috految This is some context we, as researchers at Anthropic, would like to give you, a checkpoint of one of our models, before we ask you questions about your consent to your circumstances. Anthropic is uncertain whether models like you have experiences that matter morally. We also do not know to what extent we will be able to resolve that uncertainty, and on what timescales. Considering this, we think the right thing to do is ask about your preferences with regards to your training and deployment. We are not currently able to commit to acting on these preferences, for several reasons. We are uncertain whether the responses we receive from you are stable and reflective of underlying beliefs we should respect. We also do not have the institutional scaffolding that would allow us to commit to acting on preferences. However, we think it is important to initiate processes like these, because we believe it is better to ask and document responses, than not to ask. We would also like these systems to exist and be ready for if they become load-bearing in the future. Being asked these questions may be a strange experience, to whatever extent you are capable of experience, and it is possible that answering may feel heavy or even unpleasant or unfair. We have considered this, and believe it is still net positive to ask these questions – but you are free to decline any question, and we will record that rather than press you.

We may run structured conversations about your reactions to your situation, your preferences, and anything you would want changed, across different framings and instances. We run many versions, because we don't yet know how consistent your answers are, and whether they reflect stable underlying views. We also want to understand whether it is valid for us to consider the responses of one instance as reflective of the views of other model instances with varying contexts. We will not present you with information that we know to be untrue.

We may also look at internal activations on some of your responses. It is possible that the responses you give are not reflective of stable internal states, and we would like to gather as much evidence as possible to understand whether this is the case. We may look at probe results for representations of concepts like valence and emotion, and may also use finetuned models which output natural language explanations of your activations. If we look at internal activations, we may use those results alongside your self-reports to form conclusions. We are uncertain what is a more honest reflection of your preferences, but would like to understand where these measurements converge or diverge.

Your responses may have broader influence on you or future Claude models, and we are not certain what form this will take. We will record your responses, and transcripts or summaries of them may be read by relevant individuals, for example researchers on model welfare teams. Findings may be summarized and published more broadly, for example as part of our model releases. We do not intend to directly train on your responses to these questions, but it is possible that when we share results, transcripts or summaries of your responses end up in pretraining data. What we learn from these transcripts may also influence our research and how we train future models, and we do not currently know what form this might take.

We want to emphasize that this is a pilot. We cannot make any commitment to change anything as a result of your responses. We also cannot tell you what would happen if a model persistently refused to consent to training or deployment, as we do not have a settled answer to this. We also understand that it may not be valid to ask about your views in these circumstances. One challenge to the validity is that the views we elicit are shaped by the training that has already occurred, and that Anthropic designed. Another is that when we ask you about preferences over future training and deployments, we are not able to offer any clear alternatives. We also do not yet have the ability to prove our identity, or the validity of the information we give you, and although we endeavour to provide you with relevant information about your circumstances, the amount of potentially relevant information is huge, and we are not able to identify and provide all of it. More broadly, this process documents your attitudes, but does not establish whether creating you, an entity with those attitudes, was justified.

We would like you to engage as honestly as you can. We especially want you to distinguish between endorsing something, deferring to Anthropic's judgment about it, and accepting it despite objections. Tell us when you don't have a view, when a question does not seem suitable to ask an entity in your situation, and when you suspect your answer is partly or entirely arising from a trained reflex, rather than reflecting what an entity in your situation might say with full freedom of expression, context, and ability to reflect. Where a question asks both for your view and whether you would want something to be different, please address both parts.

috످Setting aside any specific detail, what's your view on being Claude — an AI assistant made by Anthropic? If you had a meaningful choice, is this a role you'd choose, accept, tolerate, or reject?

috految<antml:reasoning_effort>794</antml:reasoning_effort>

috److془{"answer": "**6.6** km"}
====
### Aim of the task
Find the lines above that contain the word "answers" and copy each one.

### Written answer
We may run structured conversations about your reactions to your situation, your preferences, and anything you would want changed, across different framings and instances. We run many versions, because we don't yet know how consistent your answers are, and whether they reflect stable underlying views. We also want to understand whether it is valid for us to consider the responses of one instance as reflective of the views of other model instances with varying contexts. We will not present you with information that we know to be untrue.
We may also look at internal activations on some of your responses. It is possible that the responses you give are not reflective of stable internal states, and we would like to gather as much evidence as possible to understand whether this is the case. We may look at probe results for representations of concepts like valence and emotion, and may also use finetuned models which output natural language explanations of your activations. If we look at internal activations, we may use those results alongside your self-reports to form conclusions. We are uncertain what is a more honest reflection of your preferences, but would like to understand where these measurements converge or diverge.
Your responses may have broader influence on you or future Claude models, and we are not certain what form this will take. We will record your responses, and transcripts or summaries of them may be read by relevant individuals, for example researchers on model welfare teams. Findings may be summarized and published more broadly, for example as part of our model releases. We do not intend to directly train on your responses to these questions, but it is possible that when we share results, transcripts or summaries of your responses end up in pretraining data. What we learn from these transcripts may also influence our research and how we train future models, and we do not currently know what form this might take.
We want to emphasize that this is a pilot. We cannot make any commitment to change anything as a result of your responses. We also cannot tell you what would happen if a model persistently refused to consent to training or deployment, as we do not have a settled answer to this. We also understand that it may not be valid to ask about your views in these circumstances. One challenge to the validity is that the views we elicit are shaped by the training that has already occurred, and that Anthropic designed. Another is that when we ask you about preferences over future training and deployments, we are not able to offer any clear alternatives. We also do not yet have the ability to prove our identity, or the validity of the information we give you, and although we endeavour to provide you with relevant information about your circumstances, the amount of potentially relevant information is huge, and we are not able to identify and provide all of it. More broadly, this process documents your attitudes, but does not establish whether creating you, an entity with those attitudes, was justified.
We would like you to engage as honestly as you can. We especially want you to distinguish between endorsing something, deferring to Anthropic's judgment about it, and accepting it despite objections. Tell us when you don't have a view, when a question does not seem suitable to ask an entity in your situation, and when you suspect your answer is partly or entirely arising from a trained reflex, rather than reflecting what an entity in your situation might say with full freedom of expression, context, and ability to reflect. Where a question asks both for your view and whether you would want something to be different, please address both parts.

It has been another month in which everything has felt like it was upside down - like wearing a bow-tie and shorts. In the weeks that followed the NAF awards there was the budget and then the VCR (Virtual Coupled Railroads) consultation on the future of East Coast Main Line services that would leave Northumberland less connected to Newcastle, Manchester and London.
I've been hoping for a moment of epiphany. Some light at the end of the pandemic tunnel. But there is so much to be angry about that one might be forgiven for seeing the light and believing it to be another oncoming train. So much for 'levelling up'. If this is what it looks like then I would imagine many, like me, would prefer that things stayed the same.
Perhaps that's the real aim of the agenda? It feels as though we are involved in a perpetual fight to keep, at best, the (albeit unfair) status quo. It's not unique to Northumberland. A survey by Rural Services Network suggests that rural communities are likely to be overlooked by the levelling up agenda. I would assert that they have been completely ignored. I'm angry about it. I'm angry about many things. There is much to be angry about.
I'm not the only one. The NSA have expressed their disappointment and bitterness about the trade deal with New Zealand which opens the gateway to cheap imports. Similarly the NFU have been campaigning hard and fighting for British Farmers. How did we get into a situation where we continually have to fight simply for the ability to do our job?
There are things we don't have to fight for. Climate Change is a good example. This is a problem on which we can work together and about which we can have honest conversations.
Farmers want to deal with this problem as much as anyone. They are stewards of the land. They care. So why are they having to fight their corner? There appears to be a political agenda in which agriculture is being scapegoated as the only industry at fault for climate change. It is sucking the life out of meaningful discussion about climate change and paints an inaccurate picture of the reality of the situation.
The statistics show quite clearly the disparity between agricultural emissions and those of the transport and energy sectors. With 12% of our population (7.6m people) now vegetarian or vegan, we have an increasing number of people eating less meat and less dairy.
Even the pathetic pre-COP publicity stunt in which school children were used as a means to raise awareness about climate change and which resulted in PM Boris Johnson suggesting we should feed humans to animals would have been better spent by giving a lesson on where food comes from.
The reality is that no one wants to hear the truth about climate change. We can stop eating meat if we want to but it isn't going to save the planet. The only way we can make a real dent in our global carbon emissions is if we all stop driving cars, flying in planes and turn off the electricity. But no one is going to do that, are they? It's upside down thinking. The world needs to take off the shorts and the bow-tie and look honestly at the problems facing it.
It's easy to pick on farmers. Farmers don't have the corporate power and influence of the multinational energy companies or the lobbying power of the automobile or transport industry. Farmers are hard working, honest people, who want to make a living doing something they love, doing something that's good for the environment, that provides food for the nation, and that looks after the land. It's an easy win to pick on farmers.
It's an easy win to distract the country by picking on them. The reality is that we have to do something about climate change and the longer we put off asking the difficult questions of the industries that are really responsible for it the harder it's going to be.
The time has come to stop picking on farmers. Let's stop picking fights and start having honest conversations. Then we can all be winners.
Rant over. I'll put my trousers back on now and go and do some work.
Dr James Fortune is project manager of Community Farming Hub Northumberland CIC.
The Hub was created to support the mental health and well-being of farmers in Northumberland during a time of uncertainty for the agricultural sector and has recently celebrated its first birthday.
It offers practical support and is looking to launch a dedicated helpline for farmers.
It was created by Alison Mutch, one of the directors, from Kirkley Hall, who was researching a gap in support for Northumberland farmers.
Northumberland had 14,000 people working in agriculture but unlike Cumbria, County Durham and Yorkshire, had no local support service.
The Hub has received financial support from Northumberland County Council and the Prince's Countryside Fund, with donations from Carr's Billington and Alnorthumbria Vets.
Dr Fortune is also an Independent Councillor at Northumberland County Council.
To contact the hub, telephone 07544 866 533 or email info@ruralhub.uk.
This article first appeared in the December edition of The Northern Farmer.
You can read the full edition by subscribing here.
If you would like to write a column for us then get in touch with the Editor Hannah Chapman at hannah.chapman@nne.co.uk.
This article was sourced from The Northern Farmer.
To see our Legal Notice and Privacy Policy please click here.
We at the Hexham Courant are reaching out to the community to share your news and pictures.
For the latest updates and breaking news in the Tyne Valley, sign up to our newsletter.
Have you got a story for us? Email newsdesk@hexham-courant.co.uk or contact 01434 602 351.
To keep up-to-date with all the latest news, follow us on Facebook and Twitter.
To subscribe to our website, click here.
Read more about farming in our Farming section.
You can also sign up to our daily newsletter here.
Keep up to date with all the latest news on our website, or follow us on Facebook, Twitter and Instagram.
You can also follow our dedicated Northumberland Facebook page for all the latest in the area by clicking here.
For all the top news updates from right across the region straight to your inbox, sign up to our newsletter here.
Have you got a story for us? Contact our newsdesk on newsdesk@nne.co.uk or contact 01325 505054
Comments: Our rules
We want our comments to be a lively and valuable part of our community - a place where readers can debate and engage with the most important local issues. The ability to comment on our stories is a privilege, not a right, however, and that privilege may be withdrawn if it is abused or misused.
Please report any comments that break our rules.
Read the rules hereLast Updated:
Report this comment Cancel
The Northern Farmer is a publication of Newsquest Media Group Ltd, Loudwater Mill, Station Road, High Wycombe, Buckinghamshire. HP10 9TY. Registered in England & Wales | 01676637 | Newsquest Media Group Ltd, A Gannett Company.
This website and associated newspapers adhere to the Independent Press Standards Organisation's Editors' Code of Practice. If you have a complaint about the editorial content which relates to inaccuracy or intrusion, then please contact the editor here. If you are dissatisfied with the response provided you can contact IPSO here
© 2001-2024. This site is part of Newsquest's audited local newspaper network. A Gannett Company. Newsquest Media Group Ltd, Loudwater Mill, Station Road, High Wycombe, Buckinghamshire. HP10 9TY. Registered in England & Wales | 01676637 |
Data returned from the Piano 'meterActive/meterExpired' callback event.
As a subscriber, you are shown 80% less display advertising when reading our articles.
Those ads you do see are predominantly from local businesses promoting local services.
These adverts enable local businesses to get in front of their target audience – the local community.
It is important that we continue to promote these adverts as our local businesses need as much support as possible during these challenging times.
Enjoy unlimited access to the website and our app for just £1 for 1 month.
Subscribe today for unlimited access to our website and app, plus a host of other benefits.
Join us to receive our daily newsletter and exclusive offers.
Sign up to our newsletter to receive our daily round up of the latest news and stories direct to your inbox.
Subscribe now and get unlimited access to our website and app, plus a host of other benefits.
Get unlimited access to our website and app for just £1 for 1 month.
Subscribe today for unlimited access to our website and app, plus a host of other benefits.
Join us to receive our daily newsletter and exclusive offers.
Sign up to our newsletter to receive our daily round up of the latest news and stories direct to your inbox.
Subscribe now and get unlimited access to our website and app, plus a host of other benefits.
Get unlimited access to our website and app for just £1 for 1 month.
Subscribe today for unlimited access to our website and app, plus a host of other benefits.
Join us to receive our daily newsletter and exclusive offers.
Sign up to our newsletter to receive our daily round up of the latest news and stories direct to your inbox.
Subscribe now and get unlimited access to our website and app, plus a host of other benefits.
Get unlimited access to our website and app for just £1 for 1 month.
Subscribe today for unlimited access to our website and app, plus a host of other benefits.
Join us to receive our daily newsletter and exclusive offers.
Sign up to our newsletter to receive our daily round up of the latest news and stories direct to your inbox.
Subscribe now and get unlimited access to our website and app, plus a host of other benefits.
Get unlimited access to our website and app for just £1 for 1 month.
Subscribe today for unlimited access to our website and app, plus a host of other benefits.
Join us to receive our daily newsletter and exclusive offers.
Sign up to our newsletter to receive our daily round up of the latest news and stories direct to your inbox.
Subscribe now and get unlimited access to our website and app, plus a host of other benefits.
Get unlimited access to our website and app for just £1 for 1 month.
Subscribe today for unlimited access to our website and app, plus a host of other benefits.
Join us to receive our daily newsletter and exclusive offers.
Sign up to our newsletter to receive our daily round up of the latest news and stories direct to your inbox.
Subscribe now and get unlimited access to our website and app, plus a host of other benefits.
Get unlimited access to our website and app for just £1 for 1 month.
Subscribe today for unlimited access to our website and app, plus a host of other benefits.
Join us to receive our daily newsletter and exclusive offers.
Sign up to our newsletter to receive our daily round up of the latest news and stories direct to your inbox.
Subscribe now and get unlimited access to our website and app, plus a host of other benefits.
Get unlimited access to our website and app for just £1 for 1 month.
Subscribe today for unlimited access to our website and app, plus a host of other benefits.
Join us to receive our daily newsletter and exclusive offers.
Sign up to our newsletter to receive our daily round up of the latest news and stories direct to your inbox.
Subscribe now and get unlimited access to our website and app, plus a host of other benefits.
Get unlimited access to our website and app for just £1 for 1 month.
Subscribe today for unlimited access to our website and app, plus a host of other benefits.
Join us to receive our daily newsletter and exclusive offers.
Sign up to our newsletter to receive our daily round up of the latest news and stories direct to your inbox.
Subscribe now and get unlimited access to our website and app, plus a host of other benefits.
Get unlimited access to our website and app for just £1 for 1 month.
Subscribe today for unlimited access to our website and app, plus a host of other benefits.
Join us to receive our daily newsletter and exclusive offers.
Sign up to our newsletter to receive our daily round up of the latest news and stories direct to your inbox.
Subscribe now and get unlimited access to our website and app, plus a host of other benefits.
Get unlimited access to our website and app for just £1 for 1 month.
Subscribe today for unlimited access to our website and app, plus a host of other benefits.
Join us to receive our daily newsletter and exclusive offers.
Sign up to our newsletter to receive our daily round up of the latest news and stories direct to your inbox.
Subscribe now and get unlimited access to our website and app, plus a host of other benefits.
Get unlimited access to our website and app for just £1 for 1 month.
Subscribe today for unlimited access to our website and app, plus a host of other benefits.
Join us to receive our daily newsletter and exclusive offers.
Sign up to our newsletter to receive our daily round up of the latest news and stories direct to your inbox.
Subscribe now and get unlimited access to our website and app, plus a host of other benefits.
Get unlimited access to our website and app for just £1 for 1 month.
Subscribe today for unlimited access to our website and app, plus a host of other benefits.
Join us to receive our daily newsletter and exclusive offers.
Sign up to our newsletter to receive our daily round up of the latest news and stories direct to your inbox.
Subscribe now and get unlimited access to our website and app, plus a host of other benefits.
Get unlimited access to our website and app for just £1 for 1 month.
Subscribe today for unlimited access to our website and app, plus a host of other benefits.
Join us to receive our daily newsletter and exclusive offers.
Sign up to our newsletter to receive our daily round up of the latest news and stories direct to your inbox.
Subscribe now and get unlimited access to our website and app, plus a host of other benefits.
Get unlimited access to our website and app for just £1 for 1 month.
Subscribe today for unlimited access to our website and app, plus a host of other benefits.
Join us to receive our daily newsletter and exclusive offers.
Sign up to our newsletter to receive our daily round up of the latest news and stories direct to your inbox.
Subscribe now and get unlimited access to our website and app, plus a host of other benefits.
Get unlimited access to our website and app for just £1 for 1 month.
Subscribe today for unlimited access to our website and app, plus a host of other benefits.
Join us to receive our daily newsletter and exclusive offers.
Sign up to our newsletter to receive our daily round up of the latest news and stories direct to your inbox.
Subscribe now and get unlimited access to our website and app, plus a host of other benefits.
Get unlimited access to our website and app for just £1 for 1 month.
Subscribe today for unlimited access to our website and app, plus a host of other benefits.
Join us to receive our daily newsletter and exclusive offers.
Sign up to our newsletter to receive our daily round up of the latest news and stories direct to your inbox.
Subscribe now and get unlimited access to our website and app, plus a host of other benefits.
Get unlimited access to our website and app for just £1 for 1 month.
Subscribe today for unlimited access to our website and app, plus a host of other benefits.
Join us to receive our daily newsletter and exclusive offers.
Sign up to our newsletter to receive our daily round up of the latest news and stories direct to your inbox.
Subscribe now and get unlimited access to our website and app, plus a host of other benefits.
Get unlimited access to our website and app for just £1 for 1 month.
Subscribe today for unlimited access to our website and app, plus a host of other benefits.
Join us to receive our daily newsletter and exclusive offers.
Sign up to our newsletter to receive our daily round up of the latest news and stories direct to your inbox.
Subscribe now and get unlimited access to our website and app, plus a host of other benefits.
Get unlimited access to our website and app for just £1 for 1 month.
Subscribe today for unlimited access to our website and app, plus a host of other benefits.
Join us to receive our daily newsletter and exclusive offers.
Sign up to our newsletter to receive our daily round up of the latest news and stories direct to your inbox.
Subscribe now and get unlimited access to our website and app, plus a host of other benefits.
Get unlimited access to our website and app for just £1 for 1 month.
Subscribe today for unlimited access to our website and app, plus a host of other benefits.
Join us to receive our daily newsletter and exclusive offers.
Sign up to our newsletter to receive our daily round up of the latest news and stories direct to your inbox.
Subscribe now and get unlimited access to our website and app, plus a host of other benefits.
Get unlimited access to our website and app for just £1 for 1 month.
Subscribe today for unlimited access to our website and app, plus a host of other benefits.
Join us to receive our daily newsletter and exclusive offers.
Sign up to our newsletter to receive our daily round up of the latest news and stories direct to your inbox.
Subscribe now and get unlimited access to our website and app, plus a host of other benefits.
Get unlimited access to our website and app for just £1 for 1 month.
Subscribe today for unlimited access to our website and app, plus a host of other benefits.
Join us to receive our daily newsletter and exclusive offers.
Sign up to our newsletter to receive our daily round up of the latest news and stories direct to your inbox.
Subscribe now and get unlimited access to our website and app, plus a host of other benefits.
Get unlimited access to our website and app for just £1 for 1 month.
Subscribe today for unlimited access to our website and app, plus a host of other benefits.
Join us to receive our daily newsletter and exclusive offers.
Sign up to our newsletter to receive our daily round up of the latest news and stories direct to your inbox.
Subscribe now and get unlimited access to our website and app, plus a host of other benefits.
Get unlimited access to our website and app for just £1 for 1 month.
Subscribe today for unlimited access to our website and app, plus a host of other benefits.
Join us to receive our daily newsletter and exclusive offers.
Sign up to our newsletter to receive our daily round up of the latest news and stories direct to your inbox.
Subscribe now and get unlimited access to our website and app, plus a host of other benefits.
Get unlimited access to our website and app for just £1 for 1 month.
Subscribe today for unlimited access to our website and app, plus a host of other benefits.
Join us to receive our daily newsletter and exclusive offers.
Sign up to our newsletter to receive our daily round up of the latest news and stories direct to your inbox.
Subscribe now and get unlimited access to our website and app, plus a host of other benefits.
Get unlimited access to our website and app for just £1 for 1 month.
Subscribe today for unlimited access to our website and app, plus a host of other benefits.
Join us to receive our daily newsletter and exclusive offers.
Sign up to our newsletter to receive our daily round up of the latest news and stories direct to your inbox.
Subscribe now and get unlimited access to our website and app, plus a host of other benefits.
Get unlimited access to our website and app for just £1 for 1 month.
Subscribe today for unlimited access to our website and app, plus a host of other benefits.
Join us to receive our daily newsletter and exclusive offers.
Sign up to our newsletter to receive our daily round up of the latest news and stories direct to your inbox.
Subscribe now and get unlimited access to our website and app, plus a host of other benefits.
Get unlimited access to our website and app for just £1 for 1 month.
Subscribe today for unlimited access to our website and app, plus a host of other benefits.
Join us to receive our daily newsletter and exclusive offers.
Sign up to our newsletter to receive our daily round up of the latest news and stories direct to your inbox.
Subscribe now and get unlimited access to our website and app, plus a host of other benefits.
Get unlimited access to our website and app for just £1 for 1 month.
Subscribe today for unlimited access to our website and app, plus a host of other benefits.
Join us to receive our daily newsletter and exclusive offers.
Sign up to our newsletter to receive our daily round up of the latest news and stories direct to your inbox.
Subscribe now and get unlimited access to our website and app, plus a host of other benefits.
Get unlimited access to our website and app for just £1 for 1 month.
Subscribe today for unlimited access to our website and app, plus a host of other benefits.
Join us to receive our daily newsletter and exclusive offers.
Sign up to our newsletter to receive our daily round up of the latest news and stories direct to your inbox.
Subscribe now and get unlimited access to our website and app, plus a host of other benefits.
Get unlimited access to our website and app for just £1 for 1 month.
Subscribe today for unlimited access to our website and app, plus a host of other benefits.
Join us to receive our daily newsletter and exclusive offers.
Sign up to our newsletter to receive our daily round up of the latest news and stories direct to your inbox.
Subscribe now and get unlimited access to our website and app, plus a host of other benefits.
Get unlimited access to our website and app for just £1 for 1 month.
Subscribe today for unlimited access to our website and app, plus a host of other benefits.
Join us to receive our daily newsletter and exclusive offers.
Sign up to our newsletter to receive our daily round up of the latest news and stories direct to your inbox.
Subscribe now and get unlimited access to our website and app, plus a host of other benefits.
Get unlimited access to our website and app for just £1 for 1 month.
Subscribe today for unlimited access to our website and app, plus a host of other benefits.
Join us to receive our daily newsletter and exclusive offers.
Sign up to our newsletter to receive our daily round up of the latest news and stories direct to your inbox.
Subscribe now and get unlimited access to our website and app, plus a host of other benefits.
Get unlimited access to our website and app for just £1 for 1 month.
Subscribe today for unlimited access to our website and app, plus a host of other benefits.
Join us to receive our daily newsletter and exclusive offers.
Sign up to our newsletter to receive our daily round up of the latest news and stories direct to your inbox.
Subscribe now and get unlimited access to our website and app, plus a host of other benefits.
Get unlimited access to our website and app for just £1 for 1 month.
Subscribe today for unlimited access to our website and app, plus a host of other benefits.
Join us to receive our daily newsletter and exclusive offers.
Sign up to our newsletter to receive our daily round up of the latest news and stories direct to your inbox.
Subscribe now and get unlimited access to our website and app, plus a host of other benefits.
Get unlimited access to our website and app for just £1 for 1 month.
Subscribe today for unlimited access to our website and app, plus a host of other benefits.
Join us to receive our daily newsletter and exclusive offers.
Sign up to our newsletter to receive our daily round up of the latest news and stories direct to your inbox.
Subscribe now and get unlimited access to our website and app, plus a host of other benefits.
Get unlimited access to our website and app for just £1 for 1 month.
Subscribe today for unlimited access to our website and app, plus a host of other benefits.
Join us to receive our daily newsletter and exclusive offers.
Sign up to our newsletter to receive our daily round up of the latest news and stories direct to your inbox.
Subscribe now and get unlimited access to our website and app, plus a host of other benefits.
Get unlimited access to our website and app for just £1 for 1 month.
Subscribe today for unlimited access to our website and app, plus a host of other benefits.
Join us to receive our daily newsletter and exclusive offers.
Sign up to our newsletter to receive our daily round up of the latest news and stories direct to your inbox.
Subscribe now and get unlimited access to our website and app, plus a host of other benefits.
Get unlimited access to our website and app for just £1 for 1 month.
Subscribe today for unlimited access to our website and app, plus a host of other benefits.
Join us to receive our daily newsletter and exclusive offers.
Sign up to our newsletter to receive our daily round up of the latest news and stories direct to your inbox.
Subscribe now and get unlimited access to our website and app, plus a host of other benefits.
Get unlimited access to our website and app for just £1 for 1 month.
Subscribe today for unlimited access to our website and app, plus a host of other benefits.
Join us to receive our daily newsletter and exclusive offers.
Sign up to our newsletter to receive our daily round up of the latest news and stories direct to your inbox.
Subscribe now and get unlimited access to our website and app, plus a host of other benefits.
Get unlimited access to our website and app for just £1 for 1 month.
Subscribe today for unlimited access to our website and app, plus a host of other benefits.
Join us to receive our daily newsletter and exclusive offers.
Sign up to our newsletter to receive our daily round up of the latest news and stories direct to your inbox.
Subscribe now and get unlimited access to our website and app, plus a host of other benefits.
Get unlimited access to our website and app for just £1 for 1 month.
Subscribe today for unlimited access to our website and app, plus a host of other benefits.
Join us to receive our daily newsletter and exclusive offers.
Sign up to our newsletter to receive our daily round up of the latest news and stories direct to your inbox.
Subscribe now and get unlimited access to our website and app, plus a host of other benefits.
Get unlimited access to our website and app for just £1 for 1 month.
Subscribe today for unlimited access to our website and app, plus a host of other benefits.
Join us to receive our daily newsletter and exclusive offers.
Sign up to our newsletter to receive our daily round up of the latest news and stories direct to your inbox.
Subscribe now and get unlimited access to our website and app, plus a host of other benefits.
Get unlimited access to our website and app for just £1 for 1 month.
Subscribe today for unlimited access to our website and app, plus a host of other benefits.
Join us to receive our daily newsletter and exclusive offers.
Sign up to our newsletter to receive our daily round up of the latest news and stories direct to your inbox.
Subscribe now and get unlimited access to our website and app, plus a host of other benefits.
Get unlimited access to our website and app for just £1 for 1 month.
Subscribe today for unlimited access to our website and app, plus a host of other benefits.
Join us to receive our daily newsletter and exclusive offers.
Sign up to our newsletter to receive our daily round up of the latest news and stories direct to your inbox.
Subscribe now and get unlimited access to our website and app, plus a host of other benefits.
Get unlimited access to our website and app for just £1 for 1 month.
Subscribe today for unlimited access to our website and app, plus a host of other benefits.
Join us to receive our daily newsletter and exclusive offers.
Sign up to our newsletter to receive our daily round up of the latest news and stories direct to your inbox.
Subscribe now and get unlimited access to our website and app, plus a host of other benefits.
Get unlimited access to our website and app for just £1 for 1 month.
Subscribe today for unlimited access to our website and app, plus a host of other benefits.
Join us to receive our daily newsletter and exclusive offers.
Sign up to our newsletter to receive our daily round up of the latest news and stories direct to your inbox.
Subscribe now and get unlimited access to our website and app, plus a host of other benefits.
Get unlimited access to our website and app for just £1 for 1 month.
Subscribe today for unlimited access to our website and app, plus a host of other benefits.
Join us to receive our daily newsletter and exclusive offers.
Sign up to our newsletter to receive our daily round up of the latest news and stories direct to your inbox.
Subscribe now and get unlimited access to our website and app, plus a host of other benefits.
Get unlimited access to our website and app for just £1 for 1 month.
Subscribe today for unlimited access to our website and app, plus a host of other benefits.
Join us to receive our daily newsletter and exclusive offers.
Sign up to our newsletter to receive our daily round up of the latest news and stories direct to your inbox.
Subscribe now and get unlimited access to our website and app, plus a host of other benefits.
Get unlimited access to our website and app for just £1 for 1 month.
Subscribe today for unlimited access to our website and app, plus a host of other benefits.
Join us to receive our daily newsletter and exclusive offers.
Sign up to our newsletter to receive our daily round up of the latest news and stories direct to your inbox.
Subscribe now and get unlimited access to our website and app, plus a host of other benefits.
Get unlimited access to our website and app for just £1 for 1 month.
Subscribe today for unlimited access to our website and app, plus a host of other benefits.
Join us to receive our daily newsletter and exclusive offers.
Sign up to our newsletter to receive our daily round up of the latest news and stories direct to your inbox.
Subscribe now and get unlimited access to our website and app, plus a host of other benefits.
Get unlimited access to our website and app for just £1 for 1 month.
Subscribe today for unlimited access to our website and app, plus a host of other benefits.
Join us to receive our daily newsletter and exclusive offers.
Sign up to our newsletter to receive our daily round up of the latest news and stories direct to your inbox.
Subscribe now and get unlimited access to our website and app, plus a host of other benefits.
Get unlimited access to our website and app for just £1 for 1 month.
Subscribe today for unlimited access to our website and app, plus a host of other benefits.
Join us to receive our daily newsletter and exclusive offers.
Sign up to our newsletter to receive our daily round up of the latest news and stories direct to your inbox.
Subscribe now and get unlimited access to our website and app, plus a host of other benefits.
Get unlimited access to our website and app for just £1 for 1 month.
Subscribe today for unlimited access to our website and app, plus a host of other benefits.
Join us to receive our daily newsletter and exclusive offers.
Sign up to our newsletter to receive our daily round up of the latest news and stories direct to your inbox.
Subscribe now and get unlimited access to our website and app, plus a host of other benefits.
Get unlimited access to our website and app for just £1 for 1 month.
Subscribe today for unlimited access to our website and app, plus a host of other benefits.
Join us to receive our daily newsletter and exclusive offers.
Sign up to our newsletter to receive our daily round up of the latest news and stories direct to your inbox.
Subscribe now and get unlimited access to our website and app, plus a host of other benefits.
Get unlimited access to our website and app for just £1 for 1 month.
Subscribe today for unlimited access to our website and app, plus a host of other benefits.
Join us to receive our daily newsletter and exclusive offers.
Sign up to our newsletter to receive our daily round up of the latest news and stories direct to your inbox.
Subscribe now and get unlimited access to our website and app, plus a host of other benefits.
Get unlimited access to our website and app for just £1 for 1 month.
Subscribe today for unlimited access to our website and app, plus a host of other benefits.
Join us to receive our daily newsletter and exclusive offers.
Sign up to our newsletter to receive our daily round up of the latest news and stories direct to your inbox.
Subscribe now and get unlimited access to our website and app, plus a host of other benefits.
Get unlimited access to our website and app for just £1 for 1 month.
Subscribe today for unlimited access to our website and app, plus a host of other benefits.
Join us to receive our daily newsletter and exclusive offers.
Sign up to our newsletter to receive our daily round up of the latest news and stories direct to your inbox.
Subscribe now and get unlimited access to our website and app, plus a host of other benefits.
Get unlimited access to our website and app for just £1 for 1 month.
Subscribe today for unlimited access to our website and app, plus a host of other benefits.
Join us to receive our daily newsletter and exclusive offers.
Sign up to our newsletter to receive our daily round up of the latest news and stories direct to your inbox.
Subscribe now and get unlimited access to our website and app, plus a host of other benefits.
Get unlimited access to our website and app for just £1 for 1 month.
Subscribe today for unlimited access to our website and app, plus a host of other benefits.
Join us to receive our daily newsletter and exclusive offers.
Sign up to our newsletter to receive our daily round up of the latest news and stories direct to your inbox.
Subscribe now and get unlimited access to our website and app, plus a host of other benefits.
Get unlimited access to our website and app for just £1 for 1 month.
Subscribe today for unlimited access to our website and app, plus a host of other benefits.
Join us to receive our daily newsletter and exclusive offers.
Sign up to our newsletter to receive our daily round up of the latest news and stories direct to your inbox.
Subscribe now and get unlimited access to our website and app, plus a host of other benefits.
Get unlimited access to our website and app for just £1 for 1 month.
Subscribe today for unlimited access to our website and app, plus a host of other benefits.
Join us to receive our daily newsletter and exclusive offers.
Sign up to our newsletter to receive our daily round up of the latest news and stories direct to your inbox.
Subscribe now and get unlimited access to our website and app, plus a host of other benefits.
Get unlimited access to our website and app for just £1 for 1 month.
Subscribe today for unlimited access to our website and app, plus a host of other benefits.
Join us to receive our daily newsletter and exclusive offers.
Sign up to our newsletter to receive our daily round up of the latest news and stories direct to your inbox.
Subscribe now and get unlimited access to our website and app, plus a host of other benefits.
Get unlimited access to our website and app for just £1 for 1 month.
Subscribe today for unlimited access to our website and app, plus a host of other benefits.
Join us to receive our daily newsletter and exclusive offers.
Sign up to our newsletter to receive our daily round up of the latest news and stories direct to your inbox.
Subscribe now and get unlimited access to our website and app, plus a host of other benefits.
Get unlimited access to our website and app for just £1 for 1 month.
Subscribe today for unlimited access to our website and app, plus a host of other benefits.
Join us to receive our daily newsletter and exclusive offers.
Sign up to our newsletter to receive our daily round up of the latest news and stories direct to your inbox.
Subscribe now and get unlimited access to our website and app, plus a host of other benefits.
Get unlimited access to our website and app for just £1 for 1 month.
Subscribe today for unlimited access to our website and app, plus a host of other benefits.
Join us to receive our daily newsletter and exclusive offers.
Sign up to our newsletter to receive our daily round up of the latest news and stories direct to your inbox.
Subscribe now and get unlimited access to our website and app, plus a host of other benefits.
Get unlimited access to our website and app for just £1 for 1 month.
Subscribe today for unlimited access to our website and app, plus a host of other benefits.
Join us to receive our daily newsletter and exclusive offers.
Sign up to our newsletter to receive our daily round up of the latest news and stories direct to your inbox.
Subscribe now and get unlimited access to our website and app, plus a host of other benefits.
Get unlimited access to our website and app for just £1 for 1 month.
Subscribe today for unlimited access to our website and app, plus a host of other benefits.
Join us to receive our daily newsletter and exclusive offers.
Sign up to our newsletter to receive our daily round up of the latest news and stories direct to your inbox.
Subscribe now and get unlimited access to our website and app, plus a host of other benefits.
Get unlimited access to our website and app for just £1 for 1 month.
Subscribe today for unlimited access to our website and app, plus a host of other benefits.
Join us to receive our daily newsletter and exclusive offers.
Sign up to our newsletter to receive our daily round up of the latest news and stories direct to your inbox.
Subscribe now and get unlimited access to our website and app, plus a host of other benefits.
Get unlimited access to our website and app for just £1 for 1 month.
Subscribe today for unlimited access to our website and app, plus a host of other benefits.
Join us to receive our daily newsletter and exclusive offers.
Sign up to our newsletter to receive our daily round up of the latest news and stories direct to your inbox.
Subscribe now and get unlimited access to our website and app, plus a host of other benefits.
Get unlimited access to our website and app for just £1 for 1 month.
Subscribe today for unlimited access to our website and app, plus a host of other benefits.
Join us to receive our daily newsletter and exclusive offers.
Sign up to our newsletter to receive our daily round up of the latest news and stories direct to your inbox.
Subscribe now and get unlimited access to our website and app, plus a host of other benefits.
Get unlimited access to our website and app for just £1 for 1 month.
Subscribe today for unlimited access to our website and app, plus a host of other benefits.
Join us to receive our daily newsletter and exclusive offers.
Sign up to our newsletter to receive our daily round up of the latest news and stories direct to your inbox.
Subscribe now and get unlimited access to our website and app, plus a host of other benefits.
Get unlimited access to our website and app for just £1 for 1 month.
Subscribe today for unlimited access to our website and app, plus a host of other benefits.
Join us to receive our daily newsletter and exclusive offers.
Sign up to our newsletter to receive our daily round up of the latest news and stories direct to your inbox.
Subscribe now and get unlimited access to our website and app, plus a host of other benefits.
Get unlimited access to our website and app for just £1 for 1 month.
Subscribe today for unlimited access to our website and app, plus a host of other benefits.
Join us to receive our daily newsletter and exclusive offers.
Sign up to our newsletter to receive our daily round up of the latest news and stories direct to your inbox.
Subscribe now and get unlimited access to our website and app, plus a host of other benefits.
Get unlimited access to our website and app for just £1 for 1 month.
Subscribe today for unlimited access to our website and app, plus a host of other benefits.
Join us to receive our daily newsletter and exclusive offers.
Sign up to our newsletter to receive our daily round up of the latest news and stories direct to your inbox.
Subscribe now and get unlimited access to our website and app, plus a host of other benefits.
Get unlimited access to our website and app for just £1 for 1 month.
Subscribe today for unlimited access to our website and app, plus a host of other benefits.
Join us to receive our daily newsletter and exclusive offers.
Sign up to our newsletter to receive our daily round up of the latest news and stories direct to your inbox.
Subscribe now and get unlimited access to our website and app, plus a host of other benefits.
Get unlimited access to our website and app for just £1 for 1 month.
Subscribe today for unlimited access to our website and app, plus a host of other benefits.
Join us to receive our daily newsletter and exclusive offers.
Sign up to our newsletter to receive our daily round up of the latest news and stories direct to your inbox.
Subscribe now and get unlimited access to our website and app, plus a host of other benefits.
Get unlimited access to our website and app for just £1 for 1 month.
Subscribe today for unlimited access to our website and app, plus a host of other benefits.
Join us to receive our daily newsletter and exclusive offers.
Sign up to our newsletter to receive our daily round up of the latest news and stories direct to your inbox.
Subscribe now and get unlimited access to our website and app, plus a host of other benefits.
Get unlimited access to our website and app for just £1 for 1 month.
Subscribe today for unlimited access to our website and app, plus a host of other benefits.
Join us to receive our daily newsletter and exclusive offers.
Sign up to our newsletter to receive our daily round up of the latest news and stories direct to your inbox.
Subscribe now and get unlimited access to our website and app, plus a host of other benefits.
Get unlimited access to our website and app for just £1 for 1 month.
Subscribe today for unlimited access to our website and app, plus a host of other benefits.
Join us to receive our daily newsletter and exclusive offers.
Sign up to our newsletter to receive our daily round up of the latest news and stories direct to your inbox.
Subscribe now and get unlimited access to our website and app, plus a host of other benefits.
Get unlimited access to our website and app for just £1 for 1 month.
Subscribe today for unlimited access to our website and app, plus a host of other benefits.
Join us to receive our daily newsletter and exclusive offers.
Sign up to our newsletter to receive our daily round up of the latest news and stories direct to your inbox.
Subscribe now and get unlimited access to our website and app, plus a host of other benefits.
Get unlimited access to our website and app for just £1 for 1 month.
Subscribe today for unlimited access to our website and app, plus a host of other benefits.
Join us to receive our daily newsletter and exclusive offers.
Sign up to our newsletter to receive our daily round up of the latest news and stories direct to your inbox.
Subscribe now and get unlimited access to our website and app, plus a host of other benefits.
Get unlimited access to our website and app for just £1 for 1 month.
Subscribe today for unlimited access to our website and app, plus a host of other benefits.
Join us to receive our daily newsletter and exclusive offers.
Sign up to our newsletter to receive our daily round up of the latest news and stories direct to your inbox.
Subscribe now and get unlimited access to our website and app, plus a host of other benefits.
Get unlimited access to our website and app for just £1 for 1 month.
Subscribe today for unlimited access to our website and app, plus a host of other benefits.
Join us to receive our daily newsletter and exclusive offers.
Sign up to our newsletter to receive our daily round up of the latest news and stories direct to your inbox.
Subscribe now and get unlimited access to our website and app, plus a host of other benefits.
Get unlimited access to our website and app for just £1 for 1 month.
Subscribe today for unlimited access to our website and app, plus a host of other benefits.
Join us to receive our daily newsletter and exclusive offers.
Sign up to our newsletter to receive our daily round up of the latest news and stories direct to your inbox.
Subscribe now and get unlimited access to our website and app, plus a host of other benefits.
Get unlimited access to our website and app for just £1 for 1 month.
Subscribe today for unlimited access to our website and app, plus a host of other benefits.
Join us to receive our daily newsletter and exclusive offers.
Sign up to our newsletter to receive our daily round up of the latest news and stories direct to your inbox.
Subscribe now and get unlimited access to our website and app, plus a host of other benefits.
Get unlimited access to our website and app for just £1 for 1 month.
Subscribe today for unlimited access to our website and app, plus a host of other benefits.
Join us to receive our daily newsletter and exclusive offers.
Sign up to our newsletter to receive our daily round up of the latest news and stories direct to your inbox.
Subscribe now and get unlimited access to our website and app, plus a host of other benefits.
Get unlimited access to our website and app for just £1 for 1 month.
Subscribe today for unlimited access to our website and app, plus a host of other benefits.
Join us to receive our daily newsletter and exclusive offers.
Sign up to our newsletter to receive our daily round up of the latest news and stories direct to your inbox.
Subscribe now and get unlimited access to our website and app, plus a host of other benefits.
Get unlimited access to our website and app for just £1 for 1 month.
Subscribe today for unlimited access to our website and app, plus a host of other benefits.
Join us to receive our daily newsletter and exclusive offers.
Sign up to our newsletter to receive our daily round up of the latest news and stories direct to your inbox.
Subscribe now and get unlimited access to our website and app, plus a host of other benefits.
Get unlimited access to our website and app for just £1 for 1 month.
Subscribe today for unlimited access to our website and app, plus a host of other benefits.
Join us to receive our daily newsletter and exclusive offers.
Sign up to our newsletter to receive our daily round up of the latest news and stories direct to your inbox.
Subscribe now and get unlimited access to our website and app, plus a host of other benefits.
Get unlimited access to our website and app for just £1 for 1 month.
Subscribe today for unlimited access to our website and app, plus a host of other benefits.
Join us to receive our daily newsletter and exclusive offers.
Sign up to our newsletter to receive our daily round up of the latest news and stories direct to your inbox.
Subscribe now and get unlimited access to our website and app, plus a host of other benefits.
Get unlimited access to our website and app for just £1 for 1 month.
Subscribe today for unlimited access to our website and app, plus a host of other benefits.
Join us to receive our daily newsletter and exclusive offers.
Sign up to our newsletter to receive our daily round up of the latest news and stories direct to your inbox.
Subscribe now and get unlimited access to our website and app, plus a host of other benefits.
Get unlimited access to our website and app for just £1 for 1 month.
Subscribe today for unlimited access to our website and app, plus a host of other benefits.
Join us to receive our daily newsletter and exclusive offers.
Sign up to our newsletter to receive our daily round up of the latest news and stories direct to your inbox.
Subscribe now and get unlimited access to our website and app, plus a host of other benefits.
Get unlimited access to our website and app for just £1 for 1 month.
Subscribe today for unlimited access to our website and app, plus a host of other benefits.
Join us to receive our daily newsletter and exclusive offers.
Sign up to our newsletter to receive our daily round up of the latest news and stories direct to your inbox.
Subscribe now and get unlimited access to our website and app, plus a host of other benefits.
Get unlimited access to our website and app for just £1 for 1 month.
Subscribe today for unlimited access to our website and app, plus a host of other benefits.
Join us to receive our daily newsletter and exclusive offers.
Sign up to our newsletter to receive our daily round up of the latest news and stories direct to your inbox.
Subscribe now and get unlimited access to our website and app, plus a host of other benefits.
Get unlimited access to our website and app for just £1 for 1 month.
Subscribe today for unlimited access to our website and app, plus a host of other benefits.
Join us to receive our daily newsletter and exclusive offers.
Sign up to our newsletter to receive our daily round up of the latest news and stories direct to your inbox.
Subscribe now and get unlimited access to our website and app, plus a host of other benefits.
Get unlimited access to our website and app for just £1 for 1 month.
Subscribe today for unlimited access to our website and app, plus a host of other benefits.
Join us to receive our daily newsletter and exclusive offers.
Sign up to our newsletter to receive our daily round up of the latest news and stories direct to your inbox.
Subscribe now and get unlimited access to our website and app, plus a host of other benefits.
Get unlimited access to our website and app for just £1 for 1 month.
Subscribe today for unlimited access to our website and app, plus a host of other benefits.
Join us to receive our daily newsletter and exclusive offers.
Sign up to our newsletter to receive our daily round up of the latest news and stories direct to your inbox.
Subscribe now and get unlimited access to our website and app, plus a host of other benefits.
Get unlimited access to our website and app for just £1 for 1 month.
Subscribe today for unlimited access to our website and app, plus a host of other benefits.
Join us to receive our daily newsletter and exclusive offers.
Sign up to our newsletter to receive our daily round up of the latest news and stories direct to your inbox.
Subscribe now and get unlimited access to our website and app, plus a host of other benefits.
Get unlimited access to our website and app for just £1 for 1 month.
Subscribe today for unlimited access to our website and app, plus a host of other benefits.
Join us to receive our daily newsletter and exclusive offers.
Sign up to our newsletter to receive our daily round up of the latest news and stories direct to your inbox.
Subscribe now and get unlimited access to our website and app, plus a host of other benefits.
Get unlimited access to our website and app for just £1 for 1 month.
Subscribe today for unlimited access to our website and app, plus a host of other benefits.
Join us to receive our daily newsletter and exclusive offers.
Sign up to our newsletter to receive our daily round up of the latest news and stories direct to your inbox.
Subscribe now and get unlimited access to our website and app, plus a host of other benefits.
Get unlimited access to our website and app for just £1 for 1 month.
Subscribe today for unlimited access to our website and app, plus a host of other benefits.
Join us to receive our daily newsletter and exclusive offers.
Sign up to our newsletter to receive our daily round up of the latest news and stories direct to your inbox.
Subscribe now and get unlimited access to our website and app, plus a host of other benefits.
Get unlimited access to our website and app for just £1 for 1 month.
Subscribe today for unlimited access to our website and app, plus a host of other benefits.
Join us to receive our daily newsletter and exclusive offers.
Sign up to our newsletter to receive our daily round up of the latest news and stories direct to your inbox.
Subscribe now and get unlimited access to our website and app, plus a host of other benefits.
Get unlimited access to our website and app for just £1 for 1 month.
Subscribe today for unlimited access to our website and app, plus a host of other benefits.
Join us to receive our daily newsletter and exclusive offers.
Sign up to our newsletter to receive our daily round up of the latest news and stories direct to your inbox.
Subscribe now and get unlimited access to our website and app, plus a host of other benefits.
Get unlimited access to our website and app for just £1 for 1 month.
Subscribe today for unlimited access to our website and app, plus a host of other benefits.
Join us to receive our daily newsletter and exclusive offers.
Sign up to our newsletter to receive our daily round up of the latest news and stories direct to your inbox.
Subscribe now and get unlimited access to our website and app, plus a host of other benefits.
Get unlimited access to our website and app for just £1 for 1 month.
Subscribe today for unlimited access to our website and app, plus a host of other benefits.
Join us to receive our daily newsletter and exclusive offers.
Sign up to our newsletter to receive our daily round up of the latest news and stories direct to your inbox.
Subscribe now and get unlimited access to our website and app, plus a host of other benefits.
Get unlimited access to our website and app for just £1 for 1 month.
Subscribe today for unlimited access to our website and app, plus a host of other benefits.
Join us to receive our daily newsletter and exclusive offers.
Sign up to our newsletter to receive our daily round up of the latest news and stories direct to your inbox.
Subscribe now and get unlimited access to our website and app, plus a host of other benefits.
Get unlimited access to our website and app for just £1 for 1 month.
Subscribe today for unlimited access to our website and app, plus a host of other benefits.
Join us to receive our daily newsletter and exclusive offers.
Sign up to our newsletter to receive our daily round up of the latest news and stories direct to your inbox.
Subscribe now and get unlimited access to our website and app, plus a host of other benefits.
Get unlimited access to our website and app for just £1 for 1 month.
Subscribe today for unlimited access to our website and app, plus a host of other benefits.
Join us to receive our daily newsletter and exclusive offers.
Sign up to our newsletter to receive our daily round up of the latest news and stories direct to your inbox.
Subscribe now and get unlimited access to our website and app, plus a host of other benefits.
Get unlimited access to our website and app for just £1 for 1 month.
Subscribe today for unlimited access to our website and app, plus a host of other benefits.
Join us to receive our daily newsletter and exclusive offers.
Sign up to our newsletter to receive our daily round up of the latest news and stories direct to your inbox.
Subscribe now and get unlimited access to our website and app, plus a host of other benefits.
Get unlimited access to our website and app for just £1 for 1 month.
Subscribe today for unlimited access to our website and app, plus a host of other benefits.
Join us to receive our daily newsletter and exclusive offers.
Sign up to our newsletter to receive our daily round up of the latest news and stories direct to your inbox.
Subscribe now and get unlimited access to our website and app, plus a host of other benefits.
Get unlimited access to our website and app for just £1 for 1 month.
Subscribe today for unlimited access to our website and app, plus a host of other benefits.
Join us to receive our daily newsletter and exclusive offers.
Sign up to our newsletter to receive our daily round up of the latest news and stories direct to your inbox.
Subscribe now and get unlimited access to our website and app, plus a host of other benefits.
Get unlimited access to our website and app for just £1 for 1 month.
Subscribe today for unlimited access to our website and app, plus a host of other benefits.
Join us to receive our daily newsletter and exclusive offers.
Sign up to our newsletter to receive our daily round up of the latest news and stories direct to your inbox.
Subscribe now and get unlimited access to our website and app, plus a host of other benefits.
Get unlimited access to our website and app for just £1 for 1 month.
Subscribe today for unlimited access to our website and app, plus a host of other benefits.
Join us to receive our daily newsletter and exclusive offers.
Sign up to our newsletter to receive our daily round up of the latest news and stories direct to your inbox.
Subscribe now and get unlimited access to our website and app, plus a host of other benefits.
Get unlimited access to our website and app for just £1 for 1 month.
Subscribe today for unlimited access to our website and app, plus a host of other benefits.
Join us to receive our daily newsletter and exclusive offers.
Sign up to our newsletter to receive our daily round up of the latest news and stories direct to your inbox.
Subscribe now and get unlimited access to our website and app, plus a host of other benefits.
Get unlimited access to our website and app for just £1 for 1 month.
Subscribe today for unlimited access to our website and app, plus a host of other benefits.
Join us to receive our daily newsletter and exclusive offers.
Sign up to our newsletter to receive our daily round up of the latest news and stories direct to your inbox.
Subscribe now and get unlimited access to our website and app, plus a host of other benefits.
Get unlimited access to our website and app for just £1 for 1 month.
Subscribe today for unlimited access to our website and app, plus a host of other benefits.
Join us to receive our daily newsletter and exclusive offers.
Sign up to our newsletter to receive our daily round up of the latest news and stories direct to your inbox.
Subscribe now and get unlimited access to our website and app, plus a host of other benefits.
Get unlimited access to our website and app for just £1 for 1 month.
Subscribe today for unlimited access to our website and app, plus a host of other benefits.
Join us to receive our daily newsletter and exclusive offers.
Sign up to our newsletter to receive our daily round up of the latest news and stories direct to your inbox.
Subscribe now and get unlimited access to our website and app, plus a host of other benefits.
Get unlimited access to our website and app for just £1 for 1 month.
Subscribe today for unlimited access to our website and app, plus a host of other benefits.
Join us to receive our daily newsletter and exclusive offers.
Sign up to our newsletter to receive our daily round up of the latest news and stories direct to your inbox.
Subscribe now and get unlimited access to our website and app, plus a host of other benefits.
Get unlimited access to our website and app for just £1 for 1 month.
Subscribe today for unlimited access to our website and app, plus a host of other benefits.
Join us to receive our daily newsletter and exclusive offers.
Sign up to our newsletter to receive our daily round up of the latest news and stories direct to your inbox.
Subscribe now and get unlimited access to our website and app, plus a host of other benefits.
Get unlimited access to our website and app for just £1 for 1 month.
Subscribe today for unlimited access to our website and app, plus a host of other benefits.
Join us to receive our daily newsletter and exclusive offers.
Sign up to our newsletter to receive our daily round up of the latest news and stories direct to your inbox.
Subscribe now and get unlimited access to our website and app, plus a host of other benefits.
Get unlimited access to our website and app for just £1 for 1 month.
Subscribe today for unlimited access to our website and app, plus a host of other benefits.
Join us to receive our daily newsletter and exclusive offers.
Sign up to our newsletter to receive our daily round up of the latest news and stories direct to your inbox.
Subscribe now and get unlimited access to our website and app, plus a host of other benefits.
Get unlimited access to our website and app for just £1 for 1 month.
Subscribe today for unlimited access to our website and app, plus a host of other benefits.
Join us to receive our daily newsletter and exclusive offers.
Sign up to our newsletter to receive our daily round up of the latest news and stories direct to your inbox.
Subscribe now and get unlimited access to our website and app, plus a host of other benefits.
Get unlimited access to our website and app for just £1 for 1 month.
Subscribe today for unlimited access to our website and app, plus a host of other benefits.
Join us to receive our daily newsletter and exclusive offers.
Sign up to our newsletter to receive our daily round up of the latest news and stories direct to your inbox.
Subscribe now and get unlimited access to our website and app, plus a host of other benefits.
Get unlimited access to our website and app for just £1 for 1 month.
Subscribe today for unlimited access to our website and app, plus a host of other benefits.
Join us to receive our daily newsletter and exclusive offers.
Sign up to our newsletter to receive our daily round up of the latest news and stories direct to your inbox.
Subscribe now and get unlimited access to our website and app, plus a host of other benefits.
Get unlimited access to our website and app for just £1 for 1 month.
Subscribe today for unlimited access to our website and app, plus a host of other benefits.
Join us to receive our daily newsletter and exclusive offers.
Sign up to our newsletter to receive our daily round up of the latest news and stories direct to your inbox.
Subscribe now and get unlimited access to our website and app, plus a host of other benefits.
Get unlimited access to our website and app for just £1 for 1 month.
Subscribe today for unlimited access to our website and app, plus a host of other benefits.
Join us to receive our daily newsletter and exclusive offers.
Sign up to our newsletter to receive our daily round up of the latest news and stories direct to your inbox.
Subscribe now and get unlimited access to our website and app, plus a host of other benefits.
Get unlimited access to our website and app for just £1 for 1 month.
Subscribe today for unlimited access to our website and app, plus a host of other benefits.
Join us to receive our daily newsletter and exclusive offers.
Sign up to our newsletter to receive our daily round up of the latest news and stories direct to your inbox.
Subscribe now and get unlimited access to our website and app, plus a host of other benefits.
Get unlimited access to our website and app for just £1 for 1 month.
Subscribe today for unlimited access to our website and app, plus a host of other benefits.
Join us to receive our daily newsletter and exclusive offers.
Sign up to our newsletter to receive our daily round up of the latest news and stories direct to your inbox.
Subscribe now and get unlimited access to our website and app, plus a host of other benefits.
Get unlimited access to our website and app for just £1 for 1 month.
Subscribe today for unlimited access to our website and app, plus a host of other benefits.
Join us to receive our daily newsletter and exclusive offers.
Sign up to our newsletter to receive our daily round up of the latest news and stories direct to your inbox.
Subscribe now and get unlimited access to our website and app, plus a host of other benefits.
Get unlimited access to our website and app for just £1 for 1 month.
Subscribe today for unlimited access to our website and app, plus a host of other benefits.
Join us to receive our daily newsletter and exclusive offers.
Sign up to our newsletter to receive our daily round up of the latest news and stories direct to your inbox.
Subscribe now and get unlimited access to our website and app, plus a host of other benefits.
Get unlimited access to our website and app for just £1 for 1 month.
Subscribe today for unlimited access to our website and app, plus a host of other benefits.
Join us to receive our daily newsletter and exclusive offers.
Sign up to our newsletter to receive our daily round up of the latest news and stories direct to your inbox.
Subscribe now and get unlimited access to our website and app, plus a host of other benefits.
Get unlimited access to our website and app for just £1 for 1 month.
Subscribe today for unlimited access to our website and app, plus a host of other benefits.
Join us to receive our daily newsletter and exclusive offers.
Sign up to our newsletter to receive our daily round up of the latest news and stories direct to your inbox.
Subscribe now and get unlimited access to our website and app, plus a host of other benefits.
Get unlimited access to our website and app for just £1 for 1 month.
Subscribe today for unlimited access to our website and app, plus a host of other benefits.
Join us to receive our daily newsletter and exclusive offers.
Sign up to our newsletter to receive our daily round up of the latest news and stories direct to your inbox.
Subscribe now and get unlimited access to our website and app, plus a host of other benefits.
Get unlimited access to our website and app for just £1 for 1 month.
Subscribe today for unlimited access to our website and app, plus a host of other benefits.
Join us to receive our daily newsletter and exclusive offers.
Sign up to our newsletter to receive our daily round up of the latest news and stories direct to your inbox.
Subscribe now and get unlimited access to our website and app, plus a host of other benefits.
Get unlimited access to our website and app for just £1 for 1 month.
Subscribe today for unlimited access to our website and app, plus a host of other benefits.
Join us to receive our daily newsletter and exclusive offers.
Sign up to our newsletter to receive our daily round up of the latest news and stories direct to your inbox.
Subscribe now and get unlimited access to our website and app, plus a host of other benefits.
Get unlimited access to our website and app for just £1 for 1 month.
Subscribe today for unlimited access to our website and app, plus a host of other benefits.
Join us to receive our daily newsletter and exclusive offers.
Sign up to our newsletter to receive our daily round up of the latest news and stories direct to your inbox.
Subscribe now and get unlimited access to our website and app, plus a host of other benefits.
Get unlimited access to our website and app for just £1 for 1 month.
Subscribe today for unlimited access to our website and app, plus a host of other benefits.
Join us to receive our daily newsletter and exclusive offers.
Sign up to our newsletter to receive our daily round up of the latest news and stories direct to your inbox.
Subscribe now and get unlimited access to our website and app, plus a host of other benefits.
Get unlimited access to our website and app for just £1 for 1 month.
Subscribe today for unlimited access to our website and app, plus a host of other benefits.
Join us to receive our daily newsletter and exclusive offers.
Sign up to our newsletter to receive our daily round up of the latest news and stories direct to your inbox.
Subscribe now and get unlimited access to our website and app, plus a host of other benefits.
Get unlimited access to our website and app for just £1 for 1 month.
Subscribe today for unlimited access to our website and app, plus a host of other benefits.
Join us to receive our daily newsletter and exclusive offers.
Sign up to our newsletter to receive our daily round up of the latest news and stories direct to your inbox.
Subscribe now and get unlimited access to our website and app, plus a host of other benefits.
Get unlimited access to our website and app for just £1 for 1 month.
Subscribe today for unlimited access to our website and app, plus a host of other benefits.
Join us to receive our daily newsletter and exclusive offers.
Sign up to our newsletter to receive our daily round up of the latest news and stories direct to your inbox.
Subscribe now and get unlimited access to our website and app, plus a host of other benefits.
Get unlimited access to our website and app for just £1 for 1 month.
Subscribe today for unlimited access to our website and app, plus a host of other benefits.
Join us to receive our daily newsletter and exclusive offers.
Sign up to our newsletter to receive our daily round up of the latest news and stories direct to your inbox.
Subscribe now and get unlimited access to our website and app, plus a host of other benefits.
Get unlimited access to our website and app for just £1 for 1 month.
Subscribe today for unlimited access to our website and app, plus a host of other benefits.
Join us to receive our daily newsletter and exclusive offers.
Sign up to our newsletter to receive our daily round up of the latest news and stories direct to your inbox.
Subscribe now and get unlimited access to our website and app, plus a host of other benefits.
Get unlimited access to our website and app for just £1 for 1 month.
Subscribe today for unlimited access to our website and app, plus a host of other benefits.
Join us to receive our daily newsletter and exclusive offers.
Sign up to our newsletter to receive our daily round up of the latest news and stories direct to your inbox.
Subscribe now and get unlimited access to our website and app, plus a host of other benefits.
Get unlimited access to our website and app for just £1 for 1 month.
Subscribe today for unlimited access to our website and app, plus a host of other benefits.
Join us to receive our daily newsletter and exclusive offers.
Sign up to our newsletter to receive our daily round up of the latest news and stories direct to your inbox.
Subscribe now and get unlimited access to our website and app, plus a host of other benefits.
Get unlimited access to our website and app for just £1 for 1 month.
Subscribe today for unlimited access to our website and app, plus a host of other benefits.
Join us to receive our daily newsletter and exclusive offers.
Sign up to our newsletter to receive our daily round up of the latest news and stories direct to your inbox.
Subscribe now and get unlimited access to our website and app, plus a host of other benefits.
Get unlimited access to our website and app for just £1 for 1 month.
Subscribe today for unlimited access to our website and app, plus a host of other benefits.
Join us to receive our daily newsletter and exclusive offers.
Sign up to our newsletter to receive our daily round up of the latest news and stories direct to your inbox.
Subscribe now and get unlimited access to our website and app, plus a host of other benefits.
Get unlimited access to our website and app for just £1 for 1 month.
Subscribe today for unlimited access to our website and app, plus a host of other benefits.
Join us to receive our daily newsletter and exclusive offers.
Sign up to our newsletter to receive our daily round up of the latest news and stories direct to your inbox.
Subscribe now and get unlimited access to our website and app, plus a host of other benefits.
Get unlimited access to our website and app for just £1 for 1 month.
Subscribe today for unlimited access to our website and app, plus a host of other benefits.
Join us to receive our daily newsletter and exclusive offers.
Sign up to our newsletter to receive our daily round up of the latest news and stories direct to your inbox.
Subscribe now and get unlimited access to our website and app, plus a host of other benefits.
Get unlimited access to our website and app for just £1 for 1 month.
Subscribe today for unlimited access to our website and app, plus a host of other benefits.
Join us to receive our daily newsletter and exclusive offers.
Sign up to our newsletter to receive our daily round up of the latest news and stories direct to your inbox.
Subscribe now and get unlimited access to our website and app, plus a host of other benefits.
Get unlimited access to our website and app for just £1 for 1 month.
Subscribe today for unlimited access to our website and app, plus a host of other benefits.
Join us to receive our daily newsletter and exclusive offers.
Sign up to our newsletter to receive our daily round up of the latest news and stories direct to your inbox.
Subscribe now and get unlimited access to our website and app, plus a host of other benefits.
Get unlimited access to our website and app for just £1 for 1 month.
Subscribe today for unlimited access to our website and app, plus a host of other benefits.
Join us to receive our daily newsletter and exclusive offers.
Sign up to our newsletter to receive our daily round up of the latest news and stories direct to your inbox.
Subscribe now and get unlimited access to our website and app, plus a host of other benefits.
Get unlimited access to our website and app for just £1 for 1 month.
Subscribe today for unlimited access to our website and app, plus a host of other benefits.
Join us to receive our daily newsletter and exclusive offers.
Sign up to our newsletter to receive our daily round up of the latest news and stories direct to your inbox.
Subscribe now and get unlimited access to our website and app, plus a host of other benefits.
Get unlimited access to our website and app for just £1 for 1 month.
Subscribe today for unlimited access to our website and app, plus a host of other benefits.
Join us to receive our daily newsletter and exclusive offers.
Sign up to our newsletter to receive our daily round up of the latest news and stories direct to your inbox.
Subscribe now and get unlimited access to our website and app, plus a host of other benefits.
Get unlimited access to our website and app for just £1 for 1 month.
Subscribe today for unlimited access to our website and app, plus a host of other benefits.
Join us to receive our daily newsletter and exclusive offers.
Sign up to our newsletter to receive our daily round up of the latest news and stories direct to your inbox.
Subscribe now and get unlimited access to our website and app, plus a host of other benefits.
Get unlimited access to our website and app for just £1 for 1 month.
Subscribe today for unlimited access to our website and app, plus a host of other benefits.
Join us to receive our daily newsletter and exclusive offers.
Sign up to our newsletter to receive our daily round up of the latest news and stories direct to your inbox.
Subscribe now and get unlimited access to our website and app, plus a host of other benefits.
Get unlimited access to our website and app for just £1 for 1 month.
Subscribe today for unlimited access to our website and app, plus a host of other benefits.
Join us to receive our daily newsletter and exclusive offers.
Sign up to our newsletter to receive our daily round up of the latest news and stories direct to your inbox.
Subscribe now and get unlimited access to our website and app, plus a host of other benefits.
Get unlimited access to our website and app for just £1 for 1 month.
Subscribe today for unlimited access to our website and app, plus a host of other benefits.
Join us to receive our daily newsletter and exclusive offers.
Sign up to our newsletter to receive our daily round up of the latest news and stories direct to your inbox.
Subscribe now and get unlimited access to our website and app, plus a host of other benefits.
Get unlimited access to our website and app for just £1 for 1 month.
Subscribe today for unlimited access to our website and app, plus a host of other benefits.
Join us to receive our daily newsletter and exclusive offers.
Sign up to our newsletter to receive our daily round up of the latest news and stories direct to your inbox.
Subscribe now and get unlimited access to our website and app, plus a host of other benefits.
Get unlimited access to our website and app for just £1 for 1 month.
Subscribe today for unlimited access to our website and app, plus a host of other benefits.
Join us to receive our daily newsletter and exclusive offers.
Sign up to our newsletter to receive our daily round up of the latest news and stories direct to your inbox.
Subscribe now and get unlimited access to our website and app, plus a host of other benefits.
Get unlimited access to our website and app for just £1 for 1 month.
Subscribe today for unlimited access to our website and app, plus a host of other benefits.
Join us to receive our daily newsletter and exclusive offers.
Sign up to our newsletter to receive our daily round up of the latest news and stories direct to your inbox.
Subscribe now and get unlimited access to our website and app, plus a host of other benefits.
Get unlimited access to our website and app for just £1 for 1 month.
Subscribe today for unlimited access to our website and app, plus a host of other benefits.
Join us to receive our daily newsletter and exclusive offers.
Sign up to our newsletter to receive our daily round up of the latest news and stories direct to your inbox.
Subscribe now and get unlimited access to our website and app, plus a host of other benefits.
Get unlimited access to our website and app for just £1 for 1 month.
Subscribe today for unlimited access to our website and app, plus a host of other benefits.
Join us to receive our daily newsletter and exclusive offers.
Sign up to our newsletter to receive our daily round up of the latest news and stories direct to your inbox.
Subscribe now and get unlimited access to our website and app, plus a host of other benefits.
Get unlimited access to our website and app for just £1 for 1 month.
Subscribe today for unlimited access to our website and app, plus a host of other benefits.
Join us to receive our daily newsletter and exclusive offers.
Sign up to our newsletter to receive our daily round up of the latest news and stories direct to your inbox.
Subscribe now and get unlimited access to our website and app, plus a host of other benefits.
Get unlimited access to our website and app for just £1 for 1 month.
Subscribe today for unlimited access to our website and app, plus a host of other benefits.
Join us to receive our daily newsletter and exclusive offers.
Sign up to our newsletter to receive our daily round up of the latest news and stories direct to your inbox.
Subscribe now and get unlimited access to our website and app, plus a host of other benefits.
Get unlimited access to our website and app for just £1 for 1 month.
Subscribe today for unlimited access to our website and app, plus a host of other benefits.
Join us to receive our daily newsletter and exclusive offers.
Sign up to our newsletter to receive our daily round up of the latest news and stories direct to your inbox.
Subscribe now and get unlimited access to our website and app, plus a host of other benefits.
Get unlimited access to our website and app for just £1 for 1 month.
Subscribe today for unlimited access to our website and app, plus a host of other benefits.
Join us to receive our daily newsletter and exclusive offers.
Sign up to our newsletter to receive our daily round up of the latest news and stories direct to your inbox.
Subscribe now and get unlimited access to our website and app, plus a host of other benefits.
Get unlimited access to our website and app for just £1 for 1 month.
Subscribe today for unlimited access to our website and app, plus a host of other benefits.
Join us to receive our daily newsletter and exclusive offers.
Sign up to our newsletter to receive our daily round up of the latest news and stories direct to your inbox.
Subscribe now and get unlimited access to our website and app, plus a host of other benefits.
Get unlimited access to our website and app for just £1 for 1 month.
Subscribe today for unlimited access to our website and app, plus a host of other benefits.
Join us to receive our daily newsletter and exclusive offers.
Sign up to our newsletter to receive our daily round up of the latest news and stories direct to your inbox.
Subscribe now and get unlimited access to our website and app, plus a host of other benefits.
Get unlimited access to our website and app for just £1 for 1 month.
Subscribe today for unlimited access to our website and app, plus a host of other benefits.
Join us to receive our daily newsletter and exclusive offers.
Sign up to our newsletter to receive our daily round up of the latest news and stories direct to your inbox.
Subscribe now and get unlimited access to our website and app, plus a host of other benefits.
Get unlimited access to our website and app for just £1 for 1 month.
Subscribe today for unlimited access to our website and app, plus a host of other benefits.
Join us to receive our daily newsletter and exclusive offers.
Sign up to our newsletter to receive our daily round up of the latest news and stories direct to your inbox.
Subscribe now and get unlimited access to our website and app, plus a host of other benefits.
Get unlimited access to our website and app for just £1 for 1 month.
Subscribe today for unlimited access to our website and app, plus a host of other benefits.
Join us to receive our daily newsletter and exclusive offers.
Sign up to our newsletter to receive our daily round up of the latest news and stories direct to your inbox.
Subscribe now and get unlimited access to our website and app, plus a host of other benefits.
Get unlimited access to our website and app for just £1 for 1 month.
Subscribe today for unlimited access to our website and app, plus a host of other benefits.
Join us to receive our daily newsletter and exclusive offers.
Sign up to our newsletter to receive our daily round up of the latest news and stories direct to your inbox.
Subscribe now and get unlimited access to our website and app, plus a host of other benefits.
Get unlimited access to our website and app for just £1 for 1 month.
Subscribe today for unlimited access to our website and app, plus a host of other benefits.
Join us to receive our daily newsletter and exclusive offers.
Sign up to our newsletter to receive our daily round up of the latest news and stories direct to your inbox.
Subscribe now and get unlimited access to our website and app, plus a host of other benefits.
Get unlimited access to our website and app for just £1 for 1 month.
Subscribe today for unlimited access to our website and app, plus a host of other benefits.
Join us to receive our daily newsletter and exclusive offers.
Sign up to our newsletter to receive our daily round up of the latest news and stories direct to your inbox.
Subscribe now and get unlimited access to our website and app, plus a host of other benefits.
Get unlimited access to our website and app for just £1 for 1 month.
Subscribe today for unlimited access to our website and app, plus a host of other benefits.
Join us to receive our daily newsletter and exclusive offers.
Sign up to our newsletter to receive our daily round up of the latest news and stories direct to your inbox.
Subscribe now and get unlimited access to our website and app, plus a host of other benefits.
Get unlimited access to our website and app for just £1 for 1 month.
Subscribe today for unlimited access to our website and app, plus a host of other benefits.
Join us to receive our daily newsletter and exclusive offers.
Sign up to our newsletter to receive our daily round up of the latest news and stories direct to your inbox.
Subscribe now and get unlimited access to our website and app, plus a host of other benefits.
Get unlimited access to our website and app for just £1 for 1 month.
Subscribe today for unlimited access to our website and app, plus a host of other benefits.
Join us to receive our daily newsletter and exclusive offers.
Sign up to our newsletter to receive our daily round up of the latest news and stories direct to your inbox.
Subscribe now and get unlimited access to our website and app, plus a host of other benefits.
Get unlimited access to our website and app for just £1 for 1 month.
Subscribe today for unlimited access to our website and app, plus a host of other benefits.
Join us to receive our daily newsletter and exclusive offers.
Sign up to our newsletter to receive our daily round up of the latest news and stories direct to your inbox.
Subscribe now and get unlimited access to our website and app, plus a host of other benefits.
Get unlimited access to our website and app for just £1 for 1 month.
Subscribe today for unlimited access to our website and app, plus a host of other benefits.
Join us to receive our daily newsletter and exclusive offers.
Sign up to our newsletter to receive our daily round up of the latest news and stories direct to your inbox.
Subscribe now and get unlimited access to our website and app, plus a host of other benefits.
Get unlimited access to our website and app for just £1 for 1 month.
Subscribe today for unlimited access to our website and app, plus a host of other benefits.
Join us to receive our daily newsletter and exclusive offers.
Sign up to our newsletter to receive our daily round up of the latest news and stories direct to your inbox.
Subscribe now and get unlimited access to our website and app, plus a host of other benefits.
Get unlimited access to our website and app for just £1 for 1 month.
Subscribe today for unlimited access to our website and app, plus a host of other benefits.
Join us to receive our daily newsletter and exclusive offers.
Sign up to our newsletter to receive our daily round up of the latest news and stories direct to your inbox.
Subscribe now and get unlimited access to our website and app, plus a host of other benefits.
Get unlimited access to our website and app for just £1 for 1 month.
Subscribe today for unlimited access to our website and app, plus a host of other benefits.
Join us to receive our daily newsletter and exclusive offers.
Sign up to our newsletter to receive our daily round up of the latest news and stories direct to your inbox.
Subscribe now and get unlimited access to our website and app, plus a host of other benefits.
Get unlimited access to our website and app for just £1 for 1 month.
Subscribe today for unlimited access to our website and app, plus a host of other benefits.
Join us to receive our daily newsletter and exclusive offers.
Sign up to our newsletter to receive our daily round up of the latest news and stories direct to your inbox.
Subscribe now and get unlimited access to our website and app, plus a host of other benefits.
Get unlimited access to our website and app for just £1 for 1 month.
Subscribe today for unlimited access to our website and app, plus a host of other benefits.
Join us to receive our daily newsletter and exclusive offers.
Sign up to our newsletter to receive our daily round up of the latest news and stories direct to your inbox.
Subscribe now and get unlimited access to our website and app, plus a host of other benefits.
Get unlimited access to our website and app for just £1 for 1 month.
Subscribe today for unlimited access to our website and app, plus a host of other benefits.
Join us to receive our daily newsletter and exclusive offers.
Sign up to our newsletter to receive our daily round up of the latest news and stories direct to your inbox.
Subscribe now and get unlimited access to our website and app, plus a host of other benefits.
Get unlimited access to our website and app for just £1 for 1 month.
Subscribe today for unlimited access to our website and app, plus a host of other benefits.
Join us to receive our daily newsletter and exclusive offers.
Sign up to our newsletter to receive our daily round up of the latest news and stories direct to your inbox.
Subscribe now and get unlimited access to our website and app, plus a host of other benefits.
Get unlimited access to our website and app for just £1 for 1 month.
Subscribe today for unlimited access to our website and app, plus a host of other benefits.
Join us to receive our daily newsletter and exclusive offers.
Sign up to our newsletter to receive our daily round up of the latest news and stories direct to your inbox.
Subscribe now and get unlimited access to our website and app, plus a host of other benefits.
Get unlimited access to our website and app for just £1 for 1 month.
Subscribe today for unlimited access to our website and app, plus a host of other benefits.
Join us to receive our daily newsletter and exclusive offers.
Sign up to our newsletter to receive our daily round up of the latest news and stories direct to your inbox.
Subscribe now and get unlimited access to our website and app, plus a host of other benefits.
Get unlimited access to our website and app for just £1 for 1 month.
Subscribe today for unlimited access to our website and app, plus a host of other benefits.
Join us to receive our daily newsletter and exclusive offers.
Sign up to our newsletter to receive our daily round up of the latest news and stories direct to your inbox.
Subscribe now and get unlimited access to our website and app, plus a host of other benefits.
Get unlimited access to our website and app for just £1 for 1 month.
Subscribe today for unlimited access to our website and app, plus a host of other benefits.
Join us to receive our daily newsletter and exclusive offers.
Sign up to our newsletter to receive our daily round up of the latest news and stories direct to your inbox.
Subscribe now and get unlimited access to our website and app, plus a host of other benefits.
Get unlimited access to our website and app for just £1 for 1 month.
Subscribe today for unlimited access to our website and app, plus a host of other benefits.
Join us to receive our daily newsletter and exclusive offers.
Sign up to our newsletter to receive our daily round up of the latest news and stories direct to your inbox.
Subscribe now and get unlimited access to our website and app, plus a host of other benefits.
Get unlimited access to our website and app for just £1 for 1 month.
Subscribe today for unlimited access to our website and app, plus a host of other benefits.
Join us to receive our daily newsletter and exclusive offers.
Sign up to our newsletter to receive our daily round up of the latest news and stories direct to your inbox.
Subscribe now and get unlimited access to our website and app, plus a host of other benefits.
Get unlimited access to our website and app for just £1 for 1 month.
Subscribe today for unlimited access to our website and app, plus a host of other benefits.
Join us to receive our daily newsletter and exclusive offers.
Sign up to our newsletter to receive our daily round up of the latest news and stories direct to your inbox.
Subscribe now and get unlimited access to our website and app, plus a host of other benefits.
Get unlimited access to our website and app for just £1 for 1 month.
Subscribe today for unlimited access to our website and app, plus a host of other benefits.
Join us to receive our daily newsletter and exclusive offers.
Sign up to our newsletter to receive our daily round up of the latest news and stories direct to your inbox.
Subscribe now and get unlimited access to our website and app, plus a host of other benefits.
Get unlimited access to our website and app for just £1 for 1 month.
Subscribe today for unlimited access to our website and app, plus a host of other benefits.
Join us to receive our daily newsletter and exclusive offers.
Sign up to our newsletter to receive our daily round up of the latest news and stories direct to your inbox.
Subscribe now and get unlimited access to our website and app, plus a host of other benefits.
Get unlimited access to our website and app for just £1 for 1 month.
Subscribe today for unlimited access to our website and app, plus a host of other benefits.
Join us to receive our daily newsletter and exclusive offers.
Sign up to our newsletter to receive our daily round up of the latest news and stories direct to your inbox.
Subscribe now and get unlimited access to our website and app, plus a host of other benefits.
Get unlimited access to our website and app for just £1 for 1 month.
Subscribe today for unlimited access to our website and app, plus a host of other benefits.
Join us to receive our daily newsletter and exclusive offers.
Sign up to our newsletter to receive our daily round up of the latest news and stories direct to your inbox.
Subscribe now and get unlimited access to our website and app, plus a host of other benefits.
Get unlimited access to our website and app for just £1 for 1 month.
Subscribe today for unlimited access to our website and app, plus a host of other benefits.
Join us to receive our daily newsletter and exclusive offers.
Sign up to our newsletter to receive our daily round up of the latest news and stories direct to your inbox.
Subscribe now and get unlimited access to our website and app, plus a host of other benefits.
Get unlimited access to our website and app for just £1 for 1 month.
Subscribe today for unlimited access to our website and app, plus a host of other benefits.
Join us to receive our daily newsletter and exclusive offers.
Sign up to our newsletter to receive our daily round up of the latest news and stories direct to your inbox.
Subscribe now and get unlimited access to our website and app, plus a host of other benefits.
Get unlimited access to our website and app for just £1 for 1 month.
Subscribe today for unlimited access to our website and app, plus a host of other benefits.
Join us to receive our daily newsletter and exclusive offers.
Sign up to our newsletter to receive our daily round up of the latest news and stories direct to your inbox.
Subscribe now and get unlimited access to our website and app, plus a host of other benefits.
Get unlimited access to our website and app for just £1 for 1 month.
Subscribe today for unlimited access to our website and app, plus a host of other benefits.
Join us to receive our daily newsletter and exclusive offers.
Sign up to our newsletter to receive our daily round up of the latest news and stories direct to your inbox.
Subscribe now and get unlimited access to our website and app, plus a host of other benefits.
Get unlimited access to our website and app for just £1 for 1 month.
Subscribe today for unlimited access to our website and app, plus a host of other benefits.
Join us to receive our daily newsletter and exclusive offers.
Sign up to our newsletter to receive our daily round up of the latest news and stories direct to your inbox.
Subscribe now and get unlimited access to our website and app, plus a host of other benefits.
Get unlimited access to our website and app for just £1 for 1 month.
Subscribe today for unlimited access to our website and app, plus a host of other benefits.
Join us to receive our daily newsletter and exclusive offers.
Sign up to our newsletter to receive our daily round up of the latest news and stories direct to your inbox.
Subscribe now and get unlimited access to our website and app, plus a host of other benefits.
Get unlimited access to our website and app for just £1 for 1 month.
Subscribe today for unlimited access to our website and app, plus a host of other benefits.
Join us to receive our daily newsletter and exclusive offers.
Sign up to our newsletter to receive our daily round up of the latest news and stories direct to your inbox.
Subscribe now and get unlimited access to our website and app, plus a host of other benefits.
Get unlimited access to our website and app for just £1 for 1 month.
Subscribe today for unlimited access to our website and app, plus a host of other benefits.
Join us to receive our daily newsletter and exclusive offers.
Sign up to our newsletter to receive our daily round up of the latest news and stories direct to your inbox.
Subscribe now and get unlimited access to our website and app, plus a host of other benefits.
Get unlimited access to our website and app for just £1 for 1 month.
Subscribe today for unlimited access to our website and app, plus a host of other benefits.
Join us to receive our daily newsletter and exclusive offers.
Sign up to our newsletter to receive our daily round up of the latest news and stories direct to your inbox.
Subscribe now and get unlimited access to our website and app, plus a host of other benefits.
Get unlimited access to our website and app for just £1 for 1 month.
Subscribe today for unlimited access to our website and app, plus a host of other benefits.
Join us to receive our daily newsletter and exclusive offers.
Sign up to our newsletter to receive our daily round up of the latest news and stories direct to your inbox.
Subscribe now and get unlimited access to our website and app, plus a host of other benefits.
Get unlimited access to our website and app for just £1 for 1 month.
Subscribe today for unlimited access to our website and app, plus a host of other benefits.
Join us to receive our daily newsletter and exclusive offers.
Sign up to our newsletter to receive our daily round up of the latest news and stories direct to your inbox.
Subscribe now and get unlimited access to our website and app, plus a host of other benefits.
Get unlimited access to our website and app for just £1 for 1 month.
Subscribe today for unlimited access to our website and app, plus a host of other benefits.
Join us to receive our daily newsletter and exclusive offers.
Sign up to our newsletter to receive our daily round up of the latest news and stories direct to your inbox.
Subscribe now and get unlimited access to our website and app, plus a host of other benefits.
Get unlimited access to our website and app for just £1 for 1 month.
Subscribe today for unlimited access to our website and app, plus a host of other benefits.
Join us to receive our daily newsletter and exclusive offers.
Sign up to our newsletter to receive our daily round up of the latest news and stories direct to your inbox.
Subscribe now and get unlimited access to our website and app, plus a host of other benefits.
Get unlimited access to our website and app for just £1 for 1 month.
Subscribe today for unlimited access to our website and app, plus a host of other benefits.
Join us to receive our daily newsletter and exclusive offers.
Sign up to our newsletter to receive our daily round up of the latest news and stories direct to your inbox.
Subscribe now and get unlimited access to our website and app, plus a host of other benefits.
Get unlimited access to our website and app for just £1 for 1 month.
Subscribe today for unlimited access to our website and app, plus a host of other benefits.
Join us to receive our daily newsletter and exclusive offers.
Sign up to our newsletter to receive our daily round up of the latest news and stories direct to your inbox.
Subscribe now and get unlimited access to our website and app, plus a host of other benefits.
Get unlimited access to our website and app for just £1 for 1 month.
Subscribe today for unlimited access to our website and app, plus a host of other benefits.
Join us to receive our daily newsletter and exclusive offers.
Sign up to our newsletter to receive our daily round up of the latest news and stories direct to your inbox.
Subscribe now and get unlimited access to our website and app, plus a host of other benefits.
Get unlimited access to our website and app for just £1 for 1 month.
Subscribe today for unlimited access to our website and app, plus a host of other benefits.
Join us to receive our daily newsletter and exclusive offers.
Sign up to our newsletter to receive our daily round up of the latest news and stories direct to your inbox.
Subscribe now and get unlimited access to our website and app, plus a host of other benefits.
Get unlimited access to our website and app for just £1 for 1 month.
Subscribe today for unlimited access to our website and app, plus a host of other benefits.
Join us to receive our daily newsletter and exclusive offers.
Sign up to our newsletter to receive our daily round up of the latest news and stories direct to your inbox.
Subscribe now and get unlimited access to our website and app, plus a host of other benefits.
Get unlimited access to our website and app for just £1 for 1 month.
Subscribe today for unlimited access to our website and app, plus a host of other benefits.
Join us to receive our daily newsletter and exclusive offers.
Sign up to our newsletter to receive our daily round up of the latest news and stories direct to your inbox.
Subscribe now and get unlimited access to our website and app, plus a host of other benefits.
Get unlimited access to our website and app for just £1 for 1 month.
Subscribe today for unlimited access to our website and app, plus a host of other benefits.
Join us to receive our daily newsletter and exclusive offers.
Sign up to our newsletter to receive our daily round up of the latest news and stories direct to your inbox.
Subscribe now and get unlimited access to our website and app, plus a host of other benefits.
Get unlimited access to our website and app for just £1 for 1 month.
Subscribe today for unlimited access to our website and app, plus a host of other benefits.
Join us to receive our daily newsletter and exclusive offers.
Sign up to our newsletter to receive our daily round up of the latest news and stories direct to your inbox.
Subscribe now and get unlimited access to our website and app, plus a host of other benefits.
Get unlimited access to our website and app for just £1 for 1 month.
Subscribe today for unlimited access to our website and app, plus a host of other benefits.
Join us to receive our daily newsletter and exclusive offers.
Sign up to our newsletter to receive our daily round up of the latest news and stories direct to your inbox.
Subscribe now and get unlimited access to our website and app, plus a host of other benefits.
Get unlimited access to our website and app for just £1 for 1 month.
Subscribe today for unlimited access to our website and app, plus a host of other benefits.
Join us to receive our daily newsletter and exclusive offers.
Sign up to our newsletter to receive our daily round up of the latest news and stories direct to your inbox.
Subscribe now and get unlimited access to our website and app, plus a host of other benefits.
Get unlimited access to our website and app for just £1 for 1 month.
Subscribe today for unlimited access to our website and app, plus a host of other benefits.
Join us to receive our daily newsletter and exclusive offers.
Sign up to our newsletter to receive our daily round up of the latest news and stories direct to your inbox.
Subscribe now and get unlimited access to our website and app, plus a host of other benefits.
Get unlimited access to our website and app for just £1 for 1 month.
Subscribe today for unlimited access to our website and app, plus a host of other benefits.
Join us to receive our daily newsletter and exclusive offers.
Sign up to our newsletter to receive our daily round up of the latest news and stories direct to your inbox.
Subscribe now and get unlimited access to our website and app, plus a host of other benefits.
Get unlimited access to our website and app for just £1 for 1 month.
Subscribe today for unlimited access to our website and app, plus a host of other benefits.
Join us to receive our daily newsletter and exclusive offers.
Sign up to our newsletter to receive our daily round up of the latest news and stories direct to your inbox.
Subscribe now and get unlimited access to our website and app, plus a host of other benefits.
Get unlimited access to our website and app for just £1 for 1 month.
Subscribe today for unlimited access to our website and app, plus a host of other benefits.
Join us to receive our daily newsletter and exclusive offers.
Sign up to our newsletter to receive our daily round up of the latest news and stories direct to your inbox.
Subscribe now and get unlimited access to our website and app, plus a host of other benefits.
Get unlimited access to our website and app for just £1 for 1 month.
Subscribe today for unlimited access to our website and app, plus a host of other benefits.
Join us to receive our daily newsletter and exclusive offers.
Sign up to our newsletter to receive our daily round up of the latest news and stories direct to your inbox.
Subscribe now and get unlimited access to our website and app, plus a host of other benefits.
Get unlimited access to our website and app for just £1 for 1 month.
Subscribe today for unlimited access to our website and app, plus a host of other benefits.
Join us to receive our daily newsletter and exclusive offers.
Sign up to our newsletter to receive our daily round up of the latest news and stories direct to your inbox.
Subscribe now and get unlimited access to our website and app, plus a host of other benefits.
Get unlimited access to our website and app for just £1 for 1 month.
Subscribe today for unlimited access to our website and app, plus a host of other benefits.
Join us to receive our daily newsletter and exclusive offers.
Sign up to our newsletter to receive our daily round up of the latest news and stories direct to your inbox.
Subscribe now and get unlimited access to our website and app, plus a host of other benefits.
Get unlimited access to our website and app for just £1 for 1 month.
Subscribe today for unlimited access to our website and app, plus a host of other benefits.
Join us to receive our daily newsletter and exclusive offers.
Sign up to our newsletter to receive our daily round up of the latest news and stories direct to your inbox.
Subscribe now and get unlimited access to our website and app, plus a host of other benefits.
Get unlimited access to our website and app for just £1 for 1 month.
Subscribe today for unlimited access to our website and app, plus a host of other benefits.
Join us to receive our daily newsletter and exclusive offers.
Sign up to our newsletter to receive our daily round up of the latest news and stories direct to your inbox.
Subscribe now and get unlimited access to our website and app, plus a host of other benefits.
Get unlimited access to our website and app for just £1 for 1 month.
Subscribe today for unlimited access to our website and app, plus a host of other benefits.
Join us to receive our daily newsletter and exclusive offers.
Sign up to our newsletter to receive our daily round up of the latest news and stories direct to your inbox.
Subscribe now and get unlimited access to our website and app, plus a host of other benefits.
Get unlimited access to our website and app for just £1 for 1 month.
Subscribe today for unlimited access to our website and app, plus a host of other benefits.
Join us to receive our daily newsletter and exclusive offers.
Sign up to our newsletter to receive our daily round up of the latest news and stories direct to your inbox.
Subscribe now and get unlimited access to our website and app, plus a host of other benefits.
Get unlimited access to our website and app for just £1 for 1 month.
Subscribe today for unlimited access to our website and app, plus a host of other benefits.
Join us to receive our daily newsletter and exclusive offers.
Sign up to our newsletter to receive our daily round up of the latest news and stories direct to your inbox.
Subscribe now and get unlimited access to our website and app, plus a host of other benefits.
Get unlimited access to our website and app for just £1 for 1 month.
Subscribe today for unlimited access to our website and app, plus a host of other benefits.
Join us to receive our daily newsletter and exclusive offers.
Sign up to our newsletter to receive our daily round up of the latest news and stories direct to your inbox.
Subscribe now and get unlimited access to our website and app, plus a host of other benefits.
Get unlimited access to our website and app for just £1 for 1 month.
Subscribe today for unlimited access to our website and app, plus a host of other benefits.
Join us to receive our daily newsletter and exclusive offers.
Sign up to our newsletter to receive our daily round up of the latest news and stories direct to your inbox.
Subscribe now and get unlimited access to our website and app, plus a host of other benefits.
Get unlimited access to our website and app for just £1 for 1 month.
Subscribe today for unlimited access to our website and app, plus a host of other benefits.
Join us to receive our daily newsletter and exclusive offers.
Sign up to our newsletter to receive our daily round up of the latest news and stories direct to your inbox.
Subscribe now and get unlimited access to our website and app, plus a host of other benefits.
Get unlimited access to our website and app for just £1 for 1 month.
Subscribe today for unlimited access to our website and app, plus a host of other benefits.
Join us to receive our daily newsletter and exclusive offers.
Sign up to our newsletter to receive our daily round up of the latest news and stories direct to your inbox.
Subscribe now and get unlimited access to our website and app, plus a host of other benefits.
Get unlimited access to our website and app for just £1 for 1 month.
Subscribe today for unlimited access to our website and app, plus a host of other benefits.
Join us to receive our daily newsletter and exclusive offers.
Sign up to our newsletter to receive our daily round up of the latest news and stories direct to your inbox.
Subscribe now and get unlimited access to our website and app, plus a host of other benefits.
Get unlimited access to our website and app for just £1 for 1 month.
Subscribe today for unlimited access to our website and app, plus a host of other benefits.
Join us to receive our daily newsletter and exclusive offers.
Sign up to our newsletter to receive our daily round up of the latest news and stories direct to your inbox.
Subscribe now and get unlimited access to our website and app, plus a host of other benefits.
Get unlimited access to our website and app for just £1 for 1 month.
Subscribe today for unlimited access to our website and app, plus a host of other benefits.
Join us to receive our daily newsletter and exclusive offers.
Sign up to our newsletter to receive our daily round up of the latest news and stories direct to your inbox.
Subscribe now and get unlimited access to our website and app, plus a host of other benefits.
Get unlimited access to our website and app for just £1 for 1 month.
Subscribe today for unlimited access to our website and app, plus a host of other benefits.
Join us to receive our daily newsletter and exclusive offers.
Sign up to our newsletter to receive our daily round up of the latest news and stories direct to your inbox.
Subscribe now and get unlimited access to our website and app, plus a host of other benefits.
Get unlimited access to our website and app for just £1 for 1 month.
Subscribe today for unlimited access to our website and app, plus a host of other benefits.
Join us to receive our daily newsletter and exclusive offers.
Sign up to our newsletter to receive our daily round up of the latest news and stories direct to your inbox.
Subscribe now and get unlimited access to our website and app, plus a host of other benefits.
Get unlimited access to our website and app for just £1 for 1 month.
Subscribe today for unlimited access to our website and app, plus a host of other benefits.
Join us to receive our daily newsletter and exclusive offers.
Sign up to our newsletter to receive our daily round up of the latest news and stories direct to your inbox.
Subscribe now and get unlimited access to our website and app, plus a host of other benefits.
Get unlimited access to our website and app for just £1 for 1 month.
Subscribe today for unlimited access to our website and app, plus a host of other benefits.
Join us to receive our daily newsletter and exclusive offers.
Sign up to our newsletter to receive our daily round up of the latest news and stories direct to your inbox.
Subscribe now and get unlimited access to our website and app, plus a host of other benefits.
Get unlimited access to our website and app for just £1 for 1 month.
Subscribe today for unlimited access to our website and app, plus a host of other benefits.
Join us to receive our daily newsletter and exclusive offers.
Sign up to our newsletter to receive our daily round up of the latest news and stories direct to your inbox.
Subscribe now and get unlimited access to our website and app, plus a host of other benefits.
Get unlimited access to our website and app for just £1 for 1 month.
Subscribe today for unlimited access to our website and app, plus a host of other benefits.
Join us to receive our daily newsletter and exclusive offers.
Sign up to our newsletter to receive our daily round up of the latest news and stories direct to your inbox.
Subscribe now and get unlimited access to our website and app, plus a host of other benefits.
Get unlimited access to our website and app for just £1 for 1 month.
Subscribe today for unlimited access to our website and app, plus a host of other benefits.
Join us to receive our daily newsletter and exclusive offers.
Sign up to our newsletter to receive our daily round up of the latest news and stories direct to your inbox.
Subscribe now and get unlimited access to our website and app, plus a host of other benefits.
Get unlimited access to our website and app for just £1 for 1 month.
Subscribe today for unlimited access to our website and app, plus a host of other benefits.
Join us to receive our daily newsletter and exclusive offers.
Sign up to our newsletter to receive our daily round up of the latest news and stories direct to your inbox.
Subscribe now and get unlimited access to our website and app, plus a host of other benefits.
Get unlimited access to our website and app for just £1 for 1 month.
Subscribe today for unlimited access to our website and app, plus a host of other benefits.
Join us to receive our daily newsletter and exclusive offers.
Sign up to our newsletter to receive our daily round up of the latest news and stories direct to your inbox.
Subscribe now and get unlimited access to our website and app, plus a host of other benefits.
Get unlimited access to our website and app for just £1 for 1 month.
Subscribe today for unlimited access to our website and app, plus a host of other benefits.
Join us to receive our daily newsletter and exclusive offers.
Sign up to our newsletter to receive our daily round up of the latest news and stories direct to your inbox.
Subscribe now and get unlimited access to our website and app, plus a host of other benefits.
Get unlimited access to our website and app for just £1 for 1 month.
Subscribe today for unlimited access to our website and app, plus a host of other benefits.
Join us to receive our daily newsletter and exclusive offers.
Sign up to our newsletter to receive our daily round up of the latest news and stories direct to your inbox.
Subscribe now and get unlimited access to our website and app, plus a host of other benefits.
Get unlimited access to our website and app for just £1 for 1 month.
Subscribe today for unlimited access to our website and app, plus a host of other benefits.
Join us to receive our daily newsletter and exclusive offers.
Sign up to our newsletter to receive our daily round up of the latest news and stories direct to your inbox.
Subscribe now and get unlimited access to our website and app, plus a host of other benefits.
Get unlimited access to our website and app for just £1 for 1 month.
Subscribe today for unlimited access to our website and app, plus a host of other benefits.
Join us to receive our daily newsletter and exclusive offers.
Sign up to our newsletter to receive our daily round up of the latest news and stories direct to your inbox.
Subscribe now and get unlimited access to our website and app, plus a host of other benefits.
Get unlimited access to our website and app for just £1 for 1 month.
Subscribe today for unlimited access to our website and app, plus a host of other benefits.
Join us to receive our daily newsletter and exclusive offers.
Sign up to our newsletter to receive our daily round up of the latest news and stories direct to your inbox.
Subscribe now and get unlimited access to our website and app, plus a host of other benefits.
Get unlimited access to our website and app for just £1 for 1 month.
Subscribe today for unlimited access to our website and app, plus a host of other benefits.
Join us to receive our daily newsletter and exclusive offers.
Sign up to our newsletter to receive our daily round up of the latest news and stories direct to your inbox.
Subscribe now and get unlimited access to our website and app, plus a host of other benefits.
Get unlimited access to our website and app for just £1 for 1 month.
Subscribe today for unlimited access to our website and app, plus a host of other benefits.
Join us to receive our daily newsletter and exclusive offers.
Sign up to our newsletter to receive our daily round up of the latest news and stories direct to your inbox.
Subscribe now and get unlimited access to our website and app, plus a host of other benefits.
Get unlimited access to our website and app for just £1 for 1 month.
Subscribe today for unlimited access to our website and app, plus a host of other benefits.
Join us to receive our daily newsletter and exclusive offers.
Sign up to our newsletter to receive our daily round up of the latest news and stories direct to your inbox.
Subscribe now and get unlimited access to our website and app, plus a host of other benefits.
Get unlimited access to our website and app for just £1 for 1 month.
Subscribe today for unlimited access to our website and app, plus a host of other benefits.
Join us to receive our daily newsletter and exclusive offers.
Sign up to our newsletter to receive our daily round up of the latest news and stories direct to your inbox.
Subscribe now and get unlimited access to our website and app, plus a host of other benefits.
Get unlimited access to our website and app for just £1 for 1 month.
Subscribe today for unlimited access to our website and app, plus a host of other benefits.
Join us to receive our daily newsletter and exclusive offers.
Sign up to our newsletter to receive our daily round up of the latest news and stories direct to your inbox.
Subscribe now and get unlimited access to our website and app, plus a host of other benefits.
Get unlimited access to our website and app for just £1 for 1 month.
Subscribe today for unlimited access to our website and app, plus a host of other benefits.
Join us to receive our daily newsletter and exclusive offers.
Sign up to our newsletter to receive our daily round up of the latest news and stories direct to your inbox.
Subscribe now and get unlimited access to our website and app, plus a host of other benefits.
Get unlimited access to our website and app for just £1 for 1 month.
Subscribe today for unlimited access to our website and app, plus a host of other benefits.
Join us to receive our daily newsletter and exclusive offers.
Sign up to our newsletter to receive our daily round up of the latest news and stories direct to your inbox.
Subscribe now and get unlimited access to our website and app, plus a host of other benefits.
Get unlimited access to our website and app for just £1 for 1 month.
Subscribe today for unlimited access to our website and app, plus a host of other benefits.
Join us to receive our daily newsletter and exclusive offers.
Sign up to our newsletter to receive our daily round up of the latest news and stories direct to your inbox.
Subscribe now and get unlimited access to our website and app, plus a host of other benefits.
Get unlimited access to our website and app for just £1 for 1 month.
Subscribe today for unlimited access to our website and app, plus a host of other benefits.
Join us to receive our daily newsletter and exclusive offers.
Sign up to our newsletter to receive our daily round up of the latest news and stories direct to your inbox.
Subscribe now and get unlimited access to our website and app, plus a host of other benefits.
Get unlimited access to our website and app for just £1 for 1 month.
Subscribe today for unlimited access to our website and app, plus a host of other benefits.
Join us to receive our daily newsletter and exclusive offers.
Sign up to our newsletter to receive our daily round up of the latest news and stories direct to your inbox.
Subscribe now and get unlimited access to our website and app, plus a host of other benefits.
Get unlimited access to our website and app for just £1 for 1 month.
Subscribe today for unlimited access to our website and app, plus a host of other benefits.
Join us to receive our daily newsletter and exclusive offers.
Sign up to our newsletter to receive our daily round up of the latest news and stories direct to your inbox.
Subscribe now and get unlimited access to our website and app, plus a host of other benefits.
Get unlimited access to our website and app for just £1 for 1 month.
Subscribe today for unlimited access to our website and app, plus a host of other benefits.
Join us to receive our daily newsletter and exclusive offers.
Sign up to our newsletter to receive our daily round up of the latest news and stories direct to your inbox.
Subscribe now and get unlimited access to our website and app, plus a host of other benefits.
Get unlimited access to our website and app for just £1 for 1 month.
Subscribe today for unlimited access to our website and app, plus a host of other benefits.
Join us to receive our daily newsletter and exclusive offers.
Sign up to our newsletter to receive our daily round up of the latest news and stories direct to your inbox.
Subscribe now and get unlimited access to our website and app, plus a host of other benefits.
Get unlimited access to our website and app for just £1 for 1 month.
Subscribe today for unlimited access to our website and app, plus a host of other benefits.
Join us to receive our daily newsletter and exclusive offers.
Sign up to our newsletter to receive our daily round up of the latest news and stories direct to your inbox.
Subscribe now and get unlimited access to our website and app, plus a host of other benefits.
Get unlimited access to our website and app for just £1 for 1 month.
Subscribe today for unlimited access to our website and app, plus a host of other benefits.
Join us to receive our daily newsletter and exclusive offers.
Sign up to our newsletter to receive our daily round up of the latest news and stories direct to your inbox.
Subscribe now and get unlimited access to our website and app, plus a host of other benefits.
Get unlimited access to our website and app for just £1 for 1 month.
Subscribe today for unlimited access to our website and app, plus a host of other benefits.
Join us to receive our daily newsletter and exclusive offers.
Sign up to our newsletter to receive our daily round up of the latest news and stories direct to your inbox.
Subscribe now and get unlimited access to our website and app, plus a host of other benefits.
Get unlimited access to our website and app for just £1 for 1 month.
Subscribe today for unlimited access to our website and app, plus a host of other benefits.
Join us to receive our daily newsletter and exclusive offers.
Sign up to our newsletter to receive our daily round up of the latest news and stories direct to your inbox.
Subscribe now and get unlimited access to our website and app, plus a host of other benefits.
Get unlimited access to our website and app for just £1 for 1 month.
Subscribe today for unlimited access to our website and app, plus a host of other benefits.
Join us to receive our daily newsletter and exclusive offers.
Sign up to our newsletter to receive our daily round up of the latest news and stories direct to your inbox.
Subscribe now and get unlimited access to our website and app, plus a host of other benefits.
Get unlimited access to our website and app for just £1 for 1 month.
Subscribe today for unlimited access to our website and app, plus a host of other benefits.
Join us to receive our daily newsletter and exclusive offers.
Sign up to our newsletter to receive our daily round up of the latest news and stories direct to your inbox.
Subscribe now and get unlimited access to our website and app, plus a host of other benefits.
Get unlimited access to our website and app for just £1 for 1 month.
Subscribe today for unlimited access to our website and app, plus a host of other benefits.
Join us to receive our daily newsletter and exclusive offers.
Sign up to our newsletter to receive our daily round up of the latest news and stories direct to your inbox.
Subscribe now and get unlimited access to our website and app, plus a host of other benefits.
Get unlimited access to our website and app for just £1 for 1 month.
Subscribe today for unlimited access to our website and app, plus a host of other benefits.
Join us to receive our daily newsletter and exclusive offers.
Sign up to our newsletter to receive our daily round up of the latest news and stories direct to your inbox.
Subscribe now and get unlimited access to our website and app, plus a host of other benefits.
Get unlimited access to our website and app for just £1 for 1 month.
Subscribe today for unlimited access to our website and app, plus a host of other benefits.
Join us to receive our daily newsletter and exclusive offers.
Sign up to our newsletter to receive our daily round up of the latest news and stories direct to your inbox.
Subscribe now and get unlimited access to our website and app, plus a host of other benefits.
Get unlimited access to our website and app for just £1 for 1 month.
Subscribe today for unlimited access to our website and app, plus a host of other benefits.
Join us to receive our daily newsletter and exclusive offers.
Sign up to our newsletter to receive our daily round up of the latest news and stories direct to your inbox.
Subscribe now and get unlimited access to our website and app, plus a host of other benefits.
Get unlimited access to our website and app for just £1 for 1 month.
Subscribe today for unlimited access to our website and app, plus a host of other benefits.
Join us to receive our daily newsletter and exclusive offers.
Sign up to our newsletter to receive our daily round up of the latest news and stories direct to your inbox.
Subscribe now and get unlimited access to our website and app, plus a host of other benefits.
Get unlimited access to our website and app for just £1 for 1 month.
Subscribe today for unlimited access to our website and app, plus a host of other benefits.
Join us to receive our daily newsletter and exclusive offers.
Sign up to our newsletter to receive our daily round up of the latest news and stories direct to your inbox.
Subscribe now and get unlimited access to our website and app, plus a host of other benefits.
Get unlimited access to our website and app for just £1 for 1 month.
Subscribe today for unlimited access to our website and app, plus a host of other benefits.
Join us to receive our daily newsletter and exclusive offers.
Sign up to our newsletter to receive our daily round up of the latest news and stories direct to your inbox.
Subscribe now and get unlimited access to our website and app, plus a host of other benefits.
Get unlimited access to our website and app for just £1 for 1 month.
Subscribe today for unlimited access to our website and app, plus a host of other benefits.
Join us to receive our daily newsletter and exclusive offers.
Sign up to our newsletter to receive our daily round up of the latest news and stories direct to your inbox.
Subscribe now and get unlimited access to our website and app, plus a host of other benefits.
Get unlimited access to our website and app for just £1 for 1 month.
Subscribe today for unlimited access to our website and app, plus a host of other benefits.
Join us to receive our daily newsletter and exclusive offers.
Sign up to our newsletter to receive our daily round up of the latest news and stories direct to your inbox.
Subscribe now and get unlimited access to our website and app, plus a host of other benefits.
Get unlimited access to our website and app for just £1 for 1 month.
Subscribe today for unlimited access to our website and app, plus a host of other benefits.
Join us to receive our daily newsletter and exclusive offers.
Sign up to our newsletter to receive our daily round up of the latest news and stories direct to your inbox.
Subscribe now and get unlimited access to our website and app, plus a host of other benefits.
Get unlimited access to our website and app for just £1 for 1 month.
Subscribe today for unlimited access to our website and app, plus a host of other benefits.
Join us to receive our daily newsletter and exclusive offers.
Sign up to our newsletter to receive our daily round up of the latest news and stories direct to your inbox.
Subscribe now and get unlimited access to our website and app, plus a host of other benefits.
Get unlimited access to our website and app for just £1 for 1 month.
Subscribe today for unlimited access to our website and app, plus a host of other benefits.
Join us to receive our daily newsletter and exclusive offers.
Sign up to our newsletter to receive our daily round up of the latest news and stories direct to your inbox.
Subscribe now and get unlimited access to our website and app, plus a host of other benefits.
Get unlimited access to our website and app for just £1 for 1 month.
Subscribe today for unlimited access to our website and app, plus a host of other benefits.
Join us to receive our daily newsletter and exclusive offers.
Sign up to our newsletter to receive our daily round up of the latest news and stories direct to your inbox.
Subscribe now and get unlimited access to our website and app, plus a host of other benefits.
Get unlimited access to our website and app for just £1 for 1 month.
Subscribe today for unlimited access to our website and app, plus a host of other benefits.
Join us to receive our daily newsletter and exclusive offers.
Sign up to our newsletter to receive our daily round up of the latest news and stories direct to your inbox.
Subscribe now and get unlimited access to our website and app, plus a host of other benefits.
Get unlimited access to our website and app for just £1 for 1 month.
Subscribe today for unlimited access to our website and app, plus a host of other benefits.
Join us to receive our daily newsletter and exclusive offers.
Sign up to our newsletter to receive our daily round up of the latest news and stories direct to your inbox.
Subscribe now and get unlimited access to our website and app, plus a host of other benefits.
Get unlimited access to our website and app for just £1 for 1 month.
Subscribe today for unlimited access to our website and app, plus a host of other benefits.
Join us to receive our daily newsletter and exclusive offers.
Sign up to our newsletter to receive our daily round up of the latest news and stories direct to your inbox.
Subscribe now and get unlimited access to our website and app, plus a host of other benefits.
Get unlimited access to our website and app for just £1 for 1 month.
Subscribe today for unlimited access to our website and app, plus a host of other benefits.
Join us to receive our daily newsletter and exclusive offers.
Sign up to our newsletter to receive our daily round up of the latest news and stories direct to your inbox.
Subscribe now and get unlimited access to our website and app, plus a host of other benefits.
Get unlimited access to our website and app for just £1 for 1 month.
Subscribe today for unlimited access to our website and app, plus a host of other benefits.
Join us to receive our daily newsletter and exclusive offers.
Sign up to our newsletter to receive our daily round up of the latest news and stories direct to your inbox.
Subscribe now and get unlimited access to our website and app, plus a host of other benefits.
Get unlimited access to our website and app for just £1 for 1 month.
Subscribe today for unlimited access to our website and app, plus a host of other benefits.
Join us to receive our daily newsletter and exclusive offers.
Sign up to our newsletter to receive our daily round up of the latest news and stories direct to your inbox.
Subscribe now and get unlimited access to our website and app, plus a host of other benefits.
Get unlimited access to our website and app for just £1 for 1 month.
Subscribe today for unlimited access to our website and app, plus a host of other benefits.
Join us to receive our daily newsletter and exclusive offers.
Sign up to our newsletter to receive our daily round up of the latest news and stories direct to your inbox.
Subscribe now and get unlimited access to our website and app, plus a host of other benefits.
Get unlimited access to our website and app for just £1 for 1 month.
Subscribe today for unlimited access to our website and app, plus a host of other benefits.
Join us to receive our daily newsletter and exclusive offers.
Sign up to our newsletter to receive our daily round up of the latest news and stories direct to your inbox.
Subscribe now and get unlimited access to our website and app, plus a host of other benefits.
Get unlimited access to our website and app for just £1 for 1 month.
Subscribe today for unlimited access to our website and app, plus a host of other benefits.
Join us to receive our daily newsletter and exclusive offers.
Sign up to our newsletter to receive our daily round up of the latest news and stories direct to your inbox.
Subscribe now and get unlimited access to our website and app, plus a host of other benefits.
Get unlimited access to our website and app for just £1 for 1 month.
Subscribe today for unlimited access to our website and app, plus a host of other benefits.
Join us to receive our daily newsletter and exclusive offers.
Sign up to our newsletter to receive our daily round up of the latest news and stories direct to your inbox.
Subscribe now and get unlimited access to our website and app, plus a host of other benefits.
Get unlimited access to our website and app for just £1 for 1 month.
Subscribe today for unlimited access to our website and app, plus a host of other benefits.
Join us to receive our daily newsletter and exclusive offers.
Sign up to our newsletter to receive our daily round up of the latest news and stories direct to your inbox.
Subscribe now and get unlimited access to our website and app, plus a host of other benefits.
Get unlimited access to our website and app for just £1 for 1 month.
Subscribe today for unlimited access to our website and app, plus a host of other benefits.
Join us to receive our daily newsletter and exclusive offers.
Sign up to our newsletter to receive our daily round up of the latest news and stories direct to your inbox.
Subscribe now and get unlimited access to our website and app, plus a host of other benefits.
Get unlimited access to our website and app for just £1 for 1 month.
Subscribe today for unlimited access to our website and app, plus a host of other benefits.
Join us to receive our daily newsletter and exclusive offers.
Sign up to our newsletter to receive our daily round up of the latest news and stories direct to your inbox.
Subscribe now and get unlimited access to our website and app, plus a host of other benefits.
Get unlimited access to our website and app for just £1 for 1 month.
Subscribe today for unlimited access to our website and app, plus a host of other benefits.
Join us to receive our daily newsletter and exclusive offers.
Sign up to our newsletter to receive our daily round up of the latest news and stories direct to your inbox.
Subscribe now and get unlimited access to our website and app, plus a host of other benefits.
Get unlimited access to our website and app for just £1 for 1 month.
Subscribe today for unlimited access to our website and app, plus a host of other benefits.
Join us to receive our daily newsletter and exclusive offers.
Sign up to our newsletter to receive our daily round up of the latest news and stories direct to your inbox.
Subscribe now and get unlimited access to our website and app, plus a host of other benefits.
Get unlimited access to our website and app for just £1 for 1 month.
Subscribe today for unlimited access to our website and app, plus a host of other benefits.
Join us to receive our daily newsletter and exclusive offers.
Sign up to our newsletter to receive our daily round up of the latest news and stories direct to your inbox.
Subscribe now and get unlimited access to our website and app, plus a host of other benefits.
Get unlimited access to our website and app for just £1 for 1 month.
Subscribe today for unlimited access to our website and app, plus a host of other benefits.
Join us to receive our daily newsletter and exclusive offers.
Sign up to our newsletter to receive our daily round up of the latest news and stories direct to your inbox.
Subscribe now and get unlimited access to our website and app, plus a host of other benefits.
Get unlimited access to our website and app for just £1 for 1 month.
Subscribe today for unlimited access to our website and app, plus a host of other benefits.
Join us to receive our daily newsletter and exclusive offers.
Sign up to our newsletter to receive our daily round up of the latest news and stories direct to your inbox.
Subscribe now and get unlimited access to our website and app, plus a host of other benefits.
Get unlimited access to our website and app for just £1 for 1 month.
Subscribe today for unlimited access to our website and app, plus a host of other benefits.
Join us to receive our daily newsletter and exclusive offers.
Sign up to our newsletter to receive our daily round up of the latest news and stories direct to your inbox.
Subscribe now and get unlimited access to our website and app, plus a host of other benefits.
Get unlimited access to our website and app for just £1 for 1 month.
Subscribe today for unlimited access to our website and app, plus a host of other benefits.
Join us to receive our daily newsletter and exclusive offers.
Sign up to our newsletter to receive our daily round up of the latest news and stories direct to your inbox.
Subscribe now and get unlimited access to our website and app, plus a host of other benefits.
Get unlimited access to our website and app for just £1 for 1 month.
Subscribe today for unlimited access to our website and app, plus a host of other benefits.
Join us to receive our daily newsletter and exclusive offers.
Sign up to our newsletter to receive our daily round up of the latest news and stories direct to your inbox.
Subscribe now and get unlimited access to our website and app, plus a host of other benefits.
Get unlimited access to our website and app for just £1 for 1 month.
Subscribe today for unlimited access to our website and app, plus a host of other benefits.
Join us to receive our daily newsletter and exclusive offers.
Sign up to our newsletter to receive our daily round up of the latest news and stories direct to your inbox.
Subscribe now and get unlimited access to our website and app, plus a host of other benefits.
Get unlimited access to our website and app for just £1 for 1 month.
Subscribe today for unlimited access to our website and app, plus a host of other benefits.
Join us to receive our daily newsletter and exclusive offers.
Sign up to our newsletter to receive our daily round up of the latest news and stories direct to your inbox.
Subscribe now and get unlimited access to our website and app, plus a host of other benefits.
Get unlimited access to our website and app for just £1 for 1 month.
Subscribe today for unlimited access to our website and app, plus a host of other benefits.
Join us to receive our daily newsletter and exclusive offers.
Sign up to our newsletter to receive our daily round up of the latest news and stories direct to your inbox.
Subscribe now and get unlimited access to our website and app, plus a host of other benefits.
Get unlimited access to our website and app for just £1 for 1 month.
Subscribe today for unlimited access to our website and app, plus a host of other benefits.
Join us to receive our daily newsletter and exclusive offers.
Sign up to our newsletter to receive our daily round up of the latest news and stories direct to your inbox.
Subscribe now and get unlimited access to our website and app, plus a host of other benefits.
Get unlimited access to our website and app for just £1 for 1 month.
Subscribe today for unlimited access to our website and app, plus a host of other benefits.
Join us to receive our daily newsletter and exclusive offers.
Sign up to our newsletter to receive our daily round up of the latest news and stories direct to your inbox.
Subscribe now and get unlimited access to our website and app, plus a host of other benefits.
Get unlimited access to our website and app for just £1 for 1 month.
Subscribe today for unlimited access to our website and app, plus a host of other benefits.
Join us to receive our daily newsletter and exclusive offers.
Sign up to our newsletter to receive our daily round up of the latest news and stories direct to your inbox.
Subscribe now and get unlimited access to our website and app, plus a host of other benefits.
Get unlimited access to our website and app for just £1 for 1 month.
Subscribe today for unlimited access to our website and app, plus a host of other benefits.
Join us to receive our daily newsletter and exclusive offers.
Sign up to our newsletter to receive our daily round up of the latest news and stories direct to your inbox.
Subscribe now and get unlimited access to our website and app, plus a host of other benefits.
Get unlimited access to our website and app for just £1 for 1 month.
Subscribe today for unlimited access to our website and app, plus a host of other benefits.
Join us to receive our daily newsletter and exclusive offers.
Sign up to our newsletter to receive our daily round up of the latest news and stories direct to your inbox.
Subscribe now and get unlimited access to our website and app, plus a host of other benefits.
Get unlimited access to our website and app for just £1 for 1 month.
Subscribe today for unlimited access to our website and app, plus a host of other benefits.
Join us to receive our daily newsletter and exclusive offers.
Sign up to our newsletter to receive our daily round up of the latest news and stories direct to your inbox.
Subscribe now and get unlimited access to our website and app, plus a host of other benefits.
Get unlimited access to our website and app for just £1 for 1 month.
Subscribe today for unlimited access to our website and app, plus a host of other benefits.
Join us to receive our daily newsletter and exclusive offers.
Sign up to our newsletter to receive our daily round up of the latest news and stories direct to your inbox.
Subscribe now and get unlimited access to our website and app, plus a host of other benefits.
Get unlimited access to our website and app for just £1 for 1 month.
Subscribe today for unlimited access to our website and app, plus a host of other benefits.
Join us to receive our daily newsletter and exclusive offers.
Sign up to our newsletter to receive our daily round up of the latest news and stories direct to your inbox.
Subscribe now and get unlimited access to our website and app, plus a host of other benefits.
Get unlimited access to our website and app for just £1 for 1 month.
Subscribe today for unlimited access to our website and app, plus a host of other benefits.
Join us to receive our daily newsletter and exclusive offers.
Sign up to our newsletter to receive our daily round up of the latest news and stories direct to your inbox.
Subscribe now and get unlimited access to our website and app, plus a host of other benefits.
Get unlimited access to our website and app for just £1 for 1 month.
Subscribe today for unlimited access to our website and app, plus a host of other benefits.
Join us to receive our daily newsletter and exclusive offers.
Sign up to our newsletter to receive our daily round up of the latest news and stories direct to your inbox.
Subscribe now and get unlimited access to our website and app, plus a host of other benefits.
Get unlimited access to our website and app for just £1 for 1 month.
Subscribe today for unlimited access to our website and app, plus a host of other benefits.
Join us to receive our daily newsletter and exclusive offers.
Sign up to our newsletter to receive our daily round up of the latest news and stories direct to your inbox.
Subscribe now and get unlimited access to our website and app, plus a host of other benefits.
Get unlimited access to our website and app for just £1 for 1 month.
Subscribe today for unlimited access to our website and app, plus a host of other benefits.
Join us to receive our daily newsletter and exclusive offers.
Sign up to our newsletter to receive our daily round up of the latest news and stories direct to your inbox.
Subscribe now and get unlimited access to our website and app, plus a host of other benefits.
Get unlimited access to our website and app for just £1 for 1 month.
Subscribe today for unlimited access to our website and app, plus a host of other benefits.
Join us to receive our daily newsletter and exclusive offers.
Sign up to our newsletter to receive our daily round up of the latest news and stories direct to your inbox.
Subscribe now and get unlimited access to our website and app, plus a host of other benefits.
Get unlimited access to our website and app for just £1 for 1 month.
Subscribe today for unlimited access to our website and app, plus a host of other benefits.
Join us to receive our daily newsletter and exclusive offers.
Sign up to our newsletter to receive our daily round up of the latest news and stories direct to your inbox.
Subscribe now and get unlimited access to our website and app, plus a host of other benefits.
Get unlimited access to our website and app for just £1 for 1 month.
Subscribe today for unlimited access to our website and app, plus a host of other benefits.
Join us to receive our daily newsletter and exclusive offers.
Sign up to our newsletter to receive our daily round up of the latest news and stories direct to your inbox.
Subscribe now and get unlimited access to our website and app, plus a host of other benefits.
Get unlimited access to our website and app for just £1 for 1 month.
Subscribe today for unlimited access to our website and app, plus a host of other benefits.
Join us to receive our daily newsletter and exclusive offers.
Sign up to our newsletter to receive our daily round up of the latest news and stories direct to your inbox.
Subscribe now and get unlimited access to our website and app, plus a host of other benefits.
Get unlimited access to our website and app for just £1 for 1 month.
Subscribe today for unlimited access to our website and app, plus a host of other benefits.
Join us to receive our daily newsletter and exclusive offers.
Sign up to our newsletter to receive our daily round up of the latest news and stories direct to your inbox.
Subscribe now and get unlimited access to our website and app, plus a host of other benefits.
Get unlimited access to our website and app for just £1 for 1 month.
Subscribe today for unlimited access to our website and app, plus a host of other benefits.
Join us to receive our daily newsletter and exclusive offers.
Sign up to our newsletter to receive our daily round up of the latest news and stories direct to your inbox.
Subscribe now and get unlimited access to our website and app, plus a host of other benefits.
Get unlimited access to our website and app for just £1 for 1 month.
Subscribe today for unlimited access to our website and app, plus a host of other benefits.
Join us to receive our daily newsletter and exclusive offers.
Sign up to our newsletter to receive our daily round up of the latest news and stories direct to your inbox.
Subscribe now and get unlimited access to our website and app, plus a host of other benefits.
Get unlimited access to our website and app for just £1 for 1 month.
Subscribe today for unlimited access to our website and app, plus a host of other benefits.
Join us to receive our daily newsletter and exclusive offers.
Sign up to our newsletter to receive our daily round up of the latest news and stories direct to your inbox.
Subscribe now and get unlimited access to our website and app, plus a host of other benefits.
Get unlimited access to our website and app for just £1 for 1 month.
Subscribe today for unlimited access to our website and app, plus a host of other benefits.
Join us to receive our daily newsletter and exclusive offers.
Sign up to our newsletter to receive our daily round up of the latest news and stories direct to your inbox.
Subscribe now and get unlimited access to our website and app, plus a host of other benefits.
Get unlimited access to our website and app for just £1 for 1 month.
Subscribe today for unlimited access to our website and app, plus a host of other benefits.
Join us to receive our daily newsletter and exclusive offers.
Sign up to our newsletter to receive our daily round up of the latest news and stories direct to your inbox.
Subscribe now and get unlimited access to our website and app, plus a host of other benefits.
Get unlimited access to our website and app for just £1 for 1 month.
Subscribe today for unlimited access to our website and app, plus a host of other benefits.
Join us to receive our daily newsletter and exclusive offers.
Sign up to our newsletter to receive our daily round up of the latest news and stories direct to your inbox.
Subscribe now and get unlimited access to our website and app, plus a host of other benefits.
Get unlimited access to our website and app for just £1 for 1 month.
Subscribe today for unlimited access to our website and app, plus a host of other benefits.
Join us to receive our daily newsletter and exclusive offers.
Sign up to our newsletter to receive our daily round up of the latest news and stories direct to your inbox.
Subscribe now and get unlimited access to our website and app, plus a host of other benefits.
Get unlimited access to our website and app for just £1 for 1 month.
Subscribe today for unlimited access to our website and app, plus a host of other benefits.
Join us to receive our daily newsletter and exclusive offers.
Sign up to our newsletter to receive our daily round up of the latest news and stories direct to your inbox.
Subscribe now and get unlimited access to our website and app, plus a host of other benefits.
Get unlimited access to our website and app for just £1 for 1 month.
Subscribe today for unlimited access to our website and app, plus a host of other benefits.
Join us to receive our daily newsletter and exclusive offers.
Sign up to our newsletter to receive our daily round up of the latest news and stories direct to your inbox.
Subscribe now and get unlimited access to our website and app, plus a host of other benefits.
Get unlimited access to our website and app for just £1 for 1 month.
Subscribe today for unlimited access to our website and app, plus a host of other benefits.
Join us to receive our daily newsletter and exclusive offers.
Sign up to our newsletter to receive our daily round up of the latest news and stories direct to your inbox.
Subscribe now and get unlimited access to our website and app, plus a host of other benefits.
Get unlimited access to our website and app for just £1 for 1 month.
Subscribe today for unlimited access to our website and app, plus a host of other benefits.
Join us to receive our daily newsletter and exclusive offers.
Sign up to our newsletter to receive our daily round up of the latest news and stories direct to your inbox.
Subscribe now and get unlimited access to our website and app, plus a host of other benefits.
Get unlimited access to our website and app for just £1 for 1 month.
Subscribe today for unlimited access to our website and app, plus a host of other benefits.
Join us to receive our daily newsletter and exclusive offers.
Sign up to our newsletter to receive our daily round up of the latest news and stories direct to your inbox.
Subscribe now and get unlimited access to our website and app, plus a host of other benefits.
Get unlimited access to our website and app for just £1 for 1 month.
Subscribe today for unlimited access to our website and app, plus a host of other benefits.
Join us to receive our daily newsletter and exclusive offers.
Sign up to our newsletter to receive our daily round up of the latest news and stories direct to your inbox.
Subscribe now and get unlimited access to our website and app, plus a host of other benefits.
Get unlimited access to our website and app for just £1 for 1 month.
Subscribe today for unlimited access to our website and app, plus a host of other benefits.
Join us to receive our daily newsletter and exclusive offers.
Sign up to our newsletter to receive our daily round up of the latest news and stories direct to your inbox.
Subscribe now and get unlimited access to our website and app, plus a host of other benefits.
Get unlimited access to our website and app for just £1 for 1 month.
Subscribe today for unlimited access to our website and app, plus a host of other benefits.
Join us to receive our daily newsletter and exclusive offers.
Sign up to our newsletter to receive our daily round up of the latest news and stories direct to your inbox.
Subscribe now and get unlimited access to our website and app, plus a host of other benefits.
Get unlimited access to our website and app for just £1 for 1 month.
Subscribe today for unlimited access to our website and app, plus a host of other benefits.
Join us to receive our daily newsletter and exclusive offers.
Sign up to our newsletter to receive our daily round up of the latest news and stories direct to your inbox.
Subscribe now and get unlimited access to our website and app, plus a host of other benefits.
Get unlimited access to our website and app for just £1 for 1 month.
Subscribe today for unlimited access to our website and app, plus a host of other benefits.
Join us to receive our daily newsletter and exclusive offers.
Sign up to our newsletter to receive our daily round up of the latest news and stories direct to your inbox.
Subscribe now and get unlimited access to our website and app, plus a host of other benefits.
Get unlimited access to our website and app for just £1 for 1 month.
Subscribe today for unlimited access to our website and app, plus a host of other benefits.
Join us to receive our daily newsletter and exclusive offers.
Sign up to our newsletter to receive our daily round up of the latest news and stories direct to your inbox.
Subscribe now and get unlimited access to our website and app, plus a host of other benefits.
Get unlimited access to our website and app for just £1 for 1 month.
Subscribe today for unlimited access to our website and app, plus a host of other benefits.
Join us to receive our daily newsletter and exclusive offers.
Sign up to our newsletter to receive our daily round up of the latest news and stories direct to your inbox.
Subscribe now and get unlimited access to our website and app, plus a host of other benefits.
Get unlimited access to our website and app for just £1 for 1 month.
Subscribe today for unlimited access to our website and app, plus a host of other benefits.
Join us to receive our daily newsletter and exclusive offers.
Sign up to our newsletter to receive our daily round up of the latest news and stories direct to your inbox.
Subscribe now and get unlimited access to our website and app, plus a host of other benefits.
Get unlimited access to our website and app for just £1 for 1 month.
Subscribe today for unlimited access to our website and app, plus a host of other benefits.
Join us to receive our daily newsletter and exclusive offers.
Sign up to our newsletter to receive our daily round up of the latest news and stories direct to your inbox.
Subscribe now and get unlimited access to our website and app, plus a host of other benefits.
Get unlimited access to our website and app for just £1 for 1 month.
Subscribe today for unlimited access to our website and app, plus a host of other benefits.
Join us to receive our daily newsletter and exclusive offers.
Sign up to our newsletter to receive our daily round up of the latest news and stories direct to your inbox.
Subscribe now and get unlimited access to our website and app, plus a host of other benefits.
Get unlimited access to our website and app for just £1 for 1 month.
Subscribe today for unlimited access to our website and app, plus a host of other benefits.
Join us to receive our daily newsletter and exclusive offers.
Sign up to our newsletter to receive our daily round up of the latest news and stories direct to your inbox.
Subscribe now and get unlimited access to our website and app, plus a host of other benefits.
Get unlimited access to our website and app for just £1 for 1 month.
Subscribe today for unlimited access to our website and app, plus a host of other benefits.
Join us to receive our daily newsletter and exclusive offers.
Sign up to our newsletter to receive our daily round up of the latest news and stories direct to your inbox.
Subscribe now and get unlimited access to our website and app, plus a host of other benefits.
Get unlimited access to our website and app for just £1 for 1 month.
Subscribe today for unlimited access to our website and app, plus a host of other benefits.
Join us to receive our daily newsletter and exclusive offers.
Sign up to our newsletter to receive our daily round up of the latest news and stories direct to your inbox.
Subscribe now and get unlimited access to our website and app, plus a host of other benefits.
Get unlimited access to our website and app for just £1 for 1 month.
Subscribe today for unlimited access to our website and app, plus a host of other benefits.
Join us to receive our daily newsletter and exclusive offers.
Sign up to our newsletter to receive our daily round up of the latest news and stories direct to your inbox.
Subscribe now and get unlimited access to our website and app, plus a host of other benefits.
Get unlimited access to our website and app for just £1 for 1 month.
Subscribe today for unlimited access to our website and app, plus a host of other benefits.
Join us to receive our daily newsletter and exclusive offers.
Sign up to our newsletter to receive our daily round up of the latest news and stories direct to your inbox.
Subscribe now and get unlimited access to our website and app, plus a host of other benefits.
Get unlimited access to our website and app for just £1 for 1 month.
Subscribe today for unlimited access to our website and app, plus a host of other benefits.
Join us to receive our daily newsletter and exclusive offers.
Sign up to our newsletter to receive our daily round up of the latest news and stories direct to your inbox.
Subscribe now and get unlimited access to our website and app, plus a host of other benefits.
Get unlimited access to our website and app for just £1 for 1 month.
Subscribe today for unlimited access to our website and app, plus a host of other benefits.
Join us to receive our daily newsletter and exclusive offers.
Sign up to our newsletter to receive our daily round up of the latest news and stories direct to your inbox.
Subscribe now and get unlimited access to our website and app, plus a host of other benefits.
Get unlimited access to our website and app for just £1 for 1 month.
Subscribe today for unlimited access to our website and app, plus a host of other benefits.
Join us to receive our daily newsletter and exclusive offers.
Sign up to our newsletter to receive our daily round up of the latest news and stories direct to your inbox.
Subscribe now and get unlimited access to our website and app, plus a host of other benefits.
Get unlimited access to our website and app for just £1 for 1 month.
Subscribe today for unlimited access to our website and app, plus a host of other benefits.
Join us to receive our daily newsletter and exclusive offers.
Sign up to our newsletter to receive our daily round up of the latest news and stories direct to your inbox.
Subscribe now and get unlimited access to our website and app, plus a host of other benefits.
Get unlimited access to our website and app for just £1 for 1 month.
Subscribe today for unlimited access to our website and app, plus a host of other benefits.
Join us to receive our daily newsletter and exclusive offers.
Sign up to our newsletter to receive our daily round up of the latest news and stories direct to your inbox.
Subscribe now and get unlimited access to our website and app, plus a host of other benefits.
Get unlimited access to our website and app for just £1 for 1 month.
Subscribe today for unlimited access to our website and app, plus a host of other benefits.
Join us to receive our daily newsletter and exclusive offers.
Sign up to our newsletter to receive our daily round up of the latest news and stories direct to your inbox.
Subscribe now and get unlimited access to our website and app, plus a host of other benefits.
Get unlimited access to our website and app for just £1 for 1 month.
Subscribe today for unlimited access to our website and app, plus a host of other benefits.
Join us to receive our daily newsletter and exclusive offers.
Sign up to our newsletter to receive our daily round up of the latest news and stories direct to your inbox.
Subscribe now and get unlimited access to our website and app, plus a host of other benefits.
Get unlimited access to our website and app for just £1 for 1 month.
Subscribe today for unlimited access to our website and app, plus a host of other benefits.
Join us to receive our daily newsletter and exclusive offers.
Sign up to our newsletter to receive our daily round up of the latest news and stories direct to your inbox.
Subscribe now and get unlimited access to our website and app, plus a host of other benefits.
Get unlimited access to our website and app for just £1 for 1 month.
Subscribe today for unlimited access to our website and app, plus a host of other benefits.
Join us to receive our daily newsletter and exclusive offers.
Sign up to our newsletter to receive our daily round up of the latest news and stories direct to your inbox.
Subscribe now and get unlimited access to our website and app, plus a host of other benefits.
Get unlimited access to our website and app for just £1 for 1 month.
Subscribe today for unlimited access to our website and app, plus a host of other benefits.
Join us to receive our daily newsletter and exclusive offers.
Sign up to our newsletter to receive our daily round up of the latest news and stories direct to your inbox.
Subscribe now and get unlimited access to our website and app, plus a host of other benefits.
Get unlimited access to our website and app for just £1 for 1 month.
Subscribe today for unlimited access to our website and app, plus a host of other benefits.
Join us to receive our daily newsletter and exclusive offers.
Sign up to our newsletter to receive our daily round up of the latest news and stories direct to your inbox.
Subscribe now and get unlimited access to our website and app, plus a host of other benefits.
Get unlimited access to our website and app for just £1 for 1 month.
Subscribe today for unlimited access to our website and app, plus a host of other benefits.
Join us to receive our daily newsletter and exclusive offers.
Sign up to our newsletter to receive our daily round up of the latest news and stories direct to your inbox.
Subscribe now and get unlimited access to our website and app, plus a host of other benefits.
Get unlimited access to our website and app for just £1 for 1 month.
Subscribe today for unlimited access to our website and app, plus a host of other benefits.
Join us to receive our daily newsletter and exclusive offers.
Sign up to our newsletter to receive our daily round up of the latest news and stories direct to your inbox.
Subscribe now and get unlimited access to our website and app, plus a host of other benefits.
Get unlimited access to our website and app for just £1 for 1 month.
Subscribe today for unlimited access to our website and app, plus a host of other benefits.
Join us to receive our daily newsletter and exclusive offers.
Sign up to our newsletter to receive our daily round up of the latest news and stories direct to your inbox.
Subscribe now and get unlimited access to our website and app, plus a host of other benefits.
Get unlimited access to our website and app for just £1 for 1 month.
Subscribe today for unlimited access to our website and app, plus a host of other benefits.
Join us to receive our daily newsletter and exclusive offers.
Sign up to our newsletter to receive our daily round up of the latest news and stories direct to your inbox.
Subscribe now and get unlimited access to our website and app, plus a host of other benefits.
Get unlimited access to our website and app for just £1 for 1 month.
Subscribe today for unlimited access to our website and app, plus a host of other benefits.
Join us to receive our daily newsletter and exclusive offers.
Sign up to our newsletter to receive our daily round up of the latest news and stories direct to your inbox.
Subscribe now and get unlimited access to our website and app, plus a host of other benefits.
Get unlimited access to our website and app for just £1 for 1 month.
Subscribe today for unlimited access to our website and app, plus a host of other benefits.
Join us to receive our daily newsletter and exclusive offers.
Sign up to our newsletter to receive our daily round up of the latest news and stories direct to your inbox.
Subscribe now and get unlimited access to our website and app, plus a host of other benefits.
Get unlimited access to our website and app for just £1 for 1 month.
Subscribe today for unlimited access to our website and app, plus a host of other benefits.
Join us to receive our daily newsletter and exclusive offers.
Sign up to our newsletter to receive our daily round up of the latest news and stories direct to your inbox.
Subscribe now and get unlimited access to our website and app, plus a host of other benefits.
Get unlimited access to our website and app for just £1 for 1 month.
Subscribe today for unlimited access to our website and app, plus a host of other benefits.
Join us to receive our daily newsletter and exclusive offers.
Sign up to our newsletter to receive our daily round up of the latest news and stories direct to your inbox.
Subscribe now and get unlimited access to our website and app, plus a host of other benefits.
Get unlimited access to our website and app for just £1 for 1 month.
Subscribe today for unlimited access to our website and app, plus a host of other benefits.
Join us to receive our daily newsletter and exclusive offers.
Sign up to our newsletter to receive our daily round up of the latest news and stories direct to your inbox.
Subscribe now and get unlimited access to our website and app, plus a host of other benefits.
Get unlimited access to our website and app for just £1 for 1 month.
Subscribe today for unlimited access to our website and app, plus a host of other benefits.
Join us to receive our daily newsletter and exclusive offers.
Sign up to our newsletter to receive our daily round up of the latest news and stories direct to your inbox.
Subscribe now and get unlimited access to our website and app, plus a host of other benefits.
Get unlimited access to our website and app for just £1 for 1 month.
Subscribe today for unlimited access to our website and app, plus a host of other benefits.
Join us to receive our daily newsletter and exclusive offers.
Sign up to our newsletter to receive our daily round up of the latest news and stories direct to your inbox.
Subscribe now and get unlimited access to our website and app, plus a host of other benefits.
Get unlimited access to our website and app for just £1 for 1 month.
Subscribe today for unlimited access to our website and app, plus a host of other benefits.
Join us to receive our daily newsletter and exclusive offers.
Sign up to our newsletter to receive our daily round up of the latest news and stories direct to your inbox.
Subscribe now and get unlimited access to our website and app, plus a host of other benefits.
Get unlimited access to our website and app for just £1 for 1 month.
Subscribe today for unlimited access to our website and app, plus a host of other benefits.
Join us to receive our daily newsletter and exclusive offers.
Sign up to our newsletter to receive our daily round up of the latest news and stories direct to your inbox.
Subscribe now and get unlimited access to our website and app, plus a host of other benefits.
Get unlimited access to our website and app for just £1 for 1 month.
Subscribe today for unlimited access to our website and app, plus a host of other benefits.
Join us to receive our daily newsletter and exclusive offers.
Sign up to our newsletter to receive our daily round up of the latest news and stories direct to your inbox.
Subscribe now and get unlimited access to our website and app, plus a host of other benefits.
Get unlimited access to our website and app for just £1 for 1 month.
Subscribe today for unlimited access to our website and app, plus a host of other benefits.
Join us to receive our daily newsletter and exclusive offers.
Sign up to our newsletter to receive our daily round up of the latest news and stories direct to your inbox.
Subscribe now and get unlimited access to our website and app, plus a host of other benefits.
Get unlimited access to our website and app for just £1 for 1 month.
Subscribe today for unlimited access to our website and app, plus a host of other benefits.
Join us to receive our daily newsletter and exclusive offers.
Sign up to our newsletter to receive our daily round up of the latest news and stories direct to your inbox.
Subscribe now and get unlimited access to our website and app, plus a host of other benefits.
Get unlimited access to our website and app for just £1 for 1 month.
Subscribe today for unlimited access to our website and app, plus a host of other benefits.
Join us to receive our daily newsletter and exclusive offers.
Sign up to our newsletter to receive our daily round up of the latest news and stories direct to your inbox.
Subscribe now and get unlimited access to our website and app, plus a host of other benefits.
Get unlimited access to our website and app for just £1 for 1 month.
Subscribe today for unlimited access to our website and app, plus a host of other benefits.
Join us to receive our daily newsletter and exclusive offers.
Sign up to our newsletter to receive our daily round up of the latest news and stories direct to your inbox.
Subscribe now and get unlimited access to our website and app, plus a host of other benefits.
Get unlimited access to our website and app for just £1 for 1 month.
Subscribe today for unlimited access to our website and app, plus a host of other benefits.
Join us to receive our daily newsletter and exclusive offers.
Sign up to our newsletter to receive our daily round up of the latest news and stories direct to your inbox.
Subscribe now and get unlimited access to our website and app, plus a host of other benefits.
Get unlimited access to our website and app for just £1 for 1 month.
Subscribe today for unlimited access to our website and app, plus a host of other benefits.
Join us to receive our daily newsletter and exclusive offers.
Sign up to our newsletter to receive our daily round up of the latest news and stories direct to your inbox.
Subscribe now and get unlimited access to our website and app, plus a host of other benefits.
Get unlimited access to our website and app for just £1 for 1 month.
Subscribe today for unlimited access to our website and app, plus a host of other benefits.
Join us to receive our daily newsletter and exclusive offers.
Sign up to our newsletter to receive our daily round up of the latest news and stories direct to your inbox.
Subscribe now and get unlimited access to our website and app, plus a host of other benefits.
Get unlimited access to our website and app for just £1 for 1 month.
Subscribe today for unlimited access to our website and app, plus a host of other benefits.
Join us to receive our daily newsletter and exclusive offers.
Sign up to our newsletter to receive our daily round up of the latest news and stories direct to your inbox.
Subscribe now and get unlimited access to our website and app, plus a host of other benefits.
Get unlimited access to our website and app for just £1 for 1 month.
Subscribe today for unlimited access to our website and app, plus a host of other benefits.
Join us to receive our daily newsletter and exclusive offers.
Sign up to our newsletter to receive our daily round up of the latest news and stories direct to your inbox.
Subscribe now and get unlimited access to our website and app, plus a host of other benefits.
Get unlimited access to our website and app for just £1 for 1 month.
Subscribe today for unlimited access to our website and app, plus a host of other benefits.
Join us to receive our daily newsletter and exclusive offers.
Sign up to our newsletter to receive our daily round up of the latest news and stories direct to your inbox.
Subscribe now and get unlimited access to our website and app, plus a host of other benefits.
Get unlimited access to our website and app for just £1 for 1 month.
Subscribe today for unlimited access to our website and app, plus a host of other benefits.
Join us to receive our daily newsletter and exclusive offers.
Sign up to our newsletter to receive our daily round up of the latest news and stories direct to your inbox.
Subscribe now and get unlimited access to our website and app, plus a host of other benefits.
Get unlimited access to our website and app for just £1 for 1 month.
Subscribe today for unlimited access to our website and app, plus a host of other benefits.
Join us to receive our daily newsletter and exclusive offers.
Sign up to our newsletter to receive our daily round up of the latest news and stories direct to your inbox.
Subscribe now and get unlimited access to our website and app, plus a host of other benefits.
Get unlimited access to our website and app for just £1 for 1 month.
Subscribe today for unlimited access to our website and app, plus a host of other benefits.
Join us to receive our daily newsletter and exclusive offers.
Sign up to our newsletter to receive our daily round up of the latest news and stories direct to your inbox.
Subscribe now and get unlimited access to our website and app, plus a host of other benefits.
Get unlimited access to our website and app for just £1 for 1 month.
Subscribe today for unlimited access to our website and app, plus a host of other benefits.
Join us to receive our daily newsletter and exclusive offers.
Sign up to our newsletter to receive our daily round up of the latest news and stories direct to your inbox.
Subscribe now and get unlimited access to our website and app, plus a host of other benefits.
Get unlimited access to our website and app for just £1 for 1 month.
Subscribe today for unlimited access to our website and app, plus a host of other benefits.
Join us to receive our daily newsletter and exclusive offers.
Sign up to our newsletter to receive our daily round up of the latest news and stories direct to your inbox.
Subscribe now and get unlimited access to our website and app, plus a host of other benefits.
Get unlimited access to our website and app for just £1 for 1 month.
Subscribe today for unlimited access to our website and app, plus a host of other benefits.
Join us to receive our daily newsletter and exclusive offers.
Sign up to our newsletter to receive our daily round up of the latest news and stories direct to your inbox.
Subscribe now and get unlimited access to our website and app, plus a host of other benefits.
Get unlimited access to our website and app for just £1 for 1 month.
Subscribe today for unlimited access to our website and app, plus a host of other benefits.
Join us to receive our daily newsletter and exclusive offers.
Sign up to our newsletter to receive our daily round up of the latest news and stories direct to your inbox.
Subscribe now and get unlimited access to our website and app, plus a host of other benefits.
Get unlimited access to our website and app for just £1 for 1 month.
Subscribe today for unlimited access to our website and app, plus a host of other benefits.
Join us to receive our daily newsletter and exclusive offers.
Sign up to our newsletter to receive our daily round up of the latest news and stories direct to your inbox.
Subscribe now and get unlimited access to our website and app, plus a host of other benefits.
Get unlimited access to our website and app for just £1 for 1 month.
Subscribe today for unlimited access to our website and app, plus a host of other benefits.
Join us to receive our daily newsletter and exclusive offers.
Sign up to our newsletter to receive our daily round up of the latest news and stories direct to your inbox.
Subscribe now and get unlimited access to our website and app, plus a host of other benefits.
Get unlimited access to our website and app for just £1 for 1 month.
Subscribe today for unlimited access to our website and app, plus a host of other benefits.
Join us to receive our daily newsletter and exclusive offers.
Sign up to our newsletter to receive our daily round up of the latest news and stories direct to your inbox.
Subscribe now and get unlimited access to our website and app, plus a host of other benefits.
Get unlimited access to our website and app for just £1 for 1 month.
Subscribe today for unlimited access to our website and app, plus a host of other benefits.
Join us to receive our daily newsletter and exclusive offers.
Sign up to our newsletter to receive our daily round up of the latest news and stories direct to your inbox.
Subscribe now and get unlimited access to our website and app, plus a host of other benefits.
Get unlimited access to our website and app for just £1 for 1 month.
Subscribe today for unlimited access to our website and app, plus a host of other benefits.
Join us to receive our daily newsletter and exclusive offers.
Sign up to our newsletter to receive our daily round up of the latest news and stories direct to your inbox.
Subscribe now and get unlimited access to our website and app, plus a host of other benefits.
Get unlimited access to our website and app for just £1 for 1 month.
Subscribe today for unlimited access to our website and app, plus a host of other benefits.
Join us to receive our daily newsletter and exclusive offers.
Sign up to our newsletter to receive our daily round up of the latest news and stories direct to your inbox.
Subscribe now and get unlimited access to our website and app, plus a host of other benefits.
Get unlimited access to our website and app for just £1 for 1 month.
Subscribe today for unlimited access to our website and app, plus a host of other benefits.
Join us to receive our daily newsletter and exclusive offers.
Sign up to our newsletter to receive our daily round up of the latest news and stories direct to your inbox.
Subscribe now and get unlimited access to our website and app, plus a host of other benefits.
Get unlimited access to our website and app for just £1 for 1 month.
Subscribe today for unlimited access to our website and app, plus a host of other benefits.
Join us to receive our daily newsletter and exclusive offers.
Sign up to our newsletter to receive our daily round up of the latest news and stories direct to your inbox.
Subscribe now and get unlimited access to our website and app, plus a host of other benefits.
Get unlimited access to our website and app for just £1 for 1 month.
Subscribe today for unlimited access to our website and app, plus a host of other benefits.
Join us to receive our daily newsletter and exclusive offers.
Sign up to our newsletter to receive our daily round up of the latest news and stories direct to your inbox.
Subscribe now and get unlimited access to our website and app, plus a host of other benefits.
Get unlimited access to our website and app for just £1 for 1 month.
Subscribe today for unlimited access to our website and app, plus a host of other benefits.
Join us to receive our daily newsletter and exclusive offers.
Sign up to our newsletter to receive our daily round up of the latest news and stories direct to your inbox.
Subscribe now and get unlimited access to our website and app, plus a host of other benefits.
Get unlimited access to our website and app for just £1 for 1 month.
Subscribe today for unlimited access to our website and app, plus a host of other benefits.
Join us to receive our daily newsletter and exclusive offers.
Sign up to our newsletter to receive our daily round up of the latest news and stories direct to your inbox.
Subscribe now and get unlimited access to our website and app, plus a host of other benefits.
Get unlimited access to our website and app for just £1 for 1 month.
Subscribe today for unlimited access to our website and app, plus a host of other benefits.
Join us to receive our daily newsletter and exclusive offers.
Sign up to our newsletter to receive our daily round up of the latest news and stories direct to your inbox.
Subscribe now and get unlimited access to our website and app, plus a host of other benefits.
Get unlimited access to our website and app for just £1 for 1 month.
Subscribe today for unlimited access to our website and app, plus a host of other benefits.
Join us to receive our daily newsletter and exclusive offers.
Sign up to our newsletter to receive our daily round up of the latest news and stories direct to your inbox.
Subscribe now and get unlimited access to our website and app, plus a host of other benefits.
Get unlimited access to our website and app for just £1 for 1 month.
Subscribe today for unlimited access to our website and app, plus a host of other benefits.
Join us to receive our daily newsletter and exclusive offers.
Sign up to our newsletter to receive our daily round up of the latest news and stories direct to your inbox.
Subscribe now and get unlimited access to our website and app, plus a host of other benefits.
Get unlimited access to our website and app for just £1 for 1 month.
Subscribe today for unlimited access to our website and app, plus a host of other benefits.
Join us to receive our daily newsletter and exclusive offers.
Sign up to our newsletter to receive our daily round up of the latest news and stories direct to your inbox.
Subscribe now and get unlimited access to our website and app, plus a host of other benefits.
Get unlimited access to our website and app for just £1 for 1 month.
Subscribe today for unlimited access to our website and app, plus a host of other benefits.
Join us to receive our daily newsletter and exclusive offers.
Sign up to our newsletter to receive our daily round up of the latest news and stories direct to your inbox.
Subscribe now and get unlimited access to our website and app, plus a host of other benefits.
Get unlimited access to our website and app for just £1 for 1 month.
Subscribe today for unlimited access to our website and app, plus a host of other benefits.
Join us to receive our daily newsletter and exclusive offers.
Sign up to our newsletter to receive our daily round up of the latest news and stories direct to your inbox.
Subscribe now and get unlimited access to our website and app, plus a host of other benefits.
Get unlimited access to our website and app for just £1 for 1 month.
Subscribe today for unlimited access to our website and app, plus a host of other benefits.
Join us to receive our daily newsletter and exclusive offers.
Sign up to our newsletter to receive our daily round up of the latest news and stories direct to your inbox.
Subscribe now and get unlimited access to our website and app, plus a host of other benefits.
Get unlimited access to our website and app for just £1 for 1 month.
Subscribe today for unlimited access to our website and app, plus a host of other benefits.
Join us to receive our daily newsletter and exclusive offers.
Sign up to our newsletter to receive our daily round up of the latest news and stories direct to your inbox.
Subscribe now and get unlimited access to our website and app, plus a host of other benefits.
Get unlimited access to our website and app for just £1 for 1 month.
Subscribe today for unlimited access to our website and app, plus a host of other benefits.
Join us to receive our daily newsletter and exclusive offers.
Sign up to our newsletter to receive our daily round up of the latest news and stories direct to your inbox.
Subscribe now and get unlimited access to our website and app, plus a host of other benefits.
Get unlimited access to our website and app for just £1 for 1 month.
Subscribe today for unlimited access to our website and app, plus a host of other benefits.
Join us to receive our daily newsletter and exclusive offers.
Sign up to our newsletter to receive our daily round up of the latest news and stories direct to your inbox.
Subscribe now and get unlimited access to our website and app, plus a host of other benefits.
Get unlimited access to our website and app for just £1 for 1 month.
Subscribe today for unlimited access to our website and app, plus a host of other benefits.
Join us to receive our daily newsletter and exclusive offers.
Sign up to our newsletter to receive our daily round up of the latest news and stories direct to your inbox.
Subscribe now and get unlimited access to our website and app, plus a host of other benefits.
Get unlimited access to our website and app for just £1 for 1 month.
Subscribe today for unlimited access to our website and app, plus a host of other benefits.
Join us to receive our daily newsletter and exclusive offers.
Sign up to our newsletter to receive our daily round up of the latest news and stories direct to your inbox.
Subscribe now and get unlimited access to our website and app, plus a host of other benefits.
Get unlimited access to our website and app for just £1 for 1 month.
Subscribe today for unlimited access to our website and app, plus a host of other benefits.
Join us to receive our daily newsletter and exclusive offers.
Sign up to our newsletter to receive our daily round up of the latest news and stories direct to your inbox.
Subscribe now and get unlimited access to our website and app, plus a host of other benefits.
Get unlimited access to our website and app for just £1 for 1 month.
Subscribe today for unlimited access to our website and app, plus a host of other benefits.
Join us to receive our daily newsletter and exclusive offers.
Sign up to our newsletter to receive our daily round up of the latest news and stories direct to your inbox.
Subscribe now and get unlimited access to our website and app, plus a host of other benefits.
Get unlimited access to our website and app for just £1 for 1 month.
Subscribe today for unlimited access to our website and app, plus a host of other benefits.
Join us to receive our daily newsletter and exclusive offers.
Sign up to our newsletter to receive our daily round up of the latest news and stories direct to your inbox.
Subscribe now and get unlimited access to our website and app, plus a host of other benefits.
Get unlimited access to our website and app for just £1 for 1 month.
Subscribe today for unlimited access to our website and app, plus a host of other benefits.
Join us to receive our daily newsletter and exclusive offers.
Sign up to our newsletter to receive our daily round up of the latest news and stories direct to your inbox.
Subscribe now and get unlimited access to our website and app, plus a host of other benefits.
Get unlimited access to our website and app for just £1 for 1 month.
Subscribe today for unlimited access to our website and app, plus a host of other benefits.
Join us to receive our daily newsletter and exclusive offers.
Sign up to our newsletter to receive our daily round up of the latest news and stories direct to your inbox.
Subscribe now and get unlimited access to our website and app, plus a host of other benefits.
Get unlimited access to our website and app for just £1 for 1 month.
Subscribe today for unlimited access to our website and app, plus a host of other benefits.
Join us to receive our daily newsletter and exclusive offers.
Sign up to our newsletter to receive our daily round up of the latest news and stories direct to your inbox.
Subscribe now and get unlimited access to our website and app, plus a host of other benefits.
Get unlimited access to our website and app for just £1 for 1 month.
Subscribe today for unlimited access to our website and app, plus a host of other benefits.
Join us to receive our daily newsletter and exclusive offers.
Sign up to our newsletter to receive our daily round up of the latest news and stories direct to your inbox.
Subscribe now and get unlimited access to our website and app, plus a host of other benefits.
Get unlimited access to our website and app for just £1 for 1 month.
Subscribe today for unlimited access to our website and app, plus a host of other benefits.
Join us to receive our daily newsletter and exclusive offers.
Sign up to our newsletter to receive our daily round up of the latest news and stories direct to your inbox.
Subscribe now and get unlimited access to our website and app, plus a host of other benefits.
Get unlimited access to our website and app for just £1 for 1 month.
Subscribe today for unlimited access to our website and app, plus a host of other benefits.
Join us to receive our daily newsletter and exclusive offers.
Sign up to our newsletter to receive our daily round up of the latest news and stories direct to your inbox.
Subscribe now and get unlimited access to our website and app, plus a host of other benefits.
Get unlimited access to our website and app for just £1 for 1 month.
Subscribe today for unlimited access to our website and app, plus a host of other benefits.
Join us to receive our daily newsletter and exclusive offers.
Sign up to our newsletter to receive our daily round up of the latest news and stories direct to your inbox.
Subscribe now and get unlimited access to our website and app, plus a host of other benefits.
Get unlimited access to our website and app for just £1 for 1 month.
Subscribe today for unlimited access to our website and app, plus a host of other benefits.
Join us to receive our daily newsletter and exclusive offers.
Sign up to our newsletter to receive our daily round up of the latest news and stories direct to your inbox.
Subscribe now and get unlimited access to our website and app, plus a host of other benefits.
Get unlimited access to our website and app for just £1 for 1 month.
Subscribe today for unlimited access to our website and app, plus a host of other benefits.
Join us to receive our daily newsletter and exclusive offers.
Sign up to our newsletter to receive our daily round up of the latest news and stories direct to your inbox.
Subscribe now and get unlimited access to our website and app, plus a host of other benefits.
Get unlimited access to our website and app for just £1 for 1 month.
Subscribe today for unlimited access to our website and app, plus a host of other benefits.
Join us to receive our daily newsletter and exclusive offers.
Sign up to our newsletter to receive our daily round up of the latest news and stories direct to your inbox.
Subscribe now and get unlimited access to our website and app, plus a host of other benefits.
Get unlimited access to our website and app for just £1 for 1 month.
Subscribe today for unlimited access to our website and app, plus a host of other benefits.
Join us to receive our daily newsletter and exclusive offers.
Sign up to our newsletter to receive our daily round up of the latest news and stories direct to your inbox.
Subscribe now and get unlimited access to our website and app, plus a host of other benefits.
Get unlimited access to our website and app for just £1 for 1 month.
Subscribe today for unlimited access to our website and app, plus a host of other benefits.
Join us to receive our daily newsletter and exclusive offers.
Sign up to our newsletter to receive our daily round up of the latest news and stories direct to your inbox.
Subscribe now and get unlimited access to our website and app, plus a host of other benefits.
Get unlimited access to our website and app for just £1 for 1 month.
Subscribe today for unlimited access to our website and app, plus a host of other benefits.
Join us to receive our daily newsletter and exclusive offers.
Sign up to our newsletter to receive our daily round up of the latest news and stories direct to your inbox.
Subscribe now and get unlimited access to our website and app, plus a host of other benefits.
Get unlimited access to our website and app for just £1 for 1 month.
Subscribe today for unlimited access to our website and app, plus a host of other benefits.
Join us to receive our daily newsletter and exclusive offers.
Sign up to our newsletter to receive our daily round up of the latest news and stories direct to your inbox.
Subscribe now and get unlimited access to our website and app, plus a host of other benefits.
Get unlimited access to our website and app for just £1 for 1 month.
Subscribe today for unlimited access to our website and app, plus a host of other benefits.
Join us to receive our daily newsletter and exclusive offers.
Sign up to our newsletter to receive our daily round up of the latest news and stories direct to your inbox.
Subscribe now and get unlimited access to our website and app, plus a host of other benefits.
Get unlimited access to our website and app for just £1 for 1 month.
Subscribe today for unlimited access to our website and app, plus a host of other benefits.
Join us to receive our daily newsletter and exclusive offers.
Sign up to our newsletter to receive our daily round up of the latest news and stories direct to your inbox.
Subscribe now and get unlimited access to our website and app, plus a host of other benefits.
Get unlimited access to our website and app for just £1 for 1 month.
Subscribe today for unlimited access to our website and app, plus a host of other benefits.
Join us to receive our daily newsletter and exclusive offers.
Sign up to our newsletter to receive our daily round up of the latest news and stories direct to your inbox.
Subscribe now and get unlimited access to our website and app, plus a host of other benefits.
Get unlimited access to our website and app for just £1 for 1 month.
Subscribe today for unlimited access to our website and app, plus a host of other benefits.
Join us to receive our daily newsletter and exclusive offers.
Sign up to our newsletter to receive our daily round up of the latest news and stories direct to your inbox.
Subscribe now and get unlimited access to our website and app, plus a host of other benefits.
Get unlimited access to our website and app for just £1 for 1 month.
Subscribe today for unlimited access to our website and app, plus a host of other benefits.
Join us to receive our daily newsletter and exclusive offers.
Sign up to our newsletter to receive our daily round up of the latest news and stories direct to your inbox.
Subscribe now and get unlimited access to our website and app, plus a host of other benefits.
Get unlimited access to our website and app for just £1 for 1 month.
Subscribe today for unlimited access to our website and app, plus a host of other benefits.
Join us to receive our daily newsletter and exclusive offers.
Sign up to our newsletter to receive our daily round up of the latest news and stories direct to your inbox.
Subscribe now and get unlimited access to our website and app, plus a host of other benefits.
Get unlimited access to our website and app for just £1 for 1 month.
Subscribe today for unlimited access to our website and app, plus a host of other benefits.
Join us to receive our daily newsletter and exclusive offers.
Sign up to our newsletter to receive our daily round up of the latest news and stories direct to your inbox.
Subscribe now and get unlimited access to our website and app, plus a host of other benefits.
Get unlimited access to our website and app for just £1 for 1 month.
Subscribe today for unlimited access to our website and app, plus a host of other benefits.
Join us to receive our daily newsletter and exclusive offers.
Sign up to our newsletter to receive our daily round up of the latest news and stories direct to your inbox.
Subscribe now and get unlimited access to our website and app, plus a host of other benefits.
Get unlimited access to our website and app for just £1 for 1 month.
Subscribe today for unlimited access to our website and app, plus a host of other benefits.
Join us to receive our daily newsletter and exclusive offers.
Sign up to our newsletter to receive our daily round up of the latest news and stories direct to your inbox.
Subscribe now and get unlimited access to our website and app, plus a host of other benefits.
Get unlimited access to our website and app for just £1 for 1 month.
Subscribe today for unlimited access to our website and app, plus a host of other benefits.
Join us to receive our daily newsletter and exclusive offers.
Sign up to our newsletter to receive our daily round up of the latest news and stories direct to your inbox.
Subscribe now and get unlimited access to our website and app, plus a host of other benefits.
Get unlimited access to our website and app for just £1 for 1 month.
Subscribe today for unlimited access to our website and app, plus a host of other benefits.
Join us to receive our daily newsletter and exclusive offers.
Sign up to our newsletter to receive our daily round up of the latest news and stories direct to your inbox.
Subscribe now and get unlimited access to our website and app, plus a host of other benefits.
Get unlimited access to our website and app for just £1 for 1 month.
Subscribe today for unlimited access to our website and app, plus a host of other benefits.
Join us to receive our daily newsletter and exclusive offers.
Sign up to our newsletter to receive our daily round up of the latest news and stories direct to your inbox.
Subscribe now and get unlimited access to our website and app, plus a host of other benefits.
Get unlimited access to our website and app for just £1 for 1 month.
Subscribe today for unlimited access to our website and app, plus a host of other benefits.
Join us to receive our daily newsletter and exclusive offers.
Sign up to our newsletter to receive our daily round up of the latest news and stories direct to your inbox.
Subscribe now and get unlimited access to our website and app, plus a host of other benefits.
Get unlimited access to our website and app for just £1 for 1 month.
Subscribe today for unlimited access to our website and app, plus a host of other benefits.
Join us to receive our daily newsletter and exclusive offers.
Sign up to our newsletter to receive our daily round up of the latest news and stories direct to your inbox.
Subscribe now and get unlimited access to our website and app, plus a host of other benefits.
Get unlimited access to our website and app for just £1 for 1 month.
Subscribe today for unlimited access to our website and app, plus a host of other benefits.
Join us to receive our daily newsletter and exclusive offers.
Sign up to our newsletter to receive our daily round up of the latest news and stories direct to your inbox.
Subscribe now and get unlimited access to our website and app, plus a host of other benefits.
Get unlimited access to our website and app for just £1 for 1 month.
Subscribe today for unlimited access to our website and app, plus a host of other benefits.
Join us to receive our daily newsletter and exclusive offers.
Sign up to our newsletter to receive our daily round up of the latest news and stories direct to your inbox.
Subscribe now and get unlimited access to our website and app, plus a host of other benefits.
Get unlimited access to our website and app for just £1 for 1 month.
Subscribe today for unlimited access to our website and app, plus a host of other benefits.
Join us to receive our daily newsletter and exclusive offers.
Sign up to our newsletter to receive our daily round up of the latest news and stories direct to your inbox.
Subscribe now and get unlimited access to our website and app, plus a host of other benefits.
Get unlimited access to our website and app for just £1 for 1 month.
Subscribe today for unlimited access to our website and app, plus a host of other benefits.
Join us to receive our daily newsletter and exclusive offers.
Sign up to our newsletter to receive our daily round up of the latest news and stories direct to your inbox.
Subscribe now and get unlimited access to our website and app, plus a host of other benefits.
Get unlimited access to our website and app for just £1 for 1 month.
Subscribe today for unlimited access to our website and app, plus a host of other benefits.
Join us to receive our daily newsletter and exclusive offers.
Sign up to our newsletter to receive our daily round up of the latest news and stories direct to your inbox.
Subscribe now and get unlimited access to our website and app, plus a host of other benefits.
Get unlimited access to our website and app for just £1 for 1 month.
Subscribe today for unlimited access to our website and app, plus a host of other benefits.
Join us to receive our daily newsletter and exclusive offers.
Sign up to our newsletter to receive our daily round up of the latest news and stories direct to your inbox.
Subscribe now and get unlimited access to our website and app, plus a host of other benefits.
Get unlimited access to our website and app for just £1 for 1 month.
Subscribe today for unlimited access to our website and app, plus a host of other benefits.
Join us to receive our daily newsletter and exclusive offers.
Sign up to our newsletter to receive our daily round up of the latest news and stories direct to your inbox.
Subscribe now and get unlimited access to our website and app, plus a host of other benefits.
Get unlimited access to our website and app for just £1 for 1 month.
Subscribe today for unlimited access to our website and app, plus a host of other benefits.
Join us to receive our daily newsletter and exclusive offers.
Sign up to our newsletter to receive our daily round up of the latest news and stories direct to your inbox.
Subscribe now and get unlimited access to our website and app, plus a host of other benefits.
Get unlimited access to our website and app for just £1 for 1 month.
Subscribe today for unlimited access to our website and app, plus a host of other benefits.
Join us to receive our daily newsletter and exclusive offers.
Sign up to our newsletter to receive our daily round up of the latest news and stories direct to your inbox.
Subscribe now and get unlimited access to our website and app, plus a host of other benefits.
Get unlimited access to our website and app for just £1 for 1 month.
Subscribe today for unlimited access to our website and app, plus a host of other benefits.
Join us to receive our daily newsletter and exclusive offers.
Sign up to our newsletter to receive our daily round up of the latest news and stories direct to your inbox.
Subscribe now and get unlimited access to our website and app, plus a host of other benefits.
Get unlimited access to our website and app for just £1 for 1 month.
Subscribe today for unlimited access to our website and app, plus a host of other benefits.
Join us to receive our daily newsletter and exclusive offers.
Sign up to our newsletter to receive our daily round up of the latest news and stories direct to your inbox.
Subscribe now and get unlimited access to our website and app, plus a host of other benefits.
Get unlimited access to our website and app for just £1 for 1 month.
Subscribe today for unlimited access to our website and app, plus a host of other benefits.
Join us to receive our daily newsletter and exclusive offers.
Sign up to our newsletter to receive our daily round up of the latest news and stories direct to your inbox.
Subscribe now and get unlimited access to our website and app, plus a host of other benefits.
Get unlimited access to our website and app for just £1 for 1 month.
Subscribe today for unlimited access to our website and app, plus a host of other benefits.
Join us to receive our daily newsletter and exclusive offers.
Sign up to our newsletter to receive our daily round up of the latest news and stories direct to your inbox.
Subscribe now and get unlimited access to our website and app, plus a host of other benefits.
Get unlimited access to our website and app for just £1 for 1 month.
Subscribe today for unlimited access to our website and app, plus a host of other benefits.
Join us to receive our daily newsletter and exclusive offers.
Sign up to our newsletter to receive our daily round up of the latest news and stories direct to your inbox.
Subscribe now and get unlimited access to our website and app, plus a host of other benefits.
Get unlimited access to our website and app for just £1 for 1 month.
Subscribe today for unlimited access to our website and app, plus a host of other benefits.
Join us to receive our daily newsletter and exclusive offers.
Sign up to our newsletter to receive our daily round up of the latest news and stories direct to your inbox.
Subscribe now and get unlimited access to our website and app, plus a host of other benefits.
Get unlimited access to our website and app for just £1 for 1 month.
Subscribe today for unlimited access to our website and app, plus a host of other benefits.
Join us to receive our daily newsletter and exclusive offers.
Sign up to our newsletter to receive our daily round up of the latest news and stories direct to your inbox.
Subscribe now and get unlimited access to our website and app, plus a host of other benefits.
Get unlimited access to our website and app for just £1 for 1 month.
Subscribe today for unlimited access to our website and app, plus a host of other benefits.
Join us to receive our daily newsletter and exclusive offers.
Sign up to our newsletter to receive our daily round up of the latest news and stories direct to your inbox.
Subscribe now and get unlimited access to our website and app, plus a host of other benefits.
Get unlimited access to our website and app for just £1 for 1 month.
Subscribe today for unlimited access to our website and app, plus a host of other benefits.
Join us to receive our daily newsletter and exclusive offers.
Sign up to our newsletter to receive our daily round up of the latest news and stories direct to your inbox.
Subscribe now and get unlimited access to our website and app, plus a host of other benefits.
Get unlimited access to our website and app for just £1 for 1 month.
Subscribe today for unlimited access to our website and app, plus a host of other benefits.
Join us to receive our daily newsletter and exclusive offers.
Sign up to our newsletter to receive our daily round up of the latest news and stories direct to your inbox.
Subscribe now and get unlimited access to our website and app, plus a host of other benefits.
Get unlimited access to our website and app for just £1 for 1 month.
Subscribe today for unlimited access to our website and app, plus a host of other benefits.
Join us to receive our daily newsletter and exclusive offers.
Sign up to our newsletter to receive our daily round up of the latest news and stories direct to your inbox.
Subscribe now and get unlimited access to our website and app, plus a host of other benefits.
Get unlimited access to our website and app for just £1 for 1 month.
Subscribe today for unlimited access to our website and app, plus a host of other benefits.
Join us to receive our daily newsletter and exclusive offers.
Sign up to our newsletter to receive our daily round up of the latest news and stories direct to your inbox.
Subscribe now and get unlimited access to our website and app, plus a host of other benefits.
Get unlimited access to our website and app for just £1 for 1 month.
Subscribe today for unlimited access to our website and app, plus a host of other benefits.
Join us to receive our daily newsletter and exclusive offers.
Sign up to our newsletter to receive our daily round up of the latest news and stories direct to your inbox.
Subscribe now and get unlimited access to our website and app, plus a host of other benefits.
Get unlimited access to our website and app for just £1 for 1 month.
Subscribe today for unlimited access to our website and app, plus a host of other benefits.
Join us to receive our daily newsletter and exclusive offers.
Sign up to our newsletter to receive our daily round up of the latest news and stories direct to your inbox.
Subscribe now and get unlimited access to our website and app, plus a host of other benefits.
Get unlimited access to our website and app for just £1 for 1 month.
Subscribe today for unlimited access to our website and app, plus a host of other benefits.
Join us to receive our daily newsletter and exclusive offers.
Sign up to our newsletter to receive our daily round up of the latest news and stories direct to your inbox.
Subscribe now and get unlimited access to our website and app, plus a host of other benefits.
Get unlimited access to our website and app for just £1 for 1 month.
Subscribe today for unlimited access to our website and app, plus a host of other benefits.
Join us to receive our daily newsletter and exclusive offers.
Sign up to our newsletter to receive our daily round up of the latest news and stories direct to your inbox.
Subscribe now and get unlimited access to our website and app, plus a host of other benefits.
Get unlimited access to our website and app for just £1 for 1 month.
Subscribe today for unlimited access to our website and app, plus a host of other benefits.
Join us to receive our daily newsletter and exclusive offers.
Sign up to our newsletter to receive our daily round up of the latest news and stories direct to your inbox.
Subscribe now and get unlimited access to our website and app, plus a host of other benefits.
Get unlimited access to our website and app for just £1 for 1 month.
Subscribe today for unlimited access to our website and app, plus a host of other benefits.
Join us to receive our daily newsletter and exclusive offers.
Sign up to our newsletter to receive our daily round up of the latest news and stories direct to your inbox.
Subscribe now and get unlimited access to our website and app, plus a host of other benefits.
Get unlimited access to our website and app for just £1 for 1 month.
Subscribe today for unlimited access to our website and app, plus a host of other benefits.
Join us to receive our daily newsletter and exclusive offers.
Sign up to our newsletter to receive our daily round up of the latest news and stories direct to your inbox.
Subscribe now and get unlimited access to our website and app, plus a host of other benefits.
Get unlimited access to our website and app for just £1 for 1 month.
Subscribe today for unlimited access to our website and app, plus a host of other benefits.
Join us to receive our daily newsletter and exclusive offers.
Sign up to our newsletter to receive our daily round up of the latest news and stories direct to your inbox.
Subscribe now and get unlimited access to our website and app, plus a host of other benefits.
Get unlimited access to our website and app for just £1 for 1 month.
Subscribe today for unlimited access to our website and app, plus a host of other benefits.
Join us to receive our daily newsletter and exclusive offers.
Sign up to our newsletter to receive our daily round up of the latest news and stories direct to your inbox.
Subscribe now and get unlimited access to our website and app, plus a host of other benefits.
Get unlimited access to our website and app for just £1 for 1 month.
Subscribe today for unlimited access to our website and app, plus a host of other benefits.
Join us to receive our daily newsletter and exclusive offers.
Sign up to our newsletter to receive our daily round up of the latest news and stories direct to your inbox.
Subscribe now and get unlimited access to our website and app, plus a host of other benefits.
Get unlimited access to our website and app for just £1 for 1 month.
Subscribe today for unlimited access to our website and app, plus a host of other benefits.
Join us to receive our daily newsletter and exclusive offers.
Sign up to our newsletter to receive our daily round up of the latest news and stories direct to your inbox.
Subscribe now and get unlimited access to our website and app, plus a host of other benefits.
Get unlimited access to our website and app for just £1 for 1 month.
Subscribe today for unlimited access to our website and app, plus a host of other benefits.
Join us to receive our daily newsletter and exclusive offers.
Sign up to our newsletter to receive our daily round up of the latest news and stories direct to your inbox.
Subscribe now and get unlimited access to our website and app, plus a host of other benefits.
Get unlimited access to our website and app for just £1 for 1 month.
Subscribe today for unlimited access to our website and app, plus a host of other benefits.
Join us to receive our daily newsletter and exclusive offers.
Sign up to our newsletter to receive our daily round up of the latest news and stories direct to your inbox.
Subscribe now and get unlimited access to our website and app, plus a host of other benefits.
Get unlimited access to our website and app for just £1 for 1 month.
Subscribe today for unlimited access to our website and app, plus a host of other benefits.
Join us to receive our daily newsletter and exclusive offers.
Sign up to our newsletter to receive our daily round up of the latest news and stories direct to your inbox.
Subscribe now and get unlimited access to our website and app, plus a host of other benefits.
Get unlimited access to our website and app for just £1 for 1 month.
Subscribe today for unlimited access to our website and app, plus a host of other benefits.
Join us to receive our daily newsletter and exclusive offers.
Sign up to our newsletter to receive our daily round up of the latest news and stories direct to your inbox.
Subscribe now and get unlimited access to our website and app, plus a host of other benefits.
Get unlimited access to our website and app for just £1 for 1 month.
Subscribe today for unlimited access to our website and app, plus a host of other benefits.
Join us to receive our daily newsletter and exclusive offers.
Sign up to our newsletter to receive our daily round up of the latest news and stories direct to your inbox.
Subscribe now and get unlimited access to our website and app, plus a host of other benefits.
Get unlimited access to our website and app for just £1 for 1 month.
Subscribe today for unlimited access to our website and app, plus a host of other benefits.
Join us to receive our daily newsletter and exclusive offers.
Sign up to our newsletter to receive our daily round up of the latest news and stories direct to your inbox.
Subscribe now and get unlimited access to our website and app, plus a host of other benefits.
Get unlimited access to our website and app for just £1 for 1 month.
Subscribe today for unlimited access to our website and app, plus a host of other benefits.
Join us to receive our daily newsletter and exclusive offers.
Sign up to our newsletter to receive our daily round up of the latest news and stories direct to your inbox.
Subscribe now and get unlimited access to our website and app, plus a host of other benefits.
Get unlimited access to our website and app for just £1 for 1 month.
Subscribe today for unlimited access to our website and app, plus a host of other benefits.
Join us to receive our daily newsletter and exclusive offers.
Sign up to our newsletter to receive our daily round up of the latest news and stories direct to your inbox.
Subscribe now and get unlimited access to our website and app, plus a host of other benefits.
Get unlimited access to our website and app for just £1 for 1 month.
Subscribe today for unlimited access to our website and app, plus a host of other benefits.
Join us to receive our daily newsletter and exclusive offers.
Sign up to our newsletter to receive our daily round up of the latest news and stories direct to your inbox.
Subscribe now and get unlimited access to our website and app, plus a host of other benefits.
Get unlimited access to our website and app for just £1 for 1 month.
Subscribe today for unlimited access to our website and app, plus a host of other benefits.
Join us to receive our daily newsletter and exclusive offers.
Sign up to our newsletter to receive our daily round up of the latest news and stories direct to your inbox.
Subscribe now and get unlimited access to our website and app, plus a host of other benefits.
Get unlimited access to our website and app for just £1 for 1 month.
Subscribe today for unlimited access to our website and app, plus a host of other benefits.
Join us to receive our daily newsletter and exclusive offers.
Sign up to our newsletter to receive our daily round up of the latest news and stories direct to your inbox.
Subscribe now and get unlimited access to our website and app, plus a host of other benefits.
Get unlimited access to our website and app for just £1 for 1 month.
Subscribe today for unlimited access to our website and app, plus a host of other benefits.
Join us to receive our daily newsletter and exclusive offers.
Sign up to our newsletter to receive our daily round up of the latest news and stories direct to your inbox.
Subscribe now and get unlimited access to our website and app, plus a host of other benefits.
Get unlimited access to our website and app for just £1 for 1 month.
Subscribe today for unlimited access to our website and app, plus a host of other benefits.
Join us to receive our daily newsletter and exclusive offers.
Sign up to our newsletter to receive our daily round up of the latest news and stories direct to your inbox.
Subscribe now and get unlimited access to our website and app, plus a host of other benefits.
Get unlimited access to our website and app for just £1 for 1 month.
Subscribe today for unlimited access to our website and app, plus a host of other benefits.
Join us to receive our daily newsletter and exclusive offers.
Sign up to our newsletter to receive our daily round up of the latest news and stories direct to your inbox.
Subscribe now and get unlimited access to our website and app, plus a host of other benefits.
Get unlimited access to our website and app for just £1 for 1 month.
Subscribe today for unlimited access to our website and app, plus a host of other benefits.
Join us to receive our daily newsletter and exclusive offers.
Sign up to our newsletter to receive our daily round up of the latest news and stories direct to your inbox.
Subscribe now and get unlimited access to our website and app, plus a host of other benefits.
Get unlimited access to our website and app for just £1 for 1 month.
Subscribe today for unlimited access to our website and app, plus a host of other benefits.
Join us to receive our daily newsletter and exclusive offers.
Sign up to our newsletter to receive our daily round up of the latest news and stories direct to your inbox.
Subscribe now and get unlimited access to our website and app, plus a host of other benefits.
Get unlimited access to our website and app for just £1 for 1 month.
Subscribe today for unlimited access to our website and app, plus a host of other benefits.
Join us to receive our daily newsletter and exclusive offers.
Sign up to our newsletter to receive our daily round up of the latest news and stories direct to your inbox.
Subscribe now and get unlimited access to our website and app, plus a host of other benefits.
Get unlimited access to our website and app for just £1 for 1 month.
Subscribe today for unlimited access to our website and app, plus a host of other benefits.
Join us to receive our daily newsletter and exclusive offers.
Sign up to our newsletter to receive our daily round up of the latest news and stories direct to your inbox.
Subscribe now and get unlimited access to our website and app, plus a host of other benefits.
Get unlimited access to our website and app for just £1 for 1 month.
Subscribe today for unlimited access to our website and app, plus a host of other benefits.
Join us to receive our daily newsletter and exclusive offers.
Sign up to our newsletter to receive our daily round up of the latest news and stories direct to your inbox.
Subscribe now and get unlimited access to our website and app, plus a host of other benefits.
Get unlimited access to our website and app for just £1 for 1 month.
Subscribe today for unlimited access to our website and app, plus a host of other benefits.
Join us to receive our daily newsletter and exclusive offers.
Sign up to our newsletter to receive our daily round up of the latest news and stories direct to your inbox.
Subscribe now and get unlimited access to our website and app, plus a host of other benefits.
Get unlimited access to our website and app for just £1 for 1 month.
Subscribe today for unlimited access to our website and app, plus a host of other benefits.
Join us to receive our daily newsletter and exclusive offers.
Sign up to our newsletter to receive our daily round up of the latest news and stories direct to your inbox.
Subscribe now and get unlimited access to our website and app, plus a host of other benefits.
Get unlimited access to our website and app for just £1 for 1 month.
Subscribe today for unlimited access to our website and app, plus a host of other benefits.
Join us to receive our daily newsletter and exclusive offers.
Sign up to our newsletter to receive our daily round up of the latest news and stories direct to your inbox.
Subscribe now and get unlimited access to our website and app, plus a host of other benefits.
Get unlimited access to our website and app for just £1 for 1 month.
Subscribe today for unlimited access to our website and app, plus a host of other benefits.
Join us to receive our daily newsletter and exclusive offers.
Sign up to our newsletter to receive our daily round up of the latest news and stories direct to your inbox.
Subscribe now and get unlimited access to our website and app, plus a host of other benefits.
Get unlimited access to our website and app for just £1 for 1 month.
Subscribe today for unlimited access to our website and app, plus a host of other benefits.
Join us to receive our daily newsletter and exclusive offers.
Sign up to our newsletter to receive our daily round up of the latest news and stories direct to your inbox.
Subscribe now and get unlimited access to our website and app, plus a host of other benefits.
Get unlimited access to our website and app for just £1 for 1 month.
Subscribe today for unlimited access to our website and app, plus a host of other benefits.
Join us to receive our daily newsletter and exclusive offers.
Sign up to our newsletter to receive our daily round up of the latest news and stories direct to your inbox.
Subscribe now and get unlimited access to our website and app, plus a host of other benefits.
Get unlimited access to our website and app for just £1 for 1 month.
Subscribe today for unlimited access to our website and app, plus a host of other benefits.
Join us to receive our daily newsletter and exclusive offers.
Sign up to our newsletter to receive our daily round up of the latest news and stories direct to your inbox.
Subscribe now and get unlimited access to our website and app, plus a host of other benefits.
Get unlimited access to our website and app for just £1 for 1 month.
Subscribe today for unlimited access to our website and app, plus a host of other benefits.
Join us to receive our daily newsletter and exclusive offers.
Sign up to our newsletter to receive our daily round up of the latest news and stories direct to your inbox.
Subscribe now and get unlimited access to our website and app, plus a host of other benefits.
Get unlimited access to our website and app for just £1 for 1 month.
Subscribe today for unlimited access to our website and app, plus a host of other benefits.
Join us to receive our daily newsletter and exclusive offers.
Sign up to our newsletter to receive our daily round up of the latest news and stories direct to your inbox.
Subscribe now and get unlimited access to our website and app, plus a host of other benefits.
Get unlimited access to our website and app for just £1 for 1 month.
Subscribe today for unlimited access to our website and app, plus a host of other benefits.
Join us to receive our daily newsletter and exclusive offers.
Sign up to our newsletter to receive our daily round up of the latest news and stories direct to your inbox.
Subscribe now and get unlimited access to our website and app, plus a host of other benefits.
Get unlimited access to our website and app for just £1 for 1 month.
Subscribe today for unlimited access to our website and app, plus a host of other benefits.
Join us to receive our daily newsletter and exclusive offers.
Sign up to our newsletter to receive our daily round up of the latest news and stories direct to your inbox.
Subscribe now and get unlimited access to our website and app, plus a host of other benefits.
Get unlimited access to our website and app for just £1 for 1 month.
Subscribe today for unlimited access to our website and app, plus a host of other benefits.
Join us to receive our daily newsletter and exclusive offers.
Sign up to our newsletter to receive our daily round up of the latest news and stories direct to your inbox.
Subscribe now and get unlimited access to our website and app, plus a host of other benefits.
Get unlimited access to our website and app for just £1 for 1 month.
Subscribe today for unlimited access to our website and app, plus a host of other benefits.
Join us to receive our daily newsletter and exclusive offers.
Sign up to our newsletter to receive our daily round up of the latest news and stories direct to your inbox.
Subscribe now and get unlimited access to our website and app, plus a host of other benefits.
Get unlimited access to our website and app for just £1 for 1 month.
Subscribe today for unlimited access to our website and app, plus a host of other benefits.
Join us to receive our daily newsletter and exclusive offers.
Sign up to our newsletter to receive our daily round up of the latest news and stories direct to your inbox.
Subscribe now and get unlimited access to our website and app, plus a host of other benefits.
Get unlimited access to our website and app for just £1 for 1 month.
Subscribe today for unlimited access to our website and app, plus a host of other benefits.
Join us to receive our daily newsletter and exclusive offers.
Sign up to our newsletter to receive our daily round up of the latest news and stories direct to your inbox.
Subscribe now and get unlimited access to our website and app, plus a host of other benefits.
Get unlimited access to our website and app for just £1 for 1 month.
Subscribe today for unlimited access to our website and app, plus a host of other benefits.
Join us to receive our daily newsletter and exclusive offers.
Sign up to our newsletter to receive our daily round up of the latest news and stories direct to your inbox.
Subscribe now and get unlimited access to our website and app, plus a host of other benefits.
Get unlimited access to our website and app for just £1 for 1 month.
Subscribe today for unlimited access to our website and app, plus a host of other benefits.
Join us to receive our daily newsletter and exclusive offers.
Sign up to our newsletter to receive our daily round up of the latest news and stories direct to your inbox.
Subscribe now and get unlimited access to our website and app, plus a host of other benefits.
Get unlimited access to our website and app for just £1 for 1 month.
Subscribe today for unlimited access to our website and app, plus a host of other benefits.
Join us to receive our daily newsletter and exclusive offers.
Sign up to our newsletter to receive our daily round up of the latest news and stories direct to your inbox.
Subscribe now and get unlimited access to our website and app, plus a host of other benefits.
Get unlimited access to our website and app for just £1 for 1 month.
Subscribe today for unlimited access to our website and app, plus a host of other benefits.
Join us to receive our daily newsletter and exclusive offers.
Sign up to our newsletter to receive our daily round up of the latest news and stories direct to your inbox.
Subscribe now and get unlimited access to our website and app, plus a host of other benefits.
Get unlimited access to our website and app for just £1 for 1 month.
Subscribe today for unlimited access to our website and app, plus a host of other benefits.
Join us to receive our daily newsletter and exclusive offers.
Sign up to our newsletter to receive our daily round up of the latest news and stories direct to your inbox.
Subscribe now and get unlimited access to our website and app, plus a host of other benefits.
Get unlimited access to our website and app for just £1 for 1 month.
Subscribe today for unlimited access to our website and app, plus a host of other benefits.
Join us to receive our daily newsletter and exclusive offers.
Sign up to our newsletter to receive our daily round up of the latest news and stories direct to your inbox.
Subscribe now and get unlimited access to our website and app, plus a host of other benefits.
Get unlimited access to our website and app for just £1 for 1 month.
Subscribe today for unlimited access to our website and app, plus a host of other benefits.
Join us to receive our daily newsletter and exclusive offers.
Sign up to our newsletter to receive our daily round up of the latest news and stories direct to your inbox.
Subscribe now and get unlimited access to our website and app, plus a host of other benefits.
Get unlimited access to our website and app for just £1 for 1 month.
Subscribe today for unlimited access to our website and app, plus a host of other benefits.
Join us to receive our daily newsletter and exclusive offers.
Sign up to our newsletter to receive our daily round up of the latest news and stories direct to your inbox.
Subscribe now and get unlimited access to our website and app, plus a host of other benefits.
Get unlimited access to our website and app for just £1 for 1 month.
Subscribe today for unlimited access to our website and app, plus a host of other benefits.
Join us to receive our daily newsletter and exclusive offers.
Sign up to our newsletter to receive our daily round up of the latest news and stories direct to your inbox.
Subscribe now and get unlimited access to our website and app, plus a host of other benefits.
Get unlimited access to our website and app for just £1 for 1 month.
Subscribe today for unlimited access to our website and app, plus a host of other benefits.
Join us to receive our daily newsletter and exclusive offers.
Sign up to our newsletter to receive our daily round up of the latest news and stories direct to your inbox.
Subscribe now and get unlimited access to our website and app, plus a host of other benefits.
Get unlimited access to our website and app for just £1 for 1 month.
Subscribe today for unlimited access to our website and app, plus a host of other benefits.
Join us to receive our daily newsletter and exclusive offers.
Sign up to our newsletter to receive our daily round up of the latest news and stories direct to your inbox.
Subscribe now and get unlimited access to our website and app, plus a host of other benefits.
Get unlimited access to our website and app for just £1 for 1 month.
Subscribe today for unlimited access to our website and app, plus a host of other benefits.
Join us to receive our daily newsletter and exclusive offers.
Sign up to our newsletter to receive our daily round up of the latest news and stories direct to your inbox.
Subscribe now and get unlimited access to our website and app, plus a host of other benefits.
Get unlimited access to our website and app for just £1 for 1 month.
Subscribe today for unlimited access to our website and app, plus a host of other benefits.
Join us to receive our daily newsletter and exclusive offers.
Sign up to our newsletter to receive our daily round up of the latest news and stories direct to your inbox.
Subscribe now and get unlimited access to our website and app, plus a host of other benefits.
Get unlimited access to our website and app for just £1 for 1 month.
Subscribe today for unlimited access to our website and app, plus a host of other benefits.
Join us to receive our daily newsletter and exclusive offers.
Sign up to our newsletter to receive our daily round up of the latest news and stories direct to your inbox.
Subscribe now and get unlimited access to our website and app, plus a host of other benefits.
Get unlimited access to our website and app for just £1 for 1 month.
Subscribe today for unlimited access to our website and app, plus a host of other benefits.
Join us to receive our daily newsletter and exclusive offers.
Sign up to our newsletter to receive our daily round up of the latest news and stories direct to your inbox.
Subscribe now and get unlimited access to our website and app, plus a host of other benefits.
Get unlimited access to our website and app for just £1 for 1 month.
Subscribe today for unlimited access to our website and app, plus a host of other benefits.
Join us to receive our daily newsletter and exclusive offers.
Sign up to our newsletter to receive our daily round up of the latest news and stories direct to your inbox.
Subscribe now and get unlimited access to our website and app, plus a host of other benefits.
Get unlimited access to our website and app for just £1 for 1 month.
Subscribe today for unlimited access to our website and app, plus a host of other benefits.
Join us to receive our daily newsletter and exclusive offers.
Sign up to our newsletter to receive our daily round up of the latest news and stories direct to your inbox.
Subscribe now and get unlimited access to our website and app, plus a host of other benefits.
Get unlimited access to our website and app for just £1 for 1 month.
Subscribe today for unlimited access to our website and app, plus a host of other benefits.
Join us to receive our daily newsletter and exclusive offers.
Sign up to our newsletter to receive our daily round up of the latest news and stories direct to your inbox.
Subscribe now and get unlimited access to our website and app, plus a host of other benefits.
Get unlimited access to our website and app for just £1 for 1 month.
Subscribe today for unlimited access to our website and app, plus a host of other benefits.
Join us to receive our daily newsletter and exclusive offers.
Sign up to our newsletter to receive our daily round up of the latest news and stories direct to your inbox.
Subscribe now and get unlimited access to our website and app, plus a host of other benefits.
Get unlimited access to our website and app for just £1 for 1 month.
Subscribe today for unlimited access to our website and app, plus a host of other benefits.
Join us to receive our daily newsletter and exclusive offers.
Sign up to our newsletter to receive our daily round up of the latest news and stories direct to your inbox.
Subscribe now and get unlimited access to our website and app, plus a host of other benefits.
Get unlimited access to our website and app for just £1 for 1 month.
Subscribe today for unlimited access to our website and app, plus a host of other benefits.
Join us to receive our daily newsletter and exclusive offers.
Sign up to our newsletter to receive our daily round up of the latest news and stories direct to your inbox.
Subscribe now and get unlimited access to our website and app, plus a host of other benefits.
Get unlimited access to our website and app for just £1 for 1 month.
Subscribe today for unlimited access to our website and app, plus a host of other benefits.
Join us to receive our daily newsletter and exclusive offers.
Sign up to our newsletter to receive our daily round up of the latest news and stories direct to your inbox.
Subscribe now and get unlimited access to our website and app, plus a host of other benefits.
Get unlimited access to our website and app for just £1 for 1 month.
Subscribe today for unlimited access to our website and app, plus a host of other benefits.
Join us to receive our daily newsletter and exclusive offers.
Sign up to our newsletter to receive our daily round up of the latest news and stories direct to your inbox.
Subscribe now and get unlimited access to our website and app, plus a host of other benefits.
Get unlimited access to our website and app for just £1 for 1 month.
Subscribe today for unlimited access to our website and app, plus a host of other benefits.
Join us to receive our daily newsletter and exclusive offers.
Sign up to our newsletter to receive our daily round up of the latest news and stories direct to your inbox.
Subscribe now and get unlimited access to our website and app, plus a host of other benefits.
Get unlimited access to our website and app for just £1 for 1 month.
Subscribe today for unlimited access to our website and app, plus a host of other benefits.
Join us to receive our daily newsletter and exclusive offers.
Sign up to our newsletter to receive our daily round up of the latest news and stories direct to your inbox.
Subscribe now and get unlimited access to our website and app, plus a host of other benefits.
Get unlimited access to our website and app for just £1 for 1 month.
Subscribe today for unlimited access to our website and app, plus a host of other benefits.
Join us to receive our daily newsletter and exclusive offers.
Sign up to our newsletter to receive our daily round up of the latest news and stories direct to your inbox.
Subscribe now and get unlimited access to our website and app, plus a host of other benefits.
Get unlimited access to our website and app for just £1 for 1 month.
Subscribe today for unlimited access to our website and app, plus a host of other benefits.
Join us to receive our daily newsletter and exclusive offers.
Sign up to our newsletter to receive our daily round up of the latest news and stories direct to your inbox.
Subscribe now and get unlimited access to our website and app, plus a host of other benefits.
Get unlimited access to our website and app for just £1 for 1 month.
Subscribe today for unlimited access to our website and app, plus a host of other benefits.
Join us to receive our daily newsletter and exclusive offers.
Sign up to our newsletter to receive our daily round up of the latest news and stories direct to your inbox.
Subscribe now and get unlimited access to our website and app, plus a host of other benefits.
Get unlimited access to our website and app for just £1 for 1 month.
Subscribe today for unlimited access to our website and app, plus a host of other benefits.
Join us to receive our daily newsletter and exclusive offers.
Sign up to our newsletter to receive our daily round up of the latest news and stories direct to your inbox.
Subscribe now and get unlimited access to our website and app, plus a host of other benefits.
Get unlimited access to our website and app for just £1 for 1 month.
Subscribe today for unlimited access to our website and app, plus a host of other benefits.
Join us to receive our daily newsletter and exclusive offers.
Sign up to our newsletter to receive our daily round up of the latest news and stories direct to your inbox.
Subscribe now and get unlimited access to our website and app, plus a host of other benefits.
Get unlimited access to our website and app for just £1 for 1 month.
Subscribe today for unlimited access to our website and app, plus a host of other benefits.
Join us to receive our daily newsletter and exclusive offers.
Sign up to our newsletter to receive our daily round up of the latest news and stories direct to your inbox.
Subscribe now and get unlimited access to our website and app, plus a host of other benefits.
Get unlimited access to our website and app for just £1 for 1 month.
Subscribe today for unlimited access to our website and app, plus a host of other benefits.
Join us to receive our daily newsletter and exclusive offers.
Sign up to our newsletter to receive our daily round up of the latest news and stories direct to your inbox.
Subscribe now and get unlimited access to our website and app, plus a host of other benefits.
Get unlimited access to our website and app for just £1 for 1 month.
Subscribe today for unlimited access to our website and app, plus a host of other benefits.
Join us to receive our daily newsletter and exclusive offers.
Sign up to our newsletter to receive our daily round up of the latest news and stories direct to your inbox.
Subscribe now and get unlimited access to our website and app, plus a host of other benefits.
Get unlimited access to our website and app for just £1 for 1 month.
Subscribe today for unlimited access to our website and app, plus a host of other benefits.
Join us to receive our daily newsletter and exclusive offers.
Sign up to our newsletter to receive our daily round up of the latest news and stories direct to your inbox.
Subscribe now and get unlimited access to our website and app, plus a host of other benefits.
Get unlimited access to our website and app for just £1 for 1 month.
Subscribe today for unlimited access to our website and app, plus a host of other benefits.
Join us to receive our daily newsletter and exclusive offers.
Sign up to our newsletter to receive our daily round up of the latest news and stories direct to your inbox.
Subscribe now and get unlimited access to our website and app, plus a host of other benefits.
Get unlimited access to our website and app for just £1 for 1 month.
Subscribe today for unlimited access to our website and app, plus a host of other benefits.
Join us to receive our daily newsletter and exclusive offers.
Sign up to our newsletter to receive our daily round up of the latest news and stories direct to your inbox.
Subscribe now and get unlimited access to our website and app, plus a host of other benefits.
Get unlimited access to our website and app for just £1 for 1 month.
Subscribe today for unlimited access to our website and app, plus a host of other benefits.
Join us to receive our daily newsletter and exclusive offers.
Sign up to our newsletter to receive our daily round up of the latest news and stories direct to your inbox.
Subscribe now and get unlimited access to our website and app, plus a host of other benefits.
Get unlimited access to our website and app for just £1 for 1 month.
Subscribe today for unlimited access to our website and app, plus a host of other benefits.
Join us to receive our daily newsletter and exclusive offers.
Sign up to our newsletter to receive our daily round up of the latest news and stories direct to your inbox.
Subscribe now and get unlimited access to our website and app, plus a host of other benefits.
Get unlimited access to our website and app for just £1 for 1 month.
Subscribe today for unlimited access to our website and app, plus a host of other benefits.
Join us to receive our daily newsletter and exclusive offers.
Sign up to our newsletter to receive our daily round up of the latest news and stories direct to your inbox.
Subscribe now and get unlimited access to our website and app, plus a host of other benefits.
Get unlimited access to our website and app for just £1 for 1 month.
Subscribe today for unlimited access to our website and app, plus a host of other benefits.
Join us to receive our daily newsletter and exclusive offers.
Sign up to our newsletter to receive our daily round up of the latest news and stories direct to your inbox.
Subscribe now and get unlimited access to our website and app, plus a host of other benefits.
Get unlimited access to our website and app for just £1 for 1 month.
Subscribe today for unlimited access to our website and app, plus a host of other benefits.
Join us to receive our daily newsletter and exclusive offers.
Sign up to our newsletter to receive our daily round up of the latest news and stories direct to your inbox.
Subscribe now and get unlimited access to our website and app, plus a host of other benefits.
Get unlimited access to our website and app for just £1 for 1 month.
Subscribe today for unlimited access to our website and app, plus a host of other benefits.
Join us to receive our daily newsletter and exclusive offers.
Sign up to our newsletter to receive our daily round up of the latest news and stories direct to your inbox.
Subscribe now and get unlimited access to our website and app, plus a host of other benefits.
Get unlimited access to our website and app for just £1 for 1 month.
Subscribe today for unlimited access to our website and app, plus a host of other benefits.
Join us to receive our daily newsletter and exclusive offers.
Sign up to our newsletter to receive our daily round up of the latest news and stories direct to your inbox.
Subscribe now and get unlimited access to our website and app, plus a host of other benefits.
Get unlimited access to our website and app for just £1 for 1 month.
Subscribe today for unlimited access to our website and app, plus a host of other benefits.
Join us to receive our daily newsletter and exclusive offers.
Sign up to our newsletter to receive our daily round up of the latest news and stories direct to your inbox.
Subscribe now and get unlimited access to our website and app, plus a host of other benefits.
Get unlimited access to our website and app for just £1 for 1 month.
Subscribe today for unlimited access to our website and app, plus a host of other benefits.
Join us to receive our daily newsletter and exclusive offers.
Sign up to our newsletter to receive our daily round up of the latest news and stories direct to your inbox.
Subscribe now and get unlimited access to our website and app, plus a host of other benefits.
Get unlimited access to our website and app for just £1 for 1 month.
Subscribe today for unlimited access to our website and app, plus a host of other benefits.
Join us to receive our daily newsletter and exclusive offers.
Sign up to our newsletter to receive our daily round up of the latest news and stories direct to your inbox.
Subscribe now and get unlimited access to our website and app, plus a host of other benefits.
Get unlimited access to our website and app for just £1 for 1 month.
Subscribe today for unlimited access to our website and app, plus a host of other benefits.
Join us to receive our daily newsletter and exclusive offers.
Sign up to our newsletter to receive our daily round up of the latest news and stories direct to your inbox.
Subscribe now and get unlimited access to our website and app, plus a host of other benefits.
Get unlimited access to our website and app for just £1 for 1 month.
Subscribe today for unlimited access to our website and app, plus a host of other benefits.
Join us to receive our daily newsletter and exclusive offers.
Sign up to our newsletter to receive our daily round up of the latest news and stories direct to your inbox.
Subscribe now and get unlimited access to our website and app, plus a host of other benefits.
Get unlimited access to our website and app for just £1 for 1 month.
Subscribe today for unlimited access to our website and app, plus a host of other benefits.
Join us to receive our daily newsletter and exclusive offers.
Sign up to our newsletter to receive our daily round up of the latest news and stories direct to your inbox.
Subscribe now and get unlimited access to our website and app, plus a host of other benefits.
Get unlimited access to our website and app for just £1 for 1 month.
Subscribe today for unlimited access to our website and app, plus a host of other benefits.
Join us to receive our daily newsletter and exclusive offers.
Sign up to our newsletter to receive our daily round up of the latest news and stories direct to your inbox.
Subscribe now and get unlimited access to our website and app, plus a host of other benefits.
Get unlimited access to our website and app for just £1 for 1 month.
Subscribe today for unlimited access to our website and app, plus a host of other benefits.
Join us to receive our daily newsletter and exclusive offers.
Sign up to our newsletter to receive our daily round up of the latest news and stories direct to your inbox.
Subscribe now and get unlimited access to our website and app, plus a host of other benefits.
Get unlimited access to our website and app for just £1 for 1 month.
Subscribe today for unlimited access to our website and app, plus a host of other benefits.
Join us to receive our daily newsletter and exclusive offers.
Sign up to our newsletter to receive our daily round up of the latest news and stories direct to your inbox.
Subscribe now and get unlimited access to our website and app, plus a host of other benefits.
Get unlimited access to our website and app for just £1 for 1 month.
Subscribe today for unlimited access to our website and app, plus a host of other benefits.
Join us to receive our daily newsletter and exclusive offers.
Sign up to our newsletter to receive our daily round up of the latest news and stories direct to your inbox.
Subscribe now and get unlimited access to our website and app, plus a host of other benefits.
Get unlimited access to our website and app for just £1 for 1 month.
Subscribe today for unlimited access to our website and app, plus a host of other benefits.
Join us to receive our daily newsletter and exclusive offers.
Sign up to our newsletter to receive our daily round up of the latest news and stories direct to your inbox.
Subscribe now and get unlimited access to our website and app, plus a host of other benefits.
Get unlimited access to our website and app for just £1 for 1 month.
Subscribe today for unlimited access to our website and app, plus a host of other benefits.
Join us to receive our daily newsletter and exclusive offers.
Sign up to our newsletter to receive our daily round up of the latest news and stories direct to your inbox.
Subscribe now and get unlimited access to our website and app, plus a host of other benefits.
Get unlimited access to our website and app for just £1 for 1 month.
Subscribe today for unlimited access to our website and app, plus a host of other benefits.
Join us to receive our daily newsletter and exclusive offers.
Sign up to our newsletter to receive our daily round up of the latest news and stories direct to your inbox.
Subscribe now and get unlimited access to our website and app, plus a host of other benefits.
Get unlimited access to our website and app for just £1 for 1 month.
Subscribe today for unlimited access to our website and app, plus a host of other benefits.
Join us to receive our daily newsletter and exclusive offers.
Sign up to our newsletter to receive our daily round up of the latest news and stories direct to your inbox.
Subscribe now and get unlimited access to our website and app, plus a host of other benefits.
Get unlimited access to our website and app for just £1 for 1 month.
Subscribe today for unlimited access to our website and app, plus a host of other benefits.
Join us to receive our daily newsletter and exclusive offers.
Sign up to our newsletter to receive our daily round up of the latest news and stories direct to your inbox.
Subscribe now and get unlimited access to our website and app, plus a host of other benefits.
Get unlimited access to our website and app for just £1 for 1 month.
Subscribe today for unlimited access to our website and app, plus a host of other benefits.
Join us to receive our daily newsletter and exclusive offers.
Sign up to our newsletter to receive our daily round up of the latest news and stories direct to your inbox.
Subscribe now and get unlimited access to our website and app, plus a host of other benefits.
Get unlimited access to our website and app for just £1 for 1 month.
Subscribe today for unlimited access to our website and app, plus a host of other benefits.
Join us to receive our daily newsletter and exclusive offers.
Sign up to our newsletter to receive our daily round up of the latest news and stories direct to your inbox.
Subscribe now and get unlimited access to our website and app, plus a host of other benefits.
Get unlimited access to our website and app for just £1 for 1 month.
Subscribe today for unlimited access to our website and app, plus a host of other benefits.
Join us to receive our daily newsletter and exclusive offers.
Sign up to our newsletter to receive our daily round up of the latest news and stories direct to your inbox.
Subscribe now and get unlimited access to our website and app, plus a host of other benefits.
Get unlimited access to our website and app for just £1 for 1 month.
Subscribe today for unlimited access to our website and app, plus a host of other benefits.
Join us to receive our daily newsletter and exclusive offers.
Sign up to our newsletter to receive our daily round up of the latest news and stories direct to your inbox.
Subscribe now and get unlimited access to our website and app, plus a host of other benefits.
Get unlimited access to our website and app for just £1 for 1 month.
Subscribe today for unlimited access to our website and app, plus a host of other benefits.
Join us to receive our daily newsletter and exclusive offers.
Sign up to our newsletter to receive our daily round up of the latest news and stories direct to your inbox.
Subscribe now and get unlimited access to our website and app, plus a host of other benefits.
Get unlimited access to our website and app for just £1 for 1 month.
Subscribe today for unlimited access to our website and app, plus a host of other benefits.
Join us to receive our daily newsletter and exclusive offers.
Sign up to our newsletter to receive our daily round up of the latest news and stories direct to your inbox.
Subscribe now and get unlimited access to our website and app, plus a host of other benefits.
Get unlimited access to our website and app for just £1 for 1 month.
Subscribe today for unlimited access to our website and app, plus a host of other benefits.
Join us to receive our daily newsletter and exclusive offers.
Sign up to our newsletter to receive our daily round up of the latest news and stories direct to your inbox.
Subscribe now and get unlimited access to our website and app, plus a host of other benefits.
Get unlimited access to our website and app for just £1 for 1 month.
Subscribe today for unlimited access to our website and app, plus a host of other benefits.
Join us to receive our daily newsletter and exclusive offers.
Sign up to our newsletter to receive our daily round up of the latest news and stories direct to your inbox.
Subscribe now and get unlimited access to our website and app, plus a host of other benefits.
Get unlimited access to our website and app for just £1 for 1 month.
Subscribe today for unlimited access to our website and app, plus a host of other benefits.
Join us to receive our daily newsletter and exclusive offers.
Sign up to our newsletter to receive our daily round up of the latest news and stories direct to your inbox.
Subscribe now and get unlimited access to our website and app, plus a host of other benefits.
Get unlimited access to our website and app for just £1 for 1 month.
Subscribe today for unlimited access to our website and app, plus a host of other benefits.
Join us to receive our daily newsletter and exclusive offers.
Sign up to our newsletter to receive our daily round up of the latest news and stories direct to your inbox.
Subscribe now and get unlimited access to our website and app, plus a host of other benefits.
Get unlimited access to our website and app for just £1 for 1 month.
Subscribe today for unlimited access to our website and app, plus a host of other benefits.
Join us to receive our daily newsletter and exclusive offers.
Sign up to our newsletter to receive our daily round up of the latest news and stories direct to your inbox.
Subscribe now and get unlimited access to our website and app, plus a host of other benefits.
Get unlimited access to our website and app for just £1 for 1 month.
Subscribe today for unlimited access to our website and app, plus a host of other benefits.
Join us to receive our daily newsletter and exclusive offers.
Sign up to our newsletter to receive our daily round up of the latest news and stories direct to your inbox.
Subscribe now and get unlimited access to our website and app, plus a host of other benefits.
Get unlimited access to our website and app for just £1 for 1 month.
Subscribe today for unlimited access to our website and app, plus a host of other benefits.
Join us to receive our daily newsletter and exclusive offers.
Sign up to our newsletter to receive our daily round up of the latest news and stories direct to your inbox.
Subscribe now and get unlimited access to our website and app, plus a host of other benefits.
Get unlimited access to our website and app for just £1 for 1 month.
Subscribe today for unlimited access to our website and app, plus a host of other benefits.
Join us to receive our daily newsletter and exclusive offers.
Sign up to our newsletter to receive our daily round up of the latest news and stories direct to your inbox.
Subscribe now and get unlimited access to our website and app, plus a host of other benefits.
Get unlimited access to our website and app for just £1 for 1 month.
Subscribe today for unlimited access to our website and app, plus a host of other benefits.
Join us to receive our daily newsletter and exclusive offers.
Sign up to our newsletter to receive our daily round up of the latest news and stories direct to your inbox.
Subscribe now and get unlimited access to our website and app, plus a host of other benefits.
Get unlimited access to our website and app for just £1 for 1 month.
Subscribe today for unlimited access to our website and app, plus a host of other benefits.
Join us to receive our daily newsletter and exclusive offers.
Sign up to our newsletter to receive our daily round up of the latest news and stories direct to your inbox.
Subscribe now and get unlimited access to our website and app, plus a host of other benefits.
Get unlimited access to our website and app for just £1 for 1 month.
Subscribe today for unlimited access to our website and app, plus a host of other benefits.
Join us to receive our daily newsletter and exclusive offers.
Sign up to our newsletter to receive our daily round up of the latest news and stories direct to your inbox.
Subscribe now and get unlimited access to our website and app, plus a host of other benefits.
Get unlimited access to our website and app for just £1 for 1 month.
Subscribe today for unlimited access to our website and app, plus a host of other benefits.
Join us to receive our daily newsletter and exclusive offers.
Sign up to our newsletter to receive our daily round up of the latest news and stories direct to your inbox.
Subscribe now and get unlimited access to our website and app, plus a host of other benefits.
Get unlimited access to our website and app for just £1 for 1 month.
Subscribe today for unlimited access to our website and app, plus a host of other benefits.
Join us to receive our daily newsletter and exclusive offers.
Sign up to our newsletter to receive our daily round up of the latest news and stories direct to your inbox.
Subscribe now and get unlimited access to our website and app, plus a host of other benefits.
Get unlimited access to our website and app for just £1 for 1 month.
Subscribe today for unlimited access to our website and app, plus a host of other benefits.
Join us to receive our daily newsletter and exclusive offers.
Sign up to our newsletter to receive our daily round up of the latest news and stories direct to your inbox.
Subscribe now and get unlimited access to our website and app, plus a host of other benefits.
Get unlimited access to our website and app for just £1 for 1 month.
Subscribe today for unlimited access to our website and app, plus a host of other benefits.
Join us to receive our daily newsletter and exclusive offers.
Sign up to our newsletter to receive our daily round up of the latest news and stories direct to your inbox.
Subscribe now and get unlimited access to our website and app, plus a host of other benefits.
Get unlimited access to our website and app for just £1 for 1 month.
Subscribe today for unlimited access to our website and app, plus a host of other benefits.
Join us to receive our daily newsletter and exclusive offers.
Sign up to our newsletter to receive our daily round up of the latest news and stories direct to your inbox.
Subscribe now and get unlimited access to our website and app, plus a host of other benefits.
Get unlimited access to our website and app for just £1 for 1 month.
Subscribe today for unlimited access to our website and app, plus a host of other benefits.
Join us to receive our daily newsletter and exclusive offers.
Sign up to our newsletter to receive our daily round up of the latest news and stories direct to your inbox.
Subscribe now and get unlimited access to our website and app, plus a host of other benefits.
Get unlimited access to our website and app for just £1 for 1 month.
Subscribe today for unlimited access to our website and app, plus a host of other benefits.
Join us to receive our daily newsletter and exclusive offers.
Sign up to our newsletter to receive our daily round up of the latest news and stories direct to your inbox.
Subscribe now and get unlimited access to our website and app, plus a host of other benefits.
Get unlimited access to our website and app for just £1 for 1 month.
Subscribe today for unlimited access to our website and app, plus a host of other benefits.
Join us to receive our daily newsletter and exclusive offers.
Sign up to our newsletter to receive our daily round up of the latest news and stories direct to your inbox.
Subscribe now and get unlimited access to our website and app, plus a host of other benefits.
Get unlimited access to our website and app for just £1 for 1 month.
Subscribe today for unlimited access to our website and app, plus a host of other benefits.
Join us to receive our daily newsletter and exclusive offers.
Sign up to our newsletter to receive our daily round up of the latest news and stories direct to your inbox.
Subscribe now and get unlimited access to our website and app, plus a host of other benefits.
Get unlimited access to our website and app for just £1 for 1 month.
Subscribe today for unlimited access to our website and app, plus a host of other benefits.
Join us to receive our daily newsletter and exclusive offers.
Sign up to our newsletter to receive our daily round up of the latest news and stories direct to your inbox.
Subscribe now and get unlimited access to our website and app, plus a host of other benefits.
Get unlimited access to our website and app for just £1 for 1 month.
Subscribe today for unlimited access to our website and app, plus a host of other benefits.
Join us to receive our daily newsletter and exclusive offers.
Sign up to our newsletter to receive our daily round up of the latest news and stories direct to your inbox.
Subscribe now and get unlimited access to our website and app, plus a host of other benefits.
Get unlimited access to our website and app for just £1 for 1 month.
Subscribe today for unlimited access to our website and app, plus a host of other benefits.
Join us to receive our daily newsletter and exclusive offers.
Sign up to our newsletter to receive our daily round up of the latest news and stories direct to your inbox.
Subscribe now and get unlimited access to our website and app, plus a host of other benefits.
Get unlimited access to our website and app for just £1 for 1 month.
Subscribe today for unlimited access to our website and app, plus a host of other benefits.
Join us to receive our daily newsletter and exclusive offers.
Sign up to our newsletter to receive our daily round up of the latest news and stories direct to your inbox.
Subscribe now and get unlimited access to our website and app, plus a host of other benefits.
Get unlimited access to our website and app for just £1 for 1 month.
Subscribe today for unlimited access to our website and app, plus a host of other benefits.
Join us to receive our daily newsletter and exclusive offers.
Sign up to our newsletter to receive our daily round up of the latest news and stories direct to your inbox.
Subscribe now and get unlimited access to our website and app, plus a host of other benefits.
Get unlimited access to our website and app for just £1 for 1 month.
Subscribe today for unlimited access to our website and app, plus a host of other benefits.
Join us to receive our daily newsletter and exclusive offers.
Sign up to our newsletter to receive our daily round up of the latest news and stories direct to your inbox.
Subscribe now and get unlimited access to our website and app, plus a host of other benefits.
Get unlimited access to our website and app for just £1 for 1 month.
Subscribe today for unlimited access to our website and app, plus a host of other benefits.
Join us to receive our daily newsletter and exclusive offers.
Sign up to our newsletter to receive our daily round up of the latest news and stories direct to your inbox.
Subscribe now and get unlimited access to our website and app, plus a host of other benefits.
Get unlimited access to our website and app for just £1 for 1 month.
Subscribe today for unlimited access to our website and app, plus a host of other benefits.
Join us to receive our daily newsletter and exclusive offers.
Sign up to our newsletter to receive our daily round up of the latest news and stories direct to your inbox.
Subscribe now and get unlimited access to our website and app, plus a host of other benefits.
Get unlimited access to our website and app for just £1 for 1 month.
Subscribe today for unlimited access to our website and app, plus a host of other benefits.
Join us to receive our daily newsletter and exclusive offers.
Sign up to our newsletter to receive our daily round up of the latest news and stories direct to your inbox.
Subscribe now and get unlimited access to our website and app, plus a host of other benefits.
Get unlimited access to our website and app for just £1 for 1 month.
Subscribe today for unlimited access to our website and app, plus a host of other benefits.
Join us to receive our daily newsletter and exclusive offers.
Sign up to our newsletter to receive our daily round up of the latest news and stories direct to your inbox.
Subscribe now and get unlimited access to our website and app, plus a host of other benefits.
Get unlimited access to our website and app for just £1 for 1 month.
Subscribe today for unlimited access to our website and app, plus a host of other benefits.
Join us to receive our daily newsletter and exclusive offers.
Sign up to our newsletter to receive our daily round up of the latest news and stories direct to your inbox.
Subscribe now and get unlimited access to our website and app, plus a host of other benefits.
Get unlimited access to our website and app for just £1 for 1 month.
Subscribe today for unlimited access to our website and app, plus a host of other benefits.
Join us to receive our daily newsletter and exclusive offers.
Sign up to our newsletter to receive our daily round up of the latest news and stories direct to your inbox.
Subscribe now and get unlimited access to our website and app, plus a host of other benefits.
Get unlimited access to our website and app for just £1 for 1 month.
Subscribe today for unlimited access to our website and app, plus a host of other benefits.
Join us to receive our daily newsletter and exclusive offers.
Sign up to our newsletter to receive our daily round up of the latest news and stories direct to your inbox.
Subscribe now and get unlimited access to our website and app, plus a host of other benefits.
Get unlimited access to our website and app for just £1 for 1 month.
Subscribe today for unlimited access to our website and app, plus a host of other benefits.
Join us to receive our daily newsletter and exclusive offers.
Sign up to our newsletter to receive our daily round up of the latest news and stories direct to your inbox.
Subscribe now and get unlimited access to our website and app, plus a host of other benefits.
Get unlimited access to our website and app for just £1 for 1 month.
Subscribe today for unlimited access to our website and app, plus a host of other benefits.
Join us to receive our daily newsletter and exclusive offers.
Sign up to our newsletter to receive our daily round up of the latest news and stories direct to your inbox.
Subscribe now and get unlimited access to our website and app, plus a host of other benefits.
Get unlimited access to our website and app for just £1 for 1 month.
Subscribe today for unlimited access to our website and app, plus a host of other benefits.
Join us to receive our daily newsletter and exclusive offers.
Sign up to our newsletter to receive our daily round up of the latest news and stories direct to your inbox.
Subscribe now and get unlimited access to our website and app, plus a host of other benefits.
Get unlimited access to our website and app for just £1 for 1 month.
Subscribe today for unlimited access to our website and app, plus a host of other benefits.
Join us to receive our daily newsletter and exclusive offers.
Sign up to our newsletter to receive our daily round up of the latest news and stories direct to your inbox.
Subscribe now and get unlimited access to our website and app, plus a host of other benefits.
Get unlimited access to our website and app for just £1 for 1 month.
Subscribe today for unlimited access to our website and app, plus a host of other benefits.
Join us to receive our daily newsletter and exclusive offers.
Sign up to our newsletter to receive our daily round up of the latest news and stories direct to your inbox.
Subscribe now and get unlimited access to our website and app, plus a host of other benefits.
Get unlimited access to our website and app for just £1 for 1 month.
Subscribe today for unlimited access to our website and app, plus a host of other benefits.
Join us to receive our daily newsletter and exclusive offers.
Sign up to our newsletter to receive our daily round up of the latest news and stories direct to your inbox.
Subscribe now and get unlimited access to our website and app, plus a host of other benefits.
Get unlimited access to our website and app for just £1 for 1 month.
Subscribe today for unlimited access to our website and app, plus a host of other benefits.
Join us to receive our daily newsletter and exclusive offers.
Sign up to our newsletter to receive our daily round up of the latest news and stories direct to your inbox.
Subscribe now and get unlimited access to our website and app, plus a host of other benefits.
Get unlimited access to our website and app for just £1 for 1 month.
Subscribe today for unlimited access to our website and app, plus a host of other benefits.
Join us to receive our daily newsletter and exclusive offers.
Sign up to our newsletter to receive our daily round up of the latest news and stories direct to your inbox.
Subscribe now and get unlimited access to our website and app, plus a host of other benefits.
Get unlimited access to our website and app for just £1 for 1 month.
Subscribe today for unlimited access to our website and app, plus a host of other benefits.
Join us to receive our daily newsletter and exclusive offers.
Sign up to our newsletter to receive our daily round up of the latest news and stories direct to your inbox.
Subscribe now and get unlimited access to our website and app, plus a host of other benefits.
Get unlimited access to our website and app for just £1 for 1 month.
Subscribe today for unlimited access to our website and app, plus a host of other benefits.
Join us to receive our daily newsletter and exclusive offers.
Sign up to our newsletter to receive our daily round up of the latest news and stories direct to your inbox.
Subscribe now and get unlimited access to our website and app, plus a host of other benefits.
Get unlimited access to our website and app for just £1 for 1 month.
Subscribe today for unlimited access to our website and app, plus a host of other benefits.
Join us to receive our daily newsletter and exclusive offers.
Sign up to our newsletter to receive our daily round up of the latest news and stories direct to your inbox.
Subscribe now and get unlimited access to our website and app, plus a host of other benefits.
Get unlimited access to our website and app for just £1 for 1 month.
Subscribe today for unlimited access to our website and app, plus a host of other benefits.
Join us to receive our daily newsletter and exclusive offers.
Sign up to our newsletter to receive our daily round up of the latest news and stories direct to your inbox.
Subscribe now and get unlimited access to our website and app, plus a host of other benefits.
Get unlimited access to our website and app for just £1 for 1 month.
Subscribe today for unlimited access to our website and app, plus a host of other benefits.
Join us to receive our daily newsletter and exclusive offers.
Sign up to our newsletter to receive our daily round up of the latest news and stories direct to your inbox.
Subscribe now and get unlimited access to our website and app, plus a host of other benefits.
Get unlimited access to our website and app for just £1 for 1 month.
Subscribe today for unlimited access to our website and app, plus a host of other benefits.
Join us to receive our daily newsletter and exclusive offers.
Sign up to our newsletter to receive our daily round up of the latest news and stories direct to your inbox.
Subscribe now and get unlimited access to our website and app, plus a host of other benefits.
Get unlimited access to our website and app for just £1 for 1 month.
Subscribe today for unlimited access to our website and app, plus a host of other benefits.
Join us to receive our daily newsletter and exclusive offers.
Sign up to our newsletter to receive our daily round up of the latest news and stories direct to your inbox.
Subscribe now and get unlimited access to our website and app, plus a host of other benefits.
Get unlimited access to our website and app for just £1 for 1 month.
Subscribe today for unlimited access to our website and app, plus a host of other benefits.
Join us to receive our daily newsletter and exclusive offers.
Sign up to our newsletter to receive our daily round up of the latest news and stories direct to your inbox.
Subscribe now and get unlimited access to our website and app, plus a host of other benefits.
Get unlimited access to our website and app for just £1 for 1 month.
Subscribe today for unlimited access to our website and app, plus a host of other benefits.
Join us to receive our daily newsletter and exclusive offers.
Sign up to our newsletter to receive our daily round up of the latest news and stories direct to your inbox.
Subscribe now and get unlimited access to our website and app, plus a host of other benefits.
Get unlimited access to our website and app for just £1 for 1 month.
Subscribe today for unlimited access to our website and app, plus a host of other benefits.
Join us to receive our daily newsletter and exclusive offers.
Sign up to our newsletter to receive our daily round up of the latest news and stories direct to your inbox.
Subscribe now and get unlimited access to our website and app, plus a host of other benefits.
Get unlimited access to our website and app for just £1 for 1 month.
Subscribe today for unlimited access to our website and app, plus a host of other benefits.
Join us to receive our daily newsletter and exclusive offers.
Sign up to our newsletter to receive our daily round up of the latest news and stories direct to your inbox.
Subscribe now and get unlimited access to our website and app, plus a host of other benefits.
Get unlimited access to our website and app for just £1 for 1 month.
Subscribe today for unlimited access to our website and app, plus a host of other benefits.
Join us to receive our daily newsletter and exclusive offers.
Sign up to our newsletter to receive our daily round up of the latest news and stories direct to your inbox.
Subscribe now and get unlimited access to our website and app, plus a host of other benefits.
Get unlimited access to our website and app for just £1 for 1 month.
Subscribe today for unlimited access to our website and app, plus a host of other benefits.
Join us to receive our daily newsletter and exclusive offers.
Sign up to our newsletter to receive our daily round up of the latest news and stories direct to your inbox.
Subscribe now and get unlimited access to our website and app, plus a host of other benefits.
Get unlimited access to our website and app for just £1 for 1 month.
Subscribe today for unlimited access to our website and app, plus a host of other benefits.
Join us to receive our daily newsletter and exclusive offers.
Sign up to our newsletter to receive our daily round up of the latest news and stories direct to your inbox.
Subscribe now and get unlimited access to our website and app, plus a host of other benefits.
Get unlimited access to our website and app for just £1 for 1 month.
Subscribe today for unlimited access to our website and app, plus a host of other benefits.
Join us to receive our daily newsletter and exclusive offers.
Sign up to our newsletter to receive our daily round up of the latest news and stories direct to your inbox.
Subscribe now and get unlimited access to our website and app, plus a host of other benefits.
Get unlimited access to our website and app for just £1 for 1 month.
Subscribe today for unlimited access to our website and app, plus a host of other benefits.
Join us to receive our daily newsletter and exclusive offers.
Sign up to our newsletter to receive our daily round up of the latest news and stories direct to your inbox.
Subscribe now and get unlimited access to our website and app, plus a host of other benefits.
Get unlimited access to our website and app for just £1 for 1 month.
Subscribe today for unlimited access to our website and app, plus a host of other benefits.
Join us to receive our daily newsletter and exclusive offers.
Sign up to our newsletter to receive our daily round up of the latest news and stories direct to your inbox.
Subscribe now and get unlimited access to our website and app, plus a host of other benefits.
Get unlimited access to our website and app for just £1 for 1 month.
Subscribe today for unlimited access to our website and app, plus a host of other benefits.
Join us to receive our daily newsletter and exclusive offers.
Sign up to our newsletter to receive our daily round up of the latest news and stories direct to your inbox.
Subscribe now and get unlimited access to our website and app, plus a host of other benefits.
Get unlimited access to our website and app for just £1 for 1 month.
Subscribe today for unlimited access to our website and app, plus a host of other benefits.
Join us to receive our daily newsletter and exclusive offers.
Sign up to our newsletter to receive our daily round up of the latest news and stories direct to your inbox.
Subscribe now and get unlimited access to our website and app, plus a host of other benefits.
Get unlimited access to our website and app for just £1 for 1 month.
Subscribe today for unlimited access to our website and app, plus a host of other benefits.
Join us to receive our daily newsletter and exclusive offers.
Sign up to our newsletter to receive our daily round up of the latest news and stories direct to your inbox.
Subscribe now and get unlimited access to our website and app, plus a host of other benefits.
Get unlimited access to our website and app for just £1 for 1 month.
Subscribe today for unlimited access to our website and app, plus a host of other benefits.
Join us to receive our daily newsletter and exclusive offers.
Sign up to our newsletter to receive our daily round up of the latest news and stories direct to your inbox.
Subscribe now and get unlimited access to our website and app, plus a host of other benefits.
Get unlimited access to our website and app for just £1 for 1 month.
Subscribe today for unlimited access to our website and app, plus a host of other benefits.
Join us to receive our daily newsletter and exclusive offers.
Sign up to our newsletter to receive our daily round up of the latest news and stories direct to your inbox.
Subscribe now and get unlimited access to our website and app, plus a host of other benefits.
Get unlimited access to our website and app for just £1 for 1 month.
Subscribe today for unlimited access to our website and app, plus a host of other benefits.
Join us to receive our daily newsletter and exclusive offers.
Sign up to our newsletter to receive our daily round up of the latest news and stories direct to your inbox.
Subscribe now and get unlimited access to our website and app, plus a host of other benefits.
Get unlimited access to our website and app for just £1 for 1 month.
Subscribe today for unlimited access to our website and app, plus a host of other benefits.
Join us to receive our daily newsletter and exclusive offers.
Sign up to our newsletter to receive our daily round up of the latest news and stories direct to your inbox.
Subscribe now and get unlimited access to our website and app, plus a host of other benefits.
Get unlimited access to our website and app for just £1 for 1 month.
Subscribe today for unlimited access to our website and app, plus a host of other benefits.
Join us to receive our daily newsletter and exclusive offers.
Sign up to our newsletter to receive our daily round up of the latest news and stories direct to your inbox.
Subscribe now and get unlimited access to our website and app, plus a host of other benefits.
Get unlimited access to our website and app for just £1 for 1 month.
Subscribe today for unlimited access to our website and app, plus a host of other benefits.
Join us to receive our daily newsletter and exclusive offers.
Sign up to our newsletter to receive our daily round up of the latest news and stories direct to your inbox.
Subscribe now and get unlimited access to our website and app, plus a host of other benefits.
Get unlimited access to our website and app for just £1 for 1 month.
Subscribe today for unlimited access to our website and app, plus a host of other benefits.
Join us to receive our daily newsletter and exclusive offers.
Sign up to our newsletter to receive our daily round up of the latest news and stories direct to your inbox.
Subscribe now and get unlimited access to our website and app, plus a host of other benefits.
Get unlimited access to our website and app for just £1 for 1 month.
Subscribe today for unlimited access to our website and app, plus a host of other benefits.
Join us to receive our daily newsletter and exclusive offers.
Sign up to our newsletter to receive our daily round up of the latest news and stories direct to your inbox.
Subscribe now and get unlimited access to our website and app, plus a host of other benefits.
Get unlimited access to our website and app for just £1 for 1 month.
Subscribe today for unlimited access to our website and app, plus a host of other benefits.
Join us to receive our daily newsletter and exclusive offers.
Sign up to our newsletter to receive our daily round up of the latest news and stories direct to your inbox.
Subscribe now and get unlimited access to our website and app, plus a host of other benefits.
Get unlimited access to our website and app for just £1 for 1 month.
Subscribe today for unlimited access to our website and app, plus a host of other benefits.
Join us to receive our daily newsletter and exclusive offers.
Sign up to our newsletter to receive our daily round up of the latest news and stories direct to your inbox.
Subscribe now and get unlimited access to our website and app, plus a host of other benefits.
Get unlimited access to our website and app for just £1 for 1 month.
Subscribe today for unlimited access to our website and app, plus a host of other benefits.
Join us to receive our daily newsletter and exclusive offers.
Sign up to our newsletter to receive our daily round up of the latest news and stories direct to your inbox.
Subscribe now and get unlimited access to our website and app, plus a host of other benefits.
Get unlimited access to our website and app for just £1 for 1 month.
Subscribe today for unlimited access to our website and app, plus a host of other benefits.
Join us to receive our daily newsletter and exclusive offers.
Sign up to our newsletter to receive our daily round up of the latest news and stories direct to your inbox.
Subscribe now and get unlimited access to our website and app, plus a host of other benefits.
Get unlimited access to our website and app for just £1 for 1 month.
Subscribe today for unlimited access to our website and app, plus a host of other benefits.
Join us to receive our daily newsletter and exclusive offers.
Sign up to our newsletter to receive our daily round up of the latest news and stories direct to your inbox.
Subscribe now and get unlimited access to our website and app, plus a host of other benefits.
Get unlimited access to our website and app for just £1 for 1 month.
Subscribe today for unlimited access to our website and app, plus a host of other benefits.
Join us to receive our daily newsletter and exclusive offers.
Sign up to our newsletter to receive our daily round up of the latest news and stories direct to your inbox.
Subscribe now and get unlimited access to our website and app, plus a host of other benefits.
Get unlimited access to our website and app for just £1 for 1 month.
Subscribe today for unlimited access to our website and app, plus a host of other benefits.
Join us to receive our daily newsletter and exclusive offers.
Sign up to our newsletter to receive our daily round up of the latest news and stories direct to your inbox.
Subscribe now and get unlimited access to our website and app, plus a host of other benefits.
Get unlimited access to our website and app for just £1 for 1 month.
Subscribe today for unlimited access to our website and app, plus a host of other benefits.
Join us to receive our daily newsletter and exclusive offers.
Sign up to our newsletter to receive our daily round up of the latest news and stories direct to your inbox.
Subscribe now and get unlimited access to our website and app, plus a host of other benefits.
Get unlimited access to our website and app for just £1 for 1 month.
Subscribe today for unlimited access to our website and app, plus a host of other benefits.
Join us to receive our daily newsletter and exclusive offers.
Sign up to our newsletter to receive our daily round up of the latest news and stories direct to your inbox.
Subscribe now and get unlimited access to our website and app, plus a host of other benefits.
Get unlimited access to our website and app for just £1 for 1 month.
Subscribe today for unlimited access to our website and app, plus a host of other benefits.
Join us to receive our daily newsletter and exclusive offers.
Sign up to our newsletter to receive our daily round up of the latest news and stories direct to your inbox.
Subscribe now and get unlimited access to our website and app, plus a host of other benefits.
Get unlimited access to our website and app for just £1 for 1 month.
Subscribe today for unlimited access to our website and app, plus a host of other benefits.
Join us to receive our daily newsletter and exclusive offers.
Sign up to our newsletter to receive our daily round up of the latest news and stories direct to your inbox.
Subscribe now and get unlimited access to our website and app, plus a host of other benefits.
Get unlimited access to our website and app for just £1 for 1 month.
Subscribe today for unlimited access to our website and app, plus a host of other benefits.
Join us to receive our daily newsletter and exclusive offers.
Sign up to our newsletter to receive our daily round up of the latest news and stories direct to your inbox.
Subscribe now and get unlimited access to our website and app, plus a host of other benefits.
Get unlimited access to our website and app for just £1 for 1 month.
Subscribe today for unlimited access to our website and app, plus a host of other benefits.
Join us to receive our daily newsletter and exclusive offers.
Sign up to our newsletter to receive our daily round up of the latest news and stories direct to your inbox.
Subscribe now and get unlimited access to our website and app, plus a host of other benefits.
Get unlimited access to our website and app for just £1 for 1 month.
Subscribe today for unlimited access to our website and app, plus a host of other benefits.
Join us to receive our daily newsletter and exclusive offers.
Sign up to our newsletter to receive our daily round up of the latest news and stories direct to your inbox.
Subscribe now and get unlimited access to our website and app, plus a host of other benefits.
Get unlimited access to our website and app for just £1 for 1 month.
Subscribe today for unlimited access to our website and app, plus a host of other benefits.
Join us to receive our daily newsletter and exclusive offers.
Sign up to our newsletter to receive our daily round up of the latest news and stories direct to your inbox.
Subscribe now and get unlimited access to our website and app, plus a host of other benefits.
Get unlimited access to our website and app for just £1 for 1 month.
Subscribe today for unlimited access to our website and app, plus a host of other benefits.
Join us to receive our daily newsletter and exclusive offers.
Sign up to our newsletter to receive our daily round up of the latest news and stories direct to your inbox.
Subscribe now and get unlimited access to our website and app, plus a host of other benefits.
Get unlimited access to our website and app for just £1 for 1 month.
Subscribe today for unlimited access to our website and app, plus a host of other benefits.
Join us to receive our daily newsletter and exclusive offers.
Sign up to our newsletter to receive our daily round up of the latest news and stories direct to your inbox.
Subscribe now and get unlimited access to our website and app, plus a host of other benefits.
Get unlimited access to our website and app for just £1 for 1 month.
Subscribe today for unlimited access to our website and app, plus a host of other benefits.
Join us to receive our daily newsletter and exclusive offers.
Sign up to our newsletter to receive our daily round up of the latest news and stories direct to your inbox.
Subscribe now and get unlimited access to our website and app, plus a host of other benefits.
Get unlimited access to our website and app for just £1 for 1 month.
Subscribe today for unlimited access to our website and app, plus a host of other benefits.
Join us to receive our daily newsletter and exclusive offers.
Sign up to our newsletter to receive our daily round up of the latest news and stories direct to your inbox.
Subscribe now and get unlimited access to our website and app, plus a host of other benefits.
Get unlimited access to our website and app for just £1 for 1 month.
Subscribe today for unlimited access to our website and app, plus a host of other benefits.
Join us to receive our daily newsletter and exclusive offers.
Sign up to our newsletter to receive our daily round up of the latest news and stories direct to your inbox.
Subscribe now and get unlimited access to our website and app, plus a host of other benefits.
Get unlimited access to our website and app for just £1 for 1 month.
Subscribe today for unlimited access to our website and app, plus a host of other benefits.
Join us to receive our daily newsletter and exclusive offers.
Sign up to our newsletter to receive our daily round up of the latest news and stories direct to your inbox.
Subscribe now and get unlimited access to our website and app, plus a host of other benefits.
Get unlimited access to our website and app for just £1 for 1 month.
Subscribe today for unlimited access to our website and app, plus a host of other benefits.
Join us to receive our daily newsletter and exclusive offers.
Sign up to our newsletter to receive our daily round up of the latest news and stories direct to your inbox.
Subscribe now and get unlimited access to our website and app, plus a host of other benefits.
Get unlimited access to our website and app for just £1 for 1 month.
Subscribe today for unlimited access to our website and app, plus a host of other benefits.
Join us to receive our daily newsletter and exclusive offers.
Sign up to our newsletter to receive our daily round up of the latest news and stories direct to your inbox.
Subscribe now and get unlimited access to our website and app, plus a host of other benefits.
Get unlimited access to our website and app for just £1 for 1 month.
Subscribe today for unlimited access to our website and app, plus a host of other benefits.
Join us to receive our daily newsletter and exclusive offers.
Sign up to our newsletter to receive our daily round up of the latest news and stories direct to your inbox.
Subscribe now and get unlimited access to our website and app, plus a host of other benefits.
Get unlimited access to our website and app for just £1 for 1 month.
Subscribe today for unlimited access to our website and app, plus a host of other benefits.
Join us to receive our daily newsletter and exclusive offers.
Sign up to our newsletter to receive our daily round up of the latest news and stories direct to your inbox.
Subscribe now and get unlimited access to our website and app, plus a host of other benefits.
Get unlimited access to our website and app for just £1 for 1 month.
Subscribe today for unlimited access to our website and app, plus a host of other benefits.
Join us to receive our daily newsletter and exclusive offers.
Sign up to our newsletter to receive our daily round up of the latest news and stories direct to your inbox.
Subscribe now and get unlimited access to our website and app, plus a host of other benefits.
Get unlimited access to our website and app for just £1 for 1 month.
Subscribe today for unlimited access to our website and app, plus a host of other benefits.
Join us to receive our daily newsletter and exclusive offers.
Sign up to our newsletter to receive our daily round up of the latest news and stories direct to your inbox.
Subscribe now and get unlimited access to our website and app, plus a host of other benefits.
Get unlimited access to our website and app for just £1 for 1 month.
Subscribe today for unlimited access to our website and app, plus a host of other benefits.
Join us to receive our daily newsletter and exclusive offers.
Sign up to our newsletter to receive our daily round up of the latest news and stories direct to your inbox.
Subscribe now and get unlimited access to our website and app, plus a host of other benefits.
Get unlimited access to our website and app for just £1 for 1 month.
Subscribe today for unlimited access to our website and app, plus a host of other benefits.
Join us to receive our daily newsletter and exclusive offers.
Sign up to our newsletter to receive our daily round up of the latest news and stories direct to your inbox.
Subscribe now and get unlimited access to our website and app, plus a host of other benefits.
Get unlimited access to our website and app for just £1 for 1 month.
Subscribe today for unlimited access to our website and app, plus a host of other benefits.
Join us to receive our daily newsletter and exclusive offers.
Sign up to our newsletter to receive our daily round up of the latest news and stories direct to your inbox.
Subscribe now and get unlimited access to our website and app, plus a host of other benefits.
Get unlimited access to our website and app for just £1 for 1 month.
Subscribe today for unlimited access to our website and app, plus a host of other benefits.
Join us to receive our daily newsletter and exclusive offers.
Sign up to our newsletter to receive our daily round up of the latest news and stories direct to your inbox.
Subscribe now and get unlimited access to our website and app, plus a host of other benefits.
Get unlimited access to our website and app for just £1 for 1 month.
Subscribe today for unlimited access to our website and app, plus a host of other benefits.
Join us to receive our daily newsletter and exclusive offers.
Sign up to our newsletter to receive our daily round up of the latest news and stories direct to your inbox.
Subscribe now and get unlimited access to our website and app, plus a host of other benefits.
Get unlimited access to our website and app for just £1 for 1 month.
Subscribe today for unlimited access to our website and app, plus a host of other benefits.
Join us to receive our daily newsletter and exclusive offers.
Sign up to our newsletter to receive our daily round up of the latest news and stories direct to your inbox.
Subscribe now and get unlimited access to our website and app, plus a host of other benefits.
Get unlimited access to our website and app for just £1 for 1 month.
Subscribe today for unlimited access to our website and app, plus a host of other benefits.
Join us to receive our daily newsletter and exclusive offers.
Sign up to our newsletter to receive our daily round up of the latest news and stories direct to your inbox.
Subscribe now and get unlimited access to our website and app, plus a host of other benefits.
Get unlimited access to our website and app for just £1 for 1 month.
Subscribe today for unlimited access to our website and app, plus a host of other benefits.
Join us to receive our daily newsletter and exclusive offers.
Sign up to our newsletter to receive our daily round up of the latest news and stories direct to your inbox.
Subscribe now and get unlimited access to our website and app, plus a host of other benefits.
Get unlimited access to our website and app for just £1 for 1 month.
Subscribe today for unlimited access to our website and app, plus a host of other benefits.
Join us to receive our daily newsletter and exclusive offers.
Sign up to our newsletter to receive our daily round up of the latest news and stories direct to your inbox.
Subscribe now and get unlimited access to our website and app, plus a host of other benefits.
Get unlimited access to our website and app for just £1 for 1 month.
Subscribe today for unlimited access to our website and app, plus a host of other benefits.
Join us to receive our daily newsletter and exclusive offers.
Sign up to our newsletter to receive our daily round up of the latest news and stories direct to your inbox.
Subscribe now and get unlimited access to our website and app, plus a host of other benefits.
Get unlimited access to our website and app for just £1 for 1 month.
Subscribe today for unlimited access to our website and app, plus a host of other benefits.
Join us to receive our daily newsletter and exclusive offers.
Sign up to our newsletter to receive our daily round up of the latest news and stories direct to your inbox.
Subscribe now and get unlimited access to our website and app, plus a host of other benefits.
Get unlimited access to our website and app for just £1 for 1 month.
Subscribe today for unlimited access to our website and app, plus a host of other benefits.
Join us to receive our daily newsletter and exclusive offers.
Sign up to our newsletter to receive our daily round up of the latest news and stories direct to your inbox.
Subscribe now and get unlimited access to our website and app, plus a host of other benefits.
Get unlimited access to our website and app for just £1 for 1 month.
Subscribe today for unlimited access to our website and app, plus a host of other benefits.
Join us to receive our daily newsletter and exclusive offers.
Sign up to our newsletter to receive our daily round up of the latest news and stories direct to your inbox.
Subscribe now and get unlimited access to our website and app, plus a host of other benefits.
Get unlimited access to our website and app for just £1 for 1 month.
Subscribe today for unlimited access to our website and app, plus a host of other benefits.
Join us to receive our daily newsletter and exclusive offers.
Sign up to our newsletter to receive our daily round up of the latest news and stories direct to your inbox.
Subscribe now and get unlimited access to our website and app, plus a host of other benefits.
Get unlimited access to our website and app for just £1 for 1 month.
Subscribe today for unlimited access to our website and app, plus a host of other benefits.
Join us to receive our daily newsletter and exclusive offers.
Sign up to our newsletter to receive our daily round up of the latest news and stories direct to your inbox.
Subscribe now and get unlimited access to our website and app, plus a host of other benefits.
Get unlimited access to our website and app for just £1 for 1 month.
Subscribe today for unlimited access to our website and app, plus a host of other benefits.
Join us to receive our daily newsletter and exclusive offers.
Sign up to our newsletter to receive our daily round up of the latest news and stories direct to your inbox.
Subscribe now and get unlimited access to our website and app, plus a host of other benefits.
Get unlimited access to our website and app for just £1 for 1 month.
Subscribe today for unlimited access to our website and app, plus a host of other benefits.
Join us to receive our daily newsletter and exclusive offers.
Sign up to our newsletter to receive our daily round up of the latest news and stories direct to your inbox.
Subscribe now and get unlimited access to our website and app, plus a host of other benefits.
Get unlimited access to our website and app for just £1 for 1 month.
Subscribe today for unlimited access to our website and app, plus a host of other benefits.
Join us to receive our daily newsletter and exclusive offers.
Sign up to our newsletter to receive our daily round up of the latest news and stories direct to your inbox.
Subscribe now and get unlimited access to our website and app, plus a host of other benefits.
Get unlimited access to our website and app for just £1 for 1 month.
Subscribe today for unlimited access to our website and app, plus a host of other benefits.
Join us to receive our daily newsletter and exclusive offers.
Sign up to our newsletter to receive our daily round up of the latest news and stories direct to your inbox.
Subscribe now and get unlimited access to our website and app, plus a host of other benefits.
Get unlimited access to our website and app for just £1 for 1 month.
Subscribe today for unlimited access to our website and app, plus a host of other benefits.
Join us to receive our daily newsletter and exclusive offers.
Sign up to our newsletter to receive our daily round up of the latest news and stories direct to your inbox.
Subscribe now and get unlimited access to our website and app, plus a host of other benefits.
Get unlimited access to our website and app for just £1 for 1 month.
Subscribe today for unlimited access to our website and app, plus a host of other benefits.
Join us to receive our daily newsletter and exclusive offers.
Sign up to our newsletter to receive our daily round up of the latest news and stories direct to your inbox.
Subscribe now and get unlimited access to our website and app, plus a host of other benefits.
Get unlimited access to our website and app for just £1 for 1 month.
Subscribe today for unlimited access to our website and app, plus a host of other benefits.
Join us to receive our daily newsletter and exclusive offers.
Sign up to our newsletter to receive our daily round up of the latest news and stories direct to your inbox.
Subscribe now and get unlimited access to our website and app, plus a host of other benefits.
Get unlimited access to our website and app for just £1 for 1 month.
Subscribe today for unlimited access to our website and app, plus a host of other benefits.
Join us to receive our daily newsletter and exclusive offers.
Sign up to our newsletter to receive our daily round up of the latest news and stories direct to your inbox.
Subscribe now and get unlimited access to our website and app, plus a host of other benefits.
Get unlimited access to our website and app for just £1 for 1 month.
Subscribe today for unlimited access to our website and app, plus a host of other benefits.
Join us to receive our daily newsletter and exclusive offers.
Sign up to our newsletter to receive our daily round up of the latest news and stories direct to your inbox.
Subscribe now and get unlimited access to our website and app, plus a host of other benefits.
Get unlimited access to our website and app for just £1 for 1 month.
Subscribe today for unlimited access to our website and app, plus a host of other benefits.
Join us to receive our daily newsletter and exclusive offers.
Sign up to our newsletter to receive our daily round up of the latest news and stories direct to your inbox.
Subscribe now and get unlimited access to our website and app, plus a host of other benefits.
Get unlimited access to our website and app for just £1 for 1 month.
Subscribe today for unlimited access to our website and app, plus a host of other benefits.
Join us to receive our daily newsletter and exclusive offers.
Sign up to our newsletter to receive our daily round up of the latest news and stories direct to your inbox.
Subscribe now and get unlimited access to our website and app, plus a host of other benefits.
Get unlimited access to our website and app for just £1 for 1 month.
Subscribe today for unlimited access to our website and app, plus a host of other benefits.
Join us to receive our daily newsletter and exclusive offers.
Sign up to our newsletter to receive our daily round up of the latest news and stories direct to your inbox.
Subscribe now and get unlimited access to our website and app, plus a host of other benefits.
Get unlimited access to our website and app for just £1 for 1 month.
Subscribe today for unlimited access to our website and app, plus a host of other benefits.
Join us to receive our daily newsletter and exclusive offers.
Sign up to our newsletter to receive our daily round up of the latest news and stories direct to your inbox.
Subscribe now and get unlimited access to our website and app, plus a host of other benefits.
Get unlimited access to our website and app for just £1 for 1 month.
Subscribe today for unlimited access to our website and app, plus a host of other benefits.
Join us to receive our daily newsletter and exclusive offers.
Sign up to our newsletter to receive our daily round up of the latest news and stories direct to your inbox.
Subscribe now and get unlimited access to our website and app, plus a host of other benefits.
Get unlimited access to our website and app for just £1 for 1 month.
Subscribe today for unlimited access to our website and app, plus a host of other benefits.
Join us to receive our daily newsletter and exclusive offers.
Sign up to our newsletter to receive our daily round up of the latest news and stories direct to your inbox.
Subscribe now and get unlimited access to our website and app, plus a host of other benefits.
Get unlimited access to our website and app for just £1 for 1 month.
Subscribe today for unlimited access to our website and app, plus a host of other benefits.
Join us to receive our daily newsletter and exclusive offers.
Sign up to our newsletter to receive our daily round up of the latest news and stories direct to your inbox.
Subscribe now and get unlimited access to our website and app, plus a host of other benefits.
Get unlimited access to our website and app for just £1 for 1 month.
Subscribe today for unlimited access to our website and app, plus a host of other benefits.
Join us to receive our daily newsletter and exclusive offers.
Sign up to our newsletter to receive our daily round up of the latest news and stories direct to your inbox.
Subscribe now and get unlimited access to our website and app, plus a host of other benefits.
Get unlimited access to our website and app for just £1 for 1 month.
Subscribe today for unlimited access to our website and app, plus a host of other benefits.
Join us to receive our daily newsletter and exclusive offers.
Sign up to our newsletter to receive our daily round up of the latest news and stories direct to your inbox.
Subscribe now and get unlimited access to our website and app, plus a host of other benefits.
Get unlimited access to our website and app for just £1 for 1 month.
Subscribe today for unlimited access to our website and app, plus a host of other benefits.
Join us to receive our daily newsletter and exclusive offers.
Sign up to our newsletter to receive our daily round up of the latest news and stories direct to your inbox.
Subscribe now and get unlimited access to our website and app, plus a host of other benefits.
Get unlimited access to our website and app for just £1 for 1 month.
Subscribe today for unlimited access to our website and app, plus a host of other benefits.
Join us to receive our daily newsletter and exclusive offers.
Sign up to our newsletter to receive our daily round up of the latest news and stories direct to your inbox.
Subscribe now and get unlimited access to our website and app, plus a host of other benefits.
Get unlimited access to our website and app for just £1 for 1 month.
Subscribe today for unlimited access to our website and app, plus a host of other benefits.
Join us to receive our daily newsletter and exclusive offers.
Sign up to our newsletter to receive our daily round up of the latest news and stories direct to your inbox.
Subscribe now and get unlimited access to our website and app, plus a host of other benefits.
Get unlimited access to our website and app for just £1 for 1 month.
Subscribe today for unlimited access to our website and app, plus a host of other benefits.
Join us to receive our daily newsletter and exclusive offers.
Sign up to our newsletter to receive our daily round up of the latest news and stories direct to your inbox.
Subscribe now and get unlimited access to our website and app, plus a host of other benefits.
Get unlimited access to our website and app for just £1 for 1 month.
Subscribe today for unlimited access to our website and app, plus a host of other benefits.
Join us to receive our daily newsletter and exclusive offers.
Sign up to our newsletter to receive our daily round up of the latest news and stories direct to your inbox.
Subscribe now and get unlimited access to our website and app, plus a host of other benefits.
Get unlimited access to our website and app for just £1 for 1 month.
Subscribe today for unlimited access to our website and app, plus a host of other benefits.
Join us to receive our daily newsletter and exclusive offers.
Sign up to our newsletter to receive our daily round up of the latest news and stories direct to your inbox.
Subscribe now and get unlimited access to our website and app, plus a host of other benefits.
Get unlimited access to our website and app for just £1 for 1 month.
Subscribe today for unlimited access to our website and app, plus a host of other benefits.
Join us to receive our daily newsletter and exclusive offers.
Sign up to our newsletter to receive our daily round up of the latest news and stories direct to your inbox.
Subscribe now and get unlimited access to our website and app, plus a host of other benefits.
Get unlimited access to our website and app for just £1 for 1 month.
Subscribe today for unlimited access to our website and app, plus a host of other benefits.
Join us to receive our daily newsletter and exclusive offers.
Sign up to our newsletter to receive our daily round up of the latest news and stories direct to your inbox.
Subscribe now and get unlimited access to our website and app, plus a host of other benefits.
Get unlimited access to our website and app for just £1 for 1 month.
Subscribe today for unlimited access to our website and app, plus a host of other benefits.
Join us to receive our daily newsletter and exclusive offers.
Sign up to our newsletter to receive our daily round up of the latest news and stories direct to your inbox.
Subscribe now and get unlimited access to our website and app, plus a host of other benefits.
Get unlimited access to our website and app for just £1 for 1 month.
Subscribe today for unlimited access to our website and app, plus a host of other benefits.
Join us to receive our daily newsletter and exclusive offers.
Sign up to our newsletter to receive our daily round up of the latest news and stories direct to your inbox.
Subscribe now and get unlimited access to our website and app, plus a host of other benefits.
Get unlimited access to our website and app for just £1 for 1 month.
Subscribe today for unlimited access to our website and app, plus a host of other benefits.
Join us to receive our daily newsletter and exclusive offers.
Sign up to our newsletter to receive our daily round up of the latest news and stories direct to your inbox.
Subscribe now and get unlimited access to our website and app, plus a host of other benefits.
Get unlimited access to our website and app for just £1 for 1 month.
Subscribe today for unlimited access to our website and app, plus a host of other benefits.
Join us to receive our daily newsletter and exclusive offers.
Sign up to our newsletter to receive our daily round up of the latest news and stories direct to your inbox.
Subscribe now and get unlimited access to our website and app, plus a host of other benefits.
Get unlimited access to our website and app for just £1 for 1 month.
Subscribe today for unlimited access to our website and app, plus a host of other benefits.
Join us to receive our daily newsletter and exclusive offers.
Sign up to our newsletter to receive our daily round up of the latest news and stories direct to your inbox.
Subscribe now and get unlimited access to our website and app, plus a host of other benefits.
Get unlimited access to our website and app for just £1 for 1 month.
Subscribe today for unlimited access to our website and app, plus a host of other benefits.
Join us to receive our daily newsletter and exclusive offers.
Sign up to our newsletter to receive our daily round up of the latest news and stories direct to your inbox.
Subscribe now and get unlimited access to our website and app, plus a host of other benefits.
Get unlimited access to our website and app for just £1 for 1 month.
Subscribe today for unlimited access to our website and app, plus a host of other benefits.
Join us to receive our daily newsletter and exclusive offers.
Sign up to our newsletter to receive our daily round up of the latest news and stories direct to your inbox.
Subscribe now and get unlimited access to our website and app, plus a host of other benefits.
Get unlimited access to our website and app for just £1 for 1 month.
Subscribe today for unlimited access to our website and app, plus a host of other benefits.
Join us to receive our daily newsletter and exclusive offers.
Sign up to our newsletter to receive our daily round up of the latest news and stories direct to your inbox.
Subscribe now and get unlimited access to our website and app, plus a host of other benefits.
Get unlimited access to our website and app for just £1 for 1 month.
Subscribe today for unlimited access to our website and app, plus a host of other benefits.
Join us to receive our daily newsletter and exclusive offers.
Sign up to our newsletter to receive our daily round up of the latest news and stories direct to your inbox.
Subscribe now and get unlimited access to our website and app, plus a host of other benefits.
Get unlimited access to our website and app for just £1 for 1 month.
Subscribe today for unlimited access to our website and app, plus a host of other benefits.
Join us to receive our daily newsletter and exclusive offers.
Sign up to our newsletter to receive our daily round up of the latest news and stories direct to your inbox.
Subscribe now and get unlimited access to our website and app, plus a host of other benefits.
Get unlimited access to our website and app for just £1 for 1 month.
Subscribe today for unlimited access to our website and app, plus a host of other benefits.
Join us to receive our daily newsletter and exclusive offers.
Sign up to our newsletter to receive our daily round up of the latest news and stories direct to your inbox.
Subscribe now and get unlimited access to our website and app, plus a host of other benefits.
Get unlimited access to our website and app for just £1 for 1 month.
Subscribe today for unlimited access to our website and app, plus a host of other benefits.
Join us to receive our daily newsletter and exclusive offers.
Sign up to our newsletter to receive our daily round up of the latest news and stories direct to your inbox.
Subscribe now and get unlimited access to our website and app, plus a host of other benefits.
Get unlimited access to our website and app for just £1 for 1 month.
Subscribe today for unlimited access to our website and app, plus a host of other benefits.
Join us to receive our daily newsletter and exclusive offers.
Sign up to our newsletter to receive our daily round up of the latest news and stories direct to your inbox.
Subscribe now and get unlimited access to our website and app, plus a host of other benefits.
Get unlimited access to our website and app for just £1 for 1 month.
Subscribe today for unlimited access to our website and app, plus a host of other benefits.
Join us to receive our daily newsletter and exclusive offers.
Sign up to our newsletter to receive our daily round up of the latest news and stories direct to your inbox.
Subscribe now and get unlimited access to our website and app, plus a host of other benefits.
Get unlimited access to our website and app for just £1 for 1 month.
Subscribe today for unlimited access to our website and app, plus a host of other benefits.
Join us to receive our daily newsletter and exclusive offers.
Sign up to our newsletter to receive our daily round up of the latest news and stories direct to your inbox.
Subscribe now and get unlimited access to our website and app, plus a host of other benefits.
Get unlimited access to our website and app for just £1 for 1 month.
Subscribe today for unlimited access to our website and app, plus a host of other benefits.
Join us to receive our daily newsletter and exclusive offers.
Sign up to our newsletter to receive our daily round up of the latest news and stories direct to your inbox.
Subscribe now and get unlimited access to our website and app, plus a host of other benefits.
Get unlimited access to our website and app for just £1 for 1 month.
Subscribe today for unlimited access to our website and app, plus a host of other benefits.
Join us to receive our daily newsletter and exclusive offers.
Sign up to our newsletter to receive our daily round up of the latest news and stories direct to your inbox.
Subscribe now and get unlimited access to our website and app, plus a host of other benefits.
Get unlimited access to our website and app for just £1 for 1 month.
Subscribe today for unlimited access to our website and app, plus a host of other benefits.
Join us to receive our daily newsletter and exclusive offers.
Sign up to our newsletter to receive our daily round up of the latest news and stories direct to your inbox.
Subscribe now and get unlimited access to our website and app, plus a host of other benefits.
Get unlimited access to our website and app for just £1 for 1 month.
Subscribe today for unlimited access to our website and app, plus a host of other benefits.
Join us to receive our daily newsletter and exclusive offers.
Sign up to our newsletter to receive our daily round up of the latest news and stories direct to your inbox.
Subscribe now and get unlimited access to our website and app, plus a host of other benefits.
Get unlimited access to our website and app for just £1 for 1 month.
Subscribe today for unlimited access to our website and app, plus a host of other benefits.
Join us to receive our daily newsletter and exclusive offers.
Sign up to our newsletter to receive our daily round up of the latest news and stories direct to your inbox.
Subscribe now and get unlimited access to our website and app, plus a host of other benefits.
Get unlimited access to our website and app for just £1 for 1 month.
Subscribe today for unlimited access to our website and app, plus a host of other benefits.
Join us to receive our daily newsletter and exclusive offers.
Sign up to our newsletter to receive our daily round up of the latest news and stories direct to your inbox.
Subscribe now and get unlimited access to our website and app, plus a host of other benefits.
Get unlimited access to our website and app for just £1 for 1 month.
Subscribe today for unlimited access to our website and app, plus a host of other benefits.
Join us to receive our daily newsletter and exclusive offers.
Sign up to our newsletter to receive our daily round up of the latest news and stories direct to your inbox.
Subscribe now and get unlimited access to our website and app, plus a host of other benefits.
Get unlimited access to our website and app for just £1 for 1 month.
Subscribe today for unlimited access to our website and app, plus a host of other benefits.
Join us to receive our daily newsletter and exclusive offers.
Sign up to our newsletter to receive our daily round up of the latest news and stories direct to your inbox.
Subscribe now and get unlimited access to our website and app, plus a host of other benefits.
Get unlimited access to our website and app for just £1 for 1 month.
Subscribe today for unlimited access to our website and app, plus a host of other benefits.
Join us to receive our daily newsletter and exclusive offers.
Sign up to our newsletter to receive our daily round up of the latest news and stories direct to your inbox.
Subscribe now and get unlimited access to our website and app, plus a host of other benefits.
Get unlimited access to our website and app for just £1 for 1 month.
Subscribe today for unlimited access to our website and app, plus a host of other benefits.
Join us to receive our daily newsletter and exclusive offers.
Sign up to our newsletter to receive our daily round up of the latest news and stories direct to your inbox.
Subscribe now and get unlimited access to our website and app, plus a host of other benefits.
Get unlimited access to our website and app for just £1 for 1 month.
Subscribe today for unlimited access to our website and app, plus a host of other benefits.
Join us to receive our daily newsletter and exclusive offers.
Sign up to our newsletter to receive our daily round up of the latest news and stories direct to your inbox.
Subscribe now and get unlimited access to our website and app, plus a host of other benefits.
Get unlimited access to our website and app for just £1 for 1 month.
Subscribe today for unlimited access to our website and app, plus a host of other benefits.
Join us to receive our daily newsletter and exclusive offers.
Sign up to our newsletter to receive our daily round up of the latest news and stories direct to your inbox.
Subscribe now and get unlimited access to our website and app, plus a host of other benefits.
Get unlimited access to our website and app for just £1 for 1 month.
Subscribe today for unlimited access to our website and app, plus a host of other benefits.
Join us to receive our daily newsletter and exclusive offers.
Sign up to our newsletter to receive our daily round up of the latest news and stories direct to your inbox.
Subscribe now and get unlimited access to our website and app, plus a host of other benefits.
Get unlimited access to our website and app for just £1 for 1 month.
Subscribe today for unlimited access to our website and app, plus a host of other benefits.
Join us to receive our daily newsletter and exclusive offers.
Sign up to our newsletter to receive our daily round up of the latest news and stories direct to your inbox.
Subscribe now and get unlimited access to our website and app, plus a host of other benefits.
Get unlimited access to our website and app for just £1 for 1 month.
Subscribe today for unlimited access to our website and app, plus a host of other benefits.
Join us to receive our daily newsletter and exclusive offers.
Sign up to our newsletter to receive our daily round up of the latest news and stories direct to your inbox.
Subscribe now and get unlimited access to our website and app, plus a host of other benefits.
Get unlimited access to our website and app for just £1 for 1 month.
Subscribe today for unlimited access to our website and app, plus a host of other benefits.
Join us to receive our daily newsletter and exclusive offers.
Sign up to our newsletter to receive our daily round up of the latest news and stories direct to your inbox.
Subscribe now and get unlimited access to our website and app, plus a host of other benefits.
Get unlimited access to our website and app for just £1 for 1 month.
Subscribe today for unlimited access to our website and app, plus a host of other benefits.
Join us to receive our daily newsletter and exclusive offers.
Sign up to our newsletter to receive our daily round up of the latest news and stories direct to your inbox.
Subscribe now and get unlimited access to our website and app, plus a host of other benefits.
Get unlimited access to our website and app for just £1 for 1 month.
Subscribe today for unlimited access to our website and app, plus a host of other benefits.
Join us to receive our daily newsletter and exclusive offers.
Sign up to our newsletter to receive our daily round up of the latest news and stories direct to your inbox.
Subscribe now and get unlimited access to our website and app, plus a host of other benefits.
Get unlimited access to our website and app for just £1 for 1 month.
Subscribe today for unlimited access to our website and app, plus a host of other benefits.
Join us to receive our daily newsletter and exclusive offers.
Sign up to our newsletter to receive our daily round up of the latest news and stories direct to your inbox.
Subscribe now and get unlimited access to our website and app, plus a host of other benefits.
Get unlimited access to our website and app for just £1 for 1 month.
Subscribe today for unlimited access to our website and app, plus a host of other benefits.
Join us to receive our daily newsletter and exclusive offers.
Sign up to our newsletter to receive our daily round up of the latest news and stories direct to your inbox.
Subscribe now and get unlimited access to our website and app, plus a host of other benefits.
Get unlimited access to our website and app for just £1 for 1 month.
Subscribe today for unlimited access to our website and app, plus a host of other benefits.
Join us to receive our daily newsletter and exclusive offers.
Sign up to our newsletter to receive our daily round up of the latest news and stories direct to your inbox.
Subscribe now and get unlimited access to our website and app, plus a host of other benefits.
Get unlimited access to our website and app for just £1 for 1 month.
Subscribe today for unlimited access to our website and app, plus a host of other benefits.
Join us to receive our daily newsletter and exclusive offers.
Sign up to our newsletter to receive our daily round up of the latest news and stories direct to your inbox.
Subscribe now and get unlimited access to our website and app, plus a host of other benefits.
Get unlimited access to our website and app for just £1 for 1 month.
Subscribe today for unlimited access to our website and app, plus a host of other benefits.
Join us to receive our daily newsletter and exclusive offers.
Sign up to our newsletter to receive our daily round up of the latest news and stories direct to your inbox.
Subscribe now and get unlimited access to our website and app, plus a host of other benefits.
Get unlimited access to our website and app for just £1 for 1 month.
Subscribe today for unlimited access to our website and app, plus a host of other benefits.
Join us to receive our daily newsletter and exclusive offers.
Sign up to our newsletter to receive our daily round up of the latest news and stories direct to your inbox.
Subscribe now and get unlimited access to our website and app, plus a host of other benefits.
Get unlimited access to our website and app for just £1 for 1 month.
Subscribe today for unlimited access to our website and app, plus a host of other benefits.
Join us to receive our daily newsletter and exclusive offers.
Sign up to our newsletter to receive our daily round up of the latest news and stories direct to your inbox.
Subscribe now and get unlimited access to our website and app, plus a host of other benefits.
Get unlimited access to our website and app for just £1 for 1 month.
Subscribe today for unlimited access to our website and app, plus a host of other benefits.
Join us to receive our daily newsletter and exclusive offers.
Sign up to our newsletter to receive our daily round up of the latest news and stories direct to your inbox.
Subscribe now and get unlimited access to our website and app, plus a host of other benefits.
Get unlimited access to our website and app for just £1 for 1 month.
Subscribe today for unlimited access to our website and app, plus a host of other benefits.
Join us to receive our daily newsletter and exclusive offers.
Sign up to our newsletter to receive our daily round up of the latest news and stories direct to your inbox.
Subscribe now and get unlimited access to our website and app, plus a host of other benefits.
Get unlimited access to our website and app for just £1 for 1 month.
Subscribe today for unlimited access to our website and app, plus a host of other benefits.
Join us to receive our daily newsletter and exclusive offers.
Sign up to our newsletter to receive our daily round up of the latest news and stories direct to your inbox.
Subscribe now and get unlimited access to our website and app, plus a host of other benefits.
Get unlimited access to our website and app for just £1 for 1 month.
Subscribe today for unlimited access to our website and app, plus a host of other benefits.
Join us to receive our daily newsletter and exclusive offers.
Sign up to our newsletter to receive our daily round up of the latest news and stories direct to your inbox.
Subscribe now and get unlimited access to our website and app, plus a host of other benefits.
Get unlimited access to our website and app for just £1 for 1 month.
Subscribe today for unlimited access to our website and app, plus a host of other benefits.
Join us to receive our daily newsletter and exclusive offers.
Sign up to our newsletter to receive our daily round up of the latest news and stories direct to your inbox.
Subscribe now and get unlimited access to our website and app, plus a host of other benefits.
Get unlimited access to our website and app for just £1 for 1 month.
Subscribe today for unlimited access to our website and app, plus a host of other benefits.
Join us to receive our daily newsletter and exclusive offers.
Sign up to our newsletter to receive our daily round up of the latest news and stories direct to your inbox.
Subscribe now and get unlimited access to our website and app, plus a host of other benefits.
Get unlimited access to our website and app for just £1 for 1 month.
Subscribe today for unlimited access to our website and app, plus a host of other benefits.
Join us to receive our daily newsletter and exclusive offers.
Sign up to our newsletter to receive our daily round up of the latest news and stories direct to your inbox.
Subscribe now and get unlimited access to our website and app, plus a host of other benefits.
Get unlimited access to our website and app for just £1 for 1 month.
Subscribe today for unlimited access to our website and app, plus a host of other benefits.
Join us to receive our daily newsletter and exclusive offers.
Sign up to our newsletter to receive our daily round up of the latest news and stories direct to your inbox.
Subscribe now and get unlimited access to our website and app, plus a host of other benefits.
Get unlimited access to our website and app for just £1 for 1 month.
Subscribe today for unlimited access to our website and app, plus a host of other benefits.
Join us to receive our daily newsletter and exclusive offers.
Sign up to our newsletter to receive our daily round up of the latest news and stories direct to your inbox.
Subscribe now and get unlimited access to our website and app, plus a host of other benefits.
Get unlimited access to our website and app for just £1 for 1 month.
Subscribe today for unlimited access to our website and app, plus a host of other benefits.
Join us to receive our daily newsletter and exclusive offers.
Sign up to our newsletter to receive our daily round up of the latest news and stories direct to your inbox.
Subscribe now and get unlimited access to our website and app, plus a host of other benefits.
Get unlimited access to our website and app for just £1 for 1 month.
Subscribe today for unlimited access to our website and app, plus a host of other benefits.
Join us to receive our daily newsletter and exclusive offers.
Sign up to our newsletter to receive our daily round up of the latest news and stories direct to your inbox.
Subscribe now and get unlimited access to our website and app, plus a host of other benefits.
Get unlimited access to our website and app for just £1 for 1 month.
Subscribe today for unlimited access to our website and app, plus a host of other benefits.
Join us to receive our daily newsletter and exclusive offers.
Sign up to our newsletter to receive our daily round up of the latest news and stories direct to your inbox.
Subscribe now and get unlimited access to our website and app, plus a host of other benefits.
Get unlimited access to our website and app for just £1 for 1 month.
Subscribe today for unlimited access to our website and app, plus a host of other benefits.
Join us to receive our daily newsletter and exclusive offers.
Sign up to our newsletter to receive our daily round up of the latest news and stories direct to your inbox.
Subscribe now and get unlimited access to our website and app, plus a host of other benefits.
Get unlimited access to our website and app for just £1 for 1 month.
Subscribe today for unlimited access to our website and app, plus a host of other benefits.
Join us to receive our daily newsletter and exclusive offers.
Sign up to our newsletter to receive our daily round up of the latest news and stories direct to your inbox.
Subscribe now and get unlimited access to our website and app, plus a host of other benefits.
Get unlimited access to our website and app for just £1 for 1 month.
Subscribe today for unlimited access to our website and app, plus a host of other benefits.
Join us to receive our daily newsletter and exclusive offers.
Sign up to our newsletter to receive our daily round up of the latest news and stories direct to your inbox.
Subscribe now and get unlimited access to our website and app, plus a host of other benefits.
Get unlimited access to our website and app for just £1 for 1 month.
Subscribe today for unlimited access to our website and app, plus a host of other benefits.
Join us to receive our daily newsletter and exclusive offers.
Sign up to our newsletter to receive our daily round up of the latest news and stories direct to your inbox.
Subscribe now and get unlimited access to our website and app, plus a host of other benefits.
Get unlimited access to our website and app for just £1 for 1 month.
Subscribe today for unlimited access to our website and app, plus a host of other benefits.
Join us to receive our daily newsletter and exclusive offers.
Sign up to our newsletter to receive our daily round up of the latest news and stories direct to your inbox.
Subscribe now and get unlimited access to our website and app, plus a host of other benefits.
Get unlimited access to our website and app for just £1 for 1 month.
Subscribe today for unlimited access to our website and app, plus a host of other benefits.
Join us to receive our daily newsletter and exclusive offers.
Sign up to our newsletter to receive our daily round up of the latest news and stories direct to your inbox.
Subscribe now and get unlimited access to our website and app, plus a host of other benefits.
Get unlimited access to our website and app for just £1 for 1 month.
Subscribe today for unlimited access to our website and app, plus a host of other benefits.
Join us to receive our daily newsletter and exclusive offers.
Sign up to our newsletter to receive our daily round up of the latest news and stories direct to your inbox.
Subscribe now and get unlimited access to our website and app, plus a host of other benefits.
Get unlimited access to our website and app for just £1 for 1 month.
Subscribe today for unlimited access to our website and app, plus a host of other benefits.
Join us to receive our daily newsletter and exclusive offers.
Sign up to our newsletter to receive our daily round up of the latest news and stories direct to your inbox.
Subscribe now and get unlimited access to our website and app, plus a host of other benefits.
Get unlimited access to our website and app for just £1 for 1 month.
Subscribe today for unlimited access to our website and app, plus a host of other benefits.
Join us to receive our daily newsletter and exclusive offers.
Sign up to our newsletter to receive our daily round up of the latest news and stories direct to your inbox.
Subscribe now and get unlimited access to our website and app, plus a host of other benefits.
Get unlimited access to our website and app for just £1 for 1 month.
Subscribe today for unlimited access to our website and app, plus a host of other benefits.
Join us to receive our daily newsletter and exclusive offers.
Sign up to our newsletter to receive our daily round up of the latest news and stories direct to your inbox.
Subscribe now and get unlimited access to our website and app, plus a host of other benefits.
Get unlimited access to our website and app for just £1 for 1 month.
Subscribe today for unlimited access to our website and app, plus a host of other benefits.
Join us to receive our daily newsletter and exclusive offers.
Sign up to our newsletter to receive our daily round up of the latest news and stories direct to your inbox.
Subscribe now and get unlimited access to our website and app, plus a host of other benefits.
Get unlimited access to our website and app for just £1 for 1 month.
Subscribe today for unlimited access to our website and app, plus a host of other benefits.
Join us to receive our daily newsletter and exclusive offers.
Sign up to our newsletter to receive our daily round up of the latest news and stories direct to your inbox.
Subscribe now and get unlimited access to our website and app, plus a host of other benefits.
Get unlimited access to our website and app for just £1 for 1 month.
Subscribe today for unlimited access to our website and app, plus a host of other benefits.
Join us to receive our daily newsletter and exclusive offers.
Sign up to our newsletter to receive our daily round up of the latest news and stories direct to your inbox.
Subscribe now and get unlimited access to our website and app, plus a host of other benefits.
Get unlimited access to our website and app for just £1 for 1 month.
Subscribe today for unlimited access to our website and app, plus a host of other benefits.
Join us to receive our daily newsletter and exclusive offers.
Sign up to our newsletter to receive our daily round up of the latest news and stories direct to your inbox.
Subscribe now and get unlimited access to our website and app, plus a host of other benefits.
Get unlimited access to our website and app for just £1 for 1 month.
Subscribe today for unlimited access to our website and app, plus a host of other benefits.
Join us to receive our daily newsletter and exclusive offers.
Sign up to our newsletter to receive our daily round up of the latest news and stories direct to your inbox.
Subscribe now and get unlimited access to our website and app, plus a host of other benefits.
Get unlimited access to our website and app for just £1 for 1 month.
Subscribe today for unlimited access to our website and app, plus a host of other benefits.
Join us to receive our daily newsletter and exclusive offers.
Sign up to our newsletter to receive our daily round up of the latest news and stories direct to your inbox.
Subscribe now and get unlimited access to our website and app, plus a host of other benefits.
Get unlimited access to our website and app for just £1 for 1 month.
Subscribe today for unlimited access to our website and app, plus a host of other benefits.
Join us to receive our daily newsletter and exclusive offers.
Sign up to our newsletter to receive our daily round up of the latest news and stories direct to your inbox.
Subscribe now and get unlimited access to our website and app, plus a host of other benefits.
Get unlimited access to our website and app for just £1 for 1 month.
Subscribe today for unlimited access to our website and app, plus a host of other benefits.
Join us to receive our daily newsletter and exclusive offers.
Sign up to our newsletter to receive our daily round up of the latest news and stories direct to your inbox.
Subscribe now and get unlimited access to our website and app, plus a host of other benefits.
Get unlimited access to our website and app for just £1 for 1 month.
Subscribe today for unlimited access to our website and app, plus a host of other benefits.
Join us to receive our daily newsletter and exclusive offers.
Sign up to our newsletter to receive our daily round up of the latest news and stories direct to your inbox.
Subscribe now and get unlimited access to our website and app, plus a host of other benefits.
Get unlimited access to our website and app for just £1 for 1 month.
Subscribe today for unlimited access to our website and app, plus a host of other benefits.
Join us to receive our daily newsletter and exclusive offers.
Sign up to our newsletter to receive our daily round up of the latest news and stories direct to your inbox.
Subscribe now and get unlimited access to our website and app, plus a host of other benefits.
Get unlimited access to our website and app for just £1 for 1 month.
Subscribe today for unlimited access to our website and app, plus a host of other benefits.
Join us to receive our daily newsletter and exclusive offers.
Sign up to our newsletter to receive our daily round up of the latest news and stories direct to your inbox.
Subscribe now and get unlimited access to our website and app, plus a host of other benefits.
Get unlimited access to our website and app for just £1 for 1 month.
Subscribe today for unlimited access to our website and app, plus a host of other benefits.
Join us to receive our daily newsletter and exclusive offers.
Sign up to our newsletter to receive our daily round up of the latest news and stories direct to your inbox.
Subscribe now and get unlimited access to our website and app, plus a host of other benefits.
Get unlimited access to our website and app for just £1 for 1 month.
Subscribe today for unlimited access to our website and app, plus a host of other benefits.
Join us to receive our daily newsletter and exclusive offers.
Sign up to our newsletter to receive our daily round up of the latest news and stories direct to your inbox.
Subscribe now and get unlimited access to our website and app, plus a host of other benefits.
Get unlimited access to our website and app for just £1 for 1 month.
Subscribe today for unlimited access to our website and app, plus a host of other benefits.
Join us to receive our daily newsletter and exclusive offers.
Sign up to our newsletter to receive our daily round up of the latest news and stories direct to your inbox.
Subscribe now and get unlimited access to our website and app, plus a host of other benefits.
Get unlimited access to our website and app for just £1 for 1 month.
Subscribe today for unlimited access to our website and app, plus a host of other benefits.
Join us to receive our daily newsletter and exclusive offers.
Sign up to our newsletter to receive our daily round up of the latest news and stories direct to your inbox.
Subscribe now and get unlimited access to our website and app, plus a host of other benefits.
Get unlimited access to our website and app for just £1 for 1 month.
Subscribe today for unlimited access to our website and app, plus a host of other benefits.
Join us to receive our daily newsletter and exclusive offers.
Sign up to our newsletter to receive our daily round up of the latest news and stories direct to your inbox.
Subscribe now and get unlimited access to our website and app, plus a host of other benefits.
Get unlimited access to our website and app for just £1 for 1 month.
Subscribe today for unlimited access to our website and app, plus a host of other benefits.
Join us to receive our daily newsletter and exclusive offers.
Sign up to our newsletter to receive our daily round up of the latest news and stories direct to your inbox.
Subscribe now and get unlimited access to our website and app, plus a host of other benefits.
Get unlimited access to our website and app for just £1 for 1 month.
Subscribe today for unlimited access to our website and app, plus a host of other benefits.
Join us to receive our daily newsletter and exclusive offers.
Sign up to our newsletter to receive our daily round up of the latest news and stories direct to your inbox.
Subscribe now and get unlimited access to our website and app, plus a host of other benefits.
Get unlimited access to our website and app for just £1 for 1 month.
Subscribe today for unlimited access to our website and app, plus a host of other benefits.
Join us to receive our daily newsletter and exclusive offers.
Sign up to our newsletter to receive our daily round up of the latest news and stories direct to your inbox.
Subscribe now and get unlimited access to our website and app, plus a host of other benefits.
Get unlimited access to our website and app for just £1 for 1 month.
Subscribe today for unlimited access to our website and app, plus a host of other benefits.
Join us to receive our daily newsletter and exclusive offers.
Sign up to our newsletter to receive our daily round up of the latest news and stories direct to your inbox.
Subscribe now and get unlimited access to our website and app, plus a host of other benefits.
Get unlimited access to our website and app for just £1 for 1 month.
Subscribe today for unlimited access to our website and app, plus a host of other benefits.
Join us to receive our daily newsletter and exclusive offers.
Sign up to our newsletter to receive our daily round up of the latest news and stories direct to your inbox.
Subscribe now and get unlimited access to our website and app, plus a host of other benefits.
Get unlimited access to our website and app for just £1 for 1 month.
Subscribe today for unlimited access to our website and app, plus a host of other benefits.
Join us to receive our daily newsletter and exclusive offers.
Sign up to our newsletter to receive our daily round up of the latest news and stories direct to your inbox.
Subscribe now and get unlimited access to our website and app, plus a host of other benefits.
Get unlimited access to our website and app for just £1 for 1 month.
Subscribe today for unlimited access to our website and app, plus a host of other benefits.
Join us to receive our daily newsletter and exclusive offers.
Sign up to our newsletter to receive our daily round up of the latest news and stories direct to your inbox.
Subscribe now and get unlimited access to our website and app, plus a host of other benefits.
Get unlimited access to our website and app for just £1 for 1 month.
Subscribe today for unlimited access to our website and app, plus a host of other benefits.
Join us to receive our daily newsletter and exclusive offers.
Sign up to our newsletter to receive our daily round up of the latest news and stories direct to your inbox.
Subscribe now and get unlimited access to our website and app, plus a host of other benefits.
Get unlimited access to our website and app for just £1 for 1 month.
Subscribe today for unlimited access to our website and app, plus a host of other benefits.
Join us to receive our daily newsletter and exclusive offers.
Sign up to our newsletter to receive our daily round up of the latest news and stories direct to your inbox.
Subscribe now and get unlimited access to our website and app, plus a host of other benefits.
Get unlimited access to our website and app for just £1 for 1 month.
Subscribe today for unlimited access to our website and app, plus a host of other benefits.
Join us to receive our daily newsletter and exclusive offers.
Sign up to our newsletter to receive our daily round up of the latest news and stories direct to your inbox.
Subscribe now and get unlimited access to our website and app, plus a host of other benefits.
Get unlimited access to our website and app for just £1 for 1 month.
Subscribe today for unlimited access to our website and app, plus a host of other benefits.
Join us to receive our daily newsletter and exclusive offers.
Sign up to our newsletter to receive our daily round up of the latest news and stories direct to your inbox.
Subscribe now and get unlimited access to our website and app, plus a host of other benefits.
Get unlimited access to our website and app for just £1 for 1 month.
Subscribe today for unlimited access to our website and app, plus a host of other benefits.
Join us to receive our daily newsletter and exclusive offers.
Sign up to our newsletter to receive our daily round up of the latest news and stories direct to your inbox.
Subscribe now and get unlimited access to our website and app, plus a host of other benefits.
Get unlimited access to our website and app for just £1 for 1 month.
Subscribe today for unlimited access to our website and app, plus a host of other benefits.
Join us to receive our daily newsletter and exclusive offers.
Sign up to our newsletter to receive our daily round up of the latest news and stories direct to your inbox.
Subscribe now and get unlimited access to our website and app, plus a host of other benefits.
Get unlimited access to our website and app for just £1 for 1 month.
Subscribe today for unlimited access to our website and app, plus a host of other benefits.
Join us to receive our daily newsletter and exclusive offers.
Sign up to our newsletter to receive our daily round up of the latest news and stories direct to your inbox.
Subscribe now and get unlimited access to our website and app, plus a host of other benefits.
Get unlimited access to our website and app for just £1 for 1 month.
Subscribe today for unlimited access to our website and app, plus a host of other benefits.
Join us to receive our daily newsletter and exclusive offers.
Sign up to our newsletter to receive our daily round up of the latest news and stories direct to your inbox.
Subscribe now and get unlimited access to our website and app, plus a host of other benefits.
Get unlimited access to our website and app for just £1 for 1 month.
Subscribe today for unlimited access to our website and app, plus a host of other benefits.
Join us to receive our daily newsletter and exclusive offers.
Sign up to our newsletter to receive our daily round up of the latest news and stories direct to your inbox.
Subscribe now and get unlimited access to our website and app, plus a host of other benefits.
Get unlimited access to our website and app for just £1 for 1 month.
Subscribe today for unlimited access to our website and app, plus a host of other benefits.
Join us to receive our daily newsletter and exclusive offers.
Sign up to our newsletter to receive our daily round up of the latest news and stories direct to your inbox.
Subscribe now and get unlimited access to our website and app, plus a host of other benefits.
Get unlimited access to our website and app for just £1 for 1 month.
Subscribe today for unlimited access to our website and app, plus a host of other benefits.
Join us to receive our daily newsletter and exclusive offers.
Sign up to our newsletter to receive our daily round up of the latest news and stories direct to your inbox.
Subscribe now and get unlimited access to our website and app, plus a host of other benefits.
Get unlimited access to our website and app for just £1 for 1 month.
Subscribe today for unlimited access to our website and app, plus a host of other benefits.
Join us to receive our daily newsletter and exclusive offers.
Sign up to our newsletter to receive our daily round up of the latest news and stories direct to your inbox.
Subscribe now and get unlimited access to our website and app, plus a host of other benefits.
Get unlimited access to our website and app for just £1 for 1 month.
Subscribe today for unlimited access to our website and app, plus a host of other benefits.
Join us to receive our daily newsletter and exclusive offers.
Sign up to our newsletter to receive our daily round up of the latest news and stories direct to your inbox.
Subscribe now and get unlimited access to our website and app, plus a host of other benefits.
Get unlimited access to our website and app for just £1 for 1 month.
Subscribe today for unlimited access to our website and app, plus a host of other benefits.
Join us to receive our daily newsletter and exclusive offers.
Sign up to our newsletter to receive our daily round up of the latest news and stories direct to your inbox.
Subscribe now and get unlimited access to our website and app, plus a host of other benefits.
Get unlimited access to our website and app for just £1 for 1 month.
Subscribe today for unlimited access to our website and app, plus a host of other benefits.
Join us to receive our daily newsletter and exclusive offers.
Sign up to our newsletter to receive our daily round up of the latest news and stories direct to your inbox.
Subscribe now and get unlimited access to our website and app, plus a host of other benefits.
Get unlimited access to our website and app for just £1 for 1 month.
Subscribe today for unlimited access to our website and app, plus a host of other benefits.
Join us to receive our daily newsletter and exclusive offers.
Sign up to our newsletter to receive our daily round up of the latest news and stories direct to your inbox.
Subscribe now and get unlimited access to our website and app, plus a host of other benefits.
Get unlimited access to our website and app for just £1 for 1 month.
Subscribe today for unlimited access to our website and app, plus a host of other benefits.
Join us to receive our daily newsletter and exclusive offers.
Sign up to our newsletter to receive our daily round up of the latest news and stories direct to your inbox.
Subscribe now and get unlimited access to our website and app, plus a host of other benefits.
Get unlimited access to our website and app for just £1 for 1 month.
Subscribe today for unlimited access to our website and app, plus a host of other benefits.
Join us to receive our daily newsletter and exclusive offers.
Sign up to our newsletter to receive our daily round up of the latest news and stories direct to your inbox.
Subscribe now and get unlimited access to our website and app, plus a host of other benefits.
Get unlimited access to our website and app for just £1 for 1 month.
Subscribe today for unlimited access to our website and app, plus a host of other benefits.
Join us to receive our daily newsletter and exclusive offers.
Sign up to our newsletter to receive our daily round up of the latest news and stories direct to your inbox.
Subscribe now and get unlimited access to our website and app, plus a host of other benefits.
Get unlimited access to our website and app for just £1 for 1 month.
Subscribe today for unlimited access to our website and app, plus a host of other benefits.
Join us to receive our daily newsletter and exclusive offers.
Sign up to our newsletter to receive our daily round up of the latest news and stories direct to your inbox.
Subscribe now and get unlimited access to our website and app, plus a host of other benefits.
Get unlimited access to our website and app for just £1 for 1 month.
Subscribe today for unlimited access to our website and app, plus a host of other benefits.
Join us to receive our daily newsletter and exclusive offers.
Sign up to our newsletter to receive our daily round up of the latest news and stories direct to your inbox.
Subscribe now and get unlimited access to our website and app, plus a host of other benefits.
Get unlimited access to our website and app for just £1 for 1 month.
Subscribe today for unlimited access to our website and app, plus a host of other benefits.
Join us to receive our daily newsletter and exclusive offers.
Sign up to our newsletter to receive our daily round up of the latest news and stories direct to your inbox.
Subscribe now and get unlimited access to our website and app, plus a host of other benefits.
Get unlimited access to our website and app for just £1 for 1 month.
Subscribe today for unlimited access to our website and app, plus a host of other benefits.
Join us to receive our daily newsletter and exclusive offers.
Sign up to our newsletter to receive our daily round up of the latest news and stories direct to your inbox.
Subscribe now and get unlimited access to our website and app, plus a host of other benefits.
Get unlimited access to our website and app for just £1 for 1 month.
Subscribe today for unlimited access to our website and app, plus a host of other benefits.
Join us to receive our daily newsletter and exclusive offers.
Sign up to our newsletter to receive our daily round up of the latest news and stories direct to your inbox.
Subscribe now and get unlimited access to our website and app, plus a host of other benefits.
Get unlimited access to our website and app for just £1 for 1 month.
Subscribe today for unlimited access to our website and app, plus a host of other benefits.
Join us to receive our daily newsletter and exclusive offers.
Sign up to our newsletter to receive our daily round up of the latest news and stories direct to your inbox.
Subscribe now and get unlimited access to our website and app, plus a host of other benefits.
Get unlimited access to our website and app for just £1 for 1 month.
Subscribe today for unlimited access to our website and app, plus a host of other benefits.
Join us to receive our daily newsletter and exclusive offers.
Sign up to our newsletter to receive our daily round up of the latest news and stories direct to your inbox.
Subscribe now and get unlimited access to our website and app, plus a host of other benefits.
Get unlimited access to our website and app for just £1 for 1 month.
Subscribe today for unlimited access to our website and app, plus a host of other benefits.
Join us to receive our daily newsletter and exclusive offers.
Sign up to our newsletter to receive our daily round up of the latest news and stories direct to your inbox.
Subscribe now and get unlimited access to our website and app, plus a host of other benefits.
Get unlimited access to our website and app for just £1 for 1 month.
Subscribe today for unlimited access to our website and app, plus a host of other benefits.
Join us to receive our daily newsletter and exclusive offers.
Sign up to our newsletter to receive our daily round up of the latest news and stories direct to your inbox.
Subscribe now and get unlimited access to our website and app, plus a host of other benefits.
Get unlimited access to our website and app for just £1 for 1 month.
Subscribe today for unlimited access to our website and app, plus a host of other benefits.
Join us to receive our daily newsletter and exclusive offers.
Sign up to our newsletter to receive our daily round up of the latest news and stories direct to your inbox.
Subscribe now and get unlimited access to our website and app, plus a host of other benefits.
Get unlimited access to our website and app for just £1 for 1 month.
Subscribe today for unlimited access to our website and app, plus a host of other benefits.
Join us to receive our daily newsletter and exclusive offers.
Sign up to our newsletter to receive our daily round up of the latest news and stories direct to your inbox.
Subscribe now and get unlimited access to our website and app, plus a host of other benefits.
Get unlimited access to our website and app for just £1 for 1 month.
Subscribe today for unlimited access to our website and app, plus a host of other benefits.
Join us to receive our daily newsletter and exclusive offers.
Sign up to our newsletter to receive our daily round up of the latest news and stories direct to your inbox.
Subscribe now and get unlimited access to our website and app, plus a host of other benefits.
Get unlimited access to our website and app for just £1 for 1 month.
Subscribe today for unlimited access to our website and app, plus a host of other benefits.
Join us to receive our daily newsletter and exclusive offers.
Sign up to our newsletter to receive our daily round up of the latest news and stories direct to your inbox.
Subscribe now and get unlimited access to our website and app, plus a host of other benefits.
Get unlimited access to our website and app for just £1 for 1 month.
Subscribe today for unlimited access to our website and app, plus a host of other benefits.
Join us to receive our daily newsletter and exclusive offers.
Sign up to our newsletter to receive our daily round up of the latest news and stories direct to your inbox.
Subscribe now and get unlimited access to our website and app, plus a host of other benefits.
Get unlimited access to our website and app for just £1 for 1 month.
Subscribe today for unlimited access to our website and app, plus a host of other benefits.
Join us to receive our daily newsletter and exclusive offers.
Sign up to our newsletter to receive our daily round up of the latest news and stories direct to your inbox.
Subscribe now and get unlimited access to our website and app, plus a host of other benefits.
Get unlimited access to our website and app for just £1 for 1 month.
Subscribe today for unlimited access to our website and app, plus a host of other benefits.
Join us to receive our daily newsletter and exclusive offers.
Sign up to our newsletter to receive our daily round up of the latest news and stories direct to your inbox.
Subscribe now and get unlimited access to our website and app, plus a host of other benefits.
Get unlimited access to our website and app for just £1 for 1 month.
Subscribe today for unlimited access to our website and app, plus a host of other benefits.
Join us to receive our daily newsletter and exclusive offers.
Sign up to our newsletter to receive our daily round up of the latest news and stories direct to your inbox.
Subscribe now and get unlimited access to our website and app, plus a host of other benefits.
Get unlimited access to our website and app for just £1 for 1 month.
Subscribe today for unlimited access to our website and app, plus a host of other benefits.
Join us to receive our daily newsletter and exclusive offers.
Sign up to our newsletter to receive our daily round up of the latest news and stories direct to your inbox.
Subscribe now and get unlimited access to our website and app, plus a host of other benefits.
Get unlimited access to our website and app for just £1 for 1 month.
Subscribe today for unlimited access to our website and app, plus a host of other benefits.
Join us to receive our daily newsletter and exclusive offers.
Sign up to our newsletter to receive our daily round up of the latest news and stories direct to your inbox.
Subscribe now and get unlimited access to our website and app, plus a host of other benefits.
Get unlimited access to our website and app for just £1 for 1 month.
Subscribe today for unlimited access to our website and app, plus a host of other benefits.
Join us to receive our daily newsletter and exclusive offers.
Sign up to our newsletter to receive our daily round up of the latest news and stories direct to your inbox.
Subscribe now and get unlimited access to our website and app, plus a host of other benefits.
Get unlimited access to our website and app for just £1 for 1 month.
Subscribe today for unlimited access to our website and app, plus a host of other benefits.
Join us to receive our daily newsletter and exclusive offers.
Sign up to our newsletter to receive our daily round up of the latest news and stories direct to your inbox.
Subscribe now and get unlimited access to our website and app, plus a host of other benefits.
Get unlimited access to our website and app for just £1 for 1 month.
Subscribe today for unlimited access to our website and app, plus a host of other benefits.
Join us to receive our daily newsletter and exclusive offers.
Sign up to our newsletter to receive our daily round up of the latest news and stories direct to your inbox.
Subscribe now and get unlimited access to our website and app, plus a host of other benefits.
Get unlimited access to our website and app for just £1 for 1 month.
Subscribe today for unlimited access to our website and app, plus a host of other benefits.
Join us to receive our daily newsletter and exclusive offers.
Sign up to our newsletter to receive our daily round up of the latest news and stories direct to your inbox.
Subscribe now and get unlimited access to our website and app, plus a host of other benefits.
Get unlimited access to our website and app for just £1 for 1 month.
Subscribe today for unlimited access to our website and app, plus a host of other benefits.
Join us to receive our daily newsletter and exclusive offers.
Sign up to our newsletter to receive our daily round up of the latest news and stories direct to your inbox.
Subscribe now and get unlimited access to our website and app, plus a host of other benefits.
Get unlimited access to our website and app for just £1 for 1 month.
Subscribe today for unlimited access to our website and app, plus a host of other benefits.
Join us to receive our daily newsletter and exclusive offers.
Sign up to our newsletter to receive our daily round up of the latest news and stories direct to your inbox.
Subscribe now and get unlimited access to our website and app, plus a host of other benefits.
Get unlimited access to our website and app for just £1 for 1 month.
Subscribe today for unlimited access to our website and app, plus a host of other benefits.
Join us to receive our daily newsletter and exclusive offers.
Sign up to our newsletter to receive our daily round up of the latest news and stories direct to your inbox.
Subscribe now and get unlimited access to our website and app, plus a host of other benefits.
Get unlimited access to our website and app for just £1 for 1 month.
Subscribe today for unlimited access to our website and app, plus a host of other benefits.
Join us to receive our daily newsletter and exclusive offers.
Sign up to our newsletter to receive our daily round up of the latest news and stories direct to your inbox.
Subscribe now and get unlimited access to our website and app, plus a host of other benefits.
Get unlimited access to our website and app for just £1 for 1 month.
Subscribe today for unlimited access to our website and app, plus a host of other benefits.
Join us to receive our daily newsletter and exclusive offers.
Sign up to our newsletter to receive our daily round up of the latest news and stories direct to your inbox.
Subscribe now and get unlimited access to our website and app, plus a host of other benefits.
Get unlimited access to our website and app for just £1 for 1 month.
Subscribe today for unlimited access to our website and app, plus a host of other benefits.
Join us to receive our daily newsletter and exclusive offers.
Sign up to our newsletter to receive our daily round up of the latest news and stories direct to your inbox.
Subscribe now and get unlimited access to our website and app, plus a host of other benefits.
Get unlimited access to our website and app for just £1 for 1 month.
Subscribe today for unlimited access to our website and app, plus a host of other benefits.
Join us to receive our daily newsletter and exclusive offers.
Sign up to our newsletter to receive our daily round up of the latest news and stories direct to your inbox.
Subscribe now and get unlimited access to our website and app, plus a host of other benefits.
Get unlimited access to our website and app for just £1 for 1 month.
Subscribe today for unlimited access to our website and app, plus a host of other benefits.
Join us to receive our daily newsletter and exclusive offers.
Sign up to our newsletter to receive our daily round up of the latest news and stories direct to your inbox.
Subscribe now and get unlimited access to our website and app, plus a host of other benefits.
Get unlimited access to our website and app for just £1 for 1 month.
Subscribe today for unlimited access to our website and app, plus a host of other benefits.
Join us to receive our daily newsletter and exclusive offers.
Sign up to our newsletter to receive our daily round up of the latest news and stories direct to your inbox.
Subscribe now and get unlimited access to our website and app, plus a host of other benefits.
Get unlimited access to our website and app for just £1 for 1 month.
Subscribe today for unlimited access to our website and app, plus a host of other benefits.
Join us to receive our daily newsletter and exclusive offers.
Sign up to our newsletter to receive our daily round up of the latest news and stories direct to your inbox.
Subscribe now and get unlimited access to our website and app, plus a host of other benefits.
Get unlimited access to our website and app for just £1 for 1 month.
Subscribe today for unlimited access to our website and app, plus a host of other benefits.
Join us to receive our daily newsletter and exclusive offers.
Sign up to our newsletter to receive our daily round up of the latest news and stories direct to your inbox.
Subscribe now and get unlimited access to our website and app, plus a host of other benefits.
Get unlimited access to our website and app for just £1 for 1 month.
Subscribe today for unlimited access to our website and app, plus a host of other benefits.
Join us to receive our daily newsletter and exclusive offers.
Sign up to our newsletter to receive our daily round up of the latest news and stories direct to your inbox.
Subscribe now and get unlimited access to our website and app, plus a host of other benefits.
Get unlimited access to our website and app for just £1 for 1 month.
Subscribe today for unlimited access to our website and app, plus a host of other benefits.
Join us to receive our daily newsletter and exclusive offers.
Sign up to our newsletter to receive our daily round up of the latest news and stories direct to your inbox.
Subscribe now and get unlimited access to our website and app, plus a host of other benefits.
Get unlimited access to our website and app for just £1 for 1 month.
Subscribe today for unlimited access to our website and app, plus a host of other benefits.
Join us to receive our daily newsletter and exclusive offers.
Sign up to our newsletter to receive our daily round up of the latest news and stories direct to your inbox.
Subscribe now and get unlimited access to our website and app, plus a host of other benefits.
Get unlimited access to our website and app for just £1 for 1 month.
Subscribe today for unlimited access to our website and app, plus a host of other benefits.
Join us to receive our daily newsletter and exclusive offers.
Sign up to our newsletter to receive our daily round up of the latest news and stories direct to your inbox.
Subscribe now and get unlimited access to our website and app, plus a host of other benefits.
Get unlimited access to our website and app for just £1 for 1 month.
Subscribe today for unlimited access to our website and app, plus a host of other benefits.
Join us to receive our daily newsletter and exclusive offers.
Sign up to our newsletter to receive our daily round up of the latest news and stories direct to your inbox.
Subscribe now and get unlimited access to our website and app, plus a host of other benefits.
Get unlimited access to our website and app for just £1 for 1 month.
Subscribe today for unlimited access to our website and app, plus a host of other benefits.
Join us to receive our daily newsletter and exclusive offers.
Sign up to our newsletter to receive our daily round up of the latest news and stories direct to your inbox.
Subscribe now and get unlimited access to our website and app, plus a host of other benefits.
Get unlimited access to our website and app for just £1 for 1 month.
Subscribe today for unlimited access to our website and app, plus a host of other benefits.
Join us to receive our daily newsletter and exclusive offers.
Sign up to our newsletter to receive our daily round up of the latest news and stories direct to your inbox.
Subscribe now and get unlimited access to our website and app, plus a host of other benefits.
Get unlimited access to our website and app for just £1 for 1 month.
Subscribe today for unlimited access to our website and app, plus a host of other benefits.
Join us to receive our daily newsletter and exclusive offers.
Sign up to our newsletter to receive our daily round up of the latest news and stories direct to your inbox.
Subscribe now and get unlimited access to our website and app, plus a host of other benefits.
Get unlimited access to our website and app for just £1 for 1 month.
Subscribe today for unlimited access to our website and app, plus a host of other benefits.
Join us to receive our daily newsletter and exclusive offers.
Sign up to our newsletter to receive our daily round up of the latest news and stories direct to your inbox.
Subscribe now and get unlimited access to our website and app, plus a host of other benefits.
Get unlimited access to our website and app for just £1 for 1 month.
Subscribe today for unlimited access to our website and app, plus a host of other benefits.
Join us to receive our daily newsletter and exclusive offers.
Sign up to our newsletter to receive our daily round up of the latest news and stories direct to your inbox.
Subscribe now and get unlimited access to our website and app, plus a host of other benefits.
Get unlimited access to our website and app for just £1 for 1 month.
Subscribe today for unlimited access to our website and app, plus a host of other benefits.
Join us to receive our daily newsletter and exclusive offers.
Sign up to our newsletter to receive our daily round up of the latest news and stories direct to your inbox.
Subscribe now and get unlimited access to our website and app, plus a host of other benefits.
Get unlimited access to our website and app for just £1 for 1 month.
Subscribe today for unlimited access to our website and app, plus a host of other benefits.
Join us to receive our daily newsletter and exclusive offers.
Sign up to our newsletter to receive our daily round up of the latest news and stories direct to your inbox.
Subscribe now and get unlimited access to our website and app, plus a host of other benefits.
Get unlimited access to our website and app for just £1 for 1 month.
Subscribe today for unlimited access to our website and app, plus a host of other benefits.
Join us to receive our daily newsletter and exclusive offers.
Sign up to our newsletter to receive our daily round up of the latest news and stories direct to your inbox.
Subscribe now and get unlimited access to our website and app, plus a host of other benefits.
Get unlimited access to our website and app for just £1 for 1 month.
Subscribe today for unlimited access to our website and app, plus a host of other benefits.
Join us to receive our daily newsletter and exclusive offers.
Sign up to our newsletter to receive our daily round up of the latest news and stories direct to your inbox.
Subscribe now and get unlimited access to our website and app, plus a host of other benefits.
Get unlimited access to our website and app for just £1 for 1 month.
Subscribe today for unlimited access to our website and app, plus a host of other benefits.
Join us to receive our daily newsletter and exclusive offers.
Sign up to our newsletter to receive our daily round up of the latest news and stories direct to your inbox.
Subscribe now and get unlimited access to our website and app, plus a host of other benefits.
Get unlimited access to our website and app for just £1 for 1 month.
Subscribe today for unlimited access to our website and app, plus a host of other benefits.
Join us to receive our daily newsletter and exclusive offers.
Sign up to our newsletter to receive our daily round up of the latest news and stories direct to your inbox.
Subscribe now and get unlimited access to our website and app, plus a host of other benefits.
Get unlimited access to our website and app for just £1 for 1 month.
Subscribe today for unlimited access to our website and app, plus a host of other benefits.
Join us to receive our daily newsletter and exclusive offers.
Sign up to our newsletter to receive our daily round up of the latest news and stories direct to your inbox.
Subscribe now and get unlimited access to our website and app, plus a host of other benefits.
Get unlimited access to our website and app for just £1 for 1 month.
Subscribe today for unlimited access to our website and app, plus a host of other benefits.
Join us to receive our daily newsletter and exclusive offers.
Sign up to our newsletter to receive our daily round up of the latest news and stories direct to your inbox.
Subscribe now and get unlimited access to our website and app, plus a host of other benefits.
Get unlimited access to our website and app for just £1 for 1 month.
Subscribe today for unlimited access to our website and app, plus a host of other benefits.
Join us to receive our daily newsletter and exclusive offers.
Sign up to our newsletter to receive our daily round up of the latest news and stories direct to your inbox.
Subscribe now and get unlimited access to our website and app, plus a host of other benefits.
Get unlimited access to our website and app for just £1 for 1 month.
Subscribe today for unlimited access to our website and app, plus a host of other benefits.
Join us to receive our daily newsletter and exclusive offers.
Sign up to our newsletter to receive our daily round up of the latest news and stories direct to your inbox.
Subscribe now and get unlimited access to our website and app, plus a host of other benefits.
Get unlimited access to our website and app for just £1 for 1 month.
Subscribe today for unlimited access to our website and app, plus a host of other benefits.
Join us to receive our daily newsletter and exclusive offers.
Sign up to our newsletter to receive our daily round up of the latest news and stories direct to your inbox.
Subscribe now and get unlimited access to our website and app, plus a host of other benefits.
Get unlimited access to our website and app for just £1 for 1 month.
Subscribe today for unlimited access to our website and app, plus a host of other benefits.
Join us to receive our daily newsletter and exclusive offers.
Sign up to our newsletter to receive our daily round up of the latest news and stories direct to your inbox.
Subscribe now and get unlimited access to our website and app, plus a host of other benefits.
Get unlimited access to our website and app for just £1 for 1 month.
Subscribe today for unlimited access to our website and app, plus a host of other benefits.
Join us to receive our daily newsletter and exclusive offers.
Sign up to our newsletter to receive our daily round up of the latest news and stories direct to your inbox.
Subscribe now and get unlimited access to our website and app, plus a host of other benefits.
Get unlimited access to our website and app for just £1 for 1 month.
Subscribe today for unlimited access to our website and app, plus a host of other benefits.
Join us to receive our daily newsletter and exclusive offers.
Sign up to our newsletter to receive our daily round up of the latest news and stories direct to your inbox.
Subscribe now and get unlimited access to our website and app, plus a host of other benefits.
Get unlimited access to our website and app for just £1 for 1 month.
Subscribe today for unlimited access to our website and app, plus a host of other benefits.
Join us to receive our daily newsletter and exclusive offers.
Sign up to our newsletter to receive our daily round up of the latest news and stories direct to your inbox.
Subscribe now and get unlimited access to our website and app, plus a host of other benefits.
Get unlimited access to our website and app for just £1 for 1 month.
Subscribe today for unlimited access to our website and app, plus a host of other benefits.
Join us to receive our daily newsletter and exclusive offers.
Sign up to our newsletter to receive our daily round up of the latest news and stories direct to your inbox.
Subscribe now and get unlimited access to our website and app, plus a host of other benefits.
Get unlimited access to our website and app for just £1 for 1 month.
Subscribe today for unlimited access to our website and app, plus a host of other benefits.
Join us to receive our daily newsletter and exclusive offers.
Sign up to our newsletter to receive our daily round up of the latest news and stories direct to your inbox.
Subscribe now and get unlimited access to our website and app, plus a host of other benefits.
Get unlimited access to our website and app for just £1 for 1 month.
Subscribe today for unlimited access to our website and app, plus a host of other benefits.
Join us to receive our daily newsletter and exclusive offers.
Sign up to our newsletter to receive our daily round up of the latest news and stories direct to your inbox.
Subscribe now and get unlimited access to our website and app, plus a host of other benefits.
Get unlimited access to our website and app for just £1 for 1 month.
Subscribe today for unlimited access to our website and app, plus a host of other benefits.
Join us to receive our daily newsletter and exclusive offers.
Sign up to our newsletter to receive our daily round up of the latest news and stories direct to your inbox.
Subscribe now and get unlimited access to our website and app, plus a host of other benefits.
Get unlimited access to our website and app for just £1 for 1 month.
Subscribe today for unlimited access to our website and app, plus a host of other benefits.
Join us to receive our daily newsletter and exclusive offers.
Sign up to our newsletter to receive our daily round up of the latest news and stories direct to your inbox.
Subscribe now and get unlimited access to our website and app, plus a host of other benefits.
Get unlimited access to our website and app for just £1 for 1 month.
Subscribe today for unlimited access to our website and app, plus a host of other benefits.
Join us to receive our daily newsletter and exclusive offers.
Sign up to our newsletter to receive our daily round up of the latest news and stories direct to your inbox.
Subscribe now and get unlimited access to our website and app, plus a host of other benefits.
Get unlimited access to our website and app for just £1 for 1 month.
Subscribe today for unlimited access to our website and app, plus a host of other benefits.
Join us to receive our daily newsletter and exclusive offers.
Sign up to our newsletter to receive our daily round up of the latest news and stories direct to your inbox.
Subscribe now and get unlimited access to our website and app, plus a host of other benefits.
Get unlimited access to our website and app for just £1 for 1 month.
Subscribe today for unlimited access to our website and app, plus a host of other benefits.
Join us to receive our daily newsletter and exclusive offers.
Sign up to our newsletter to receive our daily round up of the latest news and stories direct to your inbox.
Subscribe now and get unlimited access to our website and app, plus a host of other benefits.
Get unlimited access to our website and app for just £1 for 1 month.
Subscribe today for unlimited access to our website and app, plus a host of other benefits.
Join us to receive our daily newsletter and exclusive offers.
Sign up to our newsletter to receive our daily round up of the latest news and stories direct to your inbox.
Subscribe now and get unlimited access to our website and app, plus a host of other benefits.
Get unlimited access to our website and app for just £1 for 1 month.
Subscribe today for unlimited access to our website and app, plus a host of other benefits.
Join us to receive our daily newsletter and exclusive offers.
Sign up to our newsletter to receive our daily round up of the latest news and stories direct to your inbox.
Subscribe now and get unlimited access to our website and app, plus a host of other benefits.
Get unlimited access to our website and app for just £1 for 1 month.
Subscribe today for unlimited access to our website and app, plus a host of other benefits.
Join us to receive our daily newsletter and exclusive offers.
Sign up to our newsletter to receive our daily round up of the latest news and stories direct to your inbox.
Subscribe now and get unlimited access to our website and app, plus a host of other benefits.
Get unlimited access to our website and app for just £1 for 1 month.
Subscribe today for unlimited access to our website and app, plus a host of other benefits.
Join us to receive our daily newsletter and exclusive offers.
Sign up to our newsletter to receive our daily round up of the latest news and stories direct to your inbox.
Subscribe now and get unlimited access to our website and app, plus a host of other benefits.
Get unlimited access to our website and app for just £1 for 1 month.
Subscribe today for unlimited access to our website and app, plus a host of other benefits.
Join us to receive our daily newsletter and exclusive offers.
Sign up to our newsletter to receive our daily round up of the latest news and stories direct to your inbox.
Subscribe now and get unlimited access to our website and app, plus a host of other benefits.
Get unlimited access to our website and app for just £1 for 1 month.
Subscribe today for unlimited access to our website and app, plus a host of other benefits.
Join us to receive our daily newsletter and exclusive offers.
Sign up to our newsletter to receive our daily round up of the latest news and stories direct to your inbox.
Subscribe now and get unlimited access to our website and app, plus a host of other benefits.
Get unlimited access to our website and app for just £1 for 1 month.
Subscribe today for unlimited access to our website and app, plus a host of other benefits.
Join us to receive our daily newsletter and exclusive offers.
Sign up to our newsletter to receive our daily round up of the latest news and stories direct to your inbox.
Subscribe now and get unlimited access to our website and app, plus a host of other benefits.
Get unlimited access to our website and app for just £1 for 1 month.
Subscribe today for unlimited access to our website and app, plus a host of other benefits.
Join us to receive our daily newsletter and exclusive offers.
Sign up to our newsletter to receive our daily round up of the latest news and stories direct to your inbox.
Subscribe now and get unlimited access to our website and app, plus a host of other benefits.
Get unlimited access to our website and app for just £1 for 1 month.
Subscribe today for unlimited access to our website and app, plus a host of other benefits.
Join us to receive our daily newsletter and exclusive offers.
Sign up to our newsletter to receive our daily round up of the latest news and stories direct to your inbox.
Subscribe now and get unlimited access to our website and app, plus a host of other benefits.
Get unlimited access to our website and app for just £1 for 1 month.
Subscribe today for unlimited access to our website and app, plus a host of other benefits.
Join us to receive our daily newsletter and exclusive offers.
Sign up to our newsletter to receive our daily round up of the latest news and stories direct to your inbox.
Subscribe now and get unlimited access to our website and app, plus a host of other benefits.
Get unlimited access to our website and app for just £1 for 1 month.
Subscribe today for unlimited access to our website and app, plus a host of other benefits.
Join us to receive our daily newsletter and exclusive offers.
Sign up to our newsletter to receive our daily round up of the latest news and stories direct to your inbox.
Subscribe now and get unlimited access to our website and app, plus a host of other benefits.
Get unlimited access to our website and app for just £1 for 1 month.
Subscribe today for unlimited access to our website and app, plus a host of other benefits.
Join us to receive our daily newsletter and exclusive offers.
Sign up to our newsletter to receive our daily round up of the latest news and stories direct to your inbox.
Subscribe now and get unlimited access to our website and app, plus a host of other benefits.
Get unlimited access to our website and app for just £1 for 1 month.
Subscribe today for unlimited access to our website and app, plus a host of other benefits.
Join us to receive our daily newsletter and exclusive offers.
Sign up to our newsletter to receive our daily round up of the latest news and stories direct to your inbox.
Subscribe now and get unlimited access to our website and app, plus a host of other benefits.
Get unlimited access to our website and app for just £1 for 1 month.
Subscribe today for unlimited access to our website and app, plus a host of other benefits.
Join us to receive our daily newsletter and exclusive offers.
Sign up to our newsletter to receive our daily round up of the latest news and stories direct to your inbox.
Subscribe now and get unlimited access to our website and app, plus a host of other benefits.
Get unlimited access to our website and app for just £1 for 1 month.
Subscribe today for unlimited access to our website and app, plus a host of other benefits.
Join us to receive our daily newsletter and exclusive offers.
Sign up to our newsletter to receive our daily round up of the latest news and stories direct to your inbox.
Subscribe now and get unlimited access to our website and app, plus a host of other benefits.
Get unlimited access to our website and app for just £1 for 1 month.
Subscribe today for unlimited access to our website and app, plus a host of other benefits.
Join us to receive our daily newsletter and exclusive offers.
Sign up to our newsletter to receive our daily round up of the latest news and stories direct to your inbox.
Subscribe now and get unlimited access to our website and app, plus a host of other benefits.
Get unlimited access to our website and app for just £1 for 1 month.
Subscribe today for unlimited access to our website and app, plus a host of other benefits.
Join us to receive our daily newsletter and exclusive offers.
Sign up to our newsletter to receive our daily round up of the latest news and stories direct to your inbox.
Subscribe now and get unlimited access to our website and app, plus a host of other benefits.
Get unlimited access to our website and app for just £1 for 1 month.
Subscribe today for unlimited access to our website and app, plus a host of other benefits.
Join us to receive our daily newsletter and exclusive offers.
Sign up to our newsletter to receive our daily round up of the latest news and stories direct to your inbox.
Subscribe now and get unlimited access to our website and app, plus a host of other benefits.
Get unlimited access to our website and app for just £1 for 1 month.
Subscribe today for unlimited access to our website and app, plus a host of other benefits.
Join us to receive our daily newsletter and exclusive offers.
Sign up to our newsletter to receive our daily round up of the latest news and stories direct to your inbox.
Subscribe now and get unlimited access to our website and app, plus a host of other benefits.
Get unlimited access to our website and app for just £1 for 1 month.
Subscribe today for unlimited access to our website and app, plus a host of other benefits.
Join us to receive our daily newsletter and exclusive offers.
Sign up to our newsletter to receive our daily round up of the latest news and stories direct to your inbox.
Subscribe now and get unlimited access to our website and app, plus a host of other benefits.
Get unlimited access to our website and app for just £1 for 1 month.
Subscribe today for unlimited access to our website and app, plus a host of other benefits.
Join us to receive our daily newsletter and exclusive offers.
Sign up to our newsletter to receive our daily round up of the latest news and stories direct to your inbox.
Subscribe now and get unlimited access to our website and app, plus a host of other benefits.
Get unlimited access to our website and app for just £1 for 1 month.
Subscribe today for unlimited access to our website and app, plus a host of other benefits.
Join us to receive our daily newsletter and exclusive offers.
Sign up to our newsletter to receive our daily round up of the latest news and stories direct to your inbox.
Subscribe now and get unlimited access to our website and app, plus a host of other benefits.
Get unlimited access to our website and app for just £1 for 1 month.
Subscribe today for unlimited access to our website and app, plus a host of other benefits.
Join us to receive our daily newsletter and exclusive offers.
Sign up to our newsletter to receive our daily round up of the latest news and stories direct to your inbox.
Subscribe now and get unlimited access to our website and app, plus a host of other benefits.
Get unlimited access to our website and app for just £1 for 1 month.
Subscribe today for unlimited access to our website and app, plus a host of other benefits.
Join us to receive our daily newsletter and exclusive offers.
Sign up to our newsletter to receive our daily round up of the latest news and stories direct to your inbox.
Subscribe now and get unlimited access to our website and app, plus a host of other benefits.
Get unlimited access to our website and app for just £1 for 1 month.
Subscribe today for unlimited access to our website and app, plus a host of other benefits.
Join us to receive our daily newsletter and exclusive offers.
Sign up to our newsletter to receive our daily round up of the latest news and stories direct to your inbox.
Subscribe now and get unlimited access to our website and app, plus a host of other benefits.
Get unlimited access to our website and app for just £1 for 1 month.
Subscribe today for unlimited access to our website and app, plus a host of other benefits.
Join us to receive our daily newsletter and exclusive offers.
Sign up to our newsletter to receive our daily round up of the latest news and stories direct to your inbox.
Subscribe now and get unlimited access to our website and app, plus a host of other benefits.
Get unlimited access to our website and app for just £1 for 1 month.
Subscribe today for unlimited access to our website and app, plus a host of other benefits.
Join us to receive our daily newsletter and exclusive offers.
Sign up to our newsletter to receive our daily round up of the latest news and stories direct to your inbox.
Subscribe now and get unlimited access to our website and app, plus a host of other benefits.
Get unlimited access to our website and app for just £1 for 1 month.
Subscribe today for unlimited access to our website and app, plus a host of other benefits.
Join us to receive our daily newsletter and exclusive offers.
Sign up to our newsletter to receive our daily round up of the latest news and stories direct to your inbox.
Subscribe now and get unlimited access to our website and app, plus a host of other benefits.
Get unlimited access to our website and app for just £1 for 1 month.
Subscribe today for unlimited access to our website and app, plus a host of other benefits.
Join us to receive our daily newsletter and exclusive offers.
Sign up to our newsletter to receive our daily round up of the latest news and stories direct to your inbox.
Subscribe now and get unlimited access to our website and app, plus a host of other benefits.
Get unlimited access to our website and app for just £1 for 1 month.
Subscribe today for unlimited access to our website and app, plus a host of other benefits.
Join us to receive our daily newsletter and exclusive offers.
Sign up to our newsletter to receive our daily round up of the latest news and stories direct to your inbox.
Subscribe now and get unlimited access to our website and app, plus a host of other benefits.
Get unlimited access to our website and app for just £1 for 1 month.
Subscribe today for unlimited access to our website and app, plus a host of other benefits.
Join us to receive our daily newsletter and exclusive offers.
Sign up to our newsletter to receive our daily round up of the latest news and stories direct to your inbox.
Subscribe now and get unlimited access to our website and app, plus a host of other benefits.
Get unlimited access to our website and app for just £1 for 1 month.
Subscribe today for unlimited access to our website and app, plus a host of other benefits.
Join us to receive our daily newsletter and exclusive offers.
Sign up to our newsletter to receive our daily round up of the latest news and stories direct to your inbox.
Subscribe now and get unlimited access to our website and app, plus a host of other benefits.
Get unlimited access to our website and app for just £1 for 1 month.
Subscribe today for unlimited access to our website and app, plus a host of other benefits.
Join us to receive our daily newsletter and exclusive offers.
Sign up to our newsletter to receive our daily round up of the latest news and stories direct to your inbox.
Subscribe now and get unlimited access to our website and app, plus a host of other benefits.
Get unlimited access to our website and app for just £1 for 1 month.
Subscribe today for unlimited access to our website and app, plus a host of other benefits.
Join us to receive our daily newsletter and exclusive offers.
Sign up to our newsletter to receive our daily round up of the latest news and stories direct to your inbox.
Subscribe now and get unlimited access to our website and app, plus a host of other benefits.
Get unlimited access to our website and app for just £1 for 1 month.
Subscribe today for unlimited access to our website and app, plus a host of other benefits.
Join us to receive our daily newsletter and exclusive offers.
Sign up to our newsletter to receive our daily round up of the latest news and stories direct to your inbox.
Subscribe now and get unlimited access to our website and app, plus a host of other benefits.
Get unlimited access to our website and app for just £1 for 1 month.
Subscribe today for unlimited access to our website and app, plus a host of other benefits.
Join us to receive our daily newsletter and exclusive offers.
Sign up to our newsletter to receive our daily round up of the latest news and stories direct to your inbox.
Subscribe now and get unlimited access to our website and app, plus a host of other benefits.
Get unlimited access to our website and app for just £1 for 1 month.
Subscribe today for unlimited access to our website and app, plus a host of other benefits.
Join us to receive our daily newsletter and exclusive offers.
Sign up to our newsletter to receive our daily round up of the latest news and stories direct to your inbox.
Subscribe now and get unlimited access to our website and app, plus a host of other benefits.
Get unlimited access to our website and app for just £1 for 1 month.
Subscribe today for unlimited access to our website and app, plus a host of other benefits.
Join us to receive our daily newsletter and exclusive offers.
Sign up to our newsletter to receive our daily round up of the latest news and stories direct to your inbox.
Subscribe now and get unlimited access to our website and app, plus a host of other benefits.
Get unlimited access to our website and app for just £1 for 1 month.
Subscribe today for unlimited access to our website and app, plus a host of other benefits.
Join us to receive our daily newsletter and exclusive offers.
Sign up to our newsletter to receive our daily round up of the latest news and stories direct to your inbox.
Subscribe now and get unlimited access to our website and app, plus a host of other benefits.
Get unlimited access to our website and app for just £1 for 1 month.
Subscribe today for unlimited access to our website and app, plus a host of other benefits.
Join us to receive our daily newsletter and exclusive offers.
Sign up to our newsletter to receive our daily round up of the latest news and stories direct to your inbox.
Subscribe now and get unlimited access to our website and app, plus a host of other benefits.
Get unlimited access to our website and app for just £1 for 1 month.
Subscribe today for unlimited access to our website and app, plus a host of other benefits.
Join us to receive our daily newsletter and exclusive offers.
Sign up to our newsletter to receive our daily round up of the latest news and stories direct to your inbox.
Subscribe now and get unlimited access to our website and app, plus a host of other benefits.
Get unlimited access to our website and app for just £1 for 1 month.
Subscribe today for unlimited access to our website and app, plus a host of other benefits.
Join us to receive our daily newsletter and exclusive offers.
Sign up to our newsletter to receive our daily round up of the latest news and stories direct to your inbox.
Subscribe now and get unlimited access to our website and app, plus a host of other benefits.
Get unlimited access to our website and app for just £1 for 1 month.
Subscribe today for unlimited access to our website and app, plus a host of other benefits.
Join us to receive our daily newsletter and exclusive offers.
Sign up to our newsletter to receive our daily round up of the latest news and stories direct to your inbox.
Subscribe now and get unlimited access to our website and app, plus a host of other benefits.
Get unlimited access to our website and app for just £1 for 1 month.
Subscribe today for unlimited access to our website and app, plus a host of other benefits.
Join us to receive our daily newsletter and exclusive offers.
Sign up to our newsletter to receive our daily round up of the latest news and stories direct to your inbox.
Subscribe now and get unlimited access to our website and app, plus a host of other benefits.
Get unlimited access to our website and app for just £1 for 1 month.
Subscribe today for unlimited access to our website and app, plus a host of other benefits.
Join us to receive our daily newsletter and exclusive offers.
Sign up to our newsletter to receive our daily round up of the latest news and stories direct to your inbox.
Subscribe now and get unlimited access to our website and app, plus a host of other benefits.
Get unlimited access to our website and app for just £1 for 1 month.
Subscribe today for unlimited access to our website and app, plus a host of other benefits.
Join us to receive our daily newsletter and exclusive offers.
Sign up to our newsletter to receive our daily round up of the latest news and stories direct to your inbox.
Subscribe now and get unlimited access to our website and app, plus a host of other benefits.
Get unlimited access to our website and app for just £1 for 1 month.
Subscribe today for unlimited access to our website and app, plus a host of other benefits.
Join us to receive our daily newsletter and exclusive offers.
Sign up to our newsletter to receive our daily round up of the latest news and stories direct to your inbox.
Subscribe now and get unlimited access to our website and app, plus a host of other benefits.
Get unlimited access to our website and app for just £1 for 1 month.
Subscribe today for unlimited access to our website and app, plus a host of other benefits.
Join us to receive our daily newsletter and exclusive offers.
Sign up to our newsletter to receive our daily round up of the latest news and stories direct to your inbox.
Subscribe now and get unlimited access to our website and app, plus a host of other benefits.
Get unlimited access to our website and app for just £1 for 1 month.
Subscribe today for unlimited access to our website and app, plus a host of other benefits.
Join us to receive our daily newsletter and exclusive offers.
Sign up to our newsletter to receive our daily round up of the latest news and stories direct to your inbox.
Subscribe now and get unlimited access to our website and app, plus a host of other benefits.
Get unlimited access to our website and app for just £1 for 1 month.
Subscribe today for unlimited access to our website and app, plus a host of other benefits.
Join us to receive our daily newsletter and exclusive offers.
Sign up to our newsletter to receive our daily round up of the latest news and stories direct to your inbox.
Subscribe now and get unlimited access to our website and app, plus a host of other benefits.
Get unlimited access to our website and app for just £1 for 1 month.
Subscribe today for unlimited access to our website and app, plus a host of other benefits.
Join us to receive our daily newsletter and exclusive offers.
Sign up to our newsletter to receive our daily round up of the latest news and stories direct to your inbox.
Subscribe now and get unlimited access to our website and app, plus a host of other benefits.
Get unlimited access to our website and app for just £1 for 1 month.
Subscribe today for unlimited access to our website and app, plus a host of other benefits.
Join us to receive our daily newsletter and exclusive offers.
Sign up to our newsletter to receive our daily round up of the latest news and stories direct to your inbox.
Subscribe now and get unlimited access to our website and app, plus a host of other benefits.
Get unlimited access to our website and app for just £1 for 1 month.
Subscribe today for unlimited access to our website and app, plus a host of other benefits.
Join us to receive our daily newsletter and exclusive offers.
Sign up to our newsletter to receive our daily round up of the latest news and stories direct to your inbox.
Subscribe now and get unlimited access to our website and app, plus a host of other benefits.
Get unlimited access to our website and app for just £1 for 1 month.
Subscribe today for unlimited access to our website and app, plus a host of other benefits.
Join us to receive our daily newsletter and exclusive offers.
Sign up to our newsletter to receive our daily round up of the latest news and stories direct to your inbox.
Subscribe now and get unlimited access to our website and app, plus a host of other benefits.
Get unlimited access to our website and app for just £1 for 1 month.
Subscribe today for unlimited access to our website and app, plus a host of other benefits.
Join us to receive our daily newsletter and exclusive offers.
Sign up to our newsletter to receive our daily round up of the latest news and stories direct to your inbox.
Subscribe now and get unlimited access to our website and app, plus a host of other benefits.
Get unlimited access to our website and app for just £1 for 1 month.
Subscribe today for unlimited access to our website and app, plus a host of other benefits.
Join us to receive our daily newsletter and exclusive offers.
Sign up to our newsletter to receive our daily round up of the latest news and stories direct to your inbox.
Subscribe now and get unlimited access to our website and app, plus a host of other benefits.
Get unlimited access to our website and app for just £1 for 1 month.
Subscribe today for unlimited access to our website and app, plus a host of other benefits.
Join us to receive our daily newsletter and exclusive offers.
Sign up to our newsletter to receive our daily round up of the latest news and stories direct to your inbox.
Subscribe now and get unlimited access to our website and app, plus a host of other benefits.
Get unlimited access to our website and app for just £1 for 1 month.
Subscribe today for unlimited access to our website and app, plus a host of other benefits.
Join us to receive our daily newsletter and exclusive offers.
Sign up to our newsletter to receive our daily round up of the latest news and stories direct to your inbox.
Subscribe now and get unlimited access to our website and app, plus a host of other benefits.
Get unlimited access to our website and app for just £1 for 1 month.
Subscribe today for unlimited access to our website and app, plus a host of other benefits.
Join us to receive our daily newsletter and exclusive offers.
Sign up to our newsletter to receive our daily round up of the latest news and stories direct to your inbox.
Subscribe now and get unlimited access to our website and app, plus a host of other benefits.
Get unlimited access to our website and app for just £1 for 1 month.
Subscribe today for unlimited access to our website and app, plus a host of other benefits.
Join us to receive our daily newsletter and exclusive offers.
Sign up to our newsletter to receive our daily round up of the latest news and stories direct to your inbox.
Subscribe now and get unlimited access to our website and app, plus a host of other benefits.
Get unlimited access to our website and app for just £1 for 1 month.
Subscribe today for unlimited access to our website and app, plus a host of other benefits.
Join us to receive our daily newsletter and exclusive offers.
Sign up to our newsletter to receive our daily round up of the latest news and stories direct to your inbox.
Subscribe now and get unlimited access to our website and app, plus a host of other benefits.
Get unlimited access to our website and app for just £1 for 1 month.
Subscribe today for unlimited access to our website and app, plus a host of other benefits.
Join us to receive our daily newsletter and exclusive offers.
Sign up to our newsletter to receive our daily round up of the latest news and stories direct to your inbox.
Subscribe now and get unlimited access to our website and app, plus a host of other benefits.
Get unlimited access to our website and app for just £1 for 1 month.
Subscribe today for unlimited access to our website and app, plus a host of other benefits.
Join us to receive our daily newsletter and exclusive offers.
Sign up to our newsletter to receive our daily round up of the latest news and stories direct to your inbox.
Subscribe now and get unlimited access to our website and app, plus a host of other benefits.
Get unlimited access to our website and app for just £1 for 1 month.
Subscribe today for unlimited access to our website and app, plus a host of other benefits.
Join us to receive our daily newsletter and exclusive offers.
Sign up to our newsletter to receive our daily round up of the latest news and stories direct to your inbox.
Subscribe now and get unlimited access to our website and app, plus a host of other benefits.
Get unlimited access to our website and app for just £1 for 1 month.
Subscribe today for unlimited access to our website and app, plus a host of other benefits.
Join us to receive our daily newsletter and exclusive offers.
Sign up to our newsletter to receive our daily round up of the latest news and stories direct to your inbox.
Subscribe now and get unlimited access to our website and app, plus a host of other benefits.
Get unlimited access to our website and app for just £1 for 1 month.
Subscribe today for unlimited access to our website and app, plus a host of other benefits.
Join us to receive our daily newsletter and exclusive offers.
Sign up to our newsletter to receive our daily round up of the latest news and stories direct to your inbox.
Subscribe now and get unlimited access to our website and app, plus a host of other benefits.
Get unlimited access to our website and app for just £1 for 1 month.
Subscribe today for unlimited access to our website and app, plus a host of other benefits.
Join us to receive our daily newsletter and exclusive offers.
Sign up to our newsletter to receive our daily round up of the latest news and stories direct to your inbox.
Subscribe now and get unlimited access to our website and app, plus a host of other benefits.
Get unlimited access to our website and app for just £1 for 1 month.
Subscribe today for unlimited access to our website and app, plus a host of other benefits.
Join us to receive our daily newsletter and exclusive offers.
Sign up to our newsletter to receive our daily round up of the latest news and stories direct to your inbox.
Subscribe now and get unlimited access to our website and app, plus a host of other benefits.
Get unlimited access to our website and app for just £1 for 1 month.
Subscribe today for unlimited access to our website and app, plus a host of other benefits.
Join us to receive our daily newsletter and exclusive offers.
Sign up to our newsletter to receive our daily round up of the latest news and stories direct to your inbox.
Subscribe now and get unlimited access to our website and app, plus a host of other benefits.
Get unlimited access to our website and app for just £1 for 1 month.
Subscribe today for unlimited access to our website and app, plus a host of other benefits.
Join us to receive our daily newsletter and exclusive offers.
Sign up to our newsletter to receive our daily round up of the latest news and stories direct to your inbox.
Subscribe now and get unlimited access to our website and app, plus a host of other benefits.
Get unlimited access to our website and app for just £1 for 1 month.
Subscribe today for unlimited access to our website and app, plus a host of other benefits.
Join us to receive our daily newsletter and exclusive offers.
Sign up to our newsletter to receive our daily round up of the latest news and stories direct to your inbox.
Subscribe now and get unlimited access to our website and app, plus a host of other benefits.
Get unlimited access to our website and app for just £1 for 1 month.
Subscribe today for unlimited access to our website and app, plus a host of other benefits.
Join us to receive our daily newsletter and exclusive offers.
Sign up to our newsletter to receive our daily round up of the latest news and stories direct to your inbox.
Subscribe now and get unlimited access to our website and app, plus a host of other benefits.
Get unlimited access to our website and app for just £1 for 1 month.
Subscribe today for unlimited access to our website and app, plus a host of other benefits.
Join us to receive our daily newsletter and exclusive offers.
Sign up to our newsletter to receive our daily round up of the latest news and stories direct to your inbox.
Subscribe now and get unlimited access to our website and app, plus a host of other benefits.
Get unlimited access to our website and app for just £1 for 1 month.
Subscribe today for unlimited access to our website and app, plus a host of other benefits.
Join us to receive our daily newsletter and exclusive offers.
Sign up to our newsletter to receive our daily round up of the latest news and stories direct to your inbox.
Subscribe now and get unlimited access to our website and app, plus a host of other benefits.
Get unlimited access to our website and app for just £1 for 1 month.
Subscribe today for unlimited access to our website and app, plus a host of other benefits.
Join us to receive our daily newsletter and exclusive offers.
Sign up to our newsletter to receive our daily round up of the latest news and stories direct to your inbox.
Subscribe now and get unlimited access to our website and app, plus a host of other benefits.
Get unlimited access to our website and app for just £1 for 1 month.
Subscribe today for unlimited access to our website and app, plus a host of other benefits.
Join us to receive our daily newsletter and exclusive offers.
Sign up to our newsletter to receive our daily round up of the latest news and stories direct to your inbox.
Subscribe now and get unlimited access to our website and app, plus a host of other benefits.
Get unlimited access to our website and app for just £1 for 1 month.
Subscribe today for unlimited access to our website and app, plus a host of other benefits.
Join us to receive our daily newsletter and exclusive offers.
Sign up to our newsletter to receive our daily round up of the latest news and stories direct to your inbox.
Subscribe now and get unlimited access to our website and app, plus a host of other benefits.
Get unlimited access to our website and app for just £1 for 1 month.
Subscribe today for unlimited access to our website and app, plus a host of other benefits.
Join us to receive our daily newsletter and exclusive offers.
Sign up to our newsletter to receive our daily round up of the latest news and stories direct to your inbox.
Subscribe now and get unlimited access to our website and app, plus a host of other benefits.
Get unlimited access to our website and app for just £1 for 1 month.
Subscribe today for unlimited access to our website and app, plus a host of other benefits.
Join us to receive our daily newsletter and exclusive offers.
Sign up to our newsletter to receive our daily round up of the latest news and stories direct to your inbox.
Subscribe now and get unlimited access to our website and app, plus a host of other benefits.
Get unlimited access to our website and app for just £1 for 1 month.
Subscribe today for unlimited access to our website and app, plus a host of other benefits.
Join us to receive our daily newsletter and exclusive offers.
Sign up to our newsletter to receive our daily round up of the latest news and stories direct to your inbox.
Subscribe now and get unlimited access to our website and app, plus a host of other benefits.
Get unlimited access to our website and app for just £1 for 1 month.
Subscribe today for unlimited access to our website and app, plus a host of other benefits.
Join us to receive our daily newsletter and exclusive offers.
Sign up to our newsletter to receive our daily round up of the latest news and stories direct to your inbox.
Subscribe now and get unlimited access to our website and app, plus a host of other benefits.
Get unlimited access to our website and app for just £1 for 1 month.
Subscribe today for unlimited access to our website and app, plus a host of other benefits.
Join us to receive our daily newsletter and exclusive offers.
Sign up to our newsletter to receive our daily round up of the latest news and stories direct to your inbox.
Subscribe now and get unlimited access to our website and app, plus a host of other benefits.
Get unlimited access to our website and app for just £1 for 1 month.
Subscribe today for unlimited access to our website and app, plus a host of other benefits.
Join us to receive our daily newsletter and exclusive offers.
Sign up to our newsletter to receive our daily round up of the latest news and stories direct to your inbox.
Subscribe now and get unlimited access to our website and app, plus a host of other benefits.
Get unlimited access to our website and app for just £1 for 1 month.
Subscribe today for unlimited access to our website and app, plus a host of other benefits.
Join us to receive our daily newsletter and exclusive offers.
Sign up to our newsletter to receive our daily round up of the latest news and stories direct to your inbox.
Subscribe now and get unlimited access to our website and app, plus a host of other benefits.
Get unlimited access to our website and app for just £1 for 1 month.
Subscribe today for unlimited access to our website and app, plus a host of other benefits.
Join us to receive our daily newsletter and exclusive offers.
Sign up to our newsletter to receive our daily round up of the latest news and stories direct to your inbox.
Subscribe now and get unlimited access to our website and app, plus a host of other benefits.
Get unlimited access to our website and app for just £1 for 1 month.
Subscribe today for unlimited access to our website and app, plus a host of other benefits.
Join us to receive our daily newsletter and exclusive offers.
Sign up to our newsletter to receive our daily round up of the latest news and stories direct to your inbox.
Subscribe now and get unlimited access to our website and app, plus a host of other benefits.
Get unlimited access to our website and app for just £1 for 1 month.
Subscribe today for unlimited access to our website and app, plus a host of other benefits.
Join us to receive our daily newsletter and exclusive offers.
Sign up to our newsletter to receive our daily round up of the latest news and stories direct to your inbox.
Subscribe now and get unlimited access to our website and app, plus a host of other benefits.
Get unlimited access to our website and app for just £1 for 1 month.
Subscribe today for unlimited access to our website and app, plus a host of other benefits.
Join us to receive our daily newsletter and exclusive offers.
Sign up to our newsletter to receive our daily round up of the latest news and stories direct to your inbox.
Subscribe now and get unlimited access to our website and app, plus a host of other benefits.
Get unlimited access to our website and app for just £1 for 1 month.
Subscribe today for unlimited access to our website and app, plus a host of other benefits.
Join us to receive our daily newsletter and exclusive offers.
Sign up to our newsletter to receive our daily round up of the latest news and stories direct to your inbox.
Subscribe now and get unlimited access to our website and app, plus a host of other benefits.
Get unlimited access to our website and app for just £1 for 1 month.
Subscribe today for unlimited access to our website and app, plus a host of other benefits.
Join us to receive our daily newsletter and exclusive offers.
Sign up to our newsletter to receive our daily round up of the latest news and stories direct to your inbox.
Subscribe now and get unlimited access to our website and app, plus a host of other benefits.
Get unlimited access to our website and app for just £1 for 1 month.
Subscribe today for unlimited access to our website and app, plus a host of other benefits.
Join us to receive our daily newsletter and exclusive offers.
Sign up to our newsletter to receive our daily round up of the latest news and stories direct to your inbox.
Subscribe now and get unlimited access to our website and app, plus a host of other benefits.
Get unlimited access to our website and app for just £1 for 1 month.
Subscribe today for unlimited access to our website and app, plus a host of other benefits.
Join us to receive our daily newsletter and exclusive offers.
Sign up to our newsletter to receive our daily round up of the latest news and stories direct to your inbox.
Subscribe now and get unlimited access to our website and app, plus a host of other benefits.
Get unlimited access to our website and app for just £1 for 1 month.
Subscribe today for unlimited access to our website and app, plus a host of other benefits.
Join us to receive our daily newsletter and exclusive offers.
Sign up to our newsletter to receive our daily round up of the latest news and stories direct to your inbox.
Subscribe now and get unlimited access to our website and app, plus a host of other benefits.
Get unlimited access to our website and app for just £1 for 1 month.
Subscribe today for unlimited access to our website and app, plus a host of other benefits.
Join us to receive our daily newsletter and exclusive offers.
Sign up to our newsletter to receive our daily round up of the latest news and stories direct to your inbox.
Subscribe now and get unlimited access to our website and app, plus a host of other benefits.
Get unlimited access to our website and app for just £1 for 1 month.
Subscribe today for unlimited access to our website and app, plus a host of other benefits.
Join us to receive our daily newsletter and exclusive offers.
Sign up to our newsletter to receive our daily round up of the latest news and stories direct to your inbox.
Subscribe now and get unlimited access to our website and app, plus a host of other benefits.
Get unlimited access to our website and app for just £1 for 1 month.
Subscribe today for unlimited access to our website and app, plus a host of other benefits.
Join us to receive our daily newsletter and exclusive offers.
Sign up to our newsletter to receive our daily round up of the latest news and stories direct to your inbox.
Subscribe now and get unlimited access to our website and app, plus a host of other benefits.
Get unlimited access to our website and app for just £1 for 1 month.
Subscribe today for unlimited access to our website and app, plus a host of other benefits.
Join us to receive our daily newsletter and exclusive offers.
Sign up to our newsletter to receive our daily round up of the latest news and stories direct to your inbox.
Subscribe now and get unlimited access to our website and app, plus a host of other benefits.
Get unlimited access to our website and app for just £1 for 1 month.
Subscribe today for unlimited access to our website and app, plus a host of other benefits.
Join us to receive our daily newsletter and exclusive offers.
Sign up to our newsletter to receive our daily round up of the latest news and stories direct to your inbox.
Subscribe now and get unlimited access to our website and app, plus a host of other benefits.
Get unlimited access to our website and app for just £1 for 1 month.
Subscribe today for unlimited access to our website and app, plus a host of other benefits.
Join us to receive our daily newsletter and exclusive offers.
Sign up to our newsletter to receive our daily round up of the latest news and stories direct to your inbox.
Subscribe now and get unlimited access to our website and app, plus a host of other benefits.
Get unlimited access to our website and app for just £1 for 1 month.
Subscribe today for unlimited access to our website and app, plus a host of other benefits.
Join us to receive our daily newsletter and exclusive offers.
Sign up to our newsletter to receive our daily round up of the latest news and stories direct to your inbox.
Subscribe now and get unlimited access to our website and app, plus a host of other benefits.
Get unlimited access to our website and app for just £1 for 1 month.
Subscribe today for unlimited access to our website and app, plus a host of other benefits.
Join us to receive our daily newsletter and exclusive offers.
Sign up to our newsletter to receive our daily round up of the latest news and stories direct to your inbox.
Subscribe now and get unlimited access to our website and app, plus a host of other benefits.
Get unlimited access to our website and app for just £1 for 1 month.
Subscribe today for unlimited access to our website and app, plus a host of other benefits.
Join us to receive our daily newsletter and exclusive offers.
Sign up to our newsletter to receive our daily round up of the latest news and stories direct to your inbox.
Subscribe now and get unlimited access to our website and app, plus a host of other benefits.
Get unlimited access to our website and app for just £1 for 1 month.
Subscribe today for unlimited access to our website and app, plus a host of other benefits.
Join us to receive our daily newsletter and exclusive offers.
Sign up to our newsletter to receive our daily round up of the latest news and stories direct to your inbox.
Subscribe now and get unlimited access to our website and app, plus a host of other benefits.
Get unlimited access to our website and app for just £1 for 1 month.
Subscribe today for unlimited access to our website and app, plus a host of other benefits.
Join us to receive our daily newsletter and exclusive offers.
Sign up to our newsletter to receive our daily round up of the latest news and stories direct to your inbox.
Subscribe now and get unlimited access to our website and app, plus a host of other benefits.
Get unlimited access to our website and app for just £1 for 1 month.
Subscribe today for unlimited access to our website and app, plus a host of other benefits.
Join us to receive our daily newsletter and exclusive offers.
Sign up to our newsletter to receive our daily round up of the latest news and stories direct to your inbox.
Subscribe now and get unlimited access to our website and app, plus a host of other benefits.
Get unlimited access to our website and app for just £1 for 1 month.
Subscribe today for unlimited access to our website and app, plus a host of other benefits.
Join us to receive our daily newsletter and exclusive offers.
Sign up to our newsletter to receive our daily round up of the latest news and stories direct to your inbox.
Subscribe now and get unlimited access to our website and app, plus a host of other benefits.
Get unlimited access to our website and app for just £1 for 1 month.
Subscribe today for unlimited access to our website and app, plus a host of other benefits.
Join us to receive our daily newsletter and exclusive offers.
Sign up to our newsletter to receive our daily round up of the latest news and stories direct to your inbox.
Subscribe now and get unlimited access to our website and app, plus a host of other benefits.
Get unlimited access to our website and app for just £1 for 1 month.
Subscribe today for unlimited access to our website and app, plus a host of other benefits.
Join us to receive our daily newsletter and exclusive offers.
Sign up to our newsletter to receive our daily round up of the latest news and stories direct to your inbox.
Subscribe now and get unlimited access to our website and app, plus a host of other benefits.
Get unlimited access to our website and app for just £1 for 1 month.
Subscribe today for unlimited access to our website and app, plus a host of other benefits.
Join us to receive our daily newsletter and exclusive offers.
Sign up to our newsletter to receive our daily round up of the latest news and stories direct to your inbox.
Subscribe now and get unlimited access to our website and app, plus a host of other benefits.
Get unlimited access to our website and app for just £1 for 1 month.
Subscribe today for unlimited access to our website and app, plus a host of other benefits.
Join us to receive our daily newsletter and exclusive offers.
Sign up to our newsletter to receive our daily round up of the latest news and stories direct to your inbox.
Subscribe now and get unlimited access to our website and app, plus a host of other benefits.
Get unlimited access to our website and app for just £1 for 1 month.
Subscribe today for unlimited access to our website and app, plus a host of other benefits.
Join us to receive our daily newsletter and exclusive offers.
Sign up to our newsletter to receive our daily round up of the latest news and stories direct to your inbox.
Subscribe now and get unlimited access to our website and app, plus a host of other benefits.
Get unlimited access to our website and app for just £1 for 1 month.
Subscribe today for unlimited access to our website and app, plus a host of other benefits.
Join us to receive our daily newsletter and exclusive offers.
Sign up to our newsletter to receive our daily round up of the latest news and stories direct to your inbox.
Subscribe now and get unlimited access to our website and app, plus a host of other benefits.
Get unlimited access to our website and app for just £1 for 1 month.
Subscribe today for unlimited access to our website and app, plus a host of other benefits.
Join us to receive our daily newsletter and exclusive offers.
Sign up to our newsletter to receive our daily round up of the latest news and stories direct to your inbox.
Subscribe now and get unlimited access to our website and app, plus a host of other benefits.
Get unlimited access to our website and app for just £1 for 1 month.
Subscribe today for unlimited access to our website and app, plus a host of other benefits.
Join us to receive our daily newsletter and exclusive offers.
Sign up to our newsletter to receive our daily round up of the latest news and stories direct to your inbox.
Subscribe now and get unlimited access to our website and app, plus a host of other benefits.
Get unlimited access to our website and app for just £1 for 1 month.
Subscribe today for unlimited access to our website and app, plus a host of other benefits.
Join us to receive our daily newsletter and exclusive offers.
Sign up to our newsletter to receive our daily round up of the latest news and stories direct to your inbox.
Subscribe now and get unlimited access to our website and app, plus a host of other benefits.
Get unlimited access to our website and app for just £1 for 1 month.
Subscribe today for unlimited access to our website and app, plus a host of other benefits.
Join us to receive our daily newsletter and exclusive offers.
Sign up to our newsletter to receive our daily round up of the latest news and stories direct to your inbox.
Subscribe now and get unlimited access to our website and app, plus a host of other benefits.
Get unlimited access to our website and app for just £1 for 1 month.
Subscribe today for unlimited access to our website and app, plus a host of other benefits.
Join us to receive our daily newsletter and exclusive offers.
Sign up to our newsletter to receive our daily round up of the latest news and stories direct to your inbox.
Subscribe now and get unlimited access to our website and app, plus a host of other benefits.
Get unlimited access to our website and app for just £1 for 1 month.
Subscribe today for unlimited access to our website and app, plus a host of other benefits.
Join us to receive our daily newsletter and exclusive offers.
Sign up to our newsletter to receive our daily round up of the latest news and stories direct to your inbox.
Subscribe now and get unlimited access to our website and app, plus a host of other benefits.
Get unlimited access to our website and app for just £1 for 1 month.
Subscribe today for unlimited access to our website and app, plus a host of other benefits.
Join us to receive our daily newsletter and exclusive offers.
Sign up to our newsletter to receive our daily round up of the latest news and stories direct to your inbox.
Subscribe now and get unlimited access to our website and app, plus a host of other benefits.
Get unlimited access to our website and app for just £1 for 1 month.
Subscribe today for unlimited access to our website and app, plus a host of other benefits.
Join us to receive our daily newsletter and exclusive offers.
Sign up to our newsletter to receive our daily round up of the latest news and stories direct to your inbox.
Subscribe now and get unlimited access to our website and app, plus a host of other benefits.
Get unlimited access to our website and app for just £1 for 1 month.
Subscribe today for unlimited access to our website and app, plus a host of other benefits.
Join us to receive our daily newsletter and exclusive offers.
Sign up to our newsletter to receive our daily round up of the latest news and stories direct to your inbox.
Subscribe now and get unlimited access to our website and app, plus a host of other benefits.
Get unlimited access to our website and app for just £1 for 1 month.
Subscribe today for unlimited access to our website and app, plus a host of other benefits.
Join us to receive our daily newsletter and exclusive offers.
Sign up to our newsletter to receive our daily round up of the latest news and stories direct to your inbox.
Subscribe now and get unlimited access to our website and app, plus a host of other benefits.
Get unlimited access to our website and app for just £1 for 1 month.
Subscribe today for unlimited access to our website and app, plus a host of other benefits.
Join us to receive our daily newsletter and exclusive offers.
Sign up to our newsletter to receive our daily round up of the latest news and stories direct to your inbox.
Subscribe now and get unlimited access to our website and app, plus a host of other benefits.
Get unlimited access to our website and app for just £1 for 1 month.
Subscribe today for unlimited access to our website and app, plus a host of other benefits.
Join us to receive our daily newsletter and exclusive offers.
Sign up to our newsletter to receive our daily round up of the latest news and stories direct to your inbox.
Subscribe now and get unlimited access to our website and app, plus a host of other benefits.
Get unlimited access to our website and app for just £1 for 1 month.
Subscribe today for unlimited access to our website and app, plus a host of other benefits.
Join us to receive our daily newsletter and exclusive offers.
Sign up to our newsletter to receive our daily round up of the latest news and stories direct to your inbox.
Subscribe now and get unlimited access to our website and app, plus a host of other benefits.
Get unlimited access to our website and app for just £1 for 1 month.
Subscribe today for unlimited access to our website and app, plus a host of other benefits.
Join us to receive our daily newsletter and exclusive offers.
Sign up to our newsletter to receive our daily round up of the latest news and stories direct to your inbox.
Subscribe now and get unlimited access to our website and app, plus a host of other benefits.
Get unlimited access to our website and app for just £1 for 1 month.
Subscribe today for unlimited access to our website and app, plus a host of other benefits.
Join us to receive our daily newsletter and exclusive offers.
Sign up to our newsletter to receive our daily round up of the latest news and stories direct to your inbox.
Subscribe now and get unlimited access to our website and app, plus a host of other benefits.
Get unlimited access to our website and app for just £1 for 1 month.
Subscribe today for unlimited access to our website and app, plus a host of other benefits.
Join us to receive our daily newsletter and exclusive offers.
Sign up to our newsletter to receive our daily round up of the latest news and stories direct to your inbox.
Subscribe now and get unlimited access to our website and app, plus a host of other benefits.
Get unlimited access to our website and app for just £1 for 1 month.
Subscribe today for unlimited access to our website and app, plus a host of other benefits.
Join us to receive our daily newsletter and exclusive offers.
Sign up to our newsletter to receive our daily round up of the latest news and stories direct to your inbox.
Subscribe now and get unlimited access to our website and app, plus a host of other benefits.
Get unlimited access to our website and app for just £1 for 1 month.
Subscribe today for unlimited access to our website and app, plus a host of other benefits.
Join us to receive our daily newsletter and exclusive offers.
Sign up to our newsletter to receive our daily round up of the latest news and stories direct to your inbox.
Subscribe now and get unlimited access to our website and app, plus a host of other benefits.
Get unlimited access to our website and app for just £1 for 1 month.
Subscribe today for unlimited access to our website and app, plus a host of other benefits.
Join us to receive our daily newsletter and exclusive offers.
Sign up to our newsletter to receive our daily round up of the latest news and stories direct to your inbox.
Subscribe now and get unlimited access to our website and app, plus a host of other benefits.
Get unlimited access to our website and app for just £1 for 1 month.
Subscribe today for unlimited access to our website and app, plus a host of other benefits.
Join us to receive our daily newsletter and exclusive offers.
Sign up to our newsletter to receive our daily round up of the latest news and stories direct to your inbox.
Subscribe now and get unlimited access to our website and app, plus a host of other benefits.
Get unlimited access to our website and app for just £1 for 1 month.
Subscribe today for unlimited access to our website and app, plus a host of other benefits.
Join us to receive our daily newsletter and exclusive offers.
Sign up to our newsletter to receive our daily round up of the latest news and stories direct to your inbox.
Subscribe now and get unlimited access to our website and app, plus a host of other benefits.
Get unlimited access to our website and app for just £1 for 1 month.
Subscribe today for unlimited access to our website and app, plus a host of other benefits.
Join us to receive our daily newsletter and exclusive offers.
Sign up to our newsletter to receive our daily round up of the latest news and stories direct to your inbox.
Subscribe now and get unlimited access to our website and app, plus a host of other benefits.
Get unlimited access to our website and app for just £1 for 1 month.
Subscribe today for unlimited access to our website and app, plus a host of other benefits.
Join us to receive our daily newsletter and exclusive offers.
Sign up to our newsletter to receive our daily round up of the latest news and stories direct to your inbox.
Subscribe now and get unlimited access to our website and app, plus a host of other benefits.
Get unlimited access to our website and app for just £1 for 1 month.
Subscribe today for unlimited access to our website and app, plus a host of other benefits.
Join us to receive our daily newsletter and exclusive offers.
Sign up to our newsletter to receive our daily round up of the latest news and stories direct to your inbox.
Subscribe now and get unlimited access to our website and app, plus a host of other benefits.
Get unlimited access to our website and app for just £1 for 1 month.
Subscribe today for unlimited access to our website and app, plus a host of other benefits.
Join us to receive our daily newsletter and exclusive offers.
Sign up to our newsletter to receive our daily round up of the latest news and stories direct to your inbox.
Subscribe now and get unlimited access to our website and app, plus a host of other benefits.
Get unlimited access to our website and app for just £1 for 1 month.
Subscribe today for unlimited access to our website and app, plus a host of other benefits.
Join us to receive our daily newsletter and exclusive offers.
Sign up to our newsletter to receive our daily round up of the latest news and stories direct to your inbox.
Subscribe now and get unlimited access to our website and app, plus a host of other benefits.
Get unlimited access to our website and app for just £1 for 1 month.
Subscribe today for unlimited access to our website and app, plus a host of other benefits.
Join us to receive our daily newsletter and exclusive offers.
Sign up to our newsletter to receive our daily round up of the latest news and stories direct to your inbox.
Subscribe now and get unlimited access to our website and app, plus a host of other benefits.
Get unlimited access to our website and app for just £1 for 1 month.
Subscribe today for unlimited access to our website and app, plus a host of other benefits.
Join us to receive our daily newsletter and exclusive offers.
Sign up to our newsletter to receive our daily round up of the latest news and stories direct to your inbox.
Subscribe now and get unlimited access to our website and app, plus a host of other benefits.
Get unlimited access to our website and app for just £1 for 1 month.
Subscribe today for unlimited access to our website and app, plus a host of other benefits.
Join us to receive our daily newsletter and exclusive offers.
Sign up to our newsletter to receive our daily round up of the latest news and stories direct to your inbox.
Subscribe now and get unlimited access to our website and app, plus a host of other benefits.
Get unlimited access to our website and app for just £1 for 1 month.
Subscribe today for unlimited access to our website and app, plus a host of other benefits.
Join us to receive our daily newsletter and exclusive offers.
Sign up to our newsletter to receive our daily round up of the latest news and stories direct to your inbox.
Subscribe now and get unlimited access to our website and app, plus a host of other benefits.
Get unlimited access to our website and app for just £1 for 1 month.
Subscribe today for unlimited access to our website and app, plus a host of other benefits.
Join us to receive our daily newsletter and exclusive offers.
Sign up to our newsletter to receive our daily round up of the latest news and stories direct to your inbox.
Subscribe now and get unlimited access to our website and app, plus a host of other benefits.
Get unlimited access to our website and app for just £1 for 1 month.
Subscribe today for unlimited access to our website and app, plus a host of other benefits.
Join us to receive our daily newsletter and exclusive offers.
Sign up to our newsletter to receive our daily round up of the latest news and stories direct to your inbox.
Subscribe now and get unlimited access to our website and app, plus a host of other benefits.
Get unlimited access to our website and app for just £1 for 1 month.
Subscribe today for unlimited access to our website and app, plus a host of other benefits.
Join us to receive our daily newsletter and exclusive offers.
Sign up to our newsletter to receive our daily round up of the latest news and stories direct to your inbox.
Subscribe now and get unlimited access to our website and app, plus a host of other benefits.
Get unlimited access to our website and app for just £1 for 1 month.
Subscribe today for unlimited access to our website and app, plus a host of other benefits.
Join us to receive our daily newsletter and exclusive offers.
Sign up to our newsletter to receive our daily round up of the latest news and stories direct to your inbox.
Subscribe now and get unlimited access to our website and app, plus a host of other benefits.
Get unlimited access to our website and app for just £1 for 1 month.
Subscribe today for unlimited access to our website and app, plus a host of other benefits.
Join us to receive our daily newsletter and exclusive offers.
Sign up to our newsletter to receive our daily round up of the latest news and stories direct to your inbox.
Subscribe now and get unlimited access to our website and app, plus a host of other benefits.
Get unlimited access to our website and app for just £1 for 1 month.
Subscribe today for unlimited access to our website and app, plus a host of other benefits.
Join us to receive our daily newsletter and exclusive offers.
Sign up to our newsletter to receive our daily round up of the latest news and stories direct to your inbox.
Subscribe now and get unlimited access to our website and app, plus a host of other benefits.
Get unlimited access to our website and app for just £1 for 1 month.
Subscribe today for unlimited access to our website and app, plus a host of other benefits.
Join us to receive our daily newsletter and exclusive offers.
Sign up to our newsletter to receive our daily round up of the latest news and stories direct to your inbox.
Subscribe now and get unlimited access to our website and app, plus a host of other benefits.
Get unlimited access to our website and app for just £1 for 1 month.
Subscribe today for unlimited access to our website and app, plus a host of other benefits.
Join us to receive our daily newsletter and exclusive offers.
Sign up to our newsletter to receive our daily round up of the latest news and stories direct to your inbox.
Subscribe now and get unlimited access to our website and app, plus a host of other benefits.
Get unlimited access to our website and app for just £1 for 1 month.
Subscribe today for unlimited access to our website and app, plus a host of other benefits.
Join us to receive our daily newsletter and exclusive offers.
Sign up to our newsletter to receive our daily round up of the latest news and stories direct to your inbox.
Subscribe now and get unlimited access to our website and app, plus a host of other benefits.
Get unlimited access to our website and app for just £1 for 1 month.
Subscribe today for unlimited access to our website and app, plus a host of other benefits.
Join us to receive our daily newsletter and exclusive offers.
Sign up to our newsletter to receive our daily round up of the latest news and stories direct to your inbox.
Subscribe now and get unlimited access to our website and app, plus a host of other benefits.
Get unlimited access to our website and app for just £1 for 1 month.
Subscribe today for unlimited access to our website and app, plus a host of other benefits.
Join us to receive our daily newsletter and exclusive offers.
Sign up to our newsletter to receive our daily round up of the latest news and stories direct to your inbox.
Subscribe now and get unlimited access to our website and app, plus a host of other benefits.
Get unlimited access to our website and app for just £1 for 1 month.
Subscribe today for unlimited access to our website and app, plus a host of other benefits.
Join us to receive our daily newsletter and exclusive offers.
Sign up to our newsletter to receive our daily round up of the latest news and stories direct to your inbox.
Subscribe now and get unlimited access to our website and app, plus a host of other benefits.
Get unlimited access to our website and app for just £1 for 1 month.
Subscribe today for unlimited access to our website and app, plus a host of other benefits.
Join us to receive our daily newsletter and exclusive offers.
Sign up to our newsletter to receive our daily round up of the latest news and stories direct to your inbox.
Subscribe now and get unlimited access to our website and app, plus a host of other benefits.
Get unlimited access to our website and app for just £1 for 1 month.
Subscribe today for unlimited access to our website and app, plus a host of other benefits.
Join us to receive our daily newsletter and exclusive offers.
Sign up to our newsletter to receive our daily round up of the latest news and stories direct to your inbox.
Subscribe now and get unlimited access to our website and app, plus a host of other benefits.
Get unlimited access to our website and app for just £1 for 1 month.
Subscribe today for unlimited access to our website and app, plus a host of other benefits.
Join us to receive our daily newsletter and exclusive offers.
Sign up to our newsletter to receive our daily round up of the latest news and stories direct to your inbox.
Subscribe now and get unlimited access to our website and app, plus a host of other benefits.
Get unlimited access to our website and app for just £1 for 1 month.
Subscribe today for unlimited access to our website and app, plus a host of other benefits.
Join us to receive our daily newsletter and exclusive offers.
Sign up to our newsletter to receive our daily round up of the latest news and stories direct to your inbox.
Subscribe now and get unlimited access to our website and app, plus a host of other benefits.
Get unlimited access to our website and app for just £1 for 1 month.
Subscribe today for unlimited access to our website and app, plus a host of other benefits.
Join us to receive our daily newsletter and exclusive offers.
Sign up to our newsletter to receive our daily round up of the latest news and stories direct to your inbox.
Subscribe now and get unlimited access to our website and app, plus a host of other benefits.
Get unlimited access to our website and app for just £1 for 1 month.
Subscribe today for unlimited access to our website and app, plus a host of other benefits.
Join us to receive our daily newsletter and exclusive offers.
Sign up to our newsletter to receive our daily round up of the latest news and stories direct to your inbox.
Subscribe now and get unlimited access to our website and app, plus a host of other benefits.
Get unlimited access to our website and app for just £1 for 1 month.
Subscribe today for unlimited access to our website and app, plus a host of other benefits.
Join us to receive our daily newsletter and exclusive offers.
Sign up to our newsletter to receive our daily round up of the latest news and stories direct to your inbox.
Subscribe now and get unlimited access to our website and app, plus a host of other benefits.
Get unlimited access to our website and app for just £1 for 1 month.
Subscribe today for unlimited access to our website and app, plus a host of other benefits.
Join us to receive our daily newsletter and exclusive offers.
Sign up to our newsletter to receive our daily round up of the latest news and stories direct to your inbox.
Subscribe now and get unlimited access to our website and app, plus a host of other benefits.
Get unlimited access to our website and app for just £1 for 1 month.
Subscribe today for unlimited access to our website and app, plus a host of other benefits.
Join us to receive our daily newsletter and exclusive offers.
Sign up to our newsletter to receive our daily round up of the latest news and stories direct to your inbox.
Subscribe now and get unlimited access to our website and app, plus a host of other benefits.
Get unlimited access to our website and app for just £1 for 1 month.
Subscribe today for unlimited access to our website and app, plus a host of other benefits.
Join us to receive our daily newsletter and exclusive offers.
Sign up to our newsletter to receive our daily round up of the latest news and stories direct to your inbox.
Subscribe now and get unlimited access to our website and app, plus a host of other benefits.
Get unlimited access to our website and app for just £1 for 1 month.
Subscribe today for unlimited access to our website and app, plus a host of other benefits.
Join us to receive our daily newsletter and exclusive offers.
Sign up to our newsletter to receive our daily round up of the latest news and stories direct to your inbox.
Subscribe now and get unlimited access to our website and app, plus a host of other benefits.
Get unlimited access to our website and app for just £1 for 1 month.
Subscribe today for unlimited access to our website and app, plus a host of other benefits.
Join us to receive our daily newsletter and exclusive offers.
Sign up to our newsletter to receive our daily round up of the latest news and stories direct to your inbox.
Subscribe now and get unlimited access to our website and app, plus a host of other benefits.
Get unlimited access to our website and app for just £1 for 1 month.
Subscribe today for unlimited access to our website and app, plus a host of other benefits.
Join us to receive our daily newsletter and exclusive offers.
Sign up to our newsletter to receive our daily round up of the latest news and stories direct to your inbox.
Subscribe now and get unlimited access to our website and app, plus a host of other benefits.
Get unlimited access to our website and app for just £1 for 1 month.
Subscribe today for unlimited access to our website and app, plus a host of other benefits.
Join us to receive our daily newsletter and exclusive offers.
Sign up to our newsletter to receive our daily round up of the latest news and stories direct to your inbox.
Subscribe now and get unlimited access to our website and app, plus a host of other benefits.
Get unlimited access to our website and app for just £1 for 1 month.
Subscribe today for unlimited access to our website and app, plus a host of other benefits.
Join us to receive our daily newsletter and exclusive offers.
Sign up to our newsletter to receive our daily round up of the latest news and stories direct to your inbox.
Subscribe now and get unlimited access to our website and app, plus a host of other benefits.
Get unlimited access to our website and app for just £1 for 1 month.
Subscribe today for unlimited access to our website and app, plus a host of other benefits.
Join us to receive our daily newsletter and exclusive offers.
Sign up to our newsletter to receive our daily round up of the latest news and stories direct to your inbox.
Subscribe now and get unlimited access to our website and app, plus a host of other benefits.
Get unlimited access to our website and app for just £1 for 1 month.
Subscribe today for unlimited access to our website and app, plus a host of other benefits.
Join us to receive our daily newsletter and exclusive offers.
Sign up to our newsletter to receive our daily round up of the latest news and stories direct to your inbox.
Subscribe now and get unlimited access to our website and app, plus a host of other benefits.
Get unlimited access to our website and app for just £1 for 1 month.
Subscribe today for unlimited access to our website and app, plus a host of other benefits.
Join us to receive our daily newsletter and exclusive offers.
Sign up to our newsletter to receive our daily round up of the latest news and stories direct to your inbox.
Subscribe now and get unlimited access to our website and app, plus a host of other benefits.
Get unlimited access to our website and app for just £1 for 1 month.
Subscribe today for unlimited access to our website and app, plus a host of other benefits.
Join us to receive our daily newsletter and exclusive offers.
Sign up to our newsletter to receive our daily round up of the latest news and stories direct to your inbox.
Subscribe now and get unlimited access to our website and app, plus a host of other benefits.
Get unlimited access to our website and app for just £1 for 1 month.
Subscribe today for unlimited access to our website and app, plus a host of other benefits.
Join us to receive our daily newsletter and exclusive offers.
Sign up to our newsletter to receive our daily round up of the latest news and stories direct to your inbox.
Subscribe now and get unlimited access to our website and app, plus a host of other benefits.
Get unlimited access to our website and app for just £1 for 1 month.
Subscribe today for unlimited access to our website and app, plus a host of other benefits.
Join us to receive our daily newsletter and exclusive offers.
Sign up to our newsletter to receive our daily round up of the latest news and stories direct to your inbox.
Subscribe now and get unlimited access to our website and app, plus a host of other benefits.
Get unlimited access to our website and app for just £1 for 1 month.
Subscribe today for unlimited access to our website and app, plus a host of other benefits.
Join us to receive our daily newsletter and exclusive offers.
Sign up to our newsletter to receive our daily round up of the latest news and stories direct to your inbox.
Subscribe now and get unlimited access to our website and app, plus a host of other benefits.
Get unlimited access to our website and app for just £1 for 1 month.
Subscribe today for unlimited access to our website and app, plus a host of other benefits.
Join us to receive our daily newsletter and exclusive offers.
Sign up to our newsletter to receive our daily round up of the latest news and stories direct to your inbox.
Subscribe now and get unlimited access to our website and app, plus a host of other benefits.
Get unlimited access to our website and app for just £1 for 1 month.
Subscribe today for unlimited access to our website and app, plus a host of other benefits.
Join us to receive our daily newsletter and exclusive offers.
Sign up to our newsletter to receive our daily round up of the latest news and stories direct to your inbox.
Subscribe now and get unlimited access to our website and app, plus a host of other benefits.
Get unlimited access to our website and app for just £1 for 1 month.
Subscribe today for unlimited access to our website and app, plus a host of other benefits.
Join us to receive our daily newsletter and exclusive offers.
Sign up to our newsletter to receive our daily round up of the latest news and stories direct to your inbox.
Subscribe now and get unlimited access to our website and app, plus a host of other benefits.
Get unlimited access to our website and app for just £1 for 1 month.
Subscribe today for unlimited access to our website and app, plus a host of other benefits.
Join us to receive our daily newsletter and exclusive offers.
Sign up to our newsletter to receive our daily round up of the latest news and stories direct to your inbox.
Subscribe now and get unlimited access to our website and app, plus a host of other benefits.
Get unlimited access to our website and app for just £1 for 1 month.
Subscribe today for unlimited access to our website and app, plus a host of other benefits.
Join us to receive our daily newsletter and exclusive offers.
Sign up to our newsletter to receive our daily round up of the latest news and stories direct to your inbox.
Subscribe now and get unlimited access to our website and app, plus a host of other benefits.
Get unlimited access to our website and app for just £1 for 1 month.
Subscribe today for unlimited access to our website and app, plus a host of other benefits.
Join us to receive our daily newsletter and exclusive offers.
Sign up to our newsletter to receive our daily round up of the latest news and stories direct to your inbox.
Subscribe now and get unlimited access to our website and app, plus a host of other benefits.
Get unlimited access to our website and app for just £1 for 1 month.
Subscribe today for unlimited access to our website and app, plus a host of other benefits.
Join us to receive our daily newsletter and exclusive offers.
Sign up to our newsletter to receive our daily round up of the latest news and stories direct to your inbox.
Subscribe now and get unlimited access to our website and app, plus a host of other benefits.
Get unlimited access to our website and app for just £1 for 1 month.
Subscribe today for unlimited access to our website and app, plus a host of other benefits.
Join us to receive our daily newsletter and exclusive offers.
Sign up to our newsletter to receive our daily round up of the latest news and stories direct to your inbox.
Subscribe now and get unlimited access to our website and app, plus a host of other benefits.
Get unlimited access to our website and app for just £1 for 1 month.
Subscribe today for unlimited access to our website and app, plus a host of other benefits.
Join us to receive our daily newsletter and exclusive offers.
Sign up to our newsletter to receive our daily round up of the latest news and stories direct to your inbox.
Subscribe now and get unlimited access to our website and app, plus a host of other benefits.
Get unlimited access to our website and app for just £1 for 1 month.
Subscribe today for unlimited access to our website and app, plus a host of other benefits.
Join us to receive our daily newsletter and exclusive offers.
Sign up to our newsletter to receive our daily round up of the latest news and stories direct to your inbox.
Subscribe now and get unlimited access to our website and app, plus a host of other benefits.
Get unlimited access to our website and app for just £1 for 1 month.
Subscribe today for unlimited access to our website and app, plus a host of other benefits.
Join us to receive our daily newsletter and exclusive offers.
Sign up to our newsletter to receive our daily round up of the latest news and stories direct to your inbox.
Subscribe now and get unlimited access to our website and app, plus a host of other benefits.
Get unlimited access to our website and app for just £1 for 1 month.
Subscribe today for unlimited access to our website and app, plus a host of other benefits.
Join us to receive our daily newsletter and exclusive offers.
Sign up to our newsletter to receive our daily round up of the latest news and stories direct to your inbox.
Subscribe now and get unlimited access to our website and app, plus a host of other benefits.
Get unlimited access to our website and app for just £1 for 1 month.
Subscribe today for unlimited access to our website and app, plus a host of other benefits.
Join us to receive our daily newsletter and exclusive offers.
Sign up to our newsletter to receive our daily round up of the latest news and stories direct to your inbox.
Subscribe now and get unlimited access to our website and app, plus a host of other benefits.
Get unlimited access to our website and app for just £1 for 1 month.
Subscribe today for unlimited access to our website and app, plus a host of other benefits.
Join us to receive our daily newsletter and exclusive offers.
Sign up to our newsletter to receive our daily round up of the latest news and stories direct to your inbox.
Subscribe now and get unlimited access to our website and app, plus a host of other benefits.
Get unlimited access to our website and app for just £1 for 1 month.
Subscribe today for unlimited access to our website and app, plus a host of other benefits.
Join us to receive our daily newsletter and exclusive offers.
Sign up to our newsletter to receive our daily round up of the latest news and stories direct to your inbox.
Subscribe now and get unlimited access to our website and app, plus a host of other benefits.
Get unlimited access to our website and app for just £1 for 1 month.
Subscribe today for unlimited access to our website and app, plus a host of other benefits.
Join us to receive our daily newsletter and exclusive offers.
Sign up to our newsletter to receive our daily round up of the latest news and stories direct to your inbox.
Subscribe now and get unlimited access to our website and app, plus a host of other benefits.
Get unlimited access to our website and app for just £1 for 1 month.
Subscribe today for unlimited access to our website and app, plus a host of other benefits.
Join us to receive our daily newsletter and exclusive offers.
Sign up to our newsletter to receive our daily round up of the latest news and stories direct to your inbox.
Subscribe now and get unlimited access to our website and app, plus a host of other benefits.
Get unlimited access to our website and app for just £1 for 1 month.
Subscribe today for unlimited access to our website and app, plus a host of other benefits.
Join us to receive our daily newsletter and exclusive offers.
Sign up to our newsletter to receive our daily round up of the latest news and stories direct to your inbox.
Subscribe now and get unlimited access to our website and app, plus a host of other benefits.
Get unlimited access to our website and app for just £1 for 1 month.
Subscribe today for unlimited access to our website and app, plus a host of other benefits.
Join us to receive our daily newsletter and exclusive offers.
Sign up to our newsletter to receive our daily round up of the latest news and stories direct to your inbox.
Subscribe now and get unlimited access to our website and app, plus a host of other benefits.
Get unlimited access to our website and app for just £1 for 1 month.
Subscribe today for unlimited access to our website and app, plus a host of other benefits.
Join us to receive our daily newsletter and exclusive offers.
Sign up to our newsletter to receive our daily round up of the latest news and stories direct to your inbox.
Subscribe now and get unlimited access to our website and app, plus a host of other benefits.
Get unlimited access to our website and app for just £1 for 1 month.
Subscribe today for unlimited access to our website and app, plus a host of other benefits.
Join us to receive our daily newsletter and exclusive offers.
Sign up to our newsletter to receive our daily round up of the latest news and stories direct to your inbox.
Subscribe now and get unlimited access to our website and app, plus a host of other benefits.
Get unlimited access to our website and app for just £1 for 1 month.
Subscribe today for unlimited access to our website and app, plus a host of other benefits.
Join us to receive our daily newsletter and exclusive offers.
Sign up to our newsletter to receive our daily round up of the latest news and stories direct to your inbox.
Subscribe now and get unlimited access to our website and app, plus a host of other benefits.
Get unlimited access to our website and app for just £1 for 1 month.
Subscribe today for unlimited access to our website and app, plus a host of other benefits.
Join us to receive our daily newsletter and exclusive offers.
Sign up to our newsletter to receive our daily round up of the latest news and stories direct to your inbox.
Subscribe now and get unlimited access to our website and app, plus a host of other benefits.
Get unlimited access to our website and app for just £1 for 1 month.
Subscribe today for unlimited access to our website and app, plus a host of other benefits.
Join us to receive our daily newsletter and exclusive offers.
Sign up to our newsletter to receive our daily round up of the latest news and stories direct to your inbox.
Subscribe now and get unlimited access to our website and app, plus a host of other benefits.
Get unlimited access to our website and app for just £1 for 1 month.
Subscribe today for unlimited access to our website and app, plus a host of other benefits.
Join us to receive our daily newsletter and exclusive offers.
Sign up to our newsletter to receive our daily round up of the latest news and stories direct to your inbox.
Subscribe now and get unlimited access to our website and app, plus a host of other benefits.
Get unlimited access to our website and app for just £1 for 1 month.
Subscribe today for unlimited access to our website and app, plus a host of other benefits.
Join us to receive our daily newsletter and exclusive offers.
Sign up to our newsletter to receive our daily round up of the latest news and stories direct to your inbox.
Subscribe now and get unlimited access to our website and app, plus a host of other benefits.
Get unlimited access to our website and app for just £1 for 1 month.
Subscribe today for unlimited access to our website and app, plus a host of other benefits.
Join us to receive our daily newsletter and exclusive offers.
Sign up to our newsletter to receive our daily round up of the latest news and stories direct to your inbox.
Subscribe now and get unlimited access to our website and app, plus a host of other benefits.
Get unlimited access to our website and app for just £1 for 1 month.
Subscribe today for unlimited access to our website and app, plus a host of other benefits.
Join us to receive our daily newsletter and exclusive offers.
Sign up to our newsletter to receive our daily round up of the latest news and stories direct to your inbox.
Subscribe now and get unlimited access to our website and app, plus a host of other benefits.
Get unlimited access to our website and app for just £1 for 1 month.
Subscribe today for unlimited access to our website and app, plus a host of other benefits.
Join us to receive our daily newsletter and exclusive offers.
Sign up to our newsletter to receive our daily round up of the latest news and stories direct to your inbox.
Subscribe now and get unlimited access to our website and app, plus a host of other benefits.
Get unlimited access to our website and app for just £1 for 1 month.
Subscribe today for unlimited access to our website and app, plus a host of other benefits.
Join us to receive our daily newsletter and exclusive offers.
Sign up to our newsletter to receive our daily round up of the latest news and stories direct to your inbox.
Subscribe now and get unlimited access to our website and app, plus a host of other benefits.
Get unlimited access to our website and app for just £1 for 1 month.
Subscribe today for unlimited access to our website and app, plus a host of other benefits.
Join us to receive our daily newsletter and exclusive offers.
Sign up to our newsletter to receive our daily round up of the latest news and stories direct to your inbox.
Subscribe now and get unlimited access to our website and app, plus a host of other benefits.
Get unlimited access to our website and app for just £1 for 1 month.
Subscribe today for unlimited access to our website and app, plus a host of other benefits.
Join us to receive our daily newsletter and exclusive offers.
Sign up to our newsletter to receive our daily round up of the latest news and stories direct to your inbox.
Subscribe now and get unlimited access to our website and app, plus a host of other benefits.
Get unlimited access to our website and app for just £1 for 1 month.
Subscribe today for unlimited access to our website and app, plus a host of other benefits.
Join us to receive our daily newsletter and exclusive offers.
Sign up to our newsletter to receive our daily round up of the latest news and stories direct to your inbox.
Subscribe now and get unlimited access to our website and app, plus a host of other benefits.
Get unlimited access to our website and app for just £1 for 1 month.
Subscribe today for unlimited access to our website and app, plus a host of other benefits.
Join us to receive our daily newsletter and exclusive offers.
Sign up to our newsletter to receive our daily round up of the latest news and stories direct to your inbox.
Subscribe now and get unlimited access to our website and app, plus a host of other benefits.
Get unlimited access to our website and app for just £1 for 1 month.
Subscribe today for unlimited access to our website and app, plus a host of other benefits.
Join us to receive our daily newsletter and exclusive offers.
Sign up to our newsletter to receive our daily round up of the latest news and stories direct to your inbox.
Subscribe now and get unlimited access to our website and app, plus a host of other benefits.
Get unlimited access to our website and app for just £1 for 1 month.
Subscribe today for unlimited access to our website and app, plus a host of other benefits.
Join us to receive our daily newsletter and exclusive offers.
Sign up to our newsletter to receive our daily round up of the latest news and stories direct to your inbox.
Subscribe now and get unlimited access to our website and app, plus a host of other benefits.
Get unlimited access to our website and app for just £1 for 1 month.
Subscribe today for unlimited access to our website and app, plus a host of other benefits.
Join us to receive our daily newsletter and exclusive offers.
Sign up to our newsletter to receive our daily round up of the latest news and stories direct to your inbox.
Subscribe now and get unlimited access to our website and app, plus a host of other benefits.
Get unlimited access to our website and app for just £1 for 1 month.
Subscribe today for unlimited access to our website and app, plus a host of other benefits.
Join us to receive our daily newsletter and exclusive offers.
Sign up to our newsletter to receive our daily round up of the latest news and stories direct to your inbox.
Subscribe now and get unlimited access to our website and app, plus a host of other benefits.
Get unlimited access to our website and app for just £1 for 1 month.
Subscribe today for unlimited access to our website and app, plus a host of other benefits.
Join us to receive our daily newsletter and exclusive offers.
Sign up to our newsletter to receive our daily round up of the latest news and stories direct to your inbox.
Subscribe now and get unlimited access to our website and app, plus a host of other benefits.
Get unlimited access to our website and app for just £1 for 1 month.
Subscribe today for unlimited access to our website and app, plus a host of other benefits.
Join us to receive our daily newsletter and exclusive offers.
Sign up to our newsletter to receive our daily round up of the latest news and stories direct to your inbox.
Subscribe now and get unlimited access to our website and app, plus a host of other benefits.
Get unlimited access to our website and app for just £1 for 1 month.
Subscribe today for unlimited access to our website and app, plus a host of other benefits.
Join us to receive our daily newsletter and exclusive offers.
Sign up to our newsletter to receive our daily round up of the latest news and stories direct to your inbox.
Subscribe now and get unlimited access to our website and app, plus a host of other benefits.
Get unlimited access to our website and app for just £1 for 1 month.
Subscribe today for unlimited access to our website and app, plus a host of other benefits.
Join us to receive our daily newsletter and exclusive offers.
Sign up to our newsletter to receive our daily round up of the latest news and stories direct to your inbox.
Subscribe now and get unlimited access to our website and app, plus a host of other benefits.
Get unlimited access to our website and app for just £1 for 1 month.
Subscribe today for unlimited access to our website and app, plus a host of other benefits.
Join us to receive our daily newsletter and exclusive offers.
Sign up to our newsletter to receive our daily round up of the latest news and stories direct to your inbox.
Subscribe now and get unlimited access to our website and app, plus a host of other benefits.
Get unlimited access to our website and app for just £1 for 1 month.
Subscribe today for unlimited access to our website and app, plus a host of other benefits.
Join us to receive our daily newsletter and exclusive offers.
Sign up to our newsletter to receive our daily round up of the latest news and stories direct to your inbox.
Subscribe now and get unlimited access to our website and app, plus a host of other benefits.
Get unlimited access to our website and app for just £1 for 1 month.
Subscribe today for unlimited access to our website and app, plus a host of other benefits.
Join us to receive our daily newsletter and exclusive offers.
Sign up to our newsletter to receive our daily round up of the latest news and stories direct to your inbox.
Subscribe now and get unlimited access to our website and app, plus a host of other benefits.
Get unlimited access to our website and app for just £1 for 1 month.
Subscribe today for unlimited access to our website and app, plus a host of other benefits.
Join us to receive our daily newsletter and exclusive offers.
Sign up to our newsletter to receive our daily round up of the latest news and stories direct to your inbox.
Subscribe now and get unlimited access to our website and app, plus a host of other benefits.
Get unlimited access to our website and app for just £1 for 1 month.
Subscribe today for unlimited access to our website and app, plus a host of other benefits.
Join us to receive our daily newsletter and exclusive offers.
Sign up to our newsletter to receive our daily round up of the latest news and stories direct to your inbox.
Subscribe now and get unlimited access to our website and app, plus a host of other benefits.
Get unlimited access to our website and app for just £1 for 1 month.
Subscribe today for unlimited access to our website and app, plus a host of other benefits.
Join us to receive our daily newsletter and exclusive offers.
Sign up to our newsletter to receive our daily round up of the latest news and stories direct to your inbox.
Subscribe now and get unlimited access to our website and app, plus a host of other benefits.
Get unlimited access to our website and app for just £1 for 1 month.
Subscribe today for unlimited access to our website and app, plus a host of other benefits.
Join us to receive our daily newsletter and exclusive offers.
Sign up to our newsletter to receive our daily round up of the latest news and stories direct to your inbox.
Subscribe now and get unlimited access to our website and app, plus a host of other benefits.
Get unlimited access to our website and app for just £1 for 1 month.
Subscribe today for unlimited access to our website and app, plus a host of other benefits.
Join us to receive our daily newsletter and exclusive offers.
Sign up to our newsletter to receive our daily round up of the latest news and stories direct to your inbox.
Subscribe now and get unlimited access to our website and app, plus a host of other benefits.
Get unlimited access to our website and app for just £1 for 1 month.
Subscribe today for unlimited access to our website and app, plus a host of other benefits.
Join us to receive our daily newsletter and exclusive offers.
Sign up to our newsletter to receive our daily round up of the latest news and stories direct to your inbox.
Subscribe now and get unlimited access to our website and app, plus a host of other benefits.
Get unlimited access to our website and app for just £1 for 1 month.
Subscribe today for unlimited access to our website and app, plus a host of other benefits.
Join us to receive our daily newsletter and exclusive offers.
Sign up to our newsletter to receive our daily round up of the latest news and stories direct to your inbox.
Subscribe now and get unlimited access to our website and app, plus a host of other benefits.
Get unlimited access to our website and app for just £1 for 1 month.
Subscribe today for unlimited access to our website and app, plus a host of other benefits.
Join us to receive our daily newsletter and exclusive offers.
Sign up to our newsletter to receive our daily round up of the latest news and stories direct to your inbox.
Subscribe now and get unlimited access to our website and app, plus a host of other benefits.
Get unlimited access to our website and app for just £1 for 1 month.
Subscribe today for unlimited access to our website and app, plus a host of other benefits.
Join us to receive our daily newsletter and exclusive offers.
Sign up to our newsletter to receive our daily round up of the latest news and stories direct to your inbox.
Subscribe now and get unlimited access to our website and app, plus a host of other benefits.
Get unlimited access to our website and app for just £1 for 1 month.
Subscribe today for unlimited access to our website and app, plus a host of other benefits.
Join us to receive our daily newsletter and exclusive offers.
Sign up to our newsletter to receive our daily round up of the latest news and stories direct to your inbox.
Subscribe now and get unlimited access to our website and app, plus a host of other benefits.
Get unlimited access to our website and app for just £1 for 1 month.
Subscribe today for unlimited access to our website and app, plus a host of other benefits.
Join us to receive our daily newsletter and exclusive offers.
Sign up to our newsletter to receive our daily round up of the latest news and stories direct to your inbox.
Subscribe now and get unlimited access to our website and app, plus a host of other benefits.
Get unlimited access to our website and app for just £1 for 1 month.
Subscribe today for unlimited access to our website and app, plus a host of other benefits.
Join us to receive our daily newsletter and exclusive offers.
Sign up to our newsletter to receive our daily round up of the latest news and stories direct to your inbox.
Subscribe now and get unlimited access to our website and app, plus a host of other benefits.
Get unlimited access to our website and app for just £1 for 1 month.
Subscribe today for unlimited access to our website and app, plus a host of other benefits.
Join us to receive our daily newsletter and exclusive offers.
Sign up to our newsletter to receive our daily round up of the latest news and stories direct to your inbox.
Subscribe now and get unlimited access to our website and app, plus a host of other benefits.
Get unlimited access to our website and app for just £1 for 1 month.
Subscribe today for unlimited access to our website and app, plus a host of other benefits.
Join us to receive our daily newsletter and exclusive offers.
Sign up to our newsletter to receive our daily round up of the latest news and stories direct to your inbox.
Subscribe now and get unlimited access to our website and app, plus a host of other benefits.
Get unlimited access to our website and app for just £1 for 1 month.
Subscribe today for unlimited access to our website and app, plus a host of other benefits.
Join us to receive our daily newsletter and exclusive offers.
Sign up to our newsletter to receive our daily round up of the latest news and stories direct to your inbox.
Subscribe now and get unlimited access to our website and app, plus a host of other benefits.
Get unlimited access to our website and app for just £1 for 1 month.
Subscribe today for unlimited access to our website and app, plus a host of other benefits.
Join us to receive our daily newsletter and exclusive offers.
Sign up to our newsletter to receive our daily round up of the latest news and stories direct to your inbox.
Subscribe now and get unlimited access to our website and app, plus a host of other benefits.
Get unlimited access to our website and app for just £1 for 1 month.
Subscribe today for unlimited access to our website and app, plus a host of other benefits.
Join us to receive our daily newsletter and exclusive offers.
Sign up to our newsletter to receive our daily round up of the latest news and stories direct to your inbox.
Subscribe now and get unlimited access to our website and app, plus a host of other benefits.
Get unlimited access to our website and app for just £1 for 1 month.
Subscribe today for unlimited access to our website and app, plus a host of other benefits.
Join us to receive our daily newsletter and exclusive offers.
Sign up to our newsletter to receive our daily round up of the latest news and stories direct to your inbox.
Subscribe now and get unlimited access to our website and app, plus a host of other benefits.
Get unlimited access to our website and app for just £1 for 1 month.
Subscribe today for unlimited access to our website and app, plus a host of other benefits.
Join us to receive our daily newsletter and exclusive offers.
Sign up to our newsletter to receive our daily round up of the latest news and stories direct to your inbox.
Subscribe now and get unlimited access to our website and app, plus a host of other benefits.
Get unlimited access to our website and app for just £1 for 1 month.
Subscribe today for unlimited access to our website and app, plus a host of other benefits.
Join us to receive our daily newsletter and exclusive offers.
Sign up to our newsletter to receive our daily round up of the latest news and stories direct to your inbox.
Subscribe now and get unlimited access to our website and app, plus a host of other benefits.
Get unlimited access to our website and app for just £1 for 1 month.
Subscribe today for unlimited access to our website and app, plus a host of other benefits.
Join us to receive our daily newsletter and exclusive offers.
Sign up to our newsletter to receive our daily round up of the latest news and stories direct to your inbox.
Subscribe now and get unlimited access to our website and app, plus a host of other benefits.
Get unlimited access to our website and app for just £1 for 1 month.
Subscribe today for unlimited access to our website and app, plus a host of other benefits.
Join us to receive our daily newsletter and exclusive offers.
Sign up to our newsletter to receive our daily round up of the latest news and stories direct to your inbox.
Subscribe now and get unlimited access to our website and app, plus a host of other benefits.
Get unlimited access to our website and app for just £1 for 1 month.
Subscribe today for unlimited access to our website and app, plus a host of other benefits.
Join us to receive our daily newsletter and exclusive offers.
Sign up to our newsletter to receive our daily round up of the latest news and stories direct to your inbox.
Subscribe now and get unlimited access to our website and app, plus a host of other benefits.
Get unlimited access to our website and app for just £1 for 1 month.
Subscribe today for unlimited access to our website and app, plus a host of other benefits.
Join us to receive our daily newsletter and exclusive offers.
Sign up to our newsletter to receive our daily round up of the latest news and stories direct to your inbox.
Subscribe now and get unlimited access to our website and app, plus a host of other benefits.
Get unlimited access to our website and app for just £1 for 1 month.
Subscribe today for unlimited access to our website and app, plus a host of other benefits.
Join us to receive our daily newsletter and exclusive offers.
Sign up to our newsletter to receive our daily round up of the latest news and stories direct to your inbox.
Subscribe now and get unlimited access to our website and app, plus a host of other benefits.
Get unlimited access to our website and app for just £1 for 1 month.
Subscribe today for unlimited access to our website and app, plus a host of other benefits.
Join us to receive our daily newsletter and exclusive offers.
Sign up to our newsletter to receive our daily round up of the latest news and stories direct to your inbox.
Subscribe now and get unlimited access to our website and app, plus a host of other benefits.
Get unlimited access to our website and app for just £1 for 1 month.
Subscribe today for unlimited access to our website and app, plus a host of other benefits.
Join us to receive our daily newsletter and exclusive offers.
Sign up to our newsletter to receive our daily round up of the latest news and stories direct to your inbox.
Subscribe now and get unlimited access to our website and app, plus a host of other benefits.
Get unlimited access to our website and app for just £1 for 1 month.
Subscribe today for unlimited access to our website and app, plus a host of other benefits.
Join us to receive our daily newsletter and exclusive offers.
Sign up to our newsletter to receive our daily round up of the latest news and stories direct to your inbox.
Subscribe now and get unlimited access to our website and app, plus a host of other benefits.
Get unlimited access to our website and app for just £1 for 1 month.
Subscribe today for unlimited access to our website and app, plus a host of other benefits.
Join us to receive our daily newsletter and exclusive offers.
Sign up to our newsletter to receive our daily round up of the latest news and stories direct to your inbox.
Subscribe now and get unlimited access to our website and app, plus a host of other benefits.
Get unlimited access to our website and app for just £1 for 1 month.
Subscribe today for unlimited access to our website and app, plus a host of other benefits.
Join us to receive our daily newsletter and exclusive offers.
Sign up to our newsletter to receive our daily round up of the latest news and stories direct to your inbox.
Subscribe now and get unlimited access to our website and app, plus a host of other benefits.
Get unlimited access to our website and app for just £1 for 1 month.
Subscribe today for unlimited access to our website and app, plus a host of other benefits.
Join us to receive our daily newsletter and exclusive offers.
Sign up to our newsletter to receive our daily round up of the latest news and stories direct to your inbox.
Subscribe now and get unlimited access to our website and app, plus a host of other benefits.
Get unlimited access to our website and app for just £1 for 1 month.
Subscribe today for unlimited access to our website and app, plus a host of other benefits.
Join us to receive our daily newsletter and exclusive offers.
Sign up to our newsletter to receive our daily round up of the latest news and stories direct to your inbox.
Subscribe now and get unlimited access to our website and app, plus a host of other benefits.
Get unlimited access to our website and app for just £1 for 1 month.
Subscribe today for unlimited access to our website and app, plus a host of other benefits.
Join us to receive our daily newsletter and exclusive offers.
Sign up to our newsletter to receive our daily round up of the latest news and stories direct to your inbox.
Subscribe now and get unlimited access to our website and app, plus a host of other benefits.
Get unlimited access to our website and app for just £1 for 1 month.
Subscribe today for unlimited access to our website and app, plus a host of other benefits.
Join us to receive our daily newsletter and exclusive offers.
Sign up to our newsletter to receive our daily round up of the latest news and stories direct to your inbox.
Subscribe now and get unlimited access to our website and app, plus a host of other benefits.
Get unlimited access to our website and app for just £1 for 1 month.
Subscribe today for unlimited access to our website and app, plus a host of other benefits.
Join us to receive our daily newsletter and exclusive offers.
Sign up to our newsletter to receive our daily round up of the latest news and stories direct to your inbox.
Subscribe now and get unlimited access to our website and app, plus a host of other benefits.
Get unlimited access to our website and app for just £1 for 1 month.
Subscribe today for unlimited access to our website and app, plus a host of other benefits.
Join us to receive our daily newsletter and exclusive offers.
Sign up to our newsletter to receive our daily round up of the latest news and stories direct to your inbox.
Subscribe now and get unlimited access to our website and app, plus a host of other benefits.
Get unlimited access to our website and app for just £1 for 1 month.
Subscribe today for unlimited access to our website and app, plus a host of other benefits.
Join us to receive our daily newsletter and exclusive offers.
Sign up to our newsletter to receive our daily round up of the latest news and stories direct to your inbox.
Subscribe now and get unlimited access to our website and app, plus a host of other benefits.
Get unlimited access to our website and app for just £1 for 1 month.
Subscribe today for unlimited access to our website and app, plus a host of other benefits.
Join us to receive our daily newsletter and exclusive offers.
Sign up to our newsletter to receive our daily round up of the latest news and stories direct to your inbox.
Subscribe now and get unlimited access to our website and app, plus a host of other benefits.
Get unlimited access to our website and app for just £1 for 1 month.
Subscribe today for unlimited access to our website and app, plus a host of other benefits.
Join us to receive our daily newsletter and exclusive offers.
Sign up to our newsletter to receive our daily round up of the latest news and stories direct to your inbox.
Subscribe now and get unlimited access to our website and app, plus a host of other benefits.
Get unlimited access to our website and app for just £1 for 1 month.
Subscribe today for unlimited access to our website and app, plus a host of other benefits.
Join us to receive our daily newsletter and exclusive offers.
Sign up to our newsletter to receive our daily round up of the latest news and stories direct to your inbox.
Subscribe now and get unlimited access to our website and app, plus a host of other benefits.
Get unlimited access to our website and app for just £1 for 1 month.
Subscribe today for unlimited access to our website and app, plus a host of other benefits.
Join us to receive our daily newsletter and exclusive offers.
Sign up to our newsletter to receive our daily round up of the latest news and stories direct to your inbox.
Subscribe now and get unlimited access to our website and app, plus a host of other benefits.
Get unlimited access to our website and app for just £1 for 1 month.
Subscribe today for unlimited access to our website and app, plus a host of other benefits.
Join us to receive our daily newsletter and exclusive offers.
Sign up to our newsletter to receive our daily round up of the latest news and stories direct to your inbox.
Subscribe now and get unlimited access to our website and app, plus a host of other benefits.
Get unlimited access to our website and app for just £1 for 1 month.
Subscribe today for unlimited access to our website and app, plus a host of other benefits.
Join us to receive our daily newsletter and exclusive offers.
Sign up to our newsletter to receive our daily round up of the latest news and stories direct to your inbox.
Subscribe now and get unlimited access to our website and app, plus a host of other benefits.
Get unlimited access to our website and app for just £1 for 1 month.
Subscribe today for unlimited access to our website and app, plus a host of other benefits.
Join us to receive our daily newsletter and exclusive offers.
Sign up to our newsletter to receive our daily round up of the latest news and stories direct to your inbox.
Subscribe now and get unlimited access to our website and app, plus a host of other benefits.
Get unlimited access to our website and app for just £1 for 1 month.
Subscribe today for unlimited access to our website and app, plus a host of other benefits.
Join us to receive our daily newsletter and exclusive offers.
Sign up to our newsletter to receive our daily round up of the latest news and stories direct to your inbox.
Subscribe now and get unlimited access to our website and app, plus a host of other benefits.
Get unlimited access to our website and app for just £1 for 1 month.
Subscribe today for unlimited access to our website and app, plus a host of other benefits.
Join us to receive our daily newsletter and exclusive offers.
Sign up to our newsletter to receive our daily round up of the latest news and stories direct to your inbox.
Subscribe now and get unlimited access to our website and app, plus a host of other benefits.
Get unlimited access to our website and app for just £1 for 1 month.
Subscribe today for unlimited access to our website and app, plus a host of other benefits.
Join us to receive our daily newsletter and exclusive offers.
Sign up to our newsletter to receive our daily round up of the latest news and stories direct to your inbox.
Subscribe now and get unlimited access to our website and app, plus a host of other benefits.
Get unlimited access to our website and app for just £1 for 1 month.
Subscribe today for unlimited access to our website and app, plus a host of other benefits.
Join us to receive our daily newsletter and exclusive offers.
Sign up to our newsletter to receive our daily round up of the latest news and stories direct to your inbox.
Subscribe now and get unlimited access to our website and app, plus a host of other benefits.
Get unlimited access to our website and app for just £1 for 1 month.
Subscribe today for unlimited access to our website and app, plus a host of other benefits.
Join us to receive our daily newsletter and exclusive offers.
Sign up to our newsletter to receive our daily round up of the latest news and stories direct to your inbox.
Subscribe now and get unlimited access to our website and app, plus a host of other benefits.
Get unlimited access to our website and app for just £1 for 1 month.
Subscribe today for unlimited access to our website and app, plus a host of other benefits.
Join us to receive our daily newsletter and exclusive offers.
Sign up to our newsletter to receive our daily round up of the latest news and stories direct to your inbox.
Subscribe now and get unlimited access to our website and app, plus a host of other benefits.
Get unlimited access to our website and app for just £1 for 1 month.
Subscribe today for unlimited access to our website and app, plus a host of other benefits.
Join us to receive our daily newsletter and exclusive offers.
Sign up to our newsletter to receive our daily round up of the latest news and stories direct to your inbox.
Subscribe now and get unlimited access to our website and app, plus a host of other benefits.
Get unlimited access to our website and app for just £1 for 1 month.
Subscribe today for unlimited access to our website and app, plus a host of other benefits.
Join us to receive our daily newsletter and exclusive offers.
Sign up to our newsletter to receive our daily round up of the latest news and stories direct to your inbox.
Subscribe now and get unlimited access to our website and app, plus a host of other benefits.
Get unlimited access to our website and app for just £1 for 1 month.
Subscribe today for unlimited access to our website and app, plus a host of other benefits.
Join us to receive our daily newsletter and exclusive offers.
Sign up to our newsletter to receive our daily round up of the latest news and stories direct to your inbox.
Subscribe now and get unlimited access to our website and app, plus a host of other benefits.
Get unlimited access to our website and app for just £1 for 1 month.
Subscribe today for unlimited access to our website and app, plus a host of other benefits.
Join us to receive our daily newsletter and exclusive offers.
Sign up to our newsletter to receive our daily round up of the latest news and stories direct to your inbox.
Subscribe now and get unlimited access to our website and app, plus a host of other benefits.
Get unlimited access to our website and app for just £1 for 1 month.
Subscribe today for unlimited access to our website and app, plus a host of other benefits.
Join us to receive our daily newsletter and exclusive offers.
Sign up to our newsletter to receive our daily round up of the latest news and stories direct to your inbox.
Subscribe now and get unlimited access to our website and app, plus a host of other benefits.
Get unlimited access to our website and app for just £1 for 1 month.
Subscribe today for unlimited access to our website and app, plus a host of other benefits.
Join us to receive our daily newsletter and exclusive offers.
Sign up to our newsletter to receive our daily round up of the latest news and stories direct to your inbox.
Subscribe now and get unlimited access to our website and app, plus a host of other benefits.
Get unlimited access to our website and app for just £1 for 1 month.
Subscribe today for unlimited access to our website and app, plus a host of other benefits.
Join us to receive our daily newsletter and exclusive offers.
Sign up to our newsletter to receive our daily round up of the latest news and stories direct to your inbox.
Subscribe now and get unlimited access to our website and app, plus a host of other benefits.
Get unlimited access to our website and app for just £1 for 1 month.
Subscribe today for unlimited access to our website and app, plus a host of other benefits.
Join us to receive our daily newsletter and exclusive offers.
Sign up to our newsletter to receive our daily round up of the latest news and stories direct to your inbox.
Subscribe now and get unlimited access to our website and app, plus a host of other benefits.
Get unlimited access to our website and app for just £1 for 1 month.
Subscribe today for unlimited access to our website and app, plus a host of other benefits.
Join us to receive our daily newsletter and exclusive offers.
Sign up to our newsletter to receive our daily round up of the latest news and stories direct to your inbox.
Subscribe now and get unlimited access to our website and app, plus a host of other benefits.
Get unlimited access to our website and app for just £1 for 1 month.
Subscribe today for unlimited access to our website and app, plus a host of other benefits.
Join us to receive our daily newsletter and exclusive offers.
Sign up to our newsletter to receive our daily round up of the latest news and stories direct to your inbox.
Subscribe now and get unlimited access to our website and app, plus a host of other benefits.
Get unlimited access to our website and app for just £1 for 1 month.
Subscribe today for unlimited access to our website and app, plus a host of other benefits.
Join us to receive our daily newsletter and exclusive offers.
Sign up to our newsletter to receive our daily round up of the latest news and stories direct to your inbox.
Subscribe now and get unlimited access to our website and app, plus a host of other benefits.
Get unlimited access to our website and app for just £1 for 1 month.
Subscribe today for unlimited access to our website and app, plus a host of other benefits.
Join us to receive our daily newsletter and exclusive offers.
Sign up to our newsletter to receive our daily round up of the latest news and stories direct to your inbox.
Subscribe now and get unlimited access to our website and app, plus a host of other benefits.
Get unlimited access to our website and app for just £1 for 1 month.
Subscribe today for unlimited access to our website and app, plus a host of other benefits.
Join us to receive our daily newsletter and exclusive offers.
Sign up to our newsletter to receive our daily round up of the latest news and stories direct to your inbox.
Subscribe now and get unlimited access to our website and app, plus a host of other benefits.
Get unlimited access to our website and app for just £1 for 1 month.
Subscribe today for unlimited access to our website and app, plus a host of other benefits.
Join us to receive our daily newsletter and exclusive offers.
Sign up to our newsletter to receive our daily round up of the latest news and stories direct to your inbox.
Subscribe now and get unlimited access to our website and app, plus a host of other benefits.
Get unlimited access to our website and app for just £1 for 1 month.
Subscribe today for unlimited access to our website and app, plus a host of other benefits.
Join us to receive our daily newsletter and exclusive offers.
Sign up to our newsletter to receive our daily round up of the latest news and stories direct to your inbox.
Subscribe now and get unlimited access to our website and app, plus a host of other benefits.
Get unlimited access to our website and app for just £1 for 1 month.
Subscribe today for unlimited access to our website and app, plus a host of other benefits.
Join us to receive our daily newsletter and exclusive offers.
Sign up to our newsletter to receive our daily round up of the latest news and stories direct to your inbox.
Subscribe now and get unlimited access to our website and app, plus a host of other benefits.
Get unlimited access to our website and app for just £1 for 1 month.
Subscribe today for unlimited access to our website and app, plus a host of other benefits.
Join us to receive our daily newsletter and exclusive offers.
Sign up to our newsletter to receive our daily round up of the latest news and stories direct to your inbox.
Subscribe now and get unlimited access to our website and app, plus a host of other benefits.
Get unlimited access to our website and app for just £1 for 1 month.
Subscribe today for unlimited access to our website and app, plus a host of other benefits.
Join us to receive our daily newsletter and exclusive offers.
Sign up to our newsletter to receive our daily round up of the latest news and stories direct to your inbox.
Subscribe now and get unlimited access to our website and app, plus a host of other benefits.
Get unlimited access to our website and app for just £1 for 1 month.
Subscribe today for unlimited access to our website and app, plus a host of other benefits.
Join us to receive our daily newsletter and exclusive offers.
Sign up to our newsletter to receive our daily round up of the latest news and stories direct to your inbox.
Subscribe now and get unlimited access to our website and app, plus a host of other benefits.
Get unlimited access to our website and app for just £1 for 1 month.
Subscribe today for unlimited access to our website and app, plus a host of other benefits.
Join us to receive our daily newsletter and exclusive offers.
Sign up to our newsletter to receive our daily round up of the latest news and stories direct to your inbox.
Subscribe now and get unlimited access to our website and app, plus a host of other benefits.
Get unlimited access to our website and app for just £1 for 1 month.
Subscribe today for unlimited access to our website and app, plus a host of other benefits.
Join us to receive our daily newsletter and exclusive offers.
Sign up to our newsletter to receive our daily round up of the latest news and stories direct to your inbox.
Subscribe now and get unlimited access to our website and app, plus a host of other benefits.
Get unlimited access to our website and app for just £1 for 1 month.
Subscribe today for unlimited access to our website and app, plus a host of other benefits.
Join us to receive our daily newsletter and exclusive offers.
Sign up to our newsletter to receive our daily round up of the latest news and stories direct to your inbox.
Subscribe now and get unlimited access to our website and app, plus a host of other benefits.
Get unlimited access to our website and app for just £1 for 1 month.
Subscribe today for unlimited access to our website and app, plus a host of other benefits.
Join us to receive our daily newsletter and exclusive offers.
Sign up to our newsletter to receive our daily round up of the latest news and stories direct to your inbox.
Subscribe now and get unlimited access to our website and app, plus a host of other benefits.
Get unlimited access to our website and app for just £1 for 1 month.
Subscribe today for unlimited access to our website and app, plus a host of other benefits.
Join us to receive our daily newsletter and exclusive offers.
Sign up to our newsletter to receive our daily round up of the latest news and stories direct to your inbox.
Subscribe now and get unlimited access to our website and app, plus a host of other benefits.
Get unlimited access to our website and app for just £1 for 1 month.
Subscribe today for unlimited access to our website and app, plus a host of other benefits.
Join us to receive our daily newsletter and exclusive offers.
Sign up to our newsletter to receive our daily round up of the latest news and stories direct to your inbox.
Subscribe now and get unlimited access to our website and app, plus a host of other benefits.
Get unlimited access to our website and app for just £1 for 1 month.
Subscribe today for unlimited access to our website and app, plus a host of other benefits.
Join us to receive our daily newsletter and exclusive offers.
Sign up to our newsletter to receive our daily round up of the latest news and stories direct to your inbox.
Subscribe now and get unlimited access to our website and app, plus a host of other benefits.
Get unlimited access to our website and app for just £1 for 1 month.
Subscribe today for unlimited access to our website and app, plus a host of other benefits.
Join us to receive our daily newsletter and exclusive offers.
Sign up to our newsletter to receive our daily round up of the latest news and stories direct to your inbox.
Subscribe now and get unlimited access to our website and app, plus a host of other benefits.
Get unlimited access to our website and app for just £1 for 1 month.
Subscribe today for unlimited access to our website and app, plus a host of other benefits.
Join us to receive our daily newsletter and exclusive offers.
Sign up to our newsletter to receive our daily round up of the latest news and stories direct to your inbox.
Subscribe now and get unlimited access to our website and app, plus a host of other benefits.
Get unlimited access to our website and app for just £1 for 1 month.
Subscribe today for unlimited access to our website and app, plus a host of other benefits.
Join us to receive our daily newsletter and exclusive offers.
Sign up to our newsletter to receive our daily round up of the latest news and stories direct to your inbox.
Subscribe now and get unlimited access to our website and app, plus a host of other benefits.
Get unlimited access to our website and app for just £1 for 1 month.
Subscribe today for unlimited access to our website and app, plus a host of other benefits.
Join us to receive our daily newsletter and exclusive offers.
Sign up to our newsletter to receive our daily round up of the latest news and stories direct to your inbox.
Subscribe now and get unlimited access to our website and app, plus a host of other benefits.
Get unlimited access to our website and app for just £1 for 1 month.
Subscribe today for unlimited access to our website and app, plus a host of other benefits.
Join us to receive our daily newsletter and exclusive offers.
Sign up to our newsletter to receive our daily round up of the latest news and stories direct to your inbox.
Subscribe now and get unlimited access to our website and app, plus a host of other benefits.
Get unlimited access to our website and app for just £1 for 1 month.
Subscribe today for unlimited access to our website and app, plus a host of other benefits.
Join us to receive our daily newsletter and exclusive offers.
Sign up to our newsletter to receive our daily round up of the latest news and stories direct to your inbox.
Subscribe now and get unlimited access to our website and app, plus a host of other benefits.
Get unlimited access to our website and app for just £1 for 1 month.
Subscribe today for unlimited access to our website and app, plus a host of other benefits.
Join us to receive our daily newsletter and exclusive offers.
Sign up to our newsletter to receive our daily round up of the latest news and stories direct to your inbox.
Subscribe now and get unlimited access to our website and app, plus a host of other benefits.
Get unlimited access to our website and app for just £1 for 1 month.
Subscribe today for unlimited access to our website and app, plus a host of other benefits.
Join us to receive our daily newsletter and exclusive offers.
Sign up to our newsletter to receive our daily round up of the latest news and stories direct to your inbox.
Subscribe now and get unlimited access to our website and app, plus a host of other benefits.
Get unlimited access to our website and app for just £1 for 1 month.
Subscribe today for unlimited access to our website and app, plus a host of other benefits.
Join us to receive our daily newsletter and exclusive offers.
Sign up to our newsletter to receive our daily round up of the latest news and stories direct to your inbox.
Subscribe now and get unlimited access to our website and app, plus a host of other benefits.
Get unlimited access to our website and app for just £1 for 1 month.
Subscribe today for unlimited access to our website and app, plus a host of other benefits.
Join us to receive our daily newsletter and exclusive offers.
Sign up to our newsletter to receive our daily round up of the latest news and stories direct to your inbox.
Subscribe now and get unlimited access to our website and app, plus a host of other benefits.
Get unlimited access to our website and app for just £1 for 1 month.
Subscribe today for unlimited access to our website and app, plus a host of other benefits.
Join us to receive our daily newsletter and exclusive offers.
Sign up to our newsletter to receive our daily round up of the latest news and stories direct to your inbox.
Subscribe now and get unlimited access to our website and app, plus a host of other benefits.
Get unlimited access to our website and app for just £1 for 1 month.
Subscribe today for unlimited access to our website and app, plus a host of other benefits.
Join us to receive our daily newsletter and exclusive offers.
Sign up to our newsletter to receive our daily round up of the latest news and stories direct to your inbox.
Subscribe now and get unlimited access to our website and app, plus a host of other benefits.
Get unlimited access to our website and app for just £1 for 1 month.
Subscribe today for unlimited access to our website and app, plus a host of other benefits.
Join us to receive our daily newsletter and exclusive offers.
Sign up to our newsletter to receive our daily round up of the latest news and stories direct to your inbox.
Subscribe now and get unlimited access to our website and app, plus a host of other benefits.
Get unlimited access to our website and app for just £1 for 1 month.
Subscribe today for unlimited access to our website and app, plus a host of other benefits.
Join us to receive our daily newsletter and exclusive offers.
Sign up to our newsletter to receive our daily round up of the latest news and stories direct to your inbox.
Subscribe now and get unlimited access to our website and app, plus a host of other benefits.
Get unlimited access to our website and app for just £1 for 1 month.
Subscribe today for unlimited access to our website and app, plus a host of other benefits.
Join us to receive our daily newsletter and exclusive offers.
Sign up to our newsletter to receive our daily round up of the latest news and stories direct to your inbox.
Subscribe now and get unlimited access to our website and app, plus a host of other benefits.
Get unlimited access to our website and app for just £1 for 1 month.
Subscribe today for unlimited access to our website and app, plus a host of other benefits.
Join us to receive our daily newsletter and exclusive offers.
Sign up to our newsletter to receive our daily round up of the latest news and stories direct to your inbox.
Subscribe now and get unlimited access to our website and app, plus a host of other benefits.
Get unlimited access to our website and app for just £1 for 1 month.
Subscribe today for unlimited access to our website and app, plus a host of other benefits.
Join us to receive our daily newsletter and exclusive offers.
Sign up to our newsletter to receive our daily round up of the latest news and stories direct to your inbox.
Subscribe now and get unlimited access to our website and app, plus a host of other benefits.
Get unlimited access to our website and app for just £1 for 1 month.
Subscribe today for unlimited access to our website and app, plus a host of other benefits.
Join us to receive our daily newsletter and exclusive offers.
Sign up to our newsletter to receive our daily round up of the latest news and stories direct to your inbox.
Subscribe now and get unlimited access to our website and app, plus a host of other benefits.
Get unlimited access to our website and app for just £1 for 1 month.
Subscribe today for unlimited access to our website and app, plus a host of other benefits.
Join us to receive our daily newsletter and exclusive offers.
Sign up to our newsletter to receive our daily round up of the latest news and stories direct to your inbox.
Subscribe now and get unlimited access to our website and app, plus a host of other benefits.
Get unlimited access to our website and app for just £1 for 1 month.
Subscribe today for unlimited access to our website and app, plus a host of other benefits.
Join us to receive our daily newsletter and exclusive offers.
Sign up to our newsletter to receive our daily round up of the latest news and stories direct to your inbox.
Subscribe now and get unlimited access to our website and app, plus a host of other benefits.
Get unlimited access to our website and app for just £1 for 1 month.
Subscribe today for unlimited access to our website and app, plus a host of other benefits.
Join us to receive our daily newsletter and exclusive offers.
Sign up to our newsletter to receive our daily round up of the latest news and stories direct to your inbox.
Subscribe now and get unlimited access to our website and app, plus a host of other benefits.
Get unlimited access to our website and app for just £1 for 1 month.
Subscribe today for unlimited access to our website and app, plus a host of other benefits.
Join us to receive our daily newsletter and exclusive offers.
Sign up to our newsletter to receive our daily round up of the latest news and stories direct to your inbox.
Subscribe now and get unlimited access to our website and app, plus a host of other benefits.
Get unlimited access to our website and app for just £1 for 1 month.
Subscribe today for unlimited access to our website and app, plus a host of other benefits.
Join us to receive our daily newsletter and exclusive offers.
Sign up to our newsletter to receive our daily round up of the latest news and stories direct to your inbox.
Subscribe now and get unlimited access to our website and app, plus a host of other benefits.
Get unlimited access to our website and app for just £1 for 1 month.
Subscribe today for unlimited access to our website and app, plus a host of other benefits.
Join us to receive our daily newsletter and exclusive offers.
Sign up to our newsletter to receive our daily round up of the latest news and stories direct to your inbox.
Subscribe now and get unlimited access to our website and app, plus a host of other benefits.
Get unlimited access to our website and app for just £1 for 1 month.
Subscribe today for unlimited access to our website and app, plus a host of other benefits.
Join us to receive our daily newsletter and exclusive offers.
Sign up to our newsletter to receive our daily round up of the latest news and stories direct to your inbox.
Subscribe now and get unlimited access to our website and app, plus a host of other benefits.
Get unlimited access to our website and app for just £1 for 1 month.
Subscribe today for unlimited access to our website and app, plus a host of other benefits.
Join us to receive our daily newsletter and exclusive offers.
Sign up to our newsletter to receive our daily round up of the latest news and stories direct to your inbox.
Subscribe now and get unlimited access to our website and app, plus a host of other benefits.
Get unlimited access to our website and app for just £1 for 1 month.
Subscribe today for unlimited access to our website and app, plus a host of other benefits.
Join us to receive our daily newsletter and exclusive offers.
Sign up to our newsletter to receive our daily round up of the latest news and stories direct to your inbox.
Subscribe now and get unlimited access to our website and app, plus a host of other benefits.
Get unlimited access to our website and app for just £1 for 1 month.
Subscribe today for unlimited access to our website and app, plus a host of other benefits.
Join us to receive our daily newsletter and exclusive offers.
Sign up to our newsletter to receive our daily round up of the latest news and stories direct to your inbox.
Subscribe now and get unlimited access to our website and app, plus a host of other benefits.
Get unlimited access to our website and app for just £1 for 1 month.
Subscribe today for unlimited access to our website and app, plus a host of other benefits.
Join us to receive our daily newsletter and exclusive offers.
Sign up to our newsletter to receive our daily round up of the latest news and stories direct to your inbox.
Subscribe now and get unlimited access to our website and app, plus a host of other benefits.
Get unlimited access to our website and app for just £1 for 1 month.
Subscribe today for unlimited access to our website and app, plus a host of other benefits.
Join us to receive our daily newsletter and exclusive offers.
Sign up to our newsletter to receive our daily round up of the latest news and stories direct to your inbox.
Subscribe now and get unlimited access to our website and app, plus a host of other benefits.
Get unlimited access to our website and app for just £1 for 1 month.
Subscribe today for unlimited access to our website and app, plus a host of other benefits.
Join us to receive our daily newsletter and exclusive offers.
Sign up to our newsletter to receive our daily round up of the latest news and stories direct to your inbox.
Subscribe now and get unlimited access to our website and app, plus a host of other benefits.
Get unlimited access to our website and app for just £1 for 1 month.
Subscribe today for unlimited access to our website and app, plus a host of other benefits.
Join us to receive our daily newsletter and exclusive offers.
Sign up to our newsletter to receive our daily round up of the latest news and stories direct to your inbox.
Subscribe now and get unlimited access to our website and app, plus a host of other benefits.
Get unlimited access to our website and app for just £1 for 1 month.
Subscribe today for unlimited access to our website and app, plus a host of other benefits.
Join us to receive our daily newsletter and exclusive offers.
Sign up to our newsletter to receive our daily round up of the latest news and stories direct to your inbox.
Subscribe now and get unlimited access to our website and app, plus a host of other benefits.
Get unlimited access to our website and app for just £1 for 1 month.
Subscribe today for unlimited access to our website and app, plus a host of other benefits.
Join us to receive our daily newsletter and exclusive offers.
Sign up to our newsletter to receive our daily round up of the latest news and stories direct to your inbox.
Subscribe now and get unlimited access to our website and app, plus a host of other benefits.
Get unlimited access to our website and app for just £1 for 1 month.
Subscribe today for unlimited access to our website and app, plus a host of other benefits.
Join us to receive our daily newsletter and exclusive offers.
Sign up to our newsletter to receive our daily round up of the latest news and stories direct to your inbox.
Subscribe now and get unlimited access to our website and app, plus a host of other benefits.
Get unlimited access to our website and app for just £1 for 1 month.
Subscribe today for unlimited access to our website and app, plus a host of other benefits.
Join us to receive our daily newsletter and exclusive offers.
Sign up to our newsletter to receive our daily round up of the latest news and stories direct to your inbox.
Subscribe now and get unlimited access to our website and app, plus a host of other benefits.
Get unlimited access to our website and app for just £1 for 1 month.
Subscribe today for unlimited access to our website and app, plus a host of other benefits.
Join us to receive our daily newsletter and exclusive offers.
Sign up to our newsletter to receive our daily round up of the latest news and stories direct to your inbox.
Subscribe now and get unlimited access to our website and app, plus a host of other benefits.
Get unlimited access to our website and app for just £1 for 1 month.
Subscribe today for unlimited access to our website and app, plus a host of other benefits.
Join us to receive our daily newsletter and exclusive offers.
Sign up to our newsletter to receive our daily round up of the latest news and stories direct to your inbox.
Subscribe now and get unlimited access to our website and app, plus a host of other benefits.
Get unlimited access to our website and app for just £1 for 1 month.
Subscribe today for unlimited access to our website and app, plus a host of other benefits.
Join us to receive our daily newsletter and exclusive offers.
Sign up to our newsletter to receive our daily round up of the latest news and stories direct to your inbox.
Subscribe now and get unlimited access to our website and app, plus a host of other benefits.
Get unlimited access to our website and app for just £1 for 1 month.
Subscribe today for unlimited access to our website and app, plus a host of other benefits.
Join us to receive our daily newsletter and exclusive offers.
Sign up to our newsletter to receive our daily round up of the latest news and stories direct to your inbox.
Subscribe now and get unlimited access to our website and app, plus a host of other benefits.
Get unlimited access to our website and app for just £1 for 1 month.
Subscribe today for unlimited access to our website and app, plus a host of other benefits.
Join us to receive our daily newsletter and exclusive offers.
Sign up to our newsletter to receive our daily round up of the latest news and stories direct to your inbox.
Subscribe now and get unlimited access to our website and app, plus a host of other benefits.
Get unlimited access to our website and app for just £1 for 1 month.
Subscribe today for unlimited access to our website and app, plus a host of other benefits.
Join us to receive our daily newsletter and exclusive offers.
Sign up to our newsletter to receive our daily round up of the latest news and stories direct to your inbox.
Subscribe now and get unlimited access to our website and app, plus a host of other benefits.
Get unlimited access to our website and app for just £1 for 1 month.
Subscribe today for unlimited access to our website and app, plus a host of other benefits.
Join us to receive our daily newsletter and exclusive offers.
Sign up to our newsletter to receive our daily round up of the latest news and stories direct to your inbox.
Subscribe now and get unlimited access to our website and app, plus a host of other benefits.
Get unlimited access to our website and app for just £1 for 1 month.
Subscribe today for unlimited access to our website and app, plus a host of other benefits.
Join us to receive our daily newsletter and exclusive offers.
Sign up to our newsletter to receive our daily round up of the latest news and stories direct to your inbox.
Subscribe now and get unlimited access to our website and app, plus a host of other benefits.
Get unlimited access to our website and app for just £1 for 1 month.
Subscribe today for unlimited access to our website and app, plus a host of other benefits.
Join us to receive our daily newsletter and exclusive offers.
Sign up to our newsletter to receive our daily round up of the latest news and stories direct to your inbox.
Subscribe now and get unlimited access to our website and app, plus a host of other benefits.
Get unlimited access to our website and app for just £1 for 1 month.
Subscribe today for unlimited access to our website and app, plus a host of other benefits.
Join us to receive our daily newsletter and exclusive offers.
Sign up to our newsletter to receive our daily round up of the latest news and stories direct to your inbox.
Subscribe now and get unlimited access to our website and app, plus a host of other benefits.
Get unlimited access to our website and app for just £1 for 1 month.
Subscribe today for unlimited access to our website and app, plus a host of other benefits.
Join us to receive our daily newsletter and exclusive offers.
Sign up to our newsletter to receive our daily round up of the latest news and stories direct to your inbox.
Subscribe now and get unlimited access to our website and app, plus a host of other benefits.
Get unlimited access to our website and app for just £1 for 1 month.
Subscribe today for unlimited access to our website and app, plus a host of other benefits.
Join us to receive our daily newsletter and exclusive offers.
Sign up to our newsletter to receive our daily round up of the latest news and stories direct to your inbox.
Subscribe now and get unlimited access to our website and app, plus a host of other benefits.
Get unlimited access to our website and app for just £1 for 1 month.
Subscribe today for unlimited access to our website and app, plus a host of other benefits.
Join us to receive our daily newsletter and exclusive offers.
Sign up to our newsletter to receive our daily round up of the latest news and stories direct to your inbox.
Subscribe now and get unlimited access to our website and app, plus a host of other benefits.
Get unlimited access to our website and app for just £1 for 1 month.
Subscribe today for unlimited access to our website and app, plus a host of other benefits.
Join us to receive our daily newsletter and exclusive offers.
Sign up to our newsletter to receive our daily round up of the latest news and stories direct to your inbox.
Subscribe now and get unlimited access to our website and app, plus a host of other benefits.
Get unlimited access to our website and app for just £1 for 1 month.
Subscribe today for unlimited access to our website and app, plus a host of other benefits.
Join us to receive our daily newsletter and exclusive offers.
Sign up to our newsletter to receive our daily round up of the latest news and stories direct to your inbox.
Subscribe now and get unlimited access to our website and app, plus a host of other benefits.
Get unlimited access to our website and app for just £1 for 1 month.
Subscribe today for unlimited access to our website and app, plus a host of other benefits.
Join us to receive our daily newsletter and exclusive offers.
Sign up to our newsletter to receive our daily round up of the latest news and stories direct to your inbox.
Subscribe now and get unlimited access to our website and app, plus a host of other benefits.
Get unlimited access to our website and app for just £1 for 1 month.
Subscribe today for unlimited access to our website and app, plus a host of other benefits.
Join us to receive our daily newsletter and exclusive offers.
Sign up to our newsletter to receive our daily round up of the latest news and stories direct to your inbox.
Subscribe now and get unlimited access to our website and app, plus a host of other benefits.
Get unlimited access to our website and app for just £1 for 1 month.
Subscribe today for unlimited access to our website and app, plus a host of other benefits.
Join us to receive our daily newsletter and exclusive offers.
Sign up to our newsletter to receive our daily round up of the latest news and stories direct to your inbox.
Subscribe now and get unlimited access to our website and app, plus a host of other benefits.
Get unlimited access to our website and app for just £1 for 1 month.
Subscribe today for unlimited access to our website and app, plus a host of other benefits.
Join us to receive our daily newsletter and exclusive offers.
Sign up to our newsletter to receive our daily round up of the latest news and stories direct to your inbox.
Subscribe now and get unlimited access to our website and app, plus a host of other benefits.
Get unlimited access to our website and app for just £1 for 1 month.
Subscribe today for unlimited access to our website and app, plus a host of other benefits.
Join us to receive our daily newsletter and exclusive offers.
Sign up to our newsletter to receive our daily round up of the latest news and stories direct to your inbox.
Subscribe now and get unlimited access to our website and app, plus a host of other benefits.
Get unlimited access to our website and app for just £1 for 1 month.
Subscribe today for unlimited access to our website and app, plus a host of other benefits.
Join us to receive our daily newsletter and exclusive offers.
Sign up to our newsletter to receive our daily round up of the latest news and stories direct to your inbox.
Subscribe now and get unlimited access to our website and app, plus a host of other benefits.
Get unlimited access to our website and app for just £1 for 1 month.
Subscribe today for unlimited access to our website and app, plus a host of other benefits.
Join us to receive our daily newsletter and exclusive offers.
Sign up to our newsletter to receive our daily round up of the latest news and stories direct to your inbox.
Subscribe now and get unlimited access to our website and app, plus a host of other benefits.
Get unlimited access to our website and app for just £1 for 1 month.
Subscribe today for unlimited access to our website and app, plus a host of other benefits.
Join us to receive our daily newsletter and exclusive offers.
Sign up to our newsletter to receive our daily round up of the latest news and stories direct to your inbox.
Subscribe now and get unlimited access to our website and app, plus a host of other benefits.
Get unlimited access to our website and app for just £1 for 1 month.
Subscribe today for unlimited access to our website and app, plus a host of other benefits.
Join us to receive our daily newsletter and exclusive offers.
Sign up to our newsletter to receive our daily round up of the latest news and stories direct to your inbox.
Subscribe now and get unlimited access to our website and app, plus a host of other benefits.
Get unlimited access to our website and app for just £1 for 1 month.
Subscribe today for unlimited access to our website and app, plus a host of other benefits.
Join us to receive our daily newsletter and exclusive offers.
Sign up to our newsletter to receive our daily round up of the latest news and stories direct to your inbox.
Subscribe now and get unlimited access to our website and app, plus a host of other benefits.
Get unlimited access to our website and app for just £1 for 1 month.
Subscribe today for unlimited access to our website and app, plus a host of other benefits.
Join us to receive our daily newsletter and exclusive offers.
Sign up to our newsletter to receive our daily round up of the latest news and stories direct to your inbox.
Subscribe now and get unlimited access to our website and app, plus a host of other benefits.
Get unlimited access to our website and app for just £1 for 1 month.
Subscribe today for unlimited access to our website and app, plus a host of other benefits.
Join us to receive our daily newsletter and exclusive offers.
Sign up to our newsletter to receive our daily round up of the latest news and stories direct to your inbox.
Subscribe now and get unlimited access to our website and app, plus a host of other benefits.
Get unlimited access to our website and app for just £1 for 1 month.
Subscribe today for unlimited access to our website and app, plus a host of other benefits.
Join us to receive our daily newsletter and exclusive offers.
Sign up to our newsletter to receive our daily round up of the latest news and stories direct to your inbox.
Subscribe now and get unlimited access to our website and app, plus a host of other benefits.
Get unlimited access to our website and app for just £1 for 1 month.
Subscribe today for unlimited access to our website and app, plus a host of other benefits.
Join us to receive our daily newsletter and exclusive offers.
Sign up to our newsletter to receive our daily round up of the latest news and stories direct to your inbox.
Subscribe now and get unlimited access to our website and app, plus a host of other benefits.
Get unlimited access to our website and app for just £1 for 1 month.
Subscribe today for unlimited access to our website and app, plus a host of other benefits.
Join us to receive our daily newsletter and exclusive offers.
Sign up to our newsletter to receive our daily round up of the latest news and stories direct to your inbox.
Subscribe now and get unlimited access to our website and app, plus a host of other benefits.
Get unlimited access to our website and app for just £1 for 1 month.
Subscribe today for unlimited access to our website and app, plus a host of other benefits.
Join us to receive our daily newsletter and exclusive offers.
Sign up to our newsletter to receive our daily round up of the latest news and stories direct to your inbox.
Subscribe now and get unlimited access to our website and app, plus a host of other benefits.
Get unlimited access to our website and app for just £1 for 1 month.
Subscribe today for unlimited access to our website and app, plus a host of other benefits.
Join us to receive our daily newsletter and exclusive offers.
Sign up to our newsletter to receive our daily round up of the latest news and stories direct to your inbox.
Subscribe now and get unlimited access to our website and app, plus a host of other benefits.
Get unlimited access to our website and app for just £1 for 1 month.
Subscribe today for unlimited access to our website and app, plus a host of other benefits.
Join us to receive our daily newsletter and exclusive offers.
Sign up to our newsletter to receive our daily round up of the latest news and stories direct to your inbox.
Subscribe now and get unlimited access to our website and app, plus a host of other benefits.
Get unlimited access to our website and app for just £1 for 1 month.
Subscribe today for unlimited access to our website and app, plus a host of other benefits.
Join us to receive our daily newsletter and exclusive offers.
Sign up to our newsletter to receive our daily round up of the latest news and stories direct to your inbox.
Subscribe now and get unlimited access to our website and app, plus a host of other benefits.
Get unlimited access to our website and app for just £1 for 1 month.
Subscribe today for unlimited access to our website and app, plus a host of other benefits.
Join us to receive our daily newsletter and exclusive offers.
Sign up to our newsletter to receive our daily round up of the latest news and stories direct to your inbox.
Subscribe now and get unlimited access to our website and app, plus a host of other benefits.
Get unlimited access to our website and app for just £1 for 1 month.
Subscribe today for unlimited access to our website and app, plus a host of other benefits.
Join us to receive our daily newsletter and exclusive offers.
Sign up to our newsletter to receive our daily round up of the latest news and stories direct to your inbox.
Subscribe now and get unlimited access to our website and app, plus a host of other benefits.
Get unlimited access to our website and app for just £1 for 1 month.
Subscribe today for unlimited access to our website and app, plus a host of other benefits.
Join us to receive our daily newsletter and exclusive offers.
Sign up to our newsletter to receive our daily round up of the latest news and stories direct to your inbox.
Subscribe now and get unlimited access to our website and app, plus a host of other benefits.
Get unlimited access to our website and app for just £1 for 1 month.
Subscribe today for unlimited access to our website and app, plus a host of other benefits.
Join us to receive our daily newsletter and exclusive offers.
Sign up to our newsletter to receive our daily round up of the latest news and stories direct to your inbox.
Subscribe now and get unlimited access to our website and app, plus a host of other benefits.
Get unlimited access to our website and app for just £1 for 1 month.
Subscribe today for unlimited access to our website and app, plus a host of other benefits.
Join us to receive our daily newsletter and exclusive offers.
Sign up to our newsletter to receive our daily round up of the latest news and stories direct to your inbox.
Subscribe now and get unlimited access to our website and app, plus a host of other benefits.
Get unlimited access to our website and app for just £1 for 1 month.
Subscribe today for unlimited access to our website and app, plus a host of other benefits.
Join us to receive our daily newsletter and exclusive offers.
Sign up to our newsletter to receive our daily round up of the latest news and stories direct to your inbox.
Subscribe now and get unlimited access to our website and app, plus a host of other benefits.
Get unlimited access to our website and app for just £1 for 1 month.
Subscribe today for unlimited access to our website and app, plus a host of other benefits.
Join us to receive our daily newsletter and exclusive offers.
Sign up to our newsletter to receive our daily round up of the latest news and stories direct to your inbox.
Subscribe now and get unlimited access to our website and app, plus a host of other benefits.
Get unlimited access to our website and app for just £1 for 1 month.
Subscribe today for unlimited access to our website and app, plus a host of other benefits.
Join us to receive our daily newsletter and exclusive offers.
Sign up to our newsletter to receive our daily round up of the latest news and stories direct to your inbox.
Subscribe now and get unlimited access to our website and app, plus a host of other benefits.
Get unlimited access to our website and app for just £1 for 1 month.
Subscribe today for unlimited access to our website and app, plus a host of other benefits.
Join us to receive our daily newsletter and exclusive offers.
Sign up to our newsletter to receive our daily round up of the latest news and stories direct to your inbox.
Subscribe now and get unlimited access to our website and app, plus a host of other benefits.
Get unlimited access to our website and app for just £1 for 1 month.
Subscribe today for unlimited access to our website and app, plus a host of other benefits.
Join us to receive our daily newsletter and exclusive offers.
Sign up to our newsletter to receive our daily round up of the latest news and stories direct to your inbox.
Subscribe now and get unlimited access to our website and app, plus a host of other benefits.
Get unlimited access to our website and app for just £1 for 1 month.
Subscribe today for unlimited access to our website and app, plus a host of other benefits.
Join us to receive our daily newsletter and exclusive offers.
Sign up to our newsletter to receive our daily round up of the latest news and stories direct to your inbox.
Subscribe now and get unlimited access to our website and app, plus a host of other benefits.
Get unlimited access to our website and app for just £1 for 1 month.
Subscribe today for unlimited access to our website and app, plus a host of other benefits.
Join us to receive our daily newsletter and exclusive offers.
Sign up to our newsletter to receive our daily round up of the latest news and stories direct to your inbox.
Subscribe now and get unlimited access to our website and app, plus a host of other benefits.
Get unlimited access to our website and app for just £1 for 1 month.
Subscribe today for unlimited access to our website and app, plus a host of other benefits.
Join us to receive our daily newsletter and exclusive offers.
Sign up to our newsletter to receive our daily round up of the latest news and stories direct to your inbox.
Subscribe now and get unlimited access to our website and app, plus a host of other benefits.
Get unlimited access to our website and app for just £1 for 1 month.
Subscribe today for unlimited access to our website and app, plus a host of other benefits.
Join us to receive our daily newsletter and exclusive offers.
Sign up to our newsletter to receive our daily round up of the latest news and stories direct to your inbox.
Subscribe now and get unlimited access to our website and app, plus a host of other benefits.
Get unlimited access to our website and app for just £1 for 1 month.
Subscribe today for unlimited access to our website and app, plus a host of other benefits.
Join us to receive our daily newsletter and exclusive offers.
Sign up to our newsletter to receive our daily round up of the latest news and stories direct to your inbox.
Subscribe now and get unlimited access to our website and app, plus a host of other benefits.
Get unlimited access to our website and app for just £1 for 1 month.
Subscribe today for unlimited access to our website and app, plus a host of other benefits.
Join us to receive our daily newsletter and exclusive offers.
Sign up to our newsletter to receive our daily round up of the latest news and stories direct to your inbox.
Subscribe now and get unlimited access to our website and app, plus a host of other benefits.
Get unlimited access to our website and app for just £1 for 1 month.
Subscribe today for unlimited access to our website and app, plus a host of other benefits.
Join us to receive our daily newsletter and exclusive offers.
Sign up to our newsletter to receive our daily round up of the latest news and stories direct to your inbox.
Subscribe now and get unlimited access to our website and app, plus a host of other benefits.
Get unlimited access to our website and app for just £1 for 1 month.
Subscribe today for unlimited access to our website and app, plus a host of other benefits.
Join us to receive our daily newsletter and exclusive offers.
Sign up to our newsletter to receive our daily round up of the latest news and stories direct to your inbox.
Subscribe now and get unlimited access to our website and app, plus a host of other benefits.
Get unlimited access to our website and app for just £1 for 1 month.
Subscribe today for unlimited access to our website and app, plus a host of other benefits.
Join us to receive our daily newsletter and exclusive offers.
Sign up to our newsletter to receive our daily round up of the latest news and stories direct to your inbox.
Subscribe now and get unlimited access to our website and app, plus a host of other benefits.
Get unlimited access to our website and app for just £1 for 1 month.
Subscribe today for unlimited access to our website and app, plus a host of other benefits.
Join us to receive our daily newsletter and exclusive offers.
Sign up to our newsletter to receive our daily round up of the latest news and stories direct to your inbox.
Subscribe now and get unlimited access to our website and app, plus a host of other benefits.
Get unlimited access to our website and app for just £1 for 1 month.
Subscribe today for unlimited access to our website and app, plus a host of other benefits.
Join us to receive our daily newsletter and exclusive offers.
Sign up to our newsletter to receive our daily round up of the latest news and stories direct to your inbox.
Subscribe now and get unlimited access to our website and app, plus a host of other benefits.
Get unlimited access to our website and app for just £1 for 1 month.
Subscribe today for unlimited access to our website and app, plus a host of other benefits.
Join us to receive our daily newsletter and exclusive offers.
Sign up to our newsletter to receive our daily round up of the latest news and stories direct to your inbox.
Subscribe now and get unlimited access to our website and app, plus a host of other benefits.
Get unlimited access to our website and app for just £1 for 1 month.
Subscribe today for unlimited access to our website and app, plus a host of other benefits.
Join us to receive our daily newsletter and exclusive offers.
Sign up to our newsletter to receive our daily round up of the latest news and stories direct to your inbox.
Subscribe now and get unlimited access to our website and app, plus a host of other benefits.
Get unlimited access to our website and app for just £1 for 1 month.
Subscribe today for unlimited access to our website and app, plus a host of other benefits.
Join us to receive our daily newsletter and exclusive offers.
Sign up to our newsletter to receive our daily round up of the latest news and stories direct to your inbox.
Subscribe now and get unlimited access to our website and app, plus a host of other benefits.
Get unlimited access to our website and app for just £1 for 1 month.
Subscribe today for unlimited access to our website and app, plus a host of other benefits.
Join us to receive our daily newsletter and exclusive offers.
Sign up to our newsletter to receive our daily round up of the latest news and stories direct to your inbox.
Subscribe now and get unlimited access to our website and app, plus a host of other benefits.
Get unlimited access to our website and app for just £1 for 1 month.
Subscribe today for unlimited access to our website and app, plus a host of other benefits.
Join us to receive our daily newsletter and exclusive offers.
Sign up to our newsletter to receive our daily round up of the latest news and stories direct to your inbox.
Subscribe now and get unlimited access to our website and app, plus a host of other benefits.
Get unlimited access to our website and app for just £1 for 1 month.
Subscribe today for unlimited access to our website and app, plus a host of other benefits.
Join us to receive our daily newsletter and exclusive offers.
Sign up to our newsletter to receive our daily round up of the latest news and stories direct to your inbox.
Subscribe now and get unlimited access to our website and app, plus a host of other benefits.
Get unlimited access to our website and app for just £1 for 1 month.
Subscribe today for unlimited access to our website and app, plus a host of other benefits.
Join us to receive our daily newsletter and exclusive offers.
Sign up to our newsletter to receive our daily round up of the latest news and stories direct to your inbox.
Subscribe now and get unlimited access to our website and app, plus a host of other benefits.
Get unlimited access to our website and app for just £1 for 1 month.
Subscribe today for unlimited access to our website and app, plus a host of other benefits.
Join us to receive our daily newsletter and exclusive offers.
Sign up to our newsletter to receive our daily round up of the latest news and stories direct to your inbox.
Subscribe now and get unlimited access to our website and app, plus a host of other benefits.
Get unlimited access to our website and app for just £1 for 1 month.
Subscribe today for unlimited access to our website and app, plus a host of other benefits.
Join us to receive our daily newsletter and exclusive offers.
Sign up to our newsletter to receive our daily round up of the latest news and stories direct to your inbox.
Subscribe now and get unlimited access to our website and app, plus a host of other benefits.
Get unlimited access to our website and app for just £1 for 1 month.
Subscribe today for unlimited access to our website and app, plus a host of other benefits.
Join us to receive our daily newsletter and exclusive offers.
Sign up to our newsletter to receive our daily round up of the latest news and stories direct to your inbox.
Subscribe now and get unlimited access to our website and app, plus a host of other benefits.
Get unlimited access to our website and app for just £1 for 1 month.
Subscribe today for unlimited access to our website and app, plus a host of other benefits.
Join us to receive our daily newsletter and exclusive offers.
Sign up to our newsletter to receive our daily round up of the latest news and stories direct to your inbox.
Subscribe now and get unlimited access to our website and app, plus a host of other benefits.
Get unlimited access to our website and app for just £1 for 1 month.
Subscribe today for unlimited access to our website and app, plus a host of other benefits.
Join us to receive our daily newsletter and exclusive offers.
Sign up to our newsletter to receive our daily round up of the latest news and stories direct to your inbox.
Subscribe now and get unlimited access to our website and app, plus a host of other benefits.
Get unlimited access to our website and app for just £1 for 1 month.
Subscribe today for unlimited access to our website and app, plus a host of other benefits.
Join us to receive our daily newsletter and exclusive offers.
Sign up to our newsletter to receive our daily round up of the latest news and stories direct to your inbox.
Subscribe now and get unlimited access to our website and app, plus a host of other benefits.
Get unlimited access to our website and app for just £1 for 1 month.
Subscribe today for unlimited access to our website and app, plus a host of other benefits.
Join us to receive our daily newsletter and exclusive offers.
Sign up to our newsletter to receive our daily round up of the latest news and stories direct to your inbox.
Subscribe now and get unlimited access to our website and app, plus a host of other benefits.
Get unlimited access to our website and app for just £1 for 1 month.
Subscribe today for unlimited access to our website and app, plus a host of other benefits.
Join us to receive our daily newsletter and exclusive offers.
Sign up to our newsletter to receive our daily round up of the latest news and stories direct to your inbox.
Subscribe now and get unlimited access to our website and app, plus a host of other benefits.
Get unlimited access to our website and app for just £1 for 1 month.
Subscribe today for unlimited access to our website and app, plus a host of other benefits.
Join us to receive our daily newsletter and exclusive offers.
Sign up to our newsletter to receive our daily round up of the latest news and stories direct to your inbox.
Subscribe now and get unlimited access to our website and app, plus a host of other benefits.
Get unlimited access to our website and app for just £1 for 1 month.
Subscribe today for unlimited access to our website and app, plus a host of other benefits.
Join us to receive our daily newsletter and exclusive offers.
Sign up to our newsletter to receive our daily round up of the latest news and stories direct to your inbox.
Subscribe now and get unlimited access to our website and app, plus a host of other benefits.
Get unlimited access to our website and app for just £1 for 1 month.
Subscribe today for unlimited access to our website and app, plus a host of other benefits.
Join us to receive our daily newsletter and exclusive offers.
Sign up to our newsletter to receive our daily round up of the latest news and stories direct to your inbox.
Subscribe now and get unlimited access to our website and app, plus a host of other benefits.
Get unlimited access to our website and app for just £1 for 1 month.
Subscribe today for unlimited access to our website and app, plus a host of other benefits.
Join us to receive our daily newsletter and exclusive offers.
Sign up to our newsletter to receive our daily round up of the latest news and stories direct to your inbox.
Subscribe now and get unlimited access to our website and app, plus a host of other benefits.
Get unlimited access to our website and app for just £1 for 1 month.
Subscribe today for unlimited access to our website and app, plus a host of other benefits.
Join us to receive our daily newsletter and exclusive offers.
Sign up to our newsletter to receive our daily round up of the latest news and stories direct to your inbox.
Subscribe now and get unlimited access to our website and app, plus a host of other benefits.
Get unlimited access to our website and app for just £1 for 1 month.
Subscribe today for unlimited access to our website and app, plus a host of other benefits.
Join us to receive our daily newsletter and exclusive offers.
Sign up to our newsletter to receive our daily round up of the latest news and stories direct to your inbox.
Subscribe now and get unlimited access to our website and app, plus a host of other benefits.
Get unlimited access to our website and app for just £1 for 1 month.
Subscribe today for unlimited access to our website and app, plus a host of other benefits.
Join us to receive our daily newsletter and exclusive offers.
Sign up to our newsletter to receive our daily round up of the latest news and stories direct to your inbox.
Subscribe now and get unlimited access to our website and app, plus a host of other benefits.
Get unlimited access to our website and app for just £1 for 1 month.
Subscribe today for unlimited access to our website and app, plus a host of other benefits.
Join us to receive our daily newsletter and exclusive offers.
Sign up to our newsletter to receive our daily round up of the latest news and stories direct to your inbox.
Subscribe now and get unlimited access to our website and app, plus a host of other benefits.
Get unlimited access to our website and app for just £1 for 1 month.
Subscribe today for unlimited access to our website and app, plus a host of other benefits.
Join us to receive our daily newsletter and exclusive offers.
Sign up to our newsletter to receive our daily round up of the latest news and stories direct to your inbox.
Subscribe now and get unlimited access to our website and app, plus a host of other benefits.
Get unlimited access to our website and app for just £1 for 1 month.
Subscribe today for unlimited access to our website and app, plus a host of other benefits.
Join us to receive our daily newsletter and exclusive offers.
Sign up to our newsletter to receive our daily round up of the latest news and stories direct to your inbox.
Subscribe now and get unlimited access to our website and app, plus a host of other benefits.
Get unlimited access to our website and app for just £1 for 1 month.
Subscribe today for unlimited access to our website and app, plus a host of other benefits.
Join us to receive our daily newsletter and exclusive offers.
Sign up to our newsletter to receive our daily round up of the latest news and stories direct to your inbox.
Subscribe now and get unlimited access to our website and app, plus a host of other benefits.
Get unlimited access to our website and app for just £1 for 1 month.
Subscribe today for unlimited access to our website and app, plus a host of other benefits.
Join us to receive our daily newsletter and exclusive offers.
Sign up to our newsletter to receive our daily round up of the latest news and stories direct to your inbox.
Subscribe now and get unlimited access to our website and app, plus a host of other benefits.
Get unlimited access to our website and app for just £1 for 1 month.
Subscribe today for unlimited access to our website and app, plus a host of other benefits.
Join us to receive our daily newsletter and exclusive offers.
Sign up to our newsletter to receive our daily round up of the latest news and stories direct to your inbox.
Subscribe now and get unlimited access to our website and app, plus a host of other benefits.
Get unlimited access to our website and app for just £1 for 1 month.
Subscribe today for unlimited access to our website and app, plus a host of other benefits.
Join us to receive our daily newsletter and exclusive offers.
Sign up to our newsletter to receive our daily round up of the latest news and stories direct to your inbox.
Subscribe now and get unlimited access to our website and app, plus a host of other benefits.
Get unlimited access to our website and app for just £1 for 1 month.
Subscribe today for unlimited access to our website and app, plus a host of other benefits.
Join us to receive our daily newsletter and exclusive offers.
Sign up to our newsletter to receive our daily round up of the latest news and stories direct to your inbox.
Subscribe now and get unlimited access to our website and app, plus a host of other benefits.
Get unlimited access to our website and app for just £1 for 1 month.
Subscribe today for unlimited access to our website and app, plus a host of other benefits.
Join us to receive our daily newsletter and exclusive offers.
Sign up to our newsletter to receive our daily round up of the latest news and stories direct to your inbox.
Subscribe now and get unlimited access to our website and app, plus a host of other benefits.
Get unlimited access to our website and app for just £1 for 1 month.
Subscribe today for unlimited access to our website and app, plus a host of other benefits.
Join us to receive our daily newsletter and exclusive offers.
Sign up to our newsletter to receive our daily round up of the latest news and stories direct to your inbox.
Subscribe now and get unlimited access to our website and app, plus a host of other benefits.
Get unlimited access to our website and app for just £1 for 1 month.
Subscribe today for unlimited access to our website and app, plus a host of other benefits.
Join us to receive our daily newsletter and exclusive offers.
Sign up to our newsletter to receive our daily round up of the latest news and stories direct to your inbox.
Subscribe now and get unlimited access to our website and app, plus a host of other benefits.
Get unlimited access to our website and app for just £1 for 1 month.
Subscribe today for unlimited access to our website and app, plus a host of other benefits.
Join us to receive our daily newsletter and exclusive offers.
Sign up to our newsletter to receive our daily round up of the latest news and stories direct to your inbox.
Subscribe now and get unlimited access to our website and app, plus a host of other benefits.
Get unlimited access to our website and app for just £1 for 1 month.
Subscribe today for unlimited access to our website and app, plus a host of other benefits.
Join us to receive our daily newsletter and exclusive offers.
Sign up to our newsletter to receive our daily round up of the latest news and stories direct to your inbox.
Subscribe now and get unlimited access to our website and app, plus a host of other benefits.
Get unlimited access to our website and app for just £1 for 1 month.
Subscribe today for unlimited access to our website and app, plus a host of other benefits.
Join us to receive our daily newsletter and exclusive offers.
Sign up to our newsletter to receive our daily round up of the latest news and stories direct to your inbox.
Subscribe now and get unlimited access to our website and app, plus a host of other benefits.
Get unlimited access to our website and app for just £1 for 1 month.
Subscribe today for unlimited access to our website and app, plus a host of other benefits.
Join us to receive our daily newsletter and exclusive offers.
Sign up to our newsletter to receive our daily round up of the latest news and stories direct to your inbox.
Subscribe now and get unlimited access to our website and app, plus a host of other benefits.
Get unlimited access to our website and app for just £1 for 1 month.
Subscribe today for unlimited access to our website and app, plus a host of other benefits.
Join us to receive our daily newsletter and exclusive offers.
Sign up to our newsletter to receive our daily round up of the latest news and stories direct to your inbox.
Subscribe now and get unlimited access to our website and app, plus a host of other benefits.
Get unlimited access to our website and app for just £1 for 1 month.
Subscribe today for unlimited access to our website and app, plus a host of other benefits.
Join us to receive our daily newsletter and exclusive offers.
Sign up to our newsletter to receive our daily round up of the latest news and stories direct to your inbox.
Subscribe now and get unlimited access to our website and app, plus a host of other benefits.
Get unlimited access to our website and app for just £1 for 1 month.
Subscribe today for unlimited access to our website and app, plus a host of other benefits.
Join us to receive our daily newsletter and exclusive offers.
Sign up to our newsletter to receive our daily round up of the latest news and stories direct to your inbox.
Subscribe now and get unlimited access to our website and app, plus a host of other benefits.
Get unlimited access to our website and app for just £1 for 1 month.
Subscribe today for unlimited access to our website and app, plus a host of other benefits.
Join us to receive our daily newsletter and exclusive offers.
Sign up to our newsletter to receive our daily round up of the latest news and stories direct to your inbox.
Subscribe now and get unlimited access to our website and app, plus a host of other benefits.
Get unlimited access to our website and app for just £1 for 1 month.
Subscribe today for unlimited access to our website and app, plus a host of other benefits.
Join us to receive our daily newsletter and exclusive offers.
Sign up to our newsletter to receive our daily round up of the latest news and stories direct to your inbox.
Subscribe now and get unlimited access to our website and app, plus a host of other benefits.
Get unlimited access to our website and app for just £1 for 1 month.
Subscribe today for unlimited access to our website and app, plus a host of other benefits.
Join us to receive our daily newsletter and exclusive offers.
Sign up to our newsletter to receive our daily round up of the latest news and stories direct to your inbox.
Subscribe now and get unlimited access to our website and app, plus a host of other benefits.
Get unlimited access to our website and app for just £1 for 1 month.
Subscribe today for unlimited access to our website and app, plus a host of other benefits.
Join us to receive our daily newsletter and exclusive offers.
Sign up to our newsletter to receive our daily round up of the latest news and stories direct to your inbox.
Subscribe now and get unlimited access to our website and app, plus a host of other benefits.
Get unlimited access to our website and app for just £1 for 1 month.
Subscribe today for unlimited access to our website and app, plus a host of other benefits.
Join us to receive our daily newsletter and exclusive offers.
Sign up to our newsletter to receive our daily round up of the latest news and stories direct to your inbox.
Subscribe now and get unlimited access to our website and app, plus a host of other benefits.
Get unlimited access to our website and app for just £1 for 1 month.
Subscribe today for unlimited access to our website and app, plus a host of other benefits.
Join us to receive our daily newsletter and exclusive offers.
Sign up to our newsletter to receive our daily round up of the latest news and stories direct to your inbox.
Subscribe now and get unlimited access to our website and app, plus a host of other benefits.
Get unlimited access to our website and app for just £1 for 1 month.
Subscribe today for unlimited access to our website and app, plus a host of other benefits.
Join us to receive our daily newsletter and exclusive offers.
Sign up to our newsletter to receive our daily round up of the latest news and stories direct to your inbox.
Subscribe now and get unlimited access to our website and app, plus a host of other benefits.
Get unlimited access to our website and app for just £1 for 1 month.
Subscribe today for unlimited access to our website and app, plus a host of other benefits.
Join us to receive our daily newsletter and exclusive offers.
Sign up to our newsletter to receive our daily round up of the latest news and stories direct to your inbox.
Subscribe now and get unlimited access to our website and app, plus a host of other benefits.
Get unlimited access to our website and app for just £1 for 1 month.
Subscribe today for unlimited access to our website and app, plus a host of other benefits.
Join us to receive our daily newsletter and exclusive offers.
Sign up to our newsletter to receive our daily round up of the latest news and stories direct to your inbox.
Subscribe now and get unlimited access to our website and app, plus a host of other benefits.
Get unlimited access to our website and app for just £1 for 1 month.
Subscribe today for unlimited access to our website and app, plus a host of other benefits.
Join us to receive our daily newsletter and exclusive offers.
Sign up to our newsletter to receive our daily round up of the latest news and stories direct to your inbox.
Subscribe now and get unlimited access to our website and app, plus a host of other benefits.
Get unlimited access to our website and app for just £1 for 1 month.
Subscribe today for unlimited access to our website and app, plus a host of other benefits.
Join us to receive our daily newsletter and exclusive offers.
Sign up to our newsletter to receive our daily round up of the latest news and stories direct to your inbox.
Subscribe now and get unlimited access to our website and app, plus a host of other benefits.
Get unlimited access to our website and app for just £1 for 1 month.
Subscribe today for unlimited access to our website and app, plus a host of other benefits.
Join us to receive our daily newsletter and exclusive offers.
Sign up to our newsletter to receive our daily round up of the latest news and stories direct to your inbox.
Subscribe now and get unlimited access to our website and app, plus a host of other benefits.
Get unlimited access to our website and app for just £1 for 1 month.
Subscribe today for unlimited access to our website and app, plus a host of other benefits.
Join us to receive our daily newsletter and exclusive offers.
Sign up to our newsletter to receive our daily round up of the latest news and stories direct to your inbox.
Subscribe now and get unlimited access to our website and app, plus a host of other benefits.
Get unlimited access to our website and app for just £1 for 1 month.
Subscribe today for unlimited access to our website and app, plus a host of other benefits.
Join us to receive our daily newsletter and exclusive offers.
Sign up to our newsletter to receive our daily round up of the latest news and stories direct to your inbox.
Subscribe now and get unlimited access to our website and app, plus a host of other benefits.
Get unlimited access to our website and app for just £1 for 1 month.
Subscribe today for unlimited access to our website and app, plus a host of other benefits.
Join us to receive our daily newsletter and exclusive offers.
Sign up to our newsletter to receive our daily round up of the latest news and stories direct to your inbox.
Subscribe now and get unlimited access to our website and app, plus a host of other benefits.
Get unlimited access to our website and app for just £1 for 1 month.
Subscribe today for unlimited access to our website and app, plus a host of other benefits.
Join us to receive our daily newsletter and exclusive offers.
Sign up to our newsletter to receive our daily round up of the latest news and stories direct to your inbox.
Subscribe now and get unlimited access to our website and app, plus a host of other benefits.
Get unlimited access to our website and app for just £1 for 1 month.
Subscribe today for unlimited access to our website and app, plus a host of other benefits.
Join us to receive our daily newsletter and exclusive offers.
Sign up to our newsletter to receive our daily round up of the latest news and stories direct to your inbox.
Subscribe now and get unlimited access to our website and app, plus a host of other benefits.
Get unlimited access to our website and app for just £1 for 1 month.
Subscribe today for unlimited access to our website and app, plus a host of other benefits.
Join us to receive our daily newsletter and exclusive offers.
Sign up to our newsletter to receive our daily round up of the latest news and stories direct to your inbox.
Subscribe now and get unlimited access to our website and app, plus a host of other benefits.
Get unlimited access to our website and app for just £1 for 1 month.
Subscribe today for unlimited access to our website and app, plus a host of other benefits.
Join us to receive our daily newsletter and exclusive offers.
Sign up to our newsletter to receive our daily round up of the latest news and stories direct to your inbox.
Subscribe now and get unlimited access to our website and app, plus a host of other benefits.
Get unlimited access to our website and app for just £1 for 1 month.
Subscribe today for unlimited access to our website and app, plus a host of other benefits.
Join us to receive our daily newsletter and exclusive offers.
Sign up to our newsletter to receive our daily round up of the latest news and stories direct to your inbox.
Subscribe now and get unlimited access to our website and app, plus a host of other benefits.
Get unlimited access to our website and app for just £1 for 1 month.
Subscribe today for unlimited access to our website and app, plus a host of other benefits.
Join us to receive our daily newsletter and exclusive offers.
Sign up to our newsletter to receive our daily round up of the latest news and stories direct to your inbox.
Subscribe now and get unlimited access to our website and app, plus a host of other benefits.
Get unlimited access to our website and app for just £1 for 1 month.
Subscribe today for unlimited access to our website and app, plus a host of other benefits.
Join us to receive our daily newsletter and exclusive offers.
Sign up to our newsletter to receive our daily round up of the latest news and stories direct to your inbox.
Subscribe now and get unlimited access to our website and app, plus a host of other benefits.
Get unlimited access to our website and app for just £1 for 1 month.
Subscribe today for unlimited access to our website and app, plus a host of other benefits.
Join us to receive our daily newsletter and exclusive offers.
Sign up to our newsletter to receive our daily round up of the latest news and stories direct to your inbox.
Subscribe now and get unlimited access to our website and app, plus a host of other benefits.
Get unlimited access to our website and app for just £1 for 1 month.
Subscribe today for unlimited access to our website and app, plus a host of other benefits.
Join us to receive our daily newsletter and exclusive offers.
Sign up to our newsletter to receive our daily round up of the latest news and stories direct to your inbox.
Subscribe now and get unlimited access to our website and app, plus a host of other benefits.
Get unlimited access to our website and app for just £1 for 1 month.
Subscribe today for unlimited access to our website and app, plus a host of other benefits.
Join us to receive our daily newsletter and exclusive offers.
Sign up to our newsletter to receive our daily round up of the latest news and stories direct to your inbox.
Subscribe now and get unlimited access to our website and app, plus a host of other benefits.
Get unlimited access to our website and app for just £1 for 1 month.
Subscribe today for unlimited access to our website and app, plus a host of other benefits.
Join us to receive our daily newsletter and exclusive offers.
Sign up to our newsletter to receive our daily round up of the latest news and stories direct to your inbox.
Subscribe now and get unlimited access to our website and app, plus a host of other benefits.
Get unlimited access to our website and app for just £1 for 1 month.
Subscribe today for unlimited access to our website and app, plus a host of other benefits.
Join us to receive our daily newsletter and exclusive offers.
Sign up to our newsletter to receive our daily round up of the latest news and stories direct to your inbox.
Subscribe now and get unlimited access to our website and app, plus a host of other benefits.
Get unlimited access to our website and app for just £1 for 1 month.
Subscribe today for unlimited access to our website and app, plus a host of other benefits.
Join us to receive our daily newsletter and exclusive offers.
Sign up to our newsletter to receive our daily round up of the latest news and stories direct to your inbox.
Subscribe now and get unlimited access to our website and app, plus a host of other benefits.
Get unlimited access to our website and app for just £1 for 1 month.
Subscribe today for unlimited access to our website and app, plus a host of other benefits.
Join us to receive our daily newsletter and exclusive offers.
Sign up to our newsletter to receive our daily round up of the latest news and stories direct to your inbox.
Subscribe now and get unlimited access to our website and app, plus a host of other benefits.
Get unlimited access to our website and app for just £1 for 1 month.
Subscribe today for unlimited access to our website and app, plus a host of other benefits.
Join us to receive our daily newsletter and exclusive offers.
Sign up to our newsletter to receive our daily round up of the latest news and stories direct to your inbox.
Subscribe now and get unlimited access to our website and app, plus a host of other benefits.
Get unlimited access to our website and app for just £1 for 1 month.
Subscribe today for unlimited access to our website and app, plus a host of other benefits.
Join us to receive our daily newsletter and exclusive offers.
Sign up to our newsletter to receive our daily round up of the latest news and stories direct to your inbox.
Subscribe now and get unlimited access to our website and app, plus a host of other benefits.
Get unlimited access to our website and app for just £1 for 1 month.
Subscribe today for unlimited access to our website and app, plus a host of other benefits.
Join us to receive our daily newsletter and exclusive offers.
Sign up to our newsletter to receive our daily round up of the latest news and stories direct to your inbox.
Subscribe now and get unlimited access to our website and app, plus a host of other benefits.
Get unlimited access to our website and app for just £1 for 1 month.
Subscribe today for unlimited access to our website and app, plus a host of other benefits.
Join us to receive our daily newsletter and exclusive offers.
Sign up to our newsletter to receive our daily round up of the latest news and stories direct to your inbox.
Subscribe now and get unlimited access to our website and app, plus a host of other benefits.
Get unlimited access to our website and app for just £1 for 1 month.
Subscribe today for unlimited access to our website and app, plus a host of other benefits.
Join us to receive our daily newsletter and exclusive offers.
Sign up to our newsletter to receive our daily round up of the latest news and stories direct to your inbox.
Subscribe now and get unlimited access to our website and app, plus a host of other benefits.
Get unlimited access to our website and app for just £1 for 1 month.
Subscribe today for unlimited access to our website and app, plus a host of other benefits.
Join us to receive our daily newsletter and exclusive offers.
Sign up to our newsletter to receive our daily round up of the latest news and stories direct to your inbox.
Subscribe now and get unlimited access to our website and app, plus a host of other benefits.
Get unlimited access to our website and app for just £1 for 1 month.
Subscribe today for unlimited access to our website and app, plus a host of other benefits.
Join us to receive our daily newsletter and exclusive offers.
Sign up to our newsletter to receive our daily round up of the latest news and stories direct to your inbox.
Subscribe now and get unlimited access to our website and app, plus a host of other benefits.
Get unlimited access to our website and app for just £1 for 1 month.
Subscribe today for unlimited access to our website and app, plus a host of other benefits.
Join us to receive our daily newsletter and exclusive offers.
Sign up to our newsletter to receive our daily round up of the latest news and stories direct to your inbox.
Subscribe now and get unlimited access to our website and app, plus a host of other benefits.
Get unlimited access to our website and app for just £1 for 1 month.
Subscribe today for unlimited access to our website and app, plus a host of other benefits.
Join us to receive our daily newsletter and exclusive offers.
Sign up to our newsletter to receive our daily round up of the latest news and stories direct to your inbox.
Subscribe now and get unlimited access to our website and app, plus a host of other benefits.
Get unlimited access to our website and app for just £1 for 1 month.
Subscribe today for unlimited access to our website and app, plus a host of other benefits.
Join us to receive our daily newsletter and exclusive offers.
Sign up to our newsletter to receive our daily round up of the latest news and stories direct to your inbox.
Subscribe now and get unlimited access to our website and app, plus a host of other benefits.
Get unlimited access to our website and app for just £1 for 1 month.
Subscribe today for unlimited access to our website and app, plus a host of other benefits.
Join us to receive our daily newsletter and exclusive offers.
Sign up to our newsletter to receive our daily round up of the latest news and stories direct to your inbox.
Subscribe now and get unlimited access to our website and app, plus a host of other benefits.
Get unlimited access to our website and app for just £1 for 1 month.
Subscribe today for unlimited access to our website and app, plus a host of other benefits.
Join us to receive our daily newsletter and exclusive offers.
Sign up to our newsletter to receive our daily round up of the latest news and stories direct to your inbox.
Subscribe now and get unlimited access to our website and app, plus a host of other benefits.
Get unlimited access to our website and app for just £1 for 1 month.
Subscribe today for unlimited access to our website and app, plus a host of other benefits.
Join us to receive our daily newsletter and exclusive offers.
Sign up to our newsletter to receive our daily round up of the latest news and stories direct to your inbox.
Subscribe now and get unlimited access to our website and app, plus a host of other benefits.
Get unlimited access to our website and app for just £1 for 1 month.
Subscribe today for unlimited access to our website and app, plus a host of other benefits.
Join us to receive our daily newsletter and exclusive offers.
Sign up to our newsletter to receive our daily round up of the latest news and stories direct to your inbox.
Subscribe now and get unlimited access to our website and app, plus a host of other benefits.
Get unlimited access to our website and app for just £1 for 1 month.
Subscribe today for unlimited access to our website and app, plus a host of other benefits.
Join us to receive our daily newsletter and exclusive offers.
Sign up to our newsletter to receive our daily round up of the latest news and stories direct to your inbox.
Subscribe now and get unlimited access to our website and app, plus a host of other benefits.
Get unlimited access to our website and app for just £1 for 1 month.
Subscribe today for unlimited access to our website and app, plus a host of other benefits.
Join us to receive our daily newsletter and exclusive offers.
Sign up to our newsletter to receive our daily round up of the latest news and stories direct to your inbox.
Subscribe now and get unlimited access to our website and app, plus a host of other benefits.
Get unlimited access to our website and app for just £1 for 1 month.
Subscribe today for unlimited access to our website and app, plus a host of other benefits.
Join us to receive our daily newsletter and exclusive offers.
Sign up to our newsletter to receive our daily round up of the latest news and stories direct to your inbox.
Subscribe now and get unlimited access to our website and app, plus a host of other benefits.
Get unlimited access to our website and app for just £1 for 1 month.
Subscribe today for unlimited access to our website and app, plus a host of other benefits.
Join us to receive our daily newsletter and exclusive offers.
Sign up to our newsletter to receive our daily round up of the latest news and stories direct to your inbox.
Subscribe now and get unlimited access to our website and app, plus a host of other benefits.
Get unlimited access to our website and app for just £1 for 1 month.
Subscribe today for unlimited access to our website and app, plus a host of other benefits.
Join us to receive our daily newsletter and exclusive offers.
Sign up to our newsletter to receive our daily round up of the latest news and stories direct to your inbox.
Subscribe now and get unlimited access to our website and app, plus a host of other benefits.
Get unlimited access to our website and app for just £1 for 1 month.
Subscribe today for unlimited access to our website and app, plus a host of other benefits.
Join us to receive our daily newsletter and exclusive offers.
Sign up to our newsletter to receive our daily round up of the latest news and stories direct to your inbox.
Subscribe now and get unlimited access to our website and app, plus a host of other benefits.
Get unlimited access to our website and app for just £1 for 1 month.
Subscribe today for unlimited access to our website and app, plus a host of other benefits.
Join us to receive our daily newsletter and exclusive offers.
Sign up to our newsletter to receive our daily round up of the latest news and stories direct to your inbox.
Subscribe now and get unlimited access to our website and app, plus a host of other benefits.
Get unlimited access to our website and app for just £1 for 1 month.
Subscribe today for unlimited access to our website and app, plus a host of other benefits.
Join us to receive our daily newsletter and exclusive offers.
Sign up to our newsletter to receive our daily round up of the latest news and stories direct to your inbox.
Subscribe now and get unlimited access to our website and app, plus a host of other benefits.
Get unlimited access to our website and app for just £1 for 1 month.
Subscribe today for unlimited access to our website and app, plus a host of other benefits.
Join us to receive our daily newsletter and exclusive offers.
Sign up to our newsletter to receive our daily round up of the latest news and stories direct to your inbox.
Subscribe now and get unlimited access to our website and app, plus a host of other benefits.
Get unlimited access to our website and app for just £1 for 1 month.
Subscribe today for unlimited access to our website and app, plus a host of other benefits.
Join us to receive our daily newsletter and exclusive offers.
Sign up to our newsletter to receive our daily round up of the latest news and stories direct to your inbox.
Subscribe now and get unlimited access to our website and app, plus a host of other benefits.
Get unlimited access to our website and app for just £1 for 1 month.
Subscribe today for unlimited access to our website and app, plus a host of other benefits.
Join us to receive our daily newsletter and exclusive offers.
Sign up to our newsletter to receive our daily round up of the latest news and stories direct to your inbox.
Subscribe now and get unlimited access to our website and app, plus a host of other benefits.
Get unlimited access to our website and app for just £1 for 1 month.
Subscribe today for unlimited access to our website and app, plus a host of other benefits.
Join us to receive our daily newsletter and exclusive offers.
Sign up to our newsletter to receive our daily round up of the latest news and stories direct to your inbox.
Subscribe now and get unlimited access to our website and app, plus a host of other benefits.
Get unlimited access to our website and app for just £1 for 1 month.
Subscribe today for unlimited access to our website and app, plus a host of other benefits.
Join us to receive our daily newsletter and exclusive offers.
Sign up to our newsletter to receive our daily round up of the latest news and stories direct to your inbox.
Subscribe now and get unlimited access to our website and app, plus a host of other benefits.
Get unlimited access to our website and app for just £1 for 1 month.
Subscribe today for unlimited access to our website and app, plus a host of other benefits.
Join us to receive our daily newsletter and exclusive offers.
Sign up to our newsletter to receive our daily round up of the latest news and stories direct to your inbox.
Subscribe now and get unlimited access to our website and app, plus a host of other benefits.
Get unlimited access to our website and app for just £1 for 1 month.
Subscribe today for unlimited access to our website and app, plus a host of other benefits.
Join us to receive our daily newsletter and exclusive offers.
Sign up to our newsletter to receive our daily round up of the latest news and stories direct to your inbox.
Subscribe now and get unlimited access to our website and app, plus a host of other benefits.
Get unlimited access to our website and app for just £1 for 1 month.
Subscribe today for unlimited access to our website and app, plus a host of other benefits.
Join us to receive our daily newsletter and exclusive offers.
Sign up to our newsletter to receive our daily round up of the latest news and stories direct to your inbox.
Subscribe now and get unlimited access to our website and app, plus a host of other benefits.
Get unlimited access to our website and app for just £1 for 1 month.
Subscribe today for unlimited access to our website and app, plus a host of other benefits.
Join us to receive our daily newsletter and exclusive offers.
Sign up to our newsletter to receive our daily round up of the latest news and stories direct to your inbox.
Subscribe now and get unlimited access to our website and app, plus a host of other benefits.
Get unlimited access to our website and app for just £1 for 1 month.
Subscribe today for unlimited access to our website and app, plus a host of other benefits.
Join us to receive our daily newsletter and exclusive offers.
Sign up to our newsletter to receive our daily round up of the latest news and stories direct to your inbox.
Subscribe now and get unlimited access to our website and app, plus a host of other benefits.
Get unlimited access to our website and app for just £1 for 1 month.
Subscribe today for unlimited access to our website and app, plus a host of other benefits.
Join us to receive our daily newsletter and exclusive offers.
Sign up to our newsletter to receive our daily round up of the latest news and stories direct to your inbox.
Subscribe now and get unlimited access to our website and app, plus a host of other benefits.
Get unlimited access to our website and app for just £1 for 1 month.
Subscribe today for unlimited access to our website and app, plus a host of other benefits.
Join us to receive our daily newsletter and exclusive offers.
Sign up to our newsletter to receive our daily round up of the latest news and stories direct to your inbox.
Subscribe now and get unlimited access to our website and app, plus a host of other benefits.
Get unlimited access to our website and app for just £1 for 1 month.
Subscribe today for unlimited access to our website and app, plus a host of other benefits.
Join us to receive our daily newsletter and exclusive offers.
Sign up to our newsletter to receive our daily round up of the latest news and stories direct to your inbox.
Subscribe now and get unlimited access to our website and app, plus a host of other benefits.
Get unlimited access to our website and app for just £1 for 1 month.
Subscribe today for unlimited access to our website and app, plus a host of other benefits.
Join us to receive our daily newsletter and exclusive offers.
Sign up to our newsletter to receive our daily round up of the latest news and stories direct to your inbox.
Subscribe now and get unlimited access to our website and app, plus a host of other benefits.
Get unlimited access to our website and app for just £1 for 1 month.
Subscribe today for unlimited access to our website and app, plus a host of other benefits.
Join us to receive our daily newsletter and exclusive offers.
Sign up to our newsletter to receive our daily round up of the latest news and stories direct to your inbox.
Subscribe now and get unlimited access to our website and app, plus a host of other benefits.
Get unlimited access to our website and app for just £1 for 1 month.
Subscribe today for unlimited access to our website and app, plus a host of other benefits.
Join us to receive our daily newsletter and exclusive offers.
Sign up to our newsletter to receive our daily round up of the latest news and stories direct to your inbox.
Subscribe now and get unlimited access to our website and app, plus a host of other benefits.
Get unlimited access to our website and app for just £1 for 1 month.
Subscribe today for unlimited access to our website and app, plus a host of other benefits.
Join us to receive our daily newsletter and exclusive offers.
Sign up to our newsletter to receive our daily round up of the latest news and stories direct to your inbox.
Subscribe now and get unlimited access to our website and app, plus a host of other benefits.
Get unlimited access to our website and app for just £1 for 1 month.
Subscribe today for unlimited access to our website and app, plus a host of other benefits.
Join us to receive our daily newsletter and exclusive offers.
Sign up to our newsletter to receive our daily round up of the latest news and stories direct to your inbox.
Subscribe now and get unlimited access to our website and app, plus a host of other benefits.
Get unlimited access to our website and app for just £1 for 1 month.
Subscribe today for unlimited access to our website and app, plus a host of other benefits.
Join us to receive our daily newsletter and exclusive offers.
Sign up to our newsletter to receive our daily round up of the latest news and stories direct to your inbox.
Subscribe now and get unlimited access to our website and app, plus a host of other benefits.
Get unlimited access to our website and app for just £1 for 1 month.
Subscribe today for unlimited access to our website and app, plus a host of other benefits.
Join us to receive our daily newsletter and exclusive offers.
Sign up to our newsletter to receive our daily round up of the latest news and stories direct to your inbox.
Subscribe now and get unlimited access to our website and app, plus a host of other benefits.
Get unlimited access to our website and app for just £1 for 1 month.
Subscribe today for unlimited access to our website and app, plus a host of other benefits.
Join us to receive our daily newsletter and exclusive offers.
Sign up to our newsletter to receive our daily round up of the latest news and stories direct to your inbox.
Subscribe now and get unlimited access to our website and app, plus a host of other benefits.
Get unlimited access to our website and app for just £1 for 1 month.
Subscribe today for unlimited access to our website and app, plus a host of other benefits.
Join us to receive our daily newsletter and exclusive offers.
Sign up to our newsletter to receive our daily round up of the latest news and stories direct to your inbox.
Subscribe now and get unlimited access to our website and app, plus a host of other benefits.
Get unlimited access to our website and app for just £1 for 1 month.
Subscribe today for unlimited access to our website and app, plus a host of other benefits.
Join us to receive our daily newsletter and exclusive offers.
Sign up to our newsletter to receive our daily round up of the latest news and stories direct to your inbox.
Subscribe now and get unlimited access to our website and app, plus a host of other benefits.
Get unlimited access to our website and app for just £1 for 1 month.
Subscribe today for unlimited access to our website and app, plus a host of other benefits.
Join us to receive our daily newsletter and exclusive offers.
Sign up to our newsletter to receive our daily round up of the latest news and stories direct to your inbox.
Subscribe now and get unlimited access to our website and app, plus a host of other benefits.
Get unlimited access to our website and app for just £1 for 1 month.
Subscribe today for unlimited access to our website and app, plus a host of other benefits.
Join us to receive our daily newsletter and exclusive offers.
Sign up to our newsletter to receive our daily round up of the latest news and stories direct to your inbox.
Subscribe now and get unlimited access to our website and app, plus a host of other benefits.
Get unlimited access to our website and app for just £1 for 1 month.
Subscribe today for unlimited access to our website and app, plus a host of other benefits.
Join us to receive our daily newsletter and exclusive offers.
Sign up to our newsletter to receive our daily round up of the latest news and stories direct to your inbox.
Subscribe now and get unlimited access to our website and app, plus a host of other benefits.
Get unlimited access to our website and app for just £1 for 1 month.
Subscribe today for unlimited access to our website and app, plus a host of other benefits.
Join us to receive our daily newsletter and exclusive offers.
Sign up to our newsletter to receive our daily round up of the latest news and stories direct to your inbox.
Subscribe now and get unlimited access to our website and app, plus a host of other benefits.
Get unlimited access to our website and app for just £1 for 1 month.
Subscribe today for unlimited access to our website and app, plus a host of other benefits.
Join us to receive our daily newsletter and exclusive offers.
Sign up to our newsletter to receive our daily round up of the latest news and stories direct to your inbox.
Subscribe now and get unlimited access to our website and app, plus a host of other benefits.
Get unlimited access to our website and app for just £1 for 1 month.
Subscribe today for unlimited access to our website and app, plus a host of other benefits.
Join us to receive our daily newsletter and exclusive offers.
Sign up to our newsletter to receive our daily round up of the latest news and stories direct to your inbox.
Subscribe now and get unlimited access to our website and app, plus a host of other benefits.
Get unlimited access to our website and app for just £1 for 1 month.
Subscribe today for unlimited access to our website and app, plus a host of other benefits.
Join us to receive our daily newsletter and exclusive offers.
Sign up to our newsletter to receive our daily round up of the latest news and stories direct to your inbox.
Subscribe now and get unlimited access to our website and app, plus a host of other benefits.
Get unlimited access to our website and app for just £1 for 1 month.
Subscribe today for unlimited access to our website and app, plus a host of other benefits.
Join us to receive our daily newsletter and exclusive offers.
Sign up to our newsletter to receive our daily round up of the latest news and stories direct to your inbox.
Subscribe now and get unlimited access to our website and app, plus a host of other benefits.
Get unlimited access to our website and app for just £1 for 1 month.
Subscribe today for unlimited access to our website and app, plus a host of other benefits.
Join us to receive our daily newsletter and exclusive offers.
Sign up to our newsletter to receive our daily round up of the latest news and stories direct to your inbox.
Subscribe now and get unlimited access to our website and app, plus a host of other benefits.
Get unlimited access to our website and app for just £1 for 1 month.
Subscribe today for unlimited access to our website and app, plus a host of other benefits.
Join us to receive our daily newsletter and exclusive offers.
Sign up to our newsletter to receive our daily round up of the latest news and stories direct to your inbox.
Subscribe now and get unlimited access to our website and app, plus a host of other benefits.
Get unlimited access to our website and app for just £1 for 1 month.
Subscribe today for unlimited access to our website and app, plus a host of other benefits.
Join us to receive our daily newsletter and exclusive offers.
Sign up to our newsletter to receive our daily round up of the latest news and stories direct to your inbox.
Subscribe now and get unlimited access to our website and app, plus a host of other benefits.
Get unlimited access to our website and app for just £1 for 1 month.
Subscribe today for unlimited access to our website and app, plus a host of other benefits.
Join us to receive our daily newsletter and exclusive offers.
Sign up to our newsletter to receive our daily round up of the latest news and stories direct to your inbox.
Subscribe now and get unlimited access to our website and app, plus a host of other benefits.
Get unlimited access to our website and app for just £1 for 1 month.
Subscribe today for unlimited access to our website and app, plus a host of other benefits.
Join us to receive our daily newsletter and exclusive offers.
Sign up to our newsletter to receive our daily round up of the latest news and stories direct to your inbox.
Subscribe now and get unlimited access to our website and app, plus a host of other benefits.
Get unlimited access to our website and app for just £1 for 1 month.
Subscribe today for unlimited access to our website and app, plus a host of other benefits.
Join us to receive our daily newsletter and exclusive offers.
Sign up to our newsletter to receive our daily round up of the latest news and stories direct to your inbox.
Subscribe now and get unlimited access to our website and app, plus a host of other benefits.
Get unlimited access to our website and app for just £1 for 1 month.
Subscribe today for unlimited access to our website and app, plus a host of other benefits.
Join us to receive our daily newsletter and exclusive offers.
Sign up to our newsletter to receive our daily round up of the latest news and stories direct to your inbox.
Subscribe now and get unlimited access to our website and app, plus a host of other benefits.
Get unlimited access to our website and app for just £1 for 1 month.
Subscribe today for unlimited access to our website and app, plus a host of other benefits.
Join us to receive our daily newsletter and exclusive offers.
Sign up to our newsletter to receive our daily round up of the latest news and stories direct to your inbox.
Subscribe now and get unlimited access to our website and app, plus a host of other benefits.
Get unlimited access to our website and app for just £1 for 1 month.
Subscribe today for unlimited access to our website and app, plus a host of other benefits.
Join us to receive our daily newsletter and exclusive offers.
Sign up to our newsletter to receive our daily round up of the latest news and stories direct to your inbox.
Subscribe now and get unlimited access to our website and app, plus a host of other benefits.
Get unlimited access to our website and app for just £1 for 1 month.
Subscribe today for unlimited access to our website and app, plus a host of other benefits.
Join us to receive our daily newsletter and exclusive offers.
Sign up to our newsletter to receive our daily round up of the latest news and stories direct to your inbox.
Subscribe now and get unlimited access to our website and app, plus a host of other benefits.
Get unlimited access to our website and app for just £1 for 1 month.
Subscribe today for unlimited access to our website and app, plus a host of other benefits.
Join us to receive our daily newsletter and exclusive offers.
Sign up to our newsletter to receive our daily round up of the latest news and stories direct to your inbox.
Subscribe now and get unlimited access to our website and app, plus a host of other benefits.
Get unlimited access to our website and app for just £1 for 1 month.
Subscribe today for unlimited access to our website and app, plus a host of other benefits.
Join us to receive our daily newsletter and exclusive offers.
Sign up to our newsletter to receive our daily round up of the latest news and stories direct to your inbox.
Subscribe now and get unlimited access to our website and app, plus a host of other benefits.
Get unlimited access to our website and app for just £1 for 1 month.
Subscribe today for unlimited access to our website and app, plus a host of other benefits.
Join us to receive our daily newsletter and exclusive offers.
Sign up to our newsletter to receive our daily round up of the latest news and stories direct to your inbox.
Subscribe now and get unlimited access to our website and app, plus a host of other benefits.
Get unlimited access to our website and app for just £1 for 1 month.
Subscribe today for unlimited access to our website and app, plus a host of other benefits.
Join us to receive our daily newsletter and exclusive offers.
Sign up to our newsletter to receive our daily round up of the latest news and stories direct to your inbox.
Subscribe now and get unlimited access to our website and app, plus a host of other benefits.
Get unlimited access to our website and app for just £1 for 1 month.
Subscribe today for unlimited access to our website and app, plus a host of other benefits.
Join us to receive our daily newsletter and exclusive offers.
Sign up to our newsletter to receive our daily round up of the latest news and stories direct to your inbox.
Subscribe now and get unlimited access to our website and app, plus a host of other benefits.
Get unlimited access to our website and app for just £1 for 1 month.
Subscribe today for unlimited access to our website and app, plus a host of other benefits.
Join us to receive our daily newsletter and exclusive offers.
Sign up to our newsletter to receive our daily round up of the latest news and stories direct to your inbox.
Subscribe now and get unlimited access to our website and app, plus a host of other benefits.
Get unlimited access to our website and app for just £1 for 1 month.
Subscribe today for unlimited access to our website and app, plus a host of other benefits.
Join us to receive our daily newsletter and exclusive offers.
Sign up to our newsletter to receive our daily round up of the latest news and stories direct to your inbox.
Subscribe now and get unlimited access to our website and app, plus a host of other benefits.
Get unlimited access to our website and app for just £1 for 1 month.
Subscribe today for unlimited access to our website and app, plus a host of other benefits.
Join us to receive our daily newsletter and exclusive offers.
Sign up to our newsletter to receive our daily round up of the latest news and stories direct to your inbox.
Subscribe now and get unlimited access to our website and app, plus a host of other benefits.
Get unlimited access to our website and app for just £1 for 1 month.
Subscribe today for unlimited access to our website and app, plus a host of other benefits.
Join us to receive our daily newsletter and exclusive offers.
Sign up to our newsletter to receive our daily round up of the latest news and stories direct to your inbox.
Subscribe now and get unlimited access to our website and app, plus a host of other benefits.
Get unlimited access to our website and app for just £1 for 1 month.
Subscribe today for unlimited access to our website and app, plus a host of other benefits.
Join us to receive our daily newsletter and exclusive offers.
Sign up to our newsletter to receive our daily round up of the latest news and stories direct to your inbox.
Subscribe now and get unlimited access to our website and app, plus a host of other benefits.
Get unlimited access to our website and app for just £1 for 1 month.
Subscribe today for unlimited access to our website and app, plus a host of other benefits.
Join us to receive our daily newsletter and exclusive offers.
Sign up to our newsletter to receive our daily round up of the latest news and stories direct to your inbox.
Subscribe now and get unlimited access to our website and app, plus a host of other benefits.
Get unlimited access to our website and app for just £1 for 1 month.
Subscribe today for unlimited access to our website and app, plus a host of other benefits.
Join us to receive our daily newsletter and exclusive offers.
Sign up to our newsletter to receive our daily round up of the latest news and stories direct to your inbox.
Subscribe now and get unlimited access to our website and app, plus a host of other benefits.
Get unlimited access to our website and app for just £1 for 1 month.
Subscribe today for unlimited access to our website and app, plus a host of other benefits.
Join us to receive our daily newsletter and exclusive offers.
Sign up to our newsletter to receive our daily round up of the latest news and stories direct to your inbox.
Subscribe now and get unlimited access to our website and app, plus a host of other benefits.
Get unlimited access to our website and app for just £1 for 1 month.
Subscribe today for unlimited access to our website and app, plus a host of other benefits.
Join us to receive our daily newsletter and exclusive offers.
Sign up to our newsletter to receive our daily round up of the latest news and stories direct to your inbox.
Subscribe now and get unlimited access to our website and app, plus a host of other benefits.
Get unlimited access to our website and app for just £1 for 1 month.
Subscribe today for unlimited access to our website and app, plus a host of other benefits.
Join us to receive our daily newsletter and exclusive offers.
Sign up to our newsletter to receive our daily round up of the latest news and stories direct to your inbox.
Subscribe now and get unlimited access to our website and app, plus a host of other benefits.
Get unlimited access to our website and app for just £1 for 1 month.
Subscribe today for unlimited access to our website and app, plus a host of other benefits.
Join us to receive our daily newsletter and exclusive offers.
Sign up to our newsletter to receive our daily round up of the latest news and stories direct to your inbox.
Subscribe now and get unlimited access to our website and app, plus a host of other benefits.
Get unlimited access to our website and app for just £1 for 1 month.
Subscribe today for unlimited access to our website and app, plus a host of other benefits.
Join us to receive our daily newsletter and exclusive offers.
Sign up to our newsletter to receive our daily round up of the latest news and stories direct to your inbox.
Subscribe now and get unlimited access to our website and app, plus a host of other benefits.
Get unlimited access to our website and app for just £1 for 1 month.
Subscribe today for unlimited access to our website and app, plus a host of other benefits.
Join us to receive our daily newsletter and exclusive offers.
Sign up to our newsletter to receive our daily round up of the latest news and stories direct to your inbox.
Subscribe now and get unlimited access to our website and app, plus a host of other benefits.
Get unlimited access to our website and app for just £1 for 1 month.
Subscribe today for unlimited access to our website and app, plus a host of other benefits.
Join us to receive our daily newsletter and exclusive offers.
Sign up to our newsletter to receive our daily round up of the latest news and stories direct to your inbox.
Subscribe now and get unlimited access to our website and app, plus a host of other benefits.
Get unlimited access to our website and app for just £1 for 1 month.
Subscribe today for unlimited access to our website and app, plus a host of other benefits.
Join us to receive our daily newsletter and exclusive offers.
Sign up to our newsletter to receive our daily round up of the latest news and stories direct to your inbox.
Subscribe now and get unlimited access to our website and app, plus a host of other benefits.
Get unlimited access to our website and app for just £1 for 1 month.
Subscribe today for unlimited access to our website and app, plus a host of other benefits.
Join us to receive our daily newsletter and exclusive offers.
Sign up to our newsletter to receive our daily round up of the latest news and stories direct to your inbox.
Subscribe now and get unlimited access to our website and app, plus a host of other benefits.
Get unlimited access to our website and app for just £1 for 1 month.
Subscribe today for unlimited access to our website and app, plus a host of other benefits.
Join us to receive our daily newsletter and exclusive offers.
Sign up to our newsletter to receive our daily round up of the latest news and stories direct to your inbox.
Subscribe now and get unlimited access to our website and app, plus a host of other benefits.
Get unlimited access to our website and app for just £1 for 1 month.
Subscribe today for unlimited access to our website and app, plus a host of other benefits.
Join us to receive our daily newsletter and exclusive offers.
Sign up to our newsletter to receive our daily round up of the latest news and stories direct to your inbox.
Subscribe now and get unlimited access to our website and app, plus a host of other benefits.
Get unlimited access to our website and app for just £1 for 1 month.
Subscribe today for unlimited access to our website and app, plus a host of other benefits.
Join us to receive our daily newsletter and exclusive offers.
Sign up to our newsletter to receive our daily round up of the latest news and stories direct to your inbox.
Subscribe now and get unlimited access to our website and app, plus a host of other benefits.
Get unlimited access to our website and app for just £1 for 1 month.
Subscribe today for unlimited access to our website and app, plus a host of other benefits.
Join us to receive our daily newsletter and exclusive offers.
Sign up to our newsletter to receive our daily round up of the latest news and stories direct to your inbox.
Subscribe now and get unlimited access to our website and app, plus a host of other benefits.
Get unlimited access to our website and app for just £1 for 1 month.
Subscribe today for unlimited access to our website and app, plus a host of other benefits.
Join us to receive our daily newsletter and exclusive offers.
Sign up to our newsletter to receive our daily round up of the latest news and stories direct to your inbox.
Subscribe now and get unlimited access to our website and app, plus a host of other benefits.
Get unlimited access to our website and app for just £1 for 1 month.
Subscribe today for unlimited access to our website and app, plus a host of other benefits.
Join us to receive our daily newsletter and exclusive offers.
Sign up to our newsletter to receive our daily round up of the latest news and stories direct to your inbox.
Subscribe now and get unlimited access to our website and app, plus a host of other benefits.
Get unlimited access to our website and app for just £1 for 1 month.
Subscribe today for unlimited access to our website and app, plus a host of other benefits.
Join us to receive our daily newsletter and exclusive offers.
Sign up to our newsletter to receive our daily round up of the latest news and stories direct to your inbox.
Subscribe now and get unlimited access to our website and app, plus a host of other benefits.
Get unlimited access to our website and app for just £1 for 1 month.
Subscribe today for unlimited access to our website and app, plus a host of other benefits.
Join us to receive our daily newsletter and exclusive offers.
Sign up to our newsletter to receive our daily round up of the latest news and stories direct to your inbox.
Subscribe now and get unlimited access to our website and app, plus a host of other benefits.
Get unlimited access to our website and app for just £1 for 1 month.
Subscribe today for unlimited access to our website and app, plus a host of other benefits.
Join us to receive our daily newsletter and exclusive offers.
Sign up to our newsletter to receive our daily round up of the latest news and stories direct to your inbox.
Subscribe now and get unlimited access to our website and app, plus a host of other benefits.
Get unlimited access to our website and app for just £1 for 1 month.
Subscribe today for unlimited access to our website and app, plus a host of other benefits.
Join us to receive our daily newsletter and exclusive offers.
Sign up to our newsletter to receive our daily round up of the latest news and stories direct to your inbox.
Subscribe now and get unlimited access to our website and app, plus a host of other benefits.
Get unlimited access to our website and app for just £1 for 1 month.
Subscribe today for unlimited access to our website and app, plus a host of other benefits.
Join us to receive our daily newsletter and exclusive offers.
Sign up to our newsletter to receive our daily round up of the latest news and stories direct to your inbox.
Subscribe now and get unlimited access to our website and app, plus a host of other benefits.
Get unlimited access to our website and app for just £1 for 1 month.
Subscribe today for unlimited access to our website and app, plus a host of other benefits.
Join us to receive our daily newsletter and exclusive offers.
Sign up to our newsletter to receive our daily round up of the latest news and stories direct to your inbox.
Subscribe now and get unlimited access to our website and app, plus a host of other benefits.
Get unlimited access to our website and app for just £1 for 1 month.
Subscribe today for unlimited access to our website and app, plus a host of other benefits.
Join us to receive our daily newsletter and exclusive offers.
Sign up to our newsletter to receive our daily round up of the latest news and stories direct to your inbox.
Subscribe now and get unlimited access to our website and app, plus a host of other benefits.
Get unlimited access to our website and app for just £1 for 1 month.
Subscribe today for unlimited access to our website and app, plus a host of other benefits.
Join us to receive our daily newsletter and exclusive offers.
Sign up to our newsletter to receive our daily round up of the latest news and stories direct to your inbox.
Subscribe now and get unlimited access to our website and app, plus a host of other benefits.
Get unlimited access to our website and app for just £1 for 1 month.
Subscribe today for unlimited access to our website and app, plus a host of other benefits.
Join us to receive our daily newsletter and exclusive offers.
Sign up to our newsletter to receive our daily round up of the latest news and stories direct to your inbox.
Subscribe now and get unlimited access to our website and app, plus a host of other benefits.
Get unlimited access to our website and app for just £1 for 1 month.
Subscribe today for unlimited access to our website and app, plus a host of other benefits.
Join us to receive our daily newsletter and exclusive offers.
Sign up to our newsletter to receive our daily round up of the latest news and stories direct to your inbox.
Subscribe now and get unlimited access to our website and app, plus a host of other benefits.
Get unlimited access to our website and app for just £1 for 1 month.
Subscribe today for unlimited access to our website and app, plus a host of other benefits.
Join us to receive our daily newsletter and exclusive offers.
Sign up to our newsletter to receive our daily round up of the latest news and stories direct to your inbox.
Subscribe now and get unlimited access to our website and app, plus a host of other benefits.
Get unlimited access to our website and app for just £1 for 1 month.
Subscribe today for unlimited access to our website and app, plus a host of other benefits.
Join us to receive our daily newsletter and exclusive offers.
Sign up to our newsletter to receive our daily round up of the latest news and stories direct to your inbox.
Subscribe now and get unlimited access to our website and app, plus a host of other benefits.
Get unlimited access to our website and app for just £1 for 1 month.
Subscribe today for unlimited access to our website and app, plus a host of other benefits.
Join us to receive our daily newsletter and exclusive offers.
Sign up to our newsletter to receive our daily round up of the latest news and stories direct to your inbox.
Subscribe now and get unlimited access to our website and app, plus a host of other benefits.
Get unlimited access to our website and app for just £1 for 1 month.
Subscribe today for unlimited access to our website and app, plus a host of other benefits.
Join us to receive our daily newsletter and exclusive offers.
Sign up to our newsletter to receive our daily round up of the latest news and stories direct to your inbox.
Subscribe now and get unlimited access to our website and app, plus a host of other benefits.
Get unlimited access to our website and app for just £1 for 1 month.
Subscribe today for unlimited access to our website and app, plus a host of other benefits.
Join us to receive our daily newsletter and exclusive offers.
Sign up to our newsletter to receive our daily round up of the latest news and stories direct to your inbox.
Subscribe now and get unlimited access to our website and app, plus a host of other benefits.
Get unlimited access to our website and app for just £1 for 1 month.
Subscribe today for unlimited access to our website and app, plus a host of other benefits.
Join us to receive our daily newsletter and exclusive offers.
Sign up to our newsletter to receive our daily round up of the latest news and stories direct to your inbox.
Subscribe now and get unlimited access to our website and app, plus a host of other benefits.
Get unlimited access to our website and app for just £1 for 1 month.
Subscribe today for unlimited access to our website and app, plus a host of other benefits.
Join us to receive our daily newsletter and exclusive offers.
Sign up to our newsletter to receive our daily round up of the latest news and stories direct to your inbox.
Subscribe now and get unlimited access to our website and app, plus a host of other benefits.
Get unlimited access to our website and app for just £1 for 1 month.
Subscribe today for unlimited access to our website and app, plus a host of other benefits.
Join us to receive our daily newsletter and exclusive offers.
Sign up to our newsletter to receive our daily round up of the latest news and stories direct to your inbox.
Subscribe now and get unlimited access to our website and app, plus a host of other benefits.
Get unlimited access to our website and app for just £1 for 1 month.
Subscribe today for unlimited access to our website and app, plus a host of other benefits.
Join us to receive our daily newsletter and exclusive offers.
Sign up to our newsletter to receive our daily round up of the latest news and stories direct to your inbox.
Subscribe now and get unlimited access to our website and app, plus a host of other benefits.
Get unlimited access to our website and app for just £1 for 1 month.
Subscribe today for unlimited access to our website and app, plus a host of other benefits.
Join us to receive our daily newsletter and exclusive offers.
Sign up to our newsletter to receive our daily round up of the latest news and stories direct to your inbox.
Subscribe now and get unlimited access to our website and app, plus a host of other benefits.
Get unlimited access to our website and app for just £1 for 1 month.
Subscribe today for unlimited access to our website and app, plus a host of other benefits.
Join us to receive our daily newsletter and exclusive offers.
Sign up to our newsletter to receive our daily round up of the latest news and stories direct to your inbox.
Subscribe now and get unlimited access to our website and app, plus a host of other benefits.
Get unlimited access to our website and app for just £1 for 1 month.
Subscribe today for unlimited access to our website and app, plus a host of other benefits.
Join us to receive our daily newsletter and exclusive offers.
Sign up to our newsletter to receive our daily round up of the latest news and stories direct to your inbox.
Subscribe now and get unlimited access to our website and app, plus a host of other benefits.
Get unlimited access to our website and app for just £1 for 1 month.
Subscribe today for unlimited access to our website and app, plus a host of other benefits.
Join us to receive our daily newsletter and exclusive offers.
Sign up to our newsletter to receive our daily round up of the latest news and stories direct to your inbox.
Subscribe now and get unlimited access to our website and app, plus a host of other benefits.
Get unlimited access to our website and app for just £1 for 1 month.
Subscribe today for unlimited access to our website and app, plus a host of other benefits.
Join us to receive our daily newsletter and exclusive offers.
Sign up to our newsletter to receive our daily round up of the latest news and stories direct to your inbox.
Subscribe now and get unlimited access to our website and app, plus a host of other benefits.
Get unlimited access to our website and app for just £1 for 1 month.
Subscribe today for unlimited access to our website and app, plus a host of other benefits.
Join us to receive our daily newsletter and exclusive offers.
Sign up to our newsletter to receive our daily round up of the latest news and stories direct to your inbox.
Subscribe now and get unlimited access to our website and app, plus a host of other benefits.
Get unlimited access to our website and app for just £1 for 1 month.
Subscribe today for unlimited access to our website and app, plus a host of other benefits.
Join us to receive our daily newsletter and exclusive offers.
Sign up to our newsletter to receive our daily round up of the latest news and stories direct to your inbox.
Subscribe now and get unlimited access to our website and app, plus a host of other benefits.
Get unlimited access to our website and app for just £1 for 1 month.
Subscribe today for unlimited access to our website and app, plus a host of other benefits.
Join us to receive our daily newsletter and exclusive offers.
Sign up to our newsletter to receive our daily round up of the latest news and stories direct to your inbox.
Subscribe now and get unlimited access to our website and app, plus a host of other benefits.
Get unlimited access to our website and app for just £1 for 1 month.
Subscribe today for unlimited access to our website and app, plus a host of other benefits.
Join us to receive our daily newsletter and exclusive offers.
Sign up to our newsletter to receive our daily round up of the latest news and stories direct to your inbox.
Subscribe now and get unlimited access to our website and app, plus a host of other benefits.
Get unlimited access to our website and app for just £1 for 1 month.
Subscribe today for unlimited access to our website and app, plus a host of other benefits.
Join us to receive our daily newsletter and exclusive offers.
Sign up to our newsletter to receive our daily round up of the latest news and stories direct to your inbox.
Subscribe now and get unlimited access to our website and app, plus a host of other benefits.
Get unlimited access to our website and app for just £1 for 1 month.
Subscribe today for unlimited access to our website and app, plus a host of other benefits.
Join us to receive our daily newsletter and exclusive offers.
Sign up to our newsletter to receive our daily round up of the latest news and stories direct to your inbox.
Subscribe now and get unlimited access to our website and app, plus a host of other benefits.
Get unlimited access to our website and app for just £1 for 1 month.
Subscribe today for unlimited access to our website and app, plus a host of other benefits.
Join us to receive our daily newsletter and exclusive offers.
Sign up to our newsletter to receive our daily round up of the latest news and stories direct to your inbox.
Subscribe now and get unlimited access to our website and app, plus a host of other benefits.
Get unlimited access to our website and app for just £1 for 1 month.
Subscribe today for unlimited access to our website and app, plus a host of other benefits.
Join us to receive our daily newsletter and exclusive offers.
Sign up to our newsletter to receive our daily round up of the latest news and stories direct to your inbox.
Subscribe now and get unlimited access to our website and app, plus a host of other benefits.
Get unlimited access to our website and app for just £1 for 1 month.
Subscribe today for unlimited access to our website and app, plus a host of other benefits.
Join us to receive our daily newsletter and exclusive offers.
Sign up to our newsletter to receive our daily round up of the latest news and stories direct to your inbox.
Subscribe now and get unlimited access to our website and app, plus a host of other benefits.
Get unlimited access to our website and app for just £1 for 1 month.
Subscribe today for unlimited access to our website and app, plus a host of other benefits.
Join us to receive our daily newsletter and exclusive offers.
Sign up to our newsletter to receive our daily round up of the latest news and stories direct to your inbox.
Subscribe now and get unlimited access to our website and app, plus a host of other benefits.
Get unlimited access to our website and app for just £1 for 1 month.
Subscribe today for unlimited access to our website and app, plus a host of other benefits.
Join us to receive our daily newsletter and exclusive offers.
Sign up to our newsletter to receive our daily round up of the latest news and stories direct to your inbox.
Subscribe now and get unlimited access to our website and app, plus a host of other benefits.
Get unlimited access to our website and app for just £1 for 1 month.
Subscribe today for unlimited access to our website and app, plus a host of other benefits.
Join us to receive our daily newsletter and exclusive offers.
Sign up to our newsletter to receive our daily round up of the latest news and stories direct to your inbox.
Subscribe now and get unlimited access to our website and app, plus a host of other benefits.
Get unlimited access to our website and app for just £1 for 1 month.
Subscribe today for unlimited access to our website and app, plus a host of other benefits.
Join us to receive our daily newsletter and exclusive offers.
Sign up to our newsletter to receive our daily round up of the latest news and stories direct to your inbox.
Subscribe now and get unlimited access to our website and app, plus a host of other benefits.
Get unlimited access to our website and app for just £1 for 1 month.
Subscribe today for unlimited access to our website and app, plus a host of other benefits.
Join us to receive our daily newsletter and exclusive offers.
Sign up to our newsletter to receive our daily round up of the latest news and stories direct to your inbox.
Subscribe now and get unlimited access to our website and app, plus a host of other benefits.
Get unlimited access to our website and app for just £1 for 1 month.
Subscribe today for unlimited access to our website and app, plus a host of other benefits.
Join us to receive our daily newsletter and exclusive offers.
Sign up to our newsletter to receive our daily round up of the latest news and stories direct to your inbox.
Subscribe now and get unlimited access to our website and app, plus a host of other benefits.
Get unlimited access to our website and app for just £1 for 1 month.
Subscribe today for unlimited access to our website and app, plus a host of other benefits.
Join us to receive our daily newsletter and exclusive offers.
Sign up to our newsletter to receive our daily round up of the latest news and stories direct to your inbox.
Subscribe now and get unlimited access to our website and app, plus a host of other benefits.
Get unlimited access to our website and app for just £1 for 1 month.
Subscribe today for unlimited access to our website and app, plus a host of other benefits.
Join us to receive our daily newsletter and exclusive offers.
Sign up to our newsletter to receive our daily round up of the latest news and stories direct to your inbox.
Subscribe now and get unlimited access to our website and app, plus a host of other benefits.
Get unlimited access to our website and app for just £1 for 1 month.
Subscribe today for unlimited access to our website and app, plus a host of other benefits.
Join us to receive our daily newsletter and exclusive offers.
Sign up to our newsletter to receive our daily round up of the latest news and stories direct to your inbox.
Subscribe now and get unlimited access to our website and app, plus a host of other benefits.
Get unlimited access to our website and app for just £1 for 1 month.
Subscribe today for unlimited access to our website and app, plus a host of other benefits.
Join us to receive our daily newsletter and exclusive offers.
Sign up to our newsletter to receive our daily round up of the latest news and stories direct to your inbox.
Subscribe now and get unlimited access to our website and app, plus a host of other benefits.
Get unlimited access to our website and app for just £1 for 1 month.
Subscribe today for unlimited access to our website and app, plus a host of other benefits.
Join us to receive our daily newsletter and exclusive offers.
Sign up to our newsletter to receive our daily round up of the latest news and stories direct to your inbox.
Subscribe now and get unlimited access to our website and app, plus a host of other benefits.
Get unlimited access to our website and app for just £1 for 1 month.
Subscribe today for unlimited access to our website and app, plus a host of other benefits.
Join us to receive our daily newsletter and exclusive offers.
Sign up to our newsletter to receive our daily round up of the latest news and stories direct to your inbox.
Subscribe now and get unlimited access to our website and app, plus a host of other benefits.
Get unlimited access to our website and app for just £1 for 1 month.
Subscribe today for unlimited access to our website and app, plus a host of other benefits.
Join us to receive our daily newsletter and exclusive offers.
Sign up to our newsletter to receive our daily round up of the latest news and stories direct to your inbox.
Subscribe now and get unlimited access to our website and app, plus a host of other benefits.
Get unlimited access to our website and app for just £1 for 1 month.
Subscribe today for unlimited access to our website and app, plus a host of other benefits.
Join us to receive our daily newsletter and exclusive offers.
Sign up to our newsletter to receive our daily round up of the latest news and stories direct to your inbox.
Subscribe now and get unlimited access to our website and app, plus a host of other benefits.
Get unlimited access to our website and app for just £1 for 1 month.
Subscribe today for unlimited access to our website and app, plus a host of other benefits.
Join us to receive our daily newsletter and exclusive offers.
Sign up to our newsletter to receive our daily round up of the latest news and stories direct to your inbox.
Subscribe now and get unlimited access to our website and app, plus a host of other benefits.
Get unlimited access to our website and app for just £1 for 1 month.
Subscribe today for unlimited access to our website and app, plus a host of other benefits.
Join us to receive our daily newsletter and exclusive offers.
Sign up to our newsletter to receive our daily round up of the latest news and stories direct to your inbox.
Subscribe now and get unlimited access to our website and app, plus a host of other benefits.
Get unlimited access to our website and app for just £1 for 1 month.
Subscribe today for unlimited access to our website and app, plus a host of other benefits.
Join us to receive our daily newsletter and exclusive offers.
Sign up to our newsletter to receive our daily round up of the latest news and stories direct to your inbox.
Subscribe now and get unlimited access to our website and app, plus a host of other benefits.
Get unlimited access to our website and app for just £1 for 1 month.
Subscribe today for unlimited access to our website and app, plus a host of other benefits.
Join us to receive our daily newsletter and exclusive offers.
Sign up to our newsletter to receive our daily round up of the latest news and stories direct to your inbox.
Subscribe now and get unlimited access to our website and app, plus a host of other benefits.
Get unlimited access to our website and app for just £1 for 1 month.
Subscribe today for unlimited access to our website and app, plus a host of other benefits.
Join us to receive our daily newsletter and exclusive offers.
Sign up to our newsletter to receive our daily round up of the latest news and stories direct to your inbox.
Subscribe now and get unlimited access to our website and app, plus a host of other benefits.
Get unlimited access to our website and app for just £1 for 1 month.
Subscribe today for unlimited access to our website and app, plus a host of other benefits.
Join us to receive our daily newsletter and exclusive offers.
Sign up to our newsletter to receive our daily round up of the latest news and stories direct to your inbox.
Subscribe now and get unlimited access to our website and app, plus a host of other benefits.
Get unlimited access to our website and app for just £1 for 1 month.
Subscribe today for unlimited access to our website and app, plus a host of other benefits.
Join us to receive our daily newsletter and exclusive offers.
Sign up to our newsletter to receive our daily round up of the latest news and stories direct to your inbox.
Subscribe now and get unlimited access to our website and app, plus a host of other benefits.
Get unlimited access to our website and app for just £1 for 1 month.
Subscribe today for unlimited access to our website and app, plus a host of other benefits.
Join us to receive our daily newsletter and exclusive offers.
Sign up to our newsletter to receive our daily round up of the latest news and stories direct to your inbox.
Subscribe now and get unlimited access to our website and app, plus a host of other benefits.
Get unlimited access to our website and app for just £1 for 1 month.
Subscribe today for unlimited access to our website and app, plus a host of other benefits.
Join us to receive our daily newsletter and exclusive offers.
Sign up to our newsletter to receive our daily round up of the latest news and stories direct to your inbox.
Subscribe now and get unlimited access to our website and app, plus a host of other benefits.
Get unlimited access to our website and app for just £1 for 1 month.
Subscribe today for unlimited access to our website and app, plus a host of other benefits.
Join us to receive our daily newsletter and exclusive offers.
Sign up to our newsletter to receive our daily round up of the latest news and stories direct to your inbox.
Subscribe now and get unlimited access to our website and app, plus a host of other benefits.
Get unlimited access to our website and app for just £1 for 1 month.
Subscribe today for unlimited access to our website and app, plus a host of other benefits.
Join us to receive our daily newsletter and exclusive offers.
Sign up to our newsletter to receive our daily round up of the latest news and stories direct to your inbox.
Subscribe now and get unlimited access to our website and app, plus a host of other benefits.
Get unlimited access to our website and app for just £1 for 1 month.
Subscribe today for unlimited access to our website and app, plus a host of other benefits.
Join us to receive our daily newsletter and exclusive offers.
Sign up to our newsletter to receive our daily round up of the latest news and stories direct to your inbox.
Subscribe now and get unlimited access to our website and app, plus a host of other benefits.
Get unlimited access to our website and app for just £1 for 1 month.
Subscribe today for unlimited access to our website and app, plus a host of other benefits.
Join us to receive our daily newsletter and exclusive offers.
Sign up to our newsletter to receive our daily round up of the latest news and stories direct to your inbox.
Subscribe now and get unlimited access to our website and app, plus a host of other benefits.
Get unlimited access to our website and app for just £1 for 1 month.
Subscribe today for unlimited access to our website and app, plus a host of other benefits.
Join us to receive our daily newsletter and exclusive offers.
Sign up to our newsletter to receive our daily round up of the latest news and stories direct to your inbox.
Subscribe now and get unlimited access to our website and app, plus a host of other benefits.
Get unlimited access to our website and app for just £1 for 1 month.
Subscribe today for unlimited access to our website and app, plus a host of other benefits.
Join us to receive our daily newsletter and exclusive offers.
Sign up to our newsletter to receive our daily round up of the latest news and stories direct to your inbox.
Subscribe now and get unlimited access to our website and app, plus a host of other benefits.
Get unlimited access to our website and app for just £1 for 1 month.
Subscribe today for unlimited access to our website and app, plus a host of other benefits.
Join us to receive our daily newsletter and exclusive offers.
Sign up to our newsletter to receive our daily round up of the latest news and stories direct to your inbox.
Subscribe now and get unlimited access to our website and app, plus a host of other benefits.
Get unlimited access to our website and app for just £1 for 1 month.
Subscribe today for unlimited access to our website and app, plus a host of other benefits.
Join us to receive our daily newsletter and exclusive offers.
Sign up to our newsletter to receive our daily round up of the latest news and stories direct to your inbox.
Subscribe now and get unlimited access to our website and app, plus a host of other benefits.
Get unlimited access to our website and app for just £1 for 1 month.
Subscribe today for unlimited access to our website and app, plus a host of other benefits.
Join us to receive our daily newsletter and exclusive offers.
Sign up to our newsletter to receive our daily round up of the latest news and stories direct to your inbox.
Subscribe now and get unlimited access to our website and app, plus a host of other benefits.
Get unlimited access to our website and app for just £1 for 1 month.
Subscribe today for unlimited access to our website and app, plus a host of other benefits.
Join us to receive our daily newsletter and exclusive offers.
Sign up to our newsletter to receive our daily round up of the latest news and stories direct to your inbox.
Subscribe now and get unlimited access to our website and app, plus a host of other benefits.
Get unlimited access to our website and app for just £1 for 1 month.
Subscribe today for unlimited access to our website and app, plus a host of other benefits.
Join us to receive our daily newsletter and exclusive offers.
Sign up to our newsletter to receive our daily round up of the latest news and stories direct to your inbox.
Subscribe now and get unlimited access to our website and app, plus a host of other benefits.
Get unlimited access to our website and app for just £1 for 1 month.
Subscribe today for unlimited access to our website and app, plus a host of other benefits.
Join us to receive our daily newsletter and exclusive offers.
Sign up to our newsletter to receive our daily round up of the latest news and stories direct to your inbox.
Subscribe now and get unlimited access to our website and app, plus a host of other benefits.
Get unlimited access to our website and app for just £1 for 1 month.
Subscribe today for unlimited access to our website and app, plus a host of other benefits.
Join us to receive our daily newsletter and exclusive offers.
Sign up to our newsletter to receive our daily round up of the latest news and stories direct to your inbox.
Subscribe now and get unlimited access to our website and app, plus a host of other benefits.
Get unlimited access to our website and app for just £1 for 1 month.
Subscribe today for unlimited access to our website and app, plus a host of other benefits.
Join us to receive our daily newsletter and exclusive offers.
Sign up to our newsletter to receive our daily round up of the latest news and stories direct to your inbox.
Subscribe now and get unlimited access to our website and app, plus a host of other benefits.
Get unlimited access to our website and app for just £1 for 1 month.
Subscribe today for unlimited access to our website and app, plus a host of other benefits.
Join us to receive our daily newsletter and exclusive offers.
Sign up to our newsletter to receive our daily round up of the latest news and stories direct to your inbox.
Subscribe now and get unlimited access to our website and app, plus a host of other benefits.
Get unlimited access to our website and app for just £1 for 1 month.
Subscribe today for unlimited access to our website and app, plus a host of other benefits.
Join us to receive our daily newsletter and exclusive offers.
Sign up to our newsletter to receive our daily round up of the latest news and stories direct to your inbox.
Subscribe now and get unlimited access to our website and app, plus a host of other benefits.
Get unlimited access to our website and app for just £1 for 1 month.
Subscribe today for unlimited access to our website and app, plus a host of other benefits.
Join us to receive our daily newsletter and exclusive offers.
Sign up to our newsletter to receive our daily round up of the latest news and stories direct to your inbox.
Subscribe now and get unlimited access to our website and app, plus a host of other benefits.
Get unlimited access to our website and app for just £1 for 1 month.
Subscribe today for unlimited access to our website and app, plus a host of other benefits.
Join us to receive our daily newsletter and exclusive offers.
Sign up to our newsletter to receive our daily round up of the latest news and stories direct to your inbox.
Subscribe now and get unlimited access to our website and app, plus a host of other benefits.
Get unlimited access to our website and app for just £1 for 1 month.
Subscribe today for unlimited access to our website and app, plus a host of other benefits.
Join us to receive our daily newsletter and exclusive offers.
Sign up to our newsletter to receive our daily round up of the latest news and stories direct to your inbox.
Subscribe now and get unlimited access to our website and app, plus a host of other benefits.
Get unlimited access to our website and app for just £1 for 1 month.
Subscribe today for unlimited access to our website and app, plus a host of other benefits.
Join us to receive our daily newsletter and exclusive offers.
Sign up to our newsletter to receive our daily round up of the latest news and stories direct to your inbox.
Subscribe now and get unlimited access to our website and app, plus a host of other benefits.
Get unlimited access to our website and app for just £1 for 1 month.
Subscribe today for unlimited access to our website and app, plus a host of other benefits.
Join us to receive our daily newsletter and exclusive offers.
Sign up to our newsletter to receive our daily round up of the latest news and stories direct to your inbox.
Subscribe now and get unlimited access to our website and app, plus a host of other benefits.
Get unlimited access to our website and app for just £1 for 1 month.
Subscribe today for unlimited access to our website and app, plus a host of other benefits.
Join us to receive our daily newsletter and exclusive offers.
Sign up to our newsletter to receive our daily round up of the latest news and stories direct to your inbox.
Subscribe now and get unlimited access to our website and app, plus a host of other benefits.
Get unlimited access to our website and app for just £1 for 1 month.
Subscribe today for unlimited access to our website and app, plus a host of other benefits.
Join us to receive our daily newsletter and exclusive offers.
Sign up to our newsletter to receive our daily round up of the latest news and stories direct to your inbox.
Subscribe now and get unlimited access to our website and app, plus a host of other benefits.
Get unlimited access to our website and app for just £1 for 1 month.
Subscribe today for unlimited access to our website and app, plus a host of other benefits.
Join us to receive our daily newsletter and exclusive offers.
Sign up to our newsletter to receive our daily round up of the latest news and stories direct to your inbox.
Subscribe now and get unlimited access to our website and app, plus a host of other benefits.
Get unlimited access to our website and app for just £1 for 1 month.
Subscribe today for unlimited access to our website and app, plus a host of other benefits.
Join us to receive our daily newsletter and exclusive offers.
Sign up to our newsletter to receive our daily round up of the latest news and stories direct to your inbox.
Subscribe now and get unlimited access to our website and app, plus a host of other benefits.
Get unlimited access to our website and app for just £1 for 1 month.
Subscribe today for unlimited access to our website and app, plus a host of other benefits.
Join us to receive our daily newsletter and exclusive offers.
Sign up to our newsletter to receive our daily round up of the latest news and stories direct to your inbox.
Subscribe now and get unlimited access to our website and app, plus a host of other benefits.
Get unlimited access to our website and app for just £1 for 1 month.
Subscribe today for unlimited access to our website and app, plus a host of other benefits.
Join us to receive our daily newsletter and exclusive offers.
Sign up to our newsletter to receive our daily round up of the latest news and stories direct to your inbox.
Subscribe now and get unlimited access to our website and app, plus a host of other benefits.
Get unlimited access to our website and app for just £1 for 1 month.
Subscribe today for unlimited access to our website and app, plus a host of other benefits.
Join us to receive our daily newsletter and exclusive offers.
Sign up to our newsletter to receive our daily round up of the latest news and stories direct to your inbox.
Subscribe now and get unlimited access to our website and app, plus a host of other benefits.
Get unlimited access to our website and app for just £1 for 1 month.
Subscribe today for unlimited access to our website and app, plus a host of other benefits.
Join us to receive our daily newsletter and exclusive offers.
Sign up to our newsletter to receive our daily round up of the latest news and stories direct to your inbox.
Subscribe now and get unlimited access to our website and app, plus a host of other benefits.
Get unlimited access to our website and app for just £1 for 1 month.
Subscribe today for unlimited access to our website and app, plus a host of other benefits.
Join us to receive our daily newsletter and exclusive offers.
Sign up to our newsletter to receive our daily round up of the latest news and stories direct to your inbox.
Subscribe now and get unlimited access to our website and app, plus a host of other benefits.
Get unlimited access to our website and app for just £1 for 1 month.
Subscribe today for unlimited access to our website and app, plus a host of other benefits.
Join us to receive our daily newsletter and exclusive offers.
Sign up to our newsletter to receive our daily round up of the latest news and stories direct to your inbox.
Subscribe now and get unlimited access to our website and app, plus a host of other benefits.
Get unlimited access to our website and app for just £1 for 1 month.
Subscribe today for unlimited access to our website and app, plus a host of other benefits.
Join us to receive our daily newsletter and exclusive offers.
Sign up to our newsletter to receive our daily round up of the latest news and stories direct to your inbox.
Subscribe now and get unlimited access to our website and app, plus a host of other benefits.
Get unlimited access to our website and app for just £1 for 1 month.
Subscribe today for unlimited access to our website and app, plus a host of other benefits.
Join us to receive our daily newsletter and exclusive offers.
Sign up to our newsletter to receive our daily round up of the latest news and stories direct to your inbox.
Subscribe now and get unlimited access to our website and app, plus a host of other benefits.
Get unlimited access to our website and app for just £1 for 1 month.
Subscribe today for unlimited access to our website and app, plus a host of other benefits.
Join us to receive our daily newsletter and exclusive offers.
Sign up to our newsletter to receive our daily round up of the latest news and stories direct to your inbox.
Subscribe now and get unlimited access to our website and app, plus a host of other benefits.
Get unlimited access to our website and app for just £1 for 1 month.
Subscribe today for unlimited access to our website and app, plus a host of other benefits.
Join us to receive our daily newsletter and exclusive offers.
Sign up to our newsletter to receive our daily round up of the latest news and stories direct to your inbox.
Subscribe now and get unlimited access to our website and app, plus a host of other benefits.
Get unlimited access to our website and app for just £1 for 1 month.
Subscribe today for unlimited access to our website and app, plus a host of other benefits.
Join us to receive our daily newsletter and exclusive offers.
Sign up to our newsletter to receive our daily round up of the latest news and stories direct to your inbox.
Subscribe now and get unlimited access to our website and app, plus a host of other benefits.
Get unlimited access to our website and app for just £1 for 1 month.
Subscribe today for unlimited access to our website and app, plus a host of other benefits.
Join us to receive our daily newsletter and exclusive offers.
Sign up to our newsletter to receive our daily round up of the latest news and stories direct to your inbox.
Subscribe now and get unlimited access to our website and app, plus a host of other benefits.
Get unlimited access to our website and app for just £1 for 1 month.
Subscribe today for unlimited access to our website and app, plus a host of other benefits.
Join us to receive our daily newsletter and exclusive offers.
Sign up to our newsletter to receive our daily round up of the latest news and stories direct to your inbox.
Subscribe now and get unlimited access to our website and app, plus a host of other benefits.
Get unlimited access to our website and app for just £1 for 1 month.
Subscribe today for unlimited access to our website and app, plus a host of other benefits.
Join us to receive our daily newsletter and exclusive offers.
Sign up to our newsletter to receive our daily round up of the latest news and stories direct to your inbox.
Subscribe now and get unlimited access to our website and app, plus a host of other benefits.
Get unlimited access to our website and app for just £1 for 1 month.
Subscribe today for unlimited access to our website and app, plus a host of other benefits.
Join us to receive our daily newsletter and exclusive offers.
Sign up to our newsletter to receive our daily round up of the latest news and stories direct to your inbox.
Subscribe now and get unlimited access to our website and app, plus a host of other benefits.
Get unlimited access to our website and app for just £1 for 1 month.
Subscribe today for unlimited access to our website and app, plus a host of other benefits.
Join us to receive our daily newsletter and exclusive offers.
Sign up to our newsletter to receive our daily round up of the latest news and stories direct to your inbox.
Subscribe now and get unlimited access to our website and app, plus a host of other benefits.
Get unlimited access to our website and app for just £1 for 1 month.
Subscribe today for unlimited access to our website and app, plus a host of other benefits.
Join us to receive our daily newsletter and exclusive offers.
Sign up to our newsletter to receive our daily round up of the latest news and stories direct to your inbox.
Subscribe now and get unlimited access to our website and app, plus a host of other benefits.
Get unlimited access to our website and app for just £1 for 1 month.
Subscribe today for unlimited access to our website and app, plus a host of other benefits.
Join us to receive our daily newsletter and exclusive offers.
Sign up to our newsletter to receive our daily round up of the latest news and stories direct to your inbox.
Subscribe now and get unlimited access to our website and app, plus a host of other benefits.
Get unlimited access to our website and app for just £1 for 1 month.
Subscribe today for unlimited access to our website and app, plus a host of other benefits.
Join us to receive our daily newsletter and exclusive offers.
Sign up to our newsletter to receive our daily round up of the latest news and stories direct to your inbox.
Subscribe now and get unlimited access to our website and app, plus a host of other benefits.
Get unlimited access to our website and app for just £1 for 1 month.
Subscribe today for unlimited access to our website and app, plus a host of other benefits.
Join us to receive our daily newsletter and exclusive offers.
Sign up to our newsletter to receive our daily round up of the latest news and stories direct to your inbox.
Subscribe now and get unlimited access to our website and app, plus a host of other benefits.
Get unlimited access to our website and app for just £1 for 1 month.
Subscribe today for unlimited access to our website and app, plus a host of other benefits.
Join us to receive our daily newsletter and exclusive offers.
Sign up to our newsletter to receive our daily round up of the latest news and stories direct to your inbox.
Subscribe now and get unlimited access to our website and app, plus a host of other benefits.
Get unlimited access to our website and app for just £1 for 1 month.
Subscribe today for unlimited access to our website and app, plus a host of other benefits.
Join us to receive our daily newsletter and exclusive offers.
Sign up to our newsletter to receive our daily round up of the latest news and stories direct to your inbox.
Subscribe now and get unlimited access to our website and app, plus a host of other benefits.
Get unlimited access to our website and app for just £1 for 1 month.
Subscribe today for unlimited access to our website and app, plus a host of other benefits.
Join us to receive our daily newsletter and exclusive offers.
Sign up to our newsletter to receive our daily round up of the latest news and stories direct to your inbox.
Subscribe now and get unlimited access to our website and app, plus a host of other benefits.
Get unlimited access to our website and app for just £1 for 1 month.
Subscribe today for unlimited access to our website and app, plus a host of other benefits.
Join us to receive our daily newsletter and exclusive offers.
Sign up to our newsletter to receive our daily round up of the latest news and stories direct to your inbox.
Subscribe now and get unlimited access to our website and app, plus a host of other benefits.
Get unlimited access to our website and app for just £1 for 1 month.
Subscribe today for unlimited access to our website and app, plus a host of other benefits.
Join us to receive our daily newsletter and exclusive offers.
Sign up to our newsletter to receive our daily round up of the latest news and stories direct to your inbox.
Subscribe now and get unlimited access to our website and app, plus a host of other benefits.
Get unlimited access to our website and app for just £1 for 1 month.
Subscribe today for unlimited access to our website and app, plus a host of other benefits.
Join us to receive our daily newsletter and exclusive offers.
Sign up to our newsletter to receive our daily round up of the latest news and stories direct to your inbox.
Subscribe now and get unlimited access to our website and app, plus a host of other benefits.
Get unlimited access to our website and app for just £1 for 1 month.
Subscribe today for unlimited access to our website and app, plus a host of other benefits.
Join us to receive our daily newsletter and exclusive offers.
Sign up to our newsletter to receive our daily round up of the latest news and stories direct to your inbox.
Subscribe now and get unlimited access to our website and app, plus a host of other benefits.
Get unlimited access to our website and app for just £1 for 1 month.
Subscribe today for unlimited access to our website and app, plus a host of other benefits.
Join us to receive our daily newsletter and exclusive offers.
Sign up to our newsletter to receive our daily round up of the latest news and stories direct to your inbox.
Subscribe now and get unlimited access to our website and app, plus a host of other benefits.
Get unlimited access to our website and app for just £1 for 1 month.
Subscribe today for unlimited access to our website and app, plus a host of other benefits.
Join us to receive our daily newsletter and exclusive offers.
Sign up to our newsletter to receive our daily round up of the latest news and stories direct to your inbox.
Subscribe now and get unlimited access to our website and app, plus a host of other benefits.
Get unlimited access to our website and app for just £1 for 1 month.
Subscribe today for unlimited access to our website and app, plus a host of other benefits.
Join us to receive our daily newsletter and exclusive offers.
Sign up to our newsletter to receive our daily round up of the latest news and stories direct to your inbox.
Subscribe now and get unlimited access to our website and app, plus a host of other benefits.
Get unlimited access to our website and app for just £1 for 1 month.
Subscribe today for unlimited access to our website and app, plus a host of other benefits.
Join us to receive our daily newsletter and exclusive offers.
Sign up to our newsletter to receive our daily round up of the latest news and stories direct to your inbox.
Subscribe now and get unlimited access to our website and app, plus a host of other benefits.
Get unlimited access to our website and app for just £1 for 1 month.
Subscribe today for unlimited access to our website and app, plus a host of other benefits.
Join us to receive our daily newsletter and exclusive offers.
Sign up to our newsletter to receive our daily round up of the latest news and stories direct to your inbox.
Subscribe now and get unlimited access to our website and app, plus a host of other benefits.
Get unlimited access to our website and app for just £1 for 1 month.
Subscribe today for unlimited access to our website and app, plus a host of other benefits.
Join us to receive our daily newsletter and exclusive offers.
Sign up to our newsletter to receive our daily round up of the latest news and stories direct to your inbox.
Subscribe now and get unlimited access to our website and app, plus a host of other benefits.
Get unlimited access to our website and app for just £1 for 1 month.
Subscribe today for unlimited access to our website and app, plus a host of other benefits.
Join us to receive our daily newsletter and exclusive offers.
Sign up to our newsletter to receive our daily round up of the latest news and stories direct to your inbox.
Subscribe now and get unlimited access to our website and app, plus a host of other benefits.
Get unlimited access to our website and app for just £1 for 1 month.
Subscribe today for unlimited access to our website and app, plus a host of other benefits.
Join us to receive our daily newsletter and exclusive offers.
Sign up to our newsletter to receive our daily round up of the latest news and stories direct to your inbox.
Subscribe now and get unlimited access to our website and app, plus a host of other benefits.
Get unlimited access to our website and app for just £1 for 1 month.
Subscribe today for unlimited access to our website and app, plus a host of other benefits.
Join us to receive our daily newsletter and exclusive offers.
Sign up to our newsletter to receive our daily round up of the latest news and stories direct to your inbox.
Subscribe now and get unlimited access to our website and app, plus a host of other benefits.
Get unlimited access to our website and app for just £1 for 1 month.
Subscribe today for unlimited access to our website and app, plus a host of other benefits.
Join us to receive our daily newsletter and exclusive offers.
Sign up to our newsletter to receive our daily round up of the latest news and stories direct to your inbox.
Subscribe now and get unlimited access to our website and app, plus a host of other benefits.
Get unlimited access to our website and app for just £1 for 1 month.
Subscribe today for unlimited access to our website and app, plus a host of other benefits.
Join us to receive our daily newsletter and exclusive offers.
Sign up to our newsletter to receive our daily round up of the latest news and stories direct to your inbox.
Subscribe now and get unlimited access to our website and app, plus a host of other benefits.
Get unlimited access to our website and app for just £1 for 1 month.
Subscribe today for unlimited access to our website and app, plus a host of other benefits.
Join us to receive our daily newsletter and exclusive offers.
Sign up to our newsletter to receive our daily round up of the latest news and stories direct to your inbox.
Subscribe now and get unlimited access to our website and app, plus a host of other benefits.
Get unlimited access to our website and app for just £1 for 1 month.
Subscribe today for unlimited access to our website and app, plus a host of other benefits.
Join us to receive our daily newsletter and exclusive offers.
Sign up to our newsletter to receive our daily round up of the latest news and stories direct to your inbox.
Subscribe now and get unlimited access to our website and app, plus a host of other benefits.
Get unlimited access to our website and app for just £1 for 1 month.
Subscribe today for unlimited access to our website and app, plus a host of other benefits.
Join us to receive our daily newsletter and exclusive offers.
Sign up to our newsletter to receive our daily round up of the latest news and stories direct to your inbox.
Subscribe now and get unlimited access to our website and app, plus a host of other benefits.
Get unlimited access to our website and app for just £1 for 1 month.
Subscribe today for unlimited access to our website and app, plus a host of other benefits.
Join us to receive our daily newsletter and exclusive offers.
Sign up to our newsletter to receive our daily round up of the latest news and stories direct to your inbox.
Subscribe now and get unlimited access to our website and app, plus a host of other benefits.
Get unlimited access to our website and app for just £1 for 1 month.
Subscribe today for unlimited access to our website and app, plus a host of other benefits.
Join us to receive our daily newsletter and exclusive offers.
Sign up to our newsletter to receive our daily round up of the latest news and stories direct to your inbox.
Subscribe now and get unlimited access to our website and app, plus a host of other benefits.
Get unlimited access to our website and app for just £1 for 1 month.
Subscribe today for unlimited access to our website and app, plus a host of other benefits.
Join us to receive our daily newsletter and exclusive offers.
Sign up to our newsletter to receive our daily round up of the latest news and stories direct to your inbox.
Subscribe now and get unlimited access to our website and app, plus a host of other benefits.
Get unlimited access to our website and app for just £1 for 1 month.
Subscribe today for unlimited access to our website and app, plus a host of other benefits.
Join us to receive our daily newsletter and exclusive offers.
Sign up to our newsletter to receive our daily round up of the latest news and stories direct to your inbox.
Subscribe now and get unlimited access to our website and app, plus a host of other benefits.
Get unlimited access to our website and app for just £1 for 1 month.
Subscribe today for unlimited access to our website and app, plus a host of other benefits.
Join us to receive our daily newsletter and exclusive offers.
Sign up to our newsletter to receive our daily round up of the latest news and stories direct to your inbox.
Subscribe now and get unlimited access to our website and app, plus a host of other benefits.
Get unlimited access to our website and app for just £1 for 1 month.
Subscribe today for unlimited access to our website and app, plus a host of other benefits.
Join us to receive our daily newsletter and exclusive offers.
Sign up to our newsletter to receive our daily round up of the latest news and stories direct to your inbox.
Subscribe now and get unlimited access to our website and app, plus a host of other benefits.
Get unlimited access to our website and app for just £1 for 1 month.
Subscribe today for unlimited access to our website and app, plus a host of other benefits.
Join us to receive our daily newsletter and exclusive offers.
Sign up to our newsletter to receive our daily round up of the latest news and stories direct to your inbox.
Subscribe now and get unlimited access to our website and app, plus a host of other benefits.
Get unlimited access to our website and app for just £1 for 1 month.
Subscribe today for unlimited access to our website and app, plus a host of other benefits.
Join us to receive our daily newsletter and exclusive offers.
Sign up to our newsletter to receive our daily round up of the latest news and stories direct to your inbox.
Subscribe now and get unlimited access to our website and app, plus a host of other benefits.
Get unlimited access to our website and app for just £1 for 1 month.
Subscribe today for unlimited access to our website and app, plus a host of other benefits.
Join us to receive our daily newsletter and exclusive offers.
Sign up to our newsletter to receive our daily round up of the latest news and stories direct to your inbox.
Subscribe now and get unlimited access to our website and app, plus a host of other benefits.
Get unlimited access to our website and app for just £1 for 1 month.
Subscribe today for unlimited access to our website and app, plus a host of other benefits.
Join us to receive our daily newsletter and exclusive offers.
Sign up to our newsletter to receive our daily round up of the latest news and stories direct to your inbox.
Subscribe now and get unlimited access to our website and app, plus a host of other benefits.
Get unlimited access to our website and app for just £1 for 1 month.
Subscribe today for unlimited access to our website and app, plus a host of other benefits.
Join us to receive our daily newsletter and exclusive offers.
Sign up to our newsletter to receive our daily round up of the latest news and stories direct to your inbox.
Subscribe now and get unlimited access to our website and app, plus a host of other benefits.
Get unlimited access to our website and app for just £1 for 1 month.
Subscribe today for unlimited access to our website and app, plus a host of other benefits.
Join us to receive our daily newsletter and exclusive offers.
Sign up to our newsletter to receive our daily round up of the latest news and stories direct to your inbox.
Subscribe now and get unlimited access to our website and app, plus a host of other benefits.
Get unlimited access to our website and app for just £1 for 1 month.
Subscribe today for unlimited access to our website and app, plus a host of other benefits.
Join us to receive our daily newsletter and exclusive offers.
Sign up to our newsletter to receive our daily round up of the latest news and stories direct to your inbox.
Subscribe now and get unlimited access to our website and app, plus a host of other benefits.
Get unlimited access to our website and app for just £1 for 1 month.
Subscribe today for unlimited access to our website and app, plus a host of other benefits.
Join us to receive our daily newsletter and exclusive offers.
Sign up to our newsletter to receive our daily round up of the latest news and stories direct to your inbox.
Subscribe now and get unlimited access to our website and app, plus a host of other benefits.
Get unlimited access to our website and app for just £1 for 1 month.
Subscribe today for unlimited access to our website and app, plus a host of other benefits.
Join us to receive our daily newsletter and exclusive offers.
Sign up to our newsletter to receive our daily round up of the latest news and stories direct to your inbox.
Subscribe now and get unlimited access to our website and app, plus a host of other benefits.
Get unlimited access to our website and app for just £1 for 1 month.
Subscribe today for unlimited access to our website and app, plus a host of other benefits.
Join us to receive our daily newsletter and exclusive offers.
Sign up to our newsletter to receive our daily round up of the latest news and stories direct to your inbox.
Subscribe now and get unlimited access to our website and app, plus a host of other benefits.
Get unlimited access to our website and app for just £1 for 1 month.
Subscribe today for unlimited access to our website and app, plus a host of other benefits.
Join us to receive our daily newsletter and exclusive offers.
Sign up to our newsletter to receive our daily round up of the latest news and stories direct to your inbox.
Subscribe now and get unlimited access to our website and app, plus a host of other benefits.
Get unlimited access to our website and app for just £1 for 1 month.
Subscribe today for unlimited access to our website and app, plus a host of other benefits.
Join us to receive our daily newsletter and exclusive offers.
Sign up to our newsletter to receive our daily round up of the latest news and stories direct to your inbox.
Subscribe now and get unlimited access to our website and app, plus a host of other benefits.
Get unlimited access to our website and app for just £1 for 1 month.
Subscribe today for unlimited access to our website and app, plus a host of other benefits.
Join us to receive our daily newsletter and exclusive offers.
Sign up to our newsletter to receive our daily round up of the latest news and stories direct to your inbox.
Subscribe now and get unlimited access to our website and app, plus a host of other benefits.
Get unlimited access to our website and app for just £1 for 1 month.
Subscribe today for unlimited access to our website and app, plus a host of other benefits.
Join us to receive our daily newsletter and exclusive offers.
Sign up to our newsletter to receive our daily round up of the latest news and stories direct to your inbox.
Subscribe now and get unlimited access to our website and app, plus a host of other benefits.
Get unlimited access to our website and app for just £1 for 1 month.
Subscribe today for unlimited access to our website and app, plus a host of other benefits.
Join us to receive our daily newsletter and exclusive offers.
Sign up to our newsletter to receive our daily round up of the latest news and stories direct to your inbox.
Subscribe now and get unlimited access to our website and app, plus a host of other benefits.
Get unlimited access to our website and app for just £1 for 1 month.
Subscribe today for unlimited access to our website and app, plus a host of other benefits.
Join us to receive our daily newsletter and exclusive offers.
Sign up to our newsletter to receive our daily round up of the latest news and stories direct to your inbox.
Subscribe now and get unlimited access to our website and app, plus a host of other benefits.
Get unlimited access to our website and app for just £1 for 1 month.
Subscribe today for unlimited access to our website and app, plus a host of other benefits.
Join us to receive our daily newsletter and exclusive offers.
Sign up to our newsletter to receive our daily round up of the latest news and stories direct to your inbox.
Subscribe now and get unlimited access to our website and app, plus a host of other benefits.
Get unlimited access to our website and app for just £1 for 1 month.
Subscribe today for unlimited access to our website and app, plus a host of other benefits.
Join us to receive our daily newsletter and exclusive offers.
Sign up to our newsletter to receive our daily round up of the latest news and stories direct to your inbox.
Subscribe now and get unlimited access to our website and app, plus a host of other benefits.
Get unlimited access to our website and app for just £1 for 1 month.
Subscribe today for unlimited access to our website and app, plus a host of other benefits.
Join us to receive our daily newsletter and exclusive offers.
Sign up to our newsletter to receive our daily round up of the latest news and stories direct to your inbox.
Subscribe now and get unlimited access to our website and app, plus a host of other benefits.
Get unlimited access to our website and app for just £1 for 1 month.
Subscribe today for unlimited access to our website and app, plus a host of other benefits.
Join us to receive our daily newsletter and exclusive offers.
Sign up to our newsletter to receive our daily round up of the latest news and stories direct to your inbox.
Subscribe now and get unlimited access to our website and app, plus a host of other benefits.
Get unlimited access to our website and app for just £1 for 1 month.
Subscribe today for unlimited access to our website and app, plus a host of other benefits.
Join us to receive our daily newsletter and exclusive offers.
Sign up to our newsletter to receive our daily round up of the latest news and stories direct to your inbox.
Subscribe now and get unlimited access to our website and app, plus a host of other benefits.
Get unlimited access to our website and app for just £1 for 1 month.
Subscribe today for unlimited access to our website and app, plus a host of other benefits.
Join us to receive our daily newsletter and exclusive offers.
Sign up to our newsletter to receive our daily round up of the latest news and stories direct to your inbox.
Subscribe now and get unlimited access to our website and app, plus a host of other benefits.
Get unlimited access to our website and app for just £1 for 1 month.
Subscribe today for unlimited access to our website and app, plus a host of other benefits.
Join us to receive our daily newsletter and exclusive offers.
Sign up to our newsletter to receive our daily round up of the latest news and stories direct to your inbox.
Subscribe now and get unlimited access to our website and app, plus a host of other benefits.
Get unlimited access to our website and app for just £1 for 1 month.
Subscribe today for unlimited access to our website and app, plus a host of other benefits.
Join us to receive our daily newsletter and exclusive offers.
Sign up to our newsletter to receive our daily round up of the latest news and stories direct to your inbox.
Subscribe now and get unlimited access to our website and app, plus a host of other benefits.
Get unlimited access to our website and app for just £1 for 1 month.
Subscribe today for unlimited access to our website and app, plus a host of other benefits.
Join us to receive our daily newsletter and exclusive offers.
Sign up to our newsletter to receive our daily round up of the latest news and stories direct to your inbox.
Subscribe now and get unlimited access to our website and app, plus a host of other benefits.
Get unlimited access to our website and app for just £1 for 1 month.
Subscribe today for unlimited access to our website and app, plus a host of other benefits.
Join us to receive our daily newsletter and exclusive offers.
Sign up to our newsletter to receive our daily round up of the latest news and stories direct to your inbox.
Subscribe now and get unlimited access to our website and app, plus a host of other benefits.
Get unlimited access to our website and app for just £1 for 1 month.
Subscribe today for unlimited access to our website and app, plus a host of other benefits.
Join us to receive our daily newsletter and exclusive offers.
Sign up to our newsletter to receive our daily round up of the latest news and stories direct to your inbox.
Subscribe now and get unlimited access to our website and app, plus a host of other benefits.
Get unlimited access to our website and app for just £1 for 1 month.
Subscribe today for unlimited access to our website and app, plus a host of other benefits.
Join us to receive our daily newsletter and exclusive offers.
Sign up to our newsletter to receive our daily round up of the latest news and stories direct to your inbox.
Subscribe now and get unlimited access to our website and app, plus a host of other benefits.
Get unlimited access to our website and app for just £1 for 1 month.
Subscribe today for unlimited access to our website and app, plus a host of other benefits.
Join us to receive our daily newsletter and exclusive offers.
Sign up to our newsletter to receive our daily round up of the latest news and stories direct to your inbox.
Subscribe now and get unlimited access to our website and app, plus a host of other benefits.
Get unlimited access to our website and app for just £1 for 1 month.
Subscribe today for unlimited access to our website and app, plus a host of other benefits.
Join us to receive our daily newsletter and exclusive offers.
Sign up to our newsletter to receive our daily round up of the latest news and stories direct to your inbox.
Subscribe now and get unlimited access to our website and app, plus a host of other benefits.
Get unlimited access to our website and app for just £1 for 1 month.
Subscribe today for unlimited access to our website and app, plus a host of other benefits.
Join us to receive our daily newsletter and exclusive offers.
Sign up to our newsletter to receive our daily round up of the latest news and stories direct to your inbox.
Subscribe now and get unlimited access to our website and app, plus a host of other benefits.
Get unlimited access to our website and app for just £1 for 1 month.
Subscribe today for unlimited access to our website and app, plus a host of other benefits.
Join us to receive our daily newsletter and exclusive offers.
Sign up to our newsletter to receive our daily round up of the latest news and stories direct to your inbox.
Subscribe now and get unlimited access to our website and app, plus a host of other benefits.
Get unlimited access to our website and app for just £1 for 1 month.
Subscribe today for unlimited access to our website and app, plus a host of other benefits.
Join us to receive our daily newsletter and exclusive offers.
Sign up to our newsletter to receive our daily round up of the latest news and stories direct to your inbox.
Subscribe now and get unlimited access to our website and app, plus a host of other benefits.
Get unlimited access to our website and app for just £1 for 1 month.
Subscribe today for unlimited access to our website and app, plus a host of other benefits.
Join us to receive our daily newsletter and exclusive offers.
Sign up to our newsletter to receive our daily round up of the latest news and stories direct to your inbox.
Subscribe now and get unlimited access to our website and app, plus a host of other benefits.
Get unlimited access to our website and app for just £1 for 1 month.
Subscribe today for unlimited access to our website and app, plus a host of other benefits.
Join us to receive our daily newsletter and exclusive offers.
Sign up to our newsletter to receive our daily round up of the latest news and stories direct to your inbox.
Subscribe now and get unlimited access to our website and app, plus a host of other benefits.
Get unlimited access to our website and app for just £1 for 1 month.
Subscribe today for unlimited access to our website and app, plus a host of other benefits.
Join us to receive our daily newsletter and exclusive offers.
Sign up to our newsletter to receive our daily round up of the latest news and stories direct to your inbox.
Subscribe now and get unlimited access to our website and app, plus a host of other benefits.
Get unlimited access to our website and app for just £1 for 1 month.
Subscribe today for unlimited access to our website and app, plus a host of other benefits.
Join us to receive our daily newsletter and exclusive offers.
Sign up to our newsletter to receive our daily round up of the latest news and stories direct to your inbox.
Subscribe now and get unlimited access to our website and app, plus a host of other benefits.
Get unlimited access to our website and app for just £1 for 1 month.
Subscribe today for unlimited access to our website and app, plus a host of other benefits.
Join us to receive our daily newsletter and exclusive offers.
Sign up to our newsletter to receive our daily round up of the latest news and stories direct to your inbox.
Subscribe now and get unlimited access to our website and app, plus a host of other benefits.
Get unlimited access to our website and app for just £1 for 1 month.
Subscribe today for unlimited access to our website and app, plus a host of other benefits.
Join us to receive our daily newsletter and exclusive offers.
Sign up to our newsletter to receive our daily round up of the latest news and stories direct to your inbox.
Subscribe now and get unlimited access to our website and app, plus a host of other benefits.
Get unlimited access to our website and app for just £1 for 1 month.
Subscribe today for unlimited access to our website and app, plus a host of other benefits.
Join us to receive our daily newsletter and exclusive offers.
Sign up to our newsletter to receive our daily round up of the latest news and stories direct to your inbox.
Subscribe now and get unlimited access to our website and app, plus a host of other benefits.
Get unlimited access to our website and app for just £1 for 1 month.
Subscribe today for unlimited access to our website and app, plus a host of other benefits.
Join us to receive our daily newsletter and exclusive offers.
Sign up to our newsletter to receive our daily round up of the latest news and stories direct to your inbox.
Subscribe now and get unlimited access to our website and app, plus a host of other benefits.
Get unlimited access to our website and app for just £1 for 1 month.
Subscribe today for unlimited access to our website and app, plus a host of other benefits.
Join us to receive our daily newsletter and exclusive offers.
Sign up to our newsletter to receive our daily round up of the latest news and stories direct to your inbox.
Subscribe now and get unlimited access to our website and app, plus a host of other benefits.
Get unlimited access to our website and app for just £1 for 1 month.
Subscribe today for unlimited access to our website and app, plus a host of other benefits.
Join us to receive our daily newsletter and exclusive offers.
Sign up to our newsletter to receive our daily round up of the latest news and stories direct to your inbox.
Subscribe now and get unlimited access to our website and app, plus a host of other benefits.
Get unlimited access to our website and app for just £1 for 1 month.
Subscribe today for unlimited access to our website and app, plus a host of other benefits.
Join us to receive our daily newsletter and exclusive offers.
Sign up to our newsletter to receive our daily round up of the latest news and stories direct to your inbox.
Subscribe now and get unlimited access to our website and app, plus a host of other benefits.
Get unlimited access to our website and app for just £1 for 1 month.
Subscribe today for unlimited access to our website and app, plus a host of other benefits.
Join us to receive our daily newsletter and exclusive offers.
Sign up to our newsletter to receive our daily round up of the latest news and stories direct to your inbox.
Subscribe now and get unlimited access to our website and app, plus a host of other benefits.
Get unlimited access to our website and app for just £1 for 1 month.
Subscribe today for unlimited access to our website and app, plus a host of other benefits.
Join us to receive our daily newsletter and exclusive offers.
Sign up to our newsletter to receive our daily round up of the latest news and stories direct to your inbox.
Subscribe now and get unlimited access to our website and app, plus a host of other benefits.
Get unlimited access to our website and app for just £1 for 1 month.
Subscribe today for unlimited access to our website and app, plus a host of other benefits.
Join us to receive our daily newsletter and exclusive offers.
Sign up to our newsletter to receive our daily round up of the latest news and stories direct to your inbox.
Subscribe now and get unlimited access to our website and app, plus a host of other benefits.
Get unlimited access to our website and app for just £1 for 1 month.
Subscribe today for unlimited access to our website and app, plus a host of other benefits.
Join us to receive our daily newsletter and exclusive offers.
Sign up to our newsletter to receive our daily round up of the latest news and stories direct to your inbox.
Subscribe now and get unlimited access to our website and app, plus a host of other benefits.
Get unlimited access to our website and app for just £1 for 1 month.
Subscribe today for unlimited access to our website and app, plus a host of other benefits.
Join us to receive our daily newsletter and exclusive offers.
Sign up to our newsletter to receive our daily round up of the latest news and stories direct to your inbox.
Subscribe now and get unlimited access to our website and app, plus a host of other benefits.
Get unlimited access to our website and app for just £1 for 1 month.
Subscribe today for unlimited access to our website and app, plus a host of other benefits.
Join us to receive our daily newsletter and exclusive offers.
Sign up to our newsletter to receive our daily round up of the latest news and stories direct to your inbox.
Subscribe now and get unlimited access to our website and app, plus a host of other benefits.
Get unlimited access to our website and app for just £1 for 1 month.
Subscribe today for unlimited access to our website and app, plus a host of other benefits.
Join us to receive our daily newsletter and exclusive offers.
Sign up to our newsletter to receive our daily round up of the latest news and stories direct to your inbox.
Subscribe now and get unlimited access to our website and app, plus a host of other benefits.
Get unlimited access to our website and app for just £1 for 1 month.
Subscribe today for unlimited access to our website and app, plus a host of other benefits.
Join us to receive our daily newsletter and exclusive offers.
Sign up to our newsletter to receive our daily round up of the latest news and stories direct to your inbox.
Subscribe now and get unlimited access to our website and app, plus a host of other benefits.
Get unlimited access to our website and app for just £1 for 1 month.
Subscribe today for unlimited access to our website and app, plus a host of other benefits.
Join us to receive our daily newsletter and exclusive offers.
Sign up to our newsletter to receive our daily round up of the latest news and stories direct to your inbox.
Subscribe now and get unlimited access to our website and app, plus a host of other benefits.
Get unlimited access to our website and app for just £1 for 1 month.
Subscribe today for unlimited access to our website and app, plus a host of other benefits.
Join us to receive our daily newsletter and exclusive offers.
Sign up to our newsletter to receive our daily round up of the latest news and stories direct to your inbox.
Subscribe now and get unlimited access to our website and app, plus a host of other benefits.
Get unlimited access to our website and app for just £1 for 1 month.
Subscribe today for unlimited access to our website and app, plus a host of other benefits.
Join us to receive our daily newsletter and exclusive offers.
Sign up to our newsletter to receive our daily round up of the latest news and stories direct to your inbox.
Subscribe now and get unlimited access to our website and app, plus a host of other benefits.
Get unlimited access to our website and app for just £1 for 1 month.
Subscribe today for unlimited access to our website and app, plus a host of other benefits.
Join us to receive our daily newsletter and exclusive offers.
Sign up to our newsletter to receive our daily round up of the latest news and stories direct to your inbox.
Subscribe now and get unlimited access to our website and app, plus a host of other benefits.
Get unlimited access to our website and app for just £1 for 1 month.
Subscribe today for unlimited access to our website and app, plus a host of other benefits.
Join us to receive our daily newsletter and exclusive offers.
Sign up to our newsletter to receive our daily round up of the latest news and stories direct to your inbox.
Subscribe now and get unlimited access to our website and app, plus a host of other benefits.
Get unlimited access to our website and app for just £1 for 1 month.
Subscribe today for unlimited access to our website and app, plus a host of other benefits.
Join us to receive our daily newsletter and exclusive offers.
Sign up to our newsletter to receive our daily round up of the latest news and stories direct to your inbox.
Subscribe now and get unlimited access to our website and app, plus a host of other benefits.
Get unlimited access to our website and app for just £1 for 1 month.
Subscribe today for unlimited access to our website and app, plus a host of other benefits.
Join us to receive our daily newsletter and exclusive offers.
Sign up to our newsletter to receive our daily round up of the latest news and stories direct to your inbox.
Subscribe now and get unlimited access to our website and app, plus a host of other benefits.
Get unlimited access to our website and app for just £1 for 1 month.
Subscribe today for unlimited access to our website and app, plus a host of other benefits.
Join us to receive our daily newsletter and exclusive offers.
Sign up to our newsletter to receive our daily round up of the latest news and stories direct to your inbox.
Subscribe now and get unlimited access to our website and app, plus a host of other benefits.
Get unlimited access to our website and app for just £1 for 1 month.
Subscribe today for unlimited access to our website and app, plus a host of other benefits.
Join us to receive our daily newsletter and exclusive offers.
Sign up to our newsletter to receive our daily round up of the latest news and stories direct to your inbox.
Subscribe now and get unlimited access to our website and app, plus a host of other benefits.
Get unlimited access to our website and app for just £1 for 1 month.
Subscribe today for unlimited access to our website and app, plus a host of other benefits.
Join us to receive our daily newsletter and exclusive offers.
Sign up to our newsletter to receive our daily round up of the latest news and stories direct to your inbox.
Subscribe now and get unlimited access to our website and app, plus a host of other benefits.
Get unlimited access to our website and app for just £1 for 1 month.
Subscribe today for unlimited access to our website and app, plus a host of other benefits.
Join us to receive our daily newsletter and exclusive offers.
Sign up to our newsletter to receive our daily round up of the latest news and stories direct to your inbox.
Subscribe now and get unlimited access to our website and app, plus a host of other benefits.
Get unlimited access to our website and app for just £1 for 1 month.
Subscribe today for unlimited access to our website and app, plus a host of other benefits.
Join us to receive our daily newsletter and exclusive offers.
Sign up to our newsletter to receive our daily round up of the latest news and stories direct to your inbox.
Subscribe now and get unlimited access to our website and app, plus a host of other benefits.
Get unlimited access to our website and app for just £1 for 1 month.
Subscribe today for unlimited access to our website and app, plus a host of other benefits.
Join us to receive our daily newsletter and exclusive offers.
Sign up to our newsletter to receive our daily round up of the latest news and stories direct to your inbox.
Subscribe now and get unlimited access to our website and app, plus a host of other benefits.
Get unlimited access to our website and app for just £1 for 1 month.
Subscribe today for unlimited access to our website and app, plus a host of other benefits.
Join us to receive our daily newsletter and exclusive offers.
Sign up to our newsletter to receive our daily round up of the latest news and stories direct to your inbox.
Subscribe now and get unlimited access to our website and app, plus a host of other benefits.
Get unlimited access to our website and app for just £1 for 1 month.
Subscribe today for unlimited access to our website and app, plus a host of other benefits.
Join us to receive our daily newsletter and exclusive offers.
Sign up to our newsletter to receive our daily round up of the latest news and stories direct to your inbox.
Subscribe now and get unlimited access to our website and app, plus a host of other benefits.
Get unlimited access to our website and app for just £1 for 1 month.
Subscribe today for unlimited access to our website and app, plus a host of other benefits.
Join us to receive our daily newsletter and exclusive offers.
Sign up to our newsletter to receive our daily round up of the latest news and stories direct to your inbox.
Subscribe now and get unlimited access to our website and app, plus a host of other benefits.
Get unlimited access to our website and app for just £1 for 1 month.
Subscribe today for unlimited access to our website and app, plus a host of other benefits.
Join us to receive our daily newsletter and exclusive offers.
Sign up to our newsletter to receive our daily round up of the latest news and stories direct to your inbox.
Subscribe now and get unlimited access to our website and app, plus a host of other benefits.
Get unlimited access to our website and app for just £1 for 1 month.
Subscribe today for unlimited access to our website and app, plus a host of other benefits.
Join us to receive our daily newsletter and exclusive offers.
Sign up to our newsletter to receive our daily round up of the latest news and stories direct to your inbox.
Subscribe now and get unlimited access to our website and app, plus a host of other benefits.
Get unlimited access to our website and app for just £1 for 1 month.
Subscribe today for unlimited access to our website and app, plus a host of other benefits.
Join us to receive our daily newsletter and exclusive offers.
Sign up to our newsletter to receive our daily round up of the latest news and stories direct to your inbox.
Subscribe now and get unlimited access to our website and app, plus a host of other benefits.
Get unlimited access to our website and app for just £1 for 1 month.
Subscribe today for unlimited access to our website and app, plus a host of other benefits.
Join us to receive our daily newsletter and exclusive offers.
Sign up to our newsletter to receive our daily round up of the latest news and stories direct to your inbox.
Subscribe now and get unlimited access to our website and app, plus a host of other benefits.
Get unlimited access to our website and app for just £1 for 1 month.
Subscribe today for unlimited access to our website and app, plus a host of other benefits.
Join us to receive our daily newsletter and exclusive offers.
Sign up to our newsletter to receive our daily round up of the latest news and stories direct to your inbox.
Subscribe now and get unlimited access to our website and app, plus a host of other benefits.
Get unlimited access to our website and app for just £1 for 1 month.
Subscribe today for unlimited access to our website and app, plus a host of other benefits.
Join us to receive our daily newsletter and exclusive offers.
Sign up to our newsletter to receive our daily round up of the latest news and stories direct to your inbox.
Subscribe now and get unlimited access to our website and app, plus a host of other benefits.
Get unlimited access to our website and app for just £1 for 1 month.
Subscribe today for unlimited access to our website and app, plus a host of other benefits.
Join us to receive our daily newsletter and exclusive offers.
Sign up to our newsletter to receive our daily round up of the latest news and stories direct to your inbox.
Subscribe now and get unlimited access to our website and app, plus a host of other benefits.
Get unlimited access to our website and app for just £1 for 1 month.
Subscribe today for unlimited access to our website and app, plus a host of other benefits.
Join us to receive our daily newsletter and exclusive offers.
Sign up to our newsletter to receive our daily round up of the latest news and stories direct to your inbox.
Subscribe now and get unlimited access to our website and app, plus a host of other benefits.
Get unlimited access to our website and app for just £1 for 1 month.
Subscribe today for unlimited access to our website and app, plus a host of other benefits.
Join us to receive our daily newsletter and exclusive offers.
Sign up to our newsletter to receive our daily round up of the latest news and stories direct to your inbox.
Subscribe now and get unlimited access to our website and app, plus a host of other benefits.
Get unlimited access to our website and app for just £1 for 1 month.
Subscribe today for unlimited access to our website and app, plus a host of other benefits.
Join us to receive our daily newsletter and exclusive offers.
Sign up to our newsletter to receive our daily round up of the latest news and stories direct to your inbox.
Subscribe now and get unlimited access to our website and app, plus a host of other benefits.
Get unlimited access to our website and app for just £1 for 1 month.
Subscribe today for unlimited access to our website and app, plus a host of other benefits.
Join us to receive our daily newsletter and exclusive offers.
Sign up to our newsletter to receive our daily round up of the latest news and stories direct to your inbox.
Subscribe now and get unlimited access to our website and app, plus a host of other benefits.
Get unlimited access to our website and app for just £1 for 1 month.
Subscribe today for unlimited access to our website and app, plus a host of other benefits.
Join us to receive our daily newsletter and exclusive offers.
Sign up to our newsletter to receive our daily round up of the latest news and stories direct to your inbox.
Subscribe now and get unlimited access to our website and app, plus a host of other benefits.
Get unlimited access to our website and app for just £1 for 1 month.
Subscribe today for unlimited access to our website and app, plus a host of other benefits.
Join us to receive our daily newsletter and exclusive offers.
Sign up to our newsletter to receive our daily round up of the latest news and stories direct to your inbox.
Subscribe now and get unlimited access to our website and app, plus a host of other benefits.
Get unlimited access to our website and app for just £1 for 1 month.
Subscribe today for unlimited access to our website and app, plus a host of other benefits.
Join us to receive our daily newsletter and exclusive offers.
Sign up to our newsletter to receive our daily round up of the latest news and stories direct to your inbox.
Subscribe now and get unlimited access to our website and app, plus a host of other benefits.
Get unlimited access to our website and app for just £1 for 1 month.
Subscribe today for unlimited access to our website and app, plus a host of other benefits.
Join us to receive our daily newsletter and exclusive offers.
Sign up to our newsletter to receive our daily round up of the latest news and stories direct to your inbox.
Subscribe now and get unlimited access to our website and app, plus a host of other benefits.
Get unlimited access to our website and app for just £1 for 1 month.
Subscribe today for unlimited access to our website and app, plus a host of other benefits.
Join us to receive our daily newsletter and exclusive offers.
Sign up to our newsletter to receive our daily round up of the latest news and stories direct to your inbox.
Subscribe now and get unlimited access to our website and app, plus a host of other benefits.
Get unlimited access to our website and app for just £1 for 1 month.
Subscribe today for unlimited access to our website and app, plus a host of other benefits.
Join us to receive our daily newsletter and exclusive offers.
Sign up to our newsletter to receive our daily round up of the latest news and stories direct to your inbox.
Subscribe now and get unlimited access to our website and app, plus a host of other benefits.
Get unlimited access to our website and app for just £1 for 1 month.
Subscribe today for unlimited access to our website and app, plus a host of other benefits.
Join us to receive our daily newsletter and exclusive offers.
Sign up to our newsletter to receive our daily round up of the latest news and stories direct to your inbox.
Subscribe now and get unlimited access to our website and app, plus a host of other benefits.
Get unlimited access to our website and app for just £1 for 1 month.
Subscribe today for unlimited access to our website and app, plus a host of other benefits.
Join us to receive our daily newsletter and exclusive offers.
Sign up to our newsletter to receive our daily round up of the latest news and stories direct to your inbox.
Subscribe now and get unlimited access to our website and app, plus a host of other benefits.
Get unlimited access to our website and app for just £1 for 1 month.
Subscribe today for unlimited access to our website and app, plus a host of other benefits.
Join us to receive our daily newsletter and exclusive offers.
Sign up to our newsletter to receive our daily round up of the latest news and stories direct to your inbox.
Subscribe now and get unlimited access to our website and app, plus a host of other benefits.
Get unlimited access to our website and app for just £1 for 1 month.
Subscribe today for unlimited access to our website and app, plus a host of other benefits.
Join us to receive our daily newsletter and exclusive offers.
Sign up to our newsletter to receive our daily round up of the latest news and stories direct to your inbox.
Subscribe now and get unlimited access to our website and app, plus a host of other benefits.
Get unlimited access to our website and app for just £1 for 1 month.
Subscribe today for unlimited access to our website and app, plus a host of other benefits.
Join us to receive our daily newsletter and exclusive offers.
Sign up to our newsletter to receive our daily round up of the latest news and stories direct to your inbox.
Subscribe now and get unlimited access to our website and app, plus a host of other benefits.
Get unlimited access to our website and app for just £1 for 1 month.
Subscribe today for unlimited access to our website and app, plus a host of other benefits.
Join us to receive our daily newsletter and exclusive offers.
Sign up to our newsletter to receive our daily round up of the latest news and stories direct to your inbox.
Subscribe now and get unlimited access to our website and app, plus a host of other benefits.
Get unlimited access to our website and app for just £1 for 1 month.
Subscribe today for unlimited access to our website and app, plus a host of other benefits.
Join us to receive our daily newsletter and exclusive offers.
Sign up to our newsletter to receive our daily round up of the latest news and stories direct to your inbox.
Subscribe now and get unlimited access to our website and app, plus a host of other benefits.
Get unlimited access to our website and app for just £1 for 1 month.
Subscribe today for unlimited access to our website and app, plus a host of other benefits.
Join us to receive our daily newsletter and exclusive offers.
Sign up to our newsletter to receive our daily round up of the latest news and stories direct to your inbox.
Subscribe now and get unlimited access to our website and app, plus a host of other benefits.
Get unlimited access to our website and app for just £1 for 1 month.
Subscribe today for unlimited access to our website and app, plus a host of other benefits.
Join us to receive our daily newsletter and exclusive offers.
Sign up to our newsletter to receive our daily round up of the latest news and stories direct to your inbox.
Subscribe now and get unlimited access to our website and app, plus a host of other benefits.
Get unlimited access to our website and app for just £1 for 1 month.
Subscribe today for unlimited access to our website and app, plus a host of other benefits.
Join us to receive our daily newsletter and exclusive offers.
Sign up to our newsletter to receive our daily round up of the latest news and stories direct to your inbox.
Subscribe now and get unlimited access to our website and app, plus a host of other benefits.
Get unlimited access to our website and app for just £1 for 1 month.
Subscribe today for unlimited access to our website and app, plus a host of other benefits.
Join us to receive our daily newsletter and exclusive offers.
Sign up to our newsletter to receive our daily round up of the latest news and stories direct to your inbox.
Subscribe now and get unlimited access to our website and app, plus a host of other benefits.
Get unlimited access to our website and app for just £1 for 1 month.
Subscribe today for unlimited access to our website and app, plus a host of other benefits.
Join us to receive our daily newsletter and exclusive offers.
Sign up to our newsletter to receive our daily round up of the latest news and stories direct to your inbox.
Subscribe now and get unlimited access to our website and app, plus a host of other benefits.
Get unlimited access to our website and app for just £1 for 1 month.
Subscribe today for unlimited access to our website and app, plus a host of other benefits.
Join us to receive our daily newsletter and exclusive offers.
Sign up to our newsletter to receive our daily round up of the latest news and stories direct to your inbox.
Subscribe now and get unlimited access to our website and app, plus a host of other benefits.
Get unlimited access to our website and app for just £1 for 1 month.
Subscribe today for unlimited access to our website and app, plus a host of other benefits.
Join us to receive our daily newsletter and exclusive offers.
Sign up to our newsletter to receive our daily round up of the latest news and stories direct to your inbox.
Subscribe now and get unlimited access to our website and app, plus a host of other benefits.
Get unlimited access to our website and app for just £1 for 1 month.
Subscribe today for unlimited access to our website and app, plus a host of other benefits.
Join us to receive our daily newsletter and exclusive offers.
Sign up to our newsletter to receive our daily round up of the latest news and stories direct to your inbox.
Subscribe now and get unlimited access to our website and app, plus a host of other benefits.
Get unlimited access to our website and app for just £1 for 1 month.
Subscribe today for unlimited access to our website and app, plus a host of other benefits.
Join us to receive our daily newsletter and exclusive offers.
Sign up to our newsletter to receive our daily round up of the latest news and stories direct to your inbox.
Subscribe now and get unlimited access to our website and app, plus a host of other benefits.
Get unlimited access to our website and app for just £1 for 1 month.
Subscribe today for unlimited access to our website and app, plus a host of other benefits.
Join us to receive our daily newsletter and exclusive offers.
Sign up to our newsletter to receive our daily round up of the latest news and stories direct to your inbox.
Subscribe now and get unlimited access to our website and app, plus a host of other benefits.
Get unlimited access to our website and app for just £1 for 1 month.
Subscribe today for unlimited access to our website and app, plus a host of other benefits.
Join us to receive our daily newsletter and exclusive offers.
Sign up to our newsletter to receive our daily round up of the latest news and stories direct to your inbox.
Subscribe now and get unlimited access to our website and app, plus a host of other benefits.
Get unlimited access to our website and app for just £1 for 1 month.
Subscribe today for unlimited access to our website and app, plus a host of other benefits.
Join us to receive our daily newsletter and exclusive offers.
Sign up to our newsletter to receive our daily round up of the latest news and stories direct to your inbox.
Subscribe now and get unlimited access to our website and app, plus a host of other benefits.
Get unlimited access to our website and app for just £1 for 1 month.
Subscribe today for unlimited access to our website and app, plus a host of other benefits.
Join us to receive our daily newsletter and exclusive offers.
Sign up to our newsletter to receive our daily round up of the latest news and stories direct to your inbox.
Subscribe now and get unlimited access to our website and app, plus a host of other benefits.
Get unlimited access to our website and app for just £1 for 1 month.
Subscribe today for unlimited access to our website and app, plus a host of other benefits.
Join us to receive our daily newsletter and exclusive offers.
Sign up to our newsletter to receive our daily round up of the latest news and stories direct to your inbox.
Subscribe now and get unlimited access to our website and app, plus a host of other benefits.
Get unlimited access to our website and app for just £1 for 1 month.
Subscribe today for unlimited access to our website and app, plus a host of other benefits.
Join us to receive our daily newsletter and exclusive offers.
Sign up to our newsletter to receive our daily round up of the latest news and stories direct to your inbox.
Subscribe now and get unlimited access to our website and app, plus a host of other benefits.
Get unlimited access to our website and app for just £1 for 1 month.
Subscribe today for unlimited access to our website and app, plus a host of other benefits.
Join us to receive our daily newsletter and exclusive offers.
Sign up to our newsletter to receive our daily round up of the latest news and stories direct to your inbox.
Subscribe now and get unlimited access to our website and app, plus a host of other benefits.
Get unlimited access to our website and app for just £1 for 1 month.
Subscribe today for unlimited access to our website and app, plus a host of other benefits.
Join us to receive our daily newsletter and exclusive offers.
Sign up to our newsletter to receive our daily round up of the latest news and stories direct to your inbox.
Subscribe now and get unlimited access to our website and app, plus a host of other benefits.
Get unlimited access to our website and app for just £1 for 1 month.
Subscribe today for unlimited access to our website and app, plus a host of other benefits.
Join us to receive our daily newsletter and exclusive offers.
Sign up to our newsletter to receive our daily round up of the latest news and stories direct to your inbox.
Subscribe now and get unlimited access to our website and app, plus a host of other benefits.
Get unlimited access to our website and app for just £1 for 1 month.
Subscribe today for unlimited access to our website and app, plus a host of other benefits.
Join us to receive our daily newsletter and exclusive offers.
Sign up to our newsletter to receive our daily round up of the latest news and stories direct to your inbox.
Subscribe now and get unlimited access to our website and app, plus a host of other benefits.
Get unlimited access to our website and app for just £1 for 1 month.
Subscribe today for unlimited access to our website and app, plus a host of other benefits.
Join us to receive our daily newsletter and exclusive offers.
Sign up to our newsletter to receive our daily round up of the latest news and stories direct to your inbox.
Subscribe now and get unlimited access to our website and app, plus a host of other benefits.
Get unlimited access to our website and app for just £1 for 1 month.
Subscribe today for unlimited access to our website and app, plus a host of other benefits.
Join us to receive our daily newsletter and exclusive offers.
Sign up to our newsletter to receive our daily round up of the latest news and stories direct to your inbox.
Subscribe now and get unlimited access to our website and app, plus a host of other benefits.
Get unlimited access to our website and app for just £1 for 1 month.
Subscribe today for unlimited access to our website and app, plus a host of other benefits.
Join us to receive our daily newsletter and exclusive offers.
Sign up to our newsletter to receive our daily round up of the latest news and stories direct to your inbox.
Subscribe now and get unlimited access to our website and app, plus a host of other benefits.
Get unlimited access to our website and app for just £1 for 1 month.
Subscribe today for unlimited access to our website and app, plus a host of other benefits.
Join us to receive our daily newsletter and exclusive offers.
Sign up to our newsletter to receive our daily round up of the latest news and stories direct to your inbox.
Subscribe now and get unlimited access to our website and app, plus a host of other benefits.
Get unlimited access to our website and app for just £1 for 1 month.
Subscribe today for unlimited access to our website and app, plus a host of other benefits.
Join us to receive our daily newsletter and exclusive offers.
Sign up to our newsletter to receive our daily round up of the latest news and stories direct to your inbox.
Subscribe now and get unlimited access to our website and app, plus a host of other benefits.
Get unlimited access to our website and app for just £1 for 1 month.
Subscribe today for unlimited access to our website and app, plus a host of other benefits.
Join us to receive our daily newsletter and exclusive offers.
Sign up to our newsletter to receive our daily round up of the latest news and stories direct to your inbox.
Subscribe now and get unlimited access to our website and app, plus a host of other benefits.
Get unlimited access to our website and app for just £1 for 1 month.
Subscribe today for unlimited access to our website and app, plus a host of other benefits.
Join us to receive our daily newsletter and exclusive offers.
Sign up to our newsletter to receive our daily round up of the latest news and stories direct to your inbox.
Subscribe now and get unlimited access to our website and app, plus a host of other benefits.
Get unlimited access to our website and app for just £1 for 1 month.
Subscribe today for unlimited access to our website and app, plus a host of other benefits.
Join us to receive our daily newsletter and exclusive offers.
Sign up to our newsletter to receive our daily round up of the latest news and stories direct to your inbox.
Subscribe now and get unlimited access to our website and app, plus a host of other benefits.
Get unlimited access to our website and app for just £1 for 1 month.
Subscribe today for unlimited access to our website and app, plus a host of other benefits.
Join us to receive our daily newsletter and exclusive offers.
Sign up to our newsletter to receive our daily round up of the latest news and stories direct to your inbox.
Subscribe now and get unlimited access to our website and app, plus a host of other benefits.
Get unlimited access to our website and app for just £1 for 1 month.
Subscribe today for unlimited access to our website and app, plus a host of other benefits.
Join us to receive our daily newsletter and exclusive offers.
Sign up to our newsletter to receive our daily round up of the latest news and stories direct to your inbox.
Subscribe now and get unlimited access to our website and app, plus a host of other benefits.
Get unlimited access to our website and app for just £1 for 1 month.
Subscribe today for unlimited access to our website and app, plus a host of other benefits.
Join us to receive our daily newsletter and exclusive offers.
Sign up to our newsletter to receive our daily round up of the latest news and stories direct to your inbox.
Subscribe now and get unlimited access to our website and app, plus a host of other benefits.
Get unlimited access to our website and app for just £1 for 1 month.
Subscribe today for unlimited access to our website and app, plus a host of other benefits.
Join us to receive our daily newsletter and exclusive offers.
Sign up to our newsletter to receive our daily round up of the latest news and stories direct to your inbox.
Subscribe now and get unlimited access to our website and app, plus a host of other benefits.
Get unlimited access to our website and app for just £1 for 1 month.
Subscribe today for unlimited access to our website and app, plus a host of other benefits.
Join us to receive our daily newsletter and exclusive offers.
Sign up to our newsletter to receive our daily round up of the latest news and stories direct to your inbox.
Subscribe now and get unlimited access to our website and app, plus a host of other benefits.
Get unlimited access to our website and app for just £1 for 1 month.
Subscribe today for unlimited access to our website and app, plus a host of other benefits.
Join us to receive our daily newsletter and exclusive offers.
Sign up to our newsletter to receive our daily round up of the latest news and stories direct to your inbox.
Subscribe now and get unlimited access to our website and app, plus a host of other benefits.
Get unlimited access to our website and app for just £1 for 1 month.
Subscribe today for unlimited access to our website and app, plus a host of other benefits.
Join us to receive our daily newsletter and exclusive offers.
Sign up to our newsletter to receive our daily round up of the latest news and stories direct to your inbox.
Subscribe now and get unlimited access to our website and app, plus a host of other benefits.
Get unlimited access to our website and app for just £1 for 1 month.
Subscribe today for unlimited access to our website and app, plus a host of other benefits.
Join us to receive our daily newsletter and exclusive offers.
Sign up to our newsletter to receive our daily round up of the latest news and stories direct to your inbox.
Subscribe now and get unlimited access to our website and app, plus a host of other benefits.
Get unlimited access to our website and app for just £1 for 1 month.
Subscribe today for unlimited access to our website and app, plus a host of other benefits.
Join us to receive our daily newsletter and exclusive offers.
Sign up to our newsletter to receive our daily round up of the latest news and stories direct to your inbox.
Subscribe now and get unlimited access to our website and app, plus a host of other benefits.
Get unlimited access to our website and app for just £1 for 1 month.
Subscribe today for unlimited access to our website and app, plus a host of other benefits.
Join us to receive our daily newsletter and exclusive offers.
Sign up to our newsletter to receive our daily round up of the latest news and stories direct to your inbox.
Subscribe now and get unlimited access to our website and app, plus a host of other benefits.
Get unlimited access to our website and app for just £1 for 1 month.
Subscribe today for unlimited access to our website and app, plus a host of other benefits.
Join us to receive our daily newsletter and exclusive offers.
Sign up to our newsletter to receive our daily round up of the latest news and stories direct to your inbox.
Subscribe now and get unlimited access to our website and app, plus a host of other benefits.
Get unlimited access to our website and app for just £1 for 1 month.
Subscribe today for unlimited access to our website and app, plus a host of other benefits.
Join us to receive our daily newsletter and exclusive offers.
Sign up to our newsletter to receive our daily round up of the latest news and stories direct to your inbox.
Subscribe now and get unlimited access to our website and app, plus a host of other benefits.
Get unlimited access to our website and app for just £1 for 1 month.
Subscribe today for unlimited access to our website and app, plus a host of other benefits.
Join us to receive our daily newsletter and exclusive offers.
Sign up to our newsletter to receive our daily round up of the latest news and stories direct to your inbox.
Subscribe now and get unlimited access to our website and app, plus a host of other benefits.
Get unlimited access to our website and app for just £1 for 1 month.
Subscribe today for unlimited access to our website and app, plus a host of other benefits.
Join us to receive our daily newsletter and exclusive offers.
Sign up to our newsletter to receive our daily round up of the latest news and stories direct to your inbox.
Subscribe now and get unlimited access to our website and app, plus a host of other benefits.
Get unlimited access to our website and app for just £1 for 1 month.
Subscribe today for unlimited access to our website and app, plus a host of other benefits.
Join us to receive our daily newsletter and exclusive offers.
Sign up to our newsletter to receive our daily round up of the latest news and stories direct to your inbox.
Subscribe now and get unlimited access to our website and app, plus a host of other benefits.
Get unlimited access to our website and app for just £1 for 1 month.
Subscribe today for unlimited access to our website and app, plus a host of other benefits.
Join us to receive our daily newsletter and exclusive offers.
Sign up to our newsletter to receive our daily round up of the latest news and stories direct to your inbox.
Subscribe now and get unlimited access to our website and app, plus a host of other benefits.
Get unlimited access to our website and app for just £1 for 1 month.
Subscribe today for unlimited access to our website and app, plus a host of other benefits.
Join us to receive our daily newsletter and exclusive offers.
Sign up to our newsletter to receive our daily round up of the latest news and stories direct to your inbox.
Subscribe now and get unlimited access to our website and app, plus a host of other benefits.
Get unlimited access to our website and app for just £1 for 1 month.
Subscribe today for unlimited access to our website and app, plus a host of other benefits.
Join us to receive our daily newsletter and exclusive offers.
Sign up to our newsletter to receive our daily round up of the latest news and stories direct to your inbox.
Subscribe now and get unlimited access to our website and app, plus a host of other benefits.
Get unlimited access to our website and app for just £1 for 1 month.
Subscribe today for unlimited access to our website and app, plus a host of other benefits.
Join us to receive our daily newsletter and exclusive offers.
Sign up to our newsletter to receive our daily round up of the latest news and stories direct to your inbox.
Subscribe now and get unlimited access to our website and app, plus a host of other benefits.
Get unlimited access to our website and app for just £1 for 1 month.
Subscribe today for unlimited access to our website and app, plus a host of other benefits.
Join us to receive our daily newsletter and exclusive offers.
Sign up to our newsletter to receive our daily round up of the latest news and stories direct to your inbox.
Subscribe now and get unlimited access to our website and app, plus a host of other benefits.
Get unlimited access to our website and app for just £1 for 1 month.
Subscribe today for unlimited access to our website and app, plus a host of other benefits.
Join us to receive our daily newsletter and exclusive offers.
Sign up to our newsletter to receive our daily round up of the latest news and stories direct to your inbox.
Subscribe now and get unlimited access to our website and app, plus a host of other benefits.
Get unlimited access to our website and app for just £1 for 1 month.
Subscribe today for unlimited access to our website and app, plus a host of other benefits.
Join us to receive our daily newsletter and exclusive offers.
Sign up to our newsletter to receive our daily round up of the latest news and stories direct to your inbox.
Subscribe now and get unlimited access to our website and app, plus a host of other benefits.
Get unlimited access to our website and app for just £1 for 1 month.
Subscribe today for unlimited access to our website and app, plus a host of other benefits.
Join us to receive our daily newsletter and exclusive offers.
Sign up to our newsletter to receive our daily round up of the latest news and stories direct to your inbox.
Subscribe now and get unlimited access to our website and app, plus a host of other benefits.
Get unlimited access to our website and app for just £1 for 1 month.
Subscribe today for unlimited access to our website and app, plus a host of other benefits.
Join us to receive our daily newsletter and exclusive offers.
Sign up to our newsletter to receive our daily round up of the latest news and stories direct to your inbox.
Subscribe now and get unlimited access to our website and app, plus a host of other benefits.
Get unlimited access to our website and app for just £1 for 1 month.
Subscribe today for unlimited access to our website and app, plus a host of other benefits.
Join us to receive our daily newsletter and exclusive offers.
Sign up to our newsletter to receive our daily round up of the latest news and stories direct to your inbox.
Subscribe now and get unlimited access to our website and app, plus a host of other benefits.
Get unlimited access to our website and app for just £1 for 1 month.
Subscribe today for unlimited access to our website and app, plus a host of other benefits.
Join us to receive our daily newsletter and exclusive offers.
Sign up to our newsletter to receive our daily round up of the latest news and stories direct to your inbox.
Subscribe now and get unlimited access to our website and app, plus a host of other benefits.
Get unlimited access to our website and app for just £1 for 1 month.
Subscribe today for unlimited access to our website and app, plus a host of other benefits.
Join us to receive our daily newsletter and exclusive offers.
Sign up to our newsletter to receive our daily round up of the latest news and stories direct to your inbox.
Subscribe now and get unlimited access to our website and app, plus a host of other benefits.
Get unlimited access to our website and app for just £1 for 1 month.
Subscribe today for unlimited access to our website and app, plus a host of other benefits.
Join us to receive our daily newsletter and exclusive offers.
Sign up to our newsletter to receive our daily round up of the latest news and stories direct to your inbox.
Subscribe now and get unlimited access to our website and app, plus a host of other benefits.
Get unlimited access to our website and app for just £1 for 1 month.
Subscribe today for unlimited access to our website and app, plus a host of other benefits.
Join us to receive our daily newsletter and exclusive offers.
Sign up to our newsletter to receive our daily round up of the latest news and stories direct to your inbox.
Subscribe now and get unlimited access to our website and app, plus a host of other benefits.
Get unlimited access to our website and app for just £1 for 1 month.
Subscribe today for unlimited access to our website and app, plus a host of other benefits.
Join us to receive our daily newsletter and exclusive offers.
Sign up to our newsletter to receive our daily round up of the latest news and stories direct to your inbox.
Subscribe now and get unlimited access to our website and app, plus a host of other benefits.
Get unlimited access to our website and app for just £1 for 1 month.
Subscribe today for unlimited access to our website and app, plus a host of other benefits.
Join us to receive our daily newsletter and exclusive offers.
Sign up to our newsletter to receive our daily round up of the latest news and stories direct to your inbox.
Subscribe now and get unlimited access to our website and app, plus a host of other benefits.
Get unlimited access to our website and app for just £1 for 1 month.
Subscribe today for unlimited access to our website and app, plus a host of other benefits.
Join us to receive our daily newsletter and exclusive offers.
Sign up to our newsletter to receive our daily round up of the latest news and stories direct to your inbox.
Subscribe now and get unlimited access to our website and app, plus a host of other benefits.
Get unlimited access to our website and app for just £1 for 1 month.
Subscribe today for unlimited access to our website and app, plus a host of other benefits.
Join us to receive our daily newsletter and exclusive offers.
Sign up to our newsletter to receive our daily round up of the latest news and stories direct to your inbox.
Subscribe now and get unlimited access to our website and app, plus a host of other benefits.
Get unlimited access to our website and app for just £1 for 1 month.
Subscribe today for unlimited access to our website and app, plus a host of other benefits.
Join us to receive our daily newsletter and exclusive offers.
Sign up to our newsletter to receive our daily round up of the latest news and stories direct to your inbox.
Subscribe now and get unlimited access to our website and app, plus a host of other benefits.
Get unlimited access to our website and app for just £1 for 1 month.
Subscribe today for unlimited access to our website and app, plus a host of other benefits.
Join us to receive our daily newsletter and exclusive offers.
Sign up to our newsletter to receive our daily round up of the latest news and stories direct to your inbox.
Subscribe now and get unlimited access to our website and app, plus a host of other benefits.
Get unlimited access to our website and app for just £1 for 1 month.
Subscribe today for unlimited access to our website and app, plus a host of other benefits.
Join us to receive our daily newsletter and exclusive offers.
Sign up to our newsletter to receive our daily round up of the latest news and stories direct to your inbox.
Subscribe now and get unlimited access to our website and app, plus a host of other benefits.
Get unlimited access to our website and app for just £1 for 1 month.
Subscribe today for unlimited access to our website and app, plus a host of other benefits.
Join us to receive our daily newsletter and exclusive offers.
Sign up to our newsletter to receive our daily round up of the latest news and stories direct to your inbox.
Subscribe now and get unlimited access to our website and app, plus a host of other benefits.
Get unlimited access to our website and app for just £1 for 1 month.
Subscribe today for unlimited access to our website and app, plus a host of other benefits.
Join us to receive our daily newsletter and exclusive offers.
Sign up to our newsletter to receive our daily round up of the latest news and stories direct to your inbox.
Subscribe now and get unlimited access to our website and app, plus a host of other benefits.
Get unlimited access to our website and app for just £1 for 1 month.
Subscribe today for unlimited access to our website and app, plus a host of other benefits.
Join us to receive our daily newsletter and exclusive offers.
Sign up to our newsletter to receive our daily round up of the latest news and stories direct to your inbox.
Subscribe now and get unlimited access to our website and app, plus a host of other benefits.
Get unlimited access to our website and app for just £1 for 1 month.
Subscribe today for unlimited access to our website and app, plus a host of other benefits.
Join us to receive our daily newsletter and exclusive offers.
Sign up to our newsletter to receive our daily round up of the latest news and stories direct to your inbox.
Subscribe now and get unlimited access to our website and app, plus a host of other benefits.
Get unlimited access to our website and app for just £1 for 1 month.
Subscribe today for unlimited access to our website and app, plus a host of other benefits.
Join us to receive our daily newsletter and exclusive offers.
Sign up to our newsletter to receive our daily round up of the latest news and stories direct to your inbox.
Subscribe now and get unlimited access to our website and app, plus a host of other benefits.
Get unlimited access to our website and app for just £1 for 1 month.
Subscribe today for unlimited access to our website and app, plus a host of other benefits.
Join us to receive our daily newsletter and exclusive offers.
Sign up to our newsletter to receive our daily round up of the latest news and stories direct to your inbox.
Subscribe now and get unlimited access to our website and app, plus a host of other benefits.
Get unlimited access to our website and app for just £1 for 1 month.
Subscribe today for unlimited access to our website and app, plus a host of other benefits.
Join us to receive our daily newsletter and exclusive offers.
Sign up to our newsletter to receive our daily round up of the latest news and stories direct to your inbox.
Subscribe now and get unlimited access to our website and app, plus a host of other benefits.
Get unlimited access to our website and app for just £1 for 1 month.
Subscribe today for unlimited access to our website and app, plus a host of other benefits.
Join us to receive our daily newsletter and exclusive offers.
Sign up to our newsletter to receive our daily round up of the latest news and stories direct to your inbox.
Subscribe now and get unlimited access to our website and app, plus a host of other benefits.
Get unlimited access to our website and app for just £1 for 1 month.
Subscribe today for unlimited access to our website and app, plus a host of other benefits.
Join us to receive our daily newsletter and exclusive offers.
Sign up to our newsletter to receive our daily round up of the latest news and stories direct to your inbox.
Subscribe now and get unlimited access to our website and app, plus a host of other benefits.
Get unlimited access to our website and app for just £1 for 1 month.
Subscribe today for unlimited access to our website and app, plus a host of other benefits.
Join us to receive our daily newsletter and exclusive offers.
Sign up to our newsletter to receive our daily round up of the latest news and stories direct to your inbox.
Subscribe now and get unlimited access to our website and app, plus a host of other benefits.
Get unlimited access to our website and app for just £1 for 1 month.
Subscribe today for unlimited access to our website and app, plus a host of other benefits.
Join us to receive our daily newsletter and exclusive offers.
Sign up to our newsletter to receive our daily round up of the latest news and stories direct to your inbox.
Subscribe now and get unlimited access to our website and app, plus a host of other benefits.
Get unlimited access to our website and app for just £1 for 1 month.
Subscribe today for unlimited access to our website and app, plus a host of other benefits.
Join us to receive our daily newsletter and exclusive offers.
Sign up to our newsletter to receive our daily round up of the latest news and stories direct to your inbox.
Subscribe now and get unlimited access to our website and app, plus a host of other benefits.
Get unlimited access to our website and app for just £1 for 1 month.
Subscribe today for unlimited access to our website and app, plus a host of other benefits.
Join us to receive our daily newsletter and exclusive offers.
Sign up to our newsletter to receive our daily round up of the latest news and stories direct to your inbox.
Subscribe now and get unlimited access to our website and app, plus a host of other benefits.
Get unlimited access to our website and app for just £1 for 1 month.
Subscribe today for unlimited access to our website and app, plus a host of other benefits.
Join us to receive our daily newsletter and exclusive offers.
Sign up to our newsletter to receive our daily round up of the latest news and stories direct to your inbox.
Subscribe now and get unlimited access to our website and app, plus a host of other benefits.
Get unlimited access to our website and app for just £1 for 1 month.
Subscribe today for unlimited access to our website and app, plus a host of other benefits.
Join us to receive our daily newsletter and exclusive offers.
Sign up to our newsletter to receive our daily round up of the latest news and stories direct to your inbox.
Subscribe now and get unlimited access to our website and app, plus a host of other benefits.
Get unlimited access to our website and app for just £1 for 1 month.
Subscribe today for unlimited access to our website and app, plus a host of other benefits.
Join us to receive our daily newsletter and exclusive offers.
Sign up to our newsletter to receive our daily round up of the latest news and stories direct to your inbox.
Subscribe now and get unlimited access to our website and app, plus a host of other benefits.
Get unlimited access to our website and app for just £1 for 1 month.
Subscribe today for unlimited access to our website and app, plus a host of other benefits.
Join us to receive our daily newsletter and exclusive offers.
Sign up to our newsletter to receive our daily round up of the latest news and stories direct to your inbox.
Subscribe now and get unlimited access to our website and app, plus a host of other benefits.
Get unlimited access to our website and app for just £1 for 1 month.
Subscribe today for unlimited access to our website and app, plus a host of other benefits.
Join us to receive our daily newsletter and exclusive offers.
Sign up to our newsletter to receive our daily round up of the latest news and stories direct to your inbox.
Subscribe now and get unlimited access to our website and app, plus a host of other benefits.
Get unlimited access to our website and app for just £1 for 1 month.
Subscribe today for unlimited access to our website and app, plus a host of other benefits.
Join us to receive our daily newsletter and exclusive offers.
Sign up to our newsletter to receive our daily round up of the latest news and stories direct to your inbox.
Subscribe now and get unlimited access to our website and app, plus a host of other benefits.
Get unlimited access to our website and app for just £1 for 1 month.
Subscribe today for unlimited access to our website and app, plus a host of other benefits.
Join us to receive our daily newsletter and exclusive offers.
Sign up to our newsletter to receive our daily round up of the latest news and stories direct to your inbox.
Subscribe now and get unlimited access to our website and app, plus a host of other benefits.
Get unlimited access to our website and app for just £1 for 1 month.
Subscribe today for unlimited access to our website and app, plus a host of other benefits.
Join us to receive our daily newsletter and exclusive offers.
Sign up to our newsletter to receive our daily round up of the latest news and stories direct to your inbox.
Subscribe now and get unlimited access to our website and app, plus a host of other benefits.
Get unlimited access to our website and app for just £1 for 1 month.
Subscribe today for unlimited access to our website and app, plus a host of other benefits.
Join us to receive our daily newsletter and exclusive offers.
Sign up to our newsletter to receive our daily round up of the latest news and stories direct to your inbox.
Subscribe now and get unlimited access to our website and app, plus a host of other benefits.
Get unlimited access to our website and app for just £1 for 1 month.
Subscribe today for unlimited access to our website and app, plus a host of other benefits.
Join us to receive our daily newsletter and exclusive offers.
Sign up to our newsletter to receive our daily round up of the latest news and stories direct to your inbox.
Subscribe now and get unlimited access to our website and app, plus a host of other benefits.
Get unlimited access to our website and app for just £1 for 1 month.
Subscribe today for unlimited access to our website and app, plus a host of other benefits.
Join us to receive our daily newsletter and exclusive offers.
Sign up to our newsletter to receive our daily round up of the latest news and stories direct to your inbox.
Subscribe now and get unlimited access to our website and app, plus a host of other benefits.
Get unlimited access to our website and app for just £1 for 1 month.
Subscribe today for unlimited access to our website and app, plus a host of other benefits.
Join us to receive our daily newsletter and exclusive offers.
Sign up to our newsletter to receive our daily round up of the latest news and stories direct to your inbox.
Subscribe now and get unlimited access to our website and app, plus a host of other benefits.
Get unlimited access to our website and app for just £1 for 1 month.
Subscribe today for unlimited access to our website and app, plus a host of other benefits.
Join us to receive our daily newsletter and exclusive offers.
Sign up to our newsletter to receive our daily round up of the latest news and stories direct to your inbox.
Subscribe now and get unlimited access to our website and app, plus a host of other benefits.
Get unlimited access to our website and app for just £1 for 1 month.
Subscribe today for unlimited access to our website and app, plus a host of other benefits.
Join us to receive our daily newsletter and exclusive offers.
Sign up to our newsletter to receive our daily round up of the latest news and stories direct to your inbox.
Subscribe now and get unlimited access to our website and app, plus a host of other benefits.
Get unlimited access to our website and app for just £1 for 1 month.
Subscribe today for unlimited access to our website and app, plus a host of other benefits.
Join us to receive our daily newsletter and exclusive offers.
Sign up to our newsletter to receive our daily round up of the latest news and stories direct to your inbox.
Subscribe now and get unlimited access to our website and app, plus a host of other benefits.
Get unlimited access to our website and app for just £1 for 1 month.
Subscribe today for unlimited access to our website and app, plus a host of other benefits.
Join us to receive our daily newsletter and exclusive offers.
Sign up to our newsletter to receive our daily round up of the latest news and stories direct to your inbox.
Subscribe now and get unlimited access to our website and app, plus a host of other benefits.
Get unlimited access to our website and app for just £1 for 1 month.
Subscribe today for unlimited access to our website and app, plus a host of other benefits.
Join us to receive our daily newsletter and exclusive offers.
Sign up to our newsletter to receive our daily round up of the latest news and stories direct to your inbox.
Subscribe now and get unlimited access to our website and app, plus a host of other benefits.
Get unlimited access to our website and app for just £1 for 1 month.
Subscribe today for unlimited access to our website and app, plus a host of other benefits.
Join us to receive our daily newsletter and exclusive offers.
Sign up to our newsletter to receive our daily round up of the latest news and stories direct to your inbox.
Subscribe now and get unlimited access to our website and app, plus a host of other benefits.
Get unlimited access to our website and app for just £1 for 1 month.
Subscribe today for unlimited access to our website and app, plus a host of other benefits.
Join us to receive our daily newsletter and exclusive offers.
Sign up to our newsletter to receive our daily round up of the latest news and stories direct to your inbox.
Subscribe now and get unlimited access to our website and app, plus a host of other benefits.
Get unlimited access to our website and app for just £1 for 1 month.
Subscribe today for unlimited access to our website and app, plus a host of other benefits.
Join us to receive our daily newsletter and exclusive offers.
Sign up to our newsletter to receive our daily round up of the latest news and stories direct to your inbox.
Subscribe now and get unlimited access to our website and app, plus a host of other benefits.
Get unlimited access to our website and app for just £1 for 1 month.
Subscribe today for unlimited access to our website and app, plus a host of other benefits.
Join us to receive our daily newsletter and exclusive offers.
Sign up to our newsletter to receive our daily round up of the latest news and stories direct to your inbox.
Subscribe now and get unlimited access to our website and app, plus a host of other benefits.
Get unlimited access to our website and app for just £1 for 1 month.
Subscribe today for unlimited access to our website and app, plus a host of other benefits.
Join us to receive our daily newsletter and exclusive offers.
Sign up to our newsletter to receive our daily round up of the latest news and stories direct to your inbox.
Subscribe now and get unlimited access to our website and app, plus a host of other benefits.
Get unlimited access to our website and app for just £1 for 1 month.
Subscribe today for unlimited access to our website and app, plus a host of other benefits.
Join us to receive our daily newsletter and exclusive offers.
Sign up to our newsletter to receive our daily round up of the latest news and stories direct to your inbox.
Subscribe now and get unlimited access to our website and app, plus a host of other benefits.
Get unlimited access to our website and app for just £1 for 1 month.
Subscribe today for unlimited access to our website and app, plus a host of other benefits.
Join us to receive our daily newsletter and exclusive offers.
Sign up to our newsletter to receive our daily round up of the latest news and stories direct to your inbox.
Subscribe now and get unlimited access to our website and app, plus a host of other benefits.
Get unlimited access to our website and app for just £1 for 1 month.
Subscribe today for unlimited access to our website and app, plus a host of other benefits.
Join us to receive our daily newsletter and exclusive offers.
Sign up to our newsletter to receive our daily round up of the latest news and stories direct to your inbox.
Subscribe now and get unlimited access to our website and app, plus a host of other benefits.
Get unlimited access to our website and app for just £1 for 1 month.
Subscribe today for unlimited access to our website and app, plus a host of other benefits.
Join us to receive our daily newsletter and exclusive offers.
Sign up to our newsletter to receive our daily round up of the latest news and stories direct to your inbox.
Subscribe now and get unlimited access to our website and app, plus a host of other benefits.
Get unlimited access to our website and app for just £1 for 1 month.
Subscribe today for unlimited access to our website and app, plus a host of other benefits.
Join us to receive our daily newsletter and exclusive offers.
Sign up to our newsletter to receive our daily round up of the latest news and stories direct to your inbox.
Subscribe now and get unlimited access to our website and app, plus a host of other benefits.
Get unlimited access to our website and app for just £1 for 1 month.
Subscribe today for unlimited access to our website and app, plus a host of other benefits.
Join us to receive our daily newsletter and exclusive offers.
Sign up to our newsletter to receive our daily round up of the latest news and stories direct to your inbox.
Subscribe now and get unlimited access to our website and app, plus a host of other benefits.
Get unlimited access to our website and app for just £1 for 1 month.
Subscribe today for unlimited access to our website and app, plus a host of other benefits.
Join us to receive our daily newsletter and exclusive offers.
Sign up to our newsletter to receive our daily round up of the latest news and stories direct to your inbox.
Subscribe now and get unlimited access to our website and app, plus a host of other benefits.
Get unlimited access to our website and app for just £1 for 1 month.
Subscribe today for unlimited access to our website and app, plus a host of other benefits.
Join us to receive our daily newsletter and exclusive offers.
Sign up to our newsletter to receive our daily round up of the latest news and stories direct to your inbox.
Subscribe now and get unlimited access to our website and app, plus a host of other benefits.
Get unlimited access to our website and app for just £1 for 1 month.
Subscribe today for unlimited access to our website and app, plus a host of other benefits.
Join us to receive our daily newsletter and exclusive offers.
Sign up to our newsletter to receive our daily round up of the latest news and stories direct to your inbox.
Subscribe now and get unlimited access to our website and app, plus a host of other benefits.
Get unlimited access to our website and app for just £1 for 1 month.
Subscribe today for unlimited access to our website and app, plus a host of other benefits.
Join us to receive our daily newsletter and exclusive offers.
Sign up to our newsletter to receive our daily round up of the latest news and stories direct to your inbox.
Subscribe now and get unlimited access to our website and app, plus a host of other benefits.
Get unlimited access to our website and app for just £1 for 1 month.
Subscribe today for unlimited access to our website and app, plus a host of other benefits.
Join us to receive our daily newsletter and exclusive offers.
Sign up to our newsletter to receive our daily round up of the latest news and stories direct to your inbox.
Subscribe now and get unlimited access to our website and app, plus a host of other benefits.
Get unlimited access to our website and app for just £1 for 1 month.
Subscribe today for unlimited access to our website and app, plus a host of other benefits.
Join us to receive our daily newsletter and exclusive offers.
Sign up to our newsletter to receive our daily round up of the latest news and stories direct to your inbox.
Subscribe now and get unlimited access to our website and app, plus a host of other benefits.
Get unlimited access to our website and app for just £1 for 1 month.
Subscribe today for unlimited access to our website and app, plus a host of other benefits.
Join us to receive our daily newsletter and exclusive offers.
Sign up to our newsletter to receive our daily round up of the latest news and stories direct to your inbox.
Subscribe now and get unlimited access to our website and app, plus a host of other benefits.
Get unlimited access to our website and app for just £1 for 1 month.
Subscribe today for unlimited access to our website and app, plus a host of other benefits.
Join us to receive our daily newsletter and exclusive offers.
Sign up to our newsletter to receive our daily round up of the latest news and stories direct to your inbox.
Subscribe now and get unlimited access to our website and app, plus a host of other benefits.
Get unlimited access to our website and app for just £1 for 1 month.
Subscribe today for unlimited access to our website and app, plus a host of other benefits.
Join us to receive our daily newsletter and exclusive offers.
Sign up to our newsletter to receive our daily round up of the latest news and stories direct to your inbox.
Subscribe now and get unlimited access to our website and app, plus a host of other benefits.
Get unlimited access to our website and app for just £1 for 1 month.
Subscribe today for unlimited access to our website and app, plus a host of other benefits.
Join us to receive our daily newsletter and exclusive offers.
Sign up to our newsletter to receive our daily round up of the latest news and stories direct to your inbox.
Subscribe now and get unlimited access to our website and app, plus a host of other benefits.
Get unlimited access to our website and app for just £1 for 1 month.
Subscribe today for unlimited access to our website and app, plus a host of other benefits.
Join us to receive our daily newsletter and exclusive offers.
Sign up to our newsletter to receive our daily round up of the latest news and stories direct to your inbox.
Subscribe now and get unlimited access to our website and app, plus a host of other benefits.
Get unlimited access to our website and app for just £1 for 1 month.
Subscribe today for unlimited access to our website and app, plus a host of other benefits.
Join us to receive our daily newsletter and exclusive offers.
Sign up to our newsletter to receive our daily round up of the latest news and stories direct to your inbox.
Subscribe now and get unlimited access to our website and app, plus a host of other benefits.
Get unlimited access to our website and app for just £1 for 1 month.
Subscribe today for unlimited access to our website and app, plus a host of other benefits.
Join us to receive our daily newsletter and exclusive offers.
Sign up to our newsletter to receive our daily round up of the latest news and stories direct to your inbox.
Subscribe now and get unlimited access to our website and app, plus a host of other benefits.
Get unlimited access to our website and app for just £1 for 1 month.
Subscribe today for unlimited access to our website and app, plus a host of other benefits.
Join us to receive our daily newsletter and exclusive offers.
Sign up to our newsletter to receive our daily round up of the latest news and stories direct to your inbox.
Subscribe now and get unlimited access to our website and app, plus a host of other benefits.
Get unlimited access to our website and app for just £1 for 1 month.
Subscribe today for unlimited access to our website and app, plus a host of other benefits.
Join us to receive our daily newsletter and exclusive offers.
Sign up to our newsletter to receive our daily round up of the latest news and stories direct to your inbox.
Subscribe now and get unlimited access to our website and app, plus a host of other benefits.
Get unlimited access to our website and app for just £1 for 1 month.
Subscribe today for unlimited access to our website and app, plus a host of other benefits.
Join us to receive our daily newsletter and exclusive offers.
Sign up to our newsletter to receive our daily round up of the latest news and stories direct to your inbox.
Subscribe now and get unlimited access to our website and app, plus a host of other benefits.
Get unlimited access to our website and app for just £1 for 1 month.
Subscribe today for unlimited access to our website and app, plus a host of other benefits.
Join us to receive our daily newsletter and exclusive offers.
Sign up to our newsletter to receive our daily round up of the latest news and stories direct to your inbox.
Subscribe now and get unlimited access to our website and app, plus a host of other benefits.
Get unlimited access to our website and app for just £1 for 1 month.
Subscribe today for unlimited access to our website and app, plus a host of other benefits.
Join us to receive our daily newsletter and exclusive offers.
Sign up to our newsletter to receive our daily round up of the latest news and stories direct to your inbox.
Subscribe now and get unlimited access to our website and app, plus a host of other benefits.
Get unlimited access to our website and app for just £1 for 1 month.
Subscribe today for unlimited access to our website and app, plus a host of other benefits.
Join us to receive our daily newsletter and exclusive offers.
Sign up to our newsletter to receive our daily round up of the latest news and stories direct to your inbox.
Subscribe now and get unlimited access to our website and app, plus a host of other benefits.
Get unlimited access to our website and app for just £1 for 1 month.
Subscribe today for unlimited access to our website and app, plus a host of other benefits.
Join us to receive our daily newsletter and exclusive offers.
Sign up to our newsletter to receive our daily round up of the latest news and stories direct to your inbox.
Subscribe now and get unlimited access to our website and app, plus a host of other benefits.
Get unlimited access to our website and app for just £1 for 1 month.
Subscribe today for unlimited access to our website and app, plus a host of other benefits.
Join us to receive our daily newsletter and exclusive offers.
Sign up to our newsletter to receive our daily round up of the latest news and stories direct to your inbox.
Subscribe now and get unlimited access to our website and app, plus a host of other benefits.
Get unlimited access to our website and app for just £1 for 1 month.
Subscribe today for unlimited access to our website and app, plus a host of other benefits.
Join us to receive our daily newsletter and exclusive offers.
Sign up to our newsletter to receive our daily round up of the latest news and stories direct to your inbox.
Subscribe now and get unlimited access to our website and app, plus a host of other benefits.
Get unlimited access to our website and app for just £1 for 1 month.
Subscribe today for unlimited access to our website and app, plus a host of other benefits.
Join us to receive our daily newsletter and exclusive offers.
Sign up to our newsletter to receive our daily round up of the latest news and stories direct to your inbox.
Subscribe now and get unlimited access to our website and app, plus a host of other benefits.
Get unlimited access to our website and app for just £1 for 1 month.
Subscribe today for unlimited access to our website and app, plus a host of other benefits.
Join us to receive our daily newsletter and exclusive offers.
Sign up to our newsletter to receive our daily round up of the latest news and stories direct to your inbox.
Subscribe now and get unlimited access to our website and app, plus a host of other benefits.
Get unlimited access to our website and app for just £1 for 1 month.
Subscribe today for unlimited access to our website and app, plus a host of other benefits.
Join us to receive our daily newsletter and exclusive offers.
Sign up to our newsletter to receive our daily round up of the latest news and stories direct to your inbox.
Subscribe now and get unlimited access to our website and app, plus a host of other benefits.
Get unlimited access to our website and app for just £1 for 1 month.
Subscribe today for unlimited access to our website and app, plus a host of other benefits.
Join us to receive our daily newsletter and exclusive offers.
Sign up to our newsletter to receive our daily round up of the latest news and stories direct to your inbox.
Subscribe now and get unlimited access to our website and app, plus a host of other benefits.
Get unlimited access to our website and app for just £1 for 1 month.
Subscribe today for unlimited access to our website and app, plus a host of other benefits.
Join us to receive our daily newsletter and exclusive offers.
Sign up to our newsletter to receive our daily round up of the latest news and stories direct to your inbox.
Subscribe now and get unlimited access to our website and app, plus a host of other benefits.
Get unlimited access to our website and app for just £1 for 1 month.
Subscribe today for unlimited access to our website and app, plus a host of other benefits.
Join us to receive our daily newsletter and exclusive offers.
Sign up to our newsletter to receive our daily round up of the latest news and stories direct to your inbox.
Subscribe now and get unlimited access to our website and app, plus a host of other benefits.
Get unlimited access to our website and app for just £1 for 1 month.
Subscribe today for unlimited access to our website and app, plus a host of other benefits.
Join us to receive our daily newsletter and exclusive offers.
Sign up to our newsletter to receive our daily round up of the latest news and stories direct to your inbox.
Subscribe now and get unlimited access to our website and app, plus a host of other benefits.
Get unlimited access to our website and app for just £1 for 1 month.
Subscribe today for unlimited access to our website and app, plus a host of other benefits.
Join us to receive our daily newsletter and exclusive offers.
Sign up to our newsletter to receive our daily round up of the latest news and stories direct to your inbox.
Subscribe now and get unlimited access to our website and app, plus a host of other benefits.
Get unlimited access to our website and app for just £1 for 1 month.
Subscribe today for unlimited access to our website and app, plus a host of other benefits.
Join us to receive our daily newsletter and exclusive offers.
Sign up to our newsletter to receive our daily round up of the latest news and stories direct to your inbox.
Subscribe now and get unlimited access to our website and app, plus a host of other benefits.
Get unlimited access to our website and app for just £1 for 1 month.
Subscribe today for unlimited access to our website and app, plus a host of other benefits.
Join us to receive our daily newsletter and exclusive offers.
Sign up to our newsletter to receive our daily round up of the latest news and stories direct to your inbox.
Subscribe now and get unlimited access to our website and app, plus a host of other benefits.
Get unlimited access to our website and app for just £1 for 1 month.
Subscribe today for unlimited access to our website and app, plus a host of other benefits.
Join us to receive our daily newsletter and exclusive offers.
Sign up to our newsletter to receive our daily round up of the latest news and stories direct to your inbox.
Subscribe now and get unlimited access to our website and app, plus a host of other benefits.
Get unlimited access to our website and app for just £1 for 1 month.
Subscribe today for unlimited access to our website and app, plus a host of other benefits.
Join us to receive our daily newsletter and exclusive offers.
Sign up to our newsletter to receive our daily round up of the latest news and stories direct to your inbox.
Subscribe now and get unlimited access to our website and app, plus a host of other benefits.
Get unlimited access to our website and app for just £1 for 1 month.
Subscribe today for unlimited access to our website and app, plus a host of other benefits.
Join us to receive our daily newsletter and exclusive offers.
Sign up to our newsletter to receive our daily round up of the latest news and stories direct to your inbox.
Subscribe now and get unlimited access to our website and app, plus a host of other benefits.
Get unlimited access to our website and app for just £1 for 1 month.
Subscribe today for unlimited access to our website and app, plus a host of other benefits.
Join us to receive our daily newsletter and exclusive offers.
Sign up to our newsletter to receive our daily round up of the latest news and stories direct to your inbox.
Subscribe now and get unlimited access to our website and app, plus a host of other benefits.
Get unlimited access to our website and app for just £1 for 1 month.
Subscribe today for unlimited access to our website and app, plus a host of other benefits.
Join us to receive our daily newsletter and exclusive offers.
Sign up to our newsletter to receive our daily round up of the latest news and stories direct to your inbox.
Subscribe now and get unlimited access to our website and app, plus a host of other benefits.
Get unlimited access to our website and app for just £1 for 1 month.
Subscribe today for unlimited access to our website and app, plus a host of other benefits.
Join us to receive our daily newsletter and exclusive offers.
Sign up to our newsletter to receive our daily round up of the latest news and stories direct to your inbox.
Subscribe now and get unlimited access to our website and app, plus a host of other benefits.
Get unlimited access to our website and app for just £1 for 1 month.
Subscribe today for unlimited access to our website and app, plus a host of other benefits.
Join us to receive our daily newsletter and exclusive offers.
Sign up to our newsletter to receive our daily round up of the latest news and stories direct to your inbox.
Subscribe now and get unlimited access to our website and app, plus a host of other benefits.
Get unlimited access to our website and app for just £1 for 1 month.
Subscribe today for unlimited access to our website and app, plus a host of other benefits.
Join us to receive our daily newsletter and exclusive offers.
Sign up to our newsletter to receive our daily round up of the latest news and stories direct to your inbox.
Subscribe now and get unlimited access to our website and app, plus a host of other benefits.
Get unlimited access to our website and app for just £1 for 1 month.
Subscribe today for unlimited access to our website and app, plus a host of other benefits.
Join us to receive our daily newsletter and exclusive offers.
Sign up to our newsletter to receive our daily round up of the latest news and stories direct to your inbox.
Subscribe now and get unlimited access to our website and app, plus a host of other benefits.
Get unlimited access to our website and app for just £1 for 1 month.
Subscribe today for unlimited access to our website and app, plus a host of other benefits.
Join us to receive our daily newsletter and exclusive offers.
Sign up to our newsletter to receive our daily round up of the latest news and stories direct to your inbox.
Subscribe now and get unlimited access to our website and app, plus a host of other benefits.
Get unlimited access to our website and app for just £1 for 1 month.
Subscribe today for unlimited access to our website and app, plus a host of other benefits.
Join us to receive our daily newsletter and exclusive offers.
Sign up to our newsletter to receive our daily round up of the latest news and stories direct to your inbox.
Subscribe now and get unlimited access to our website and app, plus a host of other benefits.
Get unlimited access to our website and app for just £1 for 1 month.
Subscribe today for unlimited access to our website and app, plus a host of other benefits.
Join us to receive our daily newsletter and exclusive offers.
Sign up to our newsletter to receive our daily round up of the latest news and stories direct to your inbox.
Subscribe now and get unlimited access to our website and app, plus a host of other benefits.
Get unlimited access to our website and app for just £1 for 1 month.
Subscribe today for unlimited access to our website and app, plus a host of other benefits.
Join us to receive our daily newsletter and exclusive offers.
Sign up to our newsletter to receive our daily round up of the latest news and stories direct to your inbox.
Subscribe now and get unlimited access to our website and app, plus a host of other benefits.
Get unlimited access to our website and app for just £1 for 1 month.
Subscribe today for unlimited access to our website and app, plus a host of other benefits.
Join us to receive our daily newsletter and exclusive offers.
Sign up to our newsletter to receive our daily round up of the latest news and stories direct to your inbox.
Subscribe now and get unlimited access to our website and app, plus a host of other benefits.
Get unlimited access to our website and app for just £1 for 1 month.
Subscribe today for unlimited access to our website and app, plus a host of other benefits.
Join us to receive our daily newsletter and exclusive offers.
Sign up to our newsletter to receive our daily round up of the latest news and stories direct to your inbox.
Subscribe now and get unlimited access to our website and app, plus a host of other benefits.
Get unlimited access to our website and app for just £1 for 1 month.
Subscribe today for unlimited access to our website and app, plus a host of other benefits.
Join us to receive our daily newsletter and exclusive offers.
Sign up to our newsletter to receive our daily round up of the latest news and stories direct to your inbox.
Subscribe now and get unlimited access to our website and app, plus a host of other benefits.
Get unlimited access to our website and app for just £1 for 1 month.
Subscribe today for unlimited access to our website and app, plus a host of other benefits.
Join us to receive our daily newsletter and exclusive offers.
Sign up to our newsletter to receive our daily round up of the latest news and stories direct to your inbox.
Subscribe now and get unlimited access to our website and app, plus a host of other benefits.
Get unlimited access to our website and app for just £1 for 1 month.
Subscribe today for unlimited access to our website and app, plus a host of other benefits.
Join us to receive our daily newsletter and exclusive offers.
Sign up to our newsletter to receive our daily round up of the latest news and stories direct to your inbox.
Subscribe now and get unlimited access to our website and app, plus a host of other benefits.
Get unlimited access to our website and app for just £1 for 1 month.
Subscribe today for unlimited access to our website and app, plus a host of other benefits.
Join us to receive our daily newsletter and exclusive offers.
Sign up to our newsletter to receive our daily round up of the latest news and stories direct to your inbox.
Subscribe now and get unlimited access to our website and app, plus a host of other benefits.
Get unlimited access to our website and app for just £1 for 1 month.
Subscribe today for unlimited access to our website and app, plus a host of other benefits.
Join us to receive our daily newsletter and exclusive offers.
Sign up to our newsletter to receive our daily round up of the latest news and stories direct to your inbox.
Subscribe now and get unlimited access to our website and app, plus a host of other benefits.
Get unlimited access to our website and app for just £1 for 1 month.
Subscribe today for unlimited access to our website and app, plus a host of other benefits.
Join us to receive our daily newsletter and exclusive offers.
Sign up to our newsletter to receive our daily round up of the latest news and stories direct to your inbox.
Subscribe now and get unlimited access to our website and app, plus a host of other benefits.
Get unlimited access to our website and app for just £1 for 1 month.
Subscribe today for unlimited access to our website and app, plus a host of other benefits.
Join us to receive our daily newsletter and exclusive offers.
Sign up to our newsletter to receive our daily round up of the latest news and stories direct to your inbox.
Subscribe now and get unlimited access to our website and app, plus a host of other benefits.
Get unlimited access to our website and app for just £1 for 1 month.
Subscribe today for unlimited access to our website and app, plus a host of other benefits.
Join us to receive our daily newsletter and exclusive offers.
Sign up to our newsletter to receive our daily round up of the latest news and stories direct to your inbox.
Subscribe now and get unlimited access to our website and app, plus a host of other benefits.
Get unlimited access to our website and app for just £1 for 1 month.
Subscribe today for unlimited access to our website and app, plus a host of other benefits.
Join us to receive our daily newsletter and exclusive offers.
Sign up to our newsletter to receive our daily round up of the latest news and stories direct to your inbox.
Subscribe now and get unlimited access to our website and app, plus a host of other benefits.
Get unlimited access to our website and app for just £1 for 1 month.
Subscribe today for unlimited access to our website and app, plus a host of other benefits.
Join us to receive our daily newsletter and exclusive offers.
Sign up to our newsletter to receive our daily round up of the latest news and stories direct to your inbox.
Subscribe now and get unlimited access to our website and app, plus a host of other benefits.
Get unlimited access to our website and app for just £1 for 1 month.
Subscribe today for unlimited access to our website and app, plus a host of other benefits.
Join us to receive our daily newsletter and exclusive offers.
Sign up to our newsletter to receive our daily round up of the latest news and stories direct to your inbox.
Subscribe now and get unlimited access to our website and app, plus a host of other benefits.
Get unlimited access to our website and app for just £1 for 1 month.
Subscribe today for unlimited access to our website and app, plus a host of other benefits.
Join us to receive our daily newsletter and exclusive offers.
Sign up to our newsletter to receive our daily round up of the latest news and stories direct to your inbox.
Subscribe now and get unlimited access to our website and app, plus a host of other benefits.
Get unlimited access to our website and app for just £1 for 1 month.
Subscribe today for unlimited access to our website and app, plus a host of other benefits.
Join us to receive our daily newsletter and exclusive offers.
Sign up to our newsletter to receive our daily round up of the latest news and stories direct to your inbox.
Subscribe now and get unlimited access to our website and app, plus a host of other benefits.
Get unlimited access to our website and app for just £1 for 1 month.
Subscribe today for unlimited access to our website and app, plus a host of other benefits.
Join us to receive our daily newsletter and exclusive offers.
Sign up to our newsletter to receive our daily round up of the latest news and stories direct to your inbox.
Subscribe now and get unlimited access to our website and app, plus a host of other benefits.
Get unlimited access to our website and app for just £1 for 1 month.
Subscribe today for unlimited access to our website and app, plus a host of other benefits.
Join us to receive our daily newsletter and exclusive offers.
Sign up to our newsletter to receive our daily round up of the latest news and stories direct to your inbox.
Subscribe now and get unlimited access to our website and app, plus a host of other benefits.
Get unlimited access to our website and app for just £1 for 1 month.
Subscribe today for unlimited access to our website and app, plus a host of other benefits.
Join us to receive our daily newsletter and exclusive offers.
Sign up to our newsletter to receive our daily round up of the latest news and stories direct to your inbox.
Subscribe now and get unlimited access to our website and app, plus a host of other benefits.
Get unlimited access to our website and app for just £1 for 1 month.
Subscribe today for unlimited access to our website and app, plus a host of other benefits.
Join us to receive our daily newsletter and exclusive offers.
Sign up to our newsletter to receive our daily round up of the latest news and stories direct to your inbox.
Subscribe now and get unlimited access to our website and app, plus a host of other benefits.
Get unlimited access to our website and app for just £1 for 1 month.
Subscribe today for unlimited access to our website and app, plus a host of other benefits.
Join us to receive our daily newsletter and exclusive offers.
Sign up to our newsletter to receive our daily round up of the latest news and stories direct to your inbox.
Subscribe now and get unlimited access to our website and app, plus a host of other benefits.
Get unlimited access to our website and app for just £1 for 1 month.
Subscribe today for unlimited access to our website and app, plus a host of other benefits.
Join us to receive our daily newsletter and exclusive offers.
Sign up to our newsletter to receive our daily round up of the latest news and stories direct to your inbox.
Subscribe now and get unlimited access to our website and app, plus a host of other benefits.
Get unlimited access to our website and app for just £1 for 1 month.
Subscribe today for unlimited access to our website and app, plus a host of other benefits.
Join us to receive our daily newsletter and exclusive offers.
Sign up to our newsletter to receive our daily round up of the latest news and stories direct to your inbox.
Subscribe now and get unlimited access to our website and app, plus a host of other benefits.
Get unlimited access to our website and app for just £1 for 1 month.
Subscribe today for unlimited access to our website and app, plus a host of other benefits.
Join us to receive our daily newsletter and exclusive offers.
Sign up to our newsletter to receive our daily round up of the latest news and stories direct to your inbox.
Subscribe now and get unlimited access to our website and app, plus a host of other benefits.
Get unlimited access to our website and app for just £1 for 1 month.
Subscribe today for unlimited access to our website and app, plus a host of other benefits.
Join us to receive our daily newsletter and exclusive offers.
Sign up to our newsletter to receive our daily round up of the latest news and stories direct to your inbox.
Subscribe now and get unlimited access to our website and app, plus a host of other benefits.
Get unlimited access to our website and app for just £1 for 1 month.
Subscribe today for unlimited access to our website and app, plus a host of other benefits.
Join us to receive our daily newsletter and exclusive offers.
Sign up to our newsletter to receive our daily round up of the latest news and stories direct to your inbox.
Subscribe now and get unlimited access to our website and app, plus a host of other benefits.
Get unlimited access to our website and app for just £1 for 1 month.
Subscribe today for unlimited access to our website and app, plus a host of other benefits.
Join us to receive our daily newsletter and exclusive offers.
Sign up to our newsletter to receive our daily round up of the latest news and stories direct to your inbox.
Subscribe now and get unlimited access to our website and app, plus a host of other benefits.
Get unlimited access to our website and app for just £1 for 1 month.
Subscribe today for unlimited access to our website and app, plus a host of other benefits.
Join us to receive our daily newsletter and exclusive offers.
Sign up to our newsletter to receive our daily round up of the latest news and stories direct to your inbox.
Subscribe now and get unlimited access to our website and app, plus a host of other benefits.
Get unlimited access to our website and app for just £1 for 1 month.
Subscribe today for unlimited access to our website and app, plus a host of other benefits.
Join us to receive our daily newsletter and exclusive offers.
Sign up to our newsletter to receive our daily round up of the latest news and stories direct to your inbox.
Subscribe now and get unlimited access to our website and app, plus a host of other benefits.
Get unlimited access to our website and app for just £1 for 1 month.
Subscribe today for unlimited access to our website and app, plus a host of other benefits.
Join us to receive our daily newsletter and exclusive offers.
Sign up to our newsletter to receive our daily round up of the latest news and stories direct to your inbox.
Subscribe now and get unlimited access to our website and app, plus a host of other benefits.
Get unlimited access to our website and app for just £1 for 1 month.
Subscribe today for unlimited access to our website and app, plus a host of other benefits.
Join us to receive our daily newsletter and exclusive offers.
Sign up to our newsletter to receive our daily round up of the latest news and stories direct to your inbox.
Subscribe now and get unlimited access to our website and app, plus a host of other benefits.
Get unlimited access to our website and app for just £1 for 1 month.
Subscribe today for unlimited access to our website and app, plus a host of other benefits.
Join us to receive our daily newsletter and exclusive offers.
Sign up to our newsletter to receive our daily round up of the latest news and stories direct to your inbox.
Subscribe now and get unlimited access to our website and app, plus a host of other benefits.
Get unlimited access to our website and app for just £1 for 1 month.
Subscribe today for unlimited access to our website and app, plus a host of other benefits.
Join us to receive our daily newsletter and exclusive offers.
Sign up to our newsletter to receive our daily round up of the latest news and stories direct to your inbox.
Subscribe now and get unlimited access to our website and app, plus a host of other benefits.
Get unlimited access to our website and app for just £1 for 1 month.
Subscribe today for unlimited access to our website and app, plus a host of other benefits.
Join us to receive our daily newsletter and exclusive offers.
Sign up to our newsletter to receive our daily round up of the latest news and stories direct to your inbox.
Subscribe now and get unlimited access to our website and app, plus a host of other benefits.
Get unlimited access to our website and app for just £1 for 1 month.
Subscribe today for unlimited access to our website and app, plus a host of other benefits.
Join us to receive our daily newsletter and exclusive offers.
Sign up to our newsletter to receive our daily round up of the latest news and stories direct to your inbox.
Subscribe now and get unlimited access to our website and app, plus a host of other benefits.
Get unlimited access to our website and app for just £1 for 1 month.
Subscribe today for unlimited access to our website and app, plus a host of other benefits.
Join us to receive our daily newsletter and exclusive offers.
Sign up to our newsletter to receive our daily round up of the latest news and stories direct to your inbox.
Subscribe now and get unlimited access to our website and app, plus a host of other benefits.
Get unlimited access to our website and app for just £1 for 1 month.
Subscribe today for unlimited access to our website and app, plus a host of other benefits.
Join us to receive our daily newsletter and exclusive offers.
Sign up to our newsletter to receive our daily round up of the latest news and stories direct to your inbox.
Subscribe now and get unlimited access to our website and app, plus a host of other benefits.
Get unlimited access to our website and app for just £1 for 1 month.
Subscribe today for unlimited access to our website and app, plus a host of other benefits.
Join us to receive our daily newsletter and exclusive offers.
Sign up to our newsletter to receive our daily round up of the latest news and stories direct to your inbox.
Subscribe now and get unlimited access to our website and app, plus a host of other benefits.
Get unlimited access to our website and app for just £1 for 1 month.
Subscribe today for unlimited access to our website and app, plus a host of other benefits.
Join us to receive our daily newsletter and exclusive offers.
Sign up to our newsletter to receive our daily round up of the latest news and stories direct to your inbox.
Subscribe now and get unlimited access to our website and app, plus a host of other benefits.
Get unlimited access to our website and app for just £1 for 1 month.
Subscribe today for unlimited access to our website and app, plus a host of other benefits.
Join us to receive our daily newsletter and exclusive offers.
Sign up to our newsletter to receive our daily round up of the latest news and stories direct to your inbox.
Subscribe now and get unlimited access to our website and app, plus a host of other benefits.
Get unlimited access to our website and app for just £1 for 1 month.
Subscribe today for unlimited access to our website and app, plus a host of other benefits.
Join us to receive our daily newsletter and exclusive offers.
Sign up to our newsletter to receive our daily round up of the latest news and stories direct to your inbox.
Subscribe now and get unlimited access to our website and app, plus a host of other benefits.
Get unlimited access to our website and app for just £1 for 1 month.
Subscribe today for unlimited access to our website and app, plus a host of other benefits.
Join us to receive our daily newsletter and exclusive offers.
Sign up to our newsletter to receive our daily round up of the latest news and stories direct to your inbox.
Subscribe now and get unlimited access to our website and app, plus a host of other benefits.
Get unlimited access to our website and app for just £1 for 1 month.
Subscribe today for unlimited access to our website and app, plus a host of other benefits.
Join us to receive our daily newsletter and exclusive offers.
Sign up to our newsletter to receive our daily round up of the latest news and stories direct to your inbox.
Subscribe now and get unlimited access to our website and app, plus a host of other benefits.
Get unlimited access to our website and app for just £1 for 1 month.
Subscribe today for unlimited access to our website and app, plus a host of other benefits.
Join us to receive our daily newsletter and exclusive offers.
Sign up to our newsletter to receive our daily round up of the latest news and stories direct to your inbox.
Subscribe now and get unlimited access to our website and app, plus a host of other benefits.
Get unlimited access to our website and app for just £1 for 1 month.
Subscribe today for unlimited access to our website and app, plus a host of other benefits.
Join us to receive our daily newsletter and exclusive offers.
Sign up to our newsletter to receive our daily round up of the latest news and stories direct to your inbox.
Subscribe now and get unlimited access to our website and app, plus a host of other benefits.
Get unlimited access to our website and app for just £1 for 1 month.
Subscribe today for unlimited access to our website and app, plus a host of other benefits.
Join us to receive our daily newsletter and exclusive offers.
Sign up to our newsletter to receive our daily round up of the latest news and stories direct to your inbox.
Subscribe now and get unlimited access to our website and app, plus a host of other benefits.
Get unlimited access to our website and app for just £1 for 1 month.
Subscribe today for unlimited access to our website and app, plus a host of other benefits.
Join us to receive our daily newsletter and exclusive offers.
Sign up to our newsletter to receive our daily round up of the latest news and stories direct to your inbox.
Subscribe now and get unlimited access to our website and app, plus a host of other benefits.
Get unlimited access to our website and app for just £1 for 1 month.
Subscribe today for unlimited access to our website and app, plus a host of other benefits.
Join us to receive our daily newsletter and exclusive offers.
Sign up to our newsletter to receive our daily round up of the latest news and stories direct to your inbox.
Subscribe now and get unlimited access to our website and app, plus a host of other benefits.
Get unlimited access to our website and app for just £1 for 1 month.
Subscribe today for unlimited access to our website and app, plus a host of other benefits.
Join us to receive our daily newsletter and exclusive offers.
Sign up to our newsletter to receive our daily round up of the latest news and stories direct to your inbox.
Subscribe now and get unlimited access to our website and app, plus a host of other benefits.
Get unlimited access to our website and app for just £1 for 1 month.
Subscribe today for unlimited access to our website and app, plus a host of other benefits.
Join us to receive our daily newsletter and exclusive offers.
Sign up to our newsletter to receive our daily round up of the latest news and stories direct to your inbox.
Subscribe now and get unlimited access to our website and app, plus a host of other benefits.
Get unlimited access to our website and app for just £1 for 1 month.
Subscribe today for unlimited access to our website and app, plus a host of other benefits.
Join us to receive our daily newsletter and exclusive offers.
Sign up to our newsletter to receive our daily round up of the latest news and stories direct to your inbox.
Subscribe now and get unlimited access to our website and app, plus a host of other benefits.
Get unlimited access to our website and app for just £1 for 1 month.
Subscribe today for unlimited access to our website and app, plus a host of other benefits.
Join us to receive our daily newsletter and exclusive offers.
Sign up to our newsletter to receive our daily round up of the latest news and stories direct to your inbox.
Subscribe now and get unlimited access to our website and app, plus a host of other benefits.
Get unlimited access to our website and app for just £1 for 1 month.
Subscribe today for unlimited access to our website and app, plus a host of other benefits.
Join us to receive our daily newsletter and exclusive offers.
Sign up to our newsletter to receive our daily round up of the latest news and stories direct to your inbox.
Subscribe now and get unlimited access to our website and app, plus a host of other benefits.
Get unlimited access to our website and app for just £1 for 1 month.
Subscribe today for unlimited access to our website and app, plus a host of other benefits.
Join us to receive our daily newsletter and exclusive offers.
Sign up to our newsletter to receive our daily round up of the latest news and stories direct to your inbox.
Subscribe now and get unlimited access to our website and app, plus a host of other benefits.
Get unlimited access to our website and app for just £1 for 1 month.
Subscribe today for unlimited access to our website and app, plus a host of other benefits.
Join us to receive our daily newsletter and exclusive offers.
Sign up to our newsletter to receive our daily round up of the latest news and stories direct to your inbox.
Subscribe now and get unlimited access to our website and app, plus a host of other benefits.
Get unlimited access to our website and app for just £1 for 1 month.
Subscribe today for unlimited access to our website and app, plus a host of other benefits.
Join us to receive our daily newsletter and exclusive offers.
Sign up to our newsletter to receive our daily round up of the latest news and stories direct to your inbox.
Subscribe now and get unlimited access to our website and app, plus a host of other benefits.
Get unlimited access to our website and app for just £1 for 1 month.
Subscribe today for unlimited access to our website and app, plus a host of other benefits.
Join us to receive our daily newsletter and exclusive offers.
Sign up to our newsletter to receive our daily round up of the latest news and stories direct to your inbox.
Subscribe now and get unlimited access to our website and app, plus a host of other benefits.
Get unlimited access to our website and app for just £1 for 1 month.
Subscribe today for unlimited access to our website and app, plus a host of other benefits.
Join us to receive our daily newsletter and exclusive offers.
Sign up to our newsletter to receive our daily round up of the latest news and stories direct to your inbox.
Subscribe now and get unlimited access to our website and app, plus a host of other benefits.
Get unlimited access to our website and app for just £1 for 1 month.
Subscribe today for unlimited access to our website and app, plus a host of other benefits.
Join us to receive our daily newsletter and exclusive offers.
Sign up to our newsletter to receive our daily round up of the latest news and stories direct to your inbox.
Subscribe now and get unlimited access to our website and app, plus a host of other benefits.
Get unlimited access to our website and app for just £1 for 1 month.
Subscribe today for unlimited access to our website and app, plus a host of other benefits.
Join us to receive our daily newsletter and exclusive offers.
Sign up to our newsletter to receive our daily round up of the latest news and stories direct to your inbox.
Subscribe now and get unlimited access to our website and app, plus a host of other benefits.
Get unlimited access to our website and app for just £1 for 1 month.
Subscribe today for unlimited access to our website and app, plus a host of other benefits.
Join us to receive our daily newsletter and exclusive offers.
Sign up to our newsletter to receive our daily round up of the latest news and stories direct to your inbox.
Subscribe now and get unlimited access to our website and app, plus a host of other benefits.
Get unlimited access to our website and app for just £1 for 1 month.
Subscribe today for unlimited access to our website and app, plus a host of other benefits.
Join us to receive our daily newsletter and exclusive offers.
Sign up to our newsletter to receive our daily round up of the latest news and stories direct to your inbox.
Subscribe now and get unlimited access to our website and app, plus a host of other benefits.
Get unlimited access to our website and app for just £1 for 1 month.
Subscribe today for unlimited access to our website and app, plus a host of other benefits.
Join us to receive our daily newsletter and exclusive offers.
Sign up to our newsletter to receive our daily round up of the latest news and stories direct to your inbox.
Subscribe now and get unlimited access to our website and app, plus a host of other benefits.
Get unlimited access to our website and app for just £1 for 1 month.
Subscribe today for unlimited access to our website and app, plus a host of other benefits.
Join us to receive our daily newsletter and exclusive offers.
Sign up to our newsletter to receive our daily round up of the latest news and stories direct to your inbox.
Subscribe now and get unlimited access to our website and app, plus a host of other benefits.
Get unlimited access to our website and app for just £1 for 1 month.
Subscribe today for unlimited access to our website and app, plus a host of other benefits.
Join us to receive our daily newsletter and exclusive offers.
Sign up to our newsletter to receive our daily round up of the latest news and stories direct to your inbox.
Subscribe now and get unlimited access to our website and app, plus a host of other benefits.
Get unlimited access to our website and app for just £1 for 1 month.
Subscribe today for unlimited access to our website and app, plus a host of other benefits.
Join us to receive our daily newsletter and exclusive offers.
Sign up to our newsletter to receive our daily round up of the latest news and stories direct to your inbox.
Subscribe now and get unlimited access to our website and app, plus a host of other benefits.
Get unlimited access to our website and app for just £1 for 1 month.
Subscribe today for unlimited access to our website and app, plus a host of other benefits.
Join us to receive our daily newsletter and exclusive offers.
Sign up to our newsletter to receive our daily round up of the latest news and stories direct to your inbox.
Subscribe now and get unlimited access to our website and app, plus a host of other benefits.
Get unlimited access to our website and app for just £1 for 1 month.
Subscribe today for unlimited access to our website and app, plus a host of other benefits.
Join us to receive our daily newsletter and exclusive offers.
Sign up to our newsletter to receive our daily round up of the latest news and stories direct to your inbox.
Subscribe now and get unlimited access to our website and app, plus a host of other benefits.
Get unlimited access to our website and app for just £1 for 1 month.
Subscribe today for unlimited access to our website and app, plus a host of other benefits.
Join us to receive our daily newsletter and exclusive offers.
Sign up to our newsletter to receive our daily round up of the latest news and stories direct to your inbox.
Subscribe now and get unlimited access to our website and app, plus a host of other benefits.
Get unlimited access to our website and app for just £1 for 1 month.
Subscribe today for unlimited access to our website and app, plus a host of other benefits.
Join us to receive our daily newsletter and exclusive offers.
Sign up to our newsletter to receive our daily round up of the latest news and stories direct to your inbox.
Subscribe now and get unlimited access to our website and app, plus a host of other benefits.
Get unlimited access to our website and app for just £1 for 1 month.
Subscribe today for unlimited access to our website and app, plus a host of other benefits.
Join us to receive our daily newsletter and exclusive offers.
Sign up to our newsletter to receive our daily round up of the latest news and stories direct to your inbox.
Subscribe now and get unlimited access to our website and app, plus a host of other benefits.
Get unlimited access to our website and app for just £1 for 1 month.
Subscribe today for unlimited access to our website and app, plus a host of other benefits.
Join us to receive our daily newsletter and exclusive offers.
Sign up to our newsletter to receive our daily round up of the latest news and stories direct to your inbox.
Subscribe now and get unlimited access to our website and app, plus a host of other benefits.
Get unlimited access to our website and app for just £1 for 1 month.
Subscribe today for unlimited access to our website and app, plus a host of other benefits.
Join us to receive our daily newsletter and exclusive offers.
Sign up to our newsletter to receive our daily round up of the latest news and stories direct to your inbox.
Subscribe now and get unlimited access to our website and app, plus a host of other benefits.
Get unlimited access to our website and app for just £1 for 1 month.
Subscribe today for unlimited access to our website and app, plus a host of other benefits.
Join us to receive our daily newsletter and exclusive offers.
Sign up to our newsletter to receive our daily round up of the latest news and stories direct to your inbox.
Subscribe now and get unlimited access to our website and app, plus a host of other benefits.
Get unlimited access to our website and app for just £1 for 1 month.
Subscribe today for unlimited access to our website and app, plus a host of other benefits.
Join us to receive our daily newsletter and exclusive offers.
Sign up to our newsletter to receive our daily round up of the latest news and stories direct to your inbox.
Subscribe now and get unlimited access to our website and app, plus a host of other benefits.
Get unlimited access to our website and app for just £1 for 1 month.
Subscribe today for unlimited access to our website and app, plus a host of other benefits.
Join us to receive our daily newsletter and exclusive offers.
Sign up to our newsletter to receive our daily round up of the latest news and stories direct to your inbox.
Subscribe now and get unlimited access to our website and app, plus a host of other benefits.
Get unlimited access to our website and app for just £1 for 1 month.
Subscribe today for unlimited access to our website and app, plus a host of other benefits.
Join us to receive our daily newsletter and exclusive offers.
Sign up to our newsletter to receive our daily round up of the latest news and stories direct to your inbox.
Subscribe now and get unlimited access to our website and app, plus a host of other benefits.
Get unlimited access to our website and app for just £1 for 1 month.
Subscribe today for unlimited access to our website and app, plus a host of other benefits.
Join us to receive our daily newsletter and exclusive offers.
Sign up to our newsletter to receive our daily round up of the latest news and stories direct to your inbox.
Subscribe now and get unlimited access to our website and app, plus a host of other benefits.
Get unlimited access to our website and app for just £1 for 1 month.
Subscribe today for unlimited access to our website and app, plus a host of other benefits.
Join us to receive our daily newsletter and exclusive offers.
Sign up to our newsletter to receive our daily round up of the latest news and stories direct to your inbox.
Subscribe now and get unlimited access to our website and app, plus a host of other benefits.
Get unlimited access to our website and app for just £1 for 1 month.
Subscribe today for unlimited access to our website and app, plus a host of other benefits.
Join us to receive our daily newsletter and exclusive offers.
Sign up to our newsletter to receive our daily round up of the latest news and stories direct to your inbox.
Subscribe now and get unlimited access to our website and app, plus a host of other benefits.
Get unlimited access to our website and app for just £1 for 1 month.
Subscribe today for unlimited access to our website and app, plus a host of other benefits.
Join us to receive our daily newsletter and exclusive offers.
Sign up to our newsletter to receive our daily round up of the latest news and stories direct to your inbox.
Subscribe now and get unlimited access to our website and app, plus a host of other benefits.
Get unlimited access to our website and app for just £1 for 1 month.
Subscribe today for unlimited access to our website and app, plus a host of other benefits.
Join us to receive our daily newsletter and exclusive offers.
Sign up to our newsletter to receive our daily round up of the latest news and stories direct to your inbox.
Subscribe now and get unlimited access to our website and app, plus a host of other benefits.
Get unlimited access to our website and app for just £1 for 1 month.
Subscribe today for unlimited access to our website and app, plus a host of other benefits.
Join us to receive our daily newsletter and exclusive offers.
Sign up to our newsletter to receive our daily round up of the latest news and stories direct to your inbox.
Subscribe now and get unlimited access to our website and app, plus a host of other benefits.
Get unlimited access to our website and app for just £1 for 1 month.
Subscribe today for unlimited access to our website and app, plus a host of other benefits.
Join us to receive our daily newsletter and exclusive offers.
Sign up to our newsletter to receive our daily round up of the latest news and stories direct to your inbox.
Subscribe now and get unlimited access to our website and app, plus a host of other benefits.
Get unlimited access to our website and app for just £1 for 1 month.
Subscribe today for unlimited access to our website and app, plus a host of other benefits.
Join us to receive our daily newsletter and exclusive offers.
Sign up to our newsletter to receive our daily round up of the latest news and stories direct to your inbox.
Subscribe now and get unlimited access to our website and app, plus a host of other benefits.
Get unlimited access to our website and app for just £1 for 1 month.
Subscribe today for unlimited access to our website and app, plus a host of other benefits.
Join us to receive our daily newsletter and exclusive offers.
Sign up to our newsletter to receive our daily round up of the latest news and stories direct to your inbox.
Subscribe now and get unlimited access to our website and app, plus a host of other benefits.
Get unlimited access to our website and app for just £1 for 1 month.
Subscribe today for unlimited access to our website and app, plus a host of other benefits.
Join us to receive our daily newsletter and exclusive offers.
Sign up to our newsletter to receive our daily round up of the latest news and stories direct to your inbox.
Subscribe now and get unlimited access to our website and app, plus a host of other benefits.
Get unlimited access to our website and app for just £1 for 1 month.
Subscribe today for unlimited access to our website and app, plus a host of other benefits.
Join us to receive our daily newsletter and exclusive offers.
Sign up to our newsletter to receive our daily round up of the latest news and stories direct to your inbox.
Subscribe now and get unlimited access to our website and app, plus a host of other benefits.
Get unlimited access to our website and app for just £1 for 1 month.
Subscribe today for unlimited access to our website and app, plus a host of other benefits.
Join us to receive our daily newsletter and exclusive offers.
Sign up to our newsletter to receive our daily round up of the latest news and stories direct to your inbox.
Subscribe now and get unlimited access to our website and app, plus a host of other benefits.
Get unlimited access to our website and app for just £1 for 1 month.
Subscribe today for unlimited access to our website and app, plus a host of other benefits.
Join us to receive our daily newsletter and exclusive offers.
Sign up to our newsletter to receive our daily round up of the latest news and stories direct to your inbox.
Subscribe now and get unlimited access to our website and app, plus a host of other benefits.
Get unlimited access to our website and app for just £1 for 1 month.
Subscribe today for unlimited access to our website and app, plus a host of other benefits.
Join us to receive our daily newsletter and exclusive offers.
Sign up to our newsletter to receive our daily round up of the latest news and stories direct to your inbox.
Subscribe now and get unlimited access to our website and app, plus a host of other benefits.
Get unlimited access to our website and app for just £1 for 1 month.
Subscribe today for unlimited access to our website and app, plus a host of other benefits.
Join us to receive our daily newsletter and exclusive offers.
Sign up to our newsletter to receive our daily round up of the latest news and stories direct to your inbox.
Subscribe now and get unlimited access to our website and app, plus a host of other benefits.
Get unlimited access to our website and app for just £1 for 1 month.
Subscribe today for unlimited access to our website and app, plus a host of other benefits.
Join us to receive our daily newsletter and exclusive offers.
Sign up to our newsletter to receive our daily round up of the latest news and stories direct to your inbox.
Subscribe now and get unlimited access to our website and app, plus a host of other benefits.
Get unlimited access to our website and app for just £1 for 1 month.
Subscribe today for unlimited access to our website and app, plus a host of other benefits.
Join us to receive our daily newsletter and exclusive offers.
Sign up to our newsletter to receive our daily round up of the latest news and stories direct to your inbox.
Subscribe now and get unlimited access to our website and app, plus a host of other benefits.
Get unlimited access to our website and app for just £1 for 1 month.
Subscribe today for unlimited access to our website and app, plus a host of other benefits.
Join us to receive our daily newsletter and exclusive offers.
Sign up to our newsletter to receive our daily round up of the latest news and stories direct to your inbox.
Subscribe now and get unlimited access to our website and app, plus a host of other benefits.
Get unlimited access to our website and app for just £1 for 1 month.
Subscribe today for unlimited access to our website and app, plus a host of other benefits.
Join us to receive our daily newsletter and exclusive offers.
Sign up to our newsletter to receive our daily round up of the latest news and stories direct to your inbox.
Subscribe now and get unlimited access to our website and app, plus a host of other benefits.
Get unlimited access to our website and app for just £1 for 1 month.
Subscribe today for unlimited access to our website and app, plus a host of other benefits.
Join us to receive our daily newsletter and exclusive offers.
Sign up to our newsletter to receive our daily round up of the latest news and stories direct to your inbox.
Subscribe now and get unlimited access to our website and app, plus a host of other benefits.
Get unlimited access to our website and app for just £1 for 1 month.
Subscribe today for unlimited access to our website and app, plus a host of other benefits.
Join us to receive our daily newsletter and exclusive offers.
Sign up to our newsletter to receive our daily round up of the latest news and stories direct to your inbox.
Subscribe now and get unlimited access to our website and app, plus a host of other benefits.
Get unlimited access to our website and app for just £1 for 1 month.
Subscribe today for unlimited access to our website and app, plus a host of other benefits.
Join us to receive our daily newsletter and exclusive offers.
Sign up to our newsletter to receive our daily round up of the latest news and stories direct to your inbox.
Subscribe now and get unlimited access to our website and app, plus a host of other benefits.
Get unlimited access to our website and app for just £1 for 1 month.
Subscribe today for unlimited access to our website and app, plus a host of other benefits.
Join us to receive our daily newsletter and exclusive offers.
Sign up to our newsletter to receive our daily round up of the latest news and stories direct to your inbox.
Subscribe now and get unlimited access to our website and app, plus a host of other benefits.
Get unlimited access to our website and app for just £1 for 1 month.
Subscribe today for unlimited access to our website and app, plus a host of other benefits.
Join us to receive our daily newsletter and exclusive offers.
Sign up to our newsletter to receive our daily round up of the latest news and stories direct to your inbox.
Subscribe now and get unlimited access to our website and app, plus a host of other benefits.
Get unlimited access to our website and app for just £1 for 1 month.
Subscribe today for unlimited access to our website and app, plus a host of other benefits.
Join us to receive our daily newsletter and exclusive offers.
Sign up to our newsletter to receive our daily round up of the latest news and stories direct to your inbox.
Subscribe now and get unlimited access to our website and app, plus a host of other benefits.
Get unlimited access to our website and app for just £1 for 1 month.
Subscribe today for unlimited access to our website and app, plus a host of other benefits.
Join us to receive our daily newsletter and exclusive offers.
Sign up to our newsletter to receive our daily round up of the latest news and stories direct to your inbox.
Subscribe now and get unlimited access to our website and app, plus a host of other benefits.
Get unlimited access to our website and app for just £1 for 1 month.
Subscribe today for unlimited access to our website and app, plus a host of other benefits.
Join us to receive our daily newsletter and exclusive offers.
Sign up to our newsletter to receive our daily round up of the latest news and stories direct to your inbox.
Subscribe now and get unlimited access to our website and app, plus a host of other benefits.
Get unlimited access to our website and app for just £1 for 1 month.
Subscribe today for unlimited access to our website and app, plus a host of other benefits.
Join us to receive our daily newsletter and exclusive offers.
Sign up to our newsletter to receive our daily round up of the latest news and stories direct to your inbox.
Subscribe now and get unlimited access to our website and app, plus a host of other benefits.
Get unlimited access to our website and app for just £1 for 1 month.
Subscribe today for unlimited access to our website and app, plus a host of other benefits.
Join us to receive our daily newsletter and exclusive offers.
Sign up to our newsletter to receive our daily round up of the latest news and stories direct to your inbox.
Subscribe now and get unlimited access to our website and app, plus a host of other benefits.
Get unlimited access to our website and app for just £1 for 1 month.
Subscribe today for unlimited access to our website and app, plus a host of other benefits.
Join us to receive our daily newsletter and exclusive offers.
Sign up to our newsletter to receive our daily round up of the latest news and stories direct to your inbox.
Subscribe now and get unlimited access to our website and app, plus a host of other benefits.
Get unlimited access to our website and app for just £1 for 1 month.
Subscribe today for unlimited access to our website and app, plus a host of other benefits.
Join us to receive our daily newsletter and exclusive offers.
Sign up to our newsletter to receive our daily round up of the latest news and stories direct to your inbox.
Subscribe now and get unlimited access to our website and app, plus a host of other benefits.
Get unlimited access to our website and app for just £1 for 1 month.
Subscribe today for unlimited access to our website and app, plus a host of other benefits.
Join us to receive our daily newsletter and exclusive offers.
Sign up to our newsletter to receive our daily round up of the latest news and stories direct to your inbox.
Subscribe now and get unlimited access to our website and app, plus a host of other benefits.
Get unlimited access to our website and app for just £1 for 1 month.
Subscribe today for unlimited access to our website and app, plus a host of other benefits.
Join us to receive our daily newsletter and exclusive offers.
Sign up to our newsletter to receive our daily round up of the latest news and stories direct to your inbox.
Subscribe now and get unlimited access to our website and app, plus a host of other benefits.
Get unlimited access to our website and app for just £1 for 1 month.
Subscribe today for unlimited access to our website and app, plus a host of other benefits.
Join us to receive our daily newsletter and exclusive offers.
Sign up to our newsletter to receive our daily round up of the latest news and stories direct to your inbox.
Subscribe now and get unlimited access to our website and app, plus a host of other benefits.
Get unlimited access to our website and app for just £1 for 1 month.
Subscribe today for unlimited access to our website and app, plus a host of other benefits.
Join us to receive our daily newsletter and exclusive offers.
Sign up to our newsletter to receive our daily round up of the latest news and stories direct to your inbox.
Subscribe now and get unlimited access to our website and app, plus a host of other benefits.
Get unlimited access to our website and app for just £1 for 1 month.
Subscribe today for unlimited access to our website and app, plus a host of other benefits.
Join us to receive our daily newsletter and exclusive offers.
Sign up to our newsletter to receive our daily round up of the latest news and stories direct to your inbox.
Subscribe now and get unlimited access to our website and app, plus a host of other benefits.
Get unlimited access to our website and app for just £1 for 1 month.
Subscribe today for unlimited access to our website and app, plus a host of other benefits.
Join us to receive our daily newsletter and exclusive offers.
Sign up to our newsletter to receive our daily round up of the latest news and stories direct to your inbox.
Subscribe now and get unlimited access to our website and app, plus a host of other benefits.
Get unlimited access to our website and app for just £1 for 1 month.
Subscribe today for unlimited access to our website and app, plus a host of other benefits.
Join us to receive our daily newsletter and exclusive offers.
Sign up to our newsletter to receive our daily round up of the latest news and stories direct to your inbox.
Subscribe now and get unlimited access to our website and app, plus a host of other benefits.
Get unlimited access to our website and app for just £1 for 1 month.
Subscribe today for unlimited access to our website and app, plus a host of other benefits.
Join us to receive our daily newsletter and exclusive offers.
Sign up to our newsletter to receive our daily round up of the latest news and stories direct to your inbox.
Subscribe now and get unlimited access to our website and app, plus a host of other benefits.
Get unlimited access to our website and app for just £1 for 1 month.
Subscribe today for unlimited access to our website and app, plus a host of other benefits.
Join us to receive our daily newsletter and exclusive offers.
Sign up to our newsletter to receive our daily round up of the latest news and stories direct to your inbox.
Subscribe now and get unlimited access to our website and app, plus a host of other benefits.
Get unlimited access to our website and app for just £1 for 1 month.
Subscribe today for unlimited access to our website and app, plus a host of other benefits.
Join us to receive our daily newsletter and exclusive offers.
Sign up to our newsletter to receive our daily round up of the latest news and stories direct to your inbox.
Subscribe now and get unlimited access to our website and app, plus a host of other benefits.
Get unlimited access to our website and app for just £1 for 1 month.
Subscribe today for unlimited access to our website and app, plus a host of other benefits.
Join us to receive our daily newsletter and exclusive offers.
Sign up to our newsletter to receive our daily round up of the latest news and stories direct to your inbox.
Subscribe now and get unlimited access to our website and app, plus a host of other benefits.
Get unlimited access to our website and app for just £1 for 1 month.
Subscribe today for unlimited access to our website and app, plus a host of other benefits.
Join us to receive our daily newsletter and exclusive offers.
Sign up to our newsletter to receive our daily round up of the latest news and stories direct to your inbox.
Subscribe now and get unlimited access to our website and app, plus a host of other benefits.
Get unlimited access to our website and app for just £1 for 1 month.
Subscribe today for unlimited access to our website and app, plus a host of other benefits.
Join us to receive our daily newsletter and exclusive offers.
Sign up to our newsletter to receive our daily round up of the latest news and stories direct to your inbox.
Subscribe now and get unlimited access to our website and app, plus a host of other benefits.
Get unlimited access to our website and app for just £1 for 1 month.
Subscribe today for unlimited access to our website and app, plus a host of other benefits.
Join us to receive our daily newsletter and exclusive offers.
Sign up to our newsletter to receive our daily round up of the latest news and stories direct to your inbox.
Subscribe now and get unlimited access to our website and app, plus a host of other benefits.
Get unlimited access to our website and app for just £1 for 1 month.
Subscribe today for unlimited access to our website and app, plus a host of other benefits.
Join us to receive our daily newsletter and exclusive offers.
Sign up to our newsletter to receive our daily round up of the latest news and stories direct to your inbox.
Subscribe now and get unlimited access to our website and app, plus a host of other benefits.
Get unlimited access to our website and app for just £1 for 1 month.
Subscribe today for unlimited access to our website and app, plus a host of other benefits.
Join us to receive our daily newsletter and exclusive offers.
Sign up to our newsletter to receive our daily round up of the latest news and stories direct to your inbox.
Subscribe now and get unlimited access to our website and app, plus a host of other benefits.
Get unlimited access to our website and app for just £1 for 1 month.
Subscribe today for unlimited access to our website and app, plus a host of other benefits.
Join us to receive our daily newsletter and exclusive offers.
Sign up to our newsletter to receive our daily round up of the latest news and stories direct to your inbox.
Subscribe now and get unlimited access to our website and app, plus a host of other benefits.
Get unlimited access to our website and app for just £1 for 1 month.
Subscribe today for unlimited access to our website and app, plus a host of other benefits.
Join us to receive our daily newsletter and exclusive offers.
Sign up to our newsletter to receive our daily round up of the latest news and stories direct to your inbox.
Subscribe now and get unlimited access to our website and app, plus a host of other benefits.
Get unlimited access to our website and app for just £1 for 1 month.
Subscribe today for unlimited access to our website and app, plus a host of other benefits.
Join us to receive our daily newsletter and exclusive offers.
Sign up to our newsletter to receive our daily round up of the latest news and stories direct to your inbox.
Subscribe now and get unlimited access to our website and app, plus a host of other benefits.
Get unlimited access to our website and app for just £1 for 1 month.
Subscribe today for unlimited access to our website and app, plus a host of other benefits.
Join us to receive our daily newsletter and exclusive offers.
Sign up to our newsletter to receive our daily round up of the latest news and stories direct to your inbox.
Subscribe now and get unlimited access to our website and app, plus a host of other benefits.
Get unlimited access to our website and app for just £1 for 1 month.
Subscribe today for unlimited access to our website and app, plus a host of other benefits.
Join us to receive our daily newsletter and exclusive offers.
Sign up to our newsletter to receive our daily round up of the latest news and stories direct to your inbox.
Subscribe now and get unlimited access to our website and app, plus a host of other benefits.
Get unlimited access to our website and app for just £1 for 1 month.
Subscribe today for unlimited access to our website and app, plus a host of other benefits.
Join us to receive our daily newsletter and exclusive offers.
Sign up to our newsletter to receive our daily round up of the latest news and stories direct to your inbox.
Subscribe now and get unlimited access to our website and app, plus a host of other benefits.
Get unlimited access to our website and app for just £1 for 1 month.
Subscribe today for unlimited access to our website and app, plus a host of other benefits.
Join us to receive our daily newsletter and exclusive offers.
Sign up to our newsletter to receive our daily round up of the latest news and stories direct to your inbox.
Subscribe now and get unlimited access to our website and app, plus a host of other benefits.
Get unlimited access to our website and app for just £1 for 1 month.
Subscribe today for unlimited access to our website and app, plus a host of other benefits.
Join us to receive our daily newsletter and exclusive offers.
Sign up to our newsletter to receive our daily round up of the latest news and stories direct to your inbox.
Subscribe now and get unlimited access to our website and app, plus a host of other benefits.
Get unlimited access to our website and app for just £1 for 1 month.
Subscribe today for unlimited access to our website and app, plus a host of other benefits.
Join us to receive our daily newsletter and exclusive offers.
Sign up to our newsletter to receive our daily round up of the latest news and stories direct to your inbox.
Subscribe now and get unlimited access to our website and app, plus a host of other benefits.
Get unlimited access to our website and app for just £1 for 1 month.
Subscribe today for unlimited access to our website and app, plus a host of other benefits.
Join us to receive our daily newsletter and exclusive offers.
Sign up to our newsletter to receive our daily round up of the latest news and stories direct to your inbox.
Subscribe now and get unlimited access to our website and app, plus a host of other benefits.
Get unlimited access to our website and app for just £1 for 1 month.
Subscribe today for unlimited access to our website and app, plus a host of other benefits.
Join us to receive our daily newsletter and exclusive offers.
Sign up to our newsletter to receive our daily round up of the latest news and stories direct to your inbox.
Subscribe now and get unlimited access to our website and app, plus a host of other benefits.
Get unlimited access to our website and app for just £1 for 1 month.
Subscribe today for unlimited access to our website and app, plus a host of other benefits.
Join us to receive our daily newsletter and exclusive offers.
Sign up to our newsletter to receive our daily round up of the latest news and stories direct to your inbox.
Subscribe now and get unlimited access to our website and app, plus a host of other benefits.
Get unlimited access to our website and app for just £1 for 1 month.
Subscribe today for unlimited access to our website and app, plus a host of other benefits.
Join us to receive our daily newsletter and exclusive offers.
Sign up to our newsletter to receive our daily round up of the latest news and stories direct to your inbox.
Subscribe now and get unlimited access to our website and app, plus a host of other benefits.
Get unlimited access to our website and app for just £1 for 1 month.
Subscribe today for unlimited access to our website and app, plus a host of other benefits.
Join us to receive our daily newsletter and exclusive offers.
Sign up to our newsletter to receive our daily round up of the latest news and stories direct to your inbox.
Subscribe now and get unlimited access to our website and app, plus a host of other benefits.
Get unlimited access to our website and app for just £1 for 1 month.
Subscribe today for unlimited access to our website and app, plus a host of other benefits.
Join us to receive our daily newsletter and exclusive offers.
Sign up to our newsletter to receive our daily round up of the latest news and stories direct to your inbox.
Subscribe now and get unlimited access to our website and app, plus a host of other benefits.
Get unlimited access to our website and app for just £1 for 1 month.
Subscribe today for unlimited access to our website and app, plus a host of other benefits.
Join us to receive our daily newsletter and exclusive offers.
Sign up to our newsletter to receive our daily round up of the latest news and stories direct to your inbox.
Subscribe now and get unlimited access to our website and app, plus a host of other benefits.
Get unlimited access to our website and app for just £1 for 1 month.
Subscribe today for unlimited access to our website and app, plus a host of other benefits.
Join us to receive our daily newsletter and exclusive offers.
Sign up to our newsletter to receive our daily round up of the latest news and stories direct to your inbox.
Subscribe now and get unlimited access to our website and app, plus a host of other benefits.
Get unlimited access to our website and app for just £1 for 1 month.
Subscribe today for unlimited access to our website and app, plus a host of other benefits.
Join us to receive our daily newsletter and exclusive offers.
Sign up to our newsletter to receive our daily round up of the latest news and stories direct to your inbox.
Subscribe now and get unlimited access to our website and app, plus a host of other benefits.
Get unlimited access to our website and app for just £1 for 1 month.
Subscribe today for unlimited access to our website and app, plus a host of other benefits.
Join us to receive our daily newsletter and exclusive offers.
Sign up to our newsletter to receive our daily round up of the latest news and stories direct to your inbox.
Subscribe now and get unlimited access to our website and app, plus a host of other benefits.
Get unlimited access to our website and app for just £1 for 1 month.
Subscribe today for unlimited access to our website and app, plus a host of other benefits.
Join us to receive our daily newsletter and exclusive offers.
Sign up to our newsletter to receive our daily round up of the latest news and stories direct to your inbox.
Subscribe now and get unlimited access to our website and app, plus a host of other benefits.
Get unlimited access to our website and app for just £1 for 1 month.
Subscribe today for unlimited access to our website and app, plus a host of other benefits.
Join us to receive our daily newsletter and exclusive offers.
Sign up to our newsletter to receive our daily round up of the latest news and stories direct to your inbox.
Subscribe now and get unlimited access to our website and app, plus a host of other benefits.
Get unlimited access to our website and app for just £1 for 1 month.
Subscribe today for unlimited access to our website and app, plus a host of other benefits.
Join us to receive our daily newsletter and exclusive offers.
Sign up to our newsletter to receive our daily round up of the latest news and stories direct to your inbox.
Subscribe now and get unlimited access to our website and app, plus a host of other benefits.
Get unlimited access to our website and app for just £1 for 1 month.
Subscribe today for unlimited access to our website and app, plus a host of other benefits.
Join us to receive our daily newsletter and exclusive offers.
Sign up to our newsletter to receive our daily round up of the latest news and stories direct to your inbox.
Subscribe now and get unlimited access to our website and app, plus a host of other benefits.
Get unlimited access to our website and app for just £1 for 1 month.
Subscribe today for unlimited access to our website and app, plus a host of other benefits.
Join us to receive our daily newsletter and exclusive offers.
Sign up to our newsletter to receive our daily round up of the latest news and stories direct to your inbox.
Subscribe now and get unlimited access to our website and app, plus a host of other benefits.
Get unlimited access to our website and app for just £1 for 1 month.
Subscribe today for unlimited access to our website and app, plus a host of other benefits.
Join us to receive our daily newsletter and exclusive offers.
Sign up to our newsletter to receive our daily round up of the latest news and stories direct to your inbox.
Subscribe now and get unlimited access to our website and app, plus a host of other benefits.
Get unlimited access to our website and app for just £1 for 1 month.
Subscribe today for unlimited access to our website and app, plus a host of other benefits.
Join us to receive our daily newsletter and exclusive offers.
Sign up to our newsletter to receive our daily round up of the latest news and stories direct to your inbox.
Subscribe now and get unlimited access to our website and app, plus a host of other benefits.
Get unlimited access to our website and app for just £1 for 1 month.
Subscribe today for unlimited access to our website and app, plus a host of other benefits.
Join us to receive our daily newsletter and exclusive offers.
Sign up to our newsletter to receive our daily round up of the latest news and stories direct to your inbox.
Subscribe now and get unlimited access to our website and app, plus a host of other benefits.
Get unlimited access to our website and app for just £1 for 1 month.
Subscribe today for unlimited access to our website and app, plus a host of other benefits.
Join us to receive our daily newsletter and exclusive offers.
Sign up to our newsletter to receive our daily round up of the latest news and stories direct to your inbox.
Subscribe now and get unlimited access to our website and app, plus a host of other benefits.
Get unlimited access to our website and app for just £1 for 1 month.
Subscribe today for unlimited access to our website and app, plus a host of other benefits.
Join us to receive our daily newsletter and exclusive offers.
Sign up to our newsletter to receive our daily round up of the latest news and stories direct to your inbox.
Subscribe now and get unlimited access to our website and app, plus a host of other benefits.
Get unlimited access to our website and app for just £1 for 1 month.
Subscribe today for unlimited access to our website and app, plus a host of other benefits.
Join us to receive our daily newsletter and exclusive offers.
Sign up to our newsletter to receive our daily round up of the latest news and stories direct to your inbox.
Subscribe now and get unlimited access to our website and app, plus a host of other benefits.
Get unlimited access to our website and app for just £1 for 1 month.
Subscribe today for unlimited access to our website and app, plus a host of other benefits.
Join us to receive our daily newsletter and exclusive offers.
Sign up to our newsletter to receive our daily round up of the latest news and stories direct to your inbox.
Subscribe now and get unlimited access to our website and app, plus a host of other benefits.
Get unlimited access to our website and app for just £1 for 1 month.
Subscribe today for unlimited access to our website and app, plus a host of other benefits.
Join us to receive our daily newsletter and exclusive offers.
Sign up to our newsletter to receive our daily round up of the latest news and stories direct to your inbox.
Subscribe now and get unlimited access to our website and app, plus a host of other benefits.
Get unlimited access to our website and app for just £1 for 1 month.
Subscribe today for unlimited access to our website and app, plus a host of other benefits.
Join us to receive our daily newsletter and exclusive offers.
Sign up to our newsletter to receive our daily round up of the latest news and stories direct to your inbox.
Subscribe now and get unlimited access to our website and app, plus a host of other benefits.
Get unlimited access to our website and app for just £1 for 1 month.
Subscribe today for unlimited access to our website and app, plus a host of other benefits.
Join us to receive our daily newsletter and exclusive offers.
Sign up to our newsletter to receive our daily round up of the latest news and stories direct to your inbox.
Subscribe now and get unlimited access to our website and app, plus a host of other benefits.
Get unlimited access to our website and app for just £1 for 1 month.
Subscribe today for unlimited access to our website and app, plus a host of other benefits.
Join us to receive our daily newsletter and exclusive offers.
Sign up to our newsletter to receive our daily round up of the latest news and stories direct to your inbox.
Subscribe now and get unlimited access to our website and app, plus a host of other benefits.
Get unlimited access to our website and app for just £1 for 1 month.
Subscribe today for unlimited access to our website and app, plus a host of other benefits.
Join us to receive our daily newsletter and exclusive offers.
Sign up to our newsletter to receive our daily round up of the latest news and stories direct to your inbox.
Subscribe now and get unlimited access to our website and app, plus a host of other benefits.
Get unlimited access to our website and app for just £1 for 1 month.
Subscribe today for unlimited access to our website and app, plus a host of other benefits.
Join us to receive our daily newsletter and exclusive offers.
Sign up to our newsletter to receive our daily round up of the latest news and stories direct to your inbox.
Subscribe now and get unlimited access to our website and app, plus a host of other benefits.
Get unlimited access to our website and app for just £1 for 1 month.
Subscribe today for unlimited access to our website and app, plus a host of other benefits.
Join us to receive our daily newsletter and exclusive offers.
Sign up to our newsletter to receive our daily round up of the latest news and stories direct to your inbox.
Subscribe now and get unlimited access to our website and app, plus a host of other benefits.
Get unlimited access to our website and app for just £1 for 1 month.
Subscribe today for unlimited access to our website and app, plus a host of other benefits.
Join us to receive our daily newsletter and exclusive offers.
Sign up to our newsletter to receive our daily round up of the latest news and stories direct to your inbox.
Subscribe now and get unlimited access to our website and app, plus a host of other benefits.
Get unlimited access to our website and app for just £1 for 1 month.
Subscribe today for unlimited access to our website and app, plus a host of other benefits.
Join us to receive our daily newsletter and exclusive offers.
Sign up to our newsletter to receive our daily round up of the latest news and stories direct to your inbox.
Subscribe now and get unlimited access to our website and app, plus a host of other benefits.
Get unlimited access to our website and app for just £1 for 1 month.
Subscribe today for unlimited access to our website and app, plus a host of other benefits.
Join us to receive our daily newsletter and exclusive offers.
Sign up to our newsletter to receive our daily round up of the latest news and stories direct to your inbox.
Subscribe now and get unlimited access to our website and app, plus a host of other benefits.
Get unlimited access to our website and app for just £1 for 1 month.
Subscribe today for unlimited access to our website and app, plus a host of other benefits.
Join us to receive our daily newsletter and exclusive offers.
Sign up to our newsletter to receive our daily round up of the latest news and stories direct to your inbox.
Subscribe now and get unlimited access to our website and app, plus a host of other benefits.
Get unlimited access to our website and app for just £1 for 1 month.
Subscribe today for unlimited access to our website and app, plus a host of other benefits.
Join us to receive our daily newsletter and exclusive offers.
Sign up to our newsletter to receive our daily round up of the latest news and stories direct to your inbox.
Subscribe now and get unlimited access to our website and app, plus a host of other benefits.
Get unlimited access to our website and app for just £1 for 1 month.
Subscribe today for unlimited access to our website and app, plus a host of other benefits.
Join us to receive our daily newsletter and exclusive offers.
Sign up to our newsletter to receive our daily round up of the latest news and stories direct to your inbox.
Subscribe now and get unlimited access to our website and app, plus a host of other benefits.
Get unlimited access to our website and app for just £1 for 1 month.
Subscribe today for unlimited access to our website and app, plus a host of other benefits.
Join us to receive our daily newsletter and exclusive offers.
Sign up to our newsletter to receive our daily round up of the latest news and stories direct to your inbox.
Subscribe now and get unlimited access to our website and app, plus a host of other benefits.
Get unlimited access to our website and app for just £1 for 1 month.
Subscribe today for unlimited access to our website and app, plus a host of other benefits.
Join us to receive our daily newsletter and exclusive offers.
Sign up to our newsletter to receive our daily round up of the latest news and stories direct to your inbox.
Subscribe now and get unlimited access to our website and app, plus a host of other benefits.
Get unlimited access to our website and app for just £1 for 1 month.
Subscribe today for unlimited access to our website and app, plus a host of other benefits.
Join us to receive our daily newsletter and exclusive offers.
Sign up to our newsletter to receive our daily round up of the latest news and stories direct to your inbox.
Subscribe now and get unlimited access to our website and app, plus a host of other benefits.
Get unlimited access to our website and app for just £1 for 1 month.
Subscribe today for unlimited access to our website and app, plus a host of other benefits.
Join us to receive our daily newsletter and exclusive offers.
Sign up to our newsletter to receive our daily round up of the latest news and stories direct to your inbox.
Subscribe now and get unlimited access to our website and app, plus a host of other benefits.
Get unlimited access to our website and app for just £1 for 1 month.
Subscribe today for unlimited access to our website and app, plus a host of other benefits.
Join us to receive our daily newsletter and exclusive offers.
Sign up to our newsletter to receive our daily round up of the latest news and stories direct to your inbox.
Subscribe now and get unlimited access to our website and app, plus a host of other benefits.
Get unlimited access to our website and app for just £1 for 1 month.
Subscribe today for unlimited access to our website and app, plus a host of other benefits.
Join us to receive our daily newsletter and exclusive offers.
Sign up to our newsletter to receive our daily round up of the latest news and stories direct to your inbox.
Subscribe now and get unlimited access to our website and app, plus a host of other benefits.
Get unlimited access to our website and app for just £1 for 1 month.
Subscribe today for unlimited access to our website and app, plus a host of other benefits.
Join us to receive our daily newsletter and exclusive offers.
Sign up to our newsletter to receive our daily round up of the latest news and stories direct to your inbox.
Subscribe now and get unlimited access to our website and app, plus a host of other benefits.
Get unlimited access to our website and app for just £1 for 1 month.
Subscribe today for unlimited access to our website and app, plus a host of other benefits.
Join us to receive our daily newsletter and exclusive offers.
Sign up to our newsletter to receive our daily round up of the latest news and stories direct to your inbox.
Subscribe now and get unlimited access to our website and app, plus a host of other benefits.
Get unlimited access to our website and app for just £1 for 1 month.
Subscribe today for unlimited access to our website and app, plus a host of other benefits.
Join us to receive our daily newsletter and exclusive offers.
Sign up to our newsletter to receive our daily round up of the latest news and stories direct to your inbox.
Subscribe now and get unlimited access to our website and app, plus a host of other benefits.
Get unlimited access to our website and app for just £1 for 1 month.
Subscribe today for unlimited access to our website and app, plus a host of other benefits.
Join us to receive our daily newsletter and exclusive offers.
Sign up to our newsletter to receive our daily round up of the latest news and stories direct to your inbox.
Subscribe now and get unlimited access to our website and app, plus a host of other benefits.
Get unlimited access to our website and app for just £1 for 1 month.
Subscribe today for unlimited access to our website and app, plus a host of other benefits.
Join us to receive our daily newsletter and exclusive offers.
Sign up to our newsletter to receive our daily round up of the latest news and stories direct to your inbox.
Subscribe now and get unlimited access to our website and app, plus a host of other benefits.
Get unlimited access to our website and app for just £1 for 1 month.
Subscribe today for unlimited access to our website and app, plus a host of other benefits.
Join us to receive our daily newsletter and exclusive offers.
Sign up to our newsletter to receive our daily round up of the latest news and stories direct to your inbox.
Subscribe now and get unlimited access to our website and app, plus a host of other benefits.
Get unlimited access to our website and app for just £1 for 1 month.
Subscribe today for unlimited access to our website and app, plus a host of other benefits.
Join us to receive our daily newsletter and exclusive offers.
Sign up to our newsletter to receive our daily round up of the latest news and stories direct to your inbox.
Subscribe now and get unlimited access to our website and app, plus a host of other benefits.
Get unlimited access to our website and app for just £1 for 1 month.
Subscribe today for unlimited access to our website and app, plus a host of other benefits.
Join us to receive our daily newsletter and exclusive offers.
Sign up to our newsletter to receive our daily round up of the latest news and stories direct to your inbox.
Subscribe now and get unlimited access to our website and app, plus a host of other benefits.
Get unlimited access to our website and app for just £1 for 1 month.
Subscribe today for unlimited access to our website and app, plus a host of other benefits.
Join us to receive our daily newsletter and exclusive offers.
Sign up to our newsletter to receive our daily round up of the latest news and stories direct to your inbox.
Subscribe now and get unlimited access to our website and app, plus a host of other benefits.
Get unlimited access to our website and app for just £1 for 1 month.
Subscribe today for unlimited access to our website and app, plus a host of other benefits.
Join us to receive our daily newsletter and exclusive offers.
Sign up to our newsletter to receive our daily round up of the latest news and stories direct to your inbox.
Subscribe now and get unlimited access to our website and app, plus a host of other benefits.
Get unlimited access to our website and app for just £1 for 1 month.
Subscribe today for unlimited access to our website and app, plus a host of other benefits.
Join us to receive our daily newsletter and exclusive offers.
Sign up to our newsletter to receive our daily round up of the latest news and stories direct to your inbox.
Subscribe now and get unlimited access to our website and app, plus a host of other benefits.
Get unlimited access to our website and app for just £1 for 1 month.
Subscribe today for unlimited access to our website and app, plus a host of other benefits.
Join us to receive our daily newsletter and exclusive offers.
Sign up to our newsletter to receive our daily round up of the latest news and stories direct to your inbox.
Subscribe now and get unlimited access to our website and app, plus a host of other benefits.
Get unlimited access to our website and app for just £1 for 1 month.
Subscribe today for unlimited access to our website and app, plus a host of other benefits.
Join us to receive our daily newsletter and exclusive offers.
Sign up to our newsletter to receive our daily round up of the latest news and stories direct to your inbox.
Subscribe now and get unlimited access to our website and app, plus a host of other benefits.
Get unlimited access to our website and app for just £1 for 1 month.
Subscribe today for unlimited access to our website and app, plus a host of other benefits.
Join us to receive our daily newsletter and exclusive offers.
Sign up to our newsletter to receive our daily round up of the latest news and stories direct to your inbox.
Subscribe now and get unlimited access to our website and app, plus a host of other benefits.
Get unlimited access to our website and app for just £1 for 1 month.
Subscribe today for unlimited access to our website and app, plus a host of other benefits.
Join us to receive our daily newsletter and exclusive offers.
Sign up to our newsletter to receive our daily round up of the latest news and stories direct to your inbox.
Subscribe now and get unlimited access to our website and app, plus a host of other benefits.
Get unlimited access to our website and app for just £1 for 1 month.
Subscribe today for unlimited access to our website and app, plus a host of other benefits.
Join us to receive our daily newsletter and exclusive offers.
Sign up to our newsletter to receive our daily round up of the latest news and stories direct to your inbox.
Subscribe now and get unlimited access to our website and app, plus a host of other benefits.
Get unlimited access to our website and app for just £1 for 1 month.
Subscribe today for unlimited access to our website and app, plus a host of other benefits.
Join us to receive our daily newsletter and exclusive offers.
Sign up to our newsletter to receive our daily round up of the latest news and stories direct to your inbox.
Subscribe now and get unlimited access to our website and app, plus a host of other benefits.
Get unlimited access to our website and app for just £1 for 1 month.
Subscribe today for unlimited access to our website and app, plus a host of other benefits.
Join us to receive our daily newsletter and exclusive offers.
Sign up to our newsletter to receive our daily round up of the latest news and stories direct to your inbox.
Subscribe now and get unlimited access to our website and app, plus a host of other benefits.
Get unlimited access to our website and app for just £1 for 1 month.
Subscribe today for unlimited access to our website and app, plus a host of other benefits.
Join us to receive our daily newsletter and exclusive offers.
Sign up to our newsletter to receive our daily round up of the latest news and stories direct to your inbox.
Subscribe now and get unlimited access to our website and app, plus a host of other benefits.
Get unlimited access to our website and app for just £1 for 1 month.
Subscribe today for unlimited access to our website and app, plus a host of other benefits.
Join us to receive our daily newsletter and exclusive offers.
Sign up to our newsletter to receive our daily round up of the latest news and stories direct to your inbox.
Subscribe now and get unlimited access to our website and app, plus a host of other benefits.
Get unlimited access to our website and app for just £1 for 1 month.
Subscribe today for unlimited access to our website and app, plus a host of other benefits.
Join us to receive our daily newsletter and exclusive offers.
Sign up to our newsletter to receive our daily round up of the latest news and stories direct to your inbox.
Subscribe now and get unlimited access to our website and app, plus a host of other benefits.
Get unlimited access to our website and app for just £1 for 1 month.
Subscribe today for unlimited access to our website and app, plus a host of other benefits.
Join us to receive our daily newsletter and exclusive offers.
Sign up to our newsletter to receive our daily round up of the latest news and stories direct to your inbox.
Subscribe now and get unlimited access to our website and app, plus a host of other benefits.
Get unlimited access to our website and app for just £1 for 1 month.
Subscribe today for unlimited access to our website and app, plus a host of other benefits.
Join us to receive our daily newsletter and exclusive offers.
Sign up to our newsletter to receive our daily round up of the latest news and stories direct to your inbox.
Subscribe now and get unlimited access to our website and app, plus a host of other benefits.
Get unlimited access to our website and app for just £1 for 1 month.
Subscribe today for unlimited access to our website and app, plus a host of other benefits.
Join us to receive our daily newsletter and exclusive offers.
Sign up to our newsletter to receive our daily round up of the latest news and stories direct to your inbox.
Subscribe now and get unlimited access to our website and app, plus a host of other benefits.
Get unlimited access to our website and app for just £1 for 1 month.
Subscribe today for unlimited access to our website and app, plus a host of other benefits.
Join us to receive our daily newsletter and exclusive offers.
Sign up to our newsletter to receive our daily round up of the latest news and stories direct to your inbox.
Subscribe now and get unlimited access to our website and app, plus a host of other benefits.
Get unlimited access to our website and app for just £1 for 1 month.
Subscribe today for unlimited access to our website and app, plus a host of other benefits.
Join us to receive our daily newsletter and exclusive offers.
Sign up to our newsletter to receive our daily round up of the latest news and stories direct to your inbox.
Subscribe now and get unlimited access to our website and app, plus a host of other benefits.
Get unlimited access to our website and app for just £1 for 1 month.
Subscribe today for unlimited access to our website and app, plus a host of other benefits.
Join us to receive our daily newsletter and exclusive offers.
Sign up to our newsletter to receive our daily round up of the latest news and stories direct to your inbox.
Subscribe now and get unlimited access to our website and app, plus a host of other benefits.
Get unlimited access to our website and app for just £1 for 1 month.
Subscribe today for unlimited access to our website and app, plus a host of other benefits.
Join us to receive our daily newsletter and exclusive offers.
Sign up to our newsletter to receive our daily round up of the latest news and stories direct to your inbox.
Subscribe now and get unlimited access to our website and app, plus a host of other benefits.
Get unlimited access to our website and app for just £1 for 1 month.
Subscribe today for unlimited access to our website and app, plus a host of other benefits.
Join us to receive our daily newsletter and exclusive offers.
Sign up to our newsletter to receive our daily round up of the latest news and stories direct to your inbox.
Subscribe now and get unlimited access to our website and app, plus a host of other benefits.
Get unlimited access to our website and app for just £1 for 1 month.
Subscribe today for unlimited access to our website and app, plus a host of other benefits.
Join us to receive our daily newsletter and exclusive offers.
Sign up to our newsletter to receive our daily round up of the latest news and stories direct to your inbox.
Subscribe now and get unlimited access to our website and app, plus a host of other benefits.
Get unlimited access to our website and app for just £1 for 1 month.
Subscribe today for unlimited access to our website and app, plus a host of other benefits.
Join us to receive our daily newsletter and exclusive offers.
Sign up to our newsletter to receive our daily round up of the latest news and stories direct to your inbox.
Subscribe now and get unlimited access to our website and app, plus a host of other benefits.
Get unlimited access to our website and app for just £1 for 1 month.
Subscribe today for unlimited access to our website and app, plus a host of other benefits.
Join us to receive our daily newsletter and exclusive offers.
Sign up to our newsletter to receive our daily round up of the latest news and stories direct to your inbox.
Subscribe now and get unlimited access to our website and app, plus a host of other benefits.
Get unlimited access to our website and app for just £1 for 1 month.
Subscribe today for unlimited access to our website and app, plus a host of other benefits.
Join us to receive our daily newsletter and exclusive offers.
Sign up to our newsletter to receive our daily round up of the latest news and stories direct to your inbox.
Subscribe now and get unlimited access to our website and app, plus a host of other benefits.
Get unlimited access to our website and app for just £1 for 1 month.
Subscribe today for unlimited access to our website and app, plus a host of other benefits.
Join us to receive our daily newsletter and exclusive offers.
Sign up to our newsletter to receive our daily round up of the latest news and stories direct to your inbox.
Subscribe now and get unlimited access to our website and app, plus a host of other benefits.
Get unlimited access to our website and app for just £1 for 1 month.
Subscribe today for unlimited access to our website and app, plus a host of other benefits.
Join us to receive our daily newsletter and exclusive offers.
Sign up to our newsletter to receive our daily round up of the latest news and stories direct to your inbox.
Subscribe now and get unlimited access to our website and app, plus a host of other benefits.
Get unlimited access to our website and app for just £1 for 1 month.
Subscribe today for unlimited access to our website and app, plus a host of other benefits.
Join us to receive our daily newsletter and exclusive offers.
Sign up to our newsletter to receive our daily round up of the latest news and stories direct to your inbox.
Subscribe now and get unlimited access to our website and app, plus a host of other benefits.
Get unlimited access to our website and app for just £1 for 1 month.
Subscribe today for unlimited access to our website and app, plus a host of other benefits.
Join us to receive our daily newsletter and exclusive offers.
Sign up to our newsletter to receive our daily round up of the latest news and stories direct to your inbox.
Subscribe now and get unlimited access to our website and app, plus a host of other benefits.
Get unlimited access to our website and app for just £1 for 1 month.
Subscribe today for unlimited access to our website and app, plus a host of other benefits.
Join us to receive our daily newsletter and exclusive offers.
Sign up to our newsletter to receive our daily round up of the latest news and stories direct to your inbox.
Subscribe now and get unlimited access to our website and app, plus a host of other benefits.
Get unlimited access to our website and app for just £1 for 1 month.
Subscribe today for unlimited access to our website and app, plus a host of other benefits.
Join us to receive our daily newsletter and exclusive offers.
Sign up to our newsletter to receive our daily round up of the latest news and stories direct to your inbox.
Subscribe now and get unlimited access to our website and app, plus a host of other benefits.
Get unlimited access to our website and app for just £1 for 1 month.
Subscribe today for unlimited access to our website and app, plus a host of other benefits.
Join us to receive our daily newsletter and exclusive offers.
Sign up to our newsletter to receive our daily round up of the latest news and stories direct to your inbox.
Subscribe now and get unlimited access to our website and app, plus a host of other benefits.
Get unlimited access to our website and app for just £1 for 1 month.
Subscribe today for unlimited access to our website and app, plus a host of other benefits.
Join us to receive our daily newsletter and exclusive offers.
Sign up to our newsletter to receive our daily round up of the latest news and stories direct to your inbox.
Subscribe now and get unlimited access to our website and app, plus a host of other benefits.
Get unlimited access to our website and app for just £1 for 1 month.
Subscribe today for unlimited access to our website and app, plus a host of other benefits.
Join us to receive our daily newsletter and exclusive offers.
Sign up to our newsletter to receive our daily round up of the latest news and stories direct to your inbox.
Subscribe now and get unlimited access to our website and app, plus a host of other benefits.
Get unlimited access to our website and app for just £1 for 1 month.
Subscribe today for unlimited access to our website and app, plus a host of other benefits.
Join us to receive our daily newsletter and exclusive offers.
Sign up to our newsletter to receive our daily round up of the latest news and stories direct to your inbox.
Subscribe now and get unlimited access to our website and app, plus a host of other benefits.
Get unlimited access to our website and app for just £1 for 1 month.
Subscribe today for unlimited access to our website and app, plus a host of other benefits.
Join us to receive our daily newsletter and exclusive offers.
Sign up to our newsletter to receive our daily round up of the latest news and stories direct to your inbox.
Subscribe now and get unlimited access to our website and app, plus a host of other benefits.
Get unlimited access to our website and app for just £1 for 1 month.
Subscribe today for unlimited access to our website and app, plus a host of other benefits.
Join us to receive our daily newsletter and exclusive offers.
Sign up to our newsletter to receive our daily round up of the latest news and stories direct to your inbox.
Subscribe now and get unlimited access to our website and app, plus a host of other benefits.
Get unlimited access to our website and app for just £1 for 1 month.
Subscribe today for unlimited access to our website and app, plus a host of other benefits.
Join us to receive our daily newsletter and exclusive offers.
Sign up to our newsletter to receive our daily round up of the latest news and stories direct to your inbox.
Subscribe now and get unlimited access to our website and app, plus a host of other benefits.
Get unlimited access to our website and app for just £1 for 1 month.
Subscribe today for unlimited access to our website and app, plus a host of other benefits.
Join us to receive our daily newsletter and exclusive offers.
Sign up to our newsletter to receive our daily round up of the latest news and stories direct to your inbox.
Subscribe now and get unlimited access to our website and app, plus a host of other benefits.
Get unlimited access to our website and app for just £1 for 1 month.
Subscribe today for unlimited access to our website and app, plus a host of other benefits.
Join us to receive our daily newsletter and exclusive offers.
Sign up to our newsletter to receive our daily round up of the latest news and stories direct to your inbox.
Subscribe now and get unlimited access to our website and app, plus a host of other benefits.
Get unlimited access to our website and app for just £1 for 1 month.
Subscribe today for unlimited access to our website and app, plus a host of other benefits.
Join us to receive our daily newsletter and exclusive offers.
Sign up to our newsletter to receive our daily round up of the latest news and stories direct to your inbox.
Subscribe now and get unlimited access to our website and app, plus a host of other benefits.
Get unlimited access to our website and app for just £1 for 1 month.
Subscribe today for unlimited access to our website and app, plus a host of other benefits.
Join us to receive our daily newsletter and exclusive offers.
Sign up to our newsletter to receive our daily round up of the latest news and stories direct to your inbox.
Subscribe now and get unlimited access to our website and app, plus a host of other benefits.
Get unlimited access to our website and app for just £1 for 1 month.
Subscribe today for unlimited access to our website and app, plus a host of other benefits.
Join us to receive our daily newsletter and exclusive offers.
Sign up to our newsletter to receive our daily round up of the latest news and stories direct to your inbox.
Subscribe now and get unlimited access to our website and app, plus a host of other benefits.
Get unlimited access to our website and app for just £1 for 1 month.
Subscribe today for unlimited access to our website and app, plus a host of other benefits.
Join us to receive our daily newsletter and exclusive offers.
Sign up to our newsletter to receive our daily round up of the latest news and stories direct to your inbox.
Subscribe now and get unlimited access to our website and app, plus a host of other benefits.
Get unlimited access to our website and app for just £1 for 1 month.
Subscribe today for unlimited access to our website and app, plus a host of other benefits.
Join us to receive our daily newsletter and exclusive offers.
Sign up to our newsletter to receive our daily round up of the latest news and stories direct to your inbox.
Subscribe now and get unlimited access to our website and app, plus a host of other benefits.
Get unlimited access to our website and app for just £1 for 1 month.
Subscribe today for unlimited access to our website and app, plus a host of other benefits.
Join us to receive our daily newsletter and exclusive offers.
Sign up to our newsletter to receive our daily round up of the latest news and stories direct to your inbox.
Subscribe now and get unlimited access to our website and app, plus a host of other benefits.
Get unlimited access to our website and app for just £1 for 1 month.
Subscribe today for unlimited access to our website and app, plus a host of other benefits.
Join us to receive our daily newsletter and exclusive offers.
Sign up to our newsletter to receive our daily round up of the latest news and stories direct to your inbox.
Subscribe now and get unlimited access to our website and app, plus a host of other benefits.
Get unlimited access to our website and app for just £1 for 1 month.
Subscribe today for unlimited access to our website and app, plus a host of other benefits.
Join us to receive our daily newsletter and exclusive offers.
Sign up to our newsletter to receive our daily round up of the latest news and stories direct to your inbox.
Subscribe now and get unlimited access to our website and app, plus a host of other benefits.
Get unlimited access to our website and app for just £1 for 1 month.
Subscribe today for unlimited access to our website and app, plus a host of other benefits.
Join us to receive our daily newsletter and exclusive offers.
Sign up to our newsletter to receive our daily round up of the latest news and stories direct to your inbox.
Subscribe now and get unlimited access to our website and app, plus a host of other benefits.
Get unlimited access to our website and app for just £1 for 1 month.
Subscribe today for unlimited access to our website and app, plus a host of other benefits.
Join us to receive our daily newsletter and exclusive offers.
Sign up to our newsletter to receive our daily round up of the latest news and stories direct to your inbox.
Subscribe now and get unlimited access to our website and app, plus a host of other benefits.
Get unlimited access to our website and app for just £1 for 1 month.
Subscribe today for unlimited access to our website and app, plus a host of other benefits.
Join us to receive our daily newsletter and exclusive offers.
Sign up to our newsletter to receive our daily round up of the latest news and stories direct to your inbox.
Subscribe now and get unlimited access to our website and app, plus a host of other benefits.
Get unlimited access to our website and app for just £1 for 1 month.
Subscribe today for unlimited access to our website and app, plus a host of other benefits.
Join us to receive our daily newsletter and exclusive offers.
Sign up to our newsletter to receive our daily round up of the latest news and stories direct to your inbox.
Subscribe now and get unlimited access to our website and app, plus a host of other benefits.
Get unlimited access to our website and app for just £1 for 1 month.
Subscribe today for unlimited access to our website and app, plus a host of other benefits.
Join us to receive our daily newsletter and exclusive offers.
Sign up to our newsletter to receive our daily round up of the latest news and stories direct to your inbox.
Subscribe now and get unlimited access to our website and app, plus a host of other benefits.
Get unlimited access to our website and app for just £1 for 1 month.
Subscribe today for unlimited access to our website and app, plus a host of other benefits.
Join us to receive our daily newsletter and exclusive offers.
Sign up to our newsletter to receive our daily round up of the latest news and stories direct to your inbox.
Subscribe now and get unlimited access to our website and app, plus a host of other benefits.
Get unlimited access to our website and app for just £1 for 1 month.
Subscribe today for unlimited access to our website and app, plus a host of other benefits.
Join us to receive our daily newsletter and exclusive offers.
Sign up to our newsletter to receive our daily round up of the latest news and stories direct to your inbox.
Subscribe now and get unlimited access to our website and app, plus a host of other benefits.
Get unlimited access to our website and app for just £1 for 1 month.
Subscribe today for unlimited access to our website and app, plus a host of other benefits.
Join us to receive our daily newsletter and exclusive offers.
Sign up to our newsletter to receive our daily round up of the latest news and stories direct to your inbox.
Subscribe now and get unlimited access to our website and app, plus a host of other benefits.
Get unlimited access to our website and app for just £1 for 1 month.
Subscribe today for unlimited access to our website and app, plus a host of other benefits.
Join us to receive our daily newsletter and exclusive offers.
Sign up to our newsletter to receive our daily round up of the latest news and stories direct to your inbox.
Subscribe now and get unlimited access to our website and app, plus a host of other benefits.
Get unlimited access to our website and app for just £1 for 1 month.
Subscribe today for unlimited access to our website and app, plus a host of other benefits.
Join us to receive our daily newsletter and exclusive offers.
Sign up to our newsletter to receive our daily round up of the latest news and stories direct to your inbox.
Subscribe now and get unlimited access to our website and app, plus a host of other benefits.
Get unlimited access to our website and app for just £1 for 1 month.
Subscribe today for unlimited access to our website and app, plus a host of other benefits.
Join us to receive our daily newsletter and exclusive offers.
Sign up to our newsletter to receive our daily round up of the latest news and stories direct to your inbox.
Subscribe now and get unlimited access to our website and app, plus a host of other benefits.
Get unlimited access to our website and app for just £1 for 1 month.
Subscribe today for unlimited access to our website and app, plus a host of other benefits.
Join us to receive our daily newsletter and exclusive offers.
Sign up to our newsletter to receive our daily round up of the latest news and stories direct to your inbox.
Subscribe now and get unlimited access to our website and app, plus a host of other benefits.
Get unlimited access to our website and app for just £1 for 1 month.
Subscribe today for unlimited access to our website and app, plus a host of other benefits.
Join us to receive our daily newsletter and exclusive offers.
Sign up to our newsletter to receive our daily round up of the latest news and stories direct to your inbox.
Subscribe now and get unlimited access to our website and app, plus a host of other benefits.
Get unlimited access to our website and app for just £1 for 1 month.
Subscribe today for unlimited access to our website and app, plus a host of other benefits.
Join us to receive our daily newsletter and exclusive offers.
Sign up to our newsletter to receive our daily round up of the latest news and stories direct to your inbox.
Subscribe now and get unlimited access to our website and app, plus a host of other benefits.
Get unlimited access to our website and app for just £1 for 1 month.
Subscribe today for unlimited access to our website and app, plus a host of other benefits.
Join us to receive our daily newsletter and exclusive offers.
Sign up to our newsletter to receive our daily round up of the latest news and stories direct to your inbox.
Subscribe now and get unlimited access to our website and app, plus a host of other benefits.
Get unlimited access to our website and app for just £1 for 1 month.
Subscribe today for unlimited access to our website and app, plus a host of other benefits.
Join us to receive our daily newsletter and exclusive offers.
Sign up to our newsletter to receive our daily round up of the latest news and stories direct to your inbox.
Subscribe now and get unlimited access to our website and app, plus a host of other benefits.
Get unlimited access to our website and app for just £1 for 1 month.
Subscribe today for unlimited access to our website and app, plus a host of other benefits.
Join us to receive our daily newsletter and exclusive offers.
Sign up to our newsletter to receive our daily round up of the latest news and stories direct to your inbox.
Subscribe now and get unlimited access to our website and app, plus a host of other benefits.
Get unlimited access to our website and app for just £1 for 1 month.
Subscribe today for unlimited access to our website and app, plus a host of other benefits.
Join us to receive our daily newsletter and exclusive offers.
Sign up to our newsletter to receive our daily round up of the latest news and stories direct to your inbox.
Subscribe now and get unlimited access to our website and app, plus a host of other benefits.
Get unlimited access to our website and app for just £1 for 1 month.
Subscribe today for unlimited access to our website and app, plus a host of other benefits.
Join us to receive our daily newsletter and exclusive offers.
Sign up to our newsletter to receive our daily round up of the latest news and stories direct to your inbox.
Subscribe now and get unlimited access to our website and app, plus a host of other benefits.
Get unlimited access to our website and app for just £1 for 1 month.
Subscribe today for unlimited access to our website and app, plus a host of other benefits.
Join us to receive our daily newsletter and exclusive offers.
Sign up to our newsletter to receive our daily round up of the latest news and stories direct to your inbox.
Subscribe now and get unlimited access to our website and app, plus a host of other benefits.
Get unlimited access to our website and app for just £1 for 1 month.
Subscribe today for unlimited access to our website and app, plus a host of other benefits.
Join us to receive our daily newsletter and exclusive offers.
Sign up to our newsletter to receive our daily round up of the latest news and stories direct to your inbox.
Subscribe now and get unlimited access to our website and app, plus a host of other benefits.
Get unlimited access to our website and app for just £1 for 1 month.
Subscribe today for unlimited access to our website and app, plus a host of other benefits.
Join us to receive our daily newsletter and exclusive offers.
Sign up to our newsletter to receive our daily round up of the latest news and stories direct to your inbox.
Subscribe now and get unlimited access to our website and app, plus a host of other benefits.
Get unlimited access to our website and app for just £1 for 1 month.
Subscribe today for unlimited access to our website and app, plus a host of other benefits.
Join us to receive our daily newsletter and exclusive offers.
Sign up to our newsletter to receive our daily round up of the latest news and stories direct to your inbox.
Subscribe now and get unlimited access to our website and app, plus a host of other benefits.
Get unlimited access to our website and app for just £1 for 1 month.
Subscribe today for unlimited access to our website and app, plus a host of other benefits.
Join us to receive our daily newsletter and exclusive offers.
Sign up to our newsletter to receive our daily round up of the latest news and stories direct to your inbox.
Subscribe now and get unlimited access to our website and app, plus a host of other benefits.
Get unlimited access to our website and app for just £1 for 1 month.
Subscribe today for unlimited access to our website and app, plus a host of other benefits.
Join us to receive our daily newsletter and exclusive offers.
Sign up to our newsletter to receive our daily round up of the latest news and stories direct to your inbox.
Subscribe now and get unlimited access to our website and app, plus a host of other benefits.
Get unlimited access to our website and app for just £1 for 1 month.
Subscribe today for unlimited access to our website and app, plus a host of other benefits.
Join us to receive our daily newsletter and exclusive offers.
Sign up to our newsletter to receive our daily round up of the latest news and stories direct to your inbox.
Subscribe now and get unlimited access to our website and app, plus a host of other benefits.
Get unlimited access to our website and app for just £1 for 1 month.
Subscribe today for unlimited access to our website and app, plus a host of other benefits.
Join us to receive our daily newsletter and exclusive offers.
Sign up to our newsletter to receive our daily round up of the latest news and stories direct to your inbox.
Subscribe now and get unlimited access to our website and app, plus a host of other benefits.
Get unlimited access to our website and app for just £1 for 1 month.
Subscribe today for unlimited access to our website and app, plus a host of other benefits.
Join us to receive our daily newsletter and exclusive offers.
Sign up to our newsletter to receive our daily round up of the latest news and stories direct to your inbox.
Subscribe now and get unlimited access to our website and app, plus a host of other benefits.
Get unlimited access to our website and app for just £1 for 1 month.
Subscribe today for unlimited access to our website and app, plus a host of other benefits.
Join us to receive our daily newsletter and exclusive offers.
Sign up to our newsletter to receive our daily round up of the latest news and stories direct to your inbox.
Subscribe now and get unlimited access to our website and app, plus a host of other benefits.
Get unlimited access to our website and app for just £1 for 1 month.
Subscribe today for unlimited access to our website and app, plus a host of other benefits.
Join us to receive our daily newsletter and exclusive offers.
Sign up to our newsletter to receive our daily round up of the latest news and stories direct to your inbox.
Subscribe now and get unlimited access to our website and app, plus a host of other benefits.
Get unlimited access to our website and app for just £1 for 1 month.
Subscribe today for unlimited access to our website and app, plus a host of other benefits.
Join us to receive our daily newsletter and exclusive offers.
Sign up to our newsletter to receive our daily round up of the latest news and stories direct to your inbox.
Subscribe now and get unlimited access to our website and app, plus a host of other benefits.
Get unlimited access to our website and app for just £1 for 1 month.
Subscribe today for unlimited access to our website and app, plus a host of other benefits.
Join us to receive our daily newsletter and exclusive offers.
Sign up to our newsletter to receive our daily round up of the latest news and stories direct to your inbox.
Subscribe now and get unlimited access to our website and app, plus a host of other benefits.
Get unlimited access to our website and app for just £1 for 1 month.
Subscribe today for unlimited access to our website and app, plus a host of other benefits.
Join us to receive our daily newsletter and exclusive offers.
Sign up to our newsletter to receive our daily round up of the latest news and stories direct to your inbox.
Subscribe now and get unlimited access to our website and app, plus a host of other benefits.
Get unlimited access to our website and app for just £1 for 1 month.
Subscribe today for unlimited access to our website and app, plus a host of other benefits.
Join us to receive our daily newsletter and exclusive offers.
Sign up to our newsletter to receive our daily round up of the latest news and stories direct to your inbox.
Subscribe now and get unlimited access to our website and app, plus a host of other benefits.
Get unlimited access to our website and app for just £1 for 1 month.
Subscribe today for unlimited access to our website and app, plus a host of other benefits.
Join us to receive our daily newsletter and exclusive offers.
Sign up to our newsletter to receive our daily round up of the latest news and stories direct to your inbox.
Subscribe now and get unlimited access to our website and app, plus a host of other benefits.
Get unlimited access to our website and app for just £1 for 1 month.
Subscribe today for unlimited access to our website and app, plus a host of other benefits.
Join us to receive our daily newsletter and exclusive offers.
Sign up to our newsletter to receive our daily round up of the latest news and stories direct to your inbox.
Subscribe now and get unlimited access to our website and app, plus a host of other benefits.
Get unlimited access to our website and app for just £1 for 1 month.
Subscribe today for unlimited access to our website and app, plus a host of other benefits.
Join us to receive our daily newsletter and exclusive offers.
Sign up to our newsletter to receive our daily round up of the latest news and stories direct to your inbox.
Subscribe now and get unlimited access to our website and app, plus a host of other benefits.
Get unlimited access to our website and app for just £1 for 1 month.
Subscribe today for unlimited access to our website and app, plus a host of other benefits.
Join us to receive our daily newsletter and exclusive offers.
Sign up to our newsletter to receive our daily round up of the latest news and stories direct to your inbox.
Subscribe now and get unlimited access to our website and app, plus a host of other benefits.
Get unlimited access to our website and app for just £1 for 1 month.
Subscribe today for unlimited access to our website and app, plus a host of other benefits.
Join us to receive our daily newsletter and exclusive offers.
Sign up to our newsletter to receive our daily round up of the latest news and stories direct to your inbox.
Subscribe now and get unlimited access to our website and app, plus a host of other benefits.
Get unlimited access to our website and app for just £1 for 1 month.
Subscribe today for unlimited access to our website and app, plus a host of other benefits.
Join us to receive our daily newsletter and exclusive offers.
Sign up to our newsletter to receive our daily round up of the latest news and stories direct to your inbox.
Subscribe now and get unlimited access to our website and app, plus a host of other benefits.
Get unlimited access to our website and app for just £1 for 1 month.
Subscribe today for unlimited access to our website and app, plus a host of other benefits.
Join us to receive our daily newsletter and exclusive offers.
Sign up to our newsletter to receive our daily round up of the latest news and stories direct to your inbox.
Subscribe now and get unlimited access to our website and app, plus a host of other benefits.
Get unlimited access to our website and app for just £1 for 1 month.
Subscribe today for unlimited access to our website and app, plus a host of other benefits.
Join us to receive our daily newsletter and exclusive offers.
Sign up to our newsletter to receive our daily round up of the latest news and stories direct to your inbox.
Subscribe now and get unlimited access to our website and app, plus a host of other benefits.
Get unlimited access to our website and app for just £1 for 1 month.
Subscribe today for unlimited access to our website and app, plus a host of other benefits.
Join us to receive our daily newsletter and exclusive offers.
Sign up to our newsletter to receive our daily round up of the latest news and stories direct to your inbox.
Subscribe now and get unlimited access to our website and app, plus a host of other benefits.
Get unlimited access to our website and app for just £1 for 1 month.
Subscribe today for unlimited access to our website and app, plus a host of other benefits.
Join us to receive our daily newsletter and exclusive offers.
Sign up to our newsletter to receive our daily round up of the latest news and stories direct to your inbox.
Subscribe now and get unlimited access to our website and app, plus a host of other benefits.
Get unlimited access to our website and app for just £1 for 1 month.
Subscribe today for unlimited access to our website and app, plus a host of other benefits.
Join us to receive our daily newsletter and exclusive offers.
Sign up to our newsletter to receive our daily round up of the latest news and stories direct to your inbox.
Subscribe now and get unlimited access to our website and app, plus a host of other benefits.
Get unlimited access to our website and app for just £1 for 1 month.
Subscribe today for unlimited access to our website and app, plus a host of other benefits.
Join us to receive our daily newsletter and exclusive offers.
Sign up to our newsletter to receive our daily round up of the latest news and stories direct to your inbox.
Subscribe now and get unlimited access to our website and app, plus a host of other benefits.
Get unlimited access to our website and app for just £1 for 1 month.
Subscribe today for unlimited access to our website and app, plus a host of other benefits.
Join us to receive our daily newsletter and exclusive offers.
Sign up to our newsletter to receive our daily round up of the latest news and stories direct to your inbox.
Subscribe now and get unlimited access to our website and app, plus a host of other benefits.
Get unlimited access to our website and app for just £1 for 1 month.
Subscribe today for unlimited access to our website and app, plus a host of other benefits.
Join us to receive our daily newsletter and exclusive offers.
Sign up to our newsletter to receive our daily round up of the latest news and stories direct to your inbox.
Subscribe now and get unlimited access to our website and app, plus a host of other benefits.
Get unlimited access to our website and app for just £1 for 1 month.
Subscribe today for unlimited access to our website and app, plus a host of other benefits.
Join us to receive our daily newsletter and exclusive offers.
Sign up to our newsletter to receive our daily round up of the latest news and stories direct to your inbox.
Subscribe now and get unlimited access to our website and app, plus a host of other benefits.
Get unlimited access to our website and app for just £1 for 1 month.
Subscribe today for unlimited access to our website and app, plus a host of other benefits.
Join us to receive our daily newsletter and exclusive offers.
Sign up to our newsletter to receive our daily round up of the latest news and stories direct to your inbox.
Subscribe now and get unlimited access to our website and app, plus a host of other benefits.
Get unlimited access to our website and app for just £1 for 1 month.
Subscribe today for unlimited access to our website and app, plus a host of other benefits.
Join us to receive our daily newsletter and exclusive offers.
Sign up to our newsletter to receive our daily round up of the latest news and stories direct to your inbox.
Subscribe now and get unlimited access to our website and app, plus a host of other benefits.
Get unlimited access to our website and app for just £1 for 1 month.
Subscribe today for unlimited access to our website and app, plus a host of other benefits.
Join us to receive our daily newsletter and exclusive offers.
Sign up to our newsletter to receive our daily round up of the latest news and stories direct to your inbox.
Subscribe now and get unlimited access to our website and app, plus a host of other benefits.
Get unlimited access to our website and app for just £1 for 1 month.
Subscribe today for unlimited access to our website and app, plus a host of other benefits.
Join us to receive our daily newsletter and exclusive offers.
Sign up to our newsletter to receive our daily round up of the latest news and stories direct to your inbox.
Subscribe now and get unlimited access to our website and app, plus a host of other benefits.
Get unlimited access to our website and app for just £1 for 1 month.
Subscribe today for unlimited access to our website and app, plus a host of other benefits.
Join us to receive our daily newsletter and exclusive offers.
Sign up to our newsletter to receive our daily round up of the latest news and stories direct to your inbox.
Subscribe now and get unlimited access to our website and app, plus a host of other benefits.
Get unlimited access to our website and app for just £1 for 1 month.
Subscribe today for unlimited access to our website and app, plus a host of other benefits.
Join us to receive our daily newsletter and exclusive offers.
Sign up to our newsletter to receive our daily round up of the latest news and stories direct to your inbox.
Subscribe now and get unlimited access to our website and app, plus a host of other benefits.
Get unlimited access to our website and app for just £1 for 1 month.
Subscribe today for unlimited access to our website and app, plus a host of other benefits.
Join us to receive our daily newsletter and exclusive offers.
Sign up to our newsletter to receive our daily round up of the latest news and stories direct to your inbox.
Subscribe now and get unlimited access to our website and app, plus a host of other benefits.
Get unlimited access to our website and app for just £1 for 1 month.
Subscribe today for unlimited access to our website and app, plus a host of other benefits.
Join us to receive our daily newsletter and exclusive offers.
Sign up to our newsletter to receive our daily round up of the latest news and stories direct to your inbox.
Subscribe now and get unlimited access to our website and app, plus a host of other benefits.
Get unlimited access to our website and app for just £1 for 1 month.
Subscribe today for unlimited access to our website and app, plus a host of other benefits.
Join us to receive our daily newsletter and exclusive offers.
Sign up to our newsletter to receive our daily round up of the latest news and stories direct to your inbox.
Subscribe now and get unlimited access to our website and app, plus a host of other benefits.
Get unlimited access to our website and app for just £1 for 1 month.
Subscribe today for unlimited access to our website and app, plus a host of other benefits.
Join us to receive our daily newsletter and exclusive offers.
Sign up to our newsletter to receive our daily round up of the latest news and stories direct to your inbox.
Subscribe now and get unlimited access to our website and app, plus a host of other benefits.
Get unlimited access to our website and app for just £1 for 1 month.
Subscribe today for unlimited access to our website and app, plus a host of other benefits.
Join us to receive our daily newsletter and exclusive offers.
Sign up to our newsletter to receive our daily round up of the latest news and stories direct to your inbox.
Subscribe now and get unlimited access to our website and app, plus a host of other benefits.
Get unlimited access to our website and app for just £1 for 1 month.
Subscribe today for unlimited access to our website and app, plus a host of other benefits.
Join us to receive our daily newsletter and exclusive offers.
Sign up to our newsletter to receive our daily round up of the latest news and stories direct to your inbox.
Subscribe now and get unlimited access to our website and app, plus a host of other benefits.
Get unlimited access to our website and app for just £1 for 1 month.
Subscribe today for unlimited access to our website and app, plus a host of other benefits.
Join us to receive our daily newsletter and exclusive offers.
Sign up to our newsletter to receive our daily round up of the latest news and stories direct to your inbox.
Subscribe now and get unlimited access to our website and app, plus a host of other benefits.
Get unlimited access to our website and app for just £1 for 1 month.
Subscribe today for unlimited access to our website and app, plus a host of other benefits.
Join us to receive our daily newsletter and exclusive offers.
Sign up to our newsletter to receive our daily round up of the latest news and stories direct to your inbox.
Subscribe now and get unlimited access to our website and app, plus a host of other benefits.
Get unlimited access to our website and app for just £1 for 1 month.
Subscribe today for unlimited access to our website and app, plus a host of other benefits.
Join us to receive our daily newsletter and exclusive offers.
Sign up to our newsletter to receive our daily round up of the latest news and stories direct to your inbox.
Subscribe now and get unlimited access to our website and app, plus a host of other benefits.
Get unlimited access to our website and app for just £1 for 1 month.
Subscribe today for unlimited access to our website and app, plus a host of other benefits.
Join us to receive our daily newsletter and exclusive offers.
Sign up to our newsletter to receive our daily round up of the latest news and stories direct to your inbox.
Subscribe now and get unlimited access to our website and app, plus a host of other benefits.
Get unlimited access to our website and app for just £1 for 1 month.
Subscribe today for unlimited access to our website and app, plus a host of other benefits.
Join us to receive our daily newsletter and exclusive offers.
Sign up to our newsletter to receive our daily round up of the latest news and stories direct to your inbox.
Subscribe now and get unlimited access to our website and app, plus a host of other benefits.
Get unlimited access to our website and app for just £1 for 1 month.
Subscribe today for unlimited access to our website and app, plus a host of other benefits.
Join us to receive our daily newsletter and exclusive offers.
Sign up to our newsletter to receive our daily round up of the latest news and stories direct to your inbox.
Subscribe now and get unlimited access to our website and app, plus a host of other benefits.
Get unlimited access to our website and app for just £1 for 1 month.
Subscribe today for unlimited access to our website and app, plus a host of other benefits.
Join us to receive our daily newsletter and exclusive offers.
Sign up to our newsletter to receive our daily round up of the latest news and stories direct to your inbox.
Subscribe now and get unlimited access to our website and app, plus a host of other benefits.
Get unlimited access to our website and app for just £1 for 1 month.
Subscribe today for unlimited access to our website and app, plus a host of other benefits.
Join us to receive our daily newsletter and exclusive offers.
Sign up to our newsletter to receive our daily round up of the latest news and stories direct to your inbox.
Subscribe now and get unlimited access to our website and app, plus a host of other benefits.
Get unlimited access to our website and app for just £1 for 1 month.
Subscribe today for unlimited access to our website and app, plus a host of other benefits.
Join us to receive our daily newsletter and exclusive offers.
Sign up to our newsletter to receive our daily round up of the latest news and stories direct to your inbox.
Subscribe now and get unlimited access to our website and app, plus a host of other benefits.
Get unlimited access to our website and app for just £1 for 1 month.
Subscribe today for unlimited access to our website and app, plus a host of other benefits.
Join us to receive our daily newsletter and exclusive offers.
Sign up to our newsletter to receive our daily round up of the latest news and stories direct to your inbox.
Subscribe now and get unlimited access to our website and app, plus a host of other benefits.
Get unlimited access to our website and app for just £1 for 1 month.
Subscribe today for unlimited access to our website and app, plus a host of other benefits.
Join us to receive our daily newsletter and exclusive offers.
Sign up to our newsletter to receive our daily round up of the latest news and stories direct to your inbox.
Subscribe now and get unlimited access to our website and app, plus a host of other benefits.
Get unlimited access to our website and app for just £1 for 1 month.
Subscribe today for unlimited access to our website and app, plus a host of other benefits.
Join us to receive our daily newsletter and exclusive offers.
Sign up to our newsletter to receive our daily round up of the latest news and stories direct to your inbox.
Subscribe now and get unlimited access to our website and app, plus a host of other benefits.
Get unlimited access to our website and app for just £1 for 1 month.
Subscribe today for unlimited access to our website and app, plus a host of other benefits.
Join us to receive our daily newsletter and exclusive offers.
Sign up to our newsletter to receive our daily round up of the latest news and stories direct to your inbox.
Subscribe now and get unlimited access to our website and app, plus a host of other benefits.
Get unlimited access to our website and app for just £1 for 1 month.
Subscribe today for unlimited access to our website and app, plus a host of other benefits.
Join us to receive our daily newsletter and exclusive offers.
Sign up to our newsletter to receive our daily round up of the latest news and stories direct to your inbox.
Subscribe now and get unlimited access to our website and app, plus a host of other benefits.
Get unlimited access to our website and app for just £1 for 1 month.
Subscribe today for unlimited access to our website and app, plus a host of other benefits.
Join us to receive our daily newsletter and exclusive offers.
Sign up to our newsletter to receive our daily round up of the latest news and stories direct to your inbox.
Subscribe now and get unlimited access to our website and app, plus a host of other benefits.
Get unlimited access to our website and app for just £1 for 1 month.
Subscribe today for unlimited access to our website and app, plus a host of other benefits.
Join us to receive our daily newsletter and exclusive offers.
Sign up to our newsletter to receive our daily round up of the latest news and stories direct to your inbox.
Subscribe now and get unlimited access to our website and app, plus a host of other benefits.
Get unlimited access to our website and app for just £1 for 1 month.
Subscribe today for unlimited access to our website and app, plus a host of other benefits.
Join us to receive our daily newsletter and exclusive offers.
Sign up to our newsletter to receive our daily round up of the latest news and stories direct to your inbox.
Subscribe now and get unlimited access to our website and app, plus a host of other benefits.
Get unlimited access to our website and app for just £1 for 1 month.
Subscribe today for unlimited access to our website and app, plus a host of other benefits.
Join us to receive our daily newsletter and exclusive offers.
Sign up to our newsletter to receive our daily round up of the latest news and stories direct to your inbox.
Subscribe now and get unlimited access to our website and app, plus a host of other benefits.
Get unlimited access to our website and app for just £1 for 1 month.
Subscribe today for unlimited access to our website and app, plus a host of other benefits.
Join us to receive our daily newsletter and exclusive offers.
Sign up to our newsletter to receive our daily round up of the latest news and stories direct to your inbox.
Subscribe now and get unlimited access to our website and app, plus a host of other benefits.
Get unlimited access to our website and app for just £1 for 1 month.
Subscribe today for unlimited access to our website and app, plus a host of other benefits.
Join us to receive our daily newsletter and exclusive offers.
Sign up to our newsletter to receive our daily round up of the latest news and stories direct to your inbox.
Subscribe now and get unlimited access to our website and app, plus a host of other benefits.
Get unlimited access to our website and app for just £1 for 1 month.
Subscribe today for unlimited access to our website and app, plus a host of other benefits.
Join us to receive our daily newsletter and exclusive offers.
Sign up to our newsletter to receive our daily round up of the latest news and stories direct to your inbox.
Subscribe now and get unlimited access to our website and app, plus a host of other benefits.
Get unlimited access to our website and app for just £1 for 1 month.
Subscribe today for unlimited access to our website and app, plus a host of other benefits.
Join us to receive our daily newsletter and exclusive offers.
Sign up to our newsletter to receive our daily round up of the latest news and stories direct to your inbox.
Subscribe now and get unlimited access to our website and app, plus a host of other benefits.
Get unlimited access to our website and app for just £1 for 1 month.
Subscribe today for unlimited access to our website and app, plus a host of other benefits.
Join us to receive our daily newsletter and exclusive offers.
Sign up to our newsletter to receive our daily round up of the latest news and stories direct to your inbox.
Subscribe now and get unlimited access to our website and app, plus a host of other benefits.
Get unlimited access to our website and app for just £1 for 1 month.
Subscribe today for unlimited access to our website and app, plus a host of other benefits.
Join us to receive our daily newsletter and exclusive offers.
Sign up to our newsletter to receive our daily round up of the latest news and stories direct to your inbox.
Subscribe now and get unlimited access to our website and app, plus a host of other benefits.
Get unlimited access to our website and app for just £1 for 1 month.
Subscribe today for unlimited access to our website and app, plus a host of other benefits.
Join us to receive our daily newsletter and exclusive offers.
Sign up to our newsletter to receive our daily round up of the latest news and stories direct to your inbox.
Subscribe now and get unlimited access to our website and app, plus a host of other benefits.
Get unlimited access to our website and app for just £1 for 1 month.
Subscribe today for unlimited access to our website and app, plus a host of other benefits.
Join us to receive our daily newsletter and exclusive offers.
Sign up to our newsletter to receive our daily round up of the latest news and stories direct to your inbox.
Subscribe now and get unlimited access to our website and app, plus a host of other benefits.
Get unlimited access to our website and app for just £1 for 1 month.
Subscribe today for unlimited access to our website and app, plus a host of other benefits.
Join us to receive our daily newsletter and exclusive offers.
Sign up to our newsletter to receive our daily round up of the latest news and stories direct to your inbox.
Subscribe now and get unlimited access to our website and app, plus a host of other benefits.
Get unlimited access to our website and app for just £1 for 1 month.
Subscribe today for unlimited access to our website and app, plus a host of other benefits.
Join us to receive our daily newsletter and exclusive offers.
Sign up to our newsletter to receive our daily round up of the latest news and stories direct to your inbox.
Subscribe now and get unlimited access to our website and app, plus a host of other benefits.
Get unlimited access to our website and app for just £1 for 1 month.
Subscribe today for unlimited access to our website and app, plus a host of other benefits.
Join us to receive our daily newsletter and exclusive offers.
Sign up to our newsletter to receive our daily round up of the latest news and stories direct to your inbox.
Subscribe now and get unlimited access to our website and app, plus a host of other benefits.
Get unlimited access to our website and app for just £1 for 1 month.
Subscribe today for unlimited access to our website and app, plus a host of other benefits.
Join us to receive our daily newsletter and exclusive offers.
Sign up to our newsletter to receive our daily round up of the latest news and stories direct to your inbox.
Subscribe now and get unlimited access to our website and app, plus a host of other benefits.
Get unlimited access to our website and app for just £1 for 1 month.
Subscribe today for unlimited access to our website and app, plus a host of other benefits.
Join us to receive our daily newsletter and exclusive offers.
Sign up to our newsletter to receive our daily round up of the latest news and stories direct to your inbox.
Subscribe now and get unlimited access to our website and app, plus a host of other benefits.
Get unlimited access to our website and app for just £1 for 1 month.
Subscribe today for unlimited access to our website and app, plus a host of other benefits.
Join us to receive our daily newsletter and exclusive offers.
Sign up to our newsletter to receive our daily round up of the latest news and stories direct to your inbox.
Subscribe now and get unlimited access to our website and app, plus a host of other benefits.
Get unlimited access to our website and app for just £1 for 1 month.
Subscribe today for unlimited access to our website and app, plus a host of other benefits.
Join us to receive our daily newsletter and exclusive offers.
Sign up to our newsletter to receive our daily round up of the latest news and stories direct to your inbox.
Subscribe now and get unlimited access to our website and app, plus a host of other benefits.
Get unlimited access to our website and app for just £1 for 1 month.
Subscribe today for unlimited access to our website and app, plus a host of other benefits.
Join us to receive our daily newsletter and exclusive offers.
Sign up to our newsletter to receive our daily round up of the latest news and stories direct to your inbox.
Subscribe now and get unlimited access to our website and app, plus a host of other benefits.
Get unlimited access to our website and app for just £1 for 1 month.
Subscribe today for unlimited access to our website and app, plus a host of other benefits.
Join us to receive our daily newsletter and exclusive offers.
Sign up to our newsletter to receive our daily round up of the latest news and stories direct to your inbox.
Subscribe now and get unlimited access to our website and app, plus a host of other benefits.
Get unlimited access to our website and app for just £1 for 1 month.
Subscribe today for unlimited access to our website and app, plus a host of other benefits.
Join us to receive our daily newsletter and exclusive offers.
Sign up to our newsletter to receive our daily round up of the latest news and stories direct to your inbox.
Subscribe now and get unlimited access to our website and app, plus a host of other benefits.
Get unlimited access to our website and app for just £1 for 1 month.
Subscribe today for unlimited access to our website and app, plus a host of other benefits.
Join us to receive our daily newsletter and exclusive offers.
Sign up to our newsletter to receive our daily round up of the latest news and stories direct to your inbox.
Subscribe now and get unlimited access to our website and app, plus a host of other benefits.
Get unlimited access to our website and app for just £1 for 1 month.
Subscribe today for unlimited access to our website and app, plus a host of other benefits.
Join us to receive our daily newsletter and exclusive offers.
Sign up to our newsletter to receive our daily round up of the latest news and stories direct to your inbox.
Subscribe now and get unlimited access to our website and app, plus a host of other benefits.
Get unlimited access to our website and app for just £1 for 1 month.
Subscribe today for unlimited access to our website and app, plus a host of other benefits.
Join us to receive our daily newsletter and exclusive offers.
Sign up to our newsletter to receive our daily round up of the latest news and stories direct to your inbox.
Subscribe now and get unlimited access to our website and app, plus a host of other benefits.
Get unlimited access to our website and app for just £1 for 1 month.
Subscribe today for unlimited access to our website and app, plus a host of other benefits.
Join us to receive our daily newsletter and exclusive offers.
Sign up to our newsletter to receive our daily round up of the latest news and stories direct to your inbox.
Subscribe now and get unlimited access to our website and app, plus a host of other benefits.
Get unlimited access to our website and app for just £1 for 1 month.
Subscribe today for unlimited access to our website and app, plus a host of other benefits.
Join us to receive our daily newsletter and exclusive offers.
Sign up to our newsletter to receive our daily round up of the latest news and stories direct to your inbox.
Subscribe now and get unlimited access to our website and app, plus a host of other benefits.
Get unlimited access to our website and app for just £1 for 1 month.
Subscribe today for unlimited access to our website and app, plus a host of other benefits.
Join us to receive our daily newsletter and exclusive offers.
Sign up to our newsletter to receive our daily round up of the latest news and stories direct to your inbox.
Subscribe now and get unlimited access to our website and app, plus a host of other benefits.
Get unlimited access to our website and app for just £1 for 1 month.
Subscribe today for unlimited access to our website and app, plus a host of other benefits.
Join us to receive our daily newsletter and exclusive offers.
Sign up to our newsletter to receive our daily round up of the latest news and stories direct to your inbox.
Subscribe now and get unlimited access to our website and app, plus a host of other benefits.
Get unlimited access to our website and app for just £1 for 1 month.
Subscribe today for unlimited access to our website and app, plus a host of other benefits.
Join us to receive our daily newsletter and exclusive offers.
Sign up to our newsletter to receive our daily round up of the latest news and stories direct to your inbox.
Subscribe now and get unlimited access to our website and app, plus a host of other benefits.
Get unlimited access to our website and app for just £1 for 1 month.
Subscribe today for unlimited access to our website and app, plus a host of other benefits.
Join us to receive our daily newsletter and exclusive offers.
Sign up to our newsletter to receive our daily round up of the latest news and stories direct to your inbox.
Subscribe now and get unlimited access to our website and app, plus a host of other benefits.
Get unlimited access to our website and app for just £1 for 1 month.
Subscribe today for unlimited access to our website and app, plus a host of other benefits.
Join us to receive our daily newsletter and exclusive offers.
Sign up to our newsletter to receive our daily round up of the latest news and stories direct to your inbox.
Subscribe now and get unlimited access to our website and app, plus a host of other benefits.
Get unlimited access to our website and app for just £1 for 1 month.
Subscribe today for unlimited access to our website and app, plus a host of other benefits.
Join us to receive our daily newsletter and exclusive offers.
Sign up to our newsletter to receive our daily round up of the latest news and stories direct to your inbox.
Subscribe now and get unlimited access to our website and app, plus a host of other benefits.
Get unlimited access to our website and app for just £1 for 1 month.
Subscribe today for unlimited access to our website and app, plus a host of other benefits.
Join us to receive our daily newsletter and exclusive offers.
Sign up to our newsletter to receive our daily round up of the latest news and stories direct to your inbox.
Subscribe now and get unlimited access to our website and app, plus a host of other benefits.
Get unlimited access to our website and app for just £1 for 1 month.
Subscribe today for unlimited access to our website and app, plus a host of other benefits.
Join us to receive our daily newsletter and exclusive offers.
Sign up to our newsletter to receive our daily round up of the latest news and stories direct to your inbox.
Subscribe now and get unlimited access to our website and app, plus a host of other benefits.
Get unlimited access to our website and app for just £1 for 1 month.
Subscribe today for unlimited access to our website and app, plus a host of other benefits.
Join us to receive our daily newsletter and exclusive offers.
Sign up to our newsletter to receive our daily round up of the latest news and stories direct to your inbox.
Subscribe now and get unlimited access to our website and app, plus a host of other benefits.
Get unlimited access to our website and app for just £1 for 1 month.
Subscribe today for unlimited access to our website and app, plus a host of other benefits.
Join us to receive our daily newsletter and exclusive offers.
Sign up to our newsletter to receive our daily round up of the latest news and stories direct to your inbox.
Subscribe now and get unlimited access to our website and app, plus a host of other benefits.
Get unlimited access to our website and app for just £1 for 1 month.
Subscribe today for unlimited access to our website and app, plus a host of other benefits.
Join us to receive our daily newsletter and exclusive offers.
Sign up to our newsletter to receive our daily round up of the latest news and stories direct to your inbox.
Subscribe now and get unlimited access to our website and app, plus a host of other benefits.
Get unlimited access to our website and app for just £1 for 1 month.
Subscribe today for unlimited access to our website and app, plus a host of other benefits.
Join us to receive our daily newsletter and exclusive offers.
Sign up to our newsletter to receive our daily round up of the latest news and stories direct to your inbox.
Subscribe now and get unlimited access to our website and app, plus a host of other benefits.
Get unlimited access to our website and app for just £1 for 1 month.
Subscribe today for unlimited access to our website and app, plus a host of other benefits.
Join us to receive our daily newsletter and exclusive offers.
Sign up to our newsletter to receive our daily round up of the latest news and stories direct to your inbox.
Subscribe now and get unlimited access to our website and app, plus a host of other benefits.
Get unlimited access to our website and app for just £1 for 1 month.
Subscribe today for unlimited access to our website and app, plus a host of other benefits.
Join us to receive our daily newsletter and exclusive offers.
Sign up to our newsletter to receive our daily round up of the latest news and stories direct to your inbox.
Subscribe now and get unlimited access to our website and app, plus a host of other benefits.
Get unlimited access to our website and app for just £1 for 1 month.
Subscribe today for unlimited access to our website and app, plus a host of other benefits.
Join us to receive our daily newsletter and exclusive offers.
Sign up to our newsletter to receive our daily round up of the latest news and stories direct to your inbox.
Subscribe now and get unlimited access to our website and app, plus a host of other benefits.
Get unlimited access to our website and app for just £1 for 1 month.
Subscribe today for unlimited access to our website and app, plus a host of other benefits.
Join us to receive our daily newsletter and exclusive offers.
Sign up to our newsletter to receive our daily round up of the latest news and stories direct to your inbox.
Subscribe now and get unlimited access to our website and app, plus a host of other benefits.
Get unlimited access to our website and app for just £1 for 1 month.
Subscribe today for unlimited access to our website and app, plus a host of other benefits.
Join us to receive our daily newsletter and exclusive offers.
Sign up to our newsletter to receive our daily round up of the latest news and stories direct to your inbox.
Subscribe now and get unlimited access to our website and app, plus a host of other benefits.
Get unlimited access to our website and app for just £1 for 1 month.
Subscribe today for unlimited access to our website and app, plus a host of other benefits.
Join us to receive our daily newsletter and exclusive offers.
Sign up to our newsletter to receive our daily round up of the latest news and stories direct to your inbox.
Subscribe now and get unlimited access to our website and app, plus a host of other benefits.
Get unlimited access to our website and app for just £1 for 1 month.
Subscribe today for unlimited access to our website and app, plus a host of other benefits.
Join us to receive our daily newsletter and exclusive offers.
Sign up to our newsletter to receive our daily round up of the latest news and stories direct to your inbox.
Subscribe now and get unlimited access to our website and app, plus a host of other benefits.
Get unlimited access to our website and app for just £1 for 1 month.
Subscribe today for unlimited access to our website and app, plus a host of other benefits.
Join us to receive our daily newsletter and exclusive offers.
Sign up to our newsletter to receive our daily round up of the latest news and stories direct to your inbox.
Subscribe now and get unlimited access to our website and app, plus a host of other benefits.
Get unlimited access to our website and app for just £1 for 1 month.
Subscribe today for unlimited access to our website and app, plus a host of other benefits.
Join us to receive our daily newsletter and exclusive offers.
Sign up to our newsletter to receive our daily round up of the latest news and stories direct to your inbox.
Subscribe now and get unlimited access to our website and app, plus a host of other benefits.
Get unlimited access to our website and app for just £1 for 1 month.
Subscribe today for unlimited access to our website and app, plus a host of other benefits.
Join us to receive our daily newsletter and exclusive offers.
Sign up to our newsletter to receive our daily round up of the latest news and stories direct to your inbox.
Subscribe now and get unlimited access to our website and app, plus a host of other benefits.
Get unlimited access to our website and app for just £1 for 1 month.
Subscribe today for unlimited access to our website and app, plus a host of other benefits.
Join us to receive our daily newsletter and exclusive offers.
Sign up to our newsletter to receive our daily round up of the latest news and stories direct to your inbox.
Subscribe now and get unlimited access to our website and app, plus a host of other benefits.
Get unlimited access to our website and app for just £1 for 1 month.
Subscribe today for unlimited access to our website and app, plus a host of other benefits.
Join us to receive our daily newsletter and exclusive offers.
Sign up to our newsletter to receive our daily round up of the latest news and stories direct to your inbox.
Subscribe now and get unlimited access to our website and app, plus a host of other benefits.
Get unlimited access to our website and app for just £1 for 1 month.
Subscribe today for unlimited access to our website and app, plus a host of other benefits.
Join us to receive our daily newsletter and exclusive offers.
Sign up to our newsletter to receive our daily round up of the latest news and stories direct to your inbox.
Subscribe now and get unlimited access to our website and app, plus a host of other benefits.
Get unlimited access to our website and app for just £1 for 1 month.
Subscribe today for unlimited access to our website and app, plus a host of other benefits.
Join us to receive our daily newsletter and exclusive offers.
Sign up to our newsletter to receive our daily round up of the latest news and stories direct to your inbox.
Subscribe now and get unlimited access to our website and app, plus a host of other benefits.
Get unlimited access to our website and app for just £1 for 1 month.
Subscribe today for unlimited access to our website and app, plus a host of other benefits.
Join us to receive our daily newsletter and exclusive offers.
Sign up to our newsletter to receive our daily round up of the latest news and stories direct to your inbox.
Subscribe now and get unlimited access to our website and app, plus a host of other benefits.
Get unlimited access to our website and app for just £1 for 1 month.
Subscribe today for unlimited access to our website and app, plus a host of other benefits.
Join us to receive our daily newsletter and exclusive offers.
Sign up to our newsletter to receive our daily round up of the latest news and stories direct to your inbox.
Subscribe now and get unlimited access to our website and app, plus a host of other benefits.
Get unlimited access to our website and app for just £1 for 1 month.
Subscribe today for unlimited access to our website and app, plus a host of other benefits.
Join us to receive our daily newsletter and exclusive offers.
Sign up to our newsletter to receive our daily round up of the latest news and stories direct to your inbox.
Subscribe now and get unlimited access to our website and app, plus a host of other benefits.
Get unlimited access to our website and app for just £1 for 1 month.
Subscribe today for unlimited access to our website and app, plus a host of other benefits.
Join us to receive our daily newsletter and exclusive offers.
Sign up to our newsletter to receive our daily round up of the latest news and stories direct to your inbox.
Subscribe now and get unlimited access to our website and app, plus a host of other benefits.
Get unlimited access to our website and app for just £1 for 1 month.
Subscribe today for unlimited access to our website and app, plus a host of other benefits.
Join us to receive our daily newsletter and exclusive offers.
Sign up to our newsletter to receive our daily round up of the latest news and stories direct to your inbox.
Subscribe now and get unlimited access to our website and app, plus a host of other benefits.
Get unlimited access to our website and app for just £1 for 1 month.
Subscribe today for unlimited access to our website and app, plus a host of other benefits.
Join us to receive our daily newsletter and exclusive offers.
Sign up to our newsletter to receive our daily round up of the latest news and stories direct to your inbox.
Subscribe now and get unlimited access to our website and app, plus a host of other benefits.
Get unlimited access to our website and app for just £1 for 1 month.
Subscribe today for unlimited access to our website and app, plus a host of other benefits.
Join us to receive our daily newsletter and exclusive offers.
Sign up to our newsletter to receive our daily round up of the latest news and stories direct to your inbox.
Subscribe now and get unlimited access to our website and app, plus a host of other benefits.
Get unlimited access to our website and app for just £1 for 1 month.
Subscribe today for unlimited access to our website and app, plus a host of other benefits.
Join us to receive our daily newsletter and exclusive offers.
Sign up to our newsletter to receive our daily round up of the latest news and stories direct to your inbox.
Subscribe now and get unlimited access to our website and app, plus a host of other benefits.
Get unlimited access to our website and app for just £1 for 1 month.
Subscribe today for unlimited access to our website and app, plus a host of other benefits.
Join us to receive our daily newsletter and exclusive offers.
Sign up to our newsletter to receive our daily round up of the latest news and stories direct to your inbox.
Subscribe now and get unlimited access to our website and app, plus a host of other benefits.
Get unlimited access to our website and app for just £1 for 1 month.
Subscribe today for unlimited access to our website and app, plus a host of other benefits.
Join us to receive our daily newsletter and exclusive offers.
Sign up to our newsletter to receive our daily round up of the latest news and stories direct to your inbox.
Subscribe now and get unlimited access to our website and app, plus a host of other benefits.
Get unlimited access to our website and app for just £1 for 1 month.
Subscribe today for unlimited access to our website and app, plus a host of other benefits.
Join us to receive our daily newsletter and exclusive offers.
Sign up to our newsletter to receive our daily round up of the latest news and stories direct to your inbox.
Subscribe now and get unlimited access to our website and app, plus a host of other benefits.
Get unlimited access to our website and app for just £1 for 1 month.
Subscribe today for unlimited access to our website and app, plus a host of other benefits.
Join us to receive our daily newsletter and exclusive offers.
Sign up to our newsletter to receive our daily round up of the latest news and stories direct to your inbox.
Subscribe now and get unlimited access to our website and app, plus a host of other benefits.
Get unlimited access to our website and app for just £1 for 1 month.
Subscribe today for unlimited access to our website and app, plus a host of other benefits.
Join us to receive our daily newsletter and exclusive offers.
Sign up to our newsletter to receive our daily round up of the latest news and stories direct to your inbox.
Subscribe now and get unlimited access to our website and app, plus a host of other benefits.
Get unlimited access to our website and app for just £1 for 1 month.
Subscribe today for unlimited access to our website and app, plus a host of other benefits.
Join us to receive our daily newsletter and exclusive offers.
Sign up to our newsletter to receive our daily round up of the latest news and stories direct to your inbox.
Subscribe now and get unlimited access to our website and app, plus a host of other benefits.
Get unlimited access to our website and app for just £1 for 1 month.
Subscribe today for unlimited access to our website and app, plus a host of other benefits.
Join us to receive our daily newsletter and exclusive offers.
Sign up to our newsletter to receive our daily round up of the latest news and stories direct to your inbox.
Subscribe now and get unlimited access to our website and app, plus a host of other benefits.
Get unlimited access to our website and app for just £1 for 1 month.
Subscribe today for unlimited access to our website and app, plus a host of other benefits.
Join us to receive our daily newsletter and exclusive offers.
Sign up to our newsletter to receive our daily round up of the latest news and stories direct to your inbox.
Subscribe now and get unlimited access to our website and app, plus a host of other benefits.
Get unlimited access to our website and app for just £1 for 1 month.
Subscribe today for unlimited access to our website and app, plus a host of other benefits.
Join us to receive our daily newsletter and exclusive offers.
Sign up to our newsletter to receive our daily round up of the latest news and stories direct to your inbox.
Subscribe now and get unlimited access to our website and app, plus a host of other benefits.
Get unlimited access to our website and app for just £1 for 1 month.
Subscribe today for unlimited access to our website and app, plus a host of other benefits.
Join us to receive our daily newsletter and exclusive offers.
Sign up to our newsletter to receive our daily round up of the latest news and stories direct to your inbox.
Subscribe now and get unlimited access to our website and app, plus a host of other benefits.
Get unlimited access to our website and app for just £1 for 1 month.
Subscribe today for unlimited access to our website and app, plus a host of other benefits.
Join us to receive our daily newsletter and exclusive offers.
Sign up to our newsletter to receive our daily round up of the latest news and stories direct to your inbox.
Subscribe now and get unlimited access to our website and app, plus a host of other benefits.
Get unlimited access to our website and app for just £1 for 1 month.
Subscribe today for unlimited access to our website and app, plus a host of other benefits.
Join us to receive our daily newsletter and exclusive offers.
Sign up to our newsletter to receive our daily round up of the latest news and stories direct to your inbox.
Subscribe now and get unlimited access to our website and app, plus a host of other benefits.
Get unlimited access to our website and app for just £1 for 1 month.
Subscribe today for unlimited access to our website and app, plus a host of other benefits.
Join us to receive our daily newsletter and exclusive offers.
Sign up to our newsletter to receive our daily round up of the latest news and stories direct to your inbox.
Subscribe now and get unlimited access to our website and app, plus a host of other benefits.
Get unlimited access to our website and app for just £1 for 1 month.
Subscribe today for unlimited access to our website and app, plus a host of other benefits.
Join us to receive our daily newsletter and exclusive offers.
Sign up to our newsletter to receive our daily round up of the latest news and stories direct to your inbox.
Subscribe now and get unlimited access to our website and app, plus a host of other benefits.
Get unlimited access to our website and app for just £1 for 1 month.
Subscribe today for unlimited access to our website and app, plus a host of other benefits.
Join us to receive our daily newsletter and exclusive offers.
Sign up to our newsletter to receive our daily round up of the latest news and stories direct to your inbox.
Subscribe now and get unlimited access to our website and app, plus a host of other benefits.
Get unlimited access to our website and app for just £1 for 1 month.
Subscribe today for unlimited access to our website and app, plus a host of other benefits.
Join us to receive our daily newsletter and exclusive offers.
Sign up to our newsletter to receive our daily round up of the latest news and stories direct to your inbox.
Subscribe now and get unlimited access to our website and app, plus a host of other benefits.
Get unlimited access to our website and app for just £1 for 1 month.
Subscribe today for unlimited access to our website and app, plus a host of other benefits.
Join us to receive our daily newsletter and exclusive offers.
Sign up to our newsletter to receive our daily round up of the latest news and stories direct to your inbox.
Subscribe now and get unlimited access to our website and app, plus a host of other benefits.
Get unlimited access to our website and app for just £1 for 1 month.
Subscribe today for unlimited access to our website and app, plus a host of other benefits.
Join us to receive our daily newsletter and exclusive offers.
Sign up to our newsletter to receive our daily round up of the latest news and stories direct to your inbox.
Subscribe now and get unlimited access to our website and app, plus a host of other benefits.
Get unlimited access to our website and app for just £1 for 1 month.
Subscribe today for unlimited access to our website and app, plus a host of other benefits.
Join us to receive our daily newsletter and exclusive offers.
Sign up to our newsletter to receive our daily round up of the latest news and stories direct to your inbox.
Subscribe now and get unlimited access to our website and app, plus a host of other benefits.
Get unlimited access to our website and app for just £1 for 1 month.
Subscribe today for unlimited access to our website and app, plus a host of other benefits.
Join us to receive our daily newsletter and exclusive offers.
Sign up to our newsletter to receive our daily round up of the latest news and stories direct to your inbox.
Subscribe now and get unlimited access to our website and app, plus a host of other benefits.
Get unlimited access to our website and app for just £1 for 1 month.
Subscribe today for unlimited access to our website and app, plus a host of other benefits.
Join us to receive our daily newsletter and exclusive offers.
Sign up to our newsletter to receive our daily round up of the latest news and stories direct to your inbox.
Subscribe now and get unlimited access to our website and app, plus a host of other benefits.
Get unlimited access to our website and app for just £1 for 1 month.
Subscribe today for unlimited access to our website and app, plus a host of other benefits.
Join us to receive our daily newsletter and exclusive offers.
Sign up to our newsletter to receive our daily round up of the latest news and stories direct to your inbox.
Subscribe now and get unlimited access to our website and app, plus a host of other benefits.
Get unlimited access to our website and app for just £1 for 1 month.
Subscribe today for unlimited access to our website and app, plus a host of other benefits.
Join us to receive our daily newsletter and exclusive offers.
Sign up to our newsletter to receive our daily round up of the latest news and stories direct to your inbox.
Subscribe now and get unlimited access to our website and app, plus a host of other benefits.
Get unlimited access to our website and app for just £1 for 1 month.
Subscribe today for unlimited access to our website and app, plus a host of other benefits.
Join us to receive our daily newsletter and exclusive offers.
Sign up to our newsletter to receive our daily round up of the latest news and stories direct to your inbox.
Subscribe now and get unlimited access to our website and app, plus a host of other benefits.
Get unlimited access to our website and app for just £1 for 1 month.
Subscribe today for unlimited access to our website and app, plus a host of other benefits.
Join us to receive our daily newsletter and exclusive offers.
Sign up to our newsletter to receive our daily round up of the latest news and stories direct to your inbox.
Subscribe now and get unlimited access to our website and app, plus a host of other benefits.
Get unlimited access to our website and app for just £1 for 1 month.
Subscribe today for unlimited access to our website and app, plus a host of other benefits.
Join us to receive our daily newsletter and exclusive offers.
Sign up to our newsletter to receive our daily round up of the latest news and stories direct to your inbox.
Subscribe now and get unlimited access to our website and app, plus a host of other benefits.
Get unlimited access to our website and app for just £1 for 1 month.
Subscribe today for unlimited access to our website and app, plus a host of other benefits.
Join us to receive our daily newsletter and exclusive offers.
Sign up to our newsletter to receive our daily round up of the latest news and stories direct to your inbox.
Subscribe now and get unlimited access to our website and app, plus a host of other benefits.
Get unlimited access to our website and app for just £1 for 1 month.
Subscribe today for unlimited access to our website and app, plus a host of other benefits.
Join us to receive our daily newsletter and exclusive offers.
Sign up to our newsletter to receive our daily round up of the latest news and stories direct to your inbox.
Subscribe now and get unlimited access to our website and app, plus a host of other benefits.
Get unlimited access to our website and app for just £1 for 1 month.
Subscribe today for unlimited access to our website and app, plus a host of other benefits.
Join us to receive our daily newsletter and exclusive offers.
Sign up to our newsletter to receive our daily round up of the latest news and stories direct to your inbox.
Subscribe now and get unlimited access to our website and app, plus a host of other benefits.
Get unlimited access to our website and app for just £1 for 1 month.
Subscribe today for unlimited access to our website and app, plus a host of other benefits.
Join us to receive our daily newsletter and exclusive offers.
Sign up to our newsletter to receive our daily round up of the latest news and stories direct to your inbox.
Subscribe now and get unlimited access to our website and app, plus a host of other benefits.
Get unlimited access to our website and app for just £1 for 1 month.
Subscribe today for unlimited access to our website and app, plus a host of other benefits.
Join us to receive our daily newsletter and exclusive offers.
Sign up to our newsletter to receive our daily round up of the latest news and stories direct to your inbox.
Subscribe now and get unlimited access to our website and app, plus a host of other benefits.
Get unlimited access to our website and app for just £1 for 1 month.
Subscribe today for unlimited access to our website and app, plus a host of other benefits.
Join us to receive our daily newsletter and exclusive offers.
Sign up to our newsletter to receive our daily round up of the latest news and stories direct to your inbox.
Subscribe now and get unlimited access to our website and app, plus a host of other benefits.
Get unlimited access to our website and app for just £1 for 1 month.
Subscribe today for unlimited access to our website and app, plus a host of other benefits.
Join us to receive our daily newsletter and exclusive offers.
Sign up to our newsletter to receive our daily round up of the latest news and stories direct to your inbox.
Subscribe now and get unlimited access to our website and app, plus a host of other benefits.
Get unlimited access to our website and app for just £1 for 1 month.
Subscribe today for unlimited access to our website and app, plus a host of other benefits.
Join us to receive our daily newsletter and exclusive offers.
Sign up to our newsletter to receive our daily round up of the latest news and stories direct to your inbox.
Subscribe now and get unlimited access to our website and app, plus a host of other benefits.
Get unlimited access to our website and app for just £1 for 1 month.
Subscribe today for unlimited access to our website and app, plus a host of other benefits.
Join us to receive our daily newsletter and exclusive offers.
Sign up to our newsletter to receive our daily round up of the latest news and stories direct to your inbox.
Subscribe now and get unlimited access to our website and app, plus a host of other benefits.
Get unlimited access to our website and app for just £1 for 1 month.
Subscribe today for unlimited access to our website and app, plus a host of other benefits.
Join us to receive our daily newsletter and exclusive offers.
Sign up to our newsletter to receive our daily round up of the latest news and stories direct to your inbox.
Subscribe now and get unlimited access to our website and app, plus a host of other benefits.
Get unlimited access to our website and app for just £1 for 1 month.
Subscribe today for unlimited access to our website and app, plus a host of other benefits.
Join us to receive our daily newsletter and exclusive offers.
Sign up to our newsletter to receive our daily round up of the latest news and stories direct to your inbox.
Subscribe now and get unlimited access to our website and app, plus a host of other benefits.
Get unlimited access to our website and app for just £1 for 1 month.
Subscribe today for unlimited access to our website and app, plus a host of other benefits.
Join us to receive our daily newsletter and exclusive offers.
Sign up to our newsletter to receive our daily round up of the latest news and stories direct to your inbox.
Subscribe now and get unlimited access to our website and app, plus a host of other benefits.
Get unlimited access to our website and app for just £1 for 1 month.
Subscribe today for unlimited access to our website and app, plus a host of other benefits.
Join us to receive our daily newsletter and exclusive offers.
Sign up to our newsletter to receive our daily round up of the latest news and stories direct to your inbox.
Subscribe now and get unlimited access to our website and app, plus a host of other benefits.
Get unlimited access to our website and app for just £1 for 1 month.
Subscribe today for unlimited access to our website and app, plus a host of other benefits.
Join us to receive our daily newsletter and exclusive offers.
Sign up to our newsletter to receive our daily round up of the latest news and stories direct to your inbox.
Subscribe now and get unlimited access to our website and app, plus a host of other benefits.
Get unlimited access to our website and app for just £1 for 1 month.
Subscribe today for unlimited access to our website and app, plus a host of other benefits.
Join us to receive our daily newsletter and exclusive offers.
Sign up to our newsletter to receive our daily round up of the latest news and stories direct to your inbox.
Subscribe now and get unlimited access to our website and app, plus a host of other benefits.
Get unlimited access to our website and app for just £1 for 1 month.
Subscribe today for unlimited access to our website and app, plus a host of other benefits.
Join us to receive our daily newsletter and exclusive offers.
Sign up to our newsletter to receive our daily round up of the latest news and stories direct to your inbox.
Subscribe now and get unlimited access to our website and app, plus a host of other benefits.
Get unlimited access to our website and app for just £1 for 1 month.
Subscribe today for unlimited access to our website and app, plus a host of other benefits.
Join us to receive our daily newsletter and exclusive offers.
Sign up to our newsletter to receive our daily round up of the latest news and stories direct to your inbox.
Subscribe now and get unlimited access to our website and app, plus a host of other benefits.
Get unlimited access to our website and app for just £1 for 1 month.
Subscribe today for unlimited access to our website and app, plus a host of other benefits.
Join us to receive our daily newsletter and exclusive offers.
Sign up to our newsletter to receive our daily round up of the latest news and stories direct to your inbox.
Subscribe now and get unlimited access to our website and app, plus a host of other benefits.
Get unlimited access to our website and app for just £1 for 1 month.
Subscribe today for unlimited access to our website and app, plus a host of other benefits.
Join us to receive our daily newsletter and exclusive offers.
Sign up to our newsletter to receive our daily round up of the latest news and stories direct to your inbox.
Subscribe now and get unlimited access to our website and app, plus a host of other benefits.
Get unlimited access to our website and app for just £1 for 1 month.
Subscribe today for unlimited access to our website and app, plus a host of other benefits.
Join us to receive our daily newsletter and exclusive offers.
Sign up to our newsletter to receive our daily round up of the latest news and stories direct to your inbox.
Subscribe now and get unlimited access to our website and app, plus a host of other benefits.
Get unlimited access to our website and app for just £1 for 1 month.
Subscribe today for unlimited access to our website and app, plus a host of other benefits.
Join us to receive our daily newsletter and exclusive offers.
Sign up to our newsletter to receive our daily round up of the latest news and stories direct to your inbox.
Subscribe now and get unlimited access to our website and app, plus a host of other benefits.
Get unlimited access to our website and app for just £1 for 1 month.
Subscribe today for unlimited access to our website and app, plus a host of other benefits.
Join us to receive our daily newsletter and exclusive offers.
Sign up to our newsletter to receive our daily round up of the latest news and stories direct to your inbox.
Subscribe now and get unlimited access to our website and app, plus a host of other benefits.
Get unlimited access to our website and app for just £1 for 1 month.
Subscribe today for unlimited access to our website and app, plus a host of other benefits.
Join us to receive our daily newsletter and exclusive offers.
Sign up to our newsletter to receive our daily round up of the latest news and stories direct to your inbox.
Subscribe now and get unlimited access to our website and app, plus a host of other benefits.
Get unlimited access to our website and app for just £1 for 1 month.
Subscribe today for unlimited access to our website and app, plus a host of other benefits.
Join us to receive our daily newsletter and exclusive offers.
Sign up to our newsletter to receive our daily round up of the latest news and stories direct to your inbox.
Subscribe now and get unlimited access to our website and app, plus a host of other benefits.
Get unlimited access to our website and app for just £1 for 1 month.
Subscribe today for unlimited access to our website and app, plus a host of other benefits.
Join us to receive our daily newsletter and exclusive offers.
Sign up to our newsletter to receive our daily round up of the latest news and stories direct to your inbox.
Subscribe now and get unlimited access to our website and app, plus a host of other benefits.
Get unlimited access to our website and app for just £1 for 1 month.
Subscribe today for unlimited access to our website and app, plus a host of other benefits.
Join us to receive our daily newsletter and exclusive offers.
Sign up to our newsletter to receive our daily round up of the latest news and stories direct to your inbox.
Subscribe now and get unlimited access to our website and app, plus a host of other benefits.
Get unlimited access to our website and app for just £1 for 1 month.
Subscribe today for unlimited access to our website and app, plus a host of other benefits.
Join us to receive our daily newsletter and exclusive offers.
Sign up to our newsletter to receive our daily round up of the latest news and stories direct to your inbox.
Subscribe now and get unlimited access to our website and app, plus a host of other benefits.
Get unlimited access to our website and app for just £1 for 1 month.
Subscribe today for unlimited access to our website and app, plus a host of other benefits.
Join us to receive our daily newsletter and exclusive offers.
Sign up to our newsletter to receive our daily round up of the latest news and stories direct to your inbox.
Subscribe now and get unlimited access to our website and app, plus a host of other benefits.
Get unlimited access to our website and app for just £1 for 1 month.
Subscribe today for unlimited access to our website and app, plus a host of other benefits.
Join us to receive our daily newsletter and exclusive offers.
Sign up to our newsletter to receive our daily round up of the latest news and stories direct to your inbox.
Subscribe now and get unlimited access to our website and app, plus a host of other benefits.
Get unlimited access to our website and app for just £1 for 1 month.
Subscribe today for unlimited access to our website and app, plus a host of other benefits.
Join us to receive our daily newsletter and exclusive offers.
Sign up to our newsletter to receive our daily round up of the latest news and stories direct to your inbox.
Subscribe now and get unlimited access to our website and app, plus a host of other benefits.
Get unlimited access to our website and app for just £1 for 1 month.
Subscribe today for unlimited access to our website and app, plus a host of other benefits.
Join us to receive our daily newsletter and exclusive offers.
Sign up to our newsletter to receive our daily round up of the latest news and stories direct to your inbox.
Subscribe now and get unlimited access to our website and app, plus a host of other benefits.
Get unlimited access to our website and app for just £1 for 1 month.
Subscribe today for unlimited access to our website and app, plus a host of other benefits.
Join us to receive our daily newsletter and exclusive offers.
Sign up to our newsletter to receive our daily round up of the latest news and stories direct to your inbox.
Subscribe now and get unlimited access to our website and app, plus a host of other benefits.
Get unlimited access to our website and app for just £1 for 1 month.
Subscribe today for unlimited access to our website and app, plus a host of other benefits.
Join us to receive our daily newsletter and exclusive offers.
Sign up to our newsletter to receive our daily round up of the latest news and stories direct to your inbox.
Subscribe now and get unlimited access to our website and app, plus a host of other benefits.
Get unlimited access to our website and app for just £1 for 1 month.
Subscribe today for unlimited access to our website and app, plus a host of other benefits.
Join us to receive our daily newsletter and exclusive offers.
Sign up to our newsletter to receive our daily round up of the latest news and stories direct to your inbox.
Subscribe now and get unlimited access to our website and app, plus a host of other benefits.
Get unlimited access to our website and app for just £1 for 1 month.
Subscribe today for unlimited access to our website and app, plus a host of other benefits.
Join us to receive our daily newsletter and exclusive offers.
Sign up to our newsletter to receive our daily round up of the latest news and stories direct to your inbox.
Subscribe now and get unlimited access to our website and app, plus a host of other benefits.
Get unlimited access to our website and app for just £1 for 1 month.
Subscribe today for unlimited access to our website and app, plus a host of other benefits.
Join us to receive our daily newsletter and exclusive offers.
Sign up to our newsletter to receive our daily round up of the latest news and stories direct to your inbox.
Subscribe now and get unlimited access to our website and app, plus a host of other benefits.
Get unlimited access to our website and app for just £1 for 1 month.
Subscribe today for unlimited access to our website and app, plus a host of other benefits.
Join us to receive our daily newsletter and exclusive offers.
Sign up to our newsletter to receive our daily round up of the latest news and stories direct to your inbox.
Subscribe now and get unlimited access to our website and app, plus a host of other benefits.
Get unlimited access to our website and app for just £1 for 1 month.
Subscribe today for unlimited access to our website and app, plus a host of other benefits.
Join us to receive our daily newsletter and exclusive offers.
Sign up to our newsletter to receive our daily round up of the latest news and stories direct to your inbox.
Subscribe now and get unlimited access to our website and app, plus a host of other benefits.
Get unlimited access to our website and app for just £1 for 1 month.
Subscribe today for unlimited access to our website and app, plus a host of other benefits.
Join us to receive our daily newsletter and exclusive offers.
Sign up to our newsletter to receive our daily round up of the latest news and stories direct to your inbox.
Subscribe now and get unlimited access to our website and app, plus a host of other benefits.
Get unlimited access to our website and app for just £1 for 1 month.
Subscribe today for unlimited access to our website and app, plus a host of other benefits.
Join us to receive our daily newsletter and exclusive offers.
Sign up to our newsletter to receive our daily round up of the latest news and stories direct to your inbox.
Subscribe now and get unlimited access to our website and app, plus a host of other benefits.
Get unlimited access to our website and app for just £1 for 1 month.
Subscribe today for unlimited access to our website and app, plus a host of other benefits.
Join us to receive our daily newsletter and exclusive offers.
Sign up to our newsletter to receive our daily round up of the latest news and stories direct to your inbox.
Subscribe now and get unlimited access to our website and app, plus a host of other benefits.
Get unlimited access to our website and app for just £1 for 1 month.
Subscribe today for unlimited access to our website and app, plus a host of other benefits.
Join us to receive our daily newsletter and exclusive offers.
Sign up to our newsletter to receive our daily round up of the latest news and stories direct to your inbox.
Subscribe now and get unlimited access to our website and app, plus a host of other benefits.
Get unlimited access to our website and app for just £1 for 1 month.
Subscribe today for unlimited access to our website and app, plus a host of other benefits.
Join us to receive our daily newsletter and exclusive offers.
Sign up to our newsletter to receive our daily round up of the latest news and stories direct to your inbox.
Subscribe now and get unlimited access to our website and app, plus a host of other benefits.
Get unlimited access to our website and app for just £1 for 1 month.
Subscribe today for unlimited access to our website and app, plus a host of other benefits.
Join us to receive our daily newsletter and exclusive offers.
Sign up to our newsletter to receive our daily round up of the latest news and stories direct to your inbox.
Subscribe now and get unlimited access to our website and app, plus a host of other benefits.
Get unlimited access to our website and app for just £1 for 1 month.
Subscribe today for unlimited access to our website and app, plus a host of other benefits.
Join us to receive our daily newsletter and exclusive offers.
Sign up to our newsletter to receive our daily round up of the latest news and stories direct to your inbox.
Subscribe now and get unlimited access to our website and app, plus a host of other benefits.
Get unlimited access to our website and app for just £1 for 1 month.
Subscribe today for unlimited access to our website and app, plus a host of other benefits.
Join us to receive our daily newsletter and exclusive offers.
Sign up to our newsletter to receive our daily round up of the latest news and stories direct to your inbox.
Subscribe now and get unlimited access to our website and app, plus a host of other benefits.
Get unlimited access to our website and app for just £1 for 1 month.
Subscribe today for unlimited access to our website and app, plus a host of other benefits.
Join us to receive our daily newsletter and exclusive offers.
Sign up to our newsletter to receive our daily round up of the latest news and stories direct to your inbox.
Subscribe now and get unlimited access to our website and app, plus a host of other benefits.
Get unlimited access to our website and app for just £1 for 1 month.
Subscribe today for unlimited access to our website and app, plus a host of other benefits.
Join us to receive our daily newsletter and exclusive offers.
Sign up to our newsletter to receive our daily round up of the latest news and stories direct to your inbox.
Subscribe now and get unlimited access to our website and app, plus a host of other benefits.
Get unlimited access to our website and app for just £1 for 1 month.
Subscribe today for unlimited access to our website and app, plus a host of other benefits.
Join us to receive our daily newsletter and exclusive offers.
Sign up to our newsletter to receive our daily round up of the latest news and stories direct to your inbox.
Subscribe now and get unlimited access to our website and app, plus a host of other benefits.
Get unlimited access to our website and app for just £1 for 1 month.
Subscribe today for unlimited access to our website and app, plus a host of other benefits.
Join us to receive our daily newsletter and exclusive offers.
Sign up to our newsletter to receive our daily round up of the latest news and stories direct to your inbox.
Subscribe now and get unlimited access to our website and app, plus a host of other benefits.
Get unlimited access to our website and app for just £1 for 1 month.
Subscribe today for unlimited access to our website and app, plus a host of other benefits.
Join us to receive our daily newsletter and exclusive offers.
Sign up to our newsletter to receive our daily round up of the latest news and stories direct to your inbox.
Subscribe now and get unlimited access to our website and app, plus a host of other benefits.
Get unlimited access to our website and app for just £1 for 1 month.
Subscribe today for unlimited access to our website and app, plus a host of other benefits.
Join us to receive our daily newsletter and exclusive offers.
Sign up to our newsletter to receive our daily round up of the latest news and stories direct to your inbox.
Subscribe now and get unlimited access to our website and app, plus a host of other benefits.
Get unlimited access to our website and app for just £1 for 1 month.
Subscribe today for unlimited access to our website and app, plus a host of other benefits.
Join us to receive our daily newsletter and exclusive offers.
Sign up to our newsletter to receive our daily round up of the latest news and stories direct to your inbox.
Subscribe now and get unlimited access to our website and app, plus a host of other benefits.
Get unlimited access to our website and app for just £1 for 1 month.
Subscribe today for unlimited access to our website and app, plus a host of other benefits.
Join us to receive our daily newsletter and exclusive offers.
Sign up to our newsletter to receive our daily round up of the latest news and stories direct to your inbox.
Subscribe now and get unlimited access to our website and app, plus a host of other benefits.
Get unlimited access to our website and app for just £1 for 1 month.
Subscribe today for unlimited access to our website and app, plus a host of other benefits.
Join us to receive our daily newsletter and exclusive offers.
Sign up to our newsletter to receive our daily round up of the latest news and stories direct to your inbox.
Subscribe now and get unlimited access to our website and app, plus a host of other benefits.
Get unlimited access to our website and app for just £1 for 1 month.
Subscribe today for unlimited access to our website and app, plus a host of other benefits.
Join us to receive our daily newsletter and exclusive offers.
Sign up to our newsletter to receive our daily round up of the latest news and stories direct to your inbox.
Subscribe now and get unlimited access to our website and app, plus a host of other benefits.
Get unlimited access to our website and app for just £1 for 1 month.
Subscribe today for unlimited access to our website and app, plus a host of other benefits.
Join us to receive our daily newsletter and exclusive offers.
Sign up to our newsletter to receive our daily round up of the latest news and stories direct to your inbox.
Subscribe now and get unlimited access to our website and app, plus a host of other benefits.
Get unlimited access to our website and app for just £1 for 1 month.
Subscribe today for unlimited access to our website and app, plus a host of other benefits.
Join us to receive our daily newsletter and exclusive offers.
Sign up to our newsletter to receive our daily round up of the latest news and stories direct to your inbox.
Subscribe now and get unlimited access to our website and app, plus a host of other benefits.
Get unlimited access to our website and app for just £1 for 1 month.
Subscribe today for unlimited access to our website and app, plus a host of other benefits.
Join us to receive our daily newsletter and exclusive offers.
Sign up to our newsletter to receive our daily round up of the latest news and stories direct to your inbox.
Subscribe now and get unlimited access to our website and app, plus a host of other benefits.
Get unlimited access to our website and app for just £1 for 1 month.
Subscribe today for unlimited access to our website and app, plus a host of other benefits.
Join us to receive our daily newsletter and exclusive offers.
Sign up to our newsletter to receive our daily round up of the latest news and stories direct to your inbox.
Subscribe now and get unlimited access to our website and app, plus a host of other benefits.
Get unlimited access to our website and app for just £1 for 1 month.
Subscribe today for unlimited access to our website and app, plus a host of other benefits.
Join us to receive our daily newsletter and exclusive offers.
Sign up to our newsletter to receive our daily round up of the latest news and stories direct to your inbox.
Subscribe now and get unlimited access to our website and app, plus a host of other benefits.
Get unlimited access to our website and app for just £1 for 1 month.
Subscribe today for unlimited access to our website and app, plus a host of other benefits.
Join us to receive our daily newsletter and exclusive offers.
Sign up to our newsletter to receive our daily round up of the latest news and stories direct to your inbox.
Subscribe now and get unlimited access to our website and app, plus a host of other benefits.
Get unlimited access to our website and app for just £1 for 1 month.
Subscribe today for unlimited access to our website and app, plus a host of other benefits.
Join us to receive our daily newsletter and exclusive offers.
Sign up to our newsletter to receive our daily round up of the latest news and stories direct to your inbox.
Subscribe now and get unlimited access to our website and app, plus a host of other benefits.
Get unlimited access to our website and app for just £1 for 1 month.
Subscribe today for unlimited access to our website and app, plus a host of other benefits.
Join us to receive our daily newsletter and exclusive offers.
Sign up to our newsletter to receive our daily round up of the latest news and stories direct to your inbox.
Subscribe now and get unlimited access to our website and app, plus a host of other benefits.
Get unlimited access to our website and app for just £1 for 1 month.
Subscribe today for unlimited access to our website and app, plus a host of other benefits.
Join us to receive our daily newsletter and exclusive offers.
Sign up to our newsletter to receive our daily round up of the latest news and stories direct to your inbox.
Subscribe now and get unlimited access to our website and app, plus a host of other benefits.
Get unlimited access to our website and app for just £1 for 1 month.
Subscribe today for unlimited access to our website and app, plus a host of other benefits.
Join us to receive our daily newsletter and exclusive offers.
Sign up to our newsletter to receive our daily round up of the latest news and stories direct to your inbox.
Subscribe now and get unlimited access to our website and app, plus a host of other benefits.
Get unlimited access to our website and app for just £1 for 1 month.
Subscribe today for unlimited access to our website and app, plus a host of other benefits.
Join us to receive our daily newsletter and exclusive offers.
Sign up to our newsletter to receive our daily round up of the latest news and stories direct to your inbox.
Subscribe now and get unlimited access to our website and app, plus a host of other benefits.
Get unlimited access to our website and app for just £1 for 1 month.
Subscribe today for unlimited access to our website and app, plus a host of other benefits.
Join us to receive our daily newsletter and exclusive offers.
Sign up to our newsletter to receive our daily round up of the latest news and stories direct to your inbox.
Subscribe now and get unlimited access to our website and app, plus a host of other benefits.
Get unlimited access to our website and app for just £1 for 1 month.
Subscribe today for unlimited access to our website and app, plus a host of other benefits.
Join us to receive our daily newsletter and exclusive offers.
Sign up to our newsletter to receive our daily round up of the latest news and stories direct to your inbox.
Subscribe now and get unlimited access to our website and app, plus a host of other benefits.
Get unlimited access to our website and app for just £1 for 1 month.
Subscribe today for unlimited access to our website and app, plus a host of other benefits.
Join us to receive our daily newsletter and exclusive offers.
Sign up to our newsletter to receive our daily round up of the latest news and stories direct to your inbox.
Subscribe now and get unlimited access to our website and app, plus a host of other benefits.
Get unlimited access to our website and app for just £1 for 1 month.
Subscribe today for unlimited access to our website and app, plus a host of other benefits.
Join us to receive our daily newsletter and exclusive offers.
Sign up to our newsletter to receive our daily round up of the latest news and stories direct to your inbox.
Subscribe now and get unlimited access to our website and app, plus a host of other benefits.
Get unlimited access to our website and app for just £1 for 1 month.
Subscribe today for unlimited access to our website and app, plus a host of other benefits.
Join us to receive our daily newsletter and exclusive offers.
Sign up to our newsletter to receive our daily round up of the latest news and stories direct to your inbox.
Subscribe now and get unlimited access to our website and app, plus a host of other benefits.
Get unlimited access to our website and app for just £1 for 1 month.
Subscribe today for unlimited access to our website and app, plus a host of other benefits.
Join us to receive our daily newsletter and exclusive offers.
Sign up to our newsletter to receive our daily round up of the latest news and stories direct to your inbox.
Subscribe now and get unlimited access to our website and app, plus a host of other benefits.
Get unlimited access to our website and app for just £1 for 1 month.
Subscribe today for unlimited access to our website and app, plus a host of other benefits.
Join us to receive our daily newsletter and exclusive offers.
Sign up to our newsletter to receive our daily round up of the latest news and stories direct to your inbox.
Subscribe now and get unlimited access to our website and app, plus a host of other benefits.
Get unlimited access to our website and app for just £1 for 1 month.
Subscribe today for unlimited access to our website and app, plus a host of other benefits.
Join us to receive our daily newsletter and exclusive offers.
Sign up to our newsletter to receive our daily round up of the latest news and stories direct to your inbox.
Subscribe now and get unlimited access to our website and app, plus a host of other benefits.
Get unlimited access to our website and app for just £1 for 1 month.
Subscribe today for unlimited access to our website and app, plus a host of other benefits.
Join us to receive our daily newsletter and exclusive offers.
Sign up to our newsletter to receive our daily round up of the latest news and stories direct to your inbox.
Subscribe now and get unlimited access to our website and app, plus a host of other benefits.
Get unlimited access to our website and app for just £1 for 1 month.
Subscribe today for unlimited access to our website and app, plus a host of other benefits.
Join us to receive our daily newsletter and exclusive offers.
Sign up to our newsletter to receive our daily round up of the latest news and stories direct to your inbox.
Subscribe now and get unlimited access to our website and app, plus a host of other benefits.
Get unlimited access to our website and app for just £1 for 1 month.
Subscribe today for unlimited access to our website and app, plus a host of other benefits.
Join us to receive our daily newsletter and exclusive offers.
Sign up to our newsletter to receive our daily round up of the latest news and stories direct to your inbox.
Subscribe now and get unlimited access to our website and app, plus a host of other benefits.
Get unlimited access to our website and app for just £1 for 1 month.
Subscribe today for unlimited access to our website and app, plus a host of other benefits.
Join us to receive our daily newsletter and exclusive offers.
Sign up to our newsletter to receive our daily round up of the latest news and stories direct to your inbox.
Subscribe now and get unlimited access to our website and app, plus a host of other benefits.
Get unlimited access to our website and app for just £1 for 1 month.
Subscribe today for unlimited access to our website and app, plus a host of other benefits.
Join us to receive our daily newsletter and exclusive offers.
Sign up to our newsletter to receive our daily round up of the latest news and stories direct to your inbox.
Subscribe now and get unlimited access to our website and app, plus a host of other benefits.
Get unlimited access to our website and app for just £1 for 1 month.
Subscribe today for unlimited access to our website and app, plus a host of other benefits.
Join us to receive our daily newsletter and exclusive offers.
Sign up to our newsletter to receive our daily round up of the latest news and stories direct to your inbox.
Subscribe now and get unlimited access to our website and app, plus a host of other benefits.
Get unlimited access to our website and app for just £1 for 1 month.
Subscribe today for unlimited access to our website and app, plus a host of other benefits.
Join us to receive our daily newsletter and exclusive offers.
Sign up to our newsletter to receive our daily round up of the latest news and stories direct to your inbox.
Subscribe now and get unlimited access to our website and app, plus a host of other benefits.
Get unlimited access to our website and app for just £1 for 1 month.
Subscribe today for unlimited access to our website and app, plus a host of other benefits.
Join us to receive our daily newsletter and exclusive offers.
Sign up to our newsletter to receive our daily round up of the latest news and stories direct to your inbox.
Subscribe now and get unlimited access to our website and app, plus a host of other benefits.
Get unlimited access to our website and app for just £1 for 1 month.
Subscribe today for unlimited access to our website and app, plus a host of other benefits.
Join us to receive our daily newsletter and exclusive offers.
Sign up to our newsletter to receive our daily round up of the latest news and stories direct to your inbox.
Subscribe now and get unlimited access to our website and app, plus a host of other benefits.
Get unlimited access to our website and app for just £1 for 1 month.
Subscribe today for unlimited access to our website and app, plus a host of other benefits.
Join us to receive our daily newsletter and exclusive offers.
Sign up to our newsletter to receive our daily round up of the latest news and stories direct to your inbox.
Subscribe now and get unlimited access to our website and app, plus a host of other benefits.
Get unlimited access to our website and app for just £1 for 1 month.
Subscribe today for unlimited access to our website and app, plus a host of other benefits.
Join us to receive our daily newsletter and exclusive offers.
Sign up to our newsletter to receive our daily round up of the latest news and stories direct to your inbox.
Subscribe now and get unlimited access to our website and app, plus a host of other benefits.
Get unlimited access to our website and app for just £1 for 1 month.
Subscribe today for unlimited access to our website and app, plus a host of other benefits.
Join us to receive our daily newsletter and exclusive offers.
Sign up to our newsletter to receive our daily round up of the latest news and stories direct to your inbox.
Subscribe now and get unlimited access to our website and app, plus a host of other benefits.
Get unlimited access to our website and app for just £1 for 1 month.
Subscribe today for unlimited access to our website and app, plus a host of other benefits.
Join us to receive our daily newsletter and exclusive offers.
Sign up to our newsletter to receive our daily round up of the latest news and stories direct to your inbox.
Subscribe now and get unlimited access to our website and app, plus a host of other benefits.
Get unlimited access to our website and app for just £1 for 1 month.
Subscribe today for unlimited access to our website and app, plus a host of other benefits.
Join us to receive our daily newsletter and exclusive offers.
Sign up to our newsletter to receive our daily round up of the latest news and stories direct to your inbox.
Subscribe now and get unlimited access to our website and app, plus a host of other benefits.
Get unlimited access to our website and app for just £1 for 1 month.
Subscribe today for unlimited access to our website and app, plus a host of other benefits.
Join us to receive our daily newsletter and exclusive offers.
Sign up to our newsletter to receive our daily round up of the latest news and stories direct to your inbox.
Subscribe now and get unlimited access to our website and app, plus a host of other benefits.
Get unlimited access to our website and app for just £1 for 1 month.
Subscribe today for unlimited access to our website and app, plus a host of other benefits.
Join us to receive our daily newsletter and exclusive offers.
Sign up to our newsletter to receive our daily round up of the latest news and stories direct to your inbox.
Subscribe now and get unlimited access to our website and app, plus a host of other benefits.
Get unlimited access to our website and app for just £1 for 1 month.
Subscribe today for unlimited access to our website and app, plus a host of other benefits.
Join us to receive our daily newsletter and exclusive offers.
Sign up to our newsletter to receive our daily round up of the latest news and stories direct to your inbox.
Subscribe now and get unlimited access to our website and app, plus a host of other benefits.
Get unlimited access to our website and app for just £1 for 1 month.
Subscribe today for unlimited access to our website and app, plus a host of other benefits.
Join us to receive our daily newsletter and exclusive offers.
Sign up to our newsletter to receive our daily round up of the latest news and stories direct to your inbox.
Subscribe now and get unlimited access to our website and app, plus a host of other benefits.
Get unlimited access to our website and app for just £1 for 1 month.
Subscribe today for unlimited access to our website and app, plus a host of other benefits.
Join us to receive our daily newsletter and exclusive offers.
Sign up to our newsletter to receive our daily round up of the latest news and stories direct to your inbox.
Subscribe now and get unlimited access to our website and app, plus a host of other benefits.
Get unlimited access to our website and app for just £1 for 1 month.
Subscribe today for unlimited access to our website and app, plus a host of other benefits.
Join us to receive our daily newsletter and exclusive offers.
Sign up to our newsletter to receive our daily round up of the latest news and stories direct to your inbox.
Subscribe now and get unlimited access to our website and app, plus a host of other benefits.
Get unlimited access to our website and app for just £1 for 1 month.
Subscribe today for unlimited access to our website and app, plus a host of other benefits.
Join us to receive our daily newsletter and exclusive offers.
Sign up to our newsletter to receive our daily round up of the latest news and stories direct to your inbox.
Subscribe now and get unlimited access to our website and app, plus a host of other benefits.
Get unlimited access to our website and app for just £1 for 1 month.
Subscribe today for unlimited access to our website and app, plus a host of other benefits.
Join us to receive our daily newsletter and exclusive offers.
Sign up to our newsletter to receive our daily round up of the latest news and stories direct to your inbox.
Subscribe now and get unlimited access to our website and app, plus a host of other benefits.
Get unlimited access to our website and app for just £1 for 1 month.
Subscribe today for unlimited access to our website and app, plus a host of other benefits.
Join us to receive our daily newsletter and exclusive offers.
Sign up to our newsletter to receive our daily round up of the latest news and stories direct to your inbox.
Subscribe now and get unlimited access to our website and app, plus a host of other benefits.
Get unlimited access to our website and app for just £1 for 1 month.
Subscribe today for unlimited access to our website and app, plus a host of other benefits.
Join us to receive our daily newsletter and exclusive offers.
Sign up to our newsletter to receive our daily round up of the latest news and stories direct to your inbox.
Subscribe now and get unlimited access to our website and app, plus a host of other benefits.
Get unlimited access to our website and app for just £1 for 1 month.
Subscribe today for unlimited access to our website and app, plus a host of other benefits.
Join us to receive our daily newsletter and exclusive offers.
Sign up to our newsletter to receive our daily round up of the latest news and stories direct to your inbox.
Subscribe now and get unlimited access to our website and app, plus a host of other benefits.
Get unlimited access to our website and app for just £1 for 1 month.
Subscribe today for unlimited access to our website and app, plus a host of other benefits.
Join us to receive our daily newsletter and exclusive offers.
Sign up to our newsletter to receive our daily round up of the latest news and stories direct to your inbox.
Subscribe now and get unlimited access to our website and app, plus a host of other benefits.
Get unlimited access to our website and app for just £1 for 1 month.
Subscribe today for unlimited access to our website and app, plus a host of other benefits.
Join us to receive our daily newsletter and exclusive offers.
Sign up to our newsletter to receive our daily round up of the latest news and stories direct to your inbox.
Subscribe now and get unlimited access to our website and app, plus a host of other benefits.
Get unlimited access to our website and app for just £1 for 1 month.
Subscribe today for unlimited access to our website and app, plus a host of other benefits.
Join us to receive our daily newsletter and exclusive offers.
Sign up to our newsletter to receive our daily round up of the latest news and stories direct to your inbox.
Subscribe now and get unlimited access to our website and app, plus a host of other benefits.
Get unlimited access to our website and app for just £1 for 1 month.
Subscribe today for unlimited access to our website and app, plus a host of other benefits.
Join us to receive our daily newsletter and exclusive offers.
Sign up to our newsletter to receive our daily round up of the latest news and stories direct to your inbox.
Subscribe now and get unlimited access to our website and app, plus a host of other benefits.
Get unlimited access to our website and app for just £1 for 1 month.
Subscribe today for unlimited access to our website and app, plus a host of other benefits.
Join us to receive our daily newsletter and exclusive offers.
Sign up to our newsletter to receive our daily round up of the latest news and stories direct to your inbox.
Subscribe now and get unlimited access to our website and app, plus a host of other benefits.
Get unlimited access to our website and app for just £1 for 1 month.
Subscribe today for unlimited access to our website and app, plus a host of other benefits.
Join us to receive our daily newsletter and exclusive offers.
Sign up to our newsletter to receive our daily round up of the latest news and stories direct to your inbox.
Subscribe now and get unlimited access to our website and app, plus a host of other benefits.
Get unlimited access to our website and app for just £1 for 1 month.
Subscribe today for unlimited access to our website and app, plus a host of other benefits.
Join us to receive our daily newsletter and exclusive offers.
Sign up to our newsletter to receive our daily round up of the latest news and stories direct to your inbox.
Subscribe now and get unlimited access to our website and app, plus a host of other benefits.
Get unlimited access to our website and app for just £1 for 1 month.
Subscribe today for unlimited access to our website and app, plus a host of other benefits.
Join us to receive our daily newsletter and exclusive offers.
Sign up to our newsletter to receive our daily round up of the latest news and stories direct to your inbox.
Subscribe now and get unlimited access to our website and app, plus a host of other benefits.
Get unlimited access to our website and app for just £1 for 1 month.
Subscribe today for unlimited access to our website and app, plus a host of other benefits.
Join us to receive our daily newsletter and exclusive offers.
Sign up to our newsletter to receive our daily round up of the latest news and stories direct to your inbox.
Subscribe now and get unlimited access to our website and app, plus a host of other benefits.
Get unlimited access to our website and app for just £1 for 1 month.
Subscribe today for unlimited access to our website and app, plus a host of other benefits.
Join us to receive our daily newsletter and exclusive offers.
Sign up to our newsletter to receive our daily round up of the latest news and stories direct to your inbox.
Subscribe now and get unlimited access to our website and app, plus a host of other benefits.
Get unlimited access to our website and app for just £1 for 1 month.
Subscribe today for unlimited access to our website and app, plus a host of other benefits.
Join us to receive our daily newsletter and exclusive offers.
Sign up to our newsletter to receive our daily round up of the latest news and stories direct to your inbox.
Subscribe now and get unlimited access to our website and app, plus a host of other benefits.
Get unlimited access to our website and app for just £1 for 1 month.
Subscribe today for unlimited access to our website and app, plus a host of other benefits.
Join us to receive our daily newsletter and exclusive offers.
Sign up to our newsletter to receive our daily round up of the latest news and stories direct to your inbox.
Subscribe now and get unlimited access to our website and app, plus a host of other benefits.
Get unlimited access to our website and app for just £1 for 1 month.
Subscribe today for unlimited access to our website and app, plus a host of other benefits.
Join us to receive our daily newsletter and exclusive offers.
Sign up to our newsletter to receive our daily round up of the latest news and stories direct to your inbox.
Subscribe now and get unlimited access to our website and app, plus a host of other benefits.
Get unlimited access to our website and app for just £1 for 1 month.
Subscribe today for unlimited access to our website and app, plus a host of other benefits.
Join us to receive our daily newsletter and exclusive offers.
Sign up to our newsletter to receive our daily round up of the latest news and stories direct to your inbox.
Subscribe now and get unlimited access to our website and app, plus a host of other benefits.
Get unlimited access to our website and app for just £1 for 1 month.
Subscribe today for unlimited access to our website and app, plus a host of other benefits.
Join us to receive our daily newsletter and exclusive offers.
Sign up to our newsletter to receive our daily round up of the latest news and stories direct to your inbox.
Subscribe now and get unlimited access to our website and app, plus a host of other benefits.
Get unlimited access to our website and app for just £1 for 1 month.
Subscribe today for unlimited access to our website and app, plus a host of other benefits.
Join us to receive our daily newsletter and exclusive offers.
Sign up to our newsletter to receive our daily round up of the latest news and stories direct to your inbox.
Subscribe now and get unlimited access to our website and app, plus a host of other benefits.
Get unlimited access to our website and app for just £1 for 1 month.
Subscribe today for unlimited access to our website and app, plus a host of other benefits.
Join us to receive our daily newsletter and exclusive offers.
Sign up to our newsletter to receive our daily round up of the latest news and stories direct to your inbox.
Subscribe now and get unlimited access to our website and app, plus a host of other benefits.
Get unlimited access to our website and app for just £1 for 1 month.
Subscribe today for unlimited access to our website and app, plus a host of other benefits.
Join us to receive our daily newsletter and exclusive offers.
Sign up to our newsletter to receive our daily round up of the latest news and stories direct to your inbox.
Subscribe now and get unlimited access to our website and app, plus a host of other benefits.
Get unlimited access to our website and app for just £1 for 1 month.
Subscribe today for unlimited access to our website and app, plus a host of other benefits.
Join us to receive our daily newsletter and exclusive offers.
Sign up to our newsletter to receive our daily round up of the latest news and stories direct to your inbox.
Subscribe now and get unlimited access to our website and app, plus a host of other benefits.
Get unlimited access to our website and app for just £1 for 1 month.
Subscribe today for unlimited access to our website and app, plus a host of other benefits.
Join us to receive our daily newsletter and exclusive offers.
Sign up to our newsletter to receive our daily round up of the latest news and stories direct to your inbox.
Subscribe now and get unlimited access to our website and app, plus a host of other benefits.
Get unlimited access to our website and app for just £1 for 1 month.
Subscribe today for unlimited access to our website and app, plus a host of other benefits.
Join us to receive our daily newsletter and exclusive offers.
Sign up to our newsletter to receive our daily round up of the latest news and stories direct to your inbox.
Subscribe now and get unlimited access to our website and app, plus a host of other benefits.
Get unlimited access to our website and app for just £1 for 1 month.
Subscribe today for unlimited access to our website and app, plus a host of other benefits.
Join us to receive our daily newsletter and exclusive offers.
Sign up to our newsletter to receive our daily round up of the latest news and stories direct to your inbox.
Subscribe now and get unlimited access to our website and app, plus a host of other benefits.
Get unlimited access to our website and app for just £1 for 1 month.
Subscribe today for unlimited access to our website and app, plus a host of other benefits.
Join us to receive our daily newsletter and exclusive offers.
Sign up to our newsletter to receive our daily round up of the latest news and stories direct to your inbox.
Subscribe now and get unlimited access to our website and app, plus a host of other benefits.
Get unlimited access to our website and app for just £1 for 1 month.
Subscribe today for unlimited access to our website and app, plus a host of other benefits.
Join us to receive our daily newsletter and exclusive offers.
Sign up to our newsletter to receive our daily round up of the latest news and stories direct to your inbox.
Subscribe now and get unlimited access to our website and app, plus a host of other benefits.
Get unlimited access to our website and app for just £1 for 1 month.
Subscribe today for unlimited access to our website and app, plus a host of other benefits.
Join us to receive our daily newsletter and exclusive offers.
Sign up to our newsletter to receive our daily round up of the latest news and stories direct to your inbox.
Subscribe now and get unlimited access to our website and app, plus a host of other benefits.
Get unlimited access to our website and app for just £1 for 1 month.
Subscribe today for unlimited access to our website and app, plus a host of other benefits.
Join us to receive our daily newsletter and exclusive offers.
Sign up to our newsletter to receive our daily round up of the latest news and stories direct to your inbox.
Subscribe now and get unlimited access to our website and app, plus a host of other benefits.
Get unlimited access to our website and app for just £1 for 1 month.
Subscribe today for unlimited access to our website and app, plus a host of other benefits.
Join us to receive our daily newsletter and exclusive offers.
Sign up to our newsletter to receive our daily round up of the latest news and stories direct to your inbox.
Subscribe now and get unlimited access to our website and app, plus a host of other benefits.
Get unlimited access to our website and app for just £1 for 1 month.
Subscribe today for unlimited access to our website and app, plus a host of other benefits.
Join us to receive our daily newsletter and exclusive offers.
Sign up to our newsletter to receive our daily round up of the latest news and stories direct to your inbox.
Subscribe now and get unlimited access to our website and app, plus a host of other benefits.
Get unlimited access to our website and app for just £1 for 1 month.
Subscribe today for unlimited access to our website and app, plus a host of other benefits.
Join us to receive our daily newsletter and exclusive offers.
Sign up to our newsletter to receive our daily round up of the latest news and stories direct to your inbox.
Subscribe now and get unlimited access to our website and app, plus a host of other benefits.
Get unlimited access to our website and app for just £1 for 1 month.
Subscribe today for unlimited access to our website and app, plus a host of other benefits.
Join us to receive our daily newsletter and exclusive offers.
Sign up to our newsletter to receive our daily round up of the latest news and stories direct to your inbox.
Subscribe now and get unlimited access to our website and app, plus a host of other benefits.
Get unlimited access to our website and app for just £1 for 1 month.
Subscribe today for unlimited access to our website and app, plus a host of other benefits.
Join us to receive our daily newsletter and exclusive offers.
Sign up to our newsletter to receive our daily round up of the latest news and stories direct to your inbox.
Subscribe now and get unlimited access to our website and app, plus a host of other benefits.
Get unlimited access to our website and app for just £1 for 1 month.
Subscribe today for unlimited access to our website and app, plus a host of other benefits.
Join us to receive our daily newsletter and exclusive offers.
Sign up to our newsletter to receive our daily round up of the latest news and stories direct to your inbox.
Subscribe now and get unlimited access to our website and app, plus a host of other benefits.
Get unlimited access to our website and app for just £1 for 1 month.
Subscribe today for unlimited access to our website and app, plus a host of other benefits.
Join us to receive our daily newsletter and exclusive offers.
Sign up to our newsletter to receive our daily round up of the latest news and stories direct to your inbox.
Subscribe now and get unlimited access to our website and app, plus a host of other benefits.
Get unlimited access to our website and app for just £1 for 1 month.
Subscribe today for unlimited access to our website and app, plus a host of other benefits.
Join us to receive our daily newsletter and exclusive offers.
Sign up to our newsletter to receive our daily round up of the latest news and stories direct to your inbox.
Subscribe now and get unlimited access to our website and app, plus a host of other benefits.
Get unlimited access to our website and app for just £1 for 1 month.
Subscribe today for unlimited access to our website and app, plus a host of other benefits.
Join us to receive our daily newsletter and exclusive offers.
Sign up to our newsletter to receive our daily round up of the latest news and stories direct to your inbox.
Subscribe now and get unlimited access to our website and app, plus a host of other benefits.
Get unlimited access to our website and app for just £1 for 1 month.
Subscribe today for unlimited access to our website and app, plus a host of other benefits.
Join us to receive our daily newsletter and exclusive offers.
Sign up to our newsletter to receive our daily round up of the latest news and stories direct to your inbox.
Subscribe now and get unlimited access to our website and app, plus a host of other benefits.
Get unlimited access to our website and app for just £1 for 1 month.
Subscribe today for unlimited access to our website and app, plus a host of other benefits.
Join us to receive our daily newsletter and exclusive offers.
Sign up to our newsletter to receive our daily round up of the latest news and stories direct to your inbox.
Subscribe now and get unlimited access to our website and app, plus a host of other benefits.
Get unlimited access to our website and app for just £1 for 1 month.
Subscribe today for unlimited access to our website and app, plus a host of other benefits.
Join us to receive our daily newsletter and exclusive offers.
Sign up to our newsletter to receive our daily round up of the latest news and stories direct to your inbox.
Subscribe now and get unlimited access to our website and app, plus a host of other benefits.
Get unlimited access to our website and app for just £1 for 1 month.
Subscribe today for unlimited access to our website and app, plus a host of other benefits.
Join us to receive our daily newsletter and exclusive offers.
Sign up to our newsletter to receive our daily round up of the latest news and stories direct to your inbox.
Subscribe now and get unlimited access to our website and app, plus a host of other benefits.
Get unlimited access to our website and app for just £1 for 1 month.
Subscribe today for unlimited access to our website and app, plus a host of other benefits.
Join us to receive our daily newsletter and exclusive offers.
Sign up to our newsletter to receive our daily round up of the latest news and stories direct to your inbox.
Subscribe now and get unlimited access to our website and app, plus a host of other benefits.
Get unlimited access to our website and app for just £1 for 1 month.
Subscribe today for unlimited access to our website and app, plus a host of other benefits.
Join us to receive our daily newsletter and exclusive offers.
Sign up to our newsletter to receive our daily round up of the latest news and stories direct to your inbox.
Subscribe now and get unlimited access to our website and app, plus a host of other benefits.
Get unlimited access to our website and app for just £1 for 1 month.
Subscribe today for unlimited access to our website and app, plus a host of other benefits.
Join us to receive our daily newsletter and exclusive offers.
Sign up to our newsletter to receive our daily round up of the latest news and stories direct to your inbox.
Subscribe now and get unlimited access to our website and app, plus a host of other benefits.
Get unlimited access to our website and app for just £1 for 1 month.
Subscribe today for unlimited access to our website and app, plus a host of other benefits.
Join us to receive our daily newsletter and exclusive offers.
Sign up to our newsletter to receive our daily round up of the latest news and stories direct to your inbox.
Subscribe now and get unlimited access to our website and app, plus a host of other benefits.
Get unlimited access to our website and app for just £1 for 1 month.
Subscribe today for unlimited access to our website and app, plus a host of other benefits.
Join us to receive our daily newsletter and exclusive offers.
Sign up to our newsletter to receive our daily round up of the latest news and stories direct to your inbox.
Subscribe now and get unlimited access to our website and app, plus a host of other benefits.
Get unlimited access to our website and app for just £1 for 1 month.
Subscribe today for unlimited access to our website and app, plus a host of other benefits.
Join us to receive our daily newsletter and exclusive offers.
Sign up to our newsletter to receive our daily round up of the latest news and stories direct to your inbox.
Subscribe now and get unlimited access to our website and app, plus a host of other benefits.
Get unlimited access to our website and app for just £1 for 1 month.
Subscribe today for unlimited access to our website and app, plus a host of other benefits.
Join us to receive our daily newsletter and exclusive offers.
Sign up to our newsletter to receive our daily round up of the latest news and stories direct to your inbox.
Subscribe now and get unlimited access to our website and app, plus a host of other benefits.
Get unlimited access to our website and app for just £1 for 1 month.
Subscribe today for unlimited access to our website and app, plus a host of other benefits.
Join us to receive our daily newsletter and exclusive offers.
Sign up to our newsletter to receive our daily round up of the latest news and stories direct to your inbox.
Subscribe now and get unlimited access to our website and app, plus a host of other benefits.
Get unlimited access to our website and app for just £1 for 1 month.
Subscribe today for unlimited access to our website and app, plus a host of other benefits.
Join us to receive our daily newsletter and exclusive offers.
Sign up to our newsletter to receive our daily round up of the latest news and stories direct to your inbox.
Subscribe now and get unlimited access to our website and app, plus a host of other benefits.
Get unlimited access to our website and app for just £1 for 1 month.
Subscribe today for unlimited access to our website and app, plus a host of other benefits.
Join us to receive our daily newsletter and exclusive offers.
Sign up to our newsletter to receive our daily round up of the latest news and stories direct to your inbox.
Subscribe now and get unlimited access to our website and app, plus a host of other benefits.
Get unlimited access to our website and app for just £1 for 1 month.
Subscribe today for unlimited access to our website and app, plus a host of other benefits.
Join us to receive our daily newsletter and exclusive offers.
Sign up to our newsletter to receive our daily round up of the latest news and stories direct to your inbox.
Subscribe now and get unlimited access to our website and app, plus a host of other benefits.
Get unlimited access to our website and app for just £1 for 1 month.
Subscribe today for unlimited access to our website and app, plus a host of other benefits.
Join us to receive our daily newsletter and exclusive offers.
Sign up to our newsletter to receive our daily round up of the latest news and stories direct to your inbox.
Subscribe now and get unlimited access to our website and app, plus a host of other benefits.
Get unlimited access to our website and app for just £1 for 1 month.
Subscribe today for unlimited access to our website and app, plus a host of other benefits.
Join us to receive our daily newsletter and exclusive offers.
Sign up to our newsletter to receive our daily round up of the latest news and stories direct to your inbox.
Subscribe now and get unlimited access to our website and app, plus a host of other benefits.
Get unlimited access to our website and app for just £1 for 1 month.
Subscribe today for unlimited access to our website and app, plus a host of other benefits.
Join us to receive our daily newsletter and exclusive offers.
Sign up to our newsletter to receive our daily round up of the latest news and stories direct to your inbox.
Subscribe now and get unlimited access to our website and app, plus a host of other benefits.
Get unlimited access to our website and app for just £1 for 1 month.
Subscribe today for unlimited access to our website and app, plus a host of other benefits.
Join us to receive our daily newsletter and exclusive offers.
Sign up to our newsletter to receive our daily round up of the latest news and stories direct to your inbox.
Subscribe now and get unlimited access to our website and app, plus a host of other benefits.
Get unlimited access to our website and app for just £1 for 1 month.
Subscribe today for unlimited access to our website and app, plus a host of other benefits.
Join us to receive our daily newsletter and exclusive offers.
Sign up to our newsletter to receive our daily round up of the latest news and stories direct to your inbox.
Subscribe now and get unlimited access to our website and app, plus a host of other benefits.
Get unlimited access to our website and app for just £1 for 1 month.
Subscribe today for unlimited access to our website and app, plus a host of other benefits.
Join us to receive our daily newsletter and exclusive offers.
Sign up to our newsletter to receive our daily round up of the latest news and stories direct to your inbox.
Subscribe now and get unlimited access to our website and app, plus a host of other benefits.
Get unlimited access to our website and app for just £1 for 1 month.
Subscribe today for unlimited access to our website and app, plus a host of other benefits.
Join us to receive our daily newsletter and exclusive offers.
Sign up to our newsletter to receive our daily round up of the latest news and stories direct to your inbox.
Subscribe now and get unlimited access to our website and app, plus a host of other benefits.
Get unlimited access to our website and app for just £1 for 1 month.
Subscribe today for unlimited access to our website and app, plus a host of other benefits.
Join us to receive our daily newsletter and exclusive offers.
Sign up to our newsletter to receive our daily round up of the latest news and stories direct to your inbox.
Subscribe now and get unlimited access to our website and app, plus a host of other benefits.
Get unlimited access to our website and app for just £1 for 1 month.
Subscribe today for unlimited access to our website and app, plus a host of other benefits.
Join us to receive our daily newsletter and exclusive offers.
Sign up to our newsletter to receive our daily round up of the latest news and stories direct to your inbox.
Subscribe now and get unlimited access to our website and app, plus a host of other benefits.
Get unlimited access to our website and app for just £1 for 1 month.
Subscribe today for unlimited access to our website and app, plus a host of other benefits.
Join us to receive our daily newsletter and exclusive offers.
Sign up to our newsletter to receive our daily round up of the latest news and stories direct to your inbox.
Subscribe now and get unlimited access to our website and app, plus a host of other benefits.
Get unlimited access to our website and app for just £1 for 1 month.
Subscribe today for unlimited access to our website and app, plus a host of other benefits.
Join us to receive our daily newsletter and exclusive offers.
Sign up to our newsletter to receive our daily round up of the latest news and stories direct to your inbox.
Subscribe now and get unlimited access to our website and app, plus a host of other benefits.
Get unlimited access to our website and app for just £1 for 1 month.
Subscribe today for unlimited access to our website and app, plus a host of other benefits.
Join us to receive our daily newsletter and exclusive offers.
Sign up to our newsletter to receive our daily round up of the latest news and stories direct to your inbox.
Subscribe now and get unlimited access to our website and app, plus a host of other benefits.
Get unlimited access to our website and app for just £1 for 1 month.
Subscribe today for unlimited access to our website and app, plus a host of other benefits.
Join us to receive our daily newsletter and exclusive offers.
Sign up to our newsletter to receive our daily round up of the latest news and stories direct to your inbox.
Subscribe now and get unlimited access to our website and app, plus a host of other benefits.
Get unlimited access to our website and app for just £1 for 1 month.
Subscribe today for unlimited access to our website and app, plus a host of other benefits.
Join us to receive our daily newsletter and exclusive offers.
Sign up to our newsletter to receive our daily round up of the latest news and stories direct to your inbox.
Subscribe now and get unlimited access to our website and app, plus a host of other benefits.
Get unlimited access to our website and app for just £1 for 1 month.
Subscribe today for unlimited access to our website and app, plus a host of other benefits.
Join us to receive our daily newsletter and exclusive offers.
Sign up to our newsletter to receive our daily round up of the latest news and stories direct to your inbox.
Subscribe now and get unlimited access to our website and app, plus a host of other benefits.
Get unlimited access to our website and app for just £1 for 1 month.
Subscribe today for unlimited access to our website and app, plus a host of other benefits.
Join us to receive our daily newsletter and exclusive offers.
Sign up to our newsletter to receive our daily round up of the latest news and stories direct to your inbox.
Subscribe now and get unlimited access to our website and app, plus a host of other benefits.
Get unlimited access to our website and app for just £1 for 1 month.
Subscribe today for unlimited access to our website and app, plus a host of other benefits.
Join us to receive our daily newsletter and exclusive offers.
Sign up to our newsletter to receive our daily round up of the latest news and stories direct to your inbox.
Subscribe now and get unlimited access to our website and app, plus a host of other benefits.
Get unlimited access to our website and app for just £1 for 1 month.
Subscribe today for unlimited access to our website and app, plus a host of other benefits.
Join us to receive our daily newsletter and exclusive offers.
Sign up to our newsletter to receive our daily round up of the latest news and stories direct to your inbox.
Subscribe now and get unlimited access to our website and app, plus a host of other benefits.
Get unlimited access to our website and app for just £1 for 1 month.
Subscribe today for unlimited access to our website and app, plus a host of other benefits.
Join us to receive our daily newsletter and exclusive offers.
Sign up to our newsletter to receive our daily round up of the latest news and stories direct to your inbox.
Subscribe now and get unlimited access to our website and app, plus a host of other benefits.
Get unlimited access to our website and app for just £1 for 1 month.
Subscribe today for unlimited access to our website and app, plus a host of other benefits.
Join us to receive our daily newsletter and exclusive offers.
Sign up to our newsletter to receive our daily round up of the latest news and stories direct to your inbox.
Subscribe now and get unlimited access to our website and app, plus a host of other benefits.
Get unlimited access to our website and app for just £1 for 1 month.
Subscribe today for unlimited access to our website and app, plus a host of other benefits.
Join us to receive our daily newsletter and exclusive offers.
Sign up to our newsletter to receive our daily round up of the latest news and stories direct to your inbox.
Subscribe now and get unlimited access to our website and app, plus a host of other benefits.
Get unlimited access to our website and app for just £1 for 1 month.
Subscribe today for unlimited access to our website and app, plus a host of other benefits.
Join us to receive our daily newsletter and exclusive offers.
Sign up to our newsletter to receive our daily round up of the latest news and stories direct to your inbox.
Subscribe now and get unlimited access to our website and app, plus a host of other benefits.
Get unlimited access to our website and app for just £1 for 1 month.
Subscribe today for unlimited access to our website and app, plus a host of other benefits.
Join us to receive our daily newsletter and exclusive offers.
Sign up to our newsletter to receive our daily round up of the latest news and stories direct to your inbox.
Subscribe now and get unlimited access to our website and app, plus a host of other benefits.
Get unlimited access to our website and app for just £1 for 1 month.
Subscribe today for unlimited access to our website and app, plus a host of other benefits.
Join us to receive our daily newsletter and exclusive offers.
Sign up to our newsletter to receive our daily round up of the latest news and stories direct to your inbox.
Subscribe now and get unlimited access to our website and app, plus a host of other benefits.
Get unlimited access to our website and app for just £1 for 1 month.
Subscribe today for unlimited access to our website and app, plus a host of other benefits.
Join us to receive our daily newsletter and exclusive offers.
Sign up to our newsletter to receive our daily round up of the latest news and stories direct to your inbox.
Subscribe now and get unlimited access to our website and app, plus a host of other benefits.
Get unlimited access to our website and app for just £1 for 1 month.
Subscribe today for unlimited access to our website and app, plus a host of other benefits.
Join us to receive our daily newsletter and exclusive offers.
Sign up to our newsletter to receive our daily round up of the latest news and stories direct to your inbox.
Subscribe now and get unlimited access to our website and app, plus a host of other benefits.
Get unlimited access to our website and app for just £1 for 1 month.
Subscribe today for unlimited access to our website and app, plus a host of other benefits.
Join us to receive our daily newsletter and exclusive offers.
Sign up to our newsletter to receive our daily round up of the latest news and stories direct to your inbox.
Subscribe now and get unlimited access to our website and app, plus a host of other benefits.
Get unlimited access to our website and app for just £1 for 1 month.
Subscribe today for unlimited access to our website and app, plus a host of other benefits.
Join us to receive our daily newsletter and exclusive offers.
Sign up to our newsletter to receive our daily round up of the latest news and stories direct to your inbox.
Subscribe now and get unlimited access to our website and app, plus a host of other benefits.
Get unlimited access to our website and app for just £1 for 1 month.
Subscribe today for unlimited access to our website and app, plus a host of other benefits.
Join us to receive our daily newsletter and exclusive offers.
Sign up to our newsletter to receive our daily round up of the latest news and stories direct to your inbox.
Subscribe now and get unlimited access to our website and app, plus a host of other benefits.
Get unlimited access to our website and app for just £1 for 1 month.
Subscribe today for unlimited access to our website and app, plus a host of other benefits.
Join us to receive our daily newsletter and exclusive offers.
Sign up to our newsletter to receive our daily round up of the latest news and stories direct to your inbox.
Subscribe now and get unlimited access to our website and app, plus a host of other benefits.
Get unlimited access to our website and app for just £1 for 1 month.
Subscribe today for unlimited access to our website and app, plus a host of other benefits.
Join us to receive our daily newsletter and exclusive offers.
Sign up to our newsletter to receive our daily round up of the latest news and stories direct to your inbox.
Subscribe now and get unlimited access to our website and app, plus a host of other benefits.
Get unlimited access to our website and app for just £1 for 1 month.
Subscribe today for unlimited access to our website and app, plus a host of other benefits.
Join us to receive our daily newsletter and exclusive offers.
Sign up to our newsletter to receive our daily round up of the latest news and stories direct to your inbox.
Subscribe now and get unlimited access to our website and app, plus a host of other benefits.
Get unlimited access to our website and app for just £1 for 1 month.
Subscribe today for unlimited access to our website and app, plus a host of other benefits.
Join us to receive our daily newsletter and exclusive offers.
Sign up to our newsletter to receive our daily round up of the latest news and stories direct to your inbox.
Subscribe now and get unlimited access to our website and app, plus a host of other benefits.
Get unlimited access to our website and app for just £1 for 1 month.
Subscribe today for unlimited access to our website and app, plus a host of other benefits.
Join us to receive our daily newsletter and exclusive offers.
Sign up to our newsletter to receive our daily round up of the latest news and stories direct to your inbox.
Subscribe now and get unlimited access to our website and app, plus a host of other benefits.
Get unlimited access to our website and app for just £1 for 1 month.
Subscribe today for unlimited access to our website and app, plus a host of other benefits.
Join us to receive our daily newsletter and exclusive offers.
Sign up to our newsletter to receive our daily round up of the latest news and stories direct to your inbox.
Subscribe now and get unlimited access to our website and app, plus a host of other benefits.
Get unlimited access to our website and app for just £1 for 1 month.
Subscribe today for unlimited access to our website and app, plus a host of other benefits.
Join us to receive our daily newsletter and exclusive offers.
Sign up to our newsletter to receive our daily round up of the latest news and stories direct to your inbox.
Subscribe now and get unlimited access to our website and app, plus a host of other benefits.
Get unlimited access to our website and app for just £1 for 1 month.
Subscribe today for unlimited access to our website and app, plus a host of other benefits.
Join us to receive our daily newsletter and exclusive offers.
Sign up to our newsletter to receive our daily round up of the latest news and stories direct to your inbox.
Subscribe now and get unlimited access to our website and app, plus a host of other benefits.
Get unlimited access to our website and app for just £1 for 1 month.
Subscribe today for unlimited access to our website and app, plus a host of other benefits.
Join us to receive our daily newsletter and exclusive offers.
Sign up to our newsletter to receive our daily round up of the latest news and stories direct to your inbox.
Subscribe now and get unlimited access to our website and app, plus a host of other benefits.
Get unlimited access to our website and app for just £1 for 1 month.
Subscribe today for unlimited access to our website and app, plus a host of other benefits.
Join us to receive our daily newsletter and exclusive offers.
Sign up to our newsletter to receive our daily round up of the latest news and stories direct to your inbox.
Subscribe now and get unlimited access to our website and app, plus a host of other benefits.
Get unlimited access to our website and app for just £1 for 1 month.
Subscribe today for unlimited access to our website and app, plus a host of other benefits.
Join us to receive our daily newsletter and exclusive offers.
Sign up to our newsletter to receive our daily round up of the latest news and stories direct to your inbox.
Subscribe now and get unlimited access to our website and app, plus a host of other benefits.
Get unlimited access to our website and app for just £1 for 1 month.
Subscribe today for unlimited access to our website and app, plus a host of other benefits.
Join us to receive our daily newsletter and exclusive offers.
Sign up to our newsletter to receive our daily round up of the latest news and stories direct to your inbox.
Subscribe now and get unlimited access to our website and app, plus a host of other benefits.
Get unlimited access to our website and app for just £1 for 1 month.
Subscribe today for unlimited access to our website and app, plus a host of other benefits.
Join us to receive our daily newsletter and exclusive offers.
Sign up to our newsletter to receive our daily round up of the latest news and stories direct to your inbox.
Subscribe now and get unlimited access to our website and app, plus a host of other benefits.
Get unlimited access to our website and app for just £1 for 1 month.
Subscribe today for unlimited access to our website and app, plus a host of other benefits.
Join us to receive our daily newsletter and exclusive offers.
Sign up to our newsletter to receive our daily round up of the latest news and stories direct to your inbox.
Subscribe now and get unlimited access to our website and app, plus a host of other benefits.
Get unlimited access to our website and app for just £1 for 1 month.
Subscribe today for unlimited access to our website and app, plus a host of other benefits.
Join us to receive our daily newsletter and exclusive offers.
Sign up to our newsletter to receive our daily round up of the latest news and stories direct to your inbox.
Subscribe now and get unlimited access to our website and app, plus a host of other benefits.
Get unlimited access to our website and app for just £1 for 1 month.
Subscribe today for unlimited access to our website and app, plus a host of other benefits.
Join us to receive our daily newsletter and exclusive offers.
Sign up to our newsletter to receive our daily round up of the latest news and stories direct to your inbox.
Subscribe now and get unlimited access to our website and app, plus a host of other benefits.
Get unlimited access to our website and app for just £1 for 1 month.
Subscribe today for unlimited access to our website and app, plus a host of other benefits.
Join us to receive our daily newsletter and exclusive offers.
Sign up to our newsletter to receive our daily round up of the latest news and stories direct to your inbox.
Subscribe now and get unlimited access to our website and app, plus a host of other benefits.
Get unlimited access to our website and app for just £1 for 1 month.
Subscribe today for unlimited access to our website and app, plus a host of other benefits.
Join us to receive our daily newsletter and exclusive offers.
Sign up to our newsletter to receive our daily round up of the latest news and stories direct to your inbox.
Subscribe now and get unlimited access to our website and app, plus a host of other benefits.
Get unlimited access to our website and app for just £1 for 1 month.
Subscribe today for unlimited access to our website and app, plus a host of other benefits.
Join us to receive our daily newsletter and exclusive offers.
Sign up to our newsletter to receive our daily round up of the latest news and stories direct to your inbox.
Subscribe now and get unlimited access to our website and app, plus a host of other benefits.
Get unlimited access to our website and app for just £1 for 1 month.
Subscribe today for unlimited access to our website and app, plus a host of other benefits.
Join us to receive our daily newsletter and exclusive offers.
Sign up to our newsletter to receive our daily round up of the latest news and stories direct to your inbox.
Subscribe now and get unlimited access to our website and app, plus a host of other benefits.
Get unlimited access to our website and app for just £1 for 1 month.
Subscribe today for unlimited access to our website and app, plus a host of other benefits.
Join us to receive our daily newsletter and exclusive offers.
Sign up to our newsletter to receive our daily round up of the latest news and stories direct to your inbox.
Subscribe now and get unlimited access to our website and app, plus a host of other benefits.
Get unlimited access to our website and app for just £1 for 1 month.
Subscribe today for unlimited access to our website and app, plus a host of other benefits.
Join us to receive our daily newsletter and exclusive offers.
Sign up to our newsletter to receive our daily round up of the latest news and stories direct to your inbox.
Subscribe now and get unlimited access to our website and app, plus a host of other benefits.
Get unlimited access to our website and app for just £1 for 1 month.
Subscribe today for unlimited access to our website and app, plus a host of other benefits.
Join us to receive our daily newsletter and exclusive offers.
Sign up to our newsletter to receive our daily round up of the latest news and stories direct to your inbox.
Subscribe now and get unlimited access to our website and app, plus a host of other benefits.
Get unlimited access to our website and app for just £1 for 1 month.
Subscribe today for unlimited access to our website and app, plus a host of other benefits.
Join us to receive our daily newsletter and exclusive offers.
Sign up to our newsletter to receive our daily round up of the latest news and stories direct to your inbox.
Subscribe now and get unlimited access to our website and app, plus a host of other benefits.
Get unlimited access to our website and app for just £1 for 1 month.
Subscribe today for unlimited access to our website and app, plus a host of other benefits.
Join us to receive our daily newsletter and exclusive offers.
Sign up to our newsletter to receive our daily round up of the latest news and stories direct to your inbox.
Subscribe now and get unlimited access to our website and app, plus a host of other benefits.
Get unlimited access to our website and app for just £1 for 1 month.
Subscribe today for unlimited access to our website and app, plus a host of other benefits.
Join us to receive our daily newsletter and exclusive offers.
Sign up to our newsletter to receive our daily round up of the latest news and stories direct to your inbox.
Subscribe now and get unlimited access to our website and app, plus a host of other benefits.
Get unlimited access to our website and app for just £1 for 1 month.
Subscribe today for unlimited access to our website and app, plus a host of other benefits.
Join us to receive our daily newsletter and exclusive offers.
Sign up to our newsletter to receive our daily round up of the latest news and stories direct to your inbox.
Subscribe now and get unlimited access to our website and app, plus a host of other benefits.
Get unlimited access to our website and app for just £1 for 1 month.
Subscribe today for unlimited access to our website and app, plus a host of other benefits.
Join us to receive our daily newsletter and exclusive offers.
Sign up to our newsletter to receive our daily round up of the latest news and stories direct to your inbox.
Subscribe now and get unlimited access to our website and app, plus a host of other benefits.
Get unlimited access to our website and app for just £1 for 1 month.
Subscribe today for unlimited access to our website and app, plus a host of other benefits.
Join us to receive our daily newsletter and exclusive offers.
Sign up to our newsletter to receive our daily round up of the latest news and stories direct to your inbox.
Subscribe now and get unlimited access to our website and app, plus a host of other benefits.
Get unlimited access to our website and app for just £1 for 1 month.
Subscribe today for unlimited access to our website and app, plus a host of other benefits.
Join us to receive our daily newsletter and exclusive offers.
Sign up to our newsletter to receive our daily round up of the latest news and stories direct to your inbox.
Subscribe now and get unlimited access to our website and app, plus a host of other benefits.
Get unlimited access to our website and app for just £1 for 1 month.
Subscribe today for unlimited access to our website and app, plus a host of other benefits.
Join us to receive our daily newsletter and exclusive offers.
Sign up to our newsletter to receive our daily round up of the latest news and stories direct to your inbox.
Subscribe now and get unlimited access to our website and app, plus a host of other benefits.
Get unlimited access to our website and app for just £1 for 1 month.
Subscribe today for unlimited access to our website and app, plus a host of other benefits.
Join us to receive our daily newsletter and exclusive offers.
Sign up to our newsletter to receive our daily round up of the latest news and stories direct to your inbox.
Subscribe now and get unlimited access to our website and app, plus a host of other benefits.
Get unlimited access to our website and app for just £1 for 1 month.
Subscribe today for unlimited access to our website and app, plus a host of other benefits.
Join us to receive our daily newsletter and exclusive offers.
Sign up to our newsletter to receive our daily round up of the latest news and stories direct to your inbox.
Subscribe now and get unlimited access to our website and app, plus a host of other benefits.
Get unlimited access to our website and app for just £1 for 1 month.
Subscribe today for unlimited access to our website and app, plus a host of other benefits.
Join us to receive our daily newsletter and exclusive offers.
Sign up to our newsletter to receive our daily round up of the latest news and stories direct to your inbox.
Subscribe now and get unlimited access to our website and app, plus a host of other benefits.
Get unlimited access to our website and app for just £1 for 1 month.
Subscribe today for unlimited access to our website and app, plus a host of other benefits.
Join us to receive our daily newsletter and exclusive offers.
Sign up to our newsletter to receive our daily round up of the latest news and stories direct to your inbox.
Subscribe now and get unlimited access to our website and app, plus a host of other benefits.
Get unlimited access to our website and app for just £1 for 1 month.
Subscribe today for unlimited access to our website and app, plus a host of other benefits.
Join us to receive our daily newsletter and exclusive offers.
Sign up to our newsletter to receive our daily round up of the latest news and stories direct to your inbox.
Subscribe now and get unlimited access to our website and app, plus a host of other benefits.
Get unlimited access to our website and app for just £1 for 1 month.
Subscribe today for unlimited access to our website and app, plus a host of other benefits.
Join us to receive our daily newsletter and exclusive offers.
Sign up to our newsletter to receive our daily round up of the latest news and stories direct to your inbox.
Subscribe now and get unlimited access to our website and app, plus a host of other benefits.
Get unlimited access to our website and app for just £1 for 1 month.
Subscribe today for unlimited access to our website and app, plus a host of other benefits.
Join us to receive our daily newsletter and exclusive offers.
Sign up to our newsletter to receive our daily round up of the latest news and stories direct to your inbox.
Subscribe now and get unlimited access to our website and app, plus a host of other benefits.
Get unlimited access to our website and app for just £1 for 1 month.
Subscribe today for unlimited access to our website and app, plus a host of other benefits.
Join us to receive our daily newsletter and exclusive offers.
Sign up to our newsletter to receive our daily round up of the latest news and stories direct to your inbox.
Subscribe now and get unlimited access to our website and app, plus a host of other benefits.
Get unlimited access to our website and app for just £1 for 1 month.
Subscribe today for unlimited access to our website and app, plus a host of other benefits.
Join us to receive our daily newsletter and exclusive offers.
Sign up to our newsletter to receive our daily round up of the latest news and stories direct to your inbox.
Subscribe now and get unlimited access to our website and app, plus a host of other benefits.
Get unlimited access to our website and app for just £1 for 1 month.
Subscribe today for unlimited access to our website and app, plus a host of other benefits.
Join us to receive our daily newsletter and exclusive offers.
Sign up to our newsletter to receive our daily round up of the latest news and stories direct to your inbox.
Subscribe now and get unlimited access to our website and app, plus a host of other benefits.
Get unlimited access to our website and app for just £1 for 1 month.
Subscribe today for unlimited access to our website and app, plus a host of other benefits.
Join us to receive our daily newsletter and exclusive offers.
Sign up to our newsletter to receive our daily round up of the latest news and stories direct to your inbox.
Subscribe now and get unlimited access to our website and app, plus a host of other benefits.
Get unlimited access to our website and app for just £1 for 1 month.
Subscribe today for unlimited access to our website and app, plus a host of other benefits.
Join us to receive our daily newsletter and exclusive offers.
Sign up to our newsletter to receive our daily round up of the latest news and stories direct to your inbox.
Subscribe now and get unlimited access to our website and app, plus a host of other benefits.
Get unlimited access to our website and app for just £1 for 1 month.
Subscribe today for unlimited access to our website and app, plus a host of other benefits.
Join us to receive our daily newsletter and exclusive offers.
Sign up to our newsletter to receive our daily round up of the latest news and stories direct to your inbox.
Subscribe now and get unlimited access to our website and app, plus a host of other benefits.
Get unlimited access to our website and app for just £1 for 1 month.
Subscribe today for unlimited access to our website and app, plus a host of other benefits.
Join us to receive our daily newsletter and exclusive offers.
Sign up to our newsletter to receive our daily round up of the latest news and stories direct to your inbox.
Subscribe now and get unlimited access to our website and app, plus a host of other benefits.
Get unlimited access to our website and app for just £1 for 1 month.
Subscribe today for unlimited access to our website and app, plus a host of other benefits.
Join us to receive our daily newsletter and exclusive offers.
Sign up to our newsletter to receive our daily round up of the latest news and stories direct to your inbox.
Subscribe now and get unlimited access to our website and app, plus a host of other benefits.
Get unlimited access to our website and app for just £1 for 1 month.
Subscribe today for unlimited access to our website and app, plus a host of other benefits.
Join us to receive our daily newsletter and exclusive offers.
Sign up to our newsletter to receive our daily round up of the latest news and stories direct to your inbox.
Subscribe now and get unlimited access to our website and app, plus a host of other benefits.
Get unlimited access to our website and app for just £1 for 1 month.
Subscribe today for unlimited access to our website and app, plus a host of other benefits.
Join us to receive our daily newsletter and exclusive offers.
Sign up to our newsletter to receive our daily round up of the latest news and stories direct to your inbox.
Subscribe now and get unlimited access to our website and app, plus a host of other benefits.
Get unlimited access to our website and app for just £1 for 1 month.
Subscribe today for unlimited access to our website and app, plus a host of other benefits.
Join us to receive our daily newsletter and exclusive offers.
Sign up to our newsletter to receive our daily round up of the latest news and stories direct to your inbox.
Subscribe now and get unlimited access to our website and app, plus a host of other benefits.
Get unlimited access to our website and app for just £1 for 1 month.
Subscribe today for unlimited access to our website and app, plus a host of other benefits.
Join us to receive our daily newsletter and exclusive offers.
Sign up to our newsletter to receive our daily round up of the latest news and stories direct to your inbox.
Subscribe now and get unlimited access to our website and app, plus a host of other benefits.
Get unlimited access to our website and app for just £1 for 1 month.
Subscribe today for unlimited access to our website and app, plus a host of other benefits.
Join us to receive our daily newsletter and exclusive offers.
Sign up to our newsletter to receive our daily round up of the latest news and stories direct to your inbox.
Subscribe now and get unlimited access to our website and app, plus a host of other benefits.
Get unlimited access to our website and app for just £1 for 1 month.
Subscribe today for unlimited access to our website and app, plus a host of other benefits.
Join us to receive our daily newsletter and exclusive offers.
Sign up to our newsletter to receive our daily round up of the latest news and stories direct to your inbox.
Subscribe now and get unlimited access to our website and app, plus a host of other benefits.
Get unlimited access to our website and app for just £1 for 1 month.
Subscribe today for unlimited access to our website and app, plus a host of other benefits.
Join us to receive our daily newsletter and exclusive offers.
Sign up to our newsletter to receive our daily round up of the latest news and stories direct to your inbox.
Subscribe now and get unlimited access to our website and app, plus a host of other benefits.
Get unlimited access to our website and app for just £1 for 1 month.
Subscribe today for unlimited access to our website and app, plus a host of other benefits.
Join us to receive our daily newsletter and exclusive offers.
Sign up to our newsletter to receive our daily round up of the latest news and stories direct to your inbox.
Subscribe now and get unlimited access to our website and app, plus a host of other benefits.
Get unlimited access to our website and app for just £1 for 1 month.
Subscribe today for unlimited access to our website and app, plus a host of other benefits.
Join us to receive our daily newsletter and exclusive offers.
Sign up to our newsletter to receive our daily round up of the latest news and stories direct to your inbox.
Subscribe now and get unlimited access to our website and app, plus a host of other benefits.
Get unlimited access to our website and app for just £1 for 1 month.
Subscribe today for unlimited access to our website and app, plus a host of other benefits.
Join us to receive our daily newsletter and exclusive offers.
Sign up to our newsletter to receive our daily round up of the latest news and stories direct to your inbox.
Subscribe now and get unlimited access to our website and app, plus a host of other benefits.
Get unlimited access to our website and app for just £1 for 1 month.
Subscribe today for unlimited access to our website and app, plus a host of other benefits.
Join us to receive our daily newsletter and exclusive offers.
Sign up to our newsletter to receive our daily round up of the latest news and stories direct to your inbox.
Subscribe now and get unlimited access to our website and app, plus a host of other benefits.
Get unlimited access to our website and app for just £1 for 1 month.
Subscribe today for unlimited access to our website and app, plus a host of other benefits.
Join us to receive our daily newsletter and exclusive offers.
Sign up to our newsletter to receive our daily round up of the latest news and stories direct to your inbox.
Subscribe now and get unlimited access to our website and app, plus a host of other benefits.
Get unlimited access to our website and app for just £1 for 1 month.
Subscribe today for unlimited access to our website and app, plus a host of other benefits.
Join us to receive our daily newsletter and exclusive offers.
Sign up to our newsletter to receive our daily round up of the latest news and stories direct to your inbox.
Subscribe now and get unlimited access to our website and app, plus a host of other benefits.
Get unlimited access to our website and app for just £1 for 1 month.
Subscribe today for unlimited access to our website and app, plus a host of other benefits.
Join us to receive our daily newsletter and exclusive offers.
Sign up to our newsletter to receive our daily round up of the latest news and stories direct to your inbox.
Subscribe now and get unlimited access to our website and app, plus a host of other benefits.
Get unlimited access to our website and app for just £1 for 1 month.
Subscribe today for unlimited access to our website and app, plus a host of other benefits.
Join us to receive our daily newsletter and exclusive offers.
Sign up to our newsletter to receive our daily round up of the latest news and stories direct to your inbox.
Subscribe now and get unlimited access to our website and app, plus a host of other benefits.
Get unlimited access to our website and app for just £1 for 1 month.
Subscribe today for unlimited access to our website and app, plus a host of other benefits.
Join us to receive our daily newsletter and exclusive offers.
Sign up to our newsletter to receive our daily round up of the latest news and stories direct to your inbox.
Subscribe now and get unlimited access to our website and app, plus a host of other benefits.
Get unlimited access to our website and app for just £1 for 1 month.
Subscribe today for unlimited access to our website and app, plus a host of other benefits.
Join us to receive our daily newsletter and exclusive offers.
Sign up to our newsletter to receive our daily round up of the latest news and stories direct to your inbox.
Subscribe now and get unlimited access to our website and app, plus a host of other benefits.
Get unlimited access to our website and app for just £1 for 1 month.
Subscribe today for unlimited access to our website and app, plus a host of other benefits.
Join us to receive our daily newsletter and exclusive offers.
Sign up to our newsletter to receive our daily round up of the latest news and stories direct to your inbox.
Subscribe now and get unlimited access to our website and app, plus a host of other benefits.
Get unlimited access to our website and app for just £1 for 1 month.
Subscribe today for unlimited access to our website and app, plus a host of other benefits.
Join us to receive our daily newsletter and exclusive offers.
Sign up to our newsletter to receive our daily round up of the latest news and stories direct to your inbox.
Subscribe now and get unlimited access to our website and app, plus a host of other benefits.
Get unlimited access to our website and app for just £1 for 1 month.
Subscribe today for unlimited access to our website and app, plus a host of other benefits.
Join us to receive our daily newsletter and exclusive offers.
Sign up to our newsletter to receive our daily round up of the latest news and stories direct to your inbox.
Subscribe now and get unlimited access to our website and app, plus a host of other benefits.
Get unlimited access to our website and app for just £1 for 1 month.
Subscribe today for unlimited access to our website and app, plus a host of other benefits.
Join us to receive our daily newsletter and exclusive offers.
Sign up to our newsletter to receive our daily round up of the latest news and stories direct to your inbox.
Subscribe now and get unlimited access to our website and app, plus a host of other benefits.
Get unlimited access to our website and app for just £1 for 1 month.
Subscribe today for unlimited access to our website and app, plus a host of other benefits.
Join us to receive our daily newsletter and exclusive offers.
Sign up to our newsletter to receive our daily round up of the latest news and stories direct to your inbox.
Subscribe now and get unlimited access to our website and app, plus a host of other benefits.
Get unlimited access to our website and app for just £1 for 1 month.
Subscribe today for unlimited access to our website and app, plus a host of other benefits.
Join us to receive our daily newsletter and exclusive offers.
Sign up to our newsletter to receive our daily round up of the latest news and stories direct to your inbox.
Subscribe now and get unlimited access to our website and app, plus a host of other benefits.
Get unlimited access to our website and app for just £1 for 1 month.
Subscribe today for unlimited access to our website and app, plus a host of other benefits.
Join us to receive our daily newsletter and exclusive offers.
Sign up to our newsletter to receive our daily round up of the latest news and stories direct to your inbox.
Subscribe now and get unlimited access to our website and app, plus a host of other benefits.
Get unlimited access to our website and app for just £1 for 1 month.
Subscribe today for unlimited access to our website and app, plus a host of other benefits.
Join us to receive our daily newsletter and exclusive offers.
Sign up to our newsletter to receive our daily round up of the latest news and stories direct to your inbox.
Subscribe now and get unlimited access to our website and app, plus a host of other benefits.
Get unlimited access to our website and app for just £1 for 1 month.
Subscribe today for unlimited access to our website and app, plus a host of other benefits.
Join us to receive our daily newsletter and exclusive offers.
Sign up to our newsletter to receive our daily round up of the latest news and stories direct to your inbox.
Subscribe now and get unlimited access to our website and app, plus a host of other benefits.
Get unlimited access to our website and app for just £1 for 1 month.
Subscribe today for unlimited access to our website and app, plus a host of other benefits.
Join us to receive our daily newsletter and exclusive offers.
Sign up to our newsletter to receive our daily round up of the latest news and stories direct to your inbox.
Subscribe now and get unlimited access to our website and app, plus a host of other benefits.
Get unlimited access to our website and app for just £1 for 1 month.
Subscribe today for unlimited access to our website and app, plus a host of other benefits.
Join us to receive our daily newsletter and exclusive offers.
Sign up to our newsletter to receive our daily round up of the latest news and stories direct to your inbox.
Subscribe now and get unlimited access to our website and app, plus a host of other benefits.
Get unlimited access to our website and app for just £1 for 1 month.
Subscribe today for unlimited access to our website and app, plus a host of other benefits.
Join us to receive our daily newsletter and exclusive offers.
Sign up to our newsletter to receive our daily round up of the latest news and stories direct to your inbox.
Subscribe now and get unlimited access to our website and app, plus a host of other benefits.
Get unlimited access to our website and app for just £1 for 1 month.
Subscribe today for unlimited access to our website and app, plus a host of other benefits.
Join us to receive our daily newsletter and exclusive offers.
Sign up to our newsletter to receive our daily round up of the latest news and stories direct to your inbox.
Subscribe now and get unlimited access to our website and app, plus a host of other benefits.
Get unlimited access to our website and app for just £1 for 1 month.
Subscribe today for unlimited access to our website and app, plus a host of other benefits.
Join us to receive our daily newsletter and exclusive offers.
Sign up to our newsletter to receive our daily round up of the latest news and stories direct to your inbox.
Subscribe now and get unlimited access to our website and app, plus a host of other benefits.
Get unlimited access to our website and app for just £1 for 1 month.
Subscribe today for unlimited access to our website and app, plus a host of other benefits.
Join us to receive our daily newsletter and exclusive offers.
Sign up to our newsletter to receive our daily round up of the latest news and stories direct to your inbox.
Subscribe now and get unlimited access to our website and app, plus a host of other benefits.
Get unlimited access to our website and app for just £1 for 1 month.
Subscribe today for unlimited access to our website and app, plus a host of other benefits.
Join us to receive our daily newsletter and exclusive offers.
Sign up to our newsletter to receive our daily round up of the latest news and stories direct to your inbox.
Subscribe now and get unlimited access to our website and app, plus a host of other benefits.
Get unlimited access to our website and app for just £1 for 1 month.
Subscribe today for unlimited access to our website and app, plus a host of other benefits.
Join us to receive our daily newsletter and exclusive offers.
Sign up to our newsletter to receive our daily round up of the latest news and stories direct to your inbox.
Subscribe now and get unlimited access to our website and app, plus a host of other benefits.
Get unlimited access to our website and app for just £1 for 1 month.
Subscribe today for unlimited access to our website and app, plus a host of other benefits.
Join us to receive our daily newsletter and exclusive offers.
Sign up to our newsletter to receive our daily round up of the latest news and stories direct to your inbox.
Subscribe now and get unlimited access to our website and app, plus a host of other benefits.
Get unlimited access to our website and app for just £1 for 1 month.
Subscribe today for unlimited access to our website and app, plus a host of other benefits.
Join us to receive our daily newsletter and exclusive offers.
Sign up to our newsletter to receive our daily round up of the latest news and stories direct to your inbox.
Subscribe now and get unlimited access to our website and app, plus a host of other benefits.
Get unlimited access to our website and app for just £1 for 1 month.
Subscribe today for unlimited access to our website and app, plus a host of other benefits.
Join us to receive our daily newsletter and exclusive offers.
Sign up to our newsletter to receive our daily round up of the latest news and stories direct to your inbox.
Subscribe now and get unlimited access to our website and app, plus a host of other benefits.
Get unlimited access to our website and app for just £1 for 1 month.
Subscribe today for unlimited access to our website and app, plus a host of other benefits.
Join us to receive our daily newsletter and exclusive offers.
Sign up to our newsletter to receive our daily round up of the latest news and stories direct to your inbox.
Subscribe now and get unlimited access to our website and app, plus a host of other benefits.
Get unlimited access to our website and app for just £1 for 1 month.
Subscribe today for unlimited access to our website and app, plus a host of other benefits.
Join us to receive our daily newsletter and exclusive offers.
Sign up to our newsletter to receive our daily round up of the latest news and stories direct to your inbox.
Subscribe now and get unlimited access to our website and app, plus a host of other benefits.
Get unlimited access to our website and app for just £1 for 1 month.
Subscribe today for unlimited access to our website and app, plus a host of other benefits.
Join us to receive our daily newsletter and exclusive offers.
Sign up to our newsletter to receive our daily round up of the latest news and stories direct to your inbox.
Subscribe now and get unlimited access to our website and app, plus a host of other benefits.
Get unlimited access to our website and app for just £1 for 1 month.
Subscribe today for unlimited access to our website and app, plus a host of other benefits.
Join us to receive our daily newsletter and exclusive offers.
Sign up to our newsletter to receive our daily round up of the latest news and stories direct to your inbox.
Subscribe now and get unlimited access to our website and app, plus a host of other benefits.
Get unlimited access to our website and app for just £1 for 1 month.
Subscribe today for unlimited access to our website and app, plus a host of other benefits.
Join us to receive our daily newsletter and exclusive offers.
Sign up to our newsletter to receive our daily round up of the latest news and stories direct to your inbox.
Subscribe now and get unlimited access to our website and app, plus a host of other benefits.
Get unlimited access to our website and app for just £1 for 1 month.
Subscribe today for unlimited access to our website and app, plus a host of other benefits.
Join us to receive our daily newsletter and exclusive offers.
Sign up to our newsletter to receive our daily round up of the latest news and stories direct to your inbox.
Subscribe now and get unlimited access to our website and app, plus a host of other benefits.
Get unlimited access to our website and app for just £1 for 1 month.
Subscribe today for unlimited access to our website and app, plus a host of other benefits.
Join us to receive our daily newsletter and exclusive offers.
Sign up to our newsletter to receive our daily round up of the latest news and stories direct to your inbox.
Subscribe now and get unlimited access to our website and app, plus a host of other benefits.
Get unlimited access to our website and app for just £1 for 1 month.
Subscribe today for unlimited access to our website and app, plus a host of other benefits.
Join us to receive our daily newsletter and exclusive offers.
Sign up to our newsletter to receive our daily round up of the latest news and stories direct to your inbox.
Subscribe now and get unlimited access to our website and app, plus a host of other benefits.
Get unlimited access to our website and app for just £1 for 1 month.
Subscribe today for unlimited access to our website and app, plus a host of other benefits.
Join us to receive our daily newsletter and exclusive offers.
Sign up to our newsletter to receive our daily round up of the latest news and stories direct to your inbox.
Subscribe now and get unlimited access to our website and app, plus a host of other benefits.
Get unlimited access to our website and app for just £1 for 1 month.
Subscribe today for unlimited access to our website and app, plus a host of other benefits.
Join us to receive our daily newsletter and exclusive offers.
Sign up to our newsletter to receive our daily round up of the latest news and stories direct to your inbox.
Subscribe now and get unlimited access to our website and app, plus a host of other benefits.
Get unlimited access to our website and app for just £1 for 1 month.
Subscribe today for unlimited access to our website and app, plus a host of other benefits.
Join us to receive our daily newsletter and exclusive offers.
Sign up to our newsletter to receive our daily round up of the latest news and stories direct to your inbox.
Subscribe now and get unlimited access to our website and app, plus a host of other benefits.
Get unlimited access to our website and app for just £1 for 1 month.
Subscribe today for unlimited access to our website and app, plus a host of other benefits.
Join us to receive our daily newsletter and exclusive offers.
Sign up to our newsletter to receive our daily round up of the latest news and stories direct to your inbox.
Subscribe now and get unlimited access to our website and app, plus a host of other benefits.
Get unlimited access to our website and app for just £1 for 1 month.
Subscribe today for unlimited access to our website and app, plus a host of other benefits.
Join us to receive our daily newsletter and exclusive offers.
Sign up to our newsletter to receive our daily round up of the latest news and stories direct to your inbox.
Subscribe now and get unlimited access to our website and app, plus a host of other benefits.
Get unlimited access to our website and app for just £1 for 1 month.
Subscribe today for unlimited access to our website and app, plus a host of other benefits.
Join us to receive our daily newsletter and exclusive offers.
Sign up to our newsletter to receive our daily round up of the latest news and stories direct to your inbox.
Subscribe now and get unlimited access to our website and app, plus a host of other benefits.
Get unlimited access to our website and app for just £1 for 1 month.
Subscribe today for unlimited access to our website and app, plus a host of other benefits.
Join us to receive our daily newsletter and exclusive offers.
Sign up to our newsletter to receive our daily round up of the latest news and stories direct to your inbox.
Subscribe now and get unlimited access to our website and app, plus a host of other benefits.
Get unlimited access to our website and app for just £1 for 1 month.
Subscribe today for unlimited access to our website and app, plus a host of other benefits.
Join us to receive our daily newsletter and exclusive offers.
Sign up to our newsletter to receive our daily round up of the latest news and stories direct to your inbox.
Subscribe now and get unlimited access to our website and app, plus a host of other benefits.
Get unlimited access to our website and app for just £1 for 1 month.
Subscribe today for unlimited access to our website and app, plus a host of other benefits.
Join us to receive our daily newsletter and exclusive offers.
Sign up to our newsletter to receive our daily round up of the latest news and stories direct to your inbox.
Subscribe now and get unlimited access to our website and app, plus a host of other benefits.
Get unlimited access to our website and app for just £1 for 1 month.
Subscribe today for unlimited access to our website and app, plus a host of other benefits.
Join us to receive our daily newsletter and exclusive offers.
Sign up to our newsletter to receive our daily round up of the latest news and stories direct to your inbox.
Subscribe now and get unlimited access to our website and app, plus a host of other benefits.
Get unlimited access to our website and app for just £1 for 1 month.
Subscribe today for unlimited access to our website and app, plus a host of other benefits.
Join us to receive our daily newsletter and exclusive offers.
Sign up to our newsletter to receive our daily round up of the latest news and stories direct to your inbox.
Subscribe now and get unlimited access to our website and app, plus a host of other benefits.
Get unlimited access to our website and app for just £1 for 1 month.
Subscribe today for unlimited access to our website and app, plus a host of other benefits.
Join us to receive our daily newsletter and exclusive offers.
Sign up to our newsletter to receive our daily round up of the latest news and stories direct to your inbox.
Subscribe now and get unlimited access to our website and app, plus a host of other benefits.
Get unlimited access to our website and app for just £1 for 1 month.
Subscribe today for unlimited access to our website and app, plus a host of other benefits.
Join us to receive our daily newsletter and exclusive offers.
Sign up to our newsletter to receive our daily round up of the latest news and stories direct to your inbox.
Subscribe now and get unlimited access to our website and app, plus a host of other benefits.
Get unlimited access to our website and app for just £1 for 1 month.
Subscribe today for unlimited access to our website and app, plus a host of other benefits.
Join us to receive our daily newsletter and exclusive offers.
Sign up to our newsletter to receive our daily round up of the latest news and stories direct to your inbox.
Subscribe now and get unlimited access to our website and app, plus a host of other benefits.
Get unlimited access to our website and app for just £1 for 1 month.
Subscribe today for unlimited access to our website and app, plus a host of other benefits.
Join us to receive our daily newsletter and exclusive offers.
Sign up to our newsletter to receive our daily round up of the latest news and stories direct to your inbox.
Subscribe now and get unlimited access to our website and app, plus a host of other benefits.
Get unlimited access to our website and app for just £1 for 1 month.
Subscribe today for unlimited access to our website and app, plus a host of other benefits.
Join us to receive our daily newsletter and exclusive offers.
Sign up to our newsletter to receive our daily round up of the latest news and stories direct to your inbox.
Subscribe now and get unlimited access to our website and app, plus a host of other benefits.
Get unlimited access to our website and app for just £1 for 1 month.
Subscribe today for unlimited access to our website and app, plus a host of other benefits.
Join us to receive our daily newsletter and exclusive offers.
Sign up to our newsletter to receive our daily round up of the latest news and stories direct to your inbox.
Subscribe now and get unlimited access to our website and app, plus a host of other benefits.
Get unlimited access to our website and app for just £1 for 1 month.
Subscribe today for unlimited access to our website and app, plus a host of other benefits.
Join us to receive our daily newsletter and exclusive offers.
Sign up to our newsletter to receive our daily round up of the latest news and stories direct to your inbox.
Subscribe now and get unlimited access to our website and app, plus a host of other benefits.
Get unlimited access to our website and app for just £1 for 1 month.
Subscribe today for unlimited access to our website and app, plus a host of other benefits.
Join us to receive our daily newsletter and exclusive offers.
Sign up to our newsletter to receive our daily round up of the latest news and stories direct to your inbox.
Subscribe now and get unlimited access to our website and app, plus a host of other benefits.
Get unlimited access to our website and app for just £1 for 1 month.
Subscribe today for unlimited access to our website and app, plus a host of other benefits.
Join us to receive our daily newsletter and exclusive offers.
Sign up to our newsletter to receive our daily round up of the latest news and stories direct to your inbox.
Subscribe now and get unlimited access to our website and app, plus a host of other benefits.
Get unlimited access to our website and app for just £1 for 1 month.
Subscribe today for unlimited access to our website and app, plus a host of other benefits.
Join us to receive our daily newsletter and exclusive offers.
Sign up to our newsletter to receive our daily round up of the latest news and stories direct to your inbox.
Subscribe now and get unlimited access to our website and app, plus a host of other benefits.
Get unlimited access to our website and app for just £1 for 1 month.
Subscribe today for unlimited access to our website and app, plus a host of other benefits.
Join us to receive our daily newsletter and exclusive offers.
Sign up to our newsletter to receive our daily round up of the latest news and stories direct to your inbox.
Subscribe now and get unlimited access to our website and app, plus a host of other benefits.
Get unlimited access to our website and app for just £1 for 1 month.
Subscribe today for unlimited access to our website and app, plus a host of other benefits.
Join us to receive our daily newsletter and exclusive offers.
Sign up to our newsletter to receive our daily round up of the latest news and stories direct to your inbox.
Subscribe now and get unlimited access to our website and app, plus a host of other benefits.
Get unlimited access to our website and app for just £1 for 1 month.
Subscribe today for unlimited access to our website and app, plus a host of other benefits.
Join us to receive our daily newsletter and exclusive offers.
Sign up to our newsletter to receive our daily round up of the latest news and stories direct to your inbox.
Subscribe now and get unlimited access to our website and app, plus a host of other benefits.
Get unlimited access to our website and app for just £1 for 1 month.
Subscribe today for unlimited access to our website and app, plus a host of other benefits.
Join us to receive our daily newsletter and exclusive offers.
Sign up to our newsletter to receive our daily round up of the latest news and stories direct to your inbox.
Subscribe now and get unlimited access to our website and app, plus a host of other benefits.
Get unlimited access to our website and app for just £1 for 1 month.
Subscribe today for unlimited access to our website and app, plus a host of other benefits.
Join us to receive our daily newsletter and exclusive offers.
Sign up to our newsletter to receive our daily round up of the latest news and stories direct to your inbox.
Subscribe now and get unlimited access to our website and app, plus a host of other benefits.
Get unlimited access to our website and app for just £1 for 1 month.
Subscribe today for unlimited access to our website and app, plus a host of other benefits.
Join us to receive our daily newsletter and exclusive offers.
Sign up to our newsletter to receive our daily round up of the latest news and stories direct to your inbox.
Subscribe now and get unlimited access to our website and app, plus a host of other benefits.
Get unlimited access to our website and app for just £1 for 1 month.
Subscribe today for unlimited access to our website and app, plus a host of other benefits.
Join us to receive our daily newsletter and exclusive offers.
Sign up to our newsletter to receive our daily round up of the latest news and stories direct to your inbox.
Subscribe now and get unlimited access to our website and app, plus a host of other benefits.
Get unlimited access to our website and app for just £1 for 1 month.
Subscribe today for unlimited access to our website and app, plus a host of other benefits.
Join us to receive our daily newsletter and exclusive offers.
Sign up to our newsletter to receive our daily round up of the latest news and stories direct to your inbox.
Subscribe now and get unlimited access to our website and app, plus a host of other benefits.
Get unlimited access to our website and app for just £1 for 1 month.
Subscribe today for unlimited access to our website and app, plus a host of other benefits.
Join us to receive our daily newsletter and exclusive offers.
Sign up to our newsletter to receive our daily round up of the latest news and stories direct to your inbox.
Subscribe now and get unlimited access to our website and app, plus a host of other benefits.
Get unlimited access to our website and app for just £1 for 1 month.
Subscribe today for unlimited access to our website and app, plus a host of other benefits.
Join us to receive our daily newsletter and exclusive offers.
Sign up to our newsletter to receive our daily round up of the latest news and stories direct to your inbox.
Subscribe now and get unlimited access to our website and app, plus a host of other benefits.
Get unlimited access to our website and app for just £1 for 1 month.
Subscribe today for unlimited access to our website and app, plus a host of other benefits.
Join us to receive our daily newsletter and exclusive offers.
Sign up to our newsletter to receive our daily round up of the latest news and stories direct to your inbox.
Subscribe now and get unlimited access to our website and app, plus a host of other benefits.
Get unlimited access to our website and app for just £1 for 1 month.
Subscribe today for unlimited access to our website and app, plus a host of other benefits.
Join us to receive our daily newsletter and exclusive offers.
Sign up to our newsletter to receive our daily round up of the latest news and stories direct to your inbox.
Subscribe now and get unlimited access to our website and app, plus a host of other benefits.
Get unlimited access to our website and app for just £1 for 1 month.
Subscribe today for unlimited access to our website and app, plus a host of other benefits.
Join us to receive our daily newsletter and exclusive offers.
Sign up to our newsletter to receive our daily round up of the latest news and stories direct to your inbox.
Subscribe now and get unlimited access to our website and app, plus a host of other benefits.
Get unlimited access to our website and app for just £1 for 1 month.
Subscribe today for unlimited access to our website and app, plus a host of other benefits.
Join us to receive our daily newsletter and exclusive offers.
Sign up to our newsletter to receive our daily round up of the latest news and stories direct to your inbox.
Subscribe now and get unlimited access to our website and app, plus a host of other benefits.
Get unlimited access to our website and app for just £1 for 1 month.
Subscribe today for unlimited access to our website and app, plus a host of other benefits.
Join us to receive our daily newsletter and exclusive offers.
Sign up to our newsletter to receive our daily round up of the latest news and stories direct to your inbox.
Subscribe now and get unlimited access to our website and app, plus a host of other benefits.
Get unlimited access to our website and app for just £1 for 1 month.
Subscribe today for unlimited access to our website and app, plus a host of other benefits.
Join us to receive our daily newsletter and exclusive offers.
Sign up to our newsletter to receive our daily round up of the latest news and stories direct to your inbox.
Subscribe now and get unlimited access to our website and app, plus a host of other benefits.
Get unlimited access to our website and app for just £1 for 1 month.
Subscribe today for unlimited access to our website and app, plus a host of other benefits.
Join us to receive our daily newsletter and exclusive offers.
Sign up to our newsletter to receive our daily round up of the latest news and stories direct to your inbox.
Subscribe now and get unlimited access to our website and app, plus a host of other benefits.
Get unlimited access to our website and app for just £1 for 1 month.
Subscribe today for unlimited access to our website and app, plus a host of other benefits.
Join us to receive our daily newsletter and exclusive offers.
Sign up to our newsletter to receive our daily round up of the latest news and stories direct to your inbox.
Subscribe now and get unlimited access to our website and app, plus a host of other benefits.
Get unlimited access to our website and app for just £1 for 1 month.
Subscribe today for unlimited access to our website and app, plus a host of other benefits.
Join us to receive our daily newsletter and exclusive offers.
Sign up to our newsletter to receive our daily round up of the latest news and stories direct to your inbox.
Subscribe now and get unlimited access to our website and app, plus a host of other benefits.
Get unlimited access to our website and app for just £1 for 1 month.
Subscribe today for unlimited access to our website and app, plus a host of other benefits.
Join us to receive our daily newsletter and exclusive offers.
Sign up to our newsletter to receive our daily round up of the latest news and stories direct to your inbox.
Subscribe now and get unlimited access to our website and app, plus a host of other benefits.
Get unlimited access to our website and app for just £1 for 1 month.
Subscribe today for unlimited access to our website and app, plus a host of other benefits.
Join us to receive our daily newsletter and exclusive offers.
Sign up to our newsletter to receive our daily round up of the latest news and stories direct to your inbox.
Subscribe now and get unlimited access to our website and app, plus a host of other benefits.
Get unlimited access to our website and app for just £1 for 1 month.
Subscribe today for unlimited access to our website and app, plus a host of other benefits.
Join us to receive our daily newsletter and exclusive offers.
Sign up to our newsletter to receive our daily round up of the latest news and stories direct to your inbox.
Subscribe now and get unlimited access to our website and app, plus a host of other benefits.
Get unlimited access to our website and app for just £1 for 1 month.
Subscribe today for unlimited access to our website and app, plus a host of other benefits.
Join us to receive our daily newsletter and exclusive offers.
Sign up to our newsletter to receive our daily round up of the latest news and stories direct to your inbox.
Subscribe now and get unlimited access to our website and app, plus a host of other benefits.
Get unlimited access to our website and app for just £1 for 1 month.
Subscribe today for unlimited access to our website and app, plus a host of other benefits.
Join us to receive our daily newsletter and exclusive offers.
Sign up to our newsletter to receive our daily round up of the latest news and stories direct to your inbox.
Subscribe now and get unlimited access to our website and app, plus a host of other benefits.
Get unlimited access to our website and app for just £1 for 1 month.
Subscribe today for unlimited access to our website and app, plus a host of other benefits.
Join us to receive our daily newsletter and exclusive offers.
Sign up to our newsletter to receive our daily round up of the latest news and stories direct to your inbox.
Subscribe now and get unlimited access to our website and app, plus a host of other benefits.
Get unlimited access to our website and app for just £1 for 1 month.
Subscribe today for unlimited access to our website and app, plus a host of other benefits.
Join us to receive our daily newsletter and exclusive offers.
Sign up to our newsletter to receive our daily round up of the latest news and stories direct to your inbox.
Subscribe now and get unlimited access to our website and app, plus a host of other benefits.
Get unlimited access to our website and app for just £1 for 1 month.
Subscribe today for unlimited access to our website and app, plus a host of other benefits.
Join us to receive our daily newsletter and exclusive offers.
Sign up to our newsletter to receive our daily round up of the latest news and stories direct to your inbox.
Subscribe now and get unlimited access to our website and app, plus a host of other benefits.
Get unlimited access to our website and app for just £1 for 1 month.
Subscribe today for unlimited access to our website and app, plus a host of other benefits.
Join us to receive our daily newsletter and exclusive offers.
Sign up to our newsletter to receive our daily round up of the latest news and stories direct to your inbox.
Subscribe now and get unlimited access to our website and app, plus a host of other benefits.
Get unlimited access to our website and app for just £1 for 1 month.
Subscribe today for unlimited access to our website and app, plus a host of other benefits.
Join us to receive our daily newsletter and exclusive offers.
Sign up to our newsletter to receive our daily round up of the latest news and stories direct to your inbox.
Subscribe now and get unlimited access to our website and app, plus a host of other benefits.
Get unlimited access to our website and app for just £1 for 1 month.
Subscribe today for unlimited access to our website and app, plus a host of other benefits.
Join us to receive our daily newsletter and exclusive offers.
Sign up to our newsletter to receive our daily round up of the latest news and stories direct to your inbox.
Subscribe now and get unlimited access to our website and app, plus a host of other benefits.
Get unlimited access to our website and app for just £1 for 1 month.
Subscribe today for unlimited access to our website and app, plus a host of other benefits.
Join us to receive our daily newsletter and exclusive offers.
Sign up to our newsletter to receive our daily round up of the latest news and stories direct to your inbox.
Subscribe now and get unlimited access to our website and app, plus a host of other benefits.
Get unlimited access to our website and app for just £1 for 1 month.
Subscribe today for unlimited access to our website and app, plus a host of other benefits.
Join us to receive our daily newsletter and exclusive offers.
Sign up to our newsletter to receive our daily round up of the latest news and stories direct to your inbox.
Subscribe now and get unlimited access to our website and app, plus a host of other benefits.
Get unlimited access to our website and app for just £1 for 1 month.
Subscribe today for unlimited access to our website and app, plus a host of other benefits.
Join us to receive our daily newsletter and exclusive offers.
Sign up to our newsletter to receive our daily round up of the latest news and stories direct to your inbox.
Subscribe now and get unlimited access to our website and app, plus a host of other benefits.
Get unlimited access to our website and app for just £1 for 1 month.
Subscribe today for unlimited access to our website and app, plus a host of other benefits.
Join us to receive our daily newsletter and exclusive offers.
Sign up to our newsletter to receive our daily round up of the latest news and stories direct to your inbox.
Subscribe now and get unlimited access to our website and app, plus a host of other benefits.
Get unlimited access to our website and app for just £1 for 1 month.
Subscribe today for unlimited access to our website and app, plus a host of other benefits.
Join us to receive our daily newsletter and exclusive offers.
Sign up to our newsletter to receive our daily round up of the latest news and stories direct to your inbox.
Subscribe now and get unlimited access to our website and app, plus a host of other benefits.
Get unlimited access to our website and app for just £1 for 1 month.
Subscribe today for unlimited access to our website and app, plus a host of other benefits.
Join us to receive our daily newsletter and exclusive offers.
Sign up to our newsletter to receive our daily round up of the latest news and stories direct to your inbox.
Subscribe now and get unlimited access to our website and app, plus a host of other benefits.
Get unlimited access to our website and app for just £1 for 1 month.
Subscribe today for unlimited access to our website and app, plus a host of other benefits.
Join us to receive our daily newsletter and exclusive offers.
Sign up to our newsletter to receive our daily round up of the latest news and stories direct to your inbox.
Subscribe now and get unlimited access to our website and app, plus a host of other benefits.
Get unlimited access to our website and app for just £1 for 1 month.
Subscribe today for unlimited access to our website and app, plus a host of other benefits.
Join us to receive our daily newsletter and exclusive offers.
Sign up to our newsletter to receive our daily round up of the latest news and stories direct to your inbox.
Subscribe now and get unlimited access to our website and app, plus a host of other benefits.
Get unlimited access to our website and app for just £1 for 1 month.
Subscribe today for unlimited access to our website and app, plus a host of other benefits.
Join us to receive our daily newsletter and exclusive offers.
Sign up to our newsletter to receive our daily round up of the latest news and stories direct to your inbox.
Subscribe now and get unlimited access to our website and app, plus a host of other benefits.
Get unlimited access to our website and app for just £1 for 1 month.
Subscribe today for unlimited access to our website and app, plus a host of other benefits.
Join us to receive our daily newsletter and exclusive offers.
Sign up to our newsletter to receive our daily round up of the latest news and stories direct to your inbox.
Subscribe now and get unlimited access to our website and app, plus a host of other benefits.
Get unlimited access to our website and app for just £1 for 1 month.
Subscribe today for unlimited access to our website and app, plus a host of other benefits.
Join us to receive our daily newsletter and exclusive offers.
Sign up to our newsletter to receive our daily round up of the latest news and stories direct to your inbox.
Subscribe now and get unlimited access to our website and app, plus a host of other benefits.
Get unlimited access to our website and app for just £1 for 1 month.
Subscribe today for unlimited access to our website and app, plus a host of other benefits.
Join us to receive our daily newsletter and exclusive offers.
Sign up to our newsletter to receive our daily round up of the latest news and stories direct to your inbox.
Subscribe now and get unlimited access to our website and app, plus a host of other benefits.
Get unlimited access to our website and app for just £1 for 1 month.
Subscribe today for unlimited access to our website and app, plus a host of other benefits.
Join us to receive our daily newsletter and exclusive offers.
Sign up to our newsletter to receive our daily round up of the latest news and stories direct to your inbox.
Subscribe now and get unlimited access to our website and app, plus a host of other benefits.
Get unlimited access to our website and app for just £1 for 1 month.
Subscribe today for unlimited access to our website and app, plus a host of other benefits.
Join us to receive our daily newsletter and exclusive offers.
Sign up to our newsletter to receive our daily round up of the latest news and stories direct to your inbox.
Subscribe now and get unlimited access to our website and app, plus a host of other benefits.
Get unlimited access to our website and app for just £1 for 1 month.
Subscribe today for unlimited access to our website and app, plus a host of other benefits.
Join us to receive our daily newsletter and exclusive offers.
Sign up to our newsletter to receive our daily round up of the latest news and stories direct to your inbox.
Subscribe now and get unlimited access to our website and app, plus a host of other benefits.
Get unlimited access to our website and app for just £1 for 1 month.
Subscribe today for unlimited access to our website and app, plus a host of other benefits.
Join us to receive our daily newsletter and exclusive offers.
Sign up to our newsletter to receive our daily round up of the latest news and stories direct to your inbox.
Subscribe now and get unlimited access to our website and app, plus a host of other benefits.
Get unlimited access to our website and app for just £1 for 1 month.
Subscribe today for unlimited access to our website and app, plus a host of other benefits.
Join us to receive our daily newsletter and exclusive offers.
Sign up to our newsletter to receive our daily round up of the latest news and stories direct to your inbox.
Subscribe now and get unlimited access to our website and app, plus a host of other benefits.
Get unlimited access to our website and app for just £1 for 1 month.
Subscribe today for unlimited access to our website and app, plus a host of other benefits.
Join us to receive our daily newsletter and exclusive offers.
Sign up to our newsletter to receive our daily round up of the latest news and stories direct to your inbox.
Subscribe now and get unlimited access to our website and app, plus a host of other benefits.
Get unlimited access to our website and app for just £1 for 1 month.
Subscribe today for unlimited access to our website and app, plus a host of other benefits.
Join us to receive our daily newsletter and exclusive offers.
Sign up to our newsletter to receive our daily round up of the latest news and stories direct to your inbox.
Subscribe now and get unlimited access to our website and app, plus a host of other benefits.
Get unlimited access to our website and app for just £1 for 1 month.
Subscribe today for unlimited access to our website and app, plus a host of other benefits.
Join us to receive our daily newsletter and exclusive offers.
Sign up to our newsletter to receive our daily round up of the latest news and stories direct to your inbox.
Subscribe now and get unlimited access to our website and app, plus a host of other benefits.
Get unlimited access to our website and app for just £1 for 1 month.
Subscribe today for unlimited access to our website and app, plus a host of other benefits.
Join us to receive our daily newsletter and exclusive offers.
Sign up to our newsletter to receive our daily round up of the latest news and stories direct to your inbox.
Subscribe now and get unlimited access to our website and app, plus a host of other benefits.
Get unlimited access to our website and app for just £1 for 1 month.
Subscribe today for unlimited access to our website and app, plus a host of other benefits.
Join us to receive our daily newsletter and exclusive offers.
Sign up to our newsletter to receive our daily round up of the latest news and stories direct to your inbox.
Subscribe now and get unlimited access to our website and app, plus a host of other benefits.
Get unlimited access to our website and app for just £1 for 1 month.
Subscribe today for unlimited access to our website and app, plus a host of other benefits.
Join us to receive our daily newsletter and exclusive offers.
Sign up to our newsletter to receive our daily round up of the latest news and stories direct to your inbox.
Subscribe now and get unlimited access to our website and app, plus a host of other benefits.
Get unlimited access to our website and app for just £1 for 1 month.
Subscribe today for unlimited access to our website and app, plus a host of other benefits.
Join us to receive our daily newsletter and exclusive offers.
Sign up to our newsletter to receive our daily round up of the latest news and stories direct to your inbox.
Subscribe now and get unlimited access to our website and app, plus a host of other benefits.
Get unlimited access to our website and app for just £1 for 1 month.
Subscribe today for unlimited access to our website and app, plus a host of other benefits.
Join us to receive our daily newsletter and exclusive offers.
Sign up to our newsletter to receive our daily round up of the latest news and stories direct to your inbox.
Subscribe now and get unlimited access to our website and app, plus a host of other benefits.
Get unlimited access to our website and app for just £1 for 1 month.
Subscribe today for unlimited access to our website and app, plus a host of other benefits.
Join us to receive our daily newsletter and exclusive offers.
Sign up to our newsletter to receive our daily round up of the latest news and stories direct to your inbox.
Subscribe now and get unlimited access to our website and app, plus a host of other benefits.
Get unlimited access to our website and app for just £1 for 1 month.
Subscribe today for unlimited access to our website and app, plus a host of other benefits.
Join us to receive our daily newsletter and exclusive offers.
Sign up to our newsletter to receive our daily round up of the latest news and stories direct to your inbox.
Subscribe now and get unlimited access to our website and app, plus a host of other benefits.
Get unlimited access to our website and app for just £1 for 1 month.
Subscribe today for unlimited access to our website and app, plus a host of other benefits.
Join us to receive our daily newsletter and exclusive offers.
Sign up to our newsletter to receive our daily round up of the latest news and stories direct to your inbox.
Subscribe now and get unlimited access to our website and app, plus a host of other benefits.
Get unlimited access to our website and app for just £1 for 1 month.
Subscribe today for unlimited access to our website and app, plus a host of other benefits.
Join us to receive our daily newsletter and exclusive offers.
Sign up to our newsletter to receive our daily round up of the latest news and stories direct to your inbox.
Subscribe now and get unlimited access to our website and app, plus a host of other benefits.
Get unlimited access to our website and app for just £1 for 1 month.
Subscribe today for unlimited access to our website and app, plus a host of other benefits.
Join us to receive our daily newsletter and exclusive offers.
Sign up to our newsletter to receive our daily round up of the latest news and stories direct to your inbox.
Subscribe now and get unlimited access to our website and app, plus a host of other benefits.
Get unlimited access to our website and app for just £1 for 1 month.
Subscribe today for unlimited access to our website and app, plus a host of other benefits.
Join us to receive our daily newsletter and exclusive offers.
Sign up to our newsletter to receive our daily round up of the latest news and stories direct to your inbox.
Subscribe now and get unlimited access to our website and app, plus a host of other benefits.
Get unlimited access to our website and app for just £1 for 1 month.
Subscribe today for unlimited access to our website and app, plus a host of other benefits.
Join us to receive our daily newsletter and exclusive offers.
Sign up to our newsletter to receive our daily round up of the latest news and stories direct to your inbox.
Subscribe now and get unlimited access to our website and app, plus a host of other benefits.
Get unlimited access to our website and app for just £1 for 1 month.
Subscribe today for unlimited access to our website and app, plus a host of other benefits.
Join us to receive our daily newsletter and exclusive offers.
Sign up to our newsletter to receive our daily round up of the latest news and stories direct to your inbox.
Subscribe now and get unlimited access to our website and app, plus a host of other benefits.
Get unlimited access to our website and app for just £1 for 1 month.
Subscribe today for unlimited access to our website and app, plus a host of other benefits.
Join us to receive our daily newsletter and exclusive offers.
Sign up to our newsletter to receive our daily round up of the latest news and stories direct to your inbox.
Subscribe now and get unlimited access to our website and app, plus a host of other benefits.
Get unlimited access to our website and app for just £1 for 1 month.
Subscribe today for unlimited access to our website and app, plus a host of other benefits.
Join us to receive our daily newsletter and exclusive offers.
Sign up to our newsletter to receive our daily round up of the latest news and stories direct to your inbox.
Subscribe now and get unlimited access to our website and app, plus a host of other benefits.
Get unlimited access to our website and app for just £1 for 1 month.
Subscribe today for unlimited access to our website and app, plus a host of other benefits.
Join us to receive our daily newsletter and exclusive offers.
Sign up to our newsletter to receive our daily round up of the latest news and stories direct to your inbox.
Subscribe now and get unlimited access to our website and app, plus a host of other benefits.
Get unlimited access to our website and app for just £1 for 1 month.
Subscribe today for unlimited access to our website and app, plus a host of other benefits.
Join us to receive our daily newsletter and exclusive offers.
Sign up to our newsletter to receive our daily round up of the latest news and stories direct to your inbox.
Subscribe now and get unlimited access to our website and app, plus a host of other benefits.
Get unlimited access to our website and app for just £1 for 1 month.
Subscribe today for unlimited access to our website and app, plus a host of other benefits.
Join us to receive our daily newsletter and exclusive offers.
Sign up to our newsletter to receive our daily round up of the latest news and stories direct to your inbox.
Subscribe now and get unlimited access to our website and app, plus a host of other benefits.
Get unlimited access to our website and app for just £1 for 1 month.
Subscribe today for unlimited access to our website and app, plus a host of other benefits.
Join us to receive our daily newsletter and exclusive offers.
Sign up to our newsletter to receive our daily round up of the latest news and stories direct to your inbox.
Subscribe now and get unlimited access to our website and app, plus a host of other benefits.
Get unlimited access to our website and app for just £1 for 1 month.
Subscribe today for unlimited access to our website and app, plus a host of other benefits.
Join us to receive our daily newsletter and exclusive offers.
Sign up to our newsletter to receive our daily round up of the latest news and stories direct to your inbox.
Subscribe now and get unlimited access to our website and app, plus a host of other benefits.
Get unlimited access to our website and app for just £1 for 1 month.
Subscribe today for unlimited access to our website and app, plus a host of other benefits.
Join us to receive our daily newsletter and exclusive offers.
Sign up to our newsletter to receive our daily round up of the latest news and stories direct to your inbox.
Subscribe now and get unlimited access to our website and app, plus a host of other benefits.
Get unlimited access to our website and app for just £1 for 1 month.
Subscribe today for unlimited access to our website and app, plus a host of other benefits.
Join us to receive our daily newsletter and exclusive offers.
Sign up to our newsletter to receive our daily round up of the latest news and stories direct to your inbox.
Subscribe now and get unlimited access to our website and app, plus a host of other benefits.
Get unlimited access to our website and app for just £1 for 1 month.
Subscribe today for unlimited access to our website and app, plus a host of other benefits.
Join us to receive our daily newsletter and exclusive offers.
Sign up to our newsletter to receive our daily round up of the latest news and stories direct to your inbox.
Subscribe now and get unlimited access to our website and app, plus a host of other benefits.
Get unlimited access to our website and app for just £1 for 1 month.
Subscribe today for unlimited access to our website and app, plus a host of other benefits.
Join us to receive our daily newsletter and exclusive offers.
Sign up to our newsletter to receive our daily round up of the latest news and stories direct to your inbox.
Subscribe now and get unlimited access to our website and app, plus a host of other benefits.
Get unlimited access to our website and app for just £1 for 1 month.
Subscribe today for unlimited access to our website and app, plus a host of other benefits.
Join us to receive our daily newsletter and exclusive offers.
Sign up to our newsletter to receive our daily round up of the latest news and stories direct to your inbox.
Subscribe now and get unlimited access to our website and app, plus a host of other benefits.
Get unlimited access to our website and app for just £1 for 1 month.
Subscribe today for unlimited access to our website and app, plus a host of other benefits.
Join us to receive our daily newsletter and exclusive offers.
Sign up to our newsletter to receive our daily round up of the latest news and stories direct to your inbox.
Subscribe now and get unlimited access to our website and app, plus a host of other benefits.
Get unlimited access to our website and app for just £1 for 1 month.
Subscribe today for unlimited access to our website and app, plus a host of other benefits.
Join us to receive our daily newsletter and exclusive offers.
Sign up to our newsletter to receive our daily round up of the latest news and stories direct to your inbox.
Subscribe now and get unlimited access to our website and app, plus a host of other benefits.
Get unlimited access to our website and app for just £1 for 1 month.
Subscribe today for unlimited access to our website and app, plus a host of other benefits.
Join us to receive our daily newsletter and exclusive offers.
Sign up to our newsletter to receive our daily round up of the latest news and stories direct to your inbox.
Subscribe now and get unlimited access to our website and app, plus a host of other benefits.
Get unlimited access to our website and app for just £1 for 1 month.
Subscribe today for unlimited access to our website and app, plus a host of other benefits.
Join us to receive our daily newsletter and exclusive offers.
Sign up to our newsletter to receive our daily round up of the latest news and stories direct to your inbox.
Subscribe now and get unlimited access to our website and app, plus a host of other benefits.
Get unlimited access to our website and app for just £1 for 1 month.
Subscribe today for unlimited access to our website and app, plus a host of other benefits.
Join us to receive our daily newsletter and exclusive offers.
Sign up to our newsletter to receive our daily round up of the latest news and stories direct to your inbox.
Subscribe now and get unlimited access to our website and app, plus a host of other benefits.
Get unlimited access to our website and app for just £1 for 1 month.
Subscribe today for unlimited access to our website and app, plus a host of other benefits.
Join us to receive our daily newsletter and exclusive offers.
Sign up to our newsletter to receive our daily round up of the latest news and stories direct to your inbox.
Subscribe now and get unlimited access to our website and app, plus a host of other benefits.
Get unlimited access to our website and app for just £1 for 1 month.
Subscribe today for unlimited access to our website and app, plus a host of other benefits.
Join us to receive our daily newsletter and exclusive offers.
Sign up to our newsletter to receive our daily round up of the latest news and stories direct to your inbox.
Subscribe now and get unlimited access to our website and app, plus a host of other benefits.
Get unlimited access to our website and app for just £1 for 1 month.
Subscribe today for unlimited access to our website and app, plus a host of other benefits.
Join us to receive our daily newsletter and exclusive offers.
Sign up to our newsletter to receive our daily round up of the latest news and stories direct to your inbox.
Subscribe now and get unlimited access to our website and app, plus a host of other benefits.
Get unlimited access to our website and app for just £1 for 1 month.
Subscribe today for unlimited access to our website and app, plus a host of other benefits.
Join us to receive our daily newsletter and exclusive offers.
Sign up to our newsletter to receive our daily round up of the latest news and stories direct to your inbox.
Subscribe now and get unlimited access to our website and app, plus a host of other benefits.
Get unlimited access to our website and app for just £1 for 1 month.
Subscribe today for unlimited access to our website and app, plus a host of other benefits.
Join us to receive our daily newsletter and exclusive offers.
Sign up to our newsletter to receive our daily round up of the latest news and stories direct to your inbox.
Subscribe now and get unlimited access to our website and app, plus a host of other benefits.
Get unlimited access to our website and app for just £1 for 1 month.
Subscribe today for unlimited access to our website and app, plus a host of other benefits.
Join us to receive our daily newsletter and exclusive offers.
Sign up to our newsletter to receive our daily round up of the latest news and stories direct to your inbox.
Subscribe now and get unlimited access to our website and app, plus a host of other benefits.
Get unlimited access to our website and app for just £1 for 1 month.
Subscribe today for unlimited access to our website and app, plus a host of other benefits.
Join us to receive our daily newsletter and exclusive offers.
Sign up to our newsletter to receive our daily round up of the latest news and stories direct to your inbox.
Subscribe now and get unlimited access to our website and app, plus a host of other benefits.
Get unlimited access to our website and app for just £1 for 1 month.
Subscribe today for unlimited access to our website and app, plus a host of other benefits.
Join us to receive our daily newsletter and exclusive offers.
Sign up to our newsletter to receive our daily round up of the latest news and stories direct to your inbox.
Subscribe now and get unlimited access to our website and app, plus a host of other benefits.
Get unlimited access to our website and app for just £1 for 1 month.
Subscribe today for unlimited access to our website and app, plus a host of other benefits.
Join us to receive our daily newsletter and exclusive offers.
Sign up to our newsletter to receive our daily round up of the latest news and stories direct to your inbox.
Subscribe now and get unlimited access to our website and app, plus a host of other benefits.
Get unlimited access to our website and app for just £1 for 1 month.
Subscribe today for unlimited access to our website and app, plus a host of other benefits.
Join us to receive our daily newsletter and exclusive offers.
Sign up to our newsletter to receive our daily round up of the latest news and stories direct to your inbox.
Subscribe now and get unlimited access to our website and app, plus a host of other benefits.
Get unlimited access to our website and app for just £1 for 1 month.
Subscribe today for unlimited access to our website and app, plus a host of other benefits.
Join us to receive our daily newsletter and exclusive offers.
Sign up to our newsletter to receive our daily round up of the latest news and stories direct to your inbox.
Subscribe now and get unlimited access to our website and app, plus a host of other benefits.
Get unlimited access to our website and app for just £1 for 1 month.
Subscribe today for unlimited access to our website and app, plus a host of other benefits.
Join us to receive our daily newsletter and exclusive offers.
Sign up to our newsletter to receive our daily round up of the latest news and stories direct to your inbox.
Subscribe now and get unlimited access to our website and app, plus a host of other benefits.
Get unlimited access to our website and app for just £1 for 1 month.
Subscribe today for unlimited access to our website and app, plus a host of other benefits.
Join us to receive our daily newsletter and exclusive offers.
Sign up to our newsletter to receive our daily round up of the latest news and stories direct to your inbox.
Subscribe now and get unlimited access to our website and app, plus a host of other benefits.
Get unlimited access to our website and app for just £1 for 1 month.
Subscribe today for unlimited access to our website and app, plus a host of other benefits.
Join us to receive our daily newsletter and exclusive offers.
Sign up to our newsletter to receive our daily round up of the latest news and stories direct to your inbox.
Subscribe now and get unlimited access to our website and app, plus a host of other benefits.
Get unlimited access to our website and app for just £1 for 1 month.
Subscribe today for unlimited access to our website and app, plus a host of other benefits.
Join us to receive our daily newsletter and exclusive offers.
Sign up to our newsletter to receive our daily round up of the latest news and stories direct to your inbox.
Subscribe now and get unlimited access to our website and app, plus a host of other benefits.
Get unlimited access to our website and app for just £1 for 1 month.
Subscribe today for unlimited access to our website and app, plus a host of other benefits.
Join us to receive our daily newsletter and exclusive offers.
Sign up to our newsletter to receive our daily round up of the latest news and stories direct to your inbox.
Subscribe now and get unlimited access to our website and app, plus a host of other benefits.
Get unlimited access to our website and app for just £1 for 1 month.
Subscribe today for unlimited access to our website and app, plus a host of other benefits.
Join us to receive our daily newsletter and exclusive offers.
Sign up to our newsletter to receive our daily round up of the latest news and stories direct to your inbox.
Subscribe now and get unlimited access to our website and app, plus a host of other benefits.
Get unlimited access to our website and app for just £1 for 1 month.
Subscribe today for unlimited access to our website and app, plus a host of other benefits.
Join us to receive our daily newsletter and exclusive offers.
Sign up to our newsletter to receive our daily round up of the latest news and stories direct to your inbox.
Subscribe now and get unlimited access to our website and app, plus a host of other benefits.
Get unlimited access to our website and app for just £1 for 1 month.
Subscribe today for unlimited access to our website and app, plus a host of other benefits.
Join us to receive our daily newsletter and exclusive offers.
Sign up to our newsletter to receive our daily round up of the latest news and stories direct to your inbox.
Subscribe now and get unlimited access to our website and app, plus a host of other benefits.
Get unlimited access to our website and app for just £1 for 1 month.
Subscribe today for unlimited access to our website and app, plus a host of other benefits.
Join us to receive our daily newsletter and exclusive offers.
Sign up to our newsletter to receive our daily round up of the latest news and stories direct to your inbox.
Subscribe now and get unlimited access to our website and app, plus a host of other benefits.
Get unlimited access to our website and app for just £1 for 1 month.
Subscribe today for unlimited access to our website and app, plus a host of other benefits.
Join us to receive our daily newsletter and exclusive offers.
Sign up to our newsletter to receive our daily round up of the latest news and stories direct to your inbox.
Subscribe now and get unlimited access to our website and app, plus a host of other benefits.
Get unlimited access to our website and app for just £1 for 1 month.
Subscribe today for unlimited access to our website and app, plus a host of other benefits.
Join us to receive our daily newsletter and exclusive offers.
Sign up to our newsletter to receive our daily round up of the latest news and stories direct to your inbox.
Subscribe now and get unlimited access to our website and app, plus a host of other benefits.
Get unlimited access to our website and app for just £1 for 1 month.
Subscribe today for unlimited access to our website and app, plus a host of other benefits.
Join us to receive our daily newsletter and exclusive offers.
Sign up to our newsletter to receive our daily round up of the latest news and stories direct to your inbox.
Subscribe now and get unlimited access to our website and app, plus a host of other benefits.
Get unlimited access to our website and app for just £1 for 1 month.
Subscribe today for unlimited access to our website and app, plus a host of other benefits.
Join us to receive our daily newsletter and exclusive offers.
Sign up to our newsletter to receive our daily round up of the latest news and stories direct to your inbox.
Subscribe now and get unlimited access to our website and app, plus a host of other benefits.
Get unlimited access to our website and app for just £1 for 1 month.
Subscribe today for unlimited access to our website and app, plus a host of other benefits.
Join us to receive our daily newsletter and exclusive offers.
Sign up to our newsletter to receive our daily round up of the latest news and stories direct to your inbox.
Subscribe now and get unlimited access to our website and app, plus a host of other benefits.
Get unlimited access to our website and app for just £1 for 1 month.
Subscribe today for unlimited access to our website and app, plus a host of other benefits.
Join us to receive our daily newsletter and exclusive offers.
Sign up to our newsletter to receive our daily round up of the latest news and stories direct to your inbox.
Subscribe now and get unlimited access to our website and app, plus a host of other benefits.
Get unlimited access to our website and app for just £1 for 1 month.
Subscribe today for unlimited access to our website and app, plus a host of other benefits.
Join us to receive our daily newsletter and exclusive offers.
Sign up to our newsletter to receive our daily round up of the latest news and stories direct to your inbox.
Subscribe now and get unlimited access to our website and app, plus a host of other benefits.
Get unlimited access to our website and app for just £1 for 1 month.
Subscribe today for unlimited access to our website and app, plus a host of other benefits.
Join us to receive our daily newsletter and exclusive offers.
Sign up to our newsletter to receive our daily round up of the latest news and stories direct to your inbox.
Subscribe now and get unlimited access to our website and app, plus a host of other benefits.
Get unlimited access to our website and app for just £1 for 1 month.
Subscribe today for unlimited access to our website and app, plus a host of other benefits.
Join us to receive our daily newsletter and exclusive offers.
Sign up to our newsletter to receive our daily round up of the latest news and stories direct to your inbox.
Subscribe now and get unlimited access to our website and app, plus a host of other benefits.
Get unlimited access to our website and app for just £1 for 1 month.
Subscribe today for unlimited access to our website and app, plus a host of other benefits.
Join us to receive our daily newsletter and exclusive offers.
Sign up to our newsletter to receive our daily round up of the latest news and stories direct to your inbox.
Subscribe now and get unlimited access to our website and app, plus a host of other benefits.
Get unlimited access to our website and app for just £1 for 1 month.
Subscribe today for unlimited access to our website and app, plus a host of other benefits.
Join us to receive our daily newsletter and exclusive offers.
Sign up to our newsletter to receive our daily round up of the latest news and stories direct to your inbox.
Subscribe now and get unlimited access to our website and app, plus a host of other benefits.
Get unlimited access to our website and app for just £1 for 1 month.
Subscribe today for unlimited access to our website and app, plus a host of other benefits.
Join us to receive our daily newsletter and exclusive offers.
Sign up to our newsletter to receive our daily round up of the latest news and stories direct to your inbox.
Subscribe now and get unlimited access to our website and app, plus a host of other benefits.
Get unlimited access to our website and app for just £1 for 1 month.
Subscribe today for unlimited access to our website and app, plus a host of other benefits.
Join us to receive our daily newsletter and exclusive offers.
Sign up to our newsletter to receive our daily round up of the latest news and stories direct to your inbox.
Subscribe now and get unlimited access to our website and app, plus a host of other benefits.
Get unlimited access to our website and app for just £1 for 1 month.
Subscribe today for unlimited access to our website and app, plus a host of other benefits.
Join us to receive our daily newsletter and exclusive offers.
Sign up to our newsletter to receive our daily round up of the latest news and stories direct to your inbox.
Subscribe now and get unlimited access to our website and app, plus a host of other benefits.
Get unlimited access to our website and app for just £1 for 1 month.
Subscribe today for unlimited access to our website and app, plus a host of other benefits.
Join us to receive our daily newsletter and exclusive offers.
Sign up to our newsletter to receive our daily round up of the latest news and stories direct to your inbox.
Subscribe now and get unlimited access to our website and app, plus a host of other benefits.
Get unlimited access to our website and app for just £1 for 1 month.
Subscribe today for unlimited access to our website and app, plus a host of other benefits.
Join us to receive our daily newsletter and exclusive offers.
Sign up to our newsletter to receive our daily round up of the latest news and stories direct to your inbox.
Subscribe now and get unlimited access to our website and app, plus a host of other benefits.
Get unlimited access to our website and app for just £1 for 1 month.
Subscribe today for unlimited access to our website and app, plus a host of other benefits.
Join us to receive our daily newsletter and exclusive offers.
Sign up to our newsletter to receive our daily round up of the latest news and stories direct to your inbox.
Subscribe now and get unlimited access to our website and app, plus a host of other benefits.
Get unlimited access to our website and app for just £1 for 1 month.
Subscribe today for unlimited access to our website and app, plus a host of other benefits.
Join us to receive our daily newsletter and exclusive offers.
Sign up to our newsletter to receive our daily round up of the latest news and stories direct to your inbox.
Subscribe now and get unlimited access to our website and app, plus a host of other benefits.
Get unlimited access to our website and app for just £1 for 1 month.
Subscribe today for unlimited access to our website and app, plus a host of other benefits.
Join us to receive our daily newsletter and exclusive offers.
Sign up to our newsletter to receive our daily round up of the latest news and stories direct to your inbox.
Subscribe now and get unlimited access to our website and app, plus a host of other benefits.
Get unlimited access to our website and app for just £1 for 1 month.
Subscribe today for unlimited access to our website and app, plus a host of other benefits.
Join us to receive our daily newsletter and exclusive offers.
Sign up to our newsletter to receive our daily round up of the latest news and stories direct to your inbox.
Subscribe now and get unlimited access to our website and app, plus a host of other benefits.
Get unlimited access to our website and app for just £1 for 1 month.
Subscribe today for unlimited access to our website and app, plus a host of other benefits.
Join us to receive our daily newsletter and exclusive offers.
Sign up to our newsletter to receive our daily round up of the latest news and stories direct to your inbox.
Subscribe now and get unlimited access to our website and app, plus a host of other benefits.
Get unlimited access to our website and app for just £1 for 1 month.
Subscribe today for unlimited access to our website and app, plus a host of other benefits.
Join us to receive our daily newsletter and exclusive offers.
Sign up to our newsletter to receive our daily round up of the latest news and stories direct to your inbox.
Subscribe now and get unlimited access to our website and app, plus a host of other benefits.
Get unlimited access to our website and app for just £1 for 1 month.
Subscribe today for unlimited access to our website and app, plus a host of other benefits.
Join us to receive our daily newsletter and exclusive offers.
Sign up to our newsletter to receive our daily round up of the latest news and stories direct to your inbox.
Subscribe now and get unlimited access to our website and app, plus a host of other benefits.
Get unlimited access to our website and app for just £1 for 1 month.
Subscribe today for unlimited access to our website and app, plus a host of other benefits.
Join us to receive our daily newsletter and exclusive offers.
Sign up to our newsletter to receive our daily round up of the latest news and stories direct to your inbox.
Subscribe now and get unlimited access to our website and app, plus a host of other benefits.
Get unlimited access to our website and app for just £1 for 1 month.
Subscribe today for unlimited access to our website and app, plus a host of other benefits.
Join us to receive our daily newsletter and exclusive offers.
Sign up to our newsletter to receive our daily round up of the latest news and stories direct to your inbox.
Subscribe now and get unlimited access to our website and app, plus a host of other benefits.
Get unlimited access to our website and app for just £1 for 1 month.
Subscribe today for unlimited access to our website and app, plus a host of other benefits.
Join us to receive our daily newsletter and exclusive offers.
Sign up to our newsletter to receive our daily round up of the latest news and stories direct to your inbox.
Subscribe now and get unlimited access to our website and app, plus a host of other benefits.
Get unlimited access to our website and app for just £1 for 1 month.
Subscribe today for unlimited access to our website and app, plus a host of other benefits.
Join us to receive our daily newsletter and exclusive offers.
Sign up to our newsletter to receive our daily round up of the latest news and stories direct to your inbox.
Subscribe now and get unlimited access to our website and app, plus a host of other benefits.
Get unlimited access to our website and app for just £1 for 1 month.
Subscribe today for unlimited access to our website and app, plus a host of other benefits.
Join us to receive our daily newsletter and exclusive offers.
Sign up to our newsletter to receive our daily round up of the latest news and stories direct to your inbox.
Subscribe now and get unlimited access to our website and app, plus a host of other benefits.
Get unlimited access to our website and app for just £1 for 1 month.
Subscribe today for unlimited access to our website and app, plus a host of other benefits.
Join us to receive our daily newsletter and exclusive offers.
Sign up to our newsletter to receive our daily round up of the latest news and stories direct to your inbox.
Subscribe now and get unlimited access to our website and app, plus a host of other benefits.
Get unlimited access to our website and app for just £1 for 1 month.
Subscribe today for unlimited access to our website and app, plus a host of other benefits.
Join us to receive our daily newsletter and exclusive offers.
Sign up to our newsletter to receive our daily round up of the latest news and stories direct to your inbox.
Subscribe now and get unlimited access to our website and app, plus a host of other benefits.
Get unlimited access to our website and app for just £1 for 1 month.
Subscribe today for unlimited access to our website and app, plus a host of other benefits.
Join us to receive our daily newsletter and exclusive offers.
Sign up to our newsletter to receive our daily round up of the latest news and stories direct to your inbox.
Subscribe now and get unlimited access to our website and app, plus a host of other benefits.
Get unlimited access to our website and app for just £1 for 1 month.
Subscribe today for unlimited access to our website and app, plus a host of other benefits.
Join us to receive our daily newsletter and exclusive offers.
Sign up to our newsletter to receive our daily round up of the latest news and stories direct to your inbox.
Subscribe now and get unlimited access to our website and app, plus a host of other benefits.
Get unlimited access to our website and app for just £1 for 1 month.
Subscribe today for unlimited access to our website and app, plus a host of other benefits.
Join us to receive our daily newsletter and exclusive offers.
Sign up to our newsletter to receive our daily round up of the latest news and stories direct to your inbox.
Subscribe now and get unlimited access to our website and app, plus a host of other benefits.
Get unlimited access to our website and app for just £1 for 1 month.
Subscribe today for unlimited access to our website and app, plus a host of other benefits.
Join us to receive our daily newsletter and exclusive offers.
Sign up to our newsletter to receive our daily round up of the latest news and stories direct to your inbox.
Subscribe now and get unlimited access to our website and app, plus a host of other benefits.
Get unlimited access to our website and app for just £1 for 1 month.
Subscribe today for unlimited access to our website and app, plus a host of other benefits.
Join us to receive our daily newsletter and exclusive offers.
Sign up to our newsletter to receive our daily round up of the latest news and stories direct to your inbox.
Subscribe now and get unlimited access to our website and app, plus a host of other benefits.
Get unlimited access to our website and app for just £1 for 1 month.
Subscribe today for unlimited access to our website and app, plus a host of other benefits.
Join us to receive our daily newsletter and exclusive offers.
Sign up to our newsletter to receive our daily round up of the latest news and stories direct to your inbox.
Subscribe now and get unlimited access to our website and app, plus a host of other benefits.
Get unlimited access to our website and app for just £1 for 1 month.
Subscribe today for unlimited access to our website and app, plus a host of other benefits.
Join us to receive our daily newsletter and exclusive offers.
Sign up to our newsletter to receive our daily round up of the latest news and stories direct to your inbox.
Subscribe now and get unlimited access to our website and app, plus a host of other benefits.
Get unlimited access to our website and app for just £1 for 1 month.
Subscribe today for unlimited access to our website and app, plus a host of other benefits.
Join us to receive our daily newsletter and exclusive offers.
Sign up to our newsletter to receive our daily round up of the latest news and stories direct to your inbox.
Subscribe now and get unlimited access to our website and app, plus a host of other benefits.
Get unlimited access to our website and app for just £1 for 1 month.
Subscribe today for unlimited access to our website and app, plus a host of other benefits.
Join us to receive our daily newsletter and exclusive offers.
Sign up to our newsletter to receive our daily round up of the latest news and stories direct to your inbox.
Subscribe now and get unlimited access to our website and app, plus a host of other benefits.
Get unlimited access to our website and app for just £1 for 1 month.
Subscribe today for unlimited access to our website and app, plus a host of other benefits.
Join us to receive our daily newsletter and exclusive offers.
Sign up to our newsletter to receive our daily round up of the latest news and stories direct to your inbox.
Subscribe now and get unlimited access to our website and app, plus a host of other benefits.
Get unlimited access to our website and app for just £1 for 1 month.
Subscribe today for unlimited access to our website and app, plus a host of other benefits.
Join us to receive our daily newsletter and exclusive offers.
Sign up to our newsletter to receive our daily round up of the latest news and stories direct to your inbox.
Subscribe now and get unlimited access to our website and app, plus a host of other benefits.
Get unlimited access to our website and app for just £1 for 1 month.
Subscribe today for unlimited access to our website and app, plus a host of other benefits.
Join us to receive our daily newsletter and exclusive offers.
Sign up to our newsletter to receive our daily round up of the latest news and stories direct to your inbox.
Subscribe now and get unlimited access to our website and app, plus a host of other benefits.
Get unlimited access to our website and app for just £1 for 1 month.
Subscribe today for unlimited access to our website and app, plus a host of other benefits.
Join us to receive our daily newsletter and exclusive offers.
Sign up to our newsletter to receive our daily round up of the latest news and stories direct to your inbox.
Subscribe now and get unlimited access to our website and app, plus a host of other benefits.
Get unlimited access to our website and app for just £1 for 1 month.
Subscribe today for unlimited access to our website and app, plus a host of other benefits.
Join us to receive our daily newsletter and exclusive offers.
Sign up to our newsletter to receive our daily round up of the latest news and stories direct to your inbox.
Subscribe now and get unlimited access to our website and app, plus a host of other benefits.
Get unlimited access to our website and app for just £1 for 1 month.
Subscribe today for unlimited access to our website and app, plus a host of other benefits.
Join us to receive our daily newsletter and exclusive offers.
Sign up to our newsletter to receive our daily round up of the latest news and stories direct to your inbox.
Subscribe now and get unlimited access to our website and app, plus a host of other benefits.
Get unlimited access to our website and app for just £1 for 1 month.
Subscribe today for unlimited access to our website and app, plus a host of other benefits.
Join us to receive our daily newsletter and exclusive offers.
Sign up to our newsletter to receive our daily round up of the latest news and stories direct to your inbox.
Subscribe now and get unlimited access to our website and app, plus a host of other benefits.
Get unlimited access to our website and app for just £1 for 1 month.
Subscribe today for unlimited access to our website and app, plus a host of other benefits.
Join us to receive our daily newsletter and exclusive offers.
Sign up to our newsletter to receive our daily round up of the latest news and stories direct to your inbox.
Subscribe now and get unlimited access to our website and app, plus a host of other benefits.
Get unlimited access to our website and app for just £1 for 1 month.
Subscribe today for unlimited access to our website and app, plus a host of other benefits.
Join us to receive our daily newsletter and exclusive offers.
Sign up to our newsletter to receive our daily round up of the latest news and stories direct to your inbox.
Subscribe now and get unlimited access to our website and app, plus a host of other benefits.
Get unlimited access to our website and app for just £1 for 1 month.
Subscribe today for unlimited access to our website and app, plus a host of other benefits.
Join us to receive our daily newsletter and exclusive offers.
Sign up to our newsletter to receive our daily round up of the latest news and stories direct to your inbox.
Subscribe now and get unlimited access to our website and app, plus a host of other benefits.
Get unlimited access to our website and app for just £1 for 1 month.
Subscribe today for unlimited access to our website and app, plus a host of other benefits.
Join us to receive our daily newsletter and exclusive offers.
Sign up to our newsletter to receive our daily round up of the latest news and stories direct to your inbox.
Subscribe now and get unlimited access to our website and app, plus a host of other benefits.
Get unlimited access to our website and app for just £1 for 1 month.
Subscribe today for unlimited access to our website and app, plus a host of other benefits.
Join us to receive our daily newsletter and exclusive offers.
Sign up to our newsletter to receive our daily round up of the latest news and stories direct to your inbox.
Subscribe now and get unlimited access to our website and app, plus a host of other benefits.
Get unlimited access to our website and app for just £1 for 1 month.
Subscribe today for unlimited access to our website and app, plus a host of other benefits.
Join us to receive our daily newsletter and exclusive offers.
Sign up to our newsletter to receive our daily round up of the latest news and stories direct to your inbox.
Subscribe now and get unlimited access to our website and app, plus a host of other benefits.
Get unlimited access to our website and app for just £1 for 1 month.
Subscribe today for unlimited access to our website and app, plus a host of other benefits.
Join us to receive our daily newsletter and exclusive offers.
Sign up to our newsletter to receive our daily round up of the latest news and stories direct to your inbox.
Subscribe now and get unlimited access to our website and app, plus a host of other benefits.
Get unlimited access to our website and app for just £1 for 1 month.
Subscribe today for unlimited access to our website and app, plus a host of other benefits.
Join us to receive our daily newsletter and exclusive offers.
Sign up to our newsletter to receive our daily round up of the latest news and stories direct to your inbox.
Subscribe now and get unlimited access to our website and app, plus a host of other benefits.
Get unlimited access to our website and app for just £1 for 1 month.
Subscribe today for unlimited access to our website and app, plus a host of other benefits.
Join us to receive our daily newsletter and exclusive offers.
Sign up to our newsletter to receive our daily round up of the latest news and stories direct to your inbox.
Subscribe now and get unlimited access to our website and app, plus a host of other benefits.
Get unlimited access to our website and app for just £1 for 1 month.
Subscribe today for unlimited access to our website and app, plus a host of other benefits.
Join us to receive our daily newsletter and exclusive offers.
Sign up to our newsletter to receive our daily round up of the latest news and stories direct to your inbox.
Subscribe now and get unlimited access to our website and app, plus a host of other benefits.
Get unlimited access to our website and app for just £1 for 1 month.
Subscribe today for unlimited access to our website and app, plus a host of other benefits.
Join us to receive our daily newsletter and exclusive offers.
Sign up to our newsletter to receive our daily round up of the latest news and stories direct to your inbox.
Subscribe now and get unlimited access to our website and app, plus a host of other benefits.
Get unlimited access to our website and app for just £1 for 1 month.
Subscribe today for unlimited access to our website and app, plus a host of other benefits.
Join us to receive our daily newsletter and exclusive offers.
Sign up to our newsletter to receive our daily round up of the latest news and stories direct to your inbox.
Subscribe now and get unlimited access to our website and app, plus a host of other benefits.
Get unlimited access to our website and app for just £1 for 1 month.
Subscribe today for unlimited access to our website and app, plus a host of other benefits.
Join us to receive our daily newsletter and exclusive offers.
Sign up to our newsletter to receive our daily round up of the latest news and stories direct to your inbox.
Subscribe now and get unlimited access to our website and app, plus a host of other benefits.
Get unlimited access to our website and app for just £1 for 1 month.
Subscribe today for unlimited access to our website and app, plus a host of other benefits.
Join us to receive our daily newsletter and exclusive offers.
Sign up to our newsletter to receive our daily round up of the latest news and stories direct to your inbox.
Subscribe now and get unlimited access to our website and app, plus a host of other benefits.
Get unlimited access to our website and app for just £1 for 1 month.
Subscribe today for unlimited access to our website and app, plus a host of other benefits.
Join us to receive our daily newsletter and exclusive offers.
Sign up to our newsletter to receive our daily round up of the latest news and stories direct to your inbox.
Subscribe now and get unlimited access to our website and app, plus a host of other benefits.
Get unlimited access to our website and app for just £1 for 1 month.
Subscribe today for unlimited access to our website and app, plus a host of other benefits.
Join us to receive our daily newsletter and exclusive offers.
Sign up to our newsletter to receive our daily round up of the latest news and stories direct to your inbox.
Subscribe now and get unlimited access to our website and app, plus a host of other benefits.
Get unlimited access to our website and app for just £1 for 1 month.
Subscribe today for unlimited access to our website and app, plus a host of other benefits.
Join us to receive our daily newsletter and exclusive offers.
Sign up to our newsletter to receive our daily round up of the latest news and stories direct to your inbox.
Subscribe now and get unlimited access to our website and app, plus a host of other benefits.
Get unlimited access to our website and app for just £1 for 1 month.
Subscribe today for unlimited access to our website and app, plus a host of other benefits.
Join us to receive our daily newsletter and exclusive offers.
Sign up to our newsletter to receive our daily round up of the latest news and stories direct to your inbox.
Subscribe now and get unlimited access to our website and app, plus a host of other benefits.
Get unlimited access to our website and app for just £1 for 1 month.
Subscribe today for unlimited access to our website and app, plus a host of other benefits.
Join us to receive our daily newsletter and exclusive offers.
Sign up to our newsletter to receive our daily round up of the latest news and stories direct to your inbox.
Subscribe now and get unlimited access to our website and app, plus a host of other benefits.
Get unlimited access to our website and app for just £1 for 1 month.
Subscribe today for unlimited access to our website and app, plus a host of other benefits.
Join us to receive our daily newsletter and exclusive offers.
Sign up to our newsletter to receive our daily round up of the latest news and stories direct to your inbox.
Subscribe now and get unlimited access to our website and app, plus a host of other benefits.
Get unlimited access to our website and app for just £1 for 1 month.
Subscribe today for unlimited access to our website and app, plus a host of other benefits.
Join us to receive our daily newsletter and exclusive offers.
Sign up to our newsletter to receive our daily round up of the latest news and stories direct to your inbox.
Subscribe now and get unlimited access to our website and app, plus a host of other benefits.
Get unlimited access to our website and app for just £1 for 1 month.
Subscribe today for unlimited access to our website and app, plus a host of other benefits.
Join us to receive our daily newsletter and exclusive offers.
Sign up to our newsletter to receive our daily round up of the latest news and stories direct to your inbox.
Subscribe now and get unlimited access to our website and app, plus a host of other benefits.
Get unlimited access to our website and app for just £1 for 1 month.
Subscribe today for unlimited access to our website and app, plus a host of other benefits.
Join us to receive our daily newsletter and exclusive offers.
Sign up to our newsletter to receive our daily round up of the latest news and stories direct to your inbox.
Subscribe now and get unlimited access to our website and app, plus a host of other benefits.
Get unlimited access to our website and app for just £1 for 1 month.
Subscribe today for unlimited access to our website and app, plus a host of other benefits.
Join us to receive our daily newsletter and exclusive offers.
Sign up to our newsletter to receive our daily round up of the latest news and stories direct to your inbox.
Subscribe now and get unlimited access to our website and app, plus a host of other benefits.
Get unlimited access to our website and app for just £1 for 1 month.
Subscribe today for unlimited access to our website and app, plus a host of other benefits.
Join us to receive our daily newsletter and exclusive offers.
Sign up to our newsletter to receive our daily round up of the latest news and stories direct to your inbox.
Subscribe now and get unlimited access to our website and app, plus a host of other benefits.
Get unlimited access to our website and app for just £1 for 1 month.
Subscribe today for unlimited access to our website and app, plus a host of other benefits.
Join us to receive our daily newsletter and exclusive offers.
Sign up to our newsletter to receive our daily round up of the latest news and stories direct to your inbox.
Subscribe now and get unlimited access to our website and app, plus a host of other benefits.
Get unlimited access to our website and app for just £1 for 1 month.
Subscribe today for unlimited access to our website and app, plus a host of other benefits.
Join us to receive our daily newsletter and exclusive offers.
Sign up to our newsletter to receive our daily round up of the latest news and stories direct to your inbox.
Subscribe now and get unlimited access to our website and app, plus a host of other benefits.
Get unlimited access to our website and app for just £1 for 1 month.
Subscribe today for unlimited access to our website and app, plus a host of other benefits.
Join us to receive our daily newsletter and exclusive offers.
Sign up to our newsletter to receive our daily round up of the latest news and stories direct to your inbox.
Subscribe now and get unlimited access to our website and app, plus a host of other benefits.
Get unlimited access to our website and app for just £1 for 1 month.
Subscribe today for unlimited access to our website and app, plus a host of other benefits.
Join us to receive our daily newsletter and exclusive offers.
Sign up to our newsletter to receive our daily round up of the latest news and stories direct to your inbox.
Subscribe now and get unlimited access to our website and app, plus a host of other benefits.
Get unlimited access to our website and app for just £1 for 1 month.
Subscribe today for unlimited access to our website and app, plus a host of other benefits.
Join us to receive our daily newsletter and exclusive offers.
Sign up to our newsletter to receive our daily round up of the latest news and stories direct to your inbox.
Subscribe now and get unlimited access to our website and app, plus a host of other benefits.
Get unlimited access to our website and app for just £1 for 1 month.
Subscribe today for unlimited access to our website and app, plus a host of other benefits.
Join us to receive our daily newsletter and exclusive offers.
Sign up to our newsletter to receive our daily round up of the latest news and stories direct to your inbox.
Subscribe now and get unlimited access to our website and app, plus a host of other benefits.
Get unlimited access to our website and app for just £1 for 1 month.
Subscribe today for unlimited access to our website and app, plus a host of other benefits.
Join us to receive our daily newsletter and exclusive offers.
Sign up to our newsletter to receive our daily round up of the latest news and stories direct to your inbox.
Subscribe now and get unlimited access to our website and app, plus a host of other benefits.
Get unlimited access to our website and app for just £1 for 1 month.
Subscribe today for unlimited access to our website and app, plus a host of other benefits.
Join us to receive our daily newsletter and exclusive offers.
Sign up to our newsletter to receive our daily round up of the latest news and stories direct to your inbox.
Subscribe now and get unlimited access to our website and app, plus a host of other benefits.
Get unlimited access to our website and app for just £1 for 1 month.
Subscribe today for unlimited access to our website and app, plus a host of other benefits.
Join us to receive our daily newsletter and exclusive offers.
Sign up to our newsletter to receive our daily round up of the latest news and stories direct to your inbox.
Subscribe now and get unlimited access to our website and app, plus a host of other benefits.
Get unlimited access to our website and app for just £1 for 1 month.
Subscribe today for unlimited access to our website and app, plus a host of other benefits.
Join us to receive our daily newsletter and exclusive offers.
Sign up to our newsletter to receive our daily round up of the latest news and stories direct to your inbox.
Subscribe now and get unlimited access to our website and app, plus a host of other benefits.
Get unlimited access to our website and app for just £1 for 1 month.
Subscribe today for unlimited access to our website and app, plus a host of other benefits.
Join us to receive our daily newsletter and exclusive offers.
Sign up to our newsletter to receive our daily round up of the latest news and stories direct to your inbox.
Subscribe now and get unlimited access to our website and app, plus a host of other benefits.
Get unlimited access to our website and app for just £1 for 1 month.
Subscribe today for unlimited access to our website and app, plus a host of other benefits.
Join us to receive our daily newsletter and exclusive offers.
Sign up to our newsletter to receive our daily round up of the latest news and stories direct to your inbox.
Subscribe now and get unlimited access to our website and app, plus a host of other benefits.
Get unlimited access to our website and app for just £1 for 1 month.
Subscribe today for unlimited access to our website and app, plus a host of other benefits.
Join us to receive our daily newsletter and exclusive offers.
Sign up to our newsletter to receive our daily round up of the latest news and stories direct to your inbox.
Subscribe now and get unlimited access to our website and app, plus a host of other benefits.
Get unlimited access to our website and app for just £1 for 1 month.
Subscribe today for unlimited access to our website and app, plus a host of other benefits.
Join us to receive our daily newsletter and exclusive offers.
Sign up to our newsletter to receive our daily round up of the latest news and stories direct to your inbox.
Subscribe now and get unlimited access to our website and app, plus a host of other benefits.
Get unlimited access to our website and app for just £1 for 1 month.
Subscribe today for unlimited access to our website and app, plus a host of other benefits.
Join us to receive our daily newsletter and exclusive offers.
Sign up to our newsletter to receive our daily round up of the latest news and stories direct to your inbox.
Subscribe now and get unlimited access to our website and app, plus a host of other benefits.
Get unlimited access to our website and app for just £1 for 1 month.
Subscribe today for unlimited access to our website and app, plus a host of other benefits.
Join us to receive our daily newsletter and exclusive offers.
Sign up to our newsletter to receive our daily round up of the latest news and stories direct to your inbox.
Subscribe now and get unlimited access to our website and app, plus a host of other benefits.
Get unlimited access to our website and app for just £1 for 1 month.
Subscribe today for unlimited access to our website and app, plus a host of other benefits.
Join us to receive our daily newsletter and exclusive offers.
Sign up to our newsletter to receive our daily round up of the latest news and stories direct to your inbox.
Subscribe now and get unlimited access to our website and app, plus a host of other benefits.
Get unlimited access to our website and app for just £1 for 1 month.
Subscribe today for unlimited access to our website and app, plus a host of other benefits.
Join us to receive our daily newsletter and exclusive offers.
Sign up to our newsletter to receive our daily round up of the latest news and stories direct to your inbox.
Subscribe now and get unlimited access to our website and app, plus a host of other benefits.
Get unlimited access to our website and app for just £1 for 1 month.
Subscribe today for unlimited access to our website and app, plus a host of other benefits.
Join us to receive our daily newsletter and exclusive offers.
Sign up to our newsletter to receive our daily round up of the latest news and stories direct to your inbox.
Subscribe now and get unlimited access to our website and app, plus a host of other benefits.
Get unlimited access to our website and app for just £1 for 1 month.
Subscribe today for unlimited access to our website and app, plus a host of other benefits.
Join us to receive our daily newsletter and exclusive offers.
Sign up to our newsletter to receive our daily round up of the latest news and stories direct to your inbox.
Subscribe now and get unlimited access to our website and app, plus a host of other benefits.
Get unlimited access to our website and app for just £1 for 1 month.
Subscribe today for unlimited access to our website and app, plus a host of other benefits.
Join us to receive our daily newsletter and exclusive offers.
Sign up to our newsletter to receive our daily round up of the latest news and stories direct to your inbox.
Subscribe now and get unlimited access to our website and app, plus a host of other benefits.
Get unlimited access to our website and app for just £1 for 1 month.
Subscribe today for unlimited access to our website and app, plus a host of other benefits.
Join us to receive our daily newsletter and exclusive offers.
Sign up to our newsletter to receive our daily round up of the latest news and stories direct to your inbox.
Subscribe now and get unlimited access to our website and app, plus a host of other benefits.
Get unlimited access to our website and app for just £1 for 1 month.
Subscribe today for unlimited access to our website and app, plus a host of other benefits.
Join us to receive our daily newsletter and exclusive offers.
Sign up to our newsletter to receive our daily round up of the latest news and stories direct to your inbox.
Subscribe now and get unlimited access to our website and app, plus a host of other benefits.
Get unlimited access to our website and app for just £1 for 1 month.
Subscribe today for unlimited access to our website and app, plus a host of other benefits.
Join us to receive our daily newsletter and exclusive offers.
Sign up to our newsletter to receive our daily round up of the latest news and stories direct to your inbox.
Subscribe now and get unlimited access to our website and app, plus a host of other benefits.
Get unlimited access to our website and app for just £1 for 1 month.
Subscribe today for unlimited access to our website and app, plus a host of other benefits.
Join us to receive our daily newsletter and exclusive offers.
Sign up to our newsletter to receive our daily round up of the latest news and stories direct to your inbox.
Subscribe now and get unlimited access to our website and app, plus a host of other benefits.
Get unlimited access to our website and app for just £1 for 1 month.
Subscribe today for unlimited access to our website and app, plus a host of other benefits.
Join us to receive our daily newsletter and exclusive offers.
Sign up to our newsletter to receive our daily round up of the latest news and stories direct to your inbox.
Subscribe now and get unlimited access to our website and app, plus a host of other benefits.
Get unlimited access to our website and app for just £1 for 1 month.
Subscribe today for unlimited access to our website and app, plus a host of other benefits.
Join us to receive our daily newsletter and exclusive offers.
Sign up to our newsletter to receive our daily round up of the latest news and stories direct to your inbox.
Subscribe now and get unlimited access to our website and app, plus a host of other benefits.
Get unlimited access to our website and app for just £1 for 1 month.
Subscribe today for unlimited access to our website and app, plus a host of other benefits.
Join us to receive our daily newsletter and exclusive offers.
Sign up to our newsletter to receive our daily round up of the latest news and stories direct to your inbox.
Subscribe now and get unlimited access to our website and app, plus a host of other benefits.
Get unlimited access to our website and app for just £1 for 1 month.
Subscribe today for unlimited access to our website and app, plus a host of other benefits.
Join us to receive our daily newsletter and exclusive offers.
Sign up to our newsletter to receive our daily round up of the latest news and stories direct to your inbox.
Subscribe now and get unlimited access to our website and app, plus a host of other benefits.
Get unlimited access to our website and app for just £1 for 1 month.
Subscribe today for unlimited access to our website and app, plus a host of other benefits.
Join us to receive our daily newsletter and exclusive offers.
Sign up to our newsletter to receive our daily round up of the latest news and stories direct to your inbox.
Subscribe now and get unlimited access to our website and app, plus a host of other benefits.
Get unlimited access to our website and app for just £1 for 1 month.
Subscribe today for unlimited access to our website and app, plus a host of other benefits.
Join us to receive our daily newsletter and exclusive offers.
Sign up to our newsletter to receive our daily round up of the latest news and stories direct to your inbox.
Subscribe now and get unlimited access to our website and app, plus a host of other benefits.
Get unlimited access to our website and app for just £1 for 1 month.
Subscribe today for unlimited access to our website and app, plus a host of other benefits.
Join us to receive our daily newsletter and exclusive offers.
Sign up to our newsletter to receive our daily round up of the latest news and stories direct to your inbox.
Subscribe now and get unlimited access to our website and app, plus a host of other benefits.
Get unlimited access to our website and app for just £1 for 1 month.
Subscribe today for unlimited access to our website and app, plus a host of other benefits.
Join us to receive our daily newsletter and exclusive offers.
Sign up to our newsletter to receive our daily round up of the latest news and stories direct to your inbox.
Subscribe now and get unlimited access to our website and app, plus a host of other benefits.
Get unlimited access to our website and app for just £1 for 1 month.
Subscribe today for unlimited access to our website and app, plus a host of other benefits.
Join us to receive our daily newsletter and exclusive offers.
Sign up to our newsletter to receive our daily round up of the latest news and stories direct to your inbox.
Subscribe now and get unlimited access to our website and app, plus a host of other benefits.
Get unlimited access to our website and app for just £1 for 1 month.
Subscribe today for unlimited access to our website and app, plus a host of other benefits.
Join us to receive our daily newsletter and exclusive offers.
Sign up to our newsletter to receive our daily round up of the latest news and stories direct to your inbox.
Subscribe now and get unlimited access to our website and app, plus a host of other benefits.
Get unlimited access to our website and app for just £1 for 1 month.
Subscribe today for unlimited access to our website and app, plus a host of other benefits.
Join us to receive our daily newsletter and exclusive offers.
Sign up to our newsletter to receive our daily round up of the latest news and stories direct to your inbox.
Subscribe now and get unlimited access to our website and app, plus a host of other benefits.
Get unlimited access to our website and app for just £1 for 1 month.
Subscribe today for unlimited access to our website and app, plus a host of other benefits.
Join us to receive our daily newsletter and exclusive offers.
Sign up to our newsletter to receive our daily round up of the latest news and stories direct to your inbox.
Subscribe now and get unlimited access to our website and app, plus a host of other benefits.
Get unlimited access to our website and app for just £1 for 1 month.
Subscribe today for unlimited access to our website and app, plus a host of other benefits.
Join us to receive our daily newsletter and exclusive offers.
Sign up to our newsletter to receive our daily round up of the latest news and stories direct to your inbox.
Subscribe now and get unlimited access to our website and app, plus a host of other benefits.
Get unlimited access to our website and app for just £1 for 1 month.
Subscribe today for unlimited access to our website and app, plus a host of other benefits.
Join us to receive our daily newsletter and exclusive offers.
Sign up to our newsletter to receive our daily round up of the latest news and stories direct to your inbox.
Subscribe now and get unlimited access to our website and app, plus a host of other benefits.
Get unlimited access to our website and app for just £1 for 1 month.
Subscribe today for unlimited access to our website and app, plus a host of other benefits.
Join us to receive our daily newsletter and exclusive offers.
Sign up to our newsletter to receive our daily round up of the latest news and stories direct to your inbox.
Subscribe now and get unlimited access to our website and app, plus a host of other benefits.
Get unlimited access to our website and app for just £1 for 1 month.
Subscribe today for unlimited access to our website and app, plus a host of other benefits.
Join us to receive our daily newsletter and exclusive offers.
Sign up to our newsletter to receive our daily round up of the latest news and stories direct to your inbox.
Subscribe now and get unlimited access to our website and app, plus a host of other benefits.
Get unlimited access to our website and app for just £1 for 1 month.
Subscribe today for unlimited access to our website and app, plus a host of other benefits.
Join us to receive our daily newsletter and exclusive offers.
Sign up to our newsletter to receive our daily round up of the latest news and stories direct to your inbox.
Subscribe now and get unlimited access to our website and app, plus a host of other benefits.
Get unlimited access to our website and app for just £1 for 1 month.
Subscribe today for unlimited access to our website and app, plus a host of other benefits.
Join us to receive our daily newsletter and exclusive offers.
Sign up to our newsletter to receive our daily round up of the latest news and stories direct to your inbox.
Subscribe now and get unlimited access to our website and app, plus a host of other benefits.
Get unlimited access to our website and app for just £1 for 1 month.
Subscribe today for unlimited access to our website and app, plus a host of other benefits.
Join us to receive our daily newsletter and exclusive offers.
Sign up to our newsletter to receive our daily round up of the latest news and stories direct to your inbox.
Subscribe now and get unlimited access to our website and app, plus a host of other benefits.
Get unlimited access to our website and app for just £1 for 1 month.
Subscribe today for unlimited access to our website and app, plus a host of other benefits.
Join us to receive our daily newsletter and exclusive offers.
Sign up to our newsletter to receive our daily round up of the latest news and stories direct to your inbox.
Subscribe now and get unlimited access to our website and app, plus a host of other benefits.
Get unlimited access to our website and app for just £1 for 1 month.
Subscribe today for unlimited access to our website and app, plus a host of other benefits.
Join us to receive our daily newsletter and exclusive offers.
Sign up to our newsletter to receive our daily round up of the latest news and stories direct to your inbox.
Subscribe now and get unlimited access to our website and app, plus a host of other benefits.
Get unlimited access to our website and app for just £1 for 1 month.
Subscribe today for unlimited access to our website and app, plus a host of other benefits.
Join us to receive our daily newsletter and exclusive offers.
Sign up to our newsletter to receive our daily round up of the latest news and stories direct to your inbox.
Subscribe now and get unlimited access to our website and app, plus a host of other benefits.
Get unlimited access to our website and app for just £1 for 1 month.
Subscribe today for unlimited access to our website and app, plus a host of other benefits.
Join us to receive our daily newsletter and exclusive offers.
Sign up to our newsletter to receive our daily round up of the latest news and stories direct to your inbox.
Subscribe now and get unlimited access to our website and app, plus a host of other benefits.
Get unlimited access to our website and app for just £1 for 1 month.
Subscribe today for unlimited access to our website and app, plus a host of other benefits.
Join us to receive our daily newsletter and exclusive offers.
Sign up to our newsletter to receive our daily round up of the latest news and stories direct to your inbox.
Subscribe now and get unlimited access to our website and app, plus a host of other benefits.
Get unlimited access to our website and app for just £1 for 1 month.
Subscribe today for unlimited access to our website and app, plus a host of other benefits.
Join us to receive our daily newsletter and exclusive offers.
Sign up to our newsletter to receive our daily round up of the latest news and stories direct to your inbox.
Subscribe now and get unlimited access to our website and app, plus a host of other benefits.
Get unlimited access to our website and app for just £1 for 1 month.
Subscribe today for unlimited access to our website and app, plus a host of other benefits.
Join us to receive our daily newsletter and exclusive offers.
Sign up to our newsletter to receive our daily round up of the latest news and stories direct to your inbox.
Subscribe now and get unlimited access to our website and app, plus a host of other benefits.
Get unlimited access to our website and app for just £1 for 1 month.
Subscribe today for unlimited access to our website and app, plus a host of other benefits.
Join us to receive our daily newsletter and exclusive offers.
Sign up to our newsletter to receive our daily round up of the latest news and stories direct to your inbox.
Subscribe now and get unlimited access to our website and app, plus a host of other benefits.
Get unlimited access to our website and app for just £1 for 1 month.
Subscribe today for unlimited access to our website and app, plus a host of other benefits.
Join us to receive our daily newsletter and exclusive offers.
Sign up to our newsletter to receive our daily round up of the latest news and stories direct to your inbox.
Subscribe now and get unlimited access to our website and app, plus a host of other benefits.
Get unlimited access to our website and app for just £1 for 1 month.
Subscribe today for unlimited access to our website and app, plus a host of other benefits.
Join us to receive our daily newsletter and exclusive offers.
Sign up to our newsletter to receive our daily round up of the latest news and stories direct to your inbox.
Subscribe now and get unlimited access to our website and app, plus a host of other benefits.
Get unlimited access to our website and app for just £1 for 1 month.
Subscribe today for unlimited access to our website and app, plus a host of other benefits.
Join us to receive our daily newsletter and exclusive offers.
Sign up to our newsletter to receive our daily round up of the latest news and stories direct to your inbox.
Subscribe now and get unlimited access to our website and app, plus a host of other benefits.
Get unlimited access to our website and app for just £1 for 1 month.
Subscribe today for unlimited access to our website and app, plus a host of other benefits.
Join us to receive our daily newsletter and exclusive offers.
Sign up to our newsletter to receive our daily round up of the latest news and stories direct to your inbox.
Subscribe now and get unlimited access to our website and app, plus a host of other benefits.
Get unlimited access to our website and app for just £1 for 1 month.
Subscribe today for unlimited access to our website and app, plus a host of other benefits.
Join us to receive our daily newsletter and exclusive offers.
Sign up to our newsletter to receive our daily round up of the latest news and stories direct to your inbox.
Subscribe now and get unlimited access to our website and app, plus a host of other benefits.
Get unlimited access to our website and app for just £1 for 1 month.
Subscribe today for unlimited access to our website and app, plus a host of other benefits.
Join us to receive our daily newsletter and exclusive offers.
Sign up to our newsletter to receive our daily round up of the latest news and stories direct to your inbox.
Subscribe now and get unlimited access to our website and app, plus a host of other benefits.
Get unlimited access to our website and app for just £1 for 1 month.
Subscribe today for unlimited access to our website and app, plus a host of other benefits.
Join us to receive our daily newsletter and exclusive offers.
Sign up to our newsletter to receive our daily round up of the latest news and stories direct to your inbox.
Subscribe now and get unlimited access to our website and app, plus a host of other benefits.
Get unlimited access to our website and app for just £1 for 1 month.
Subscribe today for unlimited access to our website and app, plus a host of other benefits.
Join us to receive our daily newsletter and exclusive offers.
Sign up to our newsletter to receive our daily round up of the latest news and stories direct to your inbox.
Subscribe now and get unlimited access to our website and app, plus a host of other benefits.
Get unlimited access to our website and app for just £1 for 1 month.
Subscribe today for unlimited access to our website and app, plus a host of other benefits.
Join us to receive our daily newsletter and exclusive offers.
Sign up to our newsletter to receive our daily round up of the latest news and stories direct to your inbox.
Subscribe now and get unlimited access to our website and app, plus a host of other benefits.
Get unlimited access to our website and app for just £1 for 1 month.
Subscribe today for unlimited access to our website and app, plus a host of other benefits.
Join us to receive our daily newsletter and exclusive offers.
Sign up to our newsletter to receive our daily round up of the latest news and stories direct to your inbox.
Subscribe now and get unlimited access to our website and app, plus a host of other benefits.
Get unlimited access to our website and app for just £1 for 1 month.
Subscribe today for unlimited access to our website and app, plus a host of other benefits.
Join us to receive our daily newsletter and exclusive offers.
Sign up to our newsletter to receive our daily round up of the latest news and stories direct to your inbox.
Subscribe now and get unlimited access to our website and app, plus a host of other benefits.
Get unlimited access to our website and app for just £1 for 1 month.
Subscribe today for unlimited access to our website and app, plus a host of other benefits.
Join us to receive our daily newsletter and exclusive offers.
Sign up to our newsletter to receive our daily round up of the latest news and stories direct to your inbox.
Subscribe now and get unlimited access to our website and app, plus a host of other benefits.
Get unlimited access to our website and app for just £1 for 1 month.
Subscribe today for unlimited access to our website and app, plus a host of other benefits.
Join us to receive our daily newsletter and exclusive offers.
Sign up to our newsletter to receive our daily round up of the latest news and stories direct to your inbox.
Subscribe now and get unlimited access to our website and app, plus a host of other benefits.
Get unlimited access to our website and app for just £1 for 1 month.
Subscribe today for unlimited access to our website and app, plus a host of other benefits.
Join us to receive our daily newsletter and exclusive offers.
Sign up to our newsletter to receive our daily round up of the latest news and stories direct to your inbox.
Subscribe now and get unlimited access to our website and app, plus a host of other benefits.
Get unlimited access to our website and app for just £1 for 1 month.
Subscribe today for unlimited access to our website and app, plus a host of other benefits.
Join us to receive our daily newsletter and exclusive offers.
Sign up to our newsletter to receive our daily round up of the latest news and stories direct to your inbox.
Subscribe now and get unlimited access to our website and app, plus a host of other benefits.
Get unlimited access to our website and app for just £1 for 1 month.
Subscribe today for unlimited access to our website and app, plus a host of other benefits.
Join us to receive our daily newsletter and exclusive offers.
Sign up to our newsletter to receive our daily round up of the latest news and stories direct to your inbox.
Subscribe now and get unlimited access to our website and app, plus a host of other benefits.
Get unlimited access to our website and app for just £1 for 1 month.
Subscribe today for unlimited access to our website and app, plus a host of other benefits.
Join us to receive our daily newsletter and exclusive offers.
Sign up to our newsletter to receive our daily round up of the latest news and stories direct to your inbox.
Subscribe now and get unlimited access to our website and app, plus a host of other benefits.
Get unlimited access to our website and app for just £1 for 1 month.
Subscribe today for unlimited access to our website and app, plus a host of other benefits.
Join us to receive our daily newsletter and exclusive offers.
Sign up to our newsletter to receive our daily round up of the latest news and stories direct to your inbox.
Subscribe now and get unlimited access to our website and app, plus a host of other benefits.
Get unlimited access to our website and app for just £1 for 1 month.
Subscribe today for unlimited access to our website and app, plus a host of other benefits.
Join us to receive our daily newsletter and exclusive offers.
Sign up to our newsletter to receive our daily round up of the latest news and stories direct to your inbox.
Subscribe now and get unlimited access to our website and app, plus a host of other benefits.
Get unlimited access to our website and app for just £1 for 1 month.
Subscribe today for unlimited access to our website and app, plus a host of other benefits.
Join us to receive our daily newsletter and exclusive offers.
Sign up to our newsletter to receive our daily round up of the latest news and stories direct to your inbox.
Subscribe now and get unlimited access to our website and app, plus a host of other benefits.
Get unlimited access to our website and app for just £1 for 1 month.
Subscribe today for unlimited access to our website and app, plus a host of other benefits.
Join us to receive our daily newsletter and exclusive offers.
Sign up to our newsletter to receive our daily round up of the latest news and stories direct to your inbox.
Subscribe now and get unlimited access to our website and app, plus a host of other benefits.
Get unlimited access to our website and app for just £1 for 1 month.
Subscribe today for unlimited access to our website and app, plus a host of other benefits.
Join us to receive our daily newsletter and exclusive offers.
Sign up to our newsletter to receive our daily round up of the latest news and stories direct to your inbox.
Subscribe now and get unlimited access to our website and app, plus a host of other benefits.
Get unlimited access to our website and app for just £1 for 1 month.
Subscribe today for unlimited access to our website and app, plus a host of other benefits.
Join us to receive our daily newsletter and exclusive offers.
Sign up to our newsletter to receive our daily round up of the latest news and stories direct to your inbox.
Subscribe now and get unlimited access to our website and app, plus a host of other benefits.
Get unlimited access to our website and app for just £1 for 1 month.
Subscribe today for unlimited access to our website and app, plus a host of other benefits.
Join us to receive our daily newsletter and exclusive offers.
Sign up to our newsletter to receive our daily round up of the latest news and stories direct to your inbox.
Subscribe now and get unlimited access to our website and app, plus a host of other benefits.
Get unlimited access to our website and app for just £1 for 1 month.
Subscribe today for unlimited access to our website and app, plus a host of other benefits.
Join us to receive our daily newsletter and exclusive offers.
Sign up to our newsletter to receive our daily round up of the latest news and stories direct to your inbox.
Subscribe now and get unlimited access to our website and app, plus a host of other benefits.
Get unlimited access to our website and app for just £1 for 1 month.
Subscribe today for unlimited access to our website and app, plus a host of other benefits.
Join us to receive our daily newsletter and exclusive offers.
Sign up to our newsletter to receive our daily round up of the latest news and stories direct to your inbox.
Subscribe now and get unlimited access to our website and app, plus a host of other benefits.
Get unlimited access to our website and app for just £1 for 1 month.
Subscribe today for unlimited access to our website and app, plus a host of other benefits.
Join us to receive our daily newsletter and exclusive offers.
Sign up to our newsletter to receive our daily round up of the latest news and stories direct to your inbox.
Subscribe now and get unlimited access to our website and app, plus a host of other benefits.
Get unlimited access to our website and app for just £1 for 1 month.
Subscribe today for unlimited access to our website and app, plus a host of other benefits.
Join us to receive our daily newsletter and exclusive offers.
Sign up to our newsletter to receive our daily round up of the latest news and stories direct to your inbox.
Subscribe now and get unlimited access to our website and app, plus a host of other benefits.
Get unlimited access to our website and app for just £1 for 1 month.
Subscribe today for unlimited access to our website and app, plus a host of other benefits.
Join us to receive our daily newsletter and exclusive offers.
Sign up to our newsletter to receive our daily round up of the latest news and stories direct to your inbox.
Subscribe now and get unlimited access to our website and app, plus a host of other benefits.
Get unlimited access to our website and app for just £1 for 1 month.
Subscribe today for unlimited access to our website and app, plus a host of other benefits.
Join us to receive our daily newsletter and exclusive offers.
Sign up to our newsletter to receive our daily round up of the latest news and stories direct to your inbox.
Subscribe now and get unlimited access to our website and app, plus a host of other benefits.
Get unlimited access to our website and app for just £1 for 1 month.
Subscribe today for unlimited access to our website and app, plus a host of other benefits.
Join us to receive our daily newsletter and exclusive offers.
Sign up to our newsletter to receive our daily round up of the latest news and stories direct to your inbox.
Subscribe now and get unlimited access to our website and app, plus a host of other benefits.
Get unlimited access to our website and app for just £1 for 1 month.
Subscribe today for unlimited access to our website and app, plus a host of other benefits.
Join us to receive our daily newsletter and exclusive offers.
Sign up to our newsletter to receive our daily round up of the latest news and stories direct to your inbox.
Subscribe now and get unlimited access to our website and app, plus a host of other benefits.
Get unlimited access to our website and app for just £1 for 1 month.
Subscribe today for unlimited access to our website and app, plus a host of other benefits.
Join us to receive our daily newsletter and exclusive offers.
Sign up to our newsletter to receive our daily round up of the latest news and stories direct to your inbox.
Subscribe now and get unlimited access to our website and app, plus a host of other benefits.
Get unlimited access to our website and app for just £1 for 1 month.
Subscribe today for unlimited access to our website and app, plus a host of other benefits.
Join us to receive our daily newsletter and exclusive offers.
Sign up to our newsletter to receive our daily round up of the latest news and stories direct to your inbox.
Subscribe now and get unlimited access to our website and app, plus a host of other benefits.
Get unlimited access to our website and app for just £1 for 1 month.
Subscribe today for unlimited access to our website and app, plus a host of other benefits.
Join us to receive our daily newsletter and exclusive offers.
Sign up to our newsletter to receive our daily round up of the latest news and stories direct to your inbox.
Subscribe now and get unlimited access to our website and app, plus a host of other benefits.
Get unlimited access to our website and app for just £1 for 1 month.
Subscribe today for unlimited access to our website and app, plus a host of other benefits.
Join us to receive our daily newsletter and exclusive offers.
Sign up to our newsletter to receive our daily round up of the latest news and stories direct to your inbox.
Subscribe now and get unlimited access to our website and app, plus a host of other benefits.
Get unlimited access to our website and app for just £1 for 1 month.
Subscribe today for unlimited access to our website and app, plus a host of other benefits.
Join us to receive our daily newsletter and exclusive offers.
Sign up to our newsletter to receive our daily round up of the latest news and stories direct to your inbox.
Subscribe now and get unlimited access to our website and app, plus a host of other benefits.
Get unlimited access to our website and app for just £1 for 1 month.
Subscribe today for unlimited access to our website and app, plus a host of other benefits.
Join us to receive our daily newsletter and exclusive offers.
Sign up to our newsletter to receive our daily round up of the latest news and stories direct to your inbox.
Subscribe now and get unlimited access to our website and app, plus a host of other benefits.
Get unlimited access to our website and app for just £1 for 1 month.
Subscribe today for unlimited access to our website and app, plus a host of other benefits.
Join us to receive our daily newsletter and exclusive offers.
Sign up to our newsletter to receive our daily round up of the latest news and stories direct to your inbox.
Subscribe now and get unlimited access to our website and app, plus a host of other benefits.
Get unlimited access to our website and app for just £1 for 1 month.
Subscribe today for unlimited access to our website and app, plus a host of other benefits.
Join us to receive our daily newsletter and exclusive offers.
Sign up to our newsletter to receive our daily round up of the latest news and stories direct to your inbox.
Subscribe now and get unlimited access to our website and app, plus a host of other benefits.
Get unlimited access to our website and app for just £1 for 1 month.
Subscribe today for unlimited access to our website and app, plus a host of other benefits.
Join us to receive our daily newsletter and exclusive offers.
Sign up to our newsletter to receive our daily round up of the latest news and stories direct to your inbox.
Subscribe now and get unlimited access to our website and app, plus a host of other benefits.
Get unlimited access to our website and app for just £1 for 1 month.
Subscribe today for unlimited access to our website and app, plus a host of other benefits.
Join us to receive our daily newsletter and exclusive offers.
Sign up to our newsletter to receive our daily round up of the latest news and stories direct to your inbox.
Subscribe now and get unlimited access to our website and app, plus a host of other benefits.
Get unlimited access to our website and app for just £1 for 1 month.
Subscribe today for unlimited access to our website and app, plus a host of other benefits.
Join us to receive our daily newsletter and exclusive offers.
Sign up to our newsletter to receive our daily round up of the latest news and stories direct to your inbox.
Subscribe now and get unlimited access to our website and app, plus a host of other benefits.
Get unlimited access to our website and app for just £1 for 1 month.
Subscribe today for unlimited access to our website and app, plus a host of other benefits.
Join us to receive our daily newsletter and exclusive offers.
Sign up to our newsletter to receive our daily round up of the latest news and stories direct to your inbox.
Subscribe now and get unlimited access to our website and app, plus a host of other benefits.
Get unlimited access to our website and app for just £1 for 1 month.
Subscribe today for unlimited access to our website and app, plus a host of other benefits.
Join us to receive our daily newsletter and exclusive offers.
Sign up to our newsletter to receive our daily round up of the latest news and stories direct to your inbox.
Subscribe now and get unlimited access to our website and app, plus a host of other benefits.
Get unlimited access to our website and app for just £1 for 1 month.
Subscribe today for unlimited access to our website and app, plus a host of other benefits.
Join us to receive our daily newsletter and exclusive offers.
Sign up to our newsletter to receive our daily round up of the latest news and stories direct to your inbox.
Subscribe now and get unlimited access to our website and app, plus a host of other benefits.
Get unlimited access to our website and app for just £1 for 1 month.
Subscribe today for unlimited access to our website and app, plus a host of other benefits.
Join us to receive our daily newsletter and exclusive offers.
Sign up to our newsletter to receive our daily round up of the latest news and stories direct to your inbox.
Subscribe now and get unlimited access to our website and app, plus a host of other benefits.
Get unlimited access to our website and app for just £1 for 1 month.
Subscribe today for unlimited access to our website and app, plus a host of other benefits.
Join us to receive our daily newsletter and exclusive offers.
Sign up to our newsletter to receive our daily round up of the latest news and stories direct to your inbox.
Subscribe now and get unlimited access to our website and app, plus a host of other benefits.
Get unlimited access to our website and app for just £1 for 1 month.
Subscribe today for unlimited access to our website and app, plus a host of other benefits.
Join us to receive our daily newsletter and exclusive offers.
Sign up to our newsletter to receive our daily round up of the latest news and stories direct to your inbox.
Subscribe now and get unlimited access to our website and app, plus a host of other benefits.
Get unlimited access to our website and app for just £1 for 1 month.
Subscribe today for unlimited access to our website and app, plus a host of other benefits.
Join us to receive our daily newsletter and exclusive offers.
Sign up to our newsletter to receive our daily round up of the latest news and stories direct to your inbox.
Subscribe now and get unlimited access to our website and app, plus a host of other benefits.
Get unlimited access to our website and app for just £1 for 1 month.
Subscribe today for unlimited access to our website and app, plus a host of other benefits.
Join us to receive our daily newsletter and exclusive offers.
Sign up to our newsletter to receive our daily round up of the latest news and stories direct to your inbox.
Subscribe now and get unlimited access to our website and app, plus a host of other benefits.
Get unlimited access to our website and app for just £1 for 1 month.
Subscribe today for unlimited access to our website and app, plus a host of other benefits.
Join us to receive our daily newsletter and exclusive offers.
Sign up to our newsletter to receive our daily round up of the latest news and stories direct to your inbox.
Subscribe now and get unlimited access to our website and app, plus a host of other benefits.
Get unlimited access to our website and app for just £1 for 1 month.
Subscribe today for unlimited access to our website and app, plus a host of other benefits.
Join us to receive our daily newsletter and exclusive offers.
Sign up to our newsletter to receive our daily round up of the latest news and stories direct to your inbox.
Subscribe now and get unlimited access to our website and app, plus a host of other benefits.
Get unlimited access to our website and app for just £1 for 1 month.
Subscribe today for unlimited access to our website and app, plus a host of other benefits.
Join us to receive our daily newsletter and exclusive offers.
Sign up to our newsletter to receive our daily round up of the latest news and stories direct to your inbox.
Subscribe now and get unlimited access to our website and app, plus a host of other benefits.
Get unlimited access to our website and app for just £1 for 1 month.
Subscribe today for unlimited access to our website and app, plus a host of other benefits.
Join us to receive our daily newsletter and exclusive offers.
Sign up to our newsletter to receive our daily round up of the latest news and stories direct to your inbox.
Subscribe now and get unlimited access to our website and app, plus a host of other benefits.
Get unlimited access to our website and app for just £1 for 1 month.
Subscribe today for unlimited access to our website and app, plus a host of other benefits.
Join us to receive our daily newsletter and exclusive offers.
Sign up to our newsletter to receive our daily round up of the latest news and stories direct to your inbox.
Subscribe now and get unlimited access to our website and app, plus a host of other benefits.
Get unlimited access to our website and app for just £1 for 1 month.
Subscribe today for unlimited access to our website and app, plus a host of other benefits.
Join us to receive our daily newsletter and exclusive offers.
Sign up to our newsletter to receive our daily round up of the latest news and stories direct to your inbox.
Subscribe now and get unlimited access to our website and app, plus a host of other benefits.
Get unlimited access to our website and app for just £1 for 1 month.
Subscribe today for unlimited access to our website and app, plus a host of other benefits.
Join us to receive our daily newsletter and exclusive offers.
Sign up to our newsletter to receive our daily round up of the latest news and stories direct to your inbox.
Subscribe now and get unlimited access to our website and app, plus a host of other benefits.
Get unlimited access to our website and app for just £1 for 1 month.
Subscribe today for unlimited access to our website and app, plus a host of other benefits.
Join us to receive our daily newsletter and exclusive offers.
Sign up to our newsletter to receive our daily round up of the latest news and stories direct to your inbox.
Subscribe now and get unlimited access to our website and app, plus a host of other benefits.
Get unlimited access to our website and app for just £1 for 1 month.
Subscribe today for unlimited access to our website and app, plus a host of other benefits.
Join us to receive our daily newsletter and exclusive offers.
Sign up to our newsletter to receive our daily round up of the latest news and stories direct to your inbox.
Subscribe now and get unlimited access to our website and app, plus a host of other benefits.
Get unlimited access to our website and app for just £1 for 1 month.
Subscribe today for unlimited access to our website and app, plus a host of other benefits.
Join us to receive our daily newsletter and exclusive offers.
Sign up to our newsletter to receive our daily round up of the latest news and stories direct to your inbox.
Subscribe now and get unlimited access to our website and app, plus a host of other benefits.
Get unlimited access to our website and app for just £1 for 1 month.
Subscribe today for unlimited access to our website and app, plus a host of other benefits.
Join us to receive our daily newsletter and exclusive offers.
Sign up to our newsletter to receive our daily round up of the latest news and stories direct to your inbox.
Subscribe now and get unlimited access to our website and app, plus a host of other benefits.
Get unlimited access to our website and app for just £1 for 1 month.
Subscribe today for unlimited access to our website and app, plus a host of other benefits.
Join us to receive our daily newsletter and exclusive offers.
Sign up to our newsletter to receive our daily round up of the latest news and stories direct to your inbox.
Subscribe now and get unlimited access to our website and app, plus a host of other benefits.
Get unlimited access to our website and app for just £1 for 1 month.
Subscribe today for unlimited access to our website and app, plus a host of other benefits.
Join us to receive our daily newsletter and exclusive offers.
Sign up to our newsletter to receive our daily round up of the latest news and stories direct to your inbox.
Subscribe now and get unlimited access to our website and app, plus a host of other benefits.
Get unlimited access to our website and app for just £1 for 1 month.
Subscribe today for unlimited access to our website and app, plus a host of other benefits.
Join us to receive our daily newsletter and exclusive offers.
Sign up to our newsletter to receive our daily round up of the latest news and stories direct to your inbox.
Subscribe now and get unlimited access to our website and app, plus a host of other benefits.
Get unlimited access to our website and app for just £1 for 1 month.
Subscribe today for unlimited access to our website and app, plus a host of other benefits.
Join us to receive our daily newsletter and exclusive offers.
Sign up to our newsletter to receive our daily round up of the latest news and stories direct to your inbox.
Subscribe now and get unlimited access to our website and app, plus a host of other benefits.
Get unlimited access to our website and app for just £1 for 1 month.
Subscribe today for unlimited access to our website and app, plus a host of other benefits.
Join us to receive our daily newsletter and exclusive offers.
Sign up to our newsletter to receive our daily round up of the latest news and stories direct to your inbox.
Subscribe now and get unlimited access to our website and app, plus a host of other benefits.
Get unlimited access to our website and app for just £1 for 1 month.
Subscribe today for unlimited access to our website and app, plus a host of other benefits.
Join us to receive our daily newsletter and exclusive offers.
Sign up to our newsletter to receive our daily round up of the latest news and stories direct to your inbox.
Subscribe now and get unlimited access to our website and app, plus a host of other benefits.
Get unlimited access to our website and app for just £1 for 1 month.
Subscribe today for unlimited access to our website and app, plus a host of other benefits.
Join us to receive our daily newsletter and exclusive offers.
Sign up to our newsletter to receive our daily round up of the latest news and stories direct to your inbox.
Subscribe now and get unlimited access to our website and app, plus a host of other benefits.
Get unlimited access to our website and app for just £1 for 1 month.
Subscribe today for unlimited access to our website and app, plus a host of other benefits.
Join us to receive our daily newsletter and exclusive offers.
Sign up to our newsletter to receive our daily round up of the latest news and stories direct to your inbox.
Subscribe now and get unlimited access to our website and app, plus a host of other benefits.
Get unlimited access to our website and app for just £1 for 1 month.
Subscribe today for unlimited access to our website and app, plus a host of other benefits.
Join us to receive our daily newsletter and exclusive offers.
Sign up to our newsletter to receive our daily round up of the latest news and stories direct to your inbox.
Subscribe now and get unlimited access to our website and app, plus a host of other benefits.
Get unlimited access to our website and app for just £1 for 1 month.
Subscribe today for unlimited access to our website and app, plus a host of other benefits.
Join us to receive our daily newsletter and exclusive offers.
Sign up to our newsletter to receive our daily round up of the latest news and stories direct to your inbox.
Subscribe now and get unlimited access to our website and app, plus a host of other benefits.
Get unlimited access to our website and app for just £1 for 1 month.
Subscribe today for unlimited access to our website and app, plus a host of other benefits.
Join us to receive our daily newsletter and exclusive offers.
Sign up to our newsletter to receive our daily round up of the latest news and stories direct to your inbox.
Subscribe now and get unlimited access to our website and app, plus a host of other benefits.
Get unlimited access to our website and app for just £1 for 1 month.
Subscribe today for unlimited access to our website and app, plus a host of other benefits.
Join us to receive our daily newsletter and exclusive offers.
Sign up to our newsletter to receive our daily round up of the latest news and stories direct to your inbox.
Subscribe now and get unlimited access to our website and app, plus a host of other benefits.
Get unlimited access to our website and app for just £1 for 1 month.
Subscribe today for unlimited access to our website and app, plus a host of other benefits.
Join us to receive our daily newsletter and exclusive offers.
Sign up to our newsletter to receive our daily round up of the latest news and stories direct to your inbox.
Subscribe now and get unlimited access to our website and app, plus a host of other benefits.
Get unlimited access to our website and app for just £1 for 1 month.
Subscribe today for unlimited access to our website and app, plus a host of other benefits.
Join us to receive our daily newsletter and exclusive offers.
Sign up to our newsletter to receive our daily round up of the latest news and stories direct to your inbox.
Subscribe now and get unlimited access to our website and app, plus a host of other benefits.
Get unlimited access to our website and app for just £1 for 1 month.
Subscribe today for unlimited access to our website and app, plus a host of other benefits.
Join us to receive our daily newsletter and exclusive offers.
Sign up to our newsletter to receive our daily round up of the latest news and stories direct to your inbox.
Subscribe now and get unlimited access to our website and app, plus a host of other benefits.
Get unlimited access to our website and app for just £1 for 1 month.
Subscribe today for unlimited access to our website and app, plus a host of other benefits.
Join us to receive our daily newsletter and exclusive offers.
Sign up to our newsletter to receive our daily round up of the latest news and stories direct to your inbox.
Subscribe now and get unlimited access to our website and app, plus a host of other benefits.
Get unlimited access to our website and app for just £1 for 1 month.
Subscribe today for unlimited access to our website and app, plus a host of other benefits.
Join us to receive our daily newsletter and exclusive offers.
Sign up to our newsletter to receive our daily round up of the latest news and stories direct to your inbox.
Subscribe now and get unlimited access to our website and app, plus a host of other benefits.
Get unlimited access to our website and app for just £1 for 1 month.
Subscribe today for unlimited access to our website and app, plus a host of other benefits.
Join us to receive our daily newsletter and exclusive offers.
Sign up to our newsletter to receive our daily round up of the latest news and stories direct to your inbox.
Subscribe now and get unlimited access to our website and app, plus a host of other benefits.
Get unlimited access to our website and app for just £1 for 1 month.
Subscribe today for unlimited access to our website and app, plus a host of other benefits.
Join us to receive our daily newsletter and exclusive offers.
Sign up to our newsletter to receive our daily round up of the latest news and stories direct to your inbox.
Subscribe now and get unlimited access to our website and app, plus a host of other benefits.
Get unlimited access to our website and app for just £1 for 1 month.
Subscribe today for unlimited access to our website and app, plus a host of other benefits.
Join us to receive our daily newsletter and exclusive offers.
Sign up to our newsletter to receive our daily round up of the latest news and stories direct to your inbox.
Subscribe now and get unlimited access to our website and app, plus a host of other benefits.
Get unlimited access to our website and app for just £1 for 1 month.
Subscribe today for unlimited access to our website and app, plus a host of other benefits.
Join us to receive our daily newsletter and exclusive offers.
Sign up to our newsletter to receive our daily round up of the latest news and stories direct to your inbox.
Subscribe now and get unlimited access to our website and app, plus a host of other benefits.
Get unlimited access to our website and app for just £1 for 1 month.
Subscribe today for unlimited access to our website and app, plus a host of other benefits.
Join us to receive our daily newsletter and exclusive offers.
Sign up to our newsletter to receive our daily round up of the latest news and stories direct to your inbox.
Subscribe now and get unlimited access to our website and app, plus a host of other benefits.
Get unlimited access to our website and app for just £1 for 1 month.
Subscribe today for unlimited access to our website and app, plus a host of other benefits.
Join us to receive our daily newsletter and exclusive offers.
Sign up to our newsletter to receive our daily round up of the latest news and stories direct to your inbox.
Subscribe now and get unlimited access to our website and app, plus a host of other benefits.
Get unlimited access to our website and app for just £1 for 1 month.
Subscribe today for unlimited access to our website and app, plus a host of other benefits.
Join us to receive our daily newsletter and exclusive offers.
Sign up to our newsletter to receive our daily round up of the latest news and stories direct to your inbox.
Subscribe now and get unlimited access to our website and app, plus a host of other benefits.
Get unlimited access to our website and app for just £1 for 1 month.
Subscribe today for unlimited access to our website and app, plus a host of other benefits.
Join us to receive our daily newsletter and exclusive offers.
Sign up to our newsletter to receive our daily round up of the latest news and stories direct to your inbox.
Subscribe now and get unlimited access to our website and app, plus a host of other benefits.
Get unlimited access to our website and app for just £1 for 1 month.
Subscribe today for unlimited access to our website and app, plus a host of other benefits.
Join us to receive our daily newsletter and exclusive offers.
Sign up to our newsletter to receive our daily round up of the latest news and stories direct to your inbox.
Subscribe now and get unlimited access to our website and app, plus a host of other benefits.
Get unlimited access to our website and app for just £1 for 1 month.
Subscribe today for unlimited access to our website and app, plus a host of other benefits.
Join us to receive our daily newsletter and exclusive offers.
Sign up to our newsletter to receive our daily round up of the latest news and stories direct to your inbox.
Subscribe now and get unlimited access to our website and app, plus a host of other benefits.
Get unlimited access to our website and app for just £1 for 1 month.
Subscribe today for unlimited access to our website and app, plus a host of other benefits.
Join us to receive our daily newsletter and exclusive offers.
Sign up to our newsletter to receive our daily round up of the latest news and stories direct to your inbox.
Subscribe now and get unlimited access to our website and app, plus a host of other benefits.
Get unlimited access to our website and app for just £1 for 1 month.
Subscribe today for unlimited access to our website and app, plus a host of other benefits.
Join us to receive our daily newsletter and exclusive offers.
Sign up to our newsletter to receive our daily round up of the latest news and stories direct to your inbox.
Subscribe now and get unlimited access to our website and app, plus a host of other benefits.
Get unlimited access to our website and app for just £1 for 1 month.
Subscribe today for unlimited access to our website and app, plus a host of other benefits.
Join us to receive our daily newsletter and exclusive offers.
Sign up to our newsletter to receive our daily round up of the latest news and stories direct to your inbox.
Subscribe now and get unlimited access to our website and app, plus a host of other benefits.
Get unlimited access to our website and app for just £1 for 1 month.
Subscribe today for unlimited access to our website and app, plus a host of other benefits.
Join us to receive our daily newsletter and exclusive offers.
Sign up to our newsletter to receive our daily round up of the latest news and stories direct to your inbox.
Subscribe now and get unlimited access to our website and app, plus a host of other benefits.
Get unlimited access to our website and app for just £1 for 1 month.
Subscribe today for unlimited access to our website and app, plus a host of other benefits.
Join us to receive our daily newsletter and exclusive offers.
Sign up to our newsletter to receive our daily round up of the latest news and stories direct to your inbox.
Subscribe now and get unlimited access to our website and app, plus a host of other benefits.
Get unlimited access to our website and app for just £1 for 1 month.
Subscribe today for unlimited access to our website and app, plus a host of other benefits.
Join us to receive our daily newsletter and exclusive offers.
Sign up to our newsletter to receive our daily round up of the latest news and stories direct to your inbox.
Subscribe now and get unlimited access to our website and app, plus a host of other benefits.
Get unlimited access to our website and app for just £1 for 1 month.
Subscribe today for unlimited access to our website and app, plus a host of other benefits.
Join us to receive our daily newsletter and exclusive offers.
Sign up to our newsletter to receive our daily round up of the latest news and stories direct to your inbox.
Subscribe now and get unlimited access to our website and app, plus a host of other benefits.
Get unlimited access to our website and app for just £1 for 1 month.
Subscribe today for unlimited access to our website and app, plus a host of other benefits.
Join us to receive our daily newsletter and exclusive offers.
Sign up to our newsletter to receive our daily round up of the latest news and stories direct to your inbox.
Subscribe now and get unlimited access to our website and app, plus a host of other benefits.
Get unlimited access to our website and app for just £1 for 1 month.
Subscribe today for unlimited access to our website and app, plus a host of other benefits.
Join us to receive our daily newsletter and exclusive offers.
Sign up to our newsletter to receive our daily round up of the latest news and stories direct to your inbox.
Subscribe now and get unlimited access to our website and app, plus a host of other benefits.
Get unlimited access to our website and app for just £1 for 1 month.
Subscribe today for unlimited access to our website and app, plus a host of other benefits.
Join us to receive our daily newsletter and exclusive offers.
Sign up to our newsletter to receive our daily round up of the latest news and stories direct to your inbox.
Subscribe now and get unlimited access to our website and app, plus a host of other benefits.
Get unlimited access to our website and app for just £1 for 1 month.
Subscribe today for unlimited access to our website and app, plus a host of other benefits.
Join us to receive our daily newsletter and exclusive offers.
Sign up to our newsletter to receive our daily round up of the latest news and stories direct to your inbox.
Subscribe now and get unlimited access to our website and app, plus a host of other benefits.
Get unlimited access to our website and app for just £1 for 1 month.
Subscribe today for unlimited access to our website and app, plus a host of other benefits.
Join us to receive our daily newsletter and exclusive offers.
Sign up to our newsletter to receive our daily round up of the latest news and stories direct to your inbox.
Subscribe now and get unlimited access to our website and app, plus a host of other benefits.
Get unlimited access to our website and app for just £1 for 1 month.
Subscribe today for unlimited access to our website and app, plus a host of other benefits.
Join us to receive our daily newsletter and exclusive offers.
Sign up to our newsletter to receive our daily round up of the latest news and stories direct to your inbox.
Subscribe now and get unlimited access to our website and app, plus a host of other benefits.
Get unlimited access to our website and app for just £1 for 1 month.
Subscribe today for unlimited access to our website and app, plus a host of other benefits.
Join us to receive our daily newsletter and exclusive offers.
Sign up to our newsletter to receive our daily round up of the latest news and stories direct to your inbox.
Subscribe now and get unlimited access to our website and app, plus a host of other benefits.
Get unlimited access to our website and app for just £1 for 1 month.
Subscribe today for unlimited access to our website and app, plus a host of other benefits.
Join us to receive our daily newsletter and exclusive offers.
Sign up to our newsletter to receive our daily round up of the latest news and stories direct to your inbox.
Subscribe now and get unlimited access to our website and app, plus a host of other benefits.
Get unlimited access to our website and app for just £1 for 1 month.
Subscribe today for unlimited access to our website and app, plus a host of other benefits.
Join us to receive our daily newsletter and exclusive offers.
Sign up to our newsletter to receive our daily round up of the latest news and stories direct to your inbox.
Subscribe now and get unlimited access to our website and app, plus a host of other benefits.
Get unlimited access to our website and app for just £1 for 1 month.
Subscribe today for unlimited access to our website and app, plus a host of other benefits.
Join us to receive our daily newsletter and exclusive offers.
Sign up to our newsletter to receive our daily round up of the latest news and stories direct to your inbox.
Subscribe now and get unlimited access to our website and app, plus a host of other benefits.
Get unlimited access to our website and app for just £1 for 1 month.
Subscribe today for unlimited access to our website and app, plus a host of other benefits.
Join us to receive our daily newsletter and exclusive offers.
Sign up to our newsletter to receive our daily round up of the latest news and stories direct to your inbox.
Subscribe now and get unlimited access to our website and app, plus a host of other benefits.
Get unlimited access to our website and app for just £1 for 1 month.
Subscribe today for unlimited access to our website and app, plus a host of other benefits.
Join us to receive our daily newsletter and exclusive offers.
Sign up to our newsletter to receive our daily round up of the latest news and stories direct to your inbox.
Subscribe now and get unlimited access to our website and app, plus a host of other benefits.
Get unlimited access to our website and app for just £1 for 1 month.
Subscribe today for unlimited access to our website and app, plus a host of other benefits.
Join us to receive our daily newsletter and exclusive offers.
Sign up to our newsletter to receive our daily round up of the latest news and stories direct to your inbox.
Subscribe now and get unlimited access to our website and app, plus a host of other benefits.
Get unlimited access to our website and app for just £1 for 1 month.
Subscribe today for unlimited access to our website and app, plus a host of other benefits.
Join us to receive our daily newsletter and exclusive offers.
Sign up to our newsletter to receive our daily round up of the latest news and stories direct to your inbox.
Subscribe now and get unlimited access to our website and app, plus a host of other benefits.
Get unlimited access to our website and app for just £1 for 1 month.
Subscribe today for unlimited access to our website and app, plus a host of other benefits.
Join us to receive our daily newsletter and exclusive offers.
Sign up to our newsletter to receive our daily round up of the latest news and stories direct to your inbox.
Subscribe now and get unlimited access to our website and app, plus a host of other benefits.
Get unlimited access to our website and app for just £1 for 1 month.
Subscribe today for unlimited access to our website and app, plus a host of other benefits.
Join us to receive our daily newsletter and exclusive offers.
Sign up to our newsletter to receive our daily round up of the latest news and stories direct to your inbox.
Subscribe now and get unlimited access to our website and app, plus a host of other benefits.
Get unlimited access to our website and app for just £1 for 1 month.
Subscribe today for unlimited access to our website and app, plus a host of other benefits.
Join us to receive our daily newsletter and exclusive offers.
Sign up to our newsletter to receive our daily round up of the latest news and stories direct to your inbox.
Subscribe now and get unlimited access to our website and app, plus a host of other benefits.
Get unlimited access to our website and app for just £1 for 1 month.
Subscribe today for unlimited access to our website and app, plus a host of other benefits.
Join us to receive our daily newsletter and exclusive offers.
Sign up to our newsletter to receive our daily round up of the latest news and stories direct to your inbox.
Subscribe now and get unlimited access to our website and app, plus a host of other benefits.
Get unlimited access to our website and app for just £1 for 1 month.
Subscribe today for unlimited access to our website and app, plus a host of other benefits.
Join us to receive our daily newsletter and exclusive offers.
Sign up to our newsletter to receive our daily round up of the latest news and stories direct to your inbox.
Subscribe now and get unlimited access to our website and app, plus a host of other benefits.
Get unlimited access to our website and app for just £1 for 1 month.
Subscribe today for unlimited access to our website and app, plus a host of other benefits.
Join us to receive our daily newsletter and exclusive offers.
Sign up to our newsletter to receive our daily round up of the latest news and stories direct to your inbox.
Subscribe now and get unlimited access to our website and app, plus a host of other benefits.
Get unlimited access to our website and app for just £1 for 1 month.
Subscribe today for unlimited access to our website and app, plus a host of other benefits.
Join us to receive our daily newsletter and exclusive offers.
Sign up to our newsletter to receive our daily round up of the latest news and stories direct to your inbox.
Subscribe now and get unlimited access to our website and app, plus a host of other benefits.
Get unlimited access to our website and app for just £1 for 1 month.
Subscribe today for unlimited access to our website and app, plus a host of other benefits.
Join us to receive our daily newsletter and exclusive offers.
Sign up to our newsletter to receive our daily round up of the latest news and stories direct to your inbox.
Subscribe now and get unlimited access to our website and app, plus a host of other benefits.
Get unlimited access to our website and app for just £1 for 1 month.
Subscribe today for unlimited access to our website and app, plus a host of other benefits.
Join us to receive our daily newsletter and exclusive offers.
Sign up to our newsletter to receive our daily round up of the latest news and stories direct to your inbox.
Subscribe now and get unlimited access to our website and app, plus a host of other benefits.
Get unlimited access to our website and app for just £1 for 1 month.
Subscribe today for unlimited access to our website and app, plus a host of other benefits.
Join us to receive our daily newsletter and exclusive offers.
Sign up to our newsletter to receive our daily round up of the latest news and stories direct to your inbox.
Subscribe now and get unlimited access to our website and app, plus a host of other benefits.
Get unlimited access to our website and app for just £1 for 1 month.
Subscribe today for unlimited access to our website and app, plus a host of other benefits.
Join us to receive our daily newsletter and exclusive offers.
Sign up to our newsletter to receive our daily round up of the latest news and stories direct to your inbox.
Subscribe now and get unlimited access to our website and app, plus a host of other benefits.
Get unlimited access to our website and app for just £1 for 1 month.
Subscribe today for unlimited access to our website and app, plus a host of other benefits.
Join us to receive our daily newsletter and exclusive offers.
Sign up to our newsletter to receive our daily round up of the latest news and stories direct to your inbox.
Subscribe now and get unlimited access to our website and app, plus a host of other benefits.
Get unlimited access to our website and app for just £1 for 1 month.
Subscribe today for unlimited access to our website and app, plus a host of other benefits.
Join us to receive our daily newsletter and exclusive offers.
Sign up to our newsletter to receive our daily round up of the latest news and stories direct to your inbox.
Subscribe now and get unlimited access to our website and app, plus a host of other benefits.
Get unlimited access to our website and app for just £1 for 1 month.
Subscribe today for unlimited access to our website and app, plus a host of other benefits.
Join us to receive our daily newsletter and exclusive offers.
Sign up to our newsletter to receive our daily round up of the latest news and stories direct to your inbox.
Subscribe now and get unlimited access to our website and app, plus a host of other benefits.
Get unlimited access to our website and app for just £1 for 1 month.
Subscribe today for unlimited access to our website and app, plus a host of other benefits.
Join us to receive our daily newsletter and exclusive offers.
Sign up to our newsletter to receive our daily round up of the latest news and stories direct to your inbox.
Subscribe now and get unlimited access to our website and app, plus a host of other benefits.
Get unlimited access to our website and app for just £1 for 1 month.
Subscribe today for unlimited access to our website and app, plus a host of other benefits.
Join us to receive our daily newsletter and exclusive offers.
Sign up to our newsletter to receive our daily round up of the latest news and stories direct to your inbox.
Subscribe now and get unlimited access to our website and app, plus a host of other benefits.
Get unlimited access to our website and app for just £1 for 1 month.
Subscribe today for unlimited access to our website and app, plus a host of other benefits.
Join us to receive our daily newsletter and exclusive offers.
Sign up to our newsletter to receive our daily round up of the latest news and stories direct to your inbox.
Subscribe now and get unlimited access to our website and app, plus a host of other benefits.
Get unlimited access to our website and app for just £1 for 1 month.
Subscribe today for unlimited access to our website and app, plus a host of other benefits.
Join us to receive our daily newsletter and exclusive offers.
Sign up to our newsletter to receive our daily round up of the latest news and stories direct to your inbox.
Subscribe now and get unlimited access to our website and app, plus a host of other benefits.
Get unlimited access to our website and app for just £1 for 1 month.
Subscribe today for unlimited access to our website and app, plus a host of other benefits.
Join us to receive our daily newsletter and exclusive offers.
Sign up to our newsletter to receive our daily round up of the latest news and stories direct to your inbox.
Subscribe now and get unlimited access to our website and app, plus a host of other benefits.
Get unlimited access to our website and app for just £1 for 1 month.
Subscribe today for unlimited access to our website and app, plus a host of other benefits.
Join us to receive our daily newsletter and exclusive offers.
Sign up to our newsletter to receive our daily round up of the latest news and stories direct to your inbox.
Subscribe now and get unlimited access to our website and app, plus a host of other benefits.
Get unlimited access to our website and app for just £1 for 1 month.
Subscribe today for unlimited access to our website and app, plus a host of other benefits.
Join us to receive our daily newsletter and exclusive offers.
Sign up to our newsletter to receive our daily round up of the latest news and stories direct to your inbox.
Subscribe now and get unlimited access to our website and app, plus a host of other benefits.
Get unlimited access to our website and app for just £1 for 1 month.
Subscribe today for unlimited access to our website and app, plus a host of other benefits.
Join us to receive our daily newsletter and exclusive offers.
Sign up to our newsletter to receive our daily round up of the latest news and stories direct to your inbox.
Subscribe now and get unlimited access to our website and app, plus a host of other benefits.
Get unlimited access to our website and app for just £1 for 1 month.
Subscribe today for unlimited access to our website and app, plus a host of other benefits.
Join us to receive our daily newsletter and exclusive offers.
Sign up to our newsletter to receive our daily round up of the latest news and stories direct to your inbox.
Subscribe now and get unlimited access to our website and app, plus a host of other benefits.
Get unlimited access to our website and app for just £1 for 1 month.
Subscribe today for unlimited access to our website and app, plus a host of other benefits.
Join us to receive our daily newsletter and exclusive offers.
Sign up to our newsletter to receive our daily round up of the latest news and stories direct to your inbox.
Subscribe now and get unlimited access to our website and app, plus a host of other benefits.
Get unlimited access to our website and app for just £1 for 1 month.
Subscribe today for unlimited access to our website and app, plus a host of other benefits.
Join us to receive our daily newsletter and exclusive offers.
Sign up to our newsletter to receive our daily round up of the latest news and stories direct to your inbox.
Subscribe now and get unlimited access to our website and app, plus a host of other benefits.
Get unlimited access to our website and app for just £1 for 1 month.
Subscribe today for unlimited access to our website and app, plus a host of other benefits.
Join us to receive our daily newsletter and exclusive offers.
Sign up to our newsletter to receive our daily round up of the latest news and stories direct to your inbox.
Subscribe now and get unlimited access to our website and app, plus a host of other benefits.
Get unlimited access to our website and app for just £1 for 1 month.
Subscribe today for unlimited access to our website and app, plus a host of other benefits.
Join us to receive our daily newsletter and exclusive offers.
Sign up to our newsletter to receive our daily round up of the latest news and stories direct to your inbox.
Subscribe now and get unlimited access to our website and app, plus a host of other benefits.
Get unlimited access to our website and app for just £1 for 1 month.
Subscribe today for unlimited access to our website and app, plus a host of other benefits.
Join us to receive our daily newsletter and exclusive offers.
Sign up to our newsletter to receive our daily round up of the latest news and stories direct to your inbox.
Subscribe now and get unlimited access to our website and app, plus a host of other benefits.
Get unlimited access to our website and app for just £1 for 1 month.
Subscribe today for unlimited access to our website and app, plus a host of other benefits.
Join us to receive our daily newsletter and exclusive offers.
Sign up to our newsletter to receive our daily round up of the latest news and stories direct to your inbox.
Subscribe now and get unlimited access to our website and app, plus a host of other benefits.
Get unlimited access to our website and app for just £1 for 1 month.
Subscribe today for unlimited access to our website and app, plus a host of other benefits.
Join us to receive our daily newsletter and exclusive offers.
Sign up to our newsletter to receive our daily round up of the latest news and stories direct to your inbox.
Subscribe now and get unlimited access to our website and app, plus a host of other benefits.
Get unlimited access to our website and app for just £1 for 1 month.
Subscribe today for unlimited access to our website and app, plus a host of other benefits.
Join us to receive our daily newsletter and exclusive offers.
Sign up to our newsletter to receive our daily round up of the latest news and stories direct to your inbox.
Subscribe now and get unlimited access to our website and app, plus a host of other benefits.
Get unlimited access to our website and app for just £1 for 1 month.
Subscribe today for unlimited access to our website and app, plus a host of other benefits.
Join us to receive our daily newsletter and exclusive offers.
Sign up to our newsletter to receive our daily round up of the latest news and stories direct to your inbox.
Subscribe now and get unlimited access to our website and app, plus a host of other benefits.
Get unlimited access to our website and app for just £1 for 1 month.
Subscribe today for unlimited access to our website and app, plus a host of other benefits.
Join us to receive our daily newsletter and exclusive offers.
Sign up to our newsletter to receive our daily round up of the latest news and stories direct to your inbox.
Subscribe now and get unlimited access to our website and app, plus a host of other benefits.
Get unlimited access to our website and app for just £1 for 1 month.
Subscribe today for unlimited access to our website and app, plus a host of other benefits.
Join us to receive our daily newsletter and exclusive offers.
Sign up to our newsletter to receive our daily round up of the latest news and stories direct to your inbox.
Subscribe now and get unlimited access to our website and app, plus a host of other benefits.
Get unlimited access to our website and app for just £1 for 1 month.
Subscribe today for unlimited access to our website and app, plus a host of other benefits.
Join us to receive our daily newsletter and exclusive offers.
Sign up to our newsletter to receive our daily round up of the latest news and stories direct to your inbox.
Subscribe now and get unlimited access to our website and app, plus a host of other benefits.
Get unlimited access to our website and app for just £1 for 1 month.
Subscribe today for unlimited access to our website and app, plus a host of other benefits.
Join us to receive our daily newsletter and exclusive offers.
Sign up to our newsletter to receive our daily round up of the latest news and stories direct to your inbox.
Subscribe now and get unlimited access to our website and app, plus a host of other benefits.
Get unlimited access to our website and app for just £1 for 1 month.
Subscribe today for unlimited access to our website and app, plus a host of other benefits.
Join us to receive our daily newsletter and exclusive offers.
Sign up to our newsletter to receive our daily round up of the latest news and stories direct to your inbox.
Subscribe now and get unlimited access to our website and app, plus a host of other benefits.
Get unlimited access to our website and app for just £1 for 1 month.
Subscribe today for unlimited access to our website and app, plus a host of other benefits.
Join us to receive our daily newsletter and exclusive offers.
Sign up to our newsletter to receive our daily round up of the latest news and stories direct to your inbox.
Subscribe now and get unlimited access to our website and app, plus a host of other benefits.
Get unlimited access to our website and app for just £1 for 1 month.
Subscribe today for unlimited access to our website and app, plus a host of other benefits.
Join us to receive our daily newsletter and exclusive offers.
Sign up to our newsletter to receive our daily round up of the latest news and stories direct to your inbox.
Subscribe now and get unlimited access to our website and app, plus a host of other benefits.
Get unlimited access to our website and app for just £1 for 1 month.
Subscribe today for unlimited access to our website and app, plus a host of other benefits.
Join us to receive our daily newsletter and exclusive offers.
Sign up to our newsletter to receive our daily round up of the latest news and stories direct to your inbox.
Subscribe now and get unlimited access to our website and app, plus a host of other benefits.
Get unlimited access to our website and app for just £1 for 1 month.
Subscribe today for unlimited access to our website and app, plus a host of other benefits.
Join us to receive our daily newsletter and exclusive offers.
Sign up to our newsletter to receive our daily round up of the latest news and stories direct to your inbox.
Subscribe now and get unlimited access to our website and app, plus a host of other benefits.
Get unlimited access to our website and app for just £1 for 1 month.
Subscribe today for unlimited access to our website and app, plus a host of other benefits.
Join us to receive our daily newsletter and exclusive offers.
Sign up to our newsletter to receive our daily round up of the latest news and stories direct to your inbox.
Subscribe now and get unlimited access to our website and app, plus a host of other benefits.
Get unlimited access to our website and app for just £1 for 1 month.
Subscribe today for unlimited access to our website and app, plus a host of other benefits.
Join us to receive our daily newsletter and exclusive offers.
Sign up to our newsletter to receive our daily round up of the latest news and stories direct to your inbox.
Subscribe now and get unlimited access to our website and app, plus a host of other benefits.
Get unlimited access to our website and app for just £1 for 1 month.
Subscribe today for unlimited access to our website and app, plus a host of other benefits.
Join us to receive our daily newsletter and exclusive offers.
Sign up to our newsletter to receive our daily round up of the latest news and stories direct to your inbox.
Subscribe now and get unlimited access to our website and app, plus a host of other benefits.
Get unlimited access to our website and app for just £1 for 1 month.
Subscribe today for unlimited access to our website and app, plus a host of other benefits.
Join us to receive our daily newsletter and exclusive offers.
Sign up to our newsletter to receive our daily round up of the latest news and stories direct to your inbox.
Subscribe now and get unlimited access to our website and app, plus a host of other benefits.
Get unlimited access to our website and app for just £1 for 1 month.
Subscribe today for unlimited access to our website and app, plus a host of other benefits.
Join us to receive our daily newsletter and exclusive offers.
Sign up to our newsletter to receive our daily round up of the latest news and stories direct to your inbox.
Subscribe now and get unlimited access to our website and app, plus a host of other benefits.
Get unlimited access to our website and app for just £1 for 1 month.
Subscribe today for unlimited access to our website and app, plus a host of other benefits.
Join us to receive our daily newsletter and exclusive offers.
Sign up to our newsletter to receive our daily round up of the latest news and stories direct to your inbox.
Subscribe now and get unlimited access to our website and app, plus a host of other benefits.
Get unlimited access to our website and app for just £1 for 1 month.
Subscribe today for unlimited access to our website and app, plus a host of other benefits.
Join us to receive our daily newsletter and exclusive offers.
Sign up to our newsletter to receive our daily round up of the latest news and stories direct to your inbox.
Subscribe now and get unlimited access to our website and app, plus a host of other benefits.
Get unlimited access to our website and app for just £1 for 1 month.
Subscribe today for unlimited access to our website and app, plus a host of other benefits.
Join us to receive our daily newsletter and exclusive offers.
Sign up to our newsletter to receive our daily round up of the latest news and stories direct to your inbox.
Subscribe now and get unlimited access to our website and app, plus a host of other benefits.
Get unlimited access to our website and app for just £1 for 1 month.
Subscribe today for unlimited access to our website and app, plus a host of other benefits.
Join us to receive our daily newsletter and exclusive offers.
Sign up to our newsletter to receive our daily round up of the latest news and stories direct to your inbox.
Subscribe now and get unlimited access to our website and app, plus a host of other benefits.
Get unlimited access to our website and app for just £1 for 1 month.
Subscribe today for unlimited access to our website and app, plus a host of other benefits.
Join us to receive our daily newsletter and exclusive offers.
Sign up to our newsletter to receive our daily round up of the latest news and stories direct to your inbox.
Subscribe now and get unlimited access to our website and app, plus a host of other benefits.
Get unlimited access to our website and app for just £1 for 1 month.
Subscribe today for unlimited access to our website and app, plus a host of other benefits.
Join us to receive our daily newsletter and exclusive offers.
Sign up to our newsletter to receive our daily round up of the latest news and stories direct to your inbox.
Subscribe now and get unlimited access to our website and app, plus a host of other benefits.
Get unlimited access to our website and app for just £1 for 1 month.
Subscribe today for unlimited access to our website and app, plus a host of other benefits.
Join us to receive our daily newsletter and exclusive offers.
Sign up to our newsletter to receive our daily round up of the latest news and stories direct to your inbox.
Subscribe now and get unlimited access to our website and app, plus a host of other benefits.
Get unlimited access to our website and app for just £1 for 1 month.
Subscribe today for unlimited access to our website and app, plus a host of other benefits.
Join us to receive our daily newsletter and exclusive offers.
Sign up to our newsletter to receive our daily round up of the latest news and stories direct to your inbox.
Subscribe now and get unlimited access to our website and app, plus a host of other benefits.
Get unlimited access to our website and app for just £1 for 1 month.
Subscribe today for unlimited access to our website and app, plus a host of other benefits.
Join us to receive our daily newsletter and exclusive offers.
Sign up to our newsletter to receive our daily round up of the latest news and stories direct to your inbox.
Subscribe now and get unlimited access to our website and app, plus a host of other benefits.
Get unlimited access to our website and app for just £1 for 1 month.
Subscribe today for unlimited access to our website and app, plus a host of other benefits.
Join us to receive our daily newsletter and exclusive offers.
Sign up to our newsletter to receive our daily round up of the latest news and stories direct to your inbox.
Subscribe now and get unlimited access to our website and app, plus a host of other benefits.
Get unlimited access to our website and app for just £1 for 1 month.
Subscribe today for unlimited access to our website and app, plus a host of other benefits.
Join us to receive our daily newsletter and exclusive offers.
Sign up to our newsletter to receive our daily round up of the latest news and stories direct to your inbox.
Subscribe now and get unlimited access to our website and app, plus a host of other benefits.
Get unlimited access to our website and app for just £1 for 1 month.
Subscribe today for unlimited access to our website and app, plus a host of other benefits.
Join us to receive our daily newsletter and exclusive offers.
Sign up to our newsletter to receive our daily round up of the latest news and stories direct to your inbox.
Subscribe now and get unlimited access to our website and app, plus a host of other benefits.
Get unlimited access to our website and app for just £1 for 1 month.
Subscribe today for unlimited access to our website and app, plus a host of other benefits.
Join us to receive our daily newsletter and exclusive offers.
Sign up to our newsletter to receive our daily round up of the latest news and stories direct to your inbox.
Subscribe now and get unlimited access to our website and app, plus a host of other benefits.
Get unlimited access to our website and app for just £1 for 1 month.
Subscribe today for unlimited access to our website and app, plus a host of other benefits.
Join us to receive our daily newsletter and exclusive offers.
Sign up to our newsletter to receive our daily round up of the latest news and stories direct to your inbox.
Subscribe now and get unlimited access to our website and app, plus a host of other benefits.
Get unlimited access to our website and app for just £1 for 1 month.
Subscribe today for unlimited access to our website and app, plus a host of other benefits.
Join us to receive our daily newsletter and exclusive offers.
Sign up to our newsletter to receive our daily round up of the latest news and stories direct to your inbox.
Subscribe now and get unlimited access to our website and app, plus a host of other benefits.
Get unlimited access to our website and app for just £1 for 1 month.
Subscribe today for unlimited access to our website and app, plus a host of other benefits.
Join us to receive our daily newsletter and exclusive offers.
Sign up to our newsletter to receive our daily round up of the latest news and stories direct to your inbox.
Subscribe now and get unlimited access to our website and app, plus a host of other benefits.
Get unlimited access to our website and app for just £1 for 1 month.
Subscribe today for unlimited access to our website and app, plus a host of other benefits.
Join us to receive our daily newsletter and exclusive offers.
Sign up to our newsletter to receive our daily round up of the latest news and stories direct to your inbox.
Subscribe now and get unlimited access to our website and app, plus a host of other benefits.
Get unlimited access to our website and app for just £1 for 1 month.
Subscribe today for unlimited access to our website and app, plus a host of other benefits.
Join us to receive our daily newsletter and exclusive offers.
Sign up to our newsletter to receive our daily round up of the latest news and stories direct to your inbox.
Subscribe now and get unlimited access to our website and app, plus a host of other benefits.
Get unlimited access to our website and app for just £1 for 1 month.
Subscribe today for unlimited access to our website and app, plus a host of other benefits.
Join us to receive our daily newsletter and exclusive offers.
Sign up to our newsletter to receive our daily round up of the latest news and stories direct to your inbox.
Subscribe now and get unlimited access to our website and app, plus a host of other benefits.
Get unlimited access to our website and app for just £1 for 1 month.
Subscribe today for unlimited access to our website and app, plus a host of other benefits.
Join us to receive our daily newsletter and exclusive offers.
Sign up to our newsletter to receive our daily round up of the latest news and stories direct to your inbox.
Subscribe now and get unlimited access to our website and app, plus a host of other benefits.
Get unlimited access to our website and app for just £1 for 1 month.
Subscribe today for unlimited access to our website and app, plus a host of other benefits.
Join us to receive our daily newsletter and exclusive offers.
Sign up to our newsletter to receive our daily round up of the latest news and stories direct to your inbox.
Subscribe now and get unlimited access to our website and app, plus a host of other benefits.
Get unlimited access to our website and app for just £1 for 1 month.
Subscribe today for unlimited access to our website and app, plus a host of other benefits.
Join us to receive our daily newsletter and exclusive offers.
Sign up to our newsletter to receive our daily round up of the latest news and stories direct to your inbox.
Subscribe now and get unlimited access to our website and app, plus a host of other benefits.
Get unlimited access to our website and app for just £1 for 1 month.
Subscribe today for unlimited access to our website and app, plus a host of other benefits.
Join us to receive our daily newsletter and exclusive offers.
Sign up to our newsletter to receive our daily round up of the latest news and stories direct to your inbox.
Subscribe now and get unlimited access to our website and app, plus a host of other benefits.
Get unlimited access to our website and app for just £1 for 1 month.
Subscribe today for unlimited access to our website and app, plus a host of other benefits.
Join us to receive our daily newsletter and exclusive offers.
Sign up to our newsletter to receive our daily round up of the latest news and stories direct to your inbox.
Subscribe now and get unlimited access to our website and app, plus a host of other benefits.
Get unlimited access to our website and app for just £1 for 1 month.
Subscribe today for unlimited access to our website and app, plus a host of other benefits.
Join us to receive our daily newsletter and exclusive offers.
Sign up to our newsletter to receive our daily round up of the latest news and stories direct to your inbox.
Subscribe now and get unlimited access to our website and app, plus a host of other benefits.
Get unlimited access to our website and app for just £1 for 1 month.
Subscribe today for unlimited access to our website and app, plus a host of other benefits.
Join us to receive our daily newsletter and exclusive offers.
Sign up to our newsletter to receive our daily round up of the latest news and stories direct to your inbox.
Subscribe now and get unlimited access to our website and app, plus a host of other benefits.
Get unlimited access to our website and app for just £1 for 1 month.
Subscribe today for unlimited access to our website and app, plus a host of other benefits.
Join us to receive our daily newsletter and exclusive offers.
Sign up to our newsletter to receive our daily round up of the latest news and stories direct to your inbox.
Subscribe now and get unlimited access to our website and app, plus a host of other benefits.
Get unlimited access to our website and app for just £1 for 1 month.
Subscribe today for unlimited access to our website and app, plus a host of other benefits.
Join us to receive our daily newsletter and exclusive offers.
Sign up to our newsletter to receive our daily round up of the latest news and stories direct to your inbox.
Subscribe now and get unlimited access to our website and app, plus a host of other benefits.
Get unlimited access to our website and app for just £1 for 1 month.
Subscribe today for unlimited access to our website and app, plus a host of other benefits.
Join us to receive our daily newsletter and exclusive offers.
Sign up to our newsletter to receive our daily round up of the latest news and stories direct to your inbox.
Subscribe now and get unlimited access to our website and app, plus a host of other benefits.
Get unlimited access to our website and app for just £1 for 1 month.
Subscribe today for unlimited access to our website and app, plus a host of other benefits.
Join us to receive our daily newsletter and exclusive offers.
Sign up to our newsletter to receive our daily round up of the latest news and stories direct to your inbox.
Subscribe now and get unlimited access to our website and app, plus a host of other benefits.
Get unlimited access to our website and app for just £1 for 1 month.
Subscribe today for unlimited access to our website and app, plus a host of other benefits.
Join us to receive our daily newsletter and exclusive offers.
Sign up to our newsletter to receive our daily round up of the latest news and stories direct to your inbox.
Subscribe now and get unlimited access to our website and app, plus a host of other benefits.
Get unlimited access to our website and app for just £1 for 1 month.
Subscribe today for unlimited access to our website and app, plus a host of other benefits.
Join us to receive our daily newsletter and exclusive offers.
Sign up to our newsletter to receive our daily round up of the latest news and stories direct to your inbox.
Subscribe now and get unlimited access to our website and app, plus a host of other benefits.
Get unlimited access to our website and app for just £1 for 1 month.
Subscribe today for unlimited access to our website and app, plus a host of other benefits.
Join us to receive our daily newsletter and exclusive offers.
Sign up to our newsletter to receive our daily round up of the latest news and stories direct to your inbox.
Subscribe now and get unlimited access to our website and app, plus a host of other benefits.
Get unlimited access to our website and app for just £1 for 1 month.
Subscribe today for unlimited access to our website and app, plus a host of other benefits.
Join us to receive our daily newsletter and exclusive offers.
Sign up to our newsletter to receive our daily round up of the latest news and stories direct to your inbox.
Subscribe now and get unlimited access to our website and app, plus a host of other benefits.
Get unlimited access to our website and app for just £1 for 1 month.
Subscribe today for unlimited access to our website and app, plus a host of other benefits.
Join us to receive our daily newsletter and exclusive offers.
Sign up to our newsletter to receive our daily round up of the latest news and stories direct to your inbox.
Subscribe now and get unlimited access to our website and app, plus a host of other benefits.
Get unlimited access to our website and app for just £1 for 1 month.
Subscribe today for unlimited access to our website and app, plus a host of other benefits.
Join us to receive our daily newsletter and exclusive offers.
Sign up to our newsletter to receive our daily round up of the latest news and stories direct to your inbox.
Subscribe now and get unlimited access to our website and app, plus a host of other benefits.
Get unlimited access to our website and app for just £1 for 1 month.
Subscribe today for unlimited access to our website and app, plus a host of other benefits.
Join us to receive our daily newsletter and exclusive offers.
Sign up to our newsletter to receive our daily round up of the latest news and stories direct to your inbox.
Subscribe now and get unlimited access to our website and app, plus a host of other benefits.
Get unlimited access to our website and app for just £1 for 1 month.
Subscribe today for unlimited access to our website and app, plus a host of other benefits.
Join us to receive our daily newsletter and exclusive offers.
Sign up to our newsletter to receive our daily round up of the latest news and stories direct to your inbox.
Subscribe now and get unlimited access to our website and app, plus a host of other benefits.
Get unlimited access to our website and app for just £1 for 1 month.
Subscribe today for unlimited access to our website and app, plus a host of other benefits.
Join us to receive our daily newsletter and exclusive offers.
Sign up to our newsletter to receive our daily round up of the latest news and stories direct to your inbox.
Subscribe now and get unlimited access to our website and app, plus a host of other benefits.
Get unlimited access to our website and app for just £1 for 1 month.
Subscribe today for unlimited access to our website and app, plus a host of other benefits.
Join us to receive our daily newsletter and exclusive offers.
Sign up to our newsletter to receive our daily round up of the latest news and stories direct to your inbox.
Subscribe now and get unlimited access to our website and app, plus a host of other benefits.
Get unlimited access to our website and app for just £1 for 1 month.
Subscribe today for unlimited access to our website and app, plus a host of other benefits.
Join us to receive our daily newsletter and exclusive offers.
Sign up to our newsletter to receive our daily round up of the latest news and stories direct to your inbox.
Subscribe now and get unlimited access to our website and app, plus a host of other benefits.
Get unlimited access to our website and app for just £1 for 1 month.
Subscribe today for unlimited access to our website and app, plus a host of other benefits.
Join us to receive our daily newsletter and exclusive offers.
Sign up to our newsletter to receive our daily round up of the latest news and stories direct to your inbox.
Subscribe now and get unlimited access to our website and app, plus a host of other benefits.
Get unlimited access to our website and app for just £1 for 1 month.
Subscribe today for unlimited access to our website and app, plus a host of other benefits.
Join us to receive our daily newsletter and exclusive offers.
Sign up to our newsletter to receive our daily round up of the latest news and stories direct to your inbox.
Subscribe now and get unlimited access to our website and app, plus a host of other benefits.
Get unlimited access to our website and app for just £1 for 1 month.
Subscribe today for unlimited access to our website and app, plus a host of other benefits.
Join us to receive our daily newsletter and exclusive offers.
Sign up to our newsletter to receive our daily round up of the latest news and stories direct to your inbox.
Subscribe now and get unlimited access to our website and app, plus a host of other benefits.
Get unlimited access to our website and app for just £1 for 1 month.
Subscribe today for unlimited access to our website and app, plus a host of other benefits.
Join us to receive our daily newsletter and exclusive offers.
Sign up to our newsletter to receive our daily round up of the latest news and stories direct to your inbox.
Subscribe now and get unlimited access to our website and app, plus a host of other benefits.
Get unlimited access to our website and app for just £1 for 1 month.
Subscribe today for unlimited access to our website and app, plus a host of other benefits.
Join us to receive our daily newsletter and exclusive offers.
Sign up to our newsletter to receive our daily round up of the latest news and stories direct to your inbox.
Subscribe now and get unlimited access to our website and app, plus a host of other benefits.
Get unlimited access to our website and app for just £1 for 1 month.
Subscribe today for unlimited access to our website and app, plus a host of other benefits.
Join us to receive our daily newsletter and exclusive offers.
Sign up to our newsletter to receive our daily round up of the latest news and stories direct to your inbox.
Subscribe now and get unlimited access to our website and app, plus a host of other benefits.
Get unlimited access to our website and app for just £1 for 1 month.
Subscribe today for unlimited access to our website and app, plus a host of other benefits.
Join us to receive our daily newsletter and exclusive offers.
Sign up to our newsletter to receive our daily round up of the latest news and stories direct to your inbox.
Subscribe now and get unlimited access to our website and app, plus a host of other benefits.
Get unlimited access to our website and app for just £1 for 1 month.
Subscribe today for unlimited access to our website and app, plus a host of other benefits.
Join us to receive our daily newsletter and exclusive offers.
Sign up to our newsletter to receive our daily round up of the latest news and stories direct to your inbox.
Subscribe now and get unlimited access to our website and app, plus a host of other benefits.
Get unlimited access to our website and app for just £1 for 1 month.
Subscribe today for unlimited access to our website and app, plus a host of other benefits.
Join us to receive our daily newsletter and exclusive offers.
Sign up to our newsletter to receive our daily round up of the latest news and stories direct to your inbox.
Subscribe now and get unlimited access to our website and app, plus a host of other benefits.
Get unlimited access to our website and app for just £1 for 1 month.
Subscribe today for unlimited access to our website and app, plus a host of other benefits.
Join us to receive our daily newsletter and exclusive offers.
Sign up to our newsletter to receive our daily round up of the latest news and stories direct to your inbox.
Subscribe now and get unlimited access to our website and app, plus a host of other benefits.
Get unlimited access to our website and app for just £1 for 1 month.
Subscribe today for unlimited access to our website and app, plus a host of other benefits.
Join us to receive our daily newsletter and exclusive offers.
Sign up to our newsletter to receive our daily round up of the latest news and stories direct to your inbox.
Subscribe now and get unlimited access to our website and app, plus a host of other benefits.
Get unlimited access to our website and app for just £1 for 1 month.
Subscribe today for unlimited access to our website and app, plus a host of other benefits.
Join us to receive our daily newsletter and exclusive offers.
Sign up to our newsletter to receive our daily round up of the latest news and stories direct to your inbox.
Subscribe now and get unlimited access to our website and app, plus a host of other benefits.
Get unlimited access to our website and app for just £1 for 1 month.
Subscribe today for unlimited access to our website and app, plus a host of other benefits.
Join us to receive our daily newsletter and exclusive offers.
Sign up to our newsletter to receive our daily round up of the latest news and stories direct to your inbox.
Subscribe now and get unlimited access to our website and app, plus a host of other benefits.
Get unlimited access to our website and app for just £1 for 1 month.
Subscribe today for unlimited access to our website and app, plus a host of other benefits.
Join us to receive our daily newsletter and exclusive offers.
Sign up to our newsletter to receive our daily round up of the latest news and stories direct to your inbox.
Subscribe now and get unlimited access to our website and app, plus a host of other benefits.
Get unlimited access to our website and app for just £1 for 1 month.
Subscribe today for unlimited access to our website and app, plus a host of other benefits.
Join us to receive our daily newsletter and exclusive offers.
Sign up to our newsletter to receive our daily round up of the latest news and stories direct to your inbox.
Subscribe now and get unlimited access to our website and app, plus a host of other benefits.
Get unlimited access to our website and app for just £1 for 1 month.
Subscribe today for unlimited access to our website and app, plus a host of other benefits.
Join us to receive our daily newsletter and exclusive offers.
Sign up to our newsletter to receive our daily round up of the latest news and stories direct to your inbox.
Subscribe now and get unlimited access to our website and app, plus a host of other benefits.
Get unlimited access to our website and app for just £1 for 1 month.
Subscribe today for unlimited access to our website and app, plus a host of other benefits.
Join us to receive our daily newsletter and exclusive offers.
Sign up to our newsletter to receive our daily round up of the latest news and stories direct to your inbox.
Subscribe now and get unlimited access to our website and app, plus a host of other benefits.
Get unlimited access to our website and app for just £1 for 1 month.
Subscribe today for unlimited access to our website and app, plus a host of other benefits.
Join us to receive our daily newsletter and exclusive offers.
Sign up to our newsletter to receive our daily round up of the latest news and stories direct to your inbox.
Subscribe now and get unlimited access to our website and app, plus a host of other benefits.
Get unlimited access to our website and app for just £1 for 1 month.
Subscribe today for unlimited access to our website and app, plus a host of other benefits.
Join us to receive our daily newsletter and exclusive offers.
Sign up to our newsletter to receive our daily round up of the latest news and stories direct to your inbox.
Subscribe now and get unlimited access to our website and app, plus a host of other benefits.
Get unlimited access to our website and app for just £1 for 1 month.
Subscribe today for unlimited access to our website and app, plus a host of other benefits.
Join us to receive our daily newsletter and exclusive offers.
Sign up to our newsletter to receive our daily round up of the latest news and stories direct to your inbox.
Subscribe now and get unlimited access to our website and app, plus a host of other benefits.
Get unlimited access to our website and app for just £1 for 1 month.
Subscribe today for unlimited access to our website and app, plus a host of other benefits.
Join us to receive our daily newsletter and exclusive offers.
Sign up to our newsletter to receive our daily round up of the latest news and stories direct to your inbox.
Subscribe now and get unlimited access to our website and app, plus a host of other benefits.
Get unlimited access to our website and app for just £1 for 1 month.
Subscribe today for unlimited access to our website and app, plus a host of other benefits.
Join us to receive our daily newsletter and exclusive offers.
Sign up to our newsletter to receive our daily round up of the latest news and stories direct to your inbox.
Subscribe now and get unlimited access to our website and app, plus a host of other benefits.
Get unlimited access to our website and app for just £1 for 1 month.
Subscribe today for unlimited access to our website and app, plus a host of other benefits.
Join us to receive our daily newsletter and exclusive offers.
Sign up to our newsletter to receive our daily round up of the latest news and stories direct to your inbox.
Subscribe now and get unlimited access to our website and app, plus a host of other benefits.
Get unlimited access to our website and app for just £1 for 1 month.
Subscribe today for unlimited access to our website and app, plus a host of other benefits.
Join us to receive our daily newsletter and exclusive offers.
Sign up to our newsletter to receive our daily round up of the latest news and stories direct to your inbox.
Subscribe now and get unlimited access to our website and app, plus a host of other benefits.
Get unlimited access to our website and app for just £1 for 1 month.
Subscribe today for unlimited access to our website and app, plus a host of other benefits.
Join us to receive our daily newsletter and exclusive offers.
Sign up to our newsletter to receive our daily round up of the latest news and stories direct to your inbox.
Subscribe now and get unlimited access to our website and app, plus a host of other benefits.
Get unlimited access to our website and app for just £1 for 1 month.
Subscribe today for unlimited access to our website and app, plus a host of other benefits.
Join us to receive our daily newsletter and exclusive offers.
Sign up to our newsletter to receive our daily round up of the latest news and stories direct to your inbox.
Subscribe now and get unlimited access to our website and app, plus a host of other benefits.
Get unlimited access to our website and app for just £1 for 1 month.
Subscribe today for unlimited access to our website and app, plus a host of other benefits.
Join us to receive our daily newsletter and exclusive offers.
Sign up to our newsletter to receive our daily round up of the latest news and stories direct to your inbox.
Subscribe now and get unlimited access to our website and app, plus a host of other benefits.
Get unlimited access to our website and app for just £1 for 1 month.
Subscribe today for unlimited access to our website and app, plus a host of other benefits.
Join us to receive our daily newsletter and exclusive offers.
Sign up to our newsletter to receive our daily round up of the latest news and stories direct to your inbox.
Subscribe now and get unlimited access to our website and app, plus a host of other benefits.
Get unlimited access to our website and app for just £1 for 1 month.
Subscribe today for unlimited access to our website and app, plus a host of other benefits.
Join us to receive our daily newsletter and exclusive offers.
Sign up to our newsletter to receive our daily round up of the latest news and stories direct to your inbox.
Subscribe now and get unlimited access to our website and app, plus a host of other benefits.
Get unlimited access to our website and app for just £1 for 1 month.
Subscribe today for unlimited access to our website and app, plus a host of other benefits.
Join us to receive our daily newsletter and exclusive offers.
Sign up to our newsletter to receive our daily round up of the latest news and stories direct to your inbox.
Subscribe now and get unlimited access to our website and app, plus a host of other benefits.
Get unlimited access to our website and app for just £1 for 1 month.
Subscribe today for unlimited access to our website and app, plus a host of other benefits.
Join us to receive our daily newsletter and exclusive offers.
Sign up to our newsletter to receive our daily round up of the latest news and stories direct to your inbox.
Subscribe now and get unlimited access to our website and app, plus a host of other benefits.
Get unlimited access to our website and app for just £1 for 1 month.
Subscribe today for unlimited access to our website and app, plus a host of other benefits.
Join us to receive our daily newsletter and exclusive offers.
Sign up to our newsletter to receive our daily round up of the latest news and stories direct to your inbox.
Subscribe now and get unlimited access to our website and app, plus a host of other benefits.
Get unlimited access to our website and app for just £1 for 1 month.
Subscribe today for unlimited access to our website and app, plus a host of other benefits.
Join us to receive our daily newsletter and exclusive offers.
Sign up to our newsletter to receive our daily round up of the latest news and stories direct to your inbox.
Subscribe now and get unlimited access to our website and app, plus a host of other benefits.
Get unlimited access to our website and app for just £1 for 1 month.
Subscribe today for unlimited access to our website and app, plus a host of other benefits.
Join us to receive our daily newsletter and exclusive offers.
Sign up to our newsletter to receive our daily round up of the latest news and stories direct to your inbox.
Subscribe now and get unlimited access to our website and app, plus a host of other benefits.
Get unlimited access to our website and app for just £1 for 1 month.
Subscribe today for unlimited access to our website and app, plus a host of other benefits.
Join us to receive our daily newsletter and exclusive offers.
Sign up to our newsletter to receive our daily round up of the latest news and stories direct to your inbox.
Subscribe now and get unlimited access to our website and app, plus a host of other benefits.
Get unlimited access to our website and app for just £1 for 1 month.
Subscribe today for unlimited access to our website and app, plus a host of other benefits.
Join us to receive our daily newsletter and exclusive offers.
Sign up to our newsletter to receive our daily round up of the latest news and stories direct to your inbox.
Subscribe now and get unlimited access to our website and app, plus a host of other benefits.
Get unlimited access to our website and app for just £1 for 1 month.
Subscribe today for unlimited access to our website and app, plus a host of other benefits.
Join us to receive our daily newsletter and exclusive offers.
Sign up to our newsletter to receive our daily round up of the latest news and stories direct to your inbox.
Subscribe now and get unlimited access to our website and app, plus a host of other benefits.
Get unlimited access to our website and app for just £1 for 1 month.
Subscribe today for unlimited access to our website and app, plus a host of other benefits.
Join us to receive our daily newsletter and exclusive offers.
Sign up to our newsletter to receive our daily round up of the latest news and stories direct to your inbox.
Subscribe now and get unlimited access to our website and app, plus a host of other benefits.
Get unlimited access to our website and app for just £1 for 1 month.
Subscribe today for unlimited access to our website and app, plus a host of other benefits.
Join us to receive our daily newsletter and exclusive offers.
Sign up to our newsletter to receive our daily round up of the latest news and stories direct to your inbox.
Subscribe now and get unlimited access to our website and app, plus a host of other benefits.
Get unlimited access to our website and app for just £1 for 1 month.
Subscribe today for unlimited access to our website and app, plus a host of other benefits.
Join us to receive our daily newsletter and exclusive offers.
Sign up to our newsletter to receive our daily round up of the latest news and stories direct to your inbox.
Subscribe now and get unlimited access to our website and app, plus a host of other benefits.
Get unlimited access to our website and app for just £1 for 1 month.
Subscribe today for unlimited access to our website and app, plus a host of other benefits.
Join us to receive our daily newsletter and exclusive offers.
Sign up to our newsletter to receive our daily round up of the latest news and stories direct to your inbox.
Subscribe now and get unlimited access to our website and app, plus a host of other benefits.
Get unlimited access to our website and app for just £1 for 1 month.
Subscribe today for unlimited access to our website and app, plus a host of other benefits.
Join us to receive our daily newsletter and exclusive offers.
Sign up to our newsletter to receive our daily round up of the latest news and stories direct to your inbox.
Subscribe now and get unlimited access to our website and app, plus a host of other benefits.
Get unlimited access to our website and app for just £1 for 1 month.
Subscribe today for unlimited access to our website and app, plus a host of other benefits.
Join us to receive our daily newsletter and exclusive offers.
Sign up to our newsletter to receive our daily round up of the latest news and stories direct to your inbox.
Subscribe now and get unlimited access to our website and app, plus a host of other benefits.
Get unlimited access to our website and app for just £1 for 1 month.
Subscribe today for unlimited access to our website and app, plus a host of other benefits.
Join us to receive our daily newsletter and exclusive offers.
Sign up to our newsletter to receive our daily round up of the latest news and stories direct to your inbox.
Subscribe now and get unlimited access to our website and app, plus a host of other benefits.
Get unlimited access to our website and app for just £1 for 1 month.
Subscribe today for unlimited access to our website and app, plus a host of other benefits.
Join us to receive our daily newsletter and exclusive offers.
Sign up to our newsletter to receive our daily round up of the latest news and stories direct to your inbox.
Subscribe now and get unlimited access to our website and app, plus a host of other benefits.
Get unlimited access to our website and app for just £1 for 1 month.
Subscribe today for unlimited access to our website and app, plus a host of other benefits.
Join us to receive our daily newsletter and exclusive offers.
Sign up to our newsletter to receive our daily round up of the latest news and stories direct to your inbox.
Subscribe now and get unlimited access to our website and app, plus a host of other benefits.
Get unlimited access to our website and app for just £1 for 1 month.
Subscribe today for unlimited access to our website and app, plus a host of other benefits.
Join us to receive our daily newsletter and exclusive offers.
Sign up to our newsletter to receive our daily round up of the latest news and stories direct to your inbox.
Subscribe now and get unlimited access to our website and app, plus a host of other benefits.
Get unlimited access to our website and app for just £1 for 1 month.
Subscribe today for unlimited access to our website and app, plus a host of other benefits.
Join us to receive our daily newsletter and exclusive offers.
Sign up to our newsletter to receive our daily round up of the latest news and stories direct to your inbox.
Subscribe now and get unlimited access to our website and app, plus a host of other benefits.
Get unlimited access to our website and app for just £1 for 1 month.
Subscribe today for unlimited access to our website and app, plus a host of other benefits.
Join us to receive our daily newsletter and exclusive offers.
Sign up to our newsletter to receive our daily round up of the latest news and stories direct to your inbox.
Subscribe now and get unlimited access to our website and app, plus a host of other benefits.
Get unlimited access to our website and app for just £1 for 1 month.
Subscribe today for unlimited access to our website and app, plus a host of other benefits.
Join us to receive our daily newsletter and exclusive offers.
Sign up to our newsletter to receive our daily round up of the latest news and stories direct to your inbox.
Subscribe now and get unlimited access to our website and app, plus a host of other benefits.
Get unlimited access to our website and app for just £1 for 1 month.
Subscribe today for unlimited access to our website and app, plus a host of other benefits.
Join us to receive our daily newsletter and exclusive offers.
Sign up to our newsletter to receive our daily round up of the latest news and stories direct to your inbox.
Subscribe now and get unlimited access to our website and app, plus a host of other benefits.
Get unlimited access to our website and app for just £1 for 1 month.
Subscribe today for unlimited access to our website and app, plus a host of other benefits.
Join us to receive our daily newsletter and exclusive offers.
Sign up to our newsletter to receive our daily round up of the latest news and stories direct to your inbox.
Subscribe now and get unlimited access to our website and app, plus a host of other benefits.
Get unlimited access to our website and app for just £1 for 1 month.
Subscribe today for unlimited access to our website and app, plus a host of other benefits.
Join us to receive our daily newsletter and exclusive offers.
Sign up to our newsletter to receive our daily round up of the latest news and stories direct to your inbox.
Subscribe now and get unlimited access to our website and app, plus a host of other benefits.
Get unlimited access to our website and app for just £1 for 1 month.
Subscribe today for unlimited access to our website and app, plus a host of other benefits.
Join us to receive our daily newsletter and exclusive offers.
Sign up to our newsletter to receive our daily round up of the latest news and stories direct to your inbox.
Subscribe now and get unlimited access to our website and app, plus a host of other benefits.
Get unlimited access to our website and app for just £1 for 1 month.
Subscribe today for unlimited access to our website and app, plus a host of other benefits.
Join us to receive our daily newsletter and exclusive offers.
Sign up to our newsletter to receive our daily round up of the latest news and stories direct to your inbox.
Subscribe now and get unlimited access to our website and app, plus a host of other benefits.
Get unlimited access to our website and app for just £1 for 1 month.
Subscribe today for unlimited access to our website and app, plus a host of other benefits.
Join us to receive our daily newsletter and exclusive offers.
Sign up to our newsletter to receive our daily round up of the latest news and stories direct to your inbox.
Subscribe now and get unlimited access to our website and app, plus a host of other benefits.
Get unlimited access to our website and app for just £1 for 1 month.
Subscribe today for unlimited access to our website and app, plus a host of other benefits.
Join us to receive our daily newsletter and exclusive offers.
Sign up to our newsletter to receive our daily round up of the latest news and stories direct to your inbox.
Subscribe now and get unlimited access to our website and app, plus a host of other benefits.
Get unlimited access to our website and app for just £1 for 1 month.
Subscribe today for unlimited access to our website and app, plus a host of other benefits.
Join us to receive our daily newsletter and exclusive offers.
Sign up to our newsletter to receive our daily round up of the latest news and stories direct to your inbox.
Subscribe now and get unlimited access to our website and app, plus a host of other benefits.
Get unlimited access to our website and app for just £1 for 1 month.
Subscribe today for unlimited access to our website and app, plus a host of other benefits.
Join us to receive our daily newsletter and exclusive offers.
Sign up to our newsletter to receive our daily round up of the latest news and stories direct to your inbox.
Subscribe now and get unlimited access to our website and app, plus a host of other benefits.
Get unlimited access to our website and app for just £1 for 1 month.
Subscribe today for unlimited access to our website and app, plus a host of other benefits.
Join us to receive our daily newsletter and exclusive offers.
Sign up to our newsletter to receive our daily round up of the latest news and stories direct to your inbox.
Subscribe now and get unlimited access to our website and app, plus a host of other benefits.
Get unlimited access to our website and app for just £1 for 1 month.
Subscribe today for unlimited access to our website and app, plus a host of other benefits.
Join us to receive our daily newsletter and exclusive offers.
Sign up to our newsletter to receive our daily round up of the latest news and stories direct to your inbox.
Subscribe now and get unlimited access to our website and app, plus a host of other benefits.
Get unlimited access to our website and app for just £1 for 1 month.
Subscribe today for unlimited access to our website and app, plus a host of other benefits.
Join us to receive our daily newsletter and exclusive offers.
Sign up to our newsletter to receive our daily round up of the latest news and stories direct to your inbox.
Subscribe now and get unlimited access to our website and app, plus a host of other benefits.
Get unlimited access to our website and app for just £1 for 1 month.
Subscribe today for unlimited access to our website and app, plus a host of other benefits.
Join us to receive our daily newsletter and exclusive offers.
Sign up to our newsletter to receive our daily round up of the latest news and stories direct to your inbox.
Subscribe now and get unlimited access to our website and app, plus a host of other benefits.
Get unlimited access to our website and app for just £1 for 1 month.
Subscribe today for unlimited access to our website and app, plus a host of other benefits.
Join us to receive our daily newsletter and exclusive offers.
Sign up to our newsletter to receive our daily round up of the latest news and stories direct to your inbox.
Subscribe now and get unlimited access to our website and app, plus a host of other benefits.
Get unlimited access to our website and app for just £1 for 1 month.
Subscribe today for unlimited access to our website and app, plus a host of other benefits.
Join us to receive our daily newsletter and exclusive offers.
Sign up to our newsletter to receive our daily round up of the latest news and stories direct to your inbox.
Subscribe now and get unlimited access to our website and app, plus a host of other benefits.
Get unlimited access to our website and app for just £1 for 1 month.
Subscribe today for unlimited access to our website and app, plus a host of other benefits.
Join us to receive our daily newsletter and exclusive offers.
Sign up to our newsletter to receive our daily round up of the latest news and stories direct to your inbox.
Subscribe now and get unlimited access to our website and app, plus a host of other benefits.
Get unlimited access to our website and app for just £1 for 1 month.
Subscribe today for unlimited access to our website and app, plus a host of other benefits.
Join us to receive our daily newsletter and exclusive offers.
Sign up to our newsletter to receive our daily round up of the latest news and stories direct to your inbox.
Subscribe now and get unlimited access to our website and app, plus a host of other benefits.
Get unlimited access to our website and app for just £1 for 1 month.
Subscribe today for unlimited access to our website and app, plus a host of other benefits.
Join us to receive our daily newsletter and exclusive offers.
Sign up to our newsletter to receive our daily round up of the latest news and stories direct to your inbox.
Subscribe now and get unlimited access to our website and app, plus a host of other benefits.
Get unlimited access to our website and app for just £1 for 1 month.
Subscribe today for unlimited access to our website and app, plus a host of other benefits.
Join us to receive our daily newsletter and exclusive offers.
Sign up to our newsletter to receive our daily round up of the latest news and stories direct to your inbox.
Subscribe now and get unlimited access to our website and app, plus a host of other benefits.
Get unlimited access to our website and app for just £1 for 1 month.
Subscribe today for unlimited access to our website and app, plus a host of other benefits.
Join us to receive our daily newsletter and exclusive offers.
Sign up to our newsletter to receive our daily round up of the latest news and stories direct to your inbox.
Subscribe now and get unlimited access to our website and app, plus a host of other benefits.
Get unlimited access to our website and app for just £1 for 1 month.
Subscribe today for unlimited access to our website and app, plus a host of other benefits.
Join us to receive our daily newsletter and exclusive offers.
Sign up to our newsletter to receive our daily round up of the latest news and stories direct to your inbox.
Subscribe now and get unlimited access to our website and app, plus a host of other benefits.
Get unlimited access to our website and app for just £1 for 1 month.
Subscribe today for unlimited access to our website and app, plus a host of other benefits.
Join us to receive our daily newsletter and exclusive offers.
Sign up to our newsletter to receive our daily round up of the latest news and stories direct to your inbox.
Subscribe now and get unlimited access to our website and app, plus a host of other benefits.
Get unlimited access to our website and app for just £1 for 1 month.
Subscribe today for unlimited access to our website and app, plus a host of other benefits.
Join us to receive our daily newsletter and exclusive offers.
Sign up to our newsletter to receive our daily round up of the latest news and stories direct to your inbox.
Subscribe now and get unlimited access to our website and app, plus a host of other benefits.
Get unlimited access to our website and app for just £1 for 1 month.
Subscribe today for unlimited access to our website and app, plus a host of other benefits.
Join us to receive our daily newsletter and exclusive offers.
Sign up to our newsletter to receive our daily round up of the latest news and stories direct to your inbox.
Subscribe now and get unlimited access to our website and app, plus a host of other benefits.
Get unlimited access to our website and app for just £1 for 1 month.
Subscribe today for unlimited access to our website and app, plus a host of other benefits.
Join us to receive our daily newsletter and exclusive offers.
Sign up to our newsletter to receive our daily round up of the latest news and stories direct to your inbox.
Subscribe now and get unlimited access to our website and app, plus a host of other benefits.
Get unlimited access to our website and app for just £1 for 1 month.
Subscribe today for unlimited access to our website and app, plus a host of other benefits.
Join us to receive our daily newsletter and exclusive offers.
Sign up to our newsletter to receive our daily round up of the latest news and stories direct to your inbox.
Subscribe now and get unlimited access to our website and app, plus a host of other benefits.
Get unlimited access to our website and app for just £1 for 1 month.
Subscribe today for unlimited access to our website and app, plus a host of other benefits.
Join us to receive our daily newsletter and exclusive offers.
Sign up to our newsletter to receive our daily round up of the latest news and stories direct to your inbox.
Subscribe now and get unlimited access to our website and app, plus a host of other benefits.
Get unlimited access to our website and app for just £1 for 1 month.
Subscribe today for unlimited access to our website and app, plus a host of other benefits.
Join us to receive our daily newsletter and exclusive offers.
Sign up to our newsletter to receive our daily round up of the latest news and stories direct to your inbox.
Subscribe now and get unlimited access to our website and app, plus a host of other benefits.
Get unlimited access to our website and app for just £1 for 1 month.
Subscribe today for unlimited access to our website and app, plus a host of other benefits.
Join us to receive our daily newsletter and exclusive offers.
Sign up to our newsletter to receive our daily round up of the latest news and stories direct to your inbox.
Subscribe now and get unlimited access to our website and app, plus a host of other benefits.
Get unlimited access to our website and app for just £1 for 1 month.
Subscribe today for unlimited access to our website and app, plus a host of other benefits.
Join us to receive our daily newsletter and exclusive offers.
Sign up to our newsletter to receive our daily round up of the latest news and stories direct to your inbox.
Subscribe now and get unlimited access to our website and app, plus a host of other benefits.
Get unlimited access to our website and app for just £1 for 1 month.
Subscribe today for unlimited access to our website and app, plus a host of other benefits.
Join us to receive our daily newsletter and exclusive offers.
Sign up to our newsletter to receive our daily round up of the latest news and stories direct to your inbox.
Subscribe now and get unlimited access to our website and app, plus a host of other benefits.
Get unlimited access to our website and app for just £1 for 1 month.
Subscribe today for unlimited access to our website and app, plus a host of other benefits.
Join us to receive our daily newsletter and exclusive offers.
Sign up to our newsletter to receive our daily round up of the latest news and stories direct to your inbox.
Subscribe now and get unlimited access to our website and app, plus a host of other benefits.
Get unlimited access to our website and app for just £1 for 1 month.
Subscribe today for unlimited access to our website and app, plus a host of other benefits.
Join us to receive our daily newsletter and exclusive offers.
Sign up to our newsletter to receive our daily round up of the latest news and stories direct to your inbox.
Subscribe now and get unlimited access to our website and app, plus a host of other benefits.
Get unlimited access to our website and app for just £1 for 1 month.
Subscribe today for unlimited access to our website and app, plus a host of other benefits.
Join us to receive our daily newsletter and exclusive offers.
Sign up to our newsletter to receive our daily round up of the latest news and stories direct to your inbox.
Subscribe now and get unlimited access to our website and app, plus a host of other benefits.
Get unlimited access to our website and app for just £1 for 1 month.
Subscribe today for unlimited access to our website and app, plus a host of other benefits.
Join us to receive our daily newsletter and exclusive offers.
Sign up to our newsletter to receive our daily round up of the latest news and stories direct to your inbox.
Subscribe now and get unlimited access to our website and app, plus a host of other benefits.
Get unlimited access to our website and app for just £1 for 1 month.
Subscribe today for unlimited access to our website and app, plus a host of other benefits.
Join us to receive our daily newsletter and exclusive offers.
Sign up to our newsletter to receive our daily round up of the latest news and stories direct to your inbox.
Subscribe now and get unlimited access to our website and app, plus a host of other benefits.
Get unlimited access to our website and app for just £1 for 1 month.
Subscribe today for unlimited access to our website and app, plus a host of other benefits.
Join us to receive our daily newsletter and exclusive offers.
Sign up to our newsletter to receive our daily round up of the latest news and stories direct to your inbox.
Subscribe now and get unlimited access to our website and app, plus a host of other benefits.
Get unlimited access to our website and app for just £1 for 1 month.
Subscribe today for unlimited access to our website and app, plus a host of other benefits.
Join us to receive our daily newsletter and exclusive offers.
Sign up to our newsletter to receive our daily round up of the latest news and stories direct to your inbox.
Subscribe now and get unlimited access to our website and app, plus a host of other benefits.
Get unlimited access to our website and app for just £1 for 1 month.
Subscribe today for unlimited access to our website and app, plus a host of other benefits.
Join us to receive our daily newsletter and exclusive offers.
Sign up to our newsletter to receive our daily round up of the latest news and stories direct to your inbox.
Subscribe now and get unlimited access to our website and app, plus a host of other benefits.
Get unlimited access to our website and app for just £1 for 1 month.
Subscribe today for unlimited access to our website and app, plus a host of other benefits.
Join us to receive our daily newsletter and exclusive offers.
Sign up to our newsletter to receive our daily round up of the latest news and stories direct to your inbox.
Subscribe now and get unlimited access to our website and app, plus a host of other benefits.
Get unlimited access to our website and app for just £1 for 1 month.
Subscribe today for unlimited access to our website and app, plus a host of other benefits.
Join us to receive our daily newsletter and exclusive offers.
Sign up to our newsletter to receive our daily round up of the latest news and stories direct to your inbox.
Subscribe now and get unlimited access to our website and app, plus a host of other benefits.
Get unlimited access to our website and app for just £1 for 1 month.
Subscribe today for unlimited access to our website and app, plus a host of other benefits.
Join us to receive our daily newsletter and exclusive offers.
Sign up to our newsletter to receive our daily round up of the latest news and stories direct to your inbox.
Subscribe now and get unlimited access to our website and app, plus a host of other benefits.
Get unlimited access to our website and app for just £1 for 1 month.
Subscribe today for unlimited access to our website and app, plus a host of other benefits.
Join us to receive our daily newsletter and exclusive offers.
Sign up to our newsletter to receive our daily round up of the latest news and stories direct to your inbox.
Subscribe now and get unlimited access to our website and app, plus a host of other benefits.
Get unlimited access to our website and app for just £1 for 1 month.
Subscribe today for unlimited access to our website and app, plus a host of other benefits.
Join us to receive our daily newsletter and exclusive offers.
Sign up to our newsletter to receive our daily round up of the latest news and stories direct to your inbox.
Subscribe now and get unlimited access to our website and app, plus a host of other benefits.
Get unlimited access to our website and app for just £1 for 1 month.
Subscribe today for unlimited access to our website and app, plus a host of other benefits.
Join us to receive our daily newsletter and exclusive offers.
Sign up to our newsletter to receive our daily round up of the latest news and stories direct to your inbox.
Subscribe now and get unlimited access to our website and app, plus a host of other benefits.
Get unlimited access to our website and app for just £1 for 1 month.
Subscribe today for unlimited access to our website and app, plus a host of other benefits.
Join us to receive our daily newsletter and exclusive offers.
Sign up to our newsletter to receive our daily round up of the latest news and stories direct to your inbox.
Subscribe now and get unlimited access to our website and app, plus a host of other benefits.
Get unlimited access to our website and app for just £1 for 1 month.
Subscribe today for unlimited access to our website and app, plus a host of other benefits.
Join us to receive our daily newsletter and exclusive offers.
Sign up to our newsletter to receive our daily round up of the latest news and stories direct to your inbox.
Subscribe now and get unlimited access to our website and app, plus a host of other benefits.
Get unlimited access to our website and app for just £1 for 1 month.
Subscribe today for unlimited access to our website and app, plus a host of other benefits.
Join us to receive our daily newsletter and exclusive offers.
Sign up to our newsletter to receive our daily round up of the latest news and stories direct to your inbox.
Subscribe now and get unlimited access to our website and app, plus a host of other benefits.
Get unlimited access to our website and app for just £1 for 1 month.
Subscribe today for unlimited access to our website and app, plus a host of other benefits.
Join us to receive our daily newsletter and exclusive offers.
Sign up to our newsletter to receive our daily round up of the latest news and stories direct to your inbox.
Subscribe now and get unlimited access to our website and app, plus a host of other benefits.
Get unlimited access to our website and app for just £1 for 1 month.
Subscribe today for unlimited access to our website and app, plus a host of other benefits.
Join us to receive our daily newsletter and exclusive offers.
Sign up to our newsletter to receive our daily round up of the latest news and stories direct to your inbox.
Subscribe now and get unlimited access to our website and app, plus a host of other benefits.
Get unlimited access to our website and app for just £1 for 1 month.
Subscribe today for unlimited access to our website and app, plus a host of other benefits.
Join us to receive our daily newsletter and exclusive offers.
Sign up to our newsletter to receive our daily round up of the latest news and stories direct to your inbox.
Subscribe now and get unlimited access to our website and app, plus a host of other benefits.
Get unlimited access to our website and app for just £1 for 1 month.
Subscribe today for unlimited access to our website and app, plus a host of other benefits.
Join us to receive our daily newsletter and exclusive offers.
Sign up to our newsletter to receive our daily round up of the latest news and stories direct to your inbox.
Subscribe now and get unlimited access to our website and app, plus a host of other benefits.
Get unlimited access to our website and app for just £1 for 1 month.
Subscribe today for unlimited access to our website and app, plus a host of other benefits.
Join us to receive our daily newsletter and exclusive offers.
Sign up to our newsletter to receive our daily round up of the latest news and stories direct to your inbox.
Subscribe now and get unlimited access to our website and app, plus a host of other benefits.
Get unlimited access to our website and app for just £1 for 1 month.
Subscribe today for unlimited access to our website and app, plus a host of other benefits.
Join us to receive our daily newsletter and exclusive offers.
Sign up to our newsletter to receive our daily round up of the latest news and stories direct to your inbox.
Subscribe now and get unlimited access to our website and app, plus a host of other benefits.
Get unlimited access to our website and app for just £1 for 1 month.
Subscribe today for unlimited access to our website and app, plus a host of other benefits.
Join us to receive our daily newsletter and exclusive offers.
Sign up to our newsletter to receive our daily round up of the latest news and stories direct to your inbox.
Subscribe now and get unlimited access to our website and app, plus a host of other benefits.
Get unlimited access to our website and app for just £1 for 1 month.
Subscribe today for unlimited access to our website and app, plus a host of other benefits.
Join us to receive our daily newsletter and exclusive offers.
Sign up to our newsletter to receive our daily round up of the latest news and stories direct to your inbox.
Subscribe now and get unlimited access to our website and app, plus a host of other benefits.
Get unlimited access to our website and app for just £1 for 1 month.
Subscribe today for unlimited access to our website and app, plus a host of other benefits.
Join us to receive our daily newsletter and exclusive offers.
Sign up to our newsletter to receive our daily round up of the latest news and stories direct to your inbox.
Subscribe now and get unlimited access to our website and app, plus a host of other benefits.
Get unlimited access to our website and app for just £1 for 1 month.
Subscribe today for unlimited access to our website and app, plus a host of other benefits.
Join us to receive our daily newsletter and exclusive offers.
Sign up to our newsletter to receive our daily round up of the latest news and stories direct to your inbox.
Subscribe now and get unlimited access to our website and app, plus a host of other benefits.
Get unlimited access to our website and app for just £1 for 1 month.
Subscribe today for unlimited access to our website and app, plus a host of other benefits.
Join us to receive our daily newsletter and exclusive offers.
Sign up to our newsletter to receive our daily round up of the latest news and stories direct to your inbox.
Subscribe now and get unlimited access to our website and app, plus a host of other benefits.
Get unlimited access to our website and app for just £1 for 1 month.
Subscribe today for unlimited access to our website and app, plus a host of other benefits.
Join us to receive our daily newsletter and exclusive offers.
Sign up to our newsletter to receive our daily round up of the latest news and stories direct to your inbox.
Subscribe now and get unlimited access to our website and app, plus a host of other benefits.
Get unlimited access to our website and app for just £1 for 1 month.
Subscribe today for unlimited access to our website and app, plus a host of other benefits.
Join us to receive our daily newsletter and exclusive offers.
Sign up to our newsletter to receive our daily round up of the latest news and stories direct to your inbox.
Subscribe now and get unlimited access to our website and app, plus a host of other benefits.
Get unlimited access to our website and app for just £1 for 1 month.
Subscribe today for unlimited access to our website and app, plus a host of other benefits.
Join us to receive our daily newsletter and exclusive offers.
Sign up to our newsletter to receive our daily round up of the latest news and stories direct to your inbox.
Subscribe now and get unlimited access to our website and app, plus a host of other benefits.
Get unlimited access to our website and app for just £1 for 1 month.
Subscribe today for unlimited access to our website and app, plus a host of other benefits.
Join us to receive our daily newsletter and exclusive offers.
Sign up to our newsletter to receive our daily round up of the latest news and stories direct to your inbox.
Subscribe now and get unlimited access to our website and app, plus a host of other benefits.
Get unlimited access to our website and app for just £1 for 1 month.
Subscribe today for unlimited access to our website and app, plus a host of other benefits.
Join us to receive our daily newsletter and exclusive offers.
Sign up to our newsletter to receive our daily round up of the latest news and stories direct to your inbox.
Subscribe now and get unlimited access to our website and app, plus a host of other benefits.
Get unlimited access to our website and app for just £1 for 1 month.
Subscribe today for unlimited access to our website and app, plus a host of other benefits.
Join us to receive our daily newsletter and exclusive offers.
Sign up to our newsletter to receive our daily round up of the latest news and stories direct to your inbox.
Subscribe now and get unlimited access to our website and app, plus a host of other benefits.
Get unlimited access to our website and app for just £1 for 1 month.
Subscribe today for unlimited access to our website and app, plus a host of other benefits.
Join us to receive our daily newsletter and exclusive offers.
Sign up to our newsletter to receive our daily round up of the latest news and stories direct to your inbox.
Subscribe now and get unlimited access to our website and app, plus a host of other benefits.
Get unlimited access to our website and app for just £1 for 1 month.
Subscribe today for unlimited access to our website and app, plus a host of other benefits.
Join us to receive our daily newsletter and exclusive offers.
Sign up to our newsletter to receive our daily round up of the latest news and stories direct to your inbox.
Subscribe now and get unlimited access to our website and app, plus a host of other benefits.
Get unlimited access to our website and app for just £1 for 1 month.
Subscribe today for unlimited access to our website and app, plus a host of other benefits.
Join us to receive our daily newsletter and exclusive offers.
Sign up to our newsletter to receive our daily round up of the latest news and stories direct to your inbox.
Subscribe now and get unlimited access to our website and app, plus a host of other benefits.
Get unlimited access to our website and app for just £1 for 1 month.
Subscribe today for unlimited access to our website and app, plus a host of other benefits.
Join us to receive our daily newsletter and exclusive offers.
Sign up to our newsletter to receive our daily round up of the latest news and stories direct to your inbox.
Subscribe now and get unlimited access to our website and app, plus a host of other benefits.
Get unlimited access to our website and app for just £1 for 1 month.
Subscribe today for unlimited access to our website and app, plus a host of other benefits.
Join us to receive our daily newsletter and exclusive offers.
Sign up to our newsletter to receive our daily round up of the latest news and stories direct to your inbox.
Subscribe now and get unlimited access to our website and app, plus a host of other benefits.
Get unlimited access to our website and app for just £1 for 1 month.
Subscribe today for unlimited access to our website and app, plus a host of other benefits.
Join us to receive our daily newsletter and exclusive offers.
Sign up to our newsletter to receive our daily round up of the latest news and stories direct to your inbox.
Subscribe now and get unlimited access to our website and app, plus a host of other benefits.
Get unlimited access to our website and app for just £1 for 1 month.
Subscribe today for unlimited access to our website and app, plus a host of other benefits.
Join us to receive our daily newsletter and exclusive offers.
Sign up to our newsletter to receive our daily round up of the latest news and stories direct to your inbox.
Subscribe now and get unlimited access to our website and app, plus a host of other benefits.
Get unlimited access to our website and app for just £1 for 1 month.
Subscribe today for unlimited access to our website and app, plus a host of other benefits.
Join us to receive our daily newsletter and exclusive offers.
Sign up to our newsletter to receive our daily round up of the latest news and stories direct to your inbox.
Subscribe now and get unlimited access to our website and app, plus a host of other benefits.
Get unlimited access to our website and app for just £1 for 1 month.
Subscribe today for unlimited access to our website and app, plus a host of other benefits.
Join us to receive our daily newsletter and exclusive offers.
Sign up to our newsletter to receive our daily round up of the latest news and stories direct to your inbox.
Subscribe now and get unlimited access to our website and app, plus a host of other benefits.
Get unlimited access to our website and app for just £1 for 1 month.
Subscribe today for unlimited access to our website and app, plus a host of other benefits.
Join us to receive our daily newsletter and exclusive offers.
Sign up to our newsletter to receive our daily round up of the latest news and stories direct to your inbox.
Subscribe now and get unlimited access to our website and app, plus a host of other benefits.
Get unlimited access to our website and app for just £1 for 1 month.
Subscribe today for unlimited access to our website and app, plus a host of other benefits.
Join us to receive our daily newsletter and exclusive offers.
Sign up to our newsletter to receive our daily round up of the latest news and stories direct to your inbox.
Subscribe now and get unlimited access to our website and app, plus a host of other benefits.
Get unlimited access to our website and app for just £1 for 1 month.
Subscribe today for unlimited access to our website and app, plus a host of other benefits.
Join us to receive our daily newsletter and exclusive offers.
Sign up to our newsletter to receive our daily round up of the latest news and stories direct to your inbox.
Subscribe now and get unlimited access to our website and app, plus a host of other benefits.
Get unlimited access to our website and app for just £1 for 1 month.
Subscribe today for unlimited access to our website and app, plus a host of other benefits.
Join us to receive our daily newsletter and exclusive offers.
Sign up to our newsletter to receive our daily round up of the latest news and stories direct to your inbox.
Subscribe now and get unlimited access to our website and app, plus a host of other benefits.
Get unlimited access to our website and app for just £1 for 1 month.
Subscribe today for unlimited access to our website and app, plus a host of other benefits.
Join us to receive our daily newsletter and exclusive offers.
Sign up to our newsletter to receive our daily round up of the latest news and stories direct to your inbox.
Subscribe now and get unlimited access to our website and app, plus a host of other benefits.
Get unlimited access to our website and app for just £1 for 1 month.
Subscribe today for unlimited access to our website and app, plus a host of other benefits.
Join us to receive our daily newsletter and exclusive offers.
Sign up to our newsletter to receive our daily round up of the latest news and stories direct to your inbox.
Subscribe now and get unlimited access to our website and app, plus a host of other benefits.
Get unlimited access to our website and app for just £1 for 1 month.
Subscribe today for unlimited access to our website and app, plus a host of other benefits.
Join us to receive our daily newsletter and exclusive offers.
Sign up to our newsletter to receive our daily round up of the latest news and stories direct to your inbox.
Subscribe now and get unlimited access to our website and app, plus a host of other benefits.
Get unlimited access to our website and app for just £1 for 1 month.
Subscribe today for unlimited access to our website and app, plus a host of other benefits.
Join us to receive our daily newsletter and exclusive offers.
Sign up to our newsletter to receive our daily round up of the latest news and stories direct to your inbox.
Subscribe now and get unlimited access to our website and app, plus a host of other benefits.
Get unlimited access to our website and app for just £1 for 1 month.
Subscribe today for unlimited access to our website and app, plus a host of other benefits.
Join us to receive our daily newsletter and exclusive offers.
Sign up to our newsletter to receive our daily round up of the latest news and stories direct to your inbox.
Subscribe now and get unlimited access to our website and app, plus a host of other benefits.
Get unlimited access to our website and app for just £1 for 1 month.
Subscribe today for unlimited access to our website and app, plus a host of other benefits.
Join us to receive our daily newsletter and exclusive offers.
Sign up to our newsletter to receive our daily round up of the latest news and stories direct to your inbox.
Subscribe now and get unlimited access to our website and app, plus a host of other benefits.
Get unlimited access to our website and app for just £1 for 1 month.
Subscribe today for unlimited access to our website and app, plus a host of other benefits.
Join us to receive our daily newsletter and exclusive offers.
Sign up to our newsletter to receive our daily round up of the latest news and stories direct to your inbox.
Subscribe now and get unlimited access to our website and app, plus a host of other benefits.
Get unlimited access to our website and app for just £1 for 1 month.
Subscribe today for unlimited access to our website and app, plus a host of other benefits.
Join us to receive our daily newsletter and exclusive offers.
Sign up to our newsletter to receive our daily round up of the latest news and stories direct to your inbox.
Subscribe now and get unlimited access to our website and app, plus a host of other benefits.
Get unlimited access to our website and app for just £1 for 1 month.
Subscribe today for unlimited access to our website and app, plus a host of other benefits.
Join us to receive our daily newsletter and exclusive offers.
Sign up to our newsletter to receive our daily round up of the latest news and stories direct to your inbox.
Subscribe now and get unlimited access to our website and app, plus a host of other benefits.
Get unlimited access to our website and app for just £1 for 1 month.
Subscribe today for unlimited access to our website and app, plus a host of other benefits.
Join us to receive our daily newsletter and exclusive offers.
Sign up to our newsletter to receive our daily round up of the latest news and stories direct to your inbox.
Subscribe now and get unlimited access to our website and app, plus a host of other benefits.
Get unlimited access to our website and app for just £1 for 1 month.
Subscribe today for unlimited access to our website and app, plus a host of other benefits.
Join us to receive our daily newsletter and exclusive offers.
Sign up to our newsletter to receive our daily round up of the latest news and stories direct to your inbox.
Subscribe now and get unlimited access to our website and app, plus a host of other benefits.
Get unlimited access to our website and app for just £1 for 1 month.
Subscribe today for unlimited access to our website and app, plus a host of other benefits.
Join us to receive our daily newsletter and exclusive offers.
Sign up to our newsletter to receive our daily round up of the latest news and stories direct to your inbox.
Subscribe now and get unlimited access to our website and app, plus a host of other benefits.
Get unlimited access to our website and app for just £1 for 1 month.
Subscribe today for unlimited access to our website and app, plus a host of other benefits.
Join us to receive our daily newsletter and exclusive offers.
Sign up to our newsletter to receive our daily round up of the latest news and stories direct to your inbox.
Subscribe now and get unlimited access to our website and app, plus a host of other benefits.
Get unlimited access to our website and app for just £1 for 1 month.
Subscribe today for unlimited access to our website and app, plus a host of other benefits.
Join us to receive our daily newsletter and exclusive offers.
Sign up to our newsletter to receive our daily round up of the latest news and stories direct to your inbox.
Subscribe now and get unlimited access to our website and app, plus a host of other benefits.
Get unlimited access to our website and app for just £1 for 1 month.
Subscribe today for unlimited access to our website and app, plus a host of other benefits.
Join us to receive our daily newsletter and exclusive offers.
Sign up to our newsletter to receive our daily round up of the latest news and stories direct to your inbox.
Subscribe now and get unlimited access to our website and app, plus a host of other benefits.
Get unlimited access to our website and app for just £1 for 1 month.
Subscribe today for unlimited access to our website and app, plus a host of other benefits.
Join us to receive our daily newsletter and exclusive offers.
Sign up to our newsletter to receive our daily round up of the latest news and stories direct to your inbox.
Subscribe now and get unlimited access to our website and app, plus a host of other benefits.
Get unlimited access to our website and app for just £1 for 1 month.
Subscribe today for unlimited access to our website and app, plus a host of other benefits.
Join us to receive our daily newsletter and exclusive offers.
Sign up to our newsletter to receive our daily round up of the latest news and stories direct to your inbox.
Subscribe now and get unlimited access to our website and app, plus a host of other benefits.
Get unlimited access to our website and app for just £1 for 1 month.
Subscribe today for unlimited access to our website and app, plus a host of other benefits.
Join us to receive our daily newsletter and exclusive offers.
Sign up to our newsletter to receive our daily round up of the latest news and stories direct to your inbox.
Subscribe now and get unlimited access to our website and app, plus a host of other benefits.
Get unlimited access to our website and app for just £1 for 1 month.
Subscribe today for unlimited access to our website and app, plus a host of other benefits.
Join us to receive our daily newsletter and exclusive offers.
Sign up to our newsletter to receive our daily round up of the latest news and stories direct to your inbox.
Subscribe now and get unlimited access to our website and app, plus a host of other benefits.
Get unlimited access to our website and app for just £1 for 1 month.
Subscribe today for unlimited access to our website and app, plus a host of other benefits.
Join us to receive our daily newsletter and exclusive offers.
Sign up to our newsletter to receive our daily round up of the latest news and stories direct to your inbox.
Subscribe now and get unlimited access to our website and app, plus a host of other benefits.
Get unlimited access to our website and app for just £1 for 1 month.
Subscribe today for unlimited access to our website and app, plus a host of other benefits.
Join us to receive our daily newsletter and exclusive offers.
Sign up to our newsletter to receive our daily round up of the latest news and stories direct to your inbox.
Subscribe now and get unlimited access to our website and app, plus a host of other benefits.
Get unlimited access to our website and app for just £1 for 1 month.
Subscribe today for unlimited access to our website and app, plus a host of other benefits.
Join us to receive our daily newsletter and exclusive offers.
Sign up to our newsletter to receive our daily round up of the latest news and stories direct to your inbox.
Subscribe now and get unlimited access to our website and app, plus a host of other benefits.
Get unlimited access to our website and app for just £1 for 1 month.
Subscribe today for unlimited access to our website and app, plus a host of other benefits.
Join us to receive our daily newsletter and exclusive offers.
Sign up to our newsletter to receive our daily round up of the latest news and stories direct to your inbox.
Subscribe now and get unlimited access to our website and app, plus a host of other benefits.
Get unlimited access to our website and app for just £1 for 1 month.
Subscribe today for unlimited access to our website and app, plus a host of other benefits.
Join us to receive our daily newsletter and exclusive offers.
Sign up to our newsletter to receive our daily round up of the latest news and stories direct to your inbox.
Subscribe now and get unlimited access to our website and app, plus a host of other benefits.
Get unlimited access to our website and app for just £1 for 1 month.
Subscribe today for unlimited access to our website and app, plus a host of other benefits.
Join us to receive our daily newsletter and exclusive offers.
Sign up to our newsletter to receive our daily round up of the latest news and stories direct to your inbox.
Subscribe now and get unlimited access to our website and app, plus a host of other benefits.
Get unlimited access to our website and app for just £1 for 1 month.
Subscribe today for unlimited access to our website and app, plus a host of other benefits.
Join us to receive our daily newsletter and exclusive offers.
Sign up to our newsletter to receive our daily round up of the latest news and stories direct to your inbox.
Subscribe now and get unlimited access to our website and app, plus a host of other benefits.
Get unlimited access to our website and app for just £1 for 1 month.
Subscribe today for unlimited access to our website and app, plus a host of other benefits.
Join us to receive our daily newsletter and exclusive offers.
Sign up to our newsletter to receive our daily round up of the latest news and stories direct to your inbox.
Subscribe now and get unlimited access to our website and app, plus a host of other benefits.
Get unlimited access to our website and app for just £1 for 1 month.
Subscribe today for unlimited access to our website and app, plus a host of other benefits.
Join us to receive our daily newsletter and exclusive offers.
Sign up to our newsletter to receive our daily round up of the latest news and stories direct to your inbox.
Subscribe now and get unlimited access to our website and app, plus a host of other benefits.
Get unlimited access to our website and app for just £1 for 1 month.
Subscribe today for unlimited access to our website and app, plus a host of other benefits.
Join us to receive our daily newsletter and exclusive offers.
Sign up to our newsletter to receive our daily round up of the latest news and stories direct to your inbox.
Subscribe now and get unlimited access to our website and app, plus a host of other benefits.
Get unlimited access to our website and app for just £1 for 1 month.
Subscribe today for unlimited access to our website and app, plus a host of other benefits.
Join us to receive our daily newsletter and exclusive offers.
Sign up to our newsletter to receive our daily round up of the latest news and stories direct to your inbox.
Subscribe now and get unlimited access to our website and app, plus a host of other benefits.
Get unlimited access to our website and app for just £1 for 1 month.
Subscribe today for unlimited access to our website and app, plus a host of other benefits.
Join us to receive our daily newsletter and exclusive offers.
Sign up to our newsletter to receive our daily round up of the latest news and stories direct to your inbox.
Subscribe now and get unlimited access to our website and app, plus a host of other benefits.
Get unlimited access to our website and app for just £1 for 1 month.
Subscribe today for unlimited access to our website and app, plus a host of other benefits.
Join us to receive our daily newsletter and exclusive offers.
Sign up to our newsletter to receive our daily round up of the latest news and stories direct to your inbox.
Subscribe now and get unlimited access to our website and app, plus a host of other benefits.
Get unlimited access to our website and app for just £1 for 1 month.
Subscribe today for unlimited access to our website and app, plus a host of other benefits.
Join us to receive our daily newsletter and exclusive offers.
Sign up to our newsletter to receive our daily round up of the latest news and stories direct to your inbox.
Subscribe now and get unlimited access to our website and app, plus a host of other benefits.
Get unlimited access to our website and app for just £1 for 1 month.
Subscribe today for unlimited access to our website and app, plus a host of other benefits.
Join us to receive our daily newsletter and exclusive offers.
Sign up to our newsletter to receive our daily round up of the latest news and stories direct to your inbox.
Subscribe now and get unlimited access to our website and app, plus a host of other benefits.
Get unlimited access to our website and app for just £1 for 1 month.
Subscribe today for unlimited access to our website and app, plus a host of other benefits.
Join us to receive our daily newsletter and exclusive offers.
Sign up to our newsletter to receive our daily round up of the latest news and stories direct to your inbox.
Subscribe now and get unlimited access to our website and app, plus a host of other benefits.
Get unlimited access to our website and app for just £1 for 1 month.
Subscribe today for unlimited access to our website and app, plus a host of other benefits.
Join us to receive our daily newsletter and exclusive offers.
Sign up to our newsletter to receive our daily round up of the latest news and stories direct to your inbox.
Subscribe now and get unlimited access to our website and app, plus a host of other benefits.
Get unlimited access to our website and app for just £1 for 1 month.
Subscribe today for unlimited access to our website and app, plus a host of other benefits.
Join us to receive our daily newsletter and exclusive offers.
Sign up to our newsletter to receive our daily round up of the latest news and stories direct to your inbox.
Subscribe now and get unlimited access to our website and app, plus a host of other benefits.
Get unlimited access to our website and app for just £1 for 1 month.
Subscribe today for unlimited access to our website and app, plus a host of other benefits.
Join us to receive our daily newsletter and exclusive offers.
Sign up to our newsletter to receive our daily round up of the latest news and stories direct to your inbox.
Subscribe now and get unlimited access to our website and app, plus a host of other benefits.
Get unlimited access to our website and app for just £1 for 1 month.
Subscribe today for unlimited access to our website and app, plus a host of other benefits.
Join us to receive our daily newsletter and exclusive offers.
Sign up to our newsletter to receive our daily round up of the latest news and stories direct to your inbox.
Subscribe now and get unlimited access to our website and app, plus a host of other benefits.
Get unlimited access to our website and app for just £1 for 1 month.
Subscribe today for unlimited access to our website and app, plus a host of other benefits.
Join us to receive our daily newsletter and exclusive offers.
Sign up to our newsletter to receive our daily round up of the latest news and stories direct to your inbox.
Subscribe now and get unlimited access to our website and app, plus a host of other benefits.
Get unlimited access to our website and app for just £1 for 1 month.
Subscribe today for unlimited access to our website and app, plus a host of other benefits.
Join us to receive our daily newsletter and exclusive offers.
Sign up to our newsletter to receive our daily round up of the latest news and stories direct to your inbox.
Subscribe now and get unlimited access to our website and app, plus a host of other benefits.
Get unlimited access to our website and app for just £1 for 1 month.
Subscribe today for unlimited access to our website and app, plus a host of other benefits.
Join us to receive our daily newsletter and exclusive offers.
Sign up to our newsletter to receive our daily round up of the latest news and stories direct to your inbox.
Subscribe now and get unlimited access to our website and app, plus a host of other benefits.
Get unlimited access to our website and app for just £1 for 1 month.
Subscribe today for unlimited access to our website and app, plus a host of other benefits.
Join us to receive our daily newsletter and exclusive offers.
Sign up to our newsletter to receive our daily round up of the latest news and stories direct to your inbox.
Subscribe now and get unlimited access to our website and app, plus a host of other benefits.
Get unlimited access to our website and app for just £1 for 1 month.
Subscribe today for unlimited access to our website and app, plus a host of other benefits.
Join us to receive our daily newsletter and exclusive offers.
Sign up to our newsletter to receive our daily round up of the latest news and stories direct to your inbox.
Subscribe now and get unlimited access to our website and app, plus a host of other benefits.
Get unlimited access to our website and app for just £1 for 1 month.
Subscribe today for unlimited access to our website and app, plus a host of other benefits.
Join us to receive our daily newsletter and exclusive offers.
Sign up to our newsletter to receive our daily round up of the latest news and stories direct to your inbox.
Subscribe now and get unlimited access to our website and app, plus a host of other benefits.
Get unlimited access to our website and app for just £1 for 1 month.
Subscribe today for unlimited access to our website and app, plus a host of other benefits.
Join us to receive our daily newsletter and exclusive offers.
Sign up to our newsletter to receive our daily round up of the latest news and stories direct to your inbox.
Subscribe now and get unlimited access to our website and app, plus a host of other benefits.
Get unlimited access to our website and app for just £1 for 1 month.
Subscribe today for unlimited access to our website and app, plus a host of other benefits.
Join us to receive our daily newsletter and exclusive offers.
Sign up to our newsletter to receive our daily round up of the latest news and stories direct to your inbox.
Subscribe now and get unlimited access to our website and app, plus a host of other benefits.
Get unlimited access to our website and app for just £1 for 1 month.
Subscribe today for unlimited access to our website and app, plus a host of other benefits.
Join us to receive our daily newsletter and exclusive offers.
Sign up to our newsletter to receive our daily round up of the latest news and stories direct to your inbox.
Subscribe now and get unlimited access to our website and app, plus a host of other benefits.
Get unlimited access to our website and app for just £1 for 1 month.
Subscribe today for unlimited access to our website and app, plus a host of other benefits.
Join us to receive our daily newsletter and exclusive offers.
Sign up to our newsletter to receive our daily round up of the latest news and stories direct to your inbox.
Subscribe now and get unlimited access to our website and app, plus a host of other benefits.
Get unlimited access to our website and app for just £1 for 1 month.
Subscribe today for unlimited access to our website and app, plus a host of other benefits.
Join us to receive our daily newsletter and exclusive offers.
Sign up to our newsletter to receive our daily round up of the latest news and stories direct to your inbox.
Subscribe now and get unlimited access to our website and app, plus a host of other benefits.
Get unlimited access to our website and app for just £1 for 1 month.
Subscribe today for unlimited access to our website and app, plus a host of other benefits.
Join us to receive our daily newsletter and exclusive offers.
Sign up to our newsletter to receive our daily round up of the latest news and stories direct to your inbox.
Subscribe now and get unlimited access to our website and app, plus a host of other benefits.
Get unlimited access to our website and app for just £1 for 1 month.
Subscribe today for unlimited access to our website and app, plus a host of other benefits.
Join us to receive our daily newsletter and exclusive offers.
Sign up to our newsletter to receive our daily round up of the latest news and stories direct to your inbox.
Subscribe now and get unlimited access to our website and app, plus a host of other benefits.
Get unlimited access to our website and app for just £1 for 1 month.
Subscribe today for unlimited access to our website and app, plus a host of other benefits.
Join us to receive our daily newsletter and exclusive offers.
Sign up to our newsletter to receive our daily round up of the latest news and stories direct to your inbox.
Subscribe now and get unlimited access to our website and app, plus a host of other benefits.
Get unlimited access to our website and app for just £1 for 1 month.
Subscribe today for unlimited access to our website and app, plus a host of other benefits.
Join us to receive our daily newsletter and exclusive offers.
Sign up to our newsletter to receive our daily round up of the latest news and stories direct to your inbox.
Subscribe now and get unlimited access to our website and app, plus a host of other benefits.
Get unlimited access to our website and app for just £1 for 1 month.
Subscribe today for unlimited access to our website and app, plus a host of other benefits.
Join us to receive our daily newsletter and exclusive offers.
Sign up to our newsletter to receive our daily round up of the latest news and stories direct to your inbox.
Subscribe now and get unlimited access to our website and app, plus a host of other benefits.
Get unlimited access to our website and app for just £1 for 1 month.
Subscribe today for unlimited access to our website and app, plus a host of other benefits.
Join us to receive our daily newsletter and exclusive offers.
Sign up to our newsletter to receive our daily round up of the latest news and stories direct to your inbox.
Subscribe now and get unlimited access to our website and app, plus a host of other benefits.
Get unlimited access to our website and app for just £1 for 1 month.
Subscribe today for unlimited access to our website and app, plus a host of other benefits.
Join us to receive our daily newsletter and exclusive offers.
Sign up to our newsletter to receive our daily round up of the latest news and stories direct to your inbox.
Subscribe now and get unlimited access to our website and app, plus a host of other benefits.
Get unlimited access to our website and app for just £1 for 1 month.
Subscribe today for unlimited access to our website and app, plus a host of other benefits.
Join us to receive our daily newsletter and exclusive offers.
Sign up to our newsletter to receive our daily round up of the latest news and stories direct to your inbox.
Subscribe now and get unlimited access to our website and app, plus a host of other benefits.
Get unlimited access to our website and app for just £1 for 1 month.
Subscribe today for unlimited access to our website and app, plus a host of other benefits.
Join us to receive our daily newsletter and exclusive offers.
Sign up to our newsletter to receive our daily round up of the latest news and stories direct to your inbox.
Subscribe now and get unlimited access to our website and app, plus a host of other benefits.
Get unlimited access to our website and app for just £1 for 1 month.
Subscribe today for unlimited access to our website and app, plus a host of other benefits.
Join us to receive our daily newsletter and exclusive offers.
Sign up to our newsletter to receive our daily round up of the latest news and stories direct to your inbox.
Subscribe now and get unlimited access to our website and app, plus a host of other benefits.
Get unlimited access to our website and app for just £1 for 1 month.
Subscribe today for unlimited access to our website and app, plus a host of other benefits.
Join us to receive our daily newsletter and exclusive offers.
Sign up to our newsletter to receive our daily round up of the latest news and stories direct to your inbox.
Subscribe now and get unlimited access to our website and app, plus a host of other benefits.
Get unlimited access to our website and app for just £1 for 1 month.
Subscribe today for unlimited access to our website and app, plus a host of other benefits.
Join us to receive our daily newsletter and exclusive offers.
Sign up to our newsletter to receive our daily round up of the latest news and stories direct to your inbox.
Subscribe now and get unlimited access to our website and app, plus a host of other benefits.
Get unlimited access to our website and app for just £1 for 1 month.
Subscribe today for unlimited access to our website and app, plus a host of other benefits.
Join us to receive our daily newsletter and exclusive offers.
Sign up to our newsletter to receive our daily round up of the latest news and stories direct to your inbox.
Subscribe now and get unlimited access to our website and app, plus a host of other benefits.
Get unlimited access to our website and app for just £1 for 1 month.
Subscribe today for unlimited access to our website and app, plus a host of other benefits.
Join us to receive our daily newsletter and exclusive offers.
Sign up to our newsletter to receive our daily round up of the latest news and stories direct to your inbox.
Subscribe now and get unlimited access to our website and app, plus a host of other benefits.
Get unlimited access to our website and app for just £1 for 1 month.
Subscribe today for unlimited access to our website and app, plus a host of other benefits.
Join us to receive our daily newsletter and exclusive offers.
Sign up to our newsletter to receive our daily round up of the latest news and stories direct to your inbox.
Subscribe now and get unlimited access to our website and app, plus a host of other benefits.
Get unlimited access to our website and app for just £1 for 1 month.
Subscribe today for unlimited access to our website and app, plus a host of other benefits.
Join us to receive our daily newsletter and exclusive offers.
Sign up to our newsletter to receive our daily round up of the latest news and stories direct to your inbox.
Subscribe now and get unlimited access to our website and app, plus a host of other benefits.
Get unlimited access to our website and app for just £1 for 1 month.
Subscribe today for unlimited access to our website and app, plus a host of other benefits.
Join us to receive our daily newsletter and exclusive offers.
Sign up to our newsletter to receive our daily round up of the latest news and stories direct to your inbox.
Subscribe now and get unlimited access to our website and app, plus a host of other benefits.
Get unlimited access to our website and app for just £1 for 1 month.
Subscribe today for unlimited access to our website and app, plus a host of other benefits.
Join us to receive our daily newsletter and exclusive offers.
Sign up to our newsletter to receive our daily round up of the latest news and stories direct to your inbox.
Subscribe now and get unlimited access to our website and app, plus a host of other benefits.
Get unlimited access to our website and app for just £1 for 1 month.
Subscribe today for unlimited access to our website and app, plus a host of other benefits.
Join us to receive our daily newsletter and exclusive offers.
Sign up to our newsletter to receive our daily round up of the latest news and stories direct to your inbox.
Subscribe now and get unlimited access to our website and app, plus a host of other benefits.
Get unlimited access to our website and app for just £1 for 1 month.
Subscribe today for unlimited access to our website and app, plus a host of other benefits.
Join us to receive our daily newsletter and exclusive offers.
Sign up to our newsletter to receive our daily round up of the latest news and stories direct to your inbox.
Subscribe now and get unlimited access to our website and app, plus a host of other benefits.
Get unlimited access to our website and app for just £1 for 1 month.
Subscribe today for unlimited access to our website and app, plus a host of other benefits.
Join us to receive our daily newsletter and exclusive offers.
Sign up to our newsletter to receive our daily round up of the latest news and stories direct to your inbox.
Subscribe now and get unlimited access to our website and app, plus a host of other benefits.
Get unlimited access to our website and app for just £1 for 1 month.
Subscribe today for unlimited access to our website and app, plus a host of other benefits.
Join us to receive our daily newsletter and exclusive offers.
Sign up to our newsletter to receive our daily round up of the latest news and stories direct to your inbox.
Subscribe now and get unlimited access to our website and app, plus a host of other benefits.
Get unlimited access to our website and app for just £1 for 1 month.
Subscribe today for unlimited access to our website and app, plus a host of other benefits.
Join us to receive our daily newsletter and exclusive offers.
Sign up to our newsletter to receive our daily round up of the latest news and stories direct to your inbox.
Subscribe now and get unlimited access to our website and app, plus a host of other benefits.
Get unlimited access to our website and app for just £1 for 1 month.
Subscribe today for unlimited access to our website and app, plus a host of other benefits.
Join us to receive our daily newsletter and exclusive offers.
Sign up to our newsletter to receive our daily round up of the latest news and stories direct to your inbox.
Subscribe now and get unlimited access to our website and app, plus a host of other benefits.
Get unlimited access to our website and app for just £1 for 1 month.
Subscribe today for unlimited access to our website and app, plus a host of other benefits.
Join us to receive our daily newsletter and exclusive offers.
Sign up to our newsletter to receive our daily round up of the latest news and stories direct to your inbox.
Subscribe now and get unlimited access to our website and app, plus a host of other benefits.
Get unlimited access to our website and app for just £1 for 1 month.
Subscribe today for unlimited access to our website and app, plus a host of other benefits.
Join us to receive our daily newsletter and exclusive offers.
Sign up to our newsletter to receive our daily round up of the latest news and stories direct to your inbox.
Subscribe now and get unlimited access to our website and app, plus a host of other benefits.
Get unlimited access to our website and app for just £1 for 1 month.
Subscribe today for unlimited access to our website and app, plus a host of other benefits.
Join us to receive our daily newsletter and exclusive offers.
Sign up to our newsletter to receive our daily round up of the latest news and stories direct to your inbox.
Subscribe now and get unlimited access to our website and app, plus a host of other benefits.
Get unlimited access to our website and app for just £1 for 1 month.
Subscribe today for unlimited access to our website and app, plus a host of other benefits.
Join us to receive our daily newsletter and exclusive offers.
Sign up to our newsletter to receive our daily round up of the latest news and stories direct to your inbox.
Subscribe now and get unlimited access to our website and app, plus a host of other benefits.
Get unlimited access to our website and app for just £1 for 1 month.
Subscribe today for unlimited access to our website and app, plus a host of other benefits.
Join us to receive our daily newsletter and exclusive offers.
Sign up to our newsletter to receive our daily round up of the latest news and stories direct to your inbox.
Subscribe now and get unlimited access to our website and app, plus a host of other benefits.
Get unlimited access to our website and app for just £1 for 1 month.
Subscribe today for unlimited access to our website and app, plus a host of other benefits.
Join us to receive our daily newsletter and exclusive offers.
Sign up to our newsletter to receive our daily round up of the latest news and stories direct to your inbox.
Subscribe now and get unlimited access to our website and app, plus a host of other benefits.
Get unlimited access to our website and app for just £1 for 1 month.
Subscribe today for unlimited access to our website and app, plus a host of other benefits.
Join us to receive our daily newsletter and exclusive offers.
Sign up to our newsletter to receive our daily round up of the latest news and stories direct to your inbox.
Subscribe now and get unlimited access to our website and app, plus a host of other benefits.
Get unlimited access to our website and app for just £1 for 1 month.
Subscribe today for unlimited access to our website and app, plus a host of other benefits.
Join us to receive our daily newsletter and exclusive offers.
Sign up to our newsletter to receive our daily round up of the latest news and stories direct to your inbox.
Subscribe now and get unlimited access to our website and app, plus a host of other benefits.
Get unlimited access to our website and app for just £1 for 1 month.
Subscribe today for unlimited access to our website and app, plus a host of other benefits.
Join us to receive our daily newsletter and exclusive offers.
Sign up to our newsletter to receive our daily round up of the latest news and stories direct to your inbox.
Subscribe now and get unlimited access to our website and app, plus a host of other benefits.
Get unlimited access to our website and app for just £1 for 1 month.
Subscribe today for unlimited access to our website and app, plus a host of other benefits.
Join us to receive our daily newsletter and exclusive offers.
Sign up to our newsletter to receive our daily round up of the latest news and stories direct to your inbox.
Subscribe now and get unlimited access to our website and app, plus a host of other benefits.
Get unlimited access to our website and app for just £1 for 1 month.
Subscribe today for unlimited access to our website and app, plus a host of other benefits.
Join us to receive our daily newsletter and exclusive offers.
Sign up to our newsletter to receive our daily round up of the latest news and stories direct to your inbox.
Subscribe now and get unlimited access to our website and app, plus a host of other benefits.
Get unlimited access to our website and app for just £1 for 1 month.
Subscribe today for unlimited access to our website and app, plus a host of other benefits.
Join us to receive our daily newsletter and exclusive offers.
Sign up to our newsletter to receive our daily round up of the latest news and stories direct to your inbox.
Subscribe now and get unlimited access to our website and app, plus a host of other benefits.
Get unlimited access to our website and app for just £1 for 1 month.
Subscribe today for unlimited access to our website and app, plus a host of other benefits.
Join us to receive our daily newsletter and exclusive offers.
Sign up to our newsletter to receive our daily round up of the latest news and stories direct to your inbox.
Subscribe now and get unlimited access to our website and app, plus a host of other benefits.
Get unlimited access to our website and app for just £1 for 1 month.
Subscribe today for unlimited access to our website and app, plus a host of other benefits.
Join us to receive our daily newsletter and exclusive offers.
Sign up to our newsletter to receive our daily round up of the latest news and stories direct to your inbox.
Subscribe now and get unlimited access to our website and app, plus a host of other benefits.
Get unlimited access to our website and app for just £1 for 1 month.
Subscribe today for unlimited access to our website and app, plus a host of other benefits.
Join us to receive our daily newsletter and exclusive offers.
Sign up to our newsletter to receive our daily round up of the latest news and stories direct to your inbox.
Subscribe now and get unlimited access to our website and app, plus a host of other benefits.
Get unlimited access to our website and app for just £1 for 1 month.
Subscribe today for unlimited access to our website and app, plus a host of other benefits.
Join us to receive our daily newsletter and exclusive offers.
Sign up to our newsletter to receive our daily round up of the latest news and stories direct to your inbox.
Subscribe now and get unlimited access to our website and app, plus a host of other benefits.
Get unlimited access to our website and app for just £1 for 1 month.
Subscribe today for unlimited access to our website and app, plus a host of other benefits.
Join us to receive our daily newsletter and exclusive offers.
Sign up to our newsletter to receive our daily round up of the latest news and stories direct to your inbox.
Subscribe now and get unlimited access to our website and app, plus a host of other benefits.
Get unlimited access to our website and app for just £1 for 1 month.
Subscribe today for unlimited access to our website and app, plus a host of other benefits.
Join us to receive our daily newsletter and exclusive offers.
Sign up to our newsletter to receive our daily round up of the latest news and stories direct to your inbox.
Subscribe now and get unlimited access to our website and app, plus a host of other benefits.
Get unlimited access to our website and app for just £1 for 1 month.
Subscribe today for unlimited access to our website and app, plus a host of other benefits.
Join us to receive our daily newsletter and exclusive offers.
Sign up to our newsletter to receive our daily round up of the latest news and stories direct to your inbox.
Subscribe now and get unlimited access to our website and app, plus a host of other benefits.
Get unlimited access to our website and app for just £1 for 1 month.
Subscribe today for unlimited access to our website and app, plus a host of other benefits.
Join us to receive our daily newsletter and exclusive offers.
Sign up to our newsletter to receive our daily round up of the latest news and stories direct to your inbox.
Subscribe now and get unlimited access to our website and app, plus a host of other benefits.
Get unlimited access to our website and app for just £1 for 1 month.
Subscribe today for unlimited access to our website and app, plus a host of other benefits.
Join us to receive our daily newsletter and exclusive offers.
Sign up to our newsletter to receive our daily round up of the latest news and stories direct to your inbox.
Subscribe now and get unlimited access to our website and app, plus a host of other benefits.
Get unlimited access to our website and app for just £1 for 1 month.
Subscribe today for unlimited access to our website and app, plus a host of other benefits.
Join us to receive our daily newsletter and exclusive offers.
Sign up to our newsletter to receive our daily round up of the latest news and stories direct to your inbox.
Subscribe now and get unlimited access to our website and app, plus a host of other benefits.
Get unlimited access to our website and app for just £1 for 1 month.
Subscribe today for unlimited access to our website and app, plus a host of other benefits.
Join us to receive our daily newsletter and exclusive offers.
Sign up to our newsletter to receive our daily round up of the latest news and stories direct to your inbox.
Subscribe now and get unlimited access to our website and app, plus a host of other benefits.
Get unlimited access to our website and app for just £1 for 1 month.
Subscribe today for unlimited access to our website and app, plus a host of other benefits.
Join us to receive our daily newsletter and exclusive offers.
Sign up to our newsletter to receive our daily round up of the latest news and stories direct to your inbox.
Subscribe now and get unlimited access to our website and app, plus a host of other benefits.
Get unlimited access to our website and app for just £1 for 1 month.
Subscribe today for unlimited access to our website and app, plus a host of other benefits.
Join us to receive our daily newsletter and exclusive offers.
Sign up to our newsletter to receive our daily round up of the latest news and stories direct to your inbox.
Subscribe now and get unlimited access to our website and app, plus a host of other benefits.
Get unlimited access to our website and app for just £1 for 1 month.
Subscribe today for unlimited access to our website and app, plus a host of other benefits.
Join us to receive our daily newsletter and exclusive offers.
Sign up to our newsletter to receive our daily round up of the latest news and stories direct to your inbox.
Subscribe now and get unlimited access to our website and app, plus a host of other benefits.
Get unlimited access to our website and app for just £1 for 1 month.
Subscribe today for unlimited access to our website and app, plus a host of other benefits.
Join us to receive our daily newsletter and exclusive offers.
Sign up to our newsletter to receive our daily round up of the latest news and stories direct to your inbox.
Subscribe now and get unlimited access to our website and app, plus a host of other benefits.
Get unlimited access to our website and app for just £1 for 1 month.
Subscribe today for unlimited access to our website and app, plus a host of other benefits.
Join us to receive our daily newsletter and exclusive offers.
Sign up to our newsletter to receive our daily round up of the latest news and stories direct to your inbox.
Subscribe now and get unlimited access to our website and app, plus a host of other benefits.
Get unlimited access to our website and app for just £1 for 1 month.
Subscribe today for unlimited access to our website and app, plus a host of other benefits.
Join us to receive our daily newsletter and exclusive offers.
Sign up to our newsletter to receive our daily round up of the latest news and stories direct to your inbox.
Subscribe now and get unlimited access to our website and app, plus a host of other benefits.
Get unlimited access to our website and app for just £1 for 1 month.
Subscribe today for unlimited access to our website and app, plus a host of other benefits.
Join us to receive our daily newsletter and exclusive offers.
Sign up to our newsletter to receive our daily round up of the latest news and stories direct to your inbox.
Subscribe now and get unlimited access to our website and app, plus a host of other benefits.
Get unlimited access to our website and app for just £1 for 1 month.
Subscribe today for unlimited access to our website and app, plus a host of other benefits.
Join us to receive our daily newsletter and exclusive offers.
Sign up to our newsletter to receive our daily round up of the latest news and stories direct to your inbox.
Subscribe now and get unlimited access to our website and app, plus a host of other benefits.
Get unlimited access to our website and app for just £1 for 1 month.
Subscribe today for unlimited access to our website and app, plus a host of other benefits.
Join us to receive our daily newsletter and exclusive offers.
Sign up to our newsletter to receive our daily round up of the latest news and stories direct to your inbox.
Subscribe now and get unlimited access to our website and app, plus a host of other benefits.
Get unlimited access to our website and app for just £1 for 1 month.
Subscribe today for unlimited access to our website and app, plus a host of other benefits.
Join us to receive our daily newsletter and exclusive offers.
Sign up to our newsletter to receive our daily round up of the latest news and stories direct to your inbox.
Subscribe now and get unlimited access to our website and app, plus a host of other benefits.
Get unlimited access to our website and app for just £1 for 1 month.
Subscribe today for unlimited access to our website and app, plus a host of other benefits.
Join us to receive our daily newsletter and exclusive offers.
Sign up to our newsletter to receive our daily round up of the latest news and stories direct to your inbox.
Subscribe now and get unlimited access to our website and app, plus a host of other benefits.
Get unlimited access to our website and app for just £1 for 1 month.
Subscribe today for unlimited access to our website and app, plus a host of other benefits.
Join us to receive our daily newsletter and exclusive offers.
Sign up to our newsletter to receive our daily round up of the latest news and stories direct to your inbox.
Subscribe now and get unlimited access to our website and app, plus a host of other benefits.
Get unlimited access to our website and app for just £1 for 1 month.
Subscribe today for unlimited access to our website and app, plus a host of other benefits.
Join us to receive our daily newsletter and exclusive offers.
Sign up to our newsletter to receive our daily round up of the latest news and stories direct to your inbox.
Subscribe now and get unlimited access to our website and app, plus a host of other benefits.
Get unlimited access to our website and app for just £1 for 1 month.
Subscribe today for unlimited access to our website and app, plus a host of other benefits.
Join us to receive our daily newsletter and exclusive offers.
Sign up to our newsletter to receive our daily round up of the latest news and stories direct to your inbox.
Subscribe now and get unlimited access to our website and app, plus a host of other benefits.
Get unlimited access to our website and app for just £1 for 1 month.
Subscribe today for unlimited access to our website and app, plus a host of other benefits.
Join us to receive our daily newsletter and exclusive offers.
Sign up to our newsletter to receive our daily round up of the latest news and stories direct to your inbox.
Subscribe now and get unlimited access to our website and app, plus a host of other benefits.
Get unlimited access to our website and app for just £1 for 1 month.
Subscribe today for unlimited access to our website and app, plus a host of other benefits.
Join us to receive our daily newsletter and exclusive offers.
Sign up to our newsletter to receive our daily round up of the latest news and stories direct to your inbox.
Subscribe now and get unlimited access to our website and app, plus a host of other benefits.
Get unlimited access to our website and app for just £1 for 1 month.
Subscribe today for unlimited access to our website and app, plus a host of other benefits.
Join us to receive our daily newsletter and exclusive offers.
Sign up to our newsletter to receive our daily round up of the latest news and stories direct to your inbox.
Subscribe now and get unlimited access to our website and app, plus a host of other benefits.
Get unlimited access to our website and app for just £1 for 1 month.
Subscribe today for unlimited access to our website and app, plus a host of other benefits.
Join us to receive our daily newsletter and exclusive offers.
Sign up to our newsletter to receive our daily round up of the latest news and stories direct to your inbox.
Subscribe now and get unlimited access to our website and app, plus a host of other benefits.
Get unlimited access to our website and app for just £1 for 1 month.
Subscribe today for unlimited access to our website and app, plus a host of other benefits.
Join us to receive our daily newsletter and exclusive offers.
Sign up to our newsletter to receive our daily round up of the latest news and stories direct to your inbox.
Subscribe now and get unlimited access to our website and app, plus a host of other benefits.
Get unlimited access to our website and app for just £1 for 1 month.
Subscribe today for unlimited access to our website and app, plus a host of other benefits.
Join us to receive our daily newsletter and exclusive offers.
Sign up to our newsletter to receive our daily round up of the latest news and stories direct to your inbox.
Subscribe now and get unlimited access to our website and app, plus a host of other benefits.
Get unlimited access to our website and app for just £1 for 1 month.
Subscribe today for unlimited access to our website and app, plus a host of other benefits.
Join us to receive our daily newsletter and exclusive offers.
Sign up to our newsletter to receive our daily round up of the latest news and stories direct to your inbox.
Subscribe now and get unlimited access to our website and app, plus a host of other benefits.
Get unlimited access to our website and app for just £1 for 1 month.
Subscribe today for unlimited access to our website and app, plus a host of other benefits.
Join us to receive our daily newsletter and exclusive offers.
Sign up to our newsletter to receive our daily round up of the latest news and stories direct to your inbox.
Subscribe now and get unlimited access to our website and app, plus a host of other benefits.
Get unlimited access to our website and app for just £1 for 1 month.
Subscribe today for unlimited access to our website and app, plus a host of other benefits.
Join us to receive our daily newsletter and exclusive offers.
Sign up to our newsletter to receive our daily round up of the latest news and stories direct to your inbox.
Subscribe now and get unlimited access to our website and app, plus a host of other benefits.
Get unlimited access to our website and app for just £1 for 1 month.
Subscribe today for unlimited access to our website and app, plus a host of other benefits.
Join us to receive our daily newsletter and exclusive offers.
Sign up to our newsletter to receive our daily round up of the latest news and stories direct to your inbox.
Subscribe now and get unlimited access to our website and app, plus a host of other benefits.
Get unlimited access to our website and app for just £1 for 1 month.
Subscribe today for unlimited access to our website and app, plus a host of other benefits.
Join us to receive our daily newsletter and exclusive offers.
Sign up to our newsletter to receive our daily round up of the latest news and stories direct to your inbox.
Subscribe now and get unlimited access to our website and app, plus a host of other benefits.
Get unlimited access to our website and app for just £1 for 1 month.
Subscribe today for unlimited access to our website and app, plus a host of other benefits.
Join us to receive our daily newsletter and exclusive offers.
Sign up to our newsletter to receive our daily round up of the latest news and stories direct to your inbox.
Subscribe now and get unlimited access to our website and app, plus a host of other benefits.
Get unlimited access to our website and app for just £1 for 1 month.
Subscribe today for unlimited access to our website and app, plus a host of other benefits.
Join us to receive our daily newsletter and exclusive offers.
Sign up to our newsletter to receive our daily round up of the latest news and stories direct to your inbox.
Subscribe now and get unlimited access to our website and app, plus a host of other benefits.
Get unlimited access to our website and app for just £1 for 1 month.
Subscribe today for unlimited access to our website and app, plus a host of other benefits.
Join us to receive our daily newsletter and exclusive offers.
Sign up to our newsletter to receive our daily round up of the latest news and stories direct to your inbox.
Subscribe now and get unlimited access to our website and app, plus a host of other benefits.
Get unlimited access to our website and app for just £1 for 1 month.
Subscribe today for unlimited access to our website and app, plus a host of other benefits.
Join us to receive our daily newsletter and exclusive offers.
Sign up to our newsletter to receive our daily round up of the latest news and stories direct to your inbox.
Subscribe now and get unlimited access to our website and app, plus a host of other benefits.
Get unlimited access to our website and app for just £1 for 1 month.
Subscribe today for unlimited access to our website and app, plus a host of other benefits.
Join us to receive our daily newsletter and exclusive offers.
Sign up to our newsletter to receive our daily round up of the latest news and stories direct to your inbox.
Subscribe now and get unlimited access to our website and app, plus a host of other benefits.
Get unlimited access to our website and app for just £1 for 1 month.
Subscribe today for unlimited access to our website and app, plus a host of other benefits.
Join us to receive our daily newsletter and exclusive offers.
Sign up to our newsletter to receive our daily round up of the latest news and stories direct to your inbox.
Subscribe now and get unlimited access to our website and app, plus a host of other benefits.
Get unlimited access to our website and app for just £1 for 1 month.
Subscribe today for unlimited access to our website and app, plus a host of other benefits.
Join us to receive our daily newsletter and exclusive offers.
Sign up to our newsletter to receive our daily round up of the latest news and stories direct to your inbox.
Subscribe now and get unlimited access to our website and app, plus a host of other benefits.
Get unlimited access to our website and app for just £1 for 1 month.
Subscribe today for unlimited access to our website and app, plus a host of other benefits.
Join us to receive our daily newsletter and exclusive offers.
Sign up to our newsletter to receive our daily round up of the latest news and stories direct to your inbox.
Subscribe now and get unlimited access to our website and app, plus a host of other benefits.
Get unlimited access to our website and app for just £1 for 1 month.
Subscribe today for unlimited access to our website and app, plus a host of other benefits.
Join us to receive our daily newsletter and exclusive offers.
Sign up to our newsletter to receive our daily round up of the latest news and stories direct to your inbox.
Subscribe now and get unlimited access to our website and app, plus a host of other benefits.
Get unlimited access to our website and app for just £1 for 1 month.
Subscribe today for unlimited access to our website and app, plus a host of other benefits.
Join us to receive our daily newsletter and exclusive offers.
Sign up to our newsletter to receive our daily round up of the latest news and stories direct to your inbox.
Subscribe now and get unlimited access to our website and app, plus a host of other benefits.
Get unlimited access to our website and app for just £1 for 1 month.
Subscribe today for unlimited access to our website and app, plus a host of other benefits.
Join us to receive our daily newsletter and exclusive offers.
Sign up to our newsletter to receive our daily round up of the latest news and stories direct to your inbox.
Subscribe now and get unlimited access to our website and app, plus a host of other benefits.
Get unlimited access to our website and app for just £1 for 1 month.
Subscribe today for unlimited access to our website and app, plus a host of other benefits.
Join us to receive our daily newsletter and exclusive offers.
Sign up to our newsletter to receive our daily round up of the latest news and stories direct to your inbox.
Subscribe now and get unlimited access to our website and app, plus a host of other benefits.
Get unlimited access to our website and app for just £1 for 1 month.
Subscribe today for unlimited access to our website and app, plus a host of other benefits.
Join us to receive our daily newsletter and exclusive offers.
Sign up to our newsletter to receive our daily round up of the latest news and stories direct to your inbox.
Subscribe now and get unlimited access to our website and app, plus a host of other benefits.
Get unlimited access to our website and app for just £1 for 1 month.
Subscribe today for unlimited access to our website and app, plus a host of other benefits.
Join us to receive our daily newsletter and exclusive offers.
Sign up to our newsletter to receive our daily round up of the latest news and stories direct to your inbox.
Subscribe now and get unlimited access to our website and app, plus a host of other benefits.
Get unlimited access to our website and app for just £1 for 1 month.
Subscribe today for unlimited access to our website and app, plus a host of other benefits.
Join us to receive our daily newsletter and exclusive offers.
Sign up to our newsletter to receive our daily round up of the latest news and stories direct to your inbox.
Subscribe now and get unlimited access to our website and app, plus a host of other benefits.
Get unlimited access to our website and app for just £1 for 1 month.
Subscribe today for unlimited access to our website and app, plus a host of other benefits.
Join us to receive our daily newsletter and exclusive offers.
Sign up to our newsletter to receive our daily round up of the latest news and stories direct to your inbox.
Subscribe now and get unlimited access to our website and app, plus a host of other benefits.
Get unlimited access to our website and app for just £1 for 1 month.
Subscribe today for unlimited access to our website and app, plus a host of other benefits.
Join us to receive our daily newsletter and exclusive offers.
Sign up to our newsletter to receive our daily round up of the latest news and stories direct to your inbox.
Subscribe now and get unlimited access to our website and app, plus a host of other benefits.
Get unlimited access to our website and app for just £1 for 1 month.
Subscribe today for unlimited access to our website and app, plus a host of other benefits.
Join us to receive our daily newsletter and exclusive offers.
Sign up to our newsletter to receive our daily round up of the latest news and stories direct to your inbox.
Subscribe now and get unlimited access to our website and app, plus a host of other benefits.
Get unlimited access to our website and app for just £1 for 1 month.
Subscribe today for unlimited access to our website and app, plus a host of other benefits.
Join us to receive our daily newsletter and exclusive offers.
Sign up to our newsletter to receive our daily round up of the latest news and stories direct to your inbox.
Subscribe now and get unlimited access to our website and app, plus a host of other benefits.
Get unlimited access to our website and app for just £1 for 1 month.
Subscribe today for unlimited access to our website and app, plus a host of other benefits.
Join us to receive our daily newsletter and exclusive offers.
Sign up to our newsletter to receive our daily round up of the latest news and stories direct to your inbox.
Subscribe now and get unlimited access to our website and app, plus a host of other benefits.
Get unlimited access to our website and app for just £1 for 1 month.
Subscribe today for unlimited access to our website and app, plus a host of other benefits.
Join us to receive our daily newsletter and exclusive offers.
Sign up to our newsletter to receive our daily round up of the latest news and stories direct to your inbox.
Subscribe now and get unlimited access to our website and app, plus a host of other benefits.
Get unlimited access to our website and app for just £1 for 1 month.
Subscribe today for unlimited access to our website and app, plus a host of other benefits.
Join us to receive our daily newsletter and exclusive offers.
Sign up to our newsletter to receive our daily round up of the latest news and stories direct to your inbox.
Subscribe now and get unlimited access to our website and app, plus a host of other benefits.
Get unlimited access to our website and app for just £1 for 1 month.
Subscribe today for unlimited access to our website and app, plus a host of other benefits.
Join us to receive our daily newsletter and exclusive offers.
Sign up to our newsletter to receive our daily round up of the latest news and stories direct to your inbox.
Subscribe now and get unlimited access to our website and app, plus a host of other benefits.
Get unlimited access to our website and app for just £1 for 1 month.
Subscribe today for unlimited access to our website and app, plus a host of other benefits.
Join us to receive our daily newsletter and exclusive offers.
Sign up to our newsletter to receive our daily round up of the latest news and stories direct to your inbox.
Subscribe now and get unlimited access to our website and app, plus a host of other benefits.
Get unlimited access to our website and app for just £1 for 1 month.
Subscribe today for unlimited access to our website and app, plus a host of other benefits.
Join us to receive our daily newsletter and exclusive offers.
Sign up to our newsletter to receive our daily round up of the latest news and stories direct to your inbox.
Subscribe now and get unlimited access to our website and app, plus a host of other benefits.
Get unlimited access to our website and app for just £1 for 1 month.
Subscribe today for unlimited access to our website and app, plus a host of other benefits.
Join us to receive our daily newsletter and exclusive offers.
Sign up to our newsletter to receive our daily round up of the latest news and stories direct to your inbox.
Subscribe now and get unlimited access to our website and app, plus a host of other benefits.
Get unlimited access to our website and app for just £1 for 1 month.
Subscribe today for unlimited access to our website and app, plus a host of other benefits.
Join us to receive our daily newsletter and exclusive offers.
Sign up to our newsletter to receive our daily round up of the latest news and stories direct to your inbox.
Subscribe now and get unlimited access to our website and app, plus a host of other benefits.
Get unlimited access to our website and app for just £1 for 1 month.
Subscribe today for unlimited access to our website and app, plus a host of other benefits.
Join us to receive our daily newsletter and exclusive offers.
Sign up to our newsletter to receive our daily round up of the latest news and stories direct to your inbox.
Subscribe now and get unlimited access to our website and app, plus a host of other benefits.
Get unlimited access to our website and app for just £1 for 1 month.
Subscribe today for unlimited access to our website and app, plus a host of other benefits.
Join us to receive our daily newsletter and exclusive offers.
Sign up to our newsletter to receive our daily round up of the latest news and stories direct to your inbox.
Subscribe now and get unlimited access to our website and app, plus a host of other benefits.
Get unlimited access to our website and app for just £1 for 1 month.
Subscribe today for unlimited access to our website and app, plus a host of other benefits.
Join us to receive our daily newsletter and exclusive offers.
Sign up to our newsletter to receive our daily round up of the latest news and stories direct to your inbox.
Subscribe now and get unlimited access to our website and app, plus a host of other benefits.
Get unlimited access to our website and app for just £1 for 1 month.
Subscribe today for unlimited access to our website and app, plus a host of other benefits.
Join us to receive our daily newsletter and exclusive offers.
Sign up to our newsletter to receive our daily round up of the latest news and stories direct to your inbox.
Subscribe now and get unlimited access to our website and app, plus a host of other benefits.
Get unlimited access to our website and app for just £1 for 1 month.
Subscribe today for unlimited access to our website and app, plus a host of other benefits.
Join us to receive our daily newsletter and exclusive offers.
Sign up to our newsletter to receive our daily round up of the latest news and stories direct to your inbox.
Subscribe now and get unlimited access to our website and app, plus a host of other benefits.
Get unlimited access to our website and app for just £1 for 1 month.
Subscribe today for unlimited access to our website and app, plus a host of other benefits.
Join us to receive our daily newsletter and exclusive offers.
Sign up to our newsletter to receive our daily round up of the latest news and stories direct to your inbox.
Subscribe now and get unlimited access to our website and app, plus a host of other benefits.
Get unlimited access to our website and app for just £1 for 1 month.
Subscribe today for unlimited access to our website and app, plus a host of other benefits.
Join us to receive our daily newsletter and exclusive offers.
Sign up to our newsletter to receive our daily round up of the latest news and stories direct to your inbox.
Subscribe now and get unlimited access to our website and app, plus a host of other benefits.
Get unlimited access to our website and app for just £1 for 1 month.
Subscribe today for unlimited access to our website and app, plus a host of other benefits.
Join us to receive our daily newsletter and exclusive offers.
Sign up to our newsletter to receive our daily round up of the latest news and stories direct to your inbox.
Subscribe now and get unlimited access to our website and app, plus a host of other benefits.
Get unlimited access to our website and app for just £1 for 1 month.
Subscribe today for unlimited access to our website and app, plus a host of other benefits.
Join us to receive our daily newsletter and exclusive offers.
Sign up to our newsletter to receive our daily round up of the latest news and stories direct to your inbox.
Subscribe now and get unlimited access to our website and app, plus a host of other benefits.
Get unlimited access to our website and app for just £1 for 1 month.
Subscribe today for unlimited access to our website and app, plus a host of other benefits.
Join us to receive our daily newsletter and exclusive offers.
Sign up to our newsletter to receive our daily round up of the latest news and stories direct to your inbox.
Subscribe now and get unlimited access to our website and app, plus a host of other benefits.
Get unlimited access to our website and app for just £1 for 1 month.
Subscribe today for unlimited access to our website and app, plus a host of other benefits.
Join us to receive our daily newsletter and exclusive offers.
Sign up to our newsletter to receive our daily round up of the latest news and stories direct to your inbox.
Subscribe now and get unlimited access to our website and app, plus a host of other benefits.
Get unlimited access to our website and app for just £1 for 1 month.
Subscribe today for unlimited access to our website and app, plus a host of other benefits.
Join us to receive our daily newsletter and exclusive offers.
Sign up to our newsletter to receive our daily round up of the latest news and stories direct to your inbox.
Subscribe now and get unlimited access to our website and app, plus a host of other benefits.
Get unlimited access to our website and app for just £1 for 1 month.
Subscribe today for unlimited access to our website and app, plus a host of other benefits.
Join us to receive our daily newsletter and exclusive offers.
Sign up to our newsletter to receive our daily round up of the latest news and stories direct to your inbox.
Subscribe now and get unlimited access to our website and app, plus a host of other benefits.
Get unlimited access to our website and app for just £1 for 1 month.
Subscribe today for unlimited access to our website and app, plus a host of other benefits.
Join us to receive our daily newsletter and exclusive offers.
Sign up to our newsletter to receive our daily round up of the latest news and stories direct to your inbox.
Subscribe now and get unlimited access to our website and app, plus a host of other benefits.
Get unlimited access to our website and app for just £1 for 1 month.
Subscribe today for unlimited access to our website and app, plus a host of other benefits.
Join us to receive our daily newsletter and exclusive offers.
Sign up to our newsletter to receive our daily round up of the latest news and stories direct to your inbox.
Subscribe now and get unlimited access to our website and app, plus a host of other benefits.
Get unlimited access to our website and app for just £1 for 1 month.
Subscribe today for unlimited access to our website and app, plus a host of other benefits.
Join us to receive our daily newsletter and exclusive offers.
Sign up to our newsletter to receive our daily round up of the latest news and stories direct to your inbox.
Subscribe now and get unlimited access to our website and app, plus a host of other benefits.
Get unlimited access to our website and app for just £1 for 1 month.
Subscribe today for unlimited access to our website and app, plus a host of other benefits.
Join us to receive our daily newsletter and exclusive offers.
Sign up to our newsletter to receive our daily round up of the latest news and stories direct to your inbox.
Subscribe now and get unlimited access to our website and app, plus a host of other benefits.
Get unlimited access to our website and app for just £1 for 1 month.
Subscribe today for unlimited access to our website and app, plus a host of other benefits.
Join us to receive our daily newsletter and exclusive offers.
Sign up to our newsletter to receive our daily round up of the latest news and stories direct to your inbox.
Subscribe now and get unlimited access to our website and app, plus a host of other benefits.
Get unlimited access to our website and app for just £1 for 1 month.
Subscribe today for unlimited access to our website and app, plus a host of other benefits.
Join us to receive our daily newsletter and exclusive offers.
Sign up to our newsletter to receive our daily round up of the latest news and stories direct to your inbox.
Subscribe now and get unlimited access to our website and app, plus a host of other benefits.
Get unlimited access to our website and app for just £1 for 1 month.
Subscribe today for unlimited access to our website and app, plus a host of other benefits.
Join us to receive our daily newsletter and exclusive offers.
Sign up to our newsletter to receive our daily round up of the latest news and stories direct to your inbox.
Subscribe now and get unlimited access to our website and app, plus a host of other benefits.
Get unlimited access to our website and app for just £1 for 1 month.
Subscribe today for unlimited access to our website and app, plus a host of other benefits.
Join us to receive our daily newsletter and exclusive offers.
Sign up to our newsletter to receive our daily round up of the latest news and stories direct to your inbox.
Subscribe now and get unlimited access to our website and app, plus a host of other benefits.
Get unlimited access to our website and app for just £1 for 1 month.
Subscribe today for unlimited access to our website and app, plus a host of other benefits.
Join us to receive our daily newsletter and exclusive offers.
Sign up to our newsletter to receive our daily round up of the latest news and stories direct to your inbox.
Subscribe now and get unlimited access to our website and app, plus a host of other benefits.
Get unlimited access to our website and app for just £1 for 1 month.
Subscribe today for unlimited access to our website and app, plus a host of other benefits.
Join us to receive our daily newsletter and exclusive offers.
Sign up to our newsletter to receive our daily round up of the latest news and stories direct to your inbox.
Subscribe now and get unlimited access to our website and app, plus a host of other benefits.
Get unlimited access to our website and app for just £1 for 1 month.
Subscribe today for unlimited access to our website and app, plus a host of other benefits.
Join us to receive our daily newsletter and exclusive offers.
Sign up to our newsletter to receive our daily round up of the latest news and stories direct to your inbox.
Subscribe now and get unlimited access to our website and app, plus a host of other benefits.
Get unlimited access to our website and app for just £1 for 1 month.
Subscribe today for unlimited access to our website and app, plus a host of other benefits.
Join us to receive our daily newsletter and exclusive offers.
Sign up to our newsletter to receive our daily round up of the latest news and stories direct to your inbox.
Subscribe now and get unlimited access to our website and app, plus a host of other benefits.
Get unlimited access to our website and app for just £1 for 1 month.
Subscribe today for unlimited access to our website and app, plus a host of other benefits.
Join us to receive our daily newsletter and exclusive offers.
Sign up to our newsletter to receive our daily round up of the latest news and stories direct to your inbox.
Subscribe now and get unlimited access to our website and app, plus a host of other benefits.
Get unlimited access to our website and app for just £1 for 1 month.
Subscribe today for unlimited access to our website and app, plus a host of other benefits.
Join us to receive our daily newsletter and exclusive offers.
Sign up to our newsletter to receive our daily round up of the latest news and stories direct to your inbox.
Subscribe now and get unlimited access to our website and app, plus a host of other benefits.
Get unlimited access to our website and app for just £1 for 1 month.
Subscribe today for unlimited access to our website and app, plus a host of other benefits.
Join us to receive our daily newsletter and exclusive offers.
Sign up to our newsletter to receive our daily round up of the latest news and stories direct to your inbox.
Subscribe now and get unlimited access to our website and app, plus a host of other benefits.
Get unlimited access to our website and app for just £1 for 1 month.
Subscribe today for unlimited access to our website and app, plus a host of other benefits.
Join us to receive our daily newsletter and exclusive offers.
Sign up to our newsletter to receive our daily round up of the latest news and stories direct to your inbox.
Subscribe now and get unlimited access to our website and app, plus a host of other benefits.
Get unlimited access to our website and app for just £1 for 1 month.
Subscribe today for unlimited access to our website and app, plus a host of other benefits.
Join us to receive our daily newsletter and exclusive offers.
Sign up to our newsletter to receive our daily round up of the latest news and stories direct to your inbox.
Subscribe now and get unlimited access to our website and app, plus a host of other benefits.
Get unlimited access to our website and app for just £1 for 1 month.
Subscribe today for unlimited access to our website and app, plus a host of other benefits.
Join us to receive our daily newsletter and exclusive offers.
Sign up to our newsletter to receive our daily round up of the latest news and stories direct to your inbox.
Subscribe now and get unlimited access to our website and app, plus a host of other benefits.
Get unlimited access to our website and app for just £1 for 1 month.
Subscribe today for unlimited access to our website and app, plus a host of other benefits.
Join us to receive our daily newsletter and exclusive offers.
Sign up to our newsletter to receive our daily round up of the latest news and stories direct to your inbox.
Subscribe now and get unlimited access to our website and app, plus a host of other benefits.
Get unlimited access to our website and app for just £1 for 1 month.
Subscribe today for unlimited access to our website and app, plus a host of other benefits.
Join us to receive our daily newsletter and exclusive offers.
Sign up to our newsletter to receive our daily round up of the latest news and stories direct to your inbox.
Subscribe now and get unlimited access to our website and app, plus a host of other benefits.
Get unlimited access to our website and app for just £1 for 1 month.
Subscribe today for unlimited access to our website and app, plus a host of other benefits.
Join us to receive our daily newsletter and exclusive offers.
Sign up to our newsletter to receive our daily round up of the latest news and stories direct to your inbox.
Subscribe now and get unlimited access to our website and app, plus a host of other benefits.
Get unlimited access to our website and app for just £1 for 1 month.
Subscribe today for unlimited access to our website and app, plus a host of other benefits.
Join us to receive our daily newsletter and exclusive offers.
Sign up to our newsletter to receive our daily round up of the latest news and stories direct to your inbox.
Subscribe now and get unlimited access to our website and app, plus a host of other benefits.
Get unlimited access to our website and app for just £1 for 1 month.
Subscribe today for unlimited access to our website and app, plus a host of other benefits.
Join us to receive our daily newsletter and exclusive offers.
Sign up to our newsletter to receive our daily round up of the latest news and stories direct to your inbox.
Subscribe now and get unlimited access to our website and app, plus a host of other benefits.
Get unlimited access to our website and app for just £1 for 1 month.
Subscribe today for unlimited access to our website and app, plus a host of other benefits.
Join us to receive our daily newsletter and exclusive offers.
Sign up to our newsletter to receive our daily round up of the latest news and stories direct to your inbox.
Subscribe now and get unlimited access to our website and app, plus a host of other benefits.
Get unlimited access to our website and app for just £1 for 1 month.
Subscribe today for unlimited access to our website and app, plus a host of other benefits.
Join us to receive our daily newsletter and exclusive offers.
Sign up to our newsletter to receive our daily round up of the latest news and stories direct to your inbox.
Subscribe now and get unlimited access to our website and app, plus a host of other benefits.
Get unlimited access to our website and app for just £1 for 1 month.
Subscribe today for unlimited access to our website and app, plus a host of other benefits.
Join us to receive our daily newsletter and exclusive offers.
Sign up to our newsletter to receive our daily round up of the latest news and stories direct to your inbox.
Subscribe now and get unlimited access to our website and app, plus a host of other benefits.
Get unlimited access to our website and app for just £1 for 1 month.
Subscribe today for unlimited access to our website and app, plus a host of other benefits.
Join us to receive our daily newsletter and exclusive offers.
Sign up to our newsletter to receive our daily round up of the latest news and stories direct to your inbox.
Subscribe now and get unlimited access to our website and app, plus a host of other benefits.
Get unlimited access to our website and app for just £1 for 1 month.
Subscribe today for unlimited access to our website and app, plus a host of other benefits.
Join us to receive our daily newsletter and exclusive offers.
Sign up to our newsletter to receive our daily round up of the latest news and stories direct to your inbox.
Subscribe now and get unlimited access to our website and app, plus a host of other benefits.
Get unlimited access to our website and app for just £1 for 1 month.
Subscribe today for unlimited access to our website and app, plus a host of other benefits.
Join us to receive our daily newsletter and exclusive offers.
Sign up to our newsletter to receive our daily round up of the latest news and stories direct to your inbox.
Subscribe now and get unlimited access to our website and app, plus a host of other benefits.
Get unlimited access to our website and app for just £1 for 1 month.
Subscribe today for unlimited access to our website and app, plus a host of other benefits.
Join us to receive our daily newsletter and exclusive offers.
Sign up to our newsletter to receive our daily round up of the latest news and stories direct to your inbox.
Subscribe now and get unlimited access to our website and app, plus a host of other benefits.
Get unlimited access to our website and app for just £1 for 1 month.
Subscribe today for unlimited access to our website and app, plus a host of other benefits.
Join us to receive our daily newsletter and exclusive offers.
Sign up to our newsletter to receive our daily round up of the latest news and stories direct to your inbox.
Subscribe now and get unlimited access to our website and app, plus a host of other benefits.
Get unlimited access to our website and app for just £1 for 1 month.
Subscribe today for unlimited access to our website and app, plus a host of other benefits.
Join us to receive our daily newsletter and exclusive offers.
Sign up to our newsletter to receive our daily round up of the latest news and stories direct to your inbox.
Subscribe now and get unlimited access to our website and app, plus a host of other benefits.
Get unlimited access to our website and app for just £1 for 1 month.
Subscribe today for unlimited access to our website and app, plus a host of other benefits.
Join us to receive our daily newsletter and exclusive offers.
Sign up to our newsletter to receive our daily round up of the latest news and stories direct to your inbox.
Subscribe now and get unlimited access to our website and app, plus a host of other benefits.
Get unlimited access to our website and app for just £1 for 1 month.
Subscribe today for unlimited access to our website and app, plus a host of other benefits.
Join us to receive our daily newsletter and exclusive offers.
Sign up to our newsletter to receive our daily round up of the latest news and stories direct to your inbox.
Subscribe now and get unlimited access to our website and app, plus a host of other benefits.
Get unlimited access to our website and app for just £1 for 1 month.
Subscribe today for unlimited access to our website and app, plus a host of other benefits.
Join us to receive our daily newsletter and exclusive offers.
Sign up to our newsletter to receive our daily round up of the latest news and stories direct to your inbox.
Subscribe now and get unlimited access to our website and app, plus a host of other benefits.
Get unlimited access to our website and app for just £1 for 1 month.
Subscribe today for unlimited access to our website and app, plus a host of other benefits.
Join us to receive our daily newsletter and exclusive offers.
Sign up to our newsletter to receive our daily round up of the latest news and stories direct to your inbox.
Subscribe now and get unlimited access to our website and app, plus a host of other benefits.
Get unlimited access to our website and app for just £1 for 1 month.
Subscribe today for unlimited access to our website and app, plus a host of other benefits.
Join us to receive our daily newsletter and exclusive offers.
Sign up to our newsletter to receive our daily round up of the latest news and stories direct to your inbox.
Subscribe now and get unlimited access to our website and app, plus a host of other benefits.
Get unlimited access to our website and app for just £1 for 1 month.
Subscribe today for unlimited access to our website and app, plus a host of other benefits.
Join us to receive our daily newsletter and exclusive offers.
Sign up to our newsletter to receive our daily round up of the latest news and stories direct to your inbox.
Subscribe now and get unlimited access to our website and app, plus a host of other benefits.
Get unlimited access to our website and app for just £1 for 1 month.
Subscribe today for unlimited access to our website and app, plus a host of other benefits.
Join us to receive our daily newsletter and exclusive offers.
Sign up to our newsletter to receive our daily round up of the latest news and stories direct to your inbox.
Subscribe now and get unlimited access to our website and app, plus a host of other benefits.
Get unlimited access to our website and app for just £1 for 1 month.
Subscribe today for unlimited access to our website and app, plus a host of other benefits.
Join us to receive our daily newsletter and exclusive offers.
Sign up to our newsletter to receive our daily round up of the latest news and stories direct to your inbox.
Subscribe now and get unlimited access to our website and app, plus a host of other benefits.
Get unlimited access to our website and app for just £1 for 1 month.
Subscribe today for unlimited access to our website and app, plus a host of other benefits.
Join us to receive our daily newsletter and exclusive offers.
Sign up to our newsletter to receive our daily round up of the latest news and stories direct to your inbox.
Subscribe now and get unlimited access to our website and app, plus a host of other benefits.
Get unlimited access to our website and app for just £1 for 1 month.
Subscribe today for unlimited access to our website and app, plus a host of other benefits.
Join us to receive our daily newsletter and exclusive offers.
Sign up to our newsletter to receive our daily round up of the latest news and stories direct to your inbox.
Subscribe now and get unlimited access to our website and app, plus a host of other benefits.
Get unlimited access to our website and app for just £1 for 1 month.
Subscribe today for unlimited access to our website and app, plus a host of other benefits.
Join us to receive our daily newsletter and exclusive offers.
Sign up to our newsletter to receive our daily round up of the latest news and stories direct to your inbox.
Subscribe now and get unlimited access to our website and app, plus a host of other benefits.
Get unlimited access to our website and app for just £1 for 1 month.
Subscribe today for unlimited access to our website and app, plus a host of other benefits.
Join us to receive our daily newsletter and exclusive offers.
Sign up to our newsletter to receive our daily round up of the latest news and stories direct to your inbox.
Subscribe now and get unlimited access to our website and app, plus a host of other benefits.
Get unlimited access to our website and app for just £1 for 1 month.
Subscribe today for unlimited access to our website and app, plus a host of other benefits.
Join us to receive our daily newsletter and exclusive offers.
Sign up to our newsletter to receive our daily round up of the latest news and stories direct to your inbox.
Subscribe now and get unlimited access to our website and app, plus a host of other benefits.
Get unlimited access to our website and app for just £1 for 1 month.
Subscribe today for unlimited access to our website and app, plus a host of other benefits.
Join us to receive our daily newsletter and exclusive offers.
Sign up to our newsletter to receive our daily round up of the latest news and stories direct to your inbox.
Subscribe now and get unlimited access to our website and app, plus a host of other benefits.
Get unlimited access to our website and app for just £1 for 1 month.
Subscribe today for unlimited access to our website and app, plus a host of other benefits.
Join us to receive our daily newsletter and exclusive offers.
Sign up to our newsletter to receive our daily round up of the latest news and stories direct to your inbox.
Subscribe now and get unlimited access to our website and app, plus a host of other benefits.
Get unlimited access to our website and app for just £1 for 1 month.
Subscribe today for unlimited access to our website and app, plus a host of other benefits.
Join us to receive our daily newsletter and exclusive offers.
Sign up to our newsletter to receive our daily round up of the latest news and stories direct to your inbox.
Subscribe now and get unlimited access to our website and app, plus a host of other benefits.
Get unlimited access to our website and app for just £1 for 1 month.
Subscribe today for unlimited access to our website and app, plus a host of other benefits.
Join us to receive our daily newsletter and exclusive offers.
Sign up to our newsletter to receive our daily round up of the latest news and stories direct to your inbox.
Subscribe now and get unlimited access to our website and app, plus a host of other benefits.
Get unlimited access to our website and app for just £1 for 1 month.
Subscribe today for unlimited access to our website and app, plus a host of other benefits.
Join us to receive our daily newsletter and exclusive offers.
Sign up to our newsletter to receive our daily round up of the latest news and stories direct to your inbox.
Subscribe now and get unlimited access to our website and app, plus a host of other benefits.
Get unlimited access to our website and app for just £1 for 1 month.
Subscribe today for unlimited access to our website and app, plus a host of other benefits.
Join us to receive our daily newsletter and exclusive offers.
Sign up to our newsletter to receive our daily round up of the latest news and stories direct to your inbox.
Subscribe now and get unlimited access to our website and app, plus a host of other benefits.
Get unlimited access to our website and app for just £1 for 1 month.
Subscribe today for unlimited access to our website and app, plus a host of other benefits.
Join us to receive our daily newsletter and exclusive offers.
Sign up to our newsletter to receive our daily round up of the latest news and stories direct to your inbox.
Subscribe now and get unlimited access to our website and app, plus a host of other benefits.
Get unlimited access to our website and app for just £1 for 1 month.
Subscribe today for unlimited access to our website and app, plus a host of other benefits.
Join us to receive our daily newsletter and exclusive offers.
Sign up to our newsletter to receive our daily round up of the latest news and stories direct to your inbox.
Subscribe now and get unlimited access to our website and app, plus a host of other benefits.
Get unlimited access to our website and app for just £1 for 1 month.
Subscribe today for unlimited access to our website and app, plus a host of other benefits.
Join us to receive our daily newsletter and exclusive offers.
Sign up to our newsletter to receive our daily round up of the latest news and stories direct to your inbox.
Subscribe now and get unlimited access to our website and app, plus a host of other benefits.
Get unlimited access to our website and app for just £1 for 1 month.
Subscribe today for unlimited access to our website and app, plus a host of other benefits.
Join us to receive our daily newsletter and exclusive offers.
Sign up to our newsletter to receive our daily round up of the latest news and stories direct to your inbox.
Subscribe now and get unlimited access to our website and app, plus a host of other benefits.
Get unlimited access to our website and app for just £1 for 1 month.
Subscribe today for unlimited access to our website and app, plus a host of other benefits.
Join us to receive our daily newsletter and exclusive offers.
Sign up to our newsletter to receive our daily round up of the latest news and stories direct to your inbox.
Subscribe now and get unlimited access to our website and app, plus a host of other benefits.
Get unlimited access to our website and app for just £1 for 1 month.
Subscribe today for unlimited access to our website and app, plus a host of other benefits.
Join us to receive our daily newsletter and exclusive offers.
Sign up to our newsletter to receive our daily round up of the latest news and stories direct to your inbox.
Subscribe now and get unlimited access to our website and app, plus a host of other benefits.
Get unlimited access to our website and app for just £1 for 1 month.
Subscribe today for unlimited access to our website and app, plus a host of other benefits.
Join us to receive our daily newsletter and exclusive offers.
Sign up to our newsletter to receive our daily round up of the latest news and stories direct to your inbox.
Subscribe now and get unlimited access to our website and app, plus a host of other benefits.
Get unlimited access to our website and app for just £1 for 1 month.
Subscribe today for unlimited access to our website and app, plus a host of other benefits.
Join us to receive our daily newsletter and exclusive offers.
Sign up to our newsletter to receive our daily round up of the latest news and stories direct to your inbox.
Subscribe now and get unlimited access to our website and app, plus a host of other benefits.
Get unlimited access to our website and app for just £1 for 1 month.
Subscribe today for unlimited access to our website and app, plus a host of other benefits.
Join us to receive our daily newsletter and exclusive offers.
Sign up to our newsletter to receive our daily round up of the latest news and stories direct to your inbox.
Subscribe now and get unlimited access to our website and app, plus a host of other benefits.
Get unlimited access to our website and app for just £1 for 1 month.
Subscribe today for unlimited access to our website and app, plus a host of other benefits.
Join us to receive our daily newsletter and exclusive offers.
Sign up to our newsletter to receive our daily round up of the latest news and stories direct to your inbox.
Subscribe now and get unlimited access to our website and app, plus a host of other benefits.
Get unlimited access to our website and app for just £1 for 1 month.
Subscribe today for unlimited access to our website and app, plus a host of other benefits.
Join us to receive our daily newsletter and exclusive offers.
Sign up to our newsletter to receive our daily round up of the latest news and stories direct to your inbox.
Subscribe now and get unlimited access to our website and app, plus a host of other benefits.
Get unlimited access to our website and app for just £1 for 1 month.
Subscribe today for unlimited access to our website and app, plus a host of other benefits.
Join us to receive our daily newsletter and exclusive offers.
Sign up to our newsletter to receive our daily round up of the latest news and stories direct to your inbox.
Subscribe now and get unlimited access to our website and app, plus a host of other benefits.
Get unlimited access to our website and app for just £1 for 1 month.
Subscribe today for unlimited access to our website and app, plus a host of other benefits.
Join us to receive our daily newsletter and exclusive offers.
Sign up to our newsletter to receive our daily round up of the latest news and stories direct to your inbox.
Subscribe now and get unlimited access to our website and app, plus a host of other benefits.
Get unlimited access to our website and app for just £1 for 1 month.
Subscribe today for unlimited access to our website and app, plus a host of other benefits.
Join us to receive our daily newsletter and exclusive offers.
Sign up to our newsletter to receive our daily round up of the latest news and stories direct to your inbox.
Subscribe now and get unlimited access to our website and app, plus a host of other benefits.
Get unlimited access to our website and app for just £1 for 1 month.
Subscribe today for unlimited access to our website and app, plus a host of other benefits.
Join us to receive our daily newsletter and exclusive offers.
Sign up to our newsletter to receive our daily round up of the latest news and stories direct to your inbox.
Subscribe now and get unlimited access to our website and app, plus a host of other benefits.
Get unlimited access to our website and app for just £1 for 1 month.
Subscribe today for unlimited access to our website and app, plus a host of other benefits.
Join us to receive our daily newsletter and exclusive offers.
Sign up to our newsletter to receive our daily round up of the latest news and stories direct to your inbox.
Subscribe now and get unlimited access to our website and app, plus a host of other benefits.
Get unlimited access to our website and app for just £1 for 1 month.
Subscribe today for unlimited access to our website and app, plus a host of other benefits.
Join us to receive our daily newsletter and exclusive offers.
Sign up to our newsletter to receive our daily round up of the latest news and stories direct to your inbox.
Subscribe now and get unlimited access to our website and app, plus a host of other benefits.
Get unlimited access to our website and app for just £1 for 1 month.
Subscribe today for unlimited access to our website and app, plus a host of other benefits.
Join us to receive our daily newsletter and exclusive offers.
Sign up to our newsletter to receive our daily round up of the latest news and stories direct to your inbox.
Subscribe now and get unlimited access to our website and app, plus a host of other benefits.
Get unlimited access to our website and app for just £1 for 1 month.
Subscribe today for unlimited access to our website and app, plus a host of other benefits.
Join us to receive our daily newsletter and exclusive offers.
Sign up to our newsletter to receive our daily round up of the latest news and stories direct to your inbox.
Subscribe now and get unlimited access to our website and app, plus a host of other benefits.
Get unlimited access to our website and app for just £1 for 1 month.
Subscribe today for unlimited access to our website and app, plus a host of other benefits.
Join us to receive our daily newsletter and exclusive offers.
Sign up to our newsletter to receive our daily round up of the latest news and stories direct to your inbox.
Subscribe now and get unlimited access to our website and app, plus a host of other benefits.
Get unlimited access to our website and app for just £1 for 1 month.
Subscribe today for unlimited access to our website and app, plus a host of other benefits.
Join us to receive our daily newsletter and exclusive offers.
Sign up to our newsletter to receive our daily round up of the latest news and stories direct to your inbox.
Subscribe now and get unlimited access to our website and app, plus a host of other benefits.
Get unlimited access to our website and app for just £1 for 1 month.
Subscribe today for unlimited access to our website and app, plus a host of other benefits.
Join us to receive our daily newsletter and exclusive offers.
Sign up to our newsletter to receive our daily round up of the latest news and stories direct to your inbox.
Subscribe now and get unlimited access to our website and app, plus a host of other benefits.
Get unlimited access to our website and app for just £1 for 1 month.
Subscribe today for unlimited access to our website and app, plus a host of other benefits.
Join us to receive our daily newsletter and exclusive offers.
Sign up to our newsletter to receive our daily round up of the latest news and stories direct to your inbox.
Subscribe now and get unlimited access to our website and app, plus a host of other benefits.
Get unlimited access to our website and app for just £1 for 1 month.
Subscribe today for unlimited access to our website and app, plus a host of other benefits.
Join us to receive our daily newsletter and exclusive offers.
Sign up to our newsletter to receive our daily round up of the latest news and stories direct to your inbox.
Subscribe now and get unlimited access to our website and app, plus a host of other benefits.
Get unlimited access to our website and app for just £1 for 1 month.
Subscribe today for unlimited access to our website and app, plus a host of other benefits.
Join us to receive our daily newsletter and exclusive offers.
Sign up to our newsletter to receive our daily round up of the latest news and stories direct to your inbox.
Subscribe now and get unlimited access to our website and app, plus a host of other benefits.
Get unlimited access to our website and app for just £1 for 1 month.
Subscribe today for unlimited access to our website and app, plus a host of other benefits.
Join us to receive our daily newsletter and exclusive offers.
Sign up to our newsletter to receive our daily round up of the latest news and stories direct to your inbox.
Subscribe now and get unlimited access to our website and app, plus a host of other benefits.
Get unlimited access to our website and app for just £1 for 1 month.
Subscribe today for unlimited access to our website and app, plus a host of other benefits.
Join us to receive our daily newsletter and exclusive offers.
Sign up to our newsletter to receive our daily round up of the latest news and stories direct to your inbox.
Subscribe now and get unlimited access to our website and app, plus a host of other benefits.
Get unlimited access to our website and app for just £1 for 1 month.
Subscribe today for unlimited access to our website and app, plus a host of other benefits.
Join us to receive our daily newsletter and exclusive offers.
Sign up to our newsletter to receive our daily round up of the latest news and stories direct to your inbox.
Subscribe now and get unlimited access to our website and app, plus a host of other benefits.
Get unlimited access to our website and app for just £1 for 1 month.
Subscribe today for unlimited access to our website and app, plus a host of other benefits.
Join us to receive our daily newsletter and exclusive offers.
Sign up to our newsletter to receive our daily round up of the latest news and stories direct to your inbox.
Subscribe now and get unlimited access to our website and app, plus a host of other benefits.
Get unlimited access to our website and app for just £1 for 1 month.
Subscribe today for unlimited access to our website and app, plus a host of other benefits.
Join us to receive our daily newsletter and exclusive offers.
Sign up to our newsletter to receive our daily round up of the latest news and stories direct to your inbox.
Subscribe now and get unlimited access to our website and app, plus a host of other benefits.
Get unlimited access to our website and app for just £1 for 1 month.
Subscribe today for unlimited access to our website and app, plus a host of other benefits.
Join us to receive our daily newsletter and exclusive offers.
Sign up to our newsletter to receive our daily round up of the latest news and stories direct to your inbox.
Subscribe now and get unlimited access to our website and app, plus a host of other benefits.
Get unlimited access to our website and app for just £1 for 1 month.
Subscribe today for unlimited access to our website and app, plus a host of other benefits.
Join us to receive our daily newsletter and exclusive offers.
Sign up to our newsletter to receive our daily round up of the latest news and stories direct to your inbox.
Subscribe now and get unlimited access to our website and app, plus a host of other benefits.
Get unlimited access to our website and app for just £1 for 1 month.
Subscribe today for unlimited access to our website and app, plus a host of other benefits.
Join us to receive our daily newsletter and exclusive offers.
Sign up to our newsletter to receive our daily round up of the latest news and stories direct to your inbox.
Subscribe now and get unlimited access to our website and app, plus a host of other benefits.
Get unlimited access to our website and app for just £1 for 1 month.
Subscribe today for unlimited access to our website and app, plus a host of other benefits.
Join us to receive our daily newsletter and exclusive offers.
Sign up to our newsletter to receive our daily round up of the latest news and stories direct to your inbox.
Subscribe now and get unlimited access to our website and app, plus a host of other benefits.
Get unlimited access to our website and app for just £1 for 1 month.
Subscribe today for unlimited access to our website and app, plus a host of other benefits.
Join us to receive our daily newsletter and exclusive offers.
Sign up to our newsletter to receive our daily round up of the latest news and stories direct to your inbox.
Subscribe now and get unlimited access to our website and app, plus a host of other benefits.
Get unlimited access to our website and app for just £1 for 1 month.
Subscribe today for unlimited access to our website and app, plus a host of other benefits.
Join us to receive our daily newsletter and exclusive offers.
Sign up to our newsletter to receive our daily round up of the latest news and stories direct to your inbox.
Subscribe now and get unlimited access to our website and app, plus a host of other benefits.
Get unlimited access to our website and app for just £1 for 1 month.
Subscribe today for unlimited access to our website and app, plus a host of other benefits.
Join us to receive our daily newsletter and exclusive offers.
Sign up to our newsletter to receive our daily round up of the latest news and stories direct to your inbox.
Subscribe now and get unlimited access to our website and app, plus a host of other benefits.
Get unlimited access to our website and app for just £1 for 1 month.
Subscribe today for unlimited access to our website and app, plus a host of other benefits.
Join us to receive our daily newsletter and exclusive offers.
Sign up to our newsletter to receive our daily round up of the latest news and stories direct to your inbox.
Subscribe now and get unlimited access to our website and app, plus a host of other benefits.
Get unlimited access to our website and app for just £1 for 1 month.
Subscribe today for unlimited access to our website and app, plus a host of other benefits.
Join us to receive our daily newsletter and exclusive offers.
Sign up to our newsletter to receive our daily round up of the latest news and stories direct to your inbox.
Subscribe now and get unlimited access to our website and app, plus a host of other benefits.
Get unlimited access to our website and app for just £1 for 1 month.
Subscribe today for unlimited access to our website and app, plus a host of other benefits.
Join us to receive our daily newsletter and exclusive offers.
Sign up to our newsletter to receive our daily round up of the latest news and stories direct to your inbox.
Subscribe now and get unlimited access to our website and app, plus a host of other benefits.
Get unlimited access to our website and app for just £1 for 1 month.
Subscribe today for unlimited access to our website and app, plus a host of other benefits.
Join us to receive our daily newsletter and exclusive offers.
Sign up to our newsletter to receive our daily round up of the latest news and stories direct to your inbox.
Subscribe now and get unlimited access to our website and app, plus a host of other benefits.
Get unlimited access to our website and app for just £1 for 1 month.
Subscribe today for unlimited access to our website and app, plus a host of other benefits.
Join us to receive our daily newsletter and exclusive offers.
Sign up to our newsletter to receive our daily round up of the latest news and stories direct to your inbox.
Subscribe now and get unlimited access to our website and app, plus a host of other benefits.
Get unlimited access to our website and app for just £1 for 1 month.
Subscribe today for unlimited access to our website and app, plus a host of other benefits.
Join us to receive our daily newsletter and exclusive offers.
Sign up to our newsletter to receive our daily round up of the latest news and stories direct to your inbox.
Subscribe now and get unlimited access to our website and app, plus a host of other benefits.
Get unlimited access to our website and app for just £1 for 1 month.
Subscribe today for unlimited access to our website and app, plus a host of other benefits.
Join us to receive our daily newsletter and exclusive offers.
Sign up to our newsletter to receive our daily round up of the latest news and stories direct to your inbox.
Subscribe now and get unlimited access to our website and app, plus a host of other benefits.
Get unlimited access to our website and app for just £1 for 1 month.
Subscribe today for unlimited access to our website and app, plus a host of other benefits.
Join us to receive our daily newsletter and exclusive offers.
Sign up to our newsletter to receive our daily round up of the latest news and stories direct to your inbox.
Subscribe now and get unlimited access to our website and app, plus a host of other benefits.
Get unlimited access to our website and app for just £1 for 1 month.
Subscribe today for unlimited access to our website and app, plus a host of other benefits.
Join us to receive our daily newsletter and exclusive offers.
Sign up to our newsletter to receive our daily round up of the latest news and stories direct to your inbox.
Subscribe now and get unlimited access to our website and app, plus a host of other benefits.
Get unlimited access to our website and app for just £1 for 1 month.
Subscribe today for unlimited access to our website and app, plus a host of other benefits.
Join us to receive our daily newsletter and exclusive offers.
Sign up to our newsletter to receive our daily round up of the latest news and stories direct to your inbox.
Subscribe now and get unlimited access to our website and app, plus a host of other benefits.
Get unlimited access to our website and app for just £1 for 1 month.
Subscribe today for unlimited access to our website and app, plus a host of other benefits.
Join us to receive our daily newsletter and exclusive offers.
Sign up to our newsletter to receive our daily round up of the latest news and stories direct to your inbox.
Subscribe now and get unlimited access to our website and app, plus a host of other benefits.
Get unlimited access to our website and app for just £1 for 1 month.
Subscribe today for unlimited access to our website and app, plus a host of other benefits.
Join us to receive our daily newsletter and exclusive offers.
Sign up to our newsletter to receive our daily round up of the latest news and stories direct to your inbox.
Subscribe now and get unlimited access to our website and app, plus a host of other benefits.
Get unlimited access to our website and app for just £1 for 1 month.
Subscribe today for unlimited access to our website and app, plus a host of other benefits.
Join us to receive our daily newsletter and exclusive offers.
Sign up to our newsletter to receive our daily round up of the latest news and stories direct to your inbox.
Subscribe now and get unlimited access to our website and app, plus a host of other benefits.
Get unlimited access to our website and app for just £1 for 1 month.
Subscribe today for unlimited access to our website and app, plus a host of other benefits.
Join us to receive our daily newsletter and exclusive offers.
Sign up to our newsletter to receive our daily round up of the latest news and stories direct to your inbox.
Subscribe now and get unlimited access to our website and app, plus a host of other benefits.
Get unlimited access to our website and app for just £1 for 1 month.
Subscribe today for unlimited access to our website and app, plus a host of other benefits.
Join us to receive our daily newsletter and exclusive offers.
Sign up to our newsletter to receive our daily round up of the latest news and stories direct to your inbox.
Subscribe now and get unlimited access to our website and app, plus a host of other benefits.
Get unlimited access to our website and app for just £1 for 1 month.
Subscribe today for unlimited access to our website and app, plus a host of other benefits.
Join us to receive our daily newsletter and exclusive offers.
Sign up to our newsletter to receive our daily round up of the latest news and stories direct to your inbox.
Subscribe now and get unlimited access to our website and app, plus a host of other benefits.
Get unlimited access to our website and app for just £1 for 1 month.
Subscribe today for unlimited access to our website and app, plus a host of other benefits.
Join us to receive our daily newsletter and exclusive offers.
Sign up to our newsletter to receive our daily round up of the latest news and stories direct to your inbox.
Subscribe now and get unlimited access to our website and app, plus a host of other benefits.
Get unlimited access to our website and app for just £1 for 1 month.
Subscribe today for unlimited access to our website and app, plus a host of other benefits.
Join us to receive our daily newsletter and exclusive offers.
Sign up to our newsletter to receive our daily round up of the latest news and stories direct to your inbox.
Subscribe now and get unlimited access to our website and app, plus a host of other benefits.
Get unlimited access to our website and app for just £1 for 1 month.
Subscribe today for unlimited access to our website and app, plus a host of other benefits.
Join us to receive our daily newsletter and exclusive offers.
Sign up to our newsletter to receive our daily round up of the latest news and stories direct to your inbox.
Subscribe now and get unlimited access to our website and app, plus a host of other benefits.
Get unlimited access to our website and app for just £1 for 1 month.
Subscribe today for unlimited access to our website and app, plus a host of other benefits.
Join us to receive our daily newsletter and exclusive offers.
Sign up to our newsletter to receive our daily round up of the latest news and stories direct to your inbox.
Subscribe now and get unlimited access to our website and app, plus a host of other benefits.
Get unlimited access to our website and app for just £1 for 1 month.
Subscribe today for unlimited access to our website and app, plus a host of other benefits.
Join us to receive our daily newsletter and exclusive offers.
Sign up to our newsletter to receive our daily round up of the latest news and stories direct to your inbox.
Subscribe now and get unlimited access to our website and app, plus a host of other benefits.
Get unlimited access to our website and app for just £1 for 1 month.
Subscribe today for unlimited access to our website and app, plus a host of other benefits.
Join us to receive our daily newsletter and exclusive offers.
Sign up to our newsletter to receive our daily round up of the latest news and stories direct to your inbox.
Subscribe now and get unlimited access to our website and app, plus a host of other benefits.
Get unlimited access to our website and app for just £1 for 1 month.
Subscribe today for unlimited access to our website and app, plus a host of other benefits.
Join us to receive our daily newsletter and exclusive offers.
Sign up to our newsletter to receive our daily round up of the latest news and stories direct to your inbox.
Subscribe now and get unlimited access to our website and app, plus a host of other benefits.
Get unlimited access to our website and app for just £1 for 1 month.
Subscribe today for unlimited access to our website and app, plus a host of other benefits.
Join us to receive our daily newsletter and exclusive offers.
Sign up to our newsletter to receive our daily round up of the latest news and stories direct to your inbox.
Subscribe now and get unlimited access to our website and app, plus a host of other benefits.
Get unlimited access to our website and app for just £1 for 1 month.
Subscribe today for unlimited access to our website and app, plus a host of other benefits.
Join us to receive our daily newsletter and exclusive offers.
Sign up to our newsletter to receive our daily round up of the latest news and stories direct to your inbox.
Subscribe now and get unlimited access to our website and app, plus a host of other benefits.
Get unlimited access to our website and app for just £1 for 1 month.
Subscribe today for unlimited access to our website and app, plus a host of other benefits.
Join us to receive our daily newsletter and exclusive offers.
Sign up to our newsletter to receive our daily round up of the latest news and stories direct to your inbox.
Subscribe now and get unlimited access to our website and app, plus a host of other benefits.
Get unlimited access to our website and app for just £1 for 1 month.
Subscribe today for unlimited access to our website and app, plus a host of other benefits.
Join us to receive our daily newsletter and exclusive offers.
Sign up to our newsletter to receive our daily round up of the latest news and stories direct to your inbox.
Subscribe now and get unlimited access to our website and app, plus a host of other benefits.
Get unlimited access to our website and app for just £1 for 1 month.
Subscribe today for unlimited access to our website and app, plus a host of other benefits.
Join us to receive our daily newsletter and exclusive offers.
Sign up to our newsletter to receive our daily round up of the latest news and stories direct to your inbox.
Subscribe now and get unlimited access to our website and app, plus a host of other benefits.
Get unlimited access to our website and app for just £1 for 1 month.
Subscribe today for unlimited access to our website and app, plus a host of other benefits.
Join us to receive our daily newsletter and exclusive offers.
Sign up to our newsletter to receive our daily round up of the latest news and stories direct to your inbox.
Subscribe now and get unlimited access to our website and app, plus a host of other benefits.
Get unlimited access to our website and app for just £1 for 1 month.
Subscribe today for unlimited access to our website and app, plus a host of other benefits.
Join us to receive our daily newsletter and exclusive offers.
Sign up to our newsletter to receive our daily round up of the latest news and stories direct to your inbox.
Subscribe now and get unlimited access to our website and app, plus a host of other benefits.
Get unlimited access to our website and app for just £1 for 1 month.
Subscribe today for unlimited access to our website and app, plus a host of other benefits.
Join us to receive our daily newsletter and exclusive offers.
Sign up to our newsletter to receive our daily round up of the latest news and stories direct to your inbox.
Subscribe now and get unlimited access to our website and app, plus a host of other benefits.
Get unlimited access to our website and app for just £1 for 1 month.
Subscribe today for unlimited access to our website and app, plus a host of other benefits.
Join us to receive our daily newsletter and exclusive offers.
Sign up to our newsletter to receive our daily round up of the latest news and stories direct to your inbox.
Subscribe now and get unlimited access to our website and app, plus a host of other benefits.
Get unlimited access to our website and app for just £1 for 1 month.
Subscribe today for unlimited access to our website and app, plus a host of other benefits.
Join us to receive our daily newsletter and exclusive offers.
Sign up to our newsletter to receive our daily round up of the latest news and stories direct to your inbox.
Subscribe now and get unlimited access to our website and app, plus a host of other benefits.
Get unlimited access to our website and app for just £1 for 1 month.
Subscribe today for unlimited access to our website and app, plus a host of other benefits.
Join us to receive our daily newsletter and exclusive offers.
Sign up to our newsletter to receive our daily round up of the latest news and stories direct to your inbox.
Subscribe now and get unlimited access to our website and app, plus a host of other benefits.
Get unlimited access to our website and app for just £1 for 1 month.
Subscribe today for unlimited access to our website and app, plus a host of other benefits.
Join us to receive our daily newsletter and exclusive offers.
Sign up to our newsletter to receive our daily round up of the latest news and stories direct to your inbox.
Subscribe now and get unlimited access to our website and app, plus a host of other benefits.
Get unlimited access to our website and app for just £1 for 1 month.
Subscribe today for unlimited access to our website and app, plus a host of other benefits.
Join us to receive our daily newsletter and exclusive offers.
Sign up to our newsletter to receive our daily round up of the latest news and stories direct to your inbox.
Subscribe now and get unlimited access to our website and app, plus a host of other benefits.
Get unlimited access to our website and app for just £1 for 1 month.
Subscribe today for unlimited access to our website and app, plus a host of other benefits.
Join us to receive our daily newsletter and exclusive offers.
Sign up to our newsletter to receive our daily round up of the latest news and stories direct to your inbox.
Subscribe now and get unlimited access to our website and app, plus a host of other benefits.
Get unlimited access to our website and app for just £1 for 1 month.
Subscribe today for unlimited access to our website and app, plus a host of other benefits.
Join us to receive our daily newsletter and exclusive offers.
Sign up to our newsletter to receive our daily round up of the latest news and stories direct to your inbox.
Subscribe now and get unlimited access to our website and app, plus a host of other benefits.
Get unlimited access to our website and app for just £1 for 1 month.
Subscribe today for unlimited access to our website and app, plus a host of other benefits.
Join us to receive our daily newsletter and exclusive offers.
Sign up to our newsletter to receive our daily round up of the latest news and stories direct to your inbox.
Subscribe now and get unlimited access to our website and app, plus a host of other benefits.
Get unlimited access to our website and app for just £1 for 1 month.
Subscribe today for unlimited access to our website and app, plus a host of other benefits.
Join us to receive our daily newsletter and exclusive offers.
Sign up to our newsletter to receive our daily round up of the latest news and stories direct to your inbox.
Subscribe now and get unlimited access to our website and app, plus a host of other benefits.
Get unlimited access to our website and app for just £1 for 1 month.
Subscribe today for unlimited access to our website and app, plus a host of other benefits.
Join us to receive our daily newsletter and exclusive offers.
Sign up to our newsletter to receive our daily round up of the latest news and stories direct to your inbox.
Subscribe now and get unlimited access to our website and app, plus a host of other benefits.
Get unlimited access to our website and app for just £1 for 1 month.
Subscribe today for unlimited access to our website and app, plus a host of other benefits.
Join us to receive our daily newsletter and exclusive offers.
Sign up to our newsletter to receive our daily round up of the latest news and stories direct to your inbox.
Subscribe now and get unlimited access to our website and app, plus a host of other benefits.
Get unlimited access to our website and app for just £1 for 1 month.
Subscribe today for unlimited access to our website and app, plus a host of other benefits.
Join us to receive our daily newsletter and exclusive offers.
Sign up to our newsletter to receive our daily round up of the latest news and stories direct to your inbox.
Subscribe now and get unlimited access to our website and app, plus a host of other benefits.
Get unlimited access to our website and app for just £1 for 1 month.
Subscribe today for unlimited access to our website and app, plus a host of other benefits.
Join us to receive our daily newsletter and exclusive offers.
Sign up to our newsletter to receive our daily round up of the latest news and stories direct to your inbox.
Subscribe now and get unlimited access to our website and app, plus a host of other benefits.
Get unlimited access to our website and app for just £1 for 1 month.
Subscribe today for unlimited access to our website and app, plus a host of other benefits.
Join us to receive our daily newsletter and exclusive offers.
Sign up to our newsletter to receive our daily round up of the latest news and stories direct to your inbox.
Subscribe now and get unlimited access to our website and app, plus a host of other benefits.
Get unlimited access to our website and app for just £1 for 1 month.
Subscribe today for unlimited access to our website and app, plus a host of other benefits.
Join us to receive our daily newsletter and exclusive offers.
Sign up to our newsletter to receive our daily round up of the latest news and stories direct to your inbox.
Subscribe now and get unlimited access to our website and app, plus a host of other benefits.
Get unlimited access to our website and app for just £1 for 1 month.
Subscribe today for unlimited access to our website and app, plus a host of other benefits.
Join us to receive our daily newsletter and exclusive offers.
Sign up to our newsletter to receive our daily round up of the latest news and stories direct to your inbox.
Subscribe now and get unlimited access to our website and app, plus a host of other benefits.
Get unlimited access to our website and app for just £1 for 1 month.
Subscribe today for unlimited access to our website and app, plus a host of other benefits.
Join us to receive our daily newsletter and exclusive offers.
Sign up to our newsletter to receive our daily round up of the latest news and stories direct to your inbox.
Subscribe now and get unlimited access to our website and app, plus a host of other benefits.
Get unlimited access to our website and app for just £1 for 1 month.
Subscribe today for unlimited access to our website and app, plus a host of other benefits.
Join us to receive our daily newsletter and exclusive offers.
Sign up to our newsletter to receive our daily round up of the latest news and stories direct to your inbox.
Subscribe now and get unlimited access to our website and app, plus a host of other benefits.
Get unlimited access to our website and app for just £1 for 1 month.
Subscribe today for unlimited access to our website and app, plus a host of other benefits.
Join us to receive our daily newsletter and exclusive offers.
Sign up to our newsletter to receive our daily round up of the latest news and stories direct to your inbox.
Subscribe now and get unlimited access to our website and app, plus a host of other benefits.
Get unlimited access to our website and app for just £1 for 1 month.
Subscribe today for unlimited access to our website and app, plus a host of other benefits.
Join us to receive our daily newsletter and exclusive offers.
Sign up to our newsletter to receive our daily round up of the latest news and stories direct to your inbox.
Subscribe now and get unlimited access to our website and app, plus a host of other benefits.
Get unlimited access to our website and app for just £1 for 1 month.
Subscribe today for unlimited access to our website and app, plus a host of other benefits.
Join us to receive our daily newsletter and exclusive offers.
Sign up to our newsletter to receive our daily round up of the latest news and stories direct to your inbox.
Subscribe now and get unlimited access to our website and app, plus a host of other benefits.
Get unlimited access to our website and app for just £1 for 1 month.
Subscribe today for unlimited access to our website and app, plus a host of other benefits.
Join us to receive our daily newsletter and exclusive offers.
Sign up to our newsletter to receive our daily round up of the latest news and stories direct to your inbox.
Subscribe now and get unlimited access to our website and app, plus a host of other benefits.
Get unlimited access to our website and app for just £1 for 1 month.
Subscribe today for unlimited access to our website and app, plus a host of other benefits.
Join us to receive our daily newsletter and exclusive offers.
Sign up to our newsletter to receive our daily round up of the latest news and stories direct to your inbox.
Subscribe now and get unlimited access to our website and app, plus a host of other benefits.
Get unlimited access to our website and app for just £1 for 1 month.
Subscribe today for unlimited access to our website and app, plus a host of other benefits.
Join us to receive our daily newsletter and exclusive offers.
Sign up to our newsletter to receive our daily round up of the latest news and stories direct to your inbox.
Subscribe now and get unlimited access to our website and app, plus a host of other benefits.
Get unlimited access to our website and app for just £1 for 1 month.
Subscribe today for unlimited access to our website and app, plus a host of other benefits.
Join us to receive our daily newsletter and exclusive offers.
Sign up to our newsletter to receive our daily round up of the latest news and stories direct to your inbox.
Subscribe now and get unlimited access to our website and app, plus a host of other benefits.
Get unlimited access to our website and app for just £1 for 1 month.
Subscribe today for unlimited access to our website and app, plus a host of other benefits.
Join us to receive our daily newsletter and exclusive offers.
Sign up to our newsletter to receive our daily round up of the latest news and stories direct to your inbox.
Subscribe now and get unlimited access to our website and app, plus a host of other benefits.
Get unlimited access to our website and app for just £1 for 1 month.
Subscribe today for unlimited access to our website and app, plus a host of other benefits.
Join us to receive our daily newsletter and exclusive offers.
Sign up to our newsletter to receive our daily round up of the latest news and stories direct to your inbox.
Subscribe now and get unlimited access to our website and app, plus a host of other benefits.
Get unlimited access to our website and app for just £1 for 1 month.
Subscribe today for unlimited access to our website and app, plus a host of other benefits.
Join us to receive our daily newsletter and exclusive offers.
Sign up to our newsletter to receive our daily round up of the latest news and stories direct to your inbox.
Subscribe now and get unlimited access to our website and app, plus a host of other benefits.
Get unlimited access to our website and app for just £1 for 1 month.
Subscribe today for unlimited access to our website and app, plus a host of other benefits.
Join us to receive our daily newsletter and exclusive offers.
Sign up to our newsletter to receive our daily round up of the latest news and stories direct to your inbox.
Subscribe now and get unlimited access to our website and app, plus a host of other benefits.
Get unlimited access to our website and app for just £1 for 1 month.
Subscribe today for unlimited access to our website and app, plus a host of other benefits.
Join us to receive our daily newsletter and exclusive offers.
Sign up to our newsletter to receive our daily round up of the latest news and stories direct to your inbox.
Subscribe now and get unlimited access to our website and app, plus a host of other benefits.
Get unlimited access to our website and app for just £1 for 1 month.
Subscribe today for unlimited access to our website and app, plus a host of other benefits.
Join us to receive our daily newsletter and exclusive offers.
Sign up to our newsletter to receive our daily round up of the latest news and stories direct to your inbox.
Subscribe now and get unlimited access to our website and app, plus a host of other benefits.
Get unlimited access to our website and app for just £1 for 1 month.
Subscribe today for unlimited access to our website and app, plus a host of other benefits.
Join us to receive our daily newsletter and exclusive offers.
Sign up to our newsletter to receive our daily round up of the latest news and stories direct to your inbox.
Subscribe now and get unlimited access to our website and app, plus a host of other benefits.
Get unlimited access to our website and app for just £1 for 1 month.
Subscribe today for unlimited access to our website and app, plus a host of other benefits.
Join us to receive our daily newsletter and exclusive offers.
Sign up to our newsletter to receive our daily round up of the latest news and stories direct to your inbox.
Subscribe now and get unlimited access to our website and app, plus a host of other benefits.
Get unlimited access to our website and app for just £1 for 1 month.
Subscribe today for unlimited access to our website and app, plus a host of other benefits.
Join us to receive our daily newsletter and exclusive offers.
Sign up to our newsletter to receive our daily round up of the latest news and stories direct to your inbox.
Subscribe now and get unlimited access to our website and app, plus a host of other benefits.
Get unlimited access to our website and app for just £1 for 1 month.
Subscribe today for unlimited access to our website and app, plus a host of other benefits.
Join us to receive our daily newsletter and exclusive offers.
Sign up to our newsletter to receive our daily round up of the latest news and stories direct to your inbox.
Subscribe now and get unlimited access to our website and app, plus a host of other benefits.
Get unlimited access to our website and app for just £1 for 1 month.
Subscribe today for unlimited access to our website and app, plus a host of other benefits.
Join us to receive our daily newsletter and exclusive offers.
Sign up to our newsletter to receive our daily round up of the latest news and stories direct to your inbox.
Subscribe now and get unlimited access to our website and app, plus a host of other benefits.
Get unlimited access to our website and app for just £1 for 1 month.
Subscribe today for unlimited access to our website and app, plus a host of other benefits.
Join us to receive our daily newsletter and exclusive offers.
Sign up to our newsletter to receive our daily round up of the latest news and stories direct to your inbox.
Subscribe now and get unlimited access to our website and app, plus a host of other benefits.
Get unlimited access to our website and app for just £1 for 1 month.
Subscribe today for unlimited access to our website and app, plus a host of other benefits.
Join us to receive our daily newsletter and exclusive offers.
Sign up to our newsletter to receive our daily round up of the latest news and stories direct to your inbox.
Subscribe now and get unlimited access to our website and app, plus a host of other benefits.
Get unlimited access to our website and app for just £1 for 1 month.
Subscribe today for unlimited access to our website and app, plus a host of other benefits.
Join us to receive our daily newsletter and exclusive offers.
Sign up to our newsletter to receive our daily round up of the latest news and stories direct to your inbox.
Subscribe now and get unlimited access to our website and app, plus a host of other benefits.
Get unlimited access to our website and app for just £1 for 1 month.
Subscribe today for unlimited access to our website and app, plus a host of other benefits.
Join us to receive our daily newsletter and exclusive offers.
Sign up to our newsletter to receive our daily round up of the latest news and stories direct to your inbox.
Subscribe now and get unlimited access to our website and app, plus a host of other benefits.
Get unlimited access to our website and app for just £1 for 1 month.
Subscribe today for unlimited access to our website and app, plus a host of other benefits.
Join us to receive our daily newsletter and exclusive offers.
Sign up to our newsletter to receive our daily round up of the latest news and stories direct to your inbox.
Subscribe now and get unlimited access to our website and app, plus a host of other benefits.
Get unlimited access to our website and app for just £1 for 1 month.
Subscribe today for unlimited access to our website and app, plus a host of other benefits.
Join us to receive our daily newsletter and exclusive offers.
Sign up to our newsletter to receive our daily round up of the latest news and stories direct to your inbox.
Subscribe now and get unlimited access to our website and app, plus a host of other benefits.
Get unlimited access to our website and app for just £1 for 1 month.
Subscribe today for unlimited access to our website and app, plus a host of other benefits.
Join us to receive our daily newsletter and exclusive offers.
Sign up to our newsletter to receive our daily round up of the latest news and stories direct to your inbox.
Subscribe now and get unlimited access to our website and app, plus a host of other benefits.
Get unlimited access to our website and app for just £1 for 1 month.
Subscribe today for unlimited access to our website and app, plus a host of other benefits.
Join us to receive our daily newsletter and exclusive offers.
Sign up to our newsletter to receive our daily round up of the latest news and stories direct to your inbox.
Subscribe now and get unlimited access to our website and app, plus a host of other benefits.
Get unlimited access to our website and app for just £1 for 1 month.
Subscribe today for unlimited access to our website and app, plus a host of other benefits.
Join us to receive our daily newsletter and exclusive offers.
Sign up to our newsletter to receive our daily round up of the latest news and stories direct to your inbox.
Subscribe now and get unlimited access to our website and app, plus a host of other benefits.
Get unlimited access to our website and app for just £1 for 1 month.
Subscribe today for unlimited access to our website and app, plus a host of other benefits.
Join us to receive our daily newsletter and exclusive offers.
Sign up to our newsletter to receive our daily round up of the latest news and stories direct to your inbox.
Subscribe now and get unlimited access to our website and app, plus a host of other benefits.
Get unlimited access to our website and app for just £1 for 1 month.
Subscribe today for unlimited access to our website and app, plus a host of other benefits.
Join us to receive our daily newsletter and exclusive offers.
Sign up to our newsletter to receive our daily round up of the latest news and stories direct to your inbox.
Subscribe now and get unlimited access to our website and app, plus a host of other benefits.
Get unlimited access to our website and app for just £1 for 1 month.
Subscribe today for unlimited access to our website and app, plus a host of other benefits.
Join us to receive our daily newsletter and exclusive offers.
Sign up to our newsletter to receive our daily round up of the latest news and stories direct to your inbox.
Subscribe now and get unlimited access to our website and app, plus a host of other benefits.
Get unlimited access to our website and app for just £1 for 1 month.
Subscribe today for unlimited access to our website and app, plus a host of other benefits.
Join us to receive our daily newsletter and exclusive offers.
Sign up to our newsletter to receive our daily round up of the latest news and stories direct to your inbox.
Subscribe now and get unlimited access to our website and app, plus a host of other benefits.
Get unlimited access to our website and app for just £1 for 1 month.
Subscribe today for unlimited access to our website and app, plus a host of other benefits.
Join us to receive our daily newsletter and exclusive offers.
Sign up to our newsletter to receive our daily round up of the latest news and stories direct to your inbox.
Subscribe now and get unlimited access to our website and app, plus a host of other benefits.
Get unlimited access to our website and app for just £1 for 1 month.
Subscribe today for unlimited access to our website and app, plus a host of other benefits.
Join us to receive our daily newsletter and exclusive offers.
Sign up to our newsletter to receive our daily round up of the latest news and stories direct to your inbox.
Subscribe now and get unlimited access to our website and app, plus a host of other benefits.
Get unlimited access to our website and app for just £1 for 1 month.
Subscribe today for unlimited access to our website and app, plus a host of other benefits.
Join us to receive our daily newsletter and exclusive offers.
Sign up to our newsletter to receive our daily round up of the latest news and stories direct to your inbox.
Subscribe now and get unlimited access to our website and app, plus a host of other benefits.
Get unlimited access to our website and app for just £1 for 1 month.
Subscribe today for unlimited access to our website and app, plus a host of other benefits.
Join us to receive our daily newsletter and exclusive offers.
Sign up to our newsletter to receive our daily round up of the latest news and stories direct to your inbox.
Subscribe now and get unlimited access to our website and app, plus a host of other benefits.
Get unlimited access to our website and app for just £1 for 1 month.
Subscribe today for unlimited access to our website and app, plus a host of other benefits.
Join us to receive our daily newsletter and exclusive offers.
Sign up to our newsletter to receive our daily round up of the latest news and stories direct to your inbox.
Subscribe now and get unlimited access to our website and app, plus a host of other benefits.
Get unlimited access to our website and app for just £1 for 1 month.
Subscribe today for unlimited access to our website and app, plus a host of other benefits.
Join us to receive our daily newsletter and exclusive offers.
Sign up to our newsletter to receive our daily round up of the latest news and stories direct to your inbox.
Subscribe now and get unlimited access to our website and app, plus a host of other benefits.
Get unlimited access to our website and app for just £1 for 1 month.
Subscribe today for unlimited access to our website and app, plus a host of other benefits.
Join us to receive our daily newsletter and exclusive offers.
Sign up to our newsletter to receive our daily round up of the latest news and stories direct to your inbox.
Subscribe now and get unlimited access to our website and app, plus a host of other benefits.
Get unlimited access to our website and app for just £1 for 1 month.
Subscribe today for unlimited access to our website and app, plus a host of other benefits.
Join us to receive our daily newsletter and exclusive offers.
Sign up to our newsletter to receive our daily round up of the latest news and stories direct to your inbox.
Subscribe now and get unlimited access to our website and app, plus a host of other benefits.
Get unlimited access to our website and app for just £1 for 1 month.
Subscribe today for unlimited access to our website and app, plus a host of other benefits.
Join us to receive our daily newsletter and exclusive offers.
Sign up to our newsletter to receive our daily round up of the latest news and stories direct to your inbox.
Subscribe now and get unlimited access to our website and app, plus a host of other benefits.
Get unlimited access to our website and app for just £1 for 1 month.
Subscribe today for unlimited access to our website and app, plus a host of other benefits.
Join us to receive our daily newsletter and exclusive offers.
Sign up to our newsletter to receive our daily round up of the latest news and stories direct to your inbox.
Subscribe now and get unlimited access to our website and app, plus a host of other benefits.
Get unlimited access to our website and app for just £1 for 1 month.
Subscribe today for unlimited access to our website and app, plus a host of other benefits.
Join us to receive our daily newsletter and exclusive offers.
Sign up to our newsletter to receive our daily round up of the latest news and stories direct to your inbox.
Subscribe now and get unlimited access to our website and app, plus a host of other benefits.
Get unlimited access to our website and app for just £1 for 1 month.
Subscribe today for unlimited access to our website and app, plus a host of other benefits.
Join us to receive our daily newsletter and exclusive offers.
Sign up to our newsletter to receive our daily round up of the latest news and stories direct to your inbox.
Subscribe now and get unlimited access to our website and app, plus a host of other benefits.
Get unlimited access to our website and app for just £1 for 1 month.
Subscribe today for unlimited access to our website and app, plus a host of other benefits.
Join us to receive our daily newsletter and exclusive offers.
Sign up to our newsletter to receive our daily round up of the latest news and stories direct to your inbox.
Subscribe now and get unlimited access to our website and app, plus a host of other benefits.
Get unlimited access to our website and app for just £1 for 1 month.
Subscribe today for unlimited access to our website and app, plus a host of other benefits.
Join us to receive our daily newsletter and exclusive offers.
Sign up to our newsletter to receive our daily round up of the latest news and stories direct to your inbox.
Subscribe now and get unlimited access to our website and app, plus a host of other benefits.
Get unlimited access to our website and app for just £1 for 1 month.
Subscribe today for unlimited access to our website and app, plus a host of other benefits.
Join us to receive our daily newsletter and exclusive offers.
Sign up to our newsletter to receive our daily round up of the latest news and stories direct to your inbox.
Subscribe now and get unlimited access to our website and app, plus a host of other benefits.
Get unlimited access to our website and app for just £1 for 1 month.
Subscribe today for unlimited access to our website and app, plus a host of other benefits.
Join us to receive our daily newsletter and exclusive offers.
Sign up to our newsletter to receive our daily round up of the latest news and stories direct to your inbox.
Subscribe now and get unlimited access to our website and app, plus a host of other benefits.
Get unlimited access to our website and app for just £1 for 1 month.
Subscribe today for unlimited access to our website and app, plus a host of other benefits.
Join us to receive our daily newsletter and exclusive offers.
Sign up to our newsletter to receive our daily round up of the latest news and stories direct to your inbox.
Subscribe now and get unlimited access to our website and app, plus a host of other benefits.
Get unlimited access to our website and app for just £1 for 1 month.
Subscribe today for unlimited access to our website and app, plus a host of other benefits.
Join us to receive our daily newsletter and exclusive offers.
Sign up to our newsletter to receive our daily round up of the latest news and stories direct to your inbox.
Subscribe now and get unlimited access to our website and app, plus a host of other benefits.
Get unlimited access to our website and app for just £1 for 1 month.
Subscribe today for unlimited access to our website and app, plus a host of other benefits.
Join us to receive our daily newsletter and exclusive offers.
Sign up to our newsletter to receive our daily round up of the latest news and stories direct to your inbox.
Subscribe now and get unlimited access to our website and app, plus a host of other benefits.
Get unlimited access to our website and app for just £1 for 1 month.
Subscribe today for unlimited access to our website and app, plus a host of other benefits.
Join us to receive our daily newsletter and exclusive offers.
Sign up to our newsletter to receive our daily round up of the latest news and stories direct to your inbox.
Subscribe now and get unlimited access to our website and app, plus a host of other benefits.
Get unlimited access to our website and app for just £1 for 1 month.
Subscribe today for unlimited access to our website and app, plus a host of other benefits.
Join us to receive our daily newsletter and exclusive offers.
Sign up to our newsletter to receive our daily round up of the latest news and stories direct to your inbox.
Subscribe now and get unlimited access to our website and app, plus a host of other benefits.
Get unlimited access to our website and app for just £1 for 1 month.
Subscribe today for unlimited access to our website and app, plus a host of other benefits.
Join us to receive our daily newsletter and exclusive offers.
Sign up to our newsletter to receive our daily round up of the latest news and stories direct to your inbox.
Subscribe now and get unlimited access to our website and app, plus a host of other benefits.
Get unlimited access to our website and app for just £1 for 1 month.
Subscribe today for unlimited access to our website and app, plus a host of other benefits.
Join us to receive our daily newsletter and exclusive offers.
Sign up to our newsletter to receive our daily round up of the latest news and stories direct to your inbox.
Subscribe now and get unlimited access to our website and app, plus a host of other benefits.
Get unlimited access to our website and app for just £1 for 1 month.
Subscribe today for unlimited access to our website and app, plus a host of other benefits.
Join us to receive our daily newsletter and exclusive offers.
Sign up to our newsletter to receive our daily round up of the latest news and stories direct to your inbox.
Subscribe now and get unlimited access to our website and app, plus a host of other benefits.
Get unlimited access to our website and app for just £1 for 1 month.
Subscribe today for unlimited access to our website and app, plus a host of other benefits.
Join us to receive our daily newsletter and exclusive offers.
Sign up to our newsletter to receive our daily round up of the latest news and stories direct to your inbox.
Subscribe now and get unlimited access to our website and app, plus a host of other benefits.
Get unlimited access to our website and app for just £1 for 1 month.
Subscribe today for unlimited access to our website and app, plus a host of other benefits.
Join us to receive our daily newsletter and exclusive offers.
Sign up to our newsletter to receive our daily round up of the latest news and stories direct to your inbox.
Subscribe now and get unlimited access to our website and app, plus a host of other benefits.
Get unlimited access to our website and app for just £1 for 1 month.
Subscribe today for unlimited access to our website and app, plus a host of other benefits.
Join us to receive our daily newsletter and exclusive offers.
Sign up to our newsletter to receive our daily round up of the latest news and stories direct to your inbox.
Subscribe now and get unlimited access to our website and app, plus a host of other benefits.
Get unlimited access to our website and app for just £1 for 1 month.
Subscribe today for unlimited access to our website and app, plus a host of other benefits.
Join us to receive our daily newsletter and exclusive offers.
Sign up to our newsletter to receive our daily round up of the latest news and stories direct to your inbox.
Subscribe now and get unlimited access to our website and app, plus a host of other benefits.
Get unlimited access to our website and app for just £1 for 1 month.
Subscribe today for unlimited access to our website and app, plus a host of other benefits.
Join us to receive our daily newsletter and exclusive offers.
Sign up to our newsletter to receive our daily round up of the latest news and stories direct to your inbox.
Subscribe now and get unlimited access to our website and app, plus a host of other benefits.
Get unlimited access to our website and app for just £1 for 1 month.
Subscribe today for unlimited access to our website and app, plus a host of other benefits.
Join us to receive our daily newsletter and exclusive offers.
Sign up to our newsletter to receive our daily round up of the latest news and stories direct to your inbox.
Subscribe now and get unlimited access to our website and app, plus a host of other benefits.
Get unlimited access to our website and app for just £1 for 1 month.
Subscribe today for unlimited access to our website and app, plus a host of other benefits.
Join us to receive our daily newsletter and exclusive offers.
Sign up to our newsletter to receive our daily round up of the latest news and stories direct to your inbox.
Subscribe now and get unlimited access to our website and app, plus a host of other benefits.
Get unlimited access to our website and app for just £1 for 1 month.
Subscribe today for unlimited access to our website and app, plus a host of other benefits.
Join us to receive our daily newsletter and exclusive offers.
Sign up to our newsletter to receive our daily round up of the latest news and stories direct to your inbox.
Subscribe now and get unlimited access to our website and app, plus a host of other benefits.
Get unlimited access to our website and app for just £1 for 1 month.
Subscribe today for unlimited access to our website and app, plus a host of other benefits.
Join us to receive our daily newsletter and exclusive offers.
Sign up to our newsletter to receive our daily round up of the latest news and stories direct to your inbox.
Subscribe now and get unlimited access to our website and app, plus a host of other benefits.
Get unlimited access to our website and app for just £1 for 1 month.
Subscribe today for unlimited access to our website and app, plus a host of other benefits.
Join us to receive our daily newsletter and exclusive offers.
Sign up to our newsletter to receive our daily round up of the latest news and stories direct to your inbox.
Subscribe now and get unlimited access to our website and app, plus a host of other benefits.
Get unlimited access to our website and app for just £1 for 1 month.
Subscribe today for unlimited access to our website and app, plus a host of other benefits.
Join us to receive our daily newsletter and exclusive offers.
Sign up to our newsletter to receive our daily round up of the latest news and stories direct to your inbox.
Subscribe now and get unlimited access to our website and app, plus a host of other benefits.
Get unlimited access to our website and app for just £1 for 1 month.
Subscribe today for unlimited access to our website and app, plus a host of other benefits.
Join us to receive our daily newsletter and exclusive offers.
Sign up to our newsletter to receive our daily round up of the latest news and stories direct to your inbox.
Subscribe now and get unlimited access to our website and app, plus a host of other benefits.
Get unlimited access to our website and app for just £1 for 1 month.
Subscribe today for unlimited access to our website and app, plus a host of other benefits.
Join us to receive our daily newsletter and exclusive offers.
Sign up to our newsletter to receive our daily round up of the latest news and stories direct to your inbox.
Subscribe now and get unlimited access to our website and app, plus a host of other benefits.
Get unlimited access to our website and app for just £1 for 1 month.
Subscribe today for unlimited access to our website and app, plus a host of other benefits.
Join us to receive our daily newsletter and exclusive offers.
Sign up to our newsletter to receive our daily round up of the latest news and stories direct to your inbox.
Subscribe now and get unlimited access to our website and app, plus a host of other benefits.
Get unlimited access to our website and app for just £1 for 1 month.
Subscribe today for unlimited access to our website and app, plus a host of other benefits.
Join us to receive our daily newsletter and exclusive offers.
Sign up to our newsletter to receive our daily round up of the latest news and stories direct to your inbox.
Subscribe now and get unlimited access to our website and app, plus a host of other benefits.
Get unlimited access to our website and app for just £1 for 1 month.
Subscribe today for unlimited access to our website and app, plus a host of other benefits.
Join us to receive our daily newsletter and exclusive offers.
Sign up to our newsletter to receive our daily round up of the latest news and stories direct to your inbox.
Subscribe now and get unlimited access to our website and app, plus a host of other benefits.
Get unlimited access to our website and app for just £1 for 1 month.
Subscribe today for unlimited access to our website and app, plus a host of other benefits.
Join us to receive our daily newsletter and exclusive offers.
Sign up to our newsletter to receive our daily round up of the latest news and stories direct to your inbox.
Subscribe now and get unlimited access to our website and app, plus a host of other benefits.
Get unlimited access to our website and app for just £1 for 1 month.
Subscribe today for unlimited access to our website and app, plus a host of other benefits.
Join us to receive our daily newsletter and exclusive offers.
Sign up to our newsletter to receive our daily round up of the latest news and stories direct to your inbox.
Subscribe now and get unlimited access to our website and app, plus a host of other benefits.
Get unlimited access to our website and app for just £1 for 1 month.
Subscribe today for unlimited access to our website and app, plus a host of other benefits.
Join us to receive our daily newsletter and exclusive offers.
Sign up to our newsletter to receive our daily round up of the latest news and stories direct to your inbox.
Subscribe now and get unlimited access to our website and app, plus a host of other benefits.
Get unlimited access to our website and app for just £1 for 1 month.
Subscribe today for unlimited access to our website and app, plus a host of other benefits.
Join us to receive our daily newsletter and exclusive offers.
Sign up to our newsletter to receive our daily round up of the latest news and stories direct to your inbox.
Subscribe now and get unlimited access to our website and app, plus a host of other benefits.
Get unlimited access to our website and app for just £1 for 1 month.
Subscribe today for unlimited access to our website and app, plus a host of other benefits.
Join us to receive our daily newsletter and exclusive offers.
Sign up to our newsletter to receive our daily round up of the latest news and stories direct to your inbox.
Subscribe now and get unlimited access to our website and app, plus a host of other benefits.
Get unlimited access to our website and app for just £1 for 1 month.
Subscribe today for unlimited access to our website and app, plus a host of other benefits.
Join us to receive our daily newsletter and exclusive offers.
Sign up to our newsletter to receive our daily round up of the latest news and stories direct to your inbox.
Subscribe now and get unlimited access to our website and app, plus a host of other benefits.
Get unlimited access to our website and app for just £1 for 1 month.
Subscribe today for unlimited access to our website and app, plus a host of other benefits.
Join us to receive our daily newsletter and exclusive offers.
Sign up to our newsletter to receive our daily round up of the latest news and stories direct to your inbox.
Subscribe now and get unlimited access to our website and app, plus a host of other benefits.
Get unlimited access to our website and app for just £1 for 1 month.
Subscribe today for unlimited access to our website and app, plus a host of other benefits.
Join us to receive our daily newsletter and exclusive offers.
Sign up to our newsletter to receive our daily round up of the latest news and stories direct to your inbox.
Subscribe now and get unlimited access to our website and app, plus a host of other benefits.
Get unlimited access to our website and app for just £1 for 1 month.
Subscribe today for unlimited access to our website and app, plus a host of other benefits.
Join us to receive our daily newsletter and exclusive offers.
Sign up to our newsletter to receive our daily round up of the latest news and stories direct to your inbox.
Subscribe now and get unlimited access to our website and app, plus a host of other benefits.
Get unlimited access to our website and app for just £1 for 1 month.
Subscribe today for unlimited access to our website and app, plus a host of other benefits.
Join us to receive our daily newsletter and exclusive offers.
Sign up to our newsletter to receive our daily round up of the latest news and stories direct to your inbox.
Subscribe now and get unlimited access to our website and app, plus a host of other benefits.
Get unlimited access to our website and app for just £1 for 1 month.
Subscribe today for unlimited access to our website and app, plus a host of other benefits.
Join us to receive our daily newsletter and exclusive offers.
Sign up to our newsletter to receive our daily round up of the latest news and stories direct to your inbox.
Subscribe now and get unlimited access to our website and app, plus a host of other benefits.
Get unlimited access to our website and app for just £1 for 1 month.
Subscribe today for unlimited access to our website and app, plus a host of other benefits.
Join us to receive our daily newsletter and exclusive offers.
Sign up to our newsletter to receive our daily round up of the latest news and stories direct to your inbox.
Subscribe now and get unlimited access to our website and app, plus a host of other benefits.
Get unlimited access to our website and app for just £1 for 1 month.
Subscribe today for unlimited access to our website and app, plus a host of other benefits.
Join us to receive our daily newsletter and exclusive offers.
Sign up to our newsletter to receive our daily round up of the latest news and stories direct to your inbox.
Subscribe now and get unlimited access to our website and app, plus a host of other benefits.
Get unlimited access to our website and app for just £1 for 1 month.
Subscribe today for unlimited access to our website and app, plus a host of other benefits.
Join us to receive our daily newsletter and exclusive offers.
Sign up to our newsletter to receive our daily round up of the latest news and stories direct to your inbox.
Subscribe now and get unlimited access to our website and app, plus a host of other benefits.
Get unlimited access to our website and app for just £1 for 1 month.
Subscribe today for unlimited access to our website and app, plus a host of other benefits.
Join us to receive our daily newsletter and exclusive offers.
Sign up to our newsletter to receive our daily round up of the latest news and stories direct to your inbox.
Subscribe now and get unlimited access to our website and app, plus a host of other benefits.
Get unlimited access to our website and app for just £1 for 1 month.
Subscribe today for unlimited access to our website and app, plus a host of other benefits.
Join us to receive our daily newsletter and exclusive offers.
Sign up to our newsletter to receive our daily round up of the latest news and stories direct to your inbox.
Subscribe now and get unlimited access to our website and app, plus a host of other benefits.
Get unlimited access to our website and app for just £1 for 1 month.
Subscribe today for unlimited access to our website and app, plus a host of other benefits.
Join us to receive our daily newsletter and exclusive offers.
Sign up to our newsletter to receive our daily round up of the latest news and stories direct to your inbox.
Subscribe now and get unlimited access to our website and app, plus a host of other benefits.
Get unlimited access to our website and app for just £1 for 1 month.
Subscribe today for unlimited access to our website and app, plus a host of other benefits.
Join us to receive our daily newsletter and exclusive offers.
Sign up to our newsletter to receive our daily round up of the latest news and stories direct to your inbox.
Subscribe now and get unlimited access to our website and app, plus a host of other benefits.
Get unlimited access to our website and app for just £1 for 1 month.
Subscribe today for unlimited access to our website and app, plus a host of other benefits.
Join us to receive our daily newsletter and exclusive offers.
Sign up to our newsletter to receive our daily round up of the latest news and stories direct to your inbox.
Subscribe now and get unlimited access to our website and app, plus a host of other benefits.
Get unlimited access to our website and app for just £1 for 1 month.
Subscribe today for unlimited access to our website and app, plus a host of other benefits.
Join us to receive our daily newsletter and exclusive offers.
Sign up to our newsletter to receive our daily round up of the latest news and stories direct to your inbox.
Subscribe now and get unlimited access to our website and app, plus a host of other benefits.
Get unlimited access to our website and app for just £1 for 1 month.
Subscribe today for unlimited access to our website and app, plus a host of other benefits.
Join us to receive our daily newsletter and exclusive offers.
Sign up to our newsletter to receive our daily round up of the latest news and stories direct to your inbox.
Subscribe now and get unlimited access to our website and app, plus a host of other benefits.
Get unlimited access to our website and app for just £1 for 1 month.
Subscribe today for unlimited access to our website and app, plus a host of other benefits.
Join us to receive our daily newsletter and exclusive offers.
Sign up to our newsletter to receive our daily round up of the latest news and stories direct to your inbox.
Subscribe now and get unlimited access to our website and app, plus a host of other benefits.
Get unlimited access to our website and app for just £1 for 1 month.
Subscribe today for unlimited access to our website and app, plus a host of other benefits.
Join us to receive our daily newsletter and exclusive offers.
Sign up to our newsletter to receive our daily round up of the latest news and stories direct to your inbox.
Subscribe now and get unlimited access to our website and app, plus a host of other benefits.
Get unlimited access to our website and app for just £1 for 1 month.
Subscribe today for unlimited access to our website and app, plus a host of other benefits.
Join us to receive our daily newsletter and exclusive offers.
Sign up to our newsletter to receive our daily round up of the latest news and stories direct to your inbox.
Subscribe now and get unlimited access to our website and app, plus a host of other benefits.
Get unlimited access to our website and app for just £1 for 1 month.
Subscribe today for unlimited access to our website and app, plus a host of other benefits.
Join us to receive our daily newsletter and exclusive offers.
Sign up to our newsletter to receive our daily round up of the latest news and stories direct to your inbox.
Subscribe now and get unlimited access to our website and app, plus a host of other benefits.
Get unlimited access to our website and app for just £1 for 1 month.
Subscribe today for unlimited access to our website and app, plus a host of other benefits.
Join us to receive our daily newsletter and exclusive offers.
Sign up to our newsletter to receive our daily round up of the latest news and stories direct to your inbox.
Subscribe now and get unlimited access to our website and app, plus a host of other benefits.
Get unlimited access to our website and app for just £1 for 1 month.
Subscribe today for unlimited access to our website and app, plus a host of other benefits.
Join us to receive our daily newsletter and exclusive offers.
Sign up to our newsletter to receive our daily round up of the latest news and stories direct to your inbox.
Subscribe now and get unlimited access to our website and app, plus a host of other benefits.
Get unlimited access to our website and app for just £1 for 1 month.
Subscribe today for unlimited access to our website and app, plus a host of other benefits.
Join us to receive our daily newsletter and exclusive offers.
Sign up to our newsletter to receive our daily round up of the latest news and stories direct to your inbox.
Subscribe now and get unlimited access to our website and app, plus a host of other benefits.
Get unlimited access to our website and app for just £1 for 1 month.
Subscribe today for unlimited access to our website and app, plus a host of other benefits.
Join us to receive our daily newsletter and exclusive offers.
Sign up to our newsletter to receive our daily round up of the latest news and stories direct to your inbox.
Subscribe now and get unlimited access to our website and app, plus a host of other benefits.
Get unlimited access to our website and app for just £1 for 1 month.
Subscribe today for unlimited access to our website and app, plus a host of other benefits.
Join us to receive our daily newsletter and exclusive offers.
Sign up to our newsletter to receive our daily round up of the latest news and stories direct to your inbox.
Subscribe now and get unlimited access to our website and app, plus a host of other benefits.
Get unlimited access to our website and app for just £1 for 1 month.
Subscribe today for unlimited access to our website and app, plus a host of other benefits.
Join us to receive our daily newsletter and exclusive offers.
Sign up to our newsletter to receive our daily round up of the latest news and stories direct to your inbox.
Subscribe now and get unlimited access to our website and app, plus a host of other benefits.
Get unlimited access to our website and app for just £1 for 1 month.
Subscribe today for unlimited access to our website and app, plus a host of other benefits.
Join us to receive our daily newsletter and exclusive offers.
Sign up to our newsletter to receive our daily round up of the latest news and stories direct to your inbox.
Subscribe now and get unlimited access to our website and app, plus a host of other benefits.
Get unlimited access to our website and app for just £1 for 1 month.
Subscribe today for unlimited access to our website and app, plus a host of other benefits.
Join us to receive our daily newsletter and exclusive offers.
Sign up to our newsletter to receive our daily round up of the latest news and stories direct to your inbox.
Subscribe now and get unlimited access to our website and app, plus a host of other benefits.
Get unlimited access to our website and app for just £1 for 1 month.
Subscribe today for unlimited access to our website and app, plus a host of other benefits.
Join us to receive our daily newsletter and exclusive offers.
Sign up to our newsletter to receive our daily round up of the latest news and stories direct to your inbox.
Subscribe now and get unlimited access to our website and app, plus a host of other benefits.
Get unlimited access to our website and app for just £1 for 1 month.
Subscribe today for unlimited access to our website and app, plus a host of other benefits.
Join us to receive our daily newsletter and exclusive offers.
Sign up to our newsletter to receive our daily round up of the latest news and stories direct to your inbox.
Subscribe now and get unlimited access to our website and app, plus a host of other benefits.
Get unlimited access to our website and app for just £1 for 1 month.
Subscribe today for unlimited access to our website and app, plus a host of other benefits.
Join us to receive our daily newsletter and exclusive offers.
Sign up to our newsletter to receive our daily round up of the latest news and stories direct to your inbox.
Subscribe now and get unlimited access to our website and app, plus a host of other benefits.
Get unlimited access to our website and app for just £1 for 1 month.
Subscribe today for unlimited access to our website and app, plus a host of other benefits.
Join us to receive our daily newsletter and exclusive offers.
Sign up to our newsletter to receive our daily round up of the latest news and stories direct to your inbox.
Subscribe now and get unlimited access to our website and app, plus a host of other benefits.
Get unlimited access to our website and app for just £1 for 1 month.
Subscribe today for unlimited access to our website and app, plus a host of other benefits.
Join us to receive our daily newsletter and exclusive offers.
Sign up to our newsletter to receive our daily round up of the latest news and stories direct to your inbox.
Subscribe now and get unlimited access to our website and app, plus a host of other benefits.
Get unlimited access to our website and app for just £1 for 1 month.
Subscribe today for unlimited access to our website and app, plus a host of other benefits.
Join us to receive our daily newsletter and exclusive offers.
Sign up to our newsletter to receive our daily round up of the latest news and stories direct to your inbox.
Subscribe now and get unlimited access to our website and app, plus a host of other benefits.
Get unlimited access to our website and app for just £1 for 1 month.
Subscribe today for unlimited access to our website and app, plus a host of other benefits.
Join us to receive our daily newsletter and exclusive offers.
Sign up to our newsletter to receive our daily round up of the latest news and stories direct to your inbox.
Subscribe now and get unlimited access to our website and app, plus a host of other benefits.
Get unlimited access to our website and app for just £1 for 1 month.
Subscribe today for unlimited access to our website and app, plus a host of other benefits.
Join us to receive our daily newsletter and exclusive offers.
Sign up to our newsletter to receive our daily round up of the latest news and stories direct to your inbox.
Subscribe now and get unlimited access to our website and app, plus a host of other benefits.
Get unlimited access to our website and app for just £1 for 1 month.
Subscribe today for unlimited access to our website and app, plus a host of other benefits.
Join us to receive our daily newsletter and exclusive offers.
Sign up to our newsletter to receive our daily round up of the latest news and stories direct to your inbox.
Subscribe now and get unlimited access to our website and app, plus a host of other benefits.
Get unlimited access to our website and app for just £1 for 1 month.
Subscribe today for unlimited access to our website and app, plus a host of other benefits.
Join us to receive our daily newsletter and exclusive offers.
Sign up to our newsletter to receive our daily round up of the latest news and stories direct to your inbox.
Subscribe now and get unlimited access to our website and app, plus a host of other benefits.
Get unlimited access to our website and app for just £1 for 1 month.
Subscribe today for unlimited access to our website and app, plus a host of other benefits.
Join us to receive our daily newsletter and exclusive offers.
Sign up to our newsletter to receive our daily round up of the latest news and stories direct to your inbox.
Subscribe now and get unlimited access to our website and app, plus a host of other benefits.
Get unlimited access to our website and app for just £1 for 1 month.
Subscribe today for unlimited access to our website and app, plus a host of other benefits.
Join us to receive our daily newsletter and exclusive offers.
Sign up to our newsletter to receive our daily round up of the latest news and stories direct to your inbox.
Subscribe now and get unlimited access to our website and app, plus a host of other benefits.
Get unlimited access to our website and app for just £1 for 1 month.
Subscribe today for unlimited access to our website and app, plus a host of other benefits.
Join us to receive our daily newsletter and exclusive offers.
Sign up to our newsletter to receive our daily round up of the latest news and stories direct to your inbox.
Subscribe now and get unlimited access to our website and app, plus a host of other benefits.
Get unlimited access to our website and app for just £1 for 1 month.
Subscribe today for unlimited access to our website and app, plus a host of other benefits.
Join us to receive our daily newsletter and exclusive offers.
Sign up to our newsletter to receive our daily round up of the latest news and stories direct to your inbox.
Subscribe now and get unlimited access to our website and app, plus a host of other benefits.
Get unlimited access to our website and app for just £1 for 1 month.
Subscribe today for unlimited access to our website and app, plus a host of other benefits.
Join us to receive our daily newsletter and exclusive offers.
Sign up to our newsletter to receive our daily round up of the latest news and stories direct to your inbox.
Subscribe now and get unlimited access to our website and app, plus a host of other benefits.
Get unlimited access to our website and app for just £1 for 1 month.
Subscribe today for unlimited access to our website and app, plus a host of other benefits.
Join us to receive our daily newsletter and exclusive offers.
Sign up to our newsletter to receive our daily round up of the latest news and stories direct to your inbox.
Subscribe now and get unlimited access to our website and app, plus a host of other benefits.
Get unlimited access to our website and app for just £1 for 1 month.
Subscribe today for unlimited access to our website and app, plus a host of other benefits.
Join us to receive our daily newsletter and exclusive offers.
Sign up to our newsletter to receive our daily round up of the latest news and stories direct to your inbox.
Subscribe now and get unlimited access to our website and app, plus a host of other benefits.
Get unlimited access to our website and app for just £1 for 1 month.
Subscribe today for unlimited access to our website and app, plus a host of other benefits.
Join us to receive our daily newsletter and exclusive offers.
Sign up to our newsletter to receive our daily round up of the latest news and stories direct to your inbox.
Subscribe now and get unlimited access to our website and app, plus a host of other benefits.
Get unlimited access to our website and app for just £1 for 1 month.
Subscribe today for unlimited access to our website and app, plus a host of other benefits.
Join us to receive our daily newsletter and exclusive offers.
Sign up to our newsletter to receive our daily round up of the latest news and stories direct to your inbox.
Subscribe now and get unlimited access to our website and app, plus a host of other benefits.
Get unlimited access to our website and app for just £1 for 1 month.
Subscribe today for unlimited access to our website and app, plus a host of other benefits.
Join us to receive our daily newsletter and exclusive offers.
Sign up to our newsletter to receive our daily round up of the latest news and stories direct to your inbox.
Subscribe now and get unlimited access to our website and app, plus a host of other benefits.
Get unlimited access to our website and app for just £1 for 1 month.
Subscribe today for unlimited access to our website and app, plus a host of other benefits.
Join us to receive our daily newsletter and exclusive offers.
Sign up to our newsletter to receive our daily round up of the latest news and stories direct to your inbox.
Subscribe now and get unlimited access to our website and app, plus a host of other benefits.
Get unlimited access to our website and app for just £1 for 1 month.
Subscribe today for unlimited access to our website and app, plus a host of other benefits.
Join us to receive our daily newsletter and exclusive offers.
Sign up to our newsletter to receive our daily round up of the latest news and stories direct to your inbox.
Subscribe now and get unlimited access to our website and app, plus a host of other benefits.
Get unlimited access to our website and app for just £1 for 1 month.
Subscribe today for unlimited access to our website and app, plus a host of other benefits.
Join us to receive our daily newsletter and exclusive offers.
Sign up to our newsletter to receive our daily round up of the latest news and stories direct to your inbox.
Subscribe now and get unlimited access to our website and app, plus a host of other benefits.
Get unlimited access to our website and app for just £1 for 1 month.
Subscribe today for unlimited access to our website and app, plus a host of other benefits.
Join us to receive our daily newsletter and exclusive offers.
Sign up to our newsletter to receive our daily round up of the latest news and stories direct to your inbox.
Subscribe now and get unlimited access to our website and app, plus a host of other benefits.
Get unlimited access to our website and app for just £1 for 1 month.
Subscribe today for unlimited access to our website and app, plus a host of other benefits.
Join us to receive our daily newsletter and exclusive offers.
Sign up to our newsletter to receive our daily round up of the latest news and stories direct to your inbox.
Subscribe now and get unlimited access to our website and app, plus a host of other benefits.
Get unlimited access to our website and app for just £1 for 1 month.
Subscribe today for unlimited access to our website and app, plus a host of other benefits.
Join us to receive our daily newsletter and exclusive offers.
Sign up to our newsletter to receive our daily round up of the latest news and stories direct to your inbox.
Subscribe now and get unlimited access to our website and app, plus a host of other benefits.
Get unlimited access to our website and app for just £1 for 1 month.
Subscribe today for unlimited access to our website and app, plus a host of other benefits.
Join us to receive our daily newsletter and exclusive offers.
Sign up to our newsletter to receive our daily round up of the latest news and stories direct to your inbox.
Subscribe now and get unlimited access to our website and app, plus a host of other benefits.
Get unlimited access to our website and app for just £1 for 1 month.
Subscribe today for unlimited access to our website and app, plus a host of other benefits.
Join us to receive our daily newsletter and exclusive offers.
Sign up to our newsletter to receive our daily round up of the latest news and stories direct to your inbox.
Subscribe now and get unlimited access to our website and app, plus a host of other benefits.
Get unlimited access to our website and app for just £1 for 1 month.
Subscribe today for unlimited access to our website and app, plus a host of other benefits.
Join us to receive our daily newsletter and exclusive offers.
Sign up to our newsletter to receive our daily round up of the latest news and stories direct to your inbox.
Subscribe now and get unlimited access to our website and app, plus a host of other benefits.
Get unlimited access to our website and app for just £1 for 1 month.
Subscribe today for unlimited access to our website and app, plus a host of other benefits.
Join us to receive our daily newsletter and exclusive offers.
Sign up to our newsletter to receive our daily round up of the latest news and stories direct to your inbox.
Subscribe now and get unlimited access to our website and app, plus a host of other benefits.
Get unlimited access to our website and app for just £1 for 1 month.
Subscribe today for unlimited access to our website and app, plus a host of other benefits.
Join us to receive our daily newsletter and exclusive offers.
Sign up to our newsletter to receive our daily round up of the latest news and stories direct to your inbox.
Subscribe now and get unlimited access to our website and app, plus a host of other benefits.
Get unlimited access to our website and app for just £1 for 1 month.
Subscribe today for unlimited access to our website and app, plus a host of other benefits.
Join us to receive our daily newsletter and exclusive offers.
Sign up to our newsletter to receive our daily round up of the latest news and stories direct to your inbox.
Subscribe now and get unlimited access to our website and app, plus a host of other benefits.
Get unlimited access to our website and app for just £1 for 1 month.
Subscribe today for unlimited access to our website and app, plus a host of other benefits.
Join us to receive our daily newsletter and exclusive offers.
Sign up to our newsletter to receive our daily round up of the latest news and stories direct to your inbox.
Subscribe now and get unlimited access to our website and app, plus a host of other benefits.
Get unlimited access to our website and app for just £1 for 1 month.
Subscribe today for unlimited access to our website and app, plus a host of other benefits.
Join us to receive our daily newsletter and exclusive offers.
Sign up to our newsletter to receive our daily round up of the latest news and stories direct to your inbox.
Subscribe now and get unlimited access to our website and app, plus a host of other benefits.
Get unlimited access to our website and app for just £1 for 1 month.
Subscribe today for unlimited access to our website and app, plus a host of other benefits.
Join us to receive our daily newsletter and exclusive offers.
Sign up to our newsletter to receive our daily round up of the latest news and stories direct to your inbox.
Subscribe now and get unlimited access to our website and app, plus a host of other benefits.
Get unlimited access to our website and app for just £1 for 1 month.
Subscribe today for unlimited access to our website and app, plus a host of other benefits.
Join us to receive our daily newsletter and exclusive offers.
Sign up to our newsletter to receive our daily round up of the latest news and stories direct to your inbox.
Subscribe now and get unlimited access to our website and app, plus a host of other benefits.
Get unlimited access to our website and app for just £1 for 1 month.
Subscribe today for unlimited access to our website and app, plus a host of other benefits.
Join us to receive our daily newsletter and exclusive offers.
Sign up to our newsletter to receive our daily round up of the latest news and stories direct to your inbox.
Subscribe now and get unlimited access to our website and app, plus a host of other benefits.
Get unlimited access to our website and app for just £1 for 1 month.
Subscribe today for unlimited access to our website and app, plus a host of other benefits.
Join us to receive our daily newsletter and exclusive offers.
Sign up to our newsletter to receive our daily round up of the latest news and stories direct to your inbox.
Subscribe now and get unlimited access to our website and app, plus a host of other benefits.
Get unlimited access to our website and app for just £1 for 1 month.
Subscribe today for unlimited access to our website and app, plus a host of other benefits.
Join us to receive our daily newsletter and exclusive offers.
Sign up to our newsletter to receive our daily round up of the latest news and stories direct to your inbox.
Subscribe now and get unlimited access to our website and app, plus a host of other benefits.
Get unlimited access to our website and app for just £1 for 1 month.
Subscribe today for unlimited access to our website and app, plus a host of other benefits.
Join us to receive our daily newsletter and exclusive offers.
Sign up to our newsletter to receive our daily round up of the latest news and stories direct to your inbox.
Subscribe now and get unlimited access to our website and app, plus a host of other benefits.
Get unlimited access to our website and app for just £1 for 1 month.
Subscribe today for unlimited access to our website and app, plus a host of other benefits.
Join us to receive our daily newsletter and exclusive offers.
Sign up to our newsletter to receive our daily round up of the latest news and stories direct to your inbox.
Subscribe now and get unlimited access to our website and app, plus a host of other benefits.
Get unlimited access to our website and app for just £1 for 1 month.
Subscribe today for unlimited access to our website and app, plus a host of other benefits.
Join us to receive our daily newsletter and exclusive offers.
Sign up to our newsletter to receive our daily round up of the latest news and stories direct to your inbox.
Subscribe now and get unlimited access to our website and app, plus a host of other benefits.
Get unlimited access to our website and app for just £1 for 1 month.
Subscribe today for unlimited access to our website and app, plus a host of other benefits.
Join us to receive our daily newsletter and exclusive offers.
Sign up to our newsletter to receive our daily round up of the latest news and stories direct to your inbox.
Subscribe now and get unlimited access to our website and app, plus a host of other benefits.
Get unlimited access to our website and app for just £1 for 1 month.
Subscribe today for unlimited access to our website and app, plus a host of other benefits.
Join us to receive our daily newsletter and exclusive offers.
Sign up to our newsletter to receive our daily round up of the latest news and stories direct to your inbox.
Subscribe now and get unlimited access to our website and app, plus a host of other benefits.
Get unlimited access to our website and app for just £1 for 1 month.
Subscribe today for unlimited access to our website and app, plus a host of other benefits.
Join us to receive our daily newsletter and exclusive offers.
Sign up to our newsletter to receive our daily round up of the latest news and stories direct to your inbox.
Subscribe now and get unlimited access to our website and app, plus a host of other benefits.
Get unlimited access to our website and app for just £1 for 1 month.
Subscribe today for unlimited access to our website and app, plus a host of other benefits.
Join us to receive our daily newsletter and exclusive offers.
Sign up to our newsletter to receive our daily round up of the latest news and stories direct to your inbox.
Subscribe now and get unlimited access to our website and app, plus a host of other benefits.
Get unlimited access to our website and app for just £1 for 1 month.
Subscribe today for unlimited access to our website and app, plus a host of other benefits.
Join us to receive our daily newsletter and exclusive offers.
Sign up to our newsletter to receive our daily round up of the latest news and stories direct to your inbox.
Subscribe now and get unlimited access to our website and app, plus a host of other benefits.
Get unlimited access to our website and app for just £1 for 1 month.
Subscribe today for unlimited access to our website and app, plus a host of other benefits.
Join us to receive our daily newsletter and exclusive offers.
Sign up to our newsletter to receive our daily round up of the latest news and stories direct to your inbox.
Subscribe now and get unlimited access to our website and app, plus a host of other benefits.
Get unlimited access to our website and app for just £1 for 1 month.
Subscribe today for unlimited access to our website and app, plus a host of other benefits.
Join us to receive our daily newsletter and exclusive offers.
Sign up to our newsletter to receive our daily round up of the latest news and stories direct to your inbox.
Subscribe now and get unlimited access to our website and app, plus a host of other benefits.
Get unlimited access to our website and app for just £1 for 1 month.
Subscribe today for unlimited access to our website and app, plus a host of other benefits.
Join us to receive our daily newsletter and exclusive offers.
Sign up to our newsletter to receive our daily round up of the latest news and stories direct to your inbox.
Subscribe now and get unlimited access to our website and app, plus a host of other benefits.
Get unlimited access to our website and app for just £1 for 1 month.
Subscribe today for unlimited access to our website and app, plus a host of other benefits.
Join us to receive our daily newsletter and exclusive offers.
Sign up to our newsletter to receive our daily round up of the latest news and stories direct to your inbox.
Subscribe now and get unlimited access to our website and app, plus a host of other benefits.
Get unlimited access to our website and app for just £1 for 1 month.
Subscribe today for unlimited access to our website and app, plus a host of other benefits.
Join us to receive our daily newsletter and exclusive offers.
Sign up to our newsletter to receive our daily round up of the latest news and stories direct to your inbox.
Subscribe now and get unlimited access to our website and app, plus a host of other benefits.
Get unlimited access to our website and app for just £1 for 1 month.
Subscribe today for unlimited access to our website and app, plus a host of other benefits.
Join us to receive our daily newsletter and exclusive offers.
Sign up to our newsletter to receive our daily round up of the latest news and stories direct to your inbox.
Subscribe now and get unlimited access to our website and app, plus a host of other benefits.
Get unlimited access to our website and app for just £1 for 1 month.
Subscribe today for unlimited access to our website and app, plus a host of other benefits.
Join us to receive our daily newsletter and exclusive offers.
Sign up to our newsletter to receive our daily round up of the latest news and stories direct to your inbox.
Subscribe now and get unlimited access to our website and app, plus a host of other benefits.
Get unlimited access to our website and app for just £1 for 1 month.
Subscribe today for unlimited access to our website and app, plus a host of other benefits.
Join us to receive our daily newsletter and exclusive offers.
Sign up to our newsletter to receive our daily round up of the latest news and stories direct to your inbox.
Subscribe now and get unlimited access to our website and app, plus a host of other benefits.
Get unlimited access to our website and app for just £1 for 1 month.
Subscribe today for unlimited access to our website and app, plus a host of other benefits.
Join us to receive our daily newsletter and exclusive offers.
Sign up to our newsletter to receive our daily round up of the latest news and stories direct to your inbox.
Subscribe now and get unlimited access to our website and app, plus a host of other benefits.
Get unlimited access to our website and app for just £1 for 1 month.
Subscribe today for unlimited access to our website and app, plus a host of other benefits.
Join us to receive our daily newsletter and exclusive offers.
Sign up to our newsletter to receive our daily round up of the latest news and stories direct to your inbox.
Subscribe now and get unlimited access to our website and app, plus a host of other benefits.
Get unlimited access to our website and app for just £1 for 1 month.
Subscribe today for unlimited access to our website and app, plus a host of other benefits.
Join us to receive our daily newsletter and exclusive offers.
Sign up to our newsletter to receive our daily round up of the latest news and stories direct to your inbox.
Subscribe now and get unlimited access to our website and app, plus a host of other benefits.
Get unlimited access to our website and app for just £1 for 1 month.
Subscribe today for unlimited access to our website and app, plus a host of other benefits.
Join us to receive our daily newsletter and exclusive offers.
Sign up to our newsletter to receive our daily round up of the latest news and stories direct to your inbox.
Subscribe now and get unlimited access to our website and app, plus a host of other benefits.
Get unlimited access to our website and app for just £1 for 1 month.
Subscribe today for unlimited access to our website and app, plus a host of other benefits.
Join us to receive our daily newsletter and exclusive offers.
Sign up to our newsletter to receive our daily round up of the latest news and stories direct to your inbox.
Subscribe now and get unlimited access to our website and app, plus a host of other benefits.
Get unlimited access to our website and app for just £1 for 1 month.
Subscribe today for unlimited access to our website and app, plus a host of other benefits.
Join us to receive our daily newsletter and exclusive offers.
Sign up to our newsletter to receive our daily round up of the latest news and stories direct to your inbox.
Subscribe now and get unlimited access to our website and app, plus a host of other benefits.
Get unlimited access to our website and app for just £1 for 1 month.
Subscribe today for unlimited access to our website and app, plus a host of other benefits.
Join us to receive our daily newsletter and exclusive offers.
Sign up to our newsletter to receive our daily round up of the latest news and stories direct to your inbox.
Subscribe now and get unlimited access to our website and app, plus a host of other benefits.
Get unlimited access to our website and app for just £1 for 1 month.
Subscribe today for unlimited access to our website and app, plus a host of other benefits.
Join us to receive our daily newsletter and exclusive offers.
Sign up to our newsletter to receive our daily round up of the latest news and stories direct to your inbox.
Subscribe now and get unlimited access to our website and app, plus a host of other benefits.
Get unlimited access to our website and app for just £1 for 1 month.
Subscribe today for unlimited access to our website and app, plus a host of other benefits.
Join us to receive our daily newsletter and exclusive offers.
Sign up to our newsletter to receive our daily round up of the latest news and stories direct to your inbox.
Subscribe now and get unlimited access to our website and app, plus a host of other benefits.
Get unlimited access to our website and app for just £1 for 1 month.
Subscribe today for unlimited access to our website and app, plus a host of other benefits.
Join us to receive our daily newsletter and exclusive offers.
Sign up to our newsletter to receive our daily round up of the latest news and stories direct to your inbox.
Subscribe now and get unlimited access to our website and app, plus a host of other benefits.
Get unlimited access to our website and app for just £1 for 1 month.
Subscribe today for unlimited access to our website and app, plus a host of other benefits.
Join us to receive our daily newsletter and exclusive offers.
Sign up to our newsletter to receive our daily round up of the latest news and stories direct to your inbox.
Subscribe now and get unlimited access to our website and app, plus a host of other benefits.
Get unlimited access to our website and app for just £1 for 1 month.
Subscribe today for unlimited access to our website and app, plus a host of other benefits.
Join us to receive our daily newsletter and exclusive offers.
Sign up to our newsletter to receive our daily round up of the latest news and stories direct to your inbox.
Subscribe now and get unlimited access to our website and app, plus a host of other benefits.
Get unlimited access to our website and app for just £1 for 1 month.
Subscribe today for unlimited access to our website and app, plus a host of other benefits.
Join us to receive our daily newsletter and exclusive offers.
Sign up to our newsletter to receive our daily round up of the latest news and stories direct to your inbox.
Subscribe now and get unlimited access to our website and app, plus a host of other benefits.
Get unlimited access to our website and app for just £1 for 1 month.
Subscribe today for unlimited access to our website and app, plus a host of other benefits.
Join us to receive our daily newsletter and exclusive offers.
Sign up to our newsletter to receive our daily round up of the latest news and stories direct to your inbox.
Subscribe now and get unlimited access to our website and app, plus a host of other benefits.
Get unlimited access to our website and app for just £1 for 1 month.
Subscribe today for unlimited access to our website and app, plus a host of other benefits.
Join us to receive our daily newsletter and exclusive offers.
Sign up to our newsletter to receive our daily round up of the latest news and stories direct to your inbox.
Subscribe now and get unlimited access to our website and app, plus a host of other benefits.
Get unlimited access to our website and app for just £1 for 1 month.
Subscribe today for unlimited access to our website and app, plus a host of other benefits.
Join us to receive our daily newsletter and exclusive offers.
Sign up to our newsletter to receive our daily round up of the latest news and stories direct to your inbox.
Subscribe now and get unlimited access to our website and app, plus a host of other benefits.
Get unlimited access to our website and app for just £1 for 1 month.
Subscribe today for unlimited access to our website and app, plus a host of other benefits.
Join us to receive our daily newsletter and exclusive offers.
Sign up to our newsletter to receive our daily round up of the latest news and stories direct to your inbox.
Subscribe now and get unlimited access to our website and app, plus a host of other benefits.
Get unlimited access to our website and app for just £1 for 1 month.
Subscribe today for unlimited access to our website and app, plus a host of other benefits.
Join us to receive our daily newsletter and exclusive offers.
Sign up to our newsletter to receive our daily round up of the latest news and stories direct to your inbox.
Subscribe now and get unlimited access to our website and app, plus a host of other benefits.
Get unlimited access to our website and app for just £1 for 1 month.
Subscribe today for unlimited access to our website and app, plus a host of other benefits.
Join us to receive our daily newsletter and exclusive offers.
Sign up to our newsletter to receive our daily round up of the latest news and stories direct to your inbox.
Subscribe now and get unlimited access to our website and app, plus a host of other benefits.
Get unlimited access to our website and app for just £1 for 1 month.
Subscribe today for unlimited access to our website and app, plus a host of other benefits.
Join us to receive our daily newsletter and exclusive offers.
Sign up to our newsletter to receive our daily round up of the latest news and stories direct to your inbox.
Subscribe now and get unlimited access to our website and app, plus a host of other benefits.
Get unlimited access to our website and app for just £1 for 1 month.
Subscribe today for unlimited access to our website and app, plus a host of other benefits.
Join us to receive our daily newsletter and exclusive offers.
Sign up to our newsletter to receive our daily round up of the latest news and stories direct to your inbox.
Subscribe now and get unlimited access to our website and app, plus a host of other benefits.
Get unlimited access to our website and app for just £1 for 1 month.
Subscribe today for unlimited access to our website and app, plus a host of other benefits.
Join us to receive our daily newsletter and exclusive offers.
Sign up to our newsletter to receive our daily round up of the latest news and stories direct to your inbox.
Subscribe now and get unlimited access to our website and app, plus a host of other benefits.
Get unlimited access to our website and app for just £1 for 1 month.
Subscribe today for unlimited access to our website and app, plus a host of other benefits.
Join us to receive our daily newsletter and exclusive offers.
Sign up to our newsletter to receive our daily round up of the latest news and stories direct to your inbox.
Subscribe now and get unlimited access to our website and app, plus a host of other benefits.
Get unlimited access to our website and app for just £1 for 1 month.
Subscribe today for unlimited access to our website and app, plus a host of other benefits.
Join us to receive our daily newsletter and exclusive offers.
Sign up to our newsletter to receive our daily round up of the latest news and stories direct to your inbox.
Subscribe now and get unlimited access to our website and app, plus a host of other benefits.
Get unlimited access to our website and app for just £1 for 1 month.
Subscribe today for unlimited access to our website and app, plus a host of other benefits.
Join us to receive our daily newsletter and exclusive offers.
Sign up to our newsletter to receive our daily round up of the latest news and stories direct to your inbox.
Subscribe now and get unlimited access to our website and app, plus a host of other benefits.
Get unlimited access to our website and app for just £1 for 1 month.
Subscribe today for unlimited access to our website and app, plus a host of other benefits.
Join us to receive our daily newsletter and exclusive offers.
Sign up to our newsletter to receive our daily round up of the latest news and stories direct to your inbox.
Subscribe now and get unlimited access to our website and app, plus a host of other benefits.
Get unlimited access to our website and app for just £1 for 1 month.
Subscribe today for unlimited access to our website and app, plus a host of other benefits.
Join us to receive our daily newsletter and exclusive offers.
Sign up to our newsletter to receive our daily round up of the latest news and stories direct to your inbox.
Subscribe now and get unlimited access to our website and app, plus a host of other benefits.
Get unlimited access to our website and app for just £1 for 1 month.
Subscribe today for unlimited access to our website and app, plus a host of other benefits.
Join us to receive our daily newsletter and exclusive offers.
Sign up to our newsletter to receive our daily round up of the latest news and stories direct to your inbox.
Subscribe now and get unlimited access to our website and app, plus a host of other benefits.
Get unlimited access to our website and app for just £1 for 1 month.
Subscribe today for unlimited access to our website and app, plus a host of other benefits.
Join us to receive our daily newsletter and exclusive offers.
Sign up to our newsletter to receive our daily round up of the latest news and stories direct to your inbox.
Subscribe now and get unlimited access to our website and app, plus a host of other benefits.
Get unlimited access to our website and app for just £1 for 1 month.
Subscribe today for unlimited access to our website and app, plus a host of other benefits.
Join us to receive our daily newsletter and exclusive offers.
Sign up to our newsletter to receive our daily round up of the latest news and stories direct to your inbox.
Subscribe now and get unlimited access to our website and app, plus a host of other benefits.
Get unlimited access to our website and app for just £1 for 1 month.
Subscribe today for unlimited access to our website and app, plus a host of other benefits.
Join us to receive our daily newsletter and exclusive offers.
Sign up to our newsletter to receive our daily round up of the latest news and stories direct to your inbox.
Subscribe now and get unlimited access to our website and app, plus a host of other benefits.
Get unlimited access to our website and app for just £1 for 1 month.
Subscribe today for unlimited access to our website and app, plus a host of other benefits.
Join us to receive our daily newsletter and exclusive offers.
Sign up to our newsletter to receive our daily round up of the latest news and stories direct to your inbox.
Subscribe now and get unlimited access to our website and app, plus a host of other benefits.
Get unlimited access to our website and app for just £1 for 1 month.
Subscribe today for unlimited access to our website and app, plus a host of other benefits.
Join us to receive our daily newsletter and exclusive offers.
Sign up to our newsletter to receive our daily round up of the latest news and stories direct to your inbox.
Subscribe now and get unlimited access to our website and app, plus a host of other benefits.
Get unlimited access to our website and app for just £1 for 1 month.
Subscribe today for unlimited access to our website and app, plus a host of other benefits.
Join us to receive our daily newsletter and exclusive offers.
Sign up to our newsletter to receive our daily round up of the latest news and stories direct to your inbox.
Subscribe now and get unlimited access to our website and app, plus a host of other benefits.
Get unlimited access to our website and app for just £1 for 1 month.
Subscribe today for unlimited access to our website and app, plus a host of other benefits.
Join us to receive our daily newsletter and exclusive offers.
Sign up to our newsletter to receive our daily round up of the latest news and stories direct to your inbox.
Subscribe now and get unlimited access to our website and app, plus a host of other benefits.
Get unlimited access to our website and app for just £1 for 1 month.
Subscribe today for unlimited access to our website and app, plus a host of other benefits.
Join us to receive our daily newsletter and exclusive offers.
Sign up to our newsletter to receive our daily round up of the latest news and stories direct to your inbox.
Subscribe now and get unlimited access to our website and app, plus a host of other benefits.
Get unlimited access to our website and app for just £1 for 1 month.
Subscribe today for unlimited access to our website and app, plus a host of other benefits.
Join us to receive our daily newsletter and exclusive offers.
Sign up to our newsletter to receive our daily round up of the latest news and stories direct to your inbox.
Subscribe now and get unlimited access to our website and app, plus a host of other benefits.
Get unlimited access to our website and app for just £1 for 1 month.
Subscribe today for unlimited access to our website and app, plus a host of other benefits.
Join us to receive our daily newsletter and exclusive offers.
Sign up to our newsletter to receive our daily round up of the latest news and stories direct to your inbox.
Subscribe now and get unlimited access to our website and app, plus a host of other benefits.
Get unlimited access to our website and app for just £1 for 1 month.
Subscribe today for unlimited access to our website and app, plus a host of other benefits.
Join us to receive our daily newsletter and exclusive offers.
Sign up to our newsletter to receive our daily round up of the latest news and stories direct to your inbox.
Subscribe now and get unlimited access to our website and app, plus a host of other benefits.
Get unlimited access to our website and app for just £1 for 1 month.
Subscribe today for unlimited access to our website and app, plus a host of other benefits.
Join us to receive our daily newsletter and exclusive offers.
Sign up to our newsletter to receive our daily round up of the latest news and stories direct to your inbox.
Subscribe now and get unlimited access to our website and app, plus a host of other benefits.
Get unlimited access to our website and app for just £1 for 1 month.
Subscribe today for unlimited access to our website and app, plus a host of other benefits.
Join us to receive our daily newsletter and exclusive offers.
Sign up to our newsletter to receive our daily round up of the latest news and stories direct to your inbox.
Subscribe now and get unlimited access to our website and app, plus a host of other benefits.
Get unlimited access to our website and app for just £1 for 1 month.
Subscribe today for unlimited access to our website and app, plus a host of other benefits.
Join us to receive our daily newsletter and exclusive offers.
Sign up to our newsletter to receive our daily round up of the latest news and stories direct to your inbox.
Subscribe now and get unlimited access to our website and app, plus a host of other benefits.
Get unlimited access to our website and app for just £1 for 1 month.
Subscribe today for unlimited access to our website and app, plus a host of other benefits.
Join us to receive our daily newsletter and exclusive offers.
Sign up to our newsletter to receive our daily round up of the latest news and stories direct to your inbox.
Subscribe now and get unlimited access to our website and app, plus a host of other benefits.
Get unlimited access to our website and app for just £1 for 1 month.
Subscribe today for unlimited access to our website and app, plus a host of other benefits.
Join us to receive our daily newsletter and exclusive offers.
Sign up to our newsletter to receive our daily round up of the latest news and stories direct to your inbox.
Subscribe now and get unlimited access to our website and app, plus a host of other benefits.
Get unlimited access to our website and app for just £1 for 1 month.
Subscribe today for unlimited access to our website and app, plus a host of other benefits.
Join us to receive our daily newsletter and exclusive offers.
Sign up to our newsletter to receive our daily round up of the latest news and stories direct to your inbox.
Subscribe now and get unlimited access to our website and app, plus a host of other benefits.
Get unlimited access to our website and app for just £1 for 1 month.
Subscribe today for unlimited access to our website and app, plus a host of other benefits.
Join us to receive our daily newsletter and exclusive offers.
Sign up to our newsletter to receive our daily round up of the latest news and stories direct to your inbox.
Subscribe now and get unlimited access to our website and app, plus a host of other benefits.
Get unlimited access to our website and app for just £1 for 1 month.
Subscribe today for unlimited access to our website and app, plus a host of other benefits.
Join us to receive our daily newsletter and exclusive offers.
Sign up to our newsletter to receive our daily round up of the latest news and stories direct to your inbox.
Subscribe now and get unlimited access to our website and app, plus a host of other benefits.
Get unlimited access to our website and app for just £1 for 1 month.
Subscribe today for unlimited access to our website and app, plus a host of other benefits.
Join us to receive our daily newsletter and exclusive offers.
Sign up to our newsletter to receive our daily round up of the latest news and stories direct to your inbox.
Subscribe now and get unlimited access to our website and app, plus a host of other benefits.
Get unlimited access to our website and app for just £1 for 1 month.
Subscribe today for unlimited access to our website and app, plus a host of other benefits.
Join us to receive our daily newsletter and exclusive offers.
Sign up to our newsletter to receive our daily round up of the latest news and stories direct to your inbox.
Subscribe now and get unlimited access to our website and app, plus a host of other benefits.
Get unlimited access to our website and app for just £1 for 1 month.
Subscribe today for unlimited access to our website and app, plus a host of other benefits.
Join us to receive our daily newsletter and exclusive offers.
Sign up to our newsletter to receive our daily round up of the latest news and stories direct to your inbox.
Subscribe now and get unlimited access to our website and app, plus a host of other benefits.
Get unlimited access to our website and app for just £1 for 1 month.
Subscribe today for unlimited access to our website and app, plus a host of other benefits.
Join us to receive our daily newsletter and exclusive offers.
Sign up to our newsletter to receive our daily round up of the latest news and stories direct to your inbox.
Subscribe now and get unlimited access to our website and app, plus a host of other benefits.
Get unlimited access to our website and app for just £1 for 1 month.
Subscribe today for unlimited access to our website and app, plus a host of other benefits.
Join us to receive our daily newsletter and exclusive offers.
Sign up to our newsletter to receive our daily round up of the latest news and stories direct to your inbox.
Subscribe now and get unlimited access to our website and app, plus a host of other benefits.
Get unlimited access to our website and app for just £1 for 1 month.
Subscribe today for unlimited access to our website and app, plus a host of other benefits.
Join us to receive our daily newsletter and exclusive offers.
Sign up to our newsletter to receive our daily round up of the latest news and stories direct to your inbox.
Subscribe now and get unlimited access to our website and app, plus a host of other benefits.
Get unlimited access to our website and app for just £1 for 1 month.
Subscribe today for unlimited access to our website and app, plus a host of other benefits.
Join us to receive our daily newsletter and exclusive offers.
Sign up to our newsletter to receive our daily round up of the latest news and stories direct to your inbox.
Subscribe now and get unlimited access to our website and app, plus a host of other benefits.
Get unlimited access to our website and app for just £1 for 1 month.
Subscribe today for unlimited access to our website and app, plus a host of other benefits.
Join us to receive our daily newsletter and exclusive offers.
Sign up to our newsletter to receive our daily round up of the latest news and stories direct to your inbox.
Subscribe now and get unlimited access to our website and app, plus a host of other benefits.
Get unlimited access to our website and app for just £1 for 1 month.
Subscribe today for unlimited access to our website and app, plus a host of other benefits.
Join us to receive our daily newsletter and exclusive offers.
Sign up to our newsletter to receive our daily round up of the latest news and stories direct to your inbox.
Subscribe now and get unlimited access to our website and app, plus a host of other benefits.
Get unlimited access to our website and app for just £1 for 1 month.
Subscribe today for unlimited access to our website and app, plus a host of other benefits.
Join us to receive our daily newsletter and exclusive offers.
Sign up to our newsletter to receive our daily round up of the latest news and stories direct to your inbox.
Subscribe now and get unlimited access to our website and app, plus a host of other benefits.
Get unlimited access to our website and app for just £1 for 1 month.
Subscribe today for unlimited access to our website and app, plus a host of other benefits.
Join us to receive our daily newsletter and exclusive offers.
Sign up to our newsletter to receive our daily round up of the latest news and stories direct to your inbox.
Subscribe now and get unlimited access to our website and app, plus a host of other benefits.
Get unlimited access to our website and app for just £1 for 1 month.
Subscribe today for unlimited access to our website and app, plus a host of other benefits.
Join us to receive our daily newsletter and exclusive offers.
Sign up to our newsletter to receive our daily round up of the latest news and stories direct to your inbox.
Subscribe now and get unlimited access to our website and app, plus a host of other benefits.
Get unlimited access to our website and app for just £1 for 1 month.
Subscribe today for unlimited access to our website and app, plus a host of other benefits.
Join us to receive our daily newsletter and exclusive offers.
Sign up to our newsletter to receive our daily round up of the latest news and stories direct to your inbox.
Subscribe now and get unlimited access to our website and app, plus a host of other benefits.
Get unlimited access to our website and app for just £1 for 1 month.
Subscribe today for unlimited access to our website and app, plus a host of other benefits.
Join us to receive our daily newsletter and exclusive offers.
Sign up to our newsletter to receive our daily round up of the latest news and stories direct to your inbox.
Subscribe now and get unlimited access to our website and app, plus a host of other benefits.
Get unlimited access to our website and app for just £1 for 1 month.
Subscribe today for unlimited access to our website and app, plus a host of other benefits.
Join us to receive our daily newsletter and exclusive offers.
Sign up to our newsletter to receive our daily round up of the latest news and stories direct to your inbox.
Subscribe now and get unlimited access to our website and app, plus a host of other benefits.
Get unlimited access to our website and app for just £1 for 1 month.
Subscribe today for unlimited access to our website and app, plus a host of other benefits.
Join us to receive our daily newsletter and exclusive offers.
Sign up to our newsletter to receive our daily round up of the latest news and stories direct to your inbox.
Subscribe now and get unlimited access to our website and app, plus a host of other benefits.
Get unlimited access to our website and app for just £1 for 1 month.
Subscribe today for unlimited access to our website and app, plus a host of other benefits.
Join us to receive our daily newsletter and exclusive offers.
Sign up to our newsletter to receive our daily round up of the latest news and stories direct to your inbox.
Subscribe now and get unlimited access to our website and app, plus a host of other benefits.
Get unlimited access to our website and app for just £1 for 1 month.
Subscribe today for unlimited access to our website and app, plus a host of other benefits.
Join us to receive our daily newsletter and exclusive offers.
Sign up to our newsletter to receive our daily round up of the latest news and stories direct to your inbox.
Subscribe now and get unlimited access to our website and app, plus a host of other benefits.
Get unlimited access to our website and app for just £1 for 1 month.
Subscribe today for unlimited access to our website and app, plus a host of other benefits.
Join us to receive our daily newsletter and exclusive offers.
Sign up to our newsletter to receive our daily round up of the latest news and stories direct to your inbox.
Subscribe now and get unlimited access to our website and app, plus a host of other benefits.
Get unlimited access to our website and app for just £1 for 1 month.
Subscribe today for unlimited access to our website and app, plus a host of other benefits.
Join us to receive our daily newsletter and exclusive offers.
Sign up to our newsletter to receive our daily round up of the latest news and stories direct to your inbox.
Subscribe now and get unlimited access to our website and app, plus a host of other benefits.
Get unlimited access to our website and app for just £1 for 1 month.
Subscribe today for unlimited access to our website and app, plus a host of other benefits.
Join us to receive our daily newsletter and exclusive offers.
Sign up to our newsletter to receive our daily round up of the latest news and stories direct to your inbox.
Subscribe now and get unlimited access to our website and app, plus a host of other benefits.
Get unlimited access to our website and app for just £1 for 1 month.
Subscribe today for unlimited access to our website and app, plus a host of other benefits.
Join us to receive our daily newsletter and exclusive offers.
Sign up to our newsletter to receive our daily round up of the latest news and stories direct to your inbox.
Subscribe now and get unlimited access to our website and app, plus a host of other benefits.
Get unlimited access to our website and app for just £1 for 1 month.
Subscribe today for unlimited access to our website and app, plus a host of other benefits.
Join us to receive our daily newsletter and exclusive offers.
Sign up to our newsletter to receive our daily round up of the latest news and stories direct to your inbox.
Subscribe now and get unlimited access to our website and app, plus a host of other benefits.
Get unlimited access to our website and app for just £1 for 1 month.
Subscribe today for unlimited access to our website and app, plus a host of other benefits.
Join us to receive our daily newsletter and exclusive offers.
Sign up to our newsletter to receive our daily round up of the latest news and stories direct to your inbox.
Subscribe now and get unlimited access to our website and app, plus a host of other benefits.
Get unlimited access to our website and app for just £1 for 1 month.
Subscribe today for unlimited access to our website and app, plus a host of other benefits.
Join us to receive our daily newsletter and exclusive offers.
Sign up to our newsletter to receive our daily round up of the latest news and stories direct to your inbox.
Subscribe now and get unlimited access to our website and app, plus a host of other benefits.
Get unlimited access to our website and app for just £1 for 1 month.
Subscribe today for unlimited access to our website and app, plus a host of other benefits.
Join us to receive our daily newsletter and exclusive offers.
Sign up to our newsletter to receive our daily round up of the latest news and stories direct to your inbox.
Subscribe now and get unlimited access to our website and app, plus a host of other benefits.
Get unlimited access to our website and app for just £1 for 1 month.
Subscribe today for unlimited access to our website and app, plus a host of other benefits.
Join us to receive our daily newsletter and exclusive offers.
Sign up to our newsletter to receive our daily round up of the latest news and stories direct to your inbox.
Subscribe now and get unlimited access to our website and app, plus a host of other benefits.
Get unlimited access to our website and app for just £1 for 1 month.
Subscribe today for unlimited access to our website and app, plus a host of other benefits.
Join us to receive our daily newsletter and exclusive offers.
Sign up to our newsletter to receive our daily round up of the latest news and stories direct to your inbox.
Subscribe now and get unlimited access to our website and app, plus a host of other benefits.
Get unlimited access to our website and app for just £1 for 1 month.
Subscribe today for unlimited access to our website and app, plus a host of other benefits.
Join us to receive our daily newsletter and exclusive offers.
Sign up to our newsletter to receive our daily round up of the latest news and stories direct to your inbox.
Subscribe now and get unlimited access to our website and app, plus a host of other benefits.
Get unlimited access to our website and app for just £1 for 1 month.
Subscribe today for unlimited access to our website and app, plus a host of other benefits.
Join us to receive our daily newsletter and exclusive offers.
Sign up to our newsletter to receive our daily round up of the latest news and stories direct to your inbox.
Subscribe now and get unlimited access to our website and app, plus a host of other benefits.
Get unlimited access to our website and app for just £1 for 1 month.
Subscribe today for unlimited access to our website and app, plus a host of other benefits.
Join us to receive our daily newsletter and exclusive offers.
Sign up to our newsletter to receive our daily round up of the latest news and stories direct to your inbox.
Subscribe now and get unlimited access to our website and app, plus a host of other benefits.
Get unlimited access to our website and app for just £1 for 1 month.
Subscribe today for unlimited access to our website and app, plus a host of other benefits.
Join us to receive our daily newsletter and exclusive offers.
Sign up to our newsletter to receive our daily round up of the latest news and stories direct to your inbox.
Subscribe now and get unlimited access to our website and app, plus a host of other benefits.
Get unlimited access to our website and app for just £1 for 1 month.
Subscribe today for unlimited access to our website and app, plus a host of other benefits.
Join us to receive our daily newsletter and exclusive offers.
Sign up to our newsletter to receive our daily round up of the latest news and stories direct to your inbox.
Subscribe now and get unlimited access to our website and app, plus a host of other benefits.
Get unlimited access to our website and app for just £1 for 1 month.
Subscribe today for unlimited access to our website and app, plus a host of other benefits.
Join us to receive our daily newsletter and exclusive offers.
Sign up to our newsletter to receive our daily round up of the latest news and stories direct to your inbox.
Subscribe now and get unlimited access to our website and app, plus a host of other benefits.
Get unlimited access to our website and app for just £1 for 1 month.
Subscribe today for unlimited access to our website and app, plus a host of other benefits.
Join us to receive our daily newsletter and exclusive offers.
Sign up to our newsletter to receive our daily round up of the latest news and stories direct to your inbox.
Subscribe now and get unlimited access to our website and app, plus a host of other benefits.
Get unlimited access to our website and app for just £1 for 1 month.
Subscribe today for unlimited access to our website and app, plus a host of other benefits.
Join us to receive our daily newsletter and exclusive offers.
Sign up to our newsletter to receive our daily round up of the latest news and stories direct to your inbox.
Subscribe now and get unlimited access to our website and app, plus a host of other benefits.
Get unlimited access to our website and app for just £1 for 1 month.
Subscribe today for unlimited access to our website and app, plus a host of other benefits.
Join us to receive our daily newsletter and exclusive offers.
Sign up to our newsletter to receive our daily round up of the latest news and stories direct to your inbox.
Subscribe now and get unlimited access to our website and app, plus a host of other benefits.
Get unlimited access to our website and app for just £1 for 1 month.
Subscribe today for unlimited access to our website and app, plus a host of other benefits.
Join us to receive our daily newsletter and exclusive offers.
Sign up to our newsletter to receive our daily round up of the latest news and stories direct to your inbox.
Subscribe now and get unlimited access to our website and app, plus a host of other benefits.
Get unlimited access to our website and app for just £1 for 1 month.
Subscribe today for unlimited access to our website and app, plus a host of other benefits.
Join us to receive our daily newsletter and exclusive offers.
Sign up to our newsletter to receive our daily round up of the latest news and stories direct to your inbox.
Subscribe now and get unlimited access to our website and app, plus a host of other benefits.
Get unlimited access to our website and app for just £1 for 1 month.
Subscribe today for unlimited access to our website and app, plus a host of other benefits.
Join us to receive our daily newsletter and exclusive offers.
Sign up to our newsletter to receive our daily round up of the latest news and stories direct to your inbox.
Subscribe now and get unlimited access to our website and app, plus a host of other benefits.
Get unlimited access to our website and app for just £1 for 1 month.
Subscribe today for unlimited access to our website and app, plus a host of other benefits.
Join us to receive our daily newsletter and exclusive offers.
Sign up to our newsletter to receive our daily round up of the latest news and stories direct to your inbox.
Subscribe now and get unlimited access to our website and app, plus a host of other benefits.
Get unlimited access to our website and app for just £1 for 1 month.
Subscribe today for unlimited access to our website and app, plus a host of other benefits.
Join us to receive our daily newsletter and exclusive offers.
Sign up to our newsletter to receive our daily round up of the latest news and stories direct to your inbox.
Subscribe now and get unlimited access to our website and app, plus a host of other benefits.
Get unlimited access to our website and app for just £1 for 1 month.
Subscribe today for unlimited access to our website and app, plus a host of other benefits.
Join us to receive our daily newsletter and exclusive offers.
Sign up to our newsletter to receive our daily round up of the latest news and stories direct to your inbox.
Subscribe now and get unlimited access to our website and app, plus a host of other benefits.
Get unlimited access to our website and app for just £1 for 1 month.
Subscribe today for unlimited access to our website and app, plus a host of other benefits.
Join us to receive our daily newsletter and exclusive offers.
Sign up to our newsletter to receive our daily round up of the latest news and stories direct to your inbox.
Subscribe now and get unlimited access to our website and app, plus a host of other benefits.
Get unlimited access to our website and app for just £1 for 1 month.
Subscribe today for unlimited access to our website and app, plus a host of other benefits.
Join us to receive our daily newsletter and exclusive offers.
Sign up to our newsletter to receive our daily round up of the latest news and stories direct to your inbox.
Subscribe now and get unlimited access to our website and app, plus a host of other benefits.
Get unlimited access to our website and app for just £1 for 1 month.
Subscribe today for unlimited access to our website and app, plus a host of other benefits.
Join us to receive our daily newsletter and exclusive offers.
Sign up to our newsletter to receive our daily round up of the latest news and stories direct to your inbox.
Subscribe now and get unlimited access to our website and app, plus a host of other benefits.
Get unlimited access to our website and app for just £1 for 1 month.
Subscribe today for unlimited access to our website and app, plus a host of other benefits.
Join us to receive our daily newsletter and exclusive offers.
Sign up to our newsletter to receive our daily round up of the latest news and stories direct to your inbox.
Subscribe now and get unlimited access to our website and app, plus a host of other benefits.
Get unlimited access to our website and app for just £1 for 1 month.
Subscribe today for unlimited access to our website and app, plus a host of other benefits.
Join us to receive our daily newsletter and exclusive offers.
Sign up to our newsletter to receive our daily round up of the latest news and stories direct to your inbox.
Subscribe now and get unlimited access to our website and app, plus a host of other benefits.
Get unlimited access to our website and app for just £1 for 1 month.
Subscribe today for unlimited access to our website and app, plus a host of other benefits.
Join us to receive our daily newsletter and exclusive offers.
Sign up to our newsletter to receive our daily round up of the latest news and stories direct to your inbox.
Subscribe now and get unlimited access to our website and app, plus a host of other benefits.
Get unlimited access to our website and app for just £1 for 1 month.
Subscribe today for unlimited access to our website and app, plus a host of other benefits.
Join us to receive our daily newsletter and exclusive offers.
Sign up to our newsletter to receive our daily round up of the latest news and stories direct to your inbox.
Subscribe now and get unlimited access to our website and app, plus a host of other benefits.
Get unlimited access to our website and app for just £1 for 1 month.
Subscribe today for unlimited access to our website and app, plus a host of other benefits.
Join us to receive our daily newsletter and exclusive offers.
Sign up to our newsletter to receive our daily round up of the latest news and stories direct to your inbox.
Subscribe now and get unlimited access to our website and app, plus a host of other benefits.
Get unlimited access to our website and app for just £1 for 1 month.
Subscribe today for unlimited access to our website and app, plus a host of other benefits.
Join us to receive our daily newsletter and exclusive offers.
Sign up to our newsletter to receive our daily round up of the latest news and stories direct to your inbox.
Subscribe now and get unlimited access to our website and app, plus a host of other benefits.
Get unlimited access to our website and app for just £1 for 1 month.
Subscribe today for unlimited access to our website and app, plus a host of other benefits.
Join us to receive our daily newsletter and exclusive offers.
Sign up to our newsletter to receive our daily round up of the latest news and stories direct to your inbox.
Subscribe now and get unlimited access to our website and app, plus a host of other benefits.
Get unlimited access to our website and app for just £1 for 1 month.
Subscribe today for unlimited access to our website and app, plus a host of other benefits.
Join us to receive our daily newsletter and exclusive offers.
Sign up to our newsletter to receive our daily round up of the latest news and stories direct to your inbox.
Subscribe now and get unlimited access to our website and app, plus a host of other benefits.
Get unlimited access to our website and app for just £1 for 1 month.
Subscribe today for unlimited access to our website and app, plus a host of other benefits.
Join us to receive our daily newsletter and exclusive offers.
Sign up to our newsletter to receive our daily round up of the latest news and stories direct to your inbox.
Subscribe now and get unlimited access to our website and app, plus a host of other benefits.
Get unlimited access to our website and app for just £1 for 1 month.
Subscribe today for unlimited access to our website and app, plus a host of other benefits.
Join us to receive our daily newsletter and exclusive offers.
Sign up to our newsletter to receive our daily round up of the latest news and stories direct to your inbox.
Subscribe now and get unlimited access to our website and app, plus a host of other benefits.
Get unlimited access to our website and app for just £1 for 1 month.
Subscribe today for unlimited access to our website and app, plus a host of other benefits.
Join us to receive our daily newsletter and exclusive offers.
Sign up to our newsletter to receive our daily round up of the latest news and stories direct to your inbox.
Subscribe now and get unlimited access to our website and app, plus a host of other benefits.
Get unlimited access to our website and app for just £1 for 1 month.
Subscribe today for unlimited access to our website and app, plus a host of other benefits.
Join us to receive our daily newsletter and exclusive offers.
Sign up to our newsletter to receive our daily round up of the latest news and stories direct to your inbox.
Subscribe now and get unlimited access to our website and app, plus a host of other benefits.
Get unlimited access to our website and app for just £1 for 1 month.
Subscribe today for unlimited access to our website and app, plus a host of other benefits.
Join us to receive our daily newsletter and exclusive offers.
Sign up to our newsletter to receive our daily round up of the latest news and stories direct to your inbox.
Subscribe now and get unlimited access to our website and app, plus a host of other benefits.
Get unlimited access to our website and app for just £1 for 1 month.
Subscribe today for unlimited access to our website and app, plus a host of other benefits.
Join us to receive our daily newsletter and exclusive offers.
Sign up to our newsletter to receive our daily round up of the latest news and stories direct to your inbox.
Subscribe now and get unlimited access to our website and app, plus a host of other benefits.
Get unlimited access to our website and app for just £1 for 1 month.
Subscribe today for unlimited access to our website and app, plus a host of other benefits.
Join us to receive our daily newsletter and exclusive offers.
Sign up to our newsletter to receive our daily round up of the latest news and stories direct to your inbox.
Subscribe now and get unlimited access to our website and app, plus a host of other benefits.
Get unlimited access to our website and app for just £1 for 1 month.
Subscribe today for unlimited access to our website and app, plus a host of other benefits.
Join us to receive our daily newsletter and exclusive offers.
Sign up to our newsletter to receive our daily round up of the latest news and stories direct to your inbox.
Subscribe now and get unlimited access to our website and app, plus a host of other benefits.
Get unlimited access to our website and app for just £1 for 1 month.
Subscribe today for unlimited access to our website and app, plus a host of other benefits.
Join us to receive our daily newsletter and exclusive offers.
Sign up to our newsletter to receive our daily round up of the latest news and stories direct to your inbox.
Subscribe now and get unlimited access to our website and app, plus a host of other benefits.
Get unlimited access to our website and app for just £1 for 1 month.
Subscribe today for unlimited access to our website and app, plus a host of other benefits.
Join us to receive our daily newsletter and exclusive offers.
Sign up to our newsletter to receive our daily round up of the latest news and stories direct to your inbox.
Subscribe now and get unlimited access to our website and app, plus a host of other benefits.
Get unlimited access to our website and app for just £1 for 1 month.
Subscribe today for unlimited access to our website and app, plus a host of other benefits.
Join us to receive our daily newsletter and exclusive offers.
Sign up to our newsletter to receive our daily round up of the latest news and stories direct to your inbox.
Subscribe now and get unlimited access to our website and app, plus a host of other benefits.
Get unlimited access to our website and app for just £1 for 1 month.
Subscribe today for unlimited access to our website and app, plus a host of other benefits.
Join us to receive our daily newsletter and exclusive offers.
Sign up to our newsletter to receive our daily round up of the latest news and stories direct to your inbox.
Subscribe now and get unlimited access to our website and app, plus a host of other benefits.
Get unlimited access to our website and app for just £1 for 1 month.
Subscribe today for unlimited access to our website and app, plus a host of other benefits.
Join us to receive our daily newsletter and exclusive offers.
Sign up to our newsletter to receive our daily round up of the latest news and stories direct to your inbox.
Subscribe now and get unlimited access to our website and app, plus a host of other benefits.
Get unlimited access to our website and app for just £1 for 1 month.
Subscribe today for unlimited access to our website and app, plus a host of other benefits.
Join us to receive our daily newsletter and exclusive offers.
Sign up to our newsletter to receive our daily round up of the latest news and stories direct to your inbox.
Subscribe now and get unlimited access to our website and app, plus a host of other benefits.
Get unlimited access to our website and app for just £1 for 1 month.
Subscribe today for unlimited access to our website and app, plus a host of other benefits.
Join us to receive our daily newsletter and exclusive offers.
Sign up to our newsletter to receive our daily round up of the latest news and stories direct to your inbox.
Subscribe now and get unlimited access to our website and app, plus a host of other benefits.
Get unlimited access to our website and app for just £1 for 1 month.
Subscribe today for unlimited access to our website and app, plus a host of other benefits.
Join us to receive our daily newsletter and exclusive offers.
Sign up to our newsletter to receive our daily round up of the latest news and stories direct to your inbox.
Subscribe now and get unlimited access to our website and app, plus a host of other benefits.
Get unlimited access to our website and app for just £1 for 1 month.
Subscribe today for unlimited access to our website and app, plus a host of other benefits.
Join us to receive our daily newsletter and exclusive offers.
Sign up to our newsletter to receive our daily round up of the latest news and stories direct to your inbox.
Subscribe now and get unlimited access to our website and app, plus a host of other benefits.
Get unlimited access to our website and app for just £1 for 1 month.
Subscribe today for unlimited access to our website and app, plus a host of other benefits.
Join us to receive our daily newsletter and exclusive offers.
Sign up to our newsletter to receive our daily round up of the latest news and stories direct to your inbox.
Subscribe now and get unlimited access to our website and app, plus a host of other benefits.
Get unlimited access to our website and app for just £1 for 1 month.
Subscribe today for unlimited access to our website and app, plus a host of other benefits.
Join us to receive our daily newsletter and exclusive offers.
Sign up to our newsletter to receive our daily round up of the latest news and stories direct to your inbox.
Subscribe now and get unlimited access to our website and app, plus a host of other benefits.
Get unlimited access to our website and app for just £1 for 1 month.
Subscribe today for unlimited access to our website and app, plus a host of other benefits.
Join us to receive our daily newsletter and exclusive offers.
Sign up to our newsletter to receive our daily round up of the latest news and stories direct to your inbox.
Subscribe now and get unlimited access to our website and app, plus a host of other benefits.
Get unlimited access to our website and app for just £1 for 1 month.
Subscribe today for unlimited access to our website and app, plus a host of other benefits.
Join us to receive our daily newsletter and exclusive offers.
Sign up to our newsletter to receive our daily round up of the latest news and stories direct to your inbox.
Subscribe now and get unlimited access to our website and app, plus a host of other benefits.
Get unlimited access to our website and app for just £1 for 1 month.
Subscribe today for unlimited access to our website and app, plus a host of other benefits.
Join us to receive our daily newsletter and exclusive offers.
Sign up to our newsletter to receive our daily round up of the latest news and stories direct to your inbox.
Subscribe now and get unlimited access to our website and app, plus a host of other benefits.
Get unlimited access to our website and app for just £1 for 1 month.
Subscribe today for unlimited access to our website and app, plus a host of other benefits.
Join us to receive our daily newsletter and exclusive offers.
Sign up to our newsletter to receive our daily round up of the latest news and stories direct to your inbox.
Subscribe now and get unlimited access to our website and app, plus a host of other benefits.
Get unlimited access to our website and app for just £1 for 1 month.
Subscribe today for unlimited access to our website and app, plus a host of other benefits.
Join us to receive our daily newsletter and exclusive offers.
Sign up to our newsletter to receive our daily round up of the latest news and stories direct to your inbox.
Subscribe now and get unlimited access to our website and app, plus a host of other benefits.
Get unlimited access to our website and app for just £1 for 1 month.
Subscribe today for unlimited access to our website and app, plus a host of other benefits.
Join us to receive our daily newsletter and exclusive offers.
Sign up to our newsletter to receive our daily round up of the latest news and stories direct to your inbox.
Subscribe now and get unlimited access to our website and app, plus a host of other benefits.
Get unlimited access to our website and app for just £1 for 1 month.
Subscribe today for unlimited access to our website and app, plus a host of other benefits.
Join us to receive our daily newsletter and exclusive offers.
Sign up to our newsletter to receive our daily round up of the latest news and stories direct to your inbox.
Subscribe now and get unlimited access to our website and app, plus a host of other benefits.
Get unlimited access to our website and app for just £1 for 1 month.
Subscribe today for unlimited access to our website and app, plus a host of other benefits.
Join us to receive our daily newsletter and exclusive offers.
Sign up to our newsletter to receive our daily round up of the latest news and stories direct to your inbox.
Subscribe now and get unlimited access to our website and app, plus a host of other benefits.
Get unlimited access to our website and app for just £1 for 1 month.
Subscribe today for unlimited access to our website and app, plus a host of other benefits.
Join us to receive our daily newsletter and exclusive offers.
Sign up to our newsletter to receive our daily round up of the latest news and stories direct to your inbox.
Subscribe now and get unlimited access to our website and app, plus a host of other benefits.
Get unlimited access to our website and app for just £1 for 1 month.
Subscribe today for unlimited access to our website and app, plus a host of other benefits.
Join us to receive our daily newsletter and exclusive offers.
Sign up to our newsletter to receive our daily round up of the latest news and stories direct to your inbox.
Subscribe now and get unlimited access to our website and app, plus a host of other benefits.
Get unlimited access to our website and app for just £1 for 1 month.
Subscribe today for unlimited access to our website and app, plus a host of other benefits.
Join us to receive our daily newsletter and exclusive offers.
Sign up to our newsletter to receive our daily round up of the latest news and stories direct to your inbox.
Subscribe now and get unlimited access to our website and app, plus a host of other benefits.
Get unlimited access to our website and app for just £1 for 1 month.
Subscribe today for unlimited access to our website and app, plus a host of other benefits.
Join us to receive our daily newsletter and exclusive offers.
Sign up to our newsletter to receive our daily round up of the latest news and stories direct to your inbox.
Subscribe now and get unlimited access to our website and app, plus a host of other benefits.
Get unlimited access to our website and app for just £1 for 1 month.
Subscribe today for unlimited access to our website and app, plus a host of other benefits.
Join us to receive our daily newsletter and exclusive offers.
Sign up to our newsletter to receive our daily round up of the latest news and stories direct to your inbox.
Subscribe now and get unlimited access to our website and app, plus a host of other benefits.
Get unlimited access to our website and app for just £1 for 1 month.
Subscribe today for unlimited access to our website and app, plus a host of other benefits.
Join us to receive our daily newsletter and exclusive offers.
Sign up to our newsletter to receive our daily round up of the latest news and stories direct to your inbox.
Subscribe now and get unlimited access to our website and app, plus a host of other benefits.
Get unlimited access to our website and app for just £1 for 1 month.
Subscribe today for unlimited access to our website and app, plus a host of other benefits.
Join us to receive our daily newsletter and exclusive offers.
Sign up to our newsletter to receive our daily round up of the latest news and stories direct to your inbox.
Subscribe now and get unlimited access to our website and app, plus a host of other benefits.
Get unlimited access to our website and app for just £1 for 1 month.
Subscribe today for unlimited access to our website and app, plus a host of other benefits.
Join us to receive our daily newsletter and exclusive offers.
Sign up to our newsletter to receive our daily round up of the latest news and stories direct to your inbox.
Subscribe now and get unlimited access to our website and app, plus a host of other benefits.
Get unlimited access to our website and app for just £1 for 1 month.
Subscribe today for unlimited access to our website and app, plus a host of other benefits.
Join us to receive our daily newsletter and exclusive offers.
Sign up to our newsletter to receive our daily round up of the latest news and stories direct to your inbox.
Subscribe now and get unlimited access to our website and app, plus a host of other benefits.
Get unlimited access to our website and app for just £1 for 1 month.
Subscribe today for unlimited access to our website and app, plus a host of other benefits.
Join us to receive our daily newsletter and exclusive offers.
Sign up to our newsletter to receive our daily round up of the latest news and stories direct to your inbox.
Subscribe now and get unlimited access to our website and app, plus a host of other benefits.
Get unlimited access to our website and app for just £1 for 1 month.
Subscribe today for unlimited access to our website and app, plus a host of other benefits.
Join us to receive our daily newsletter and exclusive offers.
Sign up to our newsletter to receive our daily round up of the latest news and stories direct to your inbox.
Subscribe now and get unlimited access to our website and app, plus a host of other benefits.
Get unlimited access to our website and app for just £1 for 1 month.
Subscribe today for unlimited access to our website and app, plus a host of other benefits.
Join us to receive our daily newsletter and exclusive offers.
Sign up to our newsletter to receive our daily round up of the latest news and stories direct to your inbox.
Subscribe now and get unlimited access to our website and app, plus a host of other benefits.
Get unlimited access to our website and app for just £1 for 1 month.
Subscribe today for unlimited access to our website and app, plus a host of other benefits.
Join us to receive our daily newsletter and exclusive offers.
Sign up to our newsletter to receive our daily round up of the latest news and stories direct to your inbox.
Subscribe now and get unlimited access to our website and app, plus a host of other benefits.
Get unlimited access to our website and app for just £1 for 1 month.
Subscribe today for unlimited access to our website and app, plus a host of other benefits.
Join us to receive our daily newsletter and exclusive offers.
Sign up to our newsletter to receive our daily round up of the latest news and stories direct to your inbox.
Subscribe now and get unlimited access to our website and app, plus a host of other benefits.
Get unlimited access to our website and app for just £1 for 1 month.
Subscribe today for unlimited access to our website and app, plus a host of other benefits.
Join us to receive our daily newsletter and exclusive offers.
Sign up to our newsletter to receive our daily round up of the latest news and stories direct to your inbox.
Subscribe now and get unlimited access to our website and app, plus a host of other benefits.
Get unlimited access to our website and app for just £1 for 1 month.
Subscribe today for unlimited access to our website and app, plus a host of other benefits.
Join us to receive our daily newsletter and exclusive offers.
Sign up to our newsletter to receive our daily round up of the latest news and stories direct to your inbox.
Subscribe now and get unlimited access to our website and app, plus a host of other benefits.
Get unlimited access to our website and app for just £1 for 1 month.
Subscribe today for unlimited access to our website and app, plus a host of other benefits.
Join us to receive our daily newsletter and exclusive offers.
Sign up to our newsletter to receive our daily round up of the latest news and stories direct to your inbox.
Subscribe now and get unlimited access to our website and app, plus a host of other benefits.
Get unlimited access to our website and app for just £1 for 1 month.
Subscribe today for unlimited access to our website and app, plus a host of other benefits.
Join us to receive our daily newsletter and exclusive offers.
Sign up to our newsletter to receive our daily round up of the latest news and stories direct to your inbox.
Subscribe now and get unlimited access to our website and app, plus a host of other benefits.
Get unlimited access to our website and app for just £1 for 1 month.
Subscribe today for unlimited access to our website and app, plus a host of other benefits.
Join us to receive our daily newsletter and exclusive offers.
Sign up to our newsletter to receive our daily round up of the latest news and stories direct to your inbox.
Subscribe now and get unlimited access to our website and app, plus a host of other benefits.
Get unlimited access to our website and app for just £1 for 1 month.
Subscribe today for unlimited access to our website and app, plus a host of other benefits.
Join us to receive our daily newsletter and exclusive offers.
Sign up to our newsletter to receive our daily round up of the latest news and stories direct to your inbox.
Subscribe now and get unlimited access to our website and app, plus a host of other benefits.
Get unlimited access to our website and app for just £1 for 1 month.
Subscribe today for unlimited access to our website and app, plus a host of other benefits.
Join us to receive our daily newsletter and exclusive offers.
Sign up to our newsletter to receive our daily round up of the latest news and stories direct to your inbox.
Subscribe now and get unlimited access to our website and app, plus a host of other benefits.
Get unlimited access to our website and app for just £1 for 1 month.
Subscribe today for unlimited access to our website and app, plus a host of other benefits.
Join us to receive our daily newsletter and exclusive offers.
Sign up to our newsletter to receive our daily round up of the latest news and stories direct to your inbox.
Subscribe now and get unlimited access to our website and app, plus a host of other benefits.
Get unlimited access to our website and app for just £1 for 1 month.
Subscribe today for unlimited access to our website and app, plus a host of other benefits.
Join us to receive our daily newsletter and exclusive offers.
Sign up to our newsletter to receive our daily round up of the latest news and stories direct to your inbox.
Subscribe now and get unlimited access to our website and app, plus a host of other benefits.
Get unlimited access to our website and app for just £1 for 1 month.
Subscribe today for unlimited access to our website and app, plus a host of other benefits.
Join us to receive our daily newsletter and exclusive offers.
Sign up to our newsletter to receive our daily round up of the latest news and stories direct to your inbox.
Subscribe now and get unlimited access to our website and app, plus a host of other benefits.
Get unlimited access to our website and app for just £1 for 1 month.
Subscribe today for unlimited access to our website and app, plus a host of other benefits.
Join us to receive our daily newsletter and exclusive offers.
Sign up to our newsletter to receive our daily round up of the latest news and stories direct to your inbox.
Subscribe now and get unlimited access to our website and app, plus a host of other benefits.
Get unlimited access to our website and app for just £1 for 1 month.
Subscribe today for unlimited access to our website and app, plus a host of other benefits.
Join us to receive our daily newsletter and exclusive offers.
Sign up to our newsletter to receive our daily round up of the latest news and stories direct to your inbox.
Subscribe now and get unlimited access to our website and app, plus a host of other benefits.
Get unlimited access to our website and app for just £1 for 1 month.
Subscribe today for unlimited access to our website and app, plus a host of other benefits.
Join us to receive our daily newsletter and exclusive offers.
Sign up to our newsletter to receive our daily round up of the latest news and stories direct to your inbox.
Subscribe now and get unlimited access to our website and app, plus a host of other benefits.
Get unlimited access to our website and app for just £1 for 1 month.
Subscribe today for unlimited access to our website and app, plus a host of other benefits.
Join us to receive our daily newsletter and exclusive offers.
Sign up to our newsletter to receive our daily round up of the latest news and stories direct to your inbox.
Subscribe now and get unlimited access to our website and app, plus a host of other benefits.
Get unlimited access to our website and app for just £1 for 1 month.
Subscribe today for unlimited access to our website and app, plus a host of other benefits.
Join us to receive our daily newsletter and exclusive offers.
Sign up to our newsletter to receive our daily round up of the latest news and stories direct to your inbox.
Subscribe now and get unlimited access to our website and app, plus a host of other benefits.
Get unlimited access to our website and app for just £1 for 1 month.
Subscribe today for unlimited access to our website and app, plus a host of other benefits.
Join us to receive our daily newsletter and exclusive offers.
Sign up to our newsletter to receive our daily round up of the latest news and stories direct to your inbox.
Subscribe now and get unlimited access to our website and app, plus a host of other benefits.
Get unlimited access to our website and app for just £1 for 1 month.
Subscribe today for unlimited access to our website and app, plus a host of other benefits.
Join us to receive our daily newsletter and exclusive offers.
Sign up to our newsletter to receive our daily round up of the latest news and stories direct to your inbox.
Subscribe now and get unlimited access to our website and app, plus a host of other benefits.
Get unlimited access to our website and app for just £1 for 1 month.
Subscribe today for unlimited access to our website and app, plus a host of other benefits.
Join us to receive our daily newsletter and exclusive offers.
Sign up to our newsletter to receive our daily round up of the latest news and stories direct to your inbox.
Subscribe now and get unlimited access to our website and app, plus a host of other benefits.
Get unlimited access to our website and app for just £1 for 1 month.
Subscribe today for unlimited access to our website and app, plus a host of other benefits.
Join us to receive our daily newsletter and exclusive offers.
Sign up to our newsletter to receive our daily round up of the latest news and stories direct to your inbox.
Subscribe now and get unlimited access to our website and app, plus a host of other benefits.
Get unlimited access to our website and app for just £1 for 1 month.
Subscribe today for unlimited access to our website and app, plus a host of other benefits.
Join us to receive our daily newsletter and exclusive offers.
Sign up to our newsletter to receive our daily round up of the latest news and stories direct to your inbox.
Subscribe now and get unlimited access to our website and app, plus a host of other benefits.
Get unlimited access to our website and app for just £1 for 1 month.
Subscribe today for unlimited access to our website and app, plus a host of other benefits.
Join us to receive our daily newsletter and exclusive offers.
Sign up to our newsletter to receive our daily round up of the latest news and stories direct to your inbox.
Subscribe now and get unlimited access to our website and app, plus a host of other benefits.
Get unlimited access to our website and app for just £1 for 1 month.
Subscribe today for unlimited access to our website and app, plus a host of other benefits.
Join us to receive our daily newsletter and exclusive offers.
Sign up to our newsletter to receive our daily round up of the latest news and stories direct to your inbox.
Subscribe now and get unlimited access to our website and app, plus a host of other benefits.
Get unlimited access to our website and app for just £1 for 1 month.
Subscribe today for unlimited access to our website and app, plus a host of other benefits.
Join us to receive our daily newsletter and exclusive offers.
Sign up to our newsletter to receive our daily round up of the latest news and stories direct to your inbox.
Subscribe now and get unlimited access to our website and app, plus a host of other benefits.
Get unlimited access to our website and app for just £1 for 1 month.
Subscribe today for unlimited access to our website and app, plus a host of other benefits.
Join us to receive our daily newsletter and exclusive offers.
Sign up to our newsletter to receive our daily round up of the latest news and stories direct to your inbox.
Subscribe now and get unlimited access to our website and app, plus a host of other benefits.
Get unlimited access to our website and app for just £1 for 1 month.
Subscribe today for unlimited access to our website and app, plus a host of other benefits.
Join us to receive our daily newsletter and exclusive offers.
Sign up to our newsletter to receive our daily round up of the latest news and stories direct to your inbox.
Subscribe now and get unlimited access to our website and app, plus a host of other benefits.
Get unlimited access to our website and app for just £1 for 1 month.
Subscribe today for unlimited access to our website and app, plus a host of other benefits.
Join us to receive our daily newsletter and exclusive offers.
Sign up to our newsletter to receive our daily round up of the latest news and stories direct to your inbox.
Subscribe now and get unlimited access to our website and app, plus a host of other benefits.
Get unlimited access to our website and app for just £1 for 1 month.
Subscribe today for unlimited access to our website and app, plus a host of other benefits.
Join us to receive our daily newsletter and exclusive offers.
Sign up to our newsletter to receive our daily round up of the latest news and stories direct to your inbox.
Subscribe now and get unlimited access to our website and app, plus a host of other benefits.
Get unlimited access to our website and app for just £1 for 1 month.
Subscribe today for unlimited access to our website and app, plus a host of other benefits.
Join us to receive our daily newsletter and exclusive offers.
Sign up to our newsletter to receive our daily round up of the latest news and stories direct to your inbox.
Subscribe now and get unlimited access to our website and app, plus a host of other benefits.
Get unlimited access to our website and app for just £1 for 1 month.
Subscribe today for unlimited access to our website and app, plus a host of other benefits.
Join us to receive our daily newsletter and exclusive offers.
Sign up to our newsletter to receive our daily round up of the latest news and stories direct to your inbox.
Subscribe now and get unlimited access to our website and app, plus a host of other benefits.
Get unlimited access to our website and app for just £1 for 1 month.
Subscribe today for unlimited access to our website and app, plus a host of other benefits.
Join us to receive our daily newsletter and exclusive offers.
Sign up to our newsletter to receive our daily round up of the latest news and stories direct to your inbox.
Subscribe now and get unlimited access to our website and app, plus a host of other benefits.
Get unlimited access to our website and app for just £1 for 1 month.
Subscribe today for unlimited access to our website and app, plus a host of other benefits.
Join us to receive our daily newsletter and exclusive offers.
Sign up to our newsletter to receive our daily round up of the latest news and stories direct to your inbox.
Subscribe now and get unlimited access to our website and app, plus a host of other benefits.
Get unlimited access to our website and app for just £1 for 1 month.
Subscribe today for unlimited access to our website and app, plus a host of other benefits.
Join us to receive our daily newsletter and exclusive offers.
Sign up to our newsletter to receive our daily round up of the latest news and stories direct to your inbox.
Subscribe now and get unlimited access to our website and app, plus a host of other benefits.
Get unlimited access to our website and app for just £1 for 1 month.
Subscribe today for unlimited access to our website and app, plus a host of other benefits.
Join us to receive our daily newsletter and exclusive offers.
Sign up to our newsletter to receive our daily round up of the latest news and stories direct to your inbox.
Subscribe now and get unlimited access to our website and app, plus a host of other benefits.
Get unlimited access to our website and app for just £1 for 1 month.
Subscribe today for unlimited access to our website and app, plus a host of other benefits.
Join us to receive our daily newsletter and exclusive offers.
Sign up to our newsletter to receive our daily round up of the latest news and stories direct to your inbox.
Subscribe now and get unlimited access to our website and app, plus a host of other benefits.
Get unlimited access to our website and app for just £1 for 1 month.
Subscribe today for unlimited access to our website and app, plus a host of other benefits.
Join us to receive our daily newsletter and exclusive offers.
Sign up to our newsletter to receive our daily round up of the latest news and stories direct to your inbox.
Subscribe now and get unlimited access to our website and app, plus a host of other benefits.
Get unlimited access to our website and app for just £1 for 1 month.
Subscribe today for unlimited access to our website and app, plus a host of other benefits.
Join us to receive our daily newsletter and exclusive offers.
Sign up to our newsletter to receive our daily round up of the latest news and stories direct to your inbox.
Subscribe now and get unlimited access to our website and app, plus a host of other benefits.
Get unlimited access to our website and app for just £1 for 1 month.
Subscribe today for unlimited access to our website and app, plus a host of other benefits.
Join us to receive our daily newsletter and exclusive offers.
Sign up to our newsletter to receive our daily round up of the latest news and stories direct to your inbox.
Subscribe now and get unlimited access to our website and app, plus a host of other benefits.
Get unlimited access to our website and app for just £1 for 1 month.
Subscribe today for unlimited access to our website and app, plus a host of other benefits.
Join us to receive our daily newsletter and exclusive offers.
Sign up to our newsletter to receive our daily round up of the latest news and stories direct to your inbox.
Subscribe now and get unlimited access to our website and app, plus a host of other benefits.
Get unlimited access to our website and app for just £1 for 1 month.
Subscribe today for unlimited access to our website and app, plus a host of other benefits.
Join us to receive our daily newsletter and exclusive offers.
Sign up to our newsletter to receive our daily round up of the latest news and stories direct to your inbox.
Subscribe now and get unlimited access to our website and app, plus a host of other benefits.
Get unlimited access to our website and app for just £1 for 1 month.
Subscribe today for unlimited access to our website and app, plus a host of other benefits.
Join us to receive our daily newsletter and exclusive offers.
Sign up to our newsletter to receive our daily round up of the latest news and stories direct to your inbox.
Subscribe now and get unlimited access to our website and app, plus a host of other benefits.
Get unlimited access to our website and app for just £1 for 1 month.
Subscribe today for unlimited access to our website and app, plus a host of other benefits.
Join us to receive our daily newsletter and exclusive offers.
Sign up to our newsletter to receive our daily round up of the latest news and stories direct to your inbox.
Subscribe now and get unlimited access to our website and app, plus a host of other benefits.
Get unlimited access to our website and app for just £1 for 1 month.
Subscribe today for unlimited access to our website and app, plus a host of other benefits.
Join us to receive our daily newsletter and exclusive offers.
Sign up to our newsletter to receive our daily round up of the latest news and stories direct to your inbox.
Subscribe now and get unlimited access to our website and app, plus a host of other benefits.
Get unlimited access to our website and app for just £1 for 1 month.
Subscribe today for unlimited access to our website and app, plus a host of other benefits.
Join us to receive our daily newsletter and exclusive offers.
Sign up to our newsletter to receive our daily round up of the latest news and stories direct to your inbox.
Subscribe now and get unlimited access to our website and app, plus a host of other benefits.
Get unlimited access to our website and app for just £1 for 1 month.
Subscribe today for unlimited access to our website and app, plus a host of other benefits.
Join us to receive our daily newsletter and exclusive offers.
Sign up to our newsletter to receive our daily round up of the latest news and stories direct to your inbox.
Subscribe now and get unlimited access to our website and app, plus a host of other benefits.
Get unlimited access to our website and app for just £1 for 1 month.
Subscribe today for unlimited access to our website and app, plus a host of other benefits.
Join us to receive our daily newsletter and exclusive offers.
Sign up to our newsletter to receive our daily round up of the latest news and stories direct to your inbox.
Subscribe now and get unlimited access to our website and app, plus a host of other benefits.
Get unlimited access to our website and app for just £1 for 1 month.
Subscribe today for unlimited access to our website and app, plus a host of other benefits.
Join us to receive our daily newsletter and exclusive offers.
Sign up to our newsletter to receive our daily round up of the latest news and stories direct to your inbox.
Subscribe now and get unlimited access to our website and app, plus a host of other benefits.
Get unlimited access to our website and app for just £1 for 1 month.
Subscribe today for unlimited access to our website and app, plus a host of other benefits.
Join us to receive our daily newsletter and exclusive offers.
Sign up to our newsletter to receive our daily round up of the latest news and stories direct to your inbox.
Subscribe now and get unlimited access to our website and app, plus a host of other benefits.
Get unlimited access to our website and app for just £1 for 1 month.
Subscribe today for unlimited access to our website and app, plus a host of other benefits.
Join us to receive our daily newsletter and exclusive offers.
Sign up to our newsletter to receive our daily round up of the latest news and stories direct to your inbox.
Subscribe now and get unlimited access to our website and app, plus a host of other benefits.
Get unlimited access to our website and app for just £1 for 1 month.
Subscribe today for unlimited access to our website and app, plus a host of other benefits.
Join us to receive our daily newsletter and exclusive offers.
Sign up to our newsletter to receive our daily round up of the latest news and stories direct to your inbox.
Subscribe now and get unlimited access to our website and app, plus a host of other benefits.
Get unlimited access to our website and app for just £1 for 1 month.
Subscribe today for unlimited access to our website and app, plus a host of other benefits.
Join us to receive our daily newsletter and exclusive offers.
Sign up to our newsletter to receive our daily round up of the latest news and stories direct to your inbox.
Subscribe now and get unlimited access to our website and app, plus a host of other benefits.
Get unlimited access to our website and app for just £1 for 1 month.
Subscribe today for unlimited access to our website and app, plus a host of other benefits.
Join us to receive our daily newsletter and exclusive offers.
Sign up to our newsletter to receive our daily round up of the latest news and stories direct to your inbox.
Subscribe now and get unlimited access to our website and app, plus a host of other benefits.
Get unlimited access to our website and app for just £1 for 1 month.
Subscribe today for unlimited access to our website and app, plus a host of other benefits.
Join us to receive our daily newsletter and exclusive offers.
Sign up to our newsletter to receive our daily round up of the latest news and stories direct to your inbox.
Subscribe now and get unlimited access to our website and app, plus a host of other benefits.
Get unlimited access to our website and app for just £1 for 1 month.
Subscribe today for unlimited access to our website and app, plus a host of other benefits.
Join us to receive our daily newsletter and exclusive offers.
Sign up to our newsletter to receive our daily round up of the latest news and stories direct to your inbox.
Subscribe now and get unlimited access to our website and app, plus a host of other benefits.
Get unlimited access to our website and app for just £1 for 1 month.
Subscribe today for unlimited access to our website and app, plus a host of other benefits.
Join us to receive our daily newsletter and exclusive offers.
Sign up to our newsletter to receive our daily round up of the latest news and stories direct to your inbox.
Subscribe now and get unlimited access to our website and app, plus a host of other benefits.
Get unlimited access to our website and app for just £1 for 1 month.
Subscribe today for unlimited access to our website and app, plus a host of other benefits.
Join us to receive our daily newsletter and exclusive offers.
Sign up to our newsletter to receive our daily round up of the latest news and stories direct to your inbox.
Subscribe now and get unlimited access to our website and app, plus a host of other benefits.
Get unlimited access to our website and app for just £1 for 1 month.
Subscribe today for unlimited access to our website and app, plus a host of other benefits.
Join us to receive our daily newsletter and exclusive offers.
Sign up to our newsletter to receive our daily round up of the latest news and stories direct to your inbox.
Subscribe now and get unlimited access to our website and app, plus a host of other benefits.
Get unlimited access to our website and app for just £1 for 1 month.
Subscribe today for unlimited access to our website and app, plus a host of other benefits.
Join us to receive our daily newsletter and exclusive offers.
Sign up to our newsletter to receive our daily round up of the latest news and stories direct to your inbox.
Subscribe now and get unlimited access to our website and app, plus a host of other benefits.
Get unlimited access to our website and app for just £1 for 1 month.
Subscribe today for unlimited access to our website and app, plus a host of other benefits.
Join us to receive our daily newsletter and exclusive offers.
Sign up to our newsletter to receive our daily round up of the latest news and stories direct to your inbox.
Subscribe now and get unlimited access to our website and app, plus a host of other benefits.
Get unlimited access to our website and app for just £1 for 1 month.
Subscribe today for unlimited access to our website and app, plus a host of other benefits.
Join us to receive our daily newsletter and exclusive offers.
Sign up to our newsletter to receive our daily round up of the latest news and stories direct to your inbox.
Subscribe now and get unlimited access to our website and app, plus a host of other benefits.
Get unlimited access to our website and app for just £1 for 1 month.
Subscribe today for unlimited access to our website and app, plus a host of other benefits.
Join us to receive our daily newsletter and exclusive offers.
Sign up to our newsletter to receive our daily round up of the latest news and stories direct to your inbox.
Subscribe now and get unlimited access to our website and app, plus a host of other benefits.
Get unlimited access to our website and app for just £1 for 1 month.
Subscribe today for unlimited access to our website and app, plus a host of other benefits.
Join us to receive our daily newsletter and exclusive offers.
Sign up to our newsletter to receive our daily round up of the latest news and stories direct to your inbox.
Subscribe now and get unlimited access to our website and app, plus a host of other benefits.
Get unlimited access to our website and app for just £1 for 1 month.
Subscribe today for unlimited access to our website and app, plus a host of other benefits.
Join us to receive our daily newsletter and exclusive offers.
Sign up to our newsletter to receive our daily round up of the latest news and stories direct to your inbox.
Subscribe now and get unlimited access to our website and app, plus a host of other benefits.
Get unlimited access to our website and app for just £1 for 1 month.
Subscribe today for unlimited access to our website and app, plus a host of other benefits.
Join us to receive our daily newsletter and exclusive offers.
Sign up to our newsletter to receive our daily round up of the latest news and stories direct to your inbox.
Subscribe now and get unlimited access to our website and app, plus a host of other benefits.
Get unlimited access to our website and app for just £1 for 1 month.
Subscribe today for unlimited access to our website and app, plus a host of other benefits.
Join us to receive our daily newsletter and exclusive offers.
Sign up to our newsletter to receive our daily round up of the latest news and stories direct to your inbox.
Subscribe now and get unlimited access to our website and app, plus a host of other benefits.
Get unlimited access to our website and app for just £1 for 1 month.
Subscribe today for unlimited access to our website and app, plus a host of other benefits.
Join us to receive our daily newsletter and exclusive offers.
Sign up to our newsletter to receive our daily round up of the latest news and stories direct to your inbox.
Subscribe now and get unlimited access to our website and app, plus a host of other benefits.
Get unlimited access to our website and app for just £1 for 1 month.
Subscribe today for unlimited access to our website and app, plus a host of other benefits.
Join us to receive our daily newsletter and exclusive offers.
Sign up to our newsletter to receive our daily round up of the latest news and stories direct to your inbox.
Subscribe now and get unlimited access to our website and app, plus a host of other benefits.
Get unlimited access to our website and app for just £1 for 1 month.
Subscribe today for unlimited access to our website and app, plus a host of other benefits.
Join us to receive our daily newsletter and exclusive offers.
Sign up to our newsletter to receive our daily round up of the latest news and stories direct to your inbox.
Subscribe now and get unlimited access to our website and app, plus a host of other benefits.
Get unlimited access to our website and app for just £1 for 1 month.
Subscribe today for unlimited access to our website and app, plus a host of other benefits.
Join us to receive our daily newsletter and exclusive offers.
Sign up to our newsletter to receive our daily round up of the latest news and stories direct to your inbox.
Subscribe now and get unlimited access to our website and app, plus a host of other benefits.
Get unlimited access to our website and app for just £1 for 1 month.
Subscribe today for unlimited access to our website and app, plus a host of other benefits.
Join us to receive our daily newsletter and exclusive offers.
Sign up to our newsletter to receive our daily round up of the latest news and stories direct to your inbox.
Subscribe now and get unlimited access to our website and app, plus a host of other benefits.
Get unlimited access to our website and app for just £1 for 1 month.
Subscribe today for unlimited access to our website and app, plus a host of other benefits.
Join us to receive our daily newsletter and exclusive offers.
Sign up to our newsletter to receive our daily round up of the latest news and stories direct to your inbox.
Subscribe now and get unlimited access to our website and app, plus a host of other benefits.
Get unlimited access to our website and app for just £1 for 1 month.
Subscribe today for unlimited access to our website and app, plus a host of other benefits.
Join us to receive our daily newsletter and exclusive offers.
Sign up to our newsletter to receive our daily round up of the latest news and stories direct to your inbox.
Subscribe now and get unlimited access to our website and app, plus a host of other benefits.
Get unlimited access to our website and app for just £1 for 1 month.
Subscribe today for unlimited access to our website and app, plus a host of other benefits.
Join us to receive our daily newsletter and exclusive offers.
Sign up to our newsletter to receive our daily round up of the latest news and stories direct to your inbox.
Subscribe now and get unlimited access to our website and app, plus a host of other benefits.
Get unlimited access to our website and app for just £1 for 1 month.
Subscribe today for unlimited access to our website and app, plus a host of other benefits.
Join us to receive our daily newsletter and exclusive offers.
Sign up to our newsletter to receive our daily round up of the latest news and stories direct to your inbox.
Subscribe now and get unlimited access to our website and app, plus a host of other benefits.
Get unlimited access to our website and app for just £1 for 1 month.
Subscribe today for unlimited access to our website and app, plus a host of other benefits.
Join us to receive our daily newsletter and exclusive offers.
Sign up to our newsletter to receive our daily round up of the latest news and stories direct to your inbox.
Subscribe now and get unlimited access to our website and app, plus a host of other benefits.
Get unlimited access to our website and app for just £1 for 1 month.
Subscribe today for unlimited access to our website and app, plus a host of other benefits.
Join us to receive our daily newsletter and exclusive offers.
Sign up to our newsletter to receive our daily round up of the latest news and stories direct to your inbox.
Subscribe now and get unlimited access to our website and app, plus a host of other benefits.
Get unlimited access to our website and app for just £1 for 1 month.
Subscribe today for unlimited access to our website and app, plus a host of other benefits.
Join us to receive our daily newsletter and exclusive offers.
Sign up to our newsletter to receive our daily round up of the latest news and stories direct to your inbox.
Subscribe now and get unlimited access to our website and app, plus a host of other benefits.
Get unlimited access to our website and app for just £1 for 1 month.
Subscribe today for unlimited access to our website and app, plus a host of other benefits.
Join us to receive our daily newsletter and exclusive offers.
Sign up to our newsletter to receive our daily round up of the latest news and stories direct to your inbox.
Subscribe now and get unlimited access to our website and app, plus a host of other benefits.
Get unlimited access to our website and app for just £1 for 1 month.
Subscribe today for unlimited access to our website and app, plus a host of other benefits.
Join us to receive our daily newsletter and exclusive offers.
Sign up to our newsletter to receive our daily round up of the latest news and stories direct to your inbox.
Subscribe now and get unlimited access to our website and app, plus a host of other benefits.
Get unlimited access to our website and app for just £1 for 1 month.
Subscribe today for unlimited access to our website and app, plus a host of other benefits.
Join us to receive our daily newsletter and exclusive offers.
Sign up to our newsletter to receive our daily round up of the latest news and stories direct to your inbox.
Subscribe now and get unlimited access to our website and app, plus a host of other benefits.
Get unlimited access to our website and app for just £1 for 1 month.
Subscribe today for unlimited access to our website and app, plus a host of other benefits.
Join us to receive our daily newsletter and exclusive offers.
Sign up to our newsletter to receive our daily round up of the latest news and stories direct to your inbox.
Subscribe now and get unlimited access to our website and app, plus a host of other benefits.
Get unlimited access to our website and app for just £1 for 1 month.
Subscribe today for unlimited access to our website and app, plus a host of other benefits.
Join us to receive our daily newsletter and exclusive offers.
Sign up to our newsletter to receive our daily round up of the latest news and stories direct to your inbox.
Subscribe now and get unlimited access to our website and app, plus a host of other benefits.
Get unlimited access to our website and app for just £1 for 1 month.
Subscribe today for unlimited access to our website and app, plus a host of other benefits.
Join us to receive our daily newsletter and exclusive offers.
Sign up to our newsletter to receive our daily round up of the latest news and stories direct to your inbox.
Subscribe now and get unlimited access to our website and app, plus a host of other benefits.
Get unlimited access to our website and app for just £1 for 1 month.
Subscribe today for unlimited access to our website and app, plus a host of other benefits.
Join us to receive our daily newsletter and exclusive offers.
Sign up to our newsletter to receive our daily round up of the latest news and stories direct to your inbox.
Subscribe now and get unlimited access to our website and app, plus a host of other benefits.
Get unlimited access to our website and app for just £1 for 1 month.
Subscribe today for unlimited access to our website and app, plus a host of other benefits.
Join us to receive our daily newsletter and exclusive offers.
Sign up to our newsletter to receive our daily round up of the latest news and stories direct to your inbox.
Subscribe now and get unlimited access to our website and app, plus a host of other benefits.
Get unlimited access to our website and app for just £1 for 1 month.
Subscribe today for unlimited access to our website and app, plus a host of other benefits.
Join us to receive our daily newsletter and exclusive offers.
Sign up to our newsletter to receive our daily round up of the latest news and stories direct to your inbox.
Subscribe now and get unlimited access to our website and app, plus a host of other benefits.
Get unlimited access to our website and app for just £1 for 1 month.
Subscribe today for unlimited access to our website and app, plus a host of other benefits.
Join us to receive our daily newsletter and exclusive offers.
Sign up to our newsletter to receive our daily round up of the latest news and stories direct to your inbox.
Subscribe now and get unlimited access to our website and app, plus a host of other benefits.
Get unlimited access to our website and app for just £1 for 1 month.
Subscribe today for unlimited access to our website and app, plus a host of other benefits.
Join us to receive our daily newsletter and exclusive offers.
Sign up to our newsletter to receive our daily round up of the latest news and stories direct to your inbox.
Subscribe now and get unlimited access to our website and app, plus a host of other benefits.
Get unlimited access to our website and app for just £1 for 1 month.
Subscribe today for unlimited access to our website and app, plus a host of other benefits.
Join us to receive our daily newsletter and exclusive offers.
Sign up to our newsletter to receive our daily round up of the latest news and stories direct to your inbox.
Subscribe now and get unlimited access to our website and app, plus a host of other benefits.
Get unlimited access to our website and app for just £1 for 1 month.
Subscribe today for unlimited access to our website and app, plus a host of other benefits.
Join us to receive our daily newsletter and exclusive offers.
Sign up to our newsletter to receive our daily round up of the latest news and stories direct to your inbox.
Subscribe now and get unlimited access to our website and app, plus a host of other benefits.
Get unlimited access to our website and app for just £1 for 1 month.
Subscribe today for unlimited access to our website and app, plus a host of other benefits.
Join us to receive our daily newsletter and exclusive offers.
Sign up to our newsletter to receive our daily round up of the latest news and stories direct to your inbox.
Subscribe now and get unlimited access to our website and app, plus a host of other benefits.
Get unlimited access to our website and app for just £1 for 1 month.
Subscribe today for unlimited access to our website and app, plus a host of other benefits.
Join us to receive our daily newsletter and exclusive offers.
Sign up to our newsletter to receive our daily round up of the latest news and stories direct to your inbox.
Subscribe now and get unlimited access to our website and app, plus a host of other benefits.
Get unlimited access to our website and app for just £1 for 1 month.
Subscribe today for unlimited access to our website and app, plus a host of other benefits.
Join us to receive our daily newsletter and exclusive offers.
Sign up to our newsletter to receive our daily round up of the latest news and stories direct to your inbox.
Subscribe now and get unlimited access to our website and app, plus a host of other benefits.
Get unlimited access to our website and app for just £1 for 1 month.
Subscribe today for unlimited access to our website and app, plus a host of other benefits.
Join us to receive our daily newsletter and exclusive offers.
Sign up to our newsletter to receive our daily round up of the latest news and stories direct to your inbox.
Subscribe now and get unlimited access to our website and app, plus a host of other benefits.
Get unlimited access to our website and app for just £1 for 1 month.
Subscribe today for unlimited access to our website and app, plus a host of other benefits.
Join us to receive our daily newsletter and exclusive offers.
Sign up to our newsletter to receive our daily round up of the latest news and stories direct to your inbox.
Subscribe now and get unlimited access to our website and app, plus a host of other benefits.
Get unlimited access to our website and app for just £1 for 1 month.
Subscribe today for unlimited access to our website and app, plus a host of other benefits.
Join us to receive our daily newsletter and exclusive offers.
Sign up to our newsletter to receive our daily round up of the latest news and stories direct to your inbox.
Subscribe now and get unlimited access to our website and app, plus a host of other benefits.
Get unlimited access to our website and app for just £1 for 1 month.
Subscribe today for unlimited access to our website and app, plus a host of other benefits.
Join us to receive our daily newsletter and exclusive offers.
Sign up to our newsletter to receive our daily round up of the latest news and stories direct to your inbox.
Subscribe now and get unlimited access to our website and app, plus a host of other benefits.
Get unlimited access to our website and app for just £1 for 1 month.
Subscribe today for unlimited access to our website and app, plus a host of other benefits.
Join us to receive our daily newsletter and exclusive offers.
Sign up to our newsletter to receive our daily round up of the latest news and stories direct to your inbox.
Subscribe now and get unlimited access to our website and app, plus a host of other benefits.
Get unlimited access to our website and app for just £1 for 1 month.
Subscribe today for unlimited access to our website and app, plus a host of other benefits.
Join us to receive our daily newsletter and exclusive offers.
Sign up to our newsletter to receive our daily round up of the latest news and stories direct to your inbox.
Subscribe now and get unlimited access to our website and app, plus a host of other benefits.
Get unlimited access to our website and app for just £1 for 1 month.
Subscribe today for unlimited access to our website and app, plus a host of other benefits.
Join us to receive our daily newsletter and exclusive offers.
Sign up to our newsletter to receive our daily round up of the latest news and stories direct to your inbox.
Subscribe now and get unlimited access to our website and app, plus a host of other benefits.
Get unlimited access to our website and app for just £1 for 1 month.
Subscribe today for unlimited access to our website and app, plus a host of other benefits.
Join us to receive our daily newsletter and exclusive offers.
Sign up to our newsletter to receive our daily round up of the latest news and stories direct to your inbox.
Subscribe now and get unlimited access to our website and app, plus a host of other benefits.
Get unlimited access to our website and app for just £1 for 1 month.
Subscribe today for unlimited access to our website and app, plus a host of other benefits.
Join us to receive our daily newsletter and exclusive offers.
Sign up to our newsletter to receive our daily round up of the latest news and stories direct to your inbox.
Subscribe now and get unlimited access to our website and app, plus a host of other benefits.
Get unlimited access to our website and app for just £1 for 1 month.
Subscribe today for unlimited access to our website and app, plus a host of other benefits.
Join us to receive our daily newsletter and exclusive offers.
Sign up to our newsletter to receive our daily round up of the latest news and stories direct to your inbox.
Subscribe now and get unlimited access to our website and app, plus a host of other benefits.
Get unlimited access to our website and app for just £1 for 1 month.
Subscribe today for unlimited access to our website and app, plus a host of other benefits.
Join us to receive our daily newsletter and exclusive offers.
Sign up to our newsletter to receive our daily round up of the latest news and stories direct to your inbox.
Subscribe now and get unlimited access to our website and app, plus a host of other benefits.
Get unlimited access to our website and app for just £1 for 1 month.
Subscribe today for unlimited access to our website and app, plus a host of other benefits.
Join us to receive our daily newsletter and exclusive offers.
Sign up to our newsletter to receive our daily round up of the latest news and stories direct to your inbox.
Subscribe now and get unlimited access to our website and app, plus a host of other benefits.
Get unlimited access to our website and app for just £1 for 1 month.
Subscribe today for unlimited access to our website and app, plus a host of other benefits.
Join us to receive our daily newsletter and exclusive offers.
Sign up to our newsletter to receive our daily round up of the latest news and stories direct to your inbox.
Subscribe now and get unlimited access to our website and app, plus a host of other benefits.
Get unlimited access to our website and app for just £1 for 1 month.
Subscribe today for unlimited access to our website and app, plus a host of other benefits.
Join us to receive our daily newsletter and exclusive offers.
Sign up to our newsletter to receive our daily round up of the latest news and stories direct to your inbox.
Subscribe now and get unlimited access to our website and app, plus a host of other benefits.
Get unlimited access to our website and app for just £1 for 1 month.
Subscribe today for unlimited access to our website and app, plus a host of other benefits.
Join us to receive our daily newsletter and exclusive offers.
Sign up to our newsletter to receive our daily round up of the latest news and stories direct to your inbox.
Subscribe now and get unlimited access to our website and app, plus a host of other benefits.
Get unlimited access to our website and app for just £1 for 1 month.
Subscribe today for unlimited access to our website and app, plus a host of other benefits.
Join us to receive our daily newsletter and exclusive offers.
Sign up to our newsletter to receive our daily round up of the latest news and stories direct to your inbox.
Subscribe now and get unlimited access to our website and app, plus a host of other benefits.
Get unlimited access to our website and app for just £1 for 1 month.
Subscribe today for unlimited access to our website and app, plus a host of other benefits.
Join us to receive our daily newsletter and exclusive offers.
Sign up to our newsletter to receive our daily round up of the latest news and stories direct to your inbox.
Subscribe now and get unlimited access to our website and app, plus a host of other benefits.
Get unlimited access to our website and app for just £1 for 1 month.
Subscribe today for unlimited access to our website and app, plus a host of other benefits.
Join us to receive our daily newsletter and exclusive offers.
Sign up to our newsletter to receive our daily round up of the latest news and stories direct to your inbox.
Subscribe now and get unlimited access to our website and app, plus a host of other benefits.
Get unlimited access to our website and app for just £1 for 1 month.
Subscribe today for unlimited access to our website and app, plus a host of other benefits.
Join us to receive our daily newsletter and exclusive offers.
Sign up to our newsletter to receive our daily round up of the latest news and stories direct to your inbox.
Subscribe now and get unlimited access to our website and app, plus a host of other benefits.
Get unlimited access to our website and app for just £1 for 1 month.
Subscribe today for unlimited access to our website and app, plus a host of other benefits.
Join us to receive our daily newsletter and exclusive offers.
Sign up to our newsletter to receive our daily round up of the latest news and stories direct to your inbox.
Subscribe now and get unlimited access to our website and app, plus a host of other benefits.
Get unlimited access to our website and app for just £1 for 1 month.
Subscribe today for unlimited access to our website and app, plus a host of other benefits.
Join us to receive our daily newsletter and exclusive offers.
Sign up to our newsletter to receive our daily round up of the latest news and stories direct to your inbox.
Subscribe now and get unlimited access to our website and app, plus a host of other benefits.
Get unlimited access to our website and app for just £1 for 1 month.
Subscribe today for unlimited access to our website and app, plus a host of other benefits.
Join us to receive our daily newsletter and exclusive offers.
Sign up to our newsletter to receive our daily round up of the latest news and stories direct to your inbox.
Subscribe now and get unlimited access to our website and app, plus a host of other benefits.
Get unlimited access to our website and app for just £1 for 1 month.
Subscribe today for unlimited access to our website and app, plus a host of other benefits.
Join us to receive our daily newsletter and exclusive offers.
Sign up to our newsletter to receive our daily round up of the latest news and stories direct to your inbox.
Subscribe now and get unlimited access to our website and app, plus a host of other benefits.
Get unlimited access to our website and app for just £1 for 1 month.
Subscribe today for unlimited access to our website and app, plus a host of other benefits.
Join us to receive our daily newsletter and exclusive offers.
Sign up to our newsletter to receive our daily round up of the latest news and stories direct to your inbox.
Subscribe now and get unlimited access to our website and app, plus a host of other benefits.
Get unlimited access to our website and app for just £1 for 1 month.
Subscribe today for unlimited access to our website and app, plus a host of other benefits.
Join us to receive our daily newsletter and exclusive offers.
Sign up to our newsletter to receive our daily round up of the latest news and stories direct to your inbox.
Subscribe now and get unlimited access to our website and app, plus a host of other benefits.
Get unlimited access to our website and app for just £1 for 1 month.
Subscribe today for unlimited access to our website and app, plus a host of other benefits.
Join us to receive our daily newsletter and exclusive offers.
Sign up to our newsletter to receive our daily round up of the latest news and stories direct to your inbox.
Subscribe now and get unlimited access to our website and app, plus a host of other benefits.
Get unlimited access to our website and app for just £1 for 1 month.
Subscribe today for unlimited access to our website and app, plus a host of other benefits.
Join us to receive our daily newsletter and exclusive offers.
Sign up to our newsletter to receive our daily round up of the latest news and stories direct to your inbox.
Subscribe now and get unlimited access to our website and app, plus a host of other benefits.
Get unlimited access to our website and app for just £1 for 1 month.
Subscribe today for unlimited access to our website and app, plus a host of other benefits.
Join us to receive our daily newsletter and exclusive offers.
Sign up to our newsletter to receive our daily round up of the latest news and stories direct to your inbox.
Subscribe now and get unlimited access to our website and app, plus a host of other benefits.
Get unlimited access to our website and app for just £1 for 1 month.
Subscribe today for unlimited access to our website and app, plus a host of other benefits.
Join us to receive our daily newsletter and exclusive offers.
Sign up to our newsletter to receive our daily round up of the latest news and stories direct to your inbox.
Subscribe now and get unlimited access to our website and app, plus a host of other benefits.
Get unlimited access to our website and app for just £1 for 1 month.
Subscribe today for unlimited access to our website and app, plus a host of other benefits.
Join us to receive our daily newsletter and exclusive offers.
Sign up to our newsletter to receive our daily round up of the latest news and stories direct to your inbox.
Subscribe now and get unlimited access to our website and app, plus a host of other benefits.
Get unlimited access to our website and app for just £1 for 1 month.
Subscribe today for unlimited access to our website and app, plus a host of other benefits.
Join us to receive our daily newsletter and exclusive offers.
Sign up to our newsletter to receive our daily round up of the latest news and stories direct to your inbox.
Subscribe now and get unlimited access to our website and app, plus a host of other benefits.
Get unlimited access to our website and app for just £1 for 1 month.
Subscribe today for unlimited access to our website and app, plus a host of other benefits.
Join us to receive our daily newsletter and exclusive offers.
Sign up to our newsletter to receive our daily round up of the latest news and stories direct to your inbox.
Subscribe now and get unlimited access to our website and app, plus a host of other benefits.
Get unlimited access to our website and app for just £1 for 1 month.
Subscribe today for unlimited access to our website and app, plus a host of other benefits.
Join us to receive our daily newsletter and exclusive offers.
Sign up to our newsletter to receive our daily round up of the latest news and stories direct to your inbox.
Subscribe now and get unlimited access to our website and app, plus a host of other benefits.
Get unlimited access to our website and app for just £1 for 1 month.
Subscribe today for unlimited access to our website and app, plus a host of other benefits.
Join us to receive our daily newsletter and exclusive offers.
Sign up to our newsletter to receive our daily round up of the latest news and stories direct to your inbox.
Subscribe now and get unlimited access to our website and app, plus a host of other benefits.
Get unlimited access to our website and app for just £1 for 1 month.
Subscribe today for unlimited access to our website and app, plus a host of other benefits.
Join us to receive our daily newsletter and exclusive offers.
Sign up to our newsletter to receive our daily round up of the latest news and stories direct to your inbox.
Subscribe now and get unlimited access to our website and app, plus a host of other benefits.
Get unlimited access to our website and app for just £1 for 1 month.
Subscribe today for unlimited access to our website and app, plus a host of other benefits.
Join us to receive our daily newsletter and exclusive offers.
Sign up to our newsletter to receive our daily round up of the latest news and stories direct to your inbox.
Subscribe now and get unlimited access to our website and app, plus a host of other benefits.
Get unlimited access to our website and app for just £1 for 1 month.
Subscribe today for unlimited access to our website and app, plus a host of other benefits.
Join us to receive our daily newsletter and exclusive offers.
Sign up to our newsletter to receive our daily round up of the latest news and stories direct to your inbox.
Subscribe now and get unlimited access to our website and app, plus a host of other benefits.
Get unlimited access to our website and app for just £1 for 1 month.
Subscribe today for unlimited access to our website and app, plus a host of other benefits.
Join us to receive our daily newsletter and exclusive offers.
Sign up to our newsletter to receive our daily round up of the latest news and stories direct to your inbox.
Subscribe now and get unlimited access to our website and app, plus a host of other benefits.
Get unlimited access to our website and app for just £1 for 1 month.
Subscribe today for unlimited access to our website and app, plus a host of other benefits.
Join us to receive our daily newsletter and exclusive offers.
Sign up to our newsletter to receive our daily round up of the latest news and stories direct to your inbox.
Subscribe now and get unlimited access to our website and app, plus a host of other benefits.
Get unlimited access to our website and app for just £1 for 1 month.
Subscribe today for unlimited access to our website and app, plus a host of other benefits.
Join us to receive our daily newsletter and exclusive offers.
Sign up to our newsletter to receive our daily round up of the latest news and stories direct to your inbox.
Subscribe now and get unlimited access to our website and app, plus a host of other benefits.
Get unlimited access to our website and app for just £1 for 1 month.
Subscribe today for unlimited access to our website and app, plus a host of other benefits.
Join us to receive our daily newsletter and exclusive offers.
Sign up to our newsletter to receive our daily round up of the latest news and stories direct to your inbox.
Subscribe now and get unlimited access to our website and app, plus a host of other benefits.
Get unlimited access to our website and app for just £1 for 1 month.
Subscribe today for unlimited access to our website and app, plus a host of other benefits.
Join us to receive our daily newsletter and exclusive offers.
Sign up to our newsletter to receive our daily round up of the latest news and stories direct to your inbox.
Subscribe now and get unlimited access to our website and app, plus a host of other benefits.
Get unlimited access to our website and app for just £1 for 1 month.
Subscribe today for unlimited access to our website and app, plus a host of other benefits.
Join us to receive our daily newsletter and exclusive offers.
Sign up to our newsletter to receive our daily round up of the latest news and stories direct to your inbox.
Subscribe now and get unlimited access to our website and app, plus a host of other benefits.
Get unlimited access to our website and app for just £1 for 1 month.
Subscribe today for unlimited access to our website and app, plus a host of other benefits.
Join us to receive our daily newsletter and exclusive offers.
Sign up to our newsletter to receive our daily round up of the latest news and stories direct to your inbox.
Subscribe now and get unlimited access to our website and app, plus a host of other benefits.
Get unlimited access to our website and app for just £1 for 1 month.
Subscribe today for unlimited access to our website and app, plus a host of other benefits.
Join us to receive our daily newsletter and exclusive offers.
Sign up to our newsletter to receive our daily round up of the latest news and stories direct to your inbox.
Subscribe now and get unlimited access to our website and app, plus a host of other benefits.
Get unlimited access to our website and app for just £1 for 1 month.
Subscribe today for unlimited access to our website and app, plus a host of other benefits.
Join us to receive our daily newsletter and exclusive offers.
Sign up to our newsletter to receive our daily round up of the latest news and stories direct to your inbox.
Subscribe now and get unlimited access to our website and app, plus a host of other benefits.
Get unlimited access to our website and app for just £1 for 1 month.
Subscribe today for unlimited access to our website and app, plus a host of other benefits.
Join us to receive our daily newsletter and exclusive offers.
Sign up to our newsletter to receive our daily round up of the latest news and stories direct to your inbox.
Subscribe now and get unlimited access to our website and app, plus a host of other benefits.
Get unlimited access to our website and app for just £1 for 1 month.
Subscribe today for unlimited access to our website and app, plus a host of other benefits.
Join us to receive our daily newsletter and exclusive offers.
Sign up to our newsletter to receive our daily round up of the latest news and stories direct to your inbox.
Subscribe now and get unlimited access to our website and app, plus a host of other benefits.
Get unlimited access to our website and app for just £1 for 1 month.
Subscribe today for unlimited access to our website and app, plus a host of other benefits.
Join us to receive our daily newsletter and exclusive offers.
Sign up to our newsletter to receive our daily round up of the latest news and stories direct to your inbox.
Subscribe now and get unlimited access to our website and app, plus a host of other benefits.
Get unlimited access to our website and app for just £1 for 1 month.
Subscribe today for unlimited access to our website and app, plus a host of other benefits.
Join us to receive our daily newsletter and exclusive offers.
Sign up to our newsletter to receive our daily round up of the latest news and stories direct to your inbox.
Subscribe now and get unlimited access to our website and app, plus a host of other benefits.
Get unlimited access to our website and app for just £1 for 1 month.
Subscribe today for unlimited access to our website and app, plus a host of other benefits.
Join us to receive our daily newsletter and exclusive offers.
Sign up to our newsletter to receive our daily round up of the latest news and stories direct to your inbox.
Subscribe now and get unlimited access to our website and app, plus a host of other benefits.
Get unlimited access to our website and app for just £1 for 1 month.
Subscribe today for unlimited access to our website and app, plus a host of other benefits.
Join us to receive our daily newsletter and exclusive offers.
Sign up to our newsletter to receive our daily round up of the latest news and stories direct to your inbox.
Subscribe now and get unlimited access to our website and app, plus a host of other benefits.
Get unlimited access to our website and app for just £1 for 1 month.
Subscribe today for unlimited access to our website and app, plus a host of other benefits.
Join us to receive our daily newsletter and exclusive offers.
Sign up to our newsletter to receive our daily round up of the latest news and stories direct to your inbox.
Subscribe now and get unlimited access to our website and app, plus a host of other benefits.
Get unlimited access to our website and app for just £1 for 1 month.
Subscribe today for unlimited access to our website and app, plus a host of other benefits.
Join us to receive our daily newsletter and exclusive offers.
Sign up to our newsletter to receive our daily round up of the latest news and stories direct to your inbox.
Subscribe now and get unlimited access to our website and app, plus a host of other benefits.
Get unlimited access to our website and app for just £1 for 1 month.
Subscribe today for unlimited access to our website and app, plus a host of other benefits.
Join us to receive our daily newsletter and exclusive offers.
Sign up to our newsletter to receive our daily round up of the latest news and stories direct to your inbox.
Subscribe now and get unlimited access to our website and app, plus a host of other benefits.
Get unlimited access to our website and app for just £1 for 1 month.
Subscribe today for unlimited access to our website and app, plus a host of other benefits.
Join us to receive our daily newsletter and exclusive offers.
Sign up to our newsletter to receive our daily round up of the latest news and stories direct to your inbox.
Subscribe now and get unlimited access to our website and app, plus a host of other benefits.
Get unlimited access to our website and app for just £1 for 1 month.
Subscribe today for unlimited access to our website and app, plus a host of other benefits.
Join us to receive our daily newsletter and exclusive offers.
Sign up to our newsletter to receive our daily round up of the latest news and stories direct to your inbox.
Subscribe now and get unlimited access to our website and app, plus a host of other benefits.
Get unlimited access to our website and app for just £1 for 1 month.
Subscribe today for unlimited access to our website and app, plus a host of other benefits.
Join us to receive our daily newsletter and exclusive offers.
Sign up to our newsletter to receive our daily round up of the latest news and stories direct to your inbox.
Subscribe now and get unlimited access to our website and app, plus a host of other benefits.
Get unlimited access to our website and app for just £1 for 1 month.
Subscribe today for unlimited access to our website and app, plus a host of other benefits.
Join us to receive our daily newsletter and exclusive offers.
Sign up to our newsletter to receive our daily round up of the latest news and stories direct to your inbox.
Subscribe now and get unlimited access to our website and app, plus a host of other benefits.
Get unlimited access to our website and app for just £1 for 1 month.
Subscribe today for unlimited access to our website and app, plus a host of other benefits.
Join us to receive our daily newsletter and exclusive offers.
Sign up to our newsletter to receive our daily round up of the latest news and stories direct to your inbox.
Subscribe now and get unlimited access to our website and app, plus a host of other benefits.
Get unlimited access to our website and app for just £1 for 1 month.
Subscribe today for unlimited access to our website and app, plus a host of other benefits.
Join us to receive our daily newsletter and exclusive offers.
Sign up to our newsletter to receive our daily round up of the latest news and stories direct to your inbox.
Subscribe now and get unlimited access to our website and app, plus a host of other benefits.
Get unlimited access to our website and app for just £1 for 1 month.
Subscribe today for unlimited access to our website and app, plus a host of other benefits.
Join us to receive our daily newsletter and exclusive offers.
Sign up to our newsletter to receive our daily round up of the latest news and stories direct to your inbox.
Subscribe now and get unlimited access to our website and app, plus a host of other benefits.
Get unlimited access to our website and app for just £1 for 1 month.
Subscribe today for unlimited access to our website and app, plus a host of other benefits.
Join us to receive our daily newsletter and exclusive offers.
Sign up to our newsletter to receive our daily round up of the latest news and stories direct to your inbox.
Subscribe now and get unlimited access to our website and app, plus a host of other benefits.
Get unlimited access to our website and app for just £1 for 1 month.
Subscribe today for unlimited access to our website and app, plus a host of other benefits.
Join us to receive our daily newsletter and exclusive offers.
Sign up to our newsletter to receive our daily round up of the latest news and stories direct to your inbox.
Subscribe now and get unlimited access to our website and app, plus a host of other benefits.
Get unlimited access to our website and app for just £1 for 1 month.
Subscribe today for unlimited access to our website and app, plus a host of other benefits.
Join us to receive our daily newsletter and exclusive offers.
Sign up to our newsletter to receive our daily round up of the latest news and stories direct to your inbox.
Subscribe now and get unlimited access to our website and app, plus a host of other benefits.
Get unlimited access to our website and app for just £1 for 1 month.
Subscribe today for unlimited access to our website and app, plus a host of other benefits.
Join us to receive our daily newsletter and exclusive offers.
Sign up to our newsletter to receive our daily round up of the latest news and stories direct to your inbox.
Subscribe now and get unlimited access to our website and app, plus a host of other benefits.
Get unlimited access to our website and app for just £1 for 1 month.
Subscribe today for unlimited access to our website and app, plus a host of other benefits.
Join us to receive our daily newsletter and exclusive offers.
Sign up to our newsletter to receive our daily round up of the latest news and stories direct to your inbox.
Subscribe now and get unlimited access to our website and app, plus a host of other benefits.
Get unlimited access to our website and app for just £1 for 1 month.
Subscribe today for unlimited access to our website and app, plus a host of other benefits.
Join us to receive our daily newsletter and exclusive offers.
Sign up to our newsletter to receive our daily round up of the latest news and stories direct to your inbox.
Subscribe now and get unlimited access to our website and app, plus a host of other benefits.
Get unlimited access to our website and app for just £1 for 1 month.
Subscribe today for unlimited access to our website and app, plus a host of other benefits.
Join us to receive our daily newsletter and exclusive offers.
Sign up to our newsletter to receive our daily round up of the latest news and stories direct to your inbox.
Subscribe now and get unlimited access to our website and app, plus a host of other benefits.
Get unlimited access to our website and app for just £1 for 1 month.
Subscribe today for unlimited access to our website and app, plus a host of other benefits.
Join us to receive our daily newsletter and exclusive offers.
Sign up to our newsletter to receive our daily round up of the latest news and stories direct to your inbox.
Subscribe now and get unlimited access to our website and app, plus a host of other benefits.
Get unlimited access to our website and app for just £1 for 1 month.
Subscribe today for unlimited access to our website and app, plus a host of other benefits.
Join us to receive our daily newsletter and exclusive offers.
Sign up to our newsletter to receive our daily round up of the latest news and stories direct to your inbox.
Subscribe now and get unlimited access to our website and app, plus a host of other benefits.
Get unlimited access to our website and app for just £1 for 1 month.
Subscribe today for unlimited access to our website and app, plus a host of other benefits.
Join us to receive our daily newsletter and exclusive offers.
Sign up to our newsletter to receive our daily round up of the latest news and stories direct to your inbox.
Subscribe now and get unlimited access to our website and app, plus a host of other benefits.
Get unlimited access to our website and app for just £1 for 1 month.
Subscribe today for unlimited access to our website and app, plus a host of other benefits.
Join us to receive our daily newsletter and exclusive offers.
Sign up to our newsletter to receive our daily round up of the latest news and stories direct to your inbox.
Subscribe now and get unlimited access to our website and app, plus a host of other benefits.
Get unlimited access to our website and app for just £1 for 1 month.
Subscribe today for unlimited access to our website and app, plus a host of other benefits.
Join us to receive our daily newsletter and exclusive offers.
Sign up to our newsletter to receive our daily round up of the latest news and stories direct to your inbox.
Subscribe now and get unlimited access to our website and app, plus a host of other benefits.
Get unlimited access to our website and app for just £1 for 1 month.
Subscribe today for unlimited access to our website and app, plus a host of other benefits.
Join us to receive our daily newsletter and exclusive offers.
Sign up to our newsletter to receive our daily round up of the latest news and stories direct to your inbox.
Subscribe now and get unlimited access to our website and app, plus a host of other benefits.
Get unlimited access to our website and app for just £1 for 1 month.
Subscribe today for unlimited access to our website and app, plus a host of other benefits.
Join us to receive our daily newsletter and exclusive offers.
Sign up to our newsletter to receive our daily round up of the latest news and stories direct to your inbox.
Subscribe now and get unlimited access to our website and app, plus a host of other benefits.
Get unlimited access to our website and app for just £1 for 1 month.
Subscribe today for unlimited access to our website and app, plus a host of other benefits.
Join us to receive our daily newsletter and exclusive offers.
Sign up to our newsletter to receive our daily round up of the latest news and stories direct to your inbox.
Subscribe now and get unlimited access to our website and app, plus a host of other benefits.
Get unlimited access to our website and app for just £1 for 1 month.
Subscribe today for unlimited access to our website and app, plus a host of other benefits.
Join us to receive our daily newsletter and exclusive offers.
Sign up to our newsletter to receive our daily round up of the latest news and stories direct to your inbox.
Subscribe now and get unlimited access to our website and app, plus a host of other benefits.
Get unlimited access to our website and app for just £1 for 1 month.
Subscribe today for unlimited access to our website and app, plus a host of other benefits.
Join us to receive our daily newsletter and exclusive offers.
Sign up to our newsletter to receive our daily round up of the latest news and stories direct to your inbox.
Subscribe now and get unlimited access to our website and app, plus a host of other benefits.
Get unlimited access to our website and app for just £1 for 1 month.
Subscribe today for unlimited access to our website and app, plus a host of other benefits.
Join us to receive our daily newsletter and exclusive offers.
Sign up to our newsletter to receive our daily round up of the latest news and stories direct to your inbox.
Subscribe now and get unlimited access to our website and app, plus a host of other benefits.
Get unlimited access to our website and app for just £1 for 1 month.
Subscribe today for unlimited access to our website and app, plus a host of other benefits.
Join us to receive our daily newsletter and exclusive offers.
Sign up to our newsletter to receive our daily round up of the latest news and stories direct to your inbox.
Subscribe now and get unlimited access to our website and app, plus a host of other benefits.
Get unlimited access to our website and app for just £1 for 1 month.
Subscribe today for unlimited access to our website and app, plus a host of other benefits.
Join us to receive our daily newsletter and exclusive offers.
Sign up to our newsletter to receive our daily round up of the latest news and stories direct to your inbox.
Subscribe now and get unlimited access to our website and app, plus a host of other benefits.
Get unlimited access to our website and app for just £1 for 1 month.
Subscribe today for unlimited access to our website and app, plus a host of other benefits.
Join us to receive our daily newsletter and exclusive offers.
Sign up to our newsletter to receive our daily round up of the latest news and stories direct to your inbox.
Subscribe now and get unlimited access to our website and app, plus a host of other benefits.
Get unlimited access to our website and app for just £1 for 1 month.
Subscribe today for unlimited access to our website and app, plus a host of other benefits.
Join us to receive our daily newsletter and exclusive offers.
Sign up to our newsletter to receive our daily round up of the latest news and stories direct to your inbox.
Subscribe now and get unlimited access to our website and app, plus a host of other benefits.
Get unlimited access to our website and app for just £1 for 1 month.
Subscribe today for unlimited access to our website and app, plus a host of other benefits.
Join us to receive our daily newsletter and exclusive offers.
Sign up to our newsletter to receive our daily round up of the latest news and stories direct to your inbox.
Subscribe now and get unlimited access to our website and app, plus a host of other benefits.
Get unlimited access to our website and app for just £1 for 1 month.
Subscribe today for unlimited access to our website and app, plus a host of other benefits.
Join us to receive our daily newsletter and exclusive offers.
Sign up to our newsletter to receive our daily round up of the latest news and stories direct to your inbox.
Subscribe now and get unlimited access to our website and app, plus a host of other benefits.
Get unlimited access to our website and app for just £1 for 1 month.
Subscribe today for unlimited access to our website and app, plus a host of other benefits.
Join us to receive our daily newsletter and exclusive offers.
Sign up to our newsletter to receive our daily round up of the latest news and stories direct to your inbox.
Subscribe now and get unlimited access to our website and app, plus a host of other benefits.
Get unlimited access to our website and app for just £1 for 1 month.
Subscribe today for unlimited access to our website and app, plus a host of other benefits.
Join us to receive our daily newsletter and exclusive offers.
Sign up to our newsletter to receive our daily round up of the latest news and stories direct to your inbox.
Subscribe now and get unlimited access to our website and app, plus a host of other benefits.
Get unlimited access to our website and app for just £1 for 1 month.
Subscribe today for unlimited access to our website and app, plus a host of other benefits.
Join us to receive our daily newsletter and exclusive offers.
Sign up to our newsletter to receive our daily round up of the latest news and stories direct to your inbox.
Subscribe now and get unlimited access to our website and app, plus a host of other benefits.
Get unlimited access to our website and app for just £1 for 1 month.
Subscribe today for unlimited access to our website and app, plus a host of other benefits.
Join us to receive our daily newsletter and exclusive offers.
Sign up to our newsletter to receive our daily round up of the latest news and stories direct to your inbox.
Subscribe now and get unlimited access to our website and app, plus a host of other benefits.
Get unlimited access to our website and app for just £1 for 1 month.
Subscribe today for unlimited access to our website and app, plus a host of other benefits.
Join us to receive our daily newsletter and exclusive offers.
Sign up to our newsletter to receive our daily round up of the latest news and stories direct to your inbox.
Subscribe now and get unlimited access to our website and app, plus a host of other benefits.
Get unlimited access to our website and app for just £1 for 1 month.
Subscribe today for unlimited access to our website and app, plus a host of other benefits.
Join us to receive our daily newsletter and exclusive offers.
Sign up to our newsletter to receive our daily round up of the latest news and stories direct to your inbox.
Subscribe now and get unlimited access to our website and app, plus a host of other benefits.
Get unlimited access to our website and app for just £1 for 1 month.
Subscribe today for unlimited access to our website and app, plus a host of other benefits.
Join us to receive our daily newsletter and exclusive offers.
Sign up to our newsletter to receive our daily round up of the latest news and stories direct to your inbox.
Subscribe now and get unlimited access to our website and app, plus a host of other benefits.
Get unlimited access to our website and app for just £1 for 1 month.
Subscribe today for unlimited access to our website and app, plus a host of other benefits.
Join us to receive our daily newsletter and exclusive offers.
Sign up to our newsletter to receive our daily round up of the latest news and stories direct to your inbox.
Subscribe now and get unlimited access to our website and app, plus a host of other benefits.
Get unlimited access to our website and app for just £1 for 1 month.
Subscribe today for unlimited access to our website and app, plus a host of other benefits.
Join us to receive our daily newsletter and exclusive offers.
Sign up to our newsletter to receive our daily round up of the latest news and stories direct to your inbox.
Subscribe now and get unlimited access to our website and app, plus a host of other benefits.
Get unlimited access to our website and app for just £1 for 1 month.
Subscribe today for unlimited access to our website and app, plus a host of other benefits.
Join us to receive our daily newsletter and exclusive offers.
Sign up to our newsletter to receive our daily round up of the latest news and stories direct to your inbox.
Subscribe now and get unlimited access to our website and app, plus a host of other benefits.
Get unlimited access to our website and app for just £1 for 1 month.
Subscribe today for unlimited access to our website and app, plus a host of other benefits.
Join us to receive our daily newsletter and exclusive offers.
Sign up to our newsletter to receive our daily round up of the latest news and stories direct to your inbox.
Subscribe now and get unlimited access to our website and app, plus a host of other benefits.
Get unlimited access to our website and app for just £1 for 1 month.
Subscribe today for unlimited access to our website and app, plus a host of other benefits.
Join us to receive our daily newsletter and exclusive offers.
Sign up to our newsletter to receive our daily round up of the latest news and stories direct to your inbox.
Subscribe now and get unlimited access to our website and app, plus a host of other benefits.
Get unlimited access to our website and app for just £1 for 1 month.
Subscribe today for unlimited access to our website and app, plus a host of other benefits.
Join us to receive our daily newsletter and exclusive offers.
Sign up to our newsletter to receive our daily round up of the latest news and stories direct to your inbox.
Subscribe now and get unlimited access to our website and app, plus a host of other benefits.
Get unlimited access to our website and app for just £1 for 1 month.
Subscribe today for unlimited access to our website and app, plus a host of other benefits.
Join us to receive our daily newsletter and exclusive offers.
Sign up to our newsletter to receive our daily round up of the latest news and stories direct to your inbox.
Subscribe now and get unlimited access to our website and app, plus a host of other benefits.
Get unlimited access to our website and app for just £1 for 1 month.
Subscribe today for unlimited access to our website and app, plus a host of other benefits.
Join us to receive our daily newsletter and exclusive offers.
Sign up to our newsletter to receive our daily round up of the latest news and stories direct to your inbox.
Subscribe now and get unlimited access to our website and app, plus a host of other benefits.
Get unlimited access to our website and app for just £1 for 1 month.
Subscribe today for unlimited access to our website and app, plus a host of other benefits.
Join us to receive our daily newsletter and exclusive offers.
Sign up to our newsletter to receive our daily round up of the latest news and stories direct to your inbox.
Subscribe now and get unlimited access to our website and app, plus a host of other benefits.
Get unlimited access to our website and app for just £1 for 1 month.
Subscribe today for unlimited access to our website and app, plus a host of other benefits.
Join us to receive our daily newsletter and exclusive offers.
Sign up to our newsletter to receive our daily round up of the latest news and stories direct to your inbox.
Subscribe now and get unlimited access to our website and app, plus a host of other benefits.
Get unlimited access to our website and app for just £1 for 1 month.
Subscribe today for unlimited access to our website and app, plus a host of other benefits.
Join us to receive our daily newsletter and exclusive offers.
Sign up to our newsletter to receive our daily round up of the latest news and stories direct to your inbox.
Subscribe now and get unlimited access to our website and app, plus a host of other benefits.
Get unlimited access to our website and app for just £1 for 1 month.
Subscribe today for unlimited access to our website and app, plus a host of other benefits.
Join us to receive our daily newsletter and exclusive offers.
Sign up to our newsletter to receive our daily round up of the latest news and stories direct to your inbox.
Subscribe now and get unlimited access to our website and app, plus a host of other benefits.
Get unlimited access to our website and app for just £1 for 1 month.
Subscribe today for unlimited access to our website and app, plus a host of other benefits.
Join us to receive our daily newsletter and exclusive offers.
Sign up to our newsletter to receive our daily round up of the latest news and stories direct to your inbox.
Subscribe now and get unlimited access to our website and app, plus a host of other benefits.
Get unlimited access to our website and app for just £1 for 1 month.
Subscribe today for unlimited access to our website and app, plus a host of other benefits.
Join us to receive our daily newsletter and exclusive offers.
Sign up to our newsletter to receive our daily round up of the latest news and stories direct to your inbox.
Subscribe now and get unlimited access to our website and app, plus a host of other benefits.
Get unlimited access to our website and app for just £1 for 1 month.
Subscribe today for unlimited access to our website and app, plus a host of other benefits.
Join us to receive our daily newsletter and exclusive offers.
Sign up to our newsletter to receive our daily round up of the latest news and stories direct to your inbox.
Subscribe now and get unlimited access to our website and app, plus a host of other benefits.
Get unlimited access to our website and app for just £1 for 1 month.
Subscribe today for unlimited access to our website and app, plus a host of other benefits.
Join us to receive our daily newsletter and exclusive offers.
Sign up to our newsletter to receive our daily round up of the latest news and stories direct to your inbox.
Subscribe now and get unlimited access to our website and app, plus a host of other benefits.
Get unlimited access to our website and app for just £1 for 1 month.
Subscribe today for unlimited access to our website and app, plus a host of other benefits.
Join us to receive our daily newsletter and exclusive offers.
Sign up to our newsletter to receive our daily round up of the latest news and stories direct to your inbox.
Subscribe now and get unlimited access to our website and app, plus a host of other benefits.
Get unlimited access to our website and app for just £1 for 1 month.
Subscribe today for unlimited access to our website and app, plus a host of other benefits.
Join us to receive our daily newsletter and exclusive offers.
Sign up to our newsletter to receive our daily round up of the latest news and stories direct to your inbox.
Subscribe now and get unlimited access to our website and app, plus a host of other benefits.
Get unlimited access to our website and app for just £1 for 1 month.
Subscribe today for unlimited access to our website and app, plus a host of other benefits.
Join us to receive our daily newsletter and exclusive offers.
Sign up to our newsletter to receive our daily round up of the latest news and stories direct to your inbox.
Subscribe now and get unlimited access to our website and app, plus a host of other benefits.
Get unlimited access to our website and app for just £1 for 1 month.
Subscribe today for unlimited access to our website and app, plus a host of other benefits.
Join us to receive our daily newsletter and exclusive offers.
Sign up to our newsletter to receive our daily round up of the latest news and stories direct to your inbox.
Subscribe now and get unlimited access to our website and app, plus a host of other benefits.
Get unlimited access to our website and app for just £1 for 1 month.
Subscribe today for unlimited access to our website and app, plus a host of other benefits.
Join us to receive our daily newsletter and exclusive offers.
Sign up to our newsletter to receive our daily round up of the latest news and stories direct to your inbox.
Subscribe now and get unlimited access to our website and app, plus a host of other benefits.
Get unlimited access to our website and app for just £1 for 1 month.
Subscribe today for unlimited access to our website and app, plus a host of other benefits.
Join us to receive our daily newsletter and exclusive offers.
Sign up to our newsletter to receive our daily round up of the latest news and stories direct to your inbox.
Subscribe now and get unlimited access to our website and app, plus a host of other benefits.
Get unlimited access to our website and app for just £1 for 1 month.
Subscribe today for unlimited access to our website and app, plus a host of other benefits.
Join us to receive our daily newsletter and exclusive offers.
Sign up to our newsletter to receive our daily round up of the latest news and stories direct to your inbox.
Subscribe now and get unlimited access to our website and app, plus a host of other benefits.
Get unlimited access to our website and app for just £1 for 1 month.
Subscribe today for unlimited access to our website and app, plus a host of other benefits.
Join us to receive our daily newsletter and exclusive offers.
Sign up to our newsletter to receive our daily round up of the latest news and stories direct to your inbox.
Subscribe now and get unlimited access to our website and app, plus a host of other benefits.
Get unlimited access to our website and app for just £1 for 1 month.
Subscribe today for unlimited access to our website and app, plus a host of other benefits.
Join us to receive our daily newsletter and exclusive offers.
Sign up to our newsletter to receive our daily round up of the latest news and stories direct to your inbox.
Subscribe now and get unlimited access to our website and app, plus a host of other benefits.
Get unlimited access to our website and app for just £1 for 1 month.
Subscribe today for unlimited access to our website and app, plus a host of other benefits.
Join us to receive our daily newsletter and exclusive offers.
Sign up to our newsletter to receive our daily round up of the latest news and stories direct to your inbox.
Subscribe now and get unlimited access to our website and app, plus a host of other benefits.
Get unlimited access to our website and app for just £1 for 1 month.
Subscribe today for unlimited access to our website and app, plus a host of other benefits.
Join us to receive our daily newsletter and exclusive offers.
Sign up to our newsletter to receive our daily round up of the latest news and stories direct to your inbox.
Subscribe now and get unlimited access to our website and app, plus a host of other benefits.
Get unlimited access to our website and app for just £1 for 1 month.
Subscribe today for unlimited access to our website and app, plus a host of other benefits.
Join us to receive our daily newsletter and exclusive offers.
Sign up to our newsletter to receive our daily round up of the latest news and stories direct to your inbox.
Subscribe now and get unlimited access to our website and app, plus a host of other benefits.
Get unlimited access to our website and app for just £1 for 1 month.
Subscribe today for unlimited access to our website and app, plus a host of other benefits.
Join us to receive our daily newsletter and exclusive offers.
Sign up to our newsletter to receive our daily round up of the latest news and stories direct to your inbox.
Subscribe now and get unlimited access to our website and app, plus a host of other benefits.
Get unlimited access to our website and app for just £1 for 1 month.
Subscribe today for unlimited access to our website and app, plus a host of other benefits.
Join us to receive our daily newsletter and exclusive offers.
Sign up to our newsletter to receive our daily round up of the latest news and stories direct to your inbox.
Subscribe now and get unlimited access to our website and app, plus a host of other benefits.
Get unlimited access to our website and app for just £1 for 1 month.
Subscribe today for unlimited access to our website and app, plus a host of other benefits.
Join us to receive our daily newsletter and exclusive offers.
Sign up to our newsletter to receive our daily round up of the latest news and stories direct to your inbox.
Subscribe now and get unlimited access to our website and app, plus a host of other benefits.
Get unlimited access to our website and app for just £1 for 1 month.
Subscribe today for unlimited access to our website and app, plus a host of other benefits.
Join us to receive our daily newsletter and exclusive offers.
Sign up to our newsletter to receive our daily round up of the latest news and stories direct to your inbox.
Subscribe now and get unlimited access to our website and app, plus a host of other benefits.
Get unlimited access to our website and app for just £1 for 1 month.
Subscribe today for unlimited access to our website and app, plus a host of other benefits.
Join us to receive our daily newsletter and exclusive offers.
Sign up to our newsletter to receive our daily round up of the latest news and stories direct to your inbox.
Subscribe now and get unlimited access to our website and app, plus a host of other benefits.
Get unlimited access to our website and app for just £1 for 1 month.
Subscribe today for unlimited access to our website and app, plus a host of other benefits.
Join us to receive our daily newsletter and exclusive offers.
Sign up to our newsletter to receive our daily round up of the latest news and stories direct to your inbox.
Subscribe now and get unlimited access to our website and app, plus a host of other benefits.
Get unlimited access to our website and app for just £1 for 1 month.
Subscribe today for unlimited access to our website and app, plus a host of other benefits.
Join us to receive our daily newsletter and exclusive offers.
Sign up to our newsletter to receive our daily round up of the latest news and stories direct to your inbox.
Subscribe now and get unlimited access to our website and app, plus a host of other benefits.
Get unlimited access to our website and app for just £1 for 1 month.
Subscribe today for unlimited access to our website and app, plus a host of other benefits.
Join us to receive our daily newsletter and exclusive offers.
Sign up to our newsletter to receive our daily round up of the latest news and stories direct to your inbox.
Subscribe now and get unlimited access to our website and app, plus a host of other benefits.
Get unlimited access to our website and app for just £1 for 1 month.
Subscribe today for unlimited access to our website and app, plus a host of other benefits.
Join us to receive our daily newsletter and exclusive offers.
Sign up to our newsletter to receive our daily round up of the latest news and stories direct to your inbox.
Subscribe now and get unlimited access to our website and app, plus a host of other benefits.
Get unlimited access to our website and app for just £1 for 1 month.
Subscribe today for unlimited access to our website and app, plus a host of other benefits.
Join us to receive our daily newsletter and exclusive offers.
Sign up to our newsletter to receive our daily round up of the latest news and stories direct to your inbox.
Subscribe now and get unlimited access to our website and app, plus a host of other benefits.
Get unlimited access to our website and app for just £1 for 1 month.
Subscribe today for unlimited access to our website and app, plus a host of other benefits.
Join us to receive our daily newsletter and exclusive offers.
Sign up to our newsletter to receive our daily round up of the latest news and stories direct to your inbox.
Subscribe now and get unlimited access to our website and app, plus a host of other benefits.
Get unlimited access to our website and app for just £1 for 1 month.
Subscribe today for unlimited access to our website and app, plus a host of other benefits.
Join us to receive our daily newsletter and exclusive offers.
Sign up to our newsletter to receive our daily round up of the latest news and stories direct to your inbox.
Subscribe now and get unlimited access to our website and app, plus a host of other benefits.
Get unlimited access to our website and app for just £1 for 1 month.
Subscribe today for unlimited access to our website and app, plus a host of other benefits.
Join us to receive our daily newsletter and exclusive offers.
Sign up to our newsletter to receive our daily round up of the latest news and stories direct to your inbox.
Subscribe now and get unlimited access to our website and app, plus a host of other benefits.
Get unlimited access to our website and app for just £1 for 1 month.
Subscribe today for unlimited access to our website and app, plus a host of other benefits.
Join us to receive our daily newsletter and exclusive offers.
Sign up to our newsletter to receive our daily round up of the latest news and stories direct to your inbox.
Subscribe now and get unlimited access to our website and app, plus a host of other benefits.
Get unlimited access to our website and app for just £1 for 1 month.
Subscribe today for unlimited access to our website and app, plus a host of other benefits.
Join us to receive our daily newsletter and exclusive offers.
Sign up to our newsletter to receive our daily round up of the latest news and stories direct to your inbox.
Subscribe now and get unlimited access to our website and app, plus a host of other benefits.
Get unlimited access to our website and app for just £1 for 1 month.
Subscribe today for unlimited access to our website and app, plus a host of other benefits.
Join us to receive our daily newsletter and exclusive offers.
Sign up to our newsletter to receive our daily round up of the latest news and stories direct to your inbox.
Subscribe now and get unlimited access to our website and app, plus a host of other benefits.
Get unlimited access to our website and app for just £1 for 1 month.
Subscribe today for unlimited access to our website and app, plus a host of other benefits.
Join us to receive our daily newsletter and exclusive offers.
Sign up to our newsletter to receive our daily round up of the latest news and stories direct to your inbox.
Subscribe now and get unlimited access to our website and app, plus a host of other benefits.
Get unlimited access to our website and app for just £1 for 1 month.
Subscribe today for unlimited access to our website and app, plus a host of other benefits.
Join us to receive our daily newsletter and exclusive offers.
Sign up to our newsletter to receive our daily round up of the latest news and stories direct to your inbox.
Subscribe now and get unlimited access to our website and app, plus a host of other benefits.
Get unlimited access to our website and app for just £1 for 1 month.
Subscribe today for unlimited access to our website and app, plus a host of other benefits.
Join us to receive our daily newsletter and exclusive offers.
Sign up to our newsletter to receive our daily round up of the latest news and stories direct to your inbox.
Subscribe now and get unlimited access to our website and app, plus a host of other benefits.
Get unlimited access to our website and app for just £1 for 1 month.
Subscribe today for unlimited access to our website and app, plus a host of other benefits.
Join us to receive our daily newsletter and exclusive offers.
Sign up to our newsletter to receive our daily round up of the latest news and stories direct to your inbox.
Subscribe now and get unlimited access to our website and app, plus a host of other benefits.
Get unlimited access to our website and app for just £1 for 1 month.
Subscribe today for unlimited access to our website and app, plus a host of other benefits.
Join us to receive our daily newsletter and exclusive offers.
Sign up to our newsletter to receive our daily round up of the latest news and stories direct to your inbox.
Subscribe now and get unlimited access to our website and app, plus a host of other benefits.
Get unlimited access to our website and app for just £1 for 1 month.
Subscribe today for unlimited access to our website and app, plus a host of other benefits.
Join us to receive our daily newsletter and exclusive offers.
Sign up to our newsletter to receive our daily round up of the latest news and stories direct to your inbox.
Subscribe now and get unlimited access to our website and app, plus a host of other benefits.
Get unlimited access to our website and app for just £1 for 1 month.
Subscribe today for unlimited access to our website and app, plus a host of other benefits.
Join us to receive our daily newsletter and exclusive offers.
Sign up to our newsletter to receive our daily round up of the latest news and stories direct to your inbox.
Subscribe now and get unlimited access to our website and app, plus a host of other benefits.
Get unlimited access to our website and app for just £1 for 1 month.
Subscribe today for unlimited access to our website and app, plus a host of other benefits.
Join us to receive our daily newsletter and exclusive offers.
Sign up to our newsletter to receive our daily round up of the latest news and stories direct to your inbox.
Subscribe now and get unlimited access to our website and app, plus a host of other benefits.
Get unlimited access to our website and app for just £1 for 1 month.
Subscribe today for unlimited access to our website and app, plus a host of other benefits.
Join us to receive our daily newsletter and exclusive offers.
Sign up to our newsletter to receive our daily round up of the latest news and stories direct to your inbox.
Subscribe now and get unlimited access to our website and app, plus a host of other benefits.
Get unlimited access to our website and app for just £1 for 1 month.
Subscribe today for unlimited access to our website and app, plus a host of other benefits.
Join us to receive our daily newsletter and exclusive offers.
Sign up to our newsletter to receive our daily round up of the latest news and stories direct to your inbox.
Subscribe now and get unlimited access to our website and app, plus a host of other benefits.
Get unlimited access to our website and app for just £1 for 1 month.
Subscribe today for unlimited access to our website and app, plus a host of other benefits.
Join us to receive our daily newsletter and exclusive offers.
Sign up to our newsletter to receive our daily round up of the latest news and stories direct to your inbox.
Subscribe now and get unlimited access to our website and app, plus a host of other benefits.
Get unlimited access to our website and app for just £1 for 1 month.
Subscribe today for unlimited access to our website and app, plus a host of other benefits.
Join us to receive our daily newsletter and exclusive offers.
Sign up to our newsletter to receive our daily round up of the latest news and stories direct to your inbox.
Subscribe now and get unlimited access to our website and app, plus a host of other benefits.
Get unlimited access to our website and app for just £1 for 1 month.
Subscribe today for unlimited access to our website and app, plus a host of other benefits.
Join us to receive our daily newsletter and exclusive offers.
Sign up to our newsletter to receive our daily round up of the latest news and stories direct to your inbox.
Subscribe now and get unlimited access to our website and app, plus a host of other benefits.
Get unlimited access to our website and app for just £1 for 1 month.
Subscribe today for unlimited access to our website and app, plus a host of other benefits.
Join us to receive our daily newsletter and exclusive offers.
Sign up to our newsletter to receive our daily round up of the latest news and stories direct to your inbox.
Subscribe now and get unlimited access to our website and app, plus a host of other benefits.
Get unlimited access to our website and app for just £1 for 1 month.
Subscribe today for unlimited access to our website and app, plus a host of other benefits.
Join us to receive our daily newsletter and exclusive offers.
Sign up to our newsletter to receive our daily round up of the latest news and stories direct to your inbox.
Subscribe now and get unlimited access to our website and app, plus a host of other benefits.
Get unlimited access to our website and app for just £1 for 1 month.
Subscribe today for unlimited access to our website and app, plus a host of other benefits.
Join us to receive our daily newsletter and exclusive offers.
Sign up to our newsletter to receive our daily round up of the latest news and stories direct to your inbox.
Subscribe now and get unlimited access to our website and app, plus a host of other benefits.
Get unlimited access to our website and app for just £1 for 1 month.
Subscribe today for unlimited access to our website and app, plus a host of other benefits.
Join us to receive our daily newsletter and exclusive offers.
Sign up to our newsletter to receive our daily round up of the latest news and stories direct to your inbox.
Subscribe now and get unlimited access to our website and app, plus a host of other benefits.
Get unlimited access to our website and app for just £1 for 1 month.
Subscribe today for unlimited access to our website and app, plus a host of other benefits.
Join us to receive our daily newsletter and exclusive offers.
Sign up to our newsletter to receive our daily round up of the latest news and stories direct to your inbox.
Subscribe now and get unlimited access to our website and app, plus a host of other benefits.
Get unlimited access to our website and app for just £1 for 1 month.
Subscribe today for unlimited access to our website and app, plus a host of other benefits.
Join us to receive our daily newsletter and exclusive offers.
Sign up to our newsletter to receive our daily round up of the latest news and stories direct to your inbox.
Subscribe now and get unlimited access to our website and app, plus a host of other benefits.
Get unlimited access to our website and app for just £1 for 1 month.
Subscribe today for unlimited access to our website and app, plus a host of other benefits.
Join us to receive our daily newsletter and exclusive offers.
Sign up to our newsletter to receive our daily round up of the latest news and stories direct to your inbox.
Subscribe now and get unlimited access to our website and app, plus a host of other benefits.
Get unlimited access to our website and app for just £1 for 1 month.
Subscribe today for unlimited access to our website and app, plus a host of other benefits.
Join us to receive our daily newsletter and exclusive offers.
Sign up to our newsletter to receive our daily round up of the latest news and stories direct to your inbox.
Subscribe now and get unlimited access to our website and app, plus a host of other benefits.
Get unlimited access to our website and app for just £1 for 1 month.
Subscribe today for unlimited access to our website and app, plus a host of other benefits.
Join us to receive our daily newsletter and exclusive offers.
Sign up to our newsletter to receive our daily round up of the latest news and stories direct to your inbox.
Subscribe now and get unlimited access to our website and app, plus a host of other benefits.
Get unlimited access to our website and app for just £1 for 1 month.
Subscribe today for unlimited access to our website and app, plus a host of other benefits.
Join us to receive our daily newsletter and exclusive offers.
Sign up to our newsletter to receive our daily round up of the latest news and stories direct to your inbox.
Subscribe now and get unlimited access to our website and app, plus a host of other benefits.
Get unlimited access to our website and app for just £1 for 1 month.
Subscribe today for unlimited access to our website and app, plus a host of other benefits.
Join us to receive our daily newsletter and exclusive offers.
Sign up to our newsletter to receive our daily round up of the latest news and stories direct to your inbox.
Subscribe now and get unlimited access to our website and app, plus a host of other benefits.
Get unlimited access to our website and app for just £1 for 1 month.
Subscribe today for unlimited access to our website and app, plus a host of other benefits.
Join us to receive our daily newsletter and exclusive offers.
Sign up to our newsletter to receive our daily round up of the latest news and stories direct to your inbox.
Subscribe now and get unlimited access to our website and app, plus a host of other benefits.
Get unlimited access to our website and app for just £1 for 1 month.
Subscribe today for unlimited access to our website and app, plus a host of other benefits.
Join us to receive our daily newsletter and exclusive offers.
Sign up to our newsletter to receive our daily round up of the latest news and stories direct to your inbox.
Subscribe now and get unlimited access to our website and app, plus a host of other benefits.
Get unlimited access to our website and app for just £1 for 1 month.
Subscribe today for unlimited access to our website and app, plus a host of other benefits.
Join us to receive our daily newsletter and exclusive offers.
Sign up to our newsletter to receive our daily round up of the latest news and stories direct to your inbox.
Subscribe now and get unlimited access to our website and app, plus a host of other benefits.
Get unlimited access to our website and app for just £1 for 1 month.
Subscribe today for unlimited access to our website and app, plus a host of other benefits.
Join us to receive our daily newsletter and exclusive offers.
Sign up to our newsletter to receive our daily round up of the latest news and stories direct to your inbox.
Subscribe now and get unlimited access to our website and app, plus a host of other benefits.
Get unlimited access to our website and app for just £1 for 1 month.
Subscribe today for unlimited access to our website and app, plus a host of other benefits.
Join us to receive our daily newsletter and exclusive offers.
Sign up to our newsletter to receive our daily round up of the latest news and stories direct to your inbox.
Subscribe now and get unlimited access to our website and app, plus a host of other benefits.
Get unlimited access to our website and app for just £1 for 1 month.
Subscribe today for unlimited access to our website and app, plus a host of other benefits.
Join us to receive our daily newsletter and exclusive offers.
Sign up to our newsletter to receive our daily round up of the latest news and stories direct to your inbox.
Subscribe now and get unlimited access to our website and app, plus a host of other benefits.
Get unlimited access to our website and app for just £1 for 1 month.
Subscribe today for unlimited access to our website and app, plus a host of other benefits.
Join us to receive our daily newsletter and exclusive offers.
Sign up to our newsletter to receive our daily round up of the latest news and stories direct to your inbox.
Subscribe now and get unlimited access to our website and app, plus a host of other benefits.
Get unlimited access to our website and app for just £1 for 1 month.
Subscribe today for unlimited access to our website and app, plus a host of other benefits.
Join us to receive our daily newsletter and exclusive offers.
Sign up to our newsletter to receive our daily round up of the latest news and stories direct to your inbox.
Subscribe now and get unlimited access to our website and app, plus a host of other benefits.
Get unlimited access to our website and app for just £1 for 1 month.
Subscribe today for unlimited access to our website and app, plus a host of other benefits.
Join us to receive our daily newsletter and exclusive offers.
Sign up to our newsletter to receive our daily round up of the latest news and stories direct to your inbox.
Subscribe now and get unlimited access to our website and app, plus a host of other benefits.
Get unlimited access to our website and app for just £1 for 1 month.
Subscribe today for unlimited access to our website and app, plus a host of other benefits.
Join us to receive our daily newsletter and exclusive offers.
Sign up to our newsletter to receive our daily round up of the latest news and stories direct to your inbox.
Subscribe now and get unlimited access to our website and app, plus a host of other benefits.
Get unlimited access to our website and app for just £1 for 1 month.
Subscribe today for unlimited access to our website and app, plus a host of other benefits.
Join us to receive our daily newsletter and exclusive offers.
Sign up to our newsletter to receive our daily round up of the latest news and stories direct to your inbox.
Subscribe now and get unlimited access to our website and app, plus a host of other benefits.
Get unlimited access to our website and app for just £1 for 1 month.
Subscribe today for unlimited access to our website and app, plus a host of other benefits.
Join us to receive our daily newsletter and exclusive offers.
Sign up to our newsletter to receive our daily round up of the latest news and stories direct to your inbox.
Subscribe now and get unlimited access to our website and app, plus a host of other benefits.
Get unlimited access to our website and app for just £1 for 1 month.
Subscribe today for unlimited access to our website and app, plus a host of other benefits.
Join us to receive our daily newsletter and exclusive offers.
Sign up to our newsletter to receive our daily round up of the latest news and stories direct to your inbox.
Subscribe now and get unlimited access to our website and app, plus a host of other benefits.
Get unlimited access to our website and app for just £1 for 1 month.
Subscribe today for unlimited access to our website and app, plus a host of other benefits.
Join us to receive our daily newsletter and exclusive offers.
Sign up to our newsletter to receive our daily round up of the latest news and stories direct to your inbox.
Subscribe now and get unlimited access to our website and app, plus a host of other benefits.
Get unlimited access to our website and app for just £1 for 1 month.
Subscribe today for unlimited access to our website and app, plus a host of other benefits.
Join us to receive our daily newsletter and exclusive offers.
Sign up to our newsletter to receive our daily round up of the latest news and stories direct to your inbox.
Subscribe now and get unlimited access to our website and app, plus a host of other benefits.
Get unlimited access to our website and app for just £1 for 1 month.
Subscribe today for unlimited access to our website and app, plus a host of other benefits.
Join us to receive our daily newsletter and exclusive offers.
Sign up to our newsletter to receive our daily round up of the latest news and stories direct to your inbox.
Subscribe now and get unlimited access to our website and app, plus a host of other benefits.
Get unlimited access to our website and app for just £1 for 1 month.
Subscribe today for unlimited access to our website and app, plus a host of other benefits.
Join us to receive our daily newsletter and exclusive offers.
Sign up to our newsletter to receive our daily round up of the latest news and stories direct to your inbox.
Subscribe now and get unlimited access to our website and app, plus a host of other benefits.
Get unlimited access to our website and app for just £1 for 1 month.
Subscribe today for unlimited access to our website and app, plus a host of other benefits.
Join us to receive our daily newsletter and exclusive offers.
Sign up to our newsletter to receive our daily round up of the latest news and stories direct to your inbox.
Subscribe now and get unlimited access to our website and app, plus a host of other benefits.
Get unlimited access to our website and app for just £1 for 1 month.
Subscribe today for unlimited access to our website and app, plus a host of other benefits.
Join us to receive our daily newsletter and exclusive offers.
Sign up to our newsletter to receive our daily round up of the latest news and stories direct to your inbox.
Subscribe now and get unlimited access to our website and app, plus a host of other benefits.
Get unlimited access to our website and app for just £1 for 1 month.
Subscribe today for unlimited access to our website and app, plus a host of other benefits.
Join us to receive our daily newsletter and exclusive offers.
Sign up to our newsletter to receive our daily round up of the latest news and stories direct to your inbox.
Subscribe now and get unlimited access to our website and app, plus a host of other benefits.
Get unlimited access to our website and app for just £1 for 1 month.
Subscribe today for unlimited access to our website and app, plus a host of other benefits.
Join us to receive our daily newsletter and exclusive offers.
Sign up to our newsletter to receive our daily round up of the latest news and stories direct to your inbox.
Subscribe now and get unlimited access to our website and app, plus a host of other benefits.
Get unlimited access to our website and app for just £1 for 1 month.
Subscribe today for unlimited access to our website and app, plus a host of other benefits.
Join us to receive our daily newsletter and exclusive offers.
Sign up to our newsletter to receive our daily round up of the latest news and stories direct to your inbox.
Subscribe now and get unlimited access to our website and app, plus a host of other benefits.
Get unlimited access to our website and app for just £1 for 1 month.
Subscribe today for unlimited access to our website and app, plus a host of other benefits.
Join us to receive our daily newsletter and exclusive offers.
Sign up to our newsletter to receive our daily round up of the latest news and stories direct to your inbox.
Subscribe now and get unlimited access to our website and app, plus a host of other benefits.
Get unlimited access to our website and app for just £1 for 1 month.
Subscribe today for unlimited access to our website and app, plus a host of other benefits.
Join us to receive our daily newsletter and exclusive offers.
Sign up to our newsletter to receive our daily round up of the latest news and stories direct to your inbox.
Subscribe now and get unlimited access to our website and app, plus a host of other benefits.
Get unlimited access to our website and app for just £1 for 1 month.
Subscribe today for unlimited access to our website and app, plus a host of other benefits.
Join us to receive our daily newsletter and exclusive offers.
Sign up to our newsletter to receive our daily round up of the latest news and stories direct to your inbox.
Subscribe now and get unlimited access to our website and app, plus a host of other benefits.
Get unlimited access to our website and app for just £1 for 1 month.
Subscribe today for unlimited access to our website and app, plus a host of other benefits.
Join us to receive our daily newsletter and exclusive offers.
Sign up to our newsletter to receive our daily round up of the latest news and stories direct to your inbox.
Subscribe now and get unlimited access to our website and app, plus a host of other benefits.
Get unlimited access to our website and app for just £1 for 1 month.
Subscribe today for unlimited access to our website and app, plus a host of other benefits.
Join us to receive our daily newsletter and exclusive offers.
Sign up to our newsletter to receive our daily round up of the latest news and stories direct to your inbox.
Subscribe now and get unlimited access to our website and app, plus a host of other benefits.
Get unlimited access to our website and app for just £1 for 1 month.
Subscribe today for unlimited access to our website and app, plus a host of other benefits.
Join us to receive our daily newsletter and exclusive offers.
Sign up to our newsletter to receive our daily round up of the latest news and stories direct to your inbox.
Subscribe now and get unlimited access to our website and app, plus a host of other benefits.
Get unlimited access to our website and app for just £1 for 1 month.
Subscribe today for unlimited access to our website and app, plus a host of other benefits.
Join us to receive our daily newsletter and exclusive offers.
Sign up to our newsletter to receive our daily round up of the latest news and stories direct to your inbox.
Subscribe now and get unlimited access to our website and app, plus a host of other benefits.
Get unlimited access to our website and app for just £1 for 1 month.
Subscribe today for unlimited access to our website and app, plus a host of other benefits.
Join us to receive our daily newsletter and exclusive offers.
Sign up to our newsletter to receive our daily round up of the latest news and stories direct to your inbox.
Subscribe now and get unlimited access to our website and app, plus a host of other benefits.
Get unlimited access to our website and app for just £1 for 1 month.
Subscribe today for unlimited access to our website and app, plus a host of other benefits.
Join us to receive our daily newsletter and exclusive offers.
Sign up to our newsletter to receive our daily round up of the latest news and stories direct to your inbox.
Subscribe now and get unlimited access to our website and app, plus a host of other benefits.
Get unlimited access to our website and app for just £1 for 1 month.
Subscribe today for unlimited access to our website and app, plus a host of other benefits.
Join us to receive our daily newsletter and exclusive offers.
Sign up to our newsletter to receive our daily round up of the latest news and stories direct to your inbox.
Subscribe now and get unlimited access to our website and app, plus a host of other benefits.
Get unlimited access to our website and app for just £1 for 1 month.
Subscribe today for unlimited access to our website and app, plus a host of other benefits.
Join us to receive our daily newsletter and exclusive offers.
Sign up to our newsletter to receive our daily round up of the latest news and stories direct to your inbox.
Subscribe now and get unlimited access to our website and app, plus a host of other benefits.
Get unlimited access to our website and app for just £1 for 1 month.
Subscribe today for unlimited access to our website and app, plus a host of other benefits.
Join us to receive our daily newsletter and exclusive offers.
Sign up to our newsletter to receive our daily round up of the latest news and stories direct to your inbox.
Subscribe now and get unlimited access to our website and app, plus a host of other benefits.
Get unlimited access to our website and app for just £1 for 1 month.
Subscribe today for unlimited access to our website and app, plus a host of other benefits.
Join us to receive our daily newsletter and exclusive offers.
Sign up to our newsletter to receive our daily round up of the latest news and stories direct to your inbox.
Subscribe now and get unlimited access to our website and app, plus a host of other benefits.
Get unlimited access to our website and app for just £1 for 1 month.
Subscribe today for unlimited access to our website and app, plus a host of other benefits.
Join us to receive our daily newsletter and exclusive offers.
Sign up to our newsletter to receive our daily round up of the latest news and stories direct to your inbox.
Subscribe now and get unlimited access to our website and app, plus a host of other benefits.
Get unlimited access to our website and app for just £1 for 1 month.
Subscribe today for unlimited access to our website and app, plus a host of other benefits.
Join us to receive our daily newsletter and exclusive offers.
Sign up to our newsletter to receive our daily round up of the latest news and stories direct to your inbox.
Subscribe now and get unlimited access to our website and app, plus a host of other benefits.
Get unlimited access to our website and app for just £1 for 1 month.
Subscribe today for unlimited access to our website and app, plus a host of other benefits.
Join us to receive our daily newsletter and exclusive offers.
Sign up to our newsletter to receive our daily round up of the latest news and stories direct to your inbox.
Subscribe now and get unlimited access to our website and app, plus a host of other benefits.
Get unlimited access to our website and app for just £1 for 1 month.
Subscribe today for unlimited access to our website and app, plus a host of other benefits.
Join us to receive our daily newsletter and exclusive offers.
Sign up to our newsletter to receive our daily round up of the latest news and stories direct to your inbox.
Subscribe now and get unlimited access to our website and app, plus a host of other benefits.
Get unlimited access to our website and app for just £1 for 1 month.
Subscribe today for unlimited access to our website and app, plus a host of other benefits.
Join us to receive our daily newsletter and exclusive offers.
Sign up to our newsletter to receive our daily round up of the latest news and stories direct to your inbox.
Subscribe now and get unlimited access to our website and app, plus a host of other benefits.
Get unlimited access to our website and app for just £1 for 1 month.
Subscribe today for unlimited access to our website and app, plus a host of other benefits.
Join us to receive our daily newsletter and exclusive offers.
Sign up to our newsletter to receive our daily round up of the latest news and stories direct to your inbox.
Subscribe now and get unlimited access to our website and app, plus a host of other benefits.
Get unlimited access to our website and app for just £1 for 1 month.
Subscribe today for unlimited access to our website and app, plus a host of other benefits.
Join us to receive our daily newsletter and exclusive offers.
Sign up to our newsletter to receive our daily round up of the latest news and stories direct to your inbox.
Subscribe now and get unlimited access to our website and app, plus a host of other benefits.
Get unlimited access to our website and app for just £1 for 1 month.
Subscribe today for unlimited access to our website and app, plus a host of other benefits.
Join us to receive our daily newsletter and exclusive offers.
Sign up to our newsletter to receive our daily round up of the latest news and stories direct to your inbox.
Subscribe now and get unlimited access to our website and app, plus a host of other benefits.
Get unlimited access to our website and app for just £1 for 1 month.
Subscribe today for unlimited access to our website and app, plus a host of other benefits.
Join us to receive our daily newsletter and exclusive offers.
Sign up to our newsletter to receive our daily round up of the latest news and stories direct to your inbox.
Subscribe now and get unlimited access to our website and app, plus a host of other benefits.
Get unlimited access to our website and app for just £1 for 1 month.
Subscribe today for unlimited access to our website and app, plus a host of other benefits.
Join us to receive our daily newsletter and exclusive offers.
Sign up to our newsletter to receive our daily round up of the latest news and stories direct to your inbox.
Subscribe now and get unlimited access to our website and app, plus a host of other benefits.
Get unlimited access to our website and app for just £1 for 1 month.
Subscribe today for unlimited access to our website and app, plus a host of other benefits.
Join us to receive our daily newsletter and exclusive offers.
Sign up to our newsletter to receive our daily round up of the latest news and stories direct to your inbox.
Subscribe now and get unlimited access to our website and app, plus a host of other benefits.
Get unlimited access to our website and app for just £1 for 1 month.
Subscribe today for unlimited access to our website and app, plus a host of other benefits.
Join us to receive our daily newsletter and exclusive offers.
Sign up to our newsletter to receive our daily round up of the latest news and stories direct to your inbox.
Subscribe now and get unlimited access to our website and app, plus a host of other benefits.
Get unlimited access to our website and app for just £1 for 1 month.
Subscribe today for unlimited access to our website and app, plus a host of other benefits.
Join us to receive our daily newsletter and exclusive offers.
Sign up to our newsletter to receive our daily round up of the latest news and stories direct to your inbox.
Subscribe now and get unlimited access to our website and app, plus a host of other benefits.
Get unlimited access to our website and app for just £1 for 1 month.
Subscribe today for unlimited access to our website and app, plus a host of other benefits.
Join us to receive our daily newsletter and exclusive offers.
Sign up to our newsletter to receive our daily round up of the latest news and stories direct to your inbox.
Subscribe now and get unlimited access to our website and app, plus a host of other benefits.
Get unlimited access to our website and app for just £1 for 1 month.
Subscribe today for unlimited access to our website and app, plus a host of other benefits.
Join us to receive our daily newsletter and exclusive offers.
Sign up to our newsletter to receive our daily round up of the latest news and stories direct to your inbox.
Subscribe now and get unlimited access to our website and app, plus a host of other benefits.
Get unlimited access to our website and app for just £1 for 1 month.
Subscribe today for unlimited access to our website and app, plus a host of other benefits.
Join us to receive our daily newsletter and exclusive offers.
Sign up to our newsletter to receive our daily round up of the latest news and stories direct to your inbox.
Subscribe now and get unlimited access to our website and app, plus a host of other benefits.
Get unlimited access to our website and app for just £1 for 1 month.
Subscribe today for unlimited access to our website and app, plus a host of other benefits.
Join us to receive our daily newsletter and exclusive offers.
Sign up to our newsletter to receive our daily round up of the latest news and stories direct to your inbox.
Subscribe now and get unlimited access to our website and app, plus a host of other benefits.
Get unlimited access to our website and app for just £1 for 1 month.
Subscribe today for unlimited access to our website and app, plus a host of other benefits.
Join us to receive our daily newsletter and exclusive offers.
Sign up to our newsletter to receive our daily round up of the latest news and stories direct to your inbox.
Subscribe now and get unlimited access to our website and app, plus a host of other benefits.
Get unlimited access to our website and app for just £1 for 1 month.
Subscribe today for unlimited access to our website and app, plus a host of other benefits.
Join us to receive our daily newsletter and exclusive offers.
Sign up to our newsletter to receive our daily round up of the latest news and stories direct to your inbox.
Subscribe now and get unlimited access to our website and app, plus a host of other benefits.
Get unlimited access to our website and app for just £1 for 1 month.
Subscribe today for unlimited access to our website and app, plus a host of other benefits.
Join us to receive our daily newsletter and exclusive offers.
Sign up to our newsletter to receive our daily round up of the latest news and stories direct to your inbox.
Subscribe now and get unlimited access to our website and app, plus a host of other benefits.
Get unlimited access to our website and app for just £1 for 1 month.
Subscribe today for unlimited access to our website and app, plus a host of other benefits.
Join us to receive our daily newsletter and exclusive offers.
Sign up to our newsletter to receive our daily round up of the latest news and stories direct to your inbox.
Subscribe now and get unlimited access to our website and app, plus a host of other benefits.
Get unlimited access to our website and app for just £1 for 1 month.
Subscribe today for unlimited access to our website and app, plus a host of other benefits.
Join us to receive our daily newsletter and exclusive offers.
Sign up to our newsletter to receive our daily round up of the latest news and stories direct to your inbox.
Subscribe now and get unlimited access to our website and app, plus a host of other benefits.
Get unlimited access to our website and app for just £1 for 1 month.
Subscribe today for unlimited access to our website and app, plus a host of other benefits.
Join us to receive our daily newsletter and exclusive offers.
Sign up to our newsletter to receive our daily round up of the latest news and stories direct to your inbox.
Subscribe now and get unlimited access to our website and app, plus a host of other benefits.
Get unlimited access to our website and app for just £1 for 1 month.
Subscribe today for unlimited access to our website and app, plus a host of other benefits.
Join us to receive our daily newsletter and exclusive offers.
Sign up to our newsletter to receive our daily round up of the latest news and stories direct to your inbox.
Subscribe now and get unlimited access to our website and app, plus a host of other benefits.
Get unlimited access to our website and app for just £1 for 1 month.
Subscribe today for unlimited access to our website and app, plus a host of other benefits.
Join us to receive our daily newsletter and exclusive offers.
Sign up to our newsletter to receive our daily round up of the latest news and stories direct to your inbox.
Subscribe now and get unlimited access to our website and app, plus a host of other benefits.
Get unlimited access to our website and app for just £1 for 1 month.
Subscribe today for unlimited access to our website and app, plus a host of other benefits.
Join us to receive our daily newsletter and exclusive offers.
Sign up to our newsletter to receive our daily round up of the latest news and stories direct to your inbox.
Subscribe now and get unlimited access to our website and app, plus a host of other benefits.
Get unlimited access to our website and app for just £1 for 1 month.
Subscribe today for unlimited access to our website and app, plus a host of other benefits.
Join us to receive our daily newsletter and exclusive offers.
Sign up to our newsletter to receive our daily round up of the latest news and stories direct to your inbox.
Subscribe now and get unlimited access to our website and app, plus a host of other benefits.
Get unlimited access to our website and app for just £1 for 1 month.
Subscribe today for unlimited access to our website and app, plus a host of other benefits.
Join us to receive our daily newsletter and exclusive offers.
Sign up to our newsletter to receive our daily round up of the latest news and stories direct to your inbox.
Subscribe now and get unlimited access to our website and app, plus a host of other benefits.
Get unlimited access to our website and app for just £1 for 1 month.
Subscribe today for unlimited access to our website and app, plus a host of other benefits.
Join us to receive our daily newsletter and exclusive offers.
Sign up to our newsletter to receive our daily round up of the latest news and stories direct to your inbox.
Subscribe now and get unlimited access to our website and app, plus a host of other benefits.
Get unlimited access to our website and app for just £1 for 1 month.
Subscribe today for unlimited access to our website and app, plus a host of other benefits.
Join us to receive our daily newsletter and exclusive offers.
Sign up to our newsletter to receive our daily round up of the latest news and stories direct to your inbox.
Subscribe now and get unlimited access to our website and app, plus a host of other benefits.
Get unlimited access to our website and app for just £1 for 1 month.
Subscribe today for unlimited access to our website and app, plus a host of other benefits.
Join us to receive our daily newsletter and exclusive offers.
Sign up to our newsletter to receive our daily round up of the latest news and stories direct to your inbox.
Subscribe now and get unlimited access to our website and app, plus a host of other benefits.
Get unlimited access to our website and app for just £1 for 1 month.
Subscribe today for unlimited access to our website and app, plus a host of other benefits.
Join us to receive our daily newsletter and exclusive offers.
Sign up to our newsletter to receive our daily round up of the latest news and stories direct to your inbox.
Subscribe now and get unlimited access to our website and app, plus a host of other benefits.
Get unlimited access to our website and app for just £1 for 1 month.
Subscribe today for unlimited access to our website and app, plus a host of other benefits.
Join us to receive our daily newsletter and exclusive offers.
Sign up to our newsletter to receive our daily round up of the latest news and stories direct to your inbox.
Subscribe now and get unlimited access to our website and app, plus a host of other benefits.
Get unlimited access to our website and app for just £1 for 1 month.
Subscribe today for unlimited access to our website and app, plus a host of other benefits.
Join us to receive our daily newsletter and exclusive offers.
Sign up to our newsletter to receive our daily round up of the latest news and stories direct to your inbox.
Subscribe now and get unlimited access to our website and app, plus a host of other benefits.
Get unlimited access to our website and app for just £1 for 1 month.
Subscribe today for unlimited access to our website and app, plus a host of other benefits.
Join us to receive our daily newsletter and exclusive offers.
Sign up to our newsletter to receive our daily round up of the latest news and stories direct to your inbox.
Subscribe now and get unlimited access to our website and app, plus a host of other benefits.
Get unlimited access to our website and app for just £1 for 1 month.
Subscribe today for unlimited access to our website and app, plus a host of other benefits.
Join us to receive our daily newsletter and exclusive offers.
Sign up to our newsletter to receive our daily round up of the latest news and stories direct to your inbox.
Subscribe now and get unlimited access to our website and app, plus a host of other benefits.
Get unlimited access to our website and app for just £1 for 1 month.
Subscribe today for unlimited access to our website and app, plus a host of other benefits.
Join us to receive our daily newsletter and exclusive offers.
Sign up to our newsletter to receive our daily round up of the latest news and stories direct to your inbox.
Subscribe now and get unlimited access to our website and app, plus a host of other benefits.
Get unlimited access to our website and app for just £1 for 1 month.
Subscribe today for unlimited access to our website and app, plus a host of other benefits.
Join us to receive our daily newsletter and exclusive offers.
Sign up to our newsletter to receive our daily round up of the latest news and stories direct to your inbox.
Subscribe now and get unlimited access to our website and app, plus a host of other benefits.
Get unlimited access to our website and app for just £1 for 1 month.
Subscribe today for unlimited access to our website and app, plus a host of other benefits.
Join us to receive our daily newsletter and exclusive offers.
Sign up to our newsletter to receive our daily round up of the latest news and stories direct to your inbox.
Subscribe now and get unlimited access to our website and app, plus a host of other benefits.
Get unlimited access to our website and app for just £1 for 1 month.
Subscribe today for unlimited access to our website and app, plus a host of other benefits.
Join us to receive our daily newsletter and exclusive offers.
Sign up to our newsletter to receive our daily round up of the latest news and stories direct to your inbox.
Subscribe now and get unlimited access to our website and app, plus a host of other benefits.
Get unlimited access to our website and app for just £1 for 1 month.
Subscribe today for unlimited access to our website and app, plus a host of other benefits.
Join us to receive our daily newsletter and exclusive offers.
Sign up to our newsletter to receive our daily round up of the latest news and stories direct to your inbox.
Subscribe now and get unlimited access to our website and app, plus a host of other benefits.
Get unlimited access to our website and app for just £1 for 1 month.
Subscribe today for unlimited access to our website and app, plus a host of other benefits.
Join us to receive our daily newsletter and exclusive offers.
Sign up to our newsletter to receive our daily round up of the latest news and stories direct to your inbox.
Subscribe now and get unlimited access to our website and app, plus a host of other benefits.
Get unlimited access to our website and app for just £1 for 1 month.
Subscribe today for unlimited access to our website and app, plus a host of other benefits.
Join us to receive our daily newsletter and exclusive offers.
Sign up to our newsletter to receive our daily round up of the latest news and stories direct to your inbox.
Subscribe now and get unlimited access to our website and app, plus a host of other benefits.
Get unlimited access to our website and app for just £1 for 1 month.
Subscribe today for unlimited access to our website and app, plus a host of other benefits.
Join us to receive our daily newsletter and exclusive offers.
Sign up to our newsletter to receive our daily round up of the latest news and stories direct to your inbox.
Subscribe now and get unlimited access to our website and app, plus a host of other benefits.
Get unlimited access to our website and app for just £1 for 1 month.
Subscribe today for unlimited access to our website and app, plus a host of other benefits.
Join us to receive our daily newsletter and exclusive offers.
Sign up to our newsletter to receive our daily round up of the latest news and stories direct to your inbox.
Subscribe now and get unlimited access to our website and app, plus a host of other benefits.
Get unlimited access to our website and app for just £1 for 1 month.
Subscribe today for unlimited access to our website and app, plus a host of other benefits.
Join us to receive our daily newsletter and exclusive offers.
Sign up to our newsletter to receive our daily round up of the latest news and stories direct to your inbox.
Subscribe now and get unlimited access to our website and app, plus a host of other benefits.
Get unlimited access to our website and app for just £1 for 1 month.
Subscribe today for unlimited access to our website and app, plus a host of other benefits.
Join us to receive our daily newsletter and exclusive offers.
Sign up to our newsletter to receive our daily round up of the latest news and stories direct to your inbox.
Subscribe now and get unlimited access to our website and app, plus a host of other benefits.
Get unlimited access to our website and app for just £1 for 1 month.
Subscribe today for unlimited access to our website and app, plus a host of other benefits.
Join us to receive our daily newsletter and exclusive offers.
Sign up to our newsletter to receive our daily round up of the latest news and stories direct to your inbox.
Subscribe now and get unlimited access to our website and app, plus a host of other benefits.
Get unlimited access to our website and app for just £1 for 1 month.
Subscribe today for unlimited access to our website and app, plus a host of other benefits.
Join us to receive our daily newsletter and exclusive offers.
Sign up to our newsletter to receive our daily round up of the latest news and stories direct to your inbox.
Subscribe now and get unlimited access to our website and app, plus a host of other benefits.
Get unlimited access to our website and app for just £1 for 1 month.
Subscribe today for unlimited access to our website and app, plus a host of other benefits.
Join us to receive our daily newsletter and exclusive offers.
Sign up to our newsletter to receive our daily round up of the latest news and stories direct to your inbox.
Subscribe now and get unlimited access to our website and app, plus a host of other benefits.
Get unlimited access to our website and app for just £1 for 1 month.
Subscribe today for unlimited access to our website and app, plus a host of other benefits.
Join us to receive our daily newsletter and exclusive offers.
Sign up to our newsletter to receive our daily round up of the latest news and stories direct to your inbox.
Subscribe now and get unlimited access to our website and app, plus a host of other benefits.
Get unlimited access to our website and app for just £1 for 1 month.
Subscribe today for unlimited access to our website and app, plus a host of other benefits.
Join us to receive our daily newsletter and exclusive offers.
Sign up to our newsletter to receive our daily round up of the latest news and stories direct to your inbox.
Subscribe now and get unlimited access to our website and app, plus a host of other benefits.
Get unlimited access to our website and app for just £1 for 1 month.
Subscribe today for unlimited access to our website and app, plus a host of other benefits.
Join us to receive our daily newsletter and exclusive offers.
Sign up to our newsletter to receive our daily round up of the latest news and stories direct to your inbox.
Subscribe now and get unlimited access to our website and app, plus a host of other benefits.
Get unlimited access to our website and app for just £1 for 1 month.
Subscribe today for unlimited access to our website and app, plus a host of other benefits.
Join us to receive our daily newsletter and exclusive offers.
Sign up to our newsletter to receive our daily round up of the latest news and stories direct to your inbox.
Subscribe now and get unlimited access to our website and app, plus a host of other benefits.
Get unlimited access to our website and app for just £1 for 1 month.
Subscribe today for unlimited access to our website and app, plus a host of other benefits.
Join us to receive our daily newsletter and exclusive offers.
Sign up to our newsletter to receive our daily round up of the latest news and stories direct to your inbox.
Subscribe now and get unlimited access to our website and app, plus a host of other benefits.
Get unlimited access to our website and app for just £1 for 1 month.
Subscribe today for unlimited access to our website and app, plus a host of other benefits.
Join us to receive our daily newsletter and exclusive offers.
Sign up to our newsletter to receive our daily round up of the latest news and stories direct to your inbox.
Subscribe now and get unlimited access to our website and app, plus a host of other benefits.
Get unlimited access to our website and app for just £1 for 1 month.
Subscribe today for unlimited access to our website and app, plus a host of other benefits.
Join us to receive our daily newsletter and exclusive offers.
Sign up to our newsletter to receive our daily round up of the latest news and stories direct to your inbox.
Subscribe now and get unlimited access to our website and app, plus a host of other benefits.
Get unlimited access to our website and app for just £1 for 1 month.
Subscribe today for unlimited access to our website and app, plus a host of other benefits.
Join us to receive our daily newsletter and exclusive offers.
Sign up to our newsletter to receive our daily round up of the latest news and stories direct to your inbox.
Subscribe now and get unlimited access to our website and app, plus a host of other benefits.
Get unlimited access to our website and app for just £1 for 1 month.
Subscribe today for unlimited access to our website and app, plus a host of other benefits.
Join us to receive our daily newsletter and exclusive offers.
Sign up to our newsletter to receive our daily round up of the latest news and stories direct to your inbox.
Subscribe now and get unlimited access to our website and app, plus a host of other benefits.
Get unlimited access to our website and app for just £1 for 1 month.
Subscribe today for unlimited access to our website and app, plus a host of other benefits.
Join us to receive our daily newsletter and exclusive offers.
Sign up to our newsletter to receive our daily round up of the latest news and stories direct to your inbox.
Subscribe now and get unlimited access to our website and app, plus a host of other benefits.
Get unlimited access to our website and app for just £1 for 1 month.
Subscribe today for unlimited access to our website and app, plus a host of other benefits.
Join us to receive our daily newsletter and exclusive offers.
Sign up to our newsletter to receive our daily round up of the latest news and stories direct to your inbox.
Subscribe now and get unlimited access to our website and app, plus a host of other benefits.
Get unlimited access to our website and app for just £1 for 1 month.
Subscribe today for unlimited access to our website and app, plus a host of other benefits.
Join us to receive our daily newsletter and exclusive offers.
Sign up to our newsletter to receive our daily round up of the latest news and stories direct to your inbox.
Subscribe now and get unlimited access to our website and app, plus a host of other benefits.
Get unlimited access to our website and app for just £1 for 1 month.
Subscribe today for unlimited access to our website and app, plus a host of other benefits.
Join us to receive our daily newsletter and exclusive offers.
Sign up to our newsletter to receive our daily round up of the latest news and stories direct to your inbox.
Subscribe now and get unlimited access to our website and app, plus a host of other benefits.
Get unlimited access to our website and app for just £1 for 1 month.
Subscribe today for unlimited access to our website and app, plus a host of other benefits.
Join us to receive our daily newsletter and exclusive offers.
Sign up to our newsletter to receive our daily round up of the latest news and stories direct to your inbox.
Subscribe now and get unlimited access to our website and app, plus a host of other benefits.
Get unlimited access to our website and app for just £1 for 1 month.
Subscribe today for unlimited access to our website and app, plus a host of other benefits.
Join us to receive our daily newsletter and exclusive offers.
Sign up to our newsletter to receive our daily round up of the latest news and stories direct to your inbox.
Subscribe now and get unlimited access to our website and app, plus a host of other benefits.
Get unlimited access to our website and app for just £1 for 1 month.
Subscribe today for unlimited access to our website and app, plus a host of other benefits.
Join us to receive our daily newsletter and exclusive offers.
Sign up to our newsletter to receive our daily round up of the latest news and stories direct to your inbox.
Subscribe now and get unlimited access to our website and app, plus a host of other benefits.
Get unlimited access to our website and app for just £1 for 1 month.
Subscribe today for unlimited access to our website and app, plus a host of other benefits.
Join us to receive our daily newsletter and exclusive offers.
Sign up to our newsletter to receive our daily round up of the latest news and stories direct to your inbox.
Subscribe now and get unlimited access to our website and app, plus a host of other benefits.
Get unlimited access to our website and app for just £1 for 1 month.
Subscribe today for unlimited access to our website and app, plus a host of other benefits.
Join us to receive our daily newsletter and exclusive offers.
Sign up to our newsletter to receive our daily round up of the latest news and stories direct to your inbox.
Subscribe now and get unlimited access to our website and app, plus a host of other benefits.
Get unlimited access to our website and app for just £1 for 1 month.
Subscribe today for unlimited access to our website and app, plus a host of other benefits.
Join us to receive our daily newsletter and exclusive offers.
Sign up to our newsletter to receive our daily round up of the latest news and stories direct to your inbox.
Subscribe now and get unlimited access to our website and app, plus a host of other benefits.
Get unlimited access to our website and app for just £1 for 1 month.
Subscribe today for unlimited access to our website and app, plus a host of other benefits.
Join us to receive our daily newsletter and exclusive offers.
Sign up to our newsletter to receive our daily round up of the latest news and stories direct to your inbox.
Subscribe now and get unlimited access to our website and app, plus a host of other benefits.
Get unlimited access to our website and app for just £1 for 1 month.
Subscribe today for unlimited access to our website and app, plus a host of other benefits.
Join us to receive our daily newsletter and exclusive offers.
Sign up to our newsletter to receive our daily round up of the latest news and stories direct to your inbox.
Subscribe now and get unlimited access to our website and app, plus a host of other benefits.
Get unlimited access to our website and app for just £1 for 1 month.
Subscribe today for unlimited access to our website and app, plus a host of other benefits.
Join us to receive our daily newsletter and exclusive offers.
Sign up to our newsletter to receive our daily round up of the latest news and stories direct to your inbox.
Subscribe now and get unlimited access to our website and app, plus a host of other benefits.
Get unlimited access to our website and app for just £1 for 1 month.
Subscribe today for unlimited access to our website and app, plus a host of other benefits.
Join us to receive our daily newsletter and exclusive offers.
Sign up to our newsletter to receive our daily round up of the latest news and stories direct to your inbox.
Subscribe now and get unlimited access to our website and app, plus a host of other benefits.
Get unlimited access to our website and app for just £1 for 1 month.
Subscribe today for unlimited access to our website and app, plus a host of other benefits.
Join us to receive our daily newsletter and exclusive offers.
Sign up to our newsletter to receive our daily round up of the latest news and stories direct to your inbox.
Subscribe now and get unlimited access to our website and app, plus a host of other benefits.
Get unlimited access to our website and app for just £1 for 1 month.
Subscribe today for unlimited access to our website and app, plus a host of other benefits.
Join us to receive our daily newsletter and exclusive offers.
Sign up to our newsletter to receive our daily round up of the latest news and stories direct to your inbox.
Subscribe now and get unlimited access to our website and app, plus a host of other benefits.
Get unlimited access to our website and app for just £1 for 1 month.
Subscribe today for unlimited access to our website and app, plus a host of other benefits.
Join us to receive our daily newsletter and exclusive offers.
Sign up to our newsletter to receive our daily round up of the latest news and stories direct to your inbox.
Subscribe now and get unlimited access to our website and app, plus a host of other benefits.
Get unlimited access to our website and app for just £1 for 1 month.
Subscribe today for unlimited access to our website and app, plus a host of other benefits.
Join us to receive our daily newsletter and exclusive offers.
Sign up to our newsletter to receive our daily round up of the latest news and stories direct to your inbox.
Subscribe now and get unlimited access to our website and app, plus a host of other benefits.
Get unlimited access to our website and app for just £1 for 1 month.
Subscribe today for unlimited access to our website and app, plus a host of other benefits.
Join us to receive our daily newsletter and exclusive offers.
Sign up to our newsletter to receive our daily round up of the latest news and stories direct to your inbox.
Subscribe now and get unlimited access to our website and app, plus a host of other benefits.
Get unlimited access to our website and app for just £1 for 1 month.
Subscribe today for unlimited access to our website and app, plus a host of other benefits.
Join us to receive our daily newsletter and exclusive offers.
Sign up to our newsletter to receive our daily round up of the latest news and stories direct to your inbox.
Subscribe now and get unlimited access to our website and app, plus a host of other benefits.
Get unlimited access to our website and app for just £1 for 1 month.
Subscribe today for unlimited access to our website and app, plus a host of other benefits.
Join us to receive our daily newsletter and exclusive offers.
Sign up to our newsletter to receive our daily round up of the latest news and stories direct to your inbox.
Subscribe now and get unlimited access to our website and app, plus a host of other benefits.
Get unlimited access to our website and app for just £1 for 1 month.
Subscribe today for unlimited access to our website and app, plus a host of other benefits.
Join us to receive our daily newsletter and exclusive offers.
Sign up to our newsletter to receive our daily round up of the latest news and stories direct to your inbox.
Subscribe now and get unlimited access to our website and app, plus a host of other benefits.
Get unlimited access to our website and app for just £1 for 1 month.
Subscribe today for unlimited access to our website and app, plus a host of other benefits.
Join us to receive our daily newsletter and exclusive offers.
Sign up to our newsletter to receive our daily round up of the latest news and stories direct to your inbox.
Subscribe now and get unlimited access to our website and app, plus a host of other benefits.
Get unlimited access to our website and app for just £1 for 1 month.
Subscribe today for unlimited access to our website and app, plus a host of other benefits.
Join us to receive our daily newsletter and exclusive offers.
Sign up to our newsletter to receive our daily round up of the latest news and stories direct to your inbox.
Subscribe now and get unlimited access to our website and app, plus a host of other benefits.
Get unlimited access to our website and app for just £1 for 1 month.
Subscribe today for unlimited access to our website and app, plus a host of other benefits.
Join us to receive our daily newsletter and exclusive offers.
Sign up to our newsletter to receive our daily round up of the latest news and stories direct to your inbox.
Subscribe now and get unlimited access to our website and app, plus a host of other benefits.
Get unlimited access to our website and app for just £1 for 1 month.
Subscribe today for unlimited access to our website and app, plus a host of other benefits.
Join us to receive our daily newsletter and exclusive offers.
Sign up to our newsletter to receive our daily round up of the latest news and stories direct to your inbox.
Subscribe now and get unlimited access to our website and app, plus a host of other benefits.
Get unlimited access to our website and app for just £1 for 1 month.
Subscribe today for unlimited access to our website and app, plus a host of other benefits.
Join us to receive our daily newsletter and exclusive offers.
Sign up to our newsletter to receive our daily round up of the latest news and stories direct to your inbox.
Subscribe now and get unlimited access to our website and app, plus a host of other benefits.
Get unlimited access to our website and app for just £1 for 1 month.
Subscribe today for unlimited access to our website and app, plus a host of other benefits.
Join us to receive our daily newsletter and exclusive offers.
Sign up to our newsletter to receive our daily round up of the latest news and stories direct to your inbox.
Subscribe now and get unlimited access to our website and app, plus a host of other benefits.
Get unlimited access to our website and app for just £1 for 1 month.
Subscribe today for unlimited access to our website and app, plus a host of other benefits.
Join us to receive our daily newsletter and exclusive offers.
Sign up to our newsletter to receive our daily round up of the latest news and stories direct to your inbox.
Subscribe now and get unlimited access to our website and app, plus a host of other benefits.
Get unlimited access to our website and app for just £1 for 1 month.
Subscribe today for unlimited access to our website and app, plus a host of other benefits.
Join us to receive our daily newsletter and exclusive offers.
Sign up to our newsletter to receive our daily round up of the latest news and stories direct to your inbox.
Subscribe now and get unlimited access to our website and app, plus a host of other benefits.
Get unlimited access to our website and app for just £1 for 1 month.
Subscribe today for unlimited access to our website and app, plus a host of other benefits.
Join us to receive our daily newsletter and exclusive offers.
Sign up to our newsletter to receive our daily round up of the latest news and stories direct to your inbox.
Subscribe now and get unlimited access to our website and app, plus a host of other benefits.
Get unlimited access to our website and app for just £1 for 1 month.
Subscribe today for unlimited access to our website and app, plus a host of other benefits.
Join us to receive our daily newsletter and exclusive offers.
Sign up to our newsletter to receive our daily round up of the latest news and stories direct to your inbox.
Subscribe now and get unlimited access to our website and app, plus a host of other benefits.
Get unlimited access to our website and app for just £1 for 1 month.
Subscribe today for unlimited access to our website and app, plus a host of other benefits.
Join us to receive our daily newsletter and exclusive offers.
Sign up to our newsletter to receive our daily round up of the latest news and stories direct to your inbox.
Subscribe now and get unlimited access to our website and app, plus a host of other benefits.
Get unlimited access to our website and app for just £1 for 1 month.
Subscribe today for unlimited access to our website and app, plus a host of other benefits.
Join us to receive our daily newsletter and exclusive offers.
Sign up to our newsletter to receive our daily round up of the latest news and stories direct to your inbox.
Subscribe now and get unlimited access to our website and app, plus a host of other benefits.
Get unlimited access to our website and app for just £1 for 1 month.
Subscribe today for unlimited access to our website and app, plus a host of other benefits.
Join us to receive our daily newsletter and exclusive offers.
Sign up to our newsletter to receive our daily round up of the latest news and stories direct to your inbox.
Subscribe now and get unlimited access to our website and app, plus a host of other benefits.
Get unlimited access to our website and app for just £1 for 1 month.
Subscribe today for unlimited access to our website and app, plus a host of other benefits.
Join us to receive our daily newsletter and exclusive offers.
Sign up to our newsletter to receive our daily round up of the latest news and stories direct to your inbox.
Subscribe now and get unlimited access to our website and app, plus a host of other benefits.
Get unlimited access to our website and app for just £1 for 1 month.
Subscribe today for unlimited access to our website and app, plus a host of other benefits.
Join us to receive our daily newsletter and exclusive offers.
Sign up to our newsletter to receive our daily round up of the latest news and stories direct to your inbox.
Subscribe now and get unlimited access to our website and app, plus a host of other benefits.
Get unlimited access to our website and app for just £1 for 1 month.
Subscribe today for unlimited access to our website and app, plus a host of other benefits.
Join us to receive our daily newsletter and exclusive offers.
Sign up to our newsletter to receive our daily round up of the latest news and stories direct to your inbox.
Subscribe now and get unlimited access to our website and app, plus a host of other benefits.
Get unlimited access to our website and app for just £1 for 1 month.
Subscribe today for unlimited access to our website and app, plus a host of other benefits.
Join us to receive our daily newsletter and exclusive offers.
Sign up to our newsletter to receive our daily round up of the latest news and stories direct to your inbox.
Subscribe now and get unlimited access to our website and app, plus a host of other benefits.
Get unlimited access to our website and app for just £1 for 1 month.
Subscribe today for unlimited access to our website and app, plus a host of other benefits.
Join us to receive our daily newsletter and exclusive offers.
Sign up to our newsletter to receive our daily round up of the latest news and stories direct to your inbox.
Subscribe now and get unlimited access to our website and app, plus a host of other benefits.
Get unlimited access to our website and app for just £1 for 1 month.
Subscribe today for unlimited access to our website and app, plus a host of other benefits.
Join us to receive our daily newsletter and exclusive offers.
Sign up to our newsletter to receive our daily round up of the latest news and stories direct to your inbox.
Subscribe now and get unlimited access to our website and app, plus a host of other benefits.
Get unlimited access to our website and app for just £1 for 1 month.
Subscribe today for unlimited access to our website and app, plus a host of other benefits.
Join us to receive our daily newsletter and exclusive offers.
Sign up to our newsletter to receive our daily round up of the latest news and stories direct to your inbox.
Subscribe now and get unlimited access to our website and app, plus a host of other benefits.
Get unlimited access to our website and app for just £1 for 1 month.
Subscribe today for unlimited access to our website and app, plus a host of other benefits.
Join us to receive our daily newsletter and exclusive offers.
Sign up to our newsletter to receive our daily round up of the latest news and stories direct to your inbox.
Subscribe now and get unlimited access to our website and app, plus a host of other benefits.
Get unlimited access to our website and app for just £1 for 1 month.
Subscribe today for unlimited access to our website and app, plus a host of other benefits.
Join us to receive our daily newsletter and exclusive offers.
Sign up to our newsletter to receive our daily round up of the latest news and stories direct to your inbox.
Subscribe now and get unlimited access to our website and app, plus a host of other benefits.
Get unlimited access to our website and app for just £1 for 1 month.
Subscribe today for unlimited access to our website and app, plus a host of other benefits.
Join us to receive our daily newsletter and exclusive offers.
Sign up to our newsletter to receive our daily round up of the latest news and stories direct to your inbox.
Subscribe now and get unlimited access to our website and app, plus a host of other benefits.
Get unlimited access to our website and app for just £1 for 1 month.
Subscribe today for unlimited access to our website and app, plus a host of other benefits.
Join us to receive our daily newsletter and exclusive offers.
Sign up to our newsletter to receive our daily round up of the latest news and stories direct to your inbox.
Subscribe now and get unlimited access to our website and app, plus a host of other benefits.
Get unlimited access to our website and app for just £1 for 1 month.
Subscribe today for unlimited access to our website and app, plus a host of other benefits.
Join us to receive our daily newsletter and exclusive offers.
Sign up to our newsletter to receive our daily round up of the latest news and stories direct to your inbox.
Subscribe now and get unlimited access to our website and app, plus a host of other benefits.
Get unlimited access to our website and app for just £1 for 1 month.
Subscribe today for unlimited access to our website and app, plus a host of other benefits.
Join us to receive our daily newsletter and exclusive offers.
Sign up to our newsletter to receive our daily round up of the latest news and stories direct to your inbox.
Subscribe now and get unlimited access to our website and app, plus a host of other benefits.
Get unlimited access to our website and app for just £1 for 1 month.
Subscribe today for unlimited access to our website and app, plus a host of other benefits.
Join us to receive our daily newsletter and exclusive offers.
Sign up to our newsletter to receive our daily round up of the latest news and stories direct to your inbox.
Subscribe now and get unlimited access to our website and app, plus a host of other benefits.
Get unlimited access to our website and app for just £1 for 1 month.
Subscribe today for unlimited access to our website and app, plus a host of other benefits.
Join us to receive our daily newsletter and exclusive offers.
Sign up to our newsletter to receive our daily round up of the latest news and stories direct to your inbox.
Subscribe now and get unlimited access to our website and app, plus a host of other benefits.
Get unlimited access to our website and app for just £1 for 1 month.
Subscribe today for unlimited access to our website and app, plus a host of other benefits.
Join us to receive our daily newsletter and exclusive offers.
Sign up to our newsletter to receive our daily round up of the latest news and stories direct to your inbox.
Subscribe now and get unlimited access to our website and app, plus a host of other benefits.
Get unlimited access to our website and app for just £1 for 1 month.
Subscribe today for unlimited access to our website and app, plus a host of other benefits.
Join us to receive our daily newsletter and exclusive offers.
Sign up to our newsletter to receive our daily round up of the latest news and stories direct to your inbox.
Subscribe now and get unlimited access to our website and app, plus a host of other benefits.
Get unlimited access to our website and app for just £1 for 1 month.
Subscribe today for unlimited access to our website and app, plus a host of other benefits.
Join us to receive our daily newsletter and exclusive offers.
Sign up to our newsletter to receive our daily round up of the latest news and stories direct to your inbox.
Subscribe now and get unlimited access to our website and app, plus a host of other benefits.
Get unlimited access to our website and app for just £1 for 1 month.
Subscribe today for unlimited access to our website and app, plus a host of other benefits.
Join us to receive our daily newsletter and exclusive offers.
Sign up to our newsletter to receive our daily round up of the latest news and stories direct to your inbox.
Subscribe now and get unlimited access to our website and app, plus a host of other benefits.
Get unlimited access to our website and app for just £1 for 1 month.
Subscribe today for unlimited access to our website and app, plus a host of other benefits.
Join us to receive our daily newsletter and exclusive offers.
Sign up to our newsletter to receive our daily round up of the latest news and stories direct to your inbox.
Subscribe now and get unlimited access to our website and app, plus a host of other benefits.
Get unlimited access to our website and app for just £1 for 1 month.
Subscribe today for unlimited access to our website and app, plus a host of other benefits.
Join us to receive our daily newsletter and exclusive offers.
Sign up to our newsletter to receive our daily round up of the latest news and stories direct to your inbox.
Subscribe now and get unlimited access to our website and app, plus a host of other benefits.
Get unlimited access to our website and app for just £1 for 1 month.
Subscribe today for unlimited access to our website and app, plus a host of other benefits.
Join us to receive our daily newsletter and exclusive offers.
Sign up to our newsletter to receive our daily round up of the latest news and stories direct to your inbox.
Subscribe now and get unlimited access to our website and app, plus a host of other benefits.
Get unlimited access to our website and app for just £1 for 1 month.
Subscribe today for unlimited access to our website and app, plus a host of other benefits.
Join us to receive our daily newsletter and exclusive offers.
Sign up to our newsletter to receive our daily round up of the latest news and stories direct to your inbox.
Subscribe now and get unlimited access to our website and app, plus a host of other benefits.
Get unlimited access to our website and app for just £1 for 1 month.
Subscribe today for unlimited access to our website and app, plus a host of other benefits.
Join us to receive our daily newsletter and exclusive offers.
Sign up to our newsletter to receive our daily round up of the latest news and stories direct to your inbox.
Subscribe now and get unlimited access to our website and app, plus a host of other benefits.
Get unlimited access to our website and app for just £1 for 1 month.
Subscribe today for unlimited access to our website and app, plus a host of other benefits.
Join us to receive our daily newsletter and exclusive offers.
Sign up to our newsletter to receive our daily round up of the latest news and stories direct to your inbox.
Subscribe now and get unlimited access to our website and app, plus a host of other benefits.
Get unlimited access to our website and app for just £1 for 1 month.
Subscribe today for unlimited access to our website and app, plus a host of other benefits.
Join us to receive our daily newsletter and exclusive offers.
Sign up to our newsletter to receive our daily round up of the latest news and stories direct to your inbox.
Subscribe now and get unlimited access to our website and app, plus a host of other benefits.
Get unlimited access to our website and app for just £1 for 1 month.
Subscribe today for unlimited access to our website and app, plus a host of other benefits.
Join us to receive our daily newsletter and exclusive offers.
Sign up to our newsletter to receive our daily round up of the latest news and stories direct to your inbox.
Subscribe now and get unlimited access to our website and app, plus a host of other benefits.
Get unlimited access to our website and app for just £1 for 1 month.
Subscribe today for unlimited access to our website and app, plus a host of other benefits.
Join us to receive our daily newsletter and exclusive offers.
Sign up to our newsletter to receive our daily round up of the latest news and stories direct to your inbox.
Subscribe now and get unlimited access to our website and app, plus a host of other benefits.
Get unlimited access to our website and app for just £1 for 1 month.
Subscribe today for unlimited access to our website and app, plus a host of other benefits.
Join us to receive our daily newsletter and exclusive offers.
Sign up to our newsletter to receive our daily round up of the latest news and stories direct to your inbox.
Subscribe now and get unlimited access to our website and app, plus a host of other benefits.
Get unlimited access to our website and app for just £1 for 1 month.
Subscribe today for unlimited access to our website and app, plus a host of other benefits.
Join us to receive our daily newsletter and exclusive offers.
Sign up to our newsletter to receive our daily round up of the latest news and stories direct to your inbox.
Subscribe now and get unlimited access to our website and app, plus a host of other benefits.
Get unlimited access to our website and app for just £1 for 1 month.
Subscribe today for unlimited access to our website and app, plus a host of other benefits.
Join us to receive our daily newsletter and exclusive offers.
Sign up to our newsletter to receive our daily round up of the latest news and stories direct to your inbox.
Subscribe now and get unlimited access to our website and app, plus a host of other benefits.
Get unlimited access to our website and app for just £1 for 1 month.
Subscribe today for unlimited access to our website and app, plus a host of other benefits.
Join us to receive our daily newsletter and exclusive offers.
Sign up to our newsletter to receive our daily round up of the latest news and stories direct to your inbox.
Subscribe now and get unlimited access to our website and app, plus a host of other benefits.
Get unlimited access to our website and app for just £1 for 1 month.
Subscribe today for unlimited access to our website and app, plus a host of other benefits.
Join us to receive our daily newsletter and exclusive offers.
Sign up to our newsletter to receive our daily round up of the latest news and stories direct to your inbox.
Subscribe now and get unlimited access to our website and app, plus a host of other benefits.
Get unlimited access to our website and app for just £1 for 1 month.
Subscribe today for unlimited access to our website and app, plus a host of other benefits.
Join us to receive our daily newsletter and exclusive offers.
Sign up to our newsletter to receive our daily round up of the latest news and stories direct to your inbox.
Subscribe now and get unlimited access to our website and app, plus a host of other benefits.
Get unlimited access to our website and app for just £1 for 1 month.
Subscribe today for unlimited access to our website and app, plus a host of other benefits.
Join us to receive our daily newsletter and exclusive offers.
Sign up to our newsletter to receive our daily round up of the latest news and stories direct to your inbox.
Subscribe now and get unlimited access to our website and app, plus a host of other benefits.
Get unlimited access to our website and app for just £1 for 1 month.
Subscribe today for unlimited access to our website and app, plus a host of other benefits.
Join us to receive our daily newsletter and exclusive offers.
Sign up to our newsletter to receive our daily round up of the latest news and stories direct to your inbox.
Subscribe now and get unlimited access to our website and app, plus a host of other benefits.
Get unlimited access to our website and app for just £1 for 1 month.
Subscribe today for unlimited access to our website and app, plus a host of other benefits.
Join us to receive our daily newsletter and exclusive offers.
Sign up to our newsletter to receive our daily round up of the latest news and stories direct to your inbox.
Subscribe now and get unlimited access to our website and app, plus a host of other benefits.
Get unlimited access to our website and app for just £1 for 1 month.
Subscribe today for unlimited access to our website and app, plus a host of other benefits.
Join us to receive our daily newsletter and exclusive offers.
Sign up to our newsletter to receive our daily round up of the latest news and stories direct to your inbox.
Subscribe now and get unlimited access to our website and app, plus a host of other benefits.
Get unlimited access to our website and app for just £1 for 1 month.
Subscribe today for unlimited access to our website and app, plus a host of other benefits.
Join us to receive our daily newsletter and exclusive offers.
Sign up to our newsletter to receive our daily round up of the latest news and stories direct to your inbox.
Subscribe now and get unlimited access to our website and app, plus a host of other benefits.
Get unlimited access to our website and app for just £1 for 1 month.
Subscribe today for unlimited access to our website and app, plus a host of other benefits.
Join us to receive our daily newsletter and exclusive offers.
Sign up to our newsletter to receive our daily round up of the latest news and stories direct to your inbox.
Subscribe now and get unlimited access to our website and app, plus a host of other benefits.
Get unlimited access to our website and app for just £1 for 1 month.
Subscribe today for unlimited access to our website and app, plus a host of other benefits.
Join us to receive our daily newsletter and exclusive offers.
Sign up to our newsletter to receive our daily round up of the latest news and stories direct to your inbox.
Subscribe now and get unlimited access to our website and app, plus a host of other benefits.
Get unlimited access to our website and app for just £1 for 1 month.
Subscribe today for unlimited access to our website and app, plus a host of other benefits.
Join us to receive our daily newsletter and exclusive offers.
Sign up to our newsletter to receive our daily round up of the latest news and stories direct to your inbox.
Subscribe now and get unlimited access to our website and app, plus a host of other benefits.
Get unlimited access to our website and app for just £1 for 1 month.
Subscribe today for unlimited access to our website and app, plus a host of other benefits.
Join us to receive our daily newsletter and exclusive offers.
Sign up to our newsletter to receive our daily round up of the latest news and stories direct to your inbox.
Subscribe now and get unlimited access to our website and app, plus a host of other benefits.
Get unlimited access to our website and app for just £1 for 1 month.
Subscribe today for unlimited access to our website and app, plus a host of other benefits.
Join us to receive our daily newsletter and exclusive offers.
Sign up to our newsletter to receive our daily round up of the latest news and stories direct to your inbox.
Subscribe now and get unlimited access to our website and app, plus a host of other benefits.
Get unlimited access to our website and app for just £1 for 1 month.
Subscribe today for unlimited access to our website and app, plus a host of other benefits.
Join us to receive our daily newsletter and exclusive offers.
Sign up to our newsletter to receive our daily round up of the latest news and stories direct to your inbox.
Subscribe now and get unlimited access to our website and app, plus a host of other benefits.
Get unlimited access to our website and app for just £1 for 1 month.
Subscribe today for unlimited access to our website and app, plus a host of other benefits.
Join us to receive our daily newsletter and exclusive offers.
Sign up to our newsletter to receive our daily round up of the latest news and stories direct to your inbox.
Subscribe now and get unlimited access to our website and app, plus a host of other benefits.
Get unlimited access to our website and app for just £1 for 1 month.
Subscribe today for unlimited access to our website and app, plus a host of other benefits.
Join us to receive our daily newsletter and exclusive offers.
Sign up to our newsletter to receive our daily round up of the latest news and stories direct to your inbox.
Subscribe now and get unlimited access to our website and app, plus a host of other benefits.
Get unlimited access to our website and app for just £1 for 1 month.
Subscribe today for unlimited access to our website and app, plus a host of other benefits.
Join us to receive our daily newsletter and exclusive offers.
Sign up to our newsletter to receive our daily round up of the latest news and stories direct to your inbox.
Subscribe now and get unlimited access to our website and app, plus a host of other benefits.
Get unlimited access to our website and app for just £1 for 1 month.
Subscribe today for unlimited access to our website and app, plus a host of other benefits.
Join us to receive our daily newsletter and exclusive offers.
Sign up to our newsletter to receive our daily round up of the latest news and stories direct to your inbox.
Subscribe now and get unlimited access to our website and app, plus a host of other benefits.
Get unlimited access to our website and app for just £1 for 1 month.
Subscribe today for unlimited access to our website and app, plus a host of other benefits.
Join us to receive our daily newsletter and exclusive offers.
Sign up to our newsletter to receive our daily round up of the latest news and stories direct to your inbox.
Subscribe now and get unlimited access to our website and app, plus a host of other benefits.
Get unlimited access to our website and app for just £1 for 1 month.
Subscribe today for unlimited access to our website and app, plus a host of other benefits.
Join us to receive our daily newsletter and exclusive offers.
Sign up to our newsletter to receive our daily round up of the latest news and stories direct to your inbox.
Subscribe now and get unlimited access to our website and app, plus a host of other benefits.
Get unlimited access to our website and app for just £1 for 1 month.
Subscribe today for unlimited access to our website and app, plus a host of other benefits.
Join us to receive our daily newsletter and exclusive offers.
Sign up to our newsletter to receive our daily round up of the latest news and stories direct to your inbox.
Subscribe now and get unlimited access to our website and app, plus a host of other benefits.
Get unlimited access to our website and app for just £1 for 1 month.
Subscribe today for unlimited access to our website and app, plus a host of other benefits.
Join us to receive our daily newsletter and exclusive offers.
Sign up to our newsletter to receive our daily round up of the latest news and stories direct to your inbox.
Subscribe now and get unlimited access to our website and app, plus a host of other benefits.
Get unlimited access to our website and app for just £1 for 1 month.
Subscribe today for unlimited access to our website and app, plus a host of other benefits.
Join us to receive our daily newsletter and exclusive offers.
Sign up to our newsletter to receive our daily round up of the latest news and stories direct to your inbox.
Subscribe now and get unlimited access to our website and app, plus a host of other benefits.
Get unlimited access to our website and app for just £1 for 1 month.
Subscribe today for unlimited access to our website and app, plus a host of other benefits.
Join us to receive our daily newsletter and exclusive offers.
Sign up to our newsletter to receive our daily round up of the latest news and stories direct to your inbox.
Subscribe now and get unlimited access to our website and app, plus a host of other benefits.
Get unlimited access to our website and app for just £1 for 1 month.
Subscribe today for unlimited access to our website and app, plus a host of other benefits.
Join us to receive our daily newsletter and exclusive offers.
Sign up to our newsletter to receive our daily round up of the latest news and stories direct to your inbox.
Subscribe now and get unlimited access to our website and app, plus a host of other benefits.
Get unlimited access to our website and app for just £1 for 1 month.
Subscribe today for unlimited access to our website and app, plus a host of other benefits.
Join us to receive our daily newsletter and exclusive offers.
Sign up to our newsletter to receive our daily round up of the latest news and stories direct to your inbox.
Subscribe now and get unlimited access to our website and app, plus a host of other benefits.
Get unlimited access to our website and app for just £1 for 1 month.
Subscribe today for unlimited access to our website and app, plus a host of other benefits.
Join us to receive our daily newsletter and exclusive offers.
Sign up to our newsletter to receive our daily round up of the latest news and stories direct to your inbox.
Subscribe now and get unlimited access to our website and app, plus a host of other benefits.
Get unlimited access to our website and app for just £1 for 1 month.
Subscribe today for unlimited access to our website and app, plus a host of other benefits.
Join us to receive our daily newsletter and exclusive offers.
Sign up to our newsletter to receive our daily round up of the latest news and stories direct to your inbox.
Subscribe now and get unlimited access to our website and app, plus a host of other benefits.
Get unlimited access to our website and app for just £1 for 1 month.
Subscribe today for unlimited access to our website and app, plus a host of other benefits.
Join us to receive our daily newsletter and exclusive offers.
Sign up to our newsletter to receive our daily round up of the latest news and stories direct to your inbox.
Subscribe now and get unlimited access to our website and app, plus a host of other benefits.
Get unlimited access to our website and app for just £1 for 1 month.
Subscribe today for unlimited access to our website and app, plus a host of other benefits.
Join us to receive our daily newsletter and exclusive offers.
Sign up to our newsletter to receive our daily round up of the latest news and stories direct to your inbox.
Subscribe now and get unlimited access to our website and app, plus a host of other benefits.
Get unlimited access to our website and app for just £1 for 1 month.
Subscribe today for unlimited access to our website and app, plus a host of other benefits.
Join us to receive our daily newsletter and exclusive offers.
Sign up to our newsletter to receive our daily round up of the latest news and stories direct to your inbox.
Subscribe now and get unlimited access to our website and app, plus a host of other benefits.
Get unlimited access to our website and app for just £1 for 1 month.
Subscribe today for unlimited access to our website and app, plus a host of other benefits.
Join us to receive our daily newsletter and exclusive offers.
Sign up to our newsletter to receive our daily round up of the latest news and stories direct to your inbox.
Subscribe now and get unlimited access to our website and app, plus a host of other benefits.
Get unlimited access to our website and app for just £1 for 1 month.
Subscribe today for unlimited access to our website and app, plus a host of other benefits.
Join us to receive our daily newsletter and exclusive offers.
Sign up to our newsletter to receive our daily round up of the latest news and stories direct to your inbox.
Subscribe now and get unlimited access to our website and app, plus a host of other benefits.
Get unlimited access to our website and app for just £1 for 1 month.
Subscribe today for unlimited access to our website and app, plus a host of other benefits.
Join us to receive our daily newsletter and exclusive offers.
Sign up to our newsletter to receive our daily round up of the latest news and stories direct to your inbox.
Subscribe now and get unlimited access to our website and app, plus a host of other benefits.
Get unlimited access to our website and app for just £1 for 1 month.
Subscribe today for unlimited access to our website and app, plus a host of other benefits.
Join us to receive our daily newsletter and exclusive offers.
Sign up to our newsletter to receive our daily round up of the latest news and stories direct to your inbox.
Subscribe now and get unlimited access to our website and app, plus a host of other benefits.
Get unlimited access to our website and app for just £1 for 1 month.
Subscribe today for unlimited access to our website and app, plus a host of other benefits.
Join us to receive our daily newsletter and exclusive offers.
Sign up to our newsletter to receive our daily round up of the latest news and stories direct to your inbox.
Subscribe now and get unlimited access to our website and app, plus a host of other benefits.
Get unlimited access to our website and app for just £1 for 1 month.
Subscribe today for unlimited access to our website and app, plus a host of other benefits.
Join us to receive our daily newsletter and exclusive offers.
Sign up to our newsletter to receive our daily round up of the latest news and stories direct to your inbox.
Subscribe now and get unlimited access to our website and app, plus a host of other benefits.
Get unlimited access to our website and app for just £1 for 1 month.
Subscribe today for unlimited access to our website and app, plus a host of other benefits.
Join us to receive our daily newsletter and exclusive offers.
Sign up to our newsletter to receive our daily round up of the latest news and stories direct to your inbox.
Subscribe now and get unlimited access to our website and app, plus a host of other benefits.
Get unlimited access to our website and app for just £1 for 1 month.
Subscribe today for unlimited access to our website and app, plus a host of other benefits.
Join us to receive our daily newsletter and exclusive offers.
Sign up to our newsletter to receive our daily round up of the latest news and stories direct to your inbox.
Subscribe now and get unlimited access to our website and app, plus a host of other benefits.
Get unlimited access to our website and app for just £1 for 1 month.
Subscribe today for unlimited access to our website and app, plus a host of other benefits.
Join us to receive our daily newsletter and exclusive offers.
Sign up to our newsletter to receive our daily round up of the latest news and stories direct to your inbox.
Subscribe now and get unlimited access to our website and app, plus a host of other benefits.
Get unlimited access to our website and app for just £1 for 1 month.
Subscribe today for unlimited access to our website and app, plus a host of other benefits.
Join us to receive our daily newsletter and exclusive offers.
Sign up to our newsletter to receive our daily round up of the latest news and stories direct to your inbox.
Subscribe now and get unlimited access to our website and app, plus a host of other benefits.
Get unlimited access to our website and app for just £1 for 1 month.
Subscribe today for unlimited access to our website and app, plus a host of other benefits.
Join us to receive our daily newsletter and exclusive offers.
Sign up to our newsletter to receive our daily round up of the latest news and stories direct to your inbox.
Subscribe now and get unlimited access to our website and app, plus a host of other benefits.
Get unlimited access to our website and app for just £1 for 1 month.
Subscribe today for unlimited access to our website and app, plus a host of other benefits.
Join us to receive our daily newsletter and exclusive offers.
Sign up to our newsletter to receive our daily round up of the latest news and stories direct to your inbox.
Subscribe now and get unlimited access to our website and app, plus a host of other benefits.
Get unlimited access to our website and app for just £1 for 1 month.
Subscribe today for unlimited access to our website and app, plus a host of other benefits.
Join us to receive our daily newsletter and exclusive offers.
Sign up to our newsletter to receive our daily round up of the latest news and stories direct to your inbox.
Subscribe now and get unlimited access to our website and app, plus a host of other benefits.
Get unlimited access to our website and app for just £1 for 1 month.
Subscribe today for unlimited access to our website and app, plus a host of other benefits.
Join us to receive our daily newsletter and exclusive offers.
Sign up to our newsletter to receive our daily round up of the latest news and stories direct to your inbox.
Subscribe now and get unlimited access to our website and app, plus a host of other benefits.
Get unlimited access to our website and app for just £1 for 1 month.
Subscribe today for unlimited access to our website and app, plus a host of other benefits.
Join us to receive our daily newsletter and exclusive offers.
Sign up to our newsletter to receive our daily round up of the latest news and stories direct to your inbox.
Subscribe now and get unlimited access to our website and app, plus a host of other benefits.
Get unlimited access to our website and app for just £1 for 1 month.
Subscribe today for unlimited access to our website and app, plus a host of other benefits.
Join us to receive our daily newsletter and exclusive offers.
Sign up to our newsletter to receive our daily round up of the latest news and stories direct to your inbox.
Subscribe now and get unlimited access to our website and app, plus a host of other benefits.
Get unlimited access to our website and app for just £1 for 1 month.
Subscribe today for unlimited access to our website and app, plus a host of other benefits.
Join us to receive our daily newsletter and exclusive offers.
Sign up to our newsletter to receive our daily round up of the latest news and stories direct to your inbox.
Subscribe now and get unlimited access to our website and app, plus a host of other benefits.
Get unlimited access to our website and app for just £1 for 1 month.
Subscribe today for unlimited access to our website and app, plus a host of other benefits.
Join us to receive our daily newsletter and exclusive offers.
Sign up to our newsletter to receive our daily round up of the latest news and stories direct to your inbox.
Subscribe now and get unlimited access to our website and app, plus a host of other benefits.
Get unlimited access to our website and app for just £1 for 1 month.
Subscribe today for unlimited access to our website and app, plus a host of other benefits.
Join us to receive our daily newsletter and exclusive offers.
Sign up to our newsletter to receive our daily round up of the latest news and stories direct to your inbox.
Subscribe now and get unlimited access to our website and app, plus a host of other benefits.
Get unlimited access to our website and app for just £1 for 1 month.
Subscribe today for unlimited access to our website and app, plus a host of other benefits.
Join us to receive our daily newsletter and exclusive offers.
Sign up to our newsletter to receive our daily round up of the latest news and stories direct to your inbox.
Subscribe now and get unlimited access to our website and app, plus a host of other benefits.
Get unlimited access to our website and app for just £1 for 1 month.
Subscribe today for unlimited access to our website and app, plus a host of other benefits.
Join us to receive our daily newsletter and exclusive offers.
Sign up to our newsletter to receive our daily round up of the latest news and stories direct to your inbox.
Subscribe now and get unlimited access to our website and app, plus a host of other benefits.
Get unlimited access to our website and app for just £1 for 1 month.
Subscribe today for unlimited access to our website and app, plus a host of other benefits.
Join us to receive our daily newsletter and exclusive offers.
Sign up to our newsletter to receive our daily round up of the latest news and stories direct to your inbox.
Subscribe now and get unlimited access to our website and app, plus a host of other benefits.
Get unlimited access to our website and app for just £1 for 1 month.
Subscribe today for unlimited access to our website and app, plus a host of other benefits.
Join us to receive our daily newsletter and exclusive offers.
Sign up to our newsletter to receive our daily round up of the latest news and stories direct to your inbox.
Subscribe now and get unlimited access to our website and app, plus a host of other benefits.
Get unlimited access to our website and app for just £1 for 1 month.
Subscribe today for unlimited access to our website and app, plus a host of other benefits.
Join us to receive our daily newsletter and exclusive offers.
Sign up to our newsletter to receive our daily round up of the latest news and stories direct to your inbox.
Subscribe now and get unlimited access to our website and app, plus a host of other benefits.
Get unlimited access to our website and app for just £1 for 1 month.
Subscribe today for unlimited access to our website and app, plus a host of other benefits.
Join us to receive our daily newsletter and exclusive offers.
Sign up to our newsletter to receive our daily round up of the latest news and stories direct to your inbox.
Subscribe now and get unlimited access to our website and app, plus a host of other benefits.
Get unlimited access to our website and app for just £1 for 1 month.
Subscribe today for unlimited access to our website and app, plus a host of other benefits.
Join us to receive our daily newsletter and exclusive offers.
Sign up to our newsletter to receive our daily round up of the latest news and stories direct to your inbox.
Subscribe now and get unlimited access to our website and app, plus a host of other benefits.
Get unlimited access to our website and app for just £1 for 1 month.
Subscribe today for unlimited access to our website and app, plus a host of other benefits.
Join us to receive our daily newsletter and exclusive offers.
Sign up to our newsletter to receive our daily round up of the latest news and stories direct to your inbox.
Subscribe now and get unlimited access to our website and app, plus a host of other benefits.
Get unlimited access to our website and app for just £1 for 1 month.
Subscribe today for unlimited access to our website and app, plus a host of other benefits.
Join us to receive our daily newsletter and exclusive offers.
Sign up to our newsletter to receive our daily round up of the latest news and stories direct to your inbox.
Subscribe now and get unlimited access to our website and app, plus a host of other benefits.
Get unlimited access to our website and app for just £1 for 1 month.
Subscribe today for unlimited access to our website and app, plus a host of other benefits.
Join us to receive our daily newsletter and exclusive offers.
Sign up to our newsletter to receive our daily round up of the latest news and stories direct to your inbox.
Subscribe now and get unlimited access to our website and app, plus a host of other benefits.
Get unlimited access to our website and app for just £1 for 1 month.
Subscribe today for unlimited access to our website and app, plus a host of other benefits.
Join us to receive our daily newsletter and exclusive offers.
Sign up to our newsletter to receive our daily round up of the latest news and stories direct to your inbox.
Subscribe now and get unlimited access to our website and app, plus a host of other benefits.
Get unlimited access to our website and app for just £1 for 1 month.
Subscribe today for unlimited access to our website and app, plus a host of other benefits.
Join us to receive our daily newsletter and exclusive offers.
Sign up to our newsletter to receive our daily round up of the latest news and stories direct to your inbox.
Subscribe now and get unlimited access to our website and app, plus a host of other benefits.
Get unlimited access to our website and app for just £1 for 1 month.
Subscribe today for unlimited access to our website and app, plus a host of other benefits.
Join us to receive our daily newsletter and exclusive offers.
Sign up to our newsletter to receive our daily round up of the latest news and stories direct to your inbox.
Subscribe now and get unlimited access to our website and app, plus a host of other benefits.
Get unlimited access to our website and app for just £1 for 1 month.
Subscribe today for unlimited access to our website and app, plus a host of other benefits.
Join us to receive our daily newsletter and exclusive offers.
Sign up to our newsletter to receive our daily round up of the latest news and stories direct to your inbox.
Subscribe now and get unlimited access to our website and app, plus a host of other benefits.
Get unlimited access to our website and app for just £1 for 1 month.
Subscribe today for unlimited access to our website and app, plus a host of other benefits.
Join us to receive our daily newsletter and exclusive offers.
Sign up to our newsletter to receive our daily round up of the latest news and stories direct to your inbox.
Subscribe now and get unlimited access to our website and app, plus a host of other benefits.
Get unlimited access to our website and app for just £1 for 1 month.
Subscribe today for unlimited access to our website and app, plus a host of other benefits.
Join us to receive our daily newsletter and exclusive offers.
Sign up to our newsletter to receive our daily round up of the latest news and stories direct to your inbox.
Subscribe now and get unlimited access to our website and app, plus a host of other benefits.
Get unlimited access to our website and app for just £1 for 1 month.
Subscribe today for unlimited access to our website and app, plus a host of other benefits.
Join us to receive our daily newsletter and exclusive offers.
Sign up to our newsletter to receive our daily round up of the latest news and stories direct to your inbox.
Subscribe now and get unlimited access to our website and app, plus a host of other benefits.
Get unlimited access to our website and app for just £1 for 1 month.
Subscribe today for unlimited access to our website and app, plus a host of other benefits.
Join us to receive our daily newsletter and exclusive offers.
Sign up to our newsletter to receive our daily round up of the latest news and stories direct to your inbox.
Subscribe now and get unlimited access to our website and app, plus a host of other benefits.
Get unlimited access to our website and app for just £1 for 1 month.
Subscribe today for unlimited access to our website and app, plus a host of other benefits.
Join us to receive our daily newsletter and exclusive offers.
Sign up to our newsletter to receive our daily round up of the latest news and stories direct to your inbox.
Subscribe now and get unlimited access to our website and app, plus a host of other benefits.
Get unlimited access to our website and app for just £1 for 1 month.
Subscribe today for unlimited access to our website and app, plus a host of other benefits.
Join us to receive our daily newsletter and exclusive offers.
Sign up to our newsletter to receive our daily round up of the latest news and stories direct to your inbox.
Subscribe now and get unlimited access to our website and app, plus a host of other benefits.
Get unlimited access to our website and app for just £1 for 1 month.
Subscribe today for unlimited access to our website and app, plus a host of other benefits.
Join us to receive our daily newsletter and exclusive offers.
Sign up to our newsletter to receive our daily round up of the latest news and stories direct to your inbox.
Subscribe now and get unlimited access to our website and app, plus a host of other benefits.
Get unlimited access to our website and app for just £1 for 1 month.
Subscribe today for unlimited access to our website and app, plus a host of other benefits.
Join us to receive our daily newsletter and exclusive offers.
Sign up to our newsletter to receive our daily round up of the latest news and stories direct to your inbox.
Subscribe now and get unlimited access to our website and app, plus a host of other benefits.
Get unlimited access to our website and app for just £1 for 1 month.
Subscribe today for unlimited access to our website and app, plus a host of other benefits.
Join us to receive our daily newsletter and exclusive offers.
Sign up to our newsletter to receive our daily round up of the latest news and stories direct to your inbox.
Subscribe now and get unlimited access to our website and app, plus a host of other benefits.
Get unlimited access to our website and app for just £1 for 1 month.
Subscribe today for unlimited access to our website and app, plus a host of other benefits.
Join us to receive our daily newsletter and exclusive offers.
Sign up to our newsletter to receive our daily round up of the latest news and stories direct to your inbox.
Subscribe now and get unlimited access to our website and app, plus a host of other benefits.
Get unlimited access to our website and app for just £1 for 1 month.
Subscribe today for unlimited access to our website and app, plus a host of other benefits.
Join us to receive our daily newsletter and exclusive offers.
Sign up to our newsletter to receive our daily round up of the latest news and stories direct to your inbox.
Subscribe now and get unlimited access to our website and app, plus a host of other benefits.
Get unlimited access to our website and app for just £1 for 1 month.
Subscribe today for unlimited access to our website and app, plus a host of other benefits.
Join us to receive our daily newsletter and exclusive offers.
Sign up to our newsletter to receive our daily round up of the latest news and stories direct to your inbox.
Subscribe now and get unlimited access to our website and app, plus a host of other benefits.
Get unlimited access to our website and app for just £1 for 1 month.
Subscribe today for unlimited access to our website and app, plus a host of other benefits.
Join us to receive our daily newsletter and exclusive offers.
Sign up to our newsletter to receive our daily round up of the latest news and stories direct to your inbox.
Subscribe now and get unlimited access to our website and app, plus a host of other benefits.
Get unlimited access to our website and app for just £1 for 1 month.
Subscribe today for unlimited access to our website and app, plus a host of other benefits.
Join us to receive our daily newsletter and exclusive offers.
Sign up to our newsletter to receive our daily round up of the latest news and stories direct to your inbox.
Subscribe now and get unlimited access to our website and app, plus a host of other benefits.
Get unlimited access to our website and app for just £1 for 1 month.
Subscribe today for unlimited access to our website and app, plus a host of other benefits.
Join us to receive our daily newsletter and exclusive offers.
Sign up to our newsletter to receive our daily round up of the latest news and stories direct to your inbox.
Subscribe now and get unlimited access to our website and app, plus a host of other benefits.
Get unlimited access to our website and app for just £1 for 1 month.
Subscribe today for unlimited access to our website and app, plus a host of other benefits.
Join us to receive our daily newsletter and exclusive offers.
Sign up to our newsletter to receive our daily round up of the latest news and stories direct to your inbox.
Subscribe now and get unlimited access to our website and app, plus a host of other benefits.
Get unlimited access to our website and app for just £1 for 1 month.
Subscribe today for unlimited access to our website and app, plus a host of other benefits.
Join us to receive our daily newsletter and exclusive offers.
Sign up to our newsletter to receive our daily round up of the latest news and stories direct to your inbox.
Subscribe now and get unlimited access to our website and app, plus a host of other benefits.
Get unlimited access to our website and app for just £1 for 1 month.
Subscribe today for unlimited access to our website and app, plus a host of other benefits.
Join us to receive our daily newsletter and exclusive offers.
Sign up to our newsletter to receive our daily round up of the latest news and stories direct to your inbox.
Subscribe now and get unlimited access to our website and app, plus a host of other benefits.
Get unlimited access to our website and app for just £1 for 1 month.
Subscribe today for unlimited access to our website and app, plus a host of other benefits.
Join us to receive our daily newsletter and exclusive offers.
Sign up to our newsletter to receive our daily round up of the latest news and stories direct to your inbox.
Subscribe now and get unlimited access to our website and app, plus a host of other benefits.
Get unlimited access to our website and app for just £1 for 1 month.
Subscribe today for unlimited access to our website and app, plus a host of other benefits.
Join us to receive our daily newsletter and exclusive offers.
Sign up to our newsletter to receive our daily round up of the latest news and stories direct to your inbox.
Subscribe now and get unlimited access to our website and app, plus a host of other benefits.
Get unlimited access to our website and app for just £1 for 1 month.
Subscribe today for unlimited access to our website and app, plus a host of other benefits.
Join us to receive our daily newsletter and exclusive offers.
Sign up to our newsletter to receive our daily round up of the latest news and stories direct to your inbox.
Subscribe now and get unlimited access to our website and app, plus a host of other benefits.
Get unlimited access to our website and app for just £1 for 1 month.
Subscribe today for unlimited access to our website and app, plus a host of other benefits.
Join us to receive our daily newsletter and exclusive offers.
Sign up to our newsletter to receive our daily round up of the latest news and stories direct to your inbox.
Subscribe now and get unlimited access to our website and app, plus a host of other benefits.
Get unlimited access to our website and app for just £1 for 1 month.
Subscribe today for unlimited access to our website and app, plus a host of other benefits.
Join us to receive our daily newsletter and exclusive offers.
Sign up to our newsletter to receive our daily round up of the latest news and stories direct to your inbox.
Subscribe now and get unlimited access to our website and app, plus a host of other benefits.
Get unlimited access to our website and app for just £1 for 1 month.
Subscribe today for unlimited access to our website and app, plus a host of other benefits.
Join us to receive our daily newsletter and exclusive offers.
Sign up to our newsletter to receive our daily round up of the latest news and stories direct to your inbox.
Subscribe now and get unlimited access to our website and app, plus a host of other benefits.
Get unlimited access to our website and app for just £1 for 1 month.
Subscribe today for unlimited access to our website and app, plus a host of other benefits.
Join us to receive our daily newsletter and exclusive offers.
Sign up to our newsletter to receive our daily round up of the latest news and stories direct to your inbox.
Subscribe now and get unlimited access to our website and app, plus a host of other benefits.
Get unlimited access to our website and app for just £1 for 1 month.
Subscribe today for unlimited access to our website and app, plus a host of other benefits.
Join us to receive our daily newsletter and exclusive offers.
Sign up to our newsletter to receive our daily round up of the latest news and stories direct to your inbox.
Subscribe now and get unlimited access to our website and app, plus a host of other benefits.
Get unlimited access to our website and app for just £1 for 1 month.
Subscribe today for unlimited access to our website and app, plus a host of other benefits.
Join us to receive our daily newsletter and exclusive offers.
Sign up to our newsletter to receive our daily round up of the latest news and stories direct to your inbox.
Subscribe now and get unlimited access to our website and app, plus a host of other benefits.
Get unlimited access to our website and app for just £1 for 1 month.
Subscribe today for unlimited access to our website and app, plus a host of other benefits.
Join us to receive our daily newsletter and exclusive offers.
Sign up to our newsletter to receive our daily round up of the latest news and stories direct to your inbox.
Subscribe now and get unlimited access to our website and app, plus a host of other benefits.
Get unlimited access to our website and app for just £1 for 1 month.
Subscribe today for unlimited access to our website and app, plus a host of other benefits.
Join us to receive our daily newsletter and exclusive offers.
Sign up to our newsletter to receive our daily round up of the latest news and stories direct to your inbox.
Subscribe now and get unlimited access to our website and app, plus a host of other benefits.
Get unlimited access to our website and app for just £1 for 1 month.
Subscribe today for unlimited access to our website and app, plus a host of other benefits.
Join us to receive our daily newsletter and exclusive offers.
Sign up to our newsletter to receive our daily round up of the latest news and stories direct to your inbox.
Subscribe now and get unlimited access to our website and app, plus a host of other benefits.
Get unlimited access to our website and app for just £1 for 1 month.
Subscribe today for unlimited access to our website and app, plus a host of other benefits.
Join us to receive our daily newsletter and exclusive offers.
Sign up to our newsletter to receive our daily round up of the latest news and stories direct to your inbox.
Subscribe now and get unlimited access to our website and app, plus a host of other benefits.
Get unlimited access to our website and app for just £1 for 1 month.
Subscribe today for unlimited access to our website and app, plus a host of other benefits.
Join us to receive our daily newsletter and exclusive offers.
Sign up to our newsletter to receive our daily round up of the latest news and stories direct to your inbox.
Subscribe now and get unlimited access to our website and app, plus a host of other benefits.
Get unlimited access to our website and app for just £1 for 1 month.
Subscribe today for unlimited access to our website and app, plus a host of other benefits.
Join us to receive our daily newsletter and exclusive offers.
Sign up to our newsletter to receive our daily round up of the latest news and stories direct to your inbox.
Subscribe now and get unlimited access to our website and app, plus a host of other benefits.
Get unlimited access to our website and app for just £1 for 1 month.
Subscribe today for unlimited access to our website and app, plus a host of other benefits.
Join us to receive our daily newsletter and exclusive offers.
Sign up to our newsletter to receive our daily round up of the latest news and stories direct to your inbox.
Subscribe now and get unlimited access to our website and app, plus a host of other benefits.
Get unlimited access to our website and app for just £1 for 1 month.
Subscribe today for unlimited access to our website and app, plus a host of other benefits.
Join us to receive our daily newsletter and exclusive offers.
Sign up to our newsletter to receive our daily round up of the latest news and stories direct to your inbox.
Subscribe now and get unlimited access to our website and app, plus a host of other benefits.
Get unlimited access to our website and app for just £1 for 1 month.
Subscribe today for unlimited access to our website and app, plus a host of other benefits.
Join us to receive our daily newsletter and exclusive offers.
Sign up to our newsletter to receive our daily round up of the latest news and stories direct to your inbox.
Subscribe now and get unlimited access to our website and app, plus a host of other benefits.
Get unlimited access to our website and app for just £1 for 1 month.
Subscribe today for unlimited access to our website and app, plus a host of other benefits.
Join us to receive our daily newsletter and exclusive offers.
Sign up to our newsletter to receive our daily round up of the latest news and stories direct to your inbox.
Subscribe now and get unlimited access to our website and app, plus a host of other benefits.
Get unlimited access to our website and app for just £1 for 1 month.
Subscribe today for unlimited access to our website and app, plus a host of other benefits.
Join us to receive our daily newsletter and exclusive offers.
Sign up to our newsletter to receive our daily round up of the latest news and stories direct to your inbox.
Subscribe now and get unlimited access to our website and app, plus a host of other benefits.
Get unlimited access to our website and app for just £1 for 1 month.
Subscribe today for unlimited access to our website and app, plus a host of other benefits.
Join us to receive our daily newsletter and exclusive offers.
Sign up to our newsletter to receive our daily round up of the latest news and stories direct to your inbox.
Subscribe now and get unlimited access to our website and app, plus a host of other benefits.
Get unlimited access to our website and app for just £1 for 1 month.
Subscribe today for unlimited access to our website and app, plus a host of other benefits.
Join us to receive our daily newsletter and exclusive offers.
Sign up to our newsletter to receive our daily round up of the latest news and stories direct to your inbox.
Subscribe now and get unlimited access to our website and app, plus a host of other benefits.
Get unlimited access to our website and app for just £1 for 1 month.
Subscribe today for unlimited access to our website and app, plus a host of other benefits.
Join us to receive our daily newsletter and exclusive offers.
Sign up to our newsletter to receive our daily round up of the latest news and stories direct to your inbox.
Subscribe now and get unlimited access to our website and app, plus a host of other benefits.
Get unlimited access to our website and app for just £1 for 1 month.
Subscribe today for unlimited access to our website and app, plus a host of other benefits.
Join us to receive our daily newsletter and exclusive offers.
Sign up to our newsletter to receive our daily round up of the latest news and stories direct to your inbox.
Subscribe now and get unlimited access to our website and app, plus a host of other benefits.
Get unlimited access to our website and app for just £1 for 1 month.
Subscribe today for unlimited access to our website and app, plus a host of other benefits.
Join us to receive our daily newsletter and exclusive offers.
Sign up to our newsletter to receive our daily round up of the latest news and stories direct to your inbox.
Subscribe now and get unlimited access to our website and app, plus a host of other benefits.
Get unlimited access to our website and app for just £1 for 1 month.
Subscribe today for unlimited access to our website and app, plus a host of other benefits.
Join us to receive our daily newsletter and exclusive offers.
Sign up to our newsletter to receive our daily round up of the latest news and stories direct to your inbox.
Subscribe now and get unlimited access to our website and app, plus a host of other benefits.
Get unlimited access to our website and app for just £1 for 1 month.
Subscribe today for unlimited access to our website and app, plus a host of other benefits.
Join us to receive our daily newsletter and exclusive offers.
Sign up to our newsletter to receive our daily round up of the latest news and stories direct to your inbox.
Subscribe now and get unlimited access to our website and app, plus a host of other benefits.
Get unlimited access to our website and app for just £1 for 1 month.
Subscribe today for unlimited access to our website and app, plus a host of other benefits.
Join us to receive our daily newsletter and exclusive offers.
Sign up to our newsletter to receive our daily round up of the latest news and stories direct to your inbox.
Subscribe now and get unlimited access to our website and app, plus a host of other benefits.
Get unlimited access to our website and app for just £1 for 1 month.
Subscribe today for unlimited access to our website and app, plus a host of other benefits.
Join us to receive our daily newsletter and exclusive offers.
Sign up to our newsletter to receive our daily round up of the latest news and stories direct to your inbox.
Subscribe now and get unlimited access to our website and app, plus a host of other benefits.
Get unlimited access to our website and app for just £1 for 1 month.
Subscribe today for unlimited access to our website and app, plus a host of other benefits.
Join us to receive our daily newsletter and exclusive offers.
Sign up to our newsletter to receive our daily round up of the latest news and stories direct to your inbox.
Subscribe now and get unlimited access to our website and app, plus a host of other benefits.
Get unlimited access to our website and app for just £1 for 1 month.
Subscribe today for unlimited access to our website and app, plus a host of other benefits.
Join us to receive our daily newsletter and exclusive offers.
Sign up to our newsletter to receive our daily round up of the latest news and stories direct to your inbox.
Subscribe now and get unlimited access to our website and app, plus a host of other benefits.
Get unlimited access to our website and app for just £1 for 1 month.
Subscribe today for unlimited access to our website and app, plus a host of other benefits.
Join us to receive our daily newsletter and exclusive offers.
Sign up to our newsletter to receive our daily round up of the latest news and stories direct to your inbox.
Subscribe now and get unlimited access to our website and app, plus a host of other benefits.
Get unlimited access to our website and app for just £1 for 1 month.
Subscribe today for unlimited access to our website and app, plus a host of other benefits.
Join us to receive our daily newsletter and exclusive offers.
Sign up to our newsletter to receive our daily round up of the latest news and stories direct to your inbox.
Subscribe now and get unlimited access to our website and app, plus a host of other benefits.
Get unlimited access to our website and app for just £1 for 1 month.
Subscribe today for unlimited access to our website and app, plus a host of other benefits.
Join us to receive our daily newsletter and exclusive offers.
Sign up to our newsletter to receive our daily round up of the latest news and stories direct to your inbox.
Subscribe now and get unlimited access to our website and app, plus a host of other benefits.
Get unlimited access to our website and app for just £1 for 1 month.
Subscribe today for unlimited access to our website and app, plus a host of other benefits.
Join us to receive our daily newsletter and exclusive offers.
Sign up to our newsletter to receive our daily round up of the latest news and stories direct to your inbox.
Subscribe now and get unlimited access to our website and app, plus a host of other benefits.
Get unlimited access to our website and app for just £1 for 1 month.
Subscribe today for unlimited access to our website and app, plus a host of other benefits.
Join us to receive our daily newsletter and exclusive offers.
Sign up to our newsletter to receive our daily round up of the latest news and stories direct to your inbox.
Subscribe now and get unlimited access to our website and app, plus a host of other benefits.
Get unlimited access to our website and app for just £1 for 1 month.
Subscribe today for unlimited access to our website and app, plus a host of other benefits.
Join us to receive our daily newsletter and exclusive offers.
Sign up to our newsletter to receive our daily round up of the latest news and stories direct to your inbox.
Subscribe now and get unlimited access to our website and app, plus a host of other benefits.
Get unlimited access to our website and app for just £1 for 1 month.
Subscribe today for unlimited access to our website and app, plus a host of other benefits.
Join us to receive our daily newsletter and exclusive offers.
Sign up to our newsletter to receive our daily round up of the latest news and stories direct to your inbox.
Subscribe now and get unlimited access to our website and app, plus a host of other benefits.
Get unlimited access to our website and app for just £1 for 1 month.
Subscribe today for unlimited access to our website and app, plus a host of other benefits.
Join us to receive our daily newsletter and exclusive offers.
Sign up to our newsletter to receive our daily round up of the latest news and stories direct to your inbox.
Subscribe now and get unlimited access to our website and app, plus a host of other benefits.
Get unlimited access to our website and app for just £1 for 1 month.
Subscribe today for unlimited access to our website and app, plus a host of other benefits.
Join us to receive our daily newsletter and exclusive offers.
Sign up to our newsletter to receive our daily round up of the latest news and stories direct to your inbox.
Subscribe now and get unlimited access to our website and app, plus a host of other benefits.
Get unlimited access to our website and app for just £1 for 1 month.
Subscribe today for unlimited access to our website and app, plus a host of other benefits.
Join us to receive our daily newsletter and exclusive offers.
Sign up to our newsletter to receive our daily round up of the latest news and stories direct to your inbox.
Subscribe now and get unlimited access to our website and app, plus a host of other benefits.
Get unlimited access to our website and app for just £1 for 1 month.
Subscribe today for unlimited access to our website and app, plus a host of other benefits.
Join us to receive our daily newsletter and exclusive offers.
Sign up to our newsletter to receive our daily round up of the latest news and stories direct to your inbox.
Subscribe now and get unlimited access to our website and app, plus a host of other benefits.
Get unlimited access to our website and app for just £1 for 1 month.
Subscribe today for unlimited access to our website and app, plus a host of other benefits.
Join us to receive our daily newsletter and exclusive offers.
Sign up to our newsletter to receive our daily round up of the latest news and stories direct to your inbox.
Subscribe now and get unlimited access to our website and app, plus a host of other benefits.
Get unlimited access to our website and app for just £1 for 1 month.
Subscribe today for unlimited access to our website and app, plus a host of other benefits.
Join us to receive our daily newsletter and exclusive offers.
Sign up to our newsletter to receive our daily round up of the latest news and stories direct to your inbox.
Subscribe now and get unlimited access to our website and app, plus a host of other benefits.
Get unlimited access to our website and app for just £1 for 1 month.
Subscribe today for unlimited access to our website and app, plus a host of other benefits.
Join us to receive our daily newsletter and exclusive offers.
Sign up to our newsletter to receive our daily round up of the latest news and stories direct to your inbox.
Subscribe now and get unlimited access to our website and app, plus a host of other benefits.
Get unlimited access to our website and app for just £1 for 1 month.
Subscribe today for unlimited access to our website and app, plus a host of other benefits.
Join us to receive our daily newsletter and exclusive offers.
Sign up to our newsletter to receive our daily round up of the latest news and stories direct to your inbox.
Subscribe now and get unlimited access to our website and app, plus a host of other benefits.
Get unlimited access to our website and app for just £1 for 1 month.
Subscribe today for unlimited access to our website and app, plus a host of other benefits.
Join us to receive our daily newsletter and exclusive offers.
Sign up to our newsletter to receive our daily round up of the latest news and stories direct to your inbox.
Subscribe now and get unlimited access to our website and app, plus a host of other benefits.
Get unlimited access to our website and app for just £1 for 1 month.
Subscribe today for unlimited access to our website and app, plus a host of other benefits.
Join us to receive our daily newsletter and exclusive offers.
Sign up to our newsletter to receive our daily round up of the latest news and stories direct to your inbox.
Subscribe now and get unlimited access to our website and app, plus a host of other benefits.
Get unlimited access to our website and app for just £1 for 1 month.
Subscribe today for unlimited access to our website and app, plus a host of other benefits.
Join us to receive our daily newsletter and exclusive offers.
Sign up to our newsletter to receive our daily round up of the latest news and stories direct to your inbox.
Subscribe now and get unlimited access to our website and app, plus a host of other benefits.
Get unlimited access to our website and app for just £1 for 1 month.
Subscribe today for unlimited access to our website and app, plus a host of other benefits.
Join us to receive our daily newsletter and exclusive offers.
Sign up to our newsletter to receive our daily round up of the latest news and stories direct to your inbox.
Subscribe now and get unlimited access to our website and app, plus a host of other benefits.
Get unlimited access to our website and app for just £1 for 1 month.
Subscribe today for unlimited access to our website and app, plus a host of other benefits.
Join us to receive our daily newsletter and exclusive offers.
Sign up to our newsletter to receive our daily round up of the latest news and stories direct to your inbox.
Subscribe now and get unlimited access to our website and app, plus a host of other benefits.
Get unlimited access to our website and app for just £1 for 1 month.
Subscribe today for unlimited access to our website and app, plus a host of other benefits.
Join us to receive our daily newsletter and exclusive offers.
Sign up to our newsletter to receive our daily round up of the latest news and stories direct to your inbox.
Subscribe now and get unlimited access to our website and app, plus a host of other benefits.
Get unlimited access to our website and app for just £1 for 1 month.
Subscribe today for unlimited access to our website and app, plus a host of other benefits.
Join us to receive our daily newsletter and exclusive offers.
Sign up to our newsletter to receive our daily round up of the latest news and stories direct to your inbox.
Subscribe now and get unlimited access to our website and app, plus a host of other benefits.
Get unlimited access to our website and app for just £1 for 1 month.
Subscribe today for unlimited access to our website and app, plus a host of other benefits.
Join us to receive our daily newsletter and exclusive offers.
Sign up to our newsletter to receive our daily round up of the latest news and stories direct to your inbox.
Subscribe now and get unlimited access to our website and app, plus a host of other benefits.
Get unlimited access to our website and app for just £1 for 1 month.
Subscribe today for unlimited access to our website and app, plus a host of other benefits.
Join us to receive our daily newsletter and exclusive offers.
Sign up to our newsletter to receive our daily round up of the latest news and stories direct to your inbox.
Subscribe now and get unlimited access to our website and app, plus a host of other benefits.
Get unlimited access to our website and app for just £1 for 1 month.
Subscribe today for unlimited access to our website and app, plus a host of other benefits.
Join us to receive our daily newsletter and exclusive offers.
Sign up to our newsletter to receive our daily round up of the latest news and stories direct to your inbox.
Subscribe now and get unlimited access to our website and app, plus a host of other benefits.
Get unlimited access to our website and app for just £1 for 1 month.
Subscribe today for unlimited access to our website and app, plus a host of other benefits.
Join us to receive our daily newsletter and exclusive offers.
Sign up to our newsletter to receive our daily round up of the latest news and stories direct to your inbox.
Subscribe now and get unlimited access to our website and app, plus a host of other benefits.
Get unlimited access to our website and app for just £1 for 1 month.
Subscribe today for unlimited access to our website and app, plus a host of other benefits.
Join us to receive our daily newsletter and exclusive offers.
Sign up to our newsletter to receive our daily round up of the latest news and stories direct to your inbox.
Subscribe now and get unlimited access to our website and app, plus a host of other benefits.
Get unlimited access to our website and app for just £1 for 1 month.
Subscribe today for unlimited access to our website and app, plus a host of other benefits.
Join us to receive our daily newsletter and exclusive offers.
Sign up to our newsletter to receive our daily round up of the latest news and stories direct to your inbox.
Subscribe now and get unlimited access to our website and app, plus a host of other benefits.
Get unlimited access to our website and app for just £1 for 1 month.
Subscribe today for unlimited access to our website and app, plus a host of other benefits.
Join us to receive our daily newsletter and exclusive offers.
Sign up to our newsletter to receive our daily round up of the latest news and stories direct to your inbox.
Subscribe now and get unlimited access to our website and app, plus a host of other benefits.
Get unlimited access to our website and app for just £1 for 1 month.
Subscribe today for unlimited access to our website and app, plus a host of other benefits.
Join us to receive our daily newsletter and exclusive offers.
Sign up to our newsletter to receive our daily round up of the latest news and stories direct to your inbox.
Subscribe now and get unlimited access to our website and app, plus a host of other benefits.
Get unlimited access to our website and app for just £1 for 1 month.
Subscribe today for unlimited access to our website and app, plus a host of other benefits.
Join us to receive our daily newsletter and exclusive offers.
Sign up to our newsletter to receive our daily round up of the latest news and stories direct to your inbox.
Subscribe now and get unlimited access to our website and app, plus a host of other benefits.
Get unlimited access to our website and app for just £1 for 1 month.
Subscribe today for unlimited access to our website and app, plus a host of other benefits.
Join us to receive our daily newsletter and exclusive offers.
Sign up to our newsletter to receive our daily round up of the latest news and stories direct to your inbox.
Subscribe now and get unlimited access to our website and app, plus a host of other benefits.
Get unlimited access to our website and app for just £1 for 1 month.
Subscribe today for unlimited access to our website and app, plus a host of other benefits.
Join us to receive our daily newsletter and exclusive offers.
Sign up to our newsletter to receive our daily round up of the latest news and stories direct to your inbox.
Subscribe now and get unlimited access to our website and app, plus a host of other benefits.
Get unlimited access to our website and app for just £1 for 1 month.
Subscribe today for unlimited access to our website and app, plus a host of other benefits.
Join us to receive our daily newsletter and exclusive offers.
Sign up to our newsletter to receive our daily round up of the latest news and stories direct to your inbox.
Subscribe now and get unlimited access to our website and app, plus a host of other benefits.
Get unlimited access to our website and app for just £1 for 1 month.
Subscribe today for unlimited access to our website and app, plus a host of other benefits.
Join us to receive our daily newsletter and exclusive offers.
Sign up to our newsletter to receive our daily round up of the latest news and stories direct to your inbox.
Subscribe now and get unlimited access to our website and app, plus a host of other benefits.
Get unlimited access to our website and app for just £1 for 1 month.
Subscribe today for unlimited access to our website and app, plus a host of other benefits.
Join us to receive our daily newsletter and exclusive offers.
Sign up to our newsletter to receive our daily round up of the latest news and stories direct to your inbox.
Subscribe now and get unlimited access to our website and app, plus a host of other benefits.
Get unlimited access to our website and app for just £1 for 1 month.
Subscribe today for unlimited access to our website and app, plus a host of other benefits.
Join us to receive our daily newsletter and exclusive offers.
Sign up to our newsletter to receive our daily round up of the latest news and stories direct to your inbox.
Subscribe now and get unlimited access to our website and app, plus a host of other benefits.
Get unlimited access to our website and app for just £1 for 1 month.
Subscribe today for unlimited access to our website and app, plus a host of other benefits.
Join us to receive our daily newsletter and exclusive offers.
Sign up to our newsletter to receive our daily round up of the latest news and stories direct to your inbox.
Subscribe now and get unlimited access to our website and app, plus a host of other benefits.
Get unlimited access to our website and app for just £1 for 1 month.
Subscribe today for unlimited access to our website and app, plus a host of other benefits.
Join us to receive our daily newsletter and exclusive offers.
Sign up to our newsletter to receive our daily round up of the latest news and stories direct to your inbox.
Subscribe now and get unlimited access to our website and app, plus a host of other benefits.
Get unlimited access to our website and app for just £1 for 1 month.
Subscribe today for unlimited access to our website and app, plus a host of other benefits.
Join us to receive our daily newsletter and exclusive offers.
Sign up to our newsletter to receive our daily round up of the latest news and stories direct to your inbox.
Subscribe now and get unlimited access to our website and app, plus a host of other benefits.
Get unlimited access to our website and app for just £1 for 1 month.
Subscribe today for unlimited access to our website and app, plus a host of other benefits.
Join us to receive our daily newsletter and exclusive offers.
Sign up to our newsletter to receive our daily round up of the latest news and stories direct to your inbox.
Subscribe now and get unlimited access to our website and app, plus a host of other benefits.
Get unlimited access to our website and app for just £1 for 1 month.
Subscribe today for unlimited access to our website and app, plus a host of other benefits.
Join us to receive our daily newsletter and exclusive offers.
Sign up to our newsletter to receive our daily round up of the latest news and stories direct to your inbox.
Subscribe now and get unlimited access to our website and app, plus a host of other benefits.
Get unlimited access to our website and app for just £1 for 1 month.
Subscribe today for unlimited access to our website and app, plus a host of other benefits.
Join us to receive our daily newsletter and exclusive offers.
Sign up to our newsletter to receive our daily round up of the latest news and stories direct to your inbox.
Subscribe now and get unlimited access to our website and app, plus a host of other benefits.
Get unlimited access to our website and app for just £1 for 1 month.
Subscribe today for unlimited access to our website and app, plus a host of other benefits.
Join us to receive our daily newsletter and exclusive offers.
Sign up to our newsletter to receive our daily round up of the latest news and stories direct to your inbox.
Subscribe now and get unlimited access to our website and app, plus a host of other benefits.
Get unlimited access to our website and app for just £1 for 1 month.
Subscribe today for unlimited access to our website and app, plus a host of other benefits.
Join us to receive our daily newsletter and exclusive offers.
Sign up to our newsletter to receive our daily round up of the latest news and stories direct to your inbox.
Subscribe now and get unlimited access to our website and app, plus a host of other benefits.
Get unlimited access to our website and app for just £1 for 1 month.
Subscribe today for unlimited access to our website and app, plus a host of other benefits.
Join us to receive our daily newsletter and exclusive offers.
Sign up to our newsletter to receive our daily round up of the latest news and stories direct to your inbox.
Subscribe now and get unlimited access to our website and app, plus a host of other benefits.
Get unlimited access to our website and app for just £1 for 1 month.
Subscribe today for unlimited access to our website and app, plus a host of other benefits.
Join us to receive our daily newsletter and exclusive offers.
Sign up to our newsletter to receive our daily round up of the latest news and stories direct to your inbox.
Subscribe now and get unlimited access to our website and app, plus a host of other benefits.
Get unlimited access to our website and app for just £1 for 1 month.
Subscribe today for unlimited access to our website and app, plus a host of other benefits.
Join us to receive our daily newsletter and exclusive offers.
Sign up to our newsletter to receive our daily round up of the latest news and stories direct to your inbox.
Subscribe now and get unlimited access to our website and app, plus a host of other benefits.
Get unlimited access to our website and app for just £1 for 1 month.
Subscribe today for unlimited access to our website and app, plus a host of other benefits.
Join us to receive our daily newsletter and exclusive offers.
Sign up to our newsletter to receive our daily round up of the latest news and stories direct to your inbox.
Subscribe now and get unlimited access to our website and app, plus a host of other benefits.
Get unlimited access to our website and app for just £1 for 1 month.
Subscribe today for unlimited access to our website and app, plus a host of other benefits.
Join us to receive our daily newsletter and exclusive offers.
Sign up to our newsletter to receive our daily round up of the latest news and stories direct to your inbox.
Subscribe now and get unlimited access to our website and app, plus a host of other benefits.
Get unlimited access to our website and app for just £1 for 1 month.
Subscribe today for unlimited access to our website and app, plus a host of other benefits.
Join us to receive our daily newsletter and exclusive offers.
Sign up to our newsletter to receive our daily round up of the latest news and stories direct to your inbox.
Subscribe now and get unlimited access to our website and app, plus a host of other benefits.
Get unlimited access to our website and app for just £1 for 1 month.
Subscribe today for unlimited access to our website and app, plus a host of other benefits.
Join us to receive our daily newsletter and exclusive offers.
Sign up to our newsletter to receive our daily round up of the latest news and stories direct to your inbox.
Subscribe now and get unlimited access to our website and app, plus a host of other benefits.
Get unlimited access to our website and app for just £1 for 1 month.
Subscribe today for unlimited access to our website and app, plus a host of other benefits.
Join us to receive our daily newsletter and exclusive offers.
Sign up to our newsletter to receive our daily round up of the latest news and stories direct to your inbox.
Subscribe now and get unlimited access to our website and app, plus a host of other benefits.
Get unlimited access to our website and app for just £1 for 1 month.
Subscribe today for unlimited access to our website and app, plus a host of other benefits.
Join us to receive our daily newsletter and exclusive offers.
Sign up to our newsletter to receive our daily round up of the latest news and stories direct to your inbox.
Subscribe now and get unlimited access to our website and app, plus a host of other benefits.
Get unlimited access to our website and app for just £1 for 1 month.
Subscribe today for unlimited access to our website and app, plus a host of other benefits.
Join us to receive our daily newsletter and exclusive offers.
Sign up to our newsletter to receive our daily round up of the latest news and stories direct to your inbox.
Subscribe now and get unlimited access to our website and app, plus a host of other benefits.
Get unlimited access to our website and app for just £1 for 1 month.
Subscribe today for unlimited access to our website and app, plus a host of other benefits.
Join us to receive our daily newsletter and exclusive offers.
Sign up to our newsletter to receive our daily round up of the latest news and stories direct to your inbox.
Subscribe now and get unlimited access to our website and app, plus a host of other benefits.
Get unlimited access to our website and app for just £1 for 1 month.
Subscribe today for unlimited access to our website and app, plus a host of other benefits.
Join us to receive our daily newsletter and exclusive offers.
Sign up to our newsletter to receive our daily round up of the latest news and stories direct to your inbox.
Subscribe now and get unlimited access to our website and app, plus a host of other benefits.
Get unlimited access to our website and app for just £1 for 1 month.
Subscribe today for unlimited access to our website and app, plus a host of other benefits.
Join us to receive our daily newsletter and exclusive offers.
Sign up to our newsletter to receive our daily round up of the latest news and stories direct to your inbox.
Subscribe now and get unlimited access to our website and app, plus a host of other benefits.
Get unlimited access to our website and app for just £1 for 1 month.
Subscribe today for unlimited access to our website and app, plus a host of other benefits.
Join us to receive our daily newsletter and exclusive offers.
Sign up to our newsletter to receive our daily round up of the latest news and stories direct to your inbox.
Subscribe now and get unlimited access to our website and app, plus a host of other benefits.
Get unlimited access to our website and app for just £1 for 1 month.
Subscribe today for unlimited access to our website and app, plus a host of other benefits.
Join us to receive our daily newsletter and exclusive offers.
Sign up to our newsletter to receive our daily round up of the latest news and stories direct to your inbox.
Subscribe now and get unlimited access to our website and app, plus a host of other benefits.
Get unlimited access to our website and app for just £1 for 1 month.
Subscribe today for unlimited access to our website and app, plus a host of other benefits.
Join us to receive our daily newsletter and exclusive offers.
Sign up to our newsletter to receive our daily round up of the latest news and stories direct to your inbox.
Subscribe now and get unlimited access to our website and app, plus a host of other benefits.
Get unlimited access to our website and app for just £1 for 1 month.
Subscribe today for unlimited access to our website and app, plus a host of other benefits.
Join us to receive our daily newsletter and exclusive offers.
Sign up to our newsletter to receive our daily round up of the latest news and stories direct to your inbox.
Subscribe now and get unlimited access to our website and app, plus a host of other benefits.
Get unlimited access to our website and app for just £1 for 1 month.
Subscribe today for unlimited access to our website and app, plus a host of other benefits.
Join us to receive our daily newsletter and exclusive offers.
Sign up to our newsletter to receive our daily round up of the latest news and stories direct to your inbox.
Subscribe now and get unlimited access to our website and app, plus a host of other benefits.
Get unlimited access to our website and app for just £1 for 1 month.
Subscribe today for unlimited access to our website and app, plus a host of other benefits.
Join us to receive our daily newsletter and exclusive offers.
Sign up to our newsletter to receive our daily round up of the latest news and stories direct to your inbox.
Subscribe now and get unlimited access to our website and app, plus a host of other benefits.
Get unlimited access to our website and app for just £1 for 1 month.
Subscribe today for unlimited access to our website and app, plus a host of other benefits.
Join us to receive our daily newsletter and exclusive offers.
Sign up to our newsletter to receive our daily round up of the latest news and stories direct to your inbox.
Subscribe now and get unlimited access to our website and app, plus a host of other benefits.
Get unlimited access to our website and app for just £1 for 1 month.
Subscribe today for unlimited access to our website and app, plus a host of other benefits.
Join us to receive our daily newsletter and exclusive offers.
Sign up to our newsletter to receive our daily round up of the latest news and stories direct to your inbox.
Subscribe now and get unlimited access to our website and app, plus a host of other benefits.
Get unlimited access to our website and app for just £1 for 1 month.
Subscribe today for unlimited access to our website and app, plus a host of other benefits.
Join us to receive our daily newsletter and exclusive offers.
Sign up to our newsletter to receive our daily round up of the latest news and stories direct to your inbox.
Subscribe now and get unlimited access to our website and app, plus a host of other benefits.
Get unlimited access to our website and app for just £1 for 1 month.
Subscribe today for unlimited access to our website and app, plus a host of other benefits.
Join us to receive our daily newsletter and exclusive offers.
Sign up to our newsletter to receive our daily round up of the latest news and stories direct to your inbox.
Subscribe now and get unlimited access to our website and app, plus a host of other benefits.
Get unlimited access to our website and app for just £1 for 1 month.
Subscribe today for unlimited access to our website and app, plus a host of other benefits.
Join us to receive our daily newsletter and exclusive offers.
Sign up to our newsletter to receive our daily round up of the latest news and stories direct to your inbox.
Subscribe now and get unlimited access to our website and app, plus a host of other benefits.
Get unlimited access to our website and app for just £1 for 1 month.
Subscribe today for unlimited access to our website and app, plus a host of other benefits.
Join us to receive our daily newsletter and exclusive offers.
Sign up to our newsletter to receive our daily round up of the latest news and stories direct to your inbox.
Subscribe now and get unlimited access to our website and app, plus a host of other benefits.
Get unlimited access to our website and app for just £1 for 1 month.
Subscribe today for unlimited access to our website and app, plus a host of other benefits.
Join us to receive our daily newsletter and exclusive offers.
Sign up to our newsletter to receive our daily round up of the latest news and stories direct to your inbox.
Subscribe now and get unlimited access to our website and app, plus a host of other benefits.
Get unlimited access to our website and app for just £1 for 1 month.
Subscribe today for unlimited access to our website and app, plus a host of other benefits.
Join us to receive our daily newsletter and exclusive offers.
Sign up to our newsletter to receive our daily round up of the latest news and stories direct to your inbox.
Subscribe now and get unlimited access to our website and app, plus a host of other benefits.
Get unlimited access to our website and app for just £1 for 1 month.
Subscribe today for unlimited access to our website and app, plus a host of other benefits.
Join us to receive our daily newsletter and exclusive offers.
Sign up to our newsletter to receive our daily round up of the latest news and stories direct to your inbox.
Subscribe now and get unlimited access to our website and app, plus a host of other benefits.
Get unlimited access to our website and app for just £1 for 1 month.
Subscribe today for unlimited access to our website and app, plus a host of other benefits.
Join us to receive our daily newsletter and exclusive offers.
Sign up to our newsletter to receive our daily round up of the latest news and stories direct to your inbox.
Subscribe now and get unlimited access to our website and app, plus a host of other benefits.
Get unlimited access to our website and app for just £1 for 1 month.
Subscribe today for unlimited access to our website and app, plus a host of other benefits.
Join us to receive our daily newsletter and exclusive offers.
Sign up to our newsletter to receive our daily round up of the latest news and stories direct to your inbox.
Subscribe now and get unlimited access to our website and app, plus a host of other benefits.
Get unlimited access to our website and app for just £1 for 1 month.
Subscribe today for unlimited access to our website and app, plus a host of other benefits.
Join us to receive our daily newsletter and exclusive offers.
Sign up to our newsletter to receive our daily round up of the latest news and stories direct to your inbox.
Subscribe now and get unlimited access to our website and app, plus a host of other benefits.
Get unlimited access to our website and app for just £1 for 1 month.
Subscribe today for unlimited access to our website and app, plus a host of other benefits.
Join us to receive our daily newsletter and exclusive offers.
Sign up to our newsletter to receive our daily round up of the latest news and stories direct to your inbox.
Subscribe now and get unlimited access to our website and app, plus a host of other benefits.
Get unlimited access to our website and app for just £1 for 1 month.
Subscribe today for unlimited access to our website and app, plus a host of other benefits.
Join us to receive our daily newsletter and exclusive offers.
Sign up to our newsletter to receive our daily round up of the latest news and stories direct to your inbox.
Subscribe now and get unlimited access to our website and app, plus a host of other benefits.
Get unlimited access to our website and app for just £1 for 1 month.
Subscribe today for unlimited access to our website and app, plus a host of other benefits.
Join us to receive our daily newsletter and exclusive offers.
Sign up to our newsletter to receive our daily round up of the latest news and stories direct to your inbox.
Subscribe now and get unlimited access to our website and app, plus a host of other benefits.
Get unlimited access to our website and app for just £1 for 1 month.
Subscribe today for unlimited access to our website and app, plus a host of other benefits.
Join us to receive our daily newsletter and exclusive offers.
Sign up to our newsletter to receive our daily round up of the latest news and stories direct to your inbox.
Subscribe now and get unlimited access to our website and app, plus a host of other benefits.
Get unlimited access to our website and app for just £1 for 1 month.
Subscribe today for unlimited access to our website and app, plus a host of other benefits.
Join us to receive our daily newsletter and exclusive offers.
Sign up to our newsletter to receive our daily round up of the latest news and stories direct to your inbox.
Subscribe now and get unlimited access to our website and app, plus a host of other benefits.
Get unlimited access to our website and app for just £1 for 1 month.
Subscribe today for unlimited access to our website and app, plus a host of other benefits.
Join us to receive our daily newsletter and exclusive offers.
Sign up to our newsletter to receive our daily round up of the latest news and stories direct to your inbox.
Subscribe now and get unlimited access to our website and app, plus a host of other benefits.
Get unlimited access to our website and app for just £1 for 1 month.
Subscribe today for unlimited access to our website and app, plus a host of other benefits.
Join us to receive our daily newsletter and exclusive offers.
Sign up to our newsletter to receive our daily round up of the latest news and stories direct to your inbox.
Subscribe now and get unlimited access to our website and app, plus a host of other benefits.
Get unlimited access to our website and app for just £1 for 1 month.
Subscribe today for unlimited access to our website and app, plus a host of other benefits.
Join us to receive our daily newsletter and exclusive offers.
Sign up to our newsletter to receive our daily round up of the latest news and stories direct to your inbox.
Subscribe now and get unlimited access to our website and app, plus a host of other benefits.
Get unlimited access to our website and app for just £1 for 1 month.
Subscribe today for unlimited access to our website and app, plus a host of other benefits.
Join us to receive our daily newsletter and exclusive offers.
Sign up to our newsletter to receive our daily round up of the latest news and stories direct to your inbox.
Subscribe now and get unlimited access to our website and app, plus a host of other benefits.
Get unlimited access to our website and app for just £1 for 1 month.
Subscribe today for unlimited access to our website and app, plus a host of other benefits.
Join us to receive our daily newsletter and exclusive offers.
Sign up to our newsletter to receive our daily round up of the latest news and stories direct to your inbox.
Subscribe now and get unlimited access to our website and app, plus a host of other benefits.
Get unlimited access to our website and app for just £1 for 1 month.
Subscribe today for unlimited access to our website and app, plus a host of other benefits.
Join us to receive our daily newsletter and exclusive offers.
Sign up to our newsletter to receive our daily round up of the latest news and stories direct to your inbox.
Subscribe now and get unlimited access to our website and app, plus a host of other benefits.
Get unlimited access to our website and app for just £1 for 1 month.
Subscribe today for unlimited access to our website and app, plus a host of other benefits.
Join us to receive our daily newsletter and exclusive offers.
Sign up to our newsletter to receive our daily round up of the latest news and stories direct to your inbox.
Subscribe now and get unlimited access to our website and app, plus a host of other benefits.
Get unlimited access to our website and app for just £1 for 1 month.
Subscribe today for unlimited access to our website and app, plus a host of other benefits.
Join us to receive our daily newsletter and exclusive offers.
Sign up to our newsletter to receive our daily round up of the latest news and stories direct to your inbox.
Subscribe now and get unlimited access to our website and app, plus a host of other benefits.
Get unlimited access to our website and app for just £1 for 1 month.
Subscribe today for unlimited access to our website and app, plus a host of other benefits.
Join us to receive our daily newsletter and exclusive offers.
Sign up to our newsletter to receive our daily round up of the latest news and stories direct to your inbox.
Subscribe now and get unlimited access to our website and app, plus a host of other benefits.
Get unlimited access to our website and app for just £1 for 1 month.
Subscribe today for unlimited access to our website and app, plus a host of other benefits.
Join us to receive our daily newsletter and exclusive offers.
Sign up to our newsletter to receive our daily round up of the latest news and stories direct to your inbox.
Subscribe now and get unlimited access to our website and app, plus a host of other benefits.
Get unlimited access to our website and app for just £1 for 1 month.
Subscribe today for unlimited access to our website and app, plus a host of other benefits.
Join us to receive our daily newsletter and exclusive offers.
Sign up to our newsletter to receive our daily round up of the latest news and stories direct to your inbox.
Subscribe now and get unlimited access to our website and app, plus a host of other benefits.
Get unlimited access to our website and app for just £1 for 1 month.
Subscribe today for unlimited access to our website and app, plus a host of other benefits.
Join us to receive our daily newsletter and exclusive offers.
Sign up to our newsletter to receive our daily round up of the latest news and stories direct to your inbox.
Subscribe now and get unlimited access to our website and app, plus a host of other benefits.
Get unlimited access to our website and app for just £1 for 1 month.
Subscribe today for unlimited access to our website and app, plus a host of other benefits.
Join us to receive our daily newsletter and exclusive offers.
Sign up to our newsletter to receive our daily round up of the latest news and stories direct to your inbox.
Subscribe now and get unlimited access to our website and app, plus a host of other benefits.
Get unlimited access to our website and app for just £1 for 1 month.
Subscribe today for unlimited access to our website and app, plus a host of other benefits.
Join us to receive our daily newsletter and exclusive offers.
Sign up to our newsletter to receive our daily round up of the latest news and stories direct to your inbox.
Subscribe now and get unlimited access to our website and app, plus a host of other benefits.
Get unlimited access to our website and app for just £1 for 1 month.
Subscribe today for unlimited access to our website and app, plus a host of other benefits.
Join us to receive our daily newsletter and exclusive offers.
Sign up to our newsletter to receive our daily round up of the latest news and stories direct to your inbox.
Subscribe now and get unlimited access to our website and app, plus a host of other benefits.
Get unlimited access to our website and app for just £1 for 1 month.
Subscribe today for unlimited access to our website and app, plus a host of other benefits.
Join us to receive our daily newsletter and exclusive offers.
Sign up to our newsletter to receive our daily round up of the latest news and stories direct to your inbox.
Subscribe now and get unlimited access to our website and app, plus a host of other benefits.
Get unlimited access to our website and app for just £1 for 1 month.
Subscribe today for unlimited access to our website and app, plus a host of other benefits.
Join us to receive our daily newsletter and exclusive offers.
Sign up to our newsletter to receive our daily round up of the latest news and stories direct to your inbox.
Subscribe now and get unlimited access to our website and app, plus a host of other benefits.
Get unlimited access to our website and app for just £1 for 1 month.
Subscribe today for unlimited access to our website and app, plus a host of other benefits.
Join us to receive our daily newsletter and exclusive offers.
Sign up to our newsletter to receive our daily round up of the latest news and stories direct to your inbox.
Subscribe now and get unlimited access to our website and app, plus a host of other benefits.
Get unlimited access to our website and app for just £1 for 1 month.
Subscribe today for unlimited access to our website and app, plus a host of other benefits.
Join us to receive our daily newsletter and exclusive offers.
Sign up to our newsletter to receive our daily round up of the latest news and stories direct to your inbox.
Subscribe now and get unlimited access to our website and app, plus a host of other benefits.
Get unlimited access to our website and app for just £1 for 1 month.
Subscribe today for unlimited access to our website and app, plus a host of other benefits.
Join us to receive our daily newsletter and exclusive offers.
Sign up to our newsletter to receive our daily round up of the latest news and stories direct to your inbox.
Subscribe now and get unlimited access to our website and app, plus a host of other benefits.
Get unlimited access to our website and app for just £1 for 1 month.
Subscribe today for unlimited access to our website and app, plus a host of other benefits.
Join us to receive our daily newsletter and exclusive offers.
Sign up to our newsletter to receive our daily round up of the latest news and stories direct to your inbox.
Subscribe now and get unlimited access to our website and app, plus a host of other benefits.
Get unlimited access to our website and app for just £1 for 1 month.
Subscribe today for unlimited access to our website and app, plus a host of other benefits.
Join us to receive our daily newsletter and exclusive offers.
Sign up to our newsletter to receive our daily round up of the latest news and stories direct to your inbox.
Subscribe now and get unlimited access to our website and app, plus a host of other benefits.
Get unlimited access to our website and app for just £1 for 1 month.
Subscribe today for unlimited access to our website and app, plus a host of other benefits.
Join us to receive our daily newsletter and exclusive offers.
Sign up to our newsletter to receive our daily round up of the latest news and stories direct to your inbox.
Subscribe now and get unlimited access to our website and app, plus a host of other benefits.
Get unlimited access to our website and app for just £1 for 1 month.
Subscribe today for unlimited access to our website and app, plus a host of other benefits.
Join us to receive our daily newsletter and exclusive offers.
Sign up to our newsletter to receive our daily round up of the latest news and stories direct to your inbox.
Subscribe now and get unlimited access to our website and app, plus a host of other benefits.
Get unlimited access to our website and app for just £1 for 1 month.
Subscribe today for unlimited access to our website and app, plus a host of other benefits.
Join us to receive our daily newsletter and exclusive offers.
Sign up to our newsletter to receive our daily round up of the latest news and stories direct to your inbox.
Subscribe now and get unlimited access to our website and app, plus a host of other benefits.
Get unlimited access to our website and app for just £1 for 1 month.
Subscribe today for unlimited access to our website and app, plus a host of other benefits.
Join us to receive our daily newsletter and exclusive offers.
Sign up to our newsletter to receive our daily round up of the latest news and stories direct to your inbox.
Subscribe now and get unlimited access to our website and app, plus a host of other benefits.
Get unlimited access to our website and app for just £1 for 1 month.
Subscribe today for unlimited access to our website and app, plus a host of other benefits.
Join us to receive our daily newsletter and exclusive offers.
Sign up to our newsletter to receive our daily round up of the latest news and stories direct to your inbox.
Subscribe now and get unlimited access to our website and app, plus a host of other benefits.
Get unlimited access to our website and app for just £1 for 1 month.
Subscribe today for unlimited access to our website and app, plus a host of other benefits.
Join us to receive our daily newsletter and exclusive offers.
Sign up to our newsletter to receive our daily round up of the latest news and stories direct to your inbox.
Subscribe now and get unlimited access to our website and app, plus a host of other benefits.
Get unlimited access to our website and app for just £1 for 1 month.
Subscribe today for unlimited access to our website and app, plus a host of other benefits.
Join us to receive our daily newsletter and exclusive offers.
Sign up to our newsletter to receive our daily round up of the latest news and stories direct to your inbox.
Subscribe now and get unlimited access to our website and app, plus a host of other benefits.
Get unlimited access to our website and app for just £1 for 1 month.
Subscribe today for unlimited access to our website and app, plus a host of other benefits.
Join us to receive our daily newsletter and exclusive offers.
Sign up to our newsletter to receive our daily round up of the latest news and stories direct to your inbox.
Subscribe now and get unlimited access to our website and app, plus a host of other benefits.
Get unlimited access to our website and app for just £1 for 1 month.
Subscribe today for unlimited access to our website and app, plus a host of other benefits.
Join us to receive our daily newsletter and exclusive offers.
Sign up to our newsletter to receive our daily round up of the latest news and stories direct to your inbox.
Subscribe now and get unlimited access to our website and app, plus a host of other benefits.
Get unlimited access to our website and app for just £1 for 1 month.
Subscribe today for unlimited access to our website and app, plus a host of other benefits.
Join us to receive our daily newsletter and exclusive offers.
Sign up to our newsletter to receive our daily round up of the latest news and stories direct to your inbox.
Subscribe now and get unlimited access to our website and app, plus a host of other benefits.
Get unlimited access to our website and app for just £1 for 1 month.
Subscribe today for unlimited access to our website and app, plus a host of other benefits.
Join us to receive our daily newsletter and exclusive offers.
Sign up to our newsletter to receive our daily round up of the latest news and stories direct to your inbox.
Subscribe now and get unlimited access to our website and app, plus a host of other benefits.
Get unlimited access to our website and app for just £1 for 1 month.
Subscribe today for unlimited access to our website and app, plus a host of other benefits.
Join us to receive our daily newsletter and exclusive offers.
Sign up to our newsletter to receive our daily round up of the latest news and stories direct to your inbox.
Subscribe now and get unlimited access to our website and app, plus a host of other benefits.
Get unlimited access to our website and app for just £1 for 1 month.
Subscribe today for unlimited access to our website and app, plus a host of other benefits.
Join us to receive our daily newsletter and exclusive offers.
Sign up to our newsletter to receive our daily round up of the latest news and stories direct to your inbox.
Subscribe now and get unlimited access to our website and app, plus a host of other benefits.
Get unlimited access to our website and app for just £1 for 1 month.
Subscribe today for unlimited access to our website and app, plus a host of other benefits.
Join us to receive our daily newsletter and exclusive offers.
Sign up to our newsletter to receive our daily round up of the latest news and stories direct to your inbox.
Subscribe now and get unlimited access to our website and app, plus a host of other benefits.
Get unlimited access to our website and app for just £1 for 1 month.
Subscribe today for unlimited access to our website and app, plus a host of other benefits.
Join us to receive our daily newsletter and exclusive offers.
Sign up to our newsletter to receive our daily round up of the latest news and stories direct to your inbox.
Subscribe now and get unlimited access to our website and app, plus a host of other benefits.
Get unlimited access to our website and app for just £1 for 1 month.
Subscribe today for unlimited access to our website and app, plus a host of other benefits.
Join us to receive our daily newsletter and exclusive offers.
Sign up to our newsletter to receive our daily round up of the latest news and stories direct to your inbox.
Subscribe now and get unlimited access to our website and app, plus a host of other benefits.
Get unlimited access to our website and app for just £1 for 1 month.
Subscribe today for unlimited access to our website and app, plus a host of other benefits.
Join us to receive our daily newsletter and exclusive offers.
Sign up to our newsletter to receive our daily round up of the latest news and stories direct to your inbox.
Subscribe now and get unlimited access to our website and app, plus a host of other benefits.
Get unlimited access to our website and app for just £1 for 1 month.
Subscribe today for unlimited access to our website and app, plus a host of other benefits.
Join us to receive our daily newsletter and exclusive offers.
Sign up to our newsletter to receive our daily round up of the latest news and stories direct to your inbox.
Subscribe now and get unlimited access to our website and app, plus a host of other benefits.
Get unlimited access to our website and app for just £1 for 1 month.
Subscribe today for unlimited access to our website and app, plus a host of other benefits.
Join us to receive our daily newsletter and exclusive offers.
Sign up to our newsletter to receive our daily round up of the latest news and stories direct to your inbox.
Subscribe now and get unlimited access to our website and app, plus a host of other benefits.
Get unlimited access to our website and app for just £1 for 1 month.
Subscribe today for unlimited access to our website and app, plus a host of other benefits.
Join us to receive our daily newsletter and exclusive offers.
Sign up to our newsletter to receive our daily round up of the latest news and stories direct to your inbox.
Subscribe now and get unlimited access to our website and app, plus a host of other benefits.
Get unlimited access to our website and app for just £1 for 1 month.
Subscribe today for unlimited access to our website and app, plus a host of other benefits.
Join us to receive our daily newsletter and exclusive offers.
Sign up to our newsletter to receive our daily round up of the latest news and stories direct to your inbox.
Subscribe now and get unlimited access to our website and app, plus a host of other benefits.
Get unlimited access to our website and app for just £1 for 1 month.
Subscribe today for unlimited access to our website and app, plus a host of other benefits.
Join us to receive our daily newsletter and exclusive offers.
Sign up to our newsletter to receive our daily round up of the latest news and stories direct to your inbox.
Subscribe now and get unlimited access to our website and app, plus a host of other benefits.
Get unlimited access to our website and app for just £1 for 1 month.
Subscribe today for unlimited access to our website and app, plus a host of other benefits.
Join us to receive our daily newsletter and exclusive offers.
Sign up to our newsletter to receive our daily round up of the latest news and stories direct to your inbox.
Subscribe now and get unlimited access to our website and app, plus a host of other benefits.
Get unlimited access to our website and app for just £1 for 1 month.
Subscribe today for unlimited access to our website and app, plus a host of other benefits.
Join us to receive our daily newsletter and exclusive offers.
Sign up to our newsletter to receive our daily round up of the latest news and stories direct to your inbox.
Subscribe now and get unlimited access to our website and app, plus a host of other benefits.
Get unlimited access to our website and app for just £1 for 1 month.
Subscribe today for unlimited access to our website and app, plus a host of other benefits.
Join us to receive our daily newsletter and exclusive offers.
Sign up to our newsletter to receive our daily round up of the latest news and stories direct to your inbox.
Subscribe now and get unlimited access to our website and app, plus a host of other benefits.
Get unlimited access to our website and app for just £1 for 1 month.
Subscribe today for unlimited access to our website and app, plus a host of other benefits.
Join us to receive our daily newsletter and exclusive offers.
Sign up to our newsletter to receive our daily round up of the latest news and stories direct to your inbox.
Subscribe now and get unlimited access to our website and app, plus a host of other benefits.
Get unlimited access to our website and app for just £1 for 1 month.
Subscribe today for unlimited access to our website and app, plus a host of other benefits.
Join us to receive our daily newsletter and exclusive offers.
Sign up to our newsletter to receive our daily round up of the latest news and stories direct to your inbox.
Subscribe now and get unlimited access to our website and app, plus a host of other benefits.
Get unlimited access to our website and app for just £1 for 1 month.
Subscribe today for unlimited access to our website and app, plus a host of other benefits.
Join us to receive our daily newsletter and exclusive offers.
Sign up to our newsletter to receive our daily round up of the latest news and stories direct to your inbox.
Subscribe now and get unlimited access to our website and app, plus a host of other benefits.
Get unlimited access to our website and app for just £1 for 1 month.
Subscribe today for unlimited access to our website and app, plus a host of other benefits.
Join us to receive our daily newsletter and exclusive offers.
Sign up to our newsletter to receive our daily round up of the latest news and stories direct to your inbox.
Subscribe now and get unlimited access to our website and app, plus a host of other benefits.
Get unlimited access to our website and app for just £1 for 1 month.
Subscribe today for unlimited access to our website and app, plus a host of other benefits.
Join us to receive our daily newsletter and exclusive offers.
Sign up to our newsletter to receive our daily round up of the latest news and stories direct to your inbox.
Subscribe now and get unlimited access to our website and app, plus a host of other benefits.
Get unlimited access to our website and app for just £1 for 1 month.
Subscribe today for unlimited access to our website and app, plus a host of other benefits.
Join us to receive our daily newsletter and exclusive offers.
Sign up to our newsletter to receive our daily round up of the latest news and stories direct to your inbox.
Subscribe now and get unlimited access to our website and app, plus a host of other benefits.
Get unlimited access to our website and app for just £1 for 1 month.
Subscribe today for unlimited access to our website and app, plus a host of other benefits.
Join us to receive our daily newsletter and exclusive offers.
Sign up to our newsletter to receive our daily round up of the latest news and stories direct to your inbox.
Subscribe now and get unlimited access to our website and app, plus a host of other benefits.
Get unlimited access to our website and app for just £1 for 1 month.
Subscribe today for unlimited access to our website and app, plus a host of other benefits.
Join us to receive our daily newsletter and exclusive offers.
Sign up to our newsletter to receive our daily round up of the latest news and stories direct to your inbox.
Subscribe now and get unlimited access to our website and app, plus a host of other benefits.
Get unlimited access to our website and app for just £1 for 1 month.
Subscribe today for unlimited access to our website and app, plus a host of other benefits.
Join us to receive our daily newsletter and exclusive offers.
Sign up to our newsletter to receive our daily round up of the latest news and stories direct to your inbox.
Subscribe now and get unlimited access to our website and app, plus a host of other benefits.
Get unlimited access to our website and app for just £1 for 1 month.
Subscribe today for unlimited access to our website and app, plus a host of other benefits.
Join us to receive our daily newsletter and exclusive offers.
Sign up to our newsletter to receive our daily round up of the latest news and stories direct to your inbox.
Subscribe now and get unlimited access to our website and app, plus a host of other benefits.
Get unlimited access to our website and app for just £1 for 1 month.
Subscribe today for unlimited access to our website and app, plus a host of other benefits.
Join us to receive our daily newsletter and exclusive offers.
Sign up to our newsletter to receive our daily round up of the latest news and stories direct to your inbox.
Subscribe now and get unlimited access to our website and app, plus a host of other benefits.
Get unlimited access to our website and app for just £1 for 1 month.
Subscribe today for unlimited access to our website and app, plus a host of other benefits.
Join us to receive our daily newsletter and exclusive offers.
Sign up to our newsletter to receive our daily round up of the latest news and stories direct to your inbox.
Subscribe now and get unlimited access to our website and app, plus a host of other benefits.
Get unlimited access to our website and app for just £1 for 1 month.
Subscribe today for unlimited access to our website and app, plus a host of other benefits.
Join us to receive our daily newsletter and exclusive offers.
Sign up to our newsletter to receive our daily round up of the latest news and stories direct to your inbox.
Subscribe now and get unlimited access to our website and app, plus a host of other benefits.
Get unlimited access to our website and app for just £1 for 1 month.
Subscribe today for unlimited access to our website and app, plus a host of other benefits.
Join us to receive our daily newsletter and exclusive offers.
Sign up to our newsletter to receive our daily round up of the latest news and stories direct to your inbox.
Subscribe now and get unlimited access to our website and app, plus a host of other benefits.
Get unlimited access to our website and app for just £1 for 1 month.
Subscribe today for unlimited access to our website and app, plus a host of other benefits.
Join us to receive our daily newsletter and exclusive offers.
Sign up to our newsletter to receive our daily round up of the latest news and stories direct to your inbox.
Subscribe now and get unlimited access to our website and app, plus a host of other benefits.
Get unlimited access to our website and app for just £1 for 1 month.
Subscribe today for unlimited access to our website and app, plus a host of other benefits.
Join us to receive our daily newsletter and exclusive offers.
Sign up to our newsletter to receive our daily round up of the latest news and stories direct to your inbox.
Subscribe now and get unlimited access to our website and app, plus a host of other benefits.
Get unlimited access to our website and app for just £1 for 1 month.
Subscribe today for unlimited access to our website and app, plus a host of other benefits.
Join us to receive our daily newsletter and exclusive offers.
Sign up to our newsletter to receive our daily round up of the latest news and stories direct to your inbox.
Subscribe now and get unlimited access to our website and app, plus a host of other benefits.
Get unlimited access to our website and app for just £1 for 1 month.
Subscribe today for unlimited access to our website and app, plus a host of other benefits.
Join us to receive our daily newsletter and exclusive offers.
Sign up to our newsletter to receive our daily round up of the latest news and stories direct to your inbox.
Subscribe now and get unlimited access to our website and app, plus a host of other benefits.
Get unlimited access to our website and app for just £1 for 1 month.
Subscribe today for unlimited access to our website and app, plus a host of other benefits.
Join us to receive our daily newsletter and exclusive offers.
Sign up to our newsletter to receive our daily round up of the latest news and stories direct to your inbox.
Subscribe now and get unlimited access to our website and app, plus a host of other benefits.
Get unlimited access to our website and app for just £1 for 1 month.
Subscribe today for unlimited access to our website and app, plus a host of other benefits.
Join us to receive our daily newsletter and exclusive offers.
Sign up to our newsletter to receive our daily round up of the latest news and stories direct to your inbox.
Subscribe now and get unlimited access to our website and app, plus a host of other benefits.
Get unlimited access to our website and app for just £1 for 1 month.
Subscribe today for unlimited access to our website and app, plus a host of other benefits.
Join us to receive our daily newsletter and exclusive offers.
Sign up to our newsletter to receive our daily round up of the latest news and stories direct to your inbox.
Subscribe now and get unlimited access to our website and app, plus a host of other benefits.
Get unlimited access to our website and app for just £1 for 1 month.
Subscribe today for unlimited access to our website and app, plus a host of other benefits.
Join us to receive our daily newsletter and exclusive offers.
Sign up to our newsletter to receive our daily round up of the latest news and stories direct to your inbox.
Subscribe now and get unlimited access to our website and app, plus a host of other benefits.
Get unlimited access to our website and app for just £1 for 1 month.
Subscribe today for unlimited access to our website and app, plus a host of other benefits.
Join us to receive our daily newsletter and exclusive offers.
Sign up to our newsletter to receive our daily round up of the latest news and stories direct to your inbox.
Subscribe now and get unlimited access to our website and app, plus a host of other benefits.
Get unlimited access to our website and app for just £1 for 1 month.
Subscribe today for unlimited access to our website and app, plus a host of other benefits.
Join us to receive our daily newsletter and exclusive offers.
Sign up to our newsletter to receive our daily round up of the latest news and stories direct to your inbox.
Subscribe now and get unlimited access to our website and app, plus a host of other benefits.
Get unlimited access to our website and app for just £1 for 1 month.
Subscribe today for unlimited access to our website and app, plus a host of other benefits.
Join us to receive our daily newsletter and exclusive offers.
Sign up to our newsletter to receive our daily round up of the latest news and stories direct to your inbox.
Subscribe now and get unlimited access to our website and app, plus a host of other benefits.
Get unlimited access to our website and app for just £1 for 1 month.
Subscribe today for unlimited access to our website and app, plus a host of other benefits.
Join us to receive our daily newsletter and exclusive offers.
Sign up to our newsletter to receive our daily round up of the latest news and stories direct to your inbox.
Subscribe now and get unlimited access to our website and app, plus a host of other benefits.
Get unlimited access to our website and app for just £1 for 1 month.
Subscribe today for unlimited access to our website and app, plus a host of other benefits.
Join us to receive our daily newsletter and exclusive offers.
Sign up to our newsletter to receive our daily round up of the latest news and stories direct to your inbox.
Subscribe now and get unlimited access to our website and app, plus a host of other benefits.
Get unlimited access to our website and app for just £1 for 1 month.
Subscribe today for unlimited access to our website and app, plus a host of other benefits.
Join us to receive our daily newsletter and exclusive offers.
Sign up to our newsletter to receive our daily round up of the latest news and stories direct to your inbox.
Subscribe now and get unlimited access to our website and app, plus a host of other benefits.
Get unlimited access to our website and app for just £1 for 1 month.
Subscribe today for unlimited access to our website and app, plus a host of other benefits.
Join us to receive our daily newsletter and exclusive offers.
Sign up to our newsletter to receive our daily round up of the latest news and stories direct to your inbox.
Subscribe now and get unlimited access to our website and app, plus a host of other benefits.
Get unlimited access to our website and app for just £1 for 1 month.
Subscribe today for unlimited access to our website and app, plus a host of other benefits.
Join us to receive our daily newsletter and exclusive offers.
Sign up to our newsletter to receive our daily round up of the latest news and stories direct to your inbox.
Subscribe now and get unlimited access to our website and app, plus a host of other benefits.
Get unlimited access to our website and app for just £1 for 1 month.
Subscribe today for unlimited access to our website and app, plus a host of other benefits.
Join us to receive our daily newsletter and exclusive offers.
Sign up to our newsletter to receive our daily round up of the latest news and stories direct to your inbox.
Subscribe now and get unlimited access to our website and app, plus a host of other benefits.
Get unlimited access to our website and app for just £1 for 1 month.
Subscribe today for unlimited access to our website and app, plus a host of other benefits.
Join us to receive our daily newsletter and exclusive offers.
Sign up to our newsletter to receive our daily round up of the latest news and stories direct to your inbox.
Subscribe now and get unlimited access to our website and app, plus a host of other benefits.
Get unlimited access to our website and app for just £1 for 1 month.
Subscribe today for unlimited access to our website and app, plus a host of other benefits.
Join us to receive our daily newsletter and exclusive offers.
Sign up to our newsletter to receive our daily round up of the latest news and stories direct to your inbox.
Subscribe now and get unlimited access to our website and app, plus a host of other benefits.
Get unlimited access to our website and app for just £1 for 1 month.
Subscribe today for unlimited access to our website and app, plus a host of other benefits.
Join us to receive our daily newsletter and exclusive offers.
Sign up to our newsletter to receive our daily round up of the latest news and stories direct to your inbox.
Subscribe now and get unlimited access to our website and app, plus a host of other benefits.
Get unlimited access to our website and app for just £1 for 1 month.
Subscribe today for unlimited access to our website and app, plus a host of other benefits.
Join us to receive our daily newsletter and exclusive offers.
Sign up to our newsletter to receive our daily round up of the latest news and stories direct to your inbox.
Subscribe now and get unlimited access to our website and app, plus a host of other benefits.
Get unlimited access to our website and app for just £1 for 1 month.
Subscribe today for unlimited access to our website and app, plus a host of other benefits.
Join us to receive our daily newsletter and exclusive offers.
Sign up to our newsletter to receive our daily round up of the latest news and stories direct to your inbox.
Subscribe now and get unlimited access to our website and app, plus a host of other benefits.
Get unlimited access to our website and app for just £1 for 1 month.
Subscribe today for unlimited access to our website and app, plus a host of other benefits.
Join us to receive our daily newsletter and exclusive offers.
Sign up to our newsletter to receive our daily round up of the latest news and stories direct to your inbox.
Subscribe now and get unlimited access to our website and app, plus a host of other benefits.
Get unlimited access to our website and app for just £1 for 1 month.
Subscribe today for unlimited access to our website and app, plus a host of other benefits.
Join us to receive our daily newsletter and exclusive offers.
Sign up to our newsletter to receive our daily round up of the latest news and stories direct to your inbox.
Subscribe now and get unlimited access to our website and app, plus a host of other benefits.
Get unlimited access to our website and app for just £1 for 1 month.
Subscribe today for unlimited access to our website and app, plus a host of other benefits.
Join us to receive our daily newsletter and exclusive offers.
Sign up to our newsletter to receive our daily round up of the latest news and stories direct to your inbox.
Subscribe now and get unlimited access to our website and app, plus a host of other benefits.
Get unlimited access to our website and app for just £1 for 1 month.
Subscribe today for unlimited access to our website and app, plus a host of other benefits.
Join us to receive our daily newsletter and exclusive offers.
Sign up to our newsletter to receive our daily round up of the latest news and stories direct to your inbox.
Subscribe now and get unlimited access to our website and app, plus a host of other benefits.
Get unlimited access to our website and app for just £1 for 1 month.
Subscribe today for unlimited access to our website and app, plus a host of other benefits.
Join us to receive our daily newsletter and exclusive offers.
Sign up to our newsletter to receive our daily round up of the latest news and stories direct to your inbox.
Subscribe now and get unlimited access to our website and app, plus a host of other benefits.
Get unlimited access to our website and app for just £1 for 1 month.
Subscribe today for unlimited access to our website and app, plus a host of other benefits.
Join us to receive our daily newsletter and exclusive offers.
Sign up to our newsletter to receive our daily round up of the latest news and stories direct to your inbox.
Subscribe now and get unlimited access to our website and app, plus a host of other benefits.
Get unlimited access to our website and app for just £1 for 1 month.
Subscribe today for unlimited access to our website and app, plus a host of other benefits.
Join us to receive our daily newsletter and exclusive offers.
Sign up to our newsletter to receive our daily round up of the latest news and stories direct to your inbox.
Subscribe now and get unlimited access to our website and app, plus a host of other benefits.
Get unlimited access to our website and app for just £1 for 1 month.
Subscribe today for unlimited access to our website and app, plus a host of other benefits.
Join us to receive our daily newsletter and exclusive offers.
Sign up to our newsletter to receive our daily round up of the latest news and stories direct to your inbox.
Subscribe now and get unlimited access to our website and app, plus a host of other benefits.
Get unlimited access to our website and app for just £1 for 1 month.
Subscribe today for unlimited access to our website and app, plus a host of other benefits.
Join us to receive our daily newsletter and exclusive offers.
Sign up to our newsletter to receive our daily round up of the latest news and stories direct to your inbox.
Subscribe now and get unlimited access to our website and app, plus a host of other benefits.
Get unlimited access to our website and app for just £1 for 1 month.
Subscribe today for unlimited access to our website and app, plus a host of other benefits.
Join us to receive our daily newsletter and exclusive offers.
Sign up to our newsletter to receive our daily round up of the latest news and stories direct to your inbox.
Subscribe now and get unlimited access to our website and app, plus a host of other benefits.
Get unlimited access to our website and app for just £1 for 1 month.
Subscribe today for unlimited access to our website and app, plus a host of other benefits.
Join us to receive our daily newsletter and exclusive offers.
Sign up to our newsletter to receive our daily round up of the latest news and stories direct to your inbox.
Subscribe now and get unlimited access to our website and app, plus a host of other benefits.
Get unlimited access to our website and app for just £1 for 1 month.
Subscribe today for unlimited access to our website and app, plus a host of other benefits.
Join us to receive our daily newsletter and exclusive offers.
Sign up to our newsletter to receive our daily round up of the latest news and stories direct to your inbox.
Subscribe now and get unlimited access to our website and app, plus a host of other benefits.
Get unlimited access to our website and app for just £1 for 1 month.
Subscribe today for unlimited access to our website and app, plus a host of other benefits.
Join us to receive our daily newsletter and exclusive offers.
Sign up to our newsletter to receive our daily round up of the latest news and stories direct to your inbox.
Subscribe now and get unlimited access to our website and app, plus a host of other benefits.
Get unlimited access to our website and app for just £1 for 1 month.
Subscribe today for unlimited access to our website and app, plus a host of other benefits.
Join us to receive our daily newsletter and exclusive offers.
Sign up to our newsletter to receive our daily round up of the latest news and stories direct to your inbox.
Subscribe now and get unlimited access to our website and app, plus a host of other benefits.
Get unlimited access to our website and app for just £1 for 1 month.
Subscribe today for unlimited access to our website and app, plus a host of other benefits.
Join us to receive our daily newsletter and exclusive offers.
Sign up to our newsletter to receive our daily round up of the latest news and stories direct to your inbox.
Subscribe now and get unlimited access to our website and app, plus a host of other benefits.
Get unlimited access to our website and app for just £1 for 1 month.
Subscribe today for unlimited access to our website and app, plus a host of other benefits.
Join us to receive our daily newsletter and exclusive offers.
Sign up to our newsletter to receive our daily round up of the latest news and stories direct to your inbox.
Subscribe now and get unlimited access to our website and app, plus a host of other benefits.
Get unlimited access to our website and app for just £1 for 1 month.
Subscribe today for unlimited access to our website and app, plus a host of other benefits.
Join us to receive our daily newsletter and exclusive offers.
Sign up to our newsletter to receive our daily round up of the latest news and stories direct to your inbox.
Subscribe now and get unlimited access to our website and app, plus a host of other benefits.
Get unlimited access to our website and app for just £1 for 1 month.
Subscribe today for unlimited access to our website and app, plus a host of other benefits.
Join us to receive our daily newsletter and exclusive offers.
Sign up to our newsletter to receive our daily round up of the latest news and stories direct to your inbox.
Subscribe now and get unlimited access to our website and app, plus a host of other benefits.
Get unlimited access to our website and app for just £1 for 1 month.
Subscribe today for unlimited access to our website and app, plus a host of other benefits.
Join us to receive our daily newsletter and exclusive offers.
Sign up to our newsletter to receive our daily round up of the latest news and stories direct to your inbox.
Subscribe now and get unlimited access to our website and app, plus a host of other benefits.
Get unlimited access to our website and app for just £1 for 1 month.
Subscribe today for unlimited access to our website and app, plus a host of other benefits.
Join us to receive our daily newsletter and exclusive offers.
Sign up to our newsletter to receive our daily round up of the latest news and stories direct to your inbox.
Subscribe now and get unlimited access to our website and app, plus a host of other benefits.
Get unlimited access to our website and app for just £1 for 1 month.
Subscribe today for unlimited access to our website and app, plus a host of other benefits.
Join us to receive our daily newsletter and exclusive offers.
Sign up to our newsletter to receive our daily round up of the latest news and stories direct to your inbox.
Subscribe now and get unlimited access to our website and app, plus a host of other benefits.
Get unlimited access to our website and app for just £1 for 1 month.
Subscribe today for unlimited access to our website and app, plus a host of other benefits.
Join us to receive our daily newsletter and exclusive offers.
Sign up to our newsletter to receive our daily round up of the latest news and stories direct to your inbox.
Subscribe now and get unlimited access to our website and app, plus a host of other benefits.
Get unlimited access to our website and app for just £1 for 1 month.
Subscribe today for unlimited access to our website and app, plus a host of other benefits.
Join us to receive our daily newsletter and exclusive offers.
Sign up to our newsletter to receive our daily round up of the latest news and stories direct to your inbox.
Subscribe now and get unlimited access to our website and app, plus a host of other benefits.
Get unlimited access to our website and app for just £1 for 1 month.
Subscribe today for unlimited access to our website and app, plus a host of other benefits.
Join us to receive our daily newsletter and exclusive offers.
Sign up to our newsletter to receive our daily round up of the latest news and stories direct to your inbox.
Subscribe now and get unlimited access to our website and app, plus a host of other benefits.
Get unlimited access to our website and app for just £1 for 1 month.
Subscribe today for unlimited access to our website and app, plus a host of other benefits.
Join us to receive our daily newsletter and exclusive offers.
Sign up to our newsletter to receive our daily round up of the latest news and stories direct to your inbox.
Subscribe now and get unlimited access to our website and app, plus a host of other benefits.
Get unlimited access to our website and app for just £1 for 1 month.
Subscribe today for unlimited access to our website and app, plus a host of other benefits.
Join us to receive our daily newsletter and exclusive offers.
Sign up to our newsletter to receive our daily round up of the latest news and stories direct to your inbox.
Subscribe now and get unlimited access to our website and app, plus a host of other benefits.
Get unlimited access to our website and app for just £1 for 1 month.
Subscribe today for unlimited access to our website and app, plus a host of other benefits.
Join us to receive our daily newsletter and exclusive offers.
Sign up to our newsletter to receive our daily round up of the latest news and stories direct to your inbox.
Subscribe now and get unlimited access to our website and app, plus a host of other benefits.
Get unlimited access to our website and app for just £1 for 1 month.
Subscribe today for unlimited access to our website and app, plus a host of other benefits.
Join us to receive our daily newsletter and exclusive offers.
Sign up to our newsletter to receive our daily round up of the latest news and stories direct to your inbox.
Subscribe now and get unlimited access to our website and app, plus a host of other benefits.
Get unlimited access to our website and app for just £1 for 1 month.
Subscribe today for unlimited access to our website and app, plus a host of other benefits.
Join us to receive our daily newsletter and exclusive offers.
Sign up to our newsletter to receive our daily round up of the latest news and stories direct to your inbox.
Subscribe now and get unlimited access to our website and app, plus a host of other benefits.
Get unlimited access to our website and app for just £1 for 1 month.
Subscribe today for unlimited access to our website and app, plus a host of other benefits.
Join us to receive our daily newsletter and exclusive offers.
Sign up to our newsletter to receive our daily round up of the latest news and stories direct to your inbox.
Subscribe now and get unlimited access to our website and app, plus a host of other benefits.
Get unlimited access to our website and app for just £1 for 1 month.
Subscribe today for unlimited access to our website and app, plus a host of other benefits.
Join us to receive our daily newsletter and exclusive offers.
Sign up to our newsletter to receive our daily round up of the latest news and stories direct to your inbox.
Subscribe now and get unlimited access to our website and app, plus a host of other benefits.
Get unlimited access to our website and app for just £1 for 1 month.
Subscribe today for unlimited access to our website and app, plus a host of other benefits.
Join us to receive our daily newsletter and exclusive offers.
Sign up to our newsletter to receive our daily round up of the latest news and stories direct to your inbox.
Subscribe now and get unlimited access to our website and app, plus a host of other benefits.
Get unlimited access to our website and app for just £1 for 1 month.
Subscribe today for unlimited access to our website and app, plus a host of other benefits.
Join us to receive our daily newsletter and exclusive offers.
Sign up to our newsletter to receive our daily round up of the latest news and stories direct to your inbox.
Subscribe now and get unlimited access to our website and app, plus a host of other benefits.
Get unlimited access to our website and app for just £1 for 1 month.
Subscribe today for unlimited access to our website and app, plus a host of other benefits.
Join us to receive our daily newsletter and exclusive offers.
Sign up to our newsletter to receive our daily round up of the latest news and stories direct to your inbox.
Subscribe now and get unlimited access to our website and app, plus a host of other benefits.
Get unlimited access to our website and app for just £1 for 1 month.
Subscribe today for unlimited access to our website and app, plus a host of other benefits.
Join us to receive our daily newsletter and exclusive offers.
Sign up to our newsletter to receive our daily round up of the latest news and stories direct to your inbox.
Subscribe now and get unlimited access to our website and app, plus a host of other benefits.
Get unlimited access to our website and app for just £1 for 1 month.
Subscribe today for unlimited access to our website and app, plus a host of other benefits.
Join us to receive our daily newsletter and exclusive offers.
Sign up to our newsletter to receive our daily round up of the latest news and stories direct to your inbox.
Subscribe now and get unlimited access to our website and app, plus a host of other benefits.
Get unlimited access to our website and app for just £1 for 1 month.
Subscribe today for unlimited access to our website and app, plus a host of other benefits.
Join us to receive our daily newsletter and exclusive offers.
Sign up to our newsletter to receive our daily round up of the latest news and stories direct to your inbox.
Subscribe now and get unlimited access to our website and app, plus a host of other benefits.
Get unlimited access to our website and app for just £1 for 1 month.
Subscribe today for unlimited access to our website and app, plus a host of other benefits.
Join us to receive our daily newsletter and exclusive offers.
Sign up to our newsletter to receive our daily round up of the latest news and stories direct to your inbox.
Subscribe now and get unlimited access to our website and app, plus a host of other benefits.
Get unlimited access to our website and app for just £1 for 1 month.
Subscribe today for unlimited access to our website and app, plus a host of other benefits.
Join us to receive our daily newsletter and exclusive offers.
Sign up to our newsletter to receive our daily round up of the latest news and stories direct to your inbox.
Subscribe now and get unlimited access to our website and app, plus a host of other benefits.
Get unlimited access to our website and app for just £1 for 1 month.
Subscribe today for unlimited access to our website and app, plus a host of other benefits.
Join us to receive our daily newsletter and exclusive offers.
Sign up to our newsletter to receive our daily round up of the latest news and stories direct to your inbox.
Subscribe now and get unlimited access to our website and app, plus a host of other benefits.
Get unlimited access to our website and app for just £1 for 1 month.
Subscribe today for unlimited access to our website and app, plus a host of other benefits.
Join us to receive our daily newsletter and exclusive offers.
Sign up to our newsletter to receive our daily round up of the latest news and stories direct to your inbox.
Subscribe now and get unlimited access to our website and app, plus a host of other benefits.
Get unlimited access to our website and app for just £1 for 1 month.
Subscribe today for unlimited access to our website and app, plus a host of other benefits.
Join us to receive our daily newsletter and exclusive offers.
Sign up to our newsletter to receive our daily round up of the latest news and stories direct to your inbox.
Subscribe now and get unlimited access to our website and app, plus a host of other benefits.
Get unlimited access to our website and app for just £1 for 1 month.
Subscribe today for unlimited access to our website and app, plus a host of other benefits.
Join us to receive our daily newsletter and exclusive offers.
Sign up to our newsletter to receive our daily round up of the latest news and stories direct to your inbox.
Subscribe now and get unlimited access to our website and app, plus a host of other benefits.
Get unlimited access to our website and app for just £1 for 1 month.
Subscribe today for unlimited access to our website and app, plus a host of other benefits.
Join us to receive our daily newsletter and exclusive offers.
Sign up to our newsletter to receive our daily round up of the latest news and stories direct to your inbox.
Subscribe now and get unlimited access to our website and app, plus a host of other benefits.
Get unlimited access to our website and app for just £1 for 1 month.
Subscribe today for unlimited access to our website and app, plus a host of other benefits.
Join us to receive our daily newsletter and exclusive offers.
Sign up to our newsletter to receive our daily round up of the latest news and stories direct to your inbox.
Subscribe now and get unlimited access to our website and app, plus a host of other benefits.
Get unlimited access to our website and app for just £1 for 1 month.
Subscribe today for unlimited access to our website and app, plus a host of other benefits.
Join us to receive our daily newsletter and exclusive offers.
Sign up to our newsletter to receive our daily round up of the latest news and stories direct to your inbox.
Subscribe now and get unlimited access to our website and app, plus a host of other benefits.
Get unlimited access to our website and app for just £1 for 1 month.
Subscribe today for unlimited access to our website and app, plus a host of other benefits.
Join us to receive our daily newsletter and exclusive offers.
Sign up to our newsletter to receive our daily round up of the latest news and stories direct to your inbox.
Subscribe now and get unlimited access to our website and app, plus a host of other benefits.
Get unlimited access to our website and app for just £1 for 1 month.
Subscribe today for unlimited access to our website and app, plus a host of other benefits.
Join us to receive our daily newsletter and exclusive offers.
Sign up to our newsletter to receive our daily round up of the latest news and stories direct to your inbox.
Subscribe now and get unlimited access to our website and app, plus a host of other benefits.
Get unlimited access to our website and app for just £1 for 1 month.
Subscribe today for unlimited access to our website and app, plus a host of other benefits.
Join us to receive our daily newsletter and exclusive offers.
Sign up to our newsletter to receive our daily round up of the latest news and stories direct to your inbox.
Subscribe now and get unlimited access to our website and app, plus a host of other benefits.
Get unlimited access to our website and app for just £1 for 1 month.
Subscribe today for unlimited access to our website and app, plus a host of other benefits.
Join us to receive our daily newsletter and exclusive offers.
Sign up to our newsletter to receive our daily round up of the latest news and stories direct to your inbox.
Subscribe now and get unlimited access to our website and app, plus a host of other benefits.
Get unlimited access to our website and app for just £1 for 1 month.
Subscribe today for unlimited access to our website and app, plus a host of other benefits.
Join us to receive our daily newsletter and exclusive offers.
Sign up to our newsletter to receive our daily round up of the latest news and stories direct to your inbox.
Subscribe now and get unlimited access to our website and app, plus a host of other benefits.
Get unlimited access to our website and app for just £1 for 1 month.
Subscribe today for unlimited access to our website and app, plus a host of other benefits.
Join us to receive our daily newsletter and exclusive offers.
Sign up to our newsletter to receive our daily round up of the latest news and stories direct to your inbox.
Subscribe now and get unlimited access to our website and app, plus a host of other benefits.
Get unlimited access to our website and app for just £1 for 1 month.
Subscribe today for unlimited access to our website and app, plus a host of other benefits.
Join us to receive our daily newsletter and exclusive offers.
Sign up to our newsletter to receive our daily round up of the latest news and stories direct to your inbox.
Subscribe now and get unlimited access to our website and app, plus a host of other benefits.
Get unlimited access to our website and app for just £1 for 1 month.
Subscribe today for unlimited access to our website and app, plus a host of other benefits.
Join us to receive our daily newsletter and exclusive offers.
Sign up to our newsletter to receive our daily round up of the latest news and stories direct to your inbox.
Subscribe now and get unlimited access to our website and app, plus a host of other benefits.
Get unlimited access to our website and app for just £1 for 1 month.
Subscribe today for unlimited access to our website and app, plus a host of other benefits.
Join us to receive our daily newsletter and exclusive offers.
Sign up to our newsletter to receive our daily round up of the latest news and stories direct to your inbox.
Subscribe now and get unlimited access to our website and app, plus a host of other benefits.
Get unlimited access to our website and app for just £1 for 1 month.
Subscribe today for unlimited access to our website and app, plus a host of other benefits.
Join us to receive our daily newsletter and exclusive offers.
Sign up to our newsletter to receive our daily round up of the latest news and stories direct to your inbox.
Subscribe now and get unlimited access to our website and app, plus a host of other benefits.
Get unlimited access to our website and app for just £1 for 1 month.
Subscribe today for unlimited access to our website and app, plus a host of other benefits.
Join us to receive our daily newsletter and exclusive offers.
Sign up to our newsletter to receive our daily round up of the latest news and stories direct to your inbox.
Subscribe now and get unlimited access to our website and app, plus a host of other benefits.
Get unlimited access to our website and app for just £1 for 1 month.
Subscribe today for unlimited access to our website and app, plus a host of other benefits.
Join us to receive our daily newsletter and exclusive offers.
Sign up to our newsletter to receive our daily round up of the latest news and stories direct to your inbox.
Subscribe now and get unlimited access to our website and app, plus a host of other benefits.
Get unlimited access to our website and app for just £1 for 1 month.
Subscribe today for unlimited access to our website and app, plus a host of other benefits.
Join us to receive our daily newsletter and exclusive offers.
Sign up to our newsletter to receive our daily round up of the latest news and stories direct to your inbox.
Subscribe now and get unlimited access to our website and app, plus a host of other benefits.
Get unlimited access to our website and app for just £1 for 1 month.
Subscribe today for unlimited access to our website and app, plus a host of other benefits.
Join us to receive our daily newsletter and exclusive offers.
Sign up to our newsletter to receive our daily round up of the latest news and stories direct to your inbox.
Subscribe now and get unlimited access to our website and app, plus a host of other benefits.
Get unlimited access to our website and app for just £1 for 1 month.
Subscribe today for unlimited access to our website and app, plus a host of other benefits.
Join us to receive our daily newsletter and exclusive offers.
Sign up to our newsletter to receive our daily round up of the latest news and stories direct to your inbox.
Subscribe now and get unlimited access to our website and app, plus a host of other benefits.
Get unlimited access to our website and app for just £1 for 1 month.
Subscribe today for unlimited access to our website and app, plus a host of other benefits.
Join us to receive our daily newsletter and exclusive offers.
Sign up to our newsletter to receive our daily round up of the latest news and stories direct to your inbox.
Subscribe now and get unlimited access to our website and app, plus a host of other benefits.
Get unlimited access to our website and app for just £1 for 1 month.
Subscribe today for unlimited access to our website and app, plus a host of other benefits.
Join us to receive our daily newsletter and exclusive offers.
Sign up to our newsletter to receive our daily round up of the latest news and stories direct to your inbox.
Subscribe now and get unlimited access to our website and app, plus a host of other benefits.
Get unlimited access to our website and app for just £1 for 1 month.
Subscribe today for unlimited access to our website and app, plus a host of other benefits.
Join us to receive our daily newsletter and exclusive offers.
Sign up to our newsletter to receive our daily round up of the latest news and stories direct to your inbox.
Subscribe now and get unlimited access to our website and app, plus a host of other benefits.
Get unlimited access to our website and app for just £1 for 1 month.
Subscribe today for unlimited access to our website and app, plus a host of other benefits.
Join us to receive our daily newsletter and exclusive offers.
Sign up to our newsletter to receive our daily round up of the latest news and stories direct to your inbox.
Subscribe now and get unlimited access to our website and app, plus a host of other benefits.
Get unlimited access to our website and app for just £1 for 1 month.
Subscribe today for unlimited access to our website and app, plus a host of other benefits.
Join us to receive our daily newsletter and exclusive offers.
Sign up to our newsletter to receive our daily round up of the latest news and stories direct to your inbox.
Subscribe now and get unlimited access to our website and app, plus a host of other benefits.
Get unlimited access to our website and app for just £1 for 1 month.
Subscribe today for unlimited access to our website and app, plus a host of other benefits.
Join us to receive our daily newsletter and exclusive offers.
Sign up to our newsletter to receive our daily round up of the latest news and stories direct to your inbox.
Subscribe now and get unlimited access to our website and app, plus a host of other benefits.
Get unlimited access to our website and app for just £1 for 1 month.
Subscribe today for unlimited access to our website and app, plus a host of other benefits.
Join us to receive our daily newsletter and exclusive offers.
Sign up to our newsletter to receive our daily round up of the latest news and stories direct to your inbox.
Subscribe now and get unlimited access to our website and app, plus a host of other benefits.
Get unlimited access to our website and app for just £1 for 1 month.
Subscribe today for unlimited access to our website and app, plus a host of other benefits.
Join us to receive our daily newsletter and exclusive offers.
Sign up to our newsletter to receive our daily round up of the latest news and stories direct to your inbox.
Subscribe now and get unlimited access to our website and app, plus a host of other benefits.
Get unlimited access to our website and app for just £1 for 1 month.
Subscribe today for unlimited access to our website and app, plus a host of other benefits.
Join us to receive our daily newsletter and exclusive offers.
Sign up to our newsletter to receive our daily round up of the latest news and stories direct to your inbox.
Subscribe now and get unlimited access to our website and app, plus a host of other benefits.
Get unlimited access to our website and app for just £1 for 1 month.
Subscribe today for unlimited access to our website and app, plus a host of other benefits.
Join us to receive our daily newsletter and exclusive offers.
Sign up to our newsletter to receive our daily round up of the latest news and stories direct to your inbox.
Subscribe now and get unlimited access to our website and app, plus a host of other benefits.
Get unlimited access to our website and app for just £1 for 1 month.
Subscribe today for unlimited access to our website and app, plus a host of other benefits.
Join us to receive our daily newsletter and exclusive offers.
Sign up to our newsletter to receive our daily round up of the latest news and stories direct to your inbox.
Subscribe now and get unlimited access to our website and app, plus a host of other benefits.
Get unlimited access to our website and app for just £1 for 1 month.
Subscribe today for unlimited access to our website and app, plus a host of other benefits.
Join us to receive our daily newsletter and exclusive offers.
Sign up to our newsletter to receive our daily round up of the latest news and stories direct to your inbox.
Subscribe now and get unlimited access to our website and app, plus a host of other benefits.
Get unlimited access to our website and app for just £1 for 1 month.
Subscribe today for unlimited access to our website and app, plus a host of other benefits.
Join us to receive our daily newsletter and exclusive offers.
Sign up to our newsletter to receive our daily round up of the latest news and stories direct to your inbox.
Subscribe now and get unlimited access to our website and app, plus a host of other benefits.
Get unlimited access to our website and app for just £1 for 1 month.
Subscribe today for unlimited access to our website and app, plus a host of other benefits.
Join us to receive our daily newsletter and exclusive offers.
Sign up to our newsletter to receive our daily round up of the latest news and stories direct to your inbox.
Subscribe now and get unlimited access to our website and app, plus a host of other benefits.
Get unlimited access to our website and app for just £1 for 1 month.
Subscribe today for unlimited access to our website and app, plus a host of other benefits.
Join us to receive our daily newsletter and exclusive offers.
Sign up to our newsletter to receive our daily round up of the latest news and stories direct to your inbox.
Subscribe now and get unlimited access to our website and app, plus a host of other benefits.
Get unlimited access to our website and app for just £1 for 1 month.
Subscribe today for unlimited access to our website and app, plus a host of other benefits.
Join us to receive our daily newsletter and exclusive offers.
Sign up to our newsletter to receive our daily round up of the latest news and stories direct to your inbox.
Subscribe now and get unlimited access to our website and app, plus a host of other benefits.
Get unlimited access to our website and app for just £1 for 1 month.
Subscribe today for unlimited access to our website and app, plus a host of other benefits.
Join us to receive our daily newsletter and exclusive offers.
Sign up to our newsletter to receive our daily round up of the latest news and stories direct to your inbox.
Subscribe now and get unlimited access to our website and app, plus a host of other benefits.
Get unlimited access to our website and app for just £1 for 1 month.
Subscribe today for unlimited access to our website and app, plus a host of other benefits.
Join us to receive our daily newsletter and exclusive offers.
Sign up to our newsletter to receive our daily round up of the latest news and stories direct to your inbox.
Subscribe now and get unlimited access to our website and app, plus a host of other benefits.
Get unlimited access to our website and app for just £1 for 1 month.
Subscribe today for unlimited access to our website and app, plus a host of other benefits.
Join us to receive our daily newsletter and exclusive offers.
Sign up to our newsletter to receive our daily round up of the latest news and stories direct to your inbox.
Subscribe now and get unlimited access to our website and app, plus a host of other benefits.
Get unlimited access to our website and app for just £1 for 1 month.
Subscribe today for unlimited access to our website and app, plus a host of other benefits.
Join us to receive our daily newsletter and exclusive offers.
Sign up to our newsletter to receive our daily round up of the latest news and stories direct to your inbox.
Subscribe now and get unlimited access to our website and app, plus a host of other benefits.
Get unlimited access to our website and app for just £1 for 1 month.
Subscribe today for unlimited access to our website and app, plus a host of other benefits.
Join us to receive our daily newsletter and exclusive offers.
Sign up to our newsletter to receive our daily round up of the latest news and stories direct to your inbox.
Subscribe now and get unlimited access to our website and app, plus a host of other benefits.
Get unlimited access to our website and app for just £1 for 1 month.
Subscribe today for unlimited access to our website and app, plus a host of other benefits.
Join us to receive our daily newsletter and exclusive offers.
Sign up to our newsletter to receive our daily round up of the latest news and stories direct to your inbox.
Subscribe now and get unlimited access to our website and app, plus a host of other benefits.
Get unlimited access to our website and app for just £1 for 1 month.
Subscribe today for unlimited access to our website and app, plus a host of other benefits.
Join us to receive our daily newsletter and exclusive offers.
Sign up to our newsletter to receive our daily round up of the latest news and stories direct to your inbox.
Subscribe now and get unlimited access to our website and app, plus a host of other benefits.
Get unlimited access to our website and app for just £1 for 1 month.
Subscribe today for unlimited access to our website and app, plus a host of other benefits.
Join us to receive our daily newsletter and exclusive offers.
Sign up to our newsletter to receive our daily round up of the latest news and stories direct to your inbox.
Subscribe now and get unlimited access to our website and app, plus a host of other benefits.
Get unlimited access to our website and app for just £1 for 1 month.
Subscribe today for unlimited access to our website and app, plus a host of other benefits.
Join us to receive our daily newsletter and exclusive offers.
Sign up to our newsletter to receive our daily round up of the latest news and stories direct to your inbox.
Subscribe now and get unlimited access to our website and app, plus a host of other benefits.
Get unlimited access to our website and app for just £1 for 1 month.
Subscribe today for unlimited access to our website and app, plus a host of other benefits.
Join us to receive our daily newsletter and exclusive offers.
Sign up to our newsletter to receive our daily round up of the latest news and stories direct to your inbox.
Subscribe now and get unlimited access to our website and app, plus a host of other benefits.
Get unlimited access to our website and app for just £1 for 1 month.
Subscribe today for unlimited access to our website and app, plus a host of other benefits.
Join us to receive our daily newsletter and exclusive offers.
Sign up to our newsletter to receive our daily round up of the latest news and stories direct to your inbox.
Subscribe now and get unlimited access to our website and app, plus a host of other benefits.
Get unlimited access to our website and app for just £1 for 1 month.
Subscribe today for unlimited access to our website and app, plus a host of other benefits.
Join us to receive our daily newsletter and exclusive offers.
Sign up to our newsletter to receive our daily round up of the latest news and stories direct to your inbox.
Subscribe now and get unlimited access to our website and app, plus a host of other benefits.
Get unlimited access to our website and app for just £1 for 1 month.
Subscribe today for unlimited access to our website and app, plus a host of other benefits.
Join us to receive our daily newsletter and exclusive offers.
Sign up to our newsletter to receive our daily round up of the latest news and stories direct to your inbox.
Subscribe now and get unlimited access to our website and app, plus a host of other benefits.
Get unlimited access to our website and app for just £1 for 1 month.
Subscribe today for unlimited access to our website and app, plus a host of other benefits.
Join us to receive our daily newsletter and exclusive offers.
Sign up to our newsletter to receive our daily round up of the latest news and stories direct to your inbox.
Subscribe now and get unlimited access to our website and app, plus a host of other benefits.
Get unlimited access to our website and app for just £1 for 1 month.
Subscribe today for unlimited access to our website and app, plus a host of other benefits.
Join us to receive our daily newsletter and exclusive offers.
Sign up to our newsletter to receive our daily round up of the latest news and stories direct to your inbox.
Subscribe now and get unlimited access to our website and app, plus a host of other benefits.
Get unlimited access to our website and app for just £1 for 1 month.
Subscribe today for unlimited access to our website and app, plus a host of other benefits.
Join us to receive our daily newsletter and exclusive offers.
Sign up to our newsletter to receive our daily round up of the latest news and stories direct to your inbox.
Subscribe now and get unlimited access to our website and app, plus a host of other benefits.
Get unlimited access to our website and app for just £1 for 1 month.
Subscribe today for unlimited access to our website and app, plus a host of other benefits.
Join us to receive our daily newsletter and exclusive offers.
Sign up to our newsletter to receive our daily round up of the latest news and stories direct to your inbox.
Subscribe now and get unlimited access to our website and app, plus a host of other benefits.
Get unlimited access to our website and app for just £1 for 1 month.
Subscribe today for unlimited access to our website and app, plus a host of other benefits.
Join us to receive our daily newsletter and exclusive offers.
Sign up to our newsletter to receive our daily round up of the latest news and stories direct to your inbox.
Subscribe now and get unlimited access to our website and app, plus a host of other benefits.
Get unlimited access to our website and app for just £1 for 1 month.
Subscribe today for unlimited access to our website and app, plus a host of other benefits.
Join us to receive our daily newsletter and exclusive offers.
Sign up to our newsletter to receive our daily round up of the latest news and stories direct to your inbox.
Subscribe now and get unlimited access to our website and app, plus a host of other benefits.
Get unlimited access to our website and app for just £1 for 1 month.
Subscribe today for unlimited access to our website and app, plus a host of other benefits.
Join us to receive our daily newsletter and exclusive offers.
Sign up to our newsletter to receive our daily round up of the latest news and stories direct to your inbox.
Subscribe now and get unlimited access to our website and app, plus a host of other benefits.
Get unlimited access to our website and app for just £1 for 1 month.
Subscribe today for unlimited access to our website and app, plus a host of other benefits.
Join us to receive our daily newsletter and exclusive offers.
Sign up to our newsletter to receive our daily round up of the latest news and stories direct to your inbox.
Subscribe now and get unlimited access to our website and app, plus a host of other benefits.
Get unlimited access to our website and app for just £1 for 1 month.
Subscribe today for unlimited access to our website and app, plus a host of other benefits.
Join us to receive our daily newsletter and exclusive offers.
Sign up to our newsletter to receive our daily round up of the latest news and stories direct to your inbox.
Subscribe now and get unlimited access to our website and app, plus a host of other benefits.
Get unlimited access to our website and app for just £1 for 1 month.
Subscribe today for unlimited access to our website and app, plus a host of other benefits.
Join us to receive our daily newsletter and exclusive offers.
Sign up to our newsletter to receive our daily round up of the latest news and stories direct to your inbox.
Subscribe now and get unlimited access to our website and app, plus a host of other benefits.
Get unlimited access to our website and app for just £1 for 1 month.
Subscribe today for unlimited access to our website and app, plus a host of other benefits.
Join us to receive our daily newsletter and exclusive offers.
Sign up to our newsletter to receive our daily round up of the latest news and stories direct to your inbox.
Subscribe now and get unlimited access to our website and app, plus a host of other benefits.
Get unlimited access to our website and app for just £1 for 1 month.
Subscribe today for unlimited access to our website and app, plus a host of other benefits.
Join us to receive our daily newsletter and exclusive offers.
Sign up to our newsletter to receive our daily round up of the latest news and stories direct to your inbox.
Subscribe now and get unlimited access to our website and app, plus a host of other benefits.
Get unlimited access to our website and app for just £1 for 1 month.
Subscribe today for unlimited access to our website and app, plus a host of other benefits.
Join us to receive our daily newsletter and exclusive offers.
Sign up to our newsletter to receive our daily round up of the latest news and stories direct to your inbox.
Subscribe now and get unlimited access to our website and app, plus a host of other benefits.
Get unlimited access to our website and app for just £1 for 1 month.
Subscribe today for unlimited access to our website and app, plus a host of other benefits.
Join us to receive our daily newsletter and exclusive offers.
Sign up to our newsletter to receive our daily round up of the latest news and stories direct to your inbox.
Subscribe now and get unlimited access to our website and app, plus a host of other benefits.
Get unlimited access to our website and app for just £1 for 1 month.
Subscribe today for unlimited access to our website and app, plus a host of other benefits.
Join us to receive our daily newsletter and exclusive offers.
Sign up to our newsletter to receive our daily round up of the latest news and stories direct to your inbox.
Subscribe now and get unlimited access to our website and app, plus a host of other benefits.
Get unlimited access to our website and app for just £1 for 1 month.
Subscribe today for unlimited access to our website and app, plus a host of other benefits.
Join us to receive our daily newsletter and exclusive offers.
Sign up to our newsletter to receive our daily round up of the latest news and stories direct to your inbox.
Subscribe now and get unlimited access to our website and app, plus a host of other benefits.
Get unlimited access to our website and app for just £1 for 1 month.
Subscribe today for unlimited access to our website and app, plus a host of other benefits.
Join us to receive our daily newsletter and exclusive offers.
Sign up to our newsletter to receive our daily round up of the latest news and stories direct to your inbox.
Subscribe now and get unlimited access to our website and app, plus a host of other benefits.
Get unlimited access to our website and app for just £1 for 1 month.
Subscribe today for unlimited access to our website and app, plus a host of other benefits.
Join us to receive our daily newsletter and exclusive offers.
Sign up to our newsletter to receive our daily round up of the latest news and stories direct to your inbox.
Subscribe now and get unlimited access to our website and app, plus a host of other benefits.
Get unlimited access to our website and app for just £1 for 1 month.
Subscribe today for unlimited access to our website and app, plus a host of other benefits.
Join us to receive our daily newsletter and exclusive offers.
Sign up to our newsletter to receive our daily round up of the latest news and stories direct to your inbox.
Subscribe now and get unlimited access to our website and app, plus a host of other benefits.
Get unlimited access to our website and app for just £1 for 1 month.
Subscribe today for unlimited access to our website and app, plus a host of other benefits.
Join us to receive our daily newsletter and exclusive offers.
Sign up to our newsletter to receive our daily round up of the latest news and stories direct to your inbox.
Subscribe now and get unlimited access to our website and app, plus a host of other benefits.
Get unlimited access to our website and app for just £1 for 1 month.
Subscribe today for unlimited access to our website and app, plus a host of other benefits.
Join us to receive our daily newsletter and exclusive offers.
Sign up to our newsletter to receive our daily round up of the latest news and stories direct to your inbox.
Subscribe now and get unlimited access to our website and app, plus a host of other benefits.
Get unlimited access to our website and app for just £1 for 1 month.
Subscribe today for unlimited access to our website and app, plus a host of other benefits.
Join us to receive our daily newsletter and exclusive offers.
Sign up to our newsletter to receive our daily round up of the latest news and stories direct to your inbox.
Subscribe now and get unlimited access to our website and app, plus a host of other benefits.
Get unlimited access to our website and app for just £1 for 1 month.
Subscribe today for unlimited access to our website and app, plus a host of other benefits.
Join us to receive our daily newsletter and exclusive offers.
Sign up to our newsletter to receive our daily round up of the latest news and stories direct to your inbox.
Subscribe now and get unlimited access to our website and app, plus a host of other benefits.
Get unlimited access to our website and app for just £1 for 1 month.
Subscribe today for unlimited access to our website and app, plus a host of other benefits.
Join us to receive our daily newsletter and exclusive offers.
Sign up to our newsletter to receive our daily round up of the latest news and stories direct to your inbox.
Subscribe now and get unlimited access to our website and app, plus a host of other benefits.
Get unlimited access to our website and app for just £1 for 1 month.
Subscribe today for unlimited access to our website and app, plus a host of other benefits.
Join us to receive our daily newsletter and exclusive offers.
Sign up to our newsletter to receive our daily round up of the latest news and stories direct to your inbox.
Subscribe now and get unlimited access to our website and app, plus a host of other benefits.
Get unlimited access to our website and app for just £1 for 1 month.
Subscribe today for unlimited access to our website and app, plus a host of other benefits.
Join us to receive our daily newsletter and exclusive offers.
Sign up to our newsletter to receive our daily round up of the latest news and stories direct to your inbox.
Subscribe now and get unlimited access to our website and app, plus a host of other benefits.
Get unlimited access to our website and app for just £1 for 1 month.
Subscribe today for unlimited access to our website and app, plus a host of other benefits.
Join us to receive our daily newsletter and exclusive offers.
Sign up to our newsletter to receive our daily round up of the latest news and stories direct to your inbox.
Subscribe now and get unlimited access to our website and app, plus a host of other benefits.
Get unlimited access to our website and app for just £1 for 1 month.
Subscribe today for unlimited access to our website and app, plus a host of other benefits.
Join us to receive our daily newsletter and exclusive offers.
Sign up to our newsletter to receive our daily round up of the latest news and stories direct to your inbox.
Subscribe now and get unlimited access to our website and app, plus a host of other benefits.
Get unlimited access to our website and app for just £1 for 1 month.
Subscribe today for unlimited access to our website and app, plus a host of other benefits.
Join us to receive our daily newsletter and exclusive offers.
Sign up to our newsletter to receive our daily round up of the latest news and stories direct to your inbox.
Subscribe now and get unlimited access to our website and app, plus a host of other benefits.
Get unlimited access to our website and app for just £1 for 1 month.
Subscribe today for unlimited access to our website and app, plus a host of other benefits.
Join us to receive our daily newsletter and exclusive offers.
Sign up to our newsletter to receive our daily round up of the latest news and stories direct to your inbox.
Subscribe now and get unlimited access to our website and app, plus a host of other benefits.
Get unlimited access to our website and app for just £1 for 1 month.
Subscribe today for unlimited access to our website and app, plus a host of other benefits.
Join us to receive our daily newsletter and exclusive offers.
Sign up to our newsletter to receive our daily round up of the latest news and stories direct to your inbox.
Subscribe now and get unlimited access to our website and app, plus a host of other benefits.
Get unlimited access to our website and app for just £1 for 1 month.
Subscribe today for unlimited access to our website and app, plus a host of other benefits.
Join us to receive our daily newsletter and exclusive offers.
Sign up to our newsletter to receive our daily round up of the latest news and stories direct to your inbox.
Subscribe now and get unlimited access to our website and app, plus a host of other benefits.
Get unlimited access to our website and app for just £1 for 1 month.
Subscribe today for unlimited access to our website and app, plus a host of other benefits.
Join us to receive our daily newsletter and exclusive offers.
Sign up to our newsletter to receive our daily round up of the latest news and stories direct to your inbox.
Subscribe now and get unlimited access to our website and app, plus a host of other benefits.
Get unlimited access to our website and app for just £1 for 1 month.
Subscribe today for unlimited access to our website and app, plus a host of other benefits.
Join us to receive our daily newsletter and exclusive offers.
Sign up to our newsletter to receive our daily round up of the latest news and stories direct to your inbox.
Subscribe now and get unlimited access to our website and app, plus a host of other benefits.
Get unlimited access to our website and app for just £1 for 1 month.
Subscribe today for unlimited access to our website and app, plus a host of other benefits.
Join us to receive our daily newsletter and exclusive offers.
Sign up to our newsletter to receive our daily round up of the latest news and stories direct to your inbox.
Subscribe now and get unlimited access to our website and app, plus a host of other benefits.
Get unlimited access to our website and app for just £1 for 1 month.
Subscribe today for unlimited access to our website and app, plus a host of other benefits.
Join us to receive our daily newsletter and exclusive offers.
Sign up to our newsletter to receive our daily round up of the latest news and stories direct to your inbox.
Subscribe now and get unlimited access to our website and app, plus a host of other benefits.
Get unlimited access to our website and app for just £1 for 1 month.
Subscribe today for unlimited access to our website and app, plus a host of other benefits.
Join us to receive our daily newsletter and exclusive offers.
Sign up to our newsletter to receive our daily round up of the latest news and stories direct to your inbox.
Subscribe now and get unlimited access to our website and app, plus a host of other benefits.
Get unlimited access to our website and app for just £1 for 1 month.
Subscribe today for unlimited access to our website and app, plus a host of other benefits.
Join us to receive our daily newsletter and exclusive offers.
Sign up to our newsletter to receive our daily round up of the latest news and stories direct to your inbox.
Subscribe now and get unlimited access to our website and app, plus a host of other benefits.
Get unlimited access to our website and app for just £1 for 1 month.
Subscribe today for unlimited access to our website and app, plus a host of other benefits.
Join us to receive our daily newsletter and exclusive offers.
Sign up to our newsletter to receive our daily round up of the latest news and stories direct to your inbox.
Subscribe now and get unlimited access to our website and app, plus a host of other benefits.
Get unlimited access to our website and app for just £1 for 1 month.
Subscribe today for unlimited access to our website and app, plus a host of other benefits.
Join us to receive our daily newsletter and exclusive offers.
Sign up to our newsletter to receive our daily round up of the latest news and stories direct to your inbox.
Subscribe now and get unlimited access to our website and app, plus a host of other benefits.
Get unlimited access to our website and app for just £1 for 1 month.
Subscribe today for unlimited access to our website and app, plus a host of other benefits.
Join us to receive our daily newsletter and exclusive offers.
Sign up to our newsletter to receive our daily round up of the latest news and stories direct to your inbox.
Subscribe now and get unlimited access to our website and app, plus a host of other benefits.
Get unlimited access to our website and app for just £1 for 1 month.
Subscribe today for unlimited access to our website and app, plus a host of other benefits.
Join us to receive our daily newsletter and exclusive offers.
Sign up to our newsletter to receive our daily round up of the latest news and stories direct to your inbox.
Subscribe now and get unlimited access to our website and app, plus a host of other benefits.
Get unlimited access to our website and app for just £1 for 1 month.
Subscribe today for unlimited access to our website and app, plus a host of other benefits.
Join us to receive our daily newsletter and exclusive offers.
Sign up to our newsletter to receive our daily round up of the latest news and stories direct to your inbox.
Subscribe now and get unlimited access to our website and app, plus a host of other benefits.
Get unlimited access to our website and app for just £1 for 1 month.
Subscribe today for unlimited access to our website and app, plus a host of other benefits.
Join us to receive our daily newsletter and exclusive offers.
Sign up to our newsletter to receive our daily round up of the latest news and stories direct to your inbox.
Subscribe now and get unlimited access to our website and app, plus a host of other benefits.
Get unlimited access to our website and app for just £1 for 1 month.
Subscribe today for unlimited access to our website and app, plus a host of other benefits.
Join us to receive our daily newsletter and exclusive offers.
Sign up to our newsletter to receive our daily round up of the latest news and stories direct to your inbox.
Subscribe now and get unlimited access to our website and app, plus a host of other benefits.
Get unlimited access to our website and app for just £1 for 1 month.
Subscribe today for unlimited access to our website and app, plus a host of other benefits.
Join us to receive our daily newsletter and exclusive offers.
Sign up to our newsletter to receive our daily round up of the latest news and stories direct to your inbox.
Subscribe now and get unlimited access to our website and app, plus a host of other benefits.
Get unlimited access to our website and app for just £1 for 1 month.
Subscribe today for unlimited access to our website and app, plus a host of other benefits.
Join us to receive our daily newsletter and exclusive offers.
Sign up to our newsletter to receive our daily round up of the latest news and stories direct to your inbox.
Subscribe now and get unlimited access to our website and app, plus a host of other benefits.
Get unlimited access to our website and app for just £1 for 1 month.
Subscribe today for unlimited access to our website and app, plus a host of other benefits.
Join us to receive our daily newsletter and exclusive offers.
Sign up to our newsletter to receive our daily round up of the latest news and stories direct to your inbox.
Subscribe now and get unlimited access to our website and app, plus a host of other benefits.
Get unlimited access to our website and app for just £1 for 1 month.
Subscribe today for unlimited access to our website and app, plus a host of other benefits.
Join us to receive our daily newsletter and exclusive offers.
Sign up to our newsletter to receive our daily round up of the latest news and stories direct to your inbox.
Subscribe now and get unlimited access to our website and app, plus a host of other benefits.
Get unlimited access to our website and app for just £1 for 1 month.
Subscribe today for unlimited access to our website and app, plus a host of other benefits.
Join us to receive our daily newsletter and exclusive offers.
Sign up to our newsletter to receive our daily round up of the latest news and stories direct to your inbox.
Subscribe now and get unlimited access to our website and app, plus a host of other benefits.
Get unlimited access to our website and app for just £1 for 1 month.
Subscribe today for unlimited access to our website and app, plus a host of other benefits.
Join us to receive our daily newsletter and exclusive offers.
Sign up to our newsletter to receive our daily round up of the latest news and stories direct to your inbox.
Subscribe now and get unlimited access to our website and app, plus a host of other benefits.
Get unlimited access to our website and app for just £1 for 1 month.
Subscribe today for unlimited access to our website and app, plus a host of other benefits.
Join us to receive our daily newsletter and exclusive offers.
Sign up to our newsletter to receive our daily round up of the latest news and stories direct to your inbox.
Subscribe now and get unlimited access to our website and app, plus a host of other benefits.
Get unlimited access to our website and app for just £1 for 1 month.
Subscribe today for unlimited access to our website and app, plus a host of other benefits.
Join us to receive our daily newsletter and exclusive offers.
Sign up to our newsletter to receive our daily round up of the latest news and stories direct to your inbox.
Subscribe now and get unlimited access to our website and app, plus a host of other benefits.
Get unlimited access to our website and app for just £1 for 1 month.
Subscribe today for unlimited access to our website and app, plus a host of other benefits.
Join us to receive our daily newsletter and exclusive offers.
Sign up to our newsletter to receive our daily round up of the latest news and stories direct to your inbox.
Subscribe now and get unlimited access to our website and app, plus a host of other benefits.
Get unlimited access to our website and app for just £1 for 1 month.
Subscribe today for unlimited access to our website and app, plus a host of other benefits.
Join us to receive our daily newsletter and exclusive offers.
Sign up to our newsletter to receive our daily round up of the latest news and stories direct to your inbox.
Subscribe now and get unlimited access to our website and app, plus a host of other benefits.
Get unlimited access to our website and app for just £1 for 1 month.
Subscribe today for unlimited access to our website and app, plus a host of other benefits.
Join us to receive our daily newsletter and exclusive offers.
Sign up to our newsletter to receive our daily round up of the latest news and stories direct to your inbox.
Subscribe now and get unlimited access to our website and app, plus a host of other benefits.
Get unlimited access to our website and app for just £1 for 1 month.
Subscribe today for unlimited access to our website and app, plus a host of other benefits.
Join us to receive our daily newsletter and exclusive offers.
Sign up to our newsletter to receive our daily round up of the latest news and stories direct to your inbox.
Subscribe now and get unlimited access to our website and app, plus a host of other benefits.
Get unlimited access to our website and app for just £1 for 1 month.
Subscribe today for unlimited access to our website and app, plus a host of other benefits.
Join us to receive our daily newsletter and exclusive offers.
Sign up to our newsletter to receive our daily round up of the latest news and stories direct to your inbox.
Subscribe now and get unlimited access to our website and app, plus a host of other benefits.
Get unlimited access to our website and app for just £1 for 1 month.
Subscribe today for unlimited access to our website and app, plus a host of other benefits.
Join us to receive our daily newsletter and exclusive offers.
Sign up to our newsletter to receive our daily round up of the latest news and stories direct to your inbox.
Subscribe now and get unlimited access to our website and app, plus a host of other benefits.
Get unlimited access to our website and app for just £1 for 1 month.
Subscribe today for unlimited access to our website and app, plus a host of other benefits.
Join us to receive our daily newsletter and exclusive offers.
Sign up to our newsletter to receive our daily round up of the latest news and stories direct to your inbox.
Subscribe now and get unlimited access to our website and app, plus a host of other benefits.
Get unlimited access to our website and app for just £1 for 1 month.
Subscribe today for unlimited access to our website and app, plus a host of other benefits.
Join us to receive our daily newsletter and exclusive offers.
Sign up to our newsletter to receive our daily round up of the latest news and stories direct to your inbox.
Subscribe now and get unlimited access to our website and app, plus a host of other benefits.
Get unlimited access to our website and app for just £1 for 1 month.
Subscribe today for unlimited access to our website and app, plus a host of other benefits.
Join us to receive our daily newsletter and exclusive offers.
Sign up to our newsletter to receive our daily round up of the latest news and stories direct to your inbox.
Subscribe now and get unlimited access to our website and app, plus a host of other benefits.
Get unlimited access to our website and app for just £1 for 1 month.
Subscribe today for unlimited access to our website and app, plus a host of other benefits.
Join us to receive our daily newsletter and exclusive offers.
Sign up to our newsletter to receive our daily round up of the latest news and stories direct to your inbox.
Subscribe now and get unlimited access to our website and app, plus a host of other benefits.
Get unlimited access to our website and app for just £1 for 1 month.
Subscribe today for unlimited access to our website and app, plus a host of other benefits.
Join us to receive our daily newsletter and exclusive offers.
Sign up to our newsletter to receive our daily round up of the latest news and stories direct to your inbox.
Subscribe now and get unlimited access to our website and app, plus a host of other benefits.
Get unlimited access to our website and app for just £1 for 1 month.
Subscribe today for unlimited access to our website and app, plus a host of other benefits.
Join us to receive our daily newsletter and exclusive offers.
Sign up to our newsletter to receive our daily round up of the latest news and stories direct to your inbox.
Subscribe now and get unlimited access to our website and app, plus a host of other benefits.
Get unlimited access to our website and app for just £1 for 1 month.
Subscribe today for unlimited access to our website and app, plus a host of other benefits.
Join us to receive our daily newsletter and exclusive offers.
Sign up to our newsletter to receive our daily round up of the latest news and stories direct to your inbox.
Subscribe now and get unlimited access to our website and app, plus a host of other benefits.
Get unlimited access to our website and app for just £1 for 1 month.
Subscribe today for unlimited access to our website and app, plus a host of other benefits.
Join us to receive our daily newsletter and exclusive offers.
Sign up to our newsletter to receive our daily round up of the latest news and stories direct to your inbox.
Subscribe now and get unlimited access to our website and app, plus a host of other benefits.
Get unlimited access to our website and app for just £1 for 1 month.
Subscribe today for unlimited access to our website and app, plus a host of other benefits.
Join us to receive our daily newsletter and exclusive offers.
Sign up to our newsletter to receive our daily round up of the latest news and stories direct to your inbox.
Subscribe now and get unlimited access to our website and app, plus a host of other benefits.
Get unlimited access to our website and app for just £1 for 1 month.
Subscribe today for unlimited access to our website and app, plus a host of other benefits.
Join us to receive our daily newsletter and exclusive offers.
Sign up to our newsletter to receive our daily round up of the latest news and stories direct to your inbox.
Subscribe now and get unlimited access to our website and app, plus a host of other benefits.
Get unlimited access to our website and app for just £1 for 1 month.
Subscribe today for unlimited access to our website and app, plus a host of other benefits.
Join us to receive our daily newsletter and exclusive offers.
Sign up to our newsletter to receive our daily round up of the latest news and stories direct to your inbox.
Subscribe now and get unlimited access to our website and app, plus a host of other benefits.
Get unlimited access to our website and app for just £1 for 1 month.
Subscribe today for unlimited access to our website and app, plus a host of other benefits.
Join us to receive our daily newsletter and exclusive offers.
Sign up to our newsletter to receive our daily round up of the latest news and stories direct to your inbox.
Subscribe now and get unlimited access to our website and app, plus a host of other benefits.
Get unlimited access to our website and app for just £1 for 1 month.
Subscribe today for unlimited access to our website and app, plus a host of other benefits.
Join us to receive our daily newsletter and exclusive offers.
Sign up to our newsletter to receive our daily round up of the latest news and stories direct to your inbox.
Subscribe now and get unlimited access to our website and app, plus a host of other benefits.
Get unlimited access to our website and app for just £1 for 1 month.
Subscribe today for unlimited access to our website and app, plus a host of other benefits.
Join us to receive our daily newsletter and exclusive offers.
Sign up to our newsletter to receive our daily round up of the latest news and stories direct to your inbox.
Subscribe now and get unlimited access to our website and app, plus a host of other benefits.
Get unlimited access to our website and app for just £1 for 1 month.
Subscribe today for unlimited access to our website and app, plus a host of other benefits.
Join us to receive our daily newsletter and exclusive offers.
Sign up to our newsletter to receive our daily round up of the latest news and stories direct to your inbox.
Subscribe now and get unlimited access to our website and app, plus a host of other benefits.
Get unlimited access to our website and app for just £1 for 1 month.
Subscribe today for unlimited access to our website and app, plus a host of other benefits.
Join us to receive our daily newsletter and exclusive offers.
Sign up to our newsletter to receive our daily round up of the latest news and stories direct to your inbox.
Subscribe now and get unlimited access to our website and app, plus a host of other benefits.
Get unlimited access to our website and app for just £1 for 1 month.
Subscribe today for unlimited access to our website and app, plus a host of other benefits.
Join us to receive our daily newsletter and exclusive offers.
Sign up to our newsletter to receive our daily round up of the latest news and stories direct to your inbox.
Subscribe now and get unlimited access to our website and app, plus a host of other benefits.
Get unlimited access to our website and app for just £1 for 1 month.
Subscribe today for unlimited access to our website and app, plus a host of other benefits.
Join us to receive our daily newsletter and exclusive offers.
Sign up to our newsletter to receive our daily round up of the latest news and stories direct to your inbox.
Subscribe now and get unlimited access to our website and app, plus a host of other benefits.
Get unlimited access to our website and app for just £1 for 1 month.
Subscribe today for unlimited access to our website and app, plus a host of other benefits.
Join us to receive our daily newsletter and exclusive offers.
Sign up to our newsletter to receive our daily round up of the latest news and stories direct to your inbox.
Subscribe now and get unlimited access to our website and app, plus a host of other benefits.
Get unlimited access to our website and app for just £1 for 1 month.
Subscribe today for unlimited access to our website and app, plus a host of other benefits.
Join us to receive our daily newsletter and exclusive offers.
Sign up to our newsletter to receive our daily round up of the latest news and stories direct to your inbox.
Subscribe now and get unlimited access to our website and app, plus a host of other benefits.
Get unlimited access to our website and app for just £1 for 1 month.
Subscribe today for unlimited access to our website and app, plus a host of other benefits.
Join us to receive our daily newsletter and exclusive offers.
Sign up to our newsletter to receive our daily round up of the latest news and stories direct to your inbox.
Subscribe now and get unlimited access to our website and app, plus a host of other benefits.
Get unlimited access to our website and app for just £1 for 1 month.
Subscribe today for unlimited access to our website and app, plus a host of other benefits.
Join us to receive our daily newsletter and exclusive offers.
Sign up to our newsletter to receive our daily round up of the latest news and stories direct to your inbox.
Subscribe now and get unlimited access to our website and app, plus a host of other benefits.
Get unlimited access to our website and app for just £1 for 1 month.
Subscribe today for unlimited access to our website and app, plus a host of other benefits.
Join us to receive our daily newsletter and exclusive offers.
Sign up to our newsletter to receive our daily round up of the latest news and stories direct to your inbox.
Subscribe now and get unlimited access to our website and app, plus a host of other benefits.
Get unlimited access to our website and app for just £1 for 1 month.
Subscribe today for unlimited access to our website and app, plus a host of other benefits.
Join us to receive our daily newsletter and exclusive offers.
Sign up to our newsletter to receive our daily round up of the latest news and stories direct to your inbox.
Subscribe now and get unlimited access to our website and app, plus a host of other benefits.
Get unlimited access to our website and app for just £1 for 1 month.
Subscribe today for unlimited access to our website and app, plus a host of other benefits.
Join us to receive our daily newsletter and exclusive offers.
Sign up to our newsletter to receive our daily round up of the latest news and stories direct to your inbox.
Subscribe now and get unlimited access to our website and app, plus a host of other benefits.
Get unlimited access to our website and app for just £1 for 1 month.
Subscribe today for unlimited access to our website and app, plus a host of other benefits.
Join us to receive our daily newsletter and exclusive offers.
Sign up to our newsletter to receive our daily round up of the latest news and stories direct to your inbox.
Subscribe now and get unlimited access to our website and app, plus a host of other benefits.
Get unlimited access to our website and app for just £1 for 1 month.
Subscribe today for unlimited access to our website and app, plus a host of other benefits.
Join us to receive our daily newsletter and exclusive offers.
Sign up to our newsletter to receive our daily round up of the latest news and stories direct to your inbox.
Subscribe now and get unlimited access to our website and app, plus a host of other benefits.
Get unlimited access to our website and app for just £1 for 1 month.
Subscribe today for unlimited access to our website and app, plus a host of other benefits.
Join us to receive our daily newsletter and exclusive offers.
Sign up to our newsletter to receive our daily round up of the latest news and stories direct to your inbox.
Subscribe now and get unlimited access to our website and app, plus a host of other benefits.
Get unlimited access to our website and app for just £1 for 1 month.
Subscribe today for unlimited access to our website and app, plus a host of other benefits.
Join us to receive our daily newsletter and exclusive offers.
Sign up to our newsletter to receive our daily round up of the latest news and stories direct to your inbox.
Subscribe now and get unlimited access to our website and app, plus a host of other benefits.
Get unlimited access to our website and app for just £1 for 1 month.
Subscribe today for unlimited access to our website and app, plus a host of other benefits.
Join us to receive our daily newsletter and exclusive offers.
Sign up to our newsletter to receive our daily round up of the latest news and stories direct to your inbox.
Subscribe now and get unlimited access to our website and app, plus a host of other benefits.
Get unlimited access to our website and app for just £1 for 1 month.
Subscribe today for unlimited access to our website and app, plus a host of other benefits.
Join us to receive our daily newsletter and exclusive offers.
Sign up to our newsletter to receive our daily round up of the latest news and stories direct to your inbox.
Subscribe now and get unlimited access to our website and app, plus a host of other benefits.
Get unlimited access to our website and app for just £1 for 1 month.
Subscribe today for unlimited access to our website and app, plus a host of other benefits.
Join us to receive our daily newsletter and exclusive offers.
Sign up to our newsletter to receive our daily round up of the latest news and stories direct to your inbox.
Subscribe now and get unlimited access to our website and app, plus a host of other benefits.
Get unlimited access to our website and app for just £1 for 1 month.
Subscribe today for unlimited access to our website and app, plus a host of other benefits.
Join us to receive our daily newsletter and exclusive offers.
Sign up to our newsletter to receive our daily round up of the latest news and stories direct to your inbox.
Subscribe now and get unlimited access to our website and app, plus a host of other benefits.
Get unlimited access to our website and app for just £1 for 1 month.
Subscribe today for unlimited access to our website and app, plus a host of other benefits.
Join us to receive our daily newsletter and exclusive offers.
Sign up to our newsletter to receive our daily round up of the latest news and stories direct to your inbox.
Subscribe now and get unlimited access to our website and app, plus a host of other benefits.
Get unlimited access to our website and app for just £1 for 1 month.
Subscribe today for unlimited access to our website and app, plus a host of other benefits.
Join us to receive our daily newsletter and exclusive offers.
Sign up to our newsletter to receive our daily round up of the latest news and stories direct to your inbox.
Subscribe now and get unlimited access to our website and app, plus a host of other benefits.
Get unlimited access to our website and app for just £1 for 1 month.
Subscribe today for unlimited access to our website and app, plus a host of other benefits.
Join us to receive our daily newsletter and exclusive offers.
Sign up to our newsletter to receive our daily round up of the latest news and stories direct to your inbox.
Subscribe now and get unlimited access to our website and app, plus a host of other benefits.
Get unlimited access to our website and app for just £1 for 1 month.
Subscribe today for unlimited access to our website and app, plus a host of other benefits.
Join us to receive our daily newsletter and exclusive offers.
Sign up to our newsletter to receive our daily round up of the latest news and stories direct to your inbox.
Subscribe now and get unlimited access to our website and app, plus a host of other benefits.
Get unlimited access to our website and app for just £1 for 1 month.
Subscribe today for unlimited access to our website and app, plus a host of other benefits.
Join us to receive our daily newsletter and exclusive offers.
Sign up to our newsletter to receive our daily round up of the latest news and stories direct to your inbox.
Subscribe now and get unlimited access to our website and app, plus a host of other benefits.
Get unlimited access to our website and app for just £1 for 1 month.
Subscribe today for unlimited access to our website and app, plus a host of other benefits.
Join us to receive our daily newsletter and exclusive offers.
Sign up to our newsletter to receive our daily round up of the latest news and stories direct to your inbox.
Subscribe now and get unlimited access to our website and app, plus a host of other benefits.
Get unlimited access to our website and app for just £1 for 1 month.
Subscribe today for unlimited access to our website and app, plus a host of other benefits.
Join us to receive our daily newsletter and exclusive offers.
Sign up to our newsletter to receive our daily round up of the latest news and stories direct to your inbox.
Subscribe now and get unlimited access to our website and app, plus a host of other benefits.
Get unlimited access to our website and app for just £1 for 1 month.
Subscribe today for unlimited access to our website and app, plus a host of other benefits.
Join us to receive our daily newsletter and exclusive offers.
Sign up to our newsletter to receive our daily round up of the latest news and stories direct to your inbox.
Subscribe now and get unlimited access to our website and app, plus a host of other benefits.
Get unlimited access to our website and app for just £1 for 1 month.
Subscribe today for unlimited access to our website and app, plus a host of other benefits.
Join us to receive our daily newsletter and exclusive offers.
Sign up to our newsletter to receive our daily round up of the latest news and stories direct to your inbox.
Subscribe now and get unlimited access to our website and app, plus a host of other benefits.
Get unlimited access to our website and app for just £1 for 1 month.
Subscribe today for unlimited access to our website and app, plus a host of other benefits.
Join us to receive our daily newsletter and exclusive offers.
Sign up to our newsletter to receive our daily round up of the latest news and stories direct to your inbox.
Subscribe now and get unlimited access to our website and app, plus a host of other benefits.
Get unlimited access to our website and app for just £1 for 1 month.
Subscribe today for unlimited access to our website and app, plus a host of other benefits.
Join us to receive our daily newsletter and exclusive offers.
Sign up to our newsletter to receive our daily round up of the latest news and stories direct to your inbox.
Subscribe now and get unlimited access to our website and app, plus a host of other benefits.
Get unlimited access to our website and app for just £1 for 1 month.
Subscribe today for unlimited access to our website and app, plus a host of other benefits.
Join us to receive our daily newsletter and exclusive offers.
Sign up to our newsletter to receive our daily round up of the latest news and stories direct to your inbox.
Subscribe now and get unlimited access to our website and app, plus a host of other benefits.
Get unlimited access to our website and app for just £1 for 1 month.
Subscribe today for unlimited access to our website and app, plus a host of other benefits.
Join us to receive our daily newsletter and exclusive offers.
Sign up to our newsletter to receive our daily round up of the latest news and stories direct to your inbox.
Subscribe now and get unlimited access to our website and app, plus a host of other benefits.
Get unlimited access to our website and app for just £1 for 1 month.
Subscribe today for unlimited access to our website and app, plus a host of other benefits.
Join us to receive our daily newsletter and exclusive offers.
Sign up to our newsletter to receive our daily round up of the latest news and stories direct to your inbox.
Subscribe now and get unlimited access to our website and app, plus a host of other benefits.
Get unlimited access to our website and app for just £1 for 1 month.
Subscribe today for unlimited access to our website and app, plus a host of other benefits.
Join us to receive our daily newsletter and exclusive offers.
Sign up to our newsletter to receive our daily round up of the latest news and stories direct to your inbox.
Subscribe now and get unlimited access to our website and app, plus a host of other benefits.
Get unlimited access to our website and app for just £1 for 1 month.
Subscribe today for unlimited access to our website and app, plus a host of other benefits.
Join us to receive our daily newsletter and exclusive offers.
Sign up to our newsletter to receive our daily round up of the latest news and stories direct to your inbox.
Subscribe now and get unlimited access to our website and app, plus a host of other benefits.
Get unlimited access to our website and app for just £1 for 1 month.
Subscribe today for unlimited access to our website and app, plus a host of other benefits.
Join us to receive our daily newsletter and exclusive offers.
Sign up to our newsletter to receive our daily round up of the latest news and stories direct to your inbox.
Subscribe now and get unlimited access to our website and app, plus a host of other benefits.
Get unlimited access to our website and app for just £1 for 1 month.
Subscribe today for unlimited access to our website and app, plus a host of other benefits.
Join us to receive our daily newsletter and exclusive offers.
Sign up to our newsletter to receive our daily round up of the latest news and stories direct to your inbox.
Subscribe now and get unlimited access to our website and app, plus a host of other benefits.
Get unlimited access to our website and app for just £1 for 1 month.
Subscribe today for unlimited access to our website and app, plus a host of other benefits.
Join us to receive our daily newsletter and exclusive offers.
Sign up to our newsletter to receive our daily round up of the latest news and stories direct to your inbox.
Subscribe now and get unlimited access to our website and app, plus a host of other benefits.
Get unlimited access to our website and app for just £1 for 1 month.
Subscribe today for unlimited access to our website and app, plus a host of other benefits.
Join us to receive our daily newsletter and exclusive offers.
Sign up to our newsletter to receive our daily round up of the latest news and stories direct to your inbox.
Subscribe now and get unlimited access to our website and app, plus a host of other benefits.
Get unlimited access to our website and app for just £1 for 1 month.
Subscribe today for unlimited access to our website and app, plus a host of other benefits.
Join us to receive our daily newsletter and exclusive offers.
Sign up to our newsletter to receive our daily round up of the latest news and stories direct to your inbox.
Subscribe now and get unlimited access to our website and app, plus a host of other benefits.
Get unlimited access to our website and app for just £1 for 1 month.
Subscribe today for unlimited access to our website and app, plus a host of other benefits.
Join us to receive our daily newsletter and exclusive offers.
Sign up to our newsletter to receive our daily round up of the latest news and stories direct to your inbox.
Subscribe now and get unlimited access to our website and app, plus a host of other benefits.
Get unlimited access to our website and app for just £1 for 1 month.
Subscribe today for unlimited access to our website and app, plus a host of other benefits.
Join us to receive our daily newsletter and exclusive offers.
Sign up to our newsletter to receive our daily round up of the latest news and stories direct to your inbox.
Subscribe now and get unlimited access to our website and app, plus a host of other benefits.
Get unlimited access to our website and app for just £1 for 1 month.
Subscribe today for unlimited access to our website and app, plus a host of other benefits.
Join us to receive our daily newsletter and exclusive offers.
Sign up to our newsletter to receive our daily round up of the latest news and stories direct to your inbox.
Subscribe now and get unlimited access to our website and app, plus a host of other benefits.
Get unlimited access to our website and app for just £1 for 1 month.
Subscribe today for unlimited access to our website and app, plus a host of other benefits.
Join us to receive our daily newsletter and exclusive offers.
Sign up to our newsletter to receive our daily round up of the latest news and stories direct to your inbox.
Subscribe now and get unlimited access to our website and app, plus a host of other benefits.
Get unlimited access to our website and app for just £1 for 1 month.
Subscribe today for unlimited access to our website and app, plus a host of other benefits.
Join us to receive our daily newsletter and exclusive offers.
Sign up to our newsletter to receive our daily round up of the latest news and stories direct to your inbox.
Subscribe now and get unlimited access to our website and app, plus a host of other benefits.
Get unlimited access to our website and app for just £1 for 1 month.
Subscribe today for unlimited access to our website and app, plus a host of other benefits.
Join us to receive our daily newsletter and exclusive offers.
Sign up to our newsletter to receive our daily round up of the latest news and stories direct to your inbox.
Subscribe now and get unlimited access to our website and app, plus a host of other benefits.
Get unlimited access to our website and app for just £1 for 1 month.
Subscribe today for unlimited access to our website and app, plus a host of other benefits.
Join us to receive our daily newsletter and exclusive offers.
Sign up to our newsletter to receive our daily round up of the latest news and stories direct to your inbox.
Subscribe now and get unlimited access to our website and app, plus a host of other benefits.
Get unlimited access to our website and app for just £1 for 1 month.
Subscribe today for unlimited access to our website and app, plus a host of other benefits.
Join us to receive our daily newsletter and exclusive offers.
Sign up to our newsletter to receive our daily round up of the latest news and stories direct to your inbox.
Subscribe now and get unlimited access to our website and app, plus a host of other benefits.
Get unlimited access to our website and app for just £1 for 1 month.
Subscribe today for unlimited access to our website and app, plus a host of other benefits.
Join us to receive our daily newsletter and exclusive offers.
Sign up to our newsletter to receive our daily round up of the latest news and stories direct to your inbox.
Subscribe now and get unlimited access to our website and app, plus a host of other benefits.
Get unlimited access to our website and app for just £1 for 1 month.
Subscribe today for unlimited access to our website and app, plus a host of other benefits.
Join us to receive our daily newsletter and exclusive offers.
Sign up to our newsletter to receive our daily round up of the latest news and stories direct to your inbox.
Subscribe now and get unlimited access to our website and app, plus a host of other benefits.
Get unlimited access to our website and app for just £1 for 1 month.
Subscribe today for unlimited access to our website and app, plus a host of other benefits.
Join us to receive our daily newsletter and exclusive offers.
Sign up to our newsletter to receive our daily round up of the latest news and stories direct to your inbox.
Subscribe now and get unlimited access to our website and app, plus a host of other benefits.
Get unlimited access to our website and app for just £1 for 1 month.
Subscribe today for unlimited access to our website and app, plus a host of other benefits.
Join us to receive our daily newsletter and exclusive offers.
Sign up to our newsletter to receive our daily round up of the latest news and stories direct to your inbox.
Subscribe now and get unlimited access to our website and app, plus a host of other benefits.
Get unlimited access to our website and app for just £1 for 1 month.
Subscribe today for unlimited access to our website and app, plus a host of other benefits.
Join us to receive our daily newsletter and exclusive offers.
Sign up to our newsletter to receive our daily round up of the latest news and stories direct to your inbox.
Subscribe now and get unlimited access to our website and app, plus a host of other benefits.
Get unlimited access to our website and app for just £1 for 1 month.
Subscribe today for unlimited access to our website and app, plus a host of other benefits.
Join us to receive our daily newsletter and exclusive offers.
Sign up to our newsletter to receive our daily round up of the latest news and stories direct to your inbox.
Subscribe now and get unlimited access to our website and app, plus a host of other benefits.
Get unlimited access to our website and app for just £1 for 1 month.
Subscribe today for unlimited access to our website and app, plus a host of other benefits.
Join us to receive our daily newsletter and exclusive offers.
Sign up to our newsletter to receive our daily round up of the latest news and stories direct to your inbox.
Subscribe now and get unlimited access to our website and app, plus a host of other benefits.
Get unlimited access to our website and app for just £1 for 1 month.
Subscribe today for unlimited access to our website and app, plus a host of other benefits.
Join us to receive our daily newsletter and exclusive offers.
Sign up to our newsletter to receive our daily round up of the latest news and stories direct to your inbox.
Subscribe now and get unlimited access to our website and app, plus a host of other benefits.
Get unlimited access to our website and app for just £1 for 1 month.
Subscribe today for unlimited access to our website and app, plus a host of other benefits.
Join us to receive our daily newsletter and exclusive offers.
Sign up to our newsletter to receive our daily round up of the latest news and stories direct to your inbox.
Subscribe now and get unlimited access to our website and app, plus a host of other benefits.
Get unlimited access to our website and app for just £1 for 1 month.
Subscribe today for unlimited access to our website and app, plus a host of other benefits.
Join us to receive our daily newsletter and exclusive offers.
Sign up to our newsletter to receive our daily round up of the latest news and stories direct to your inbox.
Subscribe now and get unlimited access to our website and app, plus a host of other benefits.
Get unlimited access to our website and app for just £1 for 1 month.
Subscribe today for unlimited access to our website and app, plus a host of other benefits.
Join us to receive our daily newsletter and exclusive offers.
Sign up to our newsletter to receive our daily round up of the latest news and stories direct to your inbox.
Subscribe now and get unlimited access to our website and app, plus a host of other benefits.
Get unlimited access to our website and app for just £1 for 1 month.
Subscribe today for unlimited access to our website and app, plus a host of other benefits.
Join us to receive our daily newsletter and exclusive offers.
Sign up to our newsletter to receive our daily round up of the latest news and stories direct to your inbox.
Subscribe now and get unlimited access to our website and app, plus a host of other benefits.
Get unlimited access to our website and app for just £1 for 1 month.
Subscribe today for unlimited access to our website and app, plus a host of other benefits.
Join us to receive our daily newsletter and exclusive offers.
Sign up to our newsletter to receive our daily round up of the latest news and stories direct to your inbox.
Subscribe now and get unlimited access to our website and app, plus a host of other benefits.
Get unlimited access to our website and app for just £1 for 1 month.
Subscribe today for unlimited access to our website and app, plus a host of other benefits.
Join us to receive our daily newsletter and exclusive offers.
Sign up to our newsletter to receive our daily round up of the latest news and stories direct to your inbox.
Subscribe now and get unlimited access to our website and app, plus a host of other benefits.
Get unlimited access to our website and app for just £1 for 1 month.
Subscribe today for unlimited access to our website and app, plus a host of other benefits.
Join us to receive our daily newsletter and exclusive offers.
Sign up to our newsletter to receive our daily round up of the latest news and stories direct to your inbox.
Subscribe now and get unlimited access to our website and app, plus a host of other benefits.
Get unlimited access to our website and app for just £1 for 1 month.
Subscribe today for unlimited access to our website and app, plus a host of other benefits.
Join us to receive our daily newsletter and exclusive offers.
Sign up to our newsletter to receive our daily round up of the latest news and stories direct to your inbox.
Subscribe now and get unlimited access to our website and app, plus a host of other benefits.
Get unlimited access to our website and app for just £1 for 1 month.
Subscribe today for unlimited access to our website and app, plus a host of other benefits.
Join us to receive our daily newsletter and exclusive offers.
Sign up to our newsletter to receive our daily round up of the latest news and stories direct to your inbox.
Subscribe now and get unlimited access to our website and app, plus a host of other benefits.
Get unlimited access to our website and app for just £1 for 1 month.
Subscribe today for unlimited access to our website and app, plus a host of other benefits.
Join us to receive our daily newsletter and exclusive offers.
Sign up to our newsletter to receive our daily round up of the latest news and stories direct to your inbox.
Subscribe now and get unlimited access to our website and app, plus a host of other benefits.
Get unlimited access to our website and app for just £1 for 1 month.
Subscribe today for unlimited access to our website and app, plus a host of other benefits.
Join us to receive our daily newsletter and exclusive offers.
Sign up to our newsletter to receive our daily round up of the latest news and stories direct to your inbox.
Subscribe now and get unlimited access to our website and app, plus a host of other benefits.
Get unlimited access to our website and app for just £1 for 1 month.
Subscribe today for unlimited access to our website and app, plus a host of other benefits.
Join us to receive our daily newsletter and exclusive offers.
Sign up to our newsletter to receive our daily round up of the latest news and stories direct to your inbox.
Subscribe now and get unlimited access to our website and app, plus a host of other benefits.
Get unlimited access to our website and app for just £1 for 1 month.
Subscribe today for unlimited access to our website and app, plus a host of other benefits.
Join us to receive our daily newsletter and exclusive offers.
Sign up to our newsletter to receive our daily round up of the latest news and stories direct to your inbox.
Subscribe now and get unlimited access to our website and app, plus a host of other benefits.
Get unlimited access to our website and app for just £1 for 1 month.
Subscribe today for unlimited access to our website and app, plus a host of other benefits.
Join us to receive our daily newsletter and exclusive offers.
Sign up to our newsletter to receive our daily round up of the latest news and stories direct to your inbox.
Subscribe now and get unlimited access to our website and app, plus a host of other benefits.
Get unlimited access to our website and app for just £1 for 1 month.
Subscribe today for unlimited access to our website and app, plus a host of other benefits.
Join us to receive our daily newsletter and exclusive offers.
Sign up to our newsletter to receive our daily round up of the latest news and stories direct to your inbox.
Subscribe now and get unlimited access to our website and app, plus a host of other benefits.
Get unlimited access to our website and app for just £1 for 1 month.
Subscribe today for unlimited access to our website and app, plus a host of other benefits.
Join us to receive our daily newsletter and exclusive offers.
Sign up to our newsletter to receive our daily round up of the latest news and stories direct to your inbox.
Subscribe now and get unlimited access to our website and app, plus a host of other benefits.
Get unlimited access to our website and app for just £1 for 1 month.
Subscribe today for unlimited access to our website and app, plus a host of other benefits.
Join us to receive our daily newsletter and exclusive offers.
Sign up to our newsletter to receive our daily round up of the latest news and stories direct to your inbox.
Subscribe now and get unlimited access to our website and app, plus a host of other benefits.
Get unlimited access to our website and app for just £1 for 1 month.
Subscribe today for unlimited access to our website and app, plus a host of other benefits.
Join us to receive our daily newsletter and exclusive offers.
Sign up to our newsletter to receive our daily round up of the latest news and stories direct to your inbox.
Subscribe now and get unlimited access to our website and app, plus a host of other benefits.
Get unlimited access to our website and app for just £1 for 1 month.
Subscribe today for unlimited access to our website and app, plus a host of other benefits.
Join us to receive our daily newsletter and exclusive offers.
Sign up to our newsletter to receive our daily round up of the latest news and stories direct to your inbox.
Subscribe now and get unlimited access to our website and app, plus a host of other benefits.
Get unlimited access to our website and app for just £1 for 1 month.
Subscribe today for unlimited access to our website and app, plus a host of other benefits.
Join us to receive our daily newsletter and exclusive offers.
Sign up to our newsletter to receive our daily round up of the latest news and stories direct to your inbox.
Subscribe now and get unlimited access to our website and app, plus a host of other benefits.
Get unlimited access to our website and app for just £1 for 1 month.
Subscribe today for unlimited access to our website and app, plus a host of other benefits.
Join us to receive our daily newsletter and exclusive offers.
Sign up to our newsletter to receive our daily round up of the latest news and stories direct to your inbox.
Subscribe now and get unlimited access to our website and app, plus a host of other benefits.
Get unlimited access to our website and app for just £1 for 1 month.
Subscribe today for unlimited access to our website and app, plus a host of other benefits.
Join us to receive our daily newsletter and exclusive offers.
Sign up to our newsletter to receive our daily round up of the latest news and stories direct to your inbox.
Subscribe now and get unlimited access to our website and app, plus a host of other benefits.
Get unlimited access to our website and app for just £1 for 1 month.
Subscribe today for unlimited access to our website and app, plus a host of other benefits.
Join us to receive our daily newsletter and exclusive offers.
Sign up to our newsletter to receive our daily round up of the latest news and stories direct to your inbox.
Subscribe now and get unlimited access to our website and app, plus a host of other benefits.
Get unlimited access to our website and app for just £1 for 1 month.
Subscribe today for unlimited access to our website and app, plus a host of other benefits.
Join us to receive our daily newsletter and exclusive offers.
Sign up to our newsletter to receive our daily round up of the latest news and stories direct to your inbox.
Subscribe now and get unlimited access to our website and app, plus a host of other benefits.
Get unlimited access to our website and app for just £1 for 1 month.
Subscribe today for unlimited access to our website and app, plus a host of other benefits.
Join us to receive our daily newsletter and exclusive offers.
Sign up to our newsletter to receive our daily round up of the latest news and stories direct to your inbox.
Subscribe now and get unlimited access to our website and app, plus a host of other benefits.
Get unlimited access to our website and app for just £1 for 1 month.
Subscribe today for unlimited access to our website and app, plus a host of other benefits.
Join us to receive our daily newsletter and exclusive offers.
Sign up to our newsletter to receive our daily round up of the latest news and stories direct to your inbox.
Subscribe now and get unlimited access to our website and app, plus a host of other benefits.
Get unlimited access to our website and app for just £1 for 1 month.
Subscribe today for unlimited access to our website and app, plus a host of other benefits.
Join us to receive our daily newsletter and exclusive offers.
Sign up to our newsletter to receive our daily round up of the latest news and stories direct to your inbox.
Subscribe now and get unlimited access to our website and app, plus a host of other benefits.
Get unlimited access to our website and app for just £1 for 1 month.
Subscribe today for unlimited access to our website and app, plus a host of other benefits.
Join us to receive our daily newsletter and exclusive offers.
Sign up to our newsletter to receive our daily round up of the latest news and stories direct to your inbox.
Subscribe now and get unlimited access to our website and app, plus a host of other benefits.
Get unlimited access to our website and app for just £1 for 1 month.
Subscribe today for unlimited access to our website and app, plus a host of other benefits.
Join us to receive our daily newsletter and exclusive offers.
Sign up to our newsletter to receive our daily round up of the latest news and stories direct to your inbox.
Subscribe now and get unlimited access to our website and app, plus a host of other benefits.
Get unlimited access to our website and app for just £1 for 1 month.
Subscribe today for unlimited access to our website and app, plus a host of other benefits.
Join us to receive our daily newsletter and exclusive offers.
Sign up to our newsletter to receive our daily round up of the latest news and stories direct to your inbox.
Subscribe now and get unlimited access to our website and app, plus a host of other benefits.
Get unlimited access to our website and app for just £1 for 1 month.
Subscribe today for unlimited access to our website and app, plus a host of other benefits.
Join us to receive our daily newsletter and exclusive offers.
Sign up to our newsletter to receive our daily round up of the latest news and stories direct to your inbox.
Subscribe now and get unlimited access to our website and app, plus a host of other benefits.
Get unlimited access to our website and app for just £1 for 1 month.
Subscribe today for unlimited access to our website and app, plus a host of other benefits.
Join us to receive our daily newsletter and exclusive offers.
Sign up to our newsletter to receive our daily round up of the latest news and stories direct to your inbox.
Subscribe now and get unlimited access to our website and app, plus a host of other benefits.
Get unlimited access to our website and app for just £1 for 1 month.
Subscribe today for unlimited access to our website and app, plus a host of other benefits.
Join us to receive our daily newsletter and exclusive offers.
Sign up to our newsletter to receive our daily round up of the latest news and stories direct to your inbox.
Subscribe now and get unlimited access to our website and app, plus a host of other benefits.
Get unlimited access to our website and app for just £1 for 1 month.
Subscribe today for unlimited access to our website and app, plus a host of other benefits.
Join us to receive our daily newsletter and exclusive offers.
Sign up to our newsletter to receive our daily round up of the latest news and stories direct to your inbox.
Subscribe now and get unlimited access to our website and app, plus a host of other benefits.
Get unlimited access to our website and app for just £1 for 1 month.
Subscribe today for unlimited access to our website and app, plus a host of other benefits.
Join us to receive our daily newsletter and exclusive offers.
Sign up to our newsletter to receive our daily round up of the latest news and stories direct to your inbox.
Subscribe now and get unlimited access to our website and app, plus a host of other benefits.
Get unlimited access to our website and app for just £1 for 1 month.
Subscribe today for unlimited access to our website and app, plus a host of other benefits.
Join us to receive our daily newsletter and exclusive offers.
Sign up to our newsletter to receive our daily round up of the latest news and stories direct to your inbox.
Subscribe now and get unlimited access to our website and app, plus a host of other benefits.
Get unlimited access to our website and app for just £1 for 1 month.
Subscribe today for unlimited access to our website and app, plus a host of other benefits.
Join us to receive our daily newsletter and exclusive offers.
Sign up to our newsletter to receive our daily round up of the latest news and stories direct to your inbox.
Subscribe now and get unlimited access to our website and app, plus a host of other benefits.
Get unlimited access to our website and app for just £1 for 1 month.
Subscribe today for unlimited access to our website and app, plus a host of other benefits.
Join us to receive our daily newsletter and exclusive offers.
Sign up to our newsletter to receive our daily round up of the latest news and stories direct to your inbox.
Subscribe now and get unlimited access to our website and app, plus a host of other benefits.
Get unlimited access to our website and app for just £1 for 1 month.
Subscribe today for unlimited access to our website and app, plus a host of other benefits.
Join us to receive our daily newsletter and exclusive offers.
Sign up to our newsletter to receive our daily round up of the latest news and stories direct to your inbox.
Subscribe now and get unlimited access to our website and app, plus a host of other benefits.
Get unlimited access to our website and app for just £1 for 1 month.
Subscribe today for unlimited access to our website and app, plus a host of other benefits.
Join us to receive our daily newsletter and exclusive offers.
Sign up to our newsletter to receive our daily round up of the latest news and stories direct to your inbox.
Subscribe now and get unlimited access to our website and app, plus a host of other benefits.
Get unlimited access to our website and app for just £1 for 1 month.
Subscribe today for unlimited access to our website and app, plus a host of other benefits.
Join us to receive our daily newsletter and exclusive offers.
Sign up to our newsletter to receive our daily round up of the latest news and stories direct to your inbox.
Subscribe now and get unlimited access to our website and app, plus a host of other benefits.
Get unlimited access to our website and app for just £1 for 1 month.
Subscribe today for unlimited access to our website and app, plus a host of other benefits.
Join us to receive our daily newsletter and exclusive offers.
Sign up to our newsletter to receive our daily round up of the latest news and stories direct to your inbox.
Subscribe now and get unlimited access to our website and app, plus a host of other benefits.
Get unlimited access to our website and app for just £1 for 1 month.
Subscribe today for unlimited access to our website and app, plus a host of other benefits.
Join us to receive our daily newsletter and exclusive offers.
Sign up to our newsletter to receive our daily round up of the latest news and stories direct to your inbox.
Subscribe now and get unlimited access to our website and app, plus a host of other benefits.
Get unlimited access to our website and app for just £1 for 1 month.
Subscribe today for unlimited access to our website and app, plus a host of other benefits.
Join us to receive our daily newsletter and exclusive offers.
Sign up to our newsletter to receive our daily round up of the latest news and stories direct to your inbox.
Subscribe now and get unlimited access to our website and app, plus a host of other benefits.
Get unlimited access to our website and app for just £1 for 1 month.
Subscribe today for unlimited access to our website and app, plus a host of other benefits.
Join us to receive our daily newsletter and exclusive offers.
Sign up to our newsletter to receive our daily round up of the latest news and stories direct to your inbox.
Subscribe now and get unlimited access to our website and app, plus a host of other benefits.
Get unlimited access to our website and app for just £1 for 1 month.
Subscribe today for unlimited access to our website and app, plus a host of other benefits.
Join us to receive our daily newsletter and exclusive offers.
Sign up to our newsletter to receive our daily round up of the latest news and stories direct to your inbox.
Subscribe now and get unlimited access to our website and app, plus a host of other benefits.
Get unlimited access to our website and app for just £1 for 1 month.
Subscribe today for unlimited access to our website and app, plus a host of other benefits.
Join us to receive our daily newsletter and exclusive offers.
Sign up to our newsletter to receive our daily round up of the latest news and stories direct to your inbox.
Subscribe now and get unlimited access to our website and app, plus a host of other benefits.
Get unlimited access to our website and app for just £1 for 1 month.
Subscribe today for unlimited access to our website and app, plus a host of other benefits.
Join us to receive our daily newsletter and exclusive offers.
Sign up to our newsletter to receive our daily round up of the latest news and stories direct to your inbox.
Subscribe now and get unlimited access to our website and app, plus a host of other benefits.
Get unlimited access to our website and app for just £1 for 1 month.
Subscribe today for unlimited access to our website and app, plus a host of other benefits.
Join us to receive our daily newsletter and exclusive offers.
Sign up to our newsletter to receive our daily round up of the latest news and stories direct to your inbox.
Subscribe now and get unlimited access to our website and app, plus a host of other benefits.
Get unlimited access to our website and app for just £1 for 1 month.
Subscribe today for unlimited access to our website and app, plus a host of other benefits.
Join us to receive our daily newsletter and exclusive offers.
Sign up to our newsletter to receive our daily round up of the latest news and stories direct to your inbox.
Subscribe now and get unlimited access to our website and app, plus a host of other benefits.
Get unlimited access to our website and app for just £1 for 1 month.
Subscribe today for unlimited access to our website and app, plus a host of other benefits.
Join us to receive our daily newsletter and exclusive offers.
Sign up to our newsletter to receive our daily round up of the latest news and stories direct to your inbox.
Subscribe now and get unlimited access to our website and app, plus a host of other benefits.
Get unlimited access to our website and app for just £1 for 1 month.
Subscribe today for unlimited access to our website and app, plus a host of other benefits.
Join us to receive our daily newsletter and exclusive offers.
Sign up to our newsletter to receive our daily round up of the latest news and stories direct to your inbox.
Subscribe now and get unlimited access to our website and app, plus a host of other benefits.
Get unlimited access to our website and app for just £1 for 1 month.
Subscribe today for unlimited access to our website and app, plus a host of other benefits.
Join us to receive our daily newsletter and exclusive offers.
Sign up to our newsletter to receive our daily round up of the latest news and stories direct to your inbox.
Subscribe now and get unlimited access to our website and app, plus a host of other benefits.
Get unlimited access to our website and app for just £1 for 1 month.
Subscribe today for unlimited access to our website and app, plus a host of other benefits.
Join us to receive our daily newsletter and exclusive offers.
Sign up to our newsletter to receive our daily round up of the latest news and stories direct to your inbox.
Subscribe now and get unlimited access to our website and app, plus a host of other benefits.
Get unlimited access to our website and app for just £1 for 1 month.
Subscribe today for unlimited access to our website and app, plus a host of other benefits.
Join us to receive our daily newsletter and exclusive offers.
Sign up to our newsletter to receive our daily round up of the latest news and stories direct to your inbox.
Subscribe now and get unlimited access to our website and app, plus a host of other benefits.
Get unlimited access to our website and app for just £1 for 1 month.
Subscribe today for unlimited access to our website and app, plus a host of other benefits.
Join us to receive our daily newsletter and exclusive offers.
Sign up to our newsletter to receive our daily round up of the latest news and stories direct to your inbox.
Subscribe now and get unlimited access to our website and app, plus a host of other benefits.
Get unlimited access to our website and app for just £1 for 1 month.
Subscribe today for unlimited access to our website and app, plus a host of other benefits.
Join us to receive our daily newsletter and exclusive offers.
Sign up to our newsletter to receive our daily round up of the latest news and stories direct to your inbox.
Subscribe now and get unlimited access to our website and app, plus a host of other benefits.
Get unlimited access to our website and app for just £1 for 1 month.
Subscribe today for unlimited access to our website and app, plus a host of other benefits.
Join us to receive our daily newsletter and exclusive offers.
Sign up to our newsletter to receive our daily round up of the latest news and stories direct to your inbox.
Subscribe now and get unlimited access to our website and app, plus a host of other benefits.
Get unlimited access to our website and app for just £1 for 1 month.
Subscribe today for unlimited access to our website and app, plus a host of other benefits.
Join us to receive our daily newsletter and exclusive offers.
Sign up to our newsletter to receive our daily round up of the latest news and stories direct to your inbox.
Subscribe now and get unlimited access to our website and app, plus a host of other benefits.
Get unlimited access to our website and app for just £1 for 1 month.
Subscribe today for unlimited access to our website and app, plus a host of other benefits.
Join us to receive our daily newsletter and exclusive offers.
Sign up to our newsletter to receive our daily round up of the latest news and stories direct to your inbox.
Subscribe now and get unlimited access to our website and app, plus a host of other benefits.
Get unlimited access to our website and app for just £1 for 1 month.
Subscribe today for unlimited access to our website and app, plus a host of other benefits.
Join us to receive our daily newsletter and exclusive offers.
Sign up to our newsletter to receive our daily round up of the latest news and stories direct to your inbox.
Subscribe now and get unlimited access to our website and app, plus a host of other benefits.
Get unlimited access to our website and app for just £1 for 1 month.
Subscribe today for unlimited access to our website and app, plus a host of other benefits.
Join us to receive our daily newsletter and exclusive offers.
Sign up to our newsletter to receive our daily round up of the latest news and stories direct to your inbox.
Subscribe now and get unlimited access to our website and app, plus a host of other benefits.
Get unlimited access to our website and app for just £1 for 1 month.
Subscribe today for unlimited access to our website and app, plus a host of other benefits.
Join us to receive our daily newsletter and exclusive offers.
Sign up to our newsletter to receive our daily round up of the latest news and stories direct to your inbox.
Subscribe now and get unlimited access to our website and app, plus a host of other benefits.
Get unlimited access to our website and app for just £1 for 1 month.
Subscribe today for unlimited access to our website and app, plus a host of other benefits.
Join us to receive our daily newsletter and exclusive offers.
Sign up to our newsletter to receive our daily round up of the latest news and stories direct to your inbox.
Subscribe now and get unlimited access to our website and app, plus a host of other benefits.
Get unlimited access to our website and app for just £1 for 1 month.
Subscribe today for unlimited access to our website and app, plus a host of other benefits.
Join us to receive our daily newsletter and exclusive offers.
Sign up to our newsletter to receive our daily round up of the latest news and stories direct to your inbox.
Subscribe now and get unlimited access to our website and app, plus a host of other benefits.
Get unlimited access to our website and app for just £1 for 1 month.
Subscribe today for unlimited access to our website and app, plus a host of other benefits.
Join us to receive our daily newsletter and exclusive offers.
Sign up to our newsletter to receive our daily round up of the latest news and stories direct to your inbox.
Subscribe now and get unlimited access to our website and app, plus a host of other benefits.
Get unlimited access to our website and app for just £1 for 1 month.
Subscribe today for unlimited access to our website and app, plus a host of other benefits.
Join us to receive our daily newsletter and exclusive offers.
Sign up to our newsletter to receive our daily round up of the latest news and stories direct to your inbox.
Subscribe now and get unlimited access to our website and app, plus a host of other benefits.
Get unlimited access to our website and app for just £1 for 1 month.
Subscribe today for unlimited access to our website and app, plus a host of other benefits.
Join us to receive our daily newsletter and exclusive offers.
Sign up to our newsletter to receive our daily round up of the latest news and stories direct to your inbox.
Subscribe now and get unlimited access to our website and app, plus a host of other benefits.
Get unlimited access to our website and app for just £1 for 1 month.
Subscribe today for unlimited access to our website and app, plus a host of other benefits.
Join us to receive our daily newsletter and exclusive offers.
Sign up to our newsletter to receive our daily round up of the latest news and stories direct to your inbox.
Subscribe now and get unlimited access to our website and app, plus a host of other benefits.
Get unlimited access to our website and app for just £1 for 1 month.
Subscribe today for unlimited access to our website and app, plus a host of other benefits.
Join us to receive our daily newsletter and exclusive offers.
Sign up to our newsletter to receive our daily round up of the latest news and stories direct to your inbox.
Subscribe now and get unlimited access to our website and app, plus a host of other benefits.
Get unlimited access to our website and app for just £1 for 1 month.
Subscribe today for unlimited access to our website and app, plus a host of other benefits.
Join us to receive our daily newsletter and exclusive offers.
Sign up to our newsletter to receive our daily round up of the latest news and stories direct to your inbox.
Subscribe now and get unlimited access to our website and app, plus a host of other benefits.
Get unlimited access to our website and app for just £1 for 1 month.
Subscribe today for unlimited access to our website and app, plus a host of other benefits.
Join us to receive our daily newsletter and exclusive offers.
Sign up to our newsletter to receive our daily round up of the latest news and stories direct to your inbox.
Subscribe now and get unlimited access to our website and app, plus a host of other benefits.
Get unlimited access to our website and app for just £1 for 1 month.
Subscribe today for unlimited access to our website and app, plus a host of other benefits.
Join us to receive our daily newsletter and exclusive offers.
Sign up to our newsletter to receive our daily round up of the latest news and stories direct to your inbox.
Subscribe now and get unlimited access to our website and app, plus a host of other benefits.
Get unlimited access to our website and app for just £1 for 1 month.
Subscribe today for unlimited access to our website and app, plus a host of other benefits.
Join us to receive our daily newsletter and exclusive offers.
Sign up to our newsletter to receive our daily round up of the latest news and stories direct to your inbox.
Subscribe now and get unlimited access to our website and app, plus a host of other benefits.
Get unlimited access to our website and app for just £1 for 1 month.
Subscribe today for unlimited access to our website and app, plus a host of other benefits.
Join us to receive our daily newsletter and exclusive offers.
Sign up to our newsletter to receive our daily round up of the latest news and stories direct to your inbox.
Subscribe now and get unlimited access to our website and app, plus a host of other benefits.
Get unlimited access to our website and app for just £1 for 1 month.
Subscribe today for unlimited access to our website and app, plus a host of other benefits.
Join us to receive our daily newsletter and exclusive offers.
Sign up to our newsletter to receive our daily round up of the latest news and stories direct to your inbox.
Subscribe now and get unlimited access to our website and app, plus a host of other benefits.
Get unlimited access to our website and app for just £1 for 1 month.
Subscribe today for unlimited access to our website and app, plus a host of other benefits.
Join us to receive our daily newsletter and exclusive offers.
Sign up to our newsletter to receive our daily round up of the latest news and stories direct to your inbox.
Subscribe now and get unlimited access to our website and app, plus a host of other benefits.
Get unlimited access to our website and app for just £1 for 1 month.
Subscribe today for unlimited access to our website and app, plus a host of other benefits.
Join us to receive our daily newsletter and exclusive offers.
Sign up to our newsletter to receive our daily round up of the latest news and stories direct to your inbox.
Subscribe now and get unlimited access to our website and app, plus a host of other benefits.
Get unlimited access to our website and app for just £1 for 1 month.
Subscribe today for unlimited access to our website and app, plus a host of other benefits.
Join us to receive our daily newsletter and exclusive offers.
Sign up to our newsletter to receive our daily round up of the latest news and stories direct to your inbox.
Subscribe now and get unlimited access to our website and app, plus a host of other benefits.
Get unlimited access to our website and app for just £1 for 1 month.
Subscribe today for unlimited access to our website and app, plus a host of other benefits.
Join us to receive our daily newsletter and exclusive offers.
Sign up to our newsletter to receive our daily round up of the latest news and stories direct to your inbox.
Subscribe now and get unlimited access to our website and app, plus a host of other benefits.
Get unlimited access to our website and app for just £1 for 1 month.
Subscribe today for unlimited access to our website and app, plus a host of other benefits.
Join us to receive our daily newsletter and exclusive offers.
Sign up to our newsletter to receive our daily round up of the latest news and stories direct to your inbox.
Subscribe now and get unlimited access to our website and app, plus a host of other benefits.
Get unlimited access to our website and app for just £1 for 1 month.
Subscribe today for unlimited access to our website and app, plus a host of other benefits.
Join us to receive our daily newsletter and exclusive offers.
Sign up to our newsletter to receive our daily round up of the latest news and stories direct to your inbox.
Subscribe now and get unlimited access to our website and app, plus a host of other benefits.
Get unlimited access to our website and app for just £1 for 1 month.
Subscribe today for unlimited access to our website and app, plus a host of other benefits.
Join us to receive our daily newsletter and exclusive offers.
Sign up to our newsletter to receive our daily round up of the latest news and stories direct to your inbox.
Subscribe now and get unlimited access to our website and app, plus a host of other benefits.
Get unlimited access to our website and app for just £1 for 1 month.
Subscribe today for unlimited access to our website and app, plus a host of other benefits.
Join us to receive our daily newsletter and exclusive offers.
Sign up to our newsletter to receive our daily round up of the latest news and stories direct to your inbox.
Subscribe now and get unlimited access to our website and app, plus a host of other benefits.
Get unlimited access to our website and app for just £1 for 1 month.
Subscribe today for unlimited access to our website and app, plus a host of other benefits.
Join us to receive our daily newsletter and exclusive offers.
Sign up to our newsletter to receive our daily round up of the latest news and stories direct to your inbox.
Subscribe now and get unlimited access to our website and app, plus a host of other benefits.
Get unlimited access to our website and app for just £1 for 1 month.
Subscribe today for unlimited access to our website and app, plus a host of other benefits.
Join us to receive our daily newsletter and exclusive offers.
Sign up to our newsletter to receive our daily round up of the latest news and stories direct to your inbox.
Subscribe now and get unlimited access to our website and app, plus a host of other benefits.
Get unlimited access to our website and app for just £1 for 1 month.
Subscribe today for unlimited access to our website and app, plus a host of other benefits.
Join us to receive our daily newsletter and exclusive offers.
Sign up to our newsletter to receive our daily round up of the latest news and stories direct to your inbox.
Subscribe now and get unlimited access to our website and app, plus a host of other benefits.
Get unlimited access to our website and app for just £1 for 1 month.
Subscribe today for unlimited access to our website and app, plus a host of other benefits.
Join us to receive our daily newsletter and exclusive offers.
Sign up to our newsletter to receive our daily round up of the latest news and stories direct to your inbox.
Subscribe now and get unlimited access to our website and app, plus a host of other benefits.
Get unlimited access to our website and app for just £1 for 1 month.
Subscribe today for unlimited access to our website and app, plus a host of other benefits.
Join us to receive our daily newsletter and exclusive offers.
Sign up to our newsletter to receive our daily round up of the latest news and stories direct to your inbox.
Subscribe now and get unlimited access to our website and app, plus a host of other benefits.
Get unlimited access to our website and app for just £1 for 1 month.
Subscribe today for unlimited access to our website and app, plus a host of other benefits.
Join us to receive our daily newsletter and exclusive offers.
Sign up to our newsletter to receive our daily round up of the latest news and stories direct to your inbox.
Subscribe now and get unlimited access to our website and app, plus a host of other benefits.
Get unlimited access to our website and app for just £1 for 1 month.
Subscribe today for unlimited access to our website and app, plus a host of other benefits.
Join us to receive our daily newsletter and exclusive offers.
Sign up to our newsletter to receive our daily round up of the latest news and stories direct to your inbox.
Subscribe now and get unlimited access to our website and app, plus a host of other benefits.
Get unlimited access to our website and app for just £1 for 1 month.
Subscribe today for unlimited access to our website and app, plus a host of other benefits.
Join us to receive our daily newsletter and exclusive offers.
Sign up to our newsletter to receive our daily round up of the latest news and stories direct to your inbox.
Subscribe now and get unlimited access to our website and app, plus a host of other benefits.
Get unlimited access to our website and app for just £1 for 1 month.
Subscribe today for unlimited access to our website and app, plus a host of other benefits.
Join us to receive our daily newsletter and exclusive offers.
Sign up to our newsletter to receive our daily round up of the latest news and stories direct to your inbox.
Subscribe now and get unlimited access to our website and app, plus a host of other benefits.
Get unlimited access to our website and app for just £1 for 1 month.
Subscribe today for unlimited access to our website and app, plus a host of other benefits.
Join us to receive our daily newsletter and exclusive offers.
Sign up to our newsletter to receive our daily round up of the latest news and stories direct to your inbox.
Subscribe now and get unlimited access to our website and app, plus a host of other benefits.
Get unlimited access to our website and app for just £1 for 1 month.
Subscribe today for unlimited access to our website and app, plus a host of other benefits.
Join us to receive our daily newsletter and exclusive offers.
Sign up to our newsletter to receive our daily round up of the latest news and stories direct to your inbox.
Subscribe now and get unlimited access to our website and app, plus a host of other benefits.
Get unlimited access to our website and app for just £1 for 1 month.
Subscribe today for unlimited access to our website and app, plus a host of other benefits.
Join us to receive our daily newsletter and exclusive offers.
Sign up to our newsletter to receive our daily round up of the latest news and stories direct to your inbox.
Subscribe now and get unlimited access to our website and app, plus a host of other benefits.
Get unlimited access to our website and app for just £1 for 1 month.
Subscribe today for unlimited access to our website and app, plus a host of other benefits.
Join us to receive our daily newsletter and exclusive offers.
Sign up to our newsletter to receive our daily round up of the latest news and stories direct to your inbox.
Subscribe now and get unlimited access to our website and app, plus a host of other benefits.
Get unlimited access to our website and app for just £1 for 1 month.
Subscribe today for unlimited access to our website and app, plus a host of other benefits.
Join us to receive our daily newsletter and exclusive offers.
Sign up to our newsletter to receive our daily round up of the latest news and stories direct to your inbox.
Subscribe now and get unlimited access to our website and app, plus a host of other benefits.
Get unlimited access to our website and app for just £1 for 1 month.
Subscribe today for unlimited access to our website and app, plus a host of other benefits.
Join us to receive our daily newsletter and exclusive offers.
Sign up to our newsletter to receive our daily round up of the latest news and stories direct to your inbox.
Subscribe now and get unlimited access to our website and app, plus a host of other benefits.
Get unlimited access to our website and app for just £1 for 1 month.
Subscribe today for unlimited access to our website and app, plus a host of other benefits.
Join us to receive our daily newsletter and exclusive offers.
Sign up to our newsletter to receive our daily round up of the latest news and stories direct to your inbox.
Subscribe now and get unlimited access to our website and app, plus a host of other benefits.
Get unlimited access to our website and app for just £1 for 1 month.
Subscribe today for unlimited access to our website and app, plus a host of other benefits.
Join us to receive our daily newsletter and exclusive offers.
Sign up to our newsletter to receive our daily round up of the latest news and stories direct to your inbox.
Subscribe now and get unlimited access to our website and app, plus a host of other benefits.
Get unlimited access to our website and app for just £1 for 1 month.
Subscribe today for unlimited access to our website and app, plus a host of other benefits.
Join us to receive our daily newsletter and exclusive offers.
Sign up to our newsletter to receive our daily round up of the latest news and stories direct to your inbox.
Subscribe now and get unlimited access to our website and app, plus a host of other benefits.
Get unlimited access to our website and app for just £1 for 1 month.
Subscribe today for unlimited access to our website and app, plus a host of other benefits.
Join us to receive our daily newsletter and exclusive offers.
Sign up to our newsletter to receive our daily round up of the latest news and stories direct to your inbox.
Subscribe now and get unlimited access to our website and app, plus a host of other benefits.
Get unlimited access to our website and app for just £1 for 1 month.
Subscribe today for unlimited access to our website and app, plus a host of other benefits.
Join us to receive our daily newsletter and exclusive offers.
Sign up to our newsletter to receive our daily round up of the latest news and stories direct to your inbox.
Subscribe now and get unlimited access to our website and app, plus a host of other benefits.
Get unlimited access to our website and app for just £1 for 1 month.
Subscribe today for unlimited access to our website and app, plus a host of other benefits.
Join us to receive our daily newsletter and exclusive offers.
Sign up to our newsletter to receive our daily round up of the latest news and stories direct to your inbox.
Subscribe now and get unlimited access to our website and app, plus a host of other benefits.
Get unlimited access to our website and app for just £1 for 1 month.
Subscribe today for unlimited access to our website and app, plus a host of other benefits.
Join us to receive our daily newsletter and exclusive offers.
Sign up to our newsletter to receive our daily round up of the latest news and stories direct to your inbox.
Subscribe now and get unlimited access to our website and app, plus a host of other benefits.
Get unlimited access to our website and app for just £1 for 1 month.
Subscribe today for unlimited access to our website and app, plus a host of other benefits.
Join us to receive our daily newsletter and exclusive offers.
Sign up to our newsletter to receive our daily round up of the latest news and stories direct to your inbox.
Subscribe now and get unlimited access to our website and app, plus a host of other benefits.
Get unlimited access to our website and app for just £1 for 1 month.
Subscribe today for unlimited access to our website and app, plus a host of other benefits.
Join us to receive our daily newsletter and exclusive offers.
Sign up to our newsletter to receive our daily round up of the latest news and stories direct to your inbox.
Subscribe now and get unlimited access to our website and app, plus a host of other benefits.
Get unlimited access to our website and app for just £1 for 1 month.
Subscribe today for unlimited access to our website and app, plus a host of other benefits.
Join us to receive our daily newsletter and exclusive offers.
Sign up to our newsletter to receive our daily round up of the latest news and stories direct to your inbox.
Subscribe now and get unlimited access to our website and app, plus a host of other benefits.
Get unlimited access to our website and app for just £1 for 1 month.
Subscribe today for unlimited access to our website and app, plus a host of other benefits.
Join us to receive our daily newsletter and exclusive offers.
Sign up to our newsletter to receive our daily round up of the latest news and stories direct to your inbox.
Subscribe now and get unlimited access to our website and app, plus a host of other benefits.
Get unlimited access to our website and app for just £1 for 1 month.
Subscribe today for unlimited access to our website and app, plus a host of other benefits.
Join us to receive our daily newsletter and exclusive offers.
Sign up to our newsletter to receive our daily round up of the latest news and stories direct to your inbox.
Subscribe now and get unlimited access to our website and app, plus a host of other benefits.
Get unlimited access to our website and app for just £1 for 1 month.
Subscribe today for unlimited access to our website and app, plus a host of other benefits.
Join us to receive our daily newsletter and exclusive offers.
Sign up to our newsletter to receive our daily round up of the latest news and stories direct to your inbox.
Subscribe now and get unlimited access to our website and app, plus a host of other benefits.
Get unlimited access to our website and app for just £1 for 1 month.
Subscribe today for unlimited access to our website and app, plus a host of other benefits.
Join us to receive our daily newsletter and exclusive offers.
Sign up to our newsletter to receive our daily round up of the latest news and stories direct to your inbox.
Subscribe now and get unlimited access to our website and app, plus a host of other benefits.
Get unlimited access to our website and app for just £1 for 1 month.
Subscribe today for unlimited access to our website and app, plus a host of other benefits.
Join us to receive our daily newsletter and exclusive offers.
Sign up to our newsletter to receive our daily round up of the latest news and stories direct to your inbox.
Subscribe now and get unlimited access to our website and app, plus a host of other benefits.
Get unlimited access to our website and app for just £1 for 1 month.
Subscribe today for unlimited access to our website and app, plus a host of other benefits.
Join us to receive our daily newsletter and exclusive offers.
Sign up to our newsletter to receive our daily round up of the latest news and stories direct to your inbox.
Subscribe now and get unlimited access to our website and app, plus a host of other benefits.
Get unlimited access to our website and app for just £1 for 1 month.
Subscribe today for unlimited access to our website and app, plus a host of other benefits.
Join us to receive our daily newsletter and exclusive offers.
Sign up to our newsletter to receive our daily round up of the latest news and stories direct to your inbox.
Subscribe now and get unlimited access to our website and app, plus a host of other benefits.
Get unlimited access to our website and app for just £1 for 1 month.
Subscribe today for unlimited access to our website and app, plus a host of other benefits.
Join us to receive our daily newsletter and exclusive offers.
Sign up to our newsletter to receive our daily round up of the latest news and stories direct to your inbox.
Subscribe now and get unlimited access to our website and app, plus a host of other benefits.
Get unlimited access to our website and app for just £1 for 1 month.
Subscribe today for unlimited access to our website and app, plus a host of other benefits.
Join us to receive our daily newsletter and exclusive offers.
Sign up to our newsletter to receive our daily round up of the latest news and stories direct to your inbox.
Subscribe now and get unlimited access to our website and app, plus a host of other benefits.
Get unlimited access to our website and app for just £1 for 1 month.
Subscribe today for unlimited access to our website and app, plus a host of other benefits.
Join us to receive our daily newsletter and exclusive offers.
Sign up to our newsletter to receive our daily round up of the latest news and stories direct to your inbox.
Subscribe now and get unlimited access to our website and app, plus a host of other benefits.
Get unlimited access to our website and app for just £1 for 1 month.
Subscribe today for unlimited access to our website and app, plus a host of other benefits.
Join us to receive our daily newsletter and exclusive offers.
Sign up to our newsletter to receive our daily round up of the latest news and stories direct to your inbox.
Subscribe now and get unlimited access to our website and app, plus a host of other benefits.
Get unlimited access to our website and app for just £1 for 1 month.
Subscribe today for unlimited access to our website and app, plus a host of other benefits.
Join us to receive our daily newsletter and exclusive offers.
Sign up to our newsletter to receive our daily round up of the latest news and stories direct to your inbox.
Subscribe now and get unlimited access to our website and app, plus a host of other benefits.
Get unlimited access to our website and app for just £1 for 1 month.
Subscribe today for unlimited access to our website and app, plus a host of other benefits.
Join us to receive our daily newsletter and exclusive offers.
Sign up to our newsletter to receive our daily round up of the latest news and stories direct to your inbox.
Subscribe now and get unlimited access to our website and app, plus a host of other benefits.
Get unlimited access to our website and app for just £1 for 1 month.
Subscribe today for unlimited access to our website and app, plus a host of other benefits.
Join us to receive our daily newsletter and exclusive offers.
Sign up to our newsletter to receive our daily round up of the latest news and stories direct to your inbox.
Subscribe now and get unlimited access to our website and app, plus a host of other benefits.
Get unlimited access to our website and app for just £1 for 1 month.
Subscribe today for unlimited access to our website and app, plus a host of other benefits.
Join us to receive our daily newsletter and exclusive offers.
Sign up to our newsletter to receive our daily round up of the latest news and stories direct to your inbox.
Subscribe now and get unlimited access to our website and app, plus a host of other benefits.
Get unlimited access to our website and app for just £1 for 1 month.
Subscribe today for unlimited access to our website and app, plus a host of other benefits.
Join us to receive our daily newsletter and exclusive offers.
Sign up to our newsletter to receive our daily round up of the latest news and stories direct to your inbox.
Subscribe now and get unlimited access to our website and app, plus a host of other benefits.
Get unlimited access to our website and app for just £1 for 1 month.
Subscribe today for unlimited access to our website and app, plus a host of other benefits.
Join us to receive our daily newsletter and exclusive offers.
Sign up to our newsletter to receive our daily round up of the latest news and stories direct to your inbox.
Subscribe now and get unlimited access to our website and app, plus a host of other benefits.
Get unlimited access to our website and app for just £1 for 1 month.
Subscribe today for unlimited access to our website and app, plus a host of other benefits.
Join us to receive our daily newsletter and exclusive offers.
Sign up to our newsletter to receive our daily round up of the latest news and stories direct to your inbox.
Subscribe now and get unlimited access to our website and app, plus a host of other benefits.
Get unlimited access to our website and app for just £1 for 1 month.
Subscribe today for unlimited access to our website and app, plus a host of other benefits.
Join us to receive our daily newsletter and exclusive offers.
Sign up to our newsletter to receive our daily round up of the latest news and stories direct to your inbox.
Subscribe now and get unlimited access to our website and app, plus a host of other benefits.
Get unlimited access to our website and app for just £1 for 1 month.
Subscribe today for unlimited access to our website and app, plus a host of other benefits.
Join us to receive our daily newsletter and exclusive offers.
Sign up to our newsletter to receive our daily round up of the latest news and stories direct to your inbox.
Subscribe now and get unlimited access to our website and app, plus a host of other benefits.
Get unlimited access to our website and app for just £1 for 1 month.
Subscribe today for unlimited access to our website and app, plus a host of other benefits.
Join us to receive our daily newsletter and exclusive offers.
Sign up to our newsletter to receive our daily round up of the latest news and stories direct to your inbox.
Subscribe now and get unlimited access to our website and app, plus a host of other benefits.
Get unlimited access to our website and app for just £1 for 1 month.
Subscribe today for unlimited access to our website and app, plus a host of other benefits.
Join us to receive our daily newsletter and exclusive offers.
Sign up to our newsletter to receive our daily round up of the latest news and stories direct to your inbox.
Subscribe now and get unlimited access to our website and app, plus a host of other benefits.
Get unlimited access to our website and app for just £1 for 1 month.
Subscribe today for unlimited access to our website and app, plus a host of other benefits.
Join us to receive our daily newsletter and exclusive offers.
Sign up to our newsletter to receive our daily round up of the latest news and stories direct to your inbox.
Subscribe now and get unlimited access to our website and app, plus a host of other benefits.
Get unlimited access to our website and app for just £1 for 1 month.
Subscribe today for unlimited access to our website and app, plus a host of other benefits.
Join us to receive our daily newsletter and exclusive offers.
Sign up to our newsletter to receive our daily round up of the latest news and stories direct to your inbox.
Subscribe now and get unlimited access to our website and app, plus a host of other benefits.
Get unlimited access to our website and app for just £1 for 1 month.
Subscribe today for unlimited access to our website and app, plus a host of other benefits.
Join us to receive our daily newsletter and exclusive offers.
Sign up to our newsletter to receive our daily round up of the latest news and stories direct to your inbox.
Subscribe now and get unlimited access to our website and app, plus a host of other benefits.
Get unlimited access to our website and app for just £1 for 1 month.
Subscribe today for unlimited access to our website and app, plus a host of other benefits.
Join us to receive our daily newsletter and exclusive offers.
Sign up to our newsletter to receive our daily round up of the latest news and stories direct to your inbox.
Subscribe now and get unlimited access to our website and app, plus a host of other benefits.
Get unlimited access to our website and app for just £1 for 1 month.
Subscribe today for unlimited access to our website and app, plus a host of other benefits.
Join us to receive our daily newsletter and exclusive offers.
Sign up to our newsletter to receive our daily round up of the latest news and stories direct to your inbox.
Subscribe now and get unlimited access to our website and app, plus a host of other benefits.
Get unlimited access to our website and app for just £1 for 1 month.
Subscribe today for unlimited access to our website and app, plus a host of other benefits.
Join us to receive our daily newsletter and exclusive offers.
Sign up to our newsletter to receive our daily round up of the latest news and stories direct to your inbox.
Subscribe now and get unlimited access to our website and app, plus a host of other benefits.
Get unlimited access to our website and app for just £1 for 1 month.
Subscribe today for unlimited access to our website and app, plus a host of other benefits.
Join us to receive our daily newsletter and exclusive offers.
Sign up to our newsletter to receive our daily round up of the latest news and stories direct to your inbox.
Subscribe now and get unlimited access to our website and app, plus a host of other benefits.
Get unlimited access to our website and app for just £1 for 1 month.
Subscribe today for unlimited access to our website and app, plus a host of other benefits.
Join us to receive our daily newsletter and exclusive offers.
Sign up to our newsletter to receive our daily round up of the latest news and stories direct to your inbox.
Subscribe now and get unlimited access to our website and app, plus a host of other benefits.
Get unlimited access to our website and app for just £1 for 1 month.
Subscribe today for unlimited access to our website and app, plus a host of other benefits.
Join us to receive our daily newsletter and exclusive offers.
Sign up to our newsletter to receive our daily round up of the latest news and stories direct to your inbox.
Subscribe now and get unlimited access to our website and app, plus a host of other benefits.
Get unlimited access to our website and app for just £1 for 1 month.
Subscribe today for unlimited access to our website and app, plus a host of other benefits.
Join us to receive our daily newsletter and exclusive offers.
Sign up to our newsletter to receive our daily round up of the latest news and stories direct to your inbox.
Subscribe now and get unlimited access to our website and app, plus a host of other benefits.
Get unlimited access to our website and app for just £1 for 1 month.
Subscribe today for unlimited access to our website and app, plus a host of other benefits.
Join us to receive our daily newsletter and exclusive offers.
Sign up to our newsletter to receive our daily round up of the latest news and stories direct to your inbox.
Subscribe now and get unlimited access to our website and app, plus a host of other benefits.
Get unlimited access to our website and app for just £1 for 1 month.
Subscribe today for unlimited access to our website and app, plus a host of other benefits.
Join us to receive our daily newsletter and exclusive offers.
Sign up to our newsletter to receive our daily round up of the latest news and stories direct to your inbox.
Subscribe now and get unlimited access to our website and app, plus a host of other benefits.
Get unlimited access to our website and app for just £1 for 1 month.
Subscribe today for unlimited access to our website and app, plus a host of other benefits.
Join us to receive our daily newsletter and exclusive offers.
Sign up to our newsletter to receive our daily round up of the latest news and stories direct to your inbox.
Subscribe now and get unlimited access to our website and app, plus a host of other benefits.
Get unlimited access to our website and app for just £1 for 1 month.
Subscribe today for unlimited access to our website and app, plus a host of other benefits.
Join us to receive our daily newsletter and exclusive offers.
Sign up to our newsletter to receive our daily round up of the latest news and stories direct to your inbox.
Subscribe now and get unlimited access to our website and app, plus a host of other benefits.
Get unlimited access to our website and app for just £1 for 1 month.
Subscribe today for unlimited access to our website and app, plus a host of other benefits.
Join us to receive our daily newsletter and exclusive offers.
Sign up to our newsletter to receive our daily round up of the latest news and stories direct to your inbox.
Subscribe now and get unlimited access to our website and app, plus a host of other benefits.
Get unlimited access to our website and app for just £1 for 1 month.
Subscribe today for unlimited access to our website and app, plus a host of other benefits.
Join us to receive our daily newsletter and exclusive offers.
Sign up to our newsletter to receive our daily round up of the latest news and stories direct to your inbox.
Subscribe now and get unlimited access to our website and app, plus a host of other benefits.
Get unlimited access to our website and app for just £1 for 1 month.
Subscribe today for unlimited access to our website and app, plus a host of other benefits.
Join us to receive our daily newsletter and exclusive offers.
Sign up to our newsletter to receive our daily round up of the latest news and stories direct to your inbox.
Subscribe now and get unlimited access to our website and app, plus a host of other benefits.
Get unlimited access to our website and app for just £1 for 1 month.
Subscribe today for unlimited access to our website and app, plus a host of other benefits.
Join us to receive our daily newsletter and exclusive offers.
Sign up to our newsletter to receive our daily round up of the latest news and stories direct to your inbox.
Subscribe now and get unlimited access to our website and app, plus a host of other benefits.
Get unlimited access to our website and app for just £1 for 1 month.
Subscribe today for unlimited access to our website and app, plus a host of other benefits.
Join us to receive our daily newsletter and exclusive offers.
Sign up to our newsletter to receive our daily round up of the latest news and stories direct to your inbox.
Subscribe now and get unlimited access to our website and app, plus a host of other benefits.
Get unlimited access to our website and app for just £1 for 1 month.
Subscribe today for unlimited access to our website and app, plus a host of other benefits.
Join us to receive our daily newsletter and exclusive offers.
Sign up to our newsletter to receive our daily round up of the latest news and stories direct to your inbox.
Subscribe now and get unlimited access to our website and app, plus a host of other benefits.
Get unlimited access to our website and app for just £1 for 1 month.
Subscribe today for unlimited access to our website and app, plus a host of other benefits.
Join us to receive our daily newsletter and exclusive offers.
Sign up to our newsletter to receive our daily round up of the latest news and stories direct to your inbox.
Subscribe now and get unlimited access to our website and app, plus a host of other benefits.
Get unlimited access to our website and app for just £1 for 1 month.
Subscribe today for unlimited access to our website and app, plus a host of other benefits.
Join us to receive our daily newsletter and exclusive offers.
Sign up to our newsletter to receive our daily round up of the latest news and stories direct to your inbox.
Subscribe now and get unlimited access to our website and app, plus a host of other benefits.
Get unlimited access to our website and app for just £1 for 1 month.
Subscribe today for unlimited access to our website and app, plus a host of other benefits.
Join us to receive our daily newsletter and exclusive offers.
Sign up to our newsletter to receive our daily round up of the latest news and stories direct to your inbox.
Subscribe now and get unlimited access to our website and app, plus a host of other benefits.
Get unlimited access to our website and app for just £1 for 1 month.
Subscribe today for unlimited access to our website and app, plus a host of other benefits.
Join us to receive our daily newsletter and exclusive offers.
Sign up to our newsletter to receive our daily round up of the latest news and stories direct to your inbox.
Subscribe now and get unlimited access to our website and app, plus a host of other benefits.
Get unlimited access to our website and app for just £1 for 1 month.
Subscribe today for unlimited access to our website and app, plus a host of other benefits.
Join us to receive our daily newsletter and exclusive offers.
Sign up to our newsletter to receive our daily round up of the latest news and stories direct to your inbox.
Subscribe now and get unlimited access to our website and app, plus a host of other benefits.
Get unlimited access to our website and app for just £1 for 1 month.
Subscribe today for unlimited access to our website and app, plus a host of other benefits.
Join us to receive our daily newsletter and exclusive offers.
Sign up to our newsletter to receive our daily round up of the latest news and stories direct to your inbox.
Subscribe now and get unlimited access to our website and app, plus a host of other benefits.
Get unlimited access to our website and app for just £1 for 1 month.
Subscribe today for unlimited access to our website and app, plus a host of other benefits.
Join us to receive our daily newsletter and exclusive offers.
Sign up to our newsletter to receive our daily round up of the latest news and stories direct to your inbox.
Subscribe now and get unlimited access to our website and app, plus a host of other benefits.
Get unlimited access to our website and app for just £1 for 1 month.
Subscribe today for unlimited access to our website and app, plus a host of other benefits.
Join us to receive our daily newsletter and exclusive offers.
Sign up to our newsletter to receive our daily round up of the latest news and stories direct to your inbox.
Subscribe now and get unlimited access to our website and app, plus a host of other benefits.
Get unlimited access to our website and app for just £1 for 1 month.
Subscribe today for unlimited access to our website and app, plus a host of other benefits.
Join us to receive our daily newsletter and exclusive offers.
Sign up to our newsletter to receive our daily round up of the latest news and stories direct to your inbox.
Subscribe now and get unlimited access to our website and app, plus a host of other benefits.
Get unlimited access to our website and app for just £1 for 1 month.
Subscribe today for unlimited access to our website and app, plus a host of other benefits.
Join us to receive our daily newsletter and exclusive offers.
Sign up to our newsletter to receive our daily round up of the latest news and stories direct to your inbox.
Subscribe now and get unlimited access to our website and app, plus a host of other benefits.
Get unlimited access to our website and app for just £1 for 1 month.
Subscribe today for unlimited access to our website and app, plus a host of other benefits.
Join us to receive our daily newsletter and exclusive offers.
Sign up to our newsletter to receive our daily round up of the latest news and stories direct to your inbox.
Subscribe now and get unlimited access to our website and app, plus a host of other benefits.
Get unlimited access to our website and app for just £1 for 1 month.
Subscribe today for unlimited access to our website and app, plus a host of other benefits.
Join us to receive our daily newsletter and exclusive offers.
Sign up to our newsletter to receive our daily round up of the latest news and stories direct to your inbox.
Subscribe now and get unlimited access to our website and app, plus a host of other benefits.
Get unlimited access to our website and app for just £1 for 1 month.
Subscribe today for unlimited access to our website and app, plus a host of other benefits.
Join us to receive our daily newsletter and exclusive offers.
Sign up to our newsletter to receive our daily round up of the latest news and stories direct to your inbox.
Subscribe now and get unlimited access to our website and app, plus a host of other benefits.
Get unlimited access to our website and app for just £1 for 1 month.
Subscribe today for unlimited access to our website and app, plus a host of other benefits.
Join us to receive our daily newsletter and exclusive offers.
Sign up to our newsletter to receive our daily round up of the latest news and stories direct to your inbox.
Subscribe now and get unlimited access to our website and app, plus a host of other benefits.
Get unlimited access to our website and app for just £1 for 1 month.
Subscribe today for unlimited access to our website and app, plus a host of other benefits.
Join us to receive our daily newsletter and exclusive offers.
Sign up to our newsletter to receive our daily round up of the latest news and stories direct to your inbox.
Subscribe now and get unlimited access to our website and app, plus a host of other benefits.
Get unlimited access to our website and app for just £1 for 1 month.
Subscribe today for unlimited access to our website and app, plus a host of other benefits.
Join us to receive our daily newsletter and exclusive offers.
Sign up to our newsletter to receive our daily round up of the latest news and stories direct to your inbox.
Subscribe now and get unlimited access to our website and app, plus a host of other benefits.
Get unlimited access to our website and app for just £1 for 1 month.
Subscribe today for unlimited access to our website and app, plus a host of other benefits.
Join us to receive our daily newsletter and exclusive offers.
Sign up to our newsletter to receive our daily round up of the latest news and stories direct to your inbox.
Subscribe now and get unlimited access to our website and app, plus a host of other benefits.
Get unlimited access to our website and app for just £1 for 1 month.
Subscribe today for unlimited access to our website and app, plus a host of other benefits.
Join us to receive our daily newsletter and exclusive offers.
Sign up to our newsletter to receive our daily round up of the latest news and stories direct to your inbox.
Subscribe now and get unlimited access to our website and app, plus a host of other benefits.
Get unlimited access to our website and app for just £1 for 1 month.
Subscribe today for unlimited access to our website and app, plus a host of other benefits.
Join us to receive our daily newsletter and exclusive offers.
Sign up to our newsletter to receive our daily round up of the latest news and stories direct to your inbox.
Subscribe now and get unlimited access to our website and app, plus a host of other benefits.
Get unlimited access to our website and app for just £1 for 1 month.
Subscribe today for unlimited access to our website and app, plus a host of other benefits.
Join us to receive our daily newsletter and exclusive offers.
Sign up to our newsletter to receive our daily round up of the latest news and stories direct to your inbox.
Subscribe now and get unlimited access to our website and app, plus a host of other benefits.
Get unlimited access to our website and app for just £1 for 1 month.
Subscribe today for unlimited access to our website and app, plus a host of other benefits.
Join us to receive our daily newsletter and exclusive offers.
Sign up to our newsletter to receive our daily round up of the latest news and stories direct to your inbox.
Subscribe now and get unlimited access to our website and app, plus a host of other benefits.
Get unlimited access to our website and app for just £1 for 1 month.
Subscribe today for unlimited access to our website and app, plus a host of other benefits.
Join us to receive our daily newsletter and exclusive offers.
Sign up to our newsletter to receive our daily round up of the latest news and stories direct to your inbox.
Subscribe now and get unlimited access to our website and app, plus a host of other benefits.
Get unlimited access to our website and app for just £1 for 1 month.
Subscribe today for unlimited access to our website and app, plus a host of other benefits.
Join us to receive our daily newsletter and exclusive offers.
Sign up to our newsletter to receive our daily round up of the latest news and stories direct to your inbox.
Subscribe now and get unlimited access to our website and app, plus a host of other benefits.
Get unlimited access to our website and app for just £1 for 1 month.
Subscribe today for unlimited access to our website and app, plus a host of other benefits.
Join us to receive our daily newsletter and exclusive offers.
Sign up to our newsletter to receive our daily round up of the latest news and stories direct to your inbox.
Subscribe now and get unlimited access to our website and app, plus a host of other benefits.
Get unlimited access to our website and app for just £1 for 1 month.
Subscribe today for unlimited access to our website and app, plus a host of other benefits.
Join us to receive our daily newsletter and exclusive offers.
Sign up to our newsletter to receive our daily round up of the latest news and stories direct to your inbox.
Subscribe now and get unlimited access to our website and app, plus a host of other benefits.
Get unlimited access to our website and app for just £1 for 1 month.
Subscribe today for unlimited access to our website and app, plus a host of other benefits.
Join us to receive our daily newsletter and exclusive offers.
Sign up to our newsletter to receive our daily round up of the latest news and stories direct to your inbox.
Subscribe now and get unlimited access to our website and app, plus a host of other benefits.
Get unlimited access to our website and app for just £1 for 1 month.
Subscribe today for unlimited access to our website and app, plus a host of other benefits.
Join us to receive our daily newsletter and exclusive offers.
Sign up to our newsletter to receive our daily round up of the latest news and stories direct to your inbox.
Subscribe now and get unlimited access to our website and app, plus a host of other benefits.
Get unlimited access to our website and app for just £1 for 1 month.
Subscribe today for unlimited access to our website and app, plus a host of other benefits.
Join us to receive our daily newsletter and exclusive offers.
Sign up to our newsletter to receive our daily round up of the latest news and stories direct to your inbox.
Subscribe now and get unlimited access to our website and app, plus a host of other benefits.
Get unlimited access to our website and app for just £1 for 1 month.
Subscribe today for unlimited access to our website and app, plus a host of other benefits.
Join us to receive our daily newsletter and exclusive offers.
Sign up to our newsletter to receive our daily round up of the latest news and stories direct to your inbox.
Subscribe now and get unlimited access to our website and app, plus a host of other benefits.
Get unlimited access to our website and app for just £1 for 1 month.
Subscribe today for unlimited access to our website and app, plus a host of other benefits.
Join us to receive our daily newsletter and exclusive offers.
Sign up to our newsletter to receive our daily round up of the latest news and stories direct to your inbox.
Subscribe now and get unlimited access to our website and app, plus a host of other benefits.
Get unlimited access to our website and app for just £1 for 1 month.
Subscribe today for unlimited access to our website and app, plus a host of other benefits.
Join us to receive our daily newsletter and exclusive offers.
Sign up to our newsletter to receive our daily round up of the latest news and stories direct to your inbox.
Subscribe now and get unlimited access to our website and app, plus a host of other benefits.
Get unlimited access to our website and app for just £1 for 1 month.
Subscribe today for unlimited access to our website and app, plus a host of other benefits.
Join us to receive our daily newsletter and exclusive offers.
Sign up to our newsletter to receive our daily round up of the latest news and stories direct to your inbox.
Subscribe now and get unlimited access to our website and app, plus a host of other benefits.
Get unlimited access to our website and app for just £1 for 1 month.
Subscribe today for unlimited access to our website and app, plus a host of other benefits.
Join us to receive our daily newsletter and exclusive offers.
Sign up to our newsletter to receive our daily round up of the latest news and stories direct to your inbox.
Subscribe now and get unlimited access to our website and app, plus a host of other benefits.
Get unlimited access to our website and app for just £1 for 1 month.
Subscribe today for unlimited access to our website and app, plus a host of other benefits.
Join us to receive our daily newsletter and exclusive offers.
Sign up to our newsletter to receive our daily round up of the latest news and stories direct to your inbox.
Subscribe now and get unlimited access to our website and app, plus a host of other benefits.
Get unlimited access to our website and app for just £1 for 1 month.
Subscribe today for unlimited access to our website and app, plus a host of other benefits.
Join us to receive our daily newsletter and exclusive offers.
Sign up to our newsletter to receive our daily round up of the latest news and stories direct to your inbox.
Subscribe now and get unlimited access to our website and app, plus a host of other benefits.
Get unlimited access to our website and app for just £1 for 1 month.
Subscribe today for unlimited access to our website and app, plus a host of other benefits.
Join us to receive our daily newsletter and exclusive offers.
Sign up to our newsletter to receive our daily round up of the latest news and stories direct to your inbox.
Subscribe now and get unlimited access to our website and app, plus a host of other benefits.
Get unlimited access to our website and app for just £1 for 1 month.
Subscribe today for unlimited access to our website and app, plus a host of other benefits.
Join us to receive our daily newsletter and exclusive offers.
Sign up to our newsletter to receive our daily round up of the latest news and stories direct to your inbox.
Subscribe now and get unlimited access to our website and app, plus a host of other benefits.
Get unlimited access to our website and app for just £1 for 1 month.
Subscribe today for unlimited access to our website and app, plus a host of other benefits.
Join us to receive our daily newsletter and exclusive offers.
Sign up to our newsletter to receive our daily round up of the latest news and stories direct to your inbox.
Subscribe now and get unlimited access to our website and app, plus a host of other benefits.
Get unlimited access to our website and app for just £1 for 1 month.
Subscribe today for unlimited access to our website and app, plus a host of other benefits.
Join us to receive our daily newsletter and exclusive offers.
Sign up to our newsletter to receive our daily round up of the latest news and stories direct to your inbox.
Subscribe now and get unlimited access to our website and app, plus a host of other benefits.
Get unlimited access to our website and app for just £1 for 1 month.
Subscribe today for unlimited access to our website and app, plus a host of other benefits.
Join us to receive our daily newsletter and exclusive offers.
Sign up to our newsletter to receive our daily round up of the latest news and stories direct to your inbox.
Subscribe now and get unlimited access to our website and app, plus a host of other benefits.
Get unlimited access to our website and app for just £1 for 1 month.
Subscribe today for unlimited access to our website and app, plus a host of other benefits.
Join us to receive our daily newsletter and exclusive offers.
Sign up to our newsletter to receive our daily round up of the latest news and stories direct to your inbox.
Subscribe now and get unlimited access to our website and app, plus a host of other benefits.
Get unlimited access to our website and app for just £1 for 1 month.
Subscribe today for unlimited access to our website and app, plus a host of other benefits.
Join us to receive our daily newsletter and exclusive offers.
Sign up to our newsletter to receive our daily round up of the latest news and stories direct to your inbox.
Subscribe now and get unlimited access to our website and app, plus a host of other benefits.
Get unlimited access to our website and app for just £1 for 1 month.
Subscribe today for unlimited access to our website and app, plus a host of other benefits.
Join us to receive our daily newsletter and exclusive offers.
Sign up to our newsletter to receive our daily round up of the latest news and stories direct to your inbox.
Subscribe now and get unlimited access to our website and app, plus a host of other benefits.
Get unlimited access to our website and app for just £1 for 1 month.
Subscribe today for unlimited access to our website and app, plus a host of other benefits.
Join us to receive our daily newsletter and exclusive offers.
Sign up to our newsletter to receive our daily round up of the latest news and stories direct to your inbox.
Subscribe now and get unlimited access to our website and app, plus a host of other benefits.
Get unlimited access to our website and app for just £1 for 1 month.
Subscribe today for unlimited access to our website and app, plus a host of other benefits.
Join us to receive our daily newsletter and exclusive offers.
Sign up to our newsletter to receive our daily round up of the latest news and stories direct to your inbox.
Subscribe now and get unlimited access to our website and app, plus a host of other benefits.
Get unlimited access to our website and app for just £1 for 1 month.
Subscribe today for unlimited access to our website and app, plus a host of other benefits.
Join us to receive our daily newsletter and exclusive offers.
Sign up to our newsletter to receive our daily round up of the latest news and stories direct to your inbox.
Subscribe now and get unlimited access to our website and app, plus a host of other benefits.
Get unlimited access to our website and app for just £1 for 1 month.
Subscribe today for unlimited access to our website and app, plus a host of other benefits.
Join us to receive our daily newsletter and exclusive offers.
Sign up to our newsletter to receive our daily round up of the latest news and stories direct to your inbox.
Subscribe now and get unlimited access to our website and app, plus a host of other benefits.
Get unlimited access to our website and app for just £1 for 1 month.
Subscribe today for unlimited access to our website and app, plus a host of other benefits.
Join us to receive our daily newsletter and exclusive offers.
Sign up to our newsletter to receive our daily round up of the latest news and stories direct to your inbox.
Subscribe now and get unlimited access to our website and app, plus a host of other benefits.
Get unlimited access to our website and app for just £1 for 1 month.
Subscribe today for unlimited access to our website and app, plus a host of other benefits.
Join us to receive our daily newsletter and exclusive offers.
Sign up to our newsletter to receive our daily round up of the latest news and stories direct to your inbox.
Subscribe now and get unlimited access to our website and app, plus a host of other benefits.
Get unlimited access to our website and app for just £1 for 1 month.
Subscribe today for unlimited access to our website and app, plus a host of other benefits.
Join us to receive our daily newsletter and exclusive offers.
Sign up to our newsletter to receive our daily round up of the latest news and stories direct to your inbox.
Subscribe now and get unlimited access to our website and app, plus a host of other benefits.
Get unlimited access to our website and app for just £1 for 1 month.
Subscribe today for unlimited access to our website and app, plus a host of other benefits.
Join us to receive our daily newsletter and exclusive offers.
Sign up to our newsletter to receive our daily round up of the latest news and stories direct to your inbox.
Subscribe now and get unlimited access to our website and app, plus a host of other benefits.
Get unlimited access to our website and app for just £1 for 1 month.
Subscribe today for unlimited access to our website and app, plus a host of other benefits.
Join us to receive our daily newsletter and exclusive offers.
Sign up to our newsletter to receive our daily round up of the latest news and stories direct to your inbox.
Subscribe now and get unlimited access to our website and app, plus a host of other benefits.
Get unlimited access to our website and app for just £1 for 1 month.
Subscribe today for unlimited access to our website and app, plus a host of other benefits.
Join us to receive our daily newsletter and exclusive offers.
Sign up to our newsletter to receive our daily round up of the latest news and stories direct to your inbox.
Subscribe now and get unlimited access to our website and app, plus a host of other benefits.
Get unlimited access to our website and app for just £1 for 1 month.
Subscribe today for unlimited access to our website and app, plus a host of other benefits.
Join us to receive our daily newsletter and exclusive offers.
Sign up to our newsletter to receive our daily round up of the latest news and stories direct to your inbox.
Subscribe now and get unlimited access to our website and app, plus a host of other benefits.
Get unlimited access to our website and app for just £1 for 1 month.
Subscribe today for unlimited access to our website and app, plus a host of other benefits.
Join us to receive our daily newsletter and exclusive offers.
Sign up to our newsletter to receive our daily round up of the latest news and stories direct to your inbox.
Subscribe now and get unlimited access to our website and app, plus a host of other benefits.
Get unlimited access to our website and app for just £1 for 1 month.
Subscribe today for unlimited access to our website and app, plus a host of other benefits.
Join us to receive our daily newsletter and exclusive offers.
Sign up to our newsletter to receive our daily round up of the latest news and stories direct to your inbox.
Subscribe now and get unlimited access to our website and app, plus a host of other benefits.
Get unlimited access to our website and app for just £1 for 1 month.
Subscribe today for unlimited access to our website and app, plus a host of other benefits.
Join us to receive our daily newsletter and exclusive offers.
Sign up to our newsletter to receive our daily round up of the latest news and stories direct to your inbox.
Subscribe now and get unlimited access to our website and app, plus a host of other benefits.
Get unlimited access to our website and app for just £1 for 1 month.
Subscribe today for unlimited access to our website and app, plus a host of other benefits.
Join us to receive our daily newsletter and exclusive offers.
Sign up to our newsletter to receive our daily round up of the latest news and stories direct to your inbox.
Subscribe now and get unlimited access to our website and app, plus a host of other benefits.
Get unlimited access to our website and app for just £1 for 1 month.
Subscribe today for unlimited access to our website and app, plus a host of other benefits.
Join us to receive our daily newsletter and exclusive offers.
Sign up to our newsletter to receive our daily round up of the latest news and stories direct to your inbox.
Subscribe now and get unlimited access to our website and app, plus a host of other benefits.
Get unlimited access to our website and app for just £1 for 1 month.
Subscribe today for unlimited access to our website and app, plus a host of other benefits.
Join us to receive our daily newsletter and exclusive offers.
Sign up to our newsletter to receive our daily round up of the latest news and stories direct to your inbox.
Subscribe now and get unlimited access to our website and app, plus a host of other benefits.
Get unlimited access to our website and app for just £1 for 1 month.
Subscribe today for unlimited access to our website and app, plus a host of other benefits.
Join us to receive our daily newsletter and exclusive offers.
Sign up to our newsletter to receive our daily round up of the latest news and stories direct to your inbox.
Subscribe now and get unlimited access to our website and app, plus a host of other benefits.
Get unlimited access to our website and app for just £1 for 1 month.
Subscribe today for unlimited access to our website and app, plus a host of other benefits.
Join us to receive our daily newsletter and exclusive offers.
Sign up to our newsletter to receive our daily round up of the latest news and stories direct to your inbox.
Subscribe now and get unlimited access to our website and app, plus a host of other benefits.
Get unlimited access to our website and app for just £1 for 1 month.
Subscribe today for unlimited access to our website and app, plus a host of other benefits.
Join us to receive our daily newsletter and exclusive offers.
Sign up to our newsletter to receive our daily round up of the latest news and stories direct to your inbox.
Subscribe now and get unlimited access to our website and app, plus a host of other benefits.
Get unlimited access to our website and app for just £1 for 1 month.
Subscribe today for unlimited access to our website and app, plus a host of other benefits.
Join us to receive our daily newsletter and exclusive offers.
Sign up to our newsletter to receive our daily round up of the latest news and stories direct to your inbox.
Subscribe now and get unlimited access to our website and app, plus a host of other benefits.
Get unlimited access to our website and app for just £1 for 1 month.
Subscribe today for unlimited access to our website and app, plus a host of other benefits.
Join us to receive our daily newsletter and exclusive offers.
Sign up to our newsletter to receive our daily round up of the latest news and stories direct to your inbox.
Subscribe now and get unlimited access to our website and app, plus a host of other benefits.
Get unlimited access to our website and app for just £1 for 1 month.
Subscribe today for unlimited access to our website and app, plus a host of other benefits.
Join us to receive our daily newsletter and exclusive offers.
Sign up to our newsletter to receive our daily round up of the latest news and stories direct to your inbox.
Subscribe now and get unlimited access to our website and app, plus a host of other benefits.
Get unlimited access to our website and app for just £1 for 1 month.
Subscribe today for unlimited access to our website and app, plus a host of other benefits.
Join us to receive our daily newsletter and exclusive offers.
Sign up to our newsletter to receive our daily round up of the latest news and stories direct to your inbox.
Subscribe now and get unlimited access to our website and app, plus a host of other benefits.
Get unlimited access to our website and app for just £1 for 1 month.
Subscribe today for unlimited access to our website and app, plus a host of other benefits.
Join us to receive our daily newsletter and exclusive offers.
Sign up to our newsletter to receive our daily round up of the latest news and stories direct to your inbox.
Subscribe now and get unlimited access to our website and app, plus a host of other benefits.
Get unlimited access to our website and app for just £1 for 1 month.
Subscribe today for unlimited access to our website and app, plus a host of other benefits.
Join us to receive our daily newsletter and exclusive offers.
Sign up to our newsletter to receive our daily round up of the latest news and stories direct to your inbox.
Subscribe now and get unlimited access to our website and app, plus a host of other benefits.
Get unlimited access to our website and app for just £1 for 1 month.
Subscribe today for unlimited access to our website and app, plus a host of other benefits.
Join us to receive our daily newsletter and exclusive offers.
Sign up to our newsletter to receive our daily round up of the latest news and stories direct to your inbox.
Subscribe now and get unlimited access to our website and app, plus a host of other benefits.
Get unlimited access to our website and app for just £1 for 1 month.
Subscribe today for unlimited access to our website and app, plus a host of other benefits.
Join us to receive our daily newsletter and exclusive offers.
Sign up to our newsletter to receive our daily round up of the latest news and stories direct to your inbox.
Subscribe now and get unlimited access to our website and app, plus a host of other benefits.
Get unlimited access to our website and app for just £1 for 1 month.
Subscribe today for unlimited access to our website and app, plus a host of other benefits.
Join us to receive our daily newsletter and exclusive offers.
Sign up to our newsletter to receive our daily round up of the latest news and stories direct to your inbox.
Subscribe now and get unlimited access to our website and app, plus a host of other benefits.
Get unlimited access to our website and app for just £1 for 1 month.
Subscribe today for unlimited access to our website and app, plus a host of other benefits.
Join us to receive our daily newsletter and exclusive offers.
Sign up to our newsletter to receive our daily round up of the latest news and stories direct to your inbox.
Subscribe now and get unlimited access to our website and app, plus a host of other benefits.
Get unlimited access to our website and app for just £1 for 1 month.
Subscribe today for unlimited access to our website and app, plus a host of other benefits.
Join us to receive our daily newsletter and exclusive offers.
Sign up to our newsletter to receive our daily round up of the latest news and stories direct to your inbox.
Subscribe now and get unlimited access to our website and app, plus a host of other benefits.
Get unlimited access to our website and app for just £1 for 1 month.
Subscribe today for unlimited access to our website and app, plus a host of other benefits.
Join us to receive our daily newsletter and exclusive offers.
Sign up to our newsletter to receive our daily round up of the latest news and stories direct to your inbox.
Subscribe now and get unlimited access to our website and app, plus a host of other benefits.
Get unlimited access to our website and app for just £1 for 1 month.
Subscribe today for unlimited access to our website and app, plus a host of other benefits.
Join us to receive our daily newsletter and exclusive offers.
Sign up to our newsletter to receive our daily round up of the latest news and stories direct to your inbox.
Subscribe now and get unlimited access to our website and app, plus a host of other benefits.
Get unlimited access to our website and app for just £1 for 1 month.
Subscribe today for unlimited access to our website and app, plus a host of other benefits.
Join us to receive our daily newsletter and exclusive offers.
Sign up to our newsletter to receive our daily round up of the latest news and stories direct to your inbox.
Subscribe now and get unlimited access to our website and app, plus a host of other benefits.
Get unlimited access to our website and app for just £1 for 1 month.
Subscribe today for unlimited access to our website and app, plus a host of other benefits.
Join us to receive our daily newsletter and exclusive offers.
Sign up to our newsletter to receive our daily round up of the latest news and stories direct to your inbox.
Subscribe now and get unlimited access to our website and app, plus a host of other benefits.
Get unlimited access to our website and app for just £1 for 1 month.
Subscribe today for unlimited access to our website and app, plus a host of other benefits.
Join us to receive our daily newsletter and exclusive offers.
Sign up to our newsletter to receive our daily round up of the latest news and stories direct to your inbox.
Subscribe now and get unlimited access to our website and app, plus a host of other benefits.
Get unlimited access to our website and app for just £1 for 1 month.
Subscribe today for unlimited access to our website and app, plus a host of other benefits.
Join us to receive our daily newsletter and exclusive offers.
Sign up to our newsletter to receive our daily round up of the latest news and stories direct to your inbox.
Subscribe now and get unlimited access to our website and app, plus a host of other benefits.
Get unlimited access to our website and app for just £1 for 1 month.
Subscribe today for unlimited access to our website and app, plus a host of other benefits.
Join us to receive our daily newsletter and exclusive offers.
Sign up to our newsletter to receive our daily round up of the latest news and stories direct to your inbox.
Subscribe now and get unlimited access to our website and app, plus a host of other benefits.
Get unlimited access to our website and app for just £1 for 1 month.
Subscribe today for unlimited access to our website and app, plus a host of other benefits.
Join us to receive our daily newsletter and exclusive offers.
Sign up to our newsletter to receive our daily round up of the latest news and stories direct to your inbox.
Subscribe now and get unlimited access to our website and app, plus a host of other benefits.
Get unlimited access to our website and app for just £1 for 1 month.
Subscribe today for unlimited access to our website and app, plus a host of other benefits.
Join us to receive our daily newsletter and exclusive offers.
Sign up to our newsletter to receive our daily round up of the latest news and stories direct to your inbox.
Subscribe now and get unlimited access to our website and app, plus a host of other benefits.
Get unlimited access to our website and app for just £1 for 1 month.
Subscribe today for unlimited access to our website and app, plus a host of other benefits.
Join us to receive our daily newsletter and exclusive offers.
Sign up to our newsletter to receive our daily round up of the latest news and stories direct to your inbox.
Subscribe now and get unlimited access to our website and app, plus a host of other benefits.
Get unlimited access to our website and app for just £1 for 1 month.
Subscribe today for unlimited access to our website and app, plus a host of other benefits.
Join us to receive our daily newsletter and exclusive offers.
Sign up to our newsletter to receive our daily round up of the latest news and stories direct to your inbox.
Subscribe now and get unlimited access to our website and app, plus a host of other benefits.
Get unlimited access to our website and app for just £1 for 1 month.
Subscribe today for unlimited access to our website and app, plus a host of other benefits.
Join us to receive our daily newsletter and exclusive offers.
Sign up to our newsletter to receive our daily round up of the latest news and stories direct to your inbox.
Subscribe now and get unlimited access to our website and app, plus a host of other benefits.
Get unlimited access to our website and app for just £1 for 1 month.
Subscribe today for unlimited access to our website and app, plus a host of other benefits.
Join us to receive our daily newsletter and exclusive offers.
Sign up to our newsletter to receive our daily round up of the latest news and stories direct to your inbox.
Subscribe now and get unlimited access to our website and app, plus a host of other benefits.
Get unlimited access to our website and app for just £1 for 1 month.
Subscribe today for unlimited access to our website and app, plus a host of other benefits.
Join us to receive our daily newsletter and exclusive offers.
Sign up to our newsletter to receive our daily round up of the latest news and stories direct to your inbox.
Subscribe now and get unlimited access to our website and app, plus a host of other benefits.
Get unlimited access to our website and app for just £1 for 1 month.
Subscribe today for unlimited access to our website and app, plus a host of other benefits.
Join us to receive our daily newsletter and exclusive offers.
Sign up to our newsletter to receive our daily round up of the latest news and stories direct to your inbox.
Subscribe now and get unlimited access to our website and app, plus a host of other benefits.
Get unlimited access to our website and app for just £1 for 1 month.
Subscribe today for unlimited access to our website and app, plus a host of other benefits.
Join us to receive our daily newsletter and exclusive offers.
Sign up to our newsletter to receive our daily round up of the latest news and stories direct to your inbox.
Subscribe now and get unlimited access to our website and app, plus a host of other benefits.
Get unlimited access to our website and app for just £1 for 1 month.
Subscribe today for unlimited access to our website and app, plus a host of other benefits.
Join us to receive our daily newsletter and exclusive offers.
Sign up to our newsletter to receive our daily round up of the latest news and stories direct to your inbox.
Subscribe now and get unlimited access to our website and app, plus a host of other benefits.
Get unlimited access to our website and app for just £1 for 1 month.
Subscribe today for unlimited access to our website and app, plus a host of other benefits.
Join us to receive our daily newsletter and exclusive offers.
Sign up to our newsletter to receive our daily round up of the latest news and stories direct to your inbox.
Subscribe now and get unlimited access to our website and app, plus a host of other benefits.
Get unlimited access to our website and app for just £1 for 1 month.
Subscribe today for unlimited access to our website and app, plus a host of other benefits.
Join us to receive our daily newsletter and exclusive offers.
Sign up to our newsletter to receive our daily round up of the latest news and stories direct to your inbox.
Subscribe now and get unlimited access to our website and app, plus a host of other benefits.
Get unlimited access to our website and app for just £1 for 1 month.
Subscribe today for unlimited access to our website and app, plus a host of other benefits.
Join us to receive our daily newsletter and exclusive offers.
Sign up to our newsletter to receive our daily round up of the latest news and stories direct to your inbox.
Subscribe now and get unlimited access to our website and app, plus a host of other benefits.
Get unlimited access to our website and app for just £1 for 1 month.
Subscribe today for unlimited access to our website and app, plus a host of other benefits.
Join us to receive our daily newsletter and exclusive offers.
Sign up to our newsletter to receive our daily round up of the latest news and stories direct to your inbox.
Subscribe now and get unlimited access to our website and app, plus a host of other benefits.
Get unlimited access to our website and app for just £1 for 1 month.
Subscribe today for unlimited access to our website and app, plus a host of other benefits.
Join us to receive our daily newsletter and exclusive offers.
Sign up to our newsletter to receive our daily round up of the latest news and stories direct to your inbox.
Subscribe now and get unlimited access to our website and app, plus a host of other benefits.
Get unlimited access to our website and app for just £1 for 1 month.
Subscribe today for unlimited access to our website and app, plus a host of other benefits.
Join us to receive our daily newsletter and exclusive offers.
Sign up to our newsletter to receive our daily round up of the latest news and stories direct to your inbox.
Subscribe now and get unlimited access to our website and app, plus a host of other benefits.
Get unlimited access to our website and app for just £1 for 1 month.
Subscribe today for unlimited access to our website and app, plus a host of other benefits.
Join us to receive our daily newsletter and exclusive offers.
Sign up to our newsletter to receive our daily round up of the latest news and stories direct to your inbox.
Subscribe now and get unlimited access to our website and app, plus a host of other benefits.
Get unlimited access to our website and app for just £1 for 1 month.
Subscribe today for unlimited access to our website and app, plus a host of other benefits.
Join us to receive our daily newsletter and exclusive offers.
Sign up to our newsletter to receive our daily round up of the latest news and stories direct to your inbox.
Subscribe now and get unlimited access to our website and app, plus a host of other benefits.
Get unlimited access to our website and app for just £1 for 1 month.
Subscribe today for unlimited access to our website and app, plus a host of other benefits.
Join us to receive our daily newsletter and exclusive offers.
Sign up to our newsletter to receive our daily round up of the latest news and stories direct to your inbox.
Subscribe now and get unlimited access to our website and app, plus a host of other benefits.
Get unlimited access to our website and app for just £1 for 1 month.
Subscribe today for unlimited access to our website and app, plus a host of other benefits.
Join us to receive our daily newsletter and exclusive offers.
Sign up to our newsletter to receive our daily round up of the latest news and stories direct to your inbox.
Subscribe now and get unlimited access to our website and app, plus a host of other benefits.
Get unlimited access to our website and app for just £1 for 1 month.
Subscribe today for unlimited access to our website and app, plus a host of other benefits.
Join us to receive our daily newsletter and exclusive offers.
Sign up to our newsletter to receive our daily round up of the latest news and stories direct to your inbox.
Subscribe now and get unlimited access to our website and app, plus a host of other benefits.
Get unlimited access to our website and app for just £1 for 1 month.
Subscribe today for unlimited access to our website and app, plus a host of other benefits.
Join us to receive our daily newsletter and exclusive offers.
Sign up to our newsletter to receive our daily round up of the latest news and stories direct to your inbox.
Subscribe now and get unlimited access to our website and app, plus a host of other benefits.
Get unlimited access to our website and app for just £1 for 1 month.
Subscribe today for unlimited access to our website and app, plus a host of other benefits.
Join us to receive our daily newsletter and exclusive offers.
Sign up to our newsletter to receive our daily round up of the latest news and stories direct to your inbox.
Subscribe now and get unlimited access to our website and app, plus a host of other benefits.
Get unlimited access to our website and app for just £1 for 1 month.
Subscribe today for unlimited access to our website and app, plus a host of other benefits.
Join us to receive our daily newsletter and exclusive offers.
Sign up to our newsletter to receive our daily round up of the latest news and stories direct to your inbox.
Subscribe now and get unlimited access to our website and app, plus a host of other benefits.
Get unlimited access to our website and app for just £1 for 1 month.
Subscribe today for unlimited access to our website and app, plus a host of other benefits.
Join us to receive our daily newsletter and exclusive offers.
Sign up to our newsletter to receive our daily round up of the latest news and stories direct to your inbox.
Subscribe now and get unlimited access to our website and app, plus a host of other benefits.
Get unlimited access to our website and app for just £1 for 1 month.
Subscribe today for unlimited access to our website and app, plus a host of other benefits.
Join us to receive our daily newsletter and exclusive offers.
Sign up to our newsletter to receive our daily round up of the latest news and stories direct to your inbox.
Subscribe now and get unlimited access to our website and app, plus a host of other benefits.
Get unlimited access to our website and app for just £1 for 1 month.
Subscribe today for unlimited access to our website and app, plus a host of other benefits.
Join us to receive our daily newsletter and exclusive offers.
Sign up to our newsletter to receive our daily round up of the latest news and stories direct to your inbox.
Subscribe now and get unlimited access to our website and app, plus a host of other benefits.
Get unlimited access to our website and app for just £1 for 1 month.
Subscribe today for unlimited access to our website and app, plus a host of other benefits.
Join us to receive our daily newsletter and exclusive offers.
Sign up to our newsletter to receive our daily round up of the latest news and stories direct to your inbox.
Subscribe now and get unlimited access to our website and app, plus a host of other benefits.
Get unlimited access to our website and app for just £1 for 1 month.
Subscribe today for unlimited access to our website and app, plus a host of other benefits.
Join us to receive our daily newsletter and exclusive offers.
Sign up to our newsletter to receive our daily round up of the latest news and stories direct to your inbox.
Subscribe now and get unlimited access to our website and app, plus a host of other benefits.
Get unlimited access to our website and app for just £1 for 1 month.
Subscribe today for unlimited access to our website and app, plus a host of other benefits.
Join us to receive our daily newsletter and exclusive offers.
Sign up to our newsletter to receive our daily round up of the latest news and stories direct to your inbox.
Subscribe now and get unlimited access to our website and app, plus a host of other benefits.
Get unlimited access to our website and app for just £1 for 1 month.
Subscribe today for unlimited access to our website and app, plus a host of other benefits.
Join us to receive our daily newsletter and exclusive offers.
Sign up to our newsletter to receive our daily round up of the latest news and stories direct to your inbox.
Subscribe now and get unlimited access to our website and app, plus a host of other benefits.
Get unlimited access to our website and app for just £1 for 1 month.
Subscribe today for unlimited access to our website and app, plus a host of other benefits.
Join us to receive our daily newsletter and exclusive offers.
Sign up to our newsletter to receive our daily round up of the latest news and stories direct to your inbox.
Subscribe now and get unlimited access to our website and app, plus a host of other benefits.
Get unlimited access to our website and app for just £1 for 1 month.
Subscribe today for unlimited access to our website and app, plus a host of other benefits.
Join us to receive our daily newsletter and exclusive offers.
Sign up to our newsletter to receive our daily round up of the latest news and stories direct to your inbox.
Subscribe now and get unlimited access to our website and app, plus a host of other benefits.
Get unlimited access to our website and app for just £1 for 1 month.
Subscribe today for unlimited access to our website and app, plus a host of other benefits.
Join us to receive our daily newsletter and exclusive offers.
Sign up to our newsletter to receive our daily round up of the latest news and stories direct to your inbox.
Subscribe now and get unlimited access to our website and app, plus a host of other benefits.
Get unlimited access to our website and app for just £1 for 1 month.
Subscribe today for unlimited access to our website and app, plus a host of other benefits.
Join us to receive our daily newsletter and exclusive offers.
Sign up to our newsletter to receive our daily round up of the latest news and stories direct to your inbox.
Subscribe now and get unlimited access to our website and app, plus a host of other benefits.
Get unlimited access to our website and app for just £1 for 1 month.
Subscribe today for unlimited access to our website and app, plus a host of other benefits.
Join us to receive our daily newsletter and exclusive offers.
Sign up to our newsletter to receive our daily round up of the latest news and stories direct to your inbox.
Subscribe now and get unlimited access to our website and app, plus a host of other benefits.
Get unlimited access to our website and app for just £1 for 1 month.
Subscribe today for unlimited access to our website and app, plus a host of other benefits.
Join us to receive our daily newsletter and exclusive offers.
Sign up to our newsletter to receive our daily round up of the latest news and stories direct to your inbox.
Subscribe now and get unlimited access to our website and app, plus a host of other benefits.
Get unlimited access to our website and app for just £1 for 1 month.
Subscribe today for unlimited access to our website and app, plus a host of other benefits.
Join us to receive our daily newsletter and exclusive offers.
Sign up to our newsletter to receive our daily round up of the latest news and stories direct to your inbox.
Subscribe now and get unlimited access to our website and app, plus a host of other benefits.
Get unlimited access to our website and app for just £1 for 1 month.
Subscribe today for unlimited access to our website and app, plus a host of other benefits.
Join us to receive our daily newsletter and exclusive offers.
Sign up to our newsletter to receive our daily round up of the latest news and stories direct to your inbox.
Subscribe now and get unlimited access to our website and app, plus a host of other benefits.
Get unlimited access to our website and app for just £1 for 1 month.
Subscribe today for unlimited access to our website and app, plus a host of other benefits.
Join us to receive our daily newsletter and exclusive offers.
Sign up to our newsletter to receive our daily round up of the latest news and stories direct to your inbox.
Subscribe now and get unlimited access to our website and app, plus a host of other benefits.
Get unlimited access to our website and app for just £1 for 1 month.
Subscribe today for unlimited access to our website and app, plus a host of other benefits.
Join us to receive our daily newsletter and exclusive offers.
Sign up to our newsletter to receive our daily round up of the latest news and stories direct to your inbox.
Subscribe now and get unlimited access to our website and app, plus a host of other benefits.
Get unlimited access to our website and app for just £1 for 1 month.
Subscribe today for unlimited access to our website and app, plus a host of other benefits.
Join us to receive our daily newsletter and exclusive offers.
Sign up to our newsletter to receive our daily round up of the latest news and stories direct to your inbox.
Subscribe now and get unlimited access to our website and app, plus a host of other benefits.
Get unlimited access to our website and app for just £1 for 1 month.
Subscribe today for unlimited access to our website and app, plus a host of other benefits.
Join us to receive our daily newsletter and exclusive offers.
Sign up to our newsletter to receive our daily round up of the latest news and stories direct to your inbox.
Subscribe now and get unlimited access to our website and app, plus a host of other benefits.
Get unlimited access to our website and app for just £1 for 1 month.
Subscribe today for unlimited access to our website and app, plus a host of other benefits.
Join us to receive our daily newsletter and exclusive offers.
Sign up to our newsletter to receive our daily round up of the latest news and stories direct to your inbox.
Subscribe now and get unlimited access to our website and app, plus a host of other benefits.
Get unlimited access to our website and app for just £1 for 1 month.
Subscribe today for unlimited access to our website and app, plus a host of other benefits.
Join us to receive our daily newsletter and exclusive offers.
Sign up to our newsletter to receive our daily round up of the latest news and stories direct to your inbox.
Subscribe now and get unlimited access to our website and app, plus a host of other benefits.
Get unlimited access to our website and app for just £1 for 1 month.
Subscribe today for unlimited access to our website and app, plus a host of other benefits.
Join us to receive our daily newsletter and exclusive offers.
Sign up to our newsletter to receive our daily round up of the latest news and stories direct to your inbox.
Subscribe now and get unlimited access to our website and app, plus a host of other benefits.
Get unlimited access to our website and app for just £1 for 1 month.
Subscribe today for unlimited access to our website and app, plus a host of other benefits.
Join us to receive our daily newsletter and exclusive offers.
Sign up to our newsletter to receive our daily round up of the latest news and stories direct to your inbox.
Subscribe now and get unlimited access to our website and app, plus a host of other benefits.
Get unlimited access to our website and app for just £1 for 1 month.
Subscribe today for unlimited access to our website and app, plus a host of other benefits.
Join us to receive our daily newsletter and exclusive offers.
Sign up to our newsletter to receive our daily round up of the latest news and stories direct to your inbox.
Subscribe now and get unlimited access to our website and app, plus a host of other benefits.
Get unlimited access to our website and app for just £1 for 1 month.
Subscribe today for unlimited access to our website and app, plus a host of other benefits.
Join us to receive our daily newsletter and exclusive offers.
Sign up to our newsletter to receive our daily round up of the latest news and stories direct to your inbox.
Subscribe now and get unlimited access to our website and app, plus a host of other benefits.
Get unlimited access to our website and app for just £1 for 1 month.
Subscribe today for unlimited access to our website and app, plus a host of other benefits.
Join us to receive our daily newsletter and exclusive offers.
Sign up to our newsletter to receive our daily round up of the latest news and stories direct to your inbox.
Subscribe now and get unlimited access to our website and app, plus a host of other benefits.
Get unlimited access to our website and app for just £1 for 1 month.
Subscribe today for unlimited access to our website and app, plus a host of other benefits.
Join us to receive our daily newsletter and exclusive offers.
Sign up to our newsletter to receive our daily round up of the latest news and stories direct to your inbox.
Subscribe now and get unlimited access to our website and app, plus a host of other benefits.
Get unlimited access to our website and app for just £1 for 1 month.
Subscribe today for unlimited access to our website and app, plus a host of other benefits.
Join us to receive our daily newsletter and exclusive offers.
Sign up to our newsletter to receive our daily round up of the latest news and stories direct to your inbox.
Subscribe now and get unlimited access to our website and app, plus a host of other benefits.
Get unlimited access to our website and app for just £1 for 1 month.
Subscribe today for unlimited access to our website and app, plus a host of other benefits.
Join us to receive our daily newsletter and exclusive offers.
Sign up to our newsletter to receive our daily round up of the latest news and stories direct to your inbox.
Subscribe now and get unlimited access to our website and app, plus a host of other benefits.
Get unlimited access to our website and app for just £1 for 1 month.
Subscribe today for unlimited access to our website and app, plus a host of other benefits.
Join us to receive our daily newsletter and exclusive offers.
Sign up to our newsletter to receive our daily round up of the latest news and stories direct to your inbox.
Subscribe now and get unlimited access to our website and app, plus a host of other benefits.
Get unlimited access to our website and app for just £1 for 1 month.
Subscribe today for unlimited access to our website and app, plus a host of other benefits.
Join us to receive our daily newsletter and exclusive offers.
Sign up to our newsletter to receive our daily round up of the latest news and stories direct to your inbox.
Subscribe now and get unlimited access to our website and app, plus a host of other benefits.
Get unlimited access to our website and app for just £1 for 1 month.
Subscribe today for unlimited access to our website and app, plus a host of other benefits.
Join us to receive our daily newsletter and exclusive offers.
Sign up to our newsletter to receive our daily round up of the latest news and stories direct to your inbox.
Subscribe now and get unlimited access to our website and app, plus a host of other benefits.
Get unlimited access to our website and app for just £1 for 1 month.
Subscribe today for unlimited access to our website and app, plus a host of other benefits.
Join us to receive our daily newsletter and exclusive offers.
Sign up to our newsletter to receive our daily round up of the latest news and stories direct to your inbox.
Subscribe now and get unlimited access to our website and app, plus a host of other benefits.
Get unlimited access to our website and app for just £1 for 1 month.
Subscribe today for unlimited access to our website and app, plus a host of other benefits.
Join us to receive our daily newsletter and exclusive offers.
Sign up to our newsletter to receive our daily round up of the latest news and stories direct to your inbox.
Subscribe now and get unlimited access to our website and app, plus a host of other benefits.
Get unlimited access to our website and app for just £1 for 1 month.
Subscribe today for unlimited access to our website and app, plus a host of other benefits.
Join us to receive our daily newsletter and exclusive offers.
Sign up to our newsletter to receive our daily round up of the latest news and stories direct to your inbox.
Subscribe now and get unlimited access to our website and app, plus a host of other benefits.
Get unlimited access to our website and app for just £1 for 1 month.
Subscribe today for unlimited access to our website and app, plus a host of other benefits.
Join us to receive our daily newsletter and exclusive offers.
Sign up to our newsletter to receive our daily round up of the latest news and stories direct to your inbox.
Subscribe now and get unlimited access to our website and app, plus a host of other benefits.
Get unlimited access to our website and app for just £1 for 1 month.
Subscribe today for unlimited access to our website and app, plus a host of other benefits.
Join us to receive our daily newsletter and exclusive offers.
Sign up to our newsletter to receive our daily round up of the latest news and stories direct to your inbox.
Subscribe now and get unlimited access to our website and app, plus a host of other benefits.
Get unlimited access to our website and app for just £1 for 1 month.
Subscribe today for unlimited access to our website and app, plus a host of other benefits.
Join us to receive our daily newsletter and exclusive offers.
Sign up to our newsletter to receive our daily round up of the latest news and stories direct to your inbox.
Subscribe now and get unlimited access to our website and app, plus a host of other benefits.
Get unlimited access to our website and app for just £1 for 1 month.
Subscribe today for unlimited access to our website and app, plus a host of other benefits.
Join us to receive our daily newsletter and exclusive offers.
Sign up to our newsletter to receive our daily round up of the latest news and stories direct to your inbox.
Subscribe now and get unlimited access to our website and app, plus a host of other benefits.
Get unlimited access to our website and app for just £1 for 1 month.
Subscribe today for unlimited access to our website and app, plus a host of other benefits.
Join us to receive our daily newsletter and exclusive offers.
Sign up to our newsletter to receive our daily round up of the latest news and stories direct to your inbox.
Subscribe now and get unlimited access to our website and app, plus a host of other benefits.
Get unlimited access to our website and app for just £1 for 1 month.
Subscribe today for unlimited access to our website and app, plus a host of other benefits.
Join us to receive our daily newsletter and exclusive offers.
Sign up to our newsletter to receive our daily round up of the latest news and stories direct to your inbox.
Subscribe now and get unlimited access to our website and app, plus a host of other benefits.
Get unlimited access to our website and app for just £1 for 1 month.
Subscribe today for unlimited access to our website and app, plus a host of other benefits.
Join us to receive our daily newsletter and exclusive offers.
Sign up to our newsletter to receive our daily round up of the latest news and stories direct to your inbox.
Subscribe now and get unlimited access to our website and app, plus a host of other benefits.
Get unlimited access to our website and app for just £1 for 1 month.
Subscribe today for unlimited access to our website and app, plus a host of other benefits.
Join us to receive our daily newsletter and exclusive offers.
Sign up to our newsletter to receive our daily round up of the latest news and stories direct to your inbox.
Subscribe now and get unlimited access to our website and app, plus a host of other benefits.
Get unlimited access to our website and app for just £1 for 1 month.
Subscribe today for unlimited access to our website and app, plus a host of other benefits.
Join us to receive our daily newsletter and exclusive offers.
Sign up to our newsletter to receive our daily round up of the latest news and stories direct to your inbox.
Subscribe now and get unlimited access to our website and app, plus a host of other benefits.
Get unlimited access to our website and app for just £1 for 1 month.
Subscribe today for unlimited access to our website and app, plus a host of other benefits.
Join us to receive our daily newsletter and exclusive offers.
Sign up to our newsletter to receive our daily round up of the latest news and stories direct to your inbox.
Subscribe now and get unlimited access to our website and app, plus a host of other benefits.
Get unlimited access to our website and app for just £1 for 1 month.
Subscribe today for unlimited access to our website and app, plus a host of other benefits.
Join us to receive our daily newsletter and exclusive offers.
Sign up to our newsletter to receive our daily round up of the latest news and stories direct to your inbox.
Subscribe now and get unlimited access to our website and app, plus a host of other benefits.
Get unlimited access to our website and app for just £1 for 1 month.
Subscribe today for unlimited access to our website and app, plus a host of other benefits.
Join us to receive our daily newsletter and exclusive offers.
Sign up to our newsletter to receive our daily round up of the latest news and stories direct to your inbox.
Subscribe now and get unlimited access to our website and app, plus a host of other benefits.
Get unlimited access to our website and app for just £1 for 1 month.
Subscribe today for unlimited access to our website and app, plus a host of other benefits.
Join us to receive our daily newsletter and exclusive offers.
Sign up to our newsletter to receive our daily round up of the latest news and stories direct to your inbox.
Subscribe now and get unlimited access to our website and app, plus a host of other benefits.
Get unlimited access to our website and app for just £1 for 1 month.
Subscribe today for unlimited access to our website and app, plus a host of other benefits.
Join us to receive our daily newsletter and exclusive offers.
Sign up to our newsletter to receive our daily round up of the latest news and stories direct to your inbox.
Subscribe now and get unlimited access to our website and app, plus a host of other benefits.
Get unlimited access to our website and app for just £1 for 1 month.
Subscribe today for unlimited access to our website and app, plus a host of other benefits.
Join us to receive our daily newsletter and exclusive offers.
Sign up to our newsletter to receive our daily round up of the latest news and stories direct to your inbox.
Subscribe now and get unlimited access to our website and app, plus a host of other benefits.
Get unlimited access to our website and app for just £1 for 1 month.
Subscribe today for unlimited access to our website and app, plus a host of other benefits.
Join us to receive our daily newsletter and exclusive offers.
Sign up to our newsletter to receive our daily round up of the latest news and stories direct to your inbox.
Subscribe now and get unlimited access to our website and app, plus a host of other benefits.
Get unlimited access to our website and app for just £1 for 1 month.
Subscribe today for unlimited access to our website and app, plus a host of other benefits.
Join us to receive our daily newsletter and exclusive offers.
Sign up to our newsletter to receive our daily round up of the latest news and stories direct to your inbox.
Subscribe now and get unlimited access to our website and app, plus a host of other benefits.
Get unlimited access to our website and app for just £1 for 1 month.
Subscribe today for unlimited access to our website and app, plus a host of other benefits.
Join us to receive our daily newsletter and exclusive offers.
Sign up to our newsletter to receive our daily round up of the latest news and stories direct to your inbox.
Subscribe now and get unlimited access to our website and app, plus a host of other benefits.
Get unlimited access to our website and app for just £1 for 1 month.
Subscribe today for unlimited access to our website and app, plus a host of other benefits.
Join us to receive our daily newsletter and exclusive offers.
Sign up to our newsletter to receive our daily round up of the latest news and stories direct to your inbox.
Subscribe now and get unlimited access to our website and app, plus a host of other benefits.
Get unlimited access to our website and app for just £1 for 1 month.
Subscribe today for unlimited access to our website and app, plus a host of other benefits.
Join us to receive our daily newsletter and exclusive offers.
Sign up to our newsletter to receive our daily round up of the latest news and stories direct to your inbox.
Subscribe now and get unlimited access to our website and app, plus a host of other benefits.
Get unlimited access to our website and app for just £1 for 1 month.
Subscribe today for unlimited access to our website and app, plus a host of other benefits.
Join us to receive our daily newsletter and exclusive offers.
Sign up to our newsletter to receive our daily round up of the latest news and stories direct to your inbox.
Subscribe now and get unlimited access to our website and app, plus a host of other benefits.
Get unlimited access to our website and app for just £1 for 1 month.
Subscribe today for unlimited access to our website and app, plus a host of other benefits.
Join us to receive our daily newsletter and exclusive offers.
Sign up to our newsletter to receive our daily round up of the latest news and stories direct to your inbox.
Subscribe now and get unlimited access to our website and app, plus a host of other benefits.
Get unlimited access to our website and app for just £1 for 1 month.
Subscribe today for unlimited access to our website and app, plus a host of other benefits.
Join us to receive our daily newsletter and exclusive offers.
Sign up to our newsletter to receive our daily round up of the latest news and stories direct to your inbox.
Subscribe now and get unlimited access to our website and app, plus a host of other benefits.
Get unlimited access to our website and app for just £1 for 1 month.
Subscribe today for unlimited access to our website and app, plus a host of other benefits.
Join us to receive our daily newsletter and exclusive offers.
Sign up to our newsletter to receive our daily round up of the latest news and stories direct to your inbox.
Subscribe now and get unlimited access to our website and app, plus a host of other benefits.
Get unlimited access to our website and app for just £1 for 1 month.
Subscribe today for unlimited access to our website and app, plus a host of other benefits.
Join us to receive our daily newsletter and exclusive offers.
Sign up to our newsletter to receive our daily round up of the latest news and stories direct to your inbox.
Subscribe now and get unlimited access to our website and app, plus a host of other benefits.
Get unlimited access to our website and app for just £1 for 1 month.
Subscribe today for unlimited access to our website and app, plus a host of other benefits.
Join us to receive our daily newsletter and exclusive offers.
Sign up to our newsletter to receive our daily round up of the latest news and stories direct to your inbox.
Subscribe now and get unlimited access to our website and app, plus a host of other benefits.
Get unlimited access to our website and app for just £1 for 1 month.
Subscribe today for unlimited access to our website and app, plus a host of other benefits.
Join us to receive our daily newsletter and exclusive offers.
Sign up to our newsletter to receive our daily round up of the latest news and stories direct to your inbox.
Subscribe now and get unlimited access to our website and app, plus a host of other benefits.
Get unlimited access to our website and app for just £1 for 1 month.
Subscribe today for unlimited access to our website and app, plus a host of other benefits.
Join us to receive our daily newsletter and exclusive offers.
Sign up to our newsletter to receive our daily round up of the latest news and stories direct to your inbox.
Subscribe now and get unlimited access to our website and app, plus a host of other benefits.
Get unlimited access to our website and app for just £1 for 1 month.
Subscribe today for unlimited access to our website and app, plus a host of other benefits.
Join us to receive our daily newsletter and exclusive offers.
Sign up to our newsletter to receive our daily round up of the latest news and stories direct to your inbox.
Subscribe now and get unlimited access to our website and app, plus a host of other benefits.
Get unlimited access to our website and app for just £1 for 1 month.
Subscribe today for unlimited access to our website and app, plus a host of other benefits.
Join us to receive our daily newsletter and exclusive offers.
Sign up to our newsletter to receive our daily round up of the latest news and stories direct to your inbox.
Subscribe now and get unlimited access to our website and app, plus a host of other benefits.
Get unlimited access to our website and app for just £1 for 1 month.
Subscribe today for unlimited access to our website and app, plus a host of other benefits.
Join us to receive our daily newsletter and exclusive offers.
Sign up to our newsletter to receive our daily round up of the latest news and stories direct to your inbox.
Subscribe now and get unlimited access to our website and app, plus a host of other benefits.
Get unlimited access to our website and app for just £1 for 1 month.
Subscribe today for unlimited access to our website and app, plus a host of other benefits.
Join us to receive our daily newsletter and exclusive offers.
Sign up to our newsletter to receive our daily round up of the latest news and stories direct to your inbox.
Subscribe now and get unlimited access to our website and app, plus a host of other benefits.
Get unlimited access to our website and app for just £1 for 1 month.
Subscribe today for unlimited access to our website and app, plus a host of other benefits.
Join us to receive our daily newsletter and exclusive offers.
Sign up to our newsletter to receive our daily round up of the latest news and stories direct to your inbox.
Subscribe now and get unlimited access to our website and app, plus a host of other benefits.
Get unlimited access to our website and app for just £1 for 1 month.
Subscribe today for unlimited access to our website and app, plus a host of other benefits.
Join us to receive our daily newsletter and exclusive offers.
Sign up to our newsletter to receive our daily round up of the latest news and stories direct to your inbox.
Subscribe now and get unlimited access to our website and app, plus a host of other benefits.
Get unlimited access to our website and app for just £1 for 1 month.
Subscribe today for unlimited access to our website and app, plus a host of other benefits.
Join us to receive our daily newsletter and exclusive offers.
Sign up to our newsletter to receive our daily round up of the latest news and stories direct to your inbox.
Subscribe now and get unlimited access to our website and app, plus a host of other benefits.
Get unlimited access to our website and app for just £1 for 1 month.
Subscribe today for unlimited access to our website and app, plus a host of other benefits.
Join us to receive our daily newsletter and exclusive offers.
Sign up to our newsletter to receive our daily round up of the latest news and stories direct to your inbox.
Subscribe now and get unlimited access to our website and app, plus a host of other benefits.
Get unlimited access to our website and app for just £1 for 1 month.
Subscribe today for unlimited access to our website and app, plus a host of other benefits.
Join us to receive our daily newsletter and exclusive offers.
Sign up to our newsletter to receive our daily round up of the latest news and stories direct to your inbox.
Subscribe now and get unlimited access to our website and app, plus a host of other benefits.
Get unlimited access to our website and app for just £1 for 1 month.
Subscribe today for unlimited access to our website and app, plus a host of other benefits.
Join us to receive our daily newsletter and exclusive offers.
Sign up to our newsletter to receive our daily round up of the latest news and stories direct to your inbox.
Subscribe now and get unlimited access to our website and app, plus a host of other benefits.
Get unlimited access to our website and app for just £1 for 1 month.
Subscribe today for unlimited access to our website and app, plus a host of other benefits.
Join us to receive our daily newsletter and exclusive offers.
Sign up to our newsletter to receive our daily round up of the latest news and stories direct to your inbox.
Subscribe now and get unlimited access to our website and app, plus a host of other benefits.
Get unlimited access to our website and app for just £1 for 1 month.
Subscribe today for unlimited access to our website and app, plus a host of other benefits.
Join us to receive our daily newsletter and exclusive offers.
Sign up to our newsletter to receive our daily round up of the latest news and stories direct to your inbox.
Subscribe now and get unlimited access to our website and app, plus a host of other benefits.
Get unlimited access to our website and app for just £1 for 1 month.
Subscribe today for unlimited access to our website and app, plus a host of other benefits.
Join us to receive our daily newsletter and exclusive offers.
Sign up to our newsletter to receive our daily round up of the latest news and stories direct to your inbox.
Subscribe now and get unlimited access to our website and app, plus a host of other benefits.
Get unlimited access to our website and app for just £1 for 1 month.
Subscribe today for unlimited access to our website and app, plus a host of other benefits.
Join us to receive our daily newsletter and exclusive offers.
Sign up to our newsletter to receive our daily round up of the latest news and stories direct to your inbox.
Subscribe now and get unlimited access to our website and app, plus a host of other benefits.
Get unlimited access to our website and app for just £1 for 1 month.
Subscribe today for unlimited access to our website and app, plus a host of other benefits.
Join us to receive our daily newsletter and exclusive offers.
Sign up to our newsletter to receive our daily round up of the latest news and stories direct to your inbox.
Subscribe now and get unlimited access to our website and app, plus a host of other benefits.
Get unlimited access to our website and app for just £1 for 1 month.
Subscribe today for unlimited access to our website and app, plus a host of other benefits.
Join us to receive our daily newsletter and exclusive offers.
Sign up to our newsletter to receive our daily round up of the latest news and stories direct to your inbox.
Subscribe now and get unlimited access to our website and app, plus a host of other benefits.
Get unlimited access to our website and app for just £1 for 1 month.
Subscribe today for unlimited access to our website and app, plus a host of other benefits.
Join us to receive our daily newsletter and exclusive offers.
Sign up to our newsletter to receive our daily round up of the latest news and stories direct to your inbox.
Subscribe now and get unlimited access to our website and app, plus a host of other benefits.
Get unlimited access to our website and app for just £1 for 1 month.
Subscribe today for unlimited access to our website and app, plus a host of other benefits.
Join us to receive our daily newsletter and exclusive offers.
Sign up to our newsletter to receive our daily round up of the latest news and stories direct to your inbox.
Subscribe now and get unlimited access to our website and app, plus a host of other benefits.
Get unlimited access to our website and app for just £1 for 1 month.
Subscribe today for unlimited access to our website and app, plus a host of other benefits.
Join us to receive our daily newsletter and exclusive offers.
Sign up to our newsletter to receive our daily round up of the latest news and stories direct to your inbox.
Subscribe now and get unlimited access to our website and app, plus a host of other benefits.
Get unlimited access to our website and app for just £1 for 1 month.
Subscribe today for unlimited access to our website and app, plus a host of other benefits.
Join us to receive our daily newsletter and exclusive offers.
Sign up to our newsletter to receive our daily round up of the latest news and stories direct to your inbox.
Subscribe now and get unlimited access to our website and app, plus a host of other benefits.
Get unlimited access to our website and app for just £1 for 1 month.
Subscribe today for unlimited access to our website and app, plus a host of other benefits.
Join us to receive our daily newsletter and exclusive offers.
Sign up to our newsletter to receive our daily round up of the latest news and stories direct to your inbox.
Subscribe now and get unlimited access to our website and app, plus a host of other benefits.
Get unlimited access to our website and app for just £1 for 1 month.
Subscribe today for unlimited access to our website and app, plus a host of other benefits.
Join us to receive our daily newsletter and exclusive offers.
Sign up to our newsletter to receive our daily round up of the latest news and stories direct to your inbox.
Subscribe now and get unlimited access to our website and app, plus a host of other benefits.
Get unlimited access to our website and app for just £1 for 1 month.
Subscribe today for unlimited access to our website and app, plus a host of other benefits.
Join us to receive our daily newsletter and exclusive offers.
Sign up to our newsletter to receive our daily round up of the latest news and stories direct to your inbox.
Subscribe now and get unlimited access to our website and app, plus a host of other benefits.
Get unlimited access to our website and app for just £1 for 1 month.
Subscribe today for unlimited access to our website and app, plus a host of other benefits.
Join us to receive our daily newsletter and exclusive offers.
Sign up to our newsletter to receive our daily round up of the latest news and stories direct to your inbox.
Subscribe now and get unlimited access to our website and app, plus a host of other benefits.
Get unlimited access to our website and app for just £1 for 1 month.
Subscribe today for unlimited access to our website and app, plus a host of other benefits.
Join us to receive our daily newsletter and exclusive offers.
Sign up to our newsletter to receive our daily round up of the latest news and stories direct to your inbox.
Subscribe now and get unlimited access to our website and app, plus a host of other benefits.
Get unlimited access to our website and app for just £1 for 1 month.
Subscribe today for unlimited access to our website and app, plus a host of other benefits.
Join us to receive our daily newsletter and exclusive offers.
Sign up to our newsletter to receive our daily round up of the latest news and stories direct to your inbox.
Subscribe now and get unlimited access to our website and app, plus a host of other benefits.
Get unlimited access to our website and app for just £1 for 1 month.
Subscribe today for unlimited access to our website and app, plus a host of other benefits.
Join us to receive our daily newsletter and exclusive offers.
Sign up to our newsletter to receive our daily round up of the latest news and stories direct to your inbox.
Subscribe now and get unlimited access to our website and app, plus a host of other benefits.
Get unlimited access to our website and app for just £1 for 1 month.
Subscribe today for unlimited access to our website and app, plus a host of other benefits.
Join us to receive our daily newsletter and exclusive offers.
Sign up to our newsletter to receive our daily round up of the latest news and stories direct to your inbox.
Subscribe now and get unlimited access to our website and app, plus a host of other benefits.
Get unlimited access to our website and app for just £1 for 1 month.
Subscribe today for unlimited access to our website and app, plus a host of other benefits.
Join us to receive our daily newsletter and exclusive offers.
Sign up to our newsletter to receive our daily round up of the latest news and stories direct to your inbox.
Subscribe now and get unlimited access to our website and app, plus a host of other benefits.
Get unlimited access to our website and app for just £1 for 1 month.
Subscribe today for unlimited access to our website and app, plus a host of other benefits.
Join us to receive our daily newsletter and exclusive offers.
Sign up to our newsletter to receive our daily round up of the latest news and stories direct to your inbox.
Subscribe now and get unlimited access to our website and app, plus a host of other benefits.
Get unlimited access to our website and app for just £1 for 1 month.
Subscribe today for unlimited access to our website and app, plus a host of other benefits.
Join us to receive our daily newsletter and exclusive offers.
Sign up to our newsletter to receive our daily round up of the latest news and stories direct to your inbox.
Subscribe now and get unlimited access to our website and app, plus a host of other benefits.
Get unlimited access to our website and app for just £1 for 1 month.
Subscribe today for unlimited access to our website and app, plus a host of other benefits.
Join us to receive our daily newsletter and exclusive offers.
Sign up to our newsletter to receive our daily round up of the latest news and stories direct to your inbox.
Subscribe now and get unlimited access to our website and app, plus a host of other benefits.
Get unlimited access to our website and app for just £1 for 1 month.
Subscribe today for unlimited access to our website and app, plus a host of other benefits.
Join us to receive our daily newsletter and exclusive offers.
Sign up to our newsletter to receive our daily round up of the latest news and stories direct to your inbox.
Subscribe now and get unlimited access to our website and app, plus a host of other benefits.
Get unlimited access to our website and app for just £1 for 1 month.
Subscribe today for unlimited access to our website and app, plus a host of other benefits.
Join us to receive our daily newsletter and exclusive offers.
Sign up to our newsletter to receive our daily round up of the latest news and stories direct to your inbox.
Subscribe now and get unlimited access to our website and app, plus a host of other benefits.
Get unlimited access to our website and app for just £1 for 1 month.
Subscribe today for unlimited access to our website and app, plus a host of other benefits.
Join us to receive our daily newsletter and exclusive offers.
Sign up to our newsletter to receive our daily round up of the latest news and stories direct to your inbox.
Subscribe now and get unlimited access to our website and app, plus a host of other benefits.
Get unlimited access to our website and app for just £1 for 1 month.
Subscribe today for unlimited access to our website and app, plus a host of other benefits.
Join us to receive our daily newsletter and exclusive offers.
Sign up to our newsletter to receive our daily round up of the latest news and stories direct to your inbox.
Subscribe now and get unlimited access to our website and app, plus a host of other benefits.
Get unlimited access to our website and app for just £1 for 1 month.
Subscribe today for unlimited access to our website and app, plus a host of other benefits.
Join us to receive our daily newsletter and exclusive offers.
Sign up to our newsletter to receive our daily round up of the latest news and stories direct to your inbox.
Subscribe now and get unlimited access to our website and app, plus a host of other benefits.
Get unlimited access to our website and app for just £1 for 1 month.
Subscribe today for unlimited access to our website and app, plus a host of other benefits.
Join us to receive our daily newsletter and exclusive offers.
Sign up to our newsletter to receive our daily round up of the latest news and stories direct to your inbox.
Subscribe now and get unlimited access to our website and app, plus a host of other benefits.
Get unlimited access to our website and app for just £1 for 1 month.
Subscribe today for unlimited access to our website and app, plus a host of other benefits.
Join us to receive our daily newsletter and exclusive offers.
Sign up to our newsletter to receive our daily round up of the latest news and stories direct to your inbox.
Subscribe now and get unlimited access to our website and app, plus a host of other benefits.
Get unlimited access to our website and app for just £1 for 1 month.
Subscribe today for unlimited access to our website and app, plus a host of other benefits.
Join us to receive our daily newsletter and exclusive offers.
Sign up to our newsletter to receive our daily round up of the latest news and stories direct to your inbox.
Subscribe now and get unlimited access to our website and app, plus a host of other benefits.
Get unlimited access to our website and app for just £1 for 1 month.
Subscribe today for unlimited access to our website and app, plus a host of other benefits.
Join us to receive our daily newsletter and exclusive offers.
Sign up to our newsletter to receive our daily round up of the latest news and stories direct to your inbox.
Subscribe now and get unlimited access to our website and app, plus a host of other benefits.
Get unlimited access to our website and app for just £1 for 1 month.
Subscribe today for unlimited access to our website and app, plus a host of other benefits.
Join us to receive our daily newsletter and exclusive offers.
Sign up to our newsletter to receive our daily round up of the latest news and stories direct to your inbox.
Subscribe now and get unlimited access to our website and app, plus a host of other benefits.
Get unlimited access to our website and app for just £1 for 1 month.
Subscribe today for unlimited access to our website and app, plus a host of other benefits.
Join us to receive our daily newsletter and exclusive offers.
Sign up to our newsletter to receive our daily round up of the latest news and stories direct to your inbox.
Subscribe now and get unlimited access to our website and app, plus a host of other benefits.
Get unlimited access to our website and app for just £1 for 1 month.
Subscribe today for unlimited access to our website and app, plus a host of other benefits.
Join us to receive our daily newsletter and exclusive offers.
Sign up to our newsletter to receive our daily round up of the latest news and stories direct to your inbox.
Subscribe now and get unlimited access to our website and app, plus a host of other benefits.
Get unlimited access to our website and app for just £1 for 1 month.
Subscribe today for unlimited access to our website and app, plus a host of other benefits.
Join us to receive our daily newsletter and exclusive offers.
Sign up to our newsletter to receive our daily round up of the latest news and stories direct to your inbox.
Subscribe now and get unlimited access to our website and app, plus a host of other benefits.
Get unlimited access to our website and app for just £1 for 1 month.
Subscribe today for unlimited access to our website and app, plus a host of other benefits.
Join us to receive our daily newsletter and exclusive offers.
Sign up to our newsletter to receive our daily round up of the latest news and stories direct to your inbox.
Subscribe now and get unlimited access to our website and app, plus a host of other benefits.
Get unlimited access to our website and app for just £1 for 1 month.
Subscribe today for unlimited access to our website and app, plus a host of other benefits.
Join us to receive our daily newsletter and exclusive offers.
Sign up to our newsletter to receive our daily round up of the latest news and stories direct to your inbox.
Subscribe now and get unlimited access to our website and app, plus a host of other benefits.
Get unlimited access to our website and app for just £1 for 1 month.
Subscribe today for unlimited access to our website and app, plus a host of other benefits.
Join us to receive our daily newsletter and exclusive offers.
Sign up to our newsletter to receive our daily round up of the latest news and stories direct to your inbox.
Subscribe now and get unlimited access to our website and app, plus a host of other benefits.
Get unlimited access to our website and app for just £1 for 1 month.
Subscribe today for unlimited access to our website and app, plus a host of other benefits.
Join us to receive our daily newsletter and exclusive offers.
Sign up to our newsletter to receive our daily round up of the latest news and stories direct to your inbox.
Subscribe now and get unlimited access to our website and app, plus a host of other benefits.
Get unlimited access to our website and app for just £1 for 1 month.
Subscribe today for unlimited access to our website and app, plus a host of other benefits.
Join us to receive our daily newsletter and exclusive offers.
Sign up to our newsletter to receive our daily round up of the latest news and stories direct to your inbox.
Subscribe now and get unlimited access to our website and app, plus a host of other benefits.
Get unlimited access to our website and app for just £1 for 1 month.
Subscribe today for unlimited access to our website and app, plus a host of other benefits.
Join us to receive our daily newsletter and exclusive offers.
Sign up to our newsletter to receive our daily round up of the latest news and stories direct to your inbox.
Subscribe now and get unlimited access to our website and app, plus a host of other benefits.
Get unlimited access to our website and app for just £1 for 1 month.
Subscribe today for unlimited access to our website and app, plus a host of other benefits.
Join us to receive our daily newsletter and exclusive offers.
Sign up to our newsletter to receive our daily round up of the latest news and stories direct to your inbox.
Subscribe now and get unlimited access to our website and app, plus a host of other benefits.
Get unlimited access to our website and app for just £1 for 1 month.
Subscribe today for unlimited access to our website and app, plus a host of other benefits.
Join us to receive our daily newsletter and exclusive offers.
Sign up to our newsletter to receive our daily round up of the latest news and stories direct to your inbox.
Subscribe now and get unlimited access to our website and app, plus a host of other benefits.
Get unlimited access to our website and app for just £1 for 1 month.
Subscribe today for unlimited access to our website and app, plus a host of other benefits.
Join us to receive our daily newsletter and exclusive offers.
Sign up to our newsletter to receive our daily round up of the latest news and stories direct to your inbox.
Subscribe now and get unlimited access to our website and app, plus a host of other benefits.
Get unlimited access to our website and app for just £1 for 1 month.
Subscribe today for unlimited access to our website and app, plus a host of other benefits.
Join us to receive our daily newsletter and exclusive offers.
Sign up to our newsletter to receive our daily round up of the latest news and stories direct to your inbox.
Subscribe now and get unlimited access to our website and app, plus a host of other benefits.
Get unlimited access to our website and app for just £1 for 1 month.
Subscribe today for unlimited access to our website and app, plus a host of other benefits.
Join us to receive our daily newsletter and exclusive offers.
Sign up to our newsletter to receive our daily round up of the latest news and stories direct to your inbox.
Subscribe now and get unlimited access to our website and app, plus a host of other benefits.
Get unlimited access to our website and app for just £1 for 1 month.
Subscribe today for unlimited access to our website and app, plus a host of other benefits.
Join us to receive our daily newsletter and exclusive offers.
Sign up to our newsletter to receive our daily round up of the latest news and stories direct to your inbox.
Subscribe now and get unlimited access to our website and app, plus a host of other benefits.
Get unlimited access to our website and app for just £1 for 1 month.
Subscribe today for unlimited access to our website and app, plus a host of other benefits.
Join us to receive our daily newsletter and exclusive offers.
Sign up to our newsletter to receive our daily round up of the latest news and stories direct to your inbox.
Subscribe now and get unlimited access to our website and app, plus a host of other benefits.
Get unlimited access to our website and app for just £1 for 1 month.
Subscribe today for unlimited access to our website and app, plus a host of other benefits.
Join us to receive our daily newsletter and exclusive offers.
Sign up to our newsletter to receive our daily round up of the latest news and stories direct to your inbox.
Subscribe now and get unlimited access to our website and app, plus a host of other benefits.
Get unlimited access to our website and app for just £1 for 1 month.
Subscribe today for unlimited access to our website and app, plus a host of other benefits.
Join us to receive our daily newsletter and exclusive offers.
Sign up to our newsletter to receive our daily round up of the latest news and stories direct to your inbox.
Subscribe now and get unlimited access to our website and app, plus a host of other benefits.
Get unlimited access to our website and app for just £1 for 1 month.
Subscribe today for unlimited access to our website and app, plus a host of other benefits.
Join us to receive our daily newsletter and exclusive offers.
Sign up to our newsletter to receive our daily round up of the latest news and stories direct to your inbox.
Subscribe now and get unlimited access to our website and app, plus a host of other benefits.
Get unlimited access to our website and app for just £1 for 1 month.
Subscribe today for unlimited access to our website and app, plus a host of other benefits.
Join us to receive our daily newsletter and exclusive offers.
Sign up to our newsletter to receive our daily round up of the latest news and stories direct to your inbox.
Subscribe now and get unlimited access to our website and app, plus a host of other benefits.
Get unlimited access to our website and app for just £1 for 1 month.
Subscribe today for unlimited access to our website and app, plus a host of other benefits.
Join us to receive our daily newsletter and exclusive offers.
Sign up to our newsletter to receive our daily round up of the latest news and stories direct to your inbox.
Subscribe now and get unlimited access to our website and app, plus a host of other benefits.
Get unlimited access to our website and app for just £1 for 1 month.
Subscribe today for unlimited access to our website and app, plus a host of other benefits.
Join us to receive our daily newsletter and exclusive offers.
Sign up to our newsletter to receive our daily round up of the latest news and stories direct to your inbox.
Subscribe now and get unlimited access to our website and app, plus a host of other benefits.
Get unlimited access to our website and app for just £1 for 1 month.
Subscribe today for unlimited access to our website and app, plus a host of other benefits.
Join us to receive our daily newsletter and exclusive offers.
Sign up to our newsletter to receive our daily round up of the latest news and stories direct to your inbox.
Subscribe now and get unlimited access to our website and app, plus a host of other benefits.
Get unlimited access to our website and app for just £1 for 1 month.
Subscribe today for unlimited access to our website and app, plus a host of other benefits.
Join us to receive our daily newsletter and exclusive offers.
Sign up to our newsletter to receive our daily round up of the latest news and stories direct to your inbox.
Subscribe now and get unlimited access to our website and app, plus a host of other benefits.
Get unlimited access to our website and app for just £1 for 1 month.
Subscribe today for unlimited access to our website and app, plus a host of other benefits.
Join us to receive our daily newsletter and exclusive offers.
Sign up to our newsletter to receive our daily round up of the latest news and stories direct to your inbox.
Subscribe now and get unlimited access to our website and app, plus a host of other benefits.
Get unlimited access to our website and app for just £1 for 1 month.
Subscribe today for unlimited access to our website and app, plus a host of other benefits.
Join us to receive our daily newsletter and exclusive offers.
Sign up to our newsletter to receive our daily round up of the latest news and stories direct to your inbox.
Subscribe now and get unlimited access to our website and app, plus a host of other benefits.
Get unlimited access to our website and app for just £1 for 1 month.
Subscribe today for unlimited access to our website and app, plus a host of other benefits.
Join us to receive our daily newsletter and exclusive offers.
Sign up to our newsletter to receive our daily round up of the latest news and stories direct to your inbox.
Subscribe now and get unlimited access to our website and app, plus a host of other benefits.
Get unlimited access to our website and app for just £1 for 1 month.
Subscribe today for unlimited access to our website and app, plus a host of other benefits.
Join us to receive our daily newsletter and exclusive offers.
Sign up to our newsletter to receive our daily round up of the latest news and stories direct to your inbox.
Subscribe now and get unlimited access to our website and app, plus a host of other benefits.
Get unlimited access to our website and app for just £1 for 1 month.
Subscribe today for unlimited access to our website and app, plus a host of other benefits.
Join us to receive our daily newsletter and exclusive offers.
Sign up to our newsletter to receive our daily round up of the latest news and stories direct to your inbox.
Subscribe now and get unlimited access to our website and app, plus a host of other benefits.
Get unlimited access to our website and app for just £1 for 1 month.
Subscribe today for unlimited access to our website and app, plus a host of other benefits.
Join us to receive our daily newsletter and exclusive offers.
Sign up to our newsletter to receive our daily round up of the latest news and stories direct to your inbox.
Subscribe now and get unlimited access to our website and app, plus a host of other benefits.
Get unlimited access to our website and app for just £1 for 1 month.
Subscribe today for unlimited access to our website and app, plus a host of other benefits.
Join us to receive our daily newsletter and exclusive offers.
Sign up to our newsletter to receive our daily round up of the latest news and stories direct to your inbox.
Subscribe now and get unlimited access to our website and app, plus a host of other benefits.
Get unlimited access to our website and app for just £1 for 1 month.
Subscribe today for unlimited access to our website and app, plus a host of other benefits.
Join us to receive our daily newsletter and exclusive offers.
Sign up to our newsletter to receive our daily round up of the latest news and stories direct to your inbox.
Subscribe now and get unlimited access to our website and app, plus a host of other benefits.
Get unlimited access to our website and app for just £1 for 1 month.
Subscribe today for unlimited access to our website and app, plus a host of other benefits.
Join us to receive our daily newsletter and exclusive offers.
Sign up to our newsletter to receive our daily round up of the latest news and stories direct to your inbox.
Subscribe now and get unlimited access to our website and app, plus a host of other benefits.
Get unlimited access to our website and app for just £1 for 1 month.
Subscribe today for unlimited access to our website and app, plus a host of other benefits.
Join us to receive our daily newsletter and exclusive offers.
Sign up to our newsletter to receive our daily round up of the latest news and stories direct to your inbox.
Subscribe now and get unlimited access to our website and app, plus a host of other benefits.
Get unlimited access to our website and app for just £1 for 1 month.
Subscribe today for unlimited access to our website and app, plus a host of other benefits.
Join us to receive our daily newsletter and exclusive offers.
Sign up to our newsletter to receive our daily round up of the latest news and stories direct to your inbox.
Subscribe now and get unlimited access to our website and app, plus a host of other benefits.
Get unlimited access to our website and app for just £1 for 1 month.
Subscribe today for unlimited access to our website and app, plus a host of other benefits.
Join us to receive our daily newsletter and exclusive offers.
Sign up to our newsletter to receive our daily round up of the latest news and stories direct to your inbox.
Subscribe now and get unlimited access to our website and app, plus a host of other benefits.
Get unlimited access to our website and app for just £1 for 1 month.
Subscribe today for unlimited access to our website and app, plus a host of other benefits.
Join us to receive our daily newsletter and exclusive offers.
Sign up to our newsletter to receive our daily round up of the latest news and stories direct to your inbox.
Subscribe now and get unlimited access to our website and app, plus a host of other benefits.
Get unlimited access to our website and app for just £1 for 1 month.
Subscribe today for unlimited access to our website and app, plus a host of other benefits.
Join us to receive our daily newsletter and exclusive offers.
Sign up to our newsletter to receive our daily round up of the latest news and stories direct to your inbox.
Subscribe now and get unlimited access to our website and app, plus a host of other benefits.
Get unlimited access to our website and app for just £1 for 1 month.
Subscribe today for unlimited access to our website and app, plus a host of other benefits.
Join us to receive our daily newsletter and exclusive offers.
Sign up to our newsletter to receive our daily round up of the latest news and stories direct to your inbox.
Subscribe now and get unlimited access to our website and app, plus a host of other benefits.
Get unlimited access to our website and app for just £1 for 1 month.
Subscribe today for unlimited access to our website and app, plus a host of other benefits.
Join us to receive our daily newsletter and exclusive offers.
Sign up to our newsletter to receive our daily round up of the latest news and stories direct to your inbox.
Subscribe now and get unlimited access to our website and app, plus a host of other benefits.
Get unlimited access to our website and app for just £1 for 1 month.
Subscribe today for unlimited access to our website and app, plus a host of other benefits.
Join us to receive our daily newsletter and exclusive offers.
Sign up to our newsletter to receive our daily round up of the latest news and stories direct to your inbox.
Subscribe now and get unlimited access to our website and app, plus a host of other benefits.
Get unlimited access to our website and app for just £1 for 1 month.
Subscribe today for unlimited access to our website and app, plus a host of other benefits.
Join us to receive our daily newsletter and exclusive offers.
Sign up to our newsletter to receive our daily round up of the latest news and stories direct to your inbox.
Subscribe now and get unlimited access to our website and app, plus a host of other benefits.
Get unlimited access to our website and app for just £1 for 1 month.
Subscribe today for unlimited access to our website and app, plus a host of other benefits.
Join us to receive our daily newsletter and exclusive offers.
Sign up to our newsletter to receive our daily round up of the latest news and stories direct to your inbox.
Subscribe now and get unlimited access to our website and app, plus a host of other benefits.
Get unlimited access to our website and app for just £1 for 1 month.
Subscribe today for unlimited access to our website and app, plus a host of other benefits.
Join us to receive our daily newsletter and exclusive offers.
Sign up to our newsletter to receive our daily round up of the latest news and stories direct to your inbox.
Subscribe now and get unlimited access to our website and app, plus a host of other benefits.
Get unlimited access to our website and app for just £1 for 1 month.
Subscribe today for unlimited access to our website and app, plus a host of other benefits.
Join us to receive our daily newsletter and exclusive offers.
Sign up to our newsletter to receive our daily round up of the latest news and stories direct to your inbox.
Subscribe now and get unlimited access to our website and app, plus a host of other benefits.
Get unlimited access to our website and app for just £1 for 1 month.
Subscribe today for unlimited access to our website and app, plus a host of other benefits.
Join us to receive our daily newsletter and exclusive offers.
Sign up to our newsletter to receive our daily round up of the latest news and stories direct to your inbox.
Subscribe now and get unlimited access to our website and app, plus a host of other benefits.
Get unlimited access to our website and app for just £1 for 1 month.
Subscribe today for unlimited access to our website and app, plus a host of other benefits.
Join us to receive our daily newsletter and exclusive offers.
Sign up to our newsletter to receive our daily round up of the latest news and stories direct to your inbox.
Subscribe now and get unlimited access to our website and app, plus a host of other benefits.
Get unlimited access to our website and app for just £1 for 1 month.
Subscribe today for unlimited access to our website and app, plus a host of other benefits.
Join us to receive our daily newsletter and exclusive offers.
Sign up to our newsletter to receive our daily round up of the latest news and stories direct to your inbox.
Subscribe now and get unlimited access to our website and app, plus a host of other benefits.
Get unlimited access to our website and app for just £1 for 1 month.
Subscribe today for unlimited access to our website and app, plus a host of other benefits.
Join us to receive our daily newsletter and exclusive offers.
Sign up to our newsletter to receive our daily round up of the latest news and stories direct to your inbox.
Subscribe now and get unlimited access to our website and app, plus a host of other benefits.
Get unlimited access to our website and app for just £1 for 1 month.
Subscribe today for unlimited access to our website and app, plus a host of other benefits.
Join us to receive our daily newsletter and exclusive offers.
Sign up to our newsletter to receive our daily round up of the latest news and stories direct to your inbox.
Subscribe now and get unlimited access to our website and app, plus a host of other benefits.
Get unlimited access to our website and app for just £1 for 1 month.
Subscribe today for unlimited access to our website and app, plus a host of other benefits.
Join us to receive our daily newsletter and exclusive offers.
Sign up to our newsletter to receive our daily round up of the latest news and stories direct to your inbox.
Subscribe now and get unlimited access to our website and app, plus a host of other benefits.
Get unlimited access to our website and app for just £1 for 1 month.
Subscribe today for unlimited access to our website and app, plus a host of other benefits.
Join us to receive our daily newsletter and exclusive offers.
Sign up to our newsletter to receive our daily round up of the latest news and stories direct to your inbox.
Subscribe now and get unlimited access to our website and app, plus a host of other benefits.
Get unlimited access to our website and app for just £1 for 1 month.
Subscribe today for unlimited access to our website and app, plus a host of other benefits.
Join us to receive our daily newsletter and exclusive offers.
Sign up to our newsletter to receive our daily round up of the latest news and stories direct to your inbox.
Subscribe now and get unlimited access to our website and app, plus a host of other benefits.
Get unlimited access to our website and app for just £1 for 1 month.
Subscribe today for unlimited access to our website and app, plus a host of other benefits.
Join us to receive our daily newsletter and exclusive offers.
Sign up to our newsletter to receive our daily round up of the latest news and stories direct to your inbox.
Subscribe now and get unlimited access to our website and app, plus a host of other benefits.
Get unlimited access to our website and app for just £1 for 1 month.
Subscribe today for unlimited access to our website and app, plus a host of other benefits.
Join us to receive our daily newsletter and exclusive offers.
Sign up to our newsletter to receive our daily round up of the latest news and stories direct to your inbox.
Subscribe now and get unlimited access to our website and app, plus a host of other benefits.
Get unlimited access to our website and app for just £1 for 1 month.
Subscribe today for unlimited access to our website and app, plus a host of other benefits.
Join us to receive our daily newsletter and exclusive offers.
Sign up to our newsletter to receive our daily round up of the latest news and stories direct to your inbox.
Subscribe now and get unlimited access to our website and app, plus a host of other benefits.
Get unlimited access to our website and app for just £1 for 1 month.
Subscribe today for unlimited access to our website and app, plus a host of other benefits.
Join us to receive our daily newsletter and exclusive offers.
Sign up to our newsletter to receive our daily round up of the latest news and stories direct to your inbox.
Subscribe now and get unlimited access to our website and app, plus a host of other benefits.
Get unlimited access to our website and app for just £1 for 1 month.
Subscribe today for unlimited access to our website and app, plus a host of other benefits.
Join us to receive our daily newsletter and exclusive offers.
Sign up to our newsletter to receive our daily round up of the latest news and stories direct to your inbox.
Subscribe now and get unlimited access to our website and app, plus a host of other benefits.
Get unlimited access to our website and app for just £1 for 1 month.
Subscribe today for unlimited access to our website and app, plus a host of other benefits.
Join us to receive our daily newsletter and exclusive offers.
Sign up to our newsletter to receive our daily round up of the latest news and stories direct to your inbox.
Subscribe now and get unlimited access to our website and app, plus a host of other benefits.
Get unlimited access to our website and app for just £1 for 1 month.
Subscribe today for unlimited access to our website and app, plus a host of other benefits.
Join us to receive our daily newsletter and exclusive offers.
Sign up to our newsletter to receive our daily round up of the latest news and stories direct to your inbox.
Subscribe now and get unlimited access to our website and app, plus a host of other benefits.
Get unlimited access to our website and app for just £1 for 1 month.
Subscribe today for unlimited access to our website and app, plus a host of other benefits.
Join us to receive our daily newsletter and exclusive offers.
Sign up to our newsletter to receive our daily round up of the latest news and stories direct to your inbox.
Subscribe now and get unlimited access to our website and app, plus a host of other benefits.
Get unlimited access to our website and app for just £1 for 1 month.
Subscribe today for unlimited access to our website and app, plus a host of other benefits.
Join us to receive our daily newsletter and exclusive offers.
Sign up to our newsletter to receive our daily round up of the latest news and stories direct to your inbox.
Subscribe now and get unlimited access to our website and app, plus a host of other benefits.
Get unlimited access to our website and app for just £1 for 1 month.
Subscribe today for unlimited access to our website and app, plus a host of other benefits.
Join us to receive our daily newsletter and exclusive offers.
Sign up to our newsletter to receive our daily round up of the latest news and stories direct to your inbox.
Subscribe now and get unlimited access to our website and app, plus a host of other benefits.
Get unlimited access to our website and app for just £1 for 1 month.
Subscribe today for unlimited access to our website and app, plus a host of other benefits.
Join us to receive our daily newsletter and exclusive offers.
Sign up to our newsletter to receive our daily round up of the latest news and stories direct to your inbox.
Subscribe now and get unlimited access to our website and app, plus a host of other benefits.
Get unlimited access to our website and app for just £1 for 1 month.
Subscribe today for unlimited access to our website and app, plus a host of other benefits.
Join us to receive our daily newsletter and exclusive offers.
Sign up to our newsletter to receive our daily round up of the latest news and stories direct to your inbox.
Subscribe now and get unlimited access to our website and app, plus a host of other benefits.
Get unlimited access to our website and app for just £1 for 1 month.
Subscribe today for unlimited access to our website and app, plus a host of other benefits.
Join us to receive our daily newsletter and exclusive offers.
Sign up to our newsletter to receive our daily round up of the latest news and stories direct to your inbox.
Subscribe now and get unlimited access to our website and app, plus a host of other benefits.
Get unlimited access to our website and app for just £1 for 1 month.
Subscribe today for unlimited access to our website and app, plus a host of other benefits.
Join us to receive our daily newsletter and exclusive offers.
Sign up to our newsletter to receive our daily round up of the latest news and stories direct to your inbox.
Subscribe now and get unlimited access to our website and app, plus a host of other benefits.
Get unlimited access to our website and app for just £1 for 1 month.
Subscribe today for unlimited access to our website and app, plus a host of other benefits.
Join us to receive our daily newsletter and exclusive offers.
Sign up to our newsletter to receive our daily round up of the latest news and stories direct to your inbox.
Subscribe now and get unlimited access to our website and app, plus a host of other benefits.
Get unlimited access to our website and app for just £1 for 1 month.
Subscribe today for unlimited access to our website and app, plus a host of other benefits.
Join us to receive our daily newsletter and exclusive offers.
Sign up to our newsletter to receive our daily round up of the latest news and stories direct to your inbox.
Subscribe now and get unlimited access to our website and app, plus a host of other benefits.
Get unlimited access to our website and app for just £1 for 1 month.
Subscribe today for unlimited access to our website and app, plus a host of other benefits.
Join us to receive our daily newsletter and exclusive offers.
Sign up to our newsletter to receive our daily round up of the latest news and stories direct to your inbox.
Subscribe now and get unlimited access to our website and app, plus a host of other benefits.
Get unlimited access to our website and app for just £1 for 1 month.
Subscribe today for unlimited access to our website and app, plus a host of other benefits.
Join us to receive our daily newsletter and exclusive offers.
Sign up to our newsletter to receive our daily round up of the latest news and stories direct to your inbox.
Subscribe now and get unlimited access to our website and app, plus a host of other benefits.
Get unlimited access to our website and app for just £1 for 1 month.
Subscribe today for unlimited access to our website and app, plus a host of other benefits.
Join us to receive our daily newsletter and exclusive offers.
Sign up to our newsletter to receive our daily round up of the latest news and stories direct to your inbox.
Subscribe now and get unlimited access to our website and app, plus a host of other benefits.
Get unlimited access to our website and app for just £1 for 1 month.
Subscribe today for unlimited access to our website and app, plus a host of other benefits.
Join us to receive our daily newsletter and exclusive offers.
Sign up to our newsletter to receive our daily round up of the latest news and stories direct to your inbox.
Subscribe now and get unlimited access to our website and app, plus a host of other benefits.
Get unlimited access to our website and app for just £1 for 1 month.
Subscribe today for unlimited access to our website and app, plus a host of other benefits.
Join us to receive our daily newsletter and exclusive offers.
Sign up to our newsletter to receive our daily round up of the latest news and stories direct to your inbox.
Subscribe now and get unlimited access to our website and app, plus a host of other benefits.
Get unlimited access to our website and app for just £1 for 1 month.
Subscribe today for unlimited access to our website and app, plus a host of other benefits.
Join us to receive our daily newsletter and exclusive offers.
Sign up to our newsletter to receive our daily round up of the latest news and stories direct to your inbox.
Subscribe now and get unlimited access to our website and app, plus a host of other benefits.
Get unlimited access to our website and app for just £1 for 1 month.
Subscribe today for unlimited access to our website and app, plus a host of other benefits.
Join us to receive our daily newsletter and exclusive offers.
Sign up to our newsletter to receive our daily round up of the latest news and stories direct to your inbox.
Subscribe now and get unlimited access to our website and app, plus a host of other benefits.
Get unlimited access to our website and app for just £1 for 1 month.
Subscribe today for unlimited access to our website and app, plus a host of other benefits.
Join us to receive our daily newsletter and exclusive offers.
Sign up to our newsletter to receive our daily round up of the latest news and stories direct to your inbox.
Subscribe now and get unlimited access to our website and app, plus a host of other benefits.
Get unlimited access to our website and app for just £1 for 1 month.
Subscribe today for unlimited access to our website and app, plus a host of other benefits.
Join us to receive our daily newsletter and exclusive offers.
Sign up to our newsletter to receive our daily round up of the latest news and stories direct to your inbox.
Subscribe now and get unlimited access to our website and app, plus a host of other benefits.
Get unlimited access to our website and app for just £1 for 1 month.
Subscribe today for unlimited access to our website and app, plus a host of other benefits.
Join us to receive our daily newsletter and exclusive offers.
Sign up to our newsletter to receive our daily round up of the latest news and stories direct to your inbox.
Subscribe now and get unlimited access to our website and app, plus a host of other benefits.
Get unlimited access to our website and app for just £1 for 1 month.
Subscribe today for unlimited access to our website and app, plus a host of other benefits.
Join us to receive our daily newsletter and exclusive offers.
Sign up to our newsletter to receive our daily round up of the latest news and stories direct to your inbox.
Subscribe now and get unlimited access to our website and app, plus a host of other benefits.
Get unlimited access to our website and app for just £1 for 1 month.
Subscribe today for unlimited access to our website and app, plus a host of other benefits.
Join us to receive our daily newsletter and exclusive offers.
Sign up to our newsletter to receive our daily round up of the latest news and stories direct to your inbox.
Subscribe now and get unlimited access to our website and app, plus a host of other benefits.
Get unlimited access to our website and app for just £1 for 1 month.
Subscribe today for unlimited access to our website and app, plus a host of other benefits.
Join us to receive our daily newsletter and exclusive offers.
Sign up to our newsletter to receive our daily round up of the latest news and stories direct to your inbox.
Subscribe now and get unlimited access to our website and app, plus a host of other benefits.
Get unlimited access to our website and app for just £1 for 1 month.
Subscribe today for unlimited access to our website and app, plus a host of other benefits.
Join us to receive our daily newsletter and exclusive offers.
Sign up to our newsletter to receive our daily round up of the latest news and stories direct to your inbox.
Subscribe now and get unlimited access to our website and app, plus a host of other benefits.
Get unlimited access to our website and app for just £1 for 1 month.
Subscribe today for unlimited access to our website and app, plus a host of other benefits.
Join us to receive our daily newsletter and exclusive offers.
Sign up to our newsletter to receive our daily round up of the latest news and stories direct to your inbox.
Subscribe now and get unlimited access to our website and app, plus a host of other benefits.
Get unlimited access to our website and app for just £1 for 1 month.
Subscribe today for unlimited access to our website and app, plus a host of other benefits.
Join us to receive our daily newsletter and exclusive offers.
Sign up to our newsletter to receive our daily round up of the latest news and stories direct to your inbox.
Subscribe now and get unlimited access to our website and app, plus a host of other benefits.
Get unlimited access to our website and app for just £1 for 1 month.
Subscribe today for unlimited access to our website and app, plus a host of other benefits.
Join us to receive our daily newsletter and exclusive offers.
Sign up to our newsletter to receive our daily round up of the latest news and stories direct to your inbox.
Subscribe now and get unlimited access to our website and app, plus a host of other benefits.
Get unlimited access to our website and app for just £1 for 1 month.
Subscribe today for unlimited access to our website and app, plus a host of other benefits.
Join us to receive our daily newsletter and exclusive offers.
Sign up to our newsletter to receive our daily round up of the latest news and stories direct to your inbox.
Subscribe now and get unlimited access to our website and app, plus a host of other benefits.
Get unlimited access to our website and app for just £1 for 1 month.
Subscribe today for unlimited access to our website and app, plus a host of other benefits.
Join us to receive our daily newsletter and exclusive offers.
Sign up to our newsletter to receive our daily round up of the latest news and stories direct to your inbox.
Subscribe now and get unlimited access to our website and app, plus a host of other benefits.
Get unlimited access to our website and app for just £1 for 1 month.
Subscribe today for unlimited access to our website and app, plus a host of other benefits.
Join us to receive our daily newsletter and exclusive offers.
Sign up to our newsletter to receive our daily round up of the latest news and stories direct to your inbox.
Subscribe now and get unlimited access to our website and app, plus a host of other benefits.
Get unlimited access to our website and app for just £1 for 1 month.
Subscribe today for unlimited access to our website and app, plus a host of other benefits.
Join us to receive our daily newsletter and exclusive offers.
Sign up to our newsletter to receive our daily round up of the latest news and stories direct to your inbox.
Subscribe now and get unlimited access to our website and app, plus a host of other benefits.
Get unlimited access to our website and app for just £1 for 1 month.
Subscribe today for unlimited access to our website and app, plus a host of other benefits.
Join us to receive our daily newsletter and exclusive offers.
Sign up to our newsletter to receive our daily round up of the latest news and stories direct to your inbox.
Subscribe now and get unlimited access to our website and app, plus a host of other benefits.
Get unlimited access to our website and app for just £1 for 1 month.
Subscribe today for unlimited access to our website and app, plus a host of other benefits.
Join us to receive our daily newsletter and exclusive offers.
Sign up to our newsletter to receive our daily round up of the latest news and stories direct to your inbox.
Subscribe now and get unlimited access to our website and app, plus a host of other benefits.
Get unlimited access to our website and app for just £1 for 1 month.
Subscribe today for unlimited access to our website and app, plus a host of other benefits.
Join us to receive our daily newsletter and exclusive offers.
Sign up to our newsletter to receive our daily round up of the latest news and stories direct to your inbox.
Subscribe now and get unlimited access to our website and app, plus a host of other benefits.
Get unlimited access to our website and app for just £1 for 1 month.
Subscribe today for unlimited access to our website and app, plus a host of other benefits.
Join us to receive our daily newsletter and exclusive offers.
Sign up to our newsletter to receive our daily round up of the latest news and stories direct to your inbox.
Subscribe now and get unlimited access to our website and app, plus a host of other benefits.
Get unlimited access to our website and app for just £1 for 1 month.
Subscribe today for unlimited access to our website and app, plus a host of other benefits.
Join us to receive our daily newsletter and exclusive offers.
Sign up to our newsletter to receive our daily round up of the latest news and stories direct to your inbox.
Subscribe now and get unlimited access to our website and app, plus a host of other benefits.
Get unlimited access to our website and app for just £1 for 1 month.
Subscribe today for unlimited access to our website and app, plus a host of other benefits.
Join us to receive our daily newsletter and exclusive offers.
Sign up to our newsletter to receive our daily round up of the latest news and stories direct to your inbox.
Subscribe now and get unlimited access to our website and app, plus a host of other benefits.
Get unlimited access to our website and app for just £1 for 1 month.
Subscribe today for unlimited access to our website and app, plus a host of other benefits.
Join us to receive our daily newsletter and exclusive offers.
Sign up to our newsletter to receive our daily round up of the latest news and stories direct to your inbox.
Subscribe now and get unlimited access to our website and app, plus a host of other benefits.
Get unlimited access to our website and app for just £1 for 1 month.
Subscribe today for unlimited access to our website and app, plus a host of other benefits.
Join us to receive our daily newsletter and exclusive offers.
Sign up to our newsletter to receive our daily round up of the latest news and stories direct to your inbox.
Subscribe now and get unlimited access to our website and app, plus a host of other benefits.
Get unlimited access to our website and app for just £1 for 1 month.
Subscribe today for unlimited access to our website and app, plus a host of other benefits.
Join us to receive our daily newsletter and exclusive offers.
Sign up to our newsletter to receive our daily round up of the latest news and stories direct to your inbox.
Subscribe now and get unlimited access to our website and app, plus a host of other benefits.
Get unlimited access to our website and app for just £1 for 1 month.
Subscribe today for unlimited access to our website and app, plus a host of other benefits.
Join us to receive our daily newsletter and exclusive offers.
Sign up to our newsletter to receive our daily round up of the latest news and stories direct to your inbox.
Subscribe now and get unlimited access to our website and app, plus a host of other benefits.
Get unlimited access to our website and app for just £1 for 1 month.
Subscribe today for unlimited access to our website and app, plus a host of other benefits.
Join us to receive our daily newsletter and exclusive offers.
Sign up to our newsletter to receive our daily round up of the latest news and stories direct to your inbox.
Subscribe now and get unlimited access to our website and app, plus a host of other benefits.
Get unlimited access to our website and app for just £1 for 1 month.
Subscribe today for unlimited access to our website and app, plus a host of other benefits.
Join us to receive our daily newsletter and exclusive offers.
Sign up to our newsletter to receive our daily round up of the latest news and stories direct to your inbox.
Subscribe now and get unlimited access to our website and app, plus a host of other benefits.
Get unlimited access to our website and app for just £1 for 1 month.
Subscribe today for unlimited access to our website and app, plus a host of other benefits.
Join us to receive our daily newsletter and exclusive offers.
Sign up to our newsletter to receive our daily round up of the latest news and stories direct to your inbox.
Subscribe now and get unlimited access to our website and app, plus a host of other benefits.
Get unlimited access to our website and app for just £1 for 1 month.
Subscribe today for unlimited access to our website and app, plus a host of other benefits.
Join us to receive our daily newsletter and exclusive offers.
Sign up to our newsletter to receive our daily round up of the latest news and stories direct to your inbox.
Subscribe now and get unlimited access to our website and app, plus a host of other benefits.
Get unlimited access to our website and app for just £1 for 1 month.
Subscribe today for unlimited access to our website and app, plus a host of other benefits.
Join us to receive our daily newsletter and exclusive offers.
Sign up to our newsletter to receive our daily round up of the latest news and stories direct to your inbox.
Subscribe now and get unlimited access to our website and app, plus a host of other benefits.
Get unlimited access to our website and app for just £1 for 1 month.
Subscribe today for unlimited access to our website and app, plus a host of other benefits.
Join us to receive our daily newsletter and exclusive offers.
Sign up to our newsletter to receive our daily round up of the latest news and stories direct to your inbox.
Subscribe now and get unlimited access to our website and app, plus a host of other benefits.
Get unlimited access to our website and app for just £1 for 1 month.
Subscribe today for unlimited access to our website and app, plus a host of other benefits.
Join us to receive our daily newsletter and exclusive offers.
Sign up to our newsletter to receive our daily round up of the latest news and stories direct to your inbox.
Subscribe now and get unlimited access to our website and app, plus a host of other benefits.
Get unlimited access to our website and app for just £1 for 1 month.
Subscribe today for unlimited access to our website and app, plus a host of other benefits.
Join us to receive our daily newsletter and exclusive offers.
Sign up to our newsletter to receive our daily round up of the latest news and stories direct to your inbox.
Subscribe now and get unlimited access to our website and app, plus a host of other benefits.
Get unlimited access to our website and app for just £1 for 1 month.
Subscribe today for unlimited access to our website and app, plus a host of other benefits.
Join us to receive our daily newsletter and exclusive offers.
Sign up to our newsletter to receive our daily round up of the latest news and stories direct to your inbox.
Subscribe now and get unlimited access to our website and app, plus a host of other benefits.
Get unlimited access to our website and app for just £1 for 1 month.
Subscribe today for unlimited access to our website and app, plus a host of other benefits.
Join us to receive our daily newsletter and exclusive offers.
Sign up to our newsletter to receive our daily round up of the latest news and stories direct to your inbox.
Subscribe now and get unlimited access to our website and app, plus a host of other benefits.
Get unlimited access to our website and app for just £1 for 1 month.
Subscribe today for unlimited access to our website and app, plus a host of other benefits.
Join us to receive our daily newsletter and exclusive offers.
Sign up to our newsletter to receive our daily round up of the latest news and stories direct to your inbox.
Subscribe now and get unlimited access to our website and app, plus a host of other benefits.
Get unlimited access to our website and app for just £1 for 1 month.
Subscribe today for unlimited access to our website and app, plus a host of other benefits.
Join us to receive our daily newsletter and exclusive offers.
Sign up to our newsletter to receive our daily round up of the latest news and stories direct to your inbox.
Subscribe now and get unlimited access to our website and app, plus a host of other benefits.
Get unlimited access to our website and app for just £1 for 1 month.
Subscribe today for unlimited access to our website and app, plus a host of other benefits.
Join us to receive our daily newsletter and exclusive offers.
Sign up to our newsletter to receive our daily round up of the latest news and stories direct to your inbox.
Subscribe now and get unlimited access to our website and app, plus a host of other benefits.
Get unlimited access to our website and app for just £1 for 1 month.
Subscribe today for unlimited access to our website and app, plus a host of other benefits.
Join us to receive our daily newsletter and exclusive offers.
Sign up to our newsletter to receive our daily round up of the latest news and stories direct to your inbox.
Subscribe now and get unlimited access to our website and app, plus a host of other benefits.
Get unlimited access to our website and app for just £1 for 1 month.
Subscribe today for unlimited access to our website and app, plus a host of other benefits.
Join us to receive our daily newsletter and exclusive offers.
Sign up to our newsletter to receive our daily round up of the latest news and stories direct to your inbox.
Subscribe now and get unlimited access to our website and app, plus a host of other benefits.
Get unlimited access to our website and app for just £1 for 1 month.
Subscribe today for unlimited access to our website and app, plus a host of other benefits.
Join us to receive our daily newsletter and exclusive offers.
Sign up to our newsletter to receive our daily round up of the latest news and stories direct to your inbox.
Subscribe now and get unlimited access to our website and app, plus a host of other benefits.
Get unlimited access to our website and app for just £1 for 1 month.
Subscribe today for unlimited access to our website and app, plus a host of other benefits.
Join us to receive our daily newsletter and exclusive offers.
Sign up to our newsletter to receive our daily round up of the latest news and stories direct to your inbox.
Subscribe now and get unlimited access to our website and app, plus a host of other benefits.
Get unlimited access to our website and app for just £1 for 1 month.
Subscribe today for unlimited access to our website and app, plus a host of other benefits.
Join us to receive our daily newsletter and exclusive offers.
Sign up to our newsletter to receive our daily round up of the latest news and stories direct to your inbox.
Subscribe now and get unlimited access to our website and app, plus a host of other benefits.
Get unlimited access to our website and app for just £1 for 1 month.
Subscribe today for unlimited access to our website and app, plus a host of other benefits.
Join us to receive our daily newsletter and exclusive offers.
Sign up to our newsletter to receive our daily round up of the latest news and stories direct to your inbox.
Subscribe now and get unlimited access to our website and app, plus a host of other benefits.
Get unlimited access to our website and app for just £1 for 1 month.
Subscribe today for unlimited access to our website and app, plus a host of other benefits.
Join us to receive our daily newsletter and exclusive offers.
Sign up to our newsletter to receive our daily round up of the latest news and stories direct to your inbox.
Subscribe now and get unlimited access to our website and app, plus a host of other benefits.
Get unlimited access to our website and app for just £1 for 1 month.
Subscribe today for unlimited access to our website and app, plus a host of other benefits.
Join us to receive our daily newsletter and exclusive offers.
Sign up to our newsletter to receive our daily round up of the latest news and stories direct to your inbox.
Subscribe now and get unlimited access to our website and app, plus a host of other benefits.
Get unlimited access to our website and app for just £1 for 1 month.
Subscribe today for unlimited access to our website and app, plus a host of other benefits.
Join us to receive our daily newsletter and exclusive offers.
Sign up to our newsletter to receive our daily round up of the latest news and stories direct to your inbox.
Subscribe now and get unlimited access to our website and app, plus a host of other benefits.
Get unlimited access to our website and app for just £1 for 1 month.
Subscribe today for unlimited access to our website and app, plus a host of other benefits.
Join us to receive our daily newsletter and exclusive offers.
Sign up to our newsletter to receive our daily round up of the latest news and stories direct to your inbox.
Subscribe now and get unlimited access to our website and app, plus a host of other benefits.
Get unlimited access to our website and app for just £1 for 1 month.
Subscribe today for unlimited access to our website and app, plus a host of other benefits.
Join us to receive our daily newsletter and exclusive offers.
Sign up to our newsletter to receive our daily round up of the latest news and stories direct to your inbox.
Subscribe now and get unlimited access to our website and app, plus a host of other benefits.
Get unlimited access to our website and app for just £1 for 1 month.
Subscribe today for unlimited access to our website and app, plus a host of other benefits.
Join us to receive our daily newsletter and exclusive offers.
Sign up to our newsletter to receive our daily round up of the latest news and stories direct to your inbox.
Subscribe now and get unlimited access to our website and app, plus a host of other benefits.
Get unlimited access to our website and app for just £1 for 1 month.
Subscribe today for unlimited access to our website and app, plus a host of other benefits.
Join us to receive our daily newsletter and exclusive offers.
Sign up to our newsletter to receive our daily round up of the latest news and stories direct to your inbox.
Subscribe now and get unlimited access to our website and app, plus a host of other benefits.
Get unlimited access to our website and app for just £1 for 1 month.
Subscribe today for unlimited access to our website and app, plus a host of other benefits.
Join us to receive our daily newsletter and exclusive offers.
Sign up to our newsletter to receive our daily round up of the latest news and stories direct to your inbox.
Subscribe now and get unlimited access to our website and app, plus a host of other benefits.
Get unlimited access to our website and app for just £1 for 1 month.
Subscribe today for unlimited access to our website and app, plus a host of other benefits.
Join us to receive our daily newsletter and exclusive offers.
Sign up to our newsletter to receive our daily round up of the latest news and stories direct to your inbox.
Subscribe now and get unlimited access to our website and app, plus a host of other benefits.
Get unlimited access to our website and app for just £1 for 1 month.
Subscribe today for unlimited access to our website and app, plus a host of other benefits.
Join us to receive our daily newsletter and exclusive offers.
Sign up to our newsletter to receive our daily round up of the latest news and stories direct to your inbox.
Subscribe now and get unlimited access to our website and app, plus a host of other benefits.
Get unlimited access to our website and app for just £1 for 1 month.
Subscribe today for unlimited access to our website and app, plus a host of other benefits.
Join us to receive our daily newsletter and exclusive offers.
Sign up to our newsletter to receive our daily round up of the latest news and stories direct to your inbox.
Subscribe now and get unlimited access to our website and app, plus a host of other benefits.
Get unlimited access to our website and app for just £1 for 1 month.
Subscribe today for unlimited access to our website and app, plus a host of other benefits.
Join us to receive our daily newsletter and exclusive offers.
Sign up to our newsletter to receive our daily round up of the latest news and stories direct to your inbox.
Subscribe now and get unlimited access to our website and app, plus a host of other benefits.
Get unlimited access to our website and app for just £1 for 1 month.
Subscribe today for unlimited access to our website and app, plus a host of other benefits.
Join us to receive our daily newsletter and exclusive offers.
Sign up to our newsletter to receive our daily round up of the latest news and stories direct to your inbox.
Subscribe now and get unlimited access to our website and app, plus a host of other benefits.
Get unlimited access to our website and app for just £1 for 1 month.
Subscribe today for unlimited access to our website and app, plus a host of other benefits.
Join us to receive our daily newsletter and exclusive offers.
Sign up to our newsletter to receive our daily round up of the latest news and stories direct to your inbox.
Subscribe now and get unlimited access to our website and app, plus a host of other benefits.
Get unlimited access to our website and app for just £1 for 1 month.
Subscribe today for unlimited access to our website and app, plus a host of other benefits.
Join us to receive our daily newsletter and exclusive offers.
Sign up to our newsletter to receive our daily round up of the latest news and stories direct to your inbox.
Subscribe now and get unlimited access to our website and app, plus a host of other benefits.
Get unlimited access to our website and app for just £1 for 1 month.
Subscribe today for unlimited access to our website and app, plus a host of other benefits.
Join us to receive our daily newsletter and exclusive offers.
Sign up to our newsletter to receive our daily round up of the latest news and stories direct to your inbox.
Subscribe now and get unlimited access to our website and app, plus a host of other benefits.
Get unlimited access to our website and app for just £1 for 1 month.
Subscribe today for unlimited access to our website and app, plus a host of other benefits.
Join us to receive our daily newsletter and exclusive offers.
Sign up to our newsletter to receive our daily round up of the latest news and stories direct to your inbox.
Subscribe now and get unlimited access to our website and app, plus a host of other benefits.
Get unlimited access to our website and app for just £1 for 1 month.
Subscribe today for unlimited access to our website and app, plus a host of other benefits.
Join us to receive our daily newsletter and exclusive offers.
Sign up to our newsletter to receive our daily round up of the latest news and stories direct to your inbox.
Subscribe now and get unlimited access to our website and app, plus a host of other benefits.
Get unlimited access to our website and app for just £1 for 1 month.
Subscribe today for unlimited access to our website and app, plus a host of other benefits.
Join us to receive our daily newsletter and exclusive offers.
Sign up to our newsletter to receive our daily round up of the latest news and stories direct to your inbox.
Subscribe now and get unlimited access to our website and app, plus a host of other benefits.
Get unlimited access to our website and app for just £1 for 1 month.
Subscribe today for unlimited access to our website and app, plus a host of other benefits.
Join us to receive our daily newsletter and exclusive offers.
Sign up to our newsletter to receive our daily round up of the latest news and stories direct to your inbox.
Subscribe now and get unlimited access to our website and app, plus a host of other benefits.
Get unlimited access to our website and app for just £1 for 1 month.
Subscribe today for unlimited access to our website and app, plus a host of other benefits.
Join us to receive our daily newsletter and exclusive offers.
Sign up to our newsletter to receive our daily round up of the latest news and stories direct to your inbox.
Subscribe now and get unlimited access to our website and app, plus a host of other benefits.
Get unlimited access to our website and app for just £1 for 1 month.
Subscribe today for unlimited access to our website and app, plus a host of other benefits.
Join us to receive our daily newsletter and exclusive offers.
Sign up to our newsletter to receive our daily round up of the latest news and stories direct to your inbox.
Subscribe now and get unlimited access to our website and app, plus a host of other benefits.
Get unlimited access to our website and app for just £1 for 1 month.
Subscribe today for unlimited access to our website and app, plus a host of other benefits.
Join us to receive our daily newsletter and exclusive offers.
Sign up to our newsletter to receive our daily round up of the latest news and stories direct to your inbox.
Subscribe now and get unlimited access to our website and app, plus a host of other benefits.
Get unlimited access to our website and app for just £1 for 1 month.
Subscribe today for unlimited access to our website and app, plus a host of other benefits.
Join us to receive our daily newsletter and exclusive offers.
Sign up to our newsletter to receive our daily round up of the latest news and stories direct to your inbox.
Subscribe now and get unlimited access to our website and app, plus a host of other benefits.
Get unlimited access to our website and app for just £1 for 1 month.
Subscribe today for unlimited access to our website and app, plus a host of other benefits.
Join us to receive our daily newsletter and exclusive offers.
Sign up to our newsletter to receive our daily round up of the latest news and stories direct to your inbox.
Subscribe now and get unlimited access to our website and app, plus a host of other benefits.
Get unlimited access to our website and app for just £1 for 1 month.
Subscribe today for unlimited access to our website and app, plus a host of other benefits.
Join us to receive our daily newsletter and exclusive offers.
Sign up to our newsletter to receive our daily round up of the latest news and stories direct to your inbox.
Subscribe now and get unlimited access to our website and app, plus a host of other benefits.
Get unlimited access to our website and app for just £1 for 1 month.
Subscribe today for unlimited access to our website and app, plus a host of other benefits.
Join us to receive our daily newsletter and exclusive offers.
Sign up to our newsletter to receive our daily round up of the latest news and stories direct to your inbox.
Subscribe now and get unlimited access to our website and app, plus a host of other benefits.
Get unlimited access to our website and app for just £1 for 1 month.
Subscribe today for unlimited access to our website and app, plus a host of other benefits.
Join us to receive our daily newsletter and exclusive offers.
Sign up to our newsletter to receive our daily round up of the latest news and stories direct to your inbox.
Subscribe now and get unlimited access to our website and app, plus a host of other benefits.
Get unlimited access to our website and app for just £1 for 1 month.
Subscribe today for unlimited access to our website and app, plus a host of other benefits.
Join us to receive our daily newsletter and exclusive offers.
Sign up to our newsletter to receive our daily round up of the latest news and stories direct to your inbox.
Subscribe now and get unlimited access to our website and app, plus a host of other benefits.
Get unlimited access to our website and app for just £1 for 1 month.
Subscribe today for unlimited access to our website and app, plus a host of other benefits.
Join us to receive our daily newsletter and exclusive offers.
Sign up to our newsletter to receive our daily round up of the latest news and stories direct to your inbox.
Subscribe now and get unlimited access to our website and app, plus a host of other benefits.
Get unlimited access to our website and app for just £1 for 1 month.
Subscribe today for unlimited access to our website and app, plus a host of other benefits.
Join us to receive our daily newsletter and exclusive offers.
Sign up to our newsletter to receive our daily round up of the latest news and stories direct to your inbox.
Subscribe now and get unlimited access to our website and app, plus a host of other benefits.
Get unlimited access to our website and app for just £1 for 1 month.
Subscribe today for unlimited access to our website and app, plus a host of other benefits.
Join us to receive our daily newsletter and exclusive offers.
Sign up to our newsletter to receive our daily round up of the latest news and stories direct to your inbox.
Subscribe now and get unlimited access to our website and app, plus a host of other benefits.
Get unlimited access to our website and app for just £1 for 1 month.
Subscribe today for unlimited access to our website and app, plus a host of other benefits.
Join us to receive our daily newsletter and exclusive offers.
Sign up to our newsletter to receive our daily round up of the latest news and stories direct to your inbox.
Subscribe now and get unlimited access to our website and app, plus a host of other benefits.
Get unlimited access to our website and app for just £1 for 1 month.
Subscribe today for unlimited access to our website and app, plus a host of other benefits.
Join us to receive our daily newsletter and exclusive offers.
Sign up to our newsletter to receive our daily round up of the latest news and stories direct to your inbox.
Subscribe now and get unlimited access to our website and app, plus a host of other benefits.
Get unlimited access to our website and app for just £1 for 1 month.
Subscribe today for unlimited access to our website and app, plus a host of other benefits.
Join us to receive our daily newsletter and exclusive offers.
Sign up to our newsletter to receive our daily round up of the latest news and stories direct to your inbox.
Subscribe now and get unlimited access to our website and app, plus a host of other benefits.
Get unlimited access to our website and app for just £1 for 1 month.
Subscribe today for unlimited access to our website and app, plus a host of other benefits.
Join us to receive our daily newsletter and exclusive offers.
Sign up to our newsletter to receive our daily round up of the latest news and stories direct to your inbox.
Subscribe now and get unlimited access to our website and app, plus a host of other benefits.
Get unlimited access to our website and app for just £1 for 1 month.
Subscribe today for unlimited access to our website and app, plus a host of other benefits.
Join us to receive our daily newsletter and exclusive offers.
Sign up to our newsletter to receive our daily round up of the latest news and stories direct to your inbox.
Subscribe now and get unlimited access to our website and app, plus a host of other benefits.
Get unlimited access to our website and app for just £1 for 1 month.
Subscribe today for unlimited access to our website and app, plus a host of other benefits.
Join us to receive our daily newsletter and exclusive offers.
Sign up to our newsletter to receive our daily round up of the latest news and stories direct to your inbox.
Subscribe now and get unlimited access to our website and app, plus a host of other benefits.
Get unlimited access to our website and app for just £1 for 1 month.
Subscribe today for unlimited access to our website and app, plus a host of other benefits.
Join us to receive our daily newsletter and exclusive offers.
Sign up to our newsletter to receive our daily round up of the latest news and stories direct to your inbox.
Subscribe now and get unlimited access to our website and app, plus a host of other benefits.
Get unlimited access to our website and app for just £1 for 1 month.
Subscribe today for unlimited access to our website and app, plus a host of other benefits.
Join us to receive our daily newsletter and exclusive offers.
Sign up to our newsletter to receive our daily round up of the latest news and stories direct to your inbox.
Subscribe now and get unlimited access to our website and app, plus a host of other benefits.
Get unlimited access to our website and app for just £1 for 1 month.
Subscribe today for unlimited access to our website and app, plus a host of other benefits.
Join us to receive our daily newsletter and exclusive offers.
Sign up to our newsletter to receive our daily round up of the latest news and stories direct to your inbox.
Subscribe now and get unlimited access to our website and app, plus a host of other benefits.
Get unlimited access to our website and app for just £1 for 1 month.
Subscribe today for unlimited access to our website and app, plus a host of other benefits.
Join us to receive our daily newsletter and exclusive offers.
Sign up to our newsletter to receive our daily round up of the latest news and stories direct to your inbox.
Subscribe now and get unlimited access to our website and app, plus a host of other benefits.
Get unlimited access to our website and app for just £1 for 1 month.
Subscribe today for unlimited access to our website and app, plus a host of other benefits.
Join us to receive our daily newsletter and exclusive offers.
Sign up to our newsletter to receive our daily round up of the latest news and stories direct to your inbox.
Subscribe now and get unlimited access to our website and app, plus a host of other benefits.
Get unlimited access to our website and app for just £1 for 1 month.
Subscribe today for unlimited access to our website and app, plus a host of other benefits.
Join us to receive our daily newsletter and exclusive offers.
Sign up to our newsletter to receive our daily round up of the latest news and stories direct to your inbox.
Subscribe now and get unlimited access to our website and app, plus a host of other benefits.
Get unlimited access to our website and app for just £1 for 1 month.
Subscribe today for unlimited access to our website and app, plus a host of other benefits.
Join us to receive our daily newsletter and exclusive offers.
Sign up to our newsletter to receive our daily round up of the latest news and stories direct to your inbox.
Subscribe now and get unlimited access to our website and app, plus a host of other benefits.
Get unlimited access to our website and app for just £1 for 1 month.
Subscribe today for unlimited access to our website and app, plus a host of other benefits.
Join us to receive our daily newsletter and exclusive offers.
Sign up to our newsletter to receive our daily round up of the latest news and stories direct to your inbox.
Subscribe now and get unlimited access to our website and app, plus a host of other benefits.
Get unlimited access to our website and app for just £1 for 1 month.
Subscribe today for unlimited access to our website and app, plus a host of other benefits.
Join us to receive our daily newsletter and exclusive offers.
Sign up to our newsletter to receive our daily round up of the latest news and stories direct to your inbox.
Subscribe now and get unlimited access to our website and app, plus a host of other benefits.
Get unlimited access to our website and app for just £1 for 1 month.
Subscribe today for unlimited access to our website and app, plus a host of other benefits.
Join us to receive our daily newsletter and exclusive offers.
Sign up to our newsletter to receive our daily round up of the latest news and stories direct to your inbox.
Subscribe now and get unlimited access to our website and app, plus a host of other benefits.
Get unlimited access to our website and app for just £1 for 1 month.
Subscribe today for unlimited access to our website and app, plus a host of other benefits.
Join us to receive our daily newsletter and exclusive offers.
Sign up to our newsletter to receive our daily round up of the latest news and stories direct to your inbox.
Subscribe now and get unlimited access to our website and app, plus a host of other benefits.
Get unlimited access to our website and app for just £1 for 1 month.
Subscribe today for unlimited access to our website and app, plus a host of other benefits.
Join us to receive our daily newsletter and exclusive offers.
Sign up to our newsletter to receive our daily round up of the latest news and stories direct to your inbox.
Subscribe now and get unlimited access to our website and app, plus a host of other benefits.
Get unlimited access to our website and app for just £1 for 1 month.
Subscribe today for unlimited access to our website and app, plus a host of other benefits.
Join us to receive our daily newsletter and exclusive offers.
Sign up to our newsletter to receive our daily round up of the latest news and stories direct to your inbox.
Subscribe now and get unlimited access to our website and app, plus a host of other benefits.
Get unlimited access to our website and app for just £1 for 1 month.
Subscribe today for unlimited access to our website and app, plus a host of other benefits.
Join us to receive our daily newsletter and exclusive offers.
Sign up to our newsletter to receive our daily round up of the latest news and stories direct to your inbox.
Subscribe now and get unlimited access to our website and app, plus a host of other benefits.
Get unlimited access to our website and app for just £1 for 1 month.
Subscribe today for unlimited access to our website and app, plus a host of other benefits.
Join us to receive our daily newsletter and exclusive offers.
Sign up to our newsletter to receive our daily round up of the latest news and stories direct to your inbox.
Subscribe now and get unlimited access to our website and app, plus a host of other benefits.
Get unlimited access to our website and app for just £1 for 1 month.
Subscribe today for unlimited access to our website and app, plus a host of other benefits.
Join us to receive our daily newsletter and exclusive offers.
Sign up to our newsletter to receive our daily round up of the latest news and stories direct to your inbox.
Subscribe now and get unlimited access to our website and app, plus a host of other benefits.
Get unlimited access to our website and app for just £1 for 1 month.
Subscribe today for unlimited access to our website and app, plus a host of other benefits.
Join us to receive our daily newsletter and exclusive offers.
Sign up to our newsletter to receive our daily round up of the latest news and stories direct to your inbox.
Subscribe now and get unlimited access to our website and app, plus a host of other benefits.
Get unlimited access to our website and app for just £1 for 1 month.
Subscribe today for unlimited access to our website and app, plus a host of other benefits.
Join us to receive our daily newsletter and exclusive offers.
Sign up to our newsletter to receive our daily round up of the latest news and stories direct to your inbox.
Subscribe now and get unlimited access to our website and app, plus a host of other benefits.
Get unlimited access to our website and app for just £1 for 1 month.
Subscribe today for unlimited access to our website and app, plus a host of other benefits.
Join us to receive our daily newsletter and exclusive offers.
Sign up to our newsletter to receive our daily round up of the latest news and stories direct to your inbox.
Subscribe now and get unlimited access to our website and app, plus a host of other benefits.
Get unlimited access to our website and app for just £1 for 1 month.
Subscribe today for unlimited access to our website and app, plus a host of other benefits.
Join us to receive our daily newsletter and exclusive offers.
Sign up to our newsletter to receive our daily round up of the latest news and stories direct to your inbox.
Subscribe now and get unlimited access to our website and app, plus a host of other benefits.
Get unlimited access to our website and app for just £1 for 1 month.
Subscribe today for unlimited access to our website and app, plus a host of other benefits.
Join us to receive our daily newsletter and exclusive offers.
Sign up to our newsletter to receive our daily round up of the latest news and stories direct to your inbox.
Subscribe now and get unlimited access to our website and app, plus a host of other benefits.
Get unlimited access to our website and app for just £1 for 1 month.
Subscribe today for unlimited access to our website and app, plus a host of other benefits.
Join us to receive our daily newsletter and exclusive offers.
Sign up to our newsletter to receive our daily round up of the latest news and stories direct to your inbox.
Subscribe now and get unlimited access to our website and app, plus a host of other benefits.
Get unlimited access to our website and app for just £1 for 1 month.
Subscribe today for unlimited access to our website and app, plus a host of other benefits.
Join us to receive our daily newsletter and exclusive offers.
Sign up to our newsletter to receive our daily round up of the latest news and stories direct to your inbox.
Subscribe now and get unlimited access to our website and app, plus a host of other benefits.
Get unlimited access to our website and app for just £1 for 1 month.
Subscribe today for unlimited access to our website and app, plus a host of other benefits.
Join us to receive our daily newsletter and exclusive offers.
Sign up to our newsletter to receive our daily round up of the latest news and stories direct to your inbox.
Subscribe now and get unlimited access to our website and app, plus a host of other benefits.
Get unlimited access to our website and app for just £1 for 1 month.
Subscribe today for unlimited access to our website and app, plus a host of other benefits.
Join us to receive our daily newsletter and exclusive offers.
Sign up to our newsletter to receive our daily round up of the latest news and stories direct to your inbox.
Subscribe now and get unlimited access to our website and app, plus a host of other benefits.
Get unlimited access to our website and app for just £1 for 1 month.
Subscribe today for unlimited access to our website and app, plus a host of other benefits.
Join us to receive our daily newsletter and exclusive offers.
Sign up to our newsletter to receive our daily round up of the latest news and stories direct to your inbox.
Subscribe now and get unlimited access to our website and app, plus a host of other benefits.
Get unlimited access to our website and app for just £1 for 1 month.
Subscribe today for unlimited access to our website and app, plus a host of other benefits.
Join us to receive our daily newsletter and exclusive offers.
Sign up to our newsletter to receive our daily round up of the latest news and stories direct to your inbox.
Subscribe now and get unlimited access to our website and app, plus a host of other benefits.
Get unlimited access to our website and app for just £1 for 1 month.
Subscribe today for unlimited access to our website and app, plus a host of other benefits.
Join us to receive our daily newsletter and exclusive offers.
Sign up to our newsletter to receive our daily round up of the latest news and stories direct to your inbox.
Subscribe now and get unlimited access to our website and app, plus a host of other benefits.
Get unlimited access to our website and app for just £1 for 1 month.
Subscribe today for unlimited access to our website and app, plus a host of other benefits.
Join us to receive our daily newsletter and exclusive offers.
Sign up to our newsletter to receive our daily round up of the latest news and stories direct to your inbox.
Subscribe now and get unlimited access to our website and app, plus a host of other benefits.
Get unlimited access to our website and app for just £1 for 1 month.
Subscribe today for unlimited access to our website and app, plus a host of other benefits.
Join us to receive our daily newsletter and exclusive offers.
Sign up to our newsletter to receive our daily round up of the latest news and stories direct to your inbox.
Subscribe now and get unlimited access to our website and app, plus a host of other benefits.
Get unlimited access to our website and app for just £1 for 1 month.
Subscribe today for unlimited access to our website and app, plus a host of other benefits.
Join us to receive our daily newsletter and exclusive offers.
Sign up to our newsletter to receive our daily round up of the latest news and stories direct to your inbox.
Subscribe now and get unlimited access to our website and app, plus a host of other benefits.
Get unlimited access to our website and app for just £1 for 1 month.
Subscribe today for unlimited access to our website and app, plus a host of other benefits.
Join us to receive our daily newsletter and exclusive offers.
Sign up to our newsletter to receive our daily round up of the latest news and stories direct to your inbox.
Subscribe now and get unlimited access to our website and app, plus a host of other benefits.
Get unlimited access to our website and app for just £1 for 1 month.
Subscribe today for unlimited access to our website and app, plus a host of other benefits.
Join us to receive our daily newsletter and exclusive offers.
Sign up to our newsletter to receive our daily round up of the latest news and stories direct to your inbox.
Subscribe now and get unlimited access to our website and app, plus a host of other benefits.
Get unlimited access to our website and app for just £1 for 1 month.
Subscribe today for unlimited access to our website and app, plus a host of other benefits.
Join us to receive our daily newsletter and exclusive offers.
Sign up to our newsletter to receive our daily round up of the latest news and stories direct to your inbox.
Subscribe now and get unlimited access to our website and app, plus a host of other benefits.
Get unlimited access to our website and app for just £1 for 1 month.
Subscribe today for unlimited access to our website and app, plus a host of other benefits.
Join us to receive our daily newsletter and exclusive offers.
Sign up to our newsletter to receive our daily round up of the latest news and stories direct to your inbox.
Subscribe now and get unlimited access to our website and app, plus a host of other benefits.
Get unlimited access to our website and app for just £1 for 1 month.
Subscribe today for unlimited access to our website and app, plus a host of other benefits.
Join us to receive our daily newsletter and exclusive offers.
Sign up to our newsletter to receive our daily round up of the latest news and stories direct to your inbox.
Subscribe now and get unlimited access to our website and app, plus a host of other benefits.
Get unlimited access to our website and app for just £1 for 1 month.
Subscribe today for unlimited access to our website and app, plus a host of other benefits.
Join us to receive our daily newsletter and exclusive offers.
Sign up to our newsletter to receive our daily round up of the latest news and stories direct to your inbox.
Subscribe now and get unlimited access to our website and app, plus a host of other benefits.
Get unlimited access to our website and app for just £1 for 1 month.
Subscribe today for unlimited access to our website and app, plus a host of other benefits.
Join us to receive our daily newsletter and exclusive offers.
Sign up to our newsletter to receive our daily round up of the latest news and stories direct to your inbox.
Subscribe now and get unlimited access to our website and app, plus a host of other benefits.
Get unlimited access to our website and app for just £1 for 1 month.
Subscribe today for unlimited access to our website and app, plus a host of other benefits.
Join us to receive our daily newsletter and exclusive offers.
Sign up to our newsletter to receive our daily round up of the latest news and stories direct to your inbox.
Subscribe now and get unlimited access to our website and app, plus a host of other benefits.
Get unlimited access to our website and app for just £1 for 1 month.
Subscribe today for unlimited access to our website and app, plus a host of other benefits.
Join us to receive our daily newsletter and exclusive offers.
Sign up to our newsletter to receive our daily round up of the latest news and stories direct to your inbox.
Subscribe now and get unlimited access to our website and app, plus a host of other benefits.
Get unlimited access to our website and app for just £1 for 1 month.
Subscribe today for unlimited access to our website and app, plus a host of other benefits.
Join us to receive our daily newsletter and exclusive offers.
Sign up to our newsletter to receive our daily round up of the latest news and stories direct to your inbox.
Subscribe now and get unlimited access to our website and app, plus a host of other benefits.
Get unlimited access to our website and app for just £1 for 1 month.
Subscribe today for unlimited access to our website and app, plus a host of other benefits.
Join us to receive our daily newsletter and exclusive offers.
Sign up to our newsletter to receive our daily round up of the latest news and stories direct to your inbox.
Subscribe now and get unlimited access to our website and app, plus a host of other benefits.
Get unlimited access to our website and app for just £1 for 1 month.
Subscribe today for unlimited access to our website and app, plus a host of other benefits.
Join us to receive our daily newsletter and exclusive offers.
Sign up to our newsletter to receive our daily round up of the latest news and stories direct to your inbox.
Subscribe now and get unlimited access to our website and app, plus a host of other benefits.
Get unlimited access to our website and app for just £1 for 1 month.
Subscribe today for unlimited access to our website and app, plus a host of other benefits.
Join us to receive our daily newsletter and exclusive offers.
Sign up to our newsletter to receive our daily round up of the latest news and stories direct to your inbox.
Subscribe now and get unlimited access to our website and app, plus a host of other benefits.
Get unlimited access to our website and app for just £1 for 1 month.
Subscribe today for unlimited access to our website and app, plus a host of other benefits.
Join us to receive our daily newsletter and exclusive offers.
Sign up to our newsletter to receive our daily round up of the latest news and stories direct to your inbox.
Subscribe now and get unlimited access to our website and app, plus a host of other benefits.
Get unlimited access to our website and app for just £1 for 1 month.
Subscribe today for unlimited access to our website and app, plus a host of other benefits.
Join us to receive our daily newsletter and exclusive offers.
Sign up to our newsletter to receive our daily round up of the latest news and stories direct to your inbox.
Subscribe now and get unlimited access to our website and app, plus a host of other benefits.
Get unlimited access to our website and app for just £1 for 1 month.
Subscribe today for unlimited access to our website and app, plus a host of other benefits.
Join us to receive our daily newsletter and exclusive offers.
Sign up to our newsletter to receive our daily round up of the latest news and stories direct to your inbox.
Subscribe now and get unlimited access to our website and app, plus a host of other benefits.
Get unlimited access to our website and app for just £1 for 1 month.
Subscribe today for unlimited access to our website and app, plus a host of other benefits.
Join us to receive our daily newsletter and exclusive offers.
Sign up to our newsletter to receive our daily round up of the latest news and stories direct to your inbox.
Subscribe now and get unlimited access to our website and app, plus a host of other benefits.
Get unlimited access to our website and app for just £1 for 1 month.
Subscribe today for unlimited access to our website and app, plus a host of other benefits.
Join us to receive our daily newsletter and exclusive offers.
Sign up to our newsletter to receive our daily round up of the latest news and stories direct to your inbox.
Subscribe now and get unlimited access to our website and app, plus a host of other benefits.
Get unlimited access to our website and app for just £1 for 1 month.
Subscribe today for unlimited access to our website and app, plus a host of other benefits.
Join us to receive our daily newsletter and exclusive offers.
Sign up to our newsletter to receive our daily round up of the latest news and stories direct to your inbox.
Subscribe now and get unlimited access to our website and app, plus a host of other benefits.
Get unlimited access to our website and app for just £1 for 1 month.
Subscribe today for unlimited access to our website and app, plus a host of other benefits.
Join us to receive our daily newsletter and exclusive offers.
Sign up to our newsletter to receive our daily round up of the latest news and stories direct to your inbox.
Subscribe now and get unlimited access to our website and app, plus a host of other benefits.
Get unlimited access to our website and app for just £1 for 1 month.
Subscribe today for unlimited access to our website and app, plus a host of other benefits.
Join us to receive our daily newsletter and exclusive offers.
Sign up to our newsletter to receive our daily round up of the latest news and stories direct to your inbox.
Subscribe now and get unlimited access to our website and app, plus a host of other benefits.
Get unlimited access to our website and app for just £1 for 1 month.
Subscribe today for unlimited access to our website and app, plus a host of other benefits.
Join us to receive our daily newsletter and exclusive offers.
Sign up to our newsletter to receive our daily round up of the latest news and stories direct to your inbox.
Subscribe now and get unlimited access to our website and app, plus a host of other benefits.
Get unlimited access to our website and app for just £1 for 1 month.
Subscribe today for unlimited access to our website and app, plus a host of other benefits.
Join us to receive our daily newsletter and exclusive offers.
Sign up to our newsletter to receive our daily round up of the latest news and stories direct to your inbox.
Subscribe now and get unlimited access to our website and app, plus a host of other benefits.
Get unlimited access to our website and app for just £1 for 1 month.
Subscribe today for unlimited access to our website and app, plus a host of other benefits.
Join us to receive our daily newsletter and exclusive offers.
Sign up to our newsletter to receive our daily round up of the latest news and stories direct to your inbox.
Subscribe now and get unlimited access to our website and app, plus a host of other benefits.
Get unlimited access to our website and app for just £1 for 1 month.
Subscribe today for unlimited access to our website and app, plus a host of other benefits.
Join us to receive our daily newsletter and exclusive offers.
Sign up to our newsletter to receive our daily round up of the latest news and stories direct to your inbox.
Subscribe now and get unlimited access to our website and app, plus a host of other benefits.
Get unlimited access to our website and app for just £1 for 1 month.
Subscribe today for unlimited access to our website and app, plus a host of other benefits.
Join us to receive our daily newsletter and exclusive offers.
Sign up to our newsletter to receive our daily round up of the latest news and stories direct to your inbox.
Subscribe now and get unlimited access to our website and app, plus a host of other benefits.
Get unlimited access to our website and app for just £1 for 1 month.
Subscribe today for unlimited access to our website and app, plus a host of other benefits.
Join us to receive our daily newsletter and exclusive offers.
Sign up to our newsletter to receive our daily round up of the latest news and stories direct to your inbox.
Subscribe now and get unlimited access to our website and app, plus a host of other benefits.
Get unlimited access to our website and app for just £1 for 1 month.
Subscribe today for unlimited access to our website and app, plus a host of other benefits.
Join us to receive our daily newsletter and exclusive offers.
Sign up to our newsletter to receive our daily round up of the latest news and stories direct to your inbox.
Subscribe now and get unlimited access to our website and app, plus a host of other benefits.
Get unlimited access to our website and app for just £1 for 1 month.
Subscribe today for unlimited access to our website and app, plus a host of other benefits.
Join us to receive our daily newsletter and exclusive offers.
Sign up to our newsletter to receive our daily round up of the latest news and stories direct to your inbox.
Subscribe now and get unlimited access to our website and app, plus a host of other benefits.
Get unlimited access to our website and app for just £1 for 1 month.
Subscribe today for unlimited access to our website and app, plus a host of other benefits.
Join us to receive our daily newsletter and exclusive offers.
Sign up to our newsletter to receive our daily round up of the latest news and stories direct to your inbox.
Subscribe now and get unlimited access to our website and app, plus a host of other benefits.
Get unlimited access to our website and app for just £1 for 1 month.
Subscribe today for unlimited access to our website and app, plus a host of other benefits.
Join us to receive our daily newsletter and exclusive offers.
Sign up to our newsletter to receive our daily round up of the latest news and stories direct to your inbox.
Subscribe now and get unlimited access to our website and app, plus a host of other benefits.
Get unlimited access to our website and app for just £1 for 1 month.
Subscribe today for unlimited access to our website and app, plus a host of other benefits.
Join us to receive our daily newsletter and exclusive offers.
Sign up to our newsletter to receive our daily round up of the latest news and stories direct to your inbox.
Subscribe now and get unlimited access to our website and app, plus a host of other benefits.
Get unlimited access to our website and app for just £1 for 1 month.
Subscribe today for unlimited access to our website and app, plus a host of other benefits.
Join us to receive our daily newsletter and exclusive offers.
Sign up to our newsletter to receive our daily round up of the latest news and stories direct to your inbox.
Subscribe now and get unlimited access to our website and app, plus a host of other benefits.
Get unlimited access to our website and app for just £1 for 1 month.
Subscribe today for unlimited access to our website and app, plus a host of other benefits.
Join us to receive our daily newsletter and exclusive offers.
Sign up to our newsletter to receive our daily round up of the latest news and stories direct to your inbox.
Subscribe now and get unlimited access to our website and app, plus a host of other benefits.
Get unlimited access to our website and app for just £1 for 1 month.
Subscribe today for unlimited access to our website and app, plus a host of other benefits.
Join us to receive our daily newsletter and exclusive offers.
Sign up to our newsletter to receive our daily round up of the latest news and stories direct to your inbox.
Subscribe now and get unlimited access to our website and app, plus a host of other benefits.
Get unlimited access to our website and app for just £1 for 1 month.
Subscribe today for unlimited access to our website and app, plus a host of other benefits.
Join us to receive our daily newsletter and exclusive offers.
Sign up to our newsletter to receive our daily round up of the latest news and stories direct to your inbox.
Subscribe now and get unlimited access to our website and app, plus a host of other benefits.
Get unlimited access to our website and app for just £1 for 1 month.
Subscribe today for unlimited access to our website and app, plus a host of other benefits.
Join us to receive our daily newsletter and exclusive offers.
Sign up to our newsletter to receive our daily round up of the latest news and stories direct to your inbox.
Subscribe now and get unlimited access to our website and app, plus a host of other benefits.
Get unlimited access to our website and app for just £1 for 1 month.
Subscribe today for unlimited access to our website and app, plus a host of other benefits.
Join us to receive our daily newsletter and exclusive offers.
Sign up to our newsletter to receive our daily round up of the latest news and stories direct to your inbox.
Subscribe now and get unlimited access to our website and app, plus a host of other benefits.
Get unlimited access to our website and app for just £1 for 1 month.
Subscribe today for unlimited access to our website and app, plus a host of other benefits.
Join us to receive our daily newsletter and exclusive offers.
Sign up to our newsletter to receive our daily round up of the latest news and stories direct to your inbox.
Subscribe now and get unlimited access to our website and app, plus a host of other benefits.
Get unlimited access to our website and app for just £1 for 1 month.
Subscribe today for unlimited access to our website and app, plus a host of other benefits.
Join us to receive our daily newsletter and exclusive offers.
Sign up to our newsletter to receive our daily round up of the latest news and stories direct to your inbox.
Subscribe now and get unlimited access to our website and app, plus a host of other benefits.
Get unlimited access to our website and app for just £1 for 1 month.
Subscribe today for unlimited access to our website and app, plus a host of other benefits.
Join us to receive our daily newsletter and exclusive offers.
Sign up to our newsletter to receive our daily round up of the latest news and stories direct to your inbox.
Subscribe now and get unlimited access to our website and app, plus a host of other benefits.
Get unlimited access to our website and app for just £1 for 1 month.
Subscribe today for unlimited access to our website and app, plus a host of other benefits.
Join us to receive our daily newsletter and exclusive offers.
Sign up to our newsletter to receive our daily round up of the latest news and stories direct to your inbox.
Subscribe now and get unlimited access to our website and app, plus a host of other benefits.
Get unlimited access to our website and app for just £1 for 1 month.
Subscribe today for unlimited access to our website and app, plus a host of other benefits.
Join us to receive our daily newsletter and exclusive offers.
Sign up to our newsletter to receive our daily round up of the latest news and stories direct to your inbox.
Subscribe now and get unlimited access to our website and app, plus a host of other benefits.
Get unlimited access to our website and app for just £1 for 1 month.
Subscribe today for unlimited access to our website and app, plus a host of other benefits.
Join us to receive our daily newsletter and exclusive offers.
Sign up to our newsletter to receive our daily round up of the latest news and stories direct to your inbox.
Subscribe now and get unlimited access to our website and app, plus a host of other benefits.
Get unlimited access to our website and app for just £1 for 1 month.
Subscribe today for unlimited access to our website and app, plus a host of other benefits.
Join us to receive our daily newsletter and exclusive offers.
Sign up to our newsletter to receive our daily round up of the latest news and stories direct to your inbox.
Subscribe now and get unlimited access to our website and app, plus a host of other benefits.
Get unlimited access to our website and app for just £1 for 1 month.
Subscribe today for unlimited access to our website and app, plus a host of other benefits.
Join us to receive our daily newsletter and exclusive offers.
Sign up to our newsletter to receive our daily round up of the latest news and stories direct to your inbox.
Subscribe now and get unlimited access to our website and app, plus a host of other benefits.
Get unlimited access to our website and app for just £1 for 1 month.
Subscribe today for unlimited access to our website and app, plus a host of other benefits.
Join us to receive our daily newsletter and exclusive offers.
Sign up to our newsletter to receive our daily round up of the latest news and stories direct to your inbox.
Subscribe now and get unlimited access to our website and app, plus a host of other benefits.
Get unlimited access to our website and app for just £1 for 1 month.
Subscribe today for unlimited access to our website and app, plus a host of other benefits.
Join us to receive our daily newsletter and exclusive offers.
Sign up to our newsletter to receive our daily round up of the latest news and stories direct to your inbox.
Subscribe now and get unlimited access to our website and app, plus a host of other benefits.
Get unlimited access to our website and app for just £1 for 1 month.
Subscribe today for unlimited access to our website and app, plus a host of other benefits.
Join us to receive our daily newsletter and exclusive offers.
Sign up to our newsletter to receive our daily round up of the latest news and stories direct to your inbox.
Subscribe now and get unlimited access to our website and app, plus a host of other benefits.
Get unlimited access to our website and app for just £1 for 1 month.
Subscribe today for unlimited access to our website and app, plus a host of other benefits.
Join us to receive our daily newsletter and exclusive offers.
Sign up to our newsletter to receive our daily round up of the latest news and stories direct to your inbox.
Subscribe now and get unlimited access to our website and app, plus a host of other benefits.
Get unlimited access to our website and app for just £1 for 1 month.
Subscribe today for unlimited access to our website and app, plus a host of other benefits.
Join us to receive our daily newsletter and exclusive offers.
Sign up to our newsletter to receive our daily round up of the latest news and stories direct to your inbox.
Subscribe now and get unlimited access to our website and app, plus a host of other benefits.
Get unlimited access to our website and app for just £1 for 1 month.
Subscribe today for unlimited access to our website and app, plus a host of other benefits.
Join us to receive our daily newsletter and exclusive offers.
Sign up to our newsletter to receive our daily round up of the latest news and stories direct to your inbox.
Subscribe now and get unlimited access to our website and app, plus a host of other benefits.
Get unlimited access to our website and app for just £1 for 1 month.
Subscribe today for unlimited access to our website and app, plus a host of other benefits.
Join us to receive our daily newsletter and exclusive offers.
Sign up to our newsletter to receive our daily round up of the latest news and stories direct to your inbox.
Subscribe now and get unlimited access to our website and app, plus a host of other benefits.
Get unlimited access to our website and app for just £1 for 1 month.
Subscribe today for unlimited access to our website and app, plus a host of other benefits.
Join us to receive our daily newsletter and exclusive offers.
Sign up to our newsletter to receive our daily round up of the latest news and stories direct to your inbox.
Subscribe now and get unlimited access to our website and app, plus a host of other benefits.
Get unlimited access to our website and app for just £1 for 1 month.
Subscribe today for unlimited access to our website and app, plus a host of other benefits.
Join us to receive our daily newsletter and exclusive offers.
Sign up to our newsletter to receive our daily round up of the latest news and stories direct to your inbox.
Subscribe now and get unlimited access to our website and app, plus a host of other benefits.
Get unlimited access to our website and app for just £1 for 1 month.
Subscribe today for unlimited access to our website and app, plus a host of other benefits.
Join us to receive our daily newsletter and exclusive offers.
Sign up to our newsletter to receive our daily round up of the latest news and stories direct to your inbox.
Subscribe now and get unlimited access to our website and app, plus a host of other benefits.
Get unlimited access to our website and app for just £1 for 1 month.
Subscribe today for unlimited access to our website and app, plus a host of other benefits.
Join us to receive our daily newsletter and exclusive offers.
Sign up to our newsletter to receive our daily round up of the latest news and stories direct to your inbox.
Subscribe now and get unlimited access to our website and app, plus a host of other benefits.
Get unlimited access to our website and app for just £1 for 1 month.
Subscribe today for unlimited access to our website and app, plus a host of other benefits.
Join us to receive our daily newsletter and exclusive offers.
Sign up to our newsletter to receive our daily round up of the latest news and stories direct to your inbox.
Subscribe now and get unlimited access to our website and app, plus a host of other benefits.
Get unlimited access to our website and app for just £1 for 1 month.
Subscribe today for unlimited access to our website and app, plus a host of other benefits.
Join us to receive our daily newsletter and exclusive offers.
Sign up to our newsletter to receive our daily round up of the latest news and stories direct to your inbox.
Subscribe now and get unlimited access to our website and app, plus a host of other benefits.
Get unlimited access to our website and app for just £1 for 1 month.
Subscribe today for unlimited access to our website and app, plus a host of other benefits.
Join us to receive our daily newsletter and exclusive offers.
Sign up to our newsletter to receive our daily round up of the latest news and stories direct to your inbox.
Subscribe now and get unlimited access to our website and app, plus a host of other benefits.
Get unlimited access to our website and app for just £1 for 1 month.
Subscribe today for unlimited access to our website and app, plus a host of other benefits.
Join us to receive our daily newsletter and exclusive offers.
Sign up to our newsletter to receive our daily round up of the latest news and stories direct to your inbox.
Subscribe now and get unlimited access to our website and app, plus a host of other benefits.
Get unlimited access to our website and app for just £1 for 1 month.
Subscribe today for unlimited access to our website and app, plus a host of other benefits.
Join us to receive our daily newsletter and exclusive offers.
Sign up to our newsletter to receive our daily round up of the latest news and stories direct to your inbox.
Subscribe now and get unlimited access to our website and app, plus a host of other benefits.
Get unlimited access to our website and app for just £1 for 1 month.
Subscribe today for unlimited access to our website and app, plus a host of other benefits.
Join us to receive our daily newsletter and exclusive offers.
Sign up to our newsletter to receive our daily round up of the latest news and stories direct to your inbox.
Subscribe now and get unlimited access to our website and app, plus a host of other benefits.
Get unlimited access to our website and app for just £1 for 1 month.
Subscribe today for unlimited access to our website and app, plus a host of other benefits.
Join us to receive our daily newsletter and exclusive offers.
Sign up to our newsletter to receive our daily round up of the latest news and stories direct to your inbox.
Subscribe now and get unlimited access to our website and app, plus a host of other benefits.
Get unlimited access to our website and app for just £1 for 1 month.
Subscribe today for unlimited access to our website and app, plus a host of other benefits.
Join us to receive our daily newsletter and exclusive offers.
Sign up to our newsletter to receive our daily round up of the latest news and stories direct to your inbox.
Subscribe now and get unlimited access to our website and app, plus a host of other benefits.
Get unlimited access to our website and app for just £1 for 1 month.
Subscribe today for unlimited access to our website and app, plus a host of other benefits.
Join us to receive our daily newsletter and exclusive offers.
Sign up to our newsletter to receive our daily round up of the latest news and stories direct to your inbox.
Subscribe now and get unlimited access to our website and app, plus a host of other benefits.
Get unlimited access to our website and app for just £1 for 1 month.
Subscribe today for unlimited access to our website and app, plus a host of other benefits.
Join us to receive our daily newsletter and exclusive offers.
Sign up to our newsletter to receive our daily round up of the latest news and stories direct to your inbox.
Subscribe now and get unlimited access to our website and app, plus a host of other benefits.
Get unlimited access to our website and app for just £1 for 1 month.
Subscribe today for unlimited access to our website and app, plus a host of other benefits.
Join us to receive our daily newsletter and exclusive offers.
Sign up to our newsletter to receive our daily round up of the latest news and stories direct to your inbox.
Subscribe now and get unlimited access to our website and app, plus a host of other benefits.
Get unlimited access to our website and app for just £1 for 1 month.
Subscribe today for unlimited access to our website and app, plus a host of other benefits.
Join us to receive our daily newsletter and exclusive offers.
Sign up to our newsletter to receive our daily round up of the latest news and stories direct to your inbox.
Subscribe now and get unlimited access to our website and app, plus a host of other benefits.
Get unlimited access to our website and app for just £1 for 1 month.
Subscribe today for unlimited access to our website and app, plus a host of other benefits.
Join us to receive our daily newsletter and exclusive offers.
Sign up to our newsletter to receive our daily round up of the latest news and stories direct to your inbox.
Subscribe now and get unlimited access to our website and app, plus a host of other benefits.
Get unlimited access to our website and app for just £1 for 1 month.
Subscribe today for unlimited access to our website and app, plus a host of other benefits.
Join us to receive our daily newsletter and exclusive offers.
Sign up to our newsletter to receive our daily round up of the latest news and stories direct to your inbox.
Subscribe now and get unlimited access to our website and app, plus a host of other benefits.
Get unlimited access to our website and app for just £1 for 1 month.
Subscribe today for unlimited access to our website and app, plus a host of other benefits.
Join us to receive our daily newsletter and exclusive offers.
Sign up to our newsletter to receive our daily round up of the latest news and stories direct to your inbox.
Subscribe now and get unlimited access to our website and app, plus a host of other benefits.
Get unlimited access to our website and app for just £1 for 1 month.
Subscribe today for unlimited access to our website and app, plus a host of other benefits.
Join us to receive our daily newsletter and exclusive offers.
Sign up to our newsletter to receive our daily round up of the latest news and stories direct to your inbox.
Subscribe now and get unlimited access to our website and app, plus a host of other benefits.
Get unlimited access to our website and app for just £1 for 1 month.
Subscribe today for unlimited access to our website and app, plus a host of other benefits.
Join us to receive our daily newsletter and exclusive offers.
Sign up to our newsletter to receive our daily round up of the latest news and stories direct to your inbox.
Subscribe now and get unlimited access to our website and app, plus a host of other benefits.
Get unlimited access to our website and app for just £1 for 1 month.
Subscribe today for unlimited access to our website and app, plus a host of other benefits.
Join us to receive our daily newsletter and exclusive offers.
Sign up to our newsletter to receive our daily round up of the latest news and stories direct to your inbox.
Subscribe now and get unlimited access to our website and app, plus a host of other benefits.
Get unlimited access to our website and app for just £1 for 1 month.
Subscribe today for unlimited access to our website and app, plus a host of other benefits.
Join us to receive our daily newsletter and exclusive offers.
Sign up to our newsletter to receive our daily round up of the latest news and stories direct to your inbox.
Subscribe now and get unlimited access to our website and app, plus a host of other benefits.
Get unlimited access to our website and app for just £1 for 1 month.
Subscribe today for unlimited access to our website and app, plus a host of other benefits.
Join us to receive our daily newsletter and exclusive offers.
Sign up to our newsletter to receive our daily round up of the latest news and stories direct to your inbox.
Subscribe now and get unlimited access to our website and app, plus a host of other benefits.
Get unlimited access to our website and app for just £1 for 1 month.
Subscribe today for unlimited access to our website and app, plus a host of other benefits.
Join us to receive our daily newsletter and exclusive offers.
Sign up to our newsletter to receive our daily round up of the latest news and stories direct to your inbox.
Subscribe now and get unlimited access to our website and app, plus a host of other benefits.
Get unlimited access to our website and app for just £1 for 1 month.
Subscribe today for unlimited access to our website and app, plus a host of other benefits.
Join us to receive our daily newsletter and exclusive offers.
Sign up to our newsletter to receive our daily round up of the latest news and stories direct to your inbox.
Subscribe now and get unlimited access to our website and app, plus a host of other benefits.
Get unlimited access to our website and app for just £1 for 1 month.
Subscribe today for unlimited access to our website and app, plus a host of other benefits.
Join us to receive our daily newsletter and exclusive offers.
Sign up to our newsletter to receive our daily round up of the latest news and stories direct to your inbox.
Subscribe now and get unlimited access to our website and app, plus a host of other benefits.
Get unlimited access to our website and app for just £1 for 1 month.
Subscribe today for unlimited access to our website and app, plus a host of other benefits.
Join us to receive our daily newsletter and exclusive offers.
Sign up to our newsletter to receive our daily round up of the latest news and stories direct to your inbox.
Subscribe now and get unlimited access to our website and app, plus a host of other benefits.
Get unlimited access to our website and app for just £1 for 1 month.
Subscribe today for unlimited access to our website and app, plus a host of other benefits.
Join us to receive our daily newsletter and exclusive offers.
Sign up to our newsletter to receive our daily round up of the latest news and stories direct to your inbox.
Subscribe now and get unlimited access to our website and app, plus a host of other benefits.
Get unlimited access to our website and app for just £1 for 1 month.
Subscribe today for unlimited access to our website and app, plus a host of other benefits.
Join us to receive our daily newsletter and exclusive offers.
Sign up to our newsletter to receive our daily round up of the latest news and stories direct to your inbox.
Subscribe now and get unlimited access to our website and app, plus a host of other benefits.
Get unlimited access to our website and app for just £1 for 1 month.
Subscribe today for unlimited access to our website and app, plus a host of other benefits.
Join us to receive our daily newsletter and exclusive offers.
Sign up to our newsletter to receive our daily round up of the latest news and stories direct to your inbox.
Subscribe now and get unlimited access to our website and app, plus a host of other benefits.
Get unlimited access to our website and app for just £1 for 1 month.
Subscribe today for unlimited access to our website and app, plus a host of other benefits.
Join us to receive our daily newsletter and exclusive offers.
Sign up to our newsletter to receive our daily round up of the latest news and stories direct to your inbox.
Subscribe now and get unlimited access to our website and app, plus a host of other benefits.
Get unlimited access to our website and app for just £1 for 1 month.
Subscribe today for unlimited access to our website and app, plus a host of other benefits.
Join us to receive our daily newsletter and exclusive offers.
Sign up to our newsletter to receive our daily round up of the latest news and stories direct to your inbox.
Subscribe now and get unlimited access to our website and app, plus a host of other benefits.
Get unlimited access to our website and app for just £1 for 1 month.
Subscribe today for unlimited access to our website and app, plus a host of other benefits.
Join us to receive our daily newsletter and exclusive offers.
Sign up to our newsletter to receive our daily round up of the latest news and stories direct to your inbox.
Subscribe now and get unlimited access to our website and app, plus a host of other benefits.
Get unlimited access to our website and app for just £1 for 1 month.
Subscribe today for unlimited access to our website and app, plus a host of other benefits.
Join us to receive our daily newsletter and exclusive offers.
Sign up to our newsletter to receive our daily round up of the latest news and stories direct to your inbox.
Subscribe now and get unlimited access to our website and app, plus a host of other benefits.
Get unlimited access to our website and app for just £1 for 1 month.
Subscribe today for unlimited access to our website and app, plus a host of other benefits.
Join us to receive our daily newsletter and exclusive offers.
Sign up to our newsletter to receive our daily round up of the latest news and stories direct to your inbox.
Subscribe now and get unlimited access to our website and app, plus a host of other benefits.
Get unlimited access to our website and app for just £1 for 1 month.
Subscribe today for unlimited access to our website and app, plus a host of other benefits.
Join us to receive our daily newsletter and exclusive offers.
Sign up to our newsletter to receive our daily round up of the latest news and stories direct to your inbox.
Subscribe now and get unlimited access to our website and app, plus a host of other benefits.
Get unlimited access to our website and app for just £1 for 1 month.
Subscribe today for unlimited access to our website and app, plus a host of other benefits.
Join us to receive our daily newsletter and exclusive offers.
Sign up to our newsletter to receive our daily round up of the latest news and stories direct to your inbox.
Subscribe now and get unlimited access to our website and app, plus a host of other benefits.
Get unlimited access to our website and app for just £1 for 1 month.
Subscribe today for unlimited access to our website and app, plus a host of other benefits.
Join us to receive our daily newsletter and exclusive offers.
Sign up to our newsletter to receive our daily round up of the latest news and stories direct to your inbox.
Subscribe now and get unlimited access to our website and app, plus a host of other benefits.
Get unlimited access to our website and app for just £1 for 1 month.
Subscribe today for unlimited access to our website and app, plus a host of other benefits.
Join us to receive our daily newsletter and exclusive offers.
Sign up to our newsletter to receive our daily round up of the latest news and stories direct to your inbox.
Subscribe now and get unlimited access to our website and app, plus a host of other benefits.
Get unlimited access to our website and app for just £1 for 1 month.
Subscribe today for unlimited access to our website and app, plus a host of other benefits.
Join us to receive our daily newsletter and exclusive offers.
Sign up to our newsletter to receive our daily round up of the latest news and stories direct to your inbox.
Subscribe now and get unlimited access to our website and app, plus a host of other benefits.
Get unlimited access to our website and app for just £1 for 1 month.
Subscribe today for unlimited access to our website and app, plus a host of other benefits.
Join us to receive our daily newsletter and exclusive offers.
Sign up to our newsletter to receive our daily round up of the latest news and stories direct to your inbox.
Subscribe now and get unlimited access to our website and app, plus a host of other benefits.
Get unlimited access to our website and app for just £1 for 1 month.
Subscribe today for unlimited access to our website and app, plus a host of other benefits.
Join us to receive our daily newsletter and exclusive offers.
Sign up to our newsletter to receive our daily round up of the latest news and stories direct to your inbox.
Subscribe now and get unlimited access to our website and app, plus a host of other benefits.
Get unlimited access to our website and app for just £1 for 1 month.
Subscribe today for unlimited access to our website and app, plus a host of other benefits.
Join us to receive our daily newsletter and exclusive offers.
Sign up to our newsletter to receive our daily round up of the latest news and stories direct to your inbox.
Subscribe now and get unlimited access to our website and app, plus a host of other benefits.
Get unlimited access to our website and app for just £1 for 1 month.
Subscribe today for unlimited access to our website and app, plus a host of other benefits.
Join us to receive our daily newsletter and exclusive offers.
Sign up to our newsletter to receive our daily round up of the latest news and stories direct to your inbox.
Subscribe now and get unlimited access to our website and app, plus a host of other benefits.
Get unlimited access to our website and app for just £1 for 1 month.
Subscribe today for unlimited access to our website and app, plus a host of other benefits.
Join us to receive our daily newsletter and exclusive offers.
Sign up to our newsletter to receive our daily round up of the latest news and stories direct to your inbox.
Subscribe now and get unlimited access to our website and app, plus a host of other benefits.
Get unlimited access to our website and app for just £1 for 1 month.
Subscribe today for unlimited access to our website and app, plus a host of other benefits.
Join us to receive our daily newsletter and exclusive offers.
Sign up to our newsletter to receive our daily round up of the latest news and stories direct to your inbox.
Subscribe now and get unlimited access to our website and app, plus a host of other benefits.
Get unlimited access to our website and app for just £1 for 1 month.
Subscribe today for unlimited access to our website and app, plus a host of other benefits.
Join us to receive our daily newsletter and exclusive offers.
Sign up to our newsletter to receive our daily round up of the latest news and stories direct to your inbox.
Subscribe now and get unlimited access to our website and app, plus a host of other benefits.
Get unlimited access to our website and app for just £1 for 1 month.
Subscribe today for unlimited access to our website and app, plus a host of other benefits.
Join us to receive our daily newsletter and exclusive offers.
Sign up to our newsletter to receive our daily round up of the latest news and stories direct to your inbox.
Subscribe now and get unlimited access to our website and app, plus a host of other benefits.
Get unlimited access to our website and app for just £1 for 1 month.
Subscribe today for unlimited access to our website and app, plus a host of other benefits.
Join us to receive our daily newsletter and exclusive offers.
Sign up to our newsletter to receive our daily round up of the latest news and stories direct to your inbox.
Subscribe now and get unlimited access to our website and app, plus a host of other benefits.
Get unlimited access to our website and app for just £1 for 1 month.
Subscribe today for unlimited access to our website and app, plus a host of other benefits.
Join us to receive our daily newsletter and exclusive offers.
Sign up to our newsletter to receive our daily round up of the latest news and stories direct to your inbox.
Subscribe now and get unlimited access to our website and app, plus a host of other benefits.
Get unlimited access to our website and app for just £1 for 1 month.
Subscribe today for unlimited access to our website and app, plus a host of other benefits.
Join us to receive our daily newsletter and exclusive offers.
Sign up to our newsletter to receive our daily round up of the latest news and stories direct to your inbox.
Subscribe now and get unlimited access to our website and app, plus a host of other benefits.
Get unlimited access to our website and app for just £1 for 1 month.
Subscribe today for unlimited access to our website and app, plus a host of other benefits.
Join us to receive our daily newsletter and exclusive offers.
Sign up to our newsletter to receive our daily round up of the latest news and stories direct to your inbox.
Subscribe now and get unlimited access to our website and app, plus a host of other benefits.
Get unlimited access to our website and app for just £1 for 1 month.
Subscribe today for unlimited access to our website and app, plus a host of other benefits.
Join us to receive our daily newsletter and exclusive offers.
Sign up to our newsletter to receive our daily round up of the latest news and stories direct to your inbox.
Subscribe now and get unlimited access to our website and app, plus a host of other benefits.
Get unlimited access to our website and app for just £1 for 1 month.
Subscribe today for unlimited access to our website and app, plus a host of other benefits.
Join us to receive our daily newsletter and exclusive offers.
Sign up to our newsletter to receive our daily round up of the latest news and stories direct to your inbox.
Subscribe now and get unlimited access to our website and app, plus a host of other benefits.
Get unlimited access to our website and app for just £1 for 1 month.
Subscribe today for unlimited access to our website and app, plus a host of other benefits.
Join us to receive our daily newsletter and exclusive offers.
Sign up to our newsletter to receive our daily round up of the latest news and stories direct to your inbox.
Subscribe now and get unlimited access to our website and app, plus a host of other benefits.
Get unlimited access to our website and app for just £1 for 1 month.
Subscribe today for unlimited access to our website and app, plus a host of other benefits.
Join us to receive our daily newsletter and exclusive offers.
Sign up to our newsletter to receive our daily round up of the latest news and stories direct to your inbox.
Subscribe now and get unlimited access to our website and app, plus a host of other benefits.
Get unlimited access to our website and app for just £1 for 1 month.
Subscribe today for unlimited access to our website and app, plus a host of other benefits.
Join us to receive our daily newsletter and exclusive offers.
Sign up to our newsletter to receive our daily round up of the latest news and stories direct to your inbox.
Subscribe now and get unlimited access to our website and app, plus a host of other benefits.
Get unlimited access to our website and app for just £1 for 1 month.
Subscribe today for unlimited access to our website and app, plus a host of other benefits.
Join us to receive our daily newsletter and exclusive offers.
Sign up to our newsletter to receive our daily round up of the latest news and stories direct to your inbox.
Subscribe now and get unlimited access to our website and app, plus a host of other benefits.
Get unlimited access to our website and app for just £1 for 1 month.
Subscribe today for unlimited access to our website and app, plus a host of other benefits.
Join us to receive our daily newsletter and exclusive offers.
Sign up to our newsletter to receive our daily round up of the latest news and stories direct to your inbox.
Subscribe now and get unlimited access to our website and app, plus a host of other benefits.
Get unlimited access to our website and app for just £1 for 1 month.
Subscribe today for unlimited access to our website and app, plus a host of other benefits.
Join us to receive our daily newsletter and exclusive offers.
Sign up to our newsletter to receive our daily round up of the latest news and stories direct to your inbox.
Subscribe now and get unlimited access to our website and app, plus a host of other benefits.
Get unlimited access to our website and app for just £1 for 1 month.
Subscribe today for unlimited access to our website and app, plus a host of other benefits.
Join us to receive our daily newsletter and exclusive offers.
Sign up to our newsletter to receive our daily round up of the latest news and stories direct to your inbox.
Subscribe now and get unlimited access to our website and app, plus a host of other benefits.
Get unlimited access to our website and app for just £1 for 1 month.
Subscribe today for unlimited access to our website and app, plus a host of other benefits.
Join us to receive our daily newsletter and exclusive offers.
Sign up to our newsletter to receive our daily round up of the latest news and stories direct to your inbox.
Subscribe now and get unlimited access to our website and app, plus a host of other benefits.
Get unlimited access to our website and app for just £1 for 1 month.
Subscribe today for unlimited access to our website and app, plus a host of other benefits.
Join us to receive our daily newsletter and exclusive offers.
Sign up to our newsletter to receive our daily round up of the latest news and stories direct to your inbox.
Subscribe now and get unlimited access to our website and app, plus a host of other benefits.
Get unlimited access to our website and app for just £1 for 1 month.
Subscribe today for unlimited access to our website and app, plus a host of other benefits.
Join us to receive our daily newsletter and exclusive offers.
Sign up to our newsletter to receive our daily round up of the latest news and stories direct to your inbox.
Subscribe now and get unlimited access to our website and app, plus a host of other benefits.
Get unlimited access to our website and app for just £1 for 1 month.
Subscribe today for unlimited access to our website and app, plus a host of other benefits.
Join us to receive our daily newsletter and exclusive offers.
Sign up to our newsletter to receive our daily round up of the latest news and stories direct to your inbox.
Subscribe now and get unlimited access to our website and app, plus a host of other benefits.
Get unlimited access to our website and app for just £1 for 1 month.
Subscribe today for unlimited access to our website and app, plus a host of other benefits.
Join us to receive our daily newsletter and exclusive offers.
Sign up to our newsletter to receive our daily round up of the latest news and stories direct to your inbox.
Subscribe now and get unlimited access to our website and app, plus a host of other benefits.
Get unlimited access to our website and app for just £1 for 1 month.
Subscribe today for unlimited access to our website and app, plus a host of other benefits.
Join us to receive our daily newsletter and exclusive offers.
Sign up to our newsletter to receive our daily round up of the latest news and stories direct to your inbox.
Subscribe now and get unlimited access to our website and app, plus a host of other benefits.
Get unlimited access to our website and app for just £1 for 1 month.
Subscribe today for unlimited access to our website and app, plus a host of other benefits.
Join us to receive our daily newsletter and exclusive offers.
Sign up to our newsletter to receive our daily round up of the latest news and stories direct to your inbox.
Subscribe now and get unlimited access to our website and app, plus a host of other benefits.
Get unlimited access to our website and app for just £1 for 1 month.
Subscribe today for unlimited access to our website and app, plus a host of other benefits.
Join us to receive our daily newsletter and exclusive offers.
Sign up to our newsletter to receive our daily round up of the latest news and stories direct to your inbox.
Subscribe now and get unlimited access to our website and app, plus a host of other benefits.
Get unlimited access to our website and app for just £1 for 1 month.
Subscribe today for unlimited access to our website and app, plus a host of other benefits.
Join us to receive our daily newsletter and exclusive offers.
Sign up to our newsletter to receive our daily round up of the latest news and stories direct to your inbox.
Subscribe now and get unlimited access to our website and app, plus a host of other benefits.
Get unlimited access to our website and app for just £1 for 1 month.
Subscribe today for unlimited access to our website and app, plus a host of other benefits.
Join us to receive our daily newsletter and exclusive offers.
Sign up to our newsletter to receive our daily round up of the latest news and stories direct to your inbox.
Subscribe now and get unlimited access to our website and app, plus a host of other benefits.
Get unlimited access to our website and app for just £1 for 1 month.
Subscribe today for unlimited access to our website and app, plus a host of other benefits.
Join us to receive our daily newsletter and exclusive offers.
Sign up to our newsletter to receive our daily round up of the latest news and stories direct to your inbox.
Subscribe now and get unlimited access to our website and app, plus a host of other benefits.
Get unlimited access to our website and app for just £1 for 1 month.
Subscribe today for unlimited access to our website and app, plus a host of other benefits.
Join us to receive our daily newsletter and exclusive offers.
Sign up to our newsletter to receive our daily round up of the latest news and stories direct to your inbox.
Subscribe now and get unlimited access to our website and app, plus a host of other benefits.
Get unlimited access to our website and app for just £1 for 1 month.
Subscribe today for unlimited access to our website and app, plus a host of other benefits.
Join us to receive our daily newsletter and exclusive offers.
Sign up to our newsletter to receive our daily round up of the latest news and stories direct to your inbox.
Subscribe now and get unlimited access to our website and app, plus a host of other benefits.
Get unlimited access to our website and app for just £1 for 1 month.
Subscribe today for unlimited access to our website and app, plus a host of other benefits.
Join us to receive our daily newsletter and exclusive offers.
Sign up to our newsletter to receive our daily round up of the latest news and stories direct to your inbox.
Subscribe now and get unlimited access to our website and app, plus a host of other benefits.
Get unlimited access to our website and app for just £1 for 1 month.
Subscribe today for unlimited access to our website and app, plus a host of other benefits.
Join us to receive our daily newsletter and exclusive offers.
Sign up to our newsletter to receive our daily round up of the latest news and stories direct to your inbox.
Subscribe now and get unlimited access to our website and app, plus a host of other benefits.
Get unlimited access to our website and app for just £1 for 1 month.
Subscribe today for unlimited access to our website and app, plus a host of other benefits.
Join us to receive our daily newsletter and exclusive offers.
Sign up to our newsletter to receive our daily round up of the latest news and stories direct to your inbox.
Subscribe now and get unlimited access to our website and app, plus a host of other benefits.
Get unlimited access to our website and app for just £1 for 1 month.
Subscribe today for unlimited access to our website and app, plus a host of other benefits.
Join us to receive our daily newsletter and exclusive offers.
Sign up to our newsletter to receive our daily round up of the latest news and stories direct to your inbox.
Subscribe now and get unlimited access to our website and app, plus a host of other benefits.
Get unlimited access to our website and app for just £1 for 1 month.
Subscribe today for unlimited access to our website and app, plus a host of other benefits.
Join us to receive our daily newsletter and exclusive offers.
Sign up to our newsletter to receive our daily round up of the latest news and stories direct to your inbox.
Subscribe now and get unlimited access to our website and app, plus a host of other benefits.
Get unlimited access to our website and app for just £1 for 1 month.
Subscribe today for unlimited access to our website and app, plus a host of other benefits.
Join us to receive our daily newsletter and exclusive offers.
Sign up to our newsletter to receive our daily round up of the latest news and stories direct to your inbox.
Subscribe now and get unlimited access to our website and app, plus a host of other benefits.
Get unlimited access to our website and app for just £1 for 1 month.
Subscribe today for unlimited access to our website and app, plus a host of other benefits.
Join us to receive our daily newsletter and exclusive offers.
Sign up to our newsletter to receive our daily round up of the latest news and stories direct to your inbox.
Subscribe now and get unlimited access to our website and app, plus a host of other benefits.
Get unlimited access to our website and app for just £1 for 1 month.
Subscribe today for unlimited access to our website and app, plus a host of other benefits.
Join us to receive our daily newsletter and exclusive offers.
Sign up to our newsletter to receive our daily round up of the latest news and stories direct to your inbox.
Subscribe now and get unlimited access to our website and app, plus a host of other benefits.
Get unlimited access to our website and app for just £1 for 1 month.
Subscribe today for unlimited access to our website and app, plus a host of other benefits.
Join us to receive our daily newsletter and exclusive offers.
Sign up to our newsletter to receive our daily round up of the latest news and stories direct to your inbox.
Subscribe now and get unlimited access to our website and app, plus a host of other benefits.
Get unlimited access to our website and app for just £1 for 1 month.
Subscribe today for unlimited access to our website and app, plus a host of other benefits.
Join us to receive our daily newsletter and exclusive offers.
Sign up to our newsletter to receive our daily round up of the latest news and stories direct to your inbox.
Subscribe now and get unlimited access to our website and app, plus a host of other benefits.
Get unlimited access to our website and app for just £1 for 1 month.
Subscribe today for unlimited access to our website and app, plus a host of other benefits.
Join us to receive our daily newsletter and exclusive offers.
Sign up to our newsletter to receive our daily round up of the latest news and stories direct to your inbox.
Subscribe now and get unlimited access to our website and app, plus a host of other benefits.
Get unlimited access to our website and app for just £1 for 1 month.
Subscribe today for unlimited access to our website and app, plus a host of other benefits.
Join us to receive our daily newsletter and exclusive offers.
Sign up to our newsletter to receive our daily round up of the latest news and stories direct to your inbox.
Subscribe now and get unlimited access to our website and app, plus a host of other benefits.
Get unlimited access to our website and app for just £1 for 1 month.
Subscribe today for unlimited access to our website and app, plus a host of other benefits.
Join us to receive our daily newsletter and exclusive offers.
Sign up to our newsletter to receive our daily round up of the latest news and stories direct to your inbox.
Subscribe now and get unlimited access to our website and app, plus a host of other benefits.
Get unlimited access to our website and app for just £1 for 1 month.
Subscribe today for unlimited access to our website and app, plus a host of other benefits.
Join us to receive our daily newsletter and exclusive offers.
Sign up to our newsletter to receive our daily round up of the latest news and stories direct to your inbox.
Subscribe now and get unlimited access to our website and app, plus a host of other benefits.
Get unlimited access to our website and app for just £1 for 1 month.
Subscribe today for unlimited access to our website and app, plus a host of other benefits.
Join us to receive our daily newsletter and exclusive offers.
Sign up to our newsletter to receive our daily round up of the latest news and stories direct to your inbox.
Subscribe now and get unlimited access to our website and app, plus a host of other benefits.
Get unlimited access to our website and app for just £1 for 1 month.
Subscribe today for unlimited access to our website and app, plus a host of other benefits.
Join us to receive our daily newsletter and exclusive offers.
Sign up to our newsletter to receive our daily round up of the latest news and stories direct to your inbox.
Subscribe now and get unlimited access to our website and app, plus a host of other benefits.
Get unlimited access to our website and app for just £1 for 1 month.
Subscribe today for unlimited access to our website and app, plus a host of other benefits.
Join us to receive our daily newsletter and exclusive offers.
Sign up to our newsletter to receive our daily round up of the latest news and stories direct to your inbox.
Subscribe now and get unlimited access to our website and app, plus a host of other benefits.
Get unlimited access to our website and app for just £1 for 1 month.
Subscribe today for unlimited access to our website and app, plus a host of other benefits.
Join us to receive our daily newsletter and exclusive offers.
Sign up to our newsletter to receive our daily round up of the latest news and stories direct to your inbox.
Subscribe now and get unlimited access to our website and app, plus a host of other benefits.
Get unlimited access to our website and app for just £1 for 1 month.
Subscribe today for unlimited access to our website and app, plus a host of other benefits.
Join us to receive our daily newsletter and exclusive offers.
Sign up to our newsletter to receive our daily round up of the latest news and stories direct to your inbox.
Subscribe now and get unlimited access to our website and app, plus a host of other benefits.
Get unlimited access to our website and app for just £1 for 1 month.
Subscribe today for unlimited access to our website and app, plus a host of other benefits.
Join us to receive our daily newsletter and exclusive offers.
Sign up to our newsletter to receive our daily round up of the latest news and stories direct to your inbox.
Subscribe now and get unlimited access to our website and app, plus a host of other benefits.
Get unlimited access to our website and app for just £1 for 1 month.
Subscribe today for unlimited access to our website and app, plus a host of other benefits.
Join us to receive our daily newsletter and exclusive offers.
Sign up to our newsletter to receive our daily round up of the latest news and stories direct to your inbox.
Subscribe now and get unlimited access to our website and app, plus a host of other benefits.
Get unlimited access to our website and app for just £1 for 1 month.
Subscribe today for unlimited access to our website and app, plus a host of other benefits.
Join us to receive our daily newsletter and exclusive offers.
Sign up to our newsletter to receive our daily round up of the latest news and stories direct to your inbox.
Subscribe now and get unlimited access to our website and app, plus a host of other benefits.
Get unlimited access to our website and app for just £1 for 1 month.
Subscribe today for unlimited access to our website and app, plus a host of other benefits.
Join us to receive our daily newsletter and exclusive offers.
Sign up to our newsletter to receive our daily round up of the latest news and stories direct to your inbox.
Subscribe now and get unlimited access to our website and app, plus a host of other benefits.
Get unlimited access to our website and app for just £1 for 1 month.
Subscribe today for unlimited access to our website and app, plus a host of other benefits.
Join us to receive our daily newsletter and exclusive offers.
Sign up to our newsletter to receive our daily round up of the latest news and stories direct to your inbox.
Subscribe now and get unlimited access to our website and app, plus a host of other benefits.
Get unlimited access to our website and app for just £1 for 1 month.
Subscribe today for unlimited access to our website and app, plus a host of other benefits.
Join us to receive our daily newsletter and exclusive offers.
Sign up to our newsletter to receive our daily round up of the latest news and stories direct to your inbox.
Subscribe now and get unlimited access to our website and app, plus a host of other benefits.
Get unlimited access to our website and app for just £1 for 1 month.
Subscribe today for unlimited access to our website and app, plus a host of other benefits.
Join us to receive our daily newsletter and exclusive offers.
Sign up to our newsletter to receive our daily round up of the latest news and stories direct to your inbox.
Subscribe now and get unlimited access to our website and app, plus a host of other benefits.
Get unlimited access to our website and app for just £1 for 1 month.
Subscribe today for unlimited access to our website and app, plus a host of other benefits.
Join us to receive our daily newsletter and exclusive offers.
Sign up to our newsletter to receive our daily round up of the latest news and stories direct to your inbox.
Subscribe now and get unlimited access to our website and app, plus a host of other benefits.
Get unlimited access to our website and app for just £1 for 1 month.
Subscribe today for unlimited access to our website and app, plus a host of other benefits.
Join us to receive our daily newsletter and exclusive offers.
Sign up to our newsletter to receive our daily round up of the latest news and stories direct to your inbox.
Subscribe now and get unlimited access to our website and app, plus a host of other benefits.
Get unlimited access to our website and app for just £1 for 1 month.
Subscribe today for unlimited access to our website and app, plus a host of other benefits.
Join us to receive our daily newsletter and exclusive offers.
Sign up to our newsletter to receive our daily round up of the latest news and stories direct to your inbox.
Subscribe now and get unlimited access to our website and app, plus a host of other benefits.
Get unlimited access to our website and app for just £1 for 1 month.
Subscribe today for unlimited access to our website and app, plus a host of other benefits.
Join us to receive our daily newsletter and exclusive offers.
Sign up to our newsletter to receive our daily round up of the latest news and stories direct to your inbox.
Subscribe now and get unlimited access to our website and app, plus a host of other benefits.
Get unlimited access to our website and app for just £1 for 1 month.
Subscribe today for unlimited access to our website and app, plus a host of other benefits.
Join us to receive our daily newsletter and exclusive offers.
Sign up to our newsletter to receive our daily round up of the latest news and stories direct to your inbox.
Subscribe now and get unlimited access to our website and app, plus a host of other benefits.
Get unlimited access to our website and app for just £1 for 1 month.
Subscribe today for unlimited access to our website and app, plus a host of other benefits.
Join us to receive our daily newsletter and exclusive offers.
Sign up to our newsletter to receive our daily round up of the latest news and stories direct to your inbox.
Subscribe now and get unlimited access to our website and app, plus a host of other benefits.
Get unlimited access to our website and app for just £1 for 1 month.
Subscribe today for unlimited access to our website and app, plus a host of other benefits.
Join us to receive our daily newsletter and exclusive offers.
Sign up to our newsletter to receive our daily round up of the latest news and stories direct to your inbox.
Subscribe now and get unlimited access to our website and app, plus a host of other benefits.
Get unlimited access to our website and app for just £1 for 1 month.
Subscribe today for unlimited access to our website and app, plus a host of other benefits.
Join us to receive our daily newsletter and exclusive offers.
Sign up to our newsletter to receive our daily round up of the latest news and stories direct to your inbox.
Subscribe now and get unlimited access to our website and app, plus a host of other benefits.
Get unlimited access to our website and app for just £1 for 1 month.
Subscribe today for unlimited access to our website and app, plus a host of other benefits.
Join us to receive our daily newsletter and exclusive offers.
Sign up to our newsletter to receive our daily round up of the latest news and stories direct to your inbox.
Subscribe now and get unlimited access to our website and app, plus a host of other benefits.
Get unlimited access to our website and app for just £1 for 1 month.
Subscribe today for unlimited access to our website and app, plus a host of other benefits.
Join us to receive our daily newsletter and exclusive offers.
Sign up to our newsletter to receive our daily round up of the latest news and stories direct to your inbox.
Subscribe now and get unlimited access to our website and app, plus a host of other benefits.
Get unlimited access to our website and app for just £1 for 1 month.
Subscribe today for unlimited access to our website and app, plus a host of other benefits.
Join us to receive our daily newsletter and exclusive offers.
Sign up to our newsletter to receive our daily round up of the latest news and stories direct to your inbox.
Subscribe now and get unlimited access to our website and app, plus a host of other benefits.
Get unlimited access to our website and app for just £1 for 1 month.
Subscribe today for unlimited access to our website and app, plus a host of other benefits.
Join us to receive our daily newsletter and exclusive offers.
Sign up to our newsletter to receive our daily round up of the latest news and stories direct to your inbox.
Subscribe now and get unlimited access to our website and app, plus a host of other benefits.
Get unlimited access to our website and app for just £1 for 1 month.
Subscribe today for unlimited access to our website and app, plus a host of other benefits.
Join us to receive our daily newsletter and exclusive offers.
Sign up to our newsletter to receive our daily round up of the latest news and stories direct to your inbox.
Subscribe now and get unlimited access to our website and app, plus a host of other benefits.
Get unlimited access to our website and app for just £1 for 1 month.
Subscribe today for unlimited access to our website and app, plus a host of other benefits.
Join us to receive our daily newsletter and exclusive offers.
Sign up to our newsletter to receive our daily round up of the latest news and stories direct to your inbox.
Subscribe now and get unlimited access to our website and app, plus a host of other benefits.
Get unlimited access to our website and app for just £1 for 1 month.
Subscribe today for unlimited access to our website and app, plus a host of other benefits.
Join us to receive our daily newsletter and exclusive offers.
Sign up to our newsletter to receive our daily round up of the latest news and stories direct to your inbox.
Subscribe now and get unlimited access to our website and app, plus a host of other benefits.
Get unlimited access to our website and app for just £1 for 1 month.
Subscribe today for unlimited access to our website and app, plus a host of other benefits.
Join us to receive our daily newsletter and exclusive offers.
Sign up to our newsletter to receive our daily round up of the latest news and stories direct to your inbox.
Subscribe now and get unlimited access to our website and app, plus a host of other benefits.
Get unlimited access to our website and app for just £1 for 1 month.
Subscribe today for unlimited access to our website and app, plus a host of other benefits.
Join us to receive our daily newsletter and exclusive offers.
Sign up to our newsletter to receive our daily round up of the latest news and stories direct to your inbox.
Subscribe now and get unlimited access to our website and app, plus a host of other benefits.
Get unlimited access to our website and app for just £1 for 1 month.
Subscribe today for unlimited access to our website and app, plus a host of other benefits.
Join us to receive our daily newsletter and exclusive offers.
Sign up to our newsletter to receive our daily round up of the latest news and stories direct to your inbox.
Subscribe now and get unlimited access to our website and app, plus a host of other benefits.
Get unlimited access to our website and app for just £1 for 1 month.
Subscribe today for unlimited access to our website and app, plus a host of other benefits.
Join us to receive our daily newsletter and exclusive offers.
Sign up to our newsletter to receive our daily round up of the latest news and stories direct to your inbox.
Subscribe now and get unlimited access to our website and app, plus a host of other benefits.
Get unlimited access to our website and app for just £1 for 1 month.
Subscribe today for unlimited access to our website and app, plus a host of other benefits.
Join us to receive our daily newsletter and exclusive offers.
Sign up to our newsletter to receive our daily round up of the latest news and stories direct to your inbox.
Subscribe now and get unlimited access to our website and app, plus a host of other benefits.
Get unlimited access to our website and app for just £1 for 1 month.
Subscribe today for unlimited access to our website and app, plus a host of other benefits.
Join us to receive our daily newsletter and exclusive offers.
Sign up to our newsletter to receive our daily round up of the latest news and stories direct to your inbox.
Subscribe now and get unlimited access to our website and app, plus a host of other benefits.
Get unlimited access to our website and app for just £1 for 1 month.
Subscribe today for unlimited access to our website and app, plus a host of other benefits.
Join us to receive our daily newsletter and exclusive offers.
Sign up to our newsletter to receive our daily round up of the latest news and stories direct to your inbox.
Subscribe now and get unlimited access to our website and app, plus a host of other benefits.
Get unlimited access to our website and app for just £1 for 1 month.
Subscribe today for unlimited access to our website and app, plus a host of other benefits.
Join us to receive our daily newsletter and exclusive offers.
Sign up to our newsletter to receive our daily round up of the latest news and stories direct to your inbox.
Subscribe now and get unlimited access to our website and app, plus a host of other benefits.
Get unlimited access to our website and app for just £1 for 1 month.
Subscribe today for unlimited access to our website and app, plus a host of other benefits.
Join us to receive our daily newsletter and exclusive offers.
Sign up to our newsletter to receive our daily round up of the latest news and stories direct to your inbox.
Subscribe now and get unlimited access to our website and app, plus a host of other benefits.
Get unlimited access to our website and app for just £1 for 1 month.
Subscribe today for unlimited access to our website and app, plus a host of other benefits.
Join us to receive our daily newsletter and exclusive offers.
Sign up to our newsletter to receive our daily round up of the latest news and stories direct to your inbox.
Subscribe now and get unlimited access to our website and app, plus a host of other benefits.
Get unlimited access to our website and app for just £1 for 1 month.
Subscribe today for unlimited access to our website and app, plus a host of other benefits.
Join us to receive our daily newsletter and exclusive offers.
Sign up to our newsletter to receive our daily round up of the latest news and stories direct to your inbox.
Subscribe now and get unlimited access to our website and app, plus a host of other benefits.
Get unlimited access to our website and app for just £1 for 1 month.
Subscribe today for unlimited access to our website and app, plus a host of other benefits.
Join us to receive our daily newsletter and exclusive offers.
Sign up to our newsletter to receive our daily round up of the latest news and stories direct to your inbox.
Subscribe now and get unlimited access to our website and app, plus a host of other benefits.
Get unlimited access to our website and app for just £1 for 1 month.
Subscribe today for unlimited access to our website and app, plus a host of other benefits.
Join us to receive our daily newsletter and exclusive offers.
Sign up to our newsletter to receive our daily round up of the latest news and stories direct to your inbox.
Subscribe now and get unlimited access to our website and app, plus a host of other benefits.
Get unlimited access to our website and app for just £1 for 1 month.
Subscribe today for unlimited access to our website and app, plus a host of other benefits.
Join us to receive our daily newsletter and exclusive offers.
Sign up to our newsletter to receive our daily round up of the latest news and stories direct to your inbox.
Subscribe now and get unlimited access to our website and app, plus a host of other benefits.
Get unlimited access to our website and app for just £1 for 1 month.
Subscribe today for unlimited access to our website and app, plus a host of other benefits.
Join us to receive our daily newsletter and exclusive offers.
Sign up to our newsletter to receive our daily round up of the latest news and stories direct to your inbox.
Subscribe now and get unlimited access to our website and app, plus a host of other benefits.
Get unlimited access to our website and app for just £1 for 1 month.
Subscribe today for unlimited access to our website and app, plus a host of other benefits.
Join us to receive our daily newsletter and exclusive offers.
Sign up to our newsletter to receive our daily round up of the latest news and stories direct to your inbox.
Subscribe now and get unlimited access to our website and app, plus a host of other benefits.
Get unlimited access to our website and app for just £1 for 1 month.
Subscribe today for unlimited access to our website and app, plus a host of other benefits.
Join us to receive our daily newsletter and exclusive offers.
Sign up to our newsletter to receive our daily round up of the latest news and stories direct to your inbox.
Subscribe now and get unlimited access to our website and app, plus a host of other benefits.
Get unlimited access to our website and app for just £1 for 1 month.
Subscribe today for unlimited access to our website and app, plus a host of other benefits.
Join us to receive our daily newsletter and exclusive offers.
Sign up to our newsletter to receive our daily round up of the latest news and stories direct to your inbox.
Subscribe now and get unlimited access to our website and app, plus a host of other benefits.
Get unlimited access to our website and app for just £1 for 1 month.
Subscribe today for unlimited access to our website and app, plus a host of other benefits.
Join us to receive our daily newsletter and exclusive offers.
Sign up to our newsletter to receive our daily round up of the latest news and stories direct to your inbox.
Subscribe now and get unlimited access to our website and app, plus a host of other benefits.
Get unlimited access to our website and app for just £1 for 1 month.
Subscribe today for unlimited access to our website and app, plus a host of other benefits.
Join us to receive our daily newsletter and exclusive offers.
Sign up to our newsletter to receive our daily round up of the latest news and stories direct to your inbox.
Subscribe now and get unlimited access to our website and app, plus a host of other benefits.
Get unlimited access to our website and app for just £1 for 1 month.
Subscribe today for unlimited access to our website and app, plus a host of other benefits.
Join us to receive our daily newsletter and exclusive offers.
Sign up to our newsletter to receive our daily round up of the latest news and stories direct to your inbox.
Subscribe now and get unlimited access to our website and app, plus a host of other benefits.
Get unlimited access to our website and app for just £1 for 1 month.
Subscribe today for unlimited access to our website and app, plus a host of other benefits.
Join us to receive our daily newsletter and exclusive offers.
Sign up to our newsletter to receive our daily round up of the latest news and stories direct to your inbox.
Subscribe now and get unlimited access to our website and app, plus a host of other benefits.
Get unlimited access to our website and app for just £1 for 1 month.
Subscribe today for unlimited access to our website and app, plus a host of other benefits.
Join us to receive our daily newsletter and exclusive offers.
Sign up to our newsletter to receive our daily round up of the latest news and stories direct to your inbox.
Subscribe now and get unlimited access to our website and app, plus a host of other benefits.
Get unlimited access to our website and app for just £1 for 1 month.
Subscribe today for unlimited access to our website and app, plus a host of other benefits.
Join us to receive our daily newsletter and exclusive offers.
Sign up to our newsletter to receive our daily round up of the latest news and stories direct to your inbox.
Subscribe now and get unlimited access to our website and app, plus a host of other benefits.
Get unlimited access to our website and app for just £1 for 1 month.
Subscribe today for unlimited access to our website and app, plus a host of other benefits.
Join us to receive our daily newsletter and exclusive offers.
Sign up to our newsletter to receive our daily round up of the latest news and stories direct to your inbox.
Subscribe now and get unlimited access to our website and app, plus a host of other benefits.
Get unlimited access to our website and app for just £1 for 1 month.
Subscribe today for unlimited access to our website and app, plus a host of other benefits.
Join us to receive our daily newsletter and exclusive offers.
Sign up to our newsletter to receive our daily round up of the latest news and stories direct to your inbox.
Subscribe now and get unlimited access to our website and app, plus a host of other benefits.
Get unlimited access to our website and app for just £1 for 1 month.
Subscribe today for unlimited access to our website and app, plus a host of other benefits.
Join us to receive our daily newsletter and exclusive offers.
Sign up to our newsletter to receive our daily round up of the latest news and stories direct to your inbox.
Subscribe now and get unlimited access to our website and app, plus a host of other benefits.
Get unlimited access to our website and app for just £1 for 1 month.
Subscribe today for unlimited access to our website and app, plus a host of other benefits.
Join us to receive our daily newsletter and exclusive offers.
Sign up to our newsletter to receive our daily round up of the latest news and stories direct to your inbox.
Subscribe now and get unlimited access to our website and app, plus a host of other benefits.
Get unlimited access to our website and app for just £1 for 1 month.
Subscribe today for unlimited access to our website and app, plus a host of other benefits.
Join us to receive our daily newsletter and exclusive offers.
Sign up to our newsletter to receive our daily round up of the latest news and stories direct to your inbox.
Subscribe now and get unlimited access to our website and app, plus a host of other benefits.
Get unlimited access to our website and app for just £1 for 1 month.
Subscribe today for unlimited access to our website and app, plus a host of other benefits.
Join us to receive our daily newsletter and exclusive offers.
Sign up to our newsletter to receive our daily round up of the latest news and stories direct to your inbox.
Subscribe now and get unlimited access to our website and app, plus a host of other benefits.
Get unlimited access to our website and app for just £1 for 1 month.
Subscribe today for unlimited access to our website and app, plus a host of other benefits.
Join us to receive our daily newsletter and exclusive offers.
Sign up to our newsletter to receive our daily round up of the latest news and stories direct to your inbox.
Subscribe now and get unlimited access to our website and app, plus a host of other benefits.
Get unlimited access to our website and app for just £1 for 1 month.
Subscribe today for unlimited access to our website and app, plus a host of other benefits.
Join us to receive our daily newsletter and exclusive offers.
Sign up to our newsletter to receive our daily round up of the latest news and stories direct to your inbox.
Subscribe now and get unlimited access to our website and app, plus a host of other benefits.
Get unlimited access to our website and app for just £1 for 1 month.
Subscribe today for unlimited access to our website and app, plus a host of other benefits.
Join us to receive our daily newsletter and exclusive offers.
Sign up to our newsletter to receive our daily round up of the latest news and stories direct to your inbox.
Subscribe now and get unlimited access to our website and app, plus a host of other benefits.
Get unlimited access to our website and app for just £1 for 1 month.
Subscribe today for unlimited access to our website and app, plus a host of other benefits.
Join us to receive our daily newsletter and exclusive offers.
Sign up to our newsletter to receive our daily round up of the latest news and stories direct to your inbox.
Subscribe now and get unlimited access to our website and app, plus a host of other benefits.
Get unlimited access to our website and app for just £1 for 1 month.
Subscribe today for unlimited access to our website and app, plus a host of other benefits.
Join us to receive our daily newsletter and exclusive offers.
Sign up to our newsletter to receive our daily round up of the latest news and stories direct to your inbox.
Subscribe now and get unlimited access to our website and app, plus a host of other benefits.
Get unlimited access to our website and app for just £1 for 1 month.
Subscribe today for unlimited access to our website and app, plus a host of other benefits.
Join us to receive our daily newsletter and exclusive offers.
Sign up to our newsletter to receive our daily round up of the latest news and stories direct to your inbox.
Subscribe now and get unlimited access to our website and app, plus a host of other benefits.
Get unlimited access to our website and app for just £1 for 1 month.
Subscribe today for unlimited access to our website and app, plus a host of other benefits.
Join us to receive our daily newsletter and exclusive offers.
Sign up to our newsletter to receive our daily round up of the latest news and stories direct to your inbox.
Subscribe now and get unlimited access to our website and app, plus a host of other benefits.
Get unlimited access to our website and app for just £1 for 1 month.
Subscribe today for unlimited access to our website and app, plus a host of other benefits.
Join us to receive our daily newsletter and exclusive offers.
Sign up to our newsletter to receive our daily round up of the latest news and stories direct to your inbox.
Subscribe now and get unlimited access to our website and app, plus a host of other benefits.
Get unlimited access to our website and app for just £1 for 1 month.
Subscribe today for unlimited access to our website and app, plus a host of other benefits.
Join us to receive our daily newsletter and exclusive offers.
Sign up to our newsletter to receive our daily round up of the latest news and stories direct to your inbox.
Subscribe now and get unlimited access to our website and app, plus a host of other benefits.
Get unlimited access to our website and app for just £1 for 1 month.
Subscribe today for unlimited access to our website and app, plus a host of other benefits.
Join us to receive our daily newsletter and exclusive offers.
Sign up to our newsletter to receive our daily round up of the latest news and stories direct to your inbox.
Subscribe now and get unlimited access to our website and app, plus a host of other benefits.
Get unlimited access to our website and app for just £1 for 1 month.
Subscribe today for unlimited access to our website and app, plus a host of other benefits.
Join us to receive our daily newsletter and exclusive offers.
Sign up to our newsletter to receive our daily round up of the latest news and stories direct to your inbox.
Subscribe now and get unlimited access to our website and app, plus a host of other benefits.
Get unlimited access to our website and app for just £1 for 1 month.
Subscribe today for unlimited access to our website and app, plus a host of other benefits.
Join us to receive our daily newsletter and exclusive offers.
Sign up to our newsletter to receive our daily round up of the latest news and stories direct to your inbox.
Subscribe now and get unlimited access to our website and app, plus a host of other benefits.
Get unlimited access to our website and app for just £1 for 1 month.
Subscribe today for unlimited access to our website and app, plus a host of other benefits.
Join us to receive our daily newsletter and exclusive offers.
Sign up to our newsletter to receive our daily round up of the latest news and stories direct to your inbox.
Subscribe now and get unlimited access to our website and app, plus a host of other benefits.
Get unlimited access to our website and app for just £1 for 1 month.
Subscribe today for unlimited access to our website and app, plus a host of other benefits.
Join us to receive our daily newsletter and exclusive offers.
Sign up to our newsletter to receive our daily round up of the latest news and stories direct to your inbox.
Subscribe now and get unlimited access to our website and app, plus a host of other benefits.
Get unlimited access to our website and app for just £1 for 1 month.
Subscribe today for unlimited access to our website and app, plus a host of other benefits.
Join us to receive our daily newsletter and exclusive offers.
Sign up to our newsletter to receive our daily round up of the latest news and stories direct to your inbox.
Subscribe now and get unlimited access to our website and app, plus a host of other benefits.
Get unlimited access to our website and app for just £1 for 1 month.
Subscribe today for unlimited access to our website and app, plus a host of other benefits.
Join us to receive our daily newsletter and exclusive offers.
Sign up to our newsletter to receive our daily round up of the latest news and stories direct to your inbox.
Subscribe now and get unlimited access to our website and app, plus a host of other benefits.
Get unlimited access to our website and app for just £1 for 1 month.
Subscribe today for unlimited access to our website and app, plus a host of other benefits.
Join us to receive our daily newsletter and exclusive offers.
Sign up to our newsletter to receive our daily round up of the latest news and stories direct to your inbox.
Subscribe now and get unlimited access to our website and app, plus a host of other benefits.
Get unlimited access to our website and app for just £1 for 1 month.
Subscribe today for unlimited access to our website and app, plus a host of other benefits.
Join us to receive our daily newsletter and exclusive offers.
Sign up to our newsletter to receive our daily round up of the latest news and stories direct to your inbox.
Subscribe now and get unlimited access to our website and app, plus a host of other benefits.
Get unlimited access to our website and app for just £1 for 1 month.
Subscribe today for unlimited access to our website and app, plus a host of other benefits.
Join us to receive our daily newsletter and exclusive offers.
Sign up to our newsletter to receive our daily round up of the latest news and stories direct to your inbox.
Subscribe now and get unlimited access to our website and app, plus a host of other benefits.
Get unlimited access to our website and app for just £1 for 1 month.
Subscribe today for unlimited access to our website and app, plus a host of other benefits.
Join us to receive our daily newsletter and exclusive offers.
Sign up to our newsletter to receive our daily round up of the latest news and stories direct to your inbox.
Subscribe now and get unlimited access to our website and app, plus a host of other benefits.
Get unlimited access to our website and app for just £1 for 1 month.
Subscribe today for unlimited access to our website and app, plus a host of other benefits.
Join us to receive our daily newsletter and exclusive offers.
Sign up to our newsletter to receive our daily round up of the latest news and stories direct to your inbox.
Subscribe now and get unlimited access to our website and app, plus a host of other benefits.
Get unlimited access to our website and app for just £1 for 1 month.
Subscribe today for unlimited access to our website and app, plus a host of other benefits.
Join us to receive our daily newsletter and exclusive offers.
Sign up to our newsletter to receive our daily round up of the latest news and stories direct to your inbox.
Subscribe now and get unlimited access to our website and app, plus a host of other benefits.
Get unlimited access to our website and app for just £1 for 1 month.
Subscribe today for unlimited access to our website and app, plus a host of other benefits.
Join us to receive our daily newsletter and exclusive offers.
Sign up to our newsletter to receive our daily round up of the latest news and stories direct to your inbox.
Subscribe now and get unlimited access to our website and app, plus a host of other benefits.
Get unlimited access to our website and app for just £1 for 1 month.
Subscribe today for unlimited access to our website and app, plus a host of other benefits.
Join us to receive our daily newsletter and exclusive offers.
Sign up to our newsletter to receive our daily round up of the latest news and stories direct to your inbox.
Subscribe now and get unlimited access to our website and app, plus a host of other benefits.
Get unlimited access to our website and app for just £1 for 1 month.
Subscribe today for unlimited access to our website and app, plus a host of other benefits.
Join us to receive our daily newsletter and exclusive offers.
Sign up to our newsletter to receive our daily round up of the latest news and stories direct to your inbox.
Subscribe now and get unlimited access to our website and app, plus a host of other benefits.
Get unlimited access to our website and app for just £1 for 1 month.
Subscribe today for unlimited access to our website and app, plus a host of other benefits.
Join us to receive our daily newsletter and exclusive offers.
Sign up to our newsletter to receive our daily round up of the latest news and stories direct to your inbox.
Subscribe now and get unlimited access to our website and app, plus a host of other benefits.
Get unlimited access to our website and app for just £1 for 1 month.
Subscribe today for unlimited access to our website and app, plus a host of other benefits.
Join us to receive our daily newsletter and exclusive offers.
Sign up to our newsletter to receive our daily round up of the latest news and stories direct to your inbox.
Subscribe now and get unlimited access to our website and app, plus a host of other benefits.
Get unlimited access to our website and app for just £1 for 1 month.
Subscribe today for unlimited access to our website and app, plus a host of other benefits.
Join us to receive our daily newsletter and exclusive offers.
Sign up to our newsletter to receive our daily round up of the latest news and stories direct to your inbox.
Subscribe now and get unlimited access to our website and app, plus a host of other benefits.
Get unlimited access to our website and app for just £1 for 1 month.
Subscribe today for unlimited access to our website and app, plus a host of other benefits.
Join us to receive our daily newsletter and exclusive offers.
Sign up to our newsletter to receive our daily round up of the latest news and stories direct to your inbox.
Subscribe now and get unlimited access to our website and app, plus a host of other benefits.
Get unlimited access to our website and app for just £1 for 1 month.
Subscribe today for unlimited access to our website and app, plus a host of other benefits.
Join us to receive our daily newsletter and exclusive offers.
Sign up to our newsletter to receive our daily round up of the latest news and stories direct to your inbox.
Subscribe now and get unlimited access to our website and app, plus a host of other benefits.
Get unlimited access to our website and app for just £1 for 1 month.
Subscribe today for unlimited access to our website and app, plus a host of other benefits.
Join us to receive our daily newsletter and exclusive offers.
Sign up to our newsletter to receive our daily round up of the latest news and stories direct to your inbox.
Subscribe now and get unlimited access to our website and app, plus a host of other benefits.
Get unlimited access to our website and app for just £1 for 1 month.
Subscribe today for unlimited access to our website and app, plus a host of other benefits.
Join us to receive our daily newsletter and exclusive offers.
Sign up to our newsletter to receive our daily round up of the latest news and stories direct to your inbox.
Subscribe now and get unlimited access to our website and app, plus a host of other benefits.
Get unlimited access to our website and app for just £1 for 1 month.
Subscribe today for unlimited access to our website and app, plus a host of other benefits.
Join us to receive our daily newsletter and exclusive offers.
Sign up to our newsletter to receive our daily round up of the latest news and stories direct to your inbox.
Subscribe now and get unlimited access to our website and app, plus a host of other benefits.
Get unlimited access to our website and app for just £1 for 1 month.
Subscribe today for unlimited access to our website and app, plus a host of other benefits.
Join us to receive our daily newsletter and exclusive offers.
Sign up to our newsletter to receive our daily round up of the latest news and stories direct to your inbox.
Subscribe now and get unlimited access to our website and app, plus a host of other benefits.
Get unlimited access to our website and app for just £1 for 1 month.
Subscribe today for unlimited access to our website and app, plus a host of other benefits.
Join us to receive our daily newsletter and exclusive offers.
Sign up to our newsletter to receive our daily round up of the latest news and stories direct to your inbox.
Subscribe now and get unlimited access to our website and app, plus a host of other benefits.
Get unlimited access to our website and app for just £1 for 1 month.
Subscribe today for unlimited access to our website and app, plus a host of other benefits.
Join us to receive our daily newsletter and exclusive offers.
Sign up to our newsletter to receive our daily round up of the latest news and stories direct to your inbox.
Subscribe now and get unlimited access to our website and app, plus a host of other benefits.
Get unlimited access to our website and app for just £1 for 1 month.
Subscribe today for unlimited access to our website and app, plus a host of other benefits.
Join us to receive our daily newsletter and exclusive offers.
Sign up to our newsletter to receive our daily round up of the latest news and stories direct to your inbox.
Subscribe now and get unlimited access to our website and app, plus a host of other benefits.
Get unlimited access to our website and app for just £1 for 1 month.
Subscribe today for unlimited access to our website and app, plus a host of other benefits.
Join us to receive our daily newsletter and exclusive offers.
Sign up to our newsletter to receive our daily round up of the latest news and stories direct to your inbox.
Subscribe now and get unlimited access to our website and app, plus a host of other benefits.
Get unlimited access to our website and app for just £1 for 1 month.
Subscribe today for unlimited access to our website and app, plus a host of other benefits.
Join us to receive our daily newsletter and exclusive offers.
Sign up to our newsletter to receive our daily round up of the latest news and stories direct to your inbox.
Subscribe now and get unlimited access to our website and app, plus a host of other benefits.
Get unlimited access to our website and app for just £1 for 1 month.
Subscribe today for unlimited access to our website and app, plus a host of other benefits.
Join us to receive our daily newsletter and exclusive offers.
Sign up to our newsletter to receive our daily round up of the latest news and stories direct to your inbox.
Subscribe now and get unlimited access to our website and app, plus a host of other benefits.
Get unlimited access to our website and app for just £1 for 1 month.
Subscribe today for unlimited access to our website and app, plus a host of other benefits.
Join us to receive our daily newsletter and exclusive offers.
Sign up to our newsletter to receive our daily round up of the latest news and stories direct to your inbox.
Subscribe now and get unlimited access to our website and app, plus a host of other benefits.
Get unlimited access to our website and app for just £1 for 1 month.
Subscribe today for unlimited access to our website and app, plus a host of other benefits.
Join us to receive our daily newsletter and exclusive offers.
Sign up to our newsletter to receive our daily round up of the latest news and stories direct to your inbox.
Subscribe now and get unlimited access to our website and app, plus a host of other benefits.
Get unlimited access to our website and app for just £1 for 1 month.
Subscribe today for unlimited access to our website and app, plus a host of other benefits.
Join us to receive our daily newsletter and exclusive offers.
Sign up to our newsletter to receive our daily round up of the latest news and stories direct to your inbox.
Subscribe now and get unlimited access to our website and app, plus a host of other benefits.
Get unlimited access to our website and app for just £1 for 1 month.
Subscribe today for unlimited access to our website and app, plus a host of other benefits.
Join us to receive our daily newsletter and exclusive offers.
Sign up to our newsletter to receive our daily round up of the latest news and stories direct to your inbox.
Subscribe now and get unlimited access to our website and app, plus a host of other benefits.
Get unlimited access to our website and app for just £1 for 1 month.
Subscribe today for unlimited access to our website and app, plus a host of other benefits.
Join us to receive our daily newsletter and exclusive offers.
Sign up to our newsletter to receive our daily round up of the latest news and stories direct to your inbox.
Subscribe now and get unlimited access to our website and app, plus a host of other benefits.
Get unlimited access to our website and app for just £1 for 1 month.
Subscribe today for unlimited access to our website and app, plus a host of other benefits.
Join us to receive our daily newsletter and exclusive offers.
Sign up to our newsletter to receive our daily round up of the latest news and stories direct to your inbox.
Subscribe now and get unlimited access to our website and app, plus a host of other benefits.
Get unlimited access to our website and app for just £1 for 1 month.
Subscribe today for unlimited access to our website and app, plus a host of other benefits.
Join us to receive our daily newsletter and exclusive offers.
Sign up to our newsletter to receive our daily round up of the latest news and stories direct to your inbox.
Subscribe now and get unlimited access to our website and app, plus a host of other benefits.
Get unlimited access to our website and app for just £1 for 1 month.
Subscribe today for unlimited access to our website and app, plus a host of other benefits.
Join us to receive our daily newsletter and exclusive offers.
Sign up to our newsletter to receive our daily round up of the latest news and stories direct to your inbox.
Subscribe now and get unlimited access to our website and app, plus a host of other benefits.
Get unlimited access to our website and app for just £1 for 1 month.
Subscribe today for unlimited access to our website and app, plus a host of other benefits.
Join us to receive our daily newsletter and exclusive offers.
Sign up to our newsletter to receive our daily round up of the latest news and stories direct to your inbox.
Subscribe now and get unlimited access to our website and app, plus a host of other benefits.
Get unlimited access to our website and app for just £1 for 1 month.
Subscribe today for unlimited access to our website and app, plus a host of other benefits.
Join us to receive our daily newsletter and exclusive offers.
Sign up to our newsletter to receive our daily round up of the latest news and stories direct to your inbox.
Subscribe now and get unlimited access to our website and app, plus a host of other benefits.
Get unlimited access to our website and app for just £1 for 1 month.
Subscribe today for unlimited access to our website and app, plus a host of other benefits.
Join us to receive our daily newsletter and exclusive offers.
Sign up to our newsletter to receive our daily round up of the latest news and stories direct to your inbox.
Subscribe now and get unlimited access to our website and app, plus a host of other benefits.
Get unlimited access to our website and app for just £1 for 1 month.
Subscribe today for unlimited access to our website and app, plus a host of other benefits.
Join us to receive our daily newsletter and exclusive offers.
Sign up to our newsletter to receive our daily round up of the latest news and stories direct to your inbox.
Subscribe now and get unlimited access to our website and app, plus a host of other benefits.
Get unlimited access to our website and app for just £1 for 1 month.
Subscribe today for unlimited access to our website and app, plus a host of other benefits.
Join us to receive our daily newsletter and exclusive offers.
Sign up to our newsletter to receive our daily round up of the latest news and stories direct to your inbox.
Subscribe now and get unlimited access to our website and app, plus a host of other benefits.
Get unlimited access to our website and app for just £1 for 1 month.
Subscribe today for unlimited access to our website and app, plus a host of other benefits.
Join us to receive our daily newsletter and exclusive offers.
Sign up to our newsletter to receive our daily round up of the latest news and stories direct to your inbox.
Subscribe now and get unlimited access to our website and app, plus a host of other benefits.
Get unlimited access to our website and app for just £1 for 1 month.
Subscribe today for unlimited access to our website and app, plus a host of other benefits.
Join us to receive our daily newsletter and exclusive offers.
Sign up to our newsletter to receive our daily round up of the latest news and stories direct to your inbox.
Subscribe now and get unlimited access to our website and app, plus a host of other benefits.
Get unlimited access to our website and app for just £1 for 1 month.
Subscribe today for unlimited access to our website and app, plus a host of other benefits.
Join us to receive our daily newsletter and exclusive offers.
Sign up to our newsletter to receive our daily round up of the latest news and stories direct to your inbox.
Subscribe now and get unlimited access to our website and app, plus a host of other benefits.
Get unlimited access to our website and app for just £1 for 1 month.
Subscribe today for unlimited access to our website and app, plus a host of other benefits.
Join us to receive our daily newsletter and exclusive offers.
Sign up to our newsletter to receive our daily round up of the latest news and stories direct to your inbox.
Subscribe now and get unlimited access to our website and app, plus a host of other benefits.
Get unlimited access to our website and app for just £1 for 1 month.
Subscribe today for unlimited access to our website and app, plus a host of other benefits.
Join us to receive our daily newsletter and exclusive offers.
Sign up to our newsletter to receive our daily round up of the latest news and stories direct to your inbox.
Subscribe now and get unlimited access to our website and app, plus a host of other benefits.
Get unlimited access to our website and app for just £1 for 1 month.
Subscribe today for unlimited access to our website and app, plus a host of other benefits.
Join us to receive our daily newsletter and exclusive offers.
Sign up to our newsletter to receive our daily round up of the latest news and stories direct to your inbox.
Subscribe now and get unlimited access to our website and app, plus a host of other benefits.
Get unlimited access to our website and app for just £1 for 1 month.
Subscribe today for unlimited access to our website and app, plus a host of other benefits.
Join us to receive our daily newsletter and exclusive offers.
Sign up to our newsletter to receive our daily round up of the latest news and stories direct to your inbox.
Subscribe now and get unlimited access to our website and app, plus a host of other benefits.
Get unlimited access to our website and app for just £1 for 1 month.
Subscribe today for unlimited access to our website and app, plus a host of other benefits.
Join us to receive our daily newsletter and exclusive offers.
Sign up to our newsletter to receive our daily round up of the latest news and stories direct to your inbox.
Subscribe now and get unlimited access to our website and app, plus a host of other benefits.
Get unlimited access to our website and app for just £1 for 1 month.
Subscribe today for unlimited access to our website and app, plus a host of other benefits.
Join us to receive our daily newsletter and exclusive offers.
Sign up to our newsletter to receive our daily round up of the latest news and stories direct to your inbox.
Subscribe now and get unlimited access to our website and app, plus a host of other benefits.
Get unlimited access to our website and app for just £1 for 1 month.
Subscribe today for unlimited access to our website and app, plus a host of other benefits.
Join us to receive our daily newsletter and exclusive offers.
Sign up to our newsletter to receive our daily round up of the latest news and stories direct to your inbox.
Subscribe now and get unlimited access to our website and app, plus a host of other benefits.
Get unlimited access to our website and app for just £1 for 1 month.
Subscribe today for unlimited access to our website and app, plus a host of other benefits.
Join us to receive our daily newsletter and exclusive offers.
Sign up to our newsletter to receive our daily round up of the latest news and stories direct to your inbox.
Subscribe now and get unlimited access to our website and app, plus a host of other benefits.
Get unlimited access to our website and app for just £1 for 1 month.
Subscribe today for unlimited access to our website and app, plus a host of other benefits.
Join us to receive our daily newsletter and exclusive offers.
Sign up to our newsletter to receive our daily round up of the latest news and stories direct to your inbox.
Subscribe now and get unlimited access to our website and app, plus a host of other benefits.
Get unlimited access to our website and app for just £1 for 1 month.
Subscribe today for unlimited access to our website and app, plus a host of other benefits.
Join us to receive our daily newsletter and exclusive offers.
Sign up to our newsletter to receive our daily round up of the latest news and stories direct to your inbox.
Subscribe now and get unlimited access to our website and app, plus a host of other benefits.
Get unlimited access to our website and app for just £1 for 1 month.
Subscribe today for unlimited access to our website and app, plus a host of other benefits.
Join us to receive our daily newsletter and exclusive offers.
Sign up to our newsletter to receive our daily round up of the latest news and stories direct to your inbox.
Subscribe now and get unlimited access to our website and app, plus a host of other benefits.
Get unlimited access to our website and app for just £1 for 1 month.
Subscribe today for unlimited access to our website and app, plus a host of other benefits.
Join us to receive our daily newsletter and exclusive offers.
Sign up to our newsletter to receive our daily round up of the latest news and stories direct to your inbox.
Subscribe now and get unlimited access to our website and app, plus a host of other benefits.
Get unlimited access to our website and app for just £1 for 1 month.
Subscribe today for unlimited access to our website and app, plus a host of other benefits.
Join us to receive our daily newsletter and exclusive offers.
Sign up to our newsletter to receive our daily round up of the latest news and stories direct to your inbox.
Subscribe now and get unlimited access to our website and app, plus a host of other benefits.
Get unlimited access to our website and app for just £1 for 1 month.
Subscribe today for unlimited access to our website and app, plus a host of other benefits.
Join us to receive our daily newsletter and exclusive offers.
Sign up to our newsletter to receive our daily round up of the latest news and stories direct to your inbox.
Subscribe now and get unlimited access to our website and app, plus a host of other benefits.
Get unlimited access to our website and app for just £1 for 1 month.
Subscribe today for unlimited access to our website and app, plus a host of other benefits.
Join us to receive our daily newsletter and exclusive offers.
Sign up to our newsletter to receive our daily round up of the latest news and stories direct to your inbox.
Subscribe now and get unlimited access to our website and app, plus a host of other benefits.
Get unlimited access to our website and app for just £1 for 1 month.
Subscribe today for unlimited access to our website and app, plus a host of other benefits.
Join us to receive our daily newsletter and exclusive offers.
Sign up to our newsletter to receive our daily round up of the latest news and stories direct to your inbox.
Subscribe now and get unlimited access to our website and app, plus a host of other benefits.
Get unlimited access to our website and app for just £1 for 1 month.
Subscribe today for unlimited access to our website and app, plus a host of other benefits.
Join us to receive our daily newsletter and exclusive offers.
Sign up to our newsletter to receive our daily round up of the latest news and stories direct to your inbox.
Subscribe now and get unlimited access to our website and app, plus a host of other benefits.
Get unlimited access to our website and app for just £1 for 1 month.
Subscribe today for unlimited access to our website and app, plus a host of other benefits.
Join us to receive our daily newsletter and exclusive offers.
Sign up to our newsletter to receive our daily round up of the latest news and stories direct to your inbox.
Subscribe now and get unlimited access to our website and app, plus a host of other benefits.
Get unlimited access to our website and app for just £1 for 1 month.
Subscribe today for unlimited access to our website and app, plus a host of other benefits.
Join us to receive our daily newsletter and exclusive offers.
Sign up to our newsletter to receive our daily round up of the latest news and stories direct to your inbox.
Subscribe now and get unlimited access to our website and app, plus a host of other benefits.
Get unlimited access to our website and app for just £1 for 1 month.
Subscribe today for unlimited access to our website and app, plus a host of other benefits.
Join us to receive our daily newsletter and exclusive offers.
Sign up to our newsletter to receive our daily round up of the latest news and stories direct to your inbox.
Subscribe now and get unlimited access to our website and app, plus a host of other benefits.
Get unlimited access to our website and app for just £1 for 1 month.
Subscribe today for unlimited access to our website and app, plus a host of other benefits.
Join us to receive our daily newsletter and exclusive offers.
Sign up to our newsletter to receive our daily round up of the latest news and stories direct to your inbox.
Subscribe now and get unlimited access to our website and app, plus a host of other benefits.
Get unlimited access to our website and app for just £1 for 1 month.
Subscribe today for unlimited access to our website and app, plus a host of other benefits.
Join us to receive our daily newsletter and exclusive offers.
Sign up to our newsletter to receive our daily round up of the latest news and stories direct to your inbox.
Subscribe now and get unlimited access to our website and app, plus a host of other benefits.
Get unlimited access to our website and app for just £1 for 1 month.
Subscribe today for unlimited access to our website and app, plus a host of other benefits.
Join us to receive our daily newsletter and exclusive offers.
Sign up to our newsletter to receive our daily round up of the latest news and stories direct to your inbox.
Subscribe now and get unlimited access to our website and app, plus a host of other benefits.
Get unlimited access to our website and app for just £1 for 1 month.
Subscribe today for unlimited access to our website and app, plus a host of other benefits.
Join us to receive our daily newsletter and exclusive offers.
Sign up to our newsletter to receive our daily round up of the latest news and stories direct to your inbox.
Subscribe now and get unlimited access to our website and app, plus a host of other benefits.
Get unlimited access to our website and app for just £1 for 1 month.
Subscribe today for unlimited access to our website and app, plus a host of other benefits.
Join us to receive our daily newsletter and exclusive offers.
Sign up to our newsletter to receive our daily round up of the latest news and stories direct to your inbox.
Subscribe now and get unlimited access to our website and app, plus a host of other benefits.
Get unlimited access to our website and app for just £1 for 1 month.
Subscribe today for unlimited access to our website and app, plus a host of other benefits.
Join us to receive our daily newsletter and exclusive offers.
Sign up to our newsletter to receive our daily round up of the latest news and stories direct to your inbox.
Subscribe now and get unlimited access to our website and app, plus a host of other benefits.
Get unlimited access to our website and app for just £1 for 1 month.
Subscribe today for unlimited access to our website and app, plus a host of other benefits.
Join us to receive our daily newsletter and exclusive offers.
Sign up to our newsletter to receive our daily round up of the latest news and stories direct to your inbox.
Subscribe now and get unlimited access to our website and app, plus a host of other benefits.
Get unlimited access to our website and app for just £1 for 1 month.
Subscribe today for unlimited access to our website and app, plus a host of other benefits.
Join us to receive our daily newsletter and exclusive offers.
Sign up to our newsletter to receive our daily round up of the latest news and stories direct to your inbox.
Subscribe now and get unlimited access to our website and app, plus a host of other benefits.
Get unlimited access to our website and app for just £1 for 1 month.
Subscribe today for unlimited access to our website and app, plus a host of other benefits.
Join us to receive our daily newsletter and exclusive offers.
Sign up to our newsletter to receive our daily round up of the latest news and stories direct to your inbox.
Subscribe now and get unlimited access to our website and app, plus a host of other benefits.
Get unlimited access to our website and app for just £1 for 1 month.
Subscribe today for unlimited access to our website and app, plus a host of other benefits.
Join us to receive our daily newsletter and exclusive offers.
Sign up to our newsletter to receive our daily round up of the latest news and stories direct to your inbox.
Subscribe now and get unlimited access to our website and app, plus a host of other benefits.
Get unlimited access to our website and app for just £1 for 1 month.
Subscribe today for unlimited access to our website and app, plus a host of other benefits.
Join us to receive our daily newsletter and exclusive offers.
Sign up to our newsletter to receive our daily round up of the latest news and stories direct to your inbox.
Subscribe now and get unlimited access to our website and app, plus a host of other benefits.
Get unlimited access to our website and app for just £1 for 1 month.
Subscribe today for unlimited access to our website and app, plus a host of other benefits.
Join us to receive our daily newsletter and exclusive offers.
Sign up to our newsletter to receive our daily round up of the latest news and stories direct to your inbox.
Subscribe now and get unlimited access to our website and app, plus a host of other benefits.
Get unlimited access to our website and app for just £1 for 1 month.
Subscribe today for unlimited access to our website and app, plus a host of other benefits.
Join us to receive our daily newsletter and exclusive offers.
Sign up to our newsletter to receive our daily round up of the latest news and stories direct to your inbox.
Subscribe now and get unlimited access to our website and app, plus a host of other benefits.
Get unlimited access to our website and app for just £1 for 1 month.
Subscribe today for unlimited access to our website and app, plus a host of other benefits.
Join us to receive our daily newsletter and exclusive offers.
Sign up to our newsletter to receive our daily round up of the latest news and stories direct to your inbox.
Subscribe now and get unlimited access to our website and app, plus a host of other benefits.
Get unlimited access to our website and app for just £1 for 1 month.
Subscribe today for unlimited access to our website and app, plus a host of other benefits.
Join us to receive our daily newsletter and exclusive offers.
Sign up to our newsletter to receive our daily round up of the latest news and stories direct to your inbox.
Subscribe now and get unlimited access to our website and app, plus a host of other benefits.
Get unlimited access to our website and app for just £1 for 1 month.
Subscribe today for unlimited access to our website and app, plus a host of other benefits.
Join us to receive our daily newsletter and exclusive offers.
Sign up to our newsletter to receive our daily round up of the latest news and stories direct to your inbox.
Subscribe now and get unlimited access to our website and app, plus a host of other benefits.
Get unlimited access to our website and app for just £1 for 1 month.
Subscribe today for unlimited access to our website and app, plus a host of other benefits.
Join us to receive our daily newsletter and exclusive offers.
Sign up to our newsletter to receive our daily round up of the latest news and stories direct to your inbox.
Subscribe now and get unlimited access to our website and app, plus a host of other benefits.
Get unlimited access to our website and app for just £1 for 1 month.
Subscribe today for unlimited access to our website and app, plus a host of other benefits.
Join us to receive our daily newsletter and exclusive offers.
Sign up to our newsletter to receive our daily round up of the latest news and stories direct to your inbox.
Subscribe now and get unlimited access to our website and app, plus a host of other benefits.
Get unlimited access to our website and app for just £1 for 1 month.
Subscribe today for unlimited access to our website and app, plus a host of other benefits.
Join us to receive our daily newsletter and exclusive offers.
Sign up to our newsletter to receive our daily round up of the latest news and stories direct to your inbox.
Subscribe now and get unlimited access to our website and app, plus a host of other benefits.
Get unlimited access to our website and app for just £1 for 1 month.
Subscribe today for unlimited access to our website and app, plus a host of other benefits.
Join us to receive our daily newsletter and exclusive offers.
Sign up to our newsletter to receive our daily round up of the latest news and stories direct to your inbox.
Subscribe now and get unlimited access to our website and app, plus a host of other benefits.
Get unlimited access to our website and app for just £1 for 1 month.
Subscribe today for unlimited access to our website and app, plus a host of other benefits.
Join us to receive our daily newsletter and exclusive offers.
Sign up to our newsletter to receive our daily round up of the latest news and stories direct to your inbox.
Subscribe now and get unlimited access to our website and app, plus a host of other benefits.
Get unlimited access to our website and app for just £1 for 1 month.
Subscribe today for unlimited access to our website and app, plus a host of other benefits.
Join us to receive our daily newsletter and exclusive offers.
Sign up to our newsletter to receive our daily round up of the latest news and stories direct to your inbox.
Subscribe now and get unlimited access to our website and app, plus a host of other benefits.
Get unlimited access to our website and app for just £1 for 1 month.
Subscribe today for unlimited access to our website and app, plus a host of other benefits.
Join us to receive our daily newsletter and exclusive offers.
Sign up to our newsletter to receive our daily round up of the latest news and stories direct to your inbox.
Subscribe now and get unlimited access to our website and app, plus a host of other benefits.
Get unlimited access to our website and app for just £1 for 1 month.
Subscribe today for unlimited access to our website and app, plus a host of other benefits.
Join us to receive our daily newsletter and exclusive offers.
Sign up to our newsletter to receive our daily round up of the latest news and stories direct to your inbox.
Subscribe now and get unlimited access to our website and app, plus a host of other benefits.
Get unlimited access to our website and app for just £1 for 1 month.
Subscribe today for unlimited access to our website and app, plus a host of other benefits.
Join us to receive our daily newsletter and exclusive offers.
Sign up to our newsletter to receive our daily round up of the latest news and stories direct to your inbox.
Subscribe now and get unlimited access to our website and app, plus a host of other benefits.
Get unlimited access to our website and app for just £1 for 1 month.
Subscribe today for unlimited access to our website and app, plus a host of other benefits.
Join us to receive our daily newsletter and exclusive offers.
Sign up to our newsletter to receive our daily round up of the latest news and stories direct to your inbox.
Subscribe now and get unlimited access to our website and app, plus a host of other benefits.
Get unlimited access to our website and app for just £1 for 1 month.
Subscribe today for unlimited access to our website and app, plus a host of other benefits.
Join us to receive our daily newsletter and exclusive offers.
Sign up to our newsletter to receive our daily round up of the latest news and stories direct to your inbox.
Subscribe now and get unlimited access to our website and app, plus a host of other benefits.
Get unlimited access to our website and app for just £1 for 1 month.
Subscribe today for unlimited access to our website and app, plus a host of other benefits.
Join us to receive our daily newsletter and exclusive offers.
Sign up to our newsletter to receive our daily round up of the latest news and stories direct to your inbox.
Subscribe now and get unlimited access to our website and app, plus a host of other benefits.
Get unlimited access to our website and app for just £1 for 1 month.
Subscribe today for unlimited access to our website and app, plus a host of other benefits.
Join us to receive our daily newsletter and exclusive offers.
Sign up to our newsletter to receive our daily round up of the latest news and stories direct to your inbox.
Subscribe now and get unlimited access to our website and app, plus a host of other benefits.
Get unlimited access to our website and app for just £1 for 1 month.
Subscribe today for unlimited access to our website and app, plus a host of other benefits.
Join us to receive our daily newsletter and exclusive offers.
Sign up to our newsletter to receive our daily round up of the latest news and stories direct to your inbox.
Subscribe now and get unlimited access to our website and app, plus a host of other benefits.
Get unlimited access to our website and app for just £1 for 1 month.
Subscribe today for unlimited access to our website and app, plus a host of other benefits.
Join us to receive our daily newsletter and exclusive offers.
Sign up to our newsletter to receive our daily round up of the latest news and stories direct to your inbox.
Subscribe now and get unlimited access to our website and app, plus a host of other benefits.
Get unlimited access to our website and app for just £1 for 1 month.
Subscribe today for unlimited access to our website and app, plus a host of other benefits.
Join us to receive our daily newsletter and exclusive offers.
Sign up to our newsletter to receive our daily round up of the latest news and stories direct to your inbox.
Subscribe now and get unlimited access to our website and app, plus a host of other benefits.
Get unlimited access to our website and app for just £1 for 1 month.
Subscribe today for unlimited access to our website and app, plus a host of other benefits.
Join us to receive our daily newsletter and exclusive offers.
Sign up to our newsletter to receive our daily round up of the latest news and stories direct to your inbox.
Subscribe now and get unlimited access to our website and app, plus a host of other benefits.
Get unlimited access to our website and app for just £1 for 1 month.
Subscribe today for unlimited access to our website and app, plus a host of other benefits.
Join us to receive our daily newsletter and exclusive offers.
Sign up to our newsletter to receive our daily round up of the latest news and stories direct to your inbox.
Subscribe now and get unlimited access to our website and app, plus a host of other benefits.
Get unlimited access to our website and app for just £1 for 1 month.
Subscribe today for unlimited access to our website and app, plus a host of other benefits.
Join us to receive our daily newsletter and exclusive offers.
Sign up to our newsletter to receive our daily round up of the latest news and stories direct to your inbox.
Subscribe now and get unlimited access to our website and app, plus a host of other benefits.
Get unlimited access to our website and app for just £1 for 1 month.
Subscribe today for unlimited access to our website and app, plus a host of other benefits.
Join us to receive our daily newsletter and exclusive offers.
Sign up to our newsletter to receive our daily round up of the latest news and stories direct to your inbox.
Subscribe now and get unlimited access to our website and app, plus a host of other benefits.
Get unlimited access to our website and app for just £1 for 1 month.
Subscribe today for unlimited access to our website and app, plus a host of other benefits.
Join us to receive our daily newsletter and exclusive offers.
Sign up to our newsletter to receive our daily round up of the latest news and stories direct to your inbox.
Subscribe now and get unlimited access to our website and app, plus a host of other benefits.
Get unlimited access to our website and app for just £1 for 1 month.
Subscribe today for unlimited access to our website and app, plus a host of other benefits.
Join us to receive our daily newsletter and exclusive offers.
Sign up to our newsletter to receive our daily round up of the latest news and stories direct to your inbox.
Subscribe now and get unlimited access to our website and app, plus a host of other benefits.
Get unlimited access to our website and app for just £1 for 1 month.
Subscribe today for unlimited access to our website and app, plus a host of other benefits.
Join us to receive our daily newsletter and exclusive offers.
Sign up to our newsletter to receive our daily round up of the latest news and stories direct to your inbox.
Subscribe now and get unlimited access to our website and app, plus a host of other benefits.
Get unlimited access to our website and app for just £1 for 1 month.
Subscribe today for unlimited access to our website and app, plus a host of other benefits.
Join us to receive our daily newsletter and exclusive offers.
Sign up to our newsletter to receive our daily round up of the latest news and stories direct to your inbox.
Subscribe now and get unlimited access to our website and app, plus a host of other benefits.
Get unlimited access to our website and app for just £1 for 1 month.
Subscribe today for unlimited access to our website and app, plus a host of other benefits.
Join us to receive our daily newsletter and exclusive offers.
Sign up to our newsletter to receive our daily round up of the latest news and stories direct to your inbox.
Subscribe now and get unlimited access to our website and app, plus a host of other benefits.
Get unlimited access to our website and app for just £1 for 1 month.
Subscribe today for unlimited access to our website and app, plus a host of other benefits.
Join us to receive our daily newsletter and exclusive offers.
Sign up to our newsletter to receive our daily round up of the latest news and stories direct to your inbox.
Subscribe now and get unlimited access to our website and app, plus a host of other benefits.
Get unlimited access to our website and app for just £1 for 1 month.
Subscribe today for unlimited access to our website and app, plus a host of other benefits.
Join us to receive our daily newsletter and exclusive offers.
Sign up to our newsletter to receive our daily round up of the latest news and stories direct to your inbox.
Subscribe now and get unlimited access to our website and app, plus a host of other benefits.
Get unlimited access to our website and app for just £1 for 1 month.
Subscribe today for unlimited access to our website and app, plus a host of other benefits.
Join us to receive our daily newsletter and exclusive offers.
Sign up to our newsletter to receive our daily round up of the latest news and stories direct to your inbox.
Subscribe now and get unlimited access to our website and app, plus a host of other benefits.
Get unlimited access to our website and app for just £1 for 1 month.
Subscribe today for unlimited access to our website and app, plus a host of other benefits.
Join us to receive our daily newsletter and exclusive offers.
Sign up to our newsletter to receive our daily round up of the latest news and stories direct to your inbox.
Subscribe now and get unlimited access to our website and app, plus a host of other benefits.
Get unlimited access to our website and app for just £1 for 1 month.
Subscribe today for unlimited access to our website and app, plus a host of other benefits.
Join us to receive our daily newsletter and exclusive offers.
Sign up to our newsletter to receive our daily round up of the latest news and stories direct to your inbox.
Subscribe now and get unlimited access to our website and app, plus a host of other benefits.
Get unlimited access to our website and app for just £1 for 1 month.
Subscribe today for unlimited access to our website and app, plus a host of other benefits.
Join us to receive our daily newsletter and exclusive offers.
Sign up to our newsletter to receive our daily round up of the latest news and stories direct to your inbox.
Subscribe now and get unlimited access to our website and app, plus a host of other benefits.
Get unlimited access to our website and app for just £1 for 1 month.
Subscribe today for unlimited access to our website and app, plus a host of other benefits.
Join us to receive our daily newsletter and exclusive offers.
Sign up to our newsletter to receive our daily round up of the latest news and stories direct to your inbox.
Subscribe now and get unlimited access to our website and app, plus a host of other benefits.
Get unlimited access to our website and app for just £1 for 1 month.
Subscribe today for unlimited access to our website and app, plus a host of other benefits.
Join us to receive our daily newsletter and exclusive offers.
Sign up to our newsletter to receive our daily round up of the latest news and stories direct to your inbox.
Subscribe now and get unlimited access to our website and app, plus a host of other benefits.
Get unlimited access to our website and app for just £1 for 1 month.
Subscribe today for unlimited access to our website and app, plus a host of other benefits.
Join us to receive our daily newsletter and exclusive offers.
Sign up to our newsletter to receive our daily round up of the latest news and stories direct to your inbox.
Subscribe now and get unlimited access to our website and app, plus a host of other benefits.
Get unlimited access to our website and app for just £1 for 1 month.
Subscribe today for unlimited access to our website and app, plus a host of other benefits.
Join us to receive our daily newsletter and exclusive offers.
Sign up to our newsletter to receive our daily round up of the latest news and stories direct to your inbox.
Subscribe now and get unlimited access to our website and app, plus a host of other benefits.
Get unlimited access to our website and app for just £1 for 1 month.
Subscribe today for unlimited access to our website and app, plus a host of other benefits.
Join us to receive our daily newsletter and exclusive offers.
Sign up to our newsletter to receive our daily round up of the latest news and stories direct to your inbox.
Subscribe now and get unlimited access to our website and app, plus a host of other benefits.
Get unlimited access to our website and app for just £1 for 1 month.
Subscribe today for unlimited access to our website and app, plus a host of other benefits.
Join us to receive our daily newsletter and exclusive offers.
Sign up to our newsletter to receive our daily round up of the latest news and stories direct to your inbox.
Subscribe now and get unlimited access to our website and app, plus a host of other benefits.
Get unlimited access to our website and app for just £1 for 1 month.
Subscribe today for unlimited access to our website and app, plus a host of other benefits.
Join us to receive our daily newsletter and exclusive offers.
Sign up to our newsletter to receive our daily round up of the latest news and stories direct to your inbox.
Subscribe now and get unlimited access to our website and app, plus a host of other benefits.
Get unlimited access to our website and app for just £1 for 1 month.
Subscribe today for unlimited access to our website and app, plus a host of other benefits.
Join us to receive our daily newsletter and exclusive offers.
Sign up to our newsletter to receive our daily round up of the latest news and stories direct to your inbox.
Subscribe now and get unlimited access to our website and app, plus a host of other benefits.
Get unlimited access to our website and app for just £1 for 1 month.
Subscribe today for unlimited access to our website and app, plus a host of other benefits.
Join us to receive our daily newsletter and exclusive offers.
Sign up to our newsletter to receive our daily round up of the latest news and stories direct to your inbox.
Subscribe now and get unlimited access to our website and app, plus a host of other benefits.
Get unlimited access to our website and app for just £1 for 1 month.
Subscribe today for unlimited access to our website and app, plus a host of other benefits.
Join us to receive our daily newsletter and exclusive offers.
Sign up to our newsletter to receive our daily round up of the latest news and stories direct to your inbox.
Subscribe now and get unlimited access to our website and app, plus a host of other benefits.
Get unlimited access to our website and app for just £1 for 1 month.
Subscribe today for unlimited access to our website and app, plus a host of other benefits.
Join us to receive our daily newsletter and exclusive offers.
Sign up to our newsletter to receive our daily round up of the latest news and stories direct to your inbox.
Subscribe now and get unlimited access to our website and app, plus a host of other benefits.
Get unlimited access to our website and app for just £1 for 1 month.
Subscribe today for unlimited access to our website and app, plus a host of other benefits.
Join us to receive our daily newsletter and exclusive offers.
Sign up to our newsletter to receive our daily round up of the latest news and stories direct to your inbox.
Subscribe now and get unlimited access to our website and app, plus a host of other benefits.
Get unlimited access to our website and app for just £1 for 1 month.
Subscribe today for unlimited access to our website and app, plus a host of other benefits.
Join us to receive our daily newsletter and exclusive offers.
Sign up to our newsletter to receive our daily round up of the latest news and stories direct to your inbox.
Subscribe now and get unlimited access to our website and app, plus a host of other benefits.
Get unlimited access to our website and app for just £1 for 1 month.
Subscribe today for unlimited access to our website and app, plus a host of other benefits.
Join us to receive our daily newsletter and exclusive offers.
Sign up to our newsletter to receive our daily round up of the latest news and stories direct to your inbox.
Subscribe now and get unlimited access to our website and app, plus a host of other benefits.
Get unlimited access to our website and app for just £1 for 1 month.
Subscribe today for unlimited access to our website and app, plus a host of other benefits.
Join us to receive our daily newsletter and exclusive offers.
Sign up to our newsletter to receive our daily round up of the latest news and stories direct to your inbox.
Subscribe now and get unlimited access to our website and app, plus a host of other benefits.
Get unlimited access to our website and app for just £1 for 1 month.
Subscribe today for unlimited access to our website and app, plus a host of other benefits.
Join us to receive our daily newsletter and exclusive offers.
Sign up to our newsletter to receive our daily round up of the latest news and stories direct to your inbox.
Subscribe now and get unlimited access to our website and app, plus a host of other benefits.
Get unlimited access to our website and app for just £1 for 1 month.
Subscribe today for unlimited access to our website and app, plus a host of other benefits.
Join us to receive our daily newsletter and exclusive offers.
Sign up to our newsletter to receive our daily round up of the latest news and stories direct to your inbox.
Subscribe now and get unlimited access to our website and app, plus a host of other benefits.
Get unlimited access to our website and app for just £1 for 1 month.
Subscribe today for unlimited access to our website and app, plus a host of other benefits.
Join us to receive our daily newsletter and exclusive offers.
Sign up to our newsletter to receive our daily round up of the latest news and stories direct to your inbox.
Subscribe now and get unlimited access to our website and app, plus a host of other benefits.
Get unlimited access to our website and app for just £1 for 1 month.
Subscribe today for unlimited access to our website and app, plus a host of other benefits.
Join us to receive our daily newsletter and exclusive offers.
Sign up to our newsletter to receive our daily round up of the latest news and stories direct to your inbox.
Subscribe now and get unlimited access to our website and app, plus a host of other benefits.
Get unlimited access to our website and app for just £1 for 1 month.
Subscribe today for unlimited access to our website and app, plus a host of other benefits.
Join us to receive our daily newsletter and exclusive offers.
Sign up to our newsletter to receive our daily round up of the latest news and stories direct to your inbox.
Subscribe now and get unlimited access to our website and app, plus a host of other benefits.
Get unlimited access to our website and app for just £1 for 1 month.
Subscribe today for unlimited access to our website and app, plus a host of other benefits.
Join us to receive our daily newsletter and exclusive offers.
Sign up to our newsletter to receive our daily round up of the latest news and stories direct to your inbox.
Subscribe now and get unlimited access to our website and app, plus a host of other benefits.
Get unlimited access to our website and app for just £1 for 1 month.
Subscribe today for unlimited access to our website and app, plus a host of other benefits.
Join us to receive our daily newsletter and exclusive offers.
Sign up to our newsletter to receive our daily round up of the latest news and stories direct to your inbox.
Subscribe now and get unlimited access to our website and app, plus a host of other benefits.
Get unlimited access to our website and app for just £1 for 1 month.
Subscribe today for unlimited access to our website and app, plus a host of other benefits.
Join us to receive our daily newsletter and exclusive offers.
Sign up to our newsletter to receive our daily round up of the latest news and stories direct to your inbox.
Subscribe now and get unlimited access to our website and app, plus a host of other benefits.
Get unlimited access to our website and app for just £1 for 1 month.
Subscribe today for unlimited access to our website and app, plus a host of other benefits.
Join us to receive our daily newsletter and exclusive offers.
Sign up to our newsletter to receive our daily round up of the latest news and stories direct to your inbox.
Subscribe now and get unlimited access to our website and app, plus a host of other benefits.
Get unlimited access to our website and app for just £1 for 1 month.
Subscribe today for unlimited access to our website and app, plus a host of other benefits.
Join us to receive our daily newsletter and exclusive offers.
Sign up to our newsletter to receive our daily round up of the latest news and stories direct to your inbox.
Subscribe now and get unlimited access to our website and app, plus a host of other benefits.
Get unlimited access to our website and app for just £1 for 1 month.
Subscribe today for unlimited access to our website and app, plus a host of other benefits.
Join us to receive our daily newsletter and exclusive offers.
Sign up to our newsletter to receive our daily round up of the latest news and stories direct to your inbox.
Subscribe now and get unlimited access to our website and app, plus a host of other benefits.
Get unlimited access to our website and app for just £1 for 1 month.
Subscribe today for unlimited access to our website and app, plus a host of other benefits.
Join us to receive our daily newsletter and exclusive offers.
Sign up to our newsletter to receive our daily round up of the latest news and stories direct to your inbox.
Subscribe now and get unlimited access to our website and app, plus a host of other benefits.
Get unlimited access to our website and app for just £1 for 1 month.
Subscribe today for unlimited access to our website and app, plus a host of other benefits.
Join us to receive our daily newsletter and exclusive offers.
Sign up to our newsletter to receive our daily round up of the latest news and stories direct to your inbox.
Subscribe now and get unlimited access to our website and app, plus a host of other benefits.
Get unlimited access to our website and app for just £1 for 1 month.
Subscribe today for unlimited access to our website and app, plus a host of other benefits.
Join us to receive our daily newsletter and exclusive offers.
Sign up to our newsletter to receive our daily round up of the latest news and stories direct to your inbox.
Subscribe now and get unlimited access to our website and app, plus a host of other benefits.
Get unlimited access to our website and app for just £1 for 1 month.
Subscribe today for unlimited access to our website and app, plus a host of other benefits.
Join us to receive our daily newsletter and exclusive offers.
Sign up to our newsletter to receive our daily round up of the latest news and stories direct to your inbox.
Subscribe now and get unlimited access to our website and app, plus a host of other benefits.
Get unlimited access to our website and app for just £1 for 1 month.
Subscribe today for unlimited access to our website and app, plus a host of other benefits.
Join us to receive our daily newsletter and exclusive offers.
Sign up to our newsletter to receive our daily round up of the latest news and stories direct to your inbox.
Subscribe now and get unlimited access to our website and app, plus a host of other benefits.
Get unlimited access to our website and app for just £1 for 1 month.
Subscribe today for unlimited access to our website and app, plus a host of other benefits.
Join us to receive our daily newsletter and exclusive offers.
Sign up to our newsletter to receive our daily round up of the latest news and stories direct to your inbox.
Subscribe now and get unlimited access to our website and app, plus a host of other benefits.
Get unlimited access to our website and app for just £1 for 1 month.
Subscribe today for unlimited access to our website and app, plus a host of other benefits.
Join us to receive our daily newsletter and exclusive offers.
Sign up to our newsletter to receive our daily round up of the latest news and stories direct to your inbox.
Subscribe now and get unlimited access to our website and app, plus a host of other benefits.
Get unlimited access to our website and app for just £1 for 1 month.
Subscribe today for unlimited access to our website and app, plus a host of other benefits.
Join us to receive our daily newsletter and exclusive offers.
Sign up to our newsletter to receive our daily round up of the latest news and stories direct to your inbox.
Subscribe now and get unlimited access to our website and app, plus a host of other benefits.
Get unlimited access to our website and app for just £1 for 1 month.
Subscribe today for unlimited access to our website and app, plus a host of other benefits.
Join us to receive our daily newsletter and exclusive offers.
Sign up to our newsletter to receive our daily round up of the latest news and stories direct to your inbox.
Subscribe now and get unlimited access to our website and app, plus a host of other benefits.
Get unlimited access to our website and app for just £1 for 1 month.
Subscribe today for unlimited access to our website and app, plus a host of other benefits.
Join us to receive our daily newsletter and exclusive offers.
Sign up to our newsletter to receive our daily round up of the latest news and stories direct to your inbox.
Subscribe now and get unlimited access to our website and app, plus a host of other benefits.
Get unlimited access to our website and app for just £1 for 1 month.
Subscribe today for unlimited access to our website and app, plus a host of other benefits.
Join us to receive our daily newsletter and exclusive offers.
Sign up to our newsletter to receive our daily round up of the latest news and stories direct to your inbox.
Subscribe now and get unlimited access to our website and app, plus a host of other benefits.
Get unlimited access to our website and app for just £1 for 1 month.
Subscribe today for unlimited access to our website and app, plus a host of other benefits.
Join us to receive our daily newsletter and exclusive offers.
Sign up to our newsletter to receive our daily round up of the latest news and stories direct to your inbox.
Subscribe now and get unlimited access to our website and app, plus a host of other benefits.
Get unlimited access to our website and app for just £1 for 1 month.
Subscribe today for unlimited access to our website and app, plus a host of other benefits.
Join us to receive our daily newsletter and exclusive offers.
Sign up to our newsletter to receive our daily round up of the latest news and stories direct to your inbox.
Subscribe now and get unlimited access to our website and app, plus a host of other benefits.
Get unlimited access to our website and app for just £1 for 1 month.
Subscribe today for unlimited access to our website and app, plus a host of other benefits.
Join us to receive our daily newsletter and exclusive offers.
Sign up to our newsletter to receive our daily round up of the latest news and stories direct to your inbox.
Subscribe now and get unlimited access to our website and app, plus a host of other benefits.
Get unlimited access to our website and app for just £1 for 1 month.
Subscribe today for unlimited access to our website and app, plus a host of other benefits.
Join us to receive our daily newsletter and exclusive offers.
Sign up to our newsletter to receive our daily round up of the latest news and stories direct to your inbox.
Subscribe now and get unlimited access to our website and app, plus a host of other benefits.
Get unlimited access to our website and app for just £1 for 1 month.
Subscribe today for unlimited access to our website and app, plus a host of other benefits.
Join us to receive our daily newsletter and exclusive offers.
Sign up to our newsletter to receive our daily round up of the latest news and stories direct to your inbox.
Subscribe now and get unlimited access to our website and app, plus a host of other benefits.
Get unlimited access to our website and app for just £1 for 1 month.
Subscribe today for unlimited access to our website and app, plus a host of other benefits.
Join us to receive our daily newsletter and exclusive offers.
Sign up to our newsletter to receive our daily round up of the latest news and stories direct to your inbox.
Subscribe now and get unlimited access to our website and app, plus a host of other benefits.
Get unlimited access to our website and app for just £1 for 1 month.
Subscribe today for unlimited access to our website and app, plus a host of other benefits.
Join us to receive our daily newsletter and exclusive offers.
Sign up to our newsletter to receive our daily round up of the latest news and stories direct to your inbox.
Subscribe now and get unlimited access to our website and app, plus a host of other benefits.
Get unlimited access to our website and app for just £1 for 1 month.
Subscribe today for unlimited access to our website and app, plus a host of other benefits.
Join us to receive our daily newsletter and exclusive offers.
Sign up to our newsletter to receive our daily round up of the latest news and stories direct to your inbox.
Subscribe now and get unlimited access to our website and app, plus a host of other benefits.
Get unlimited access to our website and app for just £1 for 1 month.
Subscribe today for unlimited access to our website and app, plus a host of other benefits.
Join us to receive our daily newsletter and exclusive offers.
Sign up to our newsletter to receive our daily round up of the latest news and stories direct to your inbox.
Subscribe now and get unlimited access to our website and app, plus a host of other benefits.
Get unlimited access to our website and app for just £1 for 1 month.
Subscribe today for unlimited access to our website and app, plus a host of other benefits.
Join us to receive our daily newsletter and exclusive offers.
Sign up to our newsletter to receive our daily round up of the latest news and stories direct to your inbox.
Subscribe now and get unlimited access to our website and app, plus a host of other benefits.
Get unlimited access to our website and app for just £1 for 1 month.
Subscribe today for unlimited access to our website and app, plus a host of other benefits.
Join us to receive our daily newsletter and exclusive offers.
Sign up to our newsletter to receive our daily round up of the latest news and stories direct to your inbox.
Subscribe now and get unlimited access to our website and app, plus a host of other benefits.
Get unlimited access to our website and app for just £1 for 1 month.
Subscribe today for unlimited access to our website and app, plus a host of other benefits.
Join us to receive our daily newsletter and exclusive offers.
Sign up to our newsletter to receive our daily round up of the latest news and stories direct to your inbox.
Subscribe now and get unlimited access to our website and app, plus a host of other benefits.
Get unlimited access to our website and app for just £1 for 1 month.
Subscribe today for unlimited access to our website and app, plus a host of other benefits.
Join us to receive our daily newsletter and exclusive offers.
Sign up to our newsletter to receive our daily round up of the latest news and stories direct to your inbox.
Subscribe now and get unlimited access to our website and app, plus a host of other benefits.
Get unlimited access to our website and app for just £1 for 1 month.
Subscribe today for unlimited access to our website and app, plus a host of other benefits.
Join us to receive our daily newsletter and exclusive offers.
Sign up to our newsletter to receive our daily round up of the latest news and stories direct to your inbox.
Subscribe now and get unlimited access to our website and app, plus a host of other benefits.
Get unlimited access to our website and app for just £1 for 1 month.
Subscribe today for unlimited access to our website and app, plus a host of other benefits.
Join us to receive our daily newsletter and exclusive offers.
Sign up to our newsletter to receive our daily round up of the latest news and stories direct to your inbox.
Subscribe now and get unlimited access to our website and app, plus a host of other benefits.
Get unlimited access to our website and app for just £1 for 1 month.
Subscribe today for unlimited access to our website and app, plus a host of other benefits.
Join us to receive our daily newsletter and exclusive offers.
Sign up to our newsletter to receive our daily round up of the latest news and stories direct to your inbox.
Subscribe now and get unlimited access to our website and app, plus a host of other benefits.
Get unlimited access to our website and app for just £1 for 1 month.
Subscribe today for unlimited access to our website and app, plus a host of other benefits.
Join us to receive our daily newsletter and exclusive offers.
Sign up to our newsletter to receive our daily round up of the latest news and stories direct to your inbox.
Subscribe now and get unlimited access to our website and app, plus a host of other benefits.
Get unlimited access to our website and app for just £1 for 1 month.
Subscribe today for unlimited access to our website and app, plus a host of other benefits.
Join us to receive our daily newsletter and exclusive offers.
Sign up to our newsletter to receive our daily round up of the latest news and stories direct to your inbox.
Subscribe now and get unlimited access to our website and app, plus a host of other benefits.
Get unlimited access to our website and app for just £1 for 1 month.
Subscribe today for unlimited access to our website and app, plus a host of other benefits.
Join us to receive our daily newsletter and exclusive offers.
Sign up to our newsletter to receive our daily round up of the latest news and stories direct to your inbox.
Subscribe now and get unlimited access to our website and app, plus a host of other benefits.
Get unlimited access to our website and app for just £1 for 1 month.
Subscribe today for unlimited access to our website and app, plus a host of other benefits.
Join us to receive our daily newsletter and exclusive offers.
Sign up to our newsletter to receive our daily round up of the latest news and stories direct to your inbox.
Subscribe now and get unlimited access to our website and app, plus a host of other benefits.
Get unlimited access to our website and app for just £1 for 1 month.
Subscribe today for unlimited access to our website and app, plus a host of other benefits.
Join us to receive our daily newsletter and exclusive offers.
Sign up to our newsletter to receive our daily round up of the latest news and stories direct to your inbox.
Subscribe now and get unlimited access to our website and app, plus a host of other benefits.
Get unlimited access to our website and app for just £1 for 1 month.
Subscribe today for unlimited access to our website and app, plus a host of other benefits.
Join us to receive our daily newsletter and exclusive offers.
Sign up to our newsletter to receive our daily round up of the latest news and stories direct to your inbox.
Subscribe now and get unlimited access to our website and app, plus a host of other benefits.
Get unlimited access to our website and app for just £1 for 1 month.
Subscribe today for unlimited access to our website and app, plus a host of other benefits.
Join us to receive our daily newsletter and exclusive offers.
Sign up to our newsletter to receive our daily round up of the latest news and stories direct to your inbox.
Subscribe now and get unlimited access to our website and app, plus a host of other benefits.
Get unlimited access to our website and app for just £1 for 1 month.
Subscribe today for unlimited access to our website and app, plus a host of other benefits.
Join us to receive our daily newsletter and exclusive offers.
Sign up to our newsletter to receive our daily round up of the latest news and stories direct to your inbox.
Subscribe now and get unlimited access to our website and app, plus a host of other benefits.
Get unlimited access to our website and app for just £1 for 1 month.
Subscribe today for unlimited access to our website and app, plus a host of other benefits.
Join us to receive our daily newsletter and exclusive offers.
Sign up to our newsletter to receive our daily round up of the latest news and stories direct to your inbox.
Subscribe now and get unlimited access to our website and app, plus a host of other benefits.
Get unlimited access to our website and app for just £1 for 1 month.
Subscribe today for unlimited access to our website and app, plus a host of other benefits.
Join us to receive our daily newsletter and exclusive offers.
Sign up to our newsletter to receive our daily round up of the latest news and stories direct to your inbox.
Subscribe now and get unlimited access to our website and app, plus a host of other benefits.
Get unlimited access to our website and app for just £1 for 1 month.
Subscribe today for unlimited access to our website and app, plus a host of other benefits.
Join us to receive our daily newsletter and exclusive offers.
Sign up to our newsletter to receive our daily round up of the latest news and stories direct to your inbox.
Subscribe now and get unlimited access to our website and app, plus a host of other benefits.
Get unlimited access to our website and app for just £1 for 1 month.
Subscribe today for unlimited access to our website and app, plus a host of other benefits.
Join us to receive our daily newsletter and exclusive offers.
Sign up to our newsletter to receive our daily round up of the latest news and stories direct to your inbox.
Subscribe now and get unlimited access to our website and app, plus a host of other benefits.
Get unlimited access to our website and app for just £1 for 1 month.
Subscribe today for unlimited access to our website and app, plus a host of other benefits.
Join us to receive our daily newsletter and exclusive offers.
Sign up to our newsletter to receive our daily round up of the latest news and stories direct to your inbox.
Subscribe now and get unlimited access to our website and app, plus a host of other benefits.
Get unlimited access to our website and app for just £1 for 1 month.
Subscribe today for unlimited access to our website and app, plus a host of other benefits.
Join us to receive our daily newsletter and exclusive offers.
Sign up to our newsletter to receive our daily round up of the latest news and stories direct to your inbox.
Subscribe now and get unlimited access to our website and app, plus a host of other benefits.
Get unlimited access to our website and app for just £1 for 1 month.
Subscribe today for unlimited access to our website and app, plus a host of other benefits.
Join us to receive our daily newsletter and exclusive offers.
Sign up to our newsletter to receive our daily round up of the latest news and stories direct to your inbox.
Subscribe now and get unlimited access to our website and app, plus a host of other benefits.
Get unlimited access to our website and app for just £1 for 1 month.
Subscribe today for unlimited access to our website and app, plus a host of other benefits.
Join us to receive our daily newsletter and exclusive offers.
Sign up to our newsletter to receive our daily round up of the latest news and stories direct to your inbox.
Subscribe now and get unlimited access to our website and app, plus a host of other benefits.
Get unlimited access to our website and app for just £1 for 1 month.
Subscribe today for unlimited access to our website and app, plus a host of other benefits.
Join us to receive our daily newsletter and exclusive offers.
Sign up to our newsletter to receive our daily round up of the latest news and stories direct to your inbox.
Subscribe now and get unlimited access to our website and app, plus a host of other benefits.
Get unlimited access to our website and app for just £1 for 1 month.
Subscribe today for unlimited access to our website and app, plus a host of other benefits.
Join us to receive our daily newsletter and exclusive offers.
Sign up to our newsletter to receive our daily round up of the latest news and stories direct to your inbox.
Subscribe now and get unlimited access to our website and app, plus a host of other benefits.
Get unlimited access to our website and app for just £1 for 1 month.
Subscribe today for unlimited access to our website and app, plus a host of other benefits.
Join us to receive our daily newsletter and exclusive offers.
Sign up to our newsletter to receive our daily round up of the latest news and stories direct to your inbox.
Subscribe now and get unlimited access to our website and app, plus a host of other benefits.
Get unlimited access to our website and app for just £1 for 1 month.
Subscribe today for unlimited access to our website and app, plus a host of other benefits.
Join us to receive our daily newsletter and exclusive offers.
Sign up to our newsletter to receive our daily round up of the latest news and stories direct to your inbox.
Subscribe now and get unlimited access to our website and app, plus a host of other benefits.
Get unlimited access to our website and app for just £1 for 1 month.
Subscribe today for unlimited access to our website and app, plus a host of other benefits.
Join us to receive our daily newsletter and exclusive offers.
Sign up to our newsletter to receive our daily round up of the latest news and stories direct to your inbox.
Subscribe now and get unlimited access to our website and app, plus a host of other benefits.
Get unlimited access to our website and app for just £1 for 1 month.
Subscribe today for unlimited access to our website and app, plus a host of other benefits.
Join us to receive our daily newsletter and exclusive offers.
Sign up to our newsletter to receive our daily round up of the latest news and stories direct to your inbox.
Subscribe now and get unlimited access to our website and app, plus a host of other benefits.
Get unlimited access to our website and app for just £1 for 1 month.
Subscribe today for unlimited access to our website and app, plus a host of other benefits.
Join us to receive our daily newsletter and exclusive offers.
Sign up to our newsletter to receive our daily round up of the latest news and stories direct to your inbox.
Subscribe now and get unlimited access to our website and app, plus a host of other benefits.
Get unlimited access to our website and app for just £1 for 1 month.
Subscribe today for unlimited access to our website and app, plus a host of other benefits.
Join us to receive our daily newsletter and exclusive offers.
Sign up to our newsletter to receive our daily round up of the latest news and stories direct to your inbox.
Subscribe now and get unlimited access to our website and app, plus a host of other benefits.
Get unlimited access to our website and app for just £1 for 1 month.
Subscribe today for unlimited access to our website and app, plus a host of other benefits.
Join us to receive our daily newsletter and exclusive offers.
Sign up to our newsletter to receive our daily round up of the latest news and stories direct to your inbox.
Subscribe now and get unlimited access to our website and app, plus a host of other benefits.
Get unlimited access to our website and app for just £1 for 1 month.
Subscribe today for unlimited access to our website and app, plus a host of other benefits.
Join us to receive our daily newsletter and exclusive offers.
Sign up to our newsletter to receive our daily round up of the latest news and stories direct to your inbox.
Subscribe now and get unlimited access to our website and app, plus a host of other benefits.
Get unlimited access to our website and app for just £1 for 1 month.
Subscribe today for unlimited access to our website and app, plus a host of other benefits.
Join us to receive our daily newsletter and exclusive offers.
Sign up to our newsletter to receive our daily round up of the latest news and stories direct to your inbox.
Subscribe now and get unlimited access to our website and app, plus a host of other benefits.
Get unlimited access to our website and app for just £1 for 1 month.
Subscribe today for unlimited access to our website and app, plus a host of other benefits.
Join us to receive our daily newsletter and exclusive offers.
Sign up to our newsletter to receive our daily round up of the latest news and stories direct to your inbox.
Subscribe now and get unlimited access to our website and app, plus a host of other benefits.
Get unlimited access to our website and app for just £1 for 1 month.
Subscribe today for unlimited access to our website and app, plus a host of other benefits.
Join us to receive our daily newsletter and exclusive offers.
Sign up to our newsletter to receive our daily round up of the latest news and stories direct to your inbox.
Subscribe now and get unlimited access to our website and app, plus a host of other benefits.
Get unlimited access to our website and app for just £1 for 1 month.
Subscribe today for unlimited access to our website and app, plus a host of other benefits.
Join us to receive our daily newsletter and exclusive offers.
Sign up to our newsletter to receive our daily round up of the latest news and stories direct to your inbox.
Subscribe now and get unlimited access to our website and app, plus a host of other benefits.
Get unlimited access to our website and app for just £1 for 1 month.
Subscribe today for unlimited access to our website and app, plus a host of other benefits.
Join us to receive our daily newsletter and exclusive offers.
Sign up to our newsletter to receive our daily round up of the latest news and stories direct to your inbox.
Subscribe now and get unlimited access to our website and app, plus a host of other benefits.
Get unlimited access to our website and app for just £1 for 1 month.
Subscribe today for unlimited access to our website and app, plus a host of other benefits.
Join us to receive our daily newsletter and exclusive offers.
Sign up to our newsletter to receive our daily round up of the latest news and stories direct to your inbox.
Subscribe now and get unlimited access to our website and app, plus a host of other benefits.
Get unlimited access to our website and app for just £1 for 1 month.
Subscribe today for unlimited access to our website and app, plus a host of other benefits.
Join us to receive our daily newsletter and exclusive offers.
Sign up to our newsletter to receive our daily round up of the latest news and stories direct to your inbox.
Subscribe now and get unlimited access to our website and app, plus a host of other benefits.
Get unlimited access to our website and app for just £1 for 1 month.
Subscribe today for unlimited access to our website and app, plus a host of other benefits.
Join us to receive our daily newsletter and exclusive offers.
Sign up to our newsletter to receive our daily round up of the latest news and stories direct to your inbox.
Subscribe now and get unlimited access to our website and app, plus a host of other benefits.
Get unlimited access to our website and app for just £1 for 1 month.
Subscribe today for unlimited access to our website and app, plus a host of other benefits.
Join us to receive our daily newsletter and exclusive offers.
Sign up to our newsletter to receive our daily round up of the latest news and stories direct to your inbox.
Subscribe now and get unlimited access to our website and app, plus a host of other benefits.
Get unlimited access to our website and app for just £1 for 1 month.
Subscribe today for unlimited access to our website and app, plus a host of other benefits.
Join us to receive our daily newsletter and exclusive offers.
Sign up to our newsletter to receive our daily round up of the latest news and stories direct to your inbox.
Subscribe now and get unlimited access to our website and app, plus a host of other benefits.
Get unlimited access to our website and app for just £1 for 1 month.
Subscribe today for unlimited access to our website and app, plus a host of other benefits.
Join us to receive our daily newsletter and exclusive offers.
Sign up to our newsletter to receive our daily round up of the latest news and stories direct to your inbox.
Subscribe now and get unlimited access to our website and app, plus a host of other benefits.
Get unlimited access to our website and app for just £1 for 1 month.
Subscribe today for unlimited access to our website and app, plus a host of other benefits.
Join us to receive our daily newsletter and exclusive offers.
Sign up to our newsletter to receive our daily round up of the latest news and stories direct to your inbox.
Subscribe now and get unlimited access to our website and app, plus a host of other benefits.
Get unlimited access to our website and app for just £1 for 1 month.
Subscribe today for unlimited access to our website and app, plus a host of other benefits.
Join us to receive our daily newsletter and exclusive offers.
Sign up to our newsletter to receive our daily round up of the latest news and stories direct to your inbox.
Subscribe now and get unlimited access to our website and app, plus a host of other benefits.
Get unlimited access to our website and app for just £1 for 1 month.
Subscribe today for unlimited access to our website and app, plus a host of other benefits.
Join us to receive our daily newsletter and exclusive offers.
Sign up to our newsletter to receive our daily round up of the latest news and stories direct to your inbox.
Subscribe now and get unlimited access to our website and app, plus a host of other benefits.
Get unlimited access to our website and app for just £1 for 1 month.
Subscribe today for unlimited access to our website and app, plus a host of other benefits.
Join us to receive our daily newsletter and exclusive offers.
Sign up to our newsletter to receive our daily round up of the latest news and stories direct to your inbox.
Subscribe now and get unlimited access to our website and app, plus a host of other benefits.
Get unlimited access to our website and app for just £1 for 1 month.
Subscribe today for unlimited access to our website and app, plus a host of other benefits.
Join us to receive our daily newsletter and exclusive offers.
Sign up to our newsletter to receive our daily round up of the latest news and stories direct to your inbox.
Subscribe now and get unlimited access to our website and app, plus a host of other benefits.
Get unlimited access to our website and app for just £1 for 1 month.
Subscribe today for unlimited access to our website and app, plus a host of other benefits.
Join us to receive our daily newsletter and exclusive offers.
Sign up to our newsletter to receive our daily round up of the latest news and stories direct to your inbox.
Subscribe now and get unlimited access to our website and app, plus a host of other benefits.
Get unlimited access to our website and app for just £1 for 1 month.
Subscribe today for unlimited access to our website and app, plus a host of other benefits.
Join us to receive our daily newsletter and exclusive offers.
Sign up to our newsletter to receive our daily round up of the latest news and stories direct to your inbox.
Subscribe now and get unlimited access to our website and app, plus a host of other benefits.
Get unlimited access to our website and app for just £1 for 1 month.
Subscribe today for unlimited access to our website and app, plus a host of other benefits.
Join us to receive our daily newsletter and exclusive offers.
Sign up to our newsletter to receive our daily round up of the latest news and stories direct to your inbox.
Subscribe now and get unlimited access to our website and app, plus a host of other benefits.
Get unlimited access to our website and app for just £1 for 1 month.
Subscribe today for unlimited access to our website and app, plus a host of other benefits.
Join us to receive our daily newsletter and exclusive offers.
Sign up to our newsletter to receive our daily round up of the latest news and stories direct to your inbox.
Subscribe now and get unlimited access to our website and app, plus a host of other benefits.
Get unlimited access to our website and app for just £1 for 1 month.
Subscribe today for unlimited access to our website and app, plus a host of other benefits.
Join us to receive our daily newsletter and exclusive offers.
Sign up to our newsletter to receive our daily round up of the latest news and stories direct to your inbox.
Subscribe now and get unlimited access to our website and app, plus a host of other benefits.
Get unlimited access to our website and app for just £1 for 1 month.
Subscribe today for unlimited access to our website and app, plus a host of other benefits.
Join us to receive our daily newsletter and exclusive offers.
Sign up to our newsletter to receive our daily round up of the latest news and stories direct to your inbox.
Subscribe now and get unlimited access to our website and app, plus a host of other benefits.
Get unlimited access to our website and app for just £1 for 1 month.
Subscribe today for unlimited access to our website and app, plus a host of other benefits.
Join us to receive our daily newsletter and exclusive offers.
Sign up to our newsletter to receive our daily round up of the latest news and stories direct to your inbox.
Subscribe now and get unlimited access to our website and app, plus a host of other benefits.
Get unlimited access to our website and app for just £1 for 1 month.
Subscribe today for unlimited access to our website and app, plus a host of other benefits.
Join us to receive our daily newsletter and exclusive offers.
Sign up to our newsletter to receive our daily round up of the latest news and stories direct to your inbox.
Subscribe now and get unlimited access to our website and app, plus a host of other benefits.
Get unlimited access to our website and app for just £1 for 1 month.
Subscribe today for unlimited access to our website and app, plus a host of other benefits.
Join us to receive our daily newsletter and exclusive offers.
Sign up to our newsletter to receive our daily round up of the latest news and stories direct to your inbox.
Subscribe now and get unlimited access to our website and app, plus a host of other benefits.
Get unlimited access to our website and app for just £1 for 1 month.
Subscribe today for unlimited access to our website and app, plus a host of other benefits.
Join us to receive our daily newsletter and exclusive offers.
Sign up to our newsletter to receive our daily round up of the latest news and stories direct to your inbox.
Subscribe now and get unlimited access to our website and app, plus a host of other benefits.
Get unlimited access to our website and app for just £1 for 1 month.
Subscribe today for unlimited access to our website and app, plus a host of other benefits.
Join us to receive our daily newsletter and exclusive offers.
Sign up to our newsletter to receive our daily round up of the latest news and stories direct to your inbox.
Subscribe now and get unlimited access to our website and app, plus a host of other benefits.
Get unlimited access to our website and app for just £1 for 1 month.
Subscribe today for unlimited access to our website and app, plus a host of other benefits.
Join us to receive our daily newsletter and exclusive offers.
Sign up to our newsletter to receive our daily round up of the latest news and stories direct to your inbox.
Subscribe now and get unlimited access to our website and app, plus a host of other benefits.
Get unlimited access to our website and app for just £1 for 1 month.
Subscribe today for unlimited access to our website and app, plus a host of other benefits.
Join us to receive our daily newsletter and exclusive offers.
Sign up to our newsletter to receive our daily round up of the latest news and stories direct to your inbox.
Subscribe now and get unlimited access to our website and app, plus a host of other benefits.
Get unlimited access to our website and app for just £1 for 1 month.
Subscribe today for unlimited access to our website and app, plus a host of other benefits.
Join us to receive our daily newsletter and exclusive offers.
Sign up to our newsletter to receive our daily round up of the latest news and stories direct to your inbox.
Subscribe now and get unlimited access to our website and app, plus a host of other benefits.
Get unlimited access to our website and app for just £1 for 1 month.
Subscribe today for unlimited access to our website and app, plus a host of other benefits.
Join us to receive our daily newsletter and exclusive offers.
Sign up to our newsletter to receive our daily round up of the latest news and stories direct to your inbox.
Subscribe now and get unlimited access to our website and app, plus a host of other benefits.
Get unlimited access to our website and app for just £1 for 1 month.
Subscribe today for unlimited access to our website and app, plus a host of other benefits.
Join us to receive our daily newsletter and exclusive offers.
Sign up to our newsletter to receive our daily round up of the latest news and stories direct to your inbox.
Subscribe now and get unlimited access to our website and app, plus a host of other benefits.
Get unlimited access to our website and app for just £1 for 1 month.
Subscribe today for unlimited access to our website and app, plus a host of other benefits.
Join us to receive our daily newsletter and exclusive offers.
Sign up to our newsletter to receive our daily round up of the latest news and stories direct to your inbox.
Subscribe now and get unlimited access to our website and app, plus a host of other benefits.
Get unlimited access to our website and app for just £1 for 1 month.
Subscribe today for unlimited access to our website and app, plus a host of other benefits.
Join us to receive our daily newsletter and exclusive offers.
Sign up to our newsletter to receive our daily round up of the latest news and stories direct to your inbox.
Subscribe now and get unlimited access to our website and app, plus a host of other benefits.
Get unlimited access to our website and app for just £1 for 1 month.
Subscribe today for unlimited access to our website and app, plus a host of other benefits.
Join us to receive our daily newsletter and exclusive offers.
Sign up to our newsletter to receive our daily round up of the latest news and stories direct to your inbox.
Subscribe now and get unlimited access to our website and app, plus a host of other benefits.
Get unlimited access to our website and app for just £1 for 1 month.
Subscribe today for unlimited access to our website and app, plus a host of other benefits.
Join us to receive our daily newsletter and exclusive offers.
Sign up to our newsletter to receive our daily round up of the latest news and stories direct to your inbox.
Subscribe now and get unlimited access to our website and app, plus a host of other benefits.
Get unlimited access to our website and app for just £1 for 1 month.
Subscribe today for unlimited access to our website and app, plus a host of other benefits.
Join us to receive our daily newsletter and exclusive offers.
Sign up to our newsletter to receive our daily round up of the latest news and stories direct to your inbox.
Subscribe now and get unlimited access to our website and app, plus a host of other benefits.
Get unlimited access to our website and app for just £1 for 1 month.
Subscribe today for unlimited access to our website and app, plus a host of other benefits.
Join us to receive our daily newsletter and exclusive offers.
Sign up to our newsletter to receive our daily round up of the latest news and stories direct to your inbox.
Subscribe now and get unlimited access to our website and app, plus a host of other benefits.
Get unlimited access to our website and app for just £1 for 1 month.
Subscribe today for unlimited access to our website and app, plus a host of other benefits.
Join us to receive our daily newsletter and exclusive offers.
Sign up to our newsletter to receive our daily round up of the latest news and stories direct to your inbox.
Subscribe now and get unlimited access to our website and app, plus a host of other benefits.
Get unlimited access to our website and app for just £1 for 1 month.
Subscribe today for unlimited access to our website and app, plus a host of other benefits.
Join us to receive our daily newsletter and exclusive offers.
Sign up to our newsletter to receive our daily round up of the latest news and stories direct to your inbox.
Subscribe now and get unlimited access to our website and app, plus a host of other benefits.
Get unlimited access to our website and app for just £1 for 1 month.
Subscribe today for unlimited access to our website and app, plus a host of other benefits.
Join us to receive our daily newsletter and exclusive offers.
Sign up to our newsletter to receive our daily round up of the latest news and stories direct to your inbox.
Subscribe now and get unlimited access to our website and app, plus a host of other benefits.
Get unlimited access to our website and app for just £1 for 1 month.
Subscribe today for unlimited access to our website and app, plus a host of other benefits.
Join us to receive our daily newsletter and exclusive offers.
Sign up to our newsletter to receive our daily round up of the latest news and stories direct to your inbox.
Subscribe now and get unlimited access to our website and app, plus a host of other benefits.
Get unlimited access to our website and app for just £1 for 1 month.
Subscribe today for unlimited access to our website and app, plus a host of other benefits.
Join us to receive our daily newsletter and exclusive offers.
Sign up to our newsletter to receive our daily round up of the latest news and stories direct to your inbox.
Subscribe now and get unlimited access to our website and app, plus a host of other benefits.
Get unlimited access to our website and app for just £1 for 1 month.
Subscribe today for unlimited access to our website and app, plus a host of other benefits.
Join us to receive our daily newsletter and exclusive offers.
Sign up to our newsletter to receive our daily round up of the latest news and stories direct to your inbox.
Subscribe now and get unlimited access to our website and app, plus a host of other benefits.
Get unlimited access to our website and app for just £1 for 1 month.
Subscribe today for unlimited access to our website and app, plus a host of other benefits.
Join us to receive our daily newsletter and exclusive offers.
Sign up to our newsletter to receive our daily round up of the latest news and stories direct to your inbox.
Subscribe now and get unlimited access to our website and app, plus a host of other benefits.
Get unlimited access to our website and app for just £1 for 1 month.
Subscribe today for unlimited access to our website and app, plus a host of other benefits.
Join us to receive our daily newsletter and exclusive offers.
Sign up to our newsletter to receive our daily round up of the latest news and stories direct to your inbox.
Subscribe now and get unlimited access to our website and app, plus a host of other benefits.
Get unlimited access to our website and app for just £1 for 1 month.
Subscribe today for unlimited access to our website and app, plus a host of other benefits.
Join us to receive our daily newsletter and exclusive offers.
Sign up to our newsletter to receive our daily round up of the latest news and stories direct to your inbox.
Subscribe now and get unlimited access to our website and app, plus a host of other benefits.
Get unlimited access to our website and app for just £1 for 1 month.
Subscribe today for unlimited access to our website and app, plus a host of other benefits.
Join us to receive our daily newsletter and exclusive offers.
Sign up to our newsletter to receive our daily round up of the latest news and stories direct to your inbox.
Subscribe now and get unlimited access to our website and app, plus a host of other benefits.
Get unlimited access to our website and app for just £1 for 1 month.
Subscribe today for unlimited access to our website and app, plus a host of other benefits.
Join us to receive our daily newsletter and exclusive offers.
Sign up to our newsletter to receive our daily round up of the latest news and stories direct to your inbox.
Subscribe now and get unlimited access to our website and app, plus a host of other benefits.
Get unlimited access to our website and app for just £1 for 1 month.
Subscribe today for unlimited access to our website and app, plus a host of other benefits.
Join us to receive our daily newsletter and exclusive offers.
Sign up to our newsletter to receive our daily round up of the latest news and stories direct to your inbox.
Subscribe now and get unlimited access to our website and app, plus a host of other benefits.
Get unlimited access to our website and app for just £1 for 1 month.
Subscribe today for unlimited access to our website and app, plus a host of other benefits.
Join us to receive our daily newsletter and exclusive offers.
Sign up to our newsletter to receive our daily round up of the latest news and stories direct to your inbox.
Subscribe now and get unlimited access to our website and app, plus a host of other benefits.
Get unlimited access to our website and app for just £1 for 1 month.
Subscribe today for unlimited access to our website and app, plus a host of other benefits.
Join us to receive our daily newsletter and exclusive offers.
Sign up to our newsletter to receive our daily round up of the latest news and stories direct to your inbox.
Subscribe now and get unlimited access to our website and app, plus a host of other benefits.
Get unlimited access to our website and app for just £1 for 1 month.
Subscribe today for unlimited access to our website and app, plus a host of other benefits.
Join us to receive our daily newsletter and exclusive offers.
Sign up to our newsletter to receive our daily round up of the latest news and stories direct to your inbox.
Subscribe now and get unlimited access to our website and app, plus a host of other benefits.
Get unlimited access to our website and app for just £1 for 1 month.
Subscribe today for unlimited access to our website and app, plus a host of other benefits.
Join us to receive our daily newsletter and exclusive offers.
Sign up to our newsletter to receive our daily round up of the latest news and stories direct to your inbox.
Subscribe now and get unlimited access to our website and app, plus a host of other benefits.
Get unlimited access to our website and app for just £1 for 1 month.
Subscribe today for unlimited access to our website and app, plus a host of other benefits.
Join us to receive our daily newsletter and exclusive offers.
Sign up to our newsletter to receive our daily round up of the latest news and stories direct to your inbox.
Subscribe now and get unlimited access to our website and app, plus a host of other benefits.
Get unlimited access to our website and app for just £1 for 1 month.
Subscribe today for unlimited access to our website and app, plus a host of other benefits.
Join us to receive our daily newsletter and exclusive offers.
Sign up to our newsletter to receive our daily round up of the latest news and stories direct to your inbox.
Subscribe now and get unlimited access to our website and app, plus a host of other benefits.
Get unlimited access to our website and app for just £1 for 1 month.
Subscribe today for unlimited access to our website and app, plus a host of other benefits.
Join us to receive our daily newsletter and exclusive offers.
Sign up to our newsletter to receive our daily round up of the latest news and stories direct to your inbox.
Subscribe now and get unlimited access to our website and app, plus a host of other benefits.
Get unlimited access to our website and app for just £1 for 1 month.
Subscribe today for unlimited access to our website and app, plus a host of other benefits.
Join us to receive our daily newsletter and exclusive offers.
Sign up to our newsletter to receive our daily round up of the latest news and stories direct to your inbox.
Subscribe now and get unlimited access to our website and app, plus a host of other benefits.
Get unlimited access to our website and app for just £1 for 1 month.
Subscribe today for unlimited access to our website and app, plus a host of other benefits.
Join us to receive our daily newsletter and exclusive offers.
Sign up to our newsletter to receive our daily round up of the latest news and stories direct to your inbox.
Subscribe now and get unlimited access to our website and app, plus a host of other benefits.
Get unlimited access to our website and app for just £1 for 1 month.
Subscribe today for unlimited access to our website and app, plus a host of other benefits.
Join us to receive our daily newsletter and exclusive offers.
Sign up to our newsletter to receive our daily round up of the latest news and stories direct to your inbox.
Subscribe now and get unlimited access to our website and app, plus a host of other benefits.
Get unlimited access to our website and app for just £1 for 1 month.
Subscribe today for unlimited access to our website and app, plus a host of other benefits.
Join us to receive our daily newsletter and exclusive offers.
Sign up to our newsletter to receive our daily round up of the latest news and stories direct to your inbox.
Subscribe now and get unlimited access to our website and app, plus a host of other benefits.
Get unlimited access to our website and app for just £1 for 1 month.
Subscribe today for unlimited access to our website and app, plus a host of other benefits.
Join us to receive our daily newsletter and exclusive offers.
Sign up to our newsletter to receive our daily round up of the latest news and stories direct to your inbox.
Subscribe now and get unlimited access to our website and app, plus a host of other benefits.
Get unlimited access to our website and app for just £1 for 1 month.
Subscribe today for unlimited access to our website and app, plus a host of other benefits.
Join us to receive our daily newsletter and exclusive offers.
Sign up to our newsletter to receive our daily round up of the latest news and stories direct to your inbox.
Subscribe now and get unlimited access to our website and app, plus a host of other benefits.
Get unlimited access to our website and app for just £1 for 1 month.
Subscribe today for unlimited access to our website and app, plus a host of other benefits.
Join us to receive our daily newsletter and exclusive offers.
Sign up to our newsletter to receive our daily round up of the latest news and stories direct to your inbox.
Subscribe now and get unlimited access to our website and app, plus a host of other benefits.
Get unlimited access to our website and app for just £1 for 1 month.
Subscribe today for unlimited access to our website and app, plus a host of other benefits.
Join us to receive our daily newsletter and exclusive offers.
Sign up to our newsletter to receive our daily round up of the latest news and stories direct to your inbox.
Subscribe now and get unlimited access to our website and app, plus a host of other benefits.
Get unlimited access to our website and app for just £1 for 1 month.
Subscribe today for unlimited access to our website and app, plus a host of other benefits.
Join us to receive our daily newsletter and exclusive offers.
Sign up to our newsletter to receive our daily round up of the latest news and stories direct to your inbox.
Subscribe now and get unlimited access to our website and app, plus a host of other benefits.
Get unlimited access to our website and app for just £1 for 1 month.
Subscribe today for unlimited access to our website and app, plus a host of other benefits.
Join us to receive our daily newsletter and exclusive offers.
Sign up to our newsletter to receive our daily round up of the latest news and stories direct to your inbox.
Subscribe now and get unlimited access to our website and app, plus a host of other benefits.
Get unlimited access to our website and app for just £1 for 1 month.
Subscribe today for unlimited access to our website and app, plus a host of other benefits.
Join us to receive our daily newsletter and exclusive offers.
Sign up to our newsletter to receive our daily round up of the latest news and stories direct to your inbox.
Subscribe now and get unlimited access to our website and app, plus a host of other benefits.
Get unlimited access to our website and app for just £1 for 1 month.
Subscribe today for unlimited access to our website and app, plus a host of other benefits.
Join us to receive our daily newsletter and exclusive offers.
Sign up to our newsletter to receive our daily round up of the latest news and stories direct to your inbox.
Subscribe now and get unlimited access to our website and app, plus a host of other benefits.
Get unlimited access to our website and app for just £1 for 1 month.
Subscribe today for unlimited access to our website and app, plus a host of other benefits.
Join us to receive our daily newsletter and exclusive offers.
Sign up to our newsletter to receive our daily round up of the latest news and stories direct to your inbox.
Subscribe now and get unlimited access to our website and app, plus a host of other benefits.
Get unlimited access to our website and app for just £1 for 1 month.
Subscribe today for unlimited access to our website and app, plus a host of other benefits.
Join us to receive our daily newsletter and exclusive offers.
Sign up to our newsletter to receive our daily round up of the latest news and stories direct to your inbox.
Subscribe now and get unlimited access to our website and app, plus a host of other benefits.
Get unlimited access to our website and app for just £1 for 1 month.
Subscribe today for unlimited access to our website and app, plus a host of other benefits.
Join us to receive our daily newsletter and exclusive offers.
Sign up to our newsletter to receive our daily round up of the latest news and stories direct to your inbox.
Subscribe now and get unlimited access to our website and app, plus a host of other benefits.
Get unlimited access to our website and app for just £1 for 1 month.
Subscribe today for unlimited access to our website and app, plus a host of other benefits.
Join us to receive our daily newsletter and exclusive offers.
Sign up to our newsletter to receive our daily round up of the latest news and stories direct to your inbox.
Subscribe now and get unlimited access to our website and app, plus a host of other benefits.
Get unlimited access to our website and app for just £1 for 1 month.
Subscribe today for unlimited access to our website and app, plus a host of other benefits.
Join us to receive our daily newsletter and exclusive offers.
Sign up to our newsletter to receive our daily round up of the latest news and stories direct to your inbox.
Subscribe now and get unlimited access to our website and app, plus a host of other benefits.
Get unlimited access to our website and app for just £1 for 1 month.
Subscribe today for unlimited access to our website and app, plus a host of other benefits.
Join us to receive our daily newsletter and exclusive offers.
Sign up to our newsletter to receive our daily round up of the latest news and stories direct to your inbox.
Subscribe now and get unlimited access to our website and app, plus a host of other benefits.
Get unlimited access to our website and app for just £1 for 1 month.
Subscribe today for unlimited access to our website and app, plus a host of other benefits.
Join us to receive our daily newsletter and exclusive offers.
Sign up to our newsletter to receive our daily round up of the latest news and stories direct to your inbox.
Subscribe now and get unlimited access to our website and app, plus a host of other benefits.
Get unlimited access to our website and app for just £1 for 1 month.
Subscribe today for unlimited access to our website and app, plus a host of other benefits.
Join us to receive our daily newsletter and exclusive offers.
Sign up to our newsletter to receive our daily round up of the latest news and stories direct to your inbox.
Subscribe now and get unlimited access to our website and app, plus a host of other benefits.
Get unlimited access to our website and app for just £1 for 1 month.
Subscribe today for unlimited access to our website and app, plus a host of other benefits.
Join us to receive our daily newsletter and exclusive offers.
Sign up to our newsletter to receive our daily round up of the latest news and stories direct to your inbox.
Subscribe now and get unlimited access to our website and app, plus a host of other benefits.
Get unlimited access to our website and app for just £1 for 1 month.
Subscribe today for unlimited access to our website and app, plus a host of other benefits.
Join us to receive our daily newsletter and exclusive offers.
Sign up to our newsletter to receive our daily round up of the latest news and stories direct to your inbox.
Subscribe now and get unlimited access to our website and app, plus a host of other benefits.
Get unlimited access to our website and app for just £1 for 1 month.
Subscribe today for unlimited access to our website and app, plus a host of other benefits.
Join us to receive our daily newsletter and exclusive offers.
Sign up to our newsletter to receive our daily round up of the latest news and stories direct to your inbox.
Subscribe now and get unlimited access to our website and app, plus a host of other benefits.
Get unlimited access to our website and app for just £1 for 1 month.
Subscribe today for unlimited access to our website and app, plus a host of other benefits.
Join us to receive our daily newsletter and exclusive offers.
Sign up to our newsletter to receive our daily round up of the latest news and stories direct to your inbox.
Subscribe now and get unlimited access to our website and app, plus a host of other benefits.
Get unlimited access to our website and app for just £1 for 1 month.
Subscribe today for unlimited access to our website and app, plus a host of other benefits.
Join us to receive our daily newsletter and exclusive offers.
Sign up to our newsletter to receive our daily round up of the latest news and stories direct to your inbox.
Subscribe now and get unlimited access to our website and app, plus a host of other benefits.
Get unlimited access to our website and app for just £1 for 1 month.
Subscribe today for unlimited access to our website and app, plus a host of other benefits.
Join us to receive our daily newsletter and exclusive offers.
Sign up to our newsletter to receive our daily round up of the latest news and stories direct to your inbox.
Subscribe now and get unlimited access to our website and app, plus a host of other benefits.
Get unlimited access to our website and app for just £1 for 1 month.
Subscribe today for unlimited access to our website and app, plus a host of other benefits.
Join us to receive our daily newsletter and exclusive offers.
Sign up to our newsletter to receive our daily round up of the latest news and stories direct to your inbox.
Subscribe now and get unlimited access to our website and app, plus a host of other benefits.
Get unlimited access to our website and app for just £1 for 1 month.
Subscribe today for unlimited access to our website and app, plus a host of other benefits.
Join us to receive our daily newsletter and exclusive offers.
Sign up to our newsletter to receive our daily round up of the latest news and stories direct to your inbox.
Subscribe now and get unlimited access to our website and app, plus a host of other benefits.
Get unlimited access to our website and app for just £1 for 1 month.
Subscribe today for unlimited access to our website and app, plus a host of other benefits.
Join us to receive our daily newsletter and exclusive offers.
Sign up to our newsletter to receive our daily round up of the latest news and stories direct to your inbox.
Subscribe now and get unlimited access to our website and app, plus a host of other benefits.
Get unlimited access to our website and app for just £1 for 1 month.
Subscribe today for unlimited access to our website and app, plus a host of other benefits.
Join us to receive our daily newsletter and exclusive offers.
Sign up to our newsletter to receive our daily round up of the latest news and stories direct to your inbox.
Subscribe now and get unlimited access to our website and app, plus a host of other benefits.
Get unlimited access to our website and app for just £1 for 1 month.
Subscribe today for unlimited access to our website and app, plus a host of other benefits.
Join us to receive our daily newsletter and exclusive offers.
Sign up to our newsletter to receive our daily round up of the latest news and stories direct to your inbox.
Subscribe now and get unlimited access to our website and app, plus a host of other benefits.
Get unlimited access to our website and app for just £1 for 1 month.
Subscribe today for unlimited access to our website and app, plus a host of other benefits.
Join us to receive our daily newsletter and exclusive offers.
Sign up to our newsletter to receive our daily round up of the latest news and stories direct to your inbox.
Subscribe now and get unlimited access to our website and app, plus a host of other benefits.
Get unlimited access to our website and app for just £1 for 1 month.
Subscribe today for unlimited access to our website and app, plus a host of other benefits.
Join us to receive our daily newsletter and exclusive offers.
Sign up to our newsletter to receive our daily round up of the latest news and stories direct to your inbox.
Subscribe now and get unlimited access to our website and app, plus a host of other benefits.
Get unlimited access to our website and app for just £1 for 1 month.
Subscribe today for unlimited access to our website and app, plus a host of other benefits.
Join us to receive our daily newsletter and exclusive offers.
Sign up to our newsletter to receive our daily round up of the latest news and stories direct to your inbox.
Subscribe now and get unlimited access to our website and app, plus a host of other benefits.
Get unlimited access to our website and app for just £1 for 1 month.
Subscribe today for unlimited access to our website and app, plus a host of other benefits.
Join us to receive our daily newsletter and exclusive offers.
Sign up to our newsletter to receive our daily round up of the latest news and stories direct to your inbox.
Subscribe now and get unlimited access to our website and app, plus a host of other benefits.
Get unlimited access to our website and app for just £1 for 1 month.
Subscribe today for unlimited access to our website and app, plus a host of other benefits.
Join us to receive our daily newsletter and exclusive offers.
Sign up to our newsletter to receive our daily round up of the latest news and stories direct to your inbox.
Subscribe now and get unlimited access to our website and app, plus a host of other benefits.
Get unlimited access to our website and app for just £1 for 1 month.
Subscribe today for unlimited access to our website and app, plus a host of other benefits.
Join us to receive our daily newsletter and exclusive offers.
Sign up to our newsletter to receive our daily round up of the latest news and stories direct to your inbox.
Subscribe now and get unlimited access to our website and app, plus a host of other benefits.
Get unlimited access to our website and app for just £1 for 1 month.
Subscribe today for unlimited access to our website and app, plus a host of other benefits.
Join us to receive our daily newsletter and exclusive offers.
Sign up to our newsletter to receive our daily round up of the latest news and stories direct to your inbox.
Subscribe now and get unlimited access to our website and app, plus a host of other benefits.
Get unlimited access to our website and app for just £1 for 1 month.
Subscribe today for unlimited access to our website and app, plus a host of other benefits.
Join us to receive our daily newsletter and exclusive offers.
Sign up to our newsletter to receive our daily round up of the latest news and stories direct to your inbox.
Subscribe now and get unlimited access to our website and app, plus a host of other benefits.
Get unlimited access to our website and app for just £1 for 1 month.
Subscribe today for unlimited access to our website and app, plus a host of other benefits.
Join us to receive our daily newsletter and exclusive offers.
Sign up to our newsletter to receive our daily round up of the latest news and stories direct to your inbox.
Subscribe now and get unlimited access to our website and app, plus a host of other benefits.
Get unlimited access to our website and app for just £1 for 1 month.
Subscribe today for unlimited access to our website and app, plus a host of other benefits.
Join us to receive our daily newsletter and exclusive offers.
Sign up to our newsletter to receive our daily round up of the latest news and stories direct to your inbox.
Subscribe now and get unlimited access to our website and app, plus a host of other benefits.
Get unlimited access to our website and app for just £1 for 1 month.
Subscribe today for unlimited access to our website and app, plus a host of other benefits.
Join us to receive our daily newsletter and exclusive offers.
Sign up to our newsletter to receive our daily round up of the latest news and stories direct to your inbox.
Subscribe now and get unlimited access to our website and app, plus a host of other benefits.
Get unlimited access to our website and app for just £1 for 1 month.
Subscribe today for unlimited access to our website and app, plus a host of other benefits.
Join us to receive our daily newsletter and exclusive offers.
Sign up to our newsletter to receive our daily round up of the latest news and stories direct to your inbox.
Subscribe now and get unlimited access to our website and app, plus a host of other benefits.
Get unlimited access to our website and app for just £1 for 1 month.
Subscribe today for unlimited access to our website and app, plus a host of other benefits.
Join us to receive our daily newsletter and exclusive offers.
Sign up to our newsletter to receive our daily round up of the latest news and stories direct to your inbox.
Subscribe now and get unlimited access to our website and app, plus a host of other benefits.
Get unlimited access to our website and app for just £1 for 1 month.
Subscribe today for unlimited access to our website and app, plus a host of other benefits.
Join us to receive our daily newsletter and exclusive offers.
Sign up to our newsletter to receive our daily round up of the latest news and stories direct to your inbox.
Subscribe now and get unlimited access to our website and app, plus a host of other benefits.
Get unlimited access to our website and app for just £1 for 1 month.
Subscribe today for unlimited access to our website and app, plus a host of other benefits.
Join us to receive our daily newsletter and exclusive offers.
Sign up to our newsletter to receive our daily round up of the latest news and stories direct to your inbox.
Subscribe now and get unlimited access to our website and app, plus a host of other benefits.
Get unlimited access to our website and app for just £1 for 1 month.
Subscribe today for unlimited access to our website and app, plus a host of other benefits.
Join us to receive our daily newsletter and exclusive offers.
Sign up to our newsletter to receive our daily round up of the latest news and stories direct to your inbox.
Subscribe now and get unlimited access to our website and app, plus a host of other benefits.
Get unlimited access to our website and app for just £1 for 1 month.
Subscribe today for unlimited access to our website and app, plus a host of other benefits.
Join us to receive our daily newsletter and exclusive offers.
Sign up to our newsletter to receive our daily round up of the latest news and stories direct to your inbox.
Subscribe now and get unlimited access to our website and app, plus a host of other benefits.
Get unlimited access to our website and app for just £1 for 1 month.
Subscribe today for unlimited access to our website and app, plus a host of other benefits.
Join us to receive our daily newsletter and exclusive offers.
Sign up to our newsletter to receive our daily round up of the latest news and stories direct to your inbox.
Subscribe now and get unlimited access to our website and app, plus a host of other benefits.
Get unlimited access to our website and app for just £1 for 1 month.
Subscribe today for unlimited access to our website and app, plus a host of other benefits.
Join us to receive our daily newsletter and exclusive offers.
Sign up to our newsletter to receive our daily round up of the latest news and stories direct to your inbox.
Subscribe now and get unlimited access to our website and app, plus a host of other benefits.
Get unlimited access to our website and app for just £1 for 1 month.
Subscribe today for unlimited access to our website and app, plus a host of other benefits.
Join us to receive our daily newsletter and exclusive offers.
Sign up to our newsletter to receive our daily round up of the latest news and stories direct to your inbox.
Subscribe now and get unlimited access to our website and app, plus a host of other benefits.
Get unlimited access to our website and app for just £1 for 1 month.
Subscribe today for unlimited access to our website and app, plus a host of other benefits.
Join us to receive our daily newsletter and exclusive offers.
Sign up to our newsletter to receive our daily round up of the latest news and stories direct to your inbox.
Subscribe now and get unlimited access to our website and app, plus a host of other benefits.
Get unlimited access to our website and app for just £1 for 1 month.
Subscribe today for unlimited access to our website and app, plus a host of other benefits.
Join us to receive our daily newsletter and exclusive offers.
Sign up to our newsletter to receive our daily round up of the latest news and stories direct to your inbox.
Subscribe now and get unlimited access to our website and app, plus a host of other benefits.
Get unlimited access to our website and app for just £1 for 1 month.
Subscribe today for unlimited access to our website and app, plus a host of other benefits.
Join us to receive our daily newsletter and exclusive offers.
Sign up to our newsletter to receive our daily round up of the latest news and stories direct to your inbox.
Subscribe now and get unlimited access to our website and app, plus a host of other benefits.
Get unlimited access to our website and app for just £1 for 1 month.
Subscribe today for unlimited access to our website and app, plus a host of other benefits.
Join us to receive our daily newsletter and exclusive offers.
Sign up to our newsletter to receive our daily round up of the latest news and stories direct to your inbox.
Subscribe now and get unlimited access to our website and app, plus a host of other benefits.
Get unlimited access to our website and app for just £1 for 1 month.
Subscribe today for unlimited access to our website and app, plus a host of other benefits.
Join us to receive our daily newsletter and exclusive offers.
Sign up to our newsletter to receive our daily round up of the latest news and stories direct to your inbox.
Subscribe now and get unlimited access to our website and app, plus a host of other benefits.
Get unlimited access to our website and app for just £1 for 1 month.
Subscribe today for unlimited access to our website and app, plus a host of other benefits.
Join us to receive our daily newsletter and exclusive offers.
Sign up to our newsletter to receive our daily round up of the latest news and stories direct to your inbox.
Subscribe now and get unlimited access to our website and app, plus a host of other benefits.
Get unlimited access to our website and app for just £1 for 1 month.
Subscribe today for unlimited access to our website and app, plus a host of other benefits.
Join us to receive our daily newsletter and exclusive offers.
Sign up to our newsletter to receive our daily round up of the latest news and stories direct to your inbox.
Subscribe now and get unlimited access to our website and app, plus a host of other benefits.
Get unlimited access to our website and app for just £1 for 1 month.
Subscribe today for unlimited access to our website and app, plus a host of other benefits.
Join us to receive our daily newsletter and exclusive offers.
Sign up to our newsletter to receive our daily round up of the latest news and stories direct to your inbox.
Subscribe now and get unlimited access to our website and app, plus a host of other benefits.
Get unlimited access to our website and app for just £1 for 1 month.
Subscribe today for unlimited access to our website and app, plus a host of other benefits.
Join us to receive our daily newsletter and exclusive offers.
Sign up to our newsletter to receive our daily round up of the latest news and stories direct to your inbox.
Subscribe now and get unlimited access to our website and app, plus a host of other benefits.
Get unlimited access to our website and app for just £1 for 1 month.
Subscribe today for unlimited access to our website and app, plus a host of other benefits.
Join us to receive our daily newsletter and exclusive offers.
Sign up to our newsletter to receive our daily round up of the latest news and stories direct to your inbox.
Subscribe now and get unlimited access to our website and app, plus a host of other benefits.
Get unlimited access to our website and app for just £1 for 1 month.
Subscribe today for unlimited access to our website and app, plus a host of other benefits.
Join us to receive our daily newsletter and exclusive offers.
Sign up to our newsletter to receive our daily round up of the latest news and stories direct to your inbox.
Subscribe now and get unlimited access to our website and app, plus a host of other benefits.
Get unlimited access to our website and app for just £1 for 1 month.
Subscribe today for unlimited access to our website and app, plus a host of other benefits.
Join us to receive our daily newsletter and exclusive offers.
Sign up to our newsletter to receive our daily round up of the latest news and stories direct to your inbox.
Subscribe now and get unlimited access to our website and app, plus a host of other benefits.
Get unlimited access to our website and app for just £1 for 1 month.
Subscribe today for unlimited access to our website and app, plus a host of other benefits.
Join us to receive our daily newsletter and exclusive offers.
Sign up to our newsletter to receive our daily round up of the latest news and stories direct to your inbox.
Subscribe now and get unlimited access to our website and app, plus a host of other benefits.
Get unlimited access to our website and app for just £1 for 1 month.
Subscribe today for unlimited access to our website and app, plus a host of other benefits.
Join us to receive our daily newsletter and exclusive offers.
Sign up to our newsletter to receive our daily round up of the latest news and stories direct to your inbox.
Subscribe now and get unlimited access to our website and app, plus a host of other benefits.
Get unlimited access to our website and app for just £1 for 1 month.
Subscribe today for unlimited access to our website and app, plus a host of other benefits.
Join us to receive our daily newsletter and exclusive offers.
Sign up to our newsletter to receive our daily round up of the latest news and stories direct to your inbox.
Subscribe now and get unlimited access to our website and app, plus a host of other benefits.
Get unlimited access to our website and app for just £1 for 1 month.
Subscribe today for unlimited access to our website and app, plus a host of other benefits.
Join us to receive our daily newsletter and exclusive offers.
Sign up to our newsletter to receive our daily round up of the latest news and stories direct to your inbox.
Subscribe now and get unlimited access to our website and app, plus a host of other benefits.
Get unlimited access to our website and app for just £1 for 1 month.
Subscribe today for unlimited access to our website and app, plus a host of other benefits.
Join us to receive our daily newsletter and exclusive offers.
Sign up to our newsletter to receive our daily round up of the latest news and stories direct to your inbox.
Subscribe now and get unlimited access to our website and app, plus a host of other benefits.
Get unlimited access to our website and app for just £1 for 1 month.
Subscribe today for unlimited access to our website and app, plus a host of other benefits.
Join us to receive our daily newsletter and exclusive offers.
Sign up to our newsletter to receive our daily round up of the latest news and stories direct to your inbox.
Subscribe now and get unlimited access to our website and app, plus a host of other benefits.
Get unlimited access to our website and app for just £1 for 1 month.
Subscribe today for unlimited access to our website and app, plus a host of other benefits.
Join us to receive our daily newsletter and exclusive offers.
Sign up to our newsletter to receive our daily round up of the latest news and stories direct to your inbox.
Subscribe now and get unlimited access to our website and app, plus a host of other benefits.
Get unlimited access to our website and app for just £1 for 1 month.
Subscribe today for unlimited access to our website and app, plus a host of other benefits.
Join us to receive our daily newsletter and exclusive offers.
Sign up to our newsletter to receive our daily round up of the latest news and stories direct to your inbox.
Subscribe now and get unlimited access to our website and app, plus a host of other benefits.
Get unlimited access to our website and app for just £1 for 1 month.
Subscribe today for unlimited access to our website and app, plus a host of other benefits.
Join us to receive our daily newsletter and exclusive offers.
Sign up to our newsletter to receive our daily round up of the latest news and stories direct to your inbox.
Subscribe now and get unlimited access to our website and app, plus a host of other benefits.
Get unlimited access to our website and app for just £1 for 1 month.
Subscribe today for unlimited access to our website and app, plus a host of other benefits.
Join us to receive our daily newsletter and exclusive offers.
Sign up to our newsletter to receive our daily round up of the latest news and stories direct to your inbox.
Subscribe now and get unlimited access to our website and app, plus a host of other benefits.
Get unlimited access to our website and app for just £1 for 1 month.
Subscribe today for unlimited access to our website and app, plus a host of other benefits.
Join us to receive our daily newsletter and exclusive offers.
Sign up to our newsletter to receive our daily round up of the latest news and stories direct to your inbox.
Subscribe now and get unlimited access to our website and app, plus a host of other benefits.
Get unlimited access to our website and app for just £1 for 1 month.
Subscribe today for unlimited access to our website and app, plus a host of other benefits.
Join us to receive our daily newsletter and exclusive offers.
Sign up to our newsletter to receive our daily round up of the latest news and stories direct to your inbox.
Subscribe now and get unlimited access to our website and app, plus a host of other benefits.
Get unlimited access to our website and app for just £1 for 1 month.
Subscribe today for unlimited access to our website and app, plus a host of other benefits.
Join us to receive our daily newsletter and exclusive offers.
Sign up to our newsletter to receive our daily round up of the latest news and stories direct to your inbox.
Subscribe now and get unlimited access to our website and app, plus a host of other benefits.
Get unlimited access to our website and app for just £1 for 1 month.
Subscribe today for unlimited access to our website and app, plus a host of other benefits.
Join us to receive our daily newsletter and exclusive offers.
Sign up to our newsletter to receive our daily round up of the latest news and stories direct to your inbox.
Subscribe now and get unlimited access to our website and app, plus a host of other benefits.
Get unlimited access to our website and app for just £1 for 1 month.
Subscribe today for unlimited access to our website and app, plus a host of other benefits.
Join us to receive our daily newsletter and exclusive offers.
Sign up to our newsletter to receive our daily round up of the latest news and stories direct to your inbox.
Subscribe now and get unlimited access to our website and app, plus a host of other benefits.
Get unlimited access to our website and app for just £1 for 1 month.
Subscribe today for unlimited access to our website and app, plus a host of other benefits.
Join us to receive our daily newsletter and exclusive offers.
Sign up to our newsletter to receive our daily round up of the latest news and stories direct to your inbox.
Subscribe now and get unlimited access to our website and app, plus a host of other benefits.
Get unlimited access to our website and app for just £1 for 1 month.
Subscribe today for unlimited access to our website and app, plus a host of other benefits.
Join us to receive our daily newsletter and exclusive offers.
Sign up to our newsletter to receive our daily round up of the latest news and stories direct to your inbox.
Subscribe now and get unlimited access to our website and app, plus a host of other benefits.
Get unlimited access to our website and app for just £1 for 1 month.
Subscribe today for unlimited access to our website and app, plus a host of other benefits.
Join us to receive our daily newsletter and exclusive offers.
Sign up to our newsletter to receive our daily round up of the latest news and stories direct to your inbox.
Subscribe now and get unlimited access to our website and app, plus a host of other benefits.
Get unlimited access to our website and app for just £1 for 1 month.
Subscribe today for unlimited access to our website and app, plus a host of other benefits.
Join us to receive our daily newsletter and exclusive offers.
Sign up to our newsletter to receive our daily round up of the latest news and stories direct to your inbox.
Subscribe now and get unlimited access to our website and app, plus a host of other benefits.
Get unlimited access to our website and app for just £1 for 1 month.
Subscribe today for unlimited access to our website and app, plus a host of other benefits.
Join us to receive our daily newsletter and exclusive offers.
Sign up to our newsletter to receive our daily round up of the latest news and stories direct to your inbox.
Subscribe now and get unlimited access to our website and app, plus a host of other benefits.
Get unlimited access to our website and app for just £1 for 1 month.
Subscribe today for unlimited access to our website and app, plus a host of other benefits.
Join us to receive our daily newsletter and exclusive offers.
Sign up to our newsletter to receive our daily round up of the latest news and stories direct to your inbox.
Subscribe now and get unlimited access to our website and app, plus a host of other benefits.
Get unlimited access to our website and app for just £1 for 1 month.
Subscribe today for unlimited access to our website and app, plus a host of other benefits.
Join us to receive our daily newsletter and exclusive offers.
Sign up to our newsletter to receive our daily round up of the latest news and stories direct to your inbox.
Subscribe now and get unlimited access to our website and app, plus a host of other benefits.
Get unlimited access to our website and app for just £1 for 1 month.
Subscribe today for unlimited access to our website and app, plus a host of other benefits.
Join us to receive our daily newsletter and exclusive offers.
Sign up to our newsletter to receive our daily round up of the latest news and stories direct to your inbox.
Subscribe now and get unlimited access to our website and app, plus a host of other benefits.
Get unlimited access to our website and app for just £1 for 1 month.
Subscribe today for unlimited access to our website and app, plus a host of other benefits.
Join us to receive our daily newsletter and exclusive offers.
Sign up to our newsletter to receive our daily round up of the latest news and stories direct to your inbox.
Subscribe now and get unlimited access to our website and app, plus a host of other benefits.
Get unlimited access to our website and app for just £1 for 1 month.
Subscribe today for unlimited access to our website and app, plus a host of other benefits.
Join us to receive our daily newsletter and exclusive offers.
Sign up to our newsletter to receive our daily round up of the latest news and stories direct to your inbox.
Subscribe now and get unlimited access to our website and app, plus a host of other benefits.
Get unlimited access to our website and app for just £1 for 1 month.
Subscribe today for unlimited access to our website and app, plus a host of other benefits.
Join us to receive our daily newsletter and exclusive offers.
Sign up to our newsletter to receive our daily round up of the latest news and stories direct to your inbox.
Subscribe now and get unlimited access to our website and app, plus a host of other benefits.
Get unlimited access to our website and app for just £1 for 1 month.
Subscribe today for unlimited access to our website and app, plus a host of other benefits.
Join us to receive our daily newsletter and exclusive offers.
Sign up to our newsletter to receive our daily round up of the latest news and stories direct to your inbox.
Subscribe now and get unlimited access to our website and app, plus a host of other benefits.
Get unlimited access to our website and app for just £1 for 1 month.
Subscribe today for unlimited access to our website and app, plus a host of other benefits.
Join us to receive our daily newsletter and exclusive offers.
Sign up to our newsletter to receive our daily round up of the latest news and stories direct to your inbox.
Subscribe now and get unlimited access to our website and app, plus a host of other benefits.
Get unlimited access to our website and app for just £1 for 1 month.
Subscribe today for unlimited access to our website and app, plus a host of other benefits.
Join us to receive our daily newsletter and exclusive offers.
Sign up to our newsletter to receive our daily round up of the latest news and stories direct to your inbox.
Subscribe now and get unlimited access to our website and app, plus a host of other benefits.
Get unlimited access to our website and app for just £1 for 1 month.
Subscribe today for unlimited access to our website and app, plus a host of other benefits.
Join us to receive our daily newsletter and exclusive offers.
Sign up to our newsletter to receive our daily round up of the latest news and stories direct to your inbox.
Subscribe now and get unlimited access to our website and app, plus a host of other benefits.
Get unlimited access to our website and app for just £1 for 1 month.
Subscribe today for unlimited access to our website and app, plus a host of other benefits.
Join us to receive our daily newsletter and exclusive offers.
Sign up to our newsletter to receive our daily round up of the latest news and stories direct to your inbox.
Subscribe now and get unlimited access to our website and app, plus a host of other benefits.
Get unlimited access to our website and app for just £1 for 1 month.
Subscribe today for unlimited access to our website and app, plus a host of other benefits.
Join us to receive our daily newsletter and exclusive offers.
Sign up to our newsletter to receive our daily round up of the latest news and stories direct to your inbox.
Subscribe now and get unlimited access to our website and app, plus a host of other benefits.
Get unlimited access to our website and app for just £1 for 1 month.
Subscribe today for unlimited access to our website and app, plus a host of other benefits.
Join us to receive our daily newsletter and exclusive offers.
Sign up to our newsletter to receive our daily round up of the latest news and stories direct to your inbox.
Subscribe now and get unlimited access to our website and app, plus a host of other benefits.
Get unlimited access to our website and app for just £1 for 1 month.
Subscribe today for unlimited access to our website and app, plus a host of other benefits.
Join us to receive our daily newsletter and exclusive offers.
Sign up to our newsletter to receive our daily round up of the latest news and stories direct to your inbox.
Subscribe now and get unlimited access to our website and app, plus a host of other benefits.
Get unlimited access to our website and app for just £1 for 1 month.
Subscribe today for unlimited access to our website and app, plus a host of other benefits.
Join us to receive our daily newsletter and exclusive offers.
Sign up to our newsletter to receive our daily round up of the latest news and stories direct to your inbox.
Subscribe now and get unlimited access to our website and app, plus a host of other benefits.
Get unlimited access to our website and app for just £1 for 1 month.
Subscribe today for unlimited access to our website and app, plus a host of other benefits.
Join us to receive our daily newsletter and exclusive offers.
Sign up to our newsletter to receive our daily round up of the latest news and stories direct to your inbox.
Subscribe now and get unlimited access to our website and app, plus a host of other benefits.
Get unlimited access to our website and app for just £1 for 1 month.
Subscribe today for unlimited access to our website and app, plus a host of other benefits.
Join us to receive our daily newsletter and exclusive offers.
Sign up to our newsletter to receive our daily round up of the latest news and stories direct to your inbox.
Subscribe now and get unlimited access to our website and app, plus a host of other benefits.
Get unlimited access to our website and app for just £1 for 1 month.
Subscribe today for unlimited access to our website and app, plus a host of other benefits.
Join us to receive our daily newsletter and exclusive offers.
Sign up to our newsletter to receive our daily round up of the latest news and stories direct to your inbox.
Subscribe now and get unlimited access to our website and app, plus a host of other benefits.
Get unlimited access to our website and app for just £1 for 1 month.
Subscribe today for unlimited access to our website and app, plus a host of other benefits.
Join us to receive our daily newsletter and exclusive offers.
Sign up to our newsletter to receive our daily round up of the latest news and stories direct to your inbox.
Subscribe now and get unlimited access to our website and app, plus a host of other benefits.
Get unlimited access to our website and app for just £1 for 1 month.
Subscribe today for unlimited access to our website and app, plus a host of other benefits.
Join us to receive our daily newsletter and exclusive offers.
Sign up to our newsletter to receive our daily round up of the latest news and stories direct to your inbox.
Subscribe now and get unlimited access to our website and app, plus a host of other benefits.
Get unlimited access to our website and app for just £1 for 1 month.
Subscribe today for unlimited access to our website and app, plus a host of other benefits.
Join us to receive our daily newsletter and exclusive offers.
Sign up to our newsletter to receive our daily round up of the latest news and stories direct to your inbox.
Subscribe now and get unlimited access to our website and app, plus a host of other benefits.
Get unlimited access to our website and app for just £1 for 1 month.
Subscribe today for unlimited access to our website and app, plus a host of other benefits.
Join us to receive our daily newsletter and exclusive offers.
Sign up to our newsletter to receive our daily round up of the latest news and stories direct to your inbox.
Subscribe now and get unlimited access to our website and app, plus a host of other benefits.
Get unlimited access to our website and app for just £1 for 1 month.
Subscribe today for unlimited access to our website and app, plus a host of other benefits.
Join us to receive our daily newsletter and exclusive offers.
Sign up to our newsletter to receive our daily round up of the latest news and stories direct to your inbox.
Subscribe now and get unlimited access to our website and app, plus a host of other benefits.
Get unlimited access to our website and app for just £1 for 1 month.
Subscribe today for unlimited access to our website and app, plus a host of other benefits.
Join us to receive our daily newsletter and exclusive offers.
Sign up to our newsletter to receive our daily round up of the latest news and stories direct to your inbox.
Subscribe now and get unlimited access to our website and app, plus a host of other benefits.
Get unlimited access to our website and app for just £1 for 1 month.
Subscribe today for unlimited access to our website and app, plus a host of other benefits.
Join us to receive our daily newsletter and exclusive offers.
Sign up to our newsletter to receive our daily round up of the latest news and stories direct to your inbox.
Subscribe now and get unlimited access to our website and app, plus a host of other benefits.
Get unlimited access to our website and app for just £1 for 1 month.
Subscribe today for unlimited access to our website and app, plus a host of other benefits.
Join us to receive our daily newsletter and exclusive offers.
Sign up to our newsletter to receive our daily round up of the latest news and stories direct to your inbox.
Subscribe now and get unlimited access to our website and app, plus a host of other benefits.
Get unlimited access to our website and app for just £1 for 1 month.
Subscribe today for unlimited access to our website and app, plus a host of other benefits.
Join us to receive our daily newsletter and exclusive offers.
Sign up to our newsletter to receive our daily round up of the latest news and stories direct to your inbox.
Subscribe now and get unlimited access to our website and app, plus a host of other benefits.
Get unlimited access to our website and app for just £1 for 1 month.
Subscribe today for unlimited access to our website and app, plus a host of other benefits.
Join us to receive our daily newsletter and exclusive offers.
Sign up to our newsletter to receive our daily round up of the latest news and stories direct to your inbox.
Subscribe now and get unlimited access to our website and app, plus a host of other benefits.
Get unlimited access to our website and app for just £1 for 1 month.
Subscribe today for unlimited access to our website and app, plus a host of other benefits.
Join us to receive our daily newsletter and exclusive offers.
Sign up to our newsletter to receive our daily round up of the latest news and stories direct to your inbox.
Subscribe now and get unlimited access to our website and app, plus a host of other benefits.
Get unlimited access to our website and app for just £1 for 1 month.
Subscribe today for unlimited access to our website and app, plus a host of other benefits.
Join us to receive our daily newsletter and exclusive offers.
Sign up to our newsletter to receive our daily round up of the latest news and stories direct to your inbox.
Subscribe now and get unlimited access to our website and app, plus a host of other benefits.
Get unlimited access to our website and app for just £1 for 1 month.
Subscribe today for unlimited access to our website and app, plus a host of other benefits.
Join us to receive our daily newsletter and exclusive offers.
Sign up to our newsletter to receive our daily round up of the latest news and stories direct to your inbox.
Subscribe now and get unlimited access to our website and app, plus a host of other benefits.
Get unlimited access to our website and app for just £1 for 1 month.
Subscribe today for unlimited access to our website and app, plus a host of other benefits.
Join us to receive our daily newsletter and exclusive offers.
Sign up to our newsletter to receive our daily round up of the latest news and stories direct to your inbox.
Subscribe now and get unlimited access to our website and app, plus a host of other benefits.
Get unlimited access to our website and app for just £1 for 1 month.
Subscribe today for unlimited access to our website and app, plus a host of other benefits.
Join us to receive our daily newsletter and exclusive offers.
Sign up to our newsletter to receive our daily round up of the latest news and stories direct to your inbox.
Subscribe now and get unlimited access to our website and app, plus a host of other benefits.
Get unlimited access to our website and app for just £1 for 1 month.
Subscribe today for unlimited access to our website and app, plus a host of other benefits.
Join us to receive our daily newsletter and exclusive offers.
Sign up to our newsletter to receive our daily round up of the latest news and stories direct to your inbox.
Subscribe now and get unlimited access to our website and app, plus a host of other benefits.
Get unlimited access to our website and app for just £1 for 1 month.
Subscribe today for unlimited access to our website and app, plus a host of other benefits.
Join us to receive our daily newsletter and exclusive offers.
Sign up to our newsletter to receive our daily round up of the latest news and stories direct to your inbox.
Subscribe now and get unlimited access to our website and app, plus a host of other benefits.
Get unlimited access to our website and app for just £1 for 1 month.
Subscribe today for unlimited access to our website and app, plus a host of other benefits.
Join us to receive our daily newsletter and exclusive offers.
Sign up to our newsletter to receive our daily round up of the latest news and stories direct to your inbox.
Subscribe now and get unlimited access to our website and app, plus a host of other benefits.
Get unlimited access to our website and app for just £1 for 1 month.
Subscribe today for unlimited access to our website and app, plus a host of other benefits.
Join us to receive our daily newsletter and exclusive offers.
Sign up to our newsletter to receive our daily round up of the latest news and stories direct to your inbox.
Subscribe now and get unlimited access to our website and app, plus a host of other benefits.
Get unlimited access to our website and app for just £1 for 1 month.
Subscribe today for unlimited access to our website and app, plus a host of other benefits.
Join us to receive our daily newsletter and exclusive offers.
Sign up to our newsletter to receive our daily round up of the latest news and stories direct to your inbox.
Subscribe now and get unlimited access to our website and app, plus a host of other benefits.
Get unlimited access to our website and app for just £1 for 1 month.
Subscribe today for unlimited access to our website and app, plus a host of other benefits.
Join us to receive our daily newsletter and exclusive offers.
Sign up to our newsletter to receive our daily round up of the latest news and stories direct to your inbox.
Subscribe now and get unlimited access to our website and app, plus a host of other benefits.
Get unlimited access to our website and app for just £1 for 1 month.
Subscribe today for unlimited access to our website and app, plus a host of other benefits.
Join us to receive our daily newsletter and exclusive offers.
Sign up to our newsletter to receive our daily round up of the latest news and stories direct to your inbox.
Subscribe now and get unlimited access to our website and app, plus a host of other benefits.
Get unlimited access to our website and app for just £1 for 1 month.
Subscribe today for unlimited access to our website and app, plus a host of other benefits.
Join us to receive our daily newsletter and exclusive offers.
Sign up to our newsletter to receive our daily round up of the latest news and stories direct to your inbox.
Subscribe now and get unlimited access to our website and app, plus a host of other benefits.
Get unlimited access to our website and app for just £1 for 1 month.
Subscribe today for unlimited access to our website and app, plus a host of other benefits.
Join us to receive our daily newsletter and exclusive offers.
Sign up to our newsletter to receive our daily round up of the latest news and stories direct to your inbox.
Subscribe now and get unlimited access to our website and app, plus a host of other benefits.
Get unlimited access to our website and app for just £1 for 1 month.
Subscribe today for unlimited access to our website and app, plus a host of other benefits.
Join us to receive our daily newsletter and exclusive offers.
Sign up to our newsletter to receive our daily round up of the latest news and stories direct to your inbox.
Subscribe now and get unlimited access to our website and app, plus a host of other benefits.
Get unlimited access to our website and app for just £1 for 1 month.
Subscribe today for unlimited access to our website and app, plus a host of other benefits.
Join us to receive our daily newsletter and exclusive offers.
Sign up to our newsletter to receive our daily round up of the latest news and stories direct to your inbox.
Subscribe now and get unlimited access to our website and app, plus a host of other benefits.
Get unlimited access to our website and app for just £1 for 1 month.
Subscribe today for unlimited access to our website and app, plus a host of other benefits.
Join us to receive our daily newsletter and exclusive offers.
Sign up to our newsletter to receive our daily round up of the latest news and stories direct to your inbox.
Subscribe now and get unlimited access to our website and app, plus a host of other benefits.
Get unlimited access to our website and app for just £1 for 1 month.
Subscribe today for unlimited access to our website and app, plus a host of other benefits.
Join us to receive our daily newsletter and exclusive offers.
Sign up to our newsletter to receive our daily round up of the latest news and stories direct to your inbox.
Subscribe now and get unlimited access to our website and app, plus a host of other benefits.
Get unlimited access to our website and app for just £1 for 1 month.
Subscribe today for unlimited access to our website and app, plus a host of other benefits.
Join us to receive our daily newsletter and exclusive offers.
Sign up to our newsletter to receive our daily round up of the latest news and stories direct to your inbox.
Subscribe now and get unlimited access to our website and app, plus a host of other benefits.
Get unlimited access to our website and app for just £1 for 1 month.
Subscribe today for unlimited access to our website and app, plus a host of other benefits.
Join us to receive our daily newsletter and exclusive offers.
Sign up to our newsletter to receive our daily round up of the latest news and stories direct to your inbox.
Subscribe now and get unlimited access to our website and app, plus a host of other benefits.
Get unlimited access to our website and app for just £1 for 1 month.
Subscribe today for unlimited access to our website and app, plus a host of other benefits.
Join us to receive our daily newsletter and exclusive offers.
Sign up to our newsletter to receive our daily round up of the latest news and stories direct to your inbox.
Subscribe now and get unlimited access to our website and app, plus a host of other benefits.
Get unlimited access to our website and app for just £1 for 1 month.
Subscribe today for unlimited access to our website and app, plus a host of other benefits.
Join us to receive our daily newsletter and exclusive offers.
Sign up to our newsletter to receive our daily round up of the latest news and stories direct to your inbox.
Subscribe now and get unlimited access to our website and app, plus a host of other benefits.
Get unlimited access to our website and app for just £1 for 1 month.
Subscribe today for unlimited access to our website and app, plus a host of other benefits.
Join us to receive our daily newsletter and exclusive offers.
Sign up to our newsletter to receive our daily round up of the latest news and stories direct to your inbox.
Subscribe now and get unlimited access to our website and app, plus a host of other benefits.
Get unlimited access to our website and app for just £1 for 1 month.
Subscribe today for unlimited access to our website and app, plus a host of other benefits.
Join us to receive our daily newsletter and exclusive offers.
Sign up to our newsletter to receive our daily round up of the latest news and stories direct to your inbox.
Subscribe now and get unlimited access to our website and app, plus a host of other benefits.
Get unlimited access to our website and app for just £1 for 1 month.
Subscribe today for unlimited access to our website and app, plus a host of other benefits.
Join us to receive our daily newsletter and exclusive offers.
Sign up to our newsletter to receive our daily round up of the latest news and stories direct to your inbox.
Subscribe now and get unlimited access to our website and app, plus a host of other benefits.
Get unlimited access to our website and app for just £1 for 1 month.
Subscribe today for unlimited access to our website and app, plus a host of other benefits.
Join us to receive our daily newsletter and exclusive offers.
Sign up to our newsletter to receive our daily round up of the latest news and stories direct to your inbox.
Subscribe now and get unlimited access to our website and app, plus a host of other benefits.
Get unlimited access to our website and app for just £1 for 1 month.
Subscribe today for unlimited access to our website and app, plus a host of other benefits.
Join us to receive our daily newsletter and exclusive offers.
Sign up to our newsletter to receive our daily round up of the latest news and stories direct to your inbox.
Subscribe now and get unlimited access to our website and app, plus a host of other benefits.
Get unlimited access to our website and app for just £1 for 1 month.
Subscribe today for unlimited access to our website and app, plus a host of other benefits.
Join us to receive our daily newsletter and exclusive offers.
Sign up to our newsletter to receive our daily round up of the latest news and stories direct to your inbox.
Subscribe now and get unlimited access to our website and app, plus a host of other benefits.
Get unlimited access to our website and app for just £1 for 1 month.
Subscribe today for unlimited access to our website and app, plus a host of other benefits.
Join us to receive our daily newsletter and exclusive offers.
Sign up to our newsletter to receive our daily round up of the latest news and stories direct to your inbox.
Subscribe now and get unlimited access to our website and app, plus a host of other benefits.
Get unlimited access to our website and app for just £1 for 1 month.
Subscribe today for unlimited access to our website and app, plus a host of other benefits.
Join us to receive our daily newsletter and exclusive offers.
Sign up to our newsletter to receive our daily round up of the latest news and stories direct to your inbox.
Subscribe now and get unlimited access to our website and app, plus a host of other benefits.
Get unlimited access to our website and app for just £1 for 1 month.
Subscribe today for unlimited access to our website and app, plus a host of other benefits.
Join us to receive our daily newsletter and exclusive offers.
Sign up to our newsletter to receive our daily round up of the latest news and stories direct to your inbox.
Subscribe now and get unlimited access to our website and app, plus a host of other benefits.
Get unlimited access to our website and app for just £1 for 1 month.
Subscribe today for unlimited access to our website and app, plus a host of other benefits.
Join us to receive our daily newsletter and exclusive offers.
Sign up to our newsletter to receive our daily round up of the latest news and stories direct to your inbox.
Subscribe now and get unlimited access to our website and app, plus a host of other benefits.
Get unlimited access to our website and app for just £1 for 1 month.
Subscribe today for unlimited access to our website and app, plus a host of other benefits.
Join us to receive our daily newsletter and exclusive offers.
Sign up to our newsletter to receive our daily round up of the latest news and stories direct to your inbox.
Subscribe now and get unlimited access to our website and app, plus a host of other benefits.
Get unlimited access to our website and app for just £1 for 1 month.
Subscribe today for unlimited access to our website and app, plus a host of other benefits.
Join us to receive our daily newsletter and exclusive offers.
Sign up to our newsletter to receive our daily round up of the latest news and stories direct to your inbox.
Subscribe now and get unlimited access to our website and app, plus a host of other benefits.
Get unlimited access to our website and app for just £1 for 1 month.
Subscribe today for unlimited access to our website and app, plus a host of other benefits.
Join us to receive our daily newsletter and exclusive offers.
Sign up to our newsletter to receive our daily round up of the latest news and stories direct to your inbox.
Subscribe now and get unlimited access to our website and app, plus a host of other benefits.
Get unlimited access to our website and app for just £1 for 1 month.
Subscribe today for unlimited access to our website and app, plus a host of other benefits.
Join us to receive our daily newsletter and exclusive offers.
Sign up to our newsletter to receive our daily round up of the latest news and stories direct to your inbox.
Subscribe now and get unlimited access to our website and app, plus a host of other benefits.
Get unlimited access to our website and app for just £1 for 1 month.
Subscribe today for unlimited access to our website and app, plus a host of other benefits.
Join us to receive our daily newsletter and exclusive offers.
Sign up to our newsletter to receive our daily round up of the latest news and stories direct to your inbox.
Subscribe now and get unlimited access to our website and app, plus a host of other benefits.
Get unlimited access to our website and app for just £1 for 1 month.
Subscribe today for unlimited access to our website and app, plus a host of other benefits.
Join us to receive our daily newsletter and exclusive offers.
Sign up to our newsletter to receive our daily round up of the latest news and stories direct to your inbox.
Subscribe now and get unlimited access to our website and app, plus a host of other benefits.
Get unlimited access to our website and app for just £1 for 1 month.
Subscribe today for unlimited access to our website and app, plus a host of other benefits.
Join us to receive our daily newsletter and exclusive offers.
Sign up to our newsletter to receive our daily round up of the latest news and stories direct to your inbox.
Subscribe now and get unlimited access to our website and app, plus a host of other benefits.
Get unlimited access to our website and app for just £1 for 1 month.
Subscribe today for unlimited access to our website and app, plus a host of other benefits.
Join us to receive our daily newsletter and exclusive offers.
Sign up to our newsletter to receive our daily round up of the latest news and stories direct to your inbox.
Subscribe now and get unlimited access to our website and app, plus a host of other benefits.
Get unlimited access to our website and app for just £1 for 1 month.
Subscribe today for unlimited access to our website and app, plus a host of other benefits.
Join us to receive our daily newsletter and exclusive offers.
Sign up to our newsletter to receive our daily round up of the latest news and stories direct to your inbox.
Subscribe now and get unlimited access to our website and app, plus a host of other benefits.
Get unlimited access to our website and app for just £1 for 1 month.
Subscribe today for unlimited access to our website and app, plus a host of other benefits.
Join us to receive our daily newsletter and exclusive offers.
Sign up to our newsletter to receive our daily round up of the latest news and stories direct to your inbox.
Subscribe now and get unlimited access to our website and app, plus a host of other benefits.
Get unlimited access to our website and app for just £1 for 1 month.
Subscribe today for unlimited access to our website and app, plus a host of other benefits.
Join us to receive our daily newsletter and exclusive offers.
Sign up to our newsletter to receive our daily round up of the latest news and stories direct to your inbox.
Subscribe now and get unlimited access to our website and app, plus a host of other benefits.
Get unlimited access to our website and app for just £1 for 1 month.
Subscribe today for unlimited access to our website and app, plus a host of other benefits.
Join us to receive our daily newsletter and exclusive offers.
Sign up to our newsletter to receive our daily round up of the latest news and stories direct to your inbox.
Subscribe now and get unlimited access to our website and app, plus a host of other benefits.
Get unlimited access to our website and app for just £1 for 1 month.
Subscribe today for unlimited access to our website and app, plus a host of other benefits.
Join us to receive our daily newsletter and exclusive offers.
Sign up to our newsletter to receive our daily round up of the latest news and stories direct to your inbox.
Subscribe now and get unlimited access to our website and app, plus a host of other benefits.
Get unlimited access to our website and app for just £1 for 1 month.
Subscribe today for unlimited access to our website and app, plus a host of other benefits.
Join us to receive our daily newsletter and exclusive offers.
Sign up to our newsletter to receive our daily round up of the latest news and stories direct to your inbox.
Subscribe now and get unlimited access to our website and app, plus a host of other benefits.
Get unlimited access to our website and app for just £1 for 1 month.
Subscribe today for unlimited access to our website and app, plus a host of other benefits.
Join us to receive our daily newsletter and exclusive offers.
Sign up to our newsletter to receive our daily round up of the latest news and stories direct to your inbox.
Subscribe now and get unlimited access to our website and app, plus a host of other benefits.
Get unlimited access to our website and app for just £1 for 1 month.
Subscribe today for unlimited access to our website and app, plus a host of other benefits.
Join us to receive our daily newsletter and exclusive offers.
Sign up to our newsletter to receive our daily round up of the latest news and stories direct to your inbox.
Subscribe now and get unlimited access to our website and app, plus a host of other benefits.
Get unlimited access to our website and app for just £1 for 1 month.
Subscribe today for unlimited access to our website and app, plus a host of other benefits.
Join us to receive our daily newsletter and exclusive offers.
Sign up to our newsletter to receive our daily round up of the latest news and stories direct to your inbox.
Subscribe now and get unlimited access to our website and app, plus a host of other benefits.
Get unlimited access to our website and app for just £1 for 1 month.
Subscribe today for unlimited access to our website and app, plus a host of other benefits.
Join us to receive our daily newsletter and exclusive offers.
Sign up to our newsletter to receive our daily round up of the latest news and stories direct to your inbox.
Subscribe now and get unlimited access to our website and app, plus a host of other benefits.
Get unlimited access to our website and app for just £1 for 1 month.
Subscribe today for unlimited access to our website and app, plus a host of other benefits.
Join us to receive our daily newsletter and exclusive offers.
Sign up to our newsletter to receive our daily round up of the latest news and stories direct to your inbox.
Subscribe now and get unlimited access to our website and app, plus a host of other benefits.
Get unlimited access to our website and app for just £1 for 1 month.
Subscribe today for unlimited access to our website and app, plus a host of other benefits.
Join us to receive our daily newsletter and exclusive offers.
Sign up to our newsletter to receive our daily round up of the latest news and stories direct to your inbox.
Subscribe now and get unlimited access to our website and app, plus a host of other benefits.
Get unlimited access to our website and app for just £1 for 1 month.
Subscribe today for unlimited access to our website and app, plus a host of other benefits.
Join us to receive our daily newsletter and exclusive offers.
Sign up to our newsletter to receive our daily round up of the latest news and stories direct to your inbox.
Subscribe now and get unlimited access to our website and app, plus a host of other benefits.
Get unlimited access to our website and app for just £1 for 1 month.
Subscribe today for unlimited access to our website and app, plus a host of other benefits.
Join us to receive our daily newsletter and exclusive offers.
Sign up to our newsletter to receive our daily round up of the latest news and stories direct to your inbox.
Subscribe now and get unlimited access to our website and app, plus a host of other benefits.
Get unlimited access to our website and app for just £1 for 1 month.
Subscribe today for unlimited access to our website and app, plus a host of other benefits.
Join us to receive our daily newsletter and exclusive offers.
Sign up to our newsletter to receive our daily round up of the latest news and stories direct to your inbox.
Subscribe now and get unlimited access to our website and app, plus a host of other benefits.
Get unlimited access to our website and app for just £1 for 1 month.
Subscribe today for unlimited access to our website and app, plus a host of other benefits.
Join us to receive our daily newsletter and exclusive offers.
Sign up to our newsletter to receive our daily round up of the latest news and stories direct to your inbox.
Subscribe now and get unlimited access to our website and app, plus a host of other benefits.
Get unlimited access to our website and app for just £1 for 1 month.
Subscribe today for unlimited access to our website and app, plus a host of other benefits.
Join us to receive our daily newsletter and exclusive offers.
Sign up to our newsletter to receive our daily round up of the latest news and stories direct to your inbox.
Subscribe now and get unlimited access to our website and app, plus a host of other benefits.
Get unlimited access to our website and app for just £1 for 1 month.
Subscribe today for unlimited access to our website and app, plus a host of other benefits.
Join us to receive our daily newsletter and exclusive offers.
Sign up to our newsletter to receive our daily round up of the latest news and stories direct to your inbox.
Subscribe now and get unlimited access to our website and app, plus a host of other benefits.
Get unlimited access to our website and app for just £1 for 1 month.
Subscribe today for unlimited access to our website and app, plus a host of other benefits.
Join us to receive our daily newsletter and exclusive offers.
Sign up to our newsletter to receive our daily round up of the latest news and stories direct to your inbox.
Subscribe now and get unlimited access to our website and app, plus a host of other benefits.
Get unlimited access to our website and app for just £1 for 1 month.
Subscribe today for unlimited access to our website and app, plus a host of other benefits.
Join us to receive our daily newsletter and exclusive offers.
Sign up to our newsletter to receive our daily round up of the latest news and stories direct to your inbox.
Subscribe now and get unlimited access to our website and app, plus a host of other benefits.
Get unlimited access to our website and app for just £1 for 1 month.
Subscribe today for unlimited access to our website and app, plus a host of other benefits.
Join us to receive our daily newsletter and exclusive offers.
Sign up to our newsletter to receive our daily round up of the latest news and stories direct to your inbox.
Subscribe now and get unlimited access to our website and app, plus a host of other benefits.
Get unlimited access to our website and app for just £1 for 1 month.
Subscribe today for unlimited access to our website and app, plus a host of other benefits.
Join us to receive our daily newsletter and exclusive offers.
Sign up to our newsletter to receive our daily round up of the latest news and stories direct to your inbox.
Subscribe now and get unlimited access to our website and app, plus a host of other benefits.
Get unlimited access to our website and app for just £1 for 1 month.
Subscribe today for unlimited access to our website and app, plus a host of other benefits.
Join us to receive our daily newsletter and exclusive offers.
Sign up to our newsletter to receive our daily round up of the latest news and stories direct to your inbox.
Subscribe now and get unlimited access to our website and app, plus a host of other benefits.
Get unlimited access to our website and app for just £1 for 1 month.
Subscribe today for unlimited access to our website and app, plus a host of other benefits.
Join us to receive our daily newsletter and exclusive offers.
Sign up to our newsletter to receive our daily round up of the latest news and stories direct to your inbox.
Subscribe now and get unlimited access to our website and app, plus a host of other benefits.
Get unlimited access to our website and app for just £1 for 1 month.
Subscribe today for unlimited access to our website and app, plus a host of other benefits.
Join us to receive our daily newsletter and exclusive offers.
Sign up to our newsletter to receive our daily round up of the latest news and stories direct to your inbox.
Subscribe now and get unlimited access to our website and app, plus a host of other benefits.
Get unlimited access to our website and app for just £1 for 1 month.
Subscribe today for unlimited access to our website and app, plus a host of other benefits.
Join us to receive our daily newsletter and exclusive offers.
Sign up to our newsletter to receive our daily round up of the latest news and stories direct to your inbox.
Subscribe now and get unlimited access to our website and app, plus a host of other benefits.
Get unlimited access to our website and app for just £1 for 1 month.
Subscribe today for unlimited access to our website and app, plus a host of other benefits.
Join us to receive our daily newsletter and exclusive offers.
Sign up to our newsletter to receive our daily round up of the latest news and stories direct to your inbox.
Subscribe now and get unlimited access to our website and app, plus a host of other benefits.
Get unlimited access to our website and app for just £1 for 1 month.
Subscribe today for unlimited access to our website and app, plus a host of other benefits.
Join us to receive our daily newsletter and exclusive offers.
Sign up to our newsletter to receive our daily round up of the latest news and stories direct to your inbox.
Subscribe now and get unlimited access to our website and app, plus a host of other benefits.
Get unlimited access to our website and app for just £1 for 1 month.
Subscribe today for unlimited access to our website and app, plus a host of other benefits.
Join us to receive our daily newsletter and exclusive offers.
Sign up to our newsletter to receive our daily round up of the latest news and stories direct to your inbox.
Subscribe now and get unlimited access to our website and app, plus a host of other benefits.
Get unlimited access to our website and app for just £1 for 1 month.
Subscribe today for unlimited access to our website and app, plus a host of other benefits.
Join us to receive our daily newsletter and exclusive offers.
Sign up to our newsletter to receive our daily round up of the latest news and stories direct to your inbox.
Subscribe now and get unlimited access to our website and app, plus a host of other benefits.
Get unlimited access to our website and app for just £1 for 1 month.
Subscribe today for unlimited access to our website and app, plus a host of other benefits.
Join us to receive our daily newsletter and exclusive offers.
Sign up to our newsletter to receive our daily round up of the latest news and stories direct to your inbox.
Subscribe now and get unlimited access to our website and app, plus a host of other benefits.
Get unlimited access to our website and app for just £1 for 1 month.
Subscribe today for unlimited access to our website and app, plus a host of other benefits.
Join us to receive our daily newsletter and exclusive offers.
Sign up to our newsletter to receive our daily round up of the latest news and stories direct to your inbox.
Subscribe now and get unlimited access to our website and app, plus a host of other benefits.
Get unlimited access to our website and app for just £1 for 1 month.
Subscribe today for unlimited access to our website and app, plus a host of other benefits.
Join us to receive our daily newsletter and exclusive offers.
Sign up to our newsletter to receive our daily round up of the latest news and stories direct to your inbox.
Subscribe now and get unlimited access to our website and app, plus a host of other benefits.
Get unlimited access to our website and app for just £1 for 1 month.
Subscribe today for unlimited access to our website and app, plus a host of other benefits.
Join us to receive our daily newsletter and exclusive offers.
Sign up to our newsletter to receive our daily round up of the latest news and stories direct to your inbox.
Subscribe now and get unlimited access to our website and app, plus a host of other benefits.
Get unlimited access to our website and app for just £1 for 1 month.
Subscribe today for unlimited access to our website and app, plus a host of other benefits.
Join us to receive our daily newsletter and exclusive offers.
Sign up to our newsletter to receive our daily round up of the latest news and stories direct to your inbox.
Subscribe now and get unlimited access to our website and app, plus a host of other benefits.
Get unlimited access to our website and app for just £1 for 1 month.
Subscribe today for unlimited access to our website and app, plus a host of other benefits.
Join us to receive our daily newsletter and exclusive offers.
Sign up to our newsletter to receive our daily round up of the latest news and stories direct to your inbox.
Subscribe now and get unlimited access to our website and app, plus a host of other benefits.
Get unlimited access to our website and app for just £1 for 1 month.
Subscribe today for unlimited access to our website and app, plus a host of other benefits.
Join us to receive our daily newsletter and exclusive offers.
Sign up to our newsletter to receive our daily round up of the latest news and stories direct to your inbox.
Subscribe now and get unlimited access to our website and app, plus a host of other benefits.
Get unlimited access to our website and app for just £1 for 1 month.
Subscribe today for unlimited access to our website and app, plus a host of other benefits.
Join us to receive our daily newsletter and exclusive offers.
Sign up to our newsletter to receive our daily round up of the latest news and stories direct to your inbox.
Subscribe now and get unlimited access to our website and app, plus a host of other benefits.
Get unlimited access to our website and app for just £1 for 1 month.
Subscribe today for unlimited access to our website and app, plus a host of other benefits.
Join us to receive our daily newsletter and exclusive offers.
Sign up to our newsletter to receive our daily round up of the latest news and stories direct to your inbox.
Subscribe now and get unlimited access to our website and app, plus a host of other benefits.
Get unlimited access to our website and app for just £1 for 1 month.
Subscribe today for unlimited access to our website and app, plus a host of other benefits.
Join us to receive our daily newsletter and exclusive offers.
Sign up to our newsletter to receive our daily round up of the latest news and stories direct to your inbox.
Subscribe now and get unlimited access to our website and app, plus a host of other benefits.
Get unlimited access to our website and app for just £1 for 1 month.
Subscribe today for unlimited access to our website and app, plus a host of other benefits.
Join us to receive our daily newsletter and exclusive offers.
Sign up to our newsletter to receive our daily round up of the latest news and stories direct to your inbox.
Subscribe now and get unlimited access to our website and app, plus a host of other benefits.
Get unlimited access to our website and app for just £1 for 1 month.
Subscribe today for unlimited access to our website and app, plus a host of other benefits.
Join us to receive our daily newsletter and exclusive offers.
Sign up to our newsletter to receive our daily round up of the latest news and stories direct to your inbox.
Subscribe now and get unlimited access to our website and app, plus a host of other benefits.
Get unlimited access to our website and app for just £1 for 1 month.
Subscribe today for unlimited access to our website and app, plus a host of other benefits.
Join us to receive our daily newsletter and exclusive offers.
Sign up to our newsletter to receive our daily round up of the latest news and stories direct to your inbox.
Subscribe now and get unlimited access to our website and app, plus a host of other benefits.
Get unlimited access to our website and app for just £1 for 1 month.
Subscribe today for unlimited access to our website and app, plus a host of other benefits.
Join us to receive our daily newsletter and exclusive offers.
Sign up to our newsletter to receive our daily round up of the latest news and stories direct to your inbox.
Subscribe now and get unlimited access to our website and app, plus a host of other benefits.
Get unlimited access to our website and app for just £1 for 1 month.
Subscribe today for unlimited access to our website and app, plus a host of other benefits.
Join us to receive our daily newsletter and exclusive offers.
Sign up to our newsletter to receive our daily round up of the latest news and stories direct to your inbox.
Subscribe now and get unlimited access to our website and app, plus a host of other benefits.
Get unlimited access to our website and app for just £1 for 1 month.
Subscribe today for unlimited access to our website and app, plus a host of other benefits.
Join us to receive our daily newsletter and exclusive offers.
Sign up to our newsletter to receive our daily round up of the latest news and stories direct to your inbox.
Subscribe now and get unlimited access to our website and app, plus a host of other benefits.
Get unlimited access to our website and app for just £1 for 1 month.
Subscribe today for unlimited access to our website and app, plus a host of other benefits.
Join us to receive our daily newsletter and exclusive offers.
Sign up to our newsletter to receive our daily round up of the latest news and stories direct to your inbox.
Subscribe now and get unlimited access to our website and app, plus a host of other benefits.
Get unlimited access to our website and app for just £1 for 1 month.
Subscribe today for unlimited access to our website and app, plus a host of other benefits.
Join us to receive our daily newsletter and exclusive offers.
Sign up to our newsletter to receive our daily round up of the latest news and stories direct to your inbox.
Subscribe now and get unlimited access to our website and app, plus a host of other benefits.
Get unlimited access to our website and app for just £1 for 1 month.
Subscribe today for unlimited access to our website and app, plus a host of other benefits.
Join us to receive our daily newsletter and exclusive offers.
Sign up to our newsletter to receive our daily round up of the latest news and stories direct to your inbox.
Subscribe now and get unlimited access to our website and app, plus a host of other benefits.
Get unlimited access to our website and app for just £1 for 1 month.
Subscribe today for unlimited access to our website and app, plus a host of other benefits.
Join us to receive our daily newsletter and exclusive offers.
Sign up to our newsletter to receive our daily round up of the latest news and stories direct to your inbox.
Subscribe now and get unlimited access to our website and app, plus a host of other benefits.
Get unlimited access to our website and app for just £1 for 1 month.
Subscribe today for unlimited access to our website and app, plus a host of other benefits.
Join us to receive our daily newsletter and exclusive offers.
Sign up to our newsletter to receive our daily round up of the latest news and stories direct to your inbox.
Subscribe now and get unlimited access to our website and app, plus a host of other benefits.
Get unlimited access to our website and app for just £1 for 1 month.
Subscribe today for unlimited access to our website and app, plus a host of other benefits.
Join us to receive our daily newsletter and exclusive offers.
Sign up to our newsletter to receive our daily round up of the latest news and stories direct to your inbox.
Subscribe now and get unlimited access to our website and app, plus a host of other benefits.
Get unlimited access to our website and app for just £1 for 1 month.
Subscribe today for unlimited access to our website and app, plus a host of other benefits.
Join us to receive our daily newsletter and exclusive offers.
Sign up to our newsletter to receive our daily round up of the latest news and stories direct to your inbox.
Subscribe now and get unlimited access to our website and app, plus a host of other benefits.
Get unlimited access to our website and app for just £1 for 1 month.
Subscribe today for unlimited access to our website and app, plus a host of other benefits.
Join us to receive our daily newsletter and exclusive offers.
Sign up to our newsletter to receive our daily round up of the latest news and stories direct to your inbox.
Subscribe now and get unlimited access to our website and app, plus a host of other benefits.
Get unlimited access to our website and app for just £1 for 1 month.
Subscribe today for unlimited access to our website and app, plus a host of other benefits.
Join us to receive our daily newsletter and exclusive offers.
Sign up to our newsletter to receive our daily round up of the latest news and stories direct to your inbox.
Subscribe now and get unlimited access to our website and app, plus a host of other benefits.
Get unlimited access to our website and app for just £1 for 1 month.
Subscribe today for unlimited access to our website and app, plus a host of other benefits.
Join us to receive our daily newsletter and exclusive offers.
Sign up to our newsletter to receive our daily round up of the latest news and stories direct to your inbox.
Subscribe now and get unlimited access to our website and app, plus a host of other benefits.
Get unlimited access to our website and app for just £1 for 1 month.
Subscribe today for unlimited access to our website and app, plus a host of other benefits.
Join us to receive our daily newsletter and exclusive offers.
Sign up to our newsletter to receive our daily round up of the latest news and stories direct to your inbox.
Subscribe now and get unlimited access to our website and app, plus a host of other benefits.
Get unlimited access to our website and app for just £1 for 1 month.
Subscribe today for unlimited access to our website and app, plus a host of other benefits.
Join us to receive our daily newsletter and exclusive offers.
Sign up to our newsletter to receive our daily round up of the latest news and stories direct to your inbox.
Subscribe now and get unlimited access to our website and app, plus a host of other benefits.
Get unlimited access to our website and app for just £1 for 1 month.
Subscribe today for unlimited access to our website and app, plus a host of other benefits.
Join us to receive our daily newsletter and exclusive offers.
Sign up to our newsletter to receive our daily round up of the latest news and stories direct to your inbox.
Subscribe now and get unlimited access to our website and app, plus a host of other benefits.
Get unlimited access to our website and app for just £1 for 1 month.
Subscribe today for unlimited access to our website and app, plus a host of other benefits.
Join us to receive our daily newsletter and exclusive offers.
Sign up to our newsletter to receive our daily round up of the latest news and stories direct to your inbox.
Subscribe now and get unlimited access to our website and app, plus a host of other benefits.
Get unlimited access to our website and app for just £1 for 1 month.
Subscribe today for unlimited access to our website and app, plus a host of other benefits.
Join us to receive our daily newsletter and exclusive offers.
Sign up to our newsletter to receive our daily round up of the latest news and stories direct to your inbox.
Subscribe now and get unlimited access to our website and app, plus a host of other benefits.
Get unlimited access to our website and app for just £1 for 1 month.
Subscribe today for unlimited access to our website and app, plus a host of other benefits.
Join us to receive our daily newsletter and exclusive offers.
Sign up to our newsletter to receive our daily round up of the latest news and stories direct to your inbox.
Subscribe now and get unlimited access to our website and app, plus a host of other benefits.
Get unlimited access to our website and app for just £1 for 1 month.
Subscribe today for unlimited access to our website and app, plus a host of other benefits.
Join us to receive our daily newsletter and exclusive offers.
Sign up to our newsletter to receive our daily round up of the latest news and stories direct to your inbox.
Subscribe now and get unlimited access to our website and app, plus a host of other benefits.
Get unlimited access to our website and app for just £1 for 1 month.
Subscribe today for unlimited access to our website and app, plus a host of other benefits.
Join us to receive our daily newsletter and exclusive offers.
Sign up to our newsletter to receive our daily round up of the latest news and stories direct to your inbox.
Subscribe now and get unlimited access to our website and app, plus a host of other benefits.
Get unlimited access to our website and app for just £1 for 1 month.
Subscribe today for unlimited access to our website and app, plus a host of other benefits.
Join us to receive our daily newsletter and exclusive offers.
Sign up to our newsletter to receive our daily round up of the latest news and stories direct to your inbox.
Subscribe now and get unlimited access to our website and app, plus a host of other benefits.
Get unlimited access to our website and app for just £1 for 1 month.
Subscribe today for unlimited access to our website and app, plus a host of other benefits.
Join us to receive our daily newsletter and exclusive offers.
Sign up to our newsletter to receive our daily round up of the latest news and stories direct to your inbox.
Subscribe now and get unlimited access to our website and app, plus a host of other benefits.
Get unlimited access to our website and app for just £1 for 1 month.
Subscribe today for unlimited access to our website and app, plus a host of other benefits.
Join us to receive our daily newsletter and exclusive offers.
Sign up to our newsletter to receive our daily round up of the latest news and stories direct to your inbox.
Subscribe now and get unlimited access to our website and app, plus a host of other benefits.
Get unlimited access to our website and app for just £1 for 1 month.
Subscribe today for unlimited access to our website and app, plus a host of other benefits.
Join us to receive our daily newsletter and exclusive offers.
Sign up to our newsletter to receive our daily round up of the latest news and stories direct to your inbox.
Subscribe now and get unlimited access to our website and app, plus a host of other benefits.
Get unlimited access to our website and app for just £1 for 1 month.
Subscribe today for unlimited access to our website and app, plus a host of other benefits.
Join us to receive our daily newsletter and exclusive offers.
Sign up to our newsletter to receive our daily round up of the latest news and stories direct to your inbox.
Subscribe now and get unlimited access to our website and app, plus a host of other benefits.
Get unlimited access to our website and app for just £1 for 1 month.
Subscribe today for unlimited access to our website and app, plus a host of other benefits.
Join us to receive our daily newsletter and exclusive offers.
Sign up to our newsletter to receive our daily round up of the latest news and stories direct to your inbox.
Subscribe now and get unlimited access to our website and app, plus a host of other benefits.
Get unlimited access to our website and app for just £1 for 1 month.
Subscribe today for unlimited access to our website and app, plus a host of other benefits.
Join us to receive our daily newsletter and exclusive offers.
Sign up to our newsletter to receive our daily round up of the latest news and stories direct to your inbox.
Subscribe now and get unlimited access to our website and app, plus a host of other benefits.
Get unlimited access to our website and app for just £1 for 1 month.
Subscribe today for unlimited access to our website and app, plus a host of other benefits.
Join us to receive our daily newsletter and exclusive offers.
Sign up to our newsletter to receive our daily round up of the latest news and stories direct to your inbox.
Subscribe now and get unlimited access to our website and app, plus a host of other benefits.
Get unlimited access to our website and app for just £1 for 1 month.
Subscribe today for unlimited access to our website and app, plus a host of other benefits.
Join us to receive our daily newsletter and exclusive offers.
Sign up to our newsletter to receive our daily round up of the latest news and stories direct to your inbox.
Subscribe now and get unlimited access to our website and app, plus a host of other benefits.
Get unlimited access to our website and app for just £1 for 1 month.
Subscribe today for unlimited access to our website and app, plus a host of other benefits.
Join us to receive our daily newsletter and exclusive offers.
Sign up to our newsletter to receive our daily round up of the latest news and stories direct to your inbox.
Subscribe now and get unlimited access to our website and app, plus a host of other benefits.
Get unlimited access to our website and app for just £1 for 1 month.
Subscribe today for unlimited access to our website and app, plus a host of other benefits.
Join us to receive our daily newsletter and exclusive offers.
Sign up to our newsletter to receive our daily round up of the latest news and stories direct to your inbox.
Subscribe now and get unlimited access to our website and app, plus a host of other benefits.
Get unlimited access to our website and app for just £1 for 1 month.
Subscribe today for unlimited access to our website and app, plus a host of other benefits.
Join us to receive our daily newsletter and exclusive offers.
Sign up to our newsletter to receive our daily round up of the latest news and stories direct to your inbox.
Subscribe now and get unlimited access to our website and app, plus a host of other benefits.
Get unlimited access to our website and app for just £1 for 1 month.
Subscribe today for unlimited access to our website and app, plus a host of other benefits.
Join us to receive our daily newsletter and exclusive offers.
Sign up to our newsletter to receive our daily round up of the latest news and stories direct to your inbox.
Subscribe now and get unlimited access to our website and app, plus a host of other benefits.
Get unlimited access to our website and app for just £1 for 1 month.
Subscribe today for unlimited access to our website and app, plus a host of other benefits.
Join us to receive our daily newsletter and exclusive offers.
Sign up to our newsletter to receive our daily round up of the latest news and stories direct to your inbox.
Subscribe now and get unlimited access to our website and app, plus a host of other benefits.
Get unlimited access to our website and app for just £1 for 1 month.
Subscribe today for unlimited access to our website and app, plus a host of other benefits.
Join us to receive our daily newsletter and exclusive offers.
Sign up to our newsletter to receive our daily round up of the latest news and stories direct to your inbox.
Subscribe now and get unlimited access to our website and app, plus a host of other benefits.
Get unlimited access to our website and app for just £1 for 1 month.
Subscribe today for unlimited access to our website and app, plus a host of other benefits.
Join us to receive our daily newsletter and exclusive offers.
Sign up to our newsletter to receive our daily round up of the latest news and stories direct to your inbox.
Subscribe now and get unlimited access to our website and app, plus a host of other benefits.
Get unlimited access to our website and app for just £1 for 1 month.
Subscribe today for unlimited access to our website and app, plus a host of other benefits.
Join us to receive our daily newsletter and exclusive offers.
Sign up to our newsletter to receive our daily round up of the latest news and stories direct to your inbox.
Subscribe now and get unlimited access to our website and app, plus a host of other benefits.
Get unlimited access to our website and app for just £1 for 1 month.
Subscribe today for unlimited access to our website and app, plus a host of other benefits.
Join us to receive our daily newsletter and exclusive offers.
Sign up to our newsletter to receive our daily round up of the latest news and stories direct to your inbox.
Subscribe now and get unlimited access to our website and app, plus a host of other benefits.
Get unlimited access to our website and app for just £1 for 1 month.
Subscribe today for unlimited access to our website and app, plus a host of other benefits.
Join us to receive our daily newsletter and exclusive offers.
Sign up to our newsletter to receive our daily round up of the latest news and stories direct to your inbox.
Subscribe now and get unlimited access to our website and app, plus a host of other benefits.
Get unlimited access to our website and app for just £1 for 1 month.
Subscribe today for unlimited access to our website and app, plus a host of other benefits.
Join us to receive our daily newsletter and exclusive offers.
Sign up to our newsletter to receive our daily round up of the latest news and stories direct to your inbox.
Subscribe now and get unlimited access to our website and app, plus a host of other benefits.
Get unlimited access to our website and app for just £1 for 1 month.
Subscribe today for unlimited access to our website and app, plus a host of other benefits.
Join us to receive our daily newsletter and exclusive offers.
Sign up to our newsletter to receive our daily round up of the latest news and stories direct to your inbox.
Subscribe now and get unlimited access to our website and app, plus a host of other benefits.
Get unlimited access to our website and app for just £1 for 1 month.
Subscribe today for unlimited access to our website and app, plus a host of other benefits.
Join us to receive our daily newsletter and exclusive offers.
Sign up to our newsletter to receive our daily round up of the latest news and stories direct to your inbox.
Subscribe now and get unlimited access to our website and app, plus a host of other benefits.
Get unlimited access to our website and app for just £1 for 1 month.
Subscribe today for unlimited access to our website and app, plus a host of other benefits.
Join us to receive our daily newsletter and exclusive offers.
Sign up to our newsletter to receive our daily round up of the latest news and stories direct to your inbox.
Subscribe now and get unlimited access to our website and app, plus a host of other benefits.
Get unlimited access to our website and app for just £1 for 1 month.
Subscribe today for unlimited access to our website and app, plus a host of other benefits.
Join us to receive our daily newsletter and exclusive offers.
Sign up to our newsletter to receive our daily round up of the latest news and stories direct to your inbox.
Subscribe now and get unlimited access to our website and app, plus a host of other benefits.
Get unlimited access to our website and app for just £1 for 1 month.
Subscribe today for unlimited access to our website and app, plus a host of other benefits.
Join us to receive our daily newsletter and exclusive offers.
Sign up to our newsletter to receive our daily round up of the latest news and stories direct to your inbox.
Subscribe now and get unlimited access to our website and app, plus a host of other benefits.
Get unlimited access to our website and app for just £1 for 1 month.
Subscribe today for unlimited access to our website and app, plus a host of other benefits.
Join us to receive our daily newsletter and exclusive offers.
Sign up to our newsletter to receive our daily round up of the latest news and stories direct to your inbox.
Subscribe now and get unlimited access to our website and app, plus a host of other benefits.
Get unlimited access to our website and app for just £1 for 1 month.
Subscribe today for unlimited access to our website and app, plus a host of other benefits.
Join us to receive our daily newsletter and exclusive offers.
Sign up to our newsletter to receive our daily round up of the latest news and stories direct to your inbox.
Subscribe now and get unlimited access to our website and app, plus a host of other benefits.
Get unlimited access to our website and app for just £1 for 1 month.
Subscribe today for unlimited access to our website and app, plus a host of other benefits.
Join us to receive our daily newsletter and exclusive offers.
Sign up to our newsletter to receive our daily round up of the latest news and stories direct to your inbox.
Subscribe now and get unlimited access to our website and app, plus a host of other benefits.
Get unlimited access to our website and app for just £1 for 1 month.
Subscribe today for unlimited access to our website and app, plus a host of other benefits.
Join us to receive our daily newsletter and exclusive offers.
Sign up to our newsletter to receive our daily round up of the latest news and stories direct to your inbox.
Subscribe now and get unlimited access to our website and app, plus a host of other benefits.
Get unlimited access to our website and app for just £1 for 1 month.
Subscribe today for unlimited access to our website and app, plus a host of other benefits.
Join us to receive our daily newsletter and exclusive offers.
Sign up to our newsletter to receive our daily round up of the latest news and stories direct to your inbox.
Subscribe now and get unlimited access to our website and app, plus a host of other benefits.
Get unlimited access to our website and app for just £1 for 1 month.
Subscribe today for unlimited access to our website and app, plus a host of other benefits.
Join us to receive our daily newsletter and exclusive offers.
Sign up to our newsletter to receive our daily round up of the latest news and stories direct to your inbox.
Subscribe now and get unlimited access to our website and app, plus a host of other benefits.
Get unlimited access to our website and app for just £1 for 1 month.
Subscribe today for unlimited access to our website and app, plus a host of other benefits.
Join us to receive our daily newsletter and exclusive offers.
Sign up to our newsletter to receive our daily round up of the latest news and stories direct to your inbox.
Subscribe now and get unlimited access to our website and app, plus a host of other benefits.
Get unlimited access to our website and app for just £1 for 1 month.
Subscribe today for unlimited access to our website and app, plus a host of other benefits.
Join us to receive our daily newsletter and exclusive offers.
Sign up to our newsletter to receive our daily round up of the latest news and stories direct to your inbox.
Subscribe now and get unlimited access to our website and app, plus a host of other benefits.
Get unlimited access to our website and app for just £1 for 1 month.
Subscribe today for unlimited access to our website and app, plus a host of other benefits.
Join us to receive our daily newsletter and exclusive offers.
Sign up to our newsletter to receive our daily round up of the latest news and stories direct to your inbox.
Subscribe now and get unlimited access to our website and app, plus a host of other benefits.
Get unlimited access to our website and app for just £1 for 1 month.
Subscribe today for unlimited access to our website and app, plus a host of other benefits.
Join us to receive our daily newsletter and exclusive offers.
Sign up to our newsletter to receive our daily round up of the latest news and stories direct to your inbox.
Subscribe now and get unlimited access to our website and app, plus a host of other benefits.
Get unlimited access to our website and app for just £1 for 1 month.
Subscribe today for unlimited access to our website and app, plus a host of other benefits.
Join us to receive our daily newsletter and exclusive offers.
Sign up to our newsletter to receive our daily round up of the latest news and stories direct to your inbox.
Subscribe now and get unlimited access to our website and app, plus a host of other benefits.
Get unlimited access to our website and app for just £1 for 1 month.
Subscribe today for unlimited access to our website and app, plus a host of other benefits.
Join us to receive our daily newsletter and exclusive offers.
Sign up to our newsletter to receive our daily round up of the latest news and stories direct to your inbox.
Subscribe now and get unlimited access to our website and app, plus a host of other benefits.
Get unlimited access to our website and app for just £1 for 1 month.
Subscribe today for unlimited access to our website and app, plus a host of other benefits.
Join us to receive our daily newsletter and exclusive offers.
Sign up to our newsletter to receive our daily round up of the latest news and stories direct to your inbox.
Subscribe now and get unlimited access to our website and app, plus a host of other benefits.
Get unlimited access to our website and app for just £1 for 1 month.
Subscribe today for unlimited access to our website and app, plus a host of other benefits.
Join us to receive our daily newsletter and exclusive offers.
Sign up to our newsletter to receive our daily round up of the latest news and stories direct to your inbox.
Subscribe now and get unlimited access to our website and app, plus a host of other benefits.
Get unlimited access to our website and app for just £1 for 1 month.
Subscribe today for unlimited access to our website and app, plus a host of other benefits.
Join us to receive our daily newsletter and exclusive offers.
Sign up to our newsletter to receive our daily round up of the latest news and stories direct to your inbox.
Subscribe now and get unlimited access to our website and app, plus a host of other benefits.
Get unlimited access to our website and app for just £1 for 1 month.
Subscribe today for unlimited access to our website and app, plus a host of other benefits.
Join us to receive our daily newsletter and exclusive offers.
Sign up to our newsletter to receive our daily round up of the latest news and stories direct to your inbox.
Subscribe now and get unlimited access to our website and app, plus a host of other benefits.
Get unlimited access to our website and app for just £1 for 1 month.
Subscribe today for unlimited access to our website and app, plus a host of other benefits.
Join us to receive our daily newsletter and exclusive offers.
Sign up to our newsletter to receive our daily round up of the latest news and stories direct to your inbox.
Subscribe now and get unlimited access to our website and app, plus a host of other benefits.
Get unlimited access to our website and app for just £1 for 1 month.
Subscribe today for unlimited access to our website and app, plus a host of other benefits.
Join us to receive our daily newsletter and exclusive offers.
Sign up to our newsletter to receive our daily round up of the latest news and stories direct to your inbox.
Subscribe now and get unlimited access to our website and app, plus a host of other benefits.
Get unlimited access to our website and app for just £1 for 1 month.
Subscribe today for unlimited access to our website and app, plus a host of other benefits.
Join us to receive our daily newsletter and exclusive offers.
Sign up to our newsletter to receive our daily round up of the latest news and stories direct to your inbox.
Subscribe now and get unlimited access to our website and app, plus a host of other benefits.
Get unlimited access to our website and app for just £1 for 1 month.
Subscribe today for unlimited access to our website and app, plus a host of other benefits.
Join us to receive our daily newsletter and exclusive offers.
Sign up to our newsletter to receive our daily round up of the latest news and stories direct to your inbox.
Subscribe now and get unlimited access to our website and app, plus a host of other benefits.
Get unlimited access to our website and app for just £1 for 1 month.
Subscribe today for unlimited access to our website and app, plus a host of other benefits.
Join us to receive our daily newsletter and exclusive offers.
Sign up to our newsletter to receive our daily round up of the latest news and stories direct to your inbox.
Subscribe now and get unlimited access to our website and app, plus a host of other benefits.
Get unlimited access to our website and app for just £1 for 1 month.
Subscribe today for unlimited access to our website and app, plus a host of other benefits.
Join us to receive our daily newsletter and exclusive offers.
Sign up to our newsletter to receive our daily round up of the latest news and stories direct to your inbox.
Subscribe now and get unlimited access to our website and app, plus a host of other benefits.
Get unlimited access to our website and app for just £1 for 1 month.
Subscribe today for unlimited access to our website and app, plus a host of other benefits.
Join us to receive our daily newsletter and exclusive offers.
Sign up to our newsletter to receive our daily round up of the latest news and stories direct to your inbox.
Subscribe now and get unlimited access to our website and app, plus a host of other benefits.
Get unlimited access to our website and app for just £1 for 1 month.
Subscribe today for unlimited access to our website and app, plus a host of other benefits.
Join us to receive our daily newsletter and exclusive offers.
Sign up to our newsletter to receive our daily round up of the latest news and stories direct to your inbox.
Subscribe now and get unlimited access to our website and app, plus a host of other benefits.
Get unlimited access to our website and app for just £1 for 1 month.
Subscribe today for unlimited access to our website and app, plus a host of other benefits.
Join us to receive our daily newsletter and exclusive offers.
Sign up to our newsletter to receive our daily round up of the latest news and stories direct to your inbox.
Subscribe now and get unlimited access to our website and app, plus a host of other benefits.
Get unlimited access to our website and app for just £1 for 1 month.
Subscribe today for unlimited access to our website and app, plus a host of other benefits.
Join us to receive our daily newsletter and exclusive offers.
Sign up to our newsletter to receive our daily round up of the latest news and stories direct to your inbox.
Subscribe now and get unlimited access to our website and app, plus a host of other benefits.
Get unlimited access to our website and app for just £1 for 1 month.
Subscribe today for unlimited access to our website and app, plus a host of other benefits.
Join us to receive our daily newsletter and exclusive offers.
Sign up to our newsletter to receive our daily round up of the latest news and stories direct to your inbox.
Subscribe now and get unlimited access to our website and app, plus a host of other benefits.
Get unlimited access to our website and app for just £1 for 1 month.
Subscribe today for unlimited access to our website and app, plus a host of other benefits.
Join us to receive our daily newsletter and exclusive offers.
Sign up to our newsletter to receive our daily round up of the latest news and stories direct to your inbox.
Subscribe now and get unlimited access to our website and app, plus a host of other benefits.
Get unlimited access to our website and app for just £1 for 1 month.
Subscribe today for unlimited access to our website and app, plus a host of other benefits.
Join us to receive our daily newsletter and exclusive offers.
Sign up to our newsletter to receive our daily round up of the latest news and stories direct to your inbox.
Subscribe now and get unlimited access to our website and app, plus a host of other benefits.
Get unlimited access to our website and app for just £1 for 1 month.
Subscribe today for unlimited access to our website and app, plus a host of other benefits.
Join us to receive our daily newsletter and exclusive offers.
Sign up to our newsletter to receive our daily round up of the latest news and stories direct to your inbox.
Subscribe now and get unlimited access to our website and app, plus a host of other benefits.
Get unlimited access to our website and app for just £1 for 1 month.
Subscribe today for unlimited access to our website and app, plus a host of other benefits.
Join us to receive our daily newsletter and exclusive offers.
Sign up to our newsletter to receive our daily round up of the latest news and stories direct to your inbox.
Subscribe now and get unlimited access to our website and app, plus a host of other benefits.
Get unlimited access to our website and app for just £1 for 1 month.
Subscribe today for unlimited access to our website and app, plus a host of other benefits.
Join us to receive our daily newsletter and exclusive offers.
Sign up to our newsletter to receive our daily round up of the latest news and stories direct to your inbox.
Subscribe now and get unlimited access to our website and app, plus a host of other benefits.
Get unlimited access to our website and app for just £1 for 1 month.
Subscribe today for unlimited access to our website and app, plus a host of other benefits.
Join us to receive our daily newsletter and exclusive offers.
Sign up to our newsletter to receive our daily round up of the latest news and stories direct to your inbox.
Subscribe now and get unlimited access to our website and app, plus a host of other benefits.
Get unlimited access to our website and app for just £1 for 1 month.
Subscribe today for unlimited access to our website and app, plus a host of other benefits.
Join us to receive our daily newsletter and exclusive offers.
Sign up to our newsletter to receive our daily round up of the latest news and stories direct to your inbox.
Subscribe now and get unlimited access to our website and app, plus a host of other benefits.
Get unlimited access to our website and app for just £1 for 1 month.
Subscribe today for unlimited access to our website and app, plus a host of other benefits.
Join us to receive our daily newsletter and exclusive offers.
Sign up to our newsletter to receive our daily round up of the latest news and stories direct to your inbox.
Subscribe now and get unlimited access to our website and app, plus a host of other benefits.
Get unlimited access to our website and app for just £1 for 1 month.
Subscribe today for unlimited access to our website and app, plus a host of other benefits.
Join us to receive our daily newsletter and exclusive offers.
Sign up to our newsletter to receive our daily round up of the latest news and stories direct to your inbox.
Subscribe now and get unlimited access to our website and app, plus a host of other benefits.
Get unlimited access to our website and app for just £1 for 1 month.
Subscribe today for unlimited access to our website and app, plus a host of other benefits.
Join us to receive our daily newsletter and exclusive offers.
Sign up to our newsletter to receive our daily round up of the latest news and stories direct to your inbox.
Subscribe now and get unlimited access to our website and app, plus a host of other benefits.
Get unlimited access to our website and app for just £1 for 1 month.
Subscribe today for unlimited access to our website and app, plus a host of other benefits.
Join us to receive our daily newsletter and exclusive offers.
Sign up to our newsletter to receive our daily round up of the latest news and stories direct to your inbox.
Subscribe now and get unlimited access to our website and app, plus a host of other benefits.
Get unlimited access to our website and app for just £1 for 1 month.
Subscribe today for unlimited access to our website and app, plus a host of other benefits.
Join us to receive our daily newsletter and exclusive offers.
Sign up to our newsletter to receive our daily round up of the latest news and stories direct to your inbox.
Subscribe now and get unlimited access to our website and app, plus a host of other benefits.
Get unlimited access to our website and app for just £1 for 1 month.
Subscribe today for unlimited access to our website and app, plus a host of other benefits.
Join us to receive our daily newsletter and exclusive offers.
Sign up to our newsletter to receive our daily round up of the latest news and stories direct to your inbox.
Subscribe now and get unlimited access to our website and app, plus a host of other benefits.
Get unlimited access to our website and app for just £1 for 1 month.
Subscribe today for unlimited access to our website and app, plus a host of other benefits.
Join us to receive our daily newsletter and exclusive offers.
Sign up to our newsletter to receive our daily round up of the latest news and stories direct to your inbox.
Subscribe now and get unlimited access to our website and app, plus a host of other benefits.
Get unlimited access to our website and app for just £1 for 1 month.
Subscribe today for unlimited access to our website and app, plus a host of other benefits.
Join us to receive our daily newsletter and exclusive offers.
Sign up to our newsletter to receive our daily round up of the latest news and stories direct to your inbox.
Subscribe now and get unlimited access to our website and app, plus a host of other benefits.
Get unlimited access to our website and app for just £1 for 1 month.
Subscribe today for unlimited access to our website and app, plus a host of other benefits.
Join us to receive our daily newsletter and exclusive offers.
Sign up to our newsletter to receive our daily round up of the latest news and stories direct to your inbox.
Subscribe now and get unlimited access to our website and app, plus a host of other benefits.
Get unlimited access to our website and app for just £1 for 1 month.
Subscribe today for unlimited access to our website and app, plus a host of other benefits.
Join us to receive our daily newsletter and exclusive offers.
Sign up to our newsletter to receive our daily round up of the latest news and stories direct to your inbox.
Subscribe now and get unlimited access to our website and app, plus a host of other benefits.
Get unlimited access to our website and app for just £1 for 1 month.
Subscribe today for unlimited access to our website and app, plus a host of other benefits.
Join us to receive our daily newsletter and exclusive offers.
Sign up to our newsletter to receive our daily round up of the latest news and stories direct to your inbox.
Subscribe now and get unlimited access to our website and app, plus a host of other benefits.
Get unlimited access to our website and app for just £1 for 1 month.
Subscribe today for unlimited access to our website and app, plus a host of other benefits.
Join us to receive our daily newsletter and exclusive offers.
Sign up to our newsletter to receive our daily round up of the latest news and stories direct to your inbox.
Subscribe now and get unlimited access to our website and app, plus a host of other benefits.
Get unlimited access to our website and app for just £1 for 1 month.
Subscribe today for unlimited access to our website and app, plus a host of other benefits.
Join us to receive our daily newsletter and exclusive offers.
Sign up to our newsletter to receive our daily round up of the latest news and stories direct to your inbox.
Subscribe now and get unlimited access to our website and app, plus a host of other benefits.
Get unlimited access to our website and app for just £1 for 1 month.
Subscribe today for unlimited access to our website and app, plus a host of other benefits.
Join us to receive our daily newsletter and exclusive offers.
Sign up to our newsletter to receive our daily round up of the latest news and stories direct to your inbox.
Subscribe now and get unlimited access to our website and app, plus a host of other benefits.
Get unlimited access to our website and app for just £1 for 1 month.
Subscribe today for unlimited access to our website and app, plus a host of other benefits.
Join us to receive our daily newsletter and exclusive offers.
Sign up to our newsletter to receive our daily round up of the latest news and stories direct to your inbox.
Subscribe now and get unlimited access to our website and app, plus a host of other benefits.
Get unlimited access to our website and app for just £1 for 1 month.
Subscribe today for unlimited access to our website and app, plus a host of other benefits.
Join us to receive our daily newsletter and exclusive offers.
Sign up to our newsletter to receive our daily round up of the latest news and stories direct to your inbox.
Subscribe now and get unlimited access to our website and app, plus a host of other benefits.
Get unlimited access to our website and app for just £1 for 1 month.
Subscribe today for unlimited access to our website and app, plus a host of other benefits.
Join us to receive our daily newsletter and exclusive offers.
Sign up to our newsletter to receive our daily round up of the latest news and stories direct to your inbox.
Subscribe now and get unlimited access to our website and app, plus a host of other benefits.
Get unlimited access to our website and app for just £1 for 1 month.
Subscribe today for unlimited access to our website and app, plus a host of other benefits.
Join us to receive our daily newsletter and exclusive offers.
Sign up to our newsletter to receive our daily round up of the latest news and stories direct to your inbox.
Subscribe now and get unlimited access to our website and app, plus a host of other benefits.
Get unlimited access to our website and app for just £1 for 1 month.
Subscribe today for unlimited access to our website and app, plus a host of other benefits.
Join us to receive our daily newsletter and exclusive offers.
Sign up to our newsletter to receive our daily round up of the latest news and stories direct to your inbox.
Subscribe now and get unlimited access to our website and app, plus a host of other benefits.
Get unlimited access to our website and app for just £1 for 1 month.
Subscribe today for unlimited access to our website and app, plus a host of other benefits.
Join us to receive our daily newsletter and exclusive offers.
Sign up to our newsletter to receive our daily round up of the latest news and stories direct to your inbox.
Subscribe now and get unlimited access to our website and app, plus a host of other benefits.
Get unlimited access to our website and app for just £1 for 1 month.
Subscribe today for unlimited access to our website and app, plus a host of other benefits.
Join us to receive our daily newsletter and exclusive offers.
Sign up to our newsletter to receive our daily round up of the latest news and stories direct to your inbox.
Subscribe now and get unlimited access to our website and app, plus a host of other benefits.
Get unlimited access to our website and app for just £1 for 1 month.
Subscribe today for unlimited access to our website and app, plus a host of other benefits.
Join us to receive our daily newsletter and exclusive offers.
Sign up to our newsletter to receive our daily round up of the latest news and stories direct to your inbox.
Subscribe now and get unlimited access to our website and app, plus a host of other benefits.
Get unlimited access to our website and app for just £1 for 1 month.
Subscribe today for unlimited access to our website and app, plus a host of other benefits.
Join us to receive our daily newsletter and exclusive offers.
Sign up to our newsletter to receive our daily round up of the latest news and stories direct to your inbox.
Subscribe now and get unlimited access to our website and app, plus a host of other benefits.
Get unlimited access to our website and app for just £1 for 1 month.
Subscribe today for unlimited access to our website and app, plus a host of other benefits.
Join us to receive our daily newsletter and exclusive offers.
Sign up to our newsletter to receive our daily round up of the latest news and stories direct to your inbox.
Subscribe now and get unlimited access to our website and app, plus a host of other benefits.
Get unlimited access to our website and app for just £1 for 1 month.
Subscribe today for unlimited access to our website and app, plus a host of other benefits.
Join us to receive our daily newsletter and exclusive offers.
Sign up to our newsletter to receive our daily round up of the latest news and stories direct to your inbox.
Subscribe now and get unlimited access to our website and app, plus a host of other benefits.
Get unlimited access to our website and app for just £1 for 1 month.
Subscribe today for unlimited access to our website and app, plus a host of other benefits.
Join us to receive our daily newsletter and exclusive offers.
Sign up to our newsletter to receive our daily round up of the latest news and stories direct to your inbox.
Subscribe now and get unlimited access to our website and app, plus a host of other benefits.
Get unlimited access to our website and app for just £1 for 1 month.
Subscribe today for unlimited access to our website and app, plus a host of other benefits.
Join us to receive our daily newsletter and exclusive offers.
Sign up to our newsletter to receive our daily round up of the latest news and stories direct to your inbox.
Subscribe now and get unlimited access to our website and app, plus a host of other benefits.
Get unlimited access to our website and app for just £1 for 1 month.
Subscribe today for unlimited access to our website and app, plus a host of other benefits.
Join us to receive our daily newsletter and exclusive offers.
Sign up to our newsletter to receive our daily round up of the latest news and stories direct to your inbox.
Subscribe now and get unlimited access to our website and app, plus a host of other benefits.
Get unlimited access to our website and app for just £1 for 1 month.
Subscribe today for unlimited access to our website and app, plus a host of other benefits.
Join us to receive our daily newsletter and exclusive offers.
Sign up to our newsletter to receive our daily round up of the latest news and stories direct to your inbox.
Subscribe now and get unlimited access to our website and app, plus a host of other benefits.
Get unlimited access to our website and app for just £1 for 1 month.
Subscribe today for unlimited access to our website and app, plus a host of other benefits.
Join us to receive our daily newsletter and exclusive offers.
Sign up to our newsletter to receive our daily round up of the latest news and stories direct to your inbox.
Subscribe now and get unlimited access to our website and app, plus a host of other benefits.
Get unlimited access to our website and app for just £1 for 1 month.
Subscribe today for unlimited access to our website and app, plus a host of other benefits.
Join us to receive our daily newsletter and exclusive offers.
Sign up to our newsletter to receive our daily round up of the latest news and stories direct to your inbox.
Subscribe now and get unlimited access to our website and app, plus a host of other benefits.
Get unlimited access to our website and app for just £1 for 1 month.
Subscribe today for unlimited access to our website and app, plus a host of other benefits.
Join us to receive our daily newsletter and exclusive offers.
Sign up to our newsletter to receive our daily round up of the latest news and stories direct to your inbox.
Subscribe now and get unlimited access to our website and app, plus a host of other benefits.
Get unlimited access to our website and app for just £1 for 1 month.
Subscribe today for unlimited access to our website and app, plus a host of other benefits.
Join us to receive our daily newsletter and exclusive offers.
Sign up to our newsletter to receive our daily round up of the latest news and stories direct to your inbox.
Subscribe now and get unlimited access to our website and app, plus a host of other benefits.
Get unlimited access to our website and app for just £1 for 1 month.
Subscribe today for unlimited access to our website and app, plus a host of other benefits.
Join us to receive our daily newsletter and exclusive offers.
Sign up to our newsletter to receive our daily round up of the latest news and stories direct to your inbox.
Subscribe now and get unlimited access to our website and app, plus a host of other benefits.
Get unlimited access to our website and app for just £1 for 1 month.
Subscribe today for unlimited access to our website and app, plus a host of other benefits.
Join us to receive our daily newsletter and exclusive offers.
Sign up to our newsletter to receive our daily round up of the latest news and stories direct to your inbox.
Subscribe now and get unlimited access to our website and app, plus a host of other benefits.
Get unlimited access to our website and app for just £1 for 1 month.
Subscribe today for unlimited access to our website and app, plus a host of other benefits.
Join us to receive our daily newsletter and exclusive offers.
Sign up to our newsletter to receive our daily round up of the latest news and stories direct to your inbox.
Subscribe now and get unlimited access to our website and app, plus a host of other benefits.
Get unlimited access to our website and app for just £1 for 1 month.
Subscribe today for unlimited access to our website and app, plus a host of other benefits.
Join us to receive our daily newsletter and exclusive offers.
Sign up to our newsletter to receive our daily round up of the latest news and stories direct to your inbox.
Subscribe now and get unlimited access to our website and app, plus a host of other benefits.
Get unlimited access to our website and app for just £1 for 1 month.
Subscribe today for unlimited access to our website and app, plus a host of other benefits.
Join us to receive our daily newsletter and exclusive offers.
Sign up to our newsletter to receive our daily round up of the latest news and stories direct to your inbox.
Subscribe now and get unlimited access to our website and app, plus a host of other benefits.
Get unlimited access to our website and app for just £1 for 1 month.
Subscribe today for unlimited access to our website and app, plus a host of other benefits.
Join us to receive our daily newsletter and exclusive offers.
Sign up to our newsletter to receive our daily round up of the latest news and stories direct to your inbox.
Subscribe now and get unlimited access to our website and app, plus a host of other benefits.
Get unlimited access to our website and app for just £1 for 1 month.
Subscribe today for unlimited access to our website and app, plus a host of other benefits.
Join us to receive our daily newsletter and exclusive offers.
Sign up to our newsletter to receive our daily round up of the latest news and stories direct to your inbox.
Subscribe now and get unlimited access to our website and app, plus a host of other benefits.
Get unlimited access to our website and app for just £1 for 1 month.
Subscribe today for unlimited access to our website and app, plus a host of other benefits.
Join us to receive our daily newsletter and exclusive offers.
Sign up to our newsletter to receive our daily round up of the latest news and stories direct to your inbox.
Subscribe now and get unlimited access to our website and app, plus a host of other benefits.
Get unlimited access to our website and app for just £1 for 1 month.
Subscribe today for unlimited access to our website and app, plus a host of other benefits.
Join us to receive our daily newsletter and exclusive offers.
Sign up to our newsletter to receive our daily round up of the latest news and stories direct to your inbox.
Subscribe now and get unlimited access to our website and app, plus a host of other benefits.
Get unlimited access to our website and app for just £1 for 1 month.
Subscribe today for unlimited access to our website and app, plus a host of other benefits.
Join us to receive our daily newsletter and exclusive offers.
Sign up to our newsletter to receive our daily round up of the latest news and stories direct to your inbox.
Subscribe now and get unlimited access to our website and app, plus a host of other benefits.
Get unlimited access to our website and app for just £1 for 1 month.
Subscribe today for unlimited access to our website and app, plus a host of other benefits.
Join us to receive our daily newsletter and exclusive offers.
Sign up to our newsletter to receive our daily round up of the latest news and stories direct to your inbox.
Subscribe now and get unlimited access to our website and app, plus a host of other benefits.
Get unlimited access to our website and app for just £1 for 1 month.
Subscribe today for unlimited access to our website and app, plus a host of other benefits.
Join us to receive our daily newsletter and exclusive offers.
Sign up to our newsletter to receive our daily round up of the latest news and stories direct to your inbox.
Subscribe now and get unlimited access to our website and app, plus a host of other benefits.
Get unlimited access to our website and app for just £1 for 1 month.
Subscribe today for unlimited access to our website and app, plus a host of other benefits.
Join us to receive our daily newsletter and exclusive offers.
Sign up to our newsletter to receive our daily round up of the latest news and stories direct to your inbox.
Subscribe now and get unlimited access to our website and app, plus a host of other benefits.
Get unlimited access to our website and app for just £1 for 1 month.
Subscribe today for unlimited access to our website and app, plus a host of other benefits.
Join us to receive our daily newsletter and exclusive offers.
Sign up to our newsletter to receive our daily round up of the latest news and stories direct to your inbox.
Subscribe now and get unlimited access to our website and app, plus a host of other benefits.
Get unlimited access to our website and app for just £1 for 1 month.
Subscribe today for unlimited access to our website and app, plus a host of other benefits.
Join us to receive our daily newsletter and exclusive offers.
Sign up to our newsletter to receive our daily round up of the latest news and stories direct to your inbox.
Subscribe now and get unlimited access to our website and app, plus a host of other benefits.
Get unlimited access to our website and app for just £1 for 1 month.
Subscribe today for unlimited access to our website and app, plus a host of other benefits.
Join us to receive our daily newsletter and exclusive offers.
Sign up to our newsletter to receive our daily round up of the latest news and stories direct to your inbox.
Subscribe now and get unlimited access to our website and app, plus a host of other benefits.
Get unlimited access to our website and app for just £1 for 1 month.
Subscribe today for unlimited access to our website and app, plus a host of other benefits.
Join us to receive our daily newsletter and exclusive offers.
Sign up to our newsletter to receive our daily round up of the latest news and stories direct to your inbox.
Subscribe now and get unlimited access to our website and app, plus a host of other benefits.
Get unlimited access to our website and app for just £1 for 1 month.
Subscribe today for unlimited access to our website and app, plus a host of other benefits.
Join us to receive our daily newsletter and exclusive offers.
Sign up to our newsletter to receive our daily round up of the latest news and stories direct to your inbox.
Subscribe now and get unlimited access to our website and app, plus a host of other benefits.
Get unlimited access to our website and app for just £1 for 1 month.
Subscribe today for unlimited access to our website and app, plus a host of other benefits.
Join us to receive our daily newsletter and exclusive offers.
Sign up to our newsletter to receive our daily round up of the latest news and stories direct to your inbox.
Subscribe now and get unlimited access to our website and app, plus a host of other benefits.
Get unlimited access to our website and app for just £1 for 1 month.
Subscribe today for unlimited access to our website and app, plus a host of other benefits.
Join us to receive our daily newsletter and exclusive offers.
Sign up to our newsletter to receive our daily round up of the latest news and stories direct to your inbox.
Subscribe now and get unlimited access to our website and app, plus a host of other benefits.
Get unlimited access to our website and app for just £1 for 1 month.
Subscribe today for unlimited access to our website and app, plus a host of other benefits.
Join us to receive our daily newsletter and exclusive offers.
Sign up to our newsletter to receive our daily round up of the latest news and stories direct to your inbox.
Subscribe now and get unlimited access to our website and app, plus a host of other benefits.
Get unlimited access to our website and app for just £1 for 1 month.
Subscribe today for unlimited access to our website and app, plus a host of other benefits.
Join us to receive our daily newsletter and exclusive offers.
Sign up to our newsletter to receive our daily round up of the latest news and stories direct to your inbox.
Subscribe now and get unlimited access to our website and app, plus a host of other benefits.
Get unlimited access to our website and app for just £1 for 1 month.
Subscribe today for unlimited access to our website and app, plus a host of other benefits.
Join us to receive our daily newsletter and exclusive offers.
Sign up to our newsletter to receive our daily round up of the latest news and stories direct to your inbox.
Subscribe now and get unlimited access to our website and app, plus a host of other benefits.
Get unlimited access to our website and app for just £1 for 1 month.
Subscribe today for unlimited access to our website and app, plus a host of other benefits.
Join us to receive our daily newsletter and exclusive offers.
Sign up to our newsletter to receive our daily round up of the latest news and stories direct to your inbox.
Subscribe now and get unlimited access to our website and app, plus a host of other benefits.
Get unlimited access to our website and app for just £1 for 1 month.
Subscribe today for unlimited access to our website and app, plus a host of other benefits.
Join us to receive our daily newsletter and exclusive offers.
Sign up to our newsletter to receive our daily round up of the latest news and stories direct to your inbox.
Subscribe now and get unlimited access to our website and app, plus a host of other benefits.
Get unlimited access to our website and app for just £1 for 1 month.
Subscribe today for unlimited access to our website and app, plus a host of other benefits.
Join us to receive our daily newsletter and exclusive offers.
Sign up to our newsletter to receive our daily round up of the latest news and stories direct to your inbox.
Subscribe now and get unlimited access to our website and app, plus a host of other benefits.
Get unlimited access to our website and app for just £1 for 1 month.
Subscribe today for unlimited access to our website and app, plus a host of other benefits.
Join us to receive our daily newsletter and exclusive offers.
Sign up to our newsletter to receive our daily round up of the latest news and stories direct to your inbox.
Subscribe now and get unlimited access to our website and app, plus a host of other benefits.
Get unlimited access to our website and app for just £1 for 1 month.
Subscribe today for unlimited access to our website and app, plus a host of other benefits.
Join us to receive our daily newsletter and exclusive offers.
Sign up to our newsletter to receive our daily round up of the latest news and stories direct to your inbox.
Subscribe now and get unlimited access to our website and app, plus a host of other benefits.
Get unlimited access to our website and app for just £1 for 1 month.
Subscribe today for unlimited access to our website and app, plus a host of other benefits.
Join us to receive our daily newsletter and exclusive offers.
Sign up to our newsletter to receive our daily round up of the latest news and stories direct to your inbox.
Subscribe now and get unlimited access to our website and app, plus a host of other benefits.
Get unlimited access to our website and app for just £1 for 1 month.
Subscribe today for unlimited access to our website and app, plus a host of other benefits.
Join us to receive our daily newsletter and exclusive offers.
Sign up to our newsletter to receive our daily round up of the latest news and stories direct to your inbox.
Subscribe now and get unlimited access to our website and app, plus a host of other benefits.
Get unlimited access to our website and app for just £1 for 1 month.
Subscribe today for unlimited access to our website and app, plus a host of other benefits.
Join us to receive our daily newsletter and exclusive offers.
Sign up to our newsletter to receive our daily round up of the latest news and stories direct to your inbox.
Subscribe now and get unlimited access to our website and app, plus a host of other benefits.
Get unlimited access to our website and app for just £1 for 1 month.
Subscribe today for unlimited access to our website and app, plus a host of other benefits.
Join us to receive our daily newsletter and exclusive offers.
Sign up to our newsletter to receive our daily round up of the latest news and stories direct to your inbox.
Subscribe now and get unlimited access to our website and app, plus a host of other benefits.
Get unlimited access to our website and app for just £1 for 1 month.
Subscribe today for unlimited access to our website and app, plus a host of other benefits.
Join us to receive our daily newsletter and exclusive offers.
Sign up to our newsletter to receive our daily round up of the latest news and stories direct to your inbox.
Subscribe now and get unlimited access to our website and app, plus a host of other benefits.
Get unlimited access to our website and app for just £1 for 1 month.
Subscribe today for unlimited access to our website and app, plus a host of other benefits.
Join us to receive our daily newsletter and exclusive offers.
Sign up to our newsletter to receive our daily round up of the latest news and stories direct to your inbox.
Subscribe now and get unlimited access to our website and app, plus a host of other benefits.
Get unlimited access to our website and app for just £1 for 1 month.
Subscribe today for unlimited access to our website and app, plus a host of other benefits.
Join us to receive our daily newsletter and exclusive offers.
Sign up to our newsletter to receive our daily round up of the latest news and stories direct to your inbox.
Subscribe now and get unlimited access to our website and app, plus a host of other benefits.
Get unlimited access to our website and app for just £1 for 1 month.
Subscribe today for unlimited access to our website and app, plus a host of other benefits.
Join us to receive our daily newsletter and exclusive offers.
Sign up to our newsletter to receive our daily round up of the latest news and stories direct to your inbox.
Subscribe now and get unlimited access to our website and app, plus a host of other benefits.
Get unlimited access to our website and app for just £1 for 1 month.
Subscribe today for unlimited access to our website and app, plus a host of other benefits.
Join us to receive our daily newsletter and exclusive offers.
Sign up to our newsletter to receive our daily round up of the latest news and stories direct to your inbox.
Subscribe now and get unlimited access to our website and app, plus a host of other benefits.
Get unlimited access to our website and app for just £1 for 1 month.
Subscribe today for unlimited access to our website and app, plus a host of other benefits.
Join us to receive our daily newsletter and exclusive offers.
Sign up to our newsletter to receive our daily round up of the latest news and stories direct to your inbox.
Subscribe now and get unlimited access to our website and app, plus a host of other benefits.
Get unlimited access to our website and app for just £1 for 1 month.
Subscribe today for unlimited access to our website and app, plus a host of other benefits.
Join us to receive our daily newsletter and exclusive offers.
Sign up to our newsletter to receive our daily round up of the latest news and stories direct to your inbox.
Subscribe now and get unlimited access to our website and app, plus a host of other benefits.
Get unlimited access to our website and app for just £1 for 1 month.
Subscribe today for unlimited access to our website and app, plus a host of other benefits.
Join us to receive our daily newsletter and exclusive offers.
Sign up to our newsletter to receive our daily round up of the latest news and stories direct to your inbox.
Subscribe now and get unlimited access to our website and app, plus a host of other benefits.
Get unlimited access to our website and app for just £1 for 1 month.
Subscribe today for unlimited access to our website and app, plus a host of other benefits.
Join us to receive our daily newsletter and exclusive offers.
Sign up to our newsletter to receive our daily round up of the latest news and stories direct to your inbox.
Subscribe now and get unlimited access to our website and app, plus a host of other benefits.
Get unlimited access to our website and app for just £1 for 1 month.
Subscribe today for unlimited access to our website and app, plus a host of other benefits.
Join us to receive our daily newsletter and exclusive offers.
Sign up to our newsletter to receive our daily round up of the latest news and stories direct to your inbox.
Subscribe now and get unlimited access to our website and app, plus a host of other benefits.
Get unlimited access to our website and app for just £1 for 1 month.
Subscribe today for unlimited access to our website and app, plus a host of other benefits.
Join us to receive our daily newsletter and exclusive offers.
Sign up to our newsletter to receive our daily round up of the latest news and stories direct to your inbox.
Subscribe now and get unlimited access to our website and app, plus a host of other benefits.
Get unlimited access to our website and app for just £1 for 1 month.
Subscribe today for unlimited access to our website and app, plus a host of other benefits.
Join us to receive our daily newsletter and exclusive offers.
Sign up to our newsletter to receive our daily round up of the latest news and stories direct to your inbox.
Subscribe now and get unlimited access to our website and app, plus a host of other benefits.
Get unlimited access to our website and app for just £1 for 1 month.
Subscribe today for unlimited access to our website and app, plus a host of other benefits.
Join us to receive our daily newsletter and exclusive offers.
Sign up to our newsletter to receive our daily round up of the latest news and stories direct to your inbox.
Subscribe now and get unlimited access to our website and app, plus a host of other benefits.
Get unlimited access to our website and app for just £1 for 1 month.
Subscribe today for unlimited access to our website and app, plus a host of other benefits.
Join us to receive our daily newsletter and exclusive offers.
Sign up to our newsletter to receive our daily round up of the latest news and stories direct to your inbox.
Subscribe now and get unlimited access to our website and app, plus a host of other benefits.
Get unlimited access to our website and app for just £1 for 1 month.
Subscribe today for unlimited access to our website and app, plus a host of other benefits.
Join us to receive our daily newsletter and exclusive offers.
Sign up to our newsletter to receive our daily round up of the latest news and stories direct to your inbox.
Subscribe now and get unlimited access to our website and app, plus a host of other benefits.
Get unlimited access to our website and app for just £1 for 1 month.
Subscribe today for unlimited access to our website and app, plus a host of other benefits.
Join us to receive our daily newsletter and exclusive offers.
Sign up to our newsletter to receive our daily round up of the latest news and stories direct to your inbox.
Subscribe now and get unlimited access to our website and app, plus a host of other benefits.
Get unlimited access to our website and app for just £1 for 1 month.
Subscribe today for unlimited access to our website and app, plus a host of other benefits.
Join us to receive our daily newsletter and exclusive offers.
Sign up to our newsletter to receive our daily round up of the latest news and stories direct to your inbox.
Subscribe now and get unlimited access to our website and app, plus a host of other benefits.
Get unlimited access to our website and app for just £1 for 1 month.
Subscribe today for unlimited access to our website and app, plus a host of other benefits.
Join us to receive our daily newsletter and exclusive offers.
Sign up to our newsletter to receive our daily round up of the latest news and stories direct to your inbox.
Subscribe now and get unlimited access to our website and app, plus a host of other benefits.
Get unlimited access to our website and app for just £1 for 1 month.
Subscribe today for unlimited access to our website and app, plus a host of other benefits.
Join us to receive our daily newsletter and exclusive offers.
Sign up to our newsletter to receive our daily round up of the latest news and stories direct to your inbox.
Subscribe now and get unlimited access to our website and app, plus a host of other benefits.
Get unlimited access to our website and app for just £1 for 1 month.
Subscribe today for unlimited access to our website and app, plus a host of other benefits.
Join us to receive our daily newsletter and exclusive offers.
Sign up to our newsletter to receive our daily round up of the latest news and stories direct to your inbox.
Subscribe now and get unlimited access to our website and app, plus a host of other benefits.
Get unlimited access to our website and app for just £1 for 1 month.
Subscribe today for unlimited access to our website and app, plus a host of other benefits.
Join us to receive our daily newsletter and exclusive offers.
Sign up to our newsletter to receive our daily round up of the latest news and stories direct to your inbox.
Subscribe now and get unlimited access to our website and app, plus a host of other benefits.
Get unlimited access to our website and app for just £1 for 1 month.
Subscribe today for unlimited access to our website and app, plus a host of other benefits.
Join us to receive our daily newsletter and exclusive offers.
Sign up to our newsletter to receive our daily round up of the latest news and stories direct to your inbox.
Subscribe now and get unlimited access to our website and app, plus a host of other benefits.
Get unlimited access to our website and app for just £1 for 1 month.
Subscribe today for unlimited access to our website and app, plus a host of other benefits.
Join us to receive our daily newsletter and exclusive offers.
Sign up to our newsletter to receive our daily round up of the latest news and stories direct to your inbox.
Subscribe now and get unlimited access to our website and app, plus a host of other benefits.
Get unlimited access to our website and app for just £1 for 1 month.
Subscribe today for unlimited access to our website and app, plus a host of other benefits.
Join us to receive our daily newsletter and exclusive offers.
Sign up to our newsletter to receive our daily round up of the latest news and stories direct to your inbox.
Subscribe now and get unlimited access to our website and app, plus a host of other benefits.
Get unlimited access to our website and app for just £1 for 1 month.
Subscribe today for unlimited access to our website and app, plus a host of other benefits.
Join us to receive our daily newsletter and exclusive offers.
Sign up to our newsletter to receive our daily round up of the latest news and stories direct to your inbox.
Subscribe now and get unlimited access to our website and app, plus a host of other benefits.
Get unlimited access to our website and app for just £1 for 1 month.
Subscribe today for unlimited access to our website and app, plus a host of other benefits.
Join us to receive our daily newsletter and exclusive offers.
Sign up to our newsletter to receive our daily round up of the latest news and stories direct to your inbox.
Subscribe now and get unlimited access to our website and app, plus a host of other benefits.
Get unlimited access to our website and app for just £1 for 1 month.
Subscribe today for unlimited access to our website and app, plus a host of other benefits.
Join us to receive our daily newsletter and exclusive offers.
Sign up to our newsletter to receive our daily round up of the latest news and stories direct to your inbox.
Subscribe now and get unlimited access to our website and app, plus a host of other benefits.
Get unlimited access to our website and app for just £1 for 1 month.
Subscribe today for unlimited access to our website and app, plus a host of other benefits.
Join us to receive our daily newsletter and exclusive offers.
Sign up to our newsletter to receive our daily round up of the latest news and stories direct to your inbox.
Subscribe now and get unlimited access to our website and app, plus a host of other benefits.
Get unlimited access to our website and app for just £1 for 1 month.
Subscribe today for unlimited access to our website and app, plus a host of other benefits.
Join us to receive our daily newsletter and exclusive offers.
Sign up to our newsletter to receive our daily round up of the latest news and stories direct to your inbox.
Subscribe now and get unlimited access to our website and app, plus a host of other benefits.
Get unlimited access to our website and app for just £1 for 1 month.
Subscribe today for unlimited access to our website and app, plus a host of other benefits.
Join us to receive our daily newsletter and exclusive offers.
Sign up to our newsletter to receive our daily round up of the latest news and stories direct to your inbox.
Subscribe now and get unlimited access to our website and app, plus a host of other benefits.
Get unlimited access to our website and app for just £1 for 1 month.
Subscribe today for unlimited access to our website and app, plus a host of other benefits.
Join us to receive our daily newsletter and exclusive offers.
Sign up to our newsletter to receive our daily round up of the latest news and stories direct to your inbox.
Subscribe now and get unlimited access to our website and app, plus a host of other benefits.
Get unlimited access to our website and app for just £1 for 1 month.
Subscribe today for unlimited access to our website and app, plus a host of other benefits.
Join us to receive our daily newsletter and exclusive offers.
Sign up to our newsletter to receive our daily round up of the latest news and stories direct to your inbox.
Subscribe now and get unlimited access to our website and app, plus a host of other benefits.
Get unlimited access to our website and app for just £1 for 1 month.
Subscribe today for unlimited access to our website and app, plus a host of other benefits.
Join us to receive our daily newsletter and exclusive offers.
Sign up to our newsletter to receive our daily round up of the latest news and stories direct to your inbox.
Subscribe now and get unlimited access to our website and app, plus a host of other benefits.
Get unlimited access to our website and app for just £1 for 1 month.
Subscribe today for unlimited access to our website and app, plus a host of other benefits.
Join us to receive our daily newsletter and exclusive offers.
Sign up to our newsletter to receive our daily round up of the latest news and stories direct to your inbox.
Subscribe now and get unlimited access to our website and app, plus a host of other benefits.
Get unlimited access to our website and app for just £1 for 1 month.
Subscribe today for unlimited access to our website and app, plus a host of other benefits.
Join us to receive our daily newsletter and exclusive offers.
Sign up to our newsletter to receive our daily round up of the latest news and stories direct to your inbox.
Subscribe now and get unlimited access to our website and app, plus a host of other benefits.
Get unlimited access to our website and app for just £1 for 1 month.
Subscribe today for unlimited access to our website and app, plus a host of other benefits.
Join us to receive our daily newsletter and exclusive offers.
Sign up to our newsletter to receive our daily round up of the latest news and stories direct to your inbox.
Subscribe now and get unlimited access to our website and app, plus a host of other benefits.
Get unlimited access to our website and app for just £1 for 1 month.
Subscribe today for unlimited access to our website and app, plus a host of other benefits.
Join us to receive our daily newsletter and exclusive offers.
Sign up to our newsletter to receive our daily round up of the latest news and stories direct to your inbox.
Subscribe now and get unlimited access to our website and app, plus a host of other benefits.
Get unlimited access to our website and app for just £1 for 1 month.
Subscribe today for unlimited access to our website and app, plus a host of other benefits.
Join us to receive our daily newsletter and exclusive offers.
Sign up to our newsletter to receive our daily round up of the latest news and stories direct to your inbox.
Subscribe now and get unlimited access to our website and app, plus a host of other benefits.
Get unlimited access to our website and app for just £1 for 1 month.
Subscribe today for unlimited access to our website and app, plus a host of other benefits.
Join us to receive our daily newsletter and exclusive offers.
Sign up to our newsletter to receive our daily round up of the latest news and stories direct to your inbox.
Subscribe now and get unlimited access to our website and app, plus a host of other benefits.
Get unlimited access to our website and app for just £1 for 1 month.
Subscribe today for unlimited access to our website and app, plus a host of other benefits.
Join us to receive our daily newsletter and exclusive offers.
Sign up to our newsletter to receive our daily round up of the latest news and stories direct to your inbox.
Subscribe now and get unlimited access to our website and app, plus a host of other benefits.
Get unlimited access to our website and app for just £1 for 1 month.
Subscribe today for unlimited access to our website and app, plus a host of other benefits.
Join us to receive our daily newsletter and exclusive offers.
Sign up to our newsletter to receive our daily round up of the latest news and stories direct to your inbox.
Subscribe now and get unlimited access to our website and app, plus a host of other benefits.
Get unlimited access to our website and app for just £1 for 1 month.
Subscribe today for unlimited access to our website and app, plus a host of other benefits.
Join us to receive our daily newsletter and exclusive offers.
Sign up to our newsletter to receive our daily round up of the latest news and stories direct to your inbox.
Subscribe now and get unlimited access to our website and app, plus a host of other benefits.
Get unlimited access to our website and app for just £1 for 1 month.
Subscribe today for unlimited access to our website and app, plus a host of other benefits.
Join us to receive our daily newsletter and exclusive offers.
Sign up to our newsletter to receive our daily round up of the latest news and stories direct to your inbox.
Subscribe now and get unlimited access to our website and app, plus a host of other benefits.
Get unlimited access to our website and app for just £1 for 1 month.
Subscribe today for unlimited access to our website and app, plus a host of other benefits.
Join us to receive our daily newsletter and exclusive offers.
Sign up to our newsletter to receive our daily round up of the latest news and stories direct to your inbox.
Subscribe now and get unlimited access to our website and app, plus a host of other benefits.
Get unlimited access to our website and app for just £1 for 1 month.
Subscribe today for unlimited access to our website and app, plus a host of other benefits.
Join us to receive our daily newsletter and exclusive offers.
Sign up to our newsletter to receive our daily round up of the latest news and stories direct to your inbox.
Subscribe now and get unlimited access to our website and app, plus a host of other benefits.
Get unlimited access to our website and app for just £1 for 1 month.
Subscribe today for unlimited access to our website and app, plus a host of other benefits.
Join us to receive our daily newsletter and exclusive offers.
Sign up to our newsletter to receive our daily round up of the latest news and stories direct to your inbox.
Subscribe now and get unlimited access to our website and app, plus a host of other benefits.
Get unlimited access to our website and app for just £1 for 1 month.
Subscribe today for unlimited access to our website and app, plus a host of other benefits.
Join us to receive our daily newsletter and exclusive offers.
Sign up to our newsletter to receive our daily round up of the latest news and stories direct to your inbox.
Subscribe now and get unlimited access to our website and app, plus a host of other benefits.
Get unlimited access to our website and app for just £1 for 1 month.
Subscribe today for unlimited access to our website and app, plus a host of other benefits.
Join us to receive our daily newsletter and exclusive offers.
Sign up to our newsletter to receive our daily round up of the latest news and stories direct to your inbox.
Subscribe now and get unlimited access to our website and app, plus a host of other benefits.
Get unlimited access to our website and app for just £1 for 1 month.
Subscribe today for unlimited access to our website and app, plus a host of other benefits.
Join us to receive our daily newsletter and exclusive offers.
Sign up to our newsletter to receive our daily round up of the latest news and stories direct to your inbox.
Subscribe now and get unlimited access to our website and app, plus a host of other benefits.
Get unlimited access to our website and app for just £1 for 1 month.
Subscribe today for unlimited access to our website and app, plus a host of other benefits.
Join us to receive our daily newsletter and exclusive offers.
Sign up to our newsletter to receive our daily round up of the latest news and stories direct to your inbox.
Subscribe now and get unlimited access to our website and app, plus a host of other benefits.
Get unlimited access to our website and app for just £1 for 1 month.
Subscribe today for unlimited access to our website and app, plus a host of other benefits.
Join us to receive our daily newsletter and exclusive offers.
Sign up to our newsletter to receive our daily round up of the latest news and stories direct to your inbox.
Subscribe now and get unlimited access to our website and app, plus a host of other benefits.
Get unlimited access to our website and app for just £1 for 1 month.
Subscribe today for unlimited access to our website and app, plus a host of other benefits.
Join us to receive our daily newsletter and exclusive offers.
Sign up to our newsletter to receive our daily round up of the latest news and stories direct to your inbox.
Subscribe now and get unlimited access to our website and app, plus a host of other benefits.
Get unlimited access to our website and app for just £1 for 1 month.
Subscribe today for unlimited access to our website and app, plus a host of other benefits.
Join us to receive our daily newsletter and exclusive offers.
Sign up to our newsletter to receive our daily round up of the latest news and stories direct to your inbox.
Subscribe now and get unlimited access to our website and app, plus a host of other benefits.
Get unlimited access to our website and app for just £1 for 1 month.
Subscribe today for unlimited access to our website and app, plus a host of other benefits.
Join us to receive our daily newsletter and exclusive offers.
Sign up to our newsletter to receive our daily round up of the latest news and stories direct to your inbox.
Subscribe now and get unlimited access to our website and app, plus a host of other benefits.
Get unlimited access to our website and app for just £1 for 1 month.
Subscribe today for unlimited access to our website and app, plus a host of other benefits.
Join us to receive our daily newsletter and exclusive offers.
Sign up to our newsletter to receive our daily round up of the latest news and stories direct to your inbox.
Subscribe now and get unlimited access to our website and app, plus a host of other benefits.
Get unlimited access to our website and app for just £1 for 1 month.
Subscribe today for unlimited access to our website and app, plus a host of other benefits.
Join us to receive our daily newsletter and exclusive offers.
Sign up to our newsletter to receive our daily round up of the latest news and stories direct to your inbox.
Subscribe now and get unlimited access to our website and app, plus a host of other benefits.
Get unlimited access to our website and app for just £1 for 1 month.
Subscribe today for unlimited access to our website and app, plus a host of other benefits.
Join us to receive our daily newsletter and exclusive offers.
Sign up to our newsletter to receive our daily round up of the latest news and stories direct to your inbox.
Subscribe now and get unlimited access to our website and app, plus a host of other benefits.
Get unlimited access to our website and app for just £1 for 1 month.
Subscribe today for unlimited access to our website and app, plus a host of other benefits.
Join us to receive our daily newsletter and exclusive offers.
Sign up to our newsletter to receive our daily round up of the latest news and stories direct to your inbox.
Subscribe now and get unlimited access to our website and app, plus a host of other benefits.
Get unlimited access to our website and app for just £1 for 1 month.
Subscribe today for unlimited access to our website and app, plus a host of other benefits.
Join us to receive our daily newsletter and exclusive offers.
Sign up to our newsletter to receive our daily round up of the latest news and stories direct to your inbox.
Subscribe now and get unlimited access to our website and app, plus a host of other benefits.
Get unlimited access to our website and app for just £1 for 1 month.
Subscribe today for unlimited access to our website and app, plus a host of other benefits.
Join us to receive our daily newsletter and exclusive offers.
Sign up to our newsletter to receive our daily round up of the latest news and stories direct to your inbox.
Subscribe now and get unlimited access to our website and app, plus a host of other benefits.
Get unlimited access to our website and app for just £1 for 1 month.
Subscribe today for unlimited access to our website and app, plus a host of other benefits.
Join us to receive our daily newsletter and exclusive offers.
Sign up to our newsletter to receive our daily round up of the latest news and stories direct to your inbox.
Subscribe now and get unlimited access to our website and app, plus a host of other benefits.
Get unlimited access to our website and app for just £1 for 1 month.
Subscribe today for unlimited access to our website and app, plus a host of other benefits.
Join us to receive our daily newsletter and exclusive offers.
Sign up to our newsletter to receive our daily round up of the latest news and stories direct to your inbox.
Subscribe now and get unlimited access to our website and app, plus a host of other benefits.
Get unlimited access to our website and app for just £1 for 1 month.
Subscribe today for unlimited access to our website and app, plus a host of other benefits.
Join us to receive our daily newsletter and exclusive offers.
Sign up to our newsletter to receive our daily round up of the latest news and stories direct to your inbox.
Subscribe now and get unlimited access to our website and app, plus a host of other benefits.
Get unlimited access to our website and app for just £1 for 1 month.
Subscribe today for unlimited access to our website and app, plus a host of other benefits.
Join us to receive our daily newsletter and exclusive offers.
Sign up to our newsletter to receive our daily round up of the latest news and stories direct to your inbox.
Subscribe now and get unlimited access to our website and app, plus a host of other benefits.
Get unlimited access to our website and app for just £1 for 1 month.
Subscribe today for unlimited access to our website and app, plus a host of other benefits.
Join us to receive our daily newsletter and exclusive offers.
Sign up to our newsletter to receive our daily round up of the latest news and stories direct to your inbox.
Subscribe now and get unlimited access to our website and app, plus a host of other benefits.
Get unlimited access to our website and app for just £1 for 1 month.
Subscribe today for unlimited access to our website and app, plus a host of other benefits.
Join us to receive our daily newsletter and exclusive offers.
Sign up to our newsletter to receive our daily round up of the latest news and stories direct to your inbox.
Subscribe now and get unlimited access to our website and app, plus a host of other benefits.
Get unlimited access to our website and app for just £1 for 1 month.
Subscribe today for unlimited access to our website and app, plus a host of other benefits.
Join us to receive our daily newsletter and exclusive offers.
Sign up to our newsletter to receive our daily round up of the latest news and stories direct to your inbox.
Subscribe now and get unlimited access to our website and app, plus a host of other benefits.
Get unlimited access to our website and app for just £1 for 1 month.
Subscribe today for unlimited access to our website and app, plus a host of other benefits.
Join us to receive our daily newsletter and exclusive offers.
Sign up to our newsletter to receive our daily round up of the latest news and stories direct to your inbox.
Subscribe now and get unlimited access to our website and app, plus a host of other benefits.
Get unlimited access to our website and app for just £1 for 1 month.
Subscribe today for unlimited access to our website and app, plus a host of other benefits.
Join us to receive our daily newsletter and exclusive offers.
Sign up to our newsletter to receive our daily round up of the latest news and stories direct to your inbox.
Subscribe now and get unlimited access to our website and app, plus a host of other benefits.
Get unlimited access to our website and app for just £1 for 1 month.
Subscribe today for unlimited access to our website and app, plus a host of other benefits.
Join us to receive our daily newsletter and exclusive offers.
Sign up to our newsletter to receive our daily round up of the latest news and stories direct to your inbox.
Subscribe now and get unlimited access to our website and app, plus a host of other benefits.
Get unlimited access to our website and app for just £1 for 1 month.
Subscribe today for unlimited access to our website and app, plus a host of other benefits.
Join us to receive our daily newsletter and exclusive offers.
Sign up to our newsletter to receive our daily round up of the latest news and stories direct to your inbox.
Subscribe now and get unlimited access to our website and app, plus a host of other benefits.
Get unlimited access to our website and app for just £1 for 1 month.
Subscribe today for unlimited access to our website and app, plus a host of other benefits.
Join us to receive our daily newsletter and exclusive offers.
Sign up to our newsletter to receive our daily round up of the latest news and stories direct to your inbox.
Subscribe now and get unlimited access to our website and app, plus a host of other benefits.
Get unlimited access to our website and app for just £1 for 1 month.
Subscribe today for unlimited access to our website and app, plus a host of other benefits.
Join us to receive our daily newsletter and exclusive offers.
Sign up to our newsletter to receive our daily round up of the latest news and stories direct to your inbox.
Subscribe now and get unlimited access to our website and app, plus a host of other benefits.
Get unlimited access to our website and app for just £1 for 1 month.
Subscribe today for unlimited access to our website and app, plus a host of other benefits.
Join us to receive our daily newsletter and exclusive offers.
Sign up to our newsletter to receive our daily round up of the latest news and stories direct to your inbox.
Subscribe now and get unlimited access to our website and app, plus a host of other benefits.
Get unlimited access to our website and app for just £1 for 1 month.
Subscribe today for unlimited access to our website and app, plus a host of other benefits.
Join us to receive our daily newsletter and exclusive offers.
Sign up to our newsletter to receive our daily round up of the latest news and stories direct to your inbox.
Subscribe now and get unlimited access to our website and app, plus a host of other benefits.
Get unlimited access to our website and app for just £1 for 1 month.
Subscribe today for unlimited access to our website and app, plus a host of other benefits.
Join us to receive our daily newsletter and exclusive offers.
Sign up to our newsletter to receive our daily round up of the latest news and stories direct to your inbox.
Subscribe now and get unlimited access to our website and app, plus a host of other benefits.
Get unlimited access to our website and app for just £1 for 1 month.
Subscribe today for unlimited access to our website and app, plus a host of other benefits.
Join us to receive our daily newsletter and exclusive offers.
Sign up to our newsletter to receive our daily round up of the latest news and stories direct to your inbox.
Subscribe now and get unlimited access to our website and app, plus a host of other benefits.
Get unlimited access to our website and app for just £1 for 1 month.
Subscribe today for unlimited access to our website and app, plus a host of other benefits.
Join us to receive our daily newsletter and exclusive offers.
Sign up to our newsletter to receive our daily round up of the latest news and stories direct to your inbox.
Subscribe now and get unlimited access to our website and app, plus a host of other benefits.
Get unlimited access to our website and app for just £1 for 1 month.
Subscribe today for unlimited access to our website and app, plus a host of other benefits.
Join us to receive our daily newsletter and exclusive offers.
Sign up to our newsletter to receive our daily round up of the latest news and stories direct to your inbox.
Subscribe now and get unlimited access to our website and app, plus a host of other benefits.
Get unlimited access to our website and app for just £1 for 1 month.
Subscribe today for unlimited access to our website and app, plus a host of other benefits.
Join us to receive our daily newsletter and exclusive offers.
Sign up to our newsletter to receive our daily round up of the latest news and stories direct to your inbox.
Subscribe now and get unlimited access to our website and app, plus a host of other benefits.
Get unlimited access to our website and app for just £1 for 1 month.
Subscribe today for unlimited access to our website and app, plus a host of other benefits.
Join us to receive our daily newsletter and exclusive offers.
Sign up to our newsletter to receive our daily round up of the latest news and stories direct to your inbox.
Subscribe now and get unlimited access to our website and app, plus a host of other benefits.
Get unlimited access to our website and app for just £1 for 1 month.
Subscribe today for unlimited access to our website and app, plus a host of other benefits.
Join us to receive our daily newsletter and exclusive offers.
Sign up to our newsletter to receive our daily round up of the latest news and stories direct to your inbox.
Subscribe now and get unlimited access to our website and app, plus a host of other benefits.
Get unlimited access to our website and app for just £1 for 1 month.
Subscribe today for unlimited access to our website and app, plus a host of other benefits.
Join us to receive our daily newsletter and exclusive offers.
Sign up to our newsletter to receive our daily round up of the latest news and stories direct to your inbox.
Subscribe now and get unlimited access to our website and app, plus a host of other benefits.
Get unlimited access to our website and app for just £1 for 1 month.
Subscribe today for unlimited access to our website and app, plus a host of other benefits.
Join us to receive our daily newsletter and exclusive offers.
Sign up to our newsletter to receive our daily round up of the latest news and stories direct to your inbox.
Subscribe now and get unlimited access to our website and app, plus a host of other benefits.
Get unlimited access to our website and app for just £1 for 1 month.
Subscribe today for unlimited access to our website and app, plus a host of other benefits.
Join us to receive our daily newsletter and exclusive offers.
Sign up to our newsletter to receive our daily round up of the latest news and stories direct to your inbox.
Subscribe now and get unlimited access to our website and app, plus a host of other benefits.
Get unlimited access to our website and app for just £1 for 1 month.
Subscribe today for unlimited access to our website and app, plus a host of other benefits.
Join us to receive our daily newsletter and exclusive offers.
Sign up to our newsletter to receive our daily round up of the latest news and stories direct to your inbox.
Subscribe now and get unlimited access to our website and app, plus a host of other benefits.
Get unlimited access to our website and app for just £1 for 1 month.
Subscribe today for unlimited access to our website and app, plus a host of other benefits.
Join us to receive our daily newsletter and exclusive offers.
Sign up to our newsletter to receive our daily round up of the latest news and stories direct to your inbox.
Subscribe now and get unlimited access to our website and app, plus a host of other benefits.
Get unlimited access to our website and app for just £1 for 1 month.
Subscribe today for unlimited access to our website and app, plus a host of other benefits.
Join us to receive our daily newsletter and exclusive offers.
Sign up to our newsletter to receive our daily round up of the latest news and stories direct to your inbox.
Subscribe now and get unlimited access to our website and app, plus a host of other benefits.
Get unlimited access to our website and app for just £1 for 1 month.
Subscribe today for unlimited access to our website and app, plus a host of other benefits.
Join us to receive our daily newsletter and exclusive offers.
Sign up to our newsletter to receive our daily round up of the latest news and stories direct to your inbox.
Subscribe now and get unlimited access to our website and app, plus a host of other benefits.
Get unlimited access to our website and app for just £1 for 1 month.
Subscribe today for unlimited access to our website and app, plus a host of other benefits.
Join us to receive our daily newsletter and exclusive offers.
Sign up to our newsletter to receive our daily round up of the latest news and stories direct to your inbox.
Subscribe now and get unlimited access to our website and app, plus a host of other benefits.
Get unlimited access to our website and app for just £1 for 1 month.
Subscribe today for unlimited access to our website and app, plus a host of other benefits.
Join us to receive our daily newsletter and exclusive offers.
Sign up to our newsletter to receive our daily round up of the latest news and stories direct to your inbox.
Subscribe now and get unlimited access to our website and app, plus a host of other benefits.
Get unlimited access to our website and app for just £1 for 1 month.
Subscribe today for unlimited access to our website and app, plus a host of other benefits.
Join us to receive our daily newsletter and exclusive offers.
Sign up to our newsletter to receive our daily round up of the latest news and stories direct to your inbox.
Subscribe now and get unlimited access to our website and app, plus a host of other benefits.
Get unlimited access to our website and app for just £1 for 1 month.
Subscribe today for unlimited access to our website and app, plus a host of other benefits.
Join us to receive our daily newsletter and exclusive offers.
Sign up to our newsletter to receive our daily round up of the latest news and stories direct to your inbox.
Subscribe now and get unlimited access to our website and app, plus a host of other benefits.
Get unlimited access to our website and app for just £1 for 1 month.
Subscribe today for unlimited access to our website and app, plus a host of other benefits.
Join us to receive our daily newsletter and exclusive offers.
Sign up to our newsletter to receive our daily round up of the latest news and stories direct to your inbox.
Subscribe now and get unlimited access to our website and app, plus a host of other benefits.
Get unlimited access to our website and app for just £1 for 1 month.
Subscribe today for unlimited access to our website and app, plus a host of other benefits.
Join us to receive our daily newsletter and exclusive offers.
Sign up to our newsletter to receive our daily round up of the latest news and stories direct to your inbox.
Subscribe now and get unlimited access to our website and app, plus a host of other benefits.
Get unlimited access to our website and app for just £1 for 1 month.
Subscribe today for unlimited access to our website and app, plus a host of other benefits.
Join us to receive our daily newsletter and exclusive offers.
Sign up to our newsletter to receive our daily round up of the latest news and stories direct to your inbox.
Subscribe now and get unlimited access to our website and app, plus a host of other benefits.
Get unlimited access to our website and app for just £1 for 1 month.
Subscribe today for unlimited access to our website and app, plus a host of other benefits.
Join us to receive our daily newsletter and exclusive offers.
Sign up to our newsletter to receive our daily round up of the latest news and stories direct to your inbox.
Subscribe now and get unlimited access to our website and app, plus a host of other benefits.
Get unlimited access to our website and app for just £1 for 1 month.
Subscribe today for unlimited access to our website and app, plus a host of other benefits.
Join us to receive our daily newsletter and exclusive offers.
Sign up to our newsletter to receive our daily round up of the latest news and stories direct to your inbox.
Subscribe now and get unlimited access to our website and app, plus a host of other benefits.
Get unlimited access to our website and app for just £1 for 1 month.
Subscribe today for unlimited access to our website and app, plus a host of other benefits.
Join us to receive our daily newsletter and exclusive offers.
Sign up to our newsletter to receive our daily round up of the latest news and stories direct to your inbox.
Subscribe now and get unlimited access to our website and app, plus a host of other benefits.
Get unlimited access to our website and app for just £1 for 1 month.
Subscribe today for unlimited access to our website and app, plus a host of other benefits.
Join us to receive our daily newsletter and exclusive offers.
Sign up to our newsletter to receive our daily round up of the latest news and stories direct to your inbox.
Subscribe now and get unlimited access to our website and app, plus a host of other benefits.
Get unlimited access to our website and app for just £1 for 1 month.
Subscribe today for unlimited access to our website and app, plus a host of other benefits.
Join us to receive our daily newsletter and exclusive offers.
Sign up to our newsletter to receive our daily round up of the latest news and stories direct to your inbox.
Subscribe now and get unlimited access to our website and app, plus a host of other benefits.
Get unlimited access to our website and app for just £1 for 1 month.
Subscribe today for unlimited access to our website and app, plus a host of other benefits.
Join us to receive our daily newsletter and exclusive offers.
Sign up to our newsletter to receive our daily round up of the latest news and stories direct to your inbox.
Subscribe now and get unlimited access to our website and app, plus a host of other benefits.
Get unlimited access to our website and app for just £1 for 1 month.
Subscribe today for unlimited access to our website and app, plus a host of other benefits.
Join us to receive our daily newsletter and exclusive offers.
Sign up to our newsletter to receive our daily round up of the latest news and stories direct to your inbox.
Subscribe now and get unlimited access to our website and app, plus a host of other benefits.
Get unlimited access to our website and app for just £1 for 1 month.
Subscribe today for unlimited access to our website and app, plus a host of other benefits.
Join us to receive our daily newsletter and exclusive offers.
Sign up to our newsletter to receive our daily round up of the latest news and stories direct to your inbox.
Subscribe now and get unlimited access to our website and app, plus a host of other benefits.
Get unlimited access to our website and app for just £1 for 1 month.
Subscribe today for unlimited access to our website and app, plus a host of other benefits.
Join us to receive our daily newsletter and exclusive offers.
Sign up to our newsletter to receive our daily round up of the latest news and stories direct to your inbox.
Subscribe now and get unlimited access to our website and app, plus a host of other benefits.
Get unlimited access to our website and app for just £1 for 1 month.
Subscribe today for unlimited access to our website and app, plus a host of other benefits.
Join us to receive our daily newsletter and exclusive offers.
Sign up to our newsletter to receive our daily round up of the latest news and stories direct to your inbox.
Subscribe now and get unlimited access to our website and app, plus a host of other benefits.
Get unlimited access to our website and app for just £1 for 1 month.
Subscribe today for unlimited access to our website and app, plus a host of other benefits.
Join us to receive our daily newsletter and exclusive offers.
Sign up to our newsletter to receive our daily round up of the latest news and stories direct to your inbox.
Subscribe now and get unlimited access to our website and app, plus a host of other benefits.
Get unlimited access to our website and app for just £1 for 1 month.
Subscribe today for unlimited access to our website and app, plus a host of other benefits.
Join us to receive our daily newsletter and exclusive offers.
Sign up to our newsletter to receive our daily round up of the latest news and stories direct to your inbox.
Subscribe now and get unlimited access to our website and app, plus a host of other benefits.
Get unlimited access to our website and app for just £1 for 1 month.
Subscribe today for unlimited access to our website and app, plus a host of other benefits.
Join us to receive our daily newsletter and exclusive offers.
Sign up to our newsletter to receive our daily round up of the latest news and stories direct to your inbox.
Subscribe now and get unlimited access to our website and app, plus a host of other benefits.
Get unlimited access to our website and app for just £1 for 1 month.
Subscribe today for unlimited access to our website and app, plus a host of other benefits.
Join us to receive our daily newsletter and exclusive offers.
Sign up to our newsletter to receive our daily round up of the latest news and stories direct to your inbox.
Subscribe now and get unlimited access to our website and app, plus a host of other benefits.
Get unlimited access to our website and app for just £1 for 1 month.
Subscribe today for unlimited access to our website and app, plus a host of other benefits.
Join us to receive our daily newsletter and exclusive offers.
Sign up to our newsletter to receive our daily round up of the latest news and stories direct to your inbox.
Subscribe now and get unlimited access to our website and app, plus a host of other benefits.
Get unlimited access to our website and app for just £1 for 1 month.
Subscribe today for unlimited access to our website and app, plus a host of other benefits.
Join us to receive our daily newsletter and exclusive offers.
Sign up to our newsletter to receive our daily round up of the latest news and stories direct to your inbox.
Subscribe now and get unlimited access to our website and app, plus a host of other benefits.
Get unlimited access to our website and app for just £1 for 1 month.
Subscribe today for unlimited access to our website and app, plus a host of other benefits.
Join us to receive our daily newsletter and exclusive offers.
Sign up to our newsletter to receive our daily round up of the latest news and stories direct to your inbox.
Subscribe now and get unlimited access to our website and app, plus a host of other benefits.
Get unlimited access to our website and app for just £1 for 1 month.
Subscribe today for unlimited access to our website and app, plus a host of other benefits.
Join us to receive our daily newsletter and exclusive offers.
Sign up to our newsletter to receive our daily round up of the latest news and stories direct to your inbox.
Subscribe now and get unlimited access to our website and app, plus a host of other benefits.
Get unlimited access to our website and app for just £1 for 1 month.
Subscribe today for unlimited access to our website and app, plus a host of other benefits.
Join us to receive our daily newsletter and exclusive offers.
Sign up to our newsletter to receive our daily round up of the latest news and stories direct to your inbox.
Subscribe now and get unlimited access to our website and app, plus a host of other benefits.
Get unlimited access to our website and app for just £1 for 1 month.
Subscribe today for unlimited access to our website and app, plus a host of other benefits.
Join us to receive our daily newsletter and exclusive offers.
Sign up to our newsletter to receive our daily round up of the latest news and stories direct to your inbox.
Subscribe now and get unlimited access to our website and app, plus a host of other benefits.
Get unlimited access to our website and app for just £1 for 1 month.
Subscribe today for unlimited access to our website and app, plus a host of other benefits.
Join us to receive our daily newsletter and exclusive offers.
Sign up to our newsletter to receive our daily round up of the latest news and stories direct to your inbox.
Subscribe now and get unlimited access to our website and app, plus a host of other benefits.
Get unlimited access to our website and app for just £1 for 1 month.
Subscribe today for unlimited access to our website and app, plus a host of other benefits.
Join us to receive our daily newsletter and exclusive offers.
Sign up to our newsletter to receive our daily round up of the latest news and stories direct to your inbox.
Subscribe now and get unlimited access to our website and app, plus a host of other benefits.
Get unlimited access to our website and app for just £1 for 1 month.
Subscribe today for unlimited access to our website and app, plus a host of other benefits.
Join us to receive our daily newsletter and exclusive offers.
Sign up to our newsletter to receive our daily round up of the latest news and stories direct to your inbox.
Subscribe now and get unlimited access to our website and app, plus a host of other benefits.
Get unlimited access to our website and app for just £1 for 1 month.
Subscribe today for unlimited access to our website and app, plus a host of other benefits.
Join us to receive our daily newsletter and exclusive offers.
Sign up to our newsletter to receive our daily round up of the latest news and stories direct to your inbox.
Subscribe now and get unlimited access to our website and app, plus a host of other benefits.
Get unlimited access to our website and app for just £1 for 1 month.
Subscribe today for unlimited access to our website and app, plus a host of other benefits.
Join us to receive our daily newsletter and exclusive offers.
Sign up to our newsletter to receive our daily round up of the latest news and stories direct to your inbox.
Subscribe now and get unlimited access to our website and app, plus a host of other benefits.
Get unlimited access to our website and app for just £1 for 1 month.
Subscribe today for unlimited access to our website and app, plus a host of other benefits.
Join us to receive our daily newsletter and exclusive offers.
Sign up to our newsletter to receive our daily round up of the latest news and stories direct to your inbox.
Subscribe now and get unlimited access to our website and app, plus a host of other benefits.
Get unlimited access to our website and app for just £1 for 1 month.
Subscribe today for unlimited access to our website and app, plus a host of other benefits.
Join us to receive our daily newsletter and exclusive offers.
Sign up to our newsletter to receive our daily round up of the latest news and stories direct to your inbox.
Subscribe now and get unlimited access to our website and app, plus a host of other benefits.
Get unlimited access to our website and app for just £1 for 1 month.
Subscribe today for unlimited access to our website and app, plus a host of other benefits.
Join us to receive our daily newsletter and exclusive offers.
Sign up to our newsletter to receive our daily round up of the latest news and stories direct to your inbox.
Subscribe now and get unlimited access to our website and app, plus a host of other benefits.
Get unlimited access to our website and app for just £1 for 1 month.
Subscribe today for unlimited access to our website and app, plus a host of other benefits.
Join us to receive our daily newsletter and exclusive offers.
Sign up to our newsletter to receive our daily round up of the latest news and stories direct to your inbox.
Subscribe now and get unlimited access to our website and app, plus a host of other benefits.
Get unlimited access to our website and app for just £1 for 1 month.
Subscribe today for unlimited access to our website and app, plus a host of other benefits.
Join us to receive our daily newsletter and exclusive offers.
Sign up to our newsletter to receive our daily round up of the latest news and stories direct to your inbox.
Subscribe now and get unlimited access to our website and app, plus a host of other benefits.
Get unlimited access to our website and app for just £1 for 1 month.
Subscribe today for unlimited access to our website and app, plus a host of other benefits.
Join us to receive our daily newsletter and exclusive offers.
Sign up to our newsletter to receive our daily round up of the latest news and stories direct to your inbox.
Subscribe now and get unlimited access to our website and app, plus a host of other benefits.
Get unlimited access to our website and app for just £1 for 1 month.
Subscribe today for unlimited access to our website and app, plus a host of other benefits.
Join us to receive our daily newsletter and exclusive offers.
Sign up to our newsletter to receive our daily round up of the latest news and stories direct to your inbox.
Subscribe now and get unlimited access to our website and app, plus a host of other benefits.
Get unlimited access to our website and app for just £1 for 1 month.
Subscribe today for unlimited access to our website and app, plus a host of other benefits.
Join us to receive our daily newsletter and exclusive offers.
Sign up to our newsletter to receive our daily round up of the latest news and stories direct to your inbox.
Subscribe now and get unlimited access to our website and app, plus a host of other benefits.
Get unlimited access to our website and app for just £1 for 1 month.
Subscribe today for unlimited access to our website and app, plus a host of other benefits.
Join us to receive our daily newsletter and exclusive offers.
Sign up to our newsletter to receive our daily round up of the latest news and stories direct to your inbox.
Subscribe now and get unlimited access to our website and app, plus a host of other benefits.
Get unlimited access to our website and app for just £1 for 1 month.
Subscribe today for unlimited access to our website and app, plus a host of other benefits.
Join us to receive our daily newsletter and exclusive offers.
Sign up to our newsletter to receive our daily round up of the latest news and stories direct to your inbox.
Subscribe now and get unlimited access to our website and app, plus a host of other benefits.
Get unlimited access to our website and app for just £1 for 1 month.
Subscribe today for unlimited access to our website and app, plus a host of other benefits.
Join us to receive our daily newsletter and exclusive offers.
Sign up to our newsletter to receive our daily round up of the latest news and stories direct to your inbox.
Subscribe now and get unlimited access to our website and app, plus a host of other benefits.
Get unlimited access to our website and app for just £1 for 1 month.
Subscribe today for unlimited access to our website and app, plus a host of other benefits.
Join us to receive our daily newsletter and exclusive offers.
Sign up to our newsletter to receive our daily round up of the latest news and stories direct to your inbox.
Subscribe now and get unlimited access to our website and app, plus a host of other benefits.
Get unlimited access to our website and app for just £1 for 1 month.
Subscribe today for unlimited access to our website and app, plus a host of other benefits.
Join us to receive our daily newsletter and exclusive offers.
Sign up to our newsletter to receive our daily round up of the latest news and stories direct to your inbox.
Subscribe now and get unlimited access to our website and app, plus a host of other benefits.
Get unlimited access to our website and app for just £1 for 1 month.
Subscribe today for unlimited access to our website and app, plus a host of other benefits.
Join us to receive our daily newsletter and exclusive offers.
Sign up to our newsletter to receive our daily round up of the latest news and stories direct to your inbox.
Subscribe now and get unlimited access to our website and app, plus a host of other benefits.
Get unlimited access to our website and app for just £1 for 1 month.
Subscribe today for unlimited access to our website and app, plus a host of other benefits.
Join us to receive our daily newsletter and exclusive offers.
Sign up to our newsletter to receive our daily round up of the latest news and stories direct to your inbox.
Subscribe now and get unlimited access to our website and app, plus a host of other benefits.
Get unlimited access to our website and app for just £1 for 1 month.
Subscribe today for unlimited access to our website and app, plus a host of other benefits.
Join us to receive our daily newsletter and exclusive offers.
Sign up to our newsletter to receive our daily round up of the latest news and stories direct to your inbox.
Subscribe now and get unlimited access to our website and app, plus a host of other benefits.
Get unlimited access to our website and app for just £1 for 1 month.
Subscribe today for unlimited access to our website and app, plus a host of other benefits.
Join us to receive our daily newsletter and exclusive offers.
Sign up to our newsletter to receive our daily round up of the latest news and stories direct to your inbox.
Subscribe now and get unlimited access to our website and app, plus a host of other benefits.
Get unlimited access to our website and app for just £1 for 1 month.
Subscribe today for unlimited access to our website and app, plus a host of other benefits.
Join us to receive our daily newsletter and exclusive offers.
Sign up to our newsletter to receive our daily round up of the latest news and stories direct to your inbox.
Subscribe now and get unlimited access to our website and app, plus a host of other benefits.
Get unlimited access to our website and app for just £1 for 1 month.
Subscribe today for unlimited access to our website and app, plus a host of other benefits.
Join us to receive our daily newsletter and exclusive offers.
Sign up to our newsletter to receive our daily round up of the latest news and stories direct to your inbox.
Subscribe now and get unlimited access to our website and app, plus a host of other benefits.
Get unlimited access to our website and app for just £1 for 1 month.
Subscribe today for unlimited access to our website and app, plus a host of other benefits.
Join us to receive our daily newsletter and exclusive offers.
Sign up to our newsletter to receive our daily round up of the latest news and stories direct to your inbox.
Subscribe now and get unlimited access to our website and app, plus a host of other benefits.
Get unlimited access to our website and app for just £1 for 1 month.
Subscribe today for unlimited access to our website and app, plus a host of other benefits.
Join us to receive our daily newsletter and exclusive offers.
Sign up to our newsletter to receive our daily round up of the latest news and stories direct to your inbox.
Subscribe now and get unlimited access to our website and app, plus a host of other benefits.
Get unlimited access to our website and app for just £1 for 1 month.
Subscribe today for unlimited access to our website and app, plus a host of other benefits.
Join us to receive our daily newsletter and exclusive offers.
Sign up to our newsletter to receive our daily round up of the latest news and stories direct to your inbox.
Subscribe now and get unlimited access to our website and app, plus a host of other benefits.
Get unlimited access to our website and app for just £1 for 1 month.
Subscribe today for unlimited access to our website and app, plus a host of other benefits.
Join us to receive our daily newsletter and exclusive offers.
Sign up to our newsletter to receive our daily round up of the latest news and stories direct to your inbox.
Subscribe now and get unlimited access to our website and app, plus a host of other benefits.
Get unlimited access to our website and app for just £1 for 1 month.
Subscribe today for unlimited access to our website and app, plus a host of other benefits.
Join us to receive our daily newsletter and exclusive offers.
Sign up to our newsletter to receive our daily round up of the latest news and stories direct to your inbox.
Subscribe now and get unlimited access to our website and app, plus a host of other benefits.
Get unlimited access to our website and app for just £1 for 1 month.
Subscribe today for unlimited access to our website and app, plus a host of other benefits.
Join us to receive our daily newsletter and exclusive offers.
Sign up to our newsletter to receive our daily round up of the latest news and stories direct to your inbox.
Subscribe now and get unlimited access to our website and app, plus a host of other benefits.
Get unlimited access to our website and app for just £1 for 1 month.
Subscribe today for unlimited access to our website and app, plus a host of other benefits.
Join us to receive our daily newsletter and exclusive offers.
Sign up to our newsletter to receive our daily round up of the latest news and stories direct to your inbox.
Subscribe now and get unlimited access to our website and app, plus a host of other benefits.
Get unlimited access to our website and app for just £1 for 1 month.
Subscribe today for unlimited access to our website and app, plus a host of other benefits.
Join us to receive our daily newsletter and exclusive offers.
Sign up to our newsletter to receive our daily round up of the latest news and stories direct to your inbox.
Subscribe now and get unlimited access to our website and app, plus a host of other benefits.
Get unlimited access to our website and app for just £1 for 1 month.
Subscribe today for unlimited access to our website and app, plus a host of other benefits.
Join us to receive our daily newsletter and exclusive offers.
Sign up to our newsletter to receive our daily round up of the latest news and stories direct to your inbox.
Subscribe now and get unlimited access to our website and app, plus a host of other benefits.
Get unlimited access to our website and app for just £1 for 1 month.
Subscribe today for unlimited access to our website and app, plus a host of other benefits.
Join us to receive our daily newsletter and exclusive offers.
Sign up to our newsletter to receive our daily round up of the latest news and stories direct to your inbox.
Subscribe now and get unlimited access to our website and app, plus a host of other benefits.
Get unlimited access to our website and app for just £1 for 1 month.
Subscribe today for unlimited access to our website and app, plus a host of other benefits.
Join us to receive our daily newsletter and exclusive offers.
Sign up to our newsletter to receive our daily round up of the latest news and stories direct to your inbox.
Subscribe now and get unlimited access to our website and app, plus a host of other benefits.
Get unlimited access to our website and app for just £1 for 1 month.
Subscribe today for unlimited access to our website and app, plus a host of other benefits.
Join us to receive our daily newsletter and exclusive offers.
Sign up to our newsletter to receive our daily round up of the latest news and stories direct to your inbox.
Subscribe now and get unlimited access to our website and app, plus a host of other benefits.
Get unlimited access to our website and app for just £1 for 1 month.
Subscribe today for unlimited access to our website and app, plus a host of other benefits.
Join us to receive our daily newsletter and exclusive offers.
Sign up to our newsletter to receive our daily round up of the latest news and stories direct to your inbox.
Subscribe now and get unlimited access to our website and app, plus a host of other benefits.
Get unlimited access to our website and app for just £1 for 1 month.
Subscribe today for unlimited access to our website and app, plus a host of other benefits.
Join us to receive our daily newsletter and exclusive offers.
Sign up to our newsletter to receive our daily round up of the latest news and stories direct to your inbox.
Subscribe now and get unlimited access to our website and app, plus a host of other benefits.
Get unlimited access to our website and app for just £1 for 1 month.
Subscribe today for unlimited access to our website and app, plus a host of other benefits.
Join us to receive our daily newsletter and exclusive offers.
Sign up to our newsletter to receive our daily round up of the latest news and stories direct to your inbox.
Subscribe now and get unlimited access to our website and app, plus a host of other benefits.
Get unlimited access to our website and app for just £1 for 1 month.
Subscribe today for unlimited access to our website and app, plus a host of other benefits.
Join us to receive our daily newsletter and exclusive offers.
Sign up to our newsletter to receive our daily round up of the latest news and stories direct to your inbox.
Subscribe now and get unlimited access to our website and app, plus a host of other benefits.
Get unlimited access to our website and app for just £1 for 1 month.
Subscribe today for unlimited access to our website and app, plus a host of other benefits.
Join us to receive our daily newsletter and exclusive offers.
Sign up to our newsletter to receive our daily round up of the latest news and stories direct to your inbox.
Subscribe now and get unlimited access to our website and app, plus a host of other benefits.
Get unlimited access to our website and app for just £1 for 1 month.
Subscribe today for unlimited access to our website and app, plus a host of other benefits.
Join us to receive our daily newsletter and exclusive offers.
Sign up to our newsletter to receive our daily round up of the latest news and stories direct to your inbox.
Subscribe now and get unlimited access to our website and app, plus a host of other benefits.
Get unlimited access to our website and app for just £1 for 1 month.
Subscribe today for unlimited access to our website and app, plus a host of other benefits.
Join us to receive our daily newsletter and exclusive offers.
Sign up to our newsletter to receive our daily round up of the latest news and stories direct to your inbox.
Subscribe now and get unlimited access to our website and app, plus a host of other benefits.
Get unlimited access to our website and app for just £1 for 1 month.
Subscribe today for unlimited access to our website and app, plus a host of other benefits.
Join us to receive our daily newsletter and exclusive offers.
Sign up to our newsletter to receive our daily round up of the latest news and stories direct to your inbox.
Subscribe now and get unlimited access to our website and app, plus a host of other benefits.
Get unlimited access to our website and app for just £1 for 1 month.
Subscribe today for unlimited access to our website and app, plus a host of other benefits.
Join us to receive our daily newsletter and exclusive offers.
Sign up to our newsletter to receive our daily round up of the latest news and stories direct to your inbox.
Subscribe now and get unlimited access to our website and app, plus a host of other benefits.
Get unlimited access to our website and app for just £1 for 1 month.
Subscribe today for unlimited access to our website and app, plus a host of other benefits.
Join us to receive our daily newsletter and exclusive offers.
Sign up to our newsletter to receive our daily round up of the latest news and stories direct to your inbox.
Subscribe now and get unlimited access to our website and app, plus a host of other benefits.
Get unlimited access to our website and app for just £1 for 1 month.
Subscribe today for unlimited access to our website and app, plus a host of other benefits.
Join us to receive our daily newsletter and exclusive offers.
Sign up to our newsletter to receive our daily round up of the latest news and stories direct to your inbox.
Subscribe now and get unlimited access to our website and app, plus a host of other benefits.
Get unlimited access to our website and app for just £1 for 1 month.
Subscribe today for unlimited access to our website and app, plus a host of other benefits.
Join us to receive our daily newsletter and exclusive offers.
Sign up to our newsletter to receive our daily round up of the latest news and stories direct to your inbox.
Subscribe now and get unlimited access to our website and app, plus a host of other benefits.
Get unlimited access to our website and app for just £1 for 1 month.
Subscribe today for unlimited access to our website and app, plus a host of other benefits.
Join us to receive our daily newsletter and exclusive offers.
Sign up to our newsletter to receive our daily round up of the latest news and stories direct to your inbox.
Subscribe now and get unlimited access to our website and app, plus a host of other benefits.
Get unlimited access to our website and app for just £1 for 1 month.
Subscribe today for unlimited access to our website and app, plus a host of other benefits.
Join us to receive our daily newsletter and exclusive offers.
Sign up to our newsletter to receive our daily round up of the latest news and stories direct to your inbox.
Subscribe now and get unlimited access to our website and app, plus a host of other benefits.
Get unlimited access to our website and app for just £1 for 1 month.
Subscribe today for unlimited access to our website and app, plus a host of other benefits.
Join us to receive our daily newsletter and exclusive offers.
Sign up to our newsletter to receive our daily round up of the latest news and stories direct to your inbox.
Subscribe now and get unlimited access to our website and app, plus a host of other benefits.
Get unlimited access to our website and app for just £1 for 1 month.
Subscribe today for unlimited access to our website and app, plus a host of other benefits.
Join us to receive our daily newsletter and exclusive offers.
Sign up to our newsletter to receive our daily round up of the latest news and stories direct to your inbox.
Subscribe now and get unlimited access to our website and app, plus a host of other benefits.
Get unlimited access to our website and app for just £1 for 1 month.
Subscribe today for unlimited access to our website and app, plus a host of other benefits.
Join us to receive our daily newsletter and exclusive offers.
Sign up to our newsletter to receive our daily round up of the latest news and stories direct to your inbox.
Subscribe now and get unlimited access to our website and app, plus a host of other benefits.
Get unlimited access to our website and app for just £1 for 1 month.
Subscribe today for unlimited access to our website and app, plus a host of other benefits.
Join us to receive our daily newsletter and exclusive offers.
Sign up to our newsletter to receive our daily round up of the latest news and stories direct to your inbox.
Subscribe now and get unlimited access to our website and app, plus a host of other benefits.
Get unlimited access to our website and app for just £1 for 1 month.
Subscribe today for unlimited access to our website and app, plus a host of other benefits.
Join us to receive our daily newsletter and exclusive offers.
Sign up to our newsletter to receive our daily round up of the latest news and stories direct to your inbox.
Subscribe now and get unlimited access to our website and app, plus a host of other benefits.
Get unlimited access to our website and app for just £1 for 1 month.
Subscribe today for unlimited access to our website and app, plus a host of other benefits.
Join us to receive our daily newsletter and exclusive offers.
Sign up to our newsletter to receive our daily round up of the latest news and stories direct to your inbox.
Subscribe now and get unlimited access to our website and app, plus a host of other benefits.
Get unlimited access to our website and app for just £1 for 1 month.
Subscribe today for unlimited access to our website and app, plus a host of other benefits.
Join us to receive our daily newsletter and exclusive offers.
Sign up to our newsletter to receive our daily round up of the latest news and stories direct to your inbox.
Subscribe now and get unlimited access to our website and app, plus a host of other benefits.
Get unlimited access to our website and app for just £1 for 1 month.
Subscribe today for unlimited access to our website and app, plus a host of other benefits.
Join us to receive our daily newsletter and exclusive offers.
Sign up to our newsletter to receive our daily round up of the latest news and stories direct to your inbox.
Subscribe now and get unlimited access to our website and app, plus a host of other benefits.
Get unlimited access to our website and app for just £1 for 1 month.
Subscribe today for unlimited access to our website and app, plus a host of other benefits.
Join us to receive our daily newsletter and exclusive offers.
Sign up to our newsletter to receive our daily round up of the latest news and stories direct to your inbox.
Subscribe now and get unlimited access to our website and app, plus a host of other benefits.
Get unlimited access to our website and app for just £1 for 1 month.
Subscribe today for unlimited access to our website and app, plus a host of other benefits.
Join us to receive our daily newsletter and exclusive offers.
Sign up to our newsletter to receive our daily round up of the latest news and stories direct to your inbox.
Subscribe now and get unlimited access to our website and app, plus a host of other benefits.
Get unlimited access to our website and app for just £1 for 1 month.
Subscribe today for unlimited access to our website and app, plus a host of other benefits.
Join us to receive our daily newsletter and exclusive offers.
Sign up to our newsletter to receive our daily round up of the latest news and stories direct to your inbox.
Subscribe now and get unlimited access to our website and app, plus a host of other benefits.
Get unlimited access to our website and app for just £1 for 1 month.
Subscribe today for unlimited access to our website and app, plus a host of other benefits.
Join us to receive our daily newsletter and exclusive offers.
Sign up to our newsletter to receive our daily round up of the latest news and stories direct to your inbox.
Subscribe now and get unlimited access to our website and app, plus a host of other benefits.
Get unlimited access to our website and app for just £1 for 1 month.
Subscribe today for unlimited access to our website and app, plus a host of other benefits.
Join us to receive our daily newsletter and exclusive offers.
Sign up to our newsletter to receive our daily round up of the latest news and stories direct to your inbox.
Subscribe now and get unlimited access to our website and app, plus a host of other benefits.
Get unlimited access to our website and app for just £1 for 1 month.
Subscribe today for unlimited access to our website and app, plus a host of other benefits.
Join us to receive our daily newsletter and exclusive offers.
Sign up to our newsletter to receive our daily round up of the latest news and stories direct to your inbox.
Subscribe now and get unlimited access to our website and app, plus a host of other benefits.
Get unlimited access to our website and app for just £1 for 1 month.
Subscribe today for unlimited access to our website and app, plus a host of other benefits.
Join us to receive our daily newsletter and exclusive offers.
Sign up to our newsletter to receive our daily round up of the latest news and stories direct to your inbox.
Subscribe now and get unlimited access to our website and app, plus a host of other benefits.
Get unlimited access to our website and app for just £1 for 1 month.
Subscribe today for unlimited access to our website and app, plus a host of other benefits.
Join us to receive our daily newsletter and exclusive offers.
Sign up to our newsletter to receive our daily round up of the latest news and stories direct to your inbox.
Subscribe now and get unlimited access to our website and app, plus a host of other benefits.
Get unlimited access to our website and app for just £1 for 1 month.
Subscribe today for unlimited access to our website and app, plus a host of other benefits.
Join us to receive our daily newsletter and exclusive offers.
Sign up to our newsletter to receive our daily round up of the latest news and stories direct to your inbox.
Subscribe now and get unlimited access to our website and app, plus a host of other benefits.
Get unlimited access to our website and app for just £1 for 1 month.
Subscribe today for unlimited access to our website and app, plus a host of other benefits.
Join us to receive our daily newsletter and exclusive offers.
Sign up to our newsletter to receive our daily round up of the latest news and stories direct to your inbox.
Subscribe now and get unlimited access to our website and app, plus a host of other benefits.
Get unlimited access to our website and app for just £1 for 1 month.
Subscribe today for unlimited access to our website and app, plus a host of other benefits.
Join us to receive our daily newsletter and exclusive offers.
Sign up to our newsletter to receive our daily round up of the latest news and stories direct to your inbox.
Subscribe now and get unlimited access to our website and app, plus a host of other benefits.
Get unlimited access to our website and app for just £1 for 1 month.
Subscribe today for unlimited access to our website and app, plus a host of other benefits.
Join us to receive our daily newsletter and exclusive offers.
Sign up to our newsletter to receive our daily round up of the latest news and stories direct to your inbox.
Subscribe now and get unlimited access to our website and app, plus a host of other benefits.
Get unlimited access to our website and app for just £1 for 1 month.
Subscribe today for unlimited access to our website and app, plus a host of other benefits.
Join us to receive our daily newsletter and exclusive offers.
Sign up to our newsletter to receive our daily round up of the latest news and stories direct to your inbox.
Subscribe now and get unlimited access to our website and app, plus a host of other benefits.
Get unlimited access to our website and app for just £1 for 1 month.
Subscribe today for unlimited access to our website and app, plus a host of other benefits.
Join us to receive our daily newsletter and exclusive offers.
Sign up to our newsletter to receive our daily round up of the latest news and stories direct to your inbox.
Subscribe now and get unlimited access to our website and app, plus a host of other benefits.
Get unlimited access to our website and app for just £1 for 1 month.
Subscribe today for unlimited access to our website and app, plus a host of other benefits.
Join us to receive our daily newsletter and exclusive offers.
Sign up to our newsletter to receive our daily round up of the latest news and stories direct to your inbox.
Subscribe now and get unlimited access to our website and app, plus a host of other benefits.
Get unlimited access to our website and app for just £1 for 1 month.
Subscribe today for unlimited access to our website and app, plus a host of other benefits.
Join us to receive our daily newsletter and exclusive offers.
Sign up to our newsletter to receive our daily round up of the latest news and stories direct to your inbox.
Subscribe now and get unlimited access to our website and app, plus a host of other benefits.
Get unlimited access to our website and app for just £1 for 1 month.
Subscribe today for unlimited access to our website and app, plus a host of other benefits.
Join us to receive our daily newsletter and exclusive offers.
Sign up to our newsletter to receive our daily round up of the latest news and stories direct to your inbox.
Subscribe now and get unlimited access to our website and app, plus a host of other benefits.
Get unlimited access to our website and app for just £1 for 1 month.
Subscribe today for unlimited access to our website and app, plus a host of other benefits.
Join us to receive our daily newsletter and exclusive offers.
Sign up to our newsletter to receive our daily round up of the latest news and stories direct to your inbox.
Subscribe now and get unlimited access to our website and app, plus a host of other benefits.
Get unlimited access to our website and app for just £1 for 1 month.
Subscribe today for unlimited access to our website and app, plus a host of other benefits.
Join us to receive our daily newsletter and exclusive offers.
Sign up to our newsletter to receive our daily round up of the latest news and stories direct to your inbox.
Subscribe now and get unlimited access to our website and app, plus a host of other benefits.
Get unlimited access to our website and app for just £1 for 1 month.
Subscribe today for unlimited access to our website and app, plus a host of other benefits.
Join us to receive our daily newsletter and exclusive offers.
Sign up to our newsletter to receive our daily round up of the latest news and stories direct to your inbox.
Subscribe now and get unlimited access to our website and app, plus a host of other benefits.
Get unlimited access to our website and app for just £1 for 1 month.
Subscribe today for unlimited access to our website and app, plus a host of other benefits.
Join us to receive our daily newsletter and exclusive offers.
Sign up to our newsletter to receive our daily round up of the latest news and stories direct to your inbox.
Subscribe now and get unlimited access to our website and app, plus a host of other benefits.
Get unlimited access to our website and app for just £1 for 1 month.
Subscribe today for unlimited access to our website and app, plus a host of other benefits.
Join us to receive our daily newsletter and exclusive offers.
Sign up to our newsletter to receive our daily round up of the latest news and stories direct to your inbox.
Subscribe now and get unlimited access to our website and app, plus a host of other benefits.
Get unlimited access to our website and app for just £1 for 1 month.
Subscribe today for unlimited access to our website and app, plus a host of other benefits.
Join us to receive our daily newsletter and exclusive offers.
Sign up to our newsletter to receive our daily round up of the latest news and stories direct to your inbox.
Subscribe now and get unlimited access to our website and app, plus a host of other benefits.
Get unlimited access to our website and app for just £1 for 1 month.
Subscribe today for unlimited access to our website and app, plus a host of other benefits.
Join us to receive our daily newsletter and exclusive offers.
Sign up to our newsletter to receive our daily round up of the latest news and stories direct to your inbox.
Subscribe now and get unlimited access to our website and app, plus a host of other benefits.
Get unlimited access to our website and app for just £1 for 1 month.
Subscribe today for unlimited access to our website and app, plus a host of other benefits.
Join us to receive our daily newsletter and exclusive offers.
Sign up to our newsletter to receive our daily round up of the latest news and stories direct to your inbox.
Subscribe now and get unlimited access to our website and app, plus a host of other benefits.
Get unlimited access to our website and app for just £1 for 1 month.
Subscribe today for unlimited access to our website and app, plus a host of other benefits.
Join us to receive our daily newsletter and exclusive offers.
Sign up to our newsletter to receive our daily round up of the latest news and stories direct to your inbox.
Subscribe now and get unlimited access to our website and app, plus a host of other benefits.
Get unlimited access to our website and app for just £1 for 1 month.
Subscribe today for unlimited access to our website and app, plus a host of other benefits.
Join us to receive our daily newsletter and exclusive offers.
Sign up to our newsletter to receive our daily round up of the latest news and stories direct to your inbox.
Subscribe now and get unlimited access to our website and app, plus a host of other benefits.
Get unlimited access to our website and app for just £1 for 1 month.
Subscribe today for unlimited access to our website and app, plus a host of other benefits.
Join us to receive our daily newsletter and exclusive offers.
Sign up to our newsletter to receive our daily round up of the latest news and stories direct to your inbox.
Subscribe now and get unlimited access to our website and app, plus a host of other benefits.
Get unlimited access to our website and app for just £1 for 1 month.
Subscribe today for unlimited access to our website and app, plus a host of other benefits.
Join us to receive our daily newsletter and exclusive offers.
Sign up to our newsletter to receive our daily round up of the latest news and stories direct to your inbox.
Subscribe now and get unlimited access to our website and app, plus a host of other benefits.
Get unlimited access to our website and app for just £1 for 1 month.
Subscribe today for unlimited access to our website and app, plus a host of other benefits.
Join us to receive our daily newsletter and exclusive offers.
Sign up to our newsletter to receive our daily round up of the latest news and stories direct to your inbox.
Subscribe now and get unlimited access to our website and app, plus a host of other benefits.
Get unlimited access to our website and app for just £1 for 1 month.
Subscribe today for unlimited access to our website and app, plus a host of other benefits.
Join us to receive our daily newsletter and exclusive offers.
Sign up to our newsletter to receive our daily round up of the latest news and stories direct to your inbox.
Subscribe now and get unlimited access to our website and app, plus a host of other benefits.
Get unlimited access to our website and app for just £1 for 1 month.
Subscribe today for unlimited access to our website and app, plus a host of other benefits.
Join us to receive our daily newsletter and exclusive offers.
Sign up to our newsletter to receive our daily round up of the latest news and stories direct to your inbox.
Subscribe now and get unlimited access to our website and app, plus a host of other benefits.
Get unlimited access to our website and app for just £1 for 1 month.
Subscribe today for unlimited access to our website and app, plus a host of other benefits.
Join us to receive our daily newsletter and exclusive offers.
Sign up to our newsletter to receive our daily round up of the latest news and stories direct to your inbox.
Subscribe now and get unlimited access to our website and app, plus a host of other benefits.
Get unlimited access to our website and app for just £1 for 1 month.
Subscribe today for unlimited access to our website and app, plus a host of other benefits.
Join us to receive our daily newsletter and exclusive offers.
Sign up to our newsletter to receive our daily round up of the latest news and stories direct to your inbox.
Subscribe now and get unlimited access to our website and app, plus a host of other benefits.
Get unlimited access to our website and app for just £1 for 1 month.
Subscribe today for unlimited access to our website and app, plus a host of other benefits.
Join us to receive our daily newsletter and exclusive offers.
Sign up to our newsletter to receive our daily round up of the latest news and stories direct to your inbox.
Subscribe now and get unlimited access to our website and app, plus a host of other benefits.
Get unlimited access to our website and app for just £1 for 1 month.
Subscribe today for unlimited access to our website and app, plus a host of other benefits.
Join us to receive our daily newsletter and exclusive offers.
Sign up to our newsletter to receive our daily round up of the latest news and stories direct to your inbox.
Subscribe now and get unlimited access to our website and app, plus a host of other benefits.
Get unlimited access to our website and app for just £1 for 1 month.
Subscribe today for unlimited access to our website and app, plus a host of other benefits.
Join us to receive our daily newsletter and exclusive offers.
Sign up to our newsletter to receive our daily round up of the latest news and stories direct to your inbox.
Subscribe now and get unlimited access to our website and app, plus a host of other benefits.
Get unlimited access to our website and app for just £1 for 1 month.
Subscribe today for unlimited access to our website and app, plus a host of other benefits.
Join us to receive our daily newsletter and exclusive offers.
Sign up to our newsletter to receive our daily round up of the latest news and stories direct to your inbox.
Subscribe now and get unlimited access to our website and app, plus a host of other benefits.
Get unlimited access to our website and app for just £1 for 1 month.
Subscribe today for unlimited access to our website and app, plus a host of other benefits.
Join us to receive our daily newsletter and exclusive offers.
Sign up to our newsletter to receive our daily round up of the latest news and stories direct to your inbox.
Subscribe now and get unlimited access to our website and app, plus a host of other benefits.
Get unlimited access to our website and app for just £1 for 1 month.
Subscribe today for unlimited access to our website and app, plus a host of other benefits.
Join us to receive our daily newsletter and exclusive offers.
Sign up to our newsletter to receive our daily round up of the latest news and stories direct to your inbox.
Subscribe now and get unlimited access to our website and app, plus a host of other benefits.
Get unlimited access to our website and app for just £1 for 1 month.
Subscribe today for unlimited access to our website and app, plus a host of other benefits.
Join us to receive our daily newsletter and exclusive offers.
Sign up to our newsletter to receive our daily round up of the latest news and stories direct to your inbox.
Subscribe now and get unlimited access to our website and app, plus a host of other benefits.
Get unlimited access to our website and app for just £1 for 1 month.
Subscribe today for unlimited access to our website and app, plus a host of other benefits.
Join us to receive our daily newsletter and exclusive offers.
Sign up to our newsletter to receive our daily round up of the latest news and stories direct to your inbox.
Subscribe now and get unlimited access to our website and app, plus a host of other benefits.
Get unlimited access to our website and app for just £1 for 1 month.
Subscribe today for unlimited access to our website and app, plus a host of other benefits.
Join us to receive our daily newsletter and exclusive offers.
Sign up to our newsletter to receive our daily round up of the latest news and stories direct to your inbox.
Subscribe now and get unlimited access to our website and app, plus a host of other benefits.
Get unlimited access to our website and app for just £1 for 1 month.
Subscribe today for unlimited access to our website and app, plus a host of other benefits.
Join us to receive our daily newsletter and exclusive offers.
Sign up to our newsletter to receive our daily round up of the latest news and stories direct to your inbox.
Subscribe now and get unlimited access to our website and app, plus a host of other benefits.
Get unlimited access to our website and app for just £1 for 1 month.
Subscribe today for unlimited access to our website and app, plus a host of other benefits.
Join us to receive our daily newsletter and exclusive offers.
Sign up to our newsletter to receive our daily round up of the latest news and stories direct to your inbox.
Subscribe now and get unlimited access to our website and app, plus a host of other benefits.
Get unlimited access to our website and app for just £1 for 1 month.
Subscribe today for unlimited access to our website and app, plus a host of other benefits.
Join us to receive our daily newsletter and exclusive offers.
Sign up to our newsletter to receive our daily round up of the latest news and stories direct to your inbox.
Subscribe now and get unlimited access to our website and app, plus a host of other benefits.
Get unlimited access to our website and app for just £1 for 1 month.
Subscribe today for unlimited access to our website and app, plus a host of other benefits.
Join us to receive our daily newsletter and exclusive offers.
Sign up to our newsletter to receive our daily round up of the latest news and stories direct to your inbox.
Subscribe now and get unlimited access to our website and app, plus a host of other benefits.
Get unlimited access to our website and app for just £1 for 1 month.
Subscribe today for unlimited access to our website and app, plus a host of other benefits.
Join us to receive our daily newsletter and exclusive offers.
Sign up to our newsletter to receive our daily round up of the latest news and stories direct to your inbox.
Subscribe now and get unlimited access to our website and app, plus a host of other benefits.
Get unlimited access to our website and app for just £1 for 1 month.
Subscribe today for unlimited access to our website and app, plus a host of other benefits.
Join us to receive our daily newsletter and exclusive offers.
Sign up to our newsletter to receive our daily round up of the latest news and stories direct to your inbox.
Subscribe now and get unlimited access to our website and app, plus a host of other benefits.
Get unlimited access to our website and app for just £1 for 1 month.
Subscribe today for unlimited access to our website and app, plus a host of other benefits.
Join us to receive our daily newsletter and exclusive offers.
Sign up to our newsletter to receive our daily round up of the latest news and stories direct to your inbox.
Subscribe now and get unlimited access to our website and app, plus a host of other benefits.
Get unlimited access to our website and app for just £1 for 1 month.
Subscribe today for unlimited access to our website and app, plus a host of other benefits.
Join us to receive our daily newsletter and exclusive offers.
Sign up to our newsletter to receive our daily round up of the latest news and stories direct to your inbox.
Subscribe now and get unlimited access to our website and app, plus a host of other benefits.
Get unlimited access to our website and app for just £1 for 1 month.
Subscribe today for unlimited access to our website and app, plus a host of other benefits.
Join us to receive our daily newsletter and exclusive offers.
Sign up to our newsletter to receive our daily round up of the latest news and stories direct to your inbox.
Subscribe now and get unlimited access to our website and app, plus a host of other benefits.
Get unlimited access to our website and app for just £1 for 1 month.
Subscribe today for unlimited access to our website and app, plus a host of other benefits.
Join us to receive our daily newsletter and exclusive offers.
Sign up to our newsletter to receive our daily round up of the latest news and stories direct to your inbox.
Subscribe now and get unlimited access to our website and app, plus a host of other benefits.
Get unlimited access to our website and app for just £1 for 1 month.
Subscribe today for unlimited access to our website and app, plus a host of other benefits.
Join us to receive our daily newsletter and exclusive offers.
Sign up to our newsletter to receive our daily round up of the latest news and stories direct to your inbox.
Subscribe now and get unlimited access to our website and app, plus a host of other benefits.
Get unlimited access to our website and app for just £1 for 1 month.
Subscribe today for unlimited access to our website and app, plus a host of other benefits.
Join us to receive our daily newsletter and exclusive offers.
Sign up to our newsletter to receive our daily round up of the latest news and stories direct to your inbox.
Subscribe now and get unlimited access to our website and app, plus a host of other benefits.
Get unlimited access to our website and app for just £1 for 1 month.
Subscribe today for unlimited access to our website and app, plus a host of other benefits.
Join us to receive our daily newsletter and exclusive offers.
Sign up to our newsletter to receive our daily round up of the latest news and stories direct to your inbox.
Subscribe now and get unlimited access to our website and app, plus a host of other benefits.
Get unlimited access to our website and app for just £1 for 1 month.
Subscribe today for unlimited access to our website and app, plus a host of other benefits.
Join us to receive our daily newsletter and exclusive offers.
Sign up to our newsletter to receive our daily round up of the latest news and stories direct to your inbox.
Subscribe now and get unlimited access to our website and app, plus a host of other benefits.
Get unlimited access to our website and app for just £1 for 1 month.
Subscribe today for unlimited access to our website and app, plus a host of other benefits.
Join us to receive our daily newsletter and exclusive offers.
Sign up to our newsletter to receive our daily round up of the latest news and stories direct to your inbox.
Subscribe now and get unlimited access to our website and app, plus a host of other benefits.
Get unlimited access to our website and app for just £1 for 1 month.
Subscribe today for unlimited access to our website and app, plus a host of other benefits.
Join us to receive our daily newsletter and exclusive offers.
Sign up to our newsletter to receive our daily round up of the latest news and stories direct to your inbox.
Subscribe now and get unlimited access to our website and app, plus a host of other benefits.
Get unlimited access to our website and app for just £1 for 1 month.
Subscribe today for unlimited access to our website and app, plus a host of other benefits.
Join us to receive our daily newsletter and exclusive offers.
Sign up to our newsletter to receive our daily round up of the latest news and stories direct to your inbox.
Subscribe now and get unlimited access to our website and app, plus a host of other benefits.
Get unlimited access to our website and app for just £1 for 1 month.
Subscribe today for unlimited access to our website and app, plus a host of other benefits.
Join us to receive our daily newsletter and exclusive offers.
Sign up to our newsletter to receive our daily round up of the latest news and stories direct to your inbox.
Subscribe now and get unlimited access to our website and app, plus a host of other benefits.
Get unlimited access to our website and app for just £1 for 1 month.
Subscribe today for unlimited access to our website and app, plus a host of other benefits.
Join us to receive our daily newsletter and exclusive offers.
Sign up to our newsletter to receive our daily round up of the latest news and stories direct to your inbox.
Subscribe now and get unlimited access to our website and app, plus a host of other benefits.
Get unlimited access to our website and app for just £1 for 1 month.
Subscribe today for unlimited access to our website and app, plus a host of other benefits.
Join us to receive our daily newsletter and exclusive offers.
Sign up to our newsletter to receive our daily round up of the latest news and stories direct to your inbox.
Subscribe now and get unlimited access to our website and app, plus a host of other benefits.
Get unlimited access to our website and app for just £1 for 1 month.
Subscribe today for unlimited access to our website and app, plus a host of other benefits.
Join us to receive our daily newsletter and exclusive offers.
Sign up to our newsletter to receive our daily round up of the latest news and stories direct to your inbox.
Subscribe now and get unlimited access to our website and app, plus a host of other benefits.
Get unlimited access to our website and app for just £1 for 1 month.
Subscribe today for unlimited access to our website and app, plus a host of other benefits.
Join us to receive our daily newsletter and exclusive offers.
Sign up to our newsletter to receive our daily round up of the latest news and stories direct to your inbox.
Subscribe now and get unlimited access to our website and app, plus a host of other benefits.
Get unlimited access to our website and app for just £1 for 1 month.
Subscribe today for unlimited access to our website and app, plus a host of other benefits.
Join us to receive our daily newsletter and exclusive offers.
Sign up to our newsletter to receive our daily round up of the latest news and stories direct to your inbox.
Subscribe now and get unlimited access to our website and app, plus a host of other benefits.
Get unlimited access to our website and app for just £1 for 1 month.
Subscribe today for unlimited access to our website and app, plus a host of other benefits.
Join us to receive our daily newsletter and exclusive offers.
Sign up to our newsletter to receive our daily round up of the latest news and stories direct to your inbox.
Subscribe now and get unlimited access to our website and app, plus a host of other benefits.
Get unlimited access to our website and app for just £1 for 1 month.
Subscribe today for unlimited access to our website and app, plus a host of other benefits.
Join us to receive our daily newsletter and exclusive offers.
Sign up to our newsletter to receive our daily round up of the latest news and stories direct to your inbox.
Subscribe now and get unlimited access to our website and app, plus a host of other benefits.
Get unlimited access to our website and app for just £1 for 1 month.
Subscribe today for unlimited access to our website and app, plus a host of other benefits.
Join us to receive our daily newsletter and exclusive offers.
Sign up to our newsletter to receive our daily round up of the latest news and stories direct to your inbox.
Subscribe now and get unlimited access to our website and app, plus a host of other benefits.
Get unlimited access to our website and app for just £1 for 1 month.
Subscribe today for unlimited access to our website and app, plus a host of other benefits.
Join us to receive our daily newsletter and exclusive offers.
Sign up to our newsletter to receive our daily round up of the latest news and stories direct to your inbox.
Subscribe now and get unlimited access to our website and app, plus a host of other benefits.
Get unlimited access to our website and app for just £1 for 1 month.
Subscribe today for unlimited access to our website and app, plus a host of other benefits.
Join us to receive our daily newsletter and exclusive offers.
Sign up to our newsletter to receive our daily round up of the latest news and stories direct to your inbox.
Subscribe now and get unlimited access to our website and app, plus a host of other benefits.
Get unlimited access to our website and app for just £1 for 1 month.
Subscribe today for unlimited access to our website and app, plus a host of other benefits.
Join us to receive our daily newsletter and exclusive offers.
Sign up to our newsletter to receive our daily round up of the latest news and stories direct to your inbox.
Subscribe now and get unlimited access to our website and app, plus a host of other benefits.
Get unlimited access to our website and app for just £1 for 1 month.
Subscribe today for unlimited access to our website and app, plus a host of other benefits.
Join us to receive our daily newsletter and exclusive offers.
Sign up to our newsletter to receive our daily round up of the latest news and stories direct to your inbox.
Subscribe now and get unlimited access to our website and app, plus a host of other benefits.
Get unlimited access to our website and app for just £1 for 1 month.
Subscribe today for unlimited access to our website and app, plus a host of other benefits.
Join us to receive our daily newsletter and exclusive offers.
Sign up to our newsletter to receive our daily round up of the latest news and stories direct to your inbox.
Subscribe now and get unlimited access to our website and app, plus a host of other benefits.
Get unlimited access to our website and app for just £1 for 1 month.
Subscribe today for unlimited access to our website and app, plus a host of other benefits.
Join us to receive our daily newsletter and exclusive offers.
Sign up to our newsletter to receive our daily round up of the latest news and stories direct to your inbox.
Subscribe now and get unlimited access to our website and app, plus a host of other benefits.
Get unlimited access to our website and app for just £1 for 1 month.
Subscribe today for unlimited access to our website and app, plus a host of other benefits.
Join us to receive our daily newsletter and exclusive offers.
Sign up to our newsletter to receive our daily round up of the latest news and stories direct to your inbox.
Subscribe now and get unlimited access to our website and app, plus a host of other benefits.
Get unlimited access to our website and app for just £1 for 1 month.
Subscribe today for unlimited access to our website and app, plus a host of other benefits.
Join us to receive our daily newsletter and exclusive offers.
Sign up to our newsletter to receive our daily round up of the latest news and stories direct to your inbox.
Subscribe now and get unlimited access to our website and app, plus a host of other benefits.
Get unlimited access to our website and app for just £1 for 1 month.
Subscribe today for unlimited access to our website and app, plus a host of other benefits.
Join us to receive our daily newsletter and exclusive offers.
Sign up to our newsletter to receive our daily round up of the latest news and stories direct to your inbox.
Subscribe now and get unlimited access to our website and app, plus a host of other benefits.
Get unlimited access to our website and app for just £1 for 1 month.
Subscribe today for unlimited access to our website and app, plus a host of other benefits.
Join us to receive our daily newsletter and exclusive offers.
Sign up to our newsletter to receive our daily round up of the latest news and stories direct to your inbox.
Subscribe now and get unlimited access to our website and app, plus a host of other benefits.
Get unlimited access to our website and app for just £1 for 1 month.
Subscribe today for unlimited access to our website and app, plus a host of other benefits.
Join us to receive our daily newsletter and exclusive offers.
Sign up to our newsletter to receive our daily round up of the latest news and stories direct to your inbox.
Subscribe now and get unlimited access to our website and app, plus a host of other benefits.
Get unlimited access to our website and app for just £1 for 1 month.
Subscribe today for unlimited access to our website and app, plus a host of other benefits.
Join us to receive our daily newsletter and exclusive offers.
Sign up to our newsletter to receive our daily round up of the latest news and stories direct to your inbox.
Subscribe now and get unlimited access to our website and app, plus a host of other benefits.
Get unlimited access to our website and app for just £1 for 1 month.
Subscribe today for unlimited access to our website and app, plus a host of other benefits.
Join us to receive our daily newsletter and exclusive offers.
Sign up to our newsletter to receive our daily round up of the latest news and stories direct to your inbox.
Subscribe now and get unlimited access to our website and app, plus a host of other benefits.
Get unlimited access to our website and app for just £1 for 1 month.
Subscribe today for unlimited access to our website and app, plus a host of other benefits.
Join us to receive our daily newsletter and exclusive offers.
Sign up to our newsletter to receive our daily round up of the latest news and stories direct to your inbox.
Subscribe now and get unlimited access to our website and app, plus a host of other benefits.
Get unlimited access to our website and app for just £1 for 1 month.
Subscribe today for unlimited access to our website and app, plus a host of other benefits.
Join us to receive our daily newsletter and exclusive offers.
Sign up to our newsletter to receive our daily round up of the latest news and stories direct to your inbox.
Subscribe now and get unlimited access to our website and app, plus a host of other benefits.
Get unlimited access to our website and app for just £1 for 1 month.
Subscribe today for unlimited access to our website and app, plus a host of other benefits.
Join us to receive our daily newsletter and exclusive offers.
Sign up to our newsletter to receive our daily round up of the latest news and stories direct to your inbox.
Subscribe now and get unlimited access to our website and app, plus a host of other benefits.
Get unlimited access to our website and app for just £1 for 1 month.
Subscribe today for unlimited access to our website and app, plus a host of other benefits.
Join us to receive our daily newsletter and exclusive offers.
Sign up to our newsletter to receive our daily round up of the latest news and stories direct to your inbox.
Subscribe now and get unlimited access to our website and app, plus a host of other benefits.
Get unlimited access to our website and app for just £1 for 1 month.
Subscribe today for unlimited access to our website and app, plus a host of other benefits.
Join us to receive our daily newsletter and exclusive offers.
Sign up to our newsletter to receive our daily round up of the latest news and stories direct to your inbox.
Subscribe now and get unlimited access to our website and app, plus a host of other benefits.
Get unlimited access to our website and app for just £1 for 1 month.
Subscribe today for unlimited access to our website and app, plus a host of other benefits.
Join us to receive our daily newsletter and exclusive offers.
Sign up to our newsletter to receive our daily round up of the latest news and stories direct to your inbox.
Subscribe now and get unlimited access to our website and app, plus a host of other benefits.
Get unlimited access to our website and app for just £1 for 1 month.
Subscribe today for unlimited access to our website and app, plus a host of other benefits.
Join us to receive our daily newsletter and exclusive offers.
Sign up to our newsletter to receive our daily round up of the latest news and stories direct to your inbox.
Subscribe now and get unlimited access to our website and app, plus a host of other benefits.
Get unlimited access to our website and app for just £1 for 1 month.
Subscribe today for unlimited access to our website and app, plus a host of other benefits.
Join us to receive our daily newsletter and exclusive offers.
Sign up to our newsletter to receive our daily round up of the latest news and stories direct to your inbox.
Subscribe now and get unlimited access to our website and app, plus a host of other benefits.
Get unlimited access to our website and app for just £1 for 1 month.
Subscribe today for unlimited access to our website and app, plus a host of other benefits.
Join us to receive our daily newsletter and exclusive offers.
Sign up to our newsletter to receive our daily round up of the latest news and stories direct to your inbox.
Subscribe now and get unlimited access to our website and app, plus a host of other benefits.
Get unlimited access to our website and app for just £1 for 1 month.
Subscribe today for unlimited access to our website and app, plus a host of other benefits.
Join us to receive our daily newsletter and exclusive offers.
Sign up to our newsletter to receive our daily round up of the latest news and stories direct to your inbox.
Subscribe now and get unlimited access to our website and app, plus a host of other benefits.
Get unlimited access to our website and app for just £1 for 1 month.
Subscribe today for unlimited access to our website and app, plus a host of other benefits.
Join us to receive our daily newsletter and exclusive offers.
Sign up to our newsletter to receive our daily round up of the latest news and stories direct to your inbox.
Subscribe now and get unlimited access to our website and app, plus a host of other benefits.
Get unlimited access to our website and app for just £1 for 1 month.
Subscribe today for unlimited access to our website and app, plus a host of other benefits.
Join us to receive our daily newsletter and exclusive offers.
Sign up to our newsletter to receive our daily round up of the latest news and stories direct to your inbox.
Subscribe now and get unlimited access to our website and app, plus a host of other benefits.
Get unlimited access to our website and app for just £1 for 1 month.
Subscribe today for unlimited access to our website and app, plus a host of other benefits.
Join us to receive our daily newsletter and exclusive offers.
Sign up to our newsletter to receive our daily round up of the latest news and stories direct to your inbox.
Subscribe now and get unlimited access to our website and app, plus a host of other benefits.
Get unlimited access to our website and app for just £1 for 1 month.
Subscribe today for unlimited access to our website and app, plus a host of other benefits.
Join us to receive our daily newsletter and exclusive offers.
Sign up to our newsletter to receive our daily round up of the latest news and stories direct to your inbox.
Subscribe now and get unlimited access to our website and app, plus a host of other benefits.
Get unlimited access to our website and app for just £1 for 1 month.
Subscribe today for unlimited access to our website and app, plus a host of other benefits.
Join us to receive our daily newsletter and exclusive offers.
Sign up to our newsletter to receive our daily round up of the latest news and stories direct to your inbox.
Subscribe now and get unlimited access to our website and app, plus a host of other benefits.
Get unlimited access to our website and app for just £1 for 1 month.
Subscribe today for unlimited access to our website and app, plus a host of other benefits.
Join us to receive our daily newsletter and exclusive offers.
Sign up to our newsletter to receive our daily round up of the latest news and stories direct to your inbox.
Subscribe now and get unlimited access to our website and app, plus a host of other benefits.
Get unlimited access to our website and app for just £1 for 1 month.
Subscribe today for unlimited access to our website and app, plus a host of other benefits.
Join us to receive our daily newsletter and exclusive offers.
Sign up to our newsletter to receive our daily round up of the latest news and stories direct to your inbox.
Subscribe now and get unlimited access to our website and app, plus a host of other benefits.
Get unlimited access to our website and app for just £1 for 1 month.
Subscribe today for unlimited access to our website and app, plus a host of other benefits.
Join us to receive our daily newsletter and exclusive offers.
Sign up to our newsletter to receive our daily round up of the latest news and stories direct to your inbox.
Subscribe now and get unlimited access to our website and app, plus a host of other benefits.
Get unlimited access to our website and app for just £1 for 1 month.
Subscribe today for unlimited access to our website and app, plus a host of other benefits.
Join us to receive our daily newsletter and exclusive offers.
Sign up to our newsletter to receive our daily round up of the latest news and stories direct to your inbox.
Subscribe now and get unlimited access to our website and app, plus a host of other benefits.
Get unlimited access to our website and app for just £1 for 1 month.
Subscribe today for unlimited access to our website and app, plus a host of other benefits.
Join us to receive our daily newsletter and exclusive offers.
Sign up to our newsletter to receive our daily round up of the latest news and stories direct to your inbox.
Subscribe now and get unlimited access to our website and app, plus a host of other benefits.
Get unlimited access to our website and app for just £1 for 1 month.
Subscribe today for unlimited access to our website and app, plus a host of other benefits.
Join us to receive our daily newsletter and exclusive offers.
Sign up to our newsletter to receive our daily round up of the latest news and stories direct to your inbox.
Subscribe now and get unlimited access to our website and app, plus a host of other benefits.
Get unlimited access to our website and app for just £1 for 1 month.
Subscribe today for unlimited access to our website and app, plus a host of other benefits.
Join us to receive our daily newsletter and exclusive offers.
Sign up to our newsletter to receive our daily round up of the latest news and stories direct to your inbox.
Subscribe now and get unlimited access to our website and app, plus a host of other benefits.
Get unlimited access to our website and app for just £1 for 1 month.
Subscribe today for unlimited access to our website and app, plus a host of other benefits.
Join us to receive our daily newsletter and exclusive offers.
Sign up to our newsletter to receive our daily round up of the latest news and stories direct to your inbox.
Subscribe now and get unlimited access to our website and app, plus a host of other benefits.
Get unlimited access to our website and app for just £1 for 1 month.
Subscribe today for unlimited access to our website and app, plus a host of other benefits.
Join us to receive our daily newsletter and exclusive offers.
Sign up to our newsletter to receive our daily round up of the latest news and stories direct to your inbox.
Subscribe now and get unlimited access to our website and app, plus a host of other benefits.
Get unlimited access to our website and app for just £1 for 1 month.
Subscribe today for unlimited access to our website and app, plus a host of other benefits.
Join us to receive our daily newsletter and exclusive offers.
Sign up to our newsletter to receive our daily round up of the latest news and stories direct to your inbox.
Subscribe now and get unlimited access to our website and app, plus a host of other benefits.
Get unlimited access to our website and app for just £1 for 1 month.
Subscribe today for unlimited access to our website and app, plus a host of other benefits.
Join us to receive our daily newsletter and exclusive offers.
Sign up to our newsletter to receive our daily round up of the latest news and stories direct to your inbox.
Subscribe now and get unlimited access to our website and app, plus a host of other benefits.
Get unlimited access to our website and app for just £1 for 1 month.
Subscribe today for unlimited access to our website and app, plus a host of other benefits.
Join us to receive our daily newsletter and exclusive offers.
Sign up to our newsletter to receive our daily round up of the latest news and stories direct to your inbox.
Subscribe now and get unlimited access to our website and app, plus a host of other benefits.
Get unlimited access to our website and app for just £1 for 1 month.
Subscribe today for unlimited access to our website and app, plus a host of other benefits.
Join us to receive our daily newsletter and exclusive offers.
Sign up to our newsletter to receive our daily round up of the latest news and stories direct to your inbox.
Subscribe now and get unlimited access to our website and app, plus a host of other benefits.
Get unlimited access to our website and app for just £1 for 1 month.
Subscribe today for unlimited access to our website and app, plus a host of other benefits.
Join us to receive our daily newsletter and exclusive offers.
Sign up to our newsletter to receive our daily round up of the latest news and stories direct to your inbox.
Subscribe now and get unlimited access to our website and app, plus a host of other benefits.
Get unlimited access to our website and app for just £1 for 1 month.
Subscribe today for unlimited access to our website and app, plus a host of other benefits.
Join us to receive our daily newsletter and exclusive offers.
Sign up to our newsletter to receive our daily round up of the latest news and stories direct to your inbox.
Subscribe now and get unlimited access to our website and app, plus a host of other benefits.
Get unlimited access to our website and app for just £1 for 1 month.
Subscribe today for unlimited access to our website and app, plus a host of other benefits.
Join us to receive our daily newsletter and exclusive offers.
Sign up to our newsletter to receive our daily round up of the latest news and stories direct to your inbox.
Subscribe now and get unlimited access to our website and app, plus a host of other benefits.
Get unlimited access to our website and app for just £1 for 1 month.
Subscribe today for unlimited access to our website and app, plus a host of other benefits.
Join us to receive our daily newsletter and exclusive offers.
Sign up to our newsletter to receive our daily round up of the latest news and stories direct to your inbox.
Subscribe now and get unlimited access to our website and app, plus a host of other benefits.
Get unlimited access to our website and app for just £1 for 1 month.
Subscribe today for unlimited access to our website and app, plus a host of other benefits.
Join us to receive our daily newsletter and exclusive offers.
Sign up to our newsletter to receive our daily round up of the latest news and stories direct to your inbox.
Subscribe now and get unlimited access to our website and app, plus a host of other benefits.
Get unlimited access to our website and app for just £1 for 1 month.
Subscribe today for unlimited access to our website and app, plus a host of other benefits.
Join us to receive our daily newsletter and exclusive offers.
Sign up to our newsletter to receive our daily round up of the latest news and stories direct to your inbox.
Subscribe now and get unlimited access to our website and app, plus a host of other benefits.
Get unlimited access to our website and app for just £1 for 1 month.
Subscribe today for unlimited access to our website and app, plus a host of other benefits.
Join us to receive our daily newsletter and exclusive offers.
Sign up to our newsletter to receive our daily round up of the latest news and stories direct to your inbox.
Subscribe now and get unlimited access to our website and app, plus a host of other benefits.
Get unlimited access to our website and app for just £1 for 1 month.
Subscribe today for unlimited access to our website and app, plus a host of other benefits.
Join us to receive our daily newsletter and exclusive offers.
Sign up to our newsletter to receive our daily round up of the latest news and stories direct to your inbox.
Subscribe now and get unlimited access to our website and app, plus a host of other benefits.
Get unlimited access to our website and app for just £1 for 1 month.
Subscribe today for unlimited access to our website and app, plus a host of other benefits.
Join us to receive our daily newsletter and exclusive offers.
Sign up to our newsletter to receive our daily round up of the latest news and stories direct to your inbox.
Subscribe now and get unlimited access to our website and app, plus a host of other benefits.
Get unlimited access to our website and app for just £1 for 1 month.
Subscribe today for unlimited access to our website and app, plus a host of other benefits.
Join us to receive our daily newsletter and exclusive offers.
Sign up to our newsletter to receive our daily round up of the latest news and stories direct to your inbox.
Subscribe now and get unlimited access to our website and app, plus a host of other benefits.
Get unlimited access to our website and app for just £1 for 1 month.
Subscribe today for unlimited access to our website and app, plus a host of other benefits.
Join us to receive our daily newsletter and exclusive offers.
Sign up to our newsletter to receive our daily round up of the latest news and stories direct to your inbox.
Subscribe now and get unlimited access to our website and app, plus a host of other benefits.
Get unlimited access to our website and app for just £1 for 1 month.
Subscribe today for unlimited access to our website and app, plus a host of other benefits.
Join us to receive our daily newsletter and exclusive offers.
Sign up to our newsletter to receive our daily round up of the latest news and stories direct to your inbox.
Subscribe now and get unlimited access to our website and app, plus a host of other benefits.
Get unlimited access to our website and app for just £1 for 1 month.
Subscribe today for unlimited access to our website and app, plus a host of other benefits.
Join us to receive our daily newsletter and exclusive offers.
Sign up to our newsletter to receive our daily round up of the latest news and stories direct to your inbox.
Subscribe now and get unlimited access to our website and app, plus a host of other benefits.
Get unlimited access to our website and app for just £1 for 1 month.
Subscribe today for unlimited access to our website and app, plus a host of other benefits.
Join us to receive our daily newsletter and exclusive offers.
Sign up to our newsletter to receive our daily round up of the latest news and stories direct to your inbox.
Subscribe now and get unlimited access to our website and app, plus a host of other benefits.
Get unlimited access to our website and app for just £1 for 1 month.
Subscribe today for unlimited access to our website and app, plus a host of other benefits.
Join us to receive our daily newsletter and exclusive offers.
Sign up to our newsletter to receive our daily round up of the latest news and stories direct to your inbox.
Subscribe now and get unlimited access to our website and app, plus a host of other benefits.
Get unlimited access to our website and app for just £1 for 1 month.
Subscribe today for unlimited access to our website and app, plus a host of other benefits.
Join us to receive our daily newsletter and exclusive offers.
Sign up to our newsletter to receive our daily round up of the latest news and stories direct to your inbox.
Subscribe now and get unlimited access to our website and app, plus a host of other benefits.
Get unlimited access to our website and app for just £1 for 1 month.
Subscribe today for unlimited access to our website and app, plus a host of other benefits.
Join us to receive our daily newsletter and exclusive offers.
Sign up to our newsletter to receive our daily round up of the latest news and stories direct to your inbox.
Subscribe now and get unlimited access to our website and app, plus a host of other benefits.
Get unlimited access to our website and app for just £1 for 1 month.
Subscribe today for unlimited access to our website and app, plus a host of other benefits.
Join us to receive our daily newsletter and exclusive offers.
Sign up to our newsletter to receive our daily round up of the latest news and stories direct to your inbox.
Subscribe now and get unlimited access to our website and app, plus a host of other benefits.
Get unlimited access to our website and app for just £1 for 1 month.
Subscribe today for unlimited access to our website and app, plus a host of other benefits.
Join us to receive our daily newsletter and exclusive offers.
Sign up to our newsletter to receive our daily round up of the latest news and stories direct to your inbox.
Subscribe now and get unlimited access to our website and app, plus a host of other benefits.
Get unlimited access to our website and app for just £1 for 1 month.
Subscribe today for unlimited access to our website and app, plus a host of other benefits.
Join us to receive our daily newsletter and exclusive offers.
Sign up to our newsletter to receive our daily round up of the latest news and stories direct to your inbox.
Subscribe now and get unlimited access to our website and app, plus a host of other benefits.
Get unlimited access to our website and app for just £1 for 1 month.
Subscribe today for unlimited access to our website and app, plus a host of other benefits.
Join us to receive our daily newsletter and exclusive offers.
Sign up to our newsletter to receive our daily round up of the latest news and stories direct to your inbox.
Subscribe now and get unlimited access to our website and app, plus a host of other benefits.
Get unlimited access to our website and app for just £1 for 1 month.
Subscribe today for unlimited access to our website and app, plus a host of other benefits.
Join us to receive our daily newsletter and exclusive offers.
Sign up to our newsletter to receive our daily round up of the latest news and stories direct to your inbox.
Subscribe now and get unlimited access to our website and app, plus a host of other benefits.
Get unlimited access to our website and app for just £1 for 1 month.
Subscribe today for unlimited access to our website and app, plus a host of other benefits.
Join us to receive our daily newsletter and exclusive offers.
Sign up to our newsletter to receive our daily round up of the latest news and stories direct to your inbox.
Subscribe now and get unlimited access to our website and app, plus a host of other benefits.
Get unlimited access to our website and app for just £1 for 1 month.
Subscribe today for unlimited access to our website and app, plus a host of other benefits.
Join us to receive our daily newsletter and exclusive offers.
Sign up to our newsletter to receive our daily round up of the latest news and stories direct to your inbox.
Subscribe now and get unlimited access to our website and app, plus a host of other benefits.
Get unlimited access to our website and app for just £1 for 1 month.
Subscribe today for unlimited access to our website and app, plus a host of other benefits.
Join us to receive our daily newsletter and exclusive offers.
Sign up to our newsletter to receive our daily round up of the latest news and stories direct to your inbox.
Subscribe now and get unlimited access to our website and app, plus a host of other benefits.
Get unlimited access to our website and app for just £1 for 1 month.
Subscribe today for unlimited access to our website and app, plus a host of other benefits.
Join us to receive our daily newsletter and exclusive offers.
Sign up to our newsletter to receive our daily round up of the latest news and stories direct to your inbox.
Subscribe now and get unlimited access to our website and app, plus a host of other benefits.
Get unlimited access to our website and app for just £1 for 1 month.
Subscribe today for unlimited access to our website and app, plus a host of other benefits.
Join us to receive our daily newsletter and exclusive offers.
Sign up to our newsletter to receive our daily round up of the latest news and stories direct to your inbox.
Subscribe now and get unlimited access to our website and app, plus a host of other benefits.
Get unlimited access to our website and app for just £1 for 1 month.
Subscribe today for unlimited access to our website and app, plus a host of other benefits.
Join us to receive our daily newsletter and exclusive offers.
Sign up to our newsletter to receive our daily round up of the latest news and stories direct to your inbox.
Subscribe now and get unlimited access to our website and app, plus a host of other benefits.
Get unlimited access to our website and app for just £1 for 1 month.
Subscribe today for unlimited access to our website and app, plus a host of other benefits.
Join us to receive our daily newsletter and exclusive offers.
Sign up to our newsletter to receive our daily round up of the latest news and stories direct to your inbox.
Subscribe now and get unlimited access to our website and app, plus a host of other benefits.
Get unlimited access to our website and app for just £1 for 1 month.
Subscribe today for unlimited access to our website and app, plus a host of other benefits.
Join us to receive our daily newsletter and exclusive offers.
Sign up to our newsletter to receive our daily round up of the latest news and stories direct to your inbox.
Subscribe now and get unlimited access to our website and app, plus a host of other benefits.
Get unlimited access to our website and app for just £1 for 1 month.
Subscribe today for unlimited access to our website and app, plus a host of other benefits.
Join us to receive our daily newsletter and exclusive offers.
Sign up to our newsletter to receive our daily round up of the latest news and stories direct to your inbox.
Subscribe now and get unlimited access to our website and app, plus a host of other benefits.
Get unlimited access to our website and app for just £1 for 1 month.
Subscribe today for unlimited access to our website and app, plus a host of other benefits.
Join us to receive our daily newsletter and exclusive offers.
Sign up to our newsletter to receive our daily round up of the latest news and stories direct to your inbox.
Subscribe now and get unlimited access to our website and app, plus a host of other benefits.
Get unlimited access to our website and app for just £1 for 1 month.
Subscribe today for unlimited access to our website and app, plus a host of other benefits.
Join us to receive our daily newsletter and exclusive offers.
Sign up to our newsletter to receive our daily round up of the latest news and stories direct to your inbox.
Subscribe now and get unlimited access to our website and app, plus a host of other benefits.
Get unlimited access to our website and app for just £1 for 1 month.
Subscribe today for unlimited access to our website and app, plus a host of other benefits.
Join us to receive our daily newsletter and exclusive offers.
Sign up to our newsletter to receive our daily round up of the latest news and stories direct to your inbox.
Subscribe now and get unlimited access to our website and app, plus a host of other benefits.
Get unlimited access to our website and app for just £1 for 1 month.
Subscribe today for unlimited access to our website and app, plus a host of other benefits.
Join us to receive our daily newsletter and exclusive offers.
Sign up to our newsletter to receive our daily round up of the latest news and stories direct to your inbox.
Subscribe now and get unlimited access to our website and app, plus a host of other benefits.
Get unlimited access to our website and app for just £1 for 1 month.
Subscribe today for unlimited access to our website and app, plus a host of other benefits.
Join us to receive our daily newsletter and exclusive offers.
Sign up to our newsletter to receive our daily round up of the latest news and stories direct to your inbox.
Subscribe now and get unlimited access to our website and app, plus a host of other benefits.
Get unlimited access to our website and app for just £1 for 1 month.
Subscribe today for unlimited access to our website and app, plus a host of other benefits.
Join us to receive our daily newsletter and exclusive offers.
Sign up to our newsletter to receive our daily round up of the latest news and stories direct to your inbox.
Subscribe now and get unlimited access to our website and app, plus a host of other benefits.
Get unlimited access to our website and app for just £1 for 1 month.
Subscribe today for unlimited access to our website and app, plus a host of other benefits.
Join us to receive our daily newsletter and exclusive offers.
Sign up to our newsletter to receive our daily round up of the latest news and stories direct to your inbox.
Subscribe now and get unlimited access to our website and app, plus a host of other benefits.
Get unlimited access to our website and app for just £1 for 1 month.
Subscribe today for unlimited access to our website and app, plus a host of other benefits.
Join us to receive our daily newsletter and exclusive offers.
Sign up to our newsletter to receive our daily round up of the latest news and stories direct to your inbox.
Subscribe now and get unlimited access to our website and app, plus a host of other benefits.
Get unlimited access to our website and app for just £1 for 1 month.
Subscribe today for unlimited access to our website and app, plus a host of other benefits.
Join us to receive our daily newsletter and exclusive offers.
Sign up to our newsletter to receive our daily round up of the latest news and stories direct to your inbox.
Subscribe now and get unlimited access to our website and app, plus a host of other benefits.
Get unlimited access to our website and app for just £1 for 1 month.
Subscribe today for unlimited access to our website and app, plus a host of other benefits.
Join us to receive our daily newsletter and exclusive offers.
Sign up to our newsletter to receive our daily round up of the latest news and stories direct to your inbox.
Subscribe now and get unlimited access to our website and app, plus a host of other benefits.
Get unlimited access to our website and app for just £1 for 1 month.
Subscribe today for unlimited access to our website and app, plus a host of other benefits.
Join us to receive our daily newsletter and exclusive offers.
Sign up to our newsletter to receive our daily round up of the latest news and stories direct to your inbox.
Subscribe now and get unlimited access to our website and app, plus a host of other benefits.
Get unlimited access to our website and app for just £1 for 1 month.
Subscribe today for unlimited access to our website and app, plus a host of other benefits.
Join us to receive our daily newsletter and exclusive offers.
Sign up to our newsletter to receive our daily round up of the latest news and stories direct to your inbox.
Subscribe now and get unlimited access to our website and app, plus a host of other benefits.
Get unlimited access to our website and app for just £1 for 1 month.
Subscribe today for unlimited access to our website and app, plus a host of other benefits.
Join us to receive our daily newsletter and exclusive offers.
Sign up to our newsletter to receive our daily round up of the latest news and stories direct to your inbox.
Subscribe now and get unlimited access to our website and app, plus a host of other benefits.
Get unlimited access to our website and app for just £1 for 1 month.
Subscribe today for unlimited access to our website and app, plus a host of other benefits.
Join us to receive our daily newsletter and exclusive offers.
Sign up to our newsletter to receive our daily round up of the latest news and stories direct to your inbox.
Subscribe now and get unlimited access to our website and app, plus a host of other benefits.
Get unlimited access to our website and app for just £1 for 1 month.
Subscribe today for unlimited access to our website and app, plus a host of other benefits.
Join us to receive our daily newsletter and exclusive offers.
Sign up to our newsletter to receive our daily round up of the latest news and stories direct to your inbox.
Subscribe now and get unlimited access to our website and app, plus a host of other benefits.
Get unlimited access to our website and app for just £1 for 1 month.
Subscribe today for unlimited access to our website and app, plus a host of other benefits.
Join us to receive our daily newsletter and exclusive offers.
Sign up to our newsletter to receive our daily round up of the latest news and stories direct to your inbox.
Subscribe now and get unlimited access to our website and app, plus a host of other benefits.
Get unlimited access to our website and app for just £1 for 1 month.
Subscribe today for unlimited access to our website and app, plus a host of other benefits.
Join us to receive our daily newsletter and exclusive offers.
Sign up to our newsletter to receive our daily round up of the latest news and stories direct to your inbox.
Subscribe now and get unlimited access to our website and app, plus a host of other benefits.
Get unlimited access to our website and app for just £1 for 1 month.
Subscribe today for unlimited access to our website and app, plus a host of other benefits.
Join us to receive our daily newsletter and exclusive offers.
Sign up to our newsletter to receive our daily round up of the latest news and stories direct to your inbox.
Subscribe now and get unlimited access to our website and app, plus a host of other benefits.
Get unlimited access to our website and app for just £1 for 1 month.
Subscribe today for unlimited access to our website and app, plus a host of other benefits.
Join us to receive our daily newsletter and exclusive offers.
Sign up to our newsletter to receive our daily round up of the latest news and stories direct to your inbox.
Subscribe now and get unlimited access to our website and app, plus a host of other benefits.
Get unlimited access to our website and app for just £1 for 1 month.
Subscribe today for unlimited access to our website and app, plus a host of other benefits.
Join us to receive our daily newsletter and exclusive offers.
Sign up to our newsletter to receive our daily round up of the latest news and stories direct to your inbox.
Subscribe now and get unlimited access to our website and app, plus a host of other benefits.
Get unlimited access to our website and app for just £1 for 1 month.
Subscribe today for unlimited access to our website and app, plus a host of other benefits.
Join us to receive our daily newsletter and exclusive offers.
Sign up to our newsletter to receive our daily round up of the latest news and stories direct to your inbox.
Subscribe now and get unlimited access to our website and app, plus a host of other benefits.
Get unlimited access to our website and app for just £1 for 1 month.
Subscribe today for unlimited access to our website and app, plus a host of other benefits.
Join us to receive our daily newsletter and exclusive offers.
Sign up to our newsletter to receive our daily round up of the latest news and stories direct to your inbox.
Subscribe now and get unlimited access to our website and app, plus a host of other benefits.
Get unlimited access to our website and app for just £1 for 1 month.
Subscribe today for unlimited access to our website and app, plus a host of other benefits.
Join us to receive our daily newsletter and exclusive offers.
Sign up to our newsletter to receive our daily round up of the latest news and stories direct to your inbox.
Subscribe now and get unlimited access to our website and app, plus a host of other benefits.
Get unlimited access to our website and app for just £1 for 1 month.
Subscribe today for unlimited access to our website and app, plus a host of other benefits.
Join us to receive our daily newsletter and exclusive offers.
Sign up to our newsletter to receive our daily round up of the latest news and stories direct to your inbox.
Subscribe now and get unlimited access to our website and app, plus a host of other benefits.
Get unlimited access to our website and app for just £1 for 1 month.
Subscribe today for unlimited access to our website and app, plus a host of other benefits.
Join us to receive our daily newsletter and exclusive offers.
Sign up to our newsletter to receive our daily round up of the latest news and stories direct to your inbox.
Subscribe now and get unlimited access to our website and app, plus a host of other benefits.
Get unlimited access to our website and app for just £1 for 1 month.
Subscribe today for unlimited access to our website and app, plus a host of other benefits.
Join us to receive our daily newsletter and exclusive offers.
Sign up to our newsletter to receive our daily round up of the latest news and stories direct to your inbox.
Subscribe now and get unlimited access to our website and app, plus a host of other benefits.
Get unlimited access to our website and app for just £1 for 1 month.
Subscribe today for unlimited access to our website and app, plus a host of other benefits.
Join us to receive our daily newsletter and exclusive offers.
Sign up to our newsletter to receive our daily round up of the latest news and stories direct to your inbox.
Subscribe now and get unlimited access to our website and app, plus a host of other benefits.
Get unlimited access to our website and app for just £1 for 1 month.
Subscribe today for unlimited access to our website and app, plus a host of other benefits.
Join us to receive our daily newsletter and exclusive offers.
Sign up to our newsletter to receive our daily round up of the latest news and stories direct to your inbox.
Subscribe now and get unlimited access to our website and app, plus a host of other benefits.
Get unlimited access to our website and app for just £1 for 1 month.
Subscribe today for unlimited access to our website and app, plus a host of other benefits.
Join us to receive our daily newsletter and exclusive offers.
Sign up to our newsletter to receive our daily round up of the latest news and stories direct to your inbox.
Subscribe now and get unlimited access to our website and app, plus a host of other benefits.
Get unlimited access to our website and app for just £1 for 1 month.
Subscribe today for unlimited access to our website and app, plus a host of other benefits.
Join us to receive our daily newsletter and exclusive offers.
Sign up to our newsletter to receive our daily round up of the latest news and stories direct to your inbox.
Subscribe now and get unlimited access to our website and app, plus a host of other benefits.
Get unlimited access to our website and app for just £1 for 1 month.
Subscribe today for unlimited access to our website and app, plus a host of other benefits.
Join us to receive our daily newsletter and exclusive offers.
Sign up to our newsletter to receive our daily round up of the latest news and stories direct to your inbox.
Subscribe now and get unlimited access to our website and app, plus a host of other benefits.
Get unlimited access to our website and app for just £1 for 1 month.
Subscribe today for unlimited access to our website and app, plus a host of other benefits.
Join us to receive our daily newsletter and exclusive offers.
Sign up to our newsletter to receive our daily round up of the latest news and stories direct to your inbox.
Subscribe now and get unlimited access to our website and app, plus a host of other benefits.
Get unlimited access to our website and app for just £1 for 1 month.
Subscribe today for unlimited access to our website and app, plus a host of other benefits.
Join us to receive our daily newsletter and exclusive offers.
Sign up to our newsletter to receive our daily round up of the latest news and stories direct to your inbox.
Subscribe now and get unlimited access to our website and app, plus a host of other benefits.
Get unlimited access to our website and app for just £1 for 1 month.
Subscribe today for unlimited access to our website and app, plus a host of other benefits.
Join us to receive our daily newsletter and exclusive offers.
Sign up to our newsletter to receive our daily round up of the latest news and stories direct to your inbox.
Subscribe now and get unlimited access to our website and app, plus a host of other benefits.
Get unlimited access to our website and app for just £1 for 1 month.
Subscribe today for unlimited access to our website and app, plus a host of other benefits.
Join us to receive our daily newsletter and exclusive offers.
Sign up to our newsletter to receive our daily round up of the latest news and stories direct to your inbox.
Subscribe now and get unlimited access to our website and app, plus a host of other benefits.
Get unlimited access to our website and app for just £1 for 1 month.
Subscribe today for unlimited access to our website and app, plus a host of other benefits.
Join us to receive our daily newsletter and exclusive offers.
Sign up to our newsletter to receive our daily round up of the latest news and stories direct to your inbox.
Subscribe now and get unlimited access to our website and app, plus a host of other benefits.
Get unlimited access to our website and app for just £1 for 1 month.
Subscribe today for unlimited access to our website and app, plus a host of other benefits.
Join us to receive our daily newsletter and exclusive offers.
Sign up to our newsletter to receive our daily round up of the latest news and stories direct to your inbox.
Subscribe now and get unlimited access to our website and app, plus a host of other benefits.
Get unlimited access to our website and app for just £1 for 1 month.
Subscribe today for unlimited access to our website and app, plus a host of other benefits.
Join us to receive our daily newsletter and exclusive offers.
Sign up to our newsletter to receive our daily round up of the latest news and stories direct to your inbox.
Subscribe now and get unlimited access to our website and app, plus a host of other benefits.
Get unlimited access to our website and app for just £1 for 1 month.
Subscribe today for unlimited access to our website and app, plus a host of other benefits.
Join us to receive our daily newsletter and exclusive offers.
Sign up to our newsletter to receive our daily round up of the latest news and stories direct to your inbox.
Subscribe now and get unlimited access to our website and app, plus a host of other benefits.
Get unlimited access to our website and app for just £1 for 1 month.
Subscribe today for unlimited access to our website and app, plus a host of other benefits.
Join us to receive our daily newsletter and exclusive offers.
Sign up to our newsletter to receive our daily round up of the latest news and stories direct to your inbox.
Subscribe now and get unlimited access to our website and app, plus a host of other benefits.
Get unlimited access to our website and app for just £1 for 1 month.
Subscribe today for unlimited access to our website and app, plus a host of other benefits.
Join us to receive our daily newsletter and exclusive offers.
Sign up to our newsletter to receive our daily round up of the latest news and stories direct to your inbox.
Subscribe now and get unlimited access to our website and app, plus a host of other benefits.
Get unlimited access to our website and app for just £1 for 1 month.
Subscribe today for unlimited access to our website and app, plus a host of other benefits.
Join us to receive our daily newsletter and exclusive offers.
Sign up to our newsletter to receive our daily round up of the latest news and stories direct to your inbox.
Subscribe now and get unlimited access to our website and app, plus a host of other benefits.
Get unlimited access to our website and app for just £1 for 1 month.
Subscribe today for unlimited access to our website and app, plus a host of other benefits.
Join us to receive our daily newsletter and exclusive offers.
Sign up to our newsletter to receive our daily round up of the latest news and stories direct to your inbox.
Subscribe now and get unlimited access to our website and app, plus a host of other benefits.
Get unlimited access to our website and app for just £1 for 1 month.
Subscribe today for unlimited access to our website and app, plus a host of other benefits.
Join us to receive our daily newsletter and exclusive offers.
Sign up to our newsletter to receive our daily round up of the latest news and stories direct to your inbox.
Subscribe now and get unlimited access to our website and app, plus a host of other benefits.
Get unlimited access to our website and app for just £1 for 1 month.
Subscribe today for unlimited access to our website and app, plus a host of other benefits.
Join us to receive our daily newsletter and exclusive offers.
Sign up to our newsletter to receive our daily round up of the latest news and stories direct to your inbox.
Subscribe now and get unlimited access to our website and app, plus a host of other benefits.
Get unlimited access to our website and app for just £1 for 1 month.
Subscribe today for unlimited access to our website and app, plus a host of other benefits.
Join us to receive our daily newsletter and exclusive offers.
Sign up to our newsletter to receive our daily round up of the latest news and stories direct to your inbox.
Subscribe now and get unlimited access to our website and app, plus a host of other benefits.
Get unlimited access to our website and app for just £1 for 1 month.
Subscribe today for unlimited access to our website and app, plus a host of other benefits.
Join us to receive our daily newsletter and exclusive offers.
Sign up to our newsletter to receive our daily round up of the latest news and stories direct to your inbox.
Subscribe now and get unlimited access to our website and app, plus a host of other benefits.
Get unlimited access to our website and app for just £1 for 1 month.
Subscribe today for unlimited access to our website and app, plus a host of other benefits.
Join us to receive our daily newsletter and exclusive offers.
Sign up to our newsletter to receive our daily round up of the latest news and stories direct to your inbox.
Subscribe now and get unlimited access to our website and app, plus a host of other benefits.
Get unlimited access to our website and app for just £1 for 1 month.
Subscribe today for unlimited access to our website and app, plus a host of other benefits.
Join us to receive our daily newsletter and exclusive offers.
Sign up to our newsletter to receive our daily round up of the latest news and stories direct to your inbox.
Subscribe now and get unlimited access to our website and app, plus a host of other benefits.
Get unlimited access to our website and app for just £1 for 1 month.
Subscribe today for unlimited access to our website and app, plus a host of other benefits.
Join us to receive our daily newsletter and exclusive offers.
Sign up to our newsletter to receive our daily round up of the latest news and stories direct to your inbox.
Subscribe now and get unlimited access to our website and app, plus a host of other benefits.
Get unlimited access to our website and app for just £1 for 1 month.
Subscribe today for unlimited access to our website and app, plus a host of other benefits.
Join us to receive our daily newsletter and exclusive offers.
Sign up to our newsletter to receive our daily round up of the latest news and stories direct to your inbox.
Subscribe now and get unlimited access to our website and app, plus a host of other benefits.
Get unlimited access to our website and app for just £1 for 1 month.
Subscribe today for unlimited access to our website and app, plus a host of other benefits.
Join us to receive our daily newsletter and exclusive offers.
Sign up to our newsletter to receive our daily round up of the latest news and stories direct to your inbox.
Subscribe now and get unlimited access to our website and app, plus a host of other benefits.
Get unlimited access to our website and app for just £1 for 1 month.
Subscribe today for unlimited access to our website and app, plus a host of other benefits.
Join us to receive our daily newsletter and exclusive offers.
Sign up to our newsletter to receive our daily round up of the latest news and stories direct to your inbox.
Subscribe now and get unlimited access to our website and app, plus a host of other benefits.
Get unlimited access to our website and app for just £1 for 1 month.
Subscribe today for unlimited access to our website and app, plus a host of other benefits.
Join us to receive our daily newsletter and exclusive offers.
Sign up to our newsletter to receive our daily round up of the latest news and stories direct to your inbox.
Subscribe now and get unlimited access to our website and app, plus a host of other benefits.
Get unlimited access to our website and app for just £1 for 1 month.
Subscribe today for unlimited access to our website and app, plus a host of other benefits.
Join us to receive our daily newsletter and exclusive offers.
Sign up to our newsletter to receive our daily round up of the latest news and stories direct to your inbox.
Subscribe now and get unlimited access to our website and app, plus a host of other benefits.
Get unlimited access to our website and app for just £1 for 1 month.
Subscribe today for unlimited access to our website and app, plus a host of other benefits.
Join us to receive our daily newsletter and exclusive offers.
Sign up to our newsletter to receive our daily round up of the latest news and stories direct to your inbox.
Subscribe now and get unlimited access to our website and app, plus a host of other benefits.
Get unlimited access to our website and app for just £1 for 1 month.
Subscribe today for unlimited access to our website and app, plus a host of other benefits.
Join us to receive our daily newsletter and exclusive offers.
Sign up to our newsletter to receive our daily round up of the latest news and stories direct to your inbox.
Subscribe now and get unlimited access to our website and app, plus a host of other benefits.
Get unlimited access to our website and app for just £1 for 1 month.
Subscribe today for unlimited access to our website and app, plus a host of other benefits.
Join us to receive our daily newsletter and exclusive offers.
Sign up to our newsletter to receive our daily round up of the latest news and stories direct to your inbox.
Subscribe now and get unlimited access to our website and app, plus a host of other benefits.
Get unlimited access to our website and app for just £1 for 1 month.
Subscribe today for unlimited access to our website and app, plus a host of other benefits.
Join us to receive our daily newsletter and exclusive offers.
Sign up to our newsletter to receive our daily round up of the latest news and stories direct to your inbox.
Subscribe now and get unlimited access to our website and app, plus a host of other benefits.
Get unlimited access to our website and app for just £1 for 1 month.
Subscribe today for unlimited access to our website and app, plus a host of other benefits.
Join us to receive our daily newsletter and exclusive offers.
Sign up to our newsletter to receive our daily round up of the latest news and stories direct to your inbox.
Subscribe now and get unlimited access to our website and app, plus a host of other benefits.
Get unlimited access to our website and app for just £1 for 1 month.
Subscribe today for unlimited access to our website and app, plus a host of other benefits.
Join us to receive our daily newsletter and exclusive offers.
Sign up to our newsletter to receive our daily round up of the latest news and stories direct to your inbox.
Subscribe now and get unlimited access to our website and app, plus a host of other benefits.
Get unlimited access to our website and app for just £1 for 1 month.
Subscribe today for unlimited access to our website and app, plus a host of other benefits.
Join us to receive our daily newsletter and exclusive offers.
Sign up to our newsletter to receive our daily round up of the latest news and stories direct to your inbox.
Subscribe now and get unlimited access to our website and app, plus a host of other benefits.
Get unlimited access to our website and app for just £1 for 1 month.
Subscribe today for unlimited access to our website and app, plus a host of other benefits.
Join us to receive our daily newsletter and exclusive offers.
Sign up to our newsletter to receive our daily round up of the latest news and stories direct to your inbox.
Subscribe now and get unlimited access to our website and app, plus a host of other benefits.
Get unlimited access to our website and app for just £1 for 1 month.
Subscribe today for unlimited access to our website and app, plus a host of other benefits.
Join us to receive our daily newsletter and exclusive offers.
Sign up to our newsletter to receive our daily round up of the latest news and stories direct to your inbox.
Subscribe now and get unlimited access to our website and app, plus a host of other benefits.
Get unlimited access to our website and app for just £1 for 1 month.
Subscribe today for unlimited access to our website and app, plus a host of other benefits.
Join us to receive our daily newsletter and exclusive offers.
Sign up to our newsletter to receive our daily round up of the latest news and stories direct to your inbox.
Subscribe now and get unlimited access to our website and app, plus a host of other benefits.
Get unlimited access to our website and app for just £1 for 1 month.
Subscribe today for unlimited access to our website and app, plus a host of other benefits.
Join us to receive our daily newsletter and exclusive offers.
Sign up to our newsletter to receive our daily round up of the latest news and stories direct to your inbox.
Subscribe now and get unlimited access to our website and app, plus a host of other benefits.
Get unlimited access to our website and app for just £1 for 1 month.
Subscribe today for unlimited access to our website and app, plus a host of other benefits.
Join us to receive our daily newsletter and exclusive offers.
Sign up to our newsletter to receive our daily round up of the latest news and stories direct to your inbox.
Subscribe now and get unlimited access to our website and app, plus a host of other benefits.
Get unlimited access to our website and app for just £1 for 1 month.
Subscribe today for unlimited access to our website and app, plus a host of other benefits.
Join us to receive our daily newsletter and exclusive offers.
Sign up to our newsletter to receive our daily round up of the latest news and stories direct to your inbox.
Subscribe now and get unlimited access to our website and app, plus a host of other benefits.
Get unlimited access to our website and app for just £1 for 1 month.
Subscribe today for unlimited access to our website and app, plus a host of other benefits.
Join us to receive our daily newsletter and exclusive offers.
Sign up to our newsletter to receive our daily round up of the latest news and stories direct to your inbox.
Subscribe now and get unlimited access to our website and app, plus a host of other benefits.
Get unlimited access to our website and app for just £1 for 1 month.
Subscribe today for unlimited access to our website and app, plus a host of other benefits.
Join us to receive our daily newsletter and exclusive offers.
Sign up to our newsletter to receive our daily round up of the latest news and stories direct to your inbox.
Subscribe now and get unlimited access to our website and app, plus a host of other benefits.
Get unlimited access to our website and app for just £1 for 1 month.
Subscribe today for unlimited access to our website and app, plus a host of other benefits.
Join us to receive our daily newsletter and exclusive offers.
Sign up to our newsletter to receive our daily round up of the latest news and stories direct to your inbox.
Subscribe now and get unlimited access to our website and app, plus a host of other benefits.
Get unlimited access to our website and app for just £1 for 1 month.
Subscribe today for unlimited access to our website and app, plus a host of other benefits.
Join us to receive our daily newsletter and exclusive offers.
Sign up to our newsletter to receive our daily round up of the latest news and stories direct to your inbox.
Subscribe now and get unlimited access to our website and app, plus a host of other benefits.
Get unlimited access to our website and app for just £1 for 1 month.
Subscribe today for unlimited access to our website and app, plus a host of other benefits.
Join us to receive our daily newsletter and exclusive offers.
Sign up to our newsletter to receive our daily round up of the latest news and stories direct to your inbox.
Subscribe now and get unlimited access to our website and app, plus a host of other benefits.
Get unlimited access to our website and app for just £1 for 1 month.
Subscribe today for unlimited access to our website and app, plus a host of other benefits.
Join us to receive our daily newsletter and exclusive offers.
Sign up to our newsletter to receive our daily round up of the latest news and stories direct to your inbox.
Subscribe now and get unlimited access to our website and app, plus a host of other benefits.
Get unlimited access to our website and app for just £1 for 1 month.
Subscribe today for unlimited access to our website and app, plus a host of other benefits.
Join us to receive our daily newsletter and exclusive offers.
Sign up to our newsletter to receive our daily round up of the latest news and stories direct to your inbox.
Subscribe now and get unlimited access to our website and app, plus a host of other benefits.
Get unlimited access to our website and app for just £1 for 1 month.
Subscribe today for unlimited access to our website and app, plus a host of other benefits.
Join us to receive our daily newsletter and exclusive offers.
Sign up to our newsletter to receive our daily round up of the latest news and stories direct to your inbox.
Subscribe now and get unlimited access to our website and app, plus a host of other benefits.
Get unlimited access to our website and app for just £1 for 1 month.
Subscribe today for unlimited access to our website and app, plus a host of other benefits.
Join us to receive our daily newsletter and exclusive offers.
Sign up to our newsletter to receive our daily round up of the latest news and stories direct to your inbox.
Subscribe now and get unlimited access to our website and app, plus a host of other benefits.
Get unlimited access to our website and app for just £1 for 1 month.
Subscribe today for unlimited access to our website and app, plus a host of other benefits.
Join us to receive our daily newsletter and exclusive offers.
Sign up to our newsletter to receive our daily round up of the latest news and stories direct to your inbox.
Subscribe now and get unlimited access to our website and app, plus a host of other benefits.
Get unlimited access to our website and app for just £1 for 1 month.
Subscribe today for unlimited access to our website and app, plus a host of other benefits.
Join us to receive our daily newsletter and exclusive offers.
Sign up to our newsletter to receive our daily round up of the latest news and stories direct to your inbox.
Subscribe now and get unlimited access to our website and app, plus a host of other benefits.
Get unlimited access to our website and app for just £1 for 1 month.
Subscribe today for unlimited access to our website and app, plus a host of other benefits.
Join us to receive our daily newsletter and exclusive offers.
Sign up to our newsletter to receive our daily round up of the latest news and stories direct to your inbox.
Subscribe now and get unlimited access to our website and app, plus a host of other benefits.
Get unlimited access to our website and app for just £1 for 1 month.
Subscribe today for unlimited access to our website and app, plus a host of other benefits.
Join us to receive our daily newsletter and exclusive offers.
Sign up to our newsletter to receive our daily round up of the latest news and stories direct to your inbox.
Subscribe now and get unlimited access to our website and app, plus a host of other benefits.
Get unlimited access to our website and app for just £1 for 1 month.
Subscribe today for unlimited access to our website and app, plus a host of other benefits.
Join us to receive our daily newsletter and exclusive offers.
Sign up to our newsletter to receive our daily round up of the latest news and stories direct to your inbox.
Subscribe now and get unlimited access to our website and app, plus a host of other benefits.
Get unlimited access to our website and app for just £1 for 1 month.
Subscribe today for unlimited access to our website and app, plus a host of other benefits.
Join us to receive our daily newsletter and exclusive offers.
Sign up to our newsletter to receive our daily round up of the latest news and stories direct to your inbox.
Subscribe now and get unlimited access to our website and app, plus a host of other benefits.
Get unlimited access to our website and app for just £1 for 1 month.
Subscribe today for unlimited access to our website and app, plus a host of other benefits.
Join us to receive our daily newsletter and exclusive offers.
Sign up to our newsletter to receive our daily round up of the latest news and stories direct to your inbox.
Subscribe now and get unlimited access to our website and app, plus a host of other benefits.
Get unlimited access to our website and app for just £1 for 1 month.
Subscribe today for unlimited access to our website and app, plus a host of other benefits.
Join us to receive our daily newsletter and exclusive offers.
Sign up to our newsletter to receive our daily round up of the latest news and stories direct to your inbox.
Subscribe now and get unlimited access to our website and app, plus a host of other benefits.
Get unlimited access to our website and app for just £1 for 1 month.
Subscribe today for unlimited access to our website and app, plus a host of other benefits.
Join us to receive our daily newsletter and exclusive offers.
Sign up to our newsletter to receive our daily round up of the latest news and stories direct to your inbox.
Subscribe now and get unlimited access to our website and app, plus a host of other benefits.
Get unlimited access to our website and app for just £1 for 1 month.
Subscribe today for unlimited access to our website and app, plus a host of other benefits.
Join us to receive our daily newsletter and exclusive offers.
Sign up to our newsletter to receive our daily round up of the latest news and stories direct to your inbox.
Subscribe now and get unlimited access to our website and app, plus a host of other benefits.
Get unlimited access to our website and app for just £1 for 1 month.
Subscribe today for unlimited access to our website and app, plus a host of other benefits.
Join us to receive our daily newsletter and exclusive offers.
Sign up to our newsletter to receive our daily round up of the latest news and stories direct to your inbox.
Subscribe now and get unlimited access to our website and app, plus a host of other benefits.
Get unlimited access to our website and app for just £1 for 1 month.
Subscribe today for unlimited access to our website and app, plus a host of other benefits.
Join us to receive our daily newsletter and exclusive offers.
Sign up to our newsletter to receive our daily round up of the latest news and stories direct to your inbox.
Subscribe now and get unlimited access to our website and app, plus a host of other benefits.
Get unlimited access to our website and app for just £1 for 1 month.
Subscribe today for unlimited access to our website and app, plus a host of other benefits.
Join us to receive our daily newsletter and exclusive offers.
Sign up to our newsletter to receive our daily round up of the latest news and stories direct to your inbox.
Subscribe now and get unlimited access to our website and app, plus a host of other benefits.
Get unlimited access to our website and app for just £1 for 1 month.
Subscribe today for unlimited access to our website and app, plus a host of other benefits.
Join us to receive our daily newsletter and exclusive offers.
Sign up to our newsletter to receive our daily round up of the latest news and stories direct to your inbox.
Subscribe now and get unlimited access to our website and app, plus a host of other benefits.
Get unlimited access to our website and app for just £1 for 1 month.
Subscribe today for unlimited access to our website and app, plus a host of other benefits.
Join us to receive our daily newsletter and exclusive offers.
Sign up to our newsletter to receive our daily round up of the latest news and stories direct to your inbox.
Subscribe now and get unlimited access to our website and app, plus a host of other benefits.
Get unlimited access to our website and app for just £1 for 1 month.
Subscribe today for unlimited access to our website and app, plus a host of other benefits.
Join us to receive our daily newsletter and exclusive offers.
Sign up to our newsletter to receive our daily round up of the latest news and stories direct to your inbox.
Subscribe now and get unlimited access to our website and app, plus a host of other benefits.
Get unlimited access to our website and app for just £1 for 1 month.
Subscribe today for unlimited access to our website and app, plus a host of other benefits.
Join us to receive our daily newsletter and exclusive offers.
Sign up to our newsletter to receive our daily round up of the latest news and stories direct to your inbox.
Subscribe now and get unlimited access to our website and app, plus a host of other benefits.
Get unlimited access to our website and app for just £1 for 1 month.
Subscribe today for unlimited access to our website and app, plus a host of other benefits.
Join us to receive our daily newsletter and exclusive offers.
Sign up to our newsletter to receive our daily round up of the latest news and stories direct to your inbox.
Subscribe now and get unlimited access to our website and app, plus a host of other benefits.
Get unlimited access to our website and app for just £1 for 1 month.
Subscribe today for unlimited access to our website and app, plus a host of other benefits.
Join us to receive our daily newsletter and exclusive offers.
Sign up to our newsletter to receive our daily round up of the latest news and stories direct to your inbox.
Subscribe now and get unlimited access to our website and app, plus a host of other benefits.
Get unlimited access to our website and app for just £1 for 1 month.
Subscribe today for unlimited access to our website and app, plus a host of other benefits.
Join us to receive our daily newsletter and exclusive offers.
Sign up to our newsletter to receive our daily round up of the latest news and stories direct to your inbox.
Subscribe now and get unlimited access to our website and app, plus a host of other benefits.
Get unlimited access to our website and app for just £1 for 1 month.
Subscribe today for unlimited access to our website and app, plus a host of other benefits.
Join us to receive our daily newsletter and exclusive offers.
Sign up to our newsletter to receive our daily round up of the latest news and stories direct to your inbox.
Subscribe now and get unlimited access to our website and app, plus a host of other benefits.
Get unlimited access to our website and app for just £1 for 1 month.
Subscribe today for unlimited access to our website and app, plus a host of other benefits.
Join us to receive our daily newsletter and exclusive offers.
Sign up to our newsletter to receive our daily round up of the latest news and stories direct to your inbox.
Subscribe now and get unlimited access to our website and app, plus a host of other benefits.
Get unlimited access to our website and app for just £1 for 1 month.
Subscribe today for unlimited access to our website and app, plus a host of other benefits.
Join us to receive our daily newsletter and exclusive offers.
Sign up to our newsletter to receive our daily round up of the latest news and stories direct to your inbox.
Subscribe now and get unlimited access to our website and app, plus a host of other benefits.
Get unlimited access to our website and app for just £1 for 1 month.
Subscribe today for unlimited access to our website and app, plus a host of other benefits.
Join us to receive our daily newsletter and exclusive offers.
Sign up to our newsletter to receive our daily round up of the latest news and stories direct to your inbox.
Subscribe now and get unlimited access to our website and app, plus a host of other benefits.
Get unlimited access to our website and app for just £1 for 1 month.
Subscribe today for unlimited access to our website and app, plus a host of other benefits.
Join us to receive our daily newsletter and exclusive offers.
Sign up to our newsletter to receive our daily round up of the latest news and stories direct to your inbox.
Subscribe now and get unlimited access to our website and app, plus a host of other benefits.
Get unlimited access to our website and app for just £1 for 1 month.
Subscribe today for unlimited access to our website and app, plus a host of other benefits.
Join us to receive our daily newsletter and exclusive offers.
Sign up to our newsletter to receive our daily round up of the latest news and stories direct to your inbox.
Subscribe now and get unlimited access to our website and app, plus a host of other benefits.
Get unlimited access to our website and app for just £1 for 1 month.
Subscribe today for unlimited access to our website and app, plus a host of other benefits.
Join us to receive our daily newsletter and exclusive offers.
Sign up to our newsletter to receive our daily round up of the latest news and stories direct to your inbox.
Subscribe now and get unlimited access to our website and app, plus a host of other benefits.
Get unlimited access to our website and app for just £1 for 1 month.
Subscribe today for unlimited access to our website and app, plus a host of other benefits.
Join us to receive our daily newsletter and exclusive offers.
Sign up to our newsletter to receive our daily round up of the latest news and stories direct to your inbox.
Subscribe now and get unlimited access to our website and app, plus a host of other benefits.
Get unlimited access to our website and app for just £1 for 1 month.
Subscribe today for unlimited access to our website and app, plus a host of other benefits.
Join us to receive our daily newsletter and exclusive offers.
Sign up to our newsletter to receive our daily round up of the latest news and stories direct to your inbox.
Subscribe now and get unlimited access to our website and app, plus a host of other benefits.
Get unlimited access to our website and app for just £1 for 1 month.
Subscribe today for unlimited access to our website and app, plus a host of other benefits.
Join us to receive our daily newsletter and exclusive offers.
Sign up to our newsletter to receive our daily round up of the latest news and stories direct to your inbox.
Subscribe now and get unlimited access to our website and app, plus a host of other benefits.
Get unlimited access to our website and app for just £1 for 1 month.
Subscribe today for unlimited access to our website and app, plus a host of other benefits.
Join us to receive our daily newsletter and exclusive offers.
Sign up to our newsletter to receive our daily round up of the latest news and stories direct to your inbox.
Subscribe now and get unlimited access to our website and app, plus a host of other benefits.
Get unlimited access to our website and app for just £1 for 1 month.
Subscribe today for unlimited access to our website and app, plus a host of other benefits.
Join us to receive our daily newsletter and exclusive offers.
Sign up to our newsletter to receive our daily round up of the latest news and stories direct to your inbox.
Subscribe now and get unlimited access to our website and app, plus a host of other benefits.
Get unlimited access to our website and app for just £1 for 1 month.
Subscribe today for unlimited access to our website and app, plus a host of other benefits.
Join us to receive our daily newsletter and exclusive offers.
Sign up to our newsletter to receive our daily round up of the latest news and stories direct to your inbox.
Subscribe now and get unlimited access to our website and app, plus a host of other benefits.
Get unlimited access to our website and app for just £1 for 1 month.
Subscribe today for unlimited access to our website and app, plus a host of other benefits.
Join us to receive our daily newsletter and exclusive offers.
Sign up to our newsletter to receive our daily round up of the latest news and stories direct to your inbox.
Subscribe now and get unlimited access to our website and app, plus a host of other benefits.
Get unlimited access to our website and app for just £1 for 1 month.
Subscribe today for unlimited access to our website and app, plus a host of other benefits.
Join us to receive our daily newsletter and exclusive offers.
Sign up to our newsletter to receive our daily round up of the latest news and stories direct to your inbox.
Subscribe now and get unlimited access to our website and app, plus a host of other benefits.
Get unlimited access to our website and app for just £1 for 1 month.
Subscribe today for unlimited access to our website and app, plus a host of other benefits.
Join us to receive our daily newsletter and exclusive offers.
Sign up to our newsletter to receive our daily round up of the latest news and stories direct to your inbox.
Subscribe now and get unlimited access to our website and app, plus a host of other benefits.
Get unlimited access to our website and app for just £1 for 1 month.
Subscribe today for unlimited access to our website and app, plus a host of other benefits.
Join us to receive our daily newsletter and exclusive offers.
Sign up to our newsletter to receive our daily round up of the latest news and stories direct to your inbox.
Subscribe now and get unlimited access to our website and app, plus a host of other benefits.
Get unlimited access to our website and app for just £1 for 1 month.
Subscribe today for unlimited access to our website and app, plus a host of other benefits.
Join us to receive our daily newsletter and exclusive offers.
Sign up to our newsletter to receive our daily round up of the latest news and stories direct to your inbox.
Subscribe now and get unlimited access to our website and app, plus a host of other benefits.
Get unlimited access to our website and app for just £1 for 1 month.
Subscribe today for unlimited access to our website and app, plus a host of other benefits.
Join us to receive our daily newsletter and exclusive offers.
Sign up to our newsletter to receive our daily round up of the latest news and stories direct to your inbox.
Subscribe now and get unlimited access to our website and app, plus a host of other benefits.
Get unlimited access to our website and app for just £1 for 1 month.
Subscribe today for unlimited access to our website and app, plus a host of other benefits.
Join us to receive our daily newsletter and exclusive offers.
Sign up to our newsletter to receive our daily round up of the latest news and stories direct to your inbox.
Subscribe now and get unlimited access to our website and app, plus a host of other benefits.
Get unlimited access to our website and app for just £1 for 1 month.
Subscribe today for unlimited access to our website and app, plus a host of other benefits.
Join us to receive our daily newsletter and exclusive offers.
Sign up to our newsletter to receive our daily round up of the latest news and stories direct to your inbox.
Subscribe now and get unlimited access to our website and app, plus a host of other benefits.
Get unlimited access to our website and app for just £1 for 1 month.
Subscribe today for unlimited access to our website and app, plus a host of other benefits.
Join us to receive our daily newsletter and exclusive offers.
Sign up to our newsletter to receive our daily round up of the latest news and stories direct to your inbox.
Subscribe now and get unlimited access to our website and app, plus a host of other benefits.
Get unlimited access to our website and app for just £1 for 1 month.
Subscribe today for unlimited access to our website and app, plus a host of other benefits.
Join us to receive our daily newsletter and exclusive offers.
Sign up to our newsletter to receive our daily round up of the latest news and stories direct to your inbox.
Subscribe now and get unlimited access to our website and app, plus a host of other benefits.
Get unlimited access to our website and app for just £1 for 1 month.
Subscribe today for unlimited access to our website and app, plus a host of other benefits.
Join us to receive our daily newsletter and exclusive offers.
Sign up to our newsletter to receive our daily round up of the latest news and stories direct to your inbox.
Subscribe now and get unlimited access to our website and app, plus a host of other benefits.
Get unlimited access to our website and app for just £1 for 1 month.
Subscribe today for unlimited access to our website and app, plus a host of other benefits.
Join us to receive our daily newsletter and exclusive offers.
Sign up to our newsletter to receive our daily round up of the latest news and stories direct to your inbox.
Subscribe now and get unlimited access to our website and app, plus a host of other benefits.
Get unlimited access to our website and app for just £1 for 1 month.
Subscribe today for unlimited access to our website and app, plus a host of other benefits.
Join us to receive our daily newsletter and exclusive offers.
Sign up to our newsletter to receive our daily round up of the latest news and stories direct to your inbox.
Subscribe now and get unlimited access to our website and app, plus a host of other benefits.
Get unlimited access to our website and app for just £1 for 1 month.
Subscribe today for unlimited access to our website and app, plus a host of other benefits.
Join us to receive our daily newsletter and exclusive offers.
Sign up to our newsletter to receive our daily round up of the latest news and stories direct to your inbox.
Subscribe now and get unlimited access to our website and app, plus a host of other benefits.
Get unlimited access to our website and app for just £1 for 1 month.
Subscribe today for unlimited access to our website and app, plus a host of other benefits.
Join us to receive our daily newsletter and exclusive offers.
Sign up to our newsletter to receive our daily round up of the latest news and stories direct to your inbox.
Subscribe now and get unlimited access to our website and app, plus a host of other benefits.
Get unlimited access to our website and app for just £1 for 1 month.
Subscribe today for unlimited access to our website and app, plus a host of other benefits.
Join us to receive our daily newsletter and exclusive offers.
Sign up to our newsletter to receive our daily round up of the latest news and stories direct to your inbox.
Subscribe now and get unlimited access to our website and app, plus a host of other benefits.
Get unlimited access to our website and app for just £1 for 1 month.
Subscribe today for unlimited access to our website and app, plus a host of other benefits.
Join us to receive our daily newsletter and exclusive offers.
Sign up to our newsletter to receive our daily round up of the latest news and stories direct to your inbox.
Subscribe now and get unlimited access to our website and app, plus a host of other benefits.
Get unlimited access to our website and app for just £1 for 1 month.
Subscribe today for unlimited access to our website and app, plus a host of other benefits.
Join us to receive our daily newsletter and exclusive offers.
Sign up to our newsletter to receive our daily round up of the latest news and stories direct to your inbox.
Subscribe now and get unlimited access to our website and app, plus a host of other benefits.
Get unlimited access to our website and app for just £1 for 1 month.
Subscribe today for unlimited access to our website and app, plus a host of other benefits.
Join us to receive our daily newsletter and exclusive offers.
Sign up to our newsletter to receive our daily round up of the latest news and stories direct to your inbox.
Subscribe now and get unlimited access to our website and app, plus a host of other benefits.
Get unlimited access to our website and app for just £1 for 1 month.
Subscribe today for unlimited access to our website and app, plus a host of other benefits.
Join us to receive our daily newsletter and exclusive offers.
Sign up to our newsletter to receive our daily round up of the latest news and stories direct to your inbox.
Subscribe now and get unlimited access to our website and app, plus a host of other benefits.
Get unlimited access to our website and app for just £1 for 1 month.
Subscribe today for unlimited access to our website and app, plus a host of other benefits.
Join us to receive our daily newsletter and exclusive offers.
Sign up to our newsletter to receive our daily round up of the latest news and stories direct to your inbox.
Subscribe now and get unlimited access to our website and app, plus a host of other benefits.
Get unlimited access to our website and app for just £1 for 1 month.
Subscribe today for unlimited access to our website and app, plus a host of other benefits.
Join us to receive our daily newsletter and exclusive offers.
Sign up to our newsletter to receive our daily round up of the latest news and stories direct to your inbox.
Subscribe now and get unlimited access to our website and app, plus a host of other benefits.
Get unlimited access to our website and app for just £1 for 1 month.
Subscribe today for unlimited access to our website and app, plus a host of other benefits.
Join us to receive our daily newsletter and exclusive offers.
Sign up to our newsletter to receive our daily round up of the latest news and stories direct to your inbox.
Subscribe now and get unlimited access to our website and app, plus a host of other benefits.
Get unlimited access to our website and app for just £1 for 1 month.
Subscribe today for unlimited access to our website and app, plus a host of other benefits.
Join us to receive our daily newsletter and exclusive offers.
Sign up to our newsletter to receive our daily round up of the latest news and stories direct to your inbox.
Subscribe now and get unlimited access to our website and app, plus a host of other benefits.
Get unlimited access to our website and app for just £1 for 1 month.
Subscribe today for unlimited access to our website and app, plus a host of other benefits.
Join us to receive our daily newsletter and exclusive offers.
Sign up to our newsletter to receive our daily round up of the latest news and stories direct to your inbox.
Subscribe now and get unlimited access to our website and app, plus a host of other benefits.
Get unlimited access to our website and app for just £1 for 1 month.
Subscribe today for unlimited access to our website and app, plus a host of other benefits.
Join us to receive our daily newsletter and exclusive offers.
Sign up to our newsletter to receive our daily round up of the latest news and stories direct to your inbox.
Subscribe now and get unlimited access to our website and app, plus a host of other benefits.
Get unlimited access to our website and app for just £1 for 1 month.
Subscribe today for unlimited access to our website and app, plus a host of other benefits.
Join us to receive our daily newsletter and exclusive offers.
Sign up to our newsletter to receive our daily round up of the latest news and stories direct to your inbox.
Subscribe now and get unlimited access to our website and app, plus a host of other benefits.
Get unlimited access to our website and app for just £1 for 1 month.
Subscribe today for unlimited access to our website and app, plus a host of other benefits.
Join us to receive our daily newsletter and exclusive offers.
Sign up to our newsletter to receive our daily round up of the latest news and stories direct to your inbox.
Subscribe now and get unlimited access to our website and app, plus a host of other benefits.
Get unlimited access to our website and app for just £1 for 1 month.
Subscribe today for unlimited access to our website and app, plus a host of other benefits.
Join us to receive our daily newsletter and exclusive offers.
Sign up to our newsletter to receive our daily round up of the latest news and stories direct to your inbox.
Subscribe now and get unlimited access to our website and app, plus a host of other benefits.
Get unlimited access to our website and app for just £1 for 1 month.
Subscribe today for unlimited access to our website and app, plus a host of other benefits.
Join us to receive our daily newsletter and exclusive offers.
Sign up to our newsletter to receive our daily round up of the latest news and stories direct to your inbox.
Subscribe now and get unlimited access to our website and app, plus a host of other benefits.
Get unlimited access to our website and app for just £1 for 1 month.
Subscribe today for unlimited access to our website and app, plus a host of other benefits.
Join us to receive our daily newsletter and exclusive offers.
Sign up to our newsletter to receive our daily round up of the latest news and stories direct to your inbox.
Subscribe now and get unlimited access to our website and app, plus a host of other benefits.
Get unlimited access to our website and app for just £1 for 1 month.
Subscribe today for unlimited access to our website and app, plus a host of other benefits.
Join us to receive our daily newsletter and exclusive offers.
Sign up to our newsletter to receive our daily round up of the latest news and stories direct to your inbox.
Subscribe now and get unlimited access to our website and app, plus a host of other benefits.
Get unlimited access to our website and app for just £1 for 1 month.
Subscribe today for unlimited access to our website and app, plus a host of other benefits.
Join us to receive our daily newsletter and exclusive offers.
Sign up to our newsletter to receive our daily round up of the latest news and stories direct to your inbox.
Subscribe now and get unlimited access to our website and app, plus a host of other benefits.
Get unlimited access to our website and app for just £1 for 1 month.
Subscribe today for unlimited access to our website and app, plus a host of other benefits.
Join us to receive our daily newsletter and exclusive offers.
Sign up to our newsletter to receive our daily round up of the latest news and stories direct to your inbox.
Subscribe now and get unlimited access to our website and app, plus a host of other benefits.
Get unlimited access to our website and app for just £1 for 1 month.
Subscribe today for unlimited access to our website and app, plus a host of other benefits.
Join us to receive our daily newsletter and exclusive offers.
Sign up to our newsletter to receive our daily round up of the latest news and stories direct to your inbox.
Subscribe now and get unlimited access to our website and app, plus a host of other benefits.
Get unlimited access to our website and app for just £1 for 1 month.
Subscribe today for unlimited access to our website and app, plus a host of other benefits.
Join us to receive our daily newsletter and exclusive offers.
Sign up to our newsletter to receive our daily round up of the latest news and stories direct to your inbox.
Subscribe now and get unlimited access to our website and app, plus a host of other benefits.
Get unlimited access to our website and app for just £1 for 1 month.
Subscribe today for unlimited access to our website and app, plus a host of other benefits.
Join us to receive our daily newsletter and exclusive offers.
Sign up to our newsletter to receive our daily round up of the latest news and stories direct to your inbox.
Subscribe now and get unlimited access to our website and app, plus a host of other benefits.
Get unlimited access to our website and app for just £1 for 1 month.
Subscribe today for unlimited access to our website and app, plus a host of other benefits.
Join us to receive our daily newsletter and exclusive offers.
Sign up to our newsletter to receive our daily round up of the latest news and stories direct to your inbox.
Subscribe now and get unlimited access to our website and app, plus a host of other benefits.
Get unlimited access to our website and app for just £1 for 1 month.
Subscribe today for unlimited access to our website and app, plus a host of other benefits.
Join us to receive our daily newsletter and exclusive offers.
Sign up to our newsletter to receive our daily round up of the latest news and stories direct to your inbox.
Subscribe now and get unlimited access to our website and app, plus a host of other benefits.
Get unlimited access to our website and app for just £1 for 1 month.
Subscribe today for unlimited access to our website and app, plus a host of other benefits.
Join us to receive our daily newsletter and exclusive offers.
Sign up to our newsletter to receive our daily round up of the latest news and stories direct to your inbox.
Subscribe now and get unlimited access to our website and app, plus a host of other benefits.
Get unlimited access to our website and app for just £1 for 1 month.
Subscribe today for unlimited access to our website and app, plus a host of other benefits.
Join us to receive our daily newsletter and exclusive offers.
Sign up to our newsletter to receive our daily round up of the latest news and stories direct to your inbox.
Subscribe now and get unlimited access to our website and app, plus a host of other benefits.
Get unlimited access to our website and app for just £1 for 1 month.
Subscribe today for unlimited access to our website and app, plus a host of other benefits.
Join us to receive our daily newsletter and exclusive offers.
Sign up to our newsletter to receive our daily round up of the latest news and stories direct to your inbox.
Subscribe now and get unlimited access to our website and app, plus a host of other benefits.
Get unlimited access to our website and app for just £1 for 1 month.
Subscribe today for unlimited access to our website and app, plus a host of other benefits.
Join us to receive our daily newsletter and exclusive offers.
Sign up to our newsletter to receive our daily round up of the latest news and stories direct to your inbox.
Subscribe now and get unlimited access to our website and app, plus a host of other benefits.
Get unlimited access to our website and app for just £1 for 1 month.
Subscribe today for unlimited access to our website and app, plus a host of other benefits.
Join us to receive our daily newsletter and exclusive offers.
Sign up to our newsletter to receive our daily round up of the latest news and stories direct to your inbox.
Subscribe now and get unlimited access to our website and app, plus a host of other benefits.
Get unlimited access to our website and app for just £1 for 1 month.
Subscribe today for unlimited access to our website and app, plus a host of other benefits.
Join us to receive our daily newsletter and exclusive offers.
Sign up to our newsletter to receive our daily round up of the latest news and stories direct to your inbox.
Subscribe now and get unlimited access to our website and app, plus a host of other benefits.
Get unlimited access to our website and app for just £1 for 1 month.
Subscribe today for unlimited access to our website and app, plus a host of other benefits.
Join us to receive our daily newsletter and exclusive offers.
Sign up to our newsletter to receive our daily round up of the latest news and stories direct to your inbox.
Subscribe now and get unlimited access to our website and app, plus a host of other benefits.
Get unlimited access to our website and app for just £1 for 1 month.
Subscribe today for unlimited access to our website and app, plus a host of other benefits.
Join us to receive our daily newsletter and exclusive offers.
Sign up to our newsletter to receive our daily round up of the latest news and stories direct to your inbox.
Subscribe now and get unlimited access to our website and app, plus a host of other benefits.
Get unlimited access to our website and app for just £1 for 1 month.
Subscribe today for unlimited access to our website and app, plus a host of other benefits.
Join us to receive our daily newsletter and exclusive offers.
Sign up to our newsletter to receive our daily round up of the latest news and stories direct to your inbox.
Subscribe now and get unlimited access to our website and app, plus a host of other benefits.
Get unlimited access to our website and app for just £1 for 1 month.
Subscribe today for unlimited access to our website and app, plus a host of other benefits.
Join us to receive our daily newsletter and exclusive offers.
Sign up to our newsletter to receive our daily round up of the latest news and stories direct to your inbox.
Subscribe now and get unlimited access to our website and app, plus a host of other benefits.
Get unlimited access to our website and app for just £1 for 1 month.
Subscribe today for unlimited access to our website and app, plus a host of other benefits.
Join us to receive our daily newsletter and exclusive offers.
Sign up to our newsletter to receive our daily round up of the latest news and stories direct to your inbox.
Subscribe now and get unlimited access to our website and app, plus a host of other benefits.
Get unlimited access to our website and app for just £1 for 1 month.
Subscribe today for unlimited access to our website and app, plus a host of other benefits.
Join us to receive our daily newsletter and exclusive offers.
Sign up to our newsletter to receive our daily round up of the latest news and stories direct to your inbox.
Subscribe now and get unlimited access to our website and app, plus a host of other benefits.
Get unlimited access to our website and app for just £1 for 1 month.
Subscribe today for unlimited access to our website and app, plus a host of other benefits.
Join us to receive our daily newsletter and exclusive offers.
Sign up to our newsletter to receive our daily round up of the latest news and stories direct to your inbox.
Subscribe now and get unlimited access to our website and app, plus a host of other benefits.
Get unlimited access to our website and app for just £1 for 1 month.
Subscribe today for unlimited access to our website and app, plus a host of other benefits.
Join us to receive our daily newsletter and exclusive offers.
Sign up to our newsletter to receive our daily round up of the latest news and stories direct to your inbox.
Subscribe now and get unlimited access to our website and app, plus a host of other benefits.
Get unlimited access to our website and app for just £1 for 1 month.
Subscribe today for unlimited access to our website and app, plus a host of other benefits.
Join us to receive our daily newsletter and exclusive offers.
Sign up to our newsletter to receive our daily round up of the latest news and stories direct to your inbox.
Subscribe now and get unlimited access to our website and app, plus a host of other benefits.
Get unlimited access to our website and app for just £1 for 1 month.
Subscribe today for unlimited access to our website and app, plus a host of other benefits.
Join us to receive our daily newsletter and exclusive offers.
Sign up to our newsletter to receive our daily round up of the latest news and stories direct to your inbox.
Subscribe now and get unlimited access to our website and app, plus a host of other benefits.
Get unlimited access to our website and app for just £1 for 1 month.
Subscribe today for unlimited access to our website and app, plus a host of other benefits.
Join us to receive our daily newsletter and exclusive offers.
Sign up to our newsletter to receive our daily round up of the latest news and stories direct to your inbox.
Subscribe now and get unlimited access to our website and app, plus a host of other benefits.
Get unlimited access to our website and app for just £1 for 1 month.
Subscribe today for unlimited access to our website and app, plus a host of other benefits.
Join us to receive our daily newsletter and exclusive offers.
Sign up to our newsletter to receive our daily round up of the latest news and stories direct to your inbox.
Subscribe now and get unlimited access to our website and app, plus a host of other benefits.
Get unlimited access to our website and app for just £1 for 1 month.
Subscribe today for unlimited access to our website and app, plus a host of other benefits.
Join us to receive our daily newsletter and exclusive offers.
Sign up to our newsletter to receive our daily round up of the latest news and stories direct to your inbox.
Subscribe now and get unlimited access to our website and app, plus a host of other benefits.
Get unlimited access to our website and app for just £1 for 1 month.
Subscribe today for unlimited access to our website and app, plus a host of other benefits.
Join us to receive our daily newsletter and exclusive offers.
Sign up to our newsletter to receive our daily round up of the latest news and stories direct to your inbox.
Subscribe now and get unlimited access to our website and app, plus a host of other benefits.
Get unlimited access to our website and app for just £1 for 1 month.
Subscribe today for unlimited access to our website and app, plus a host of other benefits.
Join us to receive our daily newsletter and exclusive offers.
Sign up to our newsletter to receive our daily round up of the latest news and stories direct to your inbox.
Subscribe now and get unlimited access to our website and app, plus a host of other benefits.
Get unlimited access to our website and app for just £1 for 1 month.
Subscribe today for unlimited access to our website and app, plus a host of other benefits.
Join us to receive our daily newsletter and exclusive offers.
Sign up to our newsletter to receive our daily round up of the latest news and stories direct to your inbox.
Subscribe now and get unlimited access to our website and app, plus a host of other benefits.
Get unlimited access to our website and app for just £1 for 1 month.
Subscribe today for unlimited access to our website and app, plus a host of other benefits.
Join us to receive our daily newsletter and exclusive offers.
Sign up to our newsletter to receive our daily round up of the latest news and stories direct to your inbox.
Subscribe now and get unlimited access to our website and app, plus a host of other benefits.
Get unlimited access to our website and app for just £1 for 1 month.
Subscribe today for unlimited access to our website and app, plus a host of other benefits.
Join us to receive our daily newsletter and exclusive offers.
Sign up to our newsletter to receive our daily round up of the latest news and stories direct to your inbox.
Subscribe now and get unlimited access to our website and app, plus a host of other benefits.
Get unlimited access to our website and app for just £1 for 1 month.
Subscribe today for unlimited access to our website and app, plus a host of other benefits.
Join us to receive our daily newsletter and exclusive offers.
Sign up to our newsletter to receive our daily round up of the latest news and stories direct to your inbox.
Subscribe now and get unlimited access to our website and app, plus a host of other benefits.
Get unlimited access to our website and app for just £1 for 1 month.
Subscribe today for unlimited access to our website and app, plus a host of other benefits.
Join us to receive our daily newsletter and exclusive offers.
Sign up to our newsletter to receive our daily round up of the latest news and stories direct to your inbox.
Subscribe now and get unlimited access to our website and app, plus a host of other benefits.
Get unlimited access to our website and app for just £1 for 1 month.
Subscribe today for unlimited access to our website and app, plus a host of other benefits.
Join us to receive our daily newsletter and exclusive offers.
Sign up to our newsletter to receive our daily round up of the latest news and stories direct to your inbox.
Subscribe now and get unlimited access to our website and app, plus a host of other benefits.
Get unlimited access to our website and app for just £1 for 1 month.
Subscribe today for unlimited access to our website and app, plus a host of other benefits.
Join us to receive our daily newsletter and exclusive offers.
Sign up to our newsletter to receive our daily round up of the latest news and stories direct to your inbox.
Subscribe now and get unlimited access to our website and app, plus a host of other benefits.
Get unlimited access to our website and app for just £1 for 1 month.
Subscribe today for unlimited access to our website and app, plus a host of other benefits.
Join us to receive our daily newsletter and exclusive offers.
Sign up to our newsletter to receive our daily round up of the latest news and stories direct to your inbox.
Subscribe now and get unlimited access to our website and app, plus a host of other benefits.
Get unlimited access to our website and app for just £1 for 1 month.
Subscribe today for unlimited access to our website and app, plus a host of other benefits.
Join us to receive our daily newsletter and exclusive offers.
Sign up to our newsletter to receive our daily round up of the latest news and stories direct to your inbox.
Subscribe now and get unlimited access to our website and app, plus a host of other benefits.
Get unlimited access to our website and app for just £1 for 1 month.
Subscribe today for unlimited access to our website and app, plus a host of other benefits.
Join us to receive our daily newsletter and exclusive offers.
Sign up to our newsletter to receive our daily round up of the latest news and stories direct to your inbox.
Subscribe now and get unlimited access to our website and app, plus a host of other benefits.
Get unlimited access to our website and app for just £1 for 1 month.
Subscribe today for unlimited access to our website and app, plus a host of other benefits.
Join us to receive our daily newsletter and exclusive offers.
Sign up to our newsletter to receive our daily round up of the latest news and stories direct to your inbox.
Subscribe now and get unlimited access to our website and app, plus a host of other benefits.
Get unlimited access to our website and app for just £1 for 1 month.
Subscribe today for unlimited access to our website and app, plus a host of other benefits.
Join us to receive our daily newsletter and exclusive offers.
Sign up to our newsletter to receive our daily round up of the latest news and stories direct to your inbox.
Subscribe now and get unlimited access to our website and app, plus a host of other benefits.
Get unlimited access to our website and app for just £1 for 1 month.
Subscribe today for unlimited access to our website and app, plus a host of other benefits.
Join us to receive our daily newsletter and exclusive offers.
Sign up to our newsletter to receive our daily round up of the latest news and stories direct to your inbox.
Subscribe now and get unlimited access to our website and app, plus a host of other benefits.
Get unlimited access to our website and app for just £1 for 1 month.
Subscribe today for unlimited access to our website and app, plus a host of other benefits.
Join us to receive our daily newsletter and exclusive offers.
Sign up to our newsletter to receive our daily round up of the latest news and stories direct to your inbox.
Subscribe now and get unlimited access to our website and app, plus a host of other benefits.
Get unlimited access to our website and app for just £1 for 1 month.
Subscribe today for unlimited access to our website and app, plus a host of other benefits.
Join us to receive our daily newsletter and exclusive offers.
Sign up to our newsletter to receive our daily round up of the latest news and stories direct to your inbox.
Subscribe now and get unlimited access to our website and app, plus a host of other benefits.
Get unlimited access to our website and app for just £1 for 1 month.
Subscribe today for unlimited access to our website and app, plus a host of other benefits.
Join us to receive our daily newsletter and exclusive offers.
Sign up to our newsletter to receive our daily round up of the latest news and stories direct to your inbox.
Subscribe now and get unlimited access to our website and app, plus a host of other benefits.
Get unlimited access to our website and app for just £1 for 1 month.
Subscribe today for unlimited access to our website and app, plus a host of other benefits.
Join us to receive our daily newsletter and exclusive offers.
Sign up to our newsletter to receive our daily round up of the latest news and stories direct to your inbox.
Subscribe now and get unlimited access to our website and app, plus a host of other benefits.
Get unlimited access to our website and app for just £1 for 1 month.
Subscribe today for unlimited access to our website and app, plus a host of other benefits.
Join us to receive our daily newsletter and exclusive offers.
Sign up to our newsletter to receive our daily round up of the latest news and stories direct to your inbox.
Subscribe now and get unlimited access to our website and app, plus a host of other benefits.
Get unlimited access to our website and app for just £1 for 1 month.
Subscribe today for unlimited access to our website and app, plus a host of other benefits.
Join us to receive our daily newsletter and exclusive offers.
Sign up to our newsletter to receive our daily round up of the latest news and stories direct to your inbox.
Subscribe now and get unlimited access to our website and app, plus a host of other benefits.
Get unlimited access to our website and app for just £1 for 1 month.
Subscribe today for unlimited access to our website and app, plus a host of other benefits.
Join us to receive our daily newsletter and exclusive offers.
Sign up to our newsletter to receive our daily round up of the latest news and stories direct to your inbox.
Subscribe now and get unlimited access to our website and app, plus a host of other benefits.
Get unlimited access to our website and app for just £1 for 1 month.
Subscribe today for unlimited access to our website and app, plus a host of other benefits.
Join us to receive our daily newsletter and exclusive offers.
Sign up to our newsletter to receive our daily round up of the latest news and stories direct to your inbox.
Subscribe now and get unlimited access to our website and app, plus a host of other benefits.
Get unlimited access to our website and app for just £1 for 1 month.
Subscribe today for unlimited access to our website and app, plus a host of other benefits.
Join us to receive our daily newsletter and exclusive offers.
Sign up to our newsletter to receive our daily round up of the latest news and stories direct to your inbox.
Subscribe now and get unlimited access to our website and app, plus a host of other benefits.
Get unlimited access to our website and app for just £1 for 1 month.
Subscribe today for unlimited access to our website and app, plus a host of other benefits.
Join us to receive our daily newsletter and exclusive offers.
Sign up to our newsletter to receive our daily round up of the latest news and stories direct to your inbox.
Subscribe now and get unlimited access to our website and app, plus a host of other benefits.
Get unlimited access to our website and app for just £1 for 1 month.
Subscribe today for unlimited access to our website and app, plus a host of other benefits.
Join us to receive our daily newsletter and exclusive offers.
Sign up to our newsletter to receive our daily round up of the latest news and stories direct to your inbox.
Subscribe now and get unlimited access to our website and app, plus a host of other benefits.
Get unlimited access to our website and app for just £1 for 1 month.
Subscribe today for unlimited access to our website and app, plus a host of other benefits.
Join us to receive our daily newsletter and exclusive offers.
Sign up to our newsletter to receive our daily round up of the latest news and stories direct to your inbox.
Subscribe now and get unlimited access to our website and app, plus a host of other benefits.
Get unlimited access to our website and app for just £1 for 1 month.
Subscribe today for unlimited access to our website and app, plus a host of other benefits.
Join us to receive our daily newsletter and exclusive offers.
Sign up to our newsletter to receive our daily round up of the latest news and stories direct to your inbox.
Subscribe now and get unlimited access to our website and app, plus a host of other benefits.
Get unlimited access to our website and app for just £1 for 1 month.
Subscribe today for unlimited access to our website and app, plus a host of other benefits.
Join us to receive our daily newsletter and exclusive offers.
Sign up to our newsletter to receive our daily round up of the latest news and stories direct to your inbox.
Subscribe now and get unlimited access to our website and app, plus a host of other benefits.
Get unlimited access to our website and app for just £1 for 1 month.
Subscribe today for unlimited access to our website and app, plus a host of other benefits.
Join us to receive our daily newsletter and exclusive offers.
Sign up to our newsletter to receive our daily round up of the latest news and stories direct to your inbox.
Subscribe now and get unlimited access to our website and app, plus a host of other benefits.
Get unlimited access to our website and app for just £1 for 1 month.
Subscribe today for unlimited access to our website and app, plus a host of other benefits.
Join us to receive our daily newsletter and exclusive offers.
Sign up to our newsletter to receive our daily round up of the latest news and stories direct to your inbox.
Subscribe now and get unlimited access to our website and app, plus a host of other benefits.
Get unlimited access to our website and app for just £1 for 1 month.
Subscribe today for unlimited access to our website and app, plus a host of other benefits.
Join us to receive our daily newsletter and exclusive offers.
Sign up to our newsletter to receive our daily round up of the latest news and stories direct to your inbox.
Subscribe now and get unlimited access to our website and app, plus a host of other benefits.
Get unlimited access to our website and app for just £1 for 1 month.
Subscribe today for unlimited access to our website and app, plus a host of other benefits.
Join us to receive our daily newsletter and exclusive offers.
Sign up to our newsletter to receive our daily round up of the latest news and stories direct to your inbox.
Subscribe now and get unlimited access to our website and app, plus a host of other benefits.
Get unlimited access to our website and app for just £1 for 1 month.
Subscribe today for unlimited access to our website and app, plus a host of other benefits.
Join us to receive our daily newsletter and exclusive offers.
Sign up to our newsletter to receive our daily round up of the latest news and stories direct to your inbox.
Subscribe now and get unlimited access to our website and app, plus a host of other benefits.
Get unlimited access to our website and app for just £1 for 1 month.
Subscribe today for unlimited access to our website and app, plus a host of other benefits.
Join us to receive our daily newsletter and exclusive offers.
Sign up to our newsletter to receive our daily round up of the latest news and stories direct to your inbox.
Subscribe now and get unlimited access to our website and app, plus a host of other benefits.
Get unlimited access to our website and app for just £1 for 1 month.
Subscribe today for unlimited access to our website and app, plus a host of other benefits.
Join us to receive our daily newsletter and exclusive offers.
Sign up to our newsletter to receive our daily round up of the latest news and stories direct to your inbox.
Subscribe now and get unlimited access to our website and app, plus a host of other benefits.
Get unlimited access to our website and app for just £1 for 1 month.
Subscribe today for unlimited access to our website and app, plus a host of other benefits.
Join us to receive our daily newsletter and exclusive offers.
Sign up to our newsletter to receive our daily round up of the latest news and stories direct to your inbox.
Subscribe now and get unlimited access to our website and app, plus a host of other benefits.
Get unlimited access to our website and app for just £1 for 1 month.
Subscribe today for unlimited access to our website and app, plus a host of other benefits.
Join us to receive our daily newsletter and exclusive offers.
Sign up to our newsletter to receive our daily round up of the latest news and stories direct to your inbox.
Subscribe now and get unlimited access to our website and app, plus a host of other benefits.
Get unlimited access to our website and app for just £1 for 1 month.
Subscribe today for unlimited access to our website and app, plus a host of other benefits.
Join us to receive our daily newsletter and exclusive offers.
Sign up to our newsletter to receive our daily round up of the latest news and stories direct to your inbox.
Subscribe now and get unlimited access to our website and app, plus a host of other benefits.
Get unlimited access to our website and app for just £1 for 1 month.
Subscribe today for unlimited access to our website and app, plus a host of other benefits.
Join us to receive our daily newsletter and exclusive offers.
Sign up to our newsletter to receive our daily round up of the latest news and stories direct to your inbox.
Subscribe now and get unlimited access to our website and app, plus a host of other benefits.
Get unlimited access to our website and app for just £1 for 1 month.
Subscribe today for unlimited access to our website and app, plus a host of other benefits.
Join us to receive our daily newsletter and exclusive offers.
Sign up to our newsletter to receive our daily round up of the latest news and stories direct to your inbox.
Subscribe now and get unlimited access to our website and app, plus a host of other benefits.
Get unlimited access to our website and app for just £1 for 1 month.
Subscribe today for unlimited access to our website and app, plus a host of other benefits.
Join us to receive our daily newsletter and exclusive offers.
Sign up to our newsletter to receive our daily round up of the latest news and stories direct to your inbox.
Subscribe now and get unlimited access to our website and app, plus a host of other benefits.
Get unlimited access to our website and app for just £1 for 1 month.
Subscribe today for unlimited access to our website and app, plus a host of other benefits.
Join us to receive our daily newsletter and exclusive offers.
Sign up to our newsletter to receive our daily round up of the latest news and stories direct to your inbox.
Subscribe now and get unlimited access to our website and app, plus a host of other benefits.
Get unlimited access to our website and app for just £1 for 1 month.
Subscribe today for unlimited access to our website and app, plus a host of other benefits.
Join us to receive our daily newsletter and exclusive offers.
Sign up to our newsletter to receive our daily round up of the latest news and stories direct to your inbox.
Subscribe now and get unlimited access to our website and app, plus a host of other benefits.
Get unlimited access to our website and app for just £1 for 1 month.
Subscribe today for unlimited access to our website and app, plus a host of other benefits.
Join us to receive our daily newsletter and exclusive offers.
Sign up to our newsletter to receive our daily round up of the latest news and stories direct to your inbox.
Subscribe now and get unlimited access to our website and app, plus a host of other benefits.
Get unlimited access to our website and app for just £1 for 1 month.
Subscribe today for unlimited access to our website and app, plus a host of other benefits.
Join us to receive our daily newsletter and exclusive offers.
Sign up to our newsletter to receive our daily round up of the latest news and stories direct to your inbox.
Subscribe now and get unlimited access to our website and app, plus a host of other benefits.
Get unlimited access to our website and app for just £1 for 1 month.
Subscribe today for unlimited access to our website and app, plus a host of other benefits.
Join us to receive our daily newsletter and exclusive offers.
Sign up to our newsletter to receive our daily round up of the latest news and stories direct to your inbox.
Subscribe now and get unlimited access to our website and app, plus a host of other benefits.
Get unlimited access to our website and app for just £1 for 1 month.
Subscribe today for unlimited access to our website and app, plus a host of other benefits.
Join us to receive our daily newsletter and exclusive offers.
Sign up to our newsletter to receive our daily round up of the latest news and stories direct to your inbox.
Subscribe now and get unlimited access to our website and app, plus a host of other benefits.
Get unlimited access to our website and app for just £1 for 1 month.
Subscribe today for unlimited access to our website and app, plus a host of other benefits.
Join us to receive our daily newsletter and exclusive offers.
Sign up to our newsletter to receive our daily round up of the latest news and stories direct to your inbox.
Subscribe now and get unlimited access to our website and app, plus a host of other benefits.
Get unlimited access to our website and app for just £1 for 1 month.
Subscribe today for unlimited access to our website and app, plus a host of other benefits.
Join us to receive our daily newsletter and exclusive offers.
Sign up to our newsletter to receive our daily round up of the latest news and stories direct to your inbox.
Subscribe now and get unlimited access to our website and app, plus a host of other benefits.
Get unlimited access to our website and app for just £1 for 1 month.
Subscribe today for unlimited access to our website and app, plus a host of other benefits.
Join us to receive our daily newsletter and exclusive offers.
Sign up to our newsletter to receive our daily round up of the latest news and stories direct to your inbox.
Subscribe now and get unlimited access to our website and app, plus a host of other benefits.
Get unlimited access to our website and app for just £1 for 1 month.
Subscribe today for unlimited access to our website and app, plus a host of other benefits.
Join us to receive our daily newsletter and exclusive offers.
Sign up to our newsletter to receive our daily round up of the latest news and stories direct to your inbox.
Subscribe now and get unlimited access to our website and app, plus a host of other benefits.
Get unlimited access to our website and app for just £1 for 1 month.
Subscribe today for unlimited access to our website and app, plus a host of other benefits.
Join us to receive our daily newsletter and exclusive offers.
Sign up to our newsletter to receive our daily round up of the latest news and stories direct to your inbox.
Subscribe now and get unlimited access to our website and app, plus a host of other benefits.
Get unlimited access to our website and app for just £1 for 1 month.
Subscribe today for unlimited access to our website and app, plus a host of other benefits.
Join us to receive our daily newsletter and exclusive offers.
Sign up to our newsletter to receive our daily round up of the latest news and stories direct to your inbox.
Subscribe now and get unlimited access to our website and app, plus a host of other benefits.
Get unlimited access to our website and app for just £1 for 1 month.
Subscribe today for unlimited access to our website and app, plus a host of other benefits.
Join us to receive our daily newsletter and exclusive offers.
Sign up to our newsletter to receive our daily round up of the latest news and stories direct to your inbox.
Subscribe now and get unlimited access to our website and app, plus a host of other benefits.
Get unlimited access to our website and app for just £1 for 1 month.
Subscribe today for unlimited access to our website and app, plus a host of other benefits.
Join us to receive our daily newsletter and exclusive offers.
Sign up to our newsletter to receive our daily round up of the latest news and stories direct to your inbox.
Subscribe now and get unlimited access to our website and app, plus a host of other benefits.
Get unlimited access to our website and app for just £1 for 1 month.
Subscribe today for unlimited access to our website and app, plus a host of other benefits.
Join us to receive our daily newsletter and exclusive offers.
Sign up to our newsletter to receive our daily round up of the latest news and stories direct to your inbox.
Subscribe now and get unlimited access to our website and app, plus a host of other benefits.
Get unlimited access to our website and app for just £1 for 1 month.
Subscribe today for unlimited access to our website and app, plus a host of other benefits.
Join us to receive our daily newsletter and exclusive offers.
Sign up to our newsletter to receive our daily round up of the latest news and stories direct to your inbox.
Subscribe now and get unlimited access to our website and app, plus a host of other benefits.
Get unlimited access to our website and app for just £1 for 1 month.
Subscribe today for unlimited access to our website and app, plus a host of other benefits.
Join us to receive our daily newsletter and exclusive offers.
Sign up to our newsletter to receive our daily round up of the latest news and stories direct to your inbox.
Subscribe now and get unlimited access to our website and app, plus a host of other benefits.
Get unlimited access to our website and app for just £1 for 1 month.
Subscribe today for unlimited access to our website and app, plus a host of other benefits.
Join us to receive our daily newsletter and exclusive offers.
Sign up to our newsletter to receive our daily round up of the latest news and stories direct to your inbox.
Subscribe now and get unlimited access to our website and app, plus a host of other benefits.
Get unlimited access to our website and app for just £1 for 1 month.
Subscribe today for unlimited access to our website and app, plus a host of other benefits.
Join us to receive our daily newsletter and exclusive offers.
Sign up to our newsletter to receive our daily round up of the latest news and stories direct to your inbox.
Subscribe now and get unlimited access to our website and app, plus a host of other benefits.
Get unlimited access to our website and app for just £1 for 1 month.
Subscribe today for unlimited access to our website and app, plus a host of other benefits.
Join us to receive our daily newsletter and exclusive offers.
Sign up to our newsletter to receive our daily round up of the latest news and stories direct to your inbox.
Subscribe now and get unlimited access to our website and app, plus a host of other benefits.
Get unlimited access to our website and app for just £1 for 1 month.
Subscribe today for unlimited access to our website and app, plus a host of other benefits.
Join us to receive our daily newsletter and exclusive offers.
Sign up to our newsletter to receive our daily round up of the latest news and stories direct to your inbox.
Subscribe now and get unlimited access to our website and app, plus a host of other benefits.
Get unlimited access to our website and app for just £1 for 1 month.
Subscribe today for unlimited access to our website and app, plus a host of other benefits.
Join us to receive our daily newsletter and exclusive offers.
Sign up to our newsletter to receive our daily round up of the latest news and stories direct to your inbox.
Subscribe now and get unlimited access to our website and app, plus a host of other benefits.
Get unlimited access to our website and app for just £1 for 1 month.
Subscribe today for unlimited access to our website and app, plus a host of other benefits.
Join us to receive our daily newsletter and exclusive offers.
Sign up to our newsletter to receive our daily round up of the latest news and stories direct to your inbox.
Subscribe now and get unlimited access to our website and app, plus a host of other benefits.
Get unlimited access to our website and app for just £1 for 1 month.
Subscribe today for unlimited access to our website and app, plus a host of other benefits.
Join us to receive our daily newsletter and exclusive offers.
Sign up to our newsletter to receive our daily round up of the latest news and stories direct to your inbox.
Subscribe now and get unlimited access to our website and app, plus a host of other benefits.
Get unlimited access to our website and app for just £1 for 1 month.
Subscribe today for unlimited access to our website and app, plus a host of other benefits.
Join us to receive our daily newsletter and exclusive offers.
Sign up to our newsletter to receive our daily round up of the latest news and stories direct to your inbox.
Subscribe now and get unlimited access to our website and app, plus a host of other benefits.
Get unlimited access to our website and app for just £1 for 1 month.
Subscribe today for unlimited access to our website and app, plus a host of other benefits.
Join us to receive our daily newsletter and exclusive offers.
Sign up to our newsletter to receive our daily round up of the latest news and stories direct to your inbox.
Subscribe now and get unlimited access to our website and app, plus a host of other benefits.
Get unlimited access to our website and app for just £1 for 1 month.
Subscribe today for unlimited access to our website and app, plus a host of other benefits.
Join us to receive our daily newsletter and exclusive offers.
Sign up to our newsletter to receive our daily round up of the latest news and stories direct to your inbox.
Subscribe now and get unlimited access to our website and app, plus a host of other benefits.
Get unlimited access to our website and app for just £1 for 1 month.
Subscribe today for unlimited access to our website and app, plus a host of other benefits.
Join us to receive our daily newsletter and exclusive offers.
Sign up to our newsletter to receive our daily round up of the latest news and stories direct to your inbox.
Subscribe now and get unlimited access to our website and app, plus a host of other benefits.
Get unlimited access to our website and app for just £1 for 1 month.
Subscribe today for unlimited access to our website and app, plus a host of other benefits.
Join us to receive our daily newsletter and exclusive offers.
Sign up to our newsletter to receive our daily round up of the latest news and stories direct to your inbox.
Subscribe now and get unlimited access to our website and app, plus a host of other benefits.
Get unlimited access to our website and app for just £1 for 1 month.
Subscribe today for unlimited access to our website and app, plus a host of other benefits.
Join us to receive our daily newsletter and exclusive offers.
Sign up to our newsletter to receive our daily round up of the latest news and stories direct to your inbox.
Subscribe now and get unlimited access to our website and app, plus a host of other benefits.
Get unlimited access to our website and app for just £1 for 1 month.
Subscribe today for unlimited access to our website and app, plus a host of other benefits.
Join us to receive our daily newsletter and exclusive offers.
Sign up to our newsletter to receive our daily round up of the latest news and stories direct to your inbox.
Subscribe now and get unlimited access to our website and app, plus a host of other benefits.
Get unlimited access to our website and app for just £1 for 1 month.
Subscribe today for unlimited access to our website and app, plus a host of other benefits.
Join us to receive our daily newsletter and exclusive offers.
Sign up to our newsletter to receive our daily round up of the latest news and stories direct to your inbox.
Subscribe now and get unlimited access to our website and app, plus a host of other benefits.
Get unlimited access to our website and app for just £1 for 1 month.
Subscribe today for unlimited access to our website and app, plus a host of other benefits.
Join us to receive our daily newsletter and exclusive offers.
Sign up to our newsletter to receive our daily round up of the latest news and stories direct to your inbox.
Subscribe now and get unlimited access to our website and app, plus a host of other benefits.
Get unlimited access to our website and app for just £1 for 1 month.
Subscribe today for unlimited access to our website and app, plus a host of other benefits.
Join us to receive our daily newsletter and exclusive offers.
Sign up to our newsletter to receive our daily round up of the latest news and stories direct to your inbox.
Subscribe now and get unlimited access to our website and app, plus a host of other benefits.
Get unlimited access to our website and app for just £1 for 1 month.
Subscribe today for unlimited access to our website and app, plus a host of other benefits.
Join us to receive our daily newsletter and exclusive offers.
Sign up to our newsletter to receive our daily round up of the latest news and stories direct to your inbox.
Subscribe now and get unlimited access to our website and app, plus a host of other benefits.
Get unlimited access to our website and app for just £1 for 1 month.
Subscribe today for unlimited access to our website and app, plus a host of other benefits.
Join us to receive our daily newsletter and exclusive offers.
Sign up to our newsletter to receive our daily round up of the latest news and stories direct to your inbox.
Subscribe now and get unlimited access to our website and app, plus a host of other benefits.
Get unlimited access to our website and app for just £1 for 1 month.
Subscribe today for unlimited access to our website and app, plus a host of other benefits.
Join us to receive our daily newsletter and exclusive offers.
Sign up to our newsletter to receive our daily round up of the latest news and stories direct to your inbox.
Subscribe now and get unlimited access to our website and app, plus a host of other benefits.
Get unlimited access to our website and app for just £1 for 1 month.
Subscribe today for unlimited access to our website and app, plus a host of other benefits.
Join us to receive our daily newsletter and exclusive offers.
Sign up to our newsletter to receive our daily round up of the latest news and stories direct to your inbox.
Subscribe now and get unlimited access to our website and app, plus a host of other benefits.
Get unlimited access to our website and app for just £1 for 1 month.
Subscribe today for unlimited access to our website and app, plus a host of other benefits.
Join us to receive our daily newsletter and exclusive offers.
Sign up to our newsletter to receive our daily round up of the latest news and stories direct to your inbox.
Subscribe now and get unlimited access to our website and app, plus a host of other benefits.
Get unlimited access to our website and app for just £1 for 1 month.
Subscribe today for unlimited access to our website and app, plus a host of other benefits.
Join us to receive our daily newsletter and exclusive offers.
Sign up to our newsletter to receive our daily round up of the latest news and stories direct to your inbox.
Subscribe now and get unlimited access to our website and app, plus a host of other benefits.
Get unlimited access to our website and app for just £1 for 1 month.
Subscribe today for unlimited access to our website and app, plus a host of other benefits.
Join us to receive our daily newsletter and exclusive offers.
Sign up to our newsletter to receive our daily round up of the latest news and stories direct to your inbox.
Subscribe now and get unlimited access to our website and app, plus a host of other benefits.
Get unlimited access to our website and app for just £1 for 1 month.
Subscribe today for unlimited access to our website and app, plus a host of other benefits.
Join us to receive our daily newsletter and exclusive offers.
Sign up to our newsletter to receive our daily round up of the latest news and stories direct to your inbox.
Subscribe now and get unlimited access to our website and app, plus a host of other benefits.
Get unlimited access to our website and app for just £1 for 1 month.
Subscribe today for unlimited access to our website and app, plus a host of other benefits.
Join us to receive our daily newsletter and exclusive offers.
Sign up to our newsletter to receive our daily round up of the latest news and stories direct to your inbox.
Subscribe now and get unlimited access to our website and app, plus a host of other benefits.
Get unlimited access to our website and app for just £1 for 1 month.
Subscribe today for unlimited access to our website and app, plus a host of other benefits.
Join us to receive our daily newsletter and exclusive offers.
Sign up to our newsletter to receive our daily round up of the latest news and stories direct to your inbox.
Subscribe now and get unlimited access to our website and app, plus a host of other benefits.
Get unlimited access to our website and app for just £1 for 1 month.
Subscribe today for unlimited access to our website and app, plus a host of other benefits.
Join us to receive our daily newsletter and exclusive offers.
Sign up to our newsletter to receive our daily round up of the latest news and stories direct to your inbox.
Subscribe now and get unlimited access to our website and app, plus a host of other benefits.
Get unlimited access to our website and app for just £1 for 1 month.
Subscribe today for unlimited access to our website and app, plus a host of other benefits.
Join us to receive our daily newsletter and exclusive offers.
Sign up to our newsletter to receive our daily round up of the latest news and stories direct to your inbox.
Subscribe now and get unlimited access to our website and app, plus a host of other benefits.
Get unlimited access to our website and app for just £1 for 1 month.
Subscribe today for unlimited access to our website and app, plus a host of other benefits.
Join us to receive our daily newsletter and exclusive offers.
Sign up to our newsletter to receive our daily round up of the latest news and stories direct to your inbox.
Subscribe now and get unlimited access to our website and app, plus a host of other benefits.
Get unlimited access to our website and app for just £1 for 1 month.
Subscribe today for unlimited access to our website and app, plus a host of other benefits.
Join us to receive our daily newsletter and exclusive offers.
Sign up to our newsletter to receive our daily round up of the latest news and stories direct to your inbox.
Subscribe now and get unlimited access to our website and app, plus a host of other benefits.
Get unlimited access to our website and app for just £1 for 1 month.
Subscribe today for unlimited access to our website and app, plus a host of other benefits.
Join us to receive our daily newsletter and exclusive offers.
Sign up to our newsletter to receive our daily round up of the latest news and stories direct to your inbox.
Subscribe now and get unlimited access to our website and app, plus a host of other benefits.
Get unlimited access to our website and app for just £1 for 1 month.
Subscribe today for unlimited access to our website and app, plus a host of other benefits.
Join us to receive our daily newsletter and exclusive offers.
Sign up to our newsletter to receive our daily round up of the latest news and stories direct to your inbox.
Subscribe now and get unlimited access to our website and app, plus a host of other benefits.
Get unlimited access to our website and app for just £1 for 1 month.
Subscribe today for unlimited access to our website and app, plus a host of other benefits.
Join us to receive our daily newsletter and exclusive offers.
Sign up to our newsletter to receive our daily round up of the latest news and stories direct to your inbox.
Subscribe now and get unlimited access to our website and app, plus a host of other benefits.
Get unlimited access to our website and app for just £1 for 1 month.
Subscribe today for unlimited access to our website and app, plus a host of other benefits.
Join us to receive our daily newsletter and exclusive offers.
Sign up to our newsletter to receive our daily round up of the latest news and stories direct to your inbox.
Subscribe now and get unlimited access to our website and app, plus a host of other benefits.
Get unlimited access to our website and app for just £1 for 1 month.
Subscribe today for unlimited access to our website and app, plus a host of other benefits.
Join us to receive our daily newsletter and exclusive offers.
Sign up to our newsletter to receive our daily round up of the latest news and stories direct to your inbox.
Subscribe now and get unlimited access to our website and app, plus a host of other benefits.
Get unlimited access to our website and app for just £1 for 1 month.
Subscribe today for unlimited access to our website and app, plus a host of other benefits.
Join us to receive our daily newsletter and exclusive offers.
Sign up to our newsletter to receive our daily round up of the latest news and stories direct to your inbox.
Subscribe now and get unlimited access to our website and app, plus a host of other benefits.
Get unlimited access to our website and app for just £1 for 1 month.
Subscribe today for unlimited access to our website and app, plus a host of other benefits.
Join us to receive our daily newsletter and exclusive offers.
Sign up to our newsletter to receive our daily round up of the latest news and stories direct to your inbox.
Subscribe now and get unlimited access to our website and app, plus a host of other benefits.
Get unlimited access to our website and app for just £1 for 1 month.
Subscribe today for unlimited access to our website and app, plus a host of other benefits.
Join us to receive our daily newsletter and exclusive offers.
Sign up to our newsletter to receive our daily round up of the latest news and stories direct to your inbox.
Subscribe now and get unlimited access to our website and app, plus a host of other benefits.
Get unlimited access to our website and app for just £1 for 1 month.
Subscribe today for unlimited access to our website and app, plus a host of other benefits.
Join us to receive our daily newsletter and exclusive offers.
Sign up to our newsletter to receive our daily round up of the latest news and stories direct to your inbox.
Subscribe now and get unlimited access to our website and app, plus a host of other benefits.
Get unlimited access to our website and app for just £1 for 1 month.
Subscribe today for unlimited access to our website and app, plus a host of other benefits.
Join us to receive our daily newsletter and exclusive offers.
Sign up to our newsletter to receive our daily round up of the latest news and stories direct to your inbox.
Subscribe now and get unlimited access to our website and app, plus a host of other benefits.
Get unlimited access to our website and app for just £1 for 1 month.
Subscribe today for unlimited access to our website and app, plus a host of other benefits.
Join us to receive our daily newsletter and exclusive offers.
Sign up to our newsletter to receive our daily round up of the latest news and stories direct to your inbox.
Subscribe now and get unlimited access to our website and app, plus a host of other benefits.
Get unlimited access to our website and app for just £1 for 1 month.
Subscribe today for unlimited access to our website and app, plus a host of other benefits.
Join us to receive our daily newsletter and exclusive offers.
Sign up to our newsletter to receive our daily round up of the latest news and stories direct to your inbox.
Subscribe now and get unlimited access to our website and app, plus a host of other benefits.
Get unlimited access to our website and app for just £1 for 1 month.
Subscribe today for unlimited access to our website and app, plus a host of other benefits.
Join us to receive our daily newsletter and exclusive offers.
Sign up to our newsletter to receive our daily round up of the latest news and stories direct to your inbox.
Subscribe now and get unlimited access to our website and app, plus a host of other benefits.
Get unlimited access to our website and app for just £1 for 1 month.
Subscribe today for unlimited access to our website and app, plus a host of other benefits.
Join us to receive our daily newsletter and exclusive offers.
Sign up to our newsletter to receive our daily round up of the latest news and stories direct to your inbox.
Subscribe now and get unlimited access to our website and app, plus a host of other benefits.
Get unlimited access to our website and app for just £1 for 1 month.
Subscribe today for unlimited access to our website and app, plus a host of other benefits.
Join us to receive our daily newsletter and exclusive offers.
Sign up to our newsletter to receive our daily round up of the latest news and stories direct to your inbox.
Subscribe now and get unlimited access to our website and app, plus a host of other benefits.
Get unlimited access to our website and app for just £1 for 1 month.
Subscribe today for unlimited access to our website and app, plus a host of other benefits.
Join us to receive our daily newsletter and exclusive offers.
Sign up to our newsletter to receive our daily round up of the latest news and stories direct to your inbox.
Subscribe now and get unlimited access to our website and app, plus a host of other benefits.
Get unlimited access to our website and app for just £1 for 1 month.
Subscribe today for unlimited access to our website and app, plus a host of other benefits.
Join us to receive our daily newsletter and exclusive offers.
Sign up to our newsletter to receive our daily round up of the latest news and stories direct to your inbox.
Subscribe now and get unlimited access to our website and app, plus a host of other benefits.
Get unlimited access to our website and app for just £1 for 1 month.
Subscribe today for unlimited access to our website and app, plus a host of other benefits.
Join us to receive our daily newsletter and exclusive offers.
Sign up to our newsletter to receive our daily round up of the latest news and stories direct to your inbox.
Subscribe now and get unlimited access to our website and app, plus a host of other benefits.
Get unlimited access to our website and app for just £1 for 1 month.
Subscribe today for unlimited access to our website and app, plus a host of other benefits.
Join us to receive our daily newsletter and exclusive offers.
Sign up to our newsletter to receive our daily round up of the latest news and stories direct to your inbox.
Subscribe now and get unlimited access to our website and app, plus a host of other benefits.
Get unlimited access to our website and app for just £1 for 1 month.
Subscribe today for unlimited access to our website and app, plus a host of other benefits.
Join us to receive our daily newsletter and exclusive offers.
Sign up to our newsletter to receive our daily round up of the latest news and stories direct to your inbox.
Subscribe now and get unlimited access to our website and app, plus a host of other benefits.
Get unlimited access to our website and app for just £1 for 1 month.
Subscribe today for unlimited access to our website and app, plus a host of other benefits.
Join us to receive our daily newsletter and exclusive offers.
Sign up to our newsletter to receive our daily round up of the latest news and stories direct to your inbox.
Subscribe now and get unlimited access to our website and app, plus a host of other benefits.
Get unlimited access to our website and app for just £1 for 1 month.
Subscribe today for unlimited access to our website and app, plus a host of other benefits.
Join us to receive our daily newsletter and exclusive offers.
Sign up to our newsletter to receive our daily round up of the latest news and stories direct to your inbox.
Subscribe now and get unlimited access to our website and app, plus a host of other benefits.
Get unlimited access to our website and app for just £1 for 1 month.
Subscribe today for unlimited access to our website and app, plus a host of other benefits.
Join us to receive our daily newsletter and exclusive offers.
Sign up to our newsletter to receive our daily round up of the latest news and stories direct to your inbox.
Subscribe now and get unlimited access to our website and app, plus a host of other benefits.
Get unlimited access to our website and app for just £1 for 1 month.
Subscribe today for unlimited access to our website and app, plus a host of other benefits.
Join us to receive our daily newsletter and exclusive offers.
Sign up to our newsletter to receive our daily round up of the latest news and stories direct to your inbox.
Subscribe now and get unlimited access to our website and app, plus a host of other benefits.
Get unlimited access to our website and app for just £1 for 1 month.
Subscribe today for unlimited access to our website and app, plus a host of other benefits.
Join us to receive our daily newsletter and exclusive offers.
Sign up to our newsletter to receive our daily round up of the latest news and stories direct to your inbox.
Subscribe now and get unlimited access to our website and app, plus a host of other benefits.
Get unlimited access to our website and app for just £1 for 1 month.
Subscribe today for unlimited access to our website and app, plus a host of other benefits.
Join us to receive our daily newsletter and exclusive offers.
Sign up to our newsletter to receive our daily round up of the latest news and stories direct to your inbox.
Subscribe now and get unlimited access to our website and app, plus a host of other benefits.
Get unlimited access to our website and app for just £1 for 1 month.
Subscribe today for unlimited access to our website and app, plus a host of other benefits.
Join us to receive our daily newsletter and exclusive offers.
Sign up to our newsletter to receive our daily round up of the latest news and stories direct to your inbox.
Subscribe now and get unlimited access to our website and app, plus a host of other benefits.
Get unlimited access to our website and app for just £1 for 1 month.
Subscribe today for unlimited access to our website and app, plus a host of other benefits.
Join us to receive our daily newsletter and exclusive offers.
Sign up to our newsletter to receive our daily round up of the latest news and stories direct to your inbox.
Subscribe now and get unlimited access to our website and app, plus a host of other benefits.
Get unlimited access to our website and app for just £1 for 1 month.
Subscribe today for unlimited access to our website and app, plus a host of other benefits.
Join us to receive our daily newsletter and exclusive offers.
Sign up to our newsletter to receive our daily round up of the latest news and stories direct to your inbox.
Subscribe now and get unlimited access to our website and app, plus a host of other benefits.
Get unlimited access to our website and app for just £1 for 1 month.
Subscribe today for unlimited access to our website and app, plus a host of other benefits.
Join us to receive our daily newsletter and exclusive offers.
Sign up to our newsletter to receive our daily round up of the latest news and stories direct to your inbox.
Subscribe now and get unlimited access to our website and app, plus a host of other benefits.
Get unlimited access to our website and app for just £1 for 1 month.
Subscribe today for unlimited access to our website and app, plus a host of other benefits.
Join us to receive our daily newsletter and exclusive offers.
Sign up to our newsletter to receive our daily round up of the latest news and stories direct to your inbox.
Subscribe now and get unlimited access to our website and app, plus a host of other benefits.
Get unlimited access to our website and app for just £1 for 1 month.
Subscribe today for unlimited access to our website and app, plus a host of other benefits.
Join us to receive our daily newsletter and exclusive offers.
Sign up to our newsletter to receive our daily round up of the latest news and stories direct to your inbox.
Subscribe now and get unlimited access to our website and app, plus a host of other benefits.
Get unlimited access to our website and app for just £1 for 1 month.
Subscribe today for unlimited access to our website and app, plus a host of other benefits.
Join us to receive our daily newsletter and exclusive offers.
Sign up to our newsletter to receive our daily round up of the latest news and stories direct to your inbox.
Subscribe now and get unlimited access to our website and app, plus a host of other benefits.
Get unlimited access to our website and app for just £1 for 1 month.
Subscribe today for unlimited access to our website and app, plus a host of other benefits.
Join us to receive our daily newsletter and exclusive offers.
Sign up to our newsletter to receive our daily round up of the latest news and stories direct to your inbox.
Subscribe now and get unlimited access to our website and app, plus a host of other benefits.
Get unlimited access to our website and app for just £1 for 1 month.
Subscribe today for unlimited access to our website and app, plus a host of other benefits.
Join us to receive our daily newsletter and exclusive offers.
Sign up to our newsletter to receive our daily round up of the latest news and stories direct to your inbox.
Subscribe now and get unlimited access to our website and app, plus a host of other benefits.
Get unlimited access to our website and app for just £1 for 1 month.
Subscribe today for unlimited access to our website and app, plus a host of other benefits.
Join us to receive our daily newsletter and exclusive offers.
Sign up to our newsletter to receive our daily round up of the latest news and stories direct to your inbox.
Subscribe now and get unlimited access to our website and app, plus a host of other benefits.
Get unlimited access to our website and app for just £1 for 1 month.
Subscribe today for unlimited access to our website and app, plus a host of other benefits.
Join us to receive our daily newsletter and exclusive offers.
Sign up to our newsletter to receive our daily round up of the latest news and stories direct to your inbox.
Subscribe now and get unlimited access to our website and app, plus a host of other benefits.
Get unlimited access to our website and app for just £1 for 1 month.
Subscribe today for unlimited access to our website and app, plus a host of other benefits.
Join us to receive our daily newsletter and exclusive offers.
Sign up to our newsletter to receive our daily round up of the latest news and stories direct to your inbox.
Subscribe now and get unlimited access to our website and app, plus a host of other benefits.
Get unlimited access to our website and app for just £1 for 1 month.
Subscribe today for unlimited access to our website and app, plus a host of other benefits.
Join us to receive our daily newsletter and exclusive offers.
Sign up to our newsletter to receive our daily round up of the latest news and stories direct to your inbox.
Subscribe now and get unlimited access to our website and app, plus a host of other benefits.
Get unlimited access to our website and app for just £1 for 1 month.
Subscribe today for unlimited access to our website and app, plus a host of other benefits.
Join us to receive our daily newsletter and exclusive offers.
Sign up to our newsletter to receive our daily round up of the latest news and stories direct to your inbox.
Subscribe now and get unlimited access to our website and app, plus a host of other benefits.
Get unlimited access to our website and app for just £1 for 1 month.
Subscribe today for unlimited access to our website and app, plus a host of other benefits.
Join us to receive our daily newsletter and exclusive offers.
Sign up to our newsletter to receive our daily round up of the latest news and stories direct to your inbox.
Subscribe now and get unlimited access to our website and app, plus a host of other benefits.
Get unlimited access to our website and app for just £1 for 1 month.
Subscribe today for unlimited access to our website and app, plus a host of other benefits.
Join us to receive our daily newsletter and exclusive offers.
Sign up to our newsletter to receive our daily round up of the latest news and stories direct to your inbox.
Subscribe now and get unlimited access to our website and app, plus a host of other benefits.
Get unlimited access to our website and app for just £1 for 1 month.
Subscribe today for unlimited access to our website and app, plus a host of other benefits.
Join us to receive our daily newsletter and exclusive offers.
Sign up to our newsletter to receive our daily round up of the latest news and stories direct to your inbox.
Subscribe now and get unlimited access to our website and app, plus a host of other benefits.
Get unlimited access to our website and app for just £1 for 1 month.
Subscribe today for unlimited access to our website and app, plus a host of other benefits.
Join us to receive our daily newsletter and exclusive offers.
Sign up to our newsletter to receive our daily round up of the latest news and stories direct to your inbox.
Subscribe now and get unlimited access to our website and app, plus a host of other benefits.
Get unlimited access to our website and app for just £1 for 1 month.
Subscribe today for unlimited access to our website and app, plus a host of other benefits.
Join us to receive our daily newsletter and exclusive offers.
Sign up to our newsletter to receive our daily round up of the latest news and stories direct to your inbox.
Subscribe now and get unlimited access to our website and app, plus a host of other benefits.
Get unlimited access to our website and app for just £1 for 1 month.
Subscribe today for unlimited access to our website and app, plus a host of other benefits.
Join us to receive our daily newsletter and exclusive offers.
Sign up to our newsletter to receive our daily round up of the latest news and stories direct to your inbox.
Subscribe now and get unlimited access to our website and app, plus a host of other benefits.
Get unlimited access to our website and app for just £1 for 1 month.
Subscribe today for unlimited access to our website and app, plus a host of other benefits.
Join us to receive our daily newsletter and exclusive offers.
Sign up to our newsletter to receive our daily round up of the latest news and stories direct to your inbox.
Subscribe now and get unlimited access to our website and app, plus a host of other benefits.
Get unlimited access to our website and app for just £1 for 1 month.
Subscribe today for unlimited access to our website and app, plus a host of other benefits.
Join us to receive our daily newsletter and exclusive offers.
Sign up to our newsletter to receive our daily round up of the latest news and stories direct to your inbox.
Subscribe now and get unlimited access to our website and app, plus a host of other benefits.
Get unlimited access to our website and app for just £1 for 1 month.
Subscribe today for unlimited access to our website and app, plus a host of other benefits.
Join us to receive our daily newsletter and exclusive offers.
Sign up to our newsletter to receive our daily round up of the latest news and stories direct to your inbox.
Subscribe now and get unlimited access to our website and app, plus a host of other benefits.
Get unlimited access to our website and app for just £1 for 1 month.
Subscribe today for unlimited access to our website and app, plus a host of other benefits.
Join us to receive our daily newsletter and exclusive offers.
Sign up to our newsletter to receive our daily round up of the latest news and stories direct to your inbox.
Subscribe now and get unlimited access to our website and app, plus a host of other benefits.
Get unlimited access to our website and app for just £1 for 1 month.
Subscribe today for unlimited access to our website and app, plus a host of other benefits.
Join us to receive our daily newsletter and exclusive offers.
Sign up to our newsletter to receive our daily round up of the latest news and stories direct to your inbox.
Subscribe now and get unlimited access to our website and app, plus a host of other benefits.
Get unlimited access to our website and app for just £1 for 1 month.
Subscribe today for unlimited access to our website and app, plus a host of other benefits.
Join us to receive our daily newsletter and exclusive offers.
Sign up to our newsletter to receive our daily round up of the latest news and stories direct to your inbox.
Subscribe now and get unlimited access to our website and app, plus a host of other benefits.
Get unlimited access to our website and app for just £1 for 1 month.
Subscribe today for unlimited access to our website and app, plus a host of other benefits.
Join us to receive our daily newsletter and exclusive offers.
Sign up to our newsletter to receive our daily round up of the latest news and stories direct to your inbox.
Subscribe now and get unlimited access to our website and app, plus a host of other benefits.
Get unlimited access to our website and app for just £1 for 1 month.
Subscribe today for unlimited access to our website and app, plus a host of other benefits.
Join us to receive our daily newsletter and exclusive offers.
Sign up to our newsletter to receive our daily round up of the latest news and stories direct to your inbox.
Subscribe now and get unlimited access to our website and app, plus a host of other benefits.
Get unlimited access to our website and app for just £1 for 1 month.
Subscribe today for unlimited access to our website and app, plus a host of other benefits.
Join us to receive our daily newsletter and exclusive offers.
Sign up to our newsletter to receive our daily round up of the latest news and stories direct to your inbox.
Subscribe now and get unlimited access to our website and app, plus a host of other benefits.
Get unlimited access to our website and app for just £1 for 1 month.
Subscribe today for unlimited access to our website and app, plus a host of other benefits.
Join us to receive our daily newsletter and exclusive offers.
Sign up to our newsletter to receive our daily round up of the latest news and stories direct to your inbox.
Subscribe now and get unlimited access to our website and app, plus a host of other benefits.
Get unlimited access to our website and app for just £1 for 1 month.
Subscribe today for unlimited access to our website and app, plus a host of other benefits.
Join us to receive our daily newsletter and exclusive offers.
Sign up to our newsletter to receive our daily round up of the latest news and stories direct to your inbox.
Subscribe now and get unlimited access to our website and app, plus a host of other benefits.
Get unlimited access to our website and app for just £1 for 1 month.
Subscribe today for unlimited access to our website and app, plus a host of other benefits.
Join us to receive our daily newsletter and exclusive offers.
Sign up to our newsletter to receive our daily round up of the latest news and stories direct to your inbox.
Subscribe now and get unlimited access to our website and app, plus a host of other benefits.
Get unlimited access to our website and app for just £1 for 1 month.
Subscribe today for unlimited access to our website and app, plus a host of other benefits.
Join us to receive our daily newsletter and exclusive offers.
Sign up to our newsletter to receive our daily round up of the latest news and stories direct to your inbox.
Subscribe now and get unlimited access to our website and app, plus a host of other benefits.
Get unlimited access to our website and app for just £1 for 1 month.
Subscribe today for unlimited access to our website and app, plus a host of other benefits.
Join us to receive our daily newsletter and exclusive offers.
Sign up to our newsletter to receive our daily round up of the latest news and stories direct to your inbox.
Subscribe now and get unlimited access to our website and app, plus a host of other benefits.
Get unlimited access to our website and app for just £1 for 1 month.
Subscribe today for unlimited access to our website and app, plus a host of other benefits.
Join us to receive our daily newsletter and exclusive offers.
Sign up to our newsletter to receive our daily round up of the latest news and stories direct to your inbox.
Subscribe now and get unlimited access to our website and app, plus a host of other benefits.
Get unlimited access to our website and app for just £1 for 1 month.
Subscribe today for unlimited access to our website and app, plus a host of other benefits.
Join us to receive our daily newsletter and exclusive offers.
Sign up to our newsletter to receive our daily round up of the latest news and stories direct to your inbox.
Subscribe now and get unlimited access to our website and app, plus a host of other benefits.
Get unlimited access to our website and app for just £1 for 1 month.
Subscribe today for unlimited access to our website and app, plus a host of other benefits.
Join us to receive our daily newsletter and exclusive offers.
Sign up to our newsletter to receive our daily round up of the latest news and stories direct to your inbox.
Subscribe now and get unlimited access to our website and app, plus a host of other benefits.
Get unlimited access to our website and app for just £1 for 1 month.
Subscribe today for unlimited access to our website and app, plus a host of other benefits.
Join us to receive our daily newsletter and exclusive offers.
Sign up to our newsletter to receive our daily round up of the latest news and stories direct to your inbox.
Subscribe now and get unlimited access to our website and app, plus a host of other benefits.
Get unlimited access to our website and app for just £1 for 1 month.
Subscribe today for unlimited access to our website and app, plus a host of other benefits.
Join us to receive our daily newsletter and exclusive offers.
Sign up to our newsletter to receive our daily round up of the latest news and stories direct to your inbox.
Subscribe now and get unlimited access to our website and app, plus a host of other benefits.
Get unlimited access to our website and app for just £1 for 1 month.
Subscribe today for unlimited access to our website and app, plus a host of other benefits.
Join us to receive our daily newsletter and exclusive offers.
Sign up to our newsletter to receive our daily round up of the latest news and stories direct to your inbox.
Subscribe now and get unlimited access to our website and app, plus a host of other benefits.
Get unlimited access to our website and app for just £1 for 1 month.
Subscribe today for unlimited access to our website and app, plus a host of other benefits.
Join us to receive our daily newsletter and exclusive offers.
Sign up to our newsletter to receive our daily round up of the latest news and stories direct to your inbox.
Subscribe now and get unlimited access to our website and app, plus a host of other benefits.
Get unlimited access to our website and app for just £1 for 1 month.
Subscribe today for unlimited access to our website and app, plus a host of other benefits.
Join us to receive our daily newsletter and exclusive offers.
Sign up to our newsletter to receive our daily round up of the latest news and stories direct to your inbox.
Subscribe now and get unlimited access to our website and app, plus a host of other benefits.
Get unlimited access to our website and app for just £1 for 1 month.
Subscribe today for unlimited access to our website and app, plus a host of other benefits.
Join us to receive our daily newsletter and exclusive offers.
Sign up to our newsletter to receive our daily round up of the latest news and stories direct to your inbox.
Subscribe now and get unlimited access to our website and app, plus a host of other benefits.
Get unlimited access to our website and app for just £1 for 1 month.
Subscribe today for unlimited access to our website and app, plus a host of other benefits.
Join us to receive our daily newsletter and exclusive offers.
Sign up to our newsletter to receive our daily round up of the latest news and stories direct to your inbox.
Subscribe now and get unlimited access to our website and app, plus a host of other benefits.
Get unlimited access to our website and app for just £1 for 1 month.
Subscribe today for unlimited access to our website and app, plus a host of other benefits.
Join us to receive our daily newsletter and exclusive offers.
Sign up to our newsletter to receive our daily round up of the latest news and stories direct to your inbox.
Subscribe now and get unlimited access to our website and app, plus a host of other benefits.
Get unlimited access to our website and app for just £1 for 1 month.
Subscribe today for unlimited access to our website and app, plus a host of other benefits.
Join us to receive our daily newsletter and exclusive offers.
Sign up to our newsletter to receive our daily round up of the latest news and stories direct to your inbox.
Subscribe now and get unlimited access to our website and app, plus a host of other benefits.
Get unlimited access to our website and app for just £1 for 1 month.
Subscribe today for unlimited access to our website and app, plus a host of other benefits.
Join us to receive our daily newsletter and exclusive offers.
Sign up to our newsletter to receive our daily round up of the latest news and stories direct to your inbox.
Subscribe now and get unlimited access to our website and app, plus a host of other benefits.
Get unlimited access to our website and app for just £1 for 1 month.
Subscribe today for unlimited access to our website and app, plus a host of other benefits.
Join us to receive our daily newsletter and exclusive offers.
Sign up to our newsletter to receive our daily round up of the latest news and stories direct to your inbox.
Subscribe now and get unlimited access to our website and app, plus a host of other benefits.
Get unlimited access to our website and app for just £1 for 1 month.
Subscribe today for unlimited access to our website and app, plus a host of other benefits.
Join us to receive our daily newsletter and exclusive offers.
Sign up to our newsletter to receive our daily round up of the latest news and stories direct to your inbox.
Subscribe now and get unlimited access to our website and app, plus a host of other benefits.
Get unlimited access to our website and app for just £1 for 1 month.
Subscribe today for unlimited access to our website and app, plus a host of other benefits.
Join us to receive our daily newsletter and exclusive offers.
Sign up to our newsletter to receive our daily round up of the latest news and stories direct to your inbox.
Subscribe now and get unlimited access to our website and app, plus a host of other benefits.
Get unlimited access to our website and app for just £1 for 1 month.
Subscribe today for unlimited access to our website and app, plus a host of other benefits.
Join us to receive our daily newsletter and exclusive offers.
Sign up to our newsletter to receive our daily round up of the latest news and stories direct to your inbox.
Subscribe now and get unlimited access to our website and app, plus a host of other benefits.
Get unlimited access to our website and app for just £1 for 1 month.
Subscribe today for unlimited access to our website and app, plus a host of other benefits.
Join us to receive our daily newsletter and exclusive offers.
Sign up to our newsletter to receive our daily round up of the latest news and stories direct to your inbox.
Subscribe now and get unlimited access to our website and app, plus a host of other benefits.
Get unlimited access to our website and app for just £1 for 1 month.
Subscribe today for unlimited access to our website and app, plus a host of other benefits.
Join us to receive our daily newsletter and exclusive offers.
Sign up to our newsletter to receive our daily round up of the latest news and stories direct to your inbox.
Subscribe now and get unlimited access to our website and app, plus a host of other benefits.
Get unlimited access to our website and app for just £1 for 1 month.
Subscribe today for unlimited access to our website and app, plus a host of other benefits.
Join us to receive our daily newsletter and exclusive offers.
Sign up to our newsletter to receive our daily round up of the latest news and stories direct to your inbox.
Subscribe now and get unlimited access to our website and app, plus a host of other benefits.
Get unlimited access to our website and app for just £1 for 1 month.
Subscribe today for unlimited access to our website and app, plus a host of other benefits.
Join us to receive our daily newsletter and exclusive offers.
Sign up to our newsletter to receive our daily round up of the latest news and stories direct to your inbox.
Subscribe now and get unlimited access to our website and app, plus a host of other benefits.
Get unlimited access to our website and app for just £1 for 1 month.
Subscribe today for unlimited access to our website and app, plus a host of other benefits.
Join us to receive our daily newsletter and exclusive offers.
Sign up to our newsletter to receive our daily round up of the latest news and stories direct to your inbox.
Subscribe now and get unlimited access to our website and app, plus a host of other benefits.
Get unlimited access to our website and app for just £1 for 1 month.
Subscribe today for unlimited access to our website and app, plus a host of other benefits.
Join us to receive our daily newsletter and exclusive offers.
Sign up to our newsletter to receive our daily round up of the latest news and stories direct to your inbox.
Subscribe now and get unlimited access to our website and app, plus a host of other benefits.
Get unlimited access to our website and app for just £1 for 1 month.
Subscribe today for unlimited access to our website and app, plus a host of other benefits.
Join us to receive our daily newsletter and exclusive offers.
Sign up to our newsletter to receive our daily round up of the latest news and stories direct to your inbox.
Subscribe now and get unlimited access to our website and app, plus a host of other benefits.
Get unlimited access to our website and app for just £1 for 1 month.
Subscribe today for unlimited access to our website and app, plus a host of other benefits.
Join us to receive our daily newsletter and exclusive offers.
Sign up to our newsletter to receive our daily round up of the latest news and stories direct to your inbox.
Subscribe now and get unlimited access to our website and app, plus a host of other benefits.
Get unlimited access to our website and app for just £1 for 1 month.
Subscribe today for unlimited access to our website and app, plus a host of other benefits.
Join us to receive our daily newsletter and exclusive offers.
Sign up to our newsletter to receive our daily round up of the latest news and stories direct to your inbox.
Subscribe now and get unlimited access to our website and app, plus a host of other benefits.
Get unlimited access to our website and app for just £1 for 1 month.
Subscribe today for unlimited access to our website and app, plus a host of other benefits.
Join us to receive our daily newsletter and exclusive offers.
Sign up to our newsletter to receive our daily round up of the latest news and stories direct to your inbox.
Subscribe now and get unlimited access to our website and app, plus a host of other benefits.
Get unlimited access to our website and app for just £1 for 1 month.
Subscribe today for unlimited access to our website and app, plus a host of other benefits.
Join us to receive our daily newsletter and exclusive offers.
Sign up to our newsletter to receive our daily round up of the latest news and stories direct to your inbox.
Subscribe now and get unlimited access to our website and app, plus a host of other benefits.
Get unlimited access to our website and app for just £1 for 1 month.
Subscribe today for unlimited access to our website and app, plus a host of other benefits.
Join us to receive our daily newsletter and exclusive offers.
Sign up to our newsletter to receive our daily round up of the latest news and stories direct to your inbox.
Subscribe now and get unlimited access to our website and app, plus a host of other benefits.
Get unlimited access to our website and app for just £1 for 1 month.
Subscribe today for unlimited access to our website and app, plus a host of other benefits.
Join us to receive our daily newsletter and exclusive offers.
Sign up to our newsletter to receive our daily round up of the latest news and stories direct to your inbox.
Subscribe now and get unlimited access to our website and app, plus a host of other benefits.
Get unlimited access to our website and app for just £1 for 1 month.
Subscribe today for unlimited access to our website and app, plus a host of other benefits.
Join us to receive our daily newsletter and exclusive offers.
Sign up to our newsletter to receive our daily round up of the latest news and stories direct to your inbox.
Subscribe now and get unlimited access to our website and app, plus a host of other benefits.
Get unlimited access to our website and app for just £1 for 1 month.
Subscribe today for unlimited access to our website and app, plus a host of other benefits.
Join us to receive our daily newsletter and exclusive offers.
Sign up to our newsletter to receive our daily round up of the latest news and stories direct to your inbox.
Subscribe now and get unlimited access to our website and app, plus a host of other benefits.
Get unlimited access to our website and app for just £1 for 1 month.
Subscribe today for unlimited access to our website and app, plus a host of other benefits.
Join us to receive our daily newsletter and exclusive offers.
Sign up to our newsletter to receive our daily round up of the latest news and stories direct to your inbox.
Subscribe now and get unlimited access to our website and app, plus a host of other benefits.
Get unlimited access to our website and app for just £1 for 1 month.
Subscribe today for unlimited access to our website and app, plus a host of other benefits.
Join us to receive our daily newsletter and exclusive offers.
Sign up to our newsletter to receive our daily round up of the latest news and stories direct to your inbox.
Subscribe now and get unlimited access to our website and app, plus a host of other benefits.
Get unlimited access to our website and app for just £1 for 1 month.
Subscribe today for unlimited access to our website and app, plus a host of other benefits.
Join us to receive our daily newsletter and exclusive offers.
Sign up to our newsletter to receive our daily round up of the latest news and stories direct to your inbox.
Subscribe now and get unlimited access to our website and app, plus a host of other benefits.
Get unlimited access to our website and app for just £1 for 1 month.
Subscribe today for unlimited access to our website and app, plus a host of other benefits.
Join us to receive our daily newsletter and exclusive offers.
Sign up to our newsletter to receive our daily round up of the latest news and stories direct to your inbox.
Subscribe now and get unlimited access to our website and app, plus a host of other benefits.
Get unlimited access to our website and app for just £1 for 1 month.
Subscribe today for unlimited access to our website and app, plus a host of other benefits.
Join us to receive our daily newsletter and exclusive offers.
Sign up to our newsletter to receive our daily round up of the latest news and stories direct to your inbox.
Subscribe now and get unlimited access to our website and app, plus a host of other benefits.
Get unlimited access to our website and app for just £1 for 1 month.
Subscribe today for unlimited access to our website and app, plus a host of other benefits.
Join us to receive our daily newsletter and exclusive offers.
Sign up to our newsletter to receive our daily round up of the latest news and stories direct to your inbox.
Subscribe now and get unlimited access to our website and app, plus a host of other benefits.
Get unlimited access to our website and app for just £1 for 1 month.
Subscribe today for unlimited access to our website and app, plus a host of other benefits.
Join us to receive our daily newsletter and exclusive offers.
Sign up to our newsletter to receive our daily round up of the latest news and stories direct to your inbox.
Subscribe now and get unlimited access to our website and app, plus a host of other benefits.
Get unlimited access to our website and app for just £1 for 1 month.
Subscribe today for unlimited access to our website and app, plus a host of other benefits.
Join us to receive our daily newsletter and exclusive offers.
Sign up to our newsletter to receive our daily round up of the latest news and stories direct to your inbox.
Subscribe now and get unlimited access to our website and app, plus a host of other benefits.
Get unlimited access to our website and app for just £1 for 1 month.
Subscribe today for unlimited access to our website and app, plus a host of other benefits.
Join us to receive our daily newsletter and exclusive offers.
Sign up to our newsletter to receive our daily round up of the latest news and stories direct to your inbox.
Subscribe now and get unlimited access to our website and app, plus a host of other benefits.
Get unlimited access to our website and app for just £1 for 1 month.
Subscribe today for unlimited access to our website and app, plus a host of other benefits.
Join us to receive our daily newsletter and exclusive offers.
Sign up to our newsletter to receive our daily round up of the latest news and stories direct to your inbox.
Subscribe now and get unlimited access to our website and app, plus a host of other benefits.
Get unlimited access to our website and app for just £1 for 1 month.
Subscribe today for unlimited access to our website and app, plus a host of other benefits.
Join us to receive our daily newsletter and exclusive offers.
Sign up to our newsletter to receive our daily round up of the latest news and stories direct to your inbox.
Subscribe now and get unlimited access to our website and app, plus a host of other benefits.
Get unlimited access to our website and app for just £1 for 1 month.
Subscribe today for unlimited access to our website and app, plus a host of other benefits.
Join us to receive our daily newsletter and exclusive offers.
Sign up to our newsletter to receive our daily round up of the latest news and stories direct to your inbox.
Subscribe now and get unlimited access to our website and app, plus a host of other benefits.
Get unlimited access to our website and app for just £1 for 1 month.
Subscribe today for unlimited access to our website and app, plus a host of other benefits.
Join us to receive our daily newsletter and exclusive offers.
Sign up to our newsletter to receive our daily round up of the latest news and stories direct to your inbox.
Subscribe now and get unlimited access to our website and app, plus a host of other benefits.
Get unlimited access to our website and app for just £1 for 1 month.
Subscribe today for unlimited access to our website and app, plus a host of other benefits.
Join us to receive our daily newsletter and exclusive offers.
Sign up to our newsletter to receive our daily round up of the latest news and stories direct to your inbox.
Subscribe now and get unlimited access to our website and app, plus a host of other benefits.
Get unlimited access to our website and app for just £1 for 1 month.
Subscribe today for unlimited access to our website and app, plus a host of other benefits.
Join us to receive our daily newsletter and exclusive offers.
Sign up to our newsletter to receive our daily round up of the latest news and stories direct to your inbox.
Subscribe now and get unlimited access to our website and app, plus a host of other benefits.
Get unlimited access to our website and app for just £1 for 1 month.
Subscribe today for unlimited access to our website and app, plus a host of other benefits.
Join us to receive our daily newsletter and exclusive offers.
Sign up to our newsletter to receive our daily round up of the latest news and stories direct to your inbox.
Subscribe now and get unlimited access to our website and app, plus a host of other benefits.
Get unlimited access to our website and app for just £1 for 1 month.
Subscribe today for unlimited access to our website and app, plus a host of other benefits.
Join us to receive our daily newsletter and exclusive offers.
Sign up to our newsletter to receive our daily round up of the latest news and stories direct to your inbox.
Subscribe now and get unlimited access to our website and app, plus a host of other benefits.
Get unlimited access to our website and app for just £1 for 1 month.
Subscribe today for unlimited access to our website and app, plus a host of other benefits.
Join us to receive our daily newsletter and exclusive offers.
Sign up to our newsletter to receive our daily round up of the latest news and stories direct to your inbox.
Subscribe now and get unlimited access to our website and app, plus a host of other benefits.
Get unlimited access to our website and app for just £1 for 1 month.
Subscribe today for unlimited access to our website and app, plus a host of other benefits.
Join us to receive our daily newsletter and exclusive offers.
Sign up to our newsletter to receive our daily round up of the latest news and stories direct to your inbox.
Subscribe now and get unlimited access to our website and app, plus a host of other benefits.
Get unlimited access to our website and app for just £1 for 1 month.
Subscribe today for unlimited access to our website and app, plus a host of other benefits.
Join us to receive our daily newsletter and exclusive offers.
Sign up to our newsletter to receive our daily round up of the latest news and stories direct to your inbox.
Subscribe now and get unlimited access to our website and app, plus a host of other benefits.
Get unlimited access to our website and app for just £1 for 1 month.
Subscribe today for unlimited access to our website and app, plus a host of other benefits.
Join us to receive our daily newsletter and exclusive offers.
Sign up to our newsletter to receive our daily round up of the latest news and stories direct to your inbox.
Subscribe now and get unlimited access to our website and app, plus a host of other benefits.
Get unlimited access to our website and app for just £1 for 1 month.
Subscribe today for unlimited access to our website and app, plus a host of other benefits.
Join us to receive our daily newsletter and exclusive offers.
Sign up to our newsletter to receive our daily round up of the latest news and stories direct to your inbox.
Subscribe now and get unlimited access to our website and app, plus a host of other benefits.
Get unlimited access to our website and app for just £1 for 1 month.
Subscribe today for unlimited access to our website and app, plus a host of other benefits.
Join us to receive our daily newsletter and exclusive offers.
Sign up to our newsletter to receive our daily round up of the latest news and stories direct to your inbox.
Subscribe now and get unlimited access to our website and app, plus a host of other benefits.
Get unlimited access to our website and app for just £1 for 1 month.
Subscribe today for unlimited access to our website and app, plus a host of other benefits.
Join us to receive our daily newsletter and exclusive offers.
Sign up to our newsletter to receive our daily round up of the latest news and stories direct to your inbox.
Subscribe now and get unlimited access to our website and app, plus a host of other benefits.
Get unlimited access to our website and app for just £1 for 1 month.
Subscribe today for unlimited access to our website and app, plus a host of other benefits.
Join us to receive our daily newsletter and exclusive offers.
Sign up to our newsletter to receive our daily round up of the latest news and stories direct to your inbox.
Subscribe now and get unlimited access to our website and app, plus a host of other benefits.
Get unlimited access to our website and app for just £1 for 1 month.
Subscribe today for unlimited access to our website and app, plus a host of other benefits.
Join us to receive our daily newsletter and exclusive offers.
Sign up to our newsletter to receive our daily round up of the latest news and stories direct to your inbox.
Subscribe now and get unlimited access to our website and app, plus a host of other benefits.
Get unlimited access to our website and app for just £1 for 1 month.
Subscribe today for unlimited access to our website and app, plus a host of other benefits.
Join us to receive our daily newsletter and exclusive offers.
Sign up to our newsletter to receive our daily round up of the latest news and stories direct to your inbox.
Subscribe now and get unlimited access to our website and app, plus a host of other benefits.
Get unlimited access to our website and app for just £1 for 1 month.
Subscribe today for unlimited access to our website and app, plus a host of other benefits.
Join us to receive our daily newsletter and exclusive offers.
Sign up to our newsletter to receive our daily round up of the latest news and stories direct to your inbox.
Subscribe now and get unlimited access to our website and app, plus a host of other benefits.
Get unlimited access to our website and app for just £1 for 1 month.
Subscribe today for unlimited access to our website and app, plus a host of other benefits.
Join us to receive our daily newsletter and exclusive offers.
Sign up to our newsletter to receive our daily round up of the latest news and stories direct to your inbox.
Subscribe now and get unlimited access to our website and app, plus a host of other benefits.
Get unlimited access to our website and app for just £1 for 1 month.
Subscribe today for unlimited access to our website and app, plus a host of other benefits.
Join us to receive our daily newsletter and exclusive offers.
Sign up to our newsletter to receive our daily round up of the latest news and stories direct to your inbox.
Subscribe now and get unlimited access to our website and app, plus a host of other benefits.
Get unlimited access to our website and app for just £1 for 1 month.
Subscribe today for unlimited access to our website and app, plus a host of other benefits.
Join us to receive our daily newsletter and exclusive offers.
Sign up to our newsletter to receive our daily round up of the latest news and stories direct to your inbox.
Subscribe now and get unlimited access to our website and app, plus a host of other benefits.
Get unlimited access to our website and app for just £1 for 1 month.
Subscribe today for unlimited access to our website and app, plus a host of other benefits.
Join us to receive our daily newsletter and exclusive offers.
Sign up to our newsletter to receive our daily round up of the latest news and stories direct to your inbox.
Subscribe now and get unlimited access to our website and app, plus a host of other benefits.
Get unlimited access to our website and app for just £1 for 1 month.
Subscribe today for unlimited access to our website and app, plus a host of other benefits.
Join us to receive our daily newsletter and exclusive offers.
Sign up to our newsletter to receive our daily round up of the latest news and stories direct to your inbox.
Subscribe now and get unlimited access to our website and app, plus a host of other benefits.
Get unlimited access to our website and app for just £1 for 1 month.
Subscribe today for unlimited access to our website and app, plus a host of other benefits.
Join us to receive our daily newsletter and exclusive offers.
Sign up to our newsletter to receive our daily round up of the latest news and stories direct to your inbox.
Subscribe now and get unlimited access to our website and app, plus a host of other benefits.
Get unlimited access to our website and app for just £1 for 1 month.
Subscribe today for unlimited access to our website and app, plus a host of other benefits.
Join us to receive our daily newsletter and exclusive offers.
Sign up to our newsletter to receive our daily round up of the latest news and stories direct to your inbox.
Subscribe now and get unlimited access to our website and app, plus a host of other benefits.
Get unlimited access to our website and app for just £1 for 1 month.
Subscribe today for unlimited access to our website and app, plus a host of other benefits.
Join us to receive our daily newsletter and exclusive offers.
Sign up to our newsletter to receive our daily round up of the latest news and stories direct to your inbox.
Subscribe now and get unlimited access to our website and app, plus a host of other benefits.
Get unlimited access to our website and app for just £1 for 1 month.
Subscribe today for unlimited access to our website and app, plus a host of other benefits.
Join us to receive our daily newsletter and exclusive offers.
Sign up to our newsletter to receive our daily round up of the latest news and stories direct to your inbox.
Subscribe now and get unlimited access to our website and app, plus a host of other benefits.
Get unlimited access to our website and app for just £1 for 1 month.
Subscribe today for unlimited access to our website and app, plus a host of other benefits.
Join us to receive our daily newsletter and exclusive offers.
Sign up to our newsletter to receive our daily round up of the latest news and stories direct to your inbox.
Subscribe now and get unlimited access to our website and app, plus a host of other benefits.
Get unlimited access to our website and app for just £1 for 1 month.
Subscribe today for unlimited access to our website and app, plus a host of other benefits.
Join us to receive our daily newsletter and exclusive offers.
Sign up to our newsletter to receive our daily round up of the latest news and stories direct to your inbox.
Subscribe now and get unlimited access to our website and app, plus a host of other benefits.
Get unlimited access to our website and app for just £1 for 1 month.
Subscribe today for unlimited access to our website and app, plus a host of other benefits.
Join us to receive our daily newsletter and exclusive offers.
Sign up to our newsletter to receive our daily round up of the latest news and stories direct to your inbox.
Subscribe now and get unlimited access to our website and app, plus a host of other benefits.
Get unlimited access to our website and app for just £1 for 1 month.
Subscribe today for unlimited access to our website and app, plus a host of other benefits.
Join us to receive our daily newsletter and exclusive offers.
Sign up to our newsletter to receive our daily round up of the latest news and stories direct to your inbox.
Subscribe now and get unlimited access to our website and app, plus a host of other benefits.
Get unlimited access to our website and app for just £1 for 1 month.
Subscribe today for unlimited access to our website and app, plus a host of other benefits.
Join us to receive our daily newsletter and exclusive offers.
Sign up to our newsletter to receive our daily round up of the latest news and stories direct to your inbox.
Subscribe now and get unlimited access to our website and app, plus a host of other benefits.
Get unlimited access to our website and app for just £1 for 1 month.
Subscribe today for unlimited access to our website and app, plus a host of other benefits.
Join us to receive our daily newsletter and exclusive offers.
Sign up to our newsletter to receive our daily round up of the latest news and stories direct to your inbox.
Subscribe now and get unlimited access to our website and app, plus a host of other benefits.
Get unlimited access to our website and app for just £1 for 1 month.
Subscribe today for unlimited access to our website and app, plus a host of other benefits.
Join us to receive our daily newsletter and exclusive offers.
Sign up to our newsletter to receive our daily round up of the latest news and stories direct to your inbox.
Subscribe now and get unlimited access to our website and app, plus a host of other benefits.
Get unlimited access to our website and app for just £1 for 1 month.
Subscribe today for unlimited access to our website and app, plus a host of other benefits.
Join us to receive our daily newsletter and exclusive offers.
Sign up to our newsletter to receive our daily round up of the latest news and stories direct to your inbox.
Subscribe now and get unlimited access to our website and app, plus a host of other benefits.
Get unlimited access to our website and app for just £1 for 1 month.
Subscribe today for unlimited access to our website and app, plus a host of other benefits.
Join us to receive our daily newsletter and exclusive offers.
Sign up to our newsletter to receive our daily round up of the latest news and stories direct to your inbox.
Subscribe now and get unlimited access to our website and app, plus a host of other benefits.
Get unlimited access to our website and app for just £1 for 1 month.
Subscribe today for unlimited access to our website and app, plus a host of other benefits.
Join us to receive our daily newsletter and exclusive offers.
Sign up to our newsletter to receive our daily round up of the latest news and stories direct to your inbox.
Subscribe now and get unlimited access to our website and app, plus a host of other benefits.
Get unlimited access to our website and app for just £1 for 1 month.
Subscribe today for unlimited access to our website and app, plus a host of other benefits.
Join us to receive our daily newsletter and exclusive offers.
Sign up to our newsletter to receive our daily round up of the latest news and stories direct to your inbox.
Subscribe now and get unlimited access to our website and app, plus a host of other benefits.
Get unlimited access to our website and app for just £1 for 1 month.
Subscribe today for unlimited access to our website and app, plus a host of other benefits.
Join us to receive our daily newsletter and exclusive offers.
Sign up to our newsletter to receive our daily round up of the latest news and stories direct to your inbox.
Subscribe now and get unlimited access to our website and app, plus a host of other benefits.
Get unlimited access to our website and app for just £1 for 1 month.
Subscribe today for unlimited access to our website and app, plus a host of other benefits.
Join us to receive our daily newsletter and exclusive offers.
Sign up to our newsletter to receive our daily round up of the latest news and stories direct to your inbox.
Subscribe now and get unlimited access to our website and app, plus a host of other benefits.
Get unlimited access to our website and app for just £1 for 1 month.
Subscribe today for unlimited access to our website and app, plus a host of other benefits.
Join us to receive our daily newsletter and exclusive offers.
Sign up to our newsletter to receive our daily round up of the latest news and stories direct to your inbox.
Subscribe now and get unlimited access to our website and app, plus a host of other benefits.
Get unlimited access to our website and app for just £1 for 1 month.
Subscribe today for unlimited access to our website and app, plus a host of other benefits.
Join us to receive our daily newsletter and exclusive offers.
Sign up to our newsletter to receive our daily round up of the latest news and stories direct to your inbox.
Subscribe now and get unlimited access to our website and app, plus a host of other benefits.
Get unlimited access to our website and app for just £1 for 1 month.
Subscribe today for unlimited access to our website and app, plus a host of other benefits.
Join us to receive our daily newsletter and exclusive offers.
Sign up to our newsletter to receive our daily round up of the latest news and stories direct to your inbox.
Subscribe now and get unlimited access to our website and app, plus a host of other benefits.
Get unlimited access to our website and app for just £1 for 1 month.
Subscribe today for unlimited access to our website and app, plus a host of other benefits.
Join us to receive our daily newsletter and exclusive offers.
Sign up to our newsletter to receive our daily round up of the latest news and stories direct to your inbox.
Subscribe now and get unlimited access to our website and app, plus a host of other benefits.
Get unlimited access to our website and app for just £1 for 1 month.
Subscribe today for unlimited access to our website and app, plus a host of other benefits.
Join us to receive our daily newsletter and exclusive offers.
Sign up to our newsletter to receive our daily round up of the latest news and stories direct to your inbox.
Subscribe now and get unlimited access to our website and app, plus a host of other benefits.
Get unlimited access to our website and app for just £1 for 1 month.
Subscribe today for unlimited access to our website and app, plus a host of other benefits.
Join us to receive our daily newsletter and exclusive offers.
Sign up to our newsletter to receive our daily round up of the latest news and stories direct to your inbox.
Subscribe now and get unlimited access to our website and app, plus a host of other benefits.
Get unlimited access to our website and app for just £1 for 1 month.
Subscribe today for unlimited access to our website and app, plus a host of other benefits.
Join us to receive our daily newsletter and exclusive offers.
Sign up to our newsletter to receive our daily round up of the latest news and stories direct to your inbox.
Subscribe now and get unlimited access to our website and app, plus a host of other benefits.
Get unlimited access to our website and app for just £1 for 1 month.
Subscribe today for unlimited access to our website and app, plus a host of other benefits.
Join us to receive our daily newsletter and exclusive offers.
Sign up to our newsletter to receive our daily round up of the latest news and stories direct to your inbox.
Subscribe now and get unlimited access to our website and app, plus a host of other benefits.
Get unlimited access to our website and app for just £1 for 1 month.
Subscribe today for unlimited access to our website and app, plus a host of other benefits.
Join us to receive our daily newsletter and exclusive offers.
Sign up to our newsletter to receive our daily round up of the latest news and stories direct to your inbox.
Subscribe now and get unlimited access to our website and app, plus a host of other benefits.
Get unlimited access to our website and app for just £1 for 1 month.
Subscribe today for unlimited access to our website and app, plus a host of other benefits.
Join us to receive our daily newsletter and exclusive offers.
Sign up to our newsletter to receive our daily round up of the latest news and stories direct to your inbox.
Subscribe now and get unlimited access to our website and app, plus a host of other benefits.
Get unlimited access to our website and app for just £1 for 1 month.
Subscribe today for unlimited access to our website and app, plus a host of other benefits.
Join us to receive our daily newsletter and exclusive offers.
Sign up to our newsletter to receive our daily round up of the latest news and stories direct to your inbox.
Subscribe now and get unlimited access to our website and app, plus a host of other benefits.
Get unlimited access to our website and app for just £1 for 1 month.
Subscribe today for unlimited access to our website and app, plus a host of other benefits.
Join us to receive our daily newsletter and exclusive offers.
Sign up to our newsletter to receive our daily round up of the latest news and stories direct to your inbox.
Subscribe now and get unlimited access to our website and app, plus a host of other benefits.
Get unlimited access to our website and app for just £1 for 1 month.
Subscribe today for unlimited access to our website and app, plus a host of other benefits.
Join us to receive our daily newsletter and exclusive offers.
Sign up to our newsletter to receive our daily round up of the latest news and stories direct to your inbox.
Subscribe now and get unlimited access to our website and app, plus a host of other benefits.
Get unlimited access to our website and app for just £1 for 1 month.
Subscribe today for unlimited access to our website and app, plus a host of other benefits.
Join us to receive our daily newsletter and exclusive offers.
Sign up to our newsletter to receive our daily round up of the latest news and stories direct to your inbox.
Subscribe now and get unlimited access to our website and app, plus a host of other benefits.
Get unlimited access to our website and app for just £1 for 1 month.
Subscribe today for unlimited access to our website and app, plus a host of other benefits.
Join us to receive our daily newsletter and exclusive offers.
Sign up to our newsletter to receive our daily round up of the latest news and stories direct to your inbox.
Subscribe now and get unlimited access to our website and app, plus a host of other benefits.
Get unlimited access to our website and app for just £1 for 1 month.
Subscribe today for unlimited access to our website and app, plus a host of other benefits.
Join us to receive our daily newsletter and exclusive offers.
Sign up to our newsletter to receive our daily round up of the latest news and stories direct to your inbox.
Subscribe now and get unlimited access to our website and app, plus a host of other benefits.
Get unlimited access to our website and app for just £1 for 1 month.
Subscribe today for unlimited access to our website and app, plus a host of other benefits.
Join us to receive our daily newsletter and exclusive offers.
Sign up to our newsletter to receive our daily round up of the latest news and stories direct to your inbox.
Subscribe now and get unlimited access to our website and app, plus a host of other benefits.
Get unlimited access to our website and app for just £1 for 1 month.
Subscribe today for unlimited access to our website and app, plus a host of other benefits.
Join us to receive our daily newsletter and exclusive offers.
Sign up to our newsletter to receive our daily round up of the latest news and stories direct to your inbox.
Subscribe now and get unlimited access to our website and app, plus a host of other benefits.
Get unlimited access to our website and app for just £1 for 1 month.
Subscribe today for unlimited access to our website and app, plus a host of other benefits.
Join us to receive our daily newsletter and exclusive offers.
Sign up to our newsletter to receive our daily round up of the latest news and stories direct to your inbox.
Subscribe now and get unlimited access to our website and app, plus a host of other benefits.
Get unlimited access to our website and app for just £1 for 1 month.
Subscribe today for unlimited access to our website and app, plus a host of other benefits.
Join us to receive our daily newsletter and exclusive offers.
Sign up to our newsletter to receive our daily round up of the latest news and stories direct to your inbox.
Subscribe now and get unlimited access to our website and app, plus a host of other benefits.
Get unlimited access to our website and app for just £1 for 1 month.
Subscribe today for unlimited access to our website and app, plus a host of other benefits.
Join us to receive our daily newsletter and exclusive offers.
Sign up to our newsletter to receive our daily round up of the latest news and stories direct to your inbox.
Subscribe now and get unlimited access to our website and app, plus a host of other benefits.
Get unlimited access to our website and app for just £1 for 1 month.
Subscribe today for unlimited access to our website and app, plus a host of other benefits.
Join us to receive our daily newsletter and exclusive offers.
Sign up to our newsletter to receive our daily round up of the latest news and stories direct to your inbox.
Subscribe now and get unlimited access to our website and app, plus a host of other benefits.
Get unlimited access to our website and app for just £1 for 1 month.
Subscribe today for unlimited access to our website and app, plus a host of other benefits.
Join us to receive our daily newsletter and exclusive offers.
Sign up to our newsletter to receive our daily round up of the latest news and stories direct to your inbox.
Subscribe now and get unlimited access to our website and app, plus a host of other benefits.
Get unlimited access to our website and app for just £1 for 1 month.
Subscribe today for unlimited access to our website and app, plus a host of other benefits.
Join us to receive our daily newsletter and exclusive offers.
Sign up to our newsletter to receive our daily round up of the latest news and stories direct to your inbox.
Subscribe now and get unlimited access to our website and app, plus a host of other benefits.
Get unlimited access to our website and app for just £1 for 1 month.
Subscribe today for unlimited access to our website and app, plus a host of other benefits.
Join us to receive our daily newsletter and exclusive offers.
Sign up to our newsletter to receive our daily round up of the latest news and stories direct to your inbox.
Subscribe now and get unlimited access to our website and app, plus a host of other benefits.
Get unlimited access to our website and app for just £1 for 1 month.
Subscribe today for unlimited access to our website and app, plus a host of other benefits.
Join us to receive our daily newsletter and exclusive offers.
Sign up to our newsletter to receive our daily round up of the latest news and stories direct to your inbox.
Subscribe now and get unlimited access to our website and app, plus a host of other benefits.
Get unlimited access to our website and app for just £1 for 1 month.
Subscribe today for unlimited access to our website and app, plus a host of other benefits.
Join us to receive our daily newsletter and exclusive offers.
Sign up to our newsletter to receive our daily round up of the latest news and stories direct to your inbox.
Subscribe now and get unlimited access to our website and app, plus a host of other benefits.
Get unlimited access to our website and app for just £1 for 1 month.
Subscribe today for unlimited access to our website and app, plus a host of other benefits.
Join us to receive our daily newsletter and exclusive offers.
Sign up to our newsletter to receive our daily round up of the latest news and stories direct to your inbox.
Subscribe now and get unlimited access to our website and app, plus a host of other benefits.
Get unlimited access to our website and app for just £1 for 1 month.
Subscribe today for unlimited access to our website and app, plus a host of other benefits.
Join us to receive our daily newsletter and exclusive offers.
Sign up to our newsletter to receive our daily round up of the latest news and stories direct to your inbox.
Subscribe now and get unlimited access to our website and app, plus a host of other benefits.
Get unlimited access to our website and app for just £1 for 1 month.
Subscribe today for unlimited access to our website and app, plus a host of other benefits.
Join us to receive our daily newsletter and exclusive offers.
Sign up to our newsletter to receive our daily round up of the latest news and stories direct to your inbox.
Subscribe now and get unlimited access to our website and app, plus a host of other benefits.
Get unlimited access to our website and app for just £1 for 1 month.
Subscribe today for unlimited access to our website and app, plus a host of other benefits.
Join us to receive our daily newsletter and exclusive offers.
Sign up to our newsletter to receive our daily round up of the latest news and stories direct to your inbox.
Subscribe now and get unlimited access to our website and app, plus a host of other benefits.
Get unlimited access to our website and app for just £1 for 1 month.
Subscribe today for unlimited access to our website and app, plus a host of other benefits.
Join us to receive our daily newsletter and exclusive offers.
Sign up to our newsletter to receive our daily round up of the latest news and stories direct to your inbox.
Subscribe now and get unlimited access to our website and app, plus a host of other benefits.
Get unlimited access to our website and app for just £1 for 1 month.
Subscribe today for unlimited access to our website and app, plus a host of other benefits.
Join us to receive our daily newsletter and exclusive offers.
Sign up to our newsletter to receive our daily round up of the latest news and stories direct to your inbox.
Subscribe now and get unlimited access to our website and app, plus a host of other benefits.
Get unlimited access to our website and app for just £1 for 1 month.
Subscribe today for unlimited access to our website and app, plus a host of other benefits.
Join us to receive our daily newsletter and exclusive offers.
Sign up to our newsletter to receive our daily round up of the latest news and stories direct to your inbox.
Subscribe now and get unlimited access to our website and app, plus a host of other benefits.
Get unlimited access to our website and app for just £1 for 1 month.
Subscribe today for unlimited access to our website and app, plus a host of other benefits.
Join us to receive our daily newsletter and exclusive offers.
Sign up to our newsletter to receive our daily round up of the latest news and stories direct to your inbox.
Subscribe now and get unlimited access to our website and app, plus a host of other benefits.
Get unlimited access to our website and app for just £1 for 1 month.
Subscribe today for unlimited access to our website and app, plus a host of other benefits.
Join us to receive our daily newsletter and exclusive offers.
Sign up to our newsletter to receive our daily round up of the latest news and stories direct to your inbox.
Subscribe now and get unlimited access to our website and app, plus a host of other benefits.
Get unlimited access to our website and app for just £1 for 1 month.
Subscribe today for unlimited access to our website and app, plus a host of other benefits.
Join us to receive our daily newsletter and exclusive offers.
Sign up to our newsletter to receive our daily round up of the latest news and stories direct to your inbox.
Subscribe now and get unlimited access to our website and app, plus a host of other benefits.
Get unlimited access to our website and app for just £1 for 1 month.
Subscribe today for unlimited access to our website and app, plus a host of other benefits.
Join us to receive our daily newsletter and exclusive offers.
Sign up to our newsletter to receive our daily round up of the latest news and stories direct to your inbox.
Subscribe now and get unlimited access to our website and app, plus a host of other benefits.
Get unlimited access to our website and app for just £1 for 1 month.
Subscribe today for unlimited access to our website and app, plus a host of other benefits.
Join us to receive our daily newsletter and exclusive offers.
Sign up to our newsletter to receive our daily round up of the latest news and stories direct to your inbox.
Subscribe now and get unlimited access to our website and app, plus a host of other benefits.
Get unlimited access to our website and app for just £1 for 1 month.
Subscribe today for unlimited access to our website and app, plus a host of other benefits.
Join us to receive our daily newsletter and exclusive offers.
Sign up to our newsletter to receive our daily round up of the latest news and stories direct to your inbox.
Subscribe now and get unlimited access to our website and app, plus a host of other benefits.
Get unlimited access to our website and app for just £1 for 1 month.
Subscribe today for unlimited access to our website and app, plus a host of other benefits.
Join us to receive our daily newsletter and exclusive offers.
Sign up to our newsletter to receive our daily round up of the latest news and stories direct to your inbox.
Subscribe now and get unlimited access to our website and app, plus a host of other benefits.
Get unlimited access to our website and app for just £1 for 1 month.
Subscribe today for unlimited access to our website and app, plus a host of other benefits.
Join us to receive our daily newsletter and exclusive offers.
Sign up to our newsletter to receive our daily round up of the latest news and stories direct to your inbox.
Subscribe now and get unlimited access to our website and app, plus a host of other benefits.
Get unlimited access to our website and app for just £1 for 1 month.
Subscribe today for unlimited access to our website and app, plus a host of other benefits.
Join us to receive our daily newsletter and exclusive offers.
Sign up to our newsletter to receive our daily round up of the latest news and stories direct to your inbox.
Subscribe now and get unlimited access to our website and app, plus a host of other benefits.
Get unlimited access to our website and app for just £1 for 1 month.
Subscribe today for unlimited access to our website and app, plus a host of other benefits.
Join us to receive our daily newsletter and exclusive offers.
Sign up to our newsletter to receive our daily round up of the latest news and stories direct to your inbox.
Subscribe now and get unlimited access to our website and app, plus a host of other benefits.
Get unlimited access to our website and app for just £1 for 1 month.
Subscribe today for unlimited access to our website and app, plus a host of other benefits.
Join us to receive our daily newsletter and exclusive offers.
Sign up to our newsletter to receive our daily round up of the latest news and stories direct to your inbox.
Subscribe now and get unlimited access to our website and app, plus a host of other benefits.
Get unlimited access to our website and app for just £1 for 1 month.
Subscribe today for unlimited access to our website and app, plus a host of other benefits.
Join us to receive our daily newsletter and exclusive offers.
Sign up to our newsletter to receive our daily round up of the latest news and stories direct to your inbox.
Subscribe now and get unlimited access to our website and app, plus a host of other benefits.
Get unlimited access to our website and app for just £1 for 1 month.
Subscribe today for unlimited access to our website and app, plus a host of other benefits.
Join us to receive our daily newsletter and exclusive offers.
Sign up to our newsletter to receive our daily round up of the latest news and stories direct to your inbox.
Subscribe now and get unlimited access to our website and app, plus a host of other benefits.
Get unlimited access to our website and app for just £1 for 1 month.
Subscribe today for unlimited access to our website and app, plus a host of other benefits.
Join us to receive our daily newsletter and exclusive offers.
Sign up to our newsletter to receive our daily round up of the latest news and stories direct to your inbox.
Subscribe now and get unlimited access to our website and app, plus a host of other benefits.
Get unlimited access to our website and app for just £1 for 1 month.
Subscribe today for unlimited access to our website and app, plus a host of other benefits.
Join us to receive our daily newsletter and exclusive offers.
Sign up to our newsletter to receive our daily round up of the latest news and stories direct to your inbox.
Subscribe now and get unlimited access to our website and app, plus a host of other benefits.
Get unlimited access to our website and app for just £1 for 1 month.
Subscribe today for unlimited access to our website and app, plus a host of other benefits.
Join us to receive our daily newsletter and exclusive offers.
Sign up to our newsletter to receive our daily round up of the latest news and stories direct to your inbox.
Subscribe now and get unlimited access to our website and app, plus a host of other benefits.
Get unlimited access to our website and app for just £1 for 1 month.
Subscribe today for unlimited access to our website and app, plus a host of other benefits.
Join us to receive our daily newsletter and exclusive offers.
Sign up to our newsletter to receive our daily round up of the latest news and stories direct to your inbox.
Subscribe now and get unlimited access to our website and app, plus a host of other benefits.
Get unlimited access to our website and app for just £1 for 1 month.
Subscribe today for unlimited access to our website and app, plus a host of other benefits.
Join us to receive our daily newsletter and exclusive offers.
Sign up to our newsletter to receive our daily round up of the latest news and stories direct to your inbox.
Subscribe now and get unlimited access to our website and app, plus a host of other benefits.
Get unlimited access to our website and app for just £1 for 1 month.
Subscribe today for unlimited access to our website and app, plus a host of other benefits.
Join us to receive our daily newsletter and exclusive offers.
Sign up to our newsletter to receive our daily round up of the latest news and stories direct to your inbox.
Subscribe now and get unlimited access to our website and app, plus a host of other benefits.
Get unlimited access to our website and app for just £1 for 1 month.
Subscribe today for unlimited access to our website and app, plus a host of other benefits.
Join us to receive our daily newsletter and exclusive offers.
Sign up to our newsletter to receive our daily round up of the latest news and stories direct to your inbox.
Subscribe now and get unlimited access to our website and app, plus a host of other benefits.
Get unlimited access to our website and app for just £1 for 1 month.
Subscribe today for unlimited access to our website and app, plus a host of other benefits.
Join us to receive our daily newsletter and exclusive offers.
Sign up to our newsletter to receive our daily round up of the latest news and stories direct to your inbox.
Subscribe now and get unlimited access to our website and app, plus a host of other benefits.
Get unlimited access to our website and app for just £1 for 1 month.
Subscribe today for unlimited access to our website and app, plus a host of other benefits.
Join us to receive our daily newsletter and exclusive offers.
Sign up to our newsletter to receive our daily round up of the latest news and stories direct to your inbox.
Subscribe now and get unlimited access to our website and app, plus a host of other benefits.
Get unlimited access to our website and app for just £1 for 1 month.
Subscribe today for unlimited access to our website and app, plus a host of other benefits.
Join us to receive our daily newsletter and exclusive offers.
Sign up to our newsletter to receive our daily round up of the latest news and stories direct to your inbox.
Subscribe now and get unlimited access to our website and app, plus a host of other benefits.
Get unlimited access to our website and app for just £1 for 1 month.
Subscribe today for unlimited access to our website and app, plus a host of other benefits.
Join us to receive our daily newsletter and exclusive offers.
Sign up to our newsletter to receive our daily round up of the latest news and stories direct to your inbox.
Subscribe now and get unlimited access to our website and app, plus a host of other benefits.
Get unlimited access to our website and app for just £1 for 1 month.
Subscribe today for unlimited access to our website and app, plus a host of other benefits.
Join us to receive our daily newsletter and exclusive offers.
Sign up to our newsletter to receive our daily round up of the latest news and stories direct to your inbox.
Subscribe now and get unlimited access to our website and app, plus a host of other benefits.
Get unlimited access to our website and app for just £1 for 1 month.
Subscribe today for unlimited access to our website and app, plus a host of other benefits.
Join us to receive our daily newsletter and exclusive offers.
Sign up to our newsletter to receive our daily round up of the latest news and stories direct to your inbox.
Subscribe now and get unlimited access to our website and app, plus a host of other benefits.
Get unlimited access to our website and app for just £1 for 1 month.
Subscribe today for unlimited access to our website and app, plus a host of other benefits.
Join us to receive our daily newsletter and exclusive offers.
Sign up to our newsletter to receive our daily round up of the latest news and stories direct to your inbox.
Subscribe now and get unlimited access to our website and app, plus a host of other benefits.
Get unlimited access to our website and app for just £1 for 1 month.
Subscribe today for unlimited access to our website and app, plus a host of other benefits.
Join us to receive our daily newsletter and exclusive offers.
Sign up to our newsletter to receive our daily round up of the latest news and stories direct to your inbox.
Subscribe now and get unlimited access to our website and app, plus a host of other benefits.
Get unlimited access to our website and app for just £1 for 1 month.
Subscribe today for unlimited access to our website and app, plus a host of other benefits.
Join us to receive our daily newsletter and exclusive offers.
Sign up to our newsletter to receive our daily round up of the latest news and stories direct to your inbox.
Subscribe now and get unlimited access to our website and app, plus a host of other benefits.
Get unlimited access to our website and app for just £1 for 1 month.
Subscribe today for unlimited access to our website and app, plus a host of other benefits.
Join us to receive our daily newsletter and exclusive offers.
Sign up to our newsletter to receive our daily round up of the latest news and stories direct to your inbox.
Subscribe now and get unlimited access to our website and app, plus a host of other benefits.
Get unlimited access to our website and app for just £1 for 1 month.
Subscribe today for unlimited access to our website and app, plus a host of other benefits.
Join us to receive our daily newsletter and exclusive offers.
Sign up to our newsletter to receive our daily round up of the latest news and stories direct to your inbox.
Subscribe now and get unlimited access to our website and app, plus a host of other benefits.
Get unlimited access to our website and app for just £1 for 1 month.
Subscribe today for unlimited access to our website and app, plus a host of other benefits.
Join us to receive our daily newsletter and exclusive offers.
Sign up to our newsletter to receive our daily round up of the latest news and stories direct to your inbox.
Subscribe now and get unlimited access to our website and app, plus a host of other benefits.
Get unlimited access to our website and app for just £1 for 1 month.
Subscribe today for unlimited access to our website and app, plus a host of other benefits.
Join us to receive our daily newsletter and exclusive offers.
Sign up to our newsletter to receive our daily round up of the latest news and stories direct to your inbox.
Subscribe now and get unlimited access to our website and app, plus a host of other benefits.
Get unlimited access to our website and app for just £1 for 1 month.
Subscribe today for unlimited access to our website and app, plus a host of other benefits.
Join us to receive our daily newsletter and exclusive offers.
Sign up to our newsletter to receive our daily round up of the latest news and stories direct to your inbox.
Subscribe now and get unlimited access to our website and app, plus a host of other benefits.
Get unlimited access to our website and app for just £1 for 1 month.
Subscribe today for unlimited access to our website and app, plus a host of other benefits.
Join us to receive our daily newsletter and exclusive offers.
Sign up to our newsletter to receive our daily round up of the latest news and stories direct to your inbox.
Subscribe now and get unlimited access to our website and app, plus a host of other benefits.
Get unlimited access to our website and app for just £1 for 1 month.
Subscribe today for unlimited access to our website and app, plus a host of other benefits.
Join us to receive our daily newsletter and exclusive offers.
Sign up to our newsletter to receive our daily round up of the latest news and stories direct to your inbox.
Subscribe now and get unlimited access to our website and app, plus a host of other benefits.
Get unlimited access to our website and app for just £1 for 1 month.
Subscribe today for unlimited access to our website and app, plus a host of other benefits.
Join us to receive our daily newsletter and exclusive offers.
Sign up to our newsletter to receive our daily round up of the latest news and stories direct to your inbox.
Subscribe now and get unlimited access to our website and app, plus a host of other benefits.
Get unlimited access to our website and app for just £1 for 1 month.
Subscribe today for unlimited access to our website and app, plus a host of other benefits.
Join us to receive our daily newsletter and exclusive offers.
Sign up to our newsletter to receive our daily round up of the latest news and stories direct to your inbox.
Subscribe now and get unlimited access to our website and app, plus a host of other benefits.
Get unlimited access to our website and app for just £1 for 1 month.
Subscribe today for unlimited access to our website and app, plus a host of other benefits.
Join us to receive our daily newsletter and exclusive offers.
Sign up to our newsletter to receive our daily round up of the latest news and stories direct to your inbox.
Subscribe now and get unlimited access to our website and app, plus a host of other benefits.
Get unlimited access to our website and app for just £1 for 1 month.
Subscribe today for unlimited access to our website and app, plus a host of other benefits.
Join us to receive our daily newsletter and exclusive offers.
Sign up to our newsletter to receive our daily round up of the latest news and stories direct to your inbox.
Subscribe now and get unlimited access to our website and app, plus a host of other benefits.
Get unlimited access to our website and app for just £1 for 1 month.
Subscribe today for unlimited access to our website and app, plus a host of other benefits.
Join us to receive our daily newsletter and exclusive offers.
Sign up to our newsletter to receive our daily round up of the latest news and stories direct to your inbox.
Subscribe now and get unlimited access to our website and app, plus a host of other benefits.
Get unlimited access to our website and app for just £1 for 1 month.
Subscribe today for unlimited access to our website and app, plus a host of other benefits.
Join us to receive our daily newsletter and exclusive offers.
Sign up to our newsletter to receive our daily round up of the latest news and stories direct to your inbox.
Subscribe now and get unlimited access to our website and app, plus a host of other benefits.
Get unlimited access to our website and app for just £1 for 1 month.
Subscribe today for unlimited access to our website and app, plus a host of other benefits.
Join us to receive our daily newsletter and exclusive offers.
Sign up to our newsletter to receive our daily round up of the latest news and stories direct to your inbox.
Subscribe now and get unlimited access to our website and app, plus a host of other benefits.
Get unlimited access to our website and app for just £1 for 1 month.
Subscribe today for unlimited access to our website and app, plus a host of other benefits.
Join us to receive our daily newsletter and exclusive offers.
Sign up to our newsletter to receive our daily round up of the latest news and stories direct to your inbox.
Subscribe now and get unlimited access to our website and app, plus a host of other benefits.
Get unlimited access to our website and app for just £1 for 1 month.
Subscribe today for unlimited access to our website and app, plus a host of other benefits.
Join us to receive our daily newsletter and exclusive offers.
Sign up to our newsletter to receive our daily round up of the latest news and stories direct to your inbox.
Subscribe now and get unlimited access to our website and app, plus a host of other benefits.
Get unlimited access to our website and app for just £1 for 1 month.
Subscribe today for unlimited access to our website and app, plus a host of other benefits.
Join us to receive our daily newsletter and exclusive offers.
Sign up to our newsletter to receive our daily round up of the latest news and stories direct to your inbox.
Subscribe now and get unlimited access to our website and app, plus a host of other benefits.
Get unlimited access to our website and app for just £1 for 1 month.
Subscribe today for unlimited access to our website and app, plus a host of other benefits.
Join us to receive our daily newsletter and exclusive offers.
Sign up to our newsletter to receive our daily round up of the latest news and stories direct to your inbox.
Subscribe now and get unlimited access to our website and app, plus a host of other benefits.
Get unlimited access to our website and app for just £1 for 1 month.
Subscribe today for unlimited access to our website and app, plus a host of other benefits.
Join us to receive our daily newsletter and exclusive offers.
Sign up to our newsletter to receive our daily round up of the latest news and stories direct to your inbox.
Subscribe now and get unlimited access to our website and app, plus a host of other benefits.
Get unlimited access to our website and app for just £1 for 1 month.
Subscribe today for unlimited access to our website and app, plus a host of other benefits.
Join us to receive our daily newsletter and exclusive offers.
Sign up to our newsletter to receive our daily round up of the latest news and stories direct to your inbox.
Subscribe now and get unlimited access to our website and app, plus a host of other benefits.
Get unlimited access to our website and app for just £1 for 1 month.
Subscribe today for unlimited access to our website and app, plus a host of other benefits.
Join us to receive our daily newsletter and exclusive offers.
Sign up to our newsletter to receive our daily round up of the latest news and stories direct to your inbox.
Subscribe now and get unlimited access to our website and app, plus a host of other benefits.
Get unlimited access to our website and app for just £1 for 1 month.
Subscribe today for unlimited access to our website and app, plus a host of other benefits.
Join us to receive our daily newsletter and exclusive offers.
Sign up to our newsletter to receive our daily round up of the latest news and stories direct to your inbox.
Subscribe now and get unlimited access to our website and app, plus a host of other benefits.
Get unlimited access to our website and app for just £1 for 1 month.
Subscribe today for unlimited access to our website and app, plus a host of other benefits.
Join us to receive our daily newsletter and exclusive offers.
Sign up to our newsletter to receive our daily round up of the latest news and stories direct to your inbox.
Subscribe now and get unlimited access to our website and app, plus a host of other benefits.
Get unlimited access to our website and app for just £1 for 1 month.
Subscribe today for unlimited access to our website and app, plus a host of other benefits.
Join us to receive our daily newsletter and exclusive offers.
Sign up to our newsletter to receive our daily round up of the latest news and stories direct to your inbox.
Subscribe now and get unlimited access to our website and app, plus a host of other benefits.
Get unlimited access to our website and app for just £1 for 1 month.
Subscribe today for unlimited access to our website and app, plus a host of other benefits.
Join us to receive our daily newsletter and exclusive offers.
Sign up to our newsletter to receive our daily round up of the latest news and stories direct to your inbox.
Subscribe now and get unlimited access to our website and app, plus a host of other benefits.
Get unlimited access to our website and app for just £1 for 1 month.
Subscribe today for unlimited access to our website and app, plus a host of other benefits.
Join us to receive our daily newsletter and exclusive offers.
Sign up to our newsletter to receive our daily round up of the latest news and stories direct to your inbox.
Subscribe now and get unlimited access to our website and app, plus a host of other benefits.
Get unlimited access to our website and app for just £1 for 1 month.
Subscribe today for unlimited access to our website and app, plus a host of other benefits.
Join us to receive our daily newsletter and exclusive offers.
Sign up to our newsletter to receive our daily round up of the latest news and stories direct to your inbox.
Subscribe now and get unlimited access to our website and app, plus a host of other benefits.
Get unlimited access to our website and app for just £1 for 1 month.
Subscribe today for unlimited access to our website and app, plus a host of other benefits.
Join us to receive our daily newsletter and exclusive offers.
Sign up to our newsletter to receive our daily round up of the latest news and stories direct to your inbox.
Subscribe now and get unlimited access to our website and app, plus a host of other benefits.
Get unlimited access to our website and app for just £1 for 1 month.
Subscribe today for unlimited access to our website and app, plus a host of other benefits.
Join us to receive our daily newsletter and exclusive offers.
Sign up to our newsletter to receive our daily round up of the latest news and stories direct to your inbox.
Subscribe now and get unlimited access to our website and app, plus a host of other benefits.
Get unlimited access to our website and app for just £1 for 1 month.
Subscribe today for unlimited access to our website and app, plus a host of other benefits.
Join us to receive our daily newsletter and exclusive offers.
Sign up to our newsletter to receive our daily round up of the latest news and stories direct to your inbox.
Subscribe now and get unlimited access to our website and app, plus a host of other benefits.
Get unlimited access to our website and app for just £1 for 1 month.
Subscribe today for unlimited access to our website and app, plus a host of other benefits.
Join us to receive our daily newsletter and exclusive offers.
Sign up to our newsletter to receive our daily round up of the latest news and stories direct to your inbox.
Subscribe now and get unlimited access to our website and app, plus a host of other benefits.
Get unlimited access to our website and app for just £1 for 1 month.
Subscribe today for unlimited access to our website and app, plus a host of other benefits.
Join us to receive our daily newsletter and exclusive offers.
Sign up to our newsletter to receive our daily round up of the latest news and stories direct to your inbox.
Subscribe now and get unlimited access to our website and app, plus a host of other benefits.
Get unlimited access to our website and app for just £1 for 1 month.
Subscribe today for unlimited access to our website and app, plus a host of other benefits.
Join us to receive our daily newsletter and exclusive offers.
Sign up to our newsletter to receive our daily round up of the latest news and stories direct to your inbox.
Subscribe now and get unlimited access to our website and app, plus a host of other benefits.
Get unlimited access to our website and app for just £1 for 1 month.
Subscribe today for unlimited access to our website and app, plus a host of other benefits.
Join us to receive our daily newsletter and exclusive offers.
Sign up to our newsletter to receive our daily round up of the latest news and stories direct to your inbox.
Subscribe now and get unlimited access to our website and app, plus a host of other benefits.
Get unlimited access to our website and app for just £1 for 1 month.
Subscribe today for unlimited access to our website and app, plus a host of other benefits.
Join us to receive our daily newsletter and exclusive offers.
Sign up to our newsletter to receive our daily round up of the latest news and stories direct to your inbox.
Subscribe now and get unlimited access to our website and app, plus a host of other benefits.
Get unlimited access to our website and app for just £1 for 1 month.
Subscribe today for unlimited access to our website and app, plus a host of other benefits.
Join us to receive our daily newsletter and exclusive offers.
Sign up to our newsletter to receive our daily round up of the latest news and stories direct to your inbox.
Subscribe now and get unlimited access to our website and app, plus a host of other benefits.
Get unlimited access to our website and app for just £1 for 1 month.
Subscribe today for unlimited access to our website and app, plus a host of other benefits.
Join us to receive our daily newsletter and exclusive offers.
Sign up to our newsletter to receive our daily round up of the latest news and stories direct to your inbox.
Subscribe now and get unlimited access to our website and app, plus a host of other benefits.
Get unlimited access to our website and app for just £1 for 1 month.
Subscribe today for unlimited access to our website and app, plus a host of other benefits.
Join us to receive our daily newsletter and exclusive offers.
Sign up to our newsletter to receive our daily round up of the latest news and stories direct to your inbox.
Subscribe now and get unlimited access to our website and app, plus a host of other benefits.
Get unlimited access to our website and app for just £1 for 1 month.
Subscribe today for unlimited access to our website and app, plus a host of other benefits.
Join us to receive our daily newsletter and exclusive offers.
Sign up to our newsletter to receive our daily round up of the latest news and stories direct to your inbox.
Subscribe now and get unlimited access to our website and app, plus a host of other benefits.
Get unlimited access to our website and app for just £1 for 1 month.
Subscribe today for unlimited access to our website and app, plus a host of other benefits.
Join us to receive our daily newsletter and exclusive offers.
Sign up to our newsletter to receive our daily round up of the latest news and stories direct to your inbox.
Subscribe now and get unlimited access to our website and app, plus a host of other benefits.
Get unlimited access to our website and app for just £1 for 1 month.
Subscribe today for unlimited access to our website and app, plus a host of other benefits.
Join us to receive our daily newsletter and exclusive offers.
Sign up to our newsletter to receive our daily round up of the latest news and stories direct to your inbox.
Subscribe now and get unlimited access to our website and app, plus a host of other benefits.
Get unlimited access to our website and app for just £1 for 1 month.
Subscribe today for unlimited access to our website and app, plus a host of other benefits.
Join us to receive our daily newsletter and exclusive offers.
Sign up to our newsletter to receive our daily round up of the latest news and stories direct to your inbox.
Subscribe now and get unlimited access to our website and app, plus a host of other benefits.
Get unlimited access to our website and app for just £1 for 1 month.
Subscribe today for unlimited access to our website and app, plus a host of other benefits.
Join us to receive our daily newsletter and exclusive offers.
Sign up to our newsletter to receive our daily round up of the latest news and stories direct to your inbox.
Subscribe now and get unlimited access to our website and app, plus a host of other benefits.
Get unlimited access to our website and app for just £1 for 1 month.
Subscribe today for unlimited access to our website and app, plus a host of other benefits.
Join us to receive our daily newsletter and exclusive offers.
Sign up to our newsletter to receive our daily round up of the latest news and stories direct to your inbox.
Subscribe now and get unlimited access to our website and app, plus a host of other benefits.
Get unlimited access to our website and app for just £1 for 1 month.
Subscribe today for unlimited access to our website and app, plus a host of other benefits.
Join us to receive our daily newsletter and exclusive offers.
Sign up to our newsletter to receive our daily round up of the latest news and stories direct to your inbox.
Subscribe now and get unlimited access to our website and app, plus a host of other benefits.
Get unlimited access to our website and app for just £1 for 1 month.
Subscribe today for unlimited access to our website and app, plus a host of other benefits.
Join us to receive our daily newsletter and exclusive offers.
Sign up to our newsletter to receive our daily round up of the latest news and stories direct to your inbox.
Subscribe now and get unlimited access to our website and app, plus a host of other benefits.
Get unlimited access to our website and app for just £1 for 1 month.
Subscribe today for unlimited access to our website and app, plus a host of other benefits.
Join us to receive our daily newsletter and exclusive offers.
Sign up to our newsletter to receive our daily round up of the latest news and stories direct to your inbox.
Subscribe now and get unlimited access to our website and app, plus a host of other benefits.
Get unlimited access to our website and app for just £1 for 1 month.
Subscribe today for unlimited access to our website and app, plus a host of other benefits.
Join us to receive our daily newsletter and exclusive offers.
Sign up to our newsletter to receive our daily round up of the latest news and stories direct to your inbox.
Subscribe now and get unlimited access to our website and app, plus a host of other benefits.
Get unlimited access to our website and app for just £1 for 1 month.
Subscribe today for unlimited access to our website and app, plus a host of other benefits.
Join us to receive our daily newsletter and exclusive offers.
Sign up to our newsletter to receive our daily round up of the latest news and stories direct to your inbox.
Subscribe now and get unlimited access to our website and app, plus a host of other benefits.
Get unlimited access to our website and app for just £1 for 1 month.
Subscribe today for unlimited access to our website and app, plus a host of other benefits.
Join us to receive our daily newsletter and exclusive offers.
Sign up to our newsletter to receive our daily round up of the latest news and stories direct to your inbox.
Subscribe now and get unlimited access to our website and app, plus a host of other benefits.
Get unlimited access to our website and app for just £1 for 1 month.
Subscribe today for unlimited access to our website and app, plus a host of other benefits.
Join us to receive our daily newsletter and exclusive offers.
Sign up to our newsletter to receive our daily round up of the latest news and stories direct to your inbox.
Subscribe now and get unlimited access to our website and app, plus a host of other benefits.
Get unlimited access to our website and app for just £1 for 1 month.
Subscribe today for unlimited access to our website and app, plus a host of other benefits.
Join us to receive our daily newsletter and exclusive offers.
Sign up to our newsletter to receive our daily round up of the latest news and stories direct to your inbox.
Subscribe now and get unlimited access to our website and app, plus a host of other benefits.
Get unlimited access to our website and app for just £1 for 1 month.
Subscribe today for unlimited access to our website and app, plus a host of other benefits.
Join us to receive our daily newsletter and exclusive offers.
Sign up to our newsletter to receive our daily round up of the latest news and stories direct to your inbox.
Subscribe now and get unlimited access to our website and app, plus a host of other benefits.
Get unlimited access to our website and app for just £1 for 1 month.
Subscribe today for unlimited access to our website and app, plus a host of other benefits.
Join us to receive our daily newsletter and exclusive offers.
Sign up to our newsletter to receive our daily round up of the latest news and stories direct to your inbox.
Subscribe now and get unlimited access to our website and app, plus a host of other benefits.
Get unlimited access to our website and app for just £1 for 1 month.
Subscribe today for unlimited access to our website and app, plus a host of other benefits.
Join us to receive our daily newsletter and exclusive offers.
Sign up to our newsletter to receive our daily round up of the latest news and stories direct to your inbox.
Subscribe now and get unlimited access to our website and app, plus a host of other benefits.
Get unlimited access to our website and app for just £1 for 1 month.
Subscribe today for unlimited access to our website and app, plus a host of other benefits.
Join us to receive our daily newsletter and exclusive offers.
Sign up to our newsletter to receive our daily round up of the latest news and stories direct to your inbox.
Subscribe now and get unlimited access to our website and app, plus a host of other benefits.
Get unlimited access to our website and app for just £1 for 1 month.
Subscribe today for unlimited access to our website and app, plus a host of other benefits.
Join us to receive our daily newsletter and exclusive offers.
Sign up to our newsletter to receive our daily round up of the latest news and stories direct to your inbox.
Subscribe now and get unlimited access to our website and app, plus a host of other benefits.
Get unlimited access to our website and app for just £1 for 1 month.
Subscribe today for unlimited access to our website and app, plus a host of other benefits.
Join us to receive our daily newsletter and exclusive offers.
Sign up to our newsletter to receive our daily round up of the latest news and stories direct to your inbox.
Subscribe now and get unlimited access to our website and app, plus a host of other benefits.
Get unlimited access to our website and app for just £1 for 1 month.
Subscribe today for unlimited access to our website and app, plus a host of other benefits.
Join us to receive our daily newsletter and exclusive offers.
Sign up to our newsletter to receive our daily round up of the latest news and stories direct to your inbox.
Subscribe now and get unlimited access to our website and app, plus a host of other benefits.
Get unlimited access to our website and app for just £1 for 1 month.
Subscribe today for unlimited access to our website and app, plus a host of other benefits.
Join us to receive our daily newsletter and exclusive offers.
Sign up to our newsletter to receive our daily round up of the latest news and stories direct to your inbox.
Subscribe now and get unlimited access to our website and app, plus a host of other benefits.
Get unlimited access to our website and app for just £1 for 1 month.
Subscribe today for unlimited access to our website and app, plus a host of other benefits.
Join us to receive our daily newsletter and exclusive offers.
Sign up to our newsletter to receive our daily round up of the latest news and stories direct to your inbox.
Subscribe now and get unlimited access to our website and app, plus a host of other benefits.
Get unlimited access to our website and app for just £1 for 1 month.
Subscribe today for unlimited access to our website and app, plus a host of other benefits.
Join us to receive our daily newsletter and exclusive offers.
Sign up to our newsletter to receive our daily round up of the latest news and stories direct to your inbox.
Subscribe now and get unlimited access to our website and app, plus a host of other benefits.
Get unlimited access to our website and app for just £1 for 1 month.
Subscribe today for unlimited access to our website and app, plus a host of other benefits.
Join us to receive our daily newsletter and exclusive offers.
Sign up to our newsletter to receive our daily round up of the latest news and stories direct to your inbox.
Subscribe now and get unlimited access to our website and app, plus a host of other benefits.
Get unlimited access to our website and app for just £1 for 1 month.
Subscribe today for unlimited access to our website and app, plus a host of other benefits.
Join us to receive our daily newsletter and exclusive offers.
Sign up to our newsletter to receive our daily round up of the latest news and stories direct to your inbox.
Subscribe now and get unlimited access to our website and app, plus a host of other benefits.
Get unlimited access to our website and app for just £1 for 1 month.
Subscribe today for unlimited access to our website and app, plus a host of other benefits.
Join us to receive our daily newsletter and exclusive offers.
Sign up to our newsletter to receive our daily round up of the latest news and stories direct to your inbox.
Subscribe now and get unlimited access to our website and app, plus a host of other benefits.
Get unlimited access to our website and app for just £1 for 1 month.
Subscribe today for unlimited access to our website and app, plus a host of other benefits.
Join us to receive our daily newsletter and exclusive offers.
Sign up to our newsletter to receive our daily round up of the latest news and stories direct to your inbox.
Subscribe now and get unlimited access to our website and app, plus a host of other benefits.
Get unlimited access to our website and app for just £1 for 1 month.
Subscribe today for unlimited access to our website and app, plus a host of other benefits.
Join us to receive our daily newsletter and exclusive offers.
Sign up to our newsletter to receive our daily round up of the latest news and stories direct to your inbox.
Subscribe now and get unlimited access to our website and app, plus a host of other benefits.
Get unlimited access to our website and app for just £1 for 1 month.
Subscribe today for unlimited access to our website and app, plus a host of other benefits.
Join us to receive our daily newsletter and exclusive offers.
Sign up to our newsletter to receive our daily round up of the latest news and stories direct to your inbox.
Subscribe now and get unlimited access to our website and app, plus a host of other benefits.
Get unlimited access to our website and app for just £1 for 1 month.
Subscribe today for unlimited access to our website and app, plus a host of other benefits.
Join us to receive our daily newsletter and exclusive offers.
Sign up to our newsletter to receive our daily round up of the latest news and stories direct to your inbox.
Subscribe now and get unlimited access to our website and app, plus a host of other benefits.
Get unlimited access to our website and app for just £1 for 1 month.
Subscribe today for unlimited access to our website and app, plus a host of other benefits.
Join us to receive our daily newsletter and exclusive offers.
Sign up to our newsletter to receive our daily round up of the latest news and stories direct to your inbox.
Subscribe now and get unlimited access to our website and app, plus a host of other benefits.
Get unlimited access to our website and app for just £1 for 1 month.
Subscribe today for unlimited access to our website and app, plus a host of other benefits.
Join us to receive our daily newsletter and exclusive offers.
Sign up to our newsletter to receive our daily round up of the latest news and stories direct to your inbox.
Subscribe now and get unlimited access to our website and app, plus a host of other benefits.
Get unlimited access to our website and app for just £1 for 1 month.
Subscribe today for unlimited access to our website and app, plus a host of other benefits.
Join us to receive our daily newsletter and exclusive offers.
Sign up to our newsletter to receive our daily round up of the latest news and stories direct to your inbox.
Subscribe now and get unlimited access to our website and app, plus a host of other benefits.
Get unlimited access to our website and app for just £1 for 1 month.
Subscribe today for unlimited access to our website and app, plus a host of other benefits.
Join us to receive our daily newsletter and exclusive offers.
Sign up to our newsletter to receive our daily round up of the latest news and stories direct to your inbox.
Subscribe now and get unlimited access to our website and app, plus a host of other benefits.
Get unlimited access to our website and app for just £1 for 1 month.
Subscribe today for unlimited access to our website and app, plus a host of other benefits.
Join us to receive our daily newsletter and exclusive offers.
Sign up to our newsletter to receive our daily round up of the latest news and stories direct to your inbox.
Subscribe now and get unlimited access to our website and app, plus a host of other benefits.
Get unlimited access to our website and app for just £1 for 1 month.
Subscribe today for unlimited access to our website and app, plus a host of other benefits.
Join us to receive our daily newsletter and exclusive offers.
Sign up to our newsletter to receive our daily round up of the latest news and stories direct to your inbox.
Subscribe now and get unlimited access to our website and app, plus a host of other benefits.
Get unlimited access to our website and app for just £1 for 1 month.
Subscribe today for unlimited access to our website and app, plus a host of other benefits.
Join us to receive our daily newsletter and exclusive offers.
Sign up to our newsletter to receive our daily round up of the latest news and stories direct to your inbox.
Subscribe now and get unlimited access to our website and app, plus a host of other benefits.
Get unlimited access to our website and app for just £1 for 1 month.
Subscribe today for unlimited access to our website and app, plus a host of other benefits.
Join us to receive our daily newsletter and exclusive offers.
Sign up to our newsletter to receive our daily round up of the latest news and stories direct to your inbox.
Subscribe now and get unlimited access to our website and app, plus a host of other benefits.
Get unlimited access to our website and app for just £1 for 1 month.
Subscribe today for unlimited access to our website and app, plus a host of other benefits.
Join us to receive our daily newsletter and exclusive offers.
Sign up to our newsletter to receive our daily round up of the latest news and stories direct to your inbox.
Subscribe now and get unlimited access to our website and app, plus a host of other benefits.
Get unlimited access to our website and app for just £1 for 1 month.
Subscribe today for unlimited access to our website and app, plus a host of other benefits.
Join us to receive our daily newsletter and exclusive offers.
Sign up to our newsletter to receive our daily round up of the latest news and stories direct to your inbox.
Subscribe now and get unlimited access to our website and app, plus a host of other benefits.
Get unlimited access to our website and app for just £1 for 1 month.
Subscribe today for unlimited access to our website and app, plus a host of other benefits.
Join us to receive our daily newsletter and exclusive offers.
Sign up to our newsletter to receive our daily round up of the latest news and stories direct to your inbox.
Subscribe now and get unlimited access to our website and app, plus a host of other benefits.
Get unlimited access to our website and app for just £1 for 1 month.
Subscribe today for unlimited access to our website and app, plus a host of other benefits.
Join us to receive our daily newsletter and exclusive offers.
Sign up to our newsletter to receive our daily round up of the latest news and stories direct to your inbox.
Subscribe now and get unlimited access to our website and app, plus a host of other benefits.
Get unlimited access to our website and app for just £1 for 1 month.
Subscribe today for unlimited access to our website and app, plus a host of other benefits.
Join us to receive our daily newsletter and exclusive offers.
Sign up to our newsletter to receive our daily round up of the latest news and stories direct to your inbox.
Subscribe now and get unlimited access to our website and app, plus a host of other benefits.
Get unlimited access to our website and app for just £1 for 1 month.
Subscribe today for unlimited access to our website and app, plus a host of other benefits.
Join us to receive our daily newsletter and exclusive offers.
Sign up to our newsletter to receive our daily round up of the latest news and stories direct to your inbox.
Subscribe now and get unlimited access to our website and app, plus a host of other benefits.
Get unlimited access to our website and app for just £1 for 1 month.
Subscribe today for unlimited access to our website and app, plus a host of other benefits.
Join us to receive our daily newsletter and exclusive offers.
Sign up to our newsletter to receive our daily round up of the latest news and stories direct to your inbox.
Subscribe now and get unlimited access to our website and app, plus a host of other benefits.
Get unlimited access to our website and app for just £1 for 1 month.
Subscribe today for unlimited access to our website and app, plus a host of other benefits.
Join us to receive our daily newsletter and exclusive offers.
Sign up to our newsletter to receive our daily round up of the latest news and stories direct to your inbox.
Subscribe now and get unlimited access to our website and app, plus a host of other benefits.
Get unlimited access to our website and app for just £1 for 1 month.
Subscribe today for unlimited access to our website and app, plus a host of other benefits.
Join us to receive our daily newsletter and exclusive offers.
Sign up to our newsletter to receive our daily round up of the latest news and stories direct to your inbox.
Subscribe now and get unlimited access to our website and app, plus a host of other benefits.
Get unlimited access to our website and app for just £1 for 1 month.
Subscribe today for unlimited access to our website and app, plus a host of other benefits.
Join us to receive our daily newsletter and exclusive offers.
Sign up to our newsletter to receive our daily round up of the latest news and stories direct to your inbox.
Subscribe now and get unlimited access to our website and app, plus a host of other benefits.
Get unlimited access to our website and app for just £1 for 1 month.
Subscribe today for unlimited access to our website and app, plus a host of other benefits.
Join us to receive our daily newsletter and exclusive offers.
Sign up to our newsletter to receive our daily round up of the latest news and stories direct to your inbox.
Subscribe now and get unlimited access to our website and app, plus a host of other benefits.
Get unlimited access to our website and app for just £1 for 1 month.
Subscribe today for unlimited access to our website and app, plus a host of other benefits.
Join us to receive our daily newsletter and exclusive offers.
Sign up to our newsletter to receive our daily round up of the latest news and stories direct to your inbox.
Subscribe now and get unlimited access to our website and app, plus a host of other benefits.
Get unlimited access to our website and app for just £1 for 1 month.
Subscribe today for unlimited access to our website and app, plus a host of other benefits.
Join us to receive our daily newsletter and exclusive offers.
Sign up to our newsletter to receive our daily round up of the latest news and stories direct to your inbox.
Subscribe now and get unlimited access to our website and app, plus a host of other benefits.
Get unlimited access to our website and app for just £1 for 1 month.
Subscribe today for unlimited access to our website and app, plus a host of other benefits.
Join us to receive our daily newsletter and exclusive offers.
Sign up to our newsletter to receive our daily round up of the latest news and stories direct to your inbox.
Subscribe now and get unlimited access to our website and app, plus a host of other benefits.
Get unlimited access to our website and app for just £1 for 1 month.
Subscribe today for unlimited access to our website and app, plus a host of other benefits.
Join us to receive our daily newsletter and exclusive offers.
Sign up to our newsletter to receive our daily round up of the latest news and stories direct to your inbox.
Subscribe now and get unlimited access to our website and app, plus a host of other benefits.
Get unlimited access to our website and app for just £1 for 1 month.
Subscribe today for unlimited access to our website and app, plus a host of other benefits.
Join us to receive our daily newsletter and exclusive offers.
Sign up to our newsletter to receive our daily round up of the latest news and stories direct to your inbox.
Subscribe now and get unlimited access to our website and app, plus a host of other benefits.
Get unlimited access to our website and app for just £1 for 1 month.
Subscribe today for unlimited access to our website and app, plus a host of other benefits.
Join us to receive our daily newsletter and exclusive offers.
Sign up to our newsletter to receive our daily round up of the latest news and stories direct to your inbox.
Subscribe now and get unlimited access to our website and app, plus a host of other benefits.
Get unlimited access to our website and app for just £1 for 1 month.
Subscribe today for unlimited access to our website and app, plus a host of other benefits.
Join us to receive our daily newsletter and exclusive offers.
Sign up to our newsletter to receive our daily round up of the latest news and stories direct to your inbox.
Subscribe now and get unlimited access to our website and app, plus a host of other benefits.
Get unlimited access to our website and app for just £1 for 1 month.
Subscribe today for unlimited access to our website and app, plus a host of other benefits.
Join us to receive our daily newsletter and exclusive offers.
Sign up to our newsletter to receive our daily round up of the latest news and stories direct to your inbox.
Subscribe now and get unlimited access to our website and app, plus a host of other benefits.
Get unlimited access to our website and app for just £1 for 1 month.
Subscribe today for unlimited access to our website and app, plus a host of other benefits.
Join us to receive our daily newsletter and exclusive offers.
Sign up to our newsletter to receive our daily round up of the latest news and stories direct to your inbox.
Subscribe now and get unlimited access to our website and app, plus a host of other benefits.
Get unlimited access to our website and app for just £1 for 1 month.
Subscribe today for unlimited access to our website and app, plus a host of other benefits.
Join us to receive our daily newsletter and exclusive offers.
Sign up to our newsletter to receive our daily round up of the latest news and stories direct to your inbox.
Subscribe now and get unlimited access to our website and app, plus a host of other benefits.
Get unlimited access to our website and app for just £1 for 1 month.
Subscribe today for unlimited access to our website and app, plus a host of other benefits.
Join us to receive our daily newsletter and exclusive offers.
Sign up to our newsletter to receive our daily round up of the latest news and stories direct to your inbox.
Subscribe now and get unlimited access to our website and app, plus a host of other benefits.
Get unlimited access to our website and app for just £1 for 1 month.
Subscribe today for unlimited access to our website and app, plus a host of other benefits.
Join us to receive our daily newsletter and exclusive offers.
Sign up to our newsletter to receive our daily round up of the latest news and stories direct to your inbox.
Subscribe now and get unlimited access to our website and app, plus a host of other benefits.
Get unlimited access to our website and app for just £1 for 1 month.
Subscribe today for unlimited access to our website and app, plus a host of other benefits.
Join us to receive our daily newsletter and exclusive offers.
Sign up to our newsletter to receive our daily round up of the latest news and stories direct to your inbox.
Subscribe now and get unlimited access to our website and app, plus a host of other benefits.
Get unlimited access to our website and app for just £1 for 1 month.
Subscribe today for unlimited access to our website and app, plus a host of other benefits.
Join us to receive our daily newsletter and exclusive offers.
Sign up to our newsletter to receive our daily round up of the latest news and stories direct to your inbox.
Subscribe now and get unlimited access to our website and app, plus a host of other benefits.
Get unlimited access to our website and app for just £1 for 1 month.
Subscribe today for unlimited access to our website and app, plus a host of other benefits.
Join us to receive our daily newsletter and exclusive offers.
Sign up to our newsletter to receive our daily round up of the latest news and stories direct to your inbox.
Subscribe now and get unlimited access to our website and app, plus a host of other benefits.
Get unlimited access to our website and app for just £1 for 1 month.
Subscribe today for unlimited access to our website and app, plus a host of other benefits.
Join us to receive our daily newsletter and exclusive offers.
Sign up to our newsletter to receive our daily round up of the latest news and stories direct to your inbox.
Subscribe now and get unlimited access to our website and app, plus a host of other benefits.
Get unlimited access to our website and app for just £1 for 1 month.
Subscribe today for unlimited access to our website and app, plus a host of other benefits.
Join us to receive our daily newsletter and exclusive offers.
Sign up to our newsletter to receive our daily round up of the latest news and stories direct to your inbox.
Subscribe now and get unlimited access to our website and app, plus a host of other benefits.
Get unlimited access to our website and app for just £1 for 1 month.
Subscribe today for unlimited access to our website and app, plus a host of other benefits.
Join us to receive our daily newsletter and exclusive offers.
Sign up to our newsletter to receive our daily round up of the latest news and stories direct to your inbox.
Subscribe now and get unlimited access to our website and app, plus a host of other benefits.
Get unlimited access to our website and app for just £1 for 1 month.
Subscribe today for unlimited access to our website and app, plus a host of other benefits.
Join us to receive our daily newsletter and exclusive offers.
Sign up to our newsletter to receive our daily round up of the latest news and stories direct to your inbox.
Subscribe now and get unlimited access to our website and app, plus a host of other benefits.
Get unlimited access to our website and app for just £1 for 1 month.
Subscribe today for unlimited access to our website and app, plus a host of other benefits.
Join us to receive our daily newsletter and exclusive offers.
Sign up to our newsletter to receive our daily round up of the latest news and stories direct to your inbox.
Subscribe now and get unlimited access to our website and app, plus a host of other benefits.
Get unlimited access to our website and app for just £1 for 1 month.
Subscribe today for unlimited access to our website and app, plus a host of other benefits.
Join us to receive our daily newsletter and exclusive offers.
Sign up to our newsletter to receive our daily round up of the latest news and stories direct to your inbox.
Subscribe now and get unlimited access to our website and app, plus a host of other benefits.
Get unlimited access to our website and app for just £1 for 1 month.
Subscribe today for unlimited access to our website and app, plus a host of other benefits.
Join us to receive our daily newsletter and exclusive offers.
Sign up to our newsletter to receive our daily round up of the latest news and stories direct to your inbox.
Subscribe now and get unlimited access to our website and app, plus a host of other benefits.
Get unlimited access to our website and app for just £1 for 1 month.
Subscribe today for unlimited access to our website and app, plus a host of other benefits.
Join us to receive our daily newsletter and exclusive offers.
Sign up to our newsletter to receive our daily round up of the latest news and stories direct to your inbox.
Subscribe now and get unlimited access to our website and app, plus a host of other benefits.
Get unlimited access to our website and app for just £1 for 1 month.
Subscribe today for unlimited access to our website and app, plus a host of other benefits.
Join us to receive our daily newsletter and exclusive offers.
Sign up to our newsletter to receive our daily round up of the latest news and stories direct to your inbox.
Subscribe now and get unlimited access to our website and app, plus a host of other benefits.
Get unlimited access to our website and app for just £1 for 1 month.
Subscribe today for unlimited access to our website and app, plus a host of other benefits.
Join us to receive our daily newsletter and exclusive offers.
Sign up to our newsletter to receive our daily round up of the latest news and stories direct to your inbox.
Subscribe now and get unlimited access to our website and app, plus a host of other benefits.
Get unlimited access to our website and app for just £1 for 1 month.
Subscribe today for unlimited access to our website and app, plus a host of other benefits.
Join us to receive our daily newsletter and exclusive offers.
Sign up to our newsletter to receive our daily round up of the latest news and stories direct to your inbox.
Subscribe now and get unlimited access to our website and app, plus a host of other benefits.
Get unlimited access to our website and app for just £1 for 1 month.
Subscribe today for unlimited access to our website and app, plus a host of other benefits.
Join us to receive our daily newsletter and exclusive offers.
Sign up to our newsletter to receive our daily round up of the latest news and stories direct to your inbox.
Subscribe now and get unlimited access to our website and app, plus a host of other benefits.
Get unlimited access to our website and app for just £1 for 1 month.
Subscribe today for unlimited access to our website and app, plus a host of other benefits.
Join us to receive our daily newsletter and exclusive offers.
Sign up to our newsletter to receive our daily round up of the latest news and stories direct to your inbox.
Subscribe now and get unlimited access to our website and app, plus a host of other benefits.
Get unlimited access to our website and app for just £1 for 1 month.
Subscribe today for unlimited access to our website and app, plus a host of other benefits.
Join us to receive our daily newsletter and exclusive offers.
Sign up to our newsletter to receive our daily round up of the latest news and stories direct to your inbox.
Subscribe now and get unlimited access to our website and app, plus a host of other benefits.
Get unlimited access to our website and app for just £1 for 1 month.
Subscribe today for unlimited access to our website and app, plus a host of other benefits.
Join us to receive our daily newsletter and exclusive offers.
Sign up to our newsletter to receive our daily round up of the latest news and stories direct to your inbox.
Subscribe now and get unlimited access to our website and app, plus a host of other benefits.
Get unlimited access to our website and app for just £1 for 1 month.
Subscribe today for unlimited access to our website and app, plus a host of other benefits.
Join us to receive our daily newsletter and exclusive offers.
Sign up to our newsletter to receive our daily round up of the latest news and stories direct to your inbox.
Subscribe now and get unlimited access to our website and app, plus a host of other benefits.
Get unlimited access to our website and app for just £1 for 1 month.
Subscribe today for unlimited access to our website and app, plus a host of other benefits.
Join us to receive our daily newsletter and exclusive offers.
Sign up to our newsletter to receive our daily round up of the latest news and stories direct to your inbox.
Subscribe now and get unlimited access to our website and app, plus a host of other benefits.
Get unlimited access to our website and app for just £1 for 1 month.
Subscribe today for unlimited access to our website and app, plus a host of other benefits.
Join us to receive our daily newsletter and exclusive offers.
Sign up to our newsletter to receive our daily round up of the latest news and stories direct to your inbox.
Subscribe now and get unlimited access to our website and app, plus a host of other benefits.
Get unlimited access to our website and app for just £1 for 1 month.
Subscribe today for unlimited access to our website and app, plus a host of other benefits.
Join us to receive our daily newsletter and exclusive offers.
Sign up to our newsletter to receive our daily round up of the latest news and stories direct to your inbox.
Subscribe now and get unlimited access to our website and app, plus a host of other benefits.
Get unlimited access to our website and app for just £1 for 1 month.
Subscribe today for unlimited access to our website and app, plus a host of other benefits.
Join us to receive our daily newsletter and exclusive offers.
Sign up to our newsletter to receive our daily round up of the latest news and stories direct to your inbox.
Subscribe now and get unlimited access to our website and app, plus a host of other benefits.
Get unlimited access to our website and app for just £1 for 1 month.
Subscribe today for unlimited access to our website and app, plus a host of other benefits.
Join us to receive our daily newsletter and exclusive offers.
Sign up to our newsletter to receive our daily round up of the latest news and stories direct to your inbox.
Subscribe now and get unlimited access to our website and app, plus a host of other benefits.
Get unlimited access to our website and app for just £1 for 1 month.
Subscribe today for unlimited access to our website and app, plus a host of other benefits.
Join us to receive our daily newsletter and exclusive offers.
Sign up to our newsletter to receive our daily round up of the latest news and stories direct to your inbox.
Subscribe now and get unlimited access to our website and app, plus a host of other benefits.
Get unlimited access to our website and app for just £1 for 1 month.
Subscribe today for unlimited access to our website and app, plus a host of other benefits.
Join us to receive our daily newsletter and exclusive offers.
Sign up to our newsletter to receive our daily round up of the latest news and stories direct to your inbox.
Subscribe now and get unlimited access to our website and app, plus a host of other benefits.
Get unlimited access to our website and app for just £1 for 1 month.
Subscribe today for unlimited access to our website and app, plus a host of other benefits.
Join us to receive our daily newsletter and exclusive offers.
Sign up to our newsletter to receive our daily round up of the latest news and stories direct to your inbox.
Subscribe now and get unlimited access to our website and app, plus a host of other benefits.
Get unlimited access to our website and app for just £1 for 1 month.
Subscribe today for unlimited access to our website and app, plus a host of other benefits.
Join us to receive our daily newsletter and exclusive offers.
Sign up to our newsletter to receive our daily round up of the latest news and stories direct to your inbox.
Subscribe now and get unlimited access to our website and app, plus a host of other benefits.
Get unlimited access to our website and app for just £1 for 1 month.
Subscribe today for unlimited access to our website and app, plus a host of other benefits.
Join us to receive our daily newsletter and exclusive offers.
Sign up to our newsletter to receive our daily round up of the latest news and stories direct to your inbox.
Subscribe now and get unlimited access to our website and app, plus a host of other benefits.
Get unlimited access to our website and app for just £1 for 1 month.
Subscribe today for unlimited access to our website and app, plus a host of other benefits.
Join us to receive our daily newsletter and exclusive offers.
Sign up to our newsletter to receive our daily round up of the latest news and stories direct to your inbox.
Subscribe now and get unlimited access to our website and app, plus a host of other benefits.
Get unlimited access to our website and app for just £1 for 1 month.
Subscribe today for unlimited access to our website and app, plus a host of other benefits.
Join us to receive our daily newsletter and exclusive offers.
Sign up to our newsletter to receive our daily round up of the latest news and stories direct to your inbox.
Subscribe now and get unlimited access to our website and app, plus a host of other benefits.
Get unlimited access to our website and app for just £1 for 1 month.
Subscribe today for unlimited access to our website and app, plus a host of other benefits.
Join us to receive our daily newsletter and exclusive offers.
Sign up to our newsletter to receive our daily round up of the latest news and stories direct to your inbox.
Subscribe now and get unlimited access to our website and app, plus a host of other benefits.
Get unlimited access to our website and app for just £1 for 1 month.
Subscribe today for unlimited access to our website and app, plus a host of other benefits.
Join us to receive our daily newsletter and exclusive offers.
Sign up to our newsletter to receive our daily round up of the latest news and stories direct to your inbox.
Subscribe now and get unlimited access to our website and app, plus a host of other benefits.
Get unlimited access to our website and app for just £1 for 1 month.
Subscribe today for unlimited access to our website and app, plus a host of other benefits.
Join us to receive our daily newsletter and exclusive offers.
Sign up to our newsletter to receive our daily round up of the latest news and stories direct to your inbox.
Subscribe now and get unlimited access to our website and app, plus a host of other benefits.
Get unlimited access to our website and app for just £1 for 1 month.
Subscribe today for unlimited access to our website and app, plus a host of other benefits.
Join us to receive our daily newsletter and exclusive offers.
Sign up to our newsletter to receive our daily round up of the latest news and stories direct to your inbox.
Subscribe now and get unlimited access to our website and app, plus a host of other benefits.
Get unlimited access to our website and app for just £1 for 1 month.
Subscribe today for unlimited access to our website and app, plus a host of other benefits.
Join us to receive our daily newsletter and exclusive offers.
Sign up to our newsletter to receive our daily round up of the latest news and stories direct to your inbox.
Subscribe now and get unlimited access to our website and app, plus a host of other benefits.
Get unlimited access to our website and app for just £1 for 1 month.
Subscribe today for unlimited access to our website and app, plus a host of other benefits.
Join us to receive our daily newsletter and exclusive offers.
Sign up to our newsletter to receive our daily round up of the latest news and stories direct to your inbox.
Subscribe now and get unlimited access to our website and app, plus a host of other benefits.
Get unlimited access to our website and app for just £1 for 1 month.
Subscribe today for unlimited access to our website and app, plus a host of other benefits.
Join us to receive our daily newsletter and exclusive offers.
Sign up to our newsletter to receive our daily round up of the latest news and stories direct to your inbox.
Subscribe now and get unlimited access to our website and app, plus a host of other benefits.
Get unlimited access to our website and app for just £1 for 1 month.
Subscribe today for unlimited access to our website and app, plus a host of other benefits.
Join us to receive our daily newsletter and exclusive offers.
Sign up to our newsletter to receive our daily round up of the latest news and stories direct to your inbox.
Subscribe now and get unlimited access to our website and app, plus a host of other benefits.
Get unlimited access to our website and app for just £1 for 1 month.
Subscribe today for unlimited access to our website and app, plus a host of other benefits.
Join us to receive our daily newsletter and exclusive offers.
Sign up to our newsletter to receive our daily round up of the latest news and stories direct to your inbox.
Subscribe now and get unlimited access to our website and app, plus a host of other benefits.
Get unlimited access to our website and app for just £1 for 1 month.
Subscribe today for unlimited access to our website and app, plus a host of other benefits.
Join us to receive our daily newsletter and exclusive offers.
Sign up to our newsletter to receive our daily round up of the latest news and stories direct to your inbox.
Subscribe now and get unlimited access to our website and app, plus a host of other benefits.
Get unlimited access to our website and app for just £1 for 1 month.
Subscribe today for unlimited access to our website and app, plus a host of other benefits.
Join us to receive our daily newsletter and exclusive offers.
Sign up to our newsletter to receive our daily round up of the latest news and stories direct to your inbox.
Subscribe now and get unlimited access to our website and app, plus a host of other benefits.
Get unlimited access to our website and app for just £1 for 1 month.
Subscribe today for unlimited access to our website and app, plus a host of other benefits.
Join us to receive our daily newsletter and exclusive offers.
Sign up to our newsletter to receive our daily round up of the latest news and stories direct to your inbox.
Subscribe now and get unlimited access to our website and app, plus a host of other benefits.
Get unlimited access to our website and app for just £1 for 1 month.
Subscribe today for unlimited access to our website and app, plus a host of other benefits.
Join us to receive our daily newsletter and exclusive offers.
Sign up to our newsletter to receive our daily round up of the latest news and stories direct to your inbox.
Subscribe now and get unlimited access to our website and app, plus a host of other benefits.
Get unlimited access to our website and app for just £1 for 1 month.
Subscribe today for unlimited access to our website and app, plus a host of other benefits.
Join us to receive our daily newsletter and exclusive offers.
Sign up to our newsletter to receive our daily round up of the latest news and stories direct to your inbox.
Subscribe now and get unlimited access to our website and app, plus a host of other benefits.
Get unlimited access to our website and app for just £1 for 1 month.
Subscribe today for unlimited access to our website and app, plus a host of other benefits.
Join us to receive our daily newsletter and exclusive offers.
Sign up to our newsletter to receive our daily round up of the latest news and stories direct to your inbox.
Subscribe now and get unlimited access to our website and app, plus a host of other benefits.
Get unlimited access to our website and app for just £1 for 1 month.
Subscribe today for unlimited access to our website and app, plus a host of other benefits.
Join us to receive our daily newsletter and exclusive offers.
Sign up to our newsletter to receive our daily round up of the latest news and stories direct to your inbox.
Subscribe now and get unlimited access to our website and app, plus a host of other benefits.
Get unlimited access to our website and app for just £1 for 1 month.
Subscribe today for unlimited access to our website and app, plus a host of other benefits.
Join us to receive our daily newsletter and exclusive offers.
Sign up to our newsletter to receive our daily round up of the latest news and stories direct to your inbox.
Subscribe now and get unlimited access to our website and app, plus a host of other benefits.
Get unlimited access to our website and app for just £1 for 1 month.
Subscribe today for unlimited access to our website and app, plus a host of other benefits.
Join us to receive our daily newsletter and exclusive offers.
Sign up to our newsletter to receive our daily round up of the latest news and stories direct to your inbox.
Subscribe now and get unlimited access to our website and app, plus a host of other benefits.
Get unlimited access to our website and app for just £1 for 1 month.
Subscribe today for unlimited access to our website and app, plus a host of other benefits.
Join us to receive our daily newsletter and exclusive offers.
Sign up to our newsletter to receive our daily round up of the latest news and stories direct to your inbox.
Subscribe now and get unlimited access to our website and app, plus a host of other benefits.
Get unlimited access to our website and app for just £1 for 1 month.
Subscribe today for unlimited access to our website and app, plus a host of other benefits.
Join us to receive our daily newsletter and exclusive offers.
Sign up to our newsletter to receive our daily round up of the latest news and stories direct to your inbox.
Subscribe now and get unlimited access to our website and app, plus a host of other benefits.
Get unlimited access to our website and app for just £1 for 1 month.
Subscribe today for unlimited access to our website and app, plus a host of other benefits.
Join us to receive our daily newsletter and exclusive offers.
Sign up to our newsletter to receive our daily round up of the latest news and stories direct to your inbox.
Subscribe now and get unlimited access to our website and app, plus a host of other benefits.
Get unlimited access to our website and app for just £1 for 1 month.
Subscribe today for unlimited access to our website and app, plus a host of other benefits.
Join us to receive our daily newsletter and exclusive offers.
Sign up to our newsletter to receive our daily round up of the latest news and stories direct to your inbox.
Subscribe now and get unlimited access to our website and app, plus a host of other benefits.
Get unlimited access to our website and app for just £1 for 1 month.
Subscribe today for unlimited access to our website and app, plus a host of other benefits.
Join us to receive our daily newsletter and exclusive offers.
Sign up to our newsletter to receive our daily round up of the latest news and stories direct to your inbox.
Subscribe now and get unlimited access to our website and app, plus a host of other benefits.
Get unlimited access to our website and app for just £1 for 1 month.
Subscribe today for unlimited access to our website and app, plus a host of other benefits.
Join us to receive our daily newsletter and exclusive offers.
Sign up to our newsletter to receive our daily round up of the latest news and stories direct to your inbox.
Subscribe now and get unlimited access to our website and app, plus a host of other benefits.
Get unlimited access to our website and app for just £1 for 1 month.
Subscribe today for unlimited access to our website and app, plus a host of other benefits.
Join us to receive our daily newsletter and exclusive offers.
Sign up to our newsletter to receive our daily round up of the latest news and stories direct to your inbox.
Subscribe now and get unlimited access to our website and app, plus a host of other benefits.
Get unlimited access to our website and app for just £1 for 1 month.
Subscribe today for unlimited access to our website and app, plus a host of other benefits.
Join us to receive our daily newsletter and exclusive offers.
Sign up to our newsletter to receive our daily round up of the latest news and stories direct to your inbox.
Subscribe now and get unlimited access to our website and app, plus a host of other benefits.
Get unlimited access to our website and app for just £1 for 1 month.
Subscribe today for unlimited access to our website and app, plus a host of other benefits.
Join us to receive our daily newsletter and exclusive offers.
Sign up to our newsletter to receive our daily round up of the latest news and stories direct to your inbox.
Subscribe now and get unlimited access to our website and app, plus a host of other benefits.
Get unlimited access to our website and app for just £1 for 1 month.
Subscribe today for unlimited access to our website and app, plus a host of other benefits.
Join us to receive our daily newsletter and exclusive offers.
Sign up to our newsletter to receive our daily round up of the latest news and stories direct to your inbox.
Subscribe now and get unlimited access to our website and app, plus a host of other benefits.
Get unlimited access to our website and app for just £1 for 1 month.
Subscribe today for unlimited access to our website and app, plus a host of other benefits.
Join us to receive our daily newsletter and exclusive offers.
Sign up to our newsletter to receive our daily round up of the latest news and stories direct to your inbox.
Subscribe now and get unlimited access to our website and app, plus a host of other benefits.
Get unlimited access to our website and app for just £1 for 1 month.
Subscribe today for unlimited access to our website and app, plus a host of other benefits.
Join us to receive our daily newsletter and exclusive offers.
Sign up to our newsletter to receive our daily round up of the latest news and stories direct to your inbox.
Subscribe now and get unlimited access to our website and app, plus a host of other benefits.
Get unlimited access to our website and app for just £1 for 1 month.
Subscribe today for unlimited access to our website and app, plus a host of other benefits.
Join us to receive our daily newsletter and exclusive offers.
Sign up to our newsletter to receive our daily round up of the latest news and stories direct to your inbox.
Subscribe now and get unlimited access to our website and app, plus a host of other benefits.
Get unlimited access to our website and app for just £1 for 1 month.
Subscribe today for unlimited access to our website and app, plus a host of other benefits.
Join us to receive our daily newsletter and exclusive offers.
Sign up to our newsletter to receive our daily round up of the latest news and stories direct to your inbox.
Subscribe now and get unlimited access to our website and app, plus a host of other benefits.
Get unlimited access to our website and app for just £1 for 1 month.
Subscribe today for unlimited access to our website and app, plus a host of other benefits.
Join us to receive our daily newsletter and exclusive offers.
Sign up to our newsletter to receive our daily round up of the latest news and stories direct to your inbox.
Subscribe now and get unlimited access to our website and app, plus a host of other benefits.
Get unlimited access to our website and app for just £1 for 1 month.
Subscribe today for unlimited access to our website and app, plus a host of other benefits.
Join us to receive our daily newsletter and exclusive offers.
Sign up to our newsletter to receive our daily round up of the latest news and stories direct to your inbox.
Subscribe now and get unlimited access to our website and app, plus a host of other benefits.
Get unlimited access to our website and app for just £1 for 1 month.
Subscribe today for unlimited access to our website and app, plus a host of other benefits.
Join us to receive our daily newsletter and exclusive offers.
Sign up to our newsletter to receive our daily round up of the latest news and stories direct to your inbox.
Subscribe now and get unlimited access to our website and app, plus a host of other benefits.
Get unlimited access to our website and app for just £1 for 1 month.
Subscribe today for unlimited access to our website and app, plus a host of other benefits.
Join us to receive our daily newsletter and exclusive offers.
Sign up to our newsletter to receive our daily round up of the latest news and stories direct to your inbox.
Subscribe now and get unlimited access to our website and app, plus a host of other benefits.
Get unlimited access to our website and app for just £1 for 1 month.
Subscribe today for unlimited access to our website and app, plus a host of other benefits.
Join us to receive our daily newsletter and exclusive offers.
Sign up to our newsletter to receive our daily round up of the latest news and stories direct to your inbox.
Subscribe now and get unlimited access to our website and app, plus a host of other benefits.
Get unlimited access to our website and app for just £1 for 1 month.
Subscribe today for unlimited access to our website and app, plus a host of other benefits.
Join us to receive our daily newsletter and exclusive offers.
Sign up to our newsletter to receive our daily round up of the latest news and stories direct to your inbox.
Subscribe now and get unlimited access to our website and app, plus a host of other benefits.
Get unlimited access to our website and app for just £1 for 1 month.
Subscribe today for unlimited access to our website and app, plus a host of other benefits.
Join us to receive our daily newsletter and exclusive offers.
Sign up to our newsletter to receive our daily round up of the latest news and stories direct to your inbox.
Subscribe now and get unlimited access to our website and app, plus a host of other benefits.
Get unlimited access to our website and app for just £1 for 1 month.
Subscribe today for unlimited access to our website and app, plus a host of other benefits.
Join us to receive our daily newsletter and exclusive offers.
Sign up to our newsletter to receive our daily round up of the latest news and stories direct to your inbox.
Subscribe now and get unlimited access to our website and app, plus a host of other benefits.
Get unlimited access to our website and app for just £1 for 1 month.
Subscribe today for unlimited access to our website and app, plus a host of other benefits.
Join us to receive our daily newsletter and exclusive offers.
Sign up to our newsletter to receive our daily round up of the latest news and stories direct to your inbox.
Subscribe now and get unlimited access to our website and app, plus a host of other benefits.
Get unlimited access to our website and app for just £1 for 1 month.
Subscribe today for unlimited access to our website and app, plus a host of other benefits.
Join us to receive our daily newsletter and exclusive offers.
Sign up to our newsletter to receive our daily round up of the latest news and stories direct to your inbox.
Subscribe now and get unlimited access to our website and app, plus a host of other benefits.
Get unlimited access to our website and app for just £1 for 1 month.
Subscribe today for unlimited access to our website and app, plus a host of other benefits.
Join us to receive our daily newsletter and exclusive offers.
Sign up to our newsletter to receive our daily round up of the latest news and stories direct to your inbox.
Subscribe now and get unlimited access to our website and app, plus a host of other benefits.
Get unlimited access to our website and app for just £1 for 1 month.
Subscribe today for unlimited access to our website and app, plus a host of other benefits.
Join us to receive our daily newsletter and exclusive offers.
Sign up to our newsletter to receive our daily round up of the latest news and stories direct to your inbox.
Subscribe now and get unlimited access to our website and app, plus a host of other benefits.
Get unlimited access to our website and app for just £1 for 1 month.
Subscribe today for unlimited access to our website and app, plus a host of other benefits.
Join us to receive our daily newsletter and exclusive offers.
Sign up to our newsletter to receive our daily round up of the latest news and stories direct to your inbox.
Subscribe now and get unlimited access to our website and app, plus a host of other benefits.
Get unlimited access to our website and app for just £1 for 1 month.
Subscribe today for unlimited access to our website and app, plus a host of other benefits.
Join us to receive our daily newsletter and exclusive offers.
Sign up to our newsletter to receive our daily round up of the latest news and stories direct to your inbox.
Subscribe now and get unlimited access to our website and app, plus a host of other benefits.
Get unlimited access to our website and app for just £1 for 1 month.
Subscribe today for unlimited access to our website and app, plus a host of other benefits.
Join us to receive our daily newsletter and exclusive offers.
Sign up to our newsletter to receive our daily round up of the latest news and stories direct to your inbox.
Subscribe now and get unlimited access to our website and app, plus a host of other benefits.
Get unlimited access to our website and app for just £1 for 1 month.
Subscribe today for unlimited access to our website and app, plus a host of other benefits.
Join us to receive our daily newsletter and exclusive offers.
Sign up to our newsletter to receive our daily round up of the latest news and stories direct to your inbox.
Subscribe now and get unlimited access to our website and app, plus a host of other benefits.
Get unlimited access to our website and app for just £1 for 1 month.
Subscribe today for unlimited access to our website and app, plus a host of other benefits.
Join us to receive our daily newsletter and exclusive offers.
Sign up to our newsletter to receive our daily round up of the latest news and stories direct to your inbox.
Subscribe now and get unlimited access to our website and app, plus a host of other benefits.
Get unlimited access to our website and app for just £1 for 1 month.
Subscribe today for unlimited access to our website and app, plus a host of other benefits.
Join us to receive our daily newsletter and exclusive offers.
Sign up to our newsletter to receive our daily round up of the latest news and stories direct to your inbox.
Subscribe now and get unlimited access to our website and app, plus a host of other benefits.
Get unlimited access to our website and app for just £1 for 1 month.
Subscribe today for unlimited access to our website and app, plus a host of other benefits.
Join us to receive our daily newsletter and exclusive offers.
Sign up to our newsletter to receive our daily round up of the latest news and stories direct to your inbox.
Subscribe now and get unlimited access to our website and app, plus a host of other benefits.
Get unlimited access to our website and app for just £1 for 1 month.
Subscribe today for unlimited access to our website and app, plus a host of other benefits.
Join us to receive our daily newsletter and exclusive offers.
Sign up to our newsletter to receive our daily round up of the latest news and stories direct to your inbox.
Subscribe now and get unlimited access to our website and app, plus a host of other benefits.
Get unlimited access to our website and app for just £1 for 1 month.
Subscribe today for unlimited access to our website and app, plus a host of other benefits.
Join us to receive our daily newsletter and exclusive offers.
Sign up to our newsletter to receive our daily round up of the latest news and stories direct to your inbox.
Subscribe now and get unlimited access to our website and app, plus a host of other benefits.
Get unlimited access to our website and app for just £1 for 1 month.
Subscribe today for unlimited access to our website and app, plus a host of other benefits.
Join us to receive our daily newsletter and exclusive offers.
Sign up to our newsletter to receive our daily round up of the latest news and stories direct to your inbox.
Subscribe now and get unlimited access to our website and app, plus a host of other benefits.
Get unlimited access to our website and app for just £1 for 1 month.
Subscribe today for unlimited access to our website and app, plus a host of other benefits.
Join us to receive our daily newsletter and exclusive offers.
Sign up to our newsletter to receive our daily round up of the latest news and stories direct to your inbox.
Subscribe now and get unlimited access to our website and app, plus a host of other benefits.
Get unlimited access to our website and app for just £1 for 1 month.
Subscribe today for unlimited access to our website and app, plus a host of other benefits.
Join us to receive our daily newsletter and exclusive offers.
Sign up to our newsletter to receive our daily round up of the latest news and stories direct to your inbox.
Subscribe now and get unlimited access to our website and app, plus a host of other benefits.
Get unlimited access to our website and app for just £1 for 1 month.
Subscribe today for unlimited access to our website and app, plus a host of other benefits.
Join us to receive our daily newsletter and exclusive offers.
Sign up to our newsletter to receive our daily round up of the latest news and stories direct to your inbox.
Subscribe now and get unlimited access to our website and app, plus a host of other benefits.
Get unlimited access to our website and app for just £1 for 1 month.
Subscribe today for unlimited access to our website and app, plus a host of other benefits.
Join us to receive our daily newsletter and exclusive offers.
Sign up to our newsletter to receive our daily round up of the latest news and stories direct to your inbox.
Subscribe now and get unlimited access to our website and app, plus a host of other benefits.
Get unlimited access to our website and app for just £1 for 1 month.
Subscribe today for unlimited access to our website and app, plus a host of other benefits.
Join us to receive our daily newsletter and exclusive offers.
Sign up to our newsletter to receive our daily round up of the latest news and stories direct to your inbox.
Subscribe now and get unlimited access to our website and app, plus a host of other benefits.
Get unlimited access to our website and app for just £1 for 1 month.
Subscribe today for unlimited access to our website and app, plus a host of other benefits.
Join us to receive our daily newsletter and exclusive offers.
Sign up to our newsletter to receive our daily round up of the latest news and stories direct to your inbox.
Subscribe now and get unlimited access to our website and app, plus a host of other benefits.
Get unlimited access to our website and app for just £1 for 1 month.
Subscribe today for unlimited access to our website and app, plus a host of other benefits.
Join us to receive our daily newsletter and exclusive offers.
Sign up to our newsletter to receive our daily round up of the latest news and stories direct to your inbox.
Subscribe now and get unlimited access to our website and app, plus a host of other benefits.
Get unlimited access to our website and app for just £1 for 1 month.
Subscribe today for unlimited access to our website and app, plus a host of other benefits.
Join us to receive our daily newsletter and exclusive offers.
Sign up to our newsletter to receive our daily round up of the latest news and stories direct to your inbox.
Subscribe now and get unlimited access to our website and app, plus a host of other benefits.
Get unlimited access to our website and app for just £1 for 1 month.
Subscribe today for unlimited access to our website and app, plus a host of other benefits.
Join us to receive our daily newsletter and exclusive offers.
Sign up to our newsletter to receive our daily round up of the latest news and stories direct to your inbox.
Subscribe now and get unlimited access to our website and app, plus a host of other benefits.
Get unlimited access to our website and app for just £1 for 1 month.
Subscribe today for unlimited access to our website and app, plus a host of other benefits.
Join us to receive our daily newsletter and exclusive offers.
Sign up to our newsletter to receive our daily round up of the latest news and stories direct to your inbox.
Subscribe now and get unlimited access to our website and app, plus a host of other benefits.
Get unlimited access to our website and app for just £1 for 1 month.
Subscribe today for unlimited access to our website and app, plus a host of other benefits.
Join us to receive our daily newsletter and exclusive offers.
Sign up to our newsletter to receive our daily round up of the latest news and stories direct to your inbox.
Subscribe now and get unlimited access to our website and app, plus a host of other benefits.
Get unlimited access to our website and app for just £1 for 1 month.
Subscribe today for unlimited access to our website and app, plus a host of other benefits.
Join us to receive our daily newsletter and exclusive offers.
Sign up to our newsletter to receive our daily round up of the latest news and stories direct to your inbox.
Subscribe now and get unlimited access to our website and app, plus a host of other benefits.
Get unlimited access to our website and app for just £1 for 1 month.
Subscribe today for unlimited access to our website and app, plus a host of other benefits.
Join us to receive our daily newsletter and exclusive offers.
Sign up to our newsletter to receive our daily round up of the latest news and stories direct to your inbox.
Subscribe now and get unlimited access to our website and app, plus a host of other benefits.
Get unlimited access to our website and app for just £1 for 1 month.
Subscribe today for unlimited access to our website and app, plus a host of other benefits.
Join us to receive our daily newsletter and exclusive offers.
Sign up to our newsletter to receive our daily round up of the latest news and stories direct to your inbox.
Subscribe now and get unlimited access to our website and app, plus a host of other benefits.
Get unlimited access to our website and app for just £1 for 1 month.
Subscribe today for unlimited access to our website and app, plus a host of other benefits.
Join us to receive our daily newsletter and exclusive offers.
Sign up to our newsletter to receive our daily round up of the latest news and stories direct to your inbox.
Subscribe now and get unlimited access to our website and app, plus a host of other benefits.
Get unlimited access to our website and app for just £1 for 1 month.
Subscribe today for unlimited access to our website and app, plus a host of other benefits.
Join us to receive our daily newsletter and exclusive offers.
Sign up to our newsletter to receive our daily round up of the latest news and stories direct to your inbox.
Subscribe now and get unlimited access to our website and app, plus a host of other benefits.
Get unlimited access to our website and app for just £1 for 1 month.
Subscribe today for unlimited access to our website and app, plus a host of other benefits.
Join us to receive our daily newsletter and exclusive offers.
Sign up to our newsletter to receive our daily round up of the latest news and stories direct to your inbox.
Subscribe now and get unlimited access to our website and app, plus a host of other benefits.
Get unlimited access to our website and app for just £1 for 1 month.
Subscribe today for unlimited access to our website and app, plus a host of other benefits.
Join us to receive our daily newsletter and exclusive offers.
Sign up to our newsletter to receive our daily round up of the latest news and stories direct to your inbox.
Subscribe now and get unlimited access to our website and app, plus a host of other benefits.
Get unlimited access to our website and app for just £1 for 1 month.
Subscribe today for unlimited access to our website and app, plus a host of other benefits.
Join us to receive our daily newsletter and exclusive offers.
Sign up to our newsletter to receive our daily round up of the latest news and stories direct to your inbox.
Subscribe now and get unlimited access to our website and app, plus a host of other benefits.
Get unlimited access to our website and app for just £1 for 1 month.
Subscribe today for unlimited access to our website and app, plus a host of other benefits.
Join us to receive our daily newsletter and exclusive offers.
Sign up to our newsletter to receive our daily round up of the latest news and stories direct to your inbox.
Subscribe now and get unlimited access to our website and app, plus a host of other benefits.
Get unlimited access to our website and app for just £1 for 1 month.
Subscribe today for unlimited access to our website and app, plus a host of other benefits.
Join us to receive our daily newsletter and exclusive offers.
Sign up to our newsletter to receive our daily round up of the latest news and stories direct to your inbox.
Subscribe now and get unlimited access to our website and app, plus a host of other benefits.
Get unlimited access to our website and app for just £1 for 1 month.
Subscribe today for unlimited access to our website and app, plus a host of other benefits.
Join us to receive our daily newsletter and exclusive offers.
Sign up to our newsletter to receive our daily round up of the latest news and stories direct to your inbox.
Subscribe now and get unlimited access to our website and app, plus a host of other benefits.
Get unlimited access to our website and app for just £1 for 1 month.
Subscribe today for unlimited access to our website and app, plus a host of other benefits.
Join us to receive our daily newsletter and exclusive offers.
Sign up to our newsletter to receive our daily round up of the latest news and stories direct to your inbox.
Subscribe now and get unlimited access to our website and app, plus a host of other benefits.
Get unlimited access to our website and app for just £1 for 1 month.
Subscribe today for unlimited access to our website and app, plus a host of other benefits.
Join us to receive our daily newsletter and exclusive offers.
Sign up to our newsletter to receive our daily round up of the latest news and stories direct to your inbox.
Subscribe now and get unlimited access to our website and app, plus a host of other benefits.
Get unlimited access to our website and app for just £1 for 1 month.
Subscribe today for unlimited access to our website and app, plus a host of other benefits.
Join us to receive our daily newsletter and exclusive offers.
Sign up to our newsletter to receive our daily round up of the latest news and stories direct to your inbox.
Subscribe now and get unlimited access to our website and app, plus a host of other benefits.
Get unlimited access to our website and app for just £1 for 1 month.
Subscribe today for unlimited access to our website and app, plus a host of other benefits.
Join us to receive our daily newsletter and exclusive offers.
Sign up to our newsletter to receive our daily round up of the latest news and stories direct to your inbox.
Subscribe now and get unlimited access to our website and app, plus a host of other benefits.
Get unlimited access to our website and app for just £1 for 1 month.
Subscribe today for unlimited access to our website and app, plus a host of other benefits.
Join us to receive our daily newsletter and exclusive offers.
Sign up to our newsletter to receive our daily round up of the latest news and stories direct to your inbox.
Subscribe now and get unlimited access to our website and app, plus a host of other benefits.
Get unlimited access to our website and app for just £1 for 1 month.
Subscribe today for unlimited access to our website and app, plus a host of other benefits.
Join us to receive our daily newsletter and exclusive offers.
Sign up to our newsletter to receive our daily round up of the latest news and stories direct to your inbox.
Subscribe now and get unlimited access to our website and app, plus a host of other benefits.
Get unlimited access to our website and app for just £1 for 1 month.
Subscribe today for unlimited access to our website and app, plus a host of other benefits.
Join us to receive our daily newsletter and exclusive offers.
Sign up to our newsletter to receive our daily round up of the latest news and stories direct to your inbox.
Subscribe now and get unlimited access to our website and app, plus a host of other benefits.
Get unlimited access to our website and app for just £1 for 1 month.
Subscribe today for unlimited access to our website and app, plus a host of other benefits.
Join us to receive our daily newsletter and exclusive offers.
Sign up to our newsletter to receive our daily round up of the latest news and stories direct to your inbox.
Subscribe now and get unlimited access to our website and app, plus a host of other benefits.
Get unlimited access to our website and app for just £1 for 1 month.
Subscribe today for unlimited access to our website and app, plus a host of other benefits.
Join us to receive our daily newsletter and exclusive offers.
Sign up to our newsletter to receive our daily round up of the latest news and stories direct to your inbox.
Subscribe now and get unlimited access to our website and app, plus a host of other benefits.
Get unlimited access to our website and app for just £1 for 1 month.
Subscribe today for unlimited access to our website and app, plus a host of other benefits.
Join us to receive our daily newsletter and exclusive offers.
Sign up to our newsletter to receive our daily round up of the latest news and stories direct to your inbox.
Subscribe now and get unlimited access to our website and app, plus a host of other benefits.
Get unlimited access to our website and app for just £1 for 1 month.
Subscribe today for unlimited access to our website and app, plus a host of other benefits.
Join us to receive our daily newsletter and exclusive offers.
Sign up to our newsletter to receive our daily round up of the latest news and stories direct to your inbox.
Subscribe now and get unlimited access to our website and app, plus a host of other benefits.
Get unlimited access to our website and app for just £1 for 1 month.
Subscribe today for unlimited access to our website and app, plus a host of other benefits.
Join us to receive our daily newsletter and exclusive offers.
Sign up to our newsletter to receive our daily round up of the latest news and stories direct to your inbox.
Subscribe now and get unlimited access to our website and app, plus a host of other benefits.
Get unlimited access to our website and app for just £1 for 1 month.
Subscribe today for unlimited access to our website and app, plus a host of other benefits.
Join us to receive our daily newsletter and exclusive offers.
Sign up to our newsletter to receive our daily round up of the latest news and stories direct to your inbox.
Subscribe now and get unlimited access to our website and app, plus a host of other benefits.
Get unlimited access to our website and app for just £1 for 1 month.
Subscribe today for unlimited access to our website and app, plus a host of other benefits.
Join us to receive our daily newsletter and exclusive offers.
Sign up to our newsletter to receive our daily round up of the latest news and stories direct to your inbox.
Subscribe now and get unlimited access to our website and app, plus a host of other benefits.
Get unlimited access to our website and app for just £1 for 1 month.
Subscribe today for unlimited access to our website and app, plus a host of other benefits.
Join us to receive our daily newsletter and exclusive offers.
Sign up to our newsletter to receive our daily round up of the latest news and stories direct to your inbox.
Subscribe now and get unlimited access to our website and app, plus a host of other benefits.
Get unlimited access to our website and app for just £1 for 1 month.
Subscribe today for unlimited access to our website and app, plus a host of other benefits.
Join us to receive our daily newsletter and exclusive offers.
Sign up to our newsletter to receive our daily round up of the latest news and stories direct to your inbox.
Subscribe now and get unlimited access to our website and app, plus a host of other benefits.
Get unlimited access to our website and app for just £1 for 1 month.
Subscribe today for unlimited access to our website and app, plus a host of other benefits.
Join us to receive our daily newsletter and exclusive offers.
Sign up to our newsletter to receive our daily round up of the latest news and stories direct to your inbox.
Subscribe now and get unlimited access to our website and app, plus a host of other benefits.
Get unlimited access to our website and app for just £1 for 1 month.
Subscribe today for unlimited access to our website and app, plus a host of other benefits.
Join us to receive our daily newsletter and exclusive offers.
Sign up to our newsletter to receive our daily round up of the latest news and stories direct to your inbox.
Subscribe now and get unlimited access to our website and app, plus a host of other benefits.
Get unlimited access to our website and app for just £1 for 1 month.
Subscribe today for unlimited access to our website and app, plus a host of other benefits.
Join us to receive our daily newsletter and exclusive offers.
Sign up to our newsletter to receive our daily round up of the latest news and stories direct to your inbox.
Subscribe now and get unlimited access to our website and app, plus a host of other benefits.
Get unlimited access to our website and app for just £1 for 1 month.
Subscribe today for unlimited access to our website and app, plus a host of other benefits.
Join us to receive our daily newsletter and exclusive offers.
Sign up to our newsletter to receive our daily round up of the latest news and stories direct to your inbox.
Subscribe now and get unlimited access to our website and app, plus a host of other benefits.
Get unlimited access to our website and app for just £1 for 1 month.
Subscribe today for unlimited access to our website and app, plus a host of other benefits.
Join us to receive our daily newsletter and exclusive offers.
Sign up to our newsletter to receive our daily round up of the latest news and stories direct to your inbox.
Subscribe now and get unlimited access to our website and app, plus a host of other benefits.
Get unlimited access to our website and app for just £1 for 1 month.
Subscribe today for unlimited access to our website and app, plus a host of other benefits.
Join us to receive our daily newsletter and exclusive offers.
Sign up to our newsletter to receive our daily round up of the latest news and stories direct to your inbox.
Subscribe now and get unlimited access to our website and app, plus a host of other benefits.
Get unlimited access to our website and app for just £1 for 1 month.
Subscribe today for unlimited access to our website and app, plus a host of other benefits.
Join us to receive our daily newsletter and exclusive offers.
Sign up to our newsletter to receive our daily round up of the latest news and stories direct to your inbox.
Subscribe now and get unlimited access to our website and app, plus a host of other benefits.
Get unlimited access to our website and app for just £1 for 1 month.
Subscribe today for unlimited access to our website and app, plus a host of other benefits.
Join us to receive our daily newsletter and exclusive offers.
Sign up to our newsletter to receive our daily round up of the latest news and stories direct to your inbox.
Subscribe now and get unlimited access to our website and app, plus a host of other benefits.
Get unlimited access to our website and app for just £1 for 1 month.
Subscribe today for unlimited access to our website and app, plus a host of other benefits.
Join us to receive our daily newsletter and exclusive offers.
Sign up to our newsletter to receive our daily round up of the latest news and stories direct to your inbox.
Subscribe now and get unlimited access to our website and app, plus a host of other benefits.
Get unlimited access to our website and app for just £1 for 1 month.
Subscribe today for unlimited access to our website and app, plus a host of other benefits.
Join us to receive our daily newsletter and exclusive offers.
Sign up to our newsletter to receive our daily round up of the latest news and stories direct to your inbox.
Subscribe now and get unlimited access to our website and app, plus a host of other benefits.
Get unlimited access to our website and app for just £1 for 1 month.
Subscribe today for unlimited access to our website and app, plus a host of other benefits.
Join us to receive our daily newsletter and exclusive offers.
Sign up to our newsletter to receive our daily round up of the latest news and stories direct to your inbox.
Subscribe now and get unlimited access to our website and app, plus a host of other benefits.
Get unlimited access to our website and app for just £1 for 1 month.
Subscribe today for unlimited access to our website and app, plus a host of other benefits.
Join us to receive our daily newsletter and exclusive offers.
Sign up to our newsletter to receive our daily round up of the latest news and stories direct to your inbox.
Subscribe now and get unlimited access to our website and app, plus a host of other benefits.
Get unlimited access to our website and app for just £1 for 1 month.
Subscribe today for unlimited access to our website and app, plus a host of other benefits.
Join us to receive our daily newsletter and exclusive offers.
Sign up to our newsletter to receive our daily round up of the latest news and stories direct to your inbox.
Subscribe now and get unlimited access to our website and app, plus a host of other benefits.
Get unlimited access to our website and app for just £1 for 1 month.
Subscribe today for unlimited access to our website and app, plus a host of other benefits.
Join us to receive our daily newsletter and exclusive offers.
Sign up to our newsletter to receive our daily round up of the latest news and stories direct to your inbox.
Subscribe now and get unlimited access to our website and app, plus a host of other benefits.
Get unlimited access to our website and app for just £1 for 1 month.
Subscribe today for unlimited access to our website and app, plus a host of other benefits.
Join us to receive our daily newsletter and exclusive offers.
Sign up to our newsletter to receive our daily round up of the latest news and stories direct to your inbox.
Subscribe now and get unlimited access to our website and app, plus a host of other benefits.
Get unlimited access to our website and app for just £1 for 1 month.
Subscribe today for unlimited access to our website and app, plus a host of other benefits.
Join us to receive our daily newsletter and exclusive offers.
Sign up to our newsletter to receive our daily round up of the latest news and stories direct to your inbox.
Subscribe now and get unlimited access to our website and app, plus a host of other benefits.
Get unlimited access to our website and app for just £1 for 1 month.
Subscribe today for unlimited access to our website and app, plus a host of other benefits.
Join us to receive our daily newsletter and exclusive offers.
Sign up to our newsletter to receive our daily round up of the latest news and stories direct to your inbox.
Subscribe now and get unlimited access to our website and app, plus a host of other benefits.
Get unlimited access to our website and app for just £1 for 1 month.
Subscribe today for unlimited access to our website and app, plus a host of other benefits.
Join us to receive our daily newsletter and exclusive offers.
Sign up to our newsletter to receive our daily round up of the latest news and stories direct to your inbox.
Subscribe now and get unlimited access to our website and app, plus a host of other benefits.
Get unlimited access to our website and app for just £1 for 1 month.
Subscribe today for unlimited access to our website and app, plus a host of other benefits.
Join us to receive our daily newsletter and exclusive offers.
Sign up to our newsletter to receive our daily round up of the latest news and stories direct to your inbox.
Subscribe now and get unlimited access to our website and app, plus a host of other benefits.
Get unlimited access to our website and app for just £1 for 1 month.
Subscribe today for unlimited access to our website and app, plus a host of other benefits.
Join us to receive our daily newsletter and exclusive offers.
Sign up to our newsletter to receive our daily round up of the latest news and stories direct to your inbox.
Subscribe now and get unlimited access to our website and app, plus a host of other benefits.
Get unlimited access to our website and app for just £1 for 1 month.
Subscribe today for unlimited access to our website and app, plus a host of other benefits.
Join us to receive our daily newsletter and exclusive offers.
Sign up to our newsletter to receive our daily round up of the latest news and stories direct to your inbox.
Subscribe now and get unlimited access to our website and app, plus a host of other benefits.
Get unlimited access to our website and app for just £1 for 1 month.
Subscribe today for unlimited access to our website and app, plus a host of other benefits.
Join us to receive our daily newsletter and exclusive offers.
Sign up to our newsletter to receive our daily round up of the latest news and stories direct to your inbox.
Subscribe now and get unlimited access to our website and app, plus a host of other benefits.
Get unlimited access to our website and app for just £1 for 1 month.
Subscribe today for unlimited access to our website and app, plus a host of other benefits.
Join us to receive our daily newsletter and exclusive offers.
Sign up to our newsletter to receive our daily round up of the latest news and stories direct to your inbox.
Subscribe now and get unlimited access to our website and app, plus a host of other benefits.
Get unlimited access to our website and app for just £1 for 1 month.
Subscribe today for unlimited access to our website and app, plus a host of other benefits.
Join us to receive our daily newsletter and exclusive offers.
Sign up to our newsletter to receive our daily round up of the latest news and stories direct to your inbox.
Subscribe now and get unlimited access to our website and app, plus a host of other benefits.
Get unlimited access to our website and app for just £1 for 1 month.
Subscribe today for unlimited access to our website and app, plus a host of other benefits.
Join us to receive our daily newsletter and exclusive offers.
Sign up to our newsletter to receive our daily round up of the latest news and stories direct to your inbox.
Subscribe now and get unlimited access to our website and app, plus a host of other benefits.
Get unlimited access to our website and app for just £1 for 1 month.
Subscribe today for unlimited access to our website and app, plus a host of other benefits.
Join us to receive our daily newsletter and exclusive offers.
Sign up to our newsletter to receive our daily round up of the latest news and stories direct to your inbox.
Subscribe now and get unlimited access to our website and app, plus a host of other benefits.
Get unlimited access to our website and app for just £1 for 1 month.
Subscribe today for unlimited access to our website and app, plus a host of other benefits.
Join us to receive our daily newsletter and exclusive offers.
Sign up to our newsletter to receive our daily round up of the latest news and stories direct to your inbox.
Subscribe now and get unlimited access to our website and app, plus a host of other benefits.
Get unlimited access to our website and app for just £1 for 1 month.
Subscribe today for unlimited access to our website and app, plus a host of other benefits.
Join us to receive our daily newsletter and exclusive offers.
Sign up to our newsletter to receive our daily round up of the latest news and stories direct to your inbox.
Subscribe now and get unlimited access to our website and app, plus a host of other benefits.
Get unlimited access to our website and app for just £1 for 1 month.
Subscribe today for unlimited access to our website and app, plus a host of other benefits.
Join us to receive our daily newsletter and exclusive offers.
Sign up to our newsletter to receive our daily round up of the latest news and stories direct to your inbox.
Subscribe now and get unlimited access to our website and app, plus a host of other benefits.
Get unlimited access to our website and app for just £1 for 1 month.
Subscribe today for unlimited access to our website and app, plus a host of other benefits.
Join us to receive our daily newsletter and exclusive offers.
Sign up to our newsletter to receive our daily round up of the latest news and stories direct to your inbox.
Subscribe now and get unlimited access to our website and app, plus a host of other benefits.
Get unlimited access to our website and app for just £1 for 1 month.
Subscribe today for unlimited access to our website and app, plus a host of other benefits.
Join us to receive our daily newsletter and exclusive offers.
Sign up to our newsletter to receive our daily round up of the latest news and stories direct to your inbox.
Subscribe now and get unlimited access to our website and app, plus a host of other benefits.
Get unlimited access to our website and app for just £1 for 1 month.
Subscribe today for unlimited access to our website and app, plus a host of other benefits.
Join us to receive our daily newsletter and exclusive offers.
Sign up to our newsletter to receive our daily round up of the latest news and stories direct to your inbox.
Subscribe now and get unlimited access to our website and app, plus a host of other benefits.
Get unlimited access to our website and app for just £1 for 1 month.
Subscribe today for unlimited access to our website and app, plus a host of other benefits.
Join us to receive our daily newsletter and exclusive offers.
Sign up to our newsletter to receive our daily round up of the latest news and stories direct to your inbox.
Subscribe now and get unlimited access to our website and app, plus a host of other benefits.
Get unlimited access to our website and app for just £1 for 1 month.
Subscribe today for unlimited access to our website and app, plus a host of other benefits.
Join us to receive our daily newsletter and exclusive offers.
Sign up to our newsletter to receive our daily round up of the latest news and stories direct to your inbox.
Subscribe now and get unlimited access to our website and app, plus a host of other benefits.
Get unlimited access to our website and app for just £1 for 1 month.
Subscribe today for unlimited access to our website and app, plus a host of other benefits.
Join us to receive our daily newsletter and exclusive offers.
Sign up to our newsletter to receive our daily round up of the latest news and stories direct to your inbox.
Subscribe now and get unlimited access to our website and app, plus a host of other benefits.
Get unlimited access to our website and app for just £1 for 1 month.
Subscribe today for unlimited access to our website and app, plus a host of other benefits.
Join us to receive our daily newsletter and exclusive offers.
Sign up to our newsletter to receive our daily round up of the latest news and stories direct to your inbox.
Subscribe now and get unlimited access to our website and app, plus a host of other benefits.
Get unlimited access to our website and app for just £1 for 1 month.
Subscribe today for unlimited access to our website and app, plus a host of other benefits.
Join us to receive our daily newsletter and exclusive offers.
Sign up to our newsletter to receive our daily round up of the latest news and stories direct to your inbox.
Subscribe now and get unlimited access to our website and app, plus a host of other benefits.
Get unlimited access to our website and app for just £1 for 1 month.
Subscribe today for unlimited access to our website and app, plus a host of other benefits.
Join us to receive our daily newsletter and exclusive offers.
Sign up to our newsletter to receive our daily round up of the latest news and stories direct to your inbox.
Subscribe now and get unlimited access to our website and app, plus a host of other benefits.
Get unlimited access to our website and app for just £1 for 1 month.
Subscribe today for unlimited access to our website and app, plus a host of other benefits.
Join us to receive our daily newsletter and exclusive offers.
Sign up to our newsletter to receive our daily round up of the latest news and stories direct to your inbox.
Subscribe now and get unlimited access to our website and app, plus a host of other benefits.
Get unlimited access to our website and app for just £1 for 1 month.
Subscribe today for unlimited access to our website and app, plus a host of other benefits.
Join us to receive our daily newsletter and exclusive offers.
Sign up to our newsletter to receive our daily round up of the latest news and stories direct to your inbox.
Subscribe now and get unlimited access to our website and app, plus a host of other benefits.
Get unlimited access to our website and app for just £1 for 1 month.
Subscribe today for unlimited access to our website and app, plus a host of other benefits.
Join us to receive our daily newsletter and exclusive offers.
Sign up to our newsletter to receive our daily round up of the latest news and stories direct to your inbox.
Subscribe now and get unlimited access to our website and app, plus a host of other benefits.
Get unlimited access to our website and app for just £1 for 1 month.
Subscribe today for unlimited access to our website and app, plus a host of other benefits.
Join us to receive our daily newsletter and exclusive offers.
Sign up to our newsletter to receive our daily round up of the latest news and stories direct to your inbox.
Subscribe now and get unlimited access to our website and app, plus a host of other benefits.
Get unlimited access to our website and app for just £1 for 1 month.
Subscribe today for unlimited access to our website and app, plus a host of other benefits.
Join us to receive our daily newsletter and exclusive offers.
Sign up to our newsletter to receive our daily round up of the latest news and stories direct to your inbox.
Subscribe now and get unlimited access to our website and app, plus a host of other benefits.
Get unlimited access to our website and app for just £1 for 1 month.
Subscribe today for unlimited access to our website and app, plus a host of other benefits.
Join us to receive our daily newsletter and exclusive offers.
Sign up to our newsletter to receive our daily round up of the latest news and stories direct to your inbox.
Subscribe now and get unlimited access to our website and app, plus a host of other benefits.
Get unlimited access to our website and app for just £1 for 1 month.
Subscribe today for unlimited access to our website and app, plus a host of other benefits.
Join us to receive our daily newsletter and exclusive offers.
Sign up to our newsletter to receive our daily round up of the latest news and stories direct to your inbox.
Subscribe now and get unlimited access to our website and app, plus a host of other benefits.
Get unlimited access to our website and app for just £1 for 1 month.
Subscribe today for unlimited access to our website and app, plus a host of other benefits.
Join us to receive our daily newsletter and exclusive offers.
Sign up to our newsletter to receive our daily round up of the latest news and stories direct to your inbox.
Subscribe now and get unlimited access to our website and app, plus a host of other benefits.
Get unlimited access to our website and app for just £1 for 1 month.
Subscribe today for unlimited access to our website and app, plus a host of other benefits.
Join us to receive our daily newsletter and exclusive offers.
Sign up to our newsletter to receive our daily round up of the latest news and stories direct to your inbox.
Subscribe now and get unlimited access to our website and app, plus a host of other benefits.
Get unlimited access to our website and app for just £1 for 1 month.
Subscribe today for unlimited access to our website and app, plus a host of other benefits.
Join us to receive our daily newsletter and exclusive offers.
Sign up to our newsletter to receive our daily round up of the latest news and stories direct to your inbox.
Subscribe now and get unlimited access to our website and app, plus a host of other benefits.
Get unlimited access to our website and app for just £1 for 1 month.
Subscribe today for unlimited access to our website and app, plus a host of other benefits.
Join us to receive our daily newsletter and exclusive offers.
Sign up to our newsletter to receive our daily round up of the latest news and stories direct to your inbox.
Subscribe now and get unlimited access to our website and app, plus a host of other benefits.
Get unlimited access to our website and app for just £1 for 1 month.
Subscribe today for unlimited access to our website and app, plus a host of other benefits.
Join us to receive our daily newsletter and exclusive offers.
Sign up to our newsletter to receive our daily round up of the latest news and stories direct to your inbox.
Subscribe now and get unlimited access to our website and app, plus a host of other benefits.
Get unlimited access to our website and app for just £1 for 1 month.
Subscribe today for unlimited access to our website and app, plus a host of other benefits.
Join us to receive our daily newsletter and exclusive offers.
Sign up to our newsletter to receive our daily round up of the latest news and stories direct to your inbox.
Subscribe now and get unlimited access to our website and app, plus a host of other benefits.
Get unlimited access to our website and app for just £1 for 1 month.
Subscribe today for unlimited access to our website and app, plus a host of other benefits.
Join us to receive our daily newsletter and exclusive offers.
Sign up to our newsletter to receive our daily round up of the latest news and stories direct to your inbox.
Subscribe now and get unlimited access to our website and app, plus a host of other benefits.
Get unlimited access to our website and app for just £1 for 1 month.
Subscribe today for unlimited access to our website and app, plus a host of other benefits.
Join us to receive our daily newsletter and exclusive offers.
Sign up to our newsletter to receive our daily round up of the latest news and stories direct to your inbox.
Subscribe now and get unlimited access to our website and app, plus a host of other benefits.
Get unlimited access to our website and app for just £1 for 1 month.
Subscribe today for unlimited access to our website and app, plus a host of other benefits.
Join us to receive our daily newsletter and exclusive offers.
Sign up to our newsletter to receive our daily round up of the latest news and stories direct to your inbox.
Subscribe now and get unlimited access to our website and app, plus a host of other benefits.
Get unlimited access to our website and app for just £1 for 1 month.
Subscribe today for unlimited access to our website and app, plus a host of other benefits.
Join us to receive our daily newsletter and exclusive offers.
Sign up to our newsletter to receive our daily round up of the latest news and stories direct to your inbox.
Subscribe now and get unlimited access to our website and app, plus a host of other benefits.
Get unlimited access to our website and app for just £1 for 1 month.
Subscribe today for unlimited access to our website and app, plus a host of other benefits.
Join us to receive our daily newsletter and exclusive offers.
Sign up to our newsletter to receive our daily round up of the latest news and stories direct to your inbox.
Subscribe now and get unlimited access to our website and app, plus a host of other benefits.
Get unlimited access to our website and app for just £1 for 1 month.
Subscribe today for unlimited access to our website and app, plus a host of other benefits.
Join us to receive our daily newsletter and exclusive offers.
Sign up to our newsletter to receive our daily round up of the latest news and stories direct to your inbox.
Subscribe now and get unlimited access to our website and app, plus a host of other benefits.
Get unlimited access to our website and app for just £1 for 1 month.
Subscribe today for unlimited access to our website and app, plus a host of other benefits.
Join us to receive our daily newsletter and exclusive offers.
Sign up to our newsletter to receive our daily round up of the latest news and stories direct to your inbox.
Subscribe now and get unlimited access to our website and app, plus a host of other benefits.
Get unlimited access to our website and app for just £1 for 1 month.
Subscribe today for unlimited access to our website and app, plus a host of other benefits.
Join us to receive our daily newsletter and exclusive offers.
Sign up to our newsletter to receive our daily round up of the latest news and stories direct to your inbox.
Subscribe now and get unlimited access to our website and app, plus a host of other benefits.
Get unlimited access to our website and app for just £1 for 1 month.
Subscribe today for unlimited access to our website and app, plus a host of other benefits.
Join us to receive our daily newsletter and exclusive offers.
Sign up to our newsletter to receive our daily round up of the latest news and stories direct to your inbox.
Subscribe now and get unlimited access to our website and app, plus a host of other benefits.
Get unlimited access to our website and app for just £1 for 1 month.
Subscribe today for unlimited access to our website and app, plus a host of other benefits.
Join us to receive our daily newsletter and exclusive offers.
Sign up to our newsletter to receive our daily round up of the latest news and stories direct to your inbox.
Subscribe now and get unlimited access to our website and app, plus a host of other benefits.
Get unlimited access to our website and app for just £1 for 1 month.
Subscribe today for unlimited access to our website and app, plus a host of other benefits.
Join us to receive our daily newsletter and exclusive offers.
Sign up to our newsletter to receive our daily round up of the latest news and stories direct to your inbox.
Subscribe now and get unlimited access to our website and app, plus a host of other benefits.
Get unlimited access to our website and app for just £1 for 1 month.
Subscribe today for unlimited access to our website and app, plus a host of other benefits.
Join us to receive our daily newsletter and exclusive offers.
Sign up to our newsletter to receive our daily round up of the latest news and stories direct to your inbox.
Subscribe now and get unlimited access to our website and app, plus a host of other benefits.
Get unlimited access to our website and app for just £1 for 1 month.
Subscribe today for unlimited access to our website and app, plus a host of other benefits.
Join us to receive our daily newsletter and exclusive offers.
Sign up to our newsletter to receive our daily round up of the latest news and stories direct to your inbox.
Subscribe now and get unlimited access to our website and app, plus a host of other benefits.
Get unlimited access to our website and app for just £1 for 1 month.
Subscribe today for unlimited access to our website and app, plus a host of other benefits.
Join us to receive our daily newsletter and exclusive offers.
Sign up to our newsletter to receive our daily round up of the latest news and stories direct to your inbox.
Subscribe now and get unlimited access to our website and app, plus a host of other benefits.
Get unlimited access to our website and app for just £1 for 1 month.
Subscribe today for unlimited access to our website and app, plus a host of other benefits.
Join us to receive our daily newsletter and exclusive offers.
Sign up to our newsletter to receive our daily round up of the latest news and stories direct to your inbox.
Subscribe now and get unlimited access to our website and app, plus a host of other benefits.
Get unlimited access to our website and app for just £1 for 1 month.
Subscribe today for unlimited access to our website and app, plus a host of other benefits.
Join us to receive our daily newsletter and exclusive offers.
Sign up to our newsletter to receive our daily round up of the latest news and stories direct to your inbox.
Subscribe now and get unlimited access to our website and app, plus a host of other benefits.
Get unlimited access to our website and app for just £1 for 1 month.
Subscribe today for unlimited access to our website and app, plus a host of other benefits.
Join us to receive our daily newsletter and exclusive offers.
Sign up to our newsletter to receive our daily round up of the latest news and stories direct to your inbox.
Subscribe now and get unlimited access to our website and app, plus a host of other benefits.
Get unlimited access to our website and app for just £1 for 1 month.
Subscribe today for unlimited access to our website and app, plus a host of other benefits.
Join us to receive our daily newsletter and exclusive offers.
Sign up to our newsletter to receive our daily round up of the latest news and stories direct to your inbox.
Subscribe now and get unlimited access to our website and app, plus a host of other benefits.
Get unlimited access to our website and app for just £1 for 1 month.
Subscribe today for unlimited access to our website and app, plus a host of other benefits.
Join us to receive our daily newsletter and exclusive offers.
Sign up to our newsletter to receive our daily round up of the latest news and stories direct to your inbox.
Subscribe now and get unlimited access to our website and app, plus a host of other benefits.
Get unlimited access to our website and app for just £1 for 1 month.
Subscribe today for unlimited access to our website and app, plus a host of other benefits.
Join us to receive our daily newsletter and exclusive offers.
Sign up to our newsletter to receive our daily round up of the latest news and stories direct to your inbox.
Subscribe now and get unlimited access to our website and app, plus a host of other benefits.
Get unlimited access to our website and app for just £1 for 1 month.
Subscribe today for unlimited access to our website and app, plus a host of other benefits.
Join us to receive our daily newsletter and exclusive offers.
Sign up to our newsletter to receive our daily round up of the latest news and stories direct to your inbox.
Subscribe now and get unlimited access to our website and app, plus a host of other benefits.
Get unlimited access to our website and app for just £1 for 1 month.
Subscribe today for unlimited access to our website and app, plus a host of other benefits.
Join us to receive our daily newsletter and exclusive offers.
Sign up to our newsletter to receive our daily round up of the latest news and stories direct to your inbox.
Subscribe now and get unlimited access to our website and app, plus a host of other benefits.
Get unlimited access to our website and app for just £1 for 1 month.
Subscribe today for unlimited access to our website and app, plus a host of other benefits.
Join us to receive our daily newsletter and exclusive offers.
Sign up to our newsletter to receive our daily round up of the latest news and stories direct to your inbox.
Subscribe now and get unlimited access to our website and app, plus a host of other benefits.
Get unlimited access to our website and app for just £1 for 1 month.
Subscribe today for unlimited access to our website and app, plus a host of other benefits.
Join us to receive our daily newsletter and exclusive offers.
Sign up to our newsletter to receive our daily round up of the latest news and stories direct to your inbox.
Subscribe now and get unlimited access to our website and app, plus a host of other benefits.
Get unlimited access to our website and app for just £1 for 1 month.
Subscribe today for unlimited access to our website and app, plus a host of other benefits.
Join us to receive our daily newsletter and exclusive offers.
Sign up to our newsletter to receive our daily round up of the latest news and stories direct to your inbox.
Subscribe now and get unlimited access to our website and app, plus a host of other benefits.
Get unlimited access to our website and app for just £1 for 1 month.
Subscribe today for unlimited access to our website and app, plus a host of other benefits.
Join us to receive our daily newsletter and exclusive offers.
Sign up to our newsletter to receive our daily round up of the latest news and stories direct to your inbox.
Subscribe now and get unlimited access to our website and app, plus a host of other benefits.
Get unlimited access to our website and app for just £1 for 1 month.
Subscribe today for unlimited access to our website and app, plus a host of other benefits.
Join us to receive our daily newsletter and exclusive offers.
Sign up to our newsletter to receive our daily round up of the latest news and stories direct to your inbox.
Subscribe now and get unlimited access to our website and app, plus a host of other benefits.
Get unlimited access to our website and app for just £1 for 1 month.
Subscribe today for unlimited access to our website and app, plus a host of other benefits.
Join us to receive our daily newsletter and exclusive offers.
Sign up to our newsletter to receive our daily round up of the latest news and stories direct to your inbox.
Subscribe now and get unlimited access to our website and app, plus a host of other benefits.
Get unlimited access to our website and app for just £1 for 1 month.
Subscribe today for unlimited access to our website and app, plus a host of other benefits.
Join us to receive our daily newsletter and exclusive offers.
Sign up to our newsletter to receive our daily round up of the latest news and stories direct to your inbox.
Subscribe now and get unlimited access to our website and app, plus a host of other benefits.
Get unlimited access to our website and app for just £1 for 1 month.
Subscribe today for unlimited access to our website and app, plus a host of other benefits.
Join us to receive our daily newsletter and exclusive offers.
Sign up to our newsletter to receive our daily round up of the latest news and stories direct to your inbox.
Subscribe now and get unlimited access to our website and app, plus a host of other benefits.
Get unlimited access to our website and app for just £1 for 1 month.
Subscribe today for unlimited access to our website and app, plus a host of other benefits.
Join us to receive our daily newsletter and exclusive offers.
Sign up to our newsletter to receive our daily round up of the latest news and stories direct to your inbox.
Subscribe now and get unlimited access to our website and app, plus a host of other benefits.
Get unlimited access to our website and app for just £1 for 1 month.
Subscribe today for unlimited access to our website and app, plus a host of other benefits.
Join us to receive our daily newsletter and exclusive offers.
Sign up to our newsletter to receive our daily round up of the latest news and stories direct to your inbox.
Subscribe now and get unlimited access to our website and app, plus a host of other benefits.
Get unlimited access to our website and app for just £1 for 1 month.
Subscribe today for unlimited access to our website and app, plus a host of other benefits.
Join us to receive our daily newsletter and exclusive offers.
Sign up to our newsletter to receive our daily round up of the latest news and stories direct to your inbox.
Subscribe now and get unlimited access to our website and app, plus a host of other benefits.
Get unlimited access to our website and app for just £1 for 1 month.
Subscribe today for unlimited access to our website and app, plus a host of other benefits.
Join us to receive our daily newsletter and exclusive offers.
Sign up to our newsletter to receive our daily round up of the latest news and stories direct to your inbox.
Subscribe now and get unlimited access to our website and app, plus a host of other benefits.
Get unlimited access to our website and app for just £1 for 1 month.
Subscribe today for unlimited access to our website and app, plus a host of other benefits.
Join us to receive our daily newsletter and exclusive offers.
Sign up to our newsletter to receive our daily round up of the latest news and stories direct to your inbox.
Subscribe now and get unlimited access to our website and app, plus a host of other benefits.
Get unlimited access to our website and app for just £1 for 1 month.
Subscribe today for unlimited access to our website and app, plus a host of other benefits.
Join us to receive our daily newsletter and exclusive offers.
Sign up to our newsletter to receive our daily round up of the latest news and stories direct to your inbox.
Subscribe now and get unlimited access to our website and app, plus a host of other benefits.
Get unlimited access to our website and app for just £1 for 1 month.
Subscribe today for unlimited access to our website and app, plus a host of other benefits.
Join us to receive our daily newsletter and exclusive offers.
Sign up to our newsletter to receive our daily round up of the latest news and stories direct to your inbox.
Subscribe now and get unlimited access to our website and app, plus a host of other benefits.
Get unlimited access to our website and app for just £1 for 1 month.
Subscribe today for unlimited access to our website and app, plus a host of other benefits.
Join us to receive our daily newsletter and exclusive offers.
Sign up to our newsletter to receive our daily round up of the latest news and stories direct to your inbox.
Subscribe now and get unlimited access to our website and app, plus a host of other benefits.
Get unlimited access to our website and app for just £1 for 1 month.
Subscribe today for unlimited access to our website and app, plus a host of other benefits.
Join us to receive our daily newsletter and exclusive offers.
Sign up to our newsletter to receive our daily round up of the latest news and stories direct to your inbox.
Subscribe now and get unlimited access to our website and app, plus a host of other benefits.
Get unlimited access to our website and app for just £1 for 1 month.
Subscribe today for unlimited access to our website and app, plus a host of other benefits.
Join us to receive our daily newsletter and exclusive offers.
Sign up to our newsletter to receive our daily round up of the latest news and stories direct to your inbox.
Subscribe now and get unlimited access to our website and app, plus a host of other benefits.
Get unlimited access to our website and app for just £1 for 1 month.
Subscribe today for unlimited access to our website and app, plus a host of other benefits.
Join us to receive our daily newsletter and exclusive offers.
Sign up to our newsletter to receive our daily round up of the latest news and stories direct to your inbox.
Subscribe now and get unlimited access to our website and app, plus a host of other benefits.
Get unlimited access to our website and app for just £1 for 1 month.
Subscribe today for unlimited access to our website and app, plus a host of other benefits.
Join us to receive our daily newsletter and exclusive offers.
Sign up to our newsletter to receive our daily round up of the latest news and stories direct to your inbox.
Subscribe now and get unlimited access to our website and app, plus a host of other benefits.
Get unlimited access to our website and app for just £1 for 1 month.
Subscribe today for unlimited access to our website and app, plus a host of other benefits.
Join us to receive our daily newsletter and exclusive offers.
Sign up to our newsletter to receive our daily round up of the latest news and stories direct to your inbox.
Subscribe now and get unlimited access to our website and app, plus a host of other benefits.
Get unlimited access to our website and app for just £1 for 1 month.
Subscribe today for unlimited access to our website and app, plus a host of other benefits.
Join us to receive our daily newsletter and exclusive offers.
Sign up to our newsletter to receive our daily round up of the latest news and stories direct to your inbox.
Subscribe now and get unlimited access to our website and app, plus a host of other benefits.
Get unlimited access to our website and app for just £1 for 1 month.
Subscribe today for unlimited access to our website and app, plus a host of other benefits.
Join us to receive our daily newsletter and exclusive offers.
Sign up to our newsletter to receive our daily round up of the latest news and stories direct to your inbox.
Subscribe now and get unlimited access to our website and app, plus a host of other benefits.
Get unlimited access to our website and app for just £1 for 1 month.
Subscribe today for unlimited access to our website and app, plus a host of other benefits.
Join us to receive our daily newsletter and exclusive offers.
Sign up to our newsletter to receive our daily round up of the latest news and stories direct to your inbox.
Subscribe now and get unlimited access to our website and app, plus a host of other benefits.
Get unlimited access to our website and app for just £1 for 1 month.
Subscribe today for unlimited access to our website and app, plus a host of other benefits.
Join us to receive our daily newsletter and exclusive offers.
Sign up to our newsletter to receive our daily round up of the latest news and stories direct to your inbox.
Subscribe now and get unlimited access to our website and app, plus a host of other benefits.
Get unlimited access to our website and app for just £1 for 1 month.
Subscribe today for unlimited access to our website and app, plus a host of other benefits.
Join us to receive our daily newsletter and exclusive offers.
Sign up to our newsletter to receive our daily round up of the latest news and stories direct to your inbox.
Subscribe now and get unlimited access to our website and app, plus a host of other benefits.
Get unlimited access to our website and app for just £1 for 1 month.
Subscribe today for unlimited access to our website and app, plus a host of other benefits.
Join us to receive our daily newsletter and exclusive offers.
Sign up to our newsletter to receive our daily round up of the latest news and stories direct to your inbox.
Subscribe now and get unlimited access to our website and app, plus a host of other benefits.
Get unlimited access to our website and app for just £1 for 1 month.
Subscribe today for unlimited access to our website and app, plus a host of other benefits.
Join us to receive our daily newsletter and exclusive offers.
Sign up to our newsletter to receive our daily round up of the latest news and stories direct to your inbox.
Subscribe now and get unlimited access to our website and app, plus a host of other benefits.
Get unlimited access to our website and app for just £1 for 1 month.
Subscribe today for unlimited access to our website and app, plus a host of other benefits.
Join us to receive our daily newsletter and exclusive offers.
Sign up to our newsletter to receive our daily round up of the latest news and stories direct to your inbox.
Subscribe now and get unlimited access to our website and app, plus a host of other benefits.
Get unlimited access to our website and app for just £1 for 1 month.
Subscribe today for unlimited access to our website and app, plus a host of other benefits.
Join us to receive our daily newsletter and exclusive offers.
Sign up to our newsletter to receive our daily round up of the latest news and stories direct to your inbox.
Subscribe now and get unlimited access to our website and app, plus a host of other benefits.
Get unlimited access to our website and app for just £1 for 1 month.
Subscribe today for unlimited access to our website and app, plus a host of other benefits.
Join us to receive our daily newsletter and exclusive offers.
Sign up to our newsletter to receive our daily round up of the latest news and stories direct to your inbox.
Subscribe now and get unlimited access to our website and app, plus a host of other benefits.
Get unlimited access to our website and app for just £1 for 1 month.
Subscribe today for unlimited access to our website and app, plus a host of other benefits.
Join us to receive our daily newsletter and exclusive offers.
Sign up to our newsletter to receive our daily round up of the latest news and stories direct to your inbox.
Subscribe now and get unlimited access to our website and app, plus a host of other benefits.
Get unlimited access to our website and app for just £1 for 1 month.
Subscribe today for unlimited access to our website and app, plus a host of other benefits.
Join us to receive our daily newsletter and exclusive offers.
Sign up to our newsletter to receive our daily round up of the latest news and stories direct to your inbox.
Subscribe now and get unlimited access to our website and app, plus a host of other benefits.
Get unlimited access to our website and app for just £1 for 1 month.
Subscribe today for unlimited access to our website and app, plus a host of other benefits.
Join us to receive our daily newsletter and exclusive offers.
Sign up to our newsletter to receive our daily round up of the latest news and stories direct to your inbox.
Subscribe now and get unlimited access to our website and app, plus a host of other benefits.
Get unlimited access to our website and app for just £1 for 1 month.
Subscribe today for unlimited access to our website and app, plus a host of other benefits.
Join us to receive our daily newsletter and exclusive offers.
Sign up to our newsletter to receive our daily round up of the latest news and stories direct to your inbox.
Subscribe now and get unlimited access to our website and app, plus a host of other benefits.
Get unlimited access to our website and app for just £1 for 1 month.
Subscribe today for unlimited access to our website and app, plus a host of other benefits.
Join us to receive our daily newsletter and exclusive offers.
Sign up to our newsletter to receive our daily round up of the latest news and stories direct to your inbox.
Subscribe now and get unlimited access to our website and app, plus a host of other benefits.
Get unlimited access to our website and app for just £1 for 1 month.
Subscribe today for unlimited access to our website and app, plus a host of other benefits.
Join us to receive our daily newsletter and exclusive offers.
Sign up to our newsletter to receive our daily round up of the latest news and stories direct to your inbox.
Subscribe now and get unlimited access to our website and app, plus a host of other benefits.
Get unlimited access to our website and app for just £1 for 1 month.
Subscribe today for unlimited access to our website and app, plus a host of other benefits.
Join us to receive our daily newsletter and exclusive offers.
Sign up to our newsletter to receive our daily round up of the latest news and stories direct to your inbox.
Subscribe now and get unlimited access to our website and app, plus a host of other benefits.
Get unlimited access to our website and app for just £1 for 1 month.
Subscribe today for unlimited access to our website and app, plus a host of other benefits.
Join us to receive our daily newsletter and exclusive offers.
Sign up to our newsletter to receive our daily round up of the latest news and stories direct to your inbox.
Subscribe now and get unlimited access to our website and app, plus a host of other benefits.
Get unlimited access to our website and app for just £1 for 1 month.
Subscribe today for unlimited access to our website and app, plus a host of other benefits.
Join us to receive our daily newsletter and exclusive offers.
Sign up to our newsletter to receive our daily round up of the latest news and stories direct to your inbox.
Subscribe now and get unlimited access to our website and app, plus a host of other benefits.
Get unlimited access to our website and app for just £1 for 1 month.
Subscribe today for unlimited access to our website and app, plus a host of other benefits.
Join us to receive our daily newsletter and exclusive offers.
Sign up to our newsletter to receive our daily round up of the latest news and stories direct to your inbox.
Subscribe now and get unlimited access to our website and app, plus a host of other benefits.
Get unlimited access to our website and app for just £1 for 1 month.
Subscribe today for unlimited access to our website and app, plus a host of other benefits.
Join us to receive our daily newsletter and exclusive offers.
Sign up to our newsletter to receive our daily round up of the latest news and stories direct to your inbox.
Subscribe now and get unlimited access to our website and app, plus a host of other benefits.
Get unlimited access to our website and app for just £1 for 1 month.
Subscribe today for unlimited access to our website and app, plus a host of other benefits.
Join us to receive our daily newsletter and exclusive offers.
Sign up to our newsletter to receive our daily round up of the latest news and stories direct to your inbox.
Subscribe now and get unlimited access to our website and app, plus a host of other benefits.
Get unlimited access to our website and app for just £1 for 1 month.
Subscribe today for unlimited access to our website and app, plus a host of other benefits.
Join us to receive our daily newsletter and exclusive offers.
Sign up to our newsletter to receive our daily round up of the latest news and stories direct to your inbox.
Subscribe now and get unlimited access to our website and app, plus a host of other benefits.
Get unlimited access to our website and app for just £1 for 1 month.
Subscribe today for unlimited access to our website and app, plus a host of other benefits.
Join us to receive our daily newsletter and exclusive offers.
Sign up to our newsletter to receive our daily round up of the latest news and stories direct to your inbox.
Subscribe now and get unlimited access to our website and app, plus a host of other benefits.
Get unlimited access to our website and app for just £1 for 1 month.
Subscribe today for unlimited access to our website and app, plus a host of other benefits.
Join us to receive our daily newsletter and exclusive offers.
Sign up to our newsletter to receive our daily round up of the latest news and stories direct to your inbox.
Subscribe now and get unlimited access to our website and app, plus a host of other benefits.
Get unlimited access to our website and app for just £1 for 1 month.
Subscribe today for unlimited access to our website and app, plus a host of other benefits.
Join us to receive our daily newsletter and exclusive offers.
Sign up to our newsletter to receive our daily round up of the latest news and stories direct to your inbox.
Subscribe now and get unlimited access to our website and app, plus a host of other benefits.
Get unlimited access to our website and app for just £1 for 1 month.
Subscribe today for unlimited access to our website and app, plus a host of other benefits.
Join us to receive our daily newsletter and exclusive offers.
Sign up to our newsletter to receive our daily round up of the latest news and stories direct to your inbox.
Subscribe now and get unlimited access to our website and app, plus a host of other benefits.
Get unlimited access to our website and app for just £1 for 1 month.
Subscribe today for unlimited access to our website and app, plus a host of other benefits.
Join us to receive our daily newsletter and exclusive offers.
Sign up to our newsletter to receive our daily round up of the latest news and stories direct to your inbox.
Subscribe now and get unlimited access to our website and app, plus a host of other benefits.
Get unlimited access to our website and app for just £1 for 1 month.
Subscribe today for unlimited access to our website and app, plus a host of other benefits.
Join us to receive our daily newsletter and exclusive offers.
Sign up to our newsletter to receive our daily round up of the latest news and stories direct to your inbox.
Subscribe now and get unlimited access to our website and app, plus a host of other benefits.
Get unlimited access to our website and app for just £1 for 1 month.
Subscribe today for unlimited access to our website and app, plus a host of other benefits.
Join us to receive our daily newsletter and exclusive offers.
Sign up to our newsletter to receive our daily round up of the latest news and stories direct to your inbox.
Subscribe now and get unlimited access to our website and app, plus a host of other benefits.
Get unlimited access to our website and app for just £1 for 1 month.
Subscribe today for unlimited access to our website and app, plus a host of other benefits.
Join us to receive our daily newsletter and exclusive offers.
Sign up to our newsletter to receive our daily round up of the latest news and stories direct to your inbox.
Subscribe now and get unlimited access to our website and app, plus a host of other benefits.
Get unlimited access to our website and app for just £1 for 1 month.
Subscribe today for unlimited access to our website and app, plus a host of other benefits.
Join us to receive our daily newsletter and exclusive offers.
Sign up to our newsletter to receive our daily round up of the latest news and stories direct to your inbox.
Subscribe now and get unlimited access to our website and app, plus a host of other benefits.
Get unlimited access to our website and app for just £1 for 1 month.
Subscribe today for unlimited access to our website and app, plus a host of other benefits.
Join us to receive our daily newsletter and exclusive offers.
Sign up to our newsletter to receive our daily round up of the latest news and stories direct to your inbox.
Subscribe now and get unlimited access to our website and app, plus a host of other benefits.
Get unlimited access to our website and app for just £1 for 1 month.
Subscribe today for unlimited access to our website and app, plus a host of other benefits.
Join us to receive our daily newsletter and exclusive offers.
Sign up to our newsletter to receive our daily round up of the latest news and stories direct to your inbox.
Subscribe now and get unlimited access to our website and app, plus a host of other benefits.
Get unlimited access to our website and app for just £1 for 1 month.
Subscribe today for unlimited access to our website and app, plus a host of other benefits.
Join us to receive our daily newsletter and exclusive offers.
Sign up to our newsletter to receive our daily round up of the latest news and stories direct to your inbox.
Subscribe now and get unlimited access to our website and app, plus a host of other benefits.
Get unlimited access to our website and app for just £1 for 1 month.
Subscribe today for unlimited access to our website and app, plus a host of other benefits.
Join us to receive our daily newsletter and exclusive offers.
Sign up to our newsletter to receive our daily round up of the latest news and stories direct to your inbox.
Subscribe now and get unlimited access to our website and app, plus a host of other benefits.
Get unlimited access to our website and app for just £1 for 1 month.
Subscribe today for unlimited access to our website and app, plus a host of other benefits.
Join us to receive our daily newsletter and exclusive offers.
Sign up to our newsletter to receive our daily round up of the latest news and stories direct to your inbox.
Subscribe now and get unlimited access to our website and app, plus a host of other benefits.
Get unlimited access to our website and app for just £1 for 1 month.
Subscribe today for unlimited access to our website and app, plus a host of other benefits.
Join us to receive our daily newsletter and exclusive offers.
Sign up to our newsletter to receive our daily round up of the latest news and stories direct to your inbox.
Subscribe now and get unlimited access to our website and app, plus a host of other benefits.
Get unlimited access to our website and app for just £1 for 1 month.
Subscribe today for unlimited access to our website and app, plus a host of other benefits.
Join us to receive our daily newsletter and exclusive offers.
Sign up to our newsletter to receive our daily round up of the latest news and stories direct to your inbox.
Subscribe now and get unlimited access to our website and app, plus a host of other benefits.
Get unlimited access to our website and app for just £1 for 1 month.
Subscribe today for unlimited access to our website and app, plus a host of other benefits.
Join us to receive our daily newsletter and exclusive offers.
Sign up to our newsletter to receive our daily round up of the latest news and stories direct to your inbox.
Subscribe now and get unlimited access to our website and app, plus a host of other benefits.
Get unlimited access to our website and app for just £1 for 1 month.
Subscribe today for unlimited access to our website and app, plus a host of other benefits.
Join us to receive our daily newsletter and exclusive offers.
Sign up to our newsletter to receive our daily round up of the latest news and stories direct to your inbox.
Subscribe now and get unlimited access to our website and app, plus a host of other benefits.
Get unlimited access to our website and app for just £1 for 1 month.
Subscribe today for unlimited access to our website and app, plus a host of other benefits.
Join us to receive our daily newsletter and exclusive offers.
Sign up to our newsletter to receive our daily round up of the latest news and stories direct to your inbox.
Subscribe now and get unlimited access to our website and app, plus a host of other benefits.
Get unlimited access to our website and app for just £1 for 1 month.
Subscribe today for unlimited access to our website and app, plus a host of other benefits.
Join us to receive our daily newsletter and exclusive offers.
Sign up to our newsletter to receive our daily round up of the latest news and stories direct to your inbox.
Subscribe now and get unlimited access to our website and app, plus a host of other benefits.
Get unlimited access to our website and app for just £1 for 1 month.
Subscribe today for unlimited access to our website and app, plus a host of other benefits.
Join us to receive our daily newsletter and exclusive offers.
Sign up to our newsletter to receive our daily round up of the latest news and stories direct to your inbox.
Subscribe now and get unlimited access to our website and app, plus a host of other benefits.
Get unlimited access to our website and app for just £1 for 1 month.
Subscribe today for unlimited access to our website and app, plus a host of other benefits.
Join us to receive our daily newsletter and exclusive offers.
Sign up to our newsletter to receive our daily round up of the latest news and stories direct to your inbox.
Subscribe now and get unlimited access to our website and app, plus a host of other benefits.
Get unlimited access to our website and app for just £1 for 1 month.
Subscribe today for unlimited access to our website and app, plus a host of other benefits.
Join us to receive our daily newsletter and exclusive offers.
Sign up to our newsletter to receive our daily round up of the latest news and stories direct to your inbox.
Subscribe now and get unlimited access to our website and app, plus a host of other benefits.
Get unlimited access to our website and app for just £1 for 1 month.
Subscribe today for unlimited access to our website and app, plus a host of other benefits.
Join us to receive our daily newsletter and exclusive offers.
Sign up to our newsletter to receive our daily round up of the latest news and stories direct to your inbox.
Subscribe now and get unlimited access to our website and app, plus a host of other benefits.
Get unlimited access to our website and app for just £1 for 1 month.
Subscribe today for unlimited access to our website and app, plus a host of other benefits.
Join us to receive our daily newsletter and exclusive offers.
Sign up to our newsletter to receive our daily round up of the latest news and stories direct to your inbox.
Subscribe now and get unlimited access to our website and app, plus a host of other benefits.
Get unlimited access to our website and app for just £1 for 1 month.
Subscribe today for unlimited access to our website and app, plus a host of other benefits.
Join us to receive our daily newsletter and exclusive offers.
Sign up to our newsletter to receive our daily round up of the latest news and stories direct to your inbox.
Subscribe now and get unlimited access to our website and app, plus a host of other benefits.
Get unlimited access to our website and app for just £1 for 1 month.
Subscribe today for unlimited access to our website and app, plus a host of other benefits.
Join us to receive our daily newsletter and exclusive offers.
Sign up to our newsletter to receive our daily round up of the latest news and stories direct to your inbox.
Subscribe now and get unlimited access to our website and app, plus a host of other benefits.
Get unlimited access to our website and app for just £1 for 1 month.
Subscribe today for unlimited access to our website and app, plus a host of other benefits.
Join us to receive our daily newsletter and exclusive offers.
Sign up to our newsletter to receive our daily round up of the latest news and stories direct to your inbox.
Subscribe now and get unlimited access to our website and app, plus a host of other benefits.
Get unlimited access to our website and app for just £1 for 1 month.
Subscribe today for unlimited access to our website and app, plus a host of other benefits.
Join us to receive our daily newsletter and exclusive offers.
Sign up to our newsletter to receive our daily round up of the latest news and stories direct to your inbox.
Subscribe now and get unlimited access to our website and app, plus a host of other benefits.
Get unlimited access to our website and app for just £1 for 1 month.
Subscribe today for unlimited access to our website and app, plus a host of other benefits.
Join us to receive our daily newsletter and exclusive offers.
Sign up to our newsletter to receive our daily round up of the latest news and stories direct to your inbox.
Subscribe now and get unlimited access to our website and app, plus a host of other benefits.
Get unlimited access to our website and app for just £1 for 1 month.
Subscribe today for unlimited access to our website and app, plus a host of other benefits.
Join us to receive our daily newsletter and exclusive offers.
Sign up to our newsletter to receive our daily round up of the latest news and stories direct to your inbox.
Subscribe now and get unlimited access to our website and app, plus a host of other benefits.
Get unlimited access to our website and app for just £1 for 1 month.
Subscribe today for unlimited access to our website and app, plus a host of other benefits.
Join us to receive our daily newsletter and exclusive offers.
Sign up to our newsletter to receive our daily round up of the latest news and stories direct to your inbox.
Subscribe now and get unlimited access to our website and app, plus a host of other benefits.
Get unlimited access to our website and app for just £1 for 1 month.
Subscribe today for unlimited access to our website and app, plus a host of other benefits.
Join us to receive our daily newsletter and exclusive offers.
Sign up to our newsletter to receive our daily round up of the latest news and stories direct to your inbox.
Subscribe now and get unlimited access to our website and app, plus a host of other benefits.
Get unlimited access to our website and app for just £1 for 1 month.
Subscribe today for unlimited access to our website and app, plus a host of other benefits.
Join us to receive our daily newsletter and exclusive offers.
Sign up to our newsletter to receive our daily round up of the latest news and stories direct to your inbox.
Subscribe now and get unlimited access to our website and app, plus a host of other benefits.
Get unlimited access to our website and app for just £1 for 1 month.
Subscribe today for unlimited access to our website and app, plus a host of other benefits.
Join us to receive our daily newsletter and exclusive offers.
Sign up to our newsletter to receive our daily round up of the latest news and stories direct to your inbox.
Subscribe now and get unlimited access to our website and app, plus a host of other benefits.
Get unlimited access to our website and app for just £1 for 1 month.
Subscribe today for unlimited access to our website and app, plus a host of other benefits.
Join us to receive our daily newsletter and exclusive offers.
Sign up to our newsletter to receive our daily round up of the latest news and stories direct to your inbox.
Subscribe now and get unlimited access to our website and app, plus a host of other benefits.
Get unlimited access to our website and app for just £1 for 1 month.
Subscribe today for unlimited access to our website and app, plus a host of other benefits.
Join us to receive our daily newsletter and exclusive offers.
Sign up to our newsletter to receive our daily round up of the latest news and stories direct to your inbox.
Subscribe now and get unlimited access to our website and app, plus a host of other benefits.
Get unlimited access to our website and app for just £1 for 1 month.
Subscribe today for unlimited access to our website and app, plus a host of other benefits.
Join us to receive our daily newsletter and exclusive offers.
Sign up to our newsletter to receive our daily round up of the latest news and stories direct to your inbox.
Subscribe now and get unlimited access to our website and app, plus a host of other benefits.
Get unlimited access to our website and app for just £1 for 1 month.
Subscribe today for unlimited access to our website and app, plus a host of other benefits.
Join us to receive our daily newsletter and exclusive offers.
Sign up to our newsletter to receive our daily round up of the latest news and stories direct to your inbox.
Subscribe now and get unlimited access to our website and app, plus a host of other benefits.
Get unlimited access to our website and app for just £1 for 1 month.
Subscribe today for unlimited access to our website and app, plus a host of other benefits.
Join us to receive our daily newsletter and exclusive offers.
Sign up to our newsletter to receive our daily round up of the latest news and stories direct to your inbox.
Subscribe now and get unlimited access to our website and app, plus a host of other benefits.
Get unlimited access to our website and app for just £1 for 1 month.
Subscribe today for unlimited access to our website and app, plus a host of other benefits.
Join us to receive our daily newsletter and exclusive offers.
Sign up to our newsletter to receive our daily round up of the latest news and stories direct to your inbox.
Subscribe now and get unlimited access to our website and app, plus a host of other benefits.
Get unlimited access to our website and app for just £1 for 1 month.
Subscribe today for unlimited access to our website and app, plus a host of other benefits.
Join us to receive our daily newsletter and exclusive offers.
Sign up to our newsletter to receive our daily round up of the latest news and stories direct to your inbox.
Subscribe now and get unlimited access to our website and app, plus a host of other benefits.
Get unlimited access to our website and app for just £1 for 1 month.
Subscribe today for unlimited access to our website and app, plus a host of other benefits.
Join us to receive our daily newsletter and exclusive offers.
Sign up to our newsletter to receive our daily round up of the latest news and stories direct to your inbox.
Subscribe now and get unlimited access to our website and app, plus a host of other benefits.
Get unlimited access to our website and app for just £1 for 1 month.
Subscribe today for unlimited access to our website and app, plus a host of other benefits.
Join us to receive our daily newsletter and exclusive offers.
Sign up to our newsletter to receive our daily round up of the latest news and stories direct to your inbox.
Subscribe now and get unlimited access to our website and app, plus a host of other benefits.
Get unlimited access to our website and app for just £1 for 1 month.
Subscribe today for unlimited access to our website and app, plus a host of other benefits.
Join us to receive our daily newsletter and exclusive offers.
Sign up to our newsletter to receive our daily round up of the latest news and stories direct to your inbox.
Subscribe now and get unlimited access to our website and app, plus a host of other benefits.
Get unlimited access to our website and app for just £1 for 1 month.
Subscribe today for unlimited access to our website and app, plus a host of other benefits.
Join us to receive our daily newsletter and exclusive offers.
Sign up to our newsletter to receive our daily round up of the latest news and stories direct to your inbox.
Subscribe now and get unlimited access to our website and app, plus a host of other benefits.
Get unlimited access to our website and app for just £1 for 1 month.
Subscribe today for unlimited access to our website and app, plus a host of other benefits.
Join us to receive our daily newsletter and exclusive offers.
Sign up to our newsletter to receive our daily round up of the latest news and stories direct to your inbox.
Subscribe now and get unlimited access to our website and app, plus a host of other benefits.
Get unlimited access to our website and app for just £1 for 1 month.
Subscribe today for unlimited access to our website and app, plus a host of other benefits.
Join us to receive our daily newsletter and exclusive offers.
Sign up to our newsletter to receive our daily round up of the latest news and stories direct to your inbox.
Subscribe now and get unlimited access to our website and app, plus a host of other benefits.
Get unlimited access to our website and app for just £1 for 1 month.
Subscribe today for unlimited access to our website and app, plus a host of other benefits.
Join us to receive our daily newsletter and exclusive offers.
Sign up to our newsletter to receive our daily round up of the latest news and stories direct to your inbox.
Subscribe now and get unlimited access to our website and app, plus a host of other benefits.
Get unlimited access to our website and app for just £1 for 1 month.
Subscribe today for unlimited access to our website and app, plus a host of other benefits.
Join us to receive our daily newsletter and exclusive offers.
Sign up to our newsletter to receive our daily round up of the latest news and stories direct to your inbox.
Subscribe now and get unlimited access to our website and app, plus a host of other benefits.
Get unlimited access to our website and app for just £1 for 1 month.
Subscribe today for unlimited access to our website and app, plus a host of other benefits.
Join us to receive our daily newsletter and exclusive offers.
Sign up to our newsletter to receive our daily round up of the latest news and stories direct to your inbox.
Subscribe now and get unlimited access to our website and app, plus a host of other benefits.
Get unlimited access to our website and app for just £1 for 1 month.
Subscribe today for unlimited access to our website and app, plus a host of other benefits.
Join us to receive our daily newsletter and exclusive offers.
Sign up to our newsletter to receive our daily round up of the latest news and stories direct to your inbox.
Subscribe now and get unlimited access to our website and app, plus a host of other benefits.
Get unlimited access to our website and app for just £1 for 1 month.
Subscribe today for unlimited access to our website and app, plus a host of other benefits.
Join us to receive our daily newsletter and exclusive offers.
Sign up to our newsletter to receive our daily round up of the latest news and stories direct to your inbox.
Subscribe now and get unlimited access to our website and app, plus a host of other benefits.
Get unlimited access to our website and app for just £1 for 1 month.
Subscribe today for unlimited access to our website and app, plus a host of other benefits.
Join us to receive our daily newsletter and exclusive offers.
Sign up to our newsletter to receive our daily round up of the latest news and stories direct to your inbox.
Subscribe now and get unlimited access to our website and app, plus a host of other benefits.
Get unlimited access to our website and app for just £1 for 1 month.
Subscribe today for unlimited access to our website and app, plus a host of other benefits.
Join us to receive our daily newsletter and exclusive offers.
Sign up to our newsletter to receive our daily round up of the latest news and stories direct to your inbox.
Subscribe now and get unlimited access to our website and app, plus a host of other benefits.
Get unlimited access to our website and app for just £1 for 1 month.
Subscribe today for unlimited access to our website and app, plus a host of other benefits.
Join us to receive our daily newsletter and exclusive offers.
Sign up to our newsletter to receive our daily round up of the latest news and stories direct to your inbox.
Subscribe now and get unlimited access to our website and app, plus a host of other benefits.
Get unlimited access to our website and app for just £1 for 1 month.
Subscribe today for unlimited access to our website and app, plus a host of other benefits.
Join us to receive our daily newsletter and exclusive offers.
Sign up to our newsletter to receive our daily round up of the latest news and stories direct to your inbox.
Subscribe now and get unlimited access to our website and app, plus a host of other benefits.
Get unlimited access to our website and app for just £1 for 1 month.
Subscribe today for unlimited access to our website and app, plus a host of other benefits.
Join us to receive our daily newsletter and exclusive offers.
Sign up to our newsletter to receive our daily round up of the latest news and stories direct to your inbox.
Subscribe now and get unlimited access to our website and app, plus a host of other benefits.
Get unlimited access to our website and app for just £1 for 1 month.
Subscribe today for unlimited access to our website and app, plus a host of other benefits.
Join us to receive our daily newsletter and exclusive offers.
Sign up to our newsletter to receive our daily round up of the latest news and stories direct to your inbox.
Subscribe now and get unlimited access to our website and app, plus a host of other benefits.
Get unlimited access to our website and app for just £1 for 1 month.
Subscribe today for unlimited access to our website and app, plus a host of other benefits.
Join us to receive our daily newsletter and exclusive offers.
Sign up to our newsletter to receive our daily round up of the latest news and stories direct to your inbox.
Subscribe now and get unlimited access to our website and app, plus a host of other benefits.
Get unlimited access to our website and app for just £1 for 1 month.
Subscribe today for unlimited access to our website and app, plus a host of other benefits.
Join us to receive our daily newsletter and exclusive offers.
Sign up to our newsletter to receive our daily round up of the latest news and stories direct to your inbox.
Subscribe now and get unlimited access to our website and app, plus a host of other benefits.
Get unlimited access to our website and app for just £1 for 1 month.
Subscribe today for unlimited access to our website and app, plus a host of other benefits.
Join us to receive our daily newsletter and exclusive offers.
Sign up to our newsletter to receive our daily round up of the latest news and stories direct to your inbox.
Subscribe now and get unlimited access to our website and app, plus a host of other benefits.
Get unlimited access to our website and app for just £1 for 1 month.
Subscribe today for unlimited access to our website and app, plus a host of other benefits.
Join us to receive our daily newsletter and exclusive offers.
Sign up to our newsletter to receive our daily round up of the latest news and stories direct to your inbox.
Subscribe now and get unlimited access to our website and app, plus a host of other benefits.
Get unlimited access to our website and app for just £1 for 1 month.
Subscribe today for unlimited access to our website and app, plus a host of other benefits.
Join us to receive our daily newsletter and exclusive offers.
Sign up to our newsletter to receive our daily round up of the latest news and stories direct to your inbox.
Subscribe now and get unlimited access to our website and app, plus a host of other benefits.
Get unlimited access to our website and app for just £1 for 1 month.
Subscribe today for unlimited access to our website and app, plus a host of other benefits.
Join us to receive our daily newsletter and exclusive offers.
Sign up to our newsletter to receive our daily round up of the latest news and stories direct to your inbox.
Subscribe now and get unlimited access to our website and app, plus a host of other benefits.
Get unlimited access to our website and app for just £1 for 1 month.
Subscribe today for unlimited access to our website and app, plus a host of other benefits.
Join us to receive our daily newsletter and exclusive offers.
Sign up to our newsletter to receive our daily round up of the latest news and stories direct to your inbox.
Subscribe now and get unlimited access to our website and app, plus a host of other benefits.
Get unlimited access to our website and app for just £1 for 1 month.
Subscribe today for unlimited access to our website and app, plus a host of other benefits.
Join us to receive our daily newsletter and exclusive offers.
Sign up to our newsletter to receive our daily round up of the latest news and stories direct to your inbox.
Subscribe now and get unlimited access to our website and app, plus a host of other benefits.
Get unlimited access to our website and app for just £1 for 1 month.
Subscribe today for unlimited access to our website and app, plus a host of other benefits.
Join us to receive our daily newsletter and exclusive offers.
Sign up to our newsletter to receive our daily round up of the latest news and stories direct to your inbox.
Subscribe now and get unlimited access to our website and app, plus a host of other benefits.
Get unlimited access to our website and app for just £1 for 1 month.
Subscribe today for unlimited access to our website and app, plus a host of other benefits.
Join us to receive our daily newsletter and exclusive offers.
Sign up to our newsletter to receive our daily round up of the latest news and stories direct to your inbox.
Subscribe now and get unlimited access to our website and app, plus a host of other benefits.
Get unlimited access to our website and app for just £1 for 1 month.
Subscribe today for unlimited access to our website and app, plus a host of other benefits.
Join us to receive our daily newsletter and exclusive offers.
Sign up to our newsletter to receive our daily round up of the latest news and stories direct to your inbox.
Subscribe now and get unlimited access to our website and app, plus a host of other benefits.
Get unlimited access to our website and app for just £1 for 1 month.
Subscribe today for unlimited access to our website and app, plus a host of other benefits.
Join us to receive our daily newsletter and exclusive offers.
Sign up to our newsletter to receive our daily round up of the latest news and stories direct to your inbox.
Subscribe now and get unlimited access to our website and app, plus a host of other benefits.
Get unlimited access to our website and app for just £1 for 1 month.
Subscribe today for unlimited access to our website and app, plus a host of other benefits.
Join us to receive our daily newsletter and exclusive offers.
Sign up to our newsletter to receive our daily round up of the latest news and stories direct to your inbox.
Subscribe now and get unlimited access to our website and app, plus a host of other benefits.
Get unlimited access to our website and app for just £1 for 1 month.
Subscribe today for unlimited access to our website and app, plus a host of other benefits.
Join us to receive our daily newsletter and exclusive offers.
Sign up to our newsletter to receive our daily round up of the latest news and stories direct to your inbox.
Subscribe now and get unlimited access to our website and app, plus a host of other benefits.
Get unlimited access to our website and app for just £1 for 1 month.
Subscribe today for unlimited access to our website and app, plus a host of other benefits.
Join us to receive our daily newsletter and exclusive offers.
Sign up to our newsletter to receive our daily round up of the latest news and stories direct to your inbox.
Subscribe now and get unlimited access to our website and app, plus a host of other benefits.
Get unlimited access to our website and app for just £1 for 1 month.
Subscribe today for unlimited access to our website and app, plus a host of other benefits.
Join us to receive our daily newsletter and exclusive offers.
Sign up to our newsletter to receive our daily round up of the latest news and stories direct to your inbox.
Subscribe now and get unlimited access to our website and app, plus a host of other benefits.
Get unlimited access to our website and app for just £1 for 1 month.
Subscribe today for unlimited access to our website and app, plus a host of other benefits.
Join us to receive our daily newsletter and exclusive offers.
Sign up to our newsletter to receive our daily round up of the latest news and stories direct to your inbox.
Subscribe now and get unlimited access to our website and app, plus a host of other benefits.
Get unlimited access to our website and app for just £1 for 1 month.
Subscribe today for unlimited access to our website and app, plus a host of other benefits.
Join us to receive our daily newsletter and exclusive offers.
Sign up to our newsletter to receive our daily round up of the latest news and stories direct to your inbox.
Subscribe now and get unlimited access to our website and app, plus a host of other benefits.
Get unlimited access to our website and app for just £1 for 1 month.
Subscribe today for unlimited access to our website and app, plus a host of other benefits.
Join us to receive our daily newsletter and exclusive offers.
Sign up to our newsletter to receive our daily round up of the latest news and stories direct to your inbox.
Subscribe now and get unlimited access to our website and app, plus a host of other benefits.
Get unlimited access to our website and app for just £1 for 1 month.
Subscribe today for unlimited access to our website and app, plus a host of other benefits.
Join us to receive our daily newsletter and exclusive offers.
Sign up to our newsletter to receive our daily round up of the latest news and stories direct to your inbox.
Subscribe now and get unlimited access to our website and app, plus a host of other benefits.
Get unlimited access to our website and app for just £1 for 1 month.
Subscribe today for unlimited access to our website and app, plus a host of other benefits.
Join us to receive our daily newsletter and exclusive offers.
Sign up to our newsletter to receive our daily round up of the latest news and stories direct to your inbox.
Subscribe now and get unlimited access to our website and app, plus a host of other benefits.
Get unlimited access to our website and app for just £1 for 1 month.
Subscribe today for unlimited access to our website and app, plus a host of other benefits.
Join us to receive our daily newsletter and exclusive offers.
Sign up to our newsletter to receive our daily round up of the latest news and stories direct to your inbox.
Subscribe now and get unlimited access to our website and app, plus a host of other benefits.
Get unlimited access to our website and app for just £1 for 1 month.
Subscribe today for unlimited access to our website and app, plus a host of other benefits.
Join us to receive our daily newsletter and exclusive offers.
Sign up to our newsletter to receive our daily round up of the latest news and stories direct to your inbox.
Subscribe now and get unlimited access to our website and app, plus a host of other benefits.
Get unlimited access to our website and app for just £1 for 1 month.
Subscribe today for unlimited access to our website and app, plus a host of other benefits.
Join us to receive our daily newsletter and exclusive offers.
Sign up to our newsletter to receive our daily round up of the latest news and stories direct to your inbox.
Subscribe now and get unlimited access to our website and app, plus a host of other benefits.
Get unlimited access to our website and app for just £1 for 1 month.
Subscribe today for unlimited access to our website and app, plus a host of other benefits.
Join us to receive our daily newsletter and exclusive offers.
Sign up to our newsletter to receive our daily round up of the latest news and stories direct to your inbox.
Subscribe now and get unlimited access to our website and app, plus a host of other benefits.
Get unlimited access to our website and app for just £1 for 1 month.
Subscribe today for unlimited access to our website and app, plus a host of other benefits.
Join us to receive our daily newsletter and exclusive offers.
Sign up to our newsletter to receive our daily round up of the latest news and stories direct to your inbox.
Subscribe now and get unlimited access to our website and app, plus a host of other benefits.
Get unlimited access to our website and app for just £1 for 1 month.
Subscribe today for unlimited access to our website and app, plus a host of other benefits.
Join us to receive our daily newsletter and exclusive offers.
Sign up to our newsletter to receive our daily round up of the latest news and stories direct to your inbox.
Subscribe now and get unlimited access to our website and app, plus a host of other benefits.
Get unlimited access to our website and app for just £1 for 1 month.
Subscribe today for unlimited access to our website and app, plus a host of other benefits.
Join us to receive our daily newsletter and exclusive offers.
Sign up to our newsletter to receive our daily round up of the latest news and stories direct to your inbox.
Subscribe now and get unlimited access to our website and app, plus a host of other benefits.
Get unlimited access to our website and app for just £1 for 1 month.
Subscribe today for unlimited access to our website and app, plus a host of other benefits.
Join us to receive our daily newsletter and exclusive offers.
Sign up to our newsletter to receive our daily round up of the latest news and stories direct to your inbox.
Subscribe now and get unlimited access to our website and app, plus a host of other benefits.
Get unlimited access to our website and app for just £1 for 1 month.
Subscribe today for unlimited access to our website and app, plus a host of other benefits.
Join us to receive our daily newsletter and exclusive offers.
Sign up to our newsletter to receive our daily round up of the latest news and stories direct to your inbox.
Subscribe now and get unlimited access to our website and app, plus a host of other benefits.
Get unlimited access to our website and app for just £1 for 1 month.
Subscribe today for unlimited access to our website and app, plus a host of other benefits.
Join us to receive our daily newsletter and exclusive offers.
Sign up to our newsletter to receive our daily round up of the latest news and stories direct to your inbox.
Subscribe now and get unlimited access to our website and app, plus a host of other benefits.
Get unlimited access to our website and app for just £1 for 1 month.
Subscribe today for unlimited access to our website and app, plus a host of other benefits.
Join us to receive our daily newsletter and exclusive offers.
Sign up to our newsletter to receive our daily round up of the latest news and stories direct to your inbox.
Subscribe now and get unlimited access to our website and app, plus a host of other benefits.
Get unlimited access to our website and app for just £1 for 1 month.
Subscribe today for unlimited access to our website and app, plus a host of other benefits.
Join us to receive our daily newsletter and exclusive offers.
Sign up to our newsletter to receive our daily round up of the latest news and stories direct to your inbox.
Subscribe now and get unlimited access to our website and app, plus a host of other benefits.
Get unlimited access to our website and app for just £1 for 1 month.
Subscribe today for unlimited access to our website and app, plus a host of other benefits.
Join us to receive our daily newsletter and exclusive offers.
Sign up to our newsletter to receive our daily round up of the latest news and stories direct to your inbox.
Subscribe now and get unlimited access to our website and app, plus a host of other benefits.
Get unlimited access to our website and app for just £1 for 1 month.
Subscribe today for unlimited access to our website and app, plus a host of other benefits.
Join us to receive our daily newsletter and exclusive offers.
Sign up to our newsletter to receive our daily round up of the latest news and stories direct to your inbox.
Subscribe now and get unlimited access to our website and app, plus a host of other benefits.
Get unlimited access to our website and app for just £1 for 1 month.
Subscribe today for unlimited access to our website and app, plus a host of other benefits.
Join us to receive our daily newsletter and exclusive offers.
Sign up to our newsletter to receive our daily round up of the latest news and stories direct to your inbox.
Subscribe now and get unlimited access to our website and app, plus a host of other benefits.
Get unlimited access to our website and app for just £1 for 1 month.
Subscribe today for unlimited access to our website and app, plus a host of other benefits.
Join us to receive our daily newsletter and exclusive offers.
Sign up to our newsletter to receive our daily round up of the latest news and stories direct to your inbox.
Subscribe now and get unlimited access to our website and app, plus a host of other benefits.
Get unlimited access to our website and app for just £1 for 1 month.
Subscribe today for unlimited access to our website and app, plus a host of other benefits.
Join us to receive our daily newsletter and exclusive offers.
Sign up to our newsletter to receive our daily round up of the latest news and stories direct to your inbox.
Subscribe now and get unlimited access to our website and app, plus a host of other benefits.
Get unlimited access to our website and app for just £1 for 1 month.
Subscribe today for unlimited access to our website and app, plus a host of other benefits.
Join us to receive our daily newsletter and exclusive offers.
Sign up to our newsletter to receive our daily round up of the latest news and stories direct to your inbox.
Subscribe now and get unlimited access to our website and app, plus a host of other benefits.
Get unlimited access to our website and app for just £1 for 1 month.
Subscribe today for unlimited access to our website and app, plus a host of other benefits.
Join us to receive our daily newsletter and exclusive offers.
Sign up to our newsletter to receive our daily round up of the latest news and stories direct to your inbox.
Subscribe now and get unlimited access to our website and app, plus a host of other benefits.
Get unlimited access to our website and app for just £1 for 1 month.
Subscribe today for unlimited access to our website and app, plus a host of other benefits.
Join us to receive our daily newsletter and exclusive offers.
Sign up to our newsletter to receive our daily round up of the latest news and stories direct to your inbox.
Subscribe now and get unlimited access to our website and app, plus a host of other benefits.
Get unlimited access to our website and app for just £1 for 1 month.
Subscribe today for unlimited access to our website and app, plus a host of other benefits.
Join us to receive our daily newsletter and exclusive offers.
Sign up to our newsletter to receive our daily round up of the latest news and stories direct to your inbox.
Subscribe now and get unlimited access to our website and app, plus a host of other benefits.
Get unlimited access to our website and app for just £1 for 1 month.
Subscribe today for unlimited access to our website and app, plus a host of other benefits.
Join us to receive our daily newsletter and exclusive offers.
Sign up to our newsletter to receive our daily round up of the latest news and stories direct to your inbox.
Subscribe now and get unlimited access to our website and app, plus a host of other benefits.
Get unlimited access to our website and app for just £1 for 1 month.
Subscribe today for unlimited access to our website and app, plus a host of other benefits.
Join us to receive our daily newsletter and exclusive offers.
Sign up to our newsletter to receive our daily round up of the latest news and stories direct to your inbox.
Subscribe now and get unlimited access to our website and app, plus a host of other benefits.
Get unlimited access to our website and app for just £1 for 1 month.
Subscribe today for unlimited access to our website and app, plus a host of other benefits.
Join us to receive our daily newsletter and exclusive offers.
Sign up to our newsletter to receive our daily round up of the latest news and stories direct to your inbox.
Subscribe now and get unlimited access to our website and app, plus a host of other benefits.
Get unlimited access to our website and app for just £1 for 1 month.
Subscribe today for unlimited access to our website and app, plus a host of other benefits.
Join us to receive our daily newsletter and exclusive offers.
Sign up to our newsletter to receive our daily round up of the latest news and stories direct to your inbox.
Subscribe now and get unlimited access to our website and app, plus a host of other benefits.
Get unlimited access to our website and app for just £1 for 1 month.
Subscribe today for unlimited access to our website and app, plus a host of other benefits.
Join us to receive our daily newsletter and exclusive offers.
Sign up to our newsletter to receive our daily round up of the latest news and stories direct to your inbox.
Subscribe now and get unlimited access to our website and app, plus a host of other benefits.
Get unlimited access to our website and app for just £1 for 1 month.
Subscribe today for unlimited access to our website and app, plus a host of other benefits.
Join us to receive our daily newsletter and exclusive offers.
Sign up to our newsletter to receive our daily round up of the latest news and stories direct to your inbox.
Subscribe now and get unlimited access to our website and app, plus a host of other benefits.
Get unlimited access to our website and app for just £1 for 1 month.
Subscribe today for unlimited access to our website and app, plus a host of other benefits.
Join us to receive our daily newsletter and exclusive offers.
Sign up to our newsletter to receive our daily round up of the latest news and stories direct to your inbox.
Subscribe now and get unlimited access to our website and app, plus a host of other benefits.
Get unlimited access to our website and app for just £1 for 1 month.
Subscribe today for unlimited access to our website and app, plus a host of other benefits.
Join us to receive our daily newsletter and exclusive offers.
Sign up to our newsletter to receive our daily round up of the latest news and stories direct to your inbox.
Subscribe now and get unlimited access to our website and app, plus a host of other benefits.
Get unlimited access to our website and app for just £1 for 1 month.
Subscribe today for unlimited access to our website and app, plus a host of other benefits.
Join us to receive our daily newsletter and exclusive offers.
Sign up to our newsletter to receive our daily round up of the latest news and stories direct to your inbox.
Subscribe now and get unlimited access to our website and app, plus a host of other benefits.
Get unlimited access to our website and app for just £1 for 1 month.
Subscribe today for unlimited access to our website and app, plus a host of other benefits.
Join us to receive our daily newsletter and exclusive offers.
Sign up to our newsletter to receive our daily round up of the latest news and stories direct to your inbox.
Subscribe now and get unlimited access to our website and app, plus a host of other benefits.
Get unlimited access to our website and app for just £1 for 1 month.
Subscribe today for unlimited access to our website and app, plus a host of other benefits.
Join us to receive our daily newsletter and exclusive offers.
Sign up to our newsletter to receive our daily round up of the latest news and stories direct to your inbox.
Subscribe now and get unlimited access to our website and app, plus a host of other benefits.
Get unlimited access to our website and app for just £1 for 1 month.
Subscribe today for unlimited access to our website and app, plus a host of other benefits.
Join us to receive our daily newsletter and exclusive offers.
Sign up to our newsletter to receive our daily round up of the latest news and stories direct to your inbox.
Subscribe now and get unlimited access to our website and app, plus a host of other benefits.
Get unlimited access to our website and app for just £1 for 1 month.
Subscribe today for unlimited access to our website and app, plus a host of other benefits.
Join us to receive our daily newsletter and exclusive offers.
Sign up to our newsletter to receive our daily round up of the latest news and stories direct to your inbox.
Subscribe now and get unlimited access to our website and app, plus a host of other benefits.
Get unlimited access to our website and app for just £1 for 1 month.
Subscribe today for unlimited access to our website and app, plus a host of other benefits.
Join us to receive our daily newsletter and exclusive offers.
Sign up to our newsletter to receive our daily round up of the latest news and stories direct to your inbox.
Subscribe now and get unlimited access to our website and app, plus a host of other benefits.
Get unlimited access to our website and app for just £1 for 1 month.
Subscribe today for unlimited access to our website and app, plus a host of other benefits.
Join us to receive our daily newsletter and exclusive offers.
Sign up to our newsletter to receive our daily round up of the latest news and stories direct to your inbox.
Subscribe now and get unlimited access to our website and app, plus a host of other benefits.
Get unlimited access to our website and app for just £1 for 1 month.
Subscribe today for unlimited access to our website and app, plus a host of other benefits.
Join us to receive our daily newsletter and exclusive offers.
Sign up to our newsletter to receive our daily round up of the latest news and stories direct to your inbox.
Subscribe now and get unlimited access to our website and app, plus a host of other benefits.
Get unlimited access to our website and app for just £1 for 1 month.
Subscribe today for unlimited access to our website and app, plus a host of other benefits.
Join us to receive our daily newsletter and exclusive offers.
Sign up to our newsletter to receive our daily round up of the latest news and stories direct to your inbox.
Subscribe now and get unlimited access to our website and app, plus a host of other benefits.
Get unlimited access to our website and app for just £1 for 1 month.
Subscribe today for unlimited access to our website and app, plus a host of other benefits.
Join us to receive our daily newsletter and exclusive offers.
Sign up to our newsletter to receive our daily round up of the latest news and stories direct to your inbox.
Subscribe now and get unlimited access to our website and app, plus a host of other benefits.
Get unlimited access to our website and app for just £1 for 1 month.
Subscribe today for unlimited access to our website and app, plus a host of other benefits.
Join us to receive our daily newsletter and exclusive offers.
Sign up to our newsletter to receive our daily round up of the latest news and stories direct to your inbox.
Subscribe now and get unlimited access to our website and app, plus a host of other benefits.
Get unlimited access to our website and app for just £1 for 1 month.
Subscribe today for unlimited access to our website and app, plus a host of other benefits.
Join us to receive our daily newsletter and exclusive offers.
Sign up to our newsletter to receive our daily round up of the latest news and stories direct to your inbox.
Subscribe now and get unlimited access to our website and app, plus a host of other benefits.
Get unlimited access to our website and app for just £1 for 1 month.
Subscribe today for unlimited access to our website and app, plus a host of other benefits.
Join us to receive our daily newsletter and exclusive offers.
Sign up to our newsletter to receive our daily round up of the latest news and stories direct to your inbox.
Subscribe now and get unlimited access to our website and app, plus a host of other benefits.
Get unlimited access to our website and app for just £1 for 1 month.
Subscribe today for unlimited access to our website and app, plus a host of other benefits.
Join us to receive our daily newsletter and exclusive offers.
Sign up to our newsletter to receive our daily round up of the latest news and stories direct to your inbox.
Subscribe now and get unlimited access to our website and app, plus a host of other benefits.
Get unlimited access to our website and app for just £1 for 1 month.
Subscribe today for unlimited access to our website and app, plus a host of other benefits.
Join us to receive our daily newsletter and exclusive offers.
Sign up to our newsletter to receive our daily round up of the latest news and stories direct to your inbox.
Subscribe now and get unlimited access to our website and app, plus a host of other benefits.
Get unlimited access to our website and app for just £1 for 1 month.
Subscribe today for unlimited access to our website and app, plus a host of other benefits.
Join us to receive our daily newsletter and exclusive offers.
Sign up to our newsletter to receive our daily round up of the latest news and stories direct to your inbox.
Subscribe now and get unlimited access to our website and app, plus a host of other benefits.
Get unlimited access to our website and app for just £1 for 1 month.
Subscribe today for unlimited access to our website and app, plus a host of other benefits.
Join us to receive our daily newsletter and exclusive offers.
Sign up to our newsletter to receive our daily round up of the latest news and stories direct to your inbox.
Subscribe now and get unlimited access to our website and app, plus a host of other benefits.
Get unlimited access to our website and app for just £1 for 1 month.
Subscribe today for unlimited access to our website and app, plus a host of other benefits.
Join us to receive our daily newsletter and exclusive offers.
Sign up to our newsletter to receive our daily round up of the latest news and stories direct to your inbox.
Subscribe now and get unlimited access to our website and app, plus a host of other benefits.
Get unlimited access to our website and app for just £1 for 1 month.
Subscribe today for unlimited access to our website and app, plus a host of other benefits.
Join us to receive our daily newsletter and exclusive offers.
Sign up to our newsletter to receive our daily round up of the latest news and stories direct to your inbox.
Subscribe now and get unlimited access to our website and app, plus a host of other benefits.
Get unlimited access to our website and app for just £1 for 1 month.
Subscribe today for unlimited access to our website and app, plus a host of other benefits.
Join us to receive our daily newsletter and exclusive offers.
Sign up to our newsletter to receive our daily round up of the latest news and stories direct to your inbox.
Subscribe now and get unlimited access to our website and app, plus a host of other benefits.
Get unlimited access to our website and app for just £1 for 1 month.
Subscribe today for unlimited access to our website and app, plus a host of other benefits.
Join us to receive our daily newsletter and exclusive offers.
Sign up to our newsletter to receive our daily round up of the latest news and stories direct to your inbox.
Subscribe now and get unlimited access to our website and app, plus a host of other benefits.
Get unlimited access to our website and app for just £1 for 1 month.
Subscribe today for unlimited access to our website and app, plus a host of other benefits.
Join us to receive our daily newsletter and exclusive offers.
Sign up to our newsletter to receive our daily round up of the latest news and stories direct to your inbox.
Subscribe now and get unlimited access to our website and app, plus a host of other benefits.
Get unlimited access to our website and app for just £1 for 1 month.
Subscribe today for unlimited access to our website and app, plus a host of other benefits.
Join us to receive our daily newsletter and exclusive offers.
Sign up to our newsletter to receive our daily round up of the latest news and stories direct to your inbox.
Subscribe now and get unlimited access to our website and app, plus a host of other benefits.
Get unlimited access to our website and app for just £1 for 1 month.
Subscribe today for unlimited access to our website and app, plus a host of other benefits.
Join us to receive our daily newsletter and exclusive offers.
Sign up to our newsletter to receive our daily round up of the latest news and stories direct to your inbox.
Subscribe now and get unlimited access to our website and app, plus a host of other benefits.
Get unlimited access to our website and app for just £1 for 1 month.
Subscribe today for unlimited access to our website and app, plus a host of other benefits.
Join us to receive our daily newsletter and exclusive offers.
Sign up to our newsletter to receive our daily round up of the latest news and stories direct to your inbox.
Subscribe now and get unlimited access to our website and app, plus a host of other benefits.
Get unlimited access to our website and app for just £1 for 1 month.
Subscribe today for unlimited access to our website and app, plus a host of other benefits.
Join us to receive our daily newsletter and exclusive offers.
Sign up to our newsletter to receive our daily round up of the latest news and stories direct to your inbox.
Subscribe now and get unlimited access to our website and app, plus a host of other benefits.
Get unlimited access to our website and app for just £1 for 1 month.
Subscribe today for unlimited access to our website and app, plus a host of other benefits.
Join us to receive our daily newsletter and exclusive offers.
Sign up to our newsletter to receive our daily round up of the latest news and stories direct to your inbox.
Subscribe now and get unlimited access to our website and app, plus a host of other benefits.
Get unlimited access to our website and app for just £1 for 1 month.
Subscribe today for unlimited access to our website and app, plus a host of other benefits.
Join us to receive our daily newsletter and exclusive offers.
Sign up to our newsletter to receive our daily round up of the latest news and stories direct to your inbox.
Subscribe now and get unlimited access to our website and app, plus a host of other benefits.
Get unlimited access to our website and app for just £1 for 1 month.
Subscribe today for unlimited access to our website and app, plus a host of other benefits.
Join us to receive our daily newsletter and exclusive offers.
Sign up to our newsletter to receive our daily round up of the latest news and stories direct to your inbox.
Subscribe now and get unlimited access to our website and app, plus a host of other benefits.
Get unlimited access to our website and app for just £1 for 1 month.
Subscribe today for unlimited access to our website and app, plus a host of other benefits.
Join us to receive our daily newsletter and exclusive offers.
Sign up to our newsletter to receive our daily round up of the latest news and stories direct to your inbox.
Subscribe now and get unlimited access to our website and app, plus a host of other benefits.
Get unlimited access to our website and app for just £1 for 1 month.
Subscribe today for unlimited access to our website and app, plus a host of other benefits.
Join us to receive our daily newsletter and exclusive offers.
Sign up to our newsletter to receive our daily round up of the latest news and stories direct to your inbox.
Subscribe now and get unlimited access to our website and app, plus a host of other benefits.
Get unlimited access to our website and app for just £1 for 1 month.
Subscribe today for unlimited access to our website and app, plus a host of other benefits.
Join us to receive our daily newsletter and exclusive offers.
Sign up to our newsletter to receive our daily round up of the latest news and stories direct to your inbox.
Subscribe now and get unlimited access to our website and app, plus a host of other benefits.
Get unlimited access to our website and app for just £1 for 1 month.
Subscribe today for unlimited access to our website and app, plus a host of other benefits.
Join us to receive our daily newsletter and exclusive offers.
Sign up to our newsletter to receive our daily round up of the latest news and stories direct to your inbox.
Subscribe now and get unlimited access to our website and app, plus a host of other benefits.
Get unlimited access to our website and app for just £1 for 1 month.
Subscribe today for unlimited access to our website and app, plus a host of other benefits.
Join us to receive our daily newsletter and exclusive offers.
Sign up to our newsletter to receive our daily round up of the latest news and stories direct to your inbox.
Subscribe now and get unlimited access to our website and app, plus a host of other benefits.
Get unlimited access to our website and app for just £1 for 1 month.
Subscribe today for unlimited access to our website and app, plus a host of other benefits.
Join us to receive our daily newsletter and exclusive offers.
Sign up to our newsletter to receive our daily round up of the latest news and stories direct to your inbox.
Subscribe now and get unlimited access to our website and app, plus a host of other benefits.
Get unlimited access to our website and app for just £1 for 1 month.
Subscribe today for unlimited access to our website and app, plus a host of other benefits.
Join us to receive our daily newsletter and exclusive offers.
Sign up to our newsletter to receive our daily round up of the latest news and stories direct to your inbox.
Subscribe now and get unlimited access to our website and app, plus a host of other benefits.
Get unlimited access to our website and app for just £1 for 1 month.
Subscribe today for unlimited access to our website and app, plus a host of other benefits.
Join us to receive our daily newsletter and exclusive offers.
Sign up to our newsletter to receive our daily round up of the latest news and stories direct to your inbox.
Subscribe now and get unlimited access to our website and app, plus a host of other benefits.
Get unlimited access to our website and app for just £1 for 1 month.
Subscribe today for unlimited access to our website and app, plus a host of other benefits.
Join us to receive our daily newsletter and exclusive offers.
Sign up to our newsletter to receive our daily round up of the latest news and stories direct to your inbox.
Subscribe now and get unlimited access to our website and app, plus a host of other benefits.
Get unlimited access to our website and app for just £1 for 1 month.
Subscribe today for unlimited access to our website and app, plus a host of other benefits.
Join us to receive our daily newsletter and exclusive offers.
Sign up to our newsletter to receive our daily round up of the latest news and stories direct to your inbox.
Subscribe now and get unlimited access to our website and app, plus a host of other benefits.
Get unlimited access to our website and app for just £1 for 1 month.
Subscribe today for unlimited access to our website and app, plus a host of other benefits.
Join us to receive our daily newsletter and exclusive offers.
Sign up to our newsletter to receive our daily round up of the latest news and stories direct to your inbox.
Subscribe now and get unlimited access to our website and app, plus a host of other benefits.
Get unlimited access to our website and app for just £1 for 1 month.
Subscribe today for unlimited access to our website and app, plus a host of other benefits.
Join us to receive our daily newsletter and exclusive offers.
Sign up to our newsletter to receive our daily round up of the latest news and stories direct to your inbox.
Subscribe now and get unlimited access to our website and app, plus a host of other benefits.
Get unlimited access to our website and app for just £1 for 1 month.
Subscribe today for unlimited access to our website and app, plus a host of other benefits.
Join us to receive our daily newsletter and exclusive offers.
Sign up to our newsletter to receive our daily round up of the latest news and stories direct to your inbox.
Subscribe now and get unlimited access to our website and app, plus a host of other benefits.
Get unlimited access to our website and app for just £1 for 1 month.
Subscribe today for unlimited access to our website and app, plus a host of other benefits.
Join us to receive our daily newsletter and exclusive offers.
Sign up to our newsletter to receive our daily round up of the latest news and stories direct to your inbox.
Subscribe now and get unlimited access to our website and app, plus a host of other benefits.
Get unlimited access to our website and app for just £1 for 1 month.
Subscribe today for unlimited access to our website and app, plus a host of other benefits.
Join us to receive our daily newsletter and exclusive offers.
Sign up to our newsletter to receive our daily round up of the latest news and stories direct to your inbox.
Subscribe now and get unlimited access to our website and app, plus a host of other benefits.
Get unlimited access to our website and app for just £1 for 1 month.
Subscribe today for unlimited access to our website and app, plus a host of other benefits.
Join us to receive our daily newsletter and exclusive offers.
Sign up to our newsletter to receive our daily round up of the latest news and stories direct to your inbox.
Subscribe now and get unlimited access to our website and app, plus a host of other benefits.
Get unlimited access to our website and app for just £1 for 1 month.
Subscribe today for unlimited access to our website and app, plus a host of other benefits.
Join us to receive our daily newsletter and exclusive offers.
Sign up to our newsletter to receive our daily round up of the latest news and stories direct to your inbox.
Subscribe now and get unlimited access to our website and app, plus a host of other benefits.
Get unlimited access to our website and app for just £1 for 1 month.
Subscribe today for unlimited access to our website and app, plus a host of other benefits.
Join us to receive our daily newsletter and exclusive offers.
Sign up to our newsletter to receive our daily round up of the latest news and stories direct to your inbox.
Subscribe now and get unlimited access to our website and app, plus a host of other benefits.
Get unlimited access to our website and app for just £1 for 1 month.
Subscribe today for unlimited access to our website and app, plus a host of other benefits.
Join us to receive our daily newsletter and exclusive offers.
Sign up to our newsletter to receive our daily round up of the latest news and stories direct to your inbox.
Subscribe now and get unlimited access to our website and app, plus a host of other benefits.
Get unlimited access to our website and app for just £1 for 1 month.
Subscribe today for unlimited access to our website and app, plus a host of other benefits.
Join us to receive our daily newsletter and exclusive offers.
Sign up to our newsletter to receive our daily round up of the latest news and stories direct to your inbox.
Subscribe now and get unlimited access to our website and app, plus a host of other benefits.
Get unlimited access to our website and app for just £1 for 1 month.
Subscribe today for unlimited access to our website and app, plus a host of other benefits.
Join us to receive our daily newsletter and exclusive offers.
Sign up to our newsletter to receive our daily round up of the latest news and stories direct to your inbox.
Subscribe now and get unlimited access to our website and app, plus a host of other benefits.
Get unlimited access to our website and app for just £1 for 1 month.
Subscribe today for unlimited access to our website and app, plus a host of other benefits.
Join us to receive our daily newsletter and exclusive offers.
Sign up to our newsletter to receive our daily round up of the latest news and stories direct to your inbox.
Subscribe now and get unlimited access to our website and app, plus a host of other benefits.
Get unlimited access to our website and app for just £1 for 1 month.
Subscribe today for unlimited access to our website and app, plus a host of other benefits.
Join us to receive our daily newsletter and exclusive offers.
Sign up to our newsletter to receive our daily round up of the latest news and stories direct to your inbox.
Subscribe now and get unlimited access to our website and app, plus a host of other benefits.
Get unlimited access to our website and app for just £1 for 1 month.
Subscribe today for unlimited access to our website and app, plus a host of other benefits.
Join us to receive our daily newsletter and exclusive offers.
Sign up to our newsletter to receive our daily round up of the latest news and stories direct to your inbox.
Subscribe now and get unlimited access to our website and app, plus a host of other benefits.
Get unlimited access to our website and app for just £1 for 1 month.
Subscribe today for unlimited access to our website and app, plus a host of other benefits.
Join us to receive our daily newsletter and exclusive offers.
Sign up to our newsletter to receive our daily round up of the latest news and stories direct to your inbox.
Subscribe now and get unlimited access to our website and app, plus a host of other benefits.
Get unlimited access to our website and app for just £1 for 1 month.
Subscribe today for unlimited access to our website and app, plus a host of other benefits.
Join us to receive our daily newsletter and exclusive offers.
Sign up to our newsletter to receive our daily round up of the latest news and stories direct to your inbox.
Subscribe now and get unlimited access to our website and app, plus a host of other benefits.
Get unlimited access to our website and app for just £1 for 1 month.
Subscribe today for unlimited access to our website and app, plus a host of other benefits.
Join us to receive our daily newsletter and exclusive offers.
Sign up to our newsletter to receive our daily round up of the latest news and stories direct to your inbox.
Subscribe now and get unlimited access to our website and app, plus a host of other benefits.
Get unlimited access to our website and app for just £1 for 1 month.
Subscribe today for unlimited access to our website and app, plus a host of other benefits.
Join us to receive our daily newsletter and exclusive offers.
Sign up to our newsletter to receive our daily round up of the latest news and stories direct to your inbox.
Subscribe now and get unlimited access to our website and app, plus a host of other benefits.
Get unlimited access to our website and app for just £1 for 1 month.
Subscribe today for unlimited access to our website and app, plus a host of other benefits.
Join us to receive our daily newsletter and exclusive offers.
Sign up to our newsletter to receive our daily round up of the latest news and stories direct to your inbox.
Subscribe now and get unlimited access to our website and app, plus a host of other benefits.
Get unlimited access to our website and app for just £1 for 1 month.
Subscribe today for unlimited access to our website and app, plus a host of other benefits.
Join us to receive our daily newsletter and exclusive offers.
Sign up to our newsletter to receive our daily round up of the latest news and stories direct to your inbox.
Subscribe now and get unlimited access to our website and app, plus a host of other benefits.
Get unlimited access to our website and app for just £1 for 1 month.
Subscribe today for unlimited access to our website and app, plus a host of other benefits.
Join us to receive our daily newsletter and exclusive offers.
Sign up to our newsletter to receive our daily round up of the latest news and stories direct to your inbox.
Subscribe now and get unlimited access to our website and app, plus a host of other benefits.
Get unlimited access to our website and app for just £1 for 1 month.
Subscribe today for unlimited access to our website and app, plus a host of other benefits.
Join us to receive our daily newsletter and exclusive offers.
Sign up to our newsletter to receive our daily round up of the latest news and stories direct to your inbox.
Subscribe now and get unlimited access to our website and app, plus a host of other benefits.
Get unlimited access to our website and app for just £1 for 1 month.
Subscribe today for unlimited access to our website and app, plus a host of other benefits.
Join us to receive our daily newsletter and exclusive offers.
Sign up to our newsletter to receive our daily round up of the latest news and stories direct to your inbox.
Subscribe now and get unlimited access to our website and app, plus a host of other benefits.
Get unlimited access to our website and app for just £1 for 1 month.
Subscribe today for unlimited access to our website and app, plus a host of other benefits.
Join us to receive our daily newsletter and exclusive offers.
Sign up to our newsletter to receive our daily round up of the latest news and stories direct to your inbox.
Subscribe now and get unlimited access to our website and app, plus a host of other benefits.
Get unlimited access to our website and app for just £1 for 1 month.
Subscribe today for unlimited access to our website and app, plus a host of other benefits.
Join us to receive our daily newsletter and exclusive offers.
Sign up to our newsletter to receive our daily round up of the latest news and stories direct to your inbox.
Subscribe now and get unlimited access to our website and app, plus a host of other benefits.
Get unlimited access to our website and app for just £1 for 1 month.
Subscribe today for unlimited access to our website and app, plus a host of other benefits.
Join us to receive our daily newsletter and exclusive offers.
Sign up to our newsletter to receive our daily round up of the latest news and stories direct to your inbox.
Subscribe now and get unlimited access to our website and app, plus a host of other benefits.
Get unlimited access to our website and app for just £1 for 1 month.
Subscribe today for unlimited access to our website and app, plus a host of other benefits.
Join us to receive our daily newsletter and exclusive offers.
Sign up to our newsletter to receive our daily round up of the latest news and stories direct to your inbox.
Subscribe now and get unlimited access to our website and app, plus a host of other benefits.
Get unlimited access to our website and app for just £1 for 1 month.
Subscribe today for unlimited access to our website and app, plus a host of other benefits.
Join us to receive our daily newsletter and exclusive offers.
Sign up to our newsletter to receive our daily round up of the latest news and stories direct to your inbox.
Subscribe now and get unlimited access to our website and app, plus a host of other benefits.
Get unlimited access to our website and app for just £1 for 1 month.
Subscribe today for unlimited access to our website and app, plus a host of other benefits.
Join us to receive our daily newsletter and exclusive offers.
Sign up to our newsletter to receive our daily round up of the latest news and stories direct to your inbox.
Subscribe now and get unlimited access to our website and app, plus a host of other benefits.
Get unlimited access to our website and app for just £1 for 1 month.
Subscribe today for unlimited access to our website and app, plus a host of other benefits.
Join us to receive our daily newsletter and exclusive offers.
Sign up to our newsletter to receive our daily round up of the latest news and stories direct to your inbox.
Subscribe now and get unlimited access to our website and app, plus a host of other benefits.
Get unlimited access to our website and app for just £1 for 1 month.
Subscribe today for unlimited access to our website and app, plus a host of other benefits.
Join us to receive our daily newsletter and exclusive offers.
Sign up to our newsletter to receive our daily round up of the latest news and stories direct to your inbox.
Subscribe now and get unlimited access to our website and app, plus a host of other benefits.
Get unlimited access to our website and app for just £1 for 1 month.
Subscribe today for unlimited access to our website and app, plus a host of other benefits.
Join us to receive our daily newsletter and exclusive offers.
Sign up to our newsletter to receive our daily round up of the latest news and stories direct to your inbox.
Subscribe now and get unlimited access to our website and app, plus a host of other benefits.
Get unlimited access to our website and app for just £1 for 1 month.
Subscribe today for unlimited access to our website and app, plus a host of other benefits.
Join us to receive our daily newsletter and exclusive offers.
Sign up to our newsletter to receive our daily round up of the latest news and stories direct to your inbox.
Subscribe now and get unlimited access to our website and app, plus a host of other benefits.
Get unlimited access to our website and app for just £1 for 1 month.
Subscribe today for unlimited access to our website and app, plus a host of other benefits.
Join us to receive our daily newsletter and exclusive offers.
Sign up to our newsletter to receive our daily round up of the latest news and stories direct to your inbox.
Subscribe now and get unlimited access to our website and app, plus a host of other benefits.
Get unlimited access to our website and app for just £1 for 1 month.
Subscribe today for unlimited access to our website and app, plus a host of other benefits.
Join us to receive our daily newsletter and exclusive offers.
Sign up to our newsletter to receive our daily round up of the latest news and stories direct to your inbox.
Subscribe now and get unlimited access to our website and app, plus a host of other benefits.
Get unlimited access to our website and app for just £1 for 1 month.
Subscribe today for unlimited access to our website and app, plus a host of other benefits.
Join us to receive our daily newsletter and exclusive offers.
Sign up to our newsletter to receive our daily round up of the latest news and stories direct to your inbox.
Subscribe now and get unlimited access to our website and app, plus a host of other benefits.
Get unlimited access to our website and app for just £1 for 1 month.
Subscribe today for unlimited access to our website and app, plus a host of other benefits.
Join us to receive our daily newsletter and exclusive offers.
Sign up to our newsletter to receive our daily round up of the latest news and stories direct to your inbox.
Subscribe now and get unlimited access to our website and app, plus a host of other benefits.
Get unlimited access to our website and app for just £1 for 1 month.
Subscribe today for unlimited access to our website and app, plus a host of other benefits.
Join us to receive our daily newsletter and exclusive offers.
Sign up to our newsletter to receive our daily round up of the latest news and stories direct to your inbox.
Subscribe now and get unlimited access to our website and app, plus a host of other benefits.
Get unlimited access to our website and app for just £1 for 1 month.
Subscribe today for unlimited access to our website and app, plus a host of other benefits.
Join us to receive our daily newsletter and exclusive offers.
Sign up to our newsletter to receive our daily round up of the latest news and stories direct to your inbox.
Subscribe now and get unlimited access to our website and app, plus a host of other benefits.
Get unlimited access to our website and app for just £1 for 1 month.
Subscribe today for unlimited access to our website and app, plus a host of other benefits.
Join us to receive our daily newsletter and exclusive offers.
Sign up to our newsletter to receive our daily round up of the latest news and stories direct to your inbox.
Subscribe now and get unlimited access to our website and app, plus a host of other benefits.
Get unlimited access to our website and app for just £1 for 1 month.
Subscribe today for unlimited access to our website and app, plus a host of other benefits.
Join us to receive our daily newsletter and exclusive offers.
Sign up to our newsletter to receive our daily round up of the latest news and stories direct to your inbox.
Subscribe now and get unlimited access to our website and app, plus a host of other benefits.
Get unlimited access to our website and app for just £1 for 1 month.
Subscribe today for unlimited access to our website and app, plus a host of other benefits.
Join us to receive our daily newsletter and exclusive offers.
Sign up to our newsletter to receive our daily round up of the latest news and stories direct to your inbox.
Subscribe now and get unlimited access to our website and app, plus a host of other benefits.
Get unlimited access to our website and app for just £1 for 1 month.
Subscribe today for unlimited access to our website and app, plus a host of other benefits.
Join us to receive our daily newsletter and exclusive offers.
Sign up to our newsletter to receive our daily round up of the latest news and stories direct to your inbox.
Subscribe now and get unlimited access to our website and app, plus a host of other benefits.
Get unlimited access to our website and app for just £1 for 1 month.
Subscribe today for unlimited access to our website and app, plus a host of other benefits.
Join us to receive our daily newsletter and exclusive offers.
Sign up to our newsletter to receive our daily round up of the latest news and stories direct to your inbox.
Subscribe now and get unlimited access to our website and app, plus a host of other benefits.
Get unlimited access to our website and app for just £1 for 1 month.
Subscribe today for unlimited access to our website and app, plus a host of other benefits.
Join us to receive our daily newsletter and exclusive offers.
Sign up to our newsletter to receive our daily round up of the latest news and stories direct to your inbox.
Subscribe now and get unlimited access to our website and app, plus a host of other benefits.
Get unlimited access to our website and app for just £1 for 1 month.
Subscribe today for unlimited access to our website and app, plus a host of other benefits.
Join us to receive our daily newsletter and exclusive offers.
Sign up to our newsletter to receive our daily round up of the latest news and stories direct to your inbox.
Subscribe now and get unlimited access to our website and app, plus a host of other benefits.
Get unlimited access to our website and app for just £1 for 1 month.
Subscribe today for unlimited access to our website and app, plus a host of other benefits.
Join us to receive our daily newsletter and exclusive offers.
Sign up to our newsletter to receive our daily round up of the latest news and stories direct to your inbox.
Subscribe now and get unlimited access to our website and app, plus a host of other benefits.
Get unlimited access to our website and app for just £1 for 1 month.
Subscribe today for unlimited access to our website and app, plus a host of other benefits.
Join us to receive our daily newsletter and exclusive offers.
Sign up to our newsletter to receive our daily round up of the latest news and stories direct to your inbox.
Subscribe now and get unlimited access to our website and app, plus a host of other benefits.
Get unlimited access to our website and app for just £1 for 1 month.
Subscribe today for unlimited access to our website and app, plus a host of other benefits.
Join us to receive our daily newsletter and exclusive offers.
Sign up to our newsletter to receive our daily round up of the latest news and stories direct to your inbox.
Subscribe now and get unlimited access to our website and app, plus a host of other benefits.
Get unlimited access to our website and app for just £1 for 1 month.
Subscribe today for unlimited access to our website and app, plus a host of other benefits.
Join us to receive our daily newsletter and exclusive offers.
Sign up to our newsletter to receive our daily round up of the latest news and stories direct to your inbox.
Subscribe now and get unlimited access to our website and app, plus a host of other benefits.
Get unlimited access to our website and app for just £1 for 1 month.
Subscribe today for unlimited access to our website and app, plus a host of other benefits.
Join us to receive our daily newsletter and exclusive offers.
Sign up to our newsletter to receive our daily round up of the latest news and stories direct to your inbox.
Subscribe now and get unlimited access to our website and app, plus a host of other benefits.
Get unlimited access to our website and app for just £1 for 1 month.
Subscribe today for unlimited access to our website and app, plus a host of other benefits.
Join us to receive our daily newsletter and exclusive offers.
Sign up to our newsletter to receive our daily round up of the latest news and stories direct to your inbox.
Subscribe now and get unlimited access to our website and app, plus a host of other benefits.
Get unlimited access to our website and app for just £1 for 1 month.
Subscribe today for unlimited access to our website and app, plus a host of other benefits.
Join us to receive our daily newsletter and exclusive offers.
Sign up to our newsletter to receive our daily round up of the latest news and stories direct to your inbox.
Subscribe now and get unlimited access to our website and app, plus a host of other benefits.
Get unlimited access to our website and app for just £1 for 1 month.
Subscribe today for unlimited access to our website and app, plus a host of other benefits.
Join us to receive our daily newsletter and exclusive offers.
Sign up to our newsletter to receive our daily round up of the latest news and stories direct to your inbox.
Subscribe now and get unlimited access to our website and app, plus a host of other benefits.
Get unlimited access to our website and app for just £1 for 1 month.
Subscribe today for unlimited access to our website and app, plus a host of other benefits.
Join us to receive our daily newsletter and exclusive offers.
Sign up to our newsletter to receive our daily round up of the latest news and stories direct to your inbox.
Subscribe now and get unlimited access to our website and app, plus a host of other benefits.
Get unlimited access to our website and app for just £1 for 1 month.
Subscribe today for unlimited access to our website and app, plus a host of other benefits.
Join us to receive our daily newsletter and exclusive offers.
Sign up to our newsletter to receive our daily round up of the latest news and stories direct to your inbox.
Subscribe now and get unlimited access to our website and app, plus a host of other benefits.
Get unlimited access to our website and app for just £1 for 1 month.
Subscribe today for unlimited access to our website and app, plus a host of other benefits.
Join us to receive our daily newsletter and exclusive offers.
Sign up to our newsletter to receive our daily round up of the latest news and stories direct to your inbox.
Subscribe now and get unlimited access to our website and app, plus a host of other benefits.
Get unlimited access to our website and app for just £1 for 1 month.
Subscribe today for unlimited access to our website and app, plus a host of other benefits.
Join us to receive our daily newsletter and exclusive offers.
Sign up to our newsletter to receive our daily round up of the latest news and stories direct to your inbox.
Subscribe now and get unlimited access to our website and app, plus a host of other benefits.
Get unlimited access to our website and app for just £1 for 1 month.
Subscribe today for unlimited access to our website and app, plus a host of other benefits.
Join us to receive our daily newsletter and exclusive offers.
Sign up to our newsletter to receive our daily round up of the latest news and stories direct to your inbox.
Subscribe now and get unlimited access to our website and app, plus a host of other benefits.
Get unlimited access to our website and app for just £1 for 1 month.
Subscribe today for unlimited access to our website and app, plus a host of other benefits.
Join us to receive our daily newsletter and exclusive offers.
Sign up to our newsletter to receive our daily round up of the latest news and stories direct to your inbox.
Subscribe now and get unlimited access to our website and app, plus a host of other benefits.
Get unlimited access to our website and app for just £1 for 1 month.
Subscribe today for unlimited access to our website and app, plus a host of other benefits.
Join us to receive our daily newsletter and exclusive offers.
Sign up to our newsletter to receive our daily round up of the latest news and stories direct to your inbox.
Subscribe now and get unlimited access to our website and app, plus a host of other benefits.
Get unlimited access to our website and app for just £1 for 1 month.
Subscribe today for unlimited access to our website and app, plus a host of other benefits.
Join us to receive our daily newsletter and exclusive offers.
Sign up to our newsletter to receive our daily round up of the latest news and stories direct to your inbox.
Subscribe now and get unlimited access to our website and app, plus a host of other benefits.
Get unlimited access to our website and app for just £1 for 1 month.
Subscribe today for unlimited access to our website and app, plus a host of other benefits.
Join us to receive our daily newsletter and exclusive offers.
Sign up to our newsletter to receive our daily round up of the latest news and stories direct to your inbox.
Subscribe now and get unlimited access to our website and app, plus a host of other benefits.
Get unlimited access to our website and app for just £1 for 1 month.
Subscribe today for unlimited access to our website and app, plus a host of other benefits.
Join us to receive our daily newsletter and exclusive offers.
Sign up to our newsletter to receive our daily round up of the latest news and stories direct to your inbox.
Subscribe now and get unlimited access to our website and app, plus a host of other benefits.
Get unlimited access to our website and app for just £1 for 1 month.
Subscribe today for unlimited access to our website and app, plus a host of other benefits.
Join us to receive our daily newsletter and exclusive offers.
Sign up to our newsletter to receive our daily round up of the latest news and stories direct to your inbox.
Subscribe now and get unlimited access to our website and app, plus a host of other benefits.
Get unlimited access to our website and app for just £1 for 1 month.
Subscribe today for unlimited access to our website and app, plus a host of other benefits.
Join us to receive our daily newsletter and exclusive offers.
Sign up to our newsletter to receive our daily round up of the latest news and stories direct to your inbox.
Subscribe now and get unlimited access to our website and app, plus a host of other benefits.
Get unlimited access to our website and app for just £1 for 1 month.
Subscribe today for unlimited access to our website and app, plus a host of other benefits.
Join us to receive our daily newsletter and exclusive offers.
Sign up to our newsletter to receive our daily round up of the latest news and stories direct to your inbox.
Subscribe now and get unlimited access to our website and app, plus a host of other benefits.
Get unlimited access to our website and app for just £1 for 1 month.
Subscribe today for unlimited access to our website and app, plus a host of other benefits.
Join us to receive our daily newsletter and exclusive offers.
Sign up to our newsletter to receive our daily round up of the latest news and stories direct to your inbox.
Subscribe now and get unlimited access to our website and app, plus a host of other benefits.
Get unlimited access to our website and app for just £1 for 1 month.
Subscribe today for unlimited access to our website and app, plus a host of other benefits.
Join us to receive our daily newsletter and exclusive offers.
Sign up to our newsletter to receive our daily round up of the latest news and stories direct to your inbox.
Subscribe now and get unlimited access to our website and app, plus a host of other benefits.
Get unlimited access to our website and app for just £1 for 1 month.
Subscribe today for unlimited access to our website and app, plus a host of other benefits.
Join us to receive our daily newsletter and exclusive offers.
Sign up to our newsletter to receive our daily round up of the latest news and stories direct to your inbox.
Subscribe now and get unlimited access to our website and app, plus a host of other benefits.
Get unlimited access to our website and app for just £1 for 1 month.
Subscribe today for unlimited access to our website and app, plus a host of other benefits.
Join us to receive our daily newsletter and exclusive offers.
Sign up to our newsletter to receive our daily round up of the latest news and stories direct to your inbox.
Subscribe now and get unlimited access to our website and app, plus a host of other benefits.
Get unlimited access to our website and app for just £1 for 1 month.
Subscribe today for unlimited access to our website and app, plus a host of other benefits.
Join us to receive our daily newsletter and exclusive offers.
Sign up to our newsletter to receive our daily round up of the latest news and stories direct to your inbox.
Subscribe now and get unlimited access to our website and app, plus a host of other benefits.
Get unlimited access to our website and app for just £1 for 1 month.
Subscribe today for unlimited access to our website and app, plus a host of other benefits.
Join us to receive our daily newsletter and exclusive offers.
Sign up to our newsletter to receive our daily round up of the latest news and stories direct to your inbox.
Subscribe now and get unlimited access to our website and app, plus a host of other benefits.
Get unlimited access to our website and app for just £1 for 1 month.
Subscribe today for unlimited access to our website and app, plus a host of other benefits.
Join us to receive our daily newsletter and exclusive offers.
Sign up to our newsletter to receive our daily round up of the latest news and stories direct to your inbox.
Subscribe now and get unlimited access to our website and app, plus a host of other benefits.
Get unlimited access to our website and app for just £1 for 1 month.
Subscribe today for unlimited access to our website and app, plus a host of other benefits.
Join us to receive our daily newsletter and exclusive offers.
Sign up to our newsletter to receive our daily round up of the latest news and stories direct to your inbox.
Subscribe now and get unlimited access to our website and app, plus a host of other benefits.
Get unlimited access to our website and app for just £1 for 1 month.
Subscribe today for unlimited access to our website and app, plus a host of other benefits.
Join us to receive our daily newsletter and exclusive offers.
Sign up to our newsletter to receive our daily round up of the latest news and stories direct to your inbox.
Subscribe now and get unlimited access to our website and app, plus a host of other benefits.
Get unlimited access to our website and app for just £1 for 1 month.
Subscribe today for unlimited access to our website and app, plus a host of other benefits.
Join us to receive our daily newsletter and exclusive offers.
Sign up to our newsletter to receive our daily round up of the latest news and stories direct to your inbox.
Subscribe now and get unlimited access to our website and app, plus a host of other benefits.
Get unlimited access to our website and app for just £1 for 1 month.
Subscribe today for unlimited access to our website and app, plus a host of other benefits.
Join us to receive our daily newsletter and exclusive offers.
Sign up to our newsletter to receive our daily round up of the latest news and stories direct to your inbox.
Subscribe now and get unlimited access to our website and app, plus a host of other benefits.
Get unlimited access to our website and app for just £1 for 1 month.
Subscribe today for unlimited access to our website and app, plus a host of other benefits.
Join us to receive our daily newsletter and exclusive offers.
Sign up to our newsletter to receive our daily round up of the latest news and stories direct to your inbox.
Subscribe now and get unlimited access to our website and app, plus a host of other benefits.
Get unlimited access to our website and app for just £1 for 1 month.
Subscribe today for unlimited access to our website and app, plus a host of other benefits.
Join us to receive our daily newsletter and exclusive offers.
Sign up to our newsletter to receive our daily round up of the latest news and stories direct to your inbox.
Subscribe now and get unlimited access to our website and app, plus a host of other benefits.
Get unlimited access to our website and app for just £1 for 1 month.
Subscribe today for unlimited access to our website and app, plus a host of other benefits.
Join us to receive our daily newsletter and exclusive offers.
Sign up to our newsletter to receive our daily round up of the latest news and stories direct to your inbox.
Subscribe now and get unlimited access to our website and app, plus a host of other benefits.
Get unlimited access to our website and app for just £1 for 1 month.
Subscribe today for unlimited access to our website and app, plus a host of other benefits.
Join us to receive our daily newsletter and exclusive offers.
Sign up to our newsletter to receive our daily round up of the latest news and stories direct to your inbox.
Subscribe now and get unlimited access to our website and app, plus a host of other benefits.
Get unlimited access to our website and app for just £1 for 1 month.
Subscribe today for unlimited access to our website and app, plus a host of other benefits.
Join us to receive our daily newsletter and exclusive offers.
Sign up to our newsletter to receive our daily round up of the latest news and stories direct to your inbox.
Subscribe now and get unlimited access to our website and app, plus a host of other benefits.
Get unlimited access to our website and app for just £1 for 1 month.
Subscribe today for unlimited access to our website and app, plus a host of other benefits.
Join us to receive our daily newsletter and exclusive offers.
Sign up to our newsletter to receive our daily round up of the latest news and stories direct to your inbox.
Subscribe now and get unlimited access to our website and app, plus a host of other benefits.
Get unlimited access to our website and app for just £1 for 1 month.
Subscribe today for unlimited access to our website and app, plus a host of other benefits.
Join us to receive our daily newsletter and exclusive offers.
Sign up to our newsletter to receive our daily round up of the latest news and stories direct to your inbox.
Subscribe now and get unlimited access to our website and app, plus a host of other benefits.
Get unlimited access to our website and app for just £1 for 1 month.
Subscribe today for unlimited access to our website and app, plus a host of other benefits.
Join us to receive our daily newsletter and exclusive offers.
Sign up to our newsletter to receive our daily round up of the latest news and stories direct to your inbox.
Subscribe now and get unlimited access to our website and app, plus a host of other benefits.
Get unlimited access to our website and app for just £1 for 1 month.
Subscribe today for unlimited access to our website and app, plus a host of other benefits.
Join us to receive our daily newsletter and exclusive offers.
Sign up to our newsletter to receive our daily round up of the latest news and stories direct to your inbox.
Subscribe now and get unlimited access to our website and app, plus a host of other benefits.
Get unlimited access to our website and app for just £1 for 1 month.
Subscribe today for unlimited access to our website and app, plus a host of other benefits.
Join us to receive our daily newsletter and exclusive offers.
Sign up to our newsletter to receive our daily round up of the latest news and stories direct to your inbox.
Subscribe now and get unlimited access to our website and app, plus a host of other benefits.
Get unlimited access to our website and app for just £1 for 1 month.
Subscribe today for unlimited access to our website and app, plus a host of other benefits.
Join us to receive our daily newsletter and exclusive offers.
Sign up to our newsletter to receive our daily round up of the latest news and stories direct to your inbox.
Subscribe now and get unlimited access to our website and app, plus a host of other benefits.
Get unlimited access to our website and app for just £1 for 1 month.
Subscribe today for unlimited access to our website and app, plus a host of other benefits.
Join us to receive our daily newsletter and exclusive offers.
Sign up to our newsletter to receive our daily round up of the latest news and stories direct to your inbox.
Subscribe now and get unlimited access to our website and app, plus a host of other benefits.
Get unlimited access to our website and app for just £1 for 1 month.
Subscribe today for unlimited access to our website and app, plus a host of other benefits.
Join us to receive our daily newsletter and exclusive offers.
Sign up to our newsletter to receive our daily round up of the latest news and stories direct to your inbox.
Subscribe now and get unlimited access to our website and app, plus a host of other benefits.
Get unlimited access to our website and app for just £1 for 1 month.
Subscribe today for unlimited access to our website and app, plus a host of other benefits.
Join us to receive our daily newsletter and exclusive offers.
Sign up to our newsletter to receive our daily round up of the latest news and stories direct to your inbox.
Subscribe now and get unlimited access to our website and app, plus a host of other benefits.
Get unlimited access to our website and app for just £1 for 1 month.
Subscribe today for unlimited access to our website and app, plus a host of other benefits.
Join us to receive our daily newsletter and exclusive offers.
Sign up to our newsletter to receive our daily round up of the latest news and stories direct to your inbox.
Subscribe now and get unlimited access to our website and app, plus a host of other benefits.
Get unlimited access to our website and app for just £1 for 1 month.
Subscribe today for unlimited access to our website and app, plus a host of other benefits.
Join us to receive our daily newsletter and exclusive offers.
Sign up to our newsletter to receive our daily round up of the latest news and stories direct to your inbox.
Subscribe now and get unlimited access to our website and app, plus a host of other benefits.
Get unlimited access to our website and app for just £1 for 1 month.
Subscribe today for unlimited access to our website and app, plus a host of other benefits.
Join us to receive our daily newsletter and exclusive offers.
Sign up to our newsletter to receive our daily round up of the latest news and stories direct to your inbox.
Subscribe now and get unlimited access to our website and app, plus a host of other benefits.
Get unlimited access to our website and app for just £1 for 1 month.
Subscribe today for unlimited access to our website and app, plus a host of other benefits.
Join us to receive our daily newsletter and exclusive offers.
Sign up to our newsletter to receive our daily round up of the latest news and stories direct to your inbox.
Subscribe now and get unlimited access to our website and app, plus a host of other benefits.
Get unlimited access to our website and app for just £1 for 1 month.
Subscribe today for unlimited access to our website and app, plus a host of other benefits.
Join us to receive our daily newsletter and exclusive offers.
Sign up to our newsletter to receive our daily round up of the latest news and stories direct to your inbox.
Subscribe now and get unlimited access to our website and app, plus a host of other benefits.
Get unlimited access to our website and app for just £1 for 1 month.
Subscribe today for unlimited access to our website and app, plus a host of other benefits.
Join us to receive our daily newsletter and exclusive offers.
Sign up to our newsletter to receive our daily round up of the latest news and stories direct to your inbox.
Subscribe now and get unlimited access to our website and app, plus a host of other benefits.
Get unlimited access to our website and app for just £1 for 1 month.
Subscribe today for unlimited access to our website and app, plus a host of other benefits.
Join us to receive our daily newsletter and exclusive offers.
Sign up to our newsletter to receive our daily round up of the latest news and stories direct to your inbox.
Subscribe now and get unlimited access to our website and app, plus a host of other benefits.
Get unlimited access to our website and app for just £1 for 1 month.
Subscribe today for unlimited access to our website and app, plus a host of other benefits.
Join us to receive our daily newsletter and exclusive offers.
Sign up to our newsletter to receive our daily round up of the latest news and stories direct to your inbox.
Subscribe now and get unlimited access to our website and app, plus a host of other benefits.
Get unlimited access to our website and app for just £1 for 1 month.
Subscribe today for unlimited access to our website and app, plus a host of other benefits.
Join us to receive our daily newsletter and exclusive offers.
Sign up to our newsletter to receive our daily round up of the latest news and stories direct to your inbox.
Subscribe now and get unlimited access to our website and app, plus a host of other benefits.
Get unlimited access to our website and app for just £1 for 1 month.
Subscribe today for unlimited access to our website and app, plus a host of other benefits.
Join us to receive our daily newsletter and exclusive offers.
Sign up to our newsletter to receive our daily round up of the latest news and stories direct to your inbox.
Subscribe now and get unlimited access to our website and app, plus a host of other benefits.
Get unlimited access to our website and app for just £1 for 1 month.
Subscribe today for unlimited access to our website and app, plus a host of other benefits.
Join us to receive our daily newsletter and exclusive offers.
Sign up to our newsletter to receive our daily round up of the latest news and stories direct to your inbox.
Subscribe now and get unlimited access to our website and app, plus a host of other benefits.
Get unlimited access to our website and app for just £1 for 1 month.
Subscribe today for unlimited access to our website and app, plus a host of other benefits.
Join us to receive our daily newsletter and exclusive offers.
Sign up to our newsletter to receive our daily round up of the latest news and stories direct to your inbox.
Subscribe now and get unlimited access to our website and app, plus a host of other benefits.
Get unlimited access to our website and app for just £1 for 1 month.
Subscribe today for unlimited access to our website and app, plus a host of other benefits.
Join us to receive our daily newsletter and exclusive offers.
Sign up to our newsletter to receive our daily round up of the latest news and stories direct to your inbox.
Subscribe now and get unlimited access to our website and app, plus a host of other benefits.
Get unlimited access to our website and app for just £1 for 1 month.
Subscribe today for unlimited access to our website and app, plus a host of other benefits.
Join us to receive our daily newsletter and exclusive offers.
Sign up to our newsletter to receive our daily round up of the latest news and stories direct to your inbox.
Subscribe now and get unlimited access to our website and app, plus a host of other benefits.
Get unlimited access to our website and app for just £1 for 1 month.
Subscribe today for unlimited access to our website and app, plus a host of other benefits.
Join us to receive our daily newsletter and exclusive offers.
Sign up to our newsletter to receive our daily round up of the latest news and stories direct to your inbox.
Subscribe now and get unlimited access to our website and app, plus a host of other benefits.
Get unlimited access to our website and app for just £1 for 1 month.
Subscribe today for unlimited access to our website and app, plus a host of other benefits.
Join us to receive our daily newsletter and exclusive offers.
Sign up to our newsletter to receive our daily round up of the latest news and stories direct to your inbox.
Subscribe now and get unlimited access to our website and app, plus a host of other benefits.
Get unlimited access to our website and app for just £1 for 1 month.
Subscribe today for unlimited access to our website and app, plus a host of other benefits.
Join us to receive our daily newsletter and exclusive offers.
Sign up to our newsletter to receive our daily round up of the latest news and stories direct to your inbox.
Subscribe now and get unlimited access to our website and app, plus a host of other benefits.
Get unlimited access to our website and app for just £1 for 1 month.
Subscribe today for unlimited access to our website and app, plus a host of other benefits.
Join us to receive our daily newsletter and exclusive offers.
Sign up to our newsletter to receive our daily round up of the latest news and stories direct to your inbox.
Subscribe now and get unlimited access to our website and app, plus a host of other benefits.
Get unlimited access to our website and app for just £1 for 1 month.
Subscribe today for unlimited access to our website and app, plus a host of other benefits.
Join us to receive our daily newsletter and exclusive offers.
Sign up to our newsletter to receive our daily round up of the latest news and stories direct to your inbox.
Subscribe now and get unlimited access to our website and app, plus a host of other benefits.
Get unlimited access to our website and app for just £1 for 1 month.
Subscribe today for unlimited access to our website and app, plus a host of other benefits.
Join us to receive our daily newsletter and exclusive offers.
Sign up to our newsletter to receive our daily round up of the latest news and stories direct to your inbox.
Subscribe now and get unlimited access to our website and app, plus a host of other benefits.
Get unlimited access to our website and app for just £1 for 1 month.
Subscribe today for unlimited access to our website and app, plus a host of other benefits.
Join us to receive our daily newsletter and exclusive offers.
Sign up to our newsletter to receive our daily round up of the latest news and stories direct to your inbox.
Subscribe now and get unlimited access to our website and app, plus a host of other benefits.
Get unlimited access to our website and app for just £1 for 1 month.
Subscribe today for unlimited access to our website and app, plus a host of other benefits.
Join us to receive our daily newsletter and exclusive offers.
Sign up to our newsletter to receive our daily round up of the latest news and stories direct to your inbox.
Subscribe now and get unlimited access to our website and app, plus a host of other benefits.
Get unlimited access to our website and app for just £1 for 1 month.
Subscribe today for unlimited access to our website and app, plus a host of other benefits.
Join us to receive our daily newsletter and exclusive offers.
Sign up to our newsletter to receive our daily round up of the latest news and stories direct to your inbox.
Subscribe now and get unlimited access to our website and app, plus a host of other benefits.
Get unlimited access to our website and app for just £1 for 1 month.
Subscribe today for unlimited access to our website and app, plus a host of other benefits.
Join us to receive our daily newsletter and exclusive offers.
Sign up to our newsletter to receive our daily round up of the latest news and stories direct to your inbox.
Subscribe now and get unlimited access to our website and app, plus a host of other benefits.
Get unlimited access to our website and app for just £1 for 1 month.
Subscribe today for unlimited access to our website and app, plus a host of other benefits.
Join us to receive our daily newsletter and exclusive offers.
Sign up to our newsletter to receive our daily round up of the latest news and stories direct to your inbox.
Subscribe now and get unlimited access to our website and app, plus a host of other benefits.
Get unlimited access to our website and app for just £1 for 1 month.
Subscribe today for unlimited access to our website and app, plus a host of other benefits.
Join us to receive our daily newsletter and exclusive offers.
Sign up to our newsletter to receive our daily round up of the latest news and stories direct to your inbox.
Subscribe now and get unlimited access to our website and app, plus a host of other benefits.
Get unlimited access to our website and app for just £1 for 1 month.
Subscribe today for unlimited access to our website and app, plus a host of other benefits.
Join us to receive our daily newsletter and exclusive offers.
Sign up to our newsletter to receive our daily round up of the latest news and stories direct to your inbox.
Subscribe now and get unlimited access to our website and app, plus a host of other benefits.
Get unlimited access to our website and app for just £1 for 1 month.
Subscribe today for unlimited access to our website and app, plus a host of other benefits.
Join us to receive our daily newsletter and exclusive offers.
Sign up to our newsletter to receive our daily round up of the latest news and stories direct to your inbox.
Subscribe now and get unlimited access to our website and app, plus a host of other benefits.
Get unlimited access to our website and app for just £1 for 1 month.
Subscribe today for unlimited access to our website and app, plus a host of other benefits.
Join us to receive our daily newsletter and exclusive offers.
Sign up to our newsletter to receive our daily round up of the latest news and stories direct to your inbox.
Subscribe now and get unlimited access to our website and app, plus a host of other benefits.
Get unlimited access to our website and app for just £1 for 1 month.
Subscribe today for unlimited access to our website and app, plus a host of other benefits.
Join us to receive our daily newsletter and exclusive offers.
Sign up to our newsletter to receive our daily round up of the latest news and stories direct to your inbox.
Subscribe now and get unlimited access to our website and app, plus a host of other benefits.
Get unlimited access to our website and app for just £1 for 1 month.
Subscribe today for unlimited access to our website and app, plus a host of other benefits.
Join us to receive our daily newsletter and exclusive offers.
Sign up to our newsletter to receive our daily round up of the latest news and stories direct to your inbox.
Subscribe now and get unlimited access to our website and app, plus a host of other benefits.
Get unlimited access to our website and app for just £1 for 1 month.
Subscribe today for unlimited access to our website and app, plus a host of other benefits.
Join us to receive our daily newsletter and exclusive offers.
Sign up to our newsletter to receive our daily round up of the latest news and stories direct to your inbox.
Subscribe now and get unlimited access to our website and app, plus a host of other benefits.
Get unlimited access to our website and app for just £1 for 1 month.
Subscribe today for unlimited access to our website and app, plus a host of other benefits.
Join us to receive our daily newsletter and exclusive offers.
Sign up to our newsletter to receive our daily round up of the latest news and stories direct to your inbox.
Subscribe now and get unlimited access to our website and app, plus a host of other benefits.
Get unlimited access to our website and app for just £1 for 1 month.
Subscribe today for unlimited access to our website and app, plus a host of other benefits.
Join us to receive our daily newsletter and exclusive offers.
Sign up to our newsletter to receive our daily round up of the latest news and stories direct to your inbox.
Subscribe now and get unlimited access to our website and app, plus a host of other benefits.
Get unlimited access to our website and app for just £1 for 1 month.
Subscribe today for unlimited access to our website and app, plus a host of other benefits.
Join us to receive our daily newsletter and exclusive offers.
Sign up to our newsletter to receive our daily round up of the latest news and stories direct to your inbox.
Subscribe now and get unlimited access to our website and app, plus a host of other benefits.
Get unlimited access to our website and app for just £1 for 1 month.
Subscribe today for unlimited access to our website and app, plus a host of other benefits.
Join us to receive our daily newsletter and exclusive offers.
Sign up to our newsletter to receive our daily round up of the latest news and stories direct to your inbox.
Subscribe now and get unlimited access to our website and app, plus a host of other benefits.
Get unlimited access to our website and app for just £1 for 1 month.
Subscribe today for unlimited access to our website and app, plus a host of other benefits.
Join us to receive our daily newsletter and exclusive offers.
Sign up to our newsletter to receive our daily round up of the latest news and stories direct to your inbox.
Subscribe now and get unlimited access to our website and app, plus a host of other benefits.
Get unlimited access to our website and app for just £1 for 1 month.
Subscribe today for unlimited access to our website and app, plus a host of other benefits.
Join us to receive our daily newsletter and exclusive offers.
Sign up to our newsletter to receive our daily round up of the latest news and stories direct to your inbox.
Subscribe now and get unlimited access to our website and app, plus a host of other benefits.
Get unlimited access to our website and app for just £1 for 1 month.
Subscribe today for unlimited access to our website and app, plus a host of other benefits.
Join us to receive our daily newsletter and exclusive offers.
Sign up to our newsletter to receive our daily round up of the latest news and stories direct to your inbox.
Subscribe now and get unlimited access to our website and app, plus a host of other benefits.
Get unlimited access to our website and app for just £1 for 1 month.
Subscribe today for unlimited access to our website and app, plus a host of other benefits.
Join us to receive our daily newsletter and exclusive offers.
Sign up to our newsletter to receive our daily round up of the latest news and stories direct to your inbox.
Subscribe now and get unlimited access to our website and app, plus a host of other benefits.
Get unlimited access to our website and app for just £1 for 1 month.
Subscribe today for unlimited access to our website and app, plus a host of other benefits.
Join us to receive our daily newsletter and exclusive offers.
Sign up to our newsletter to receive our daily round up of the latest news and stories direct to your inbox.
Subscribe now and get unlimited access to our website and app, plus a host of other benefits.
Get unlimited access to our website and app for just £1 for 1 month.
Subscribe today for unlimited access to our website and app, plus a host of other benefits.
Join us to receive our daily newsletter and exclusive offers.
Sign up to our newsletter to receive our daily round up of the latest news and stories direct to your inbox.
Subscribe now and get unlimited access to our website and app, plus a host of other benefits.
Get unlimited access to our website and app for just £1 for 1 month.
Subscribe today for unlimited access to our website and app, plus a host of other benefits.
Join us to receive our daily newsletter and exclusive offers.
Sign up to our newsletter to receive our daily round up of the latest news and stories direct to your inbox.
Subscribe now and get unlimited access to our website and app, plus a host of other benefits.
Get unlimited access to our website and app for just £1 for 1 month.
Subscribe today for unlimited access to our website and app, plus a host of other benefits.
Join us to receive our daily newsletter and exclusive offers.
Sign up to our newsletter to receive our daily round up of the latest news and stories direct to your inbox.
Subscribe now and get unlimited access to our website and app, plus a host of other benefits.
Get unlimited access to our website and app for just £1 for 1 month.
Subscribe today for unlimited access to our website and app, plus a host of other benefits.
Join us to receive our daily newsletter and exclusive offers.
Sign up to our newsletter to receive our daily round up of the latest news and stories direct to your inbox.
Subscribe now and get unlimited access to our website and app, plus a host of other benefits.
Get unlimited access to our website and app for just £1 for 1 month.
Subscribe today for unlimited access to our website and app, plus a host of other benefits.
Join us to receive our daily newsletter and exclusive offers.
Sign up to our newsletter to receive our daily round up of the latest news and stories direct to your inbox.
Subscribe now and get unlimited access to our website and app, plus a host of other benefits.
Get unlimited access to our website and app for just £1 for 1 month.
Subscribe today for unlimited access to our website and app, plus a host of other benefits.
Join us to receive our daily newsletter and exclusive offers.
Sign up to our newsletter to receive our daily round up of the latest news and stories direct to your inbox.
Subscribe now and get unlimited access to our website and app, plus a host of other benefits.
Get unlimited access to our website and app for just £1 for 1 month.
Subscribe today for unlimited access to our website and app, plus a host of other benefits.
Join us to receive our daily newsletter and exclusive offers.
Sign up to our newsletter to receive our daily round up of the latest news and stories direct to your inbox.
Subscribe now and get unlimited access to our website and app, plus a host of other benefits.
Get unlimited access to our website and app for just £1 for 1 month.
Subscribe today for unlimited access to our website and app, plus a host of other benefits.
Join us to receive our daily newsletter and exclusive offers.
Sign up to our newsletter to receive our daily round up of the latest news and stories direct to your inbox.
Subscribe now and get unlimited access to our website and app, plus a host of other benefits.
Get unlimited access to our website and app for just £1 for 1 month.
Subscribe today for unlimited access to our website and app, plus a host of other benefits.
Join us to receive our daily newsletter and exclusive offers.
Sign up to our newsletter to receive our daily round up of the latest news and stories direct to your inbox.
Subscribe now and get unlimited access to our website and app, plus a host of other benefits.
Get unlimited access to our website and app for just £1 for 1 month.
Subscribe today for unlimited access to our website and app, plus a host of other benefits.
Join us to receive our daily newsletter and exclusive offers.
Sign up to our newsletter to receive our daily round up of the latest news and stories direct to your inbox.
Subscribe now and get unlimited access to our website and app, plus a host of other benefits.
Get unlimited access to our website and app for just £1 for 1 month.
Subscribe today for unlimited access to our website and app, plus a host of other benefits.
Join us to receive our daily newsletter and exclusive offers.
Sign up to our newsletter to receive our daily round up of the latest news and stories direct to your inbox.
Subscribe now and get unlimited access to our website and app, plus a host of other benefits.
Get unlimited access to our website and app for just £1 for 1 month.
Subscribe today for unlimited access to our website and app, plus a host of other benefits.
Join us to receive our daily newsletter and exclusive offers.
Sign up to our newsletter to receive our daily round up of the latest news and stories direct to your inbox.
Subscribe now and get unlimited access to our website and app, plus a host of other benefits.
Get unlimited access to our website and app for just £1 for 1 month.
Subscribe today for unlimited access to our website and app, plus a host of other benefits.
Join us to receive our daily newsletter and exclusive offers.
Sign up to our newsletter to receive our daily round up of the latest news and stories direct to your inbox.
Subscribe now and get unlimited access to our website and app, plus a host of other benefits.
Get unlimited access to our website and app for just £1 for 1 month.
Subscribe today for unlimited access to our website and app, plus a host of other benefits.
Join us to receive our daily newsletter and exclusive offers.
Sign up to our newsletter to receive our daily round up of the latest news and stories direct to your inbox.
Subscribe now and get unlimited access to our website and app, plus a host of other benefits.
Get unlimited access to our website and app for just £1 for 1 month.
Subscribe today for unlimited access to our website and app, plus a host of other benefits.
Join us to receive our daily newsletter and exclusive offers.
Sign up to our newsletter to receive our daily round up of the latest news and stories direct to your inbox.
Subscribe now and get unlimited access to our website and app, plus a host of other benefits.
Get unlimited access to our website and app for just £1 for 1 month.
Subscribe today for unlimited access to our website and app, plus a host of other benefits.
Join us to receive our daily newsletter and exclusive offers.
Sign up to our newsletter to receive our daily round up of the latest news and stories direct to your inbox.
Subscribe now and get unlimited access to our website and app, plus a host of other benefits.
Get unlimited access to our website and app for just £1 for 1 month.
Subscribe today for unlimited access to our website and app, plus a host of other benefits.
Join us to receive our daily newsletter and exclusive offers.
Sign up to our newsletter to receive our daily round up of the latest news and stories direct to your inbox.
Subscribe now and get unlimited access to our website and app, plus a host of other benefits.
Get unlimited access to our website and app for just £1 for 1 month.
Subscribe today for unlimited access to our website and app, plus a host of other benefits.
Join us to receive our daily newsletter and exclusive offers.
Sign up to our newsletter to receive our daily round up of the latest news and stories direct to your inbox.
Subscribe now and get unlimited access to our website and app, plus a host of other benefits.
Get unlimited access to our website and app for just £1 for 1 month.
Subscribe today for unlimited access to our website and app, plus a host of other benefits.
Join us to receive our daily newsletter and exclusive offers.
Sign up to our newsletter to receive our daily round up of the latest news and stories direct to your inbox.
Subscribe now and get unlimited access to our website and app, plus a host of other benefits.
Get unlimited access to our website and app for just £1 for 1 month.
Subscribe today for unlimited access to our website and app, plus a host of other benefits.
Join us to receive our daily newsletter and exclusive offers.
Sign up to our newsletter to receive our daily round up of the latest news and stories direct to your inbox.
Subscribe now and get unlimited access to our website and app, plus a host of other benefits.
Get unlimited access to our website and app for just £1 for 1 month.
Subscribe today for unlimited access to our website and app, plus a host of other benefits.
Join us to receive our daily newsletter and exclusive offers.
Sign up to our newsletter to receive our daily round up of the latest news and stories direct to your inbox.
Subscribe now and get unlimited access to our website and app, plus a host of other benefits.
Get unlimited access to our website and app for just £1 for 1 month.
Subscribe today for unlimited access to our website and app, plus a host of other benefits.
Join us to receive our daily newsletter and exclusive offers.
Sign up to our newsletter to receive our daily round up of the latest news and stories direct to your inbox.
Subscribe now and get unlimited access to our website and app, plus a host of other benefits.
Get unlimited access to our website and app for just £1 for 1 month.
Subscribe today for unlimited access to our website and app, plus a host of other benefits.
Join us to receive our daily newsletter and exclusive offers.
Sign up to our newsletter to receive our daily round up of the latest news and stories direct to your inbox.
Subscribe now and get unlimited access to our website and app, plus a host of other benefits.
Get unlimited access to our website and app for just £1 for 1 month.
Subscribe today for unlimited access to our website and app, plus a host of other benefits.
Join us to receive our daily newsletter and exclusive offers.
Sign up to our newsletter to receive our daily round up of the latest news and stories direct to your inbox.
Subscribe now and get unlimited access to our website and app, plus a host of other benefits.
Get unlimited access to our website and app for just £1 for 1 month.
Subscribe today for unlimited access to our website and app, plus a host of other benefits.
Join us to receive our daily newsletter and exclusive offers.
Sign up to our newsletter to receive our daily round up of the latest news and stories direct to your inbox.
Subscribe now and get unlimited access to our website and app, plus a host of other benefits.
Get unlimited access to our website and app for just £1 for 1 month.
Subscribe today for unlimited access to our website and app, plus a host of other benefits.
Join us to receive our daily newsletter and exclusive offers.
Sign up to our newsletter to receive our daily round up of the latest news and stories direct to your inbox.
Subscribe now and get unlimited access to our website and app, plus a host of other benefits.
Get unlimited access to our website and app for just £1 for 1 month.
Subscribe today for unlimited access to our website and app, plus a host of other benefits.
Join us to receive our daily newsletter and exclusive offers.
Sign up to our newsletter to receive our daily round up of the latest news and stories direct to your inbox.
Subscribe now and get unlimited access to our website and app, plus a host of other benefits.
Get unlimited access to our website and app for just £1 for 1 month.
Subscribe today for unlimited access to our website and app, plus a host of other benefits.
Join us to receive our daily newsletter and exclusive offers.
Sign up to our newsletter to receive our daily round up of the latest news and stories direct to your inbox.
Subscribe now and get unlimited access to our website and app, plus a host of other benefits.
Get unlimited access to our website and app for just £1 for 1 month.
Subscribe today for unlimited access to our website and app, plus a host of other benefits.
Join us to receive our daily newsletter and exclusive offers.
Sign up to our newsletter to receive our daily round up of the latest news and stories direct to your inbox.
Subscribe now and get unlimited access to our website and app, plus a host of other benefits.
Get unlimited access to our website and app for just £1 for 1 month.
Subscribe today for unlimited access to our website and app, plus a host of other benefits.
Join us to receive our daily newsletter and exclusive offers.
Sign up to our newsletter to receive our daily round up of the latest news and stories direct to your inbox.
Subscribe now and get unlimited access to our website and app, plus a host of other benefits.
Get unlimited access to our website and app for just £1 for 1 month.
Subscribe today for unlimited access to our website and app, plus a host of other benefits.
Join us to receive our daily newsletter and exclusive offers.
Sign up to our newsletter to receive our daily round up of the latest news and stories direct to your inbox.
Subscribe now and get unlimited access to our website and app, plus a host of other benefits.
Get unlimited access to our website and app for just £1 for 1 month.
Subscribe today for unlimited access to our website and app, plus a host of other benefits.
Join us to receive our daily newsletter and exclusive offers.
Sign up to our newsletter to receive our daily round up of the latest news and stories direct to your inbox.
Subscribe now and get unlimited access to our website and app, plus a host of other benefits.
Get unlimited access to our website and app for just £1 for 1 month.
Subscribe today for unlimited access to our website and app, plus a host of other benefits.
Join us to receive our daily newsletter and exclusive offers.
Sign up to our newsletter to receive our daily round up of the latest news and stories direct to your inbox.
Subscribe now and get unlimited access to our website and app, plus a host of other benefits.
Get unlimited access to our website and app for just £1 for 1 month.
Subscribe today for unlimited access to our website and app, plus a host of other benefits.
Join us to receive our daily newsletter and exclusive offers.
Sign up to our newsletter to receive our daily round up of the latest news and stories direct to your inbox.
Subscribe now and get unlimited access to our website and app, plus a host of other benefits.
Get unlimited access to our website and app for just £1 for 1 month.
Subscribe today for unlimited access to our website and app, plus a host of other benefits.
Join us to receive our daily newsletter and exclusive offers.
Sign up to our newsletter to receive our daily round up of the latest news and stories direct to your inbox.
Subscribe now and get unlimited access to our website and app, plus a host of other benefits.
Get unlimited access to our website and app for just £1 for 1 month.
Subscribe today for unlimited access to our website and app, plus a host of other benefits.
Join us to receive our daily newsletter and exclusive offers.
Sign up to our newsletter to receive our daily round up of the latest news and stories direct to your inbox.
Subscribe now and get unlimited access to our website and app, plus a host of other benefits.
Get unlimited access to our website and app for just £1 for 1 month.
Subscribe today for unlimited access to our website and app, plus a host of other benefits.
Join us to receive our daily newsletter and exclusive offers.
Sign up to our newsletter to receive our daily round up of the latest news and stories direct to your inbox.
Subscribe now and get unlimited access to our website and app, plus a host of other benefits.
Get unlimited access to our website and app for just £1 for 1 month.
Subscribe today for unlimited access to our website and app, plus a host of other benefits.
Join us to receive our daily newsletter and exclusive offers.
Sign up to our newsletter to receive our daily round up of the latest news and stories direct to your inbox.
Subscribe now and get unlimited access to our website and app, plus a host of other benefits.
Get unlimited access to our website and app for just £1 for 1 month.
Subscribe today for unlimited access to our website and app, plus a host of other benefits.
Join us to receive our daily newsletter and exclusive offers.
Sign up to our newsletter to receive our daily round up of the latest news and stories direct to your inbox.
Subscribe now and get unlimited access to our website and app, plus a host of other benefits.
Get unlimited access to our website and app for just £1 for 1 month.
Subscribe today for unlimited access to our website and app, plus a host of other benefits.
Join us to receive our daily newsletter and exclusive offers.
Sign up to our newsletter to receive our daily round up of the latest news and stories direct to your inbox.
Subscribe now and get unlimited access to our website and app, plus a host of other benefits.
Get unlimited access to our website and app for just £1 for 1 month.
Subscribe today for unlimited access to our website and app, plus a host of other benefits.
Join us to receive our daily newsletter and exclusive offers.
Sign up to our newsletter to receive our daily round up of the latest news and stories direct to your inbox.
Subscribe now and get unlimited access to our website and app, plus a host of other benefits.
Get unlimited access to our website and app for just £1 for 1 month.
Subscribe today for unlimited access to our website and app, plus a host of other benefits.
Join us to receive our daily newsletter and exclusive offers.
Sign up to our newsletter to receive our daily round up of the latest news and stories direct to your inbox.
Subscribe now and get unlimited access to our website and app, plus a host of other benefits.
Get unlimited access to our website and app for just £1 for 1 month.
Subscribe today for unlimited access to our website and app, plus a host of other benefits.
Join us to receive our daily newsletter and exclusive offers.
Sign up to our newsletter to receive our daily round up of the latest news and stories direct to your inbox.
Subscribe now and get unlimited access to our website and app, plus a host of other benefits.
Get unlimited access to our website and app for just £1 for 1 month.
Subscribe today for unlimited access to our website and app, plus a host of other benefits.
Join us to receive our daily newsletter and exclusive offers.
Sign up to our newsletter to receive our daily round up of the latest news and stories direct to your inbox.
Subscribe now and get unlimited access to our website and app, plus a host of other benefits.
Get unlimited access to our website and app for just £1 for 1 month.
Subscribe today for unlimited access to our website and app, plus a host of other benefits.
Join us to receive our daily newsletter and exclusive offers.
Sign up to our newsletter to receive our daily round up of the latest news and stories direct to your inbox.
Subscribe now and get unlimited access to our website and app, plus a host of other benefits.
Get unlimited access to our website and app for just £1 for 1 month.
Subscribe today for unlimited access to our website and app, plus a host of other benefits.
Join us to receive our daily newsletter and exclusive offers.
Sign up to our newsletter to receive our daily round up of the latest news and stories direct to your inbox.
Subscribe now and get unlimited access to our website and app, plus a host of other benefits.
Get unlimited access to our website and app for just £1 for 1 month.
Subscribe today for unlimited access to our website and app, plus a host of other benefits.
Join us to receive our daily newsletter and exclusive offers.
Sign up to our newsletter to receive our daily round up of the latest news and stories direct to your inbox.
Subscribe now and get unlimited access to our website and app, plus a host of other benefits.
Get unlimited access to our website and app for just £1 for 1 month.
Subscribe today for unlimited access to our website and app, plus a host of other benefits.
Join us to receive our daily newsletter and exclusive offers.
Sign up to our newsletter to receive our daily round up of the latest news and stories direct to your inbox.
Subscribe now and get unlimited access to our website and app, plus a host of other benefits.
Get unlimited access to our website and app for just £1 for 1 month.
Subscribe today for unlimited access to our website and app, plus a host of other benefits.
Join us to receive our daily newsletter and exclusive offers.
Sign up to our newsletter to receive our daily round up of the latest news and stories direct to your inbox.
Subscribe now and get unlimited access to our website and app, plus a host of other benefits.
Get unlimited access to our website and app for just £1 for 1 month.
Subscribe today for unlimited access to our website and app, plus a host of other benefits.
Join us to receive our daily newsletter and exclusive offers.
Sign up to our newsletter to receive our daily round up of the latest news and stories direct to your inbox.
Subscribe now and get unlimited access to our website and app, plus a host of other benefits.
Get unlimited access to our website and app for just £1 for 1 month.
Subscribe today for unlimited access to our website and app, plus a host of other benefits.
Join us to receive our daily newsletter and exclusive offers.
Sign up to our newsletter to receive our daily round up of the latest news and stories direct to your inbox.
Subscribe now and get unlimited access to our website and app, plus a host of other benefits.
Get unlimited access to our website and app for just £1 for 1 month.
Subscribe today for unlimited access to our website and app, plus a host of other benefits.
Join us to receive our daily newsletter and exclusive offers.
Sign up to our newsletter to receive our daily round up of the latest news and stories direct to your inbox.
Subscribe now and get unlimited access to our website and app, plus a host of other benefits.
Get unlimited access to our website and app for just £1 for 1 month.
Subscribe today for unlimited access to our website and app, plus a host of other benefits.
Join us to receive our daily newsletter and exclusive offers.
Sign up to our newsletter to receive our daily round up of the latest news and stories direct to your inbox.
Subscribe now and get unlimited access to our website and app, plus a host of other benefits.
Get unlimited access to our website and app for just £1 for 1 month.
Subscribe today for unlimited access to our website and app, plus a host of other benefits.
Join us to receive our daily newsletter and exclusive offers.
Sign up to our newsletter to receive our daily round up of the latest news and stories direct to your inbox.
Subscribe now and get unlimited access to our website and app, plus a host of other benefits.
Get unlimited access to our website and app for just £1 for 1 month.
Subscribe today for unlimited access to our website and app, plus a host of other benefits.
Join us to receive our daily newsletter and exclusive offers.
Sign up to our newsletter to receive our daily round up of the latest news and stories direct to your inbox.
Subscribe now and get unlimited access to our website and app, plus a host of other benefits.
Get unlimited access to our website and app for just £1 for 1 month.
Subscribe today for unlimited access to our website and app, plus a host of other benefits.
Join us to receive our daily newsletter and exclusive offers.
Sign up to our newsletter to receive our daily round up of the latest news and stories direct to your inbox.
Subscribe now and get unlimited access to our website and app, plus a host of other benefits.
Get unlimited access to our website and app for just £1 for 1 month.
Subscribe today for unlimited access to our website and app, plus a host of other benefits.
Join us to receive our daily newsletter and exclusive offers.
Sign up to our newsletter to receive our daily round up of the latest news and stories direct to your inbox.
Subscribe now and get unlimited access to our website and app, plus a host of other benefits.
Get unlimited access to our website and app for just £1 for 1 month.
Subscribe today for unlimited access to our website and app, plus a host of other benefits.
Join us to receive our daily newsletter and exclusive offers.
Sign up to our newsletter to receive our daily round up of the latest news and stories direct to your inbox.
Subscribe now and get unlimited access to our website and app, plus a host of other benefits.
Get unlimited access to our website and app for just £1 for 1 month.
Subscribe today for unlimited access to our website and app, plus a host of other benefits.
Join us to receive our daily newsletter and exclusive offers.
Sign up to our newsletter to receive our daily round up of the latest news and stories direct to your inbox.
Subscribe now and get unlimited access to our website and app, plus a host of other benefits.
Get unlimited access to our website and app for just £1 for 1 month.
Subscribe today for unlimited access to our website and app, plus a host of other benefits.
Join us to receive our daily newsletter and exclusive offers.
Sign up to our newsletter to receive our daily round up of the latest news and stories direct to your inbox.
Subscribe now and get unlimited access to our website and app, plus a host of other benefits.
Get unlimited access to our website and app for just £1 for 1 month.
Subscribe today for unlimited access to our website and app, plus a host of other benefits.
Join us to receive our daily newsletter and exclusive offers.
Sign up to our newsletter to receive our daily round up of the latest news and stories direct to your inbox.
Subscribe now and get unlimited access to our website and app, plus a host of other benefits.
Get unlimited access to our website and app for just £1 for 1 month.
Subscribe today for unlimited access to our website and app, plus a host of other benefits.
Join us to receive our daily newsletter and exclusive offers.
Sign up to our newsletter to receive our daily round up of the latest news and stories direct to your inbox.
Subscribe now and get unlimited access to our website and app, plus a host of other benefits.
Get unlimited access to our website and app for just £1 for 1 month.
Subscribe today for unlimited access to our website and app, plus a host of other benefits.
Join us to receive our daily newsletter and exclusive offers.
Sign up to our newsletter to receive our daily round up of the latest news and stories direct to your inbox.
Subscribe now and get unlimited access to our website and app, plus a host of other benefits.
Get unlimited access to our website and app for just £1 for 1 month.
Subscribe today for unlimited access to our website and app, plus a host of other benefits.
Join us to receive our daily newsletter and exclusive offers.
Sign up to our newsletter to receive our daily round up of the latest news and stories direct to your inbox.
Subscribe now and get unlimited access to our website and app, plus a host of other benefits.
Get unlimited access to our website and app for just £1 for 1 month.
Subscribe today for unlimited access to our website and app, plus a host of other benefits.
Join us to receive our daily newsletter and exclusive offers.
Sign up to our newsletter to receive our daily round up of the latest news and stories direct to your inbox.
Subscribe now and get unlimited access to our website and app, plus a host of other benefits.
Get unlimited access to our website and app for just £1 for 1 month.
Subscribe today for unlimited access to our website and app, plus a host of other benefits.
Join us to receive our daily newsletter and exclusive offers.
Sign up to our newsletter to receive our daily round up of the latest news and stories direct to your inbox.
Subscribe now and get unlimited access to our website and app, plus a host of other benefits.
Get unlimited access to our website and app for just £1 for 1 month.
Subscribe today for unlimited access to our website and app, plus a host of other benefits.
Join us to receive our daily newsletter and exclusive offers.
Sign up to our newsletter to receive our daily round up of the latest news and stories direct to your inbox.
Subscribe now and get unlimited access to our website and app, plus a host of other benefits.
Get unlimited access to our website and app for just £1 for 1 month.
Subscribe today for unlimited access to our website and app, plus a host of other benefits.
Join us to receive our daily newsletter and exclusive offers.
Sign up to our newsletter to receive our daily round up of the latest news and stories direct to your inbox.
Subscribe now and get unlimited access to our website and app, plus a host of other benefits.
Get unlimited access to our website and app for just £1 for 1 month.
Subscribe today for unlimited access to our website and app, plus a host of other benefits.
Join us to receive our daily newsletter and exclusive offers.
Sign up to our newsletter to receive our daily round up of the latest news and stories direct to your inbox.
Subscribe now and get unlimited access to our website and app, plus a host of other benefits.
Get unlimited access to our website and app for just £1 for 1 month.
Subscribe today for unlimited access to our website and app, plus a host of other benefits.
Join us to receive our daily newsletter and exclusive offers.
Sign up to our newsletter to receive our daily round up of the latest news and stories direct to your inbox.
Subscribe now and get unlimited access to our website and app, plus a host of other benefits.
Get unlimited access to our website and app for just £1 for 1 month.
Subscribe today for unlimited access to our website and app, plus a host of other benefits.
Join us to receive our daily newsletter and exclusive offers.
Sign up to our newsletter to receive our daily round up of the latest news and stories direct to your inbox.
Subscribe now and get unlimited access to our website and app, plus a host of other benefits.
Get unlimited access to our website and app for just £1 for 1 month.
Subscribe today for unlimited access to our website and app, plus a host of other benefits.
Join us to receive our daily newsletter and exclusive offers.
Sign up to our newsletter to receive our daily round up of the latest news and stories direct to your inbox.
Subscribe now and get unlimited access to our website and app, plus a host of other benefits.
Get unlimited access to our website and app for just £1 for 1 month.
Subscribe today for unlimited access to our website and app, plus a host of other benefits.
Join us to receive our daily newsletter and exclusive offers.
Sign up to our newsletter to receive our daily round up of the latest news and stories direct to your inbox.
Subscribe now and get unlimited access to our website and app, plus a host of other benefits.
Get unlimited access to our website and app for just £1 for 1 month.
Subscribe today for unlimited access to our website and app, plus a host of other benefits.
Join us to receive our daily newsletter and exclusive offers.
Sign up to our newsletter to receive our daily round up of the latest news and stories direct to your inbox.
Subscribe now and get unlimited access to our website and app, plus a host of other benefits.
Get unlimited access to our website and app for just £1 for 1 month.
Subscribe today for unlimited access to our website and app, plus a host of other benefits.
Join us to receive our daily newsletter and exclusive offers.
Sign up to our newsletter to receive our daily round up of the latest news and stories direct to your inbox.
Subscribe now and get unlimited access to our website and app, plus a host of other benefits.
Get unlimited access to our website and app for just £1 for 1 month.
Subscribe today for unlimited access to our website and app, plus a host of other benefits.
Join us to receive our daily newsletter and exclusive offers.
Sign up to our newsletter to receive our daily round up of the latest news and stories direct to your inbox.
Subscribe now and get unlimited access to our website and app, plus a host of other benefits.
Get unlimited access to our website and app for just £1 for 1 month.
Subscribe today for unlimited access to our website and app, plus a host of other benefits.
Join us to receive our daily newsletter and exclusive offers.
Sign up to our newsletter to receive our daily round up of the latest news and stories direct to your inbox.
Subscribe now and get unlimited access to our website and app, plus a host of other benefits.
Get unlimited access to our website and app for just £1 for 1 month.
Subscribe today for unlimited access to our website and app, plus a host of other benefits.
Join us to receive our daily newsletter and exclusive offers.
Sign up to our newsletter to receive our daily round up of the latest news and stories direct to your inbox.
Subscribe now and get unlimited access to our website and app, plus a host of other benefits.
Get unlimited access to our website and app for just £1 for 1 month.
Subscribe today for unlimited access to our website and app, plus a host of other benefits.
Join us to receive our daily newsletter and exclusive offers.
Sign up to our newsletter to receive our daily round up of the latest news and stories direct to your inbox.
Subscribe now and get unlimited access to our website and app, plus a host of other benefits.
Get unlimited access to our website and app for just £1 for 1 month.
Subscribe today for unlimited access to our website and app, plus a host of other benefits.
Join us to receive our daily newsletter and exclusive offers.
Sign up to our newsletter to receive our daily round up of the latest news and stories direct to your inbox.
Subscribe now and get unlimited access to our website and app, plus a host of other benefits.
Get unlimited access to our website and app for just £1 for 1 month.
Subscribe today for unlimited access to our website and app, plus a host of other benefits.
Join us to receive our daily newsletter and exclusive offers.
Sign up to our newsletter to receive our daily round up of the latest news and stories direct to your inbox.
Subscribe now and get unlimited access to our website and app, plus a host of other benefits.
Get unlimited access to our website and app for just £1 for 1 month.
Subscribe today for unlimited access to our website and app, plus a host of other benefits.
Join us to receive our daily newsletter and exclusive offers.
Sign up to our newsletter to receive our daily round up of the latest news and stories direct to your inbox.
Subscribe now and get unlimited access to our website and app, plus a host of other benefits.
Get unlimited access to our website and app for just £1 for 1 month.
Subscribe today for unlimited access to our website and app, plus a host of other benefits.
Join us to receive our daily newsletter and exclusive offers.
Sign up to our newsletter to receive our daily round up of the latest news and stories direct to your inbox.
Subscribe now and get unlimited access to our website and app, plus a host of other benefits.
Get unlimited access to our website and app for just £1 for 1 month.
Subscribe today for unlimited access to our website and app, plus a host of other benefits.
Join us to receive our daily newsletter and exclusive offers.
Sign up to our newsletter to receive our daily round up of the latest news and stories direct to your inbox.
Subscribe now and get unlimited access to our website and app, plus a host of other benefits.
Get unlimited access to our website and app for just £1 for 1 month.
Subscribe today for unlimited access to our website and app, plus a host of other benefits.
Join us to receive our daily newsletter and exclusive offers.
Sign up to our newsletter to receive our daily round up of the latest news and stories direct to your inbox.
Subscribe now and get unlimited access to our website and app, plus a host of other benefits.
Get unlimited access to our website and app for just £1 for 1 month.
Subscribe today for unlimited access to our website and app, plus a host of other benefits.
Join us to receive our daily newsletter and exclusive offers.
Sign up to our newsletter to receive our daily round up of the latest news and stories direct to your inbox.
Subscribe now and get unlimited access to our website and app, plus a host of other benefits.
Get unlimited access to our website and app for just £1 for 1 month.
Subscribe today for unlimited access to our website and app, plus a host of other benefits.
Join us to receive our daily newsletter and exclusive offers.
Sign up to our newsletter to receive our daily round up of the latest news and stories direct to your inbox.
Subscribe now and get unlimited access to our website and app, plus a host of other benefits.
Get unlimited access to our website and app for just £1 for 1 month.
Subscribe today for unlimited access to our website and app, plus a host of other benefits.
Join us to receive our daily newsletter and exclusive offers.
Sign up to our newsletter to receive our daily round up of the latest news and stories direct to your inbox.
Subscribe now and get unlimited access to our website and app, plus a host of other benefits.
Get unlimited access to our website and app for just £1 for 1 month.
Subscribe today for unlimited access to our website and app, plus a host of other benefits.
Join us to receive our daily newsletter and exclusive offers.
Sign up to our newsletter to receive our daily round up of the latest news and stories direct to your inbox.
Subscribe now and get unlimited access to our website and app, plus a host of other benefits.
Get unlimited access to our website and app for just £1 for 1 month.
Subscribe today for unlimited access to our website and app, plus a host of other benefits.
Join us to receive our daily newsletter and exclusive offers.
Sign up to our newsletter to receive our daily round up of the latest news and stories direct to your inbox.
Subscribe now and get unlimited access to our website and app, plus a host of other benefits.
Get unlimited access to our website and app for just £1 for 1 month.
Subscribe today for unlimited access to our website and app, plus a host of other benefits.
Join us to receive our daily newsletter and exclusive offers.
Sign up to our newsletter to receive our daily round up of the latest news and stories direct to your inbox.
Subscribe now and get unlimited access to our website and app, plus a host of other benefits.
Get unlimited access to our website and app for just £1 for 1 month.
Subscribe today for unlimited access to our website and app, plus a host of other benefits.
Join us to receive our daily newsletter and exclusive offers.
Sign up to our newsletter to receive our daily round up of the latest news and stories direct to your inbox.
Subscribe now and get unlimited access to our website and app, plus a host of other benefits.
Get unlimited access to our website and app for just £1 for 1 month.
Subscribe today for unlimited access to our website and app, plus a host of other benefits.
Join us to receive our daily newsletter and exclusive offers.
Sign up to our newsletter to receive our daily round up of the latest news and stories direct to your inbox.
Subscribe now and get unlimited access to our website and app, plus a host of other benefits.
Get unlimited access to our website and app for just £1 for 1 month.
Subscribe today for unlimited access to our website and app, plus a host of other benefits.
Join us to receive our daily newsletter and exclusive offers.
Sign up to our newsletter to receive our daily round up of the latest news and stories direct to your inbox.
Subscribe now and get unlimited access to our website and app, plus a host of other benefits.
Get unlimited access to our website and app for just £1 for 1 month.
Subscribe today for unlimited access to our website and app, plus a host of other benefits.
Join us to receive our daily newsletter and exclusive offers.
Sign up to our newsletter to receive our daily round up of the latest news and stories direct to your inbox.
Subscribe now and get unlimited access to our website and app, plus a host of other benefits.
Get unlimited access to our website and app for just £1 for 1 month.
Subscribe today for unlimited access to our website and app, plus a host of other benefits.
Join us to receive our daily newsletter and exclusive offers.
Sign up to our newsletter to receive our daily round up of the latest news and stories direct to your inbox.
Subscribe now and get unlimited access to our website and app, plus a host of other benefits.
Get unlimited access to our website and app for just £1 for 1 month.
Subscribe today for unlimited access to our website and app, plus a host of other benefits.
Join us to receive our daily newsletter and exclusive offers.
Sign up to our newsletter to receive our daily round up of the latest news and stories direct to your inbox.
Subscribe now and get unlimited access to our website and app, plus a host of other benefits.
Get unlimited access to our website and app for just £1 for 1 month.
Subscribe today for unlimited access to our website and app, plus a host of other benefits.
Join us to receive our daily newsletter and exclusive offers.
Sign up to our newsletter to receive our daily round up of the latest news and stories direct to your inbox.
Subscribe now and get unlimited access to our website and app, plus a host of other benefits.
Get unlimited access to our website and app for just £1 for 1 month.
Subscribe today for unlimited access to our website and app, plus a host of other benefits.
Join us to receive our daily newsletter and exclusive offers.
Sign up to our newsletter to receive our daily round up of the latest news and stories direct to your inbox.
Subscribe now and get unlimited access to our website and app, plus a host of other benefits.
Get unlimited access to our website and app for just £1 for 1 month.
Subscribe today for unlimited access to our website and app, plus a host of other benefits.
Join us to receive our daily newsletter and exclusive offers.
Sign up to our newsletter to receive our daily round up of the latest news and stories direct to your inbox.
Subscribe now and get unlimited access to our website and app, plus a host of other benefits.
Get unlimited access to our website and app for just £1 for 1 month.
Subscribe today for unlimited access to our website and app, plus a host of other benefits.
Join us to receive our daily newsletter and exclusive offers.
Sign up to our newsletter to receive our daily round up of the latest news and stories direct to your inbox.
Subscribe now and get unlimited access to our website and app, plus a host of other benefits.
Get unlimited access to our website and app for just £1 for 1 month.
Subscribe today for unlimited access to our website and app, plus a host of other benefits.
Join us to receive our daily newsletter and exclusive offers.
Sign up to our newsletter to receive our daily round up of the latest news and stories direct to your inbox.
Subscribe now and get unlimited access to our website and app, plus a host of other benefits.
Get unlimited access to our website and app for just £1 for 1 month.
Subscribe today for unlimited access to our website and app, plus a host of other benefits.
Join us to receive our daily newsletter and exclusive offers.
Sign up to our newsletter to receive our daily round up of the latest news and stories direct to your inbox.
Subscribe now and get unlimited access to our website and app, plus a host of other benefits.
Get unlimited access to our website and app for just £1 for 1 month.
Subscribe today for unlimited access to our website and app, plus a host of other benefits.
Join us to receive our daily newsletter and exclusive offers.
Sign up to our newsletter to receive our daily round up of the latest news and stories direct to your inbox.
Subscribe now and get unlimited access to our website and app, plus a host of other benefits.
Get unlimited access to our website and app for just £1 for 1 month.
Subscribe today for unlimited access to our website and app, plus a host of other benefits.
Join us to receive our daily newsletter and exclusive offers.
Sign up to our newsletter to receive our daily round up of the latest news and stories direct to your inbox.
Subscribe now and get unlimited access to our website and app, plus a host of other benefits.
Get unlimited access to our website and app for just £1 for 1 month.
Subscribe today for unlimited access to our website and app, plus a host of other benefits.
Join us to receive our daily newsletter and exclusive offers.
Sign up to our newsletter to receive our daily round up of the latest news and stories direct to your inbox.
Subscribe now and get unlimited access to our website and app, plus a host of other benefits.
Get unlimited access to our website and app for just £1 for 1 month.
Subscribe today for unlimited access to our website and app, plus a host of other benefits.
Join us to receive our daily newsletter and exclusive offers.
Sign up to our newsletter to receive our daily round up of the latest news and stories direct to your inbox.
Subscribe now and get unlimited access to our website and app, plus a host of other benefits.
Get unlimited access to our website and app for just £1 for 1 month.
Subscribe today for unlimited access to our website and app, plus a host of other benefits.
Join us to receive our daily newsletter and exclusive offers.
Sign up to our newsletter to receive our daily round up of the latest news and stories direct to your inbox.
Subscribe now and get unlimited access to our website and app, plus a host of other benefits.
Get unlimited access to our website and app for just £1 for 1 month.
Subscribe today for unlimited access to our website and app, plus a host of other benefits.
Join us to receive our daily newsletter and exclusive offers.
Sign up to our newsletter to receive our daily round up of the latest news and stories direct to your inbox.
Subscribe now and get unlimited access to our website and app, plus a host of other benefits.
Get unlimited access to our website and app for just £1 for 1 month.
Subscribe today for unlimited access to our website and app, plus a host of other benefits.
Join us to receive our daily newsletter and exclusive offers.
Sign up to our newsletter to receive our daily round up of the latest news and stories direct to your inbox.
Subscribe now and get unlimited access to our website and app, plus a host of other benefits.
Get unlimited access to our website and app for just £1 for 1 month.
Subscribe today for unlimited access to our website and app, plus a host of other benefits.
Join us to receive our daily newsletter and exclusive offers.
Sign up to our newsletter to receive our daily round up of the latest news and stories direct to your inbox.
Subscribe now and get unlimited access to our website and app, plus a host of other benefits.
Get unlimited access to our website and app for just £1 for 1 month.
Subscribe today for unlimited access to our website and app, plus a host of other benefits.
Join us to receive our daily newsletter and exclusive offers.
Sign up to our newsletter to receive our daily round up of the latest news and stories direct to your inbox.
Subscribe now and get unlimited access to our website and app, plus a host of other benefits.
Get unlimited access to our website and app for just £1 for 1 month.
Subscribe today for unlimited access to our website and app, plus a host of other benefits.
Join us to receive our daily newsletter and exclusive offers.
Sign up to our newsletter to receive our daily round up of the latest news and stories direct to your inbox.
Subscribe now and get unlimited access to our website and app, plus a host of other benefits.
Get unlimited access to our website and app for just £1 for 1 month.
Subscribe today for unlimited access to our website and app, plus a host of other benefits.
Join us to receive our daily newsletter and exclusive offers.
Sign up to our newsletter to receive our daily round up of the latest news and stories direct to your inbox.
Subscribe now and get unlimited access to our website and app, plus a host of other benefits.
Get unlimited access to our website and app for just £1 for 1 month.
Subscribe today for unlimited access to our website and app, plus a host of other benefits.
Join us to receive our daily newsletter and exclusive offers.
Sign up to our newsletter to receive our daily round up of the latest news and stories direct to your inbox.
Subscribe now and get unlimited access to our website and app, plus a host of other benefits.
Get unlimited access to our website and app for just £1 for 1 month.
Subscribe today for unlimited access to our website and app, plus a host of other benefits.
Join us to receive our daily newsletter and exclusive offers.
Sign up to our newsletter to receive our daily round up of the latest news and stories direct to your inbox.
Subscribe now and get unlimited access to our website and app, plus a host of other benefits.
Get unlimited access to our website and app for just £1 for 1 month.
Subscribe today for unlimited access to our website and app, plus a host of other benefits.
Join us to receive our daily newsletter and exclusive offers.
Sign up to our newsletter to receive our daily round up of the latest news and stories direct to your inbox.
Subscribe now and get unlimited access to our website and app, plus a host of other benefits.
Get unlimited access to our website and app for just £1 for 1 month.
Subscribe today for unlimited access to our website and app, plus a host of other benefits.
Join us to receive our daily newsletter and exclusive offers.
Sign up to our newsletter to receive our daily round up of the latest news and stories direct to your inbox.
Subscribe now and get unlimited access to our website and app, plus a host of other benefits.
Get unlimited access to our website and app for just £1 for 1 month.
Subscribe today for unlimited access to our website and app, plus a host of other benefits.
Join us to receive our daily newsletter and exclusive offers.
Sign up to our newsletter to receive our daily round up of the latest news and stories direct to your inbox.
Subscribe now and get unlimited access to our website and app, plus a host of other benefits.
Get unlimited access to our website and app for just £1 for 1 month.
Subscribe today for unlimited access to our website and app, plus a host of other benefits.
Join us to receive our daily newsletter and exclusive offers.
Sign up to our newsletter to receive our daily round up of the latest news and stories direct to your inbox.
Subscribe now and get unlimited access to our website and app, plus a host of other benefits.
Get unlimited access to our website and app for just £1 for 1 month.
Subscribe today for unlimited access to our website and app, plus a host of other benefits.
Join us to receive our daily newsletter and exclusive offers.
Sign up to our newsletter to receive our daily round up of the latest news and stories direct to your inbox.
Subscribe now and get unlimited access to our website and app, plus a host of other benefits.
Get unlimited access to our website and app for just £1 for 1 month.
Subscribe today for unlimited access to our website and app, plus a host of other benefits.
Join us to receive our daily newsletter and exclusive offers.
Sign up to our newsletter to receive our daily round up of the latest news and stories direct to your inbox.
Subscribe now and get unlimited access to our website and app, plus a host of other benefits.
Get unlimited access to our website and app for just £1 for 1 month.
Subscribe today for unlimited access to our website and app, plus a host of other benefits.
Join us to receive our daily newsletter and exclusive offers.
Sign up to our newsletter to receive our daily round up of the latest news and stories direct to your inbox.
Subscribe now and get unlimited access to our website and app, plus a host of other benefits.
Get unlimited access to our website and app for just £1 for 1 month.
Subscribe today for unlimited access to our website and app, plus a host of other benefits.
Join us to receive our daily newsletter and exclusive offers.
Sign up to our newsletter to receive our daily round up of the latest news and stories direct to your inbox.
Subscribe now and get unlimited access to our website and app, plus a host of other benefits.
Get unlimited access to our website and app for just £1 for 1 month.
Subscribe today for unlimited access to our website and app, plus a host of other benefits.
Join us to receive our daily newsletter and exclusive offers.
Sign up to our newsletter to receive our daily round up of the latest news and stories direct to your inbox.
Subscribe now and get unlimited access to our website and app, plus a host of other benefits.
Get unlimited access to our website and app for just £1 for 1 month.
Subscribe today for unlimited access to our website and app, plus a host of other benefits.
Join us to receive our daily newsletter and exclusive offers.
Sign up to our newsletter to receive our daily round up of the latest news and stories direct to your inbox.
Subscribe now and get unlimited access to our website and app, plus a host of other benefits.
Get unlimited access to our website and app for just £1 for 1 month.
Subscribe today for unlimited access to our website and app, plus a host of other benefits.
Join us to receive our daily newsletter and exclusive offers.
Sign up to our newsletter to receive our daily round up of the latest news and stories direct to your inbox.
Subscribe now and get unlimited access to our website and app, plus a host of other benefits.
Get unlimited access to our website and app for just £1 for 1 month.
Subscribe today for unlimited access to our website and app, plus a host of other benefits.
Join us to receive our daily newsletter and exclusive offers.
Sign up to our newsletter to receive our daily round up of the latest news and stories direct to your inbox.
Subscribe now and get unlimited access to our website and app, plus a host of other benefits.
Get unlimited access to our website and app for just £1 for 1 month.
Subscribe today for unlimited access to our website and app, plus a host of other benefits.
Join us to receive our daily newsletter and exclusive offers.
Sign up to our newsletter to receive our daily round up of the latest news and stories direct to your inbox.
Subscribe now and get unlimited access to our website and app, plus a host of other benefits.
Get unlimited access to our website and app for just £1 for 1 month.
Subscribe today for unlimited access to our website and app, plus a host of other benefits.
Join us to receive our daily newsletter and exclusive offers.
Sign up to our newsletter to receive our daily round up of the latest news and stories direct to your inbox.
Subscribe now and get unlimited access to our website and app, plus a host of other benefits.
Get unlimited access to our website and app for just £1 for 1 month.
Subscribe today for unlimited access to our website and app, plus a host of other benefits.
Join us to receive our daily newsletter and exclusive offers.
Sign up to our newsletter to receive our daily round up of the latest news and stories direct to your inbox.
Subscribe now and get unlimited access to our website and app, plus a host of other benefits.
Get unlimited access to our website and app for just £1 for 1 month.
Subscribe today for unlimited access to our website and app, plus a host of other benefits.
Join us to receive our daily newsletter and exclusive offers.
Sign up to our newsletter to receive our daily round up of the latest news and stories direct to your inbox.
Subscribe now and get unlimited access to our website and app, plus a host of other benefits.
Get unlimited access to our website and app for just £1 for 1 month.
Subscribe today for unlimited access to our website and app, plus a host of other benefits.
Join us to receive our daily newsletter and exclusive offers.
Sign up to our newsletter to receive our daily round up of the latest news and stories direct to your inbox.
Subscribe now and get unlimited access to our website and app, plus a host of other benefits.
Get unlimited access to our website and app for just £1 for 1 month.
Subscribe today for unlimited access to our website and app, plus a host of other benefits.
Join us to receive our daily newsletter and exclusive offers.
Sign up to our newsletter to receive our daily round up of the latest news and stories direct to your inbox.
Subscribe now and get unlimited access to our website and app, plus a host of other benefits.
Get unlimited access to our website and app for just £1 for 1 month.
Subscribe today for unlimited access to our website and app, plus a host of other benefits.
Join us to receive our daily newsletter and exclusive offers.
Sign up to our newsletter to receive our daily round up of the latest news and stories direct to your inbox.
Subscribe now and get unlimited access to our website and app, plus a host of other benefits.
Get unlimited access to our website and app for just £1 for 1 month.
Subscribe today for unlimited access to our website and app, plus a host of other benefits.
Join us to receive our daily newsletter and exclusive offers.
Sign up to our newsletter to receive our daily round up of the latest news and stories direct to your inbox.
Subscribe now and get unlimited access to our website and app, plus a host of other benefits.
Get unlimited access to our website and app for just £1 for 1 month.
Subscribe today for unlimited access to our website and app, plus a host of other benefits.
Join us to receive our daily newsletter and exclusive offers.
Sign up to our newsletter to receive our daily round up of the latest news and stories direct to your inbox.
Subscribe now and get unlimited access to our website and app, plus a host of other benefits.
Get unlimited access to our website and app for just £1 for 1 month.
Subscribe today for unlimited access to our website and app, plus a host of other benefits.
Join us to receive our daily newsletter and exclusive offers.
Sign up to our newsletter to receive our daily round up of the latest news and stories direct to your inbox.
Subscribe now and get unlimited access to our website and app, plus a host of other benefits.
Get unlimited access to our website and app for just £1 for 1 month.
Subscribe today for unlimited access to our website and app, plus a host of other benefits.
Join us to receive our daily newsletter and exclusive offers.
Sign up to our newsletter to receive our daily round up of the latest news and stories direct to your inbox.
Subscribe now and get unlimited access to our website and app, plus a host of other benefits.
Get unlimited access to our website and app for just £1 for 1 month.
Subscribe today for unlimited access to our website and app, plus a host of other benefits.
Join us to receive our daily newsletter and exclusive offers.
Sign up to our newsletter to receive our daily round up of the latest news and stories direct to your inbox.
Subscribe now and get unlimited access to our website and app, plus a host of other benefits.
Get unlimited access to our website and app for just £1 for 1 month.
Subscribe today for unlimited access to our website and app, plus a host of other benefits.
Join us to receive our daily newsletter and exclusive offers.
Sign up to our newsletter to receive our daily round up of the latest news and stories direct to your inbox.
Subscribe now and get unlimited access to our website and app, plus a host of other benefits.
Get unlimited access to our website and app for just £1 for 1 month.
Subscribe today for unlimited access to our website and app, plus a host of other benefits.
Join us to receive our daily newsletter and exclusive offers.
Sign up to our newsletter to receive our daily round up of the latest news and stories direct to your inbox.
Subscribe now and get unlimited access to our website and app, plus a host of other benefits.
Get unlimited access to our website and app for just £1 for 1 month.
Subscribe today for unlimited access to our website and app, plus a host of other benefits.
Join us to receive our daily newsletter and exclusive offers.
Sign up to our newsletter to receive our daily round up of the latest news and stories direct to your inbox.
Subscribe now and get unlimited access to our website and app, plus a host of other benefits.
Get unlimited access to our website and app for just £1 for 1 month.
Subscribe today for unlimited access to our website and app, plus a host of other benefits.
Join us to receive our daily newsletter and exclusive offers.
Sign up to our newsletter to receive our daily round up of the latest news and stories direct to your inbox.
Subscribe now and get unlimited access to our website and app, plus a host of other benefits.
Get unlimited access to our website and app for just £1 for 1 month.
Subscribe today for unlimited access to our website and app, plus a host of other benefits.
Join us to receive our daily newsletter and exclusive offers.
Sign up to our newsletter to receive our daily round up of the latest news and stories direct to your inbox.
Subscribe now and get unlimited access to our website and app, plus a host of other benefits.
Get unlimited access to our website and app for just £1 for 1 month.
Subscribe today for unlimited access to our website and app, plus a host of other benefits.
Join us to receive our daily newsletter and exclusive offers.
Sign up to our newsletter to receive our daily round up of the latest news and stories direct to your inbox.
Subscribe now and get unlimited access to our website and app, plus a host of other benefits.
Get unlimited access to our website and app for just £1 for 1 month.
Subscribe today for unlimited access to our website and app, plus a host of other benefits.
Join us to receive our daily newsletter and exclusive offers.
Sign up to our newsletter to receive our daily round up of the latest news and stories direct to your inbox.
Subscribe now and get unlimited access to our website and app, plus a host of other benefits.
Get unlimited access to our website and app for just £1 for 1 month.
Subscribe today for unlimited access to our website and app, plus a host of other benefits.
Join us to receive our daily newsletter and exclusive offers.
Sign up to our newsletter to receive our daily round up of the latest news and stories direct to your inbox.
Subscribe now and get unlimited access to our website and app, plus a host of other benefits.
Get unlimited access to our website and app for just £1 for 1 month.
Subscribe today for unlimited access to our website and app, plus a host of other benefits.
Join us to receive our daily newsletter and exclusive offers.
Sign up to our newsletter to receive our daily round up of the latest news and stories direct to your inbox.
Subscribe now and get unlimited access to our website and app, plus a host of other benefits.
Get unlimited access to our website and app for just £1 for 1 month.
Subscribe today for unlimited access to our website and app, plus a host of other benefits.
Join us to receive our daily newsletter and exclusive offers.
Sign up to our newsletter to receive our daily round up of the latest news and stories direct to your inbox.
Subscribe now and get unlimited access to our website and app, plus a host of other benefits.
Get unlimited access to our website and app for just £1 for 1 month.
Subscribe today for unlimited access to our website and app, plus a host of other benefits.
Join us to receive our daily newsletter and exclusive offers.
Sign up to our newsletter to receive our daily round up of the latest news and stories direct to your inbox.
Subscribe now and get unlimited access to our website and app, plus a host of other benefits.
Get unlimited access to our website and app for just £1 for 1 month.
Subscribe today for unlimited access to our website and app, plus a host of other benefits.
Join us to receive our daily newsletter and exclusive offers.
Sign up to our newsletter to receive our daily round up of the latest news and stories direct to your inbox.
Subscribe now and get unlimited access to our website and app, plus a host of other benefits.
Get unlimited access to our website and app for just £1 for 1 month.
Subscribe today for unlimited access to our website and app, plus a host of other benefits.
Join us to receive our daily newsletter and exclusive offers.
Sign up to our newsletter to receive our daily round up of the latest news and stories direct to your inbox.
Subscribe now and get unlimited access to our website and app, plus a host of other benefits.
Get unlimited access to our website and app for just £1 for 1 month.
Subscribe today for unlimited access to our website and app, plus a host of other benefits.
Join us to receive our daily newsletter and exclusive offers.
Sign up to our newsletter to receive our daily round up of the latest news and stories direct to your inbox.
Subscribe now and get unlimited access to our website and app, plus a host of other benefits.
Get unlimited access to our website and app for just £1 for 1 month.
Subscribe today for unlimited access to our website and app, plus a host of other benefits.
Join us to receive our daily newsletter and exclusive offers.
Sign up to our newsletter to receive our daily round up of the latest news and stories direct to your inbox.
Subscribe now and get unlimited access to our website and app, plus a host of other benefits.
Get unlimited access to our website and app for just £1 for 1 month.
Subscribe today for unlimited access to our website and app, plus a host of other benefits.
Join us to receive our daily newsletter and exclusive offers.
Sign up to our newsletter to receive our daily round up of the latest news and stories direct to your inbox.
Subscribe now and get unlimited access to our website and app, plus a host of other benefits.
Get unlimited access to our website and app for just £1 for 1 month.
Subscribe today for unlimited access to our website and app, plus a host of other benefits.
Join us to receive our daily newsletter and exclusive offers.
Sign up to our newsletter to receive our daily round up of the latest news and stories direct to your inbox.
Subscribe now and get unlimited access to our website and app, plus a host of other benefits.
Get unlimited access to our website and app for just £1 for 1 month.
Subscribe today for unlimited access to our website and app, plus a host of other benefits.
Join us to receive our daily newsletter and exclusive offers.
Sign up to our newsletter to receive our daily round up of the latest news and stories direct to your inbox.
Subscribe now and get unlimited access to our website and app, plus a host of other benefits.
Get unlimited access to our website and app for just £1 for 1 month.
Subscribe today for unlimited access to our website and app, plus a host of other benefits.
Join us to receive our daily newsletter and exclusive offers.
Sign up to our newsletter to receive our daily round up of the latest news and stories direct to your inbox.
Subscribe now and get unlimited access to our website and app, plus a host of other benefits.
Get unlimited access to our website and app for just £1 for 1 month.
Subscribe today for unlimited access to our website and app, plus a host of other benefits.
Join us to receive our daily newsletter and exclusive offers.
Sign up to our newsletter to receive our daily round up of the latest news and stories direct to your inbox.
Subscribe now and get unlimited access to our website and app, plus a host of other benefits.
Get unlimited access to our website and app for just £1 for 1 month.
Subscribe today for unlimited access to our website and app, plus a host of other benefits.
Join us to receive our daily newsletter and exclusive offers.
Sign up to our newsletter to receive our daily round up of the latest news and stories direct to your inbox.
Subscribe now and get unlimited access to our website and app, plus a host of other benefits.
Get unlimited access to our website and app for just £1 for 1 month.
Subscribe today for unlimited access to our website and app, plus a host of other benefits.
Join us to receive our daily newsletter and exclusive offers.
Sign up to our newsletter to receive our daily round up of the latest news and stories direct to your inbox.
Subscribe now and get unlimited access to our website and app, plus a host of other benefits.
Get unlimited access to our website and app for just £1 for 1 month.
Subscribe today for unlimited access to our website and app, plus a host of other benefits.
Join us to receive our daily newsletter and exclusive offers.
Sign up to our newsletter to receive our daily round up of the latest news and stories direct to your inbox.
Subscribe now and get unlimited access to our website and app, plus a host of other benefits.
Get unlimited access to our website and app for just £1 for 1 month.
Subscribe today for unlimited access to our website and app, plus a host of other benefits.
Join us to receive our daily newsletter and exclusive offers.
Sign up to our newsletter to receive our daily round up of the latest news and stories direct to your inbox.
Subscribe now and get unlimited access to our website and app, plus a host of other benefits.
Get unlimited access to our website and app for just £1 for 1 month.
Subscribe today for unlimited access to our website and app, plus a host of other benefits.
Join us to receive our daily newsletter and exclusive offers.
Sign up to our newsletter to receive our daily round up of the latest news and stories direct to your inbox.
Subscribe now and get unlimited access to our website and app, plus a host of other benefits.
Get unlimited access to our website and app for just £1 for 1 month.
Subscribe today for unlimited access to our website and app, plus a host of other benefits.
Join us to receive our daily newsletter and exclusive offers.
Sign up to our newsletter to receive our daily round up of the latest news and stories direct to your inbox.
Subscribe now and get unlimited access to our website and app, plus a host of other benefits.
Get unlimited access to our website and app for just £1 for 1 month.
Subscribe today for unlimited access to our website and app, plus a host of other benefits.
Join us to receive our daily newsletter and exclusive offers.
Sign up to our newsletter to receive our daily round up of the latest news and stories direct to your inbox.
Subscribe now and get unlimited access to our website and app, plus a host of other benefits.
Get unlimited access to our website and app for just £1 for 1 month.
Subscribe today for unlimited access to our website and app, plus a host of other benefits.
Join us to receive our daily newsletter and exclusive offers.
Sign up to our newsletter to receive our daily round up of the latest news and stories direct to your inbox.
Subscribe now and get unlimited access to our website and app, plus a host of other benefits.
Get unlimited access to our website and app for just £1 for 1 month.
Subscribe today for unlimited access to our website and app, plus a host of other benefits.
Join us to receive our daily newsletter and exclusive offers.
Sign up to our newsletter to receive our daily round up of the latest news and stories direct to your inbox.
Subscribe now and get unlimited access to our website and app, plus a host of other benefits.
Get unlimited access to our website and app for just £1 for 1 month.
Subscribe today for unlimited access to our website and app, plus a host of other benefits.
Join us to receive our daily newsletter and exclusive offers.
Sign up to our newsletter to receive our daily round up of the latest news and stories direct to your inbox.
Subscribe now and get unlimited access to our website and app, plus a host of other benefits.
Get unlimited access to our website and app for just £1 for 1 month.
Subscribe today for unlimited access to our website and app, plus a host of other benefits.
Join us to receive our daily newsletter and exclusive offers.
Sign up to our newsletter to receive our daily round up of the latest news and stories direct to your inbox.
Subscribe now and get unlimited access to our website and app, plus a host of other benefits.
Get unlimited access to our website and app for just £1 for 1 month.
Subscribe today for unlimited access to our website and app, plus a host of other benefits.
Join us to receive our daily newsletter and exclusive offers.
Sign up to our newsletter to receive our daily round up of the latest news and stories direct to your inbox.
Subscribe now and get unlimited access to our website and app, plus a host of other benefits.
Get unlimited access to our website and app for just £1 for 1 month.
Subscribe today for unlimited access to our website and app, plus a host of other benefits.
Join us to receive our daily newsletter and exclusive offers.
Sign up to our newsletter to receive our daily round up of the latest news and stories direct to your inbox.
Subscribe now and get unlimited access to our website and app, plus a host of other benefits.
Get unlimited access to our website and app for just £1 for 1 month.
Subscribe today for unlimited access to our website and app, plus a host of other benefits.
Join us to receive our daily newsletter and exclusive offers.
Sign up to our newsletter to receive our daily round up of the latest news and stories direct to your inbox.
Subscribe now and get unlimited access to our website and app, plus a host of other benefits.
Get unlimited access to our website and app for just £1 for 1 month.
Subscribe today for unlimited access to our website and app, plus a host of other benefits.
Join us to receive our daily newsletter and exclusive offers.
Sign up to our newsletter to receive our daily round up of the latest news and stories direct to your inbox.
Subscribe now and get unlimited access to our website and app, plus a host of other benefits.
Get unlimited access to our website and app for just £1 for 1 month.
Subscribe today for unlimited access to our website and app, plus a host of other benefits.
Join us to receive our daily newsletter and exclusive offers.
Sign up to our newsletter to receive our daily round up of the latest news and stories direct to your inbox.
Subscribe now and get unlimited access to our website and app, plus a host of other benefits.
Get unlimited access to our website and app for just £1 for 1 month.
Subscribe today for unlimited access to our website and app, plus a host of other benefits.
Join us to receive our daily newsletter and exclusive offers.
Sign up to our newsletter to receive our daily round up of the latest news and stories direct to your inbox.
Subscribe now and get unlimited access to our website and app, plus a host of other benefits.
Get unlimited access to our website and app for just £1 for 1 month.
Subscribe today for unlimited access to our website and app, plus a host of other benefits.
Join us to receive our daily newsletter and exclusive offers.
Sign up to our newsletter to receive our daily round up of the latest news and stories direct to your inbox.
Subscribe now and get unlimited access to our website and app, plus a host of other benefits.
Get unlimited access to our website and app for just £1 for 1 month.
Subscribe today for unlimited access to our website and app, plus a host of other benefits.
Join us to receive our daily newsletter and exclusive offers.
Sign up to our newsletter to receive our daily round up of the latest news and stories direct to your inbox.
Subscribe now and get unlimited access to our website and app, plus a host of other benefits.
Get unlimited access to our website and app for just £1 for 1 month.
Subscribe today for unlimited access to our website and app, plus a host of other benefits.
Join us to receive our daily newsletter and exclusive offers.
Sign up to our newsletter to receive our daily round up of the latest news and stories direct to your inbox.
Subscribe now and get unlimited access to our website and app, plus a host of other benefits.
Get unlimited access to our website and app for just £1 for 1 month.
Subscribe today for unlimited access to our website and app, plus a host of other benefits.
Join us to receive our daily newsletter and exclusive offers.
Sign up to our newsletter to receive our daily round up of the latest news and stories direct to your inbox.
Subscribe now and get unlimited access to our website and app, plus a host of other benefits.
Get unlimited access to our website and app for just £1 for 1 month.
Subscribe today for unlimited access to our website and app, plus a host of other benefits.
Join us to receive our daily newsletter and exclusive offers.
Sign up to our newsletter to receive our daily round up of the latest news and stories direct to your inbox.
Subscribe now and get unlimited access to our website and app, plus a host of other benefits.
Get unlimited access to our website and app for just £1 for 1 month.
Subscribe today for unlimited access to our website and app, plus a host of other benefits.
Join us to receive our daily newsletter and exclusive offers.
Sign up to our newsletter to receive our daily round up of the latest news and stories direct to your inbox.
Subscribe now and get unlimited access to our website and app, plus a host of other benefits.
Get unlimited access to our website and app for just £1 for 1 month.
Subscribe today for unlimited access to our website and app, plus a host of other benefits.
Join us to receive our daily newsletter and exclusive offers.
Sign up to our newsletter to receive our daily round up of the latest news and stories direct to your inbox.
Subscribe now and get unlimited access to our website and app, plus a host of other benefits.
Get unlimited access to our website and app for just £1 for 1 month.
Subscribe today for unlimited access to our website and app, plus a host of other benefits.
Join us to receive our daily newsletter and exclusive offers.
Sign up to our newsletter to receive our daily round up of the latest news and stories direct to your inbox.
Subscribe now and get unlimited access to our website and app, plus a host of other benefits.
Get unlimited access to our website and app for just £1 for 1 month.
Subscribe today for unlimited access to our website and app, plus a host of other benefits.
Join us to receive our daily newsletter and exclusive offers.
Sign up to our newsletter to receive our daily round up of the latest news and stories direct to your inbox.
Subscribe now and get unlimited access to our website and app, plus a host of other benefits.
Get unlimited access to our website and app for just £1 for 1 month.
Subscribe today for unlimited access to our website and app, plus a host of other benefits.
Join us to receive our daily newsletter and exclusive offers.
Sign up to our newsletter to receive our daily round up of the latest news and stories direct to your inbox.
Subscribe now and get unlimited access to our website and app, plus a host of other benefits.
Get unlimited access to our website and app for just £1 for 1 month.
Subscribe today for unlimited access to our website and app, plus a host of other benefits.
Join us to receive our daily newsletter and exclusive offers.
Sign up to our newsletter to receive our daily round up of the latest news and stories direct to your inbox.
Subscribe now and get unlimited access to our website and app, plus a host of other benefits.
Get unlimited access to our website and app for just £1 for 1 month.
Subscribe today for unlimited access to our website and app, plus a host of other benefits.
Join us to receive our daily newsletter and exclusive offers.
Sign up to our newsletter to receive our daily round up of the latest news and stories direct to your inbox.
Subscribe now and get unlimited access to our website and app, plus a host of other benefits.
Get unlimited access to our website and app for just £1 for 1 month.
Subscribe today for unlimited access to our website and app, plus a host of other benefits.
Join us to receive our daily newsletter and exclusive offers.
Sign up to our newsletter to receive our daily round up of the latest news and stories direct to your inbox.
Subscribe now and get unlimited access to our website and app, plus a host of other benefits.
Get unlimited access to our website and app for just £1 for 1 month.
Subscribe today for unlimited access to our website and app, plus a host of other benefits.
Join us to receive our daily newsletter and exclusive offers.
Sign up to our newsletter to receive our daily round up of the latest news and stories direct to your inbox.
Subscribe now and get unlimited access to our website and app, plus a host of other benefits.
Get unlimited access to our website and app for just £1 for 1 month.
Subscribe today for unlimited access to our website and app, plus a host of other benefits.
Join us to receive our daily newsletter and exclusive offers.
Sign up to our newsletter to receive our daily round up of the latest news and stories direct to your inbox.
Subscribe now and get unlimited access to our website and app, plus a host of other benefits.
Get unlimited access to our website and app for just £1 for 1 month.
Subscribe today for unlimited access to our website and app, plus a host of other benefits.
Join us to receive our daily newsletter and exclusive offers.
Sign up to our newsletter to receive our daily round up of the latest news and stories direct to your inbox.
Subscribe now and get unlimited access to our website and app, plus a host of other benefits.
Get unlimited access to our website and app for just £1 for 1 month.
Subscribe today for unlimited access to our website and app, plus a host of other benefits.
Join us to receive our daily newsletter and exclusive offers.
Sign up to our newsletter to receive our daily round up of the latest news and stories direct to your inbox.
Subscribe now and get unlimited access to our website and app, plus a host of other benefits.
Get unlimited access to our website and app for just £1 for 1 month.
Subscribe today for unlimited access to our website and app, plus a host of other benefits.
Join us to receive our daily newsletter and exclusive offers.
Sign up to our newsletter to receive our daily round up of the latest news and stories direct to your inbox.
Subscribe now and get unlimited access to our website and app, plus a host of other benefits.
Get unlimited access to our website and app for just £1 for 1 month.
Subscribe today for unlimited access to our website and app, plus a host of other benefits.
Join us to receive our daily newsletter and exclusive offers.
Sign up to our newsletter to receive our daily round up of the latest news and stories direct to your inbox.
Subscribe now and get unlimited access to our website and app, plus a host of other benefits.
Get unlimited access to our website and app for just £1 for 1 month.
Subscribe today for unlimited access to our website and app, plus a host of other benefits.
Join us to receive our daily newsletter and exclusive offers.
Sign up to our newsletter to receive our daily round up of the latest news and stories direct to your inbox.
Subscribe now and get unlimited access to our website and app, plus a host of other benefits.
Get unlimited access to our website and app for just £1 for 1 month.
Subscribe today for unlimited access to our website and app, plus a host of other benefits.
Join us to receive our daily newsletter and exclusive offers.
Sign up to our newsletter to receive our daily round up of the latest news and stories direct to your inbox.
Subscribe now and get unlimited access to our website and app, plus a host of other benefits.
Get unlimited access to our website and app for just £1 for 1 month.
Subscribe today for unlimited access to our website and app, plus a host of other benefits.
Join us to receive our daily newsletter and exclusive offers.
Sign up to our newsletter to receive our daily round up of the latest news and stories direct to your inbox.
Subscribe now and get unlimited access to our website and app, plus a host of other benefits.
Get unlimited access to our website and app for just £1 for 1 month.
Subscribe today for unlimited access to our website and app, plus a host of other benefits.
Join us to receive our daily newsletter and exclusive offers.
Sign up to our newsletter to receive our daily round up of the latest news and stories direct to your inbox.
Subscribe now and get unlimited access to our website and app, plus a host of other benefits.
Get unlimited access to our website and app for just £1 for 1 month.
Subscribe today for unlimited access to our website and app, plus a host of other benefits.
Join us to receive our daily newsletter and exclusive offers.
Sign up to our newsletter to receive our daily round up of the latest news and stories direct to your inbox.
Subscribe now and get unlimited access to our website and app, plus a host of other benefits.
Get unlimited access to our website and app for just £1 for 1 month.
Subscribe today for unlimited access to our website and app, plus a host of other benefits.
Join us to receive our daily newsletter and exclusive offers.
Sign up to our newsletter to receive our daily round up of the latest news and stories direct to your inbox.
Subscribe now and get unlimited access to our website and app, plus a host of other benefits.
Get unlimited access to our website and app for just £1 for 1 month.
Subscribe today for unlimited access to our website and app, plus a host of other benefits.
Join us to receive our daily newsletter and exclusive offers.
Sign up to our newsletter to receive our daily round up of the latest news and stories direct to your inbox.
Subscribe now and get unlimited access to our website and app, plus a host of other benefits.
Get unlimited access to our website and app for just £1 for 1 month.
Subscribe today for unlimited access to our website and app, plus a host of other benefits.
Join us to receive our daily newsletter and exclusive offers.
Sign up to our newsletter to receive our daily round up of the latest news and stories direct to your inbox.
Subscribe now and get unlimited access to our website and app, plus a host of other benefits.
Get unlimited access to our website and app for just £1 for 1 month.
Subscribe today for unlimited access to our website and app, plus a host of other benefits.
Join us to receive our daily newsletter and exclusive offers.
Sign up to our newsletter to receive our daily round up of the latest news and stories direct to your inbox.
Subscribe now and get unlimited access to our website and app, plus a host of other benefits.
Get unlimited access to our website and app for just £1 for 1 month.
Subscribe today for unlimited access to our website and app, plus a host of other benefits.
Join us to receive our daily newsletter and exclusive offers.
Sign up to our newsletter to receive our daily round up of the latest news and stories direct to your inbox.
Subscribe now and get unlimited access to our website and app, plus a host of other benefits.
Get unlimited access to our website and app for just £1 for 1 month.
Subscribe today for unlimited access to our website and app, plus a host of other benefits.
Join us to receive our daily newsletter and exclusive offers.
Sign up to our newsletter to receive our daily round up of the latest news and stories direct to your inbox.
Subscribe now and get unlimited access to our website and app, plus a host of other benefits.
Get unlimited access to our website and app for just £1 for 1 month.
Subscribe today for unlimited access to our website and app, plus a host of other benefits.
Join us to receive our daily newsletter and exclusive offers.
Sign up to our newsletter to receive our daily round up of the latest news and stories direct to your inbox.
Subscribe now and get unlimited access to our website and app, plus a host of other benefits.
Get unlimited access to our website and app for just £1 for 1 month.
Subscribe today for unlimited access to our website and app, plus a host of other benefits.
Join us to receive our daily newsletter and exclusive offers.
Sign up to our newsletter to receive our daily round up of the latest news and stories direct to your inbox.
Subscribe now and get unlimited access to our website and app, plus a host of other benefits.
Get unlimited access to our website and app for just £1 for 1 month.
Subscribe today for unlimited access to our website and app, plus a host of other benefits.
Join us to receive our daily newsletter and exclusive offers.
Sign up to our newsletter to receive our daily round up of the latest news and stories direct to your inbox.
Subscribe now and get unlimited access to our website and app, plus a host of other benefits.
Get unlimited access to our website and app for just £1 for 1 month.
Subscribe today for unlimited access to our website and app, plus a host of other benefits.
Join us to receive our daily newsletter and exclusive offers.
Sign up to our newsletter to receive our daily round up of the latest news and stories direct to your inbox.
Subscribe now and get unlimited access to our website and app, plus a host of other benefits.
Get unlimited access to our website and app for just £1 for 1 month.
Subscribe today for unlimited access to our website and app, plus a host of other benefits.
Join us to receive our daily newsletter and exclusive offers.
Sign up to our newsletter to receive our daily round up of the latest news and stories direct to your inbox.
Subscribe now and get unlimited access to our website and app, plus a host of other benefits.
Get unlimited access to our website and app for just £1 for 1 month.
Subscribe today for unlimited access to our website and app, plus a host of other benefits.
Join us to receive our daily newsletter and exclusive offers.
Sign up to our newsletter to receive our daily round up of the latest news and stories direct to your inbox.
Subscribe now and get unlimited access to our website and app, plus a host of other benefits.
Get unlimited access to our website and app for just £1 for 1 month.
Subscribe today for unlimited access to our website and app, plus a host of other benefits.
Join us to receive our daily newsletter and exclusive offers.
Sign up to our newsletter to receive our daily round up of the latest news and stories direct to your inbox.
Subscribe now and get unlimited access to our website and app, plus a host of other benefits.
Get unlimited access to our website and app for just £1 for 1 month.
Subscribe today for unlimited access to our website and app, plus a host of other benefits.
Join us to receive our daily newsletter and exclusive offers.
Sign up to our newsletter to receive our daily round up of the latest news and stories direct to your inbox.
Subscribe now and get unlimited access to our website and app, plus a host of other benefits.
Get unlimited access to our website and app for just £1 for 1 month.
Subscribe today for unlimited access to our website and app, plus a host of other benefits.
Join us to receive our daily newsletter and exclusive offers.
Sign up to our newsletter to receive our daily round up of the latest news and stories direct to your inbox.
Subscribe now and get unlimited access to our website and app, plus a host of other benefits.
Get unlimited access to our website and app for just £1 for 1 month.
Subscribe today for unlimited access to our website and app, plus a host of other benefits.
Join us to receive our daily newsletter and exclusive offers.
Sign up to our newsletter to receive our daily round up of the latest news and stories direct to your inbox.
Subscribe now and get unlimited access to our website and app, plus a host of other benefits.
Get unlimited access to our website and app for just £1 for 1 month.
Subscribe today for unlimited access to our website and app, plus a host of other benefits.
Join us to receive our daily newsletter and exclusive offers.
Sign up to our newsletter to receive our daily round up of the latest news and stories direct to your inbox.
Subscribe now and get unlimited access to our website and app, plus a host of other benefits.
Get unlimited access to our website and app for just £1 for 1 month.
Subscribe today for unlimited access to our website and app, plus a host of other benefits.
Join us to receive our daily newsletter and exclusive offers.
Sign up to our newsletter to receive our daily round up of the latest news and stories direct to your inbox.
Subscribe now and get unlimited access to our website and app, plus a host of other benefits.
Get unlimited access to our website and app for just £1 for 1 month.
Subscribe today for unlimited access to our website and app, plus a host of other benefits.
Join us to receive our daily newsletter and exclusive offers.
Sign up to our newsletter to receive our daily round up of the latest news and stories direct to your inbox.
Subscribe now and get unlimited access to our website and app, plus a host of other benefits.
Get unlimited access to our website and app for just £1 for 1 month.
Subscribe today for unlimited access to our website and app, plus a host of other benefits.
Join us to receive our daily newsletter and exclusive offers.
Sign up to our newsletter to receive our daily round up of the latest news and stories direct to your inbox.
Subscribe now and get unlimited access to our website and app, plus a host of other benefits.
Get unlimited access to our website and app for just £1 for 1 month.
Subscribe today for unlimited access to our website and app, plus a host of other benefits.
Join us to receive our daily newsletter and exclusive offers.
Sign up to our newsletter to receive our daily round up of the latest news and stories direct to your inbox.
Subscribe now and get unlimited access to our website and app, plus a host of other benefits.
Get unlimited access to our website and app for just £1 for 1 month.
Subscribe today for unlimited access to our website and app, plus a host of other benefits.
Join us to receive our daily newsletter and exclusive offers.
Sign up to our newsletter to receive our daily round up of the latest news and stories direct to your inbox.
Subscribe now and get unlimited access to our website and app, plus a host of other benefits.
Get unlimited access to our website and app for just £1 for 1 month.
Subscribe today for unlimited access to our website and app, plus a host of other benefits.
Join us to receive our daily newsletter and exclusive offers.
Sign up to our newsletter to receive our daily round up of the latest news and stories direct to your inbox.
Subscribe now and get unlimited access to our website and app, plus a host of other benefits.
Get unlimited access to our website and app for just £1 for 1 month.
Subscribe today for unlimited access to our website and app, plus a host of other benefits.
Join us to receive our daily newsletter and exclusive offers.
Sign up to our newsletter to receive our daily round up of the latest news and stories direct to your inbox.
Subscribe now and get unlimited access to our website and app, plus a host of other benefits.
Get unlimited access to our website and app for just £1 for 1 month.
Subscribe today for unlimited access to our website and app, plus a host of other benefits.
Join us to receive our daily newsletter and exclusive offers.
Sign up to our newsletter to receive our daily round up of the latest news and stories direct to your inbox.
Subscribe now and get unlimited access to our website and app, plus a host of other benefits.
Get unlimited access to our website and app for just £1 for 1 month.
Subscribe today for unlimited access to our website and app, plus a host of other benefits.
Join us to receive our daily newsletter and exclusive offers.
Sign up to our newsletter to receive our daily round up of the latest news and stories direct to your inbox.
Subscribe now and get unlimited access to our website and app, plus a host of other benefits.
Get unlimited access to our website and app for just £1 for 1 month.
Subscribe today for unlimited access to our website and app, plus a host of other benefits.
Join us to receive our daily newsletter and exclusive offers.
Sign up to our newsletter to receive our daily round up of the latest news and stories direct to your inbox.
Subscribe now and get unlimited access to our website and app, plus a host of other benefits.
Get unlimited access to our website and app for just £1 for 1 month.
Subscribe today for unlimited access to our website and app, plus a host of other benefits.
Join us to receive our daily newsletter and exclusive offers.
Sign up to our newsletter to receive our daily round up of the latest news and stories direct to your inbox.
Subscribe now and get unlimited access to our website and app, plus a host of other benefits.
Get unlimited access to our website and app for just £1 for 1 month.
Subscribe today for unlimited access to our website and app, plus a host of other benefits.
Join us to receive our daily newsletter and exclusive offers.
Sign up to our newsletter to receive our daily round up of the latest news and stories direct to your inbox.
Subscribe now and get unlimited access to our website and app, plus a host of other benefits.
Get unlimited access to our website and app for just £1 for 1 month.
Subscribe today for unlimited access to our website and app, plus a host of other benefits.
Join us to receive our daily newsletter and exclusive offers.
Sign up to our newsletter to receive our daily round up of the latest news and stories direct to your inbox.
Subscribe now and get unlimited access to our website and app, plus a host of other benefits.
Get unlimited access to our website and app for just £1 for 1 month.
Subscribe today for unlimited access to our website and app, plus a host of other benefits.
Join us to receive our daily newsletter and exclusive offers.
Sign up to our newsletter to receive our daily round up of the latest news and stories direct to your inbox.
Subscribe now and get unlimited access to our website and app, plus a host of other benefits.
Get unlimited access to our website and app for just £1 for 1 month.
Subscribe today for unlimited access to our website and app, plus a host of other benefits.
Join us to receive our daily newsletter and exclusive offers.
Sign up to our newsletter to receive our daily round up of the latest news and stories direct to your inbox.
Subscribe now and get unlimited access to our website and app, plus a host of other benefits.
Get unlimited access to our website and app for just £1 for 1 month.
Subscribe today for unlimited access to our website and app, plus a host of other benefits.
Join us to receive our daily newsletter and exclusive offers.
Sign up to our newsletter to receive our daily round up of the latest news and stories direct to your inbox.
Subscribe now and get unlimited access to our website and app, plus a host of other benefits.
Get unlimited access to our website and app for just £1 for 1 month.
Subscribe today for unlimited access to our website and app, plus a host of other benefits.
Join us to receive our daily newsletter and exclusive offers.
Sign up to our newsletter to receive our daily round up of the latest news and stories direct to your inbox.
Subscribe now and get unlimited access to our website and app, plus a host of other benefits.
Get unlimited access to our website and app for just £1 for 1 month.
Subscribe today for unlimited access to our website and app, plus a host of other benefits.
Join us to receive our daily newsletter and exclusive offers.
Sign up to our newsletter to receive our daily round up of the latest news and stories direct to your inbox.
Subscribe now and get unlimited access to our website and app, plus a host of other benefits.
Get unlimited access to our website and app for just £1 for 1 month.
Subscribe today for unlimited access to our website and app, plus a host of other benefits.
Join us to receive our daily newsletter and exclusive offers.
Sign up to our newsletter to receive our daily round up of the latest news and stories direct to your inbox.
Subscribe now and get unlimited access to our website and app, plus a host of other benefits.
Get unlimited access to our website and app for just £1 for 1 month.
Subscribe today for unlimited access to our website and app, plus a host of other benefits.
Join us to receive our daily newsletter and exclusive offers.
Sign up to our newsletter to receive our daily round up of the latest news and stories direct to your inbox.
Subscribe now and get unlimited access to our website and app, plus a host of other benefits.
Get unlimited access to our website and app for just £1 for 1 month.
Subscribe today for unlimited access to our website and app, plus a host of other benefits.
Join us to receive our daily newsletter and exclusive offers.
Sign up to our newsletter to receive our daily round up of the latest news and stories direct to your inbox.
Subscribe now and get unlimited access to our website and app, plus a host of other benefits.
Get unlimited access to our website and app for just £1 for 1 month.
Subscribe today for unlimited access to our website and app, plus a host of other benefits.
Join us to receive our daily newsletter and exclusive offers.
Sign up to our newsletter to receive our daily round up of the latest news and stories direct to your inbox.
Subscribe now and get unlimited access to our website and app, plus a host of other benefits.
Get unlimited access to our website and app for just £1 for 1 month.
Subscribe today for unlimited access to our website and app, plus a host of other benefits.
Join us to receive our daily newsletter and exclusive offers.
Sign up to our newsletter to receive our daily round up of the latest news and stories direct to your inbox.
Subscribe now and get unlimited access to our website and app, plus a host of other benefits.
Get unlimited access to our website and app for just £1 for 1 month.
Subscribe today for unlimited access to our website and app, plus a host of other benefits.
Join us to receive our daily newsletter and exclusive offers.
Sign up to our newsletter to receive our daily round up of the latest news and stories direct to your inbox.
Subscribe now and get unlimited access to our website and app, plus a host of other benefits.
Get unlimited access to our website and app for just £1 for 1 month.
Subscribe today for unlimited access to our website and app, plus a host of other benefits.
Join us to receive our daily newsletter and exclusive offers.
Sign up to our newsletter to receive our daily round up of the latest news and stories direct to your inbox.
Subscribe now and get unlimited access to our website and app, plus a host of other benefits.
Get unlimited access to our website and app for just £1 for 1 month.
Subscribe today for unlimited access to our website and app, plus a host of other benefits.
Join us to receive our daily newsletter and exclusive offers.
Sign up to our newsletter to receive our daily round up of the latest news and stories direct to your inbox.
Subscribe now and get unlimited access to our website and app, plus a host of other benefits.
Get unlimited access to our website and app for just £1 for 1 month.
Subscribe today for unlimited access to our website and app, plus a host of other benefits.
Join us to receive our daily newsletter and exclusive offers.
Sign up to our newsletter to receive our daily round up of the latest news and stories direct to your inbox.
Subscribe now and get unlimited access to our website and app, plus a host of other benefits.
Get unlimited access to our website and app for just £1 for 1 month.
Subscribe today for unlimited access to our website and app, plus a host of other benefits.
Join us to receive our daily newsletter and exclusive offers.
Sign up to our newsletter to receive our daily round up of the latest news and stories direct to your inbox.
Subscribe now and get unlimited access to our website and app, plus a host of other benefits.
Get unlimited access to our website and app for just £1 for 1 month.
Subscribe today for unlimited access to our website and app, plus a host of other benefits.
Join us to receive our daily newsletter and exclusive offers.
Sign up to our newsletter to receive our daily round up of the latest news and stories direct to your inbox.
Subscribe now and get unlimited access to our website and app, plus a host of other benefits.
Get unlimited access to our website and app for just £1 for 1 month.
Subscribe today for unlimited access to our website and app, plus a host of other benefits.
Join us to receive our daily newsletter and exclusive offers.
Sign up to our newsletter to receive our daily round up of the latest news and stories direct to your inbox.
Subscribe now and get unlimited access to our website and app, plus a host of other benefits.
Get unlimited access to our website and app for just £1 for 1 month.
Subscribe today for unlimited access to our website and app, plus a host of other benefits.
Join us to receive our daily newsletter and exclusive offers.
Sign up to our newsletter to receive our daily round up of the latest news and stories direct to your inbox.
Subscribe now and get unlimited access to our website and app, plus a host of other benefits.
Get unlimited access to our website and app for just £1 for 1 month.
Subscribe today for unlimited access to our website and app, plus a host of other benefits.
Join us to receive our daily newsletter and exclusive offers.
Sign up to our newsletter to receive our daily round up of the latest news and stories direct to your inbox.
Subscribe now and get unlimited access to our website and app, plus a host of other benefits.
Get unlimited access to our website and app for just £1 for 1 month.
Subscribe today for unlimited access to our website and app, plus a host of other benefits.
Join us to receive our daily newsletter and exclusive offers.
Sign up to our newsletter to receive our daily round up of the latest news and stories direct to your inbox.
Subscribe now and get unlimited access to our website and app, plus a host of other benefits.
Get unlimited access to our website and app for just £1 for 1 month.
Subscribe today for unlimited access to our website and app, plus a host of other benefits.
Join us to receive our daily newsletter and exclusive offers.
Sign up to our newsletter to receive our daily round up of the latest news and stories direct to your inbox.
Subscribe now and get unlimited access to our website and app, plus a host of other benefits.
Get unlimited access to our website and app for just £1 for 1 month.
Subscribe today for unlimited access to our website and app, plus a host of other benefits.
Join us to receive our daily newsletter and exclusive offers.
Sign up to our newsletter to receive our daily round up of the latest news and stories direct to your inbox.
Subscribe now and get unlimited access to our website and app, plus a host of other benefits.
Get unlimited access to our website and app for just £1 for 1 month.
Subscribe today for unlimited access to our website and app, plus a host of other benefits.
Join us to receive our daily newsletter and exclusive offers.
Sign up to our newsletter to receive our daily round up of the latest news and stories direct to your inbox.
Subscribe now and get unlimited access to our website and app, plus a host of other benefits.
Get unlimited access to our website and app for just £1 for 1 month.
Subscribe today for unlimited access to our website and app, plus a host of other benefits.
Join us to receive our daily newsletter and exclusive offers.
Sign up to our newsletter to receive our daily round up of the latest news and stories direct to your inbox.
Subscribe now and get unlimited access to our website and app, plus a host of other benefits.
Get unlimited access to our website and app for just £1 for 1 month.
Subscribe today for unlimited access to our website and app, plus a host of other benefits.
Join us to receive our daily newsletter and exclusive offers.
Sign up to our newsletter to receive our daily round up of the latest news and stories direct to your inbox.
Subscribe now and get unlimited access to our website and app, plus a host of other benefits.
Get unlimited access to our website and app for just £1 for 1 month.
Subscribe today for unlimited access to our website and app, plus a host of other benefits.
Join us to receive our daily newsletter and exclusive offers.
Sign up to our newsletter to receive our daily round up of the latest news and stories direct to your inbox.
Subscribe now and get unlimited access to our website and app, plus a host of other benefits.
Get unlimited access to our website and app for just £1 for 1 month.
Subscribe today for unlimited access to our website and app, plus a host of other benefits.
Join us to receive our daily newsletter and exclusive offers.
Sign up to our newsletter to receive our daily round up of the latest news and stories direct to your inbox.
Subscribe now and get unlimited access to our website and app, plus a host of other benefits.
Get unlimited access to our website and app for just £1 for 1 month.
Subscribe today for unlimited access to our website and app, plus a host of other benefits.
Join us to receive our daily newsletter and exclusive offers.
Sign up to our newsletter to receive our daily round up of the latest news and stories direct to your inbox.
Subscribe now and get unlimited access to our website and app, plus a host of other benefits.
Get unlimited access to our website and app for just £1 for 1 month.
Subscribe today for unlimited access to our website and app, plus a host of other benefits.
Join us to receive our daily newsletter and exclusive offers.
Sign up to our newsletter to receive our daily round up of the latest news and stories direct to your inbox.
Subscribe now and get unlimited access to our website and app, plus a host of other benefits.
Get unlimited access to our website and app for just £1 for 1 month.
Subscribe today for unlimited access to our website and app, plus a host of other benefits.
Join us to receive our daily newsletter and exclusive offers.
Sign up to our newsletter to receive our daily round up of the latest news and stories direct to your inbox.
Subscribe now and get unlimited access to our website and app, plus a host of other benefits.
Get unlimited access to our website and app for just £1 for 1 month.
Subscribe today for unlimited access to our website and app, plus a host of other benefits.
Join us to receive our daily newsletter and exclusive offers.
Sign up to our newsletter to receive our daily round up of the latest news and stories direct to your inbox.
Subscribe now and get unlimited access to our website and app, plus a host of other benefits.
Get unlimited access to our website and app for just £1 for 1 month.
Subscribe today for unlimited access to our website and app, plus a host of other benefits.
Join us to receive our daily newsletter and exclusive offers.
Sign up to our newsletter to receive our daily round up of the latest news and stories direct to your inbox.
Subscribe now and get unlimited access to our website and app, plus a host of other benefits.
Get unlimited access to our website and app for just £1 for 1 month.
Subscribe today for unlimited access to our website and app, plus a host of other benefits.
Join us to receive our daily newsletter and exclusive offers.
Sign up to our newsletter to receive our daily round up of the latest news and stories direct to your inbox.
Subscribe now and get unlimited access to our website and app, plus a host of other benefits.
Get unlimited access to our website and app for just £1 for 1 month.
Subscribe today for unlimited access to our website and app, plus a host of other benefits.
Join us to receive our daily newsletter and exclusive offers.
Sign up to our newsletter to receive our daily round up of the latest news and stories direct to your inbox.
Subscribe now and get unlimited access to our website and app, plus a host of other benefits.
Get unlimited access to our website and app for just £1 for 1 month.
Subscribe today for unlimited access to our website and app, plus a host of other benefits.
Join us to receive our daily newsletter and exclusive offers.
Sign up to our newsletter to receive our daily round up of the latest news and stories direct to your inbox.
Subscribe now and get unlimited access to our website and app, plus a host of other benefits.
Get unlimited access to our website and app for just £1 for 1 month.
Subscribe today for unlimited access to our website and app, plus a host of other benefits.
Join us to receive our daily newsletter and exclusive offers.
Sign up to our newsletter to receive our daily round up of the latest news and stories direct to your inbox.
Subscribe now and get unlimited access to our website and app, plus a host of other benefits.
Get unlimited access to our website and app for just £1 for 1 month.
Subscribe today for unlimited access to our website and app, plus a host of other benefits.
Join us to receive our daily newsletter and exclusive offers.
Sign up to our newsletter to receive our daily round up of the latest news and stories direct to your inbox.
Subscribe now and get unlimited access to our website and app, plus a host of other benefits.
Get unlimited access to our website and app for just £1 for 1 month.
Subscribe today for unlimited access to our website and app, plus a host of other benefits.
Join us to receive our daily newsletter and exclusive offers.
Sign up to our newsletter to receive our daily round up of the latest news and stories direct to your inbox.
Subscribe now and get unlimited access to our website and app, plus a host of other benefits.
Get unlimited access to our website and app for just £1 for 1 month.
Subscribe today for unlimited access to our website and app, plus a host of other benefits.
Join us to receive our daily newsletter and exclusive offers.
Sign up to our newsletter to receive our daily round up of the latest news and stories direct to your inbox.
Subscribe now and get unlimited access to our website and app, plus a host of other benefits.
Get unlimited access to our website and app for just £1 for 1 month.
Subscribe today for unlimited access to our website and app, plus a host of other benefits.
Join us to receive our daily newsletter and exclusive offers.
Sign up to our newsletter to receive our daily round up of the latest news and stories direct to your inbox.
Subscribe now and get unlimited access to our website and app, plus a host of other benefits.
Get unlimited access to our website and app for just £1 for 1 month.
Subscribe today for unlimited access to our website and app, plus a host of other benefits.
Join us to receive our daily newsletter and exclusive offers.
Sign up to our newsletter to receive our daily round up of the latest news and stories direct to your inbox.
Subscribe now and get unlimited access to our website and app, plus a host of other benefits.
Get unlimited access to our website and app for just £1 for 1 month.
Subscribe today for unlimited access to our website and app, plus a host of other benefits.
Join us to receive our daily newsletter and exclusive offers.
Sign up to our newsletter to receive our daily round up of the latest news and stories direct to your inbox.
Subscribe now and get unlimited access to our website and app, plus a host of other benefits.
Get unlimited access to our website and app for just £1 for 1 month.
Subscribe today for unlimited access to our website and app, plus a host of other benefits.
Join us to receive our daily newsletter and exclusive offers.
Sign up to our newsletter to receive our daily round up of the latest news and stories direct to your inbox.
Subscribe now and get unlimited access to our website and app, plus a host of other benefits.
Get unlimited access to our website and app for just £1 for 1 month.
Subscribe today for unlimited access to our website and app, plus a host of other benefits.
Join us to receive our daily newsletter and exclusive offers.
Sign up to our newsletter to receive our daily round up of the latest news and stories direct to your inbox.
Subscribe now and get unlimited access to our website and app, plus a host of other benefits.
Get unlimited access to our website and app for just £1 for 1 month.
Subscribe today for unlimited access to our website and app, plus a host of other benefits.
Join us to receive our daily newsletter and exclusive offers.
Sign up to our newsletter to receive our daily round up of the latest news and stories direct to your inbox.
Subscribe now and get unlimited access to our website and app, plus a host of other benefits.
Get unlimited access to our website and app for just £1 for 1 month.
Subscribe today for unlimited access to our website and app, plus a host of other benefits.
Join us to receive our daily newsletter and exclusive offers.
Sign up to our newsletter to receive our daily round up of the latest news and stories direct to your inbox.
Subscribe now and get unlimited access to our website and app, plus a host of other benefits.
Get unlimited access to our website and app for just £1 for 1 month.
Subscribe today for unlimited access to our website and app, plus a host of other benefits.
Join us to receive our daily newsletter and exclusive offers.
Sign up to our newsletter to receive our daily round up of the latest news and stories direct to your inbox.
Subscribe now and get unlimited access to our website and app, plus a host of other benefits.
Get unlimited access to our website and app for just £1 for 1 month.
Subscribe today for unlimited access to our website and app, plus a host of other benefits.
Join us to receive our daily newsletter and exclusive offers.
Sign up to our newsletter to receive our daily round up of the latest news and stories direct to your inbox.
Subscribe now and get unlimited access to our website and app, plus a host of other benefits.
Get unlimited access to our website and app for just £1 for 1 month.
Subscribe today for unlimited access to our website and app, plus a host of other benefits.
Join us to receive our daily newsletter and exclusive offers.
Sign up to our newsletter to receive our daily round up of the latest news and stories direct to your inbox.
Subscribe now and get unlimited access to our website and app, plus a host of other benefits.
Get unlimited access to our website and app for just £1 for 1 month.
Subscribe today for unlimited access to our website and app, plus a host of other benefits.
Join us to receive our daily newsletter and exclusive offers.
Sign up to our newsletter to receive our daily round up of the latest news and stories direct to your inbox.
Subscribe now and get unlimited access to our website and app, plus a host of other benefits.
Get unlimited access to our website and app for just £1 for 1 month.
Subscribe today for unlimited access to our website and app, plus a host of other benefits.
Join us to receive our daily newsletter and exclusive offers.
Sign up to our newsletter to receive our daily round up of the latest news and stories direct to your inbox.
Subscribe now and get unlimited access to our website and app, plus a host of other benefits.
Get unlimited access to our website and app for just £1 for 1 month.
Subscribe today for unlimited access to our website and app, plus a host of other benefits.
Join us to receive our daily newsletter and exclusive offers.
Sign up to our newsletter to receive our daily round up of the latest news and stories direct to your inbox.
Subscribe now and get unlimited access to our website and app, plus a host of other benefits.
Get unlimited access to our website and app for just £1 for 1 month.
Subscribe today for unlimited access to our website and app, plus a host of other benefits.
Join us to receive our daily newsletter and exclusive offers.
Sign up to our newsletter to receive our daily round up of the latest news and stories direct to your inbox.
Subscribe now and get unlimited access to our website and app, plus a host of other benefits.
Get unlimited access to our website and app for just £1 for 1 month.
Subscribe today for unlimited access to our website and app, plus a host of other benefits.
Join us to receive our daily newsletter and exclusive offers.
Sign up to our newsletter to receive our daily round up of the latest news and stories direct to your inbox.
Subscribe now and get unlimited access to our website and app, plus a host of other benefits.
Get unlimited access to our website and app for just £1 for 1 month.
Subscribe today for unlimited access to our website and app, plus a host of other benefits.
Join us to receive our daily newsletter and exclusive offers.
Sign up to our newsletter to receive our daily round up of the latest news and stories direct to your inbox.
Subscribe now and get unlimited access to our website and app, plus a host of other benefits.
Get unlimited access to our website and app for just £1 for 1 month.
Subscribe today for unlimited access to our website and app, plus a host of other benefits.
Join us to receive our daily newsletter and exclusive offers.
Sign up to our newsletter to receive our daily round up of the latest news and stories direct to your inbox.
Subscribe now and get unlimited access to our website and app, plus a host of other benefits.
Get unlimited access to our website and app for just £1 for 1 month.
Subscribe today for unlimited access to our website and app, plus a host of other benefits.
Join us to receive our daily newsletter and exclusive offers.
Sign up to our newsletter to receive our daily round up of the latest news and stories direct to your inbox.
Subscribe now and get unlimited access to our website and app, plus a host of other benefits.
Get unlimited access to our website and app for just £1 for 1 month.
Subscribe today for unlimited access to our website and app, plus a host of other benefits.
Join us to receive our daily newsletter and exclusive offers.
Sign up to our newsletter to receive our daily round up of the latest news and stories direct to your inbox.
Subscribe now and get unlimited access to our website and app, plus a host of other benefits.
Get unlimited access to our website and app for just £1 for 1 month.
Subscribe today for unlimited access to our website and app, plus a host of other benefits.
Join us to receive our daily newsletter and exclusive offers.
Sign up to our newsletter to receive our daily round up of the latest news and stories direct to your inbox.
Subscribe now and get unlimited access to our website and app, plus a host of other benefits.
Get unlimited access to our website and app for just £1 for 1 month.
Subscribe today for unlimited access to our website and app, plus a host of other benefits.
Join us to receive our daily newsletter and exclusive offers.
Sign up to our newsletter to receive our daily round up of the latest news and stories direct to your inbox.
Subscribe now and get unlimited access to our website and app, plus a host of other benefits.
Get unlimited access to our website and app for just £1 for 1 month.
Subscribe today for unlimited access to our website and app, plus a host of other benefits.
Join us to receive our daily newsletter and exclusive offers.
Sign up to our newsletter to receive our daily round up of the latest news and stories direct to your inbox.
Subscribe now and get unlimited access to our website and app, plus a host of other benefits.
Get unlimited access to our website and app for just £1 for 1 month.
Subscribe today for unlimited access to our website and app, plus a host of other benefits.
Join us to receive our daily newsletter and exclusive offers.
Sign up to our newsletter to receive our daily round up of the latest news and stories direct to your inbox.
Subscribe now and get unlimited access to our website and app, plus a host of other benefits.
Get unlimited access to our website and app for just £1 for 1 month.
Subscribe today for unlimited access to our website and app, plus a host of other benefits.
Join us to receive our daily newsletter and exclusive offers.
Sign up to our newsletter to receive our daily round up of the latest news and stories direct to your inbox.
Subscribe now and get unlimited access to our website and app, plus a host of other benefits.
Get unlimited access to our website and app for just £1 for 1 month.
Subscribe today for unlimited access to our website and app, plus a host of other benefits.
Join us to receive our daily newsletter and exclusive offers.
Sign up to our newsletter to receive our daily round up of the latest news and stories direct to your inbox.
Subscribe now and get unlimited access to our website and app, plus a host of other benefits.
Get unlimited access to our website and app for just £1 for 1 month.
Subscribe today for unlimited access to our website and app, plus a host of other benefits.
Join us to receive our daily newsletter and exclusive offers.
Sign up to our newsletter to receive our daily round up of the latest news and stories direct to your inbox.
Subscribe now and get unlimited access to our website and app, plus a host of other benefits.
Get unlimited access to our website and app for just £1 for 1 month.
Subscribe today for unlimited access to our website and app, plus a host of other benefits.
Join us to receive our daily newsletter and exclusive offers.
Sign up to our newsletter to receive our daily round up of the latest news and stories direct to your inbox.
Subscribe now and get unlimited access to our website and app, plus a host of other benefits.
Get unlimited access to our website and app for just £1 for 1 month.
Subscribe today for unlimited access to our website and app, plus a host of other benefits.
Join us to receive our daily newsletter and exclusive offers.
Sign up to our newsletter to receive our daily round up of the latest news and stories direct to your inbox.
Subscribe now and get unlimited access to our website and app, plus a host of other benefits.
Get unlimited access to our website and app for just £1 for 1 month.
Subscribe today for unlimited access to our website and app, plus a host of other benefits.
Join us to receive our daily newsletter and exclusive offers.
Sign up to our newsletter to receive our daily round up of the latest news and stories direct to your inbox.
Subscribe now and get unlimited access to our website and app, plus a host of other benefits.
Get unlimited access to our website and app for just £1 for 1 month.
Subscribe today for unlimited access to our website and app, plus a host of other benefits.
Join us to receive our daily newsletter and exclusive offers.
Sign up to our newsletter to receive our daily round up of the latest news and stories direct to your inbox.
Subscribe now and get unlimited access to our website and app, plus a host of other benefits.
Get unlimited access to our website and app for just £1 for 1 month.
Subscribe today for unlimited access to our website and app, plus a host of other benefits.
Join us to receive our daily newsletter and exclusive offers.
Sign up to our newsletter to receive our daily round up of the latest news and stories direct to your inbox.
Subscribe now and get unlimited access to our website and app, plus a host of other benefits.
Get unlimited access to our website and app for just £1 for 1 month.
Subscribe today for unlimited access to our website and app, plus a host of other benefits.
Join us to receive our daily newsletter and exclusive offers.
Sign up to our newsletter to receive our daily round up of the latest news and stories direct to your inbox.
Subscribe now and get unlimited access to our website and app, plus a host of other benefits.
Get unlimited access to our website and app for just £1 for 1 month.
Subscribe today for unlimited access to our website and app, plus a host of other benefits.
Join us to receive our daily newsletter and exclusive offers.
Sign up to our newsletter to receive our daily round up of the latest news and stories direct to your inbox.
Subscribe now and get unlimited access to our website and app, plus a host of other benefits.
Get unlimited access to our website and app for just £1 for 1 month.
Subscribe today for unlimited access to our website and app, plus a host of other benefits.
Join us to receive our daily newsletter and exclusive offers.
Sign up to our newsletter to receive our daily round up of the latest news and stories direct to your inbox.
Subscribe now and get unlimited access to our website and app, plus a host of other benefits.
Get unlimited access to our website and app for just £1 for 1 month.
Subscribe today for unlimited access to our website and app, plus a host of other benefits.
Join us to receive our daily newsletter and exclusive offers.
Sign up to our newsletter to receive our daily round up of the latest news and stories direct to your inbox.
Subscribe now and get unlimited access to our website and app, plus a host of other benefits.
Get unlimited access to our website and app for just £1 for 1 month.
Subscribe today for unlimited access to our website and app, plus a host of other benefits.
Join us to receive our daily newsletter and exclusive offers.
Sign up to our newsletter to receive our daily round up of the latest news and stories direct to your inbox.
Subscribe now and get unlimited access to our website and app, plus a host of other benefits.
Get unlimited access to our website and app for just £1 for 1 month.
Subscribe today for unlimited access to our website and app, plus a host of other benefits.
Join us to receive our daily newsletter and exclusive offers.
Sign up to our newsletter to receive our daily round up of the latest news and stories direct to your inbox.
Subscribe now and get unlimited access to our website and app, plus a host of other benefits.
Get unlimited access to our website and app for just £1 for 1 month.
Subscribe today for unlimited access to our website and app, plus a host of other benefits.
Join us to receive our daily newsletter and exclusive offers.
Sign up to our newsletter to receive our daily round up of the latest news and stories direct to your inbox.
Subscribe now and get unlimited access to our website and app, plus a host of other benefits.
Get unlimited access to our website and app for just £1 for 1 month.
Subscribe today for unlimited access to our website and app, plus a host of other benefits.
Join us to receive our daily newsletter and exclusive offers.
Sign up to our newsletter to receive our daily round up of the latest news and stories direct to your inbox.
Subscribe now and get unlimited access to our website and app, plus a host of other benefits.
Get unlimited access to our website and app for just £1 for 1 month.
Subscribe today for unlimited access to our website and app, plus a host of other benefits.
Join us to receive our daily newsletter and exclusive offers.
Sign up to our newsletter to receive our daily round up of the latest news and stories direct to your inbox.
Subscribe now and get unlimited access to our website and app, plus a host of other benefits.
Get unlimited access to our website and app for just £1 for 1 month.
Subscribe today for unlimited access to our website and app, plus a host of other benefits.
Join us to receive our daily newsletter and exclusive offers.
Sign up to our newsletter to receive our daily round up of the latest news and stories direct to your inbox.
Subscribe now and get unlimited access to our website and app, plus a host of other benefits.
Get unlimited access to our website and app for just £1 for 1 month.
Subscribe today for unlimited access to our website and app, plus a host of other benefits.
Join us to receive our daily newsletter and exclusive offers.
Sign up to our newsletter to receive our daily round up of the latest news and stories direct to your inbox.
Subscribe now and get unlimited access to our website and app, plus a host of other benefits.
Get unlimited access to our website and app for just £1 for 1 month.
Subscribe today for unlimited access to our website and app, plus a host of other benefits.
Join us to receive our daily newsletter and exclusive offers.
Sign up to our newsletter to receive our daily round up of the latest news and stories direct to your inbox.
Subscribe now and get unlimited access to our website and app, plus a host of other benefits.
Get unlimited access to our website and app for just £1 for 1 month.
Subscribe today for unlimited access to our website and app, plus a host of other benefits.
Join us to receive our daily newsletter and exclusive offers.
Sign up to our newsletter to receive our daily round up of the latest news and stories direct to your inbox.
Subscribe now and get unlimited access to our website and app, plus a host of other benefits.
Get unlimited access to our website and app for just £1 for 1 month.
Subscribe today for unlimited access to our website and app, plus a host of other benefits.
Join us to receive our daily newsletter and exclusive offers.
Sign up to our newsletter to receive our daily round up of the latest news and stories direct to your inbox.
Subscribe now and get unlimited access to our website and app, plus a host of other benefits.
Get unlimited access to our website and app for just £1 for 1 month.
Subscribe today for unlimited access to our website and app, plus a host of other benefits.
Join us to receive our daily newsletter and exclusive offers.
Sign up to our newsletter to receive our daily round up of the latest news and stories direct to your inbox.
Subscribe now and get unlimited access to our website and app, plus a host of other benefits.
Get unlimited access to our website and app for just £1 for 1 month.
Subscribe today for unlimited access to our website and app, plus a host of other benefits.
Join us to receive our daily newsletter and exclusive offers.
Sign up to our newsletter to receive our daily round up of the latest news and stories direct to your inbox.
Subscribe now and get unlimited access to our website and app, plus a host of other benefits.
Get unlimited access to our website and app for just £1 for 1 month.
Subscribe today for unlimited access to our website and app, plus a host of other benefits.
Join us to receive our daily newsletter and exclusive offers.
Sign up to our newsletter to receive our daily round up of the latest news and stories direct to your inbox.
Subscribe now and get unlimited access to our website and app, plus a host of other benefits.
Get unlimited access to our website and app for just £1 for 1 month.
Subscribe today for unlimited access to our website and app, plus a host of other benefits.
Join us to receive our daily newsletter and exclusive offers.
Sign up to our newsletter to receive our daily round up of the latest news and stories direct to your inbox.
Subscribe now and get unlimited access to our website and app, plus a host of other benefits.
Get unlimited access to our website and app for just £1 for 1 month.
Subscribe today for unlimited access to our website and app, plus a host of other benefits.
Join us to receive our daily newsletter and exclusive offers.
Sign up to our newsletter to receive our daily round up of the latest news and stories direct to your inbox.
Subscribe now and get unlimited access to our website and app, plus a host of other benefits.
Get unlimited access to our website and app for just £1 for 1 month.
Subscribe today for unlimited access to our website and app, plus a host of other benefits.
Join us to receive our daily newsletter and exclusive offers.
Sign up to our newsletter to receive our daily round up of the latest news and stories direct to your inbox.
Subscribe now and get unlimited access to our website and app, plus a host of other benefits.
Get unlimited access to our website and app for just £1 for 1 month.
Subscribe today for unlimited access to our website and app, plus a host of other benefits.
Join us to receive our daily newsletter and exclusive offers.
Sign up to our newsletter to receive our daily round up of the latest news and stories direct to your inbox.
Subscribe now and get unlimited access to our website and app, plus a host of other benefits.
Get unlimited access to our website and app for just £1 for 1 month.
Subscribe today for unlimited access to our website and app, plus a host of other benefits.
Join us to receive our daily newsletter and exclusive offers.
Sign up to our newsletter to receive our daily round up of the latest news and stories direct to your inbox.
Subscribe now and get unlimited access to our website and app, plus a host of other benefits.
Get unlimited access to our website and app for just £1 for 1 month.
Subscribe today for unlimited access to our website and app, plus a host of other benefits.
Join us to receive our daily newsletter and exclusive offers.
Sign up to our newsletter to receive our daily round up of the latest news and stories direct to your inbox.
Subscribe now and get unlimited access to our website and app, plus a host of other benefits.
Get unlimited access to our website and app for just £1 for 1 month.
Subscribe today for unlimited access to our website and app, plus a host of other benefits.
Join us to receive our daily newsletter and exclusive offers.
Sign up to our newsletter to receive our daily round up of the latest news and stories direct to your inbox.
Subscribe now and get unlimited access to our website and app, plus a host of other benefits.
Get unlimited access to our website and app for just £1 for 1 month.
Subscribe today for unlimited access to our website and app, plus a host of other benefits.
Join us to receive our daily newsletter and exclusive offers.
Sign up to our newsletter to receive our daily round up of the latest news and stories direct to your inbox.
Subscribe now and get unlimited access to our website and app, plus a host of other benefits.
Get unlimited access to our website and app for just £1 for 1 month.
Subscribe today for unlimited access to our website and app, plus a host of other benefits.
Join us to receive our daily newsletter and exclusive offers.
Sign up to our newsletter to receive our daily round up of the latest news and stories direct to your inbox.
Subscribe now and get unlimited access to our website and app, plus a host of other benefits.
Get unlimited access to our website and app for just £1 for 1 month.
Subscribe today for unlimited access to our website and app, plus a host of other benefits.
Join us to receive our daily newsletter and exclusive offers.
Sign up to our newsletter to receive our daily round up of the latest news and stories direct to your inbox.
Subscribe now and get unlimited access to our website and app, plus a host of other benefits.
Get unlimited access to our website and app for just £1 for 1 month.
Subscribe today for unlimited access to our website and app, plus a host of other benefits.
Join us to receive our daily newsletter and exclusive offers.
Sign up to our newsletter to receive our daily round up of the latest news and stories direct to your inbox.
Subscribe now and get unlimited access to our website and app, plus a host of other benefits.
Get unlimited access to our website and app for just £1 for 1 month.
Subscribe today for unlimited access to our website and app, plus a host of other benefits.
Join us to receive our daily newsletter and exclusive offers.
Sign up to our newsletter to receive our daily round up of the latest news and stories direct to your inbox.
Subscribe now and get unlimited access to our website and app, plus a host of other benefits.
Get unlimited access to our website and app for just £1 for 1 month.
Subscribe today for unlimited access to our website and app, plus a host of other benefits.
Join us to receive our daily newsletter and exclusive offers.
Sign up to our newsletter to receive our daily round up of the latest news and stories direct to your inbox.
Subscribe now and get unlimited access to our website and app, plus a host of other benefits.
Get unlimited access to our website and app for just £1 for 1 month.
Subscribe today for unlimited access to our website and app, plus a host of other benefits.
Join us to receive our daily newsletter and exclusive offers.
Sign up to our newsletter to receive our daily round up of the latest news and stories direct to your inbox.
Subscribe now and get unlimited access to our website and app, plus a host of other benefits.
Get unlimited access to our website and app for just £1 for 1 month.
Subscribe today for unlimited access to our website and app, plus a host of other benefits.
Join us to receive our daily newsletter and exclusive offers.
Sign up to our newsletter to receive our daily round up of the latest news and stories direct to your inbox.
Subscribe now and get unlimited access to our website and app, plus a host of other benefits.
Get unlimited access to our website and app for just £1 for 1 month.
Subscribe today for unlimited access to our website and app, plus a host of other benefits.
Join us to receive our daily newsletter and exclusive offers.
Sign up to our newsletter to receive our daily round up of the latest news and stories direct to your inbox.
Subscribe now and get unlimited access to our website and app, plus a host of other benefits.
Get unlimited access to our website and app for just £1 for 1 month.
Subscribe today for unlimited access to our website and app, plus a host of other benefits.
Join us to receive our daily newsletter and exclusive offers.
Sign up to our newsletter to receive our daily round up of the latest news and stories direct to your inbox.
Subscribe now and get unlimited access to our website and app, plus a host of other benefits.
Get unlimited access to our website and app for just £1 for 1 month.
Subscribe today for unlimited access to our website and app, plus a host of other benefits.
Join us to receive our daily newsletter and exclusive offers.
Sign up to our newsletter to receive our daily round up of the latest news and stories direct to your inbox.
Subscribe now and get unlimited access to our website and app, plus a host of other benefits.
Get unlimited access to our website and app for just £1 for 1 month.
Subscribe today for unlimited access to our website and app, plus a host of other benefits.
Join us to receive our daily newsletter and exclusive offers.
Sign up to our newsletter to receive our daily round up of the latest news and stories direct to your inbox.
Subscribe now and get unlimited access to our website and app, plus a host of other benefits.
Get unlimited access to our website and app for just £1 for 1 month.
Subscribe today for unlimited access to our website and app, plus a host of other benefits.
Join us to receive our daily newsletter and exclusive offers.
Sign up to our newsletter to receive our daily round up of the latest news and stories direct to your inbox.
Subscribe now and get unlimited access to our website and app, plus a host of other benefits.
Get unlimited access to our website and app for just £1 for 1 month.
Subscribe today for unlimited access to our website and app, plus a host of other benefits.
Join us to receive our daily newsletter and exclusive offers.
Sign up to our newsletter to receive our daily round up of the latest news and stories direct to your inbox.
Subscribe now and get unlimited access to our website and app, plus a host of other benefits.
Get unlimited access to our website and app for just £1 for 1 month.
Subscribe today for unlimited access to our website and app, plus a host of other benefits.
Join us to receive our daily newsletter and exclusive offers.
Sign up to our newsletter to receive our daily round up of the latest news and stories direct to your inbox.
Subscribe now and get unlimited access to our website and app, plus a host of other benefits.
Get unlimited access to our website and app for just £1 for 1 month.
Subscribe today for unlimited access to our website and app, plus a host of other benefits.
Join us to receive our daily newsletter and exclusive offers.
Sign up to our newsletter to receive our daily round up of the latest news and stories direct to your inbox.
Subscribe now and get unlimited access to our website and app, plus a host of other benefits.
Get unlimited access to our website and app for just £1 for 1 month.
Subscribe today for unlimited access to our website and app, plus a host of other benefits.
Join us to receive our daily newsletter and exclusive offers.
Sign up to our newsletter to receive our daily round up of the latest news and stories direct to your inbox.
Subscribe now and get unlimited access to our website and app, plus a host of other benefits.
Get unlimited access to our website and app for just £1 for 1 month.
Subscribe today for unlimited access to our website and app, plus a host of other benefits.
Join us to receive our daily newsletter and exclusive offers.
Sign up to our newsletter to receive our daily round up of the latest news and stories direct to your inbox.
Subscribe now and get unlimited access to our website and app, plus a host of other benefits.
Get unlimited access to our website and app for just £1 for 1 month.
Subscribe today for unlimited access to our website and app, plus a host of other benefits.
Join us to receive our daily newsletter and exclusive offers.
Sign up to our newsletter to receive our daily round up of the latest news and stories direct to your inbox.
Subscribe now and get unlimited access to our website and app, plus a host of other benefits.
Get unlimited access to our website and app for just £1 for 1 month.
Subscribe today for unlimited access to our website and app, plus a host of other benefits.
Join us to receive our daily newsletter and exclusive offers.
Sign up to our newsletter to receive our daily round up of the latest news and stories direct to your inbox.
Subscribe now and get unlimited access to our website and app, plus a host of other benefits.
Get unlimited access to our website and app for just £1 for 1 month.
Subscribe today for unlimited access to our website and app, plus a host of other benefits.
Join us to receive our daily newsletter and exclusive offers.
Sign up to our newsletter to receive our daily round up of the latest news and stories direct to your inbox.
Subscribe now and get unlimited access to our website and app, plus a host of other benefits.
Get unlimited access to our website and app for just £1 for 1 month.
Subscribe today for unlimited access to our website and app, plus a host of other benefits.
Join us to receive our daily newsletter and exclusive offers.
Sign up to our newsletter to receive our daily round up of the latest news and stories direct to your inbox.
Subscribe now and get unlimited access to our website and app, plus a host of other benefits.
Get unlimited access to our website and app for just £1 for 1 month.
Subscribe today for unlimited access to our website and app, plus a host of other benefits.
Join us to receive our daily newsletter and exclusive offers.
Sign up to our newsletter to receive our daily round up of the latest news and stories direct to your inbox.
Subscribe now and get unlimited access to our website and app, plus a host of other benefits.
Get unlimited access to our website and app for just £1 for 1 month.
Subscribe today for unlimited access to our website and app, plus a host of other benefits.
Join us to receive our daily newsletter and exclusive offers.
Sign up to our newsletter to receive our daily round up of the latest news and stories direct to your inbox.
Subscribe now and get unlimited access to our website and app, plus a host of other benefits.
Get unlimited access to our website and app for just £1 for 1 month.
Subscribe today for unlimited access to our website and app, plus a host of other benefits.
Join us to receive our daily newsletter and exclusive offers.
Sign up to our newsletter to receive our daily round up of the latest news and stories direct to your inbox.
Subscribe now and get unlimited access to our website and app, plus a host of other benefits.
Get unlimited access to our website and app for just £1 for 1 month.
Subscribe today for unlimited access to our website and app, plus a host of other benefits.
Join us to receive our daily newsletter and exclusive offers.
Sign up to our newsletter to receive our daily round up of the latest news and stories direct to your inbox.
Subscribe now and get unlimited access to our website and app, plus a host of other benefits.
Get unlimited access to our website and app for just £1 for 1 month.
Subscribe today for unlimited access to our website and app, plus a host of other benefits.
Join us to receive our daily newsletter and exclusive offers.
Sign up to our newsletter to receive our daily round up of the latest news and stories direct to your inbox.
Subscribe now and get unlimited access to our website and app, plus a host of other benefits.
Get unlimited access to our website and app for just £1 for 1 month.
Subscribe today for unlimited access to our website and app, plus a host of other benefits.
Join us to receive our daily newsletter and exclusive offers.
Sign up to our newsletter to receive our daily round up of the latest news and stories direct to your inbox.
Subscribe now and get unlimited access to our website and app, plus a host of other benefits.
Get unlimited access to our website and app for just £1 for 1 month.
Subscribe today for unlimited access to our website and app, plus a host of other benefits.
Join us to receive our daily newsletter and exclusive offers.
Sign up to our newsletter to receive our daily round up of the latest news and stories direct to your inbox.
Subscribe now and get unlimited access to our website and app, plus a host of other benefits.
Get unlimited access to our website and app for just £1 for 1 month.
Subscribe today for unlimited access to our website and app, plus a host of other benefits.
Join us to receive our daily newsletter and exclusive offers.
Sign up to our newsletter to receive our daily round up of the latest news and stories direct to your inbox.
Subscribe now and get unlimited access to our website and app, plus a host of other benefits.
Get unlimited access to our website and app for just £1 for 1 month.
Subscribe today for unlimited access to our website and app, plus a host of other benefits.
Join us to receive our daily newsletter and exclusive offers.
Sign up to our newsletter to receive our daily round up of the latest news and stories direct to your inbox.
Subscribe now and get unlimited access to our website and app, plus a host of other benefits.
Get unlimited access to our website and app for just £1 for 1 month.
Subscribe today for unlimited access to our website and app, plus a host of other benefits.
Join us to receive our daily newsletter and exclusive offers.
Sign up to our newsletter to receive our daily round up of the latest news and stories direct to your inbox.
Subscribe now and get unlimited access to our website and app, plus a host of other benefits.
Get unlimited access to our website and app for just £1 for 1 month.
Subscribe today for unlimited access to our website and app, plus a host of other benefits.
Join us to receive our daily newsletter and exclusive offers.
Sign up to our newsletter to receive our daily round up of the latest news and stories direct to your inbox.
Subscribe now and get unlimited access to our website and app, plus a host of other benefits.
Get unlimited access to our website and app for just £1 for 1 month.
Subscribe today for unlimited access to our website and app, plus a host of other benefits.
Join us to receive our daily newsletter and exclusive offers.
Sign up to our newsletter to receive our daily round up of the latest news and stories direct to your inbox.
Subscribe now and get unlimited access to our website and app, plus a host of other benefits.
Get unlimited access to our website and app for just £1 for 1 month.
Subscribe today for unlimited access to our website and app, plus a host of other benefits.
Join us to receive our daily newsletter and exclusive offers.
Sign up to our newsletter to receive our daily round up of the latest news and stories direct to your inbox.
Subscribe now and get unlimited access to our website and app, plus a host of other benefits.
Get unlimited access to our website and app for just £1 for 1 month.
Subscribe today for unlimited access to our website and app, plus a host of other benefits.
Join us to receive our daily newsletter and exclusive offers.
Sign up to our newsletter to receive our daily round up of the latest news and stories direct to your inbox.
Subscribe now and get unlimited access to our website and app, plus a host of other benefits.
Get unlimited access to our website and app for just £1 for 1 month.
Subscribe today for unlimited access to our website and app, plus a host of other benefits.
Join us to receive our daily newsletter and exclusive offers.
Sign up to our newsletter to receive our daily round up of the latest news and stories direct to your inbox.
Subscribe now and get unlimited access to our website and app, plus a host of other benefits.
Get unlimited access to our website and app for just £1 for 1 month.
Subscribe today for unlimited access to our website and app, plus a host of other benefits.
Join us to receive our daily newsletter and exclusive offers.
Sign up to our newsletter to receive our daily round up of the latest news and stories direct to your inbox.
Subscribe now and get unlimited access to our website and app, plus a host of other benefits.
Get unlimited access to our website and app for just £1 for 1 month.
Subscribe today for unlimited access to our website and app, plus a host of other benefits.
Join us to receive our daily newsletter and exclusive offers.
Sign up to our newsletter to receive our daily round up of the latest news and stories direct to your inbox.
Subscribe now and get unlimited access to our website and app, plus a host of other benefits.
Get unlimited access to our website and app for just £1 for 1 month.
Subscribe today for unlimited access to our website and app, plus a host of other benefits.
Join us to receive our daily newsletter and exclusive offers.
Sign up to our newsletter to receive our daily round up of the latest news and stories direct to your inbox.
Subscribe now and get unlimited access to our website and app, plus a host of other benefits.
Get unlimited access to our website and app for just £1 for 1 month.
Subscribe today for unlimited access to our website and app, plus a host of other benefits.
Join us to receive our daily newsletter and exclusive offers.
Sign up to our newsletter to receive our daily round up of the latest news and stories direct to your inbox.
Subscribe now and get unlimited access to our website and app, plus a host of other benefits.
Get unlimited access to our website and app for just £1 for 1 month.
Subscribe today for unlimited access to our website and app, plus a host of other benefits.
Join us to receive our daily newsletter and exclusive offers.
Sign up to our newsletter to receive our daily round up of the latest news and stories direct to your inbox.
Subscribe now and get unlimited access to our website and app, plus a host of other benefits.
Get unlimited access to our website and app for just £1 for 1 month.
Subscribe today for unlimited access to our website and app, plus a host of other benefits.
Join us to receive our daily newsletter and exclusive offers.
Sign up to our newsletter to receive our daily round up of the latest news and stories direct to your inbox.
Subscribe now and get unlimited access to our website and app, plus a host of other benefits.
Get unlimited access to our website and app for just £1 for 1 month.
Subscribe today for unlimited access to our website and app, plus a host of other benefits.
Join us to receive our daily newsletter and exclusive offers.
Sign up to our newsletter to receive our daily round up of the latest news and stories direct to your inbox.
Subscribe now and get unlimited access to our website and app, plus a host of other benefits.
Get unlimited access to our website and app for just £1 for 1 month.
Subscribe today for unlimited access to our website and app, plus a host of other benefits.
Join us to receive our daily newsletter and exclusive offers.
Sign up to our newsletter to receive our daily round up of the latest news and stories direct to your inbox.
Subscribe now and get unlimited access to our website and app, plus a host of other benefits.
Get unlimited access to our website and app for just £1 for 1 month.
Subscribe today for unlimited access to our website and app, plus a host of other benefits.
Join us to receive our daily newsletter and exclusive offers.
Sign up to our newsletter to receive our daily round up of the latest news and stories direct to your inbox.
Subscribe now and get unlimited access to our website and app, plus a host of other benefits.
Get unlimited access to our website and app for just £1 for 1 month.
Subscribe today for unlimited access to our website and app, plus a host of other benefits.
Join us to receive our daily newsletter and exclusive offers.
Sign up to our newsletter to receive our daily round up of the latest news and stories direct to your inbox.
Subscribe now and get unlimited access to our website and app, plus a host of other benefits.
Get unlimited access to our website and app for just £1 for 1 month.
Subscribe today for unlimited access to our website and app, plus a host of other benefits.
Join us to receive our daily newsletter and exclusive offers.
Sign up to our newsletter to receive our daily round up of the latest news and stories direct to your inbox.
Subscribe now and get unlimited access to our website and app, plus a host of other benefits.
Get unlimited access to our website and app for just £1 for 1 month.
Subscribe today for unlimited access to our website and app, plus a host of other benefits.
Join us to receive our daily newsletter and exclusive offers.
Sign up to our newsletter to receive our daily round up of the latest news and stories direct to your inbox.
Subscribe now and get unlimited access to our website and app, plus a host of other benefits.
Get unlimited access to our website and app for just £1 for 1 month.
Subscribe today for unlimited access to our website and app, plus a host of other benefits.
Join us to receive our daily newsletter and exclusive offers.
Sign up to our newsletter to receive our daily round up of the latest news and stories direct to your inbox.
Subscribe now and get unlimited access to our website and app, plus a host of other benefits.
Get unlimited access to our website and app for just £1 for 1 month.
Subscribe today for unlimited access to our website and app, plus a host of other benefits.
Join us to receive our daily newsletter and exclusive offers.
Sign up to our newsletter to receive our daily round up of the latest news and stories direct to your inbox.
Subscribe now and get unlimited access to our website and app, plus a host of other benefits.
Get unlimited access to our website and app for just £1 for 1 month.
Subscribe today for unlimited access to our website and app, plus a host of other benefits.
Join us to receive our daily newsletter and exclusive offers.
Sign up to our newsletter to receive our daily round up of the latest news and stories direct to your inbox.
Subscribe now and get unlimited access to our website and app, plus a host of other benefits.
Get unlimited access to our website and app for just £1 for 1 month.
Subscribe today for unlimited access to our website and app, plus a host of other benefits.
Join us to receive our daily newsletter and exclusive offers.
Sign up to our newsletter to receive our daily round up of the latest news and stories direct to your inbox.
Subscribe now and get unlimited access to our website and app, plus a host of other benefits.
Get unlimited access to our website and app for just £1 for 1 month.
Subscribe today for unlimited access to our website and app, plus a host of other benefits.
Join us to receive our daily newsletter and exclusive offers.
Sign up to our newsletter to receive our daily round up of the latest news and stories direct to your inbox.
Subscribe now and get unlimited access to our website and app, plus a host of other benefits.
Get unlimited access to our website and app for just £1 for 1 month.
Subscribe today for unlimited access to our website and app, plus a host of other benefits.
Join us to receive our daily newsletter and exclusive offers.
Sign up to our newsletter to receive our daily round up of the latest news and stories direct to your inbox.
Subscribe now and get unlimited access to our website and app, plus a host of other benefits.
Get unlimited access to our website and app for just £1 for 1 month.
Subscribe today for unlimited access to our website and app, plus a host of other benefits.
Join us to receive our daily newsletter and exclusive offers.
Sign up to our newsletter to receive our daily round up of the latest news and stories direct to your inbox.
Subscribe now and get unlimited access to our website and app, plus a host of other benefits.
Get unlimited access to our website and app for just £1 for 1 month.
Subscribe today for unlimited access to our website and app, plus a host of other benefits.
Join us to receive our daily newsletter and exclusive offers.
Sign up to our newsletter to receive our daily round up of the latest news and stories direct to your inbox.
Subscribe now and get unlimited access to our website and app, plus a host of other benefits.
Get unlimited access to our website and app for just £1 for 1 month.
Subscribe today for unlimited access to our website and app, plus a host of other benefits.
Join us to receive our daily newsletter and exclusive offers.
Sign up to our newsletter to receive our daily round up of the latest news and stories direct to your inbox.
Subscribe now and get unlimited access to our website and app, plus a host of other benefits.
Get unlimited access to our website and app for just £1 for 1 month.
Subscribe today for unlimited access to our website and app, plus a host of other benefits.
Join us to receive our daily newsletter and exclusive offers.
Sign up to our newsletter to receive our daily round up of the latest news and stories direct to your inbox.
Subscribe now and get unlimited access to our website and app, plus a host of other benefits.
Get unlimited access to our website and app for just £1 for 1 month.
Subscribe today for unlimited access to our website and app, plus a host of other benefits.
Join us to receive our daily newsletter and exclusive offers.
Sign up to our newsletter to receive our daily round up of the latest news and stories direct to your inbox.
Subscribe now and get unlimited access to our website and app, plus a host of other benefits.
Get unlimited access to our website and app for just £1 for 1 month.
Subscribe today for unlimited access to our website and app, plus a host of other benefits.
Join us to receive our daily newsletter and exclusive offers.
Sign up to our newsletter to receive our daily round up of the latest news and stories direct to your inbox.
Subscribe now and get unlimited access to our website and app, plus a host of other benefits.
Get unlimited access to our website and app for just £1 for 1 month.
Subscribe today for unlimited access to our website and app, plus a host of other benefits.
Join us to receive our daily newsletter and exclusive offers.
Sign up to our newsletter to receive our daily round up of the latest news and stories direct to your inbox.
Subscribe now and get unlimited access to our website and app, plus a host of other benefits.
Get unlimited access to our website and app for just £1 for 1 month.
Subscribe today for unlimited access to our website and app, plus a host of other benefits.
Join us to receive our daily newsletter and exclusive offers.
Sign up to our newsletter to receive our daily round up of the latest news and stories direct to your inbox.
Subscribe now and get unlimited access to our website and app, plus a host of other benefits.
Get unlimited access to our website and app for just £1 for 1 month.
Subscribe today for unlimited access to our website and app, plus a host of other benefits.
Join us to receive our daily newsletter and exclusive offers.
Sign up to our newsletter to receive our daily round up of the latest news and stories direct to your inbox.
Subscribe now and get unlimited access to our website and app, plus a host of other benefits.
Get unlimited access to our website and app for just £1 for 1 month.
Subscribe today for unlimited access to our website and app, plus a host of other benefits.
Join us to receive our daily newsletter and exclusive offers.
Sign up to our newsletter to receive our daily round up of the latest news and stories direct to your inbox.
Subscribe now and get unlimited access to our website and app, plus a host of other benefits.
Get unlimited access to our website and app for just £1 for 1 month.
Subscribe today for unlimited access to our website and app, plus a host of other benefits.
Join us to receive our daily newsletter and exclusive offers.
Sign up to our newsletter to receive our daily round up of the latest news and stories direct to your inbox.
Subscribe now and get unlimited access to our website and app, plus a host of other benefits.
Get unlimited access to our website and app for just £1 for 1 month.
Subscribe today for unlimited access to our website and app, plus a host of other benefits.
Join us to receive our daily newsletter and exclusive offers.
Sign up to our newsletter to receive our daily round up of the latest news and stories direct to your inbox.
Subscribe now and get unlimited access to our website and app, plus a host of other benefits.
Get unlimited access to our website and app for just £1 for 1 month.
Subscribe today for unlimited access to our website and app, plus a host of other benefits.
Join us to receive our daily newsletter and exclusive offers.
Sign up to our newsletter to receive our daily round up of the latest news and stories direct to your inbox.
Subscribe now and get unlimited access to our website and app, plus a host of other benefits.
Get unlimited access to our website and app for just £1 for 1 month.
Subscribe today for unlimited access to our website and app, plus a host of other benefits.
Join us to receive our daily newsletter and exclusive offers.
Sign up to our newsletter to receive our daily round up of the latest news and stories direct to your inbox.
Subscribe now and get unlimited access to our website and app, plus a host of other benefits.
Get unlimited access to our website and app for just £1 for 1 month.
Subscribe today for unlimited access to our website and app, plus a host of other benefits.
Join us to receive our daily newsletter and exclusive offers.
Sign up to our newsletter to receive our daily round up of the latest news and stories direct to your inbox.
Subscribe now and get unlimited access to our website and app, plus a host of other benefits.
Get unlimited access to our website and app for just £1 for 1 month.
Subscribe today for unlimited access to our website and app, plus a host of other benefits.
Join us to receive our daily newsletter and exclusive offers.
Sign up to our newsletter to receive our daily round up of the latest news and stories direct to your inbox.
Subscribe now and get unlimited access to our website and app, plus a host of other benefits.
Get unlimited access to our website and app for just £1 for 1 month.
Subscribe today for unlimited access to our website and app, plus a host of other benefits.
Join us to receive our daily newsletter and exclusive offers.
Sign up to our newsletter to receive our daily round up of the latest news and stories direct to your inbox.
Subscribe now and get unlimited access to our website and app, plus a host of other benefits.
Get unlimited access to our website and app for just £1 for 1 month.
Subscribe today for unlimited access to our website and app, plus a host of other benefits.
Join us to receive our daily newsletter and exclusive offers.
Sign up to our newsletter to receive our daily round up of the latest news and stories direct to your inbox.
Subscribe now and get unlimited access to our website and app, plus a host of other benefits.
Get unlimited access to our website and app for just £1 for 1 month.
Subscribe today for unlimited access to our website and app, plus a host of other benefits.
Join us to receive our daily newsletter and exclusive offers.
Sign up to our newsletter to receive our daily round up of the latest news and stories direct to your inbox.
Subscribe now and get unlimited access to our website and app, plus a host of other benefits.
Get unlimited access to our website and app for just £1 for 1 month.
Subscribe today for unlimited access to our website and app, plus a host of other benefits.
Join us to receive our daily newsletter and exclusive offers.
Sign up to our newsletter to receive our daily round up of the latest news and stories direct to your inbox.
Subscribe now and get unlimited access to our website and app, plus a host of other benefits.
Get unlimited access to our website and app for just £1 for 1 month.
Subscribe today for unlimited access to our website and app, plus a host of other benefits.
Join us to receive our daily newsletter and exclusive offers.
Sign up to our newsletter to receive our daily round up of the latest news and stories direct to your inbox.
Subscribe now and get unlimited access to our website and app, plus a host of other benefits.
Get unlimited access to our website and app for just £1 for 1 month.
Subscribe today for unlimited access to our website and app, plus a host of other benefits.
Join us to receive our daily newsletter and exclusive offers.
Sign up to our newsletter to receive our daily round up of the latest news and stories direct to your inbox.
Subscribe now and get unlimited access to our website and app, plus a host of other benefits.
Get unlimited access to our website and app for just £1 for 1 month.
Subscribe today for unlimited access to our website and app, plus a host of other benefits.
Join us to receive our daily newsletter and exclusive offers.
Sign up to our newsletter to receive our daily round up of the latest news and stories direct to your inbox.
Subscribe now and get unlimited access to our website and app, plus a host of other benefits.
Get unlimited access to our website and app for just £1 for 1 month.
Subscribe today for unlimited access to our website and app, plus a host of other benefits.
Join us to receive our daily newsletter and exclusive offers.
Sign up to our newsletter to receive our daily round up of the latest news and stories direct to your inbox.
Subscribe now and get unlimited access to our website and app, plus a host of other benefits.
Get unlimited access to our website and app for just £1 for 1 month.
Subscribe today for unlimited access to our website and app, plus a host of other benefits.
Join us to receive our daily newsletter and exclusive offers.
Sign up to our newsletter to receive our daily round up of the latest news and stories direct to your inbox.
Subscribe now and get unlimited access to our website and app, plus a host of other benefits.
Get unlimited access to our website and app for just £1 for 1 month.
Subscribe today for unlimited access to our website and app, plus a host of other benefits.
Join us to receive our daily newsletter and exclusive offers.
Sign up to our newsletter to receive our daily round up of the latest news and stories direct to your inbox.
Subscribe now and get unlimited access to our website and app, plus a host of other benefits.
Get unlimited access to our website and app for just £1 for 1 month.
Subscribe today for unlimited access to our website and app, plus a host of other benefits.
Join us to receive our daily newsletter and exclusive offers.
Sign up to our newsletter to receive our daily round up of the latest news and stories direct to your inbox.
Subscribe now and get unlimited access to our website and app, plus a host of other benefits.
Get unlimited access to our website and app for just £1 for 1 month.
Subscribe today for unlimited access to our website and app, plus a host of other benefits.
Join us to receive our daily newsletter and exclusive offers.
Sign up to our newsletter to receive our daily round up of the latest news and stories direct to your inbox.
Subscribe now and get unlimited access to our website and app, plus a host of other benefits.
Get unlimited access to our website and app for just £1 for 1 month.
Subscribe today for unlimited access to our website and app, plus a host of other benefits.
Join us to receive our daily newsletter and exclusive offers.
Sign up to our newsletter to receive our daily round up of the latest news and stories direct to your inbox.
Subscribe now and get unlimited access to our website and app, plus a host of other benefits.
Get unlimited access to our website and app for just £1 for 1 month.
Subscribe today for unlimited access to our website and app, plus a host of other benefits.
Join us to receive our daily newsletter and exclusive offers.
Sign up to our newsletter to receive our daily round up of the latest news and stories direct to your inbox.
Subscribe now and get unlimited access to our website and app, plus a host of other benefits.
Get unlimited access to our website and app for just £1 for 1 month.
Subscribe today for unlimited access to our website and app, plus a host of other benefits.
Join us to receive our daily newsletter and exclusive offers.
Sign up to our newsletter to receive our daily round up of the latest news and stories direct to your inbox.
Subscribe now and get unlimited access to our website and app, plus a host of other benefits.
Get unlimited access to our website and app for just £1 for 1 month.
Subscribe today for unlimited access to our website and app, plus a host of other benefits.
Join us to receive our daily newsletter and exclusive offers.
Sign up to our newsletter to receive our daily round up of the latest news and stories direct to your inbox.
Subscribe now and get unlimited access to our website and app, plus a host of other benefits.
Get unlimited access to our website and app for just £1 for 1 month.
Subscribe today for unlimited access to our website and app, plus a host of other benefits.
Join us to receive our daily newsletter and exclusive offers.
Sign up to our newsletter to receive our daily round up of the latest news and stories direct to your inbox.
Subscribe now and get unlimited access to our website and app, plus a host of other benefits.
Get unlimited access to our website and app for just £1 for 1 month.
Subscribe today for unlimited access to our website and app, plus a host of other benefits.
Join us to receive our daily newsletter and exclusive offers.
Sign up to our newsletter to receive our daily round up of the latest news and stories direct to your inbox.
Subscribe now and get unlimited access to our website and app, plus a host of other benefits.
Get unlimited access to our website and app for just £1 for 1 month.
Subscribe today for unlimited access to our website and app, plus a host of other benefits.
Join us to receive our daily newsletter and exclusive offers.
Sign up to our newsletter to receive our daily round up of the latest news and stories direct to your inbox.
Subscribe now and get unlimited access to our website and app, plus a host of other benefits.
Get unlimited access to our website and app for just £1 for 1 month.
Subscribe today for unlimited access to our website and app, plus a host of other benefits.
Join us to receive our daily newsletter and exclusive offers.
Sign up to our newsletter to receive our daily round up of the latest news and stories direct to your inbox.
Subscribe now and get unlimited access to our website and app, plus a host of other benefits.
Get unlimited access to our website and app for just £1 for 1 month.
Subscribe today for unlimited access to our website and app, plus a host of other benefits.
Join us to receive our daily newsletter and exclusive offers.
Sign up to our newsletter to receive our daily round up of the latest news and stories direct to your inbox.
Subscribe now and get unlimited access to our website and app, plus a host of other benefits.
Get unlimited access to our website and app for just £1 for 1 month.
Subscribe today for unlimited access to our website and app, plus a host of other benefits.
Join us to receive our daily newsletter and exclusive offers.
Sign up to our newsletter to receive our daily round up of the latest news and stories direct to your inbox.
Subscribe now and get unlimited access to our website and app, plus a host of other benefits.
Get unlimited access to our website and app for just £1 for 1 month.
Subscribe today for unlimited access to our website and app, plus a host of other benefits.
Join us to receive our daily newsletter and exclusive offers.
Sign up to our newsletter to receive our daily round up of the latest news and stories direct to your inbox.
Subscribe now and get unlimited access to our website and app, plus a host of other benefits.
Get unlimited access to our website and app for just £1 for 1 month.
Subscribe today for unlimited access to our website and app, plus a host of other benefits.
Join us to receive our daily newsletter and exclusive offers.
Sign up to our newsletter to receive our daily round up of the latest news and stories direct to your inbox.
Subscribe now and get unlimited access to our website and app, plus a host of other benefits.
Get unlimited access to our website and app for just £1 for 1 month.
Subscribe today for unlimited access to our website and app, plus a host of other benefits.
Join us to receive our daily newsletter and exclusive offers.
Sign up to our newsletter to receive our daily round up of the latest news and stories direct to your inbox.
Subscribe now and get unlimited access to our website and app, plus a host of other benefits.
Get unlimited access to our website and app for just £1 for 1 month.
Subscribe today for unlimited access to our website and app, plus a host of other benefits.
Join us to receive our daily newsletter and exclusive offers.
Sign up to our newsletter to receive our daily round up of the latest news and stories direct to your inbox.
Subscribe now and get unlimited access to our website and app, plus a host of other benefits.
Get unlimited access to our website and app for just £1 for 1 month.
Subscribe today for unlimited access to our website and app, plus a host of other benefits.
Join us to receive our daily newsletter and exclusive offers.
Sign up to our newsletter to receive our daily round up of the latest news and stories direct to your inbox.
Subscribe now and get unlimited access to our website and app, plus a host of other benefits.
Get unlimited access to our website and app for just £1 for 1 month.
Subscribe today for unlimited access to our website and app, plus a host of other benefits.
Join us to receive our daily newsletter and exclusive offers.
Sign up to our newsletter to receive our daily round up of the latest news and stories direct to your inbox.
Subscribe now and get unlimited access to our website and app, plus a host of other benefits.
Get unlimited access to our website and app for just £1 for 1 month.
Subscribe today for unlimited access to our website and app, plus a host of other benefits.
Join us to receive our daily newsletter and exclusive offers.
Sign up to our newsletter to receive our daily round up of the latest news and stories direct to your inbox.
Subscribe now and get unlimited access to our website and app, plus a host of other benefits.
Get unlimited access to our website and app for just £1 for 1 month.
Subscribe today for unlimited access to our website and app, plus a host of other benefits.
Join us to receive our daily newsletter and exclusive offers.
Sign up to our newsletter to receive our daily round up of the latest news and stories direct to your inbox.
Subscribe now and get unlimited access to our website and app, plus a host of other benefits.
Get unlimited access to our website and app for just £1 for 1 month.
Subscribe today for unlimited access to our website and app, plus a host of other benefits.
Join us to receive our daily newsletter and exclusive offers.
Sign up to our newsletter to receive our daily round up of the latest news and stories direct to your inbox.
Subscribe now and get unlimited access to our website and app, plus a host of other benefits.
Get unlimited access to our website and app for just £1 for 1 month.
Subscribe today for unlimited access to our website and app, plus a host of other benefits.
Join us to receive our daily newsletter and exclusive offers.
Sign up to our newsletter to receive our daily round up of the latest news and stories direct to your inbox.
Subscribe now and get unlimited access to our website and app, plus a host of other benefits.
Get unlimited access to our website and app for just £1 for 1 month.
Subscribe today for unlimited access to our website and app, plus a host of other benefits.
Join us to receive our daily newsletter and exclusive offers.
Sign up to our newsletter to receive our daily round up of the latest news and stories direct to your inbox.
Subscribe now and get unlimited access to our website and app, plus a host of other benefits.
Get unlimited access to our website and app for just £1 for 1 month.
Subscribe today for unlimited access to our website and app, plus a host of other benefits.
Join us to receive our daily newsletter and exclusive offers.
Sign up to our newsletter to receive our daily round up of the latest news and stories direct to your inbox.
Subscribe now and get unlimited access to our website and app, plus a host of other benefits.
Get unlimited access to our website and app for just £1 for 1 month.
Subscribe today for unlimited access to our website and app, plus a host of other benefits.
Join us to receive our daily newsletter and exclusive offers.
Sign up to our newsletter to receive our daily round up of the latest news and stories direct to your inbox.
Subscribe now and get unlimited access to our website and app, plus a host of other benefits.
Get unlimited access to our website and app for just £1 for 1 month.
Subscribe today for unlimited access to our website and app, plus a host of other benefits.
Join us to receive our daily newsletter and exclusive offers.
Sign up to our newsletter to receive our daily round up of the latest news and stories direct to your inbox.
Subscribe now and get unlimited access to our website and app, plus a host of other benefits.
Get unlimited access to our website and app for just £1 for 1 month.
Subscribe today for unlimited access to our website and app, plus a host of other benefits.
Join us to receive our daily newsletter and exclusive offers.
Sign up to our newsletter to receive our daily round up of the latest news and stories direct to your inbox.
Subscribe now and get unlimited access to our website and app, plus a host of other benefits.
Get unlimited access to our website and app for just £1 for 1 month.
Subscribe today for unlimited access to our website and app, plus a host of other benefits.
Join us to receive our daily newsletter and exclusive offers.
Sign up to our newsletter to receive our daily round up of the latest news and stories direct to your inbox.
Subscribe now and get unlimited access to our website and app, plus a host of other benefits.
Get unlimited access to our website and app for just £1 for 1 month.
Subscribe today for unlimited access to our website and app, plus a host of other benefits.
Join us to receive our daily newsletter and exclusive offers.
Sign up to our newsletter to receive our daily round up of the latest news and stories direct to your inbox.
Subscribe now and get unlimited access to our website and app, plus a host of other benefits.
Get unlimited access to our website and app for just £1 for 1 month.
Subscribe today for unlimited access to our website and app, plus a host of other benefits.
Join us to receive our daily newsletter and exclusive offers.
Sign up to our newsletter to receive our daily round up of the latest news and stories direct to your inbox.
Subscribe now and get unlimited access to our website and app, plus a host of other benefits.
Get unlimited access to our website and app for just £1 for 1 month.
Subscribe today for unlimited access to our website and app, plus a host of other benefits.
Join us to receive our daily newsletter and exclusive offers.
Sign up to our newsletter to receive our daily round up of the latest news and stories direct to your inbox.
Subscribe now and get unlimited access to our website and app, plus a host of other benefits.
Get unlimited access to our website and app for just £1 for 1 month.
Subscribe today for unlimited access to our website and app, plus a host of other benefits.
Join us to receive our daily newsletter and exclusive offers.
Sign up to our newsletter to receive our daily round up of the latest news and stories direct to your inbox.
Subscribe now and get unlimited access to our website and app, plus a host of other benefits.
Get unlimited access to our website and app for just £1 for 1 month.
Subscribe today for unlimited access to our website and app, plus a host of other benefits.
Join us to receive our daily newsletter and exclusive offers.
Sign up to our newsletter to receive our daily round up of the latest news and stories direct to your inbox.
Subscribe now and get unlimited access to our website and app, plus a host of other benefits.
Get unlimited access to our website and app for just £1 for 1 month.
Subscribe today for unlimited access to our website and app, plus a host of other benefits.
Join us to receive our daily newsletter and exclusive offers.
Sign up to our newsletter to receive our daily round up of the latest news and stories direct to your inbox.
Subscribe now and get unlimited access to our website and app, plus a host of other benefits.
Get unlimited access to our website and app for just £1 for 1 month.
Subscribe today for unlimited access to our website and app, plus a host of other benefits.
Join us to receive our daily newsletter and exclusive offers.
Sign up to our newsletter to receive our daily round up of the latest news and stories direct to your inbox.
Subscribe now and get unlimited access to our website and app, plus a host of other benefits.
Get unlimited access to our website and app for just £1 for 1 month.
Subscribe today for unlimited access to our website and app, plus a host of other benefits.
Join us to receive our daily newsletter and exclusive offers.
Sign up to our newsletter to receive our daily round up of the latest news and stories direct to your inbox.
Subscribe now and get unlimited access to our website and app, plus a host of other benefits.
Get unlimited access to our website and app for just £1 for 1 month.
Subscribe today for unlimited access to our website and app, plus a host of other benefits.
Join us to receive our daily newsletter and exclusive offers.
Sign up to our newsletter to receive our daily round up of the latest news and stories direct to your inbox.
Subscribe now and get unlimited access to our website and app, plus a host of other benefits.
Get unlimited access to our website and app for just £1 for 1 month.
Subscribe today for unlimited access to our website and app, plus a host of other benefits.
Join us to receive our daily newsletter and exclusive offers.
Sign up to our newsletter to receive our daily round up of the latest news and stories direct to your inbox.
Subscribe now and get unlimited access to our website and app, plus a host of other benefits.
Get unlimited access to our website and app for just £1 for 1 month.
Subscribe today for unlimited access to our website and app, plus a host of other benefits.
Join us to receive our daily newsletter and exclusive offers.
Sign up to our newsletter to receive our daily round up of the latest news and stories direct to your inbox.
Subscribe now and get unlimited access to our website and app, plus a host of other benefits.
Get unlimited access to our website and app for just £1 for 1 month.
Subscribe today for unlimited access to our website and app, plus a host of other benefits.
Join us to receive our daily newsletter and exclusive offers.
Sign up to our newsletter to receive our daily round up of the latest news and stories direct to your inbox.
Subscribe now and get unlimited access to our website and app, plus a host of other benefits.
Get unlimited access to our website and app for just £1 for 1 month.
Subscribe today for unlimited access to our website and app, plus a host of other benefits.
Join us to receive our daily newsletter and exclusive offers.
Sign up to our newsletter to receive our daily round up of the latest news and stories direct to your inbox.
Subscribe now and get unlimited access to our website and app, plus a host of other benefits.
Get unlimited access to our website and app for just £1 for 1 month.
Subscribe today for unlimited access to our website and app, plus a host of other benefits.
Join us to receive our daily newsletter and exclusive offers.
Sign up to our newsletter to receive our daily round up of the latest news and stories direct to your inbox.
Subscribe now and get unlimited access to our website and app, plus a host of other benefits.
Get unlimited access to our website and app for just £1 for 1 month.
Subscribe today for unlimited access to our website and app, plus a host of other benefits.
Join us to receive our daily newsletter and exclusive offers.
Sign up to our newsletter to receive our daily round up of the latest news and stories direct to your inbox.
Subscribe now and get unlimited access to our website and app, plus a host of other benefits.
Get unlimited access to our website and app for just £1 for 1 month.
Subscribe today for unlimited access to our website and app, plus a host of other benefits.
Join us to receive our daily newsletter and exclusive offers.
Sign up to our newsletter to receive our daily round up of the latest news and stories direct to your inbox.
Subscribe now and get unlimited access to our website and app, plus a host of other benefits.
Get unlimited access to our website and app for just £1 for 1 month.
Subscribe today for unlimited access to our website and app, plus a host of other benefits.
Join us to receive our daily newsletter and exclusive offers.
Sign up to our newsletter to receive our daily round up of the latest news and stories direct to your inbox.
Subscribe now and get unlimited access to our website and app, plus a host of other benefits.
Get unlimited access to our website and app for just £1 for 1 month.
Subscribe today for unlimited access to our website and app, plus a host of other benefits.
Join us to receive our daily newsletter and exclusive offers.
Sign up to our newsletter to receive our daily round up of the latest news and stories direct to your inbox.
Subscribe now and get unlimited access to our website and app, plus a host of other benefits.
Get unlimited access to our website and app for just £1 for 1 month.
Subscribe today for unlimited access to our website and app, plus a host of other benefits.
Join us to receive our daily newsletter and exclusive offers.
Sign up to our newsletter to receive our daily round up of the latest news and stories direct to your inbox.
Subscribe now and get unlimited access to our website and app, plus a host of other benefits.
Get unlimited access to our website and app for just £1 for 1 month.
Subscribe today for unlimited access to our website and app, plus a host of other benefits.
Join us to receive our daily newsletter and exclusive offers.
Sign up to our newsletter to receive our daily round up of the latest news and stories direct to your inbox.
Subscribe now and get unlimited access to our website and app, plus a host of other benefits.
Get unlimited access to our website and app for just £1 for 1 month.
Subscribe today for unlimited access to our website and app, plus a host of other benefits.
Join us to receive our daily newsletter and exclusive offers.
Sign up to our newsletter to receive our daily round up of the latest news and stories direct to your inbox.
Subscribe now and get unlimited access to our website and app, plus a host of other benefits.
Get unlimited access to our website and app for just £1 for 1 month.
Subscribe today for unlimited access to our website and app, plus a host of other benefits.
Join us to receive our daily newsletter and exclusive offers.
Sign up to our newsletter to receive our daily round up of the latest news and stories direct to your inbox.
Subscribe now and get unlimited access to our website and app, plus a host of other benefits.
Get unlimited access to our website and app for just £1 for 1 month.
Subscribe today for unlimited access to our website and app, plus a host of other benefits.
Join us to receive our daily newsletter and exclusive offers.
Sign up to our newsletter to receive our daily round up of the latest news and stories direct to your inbox.
Subscribe now and get unlimited access to our website and app, plus a host of other benefits.
Get unlimited access to our website and app for just £1 for 1 month.
Subscribe today for unlimited access to our website and app, plus a host of other benefits.
Join us to receive our daily newsletter and exclusive offers.
Sign up to our newsletter to receive our daily round up of the latest news and stories direct to your inbox.
Subscribe now and get unlimited access to our website and app, plus a host of other benefits.
Get unlimited access to our website and app for just £1 for 1 month.
Subscribe today for unlimited access to our website and app, plus a host of other benefits.
Join us to receive our daily newsletter and exclusive offers.
Sign up to our newsletter to receive our daily round up of the latest news and stories direct to your inbox.
Subscribe now and get unlimited access to our website and app, plus a host of other benefits.
Get unlimited access to our website and app for just £1 for 1 month.
Subscribe today for unlimited access to our website and app, plus a host of other benefits.
Join us to receive our daily newsletter and exclusive offers.
Sign up to our newsletter to receive our daily round up of the latest news and stories direct to your inbox.
Subscribe now and get unlimited access to our website and app, plus a host of other benefits.
Get unlimited access to our website and app for just £1 for 1 month.
Subscribe today for unlimited access to our website and app, plus a host of other benefits.
Join us to receive our daily newsletter and exclusive offers.
Sign up to our newsletter to receive our daily round up of the latest news and stories direct to your inbox.
Subscribe now and get unlimited access to our website and app, plus a host of other benefits.
Get unlimited access to our website and app for just £1 for 1 month.
Subscribe today for unlimited access to our website and app, plus a host of other benefits.
Join us to receive our daily newsletter and exclusive offers.
Sign up to our newsletter to receive our daily round up of the latest news and stories direct to your inbox.
Subscribe now and get unlimited access to our website and app, plus a host of other benefits.
Get unlimited access to our website and app for just £1 for 1 month.
Subscribe today for unlimited access to our website and app, plus a host of other benefits.
Join us to receive our daily newsletter and exclusive offers.
Sign up to our newsletter to receive our daily round up of the latest news and stories direct to your inbox.
Subscribe now and get unlimited access to our website and app, plus a host of other benefits.
Get unlimited access to our website and app for just £1 for 1 month.
Subscribe today for unlimited access to our website and app, plus a host of other benefits.
Join us to receive our daily newsletter and exclusive offers.
Sign up to our newsletter to receive our daily round up of the latest news and stories direct to your inbox.
Subscribe now and get unlimited access to our website and app, plus a host of other benefits.
Get unlimited access to our website and app for just £1 for 1 month.
Subscribe today for unlimited access to our website and app, plus a host of other benefits.
Join us to receive our daily newsletter and exclusive offers.
Sign up to our newsletter to receive our daily round up of the latest news and stories direct to your inbox.
Subscribe now and get unlimited access to our website and app, plus a host of other benefits.
Get unlimited access to our website and app for just £1 for 1 month.
Subscribe today for unlimited access to our website and app, plus a host of other benefits.
Join us to receive our daily newsletter and exclusive offers.
Sign up to our newsletter to receive our daily round up of the latest news and stories direct to your inbox.
Subscribe now and get unlimited access to our website and app, plus a host of other benefits.
Get unlimited access to our website and app for just £1 for 1 month.
Subscribe today for unlimited access to our website and app, plus a host of other benefits.
Join us to receive our daily newsletter and exclusive offers.
Sign up to our newsletter to receive our daily round up of the latest news and stories direct to your inbox.
Subscribe now and get unlimited access to our website and app, plus a host of other benefits.
Get unlimited access to our website and app for just £1 for 1 month.
Subscribe today for unlimited access to our website and app, plus a host of other benefits.
Join us to receive our daily newsletter and exclusive offers.
Sign up to our newsletter to receive our daily round up of the latest news and stories direct to your inbox.
Subscribe now and get unlimited access to our website and app, plus a host of other benefits.
Get unlimited access to our website and app for just £1 for 1 month.
Subscribe today for unlimited access to our website and app, plus a host of other benefits.
Join us to receive our daily newsletter and exclusive offers.
Sign up to our newsletter to receive our daily round up of the latest news and stories direct to your inbox.
Subscribe now and get unlimited access to our website and app, plus a host of other benefits.
Get unlimited access to our website and app for just £1 for 1 month.
Subscribe today for unlimited access to our website and app, plus a host of other benefits.
Join us to receive our daily newsletter and exclusive offers.
Sign up to our newsletter to receive our daily round up of the latest news and stories direct to your inbox.
Subscribe now and get unlimited access to our website and app, plus a host of other benefits.
Get unlimited access to our website and app for just £1 for 1 month.
Subscribe today for unlimited access to our website and app, plus a host of other benefits.
Join us to receive our daily newsletter and exclusive offers.
Sign up to our newsletter to receive our daily round up of the latest news and stories direct to your inbox.
Subscribe now and get unlimited access to our website and app, plus a host of other benefits.
Get unlimited access to our website and app for just £1 for 1 month.
Subscribe today for unlimited access to our website and app, plus a host of other benefits.
Join us to receive our daily newsletter and exclusive offers.
Sign up to our newsletter to receive our daily round up of the latest news and stories direct to your inbox.
Subscribe now and get unlimited access to our website and app, plus a host of other benefits.
Get unlimited access to our website and app for just £1 for 1 month.
Subscribe today for unlimited access to our website and app, plus a host of other benefits.
Join us to receive our daily newsletter and exclusive offers.
Sign up to our newsletter to receive our daily round up of the latest news and stories direct to your inbox.
Subscribe now and get unlimited access to our website and app, plus a host of other benefits.
Get unlimited access to our website and app for just £1 for 1 month.
Subscribe today for unlimited access to our website and app, plus a host of other benefits.
Join us to receive our daily newsletter and exclusive offers.
Sign up to our newsletter to receive our daily round up of the latest news and stories direct to your inbox.
Subscribe now and get unlimited access to our website and app, plus a host of other benefits.
Get unlimited access to our website and app for just £1 for 1 month.
Subscribe today for unlimited access to our website and app, plus a host of other benefits.
Join us to receive our daily newsletter and exclusive offers.
Sign up to our newsletter to receive our daily round up of the latest news and stories direct to your inbox.
Subscribe now and get unlimited access to our website and app, plus a host of other benefits.
Get unlimited access to our website and app for just £1 for 1 month.
Subscribe today for unlimited access to our website and app, plus a host of other benefits.
Join us to receive our daily newsletter and exclusive offers.
Sign up to our newsletter to receive our daily round up of the latest news and stories direct to your inbox.
Subscribe now and get unlimited access to our website and app, plus a host of other benefits.
Get unlimited access to our website and app for just £1 for 1 month.
Subscribe today for unlimited access to our website and app, plus a host of other benefits.
Join us to receive our daily newsletter and exclusive offers.
Sign up to our newsletter to receive our daily round up of the latest news and stories direct to your inbox.
Subscribe now and get unlimited access to our website and app, plus a host of other benefits.
Get unlimited access to our website and app for just £1 for 1 month.
Subscribe today for unlimited access to our website and app, plus a host of other benefits.
Join us to receive our daily newsletter and exclusive offers.
Sign up to our newsletter to receive our daily round up of the latest news and stories direct to your inbox.
Subscribe now and get unlimited access to our website and app, plus a host of other benefits.
Get unlimited access to our website and app for just £1 for 1 month.
Subscribe today for unlimited access to our website and app, plus a host of other benefits.
Join us to receive our daily newsletter and exclusive offers.
Sign up to our newsletter to receive our daily round up of the latest news and stories direct to your inbox.
Subscribe now and get unlimited access to our website and app, plus a host of other benefits.
Get unlimited access to our website and app for just £1 for 1 month.
Subscribe today for unlimited access to our website and app, plus a host of other benefits.
Join us to receive our daily newsletter and exclusive offers.
Sign up to our newsletter to receive our daily round up of the latest news and stories direct to your inbox.
Subscribe now and get unlimited access to our website and app, plus a host of other benefits.
Get unlimited access to our website and app for just £1 for 1 month.
Subscribe today for unlimited access to our website and app, plus a host of other benefits.
Join us to receive our daily newsletter and exclusive offers.
Sign up to our newsletter to receive our daily round up of the latest news and stories direct to your inbox.
Subscribe now and get unlimited access to our website and app, plus a host of other benefits.
Get unlimited access to our website and app for just £1 for 1 month.
Subscribe today for unlimited access to our website and app, plus a host of other benefits.
Join us to receive our daily newsletter and exclusive offers.
Sign up to our newsletter to receive our daily round up of the latest news and stories direct to your inbox.
Subscribe now and get unlimited access to our website and app, plus a host of other benefits.
Get unlimited access to our website and app for just £1 for 1 month.
Subscribe today for unlimited access to our website and app, plus a host of other benefits.
Join us to receive our daily newsletter and exclusive offers.
Sign up to our newsletter to receive our daily round up of the latest news and stories direct to your inbox.
Subscribe now and get unlimited access to our website and app, plus a host of other benefits.
Get unlimited access to our website and app for just £1 for 1 month.
Subscribe today for unlimited access to our website and app, plus a host of other benefits.
Join us to receive our daily newsletter and exclusive offers.
Sign up to our newsletter to receive our daily round up of the latest news and stories direct to your inbox.
Subscribe now and get unlimited access to our website and app, plus a host of other benefits.
Get unlimited access to our website and app for just £1 for 1 month.
Subscribe today for unlimited access to our website and app, plus a host of other benefits.
Join us to receive our daily newsletter and exclusive offers.
Sign up to our newsletter to receive our daily round up of the latest news and stories direct to your inbox.
Subscribe now and get unlimited access to our website and app, plus a host of other benefits.
Get unlimited access to our website and app for just £1 for 1 month.
Subscribe today for unlimited access to our website and app, plus a host of other benefits.
Join us to receive our daily newsletter and exclusive offers.
Sign up to our newsletter to receive our daily round up of the latest news and stories direct to your inbox.
Subscribe now and get unlimited access to our website and app, plus a host of other benefits.
Get unlimited access to our website and app for just £1 for 1 month.
Subscribe today for unlimited access to our website and app, plus a host of other benefits.
Join us to receive our daily newsletter and exclusive offers.
Sign up to our newsletter to receive our daily round up of the latest news and stories direct to your inbox.
Subscribe now and get unlimited access to our website and app, plus a host of other benefits.
Get unlimited access to our website and app for just £1 for 1 month.
Subscribe today for unlimited access to our website and app, plus a host of other benefits.
Join us to receive our daily newsletter and exclusive offers.
Sign up to our newsletter to receive our daily round up of the latest news and stories direct to your inbox.
Subscribe now and get unlimited access to our website and app, plus a host of other benefits.
Get unlimited access to our website and app for just £1 for 1 month.
Subscribe today for unlimited access to our website and app, plus a host of other benefits.
Join us to receive our daily newsletter and exclusive offers.
Sign up to our newsletter to receive our daily round up of the latest news and stories direct to your inbox.
Subscribe now and get unlimited access to our website and app, plus a host of other benefits.
Get unlimited access to our website and app for just £1 for 1 month.
Subscribe today for unlimited access to our website and app, plus a host of other benefits.
Join us to receive our daily newsletter and exclusive offers.
Sign up to our newsletter to receive our daily round up of the latest news and stories direct to your inbox.
Subscribe now and get unlimited access to our website and app, plus a host of other benefits.
Get unlimited access to our website and app for just £1 for 1 month.
Subscribe today for unlimited access to our website and app, plus a host of other benefits.
Join us to receive our daily newsletter and exclusive offers.
Sign up to our newsletter to receive our daily round up of the latest news and stories direct to your inbox.
Subscribe now and get unlimited access to our website and app, plus a host of other benefits.
Get unlimited access to our website and app for just £1 for 1 month.
Subscribe today for unlimited access to our website and app, plus a host of other benefits.
Join us to receive our daily newsletter and exclusive offers.
Sign up to our newsletter to receive our daily round up of the latest news and stories direct to your inbox.
Subscribe now and get unlimited access to our website and app, plus a host of other benefits.
Get unlimited access to our website and app for just £1 for 1 month.
Subscribe today for unlimited access to our website and app, plus a host of other benefits.
Join us to receive our daily newsletter and exclusive offers.
Sign up to our newsletter to receive our daily round up of the latest news and stories direct to your inbox.
Subscribe now and get unlimited access to our website and app, plus a host of other benefits.
Get unlimited access to our website and app for just £1 for 1 month.
Subscribe today for unlimited access to our website and app, plus a host of other benefits.
Join us to receive our daily newsletter and exclusive offers.
Sign up to our newsletter to receive our daily round up of the latest news and stories direct to your inbox.
Subscribe now and get unlimited access to our website and app, plus a host of other benefits.
Get unlimited access to our website and app for just £1 for 1 month.
Subscribe today for unlimited access to our website and app, plus a host of other benefits.
Join us to receive our daily newsletter and exclusive offers.
Sign up to our newsletter to receive our daily round up of the latest news and stories direct to your inbox.
Subscribe now and get unlimited access to our website and app, plus a host of other benefits.
Get unlimited access to our website and app for just £1 for 1 month.
Subscribe today for unlimited access to our website and app, plus a host of other benefits.
Join us to receive our daily newsletter and exclusive offers.
Sign up to our newsletter to receive our daily round up of the latest news and stories direct to your inbox.
Subscribe now and get unlimited access to our website and app, plus a host of other benefits.
Get unlimited access to our website and app for just £1 for 1 month.
Subscribe today for unlimited access to our website and app, plus a host of other benefits.
Join us to receive our daily newsletter and exclusive offers.
Sign up to our newsletter to receive our daily round up of the latest news and stories direct to your inbox.
Subscribe now and get unlimited access to our website and app, plus a host of other benefits.
Get unlimited access to our website and app for just £1 for 1 month.
Subscribe today for unlimited access to our website and app, plus a host of other benefits.
Join us to receive our daily newsletter and exclusive offers.
Sign up to our newsletter to receive our daily round up of the latest news and stories direct to your inbox.
Subscribe now and get unlimited access to our website and app, plus a host of other benefits.
Get unlimited access to our website and app for just £1 for 1 month.
Subscribe today for unlimited access to our website and app, plus a host of other benefits.
Join us to receive our daily newsletter and exclusive offers.
Sign up to our newsletter to receive our daily round up of the latest news and stories direct to your inbox.
Subscribe now and get unlimited access to our website and app, plus a host of other benefits.
Get unlimited access to our website and app for just £1 for 1 month.
Subscribe today for unlimited access to our website and app, plus a host of other benefits.
Join us to receive our daily newsletter and exclusive offers.
Sign up to our newsletter to receive our daily round up of the latest news and stories direct to your inbox.
Subscribe now and get unlimited access to our website and app, plus a host of other benefits.
Get unlimited access to our website and app for just £1 for 1 month.
Subscribe today for unlimited access to our website and app, plus a host of other benefits.
Join us to receive our daily newsletter and exclusive offers.
Sign up to our newsletter to receive our daily round up of the latest news and stories direct to your inbox.
Subscribe now and get unlimited access to our website and app, plus a host of other benefits.
Get unlimited access to our website and app for just £1 for 1 month.
Subscribe today for unlimited access to our website and app, plus a host of other benefits.
Join us to receive our daily newsletter and exclusive offers.
Sign up to our newsletter to receive our daily round up of the latest news and stories direct to your inbox.
Subscribe now and get unlimited access to our website and app, plus a host of other benefits.
Get unlimited access to our website and app for just £1 for 1 month.
Subscribe today for unlimited access to our website and app, plus a host of other benefits.
Join us to receive our daily newsletter and exclusive offers.
Sign up to our newsletter to receive our daily round up of the latest news and stories direct to your inbox.
Subscribe now and get unlimited access to our website and app, plus a host of other benefits.
Get unlimited access to our website and app for just £1 for 1 month.
Subscribe today for unlimited access to our website and app, plus a host of other benefits.
Join us to receive our daily newsletter and exclusive offers.
Sign up to our newsletter to receive our daily round up of the latest news and stories direct to your inbox.
Subscribe now and get unlimited access to our website and app, plus a host of other benefits.
Get unlimited access to our website and app for just £1 for 1 month.
Subscribe today for unlimited access to our website and app, plus a host of other benefits.
Join us to receive our daily newsletter and exclusive offers.
Sign up to our newsletter to receive our daily round up of the latest news and stories direct to your inbox.
Subscribe now and get unlimited access to our website and app, plus a host of other benefits.
Get unlimited access to our website and app for just £1 for 1 month.
Subscribe today for unlimited access to our website and app, plus a host of other benefits.
Join us to receive our daily newsletter and exclusive offers.
Sign up to our newsletter to receive our daily round up of the latest news and stories direct to your inbox.
Subscribe now and get unlimited access to our website and app, plus a host of other benefits.
Get unlimited access to our website and app for just £1 for 1 month.
Subscribe today for unlimited access to our website and app, plus a host of other benefits.
Join us to receive our daily newsletter and exclusive offers.
Sign up to our newsletter to receive our daily round up of the latest news and stories direct to your inbox.
Subscribe now and get unlimited access to our website and app, plus a host of other benefits.
Get unlimited access to our website and app for just £1 for 1 month.
Subscribe today for unlimited access to our website and app, plus a host of other benefits.
Join us to receive our daily newsletter and exclusive offers.
Sign up to our newsletter to receive our daily round up of the latest news and stories direct to your inbox.
Subscribe now and get unlimited access to our website and app, plus a host of other benefits.
Get unlimited access to our website and app for just £1 for 1 month.
Subscribe today for unlimited access to our website and app, plus a host of other benefits.
Join us to receive our daily newsletter and exclusive offers.
Sign up to our newsletter to receive our daily round up of the latest news and stories direct to your inbox.
Subscribe now and get unlimited access to our website and app, plus a host of other benefits.
Get unlimited access to our website and app for just £1 for 1 month.
Subscribe today for unlimited access to our website and app, plus a host of other benefits.
Join us to receive our daily newsletter and exclusive offers.
Sign up to our newsletter to receive our daily round up of the latest news and stories direct to your inbox.
Subscribe now and get unlimited access to our website and app, plus a host of other benefits.
Get unlimited access to our website and app for just £1 for 1 month.
Subscribe today for unlimited access to our website and app, plus a host of other benefits.
Join us to receive our daily newsletter and exclusive offers.
Sign up to our newsletter to receive our daily round up of the latest news and stories direct to your inbox.
Subscribe now and get unlimited access to our website and app, plus a host of other benefits.
Get unlimited access to our website and app for just £1 for 1 month.
Subscribe today for unlimited access to our website and app, plus a host of other benefits.
Join us to receive our daily newsletter and exclusive offers.
Sign up to our newsletter to receive our daily round up of the latest news and stories direct to your inbox.
Subscribe now and get unlimited access to our website and app, plus a host of other benefits.
Get unlimited access to our website and app for just £1 for 1 month.
Subscribe today for unlimited access to our website and app, plus a host of other benefits.
Join us to receive our daily newsletter and exclusive offers.
Sign up to our newsletter to receive our daily round up of the latest news and stories direct to your inbox.
Subscribe now and get unlimited access to our website and app, plus a host of other benefits.
Get unlimited access to our website and app for just £1 for 1 month.
Subscribe today for unlimited access to our website and app, plus a host of other benefits.
Join us to receive our daily newsletter and exclusive offers.
Sign up to our newsletter to receive our daily round up of the latest news and stories direct to your inbox.
Subscribe now and get unlimited access to our website and app, plus a host of other benefits.
Get unlimited access to our website and app for just £1 for 1 month.
Subscribe today for unlimited access to our website and app, plus a host of other benefits.
Join us to receive our daily newsletter and exclusive offers.
Sign up to our newsletter to receive our daily round up of the latest news and stories direct to your inbox.
Subscribe now and get unlimited access to our website and app, plus a host of other benefits.
Get unlimited access to our website and app for just £1 for 1 month.
Subscribe today for unlimited access to our website and app, plus a host of other benefits.
Join us to receive our daily newsletter and exclusive offers.
Sign up to our newsletter to receive our daily round up of the latest news and stories direct to your inbox.
Subscribe now and get unlimited access to our website and app, plus a host of other benefits.
Get unlimited access to our website and app for just £1 for 1 month.
Subscribe today for unlimited access to our website and app, plus a host of other benefits.
Join us to receive our daily newsletter and exclusive offers.
Sign up to our newsletter to receive our daily round up of the latest news and stories direct to your inbox.
Subscribe now and get unlimited access to our website and app, plus a host of other benefits.
Get unlimited access to our website and app for just £1 for 1 month.
Subscribe today for unlimited access to our website and app, plus a host of other benefits.
Join us to receive our daily newsletter and exclusive offers.
Sign up to our newsletter to receive our daily round up of the latest news and stories direct to your inbox.
Subscribe now and get unlimited access to our website and app, plus a host of other benefits.
Get unlimited access to our website and app for just £1 for 1 month.
Subscribe today for unlimited access to our website and app, plus a host of other benefits.
Join us to receive our daily newsletter and exclusive offers.
Sign up to our newsletter to receive our daily round up of the latest news and stories direct to your inbox.
Subscribe now and get unlimited access to our website and app, plus a host of other benefits.
Get unlimited access to our website and app for just £1 for 1 month.
Subscribe today for unlimited access to our website and app, plus a host of other benefits.
Join us to receive our daily newsletter and exclusive offers.
Sign up to our newsletter to receive our daily round up of the latest news and stories direct to your inbox.
Subscribe now and get unlimited access to our website and app, plus a host of other benefits.
Get unlimited access to our website and app for just £1 for 1 month.
Subscribe today for unlimited access to our website and app, plus a host of other benefits.
Join us to receive our daily newsletter and exclusive offers.
Sign up to our newsletter to receive our daily round up of the latest news and stories direct to your inbox.
Subscribe now and get unlimited access to our website and app, plus a host of other benefits.
Get unlimited access to our website and app for just £1 for 1 month.
Subscribe today for unlimited access to our website and app, plus a host of other benefits.
Join us to receive our daily newsletter and exclusive offers.
Sign up to our newsletter to receive our daily round up of the latest news and stories direct to your inbox.
Subscribe now and get unlimited access to our website and app, plus a host of other benefits.
Get unlimited access to our website and app for just £1 for 1 month.
Subscribe today for unlimited access to our website and app, plus a host of other benefits.
Join us to receive our daily newsletter and exclusive offers.
Sign up to our newsletter to receive our daily round up of the latest news and stories direct to your inbox.
Subscribe now and get unlimited access to our website and app, plus a host of other benefits.
Get unlimited access to our website and app for just £1 for 1 month.
Subscribe today for unlimited access to our website and app, plus a host of other benefits.
Join us to receive our daily newsletter and exclusive offers.
Sign up to our newsletter to receive our daily round up of the latest news and stories direct to your inbox.
Subscribe now and get unlimited access to our website and app, plus a host of other benefits.
Get unlimited access to our website and app for just £1 for 1 month.
Subscribe today for unlimited access to our website and app, plus a host of other benefits.
Join us to receive our daily newsletter and exclusive offers.
Sign up to our newsletter to receive our daily round up of the latest news and stories direct to your inbox.
Subscribe now and get unlimited access to our website and app, plus a host of other benefits.
Get unlimited access to our website and app for just £1 for 1 month.
Subscribe today for unlimited access to our website and app, plus a host of other benefits.
Join us to receive our daily newsletter and exclusive offers.
Sign up to our newsletter to receive our daily round up of the latest news and stories direct to your inbox.
Subscribe now and get unlimited access to our website and app, plus a host of other benefits.
Get unlimited access to our website and app for just £1 for 1 month.
Subscribe today for unlimited access to our website and app, plus a host of other benefits.
Join us to receive our daily newsletter and exclusive offers.
Sign up to our newsletter to receive our daily round up of the latest news and stories direct to your inbox.
Subscribe now and get unlimited access to our website and app, plus a host of other benefits.
Get unlimited access to our website and app for just £1 for 1 month.
Subscribe today for unlimited access to our website and app, plus a host of other benefits.
Join us to receive our daily newsletter and exclusive offers.
Sign up to our newsletter to receive our daily round up of the latest news and stories direct to your inbox.
Subscribe now and get unlimited access to our website and app, plus a host of other benefits.
Get unlimited access to our website and app for just £1 for 1 month.
Subscribe today for unlimited access to our website and app, plus a host of other benefits.
Join us to receive our daily newsletter and exclusive offers.
Sign up to our newsletter to receive our daily round up of the latest news and stories direct to your inbox.
Subscribe now and get unlimited access to our website and app, plus a host of other benefits.
Get unlimited access to our website and app for just £1 for 1 month.
Subscribe today for unlimited access to our website and app, plus a host of other benefits.
Join us to receive our daily newsletter and exclusive offers.
Sign up to our newsletter to receive our daily round up of the latest news and stories direct to your inbox.
Subscribe now and get unlimited access to our website and app, plus a host of other benefits.
Get unlimited access to our website and app for just £1 for 1 month.
Subscribe today for unlimited access to our website and app, plus a host of other benefits.
Join us to receive our daily newsletter and exclusive offers.
Sign up to our newsletter to receive our daily round up of the latest news and stories direct to your inbox.
Subscribe now and get unlimited access to our website and app, plus a host of other benefits.
Get unlimited access to our website and app for just £1 for 1 month.
Subscribe today for unlimited access to our website and app, plus a host of other benefits.
Join us to receive our daily newsletter and exclusive offers.
Sign up to our newsletter to receive our daily round up of the latest news and stories direct to your inbox.
Subscribe now and get unlimited access to our website and app, plus a host of other benefits.
Get unlimited access to our website and app for just £1 for 1 month.
Subscribe today for unlimited access to our website and app, plus a host of other benefits.
Join us to receive our daily newsletter and exclusive offers.
Sign up to our newsletter to receive our daily round up of the latest news and stories direct to your inbox.
Subscribe now and get unlimited access to our website and app, plus a host of other benefits.
Get unlimited access to our website and app for just £1 for 1 month.
Subscribe today for unlimited access to our website and app, plus a host of other benefits.
Join us to receive our daily newsletter and exclusive offers.
Sign up to our newsletter to receive our daily round up of the latest news and stories direct to your inbox.
Subscribe now and get unlimited access to our website and app, plus a host of other benefits.
Get unlimited access to our website and app for just £1 for 1 month.
Subscribe today for unlimited access to our website and app, plus a host of other benefits.
Join us to receive our daily newsletter and exclusive offers.
Sign up to our newsletter to receive our daily round up of the latest news and stories direct to your inbox.
Subscribe now and get unlimited access to our website and app, plus a host of other benefits.
Get unlimited access to our website and app for just £1 for 1 month.
Subscribe today for unlimited access to our website and app, plus a host of other benefits.
Join us to receive our daily newsletter and exclusive offers.
Sign up to our newsletter to receive our daily round up of the latest news and stories direct to your inbox.
Subscribe now and get unlimited access to our website and app, plus a host of other benefits.
Get unlimited access to our website and app for just £1 for 1 month.
Subscribe today for unlimited access to our website and app, plus a host of other benefits.
Join us to receive our daily newsletter and exclusive offers.
Sign up to our newsletter to receive our daily round up of the latest news and stories direct to your inbox.
Subscribe now and get unlimited access to our website and app, plus a host of other benefits.
Get unlimited access to our website and app for just £1 for 1 month.
Subscribe today for unlimited access to our website and app, plus a host of other benefits.
Join us to receive our daily newsletter and exclusive offers.
Sign up to our newsletter to receive our daily round up of the latest news and stories direct to your inbox.
Subscribe now and get unlimited access to our website and app, plus a host of other benefits.
Get unlimited access to our website and app for just £1 for 1 month.
Subscribe today for unlimited access to our website and app, plus a host of other benefits.
Join us to receive our daily newsletter and exclusive offers.
Sign up to our newsletter to receive our daily round up of the latest news and stories direct to your inbox.
Subscribe now and get unlimited access to our website and app, plus a host of other benefits.
Get unlimited access to our website and app for just £1 for 1 month.
Subscribe today for unlimited access to our website and app, plus a host of other benefits.
Join us to receive our daily newsletter and exclusive offers.
Sign up to our newsletter to receive our daily round up of the latest news and stories direct to your inbox.
Subscribe now and get unlimited access to our website and app, plus a host of other benefits.
Get unlimited access to our website and app for just £1 for 1 month.
Subscribe today for unlimited access to our website and app, plus a host of other benefits.
Join us to receive our daily newsletter and exclusive offers.
Sign up to our newsletter to receive our daily round up of the latest news and stories direct to your inbox.
Subscribe now and get unlimited access to our website and app, plus a host of other benefits.
Get unlimited access to our website and app for just £1 for 1 month.
Subscribe today for unlimited access to our website and app, plus a host of other benefits.
Join us to receive our daily newsletter and exclusive offers.
Sign up to our newsletter to receive our daily round up of the latest news and stories direct to your inbox.
Subscribe now and get unlimited access to our website and app, plus a host of other benefits.
Get unlimited access to our website and app for just £1 for 1 month.
Subscribe today for unlimited access to our website and app, plus a host of other benefits.
Join us to receive our daily newsletter and exclusive offers.
Sign up to our newsletter to receive our daily round up of the latest news and stories direct to your inbox.
Subscribe now and get unlimited access to our website and app, plus a host of other benefits.
Get unlimited access to our website and app for just £1 for 1 month.
Subscribe today for unlimited access to our website and app, plus a host of other benefits.
Join us to receive our daily newsletter and exclusive offers.
Sign up to our newsletter to receive our daily round up of the latest news and stories direct to your inbox.
Subscribe now and get unlimited access to our website and app, plus a host of other benefits.
Get unlimited access to our website and app for just £1 for 1 month.
Subscribe today for unlimited access to our website and app, plus a host of other benefits.
Join us to receive our daily newsletter and exclusive offers.
Sign up to our newsletter to receive our daily round up of the latest news and stories direct to your inbox.
Subscribe now and get unlimited access to our website and app, plus a host of other benefits.
Get unlimited access to our website and app for just £1 for 1 month.
Subscribe today for unlimited access to our website and app, plus a host of other benefits.
Join us to receive our daily newsletter and exclusive offers.
Sign up to our newsletter to receive our daily round up of the latest news and stories direct to your inbox.
Subscribe now and get unlimited access to our website and app, plus a host of other benefits.
Get unlimited access to our website and app for just £1 for 1 month.
Subscribe today for unlimited access to our website and app, plus a host of other benefits.
Join us to receive our daily newsletter and exclusive offers.
Sign up to our newsletter to receive our daily round up of the latest news and stories direct to your inbox.
Subscribe now and get unlimited access to our website and app, plus a host of other benefits.
Get unlimited access to our website and app for just £1 for 1 month.
Subscribe today for unlimited access to our website and app, plus a host of other benefits.
Join us to receive our daily newsletter and exclusive offers.
Sign up to our newsletter to receive our daily round up of the latest news and stories direct to your inbox.
Subscribe now and get unlimited access to our website and app, plus a host of other benefits.
Get unlimited access to our website and app for just £1 for 1 month.
Subscribe today for unlimited access to our website and app, plus a host of other benefits.
Join us to receive our daily newsletter and exclusive offers.
Sign up to our newsletter to receive our daily round up of the latest news and stories direct to your inbox.
Subscribe now and get unlimited access to our website and app, plus a host of other benefits.
Get unlimited access to our website and app for just £1 for 1 month.
Subscribe today for unlimited access to our website and app, plus a host of other benefits.
Join us to receive our daily newsletter and exclusive offers.
Sign up to our newsletter to receive our daily round up of the latest news and stories direct to your inbox.
Subscribe now and get unlimited access to our website and app, plus a host of other benefits.
Get unlimited access to our website and app for just £1 for 1 month.
Subscribe today for unlimited access to our website and app, plus a host of other benefits.
Join us to receive our daily newsletter and exclusive offers.
Sign up to our newsletter to receive our daily round up of the latest news and stories direct to your inbox.
Subscribe now and get unlimited access to our website and app, plus a host of other benefits.
Get unlimited access to our website and app for just £1 for 1 month.
Subscribe today for unlimited access to our website and app, plus a host of other benefits.
Join us to receive our daily newsletter and exclusive offers.
Sign up to our newsletter to receive our daily round up of the latest news and stories direct to your inbox.
Subscribe now and get unlimited access to our website and app, plus a host of other benefits.
Get unlimited access to our website and app for just £1 for 1 month.
Subscribe today for unlimited access to our website and app, plus a host of other benefits.
Join us to receive our daily newsletter and exclusive offers.
Sign up to our newsletter to receive our daily round up of the latest news and stories direct to your inbox.
Subscribe now and get unlimited access to our website and app, plus a host of other benefits.
Get unlimited access to our website and app for just £1 for 1 month.
Subscribe today for unlimited access to our website and app, plus a host of other benefits.
Join us to receive our daily newsletter and exclusive offers.
Sign up to our newsletter to receive our daily round up of the latest news and stories direct to your inbox.
Subscribe now and get unlimited access to our website and app, plus a host of other benefits.
Get unlimited access to our website and app for just £1 for 1 month.
Subscribe today for unlimited access to our website and app, plus a host of other benefits.
Join us to receive our daily newsletter and exclusive offers.
Sign up to our newsletter to receive our daily round up of the latest news and stories direct to your inbox.
Subscribe now and get unlimited access to our website and app, plus a host of other benefits.
Get unlimited access to our website and app for just £1 for 1 month.
Subscribe today for unlimited access to our website and app, plus a host of other benefits.
Join us to receive our daily newsletter and exclusive offers.
Sign up to our newsletter to receive our daily round up of the latest news and stories direct to your inbox.
Subscribe now and get unlimited access to our website and app, plus a host of other benefits.
Get unlimited access to our website and app for just £1 for 1 month.
Subscribe today for unlimited access to our website and app, plus a host of other benefits.
Join us to receive our daily newsletter and exclusive offers.
Sign up to our newsletter to receive our daily round up of the latest news and stories direct to your inbox.
Subscribe now and get unlimited access to our website and app, plus a host of other benefits.
Get unlimited access to our website and app for just £1 for 1 month.
Subscribe today for unlimited access to our website and app, plus a host of other benefits.
Join us to receive our daily newsletter and exclusive offers.
Sign up to our newsletter to receive our daily round up of the latest news and stories direct to your inbox.
Subscribe now and get unlimited access to our website and app, plus a host of other benefits.
Get unlimited access to our website and app for just £1 for 1 month.
Subscribe today for unlimited access to our website and app, plus a host of other benefits.
Join us to receive our daily newsletter and exclusive offers.
Sign up to our newsletter to receive our daily round up of the latest news and stories direct to your inbox.
Subscribe now and get unlimited access to our website and app, plus a host of other benefits.
Get unlimited access to our website and app for just £1 for 1 month.
Subscribe today for unlimited access to our website and app, plus a host of other benefits.
Join us to receive our daily newsletter and exclusive offers.
Sign up to our newsletter to receive our daily round up of the latest news and stories direct to your inbox.
Subscribe now and get unlimited access to our website and app, plus a host of other benefits.
Get unlimited access to our website and app for just £1 for 1 month.
Subscribe today for unlimited access to our website and app, plus a host of other benefits.
Join us to receive our daily newsletter and exclusive offers.
Sign up to our newsletter to receive our daily round up of the latest news and stories direct to your inbox.
Subscribe now and get unlimited access to our website and app, plus a host of other benefits.
Get unlimited access to our website and app for just £1 for 1 month.
Subscribe today for unlimited access to our website and app, plus a host of other benefits.
Join us to receive our daily newsletter and exclusive offers.
Sign up to our newsletter to receive our daily round up of the latest news and stories direct to your inbox.
Subscribe now and get unlimited access to our website and app, plus a host of other benefits.
Get unlimited access to our website and app for just £1 for 1 month.
Subscribe today for unlimited access to our website and app, plus a host of other benefits.
Join us to receive our daily newsletter and exclusive offers.
Sign up to our newsletter to receive our daily round up of the latest news and stories direct to your inbox.
Subscribe now and get unlimited access to our website and app, plus a host of other benefits.
Get unlimited access to our website and app for just £1 for 1 month.
Subscribe today for unlimited access to our website and app, plus a host of other benefits.
Join us to receive our daily newsletter and exclusive offers.
Sign up to our newsletter to receive our daily round up of the latest news and stories direct to your inbox.
Subscribe now and get unlimited access to our website and app, plus a host of other benefits.
Get unlimited access to our website and app for just £1 for 1 month.
Subscribe today for unlimited access to our website and app, plus a host of other benefits.
Join us to receive our daily newsletter and exclusive offers.
Sign up to our newsletter to receive our daily round up of the latest news and stories direct to your inbox.
Subscribe now and get unlimited access to our website and app, plus a host of other benefits.
Get unlimited access to our website and app for just £1 for 1 month.
Subscribe today for unlimited access to our website and app, plus a host of other benefits.
Join us to receive our daily newsletter and exclusive offers.
Sign up to our newsletter to receive our daily round up of the latest news and stories direct to your inbox.
Subscribe now and get unlimited access to our website and app, plus a host of other benefits.
Get unlimited access to our website and app for just £1 for 1 month.
Subscribe today for unlimited access to our website and app, plus a host of other benefits.
Join us to receive our daily newsletter and exclusive offers.
Sign up to our newsletter to receive our daily round up of the latest news and stories direct to your inbox.
Subscribe now and get unlimited access to our website and app, plus a host of other benefits.
Get unlimited access to our website and app for just £1 for 1 month.
Subscribe today for unlimited access to our website and app, plus a host of other benefits.
Join us to receive our daily newsletter and exclusive offers.
Sign up to our newsletter to receive our daily round up of the latest news and stories direct to your inbox.
Subscribe now and get unlimited access to our website and app, plus a host of other benefits.
Get unlimited access to our website and app for just £1 for 1 month.
Subscribe today for unlimited access to our website and app, plus a host of other benefits.
Join us to receive our daily newsletter and exclusive offers.
Sign up to our newsletter to receive our daily round up of the latest news and stories direct to your inbox.
Subscribe now and get unlimited access to our website and app, plus a host of other benefits.
Get unlimited access to our website and app for just £1 for 1 month.
Subscribe today for unlimited access to our website and app, plus a host of other benefits.
Join us to receive our daily newsletter and exclusive offers.
Sign up to our newsletter to receive our daily round up of the latest news and stories direct to your inbox.
Subscribe now and get unlimited access to our website and app, plus a host of other benefits.
Get unlimited access to our website and app for just £1 for 1 month.
Subscribe today for unlimited access to our website and app, plus a host of other benefits.
Join us to receive our daily newsletter and exclusive offers.
Sign up to our newsletter to receive our daily round up of the latest news and stories direct to your inbox.
Subscribe now and get unlimited access to our website and app, plus a host of other benefits.
Get unlimited access to our website and app for just £1 for 1 month.
Subscribe today for unlimited access to our website and app, plus a host of other benefits.
Join us to receive our daily newsletter and exclusive offers.
Sign up to our newsletter to receive our daily round up of the latest news and stories direct to your inbox.
Subscribe now and get unlimited access to our website and app, plus a host of other benefits.
Get unlimited access to our website and app for just £1 for 1 month.
Subscribe today for unlimited access to our website and app, plus a host of other benefits.
Join us to receive our daily newsletter and exclusive offers.
Sign up to our newsletter to receive our daily round up of the latest news and stories direct to your inbox.
Subscribe now and get unlimited access to our website and app, plus a host of other benefits.
Get unlimited access to our website and app for just £1 for 1 month.
Subscribe today for unlimited access to our website and app, plus a host of other benefits.
Join us to receive our daily newsletter and exclusive offers.
Sign up to our newsletter to receive our daily round up of the latest news and stories direct to your inbox.
Subscribe now and get unlimited access to our website and app, plus a host of other benefits.
Get unlimited access to our website and app for just £1 for 1 month.
Subscribe today for unlimited access to our website and app, plus a host of other benefits.
Join us to receive our daily newsletter and exclusive offers.
Sign up to our newsletter to receive our daily round up of the latest news and stories direct to your inbox.
Subscribe now and get unlimited access to our website and app, plus a host of other benefits.
Get unlimited access to our website and app for just £1 for 1 month.
Subscribe today for unlimited access to our website and app, plus a host of other benefits.
Join us to receive our daily newsletter and exclusive offers.
Sign up to our newsletter to receive our daily round up of the latest news and stories direct to your inbox.
Subscribe now and get unlimited access to our website and app, plus a host of other benefits.
Get unlimited access to our website and app for just £1 for 1 month.
Subscribe today for unlimited access to our website and app, plus a host of other benefits.
Join us to receive our daily newsletter and exclusive offers.
Sign up to our newsletter to receive our daily round up of the latest news and stories direct to your inbox.
Subscribe now and get unlimited access to our website and app, plus a host of other benefits.
Get unlimited access to our website and app for just £1 for 1 month.
Subscribe today for unlimited access to our website and app, plus a host of other benefits.
Join us to receive our daily newsletter and exclusive offers.
Sign up to our newsletter to receive our daily round up of the latest news and stories direct to your inbox.
Subscribe now and get unlimited access to our website and app, plus a host of other benefits.
Get unlimited access to our website and app for just £1 for 1 month.
Subscribe today for unlimited access to our website and app, plus a host of other benefits.
Join us to receive our daily newsletter and exclusive offers.
Sign up to our newsletter to receive our daily round up of the latest news and stories direct to your inbox.
Subscribe now and get unlimited access to our website and app, plus a host of other benefits.
Get unlimited access to our website and app for just £1 for 1 month.
Subscribe today for unlimited access to our website and app, plus a host of other benefits.
Join us to receive our daily newsletter and exclusive offers.
Sign up to our newsletter to receive our daily round up of the latest news and stories direct to your inbox.
Subscribe now and get unlimited access to our website and app, plus a host of other benefits.
Get unlimited access to our website and app for just £1 for 1 month.
Subscribe today for unlimited access to our website and app, plus a host of other benefits.
Join us to receive our daily newsletter and exclusive offers.
Sign up to our newsletter to receive our daily round up of the latest news and stories direct to your inbox.
Subscribe now and get unlimited access to our website and app, plus a host of other benefits.
Get unlimited access to our website and app for just £1 for 1 month.
Subscribe today for unlimited access to our website and app, plus a host of other benefits.
Join us to receive our daily newsletter and exclusive offers.
Sign up to our newsletter to receive our daily round up of the latest news and stories direct to your inbox.
Subscribe now and get unlimited access to our website and app, plus a host of other benefits.
Get unlimited access to our website and app for just £1 for 1 month.
Subscribe today for unlimited access to our website and app, plus a host of other benefits.
Join us to receive our daily newsletter and exclusive offers.
Sign up to our newsletter to receive our daily round up of the latest news and stories direct to your inbox.
Subscribe now and get unlimited access to our website and app, plus a host of other benefits.
Get unlimited access to our website and app for just £1 for 1 month.
Subscribe today for unlimited access to our website and app, plus a host of other benefits.
Join us to receive our daily newsletter and exclusive offers.
Sign up to our newsletter to receive our daily round up of the latest news and stories direct to your inbox.
Subscribe now and get unlimited access to our website and app, plus a host of other benefits.
Get unlimited access to our website and app for just £1 for 1 month.
Subscribe today for unlimited access to our website and app, plus a host of other benefits.
Join us to receive our daily newsletter and exclusive offers.
Sign up to our newsletter to receive our daily round up of the latest news and stories direct to your inbox.
Subscribe now and get unlimited access to our website and app, plus a host of other benefits.
Get unlimited access to our website and app for just £1 for 1 month.
Subscribe today for unlimited access to our website and app, plus a host of other benefits.
Join us to receive our daily newsletter and exclusive offers.
Sign up to our newsletter to receive our daily round up of the latest news and stories direct to your inbox.
Subscribe now and get unlimited access to our website and app, plus a host of other benefits.
Get unlimited access to our website and app for just £1 for 1 month.
Subscribe today for unlimited access to our website and app, plus a host of other benefits.
Join us to receive our daily newsletter and exclusive offers.
Sign up to our newsletter to receive our daily round up of the latest news and stories direct to your inbox.
Subscribe now and get unlimited access to our website and app, plus a host of other benefits.
Get unlimited access to our website and app for just £1 for 1 month.
Subscribe today for unlimited access to our website and app, plus a host of other benefits.
Join us to receive our daily newsletter and exclusive offers.
Sign up to our newsletter to receive our daily round up of the latest news and stories direct to your inbox.
Subscribe now and get unlimited access to our website and app, plus a host of other benefits.
Get unlimited access to our website and app for just £1 for 1 month.
Subscribe today for unlimited access to our website and app, plus a host of other benefits.
Join us to receive our daily newsletter and exclusive offers.
Sign up to our newsletter to receive our daily round up of the latest news and stories direct to your inbox.
Subscribe now and get unlimited access to our website and app, plus a host of other benefits.
Get unlimited access to our website and app for just £1 for 1 month.
Subscribe today for unlimited access to our website and app, plus a host of other benefits.
Join us to receive our daily newsletter and exclusive offers.
Sign up to our newsletter to receive our daily round up of the latest news and stories direct to your inbox.
Subscribe now and get unlimited access to our website and app, plus a host of other benefits.
Get unlimited access to our website and app for just £1 for 1 month.
Subscribe today for unlimited access to our website and app, plus a host of other benefits.
Join us to receive our daily newsletter and exclusive offers.
Sign up to our newsletter to receive our daily round up of the latest news and stories direct to your inbox.
Subscribe now and get unlimited access to our website and app, plus a host of other benefits.
Get unlimited access to our website and app for just £1 for 1 month.
Subscribe today for unlimited access to our website and app, plus a host of other benefits.
Join us to receive our daily newsletter and exclusive offers.
Sign up to our newsletter to receive our daily round up of the latest news and stories direct to your inbox.
Subscribe now and get unlimited access to our website and app, plus a host of other benefits.
Get unlimited access to our website and app for just £1 for 1 month.
Subscribe today for unlimited access to our website and app, plus a host of other benefits.
Join us to receive our daily newsletter and exclusive offers.
Sign up to our newsletter to receive our daily round up of the latest news and stories direct to your inbox.
Subscribe now and get unlimited access to our website and app, plus a host of other benefits.
Get unlimited access to our website and app for just £1 for 1 month.
Subscribe today for unlimited access to our website and app, plus a host of other benefits.
Join us to receive our daily newsletter and exclusive offers.
Sign up to our newsletter to receive our daily round up of the latest news and stories direct to your inbox.
Subscribe now and get unlimited access to our website and app, plus a host of other benefits.
Get unlimited access to our website and app for just £1 for 1 month.
Subscribe today for unlimited access to our website and app, plus a host of other benefits.
Join us to receive our daily newsletter and exclusive offers.
Sign up to our newsletter to receive our daily round up of the latest news and stories direct to your inbox.
Subscribe now and get unlimited access to our website and app, plus a host of other benefits.
Get unlimited access to our website and app for just £1 for 1 month.
Subscribe today for unlimited access to our website and app, plus a host of other benefits.
Join us to receive our daily newsletter and exclusive offers.
Sign up to our newsletter to receive our daily round up of the latest news and stories direct to your inbox.
Subscribe now and get unlimited access to our website and app, plus a host of other benefits.
Get unlimited access to our website and app for just £1 for 1 month.
Subscribe today for unlimited access to our website and app, plus a host of other benefits.
Join us to receive our daily newsletter and exclusive offers.
Sign up to our newsletter to receive our daily round up of the latest news and stories direct to your inbox.
Subscribe now and get unlimited access to our website and app, plus a host of other benefits.
Get unlimited access to our website and app for just £1 for 1 month.
Subscribe today for unlimited access to our website and app, plus a host of other benefits.
Join us to receive our daily newsletter and exclusive offers.
Sign up to our newsletter to receive our daily round up of the latest news and stories direct to your inbox.
Subscribe now and get unlimited access to our website and app, plus a host of other benefits.
Get unlimited access to our website and app for just £1 for 1 month.
Subscribe today for unlimited access to our website and app, plus a host of other benefits.
Join us to receive our daily newsletter and exclusive offers.
Sign up to our newsletter to receive our daily round up of the latest news and stories direct to your inbox.
Subscribe now and get unlimited access to our website and app, plus a host of other benefits.
Get unlimited access to our website and app for just £1 for 1 month.
Subscribe today for unlimited access to our website and app, plus a host of other benefits.
Join us to receive our daily newsletter and exclusive offers.
Sign up to our newsletter to receive our daily round up of the latest news and stories direct to your inbox.
Subscribe now and get unlimited access to our website and app, plus a host of other benefits.
Get unlimited access to our website and app for just £1 for 1 month.
Subscribe today for unlimited access to our website and app, plus a host of other benefits.
Join us to receive our daily newsletter and exclusive offers.
Sign up to our newsletter to receive our daily round up of the latest news and stories direct to your inbox.
Subscribe now and get unlimited access to our website and app, plus a host of other benefits.
Get unlimited access to our website and app for just £1 for 1 month.
Subscribe today for unlimited access to our website and app, plus a host of other benefits.
Join us to receive our daily newsletter and exclusive offers.
Sign up to our newsletter to receive our daily round up of the latest news and stories direct to your inbox.
Subscribe now and get unlimited access to our website and app, plus a host of other benefits.
Get unlimited access to our website and app for just £1 for 1 month.
Subscribe today for unlimited access to our website and app, plus a host of other benefits.
Join us to receive our daily newsletter and exclusive offers.
Sign up to our newsletter to receive our daily round up of the latest news and stories direct to your inbox.
Subscribe now and get unlimited access to our website and app, plus a host of other benefits.
Get unlimited access to our website and app for just £1 for 1 month.
Subscribe today for unlimited access to our website and app, plus a host of other benefits.
Join us to receive our daily newsletter and exclusive offers.
Sign up to our newsletter to receive our daily round up of the latest news and stories direct to your inbox.
Subscribe now and get unlimited access to our website and app, plus a host of other benefits.
Get unlimited access to our website and app for just £1 for 1 month.
Subscribe today for unlimited access to our website and app, plus a host of other benefits.
Join us to receive our daily newsletter and exclusive offers.
Sign up to our newsletter to receive our daily round up of the latest news and stories direct to your inbox.
Subscribe now and get unlimited access to our website and app, plus a host of other benefits.
Get unlimited access to our website and app for just £1 for 1 month.
Subscribe today for unlimited access to our website and app, plus a host of other benefits.
Join us to receive our daily newsletter and exclusive offers.
Sign up to our newsletter to receive our daily round up of the latest news and stories direct to your inbox.
Subscribe now and get unlimited access to our website and app, plus a host of other benefits.
Get unlimited access to our website and app for just £1 for 1 month.
Subscribe today for unlimited access to our website and app, plus a host of other benefits.
Join us to receive our daily newsletter and exclusive offers.
Sign up to our newsletter to receive our daily round up of the latest news and stories direct to your inbox.
Subscribe now and get unlimited access to our website and app, plus a host of other benefits.
Get unlimited access to our website and app for just £1 for 1 month.
Subscribe today for unlimited access to our website and app, plus a host of other benefits.
Join us to receive our daily newsletter and exclusive offers.
Sign up to our newsletter to receive our daily round up of the latest news and stories direct to your inbox.
Subscribe now and get unlimited access to our website and app, plus a host of other benefits.
Get unlimited access to our website and app for just £1 for 1 month.
Subscribe today for unlimited access to our website and app, plus a host of other benefits.
Join us to receive our daily newsletter and exclusive offers.
Sign up to our newsletter to receive our daily round up of the latest news and stories direct to your inbox.
Subscribe now and get unlimited access to our website and app, plus a host of other benefits.
Get unlimited access to our website and app for just £1 for 1 month.
Subscribe today for unlimited access to our website and app, plus a host of other benefits.
Join us to receive our daily newsletter and exclusive offers.
Sign up to our newsletter to receive our daily round up of the latest news and stories direct to your inbox.
Subscribe now and get unlimited access to our website and app, plus a host of other benefits.
Get unlimited access to our website and app for just £1 for 1 month.
Subscribe today for unlimited access to our website and app, plus a host of other benefits.
Join us to receive our daily newsletter and exclusive offers.
Sign up to our newsletter to receive our daily round up of the latest news and stories direct to your inbox.
Subscribe now and get unlimited access to our website and app, plus a host of other benefits.
Get unlimited access to our website and app for just £1 for 1 month.
Subscribe today for unlimited access to our website and app, plus a host of other benefits.
Join us to receive our daily newsletter and exclusive offers.
Sign up to our newsletter to receive our daily round up of the latest news and stories direct to your inbox.
Subscribe now and get unlimited access to our website and app, plus a host of other benefits.
Get unlimited access to our website and app for just £1 for 1 month.
Subscribe today for unlimited access to our website and app, plus a host of other benefits.
Join us to receive our daily newsletter and exclusive offers.
Sign up to our newsletter to receive our daily round up of the latest news and stories direct to your inbox.
Subscribe now and get unlimited access to our website and app, plus a host of other benefits.
Get unlimited access to our website and app for just £1 for 1 month.
Subscribe today for unlimited access to our website and app, plus a host of other benefits.
Join us to receive our daily newsletter and exclusive offers.
Sign up to our newsletter to receive our daily round up of the latest news and stories direct to your inbox.
Subscribe now and get unlimited access to our website and app, plus a host of other benefits.
Get unlimited access to our website and app for just £1 for 1 month.
Subscribe today for unlimited access to our website and app, plus a host of other benefits.
Join us to receive our daily newsletter and exclusive offers.
Sign up to our newsletter to receive our daily round up of the latest news and stories direct to your inbox.
Subscribe now and get unlimited access to our website and app, plus a host of other benefits.
Get unlimited access to our website and app for just £1 for 1 month.
Subscribe today for unlimited access to our website and app, plus a host of other benefits.
Join us to receive our daily newsletter and exclusive offers.
Sign up to our newsletter to receive our daily round up of the latest news and stories direct to your inbox.
Subscribe now and get unlimited access to our website and app, plus a host of other benefits.
Get unlimited access to our website and app for just £1 for 1 month.
Subscribe today for unlimited access to our website and app, plus a host of other benefits.
Join us to receive our daily newsletter and exclusive offers.
Sign up to our newsletter to receive our daily round up of the latest news and stories direct to your inbox.
Subscribe now and get unlimited access to our website and app, plus a host of other benefits.
Get unlimited access to our website and app for just £1 for 1 month.
Subscribe today for unlimited access to our website and app, plus a host of other benefits.
Join us to receive our daily newsletter and exclusive offers.
Sign up to our newsletter to receive our daily round up of the latest news and stories direct to your inbox.
Subscribe now and get unlimited access to our website and app, plus a host of other benefits.
Get unlimited access to our website and app for just £1 for 1 month.
Subscribe today for unlimited access to our website and app, plus a host of other benefits.
Join us to receive our daily newsletter and exclusive offers.
Sign up to our newsletter to receive our daily round up of the latest news and stories direct to your inbox.
Subscribe now and get unlimited access to our website and app, plus a host of other benefits.
Get unlimited access to our website and app for just £1 for 1 month.
Subscribe today for unlimited access to our website and app, plus a host of other benefits.
Join us to receive our daily newsletter and exclusive offers.
Sign up to our newsletter to receive our daily round up of the latest news and stories direct to your inbox.
Subscribe now and get unlimited access to our website and app, plus a host of other benefits.
Get unlimited access to our website and app for just £1 for 1 month.
Subscribe today for unlimited access to our website and app, plus a host of other benefits.
Join us to receive our daily newsletter and exclusive offers.
Sign up to our newsletter to receive our daily round up of the latest news and stories direct to your inbox.
Subscribe now and get unlimited access to our website and app, plus a host of other benefits.
Get unlimited access to our website and app for just £1 for 1 month.
Subscribe today for unlimited access to our website and app, plus a host of other benefits.
Join us to receive our daily newsletter and exclusive offers.
Sign up to our newsletter to receive our daily round up of the latest news and stories direct to your inbox.
Subscribe now and get unlimited access to our website and app, plus a host of other benefits.
Get unlimited access to our website and app for just £1 for 1 month.
Subscribe today for unlimited access to our website and app, plus a host of other benefits.
Join us to receive our daily newsletter and exclusive offers.
Sign up to our newsletter to receive our daily round up of the latest news and stories direct to your inbox.
Subscribe now and get unlimited access to our website and app, plus a host of other benefits.
Get unlimited access to our website and app for just £1 for 1 month.
Subscribe today for unlimited access to our website and app, plus a host of other benefits.
Join us to receive our daily newsletter and exclusive offers.
Sign up to our newsletter to receive our daily round up of the latest news and stories direct to your inbox.
Subscribe now and get unlimited access to our website and app, plus a host of other benefits.
Get unlimited access to our website and app for just £1 for 1 month.
Subscribe today for unlimited access to our website and app, plus a host of other benefits.
Join us to receive our daily newsletter and exclusive offers.
Sign up to our newsletter to receive our daily round up of the latest news and stories direct to your inbox.
Subscribe now and get unlimited access to our website and app, plus a host of other benefits.
Get unlimited access to our website and app for just £1 for 1 month.
Subscribe today for unlimited access to our website and app, plus a host of other benefits.
Join us to receive our daily newsletter and exclusive offers.
Sign up to our newsletter to receive our daily round up of the latest news and stories direct to your inbox.
Subscribe now and get unlimited access to our website and app, plus a host of other benefits.
Get unlimited access to our website and app for just £1 for 1 month.
Subscribe today for unlimited access to our website and app, plus a host of other benefits.
Join us to receive our daily newsletter and exclusive offers.
Sign up to our newsletter to receive our daily round up of the latest news and stories direct to your inbox.
Subscribe now and get unlimited access to our website and app, plus a host of other benefits.
Get unlimited access to our website and app for just £1 for 1 month.
Subscribe today for unlimited access to our website and app, plus a host of other benefits.
Join us to receive our daily newsletter and exclusive offers.
Sign up to our newsletter to receive our daily round up of the latest news and stories direct to your inbox.
Subscribe now and get unlimited access to our website and app, plus a host of other benefits.
Get unlimited access to our website and app for just £1 for 1 month.
Subscribe today for unlimited access to our website and app, plus a host of other benefits.
Join us to receive our daily newsletter and exclusive offers.
Sign up to our newsletter to receive our daily round up of the latest news and stories direct to your inbox.
Subscribe now and get unlimited access to our website and app, plus a host of other benefits.
Get unlimited access to our website and app for just £1 for 1 month.
Subscribe today for unlimited access to our website and app, plus a host of other benefits.
Join us to receive our daily newsletter and exclusive offers.
Sign up to our newsletter to receive our daily round up of the latest news and stories direct to your inbox.
Subscribe now and get unlimited access to our website and app, plus a host of other benefits.
Get unlimited access to our website and app for just £1 for 1 month.
Subscribe today for unlimited access to our website and app, plus a host of other benefits.
Join us to receive our daily newsletter and exclusive offers.
Sign up to our newsletter to receive our daily round up of the latest news and stories direct to your inbox.
Subscribe now and get unlimited access to our website and app, plus a host of other benefits.
Get unlimited access to our website and app for just £1 for 1 month.
Subscribe today for unlimited access to our website and app, plus a host of other benefits.
Join us to receive our daily newsletter and exclusive offers.
Sign up to our newsletter to receive our daily round up of the latest news and stories direct to your inbox.
Subscribe now and get unlimited access to our website and app, plus a host of other benefits.
Get unlimited access to our website and app for just £1 for 1 month.
Subscribe today for unlimited access to our website and app, plus a host of other benefits.
Join us to receive our daily newsletter and exclusive offers.
Sign up to our newsletter to receive our daily round up of the latest news and stories direct to your inbox.
Subscribe now and get unlimited access to our website and app, plus a host of other benefits.
Get unlimited access to our website and app for just £1 for 1 month.
Subscribe today for unlimited access to our website and app, plus a host of other benefits.
Join us to receive our daily newsletter and exclusive offers.
Sign up to our newsletter to receive our daily round up of the latest news and stories direct to your inbox.
Subscribe now and get unlimited access to our website and app, plus a host of other benefits.
Get unlimited access to our website and app for just £1 for 1 month.
Subscribe today for unlimited access to our website and app, plus a host of other benefits.
Join us to receive our daily newsletter and exclusive offers.
Sign up to our newsletter to receive our daily round up of the latest news and stories direct to your inbox.
Subscribe now and get unlimited access to our website and app, plus a host of other benefits.
Get unlimited access to our website and app for just £1 for 1 month.
Subscribe today for unlimited access to our website and app, plus a host of other benefits.
Join us to receive our daily newsletter and exclusive offers.
Sign up to our newsletter to receive our daily round up of the latest news and stories direct to your inbox.
Subscribe now and get unlimited access to our website and app, plus a host of other benefits.
Get unlimited access to our website and app for just £1 for 1 month.
Subscribe today for unlimited access to our website and app, plus a host of other benefits.
Join us to receive our daily newsletter and exclusive offers.
Sign up to our newsletter to receive our daily round up of the latest news and stories direct to your inbox.
Subscribe now and get unlimited access to our website and app, plus a host of other benefits.
Get unlimited access to our website and app for just £1 for 1 month.
Subscribe today for unlimited access to our website and app, plus a host of other benefits.
Join us to receive our daily newsletter and exclusive offers.
Sign up to our newsletter to receive our daily round up of the latest news and stories direct to your inbox.
Subscribe now and get unlimited access to our website and app, plus a host of other benefits.
Get unlimited access to our website and app for just £1 for 1 month.
Subscribe today for unlimited access to our website and app, plus a host of other benefits.
Join us to receive our daily newsletter and exclusive offers.
Sign up to our newsletter to receive our daily round up of the latest news and stories direct to your inbox.
Subscribe now and get unlimited access to our website and app, plus a host of other benefits.
Get unlimited access to our website and app for just £1 for 1 month.
Subscribe today for unlimited access to our website and app, plus a host of other benefits.
Join us to receive our daily newsletter and exclusive offers.
Sign up to our newsletter to receive our daily round up of the latest news and stories direct to your inbox.
Subscribe now and get unlimited access to our website and app, plus a host of other benefits.
Get unlimited access to our website and app for just £1 for 1 month.
Subscribe today for unlimited access to our website and app, plus a host of other benefits.
Join us to receive our daily newsletter and exclusive offers.
Sign up to our newsletter to receive our daily round up of the latest news and stories direct to your inbox.
Subscribe now and get unlimited access to our website and app, plus a host of other benefits.
Get unlimited access to our website and app for just £1 for 1 month.
Subscribe today for unlimited access to our website and app, plus a host of other benefits.
Join us to receive our daily newsletter and exclusive offers.
Sign up to our newsletter to receive our daily round up of the latest news and stories direct to your inbox.
Subscribe now and get unlimited access to our website and app, plus a host of other benefits.
Get unlimited access to our website and app for just £1 for 1 month.
Subscribe today for unlimited access to our website and app, plus a host of other benefits.
Join us to receive our daily newsletter and exclusive offers.
Sign up to our newsletter to receive our daily round up of the latest news and stories direct to your inbox.
Subscribe now and get unlimited access to our website and app, plus a host of other benefits.
Get unlimited access to our website and app for just £1 for 1 month.
Subscribe today for unlimited access to our website and app, plus a host of other benefits.
Join us to receive our daily newsletter and exclusive offers.
Sign up to our newsletter to receive our daily round up of the latest news and stories direct to your inbox.
Subscribe now and get unlimited access to our website and app, plus a host of other benefits.
Get unlimited access to our website and app for just £1 for 1 month.
Subscribe today for unlimited access to our website and app, plus a host of other benefits.
Join us to receive our daily newsletter and exclusive offers.
Sign up to our newsletter to receive our daily round up of the latest news and stories direct to your inbox.
Subscribe now and get unlimited access to our website and app, plus a host of other benefits.
Get unlimited access to our website and app for just £1 for 1 month.
Subscribe today for unlimited access to our website and app, plus a host of other benefits.
Join us to receive our daily newsletter and exclusive offers.
Sign up to our newsletter to receive our daily round up of the latest news and stories direct to your inbox.
Subscribe now and get unlimited access to our website and app, plus a host of other benefits.
Get unlimited access to our website and app for just £1 for 1 month.
Subscribe today for unlimited access to our website and app, plus a host of other benefits.
Join us to receive our daily newsletter and exclusive offers.
Sign up to our newsletter to receive our daily round up of the latest news and stories direct to your inbox.
Subscribe now and get unlimited access to our website and app, plus a host of other benefits.
Get unlimited access to our website and app for just £1 for 1 month.
Subscribe today for unlimited access to our website and app, plus a host of other benefits.
Join us to receive our daily newsletter and exclusive offers.
Sign up to our newsletter to receive our daily round up of the latest news and stories direct to your inbox.
Subscribe now and get unlimited access to our website and app, plus a host of other benefits.
Get unlimited access to our website and app for just £1 for 1 month.
Subscribe today for unlimited access to our website and app, plus a host of other benefits.
Join us to receive our daily newsletter and exclusive offers.
Sign up to our newsletter to receive our daily round up of the latest news and stories direct to your inbox.
Subscribe now and get unlimited access to our website and app, plus a host of other benefits.
Get unlimited access to our website and app for just £1 for 1 month.
Subscribe today for unlimited access to our website and app, plus a host of other benefits.
Join us to receive our daily newsletter and exclusive offers.
Sign up to our newsletter to receive our daily round up of the latest news and stories direct to your inbox.
Subscribe now and get unlimited access to our website and app, plus a host of other benefits.
Get unlimited access to our website and app for just £1 for 1 month.
Subscribe today for unlimited access to our website and app, plus a host of other benefits.
Join us to receive our daily newsletter and exclusive offers.
Sign up to our newsletter to receive our daily round up of the latest news and stories direct to your inbox.
Subscribe now and get unlimited access to our website and app, plus a host of other benefits.
Get unlimited access to our website and app for just £1 for 1 month.
Subscribe today for unlimited access to our website and app, plus a host of other benefits.
Join us to receive our daily newsletter and exclusive offers.
Sign up to our newsletter to receive our daily round up of the latest news and stories direct to your inbox.
Subscribe now and get unlimited access to our website and app, plus a host of other benefits.
Get unlimited access to our website and app for just £1 for 1 month.
Subscribe today for unlimited access to our website and app, plus a host of other benefits.
Join us to receive our daily newsletter and exclusive offers.
Sign up to our newsletter to receive our daily round up of the latest news and stories direct to your inbox.
Subscribe now and get unlimited access to our website and app, plus a host of other benefits.
Get unlimited access to our website and app for just £1 for 1 month.
Subscribe today for unlimited access to our website and app, plus a host of other benefits.
Join us to receive our daily newsletter and exclusive offers.
Sign up to our newsletter to receive our daily round up of the latest news and stories direct to your inbox.
Subscribe now and get unlimited access to our website and app, plus a host of other benefits.
Get unlimited access to our website and app for just £1 for 1 month.
Subscribe today for unlimited access to our website and app, plus a host of other benefits.
Join us to receive our daily newsletter and exclusive offers.
Sign up to our newsletter to receive our daily round up of the latest news and stories direct to your inbox.
Subscribe now and get unlimited access to our website and app, plus a host of other benefits.
Get unlimited access to our website and app for just £1 for 1 month.
Subscribe today for unlimited access to our website and app, plus a host of other benefits.
Join us to receive our daily newsletter and exclusive offers.
Sign up to our newsletter to receive our daily round up of the latest news and stories direct to your inbox.
Subscribe now and get unlimited access to our website and app, plus a host of other benefits.
Get unlimited access to our website and app for just £1 for 1 month.
Subscribe today for unlimited access to our website and app, plus a host of other benefits.
Join us to receive our daily newsletter and exclusive offers.
Sign up to our newsletter to receive our daily round up of the latest news and stories direct to your inbox.
Subscribe now and get unlimited access to our website and app, plus a host of other benefits.
Get unlimited access to our website and app for just £1 for 1 month.
Subscribe today for unlimited access to our website and app, plus a host of other benefits.
Join us to receive our daily newsletter and exclusive offers.
Sign up to our newsletter to receive our daily round up of the latest news and stories direct to your inbox.
Subscribe now and get unlimited access to our website and app, plus a host of other benefits.
Get unlimited access to our website and app for just £1 for 1 month.
Subscribe today for unlimited access to our website and app, plus a host of other benefits.
Join us to receive our daily newsletter and exclusive offers.
Sign up to our newsletter to receive our daily round up of the latest news and stories direct to your inbox.
Subscribe now and get unlimited access to our website and app, plus a host of other benefits.
Get unlimited access to our website and app for just £1 for 1 month.
Subscribe today for unlimited access to our website and app, plus a host of other benefits.
Join us to receive our daily newsletter and exclusive offers.
Sign up to our newsletter to receive our daily round up of the latest news and stories direct to your inbox.
Subscribe now and get unlimited access to our website and app, plus a host of other benefits.
Get unlimited access to our website and app for just £1 for 1 month.
Subscribe today for unlimited access to our website and app, plus a host of other benefits.
Join us to receive our daily newsletter and exclusive offers.
Sign up to our newsletter to receive our daily round up of the latest news and stories direct to your inbox.
Subscribe now and get unlimited access to our website and app, plus a host of other benefits.
Get unlimited access to our website and app for just £1 for 1 month.
Subscribe today for unlimited access to our website and app, plus a host of other benefits.
Join us to receive our daily newsletter and exclusive offers.
Sign up to our newsletter to receive our daily round up of the latest news and stories direct to your inbox.
Subscribe now and get unlimited access to our website and app, plus a host of other benefits.
Get unlimited access to our website and app for just £1 for 1 month.
Subscribe today for unlimited access to our website and app, plus a host of other benefits.
Join us to receive our daily newsletter and exclusive offers.
Sign up to our newsletter to receive our daily round up of the latest news and stories direct to your inbox.
Subscribe now and get unlimited access to our website and app, plus a host of other benefits.
Get unlimited access to our website and app for just £1 for 1 month.
Subscribe today for unlimited access to our website and app, plus a host of other benefits.
Join us to receive our daily newsletter and exclusive offers.
Sign up to our newsletter to receive our daily round up of the latest news and stories direct to your inbox.
Subscribe now and get unlimited access to our website and app, plus a host of other benefits.
Get unlimited access to our website and app for just £1 for 1 month.
Subscribe today for unlimited access to our website and app, plus a host of other benefits.
Join us to receive our daily newsletter and exclusive offers.
Sign up to our newsletter to receive our daily round up of the latest news and stories direct to your inbox.
Subscribe now and get unlimited access to our website and app, plus a host of other benefits.
Get unlimited access to our website and app for just £1 for 1 month.
Subscribe today for unlimited access to our website and app, plus a host of other benefits.
Join us to receive our daily newsletter and exclusive offers.
Sign up to our newsletter to receive our daily round up of the latest news and stories direct to your inbox.
Subscribe now and get unlimited access to our website and app, plus a host of other benefits.
Get unlimited access to our website and app for just £1 for 1 month.
Subscribe today for unlimited access to our website and app, plus a host of other benefits.
Join us to receive our daily newsletter and exclusive offers.
Sign up to our newsletter to receive our daily round up of the latest news and stories direct to your inbox.
Subscribe now and get unlimited access to our website and app, plus a host of other benefits.
Get unlimited access to our website and app for just £1 for 1 month.
Subscribe today for unlimited access to our website and app, plus a host of other benefits.
Join us to receive our daily newsletter and exclusive offers.
Sign up to our newsletter to receive our daily round up of the latest news and stories direct to your inbox.
Subscribe now and get unlimited access to our website and app, plus a host of other benefits.
Get unlimited access to our website and app for just £1 for 1 month.
Subscribe today for unlimited access to our website and app, plus a host of other benefits.
Join us to receive our daily newsletter and exclusive offers.
Sign up to our newsletter to receive our daily round up of the latest news and stories direct to your inbox.
Subscribe now and get unlimited access to our website and app, plus a host of other benefits.
Get unlimited access to our website and app for just £1 for 1 month.
Subscribe today for unlimited access to our website and app, plus a host of other benefits.
Join us to receive our daily newsletter and exclusive offers.
Sign up to our newsletter to receive our daily round up of the latest news and stories direct to your inbox.
Subscribe now and get unlimited access to our website and app, plus a host of other benefits.
Get unlimited access to our website and app for just £1 for 1 month.
Subscribe today for unlimited access to our website and app, plus a host of other benefits.
Join us to receive our daily newsletter and exclusive offers.
Sign up to our newsletter to receive our daily round up of the latest news and stories direct to your inbox.
Subscribe now and get unlimited access to our website and app, plus a host of other benefits.
Get unlimited access to our website and app for just £1 for 1 month.
Subscribe today for unlimited access to our website and app, plus a host of other benefits.
Join us to receive our daily newsletter and exclusive offers.
Sign up to our newsletter to receive our daily round up of the latest news and stories direct to your inbox.
Subscribe now and get unlimited access to our website and app, plus a host of other benefits.
Get unlimited access to our website and app for just £1 for 1 month.
Subscribe today for unlimited access to our website and app, plus a host of other benefits.
Join us to receive our daily newsletter and exclusive offers.
Sign up to our newsletter to receive our daily round up of the latest news and stories direct to your inbox.
Subscribe now and get unlimited access to our website and app, plus a host of other benefits.
Get unlimited access to our website and app for just £1 for 1 month.
Subscribe today for unlimited access to our website and app, plus a host of other benefits.
Join us to receive our daily newsletter and exclusive offers.
Sign up to our newsletter to receive our daily round up of the latest news and stories direct to your inbox.
Subscribe now and get unlimited access to our website and app, plus a host of other benefits.
Get unlimited access to our website and app for just £1 for 1 month.
Subscribe today for unlimited access to our website and app, plus a host of other benefits.
Join us to receive our daily newsletter and exclusive offers.
Sign up to our newsletter to receive our daily round up of the latest news and stories direct to your inbox.
Subscribe now and get unlimited access to our website and app, plus a host of other benefits.
Get unlimited access to our website and app for just £1 for 1 month.
Subscribe today for unlimited access to our website and app, plus a host of other benefits.
Join us to receive our daily newsletter and exclusive offers.
Sign up to our newsletter to receive our daily round up of the latest news and stories direct to your inbox.
Subscribe now and get unlimited access to our website and app, plus a host of other benefits.
Get unlimited access to our website and app for just £1 for 1 month.
Subscribe today for unlimited access to our website and app, plus a host of other benefits.
Join us to receive our daily newsletter and exclusive offers.
Sign up to our newsletter to receive our daily round up of the latest news and stories direct to your inbox.
Subscribe now and get unlimited access to our website and app, plus a host of other benefits.
Get unlimited access to our website and app for just £1 for 1 month.
Subscribe today for unlimited access to our website and app, plus a host of other benefits.
Join us to receive our daily newsletter and exclusive offers.
Sign up to our newsletter to receive our daily round up of the latest news and stories direct to your inbox.
Subscribe now and get unlimited access to our website and app, plus a host of other benefits.
Get unlimited access to our website and app for just £1 for 1 month.
Subscribe today for unlimited access to our website and app, plus a host of other benefits.
Join us to receive our daily newsletter and exclusive offers.
Sign up to our newsletter to receive our daily round up of the latest news and stories direct to your inbox.
Subscribe now and get unlimited access to our website and app, plus a host of other benefits.
Get unlimited access to our website and app for just £1 for 1 month.
Subscribe today for unlimited access to our website and app, plus a host of other benefits.
Join us to receive our daily newsletter and exclusive offers.
Sign up to our newsletter to receive our daily round up of the latest news and stories direct to your inbox.
Subscribe now and get unlimited access to our website and app, plus a host of other benefits.
Get unlimited access to our website and app for just £1 for 1 month.
Subscribe today for unlimited access to our website and app, plus a host of other benefits.
Join us to receive our daily newsletter and exclusive offers.
Sign up to our newsletter to receive our daily round up of the latest news and stories direct to your inbox.
Subscribe now and get unlimited access to our website and app, plus a host of other benefits.
Get unlimited access to our website and app for just £1 for 1 month.
Subscribe today for unlimited access to our website and app, plus a host of other benefits.
Join us to receive our daily newsletter and exclusive offers.
Sign up to our newsletter to receive our daily round up of the latest news and stories direct to your inbox.
Subscribe now and get unlimited access to our website and app, plus a host of other benefits.
Get unlimited access to our website and app for just £1 for 1 month.
Subscribe today for unlimited access to our website and app, plus a host of other benefits.
Join us to receive our daily newsletter and exclusive offers.
Sign up to our newsletter to receive our daily round up of the latest news and stories direct to your inbox.
Subscribe now and get unlimited access to our website and app, plus a host of other benefits.
Get unlimited access to our website and app for just £1 for 1 month.
Subscribe today for unlimited access to our website and app, plus a host of other benefits.
Join us to receive our daily newsletter and exclusive offers.
Sign up to our newsletter to receive our daily round up of the latest news and stories direct to your inbox.
Subscribe now and get unlimited access to our website and app, plus a host of other benefits.
Get unlimited access to our website and app for just £1 for 1 month.
Subscribe today for unlimited access to our website and app, plus a host of other benefits.
Join us to receive our daily newsletter and exclusive offers.
Sign up to our newsletter to receive our daily round up of the latest news and stories direct to your inbox.
Subscribe now and get unlimited access to our website and app, plus a host of other benefits.
Get unlimited access to our website and app for just £1 for 1 month.
Subscribe today for unlimited access to our website and app, plus a host of other benefits.
Join us to receive our daily newsletter and exclusive offers.
Sign up to our newsletter to receive our daily round up of the latest news and stories direct to your inbox.
Subscribe now and get unlimited access to our website and app, plus a host of other benefits.
Get unlimited access to our website and app for just £1 for 1 month.
Subscribe today for unlimited access to our website and app, plus a host of other benefits.
Join us to receive our daily newsletter and exclusive offers.
Sign up to our newsletter to receive our daily round up of the latest news and stories direct to your inbox.
Subscribe now and get unlimited access to our website and app, plus a host of other benefits.
Get unlimited access to our website and app for just £1 for 1 month.
Subscribe today for unlimited access to our website and app, plus a host of other benefits.
Join us to receive our daily newsletter and exclusive offers.
Sign up to our newsletter to receive our daily round up of the latest news and stories direct to your inbox.
Subscribe now and get unlimited access to our website and app, plus a host of other benefits.
Get unlimited access to our website and app for just £1 for 1 month.
Subscribe today for unlimited access to our website and app, plus a host of other benefits.
Join us to receive our daily newsletter and exclusive offers.
Sign up to our newsletter to receive our daily round up of the latest news and stories direct to your inbox.
Subscribe now and get unlimited access to our website and app, plus a host of other benefits.
Get unlimited access to our website and app for just £1 for 1 month.
Subscribe today for unlimited access to our website and app, plus a host of other benefits.
Join us to receive our daily newsletter and exclusive offers.
Sign up to our newsletter to receive our daily round up of the latest news and stories direct to your inbox.
Subscribe now and get unlimited access to our website and app, plus a host of other benefits.
Get unlimited access to our website and app for just £1 for 1 month.
Subscribe today for unlimited access to our website and app, plus a host of other benefits.
Join us to receive our daily newsletter and exclusive offers.
Sign up to our newsletter to receive our daily round up of the latest news and stories direct to your inbox.
Subscribe now and get unlimited access to our website and app, plus a host of other benefits.
Get unlimited access to our website and app for just £1 for 1 month.
Subscribe today for unlimited access to our website and app, plus a host of other benefits.
Join us to receive our daily newsletter and exclusive offers.
Sign up to our newsletter to receive our daily round up of the latest news and stories direct to your inbox.
Subscribe now and get unlimited access to our website and app, plus a host of other benefits.
Get unlimited access to our website and app for just £1 for 1 month.
Subscribe today for unlimited access to our website and app, plus a host of other benefits.
Join us to receive our daily newsletter and exclusive offers.
Sign up to our newsletter to receive our daily round up of the latest news and stories direct to your inbox.
Subscribe now and get unlimited access to our website and app, plus a host of other benefits.
Get unlimited access to our website and app for just £1 for 1 month.
Subscribe today for unlimited access to our website and app, plus a host of other benefits.
Join us to receive our daily newsletter and exclusive offers.
Sign up to our newsletter to receive our daily round up of the latest news and stories direct to your inbox.
Subscribe now and get unlimited access to our website and app, plus a host of other benefits.
Get unlimited access to our website and app for just £1 for 1 month.
Subscribe today for unlimited access to our website and app, plus a host of other benefits.
Join us to receive our daily newsletter and exclusive offers.
Sign up to our newsletter to receive our daily round up of the latest news and stories direct to your inbox.
Subscribe now and get unlimited access to our website and app, plus a host of other benefits.
Get unlimited access to our website and app for just £1 for 1 month.
Subscribe today for unlimited access to our website and app, plus a host of other benefits.
Join us to receive our daily newsletter and exclusive offers.
Sign up to our newsletter to receive our daily round up of the latest news and stories direct to your inbox.
Subscribe now and get unlimited access to our website and app, plus a host of other benefits.
Get unlimited access to our website and app for just £1 for 1 month.
Subscribe today for unlimited access to our website and app, plus a host of other benefits.
Join us to receive our daily newsletter and exclusive offers.
Sign up to our newsletter to receive our daily round up of the latest news and stories direct to your inbox.
Subscribe now and get unlimited access to our website and app, plus a host of other benefits.
Get unlimited access to our website and app for just £1 for 1 month.
Subscribe today for unlimited access to our website and app, plus a host of other benefits.
Join us to receive our daily newsletter and exclusive offers.
Sign up to our newsletter to receive our daily round up of the latest news and stories direct to your inbox.
Subscribe now and get unlimited access to our website and app, plus a host of other benefits.
Get unlimited access to our website and app for just £1 for 1 month.
Subscribe today for unlimited access to our website and app, plus a host of other benefits.
Join us to receive our daily newsletter and exclusive offers.
Sign up to our newsletter to receive our daily round up of the latest news and stories direct to your inbox.
Subscribe now and get unlimited access to our website and app, plus a host of other benefits.
Get unlimited access to our website and app for just £1 for 1 month.
Subscribe today for unlimited access to our website and app, plus a host of other benefits.
Join us to receive our daily newsletter and exclusive offers.
Sign up to our newsletter to receive our daily round up of the latest news and stories direct to your inbox.
Subscribe now and get unlimited access to our website and app, plus a host of other benefits.
Get unlimited access to our website and app for just £1 for 1 month.
Subscribe today for unlimited access to our website and app, plus a host of other benefits.
Join us to receive our daily newsletter and exclusive offers.
Sign up to our newsletter to receive our daily round up of the latest news and stories direct to your inbox.
Subscribe now and get unlimited access to our website and app, plus a host of other benefits.
Get unlimited access to our website and app for just £1 for 1 month.
Subscribe today for unlimited access to our website and app, plus a host of other benefits.
Join us to receive our daily newsletter and exclusive offers.
Sign up to our newsletter to receive our daily round up of the latest news and stories direct to your inbox.
Subscribe now and get unlimited access to our website and app, plus a host of other benefits.
Get unlimited access to our website and app for just £1 for 1 month.
Subscribe today for unlimited access to our website and app, plus a host of other benefits.
Join us to receive our daily newsletter and exclusive offers.
Sign up to our newsletter to receive our daily round up of the latest news and stories direct to your inbox.
Subscribe now and get unlimited access to our website and app, plus a host of other benefits.
Get unlimited access to our website and app for just £1 for 1 month.
Subscribe today for unlimited access to our website and app, plus a host of other benefits.
Join us to receive our daily newsletter and exclusive offers.
Sign up to our newsletter to receive our daily round up of the latest news and stories direct to your inbox.
Subscribe now and get unlimited access to our website and app, plus a host of other benefits.
Get unlimited access to our website and app for just £1 for 1 month.
Subscribe today for unlimited access to our website and app, plus a host of other benefits.
Join us to receive our daily newsletter and exclusive offers.
Sign up to our newsletter to receive our daily round up of the latest news and stories direct to your inbox.
Subscribe now and get unlimited access to our website and app, plus a host of other benefits.
Get unlimited access to our website and app for just £1 for 1 month.
Subscribe today for unlimited access to our website and app, plus a host of other benefits.
Join us to receive our daily newsletter and exclusive offers.
Sign up to our newsletter to receive our daily round up of the latest news and stories direct to your inbox.
Subscribe now and get unlimited access to our website and app, plus a host of other benefits.
Get unlimited access to our website and app for just £1 for 1 month.
Subscribe today for unlimited access to our website and app, plus a host of other benefits.
Join us to receive our daily newsletter and exclusive offers.
Sign up to our newsletter to receive our daily round up of the latest news and stories direct to your inbox.
Subscribe now and get unlimited access to our website and app, plus a host of other benefits.
Get unlimited access to our website and app for just £1 for 1 month.
Subscribe today for unlimited access to our website and app, plus a host of other benefits.
Join us to receive our daily newsletter and exclusive offers.
Sign up to our newsletter to receive our daily round up of the latest news and stories direct to your inbox.
Subscribe now and get unlimited access to our website and app, plus a host of other benefits.
Get unlimited access to our website and app for just £1 for 1 month.
Subscribe today for unlimited access to our website and app, plus a host of other benefits.
Join us to receive our daily newsletter and exclusive offers.
Sign up to our newsletter to receive our daily round up of the latest news and stories direct to your inbox.
Subscribe now and get unlimited access to our website and app, plus a host of other benefits.
Get unlimited access to our website and app for just £1 for 1 month.
Subscribe today for unlimited access to our website and app, plus a host of other benefits.
Join us to receive our daily newsletter and exclusive offers.
Sign up to our newsletter to receive our daily round up of the latest news and stories direct to your inbox.
Subscribe now and get unlimited access to our website and app, plus a host of other benefits.
Get unlimited access to our website and app for just £1 for 1 month.
Subscribe today for unlimited access to our website and app, plus a host of other benefits.
Join us to receive our daily newsletter and exclusive offers.
Sign up to our newsletter to receive our daily round up of the latest news and stories direct to your inbox.
Subscribe now and get unlimited access to our website and app, plus a host of other benefits.
Get unlimited access to our website and app for just £1 for 1 month.
Subscribe today for unlimited access to our website and app, plus a host of other benefits.
Join us to receive our daily newsletter and exclusive offers.
Sign up to our newsletter to receive our daily round up of the latest news and stories direct to your inbox.
Subscribe now and get unlimited access to our website and app, plus a host of other benefits.
Get unlimited access to our website and app for just £1 for 1 month.
Subscribe today for unlimited access to our website and app, plus a host of other benefits.
Join us to receive our daily newsletter and exclusive offers.
Sign up to our newsletter to receive our daily round up of the latest news and stories direct to your inbox.
Subscribe now and get unlimited access to our website and app, plus a host of other benefits.
Get unlimited access to our website and app for just £1 for 1 month.
Subscribe today for unlimited access to our website and app, plus a host of other benefits.
Join us to receive our daily newsletter and exclusive offers.
Sign up to our newsletter to receive our daily round up of the latest news and stories direct to your inbox.
Subscribe now and get unlimited access to our website and app, plus a host of other benefits.
Get unlimited access to our website and app for just £1 for 1 month.
Subscribe today for unlimited access to our website and app, plus a host of other benefits.
Join us to receive our daily newsletter and exclusive offers.
Sign up to our newsletter to receive our daily round up of the latest news and stories direct to your inbox.
Subscribe now and get unlimited access to our website and app, plus a host of other benefits.
Get unlimited access to our website and app for just £1 for 1 month.
Subscribe today for unlimited access to our website and app, plus a host of other benefits.
Join us to receive our daily newsletter and exclusive offers.
Sign up to our newsletter to receive our daily round up of the latest news and stories direct to your inbox.
Subscribe now and get unlimited access to our website and app, plus a host of other benefits.
Get unlimited access to our website and app for just £1 for 1 month.
Subscribe today for unlimited access to our website and app, plus a host of other benefits.
Join us to receive our daily newsletter and exclusive offers.
Sign up to our newsletter to receive our daily round up of the latest news and stories direct to your inbox.
Subscribe now and get unlimited access to our website and app, plus a host of other benefits.
Get unlimited access to our website and app for just £1 for 1 month.
Subscribe today for unlimited access to our website and app, plus a host of other benefits.
Join us to receive our daily newsletter and exclusive offers.
Sign up to our newsletter to receive our daily round up of the latest news and stories direct to your inbox.
Subscribe now and get unlimited access to our website and app, plus a host of other benefits.
Get unlimited access to our website and app for just £1 for 1 month.
Subscribe today for unlimited access to our website and app, plus a host of other benefits.
Join us to receive our daily newsletter and exclusive offers.
Sign up to our newsletter to receive our daily round up of the latest news and stories direct to your inbox.
Subscribe now and get unlimited access to our website and app, plus a host of other benefits.
Get unlimited access to our website and app for just £1 for 1 month.
Subscribe today for unlimited access to our website and app, plus a host of other benefits.
Join us to receive our daily newsletter and exclusive offers.
Sign up to our newsletter to receive our daily round up of the latest news and stories direct to your inbox.
Subscribe now and get unlimited access to our website and app, plus a host of other benefits.
Get unlimited access to our website and app for just £1 for 1 month.
Subscribe today for unlimited access to our website and app, plus a host of other benefits.
Join us to receive our daily newsletter and exclusive offers.
Sign up to our newsletter to receive our daily round up of the latest news and stories direct to your inbox.
Subscribe now and get unlimited access to our website and app, plus a host of other benefits.
Get unlimited access to our website and app for just £1 for 1 month.
Subscribe today for unlimited access to our website and app, plus a host of other benefits.
Join us to receive our daily newsletter and exclusive offers.
Sign up to our newsletter to receive our daily round up of the latest news and stories direct to your inbox.
Subscribe now and get unlimited access to our website and app, plus a host of other benefits.
Get unlimited access to our website and app for just £1 for 1 month.
Subscribe today for unlimited access to our website and app, plus a host of other benefits.
Join us to receive our daily newsletter and exclusive offers.
Sign up to our newsletter to receive our daily round up of the latest news and stories direct to your inbox.
Subscribe now and get unlimited access to our website and app, plus a host of other benefits.
Get unlimited access to our website and app for just £1 for 1 month.
Subscribe today for unlimited access to our website and app, plus a host of other benefits.
Join us to receive our daily newsletter and exclusive offers.
Sign up to our newsletter to receive our daily round up of the latest news and stories direct to your inbox.
Subscribe now and get unlimited access to our website and app, plus a host of other benefits.
Get unlimited access to our website and app for just £1 for 1 month.
Subscribe today for unlimited access to our website and app, plus a host of other benefits.
Join us to receive our daily newsletter and exclusive offers.
Sign up to our newsletter to receive our daily round up of the latest news and stories direct to your inbox.
Subscribe now and get unlimited access to our website and app, plus a host of other benefits.
Get unlimited access to our website and app for just £1 for 1 month.
Subscribe today for unlimited access to our website and app, plus a host of other benefits.
Join us to receive our daily newsletter and exclusive offers.
Sign up to our newsletter to receive our daily round up of the latest news and stories direct to your inbox.
Subscribe now and get unlimited access to our website and app, plus a host of other benefits.
Get unlimited access to our website and app for just £1 for 1 month.
Subscribe today for unlimited access to our website and app, plus a host of other benefits.
Join us to receive our daily newsletter and exclusive offers.
Sign up to our newsletter to receive our daily round up of the latest news and stories direct to your inbox.
Subscribe now and get unlimited access to our website and app, plus a host of other benefits.
Get unlimited access to our website and app for just £1 for 1 month.
Subscribe today for unlimited access to our website and app, plus a host of other benefits.
Join us to receive our daily newsletter and exclusive offers.
Sign up to our newsletter to receive our daily round up of the latest news and stories direct to your inbox.
Subscribe now and get unlimited access to our website and app, plus a host of other benefits.
Get unlimited access to our website and app for just £1 for 1 month.
Subscribe today for unlimited access to our website and app, plus a host of other benefits.
Join us to receive our daily newsletter and exclusive offers.
Sign up to our newsletter to receive our daily round up of the latest news and stories direct to your inbox.
Subscribe now and get unlimited access to our website and app, plus a host of other benefits.
Get unlimited access to our website and app for just £1 for 1 month.
Subscribe today for unlimited access to our website and app, plus a host of other benefits.
Join us to receive our daily newsletter and exclusive offers.
Sign up to our newsletter to receive our daily round up of the latest news and stories direct to your inbox.
Subscribe now and get unlimited access to our website and app, plus a host of other benefits.
Get unlimited access to our website and app for just £1 for 1 month.
Subscribe today for unlimited access to our website and app, plus a host of other benefits.
Join us to receive our daily newsletter and exclusive offers.
Sign up to our newsletter to receive our daily round up of the latest news and stories direct to your inbox.
Subscribe now and get unlimited access to our website and app, plus a host of other benefits.
Get unlimited access to our website and app for just £1 for 1 month.
Subscribe today for unlimited access to our website and app, plus a host of other benefits.
Join us to receive our daily newsletter and exclusive offers.
Sign up to our newsletter to receive our daily round up of the latest news and stories direct to your inbox.
Subscribe now and get unlimited access to our website and app, plus a host of other benefits.
Get unlimited access to our website and app for just £1 for 1 month.
Subscribe today for unlimited access to our website and app, plus a host of other benefits.
Join us to receive our daily newsletter and exclusive offers.
Sign up to our newsletter to receive our daily round up of the latest news and stories direct to your inbox.
Subscribe now and get unlimited access to our website and app, plus a host of other benefits.
Get unlimited access to our website and app for just £1 for 1 month.
Subscribe today for unlimited access to our website and app, plus a host of other benefits.
Join us to receive our daily newsletter and exclusive offers.
Sign up to our newsletter to receive our daily round up of the latest news and stories direct to your inbox.
Subscribe now and get unlimited access to our website and app, plus a host of other benefits.
Get unlimited access to our website and app for just £1 for 1 month.
Subscribe today for unlimited access to our website and app, plus a host of other benefits.
Join us to receive our daily newsletter and exclusive offers.
Sign up to our newsletter to receive our daily round up of the latest news and stories direct to your inbox.
Subscribe now and get unlimited access to our website and app, plus a host of other benefits.
Get unlimited access to our website and app for just £1 for 1 month.
Subscribe today for unlimited access to our website and app, plus a host of other benefits.
Join us to receive our daily newsletter and exclusive offers.
Sign up to our newsletter to receive our daily round up of the latest news and stories direct to your inbox.
Subscribe now and get unlimited access to our website and app, plus a host of other benefits.
Get unlimited access to our website and app for just £1 for 1 month.
Subscribe today for unlimited access to our website and app, plus a host of other benefits.
Join us to receive our daily newsletter and exclusive offers.
Sign up to our newsletter to receive our daily round up of the latest news and stories direct to your inbox.
Subscribe now and get unlimited access to our website and app, plus a host of other benefits.
Get unlimited access to our website and app for just £1 for 1 month.
Subscribe today for unlimited access to our website and app, plus a host of other benefits.
Join us to receive our daily newsletter and exclusive offers.
Sign up to our newsletter to receive our daily round up of the latest news and stories direct to your inbox.
Subscribe now and get unlimited access to our website and app, plus a host of other benefits.
Get unlimited access to our website and app for just £1 for 1 month.
Subscribe today for unlimited access to our website and app, plus a host of other benefits.
Join us to receive our daily newsletter and exclusive offers.
Sign up to our newsletter to receive our daily round up of the latest news and stories direct to your inbox.
Subscribe now and get unlimited access to our website and app, plus a host of other benefits.
Get unlimited access to our website and app for just £1 for 1 month.
Subscribe today for unlimited access to our website and app, plus a host of other benefits.
Join us to receive our daily newsletter and exclusive offers.
Sign up to our newsletter to receive our daily round up of the latest news and stories direct to your inbox.
Subscribe now and get unlimited access to our website and app, plus a host of other benefits.
Get unlimited access to our website and app for just £1 for 1 month.
Subscribe today for unlimited access to our website and app, plus a host of other benefits.
Join us to receive our daily newsletter and exclusive offers.
Sign up to our newsletter to receive our daily round up of the latest news and stories direct to your inbox.
Subscribe now and get unlimited access to our website and app, plus a host of other benefits.
Get unlimited access to our website and app for just £1 for 1 month.
Subscribe today for unlimited access to our website and app, plus a host of other benefits.
Join us to receive our daily newsletter and exclusive offers.
Sign up to our newsletter to receive our daily round up of the latest news and stories direct to your inbox.
Subscribe now and get unlimited access to our website and app, plus a host of other benefits.
Get unlimited access to our website and app for just £1 for 1 month.
Subscribe today for unlimited access to our website and app, plus a host of other benefits.
Join us to receive our daily newsletter and exclusive offers.
Sign up to our newsletter to receive our daily round up of the latest news and stories direct to your inbox.
Subscribe now and get unlimited access to our website and app, plus a host of other benefits.
Get unlimited access to our website and app for just £1 for 1 month.
Subscribe today for unlimited access to our website and app, plus a host of other benefits.
Join us to receive our daily newsletter and exclusive offers.
Sign up to our newsletter to receive our daily round up of the latest news and stories direct to your inbox.
Subscribe now and get unlimited access to our website and app, plus a host of other benefits.
Get unlimited access to our website and app for just £1 for 1 month.
Subscribe today for unlimited access to our website and app, plus a host of other benefits.
Join us to receive our daily newsletter and exclusive offers.
Sign up to our newsletter to receive our daily round up of the latest news and stories direct to your inbox.
Subscribe now and get unlimited access to our website and app, plus a host of other benefits.
Get unlimited access to our website and app for just £1 for 1 month.
Subscribe today for unlimited access to our website and app, plus a host of other benefits.
Join us to receive our daily newsletter and exclusive offers.
Sign up to our newsletter to receive our daily round up of the latest news and stories direct to your inbox.
Subscribe now and get unlimited access to our website and app, plus a host of other benefits.
Get unlimited access to our website and app for just £1 for 1 month.
Subscribe today for unlimited access to our website and app, plus a host of other benefits.
Join us to receive our daily newsletter and exclusive offers.
Sign up to our newsletter to receive our daily round up of the latest news and stories direct to your inbox.
Subscribe now and get unlimited access to our website and app, plus a host of other benefits.
Get unlimited access to our website and app for just £1 for 1 month.
Subscribe today for unlimited access to our website and app, plus a host of other benefits.
Join us to receive our daily newsletter and exclusive offers.
Sign up to our newsletter to receive our daily round up of the latest news and stories direct to your inbox.
Subscribe now and get unlimited access to our website and app, plus a host of other benefits.
Get unlimited access to our website and app for just £1 for 1 month.
Subscribe today for unlimited access to our website and app, plus a host of other benefits.
Join us to receive our daily newsletter and exclusive offers.
Sign up to our newsletter to receive our daily round up of the latest news and stories direct to your inbox.
Subscribe now and get unlimited access to our website and app, plus a host of other benefits.
Get unlimited access to our website and app for just £1 for 1 month.
Subscribe today for unlimited access to our website and app, plus a host of other benefits.
Join us to receive our daily newsletter and exclusive offers.
Sign up to our newsletter to receive our daily round up of the latest news and stories direct to your inbox.
Subscribe now and get unlimited access to our website and app, plus a host of other benefits.
Get unlimited access to our website and app for just £1 for 1 month.
Subscribe today for unlimited access to our website and app, plus a host of other benefits.
Join us to receive our daily newsletter and exclusive offers.
Sign up to our newsletter to receive our daily round up of the latest news and stories direct to your inbox.
Subscribe now and get unlimited access to our website and app, plus a host of other benefits.
Get unlimited access to our website and app for just £1 for 1 month.
Subscribe today for unlimited access to our website and app, plus a host of other benefits.
Join us to receive our daily newsletter and exclusive offers.
Sign up to our newsletter to receive our daily round up of the latest news and stories direct to your inbox.
Subscribe now and get unlimited access to our website and app, plus a host of other benefits.
Get unlimited access to our website and app for just £1 for 1 month.
Subscribe today for unlimited access to our website and app, plus a host of other benefits.
Join us to receive our daily newsletter and exclusive offers.
Sign up to our newsletter to receive our daily round up of the latest news and stories direct to your inbox.
Subscribe now and get unlimited access to our website and app, plus a host of other benefits.
Get unlimited access to our website and app for just £1 for 1 month.
Subscribe today for unlimited access to our website and app, plus a host of other benefits.
Join us to receive our daily newsletter and exclusive offers.
Sign up to our newsletter to receive our daily round up of the latest news and stories direct to your inbox.
Subscribe now and get unlimited access to our website and app, plus a host of other benefits.
Get unlimited access to our website and app for just £1 for 1 month.
Subscribe today for unlimited access to our website and app, plus a host of other benefits.
Join us to receive our daily newsletter and exclusive offers.
Sign up to our newsletter to receive our daily round up of the latest news and stories direct to your inbox.
Subscribe now and get unlimited access to our website and app, plus a host of other benefits.
Get unlimited access to our website and app for just £1 for 1 month.
Subscribe today for unlimited access to our website and app, plus a host of other benefits.
Join us to receive our daily newsletter and exclusive offers.
Sign up to our newsletter to receive our daily round up of the latest news and stories direct to your inbox.
Subscribe now and get unlimited access to our website and app, plus a host of other benefits.
Get unlimited access to our website and app for just £1 for 1 month.
Subscribe today for unlimited access to our website and app, plus a host of other benefits.
Join us to receive our daily newsletter and exclusive offers.
Sign up to our newsletter to receive our daily round up of the latest news and stories direct to your inbox.
Subscribe now and get unlimited access to our website and app, plus a host of other benefits.
Get unlimited access to our website and app for just £1 for 1 month.
Subscribe today for unlimited access to our website and app, plus a host of other benefits.
Join us to receive our daily newsletter and exclusive offers.
Sign up to our newsletter to receive our daily round up of the latest news and stories direct to your inbox.
Subscribe now and get unlimited access to our website and app, plus a host of other benefits.
Get unlimited access to our website and app for just £1 for 1 month.
Subscribe today for unlimited access to our website and app, plus a host of other benefits.
Join us to receive our daily newsletter and exclusive offers.
Sign up to our newsletter to receive our daily round up of the latest news and stories direct to your inbox.
Subscribe now and get unlimited access to our website and app, plus a host of other benefits.
Get unlimited access to our website and app for just £1 for 1 month.
Subscribe today for unlimited access to our website and app, plus a host of other benefits.
Join us to receive our daily newsletter and exclusive offers.
Sign up to our newsletter to receive our daily round up of the latest news and stories direct to your inbox.
Subscribe now and get unlimited access to our website and app, plus a host of other benefits.
Get unlimited access to our website and app for just £1 for 1 month.
Subscribe today for unlimited access to our website and app, plus a host of other benefits.
Join us to receive our daily newsletter and exclusive offers.
Sign up to our newsletter to receive our daily round up of the latest news and stories direct to your inbox.
Subscribe now and get unlimited access to our website and app, plus a host of other benefits.
Get unlimited access to our website and app for just £1 for 1 month.
Subscribe today for unlimited access to our website and app, plus a host of other benefits.
Join us to receive our daily newsletter and exclusive offers.
Sign up to our newsletter to receive our daily round up of the latest news and stories direct to your inbox.
Subscribe now and get unlimited access to our website and app, plus a host of other benefits.
Get unlimited access to our website and app for just £1 for 1 month.
Subscribe today for unlimited access to our website and app, plus a host of other benefits.
Join us to receive our daily newsletter and exclusive offers.
Sign up to our newsletter to receive our daily round up of the latest news and stories direct to your inbox.
Subscribe now and get unlimited access to our website and app, plus a host of other benefits.
Get unlimited access to our website and app for just £1 for 1 month.
Subscribe today for unlimited access to our website and app, plus a host of other benefits.
Join us to receive our daily newsletter and exclusive offers.
Sign up to our newsletter to receive our daily round up of the latest news and stories direct to your inbox.
Subscribe now and get unlimited access to our website and app, plus a host of other benefits.
Get unlimited access to our website and app for just £1 for 1 month.
Subscribe today for unlimited access to our website and app, plus a host of other benefits.
Join us to receive our daily newsletter and exclusive offers.
Sign up to our newsletter to receive our daily round up of the latest news and stories direct to your inbox.
Subscribe now and get unlimited access to our website and app, plus a host of other benefits.
Get unlimited access to our website and app for just £1 for 1 month.
Subscribe today for unlimited access to our website and app, plus a host of other benefits.
Join us to receive our daily newsletter and exclusive offers.
Sign up to our newsletter to receive our daily round up of the latest news and stories direct to your inbox.
Subscribe now and get unlimited access to our website and app, plus a host of other benefits.
Get unlimited access to our website and app for just £1 for 1 month.
Subscribe today for unlimited access to our website and app, plus a host of other benefits.
Join us to receive our daily newsletter and exclusive offers.
Sign up to our newsletter to receive our daily round up of the latest news and stories direct to your inbox.
Subscribe now and get unlimited access to our website and app, plus a host of other benefits.
Get unlimited access to our website and app for just £1 for 1 month.
Subscribe today for unlimited access to our website and app, plus a host of other benefits.
Join us to receive our daily newsletter and exclusive offers.
Sign up to our newsletter to receive our daily round up of the latest news and stories direct to your inbox.
Subscribe now and get unlimited access to our website and app, plus a host of other benefits.
Get unlimited access to our website and app for just £1 for 1 month.
Subscribe today for unlimited access to our website and app, plus a host of other benefits.
Join us to receive our daily newsletter and exclusive offers.
Sign up to our newsletter to receive our daily round up of the latest news and stories direct to your inbox.
Subscribe now and get unlimited access to our website and app, plus a host of other benefits.
Get unlimited access to our website and app for just £1 for 1 month.
Subscribe today for unlimited access to our website and app, plus a host of other benefits.
Join us to receive our daily newsletter and exclusive offers.
Sign up to our newsletter to receive our daily round up of the latest news and stories direct to your inbox.
Subscribe now and get unlimited access to our website and app, plus a host of other benefits.
Get unlimited access to our website and app for just £1 for 1 month.
Subscribe today for unlimited access to our website and app, plus a host of other benefits.
Join us to receive our daily newsletter and exclusive offers.
Sign up to our newsletter to receive our daily round up of the latest news and stories direct to your inbox.
Subscribe now and get unlimited access to our website and app, plus a host of other benefits.
Get unlimited access to our website and app for just £1 for 1 month.
Subscribe today for unlimited access to our website and app, plus a host of other benefits.
Join us to receive our daily newsletter and exclusive offers.
Sign up to our newsletter to receive our daily round up of the latest news and stories direct to your inbox.
Subscribe now and get unlimited access to our website and app, plus a host of other benefits.
Get unlimited access to our website and app for just £1 for 1 month.
Subscribe today for unlimited access to our website and app, plus a host of other benefits.
Join us to receive our daily newsletter and exclusive offers.
Sign up to our newsletter to receive our daily round up of the latest news and stories direct to your inbox.
Subscribe now and get unlimited access to our website and app, plus a host of other benefits.
Get unlimited access to our website and app for just £1 for 1 month.
Subscribe today for unlimited access to our website and app, plus a host of other benefits.
Join us to receive our daily newsletter and exclusive offers.
Sign up to our newsletter to receive our daily round up of the latest news and stories direct to your inbox.
Subscribe now and get unlimited access to our website and app, plus a host of other benefits.
Get unlimited access to our website and app for just £1 for 1 month.
Subscribe today for unlimited access to our website and app, plus a host of other benefits.
Join us to receive our daily newsletter and exclusive offers.
Sign up to our newsletter to receive our daily round up of the latest news and stories direct to your inbox.
Subscribe now and get unlimited access to our website and app, plus a host of other benefits.
Get unlimited access to our website and app for just £1 for 1 month.
Subscribe today for unlimited access to our website and app, plus a host of other benefits.
Join us to receive our daily newsletter and exclusive offers.
Sign up to our newsletter to receive our daily round up of the latest news and stories direct to your inbox.
Subscribe now and get unlimited access to our website and app, plus a host of other benefits.
Get unlimited access to our website and app for just £1 for 1 month.
Subscribe today for unlimited access to our website and app, plus a host of other benefits.
Join us to receive our daily newsletter and exclusive offers.
Sign up to our newsletter to receive our daily round up of the latest news and stories direct to your inbox.
Subscribe now and get unlimited access to our website and app, plus a host of other benefits.
Get unlimited access to our website and app for just £1 for 1 month.
Subscribe today for unlimited access to our website and app, plus a host of other benefits.
Join us to receive our daily newsletter and exclusive offers.
Sign up to our newsletter to receive our daily round up of the latest news and stories direct to your inbox.
Subscribe now and get unlimited access to our website and app, plus a host of other benefits.
Get unlimited access to our website and app for just £1 for 1 month.
Subscribe today for unlimited access to our website and app, plus a host of other benefits.
Join us to receive our daily newsletter and exclusive offers.
Sign up to our newsletter to receive our daily round up of the latest news and stories direct to your inbox.
Subscribe now and get unlimited access to our website and app, plus a host of other benefits.
Get unlimited access to our website and app for just £1 for 1 month.
Subscribe today for unlimited access to our website and app, plus a host of other benefits.
Join us to receive our daily newsletter and exclusive offers.
Sign up to our newsletter to receive our daily round up of the latest news and stories direct to your inbox.
Subscribe now and get unlimited access to our website and app, plus a host of other benefits.
Get unlimited access to our website and app for just £1 for 1 month.
Subscribe today for unlimited access to our website and app, plus a host of other benefits.
Join us to receive our daily newsletter and exclusive offers.
Sign up to our newsletter to receive our daily round up of the latest news and stories direct to your inbox.
Subscribe now and get unlimited access to our website and app, plus a host of other benefits.
Get unlimited access to our website and app for just £1 for 1 month.
Subscribe today for unlimited access to our website and app, plus a host of other benefits.
Join us to receive our daily newsletter and exclusive offers.
Sign up to our newsletter to receive our daily round up of the latest news and stories direct to your inbox.
Subscribe now and get unlimited access to our website and app, plus a host of other benefits.
Get unlimited access to our website and app for just £1 for 1 month.
Subscribe today for unlimited access to our website and app, plus a host of other benefits.
Join us to receive our daily newsletter and exclusive offers.
Sign up to our newsletter to receive our daily round up of the latest news and stories direct to your inbox.
Subscribe now and get unlimited access to our website and app, plus a host of other benefits.
Get unlimited access to our website and app for just £1 for 1 month.
Subscribe today for unlimited access to our website and app, plus a host of other benefits.
Join us to receive our daily newsletter and exclusive offers.
Sign up to our newsletter to receive our daily round up of the latest news and stories direct to your inbox.
Subscribe now and get unlimited access to our website and app, plus a host of other benefits.
Get unlimited access to our website and app for just £1 for 1 month.
Subscribe today for unlimited access to our website and app, plus a host of other benefits.
Join us to receive our daily newsletter and exclusive offers.
Sign up to our newsletter to receive our daily round up of the latest news and stories direct to your inbox.
Subscribe now and get unlimited access to our website and app, plus a host of other benefits.
Get unlimited access to our website and app for just £1 for 1 month.
Subscribe today for unlimited access to our website and app, plus a host of other benefits.
Join us to receive our daily newsletter and exclusive offers.
Sign up to our newsletter to receive our daily round up of the latest news and stories direct to your inbox.
Subscribe now and get unlimited access to our website and app, plus a host of other benefits.
Get unlimited access to our website and app for just £1 for 1 month.
Subscribe today for unlimited access to our website and app, plus a host of other benefits.
Join us to receive our daily newsletter and exclusive offers.
Sign up to our newsletter to receive our daily round up of the latest news and stories direct to your inbox.
Subscribe now and get unlimited access to our website and app, plus a host of other benefits.
Get unlimited access to our website and app for just £1 for 1 month.
Subscribe today for unlimited access to our website and app, plus a host of other benefits.
Join us to receive our daily newsletter and exclusive offers.
Sign up to our newsletter to receive our daily round up of the latest news and stories direct to your inbox.
Subscribe now and get unlimited access to our website and app, plus a host of other benefits.
Get unlimited access to our website and app for just £1 for 1 month.
Subscribe today for unlimited access to our website and app, plus a host of other benefits.
Join us to receive our daily newsletter and exclusive offers.
Sign up to our newsletter to receive our daily round up of the latest news and stories direct to your inbox.
Subscribe now and get unlimited access to our website and app, plus a host of other benefits.
Get unlimited access to our website and app for just £1 for 1 month.
Subscribe today for unlimited access to our website and app, plus a host of other benefits.
Join us to receive our daily newsletter and exclusive offers.
Sign up to our newsletter to receive our daily round up of the latest news and stories direct to your inbox.
Subscribe now and get unlimited access to our website and app, plus a host of other benefits.
Get unlimited access to our website and app for just £1 for 1 month.
Subscribe today for unlimited access to our website and app, plus a host of other benefits.
Join us to receive our daily newsletter and exclusive offers.
Sign up to our newsletter to receive our daily round up of the latest news and stories direct to your inbox.
Subscribe now and get unlimited access to our website and app, plus a host of other benefits.
Get unlimited access to our website and app for just £1 for 1 month.
Subscribe today for unlimited access to our website and app, plus a host of other benefits.
Join us to receive our daily newsletter and exclusive offers.
Sign up to our newsletter to receive our daily round up of the latest news and stories direct to your inbox.
Subscribe now and get unlimited access to our website and app, plus a host of other benefits.
Get unlimited access to our website and app for just £1 for 1 month.
Subscribe today for unlimited access to our website and app, plus a host of other benefits.
Join us to receive our daily newsletter and exclusive offers.
Sign up to our newsletter to receive our daily round up of the latest news and stories direct to your inbox.
Subscribe now and get unlimited access to our website and app, plus a host of other benefits.
Get unlimited access to our website and app for just £1 for 1 month.
Subscribe today for unlimited access to our website and app, plus a host of other benefits.
Join us to receive our daily newsletter and exclusive offers.
Sign up to our newsletter to receive our daily round up of the latest news and stories direct to your inbox.
Subscribe now and get unlimited access to our website and app, plus a host of other benefits.
Get unlimited access to our website and app for just £1 for 1 month.
Subscribe today for unlimited access to our website and app, plus a host of other benefits.
Join us to receive our daily newsletter and exclusive offers.
Sign up to our newsletter to receive our daily round up of the latest news and stories direct to your inbox.
Subscribe now and get unlimited access to our website and app, plus a host of other benefits.
Get unlimited access to our website and app for just £1 for 1 month.
Subscribe today for unlimited access to our website and app, plus a host of other benefits.
Join us to receive our daily newsletter and exclusive offers.
Sign up to our newsletter to receive our daily round up of the latest news and stories direct to your inbox.
Subscribe now and get unlimited access to our website and app, plus a host of other benefits.
Get unlimited access to our website and app for just £1 for 1 month.
Subscribe today for unlimited access to our website and app, plus a host of other benefits.
Join us to receive our daily newsletter and exclusive offers.
Sign up to our newsletter to receive our daily round up of the latest news and stories direct to your inbox.
Subscribe now and get unlimited access to our website and app, plus a host of other benefits.
Get unlimited access to our website and app for just £1 for 1 month.
Subscribe today for unlimited access to our website and app, plus a host of other benefits.
Join us to receive our daily newsletter and exclusive offers.
Sign up to our newsletter to receive our daily round up of the latest news and stories direct to your inbox.
Subscribe now and get unlimited access to our website and app, plus a host of other benefits.
Get unlimited access to our website and app for just £1 for 1 month.
Subscribe today for unlimited access to our website and app, plus a host of other benefits.
Join us to receive our daily newsletter and exclusive offers.
Sign up to our newsletter to receive our daily round up of the latest news and stories direct to your inbox.
Subscribe now and get unlimited access to our website and app, plus a host of other benefits.
Get unlimited access to our website and app for just £1 for 1 month.
Subscribe today for unlimited access to our website and app, plus a host of other benefits.
Join us to receive our daily newsletter and exclusive offers.
Sign up to our newsletter to receive our daily round up of the latest news and stories direct to your inbox.
Subscribe now and get unlimited access to our website and app, plus a host of other benefits.
Get unlimited access to our website and app for just £1 for 1 month.
Subscribe today for unlimited access to our website and app, plus a host of other benefits.
Join us to receive our daily newsletter and exclusive offers.
Sign up to our newsletter to receive our daily round up of the latest news and stories direct to your inbox.
Subscribe now and get unlimited access to our website and app, plus a host of other benefits.
Get unlimited access to our website and app for just £1 for 1 month.
Subscribe today for unlimited access to our website and app, plus a host of other benefits.
Join us to receive our daily newsletter and exclusive offers.
Sign up to our newsletter to receive our daily round up of the latest news and stories direct to your inbox.
Subscribe now and get unlimited access to our website and app, plus a host of other benefits.
Get unlimited access to our website and app for just £1 for 1 month.
Subscribe today for unlimited access to our website and app, plus a host of other benefits.
Join us to receive our daily newsletter and exclusive offers.
Sign up to our newsletter to receive our daily round up of the latest news and stories direct to your inbox.
Subscribe now and get unlimited access to our website and app, plus a host of other benefits.
Get unlimited access to our website and app for just £1 for 1 month.
Subscribe today for unlimited access to our website and app, plus a host of other benefits.
Join us to receive our daily newsletter and exclusive offers.
Sign up to our newsletter to receive our daily round up of the latest news and stories direct to your inbox.
Subscribe now and get unlimited access to our website and app, plus a host of other benefits.
Get unlimited access to our website and app for just £1 for 1 month.
Subscribe today for unlimited access to our website and app, plus a host of other benefits.
Join us to receive our daily newsletter and exclusive offers.
Sign up to our newsletter to receive our daily round up of the latest news and stories direct to your inbox.
Subscribe now and get unlimited access to our website and app, plus a host of other benefits.
Get unlimited access to our website and app for just £1 for 1 month.
Subscribe today for unlimited access to our website and app, plus a host of other benefits.
Join us to receive our daily newsletter and exclusive offers.
Sign up to our newsletter to receive our daily round up of the latest news and stories direct to your inbox.
Subscribe now and get unlimited access to our website and app, plus a host of other benefits.
Get unlimited access to our website and app for just £1 for 1 month.
Subscribe today for unlimited access to our website and app, plus a host of other benefits.
Join us to receive our daily newsletter and exclusive offers.
Sign up to our newsletter to receive our daily round up of the latest news and stories direct to your inbox.
Subscribe now and get unlimited access to our website and app, plus a host of other benefits.
Get unlimited access to our website and app for just £1 for 1 month.
Subscribe today for unlimited access to our website and app, plus a host of other benefits.
Join us to receive our daily newsletter and exclusive offers.
Sign up to our newsletter to receive our daily round up of the latest news and stories direct to your inbox.
Subscribe now and get unlimited access to our website and app, plus a host of other benefits.
Get unlimited access to our website and app for just £1 for 1 month.
Subscribe today for unlimited access to our website and app, plus a host of other benefits.
Join us to receive our daily newsletter and exclusive offers.
Sign up to our newsletter to receive our daily round up of the latest news and stories direct to your inbox.
Subscribe now and get unlimited access to our website and app, plus a host of other benefits.
Get unlimited access to our website and app for just £1 for 1 month.
Subscribe today for unlimited access to our website and app, plus a host of other benefits.
Join us to receive our daily newsletter and exclusive offers.
Sign up to our newsletter to receive our daily round up of the latest news and stories direct to your inbox.
Subscribe now and get unlimited access to our website and app, plus a host of other benefits.
Get unlimited access to our website and app for just £1 for 1 month.
Subscribe today for unlimited access to our website and app, plus a host of other benefits.
Join us to receive our daily newsletter and exclusive offers.
Sign up to our newsletter to receive our daily round up of the latest news and stories direct to your inbox.
Subscribe now and get unlimited access to our website and app, plus a host of other benefits.
Get unlimited access to our website and app for just £1 for 1 month.
Subscribe today for unlimited access to our website and app, plus a host of other benefits.
Join us to receive our daily newsletter and exclusive offers.
Sign up to our newsletter to receive our daily round up of the latest news and stories direct to your inbox.
Subscribe now and get unlimited access to our website and app, plus a host of other benefits.
Get unlimited access to our website and app for just £1 for 1 month.
Subscribe today for unlimited access to our website and app, plus a host of other benefits.
Join us to receive our daily newsletter and exclusive offers.
Sign up to our newsletter to receive our daily round up of the latest news and stories direct to your inbox.
Subscribe now and get unlimited access to our website and app, plus a host of other benefits.
Get unlimited access to our website and app for just £1 for 1 month.
Subscribe today for unlimited access to our website and app, plus a host of other benefits.
Join us to receive our daily newsletter and exclusive offers.
Sign up to our newsletter to receive our daily round up of the latest news and stories direct to your inbox.
Subscribe now and get unlimited access to our website and app, plus a host of other benefits.
Get unlimited access to our website and app for just £1 for 1 month.
Subscribe today for unlimited access to our website and app, plus a host of other benefits.
Join us to receive our daily newsletter and exclusive offers.
Sign up to our newsletter to receive our daily round up of the latest news and stories direct to your inbox.
Subscribe now and get unlimited access to our website and app, plus a host of other benefits.
Get unlimited access to our website and app for just £1 for 1 month.
Subscribe today for unlimited access to our website and app, plus a host of other benefits.
Join us to receive our daily newsletter and exclusive offers.
Sign up to our newsletter to receive our daily round up of the latest news and stories direct to your inbox.
Subscribe now and get unlimited access to our website and app, plus a host of other benefits.
Get unlimited access to our website and app for just £1 for 1 month.
Subscribe today for unlimited access to our website and app, plus a host of other benefits.
Join us to receive our daily newsletter and exclusive offers.
Sign up to our newsletter to receive our daily round up of the latest news and stories direct to your inbox.
Subscribe now and get unlimited access to our website and app, plus a host of other benefits.
Get unlimited access to our website and app for just £1 for 1 month.
Subscribe today for unlimited access to our website and app, plus a host of other benefits.
Join us to receive our daily newsletter and exclusive offers.
Sign up to our newsletter to receive our daily round up of the latest news and stories direct to your inbox.
Subscribe now and get unlimited access to our website and app, plus a host of other benefits.
Get unlimited access to our website and app for just £1 for 1 month.
Subscribe today for unlimited access to our website and app, plus a host of other benefits.
Join us to receive our daily newsletter and exclusive offers.
Sign up to our newsletter to receive our daily round up of the latest news and stories direct to your inbox.
Subscribe now and get unlimited access to our website and app, plus a host of other benefits.
Get unlimited access to our website and app for just £1 for 1 month.
Subscribe today for unlimited access to our website and app, plus a host of other benefits.
Join us to receive our daily newsletter and exclusive offers.
Sign up to our newsletter to receive our daily round up of the latest news and stories direct to your inbox.
Subscribe now and get unlimited access to our website and app, plus a host of other benefits.
Get unlimited access to our website and app for just £1 for 1 month.
Subscribe today for unlimited access to our website and app, plus a host of other benefits.
Join us to receive our daily newsletter and exclusive offers.
Sign up to our newsletter to receive our daily round up of the latest news and stories direct to your inbox.
Subscribe now and get unlimited access to our website and app, plus a host of other benefits.
Get unlimited access to our website and app for just £1 for 1 month.
Subscribe today for unlimited access to our website and app, plus a host of other benefits.
Join us to receive our daily newsletter and exclusive offers.
Sign up to our newsletter to receive our daily round up of the latest news and stories direct to your inbox.
Subscribe now and get unlimited access to our website and app, plus a host of other benefits.
Get unlimited access to our website and app for just £1 for 1 month.
Subscribe today for unlimited access to our website and app, plus a host of other benefits.
Join us to receive our daily newsletter and exclusive offers.
Sign up to our newsletter to receive our daily round up of the latest news and stories direct to your inbox.
Subscribe now and get unlimited access to our website and app, plus a host of other benefits.
Get unlimited access to our website and app for just £1 for 1 month.
Subscribe today for unlimited access to our website and app, plus a host of other benefits.
Join us to receive our daily newsletter and exclusive offers.
Sign up to our newsletter to receive our daily round up of the latest news and stories direct to your inbox.
Subscribe now and get unlimited access to our website and app, plus a host of other benefits.
Get unlimited access to our website and app for just £1 for 1 month.
Subscribe today for unlimited access to our website and app, plus a host of other benefits.
Join us to receive our daily newsletter and exclusive offers.
Sign up to our newsletter to receive our daily round up of the latest news and stories direct to your inbox.
Subscribe now and get unlimited access to our website and app, plus a host of other benefits.
Get unlimited access to our website and app for just £1 for 1 month.
Subscribe today for unlimited access to our website and app, plus a host of other benefits.
Join us to receive our daily newsletter and exclusive offers.
Sign up to our newsletter to receive our daily round up of the latest news and stories direct to your inbox.
Subscribe now and get unlimited access to our website and app, plus a host of other benefits.
Get unlimited access to our website and app for just £1 for 1 month.
Subscribe today for unlimited access to our website and app, plus a host of other benefits.
Join us to receive our daily newsletter and exclusive offers.
Sign up to our newsletter to receive our daily round up of the latest news and stories direct to your inbox.
Subscribe now and get unlimited access to our website and app, plus a host of other benefits.
Get unlimited access to our website and app for just £1 for 1 month.
Subscribe today for unlimited access to our website and app, plus a host of other benefits.
Join us to receive our daily newsletter and exclusive offers.
Sign up to our newsletter to receive our daily round up of the latest news and stories direct to your inbox.
Subscribe now and get unlimited access to our website and app, plus a host of other benefits.
Get unlimited access to our website and app for just £1 for 1 month.
Subscribe today for unlimited access to our website and app, plus a host of other benefits.
Join us to receive our daily newsletter and exclusive offers.
Sign up to our newsletter to receive our daily round up of the latest news and stories direct to your inbox.
Subscribe now and get unlimited access to our website and app, plus a host of other benefits.
Get unlimited access to our website and app for just £1 for 1 month.
Subscribe today for unlimited access to our website and app, plus a host of other benefits.
Join us to receive our daily newsletter and exclusive offers.
Sign up to our newsletter to receive our daily round up of the latest news and stories direct to your inbox.
Subscribe now and get unlimited access to our website and app, plus a host of other benefits.
Get unlimited access to our website and app for just £1 for 1 month.
Subscribe today for unlimited access to our website and app, plus a host of other benefits.
Join us to receive our daily newsletter and exclusive offers.
Sign up to our newsletter to receive our daily round up of the latest news and stories direct to your inbox.
Subscribe now and get unlimited access to our website and app, plus a host of other benefits.
Get unlimited access to our website and app for just £1 for 1 month.
Subscribe today for unlimited access to our website and app, plus a host of other benefits.
Join us to receive our daily newsletter and exclusive offers.
Sign up to our newsletter to receive our daily round up of the latest news and stories direct to your inbox.
Subscribe now and get unlimited access to our website and app, plus a host of other benefits.
Get unlimited access to our website and app for just £1 for 1 month.
Subscribe today for unlimited access to our website and app, plus a host of other benefits.
Join us to receive our daily newsletter and exclusive offers.
Sign up to our newsletter to receive our daily round up of the latest news and stories direct to your inbox.
Subscribe now and get unlimited access to our website and app, plus a host of other benefits.
Get unlimited access to our website and app for just £1 for 1 month.
Subscribe today for unlimited access to our website and app, plus a host of other benefits.
Join us to receive our daily newsletter and exclusive offers.
Sign up to our newsletter to receive our daily round up of the latest news and stories direct to your inbox.
Subscribe now and get unlimited access to our website and app, plus a host of other benefits.
Get unlimited access to our website and app for just £1 for 1 month.
Subscribe today for unlimited access to our website and app, plus a host of other benefits.
Join us to receive our daily newsletter and exclusive offers.
Sign up to our newsletter to receive our daily round up of the latest news and stories direct to your inbox.
Subscribe now and get unlimited access to our website and app, plus a host of other benefits.
Get unlimited access to our website and app for just £1 for 1 month.
Subscribe today for unlimited access to our website and app, plus a host of other benefits.
Join us to receive our daily newsletter and exclusive offers.
Sign up to our newsletter to receive our daily round up of the latest news and stories direct to your inbox.
Subscribe now and get unlimited access to our website and app, plus a host of other benefits.
Get unlimited access to our website and app for just £1 for 1 month.
Subscribe today for unlimited access to our website and app, plus a host of other benefits.
Join us to receive our daily newsletter and exclusive offers.
Sign up to our newsletter to receive our daily round up of the latest news and stories direct to your inbox.
Subscribe now and get unlimited access to our website and app, plus a host of other benefits.
Get unlimited access to our website and app for just £1 for 1 month.
Subscribe today for unlimited access to our website and app, plus a host of other benefits.
Join us to receive our daily newsletter and exclusive offers.
Sign up to our newsletter to receive our daily round up of the latest news and stories direct to your inbox.
Subscribe now and get unlimited access to our website and app, plus a host of other benefits.
Get unlimited access to our website and app for just £1 for 1 month.
Subscribe today for unlimited access to our website and app, plus a host of other benefits.
Join us to receive our daily newsletter and exclusive offers.
Sign up to our newsletter to receive our daily round up of the latest news and stories direct to your inbox.
Subscribe now and get unlimited access to our website and app, plus a host of other benefits.
Get unlimited access to our website and app for just £1 for 1 month.
Subscribe today for unlimited access to our website and app, plus a host of other benefits.
Join us to receive our daily newsletter and exclusive offers.
Sign up to our newsletter to receive our daily round up of the latest news and stories direct to your inbox.
Subscribe now and get unlimited access to our website and app, plus a host of other benefits.
Get unlimited access to our website and app for just £1 for 1 month.
Subscribe today for unlimited access to our website and app, plus a host of other benefits.
Join us to receive our daily newsletter and exclusive offers.
Sign up to our newsletter to receive our daily round up of the latest news and stories direct to your inbox.
Subscribe now and get unlimited access to our website and app, plus a host of other benefits.
Get unlimited access to our website and app for just £1 for 1 month.
Subscribe today for unlimited access to our website and app, plus a host of other benefits.
Join us to receive our daily newsletter and exclusive offers.
Sign up to our newsletter to receive our daily round up of the latest news and stories direct to your inbox.
Subscribe now and get unlimited access to our website and app, plus a host of other benefits.
Get unlimited access to our website and app for just £1 for 1 month.
Subscribe today for unlimited access to our website and app, plus a host of other benefits.
Join us to receive our daily newsletter and exclusive offers.
Sign up to our newsletter to receive our daily round up of the latest news and stories direct to your inbox.
Subscribe now and get unlimited access to our website and app, plus a host of other benefits.
Get unlimited access to our website and app for just £1 for 1 month.
Subscribe today for unlimited access to our website and app, plus a host of other benefits.
Join us to receive our daily newsletter and exclusive offers.
Sign up to our newsletter to receive our daily round up of the latest news and stories direct to your inbox.
Subscribe now and get unlimited access to our website and app, plus a host of other benefits.
Get unlimited access to our website and app for just £1 for 1 month.
Subscribe today for unlimited access to our website and app, plus a host of other benefits.
Join us to receive our daily newsletter and exclusive offers.
Sign up to our newsletter to receive our daily round up of the latest news and stories direct to your inbox.
Subscribe now and get unlimited access to our website and app, plus a host of other benefits.
Get unlimited access to our website and app for just £1 for 1 month.
Subscribe today for unlimited access to our website and app, plus a host of other benefits.
Join us to receive our daily newsletter and exclusive offers.
Sign up to our newsletter to receive our daily round up of the latest news and stories direct to your inbox.
Subscribe now and get unlimited access to our website and app, plus a host of other benefits.
Get unlimited access to our website and app for just £1 for 1 month.
Subscribe today for unlimited access to our website and app, plus a host of other benefits.
Join us to receive our daily newsletter and exclusive offers.
Sign up to our newsletter to receive our daily round up of the latest news and stories direct to your inbox.
Subscribe now and get unlimited access to our website and app, plus a host of other benefits.
Get unlimited access to our website and app for just £1 for 1 month.
Subscribe today for unlimited access to our website and app, plus a host of other benefits.
Join us to receive our daily newsletter and exclusive offers.
Sign up to our newsletter to receive our daily round up of the latest news and stories direct to your inbox.
Subscribe now and get unlimited access to our website and app, plus a host of other benefits.
Get unlimited access to our website and app for just £1 for 1 month.
Subscribe today for unlimited access to our website and app, plus a host of other benefits.
Join us to receive our daily newsletter and exclusive offers.
Sign up to our newsletter to receive our daily round up of the latest news and stories direct to your inbox.
Subscribe now and get unlimited access to our website and app, plus a host of other benefits.
Get unlimited access to our website and app for just £1 for 1 month.
Subscribe today for unlimited access to our website and app, plus a host of other benefits.
Join us to receive our daily newsletter and exclusive offers.
Sign up to our newsletter to receive our daily round up of the latest news and stories direct to your inbox.
Subscribe now and get unlimited access to our website and app, plus a host of other benefits.
Get unlimited access to our website and app for just £1 for 1 month.
Subscribe today for unlimited access to our website and app, plus a host of other benefits.
Join us to receive our daily newsletter and exclusive offers.
Sign up to our newsletter to receive our daily round up of the latest news and stories direct to your inbox.
Subscribe now and get unlimited access to our website and app, plus a host of other benefits.
Get unlimited access to our website and app for just £1 for 1 month.
Subscribe today for unlimited access to our website and app, plus a host of other benefits.
Join us to receive our daily newsletter and exclusive offers.
Sign up to our newsletter to receive our daily round up of the latest news and stories direct to your inbox.
Subscribe now and get unlimited access to our website and app, plus a host of other benefits.
Get unlimited access to our website and app for just £1 for 1 month.
Subscribe today for unlimited access to our website and app, plus a host of other benefits.
Join us to receive our daily newsletter and exclusive offers.
Sign up to our newsletter to receive our daily round up of the latest news and stories direct to your inbox.
Subscribe now and get unlimited access to our website and app, plus a host of other benefits.
Get unlimited access to our website and app for just £1 for 1 month.
Subscribe today for unlimited access to our website and app, plus a host of other benefits.
Join us to receive our daily newsletter and exclusive offers.
Sign up to our newsletter to receive our daily round up of the latest news and stories direct to your inbox.
Subscribe now and get unlimited access to our website and app, plus a host of other benefits.
Get unlimited access to our website and app for just £1 for 1 month.
Subscribe today for unlimited access to our website and app, plus a host of other benefits.
Join us to receive our daily newsletter and exclusive offers.
Sign up to our newsletter to receive our daily round up of the latest news and stories direct to your inbox.
Subscribe now and get unlimited access to our website and app, plus a host of other benefits.
Get unlimited access to our website and app for just £1 for 1 month.
Subscribe today for unlimited access to our website and app, plus a host of other benefits.
Join us to receive our daily newsletter and exclusive offers.
Sign up to our newsletter to receive our daily round up of the latest news and stories direct to your inbox.
Subscribe now and get unlimited access to our website and app, plus a host of other benefits.
Get unlimited access to our website and app for just £1 for 1 month.
Subscribe today for unlimited access to our website and app, plus a host of other benefits.
Join us to receive our daily newsletter and exclusive offers.
Sign up to our newsletter to receive our daily round up of the latest news and stories direct to your inbox.
Subscribe now and get unlimited access to our website and app, plus a host of other benefits.
Get unlimited access to our website and app for just £1 for 1 month.
Subscribe today for unlimited access to our website and app, plus a host of other benefits.
Join us to receive our daily newsletter and exclusive offers.
Sign up to our newsletter to receive our daily round up of the latest news and stories direct to your inbox.
Subscribe now and get unlimited access to our website and app, plus a host of other benefits.
Get unlimited access to our website and app for just £1 for 1 month.
Subscribe today for unlimited access to our website and app, plus a host of other benefits.
Join us to receive our daily newsletter and exclusive offers.
Sign up to our newsletter to receive our daily round up of the latest news and stories direct to your inbox.
Subscribe now and get unlimited access to our website and app, plus a host of other benefits.
Get unlimited access to our website and app for just £1 for 1 month.
Subscribe today for unlimited access to our website and app, plus a host of other benefits.
Join us to receive our daily newsletter and exclusive offers.
Sign up to our newsletter to receive our daily round up of the latest news and stories direct to your inbox.
Subscribe now and get unlimited access to our website and app, plus a host of other benefits.
Get unlimited access to our website and app for just £1 for 1 month.
Subscribe today for unlimited access to our website and app, plus a host of other benefits.
Join us to receive our daily newsletter and exclusive offers.
Sign up to our newsletter to receive our daily round up of the latest news and stories direct to your inbox.
Subscribe now and get unlimited access to our website and app, plus a host of other benefits.
Get unlimited access to our website and app for just £1 for 1 month.
Subscribe today for unlimited access to our website and app, plus a host of other benefits.
Join us to receive our daily newsletter and exclusive offers.
Sign up to our newsletter to receive our daily round up of the latest news and stories direct to your inbox.
Subscribe now and get unlimited access to our website and app, plus a host of other benefits.
Get unlimited access to our website and app for just £1 for 1 month.
Subscribe today for unlimited access to our website and app, plus a host of other benefits.
Join us to receive our daily newsletter and exclusive offers.
Sign up to our newsletter to receive our daily round up of the latest news and stories direct to your inbox.
Subscribe now and get unlimited access to our website and app, plus a host of other benefits.
Get unlimited access to our website and app for just £1 for 1 month.
Subscribe today for unlimited access to our website and app, plus a host of other benefits.
Join us to receive our daily newsletter and exclusive offers.
Sign up to our newsletter to receive our daily round up of the latest news and stories direct to your inbox.
Subscribe now and get unlimited access to our website and app, plus a host of other benefits.
Get unlimited access to our website and app for just £1 for 1 month.
Subscribe today for unlimited access to our website and app, plus a host of other benefits.
Join us to receive our daily newsletter and exclusive offers.
Sign up to our newsletter to receive our daily round up of the latest news and stories direct to your inbox.
Subscribe now and get unlimited access to our website and app, plus a host of other benefits.
Get unlimited access to our website and app for just £1 for 1 month.
Subscribe today for unlimited access to our website and app, plus a host of other benefits.
Join us to receive our daily newsletter and exclusive offers.
Sign up to our newsletter to receive our daily round up of the latest news and stories direct to your inbox.
Subscribe now and get unlimited access to our website and app, plus a host of other benefits.
Get unlimited access to our website and app for just £1 for 1 month.
Subscribe today for unlimited access to our website and app, plus a host of other benefits.
Join us to receive our daily newsletter and exclusive offers.
Sign up to our newsletter to receive our daily round up of the latest news and stories direct to your inbox.
Subscribe now and get unlimited access to our website and app, plus a host of other benefits.
Get unlimited access to our website and app for just £1 for 1 month.
Subscribe today for unlimited access to our website and app, plus a host of other benefits.
Join us to receive our daily newsletter and exclusive offers.
Sign up to our newsletter to receive our daily round up of the latest news and stories direct to your inbox.
Subscribe now and get unlimited access to our website and app, plus a host of other benefits.
Get unlimited access to our website and app for just £1 for 1 month.
Subscribe today for unlimited access to our website and app, plus a host of other benefits.
Join us to receive our daily newsletter and exclusive offers.
Sign up to our newsletter to receive our daily round up of the latest news and stories direct to your inbox.
Subscribe now and get unlimited access to our website and app, plus a host of other benefits.
Get unlimited access to our website and app for just £1 for 1 month.
Subscribe today for unlimited access to our website and app, plus a host of other benefits.
Join us to receive our daily newsletter and exclusive offers.
Sign up to our newsletter to receive our daily round up of the latest news and stories direct to your inbox.
Subscribe now and get unlimited access to our website and app, plus a host of other benefits.
Get unlimited access to our website and app for just £1 for 1 month.
Subscribe today for unlimited access to our website and app, plus a host of other benefits.
Join us to receive our daily newsletter and exclusive offers.
Sign up to our newsletter to receive our daily round up of the latest news and stories direct to your inbox.
Subscribe now and get unlimited access to our website and app, plus a host of other benefits.
Get unlimited access to our website and app for just £1 for 1 month.
Subscribe today for unlimited access to our website and app, plus a host of other benefits.
Join us to receive our daily newsletter and exclusive offers.
Sign up to our newsletter to receive our daily round up of the latest news and stories direct to your inbox.
Subscribe now and get unlimited access to our website and app, plus a host of other benefits.
Get unlimited access to our website and app for just £1 for 1 month.
Subscribe today for unlimited access to our website and app, plus a host of other benefits.
Join us to receive our daily newsletter and exclusive offers.
Sign up to our newsletter to receive our daily round up of the latest news and stories direct to your inbox.
Subscribe now and get unlimited access to our website and app, plus a host of other benefits.
Get unlimited access to our website and app for just £1 for 1 month.
Subscribe today for unlimited access to our website and app, plus a host of other benefits.
Join us to receive our daily newsletter and exclusive offers.
Sign up to our newsletter to receive our daily round up of the latest news and stories direct to your inbox.
Subscribe now and get unlimited access to our website and app, plus a host of other benefits.
Get unlimited access to our website and app for just £1 for 1 month.
Subscribe today for unlimited access to our website and app, plus a host of other benefits.
Join us to receive our daily newsletter and exclusive offers.
Sign up to our newsletter to receive our daily round up of the latest news and stories direct to your inbox.
Subscribe now and get unlimited access to our website and app, plus a host of other benefits.
Get unlimited access to our website and app for just £1 for 1 month.
Subscribe today for unlimited access to our website and app, plus a host of other benefits.
Join us to receive our daily newsletter and exclusive offers.
Sign up to our newsletter to receive our daily round up of the latest news and stories direct to your inbox.
Subscribe now and get unlimited access to our website and app, plus a host of other benefits.
Get unlimited access to our website and app for just £1 for 1 month.
Subscribe today for unlimited access to our website and app, plus a host of other benefits.
Join us to receive our daily newsletter and exclusive offers.
Sign up to our newsletter to receive our daily round up of the latest news and stories direct to your inbox.
Subscribe now and get unlimited access to our website and app, plus a host of other benefits.
Get unlimited access to our website and app for just £1 for 1 month.
Subscribe today for unlimited access to our website and app, plus a host of other benefits.
Join us to receive our daily newsletter and exclusive offers.
Sign up to our newsletter to receive our daily round up of the latest news and stories direct to your inbox.
Subscribe now and get unlimited access to our website and app, plus a host of other benefits.
Get unlimited access to our website and app for just £1 for 1 month.
Subscribe today for unlimited access to our website and app, plus a host of other benefits.
Join us to receive our daily newsletter and exclusive offers.
Sign up to our newsletter to receive our daily round up of the latest news and stories direct to your inbox.
Subscribe now and get unlimited access to our website and app, plus a host of other benefits.
Get unlimited access to our website and app for just £1 for 1 month.
Subscribe today for unlimited access to our website and app, plus a host of other benefits.
Join us to receive our daily newsletter and exclusive offers.
Sign up to our newsletter to receive our daily round up of the latest news and stories direct to your inbox.
Subscribe now and get unlimited access to our website and app, plus a host of other benefits.
Get unlimited access to our website and app for just £1 for 1 month.
Subscribe today for unlimited access to our website and app, plus a host of other benefits.
Join us to receive our daily newsletter and exclusive offers.
Sign up to our newsletter to receive our daily round up of the latest news and stories direct to your inbox.
Subscribe now and get unlimited access to our website and app, plus a host of other benefits.
Get unlimited access to our website and app for just £1 for 1 month.
Subscribe today for unlimited access to our website and app, plus a host of other benefits.
Join us to receive our daily newsletter and exclusive offers.
Sign up to our newsletter to receive our daily round up of the latest news and stories direct to your inbox.
Subscribe now and get unlimited access to our website and app, plus a host of other benefits.
Get unlimited access to our website and app for just £1 for 1 month.
Subscribe today for unlimited access to our website and app, plus a host of other benefits.
Join us to receive our daily newsletter and exclusive offers.
Sign up to our newsletter to receive our daily round up of the latest news and stories direct to your inbox.
Subscribe now and get unlimited access to our website and app, plus a host of other benefits.
Get unlimited access to our website and app for just £1 for 1 month.
Subscribe today for unlimited access to our website and app, plus a host of other benefits.
Join us to receive our daily newsletter and exclusive offers.
Sign up to our newsletter to receive our daily round up of the latest news and stories direct to your inbox.
Subscribe now and get unlimited access to our website and app, plus a host of other benefits.
Get unlimited access to our website and app for just £1 for 1 month.
Subscribe today for unlimited access to our website and app, plus a host of other benefits.
Join us to receive our daily newsletter and exclusive offers.
Sign up to our newsletter to receive our daily round up of the latest news and stories direct to your inbox.
Subscribe now and get unlimited access to our website and app, plus a host of other benefits.
Get unlimited access to our website and app for just £1 for 1 month.
Subscribe today for unlimited access to our website and app, plus a host of other benefits.
Join us to receive our daily newsletter and exclusive offers.
Sign up to our newsletter to receive our daily round up of the latest news and stories direct to your inbox.
Subscribe now and get unlimited access to our website and app, plus a host of other benefits.
Get unlimited access to our website and app for just £1 for 1 month.
Subscribe today for unlimited access to our website and app, plus a host of other benefits.
Join us to receive our daily newsletter and exclusive offers.
Sign up to our newsletter to receive our daily round up of the latest news and stories direct to your inbox.
Subscribe now and get unlimited access to our website and app, plus a host of other benefits.
Get unlimited access to our website and app for just £1 for 1 month.
Subscribe today for unlimited access to our website and app, plus a host of other benefits.
Join us to receive our daily newsletter and exclusive offers.
Sign up to our newsletter to receive our daily round up of the latest news and stories direct to your inbox.
Subscribe now and get unlimited access to our website and app, plus a host of other benefits.
Get unlimited access to our website and app for just £1 for 1 month.
Subscribe today for unlimited access to our website and app, plus a host of other benefits.
Join us to receive our daily newsletter and exclusive offers.
Sign up to our newsletter to receive our daily round up of the latest news and stories direct to your inbox.
Subscribe now and get unlimited access to our website and app, plus a host of other benefits.
Get unlimited access to our website and app for just £1 for 1 month.
Subscribe today for unlimited access to our website and app, plus a host of other benefits.
Join us to receive our daily newsletter and exclusive offers.
Sign up to our newsletter to receive our daily round up of the latest news and stories direct to your inbox.
Subscribe now and get unlimited access to our website and app, plus a host of other benefits.
Get unlimited access to our website and app for just £1 for 1 month.
Subscribe today for unlimited access to our website and app, plus a host of other benefits.
Join us to receive our daily newsletter and exclusive offers.
Sign up to our newsletter to receive our daily round up of the latest news and stories direct to your inbox.
Subscribe now and get unlimited access to our website and app, plus a host of other benefits.
Get unlimited access to our website and app for just £1 for 1 month.
Subscribe today for unlimited access to our website and app, plus a host of other benefits.
Join us to receive our daily newsletter and exclusive offers.
Sign up to our newsletter to receive our daily round up of the latest news and stories direct to your inbox.
Subscribe now and get unlimited access to our website and app, plus a host of other benefits.
Get unlimited access to our website and app for just £1 for 1 month.
Subscribe today for unlimited access to our website and app, plus a host of other benefits.
Join us to receive our daily newsletter and exclusive offers.
Sign up to our newsletter to receive our daily round up of the latest news and stories direct to your inbox.
Subscribe now and get unlimited access to our website and app, plus a host of other benefits.
Get unlimited access to our website and app for just £1 for 1 month.
Subscribe today for unlimited access to our website and app, plus a host of other benefits.
Join us to receive our daily newsletter and exclusive offers.
Sign up to our newsletter to receive our daily round up of the latest news and stories direct to your inbox.
Subscribe now and get unlimited access to our website and app, plus a host of other benefits.
Get unlimited access to our website and app for just £1 for 1 month.
Subscribe today for unlimited access to our website and app, plus a host of other benefits.
Join us to receive our daily newsletter and exclusive offers.
Sign up to our newsletter to receive our daily round up of the latest news and stories direct to your inbox.
Subscribe now and get unlimited access to our website and app, plus a host of other benefits.
Get unlimited access to our website and app for just £1 for 1 month.
Subscribe today for unlimited access to our website and app, plus a host of other benefits.
Join us to receive our daily newsletter and exclusive offers.
Sign up to our newsletter to receive our daily round up of the latest news and stories direct to your inbox.
Subscribe now and get unlimited access to our website and app, plus a host of other benefits.
Get unlimited access to our website and app for just £1 for 1 month.
Subscribe today for unlimited access to our website and app, plus a host of other benefits.
Join us to receive our daily newsletter and exclusive offers.
Sign up to our newsletter to receive our daily round up of the latest news and stories direct to your inbox.
Subscribe now and get unlimited access to our website and app, plus a host of other benefits.
Get unlimited access to our website and app for just £1 for 1 month.
Subscribe today for unlimited access to our website and app, plus a host of other benefits.
Join us to receive our daily newsletter and exclusive offers.
Sign up to our newsletter to receive our daily round up of the latest news and stories direct to your inbox.
Subscribe now and get unlimited access to our website and app, plus a host of other benefits.
Get unlimited access to our website and app for just £1 for 1 month.
Subscribe today for unlimited access to our website and app, plus a host of other benefits.
Join us to receive our daily newsletter and exclusive offers.
Sign up to our newsletter to receive our daily round up of the latest news and stories direct to your inbox.
Subscribe now and get unlimited access to our website and app, plus a host of other benefits.
Get unlimited access to our website and app for just £1 for 1 month.
Subscribe today for unlimited access to our website and app, plus a host of other benefits.
Join us to receive our daily newsletter and exclusive offers.
Sign up to our newsletter to receive our daily round up of the latest news and stories direct to your inbox.
Subscribe now and get unlimited access to our website and app, plus a host of other benefits.
Get unlimited access to our website and app for just £1 for 1 month.
Subscribe today for unlimited access to our website and app, plus a host of other benefits.
Join us to receive our daily newsletter and exclusive offers.
Sign up to our newsletter to receive our daily round up of the latest news and stories direct to your inbox.
Subscribe now and get unlimited access to our website and app, plus a host of other benefits.
Get unlimited access to our website and app for just £1 for 1 month.
Subscribe today for unlimited access to our website and app, plus a host of other benefits.
Join us to receive our daily newsletter and exclusive offers.
Sign up to our newsletter to receive our daily round up of the latest news and stories direct to your inbox.
Subscribe now and get unlimited access to our website and app, plus a host of other benefits.
Get unlimited access to our website and app for just £1 for 1 month.
Subscribe today for unlimited access to our website and app, plus a host of other benefits.
Join us to receive our daily newsletter and exclusive offers.
Sign up to our newsletter to receive our daily round up of the latest news and stories direct to your inbox.
Subscribe now and get unlimited access to our website and app, plus a host of other benefits.
Get unlimited access to our website and app for just £1 for 1 month.

Cooperation
Subscribe today for unlimited access to our website and app, plus a host of other benefits.
Join us to receive our daily newsletter and exclusive offers.
Sign up to our newsletter to receive our daily round up of the latest news and stories direct to your inbox.
Subscribe now and get unlimited access to our website and app, plus a host of other benefits.
Get unlimited access to our website and app for just £1 for 1 month.

Ideal data
Subscribe today for unlimited access to our website and app, plus a host of other benefits.
Join us to receive our daily newsletter and exclusive offers.
Sign up to our newsletter to receive our daily round up of the latest news and stories direct to your inbox.
Subscribe now and get unlimited access to our website and app, plus a host of other benefits.
Get unlimited access to our website and app for just £1 for 1 month.

64000 chunks
Subscribe today for unlimited access to our website and app, plus a host of other benefits.
Join us to receive our daily newsletter and exclusive offers.
Sign up to our newsletter to receive our daily round up of the latest news and stories direct to your inbox.
Subscribe now and get unlimited access to our website and app, plus a host of other benefits.
Get unlimited access to our website and app for just £1 for 1 month.

Notes, then 400 repetitions
Subscribe today for unlimited access to our website and app, plus a host of other benefits.
Join us to receive our daily newsletter and exclusive offers.
Sign up to our newsletter to receive our daily round up of the latest news and stories direct to your inbox.
Subscribe now and get unlimited access to our website and app, plus a host of other benefits.
Get unlimited access to our website and app for just £1 for 1 month.

- Broad cooperative principle: reasonable, ex ante, reciprocal, competitive, good, does what would have been good to expect, merges different conceptions fairly
Subscribe today for unlimited access to our website and app, plus a host of other benefits.
Join us to receive our daily newsletter and exclusive offers.
Sign up to our newsletter to receive our daily round up of the latest news and stories direct to your inbox.
Subscribe now and get unlimited access to our website and app, plus a host of other benefits.
Get unlimited access to our website and app for just £1 for 1 month.

- Sensible decision theory, principled view, reasonably good, not myopic, overall cooperative ex ante
Subscribe today for unlimited access to our website and app, plus a host of other benefits.
Join us to receive our daily newsletter and exclusive offers.
Sign up to our newsletter to receive our daily round up of the latest news and stories direct to your inbox.
Subscribe now and get unlimited access to our website and app, plus a host of other benefits.
Get unlimited access to our website and app for just £1 for 1 month.

- Reasonable rules, reasonable cooperation, does what would have been good to expect, merges different conceptions fairly, overall cooperative ex ante
Subscribe today for unlimited access to our website and app, plus a host of other benefits.
Join us to receive our daily newsletter and exclusive offers.
Sign up to our newsletter to receive our daily round up of the latest news and stories direct to your inbox.
Subscribe now and get unlimited access to our website and app, plus a host of other benefits.
Get unlimited access to our website and app for just £1 for 1 month.

- Ideal data: corpus plus a few dozen examples, masked prefix, unmasked current chunk, ideal decisions (smoothed truth, averaged over uncertainty), sometimes errors (masked like filter?), truncation, sometimes tables to focus thinking
- Chunks: compressed 128000 x 8, uncompressed 64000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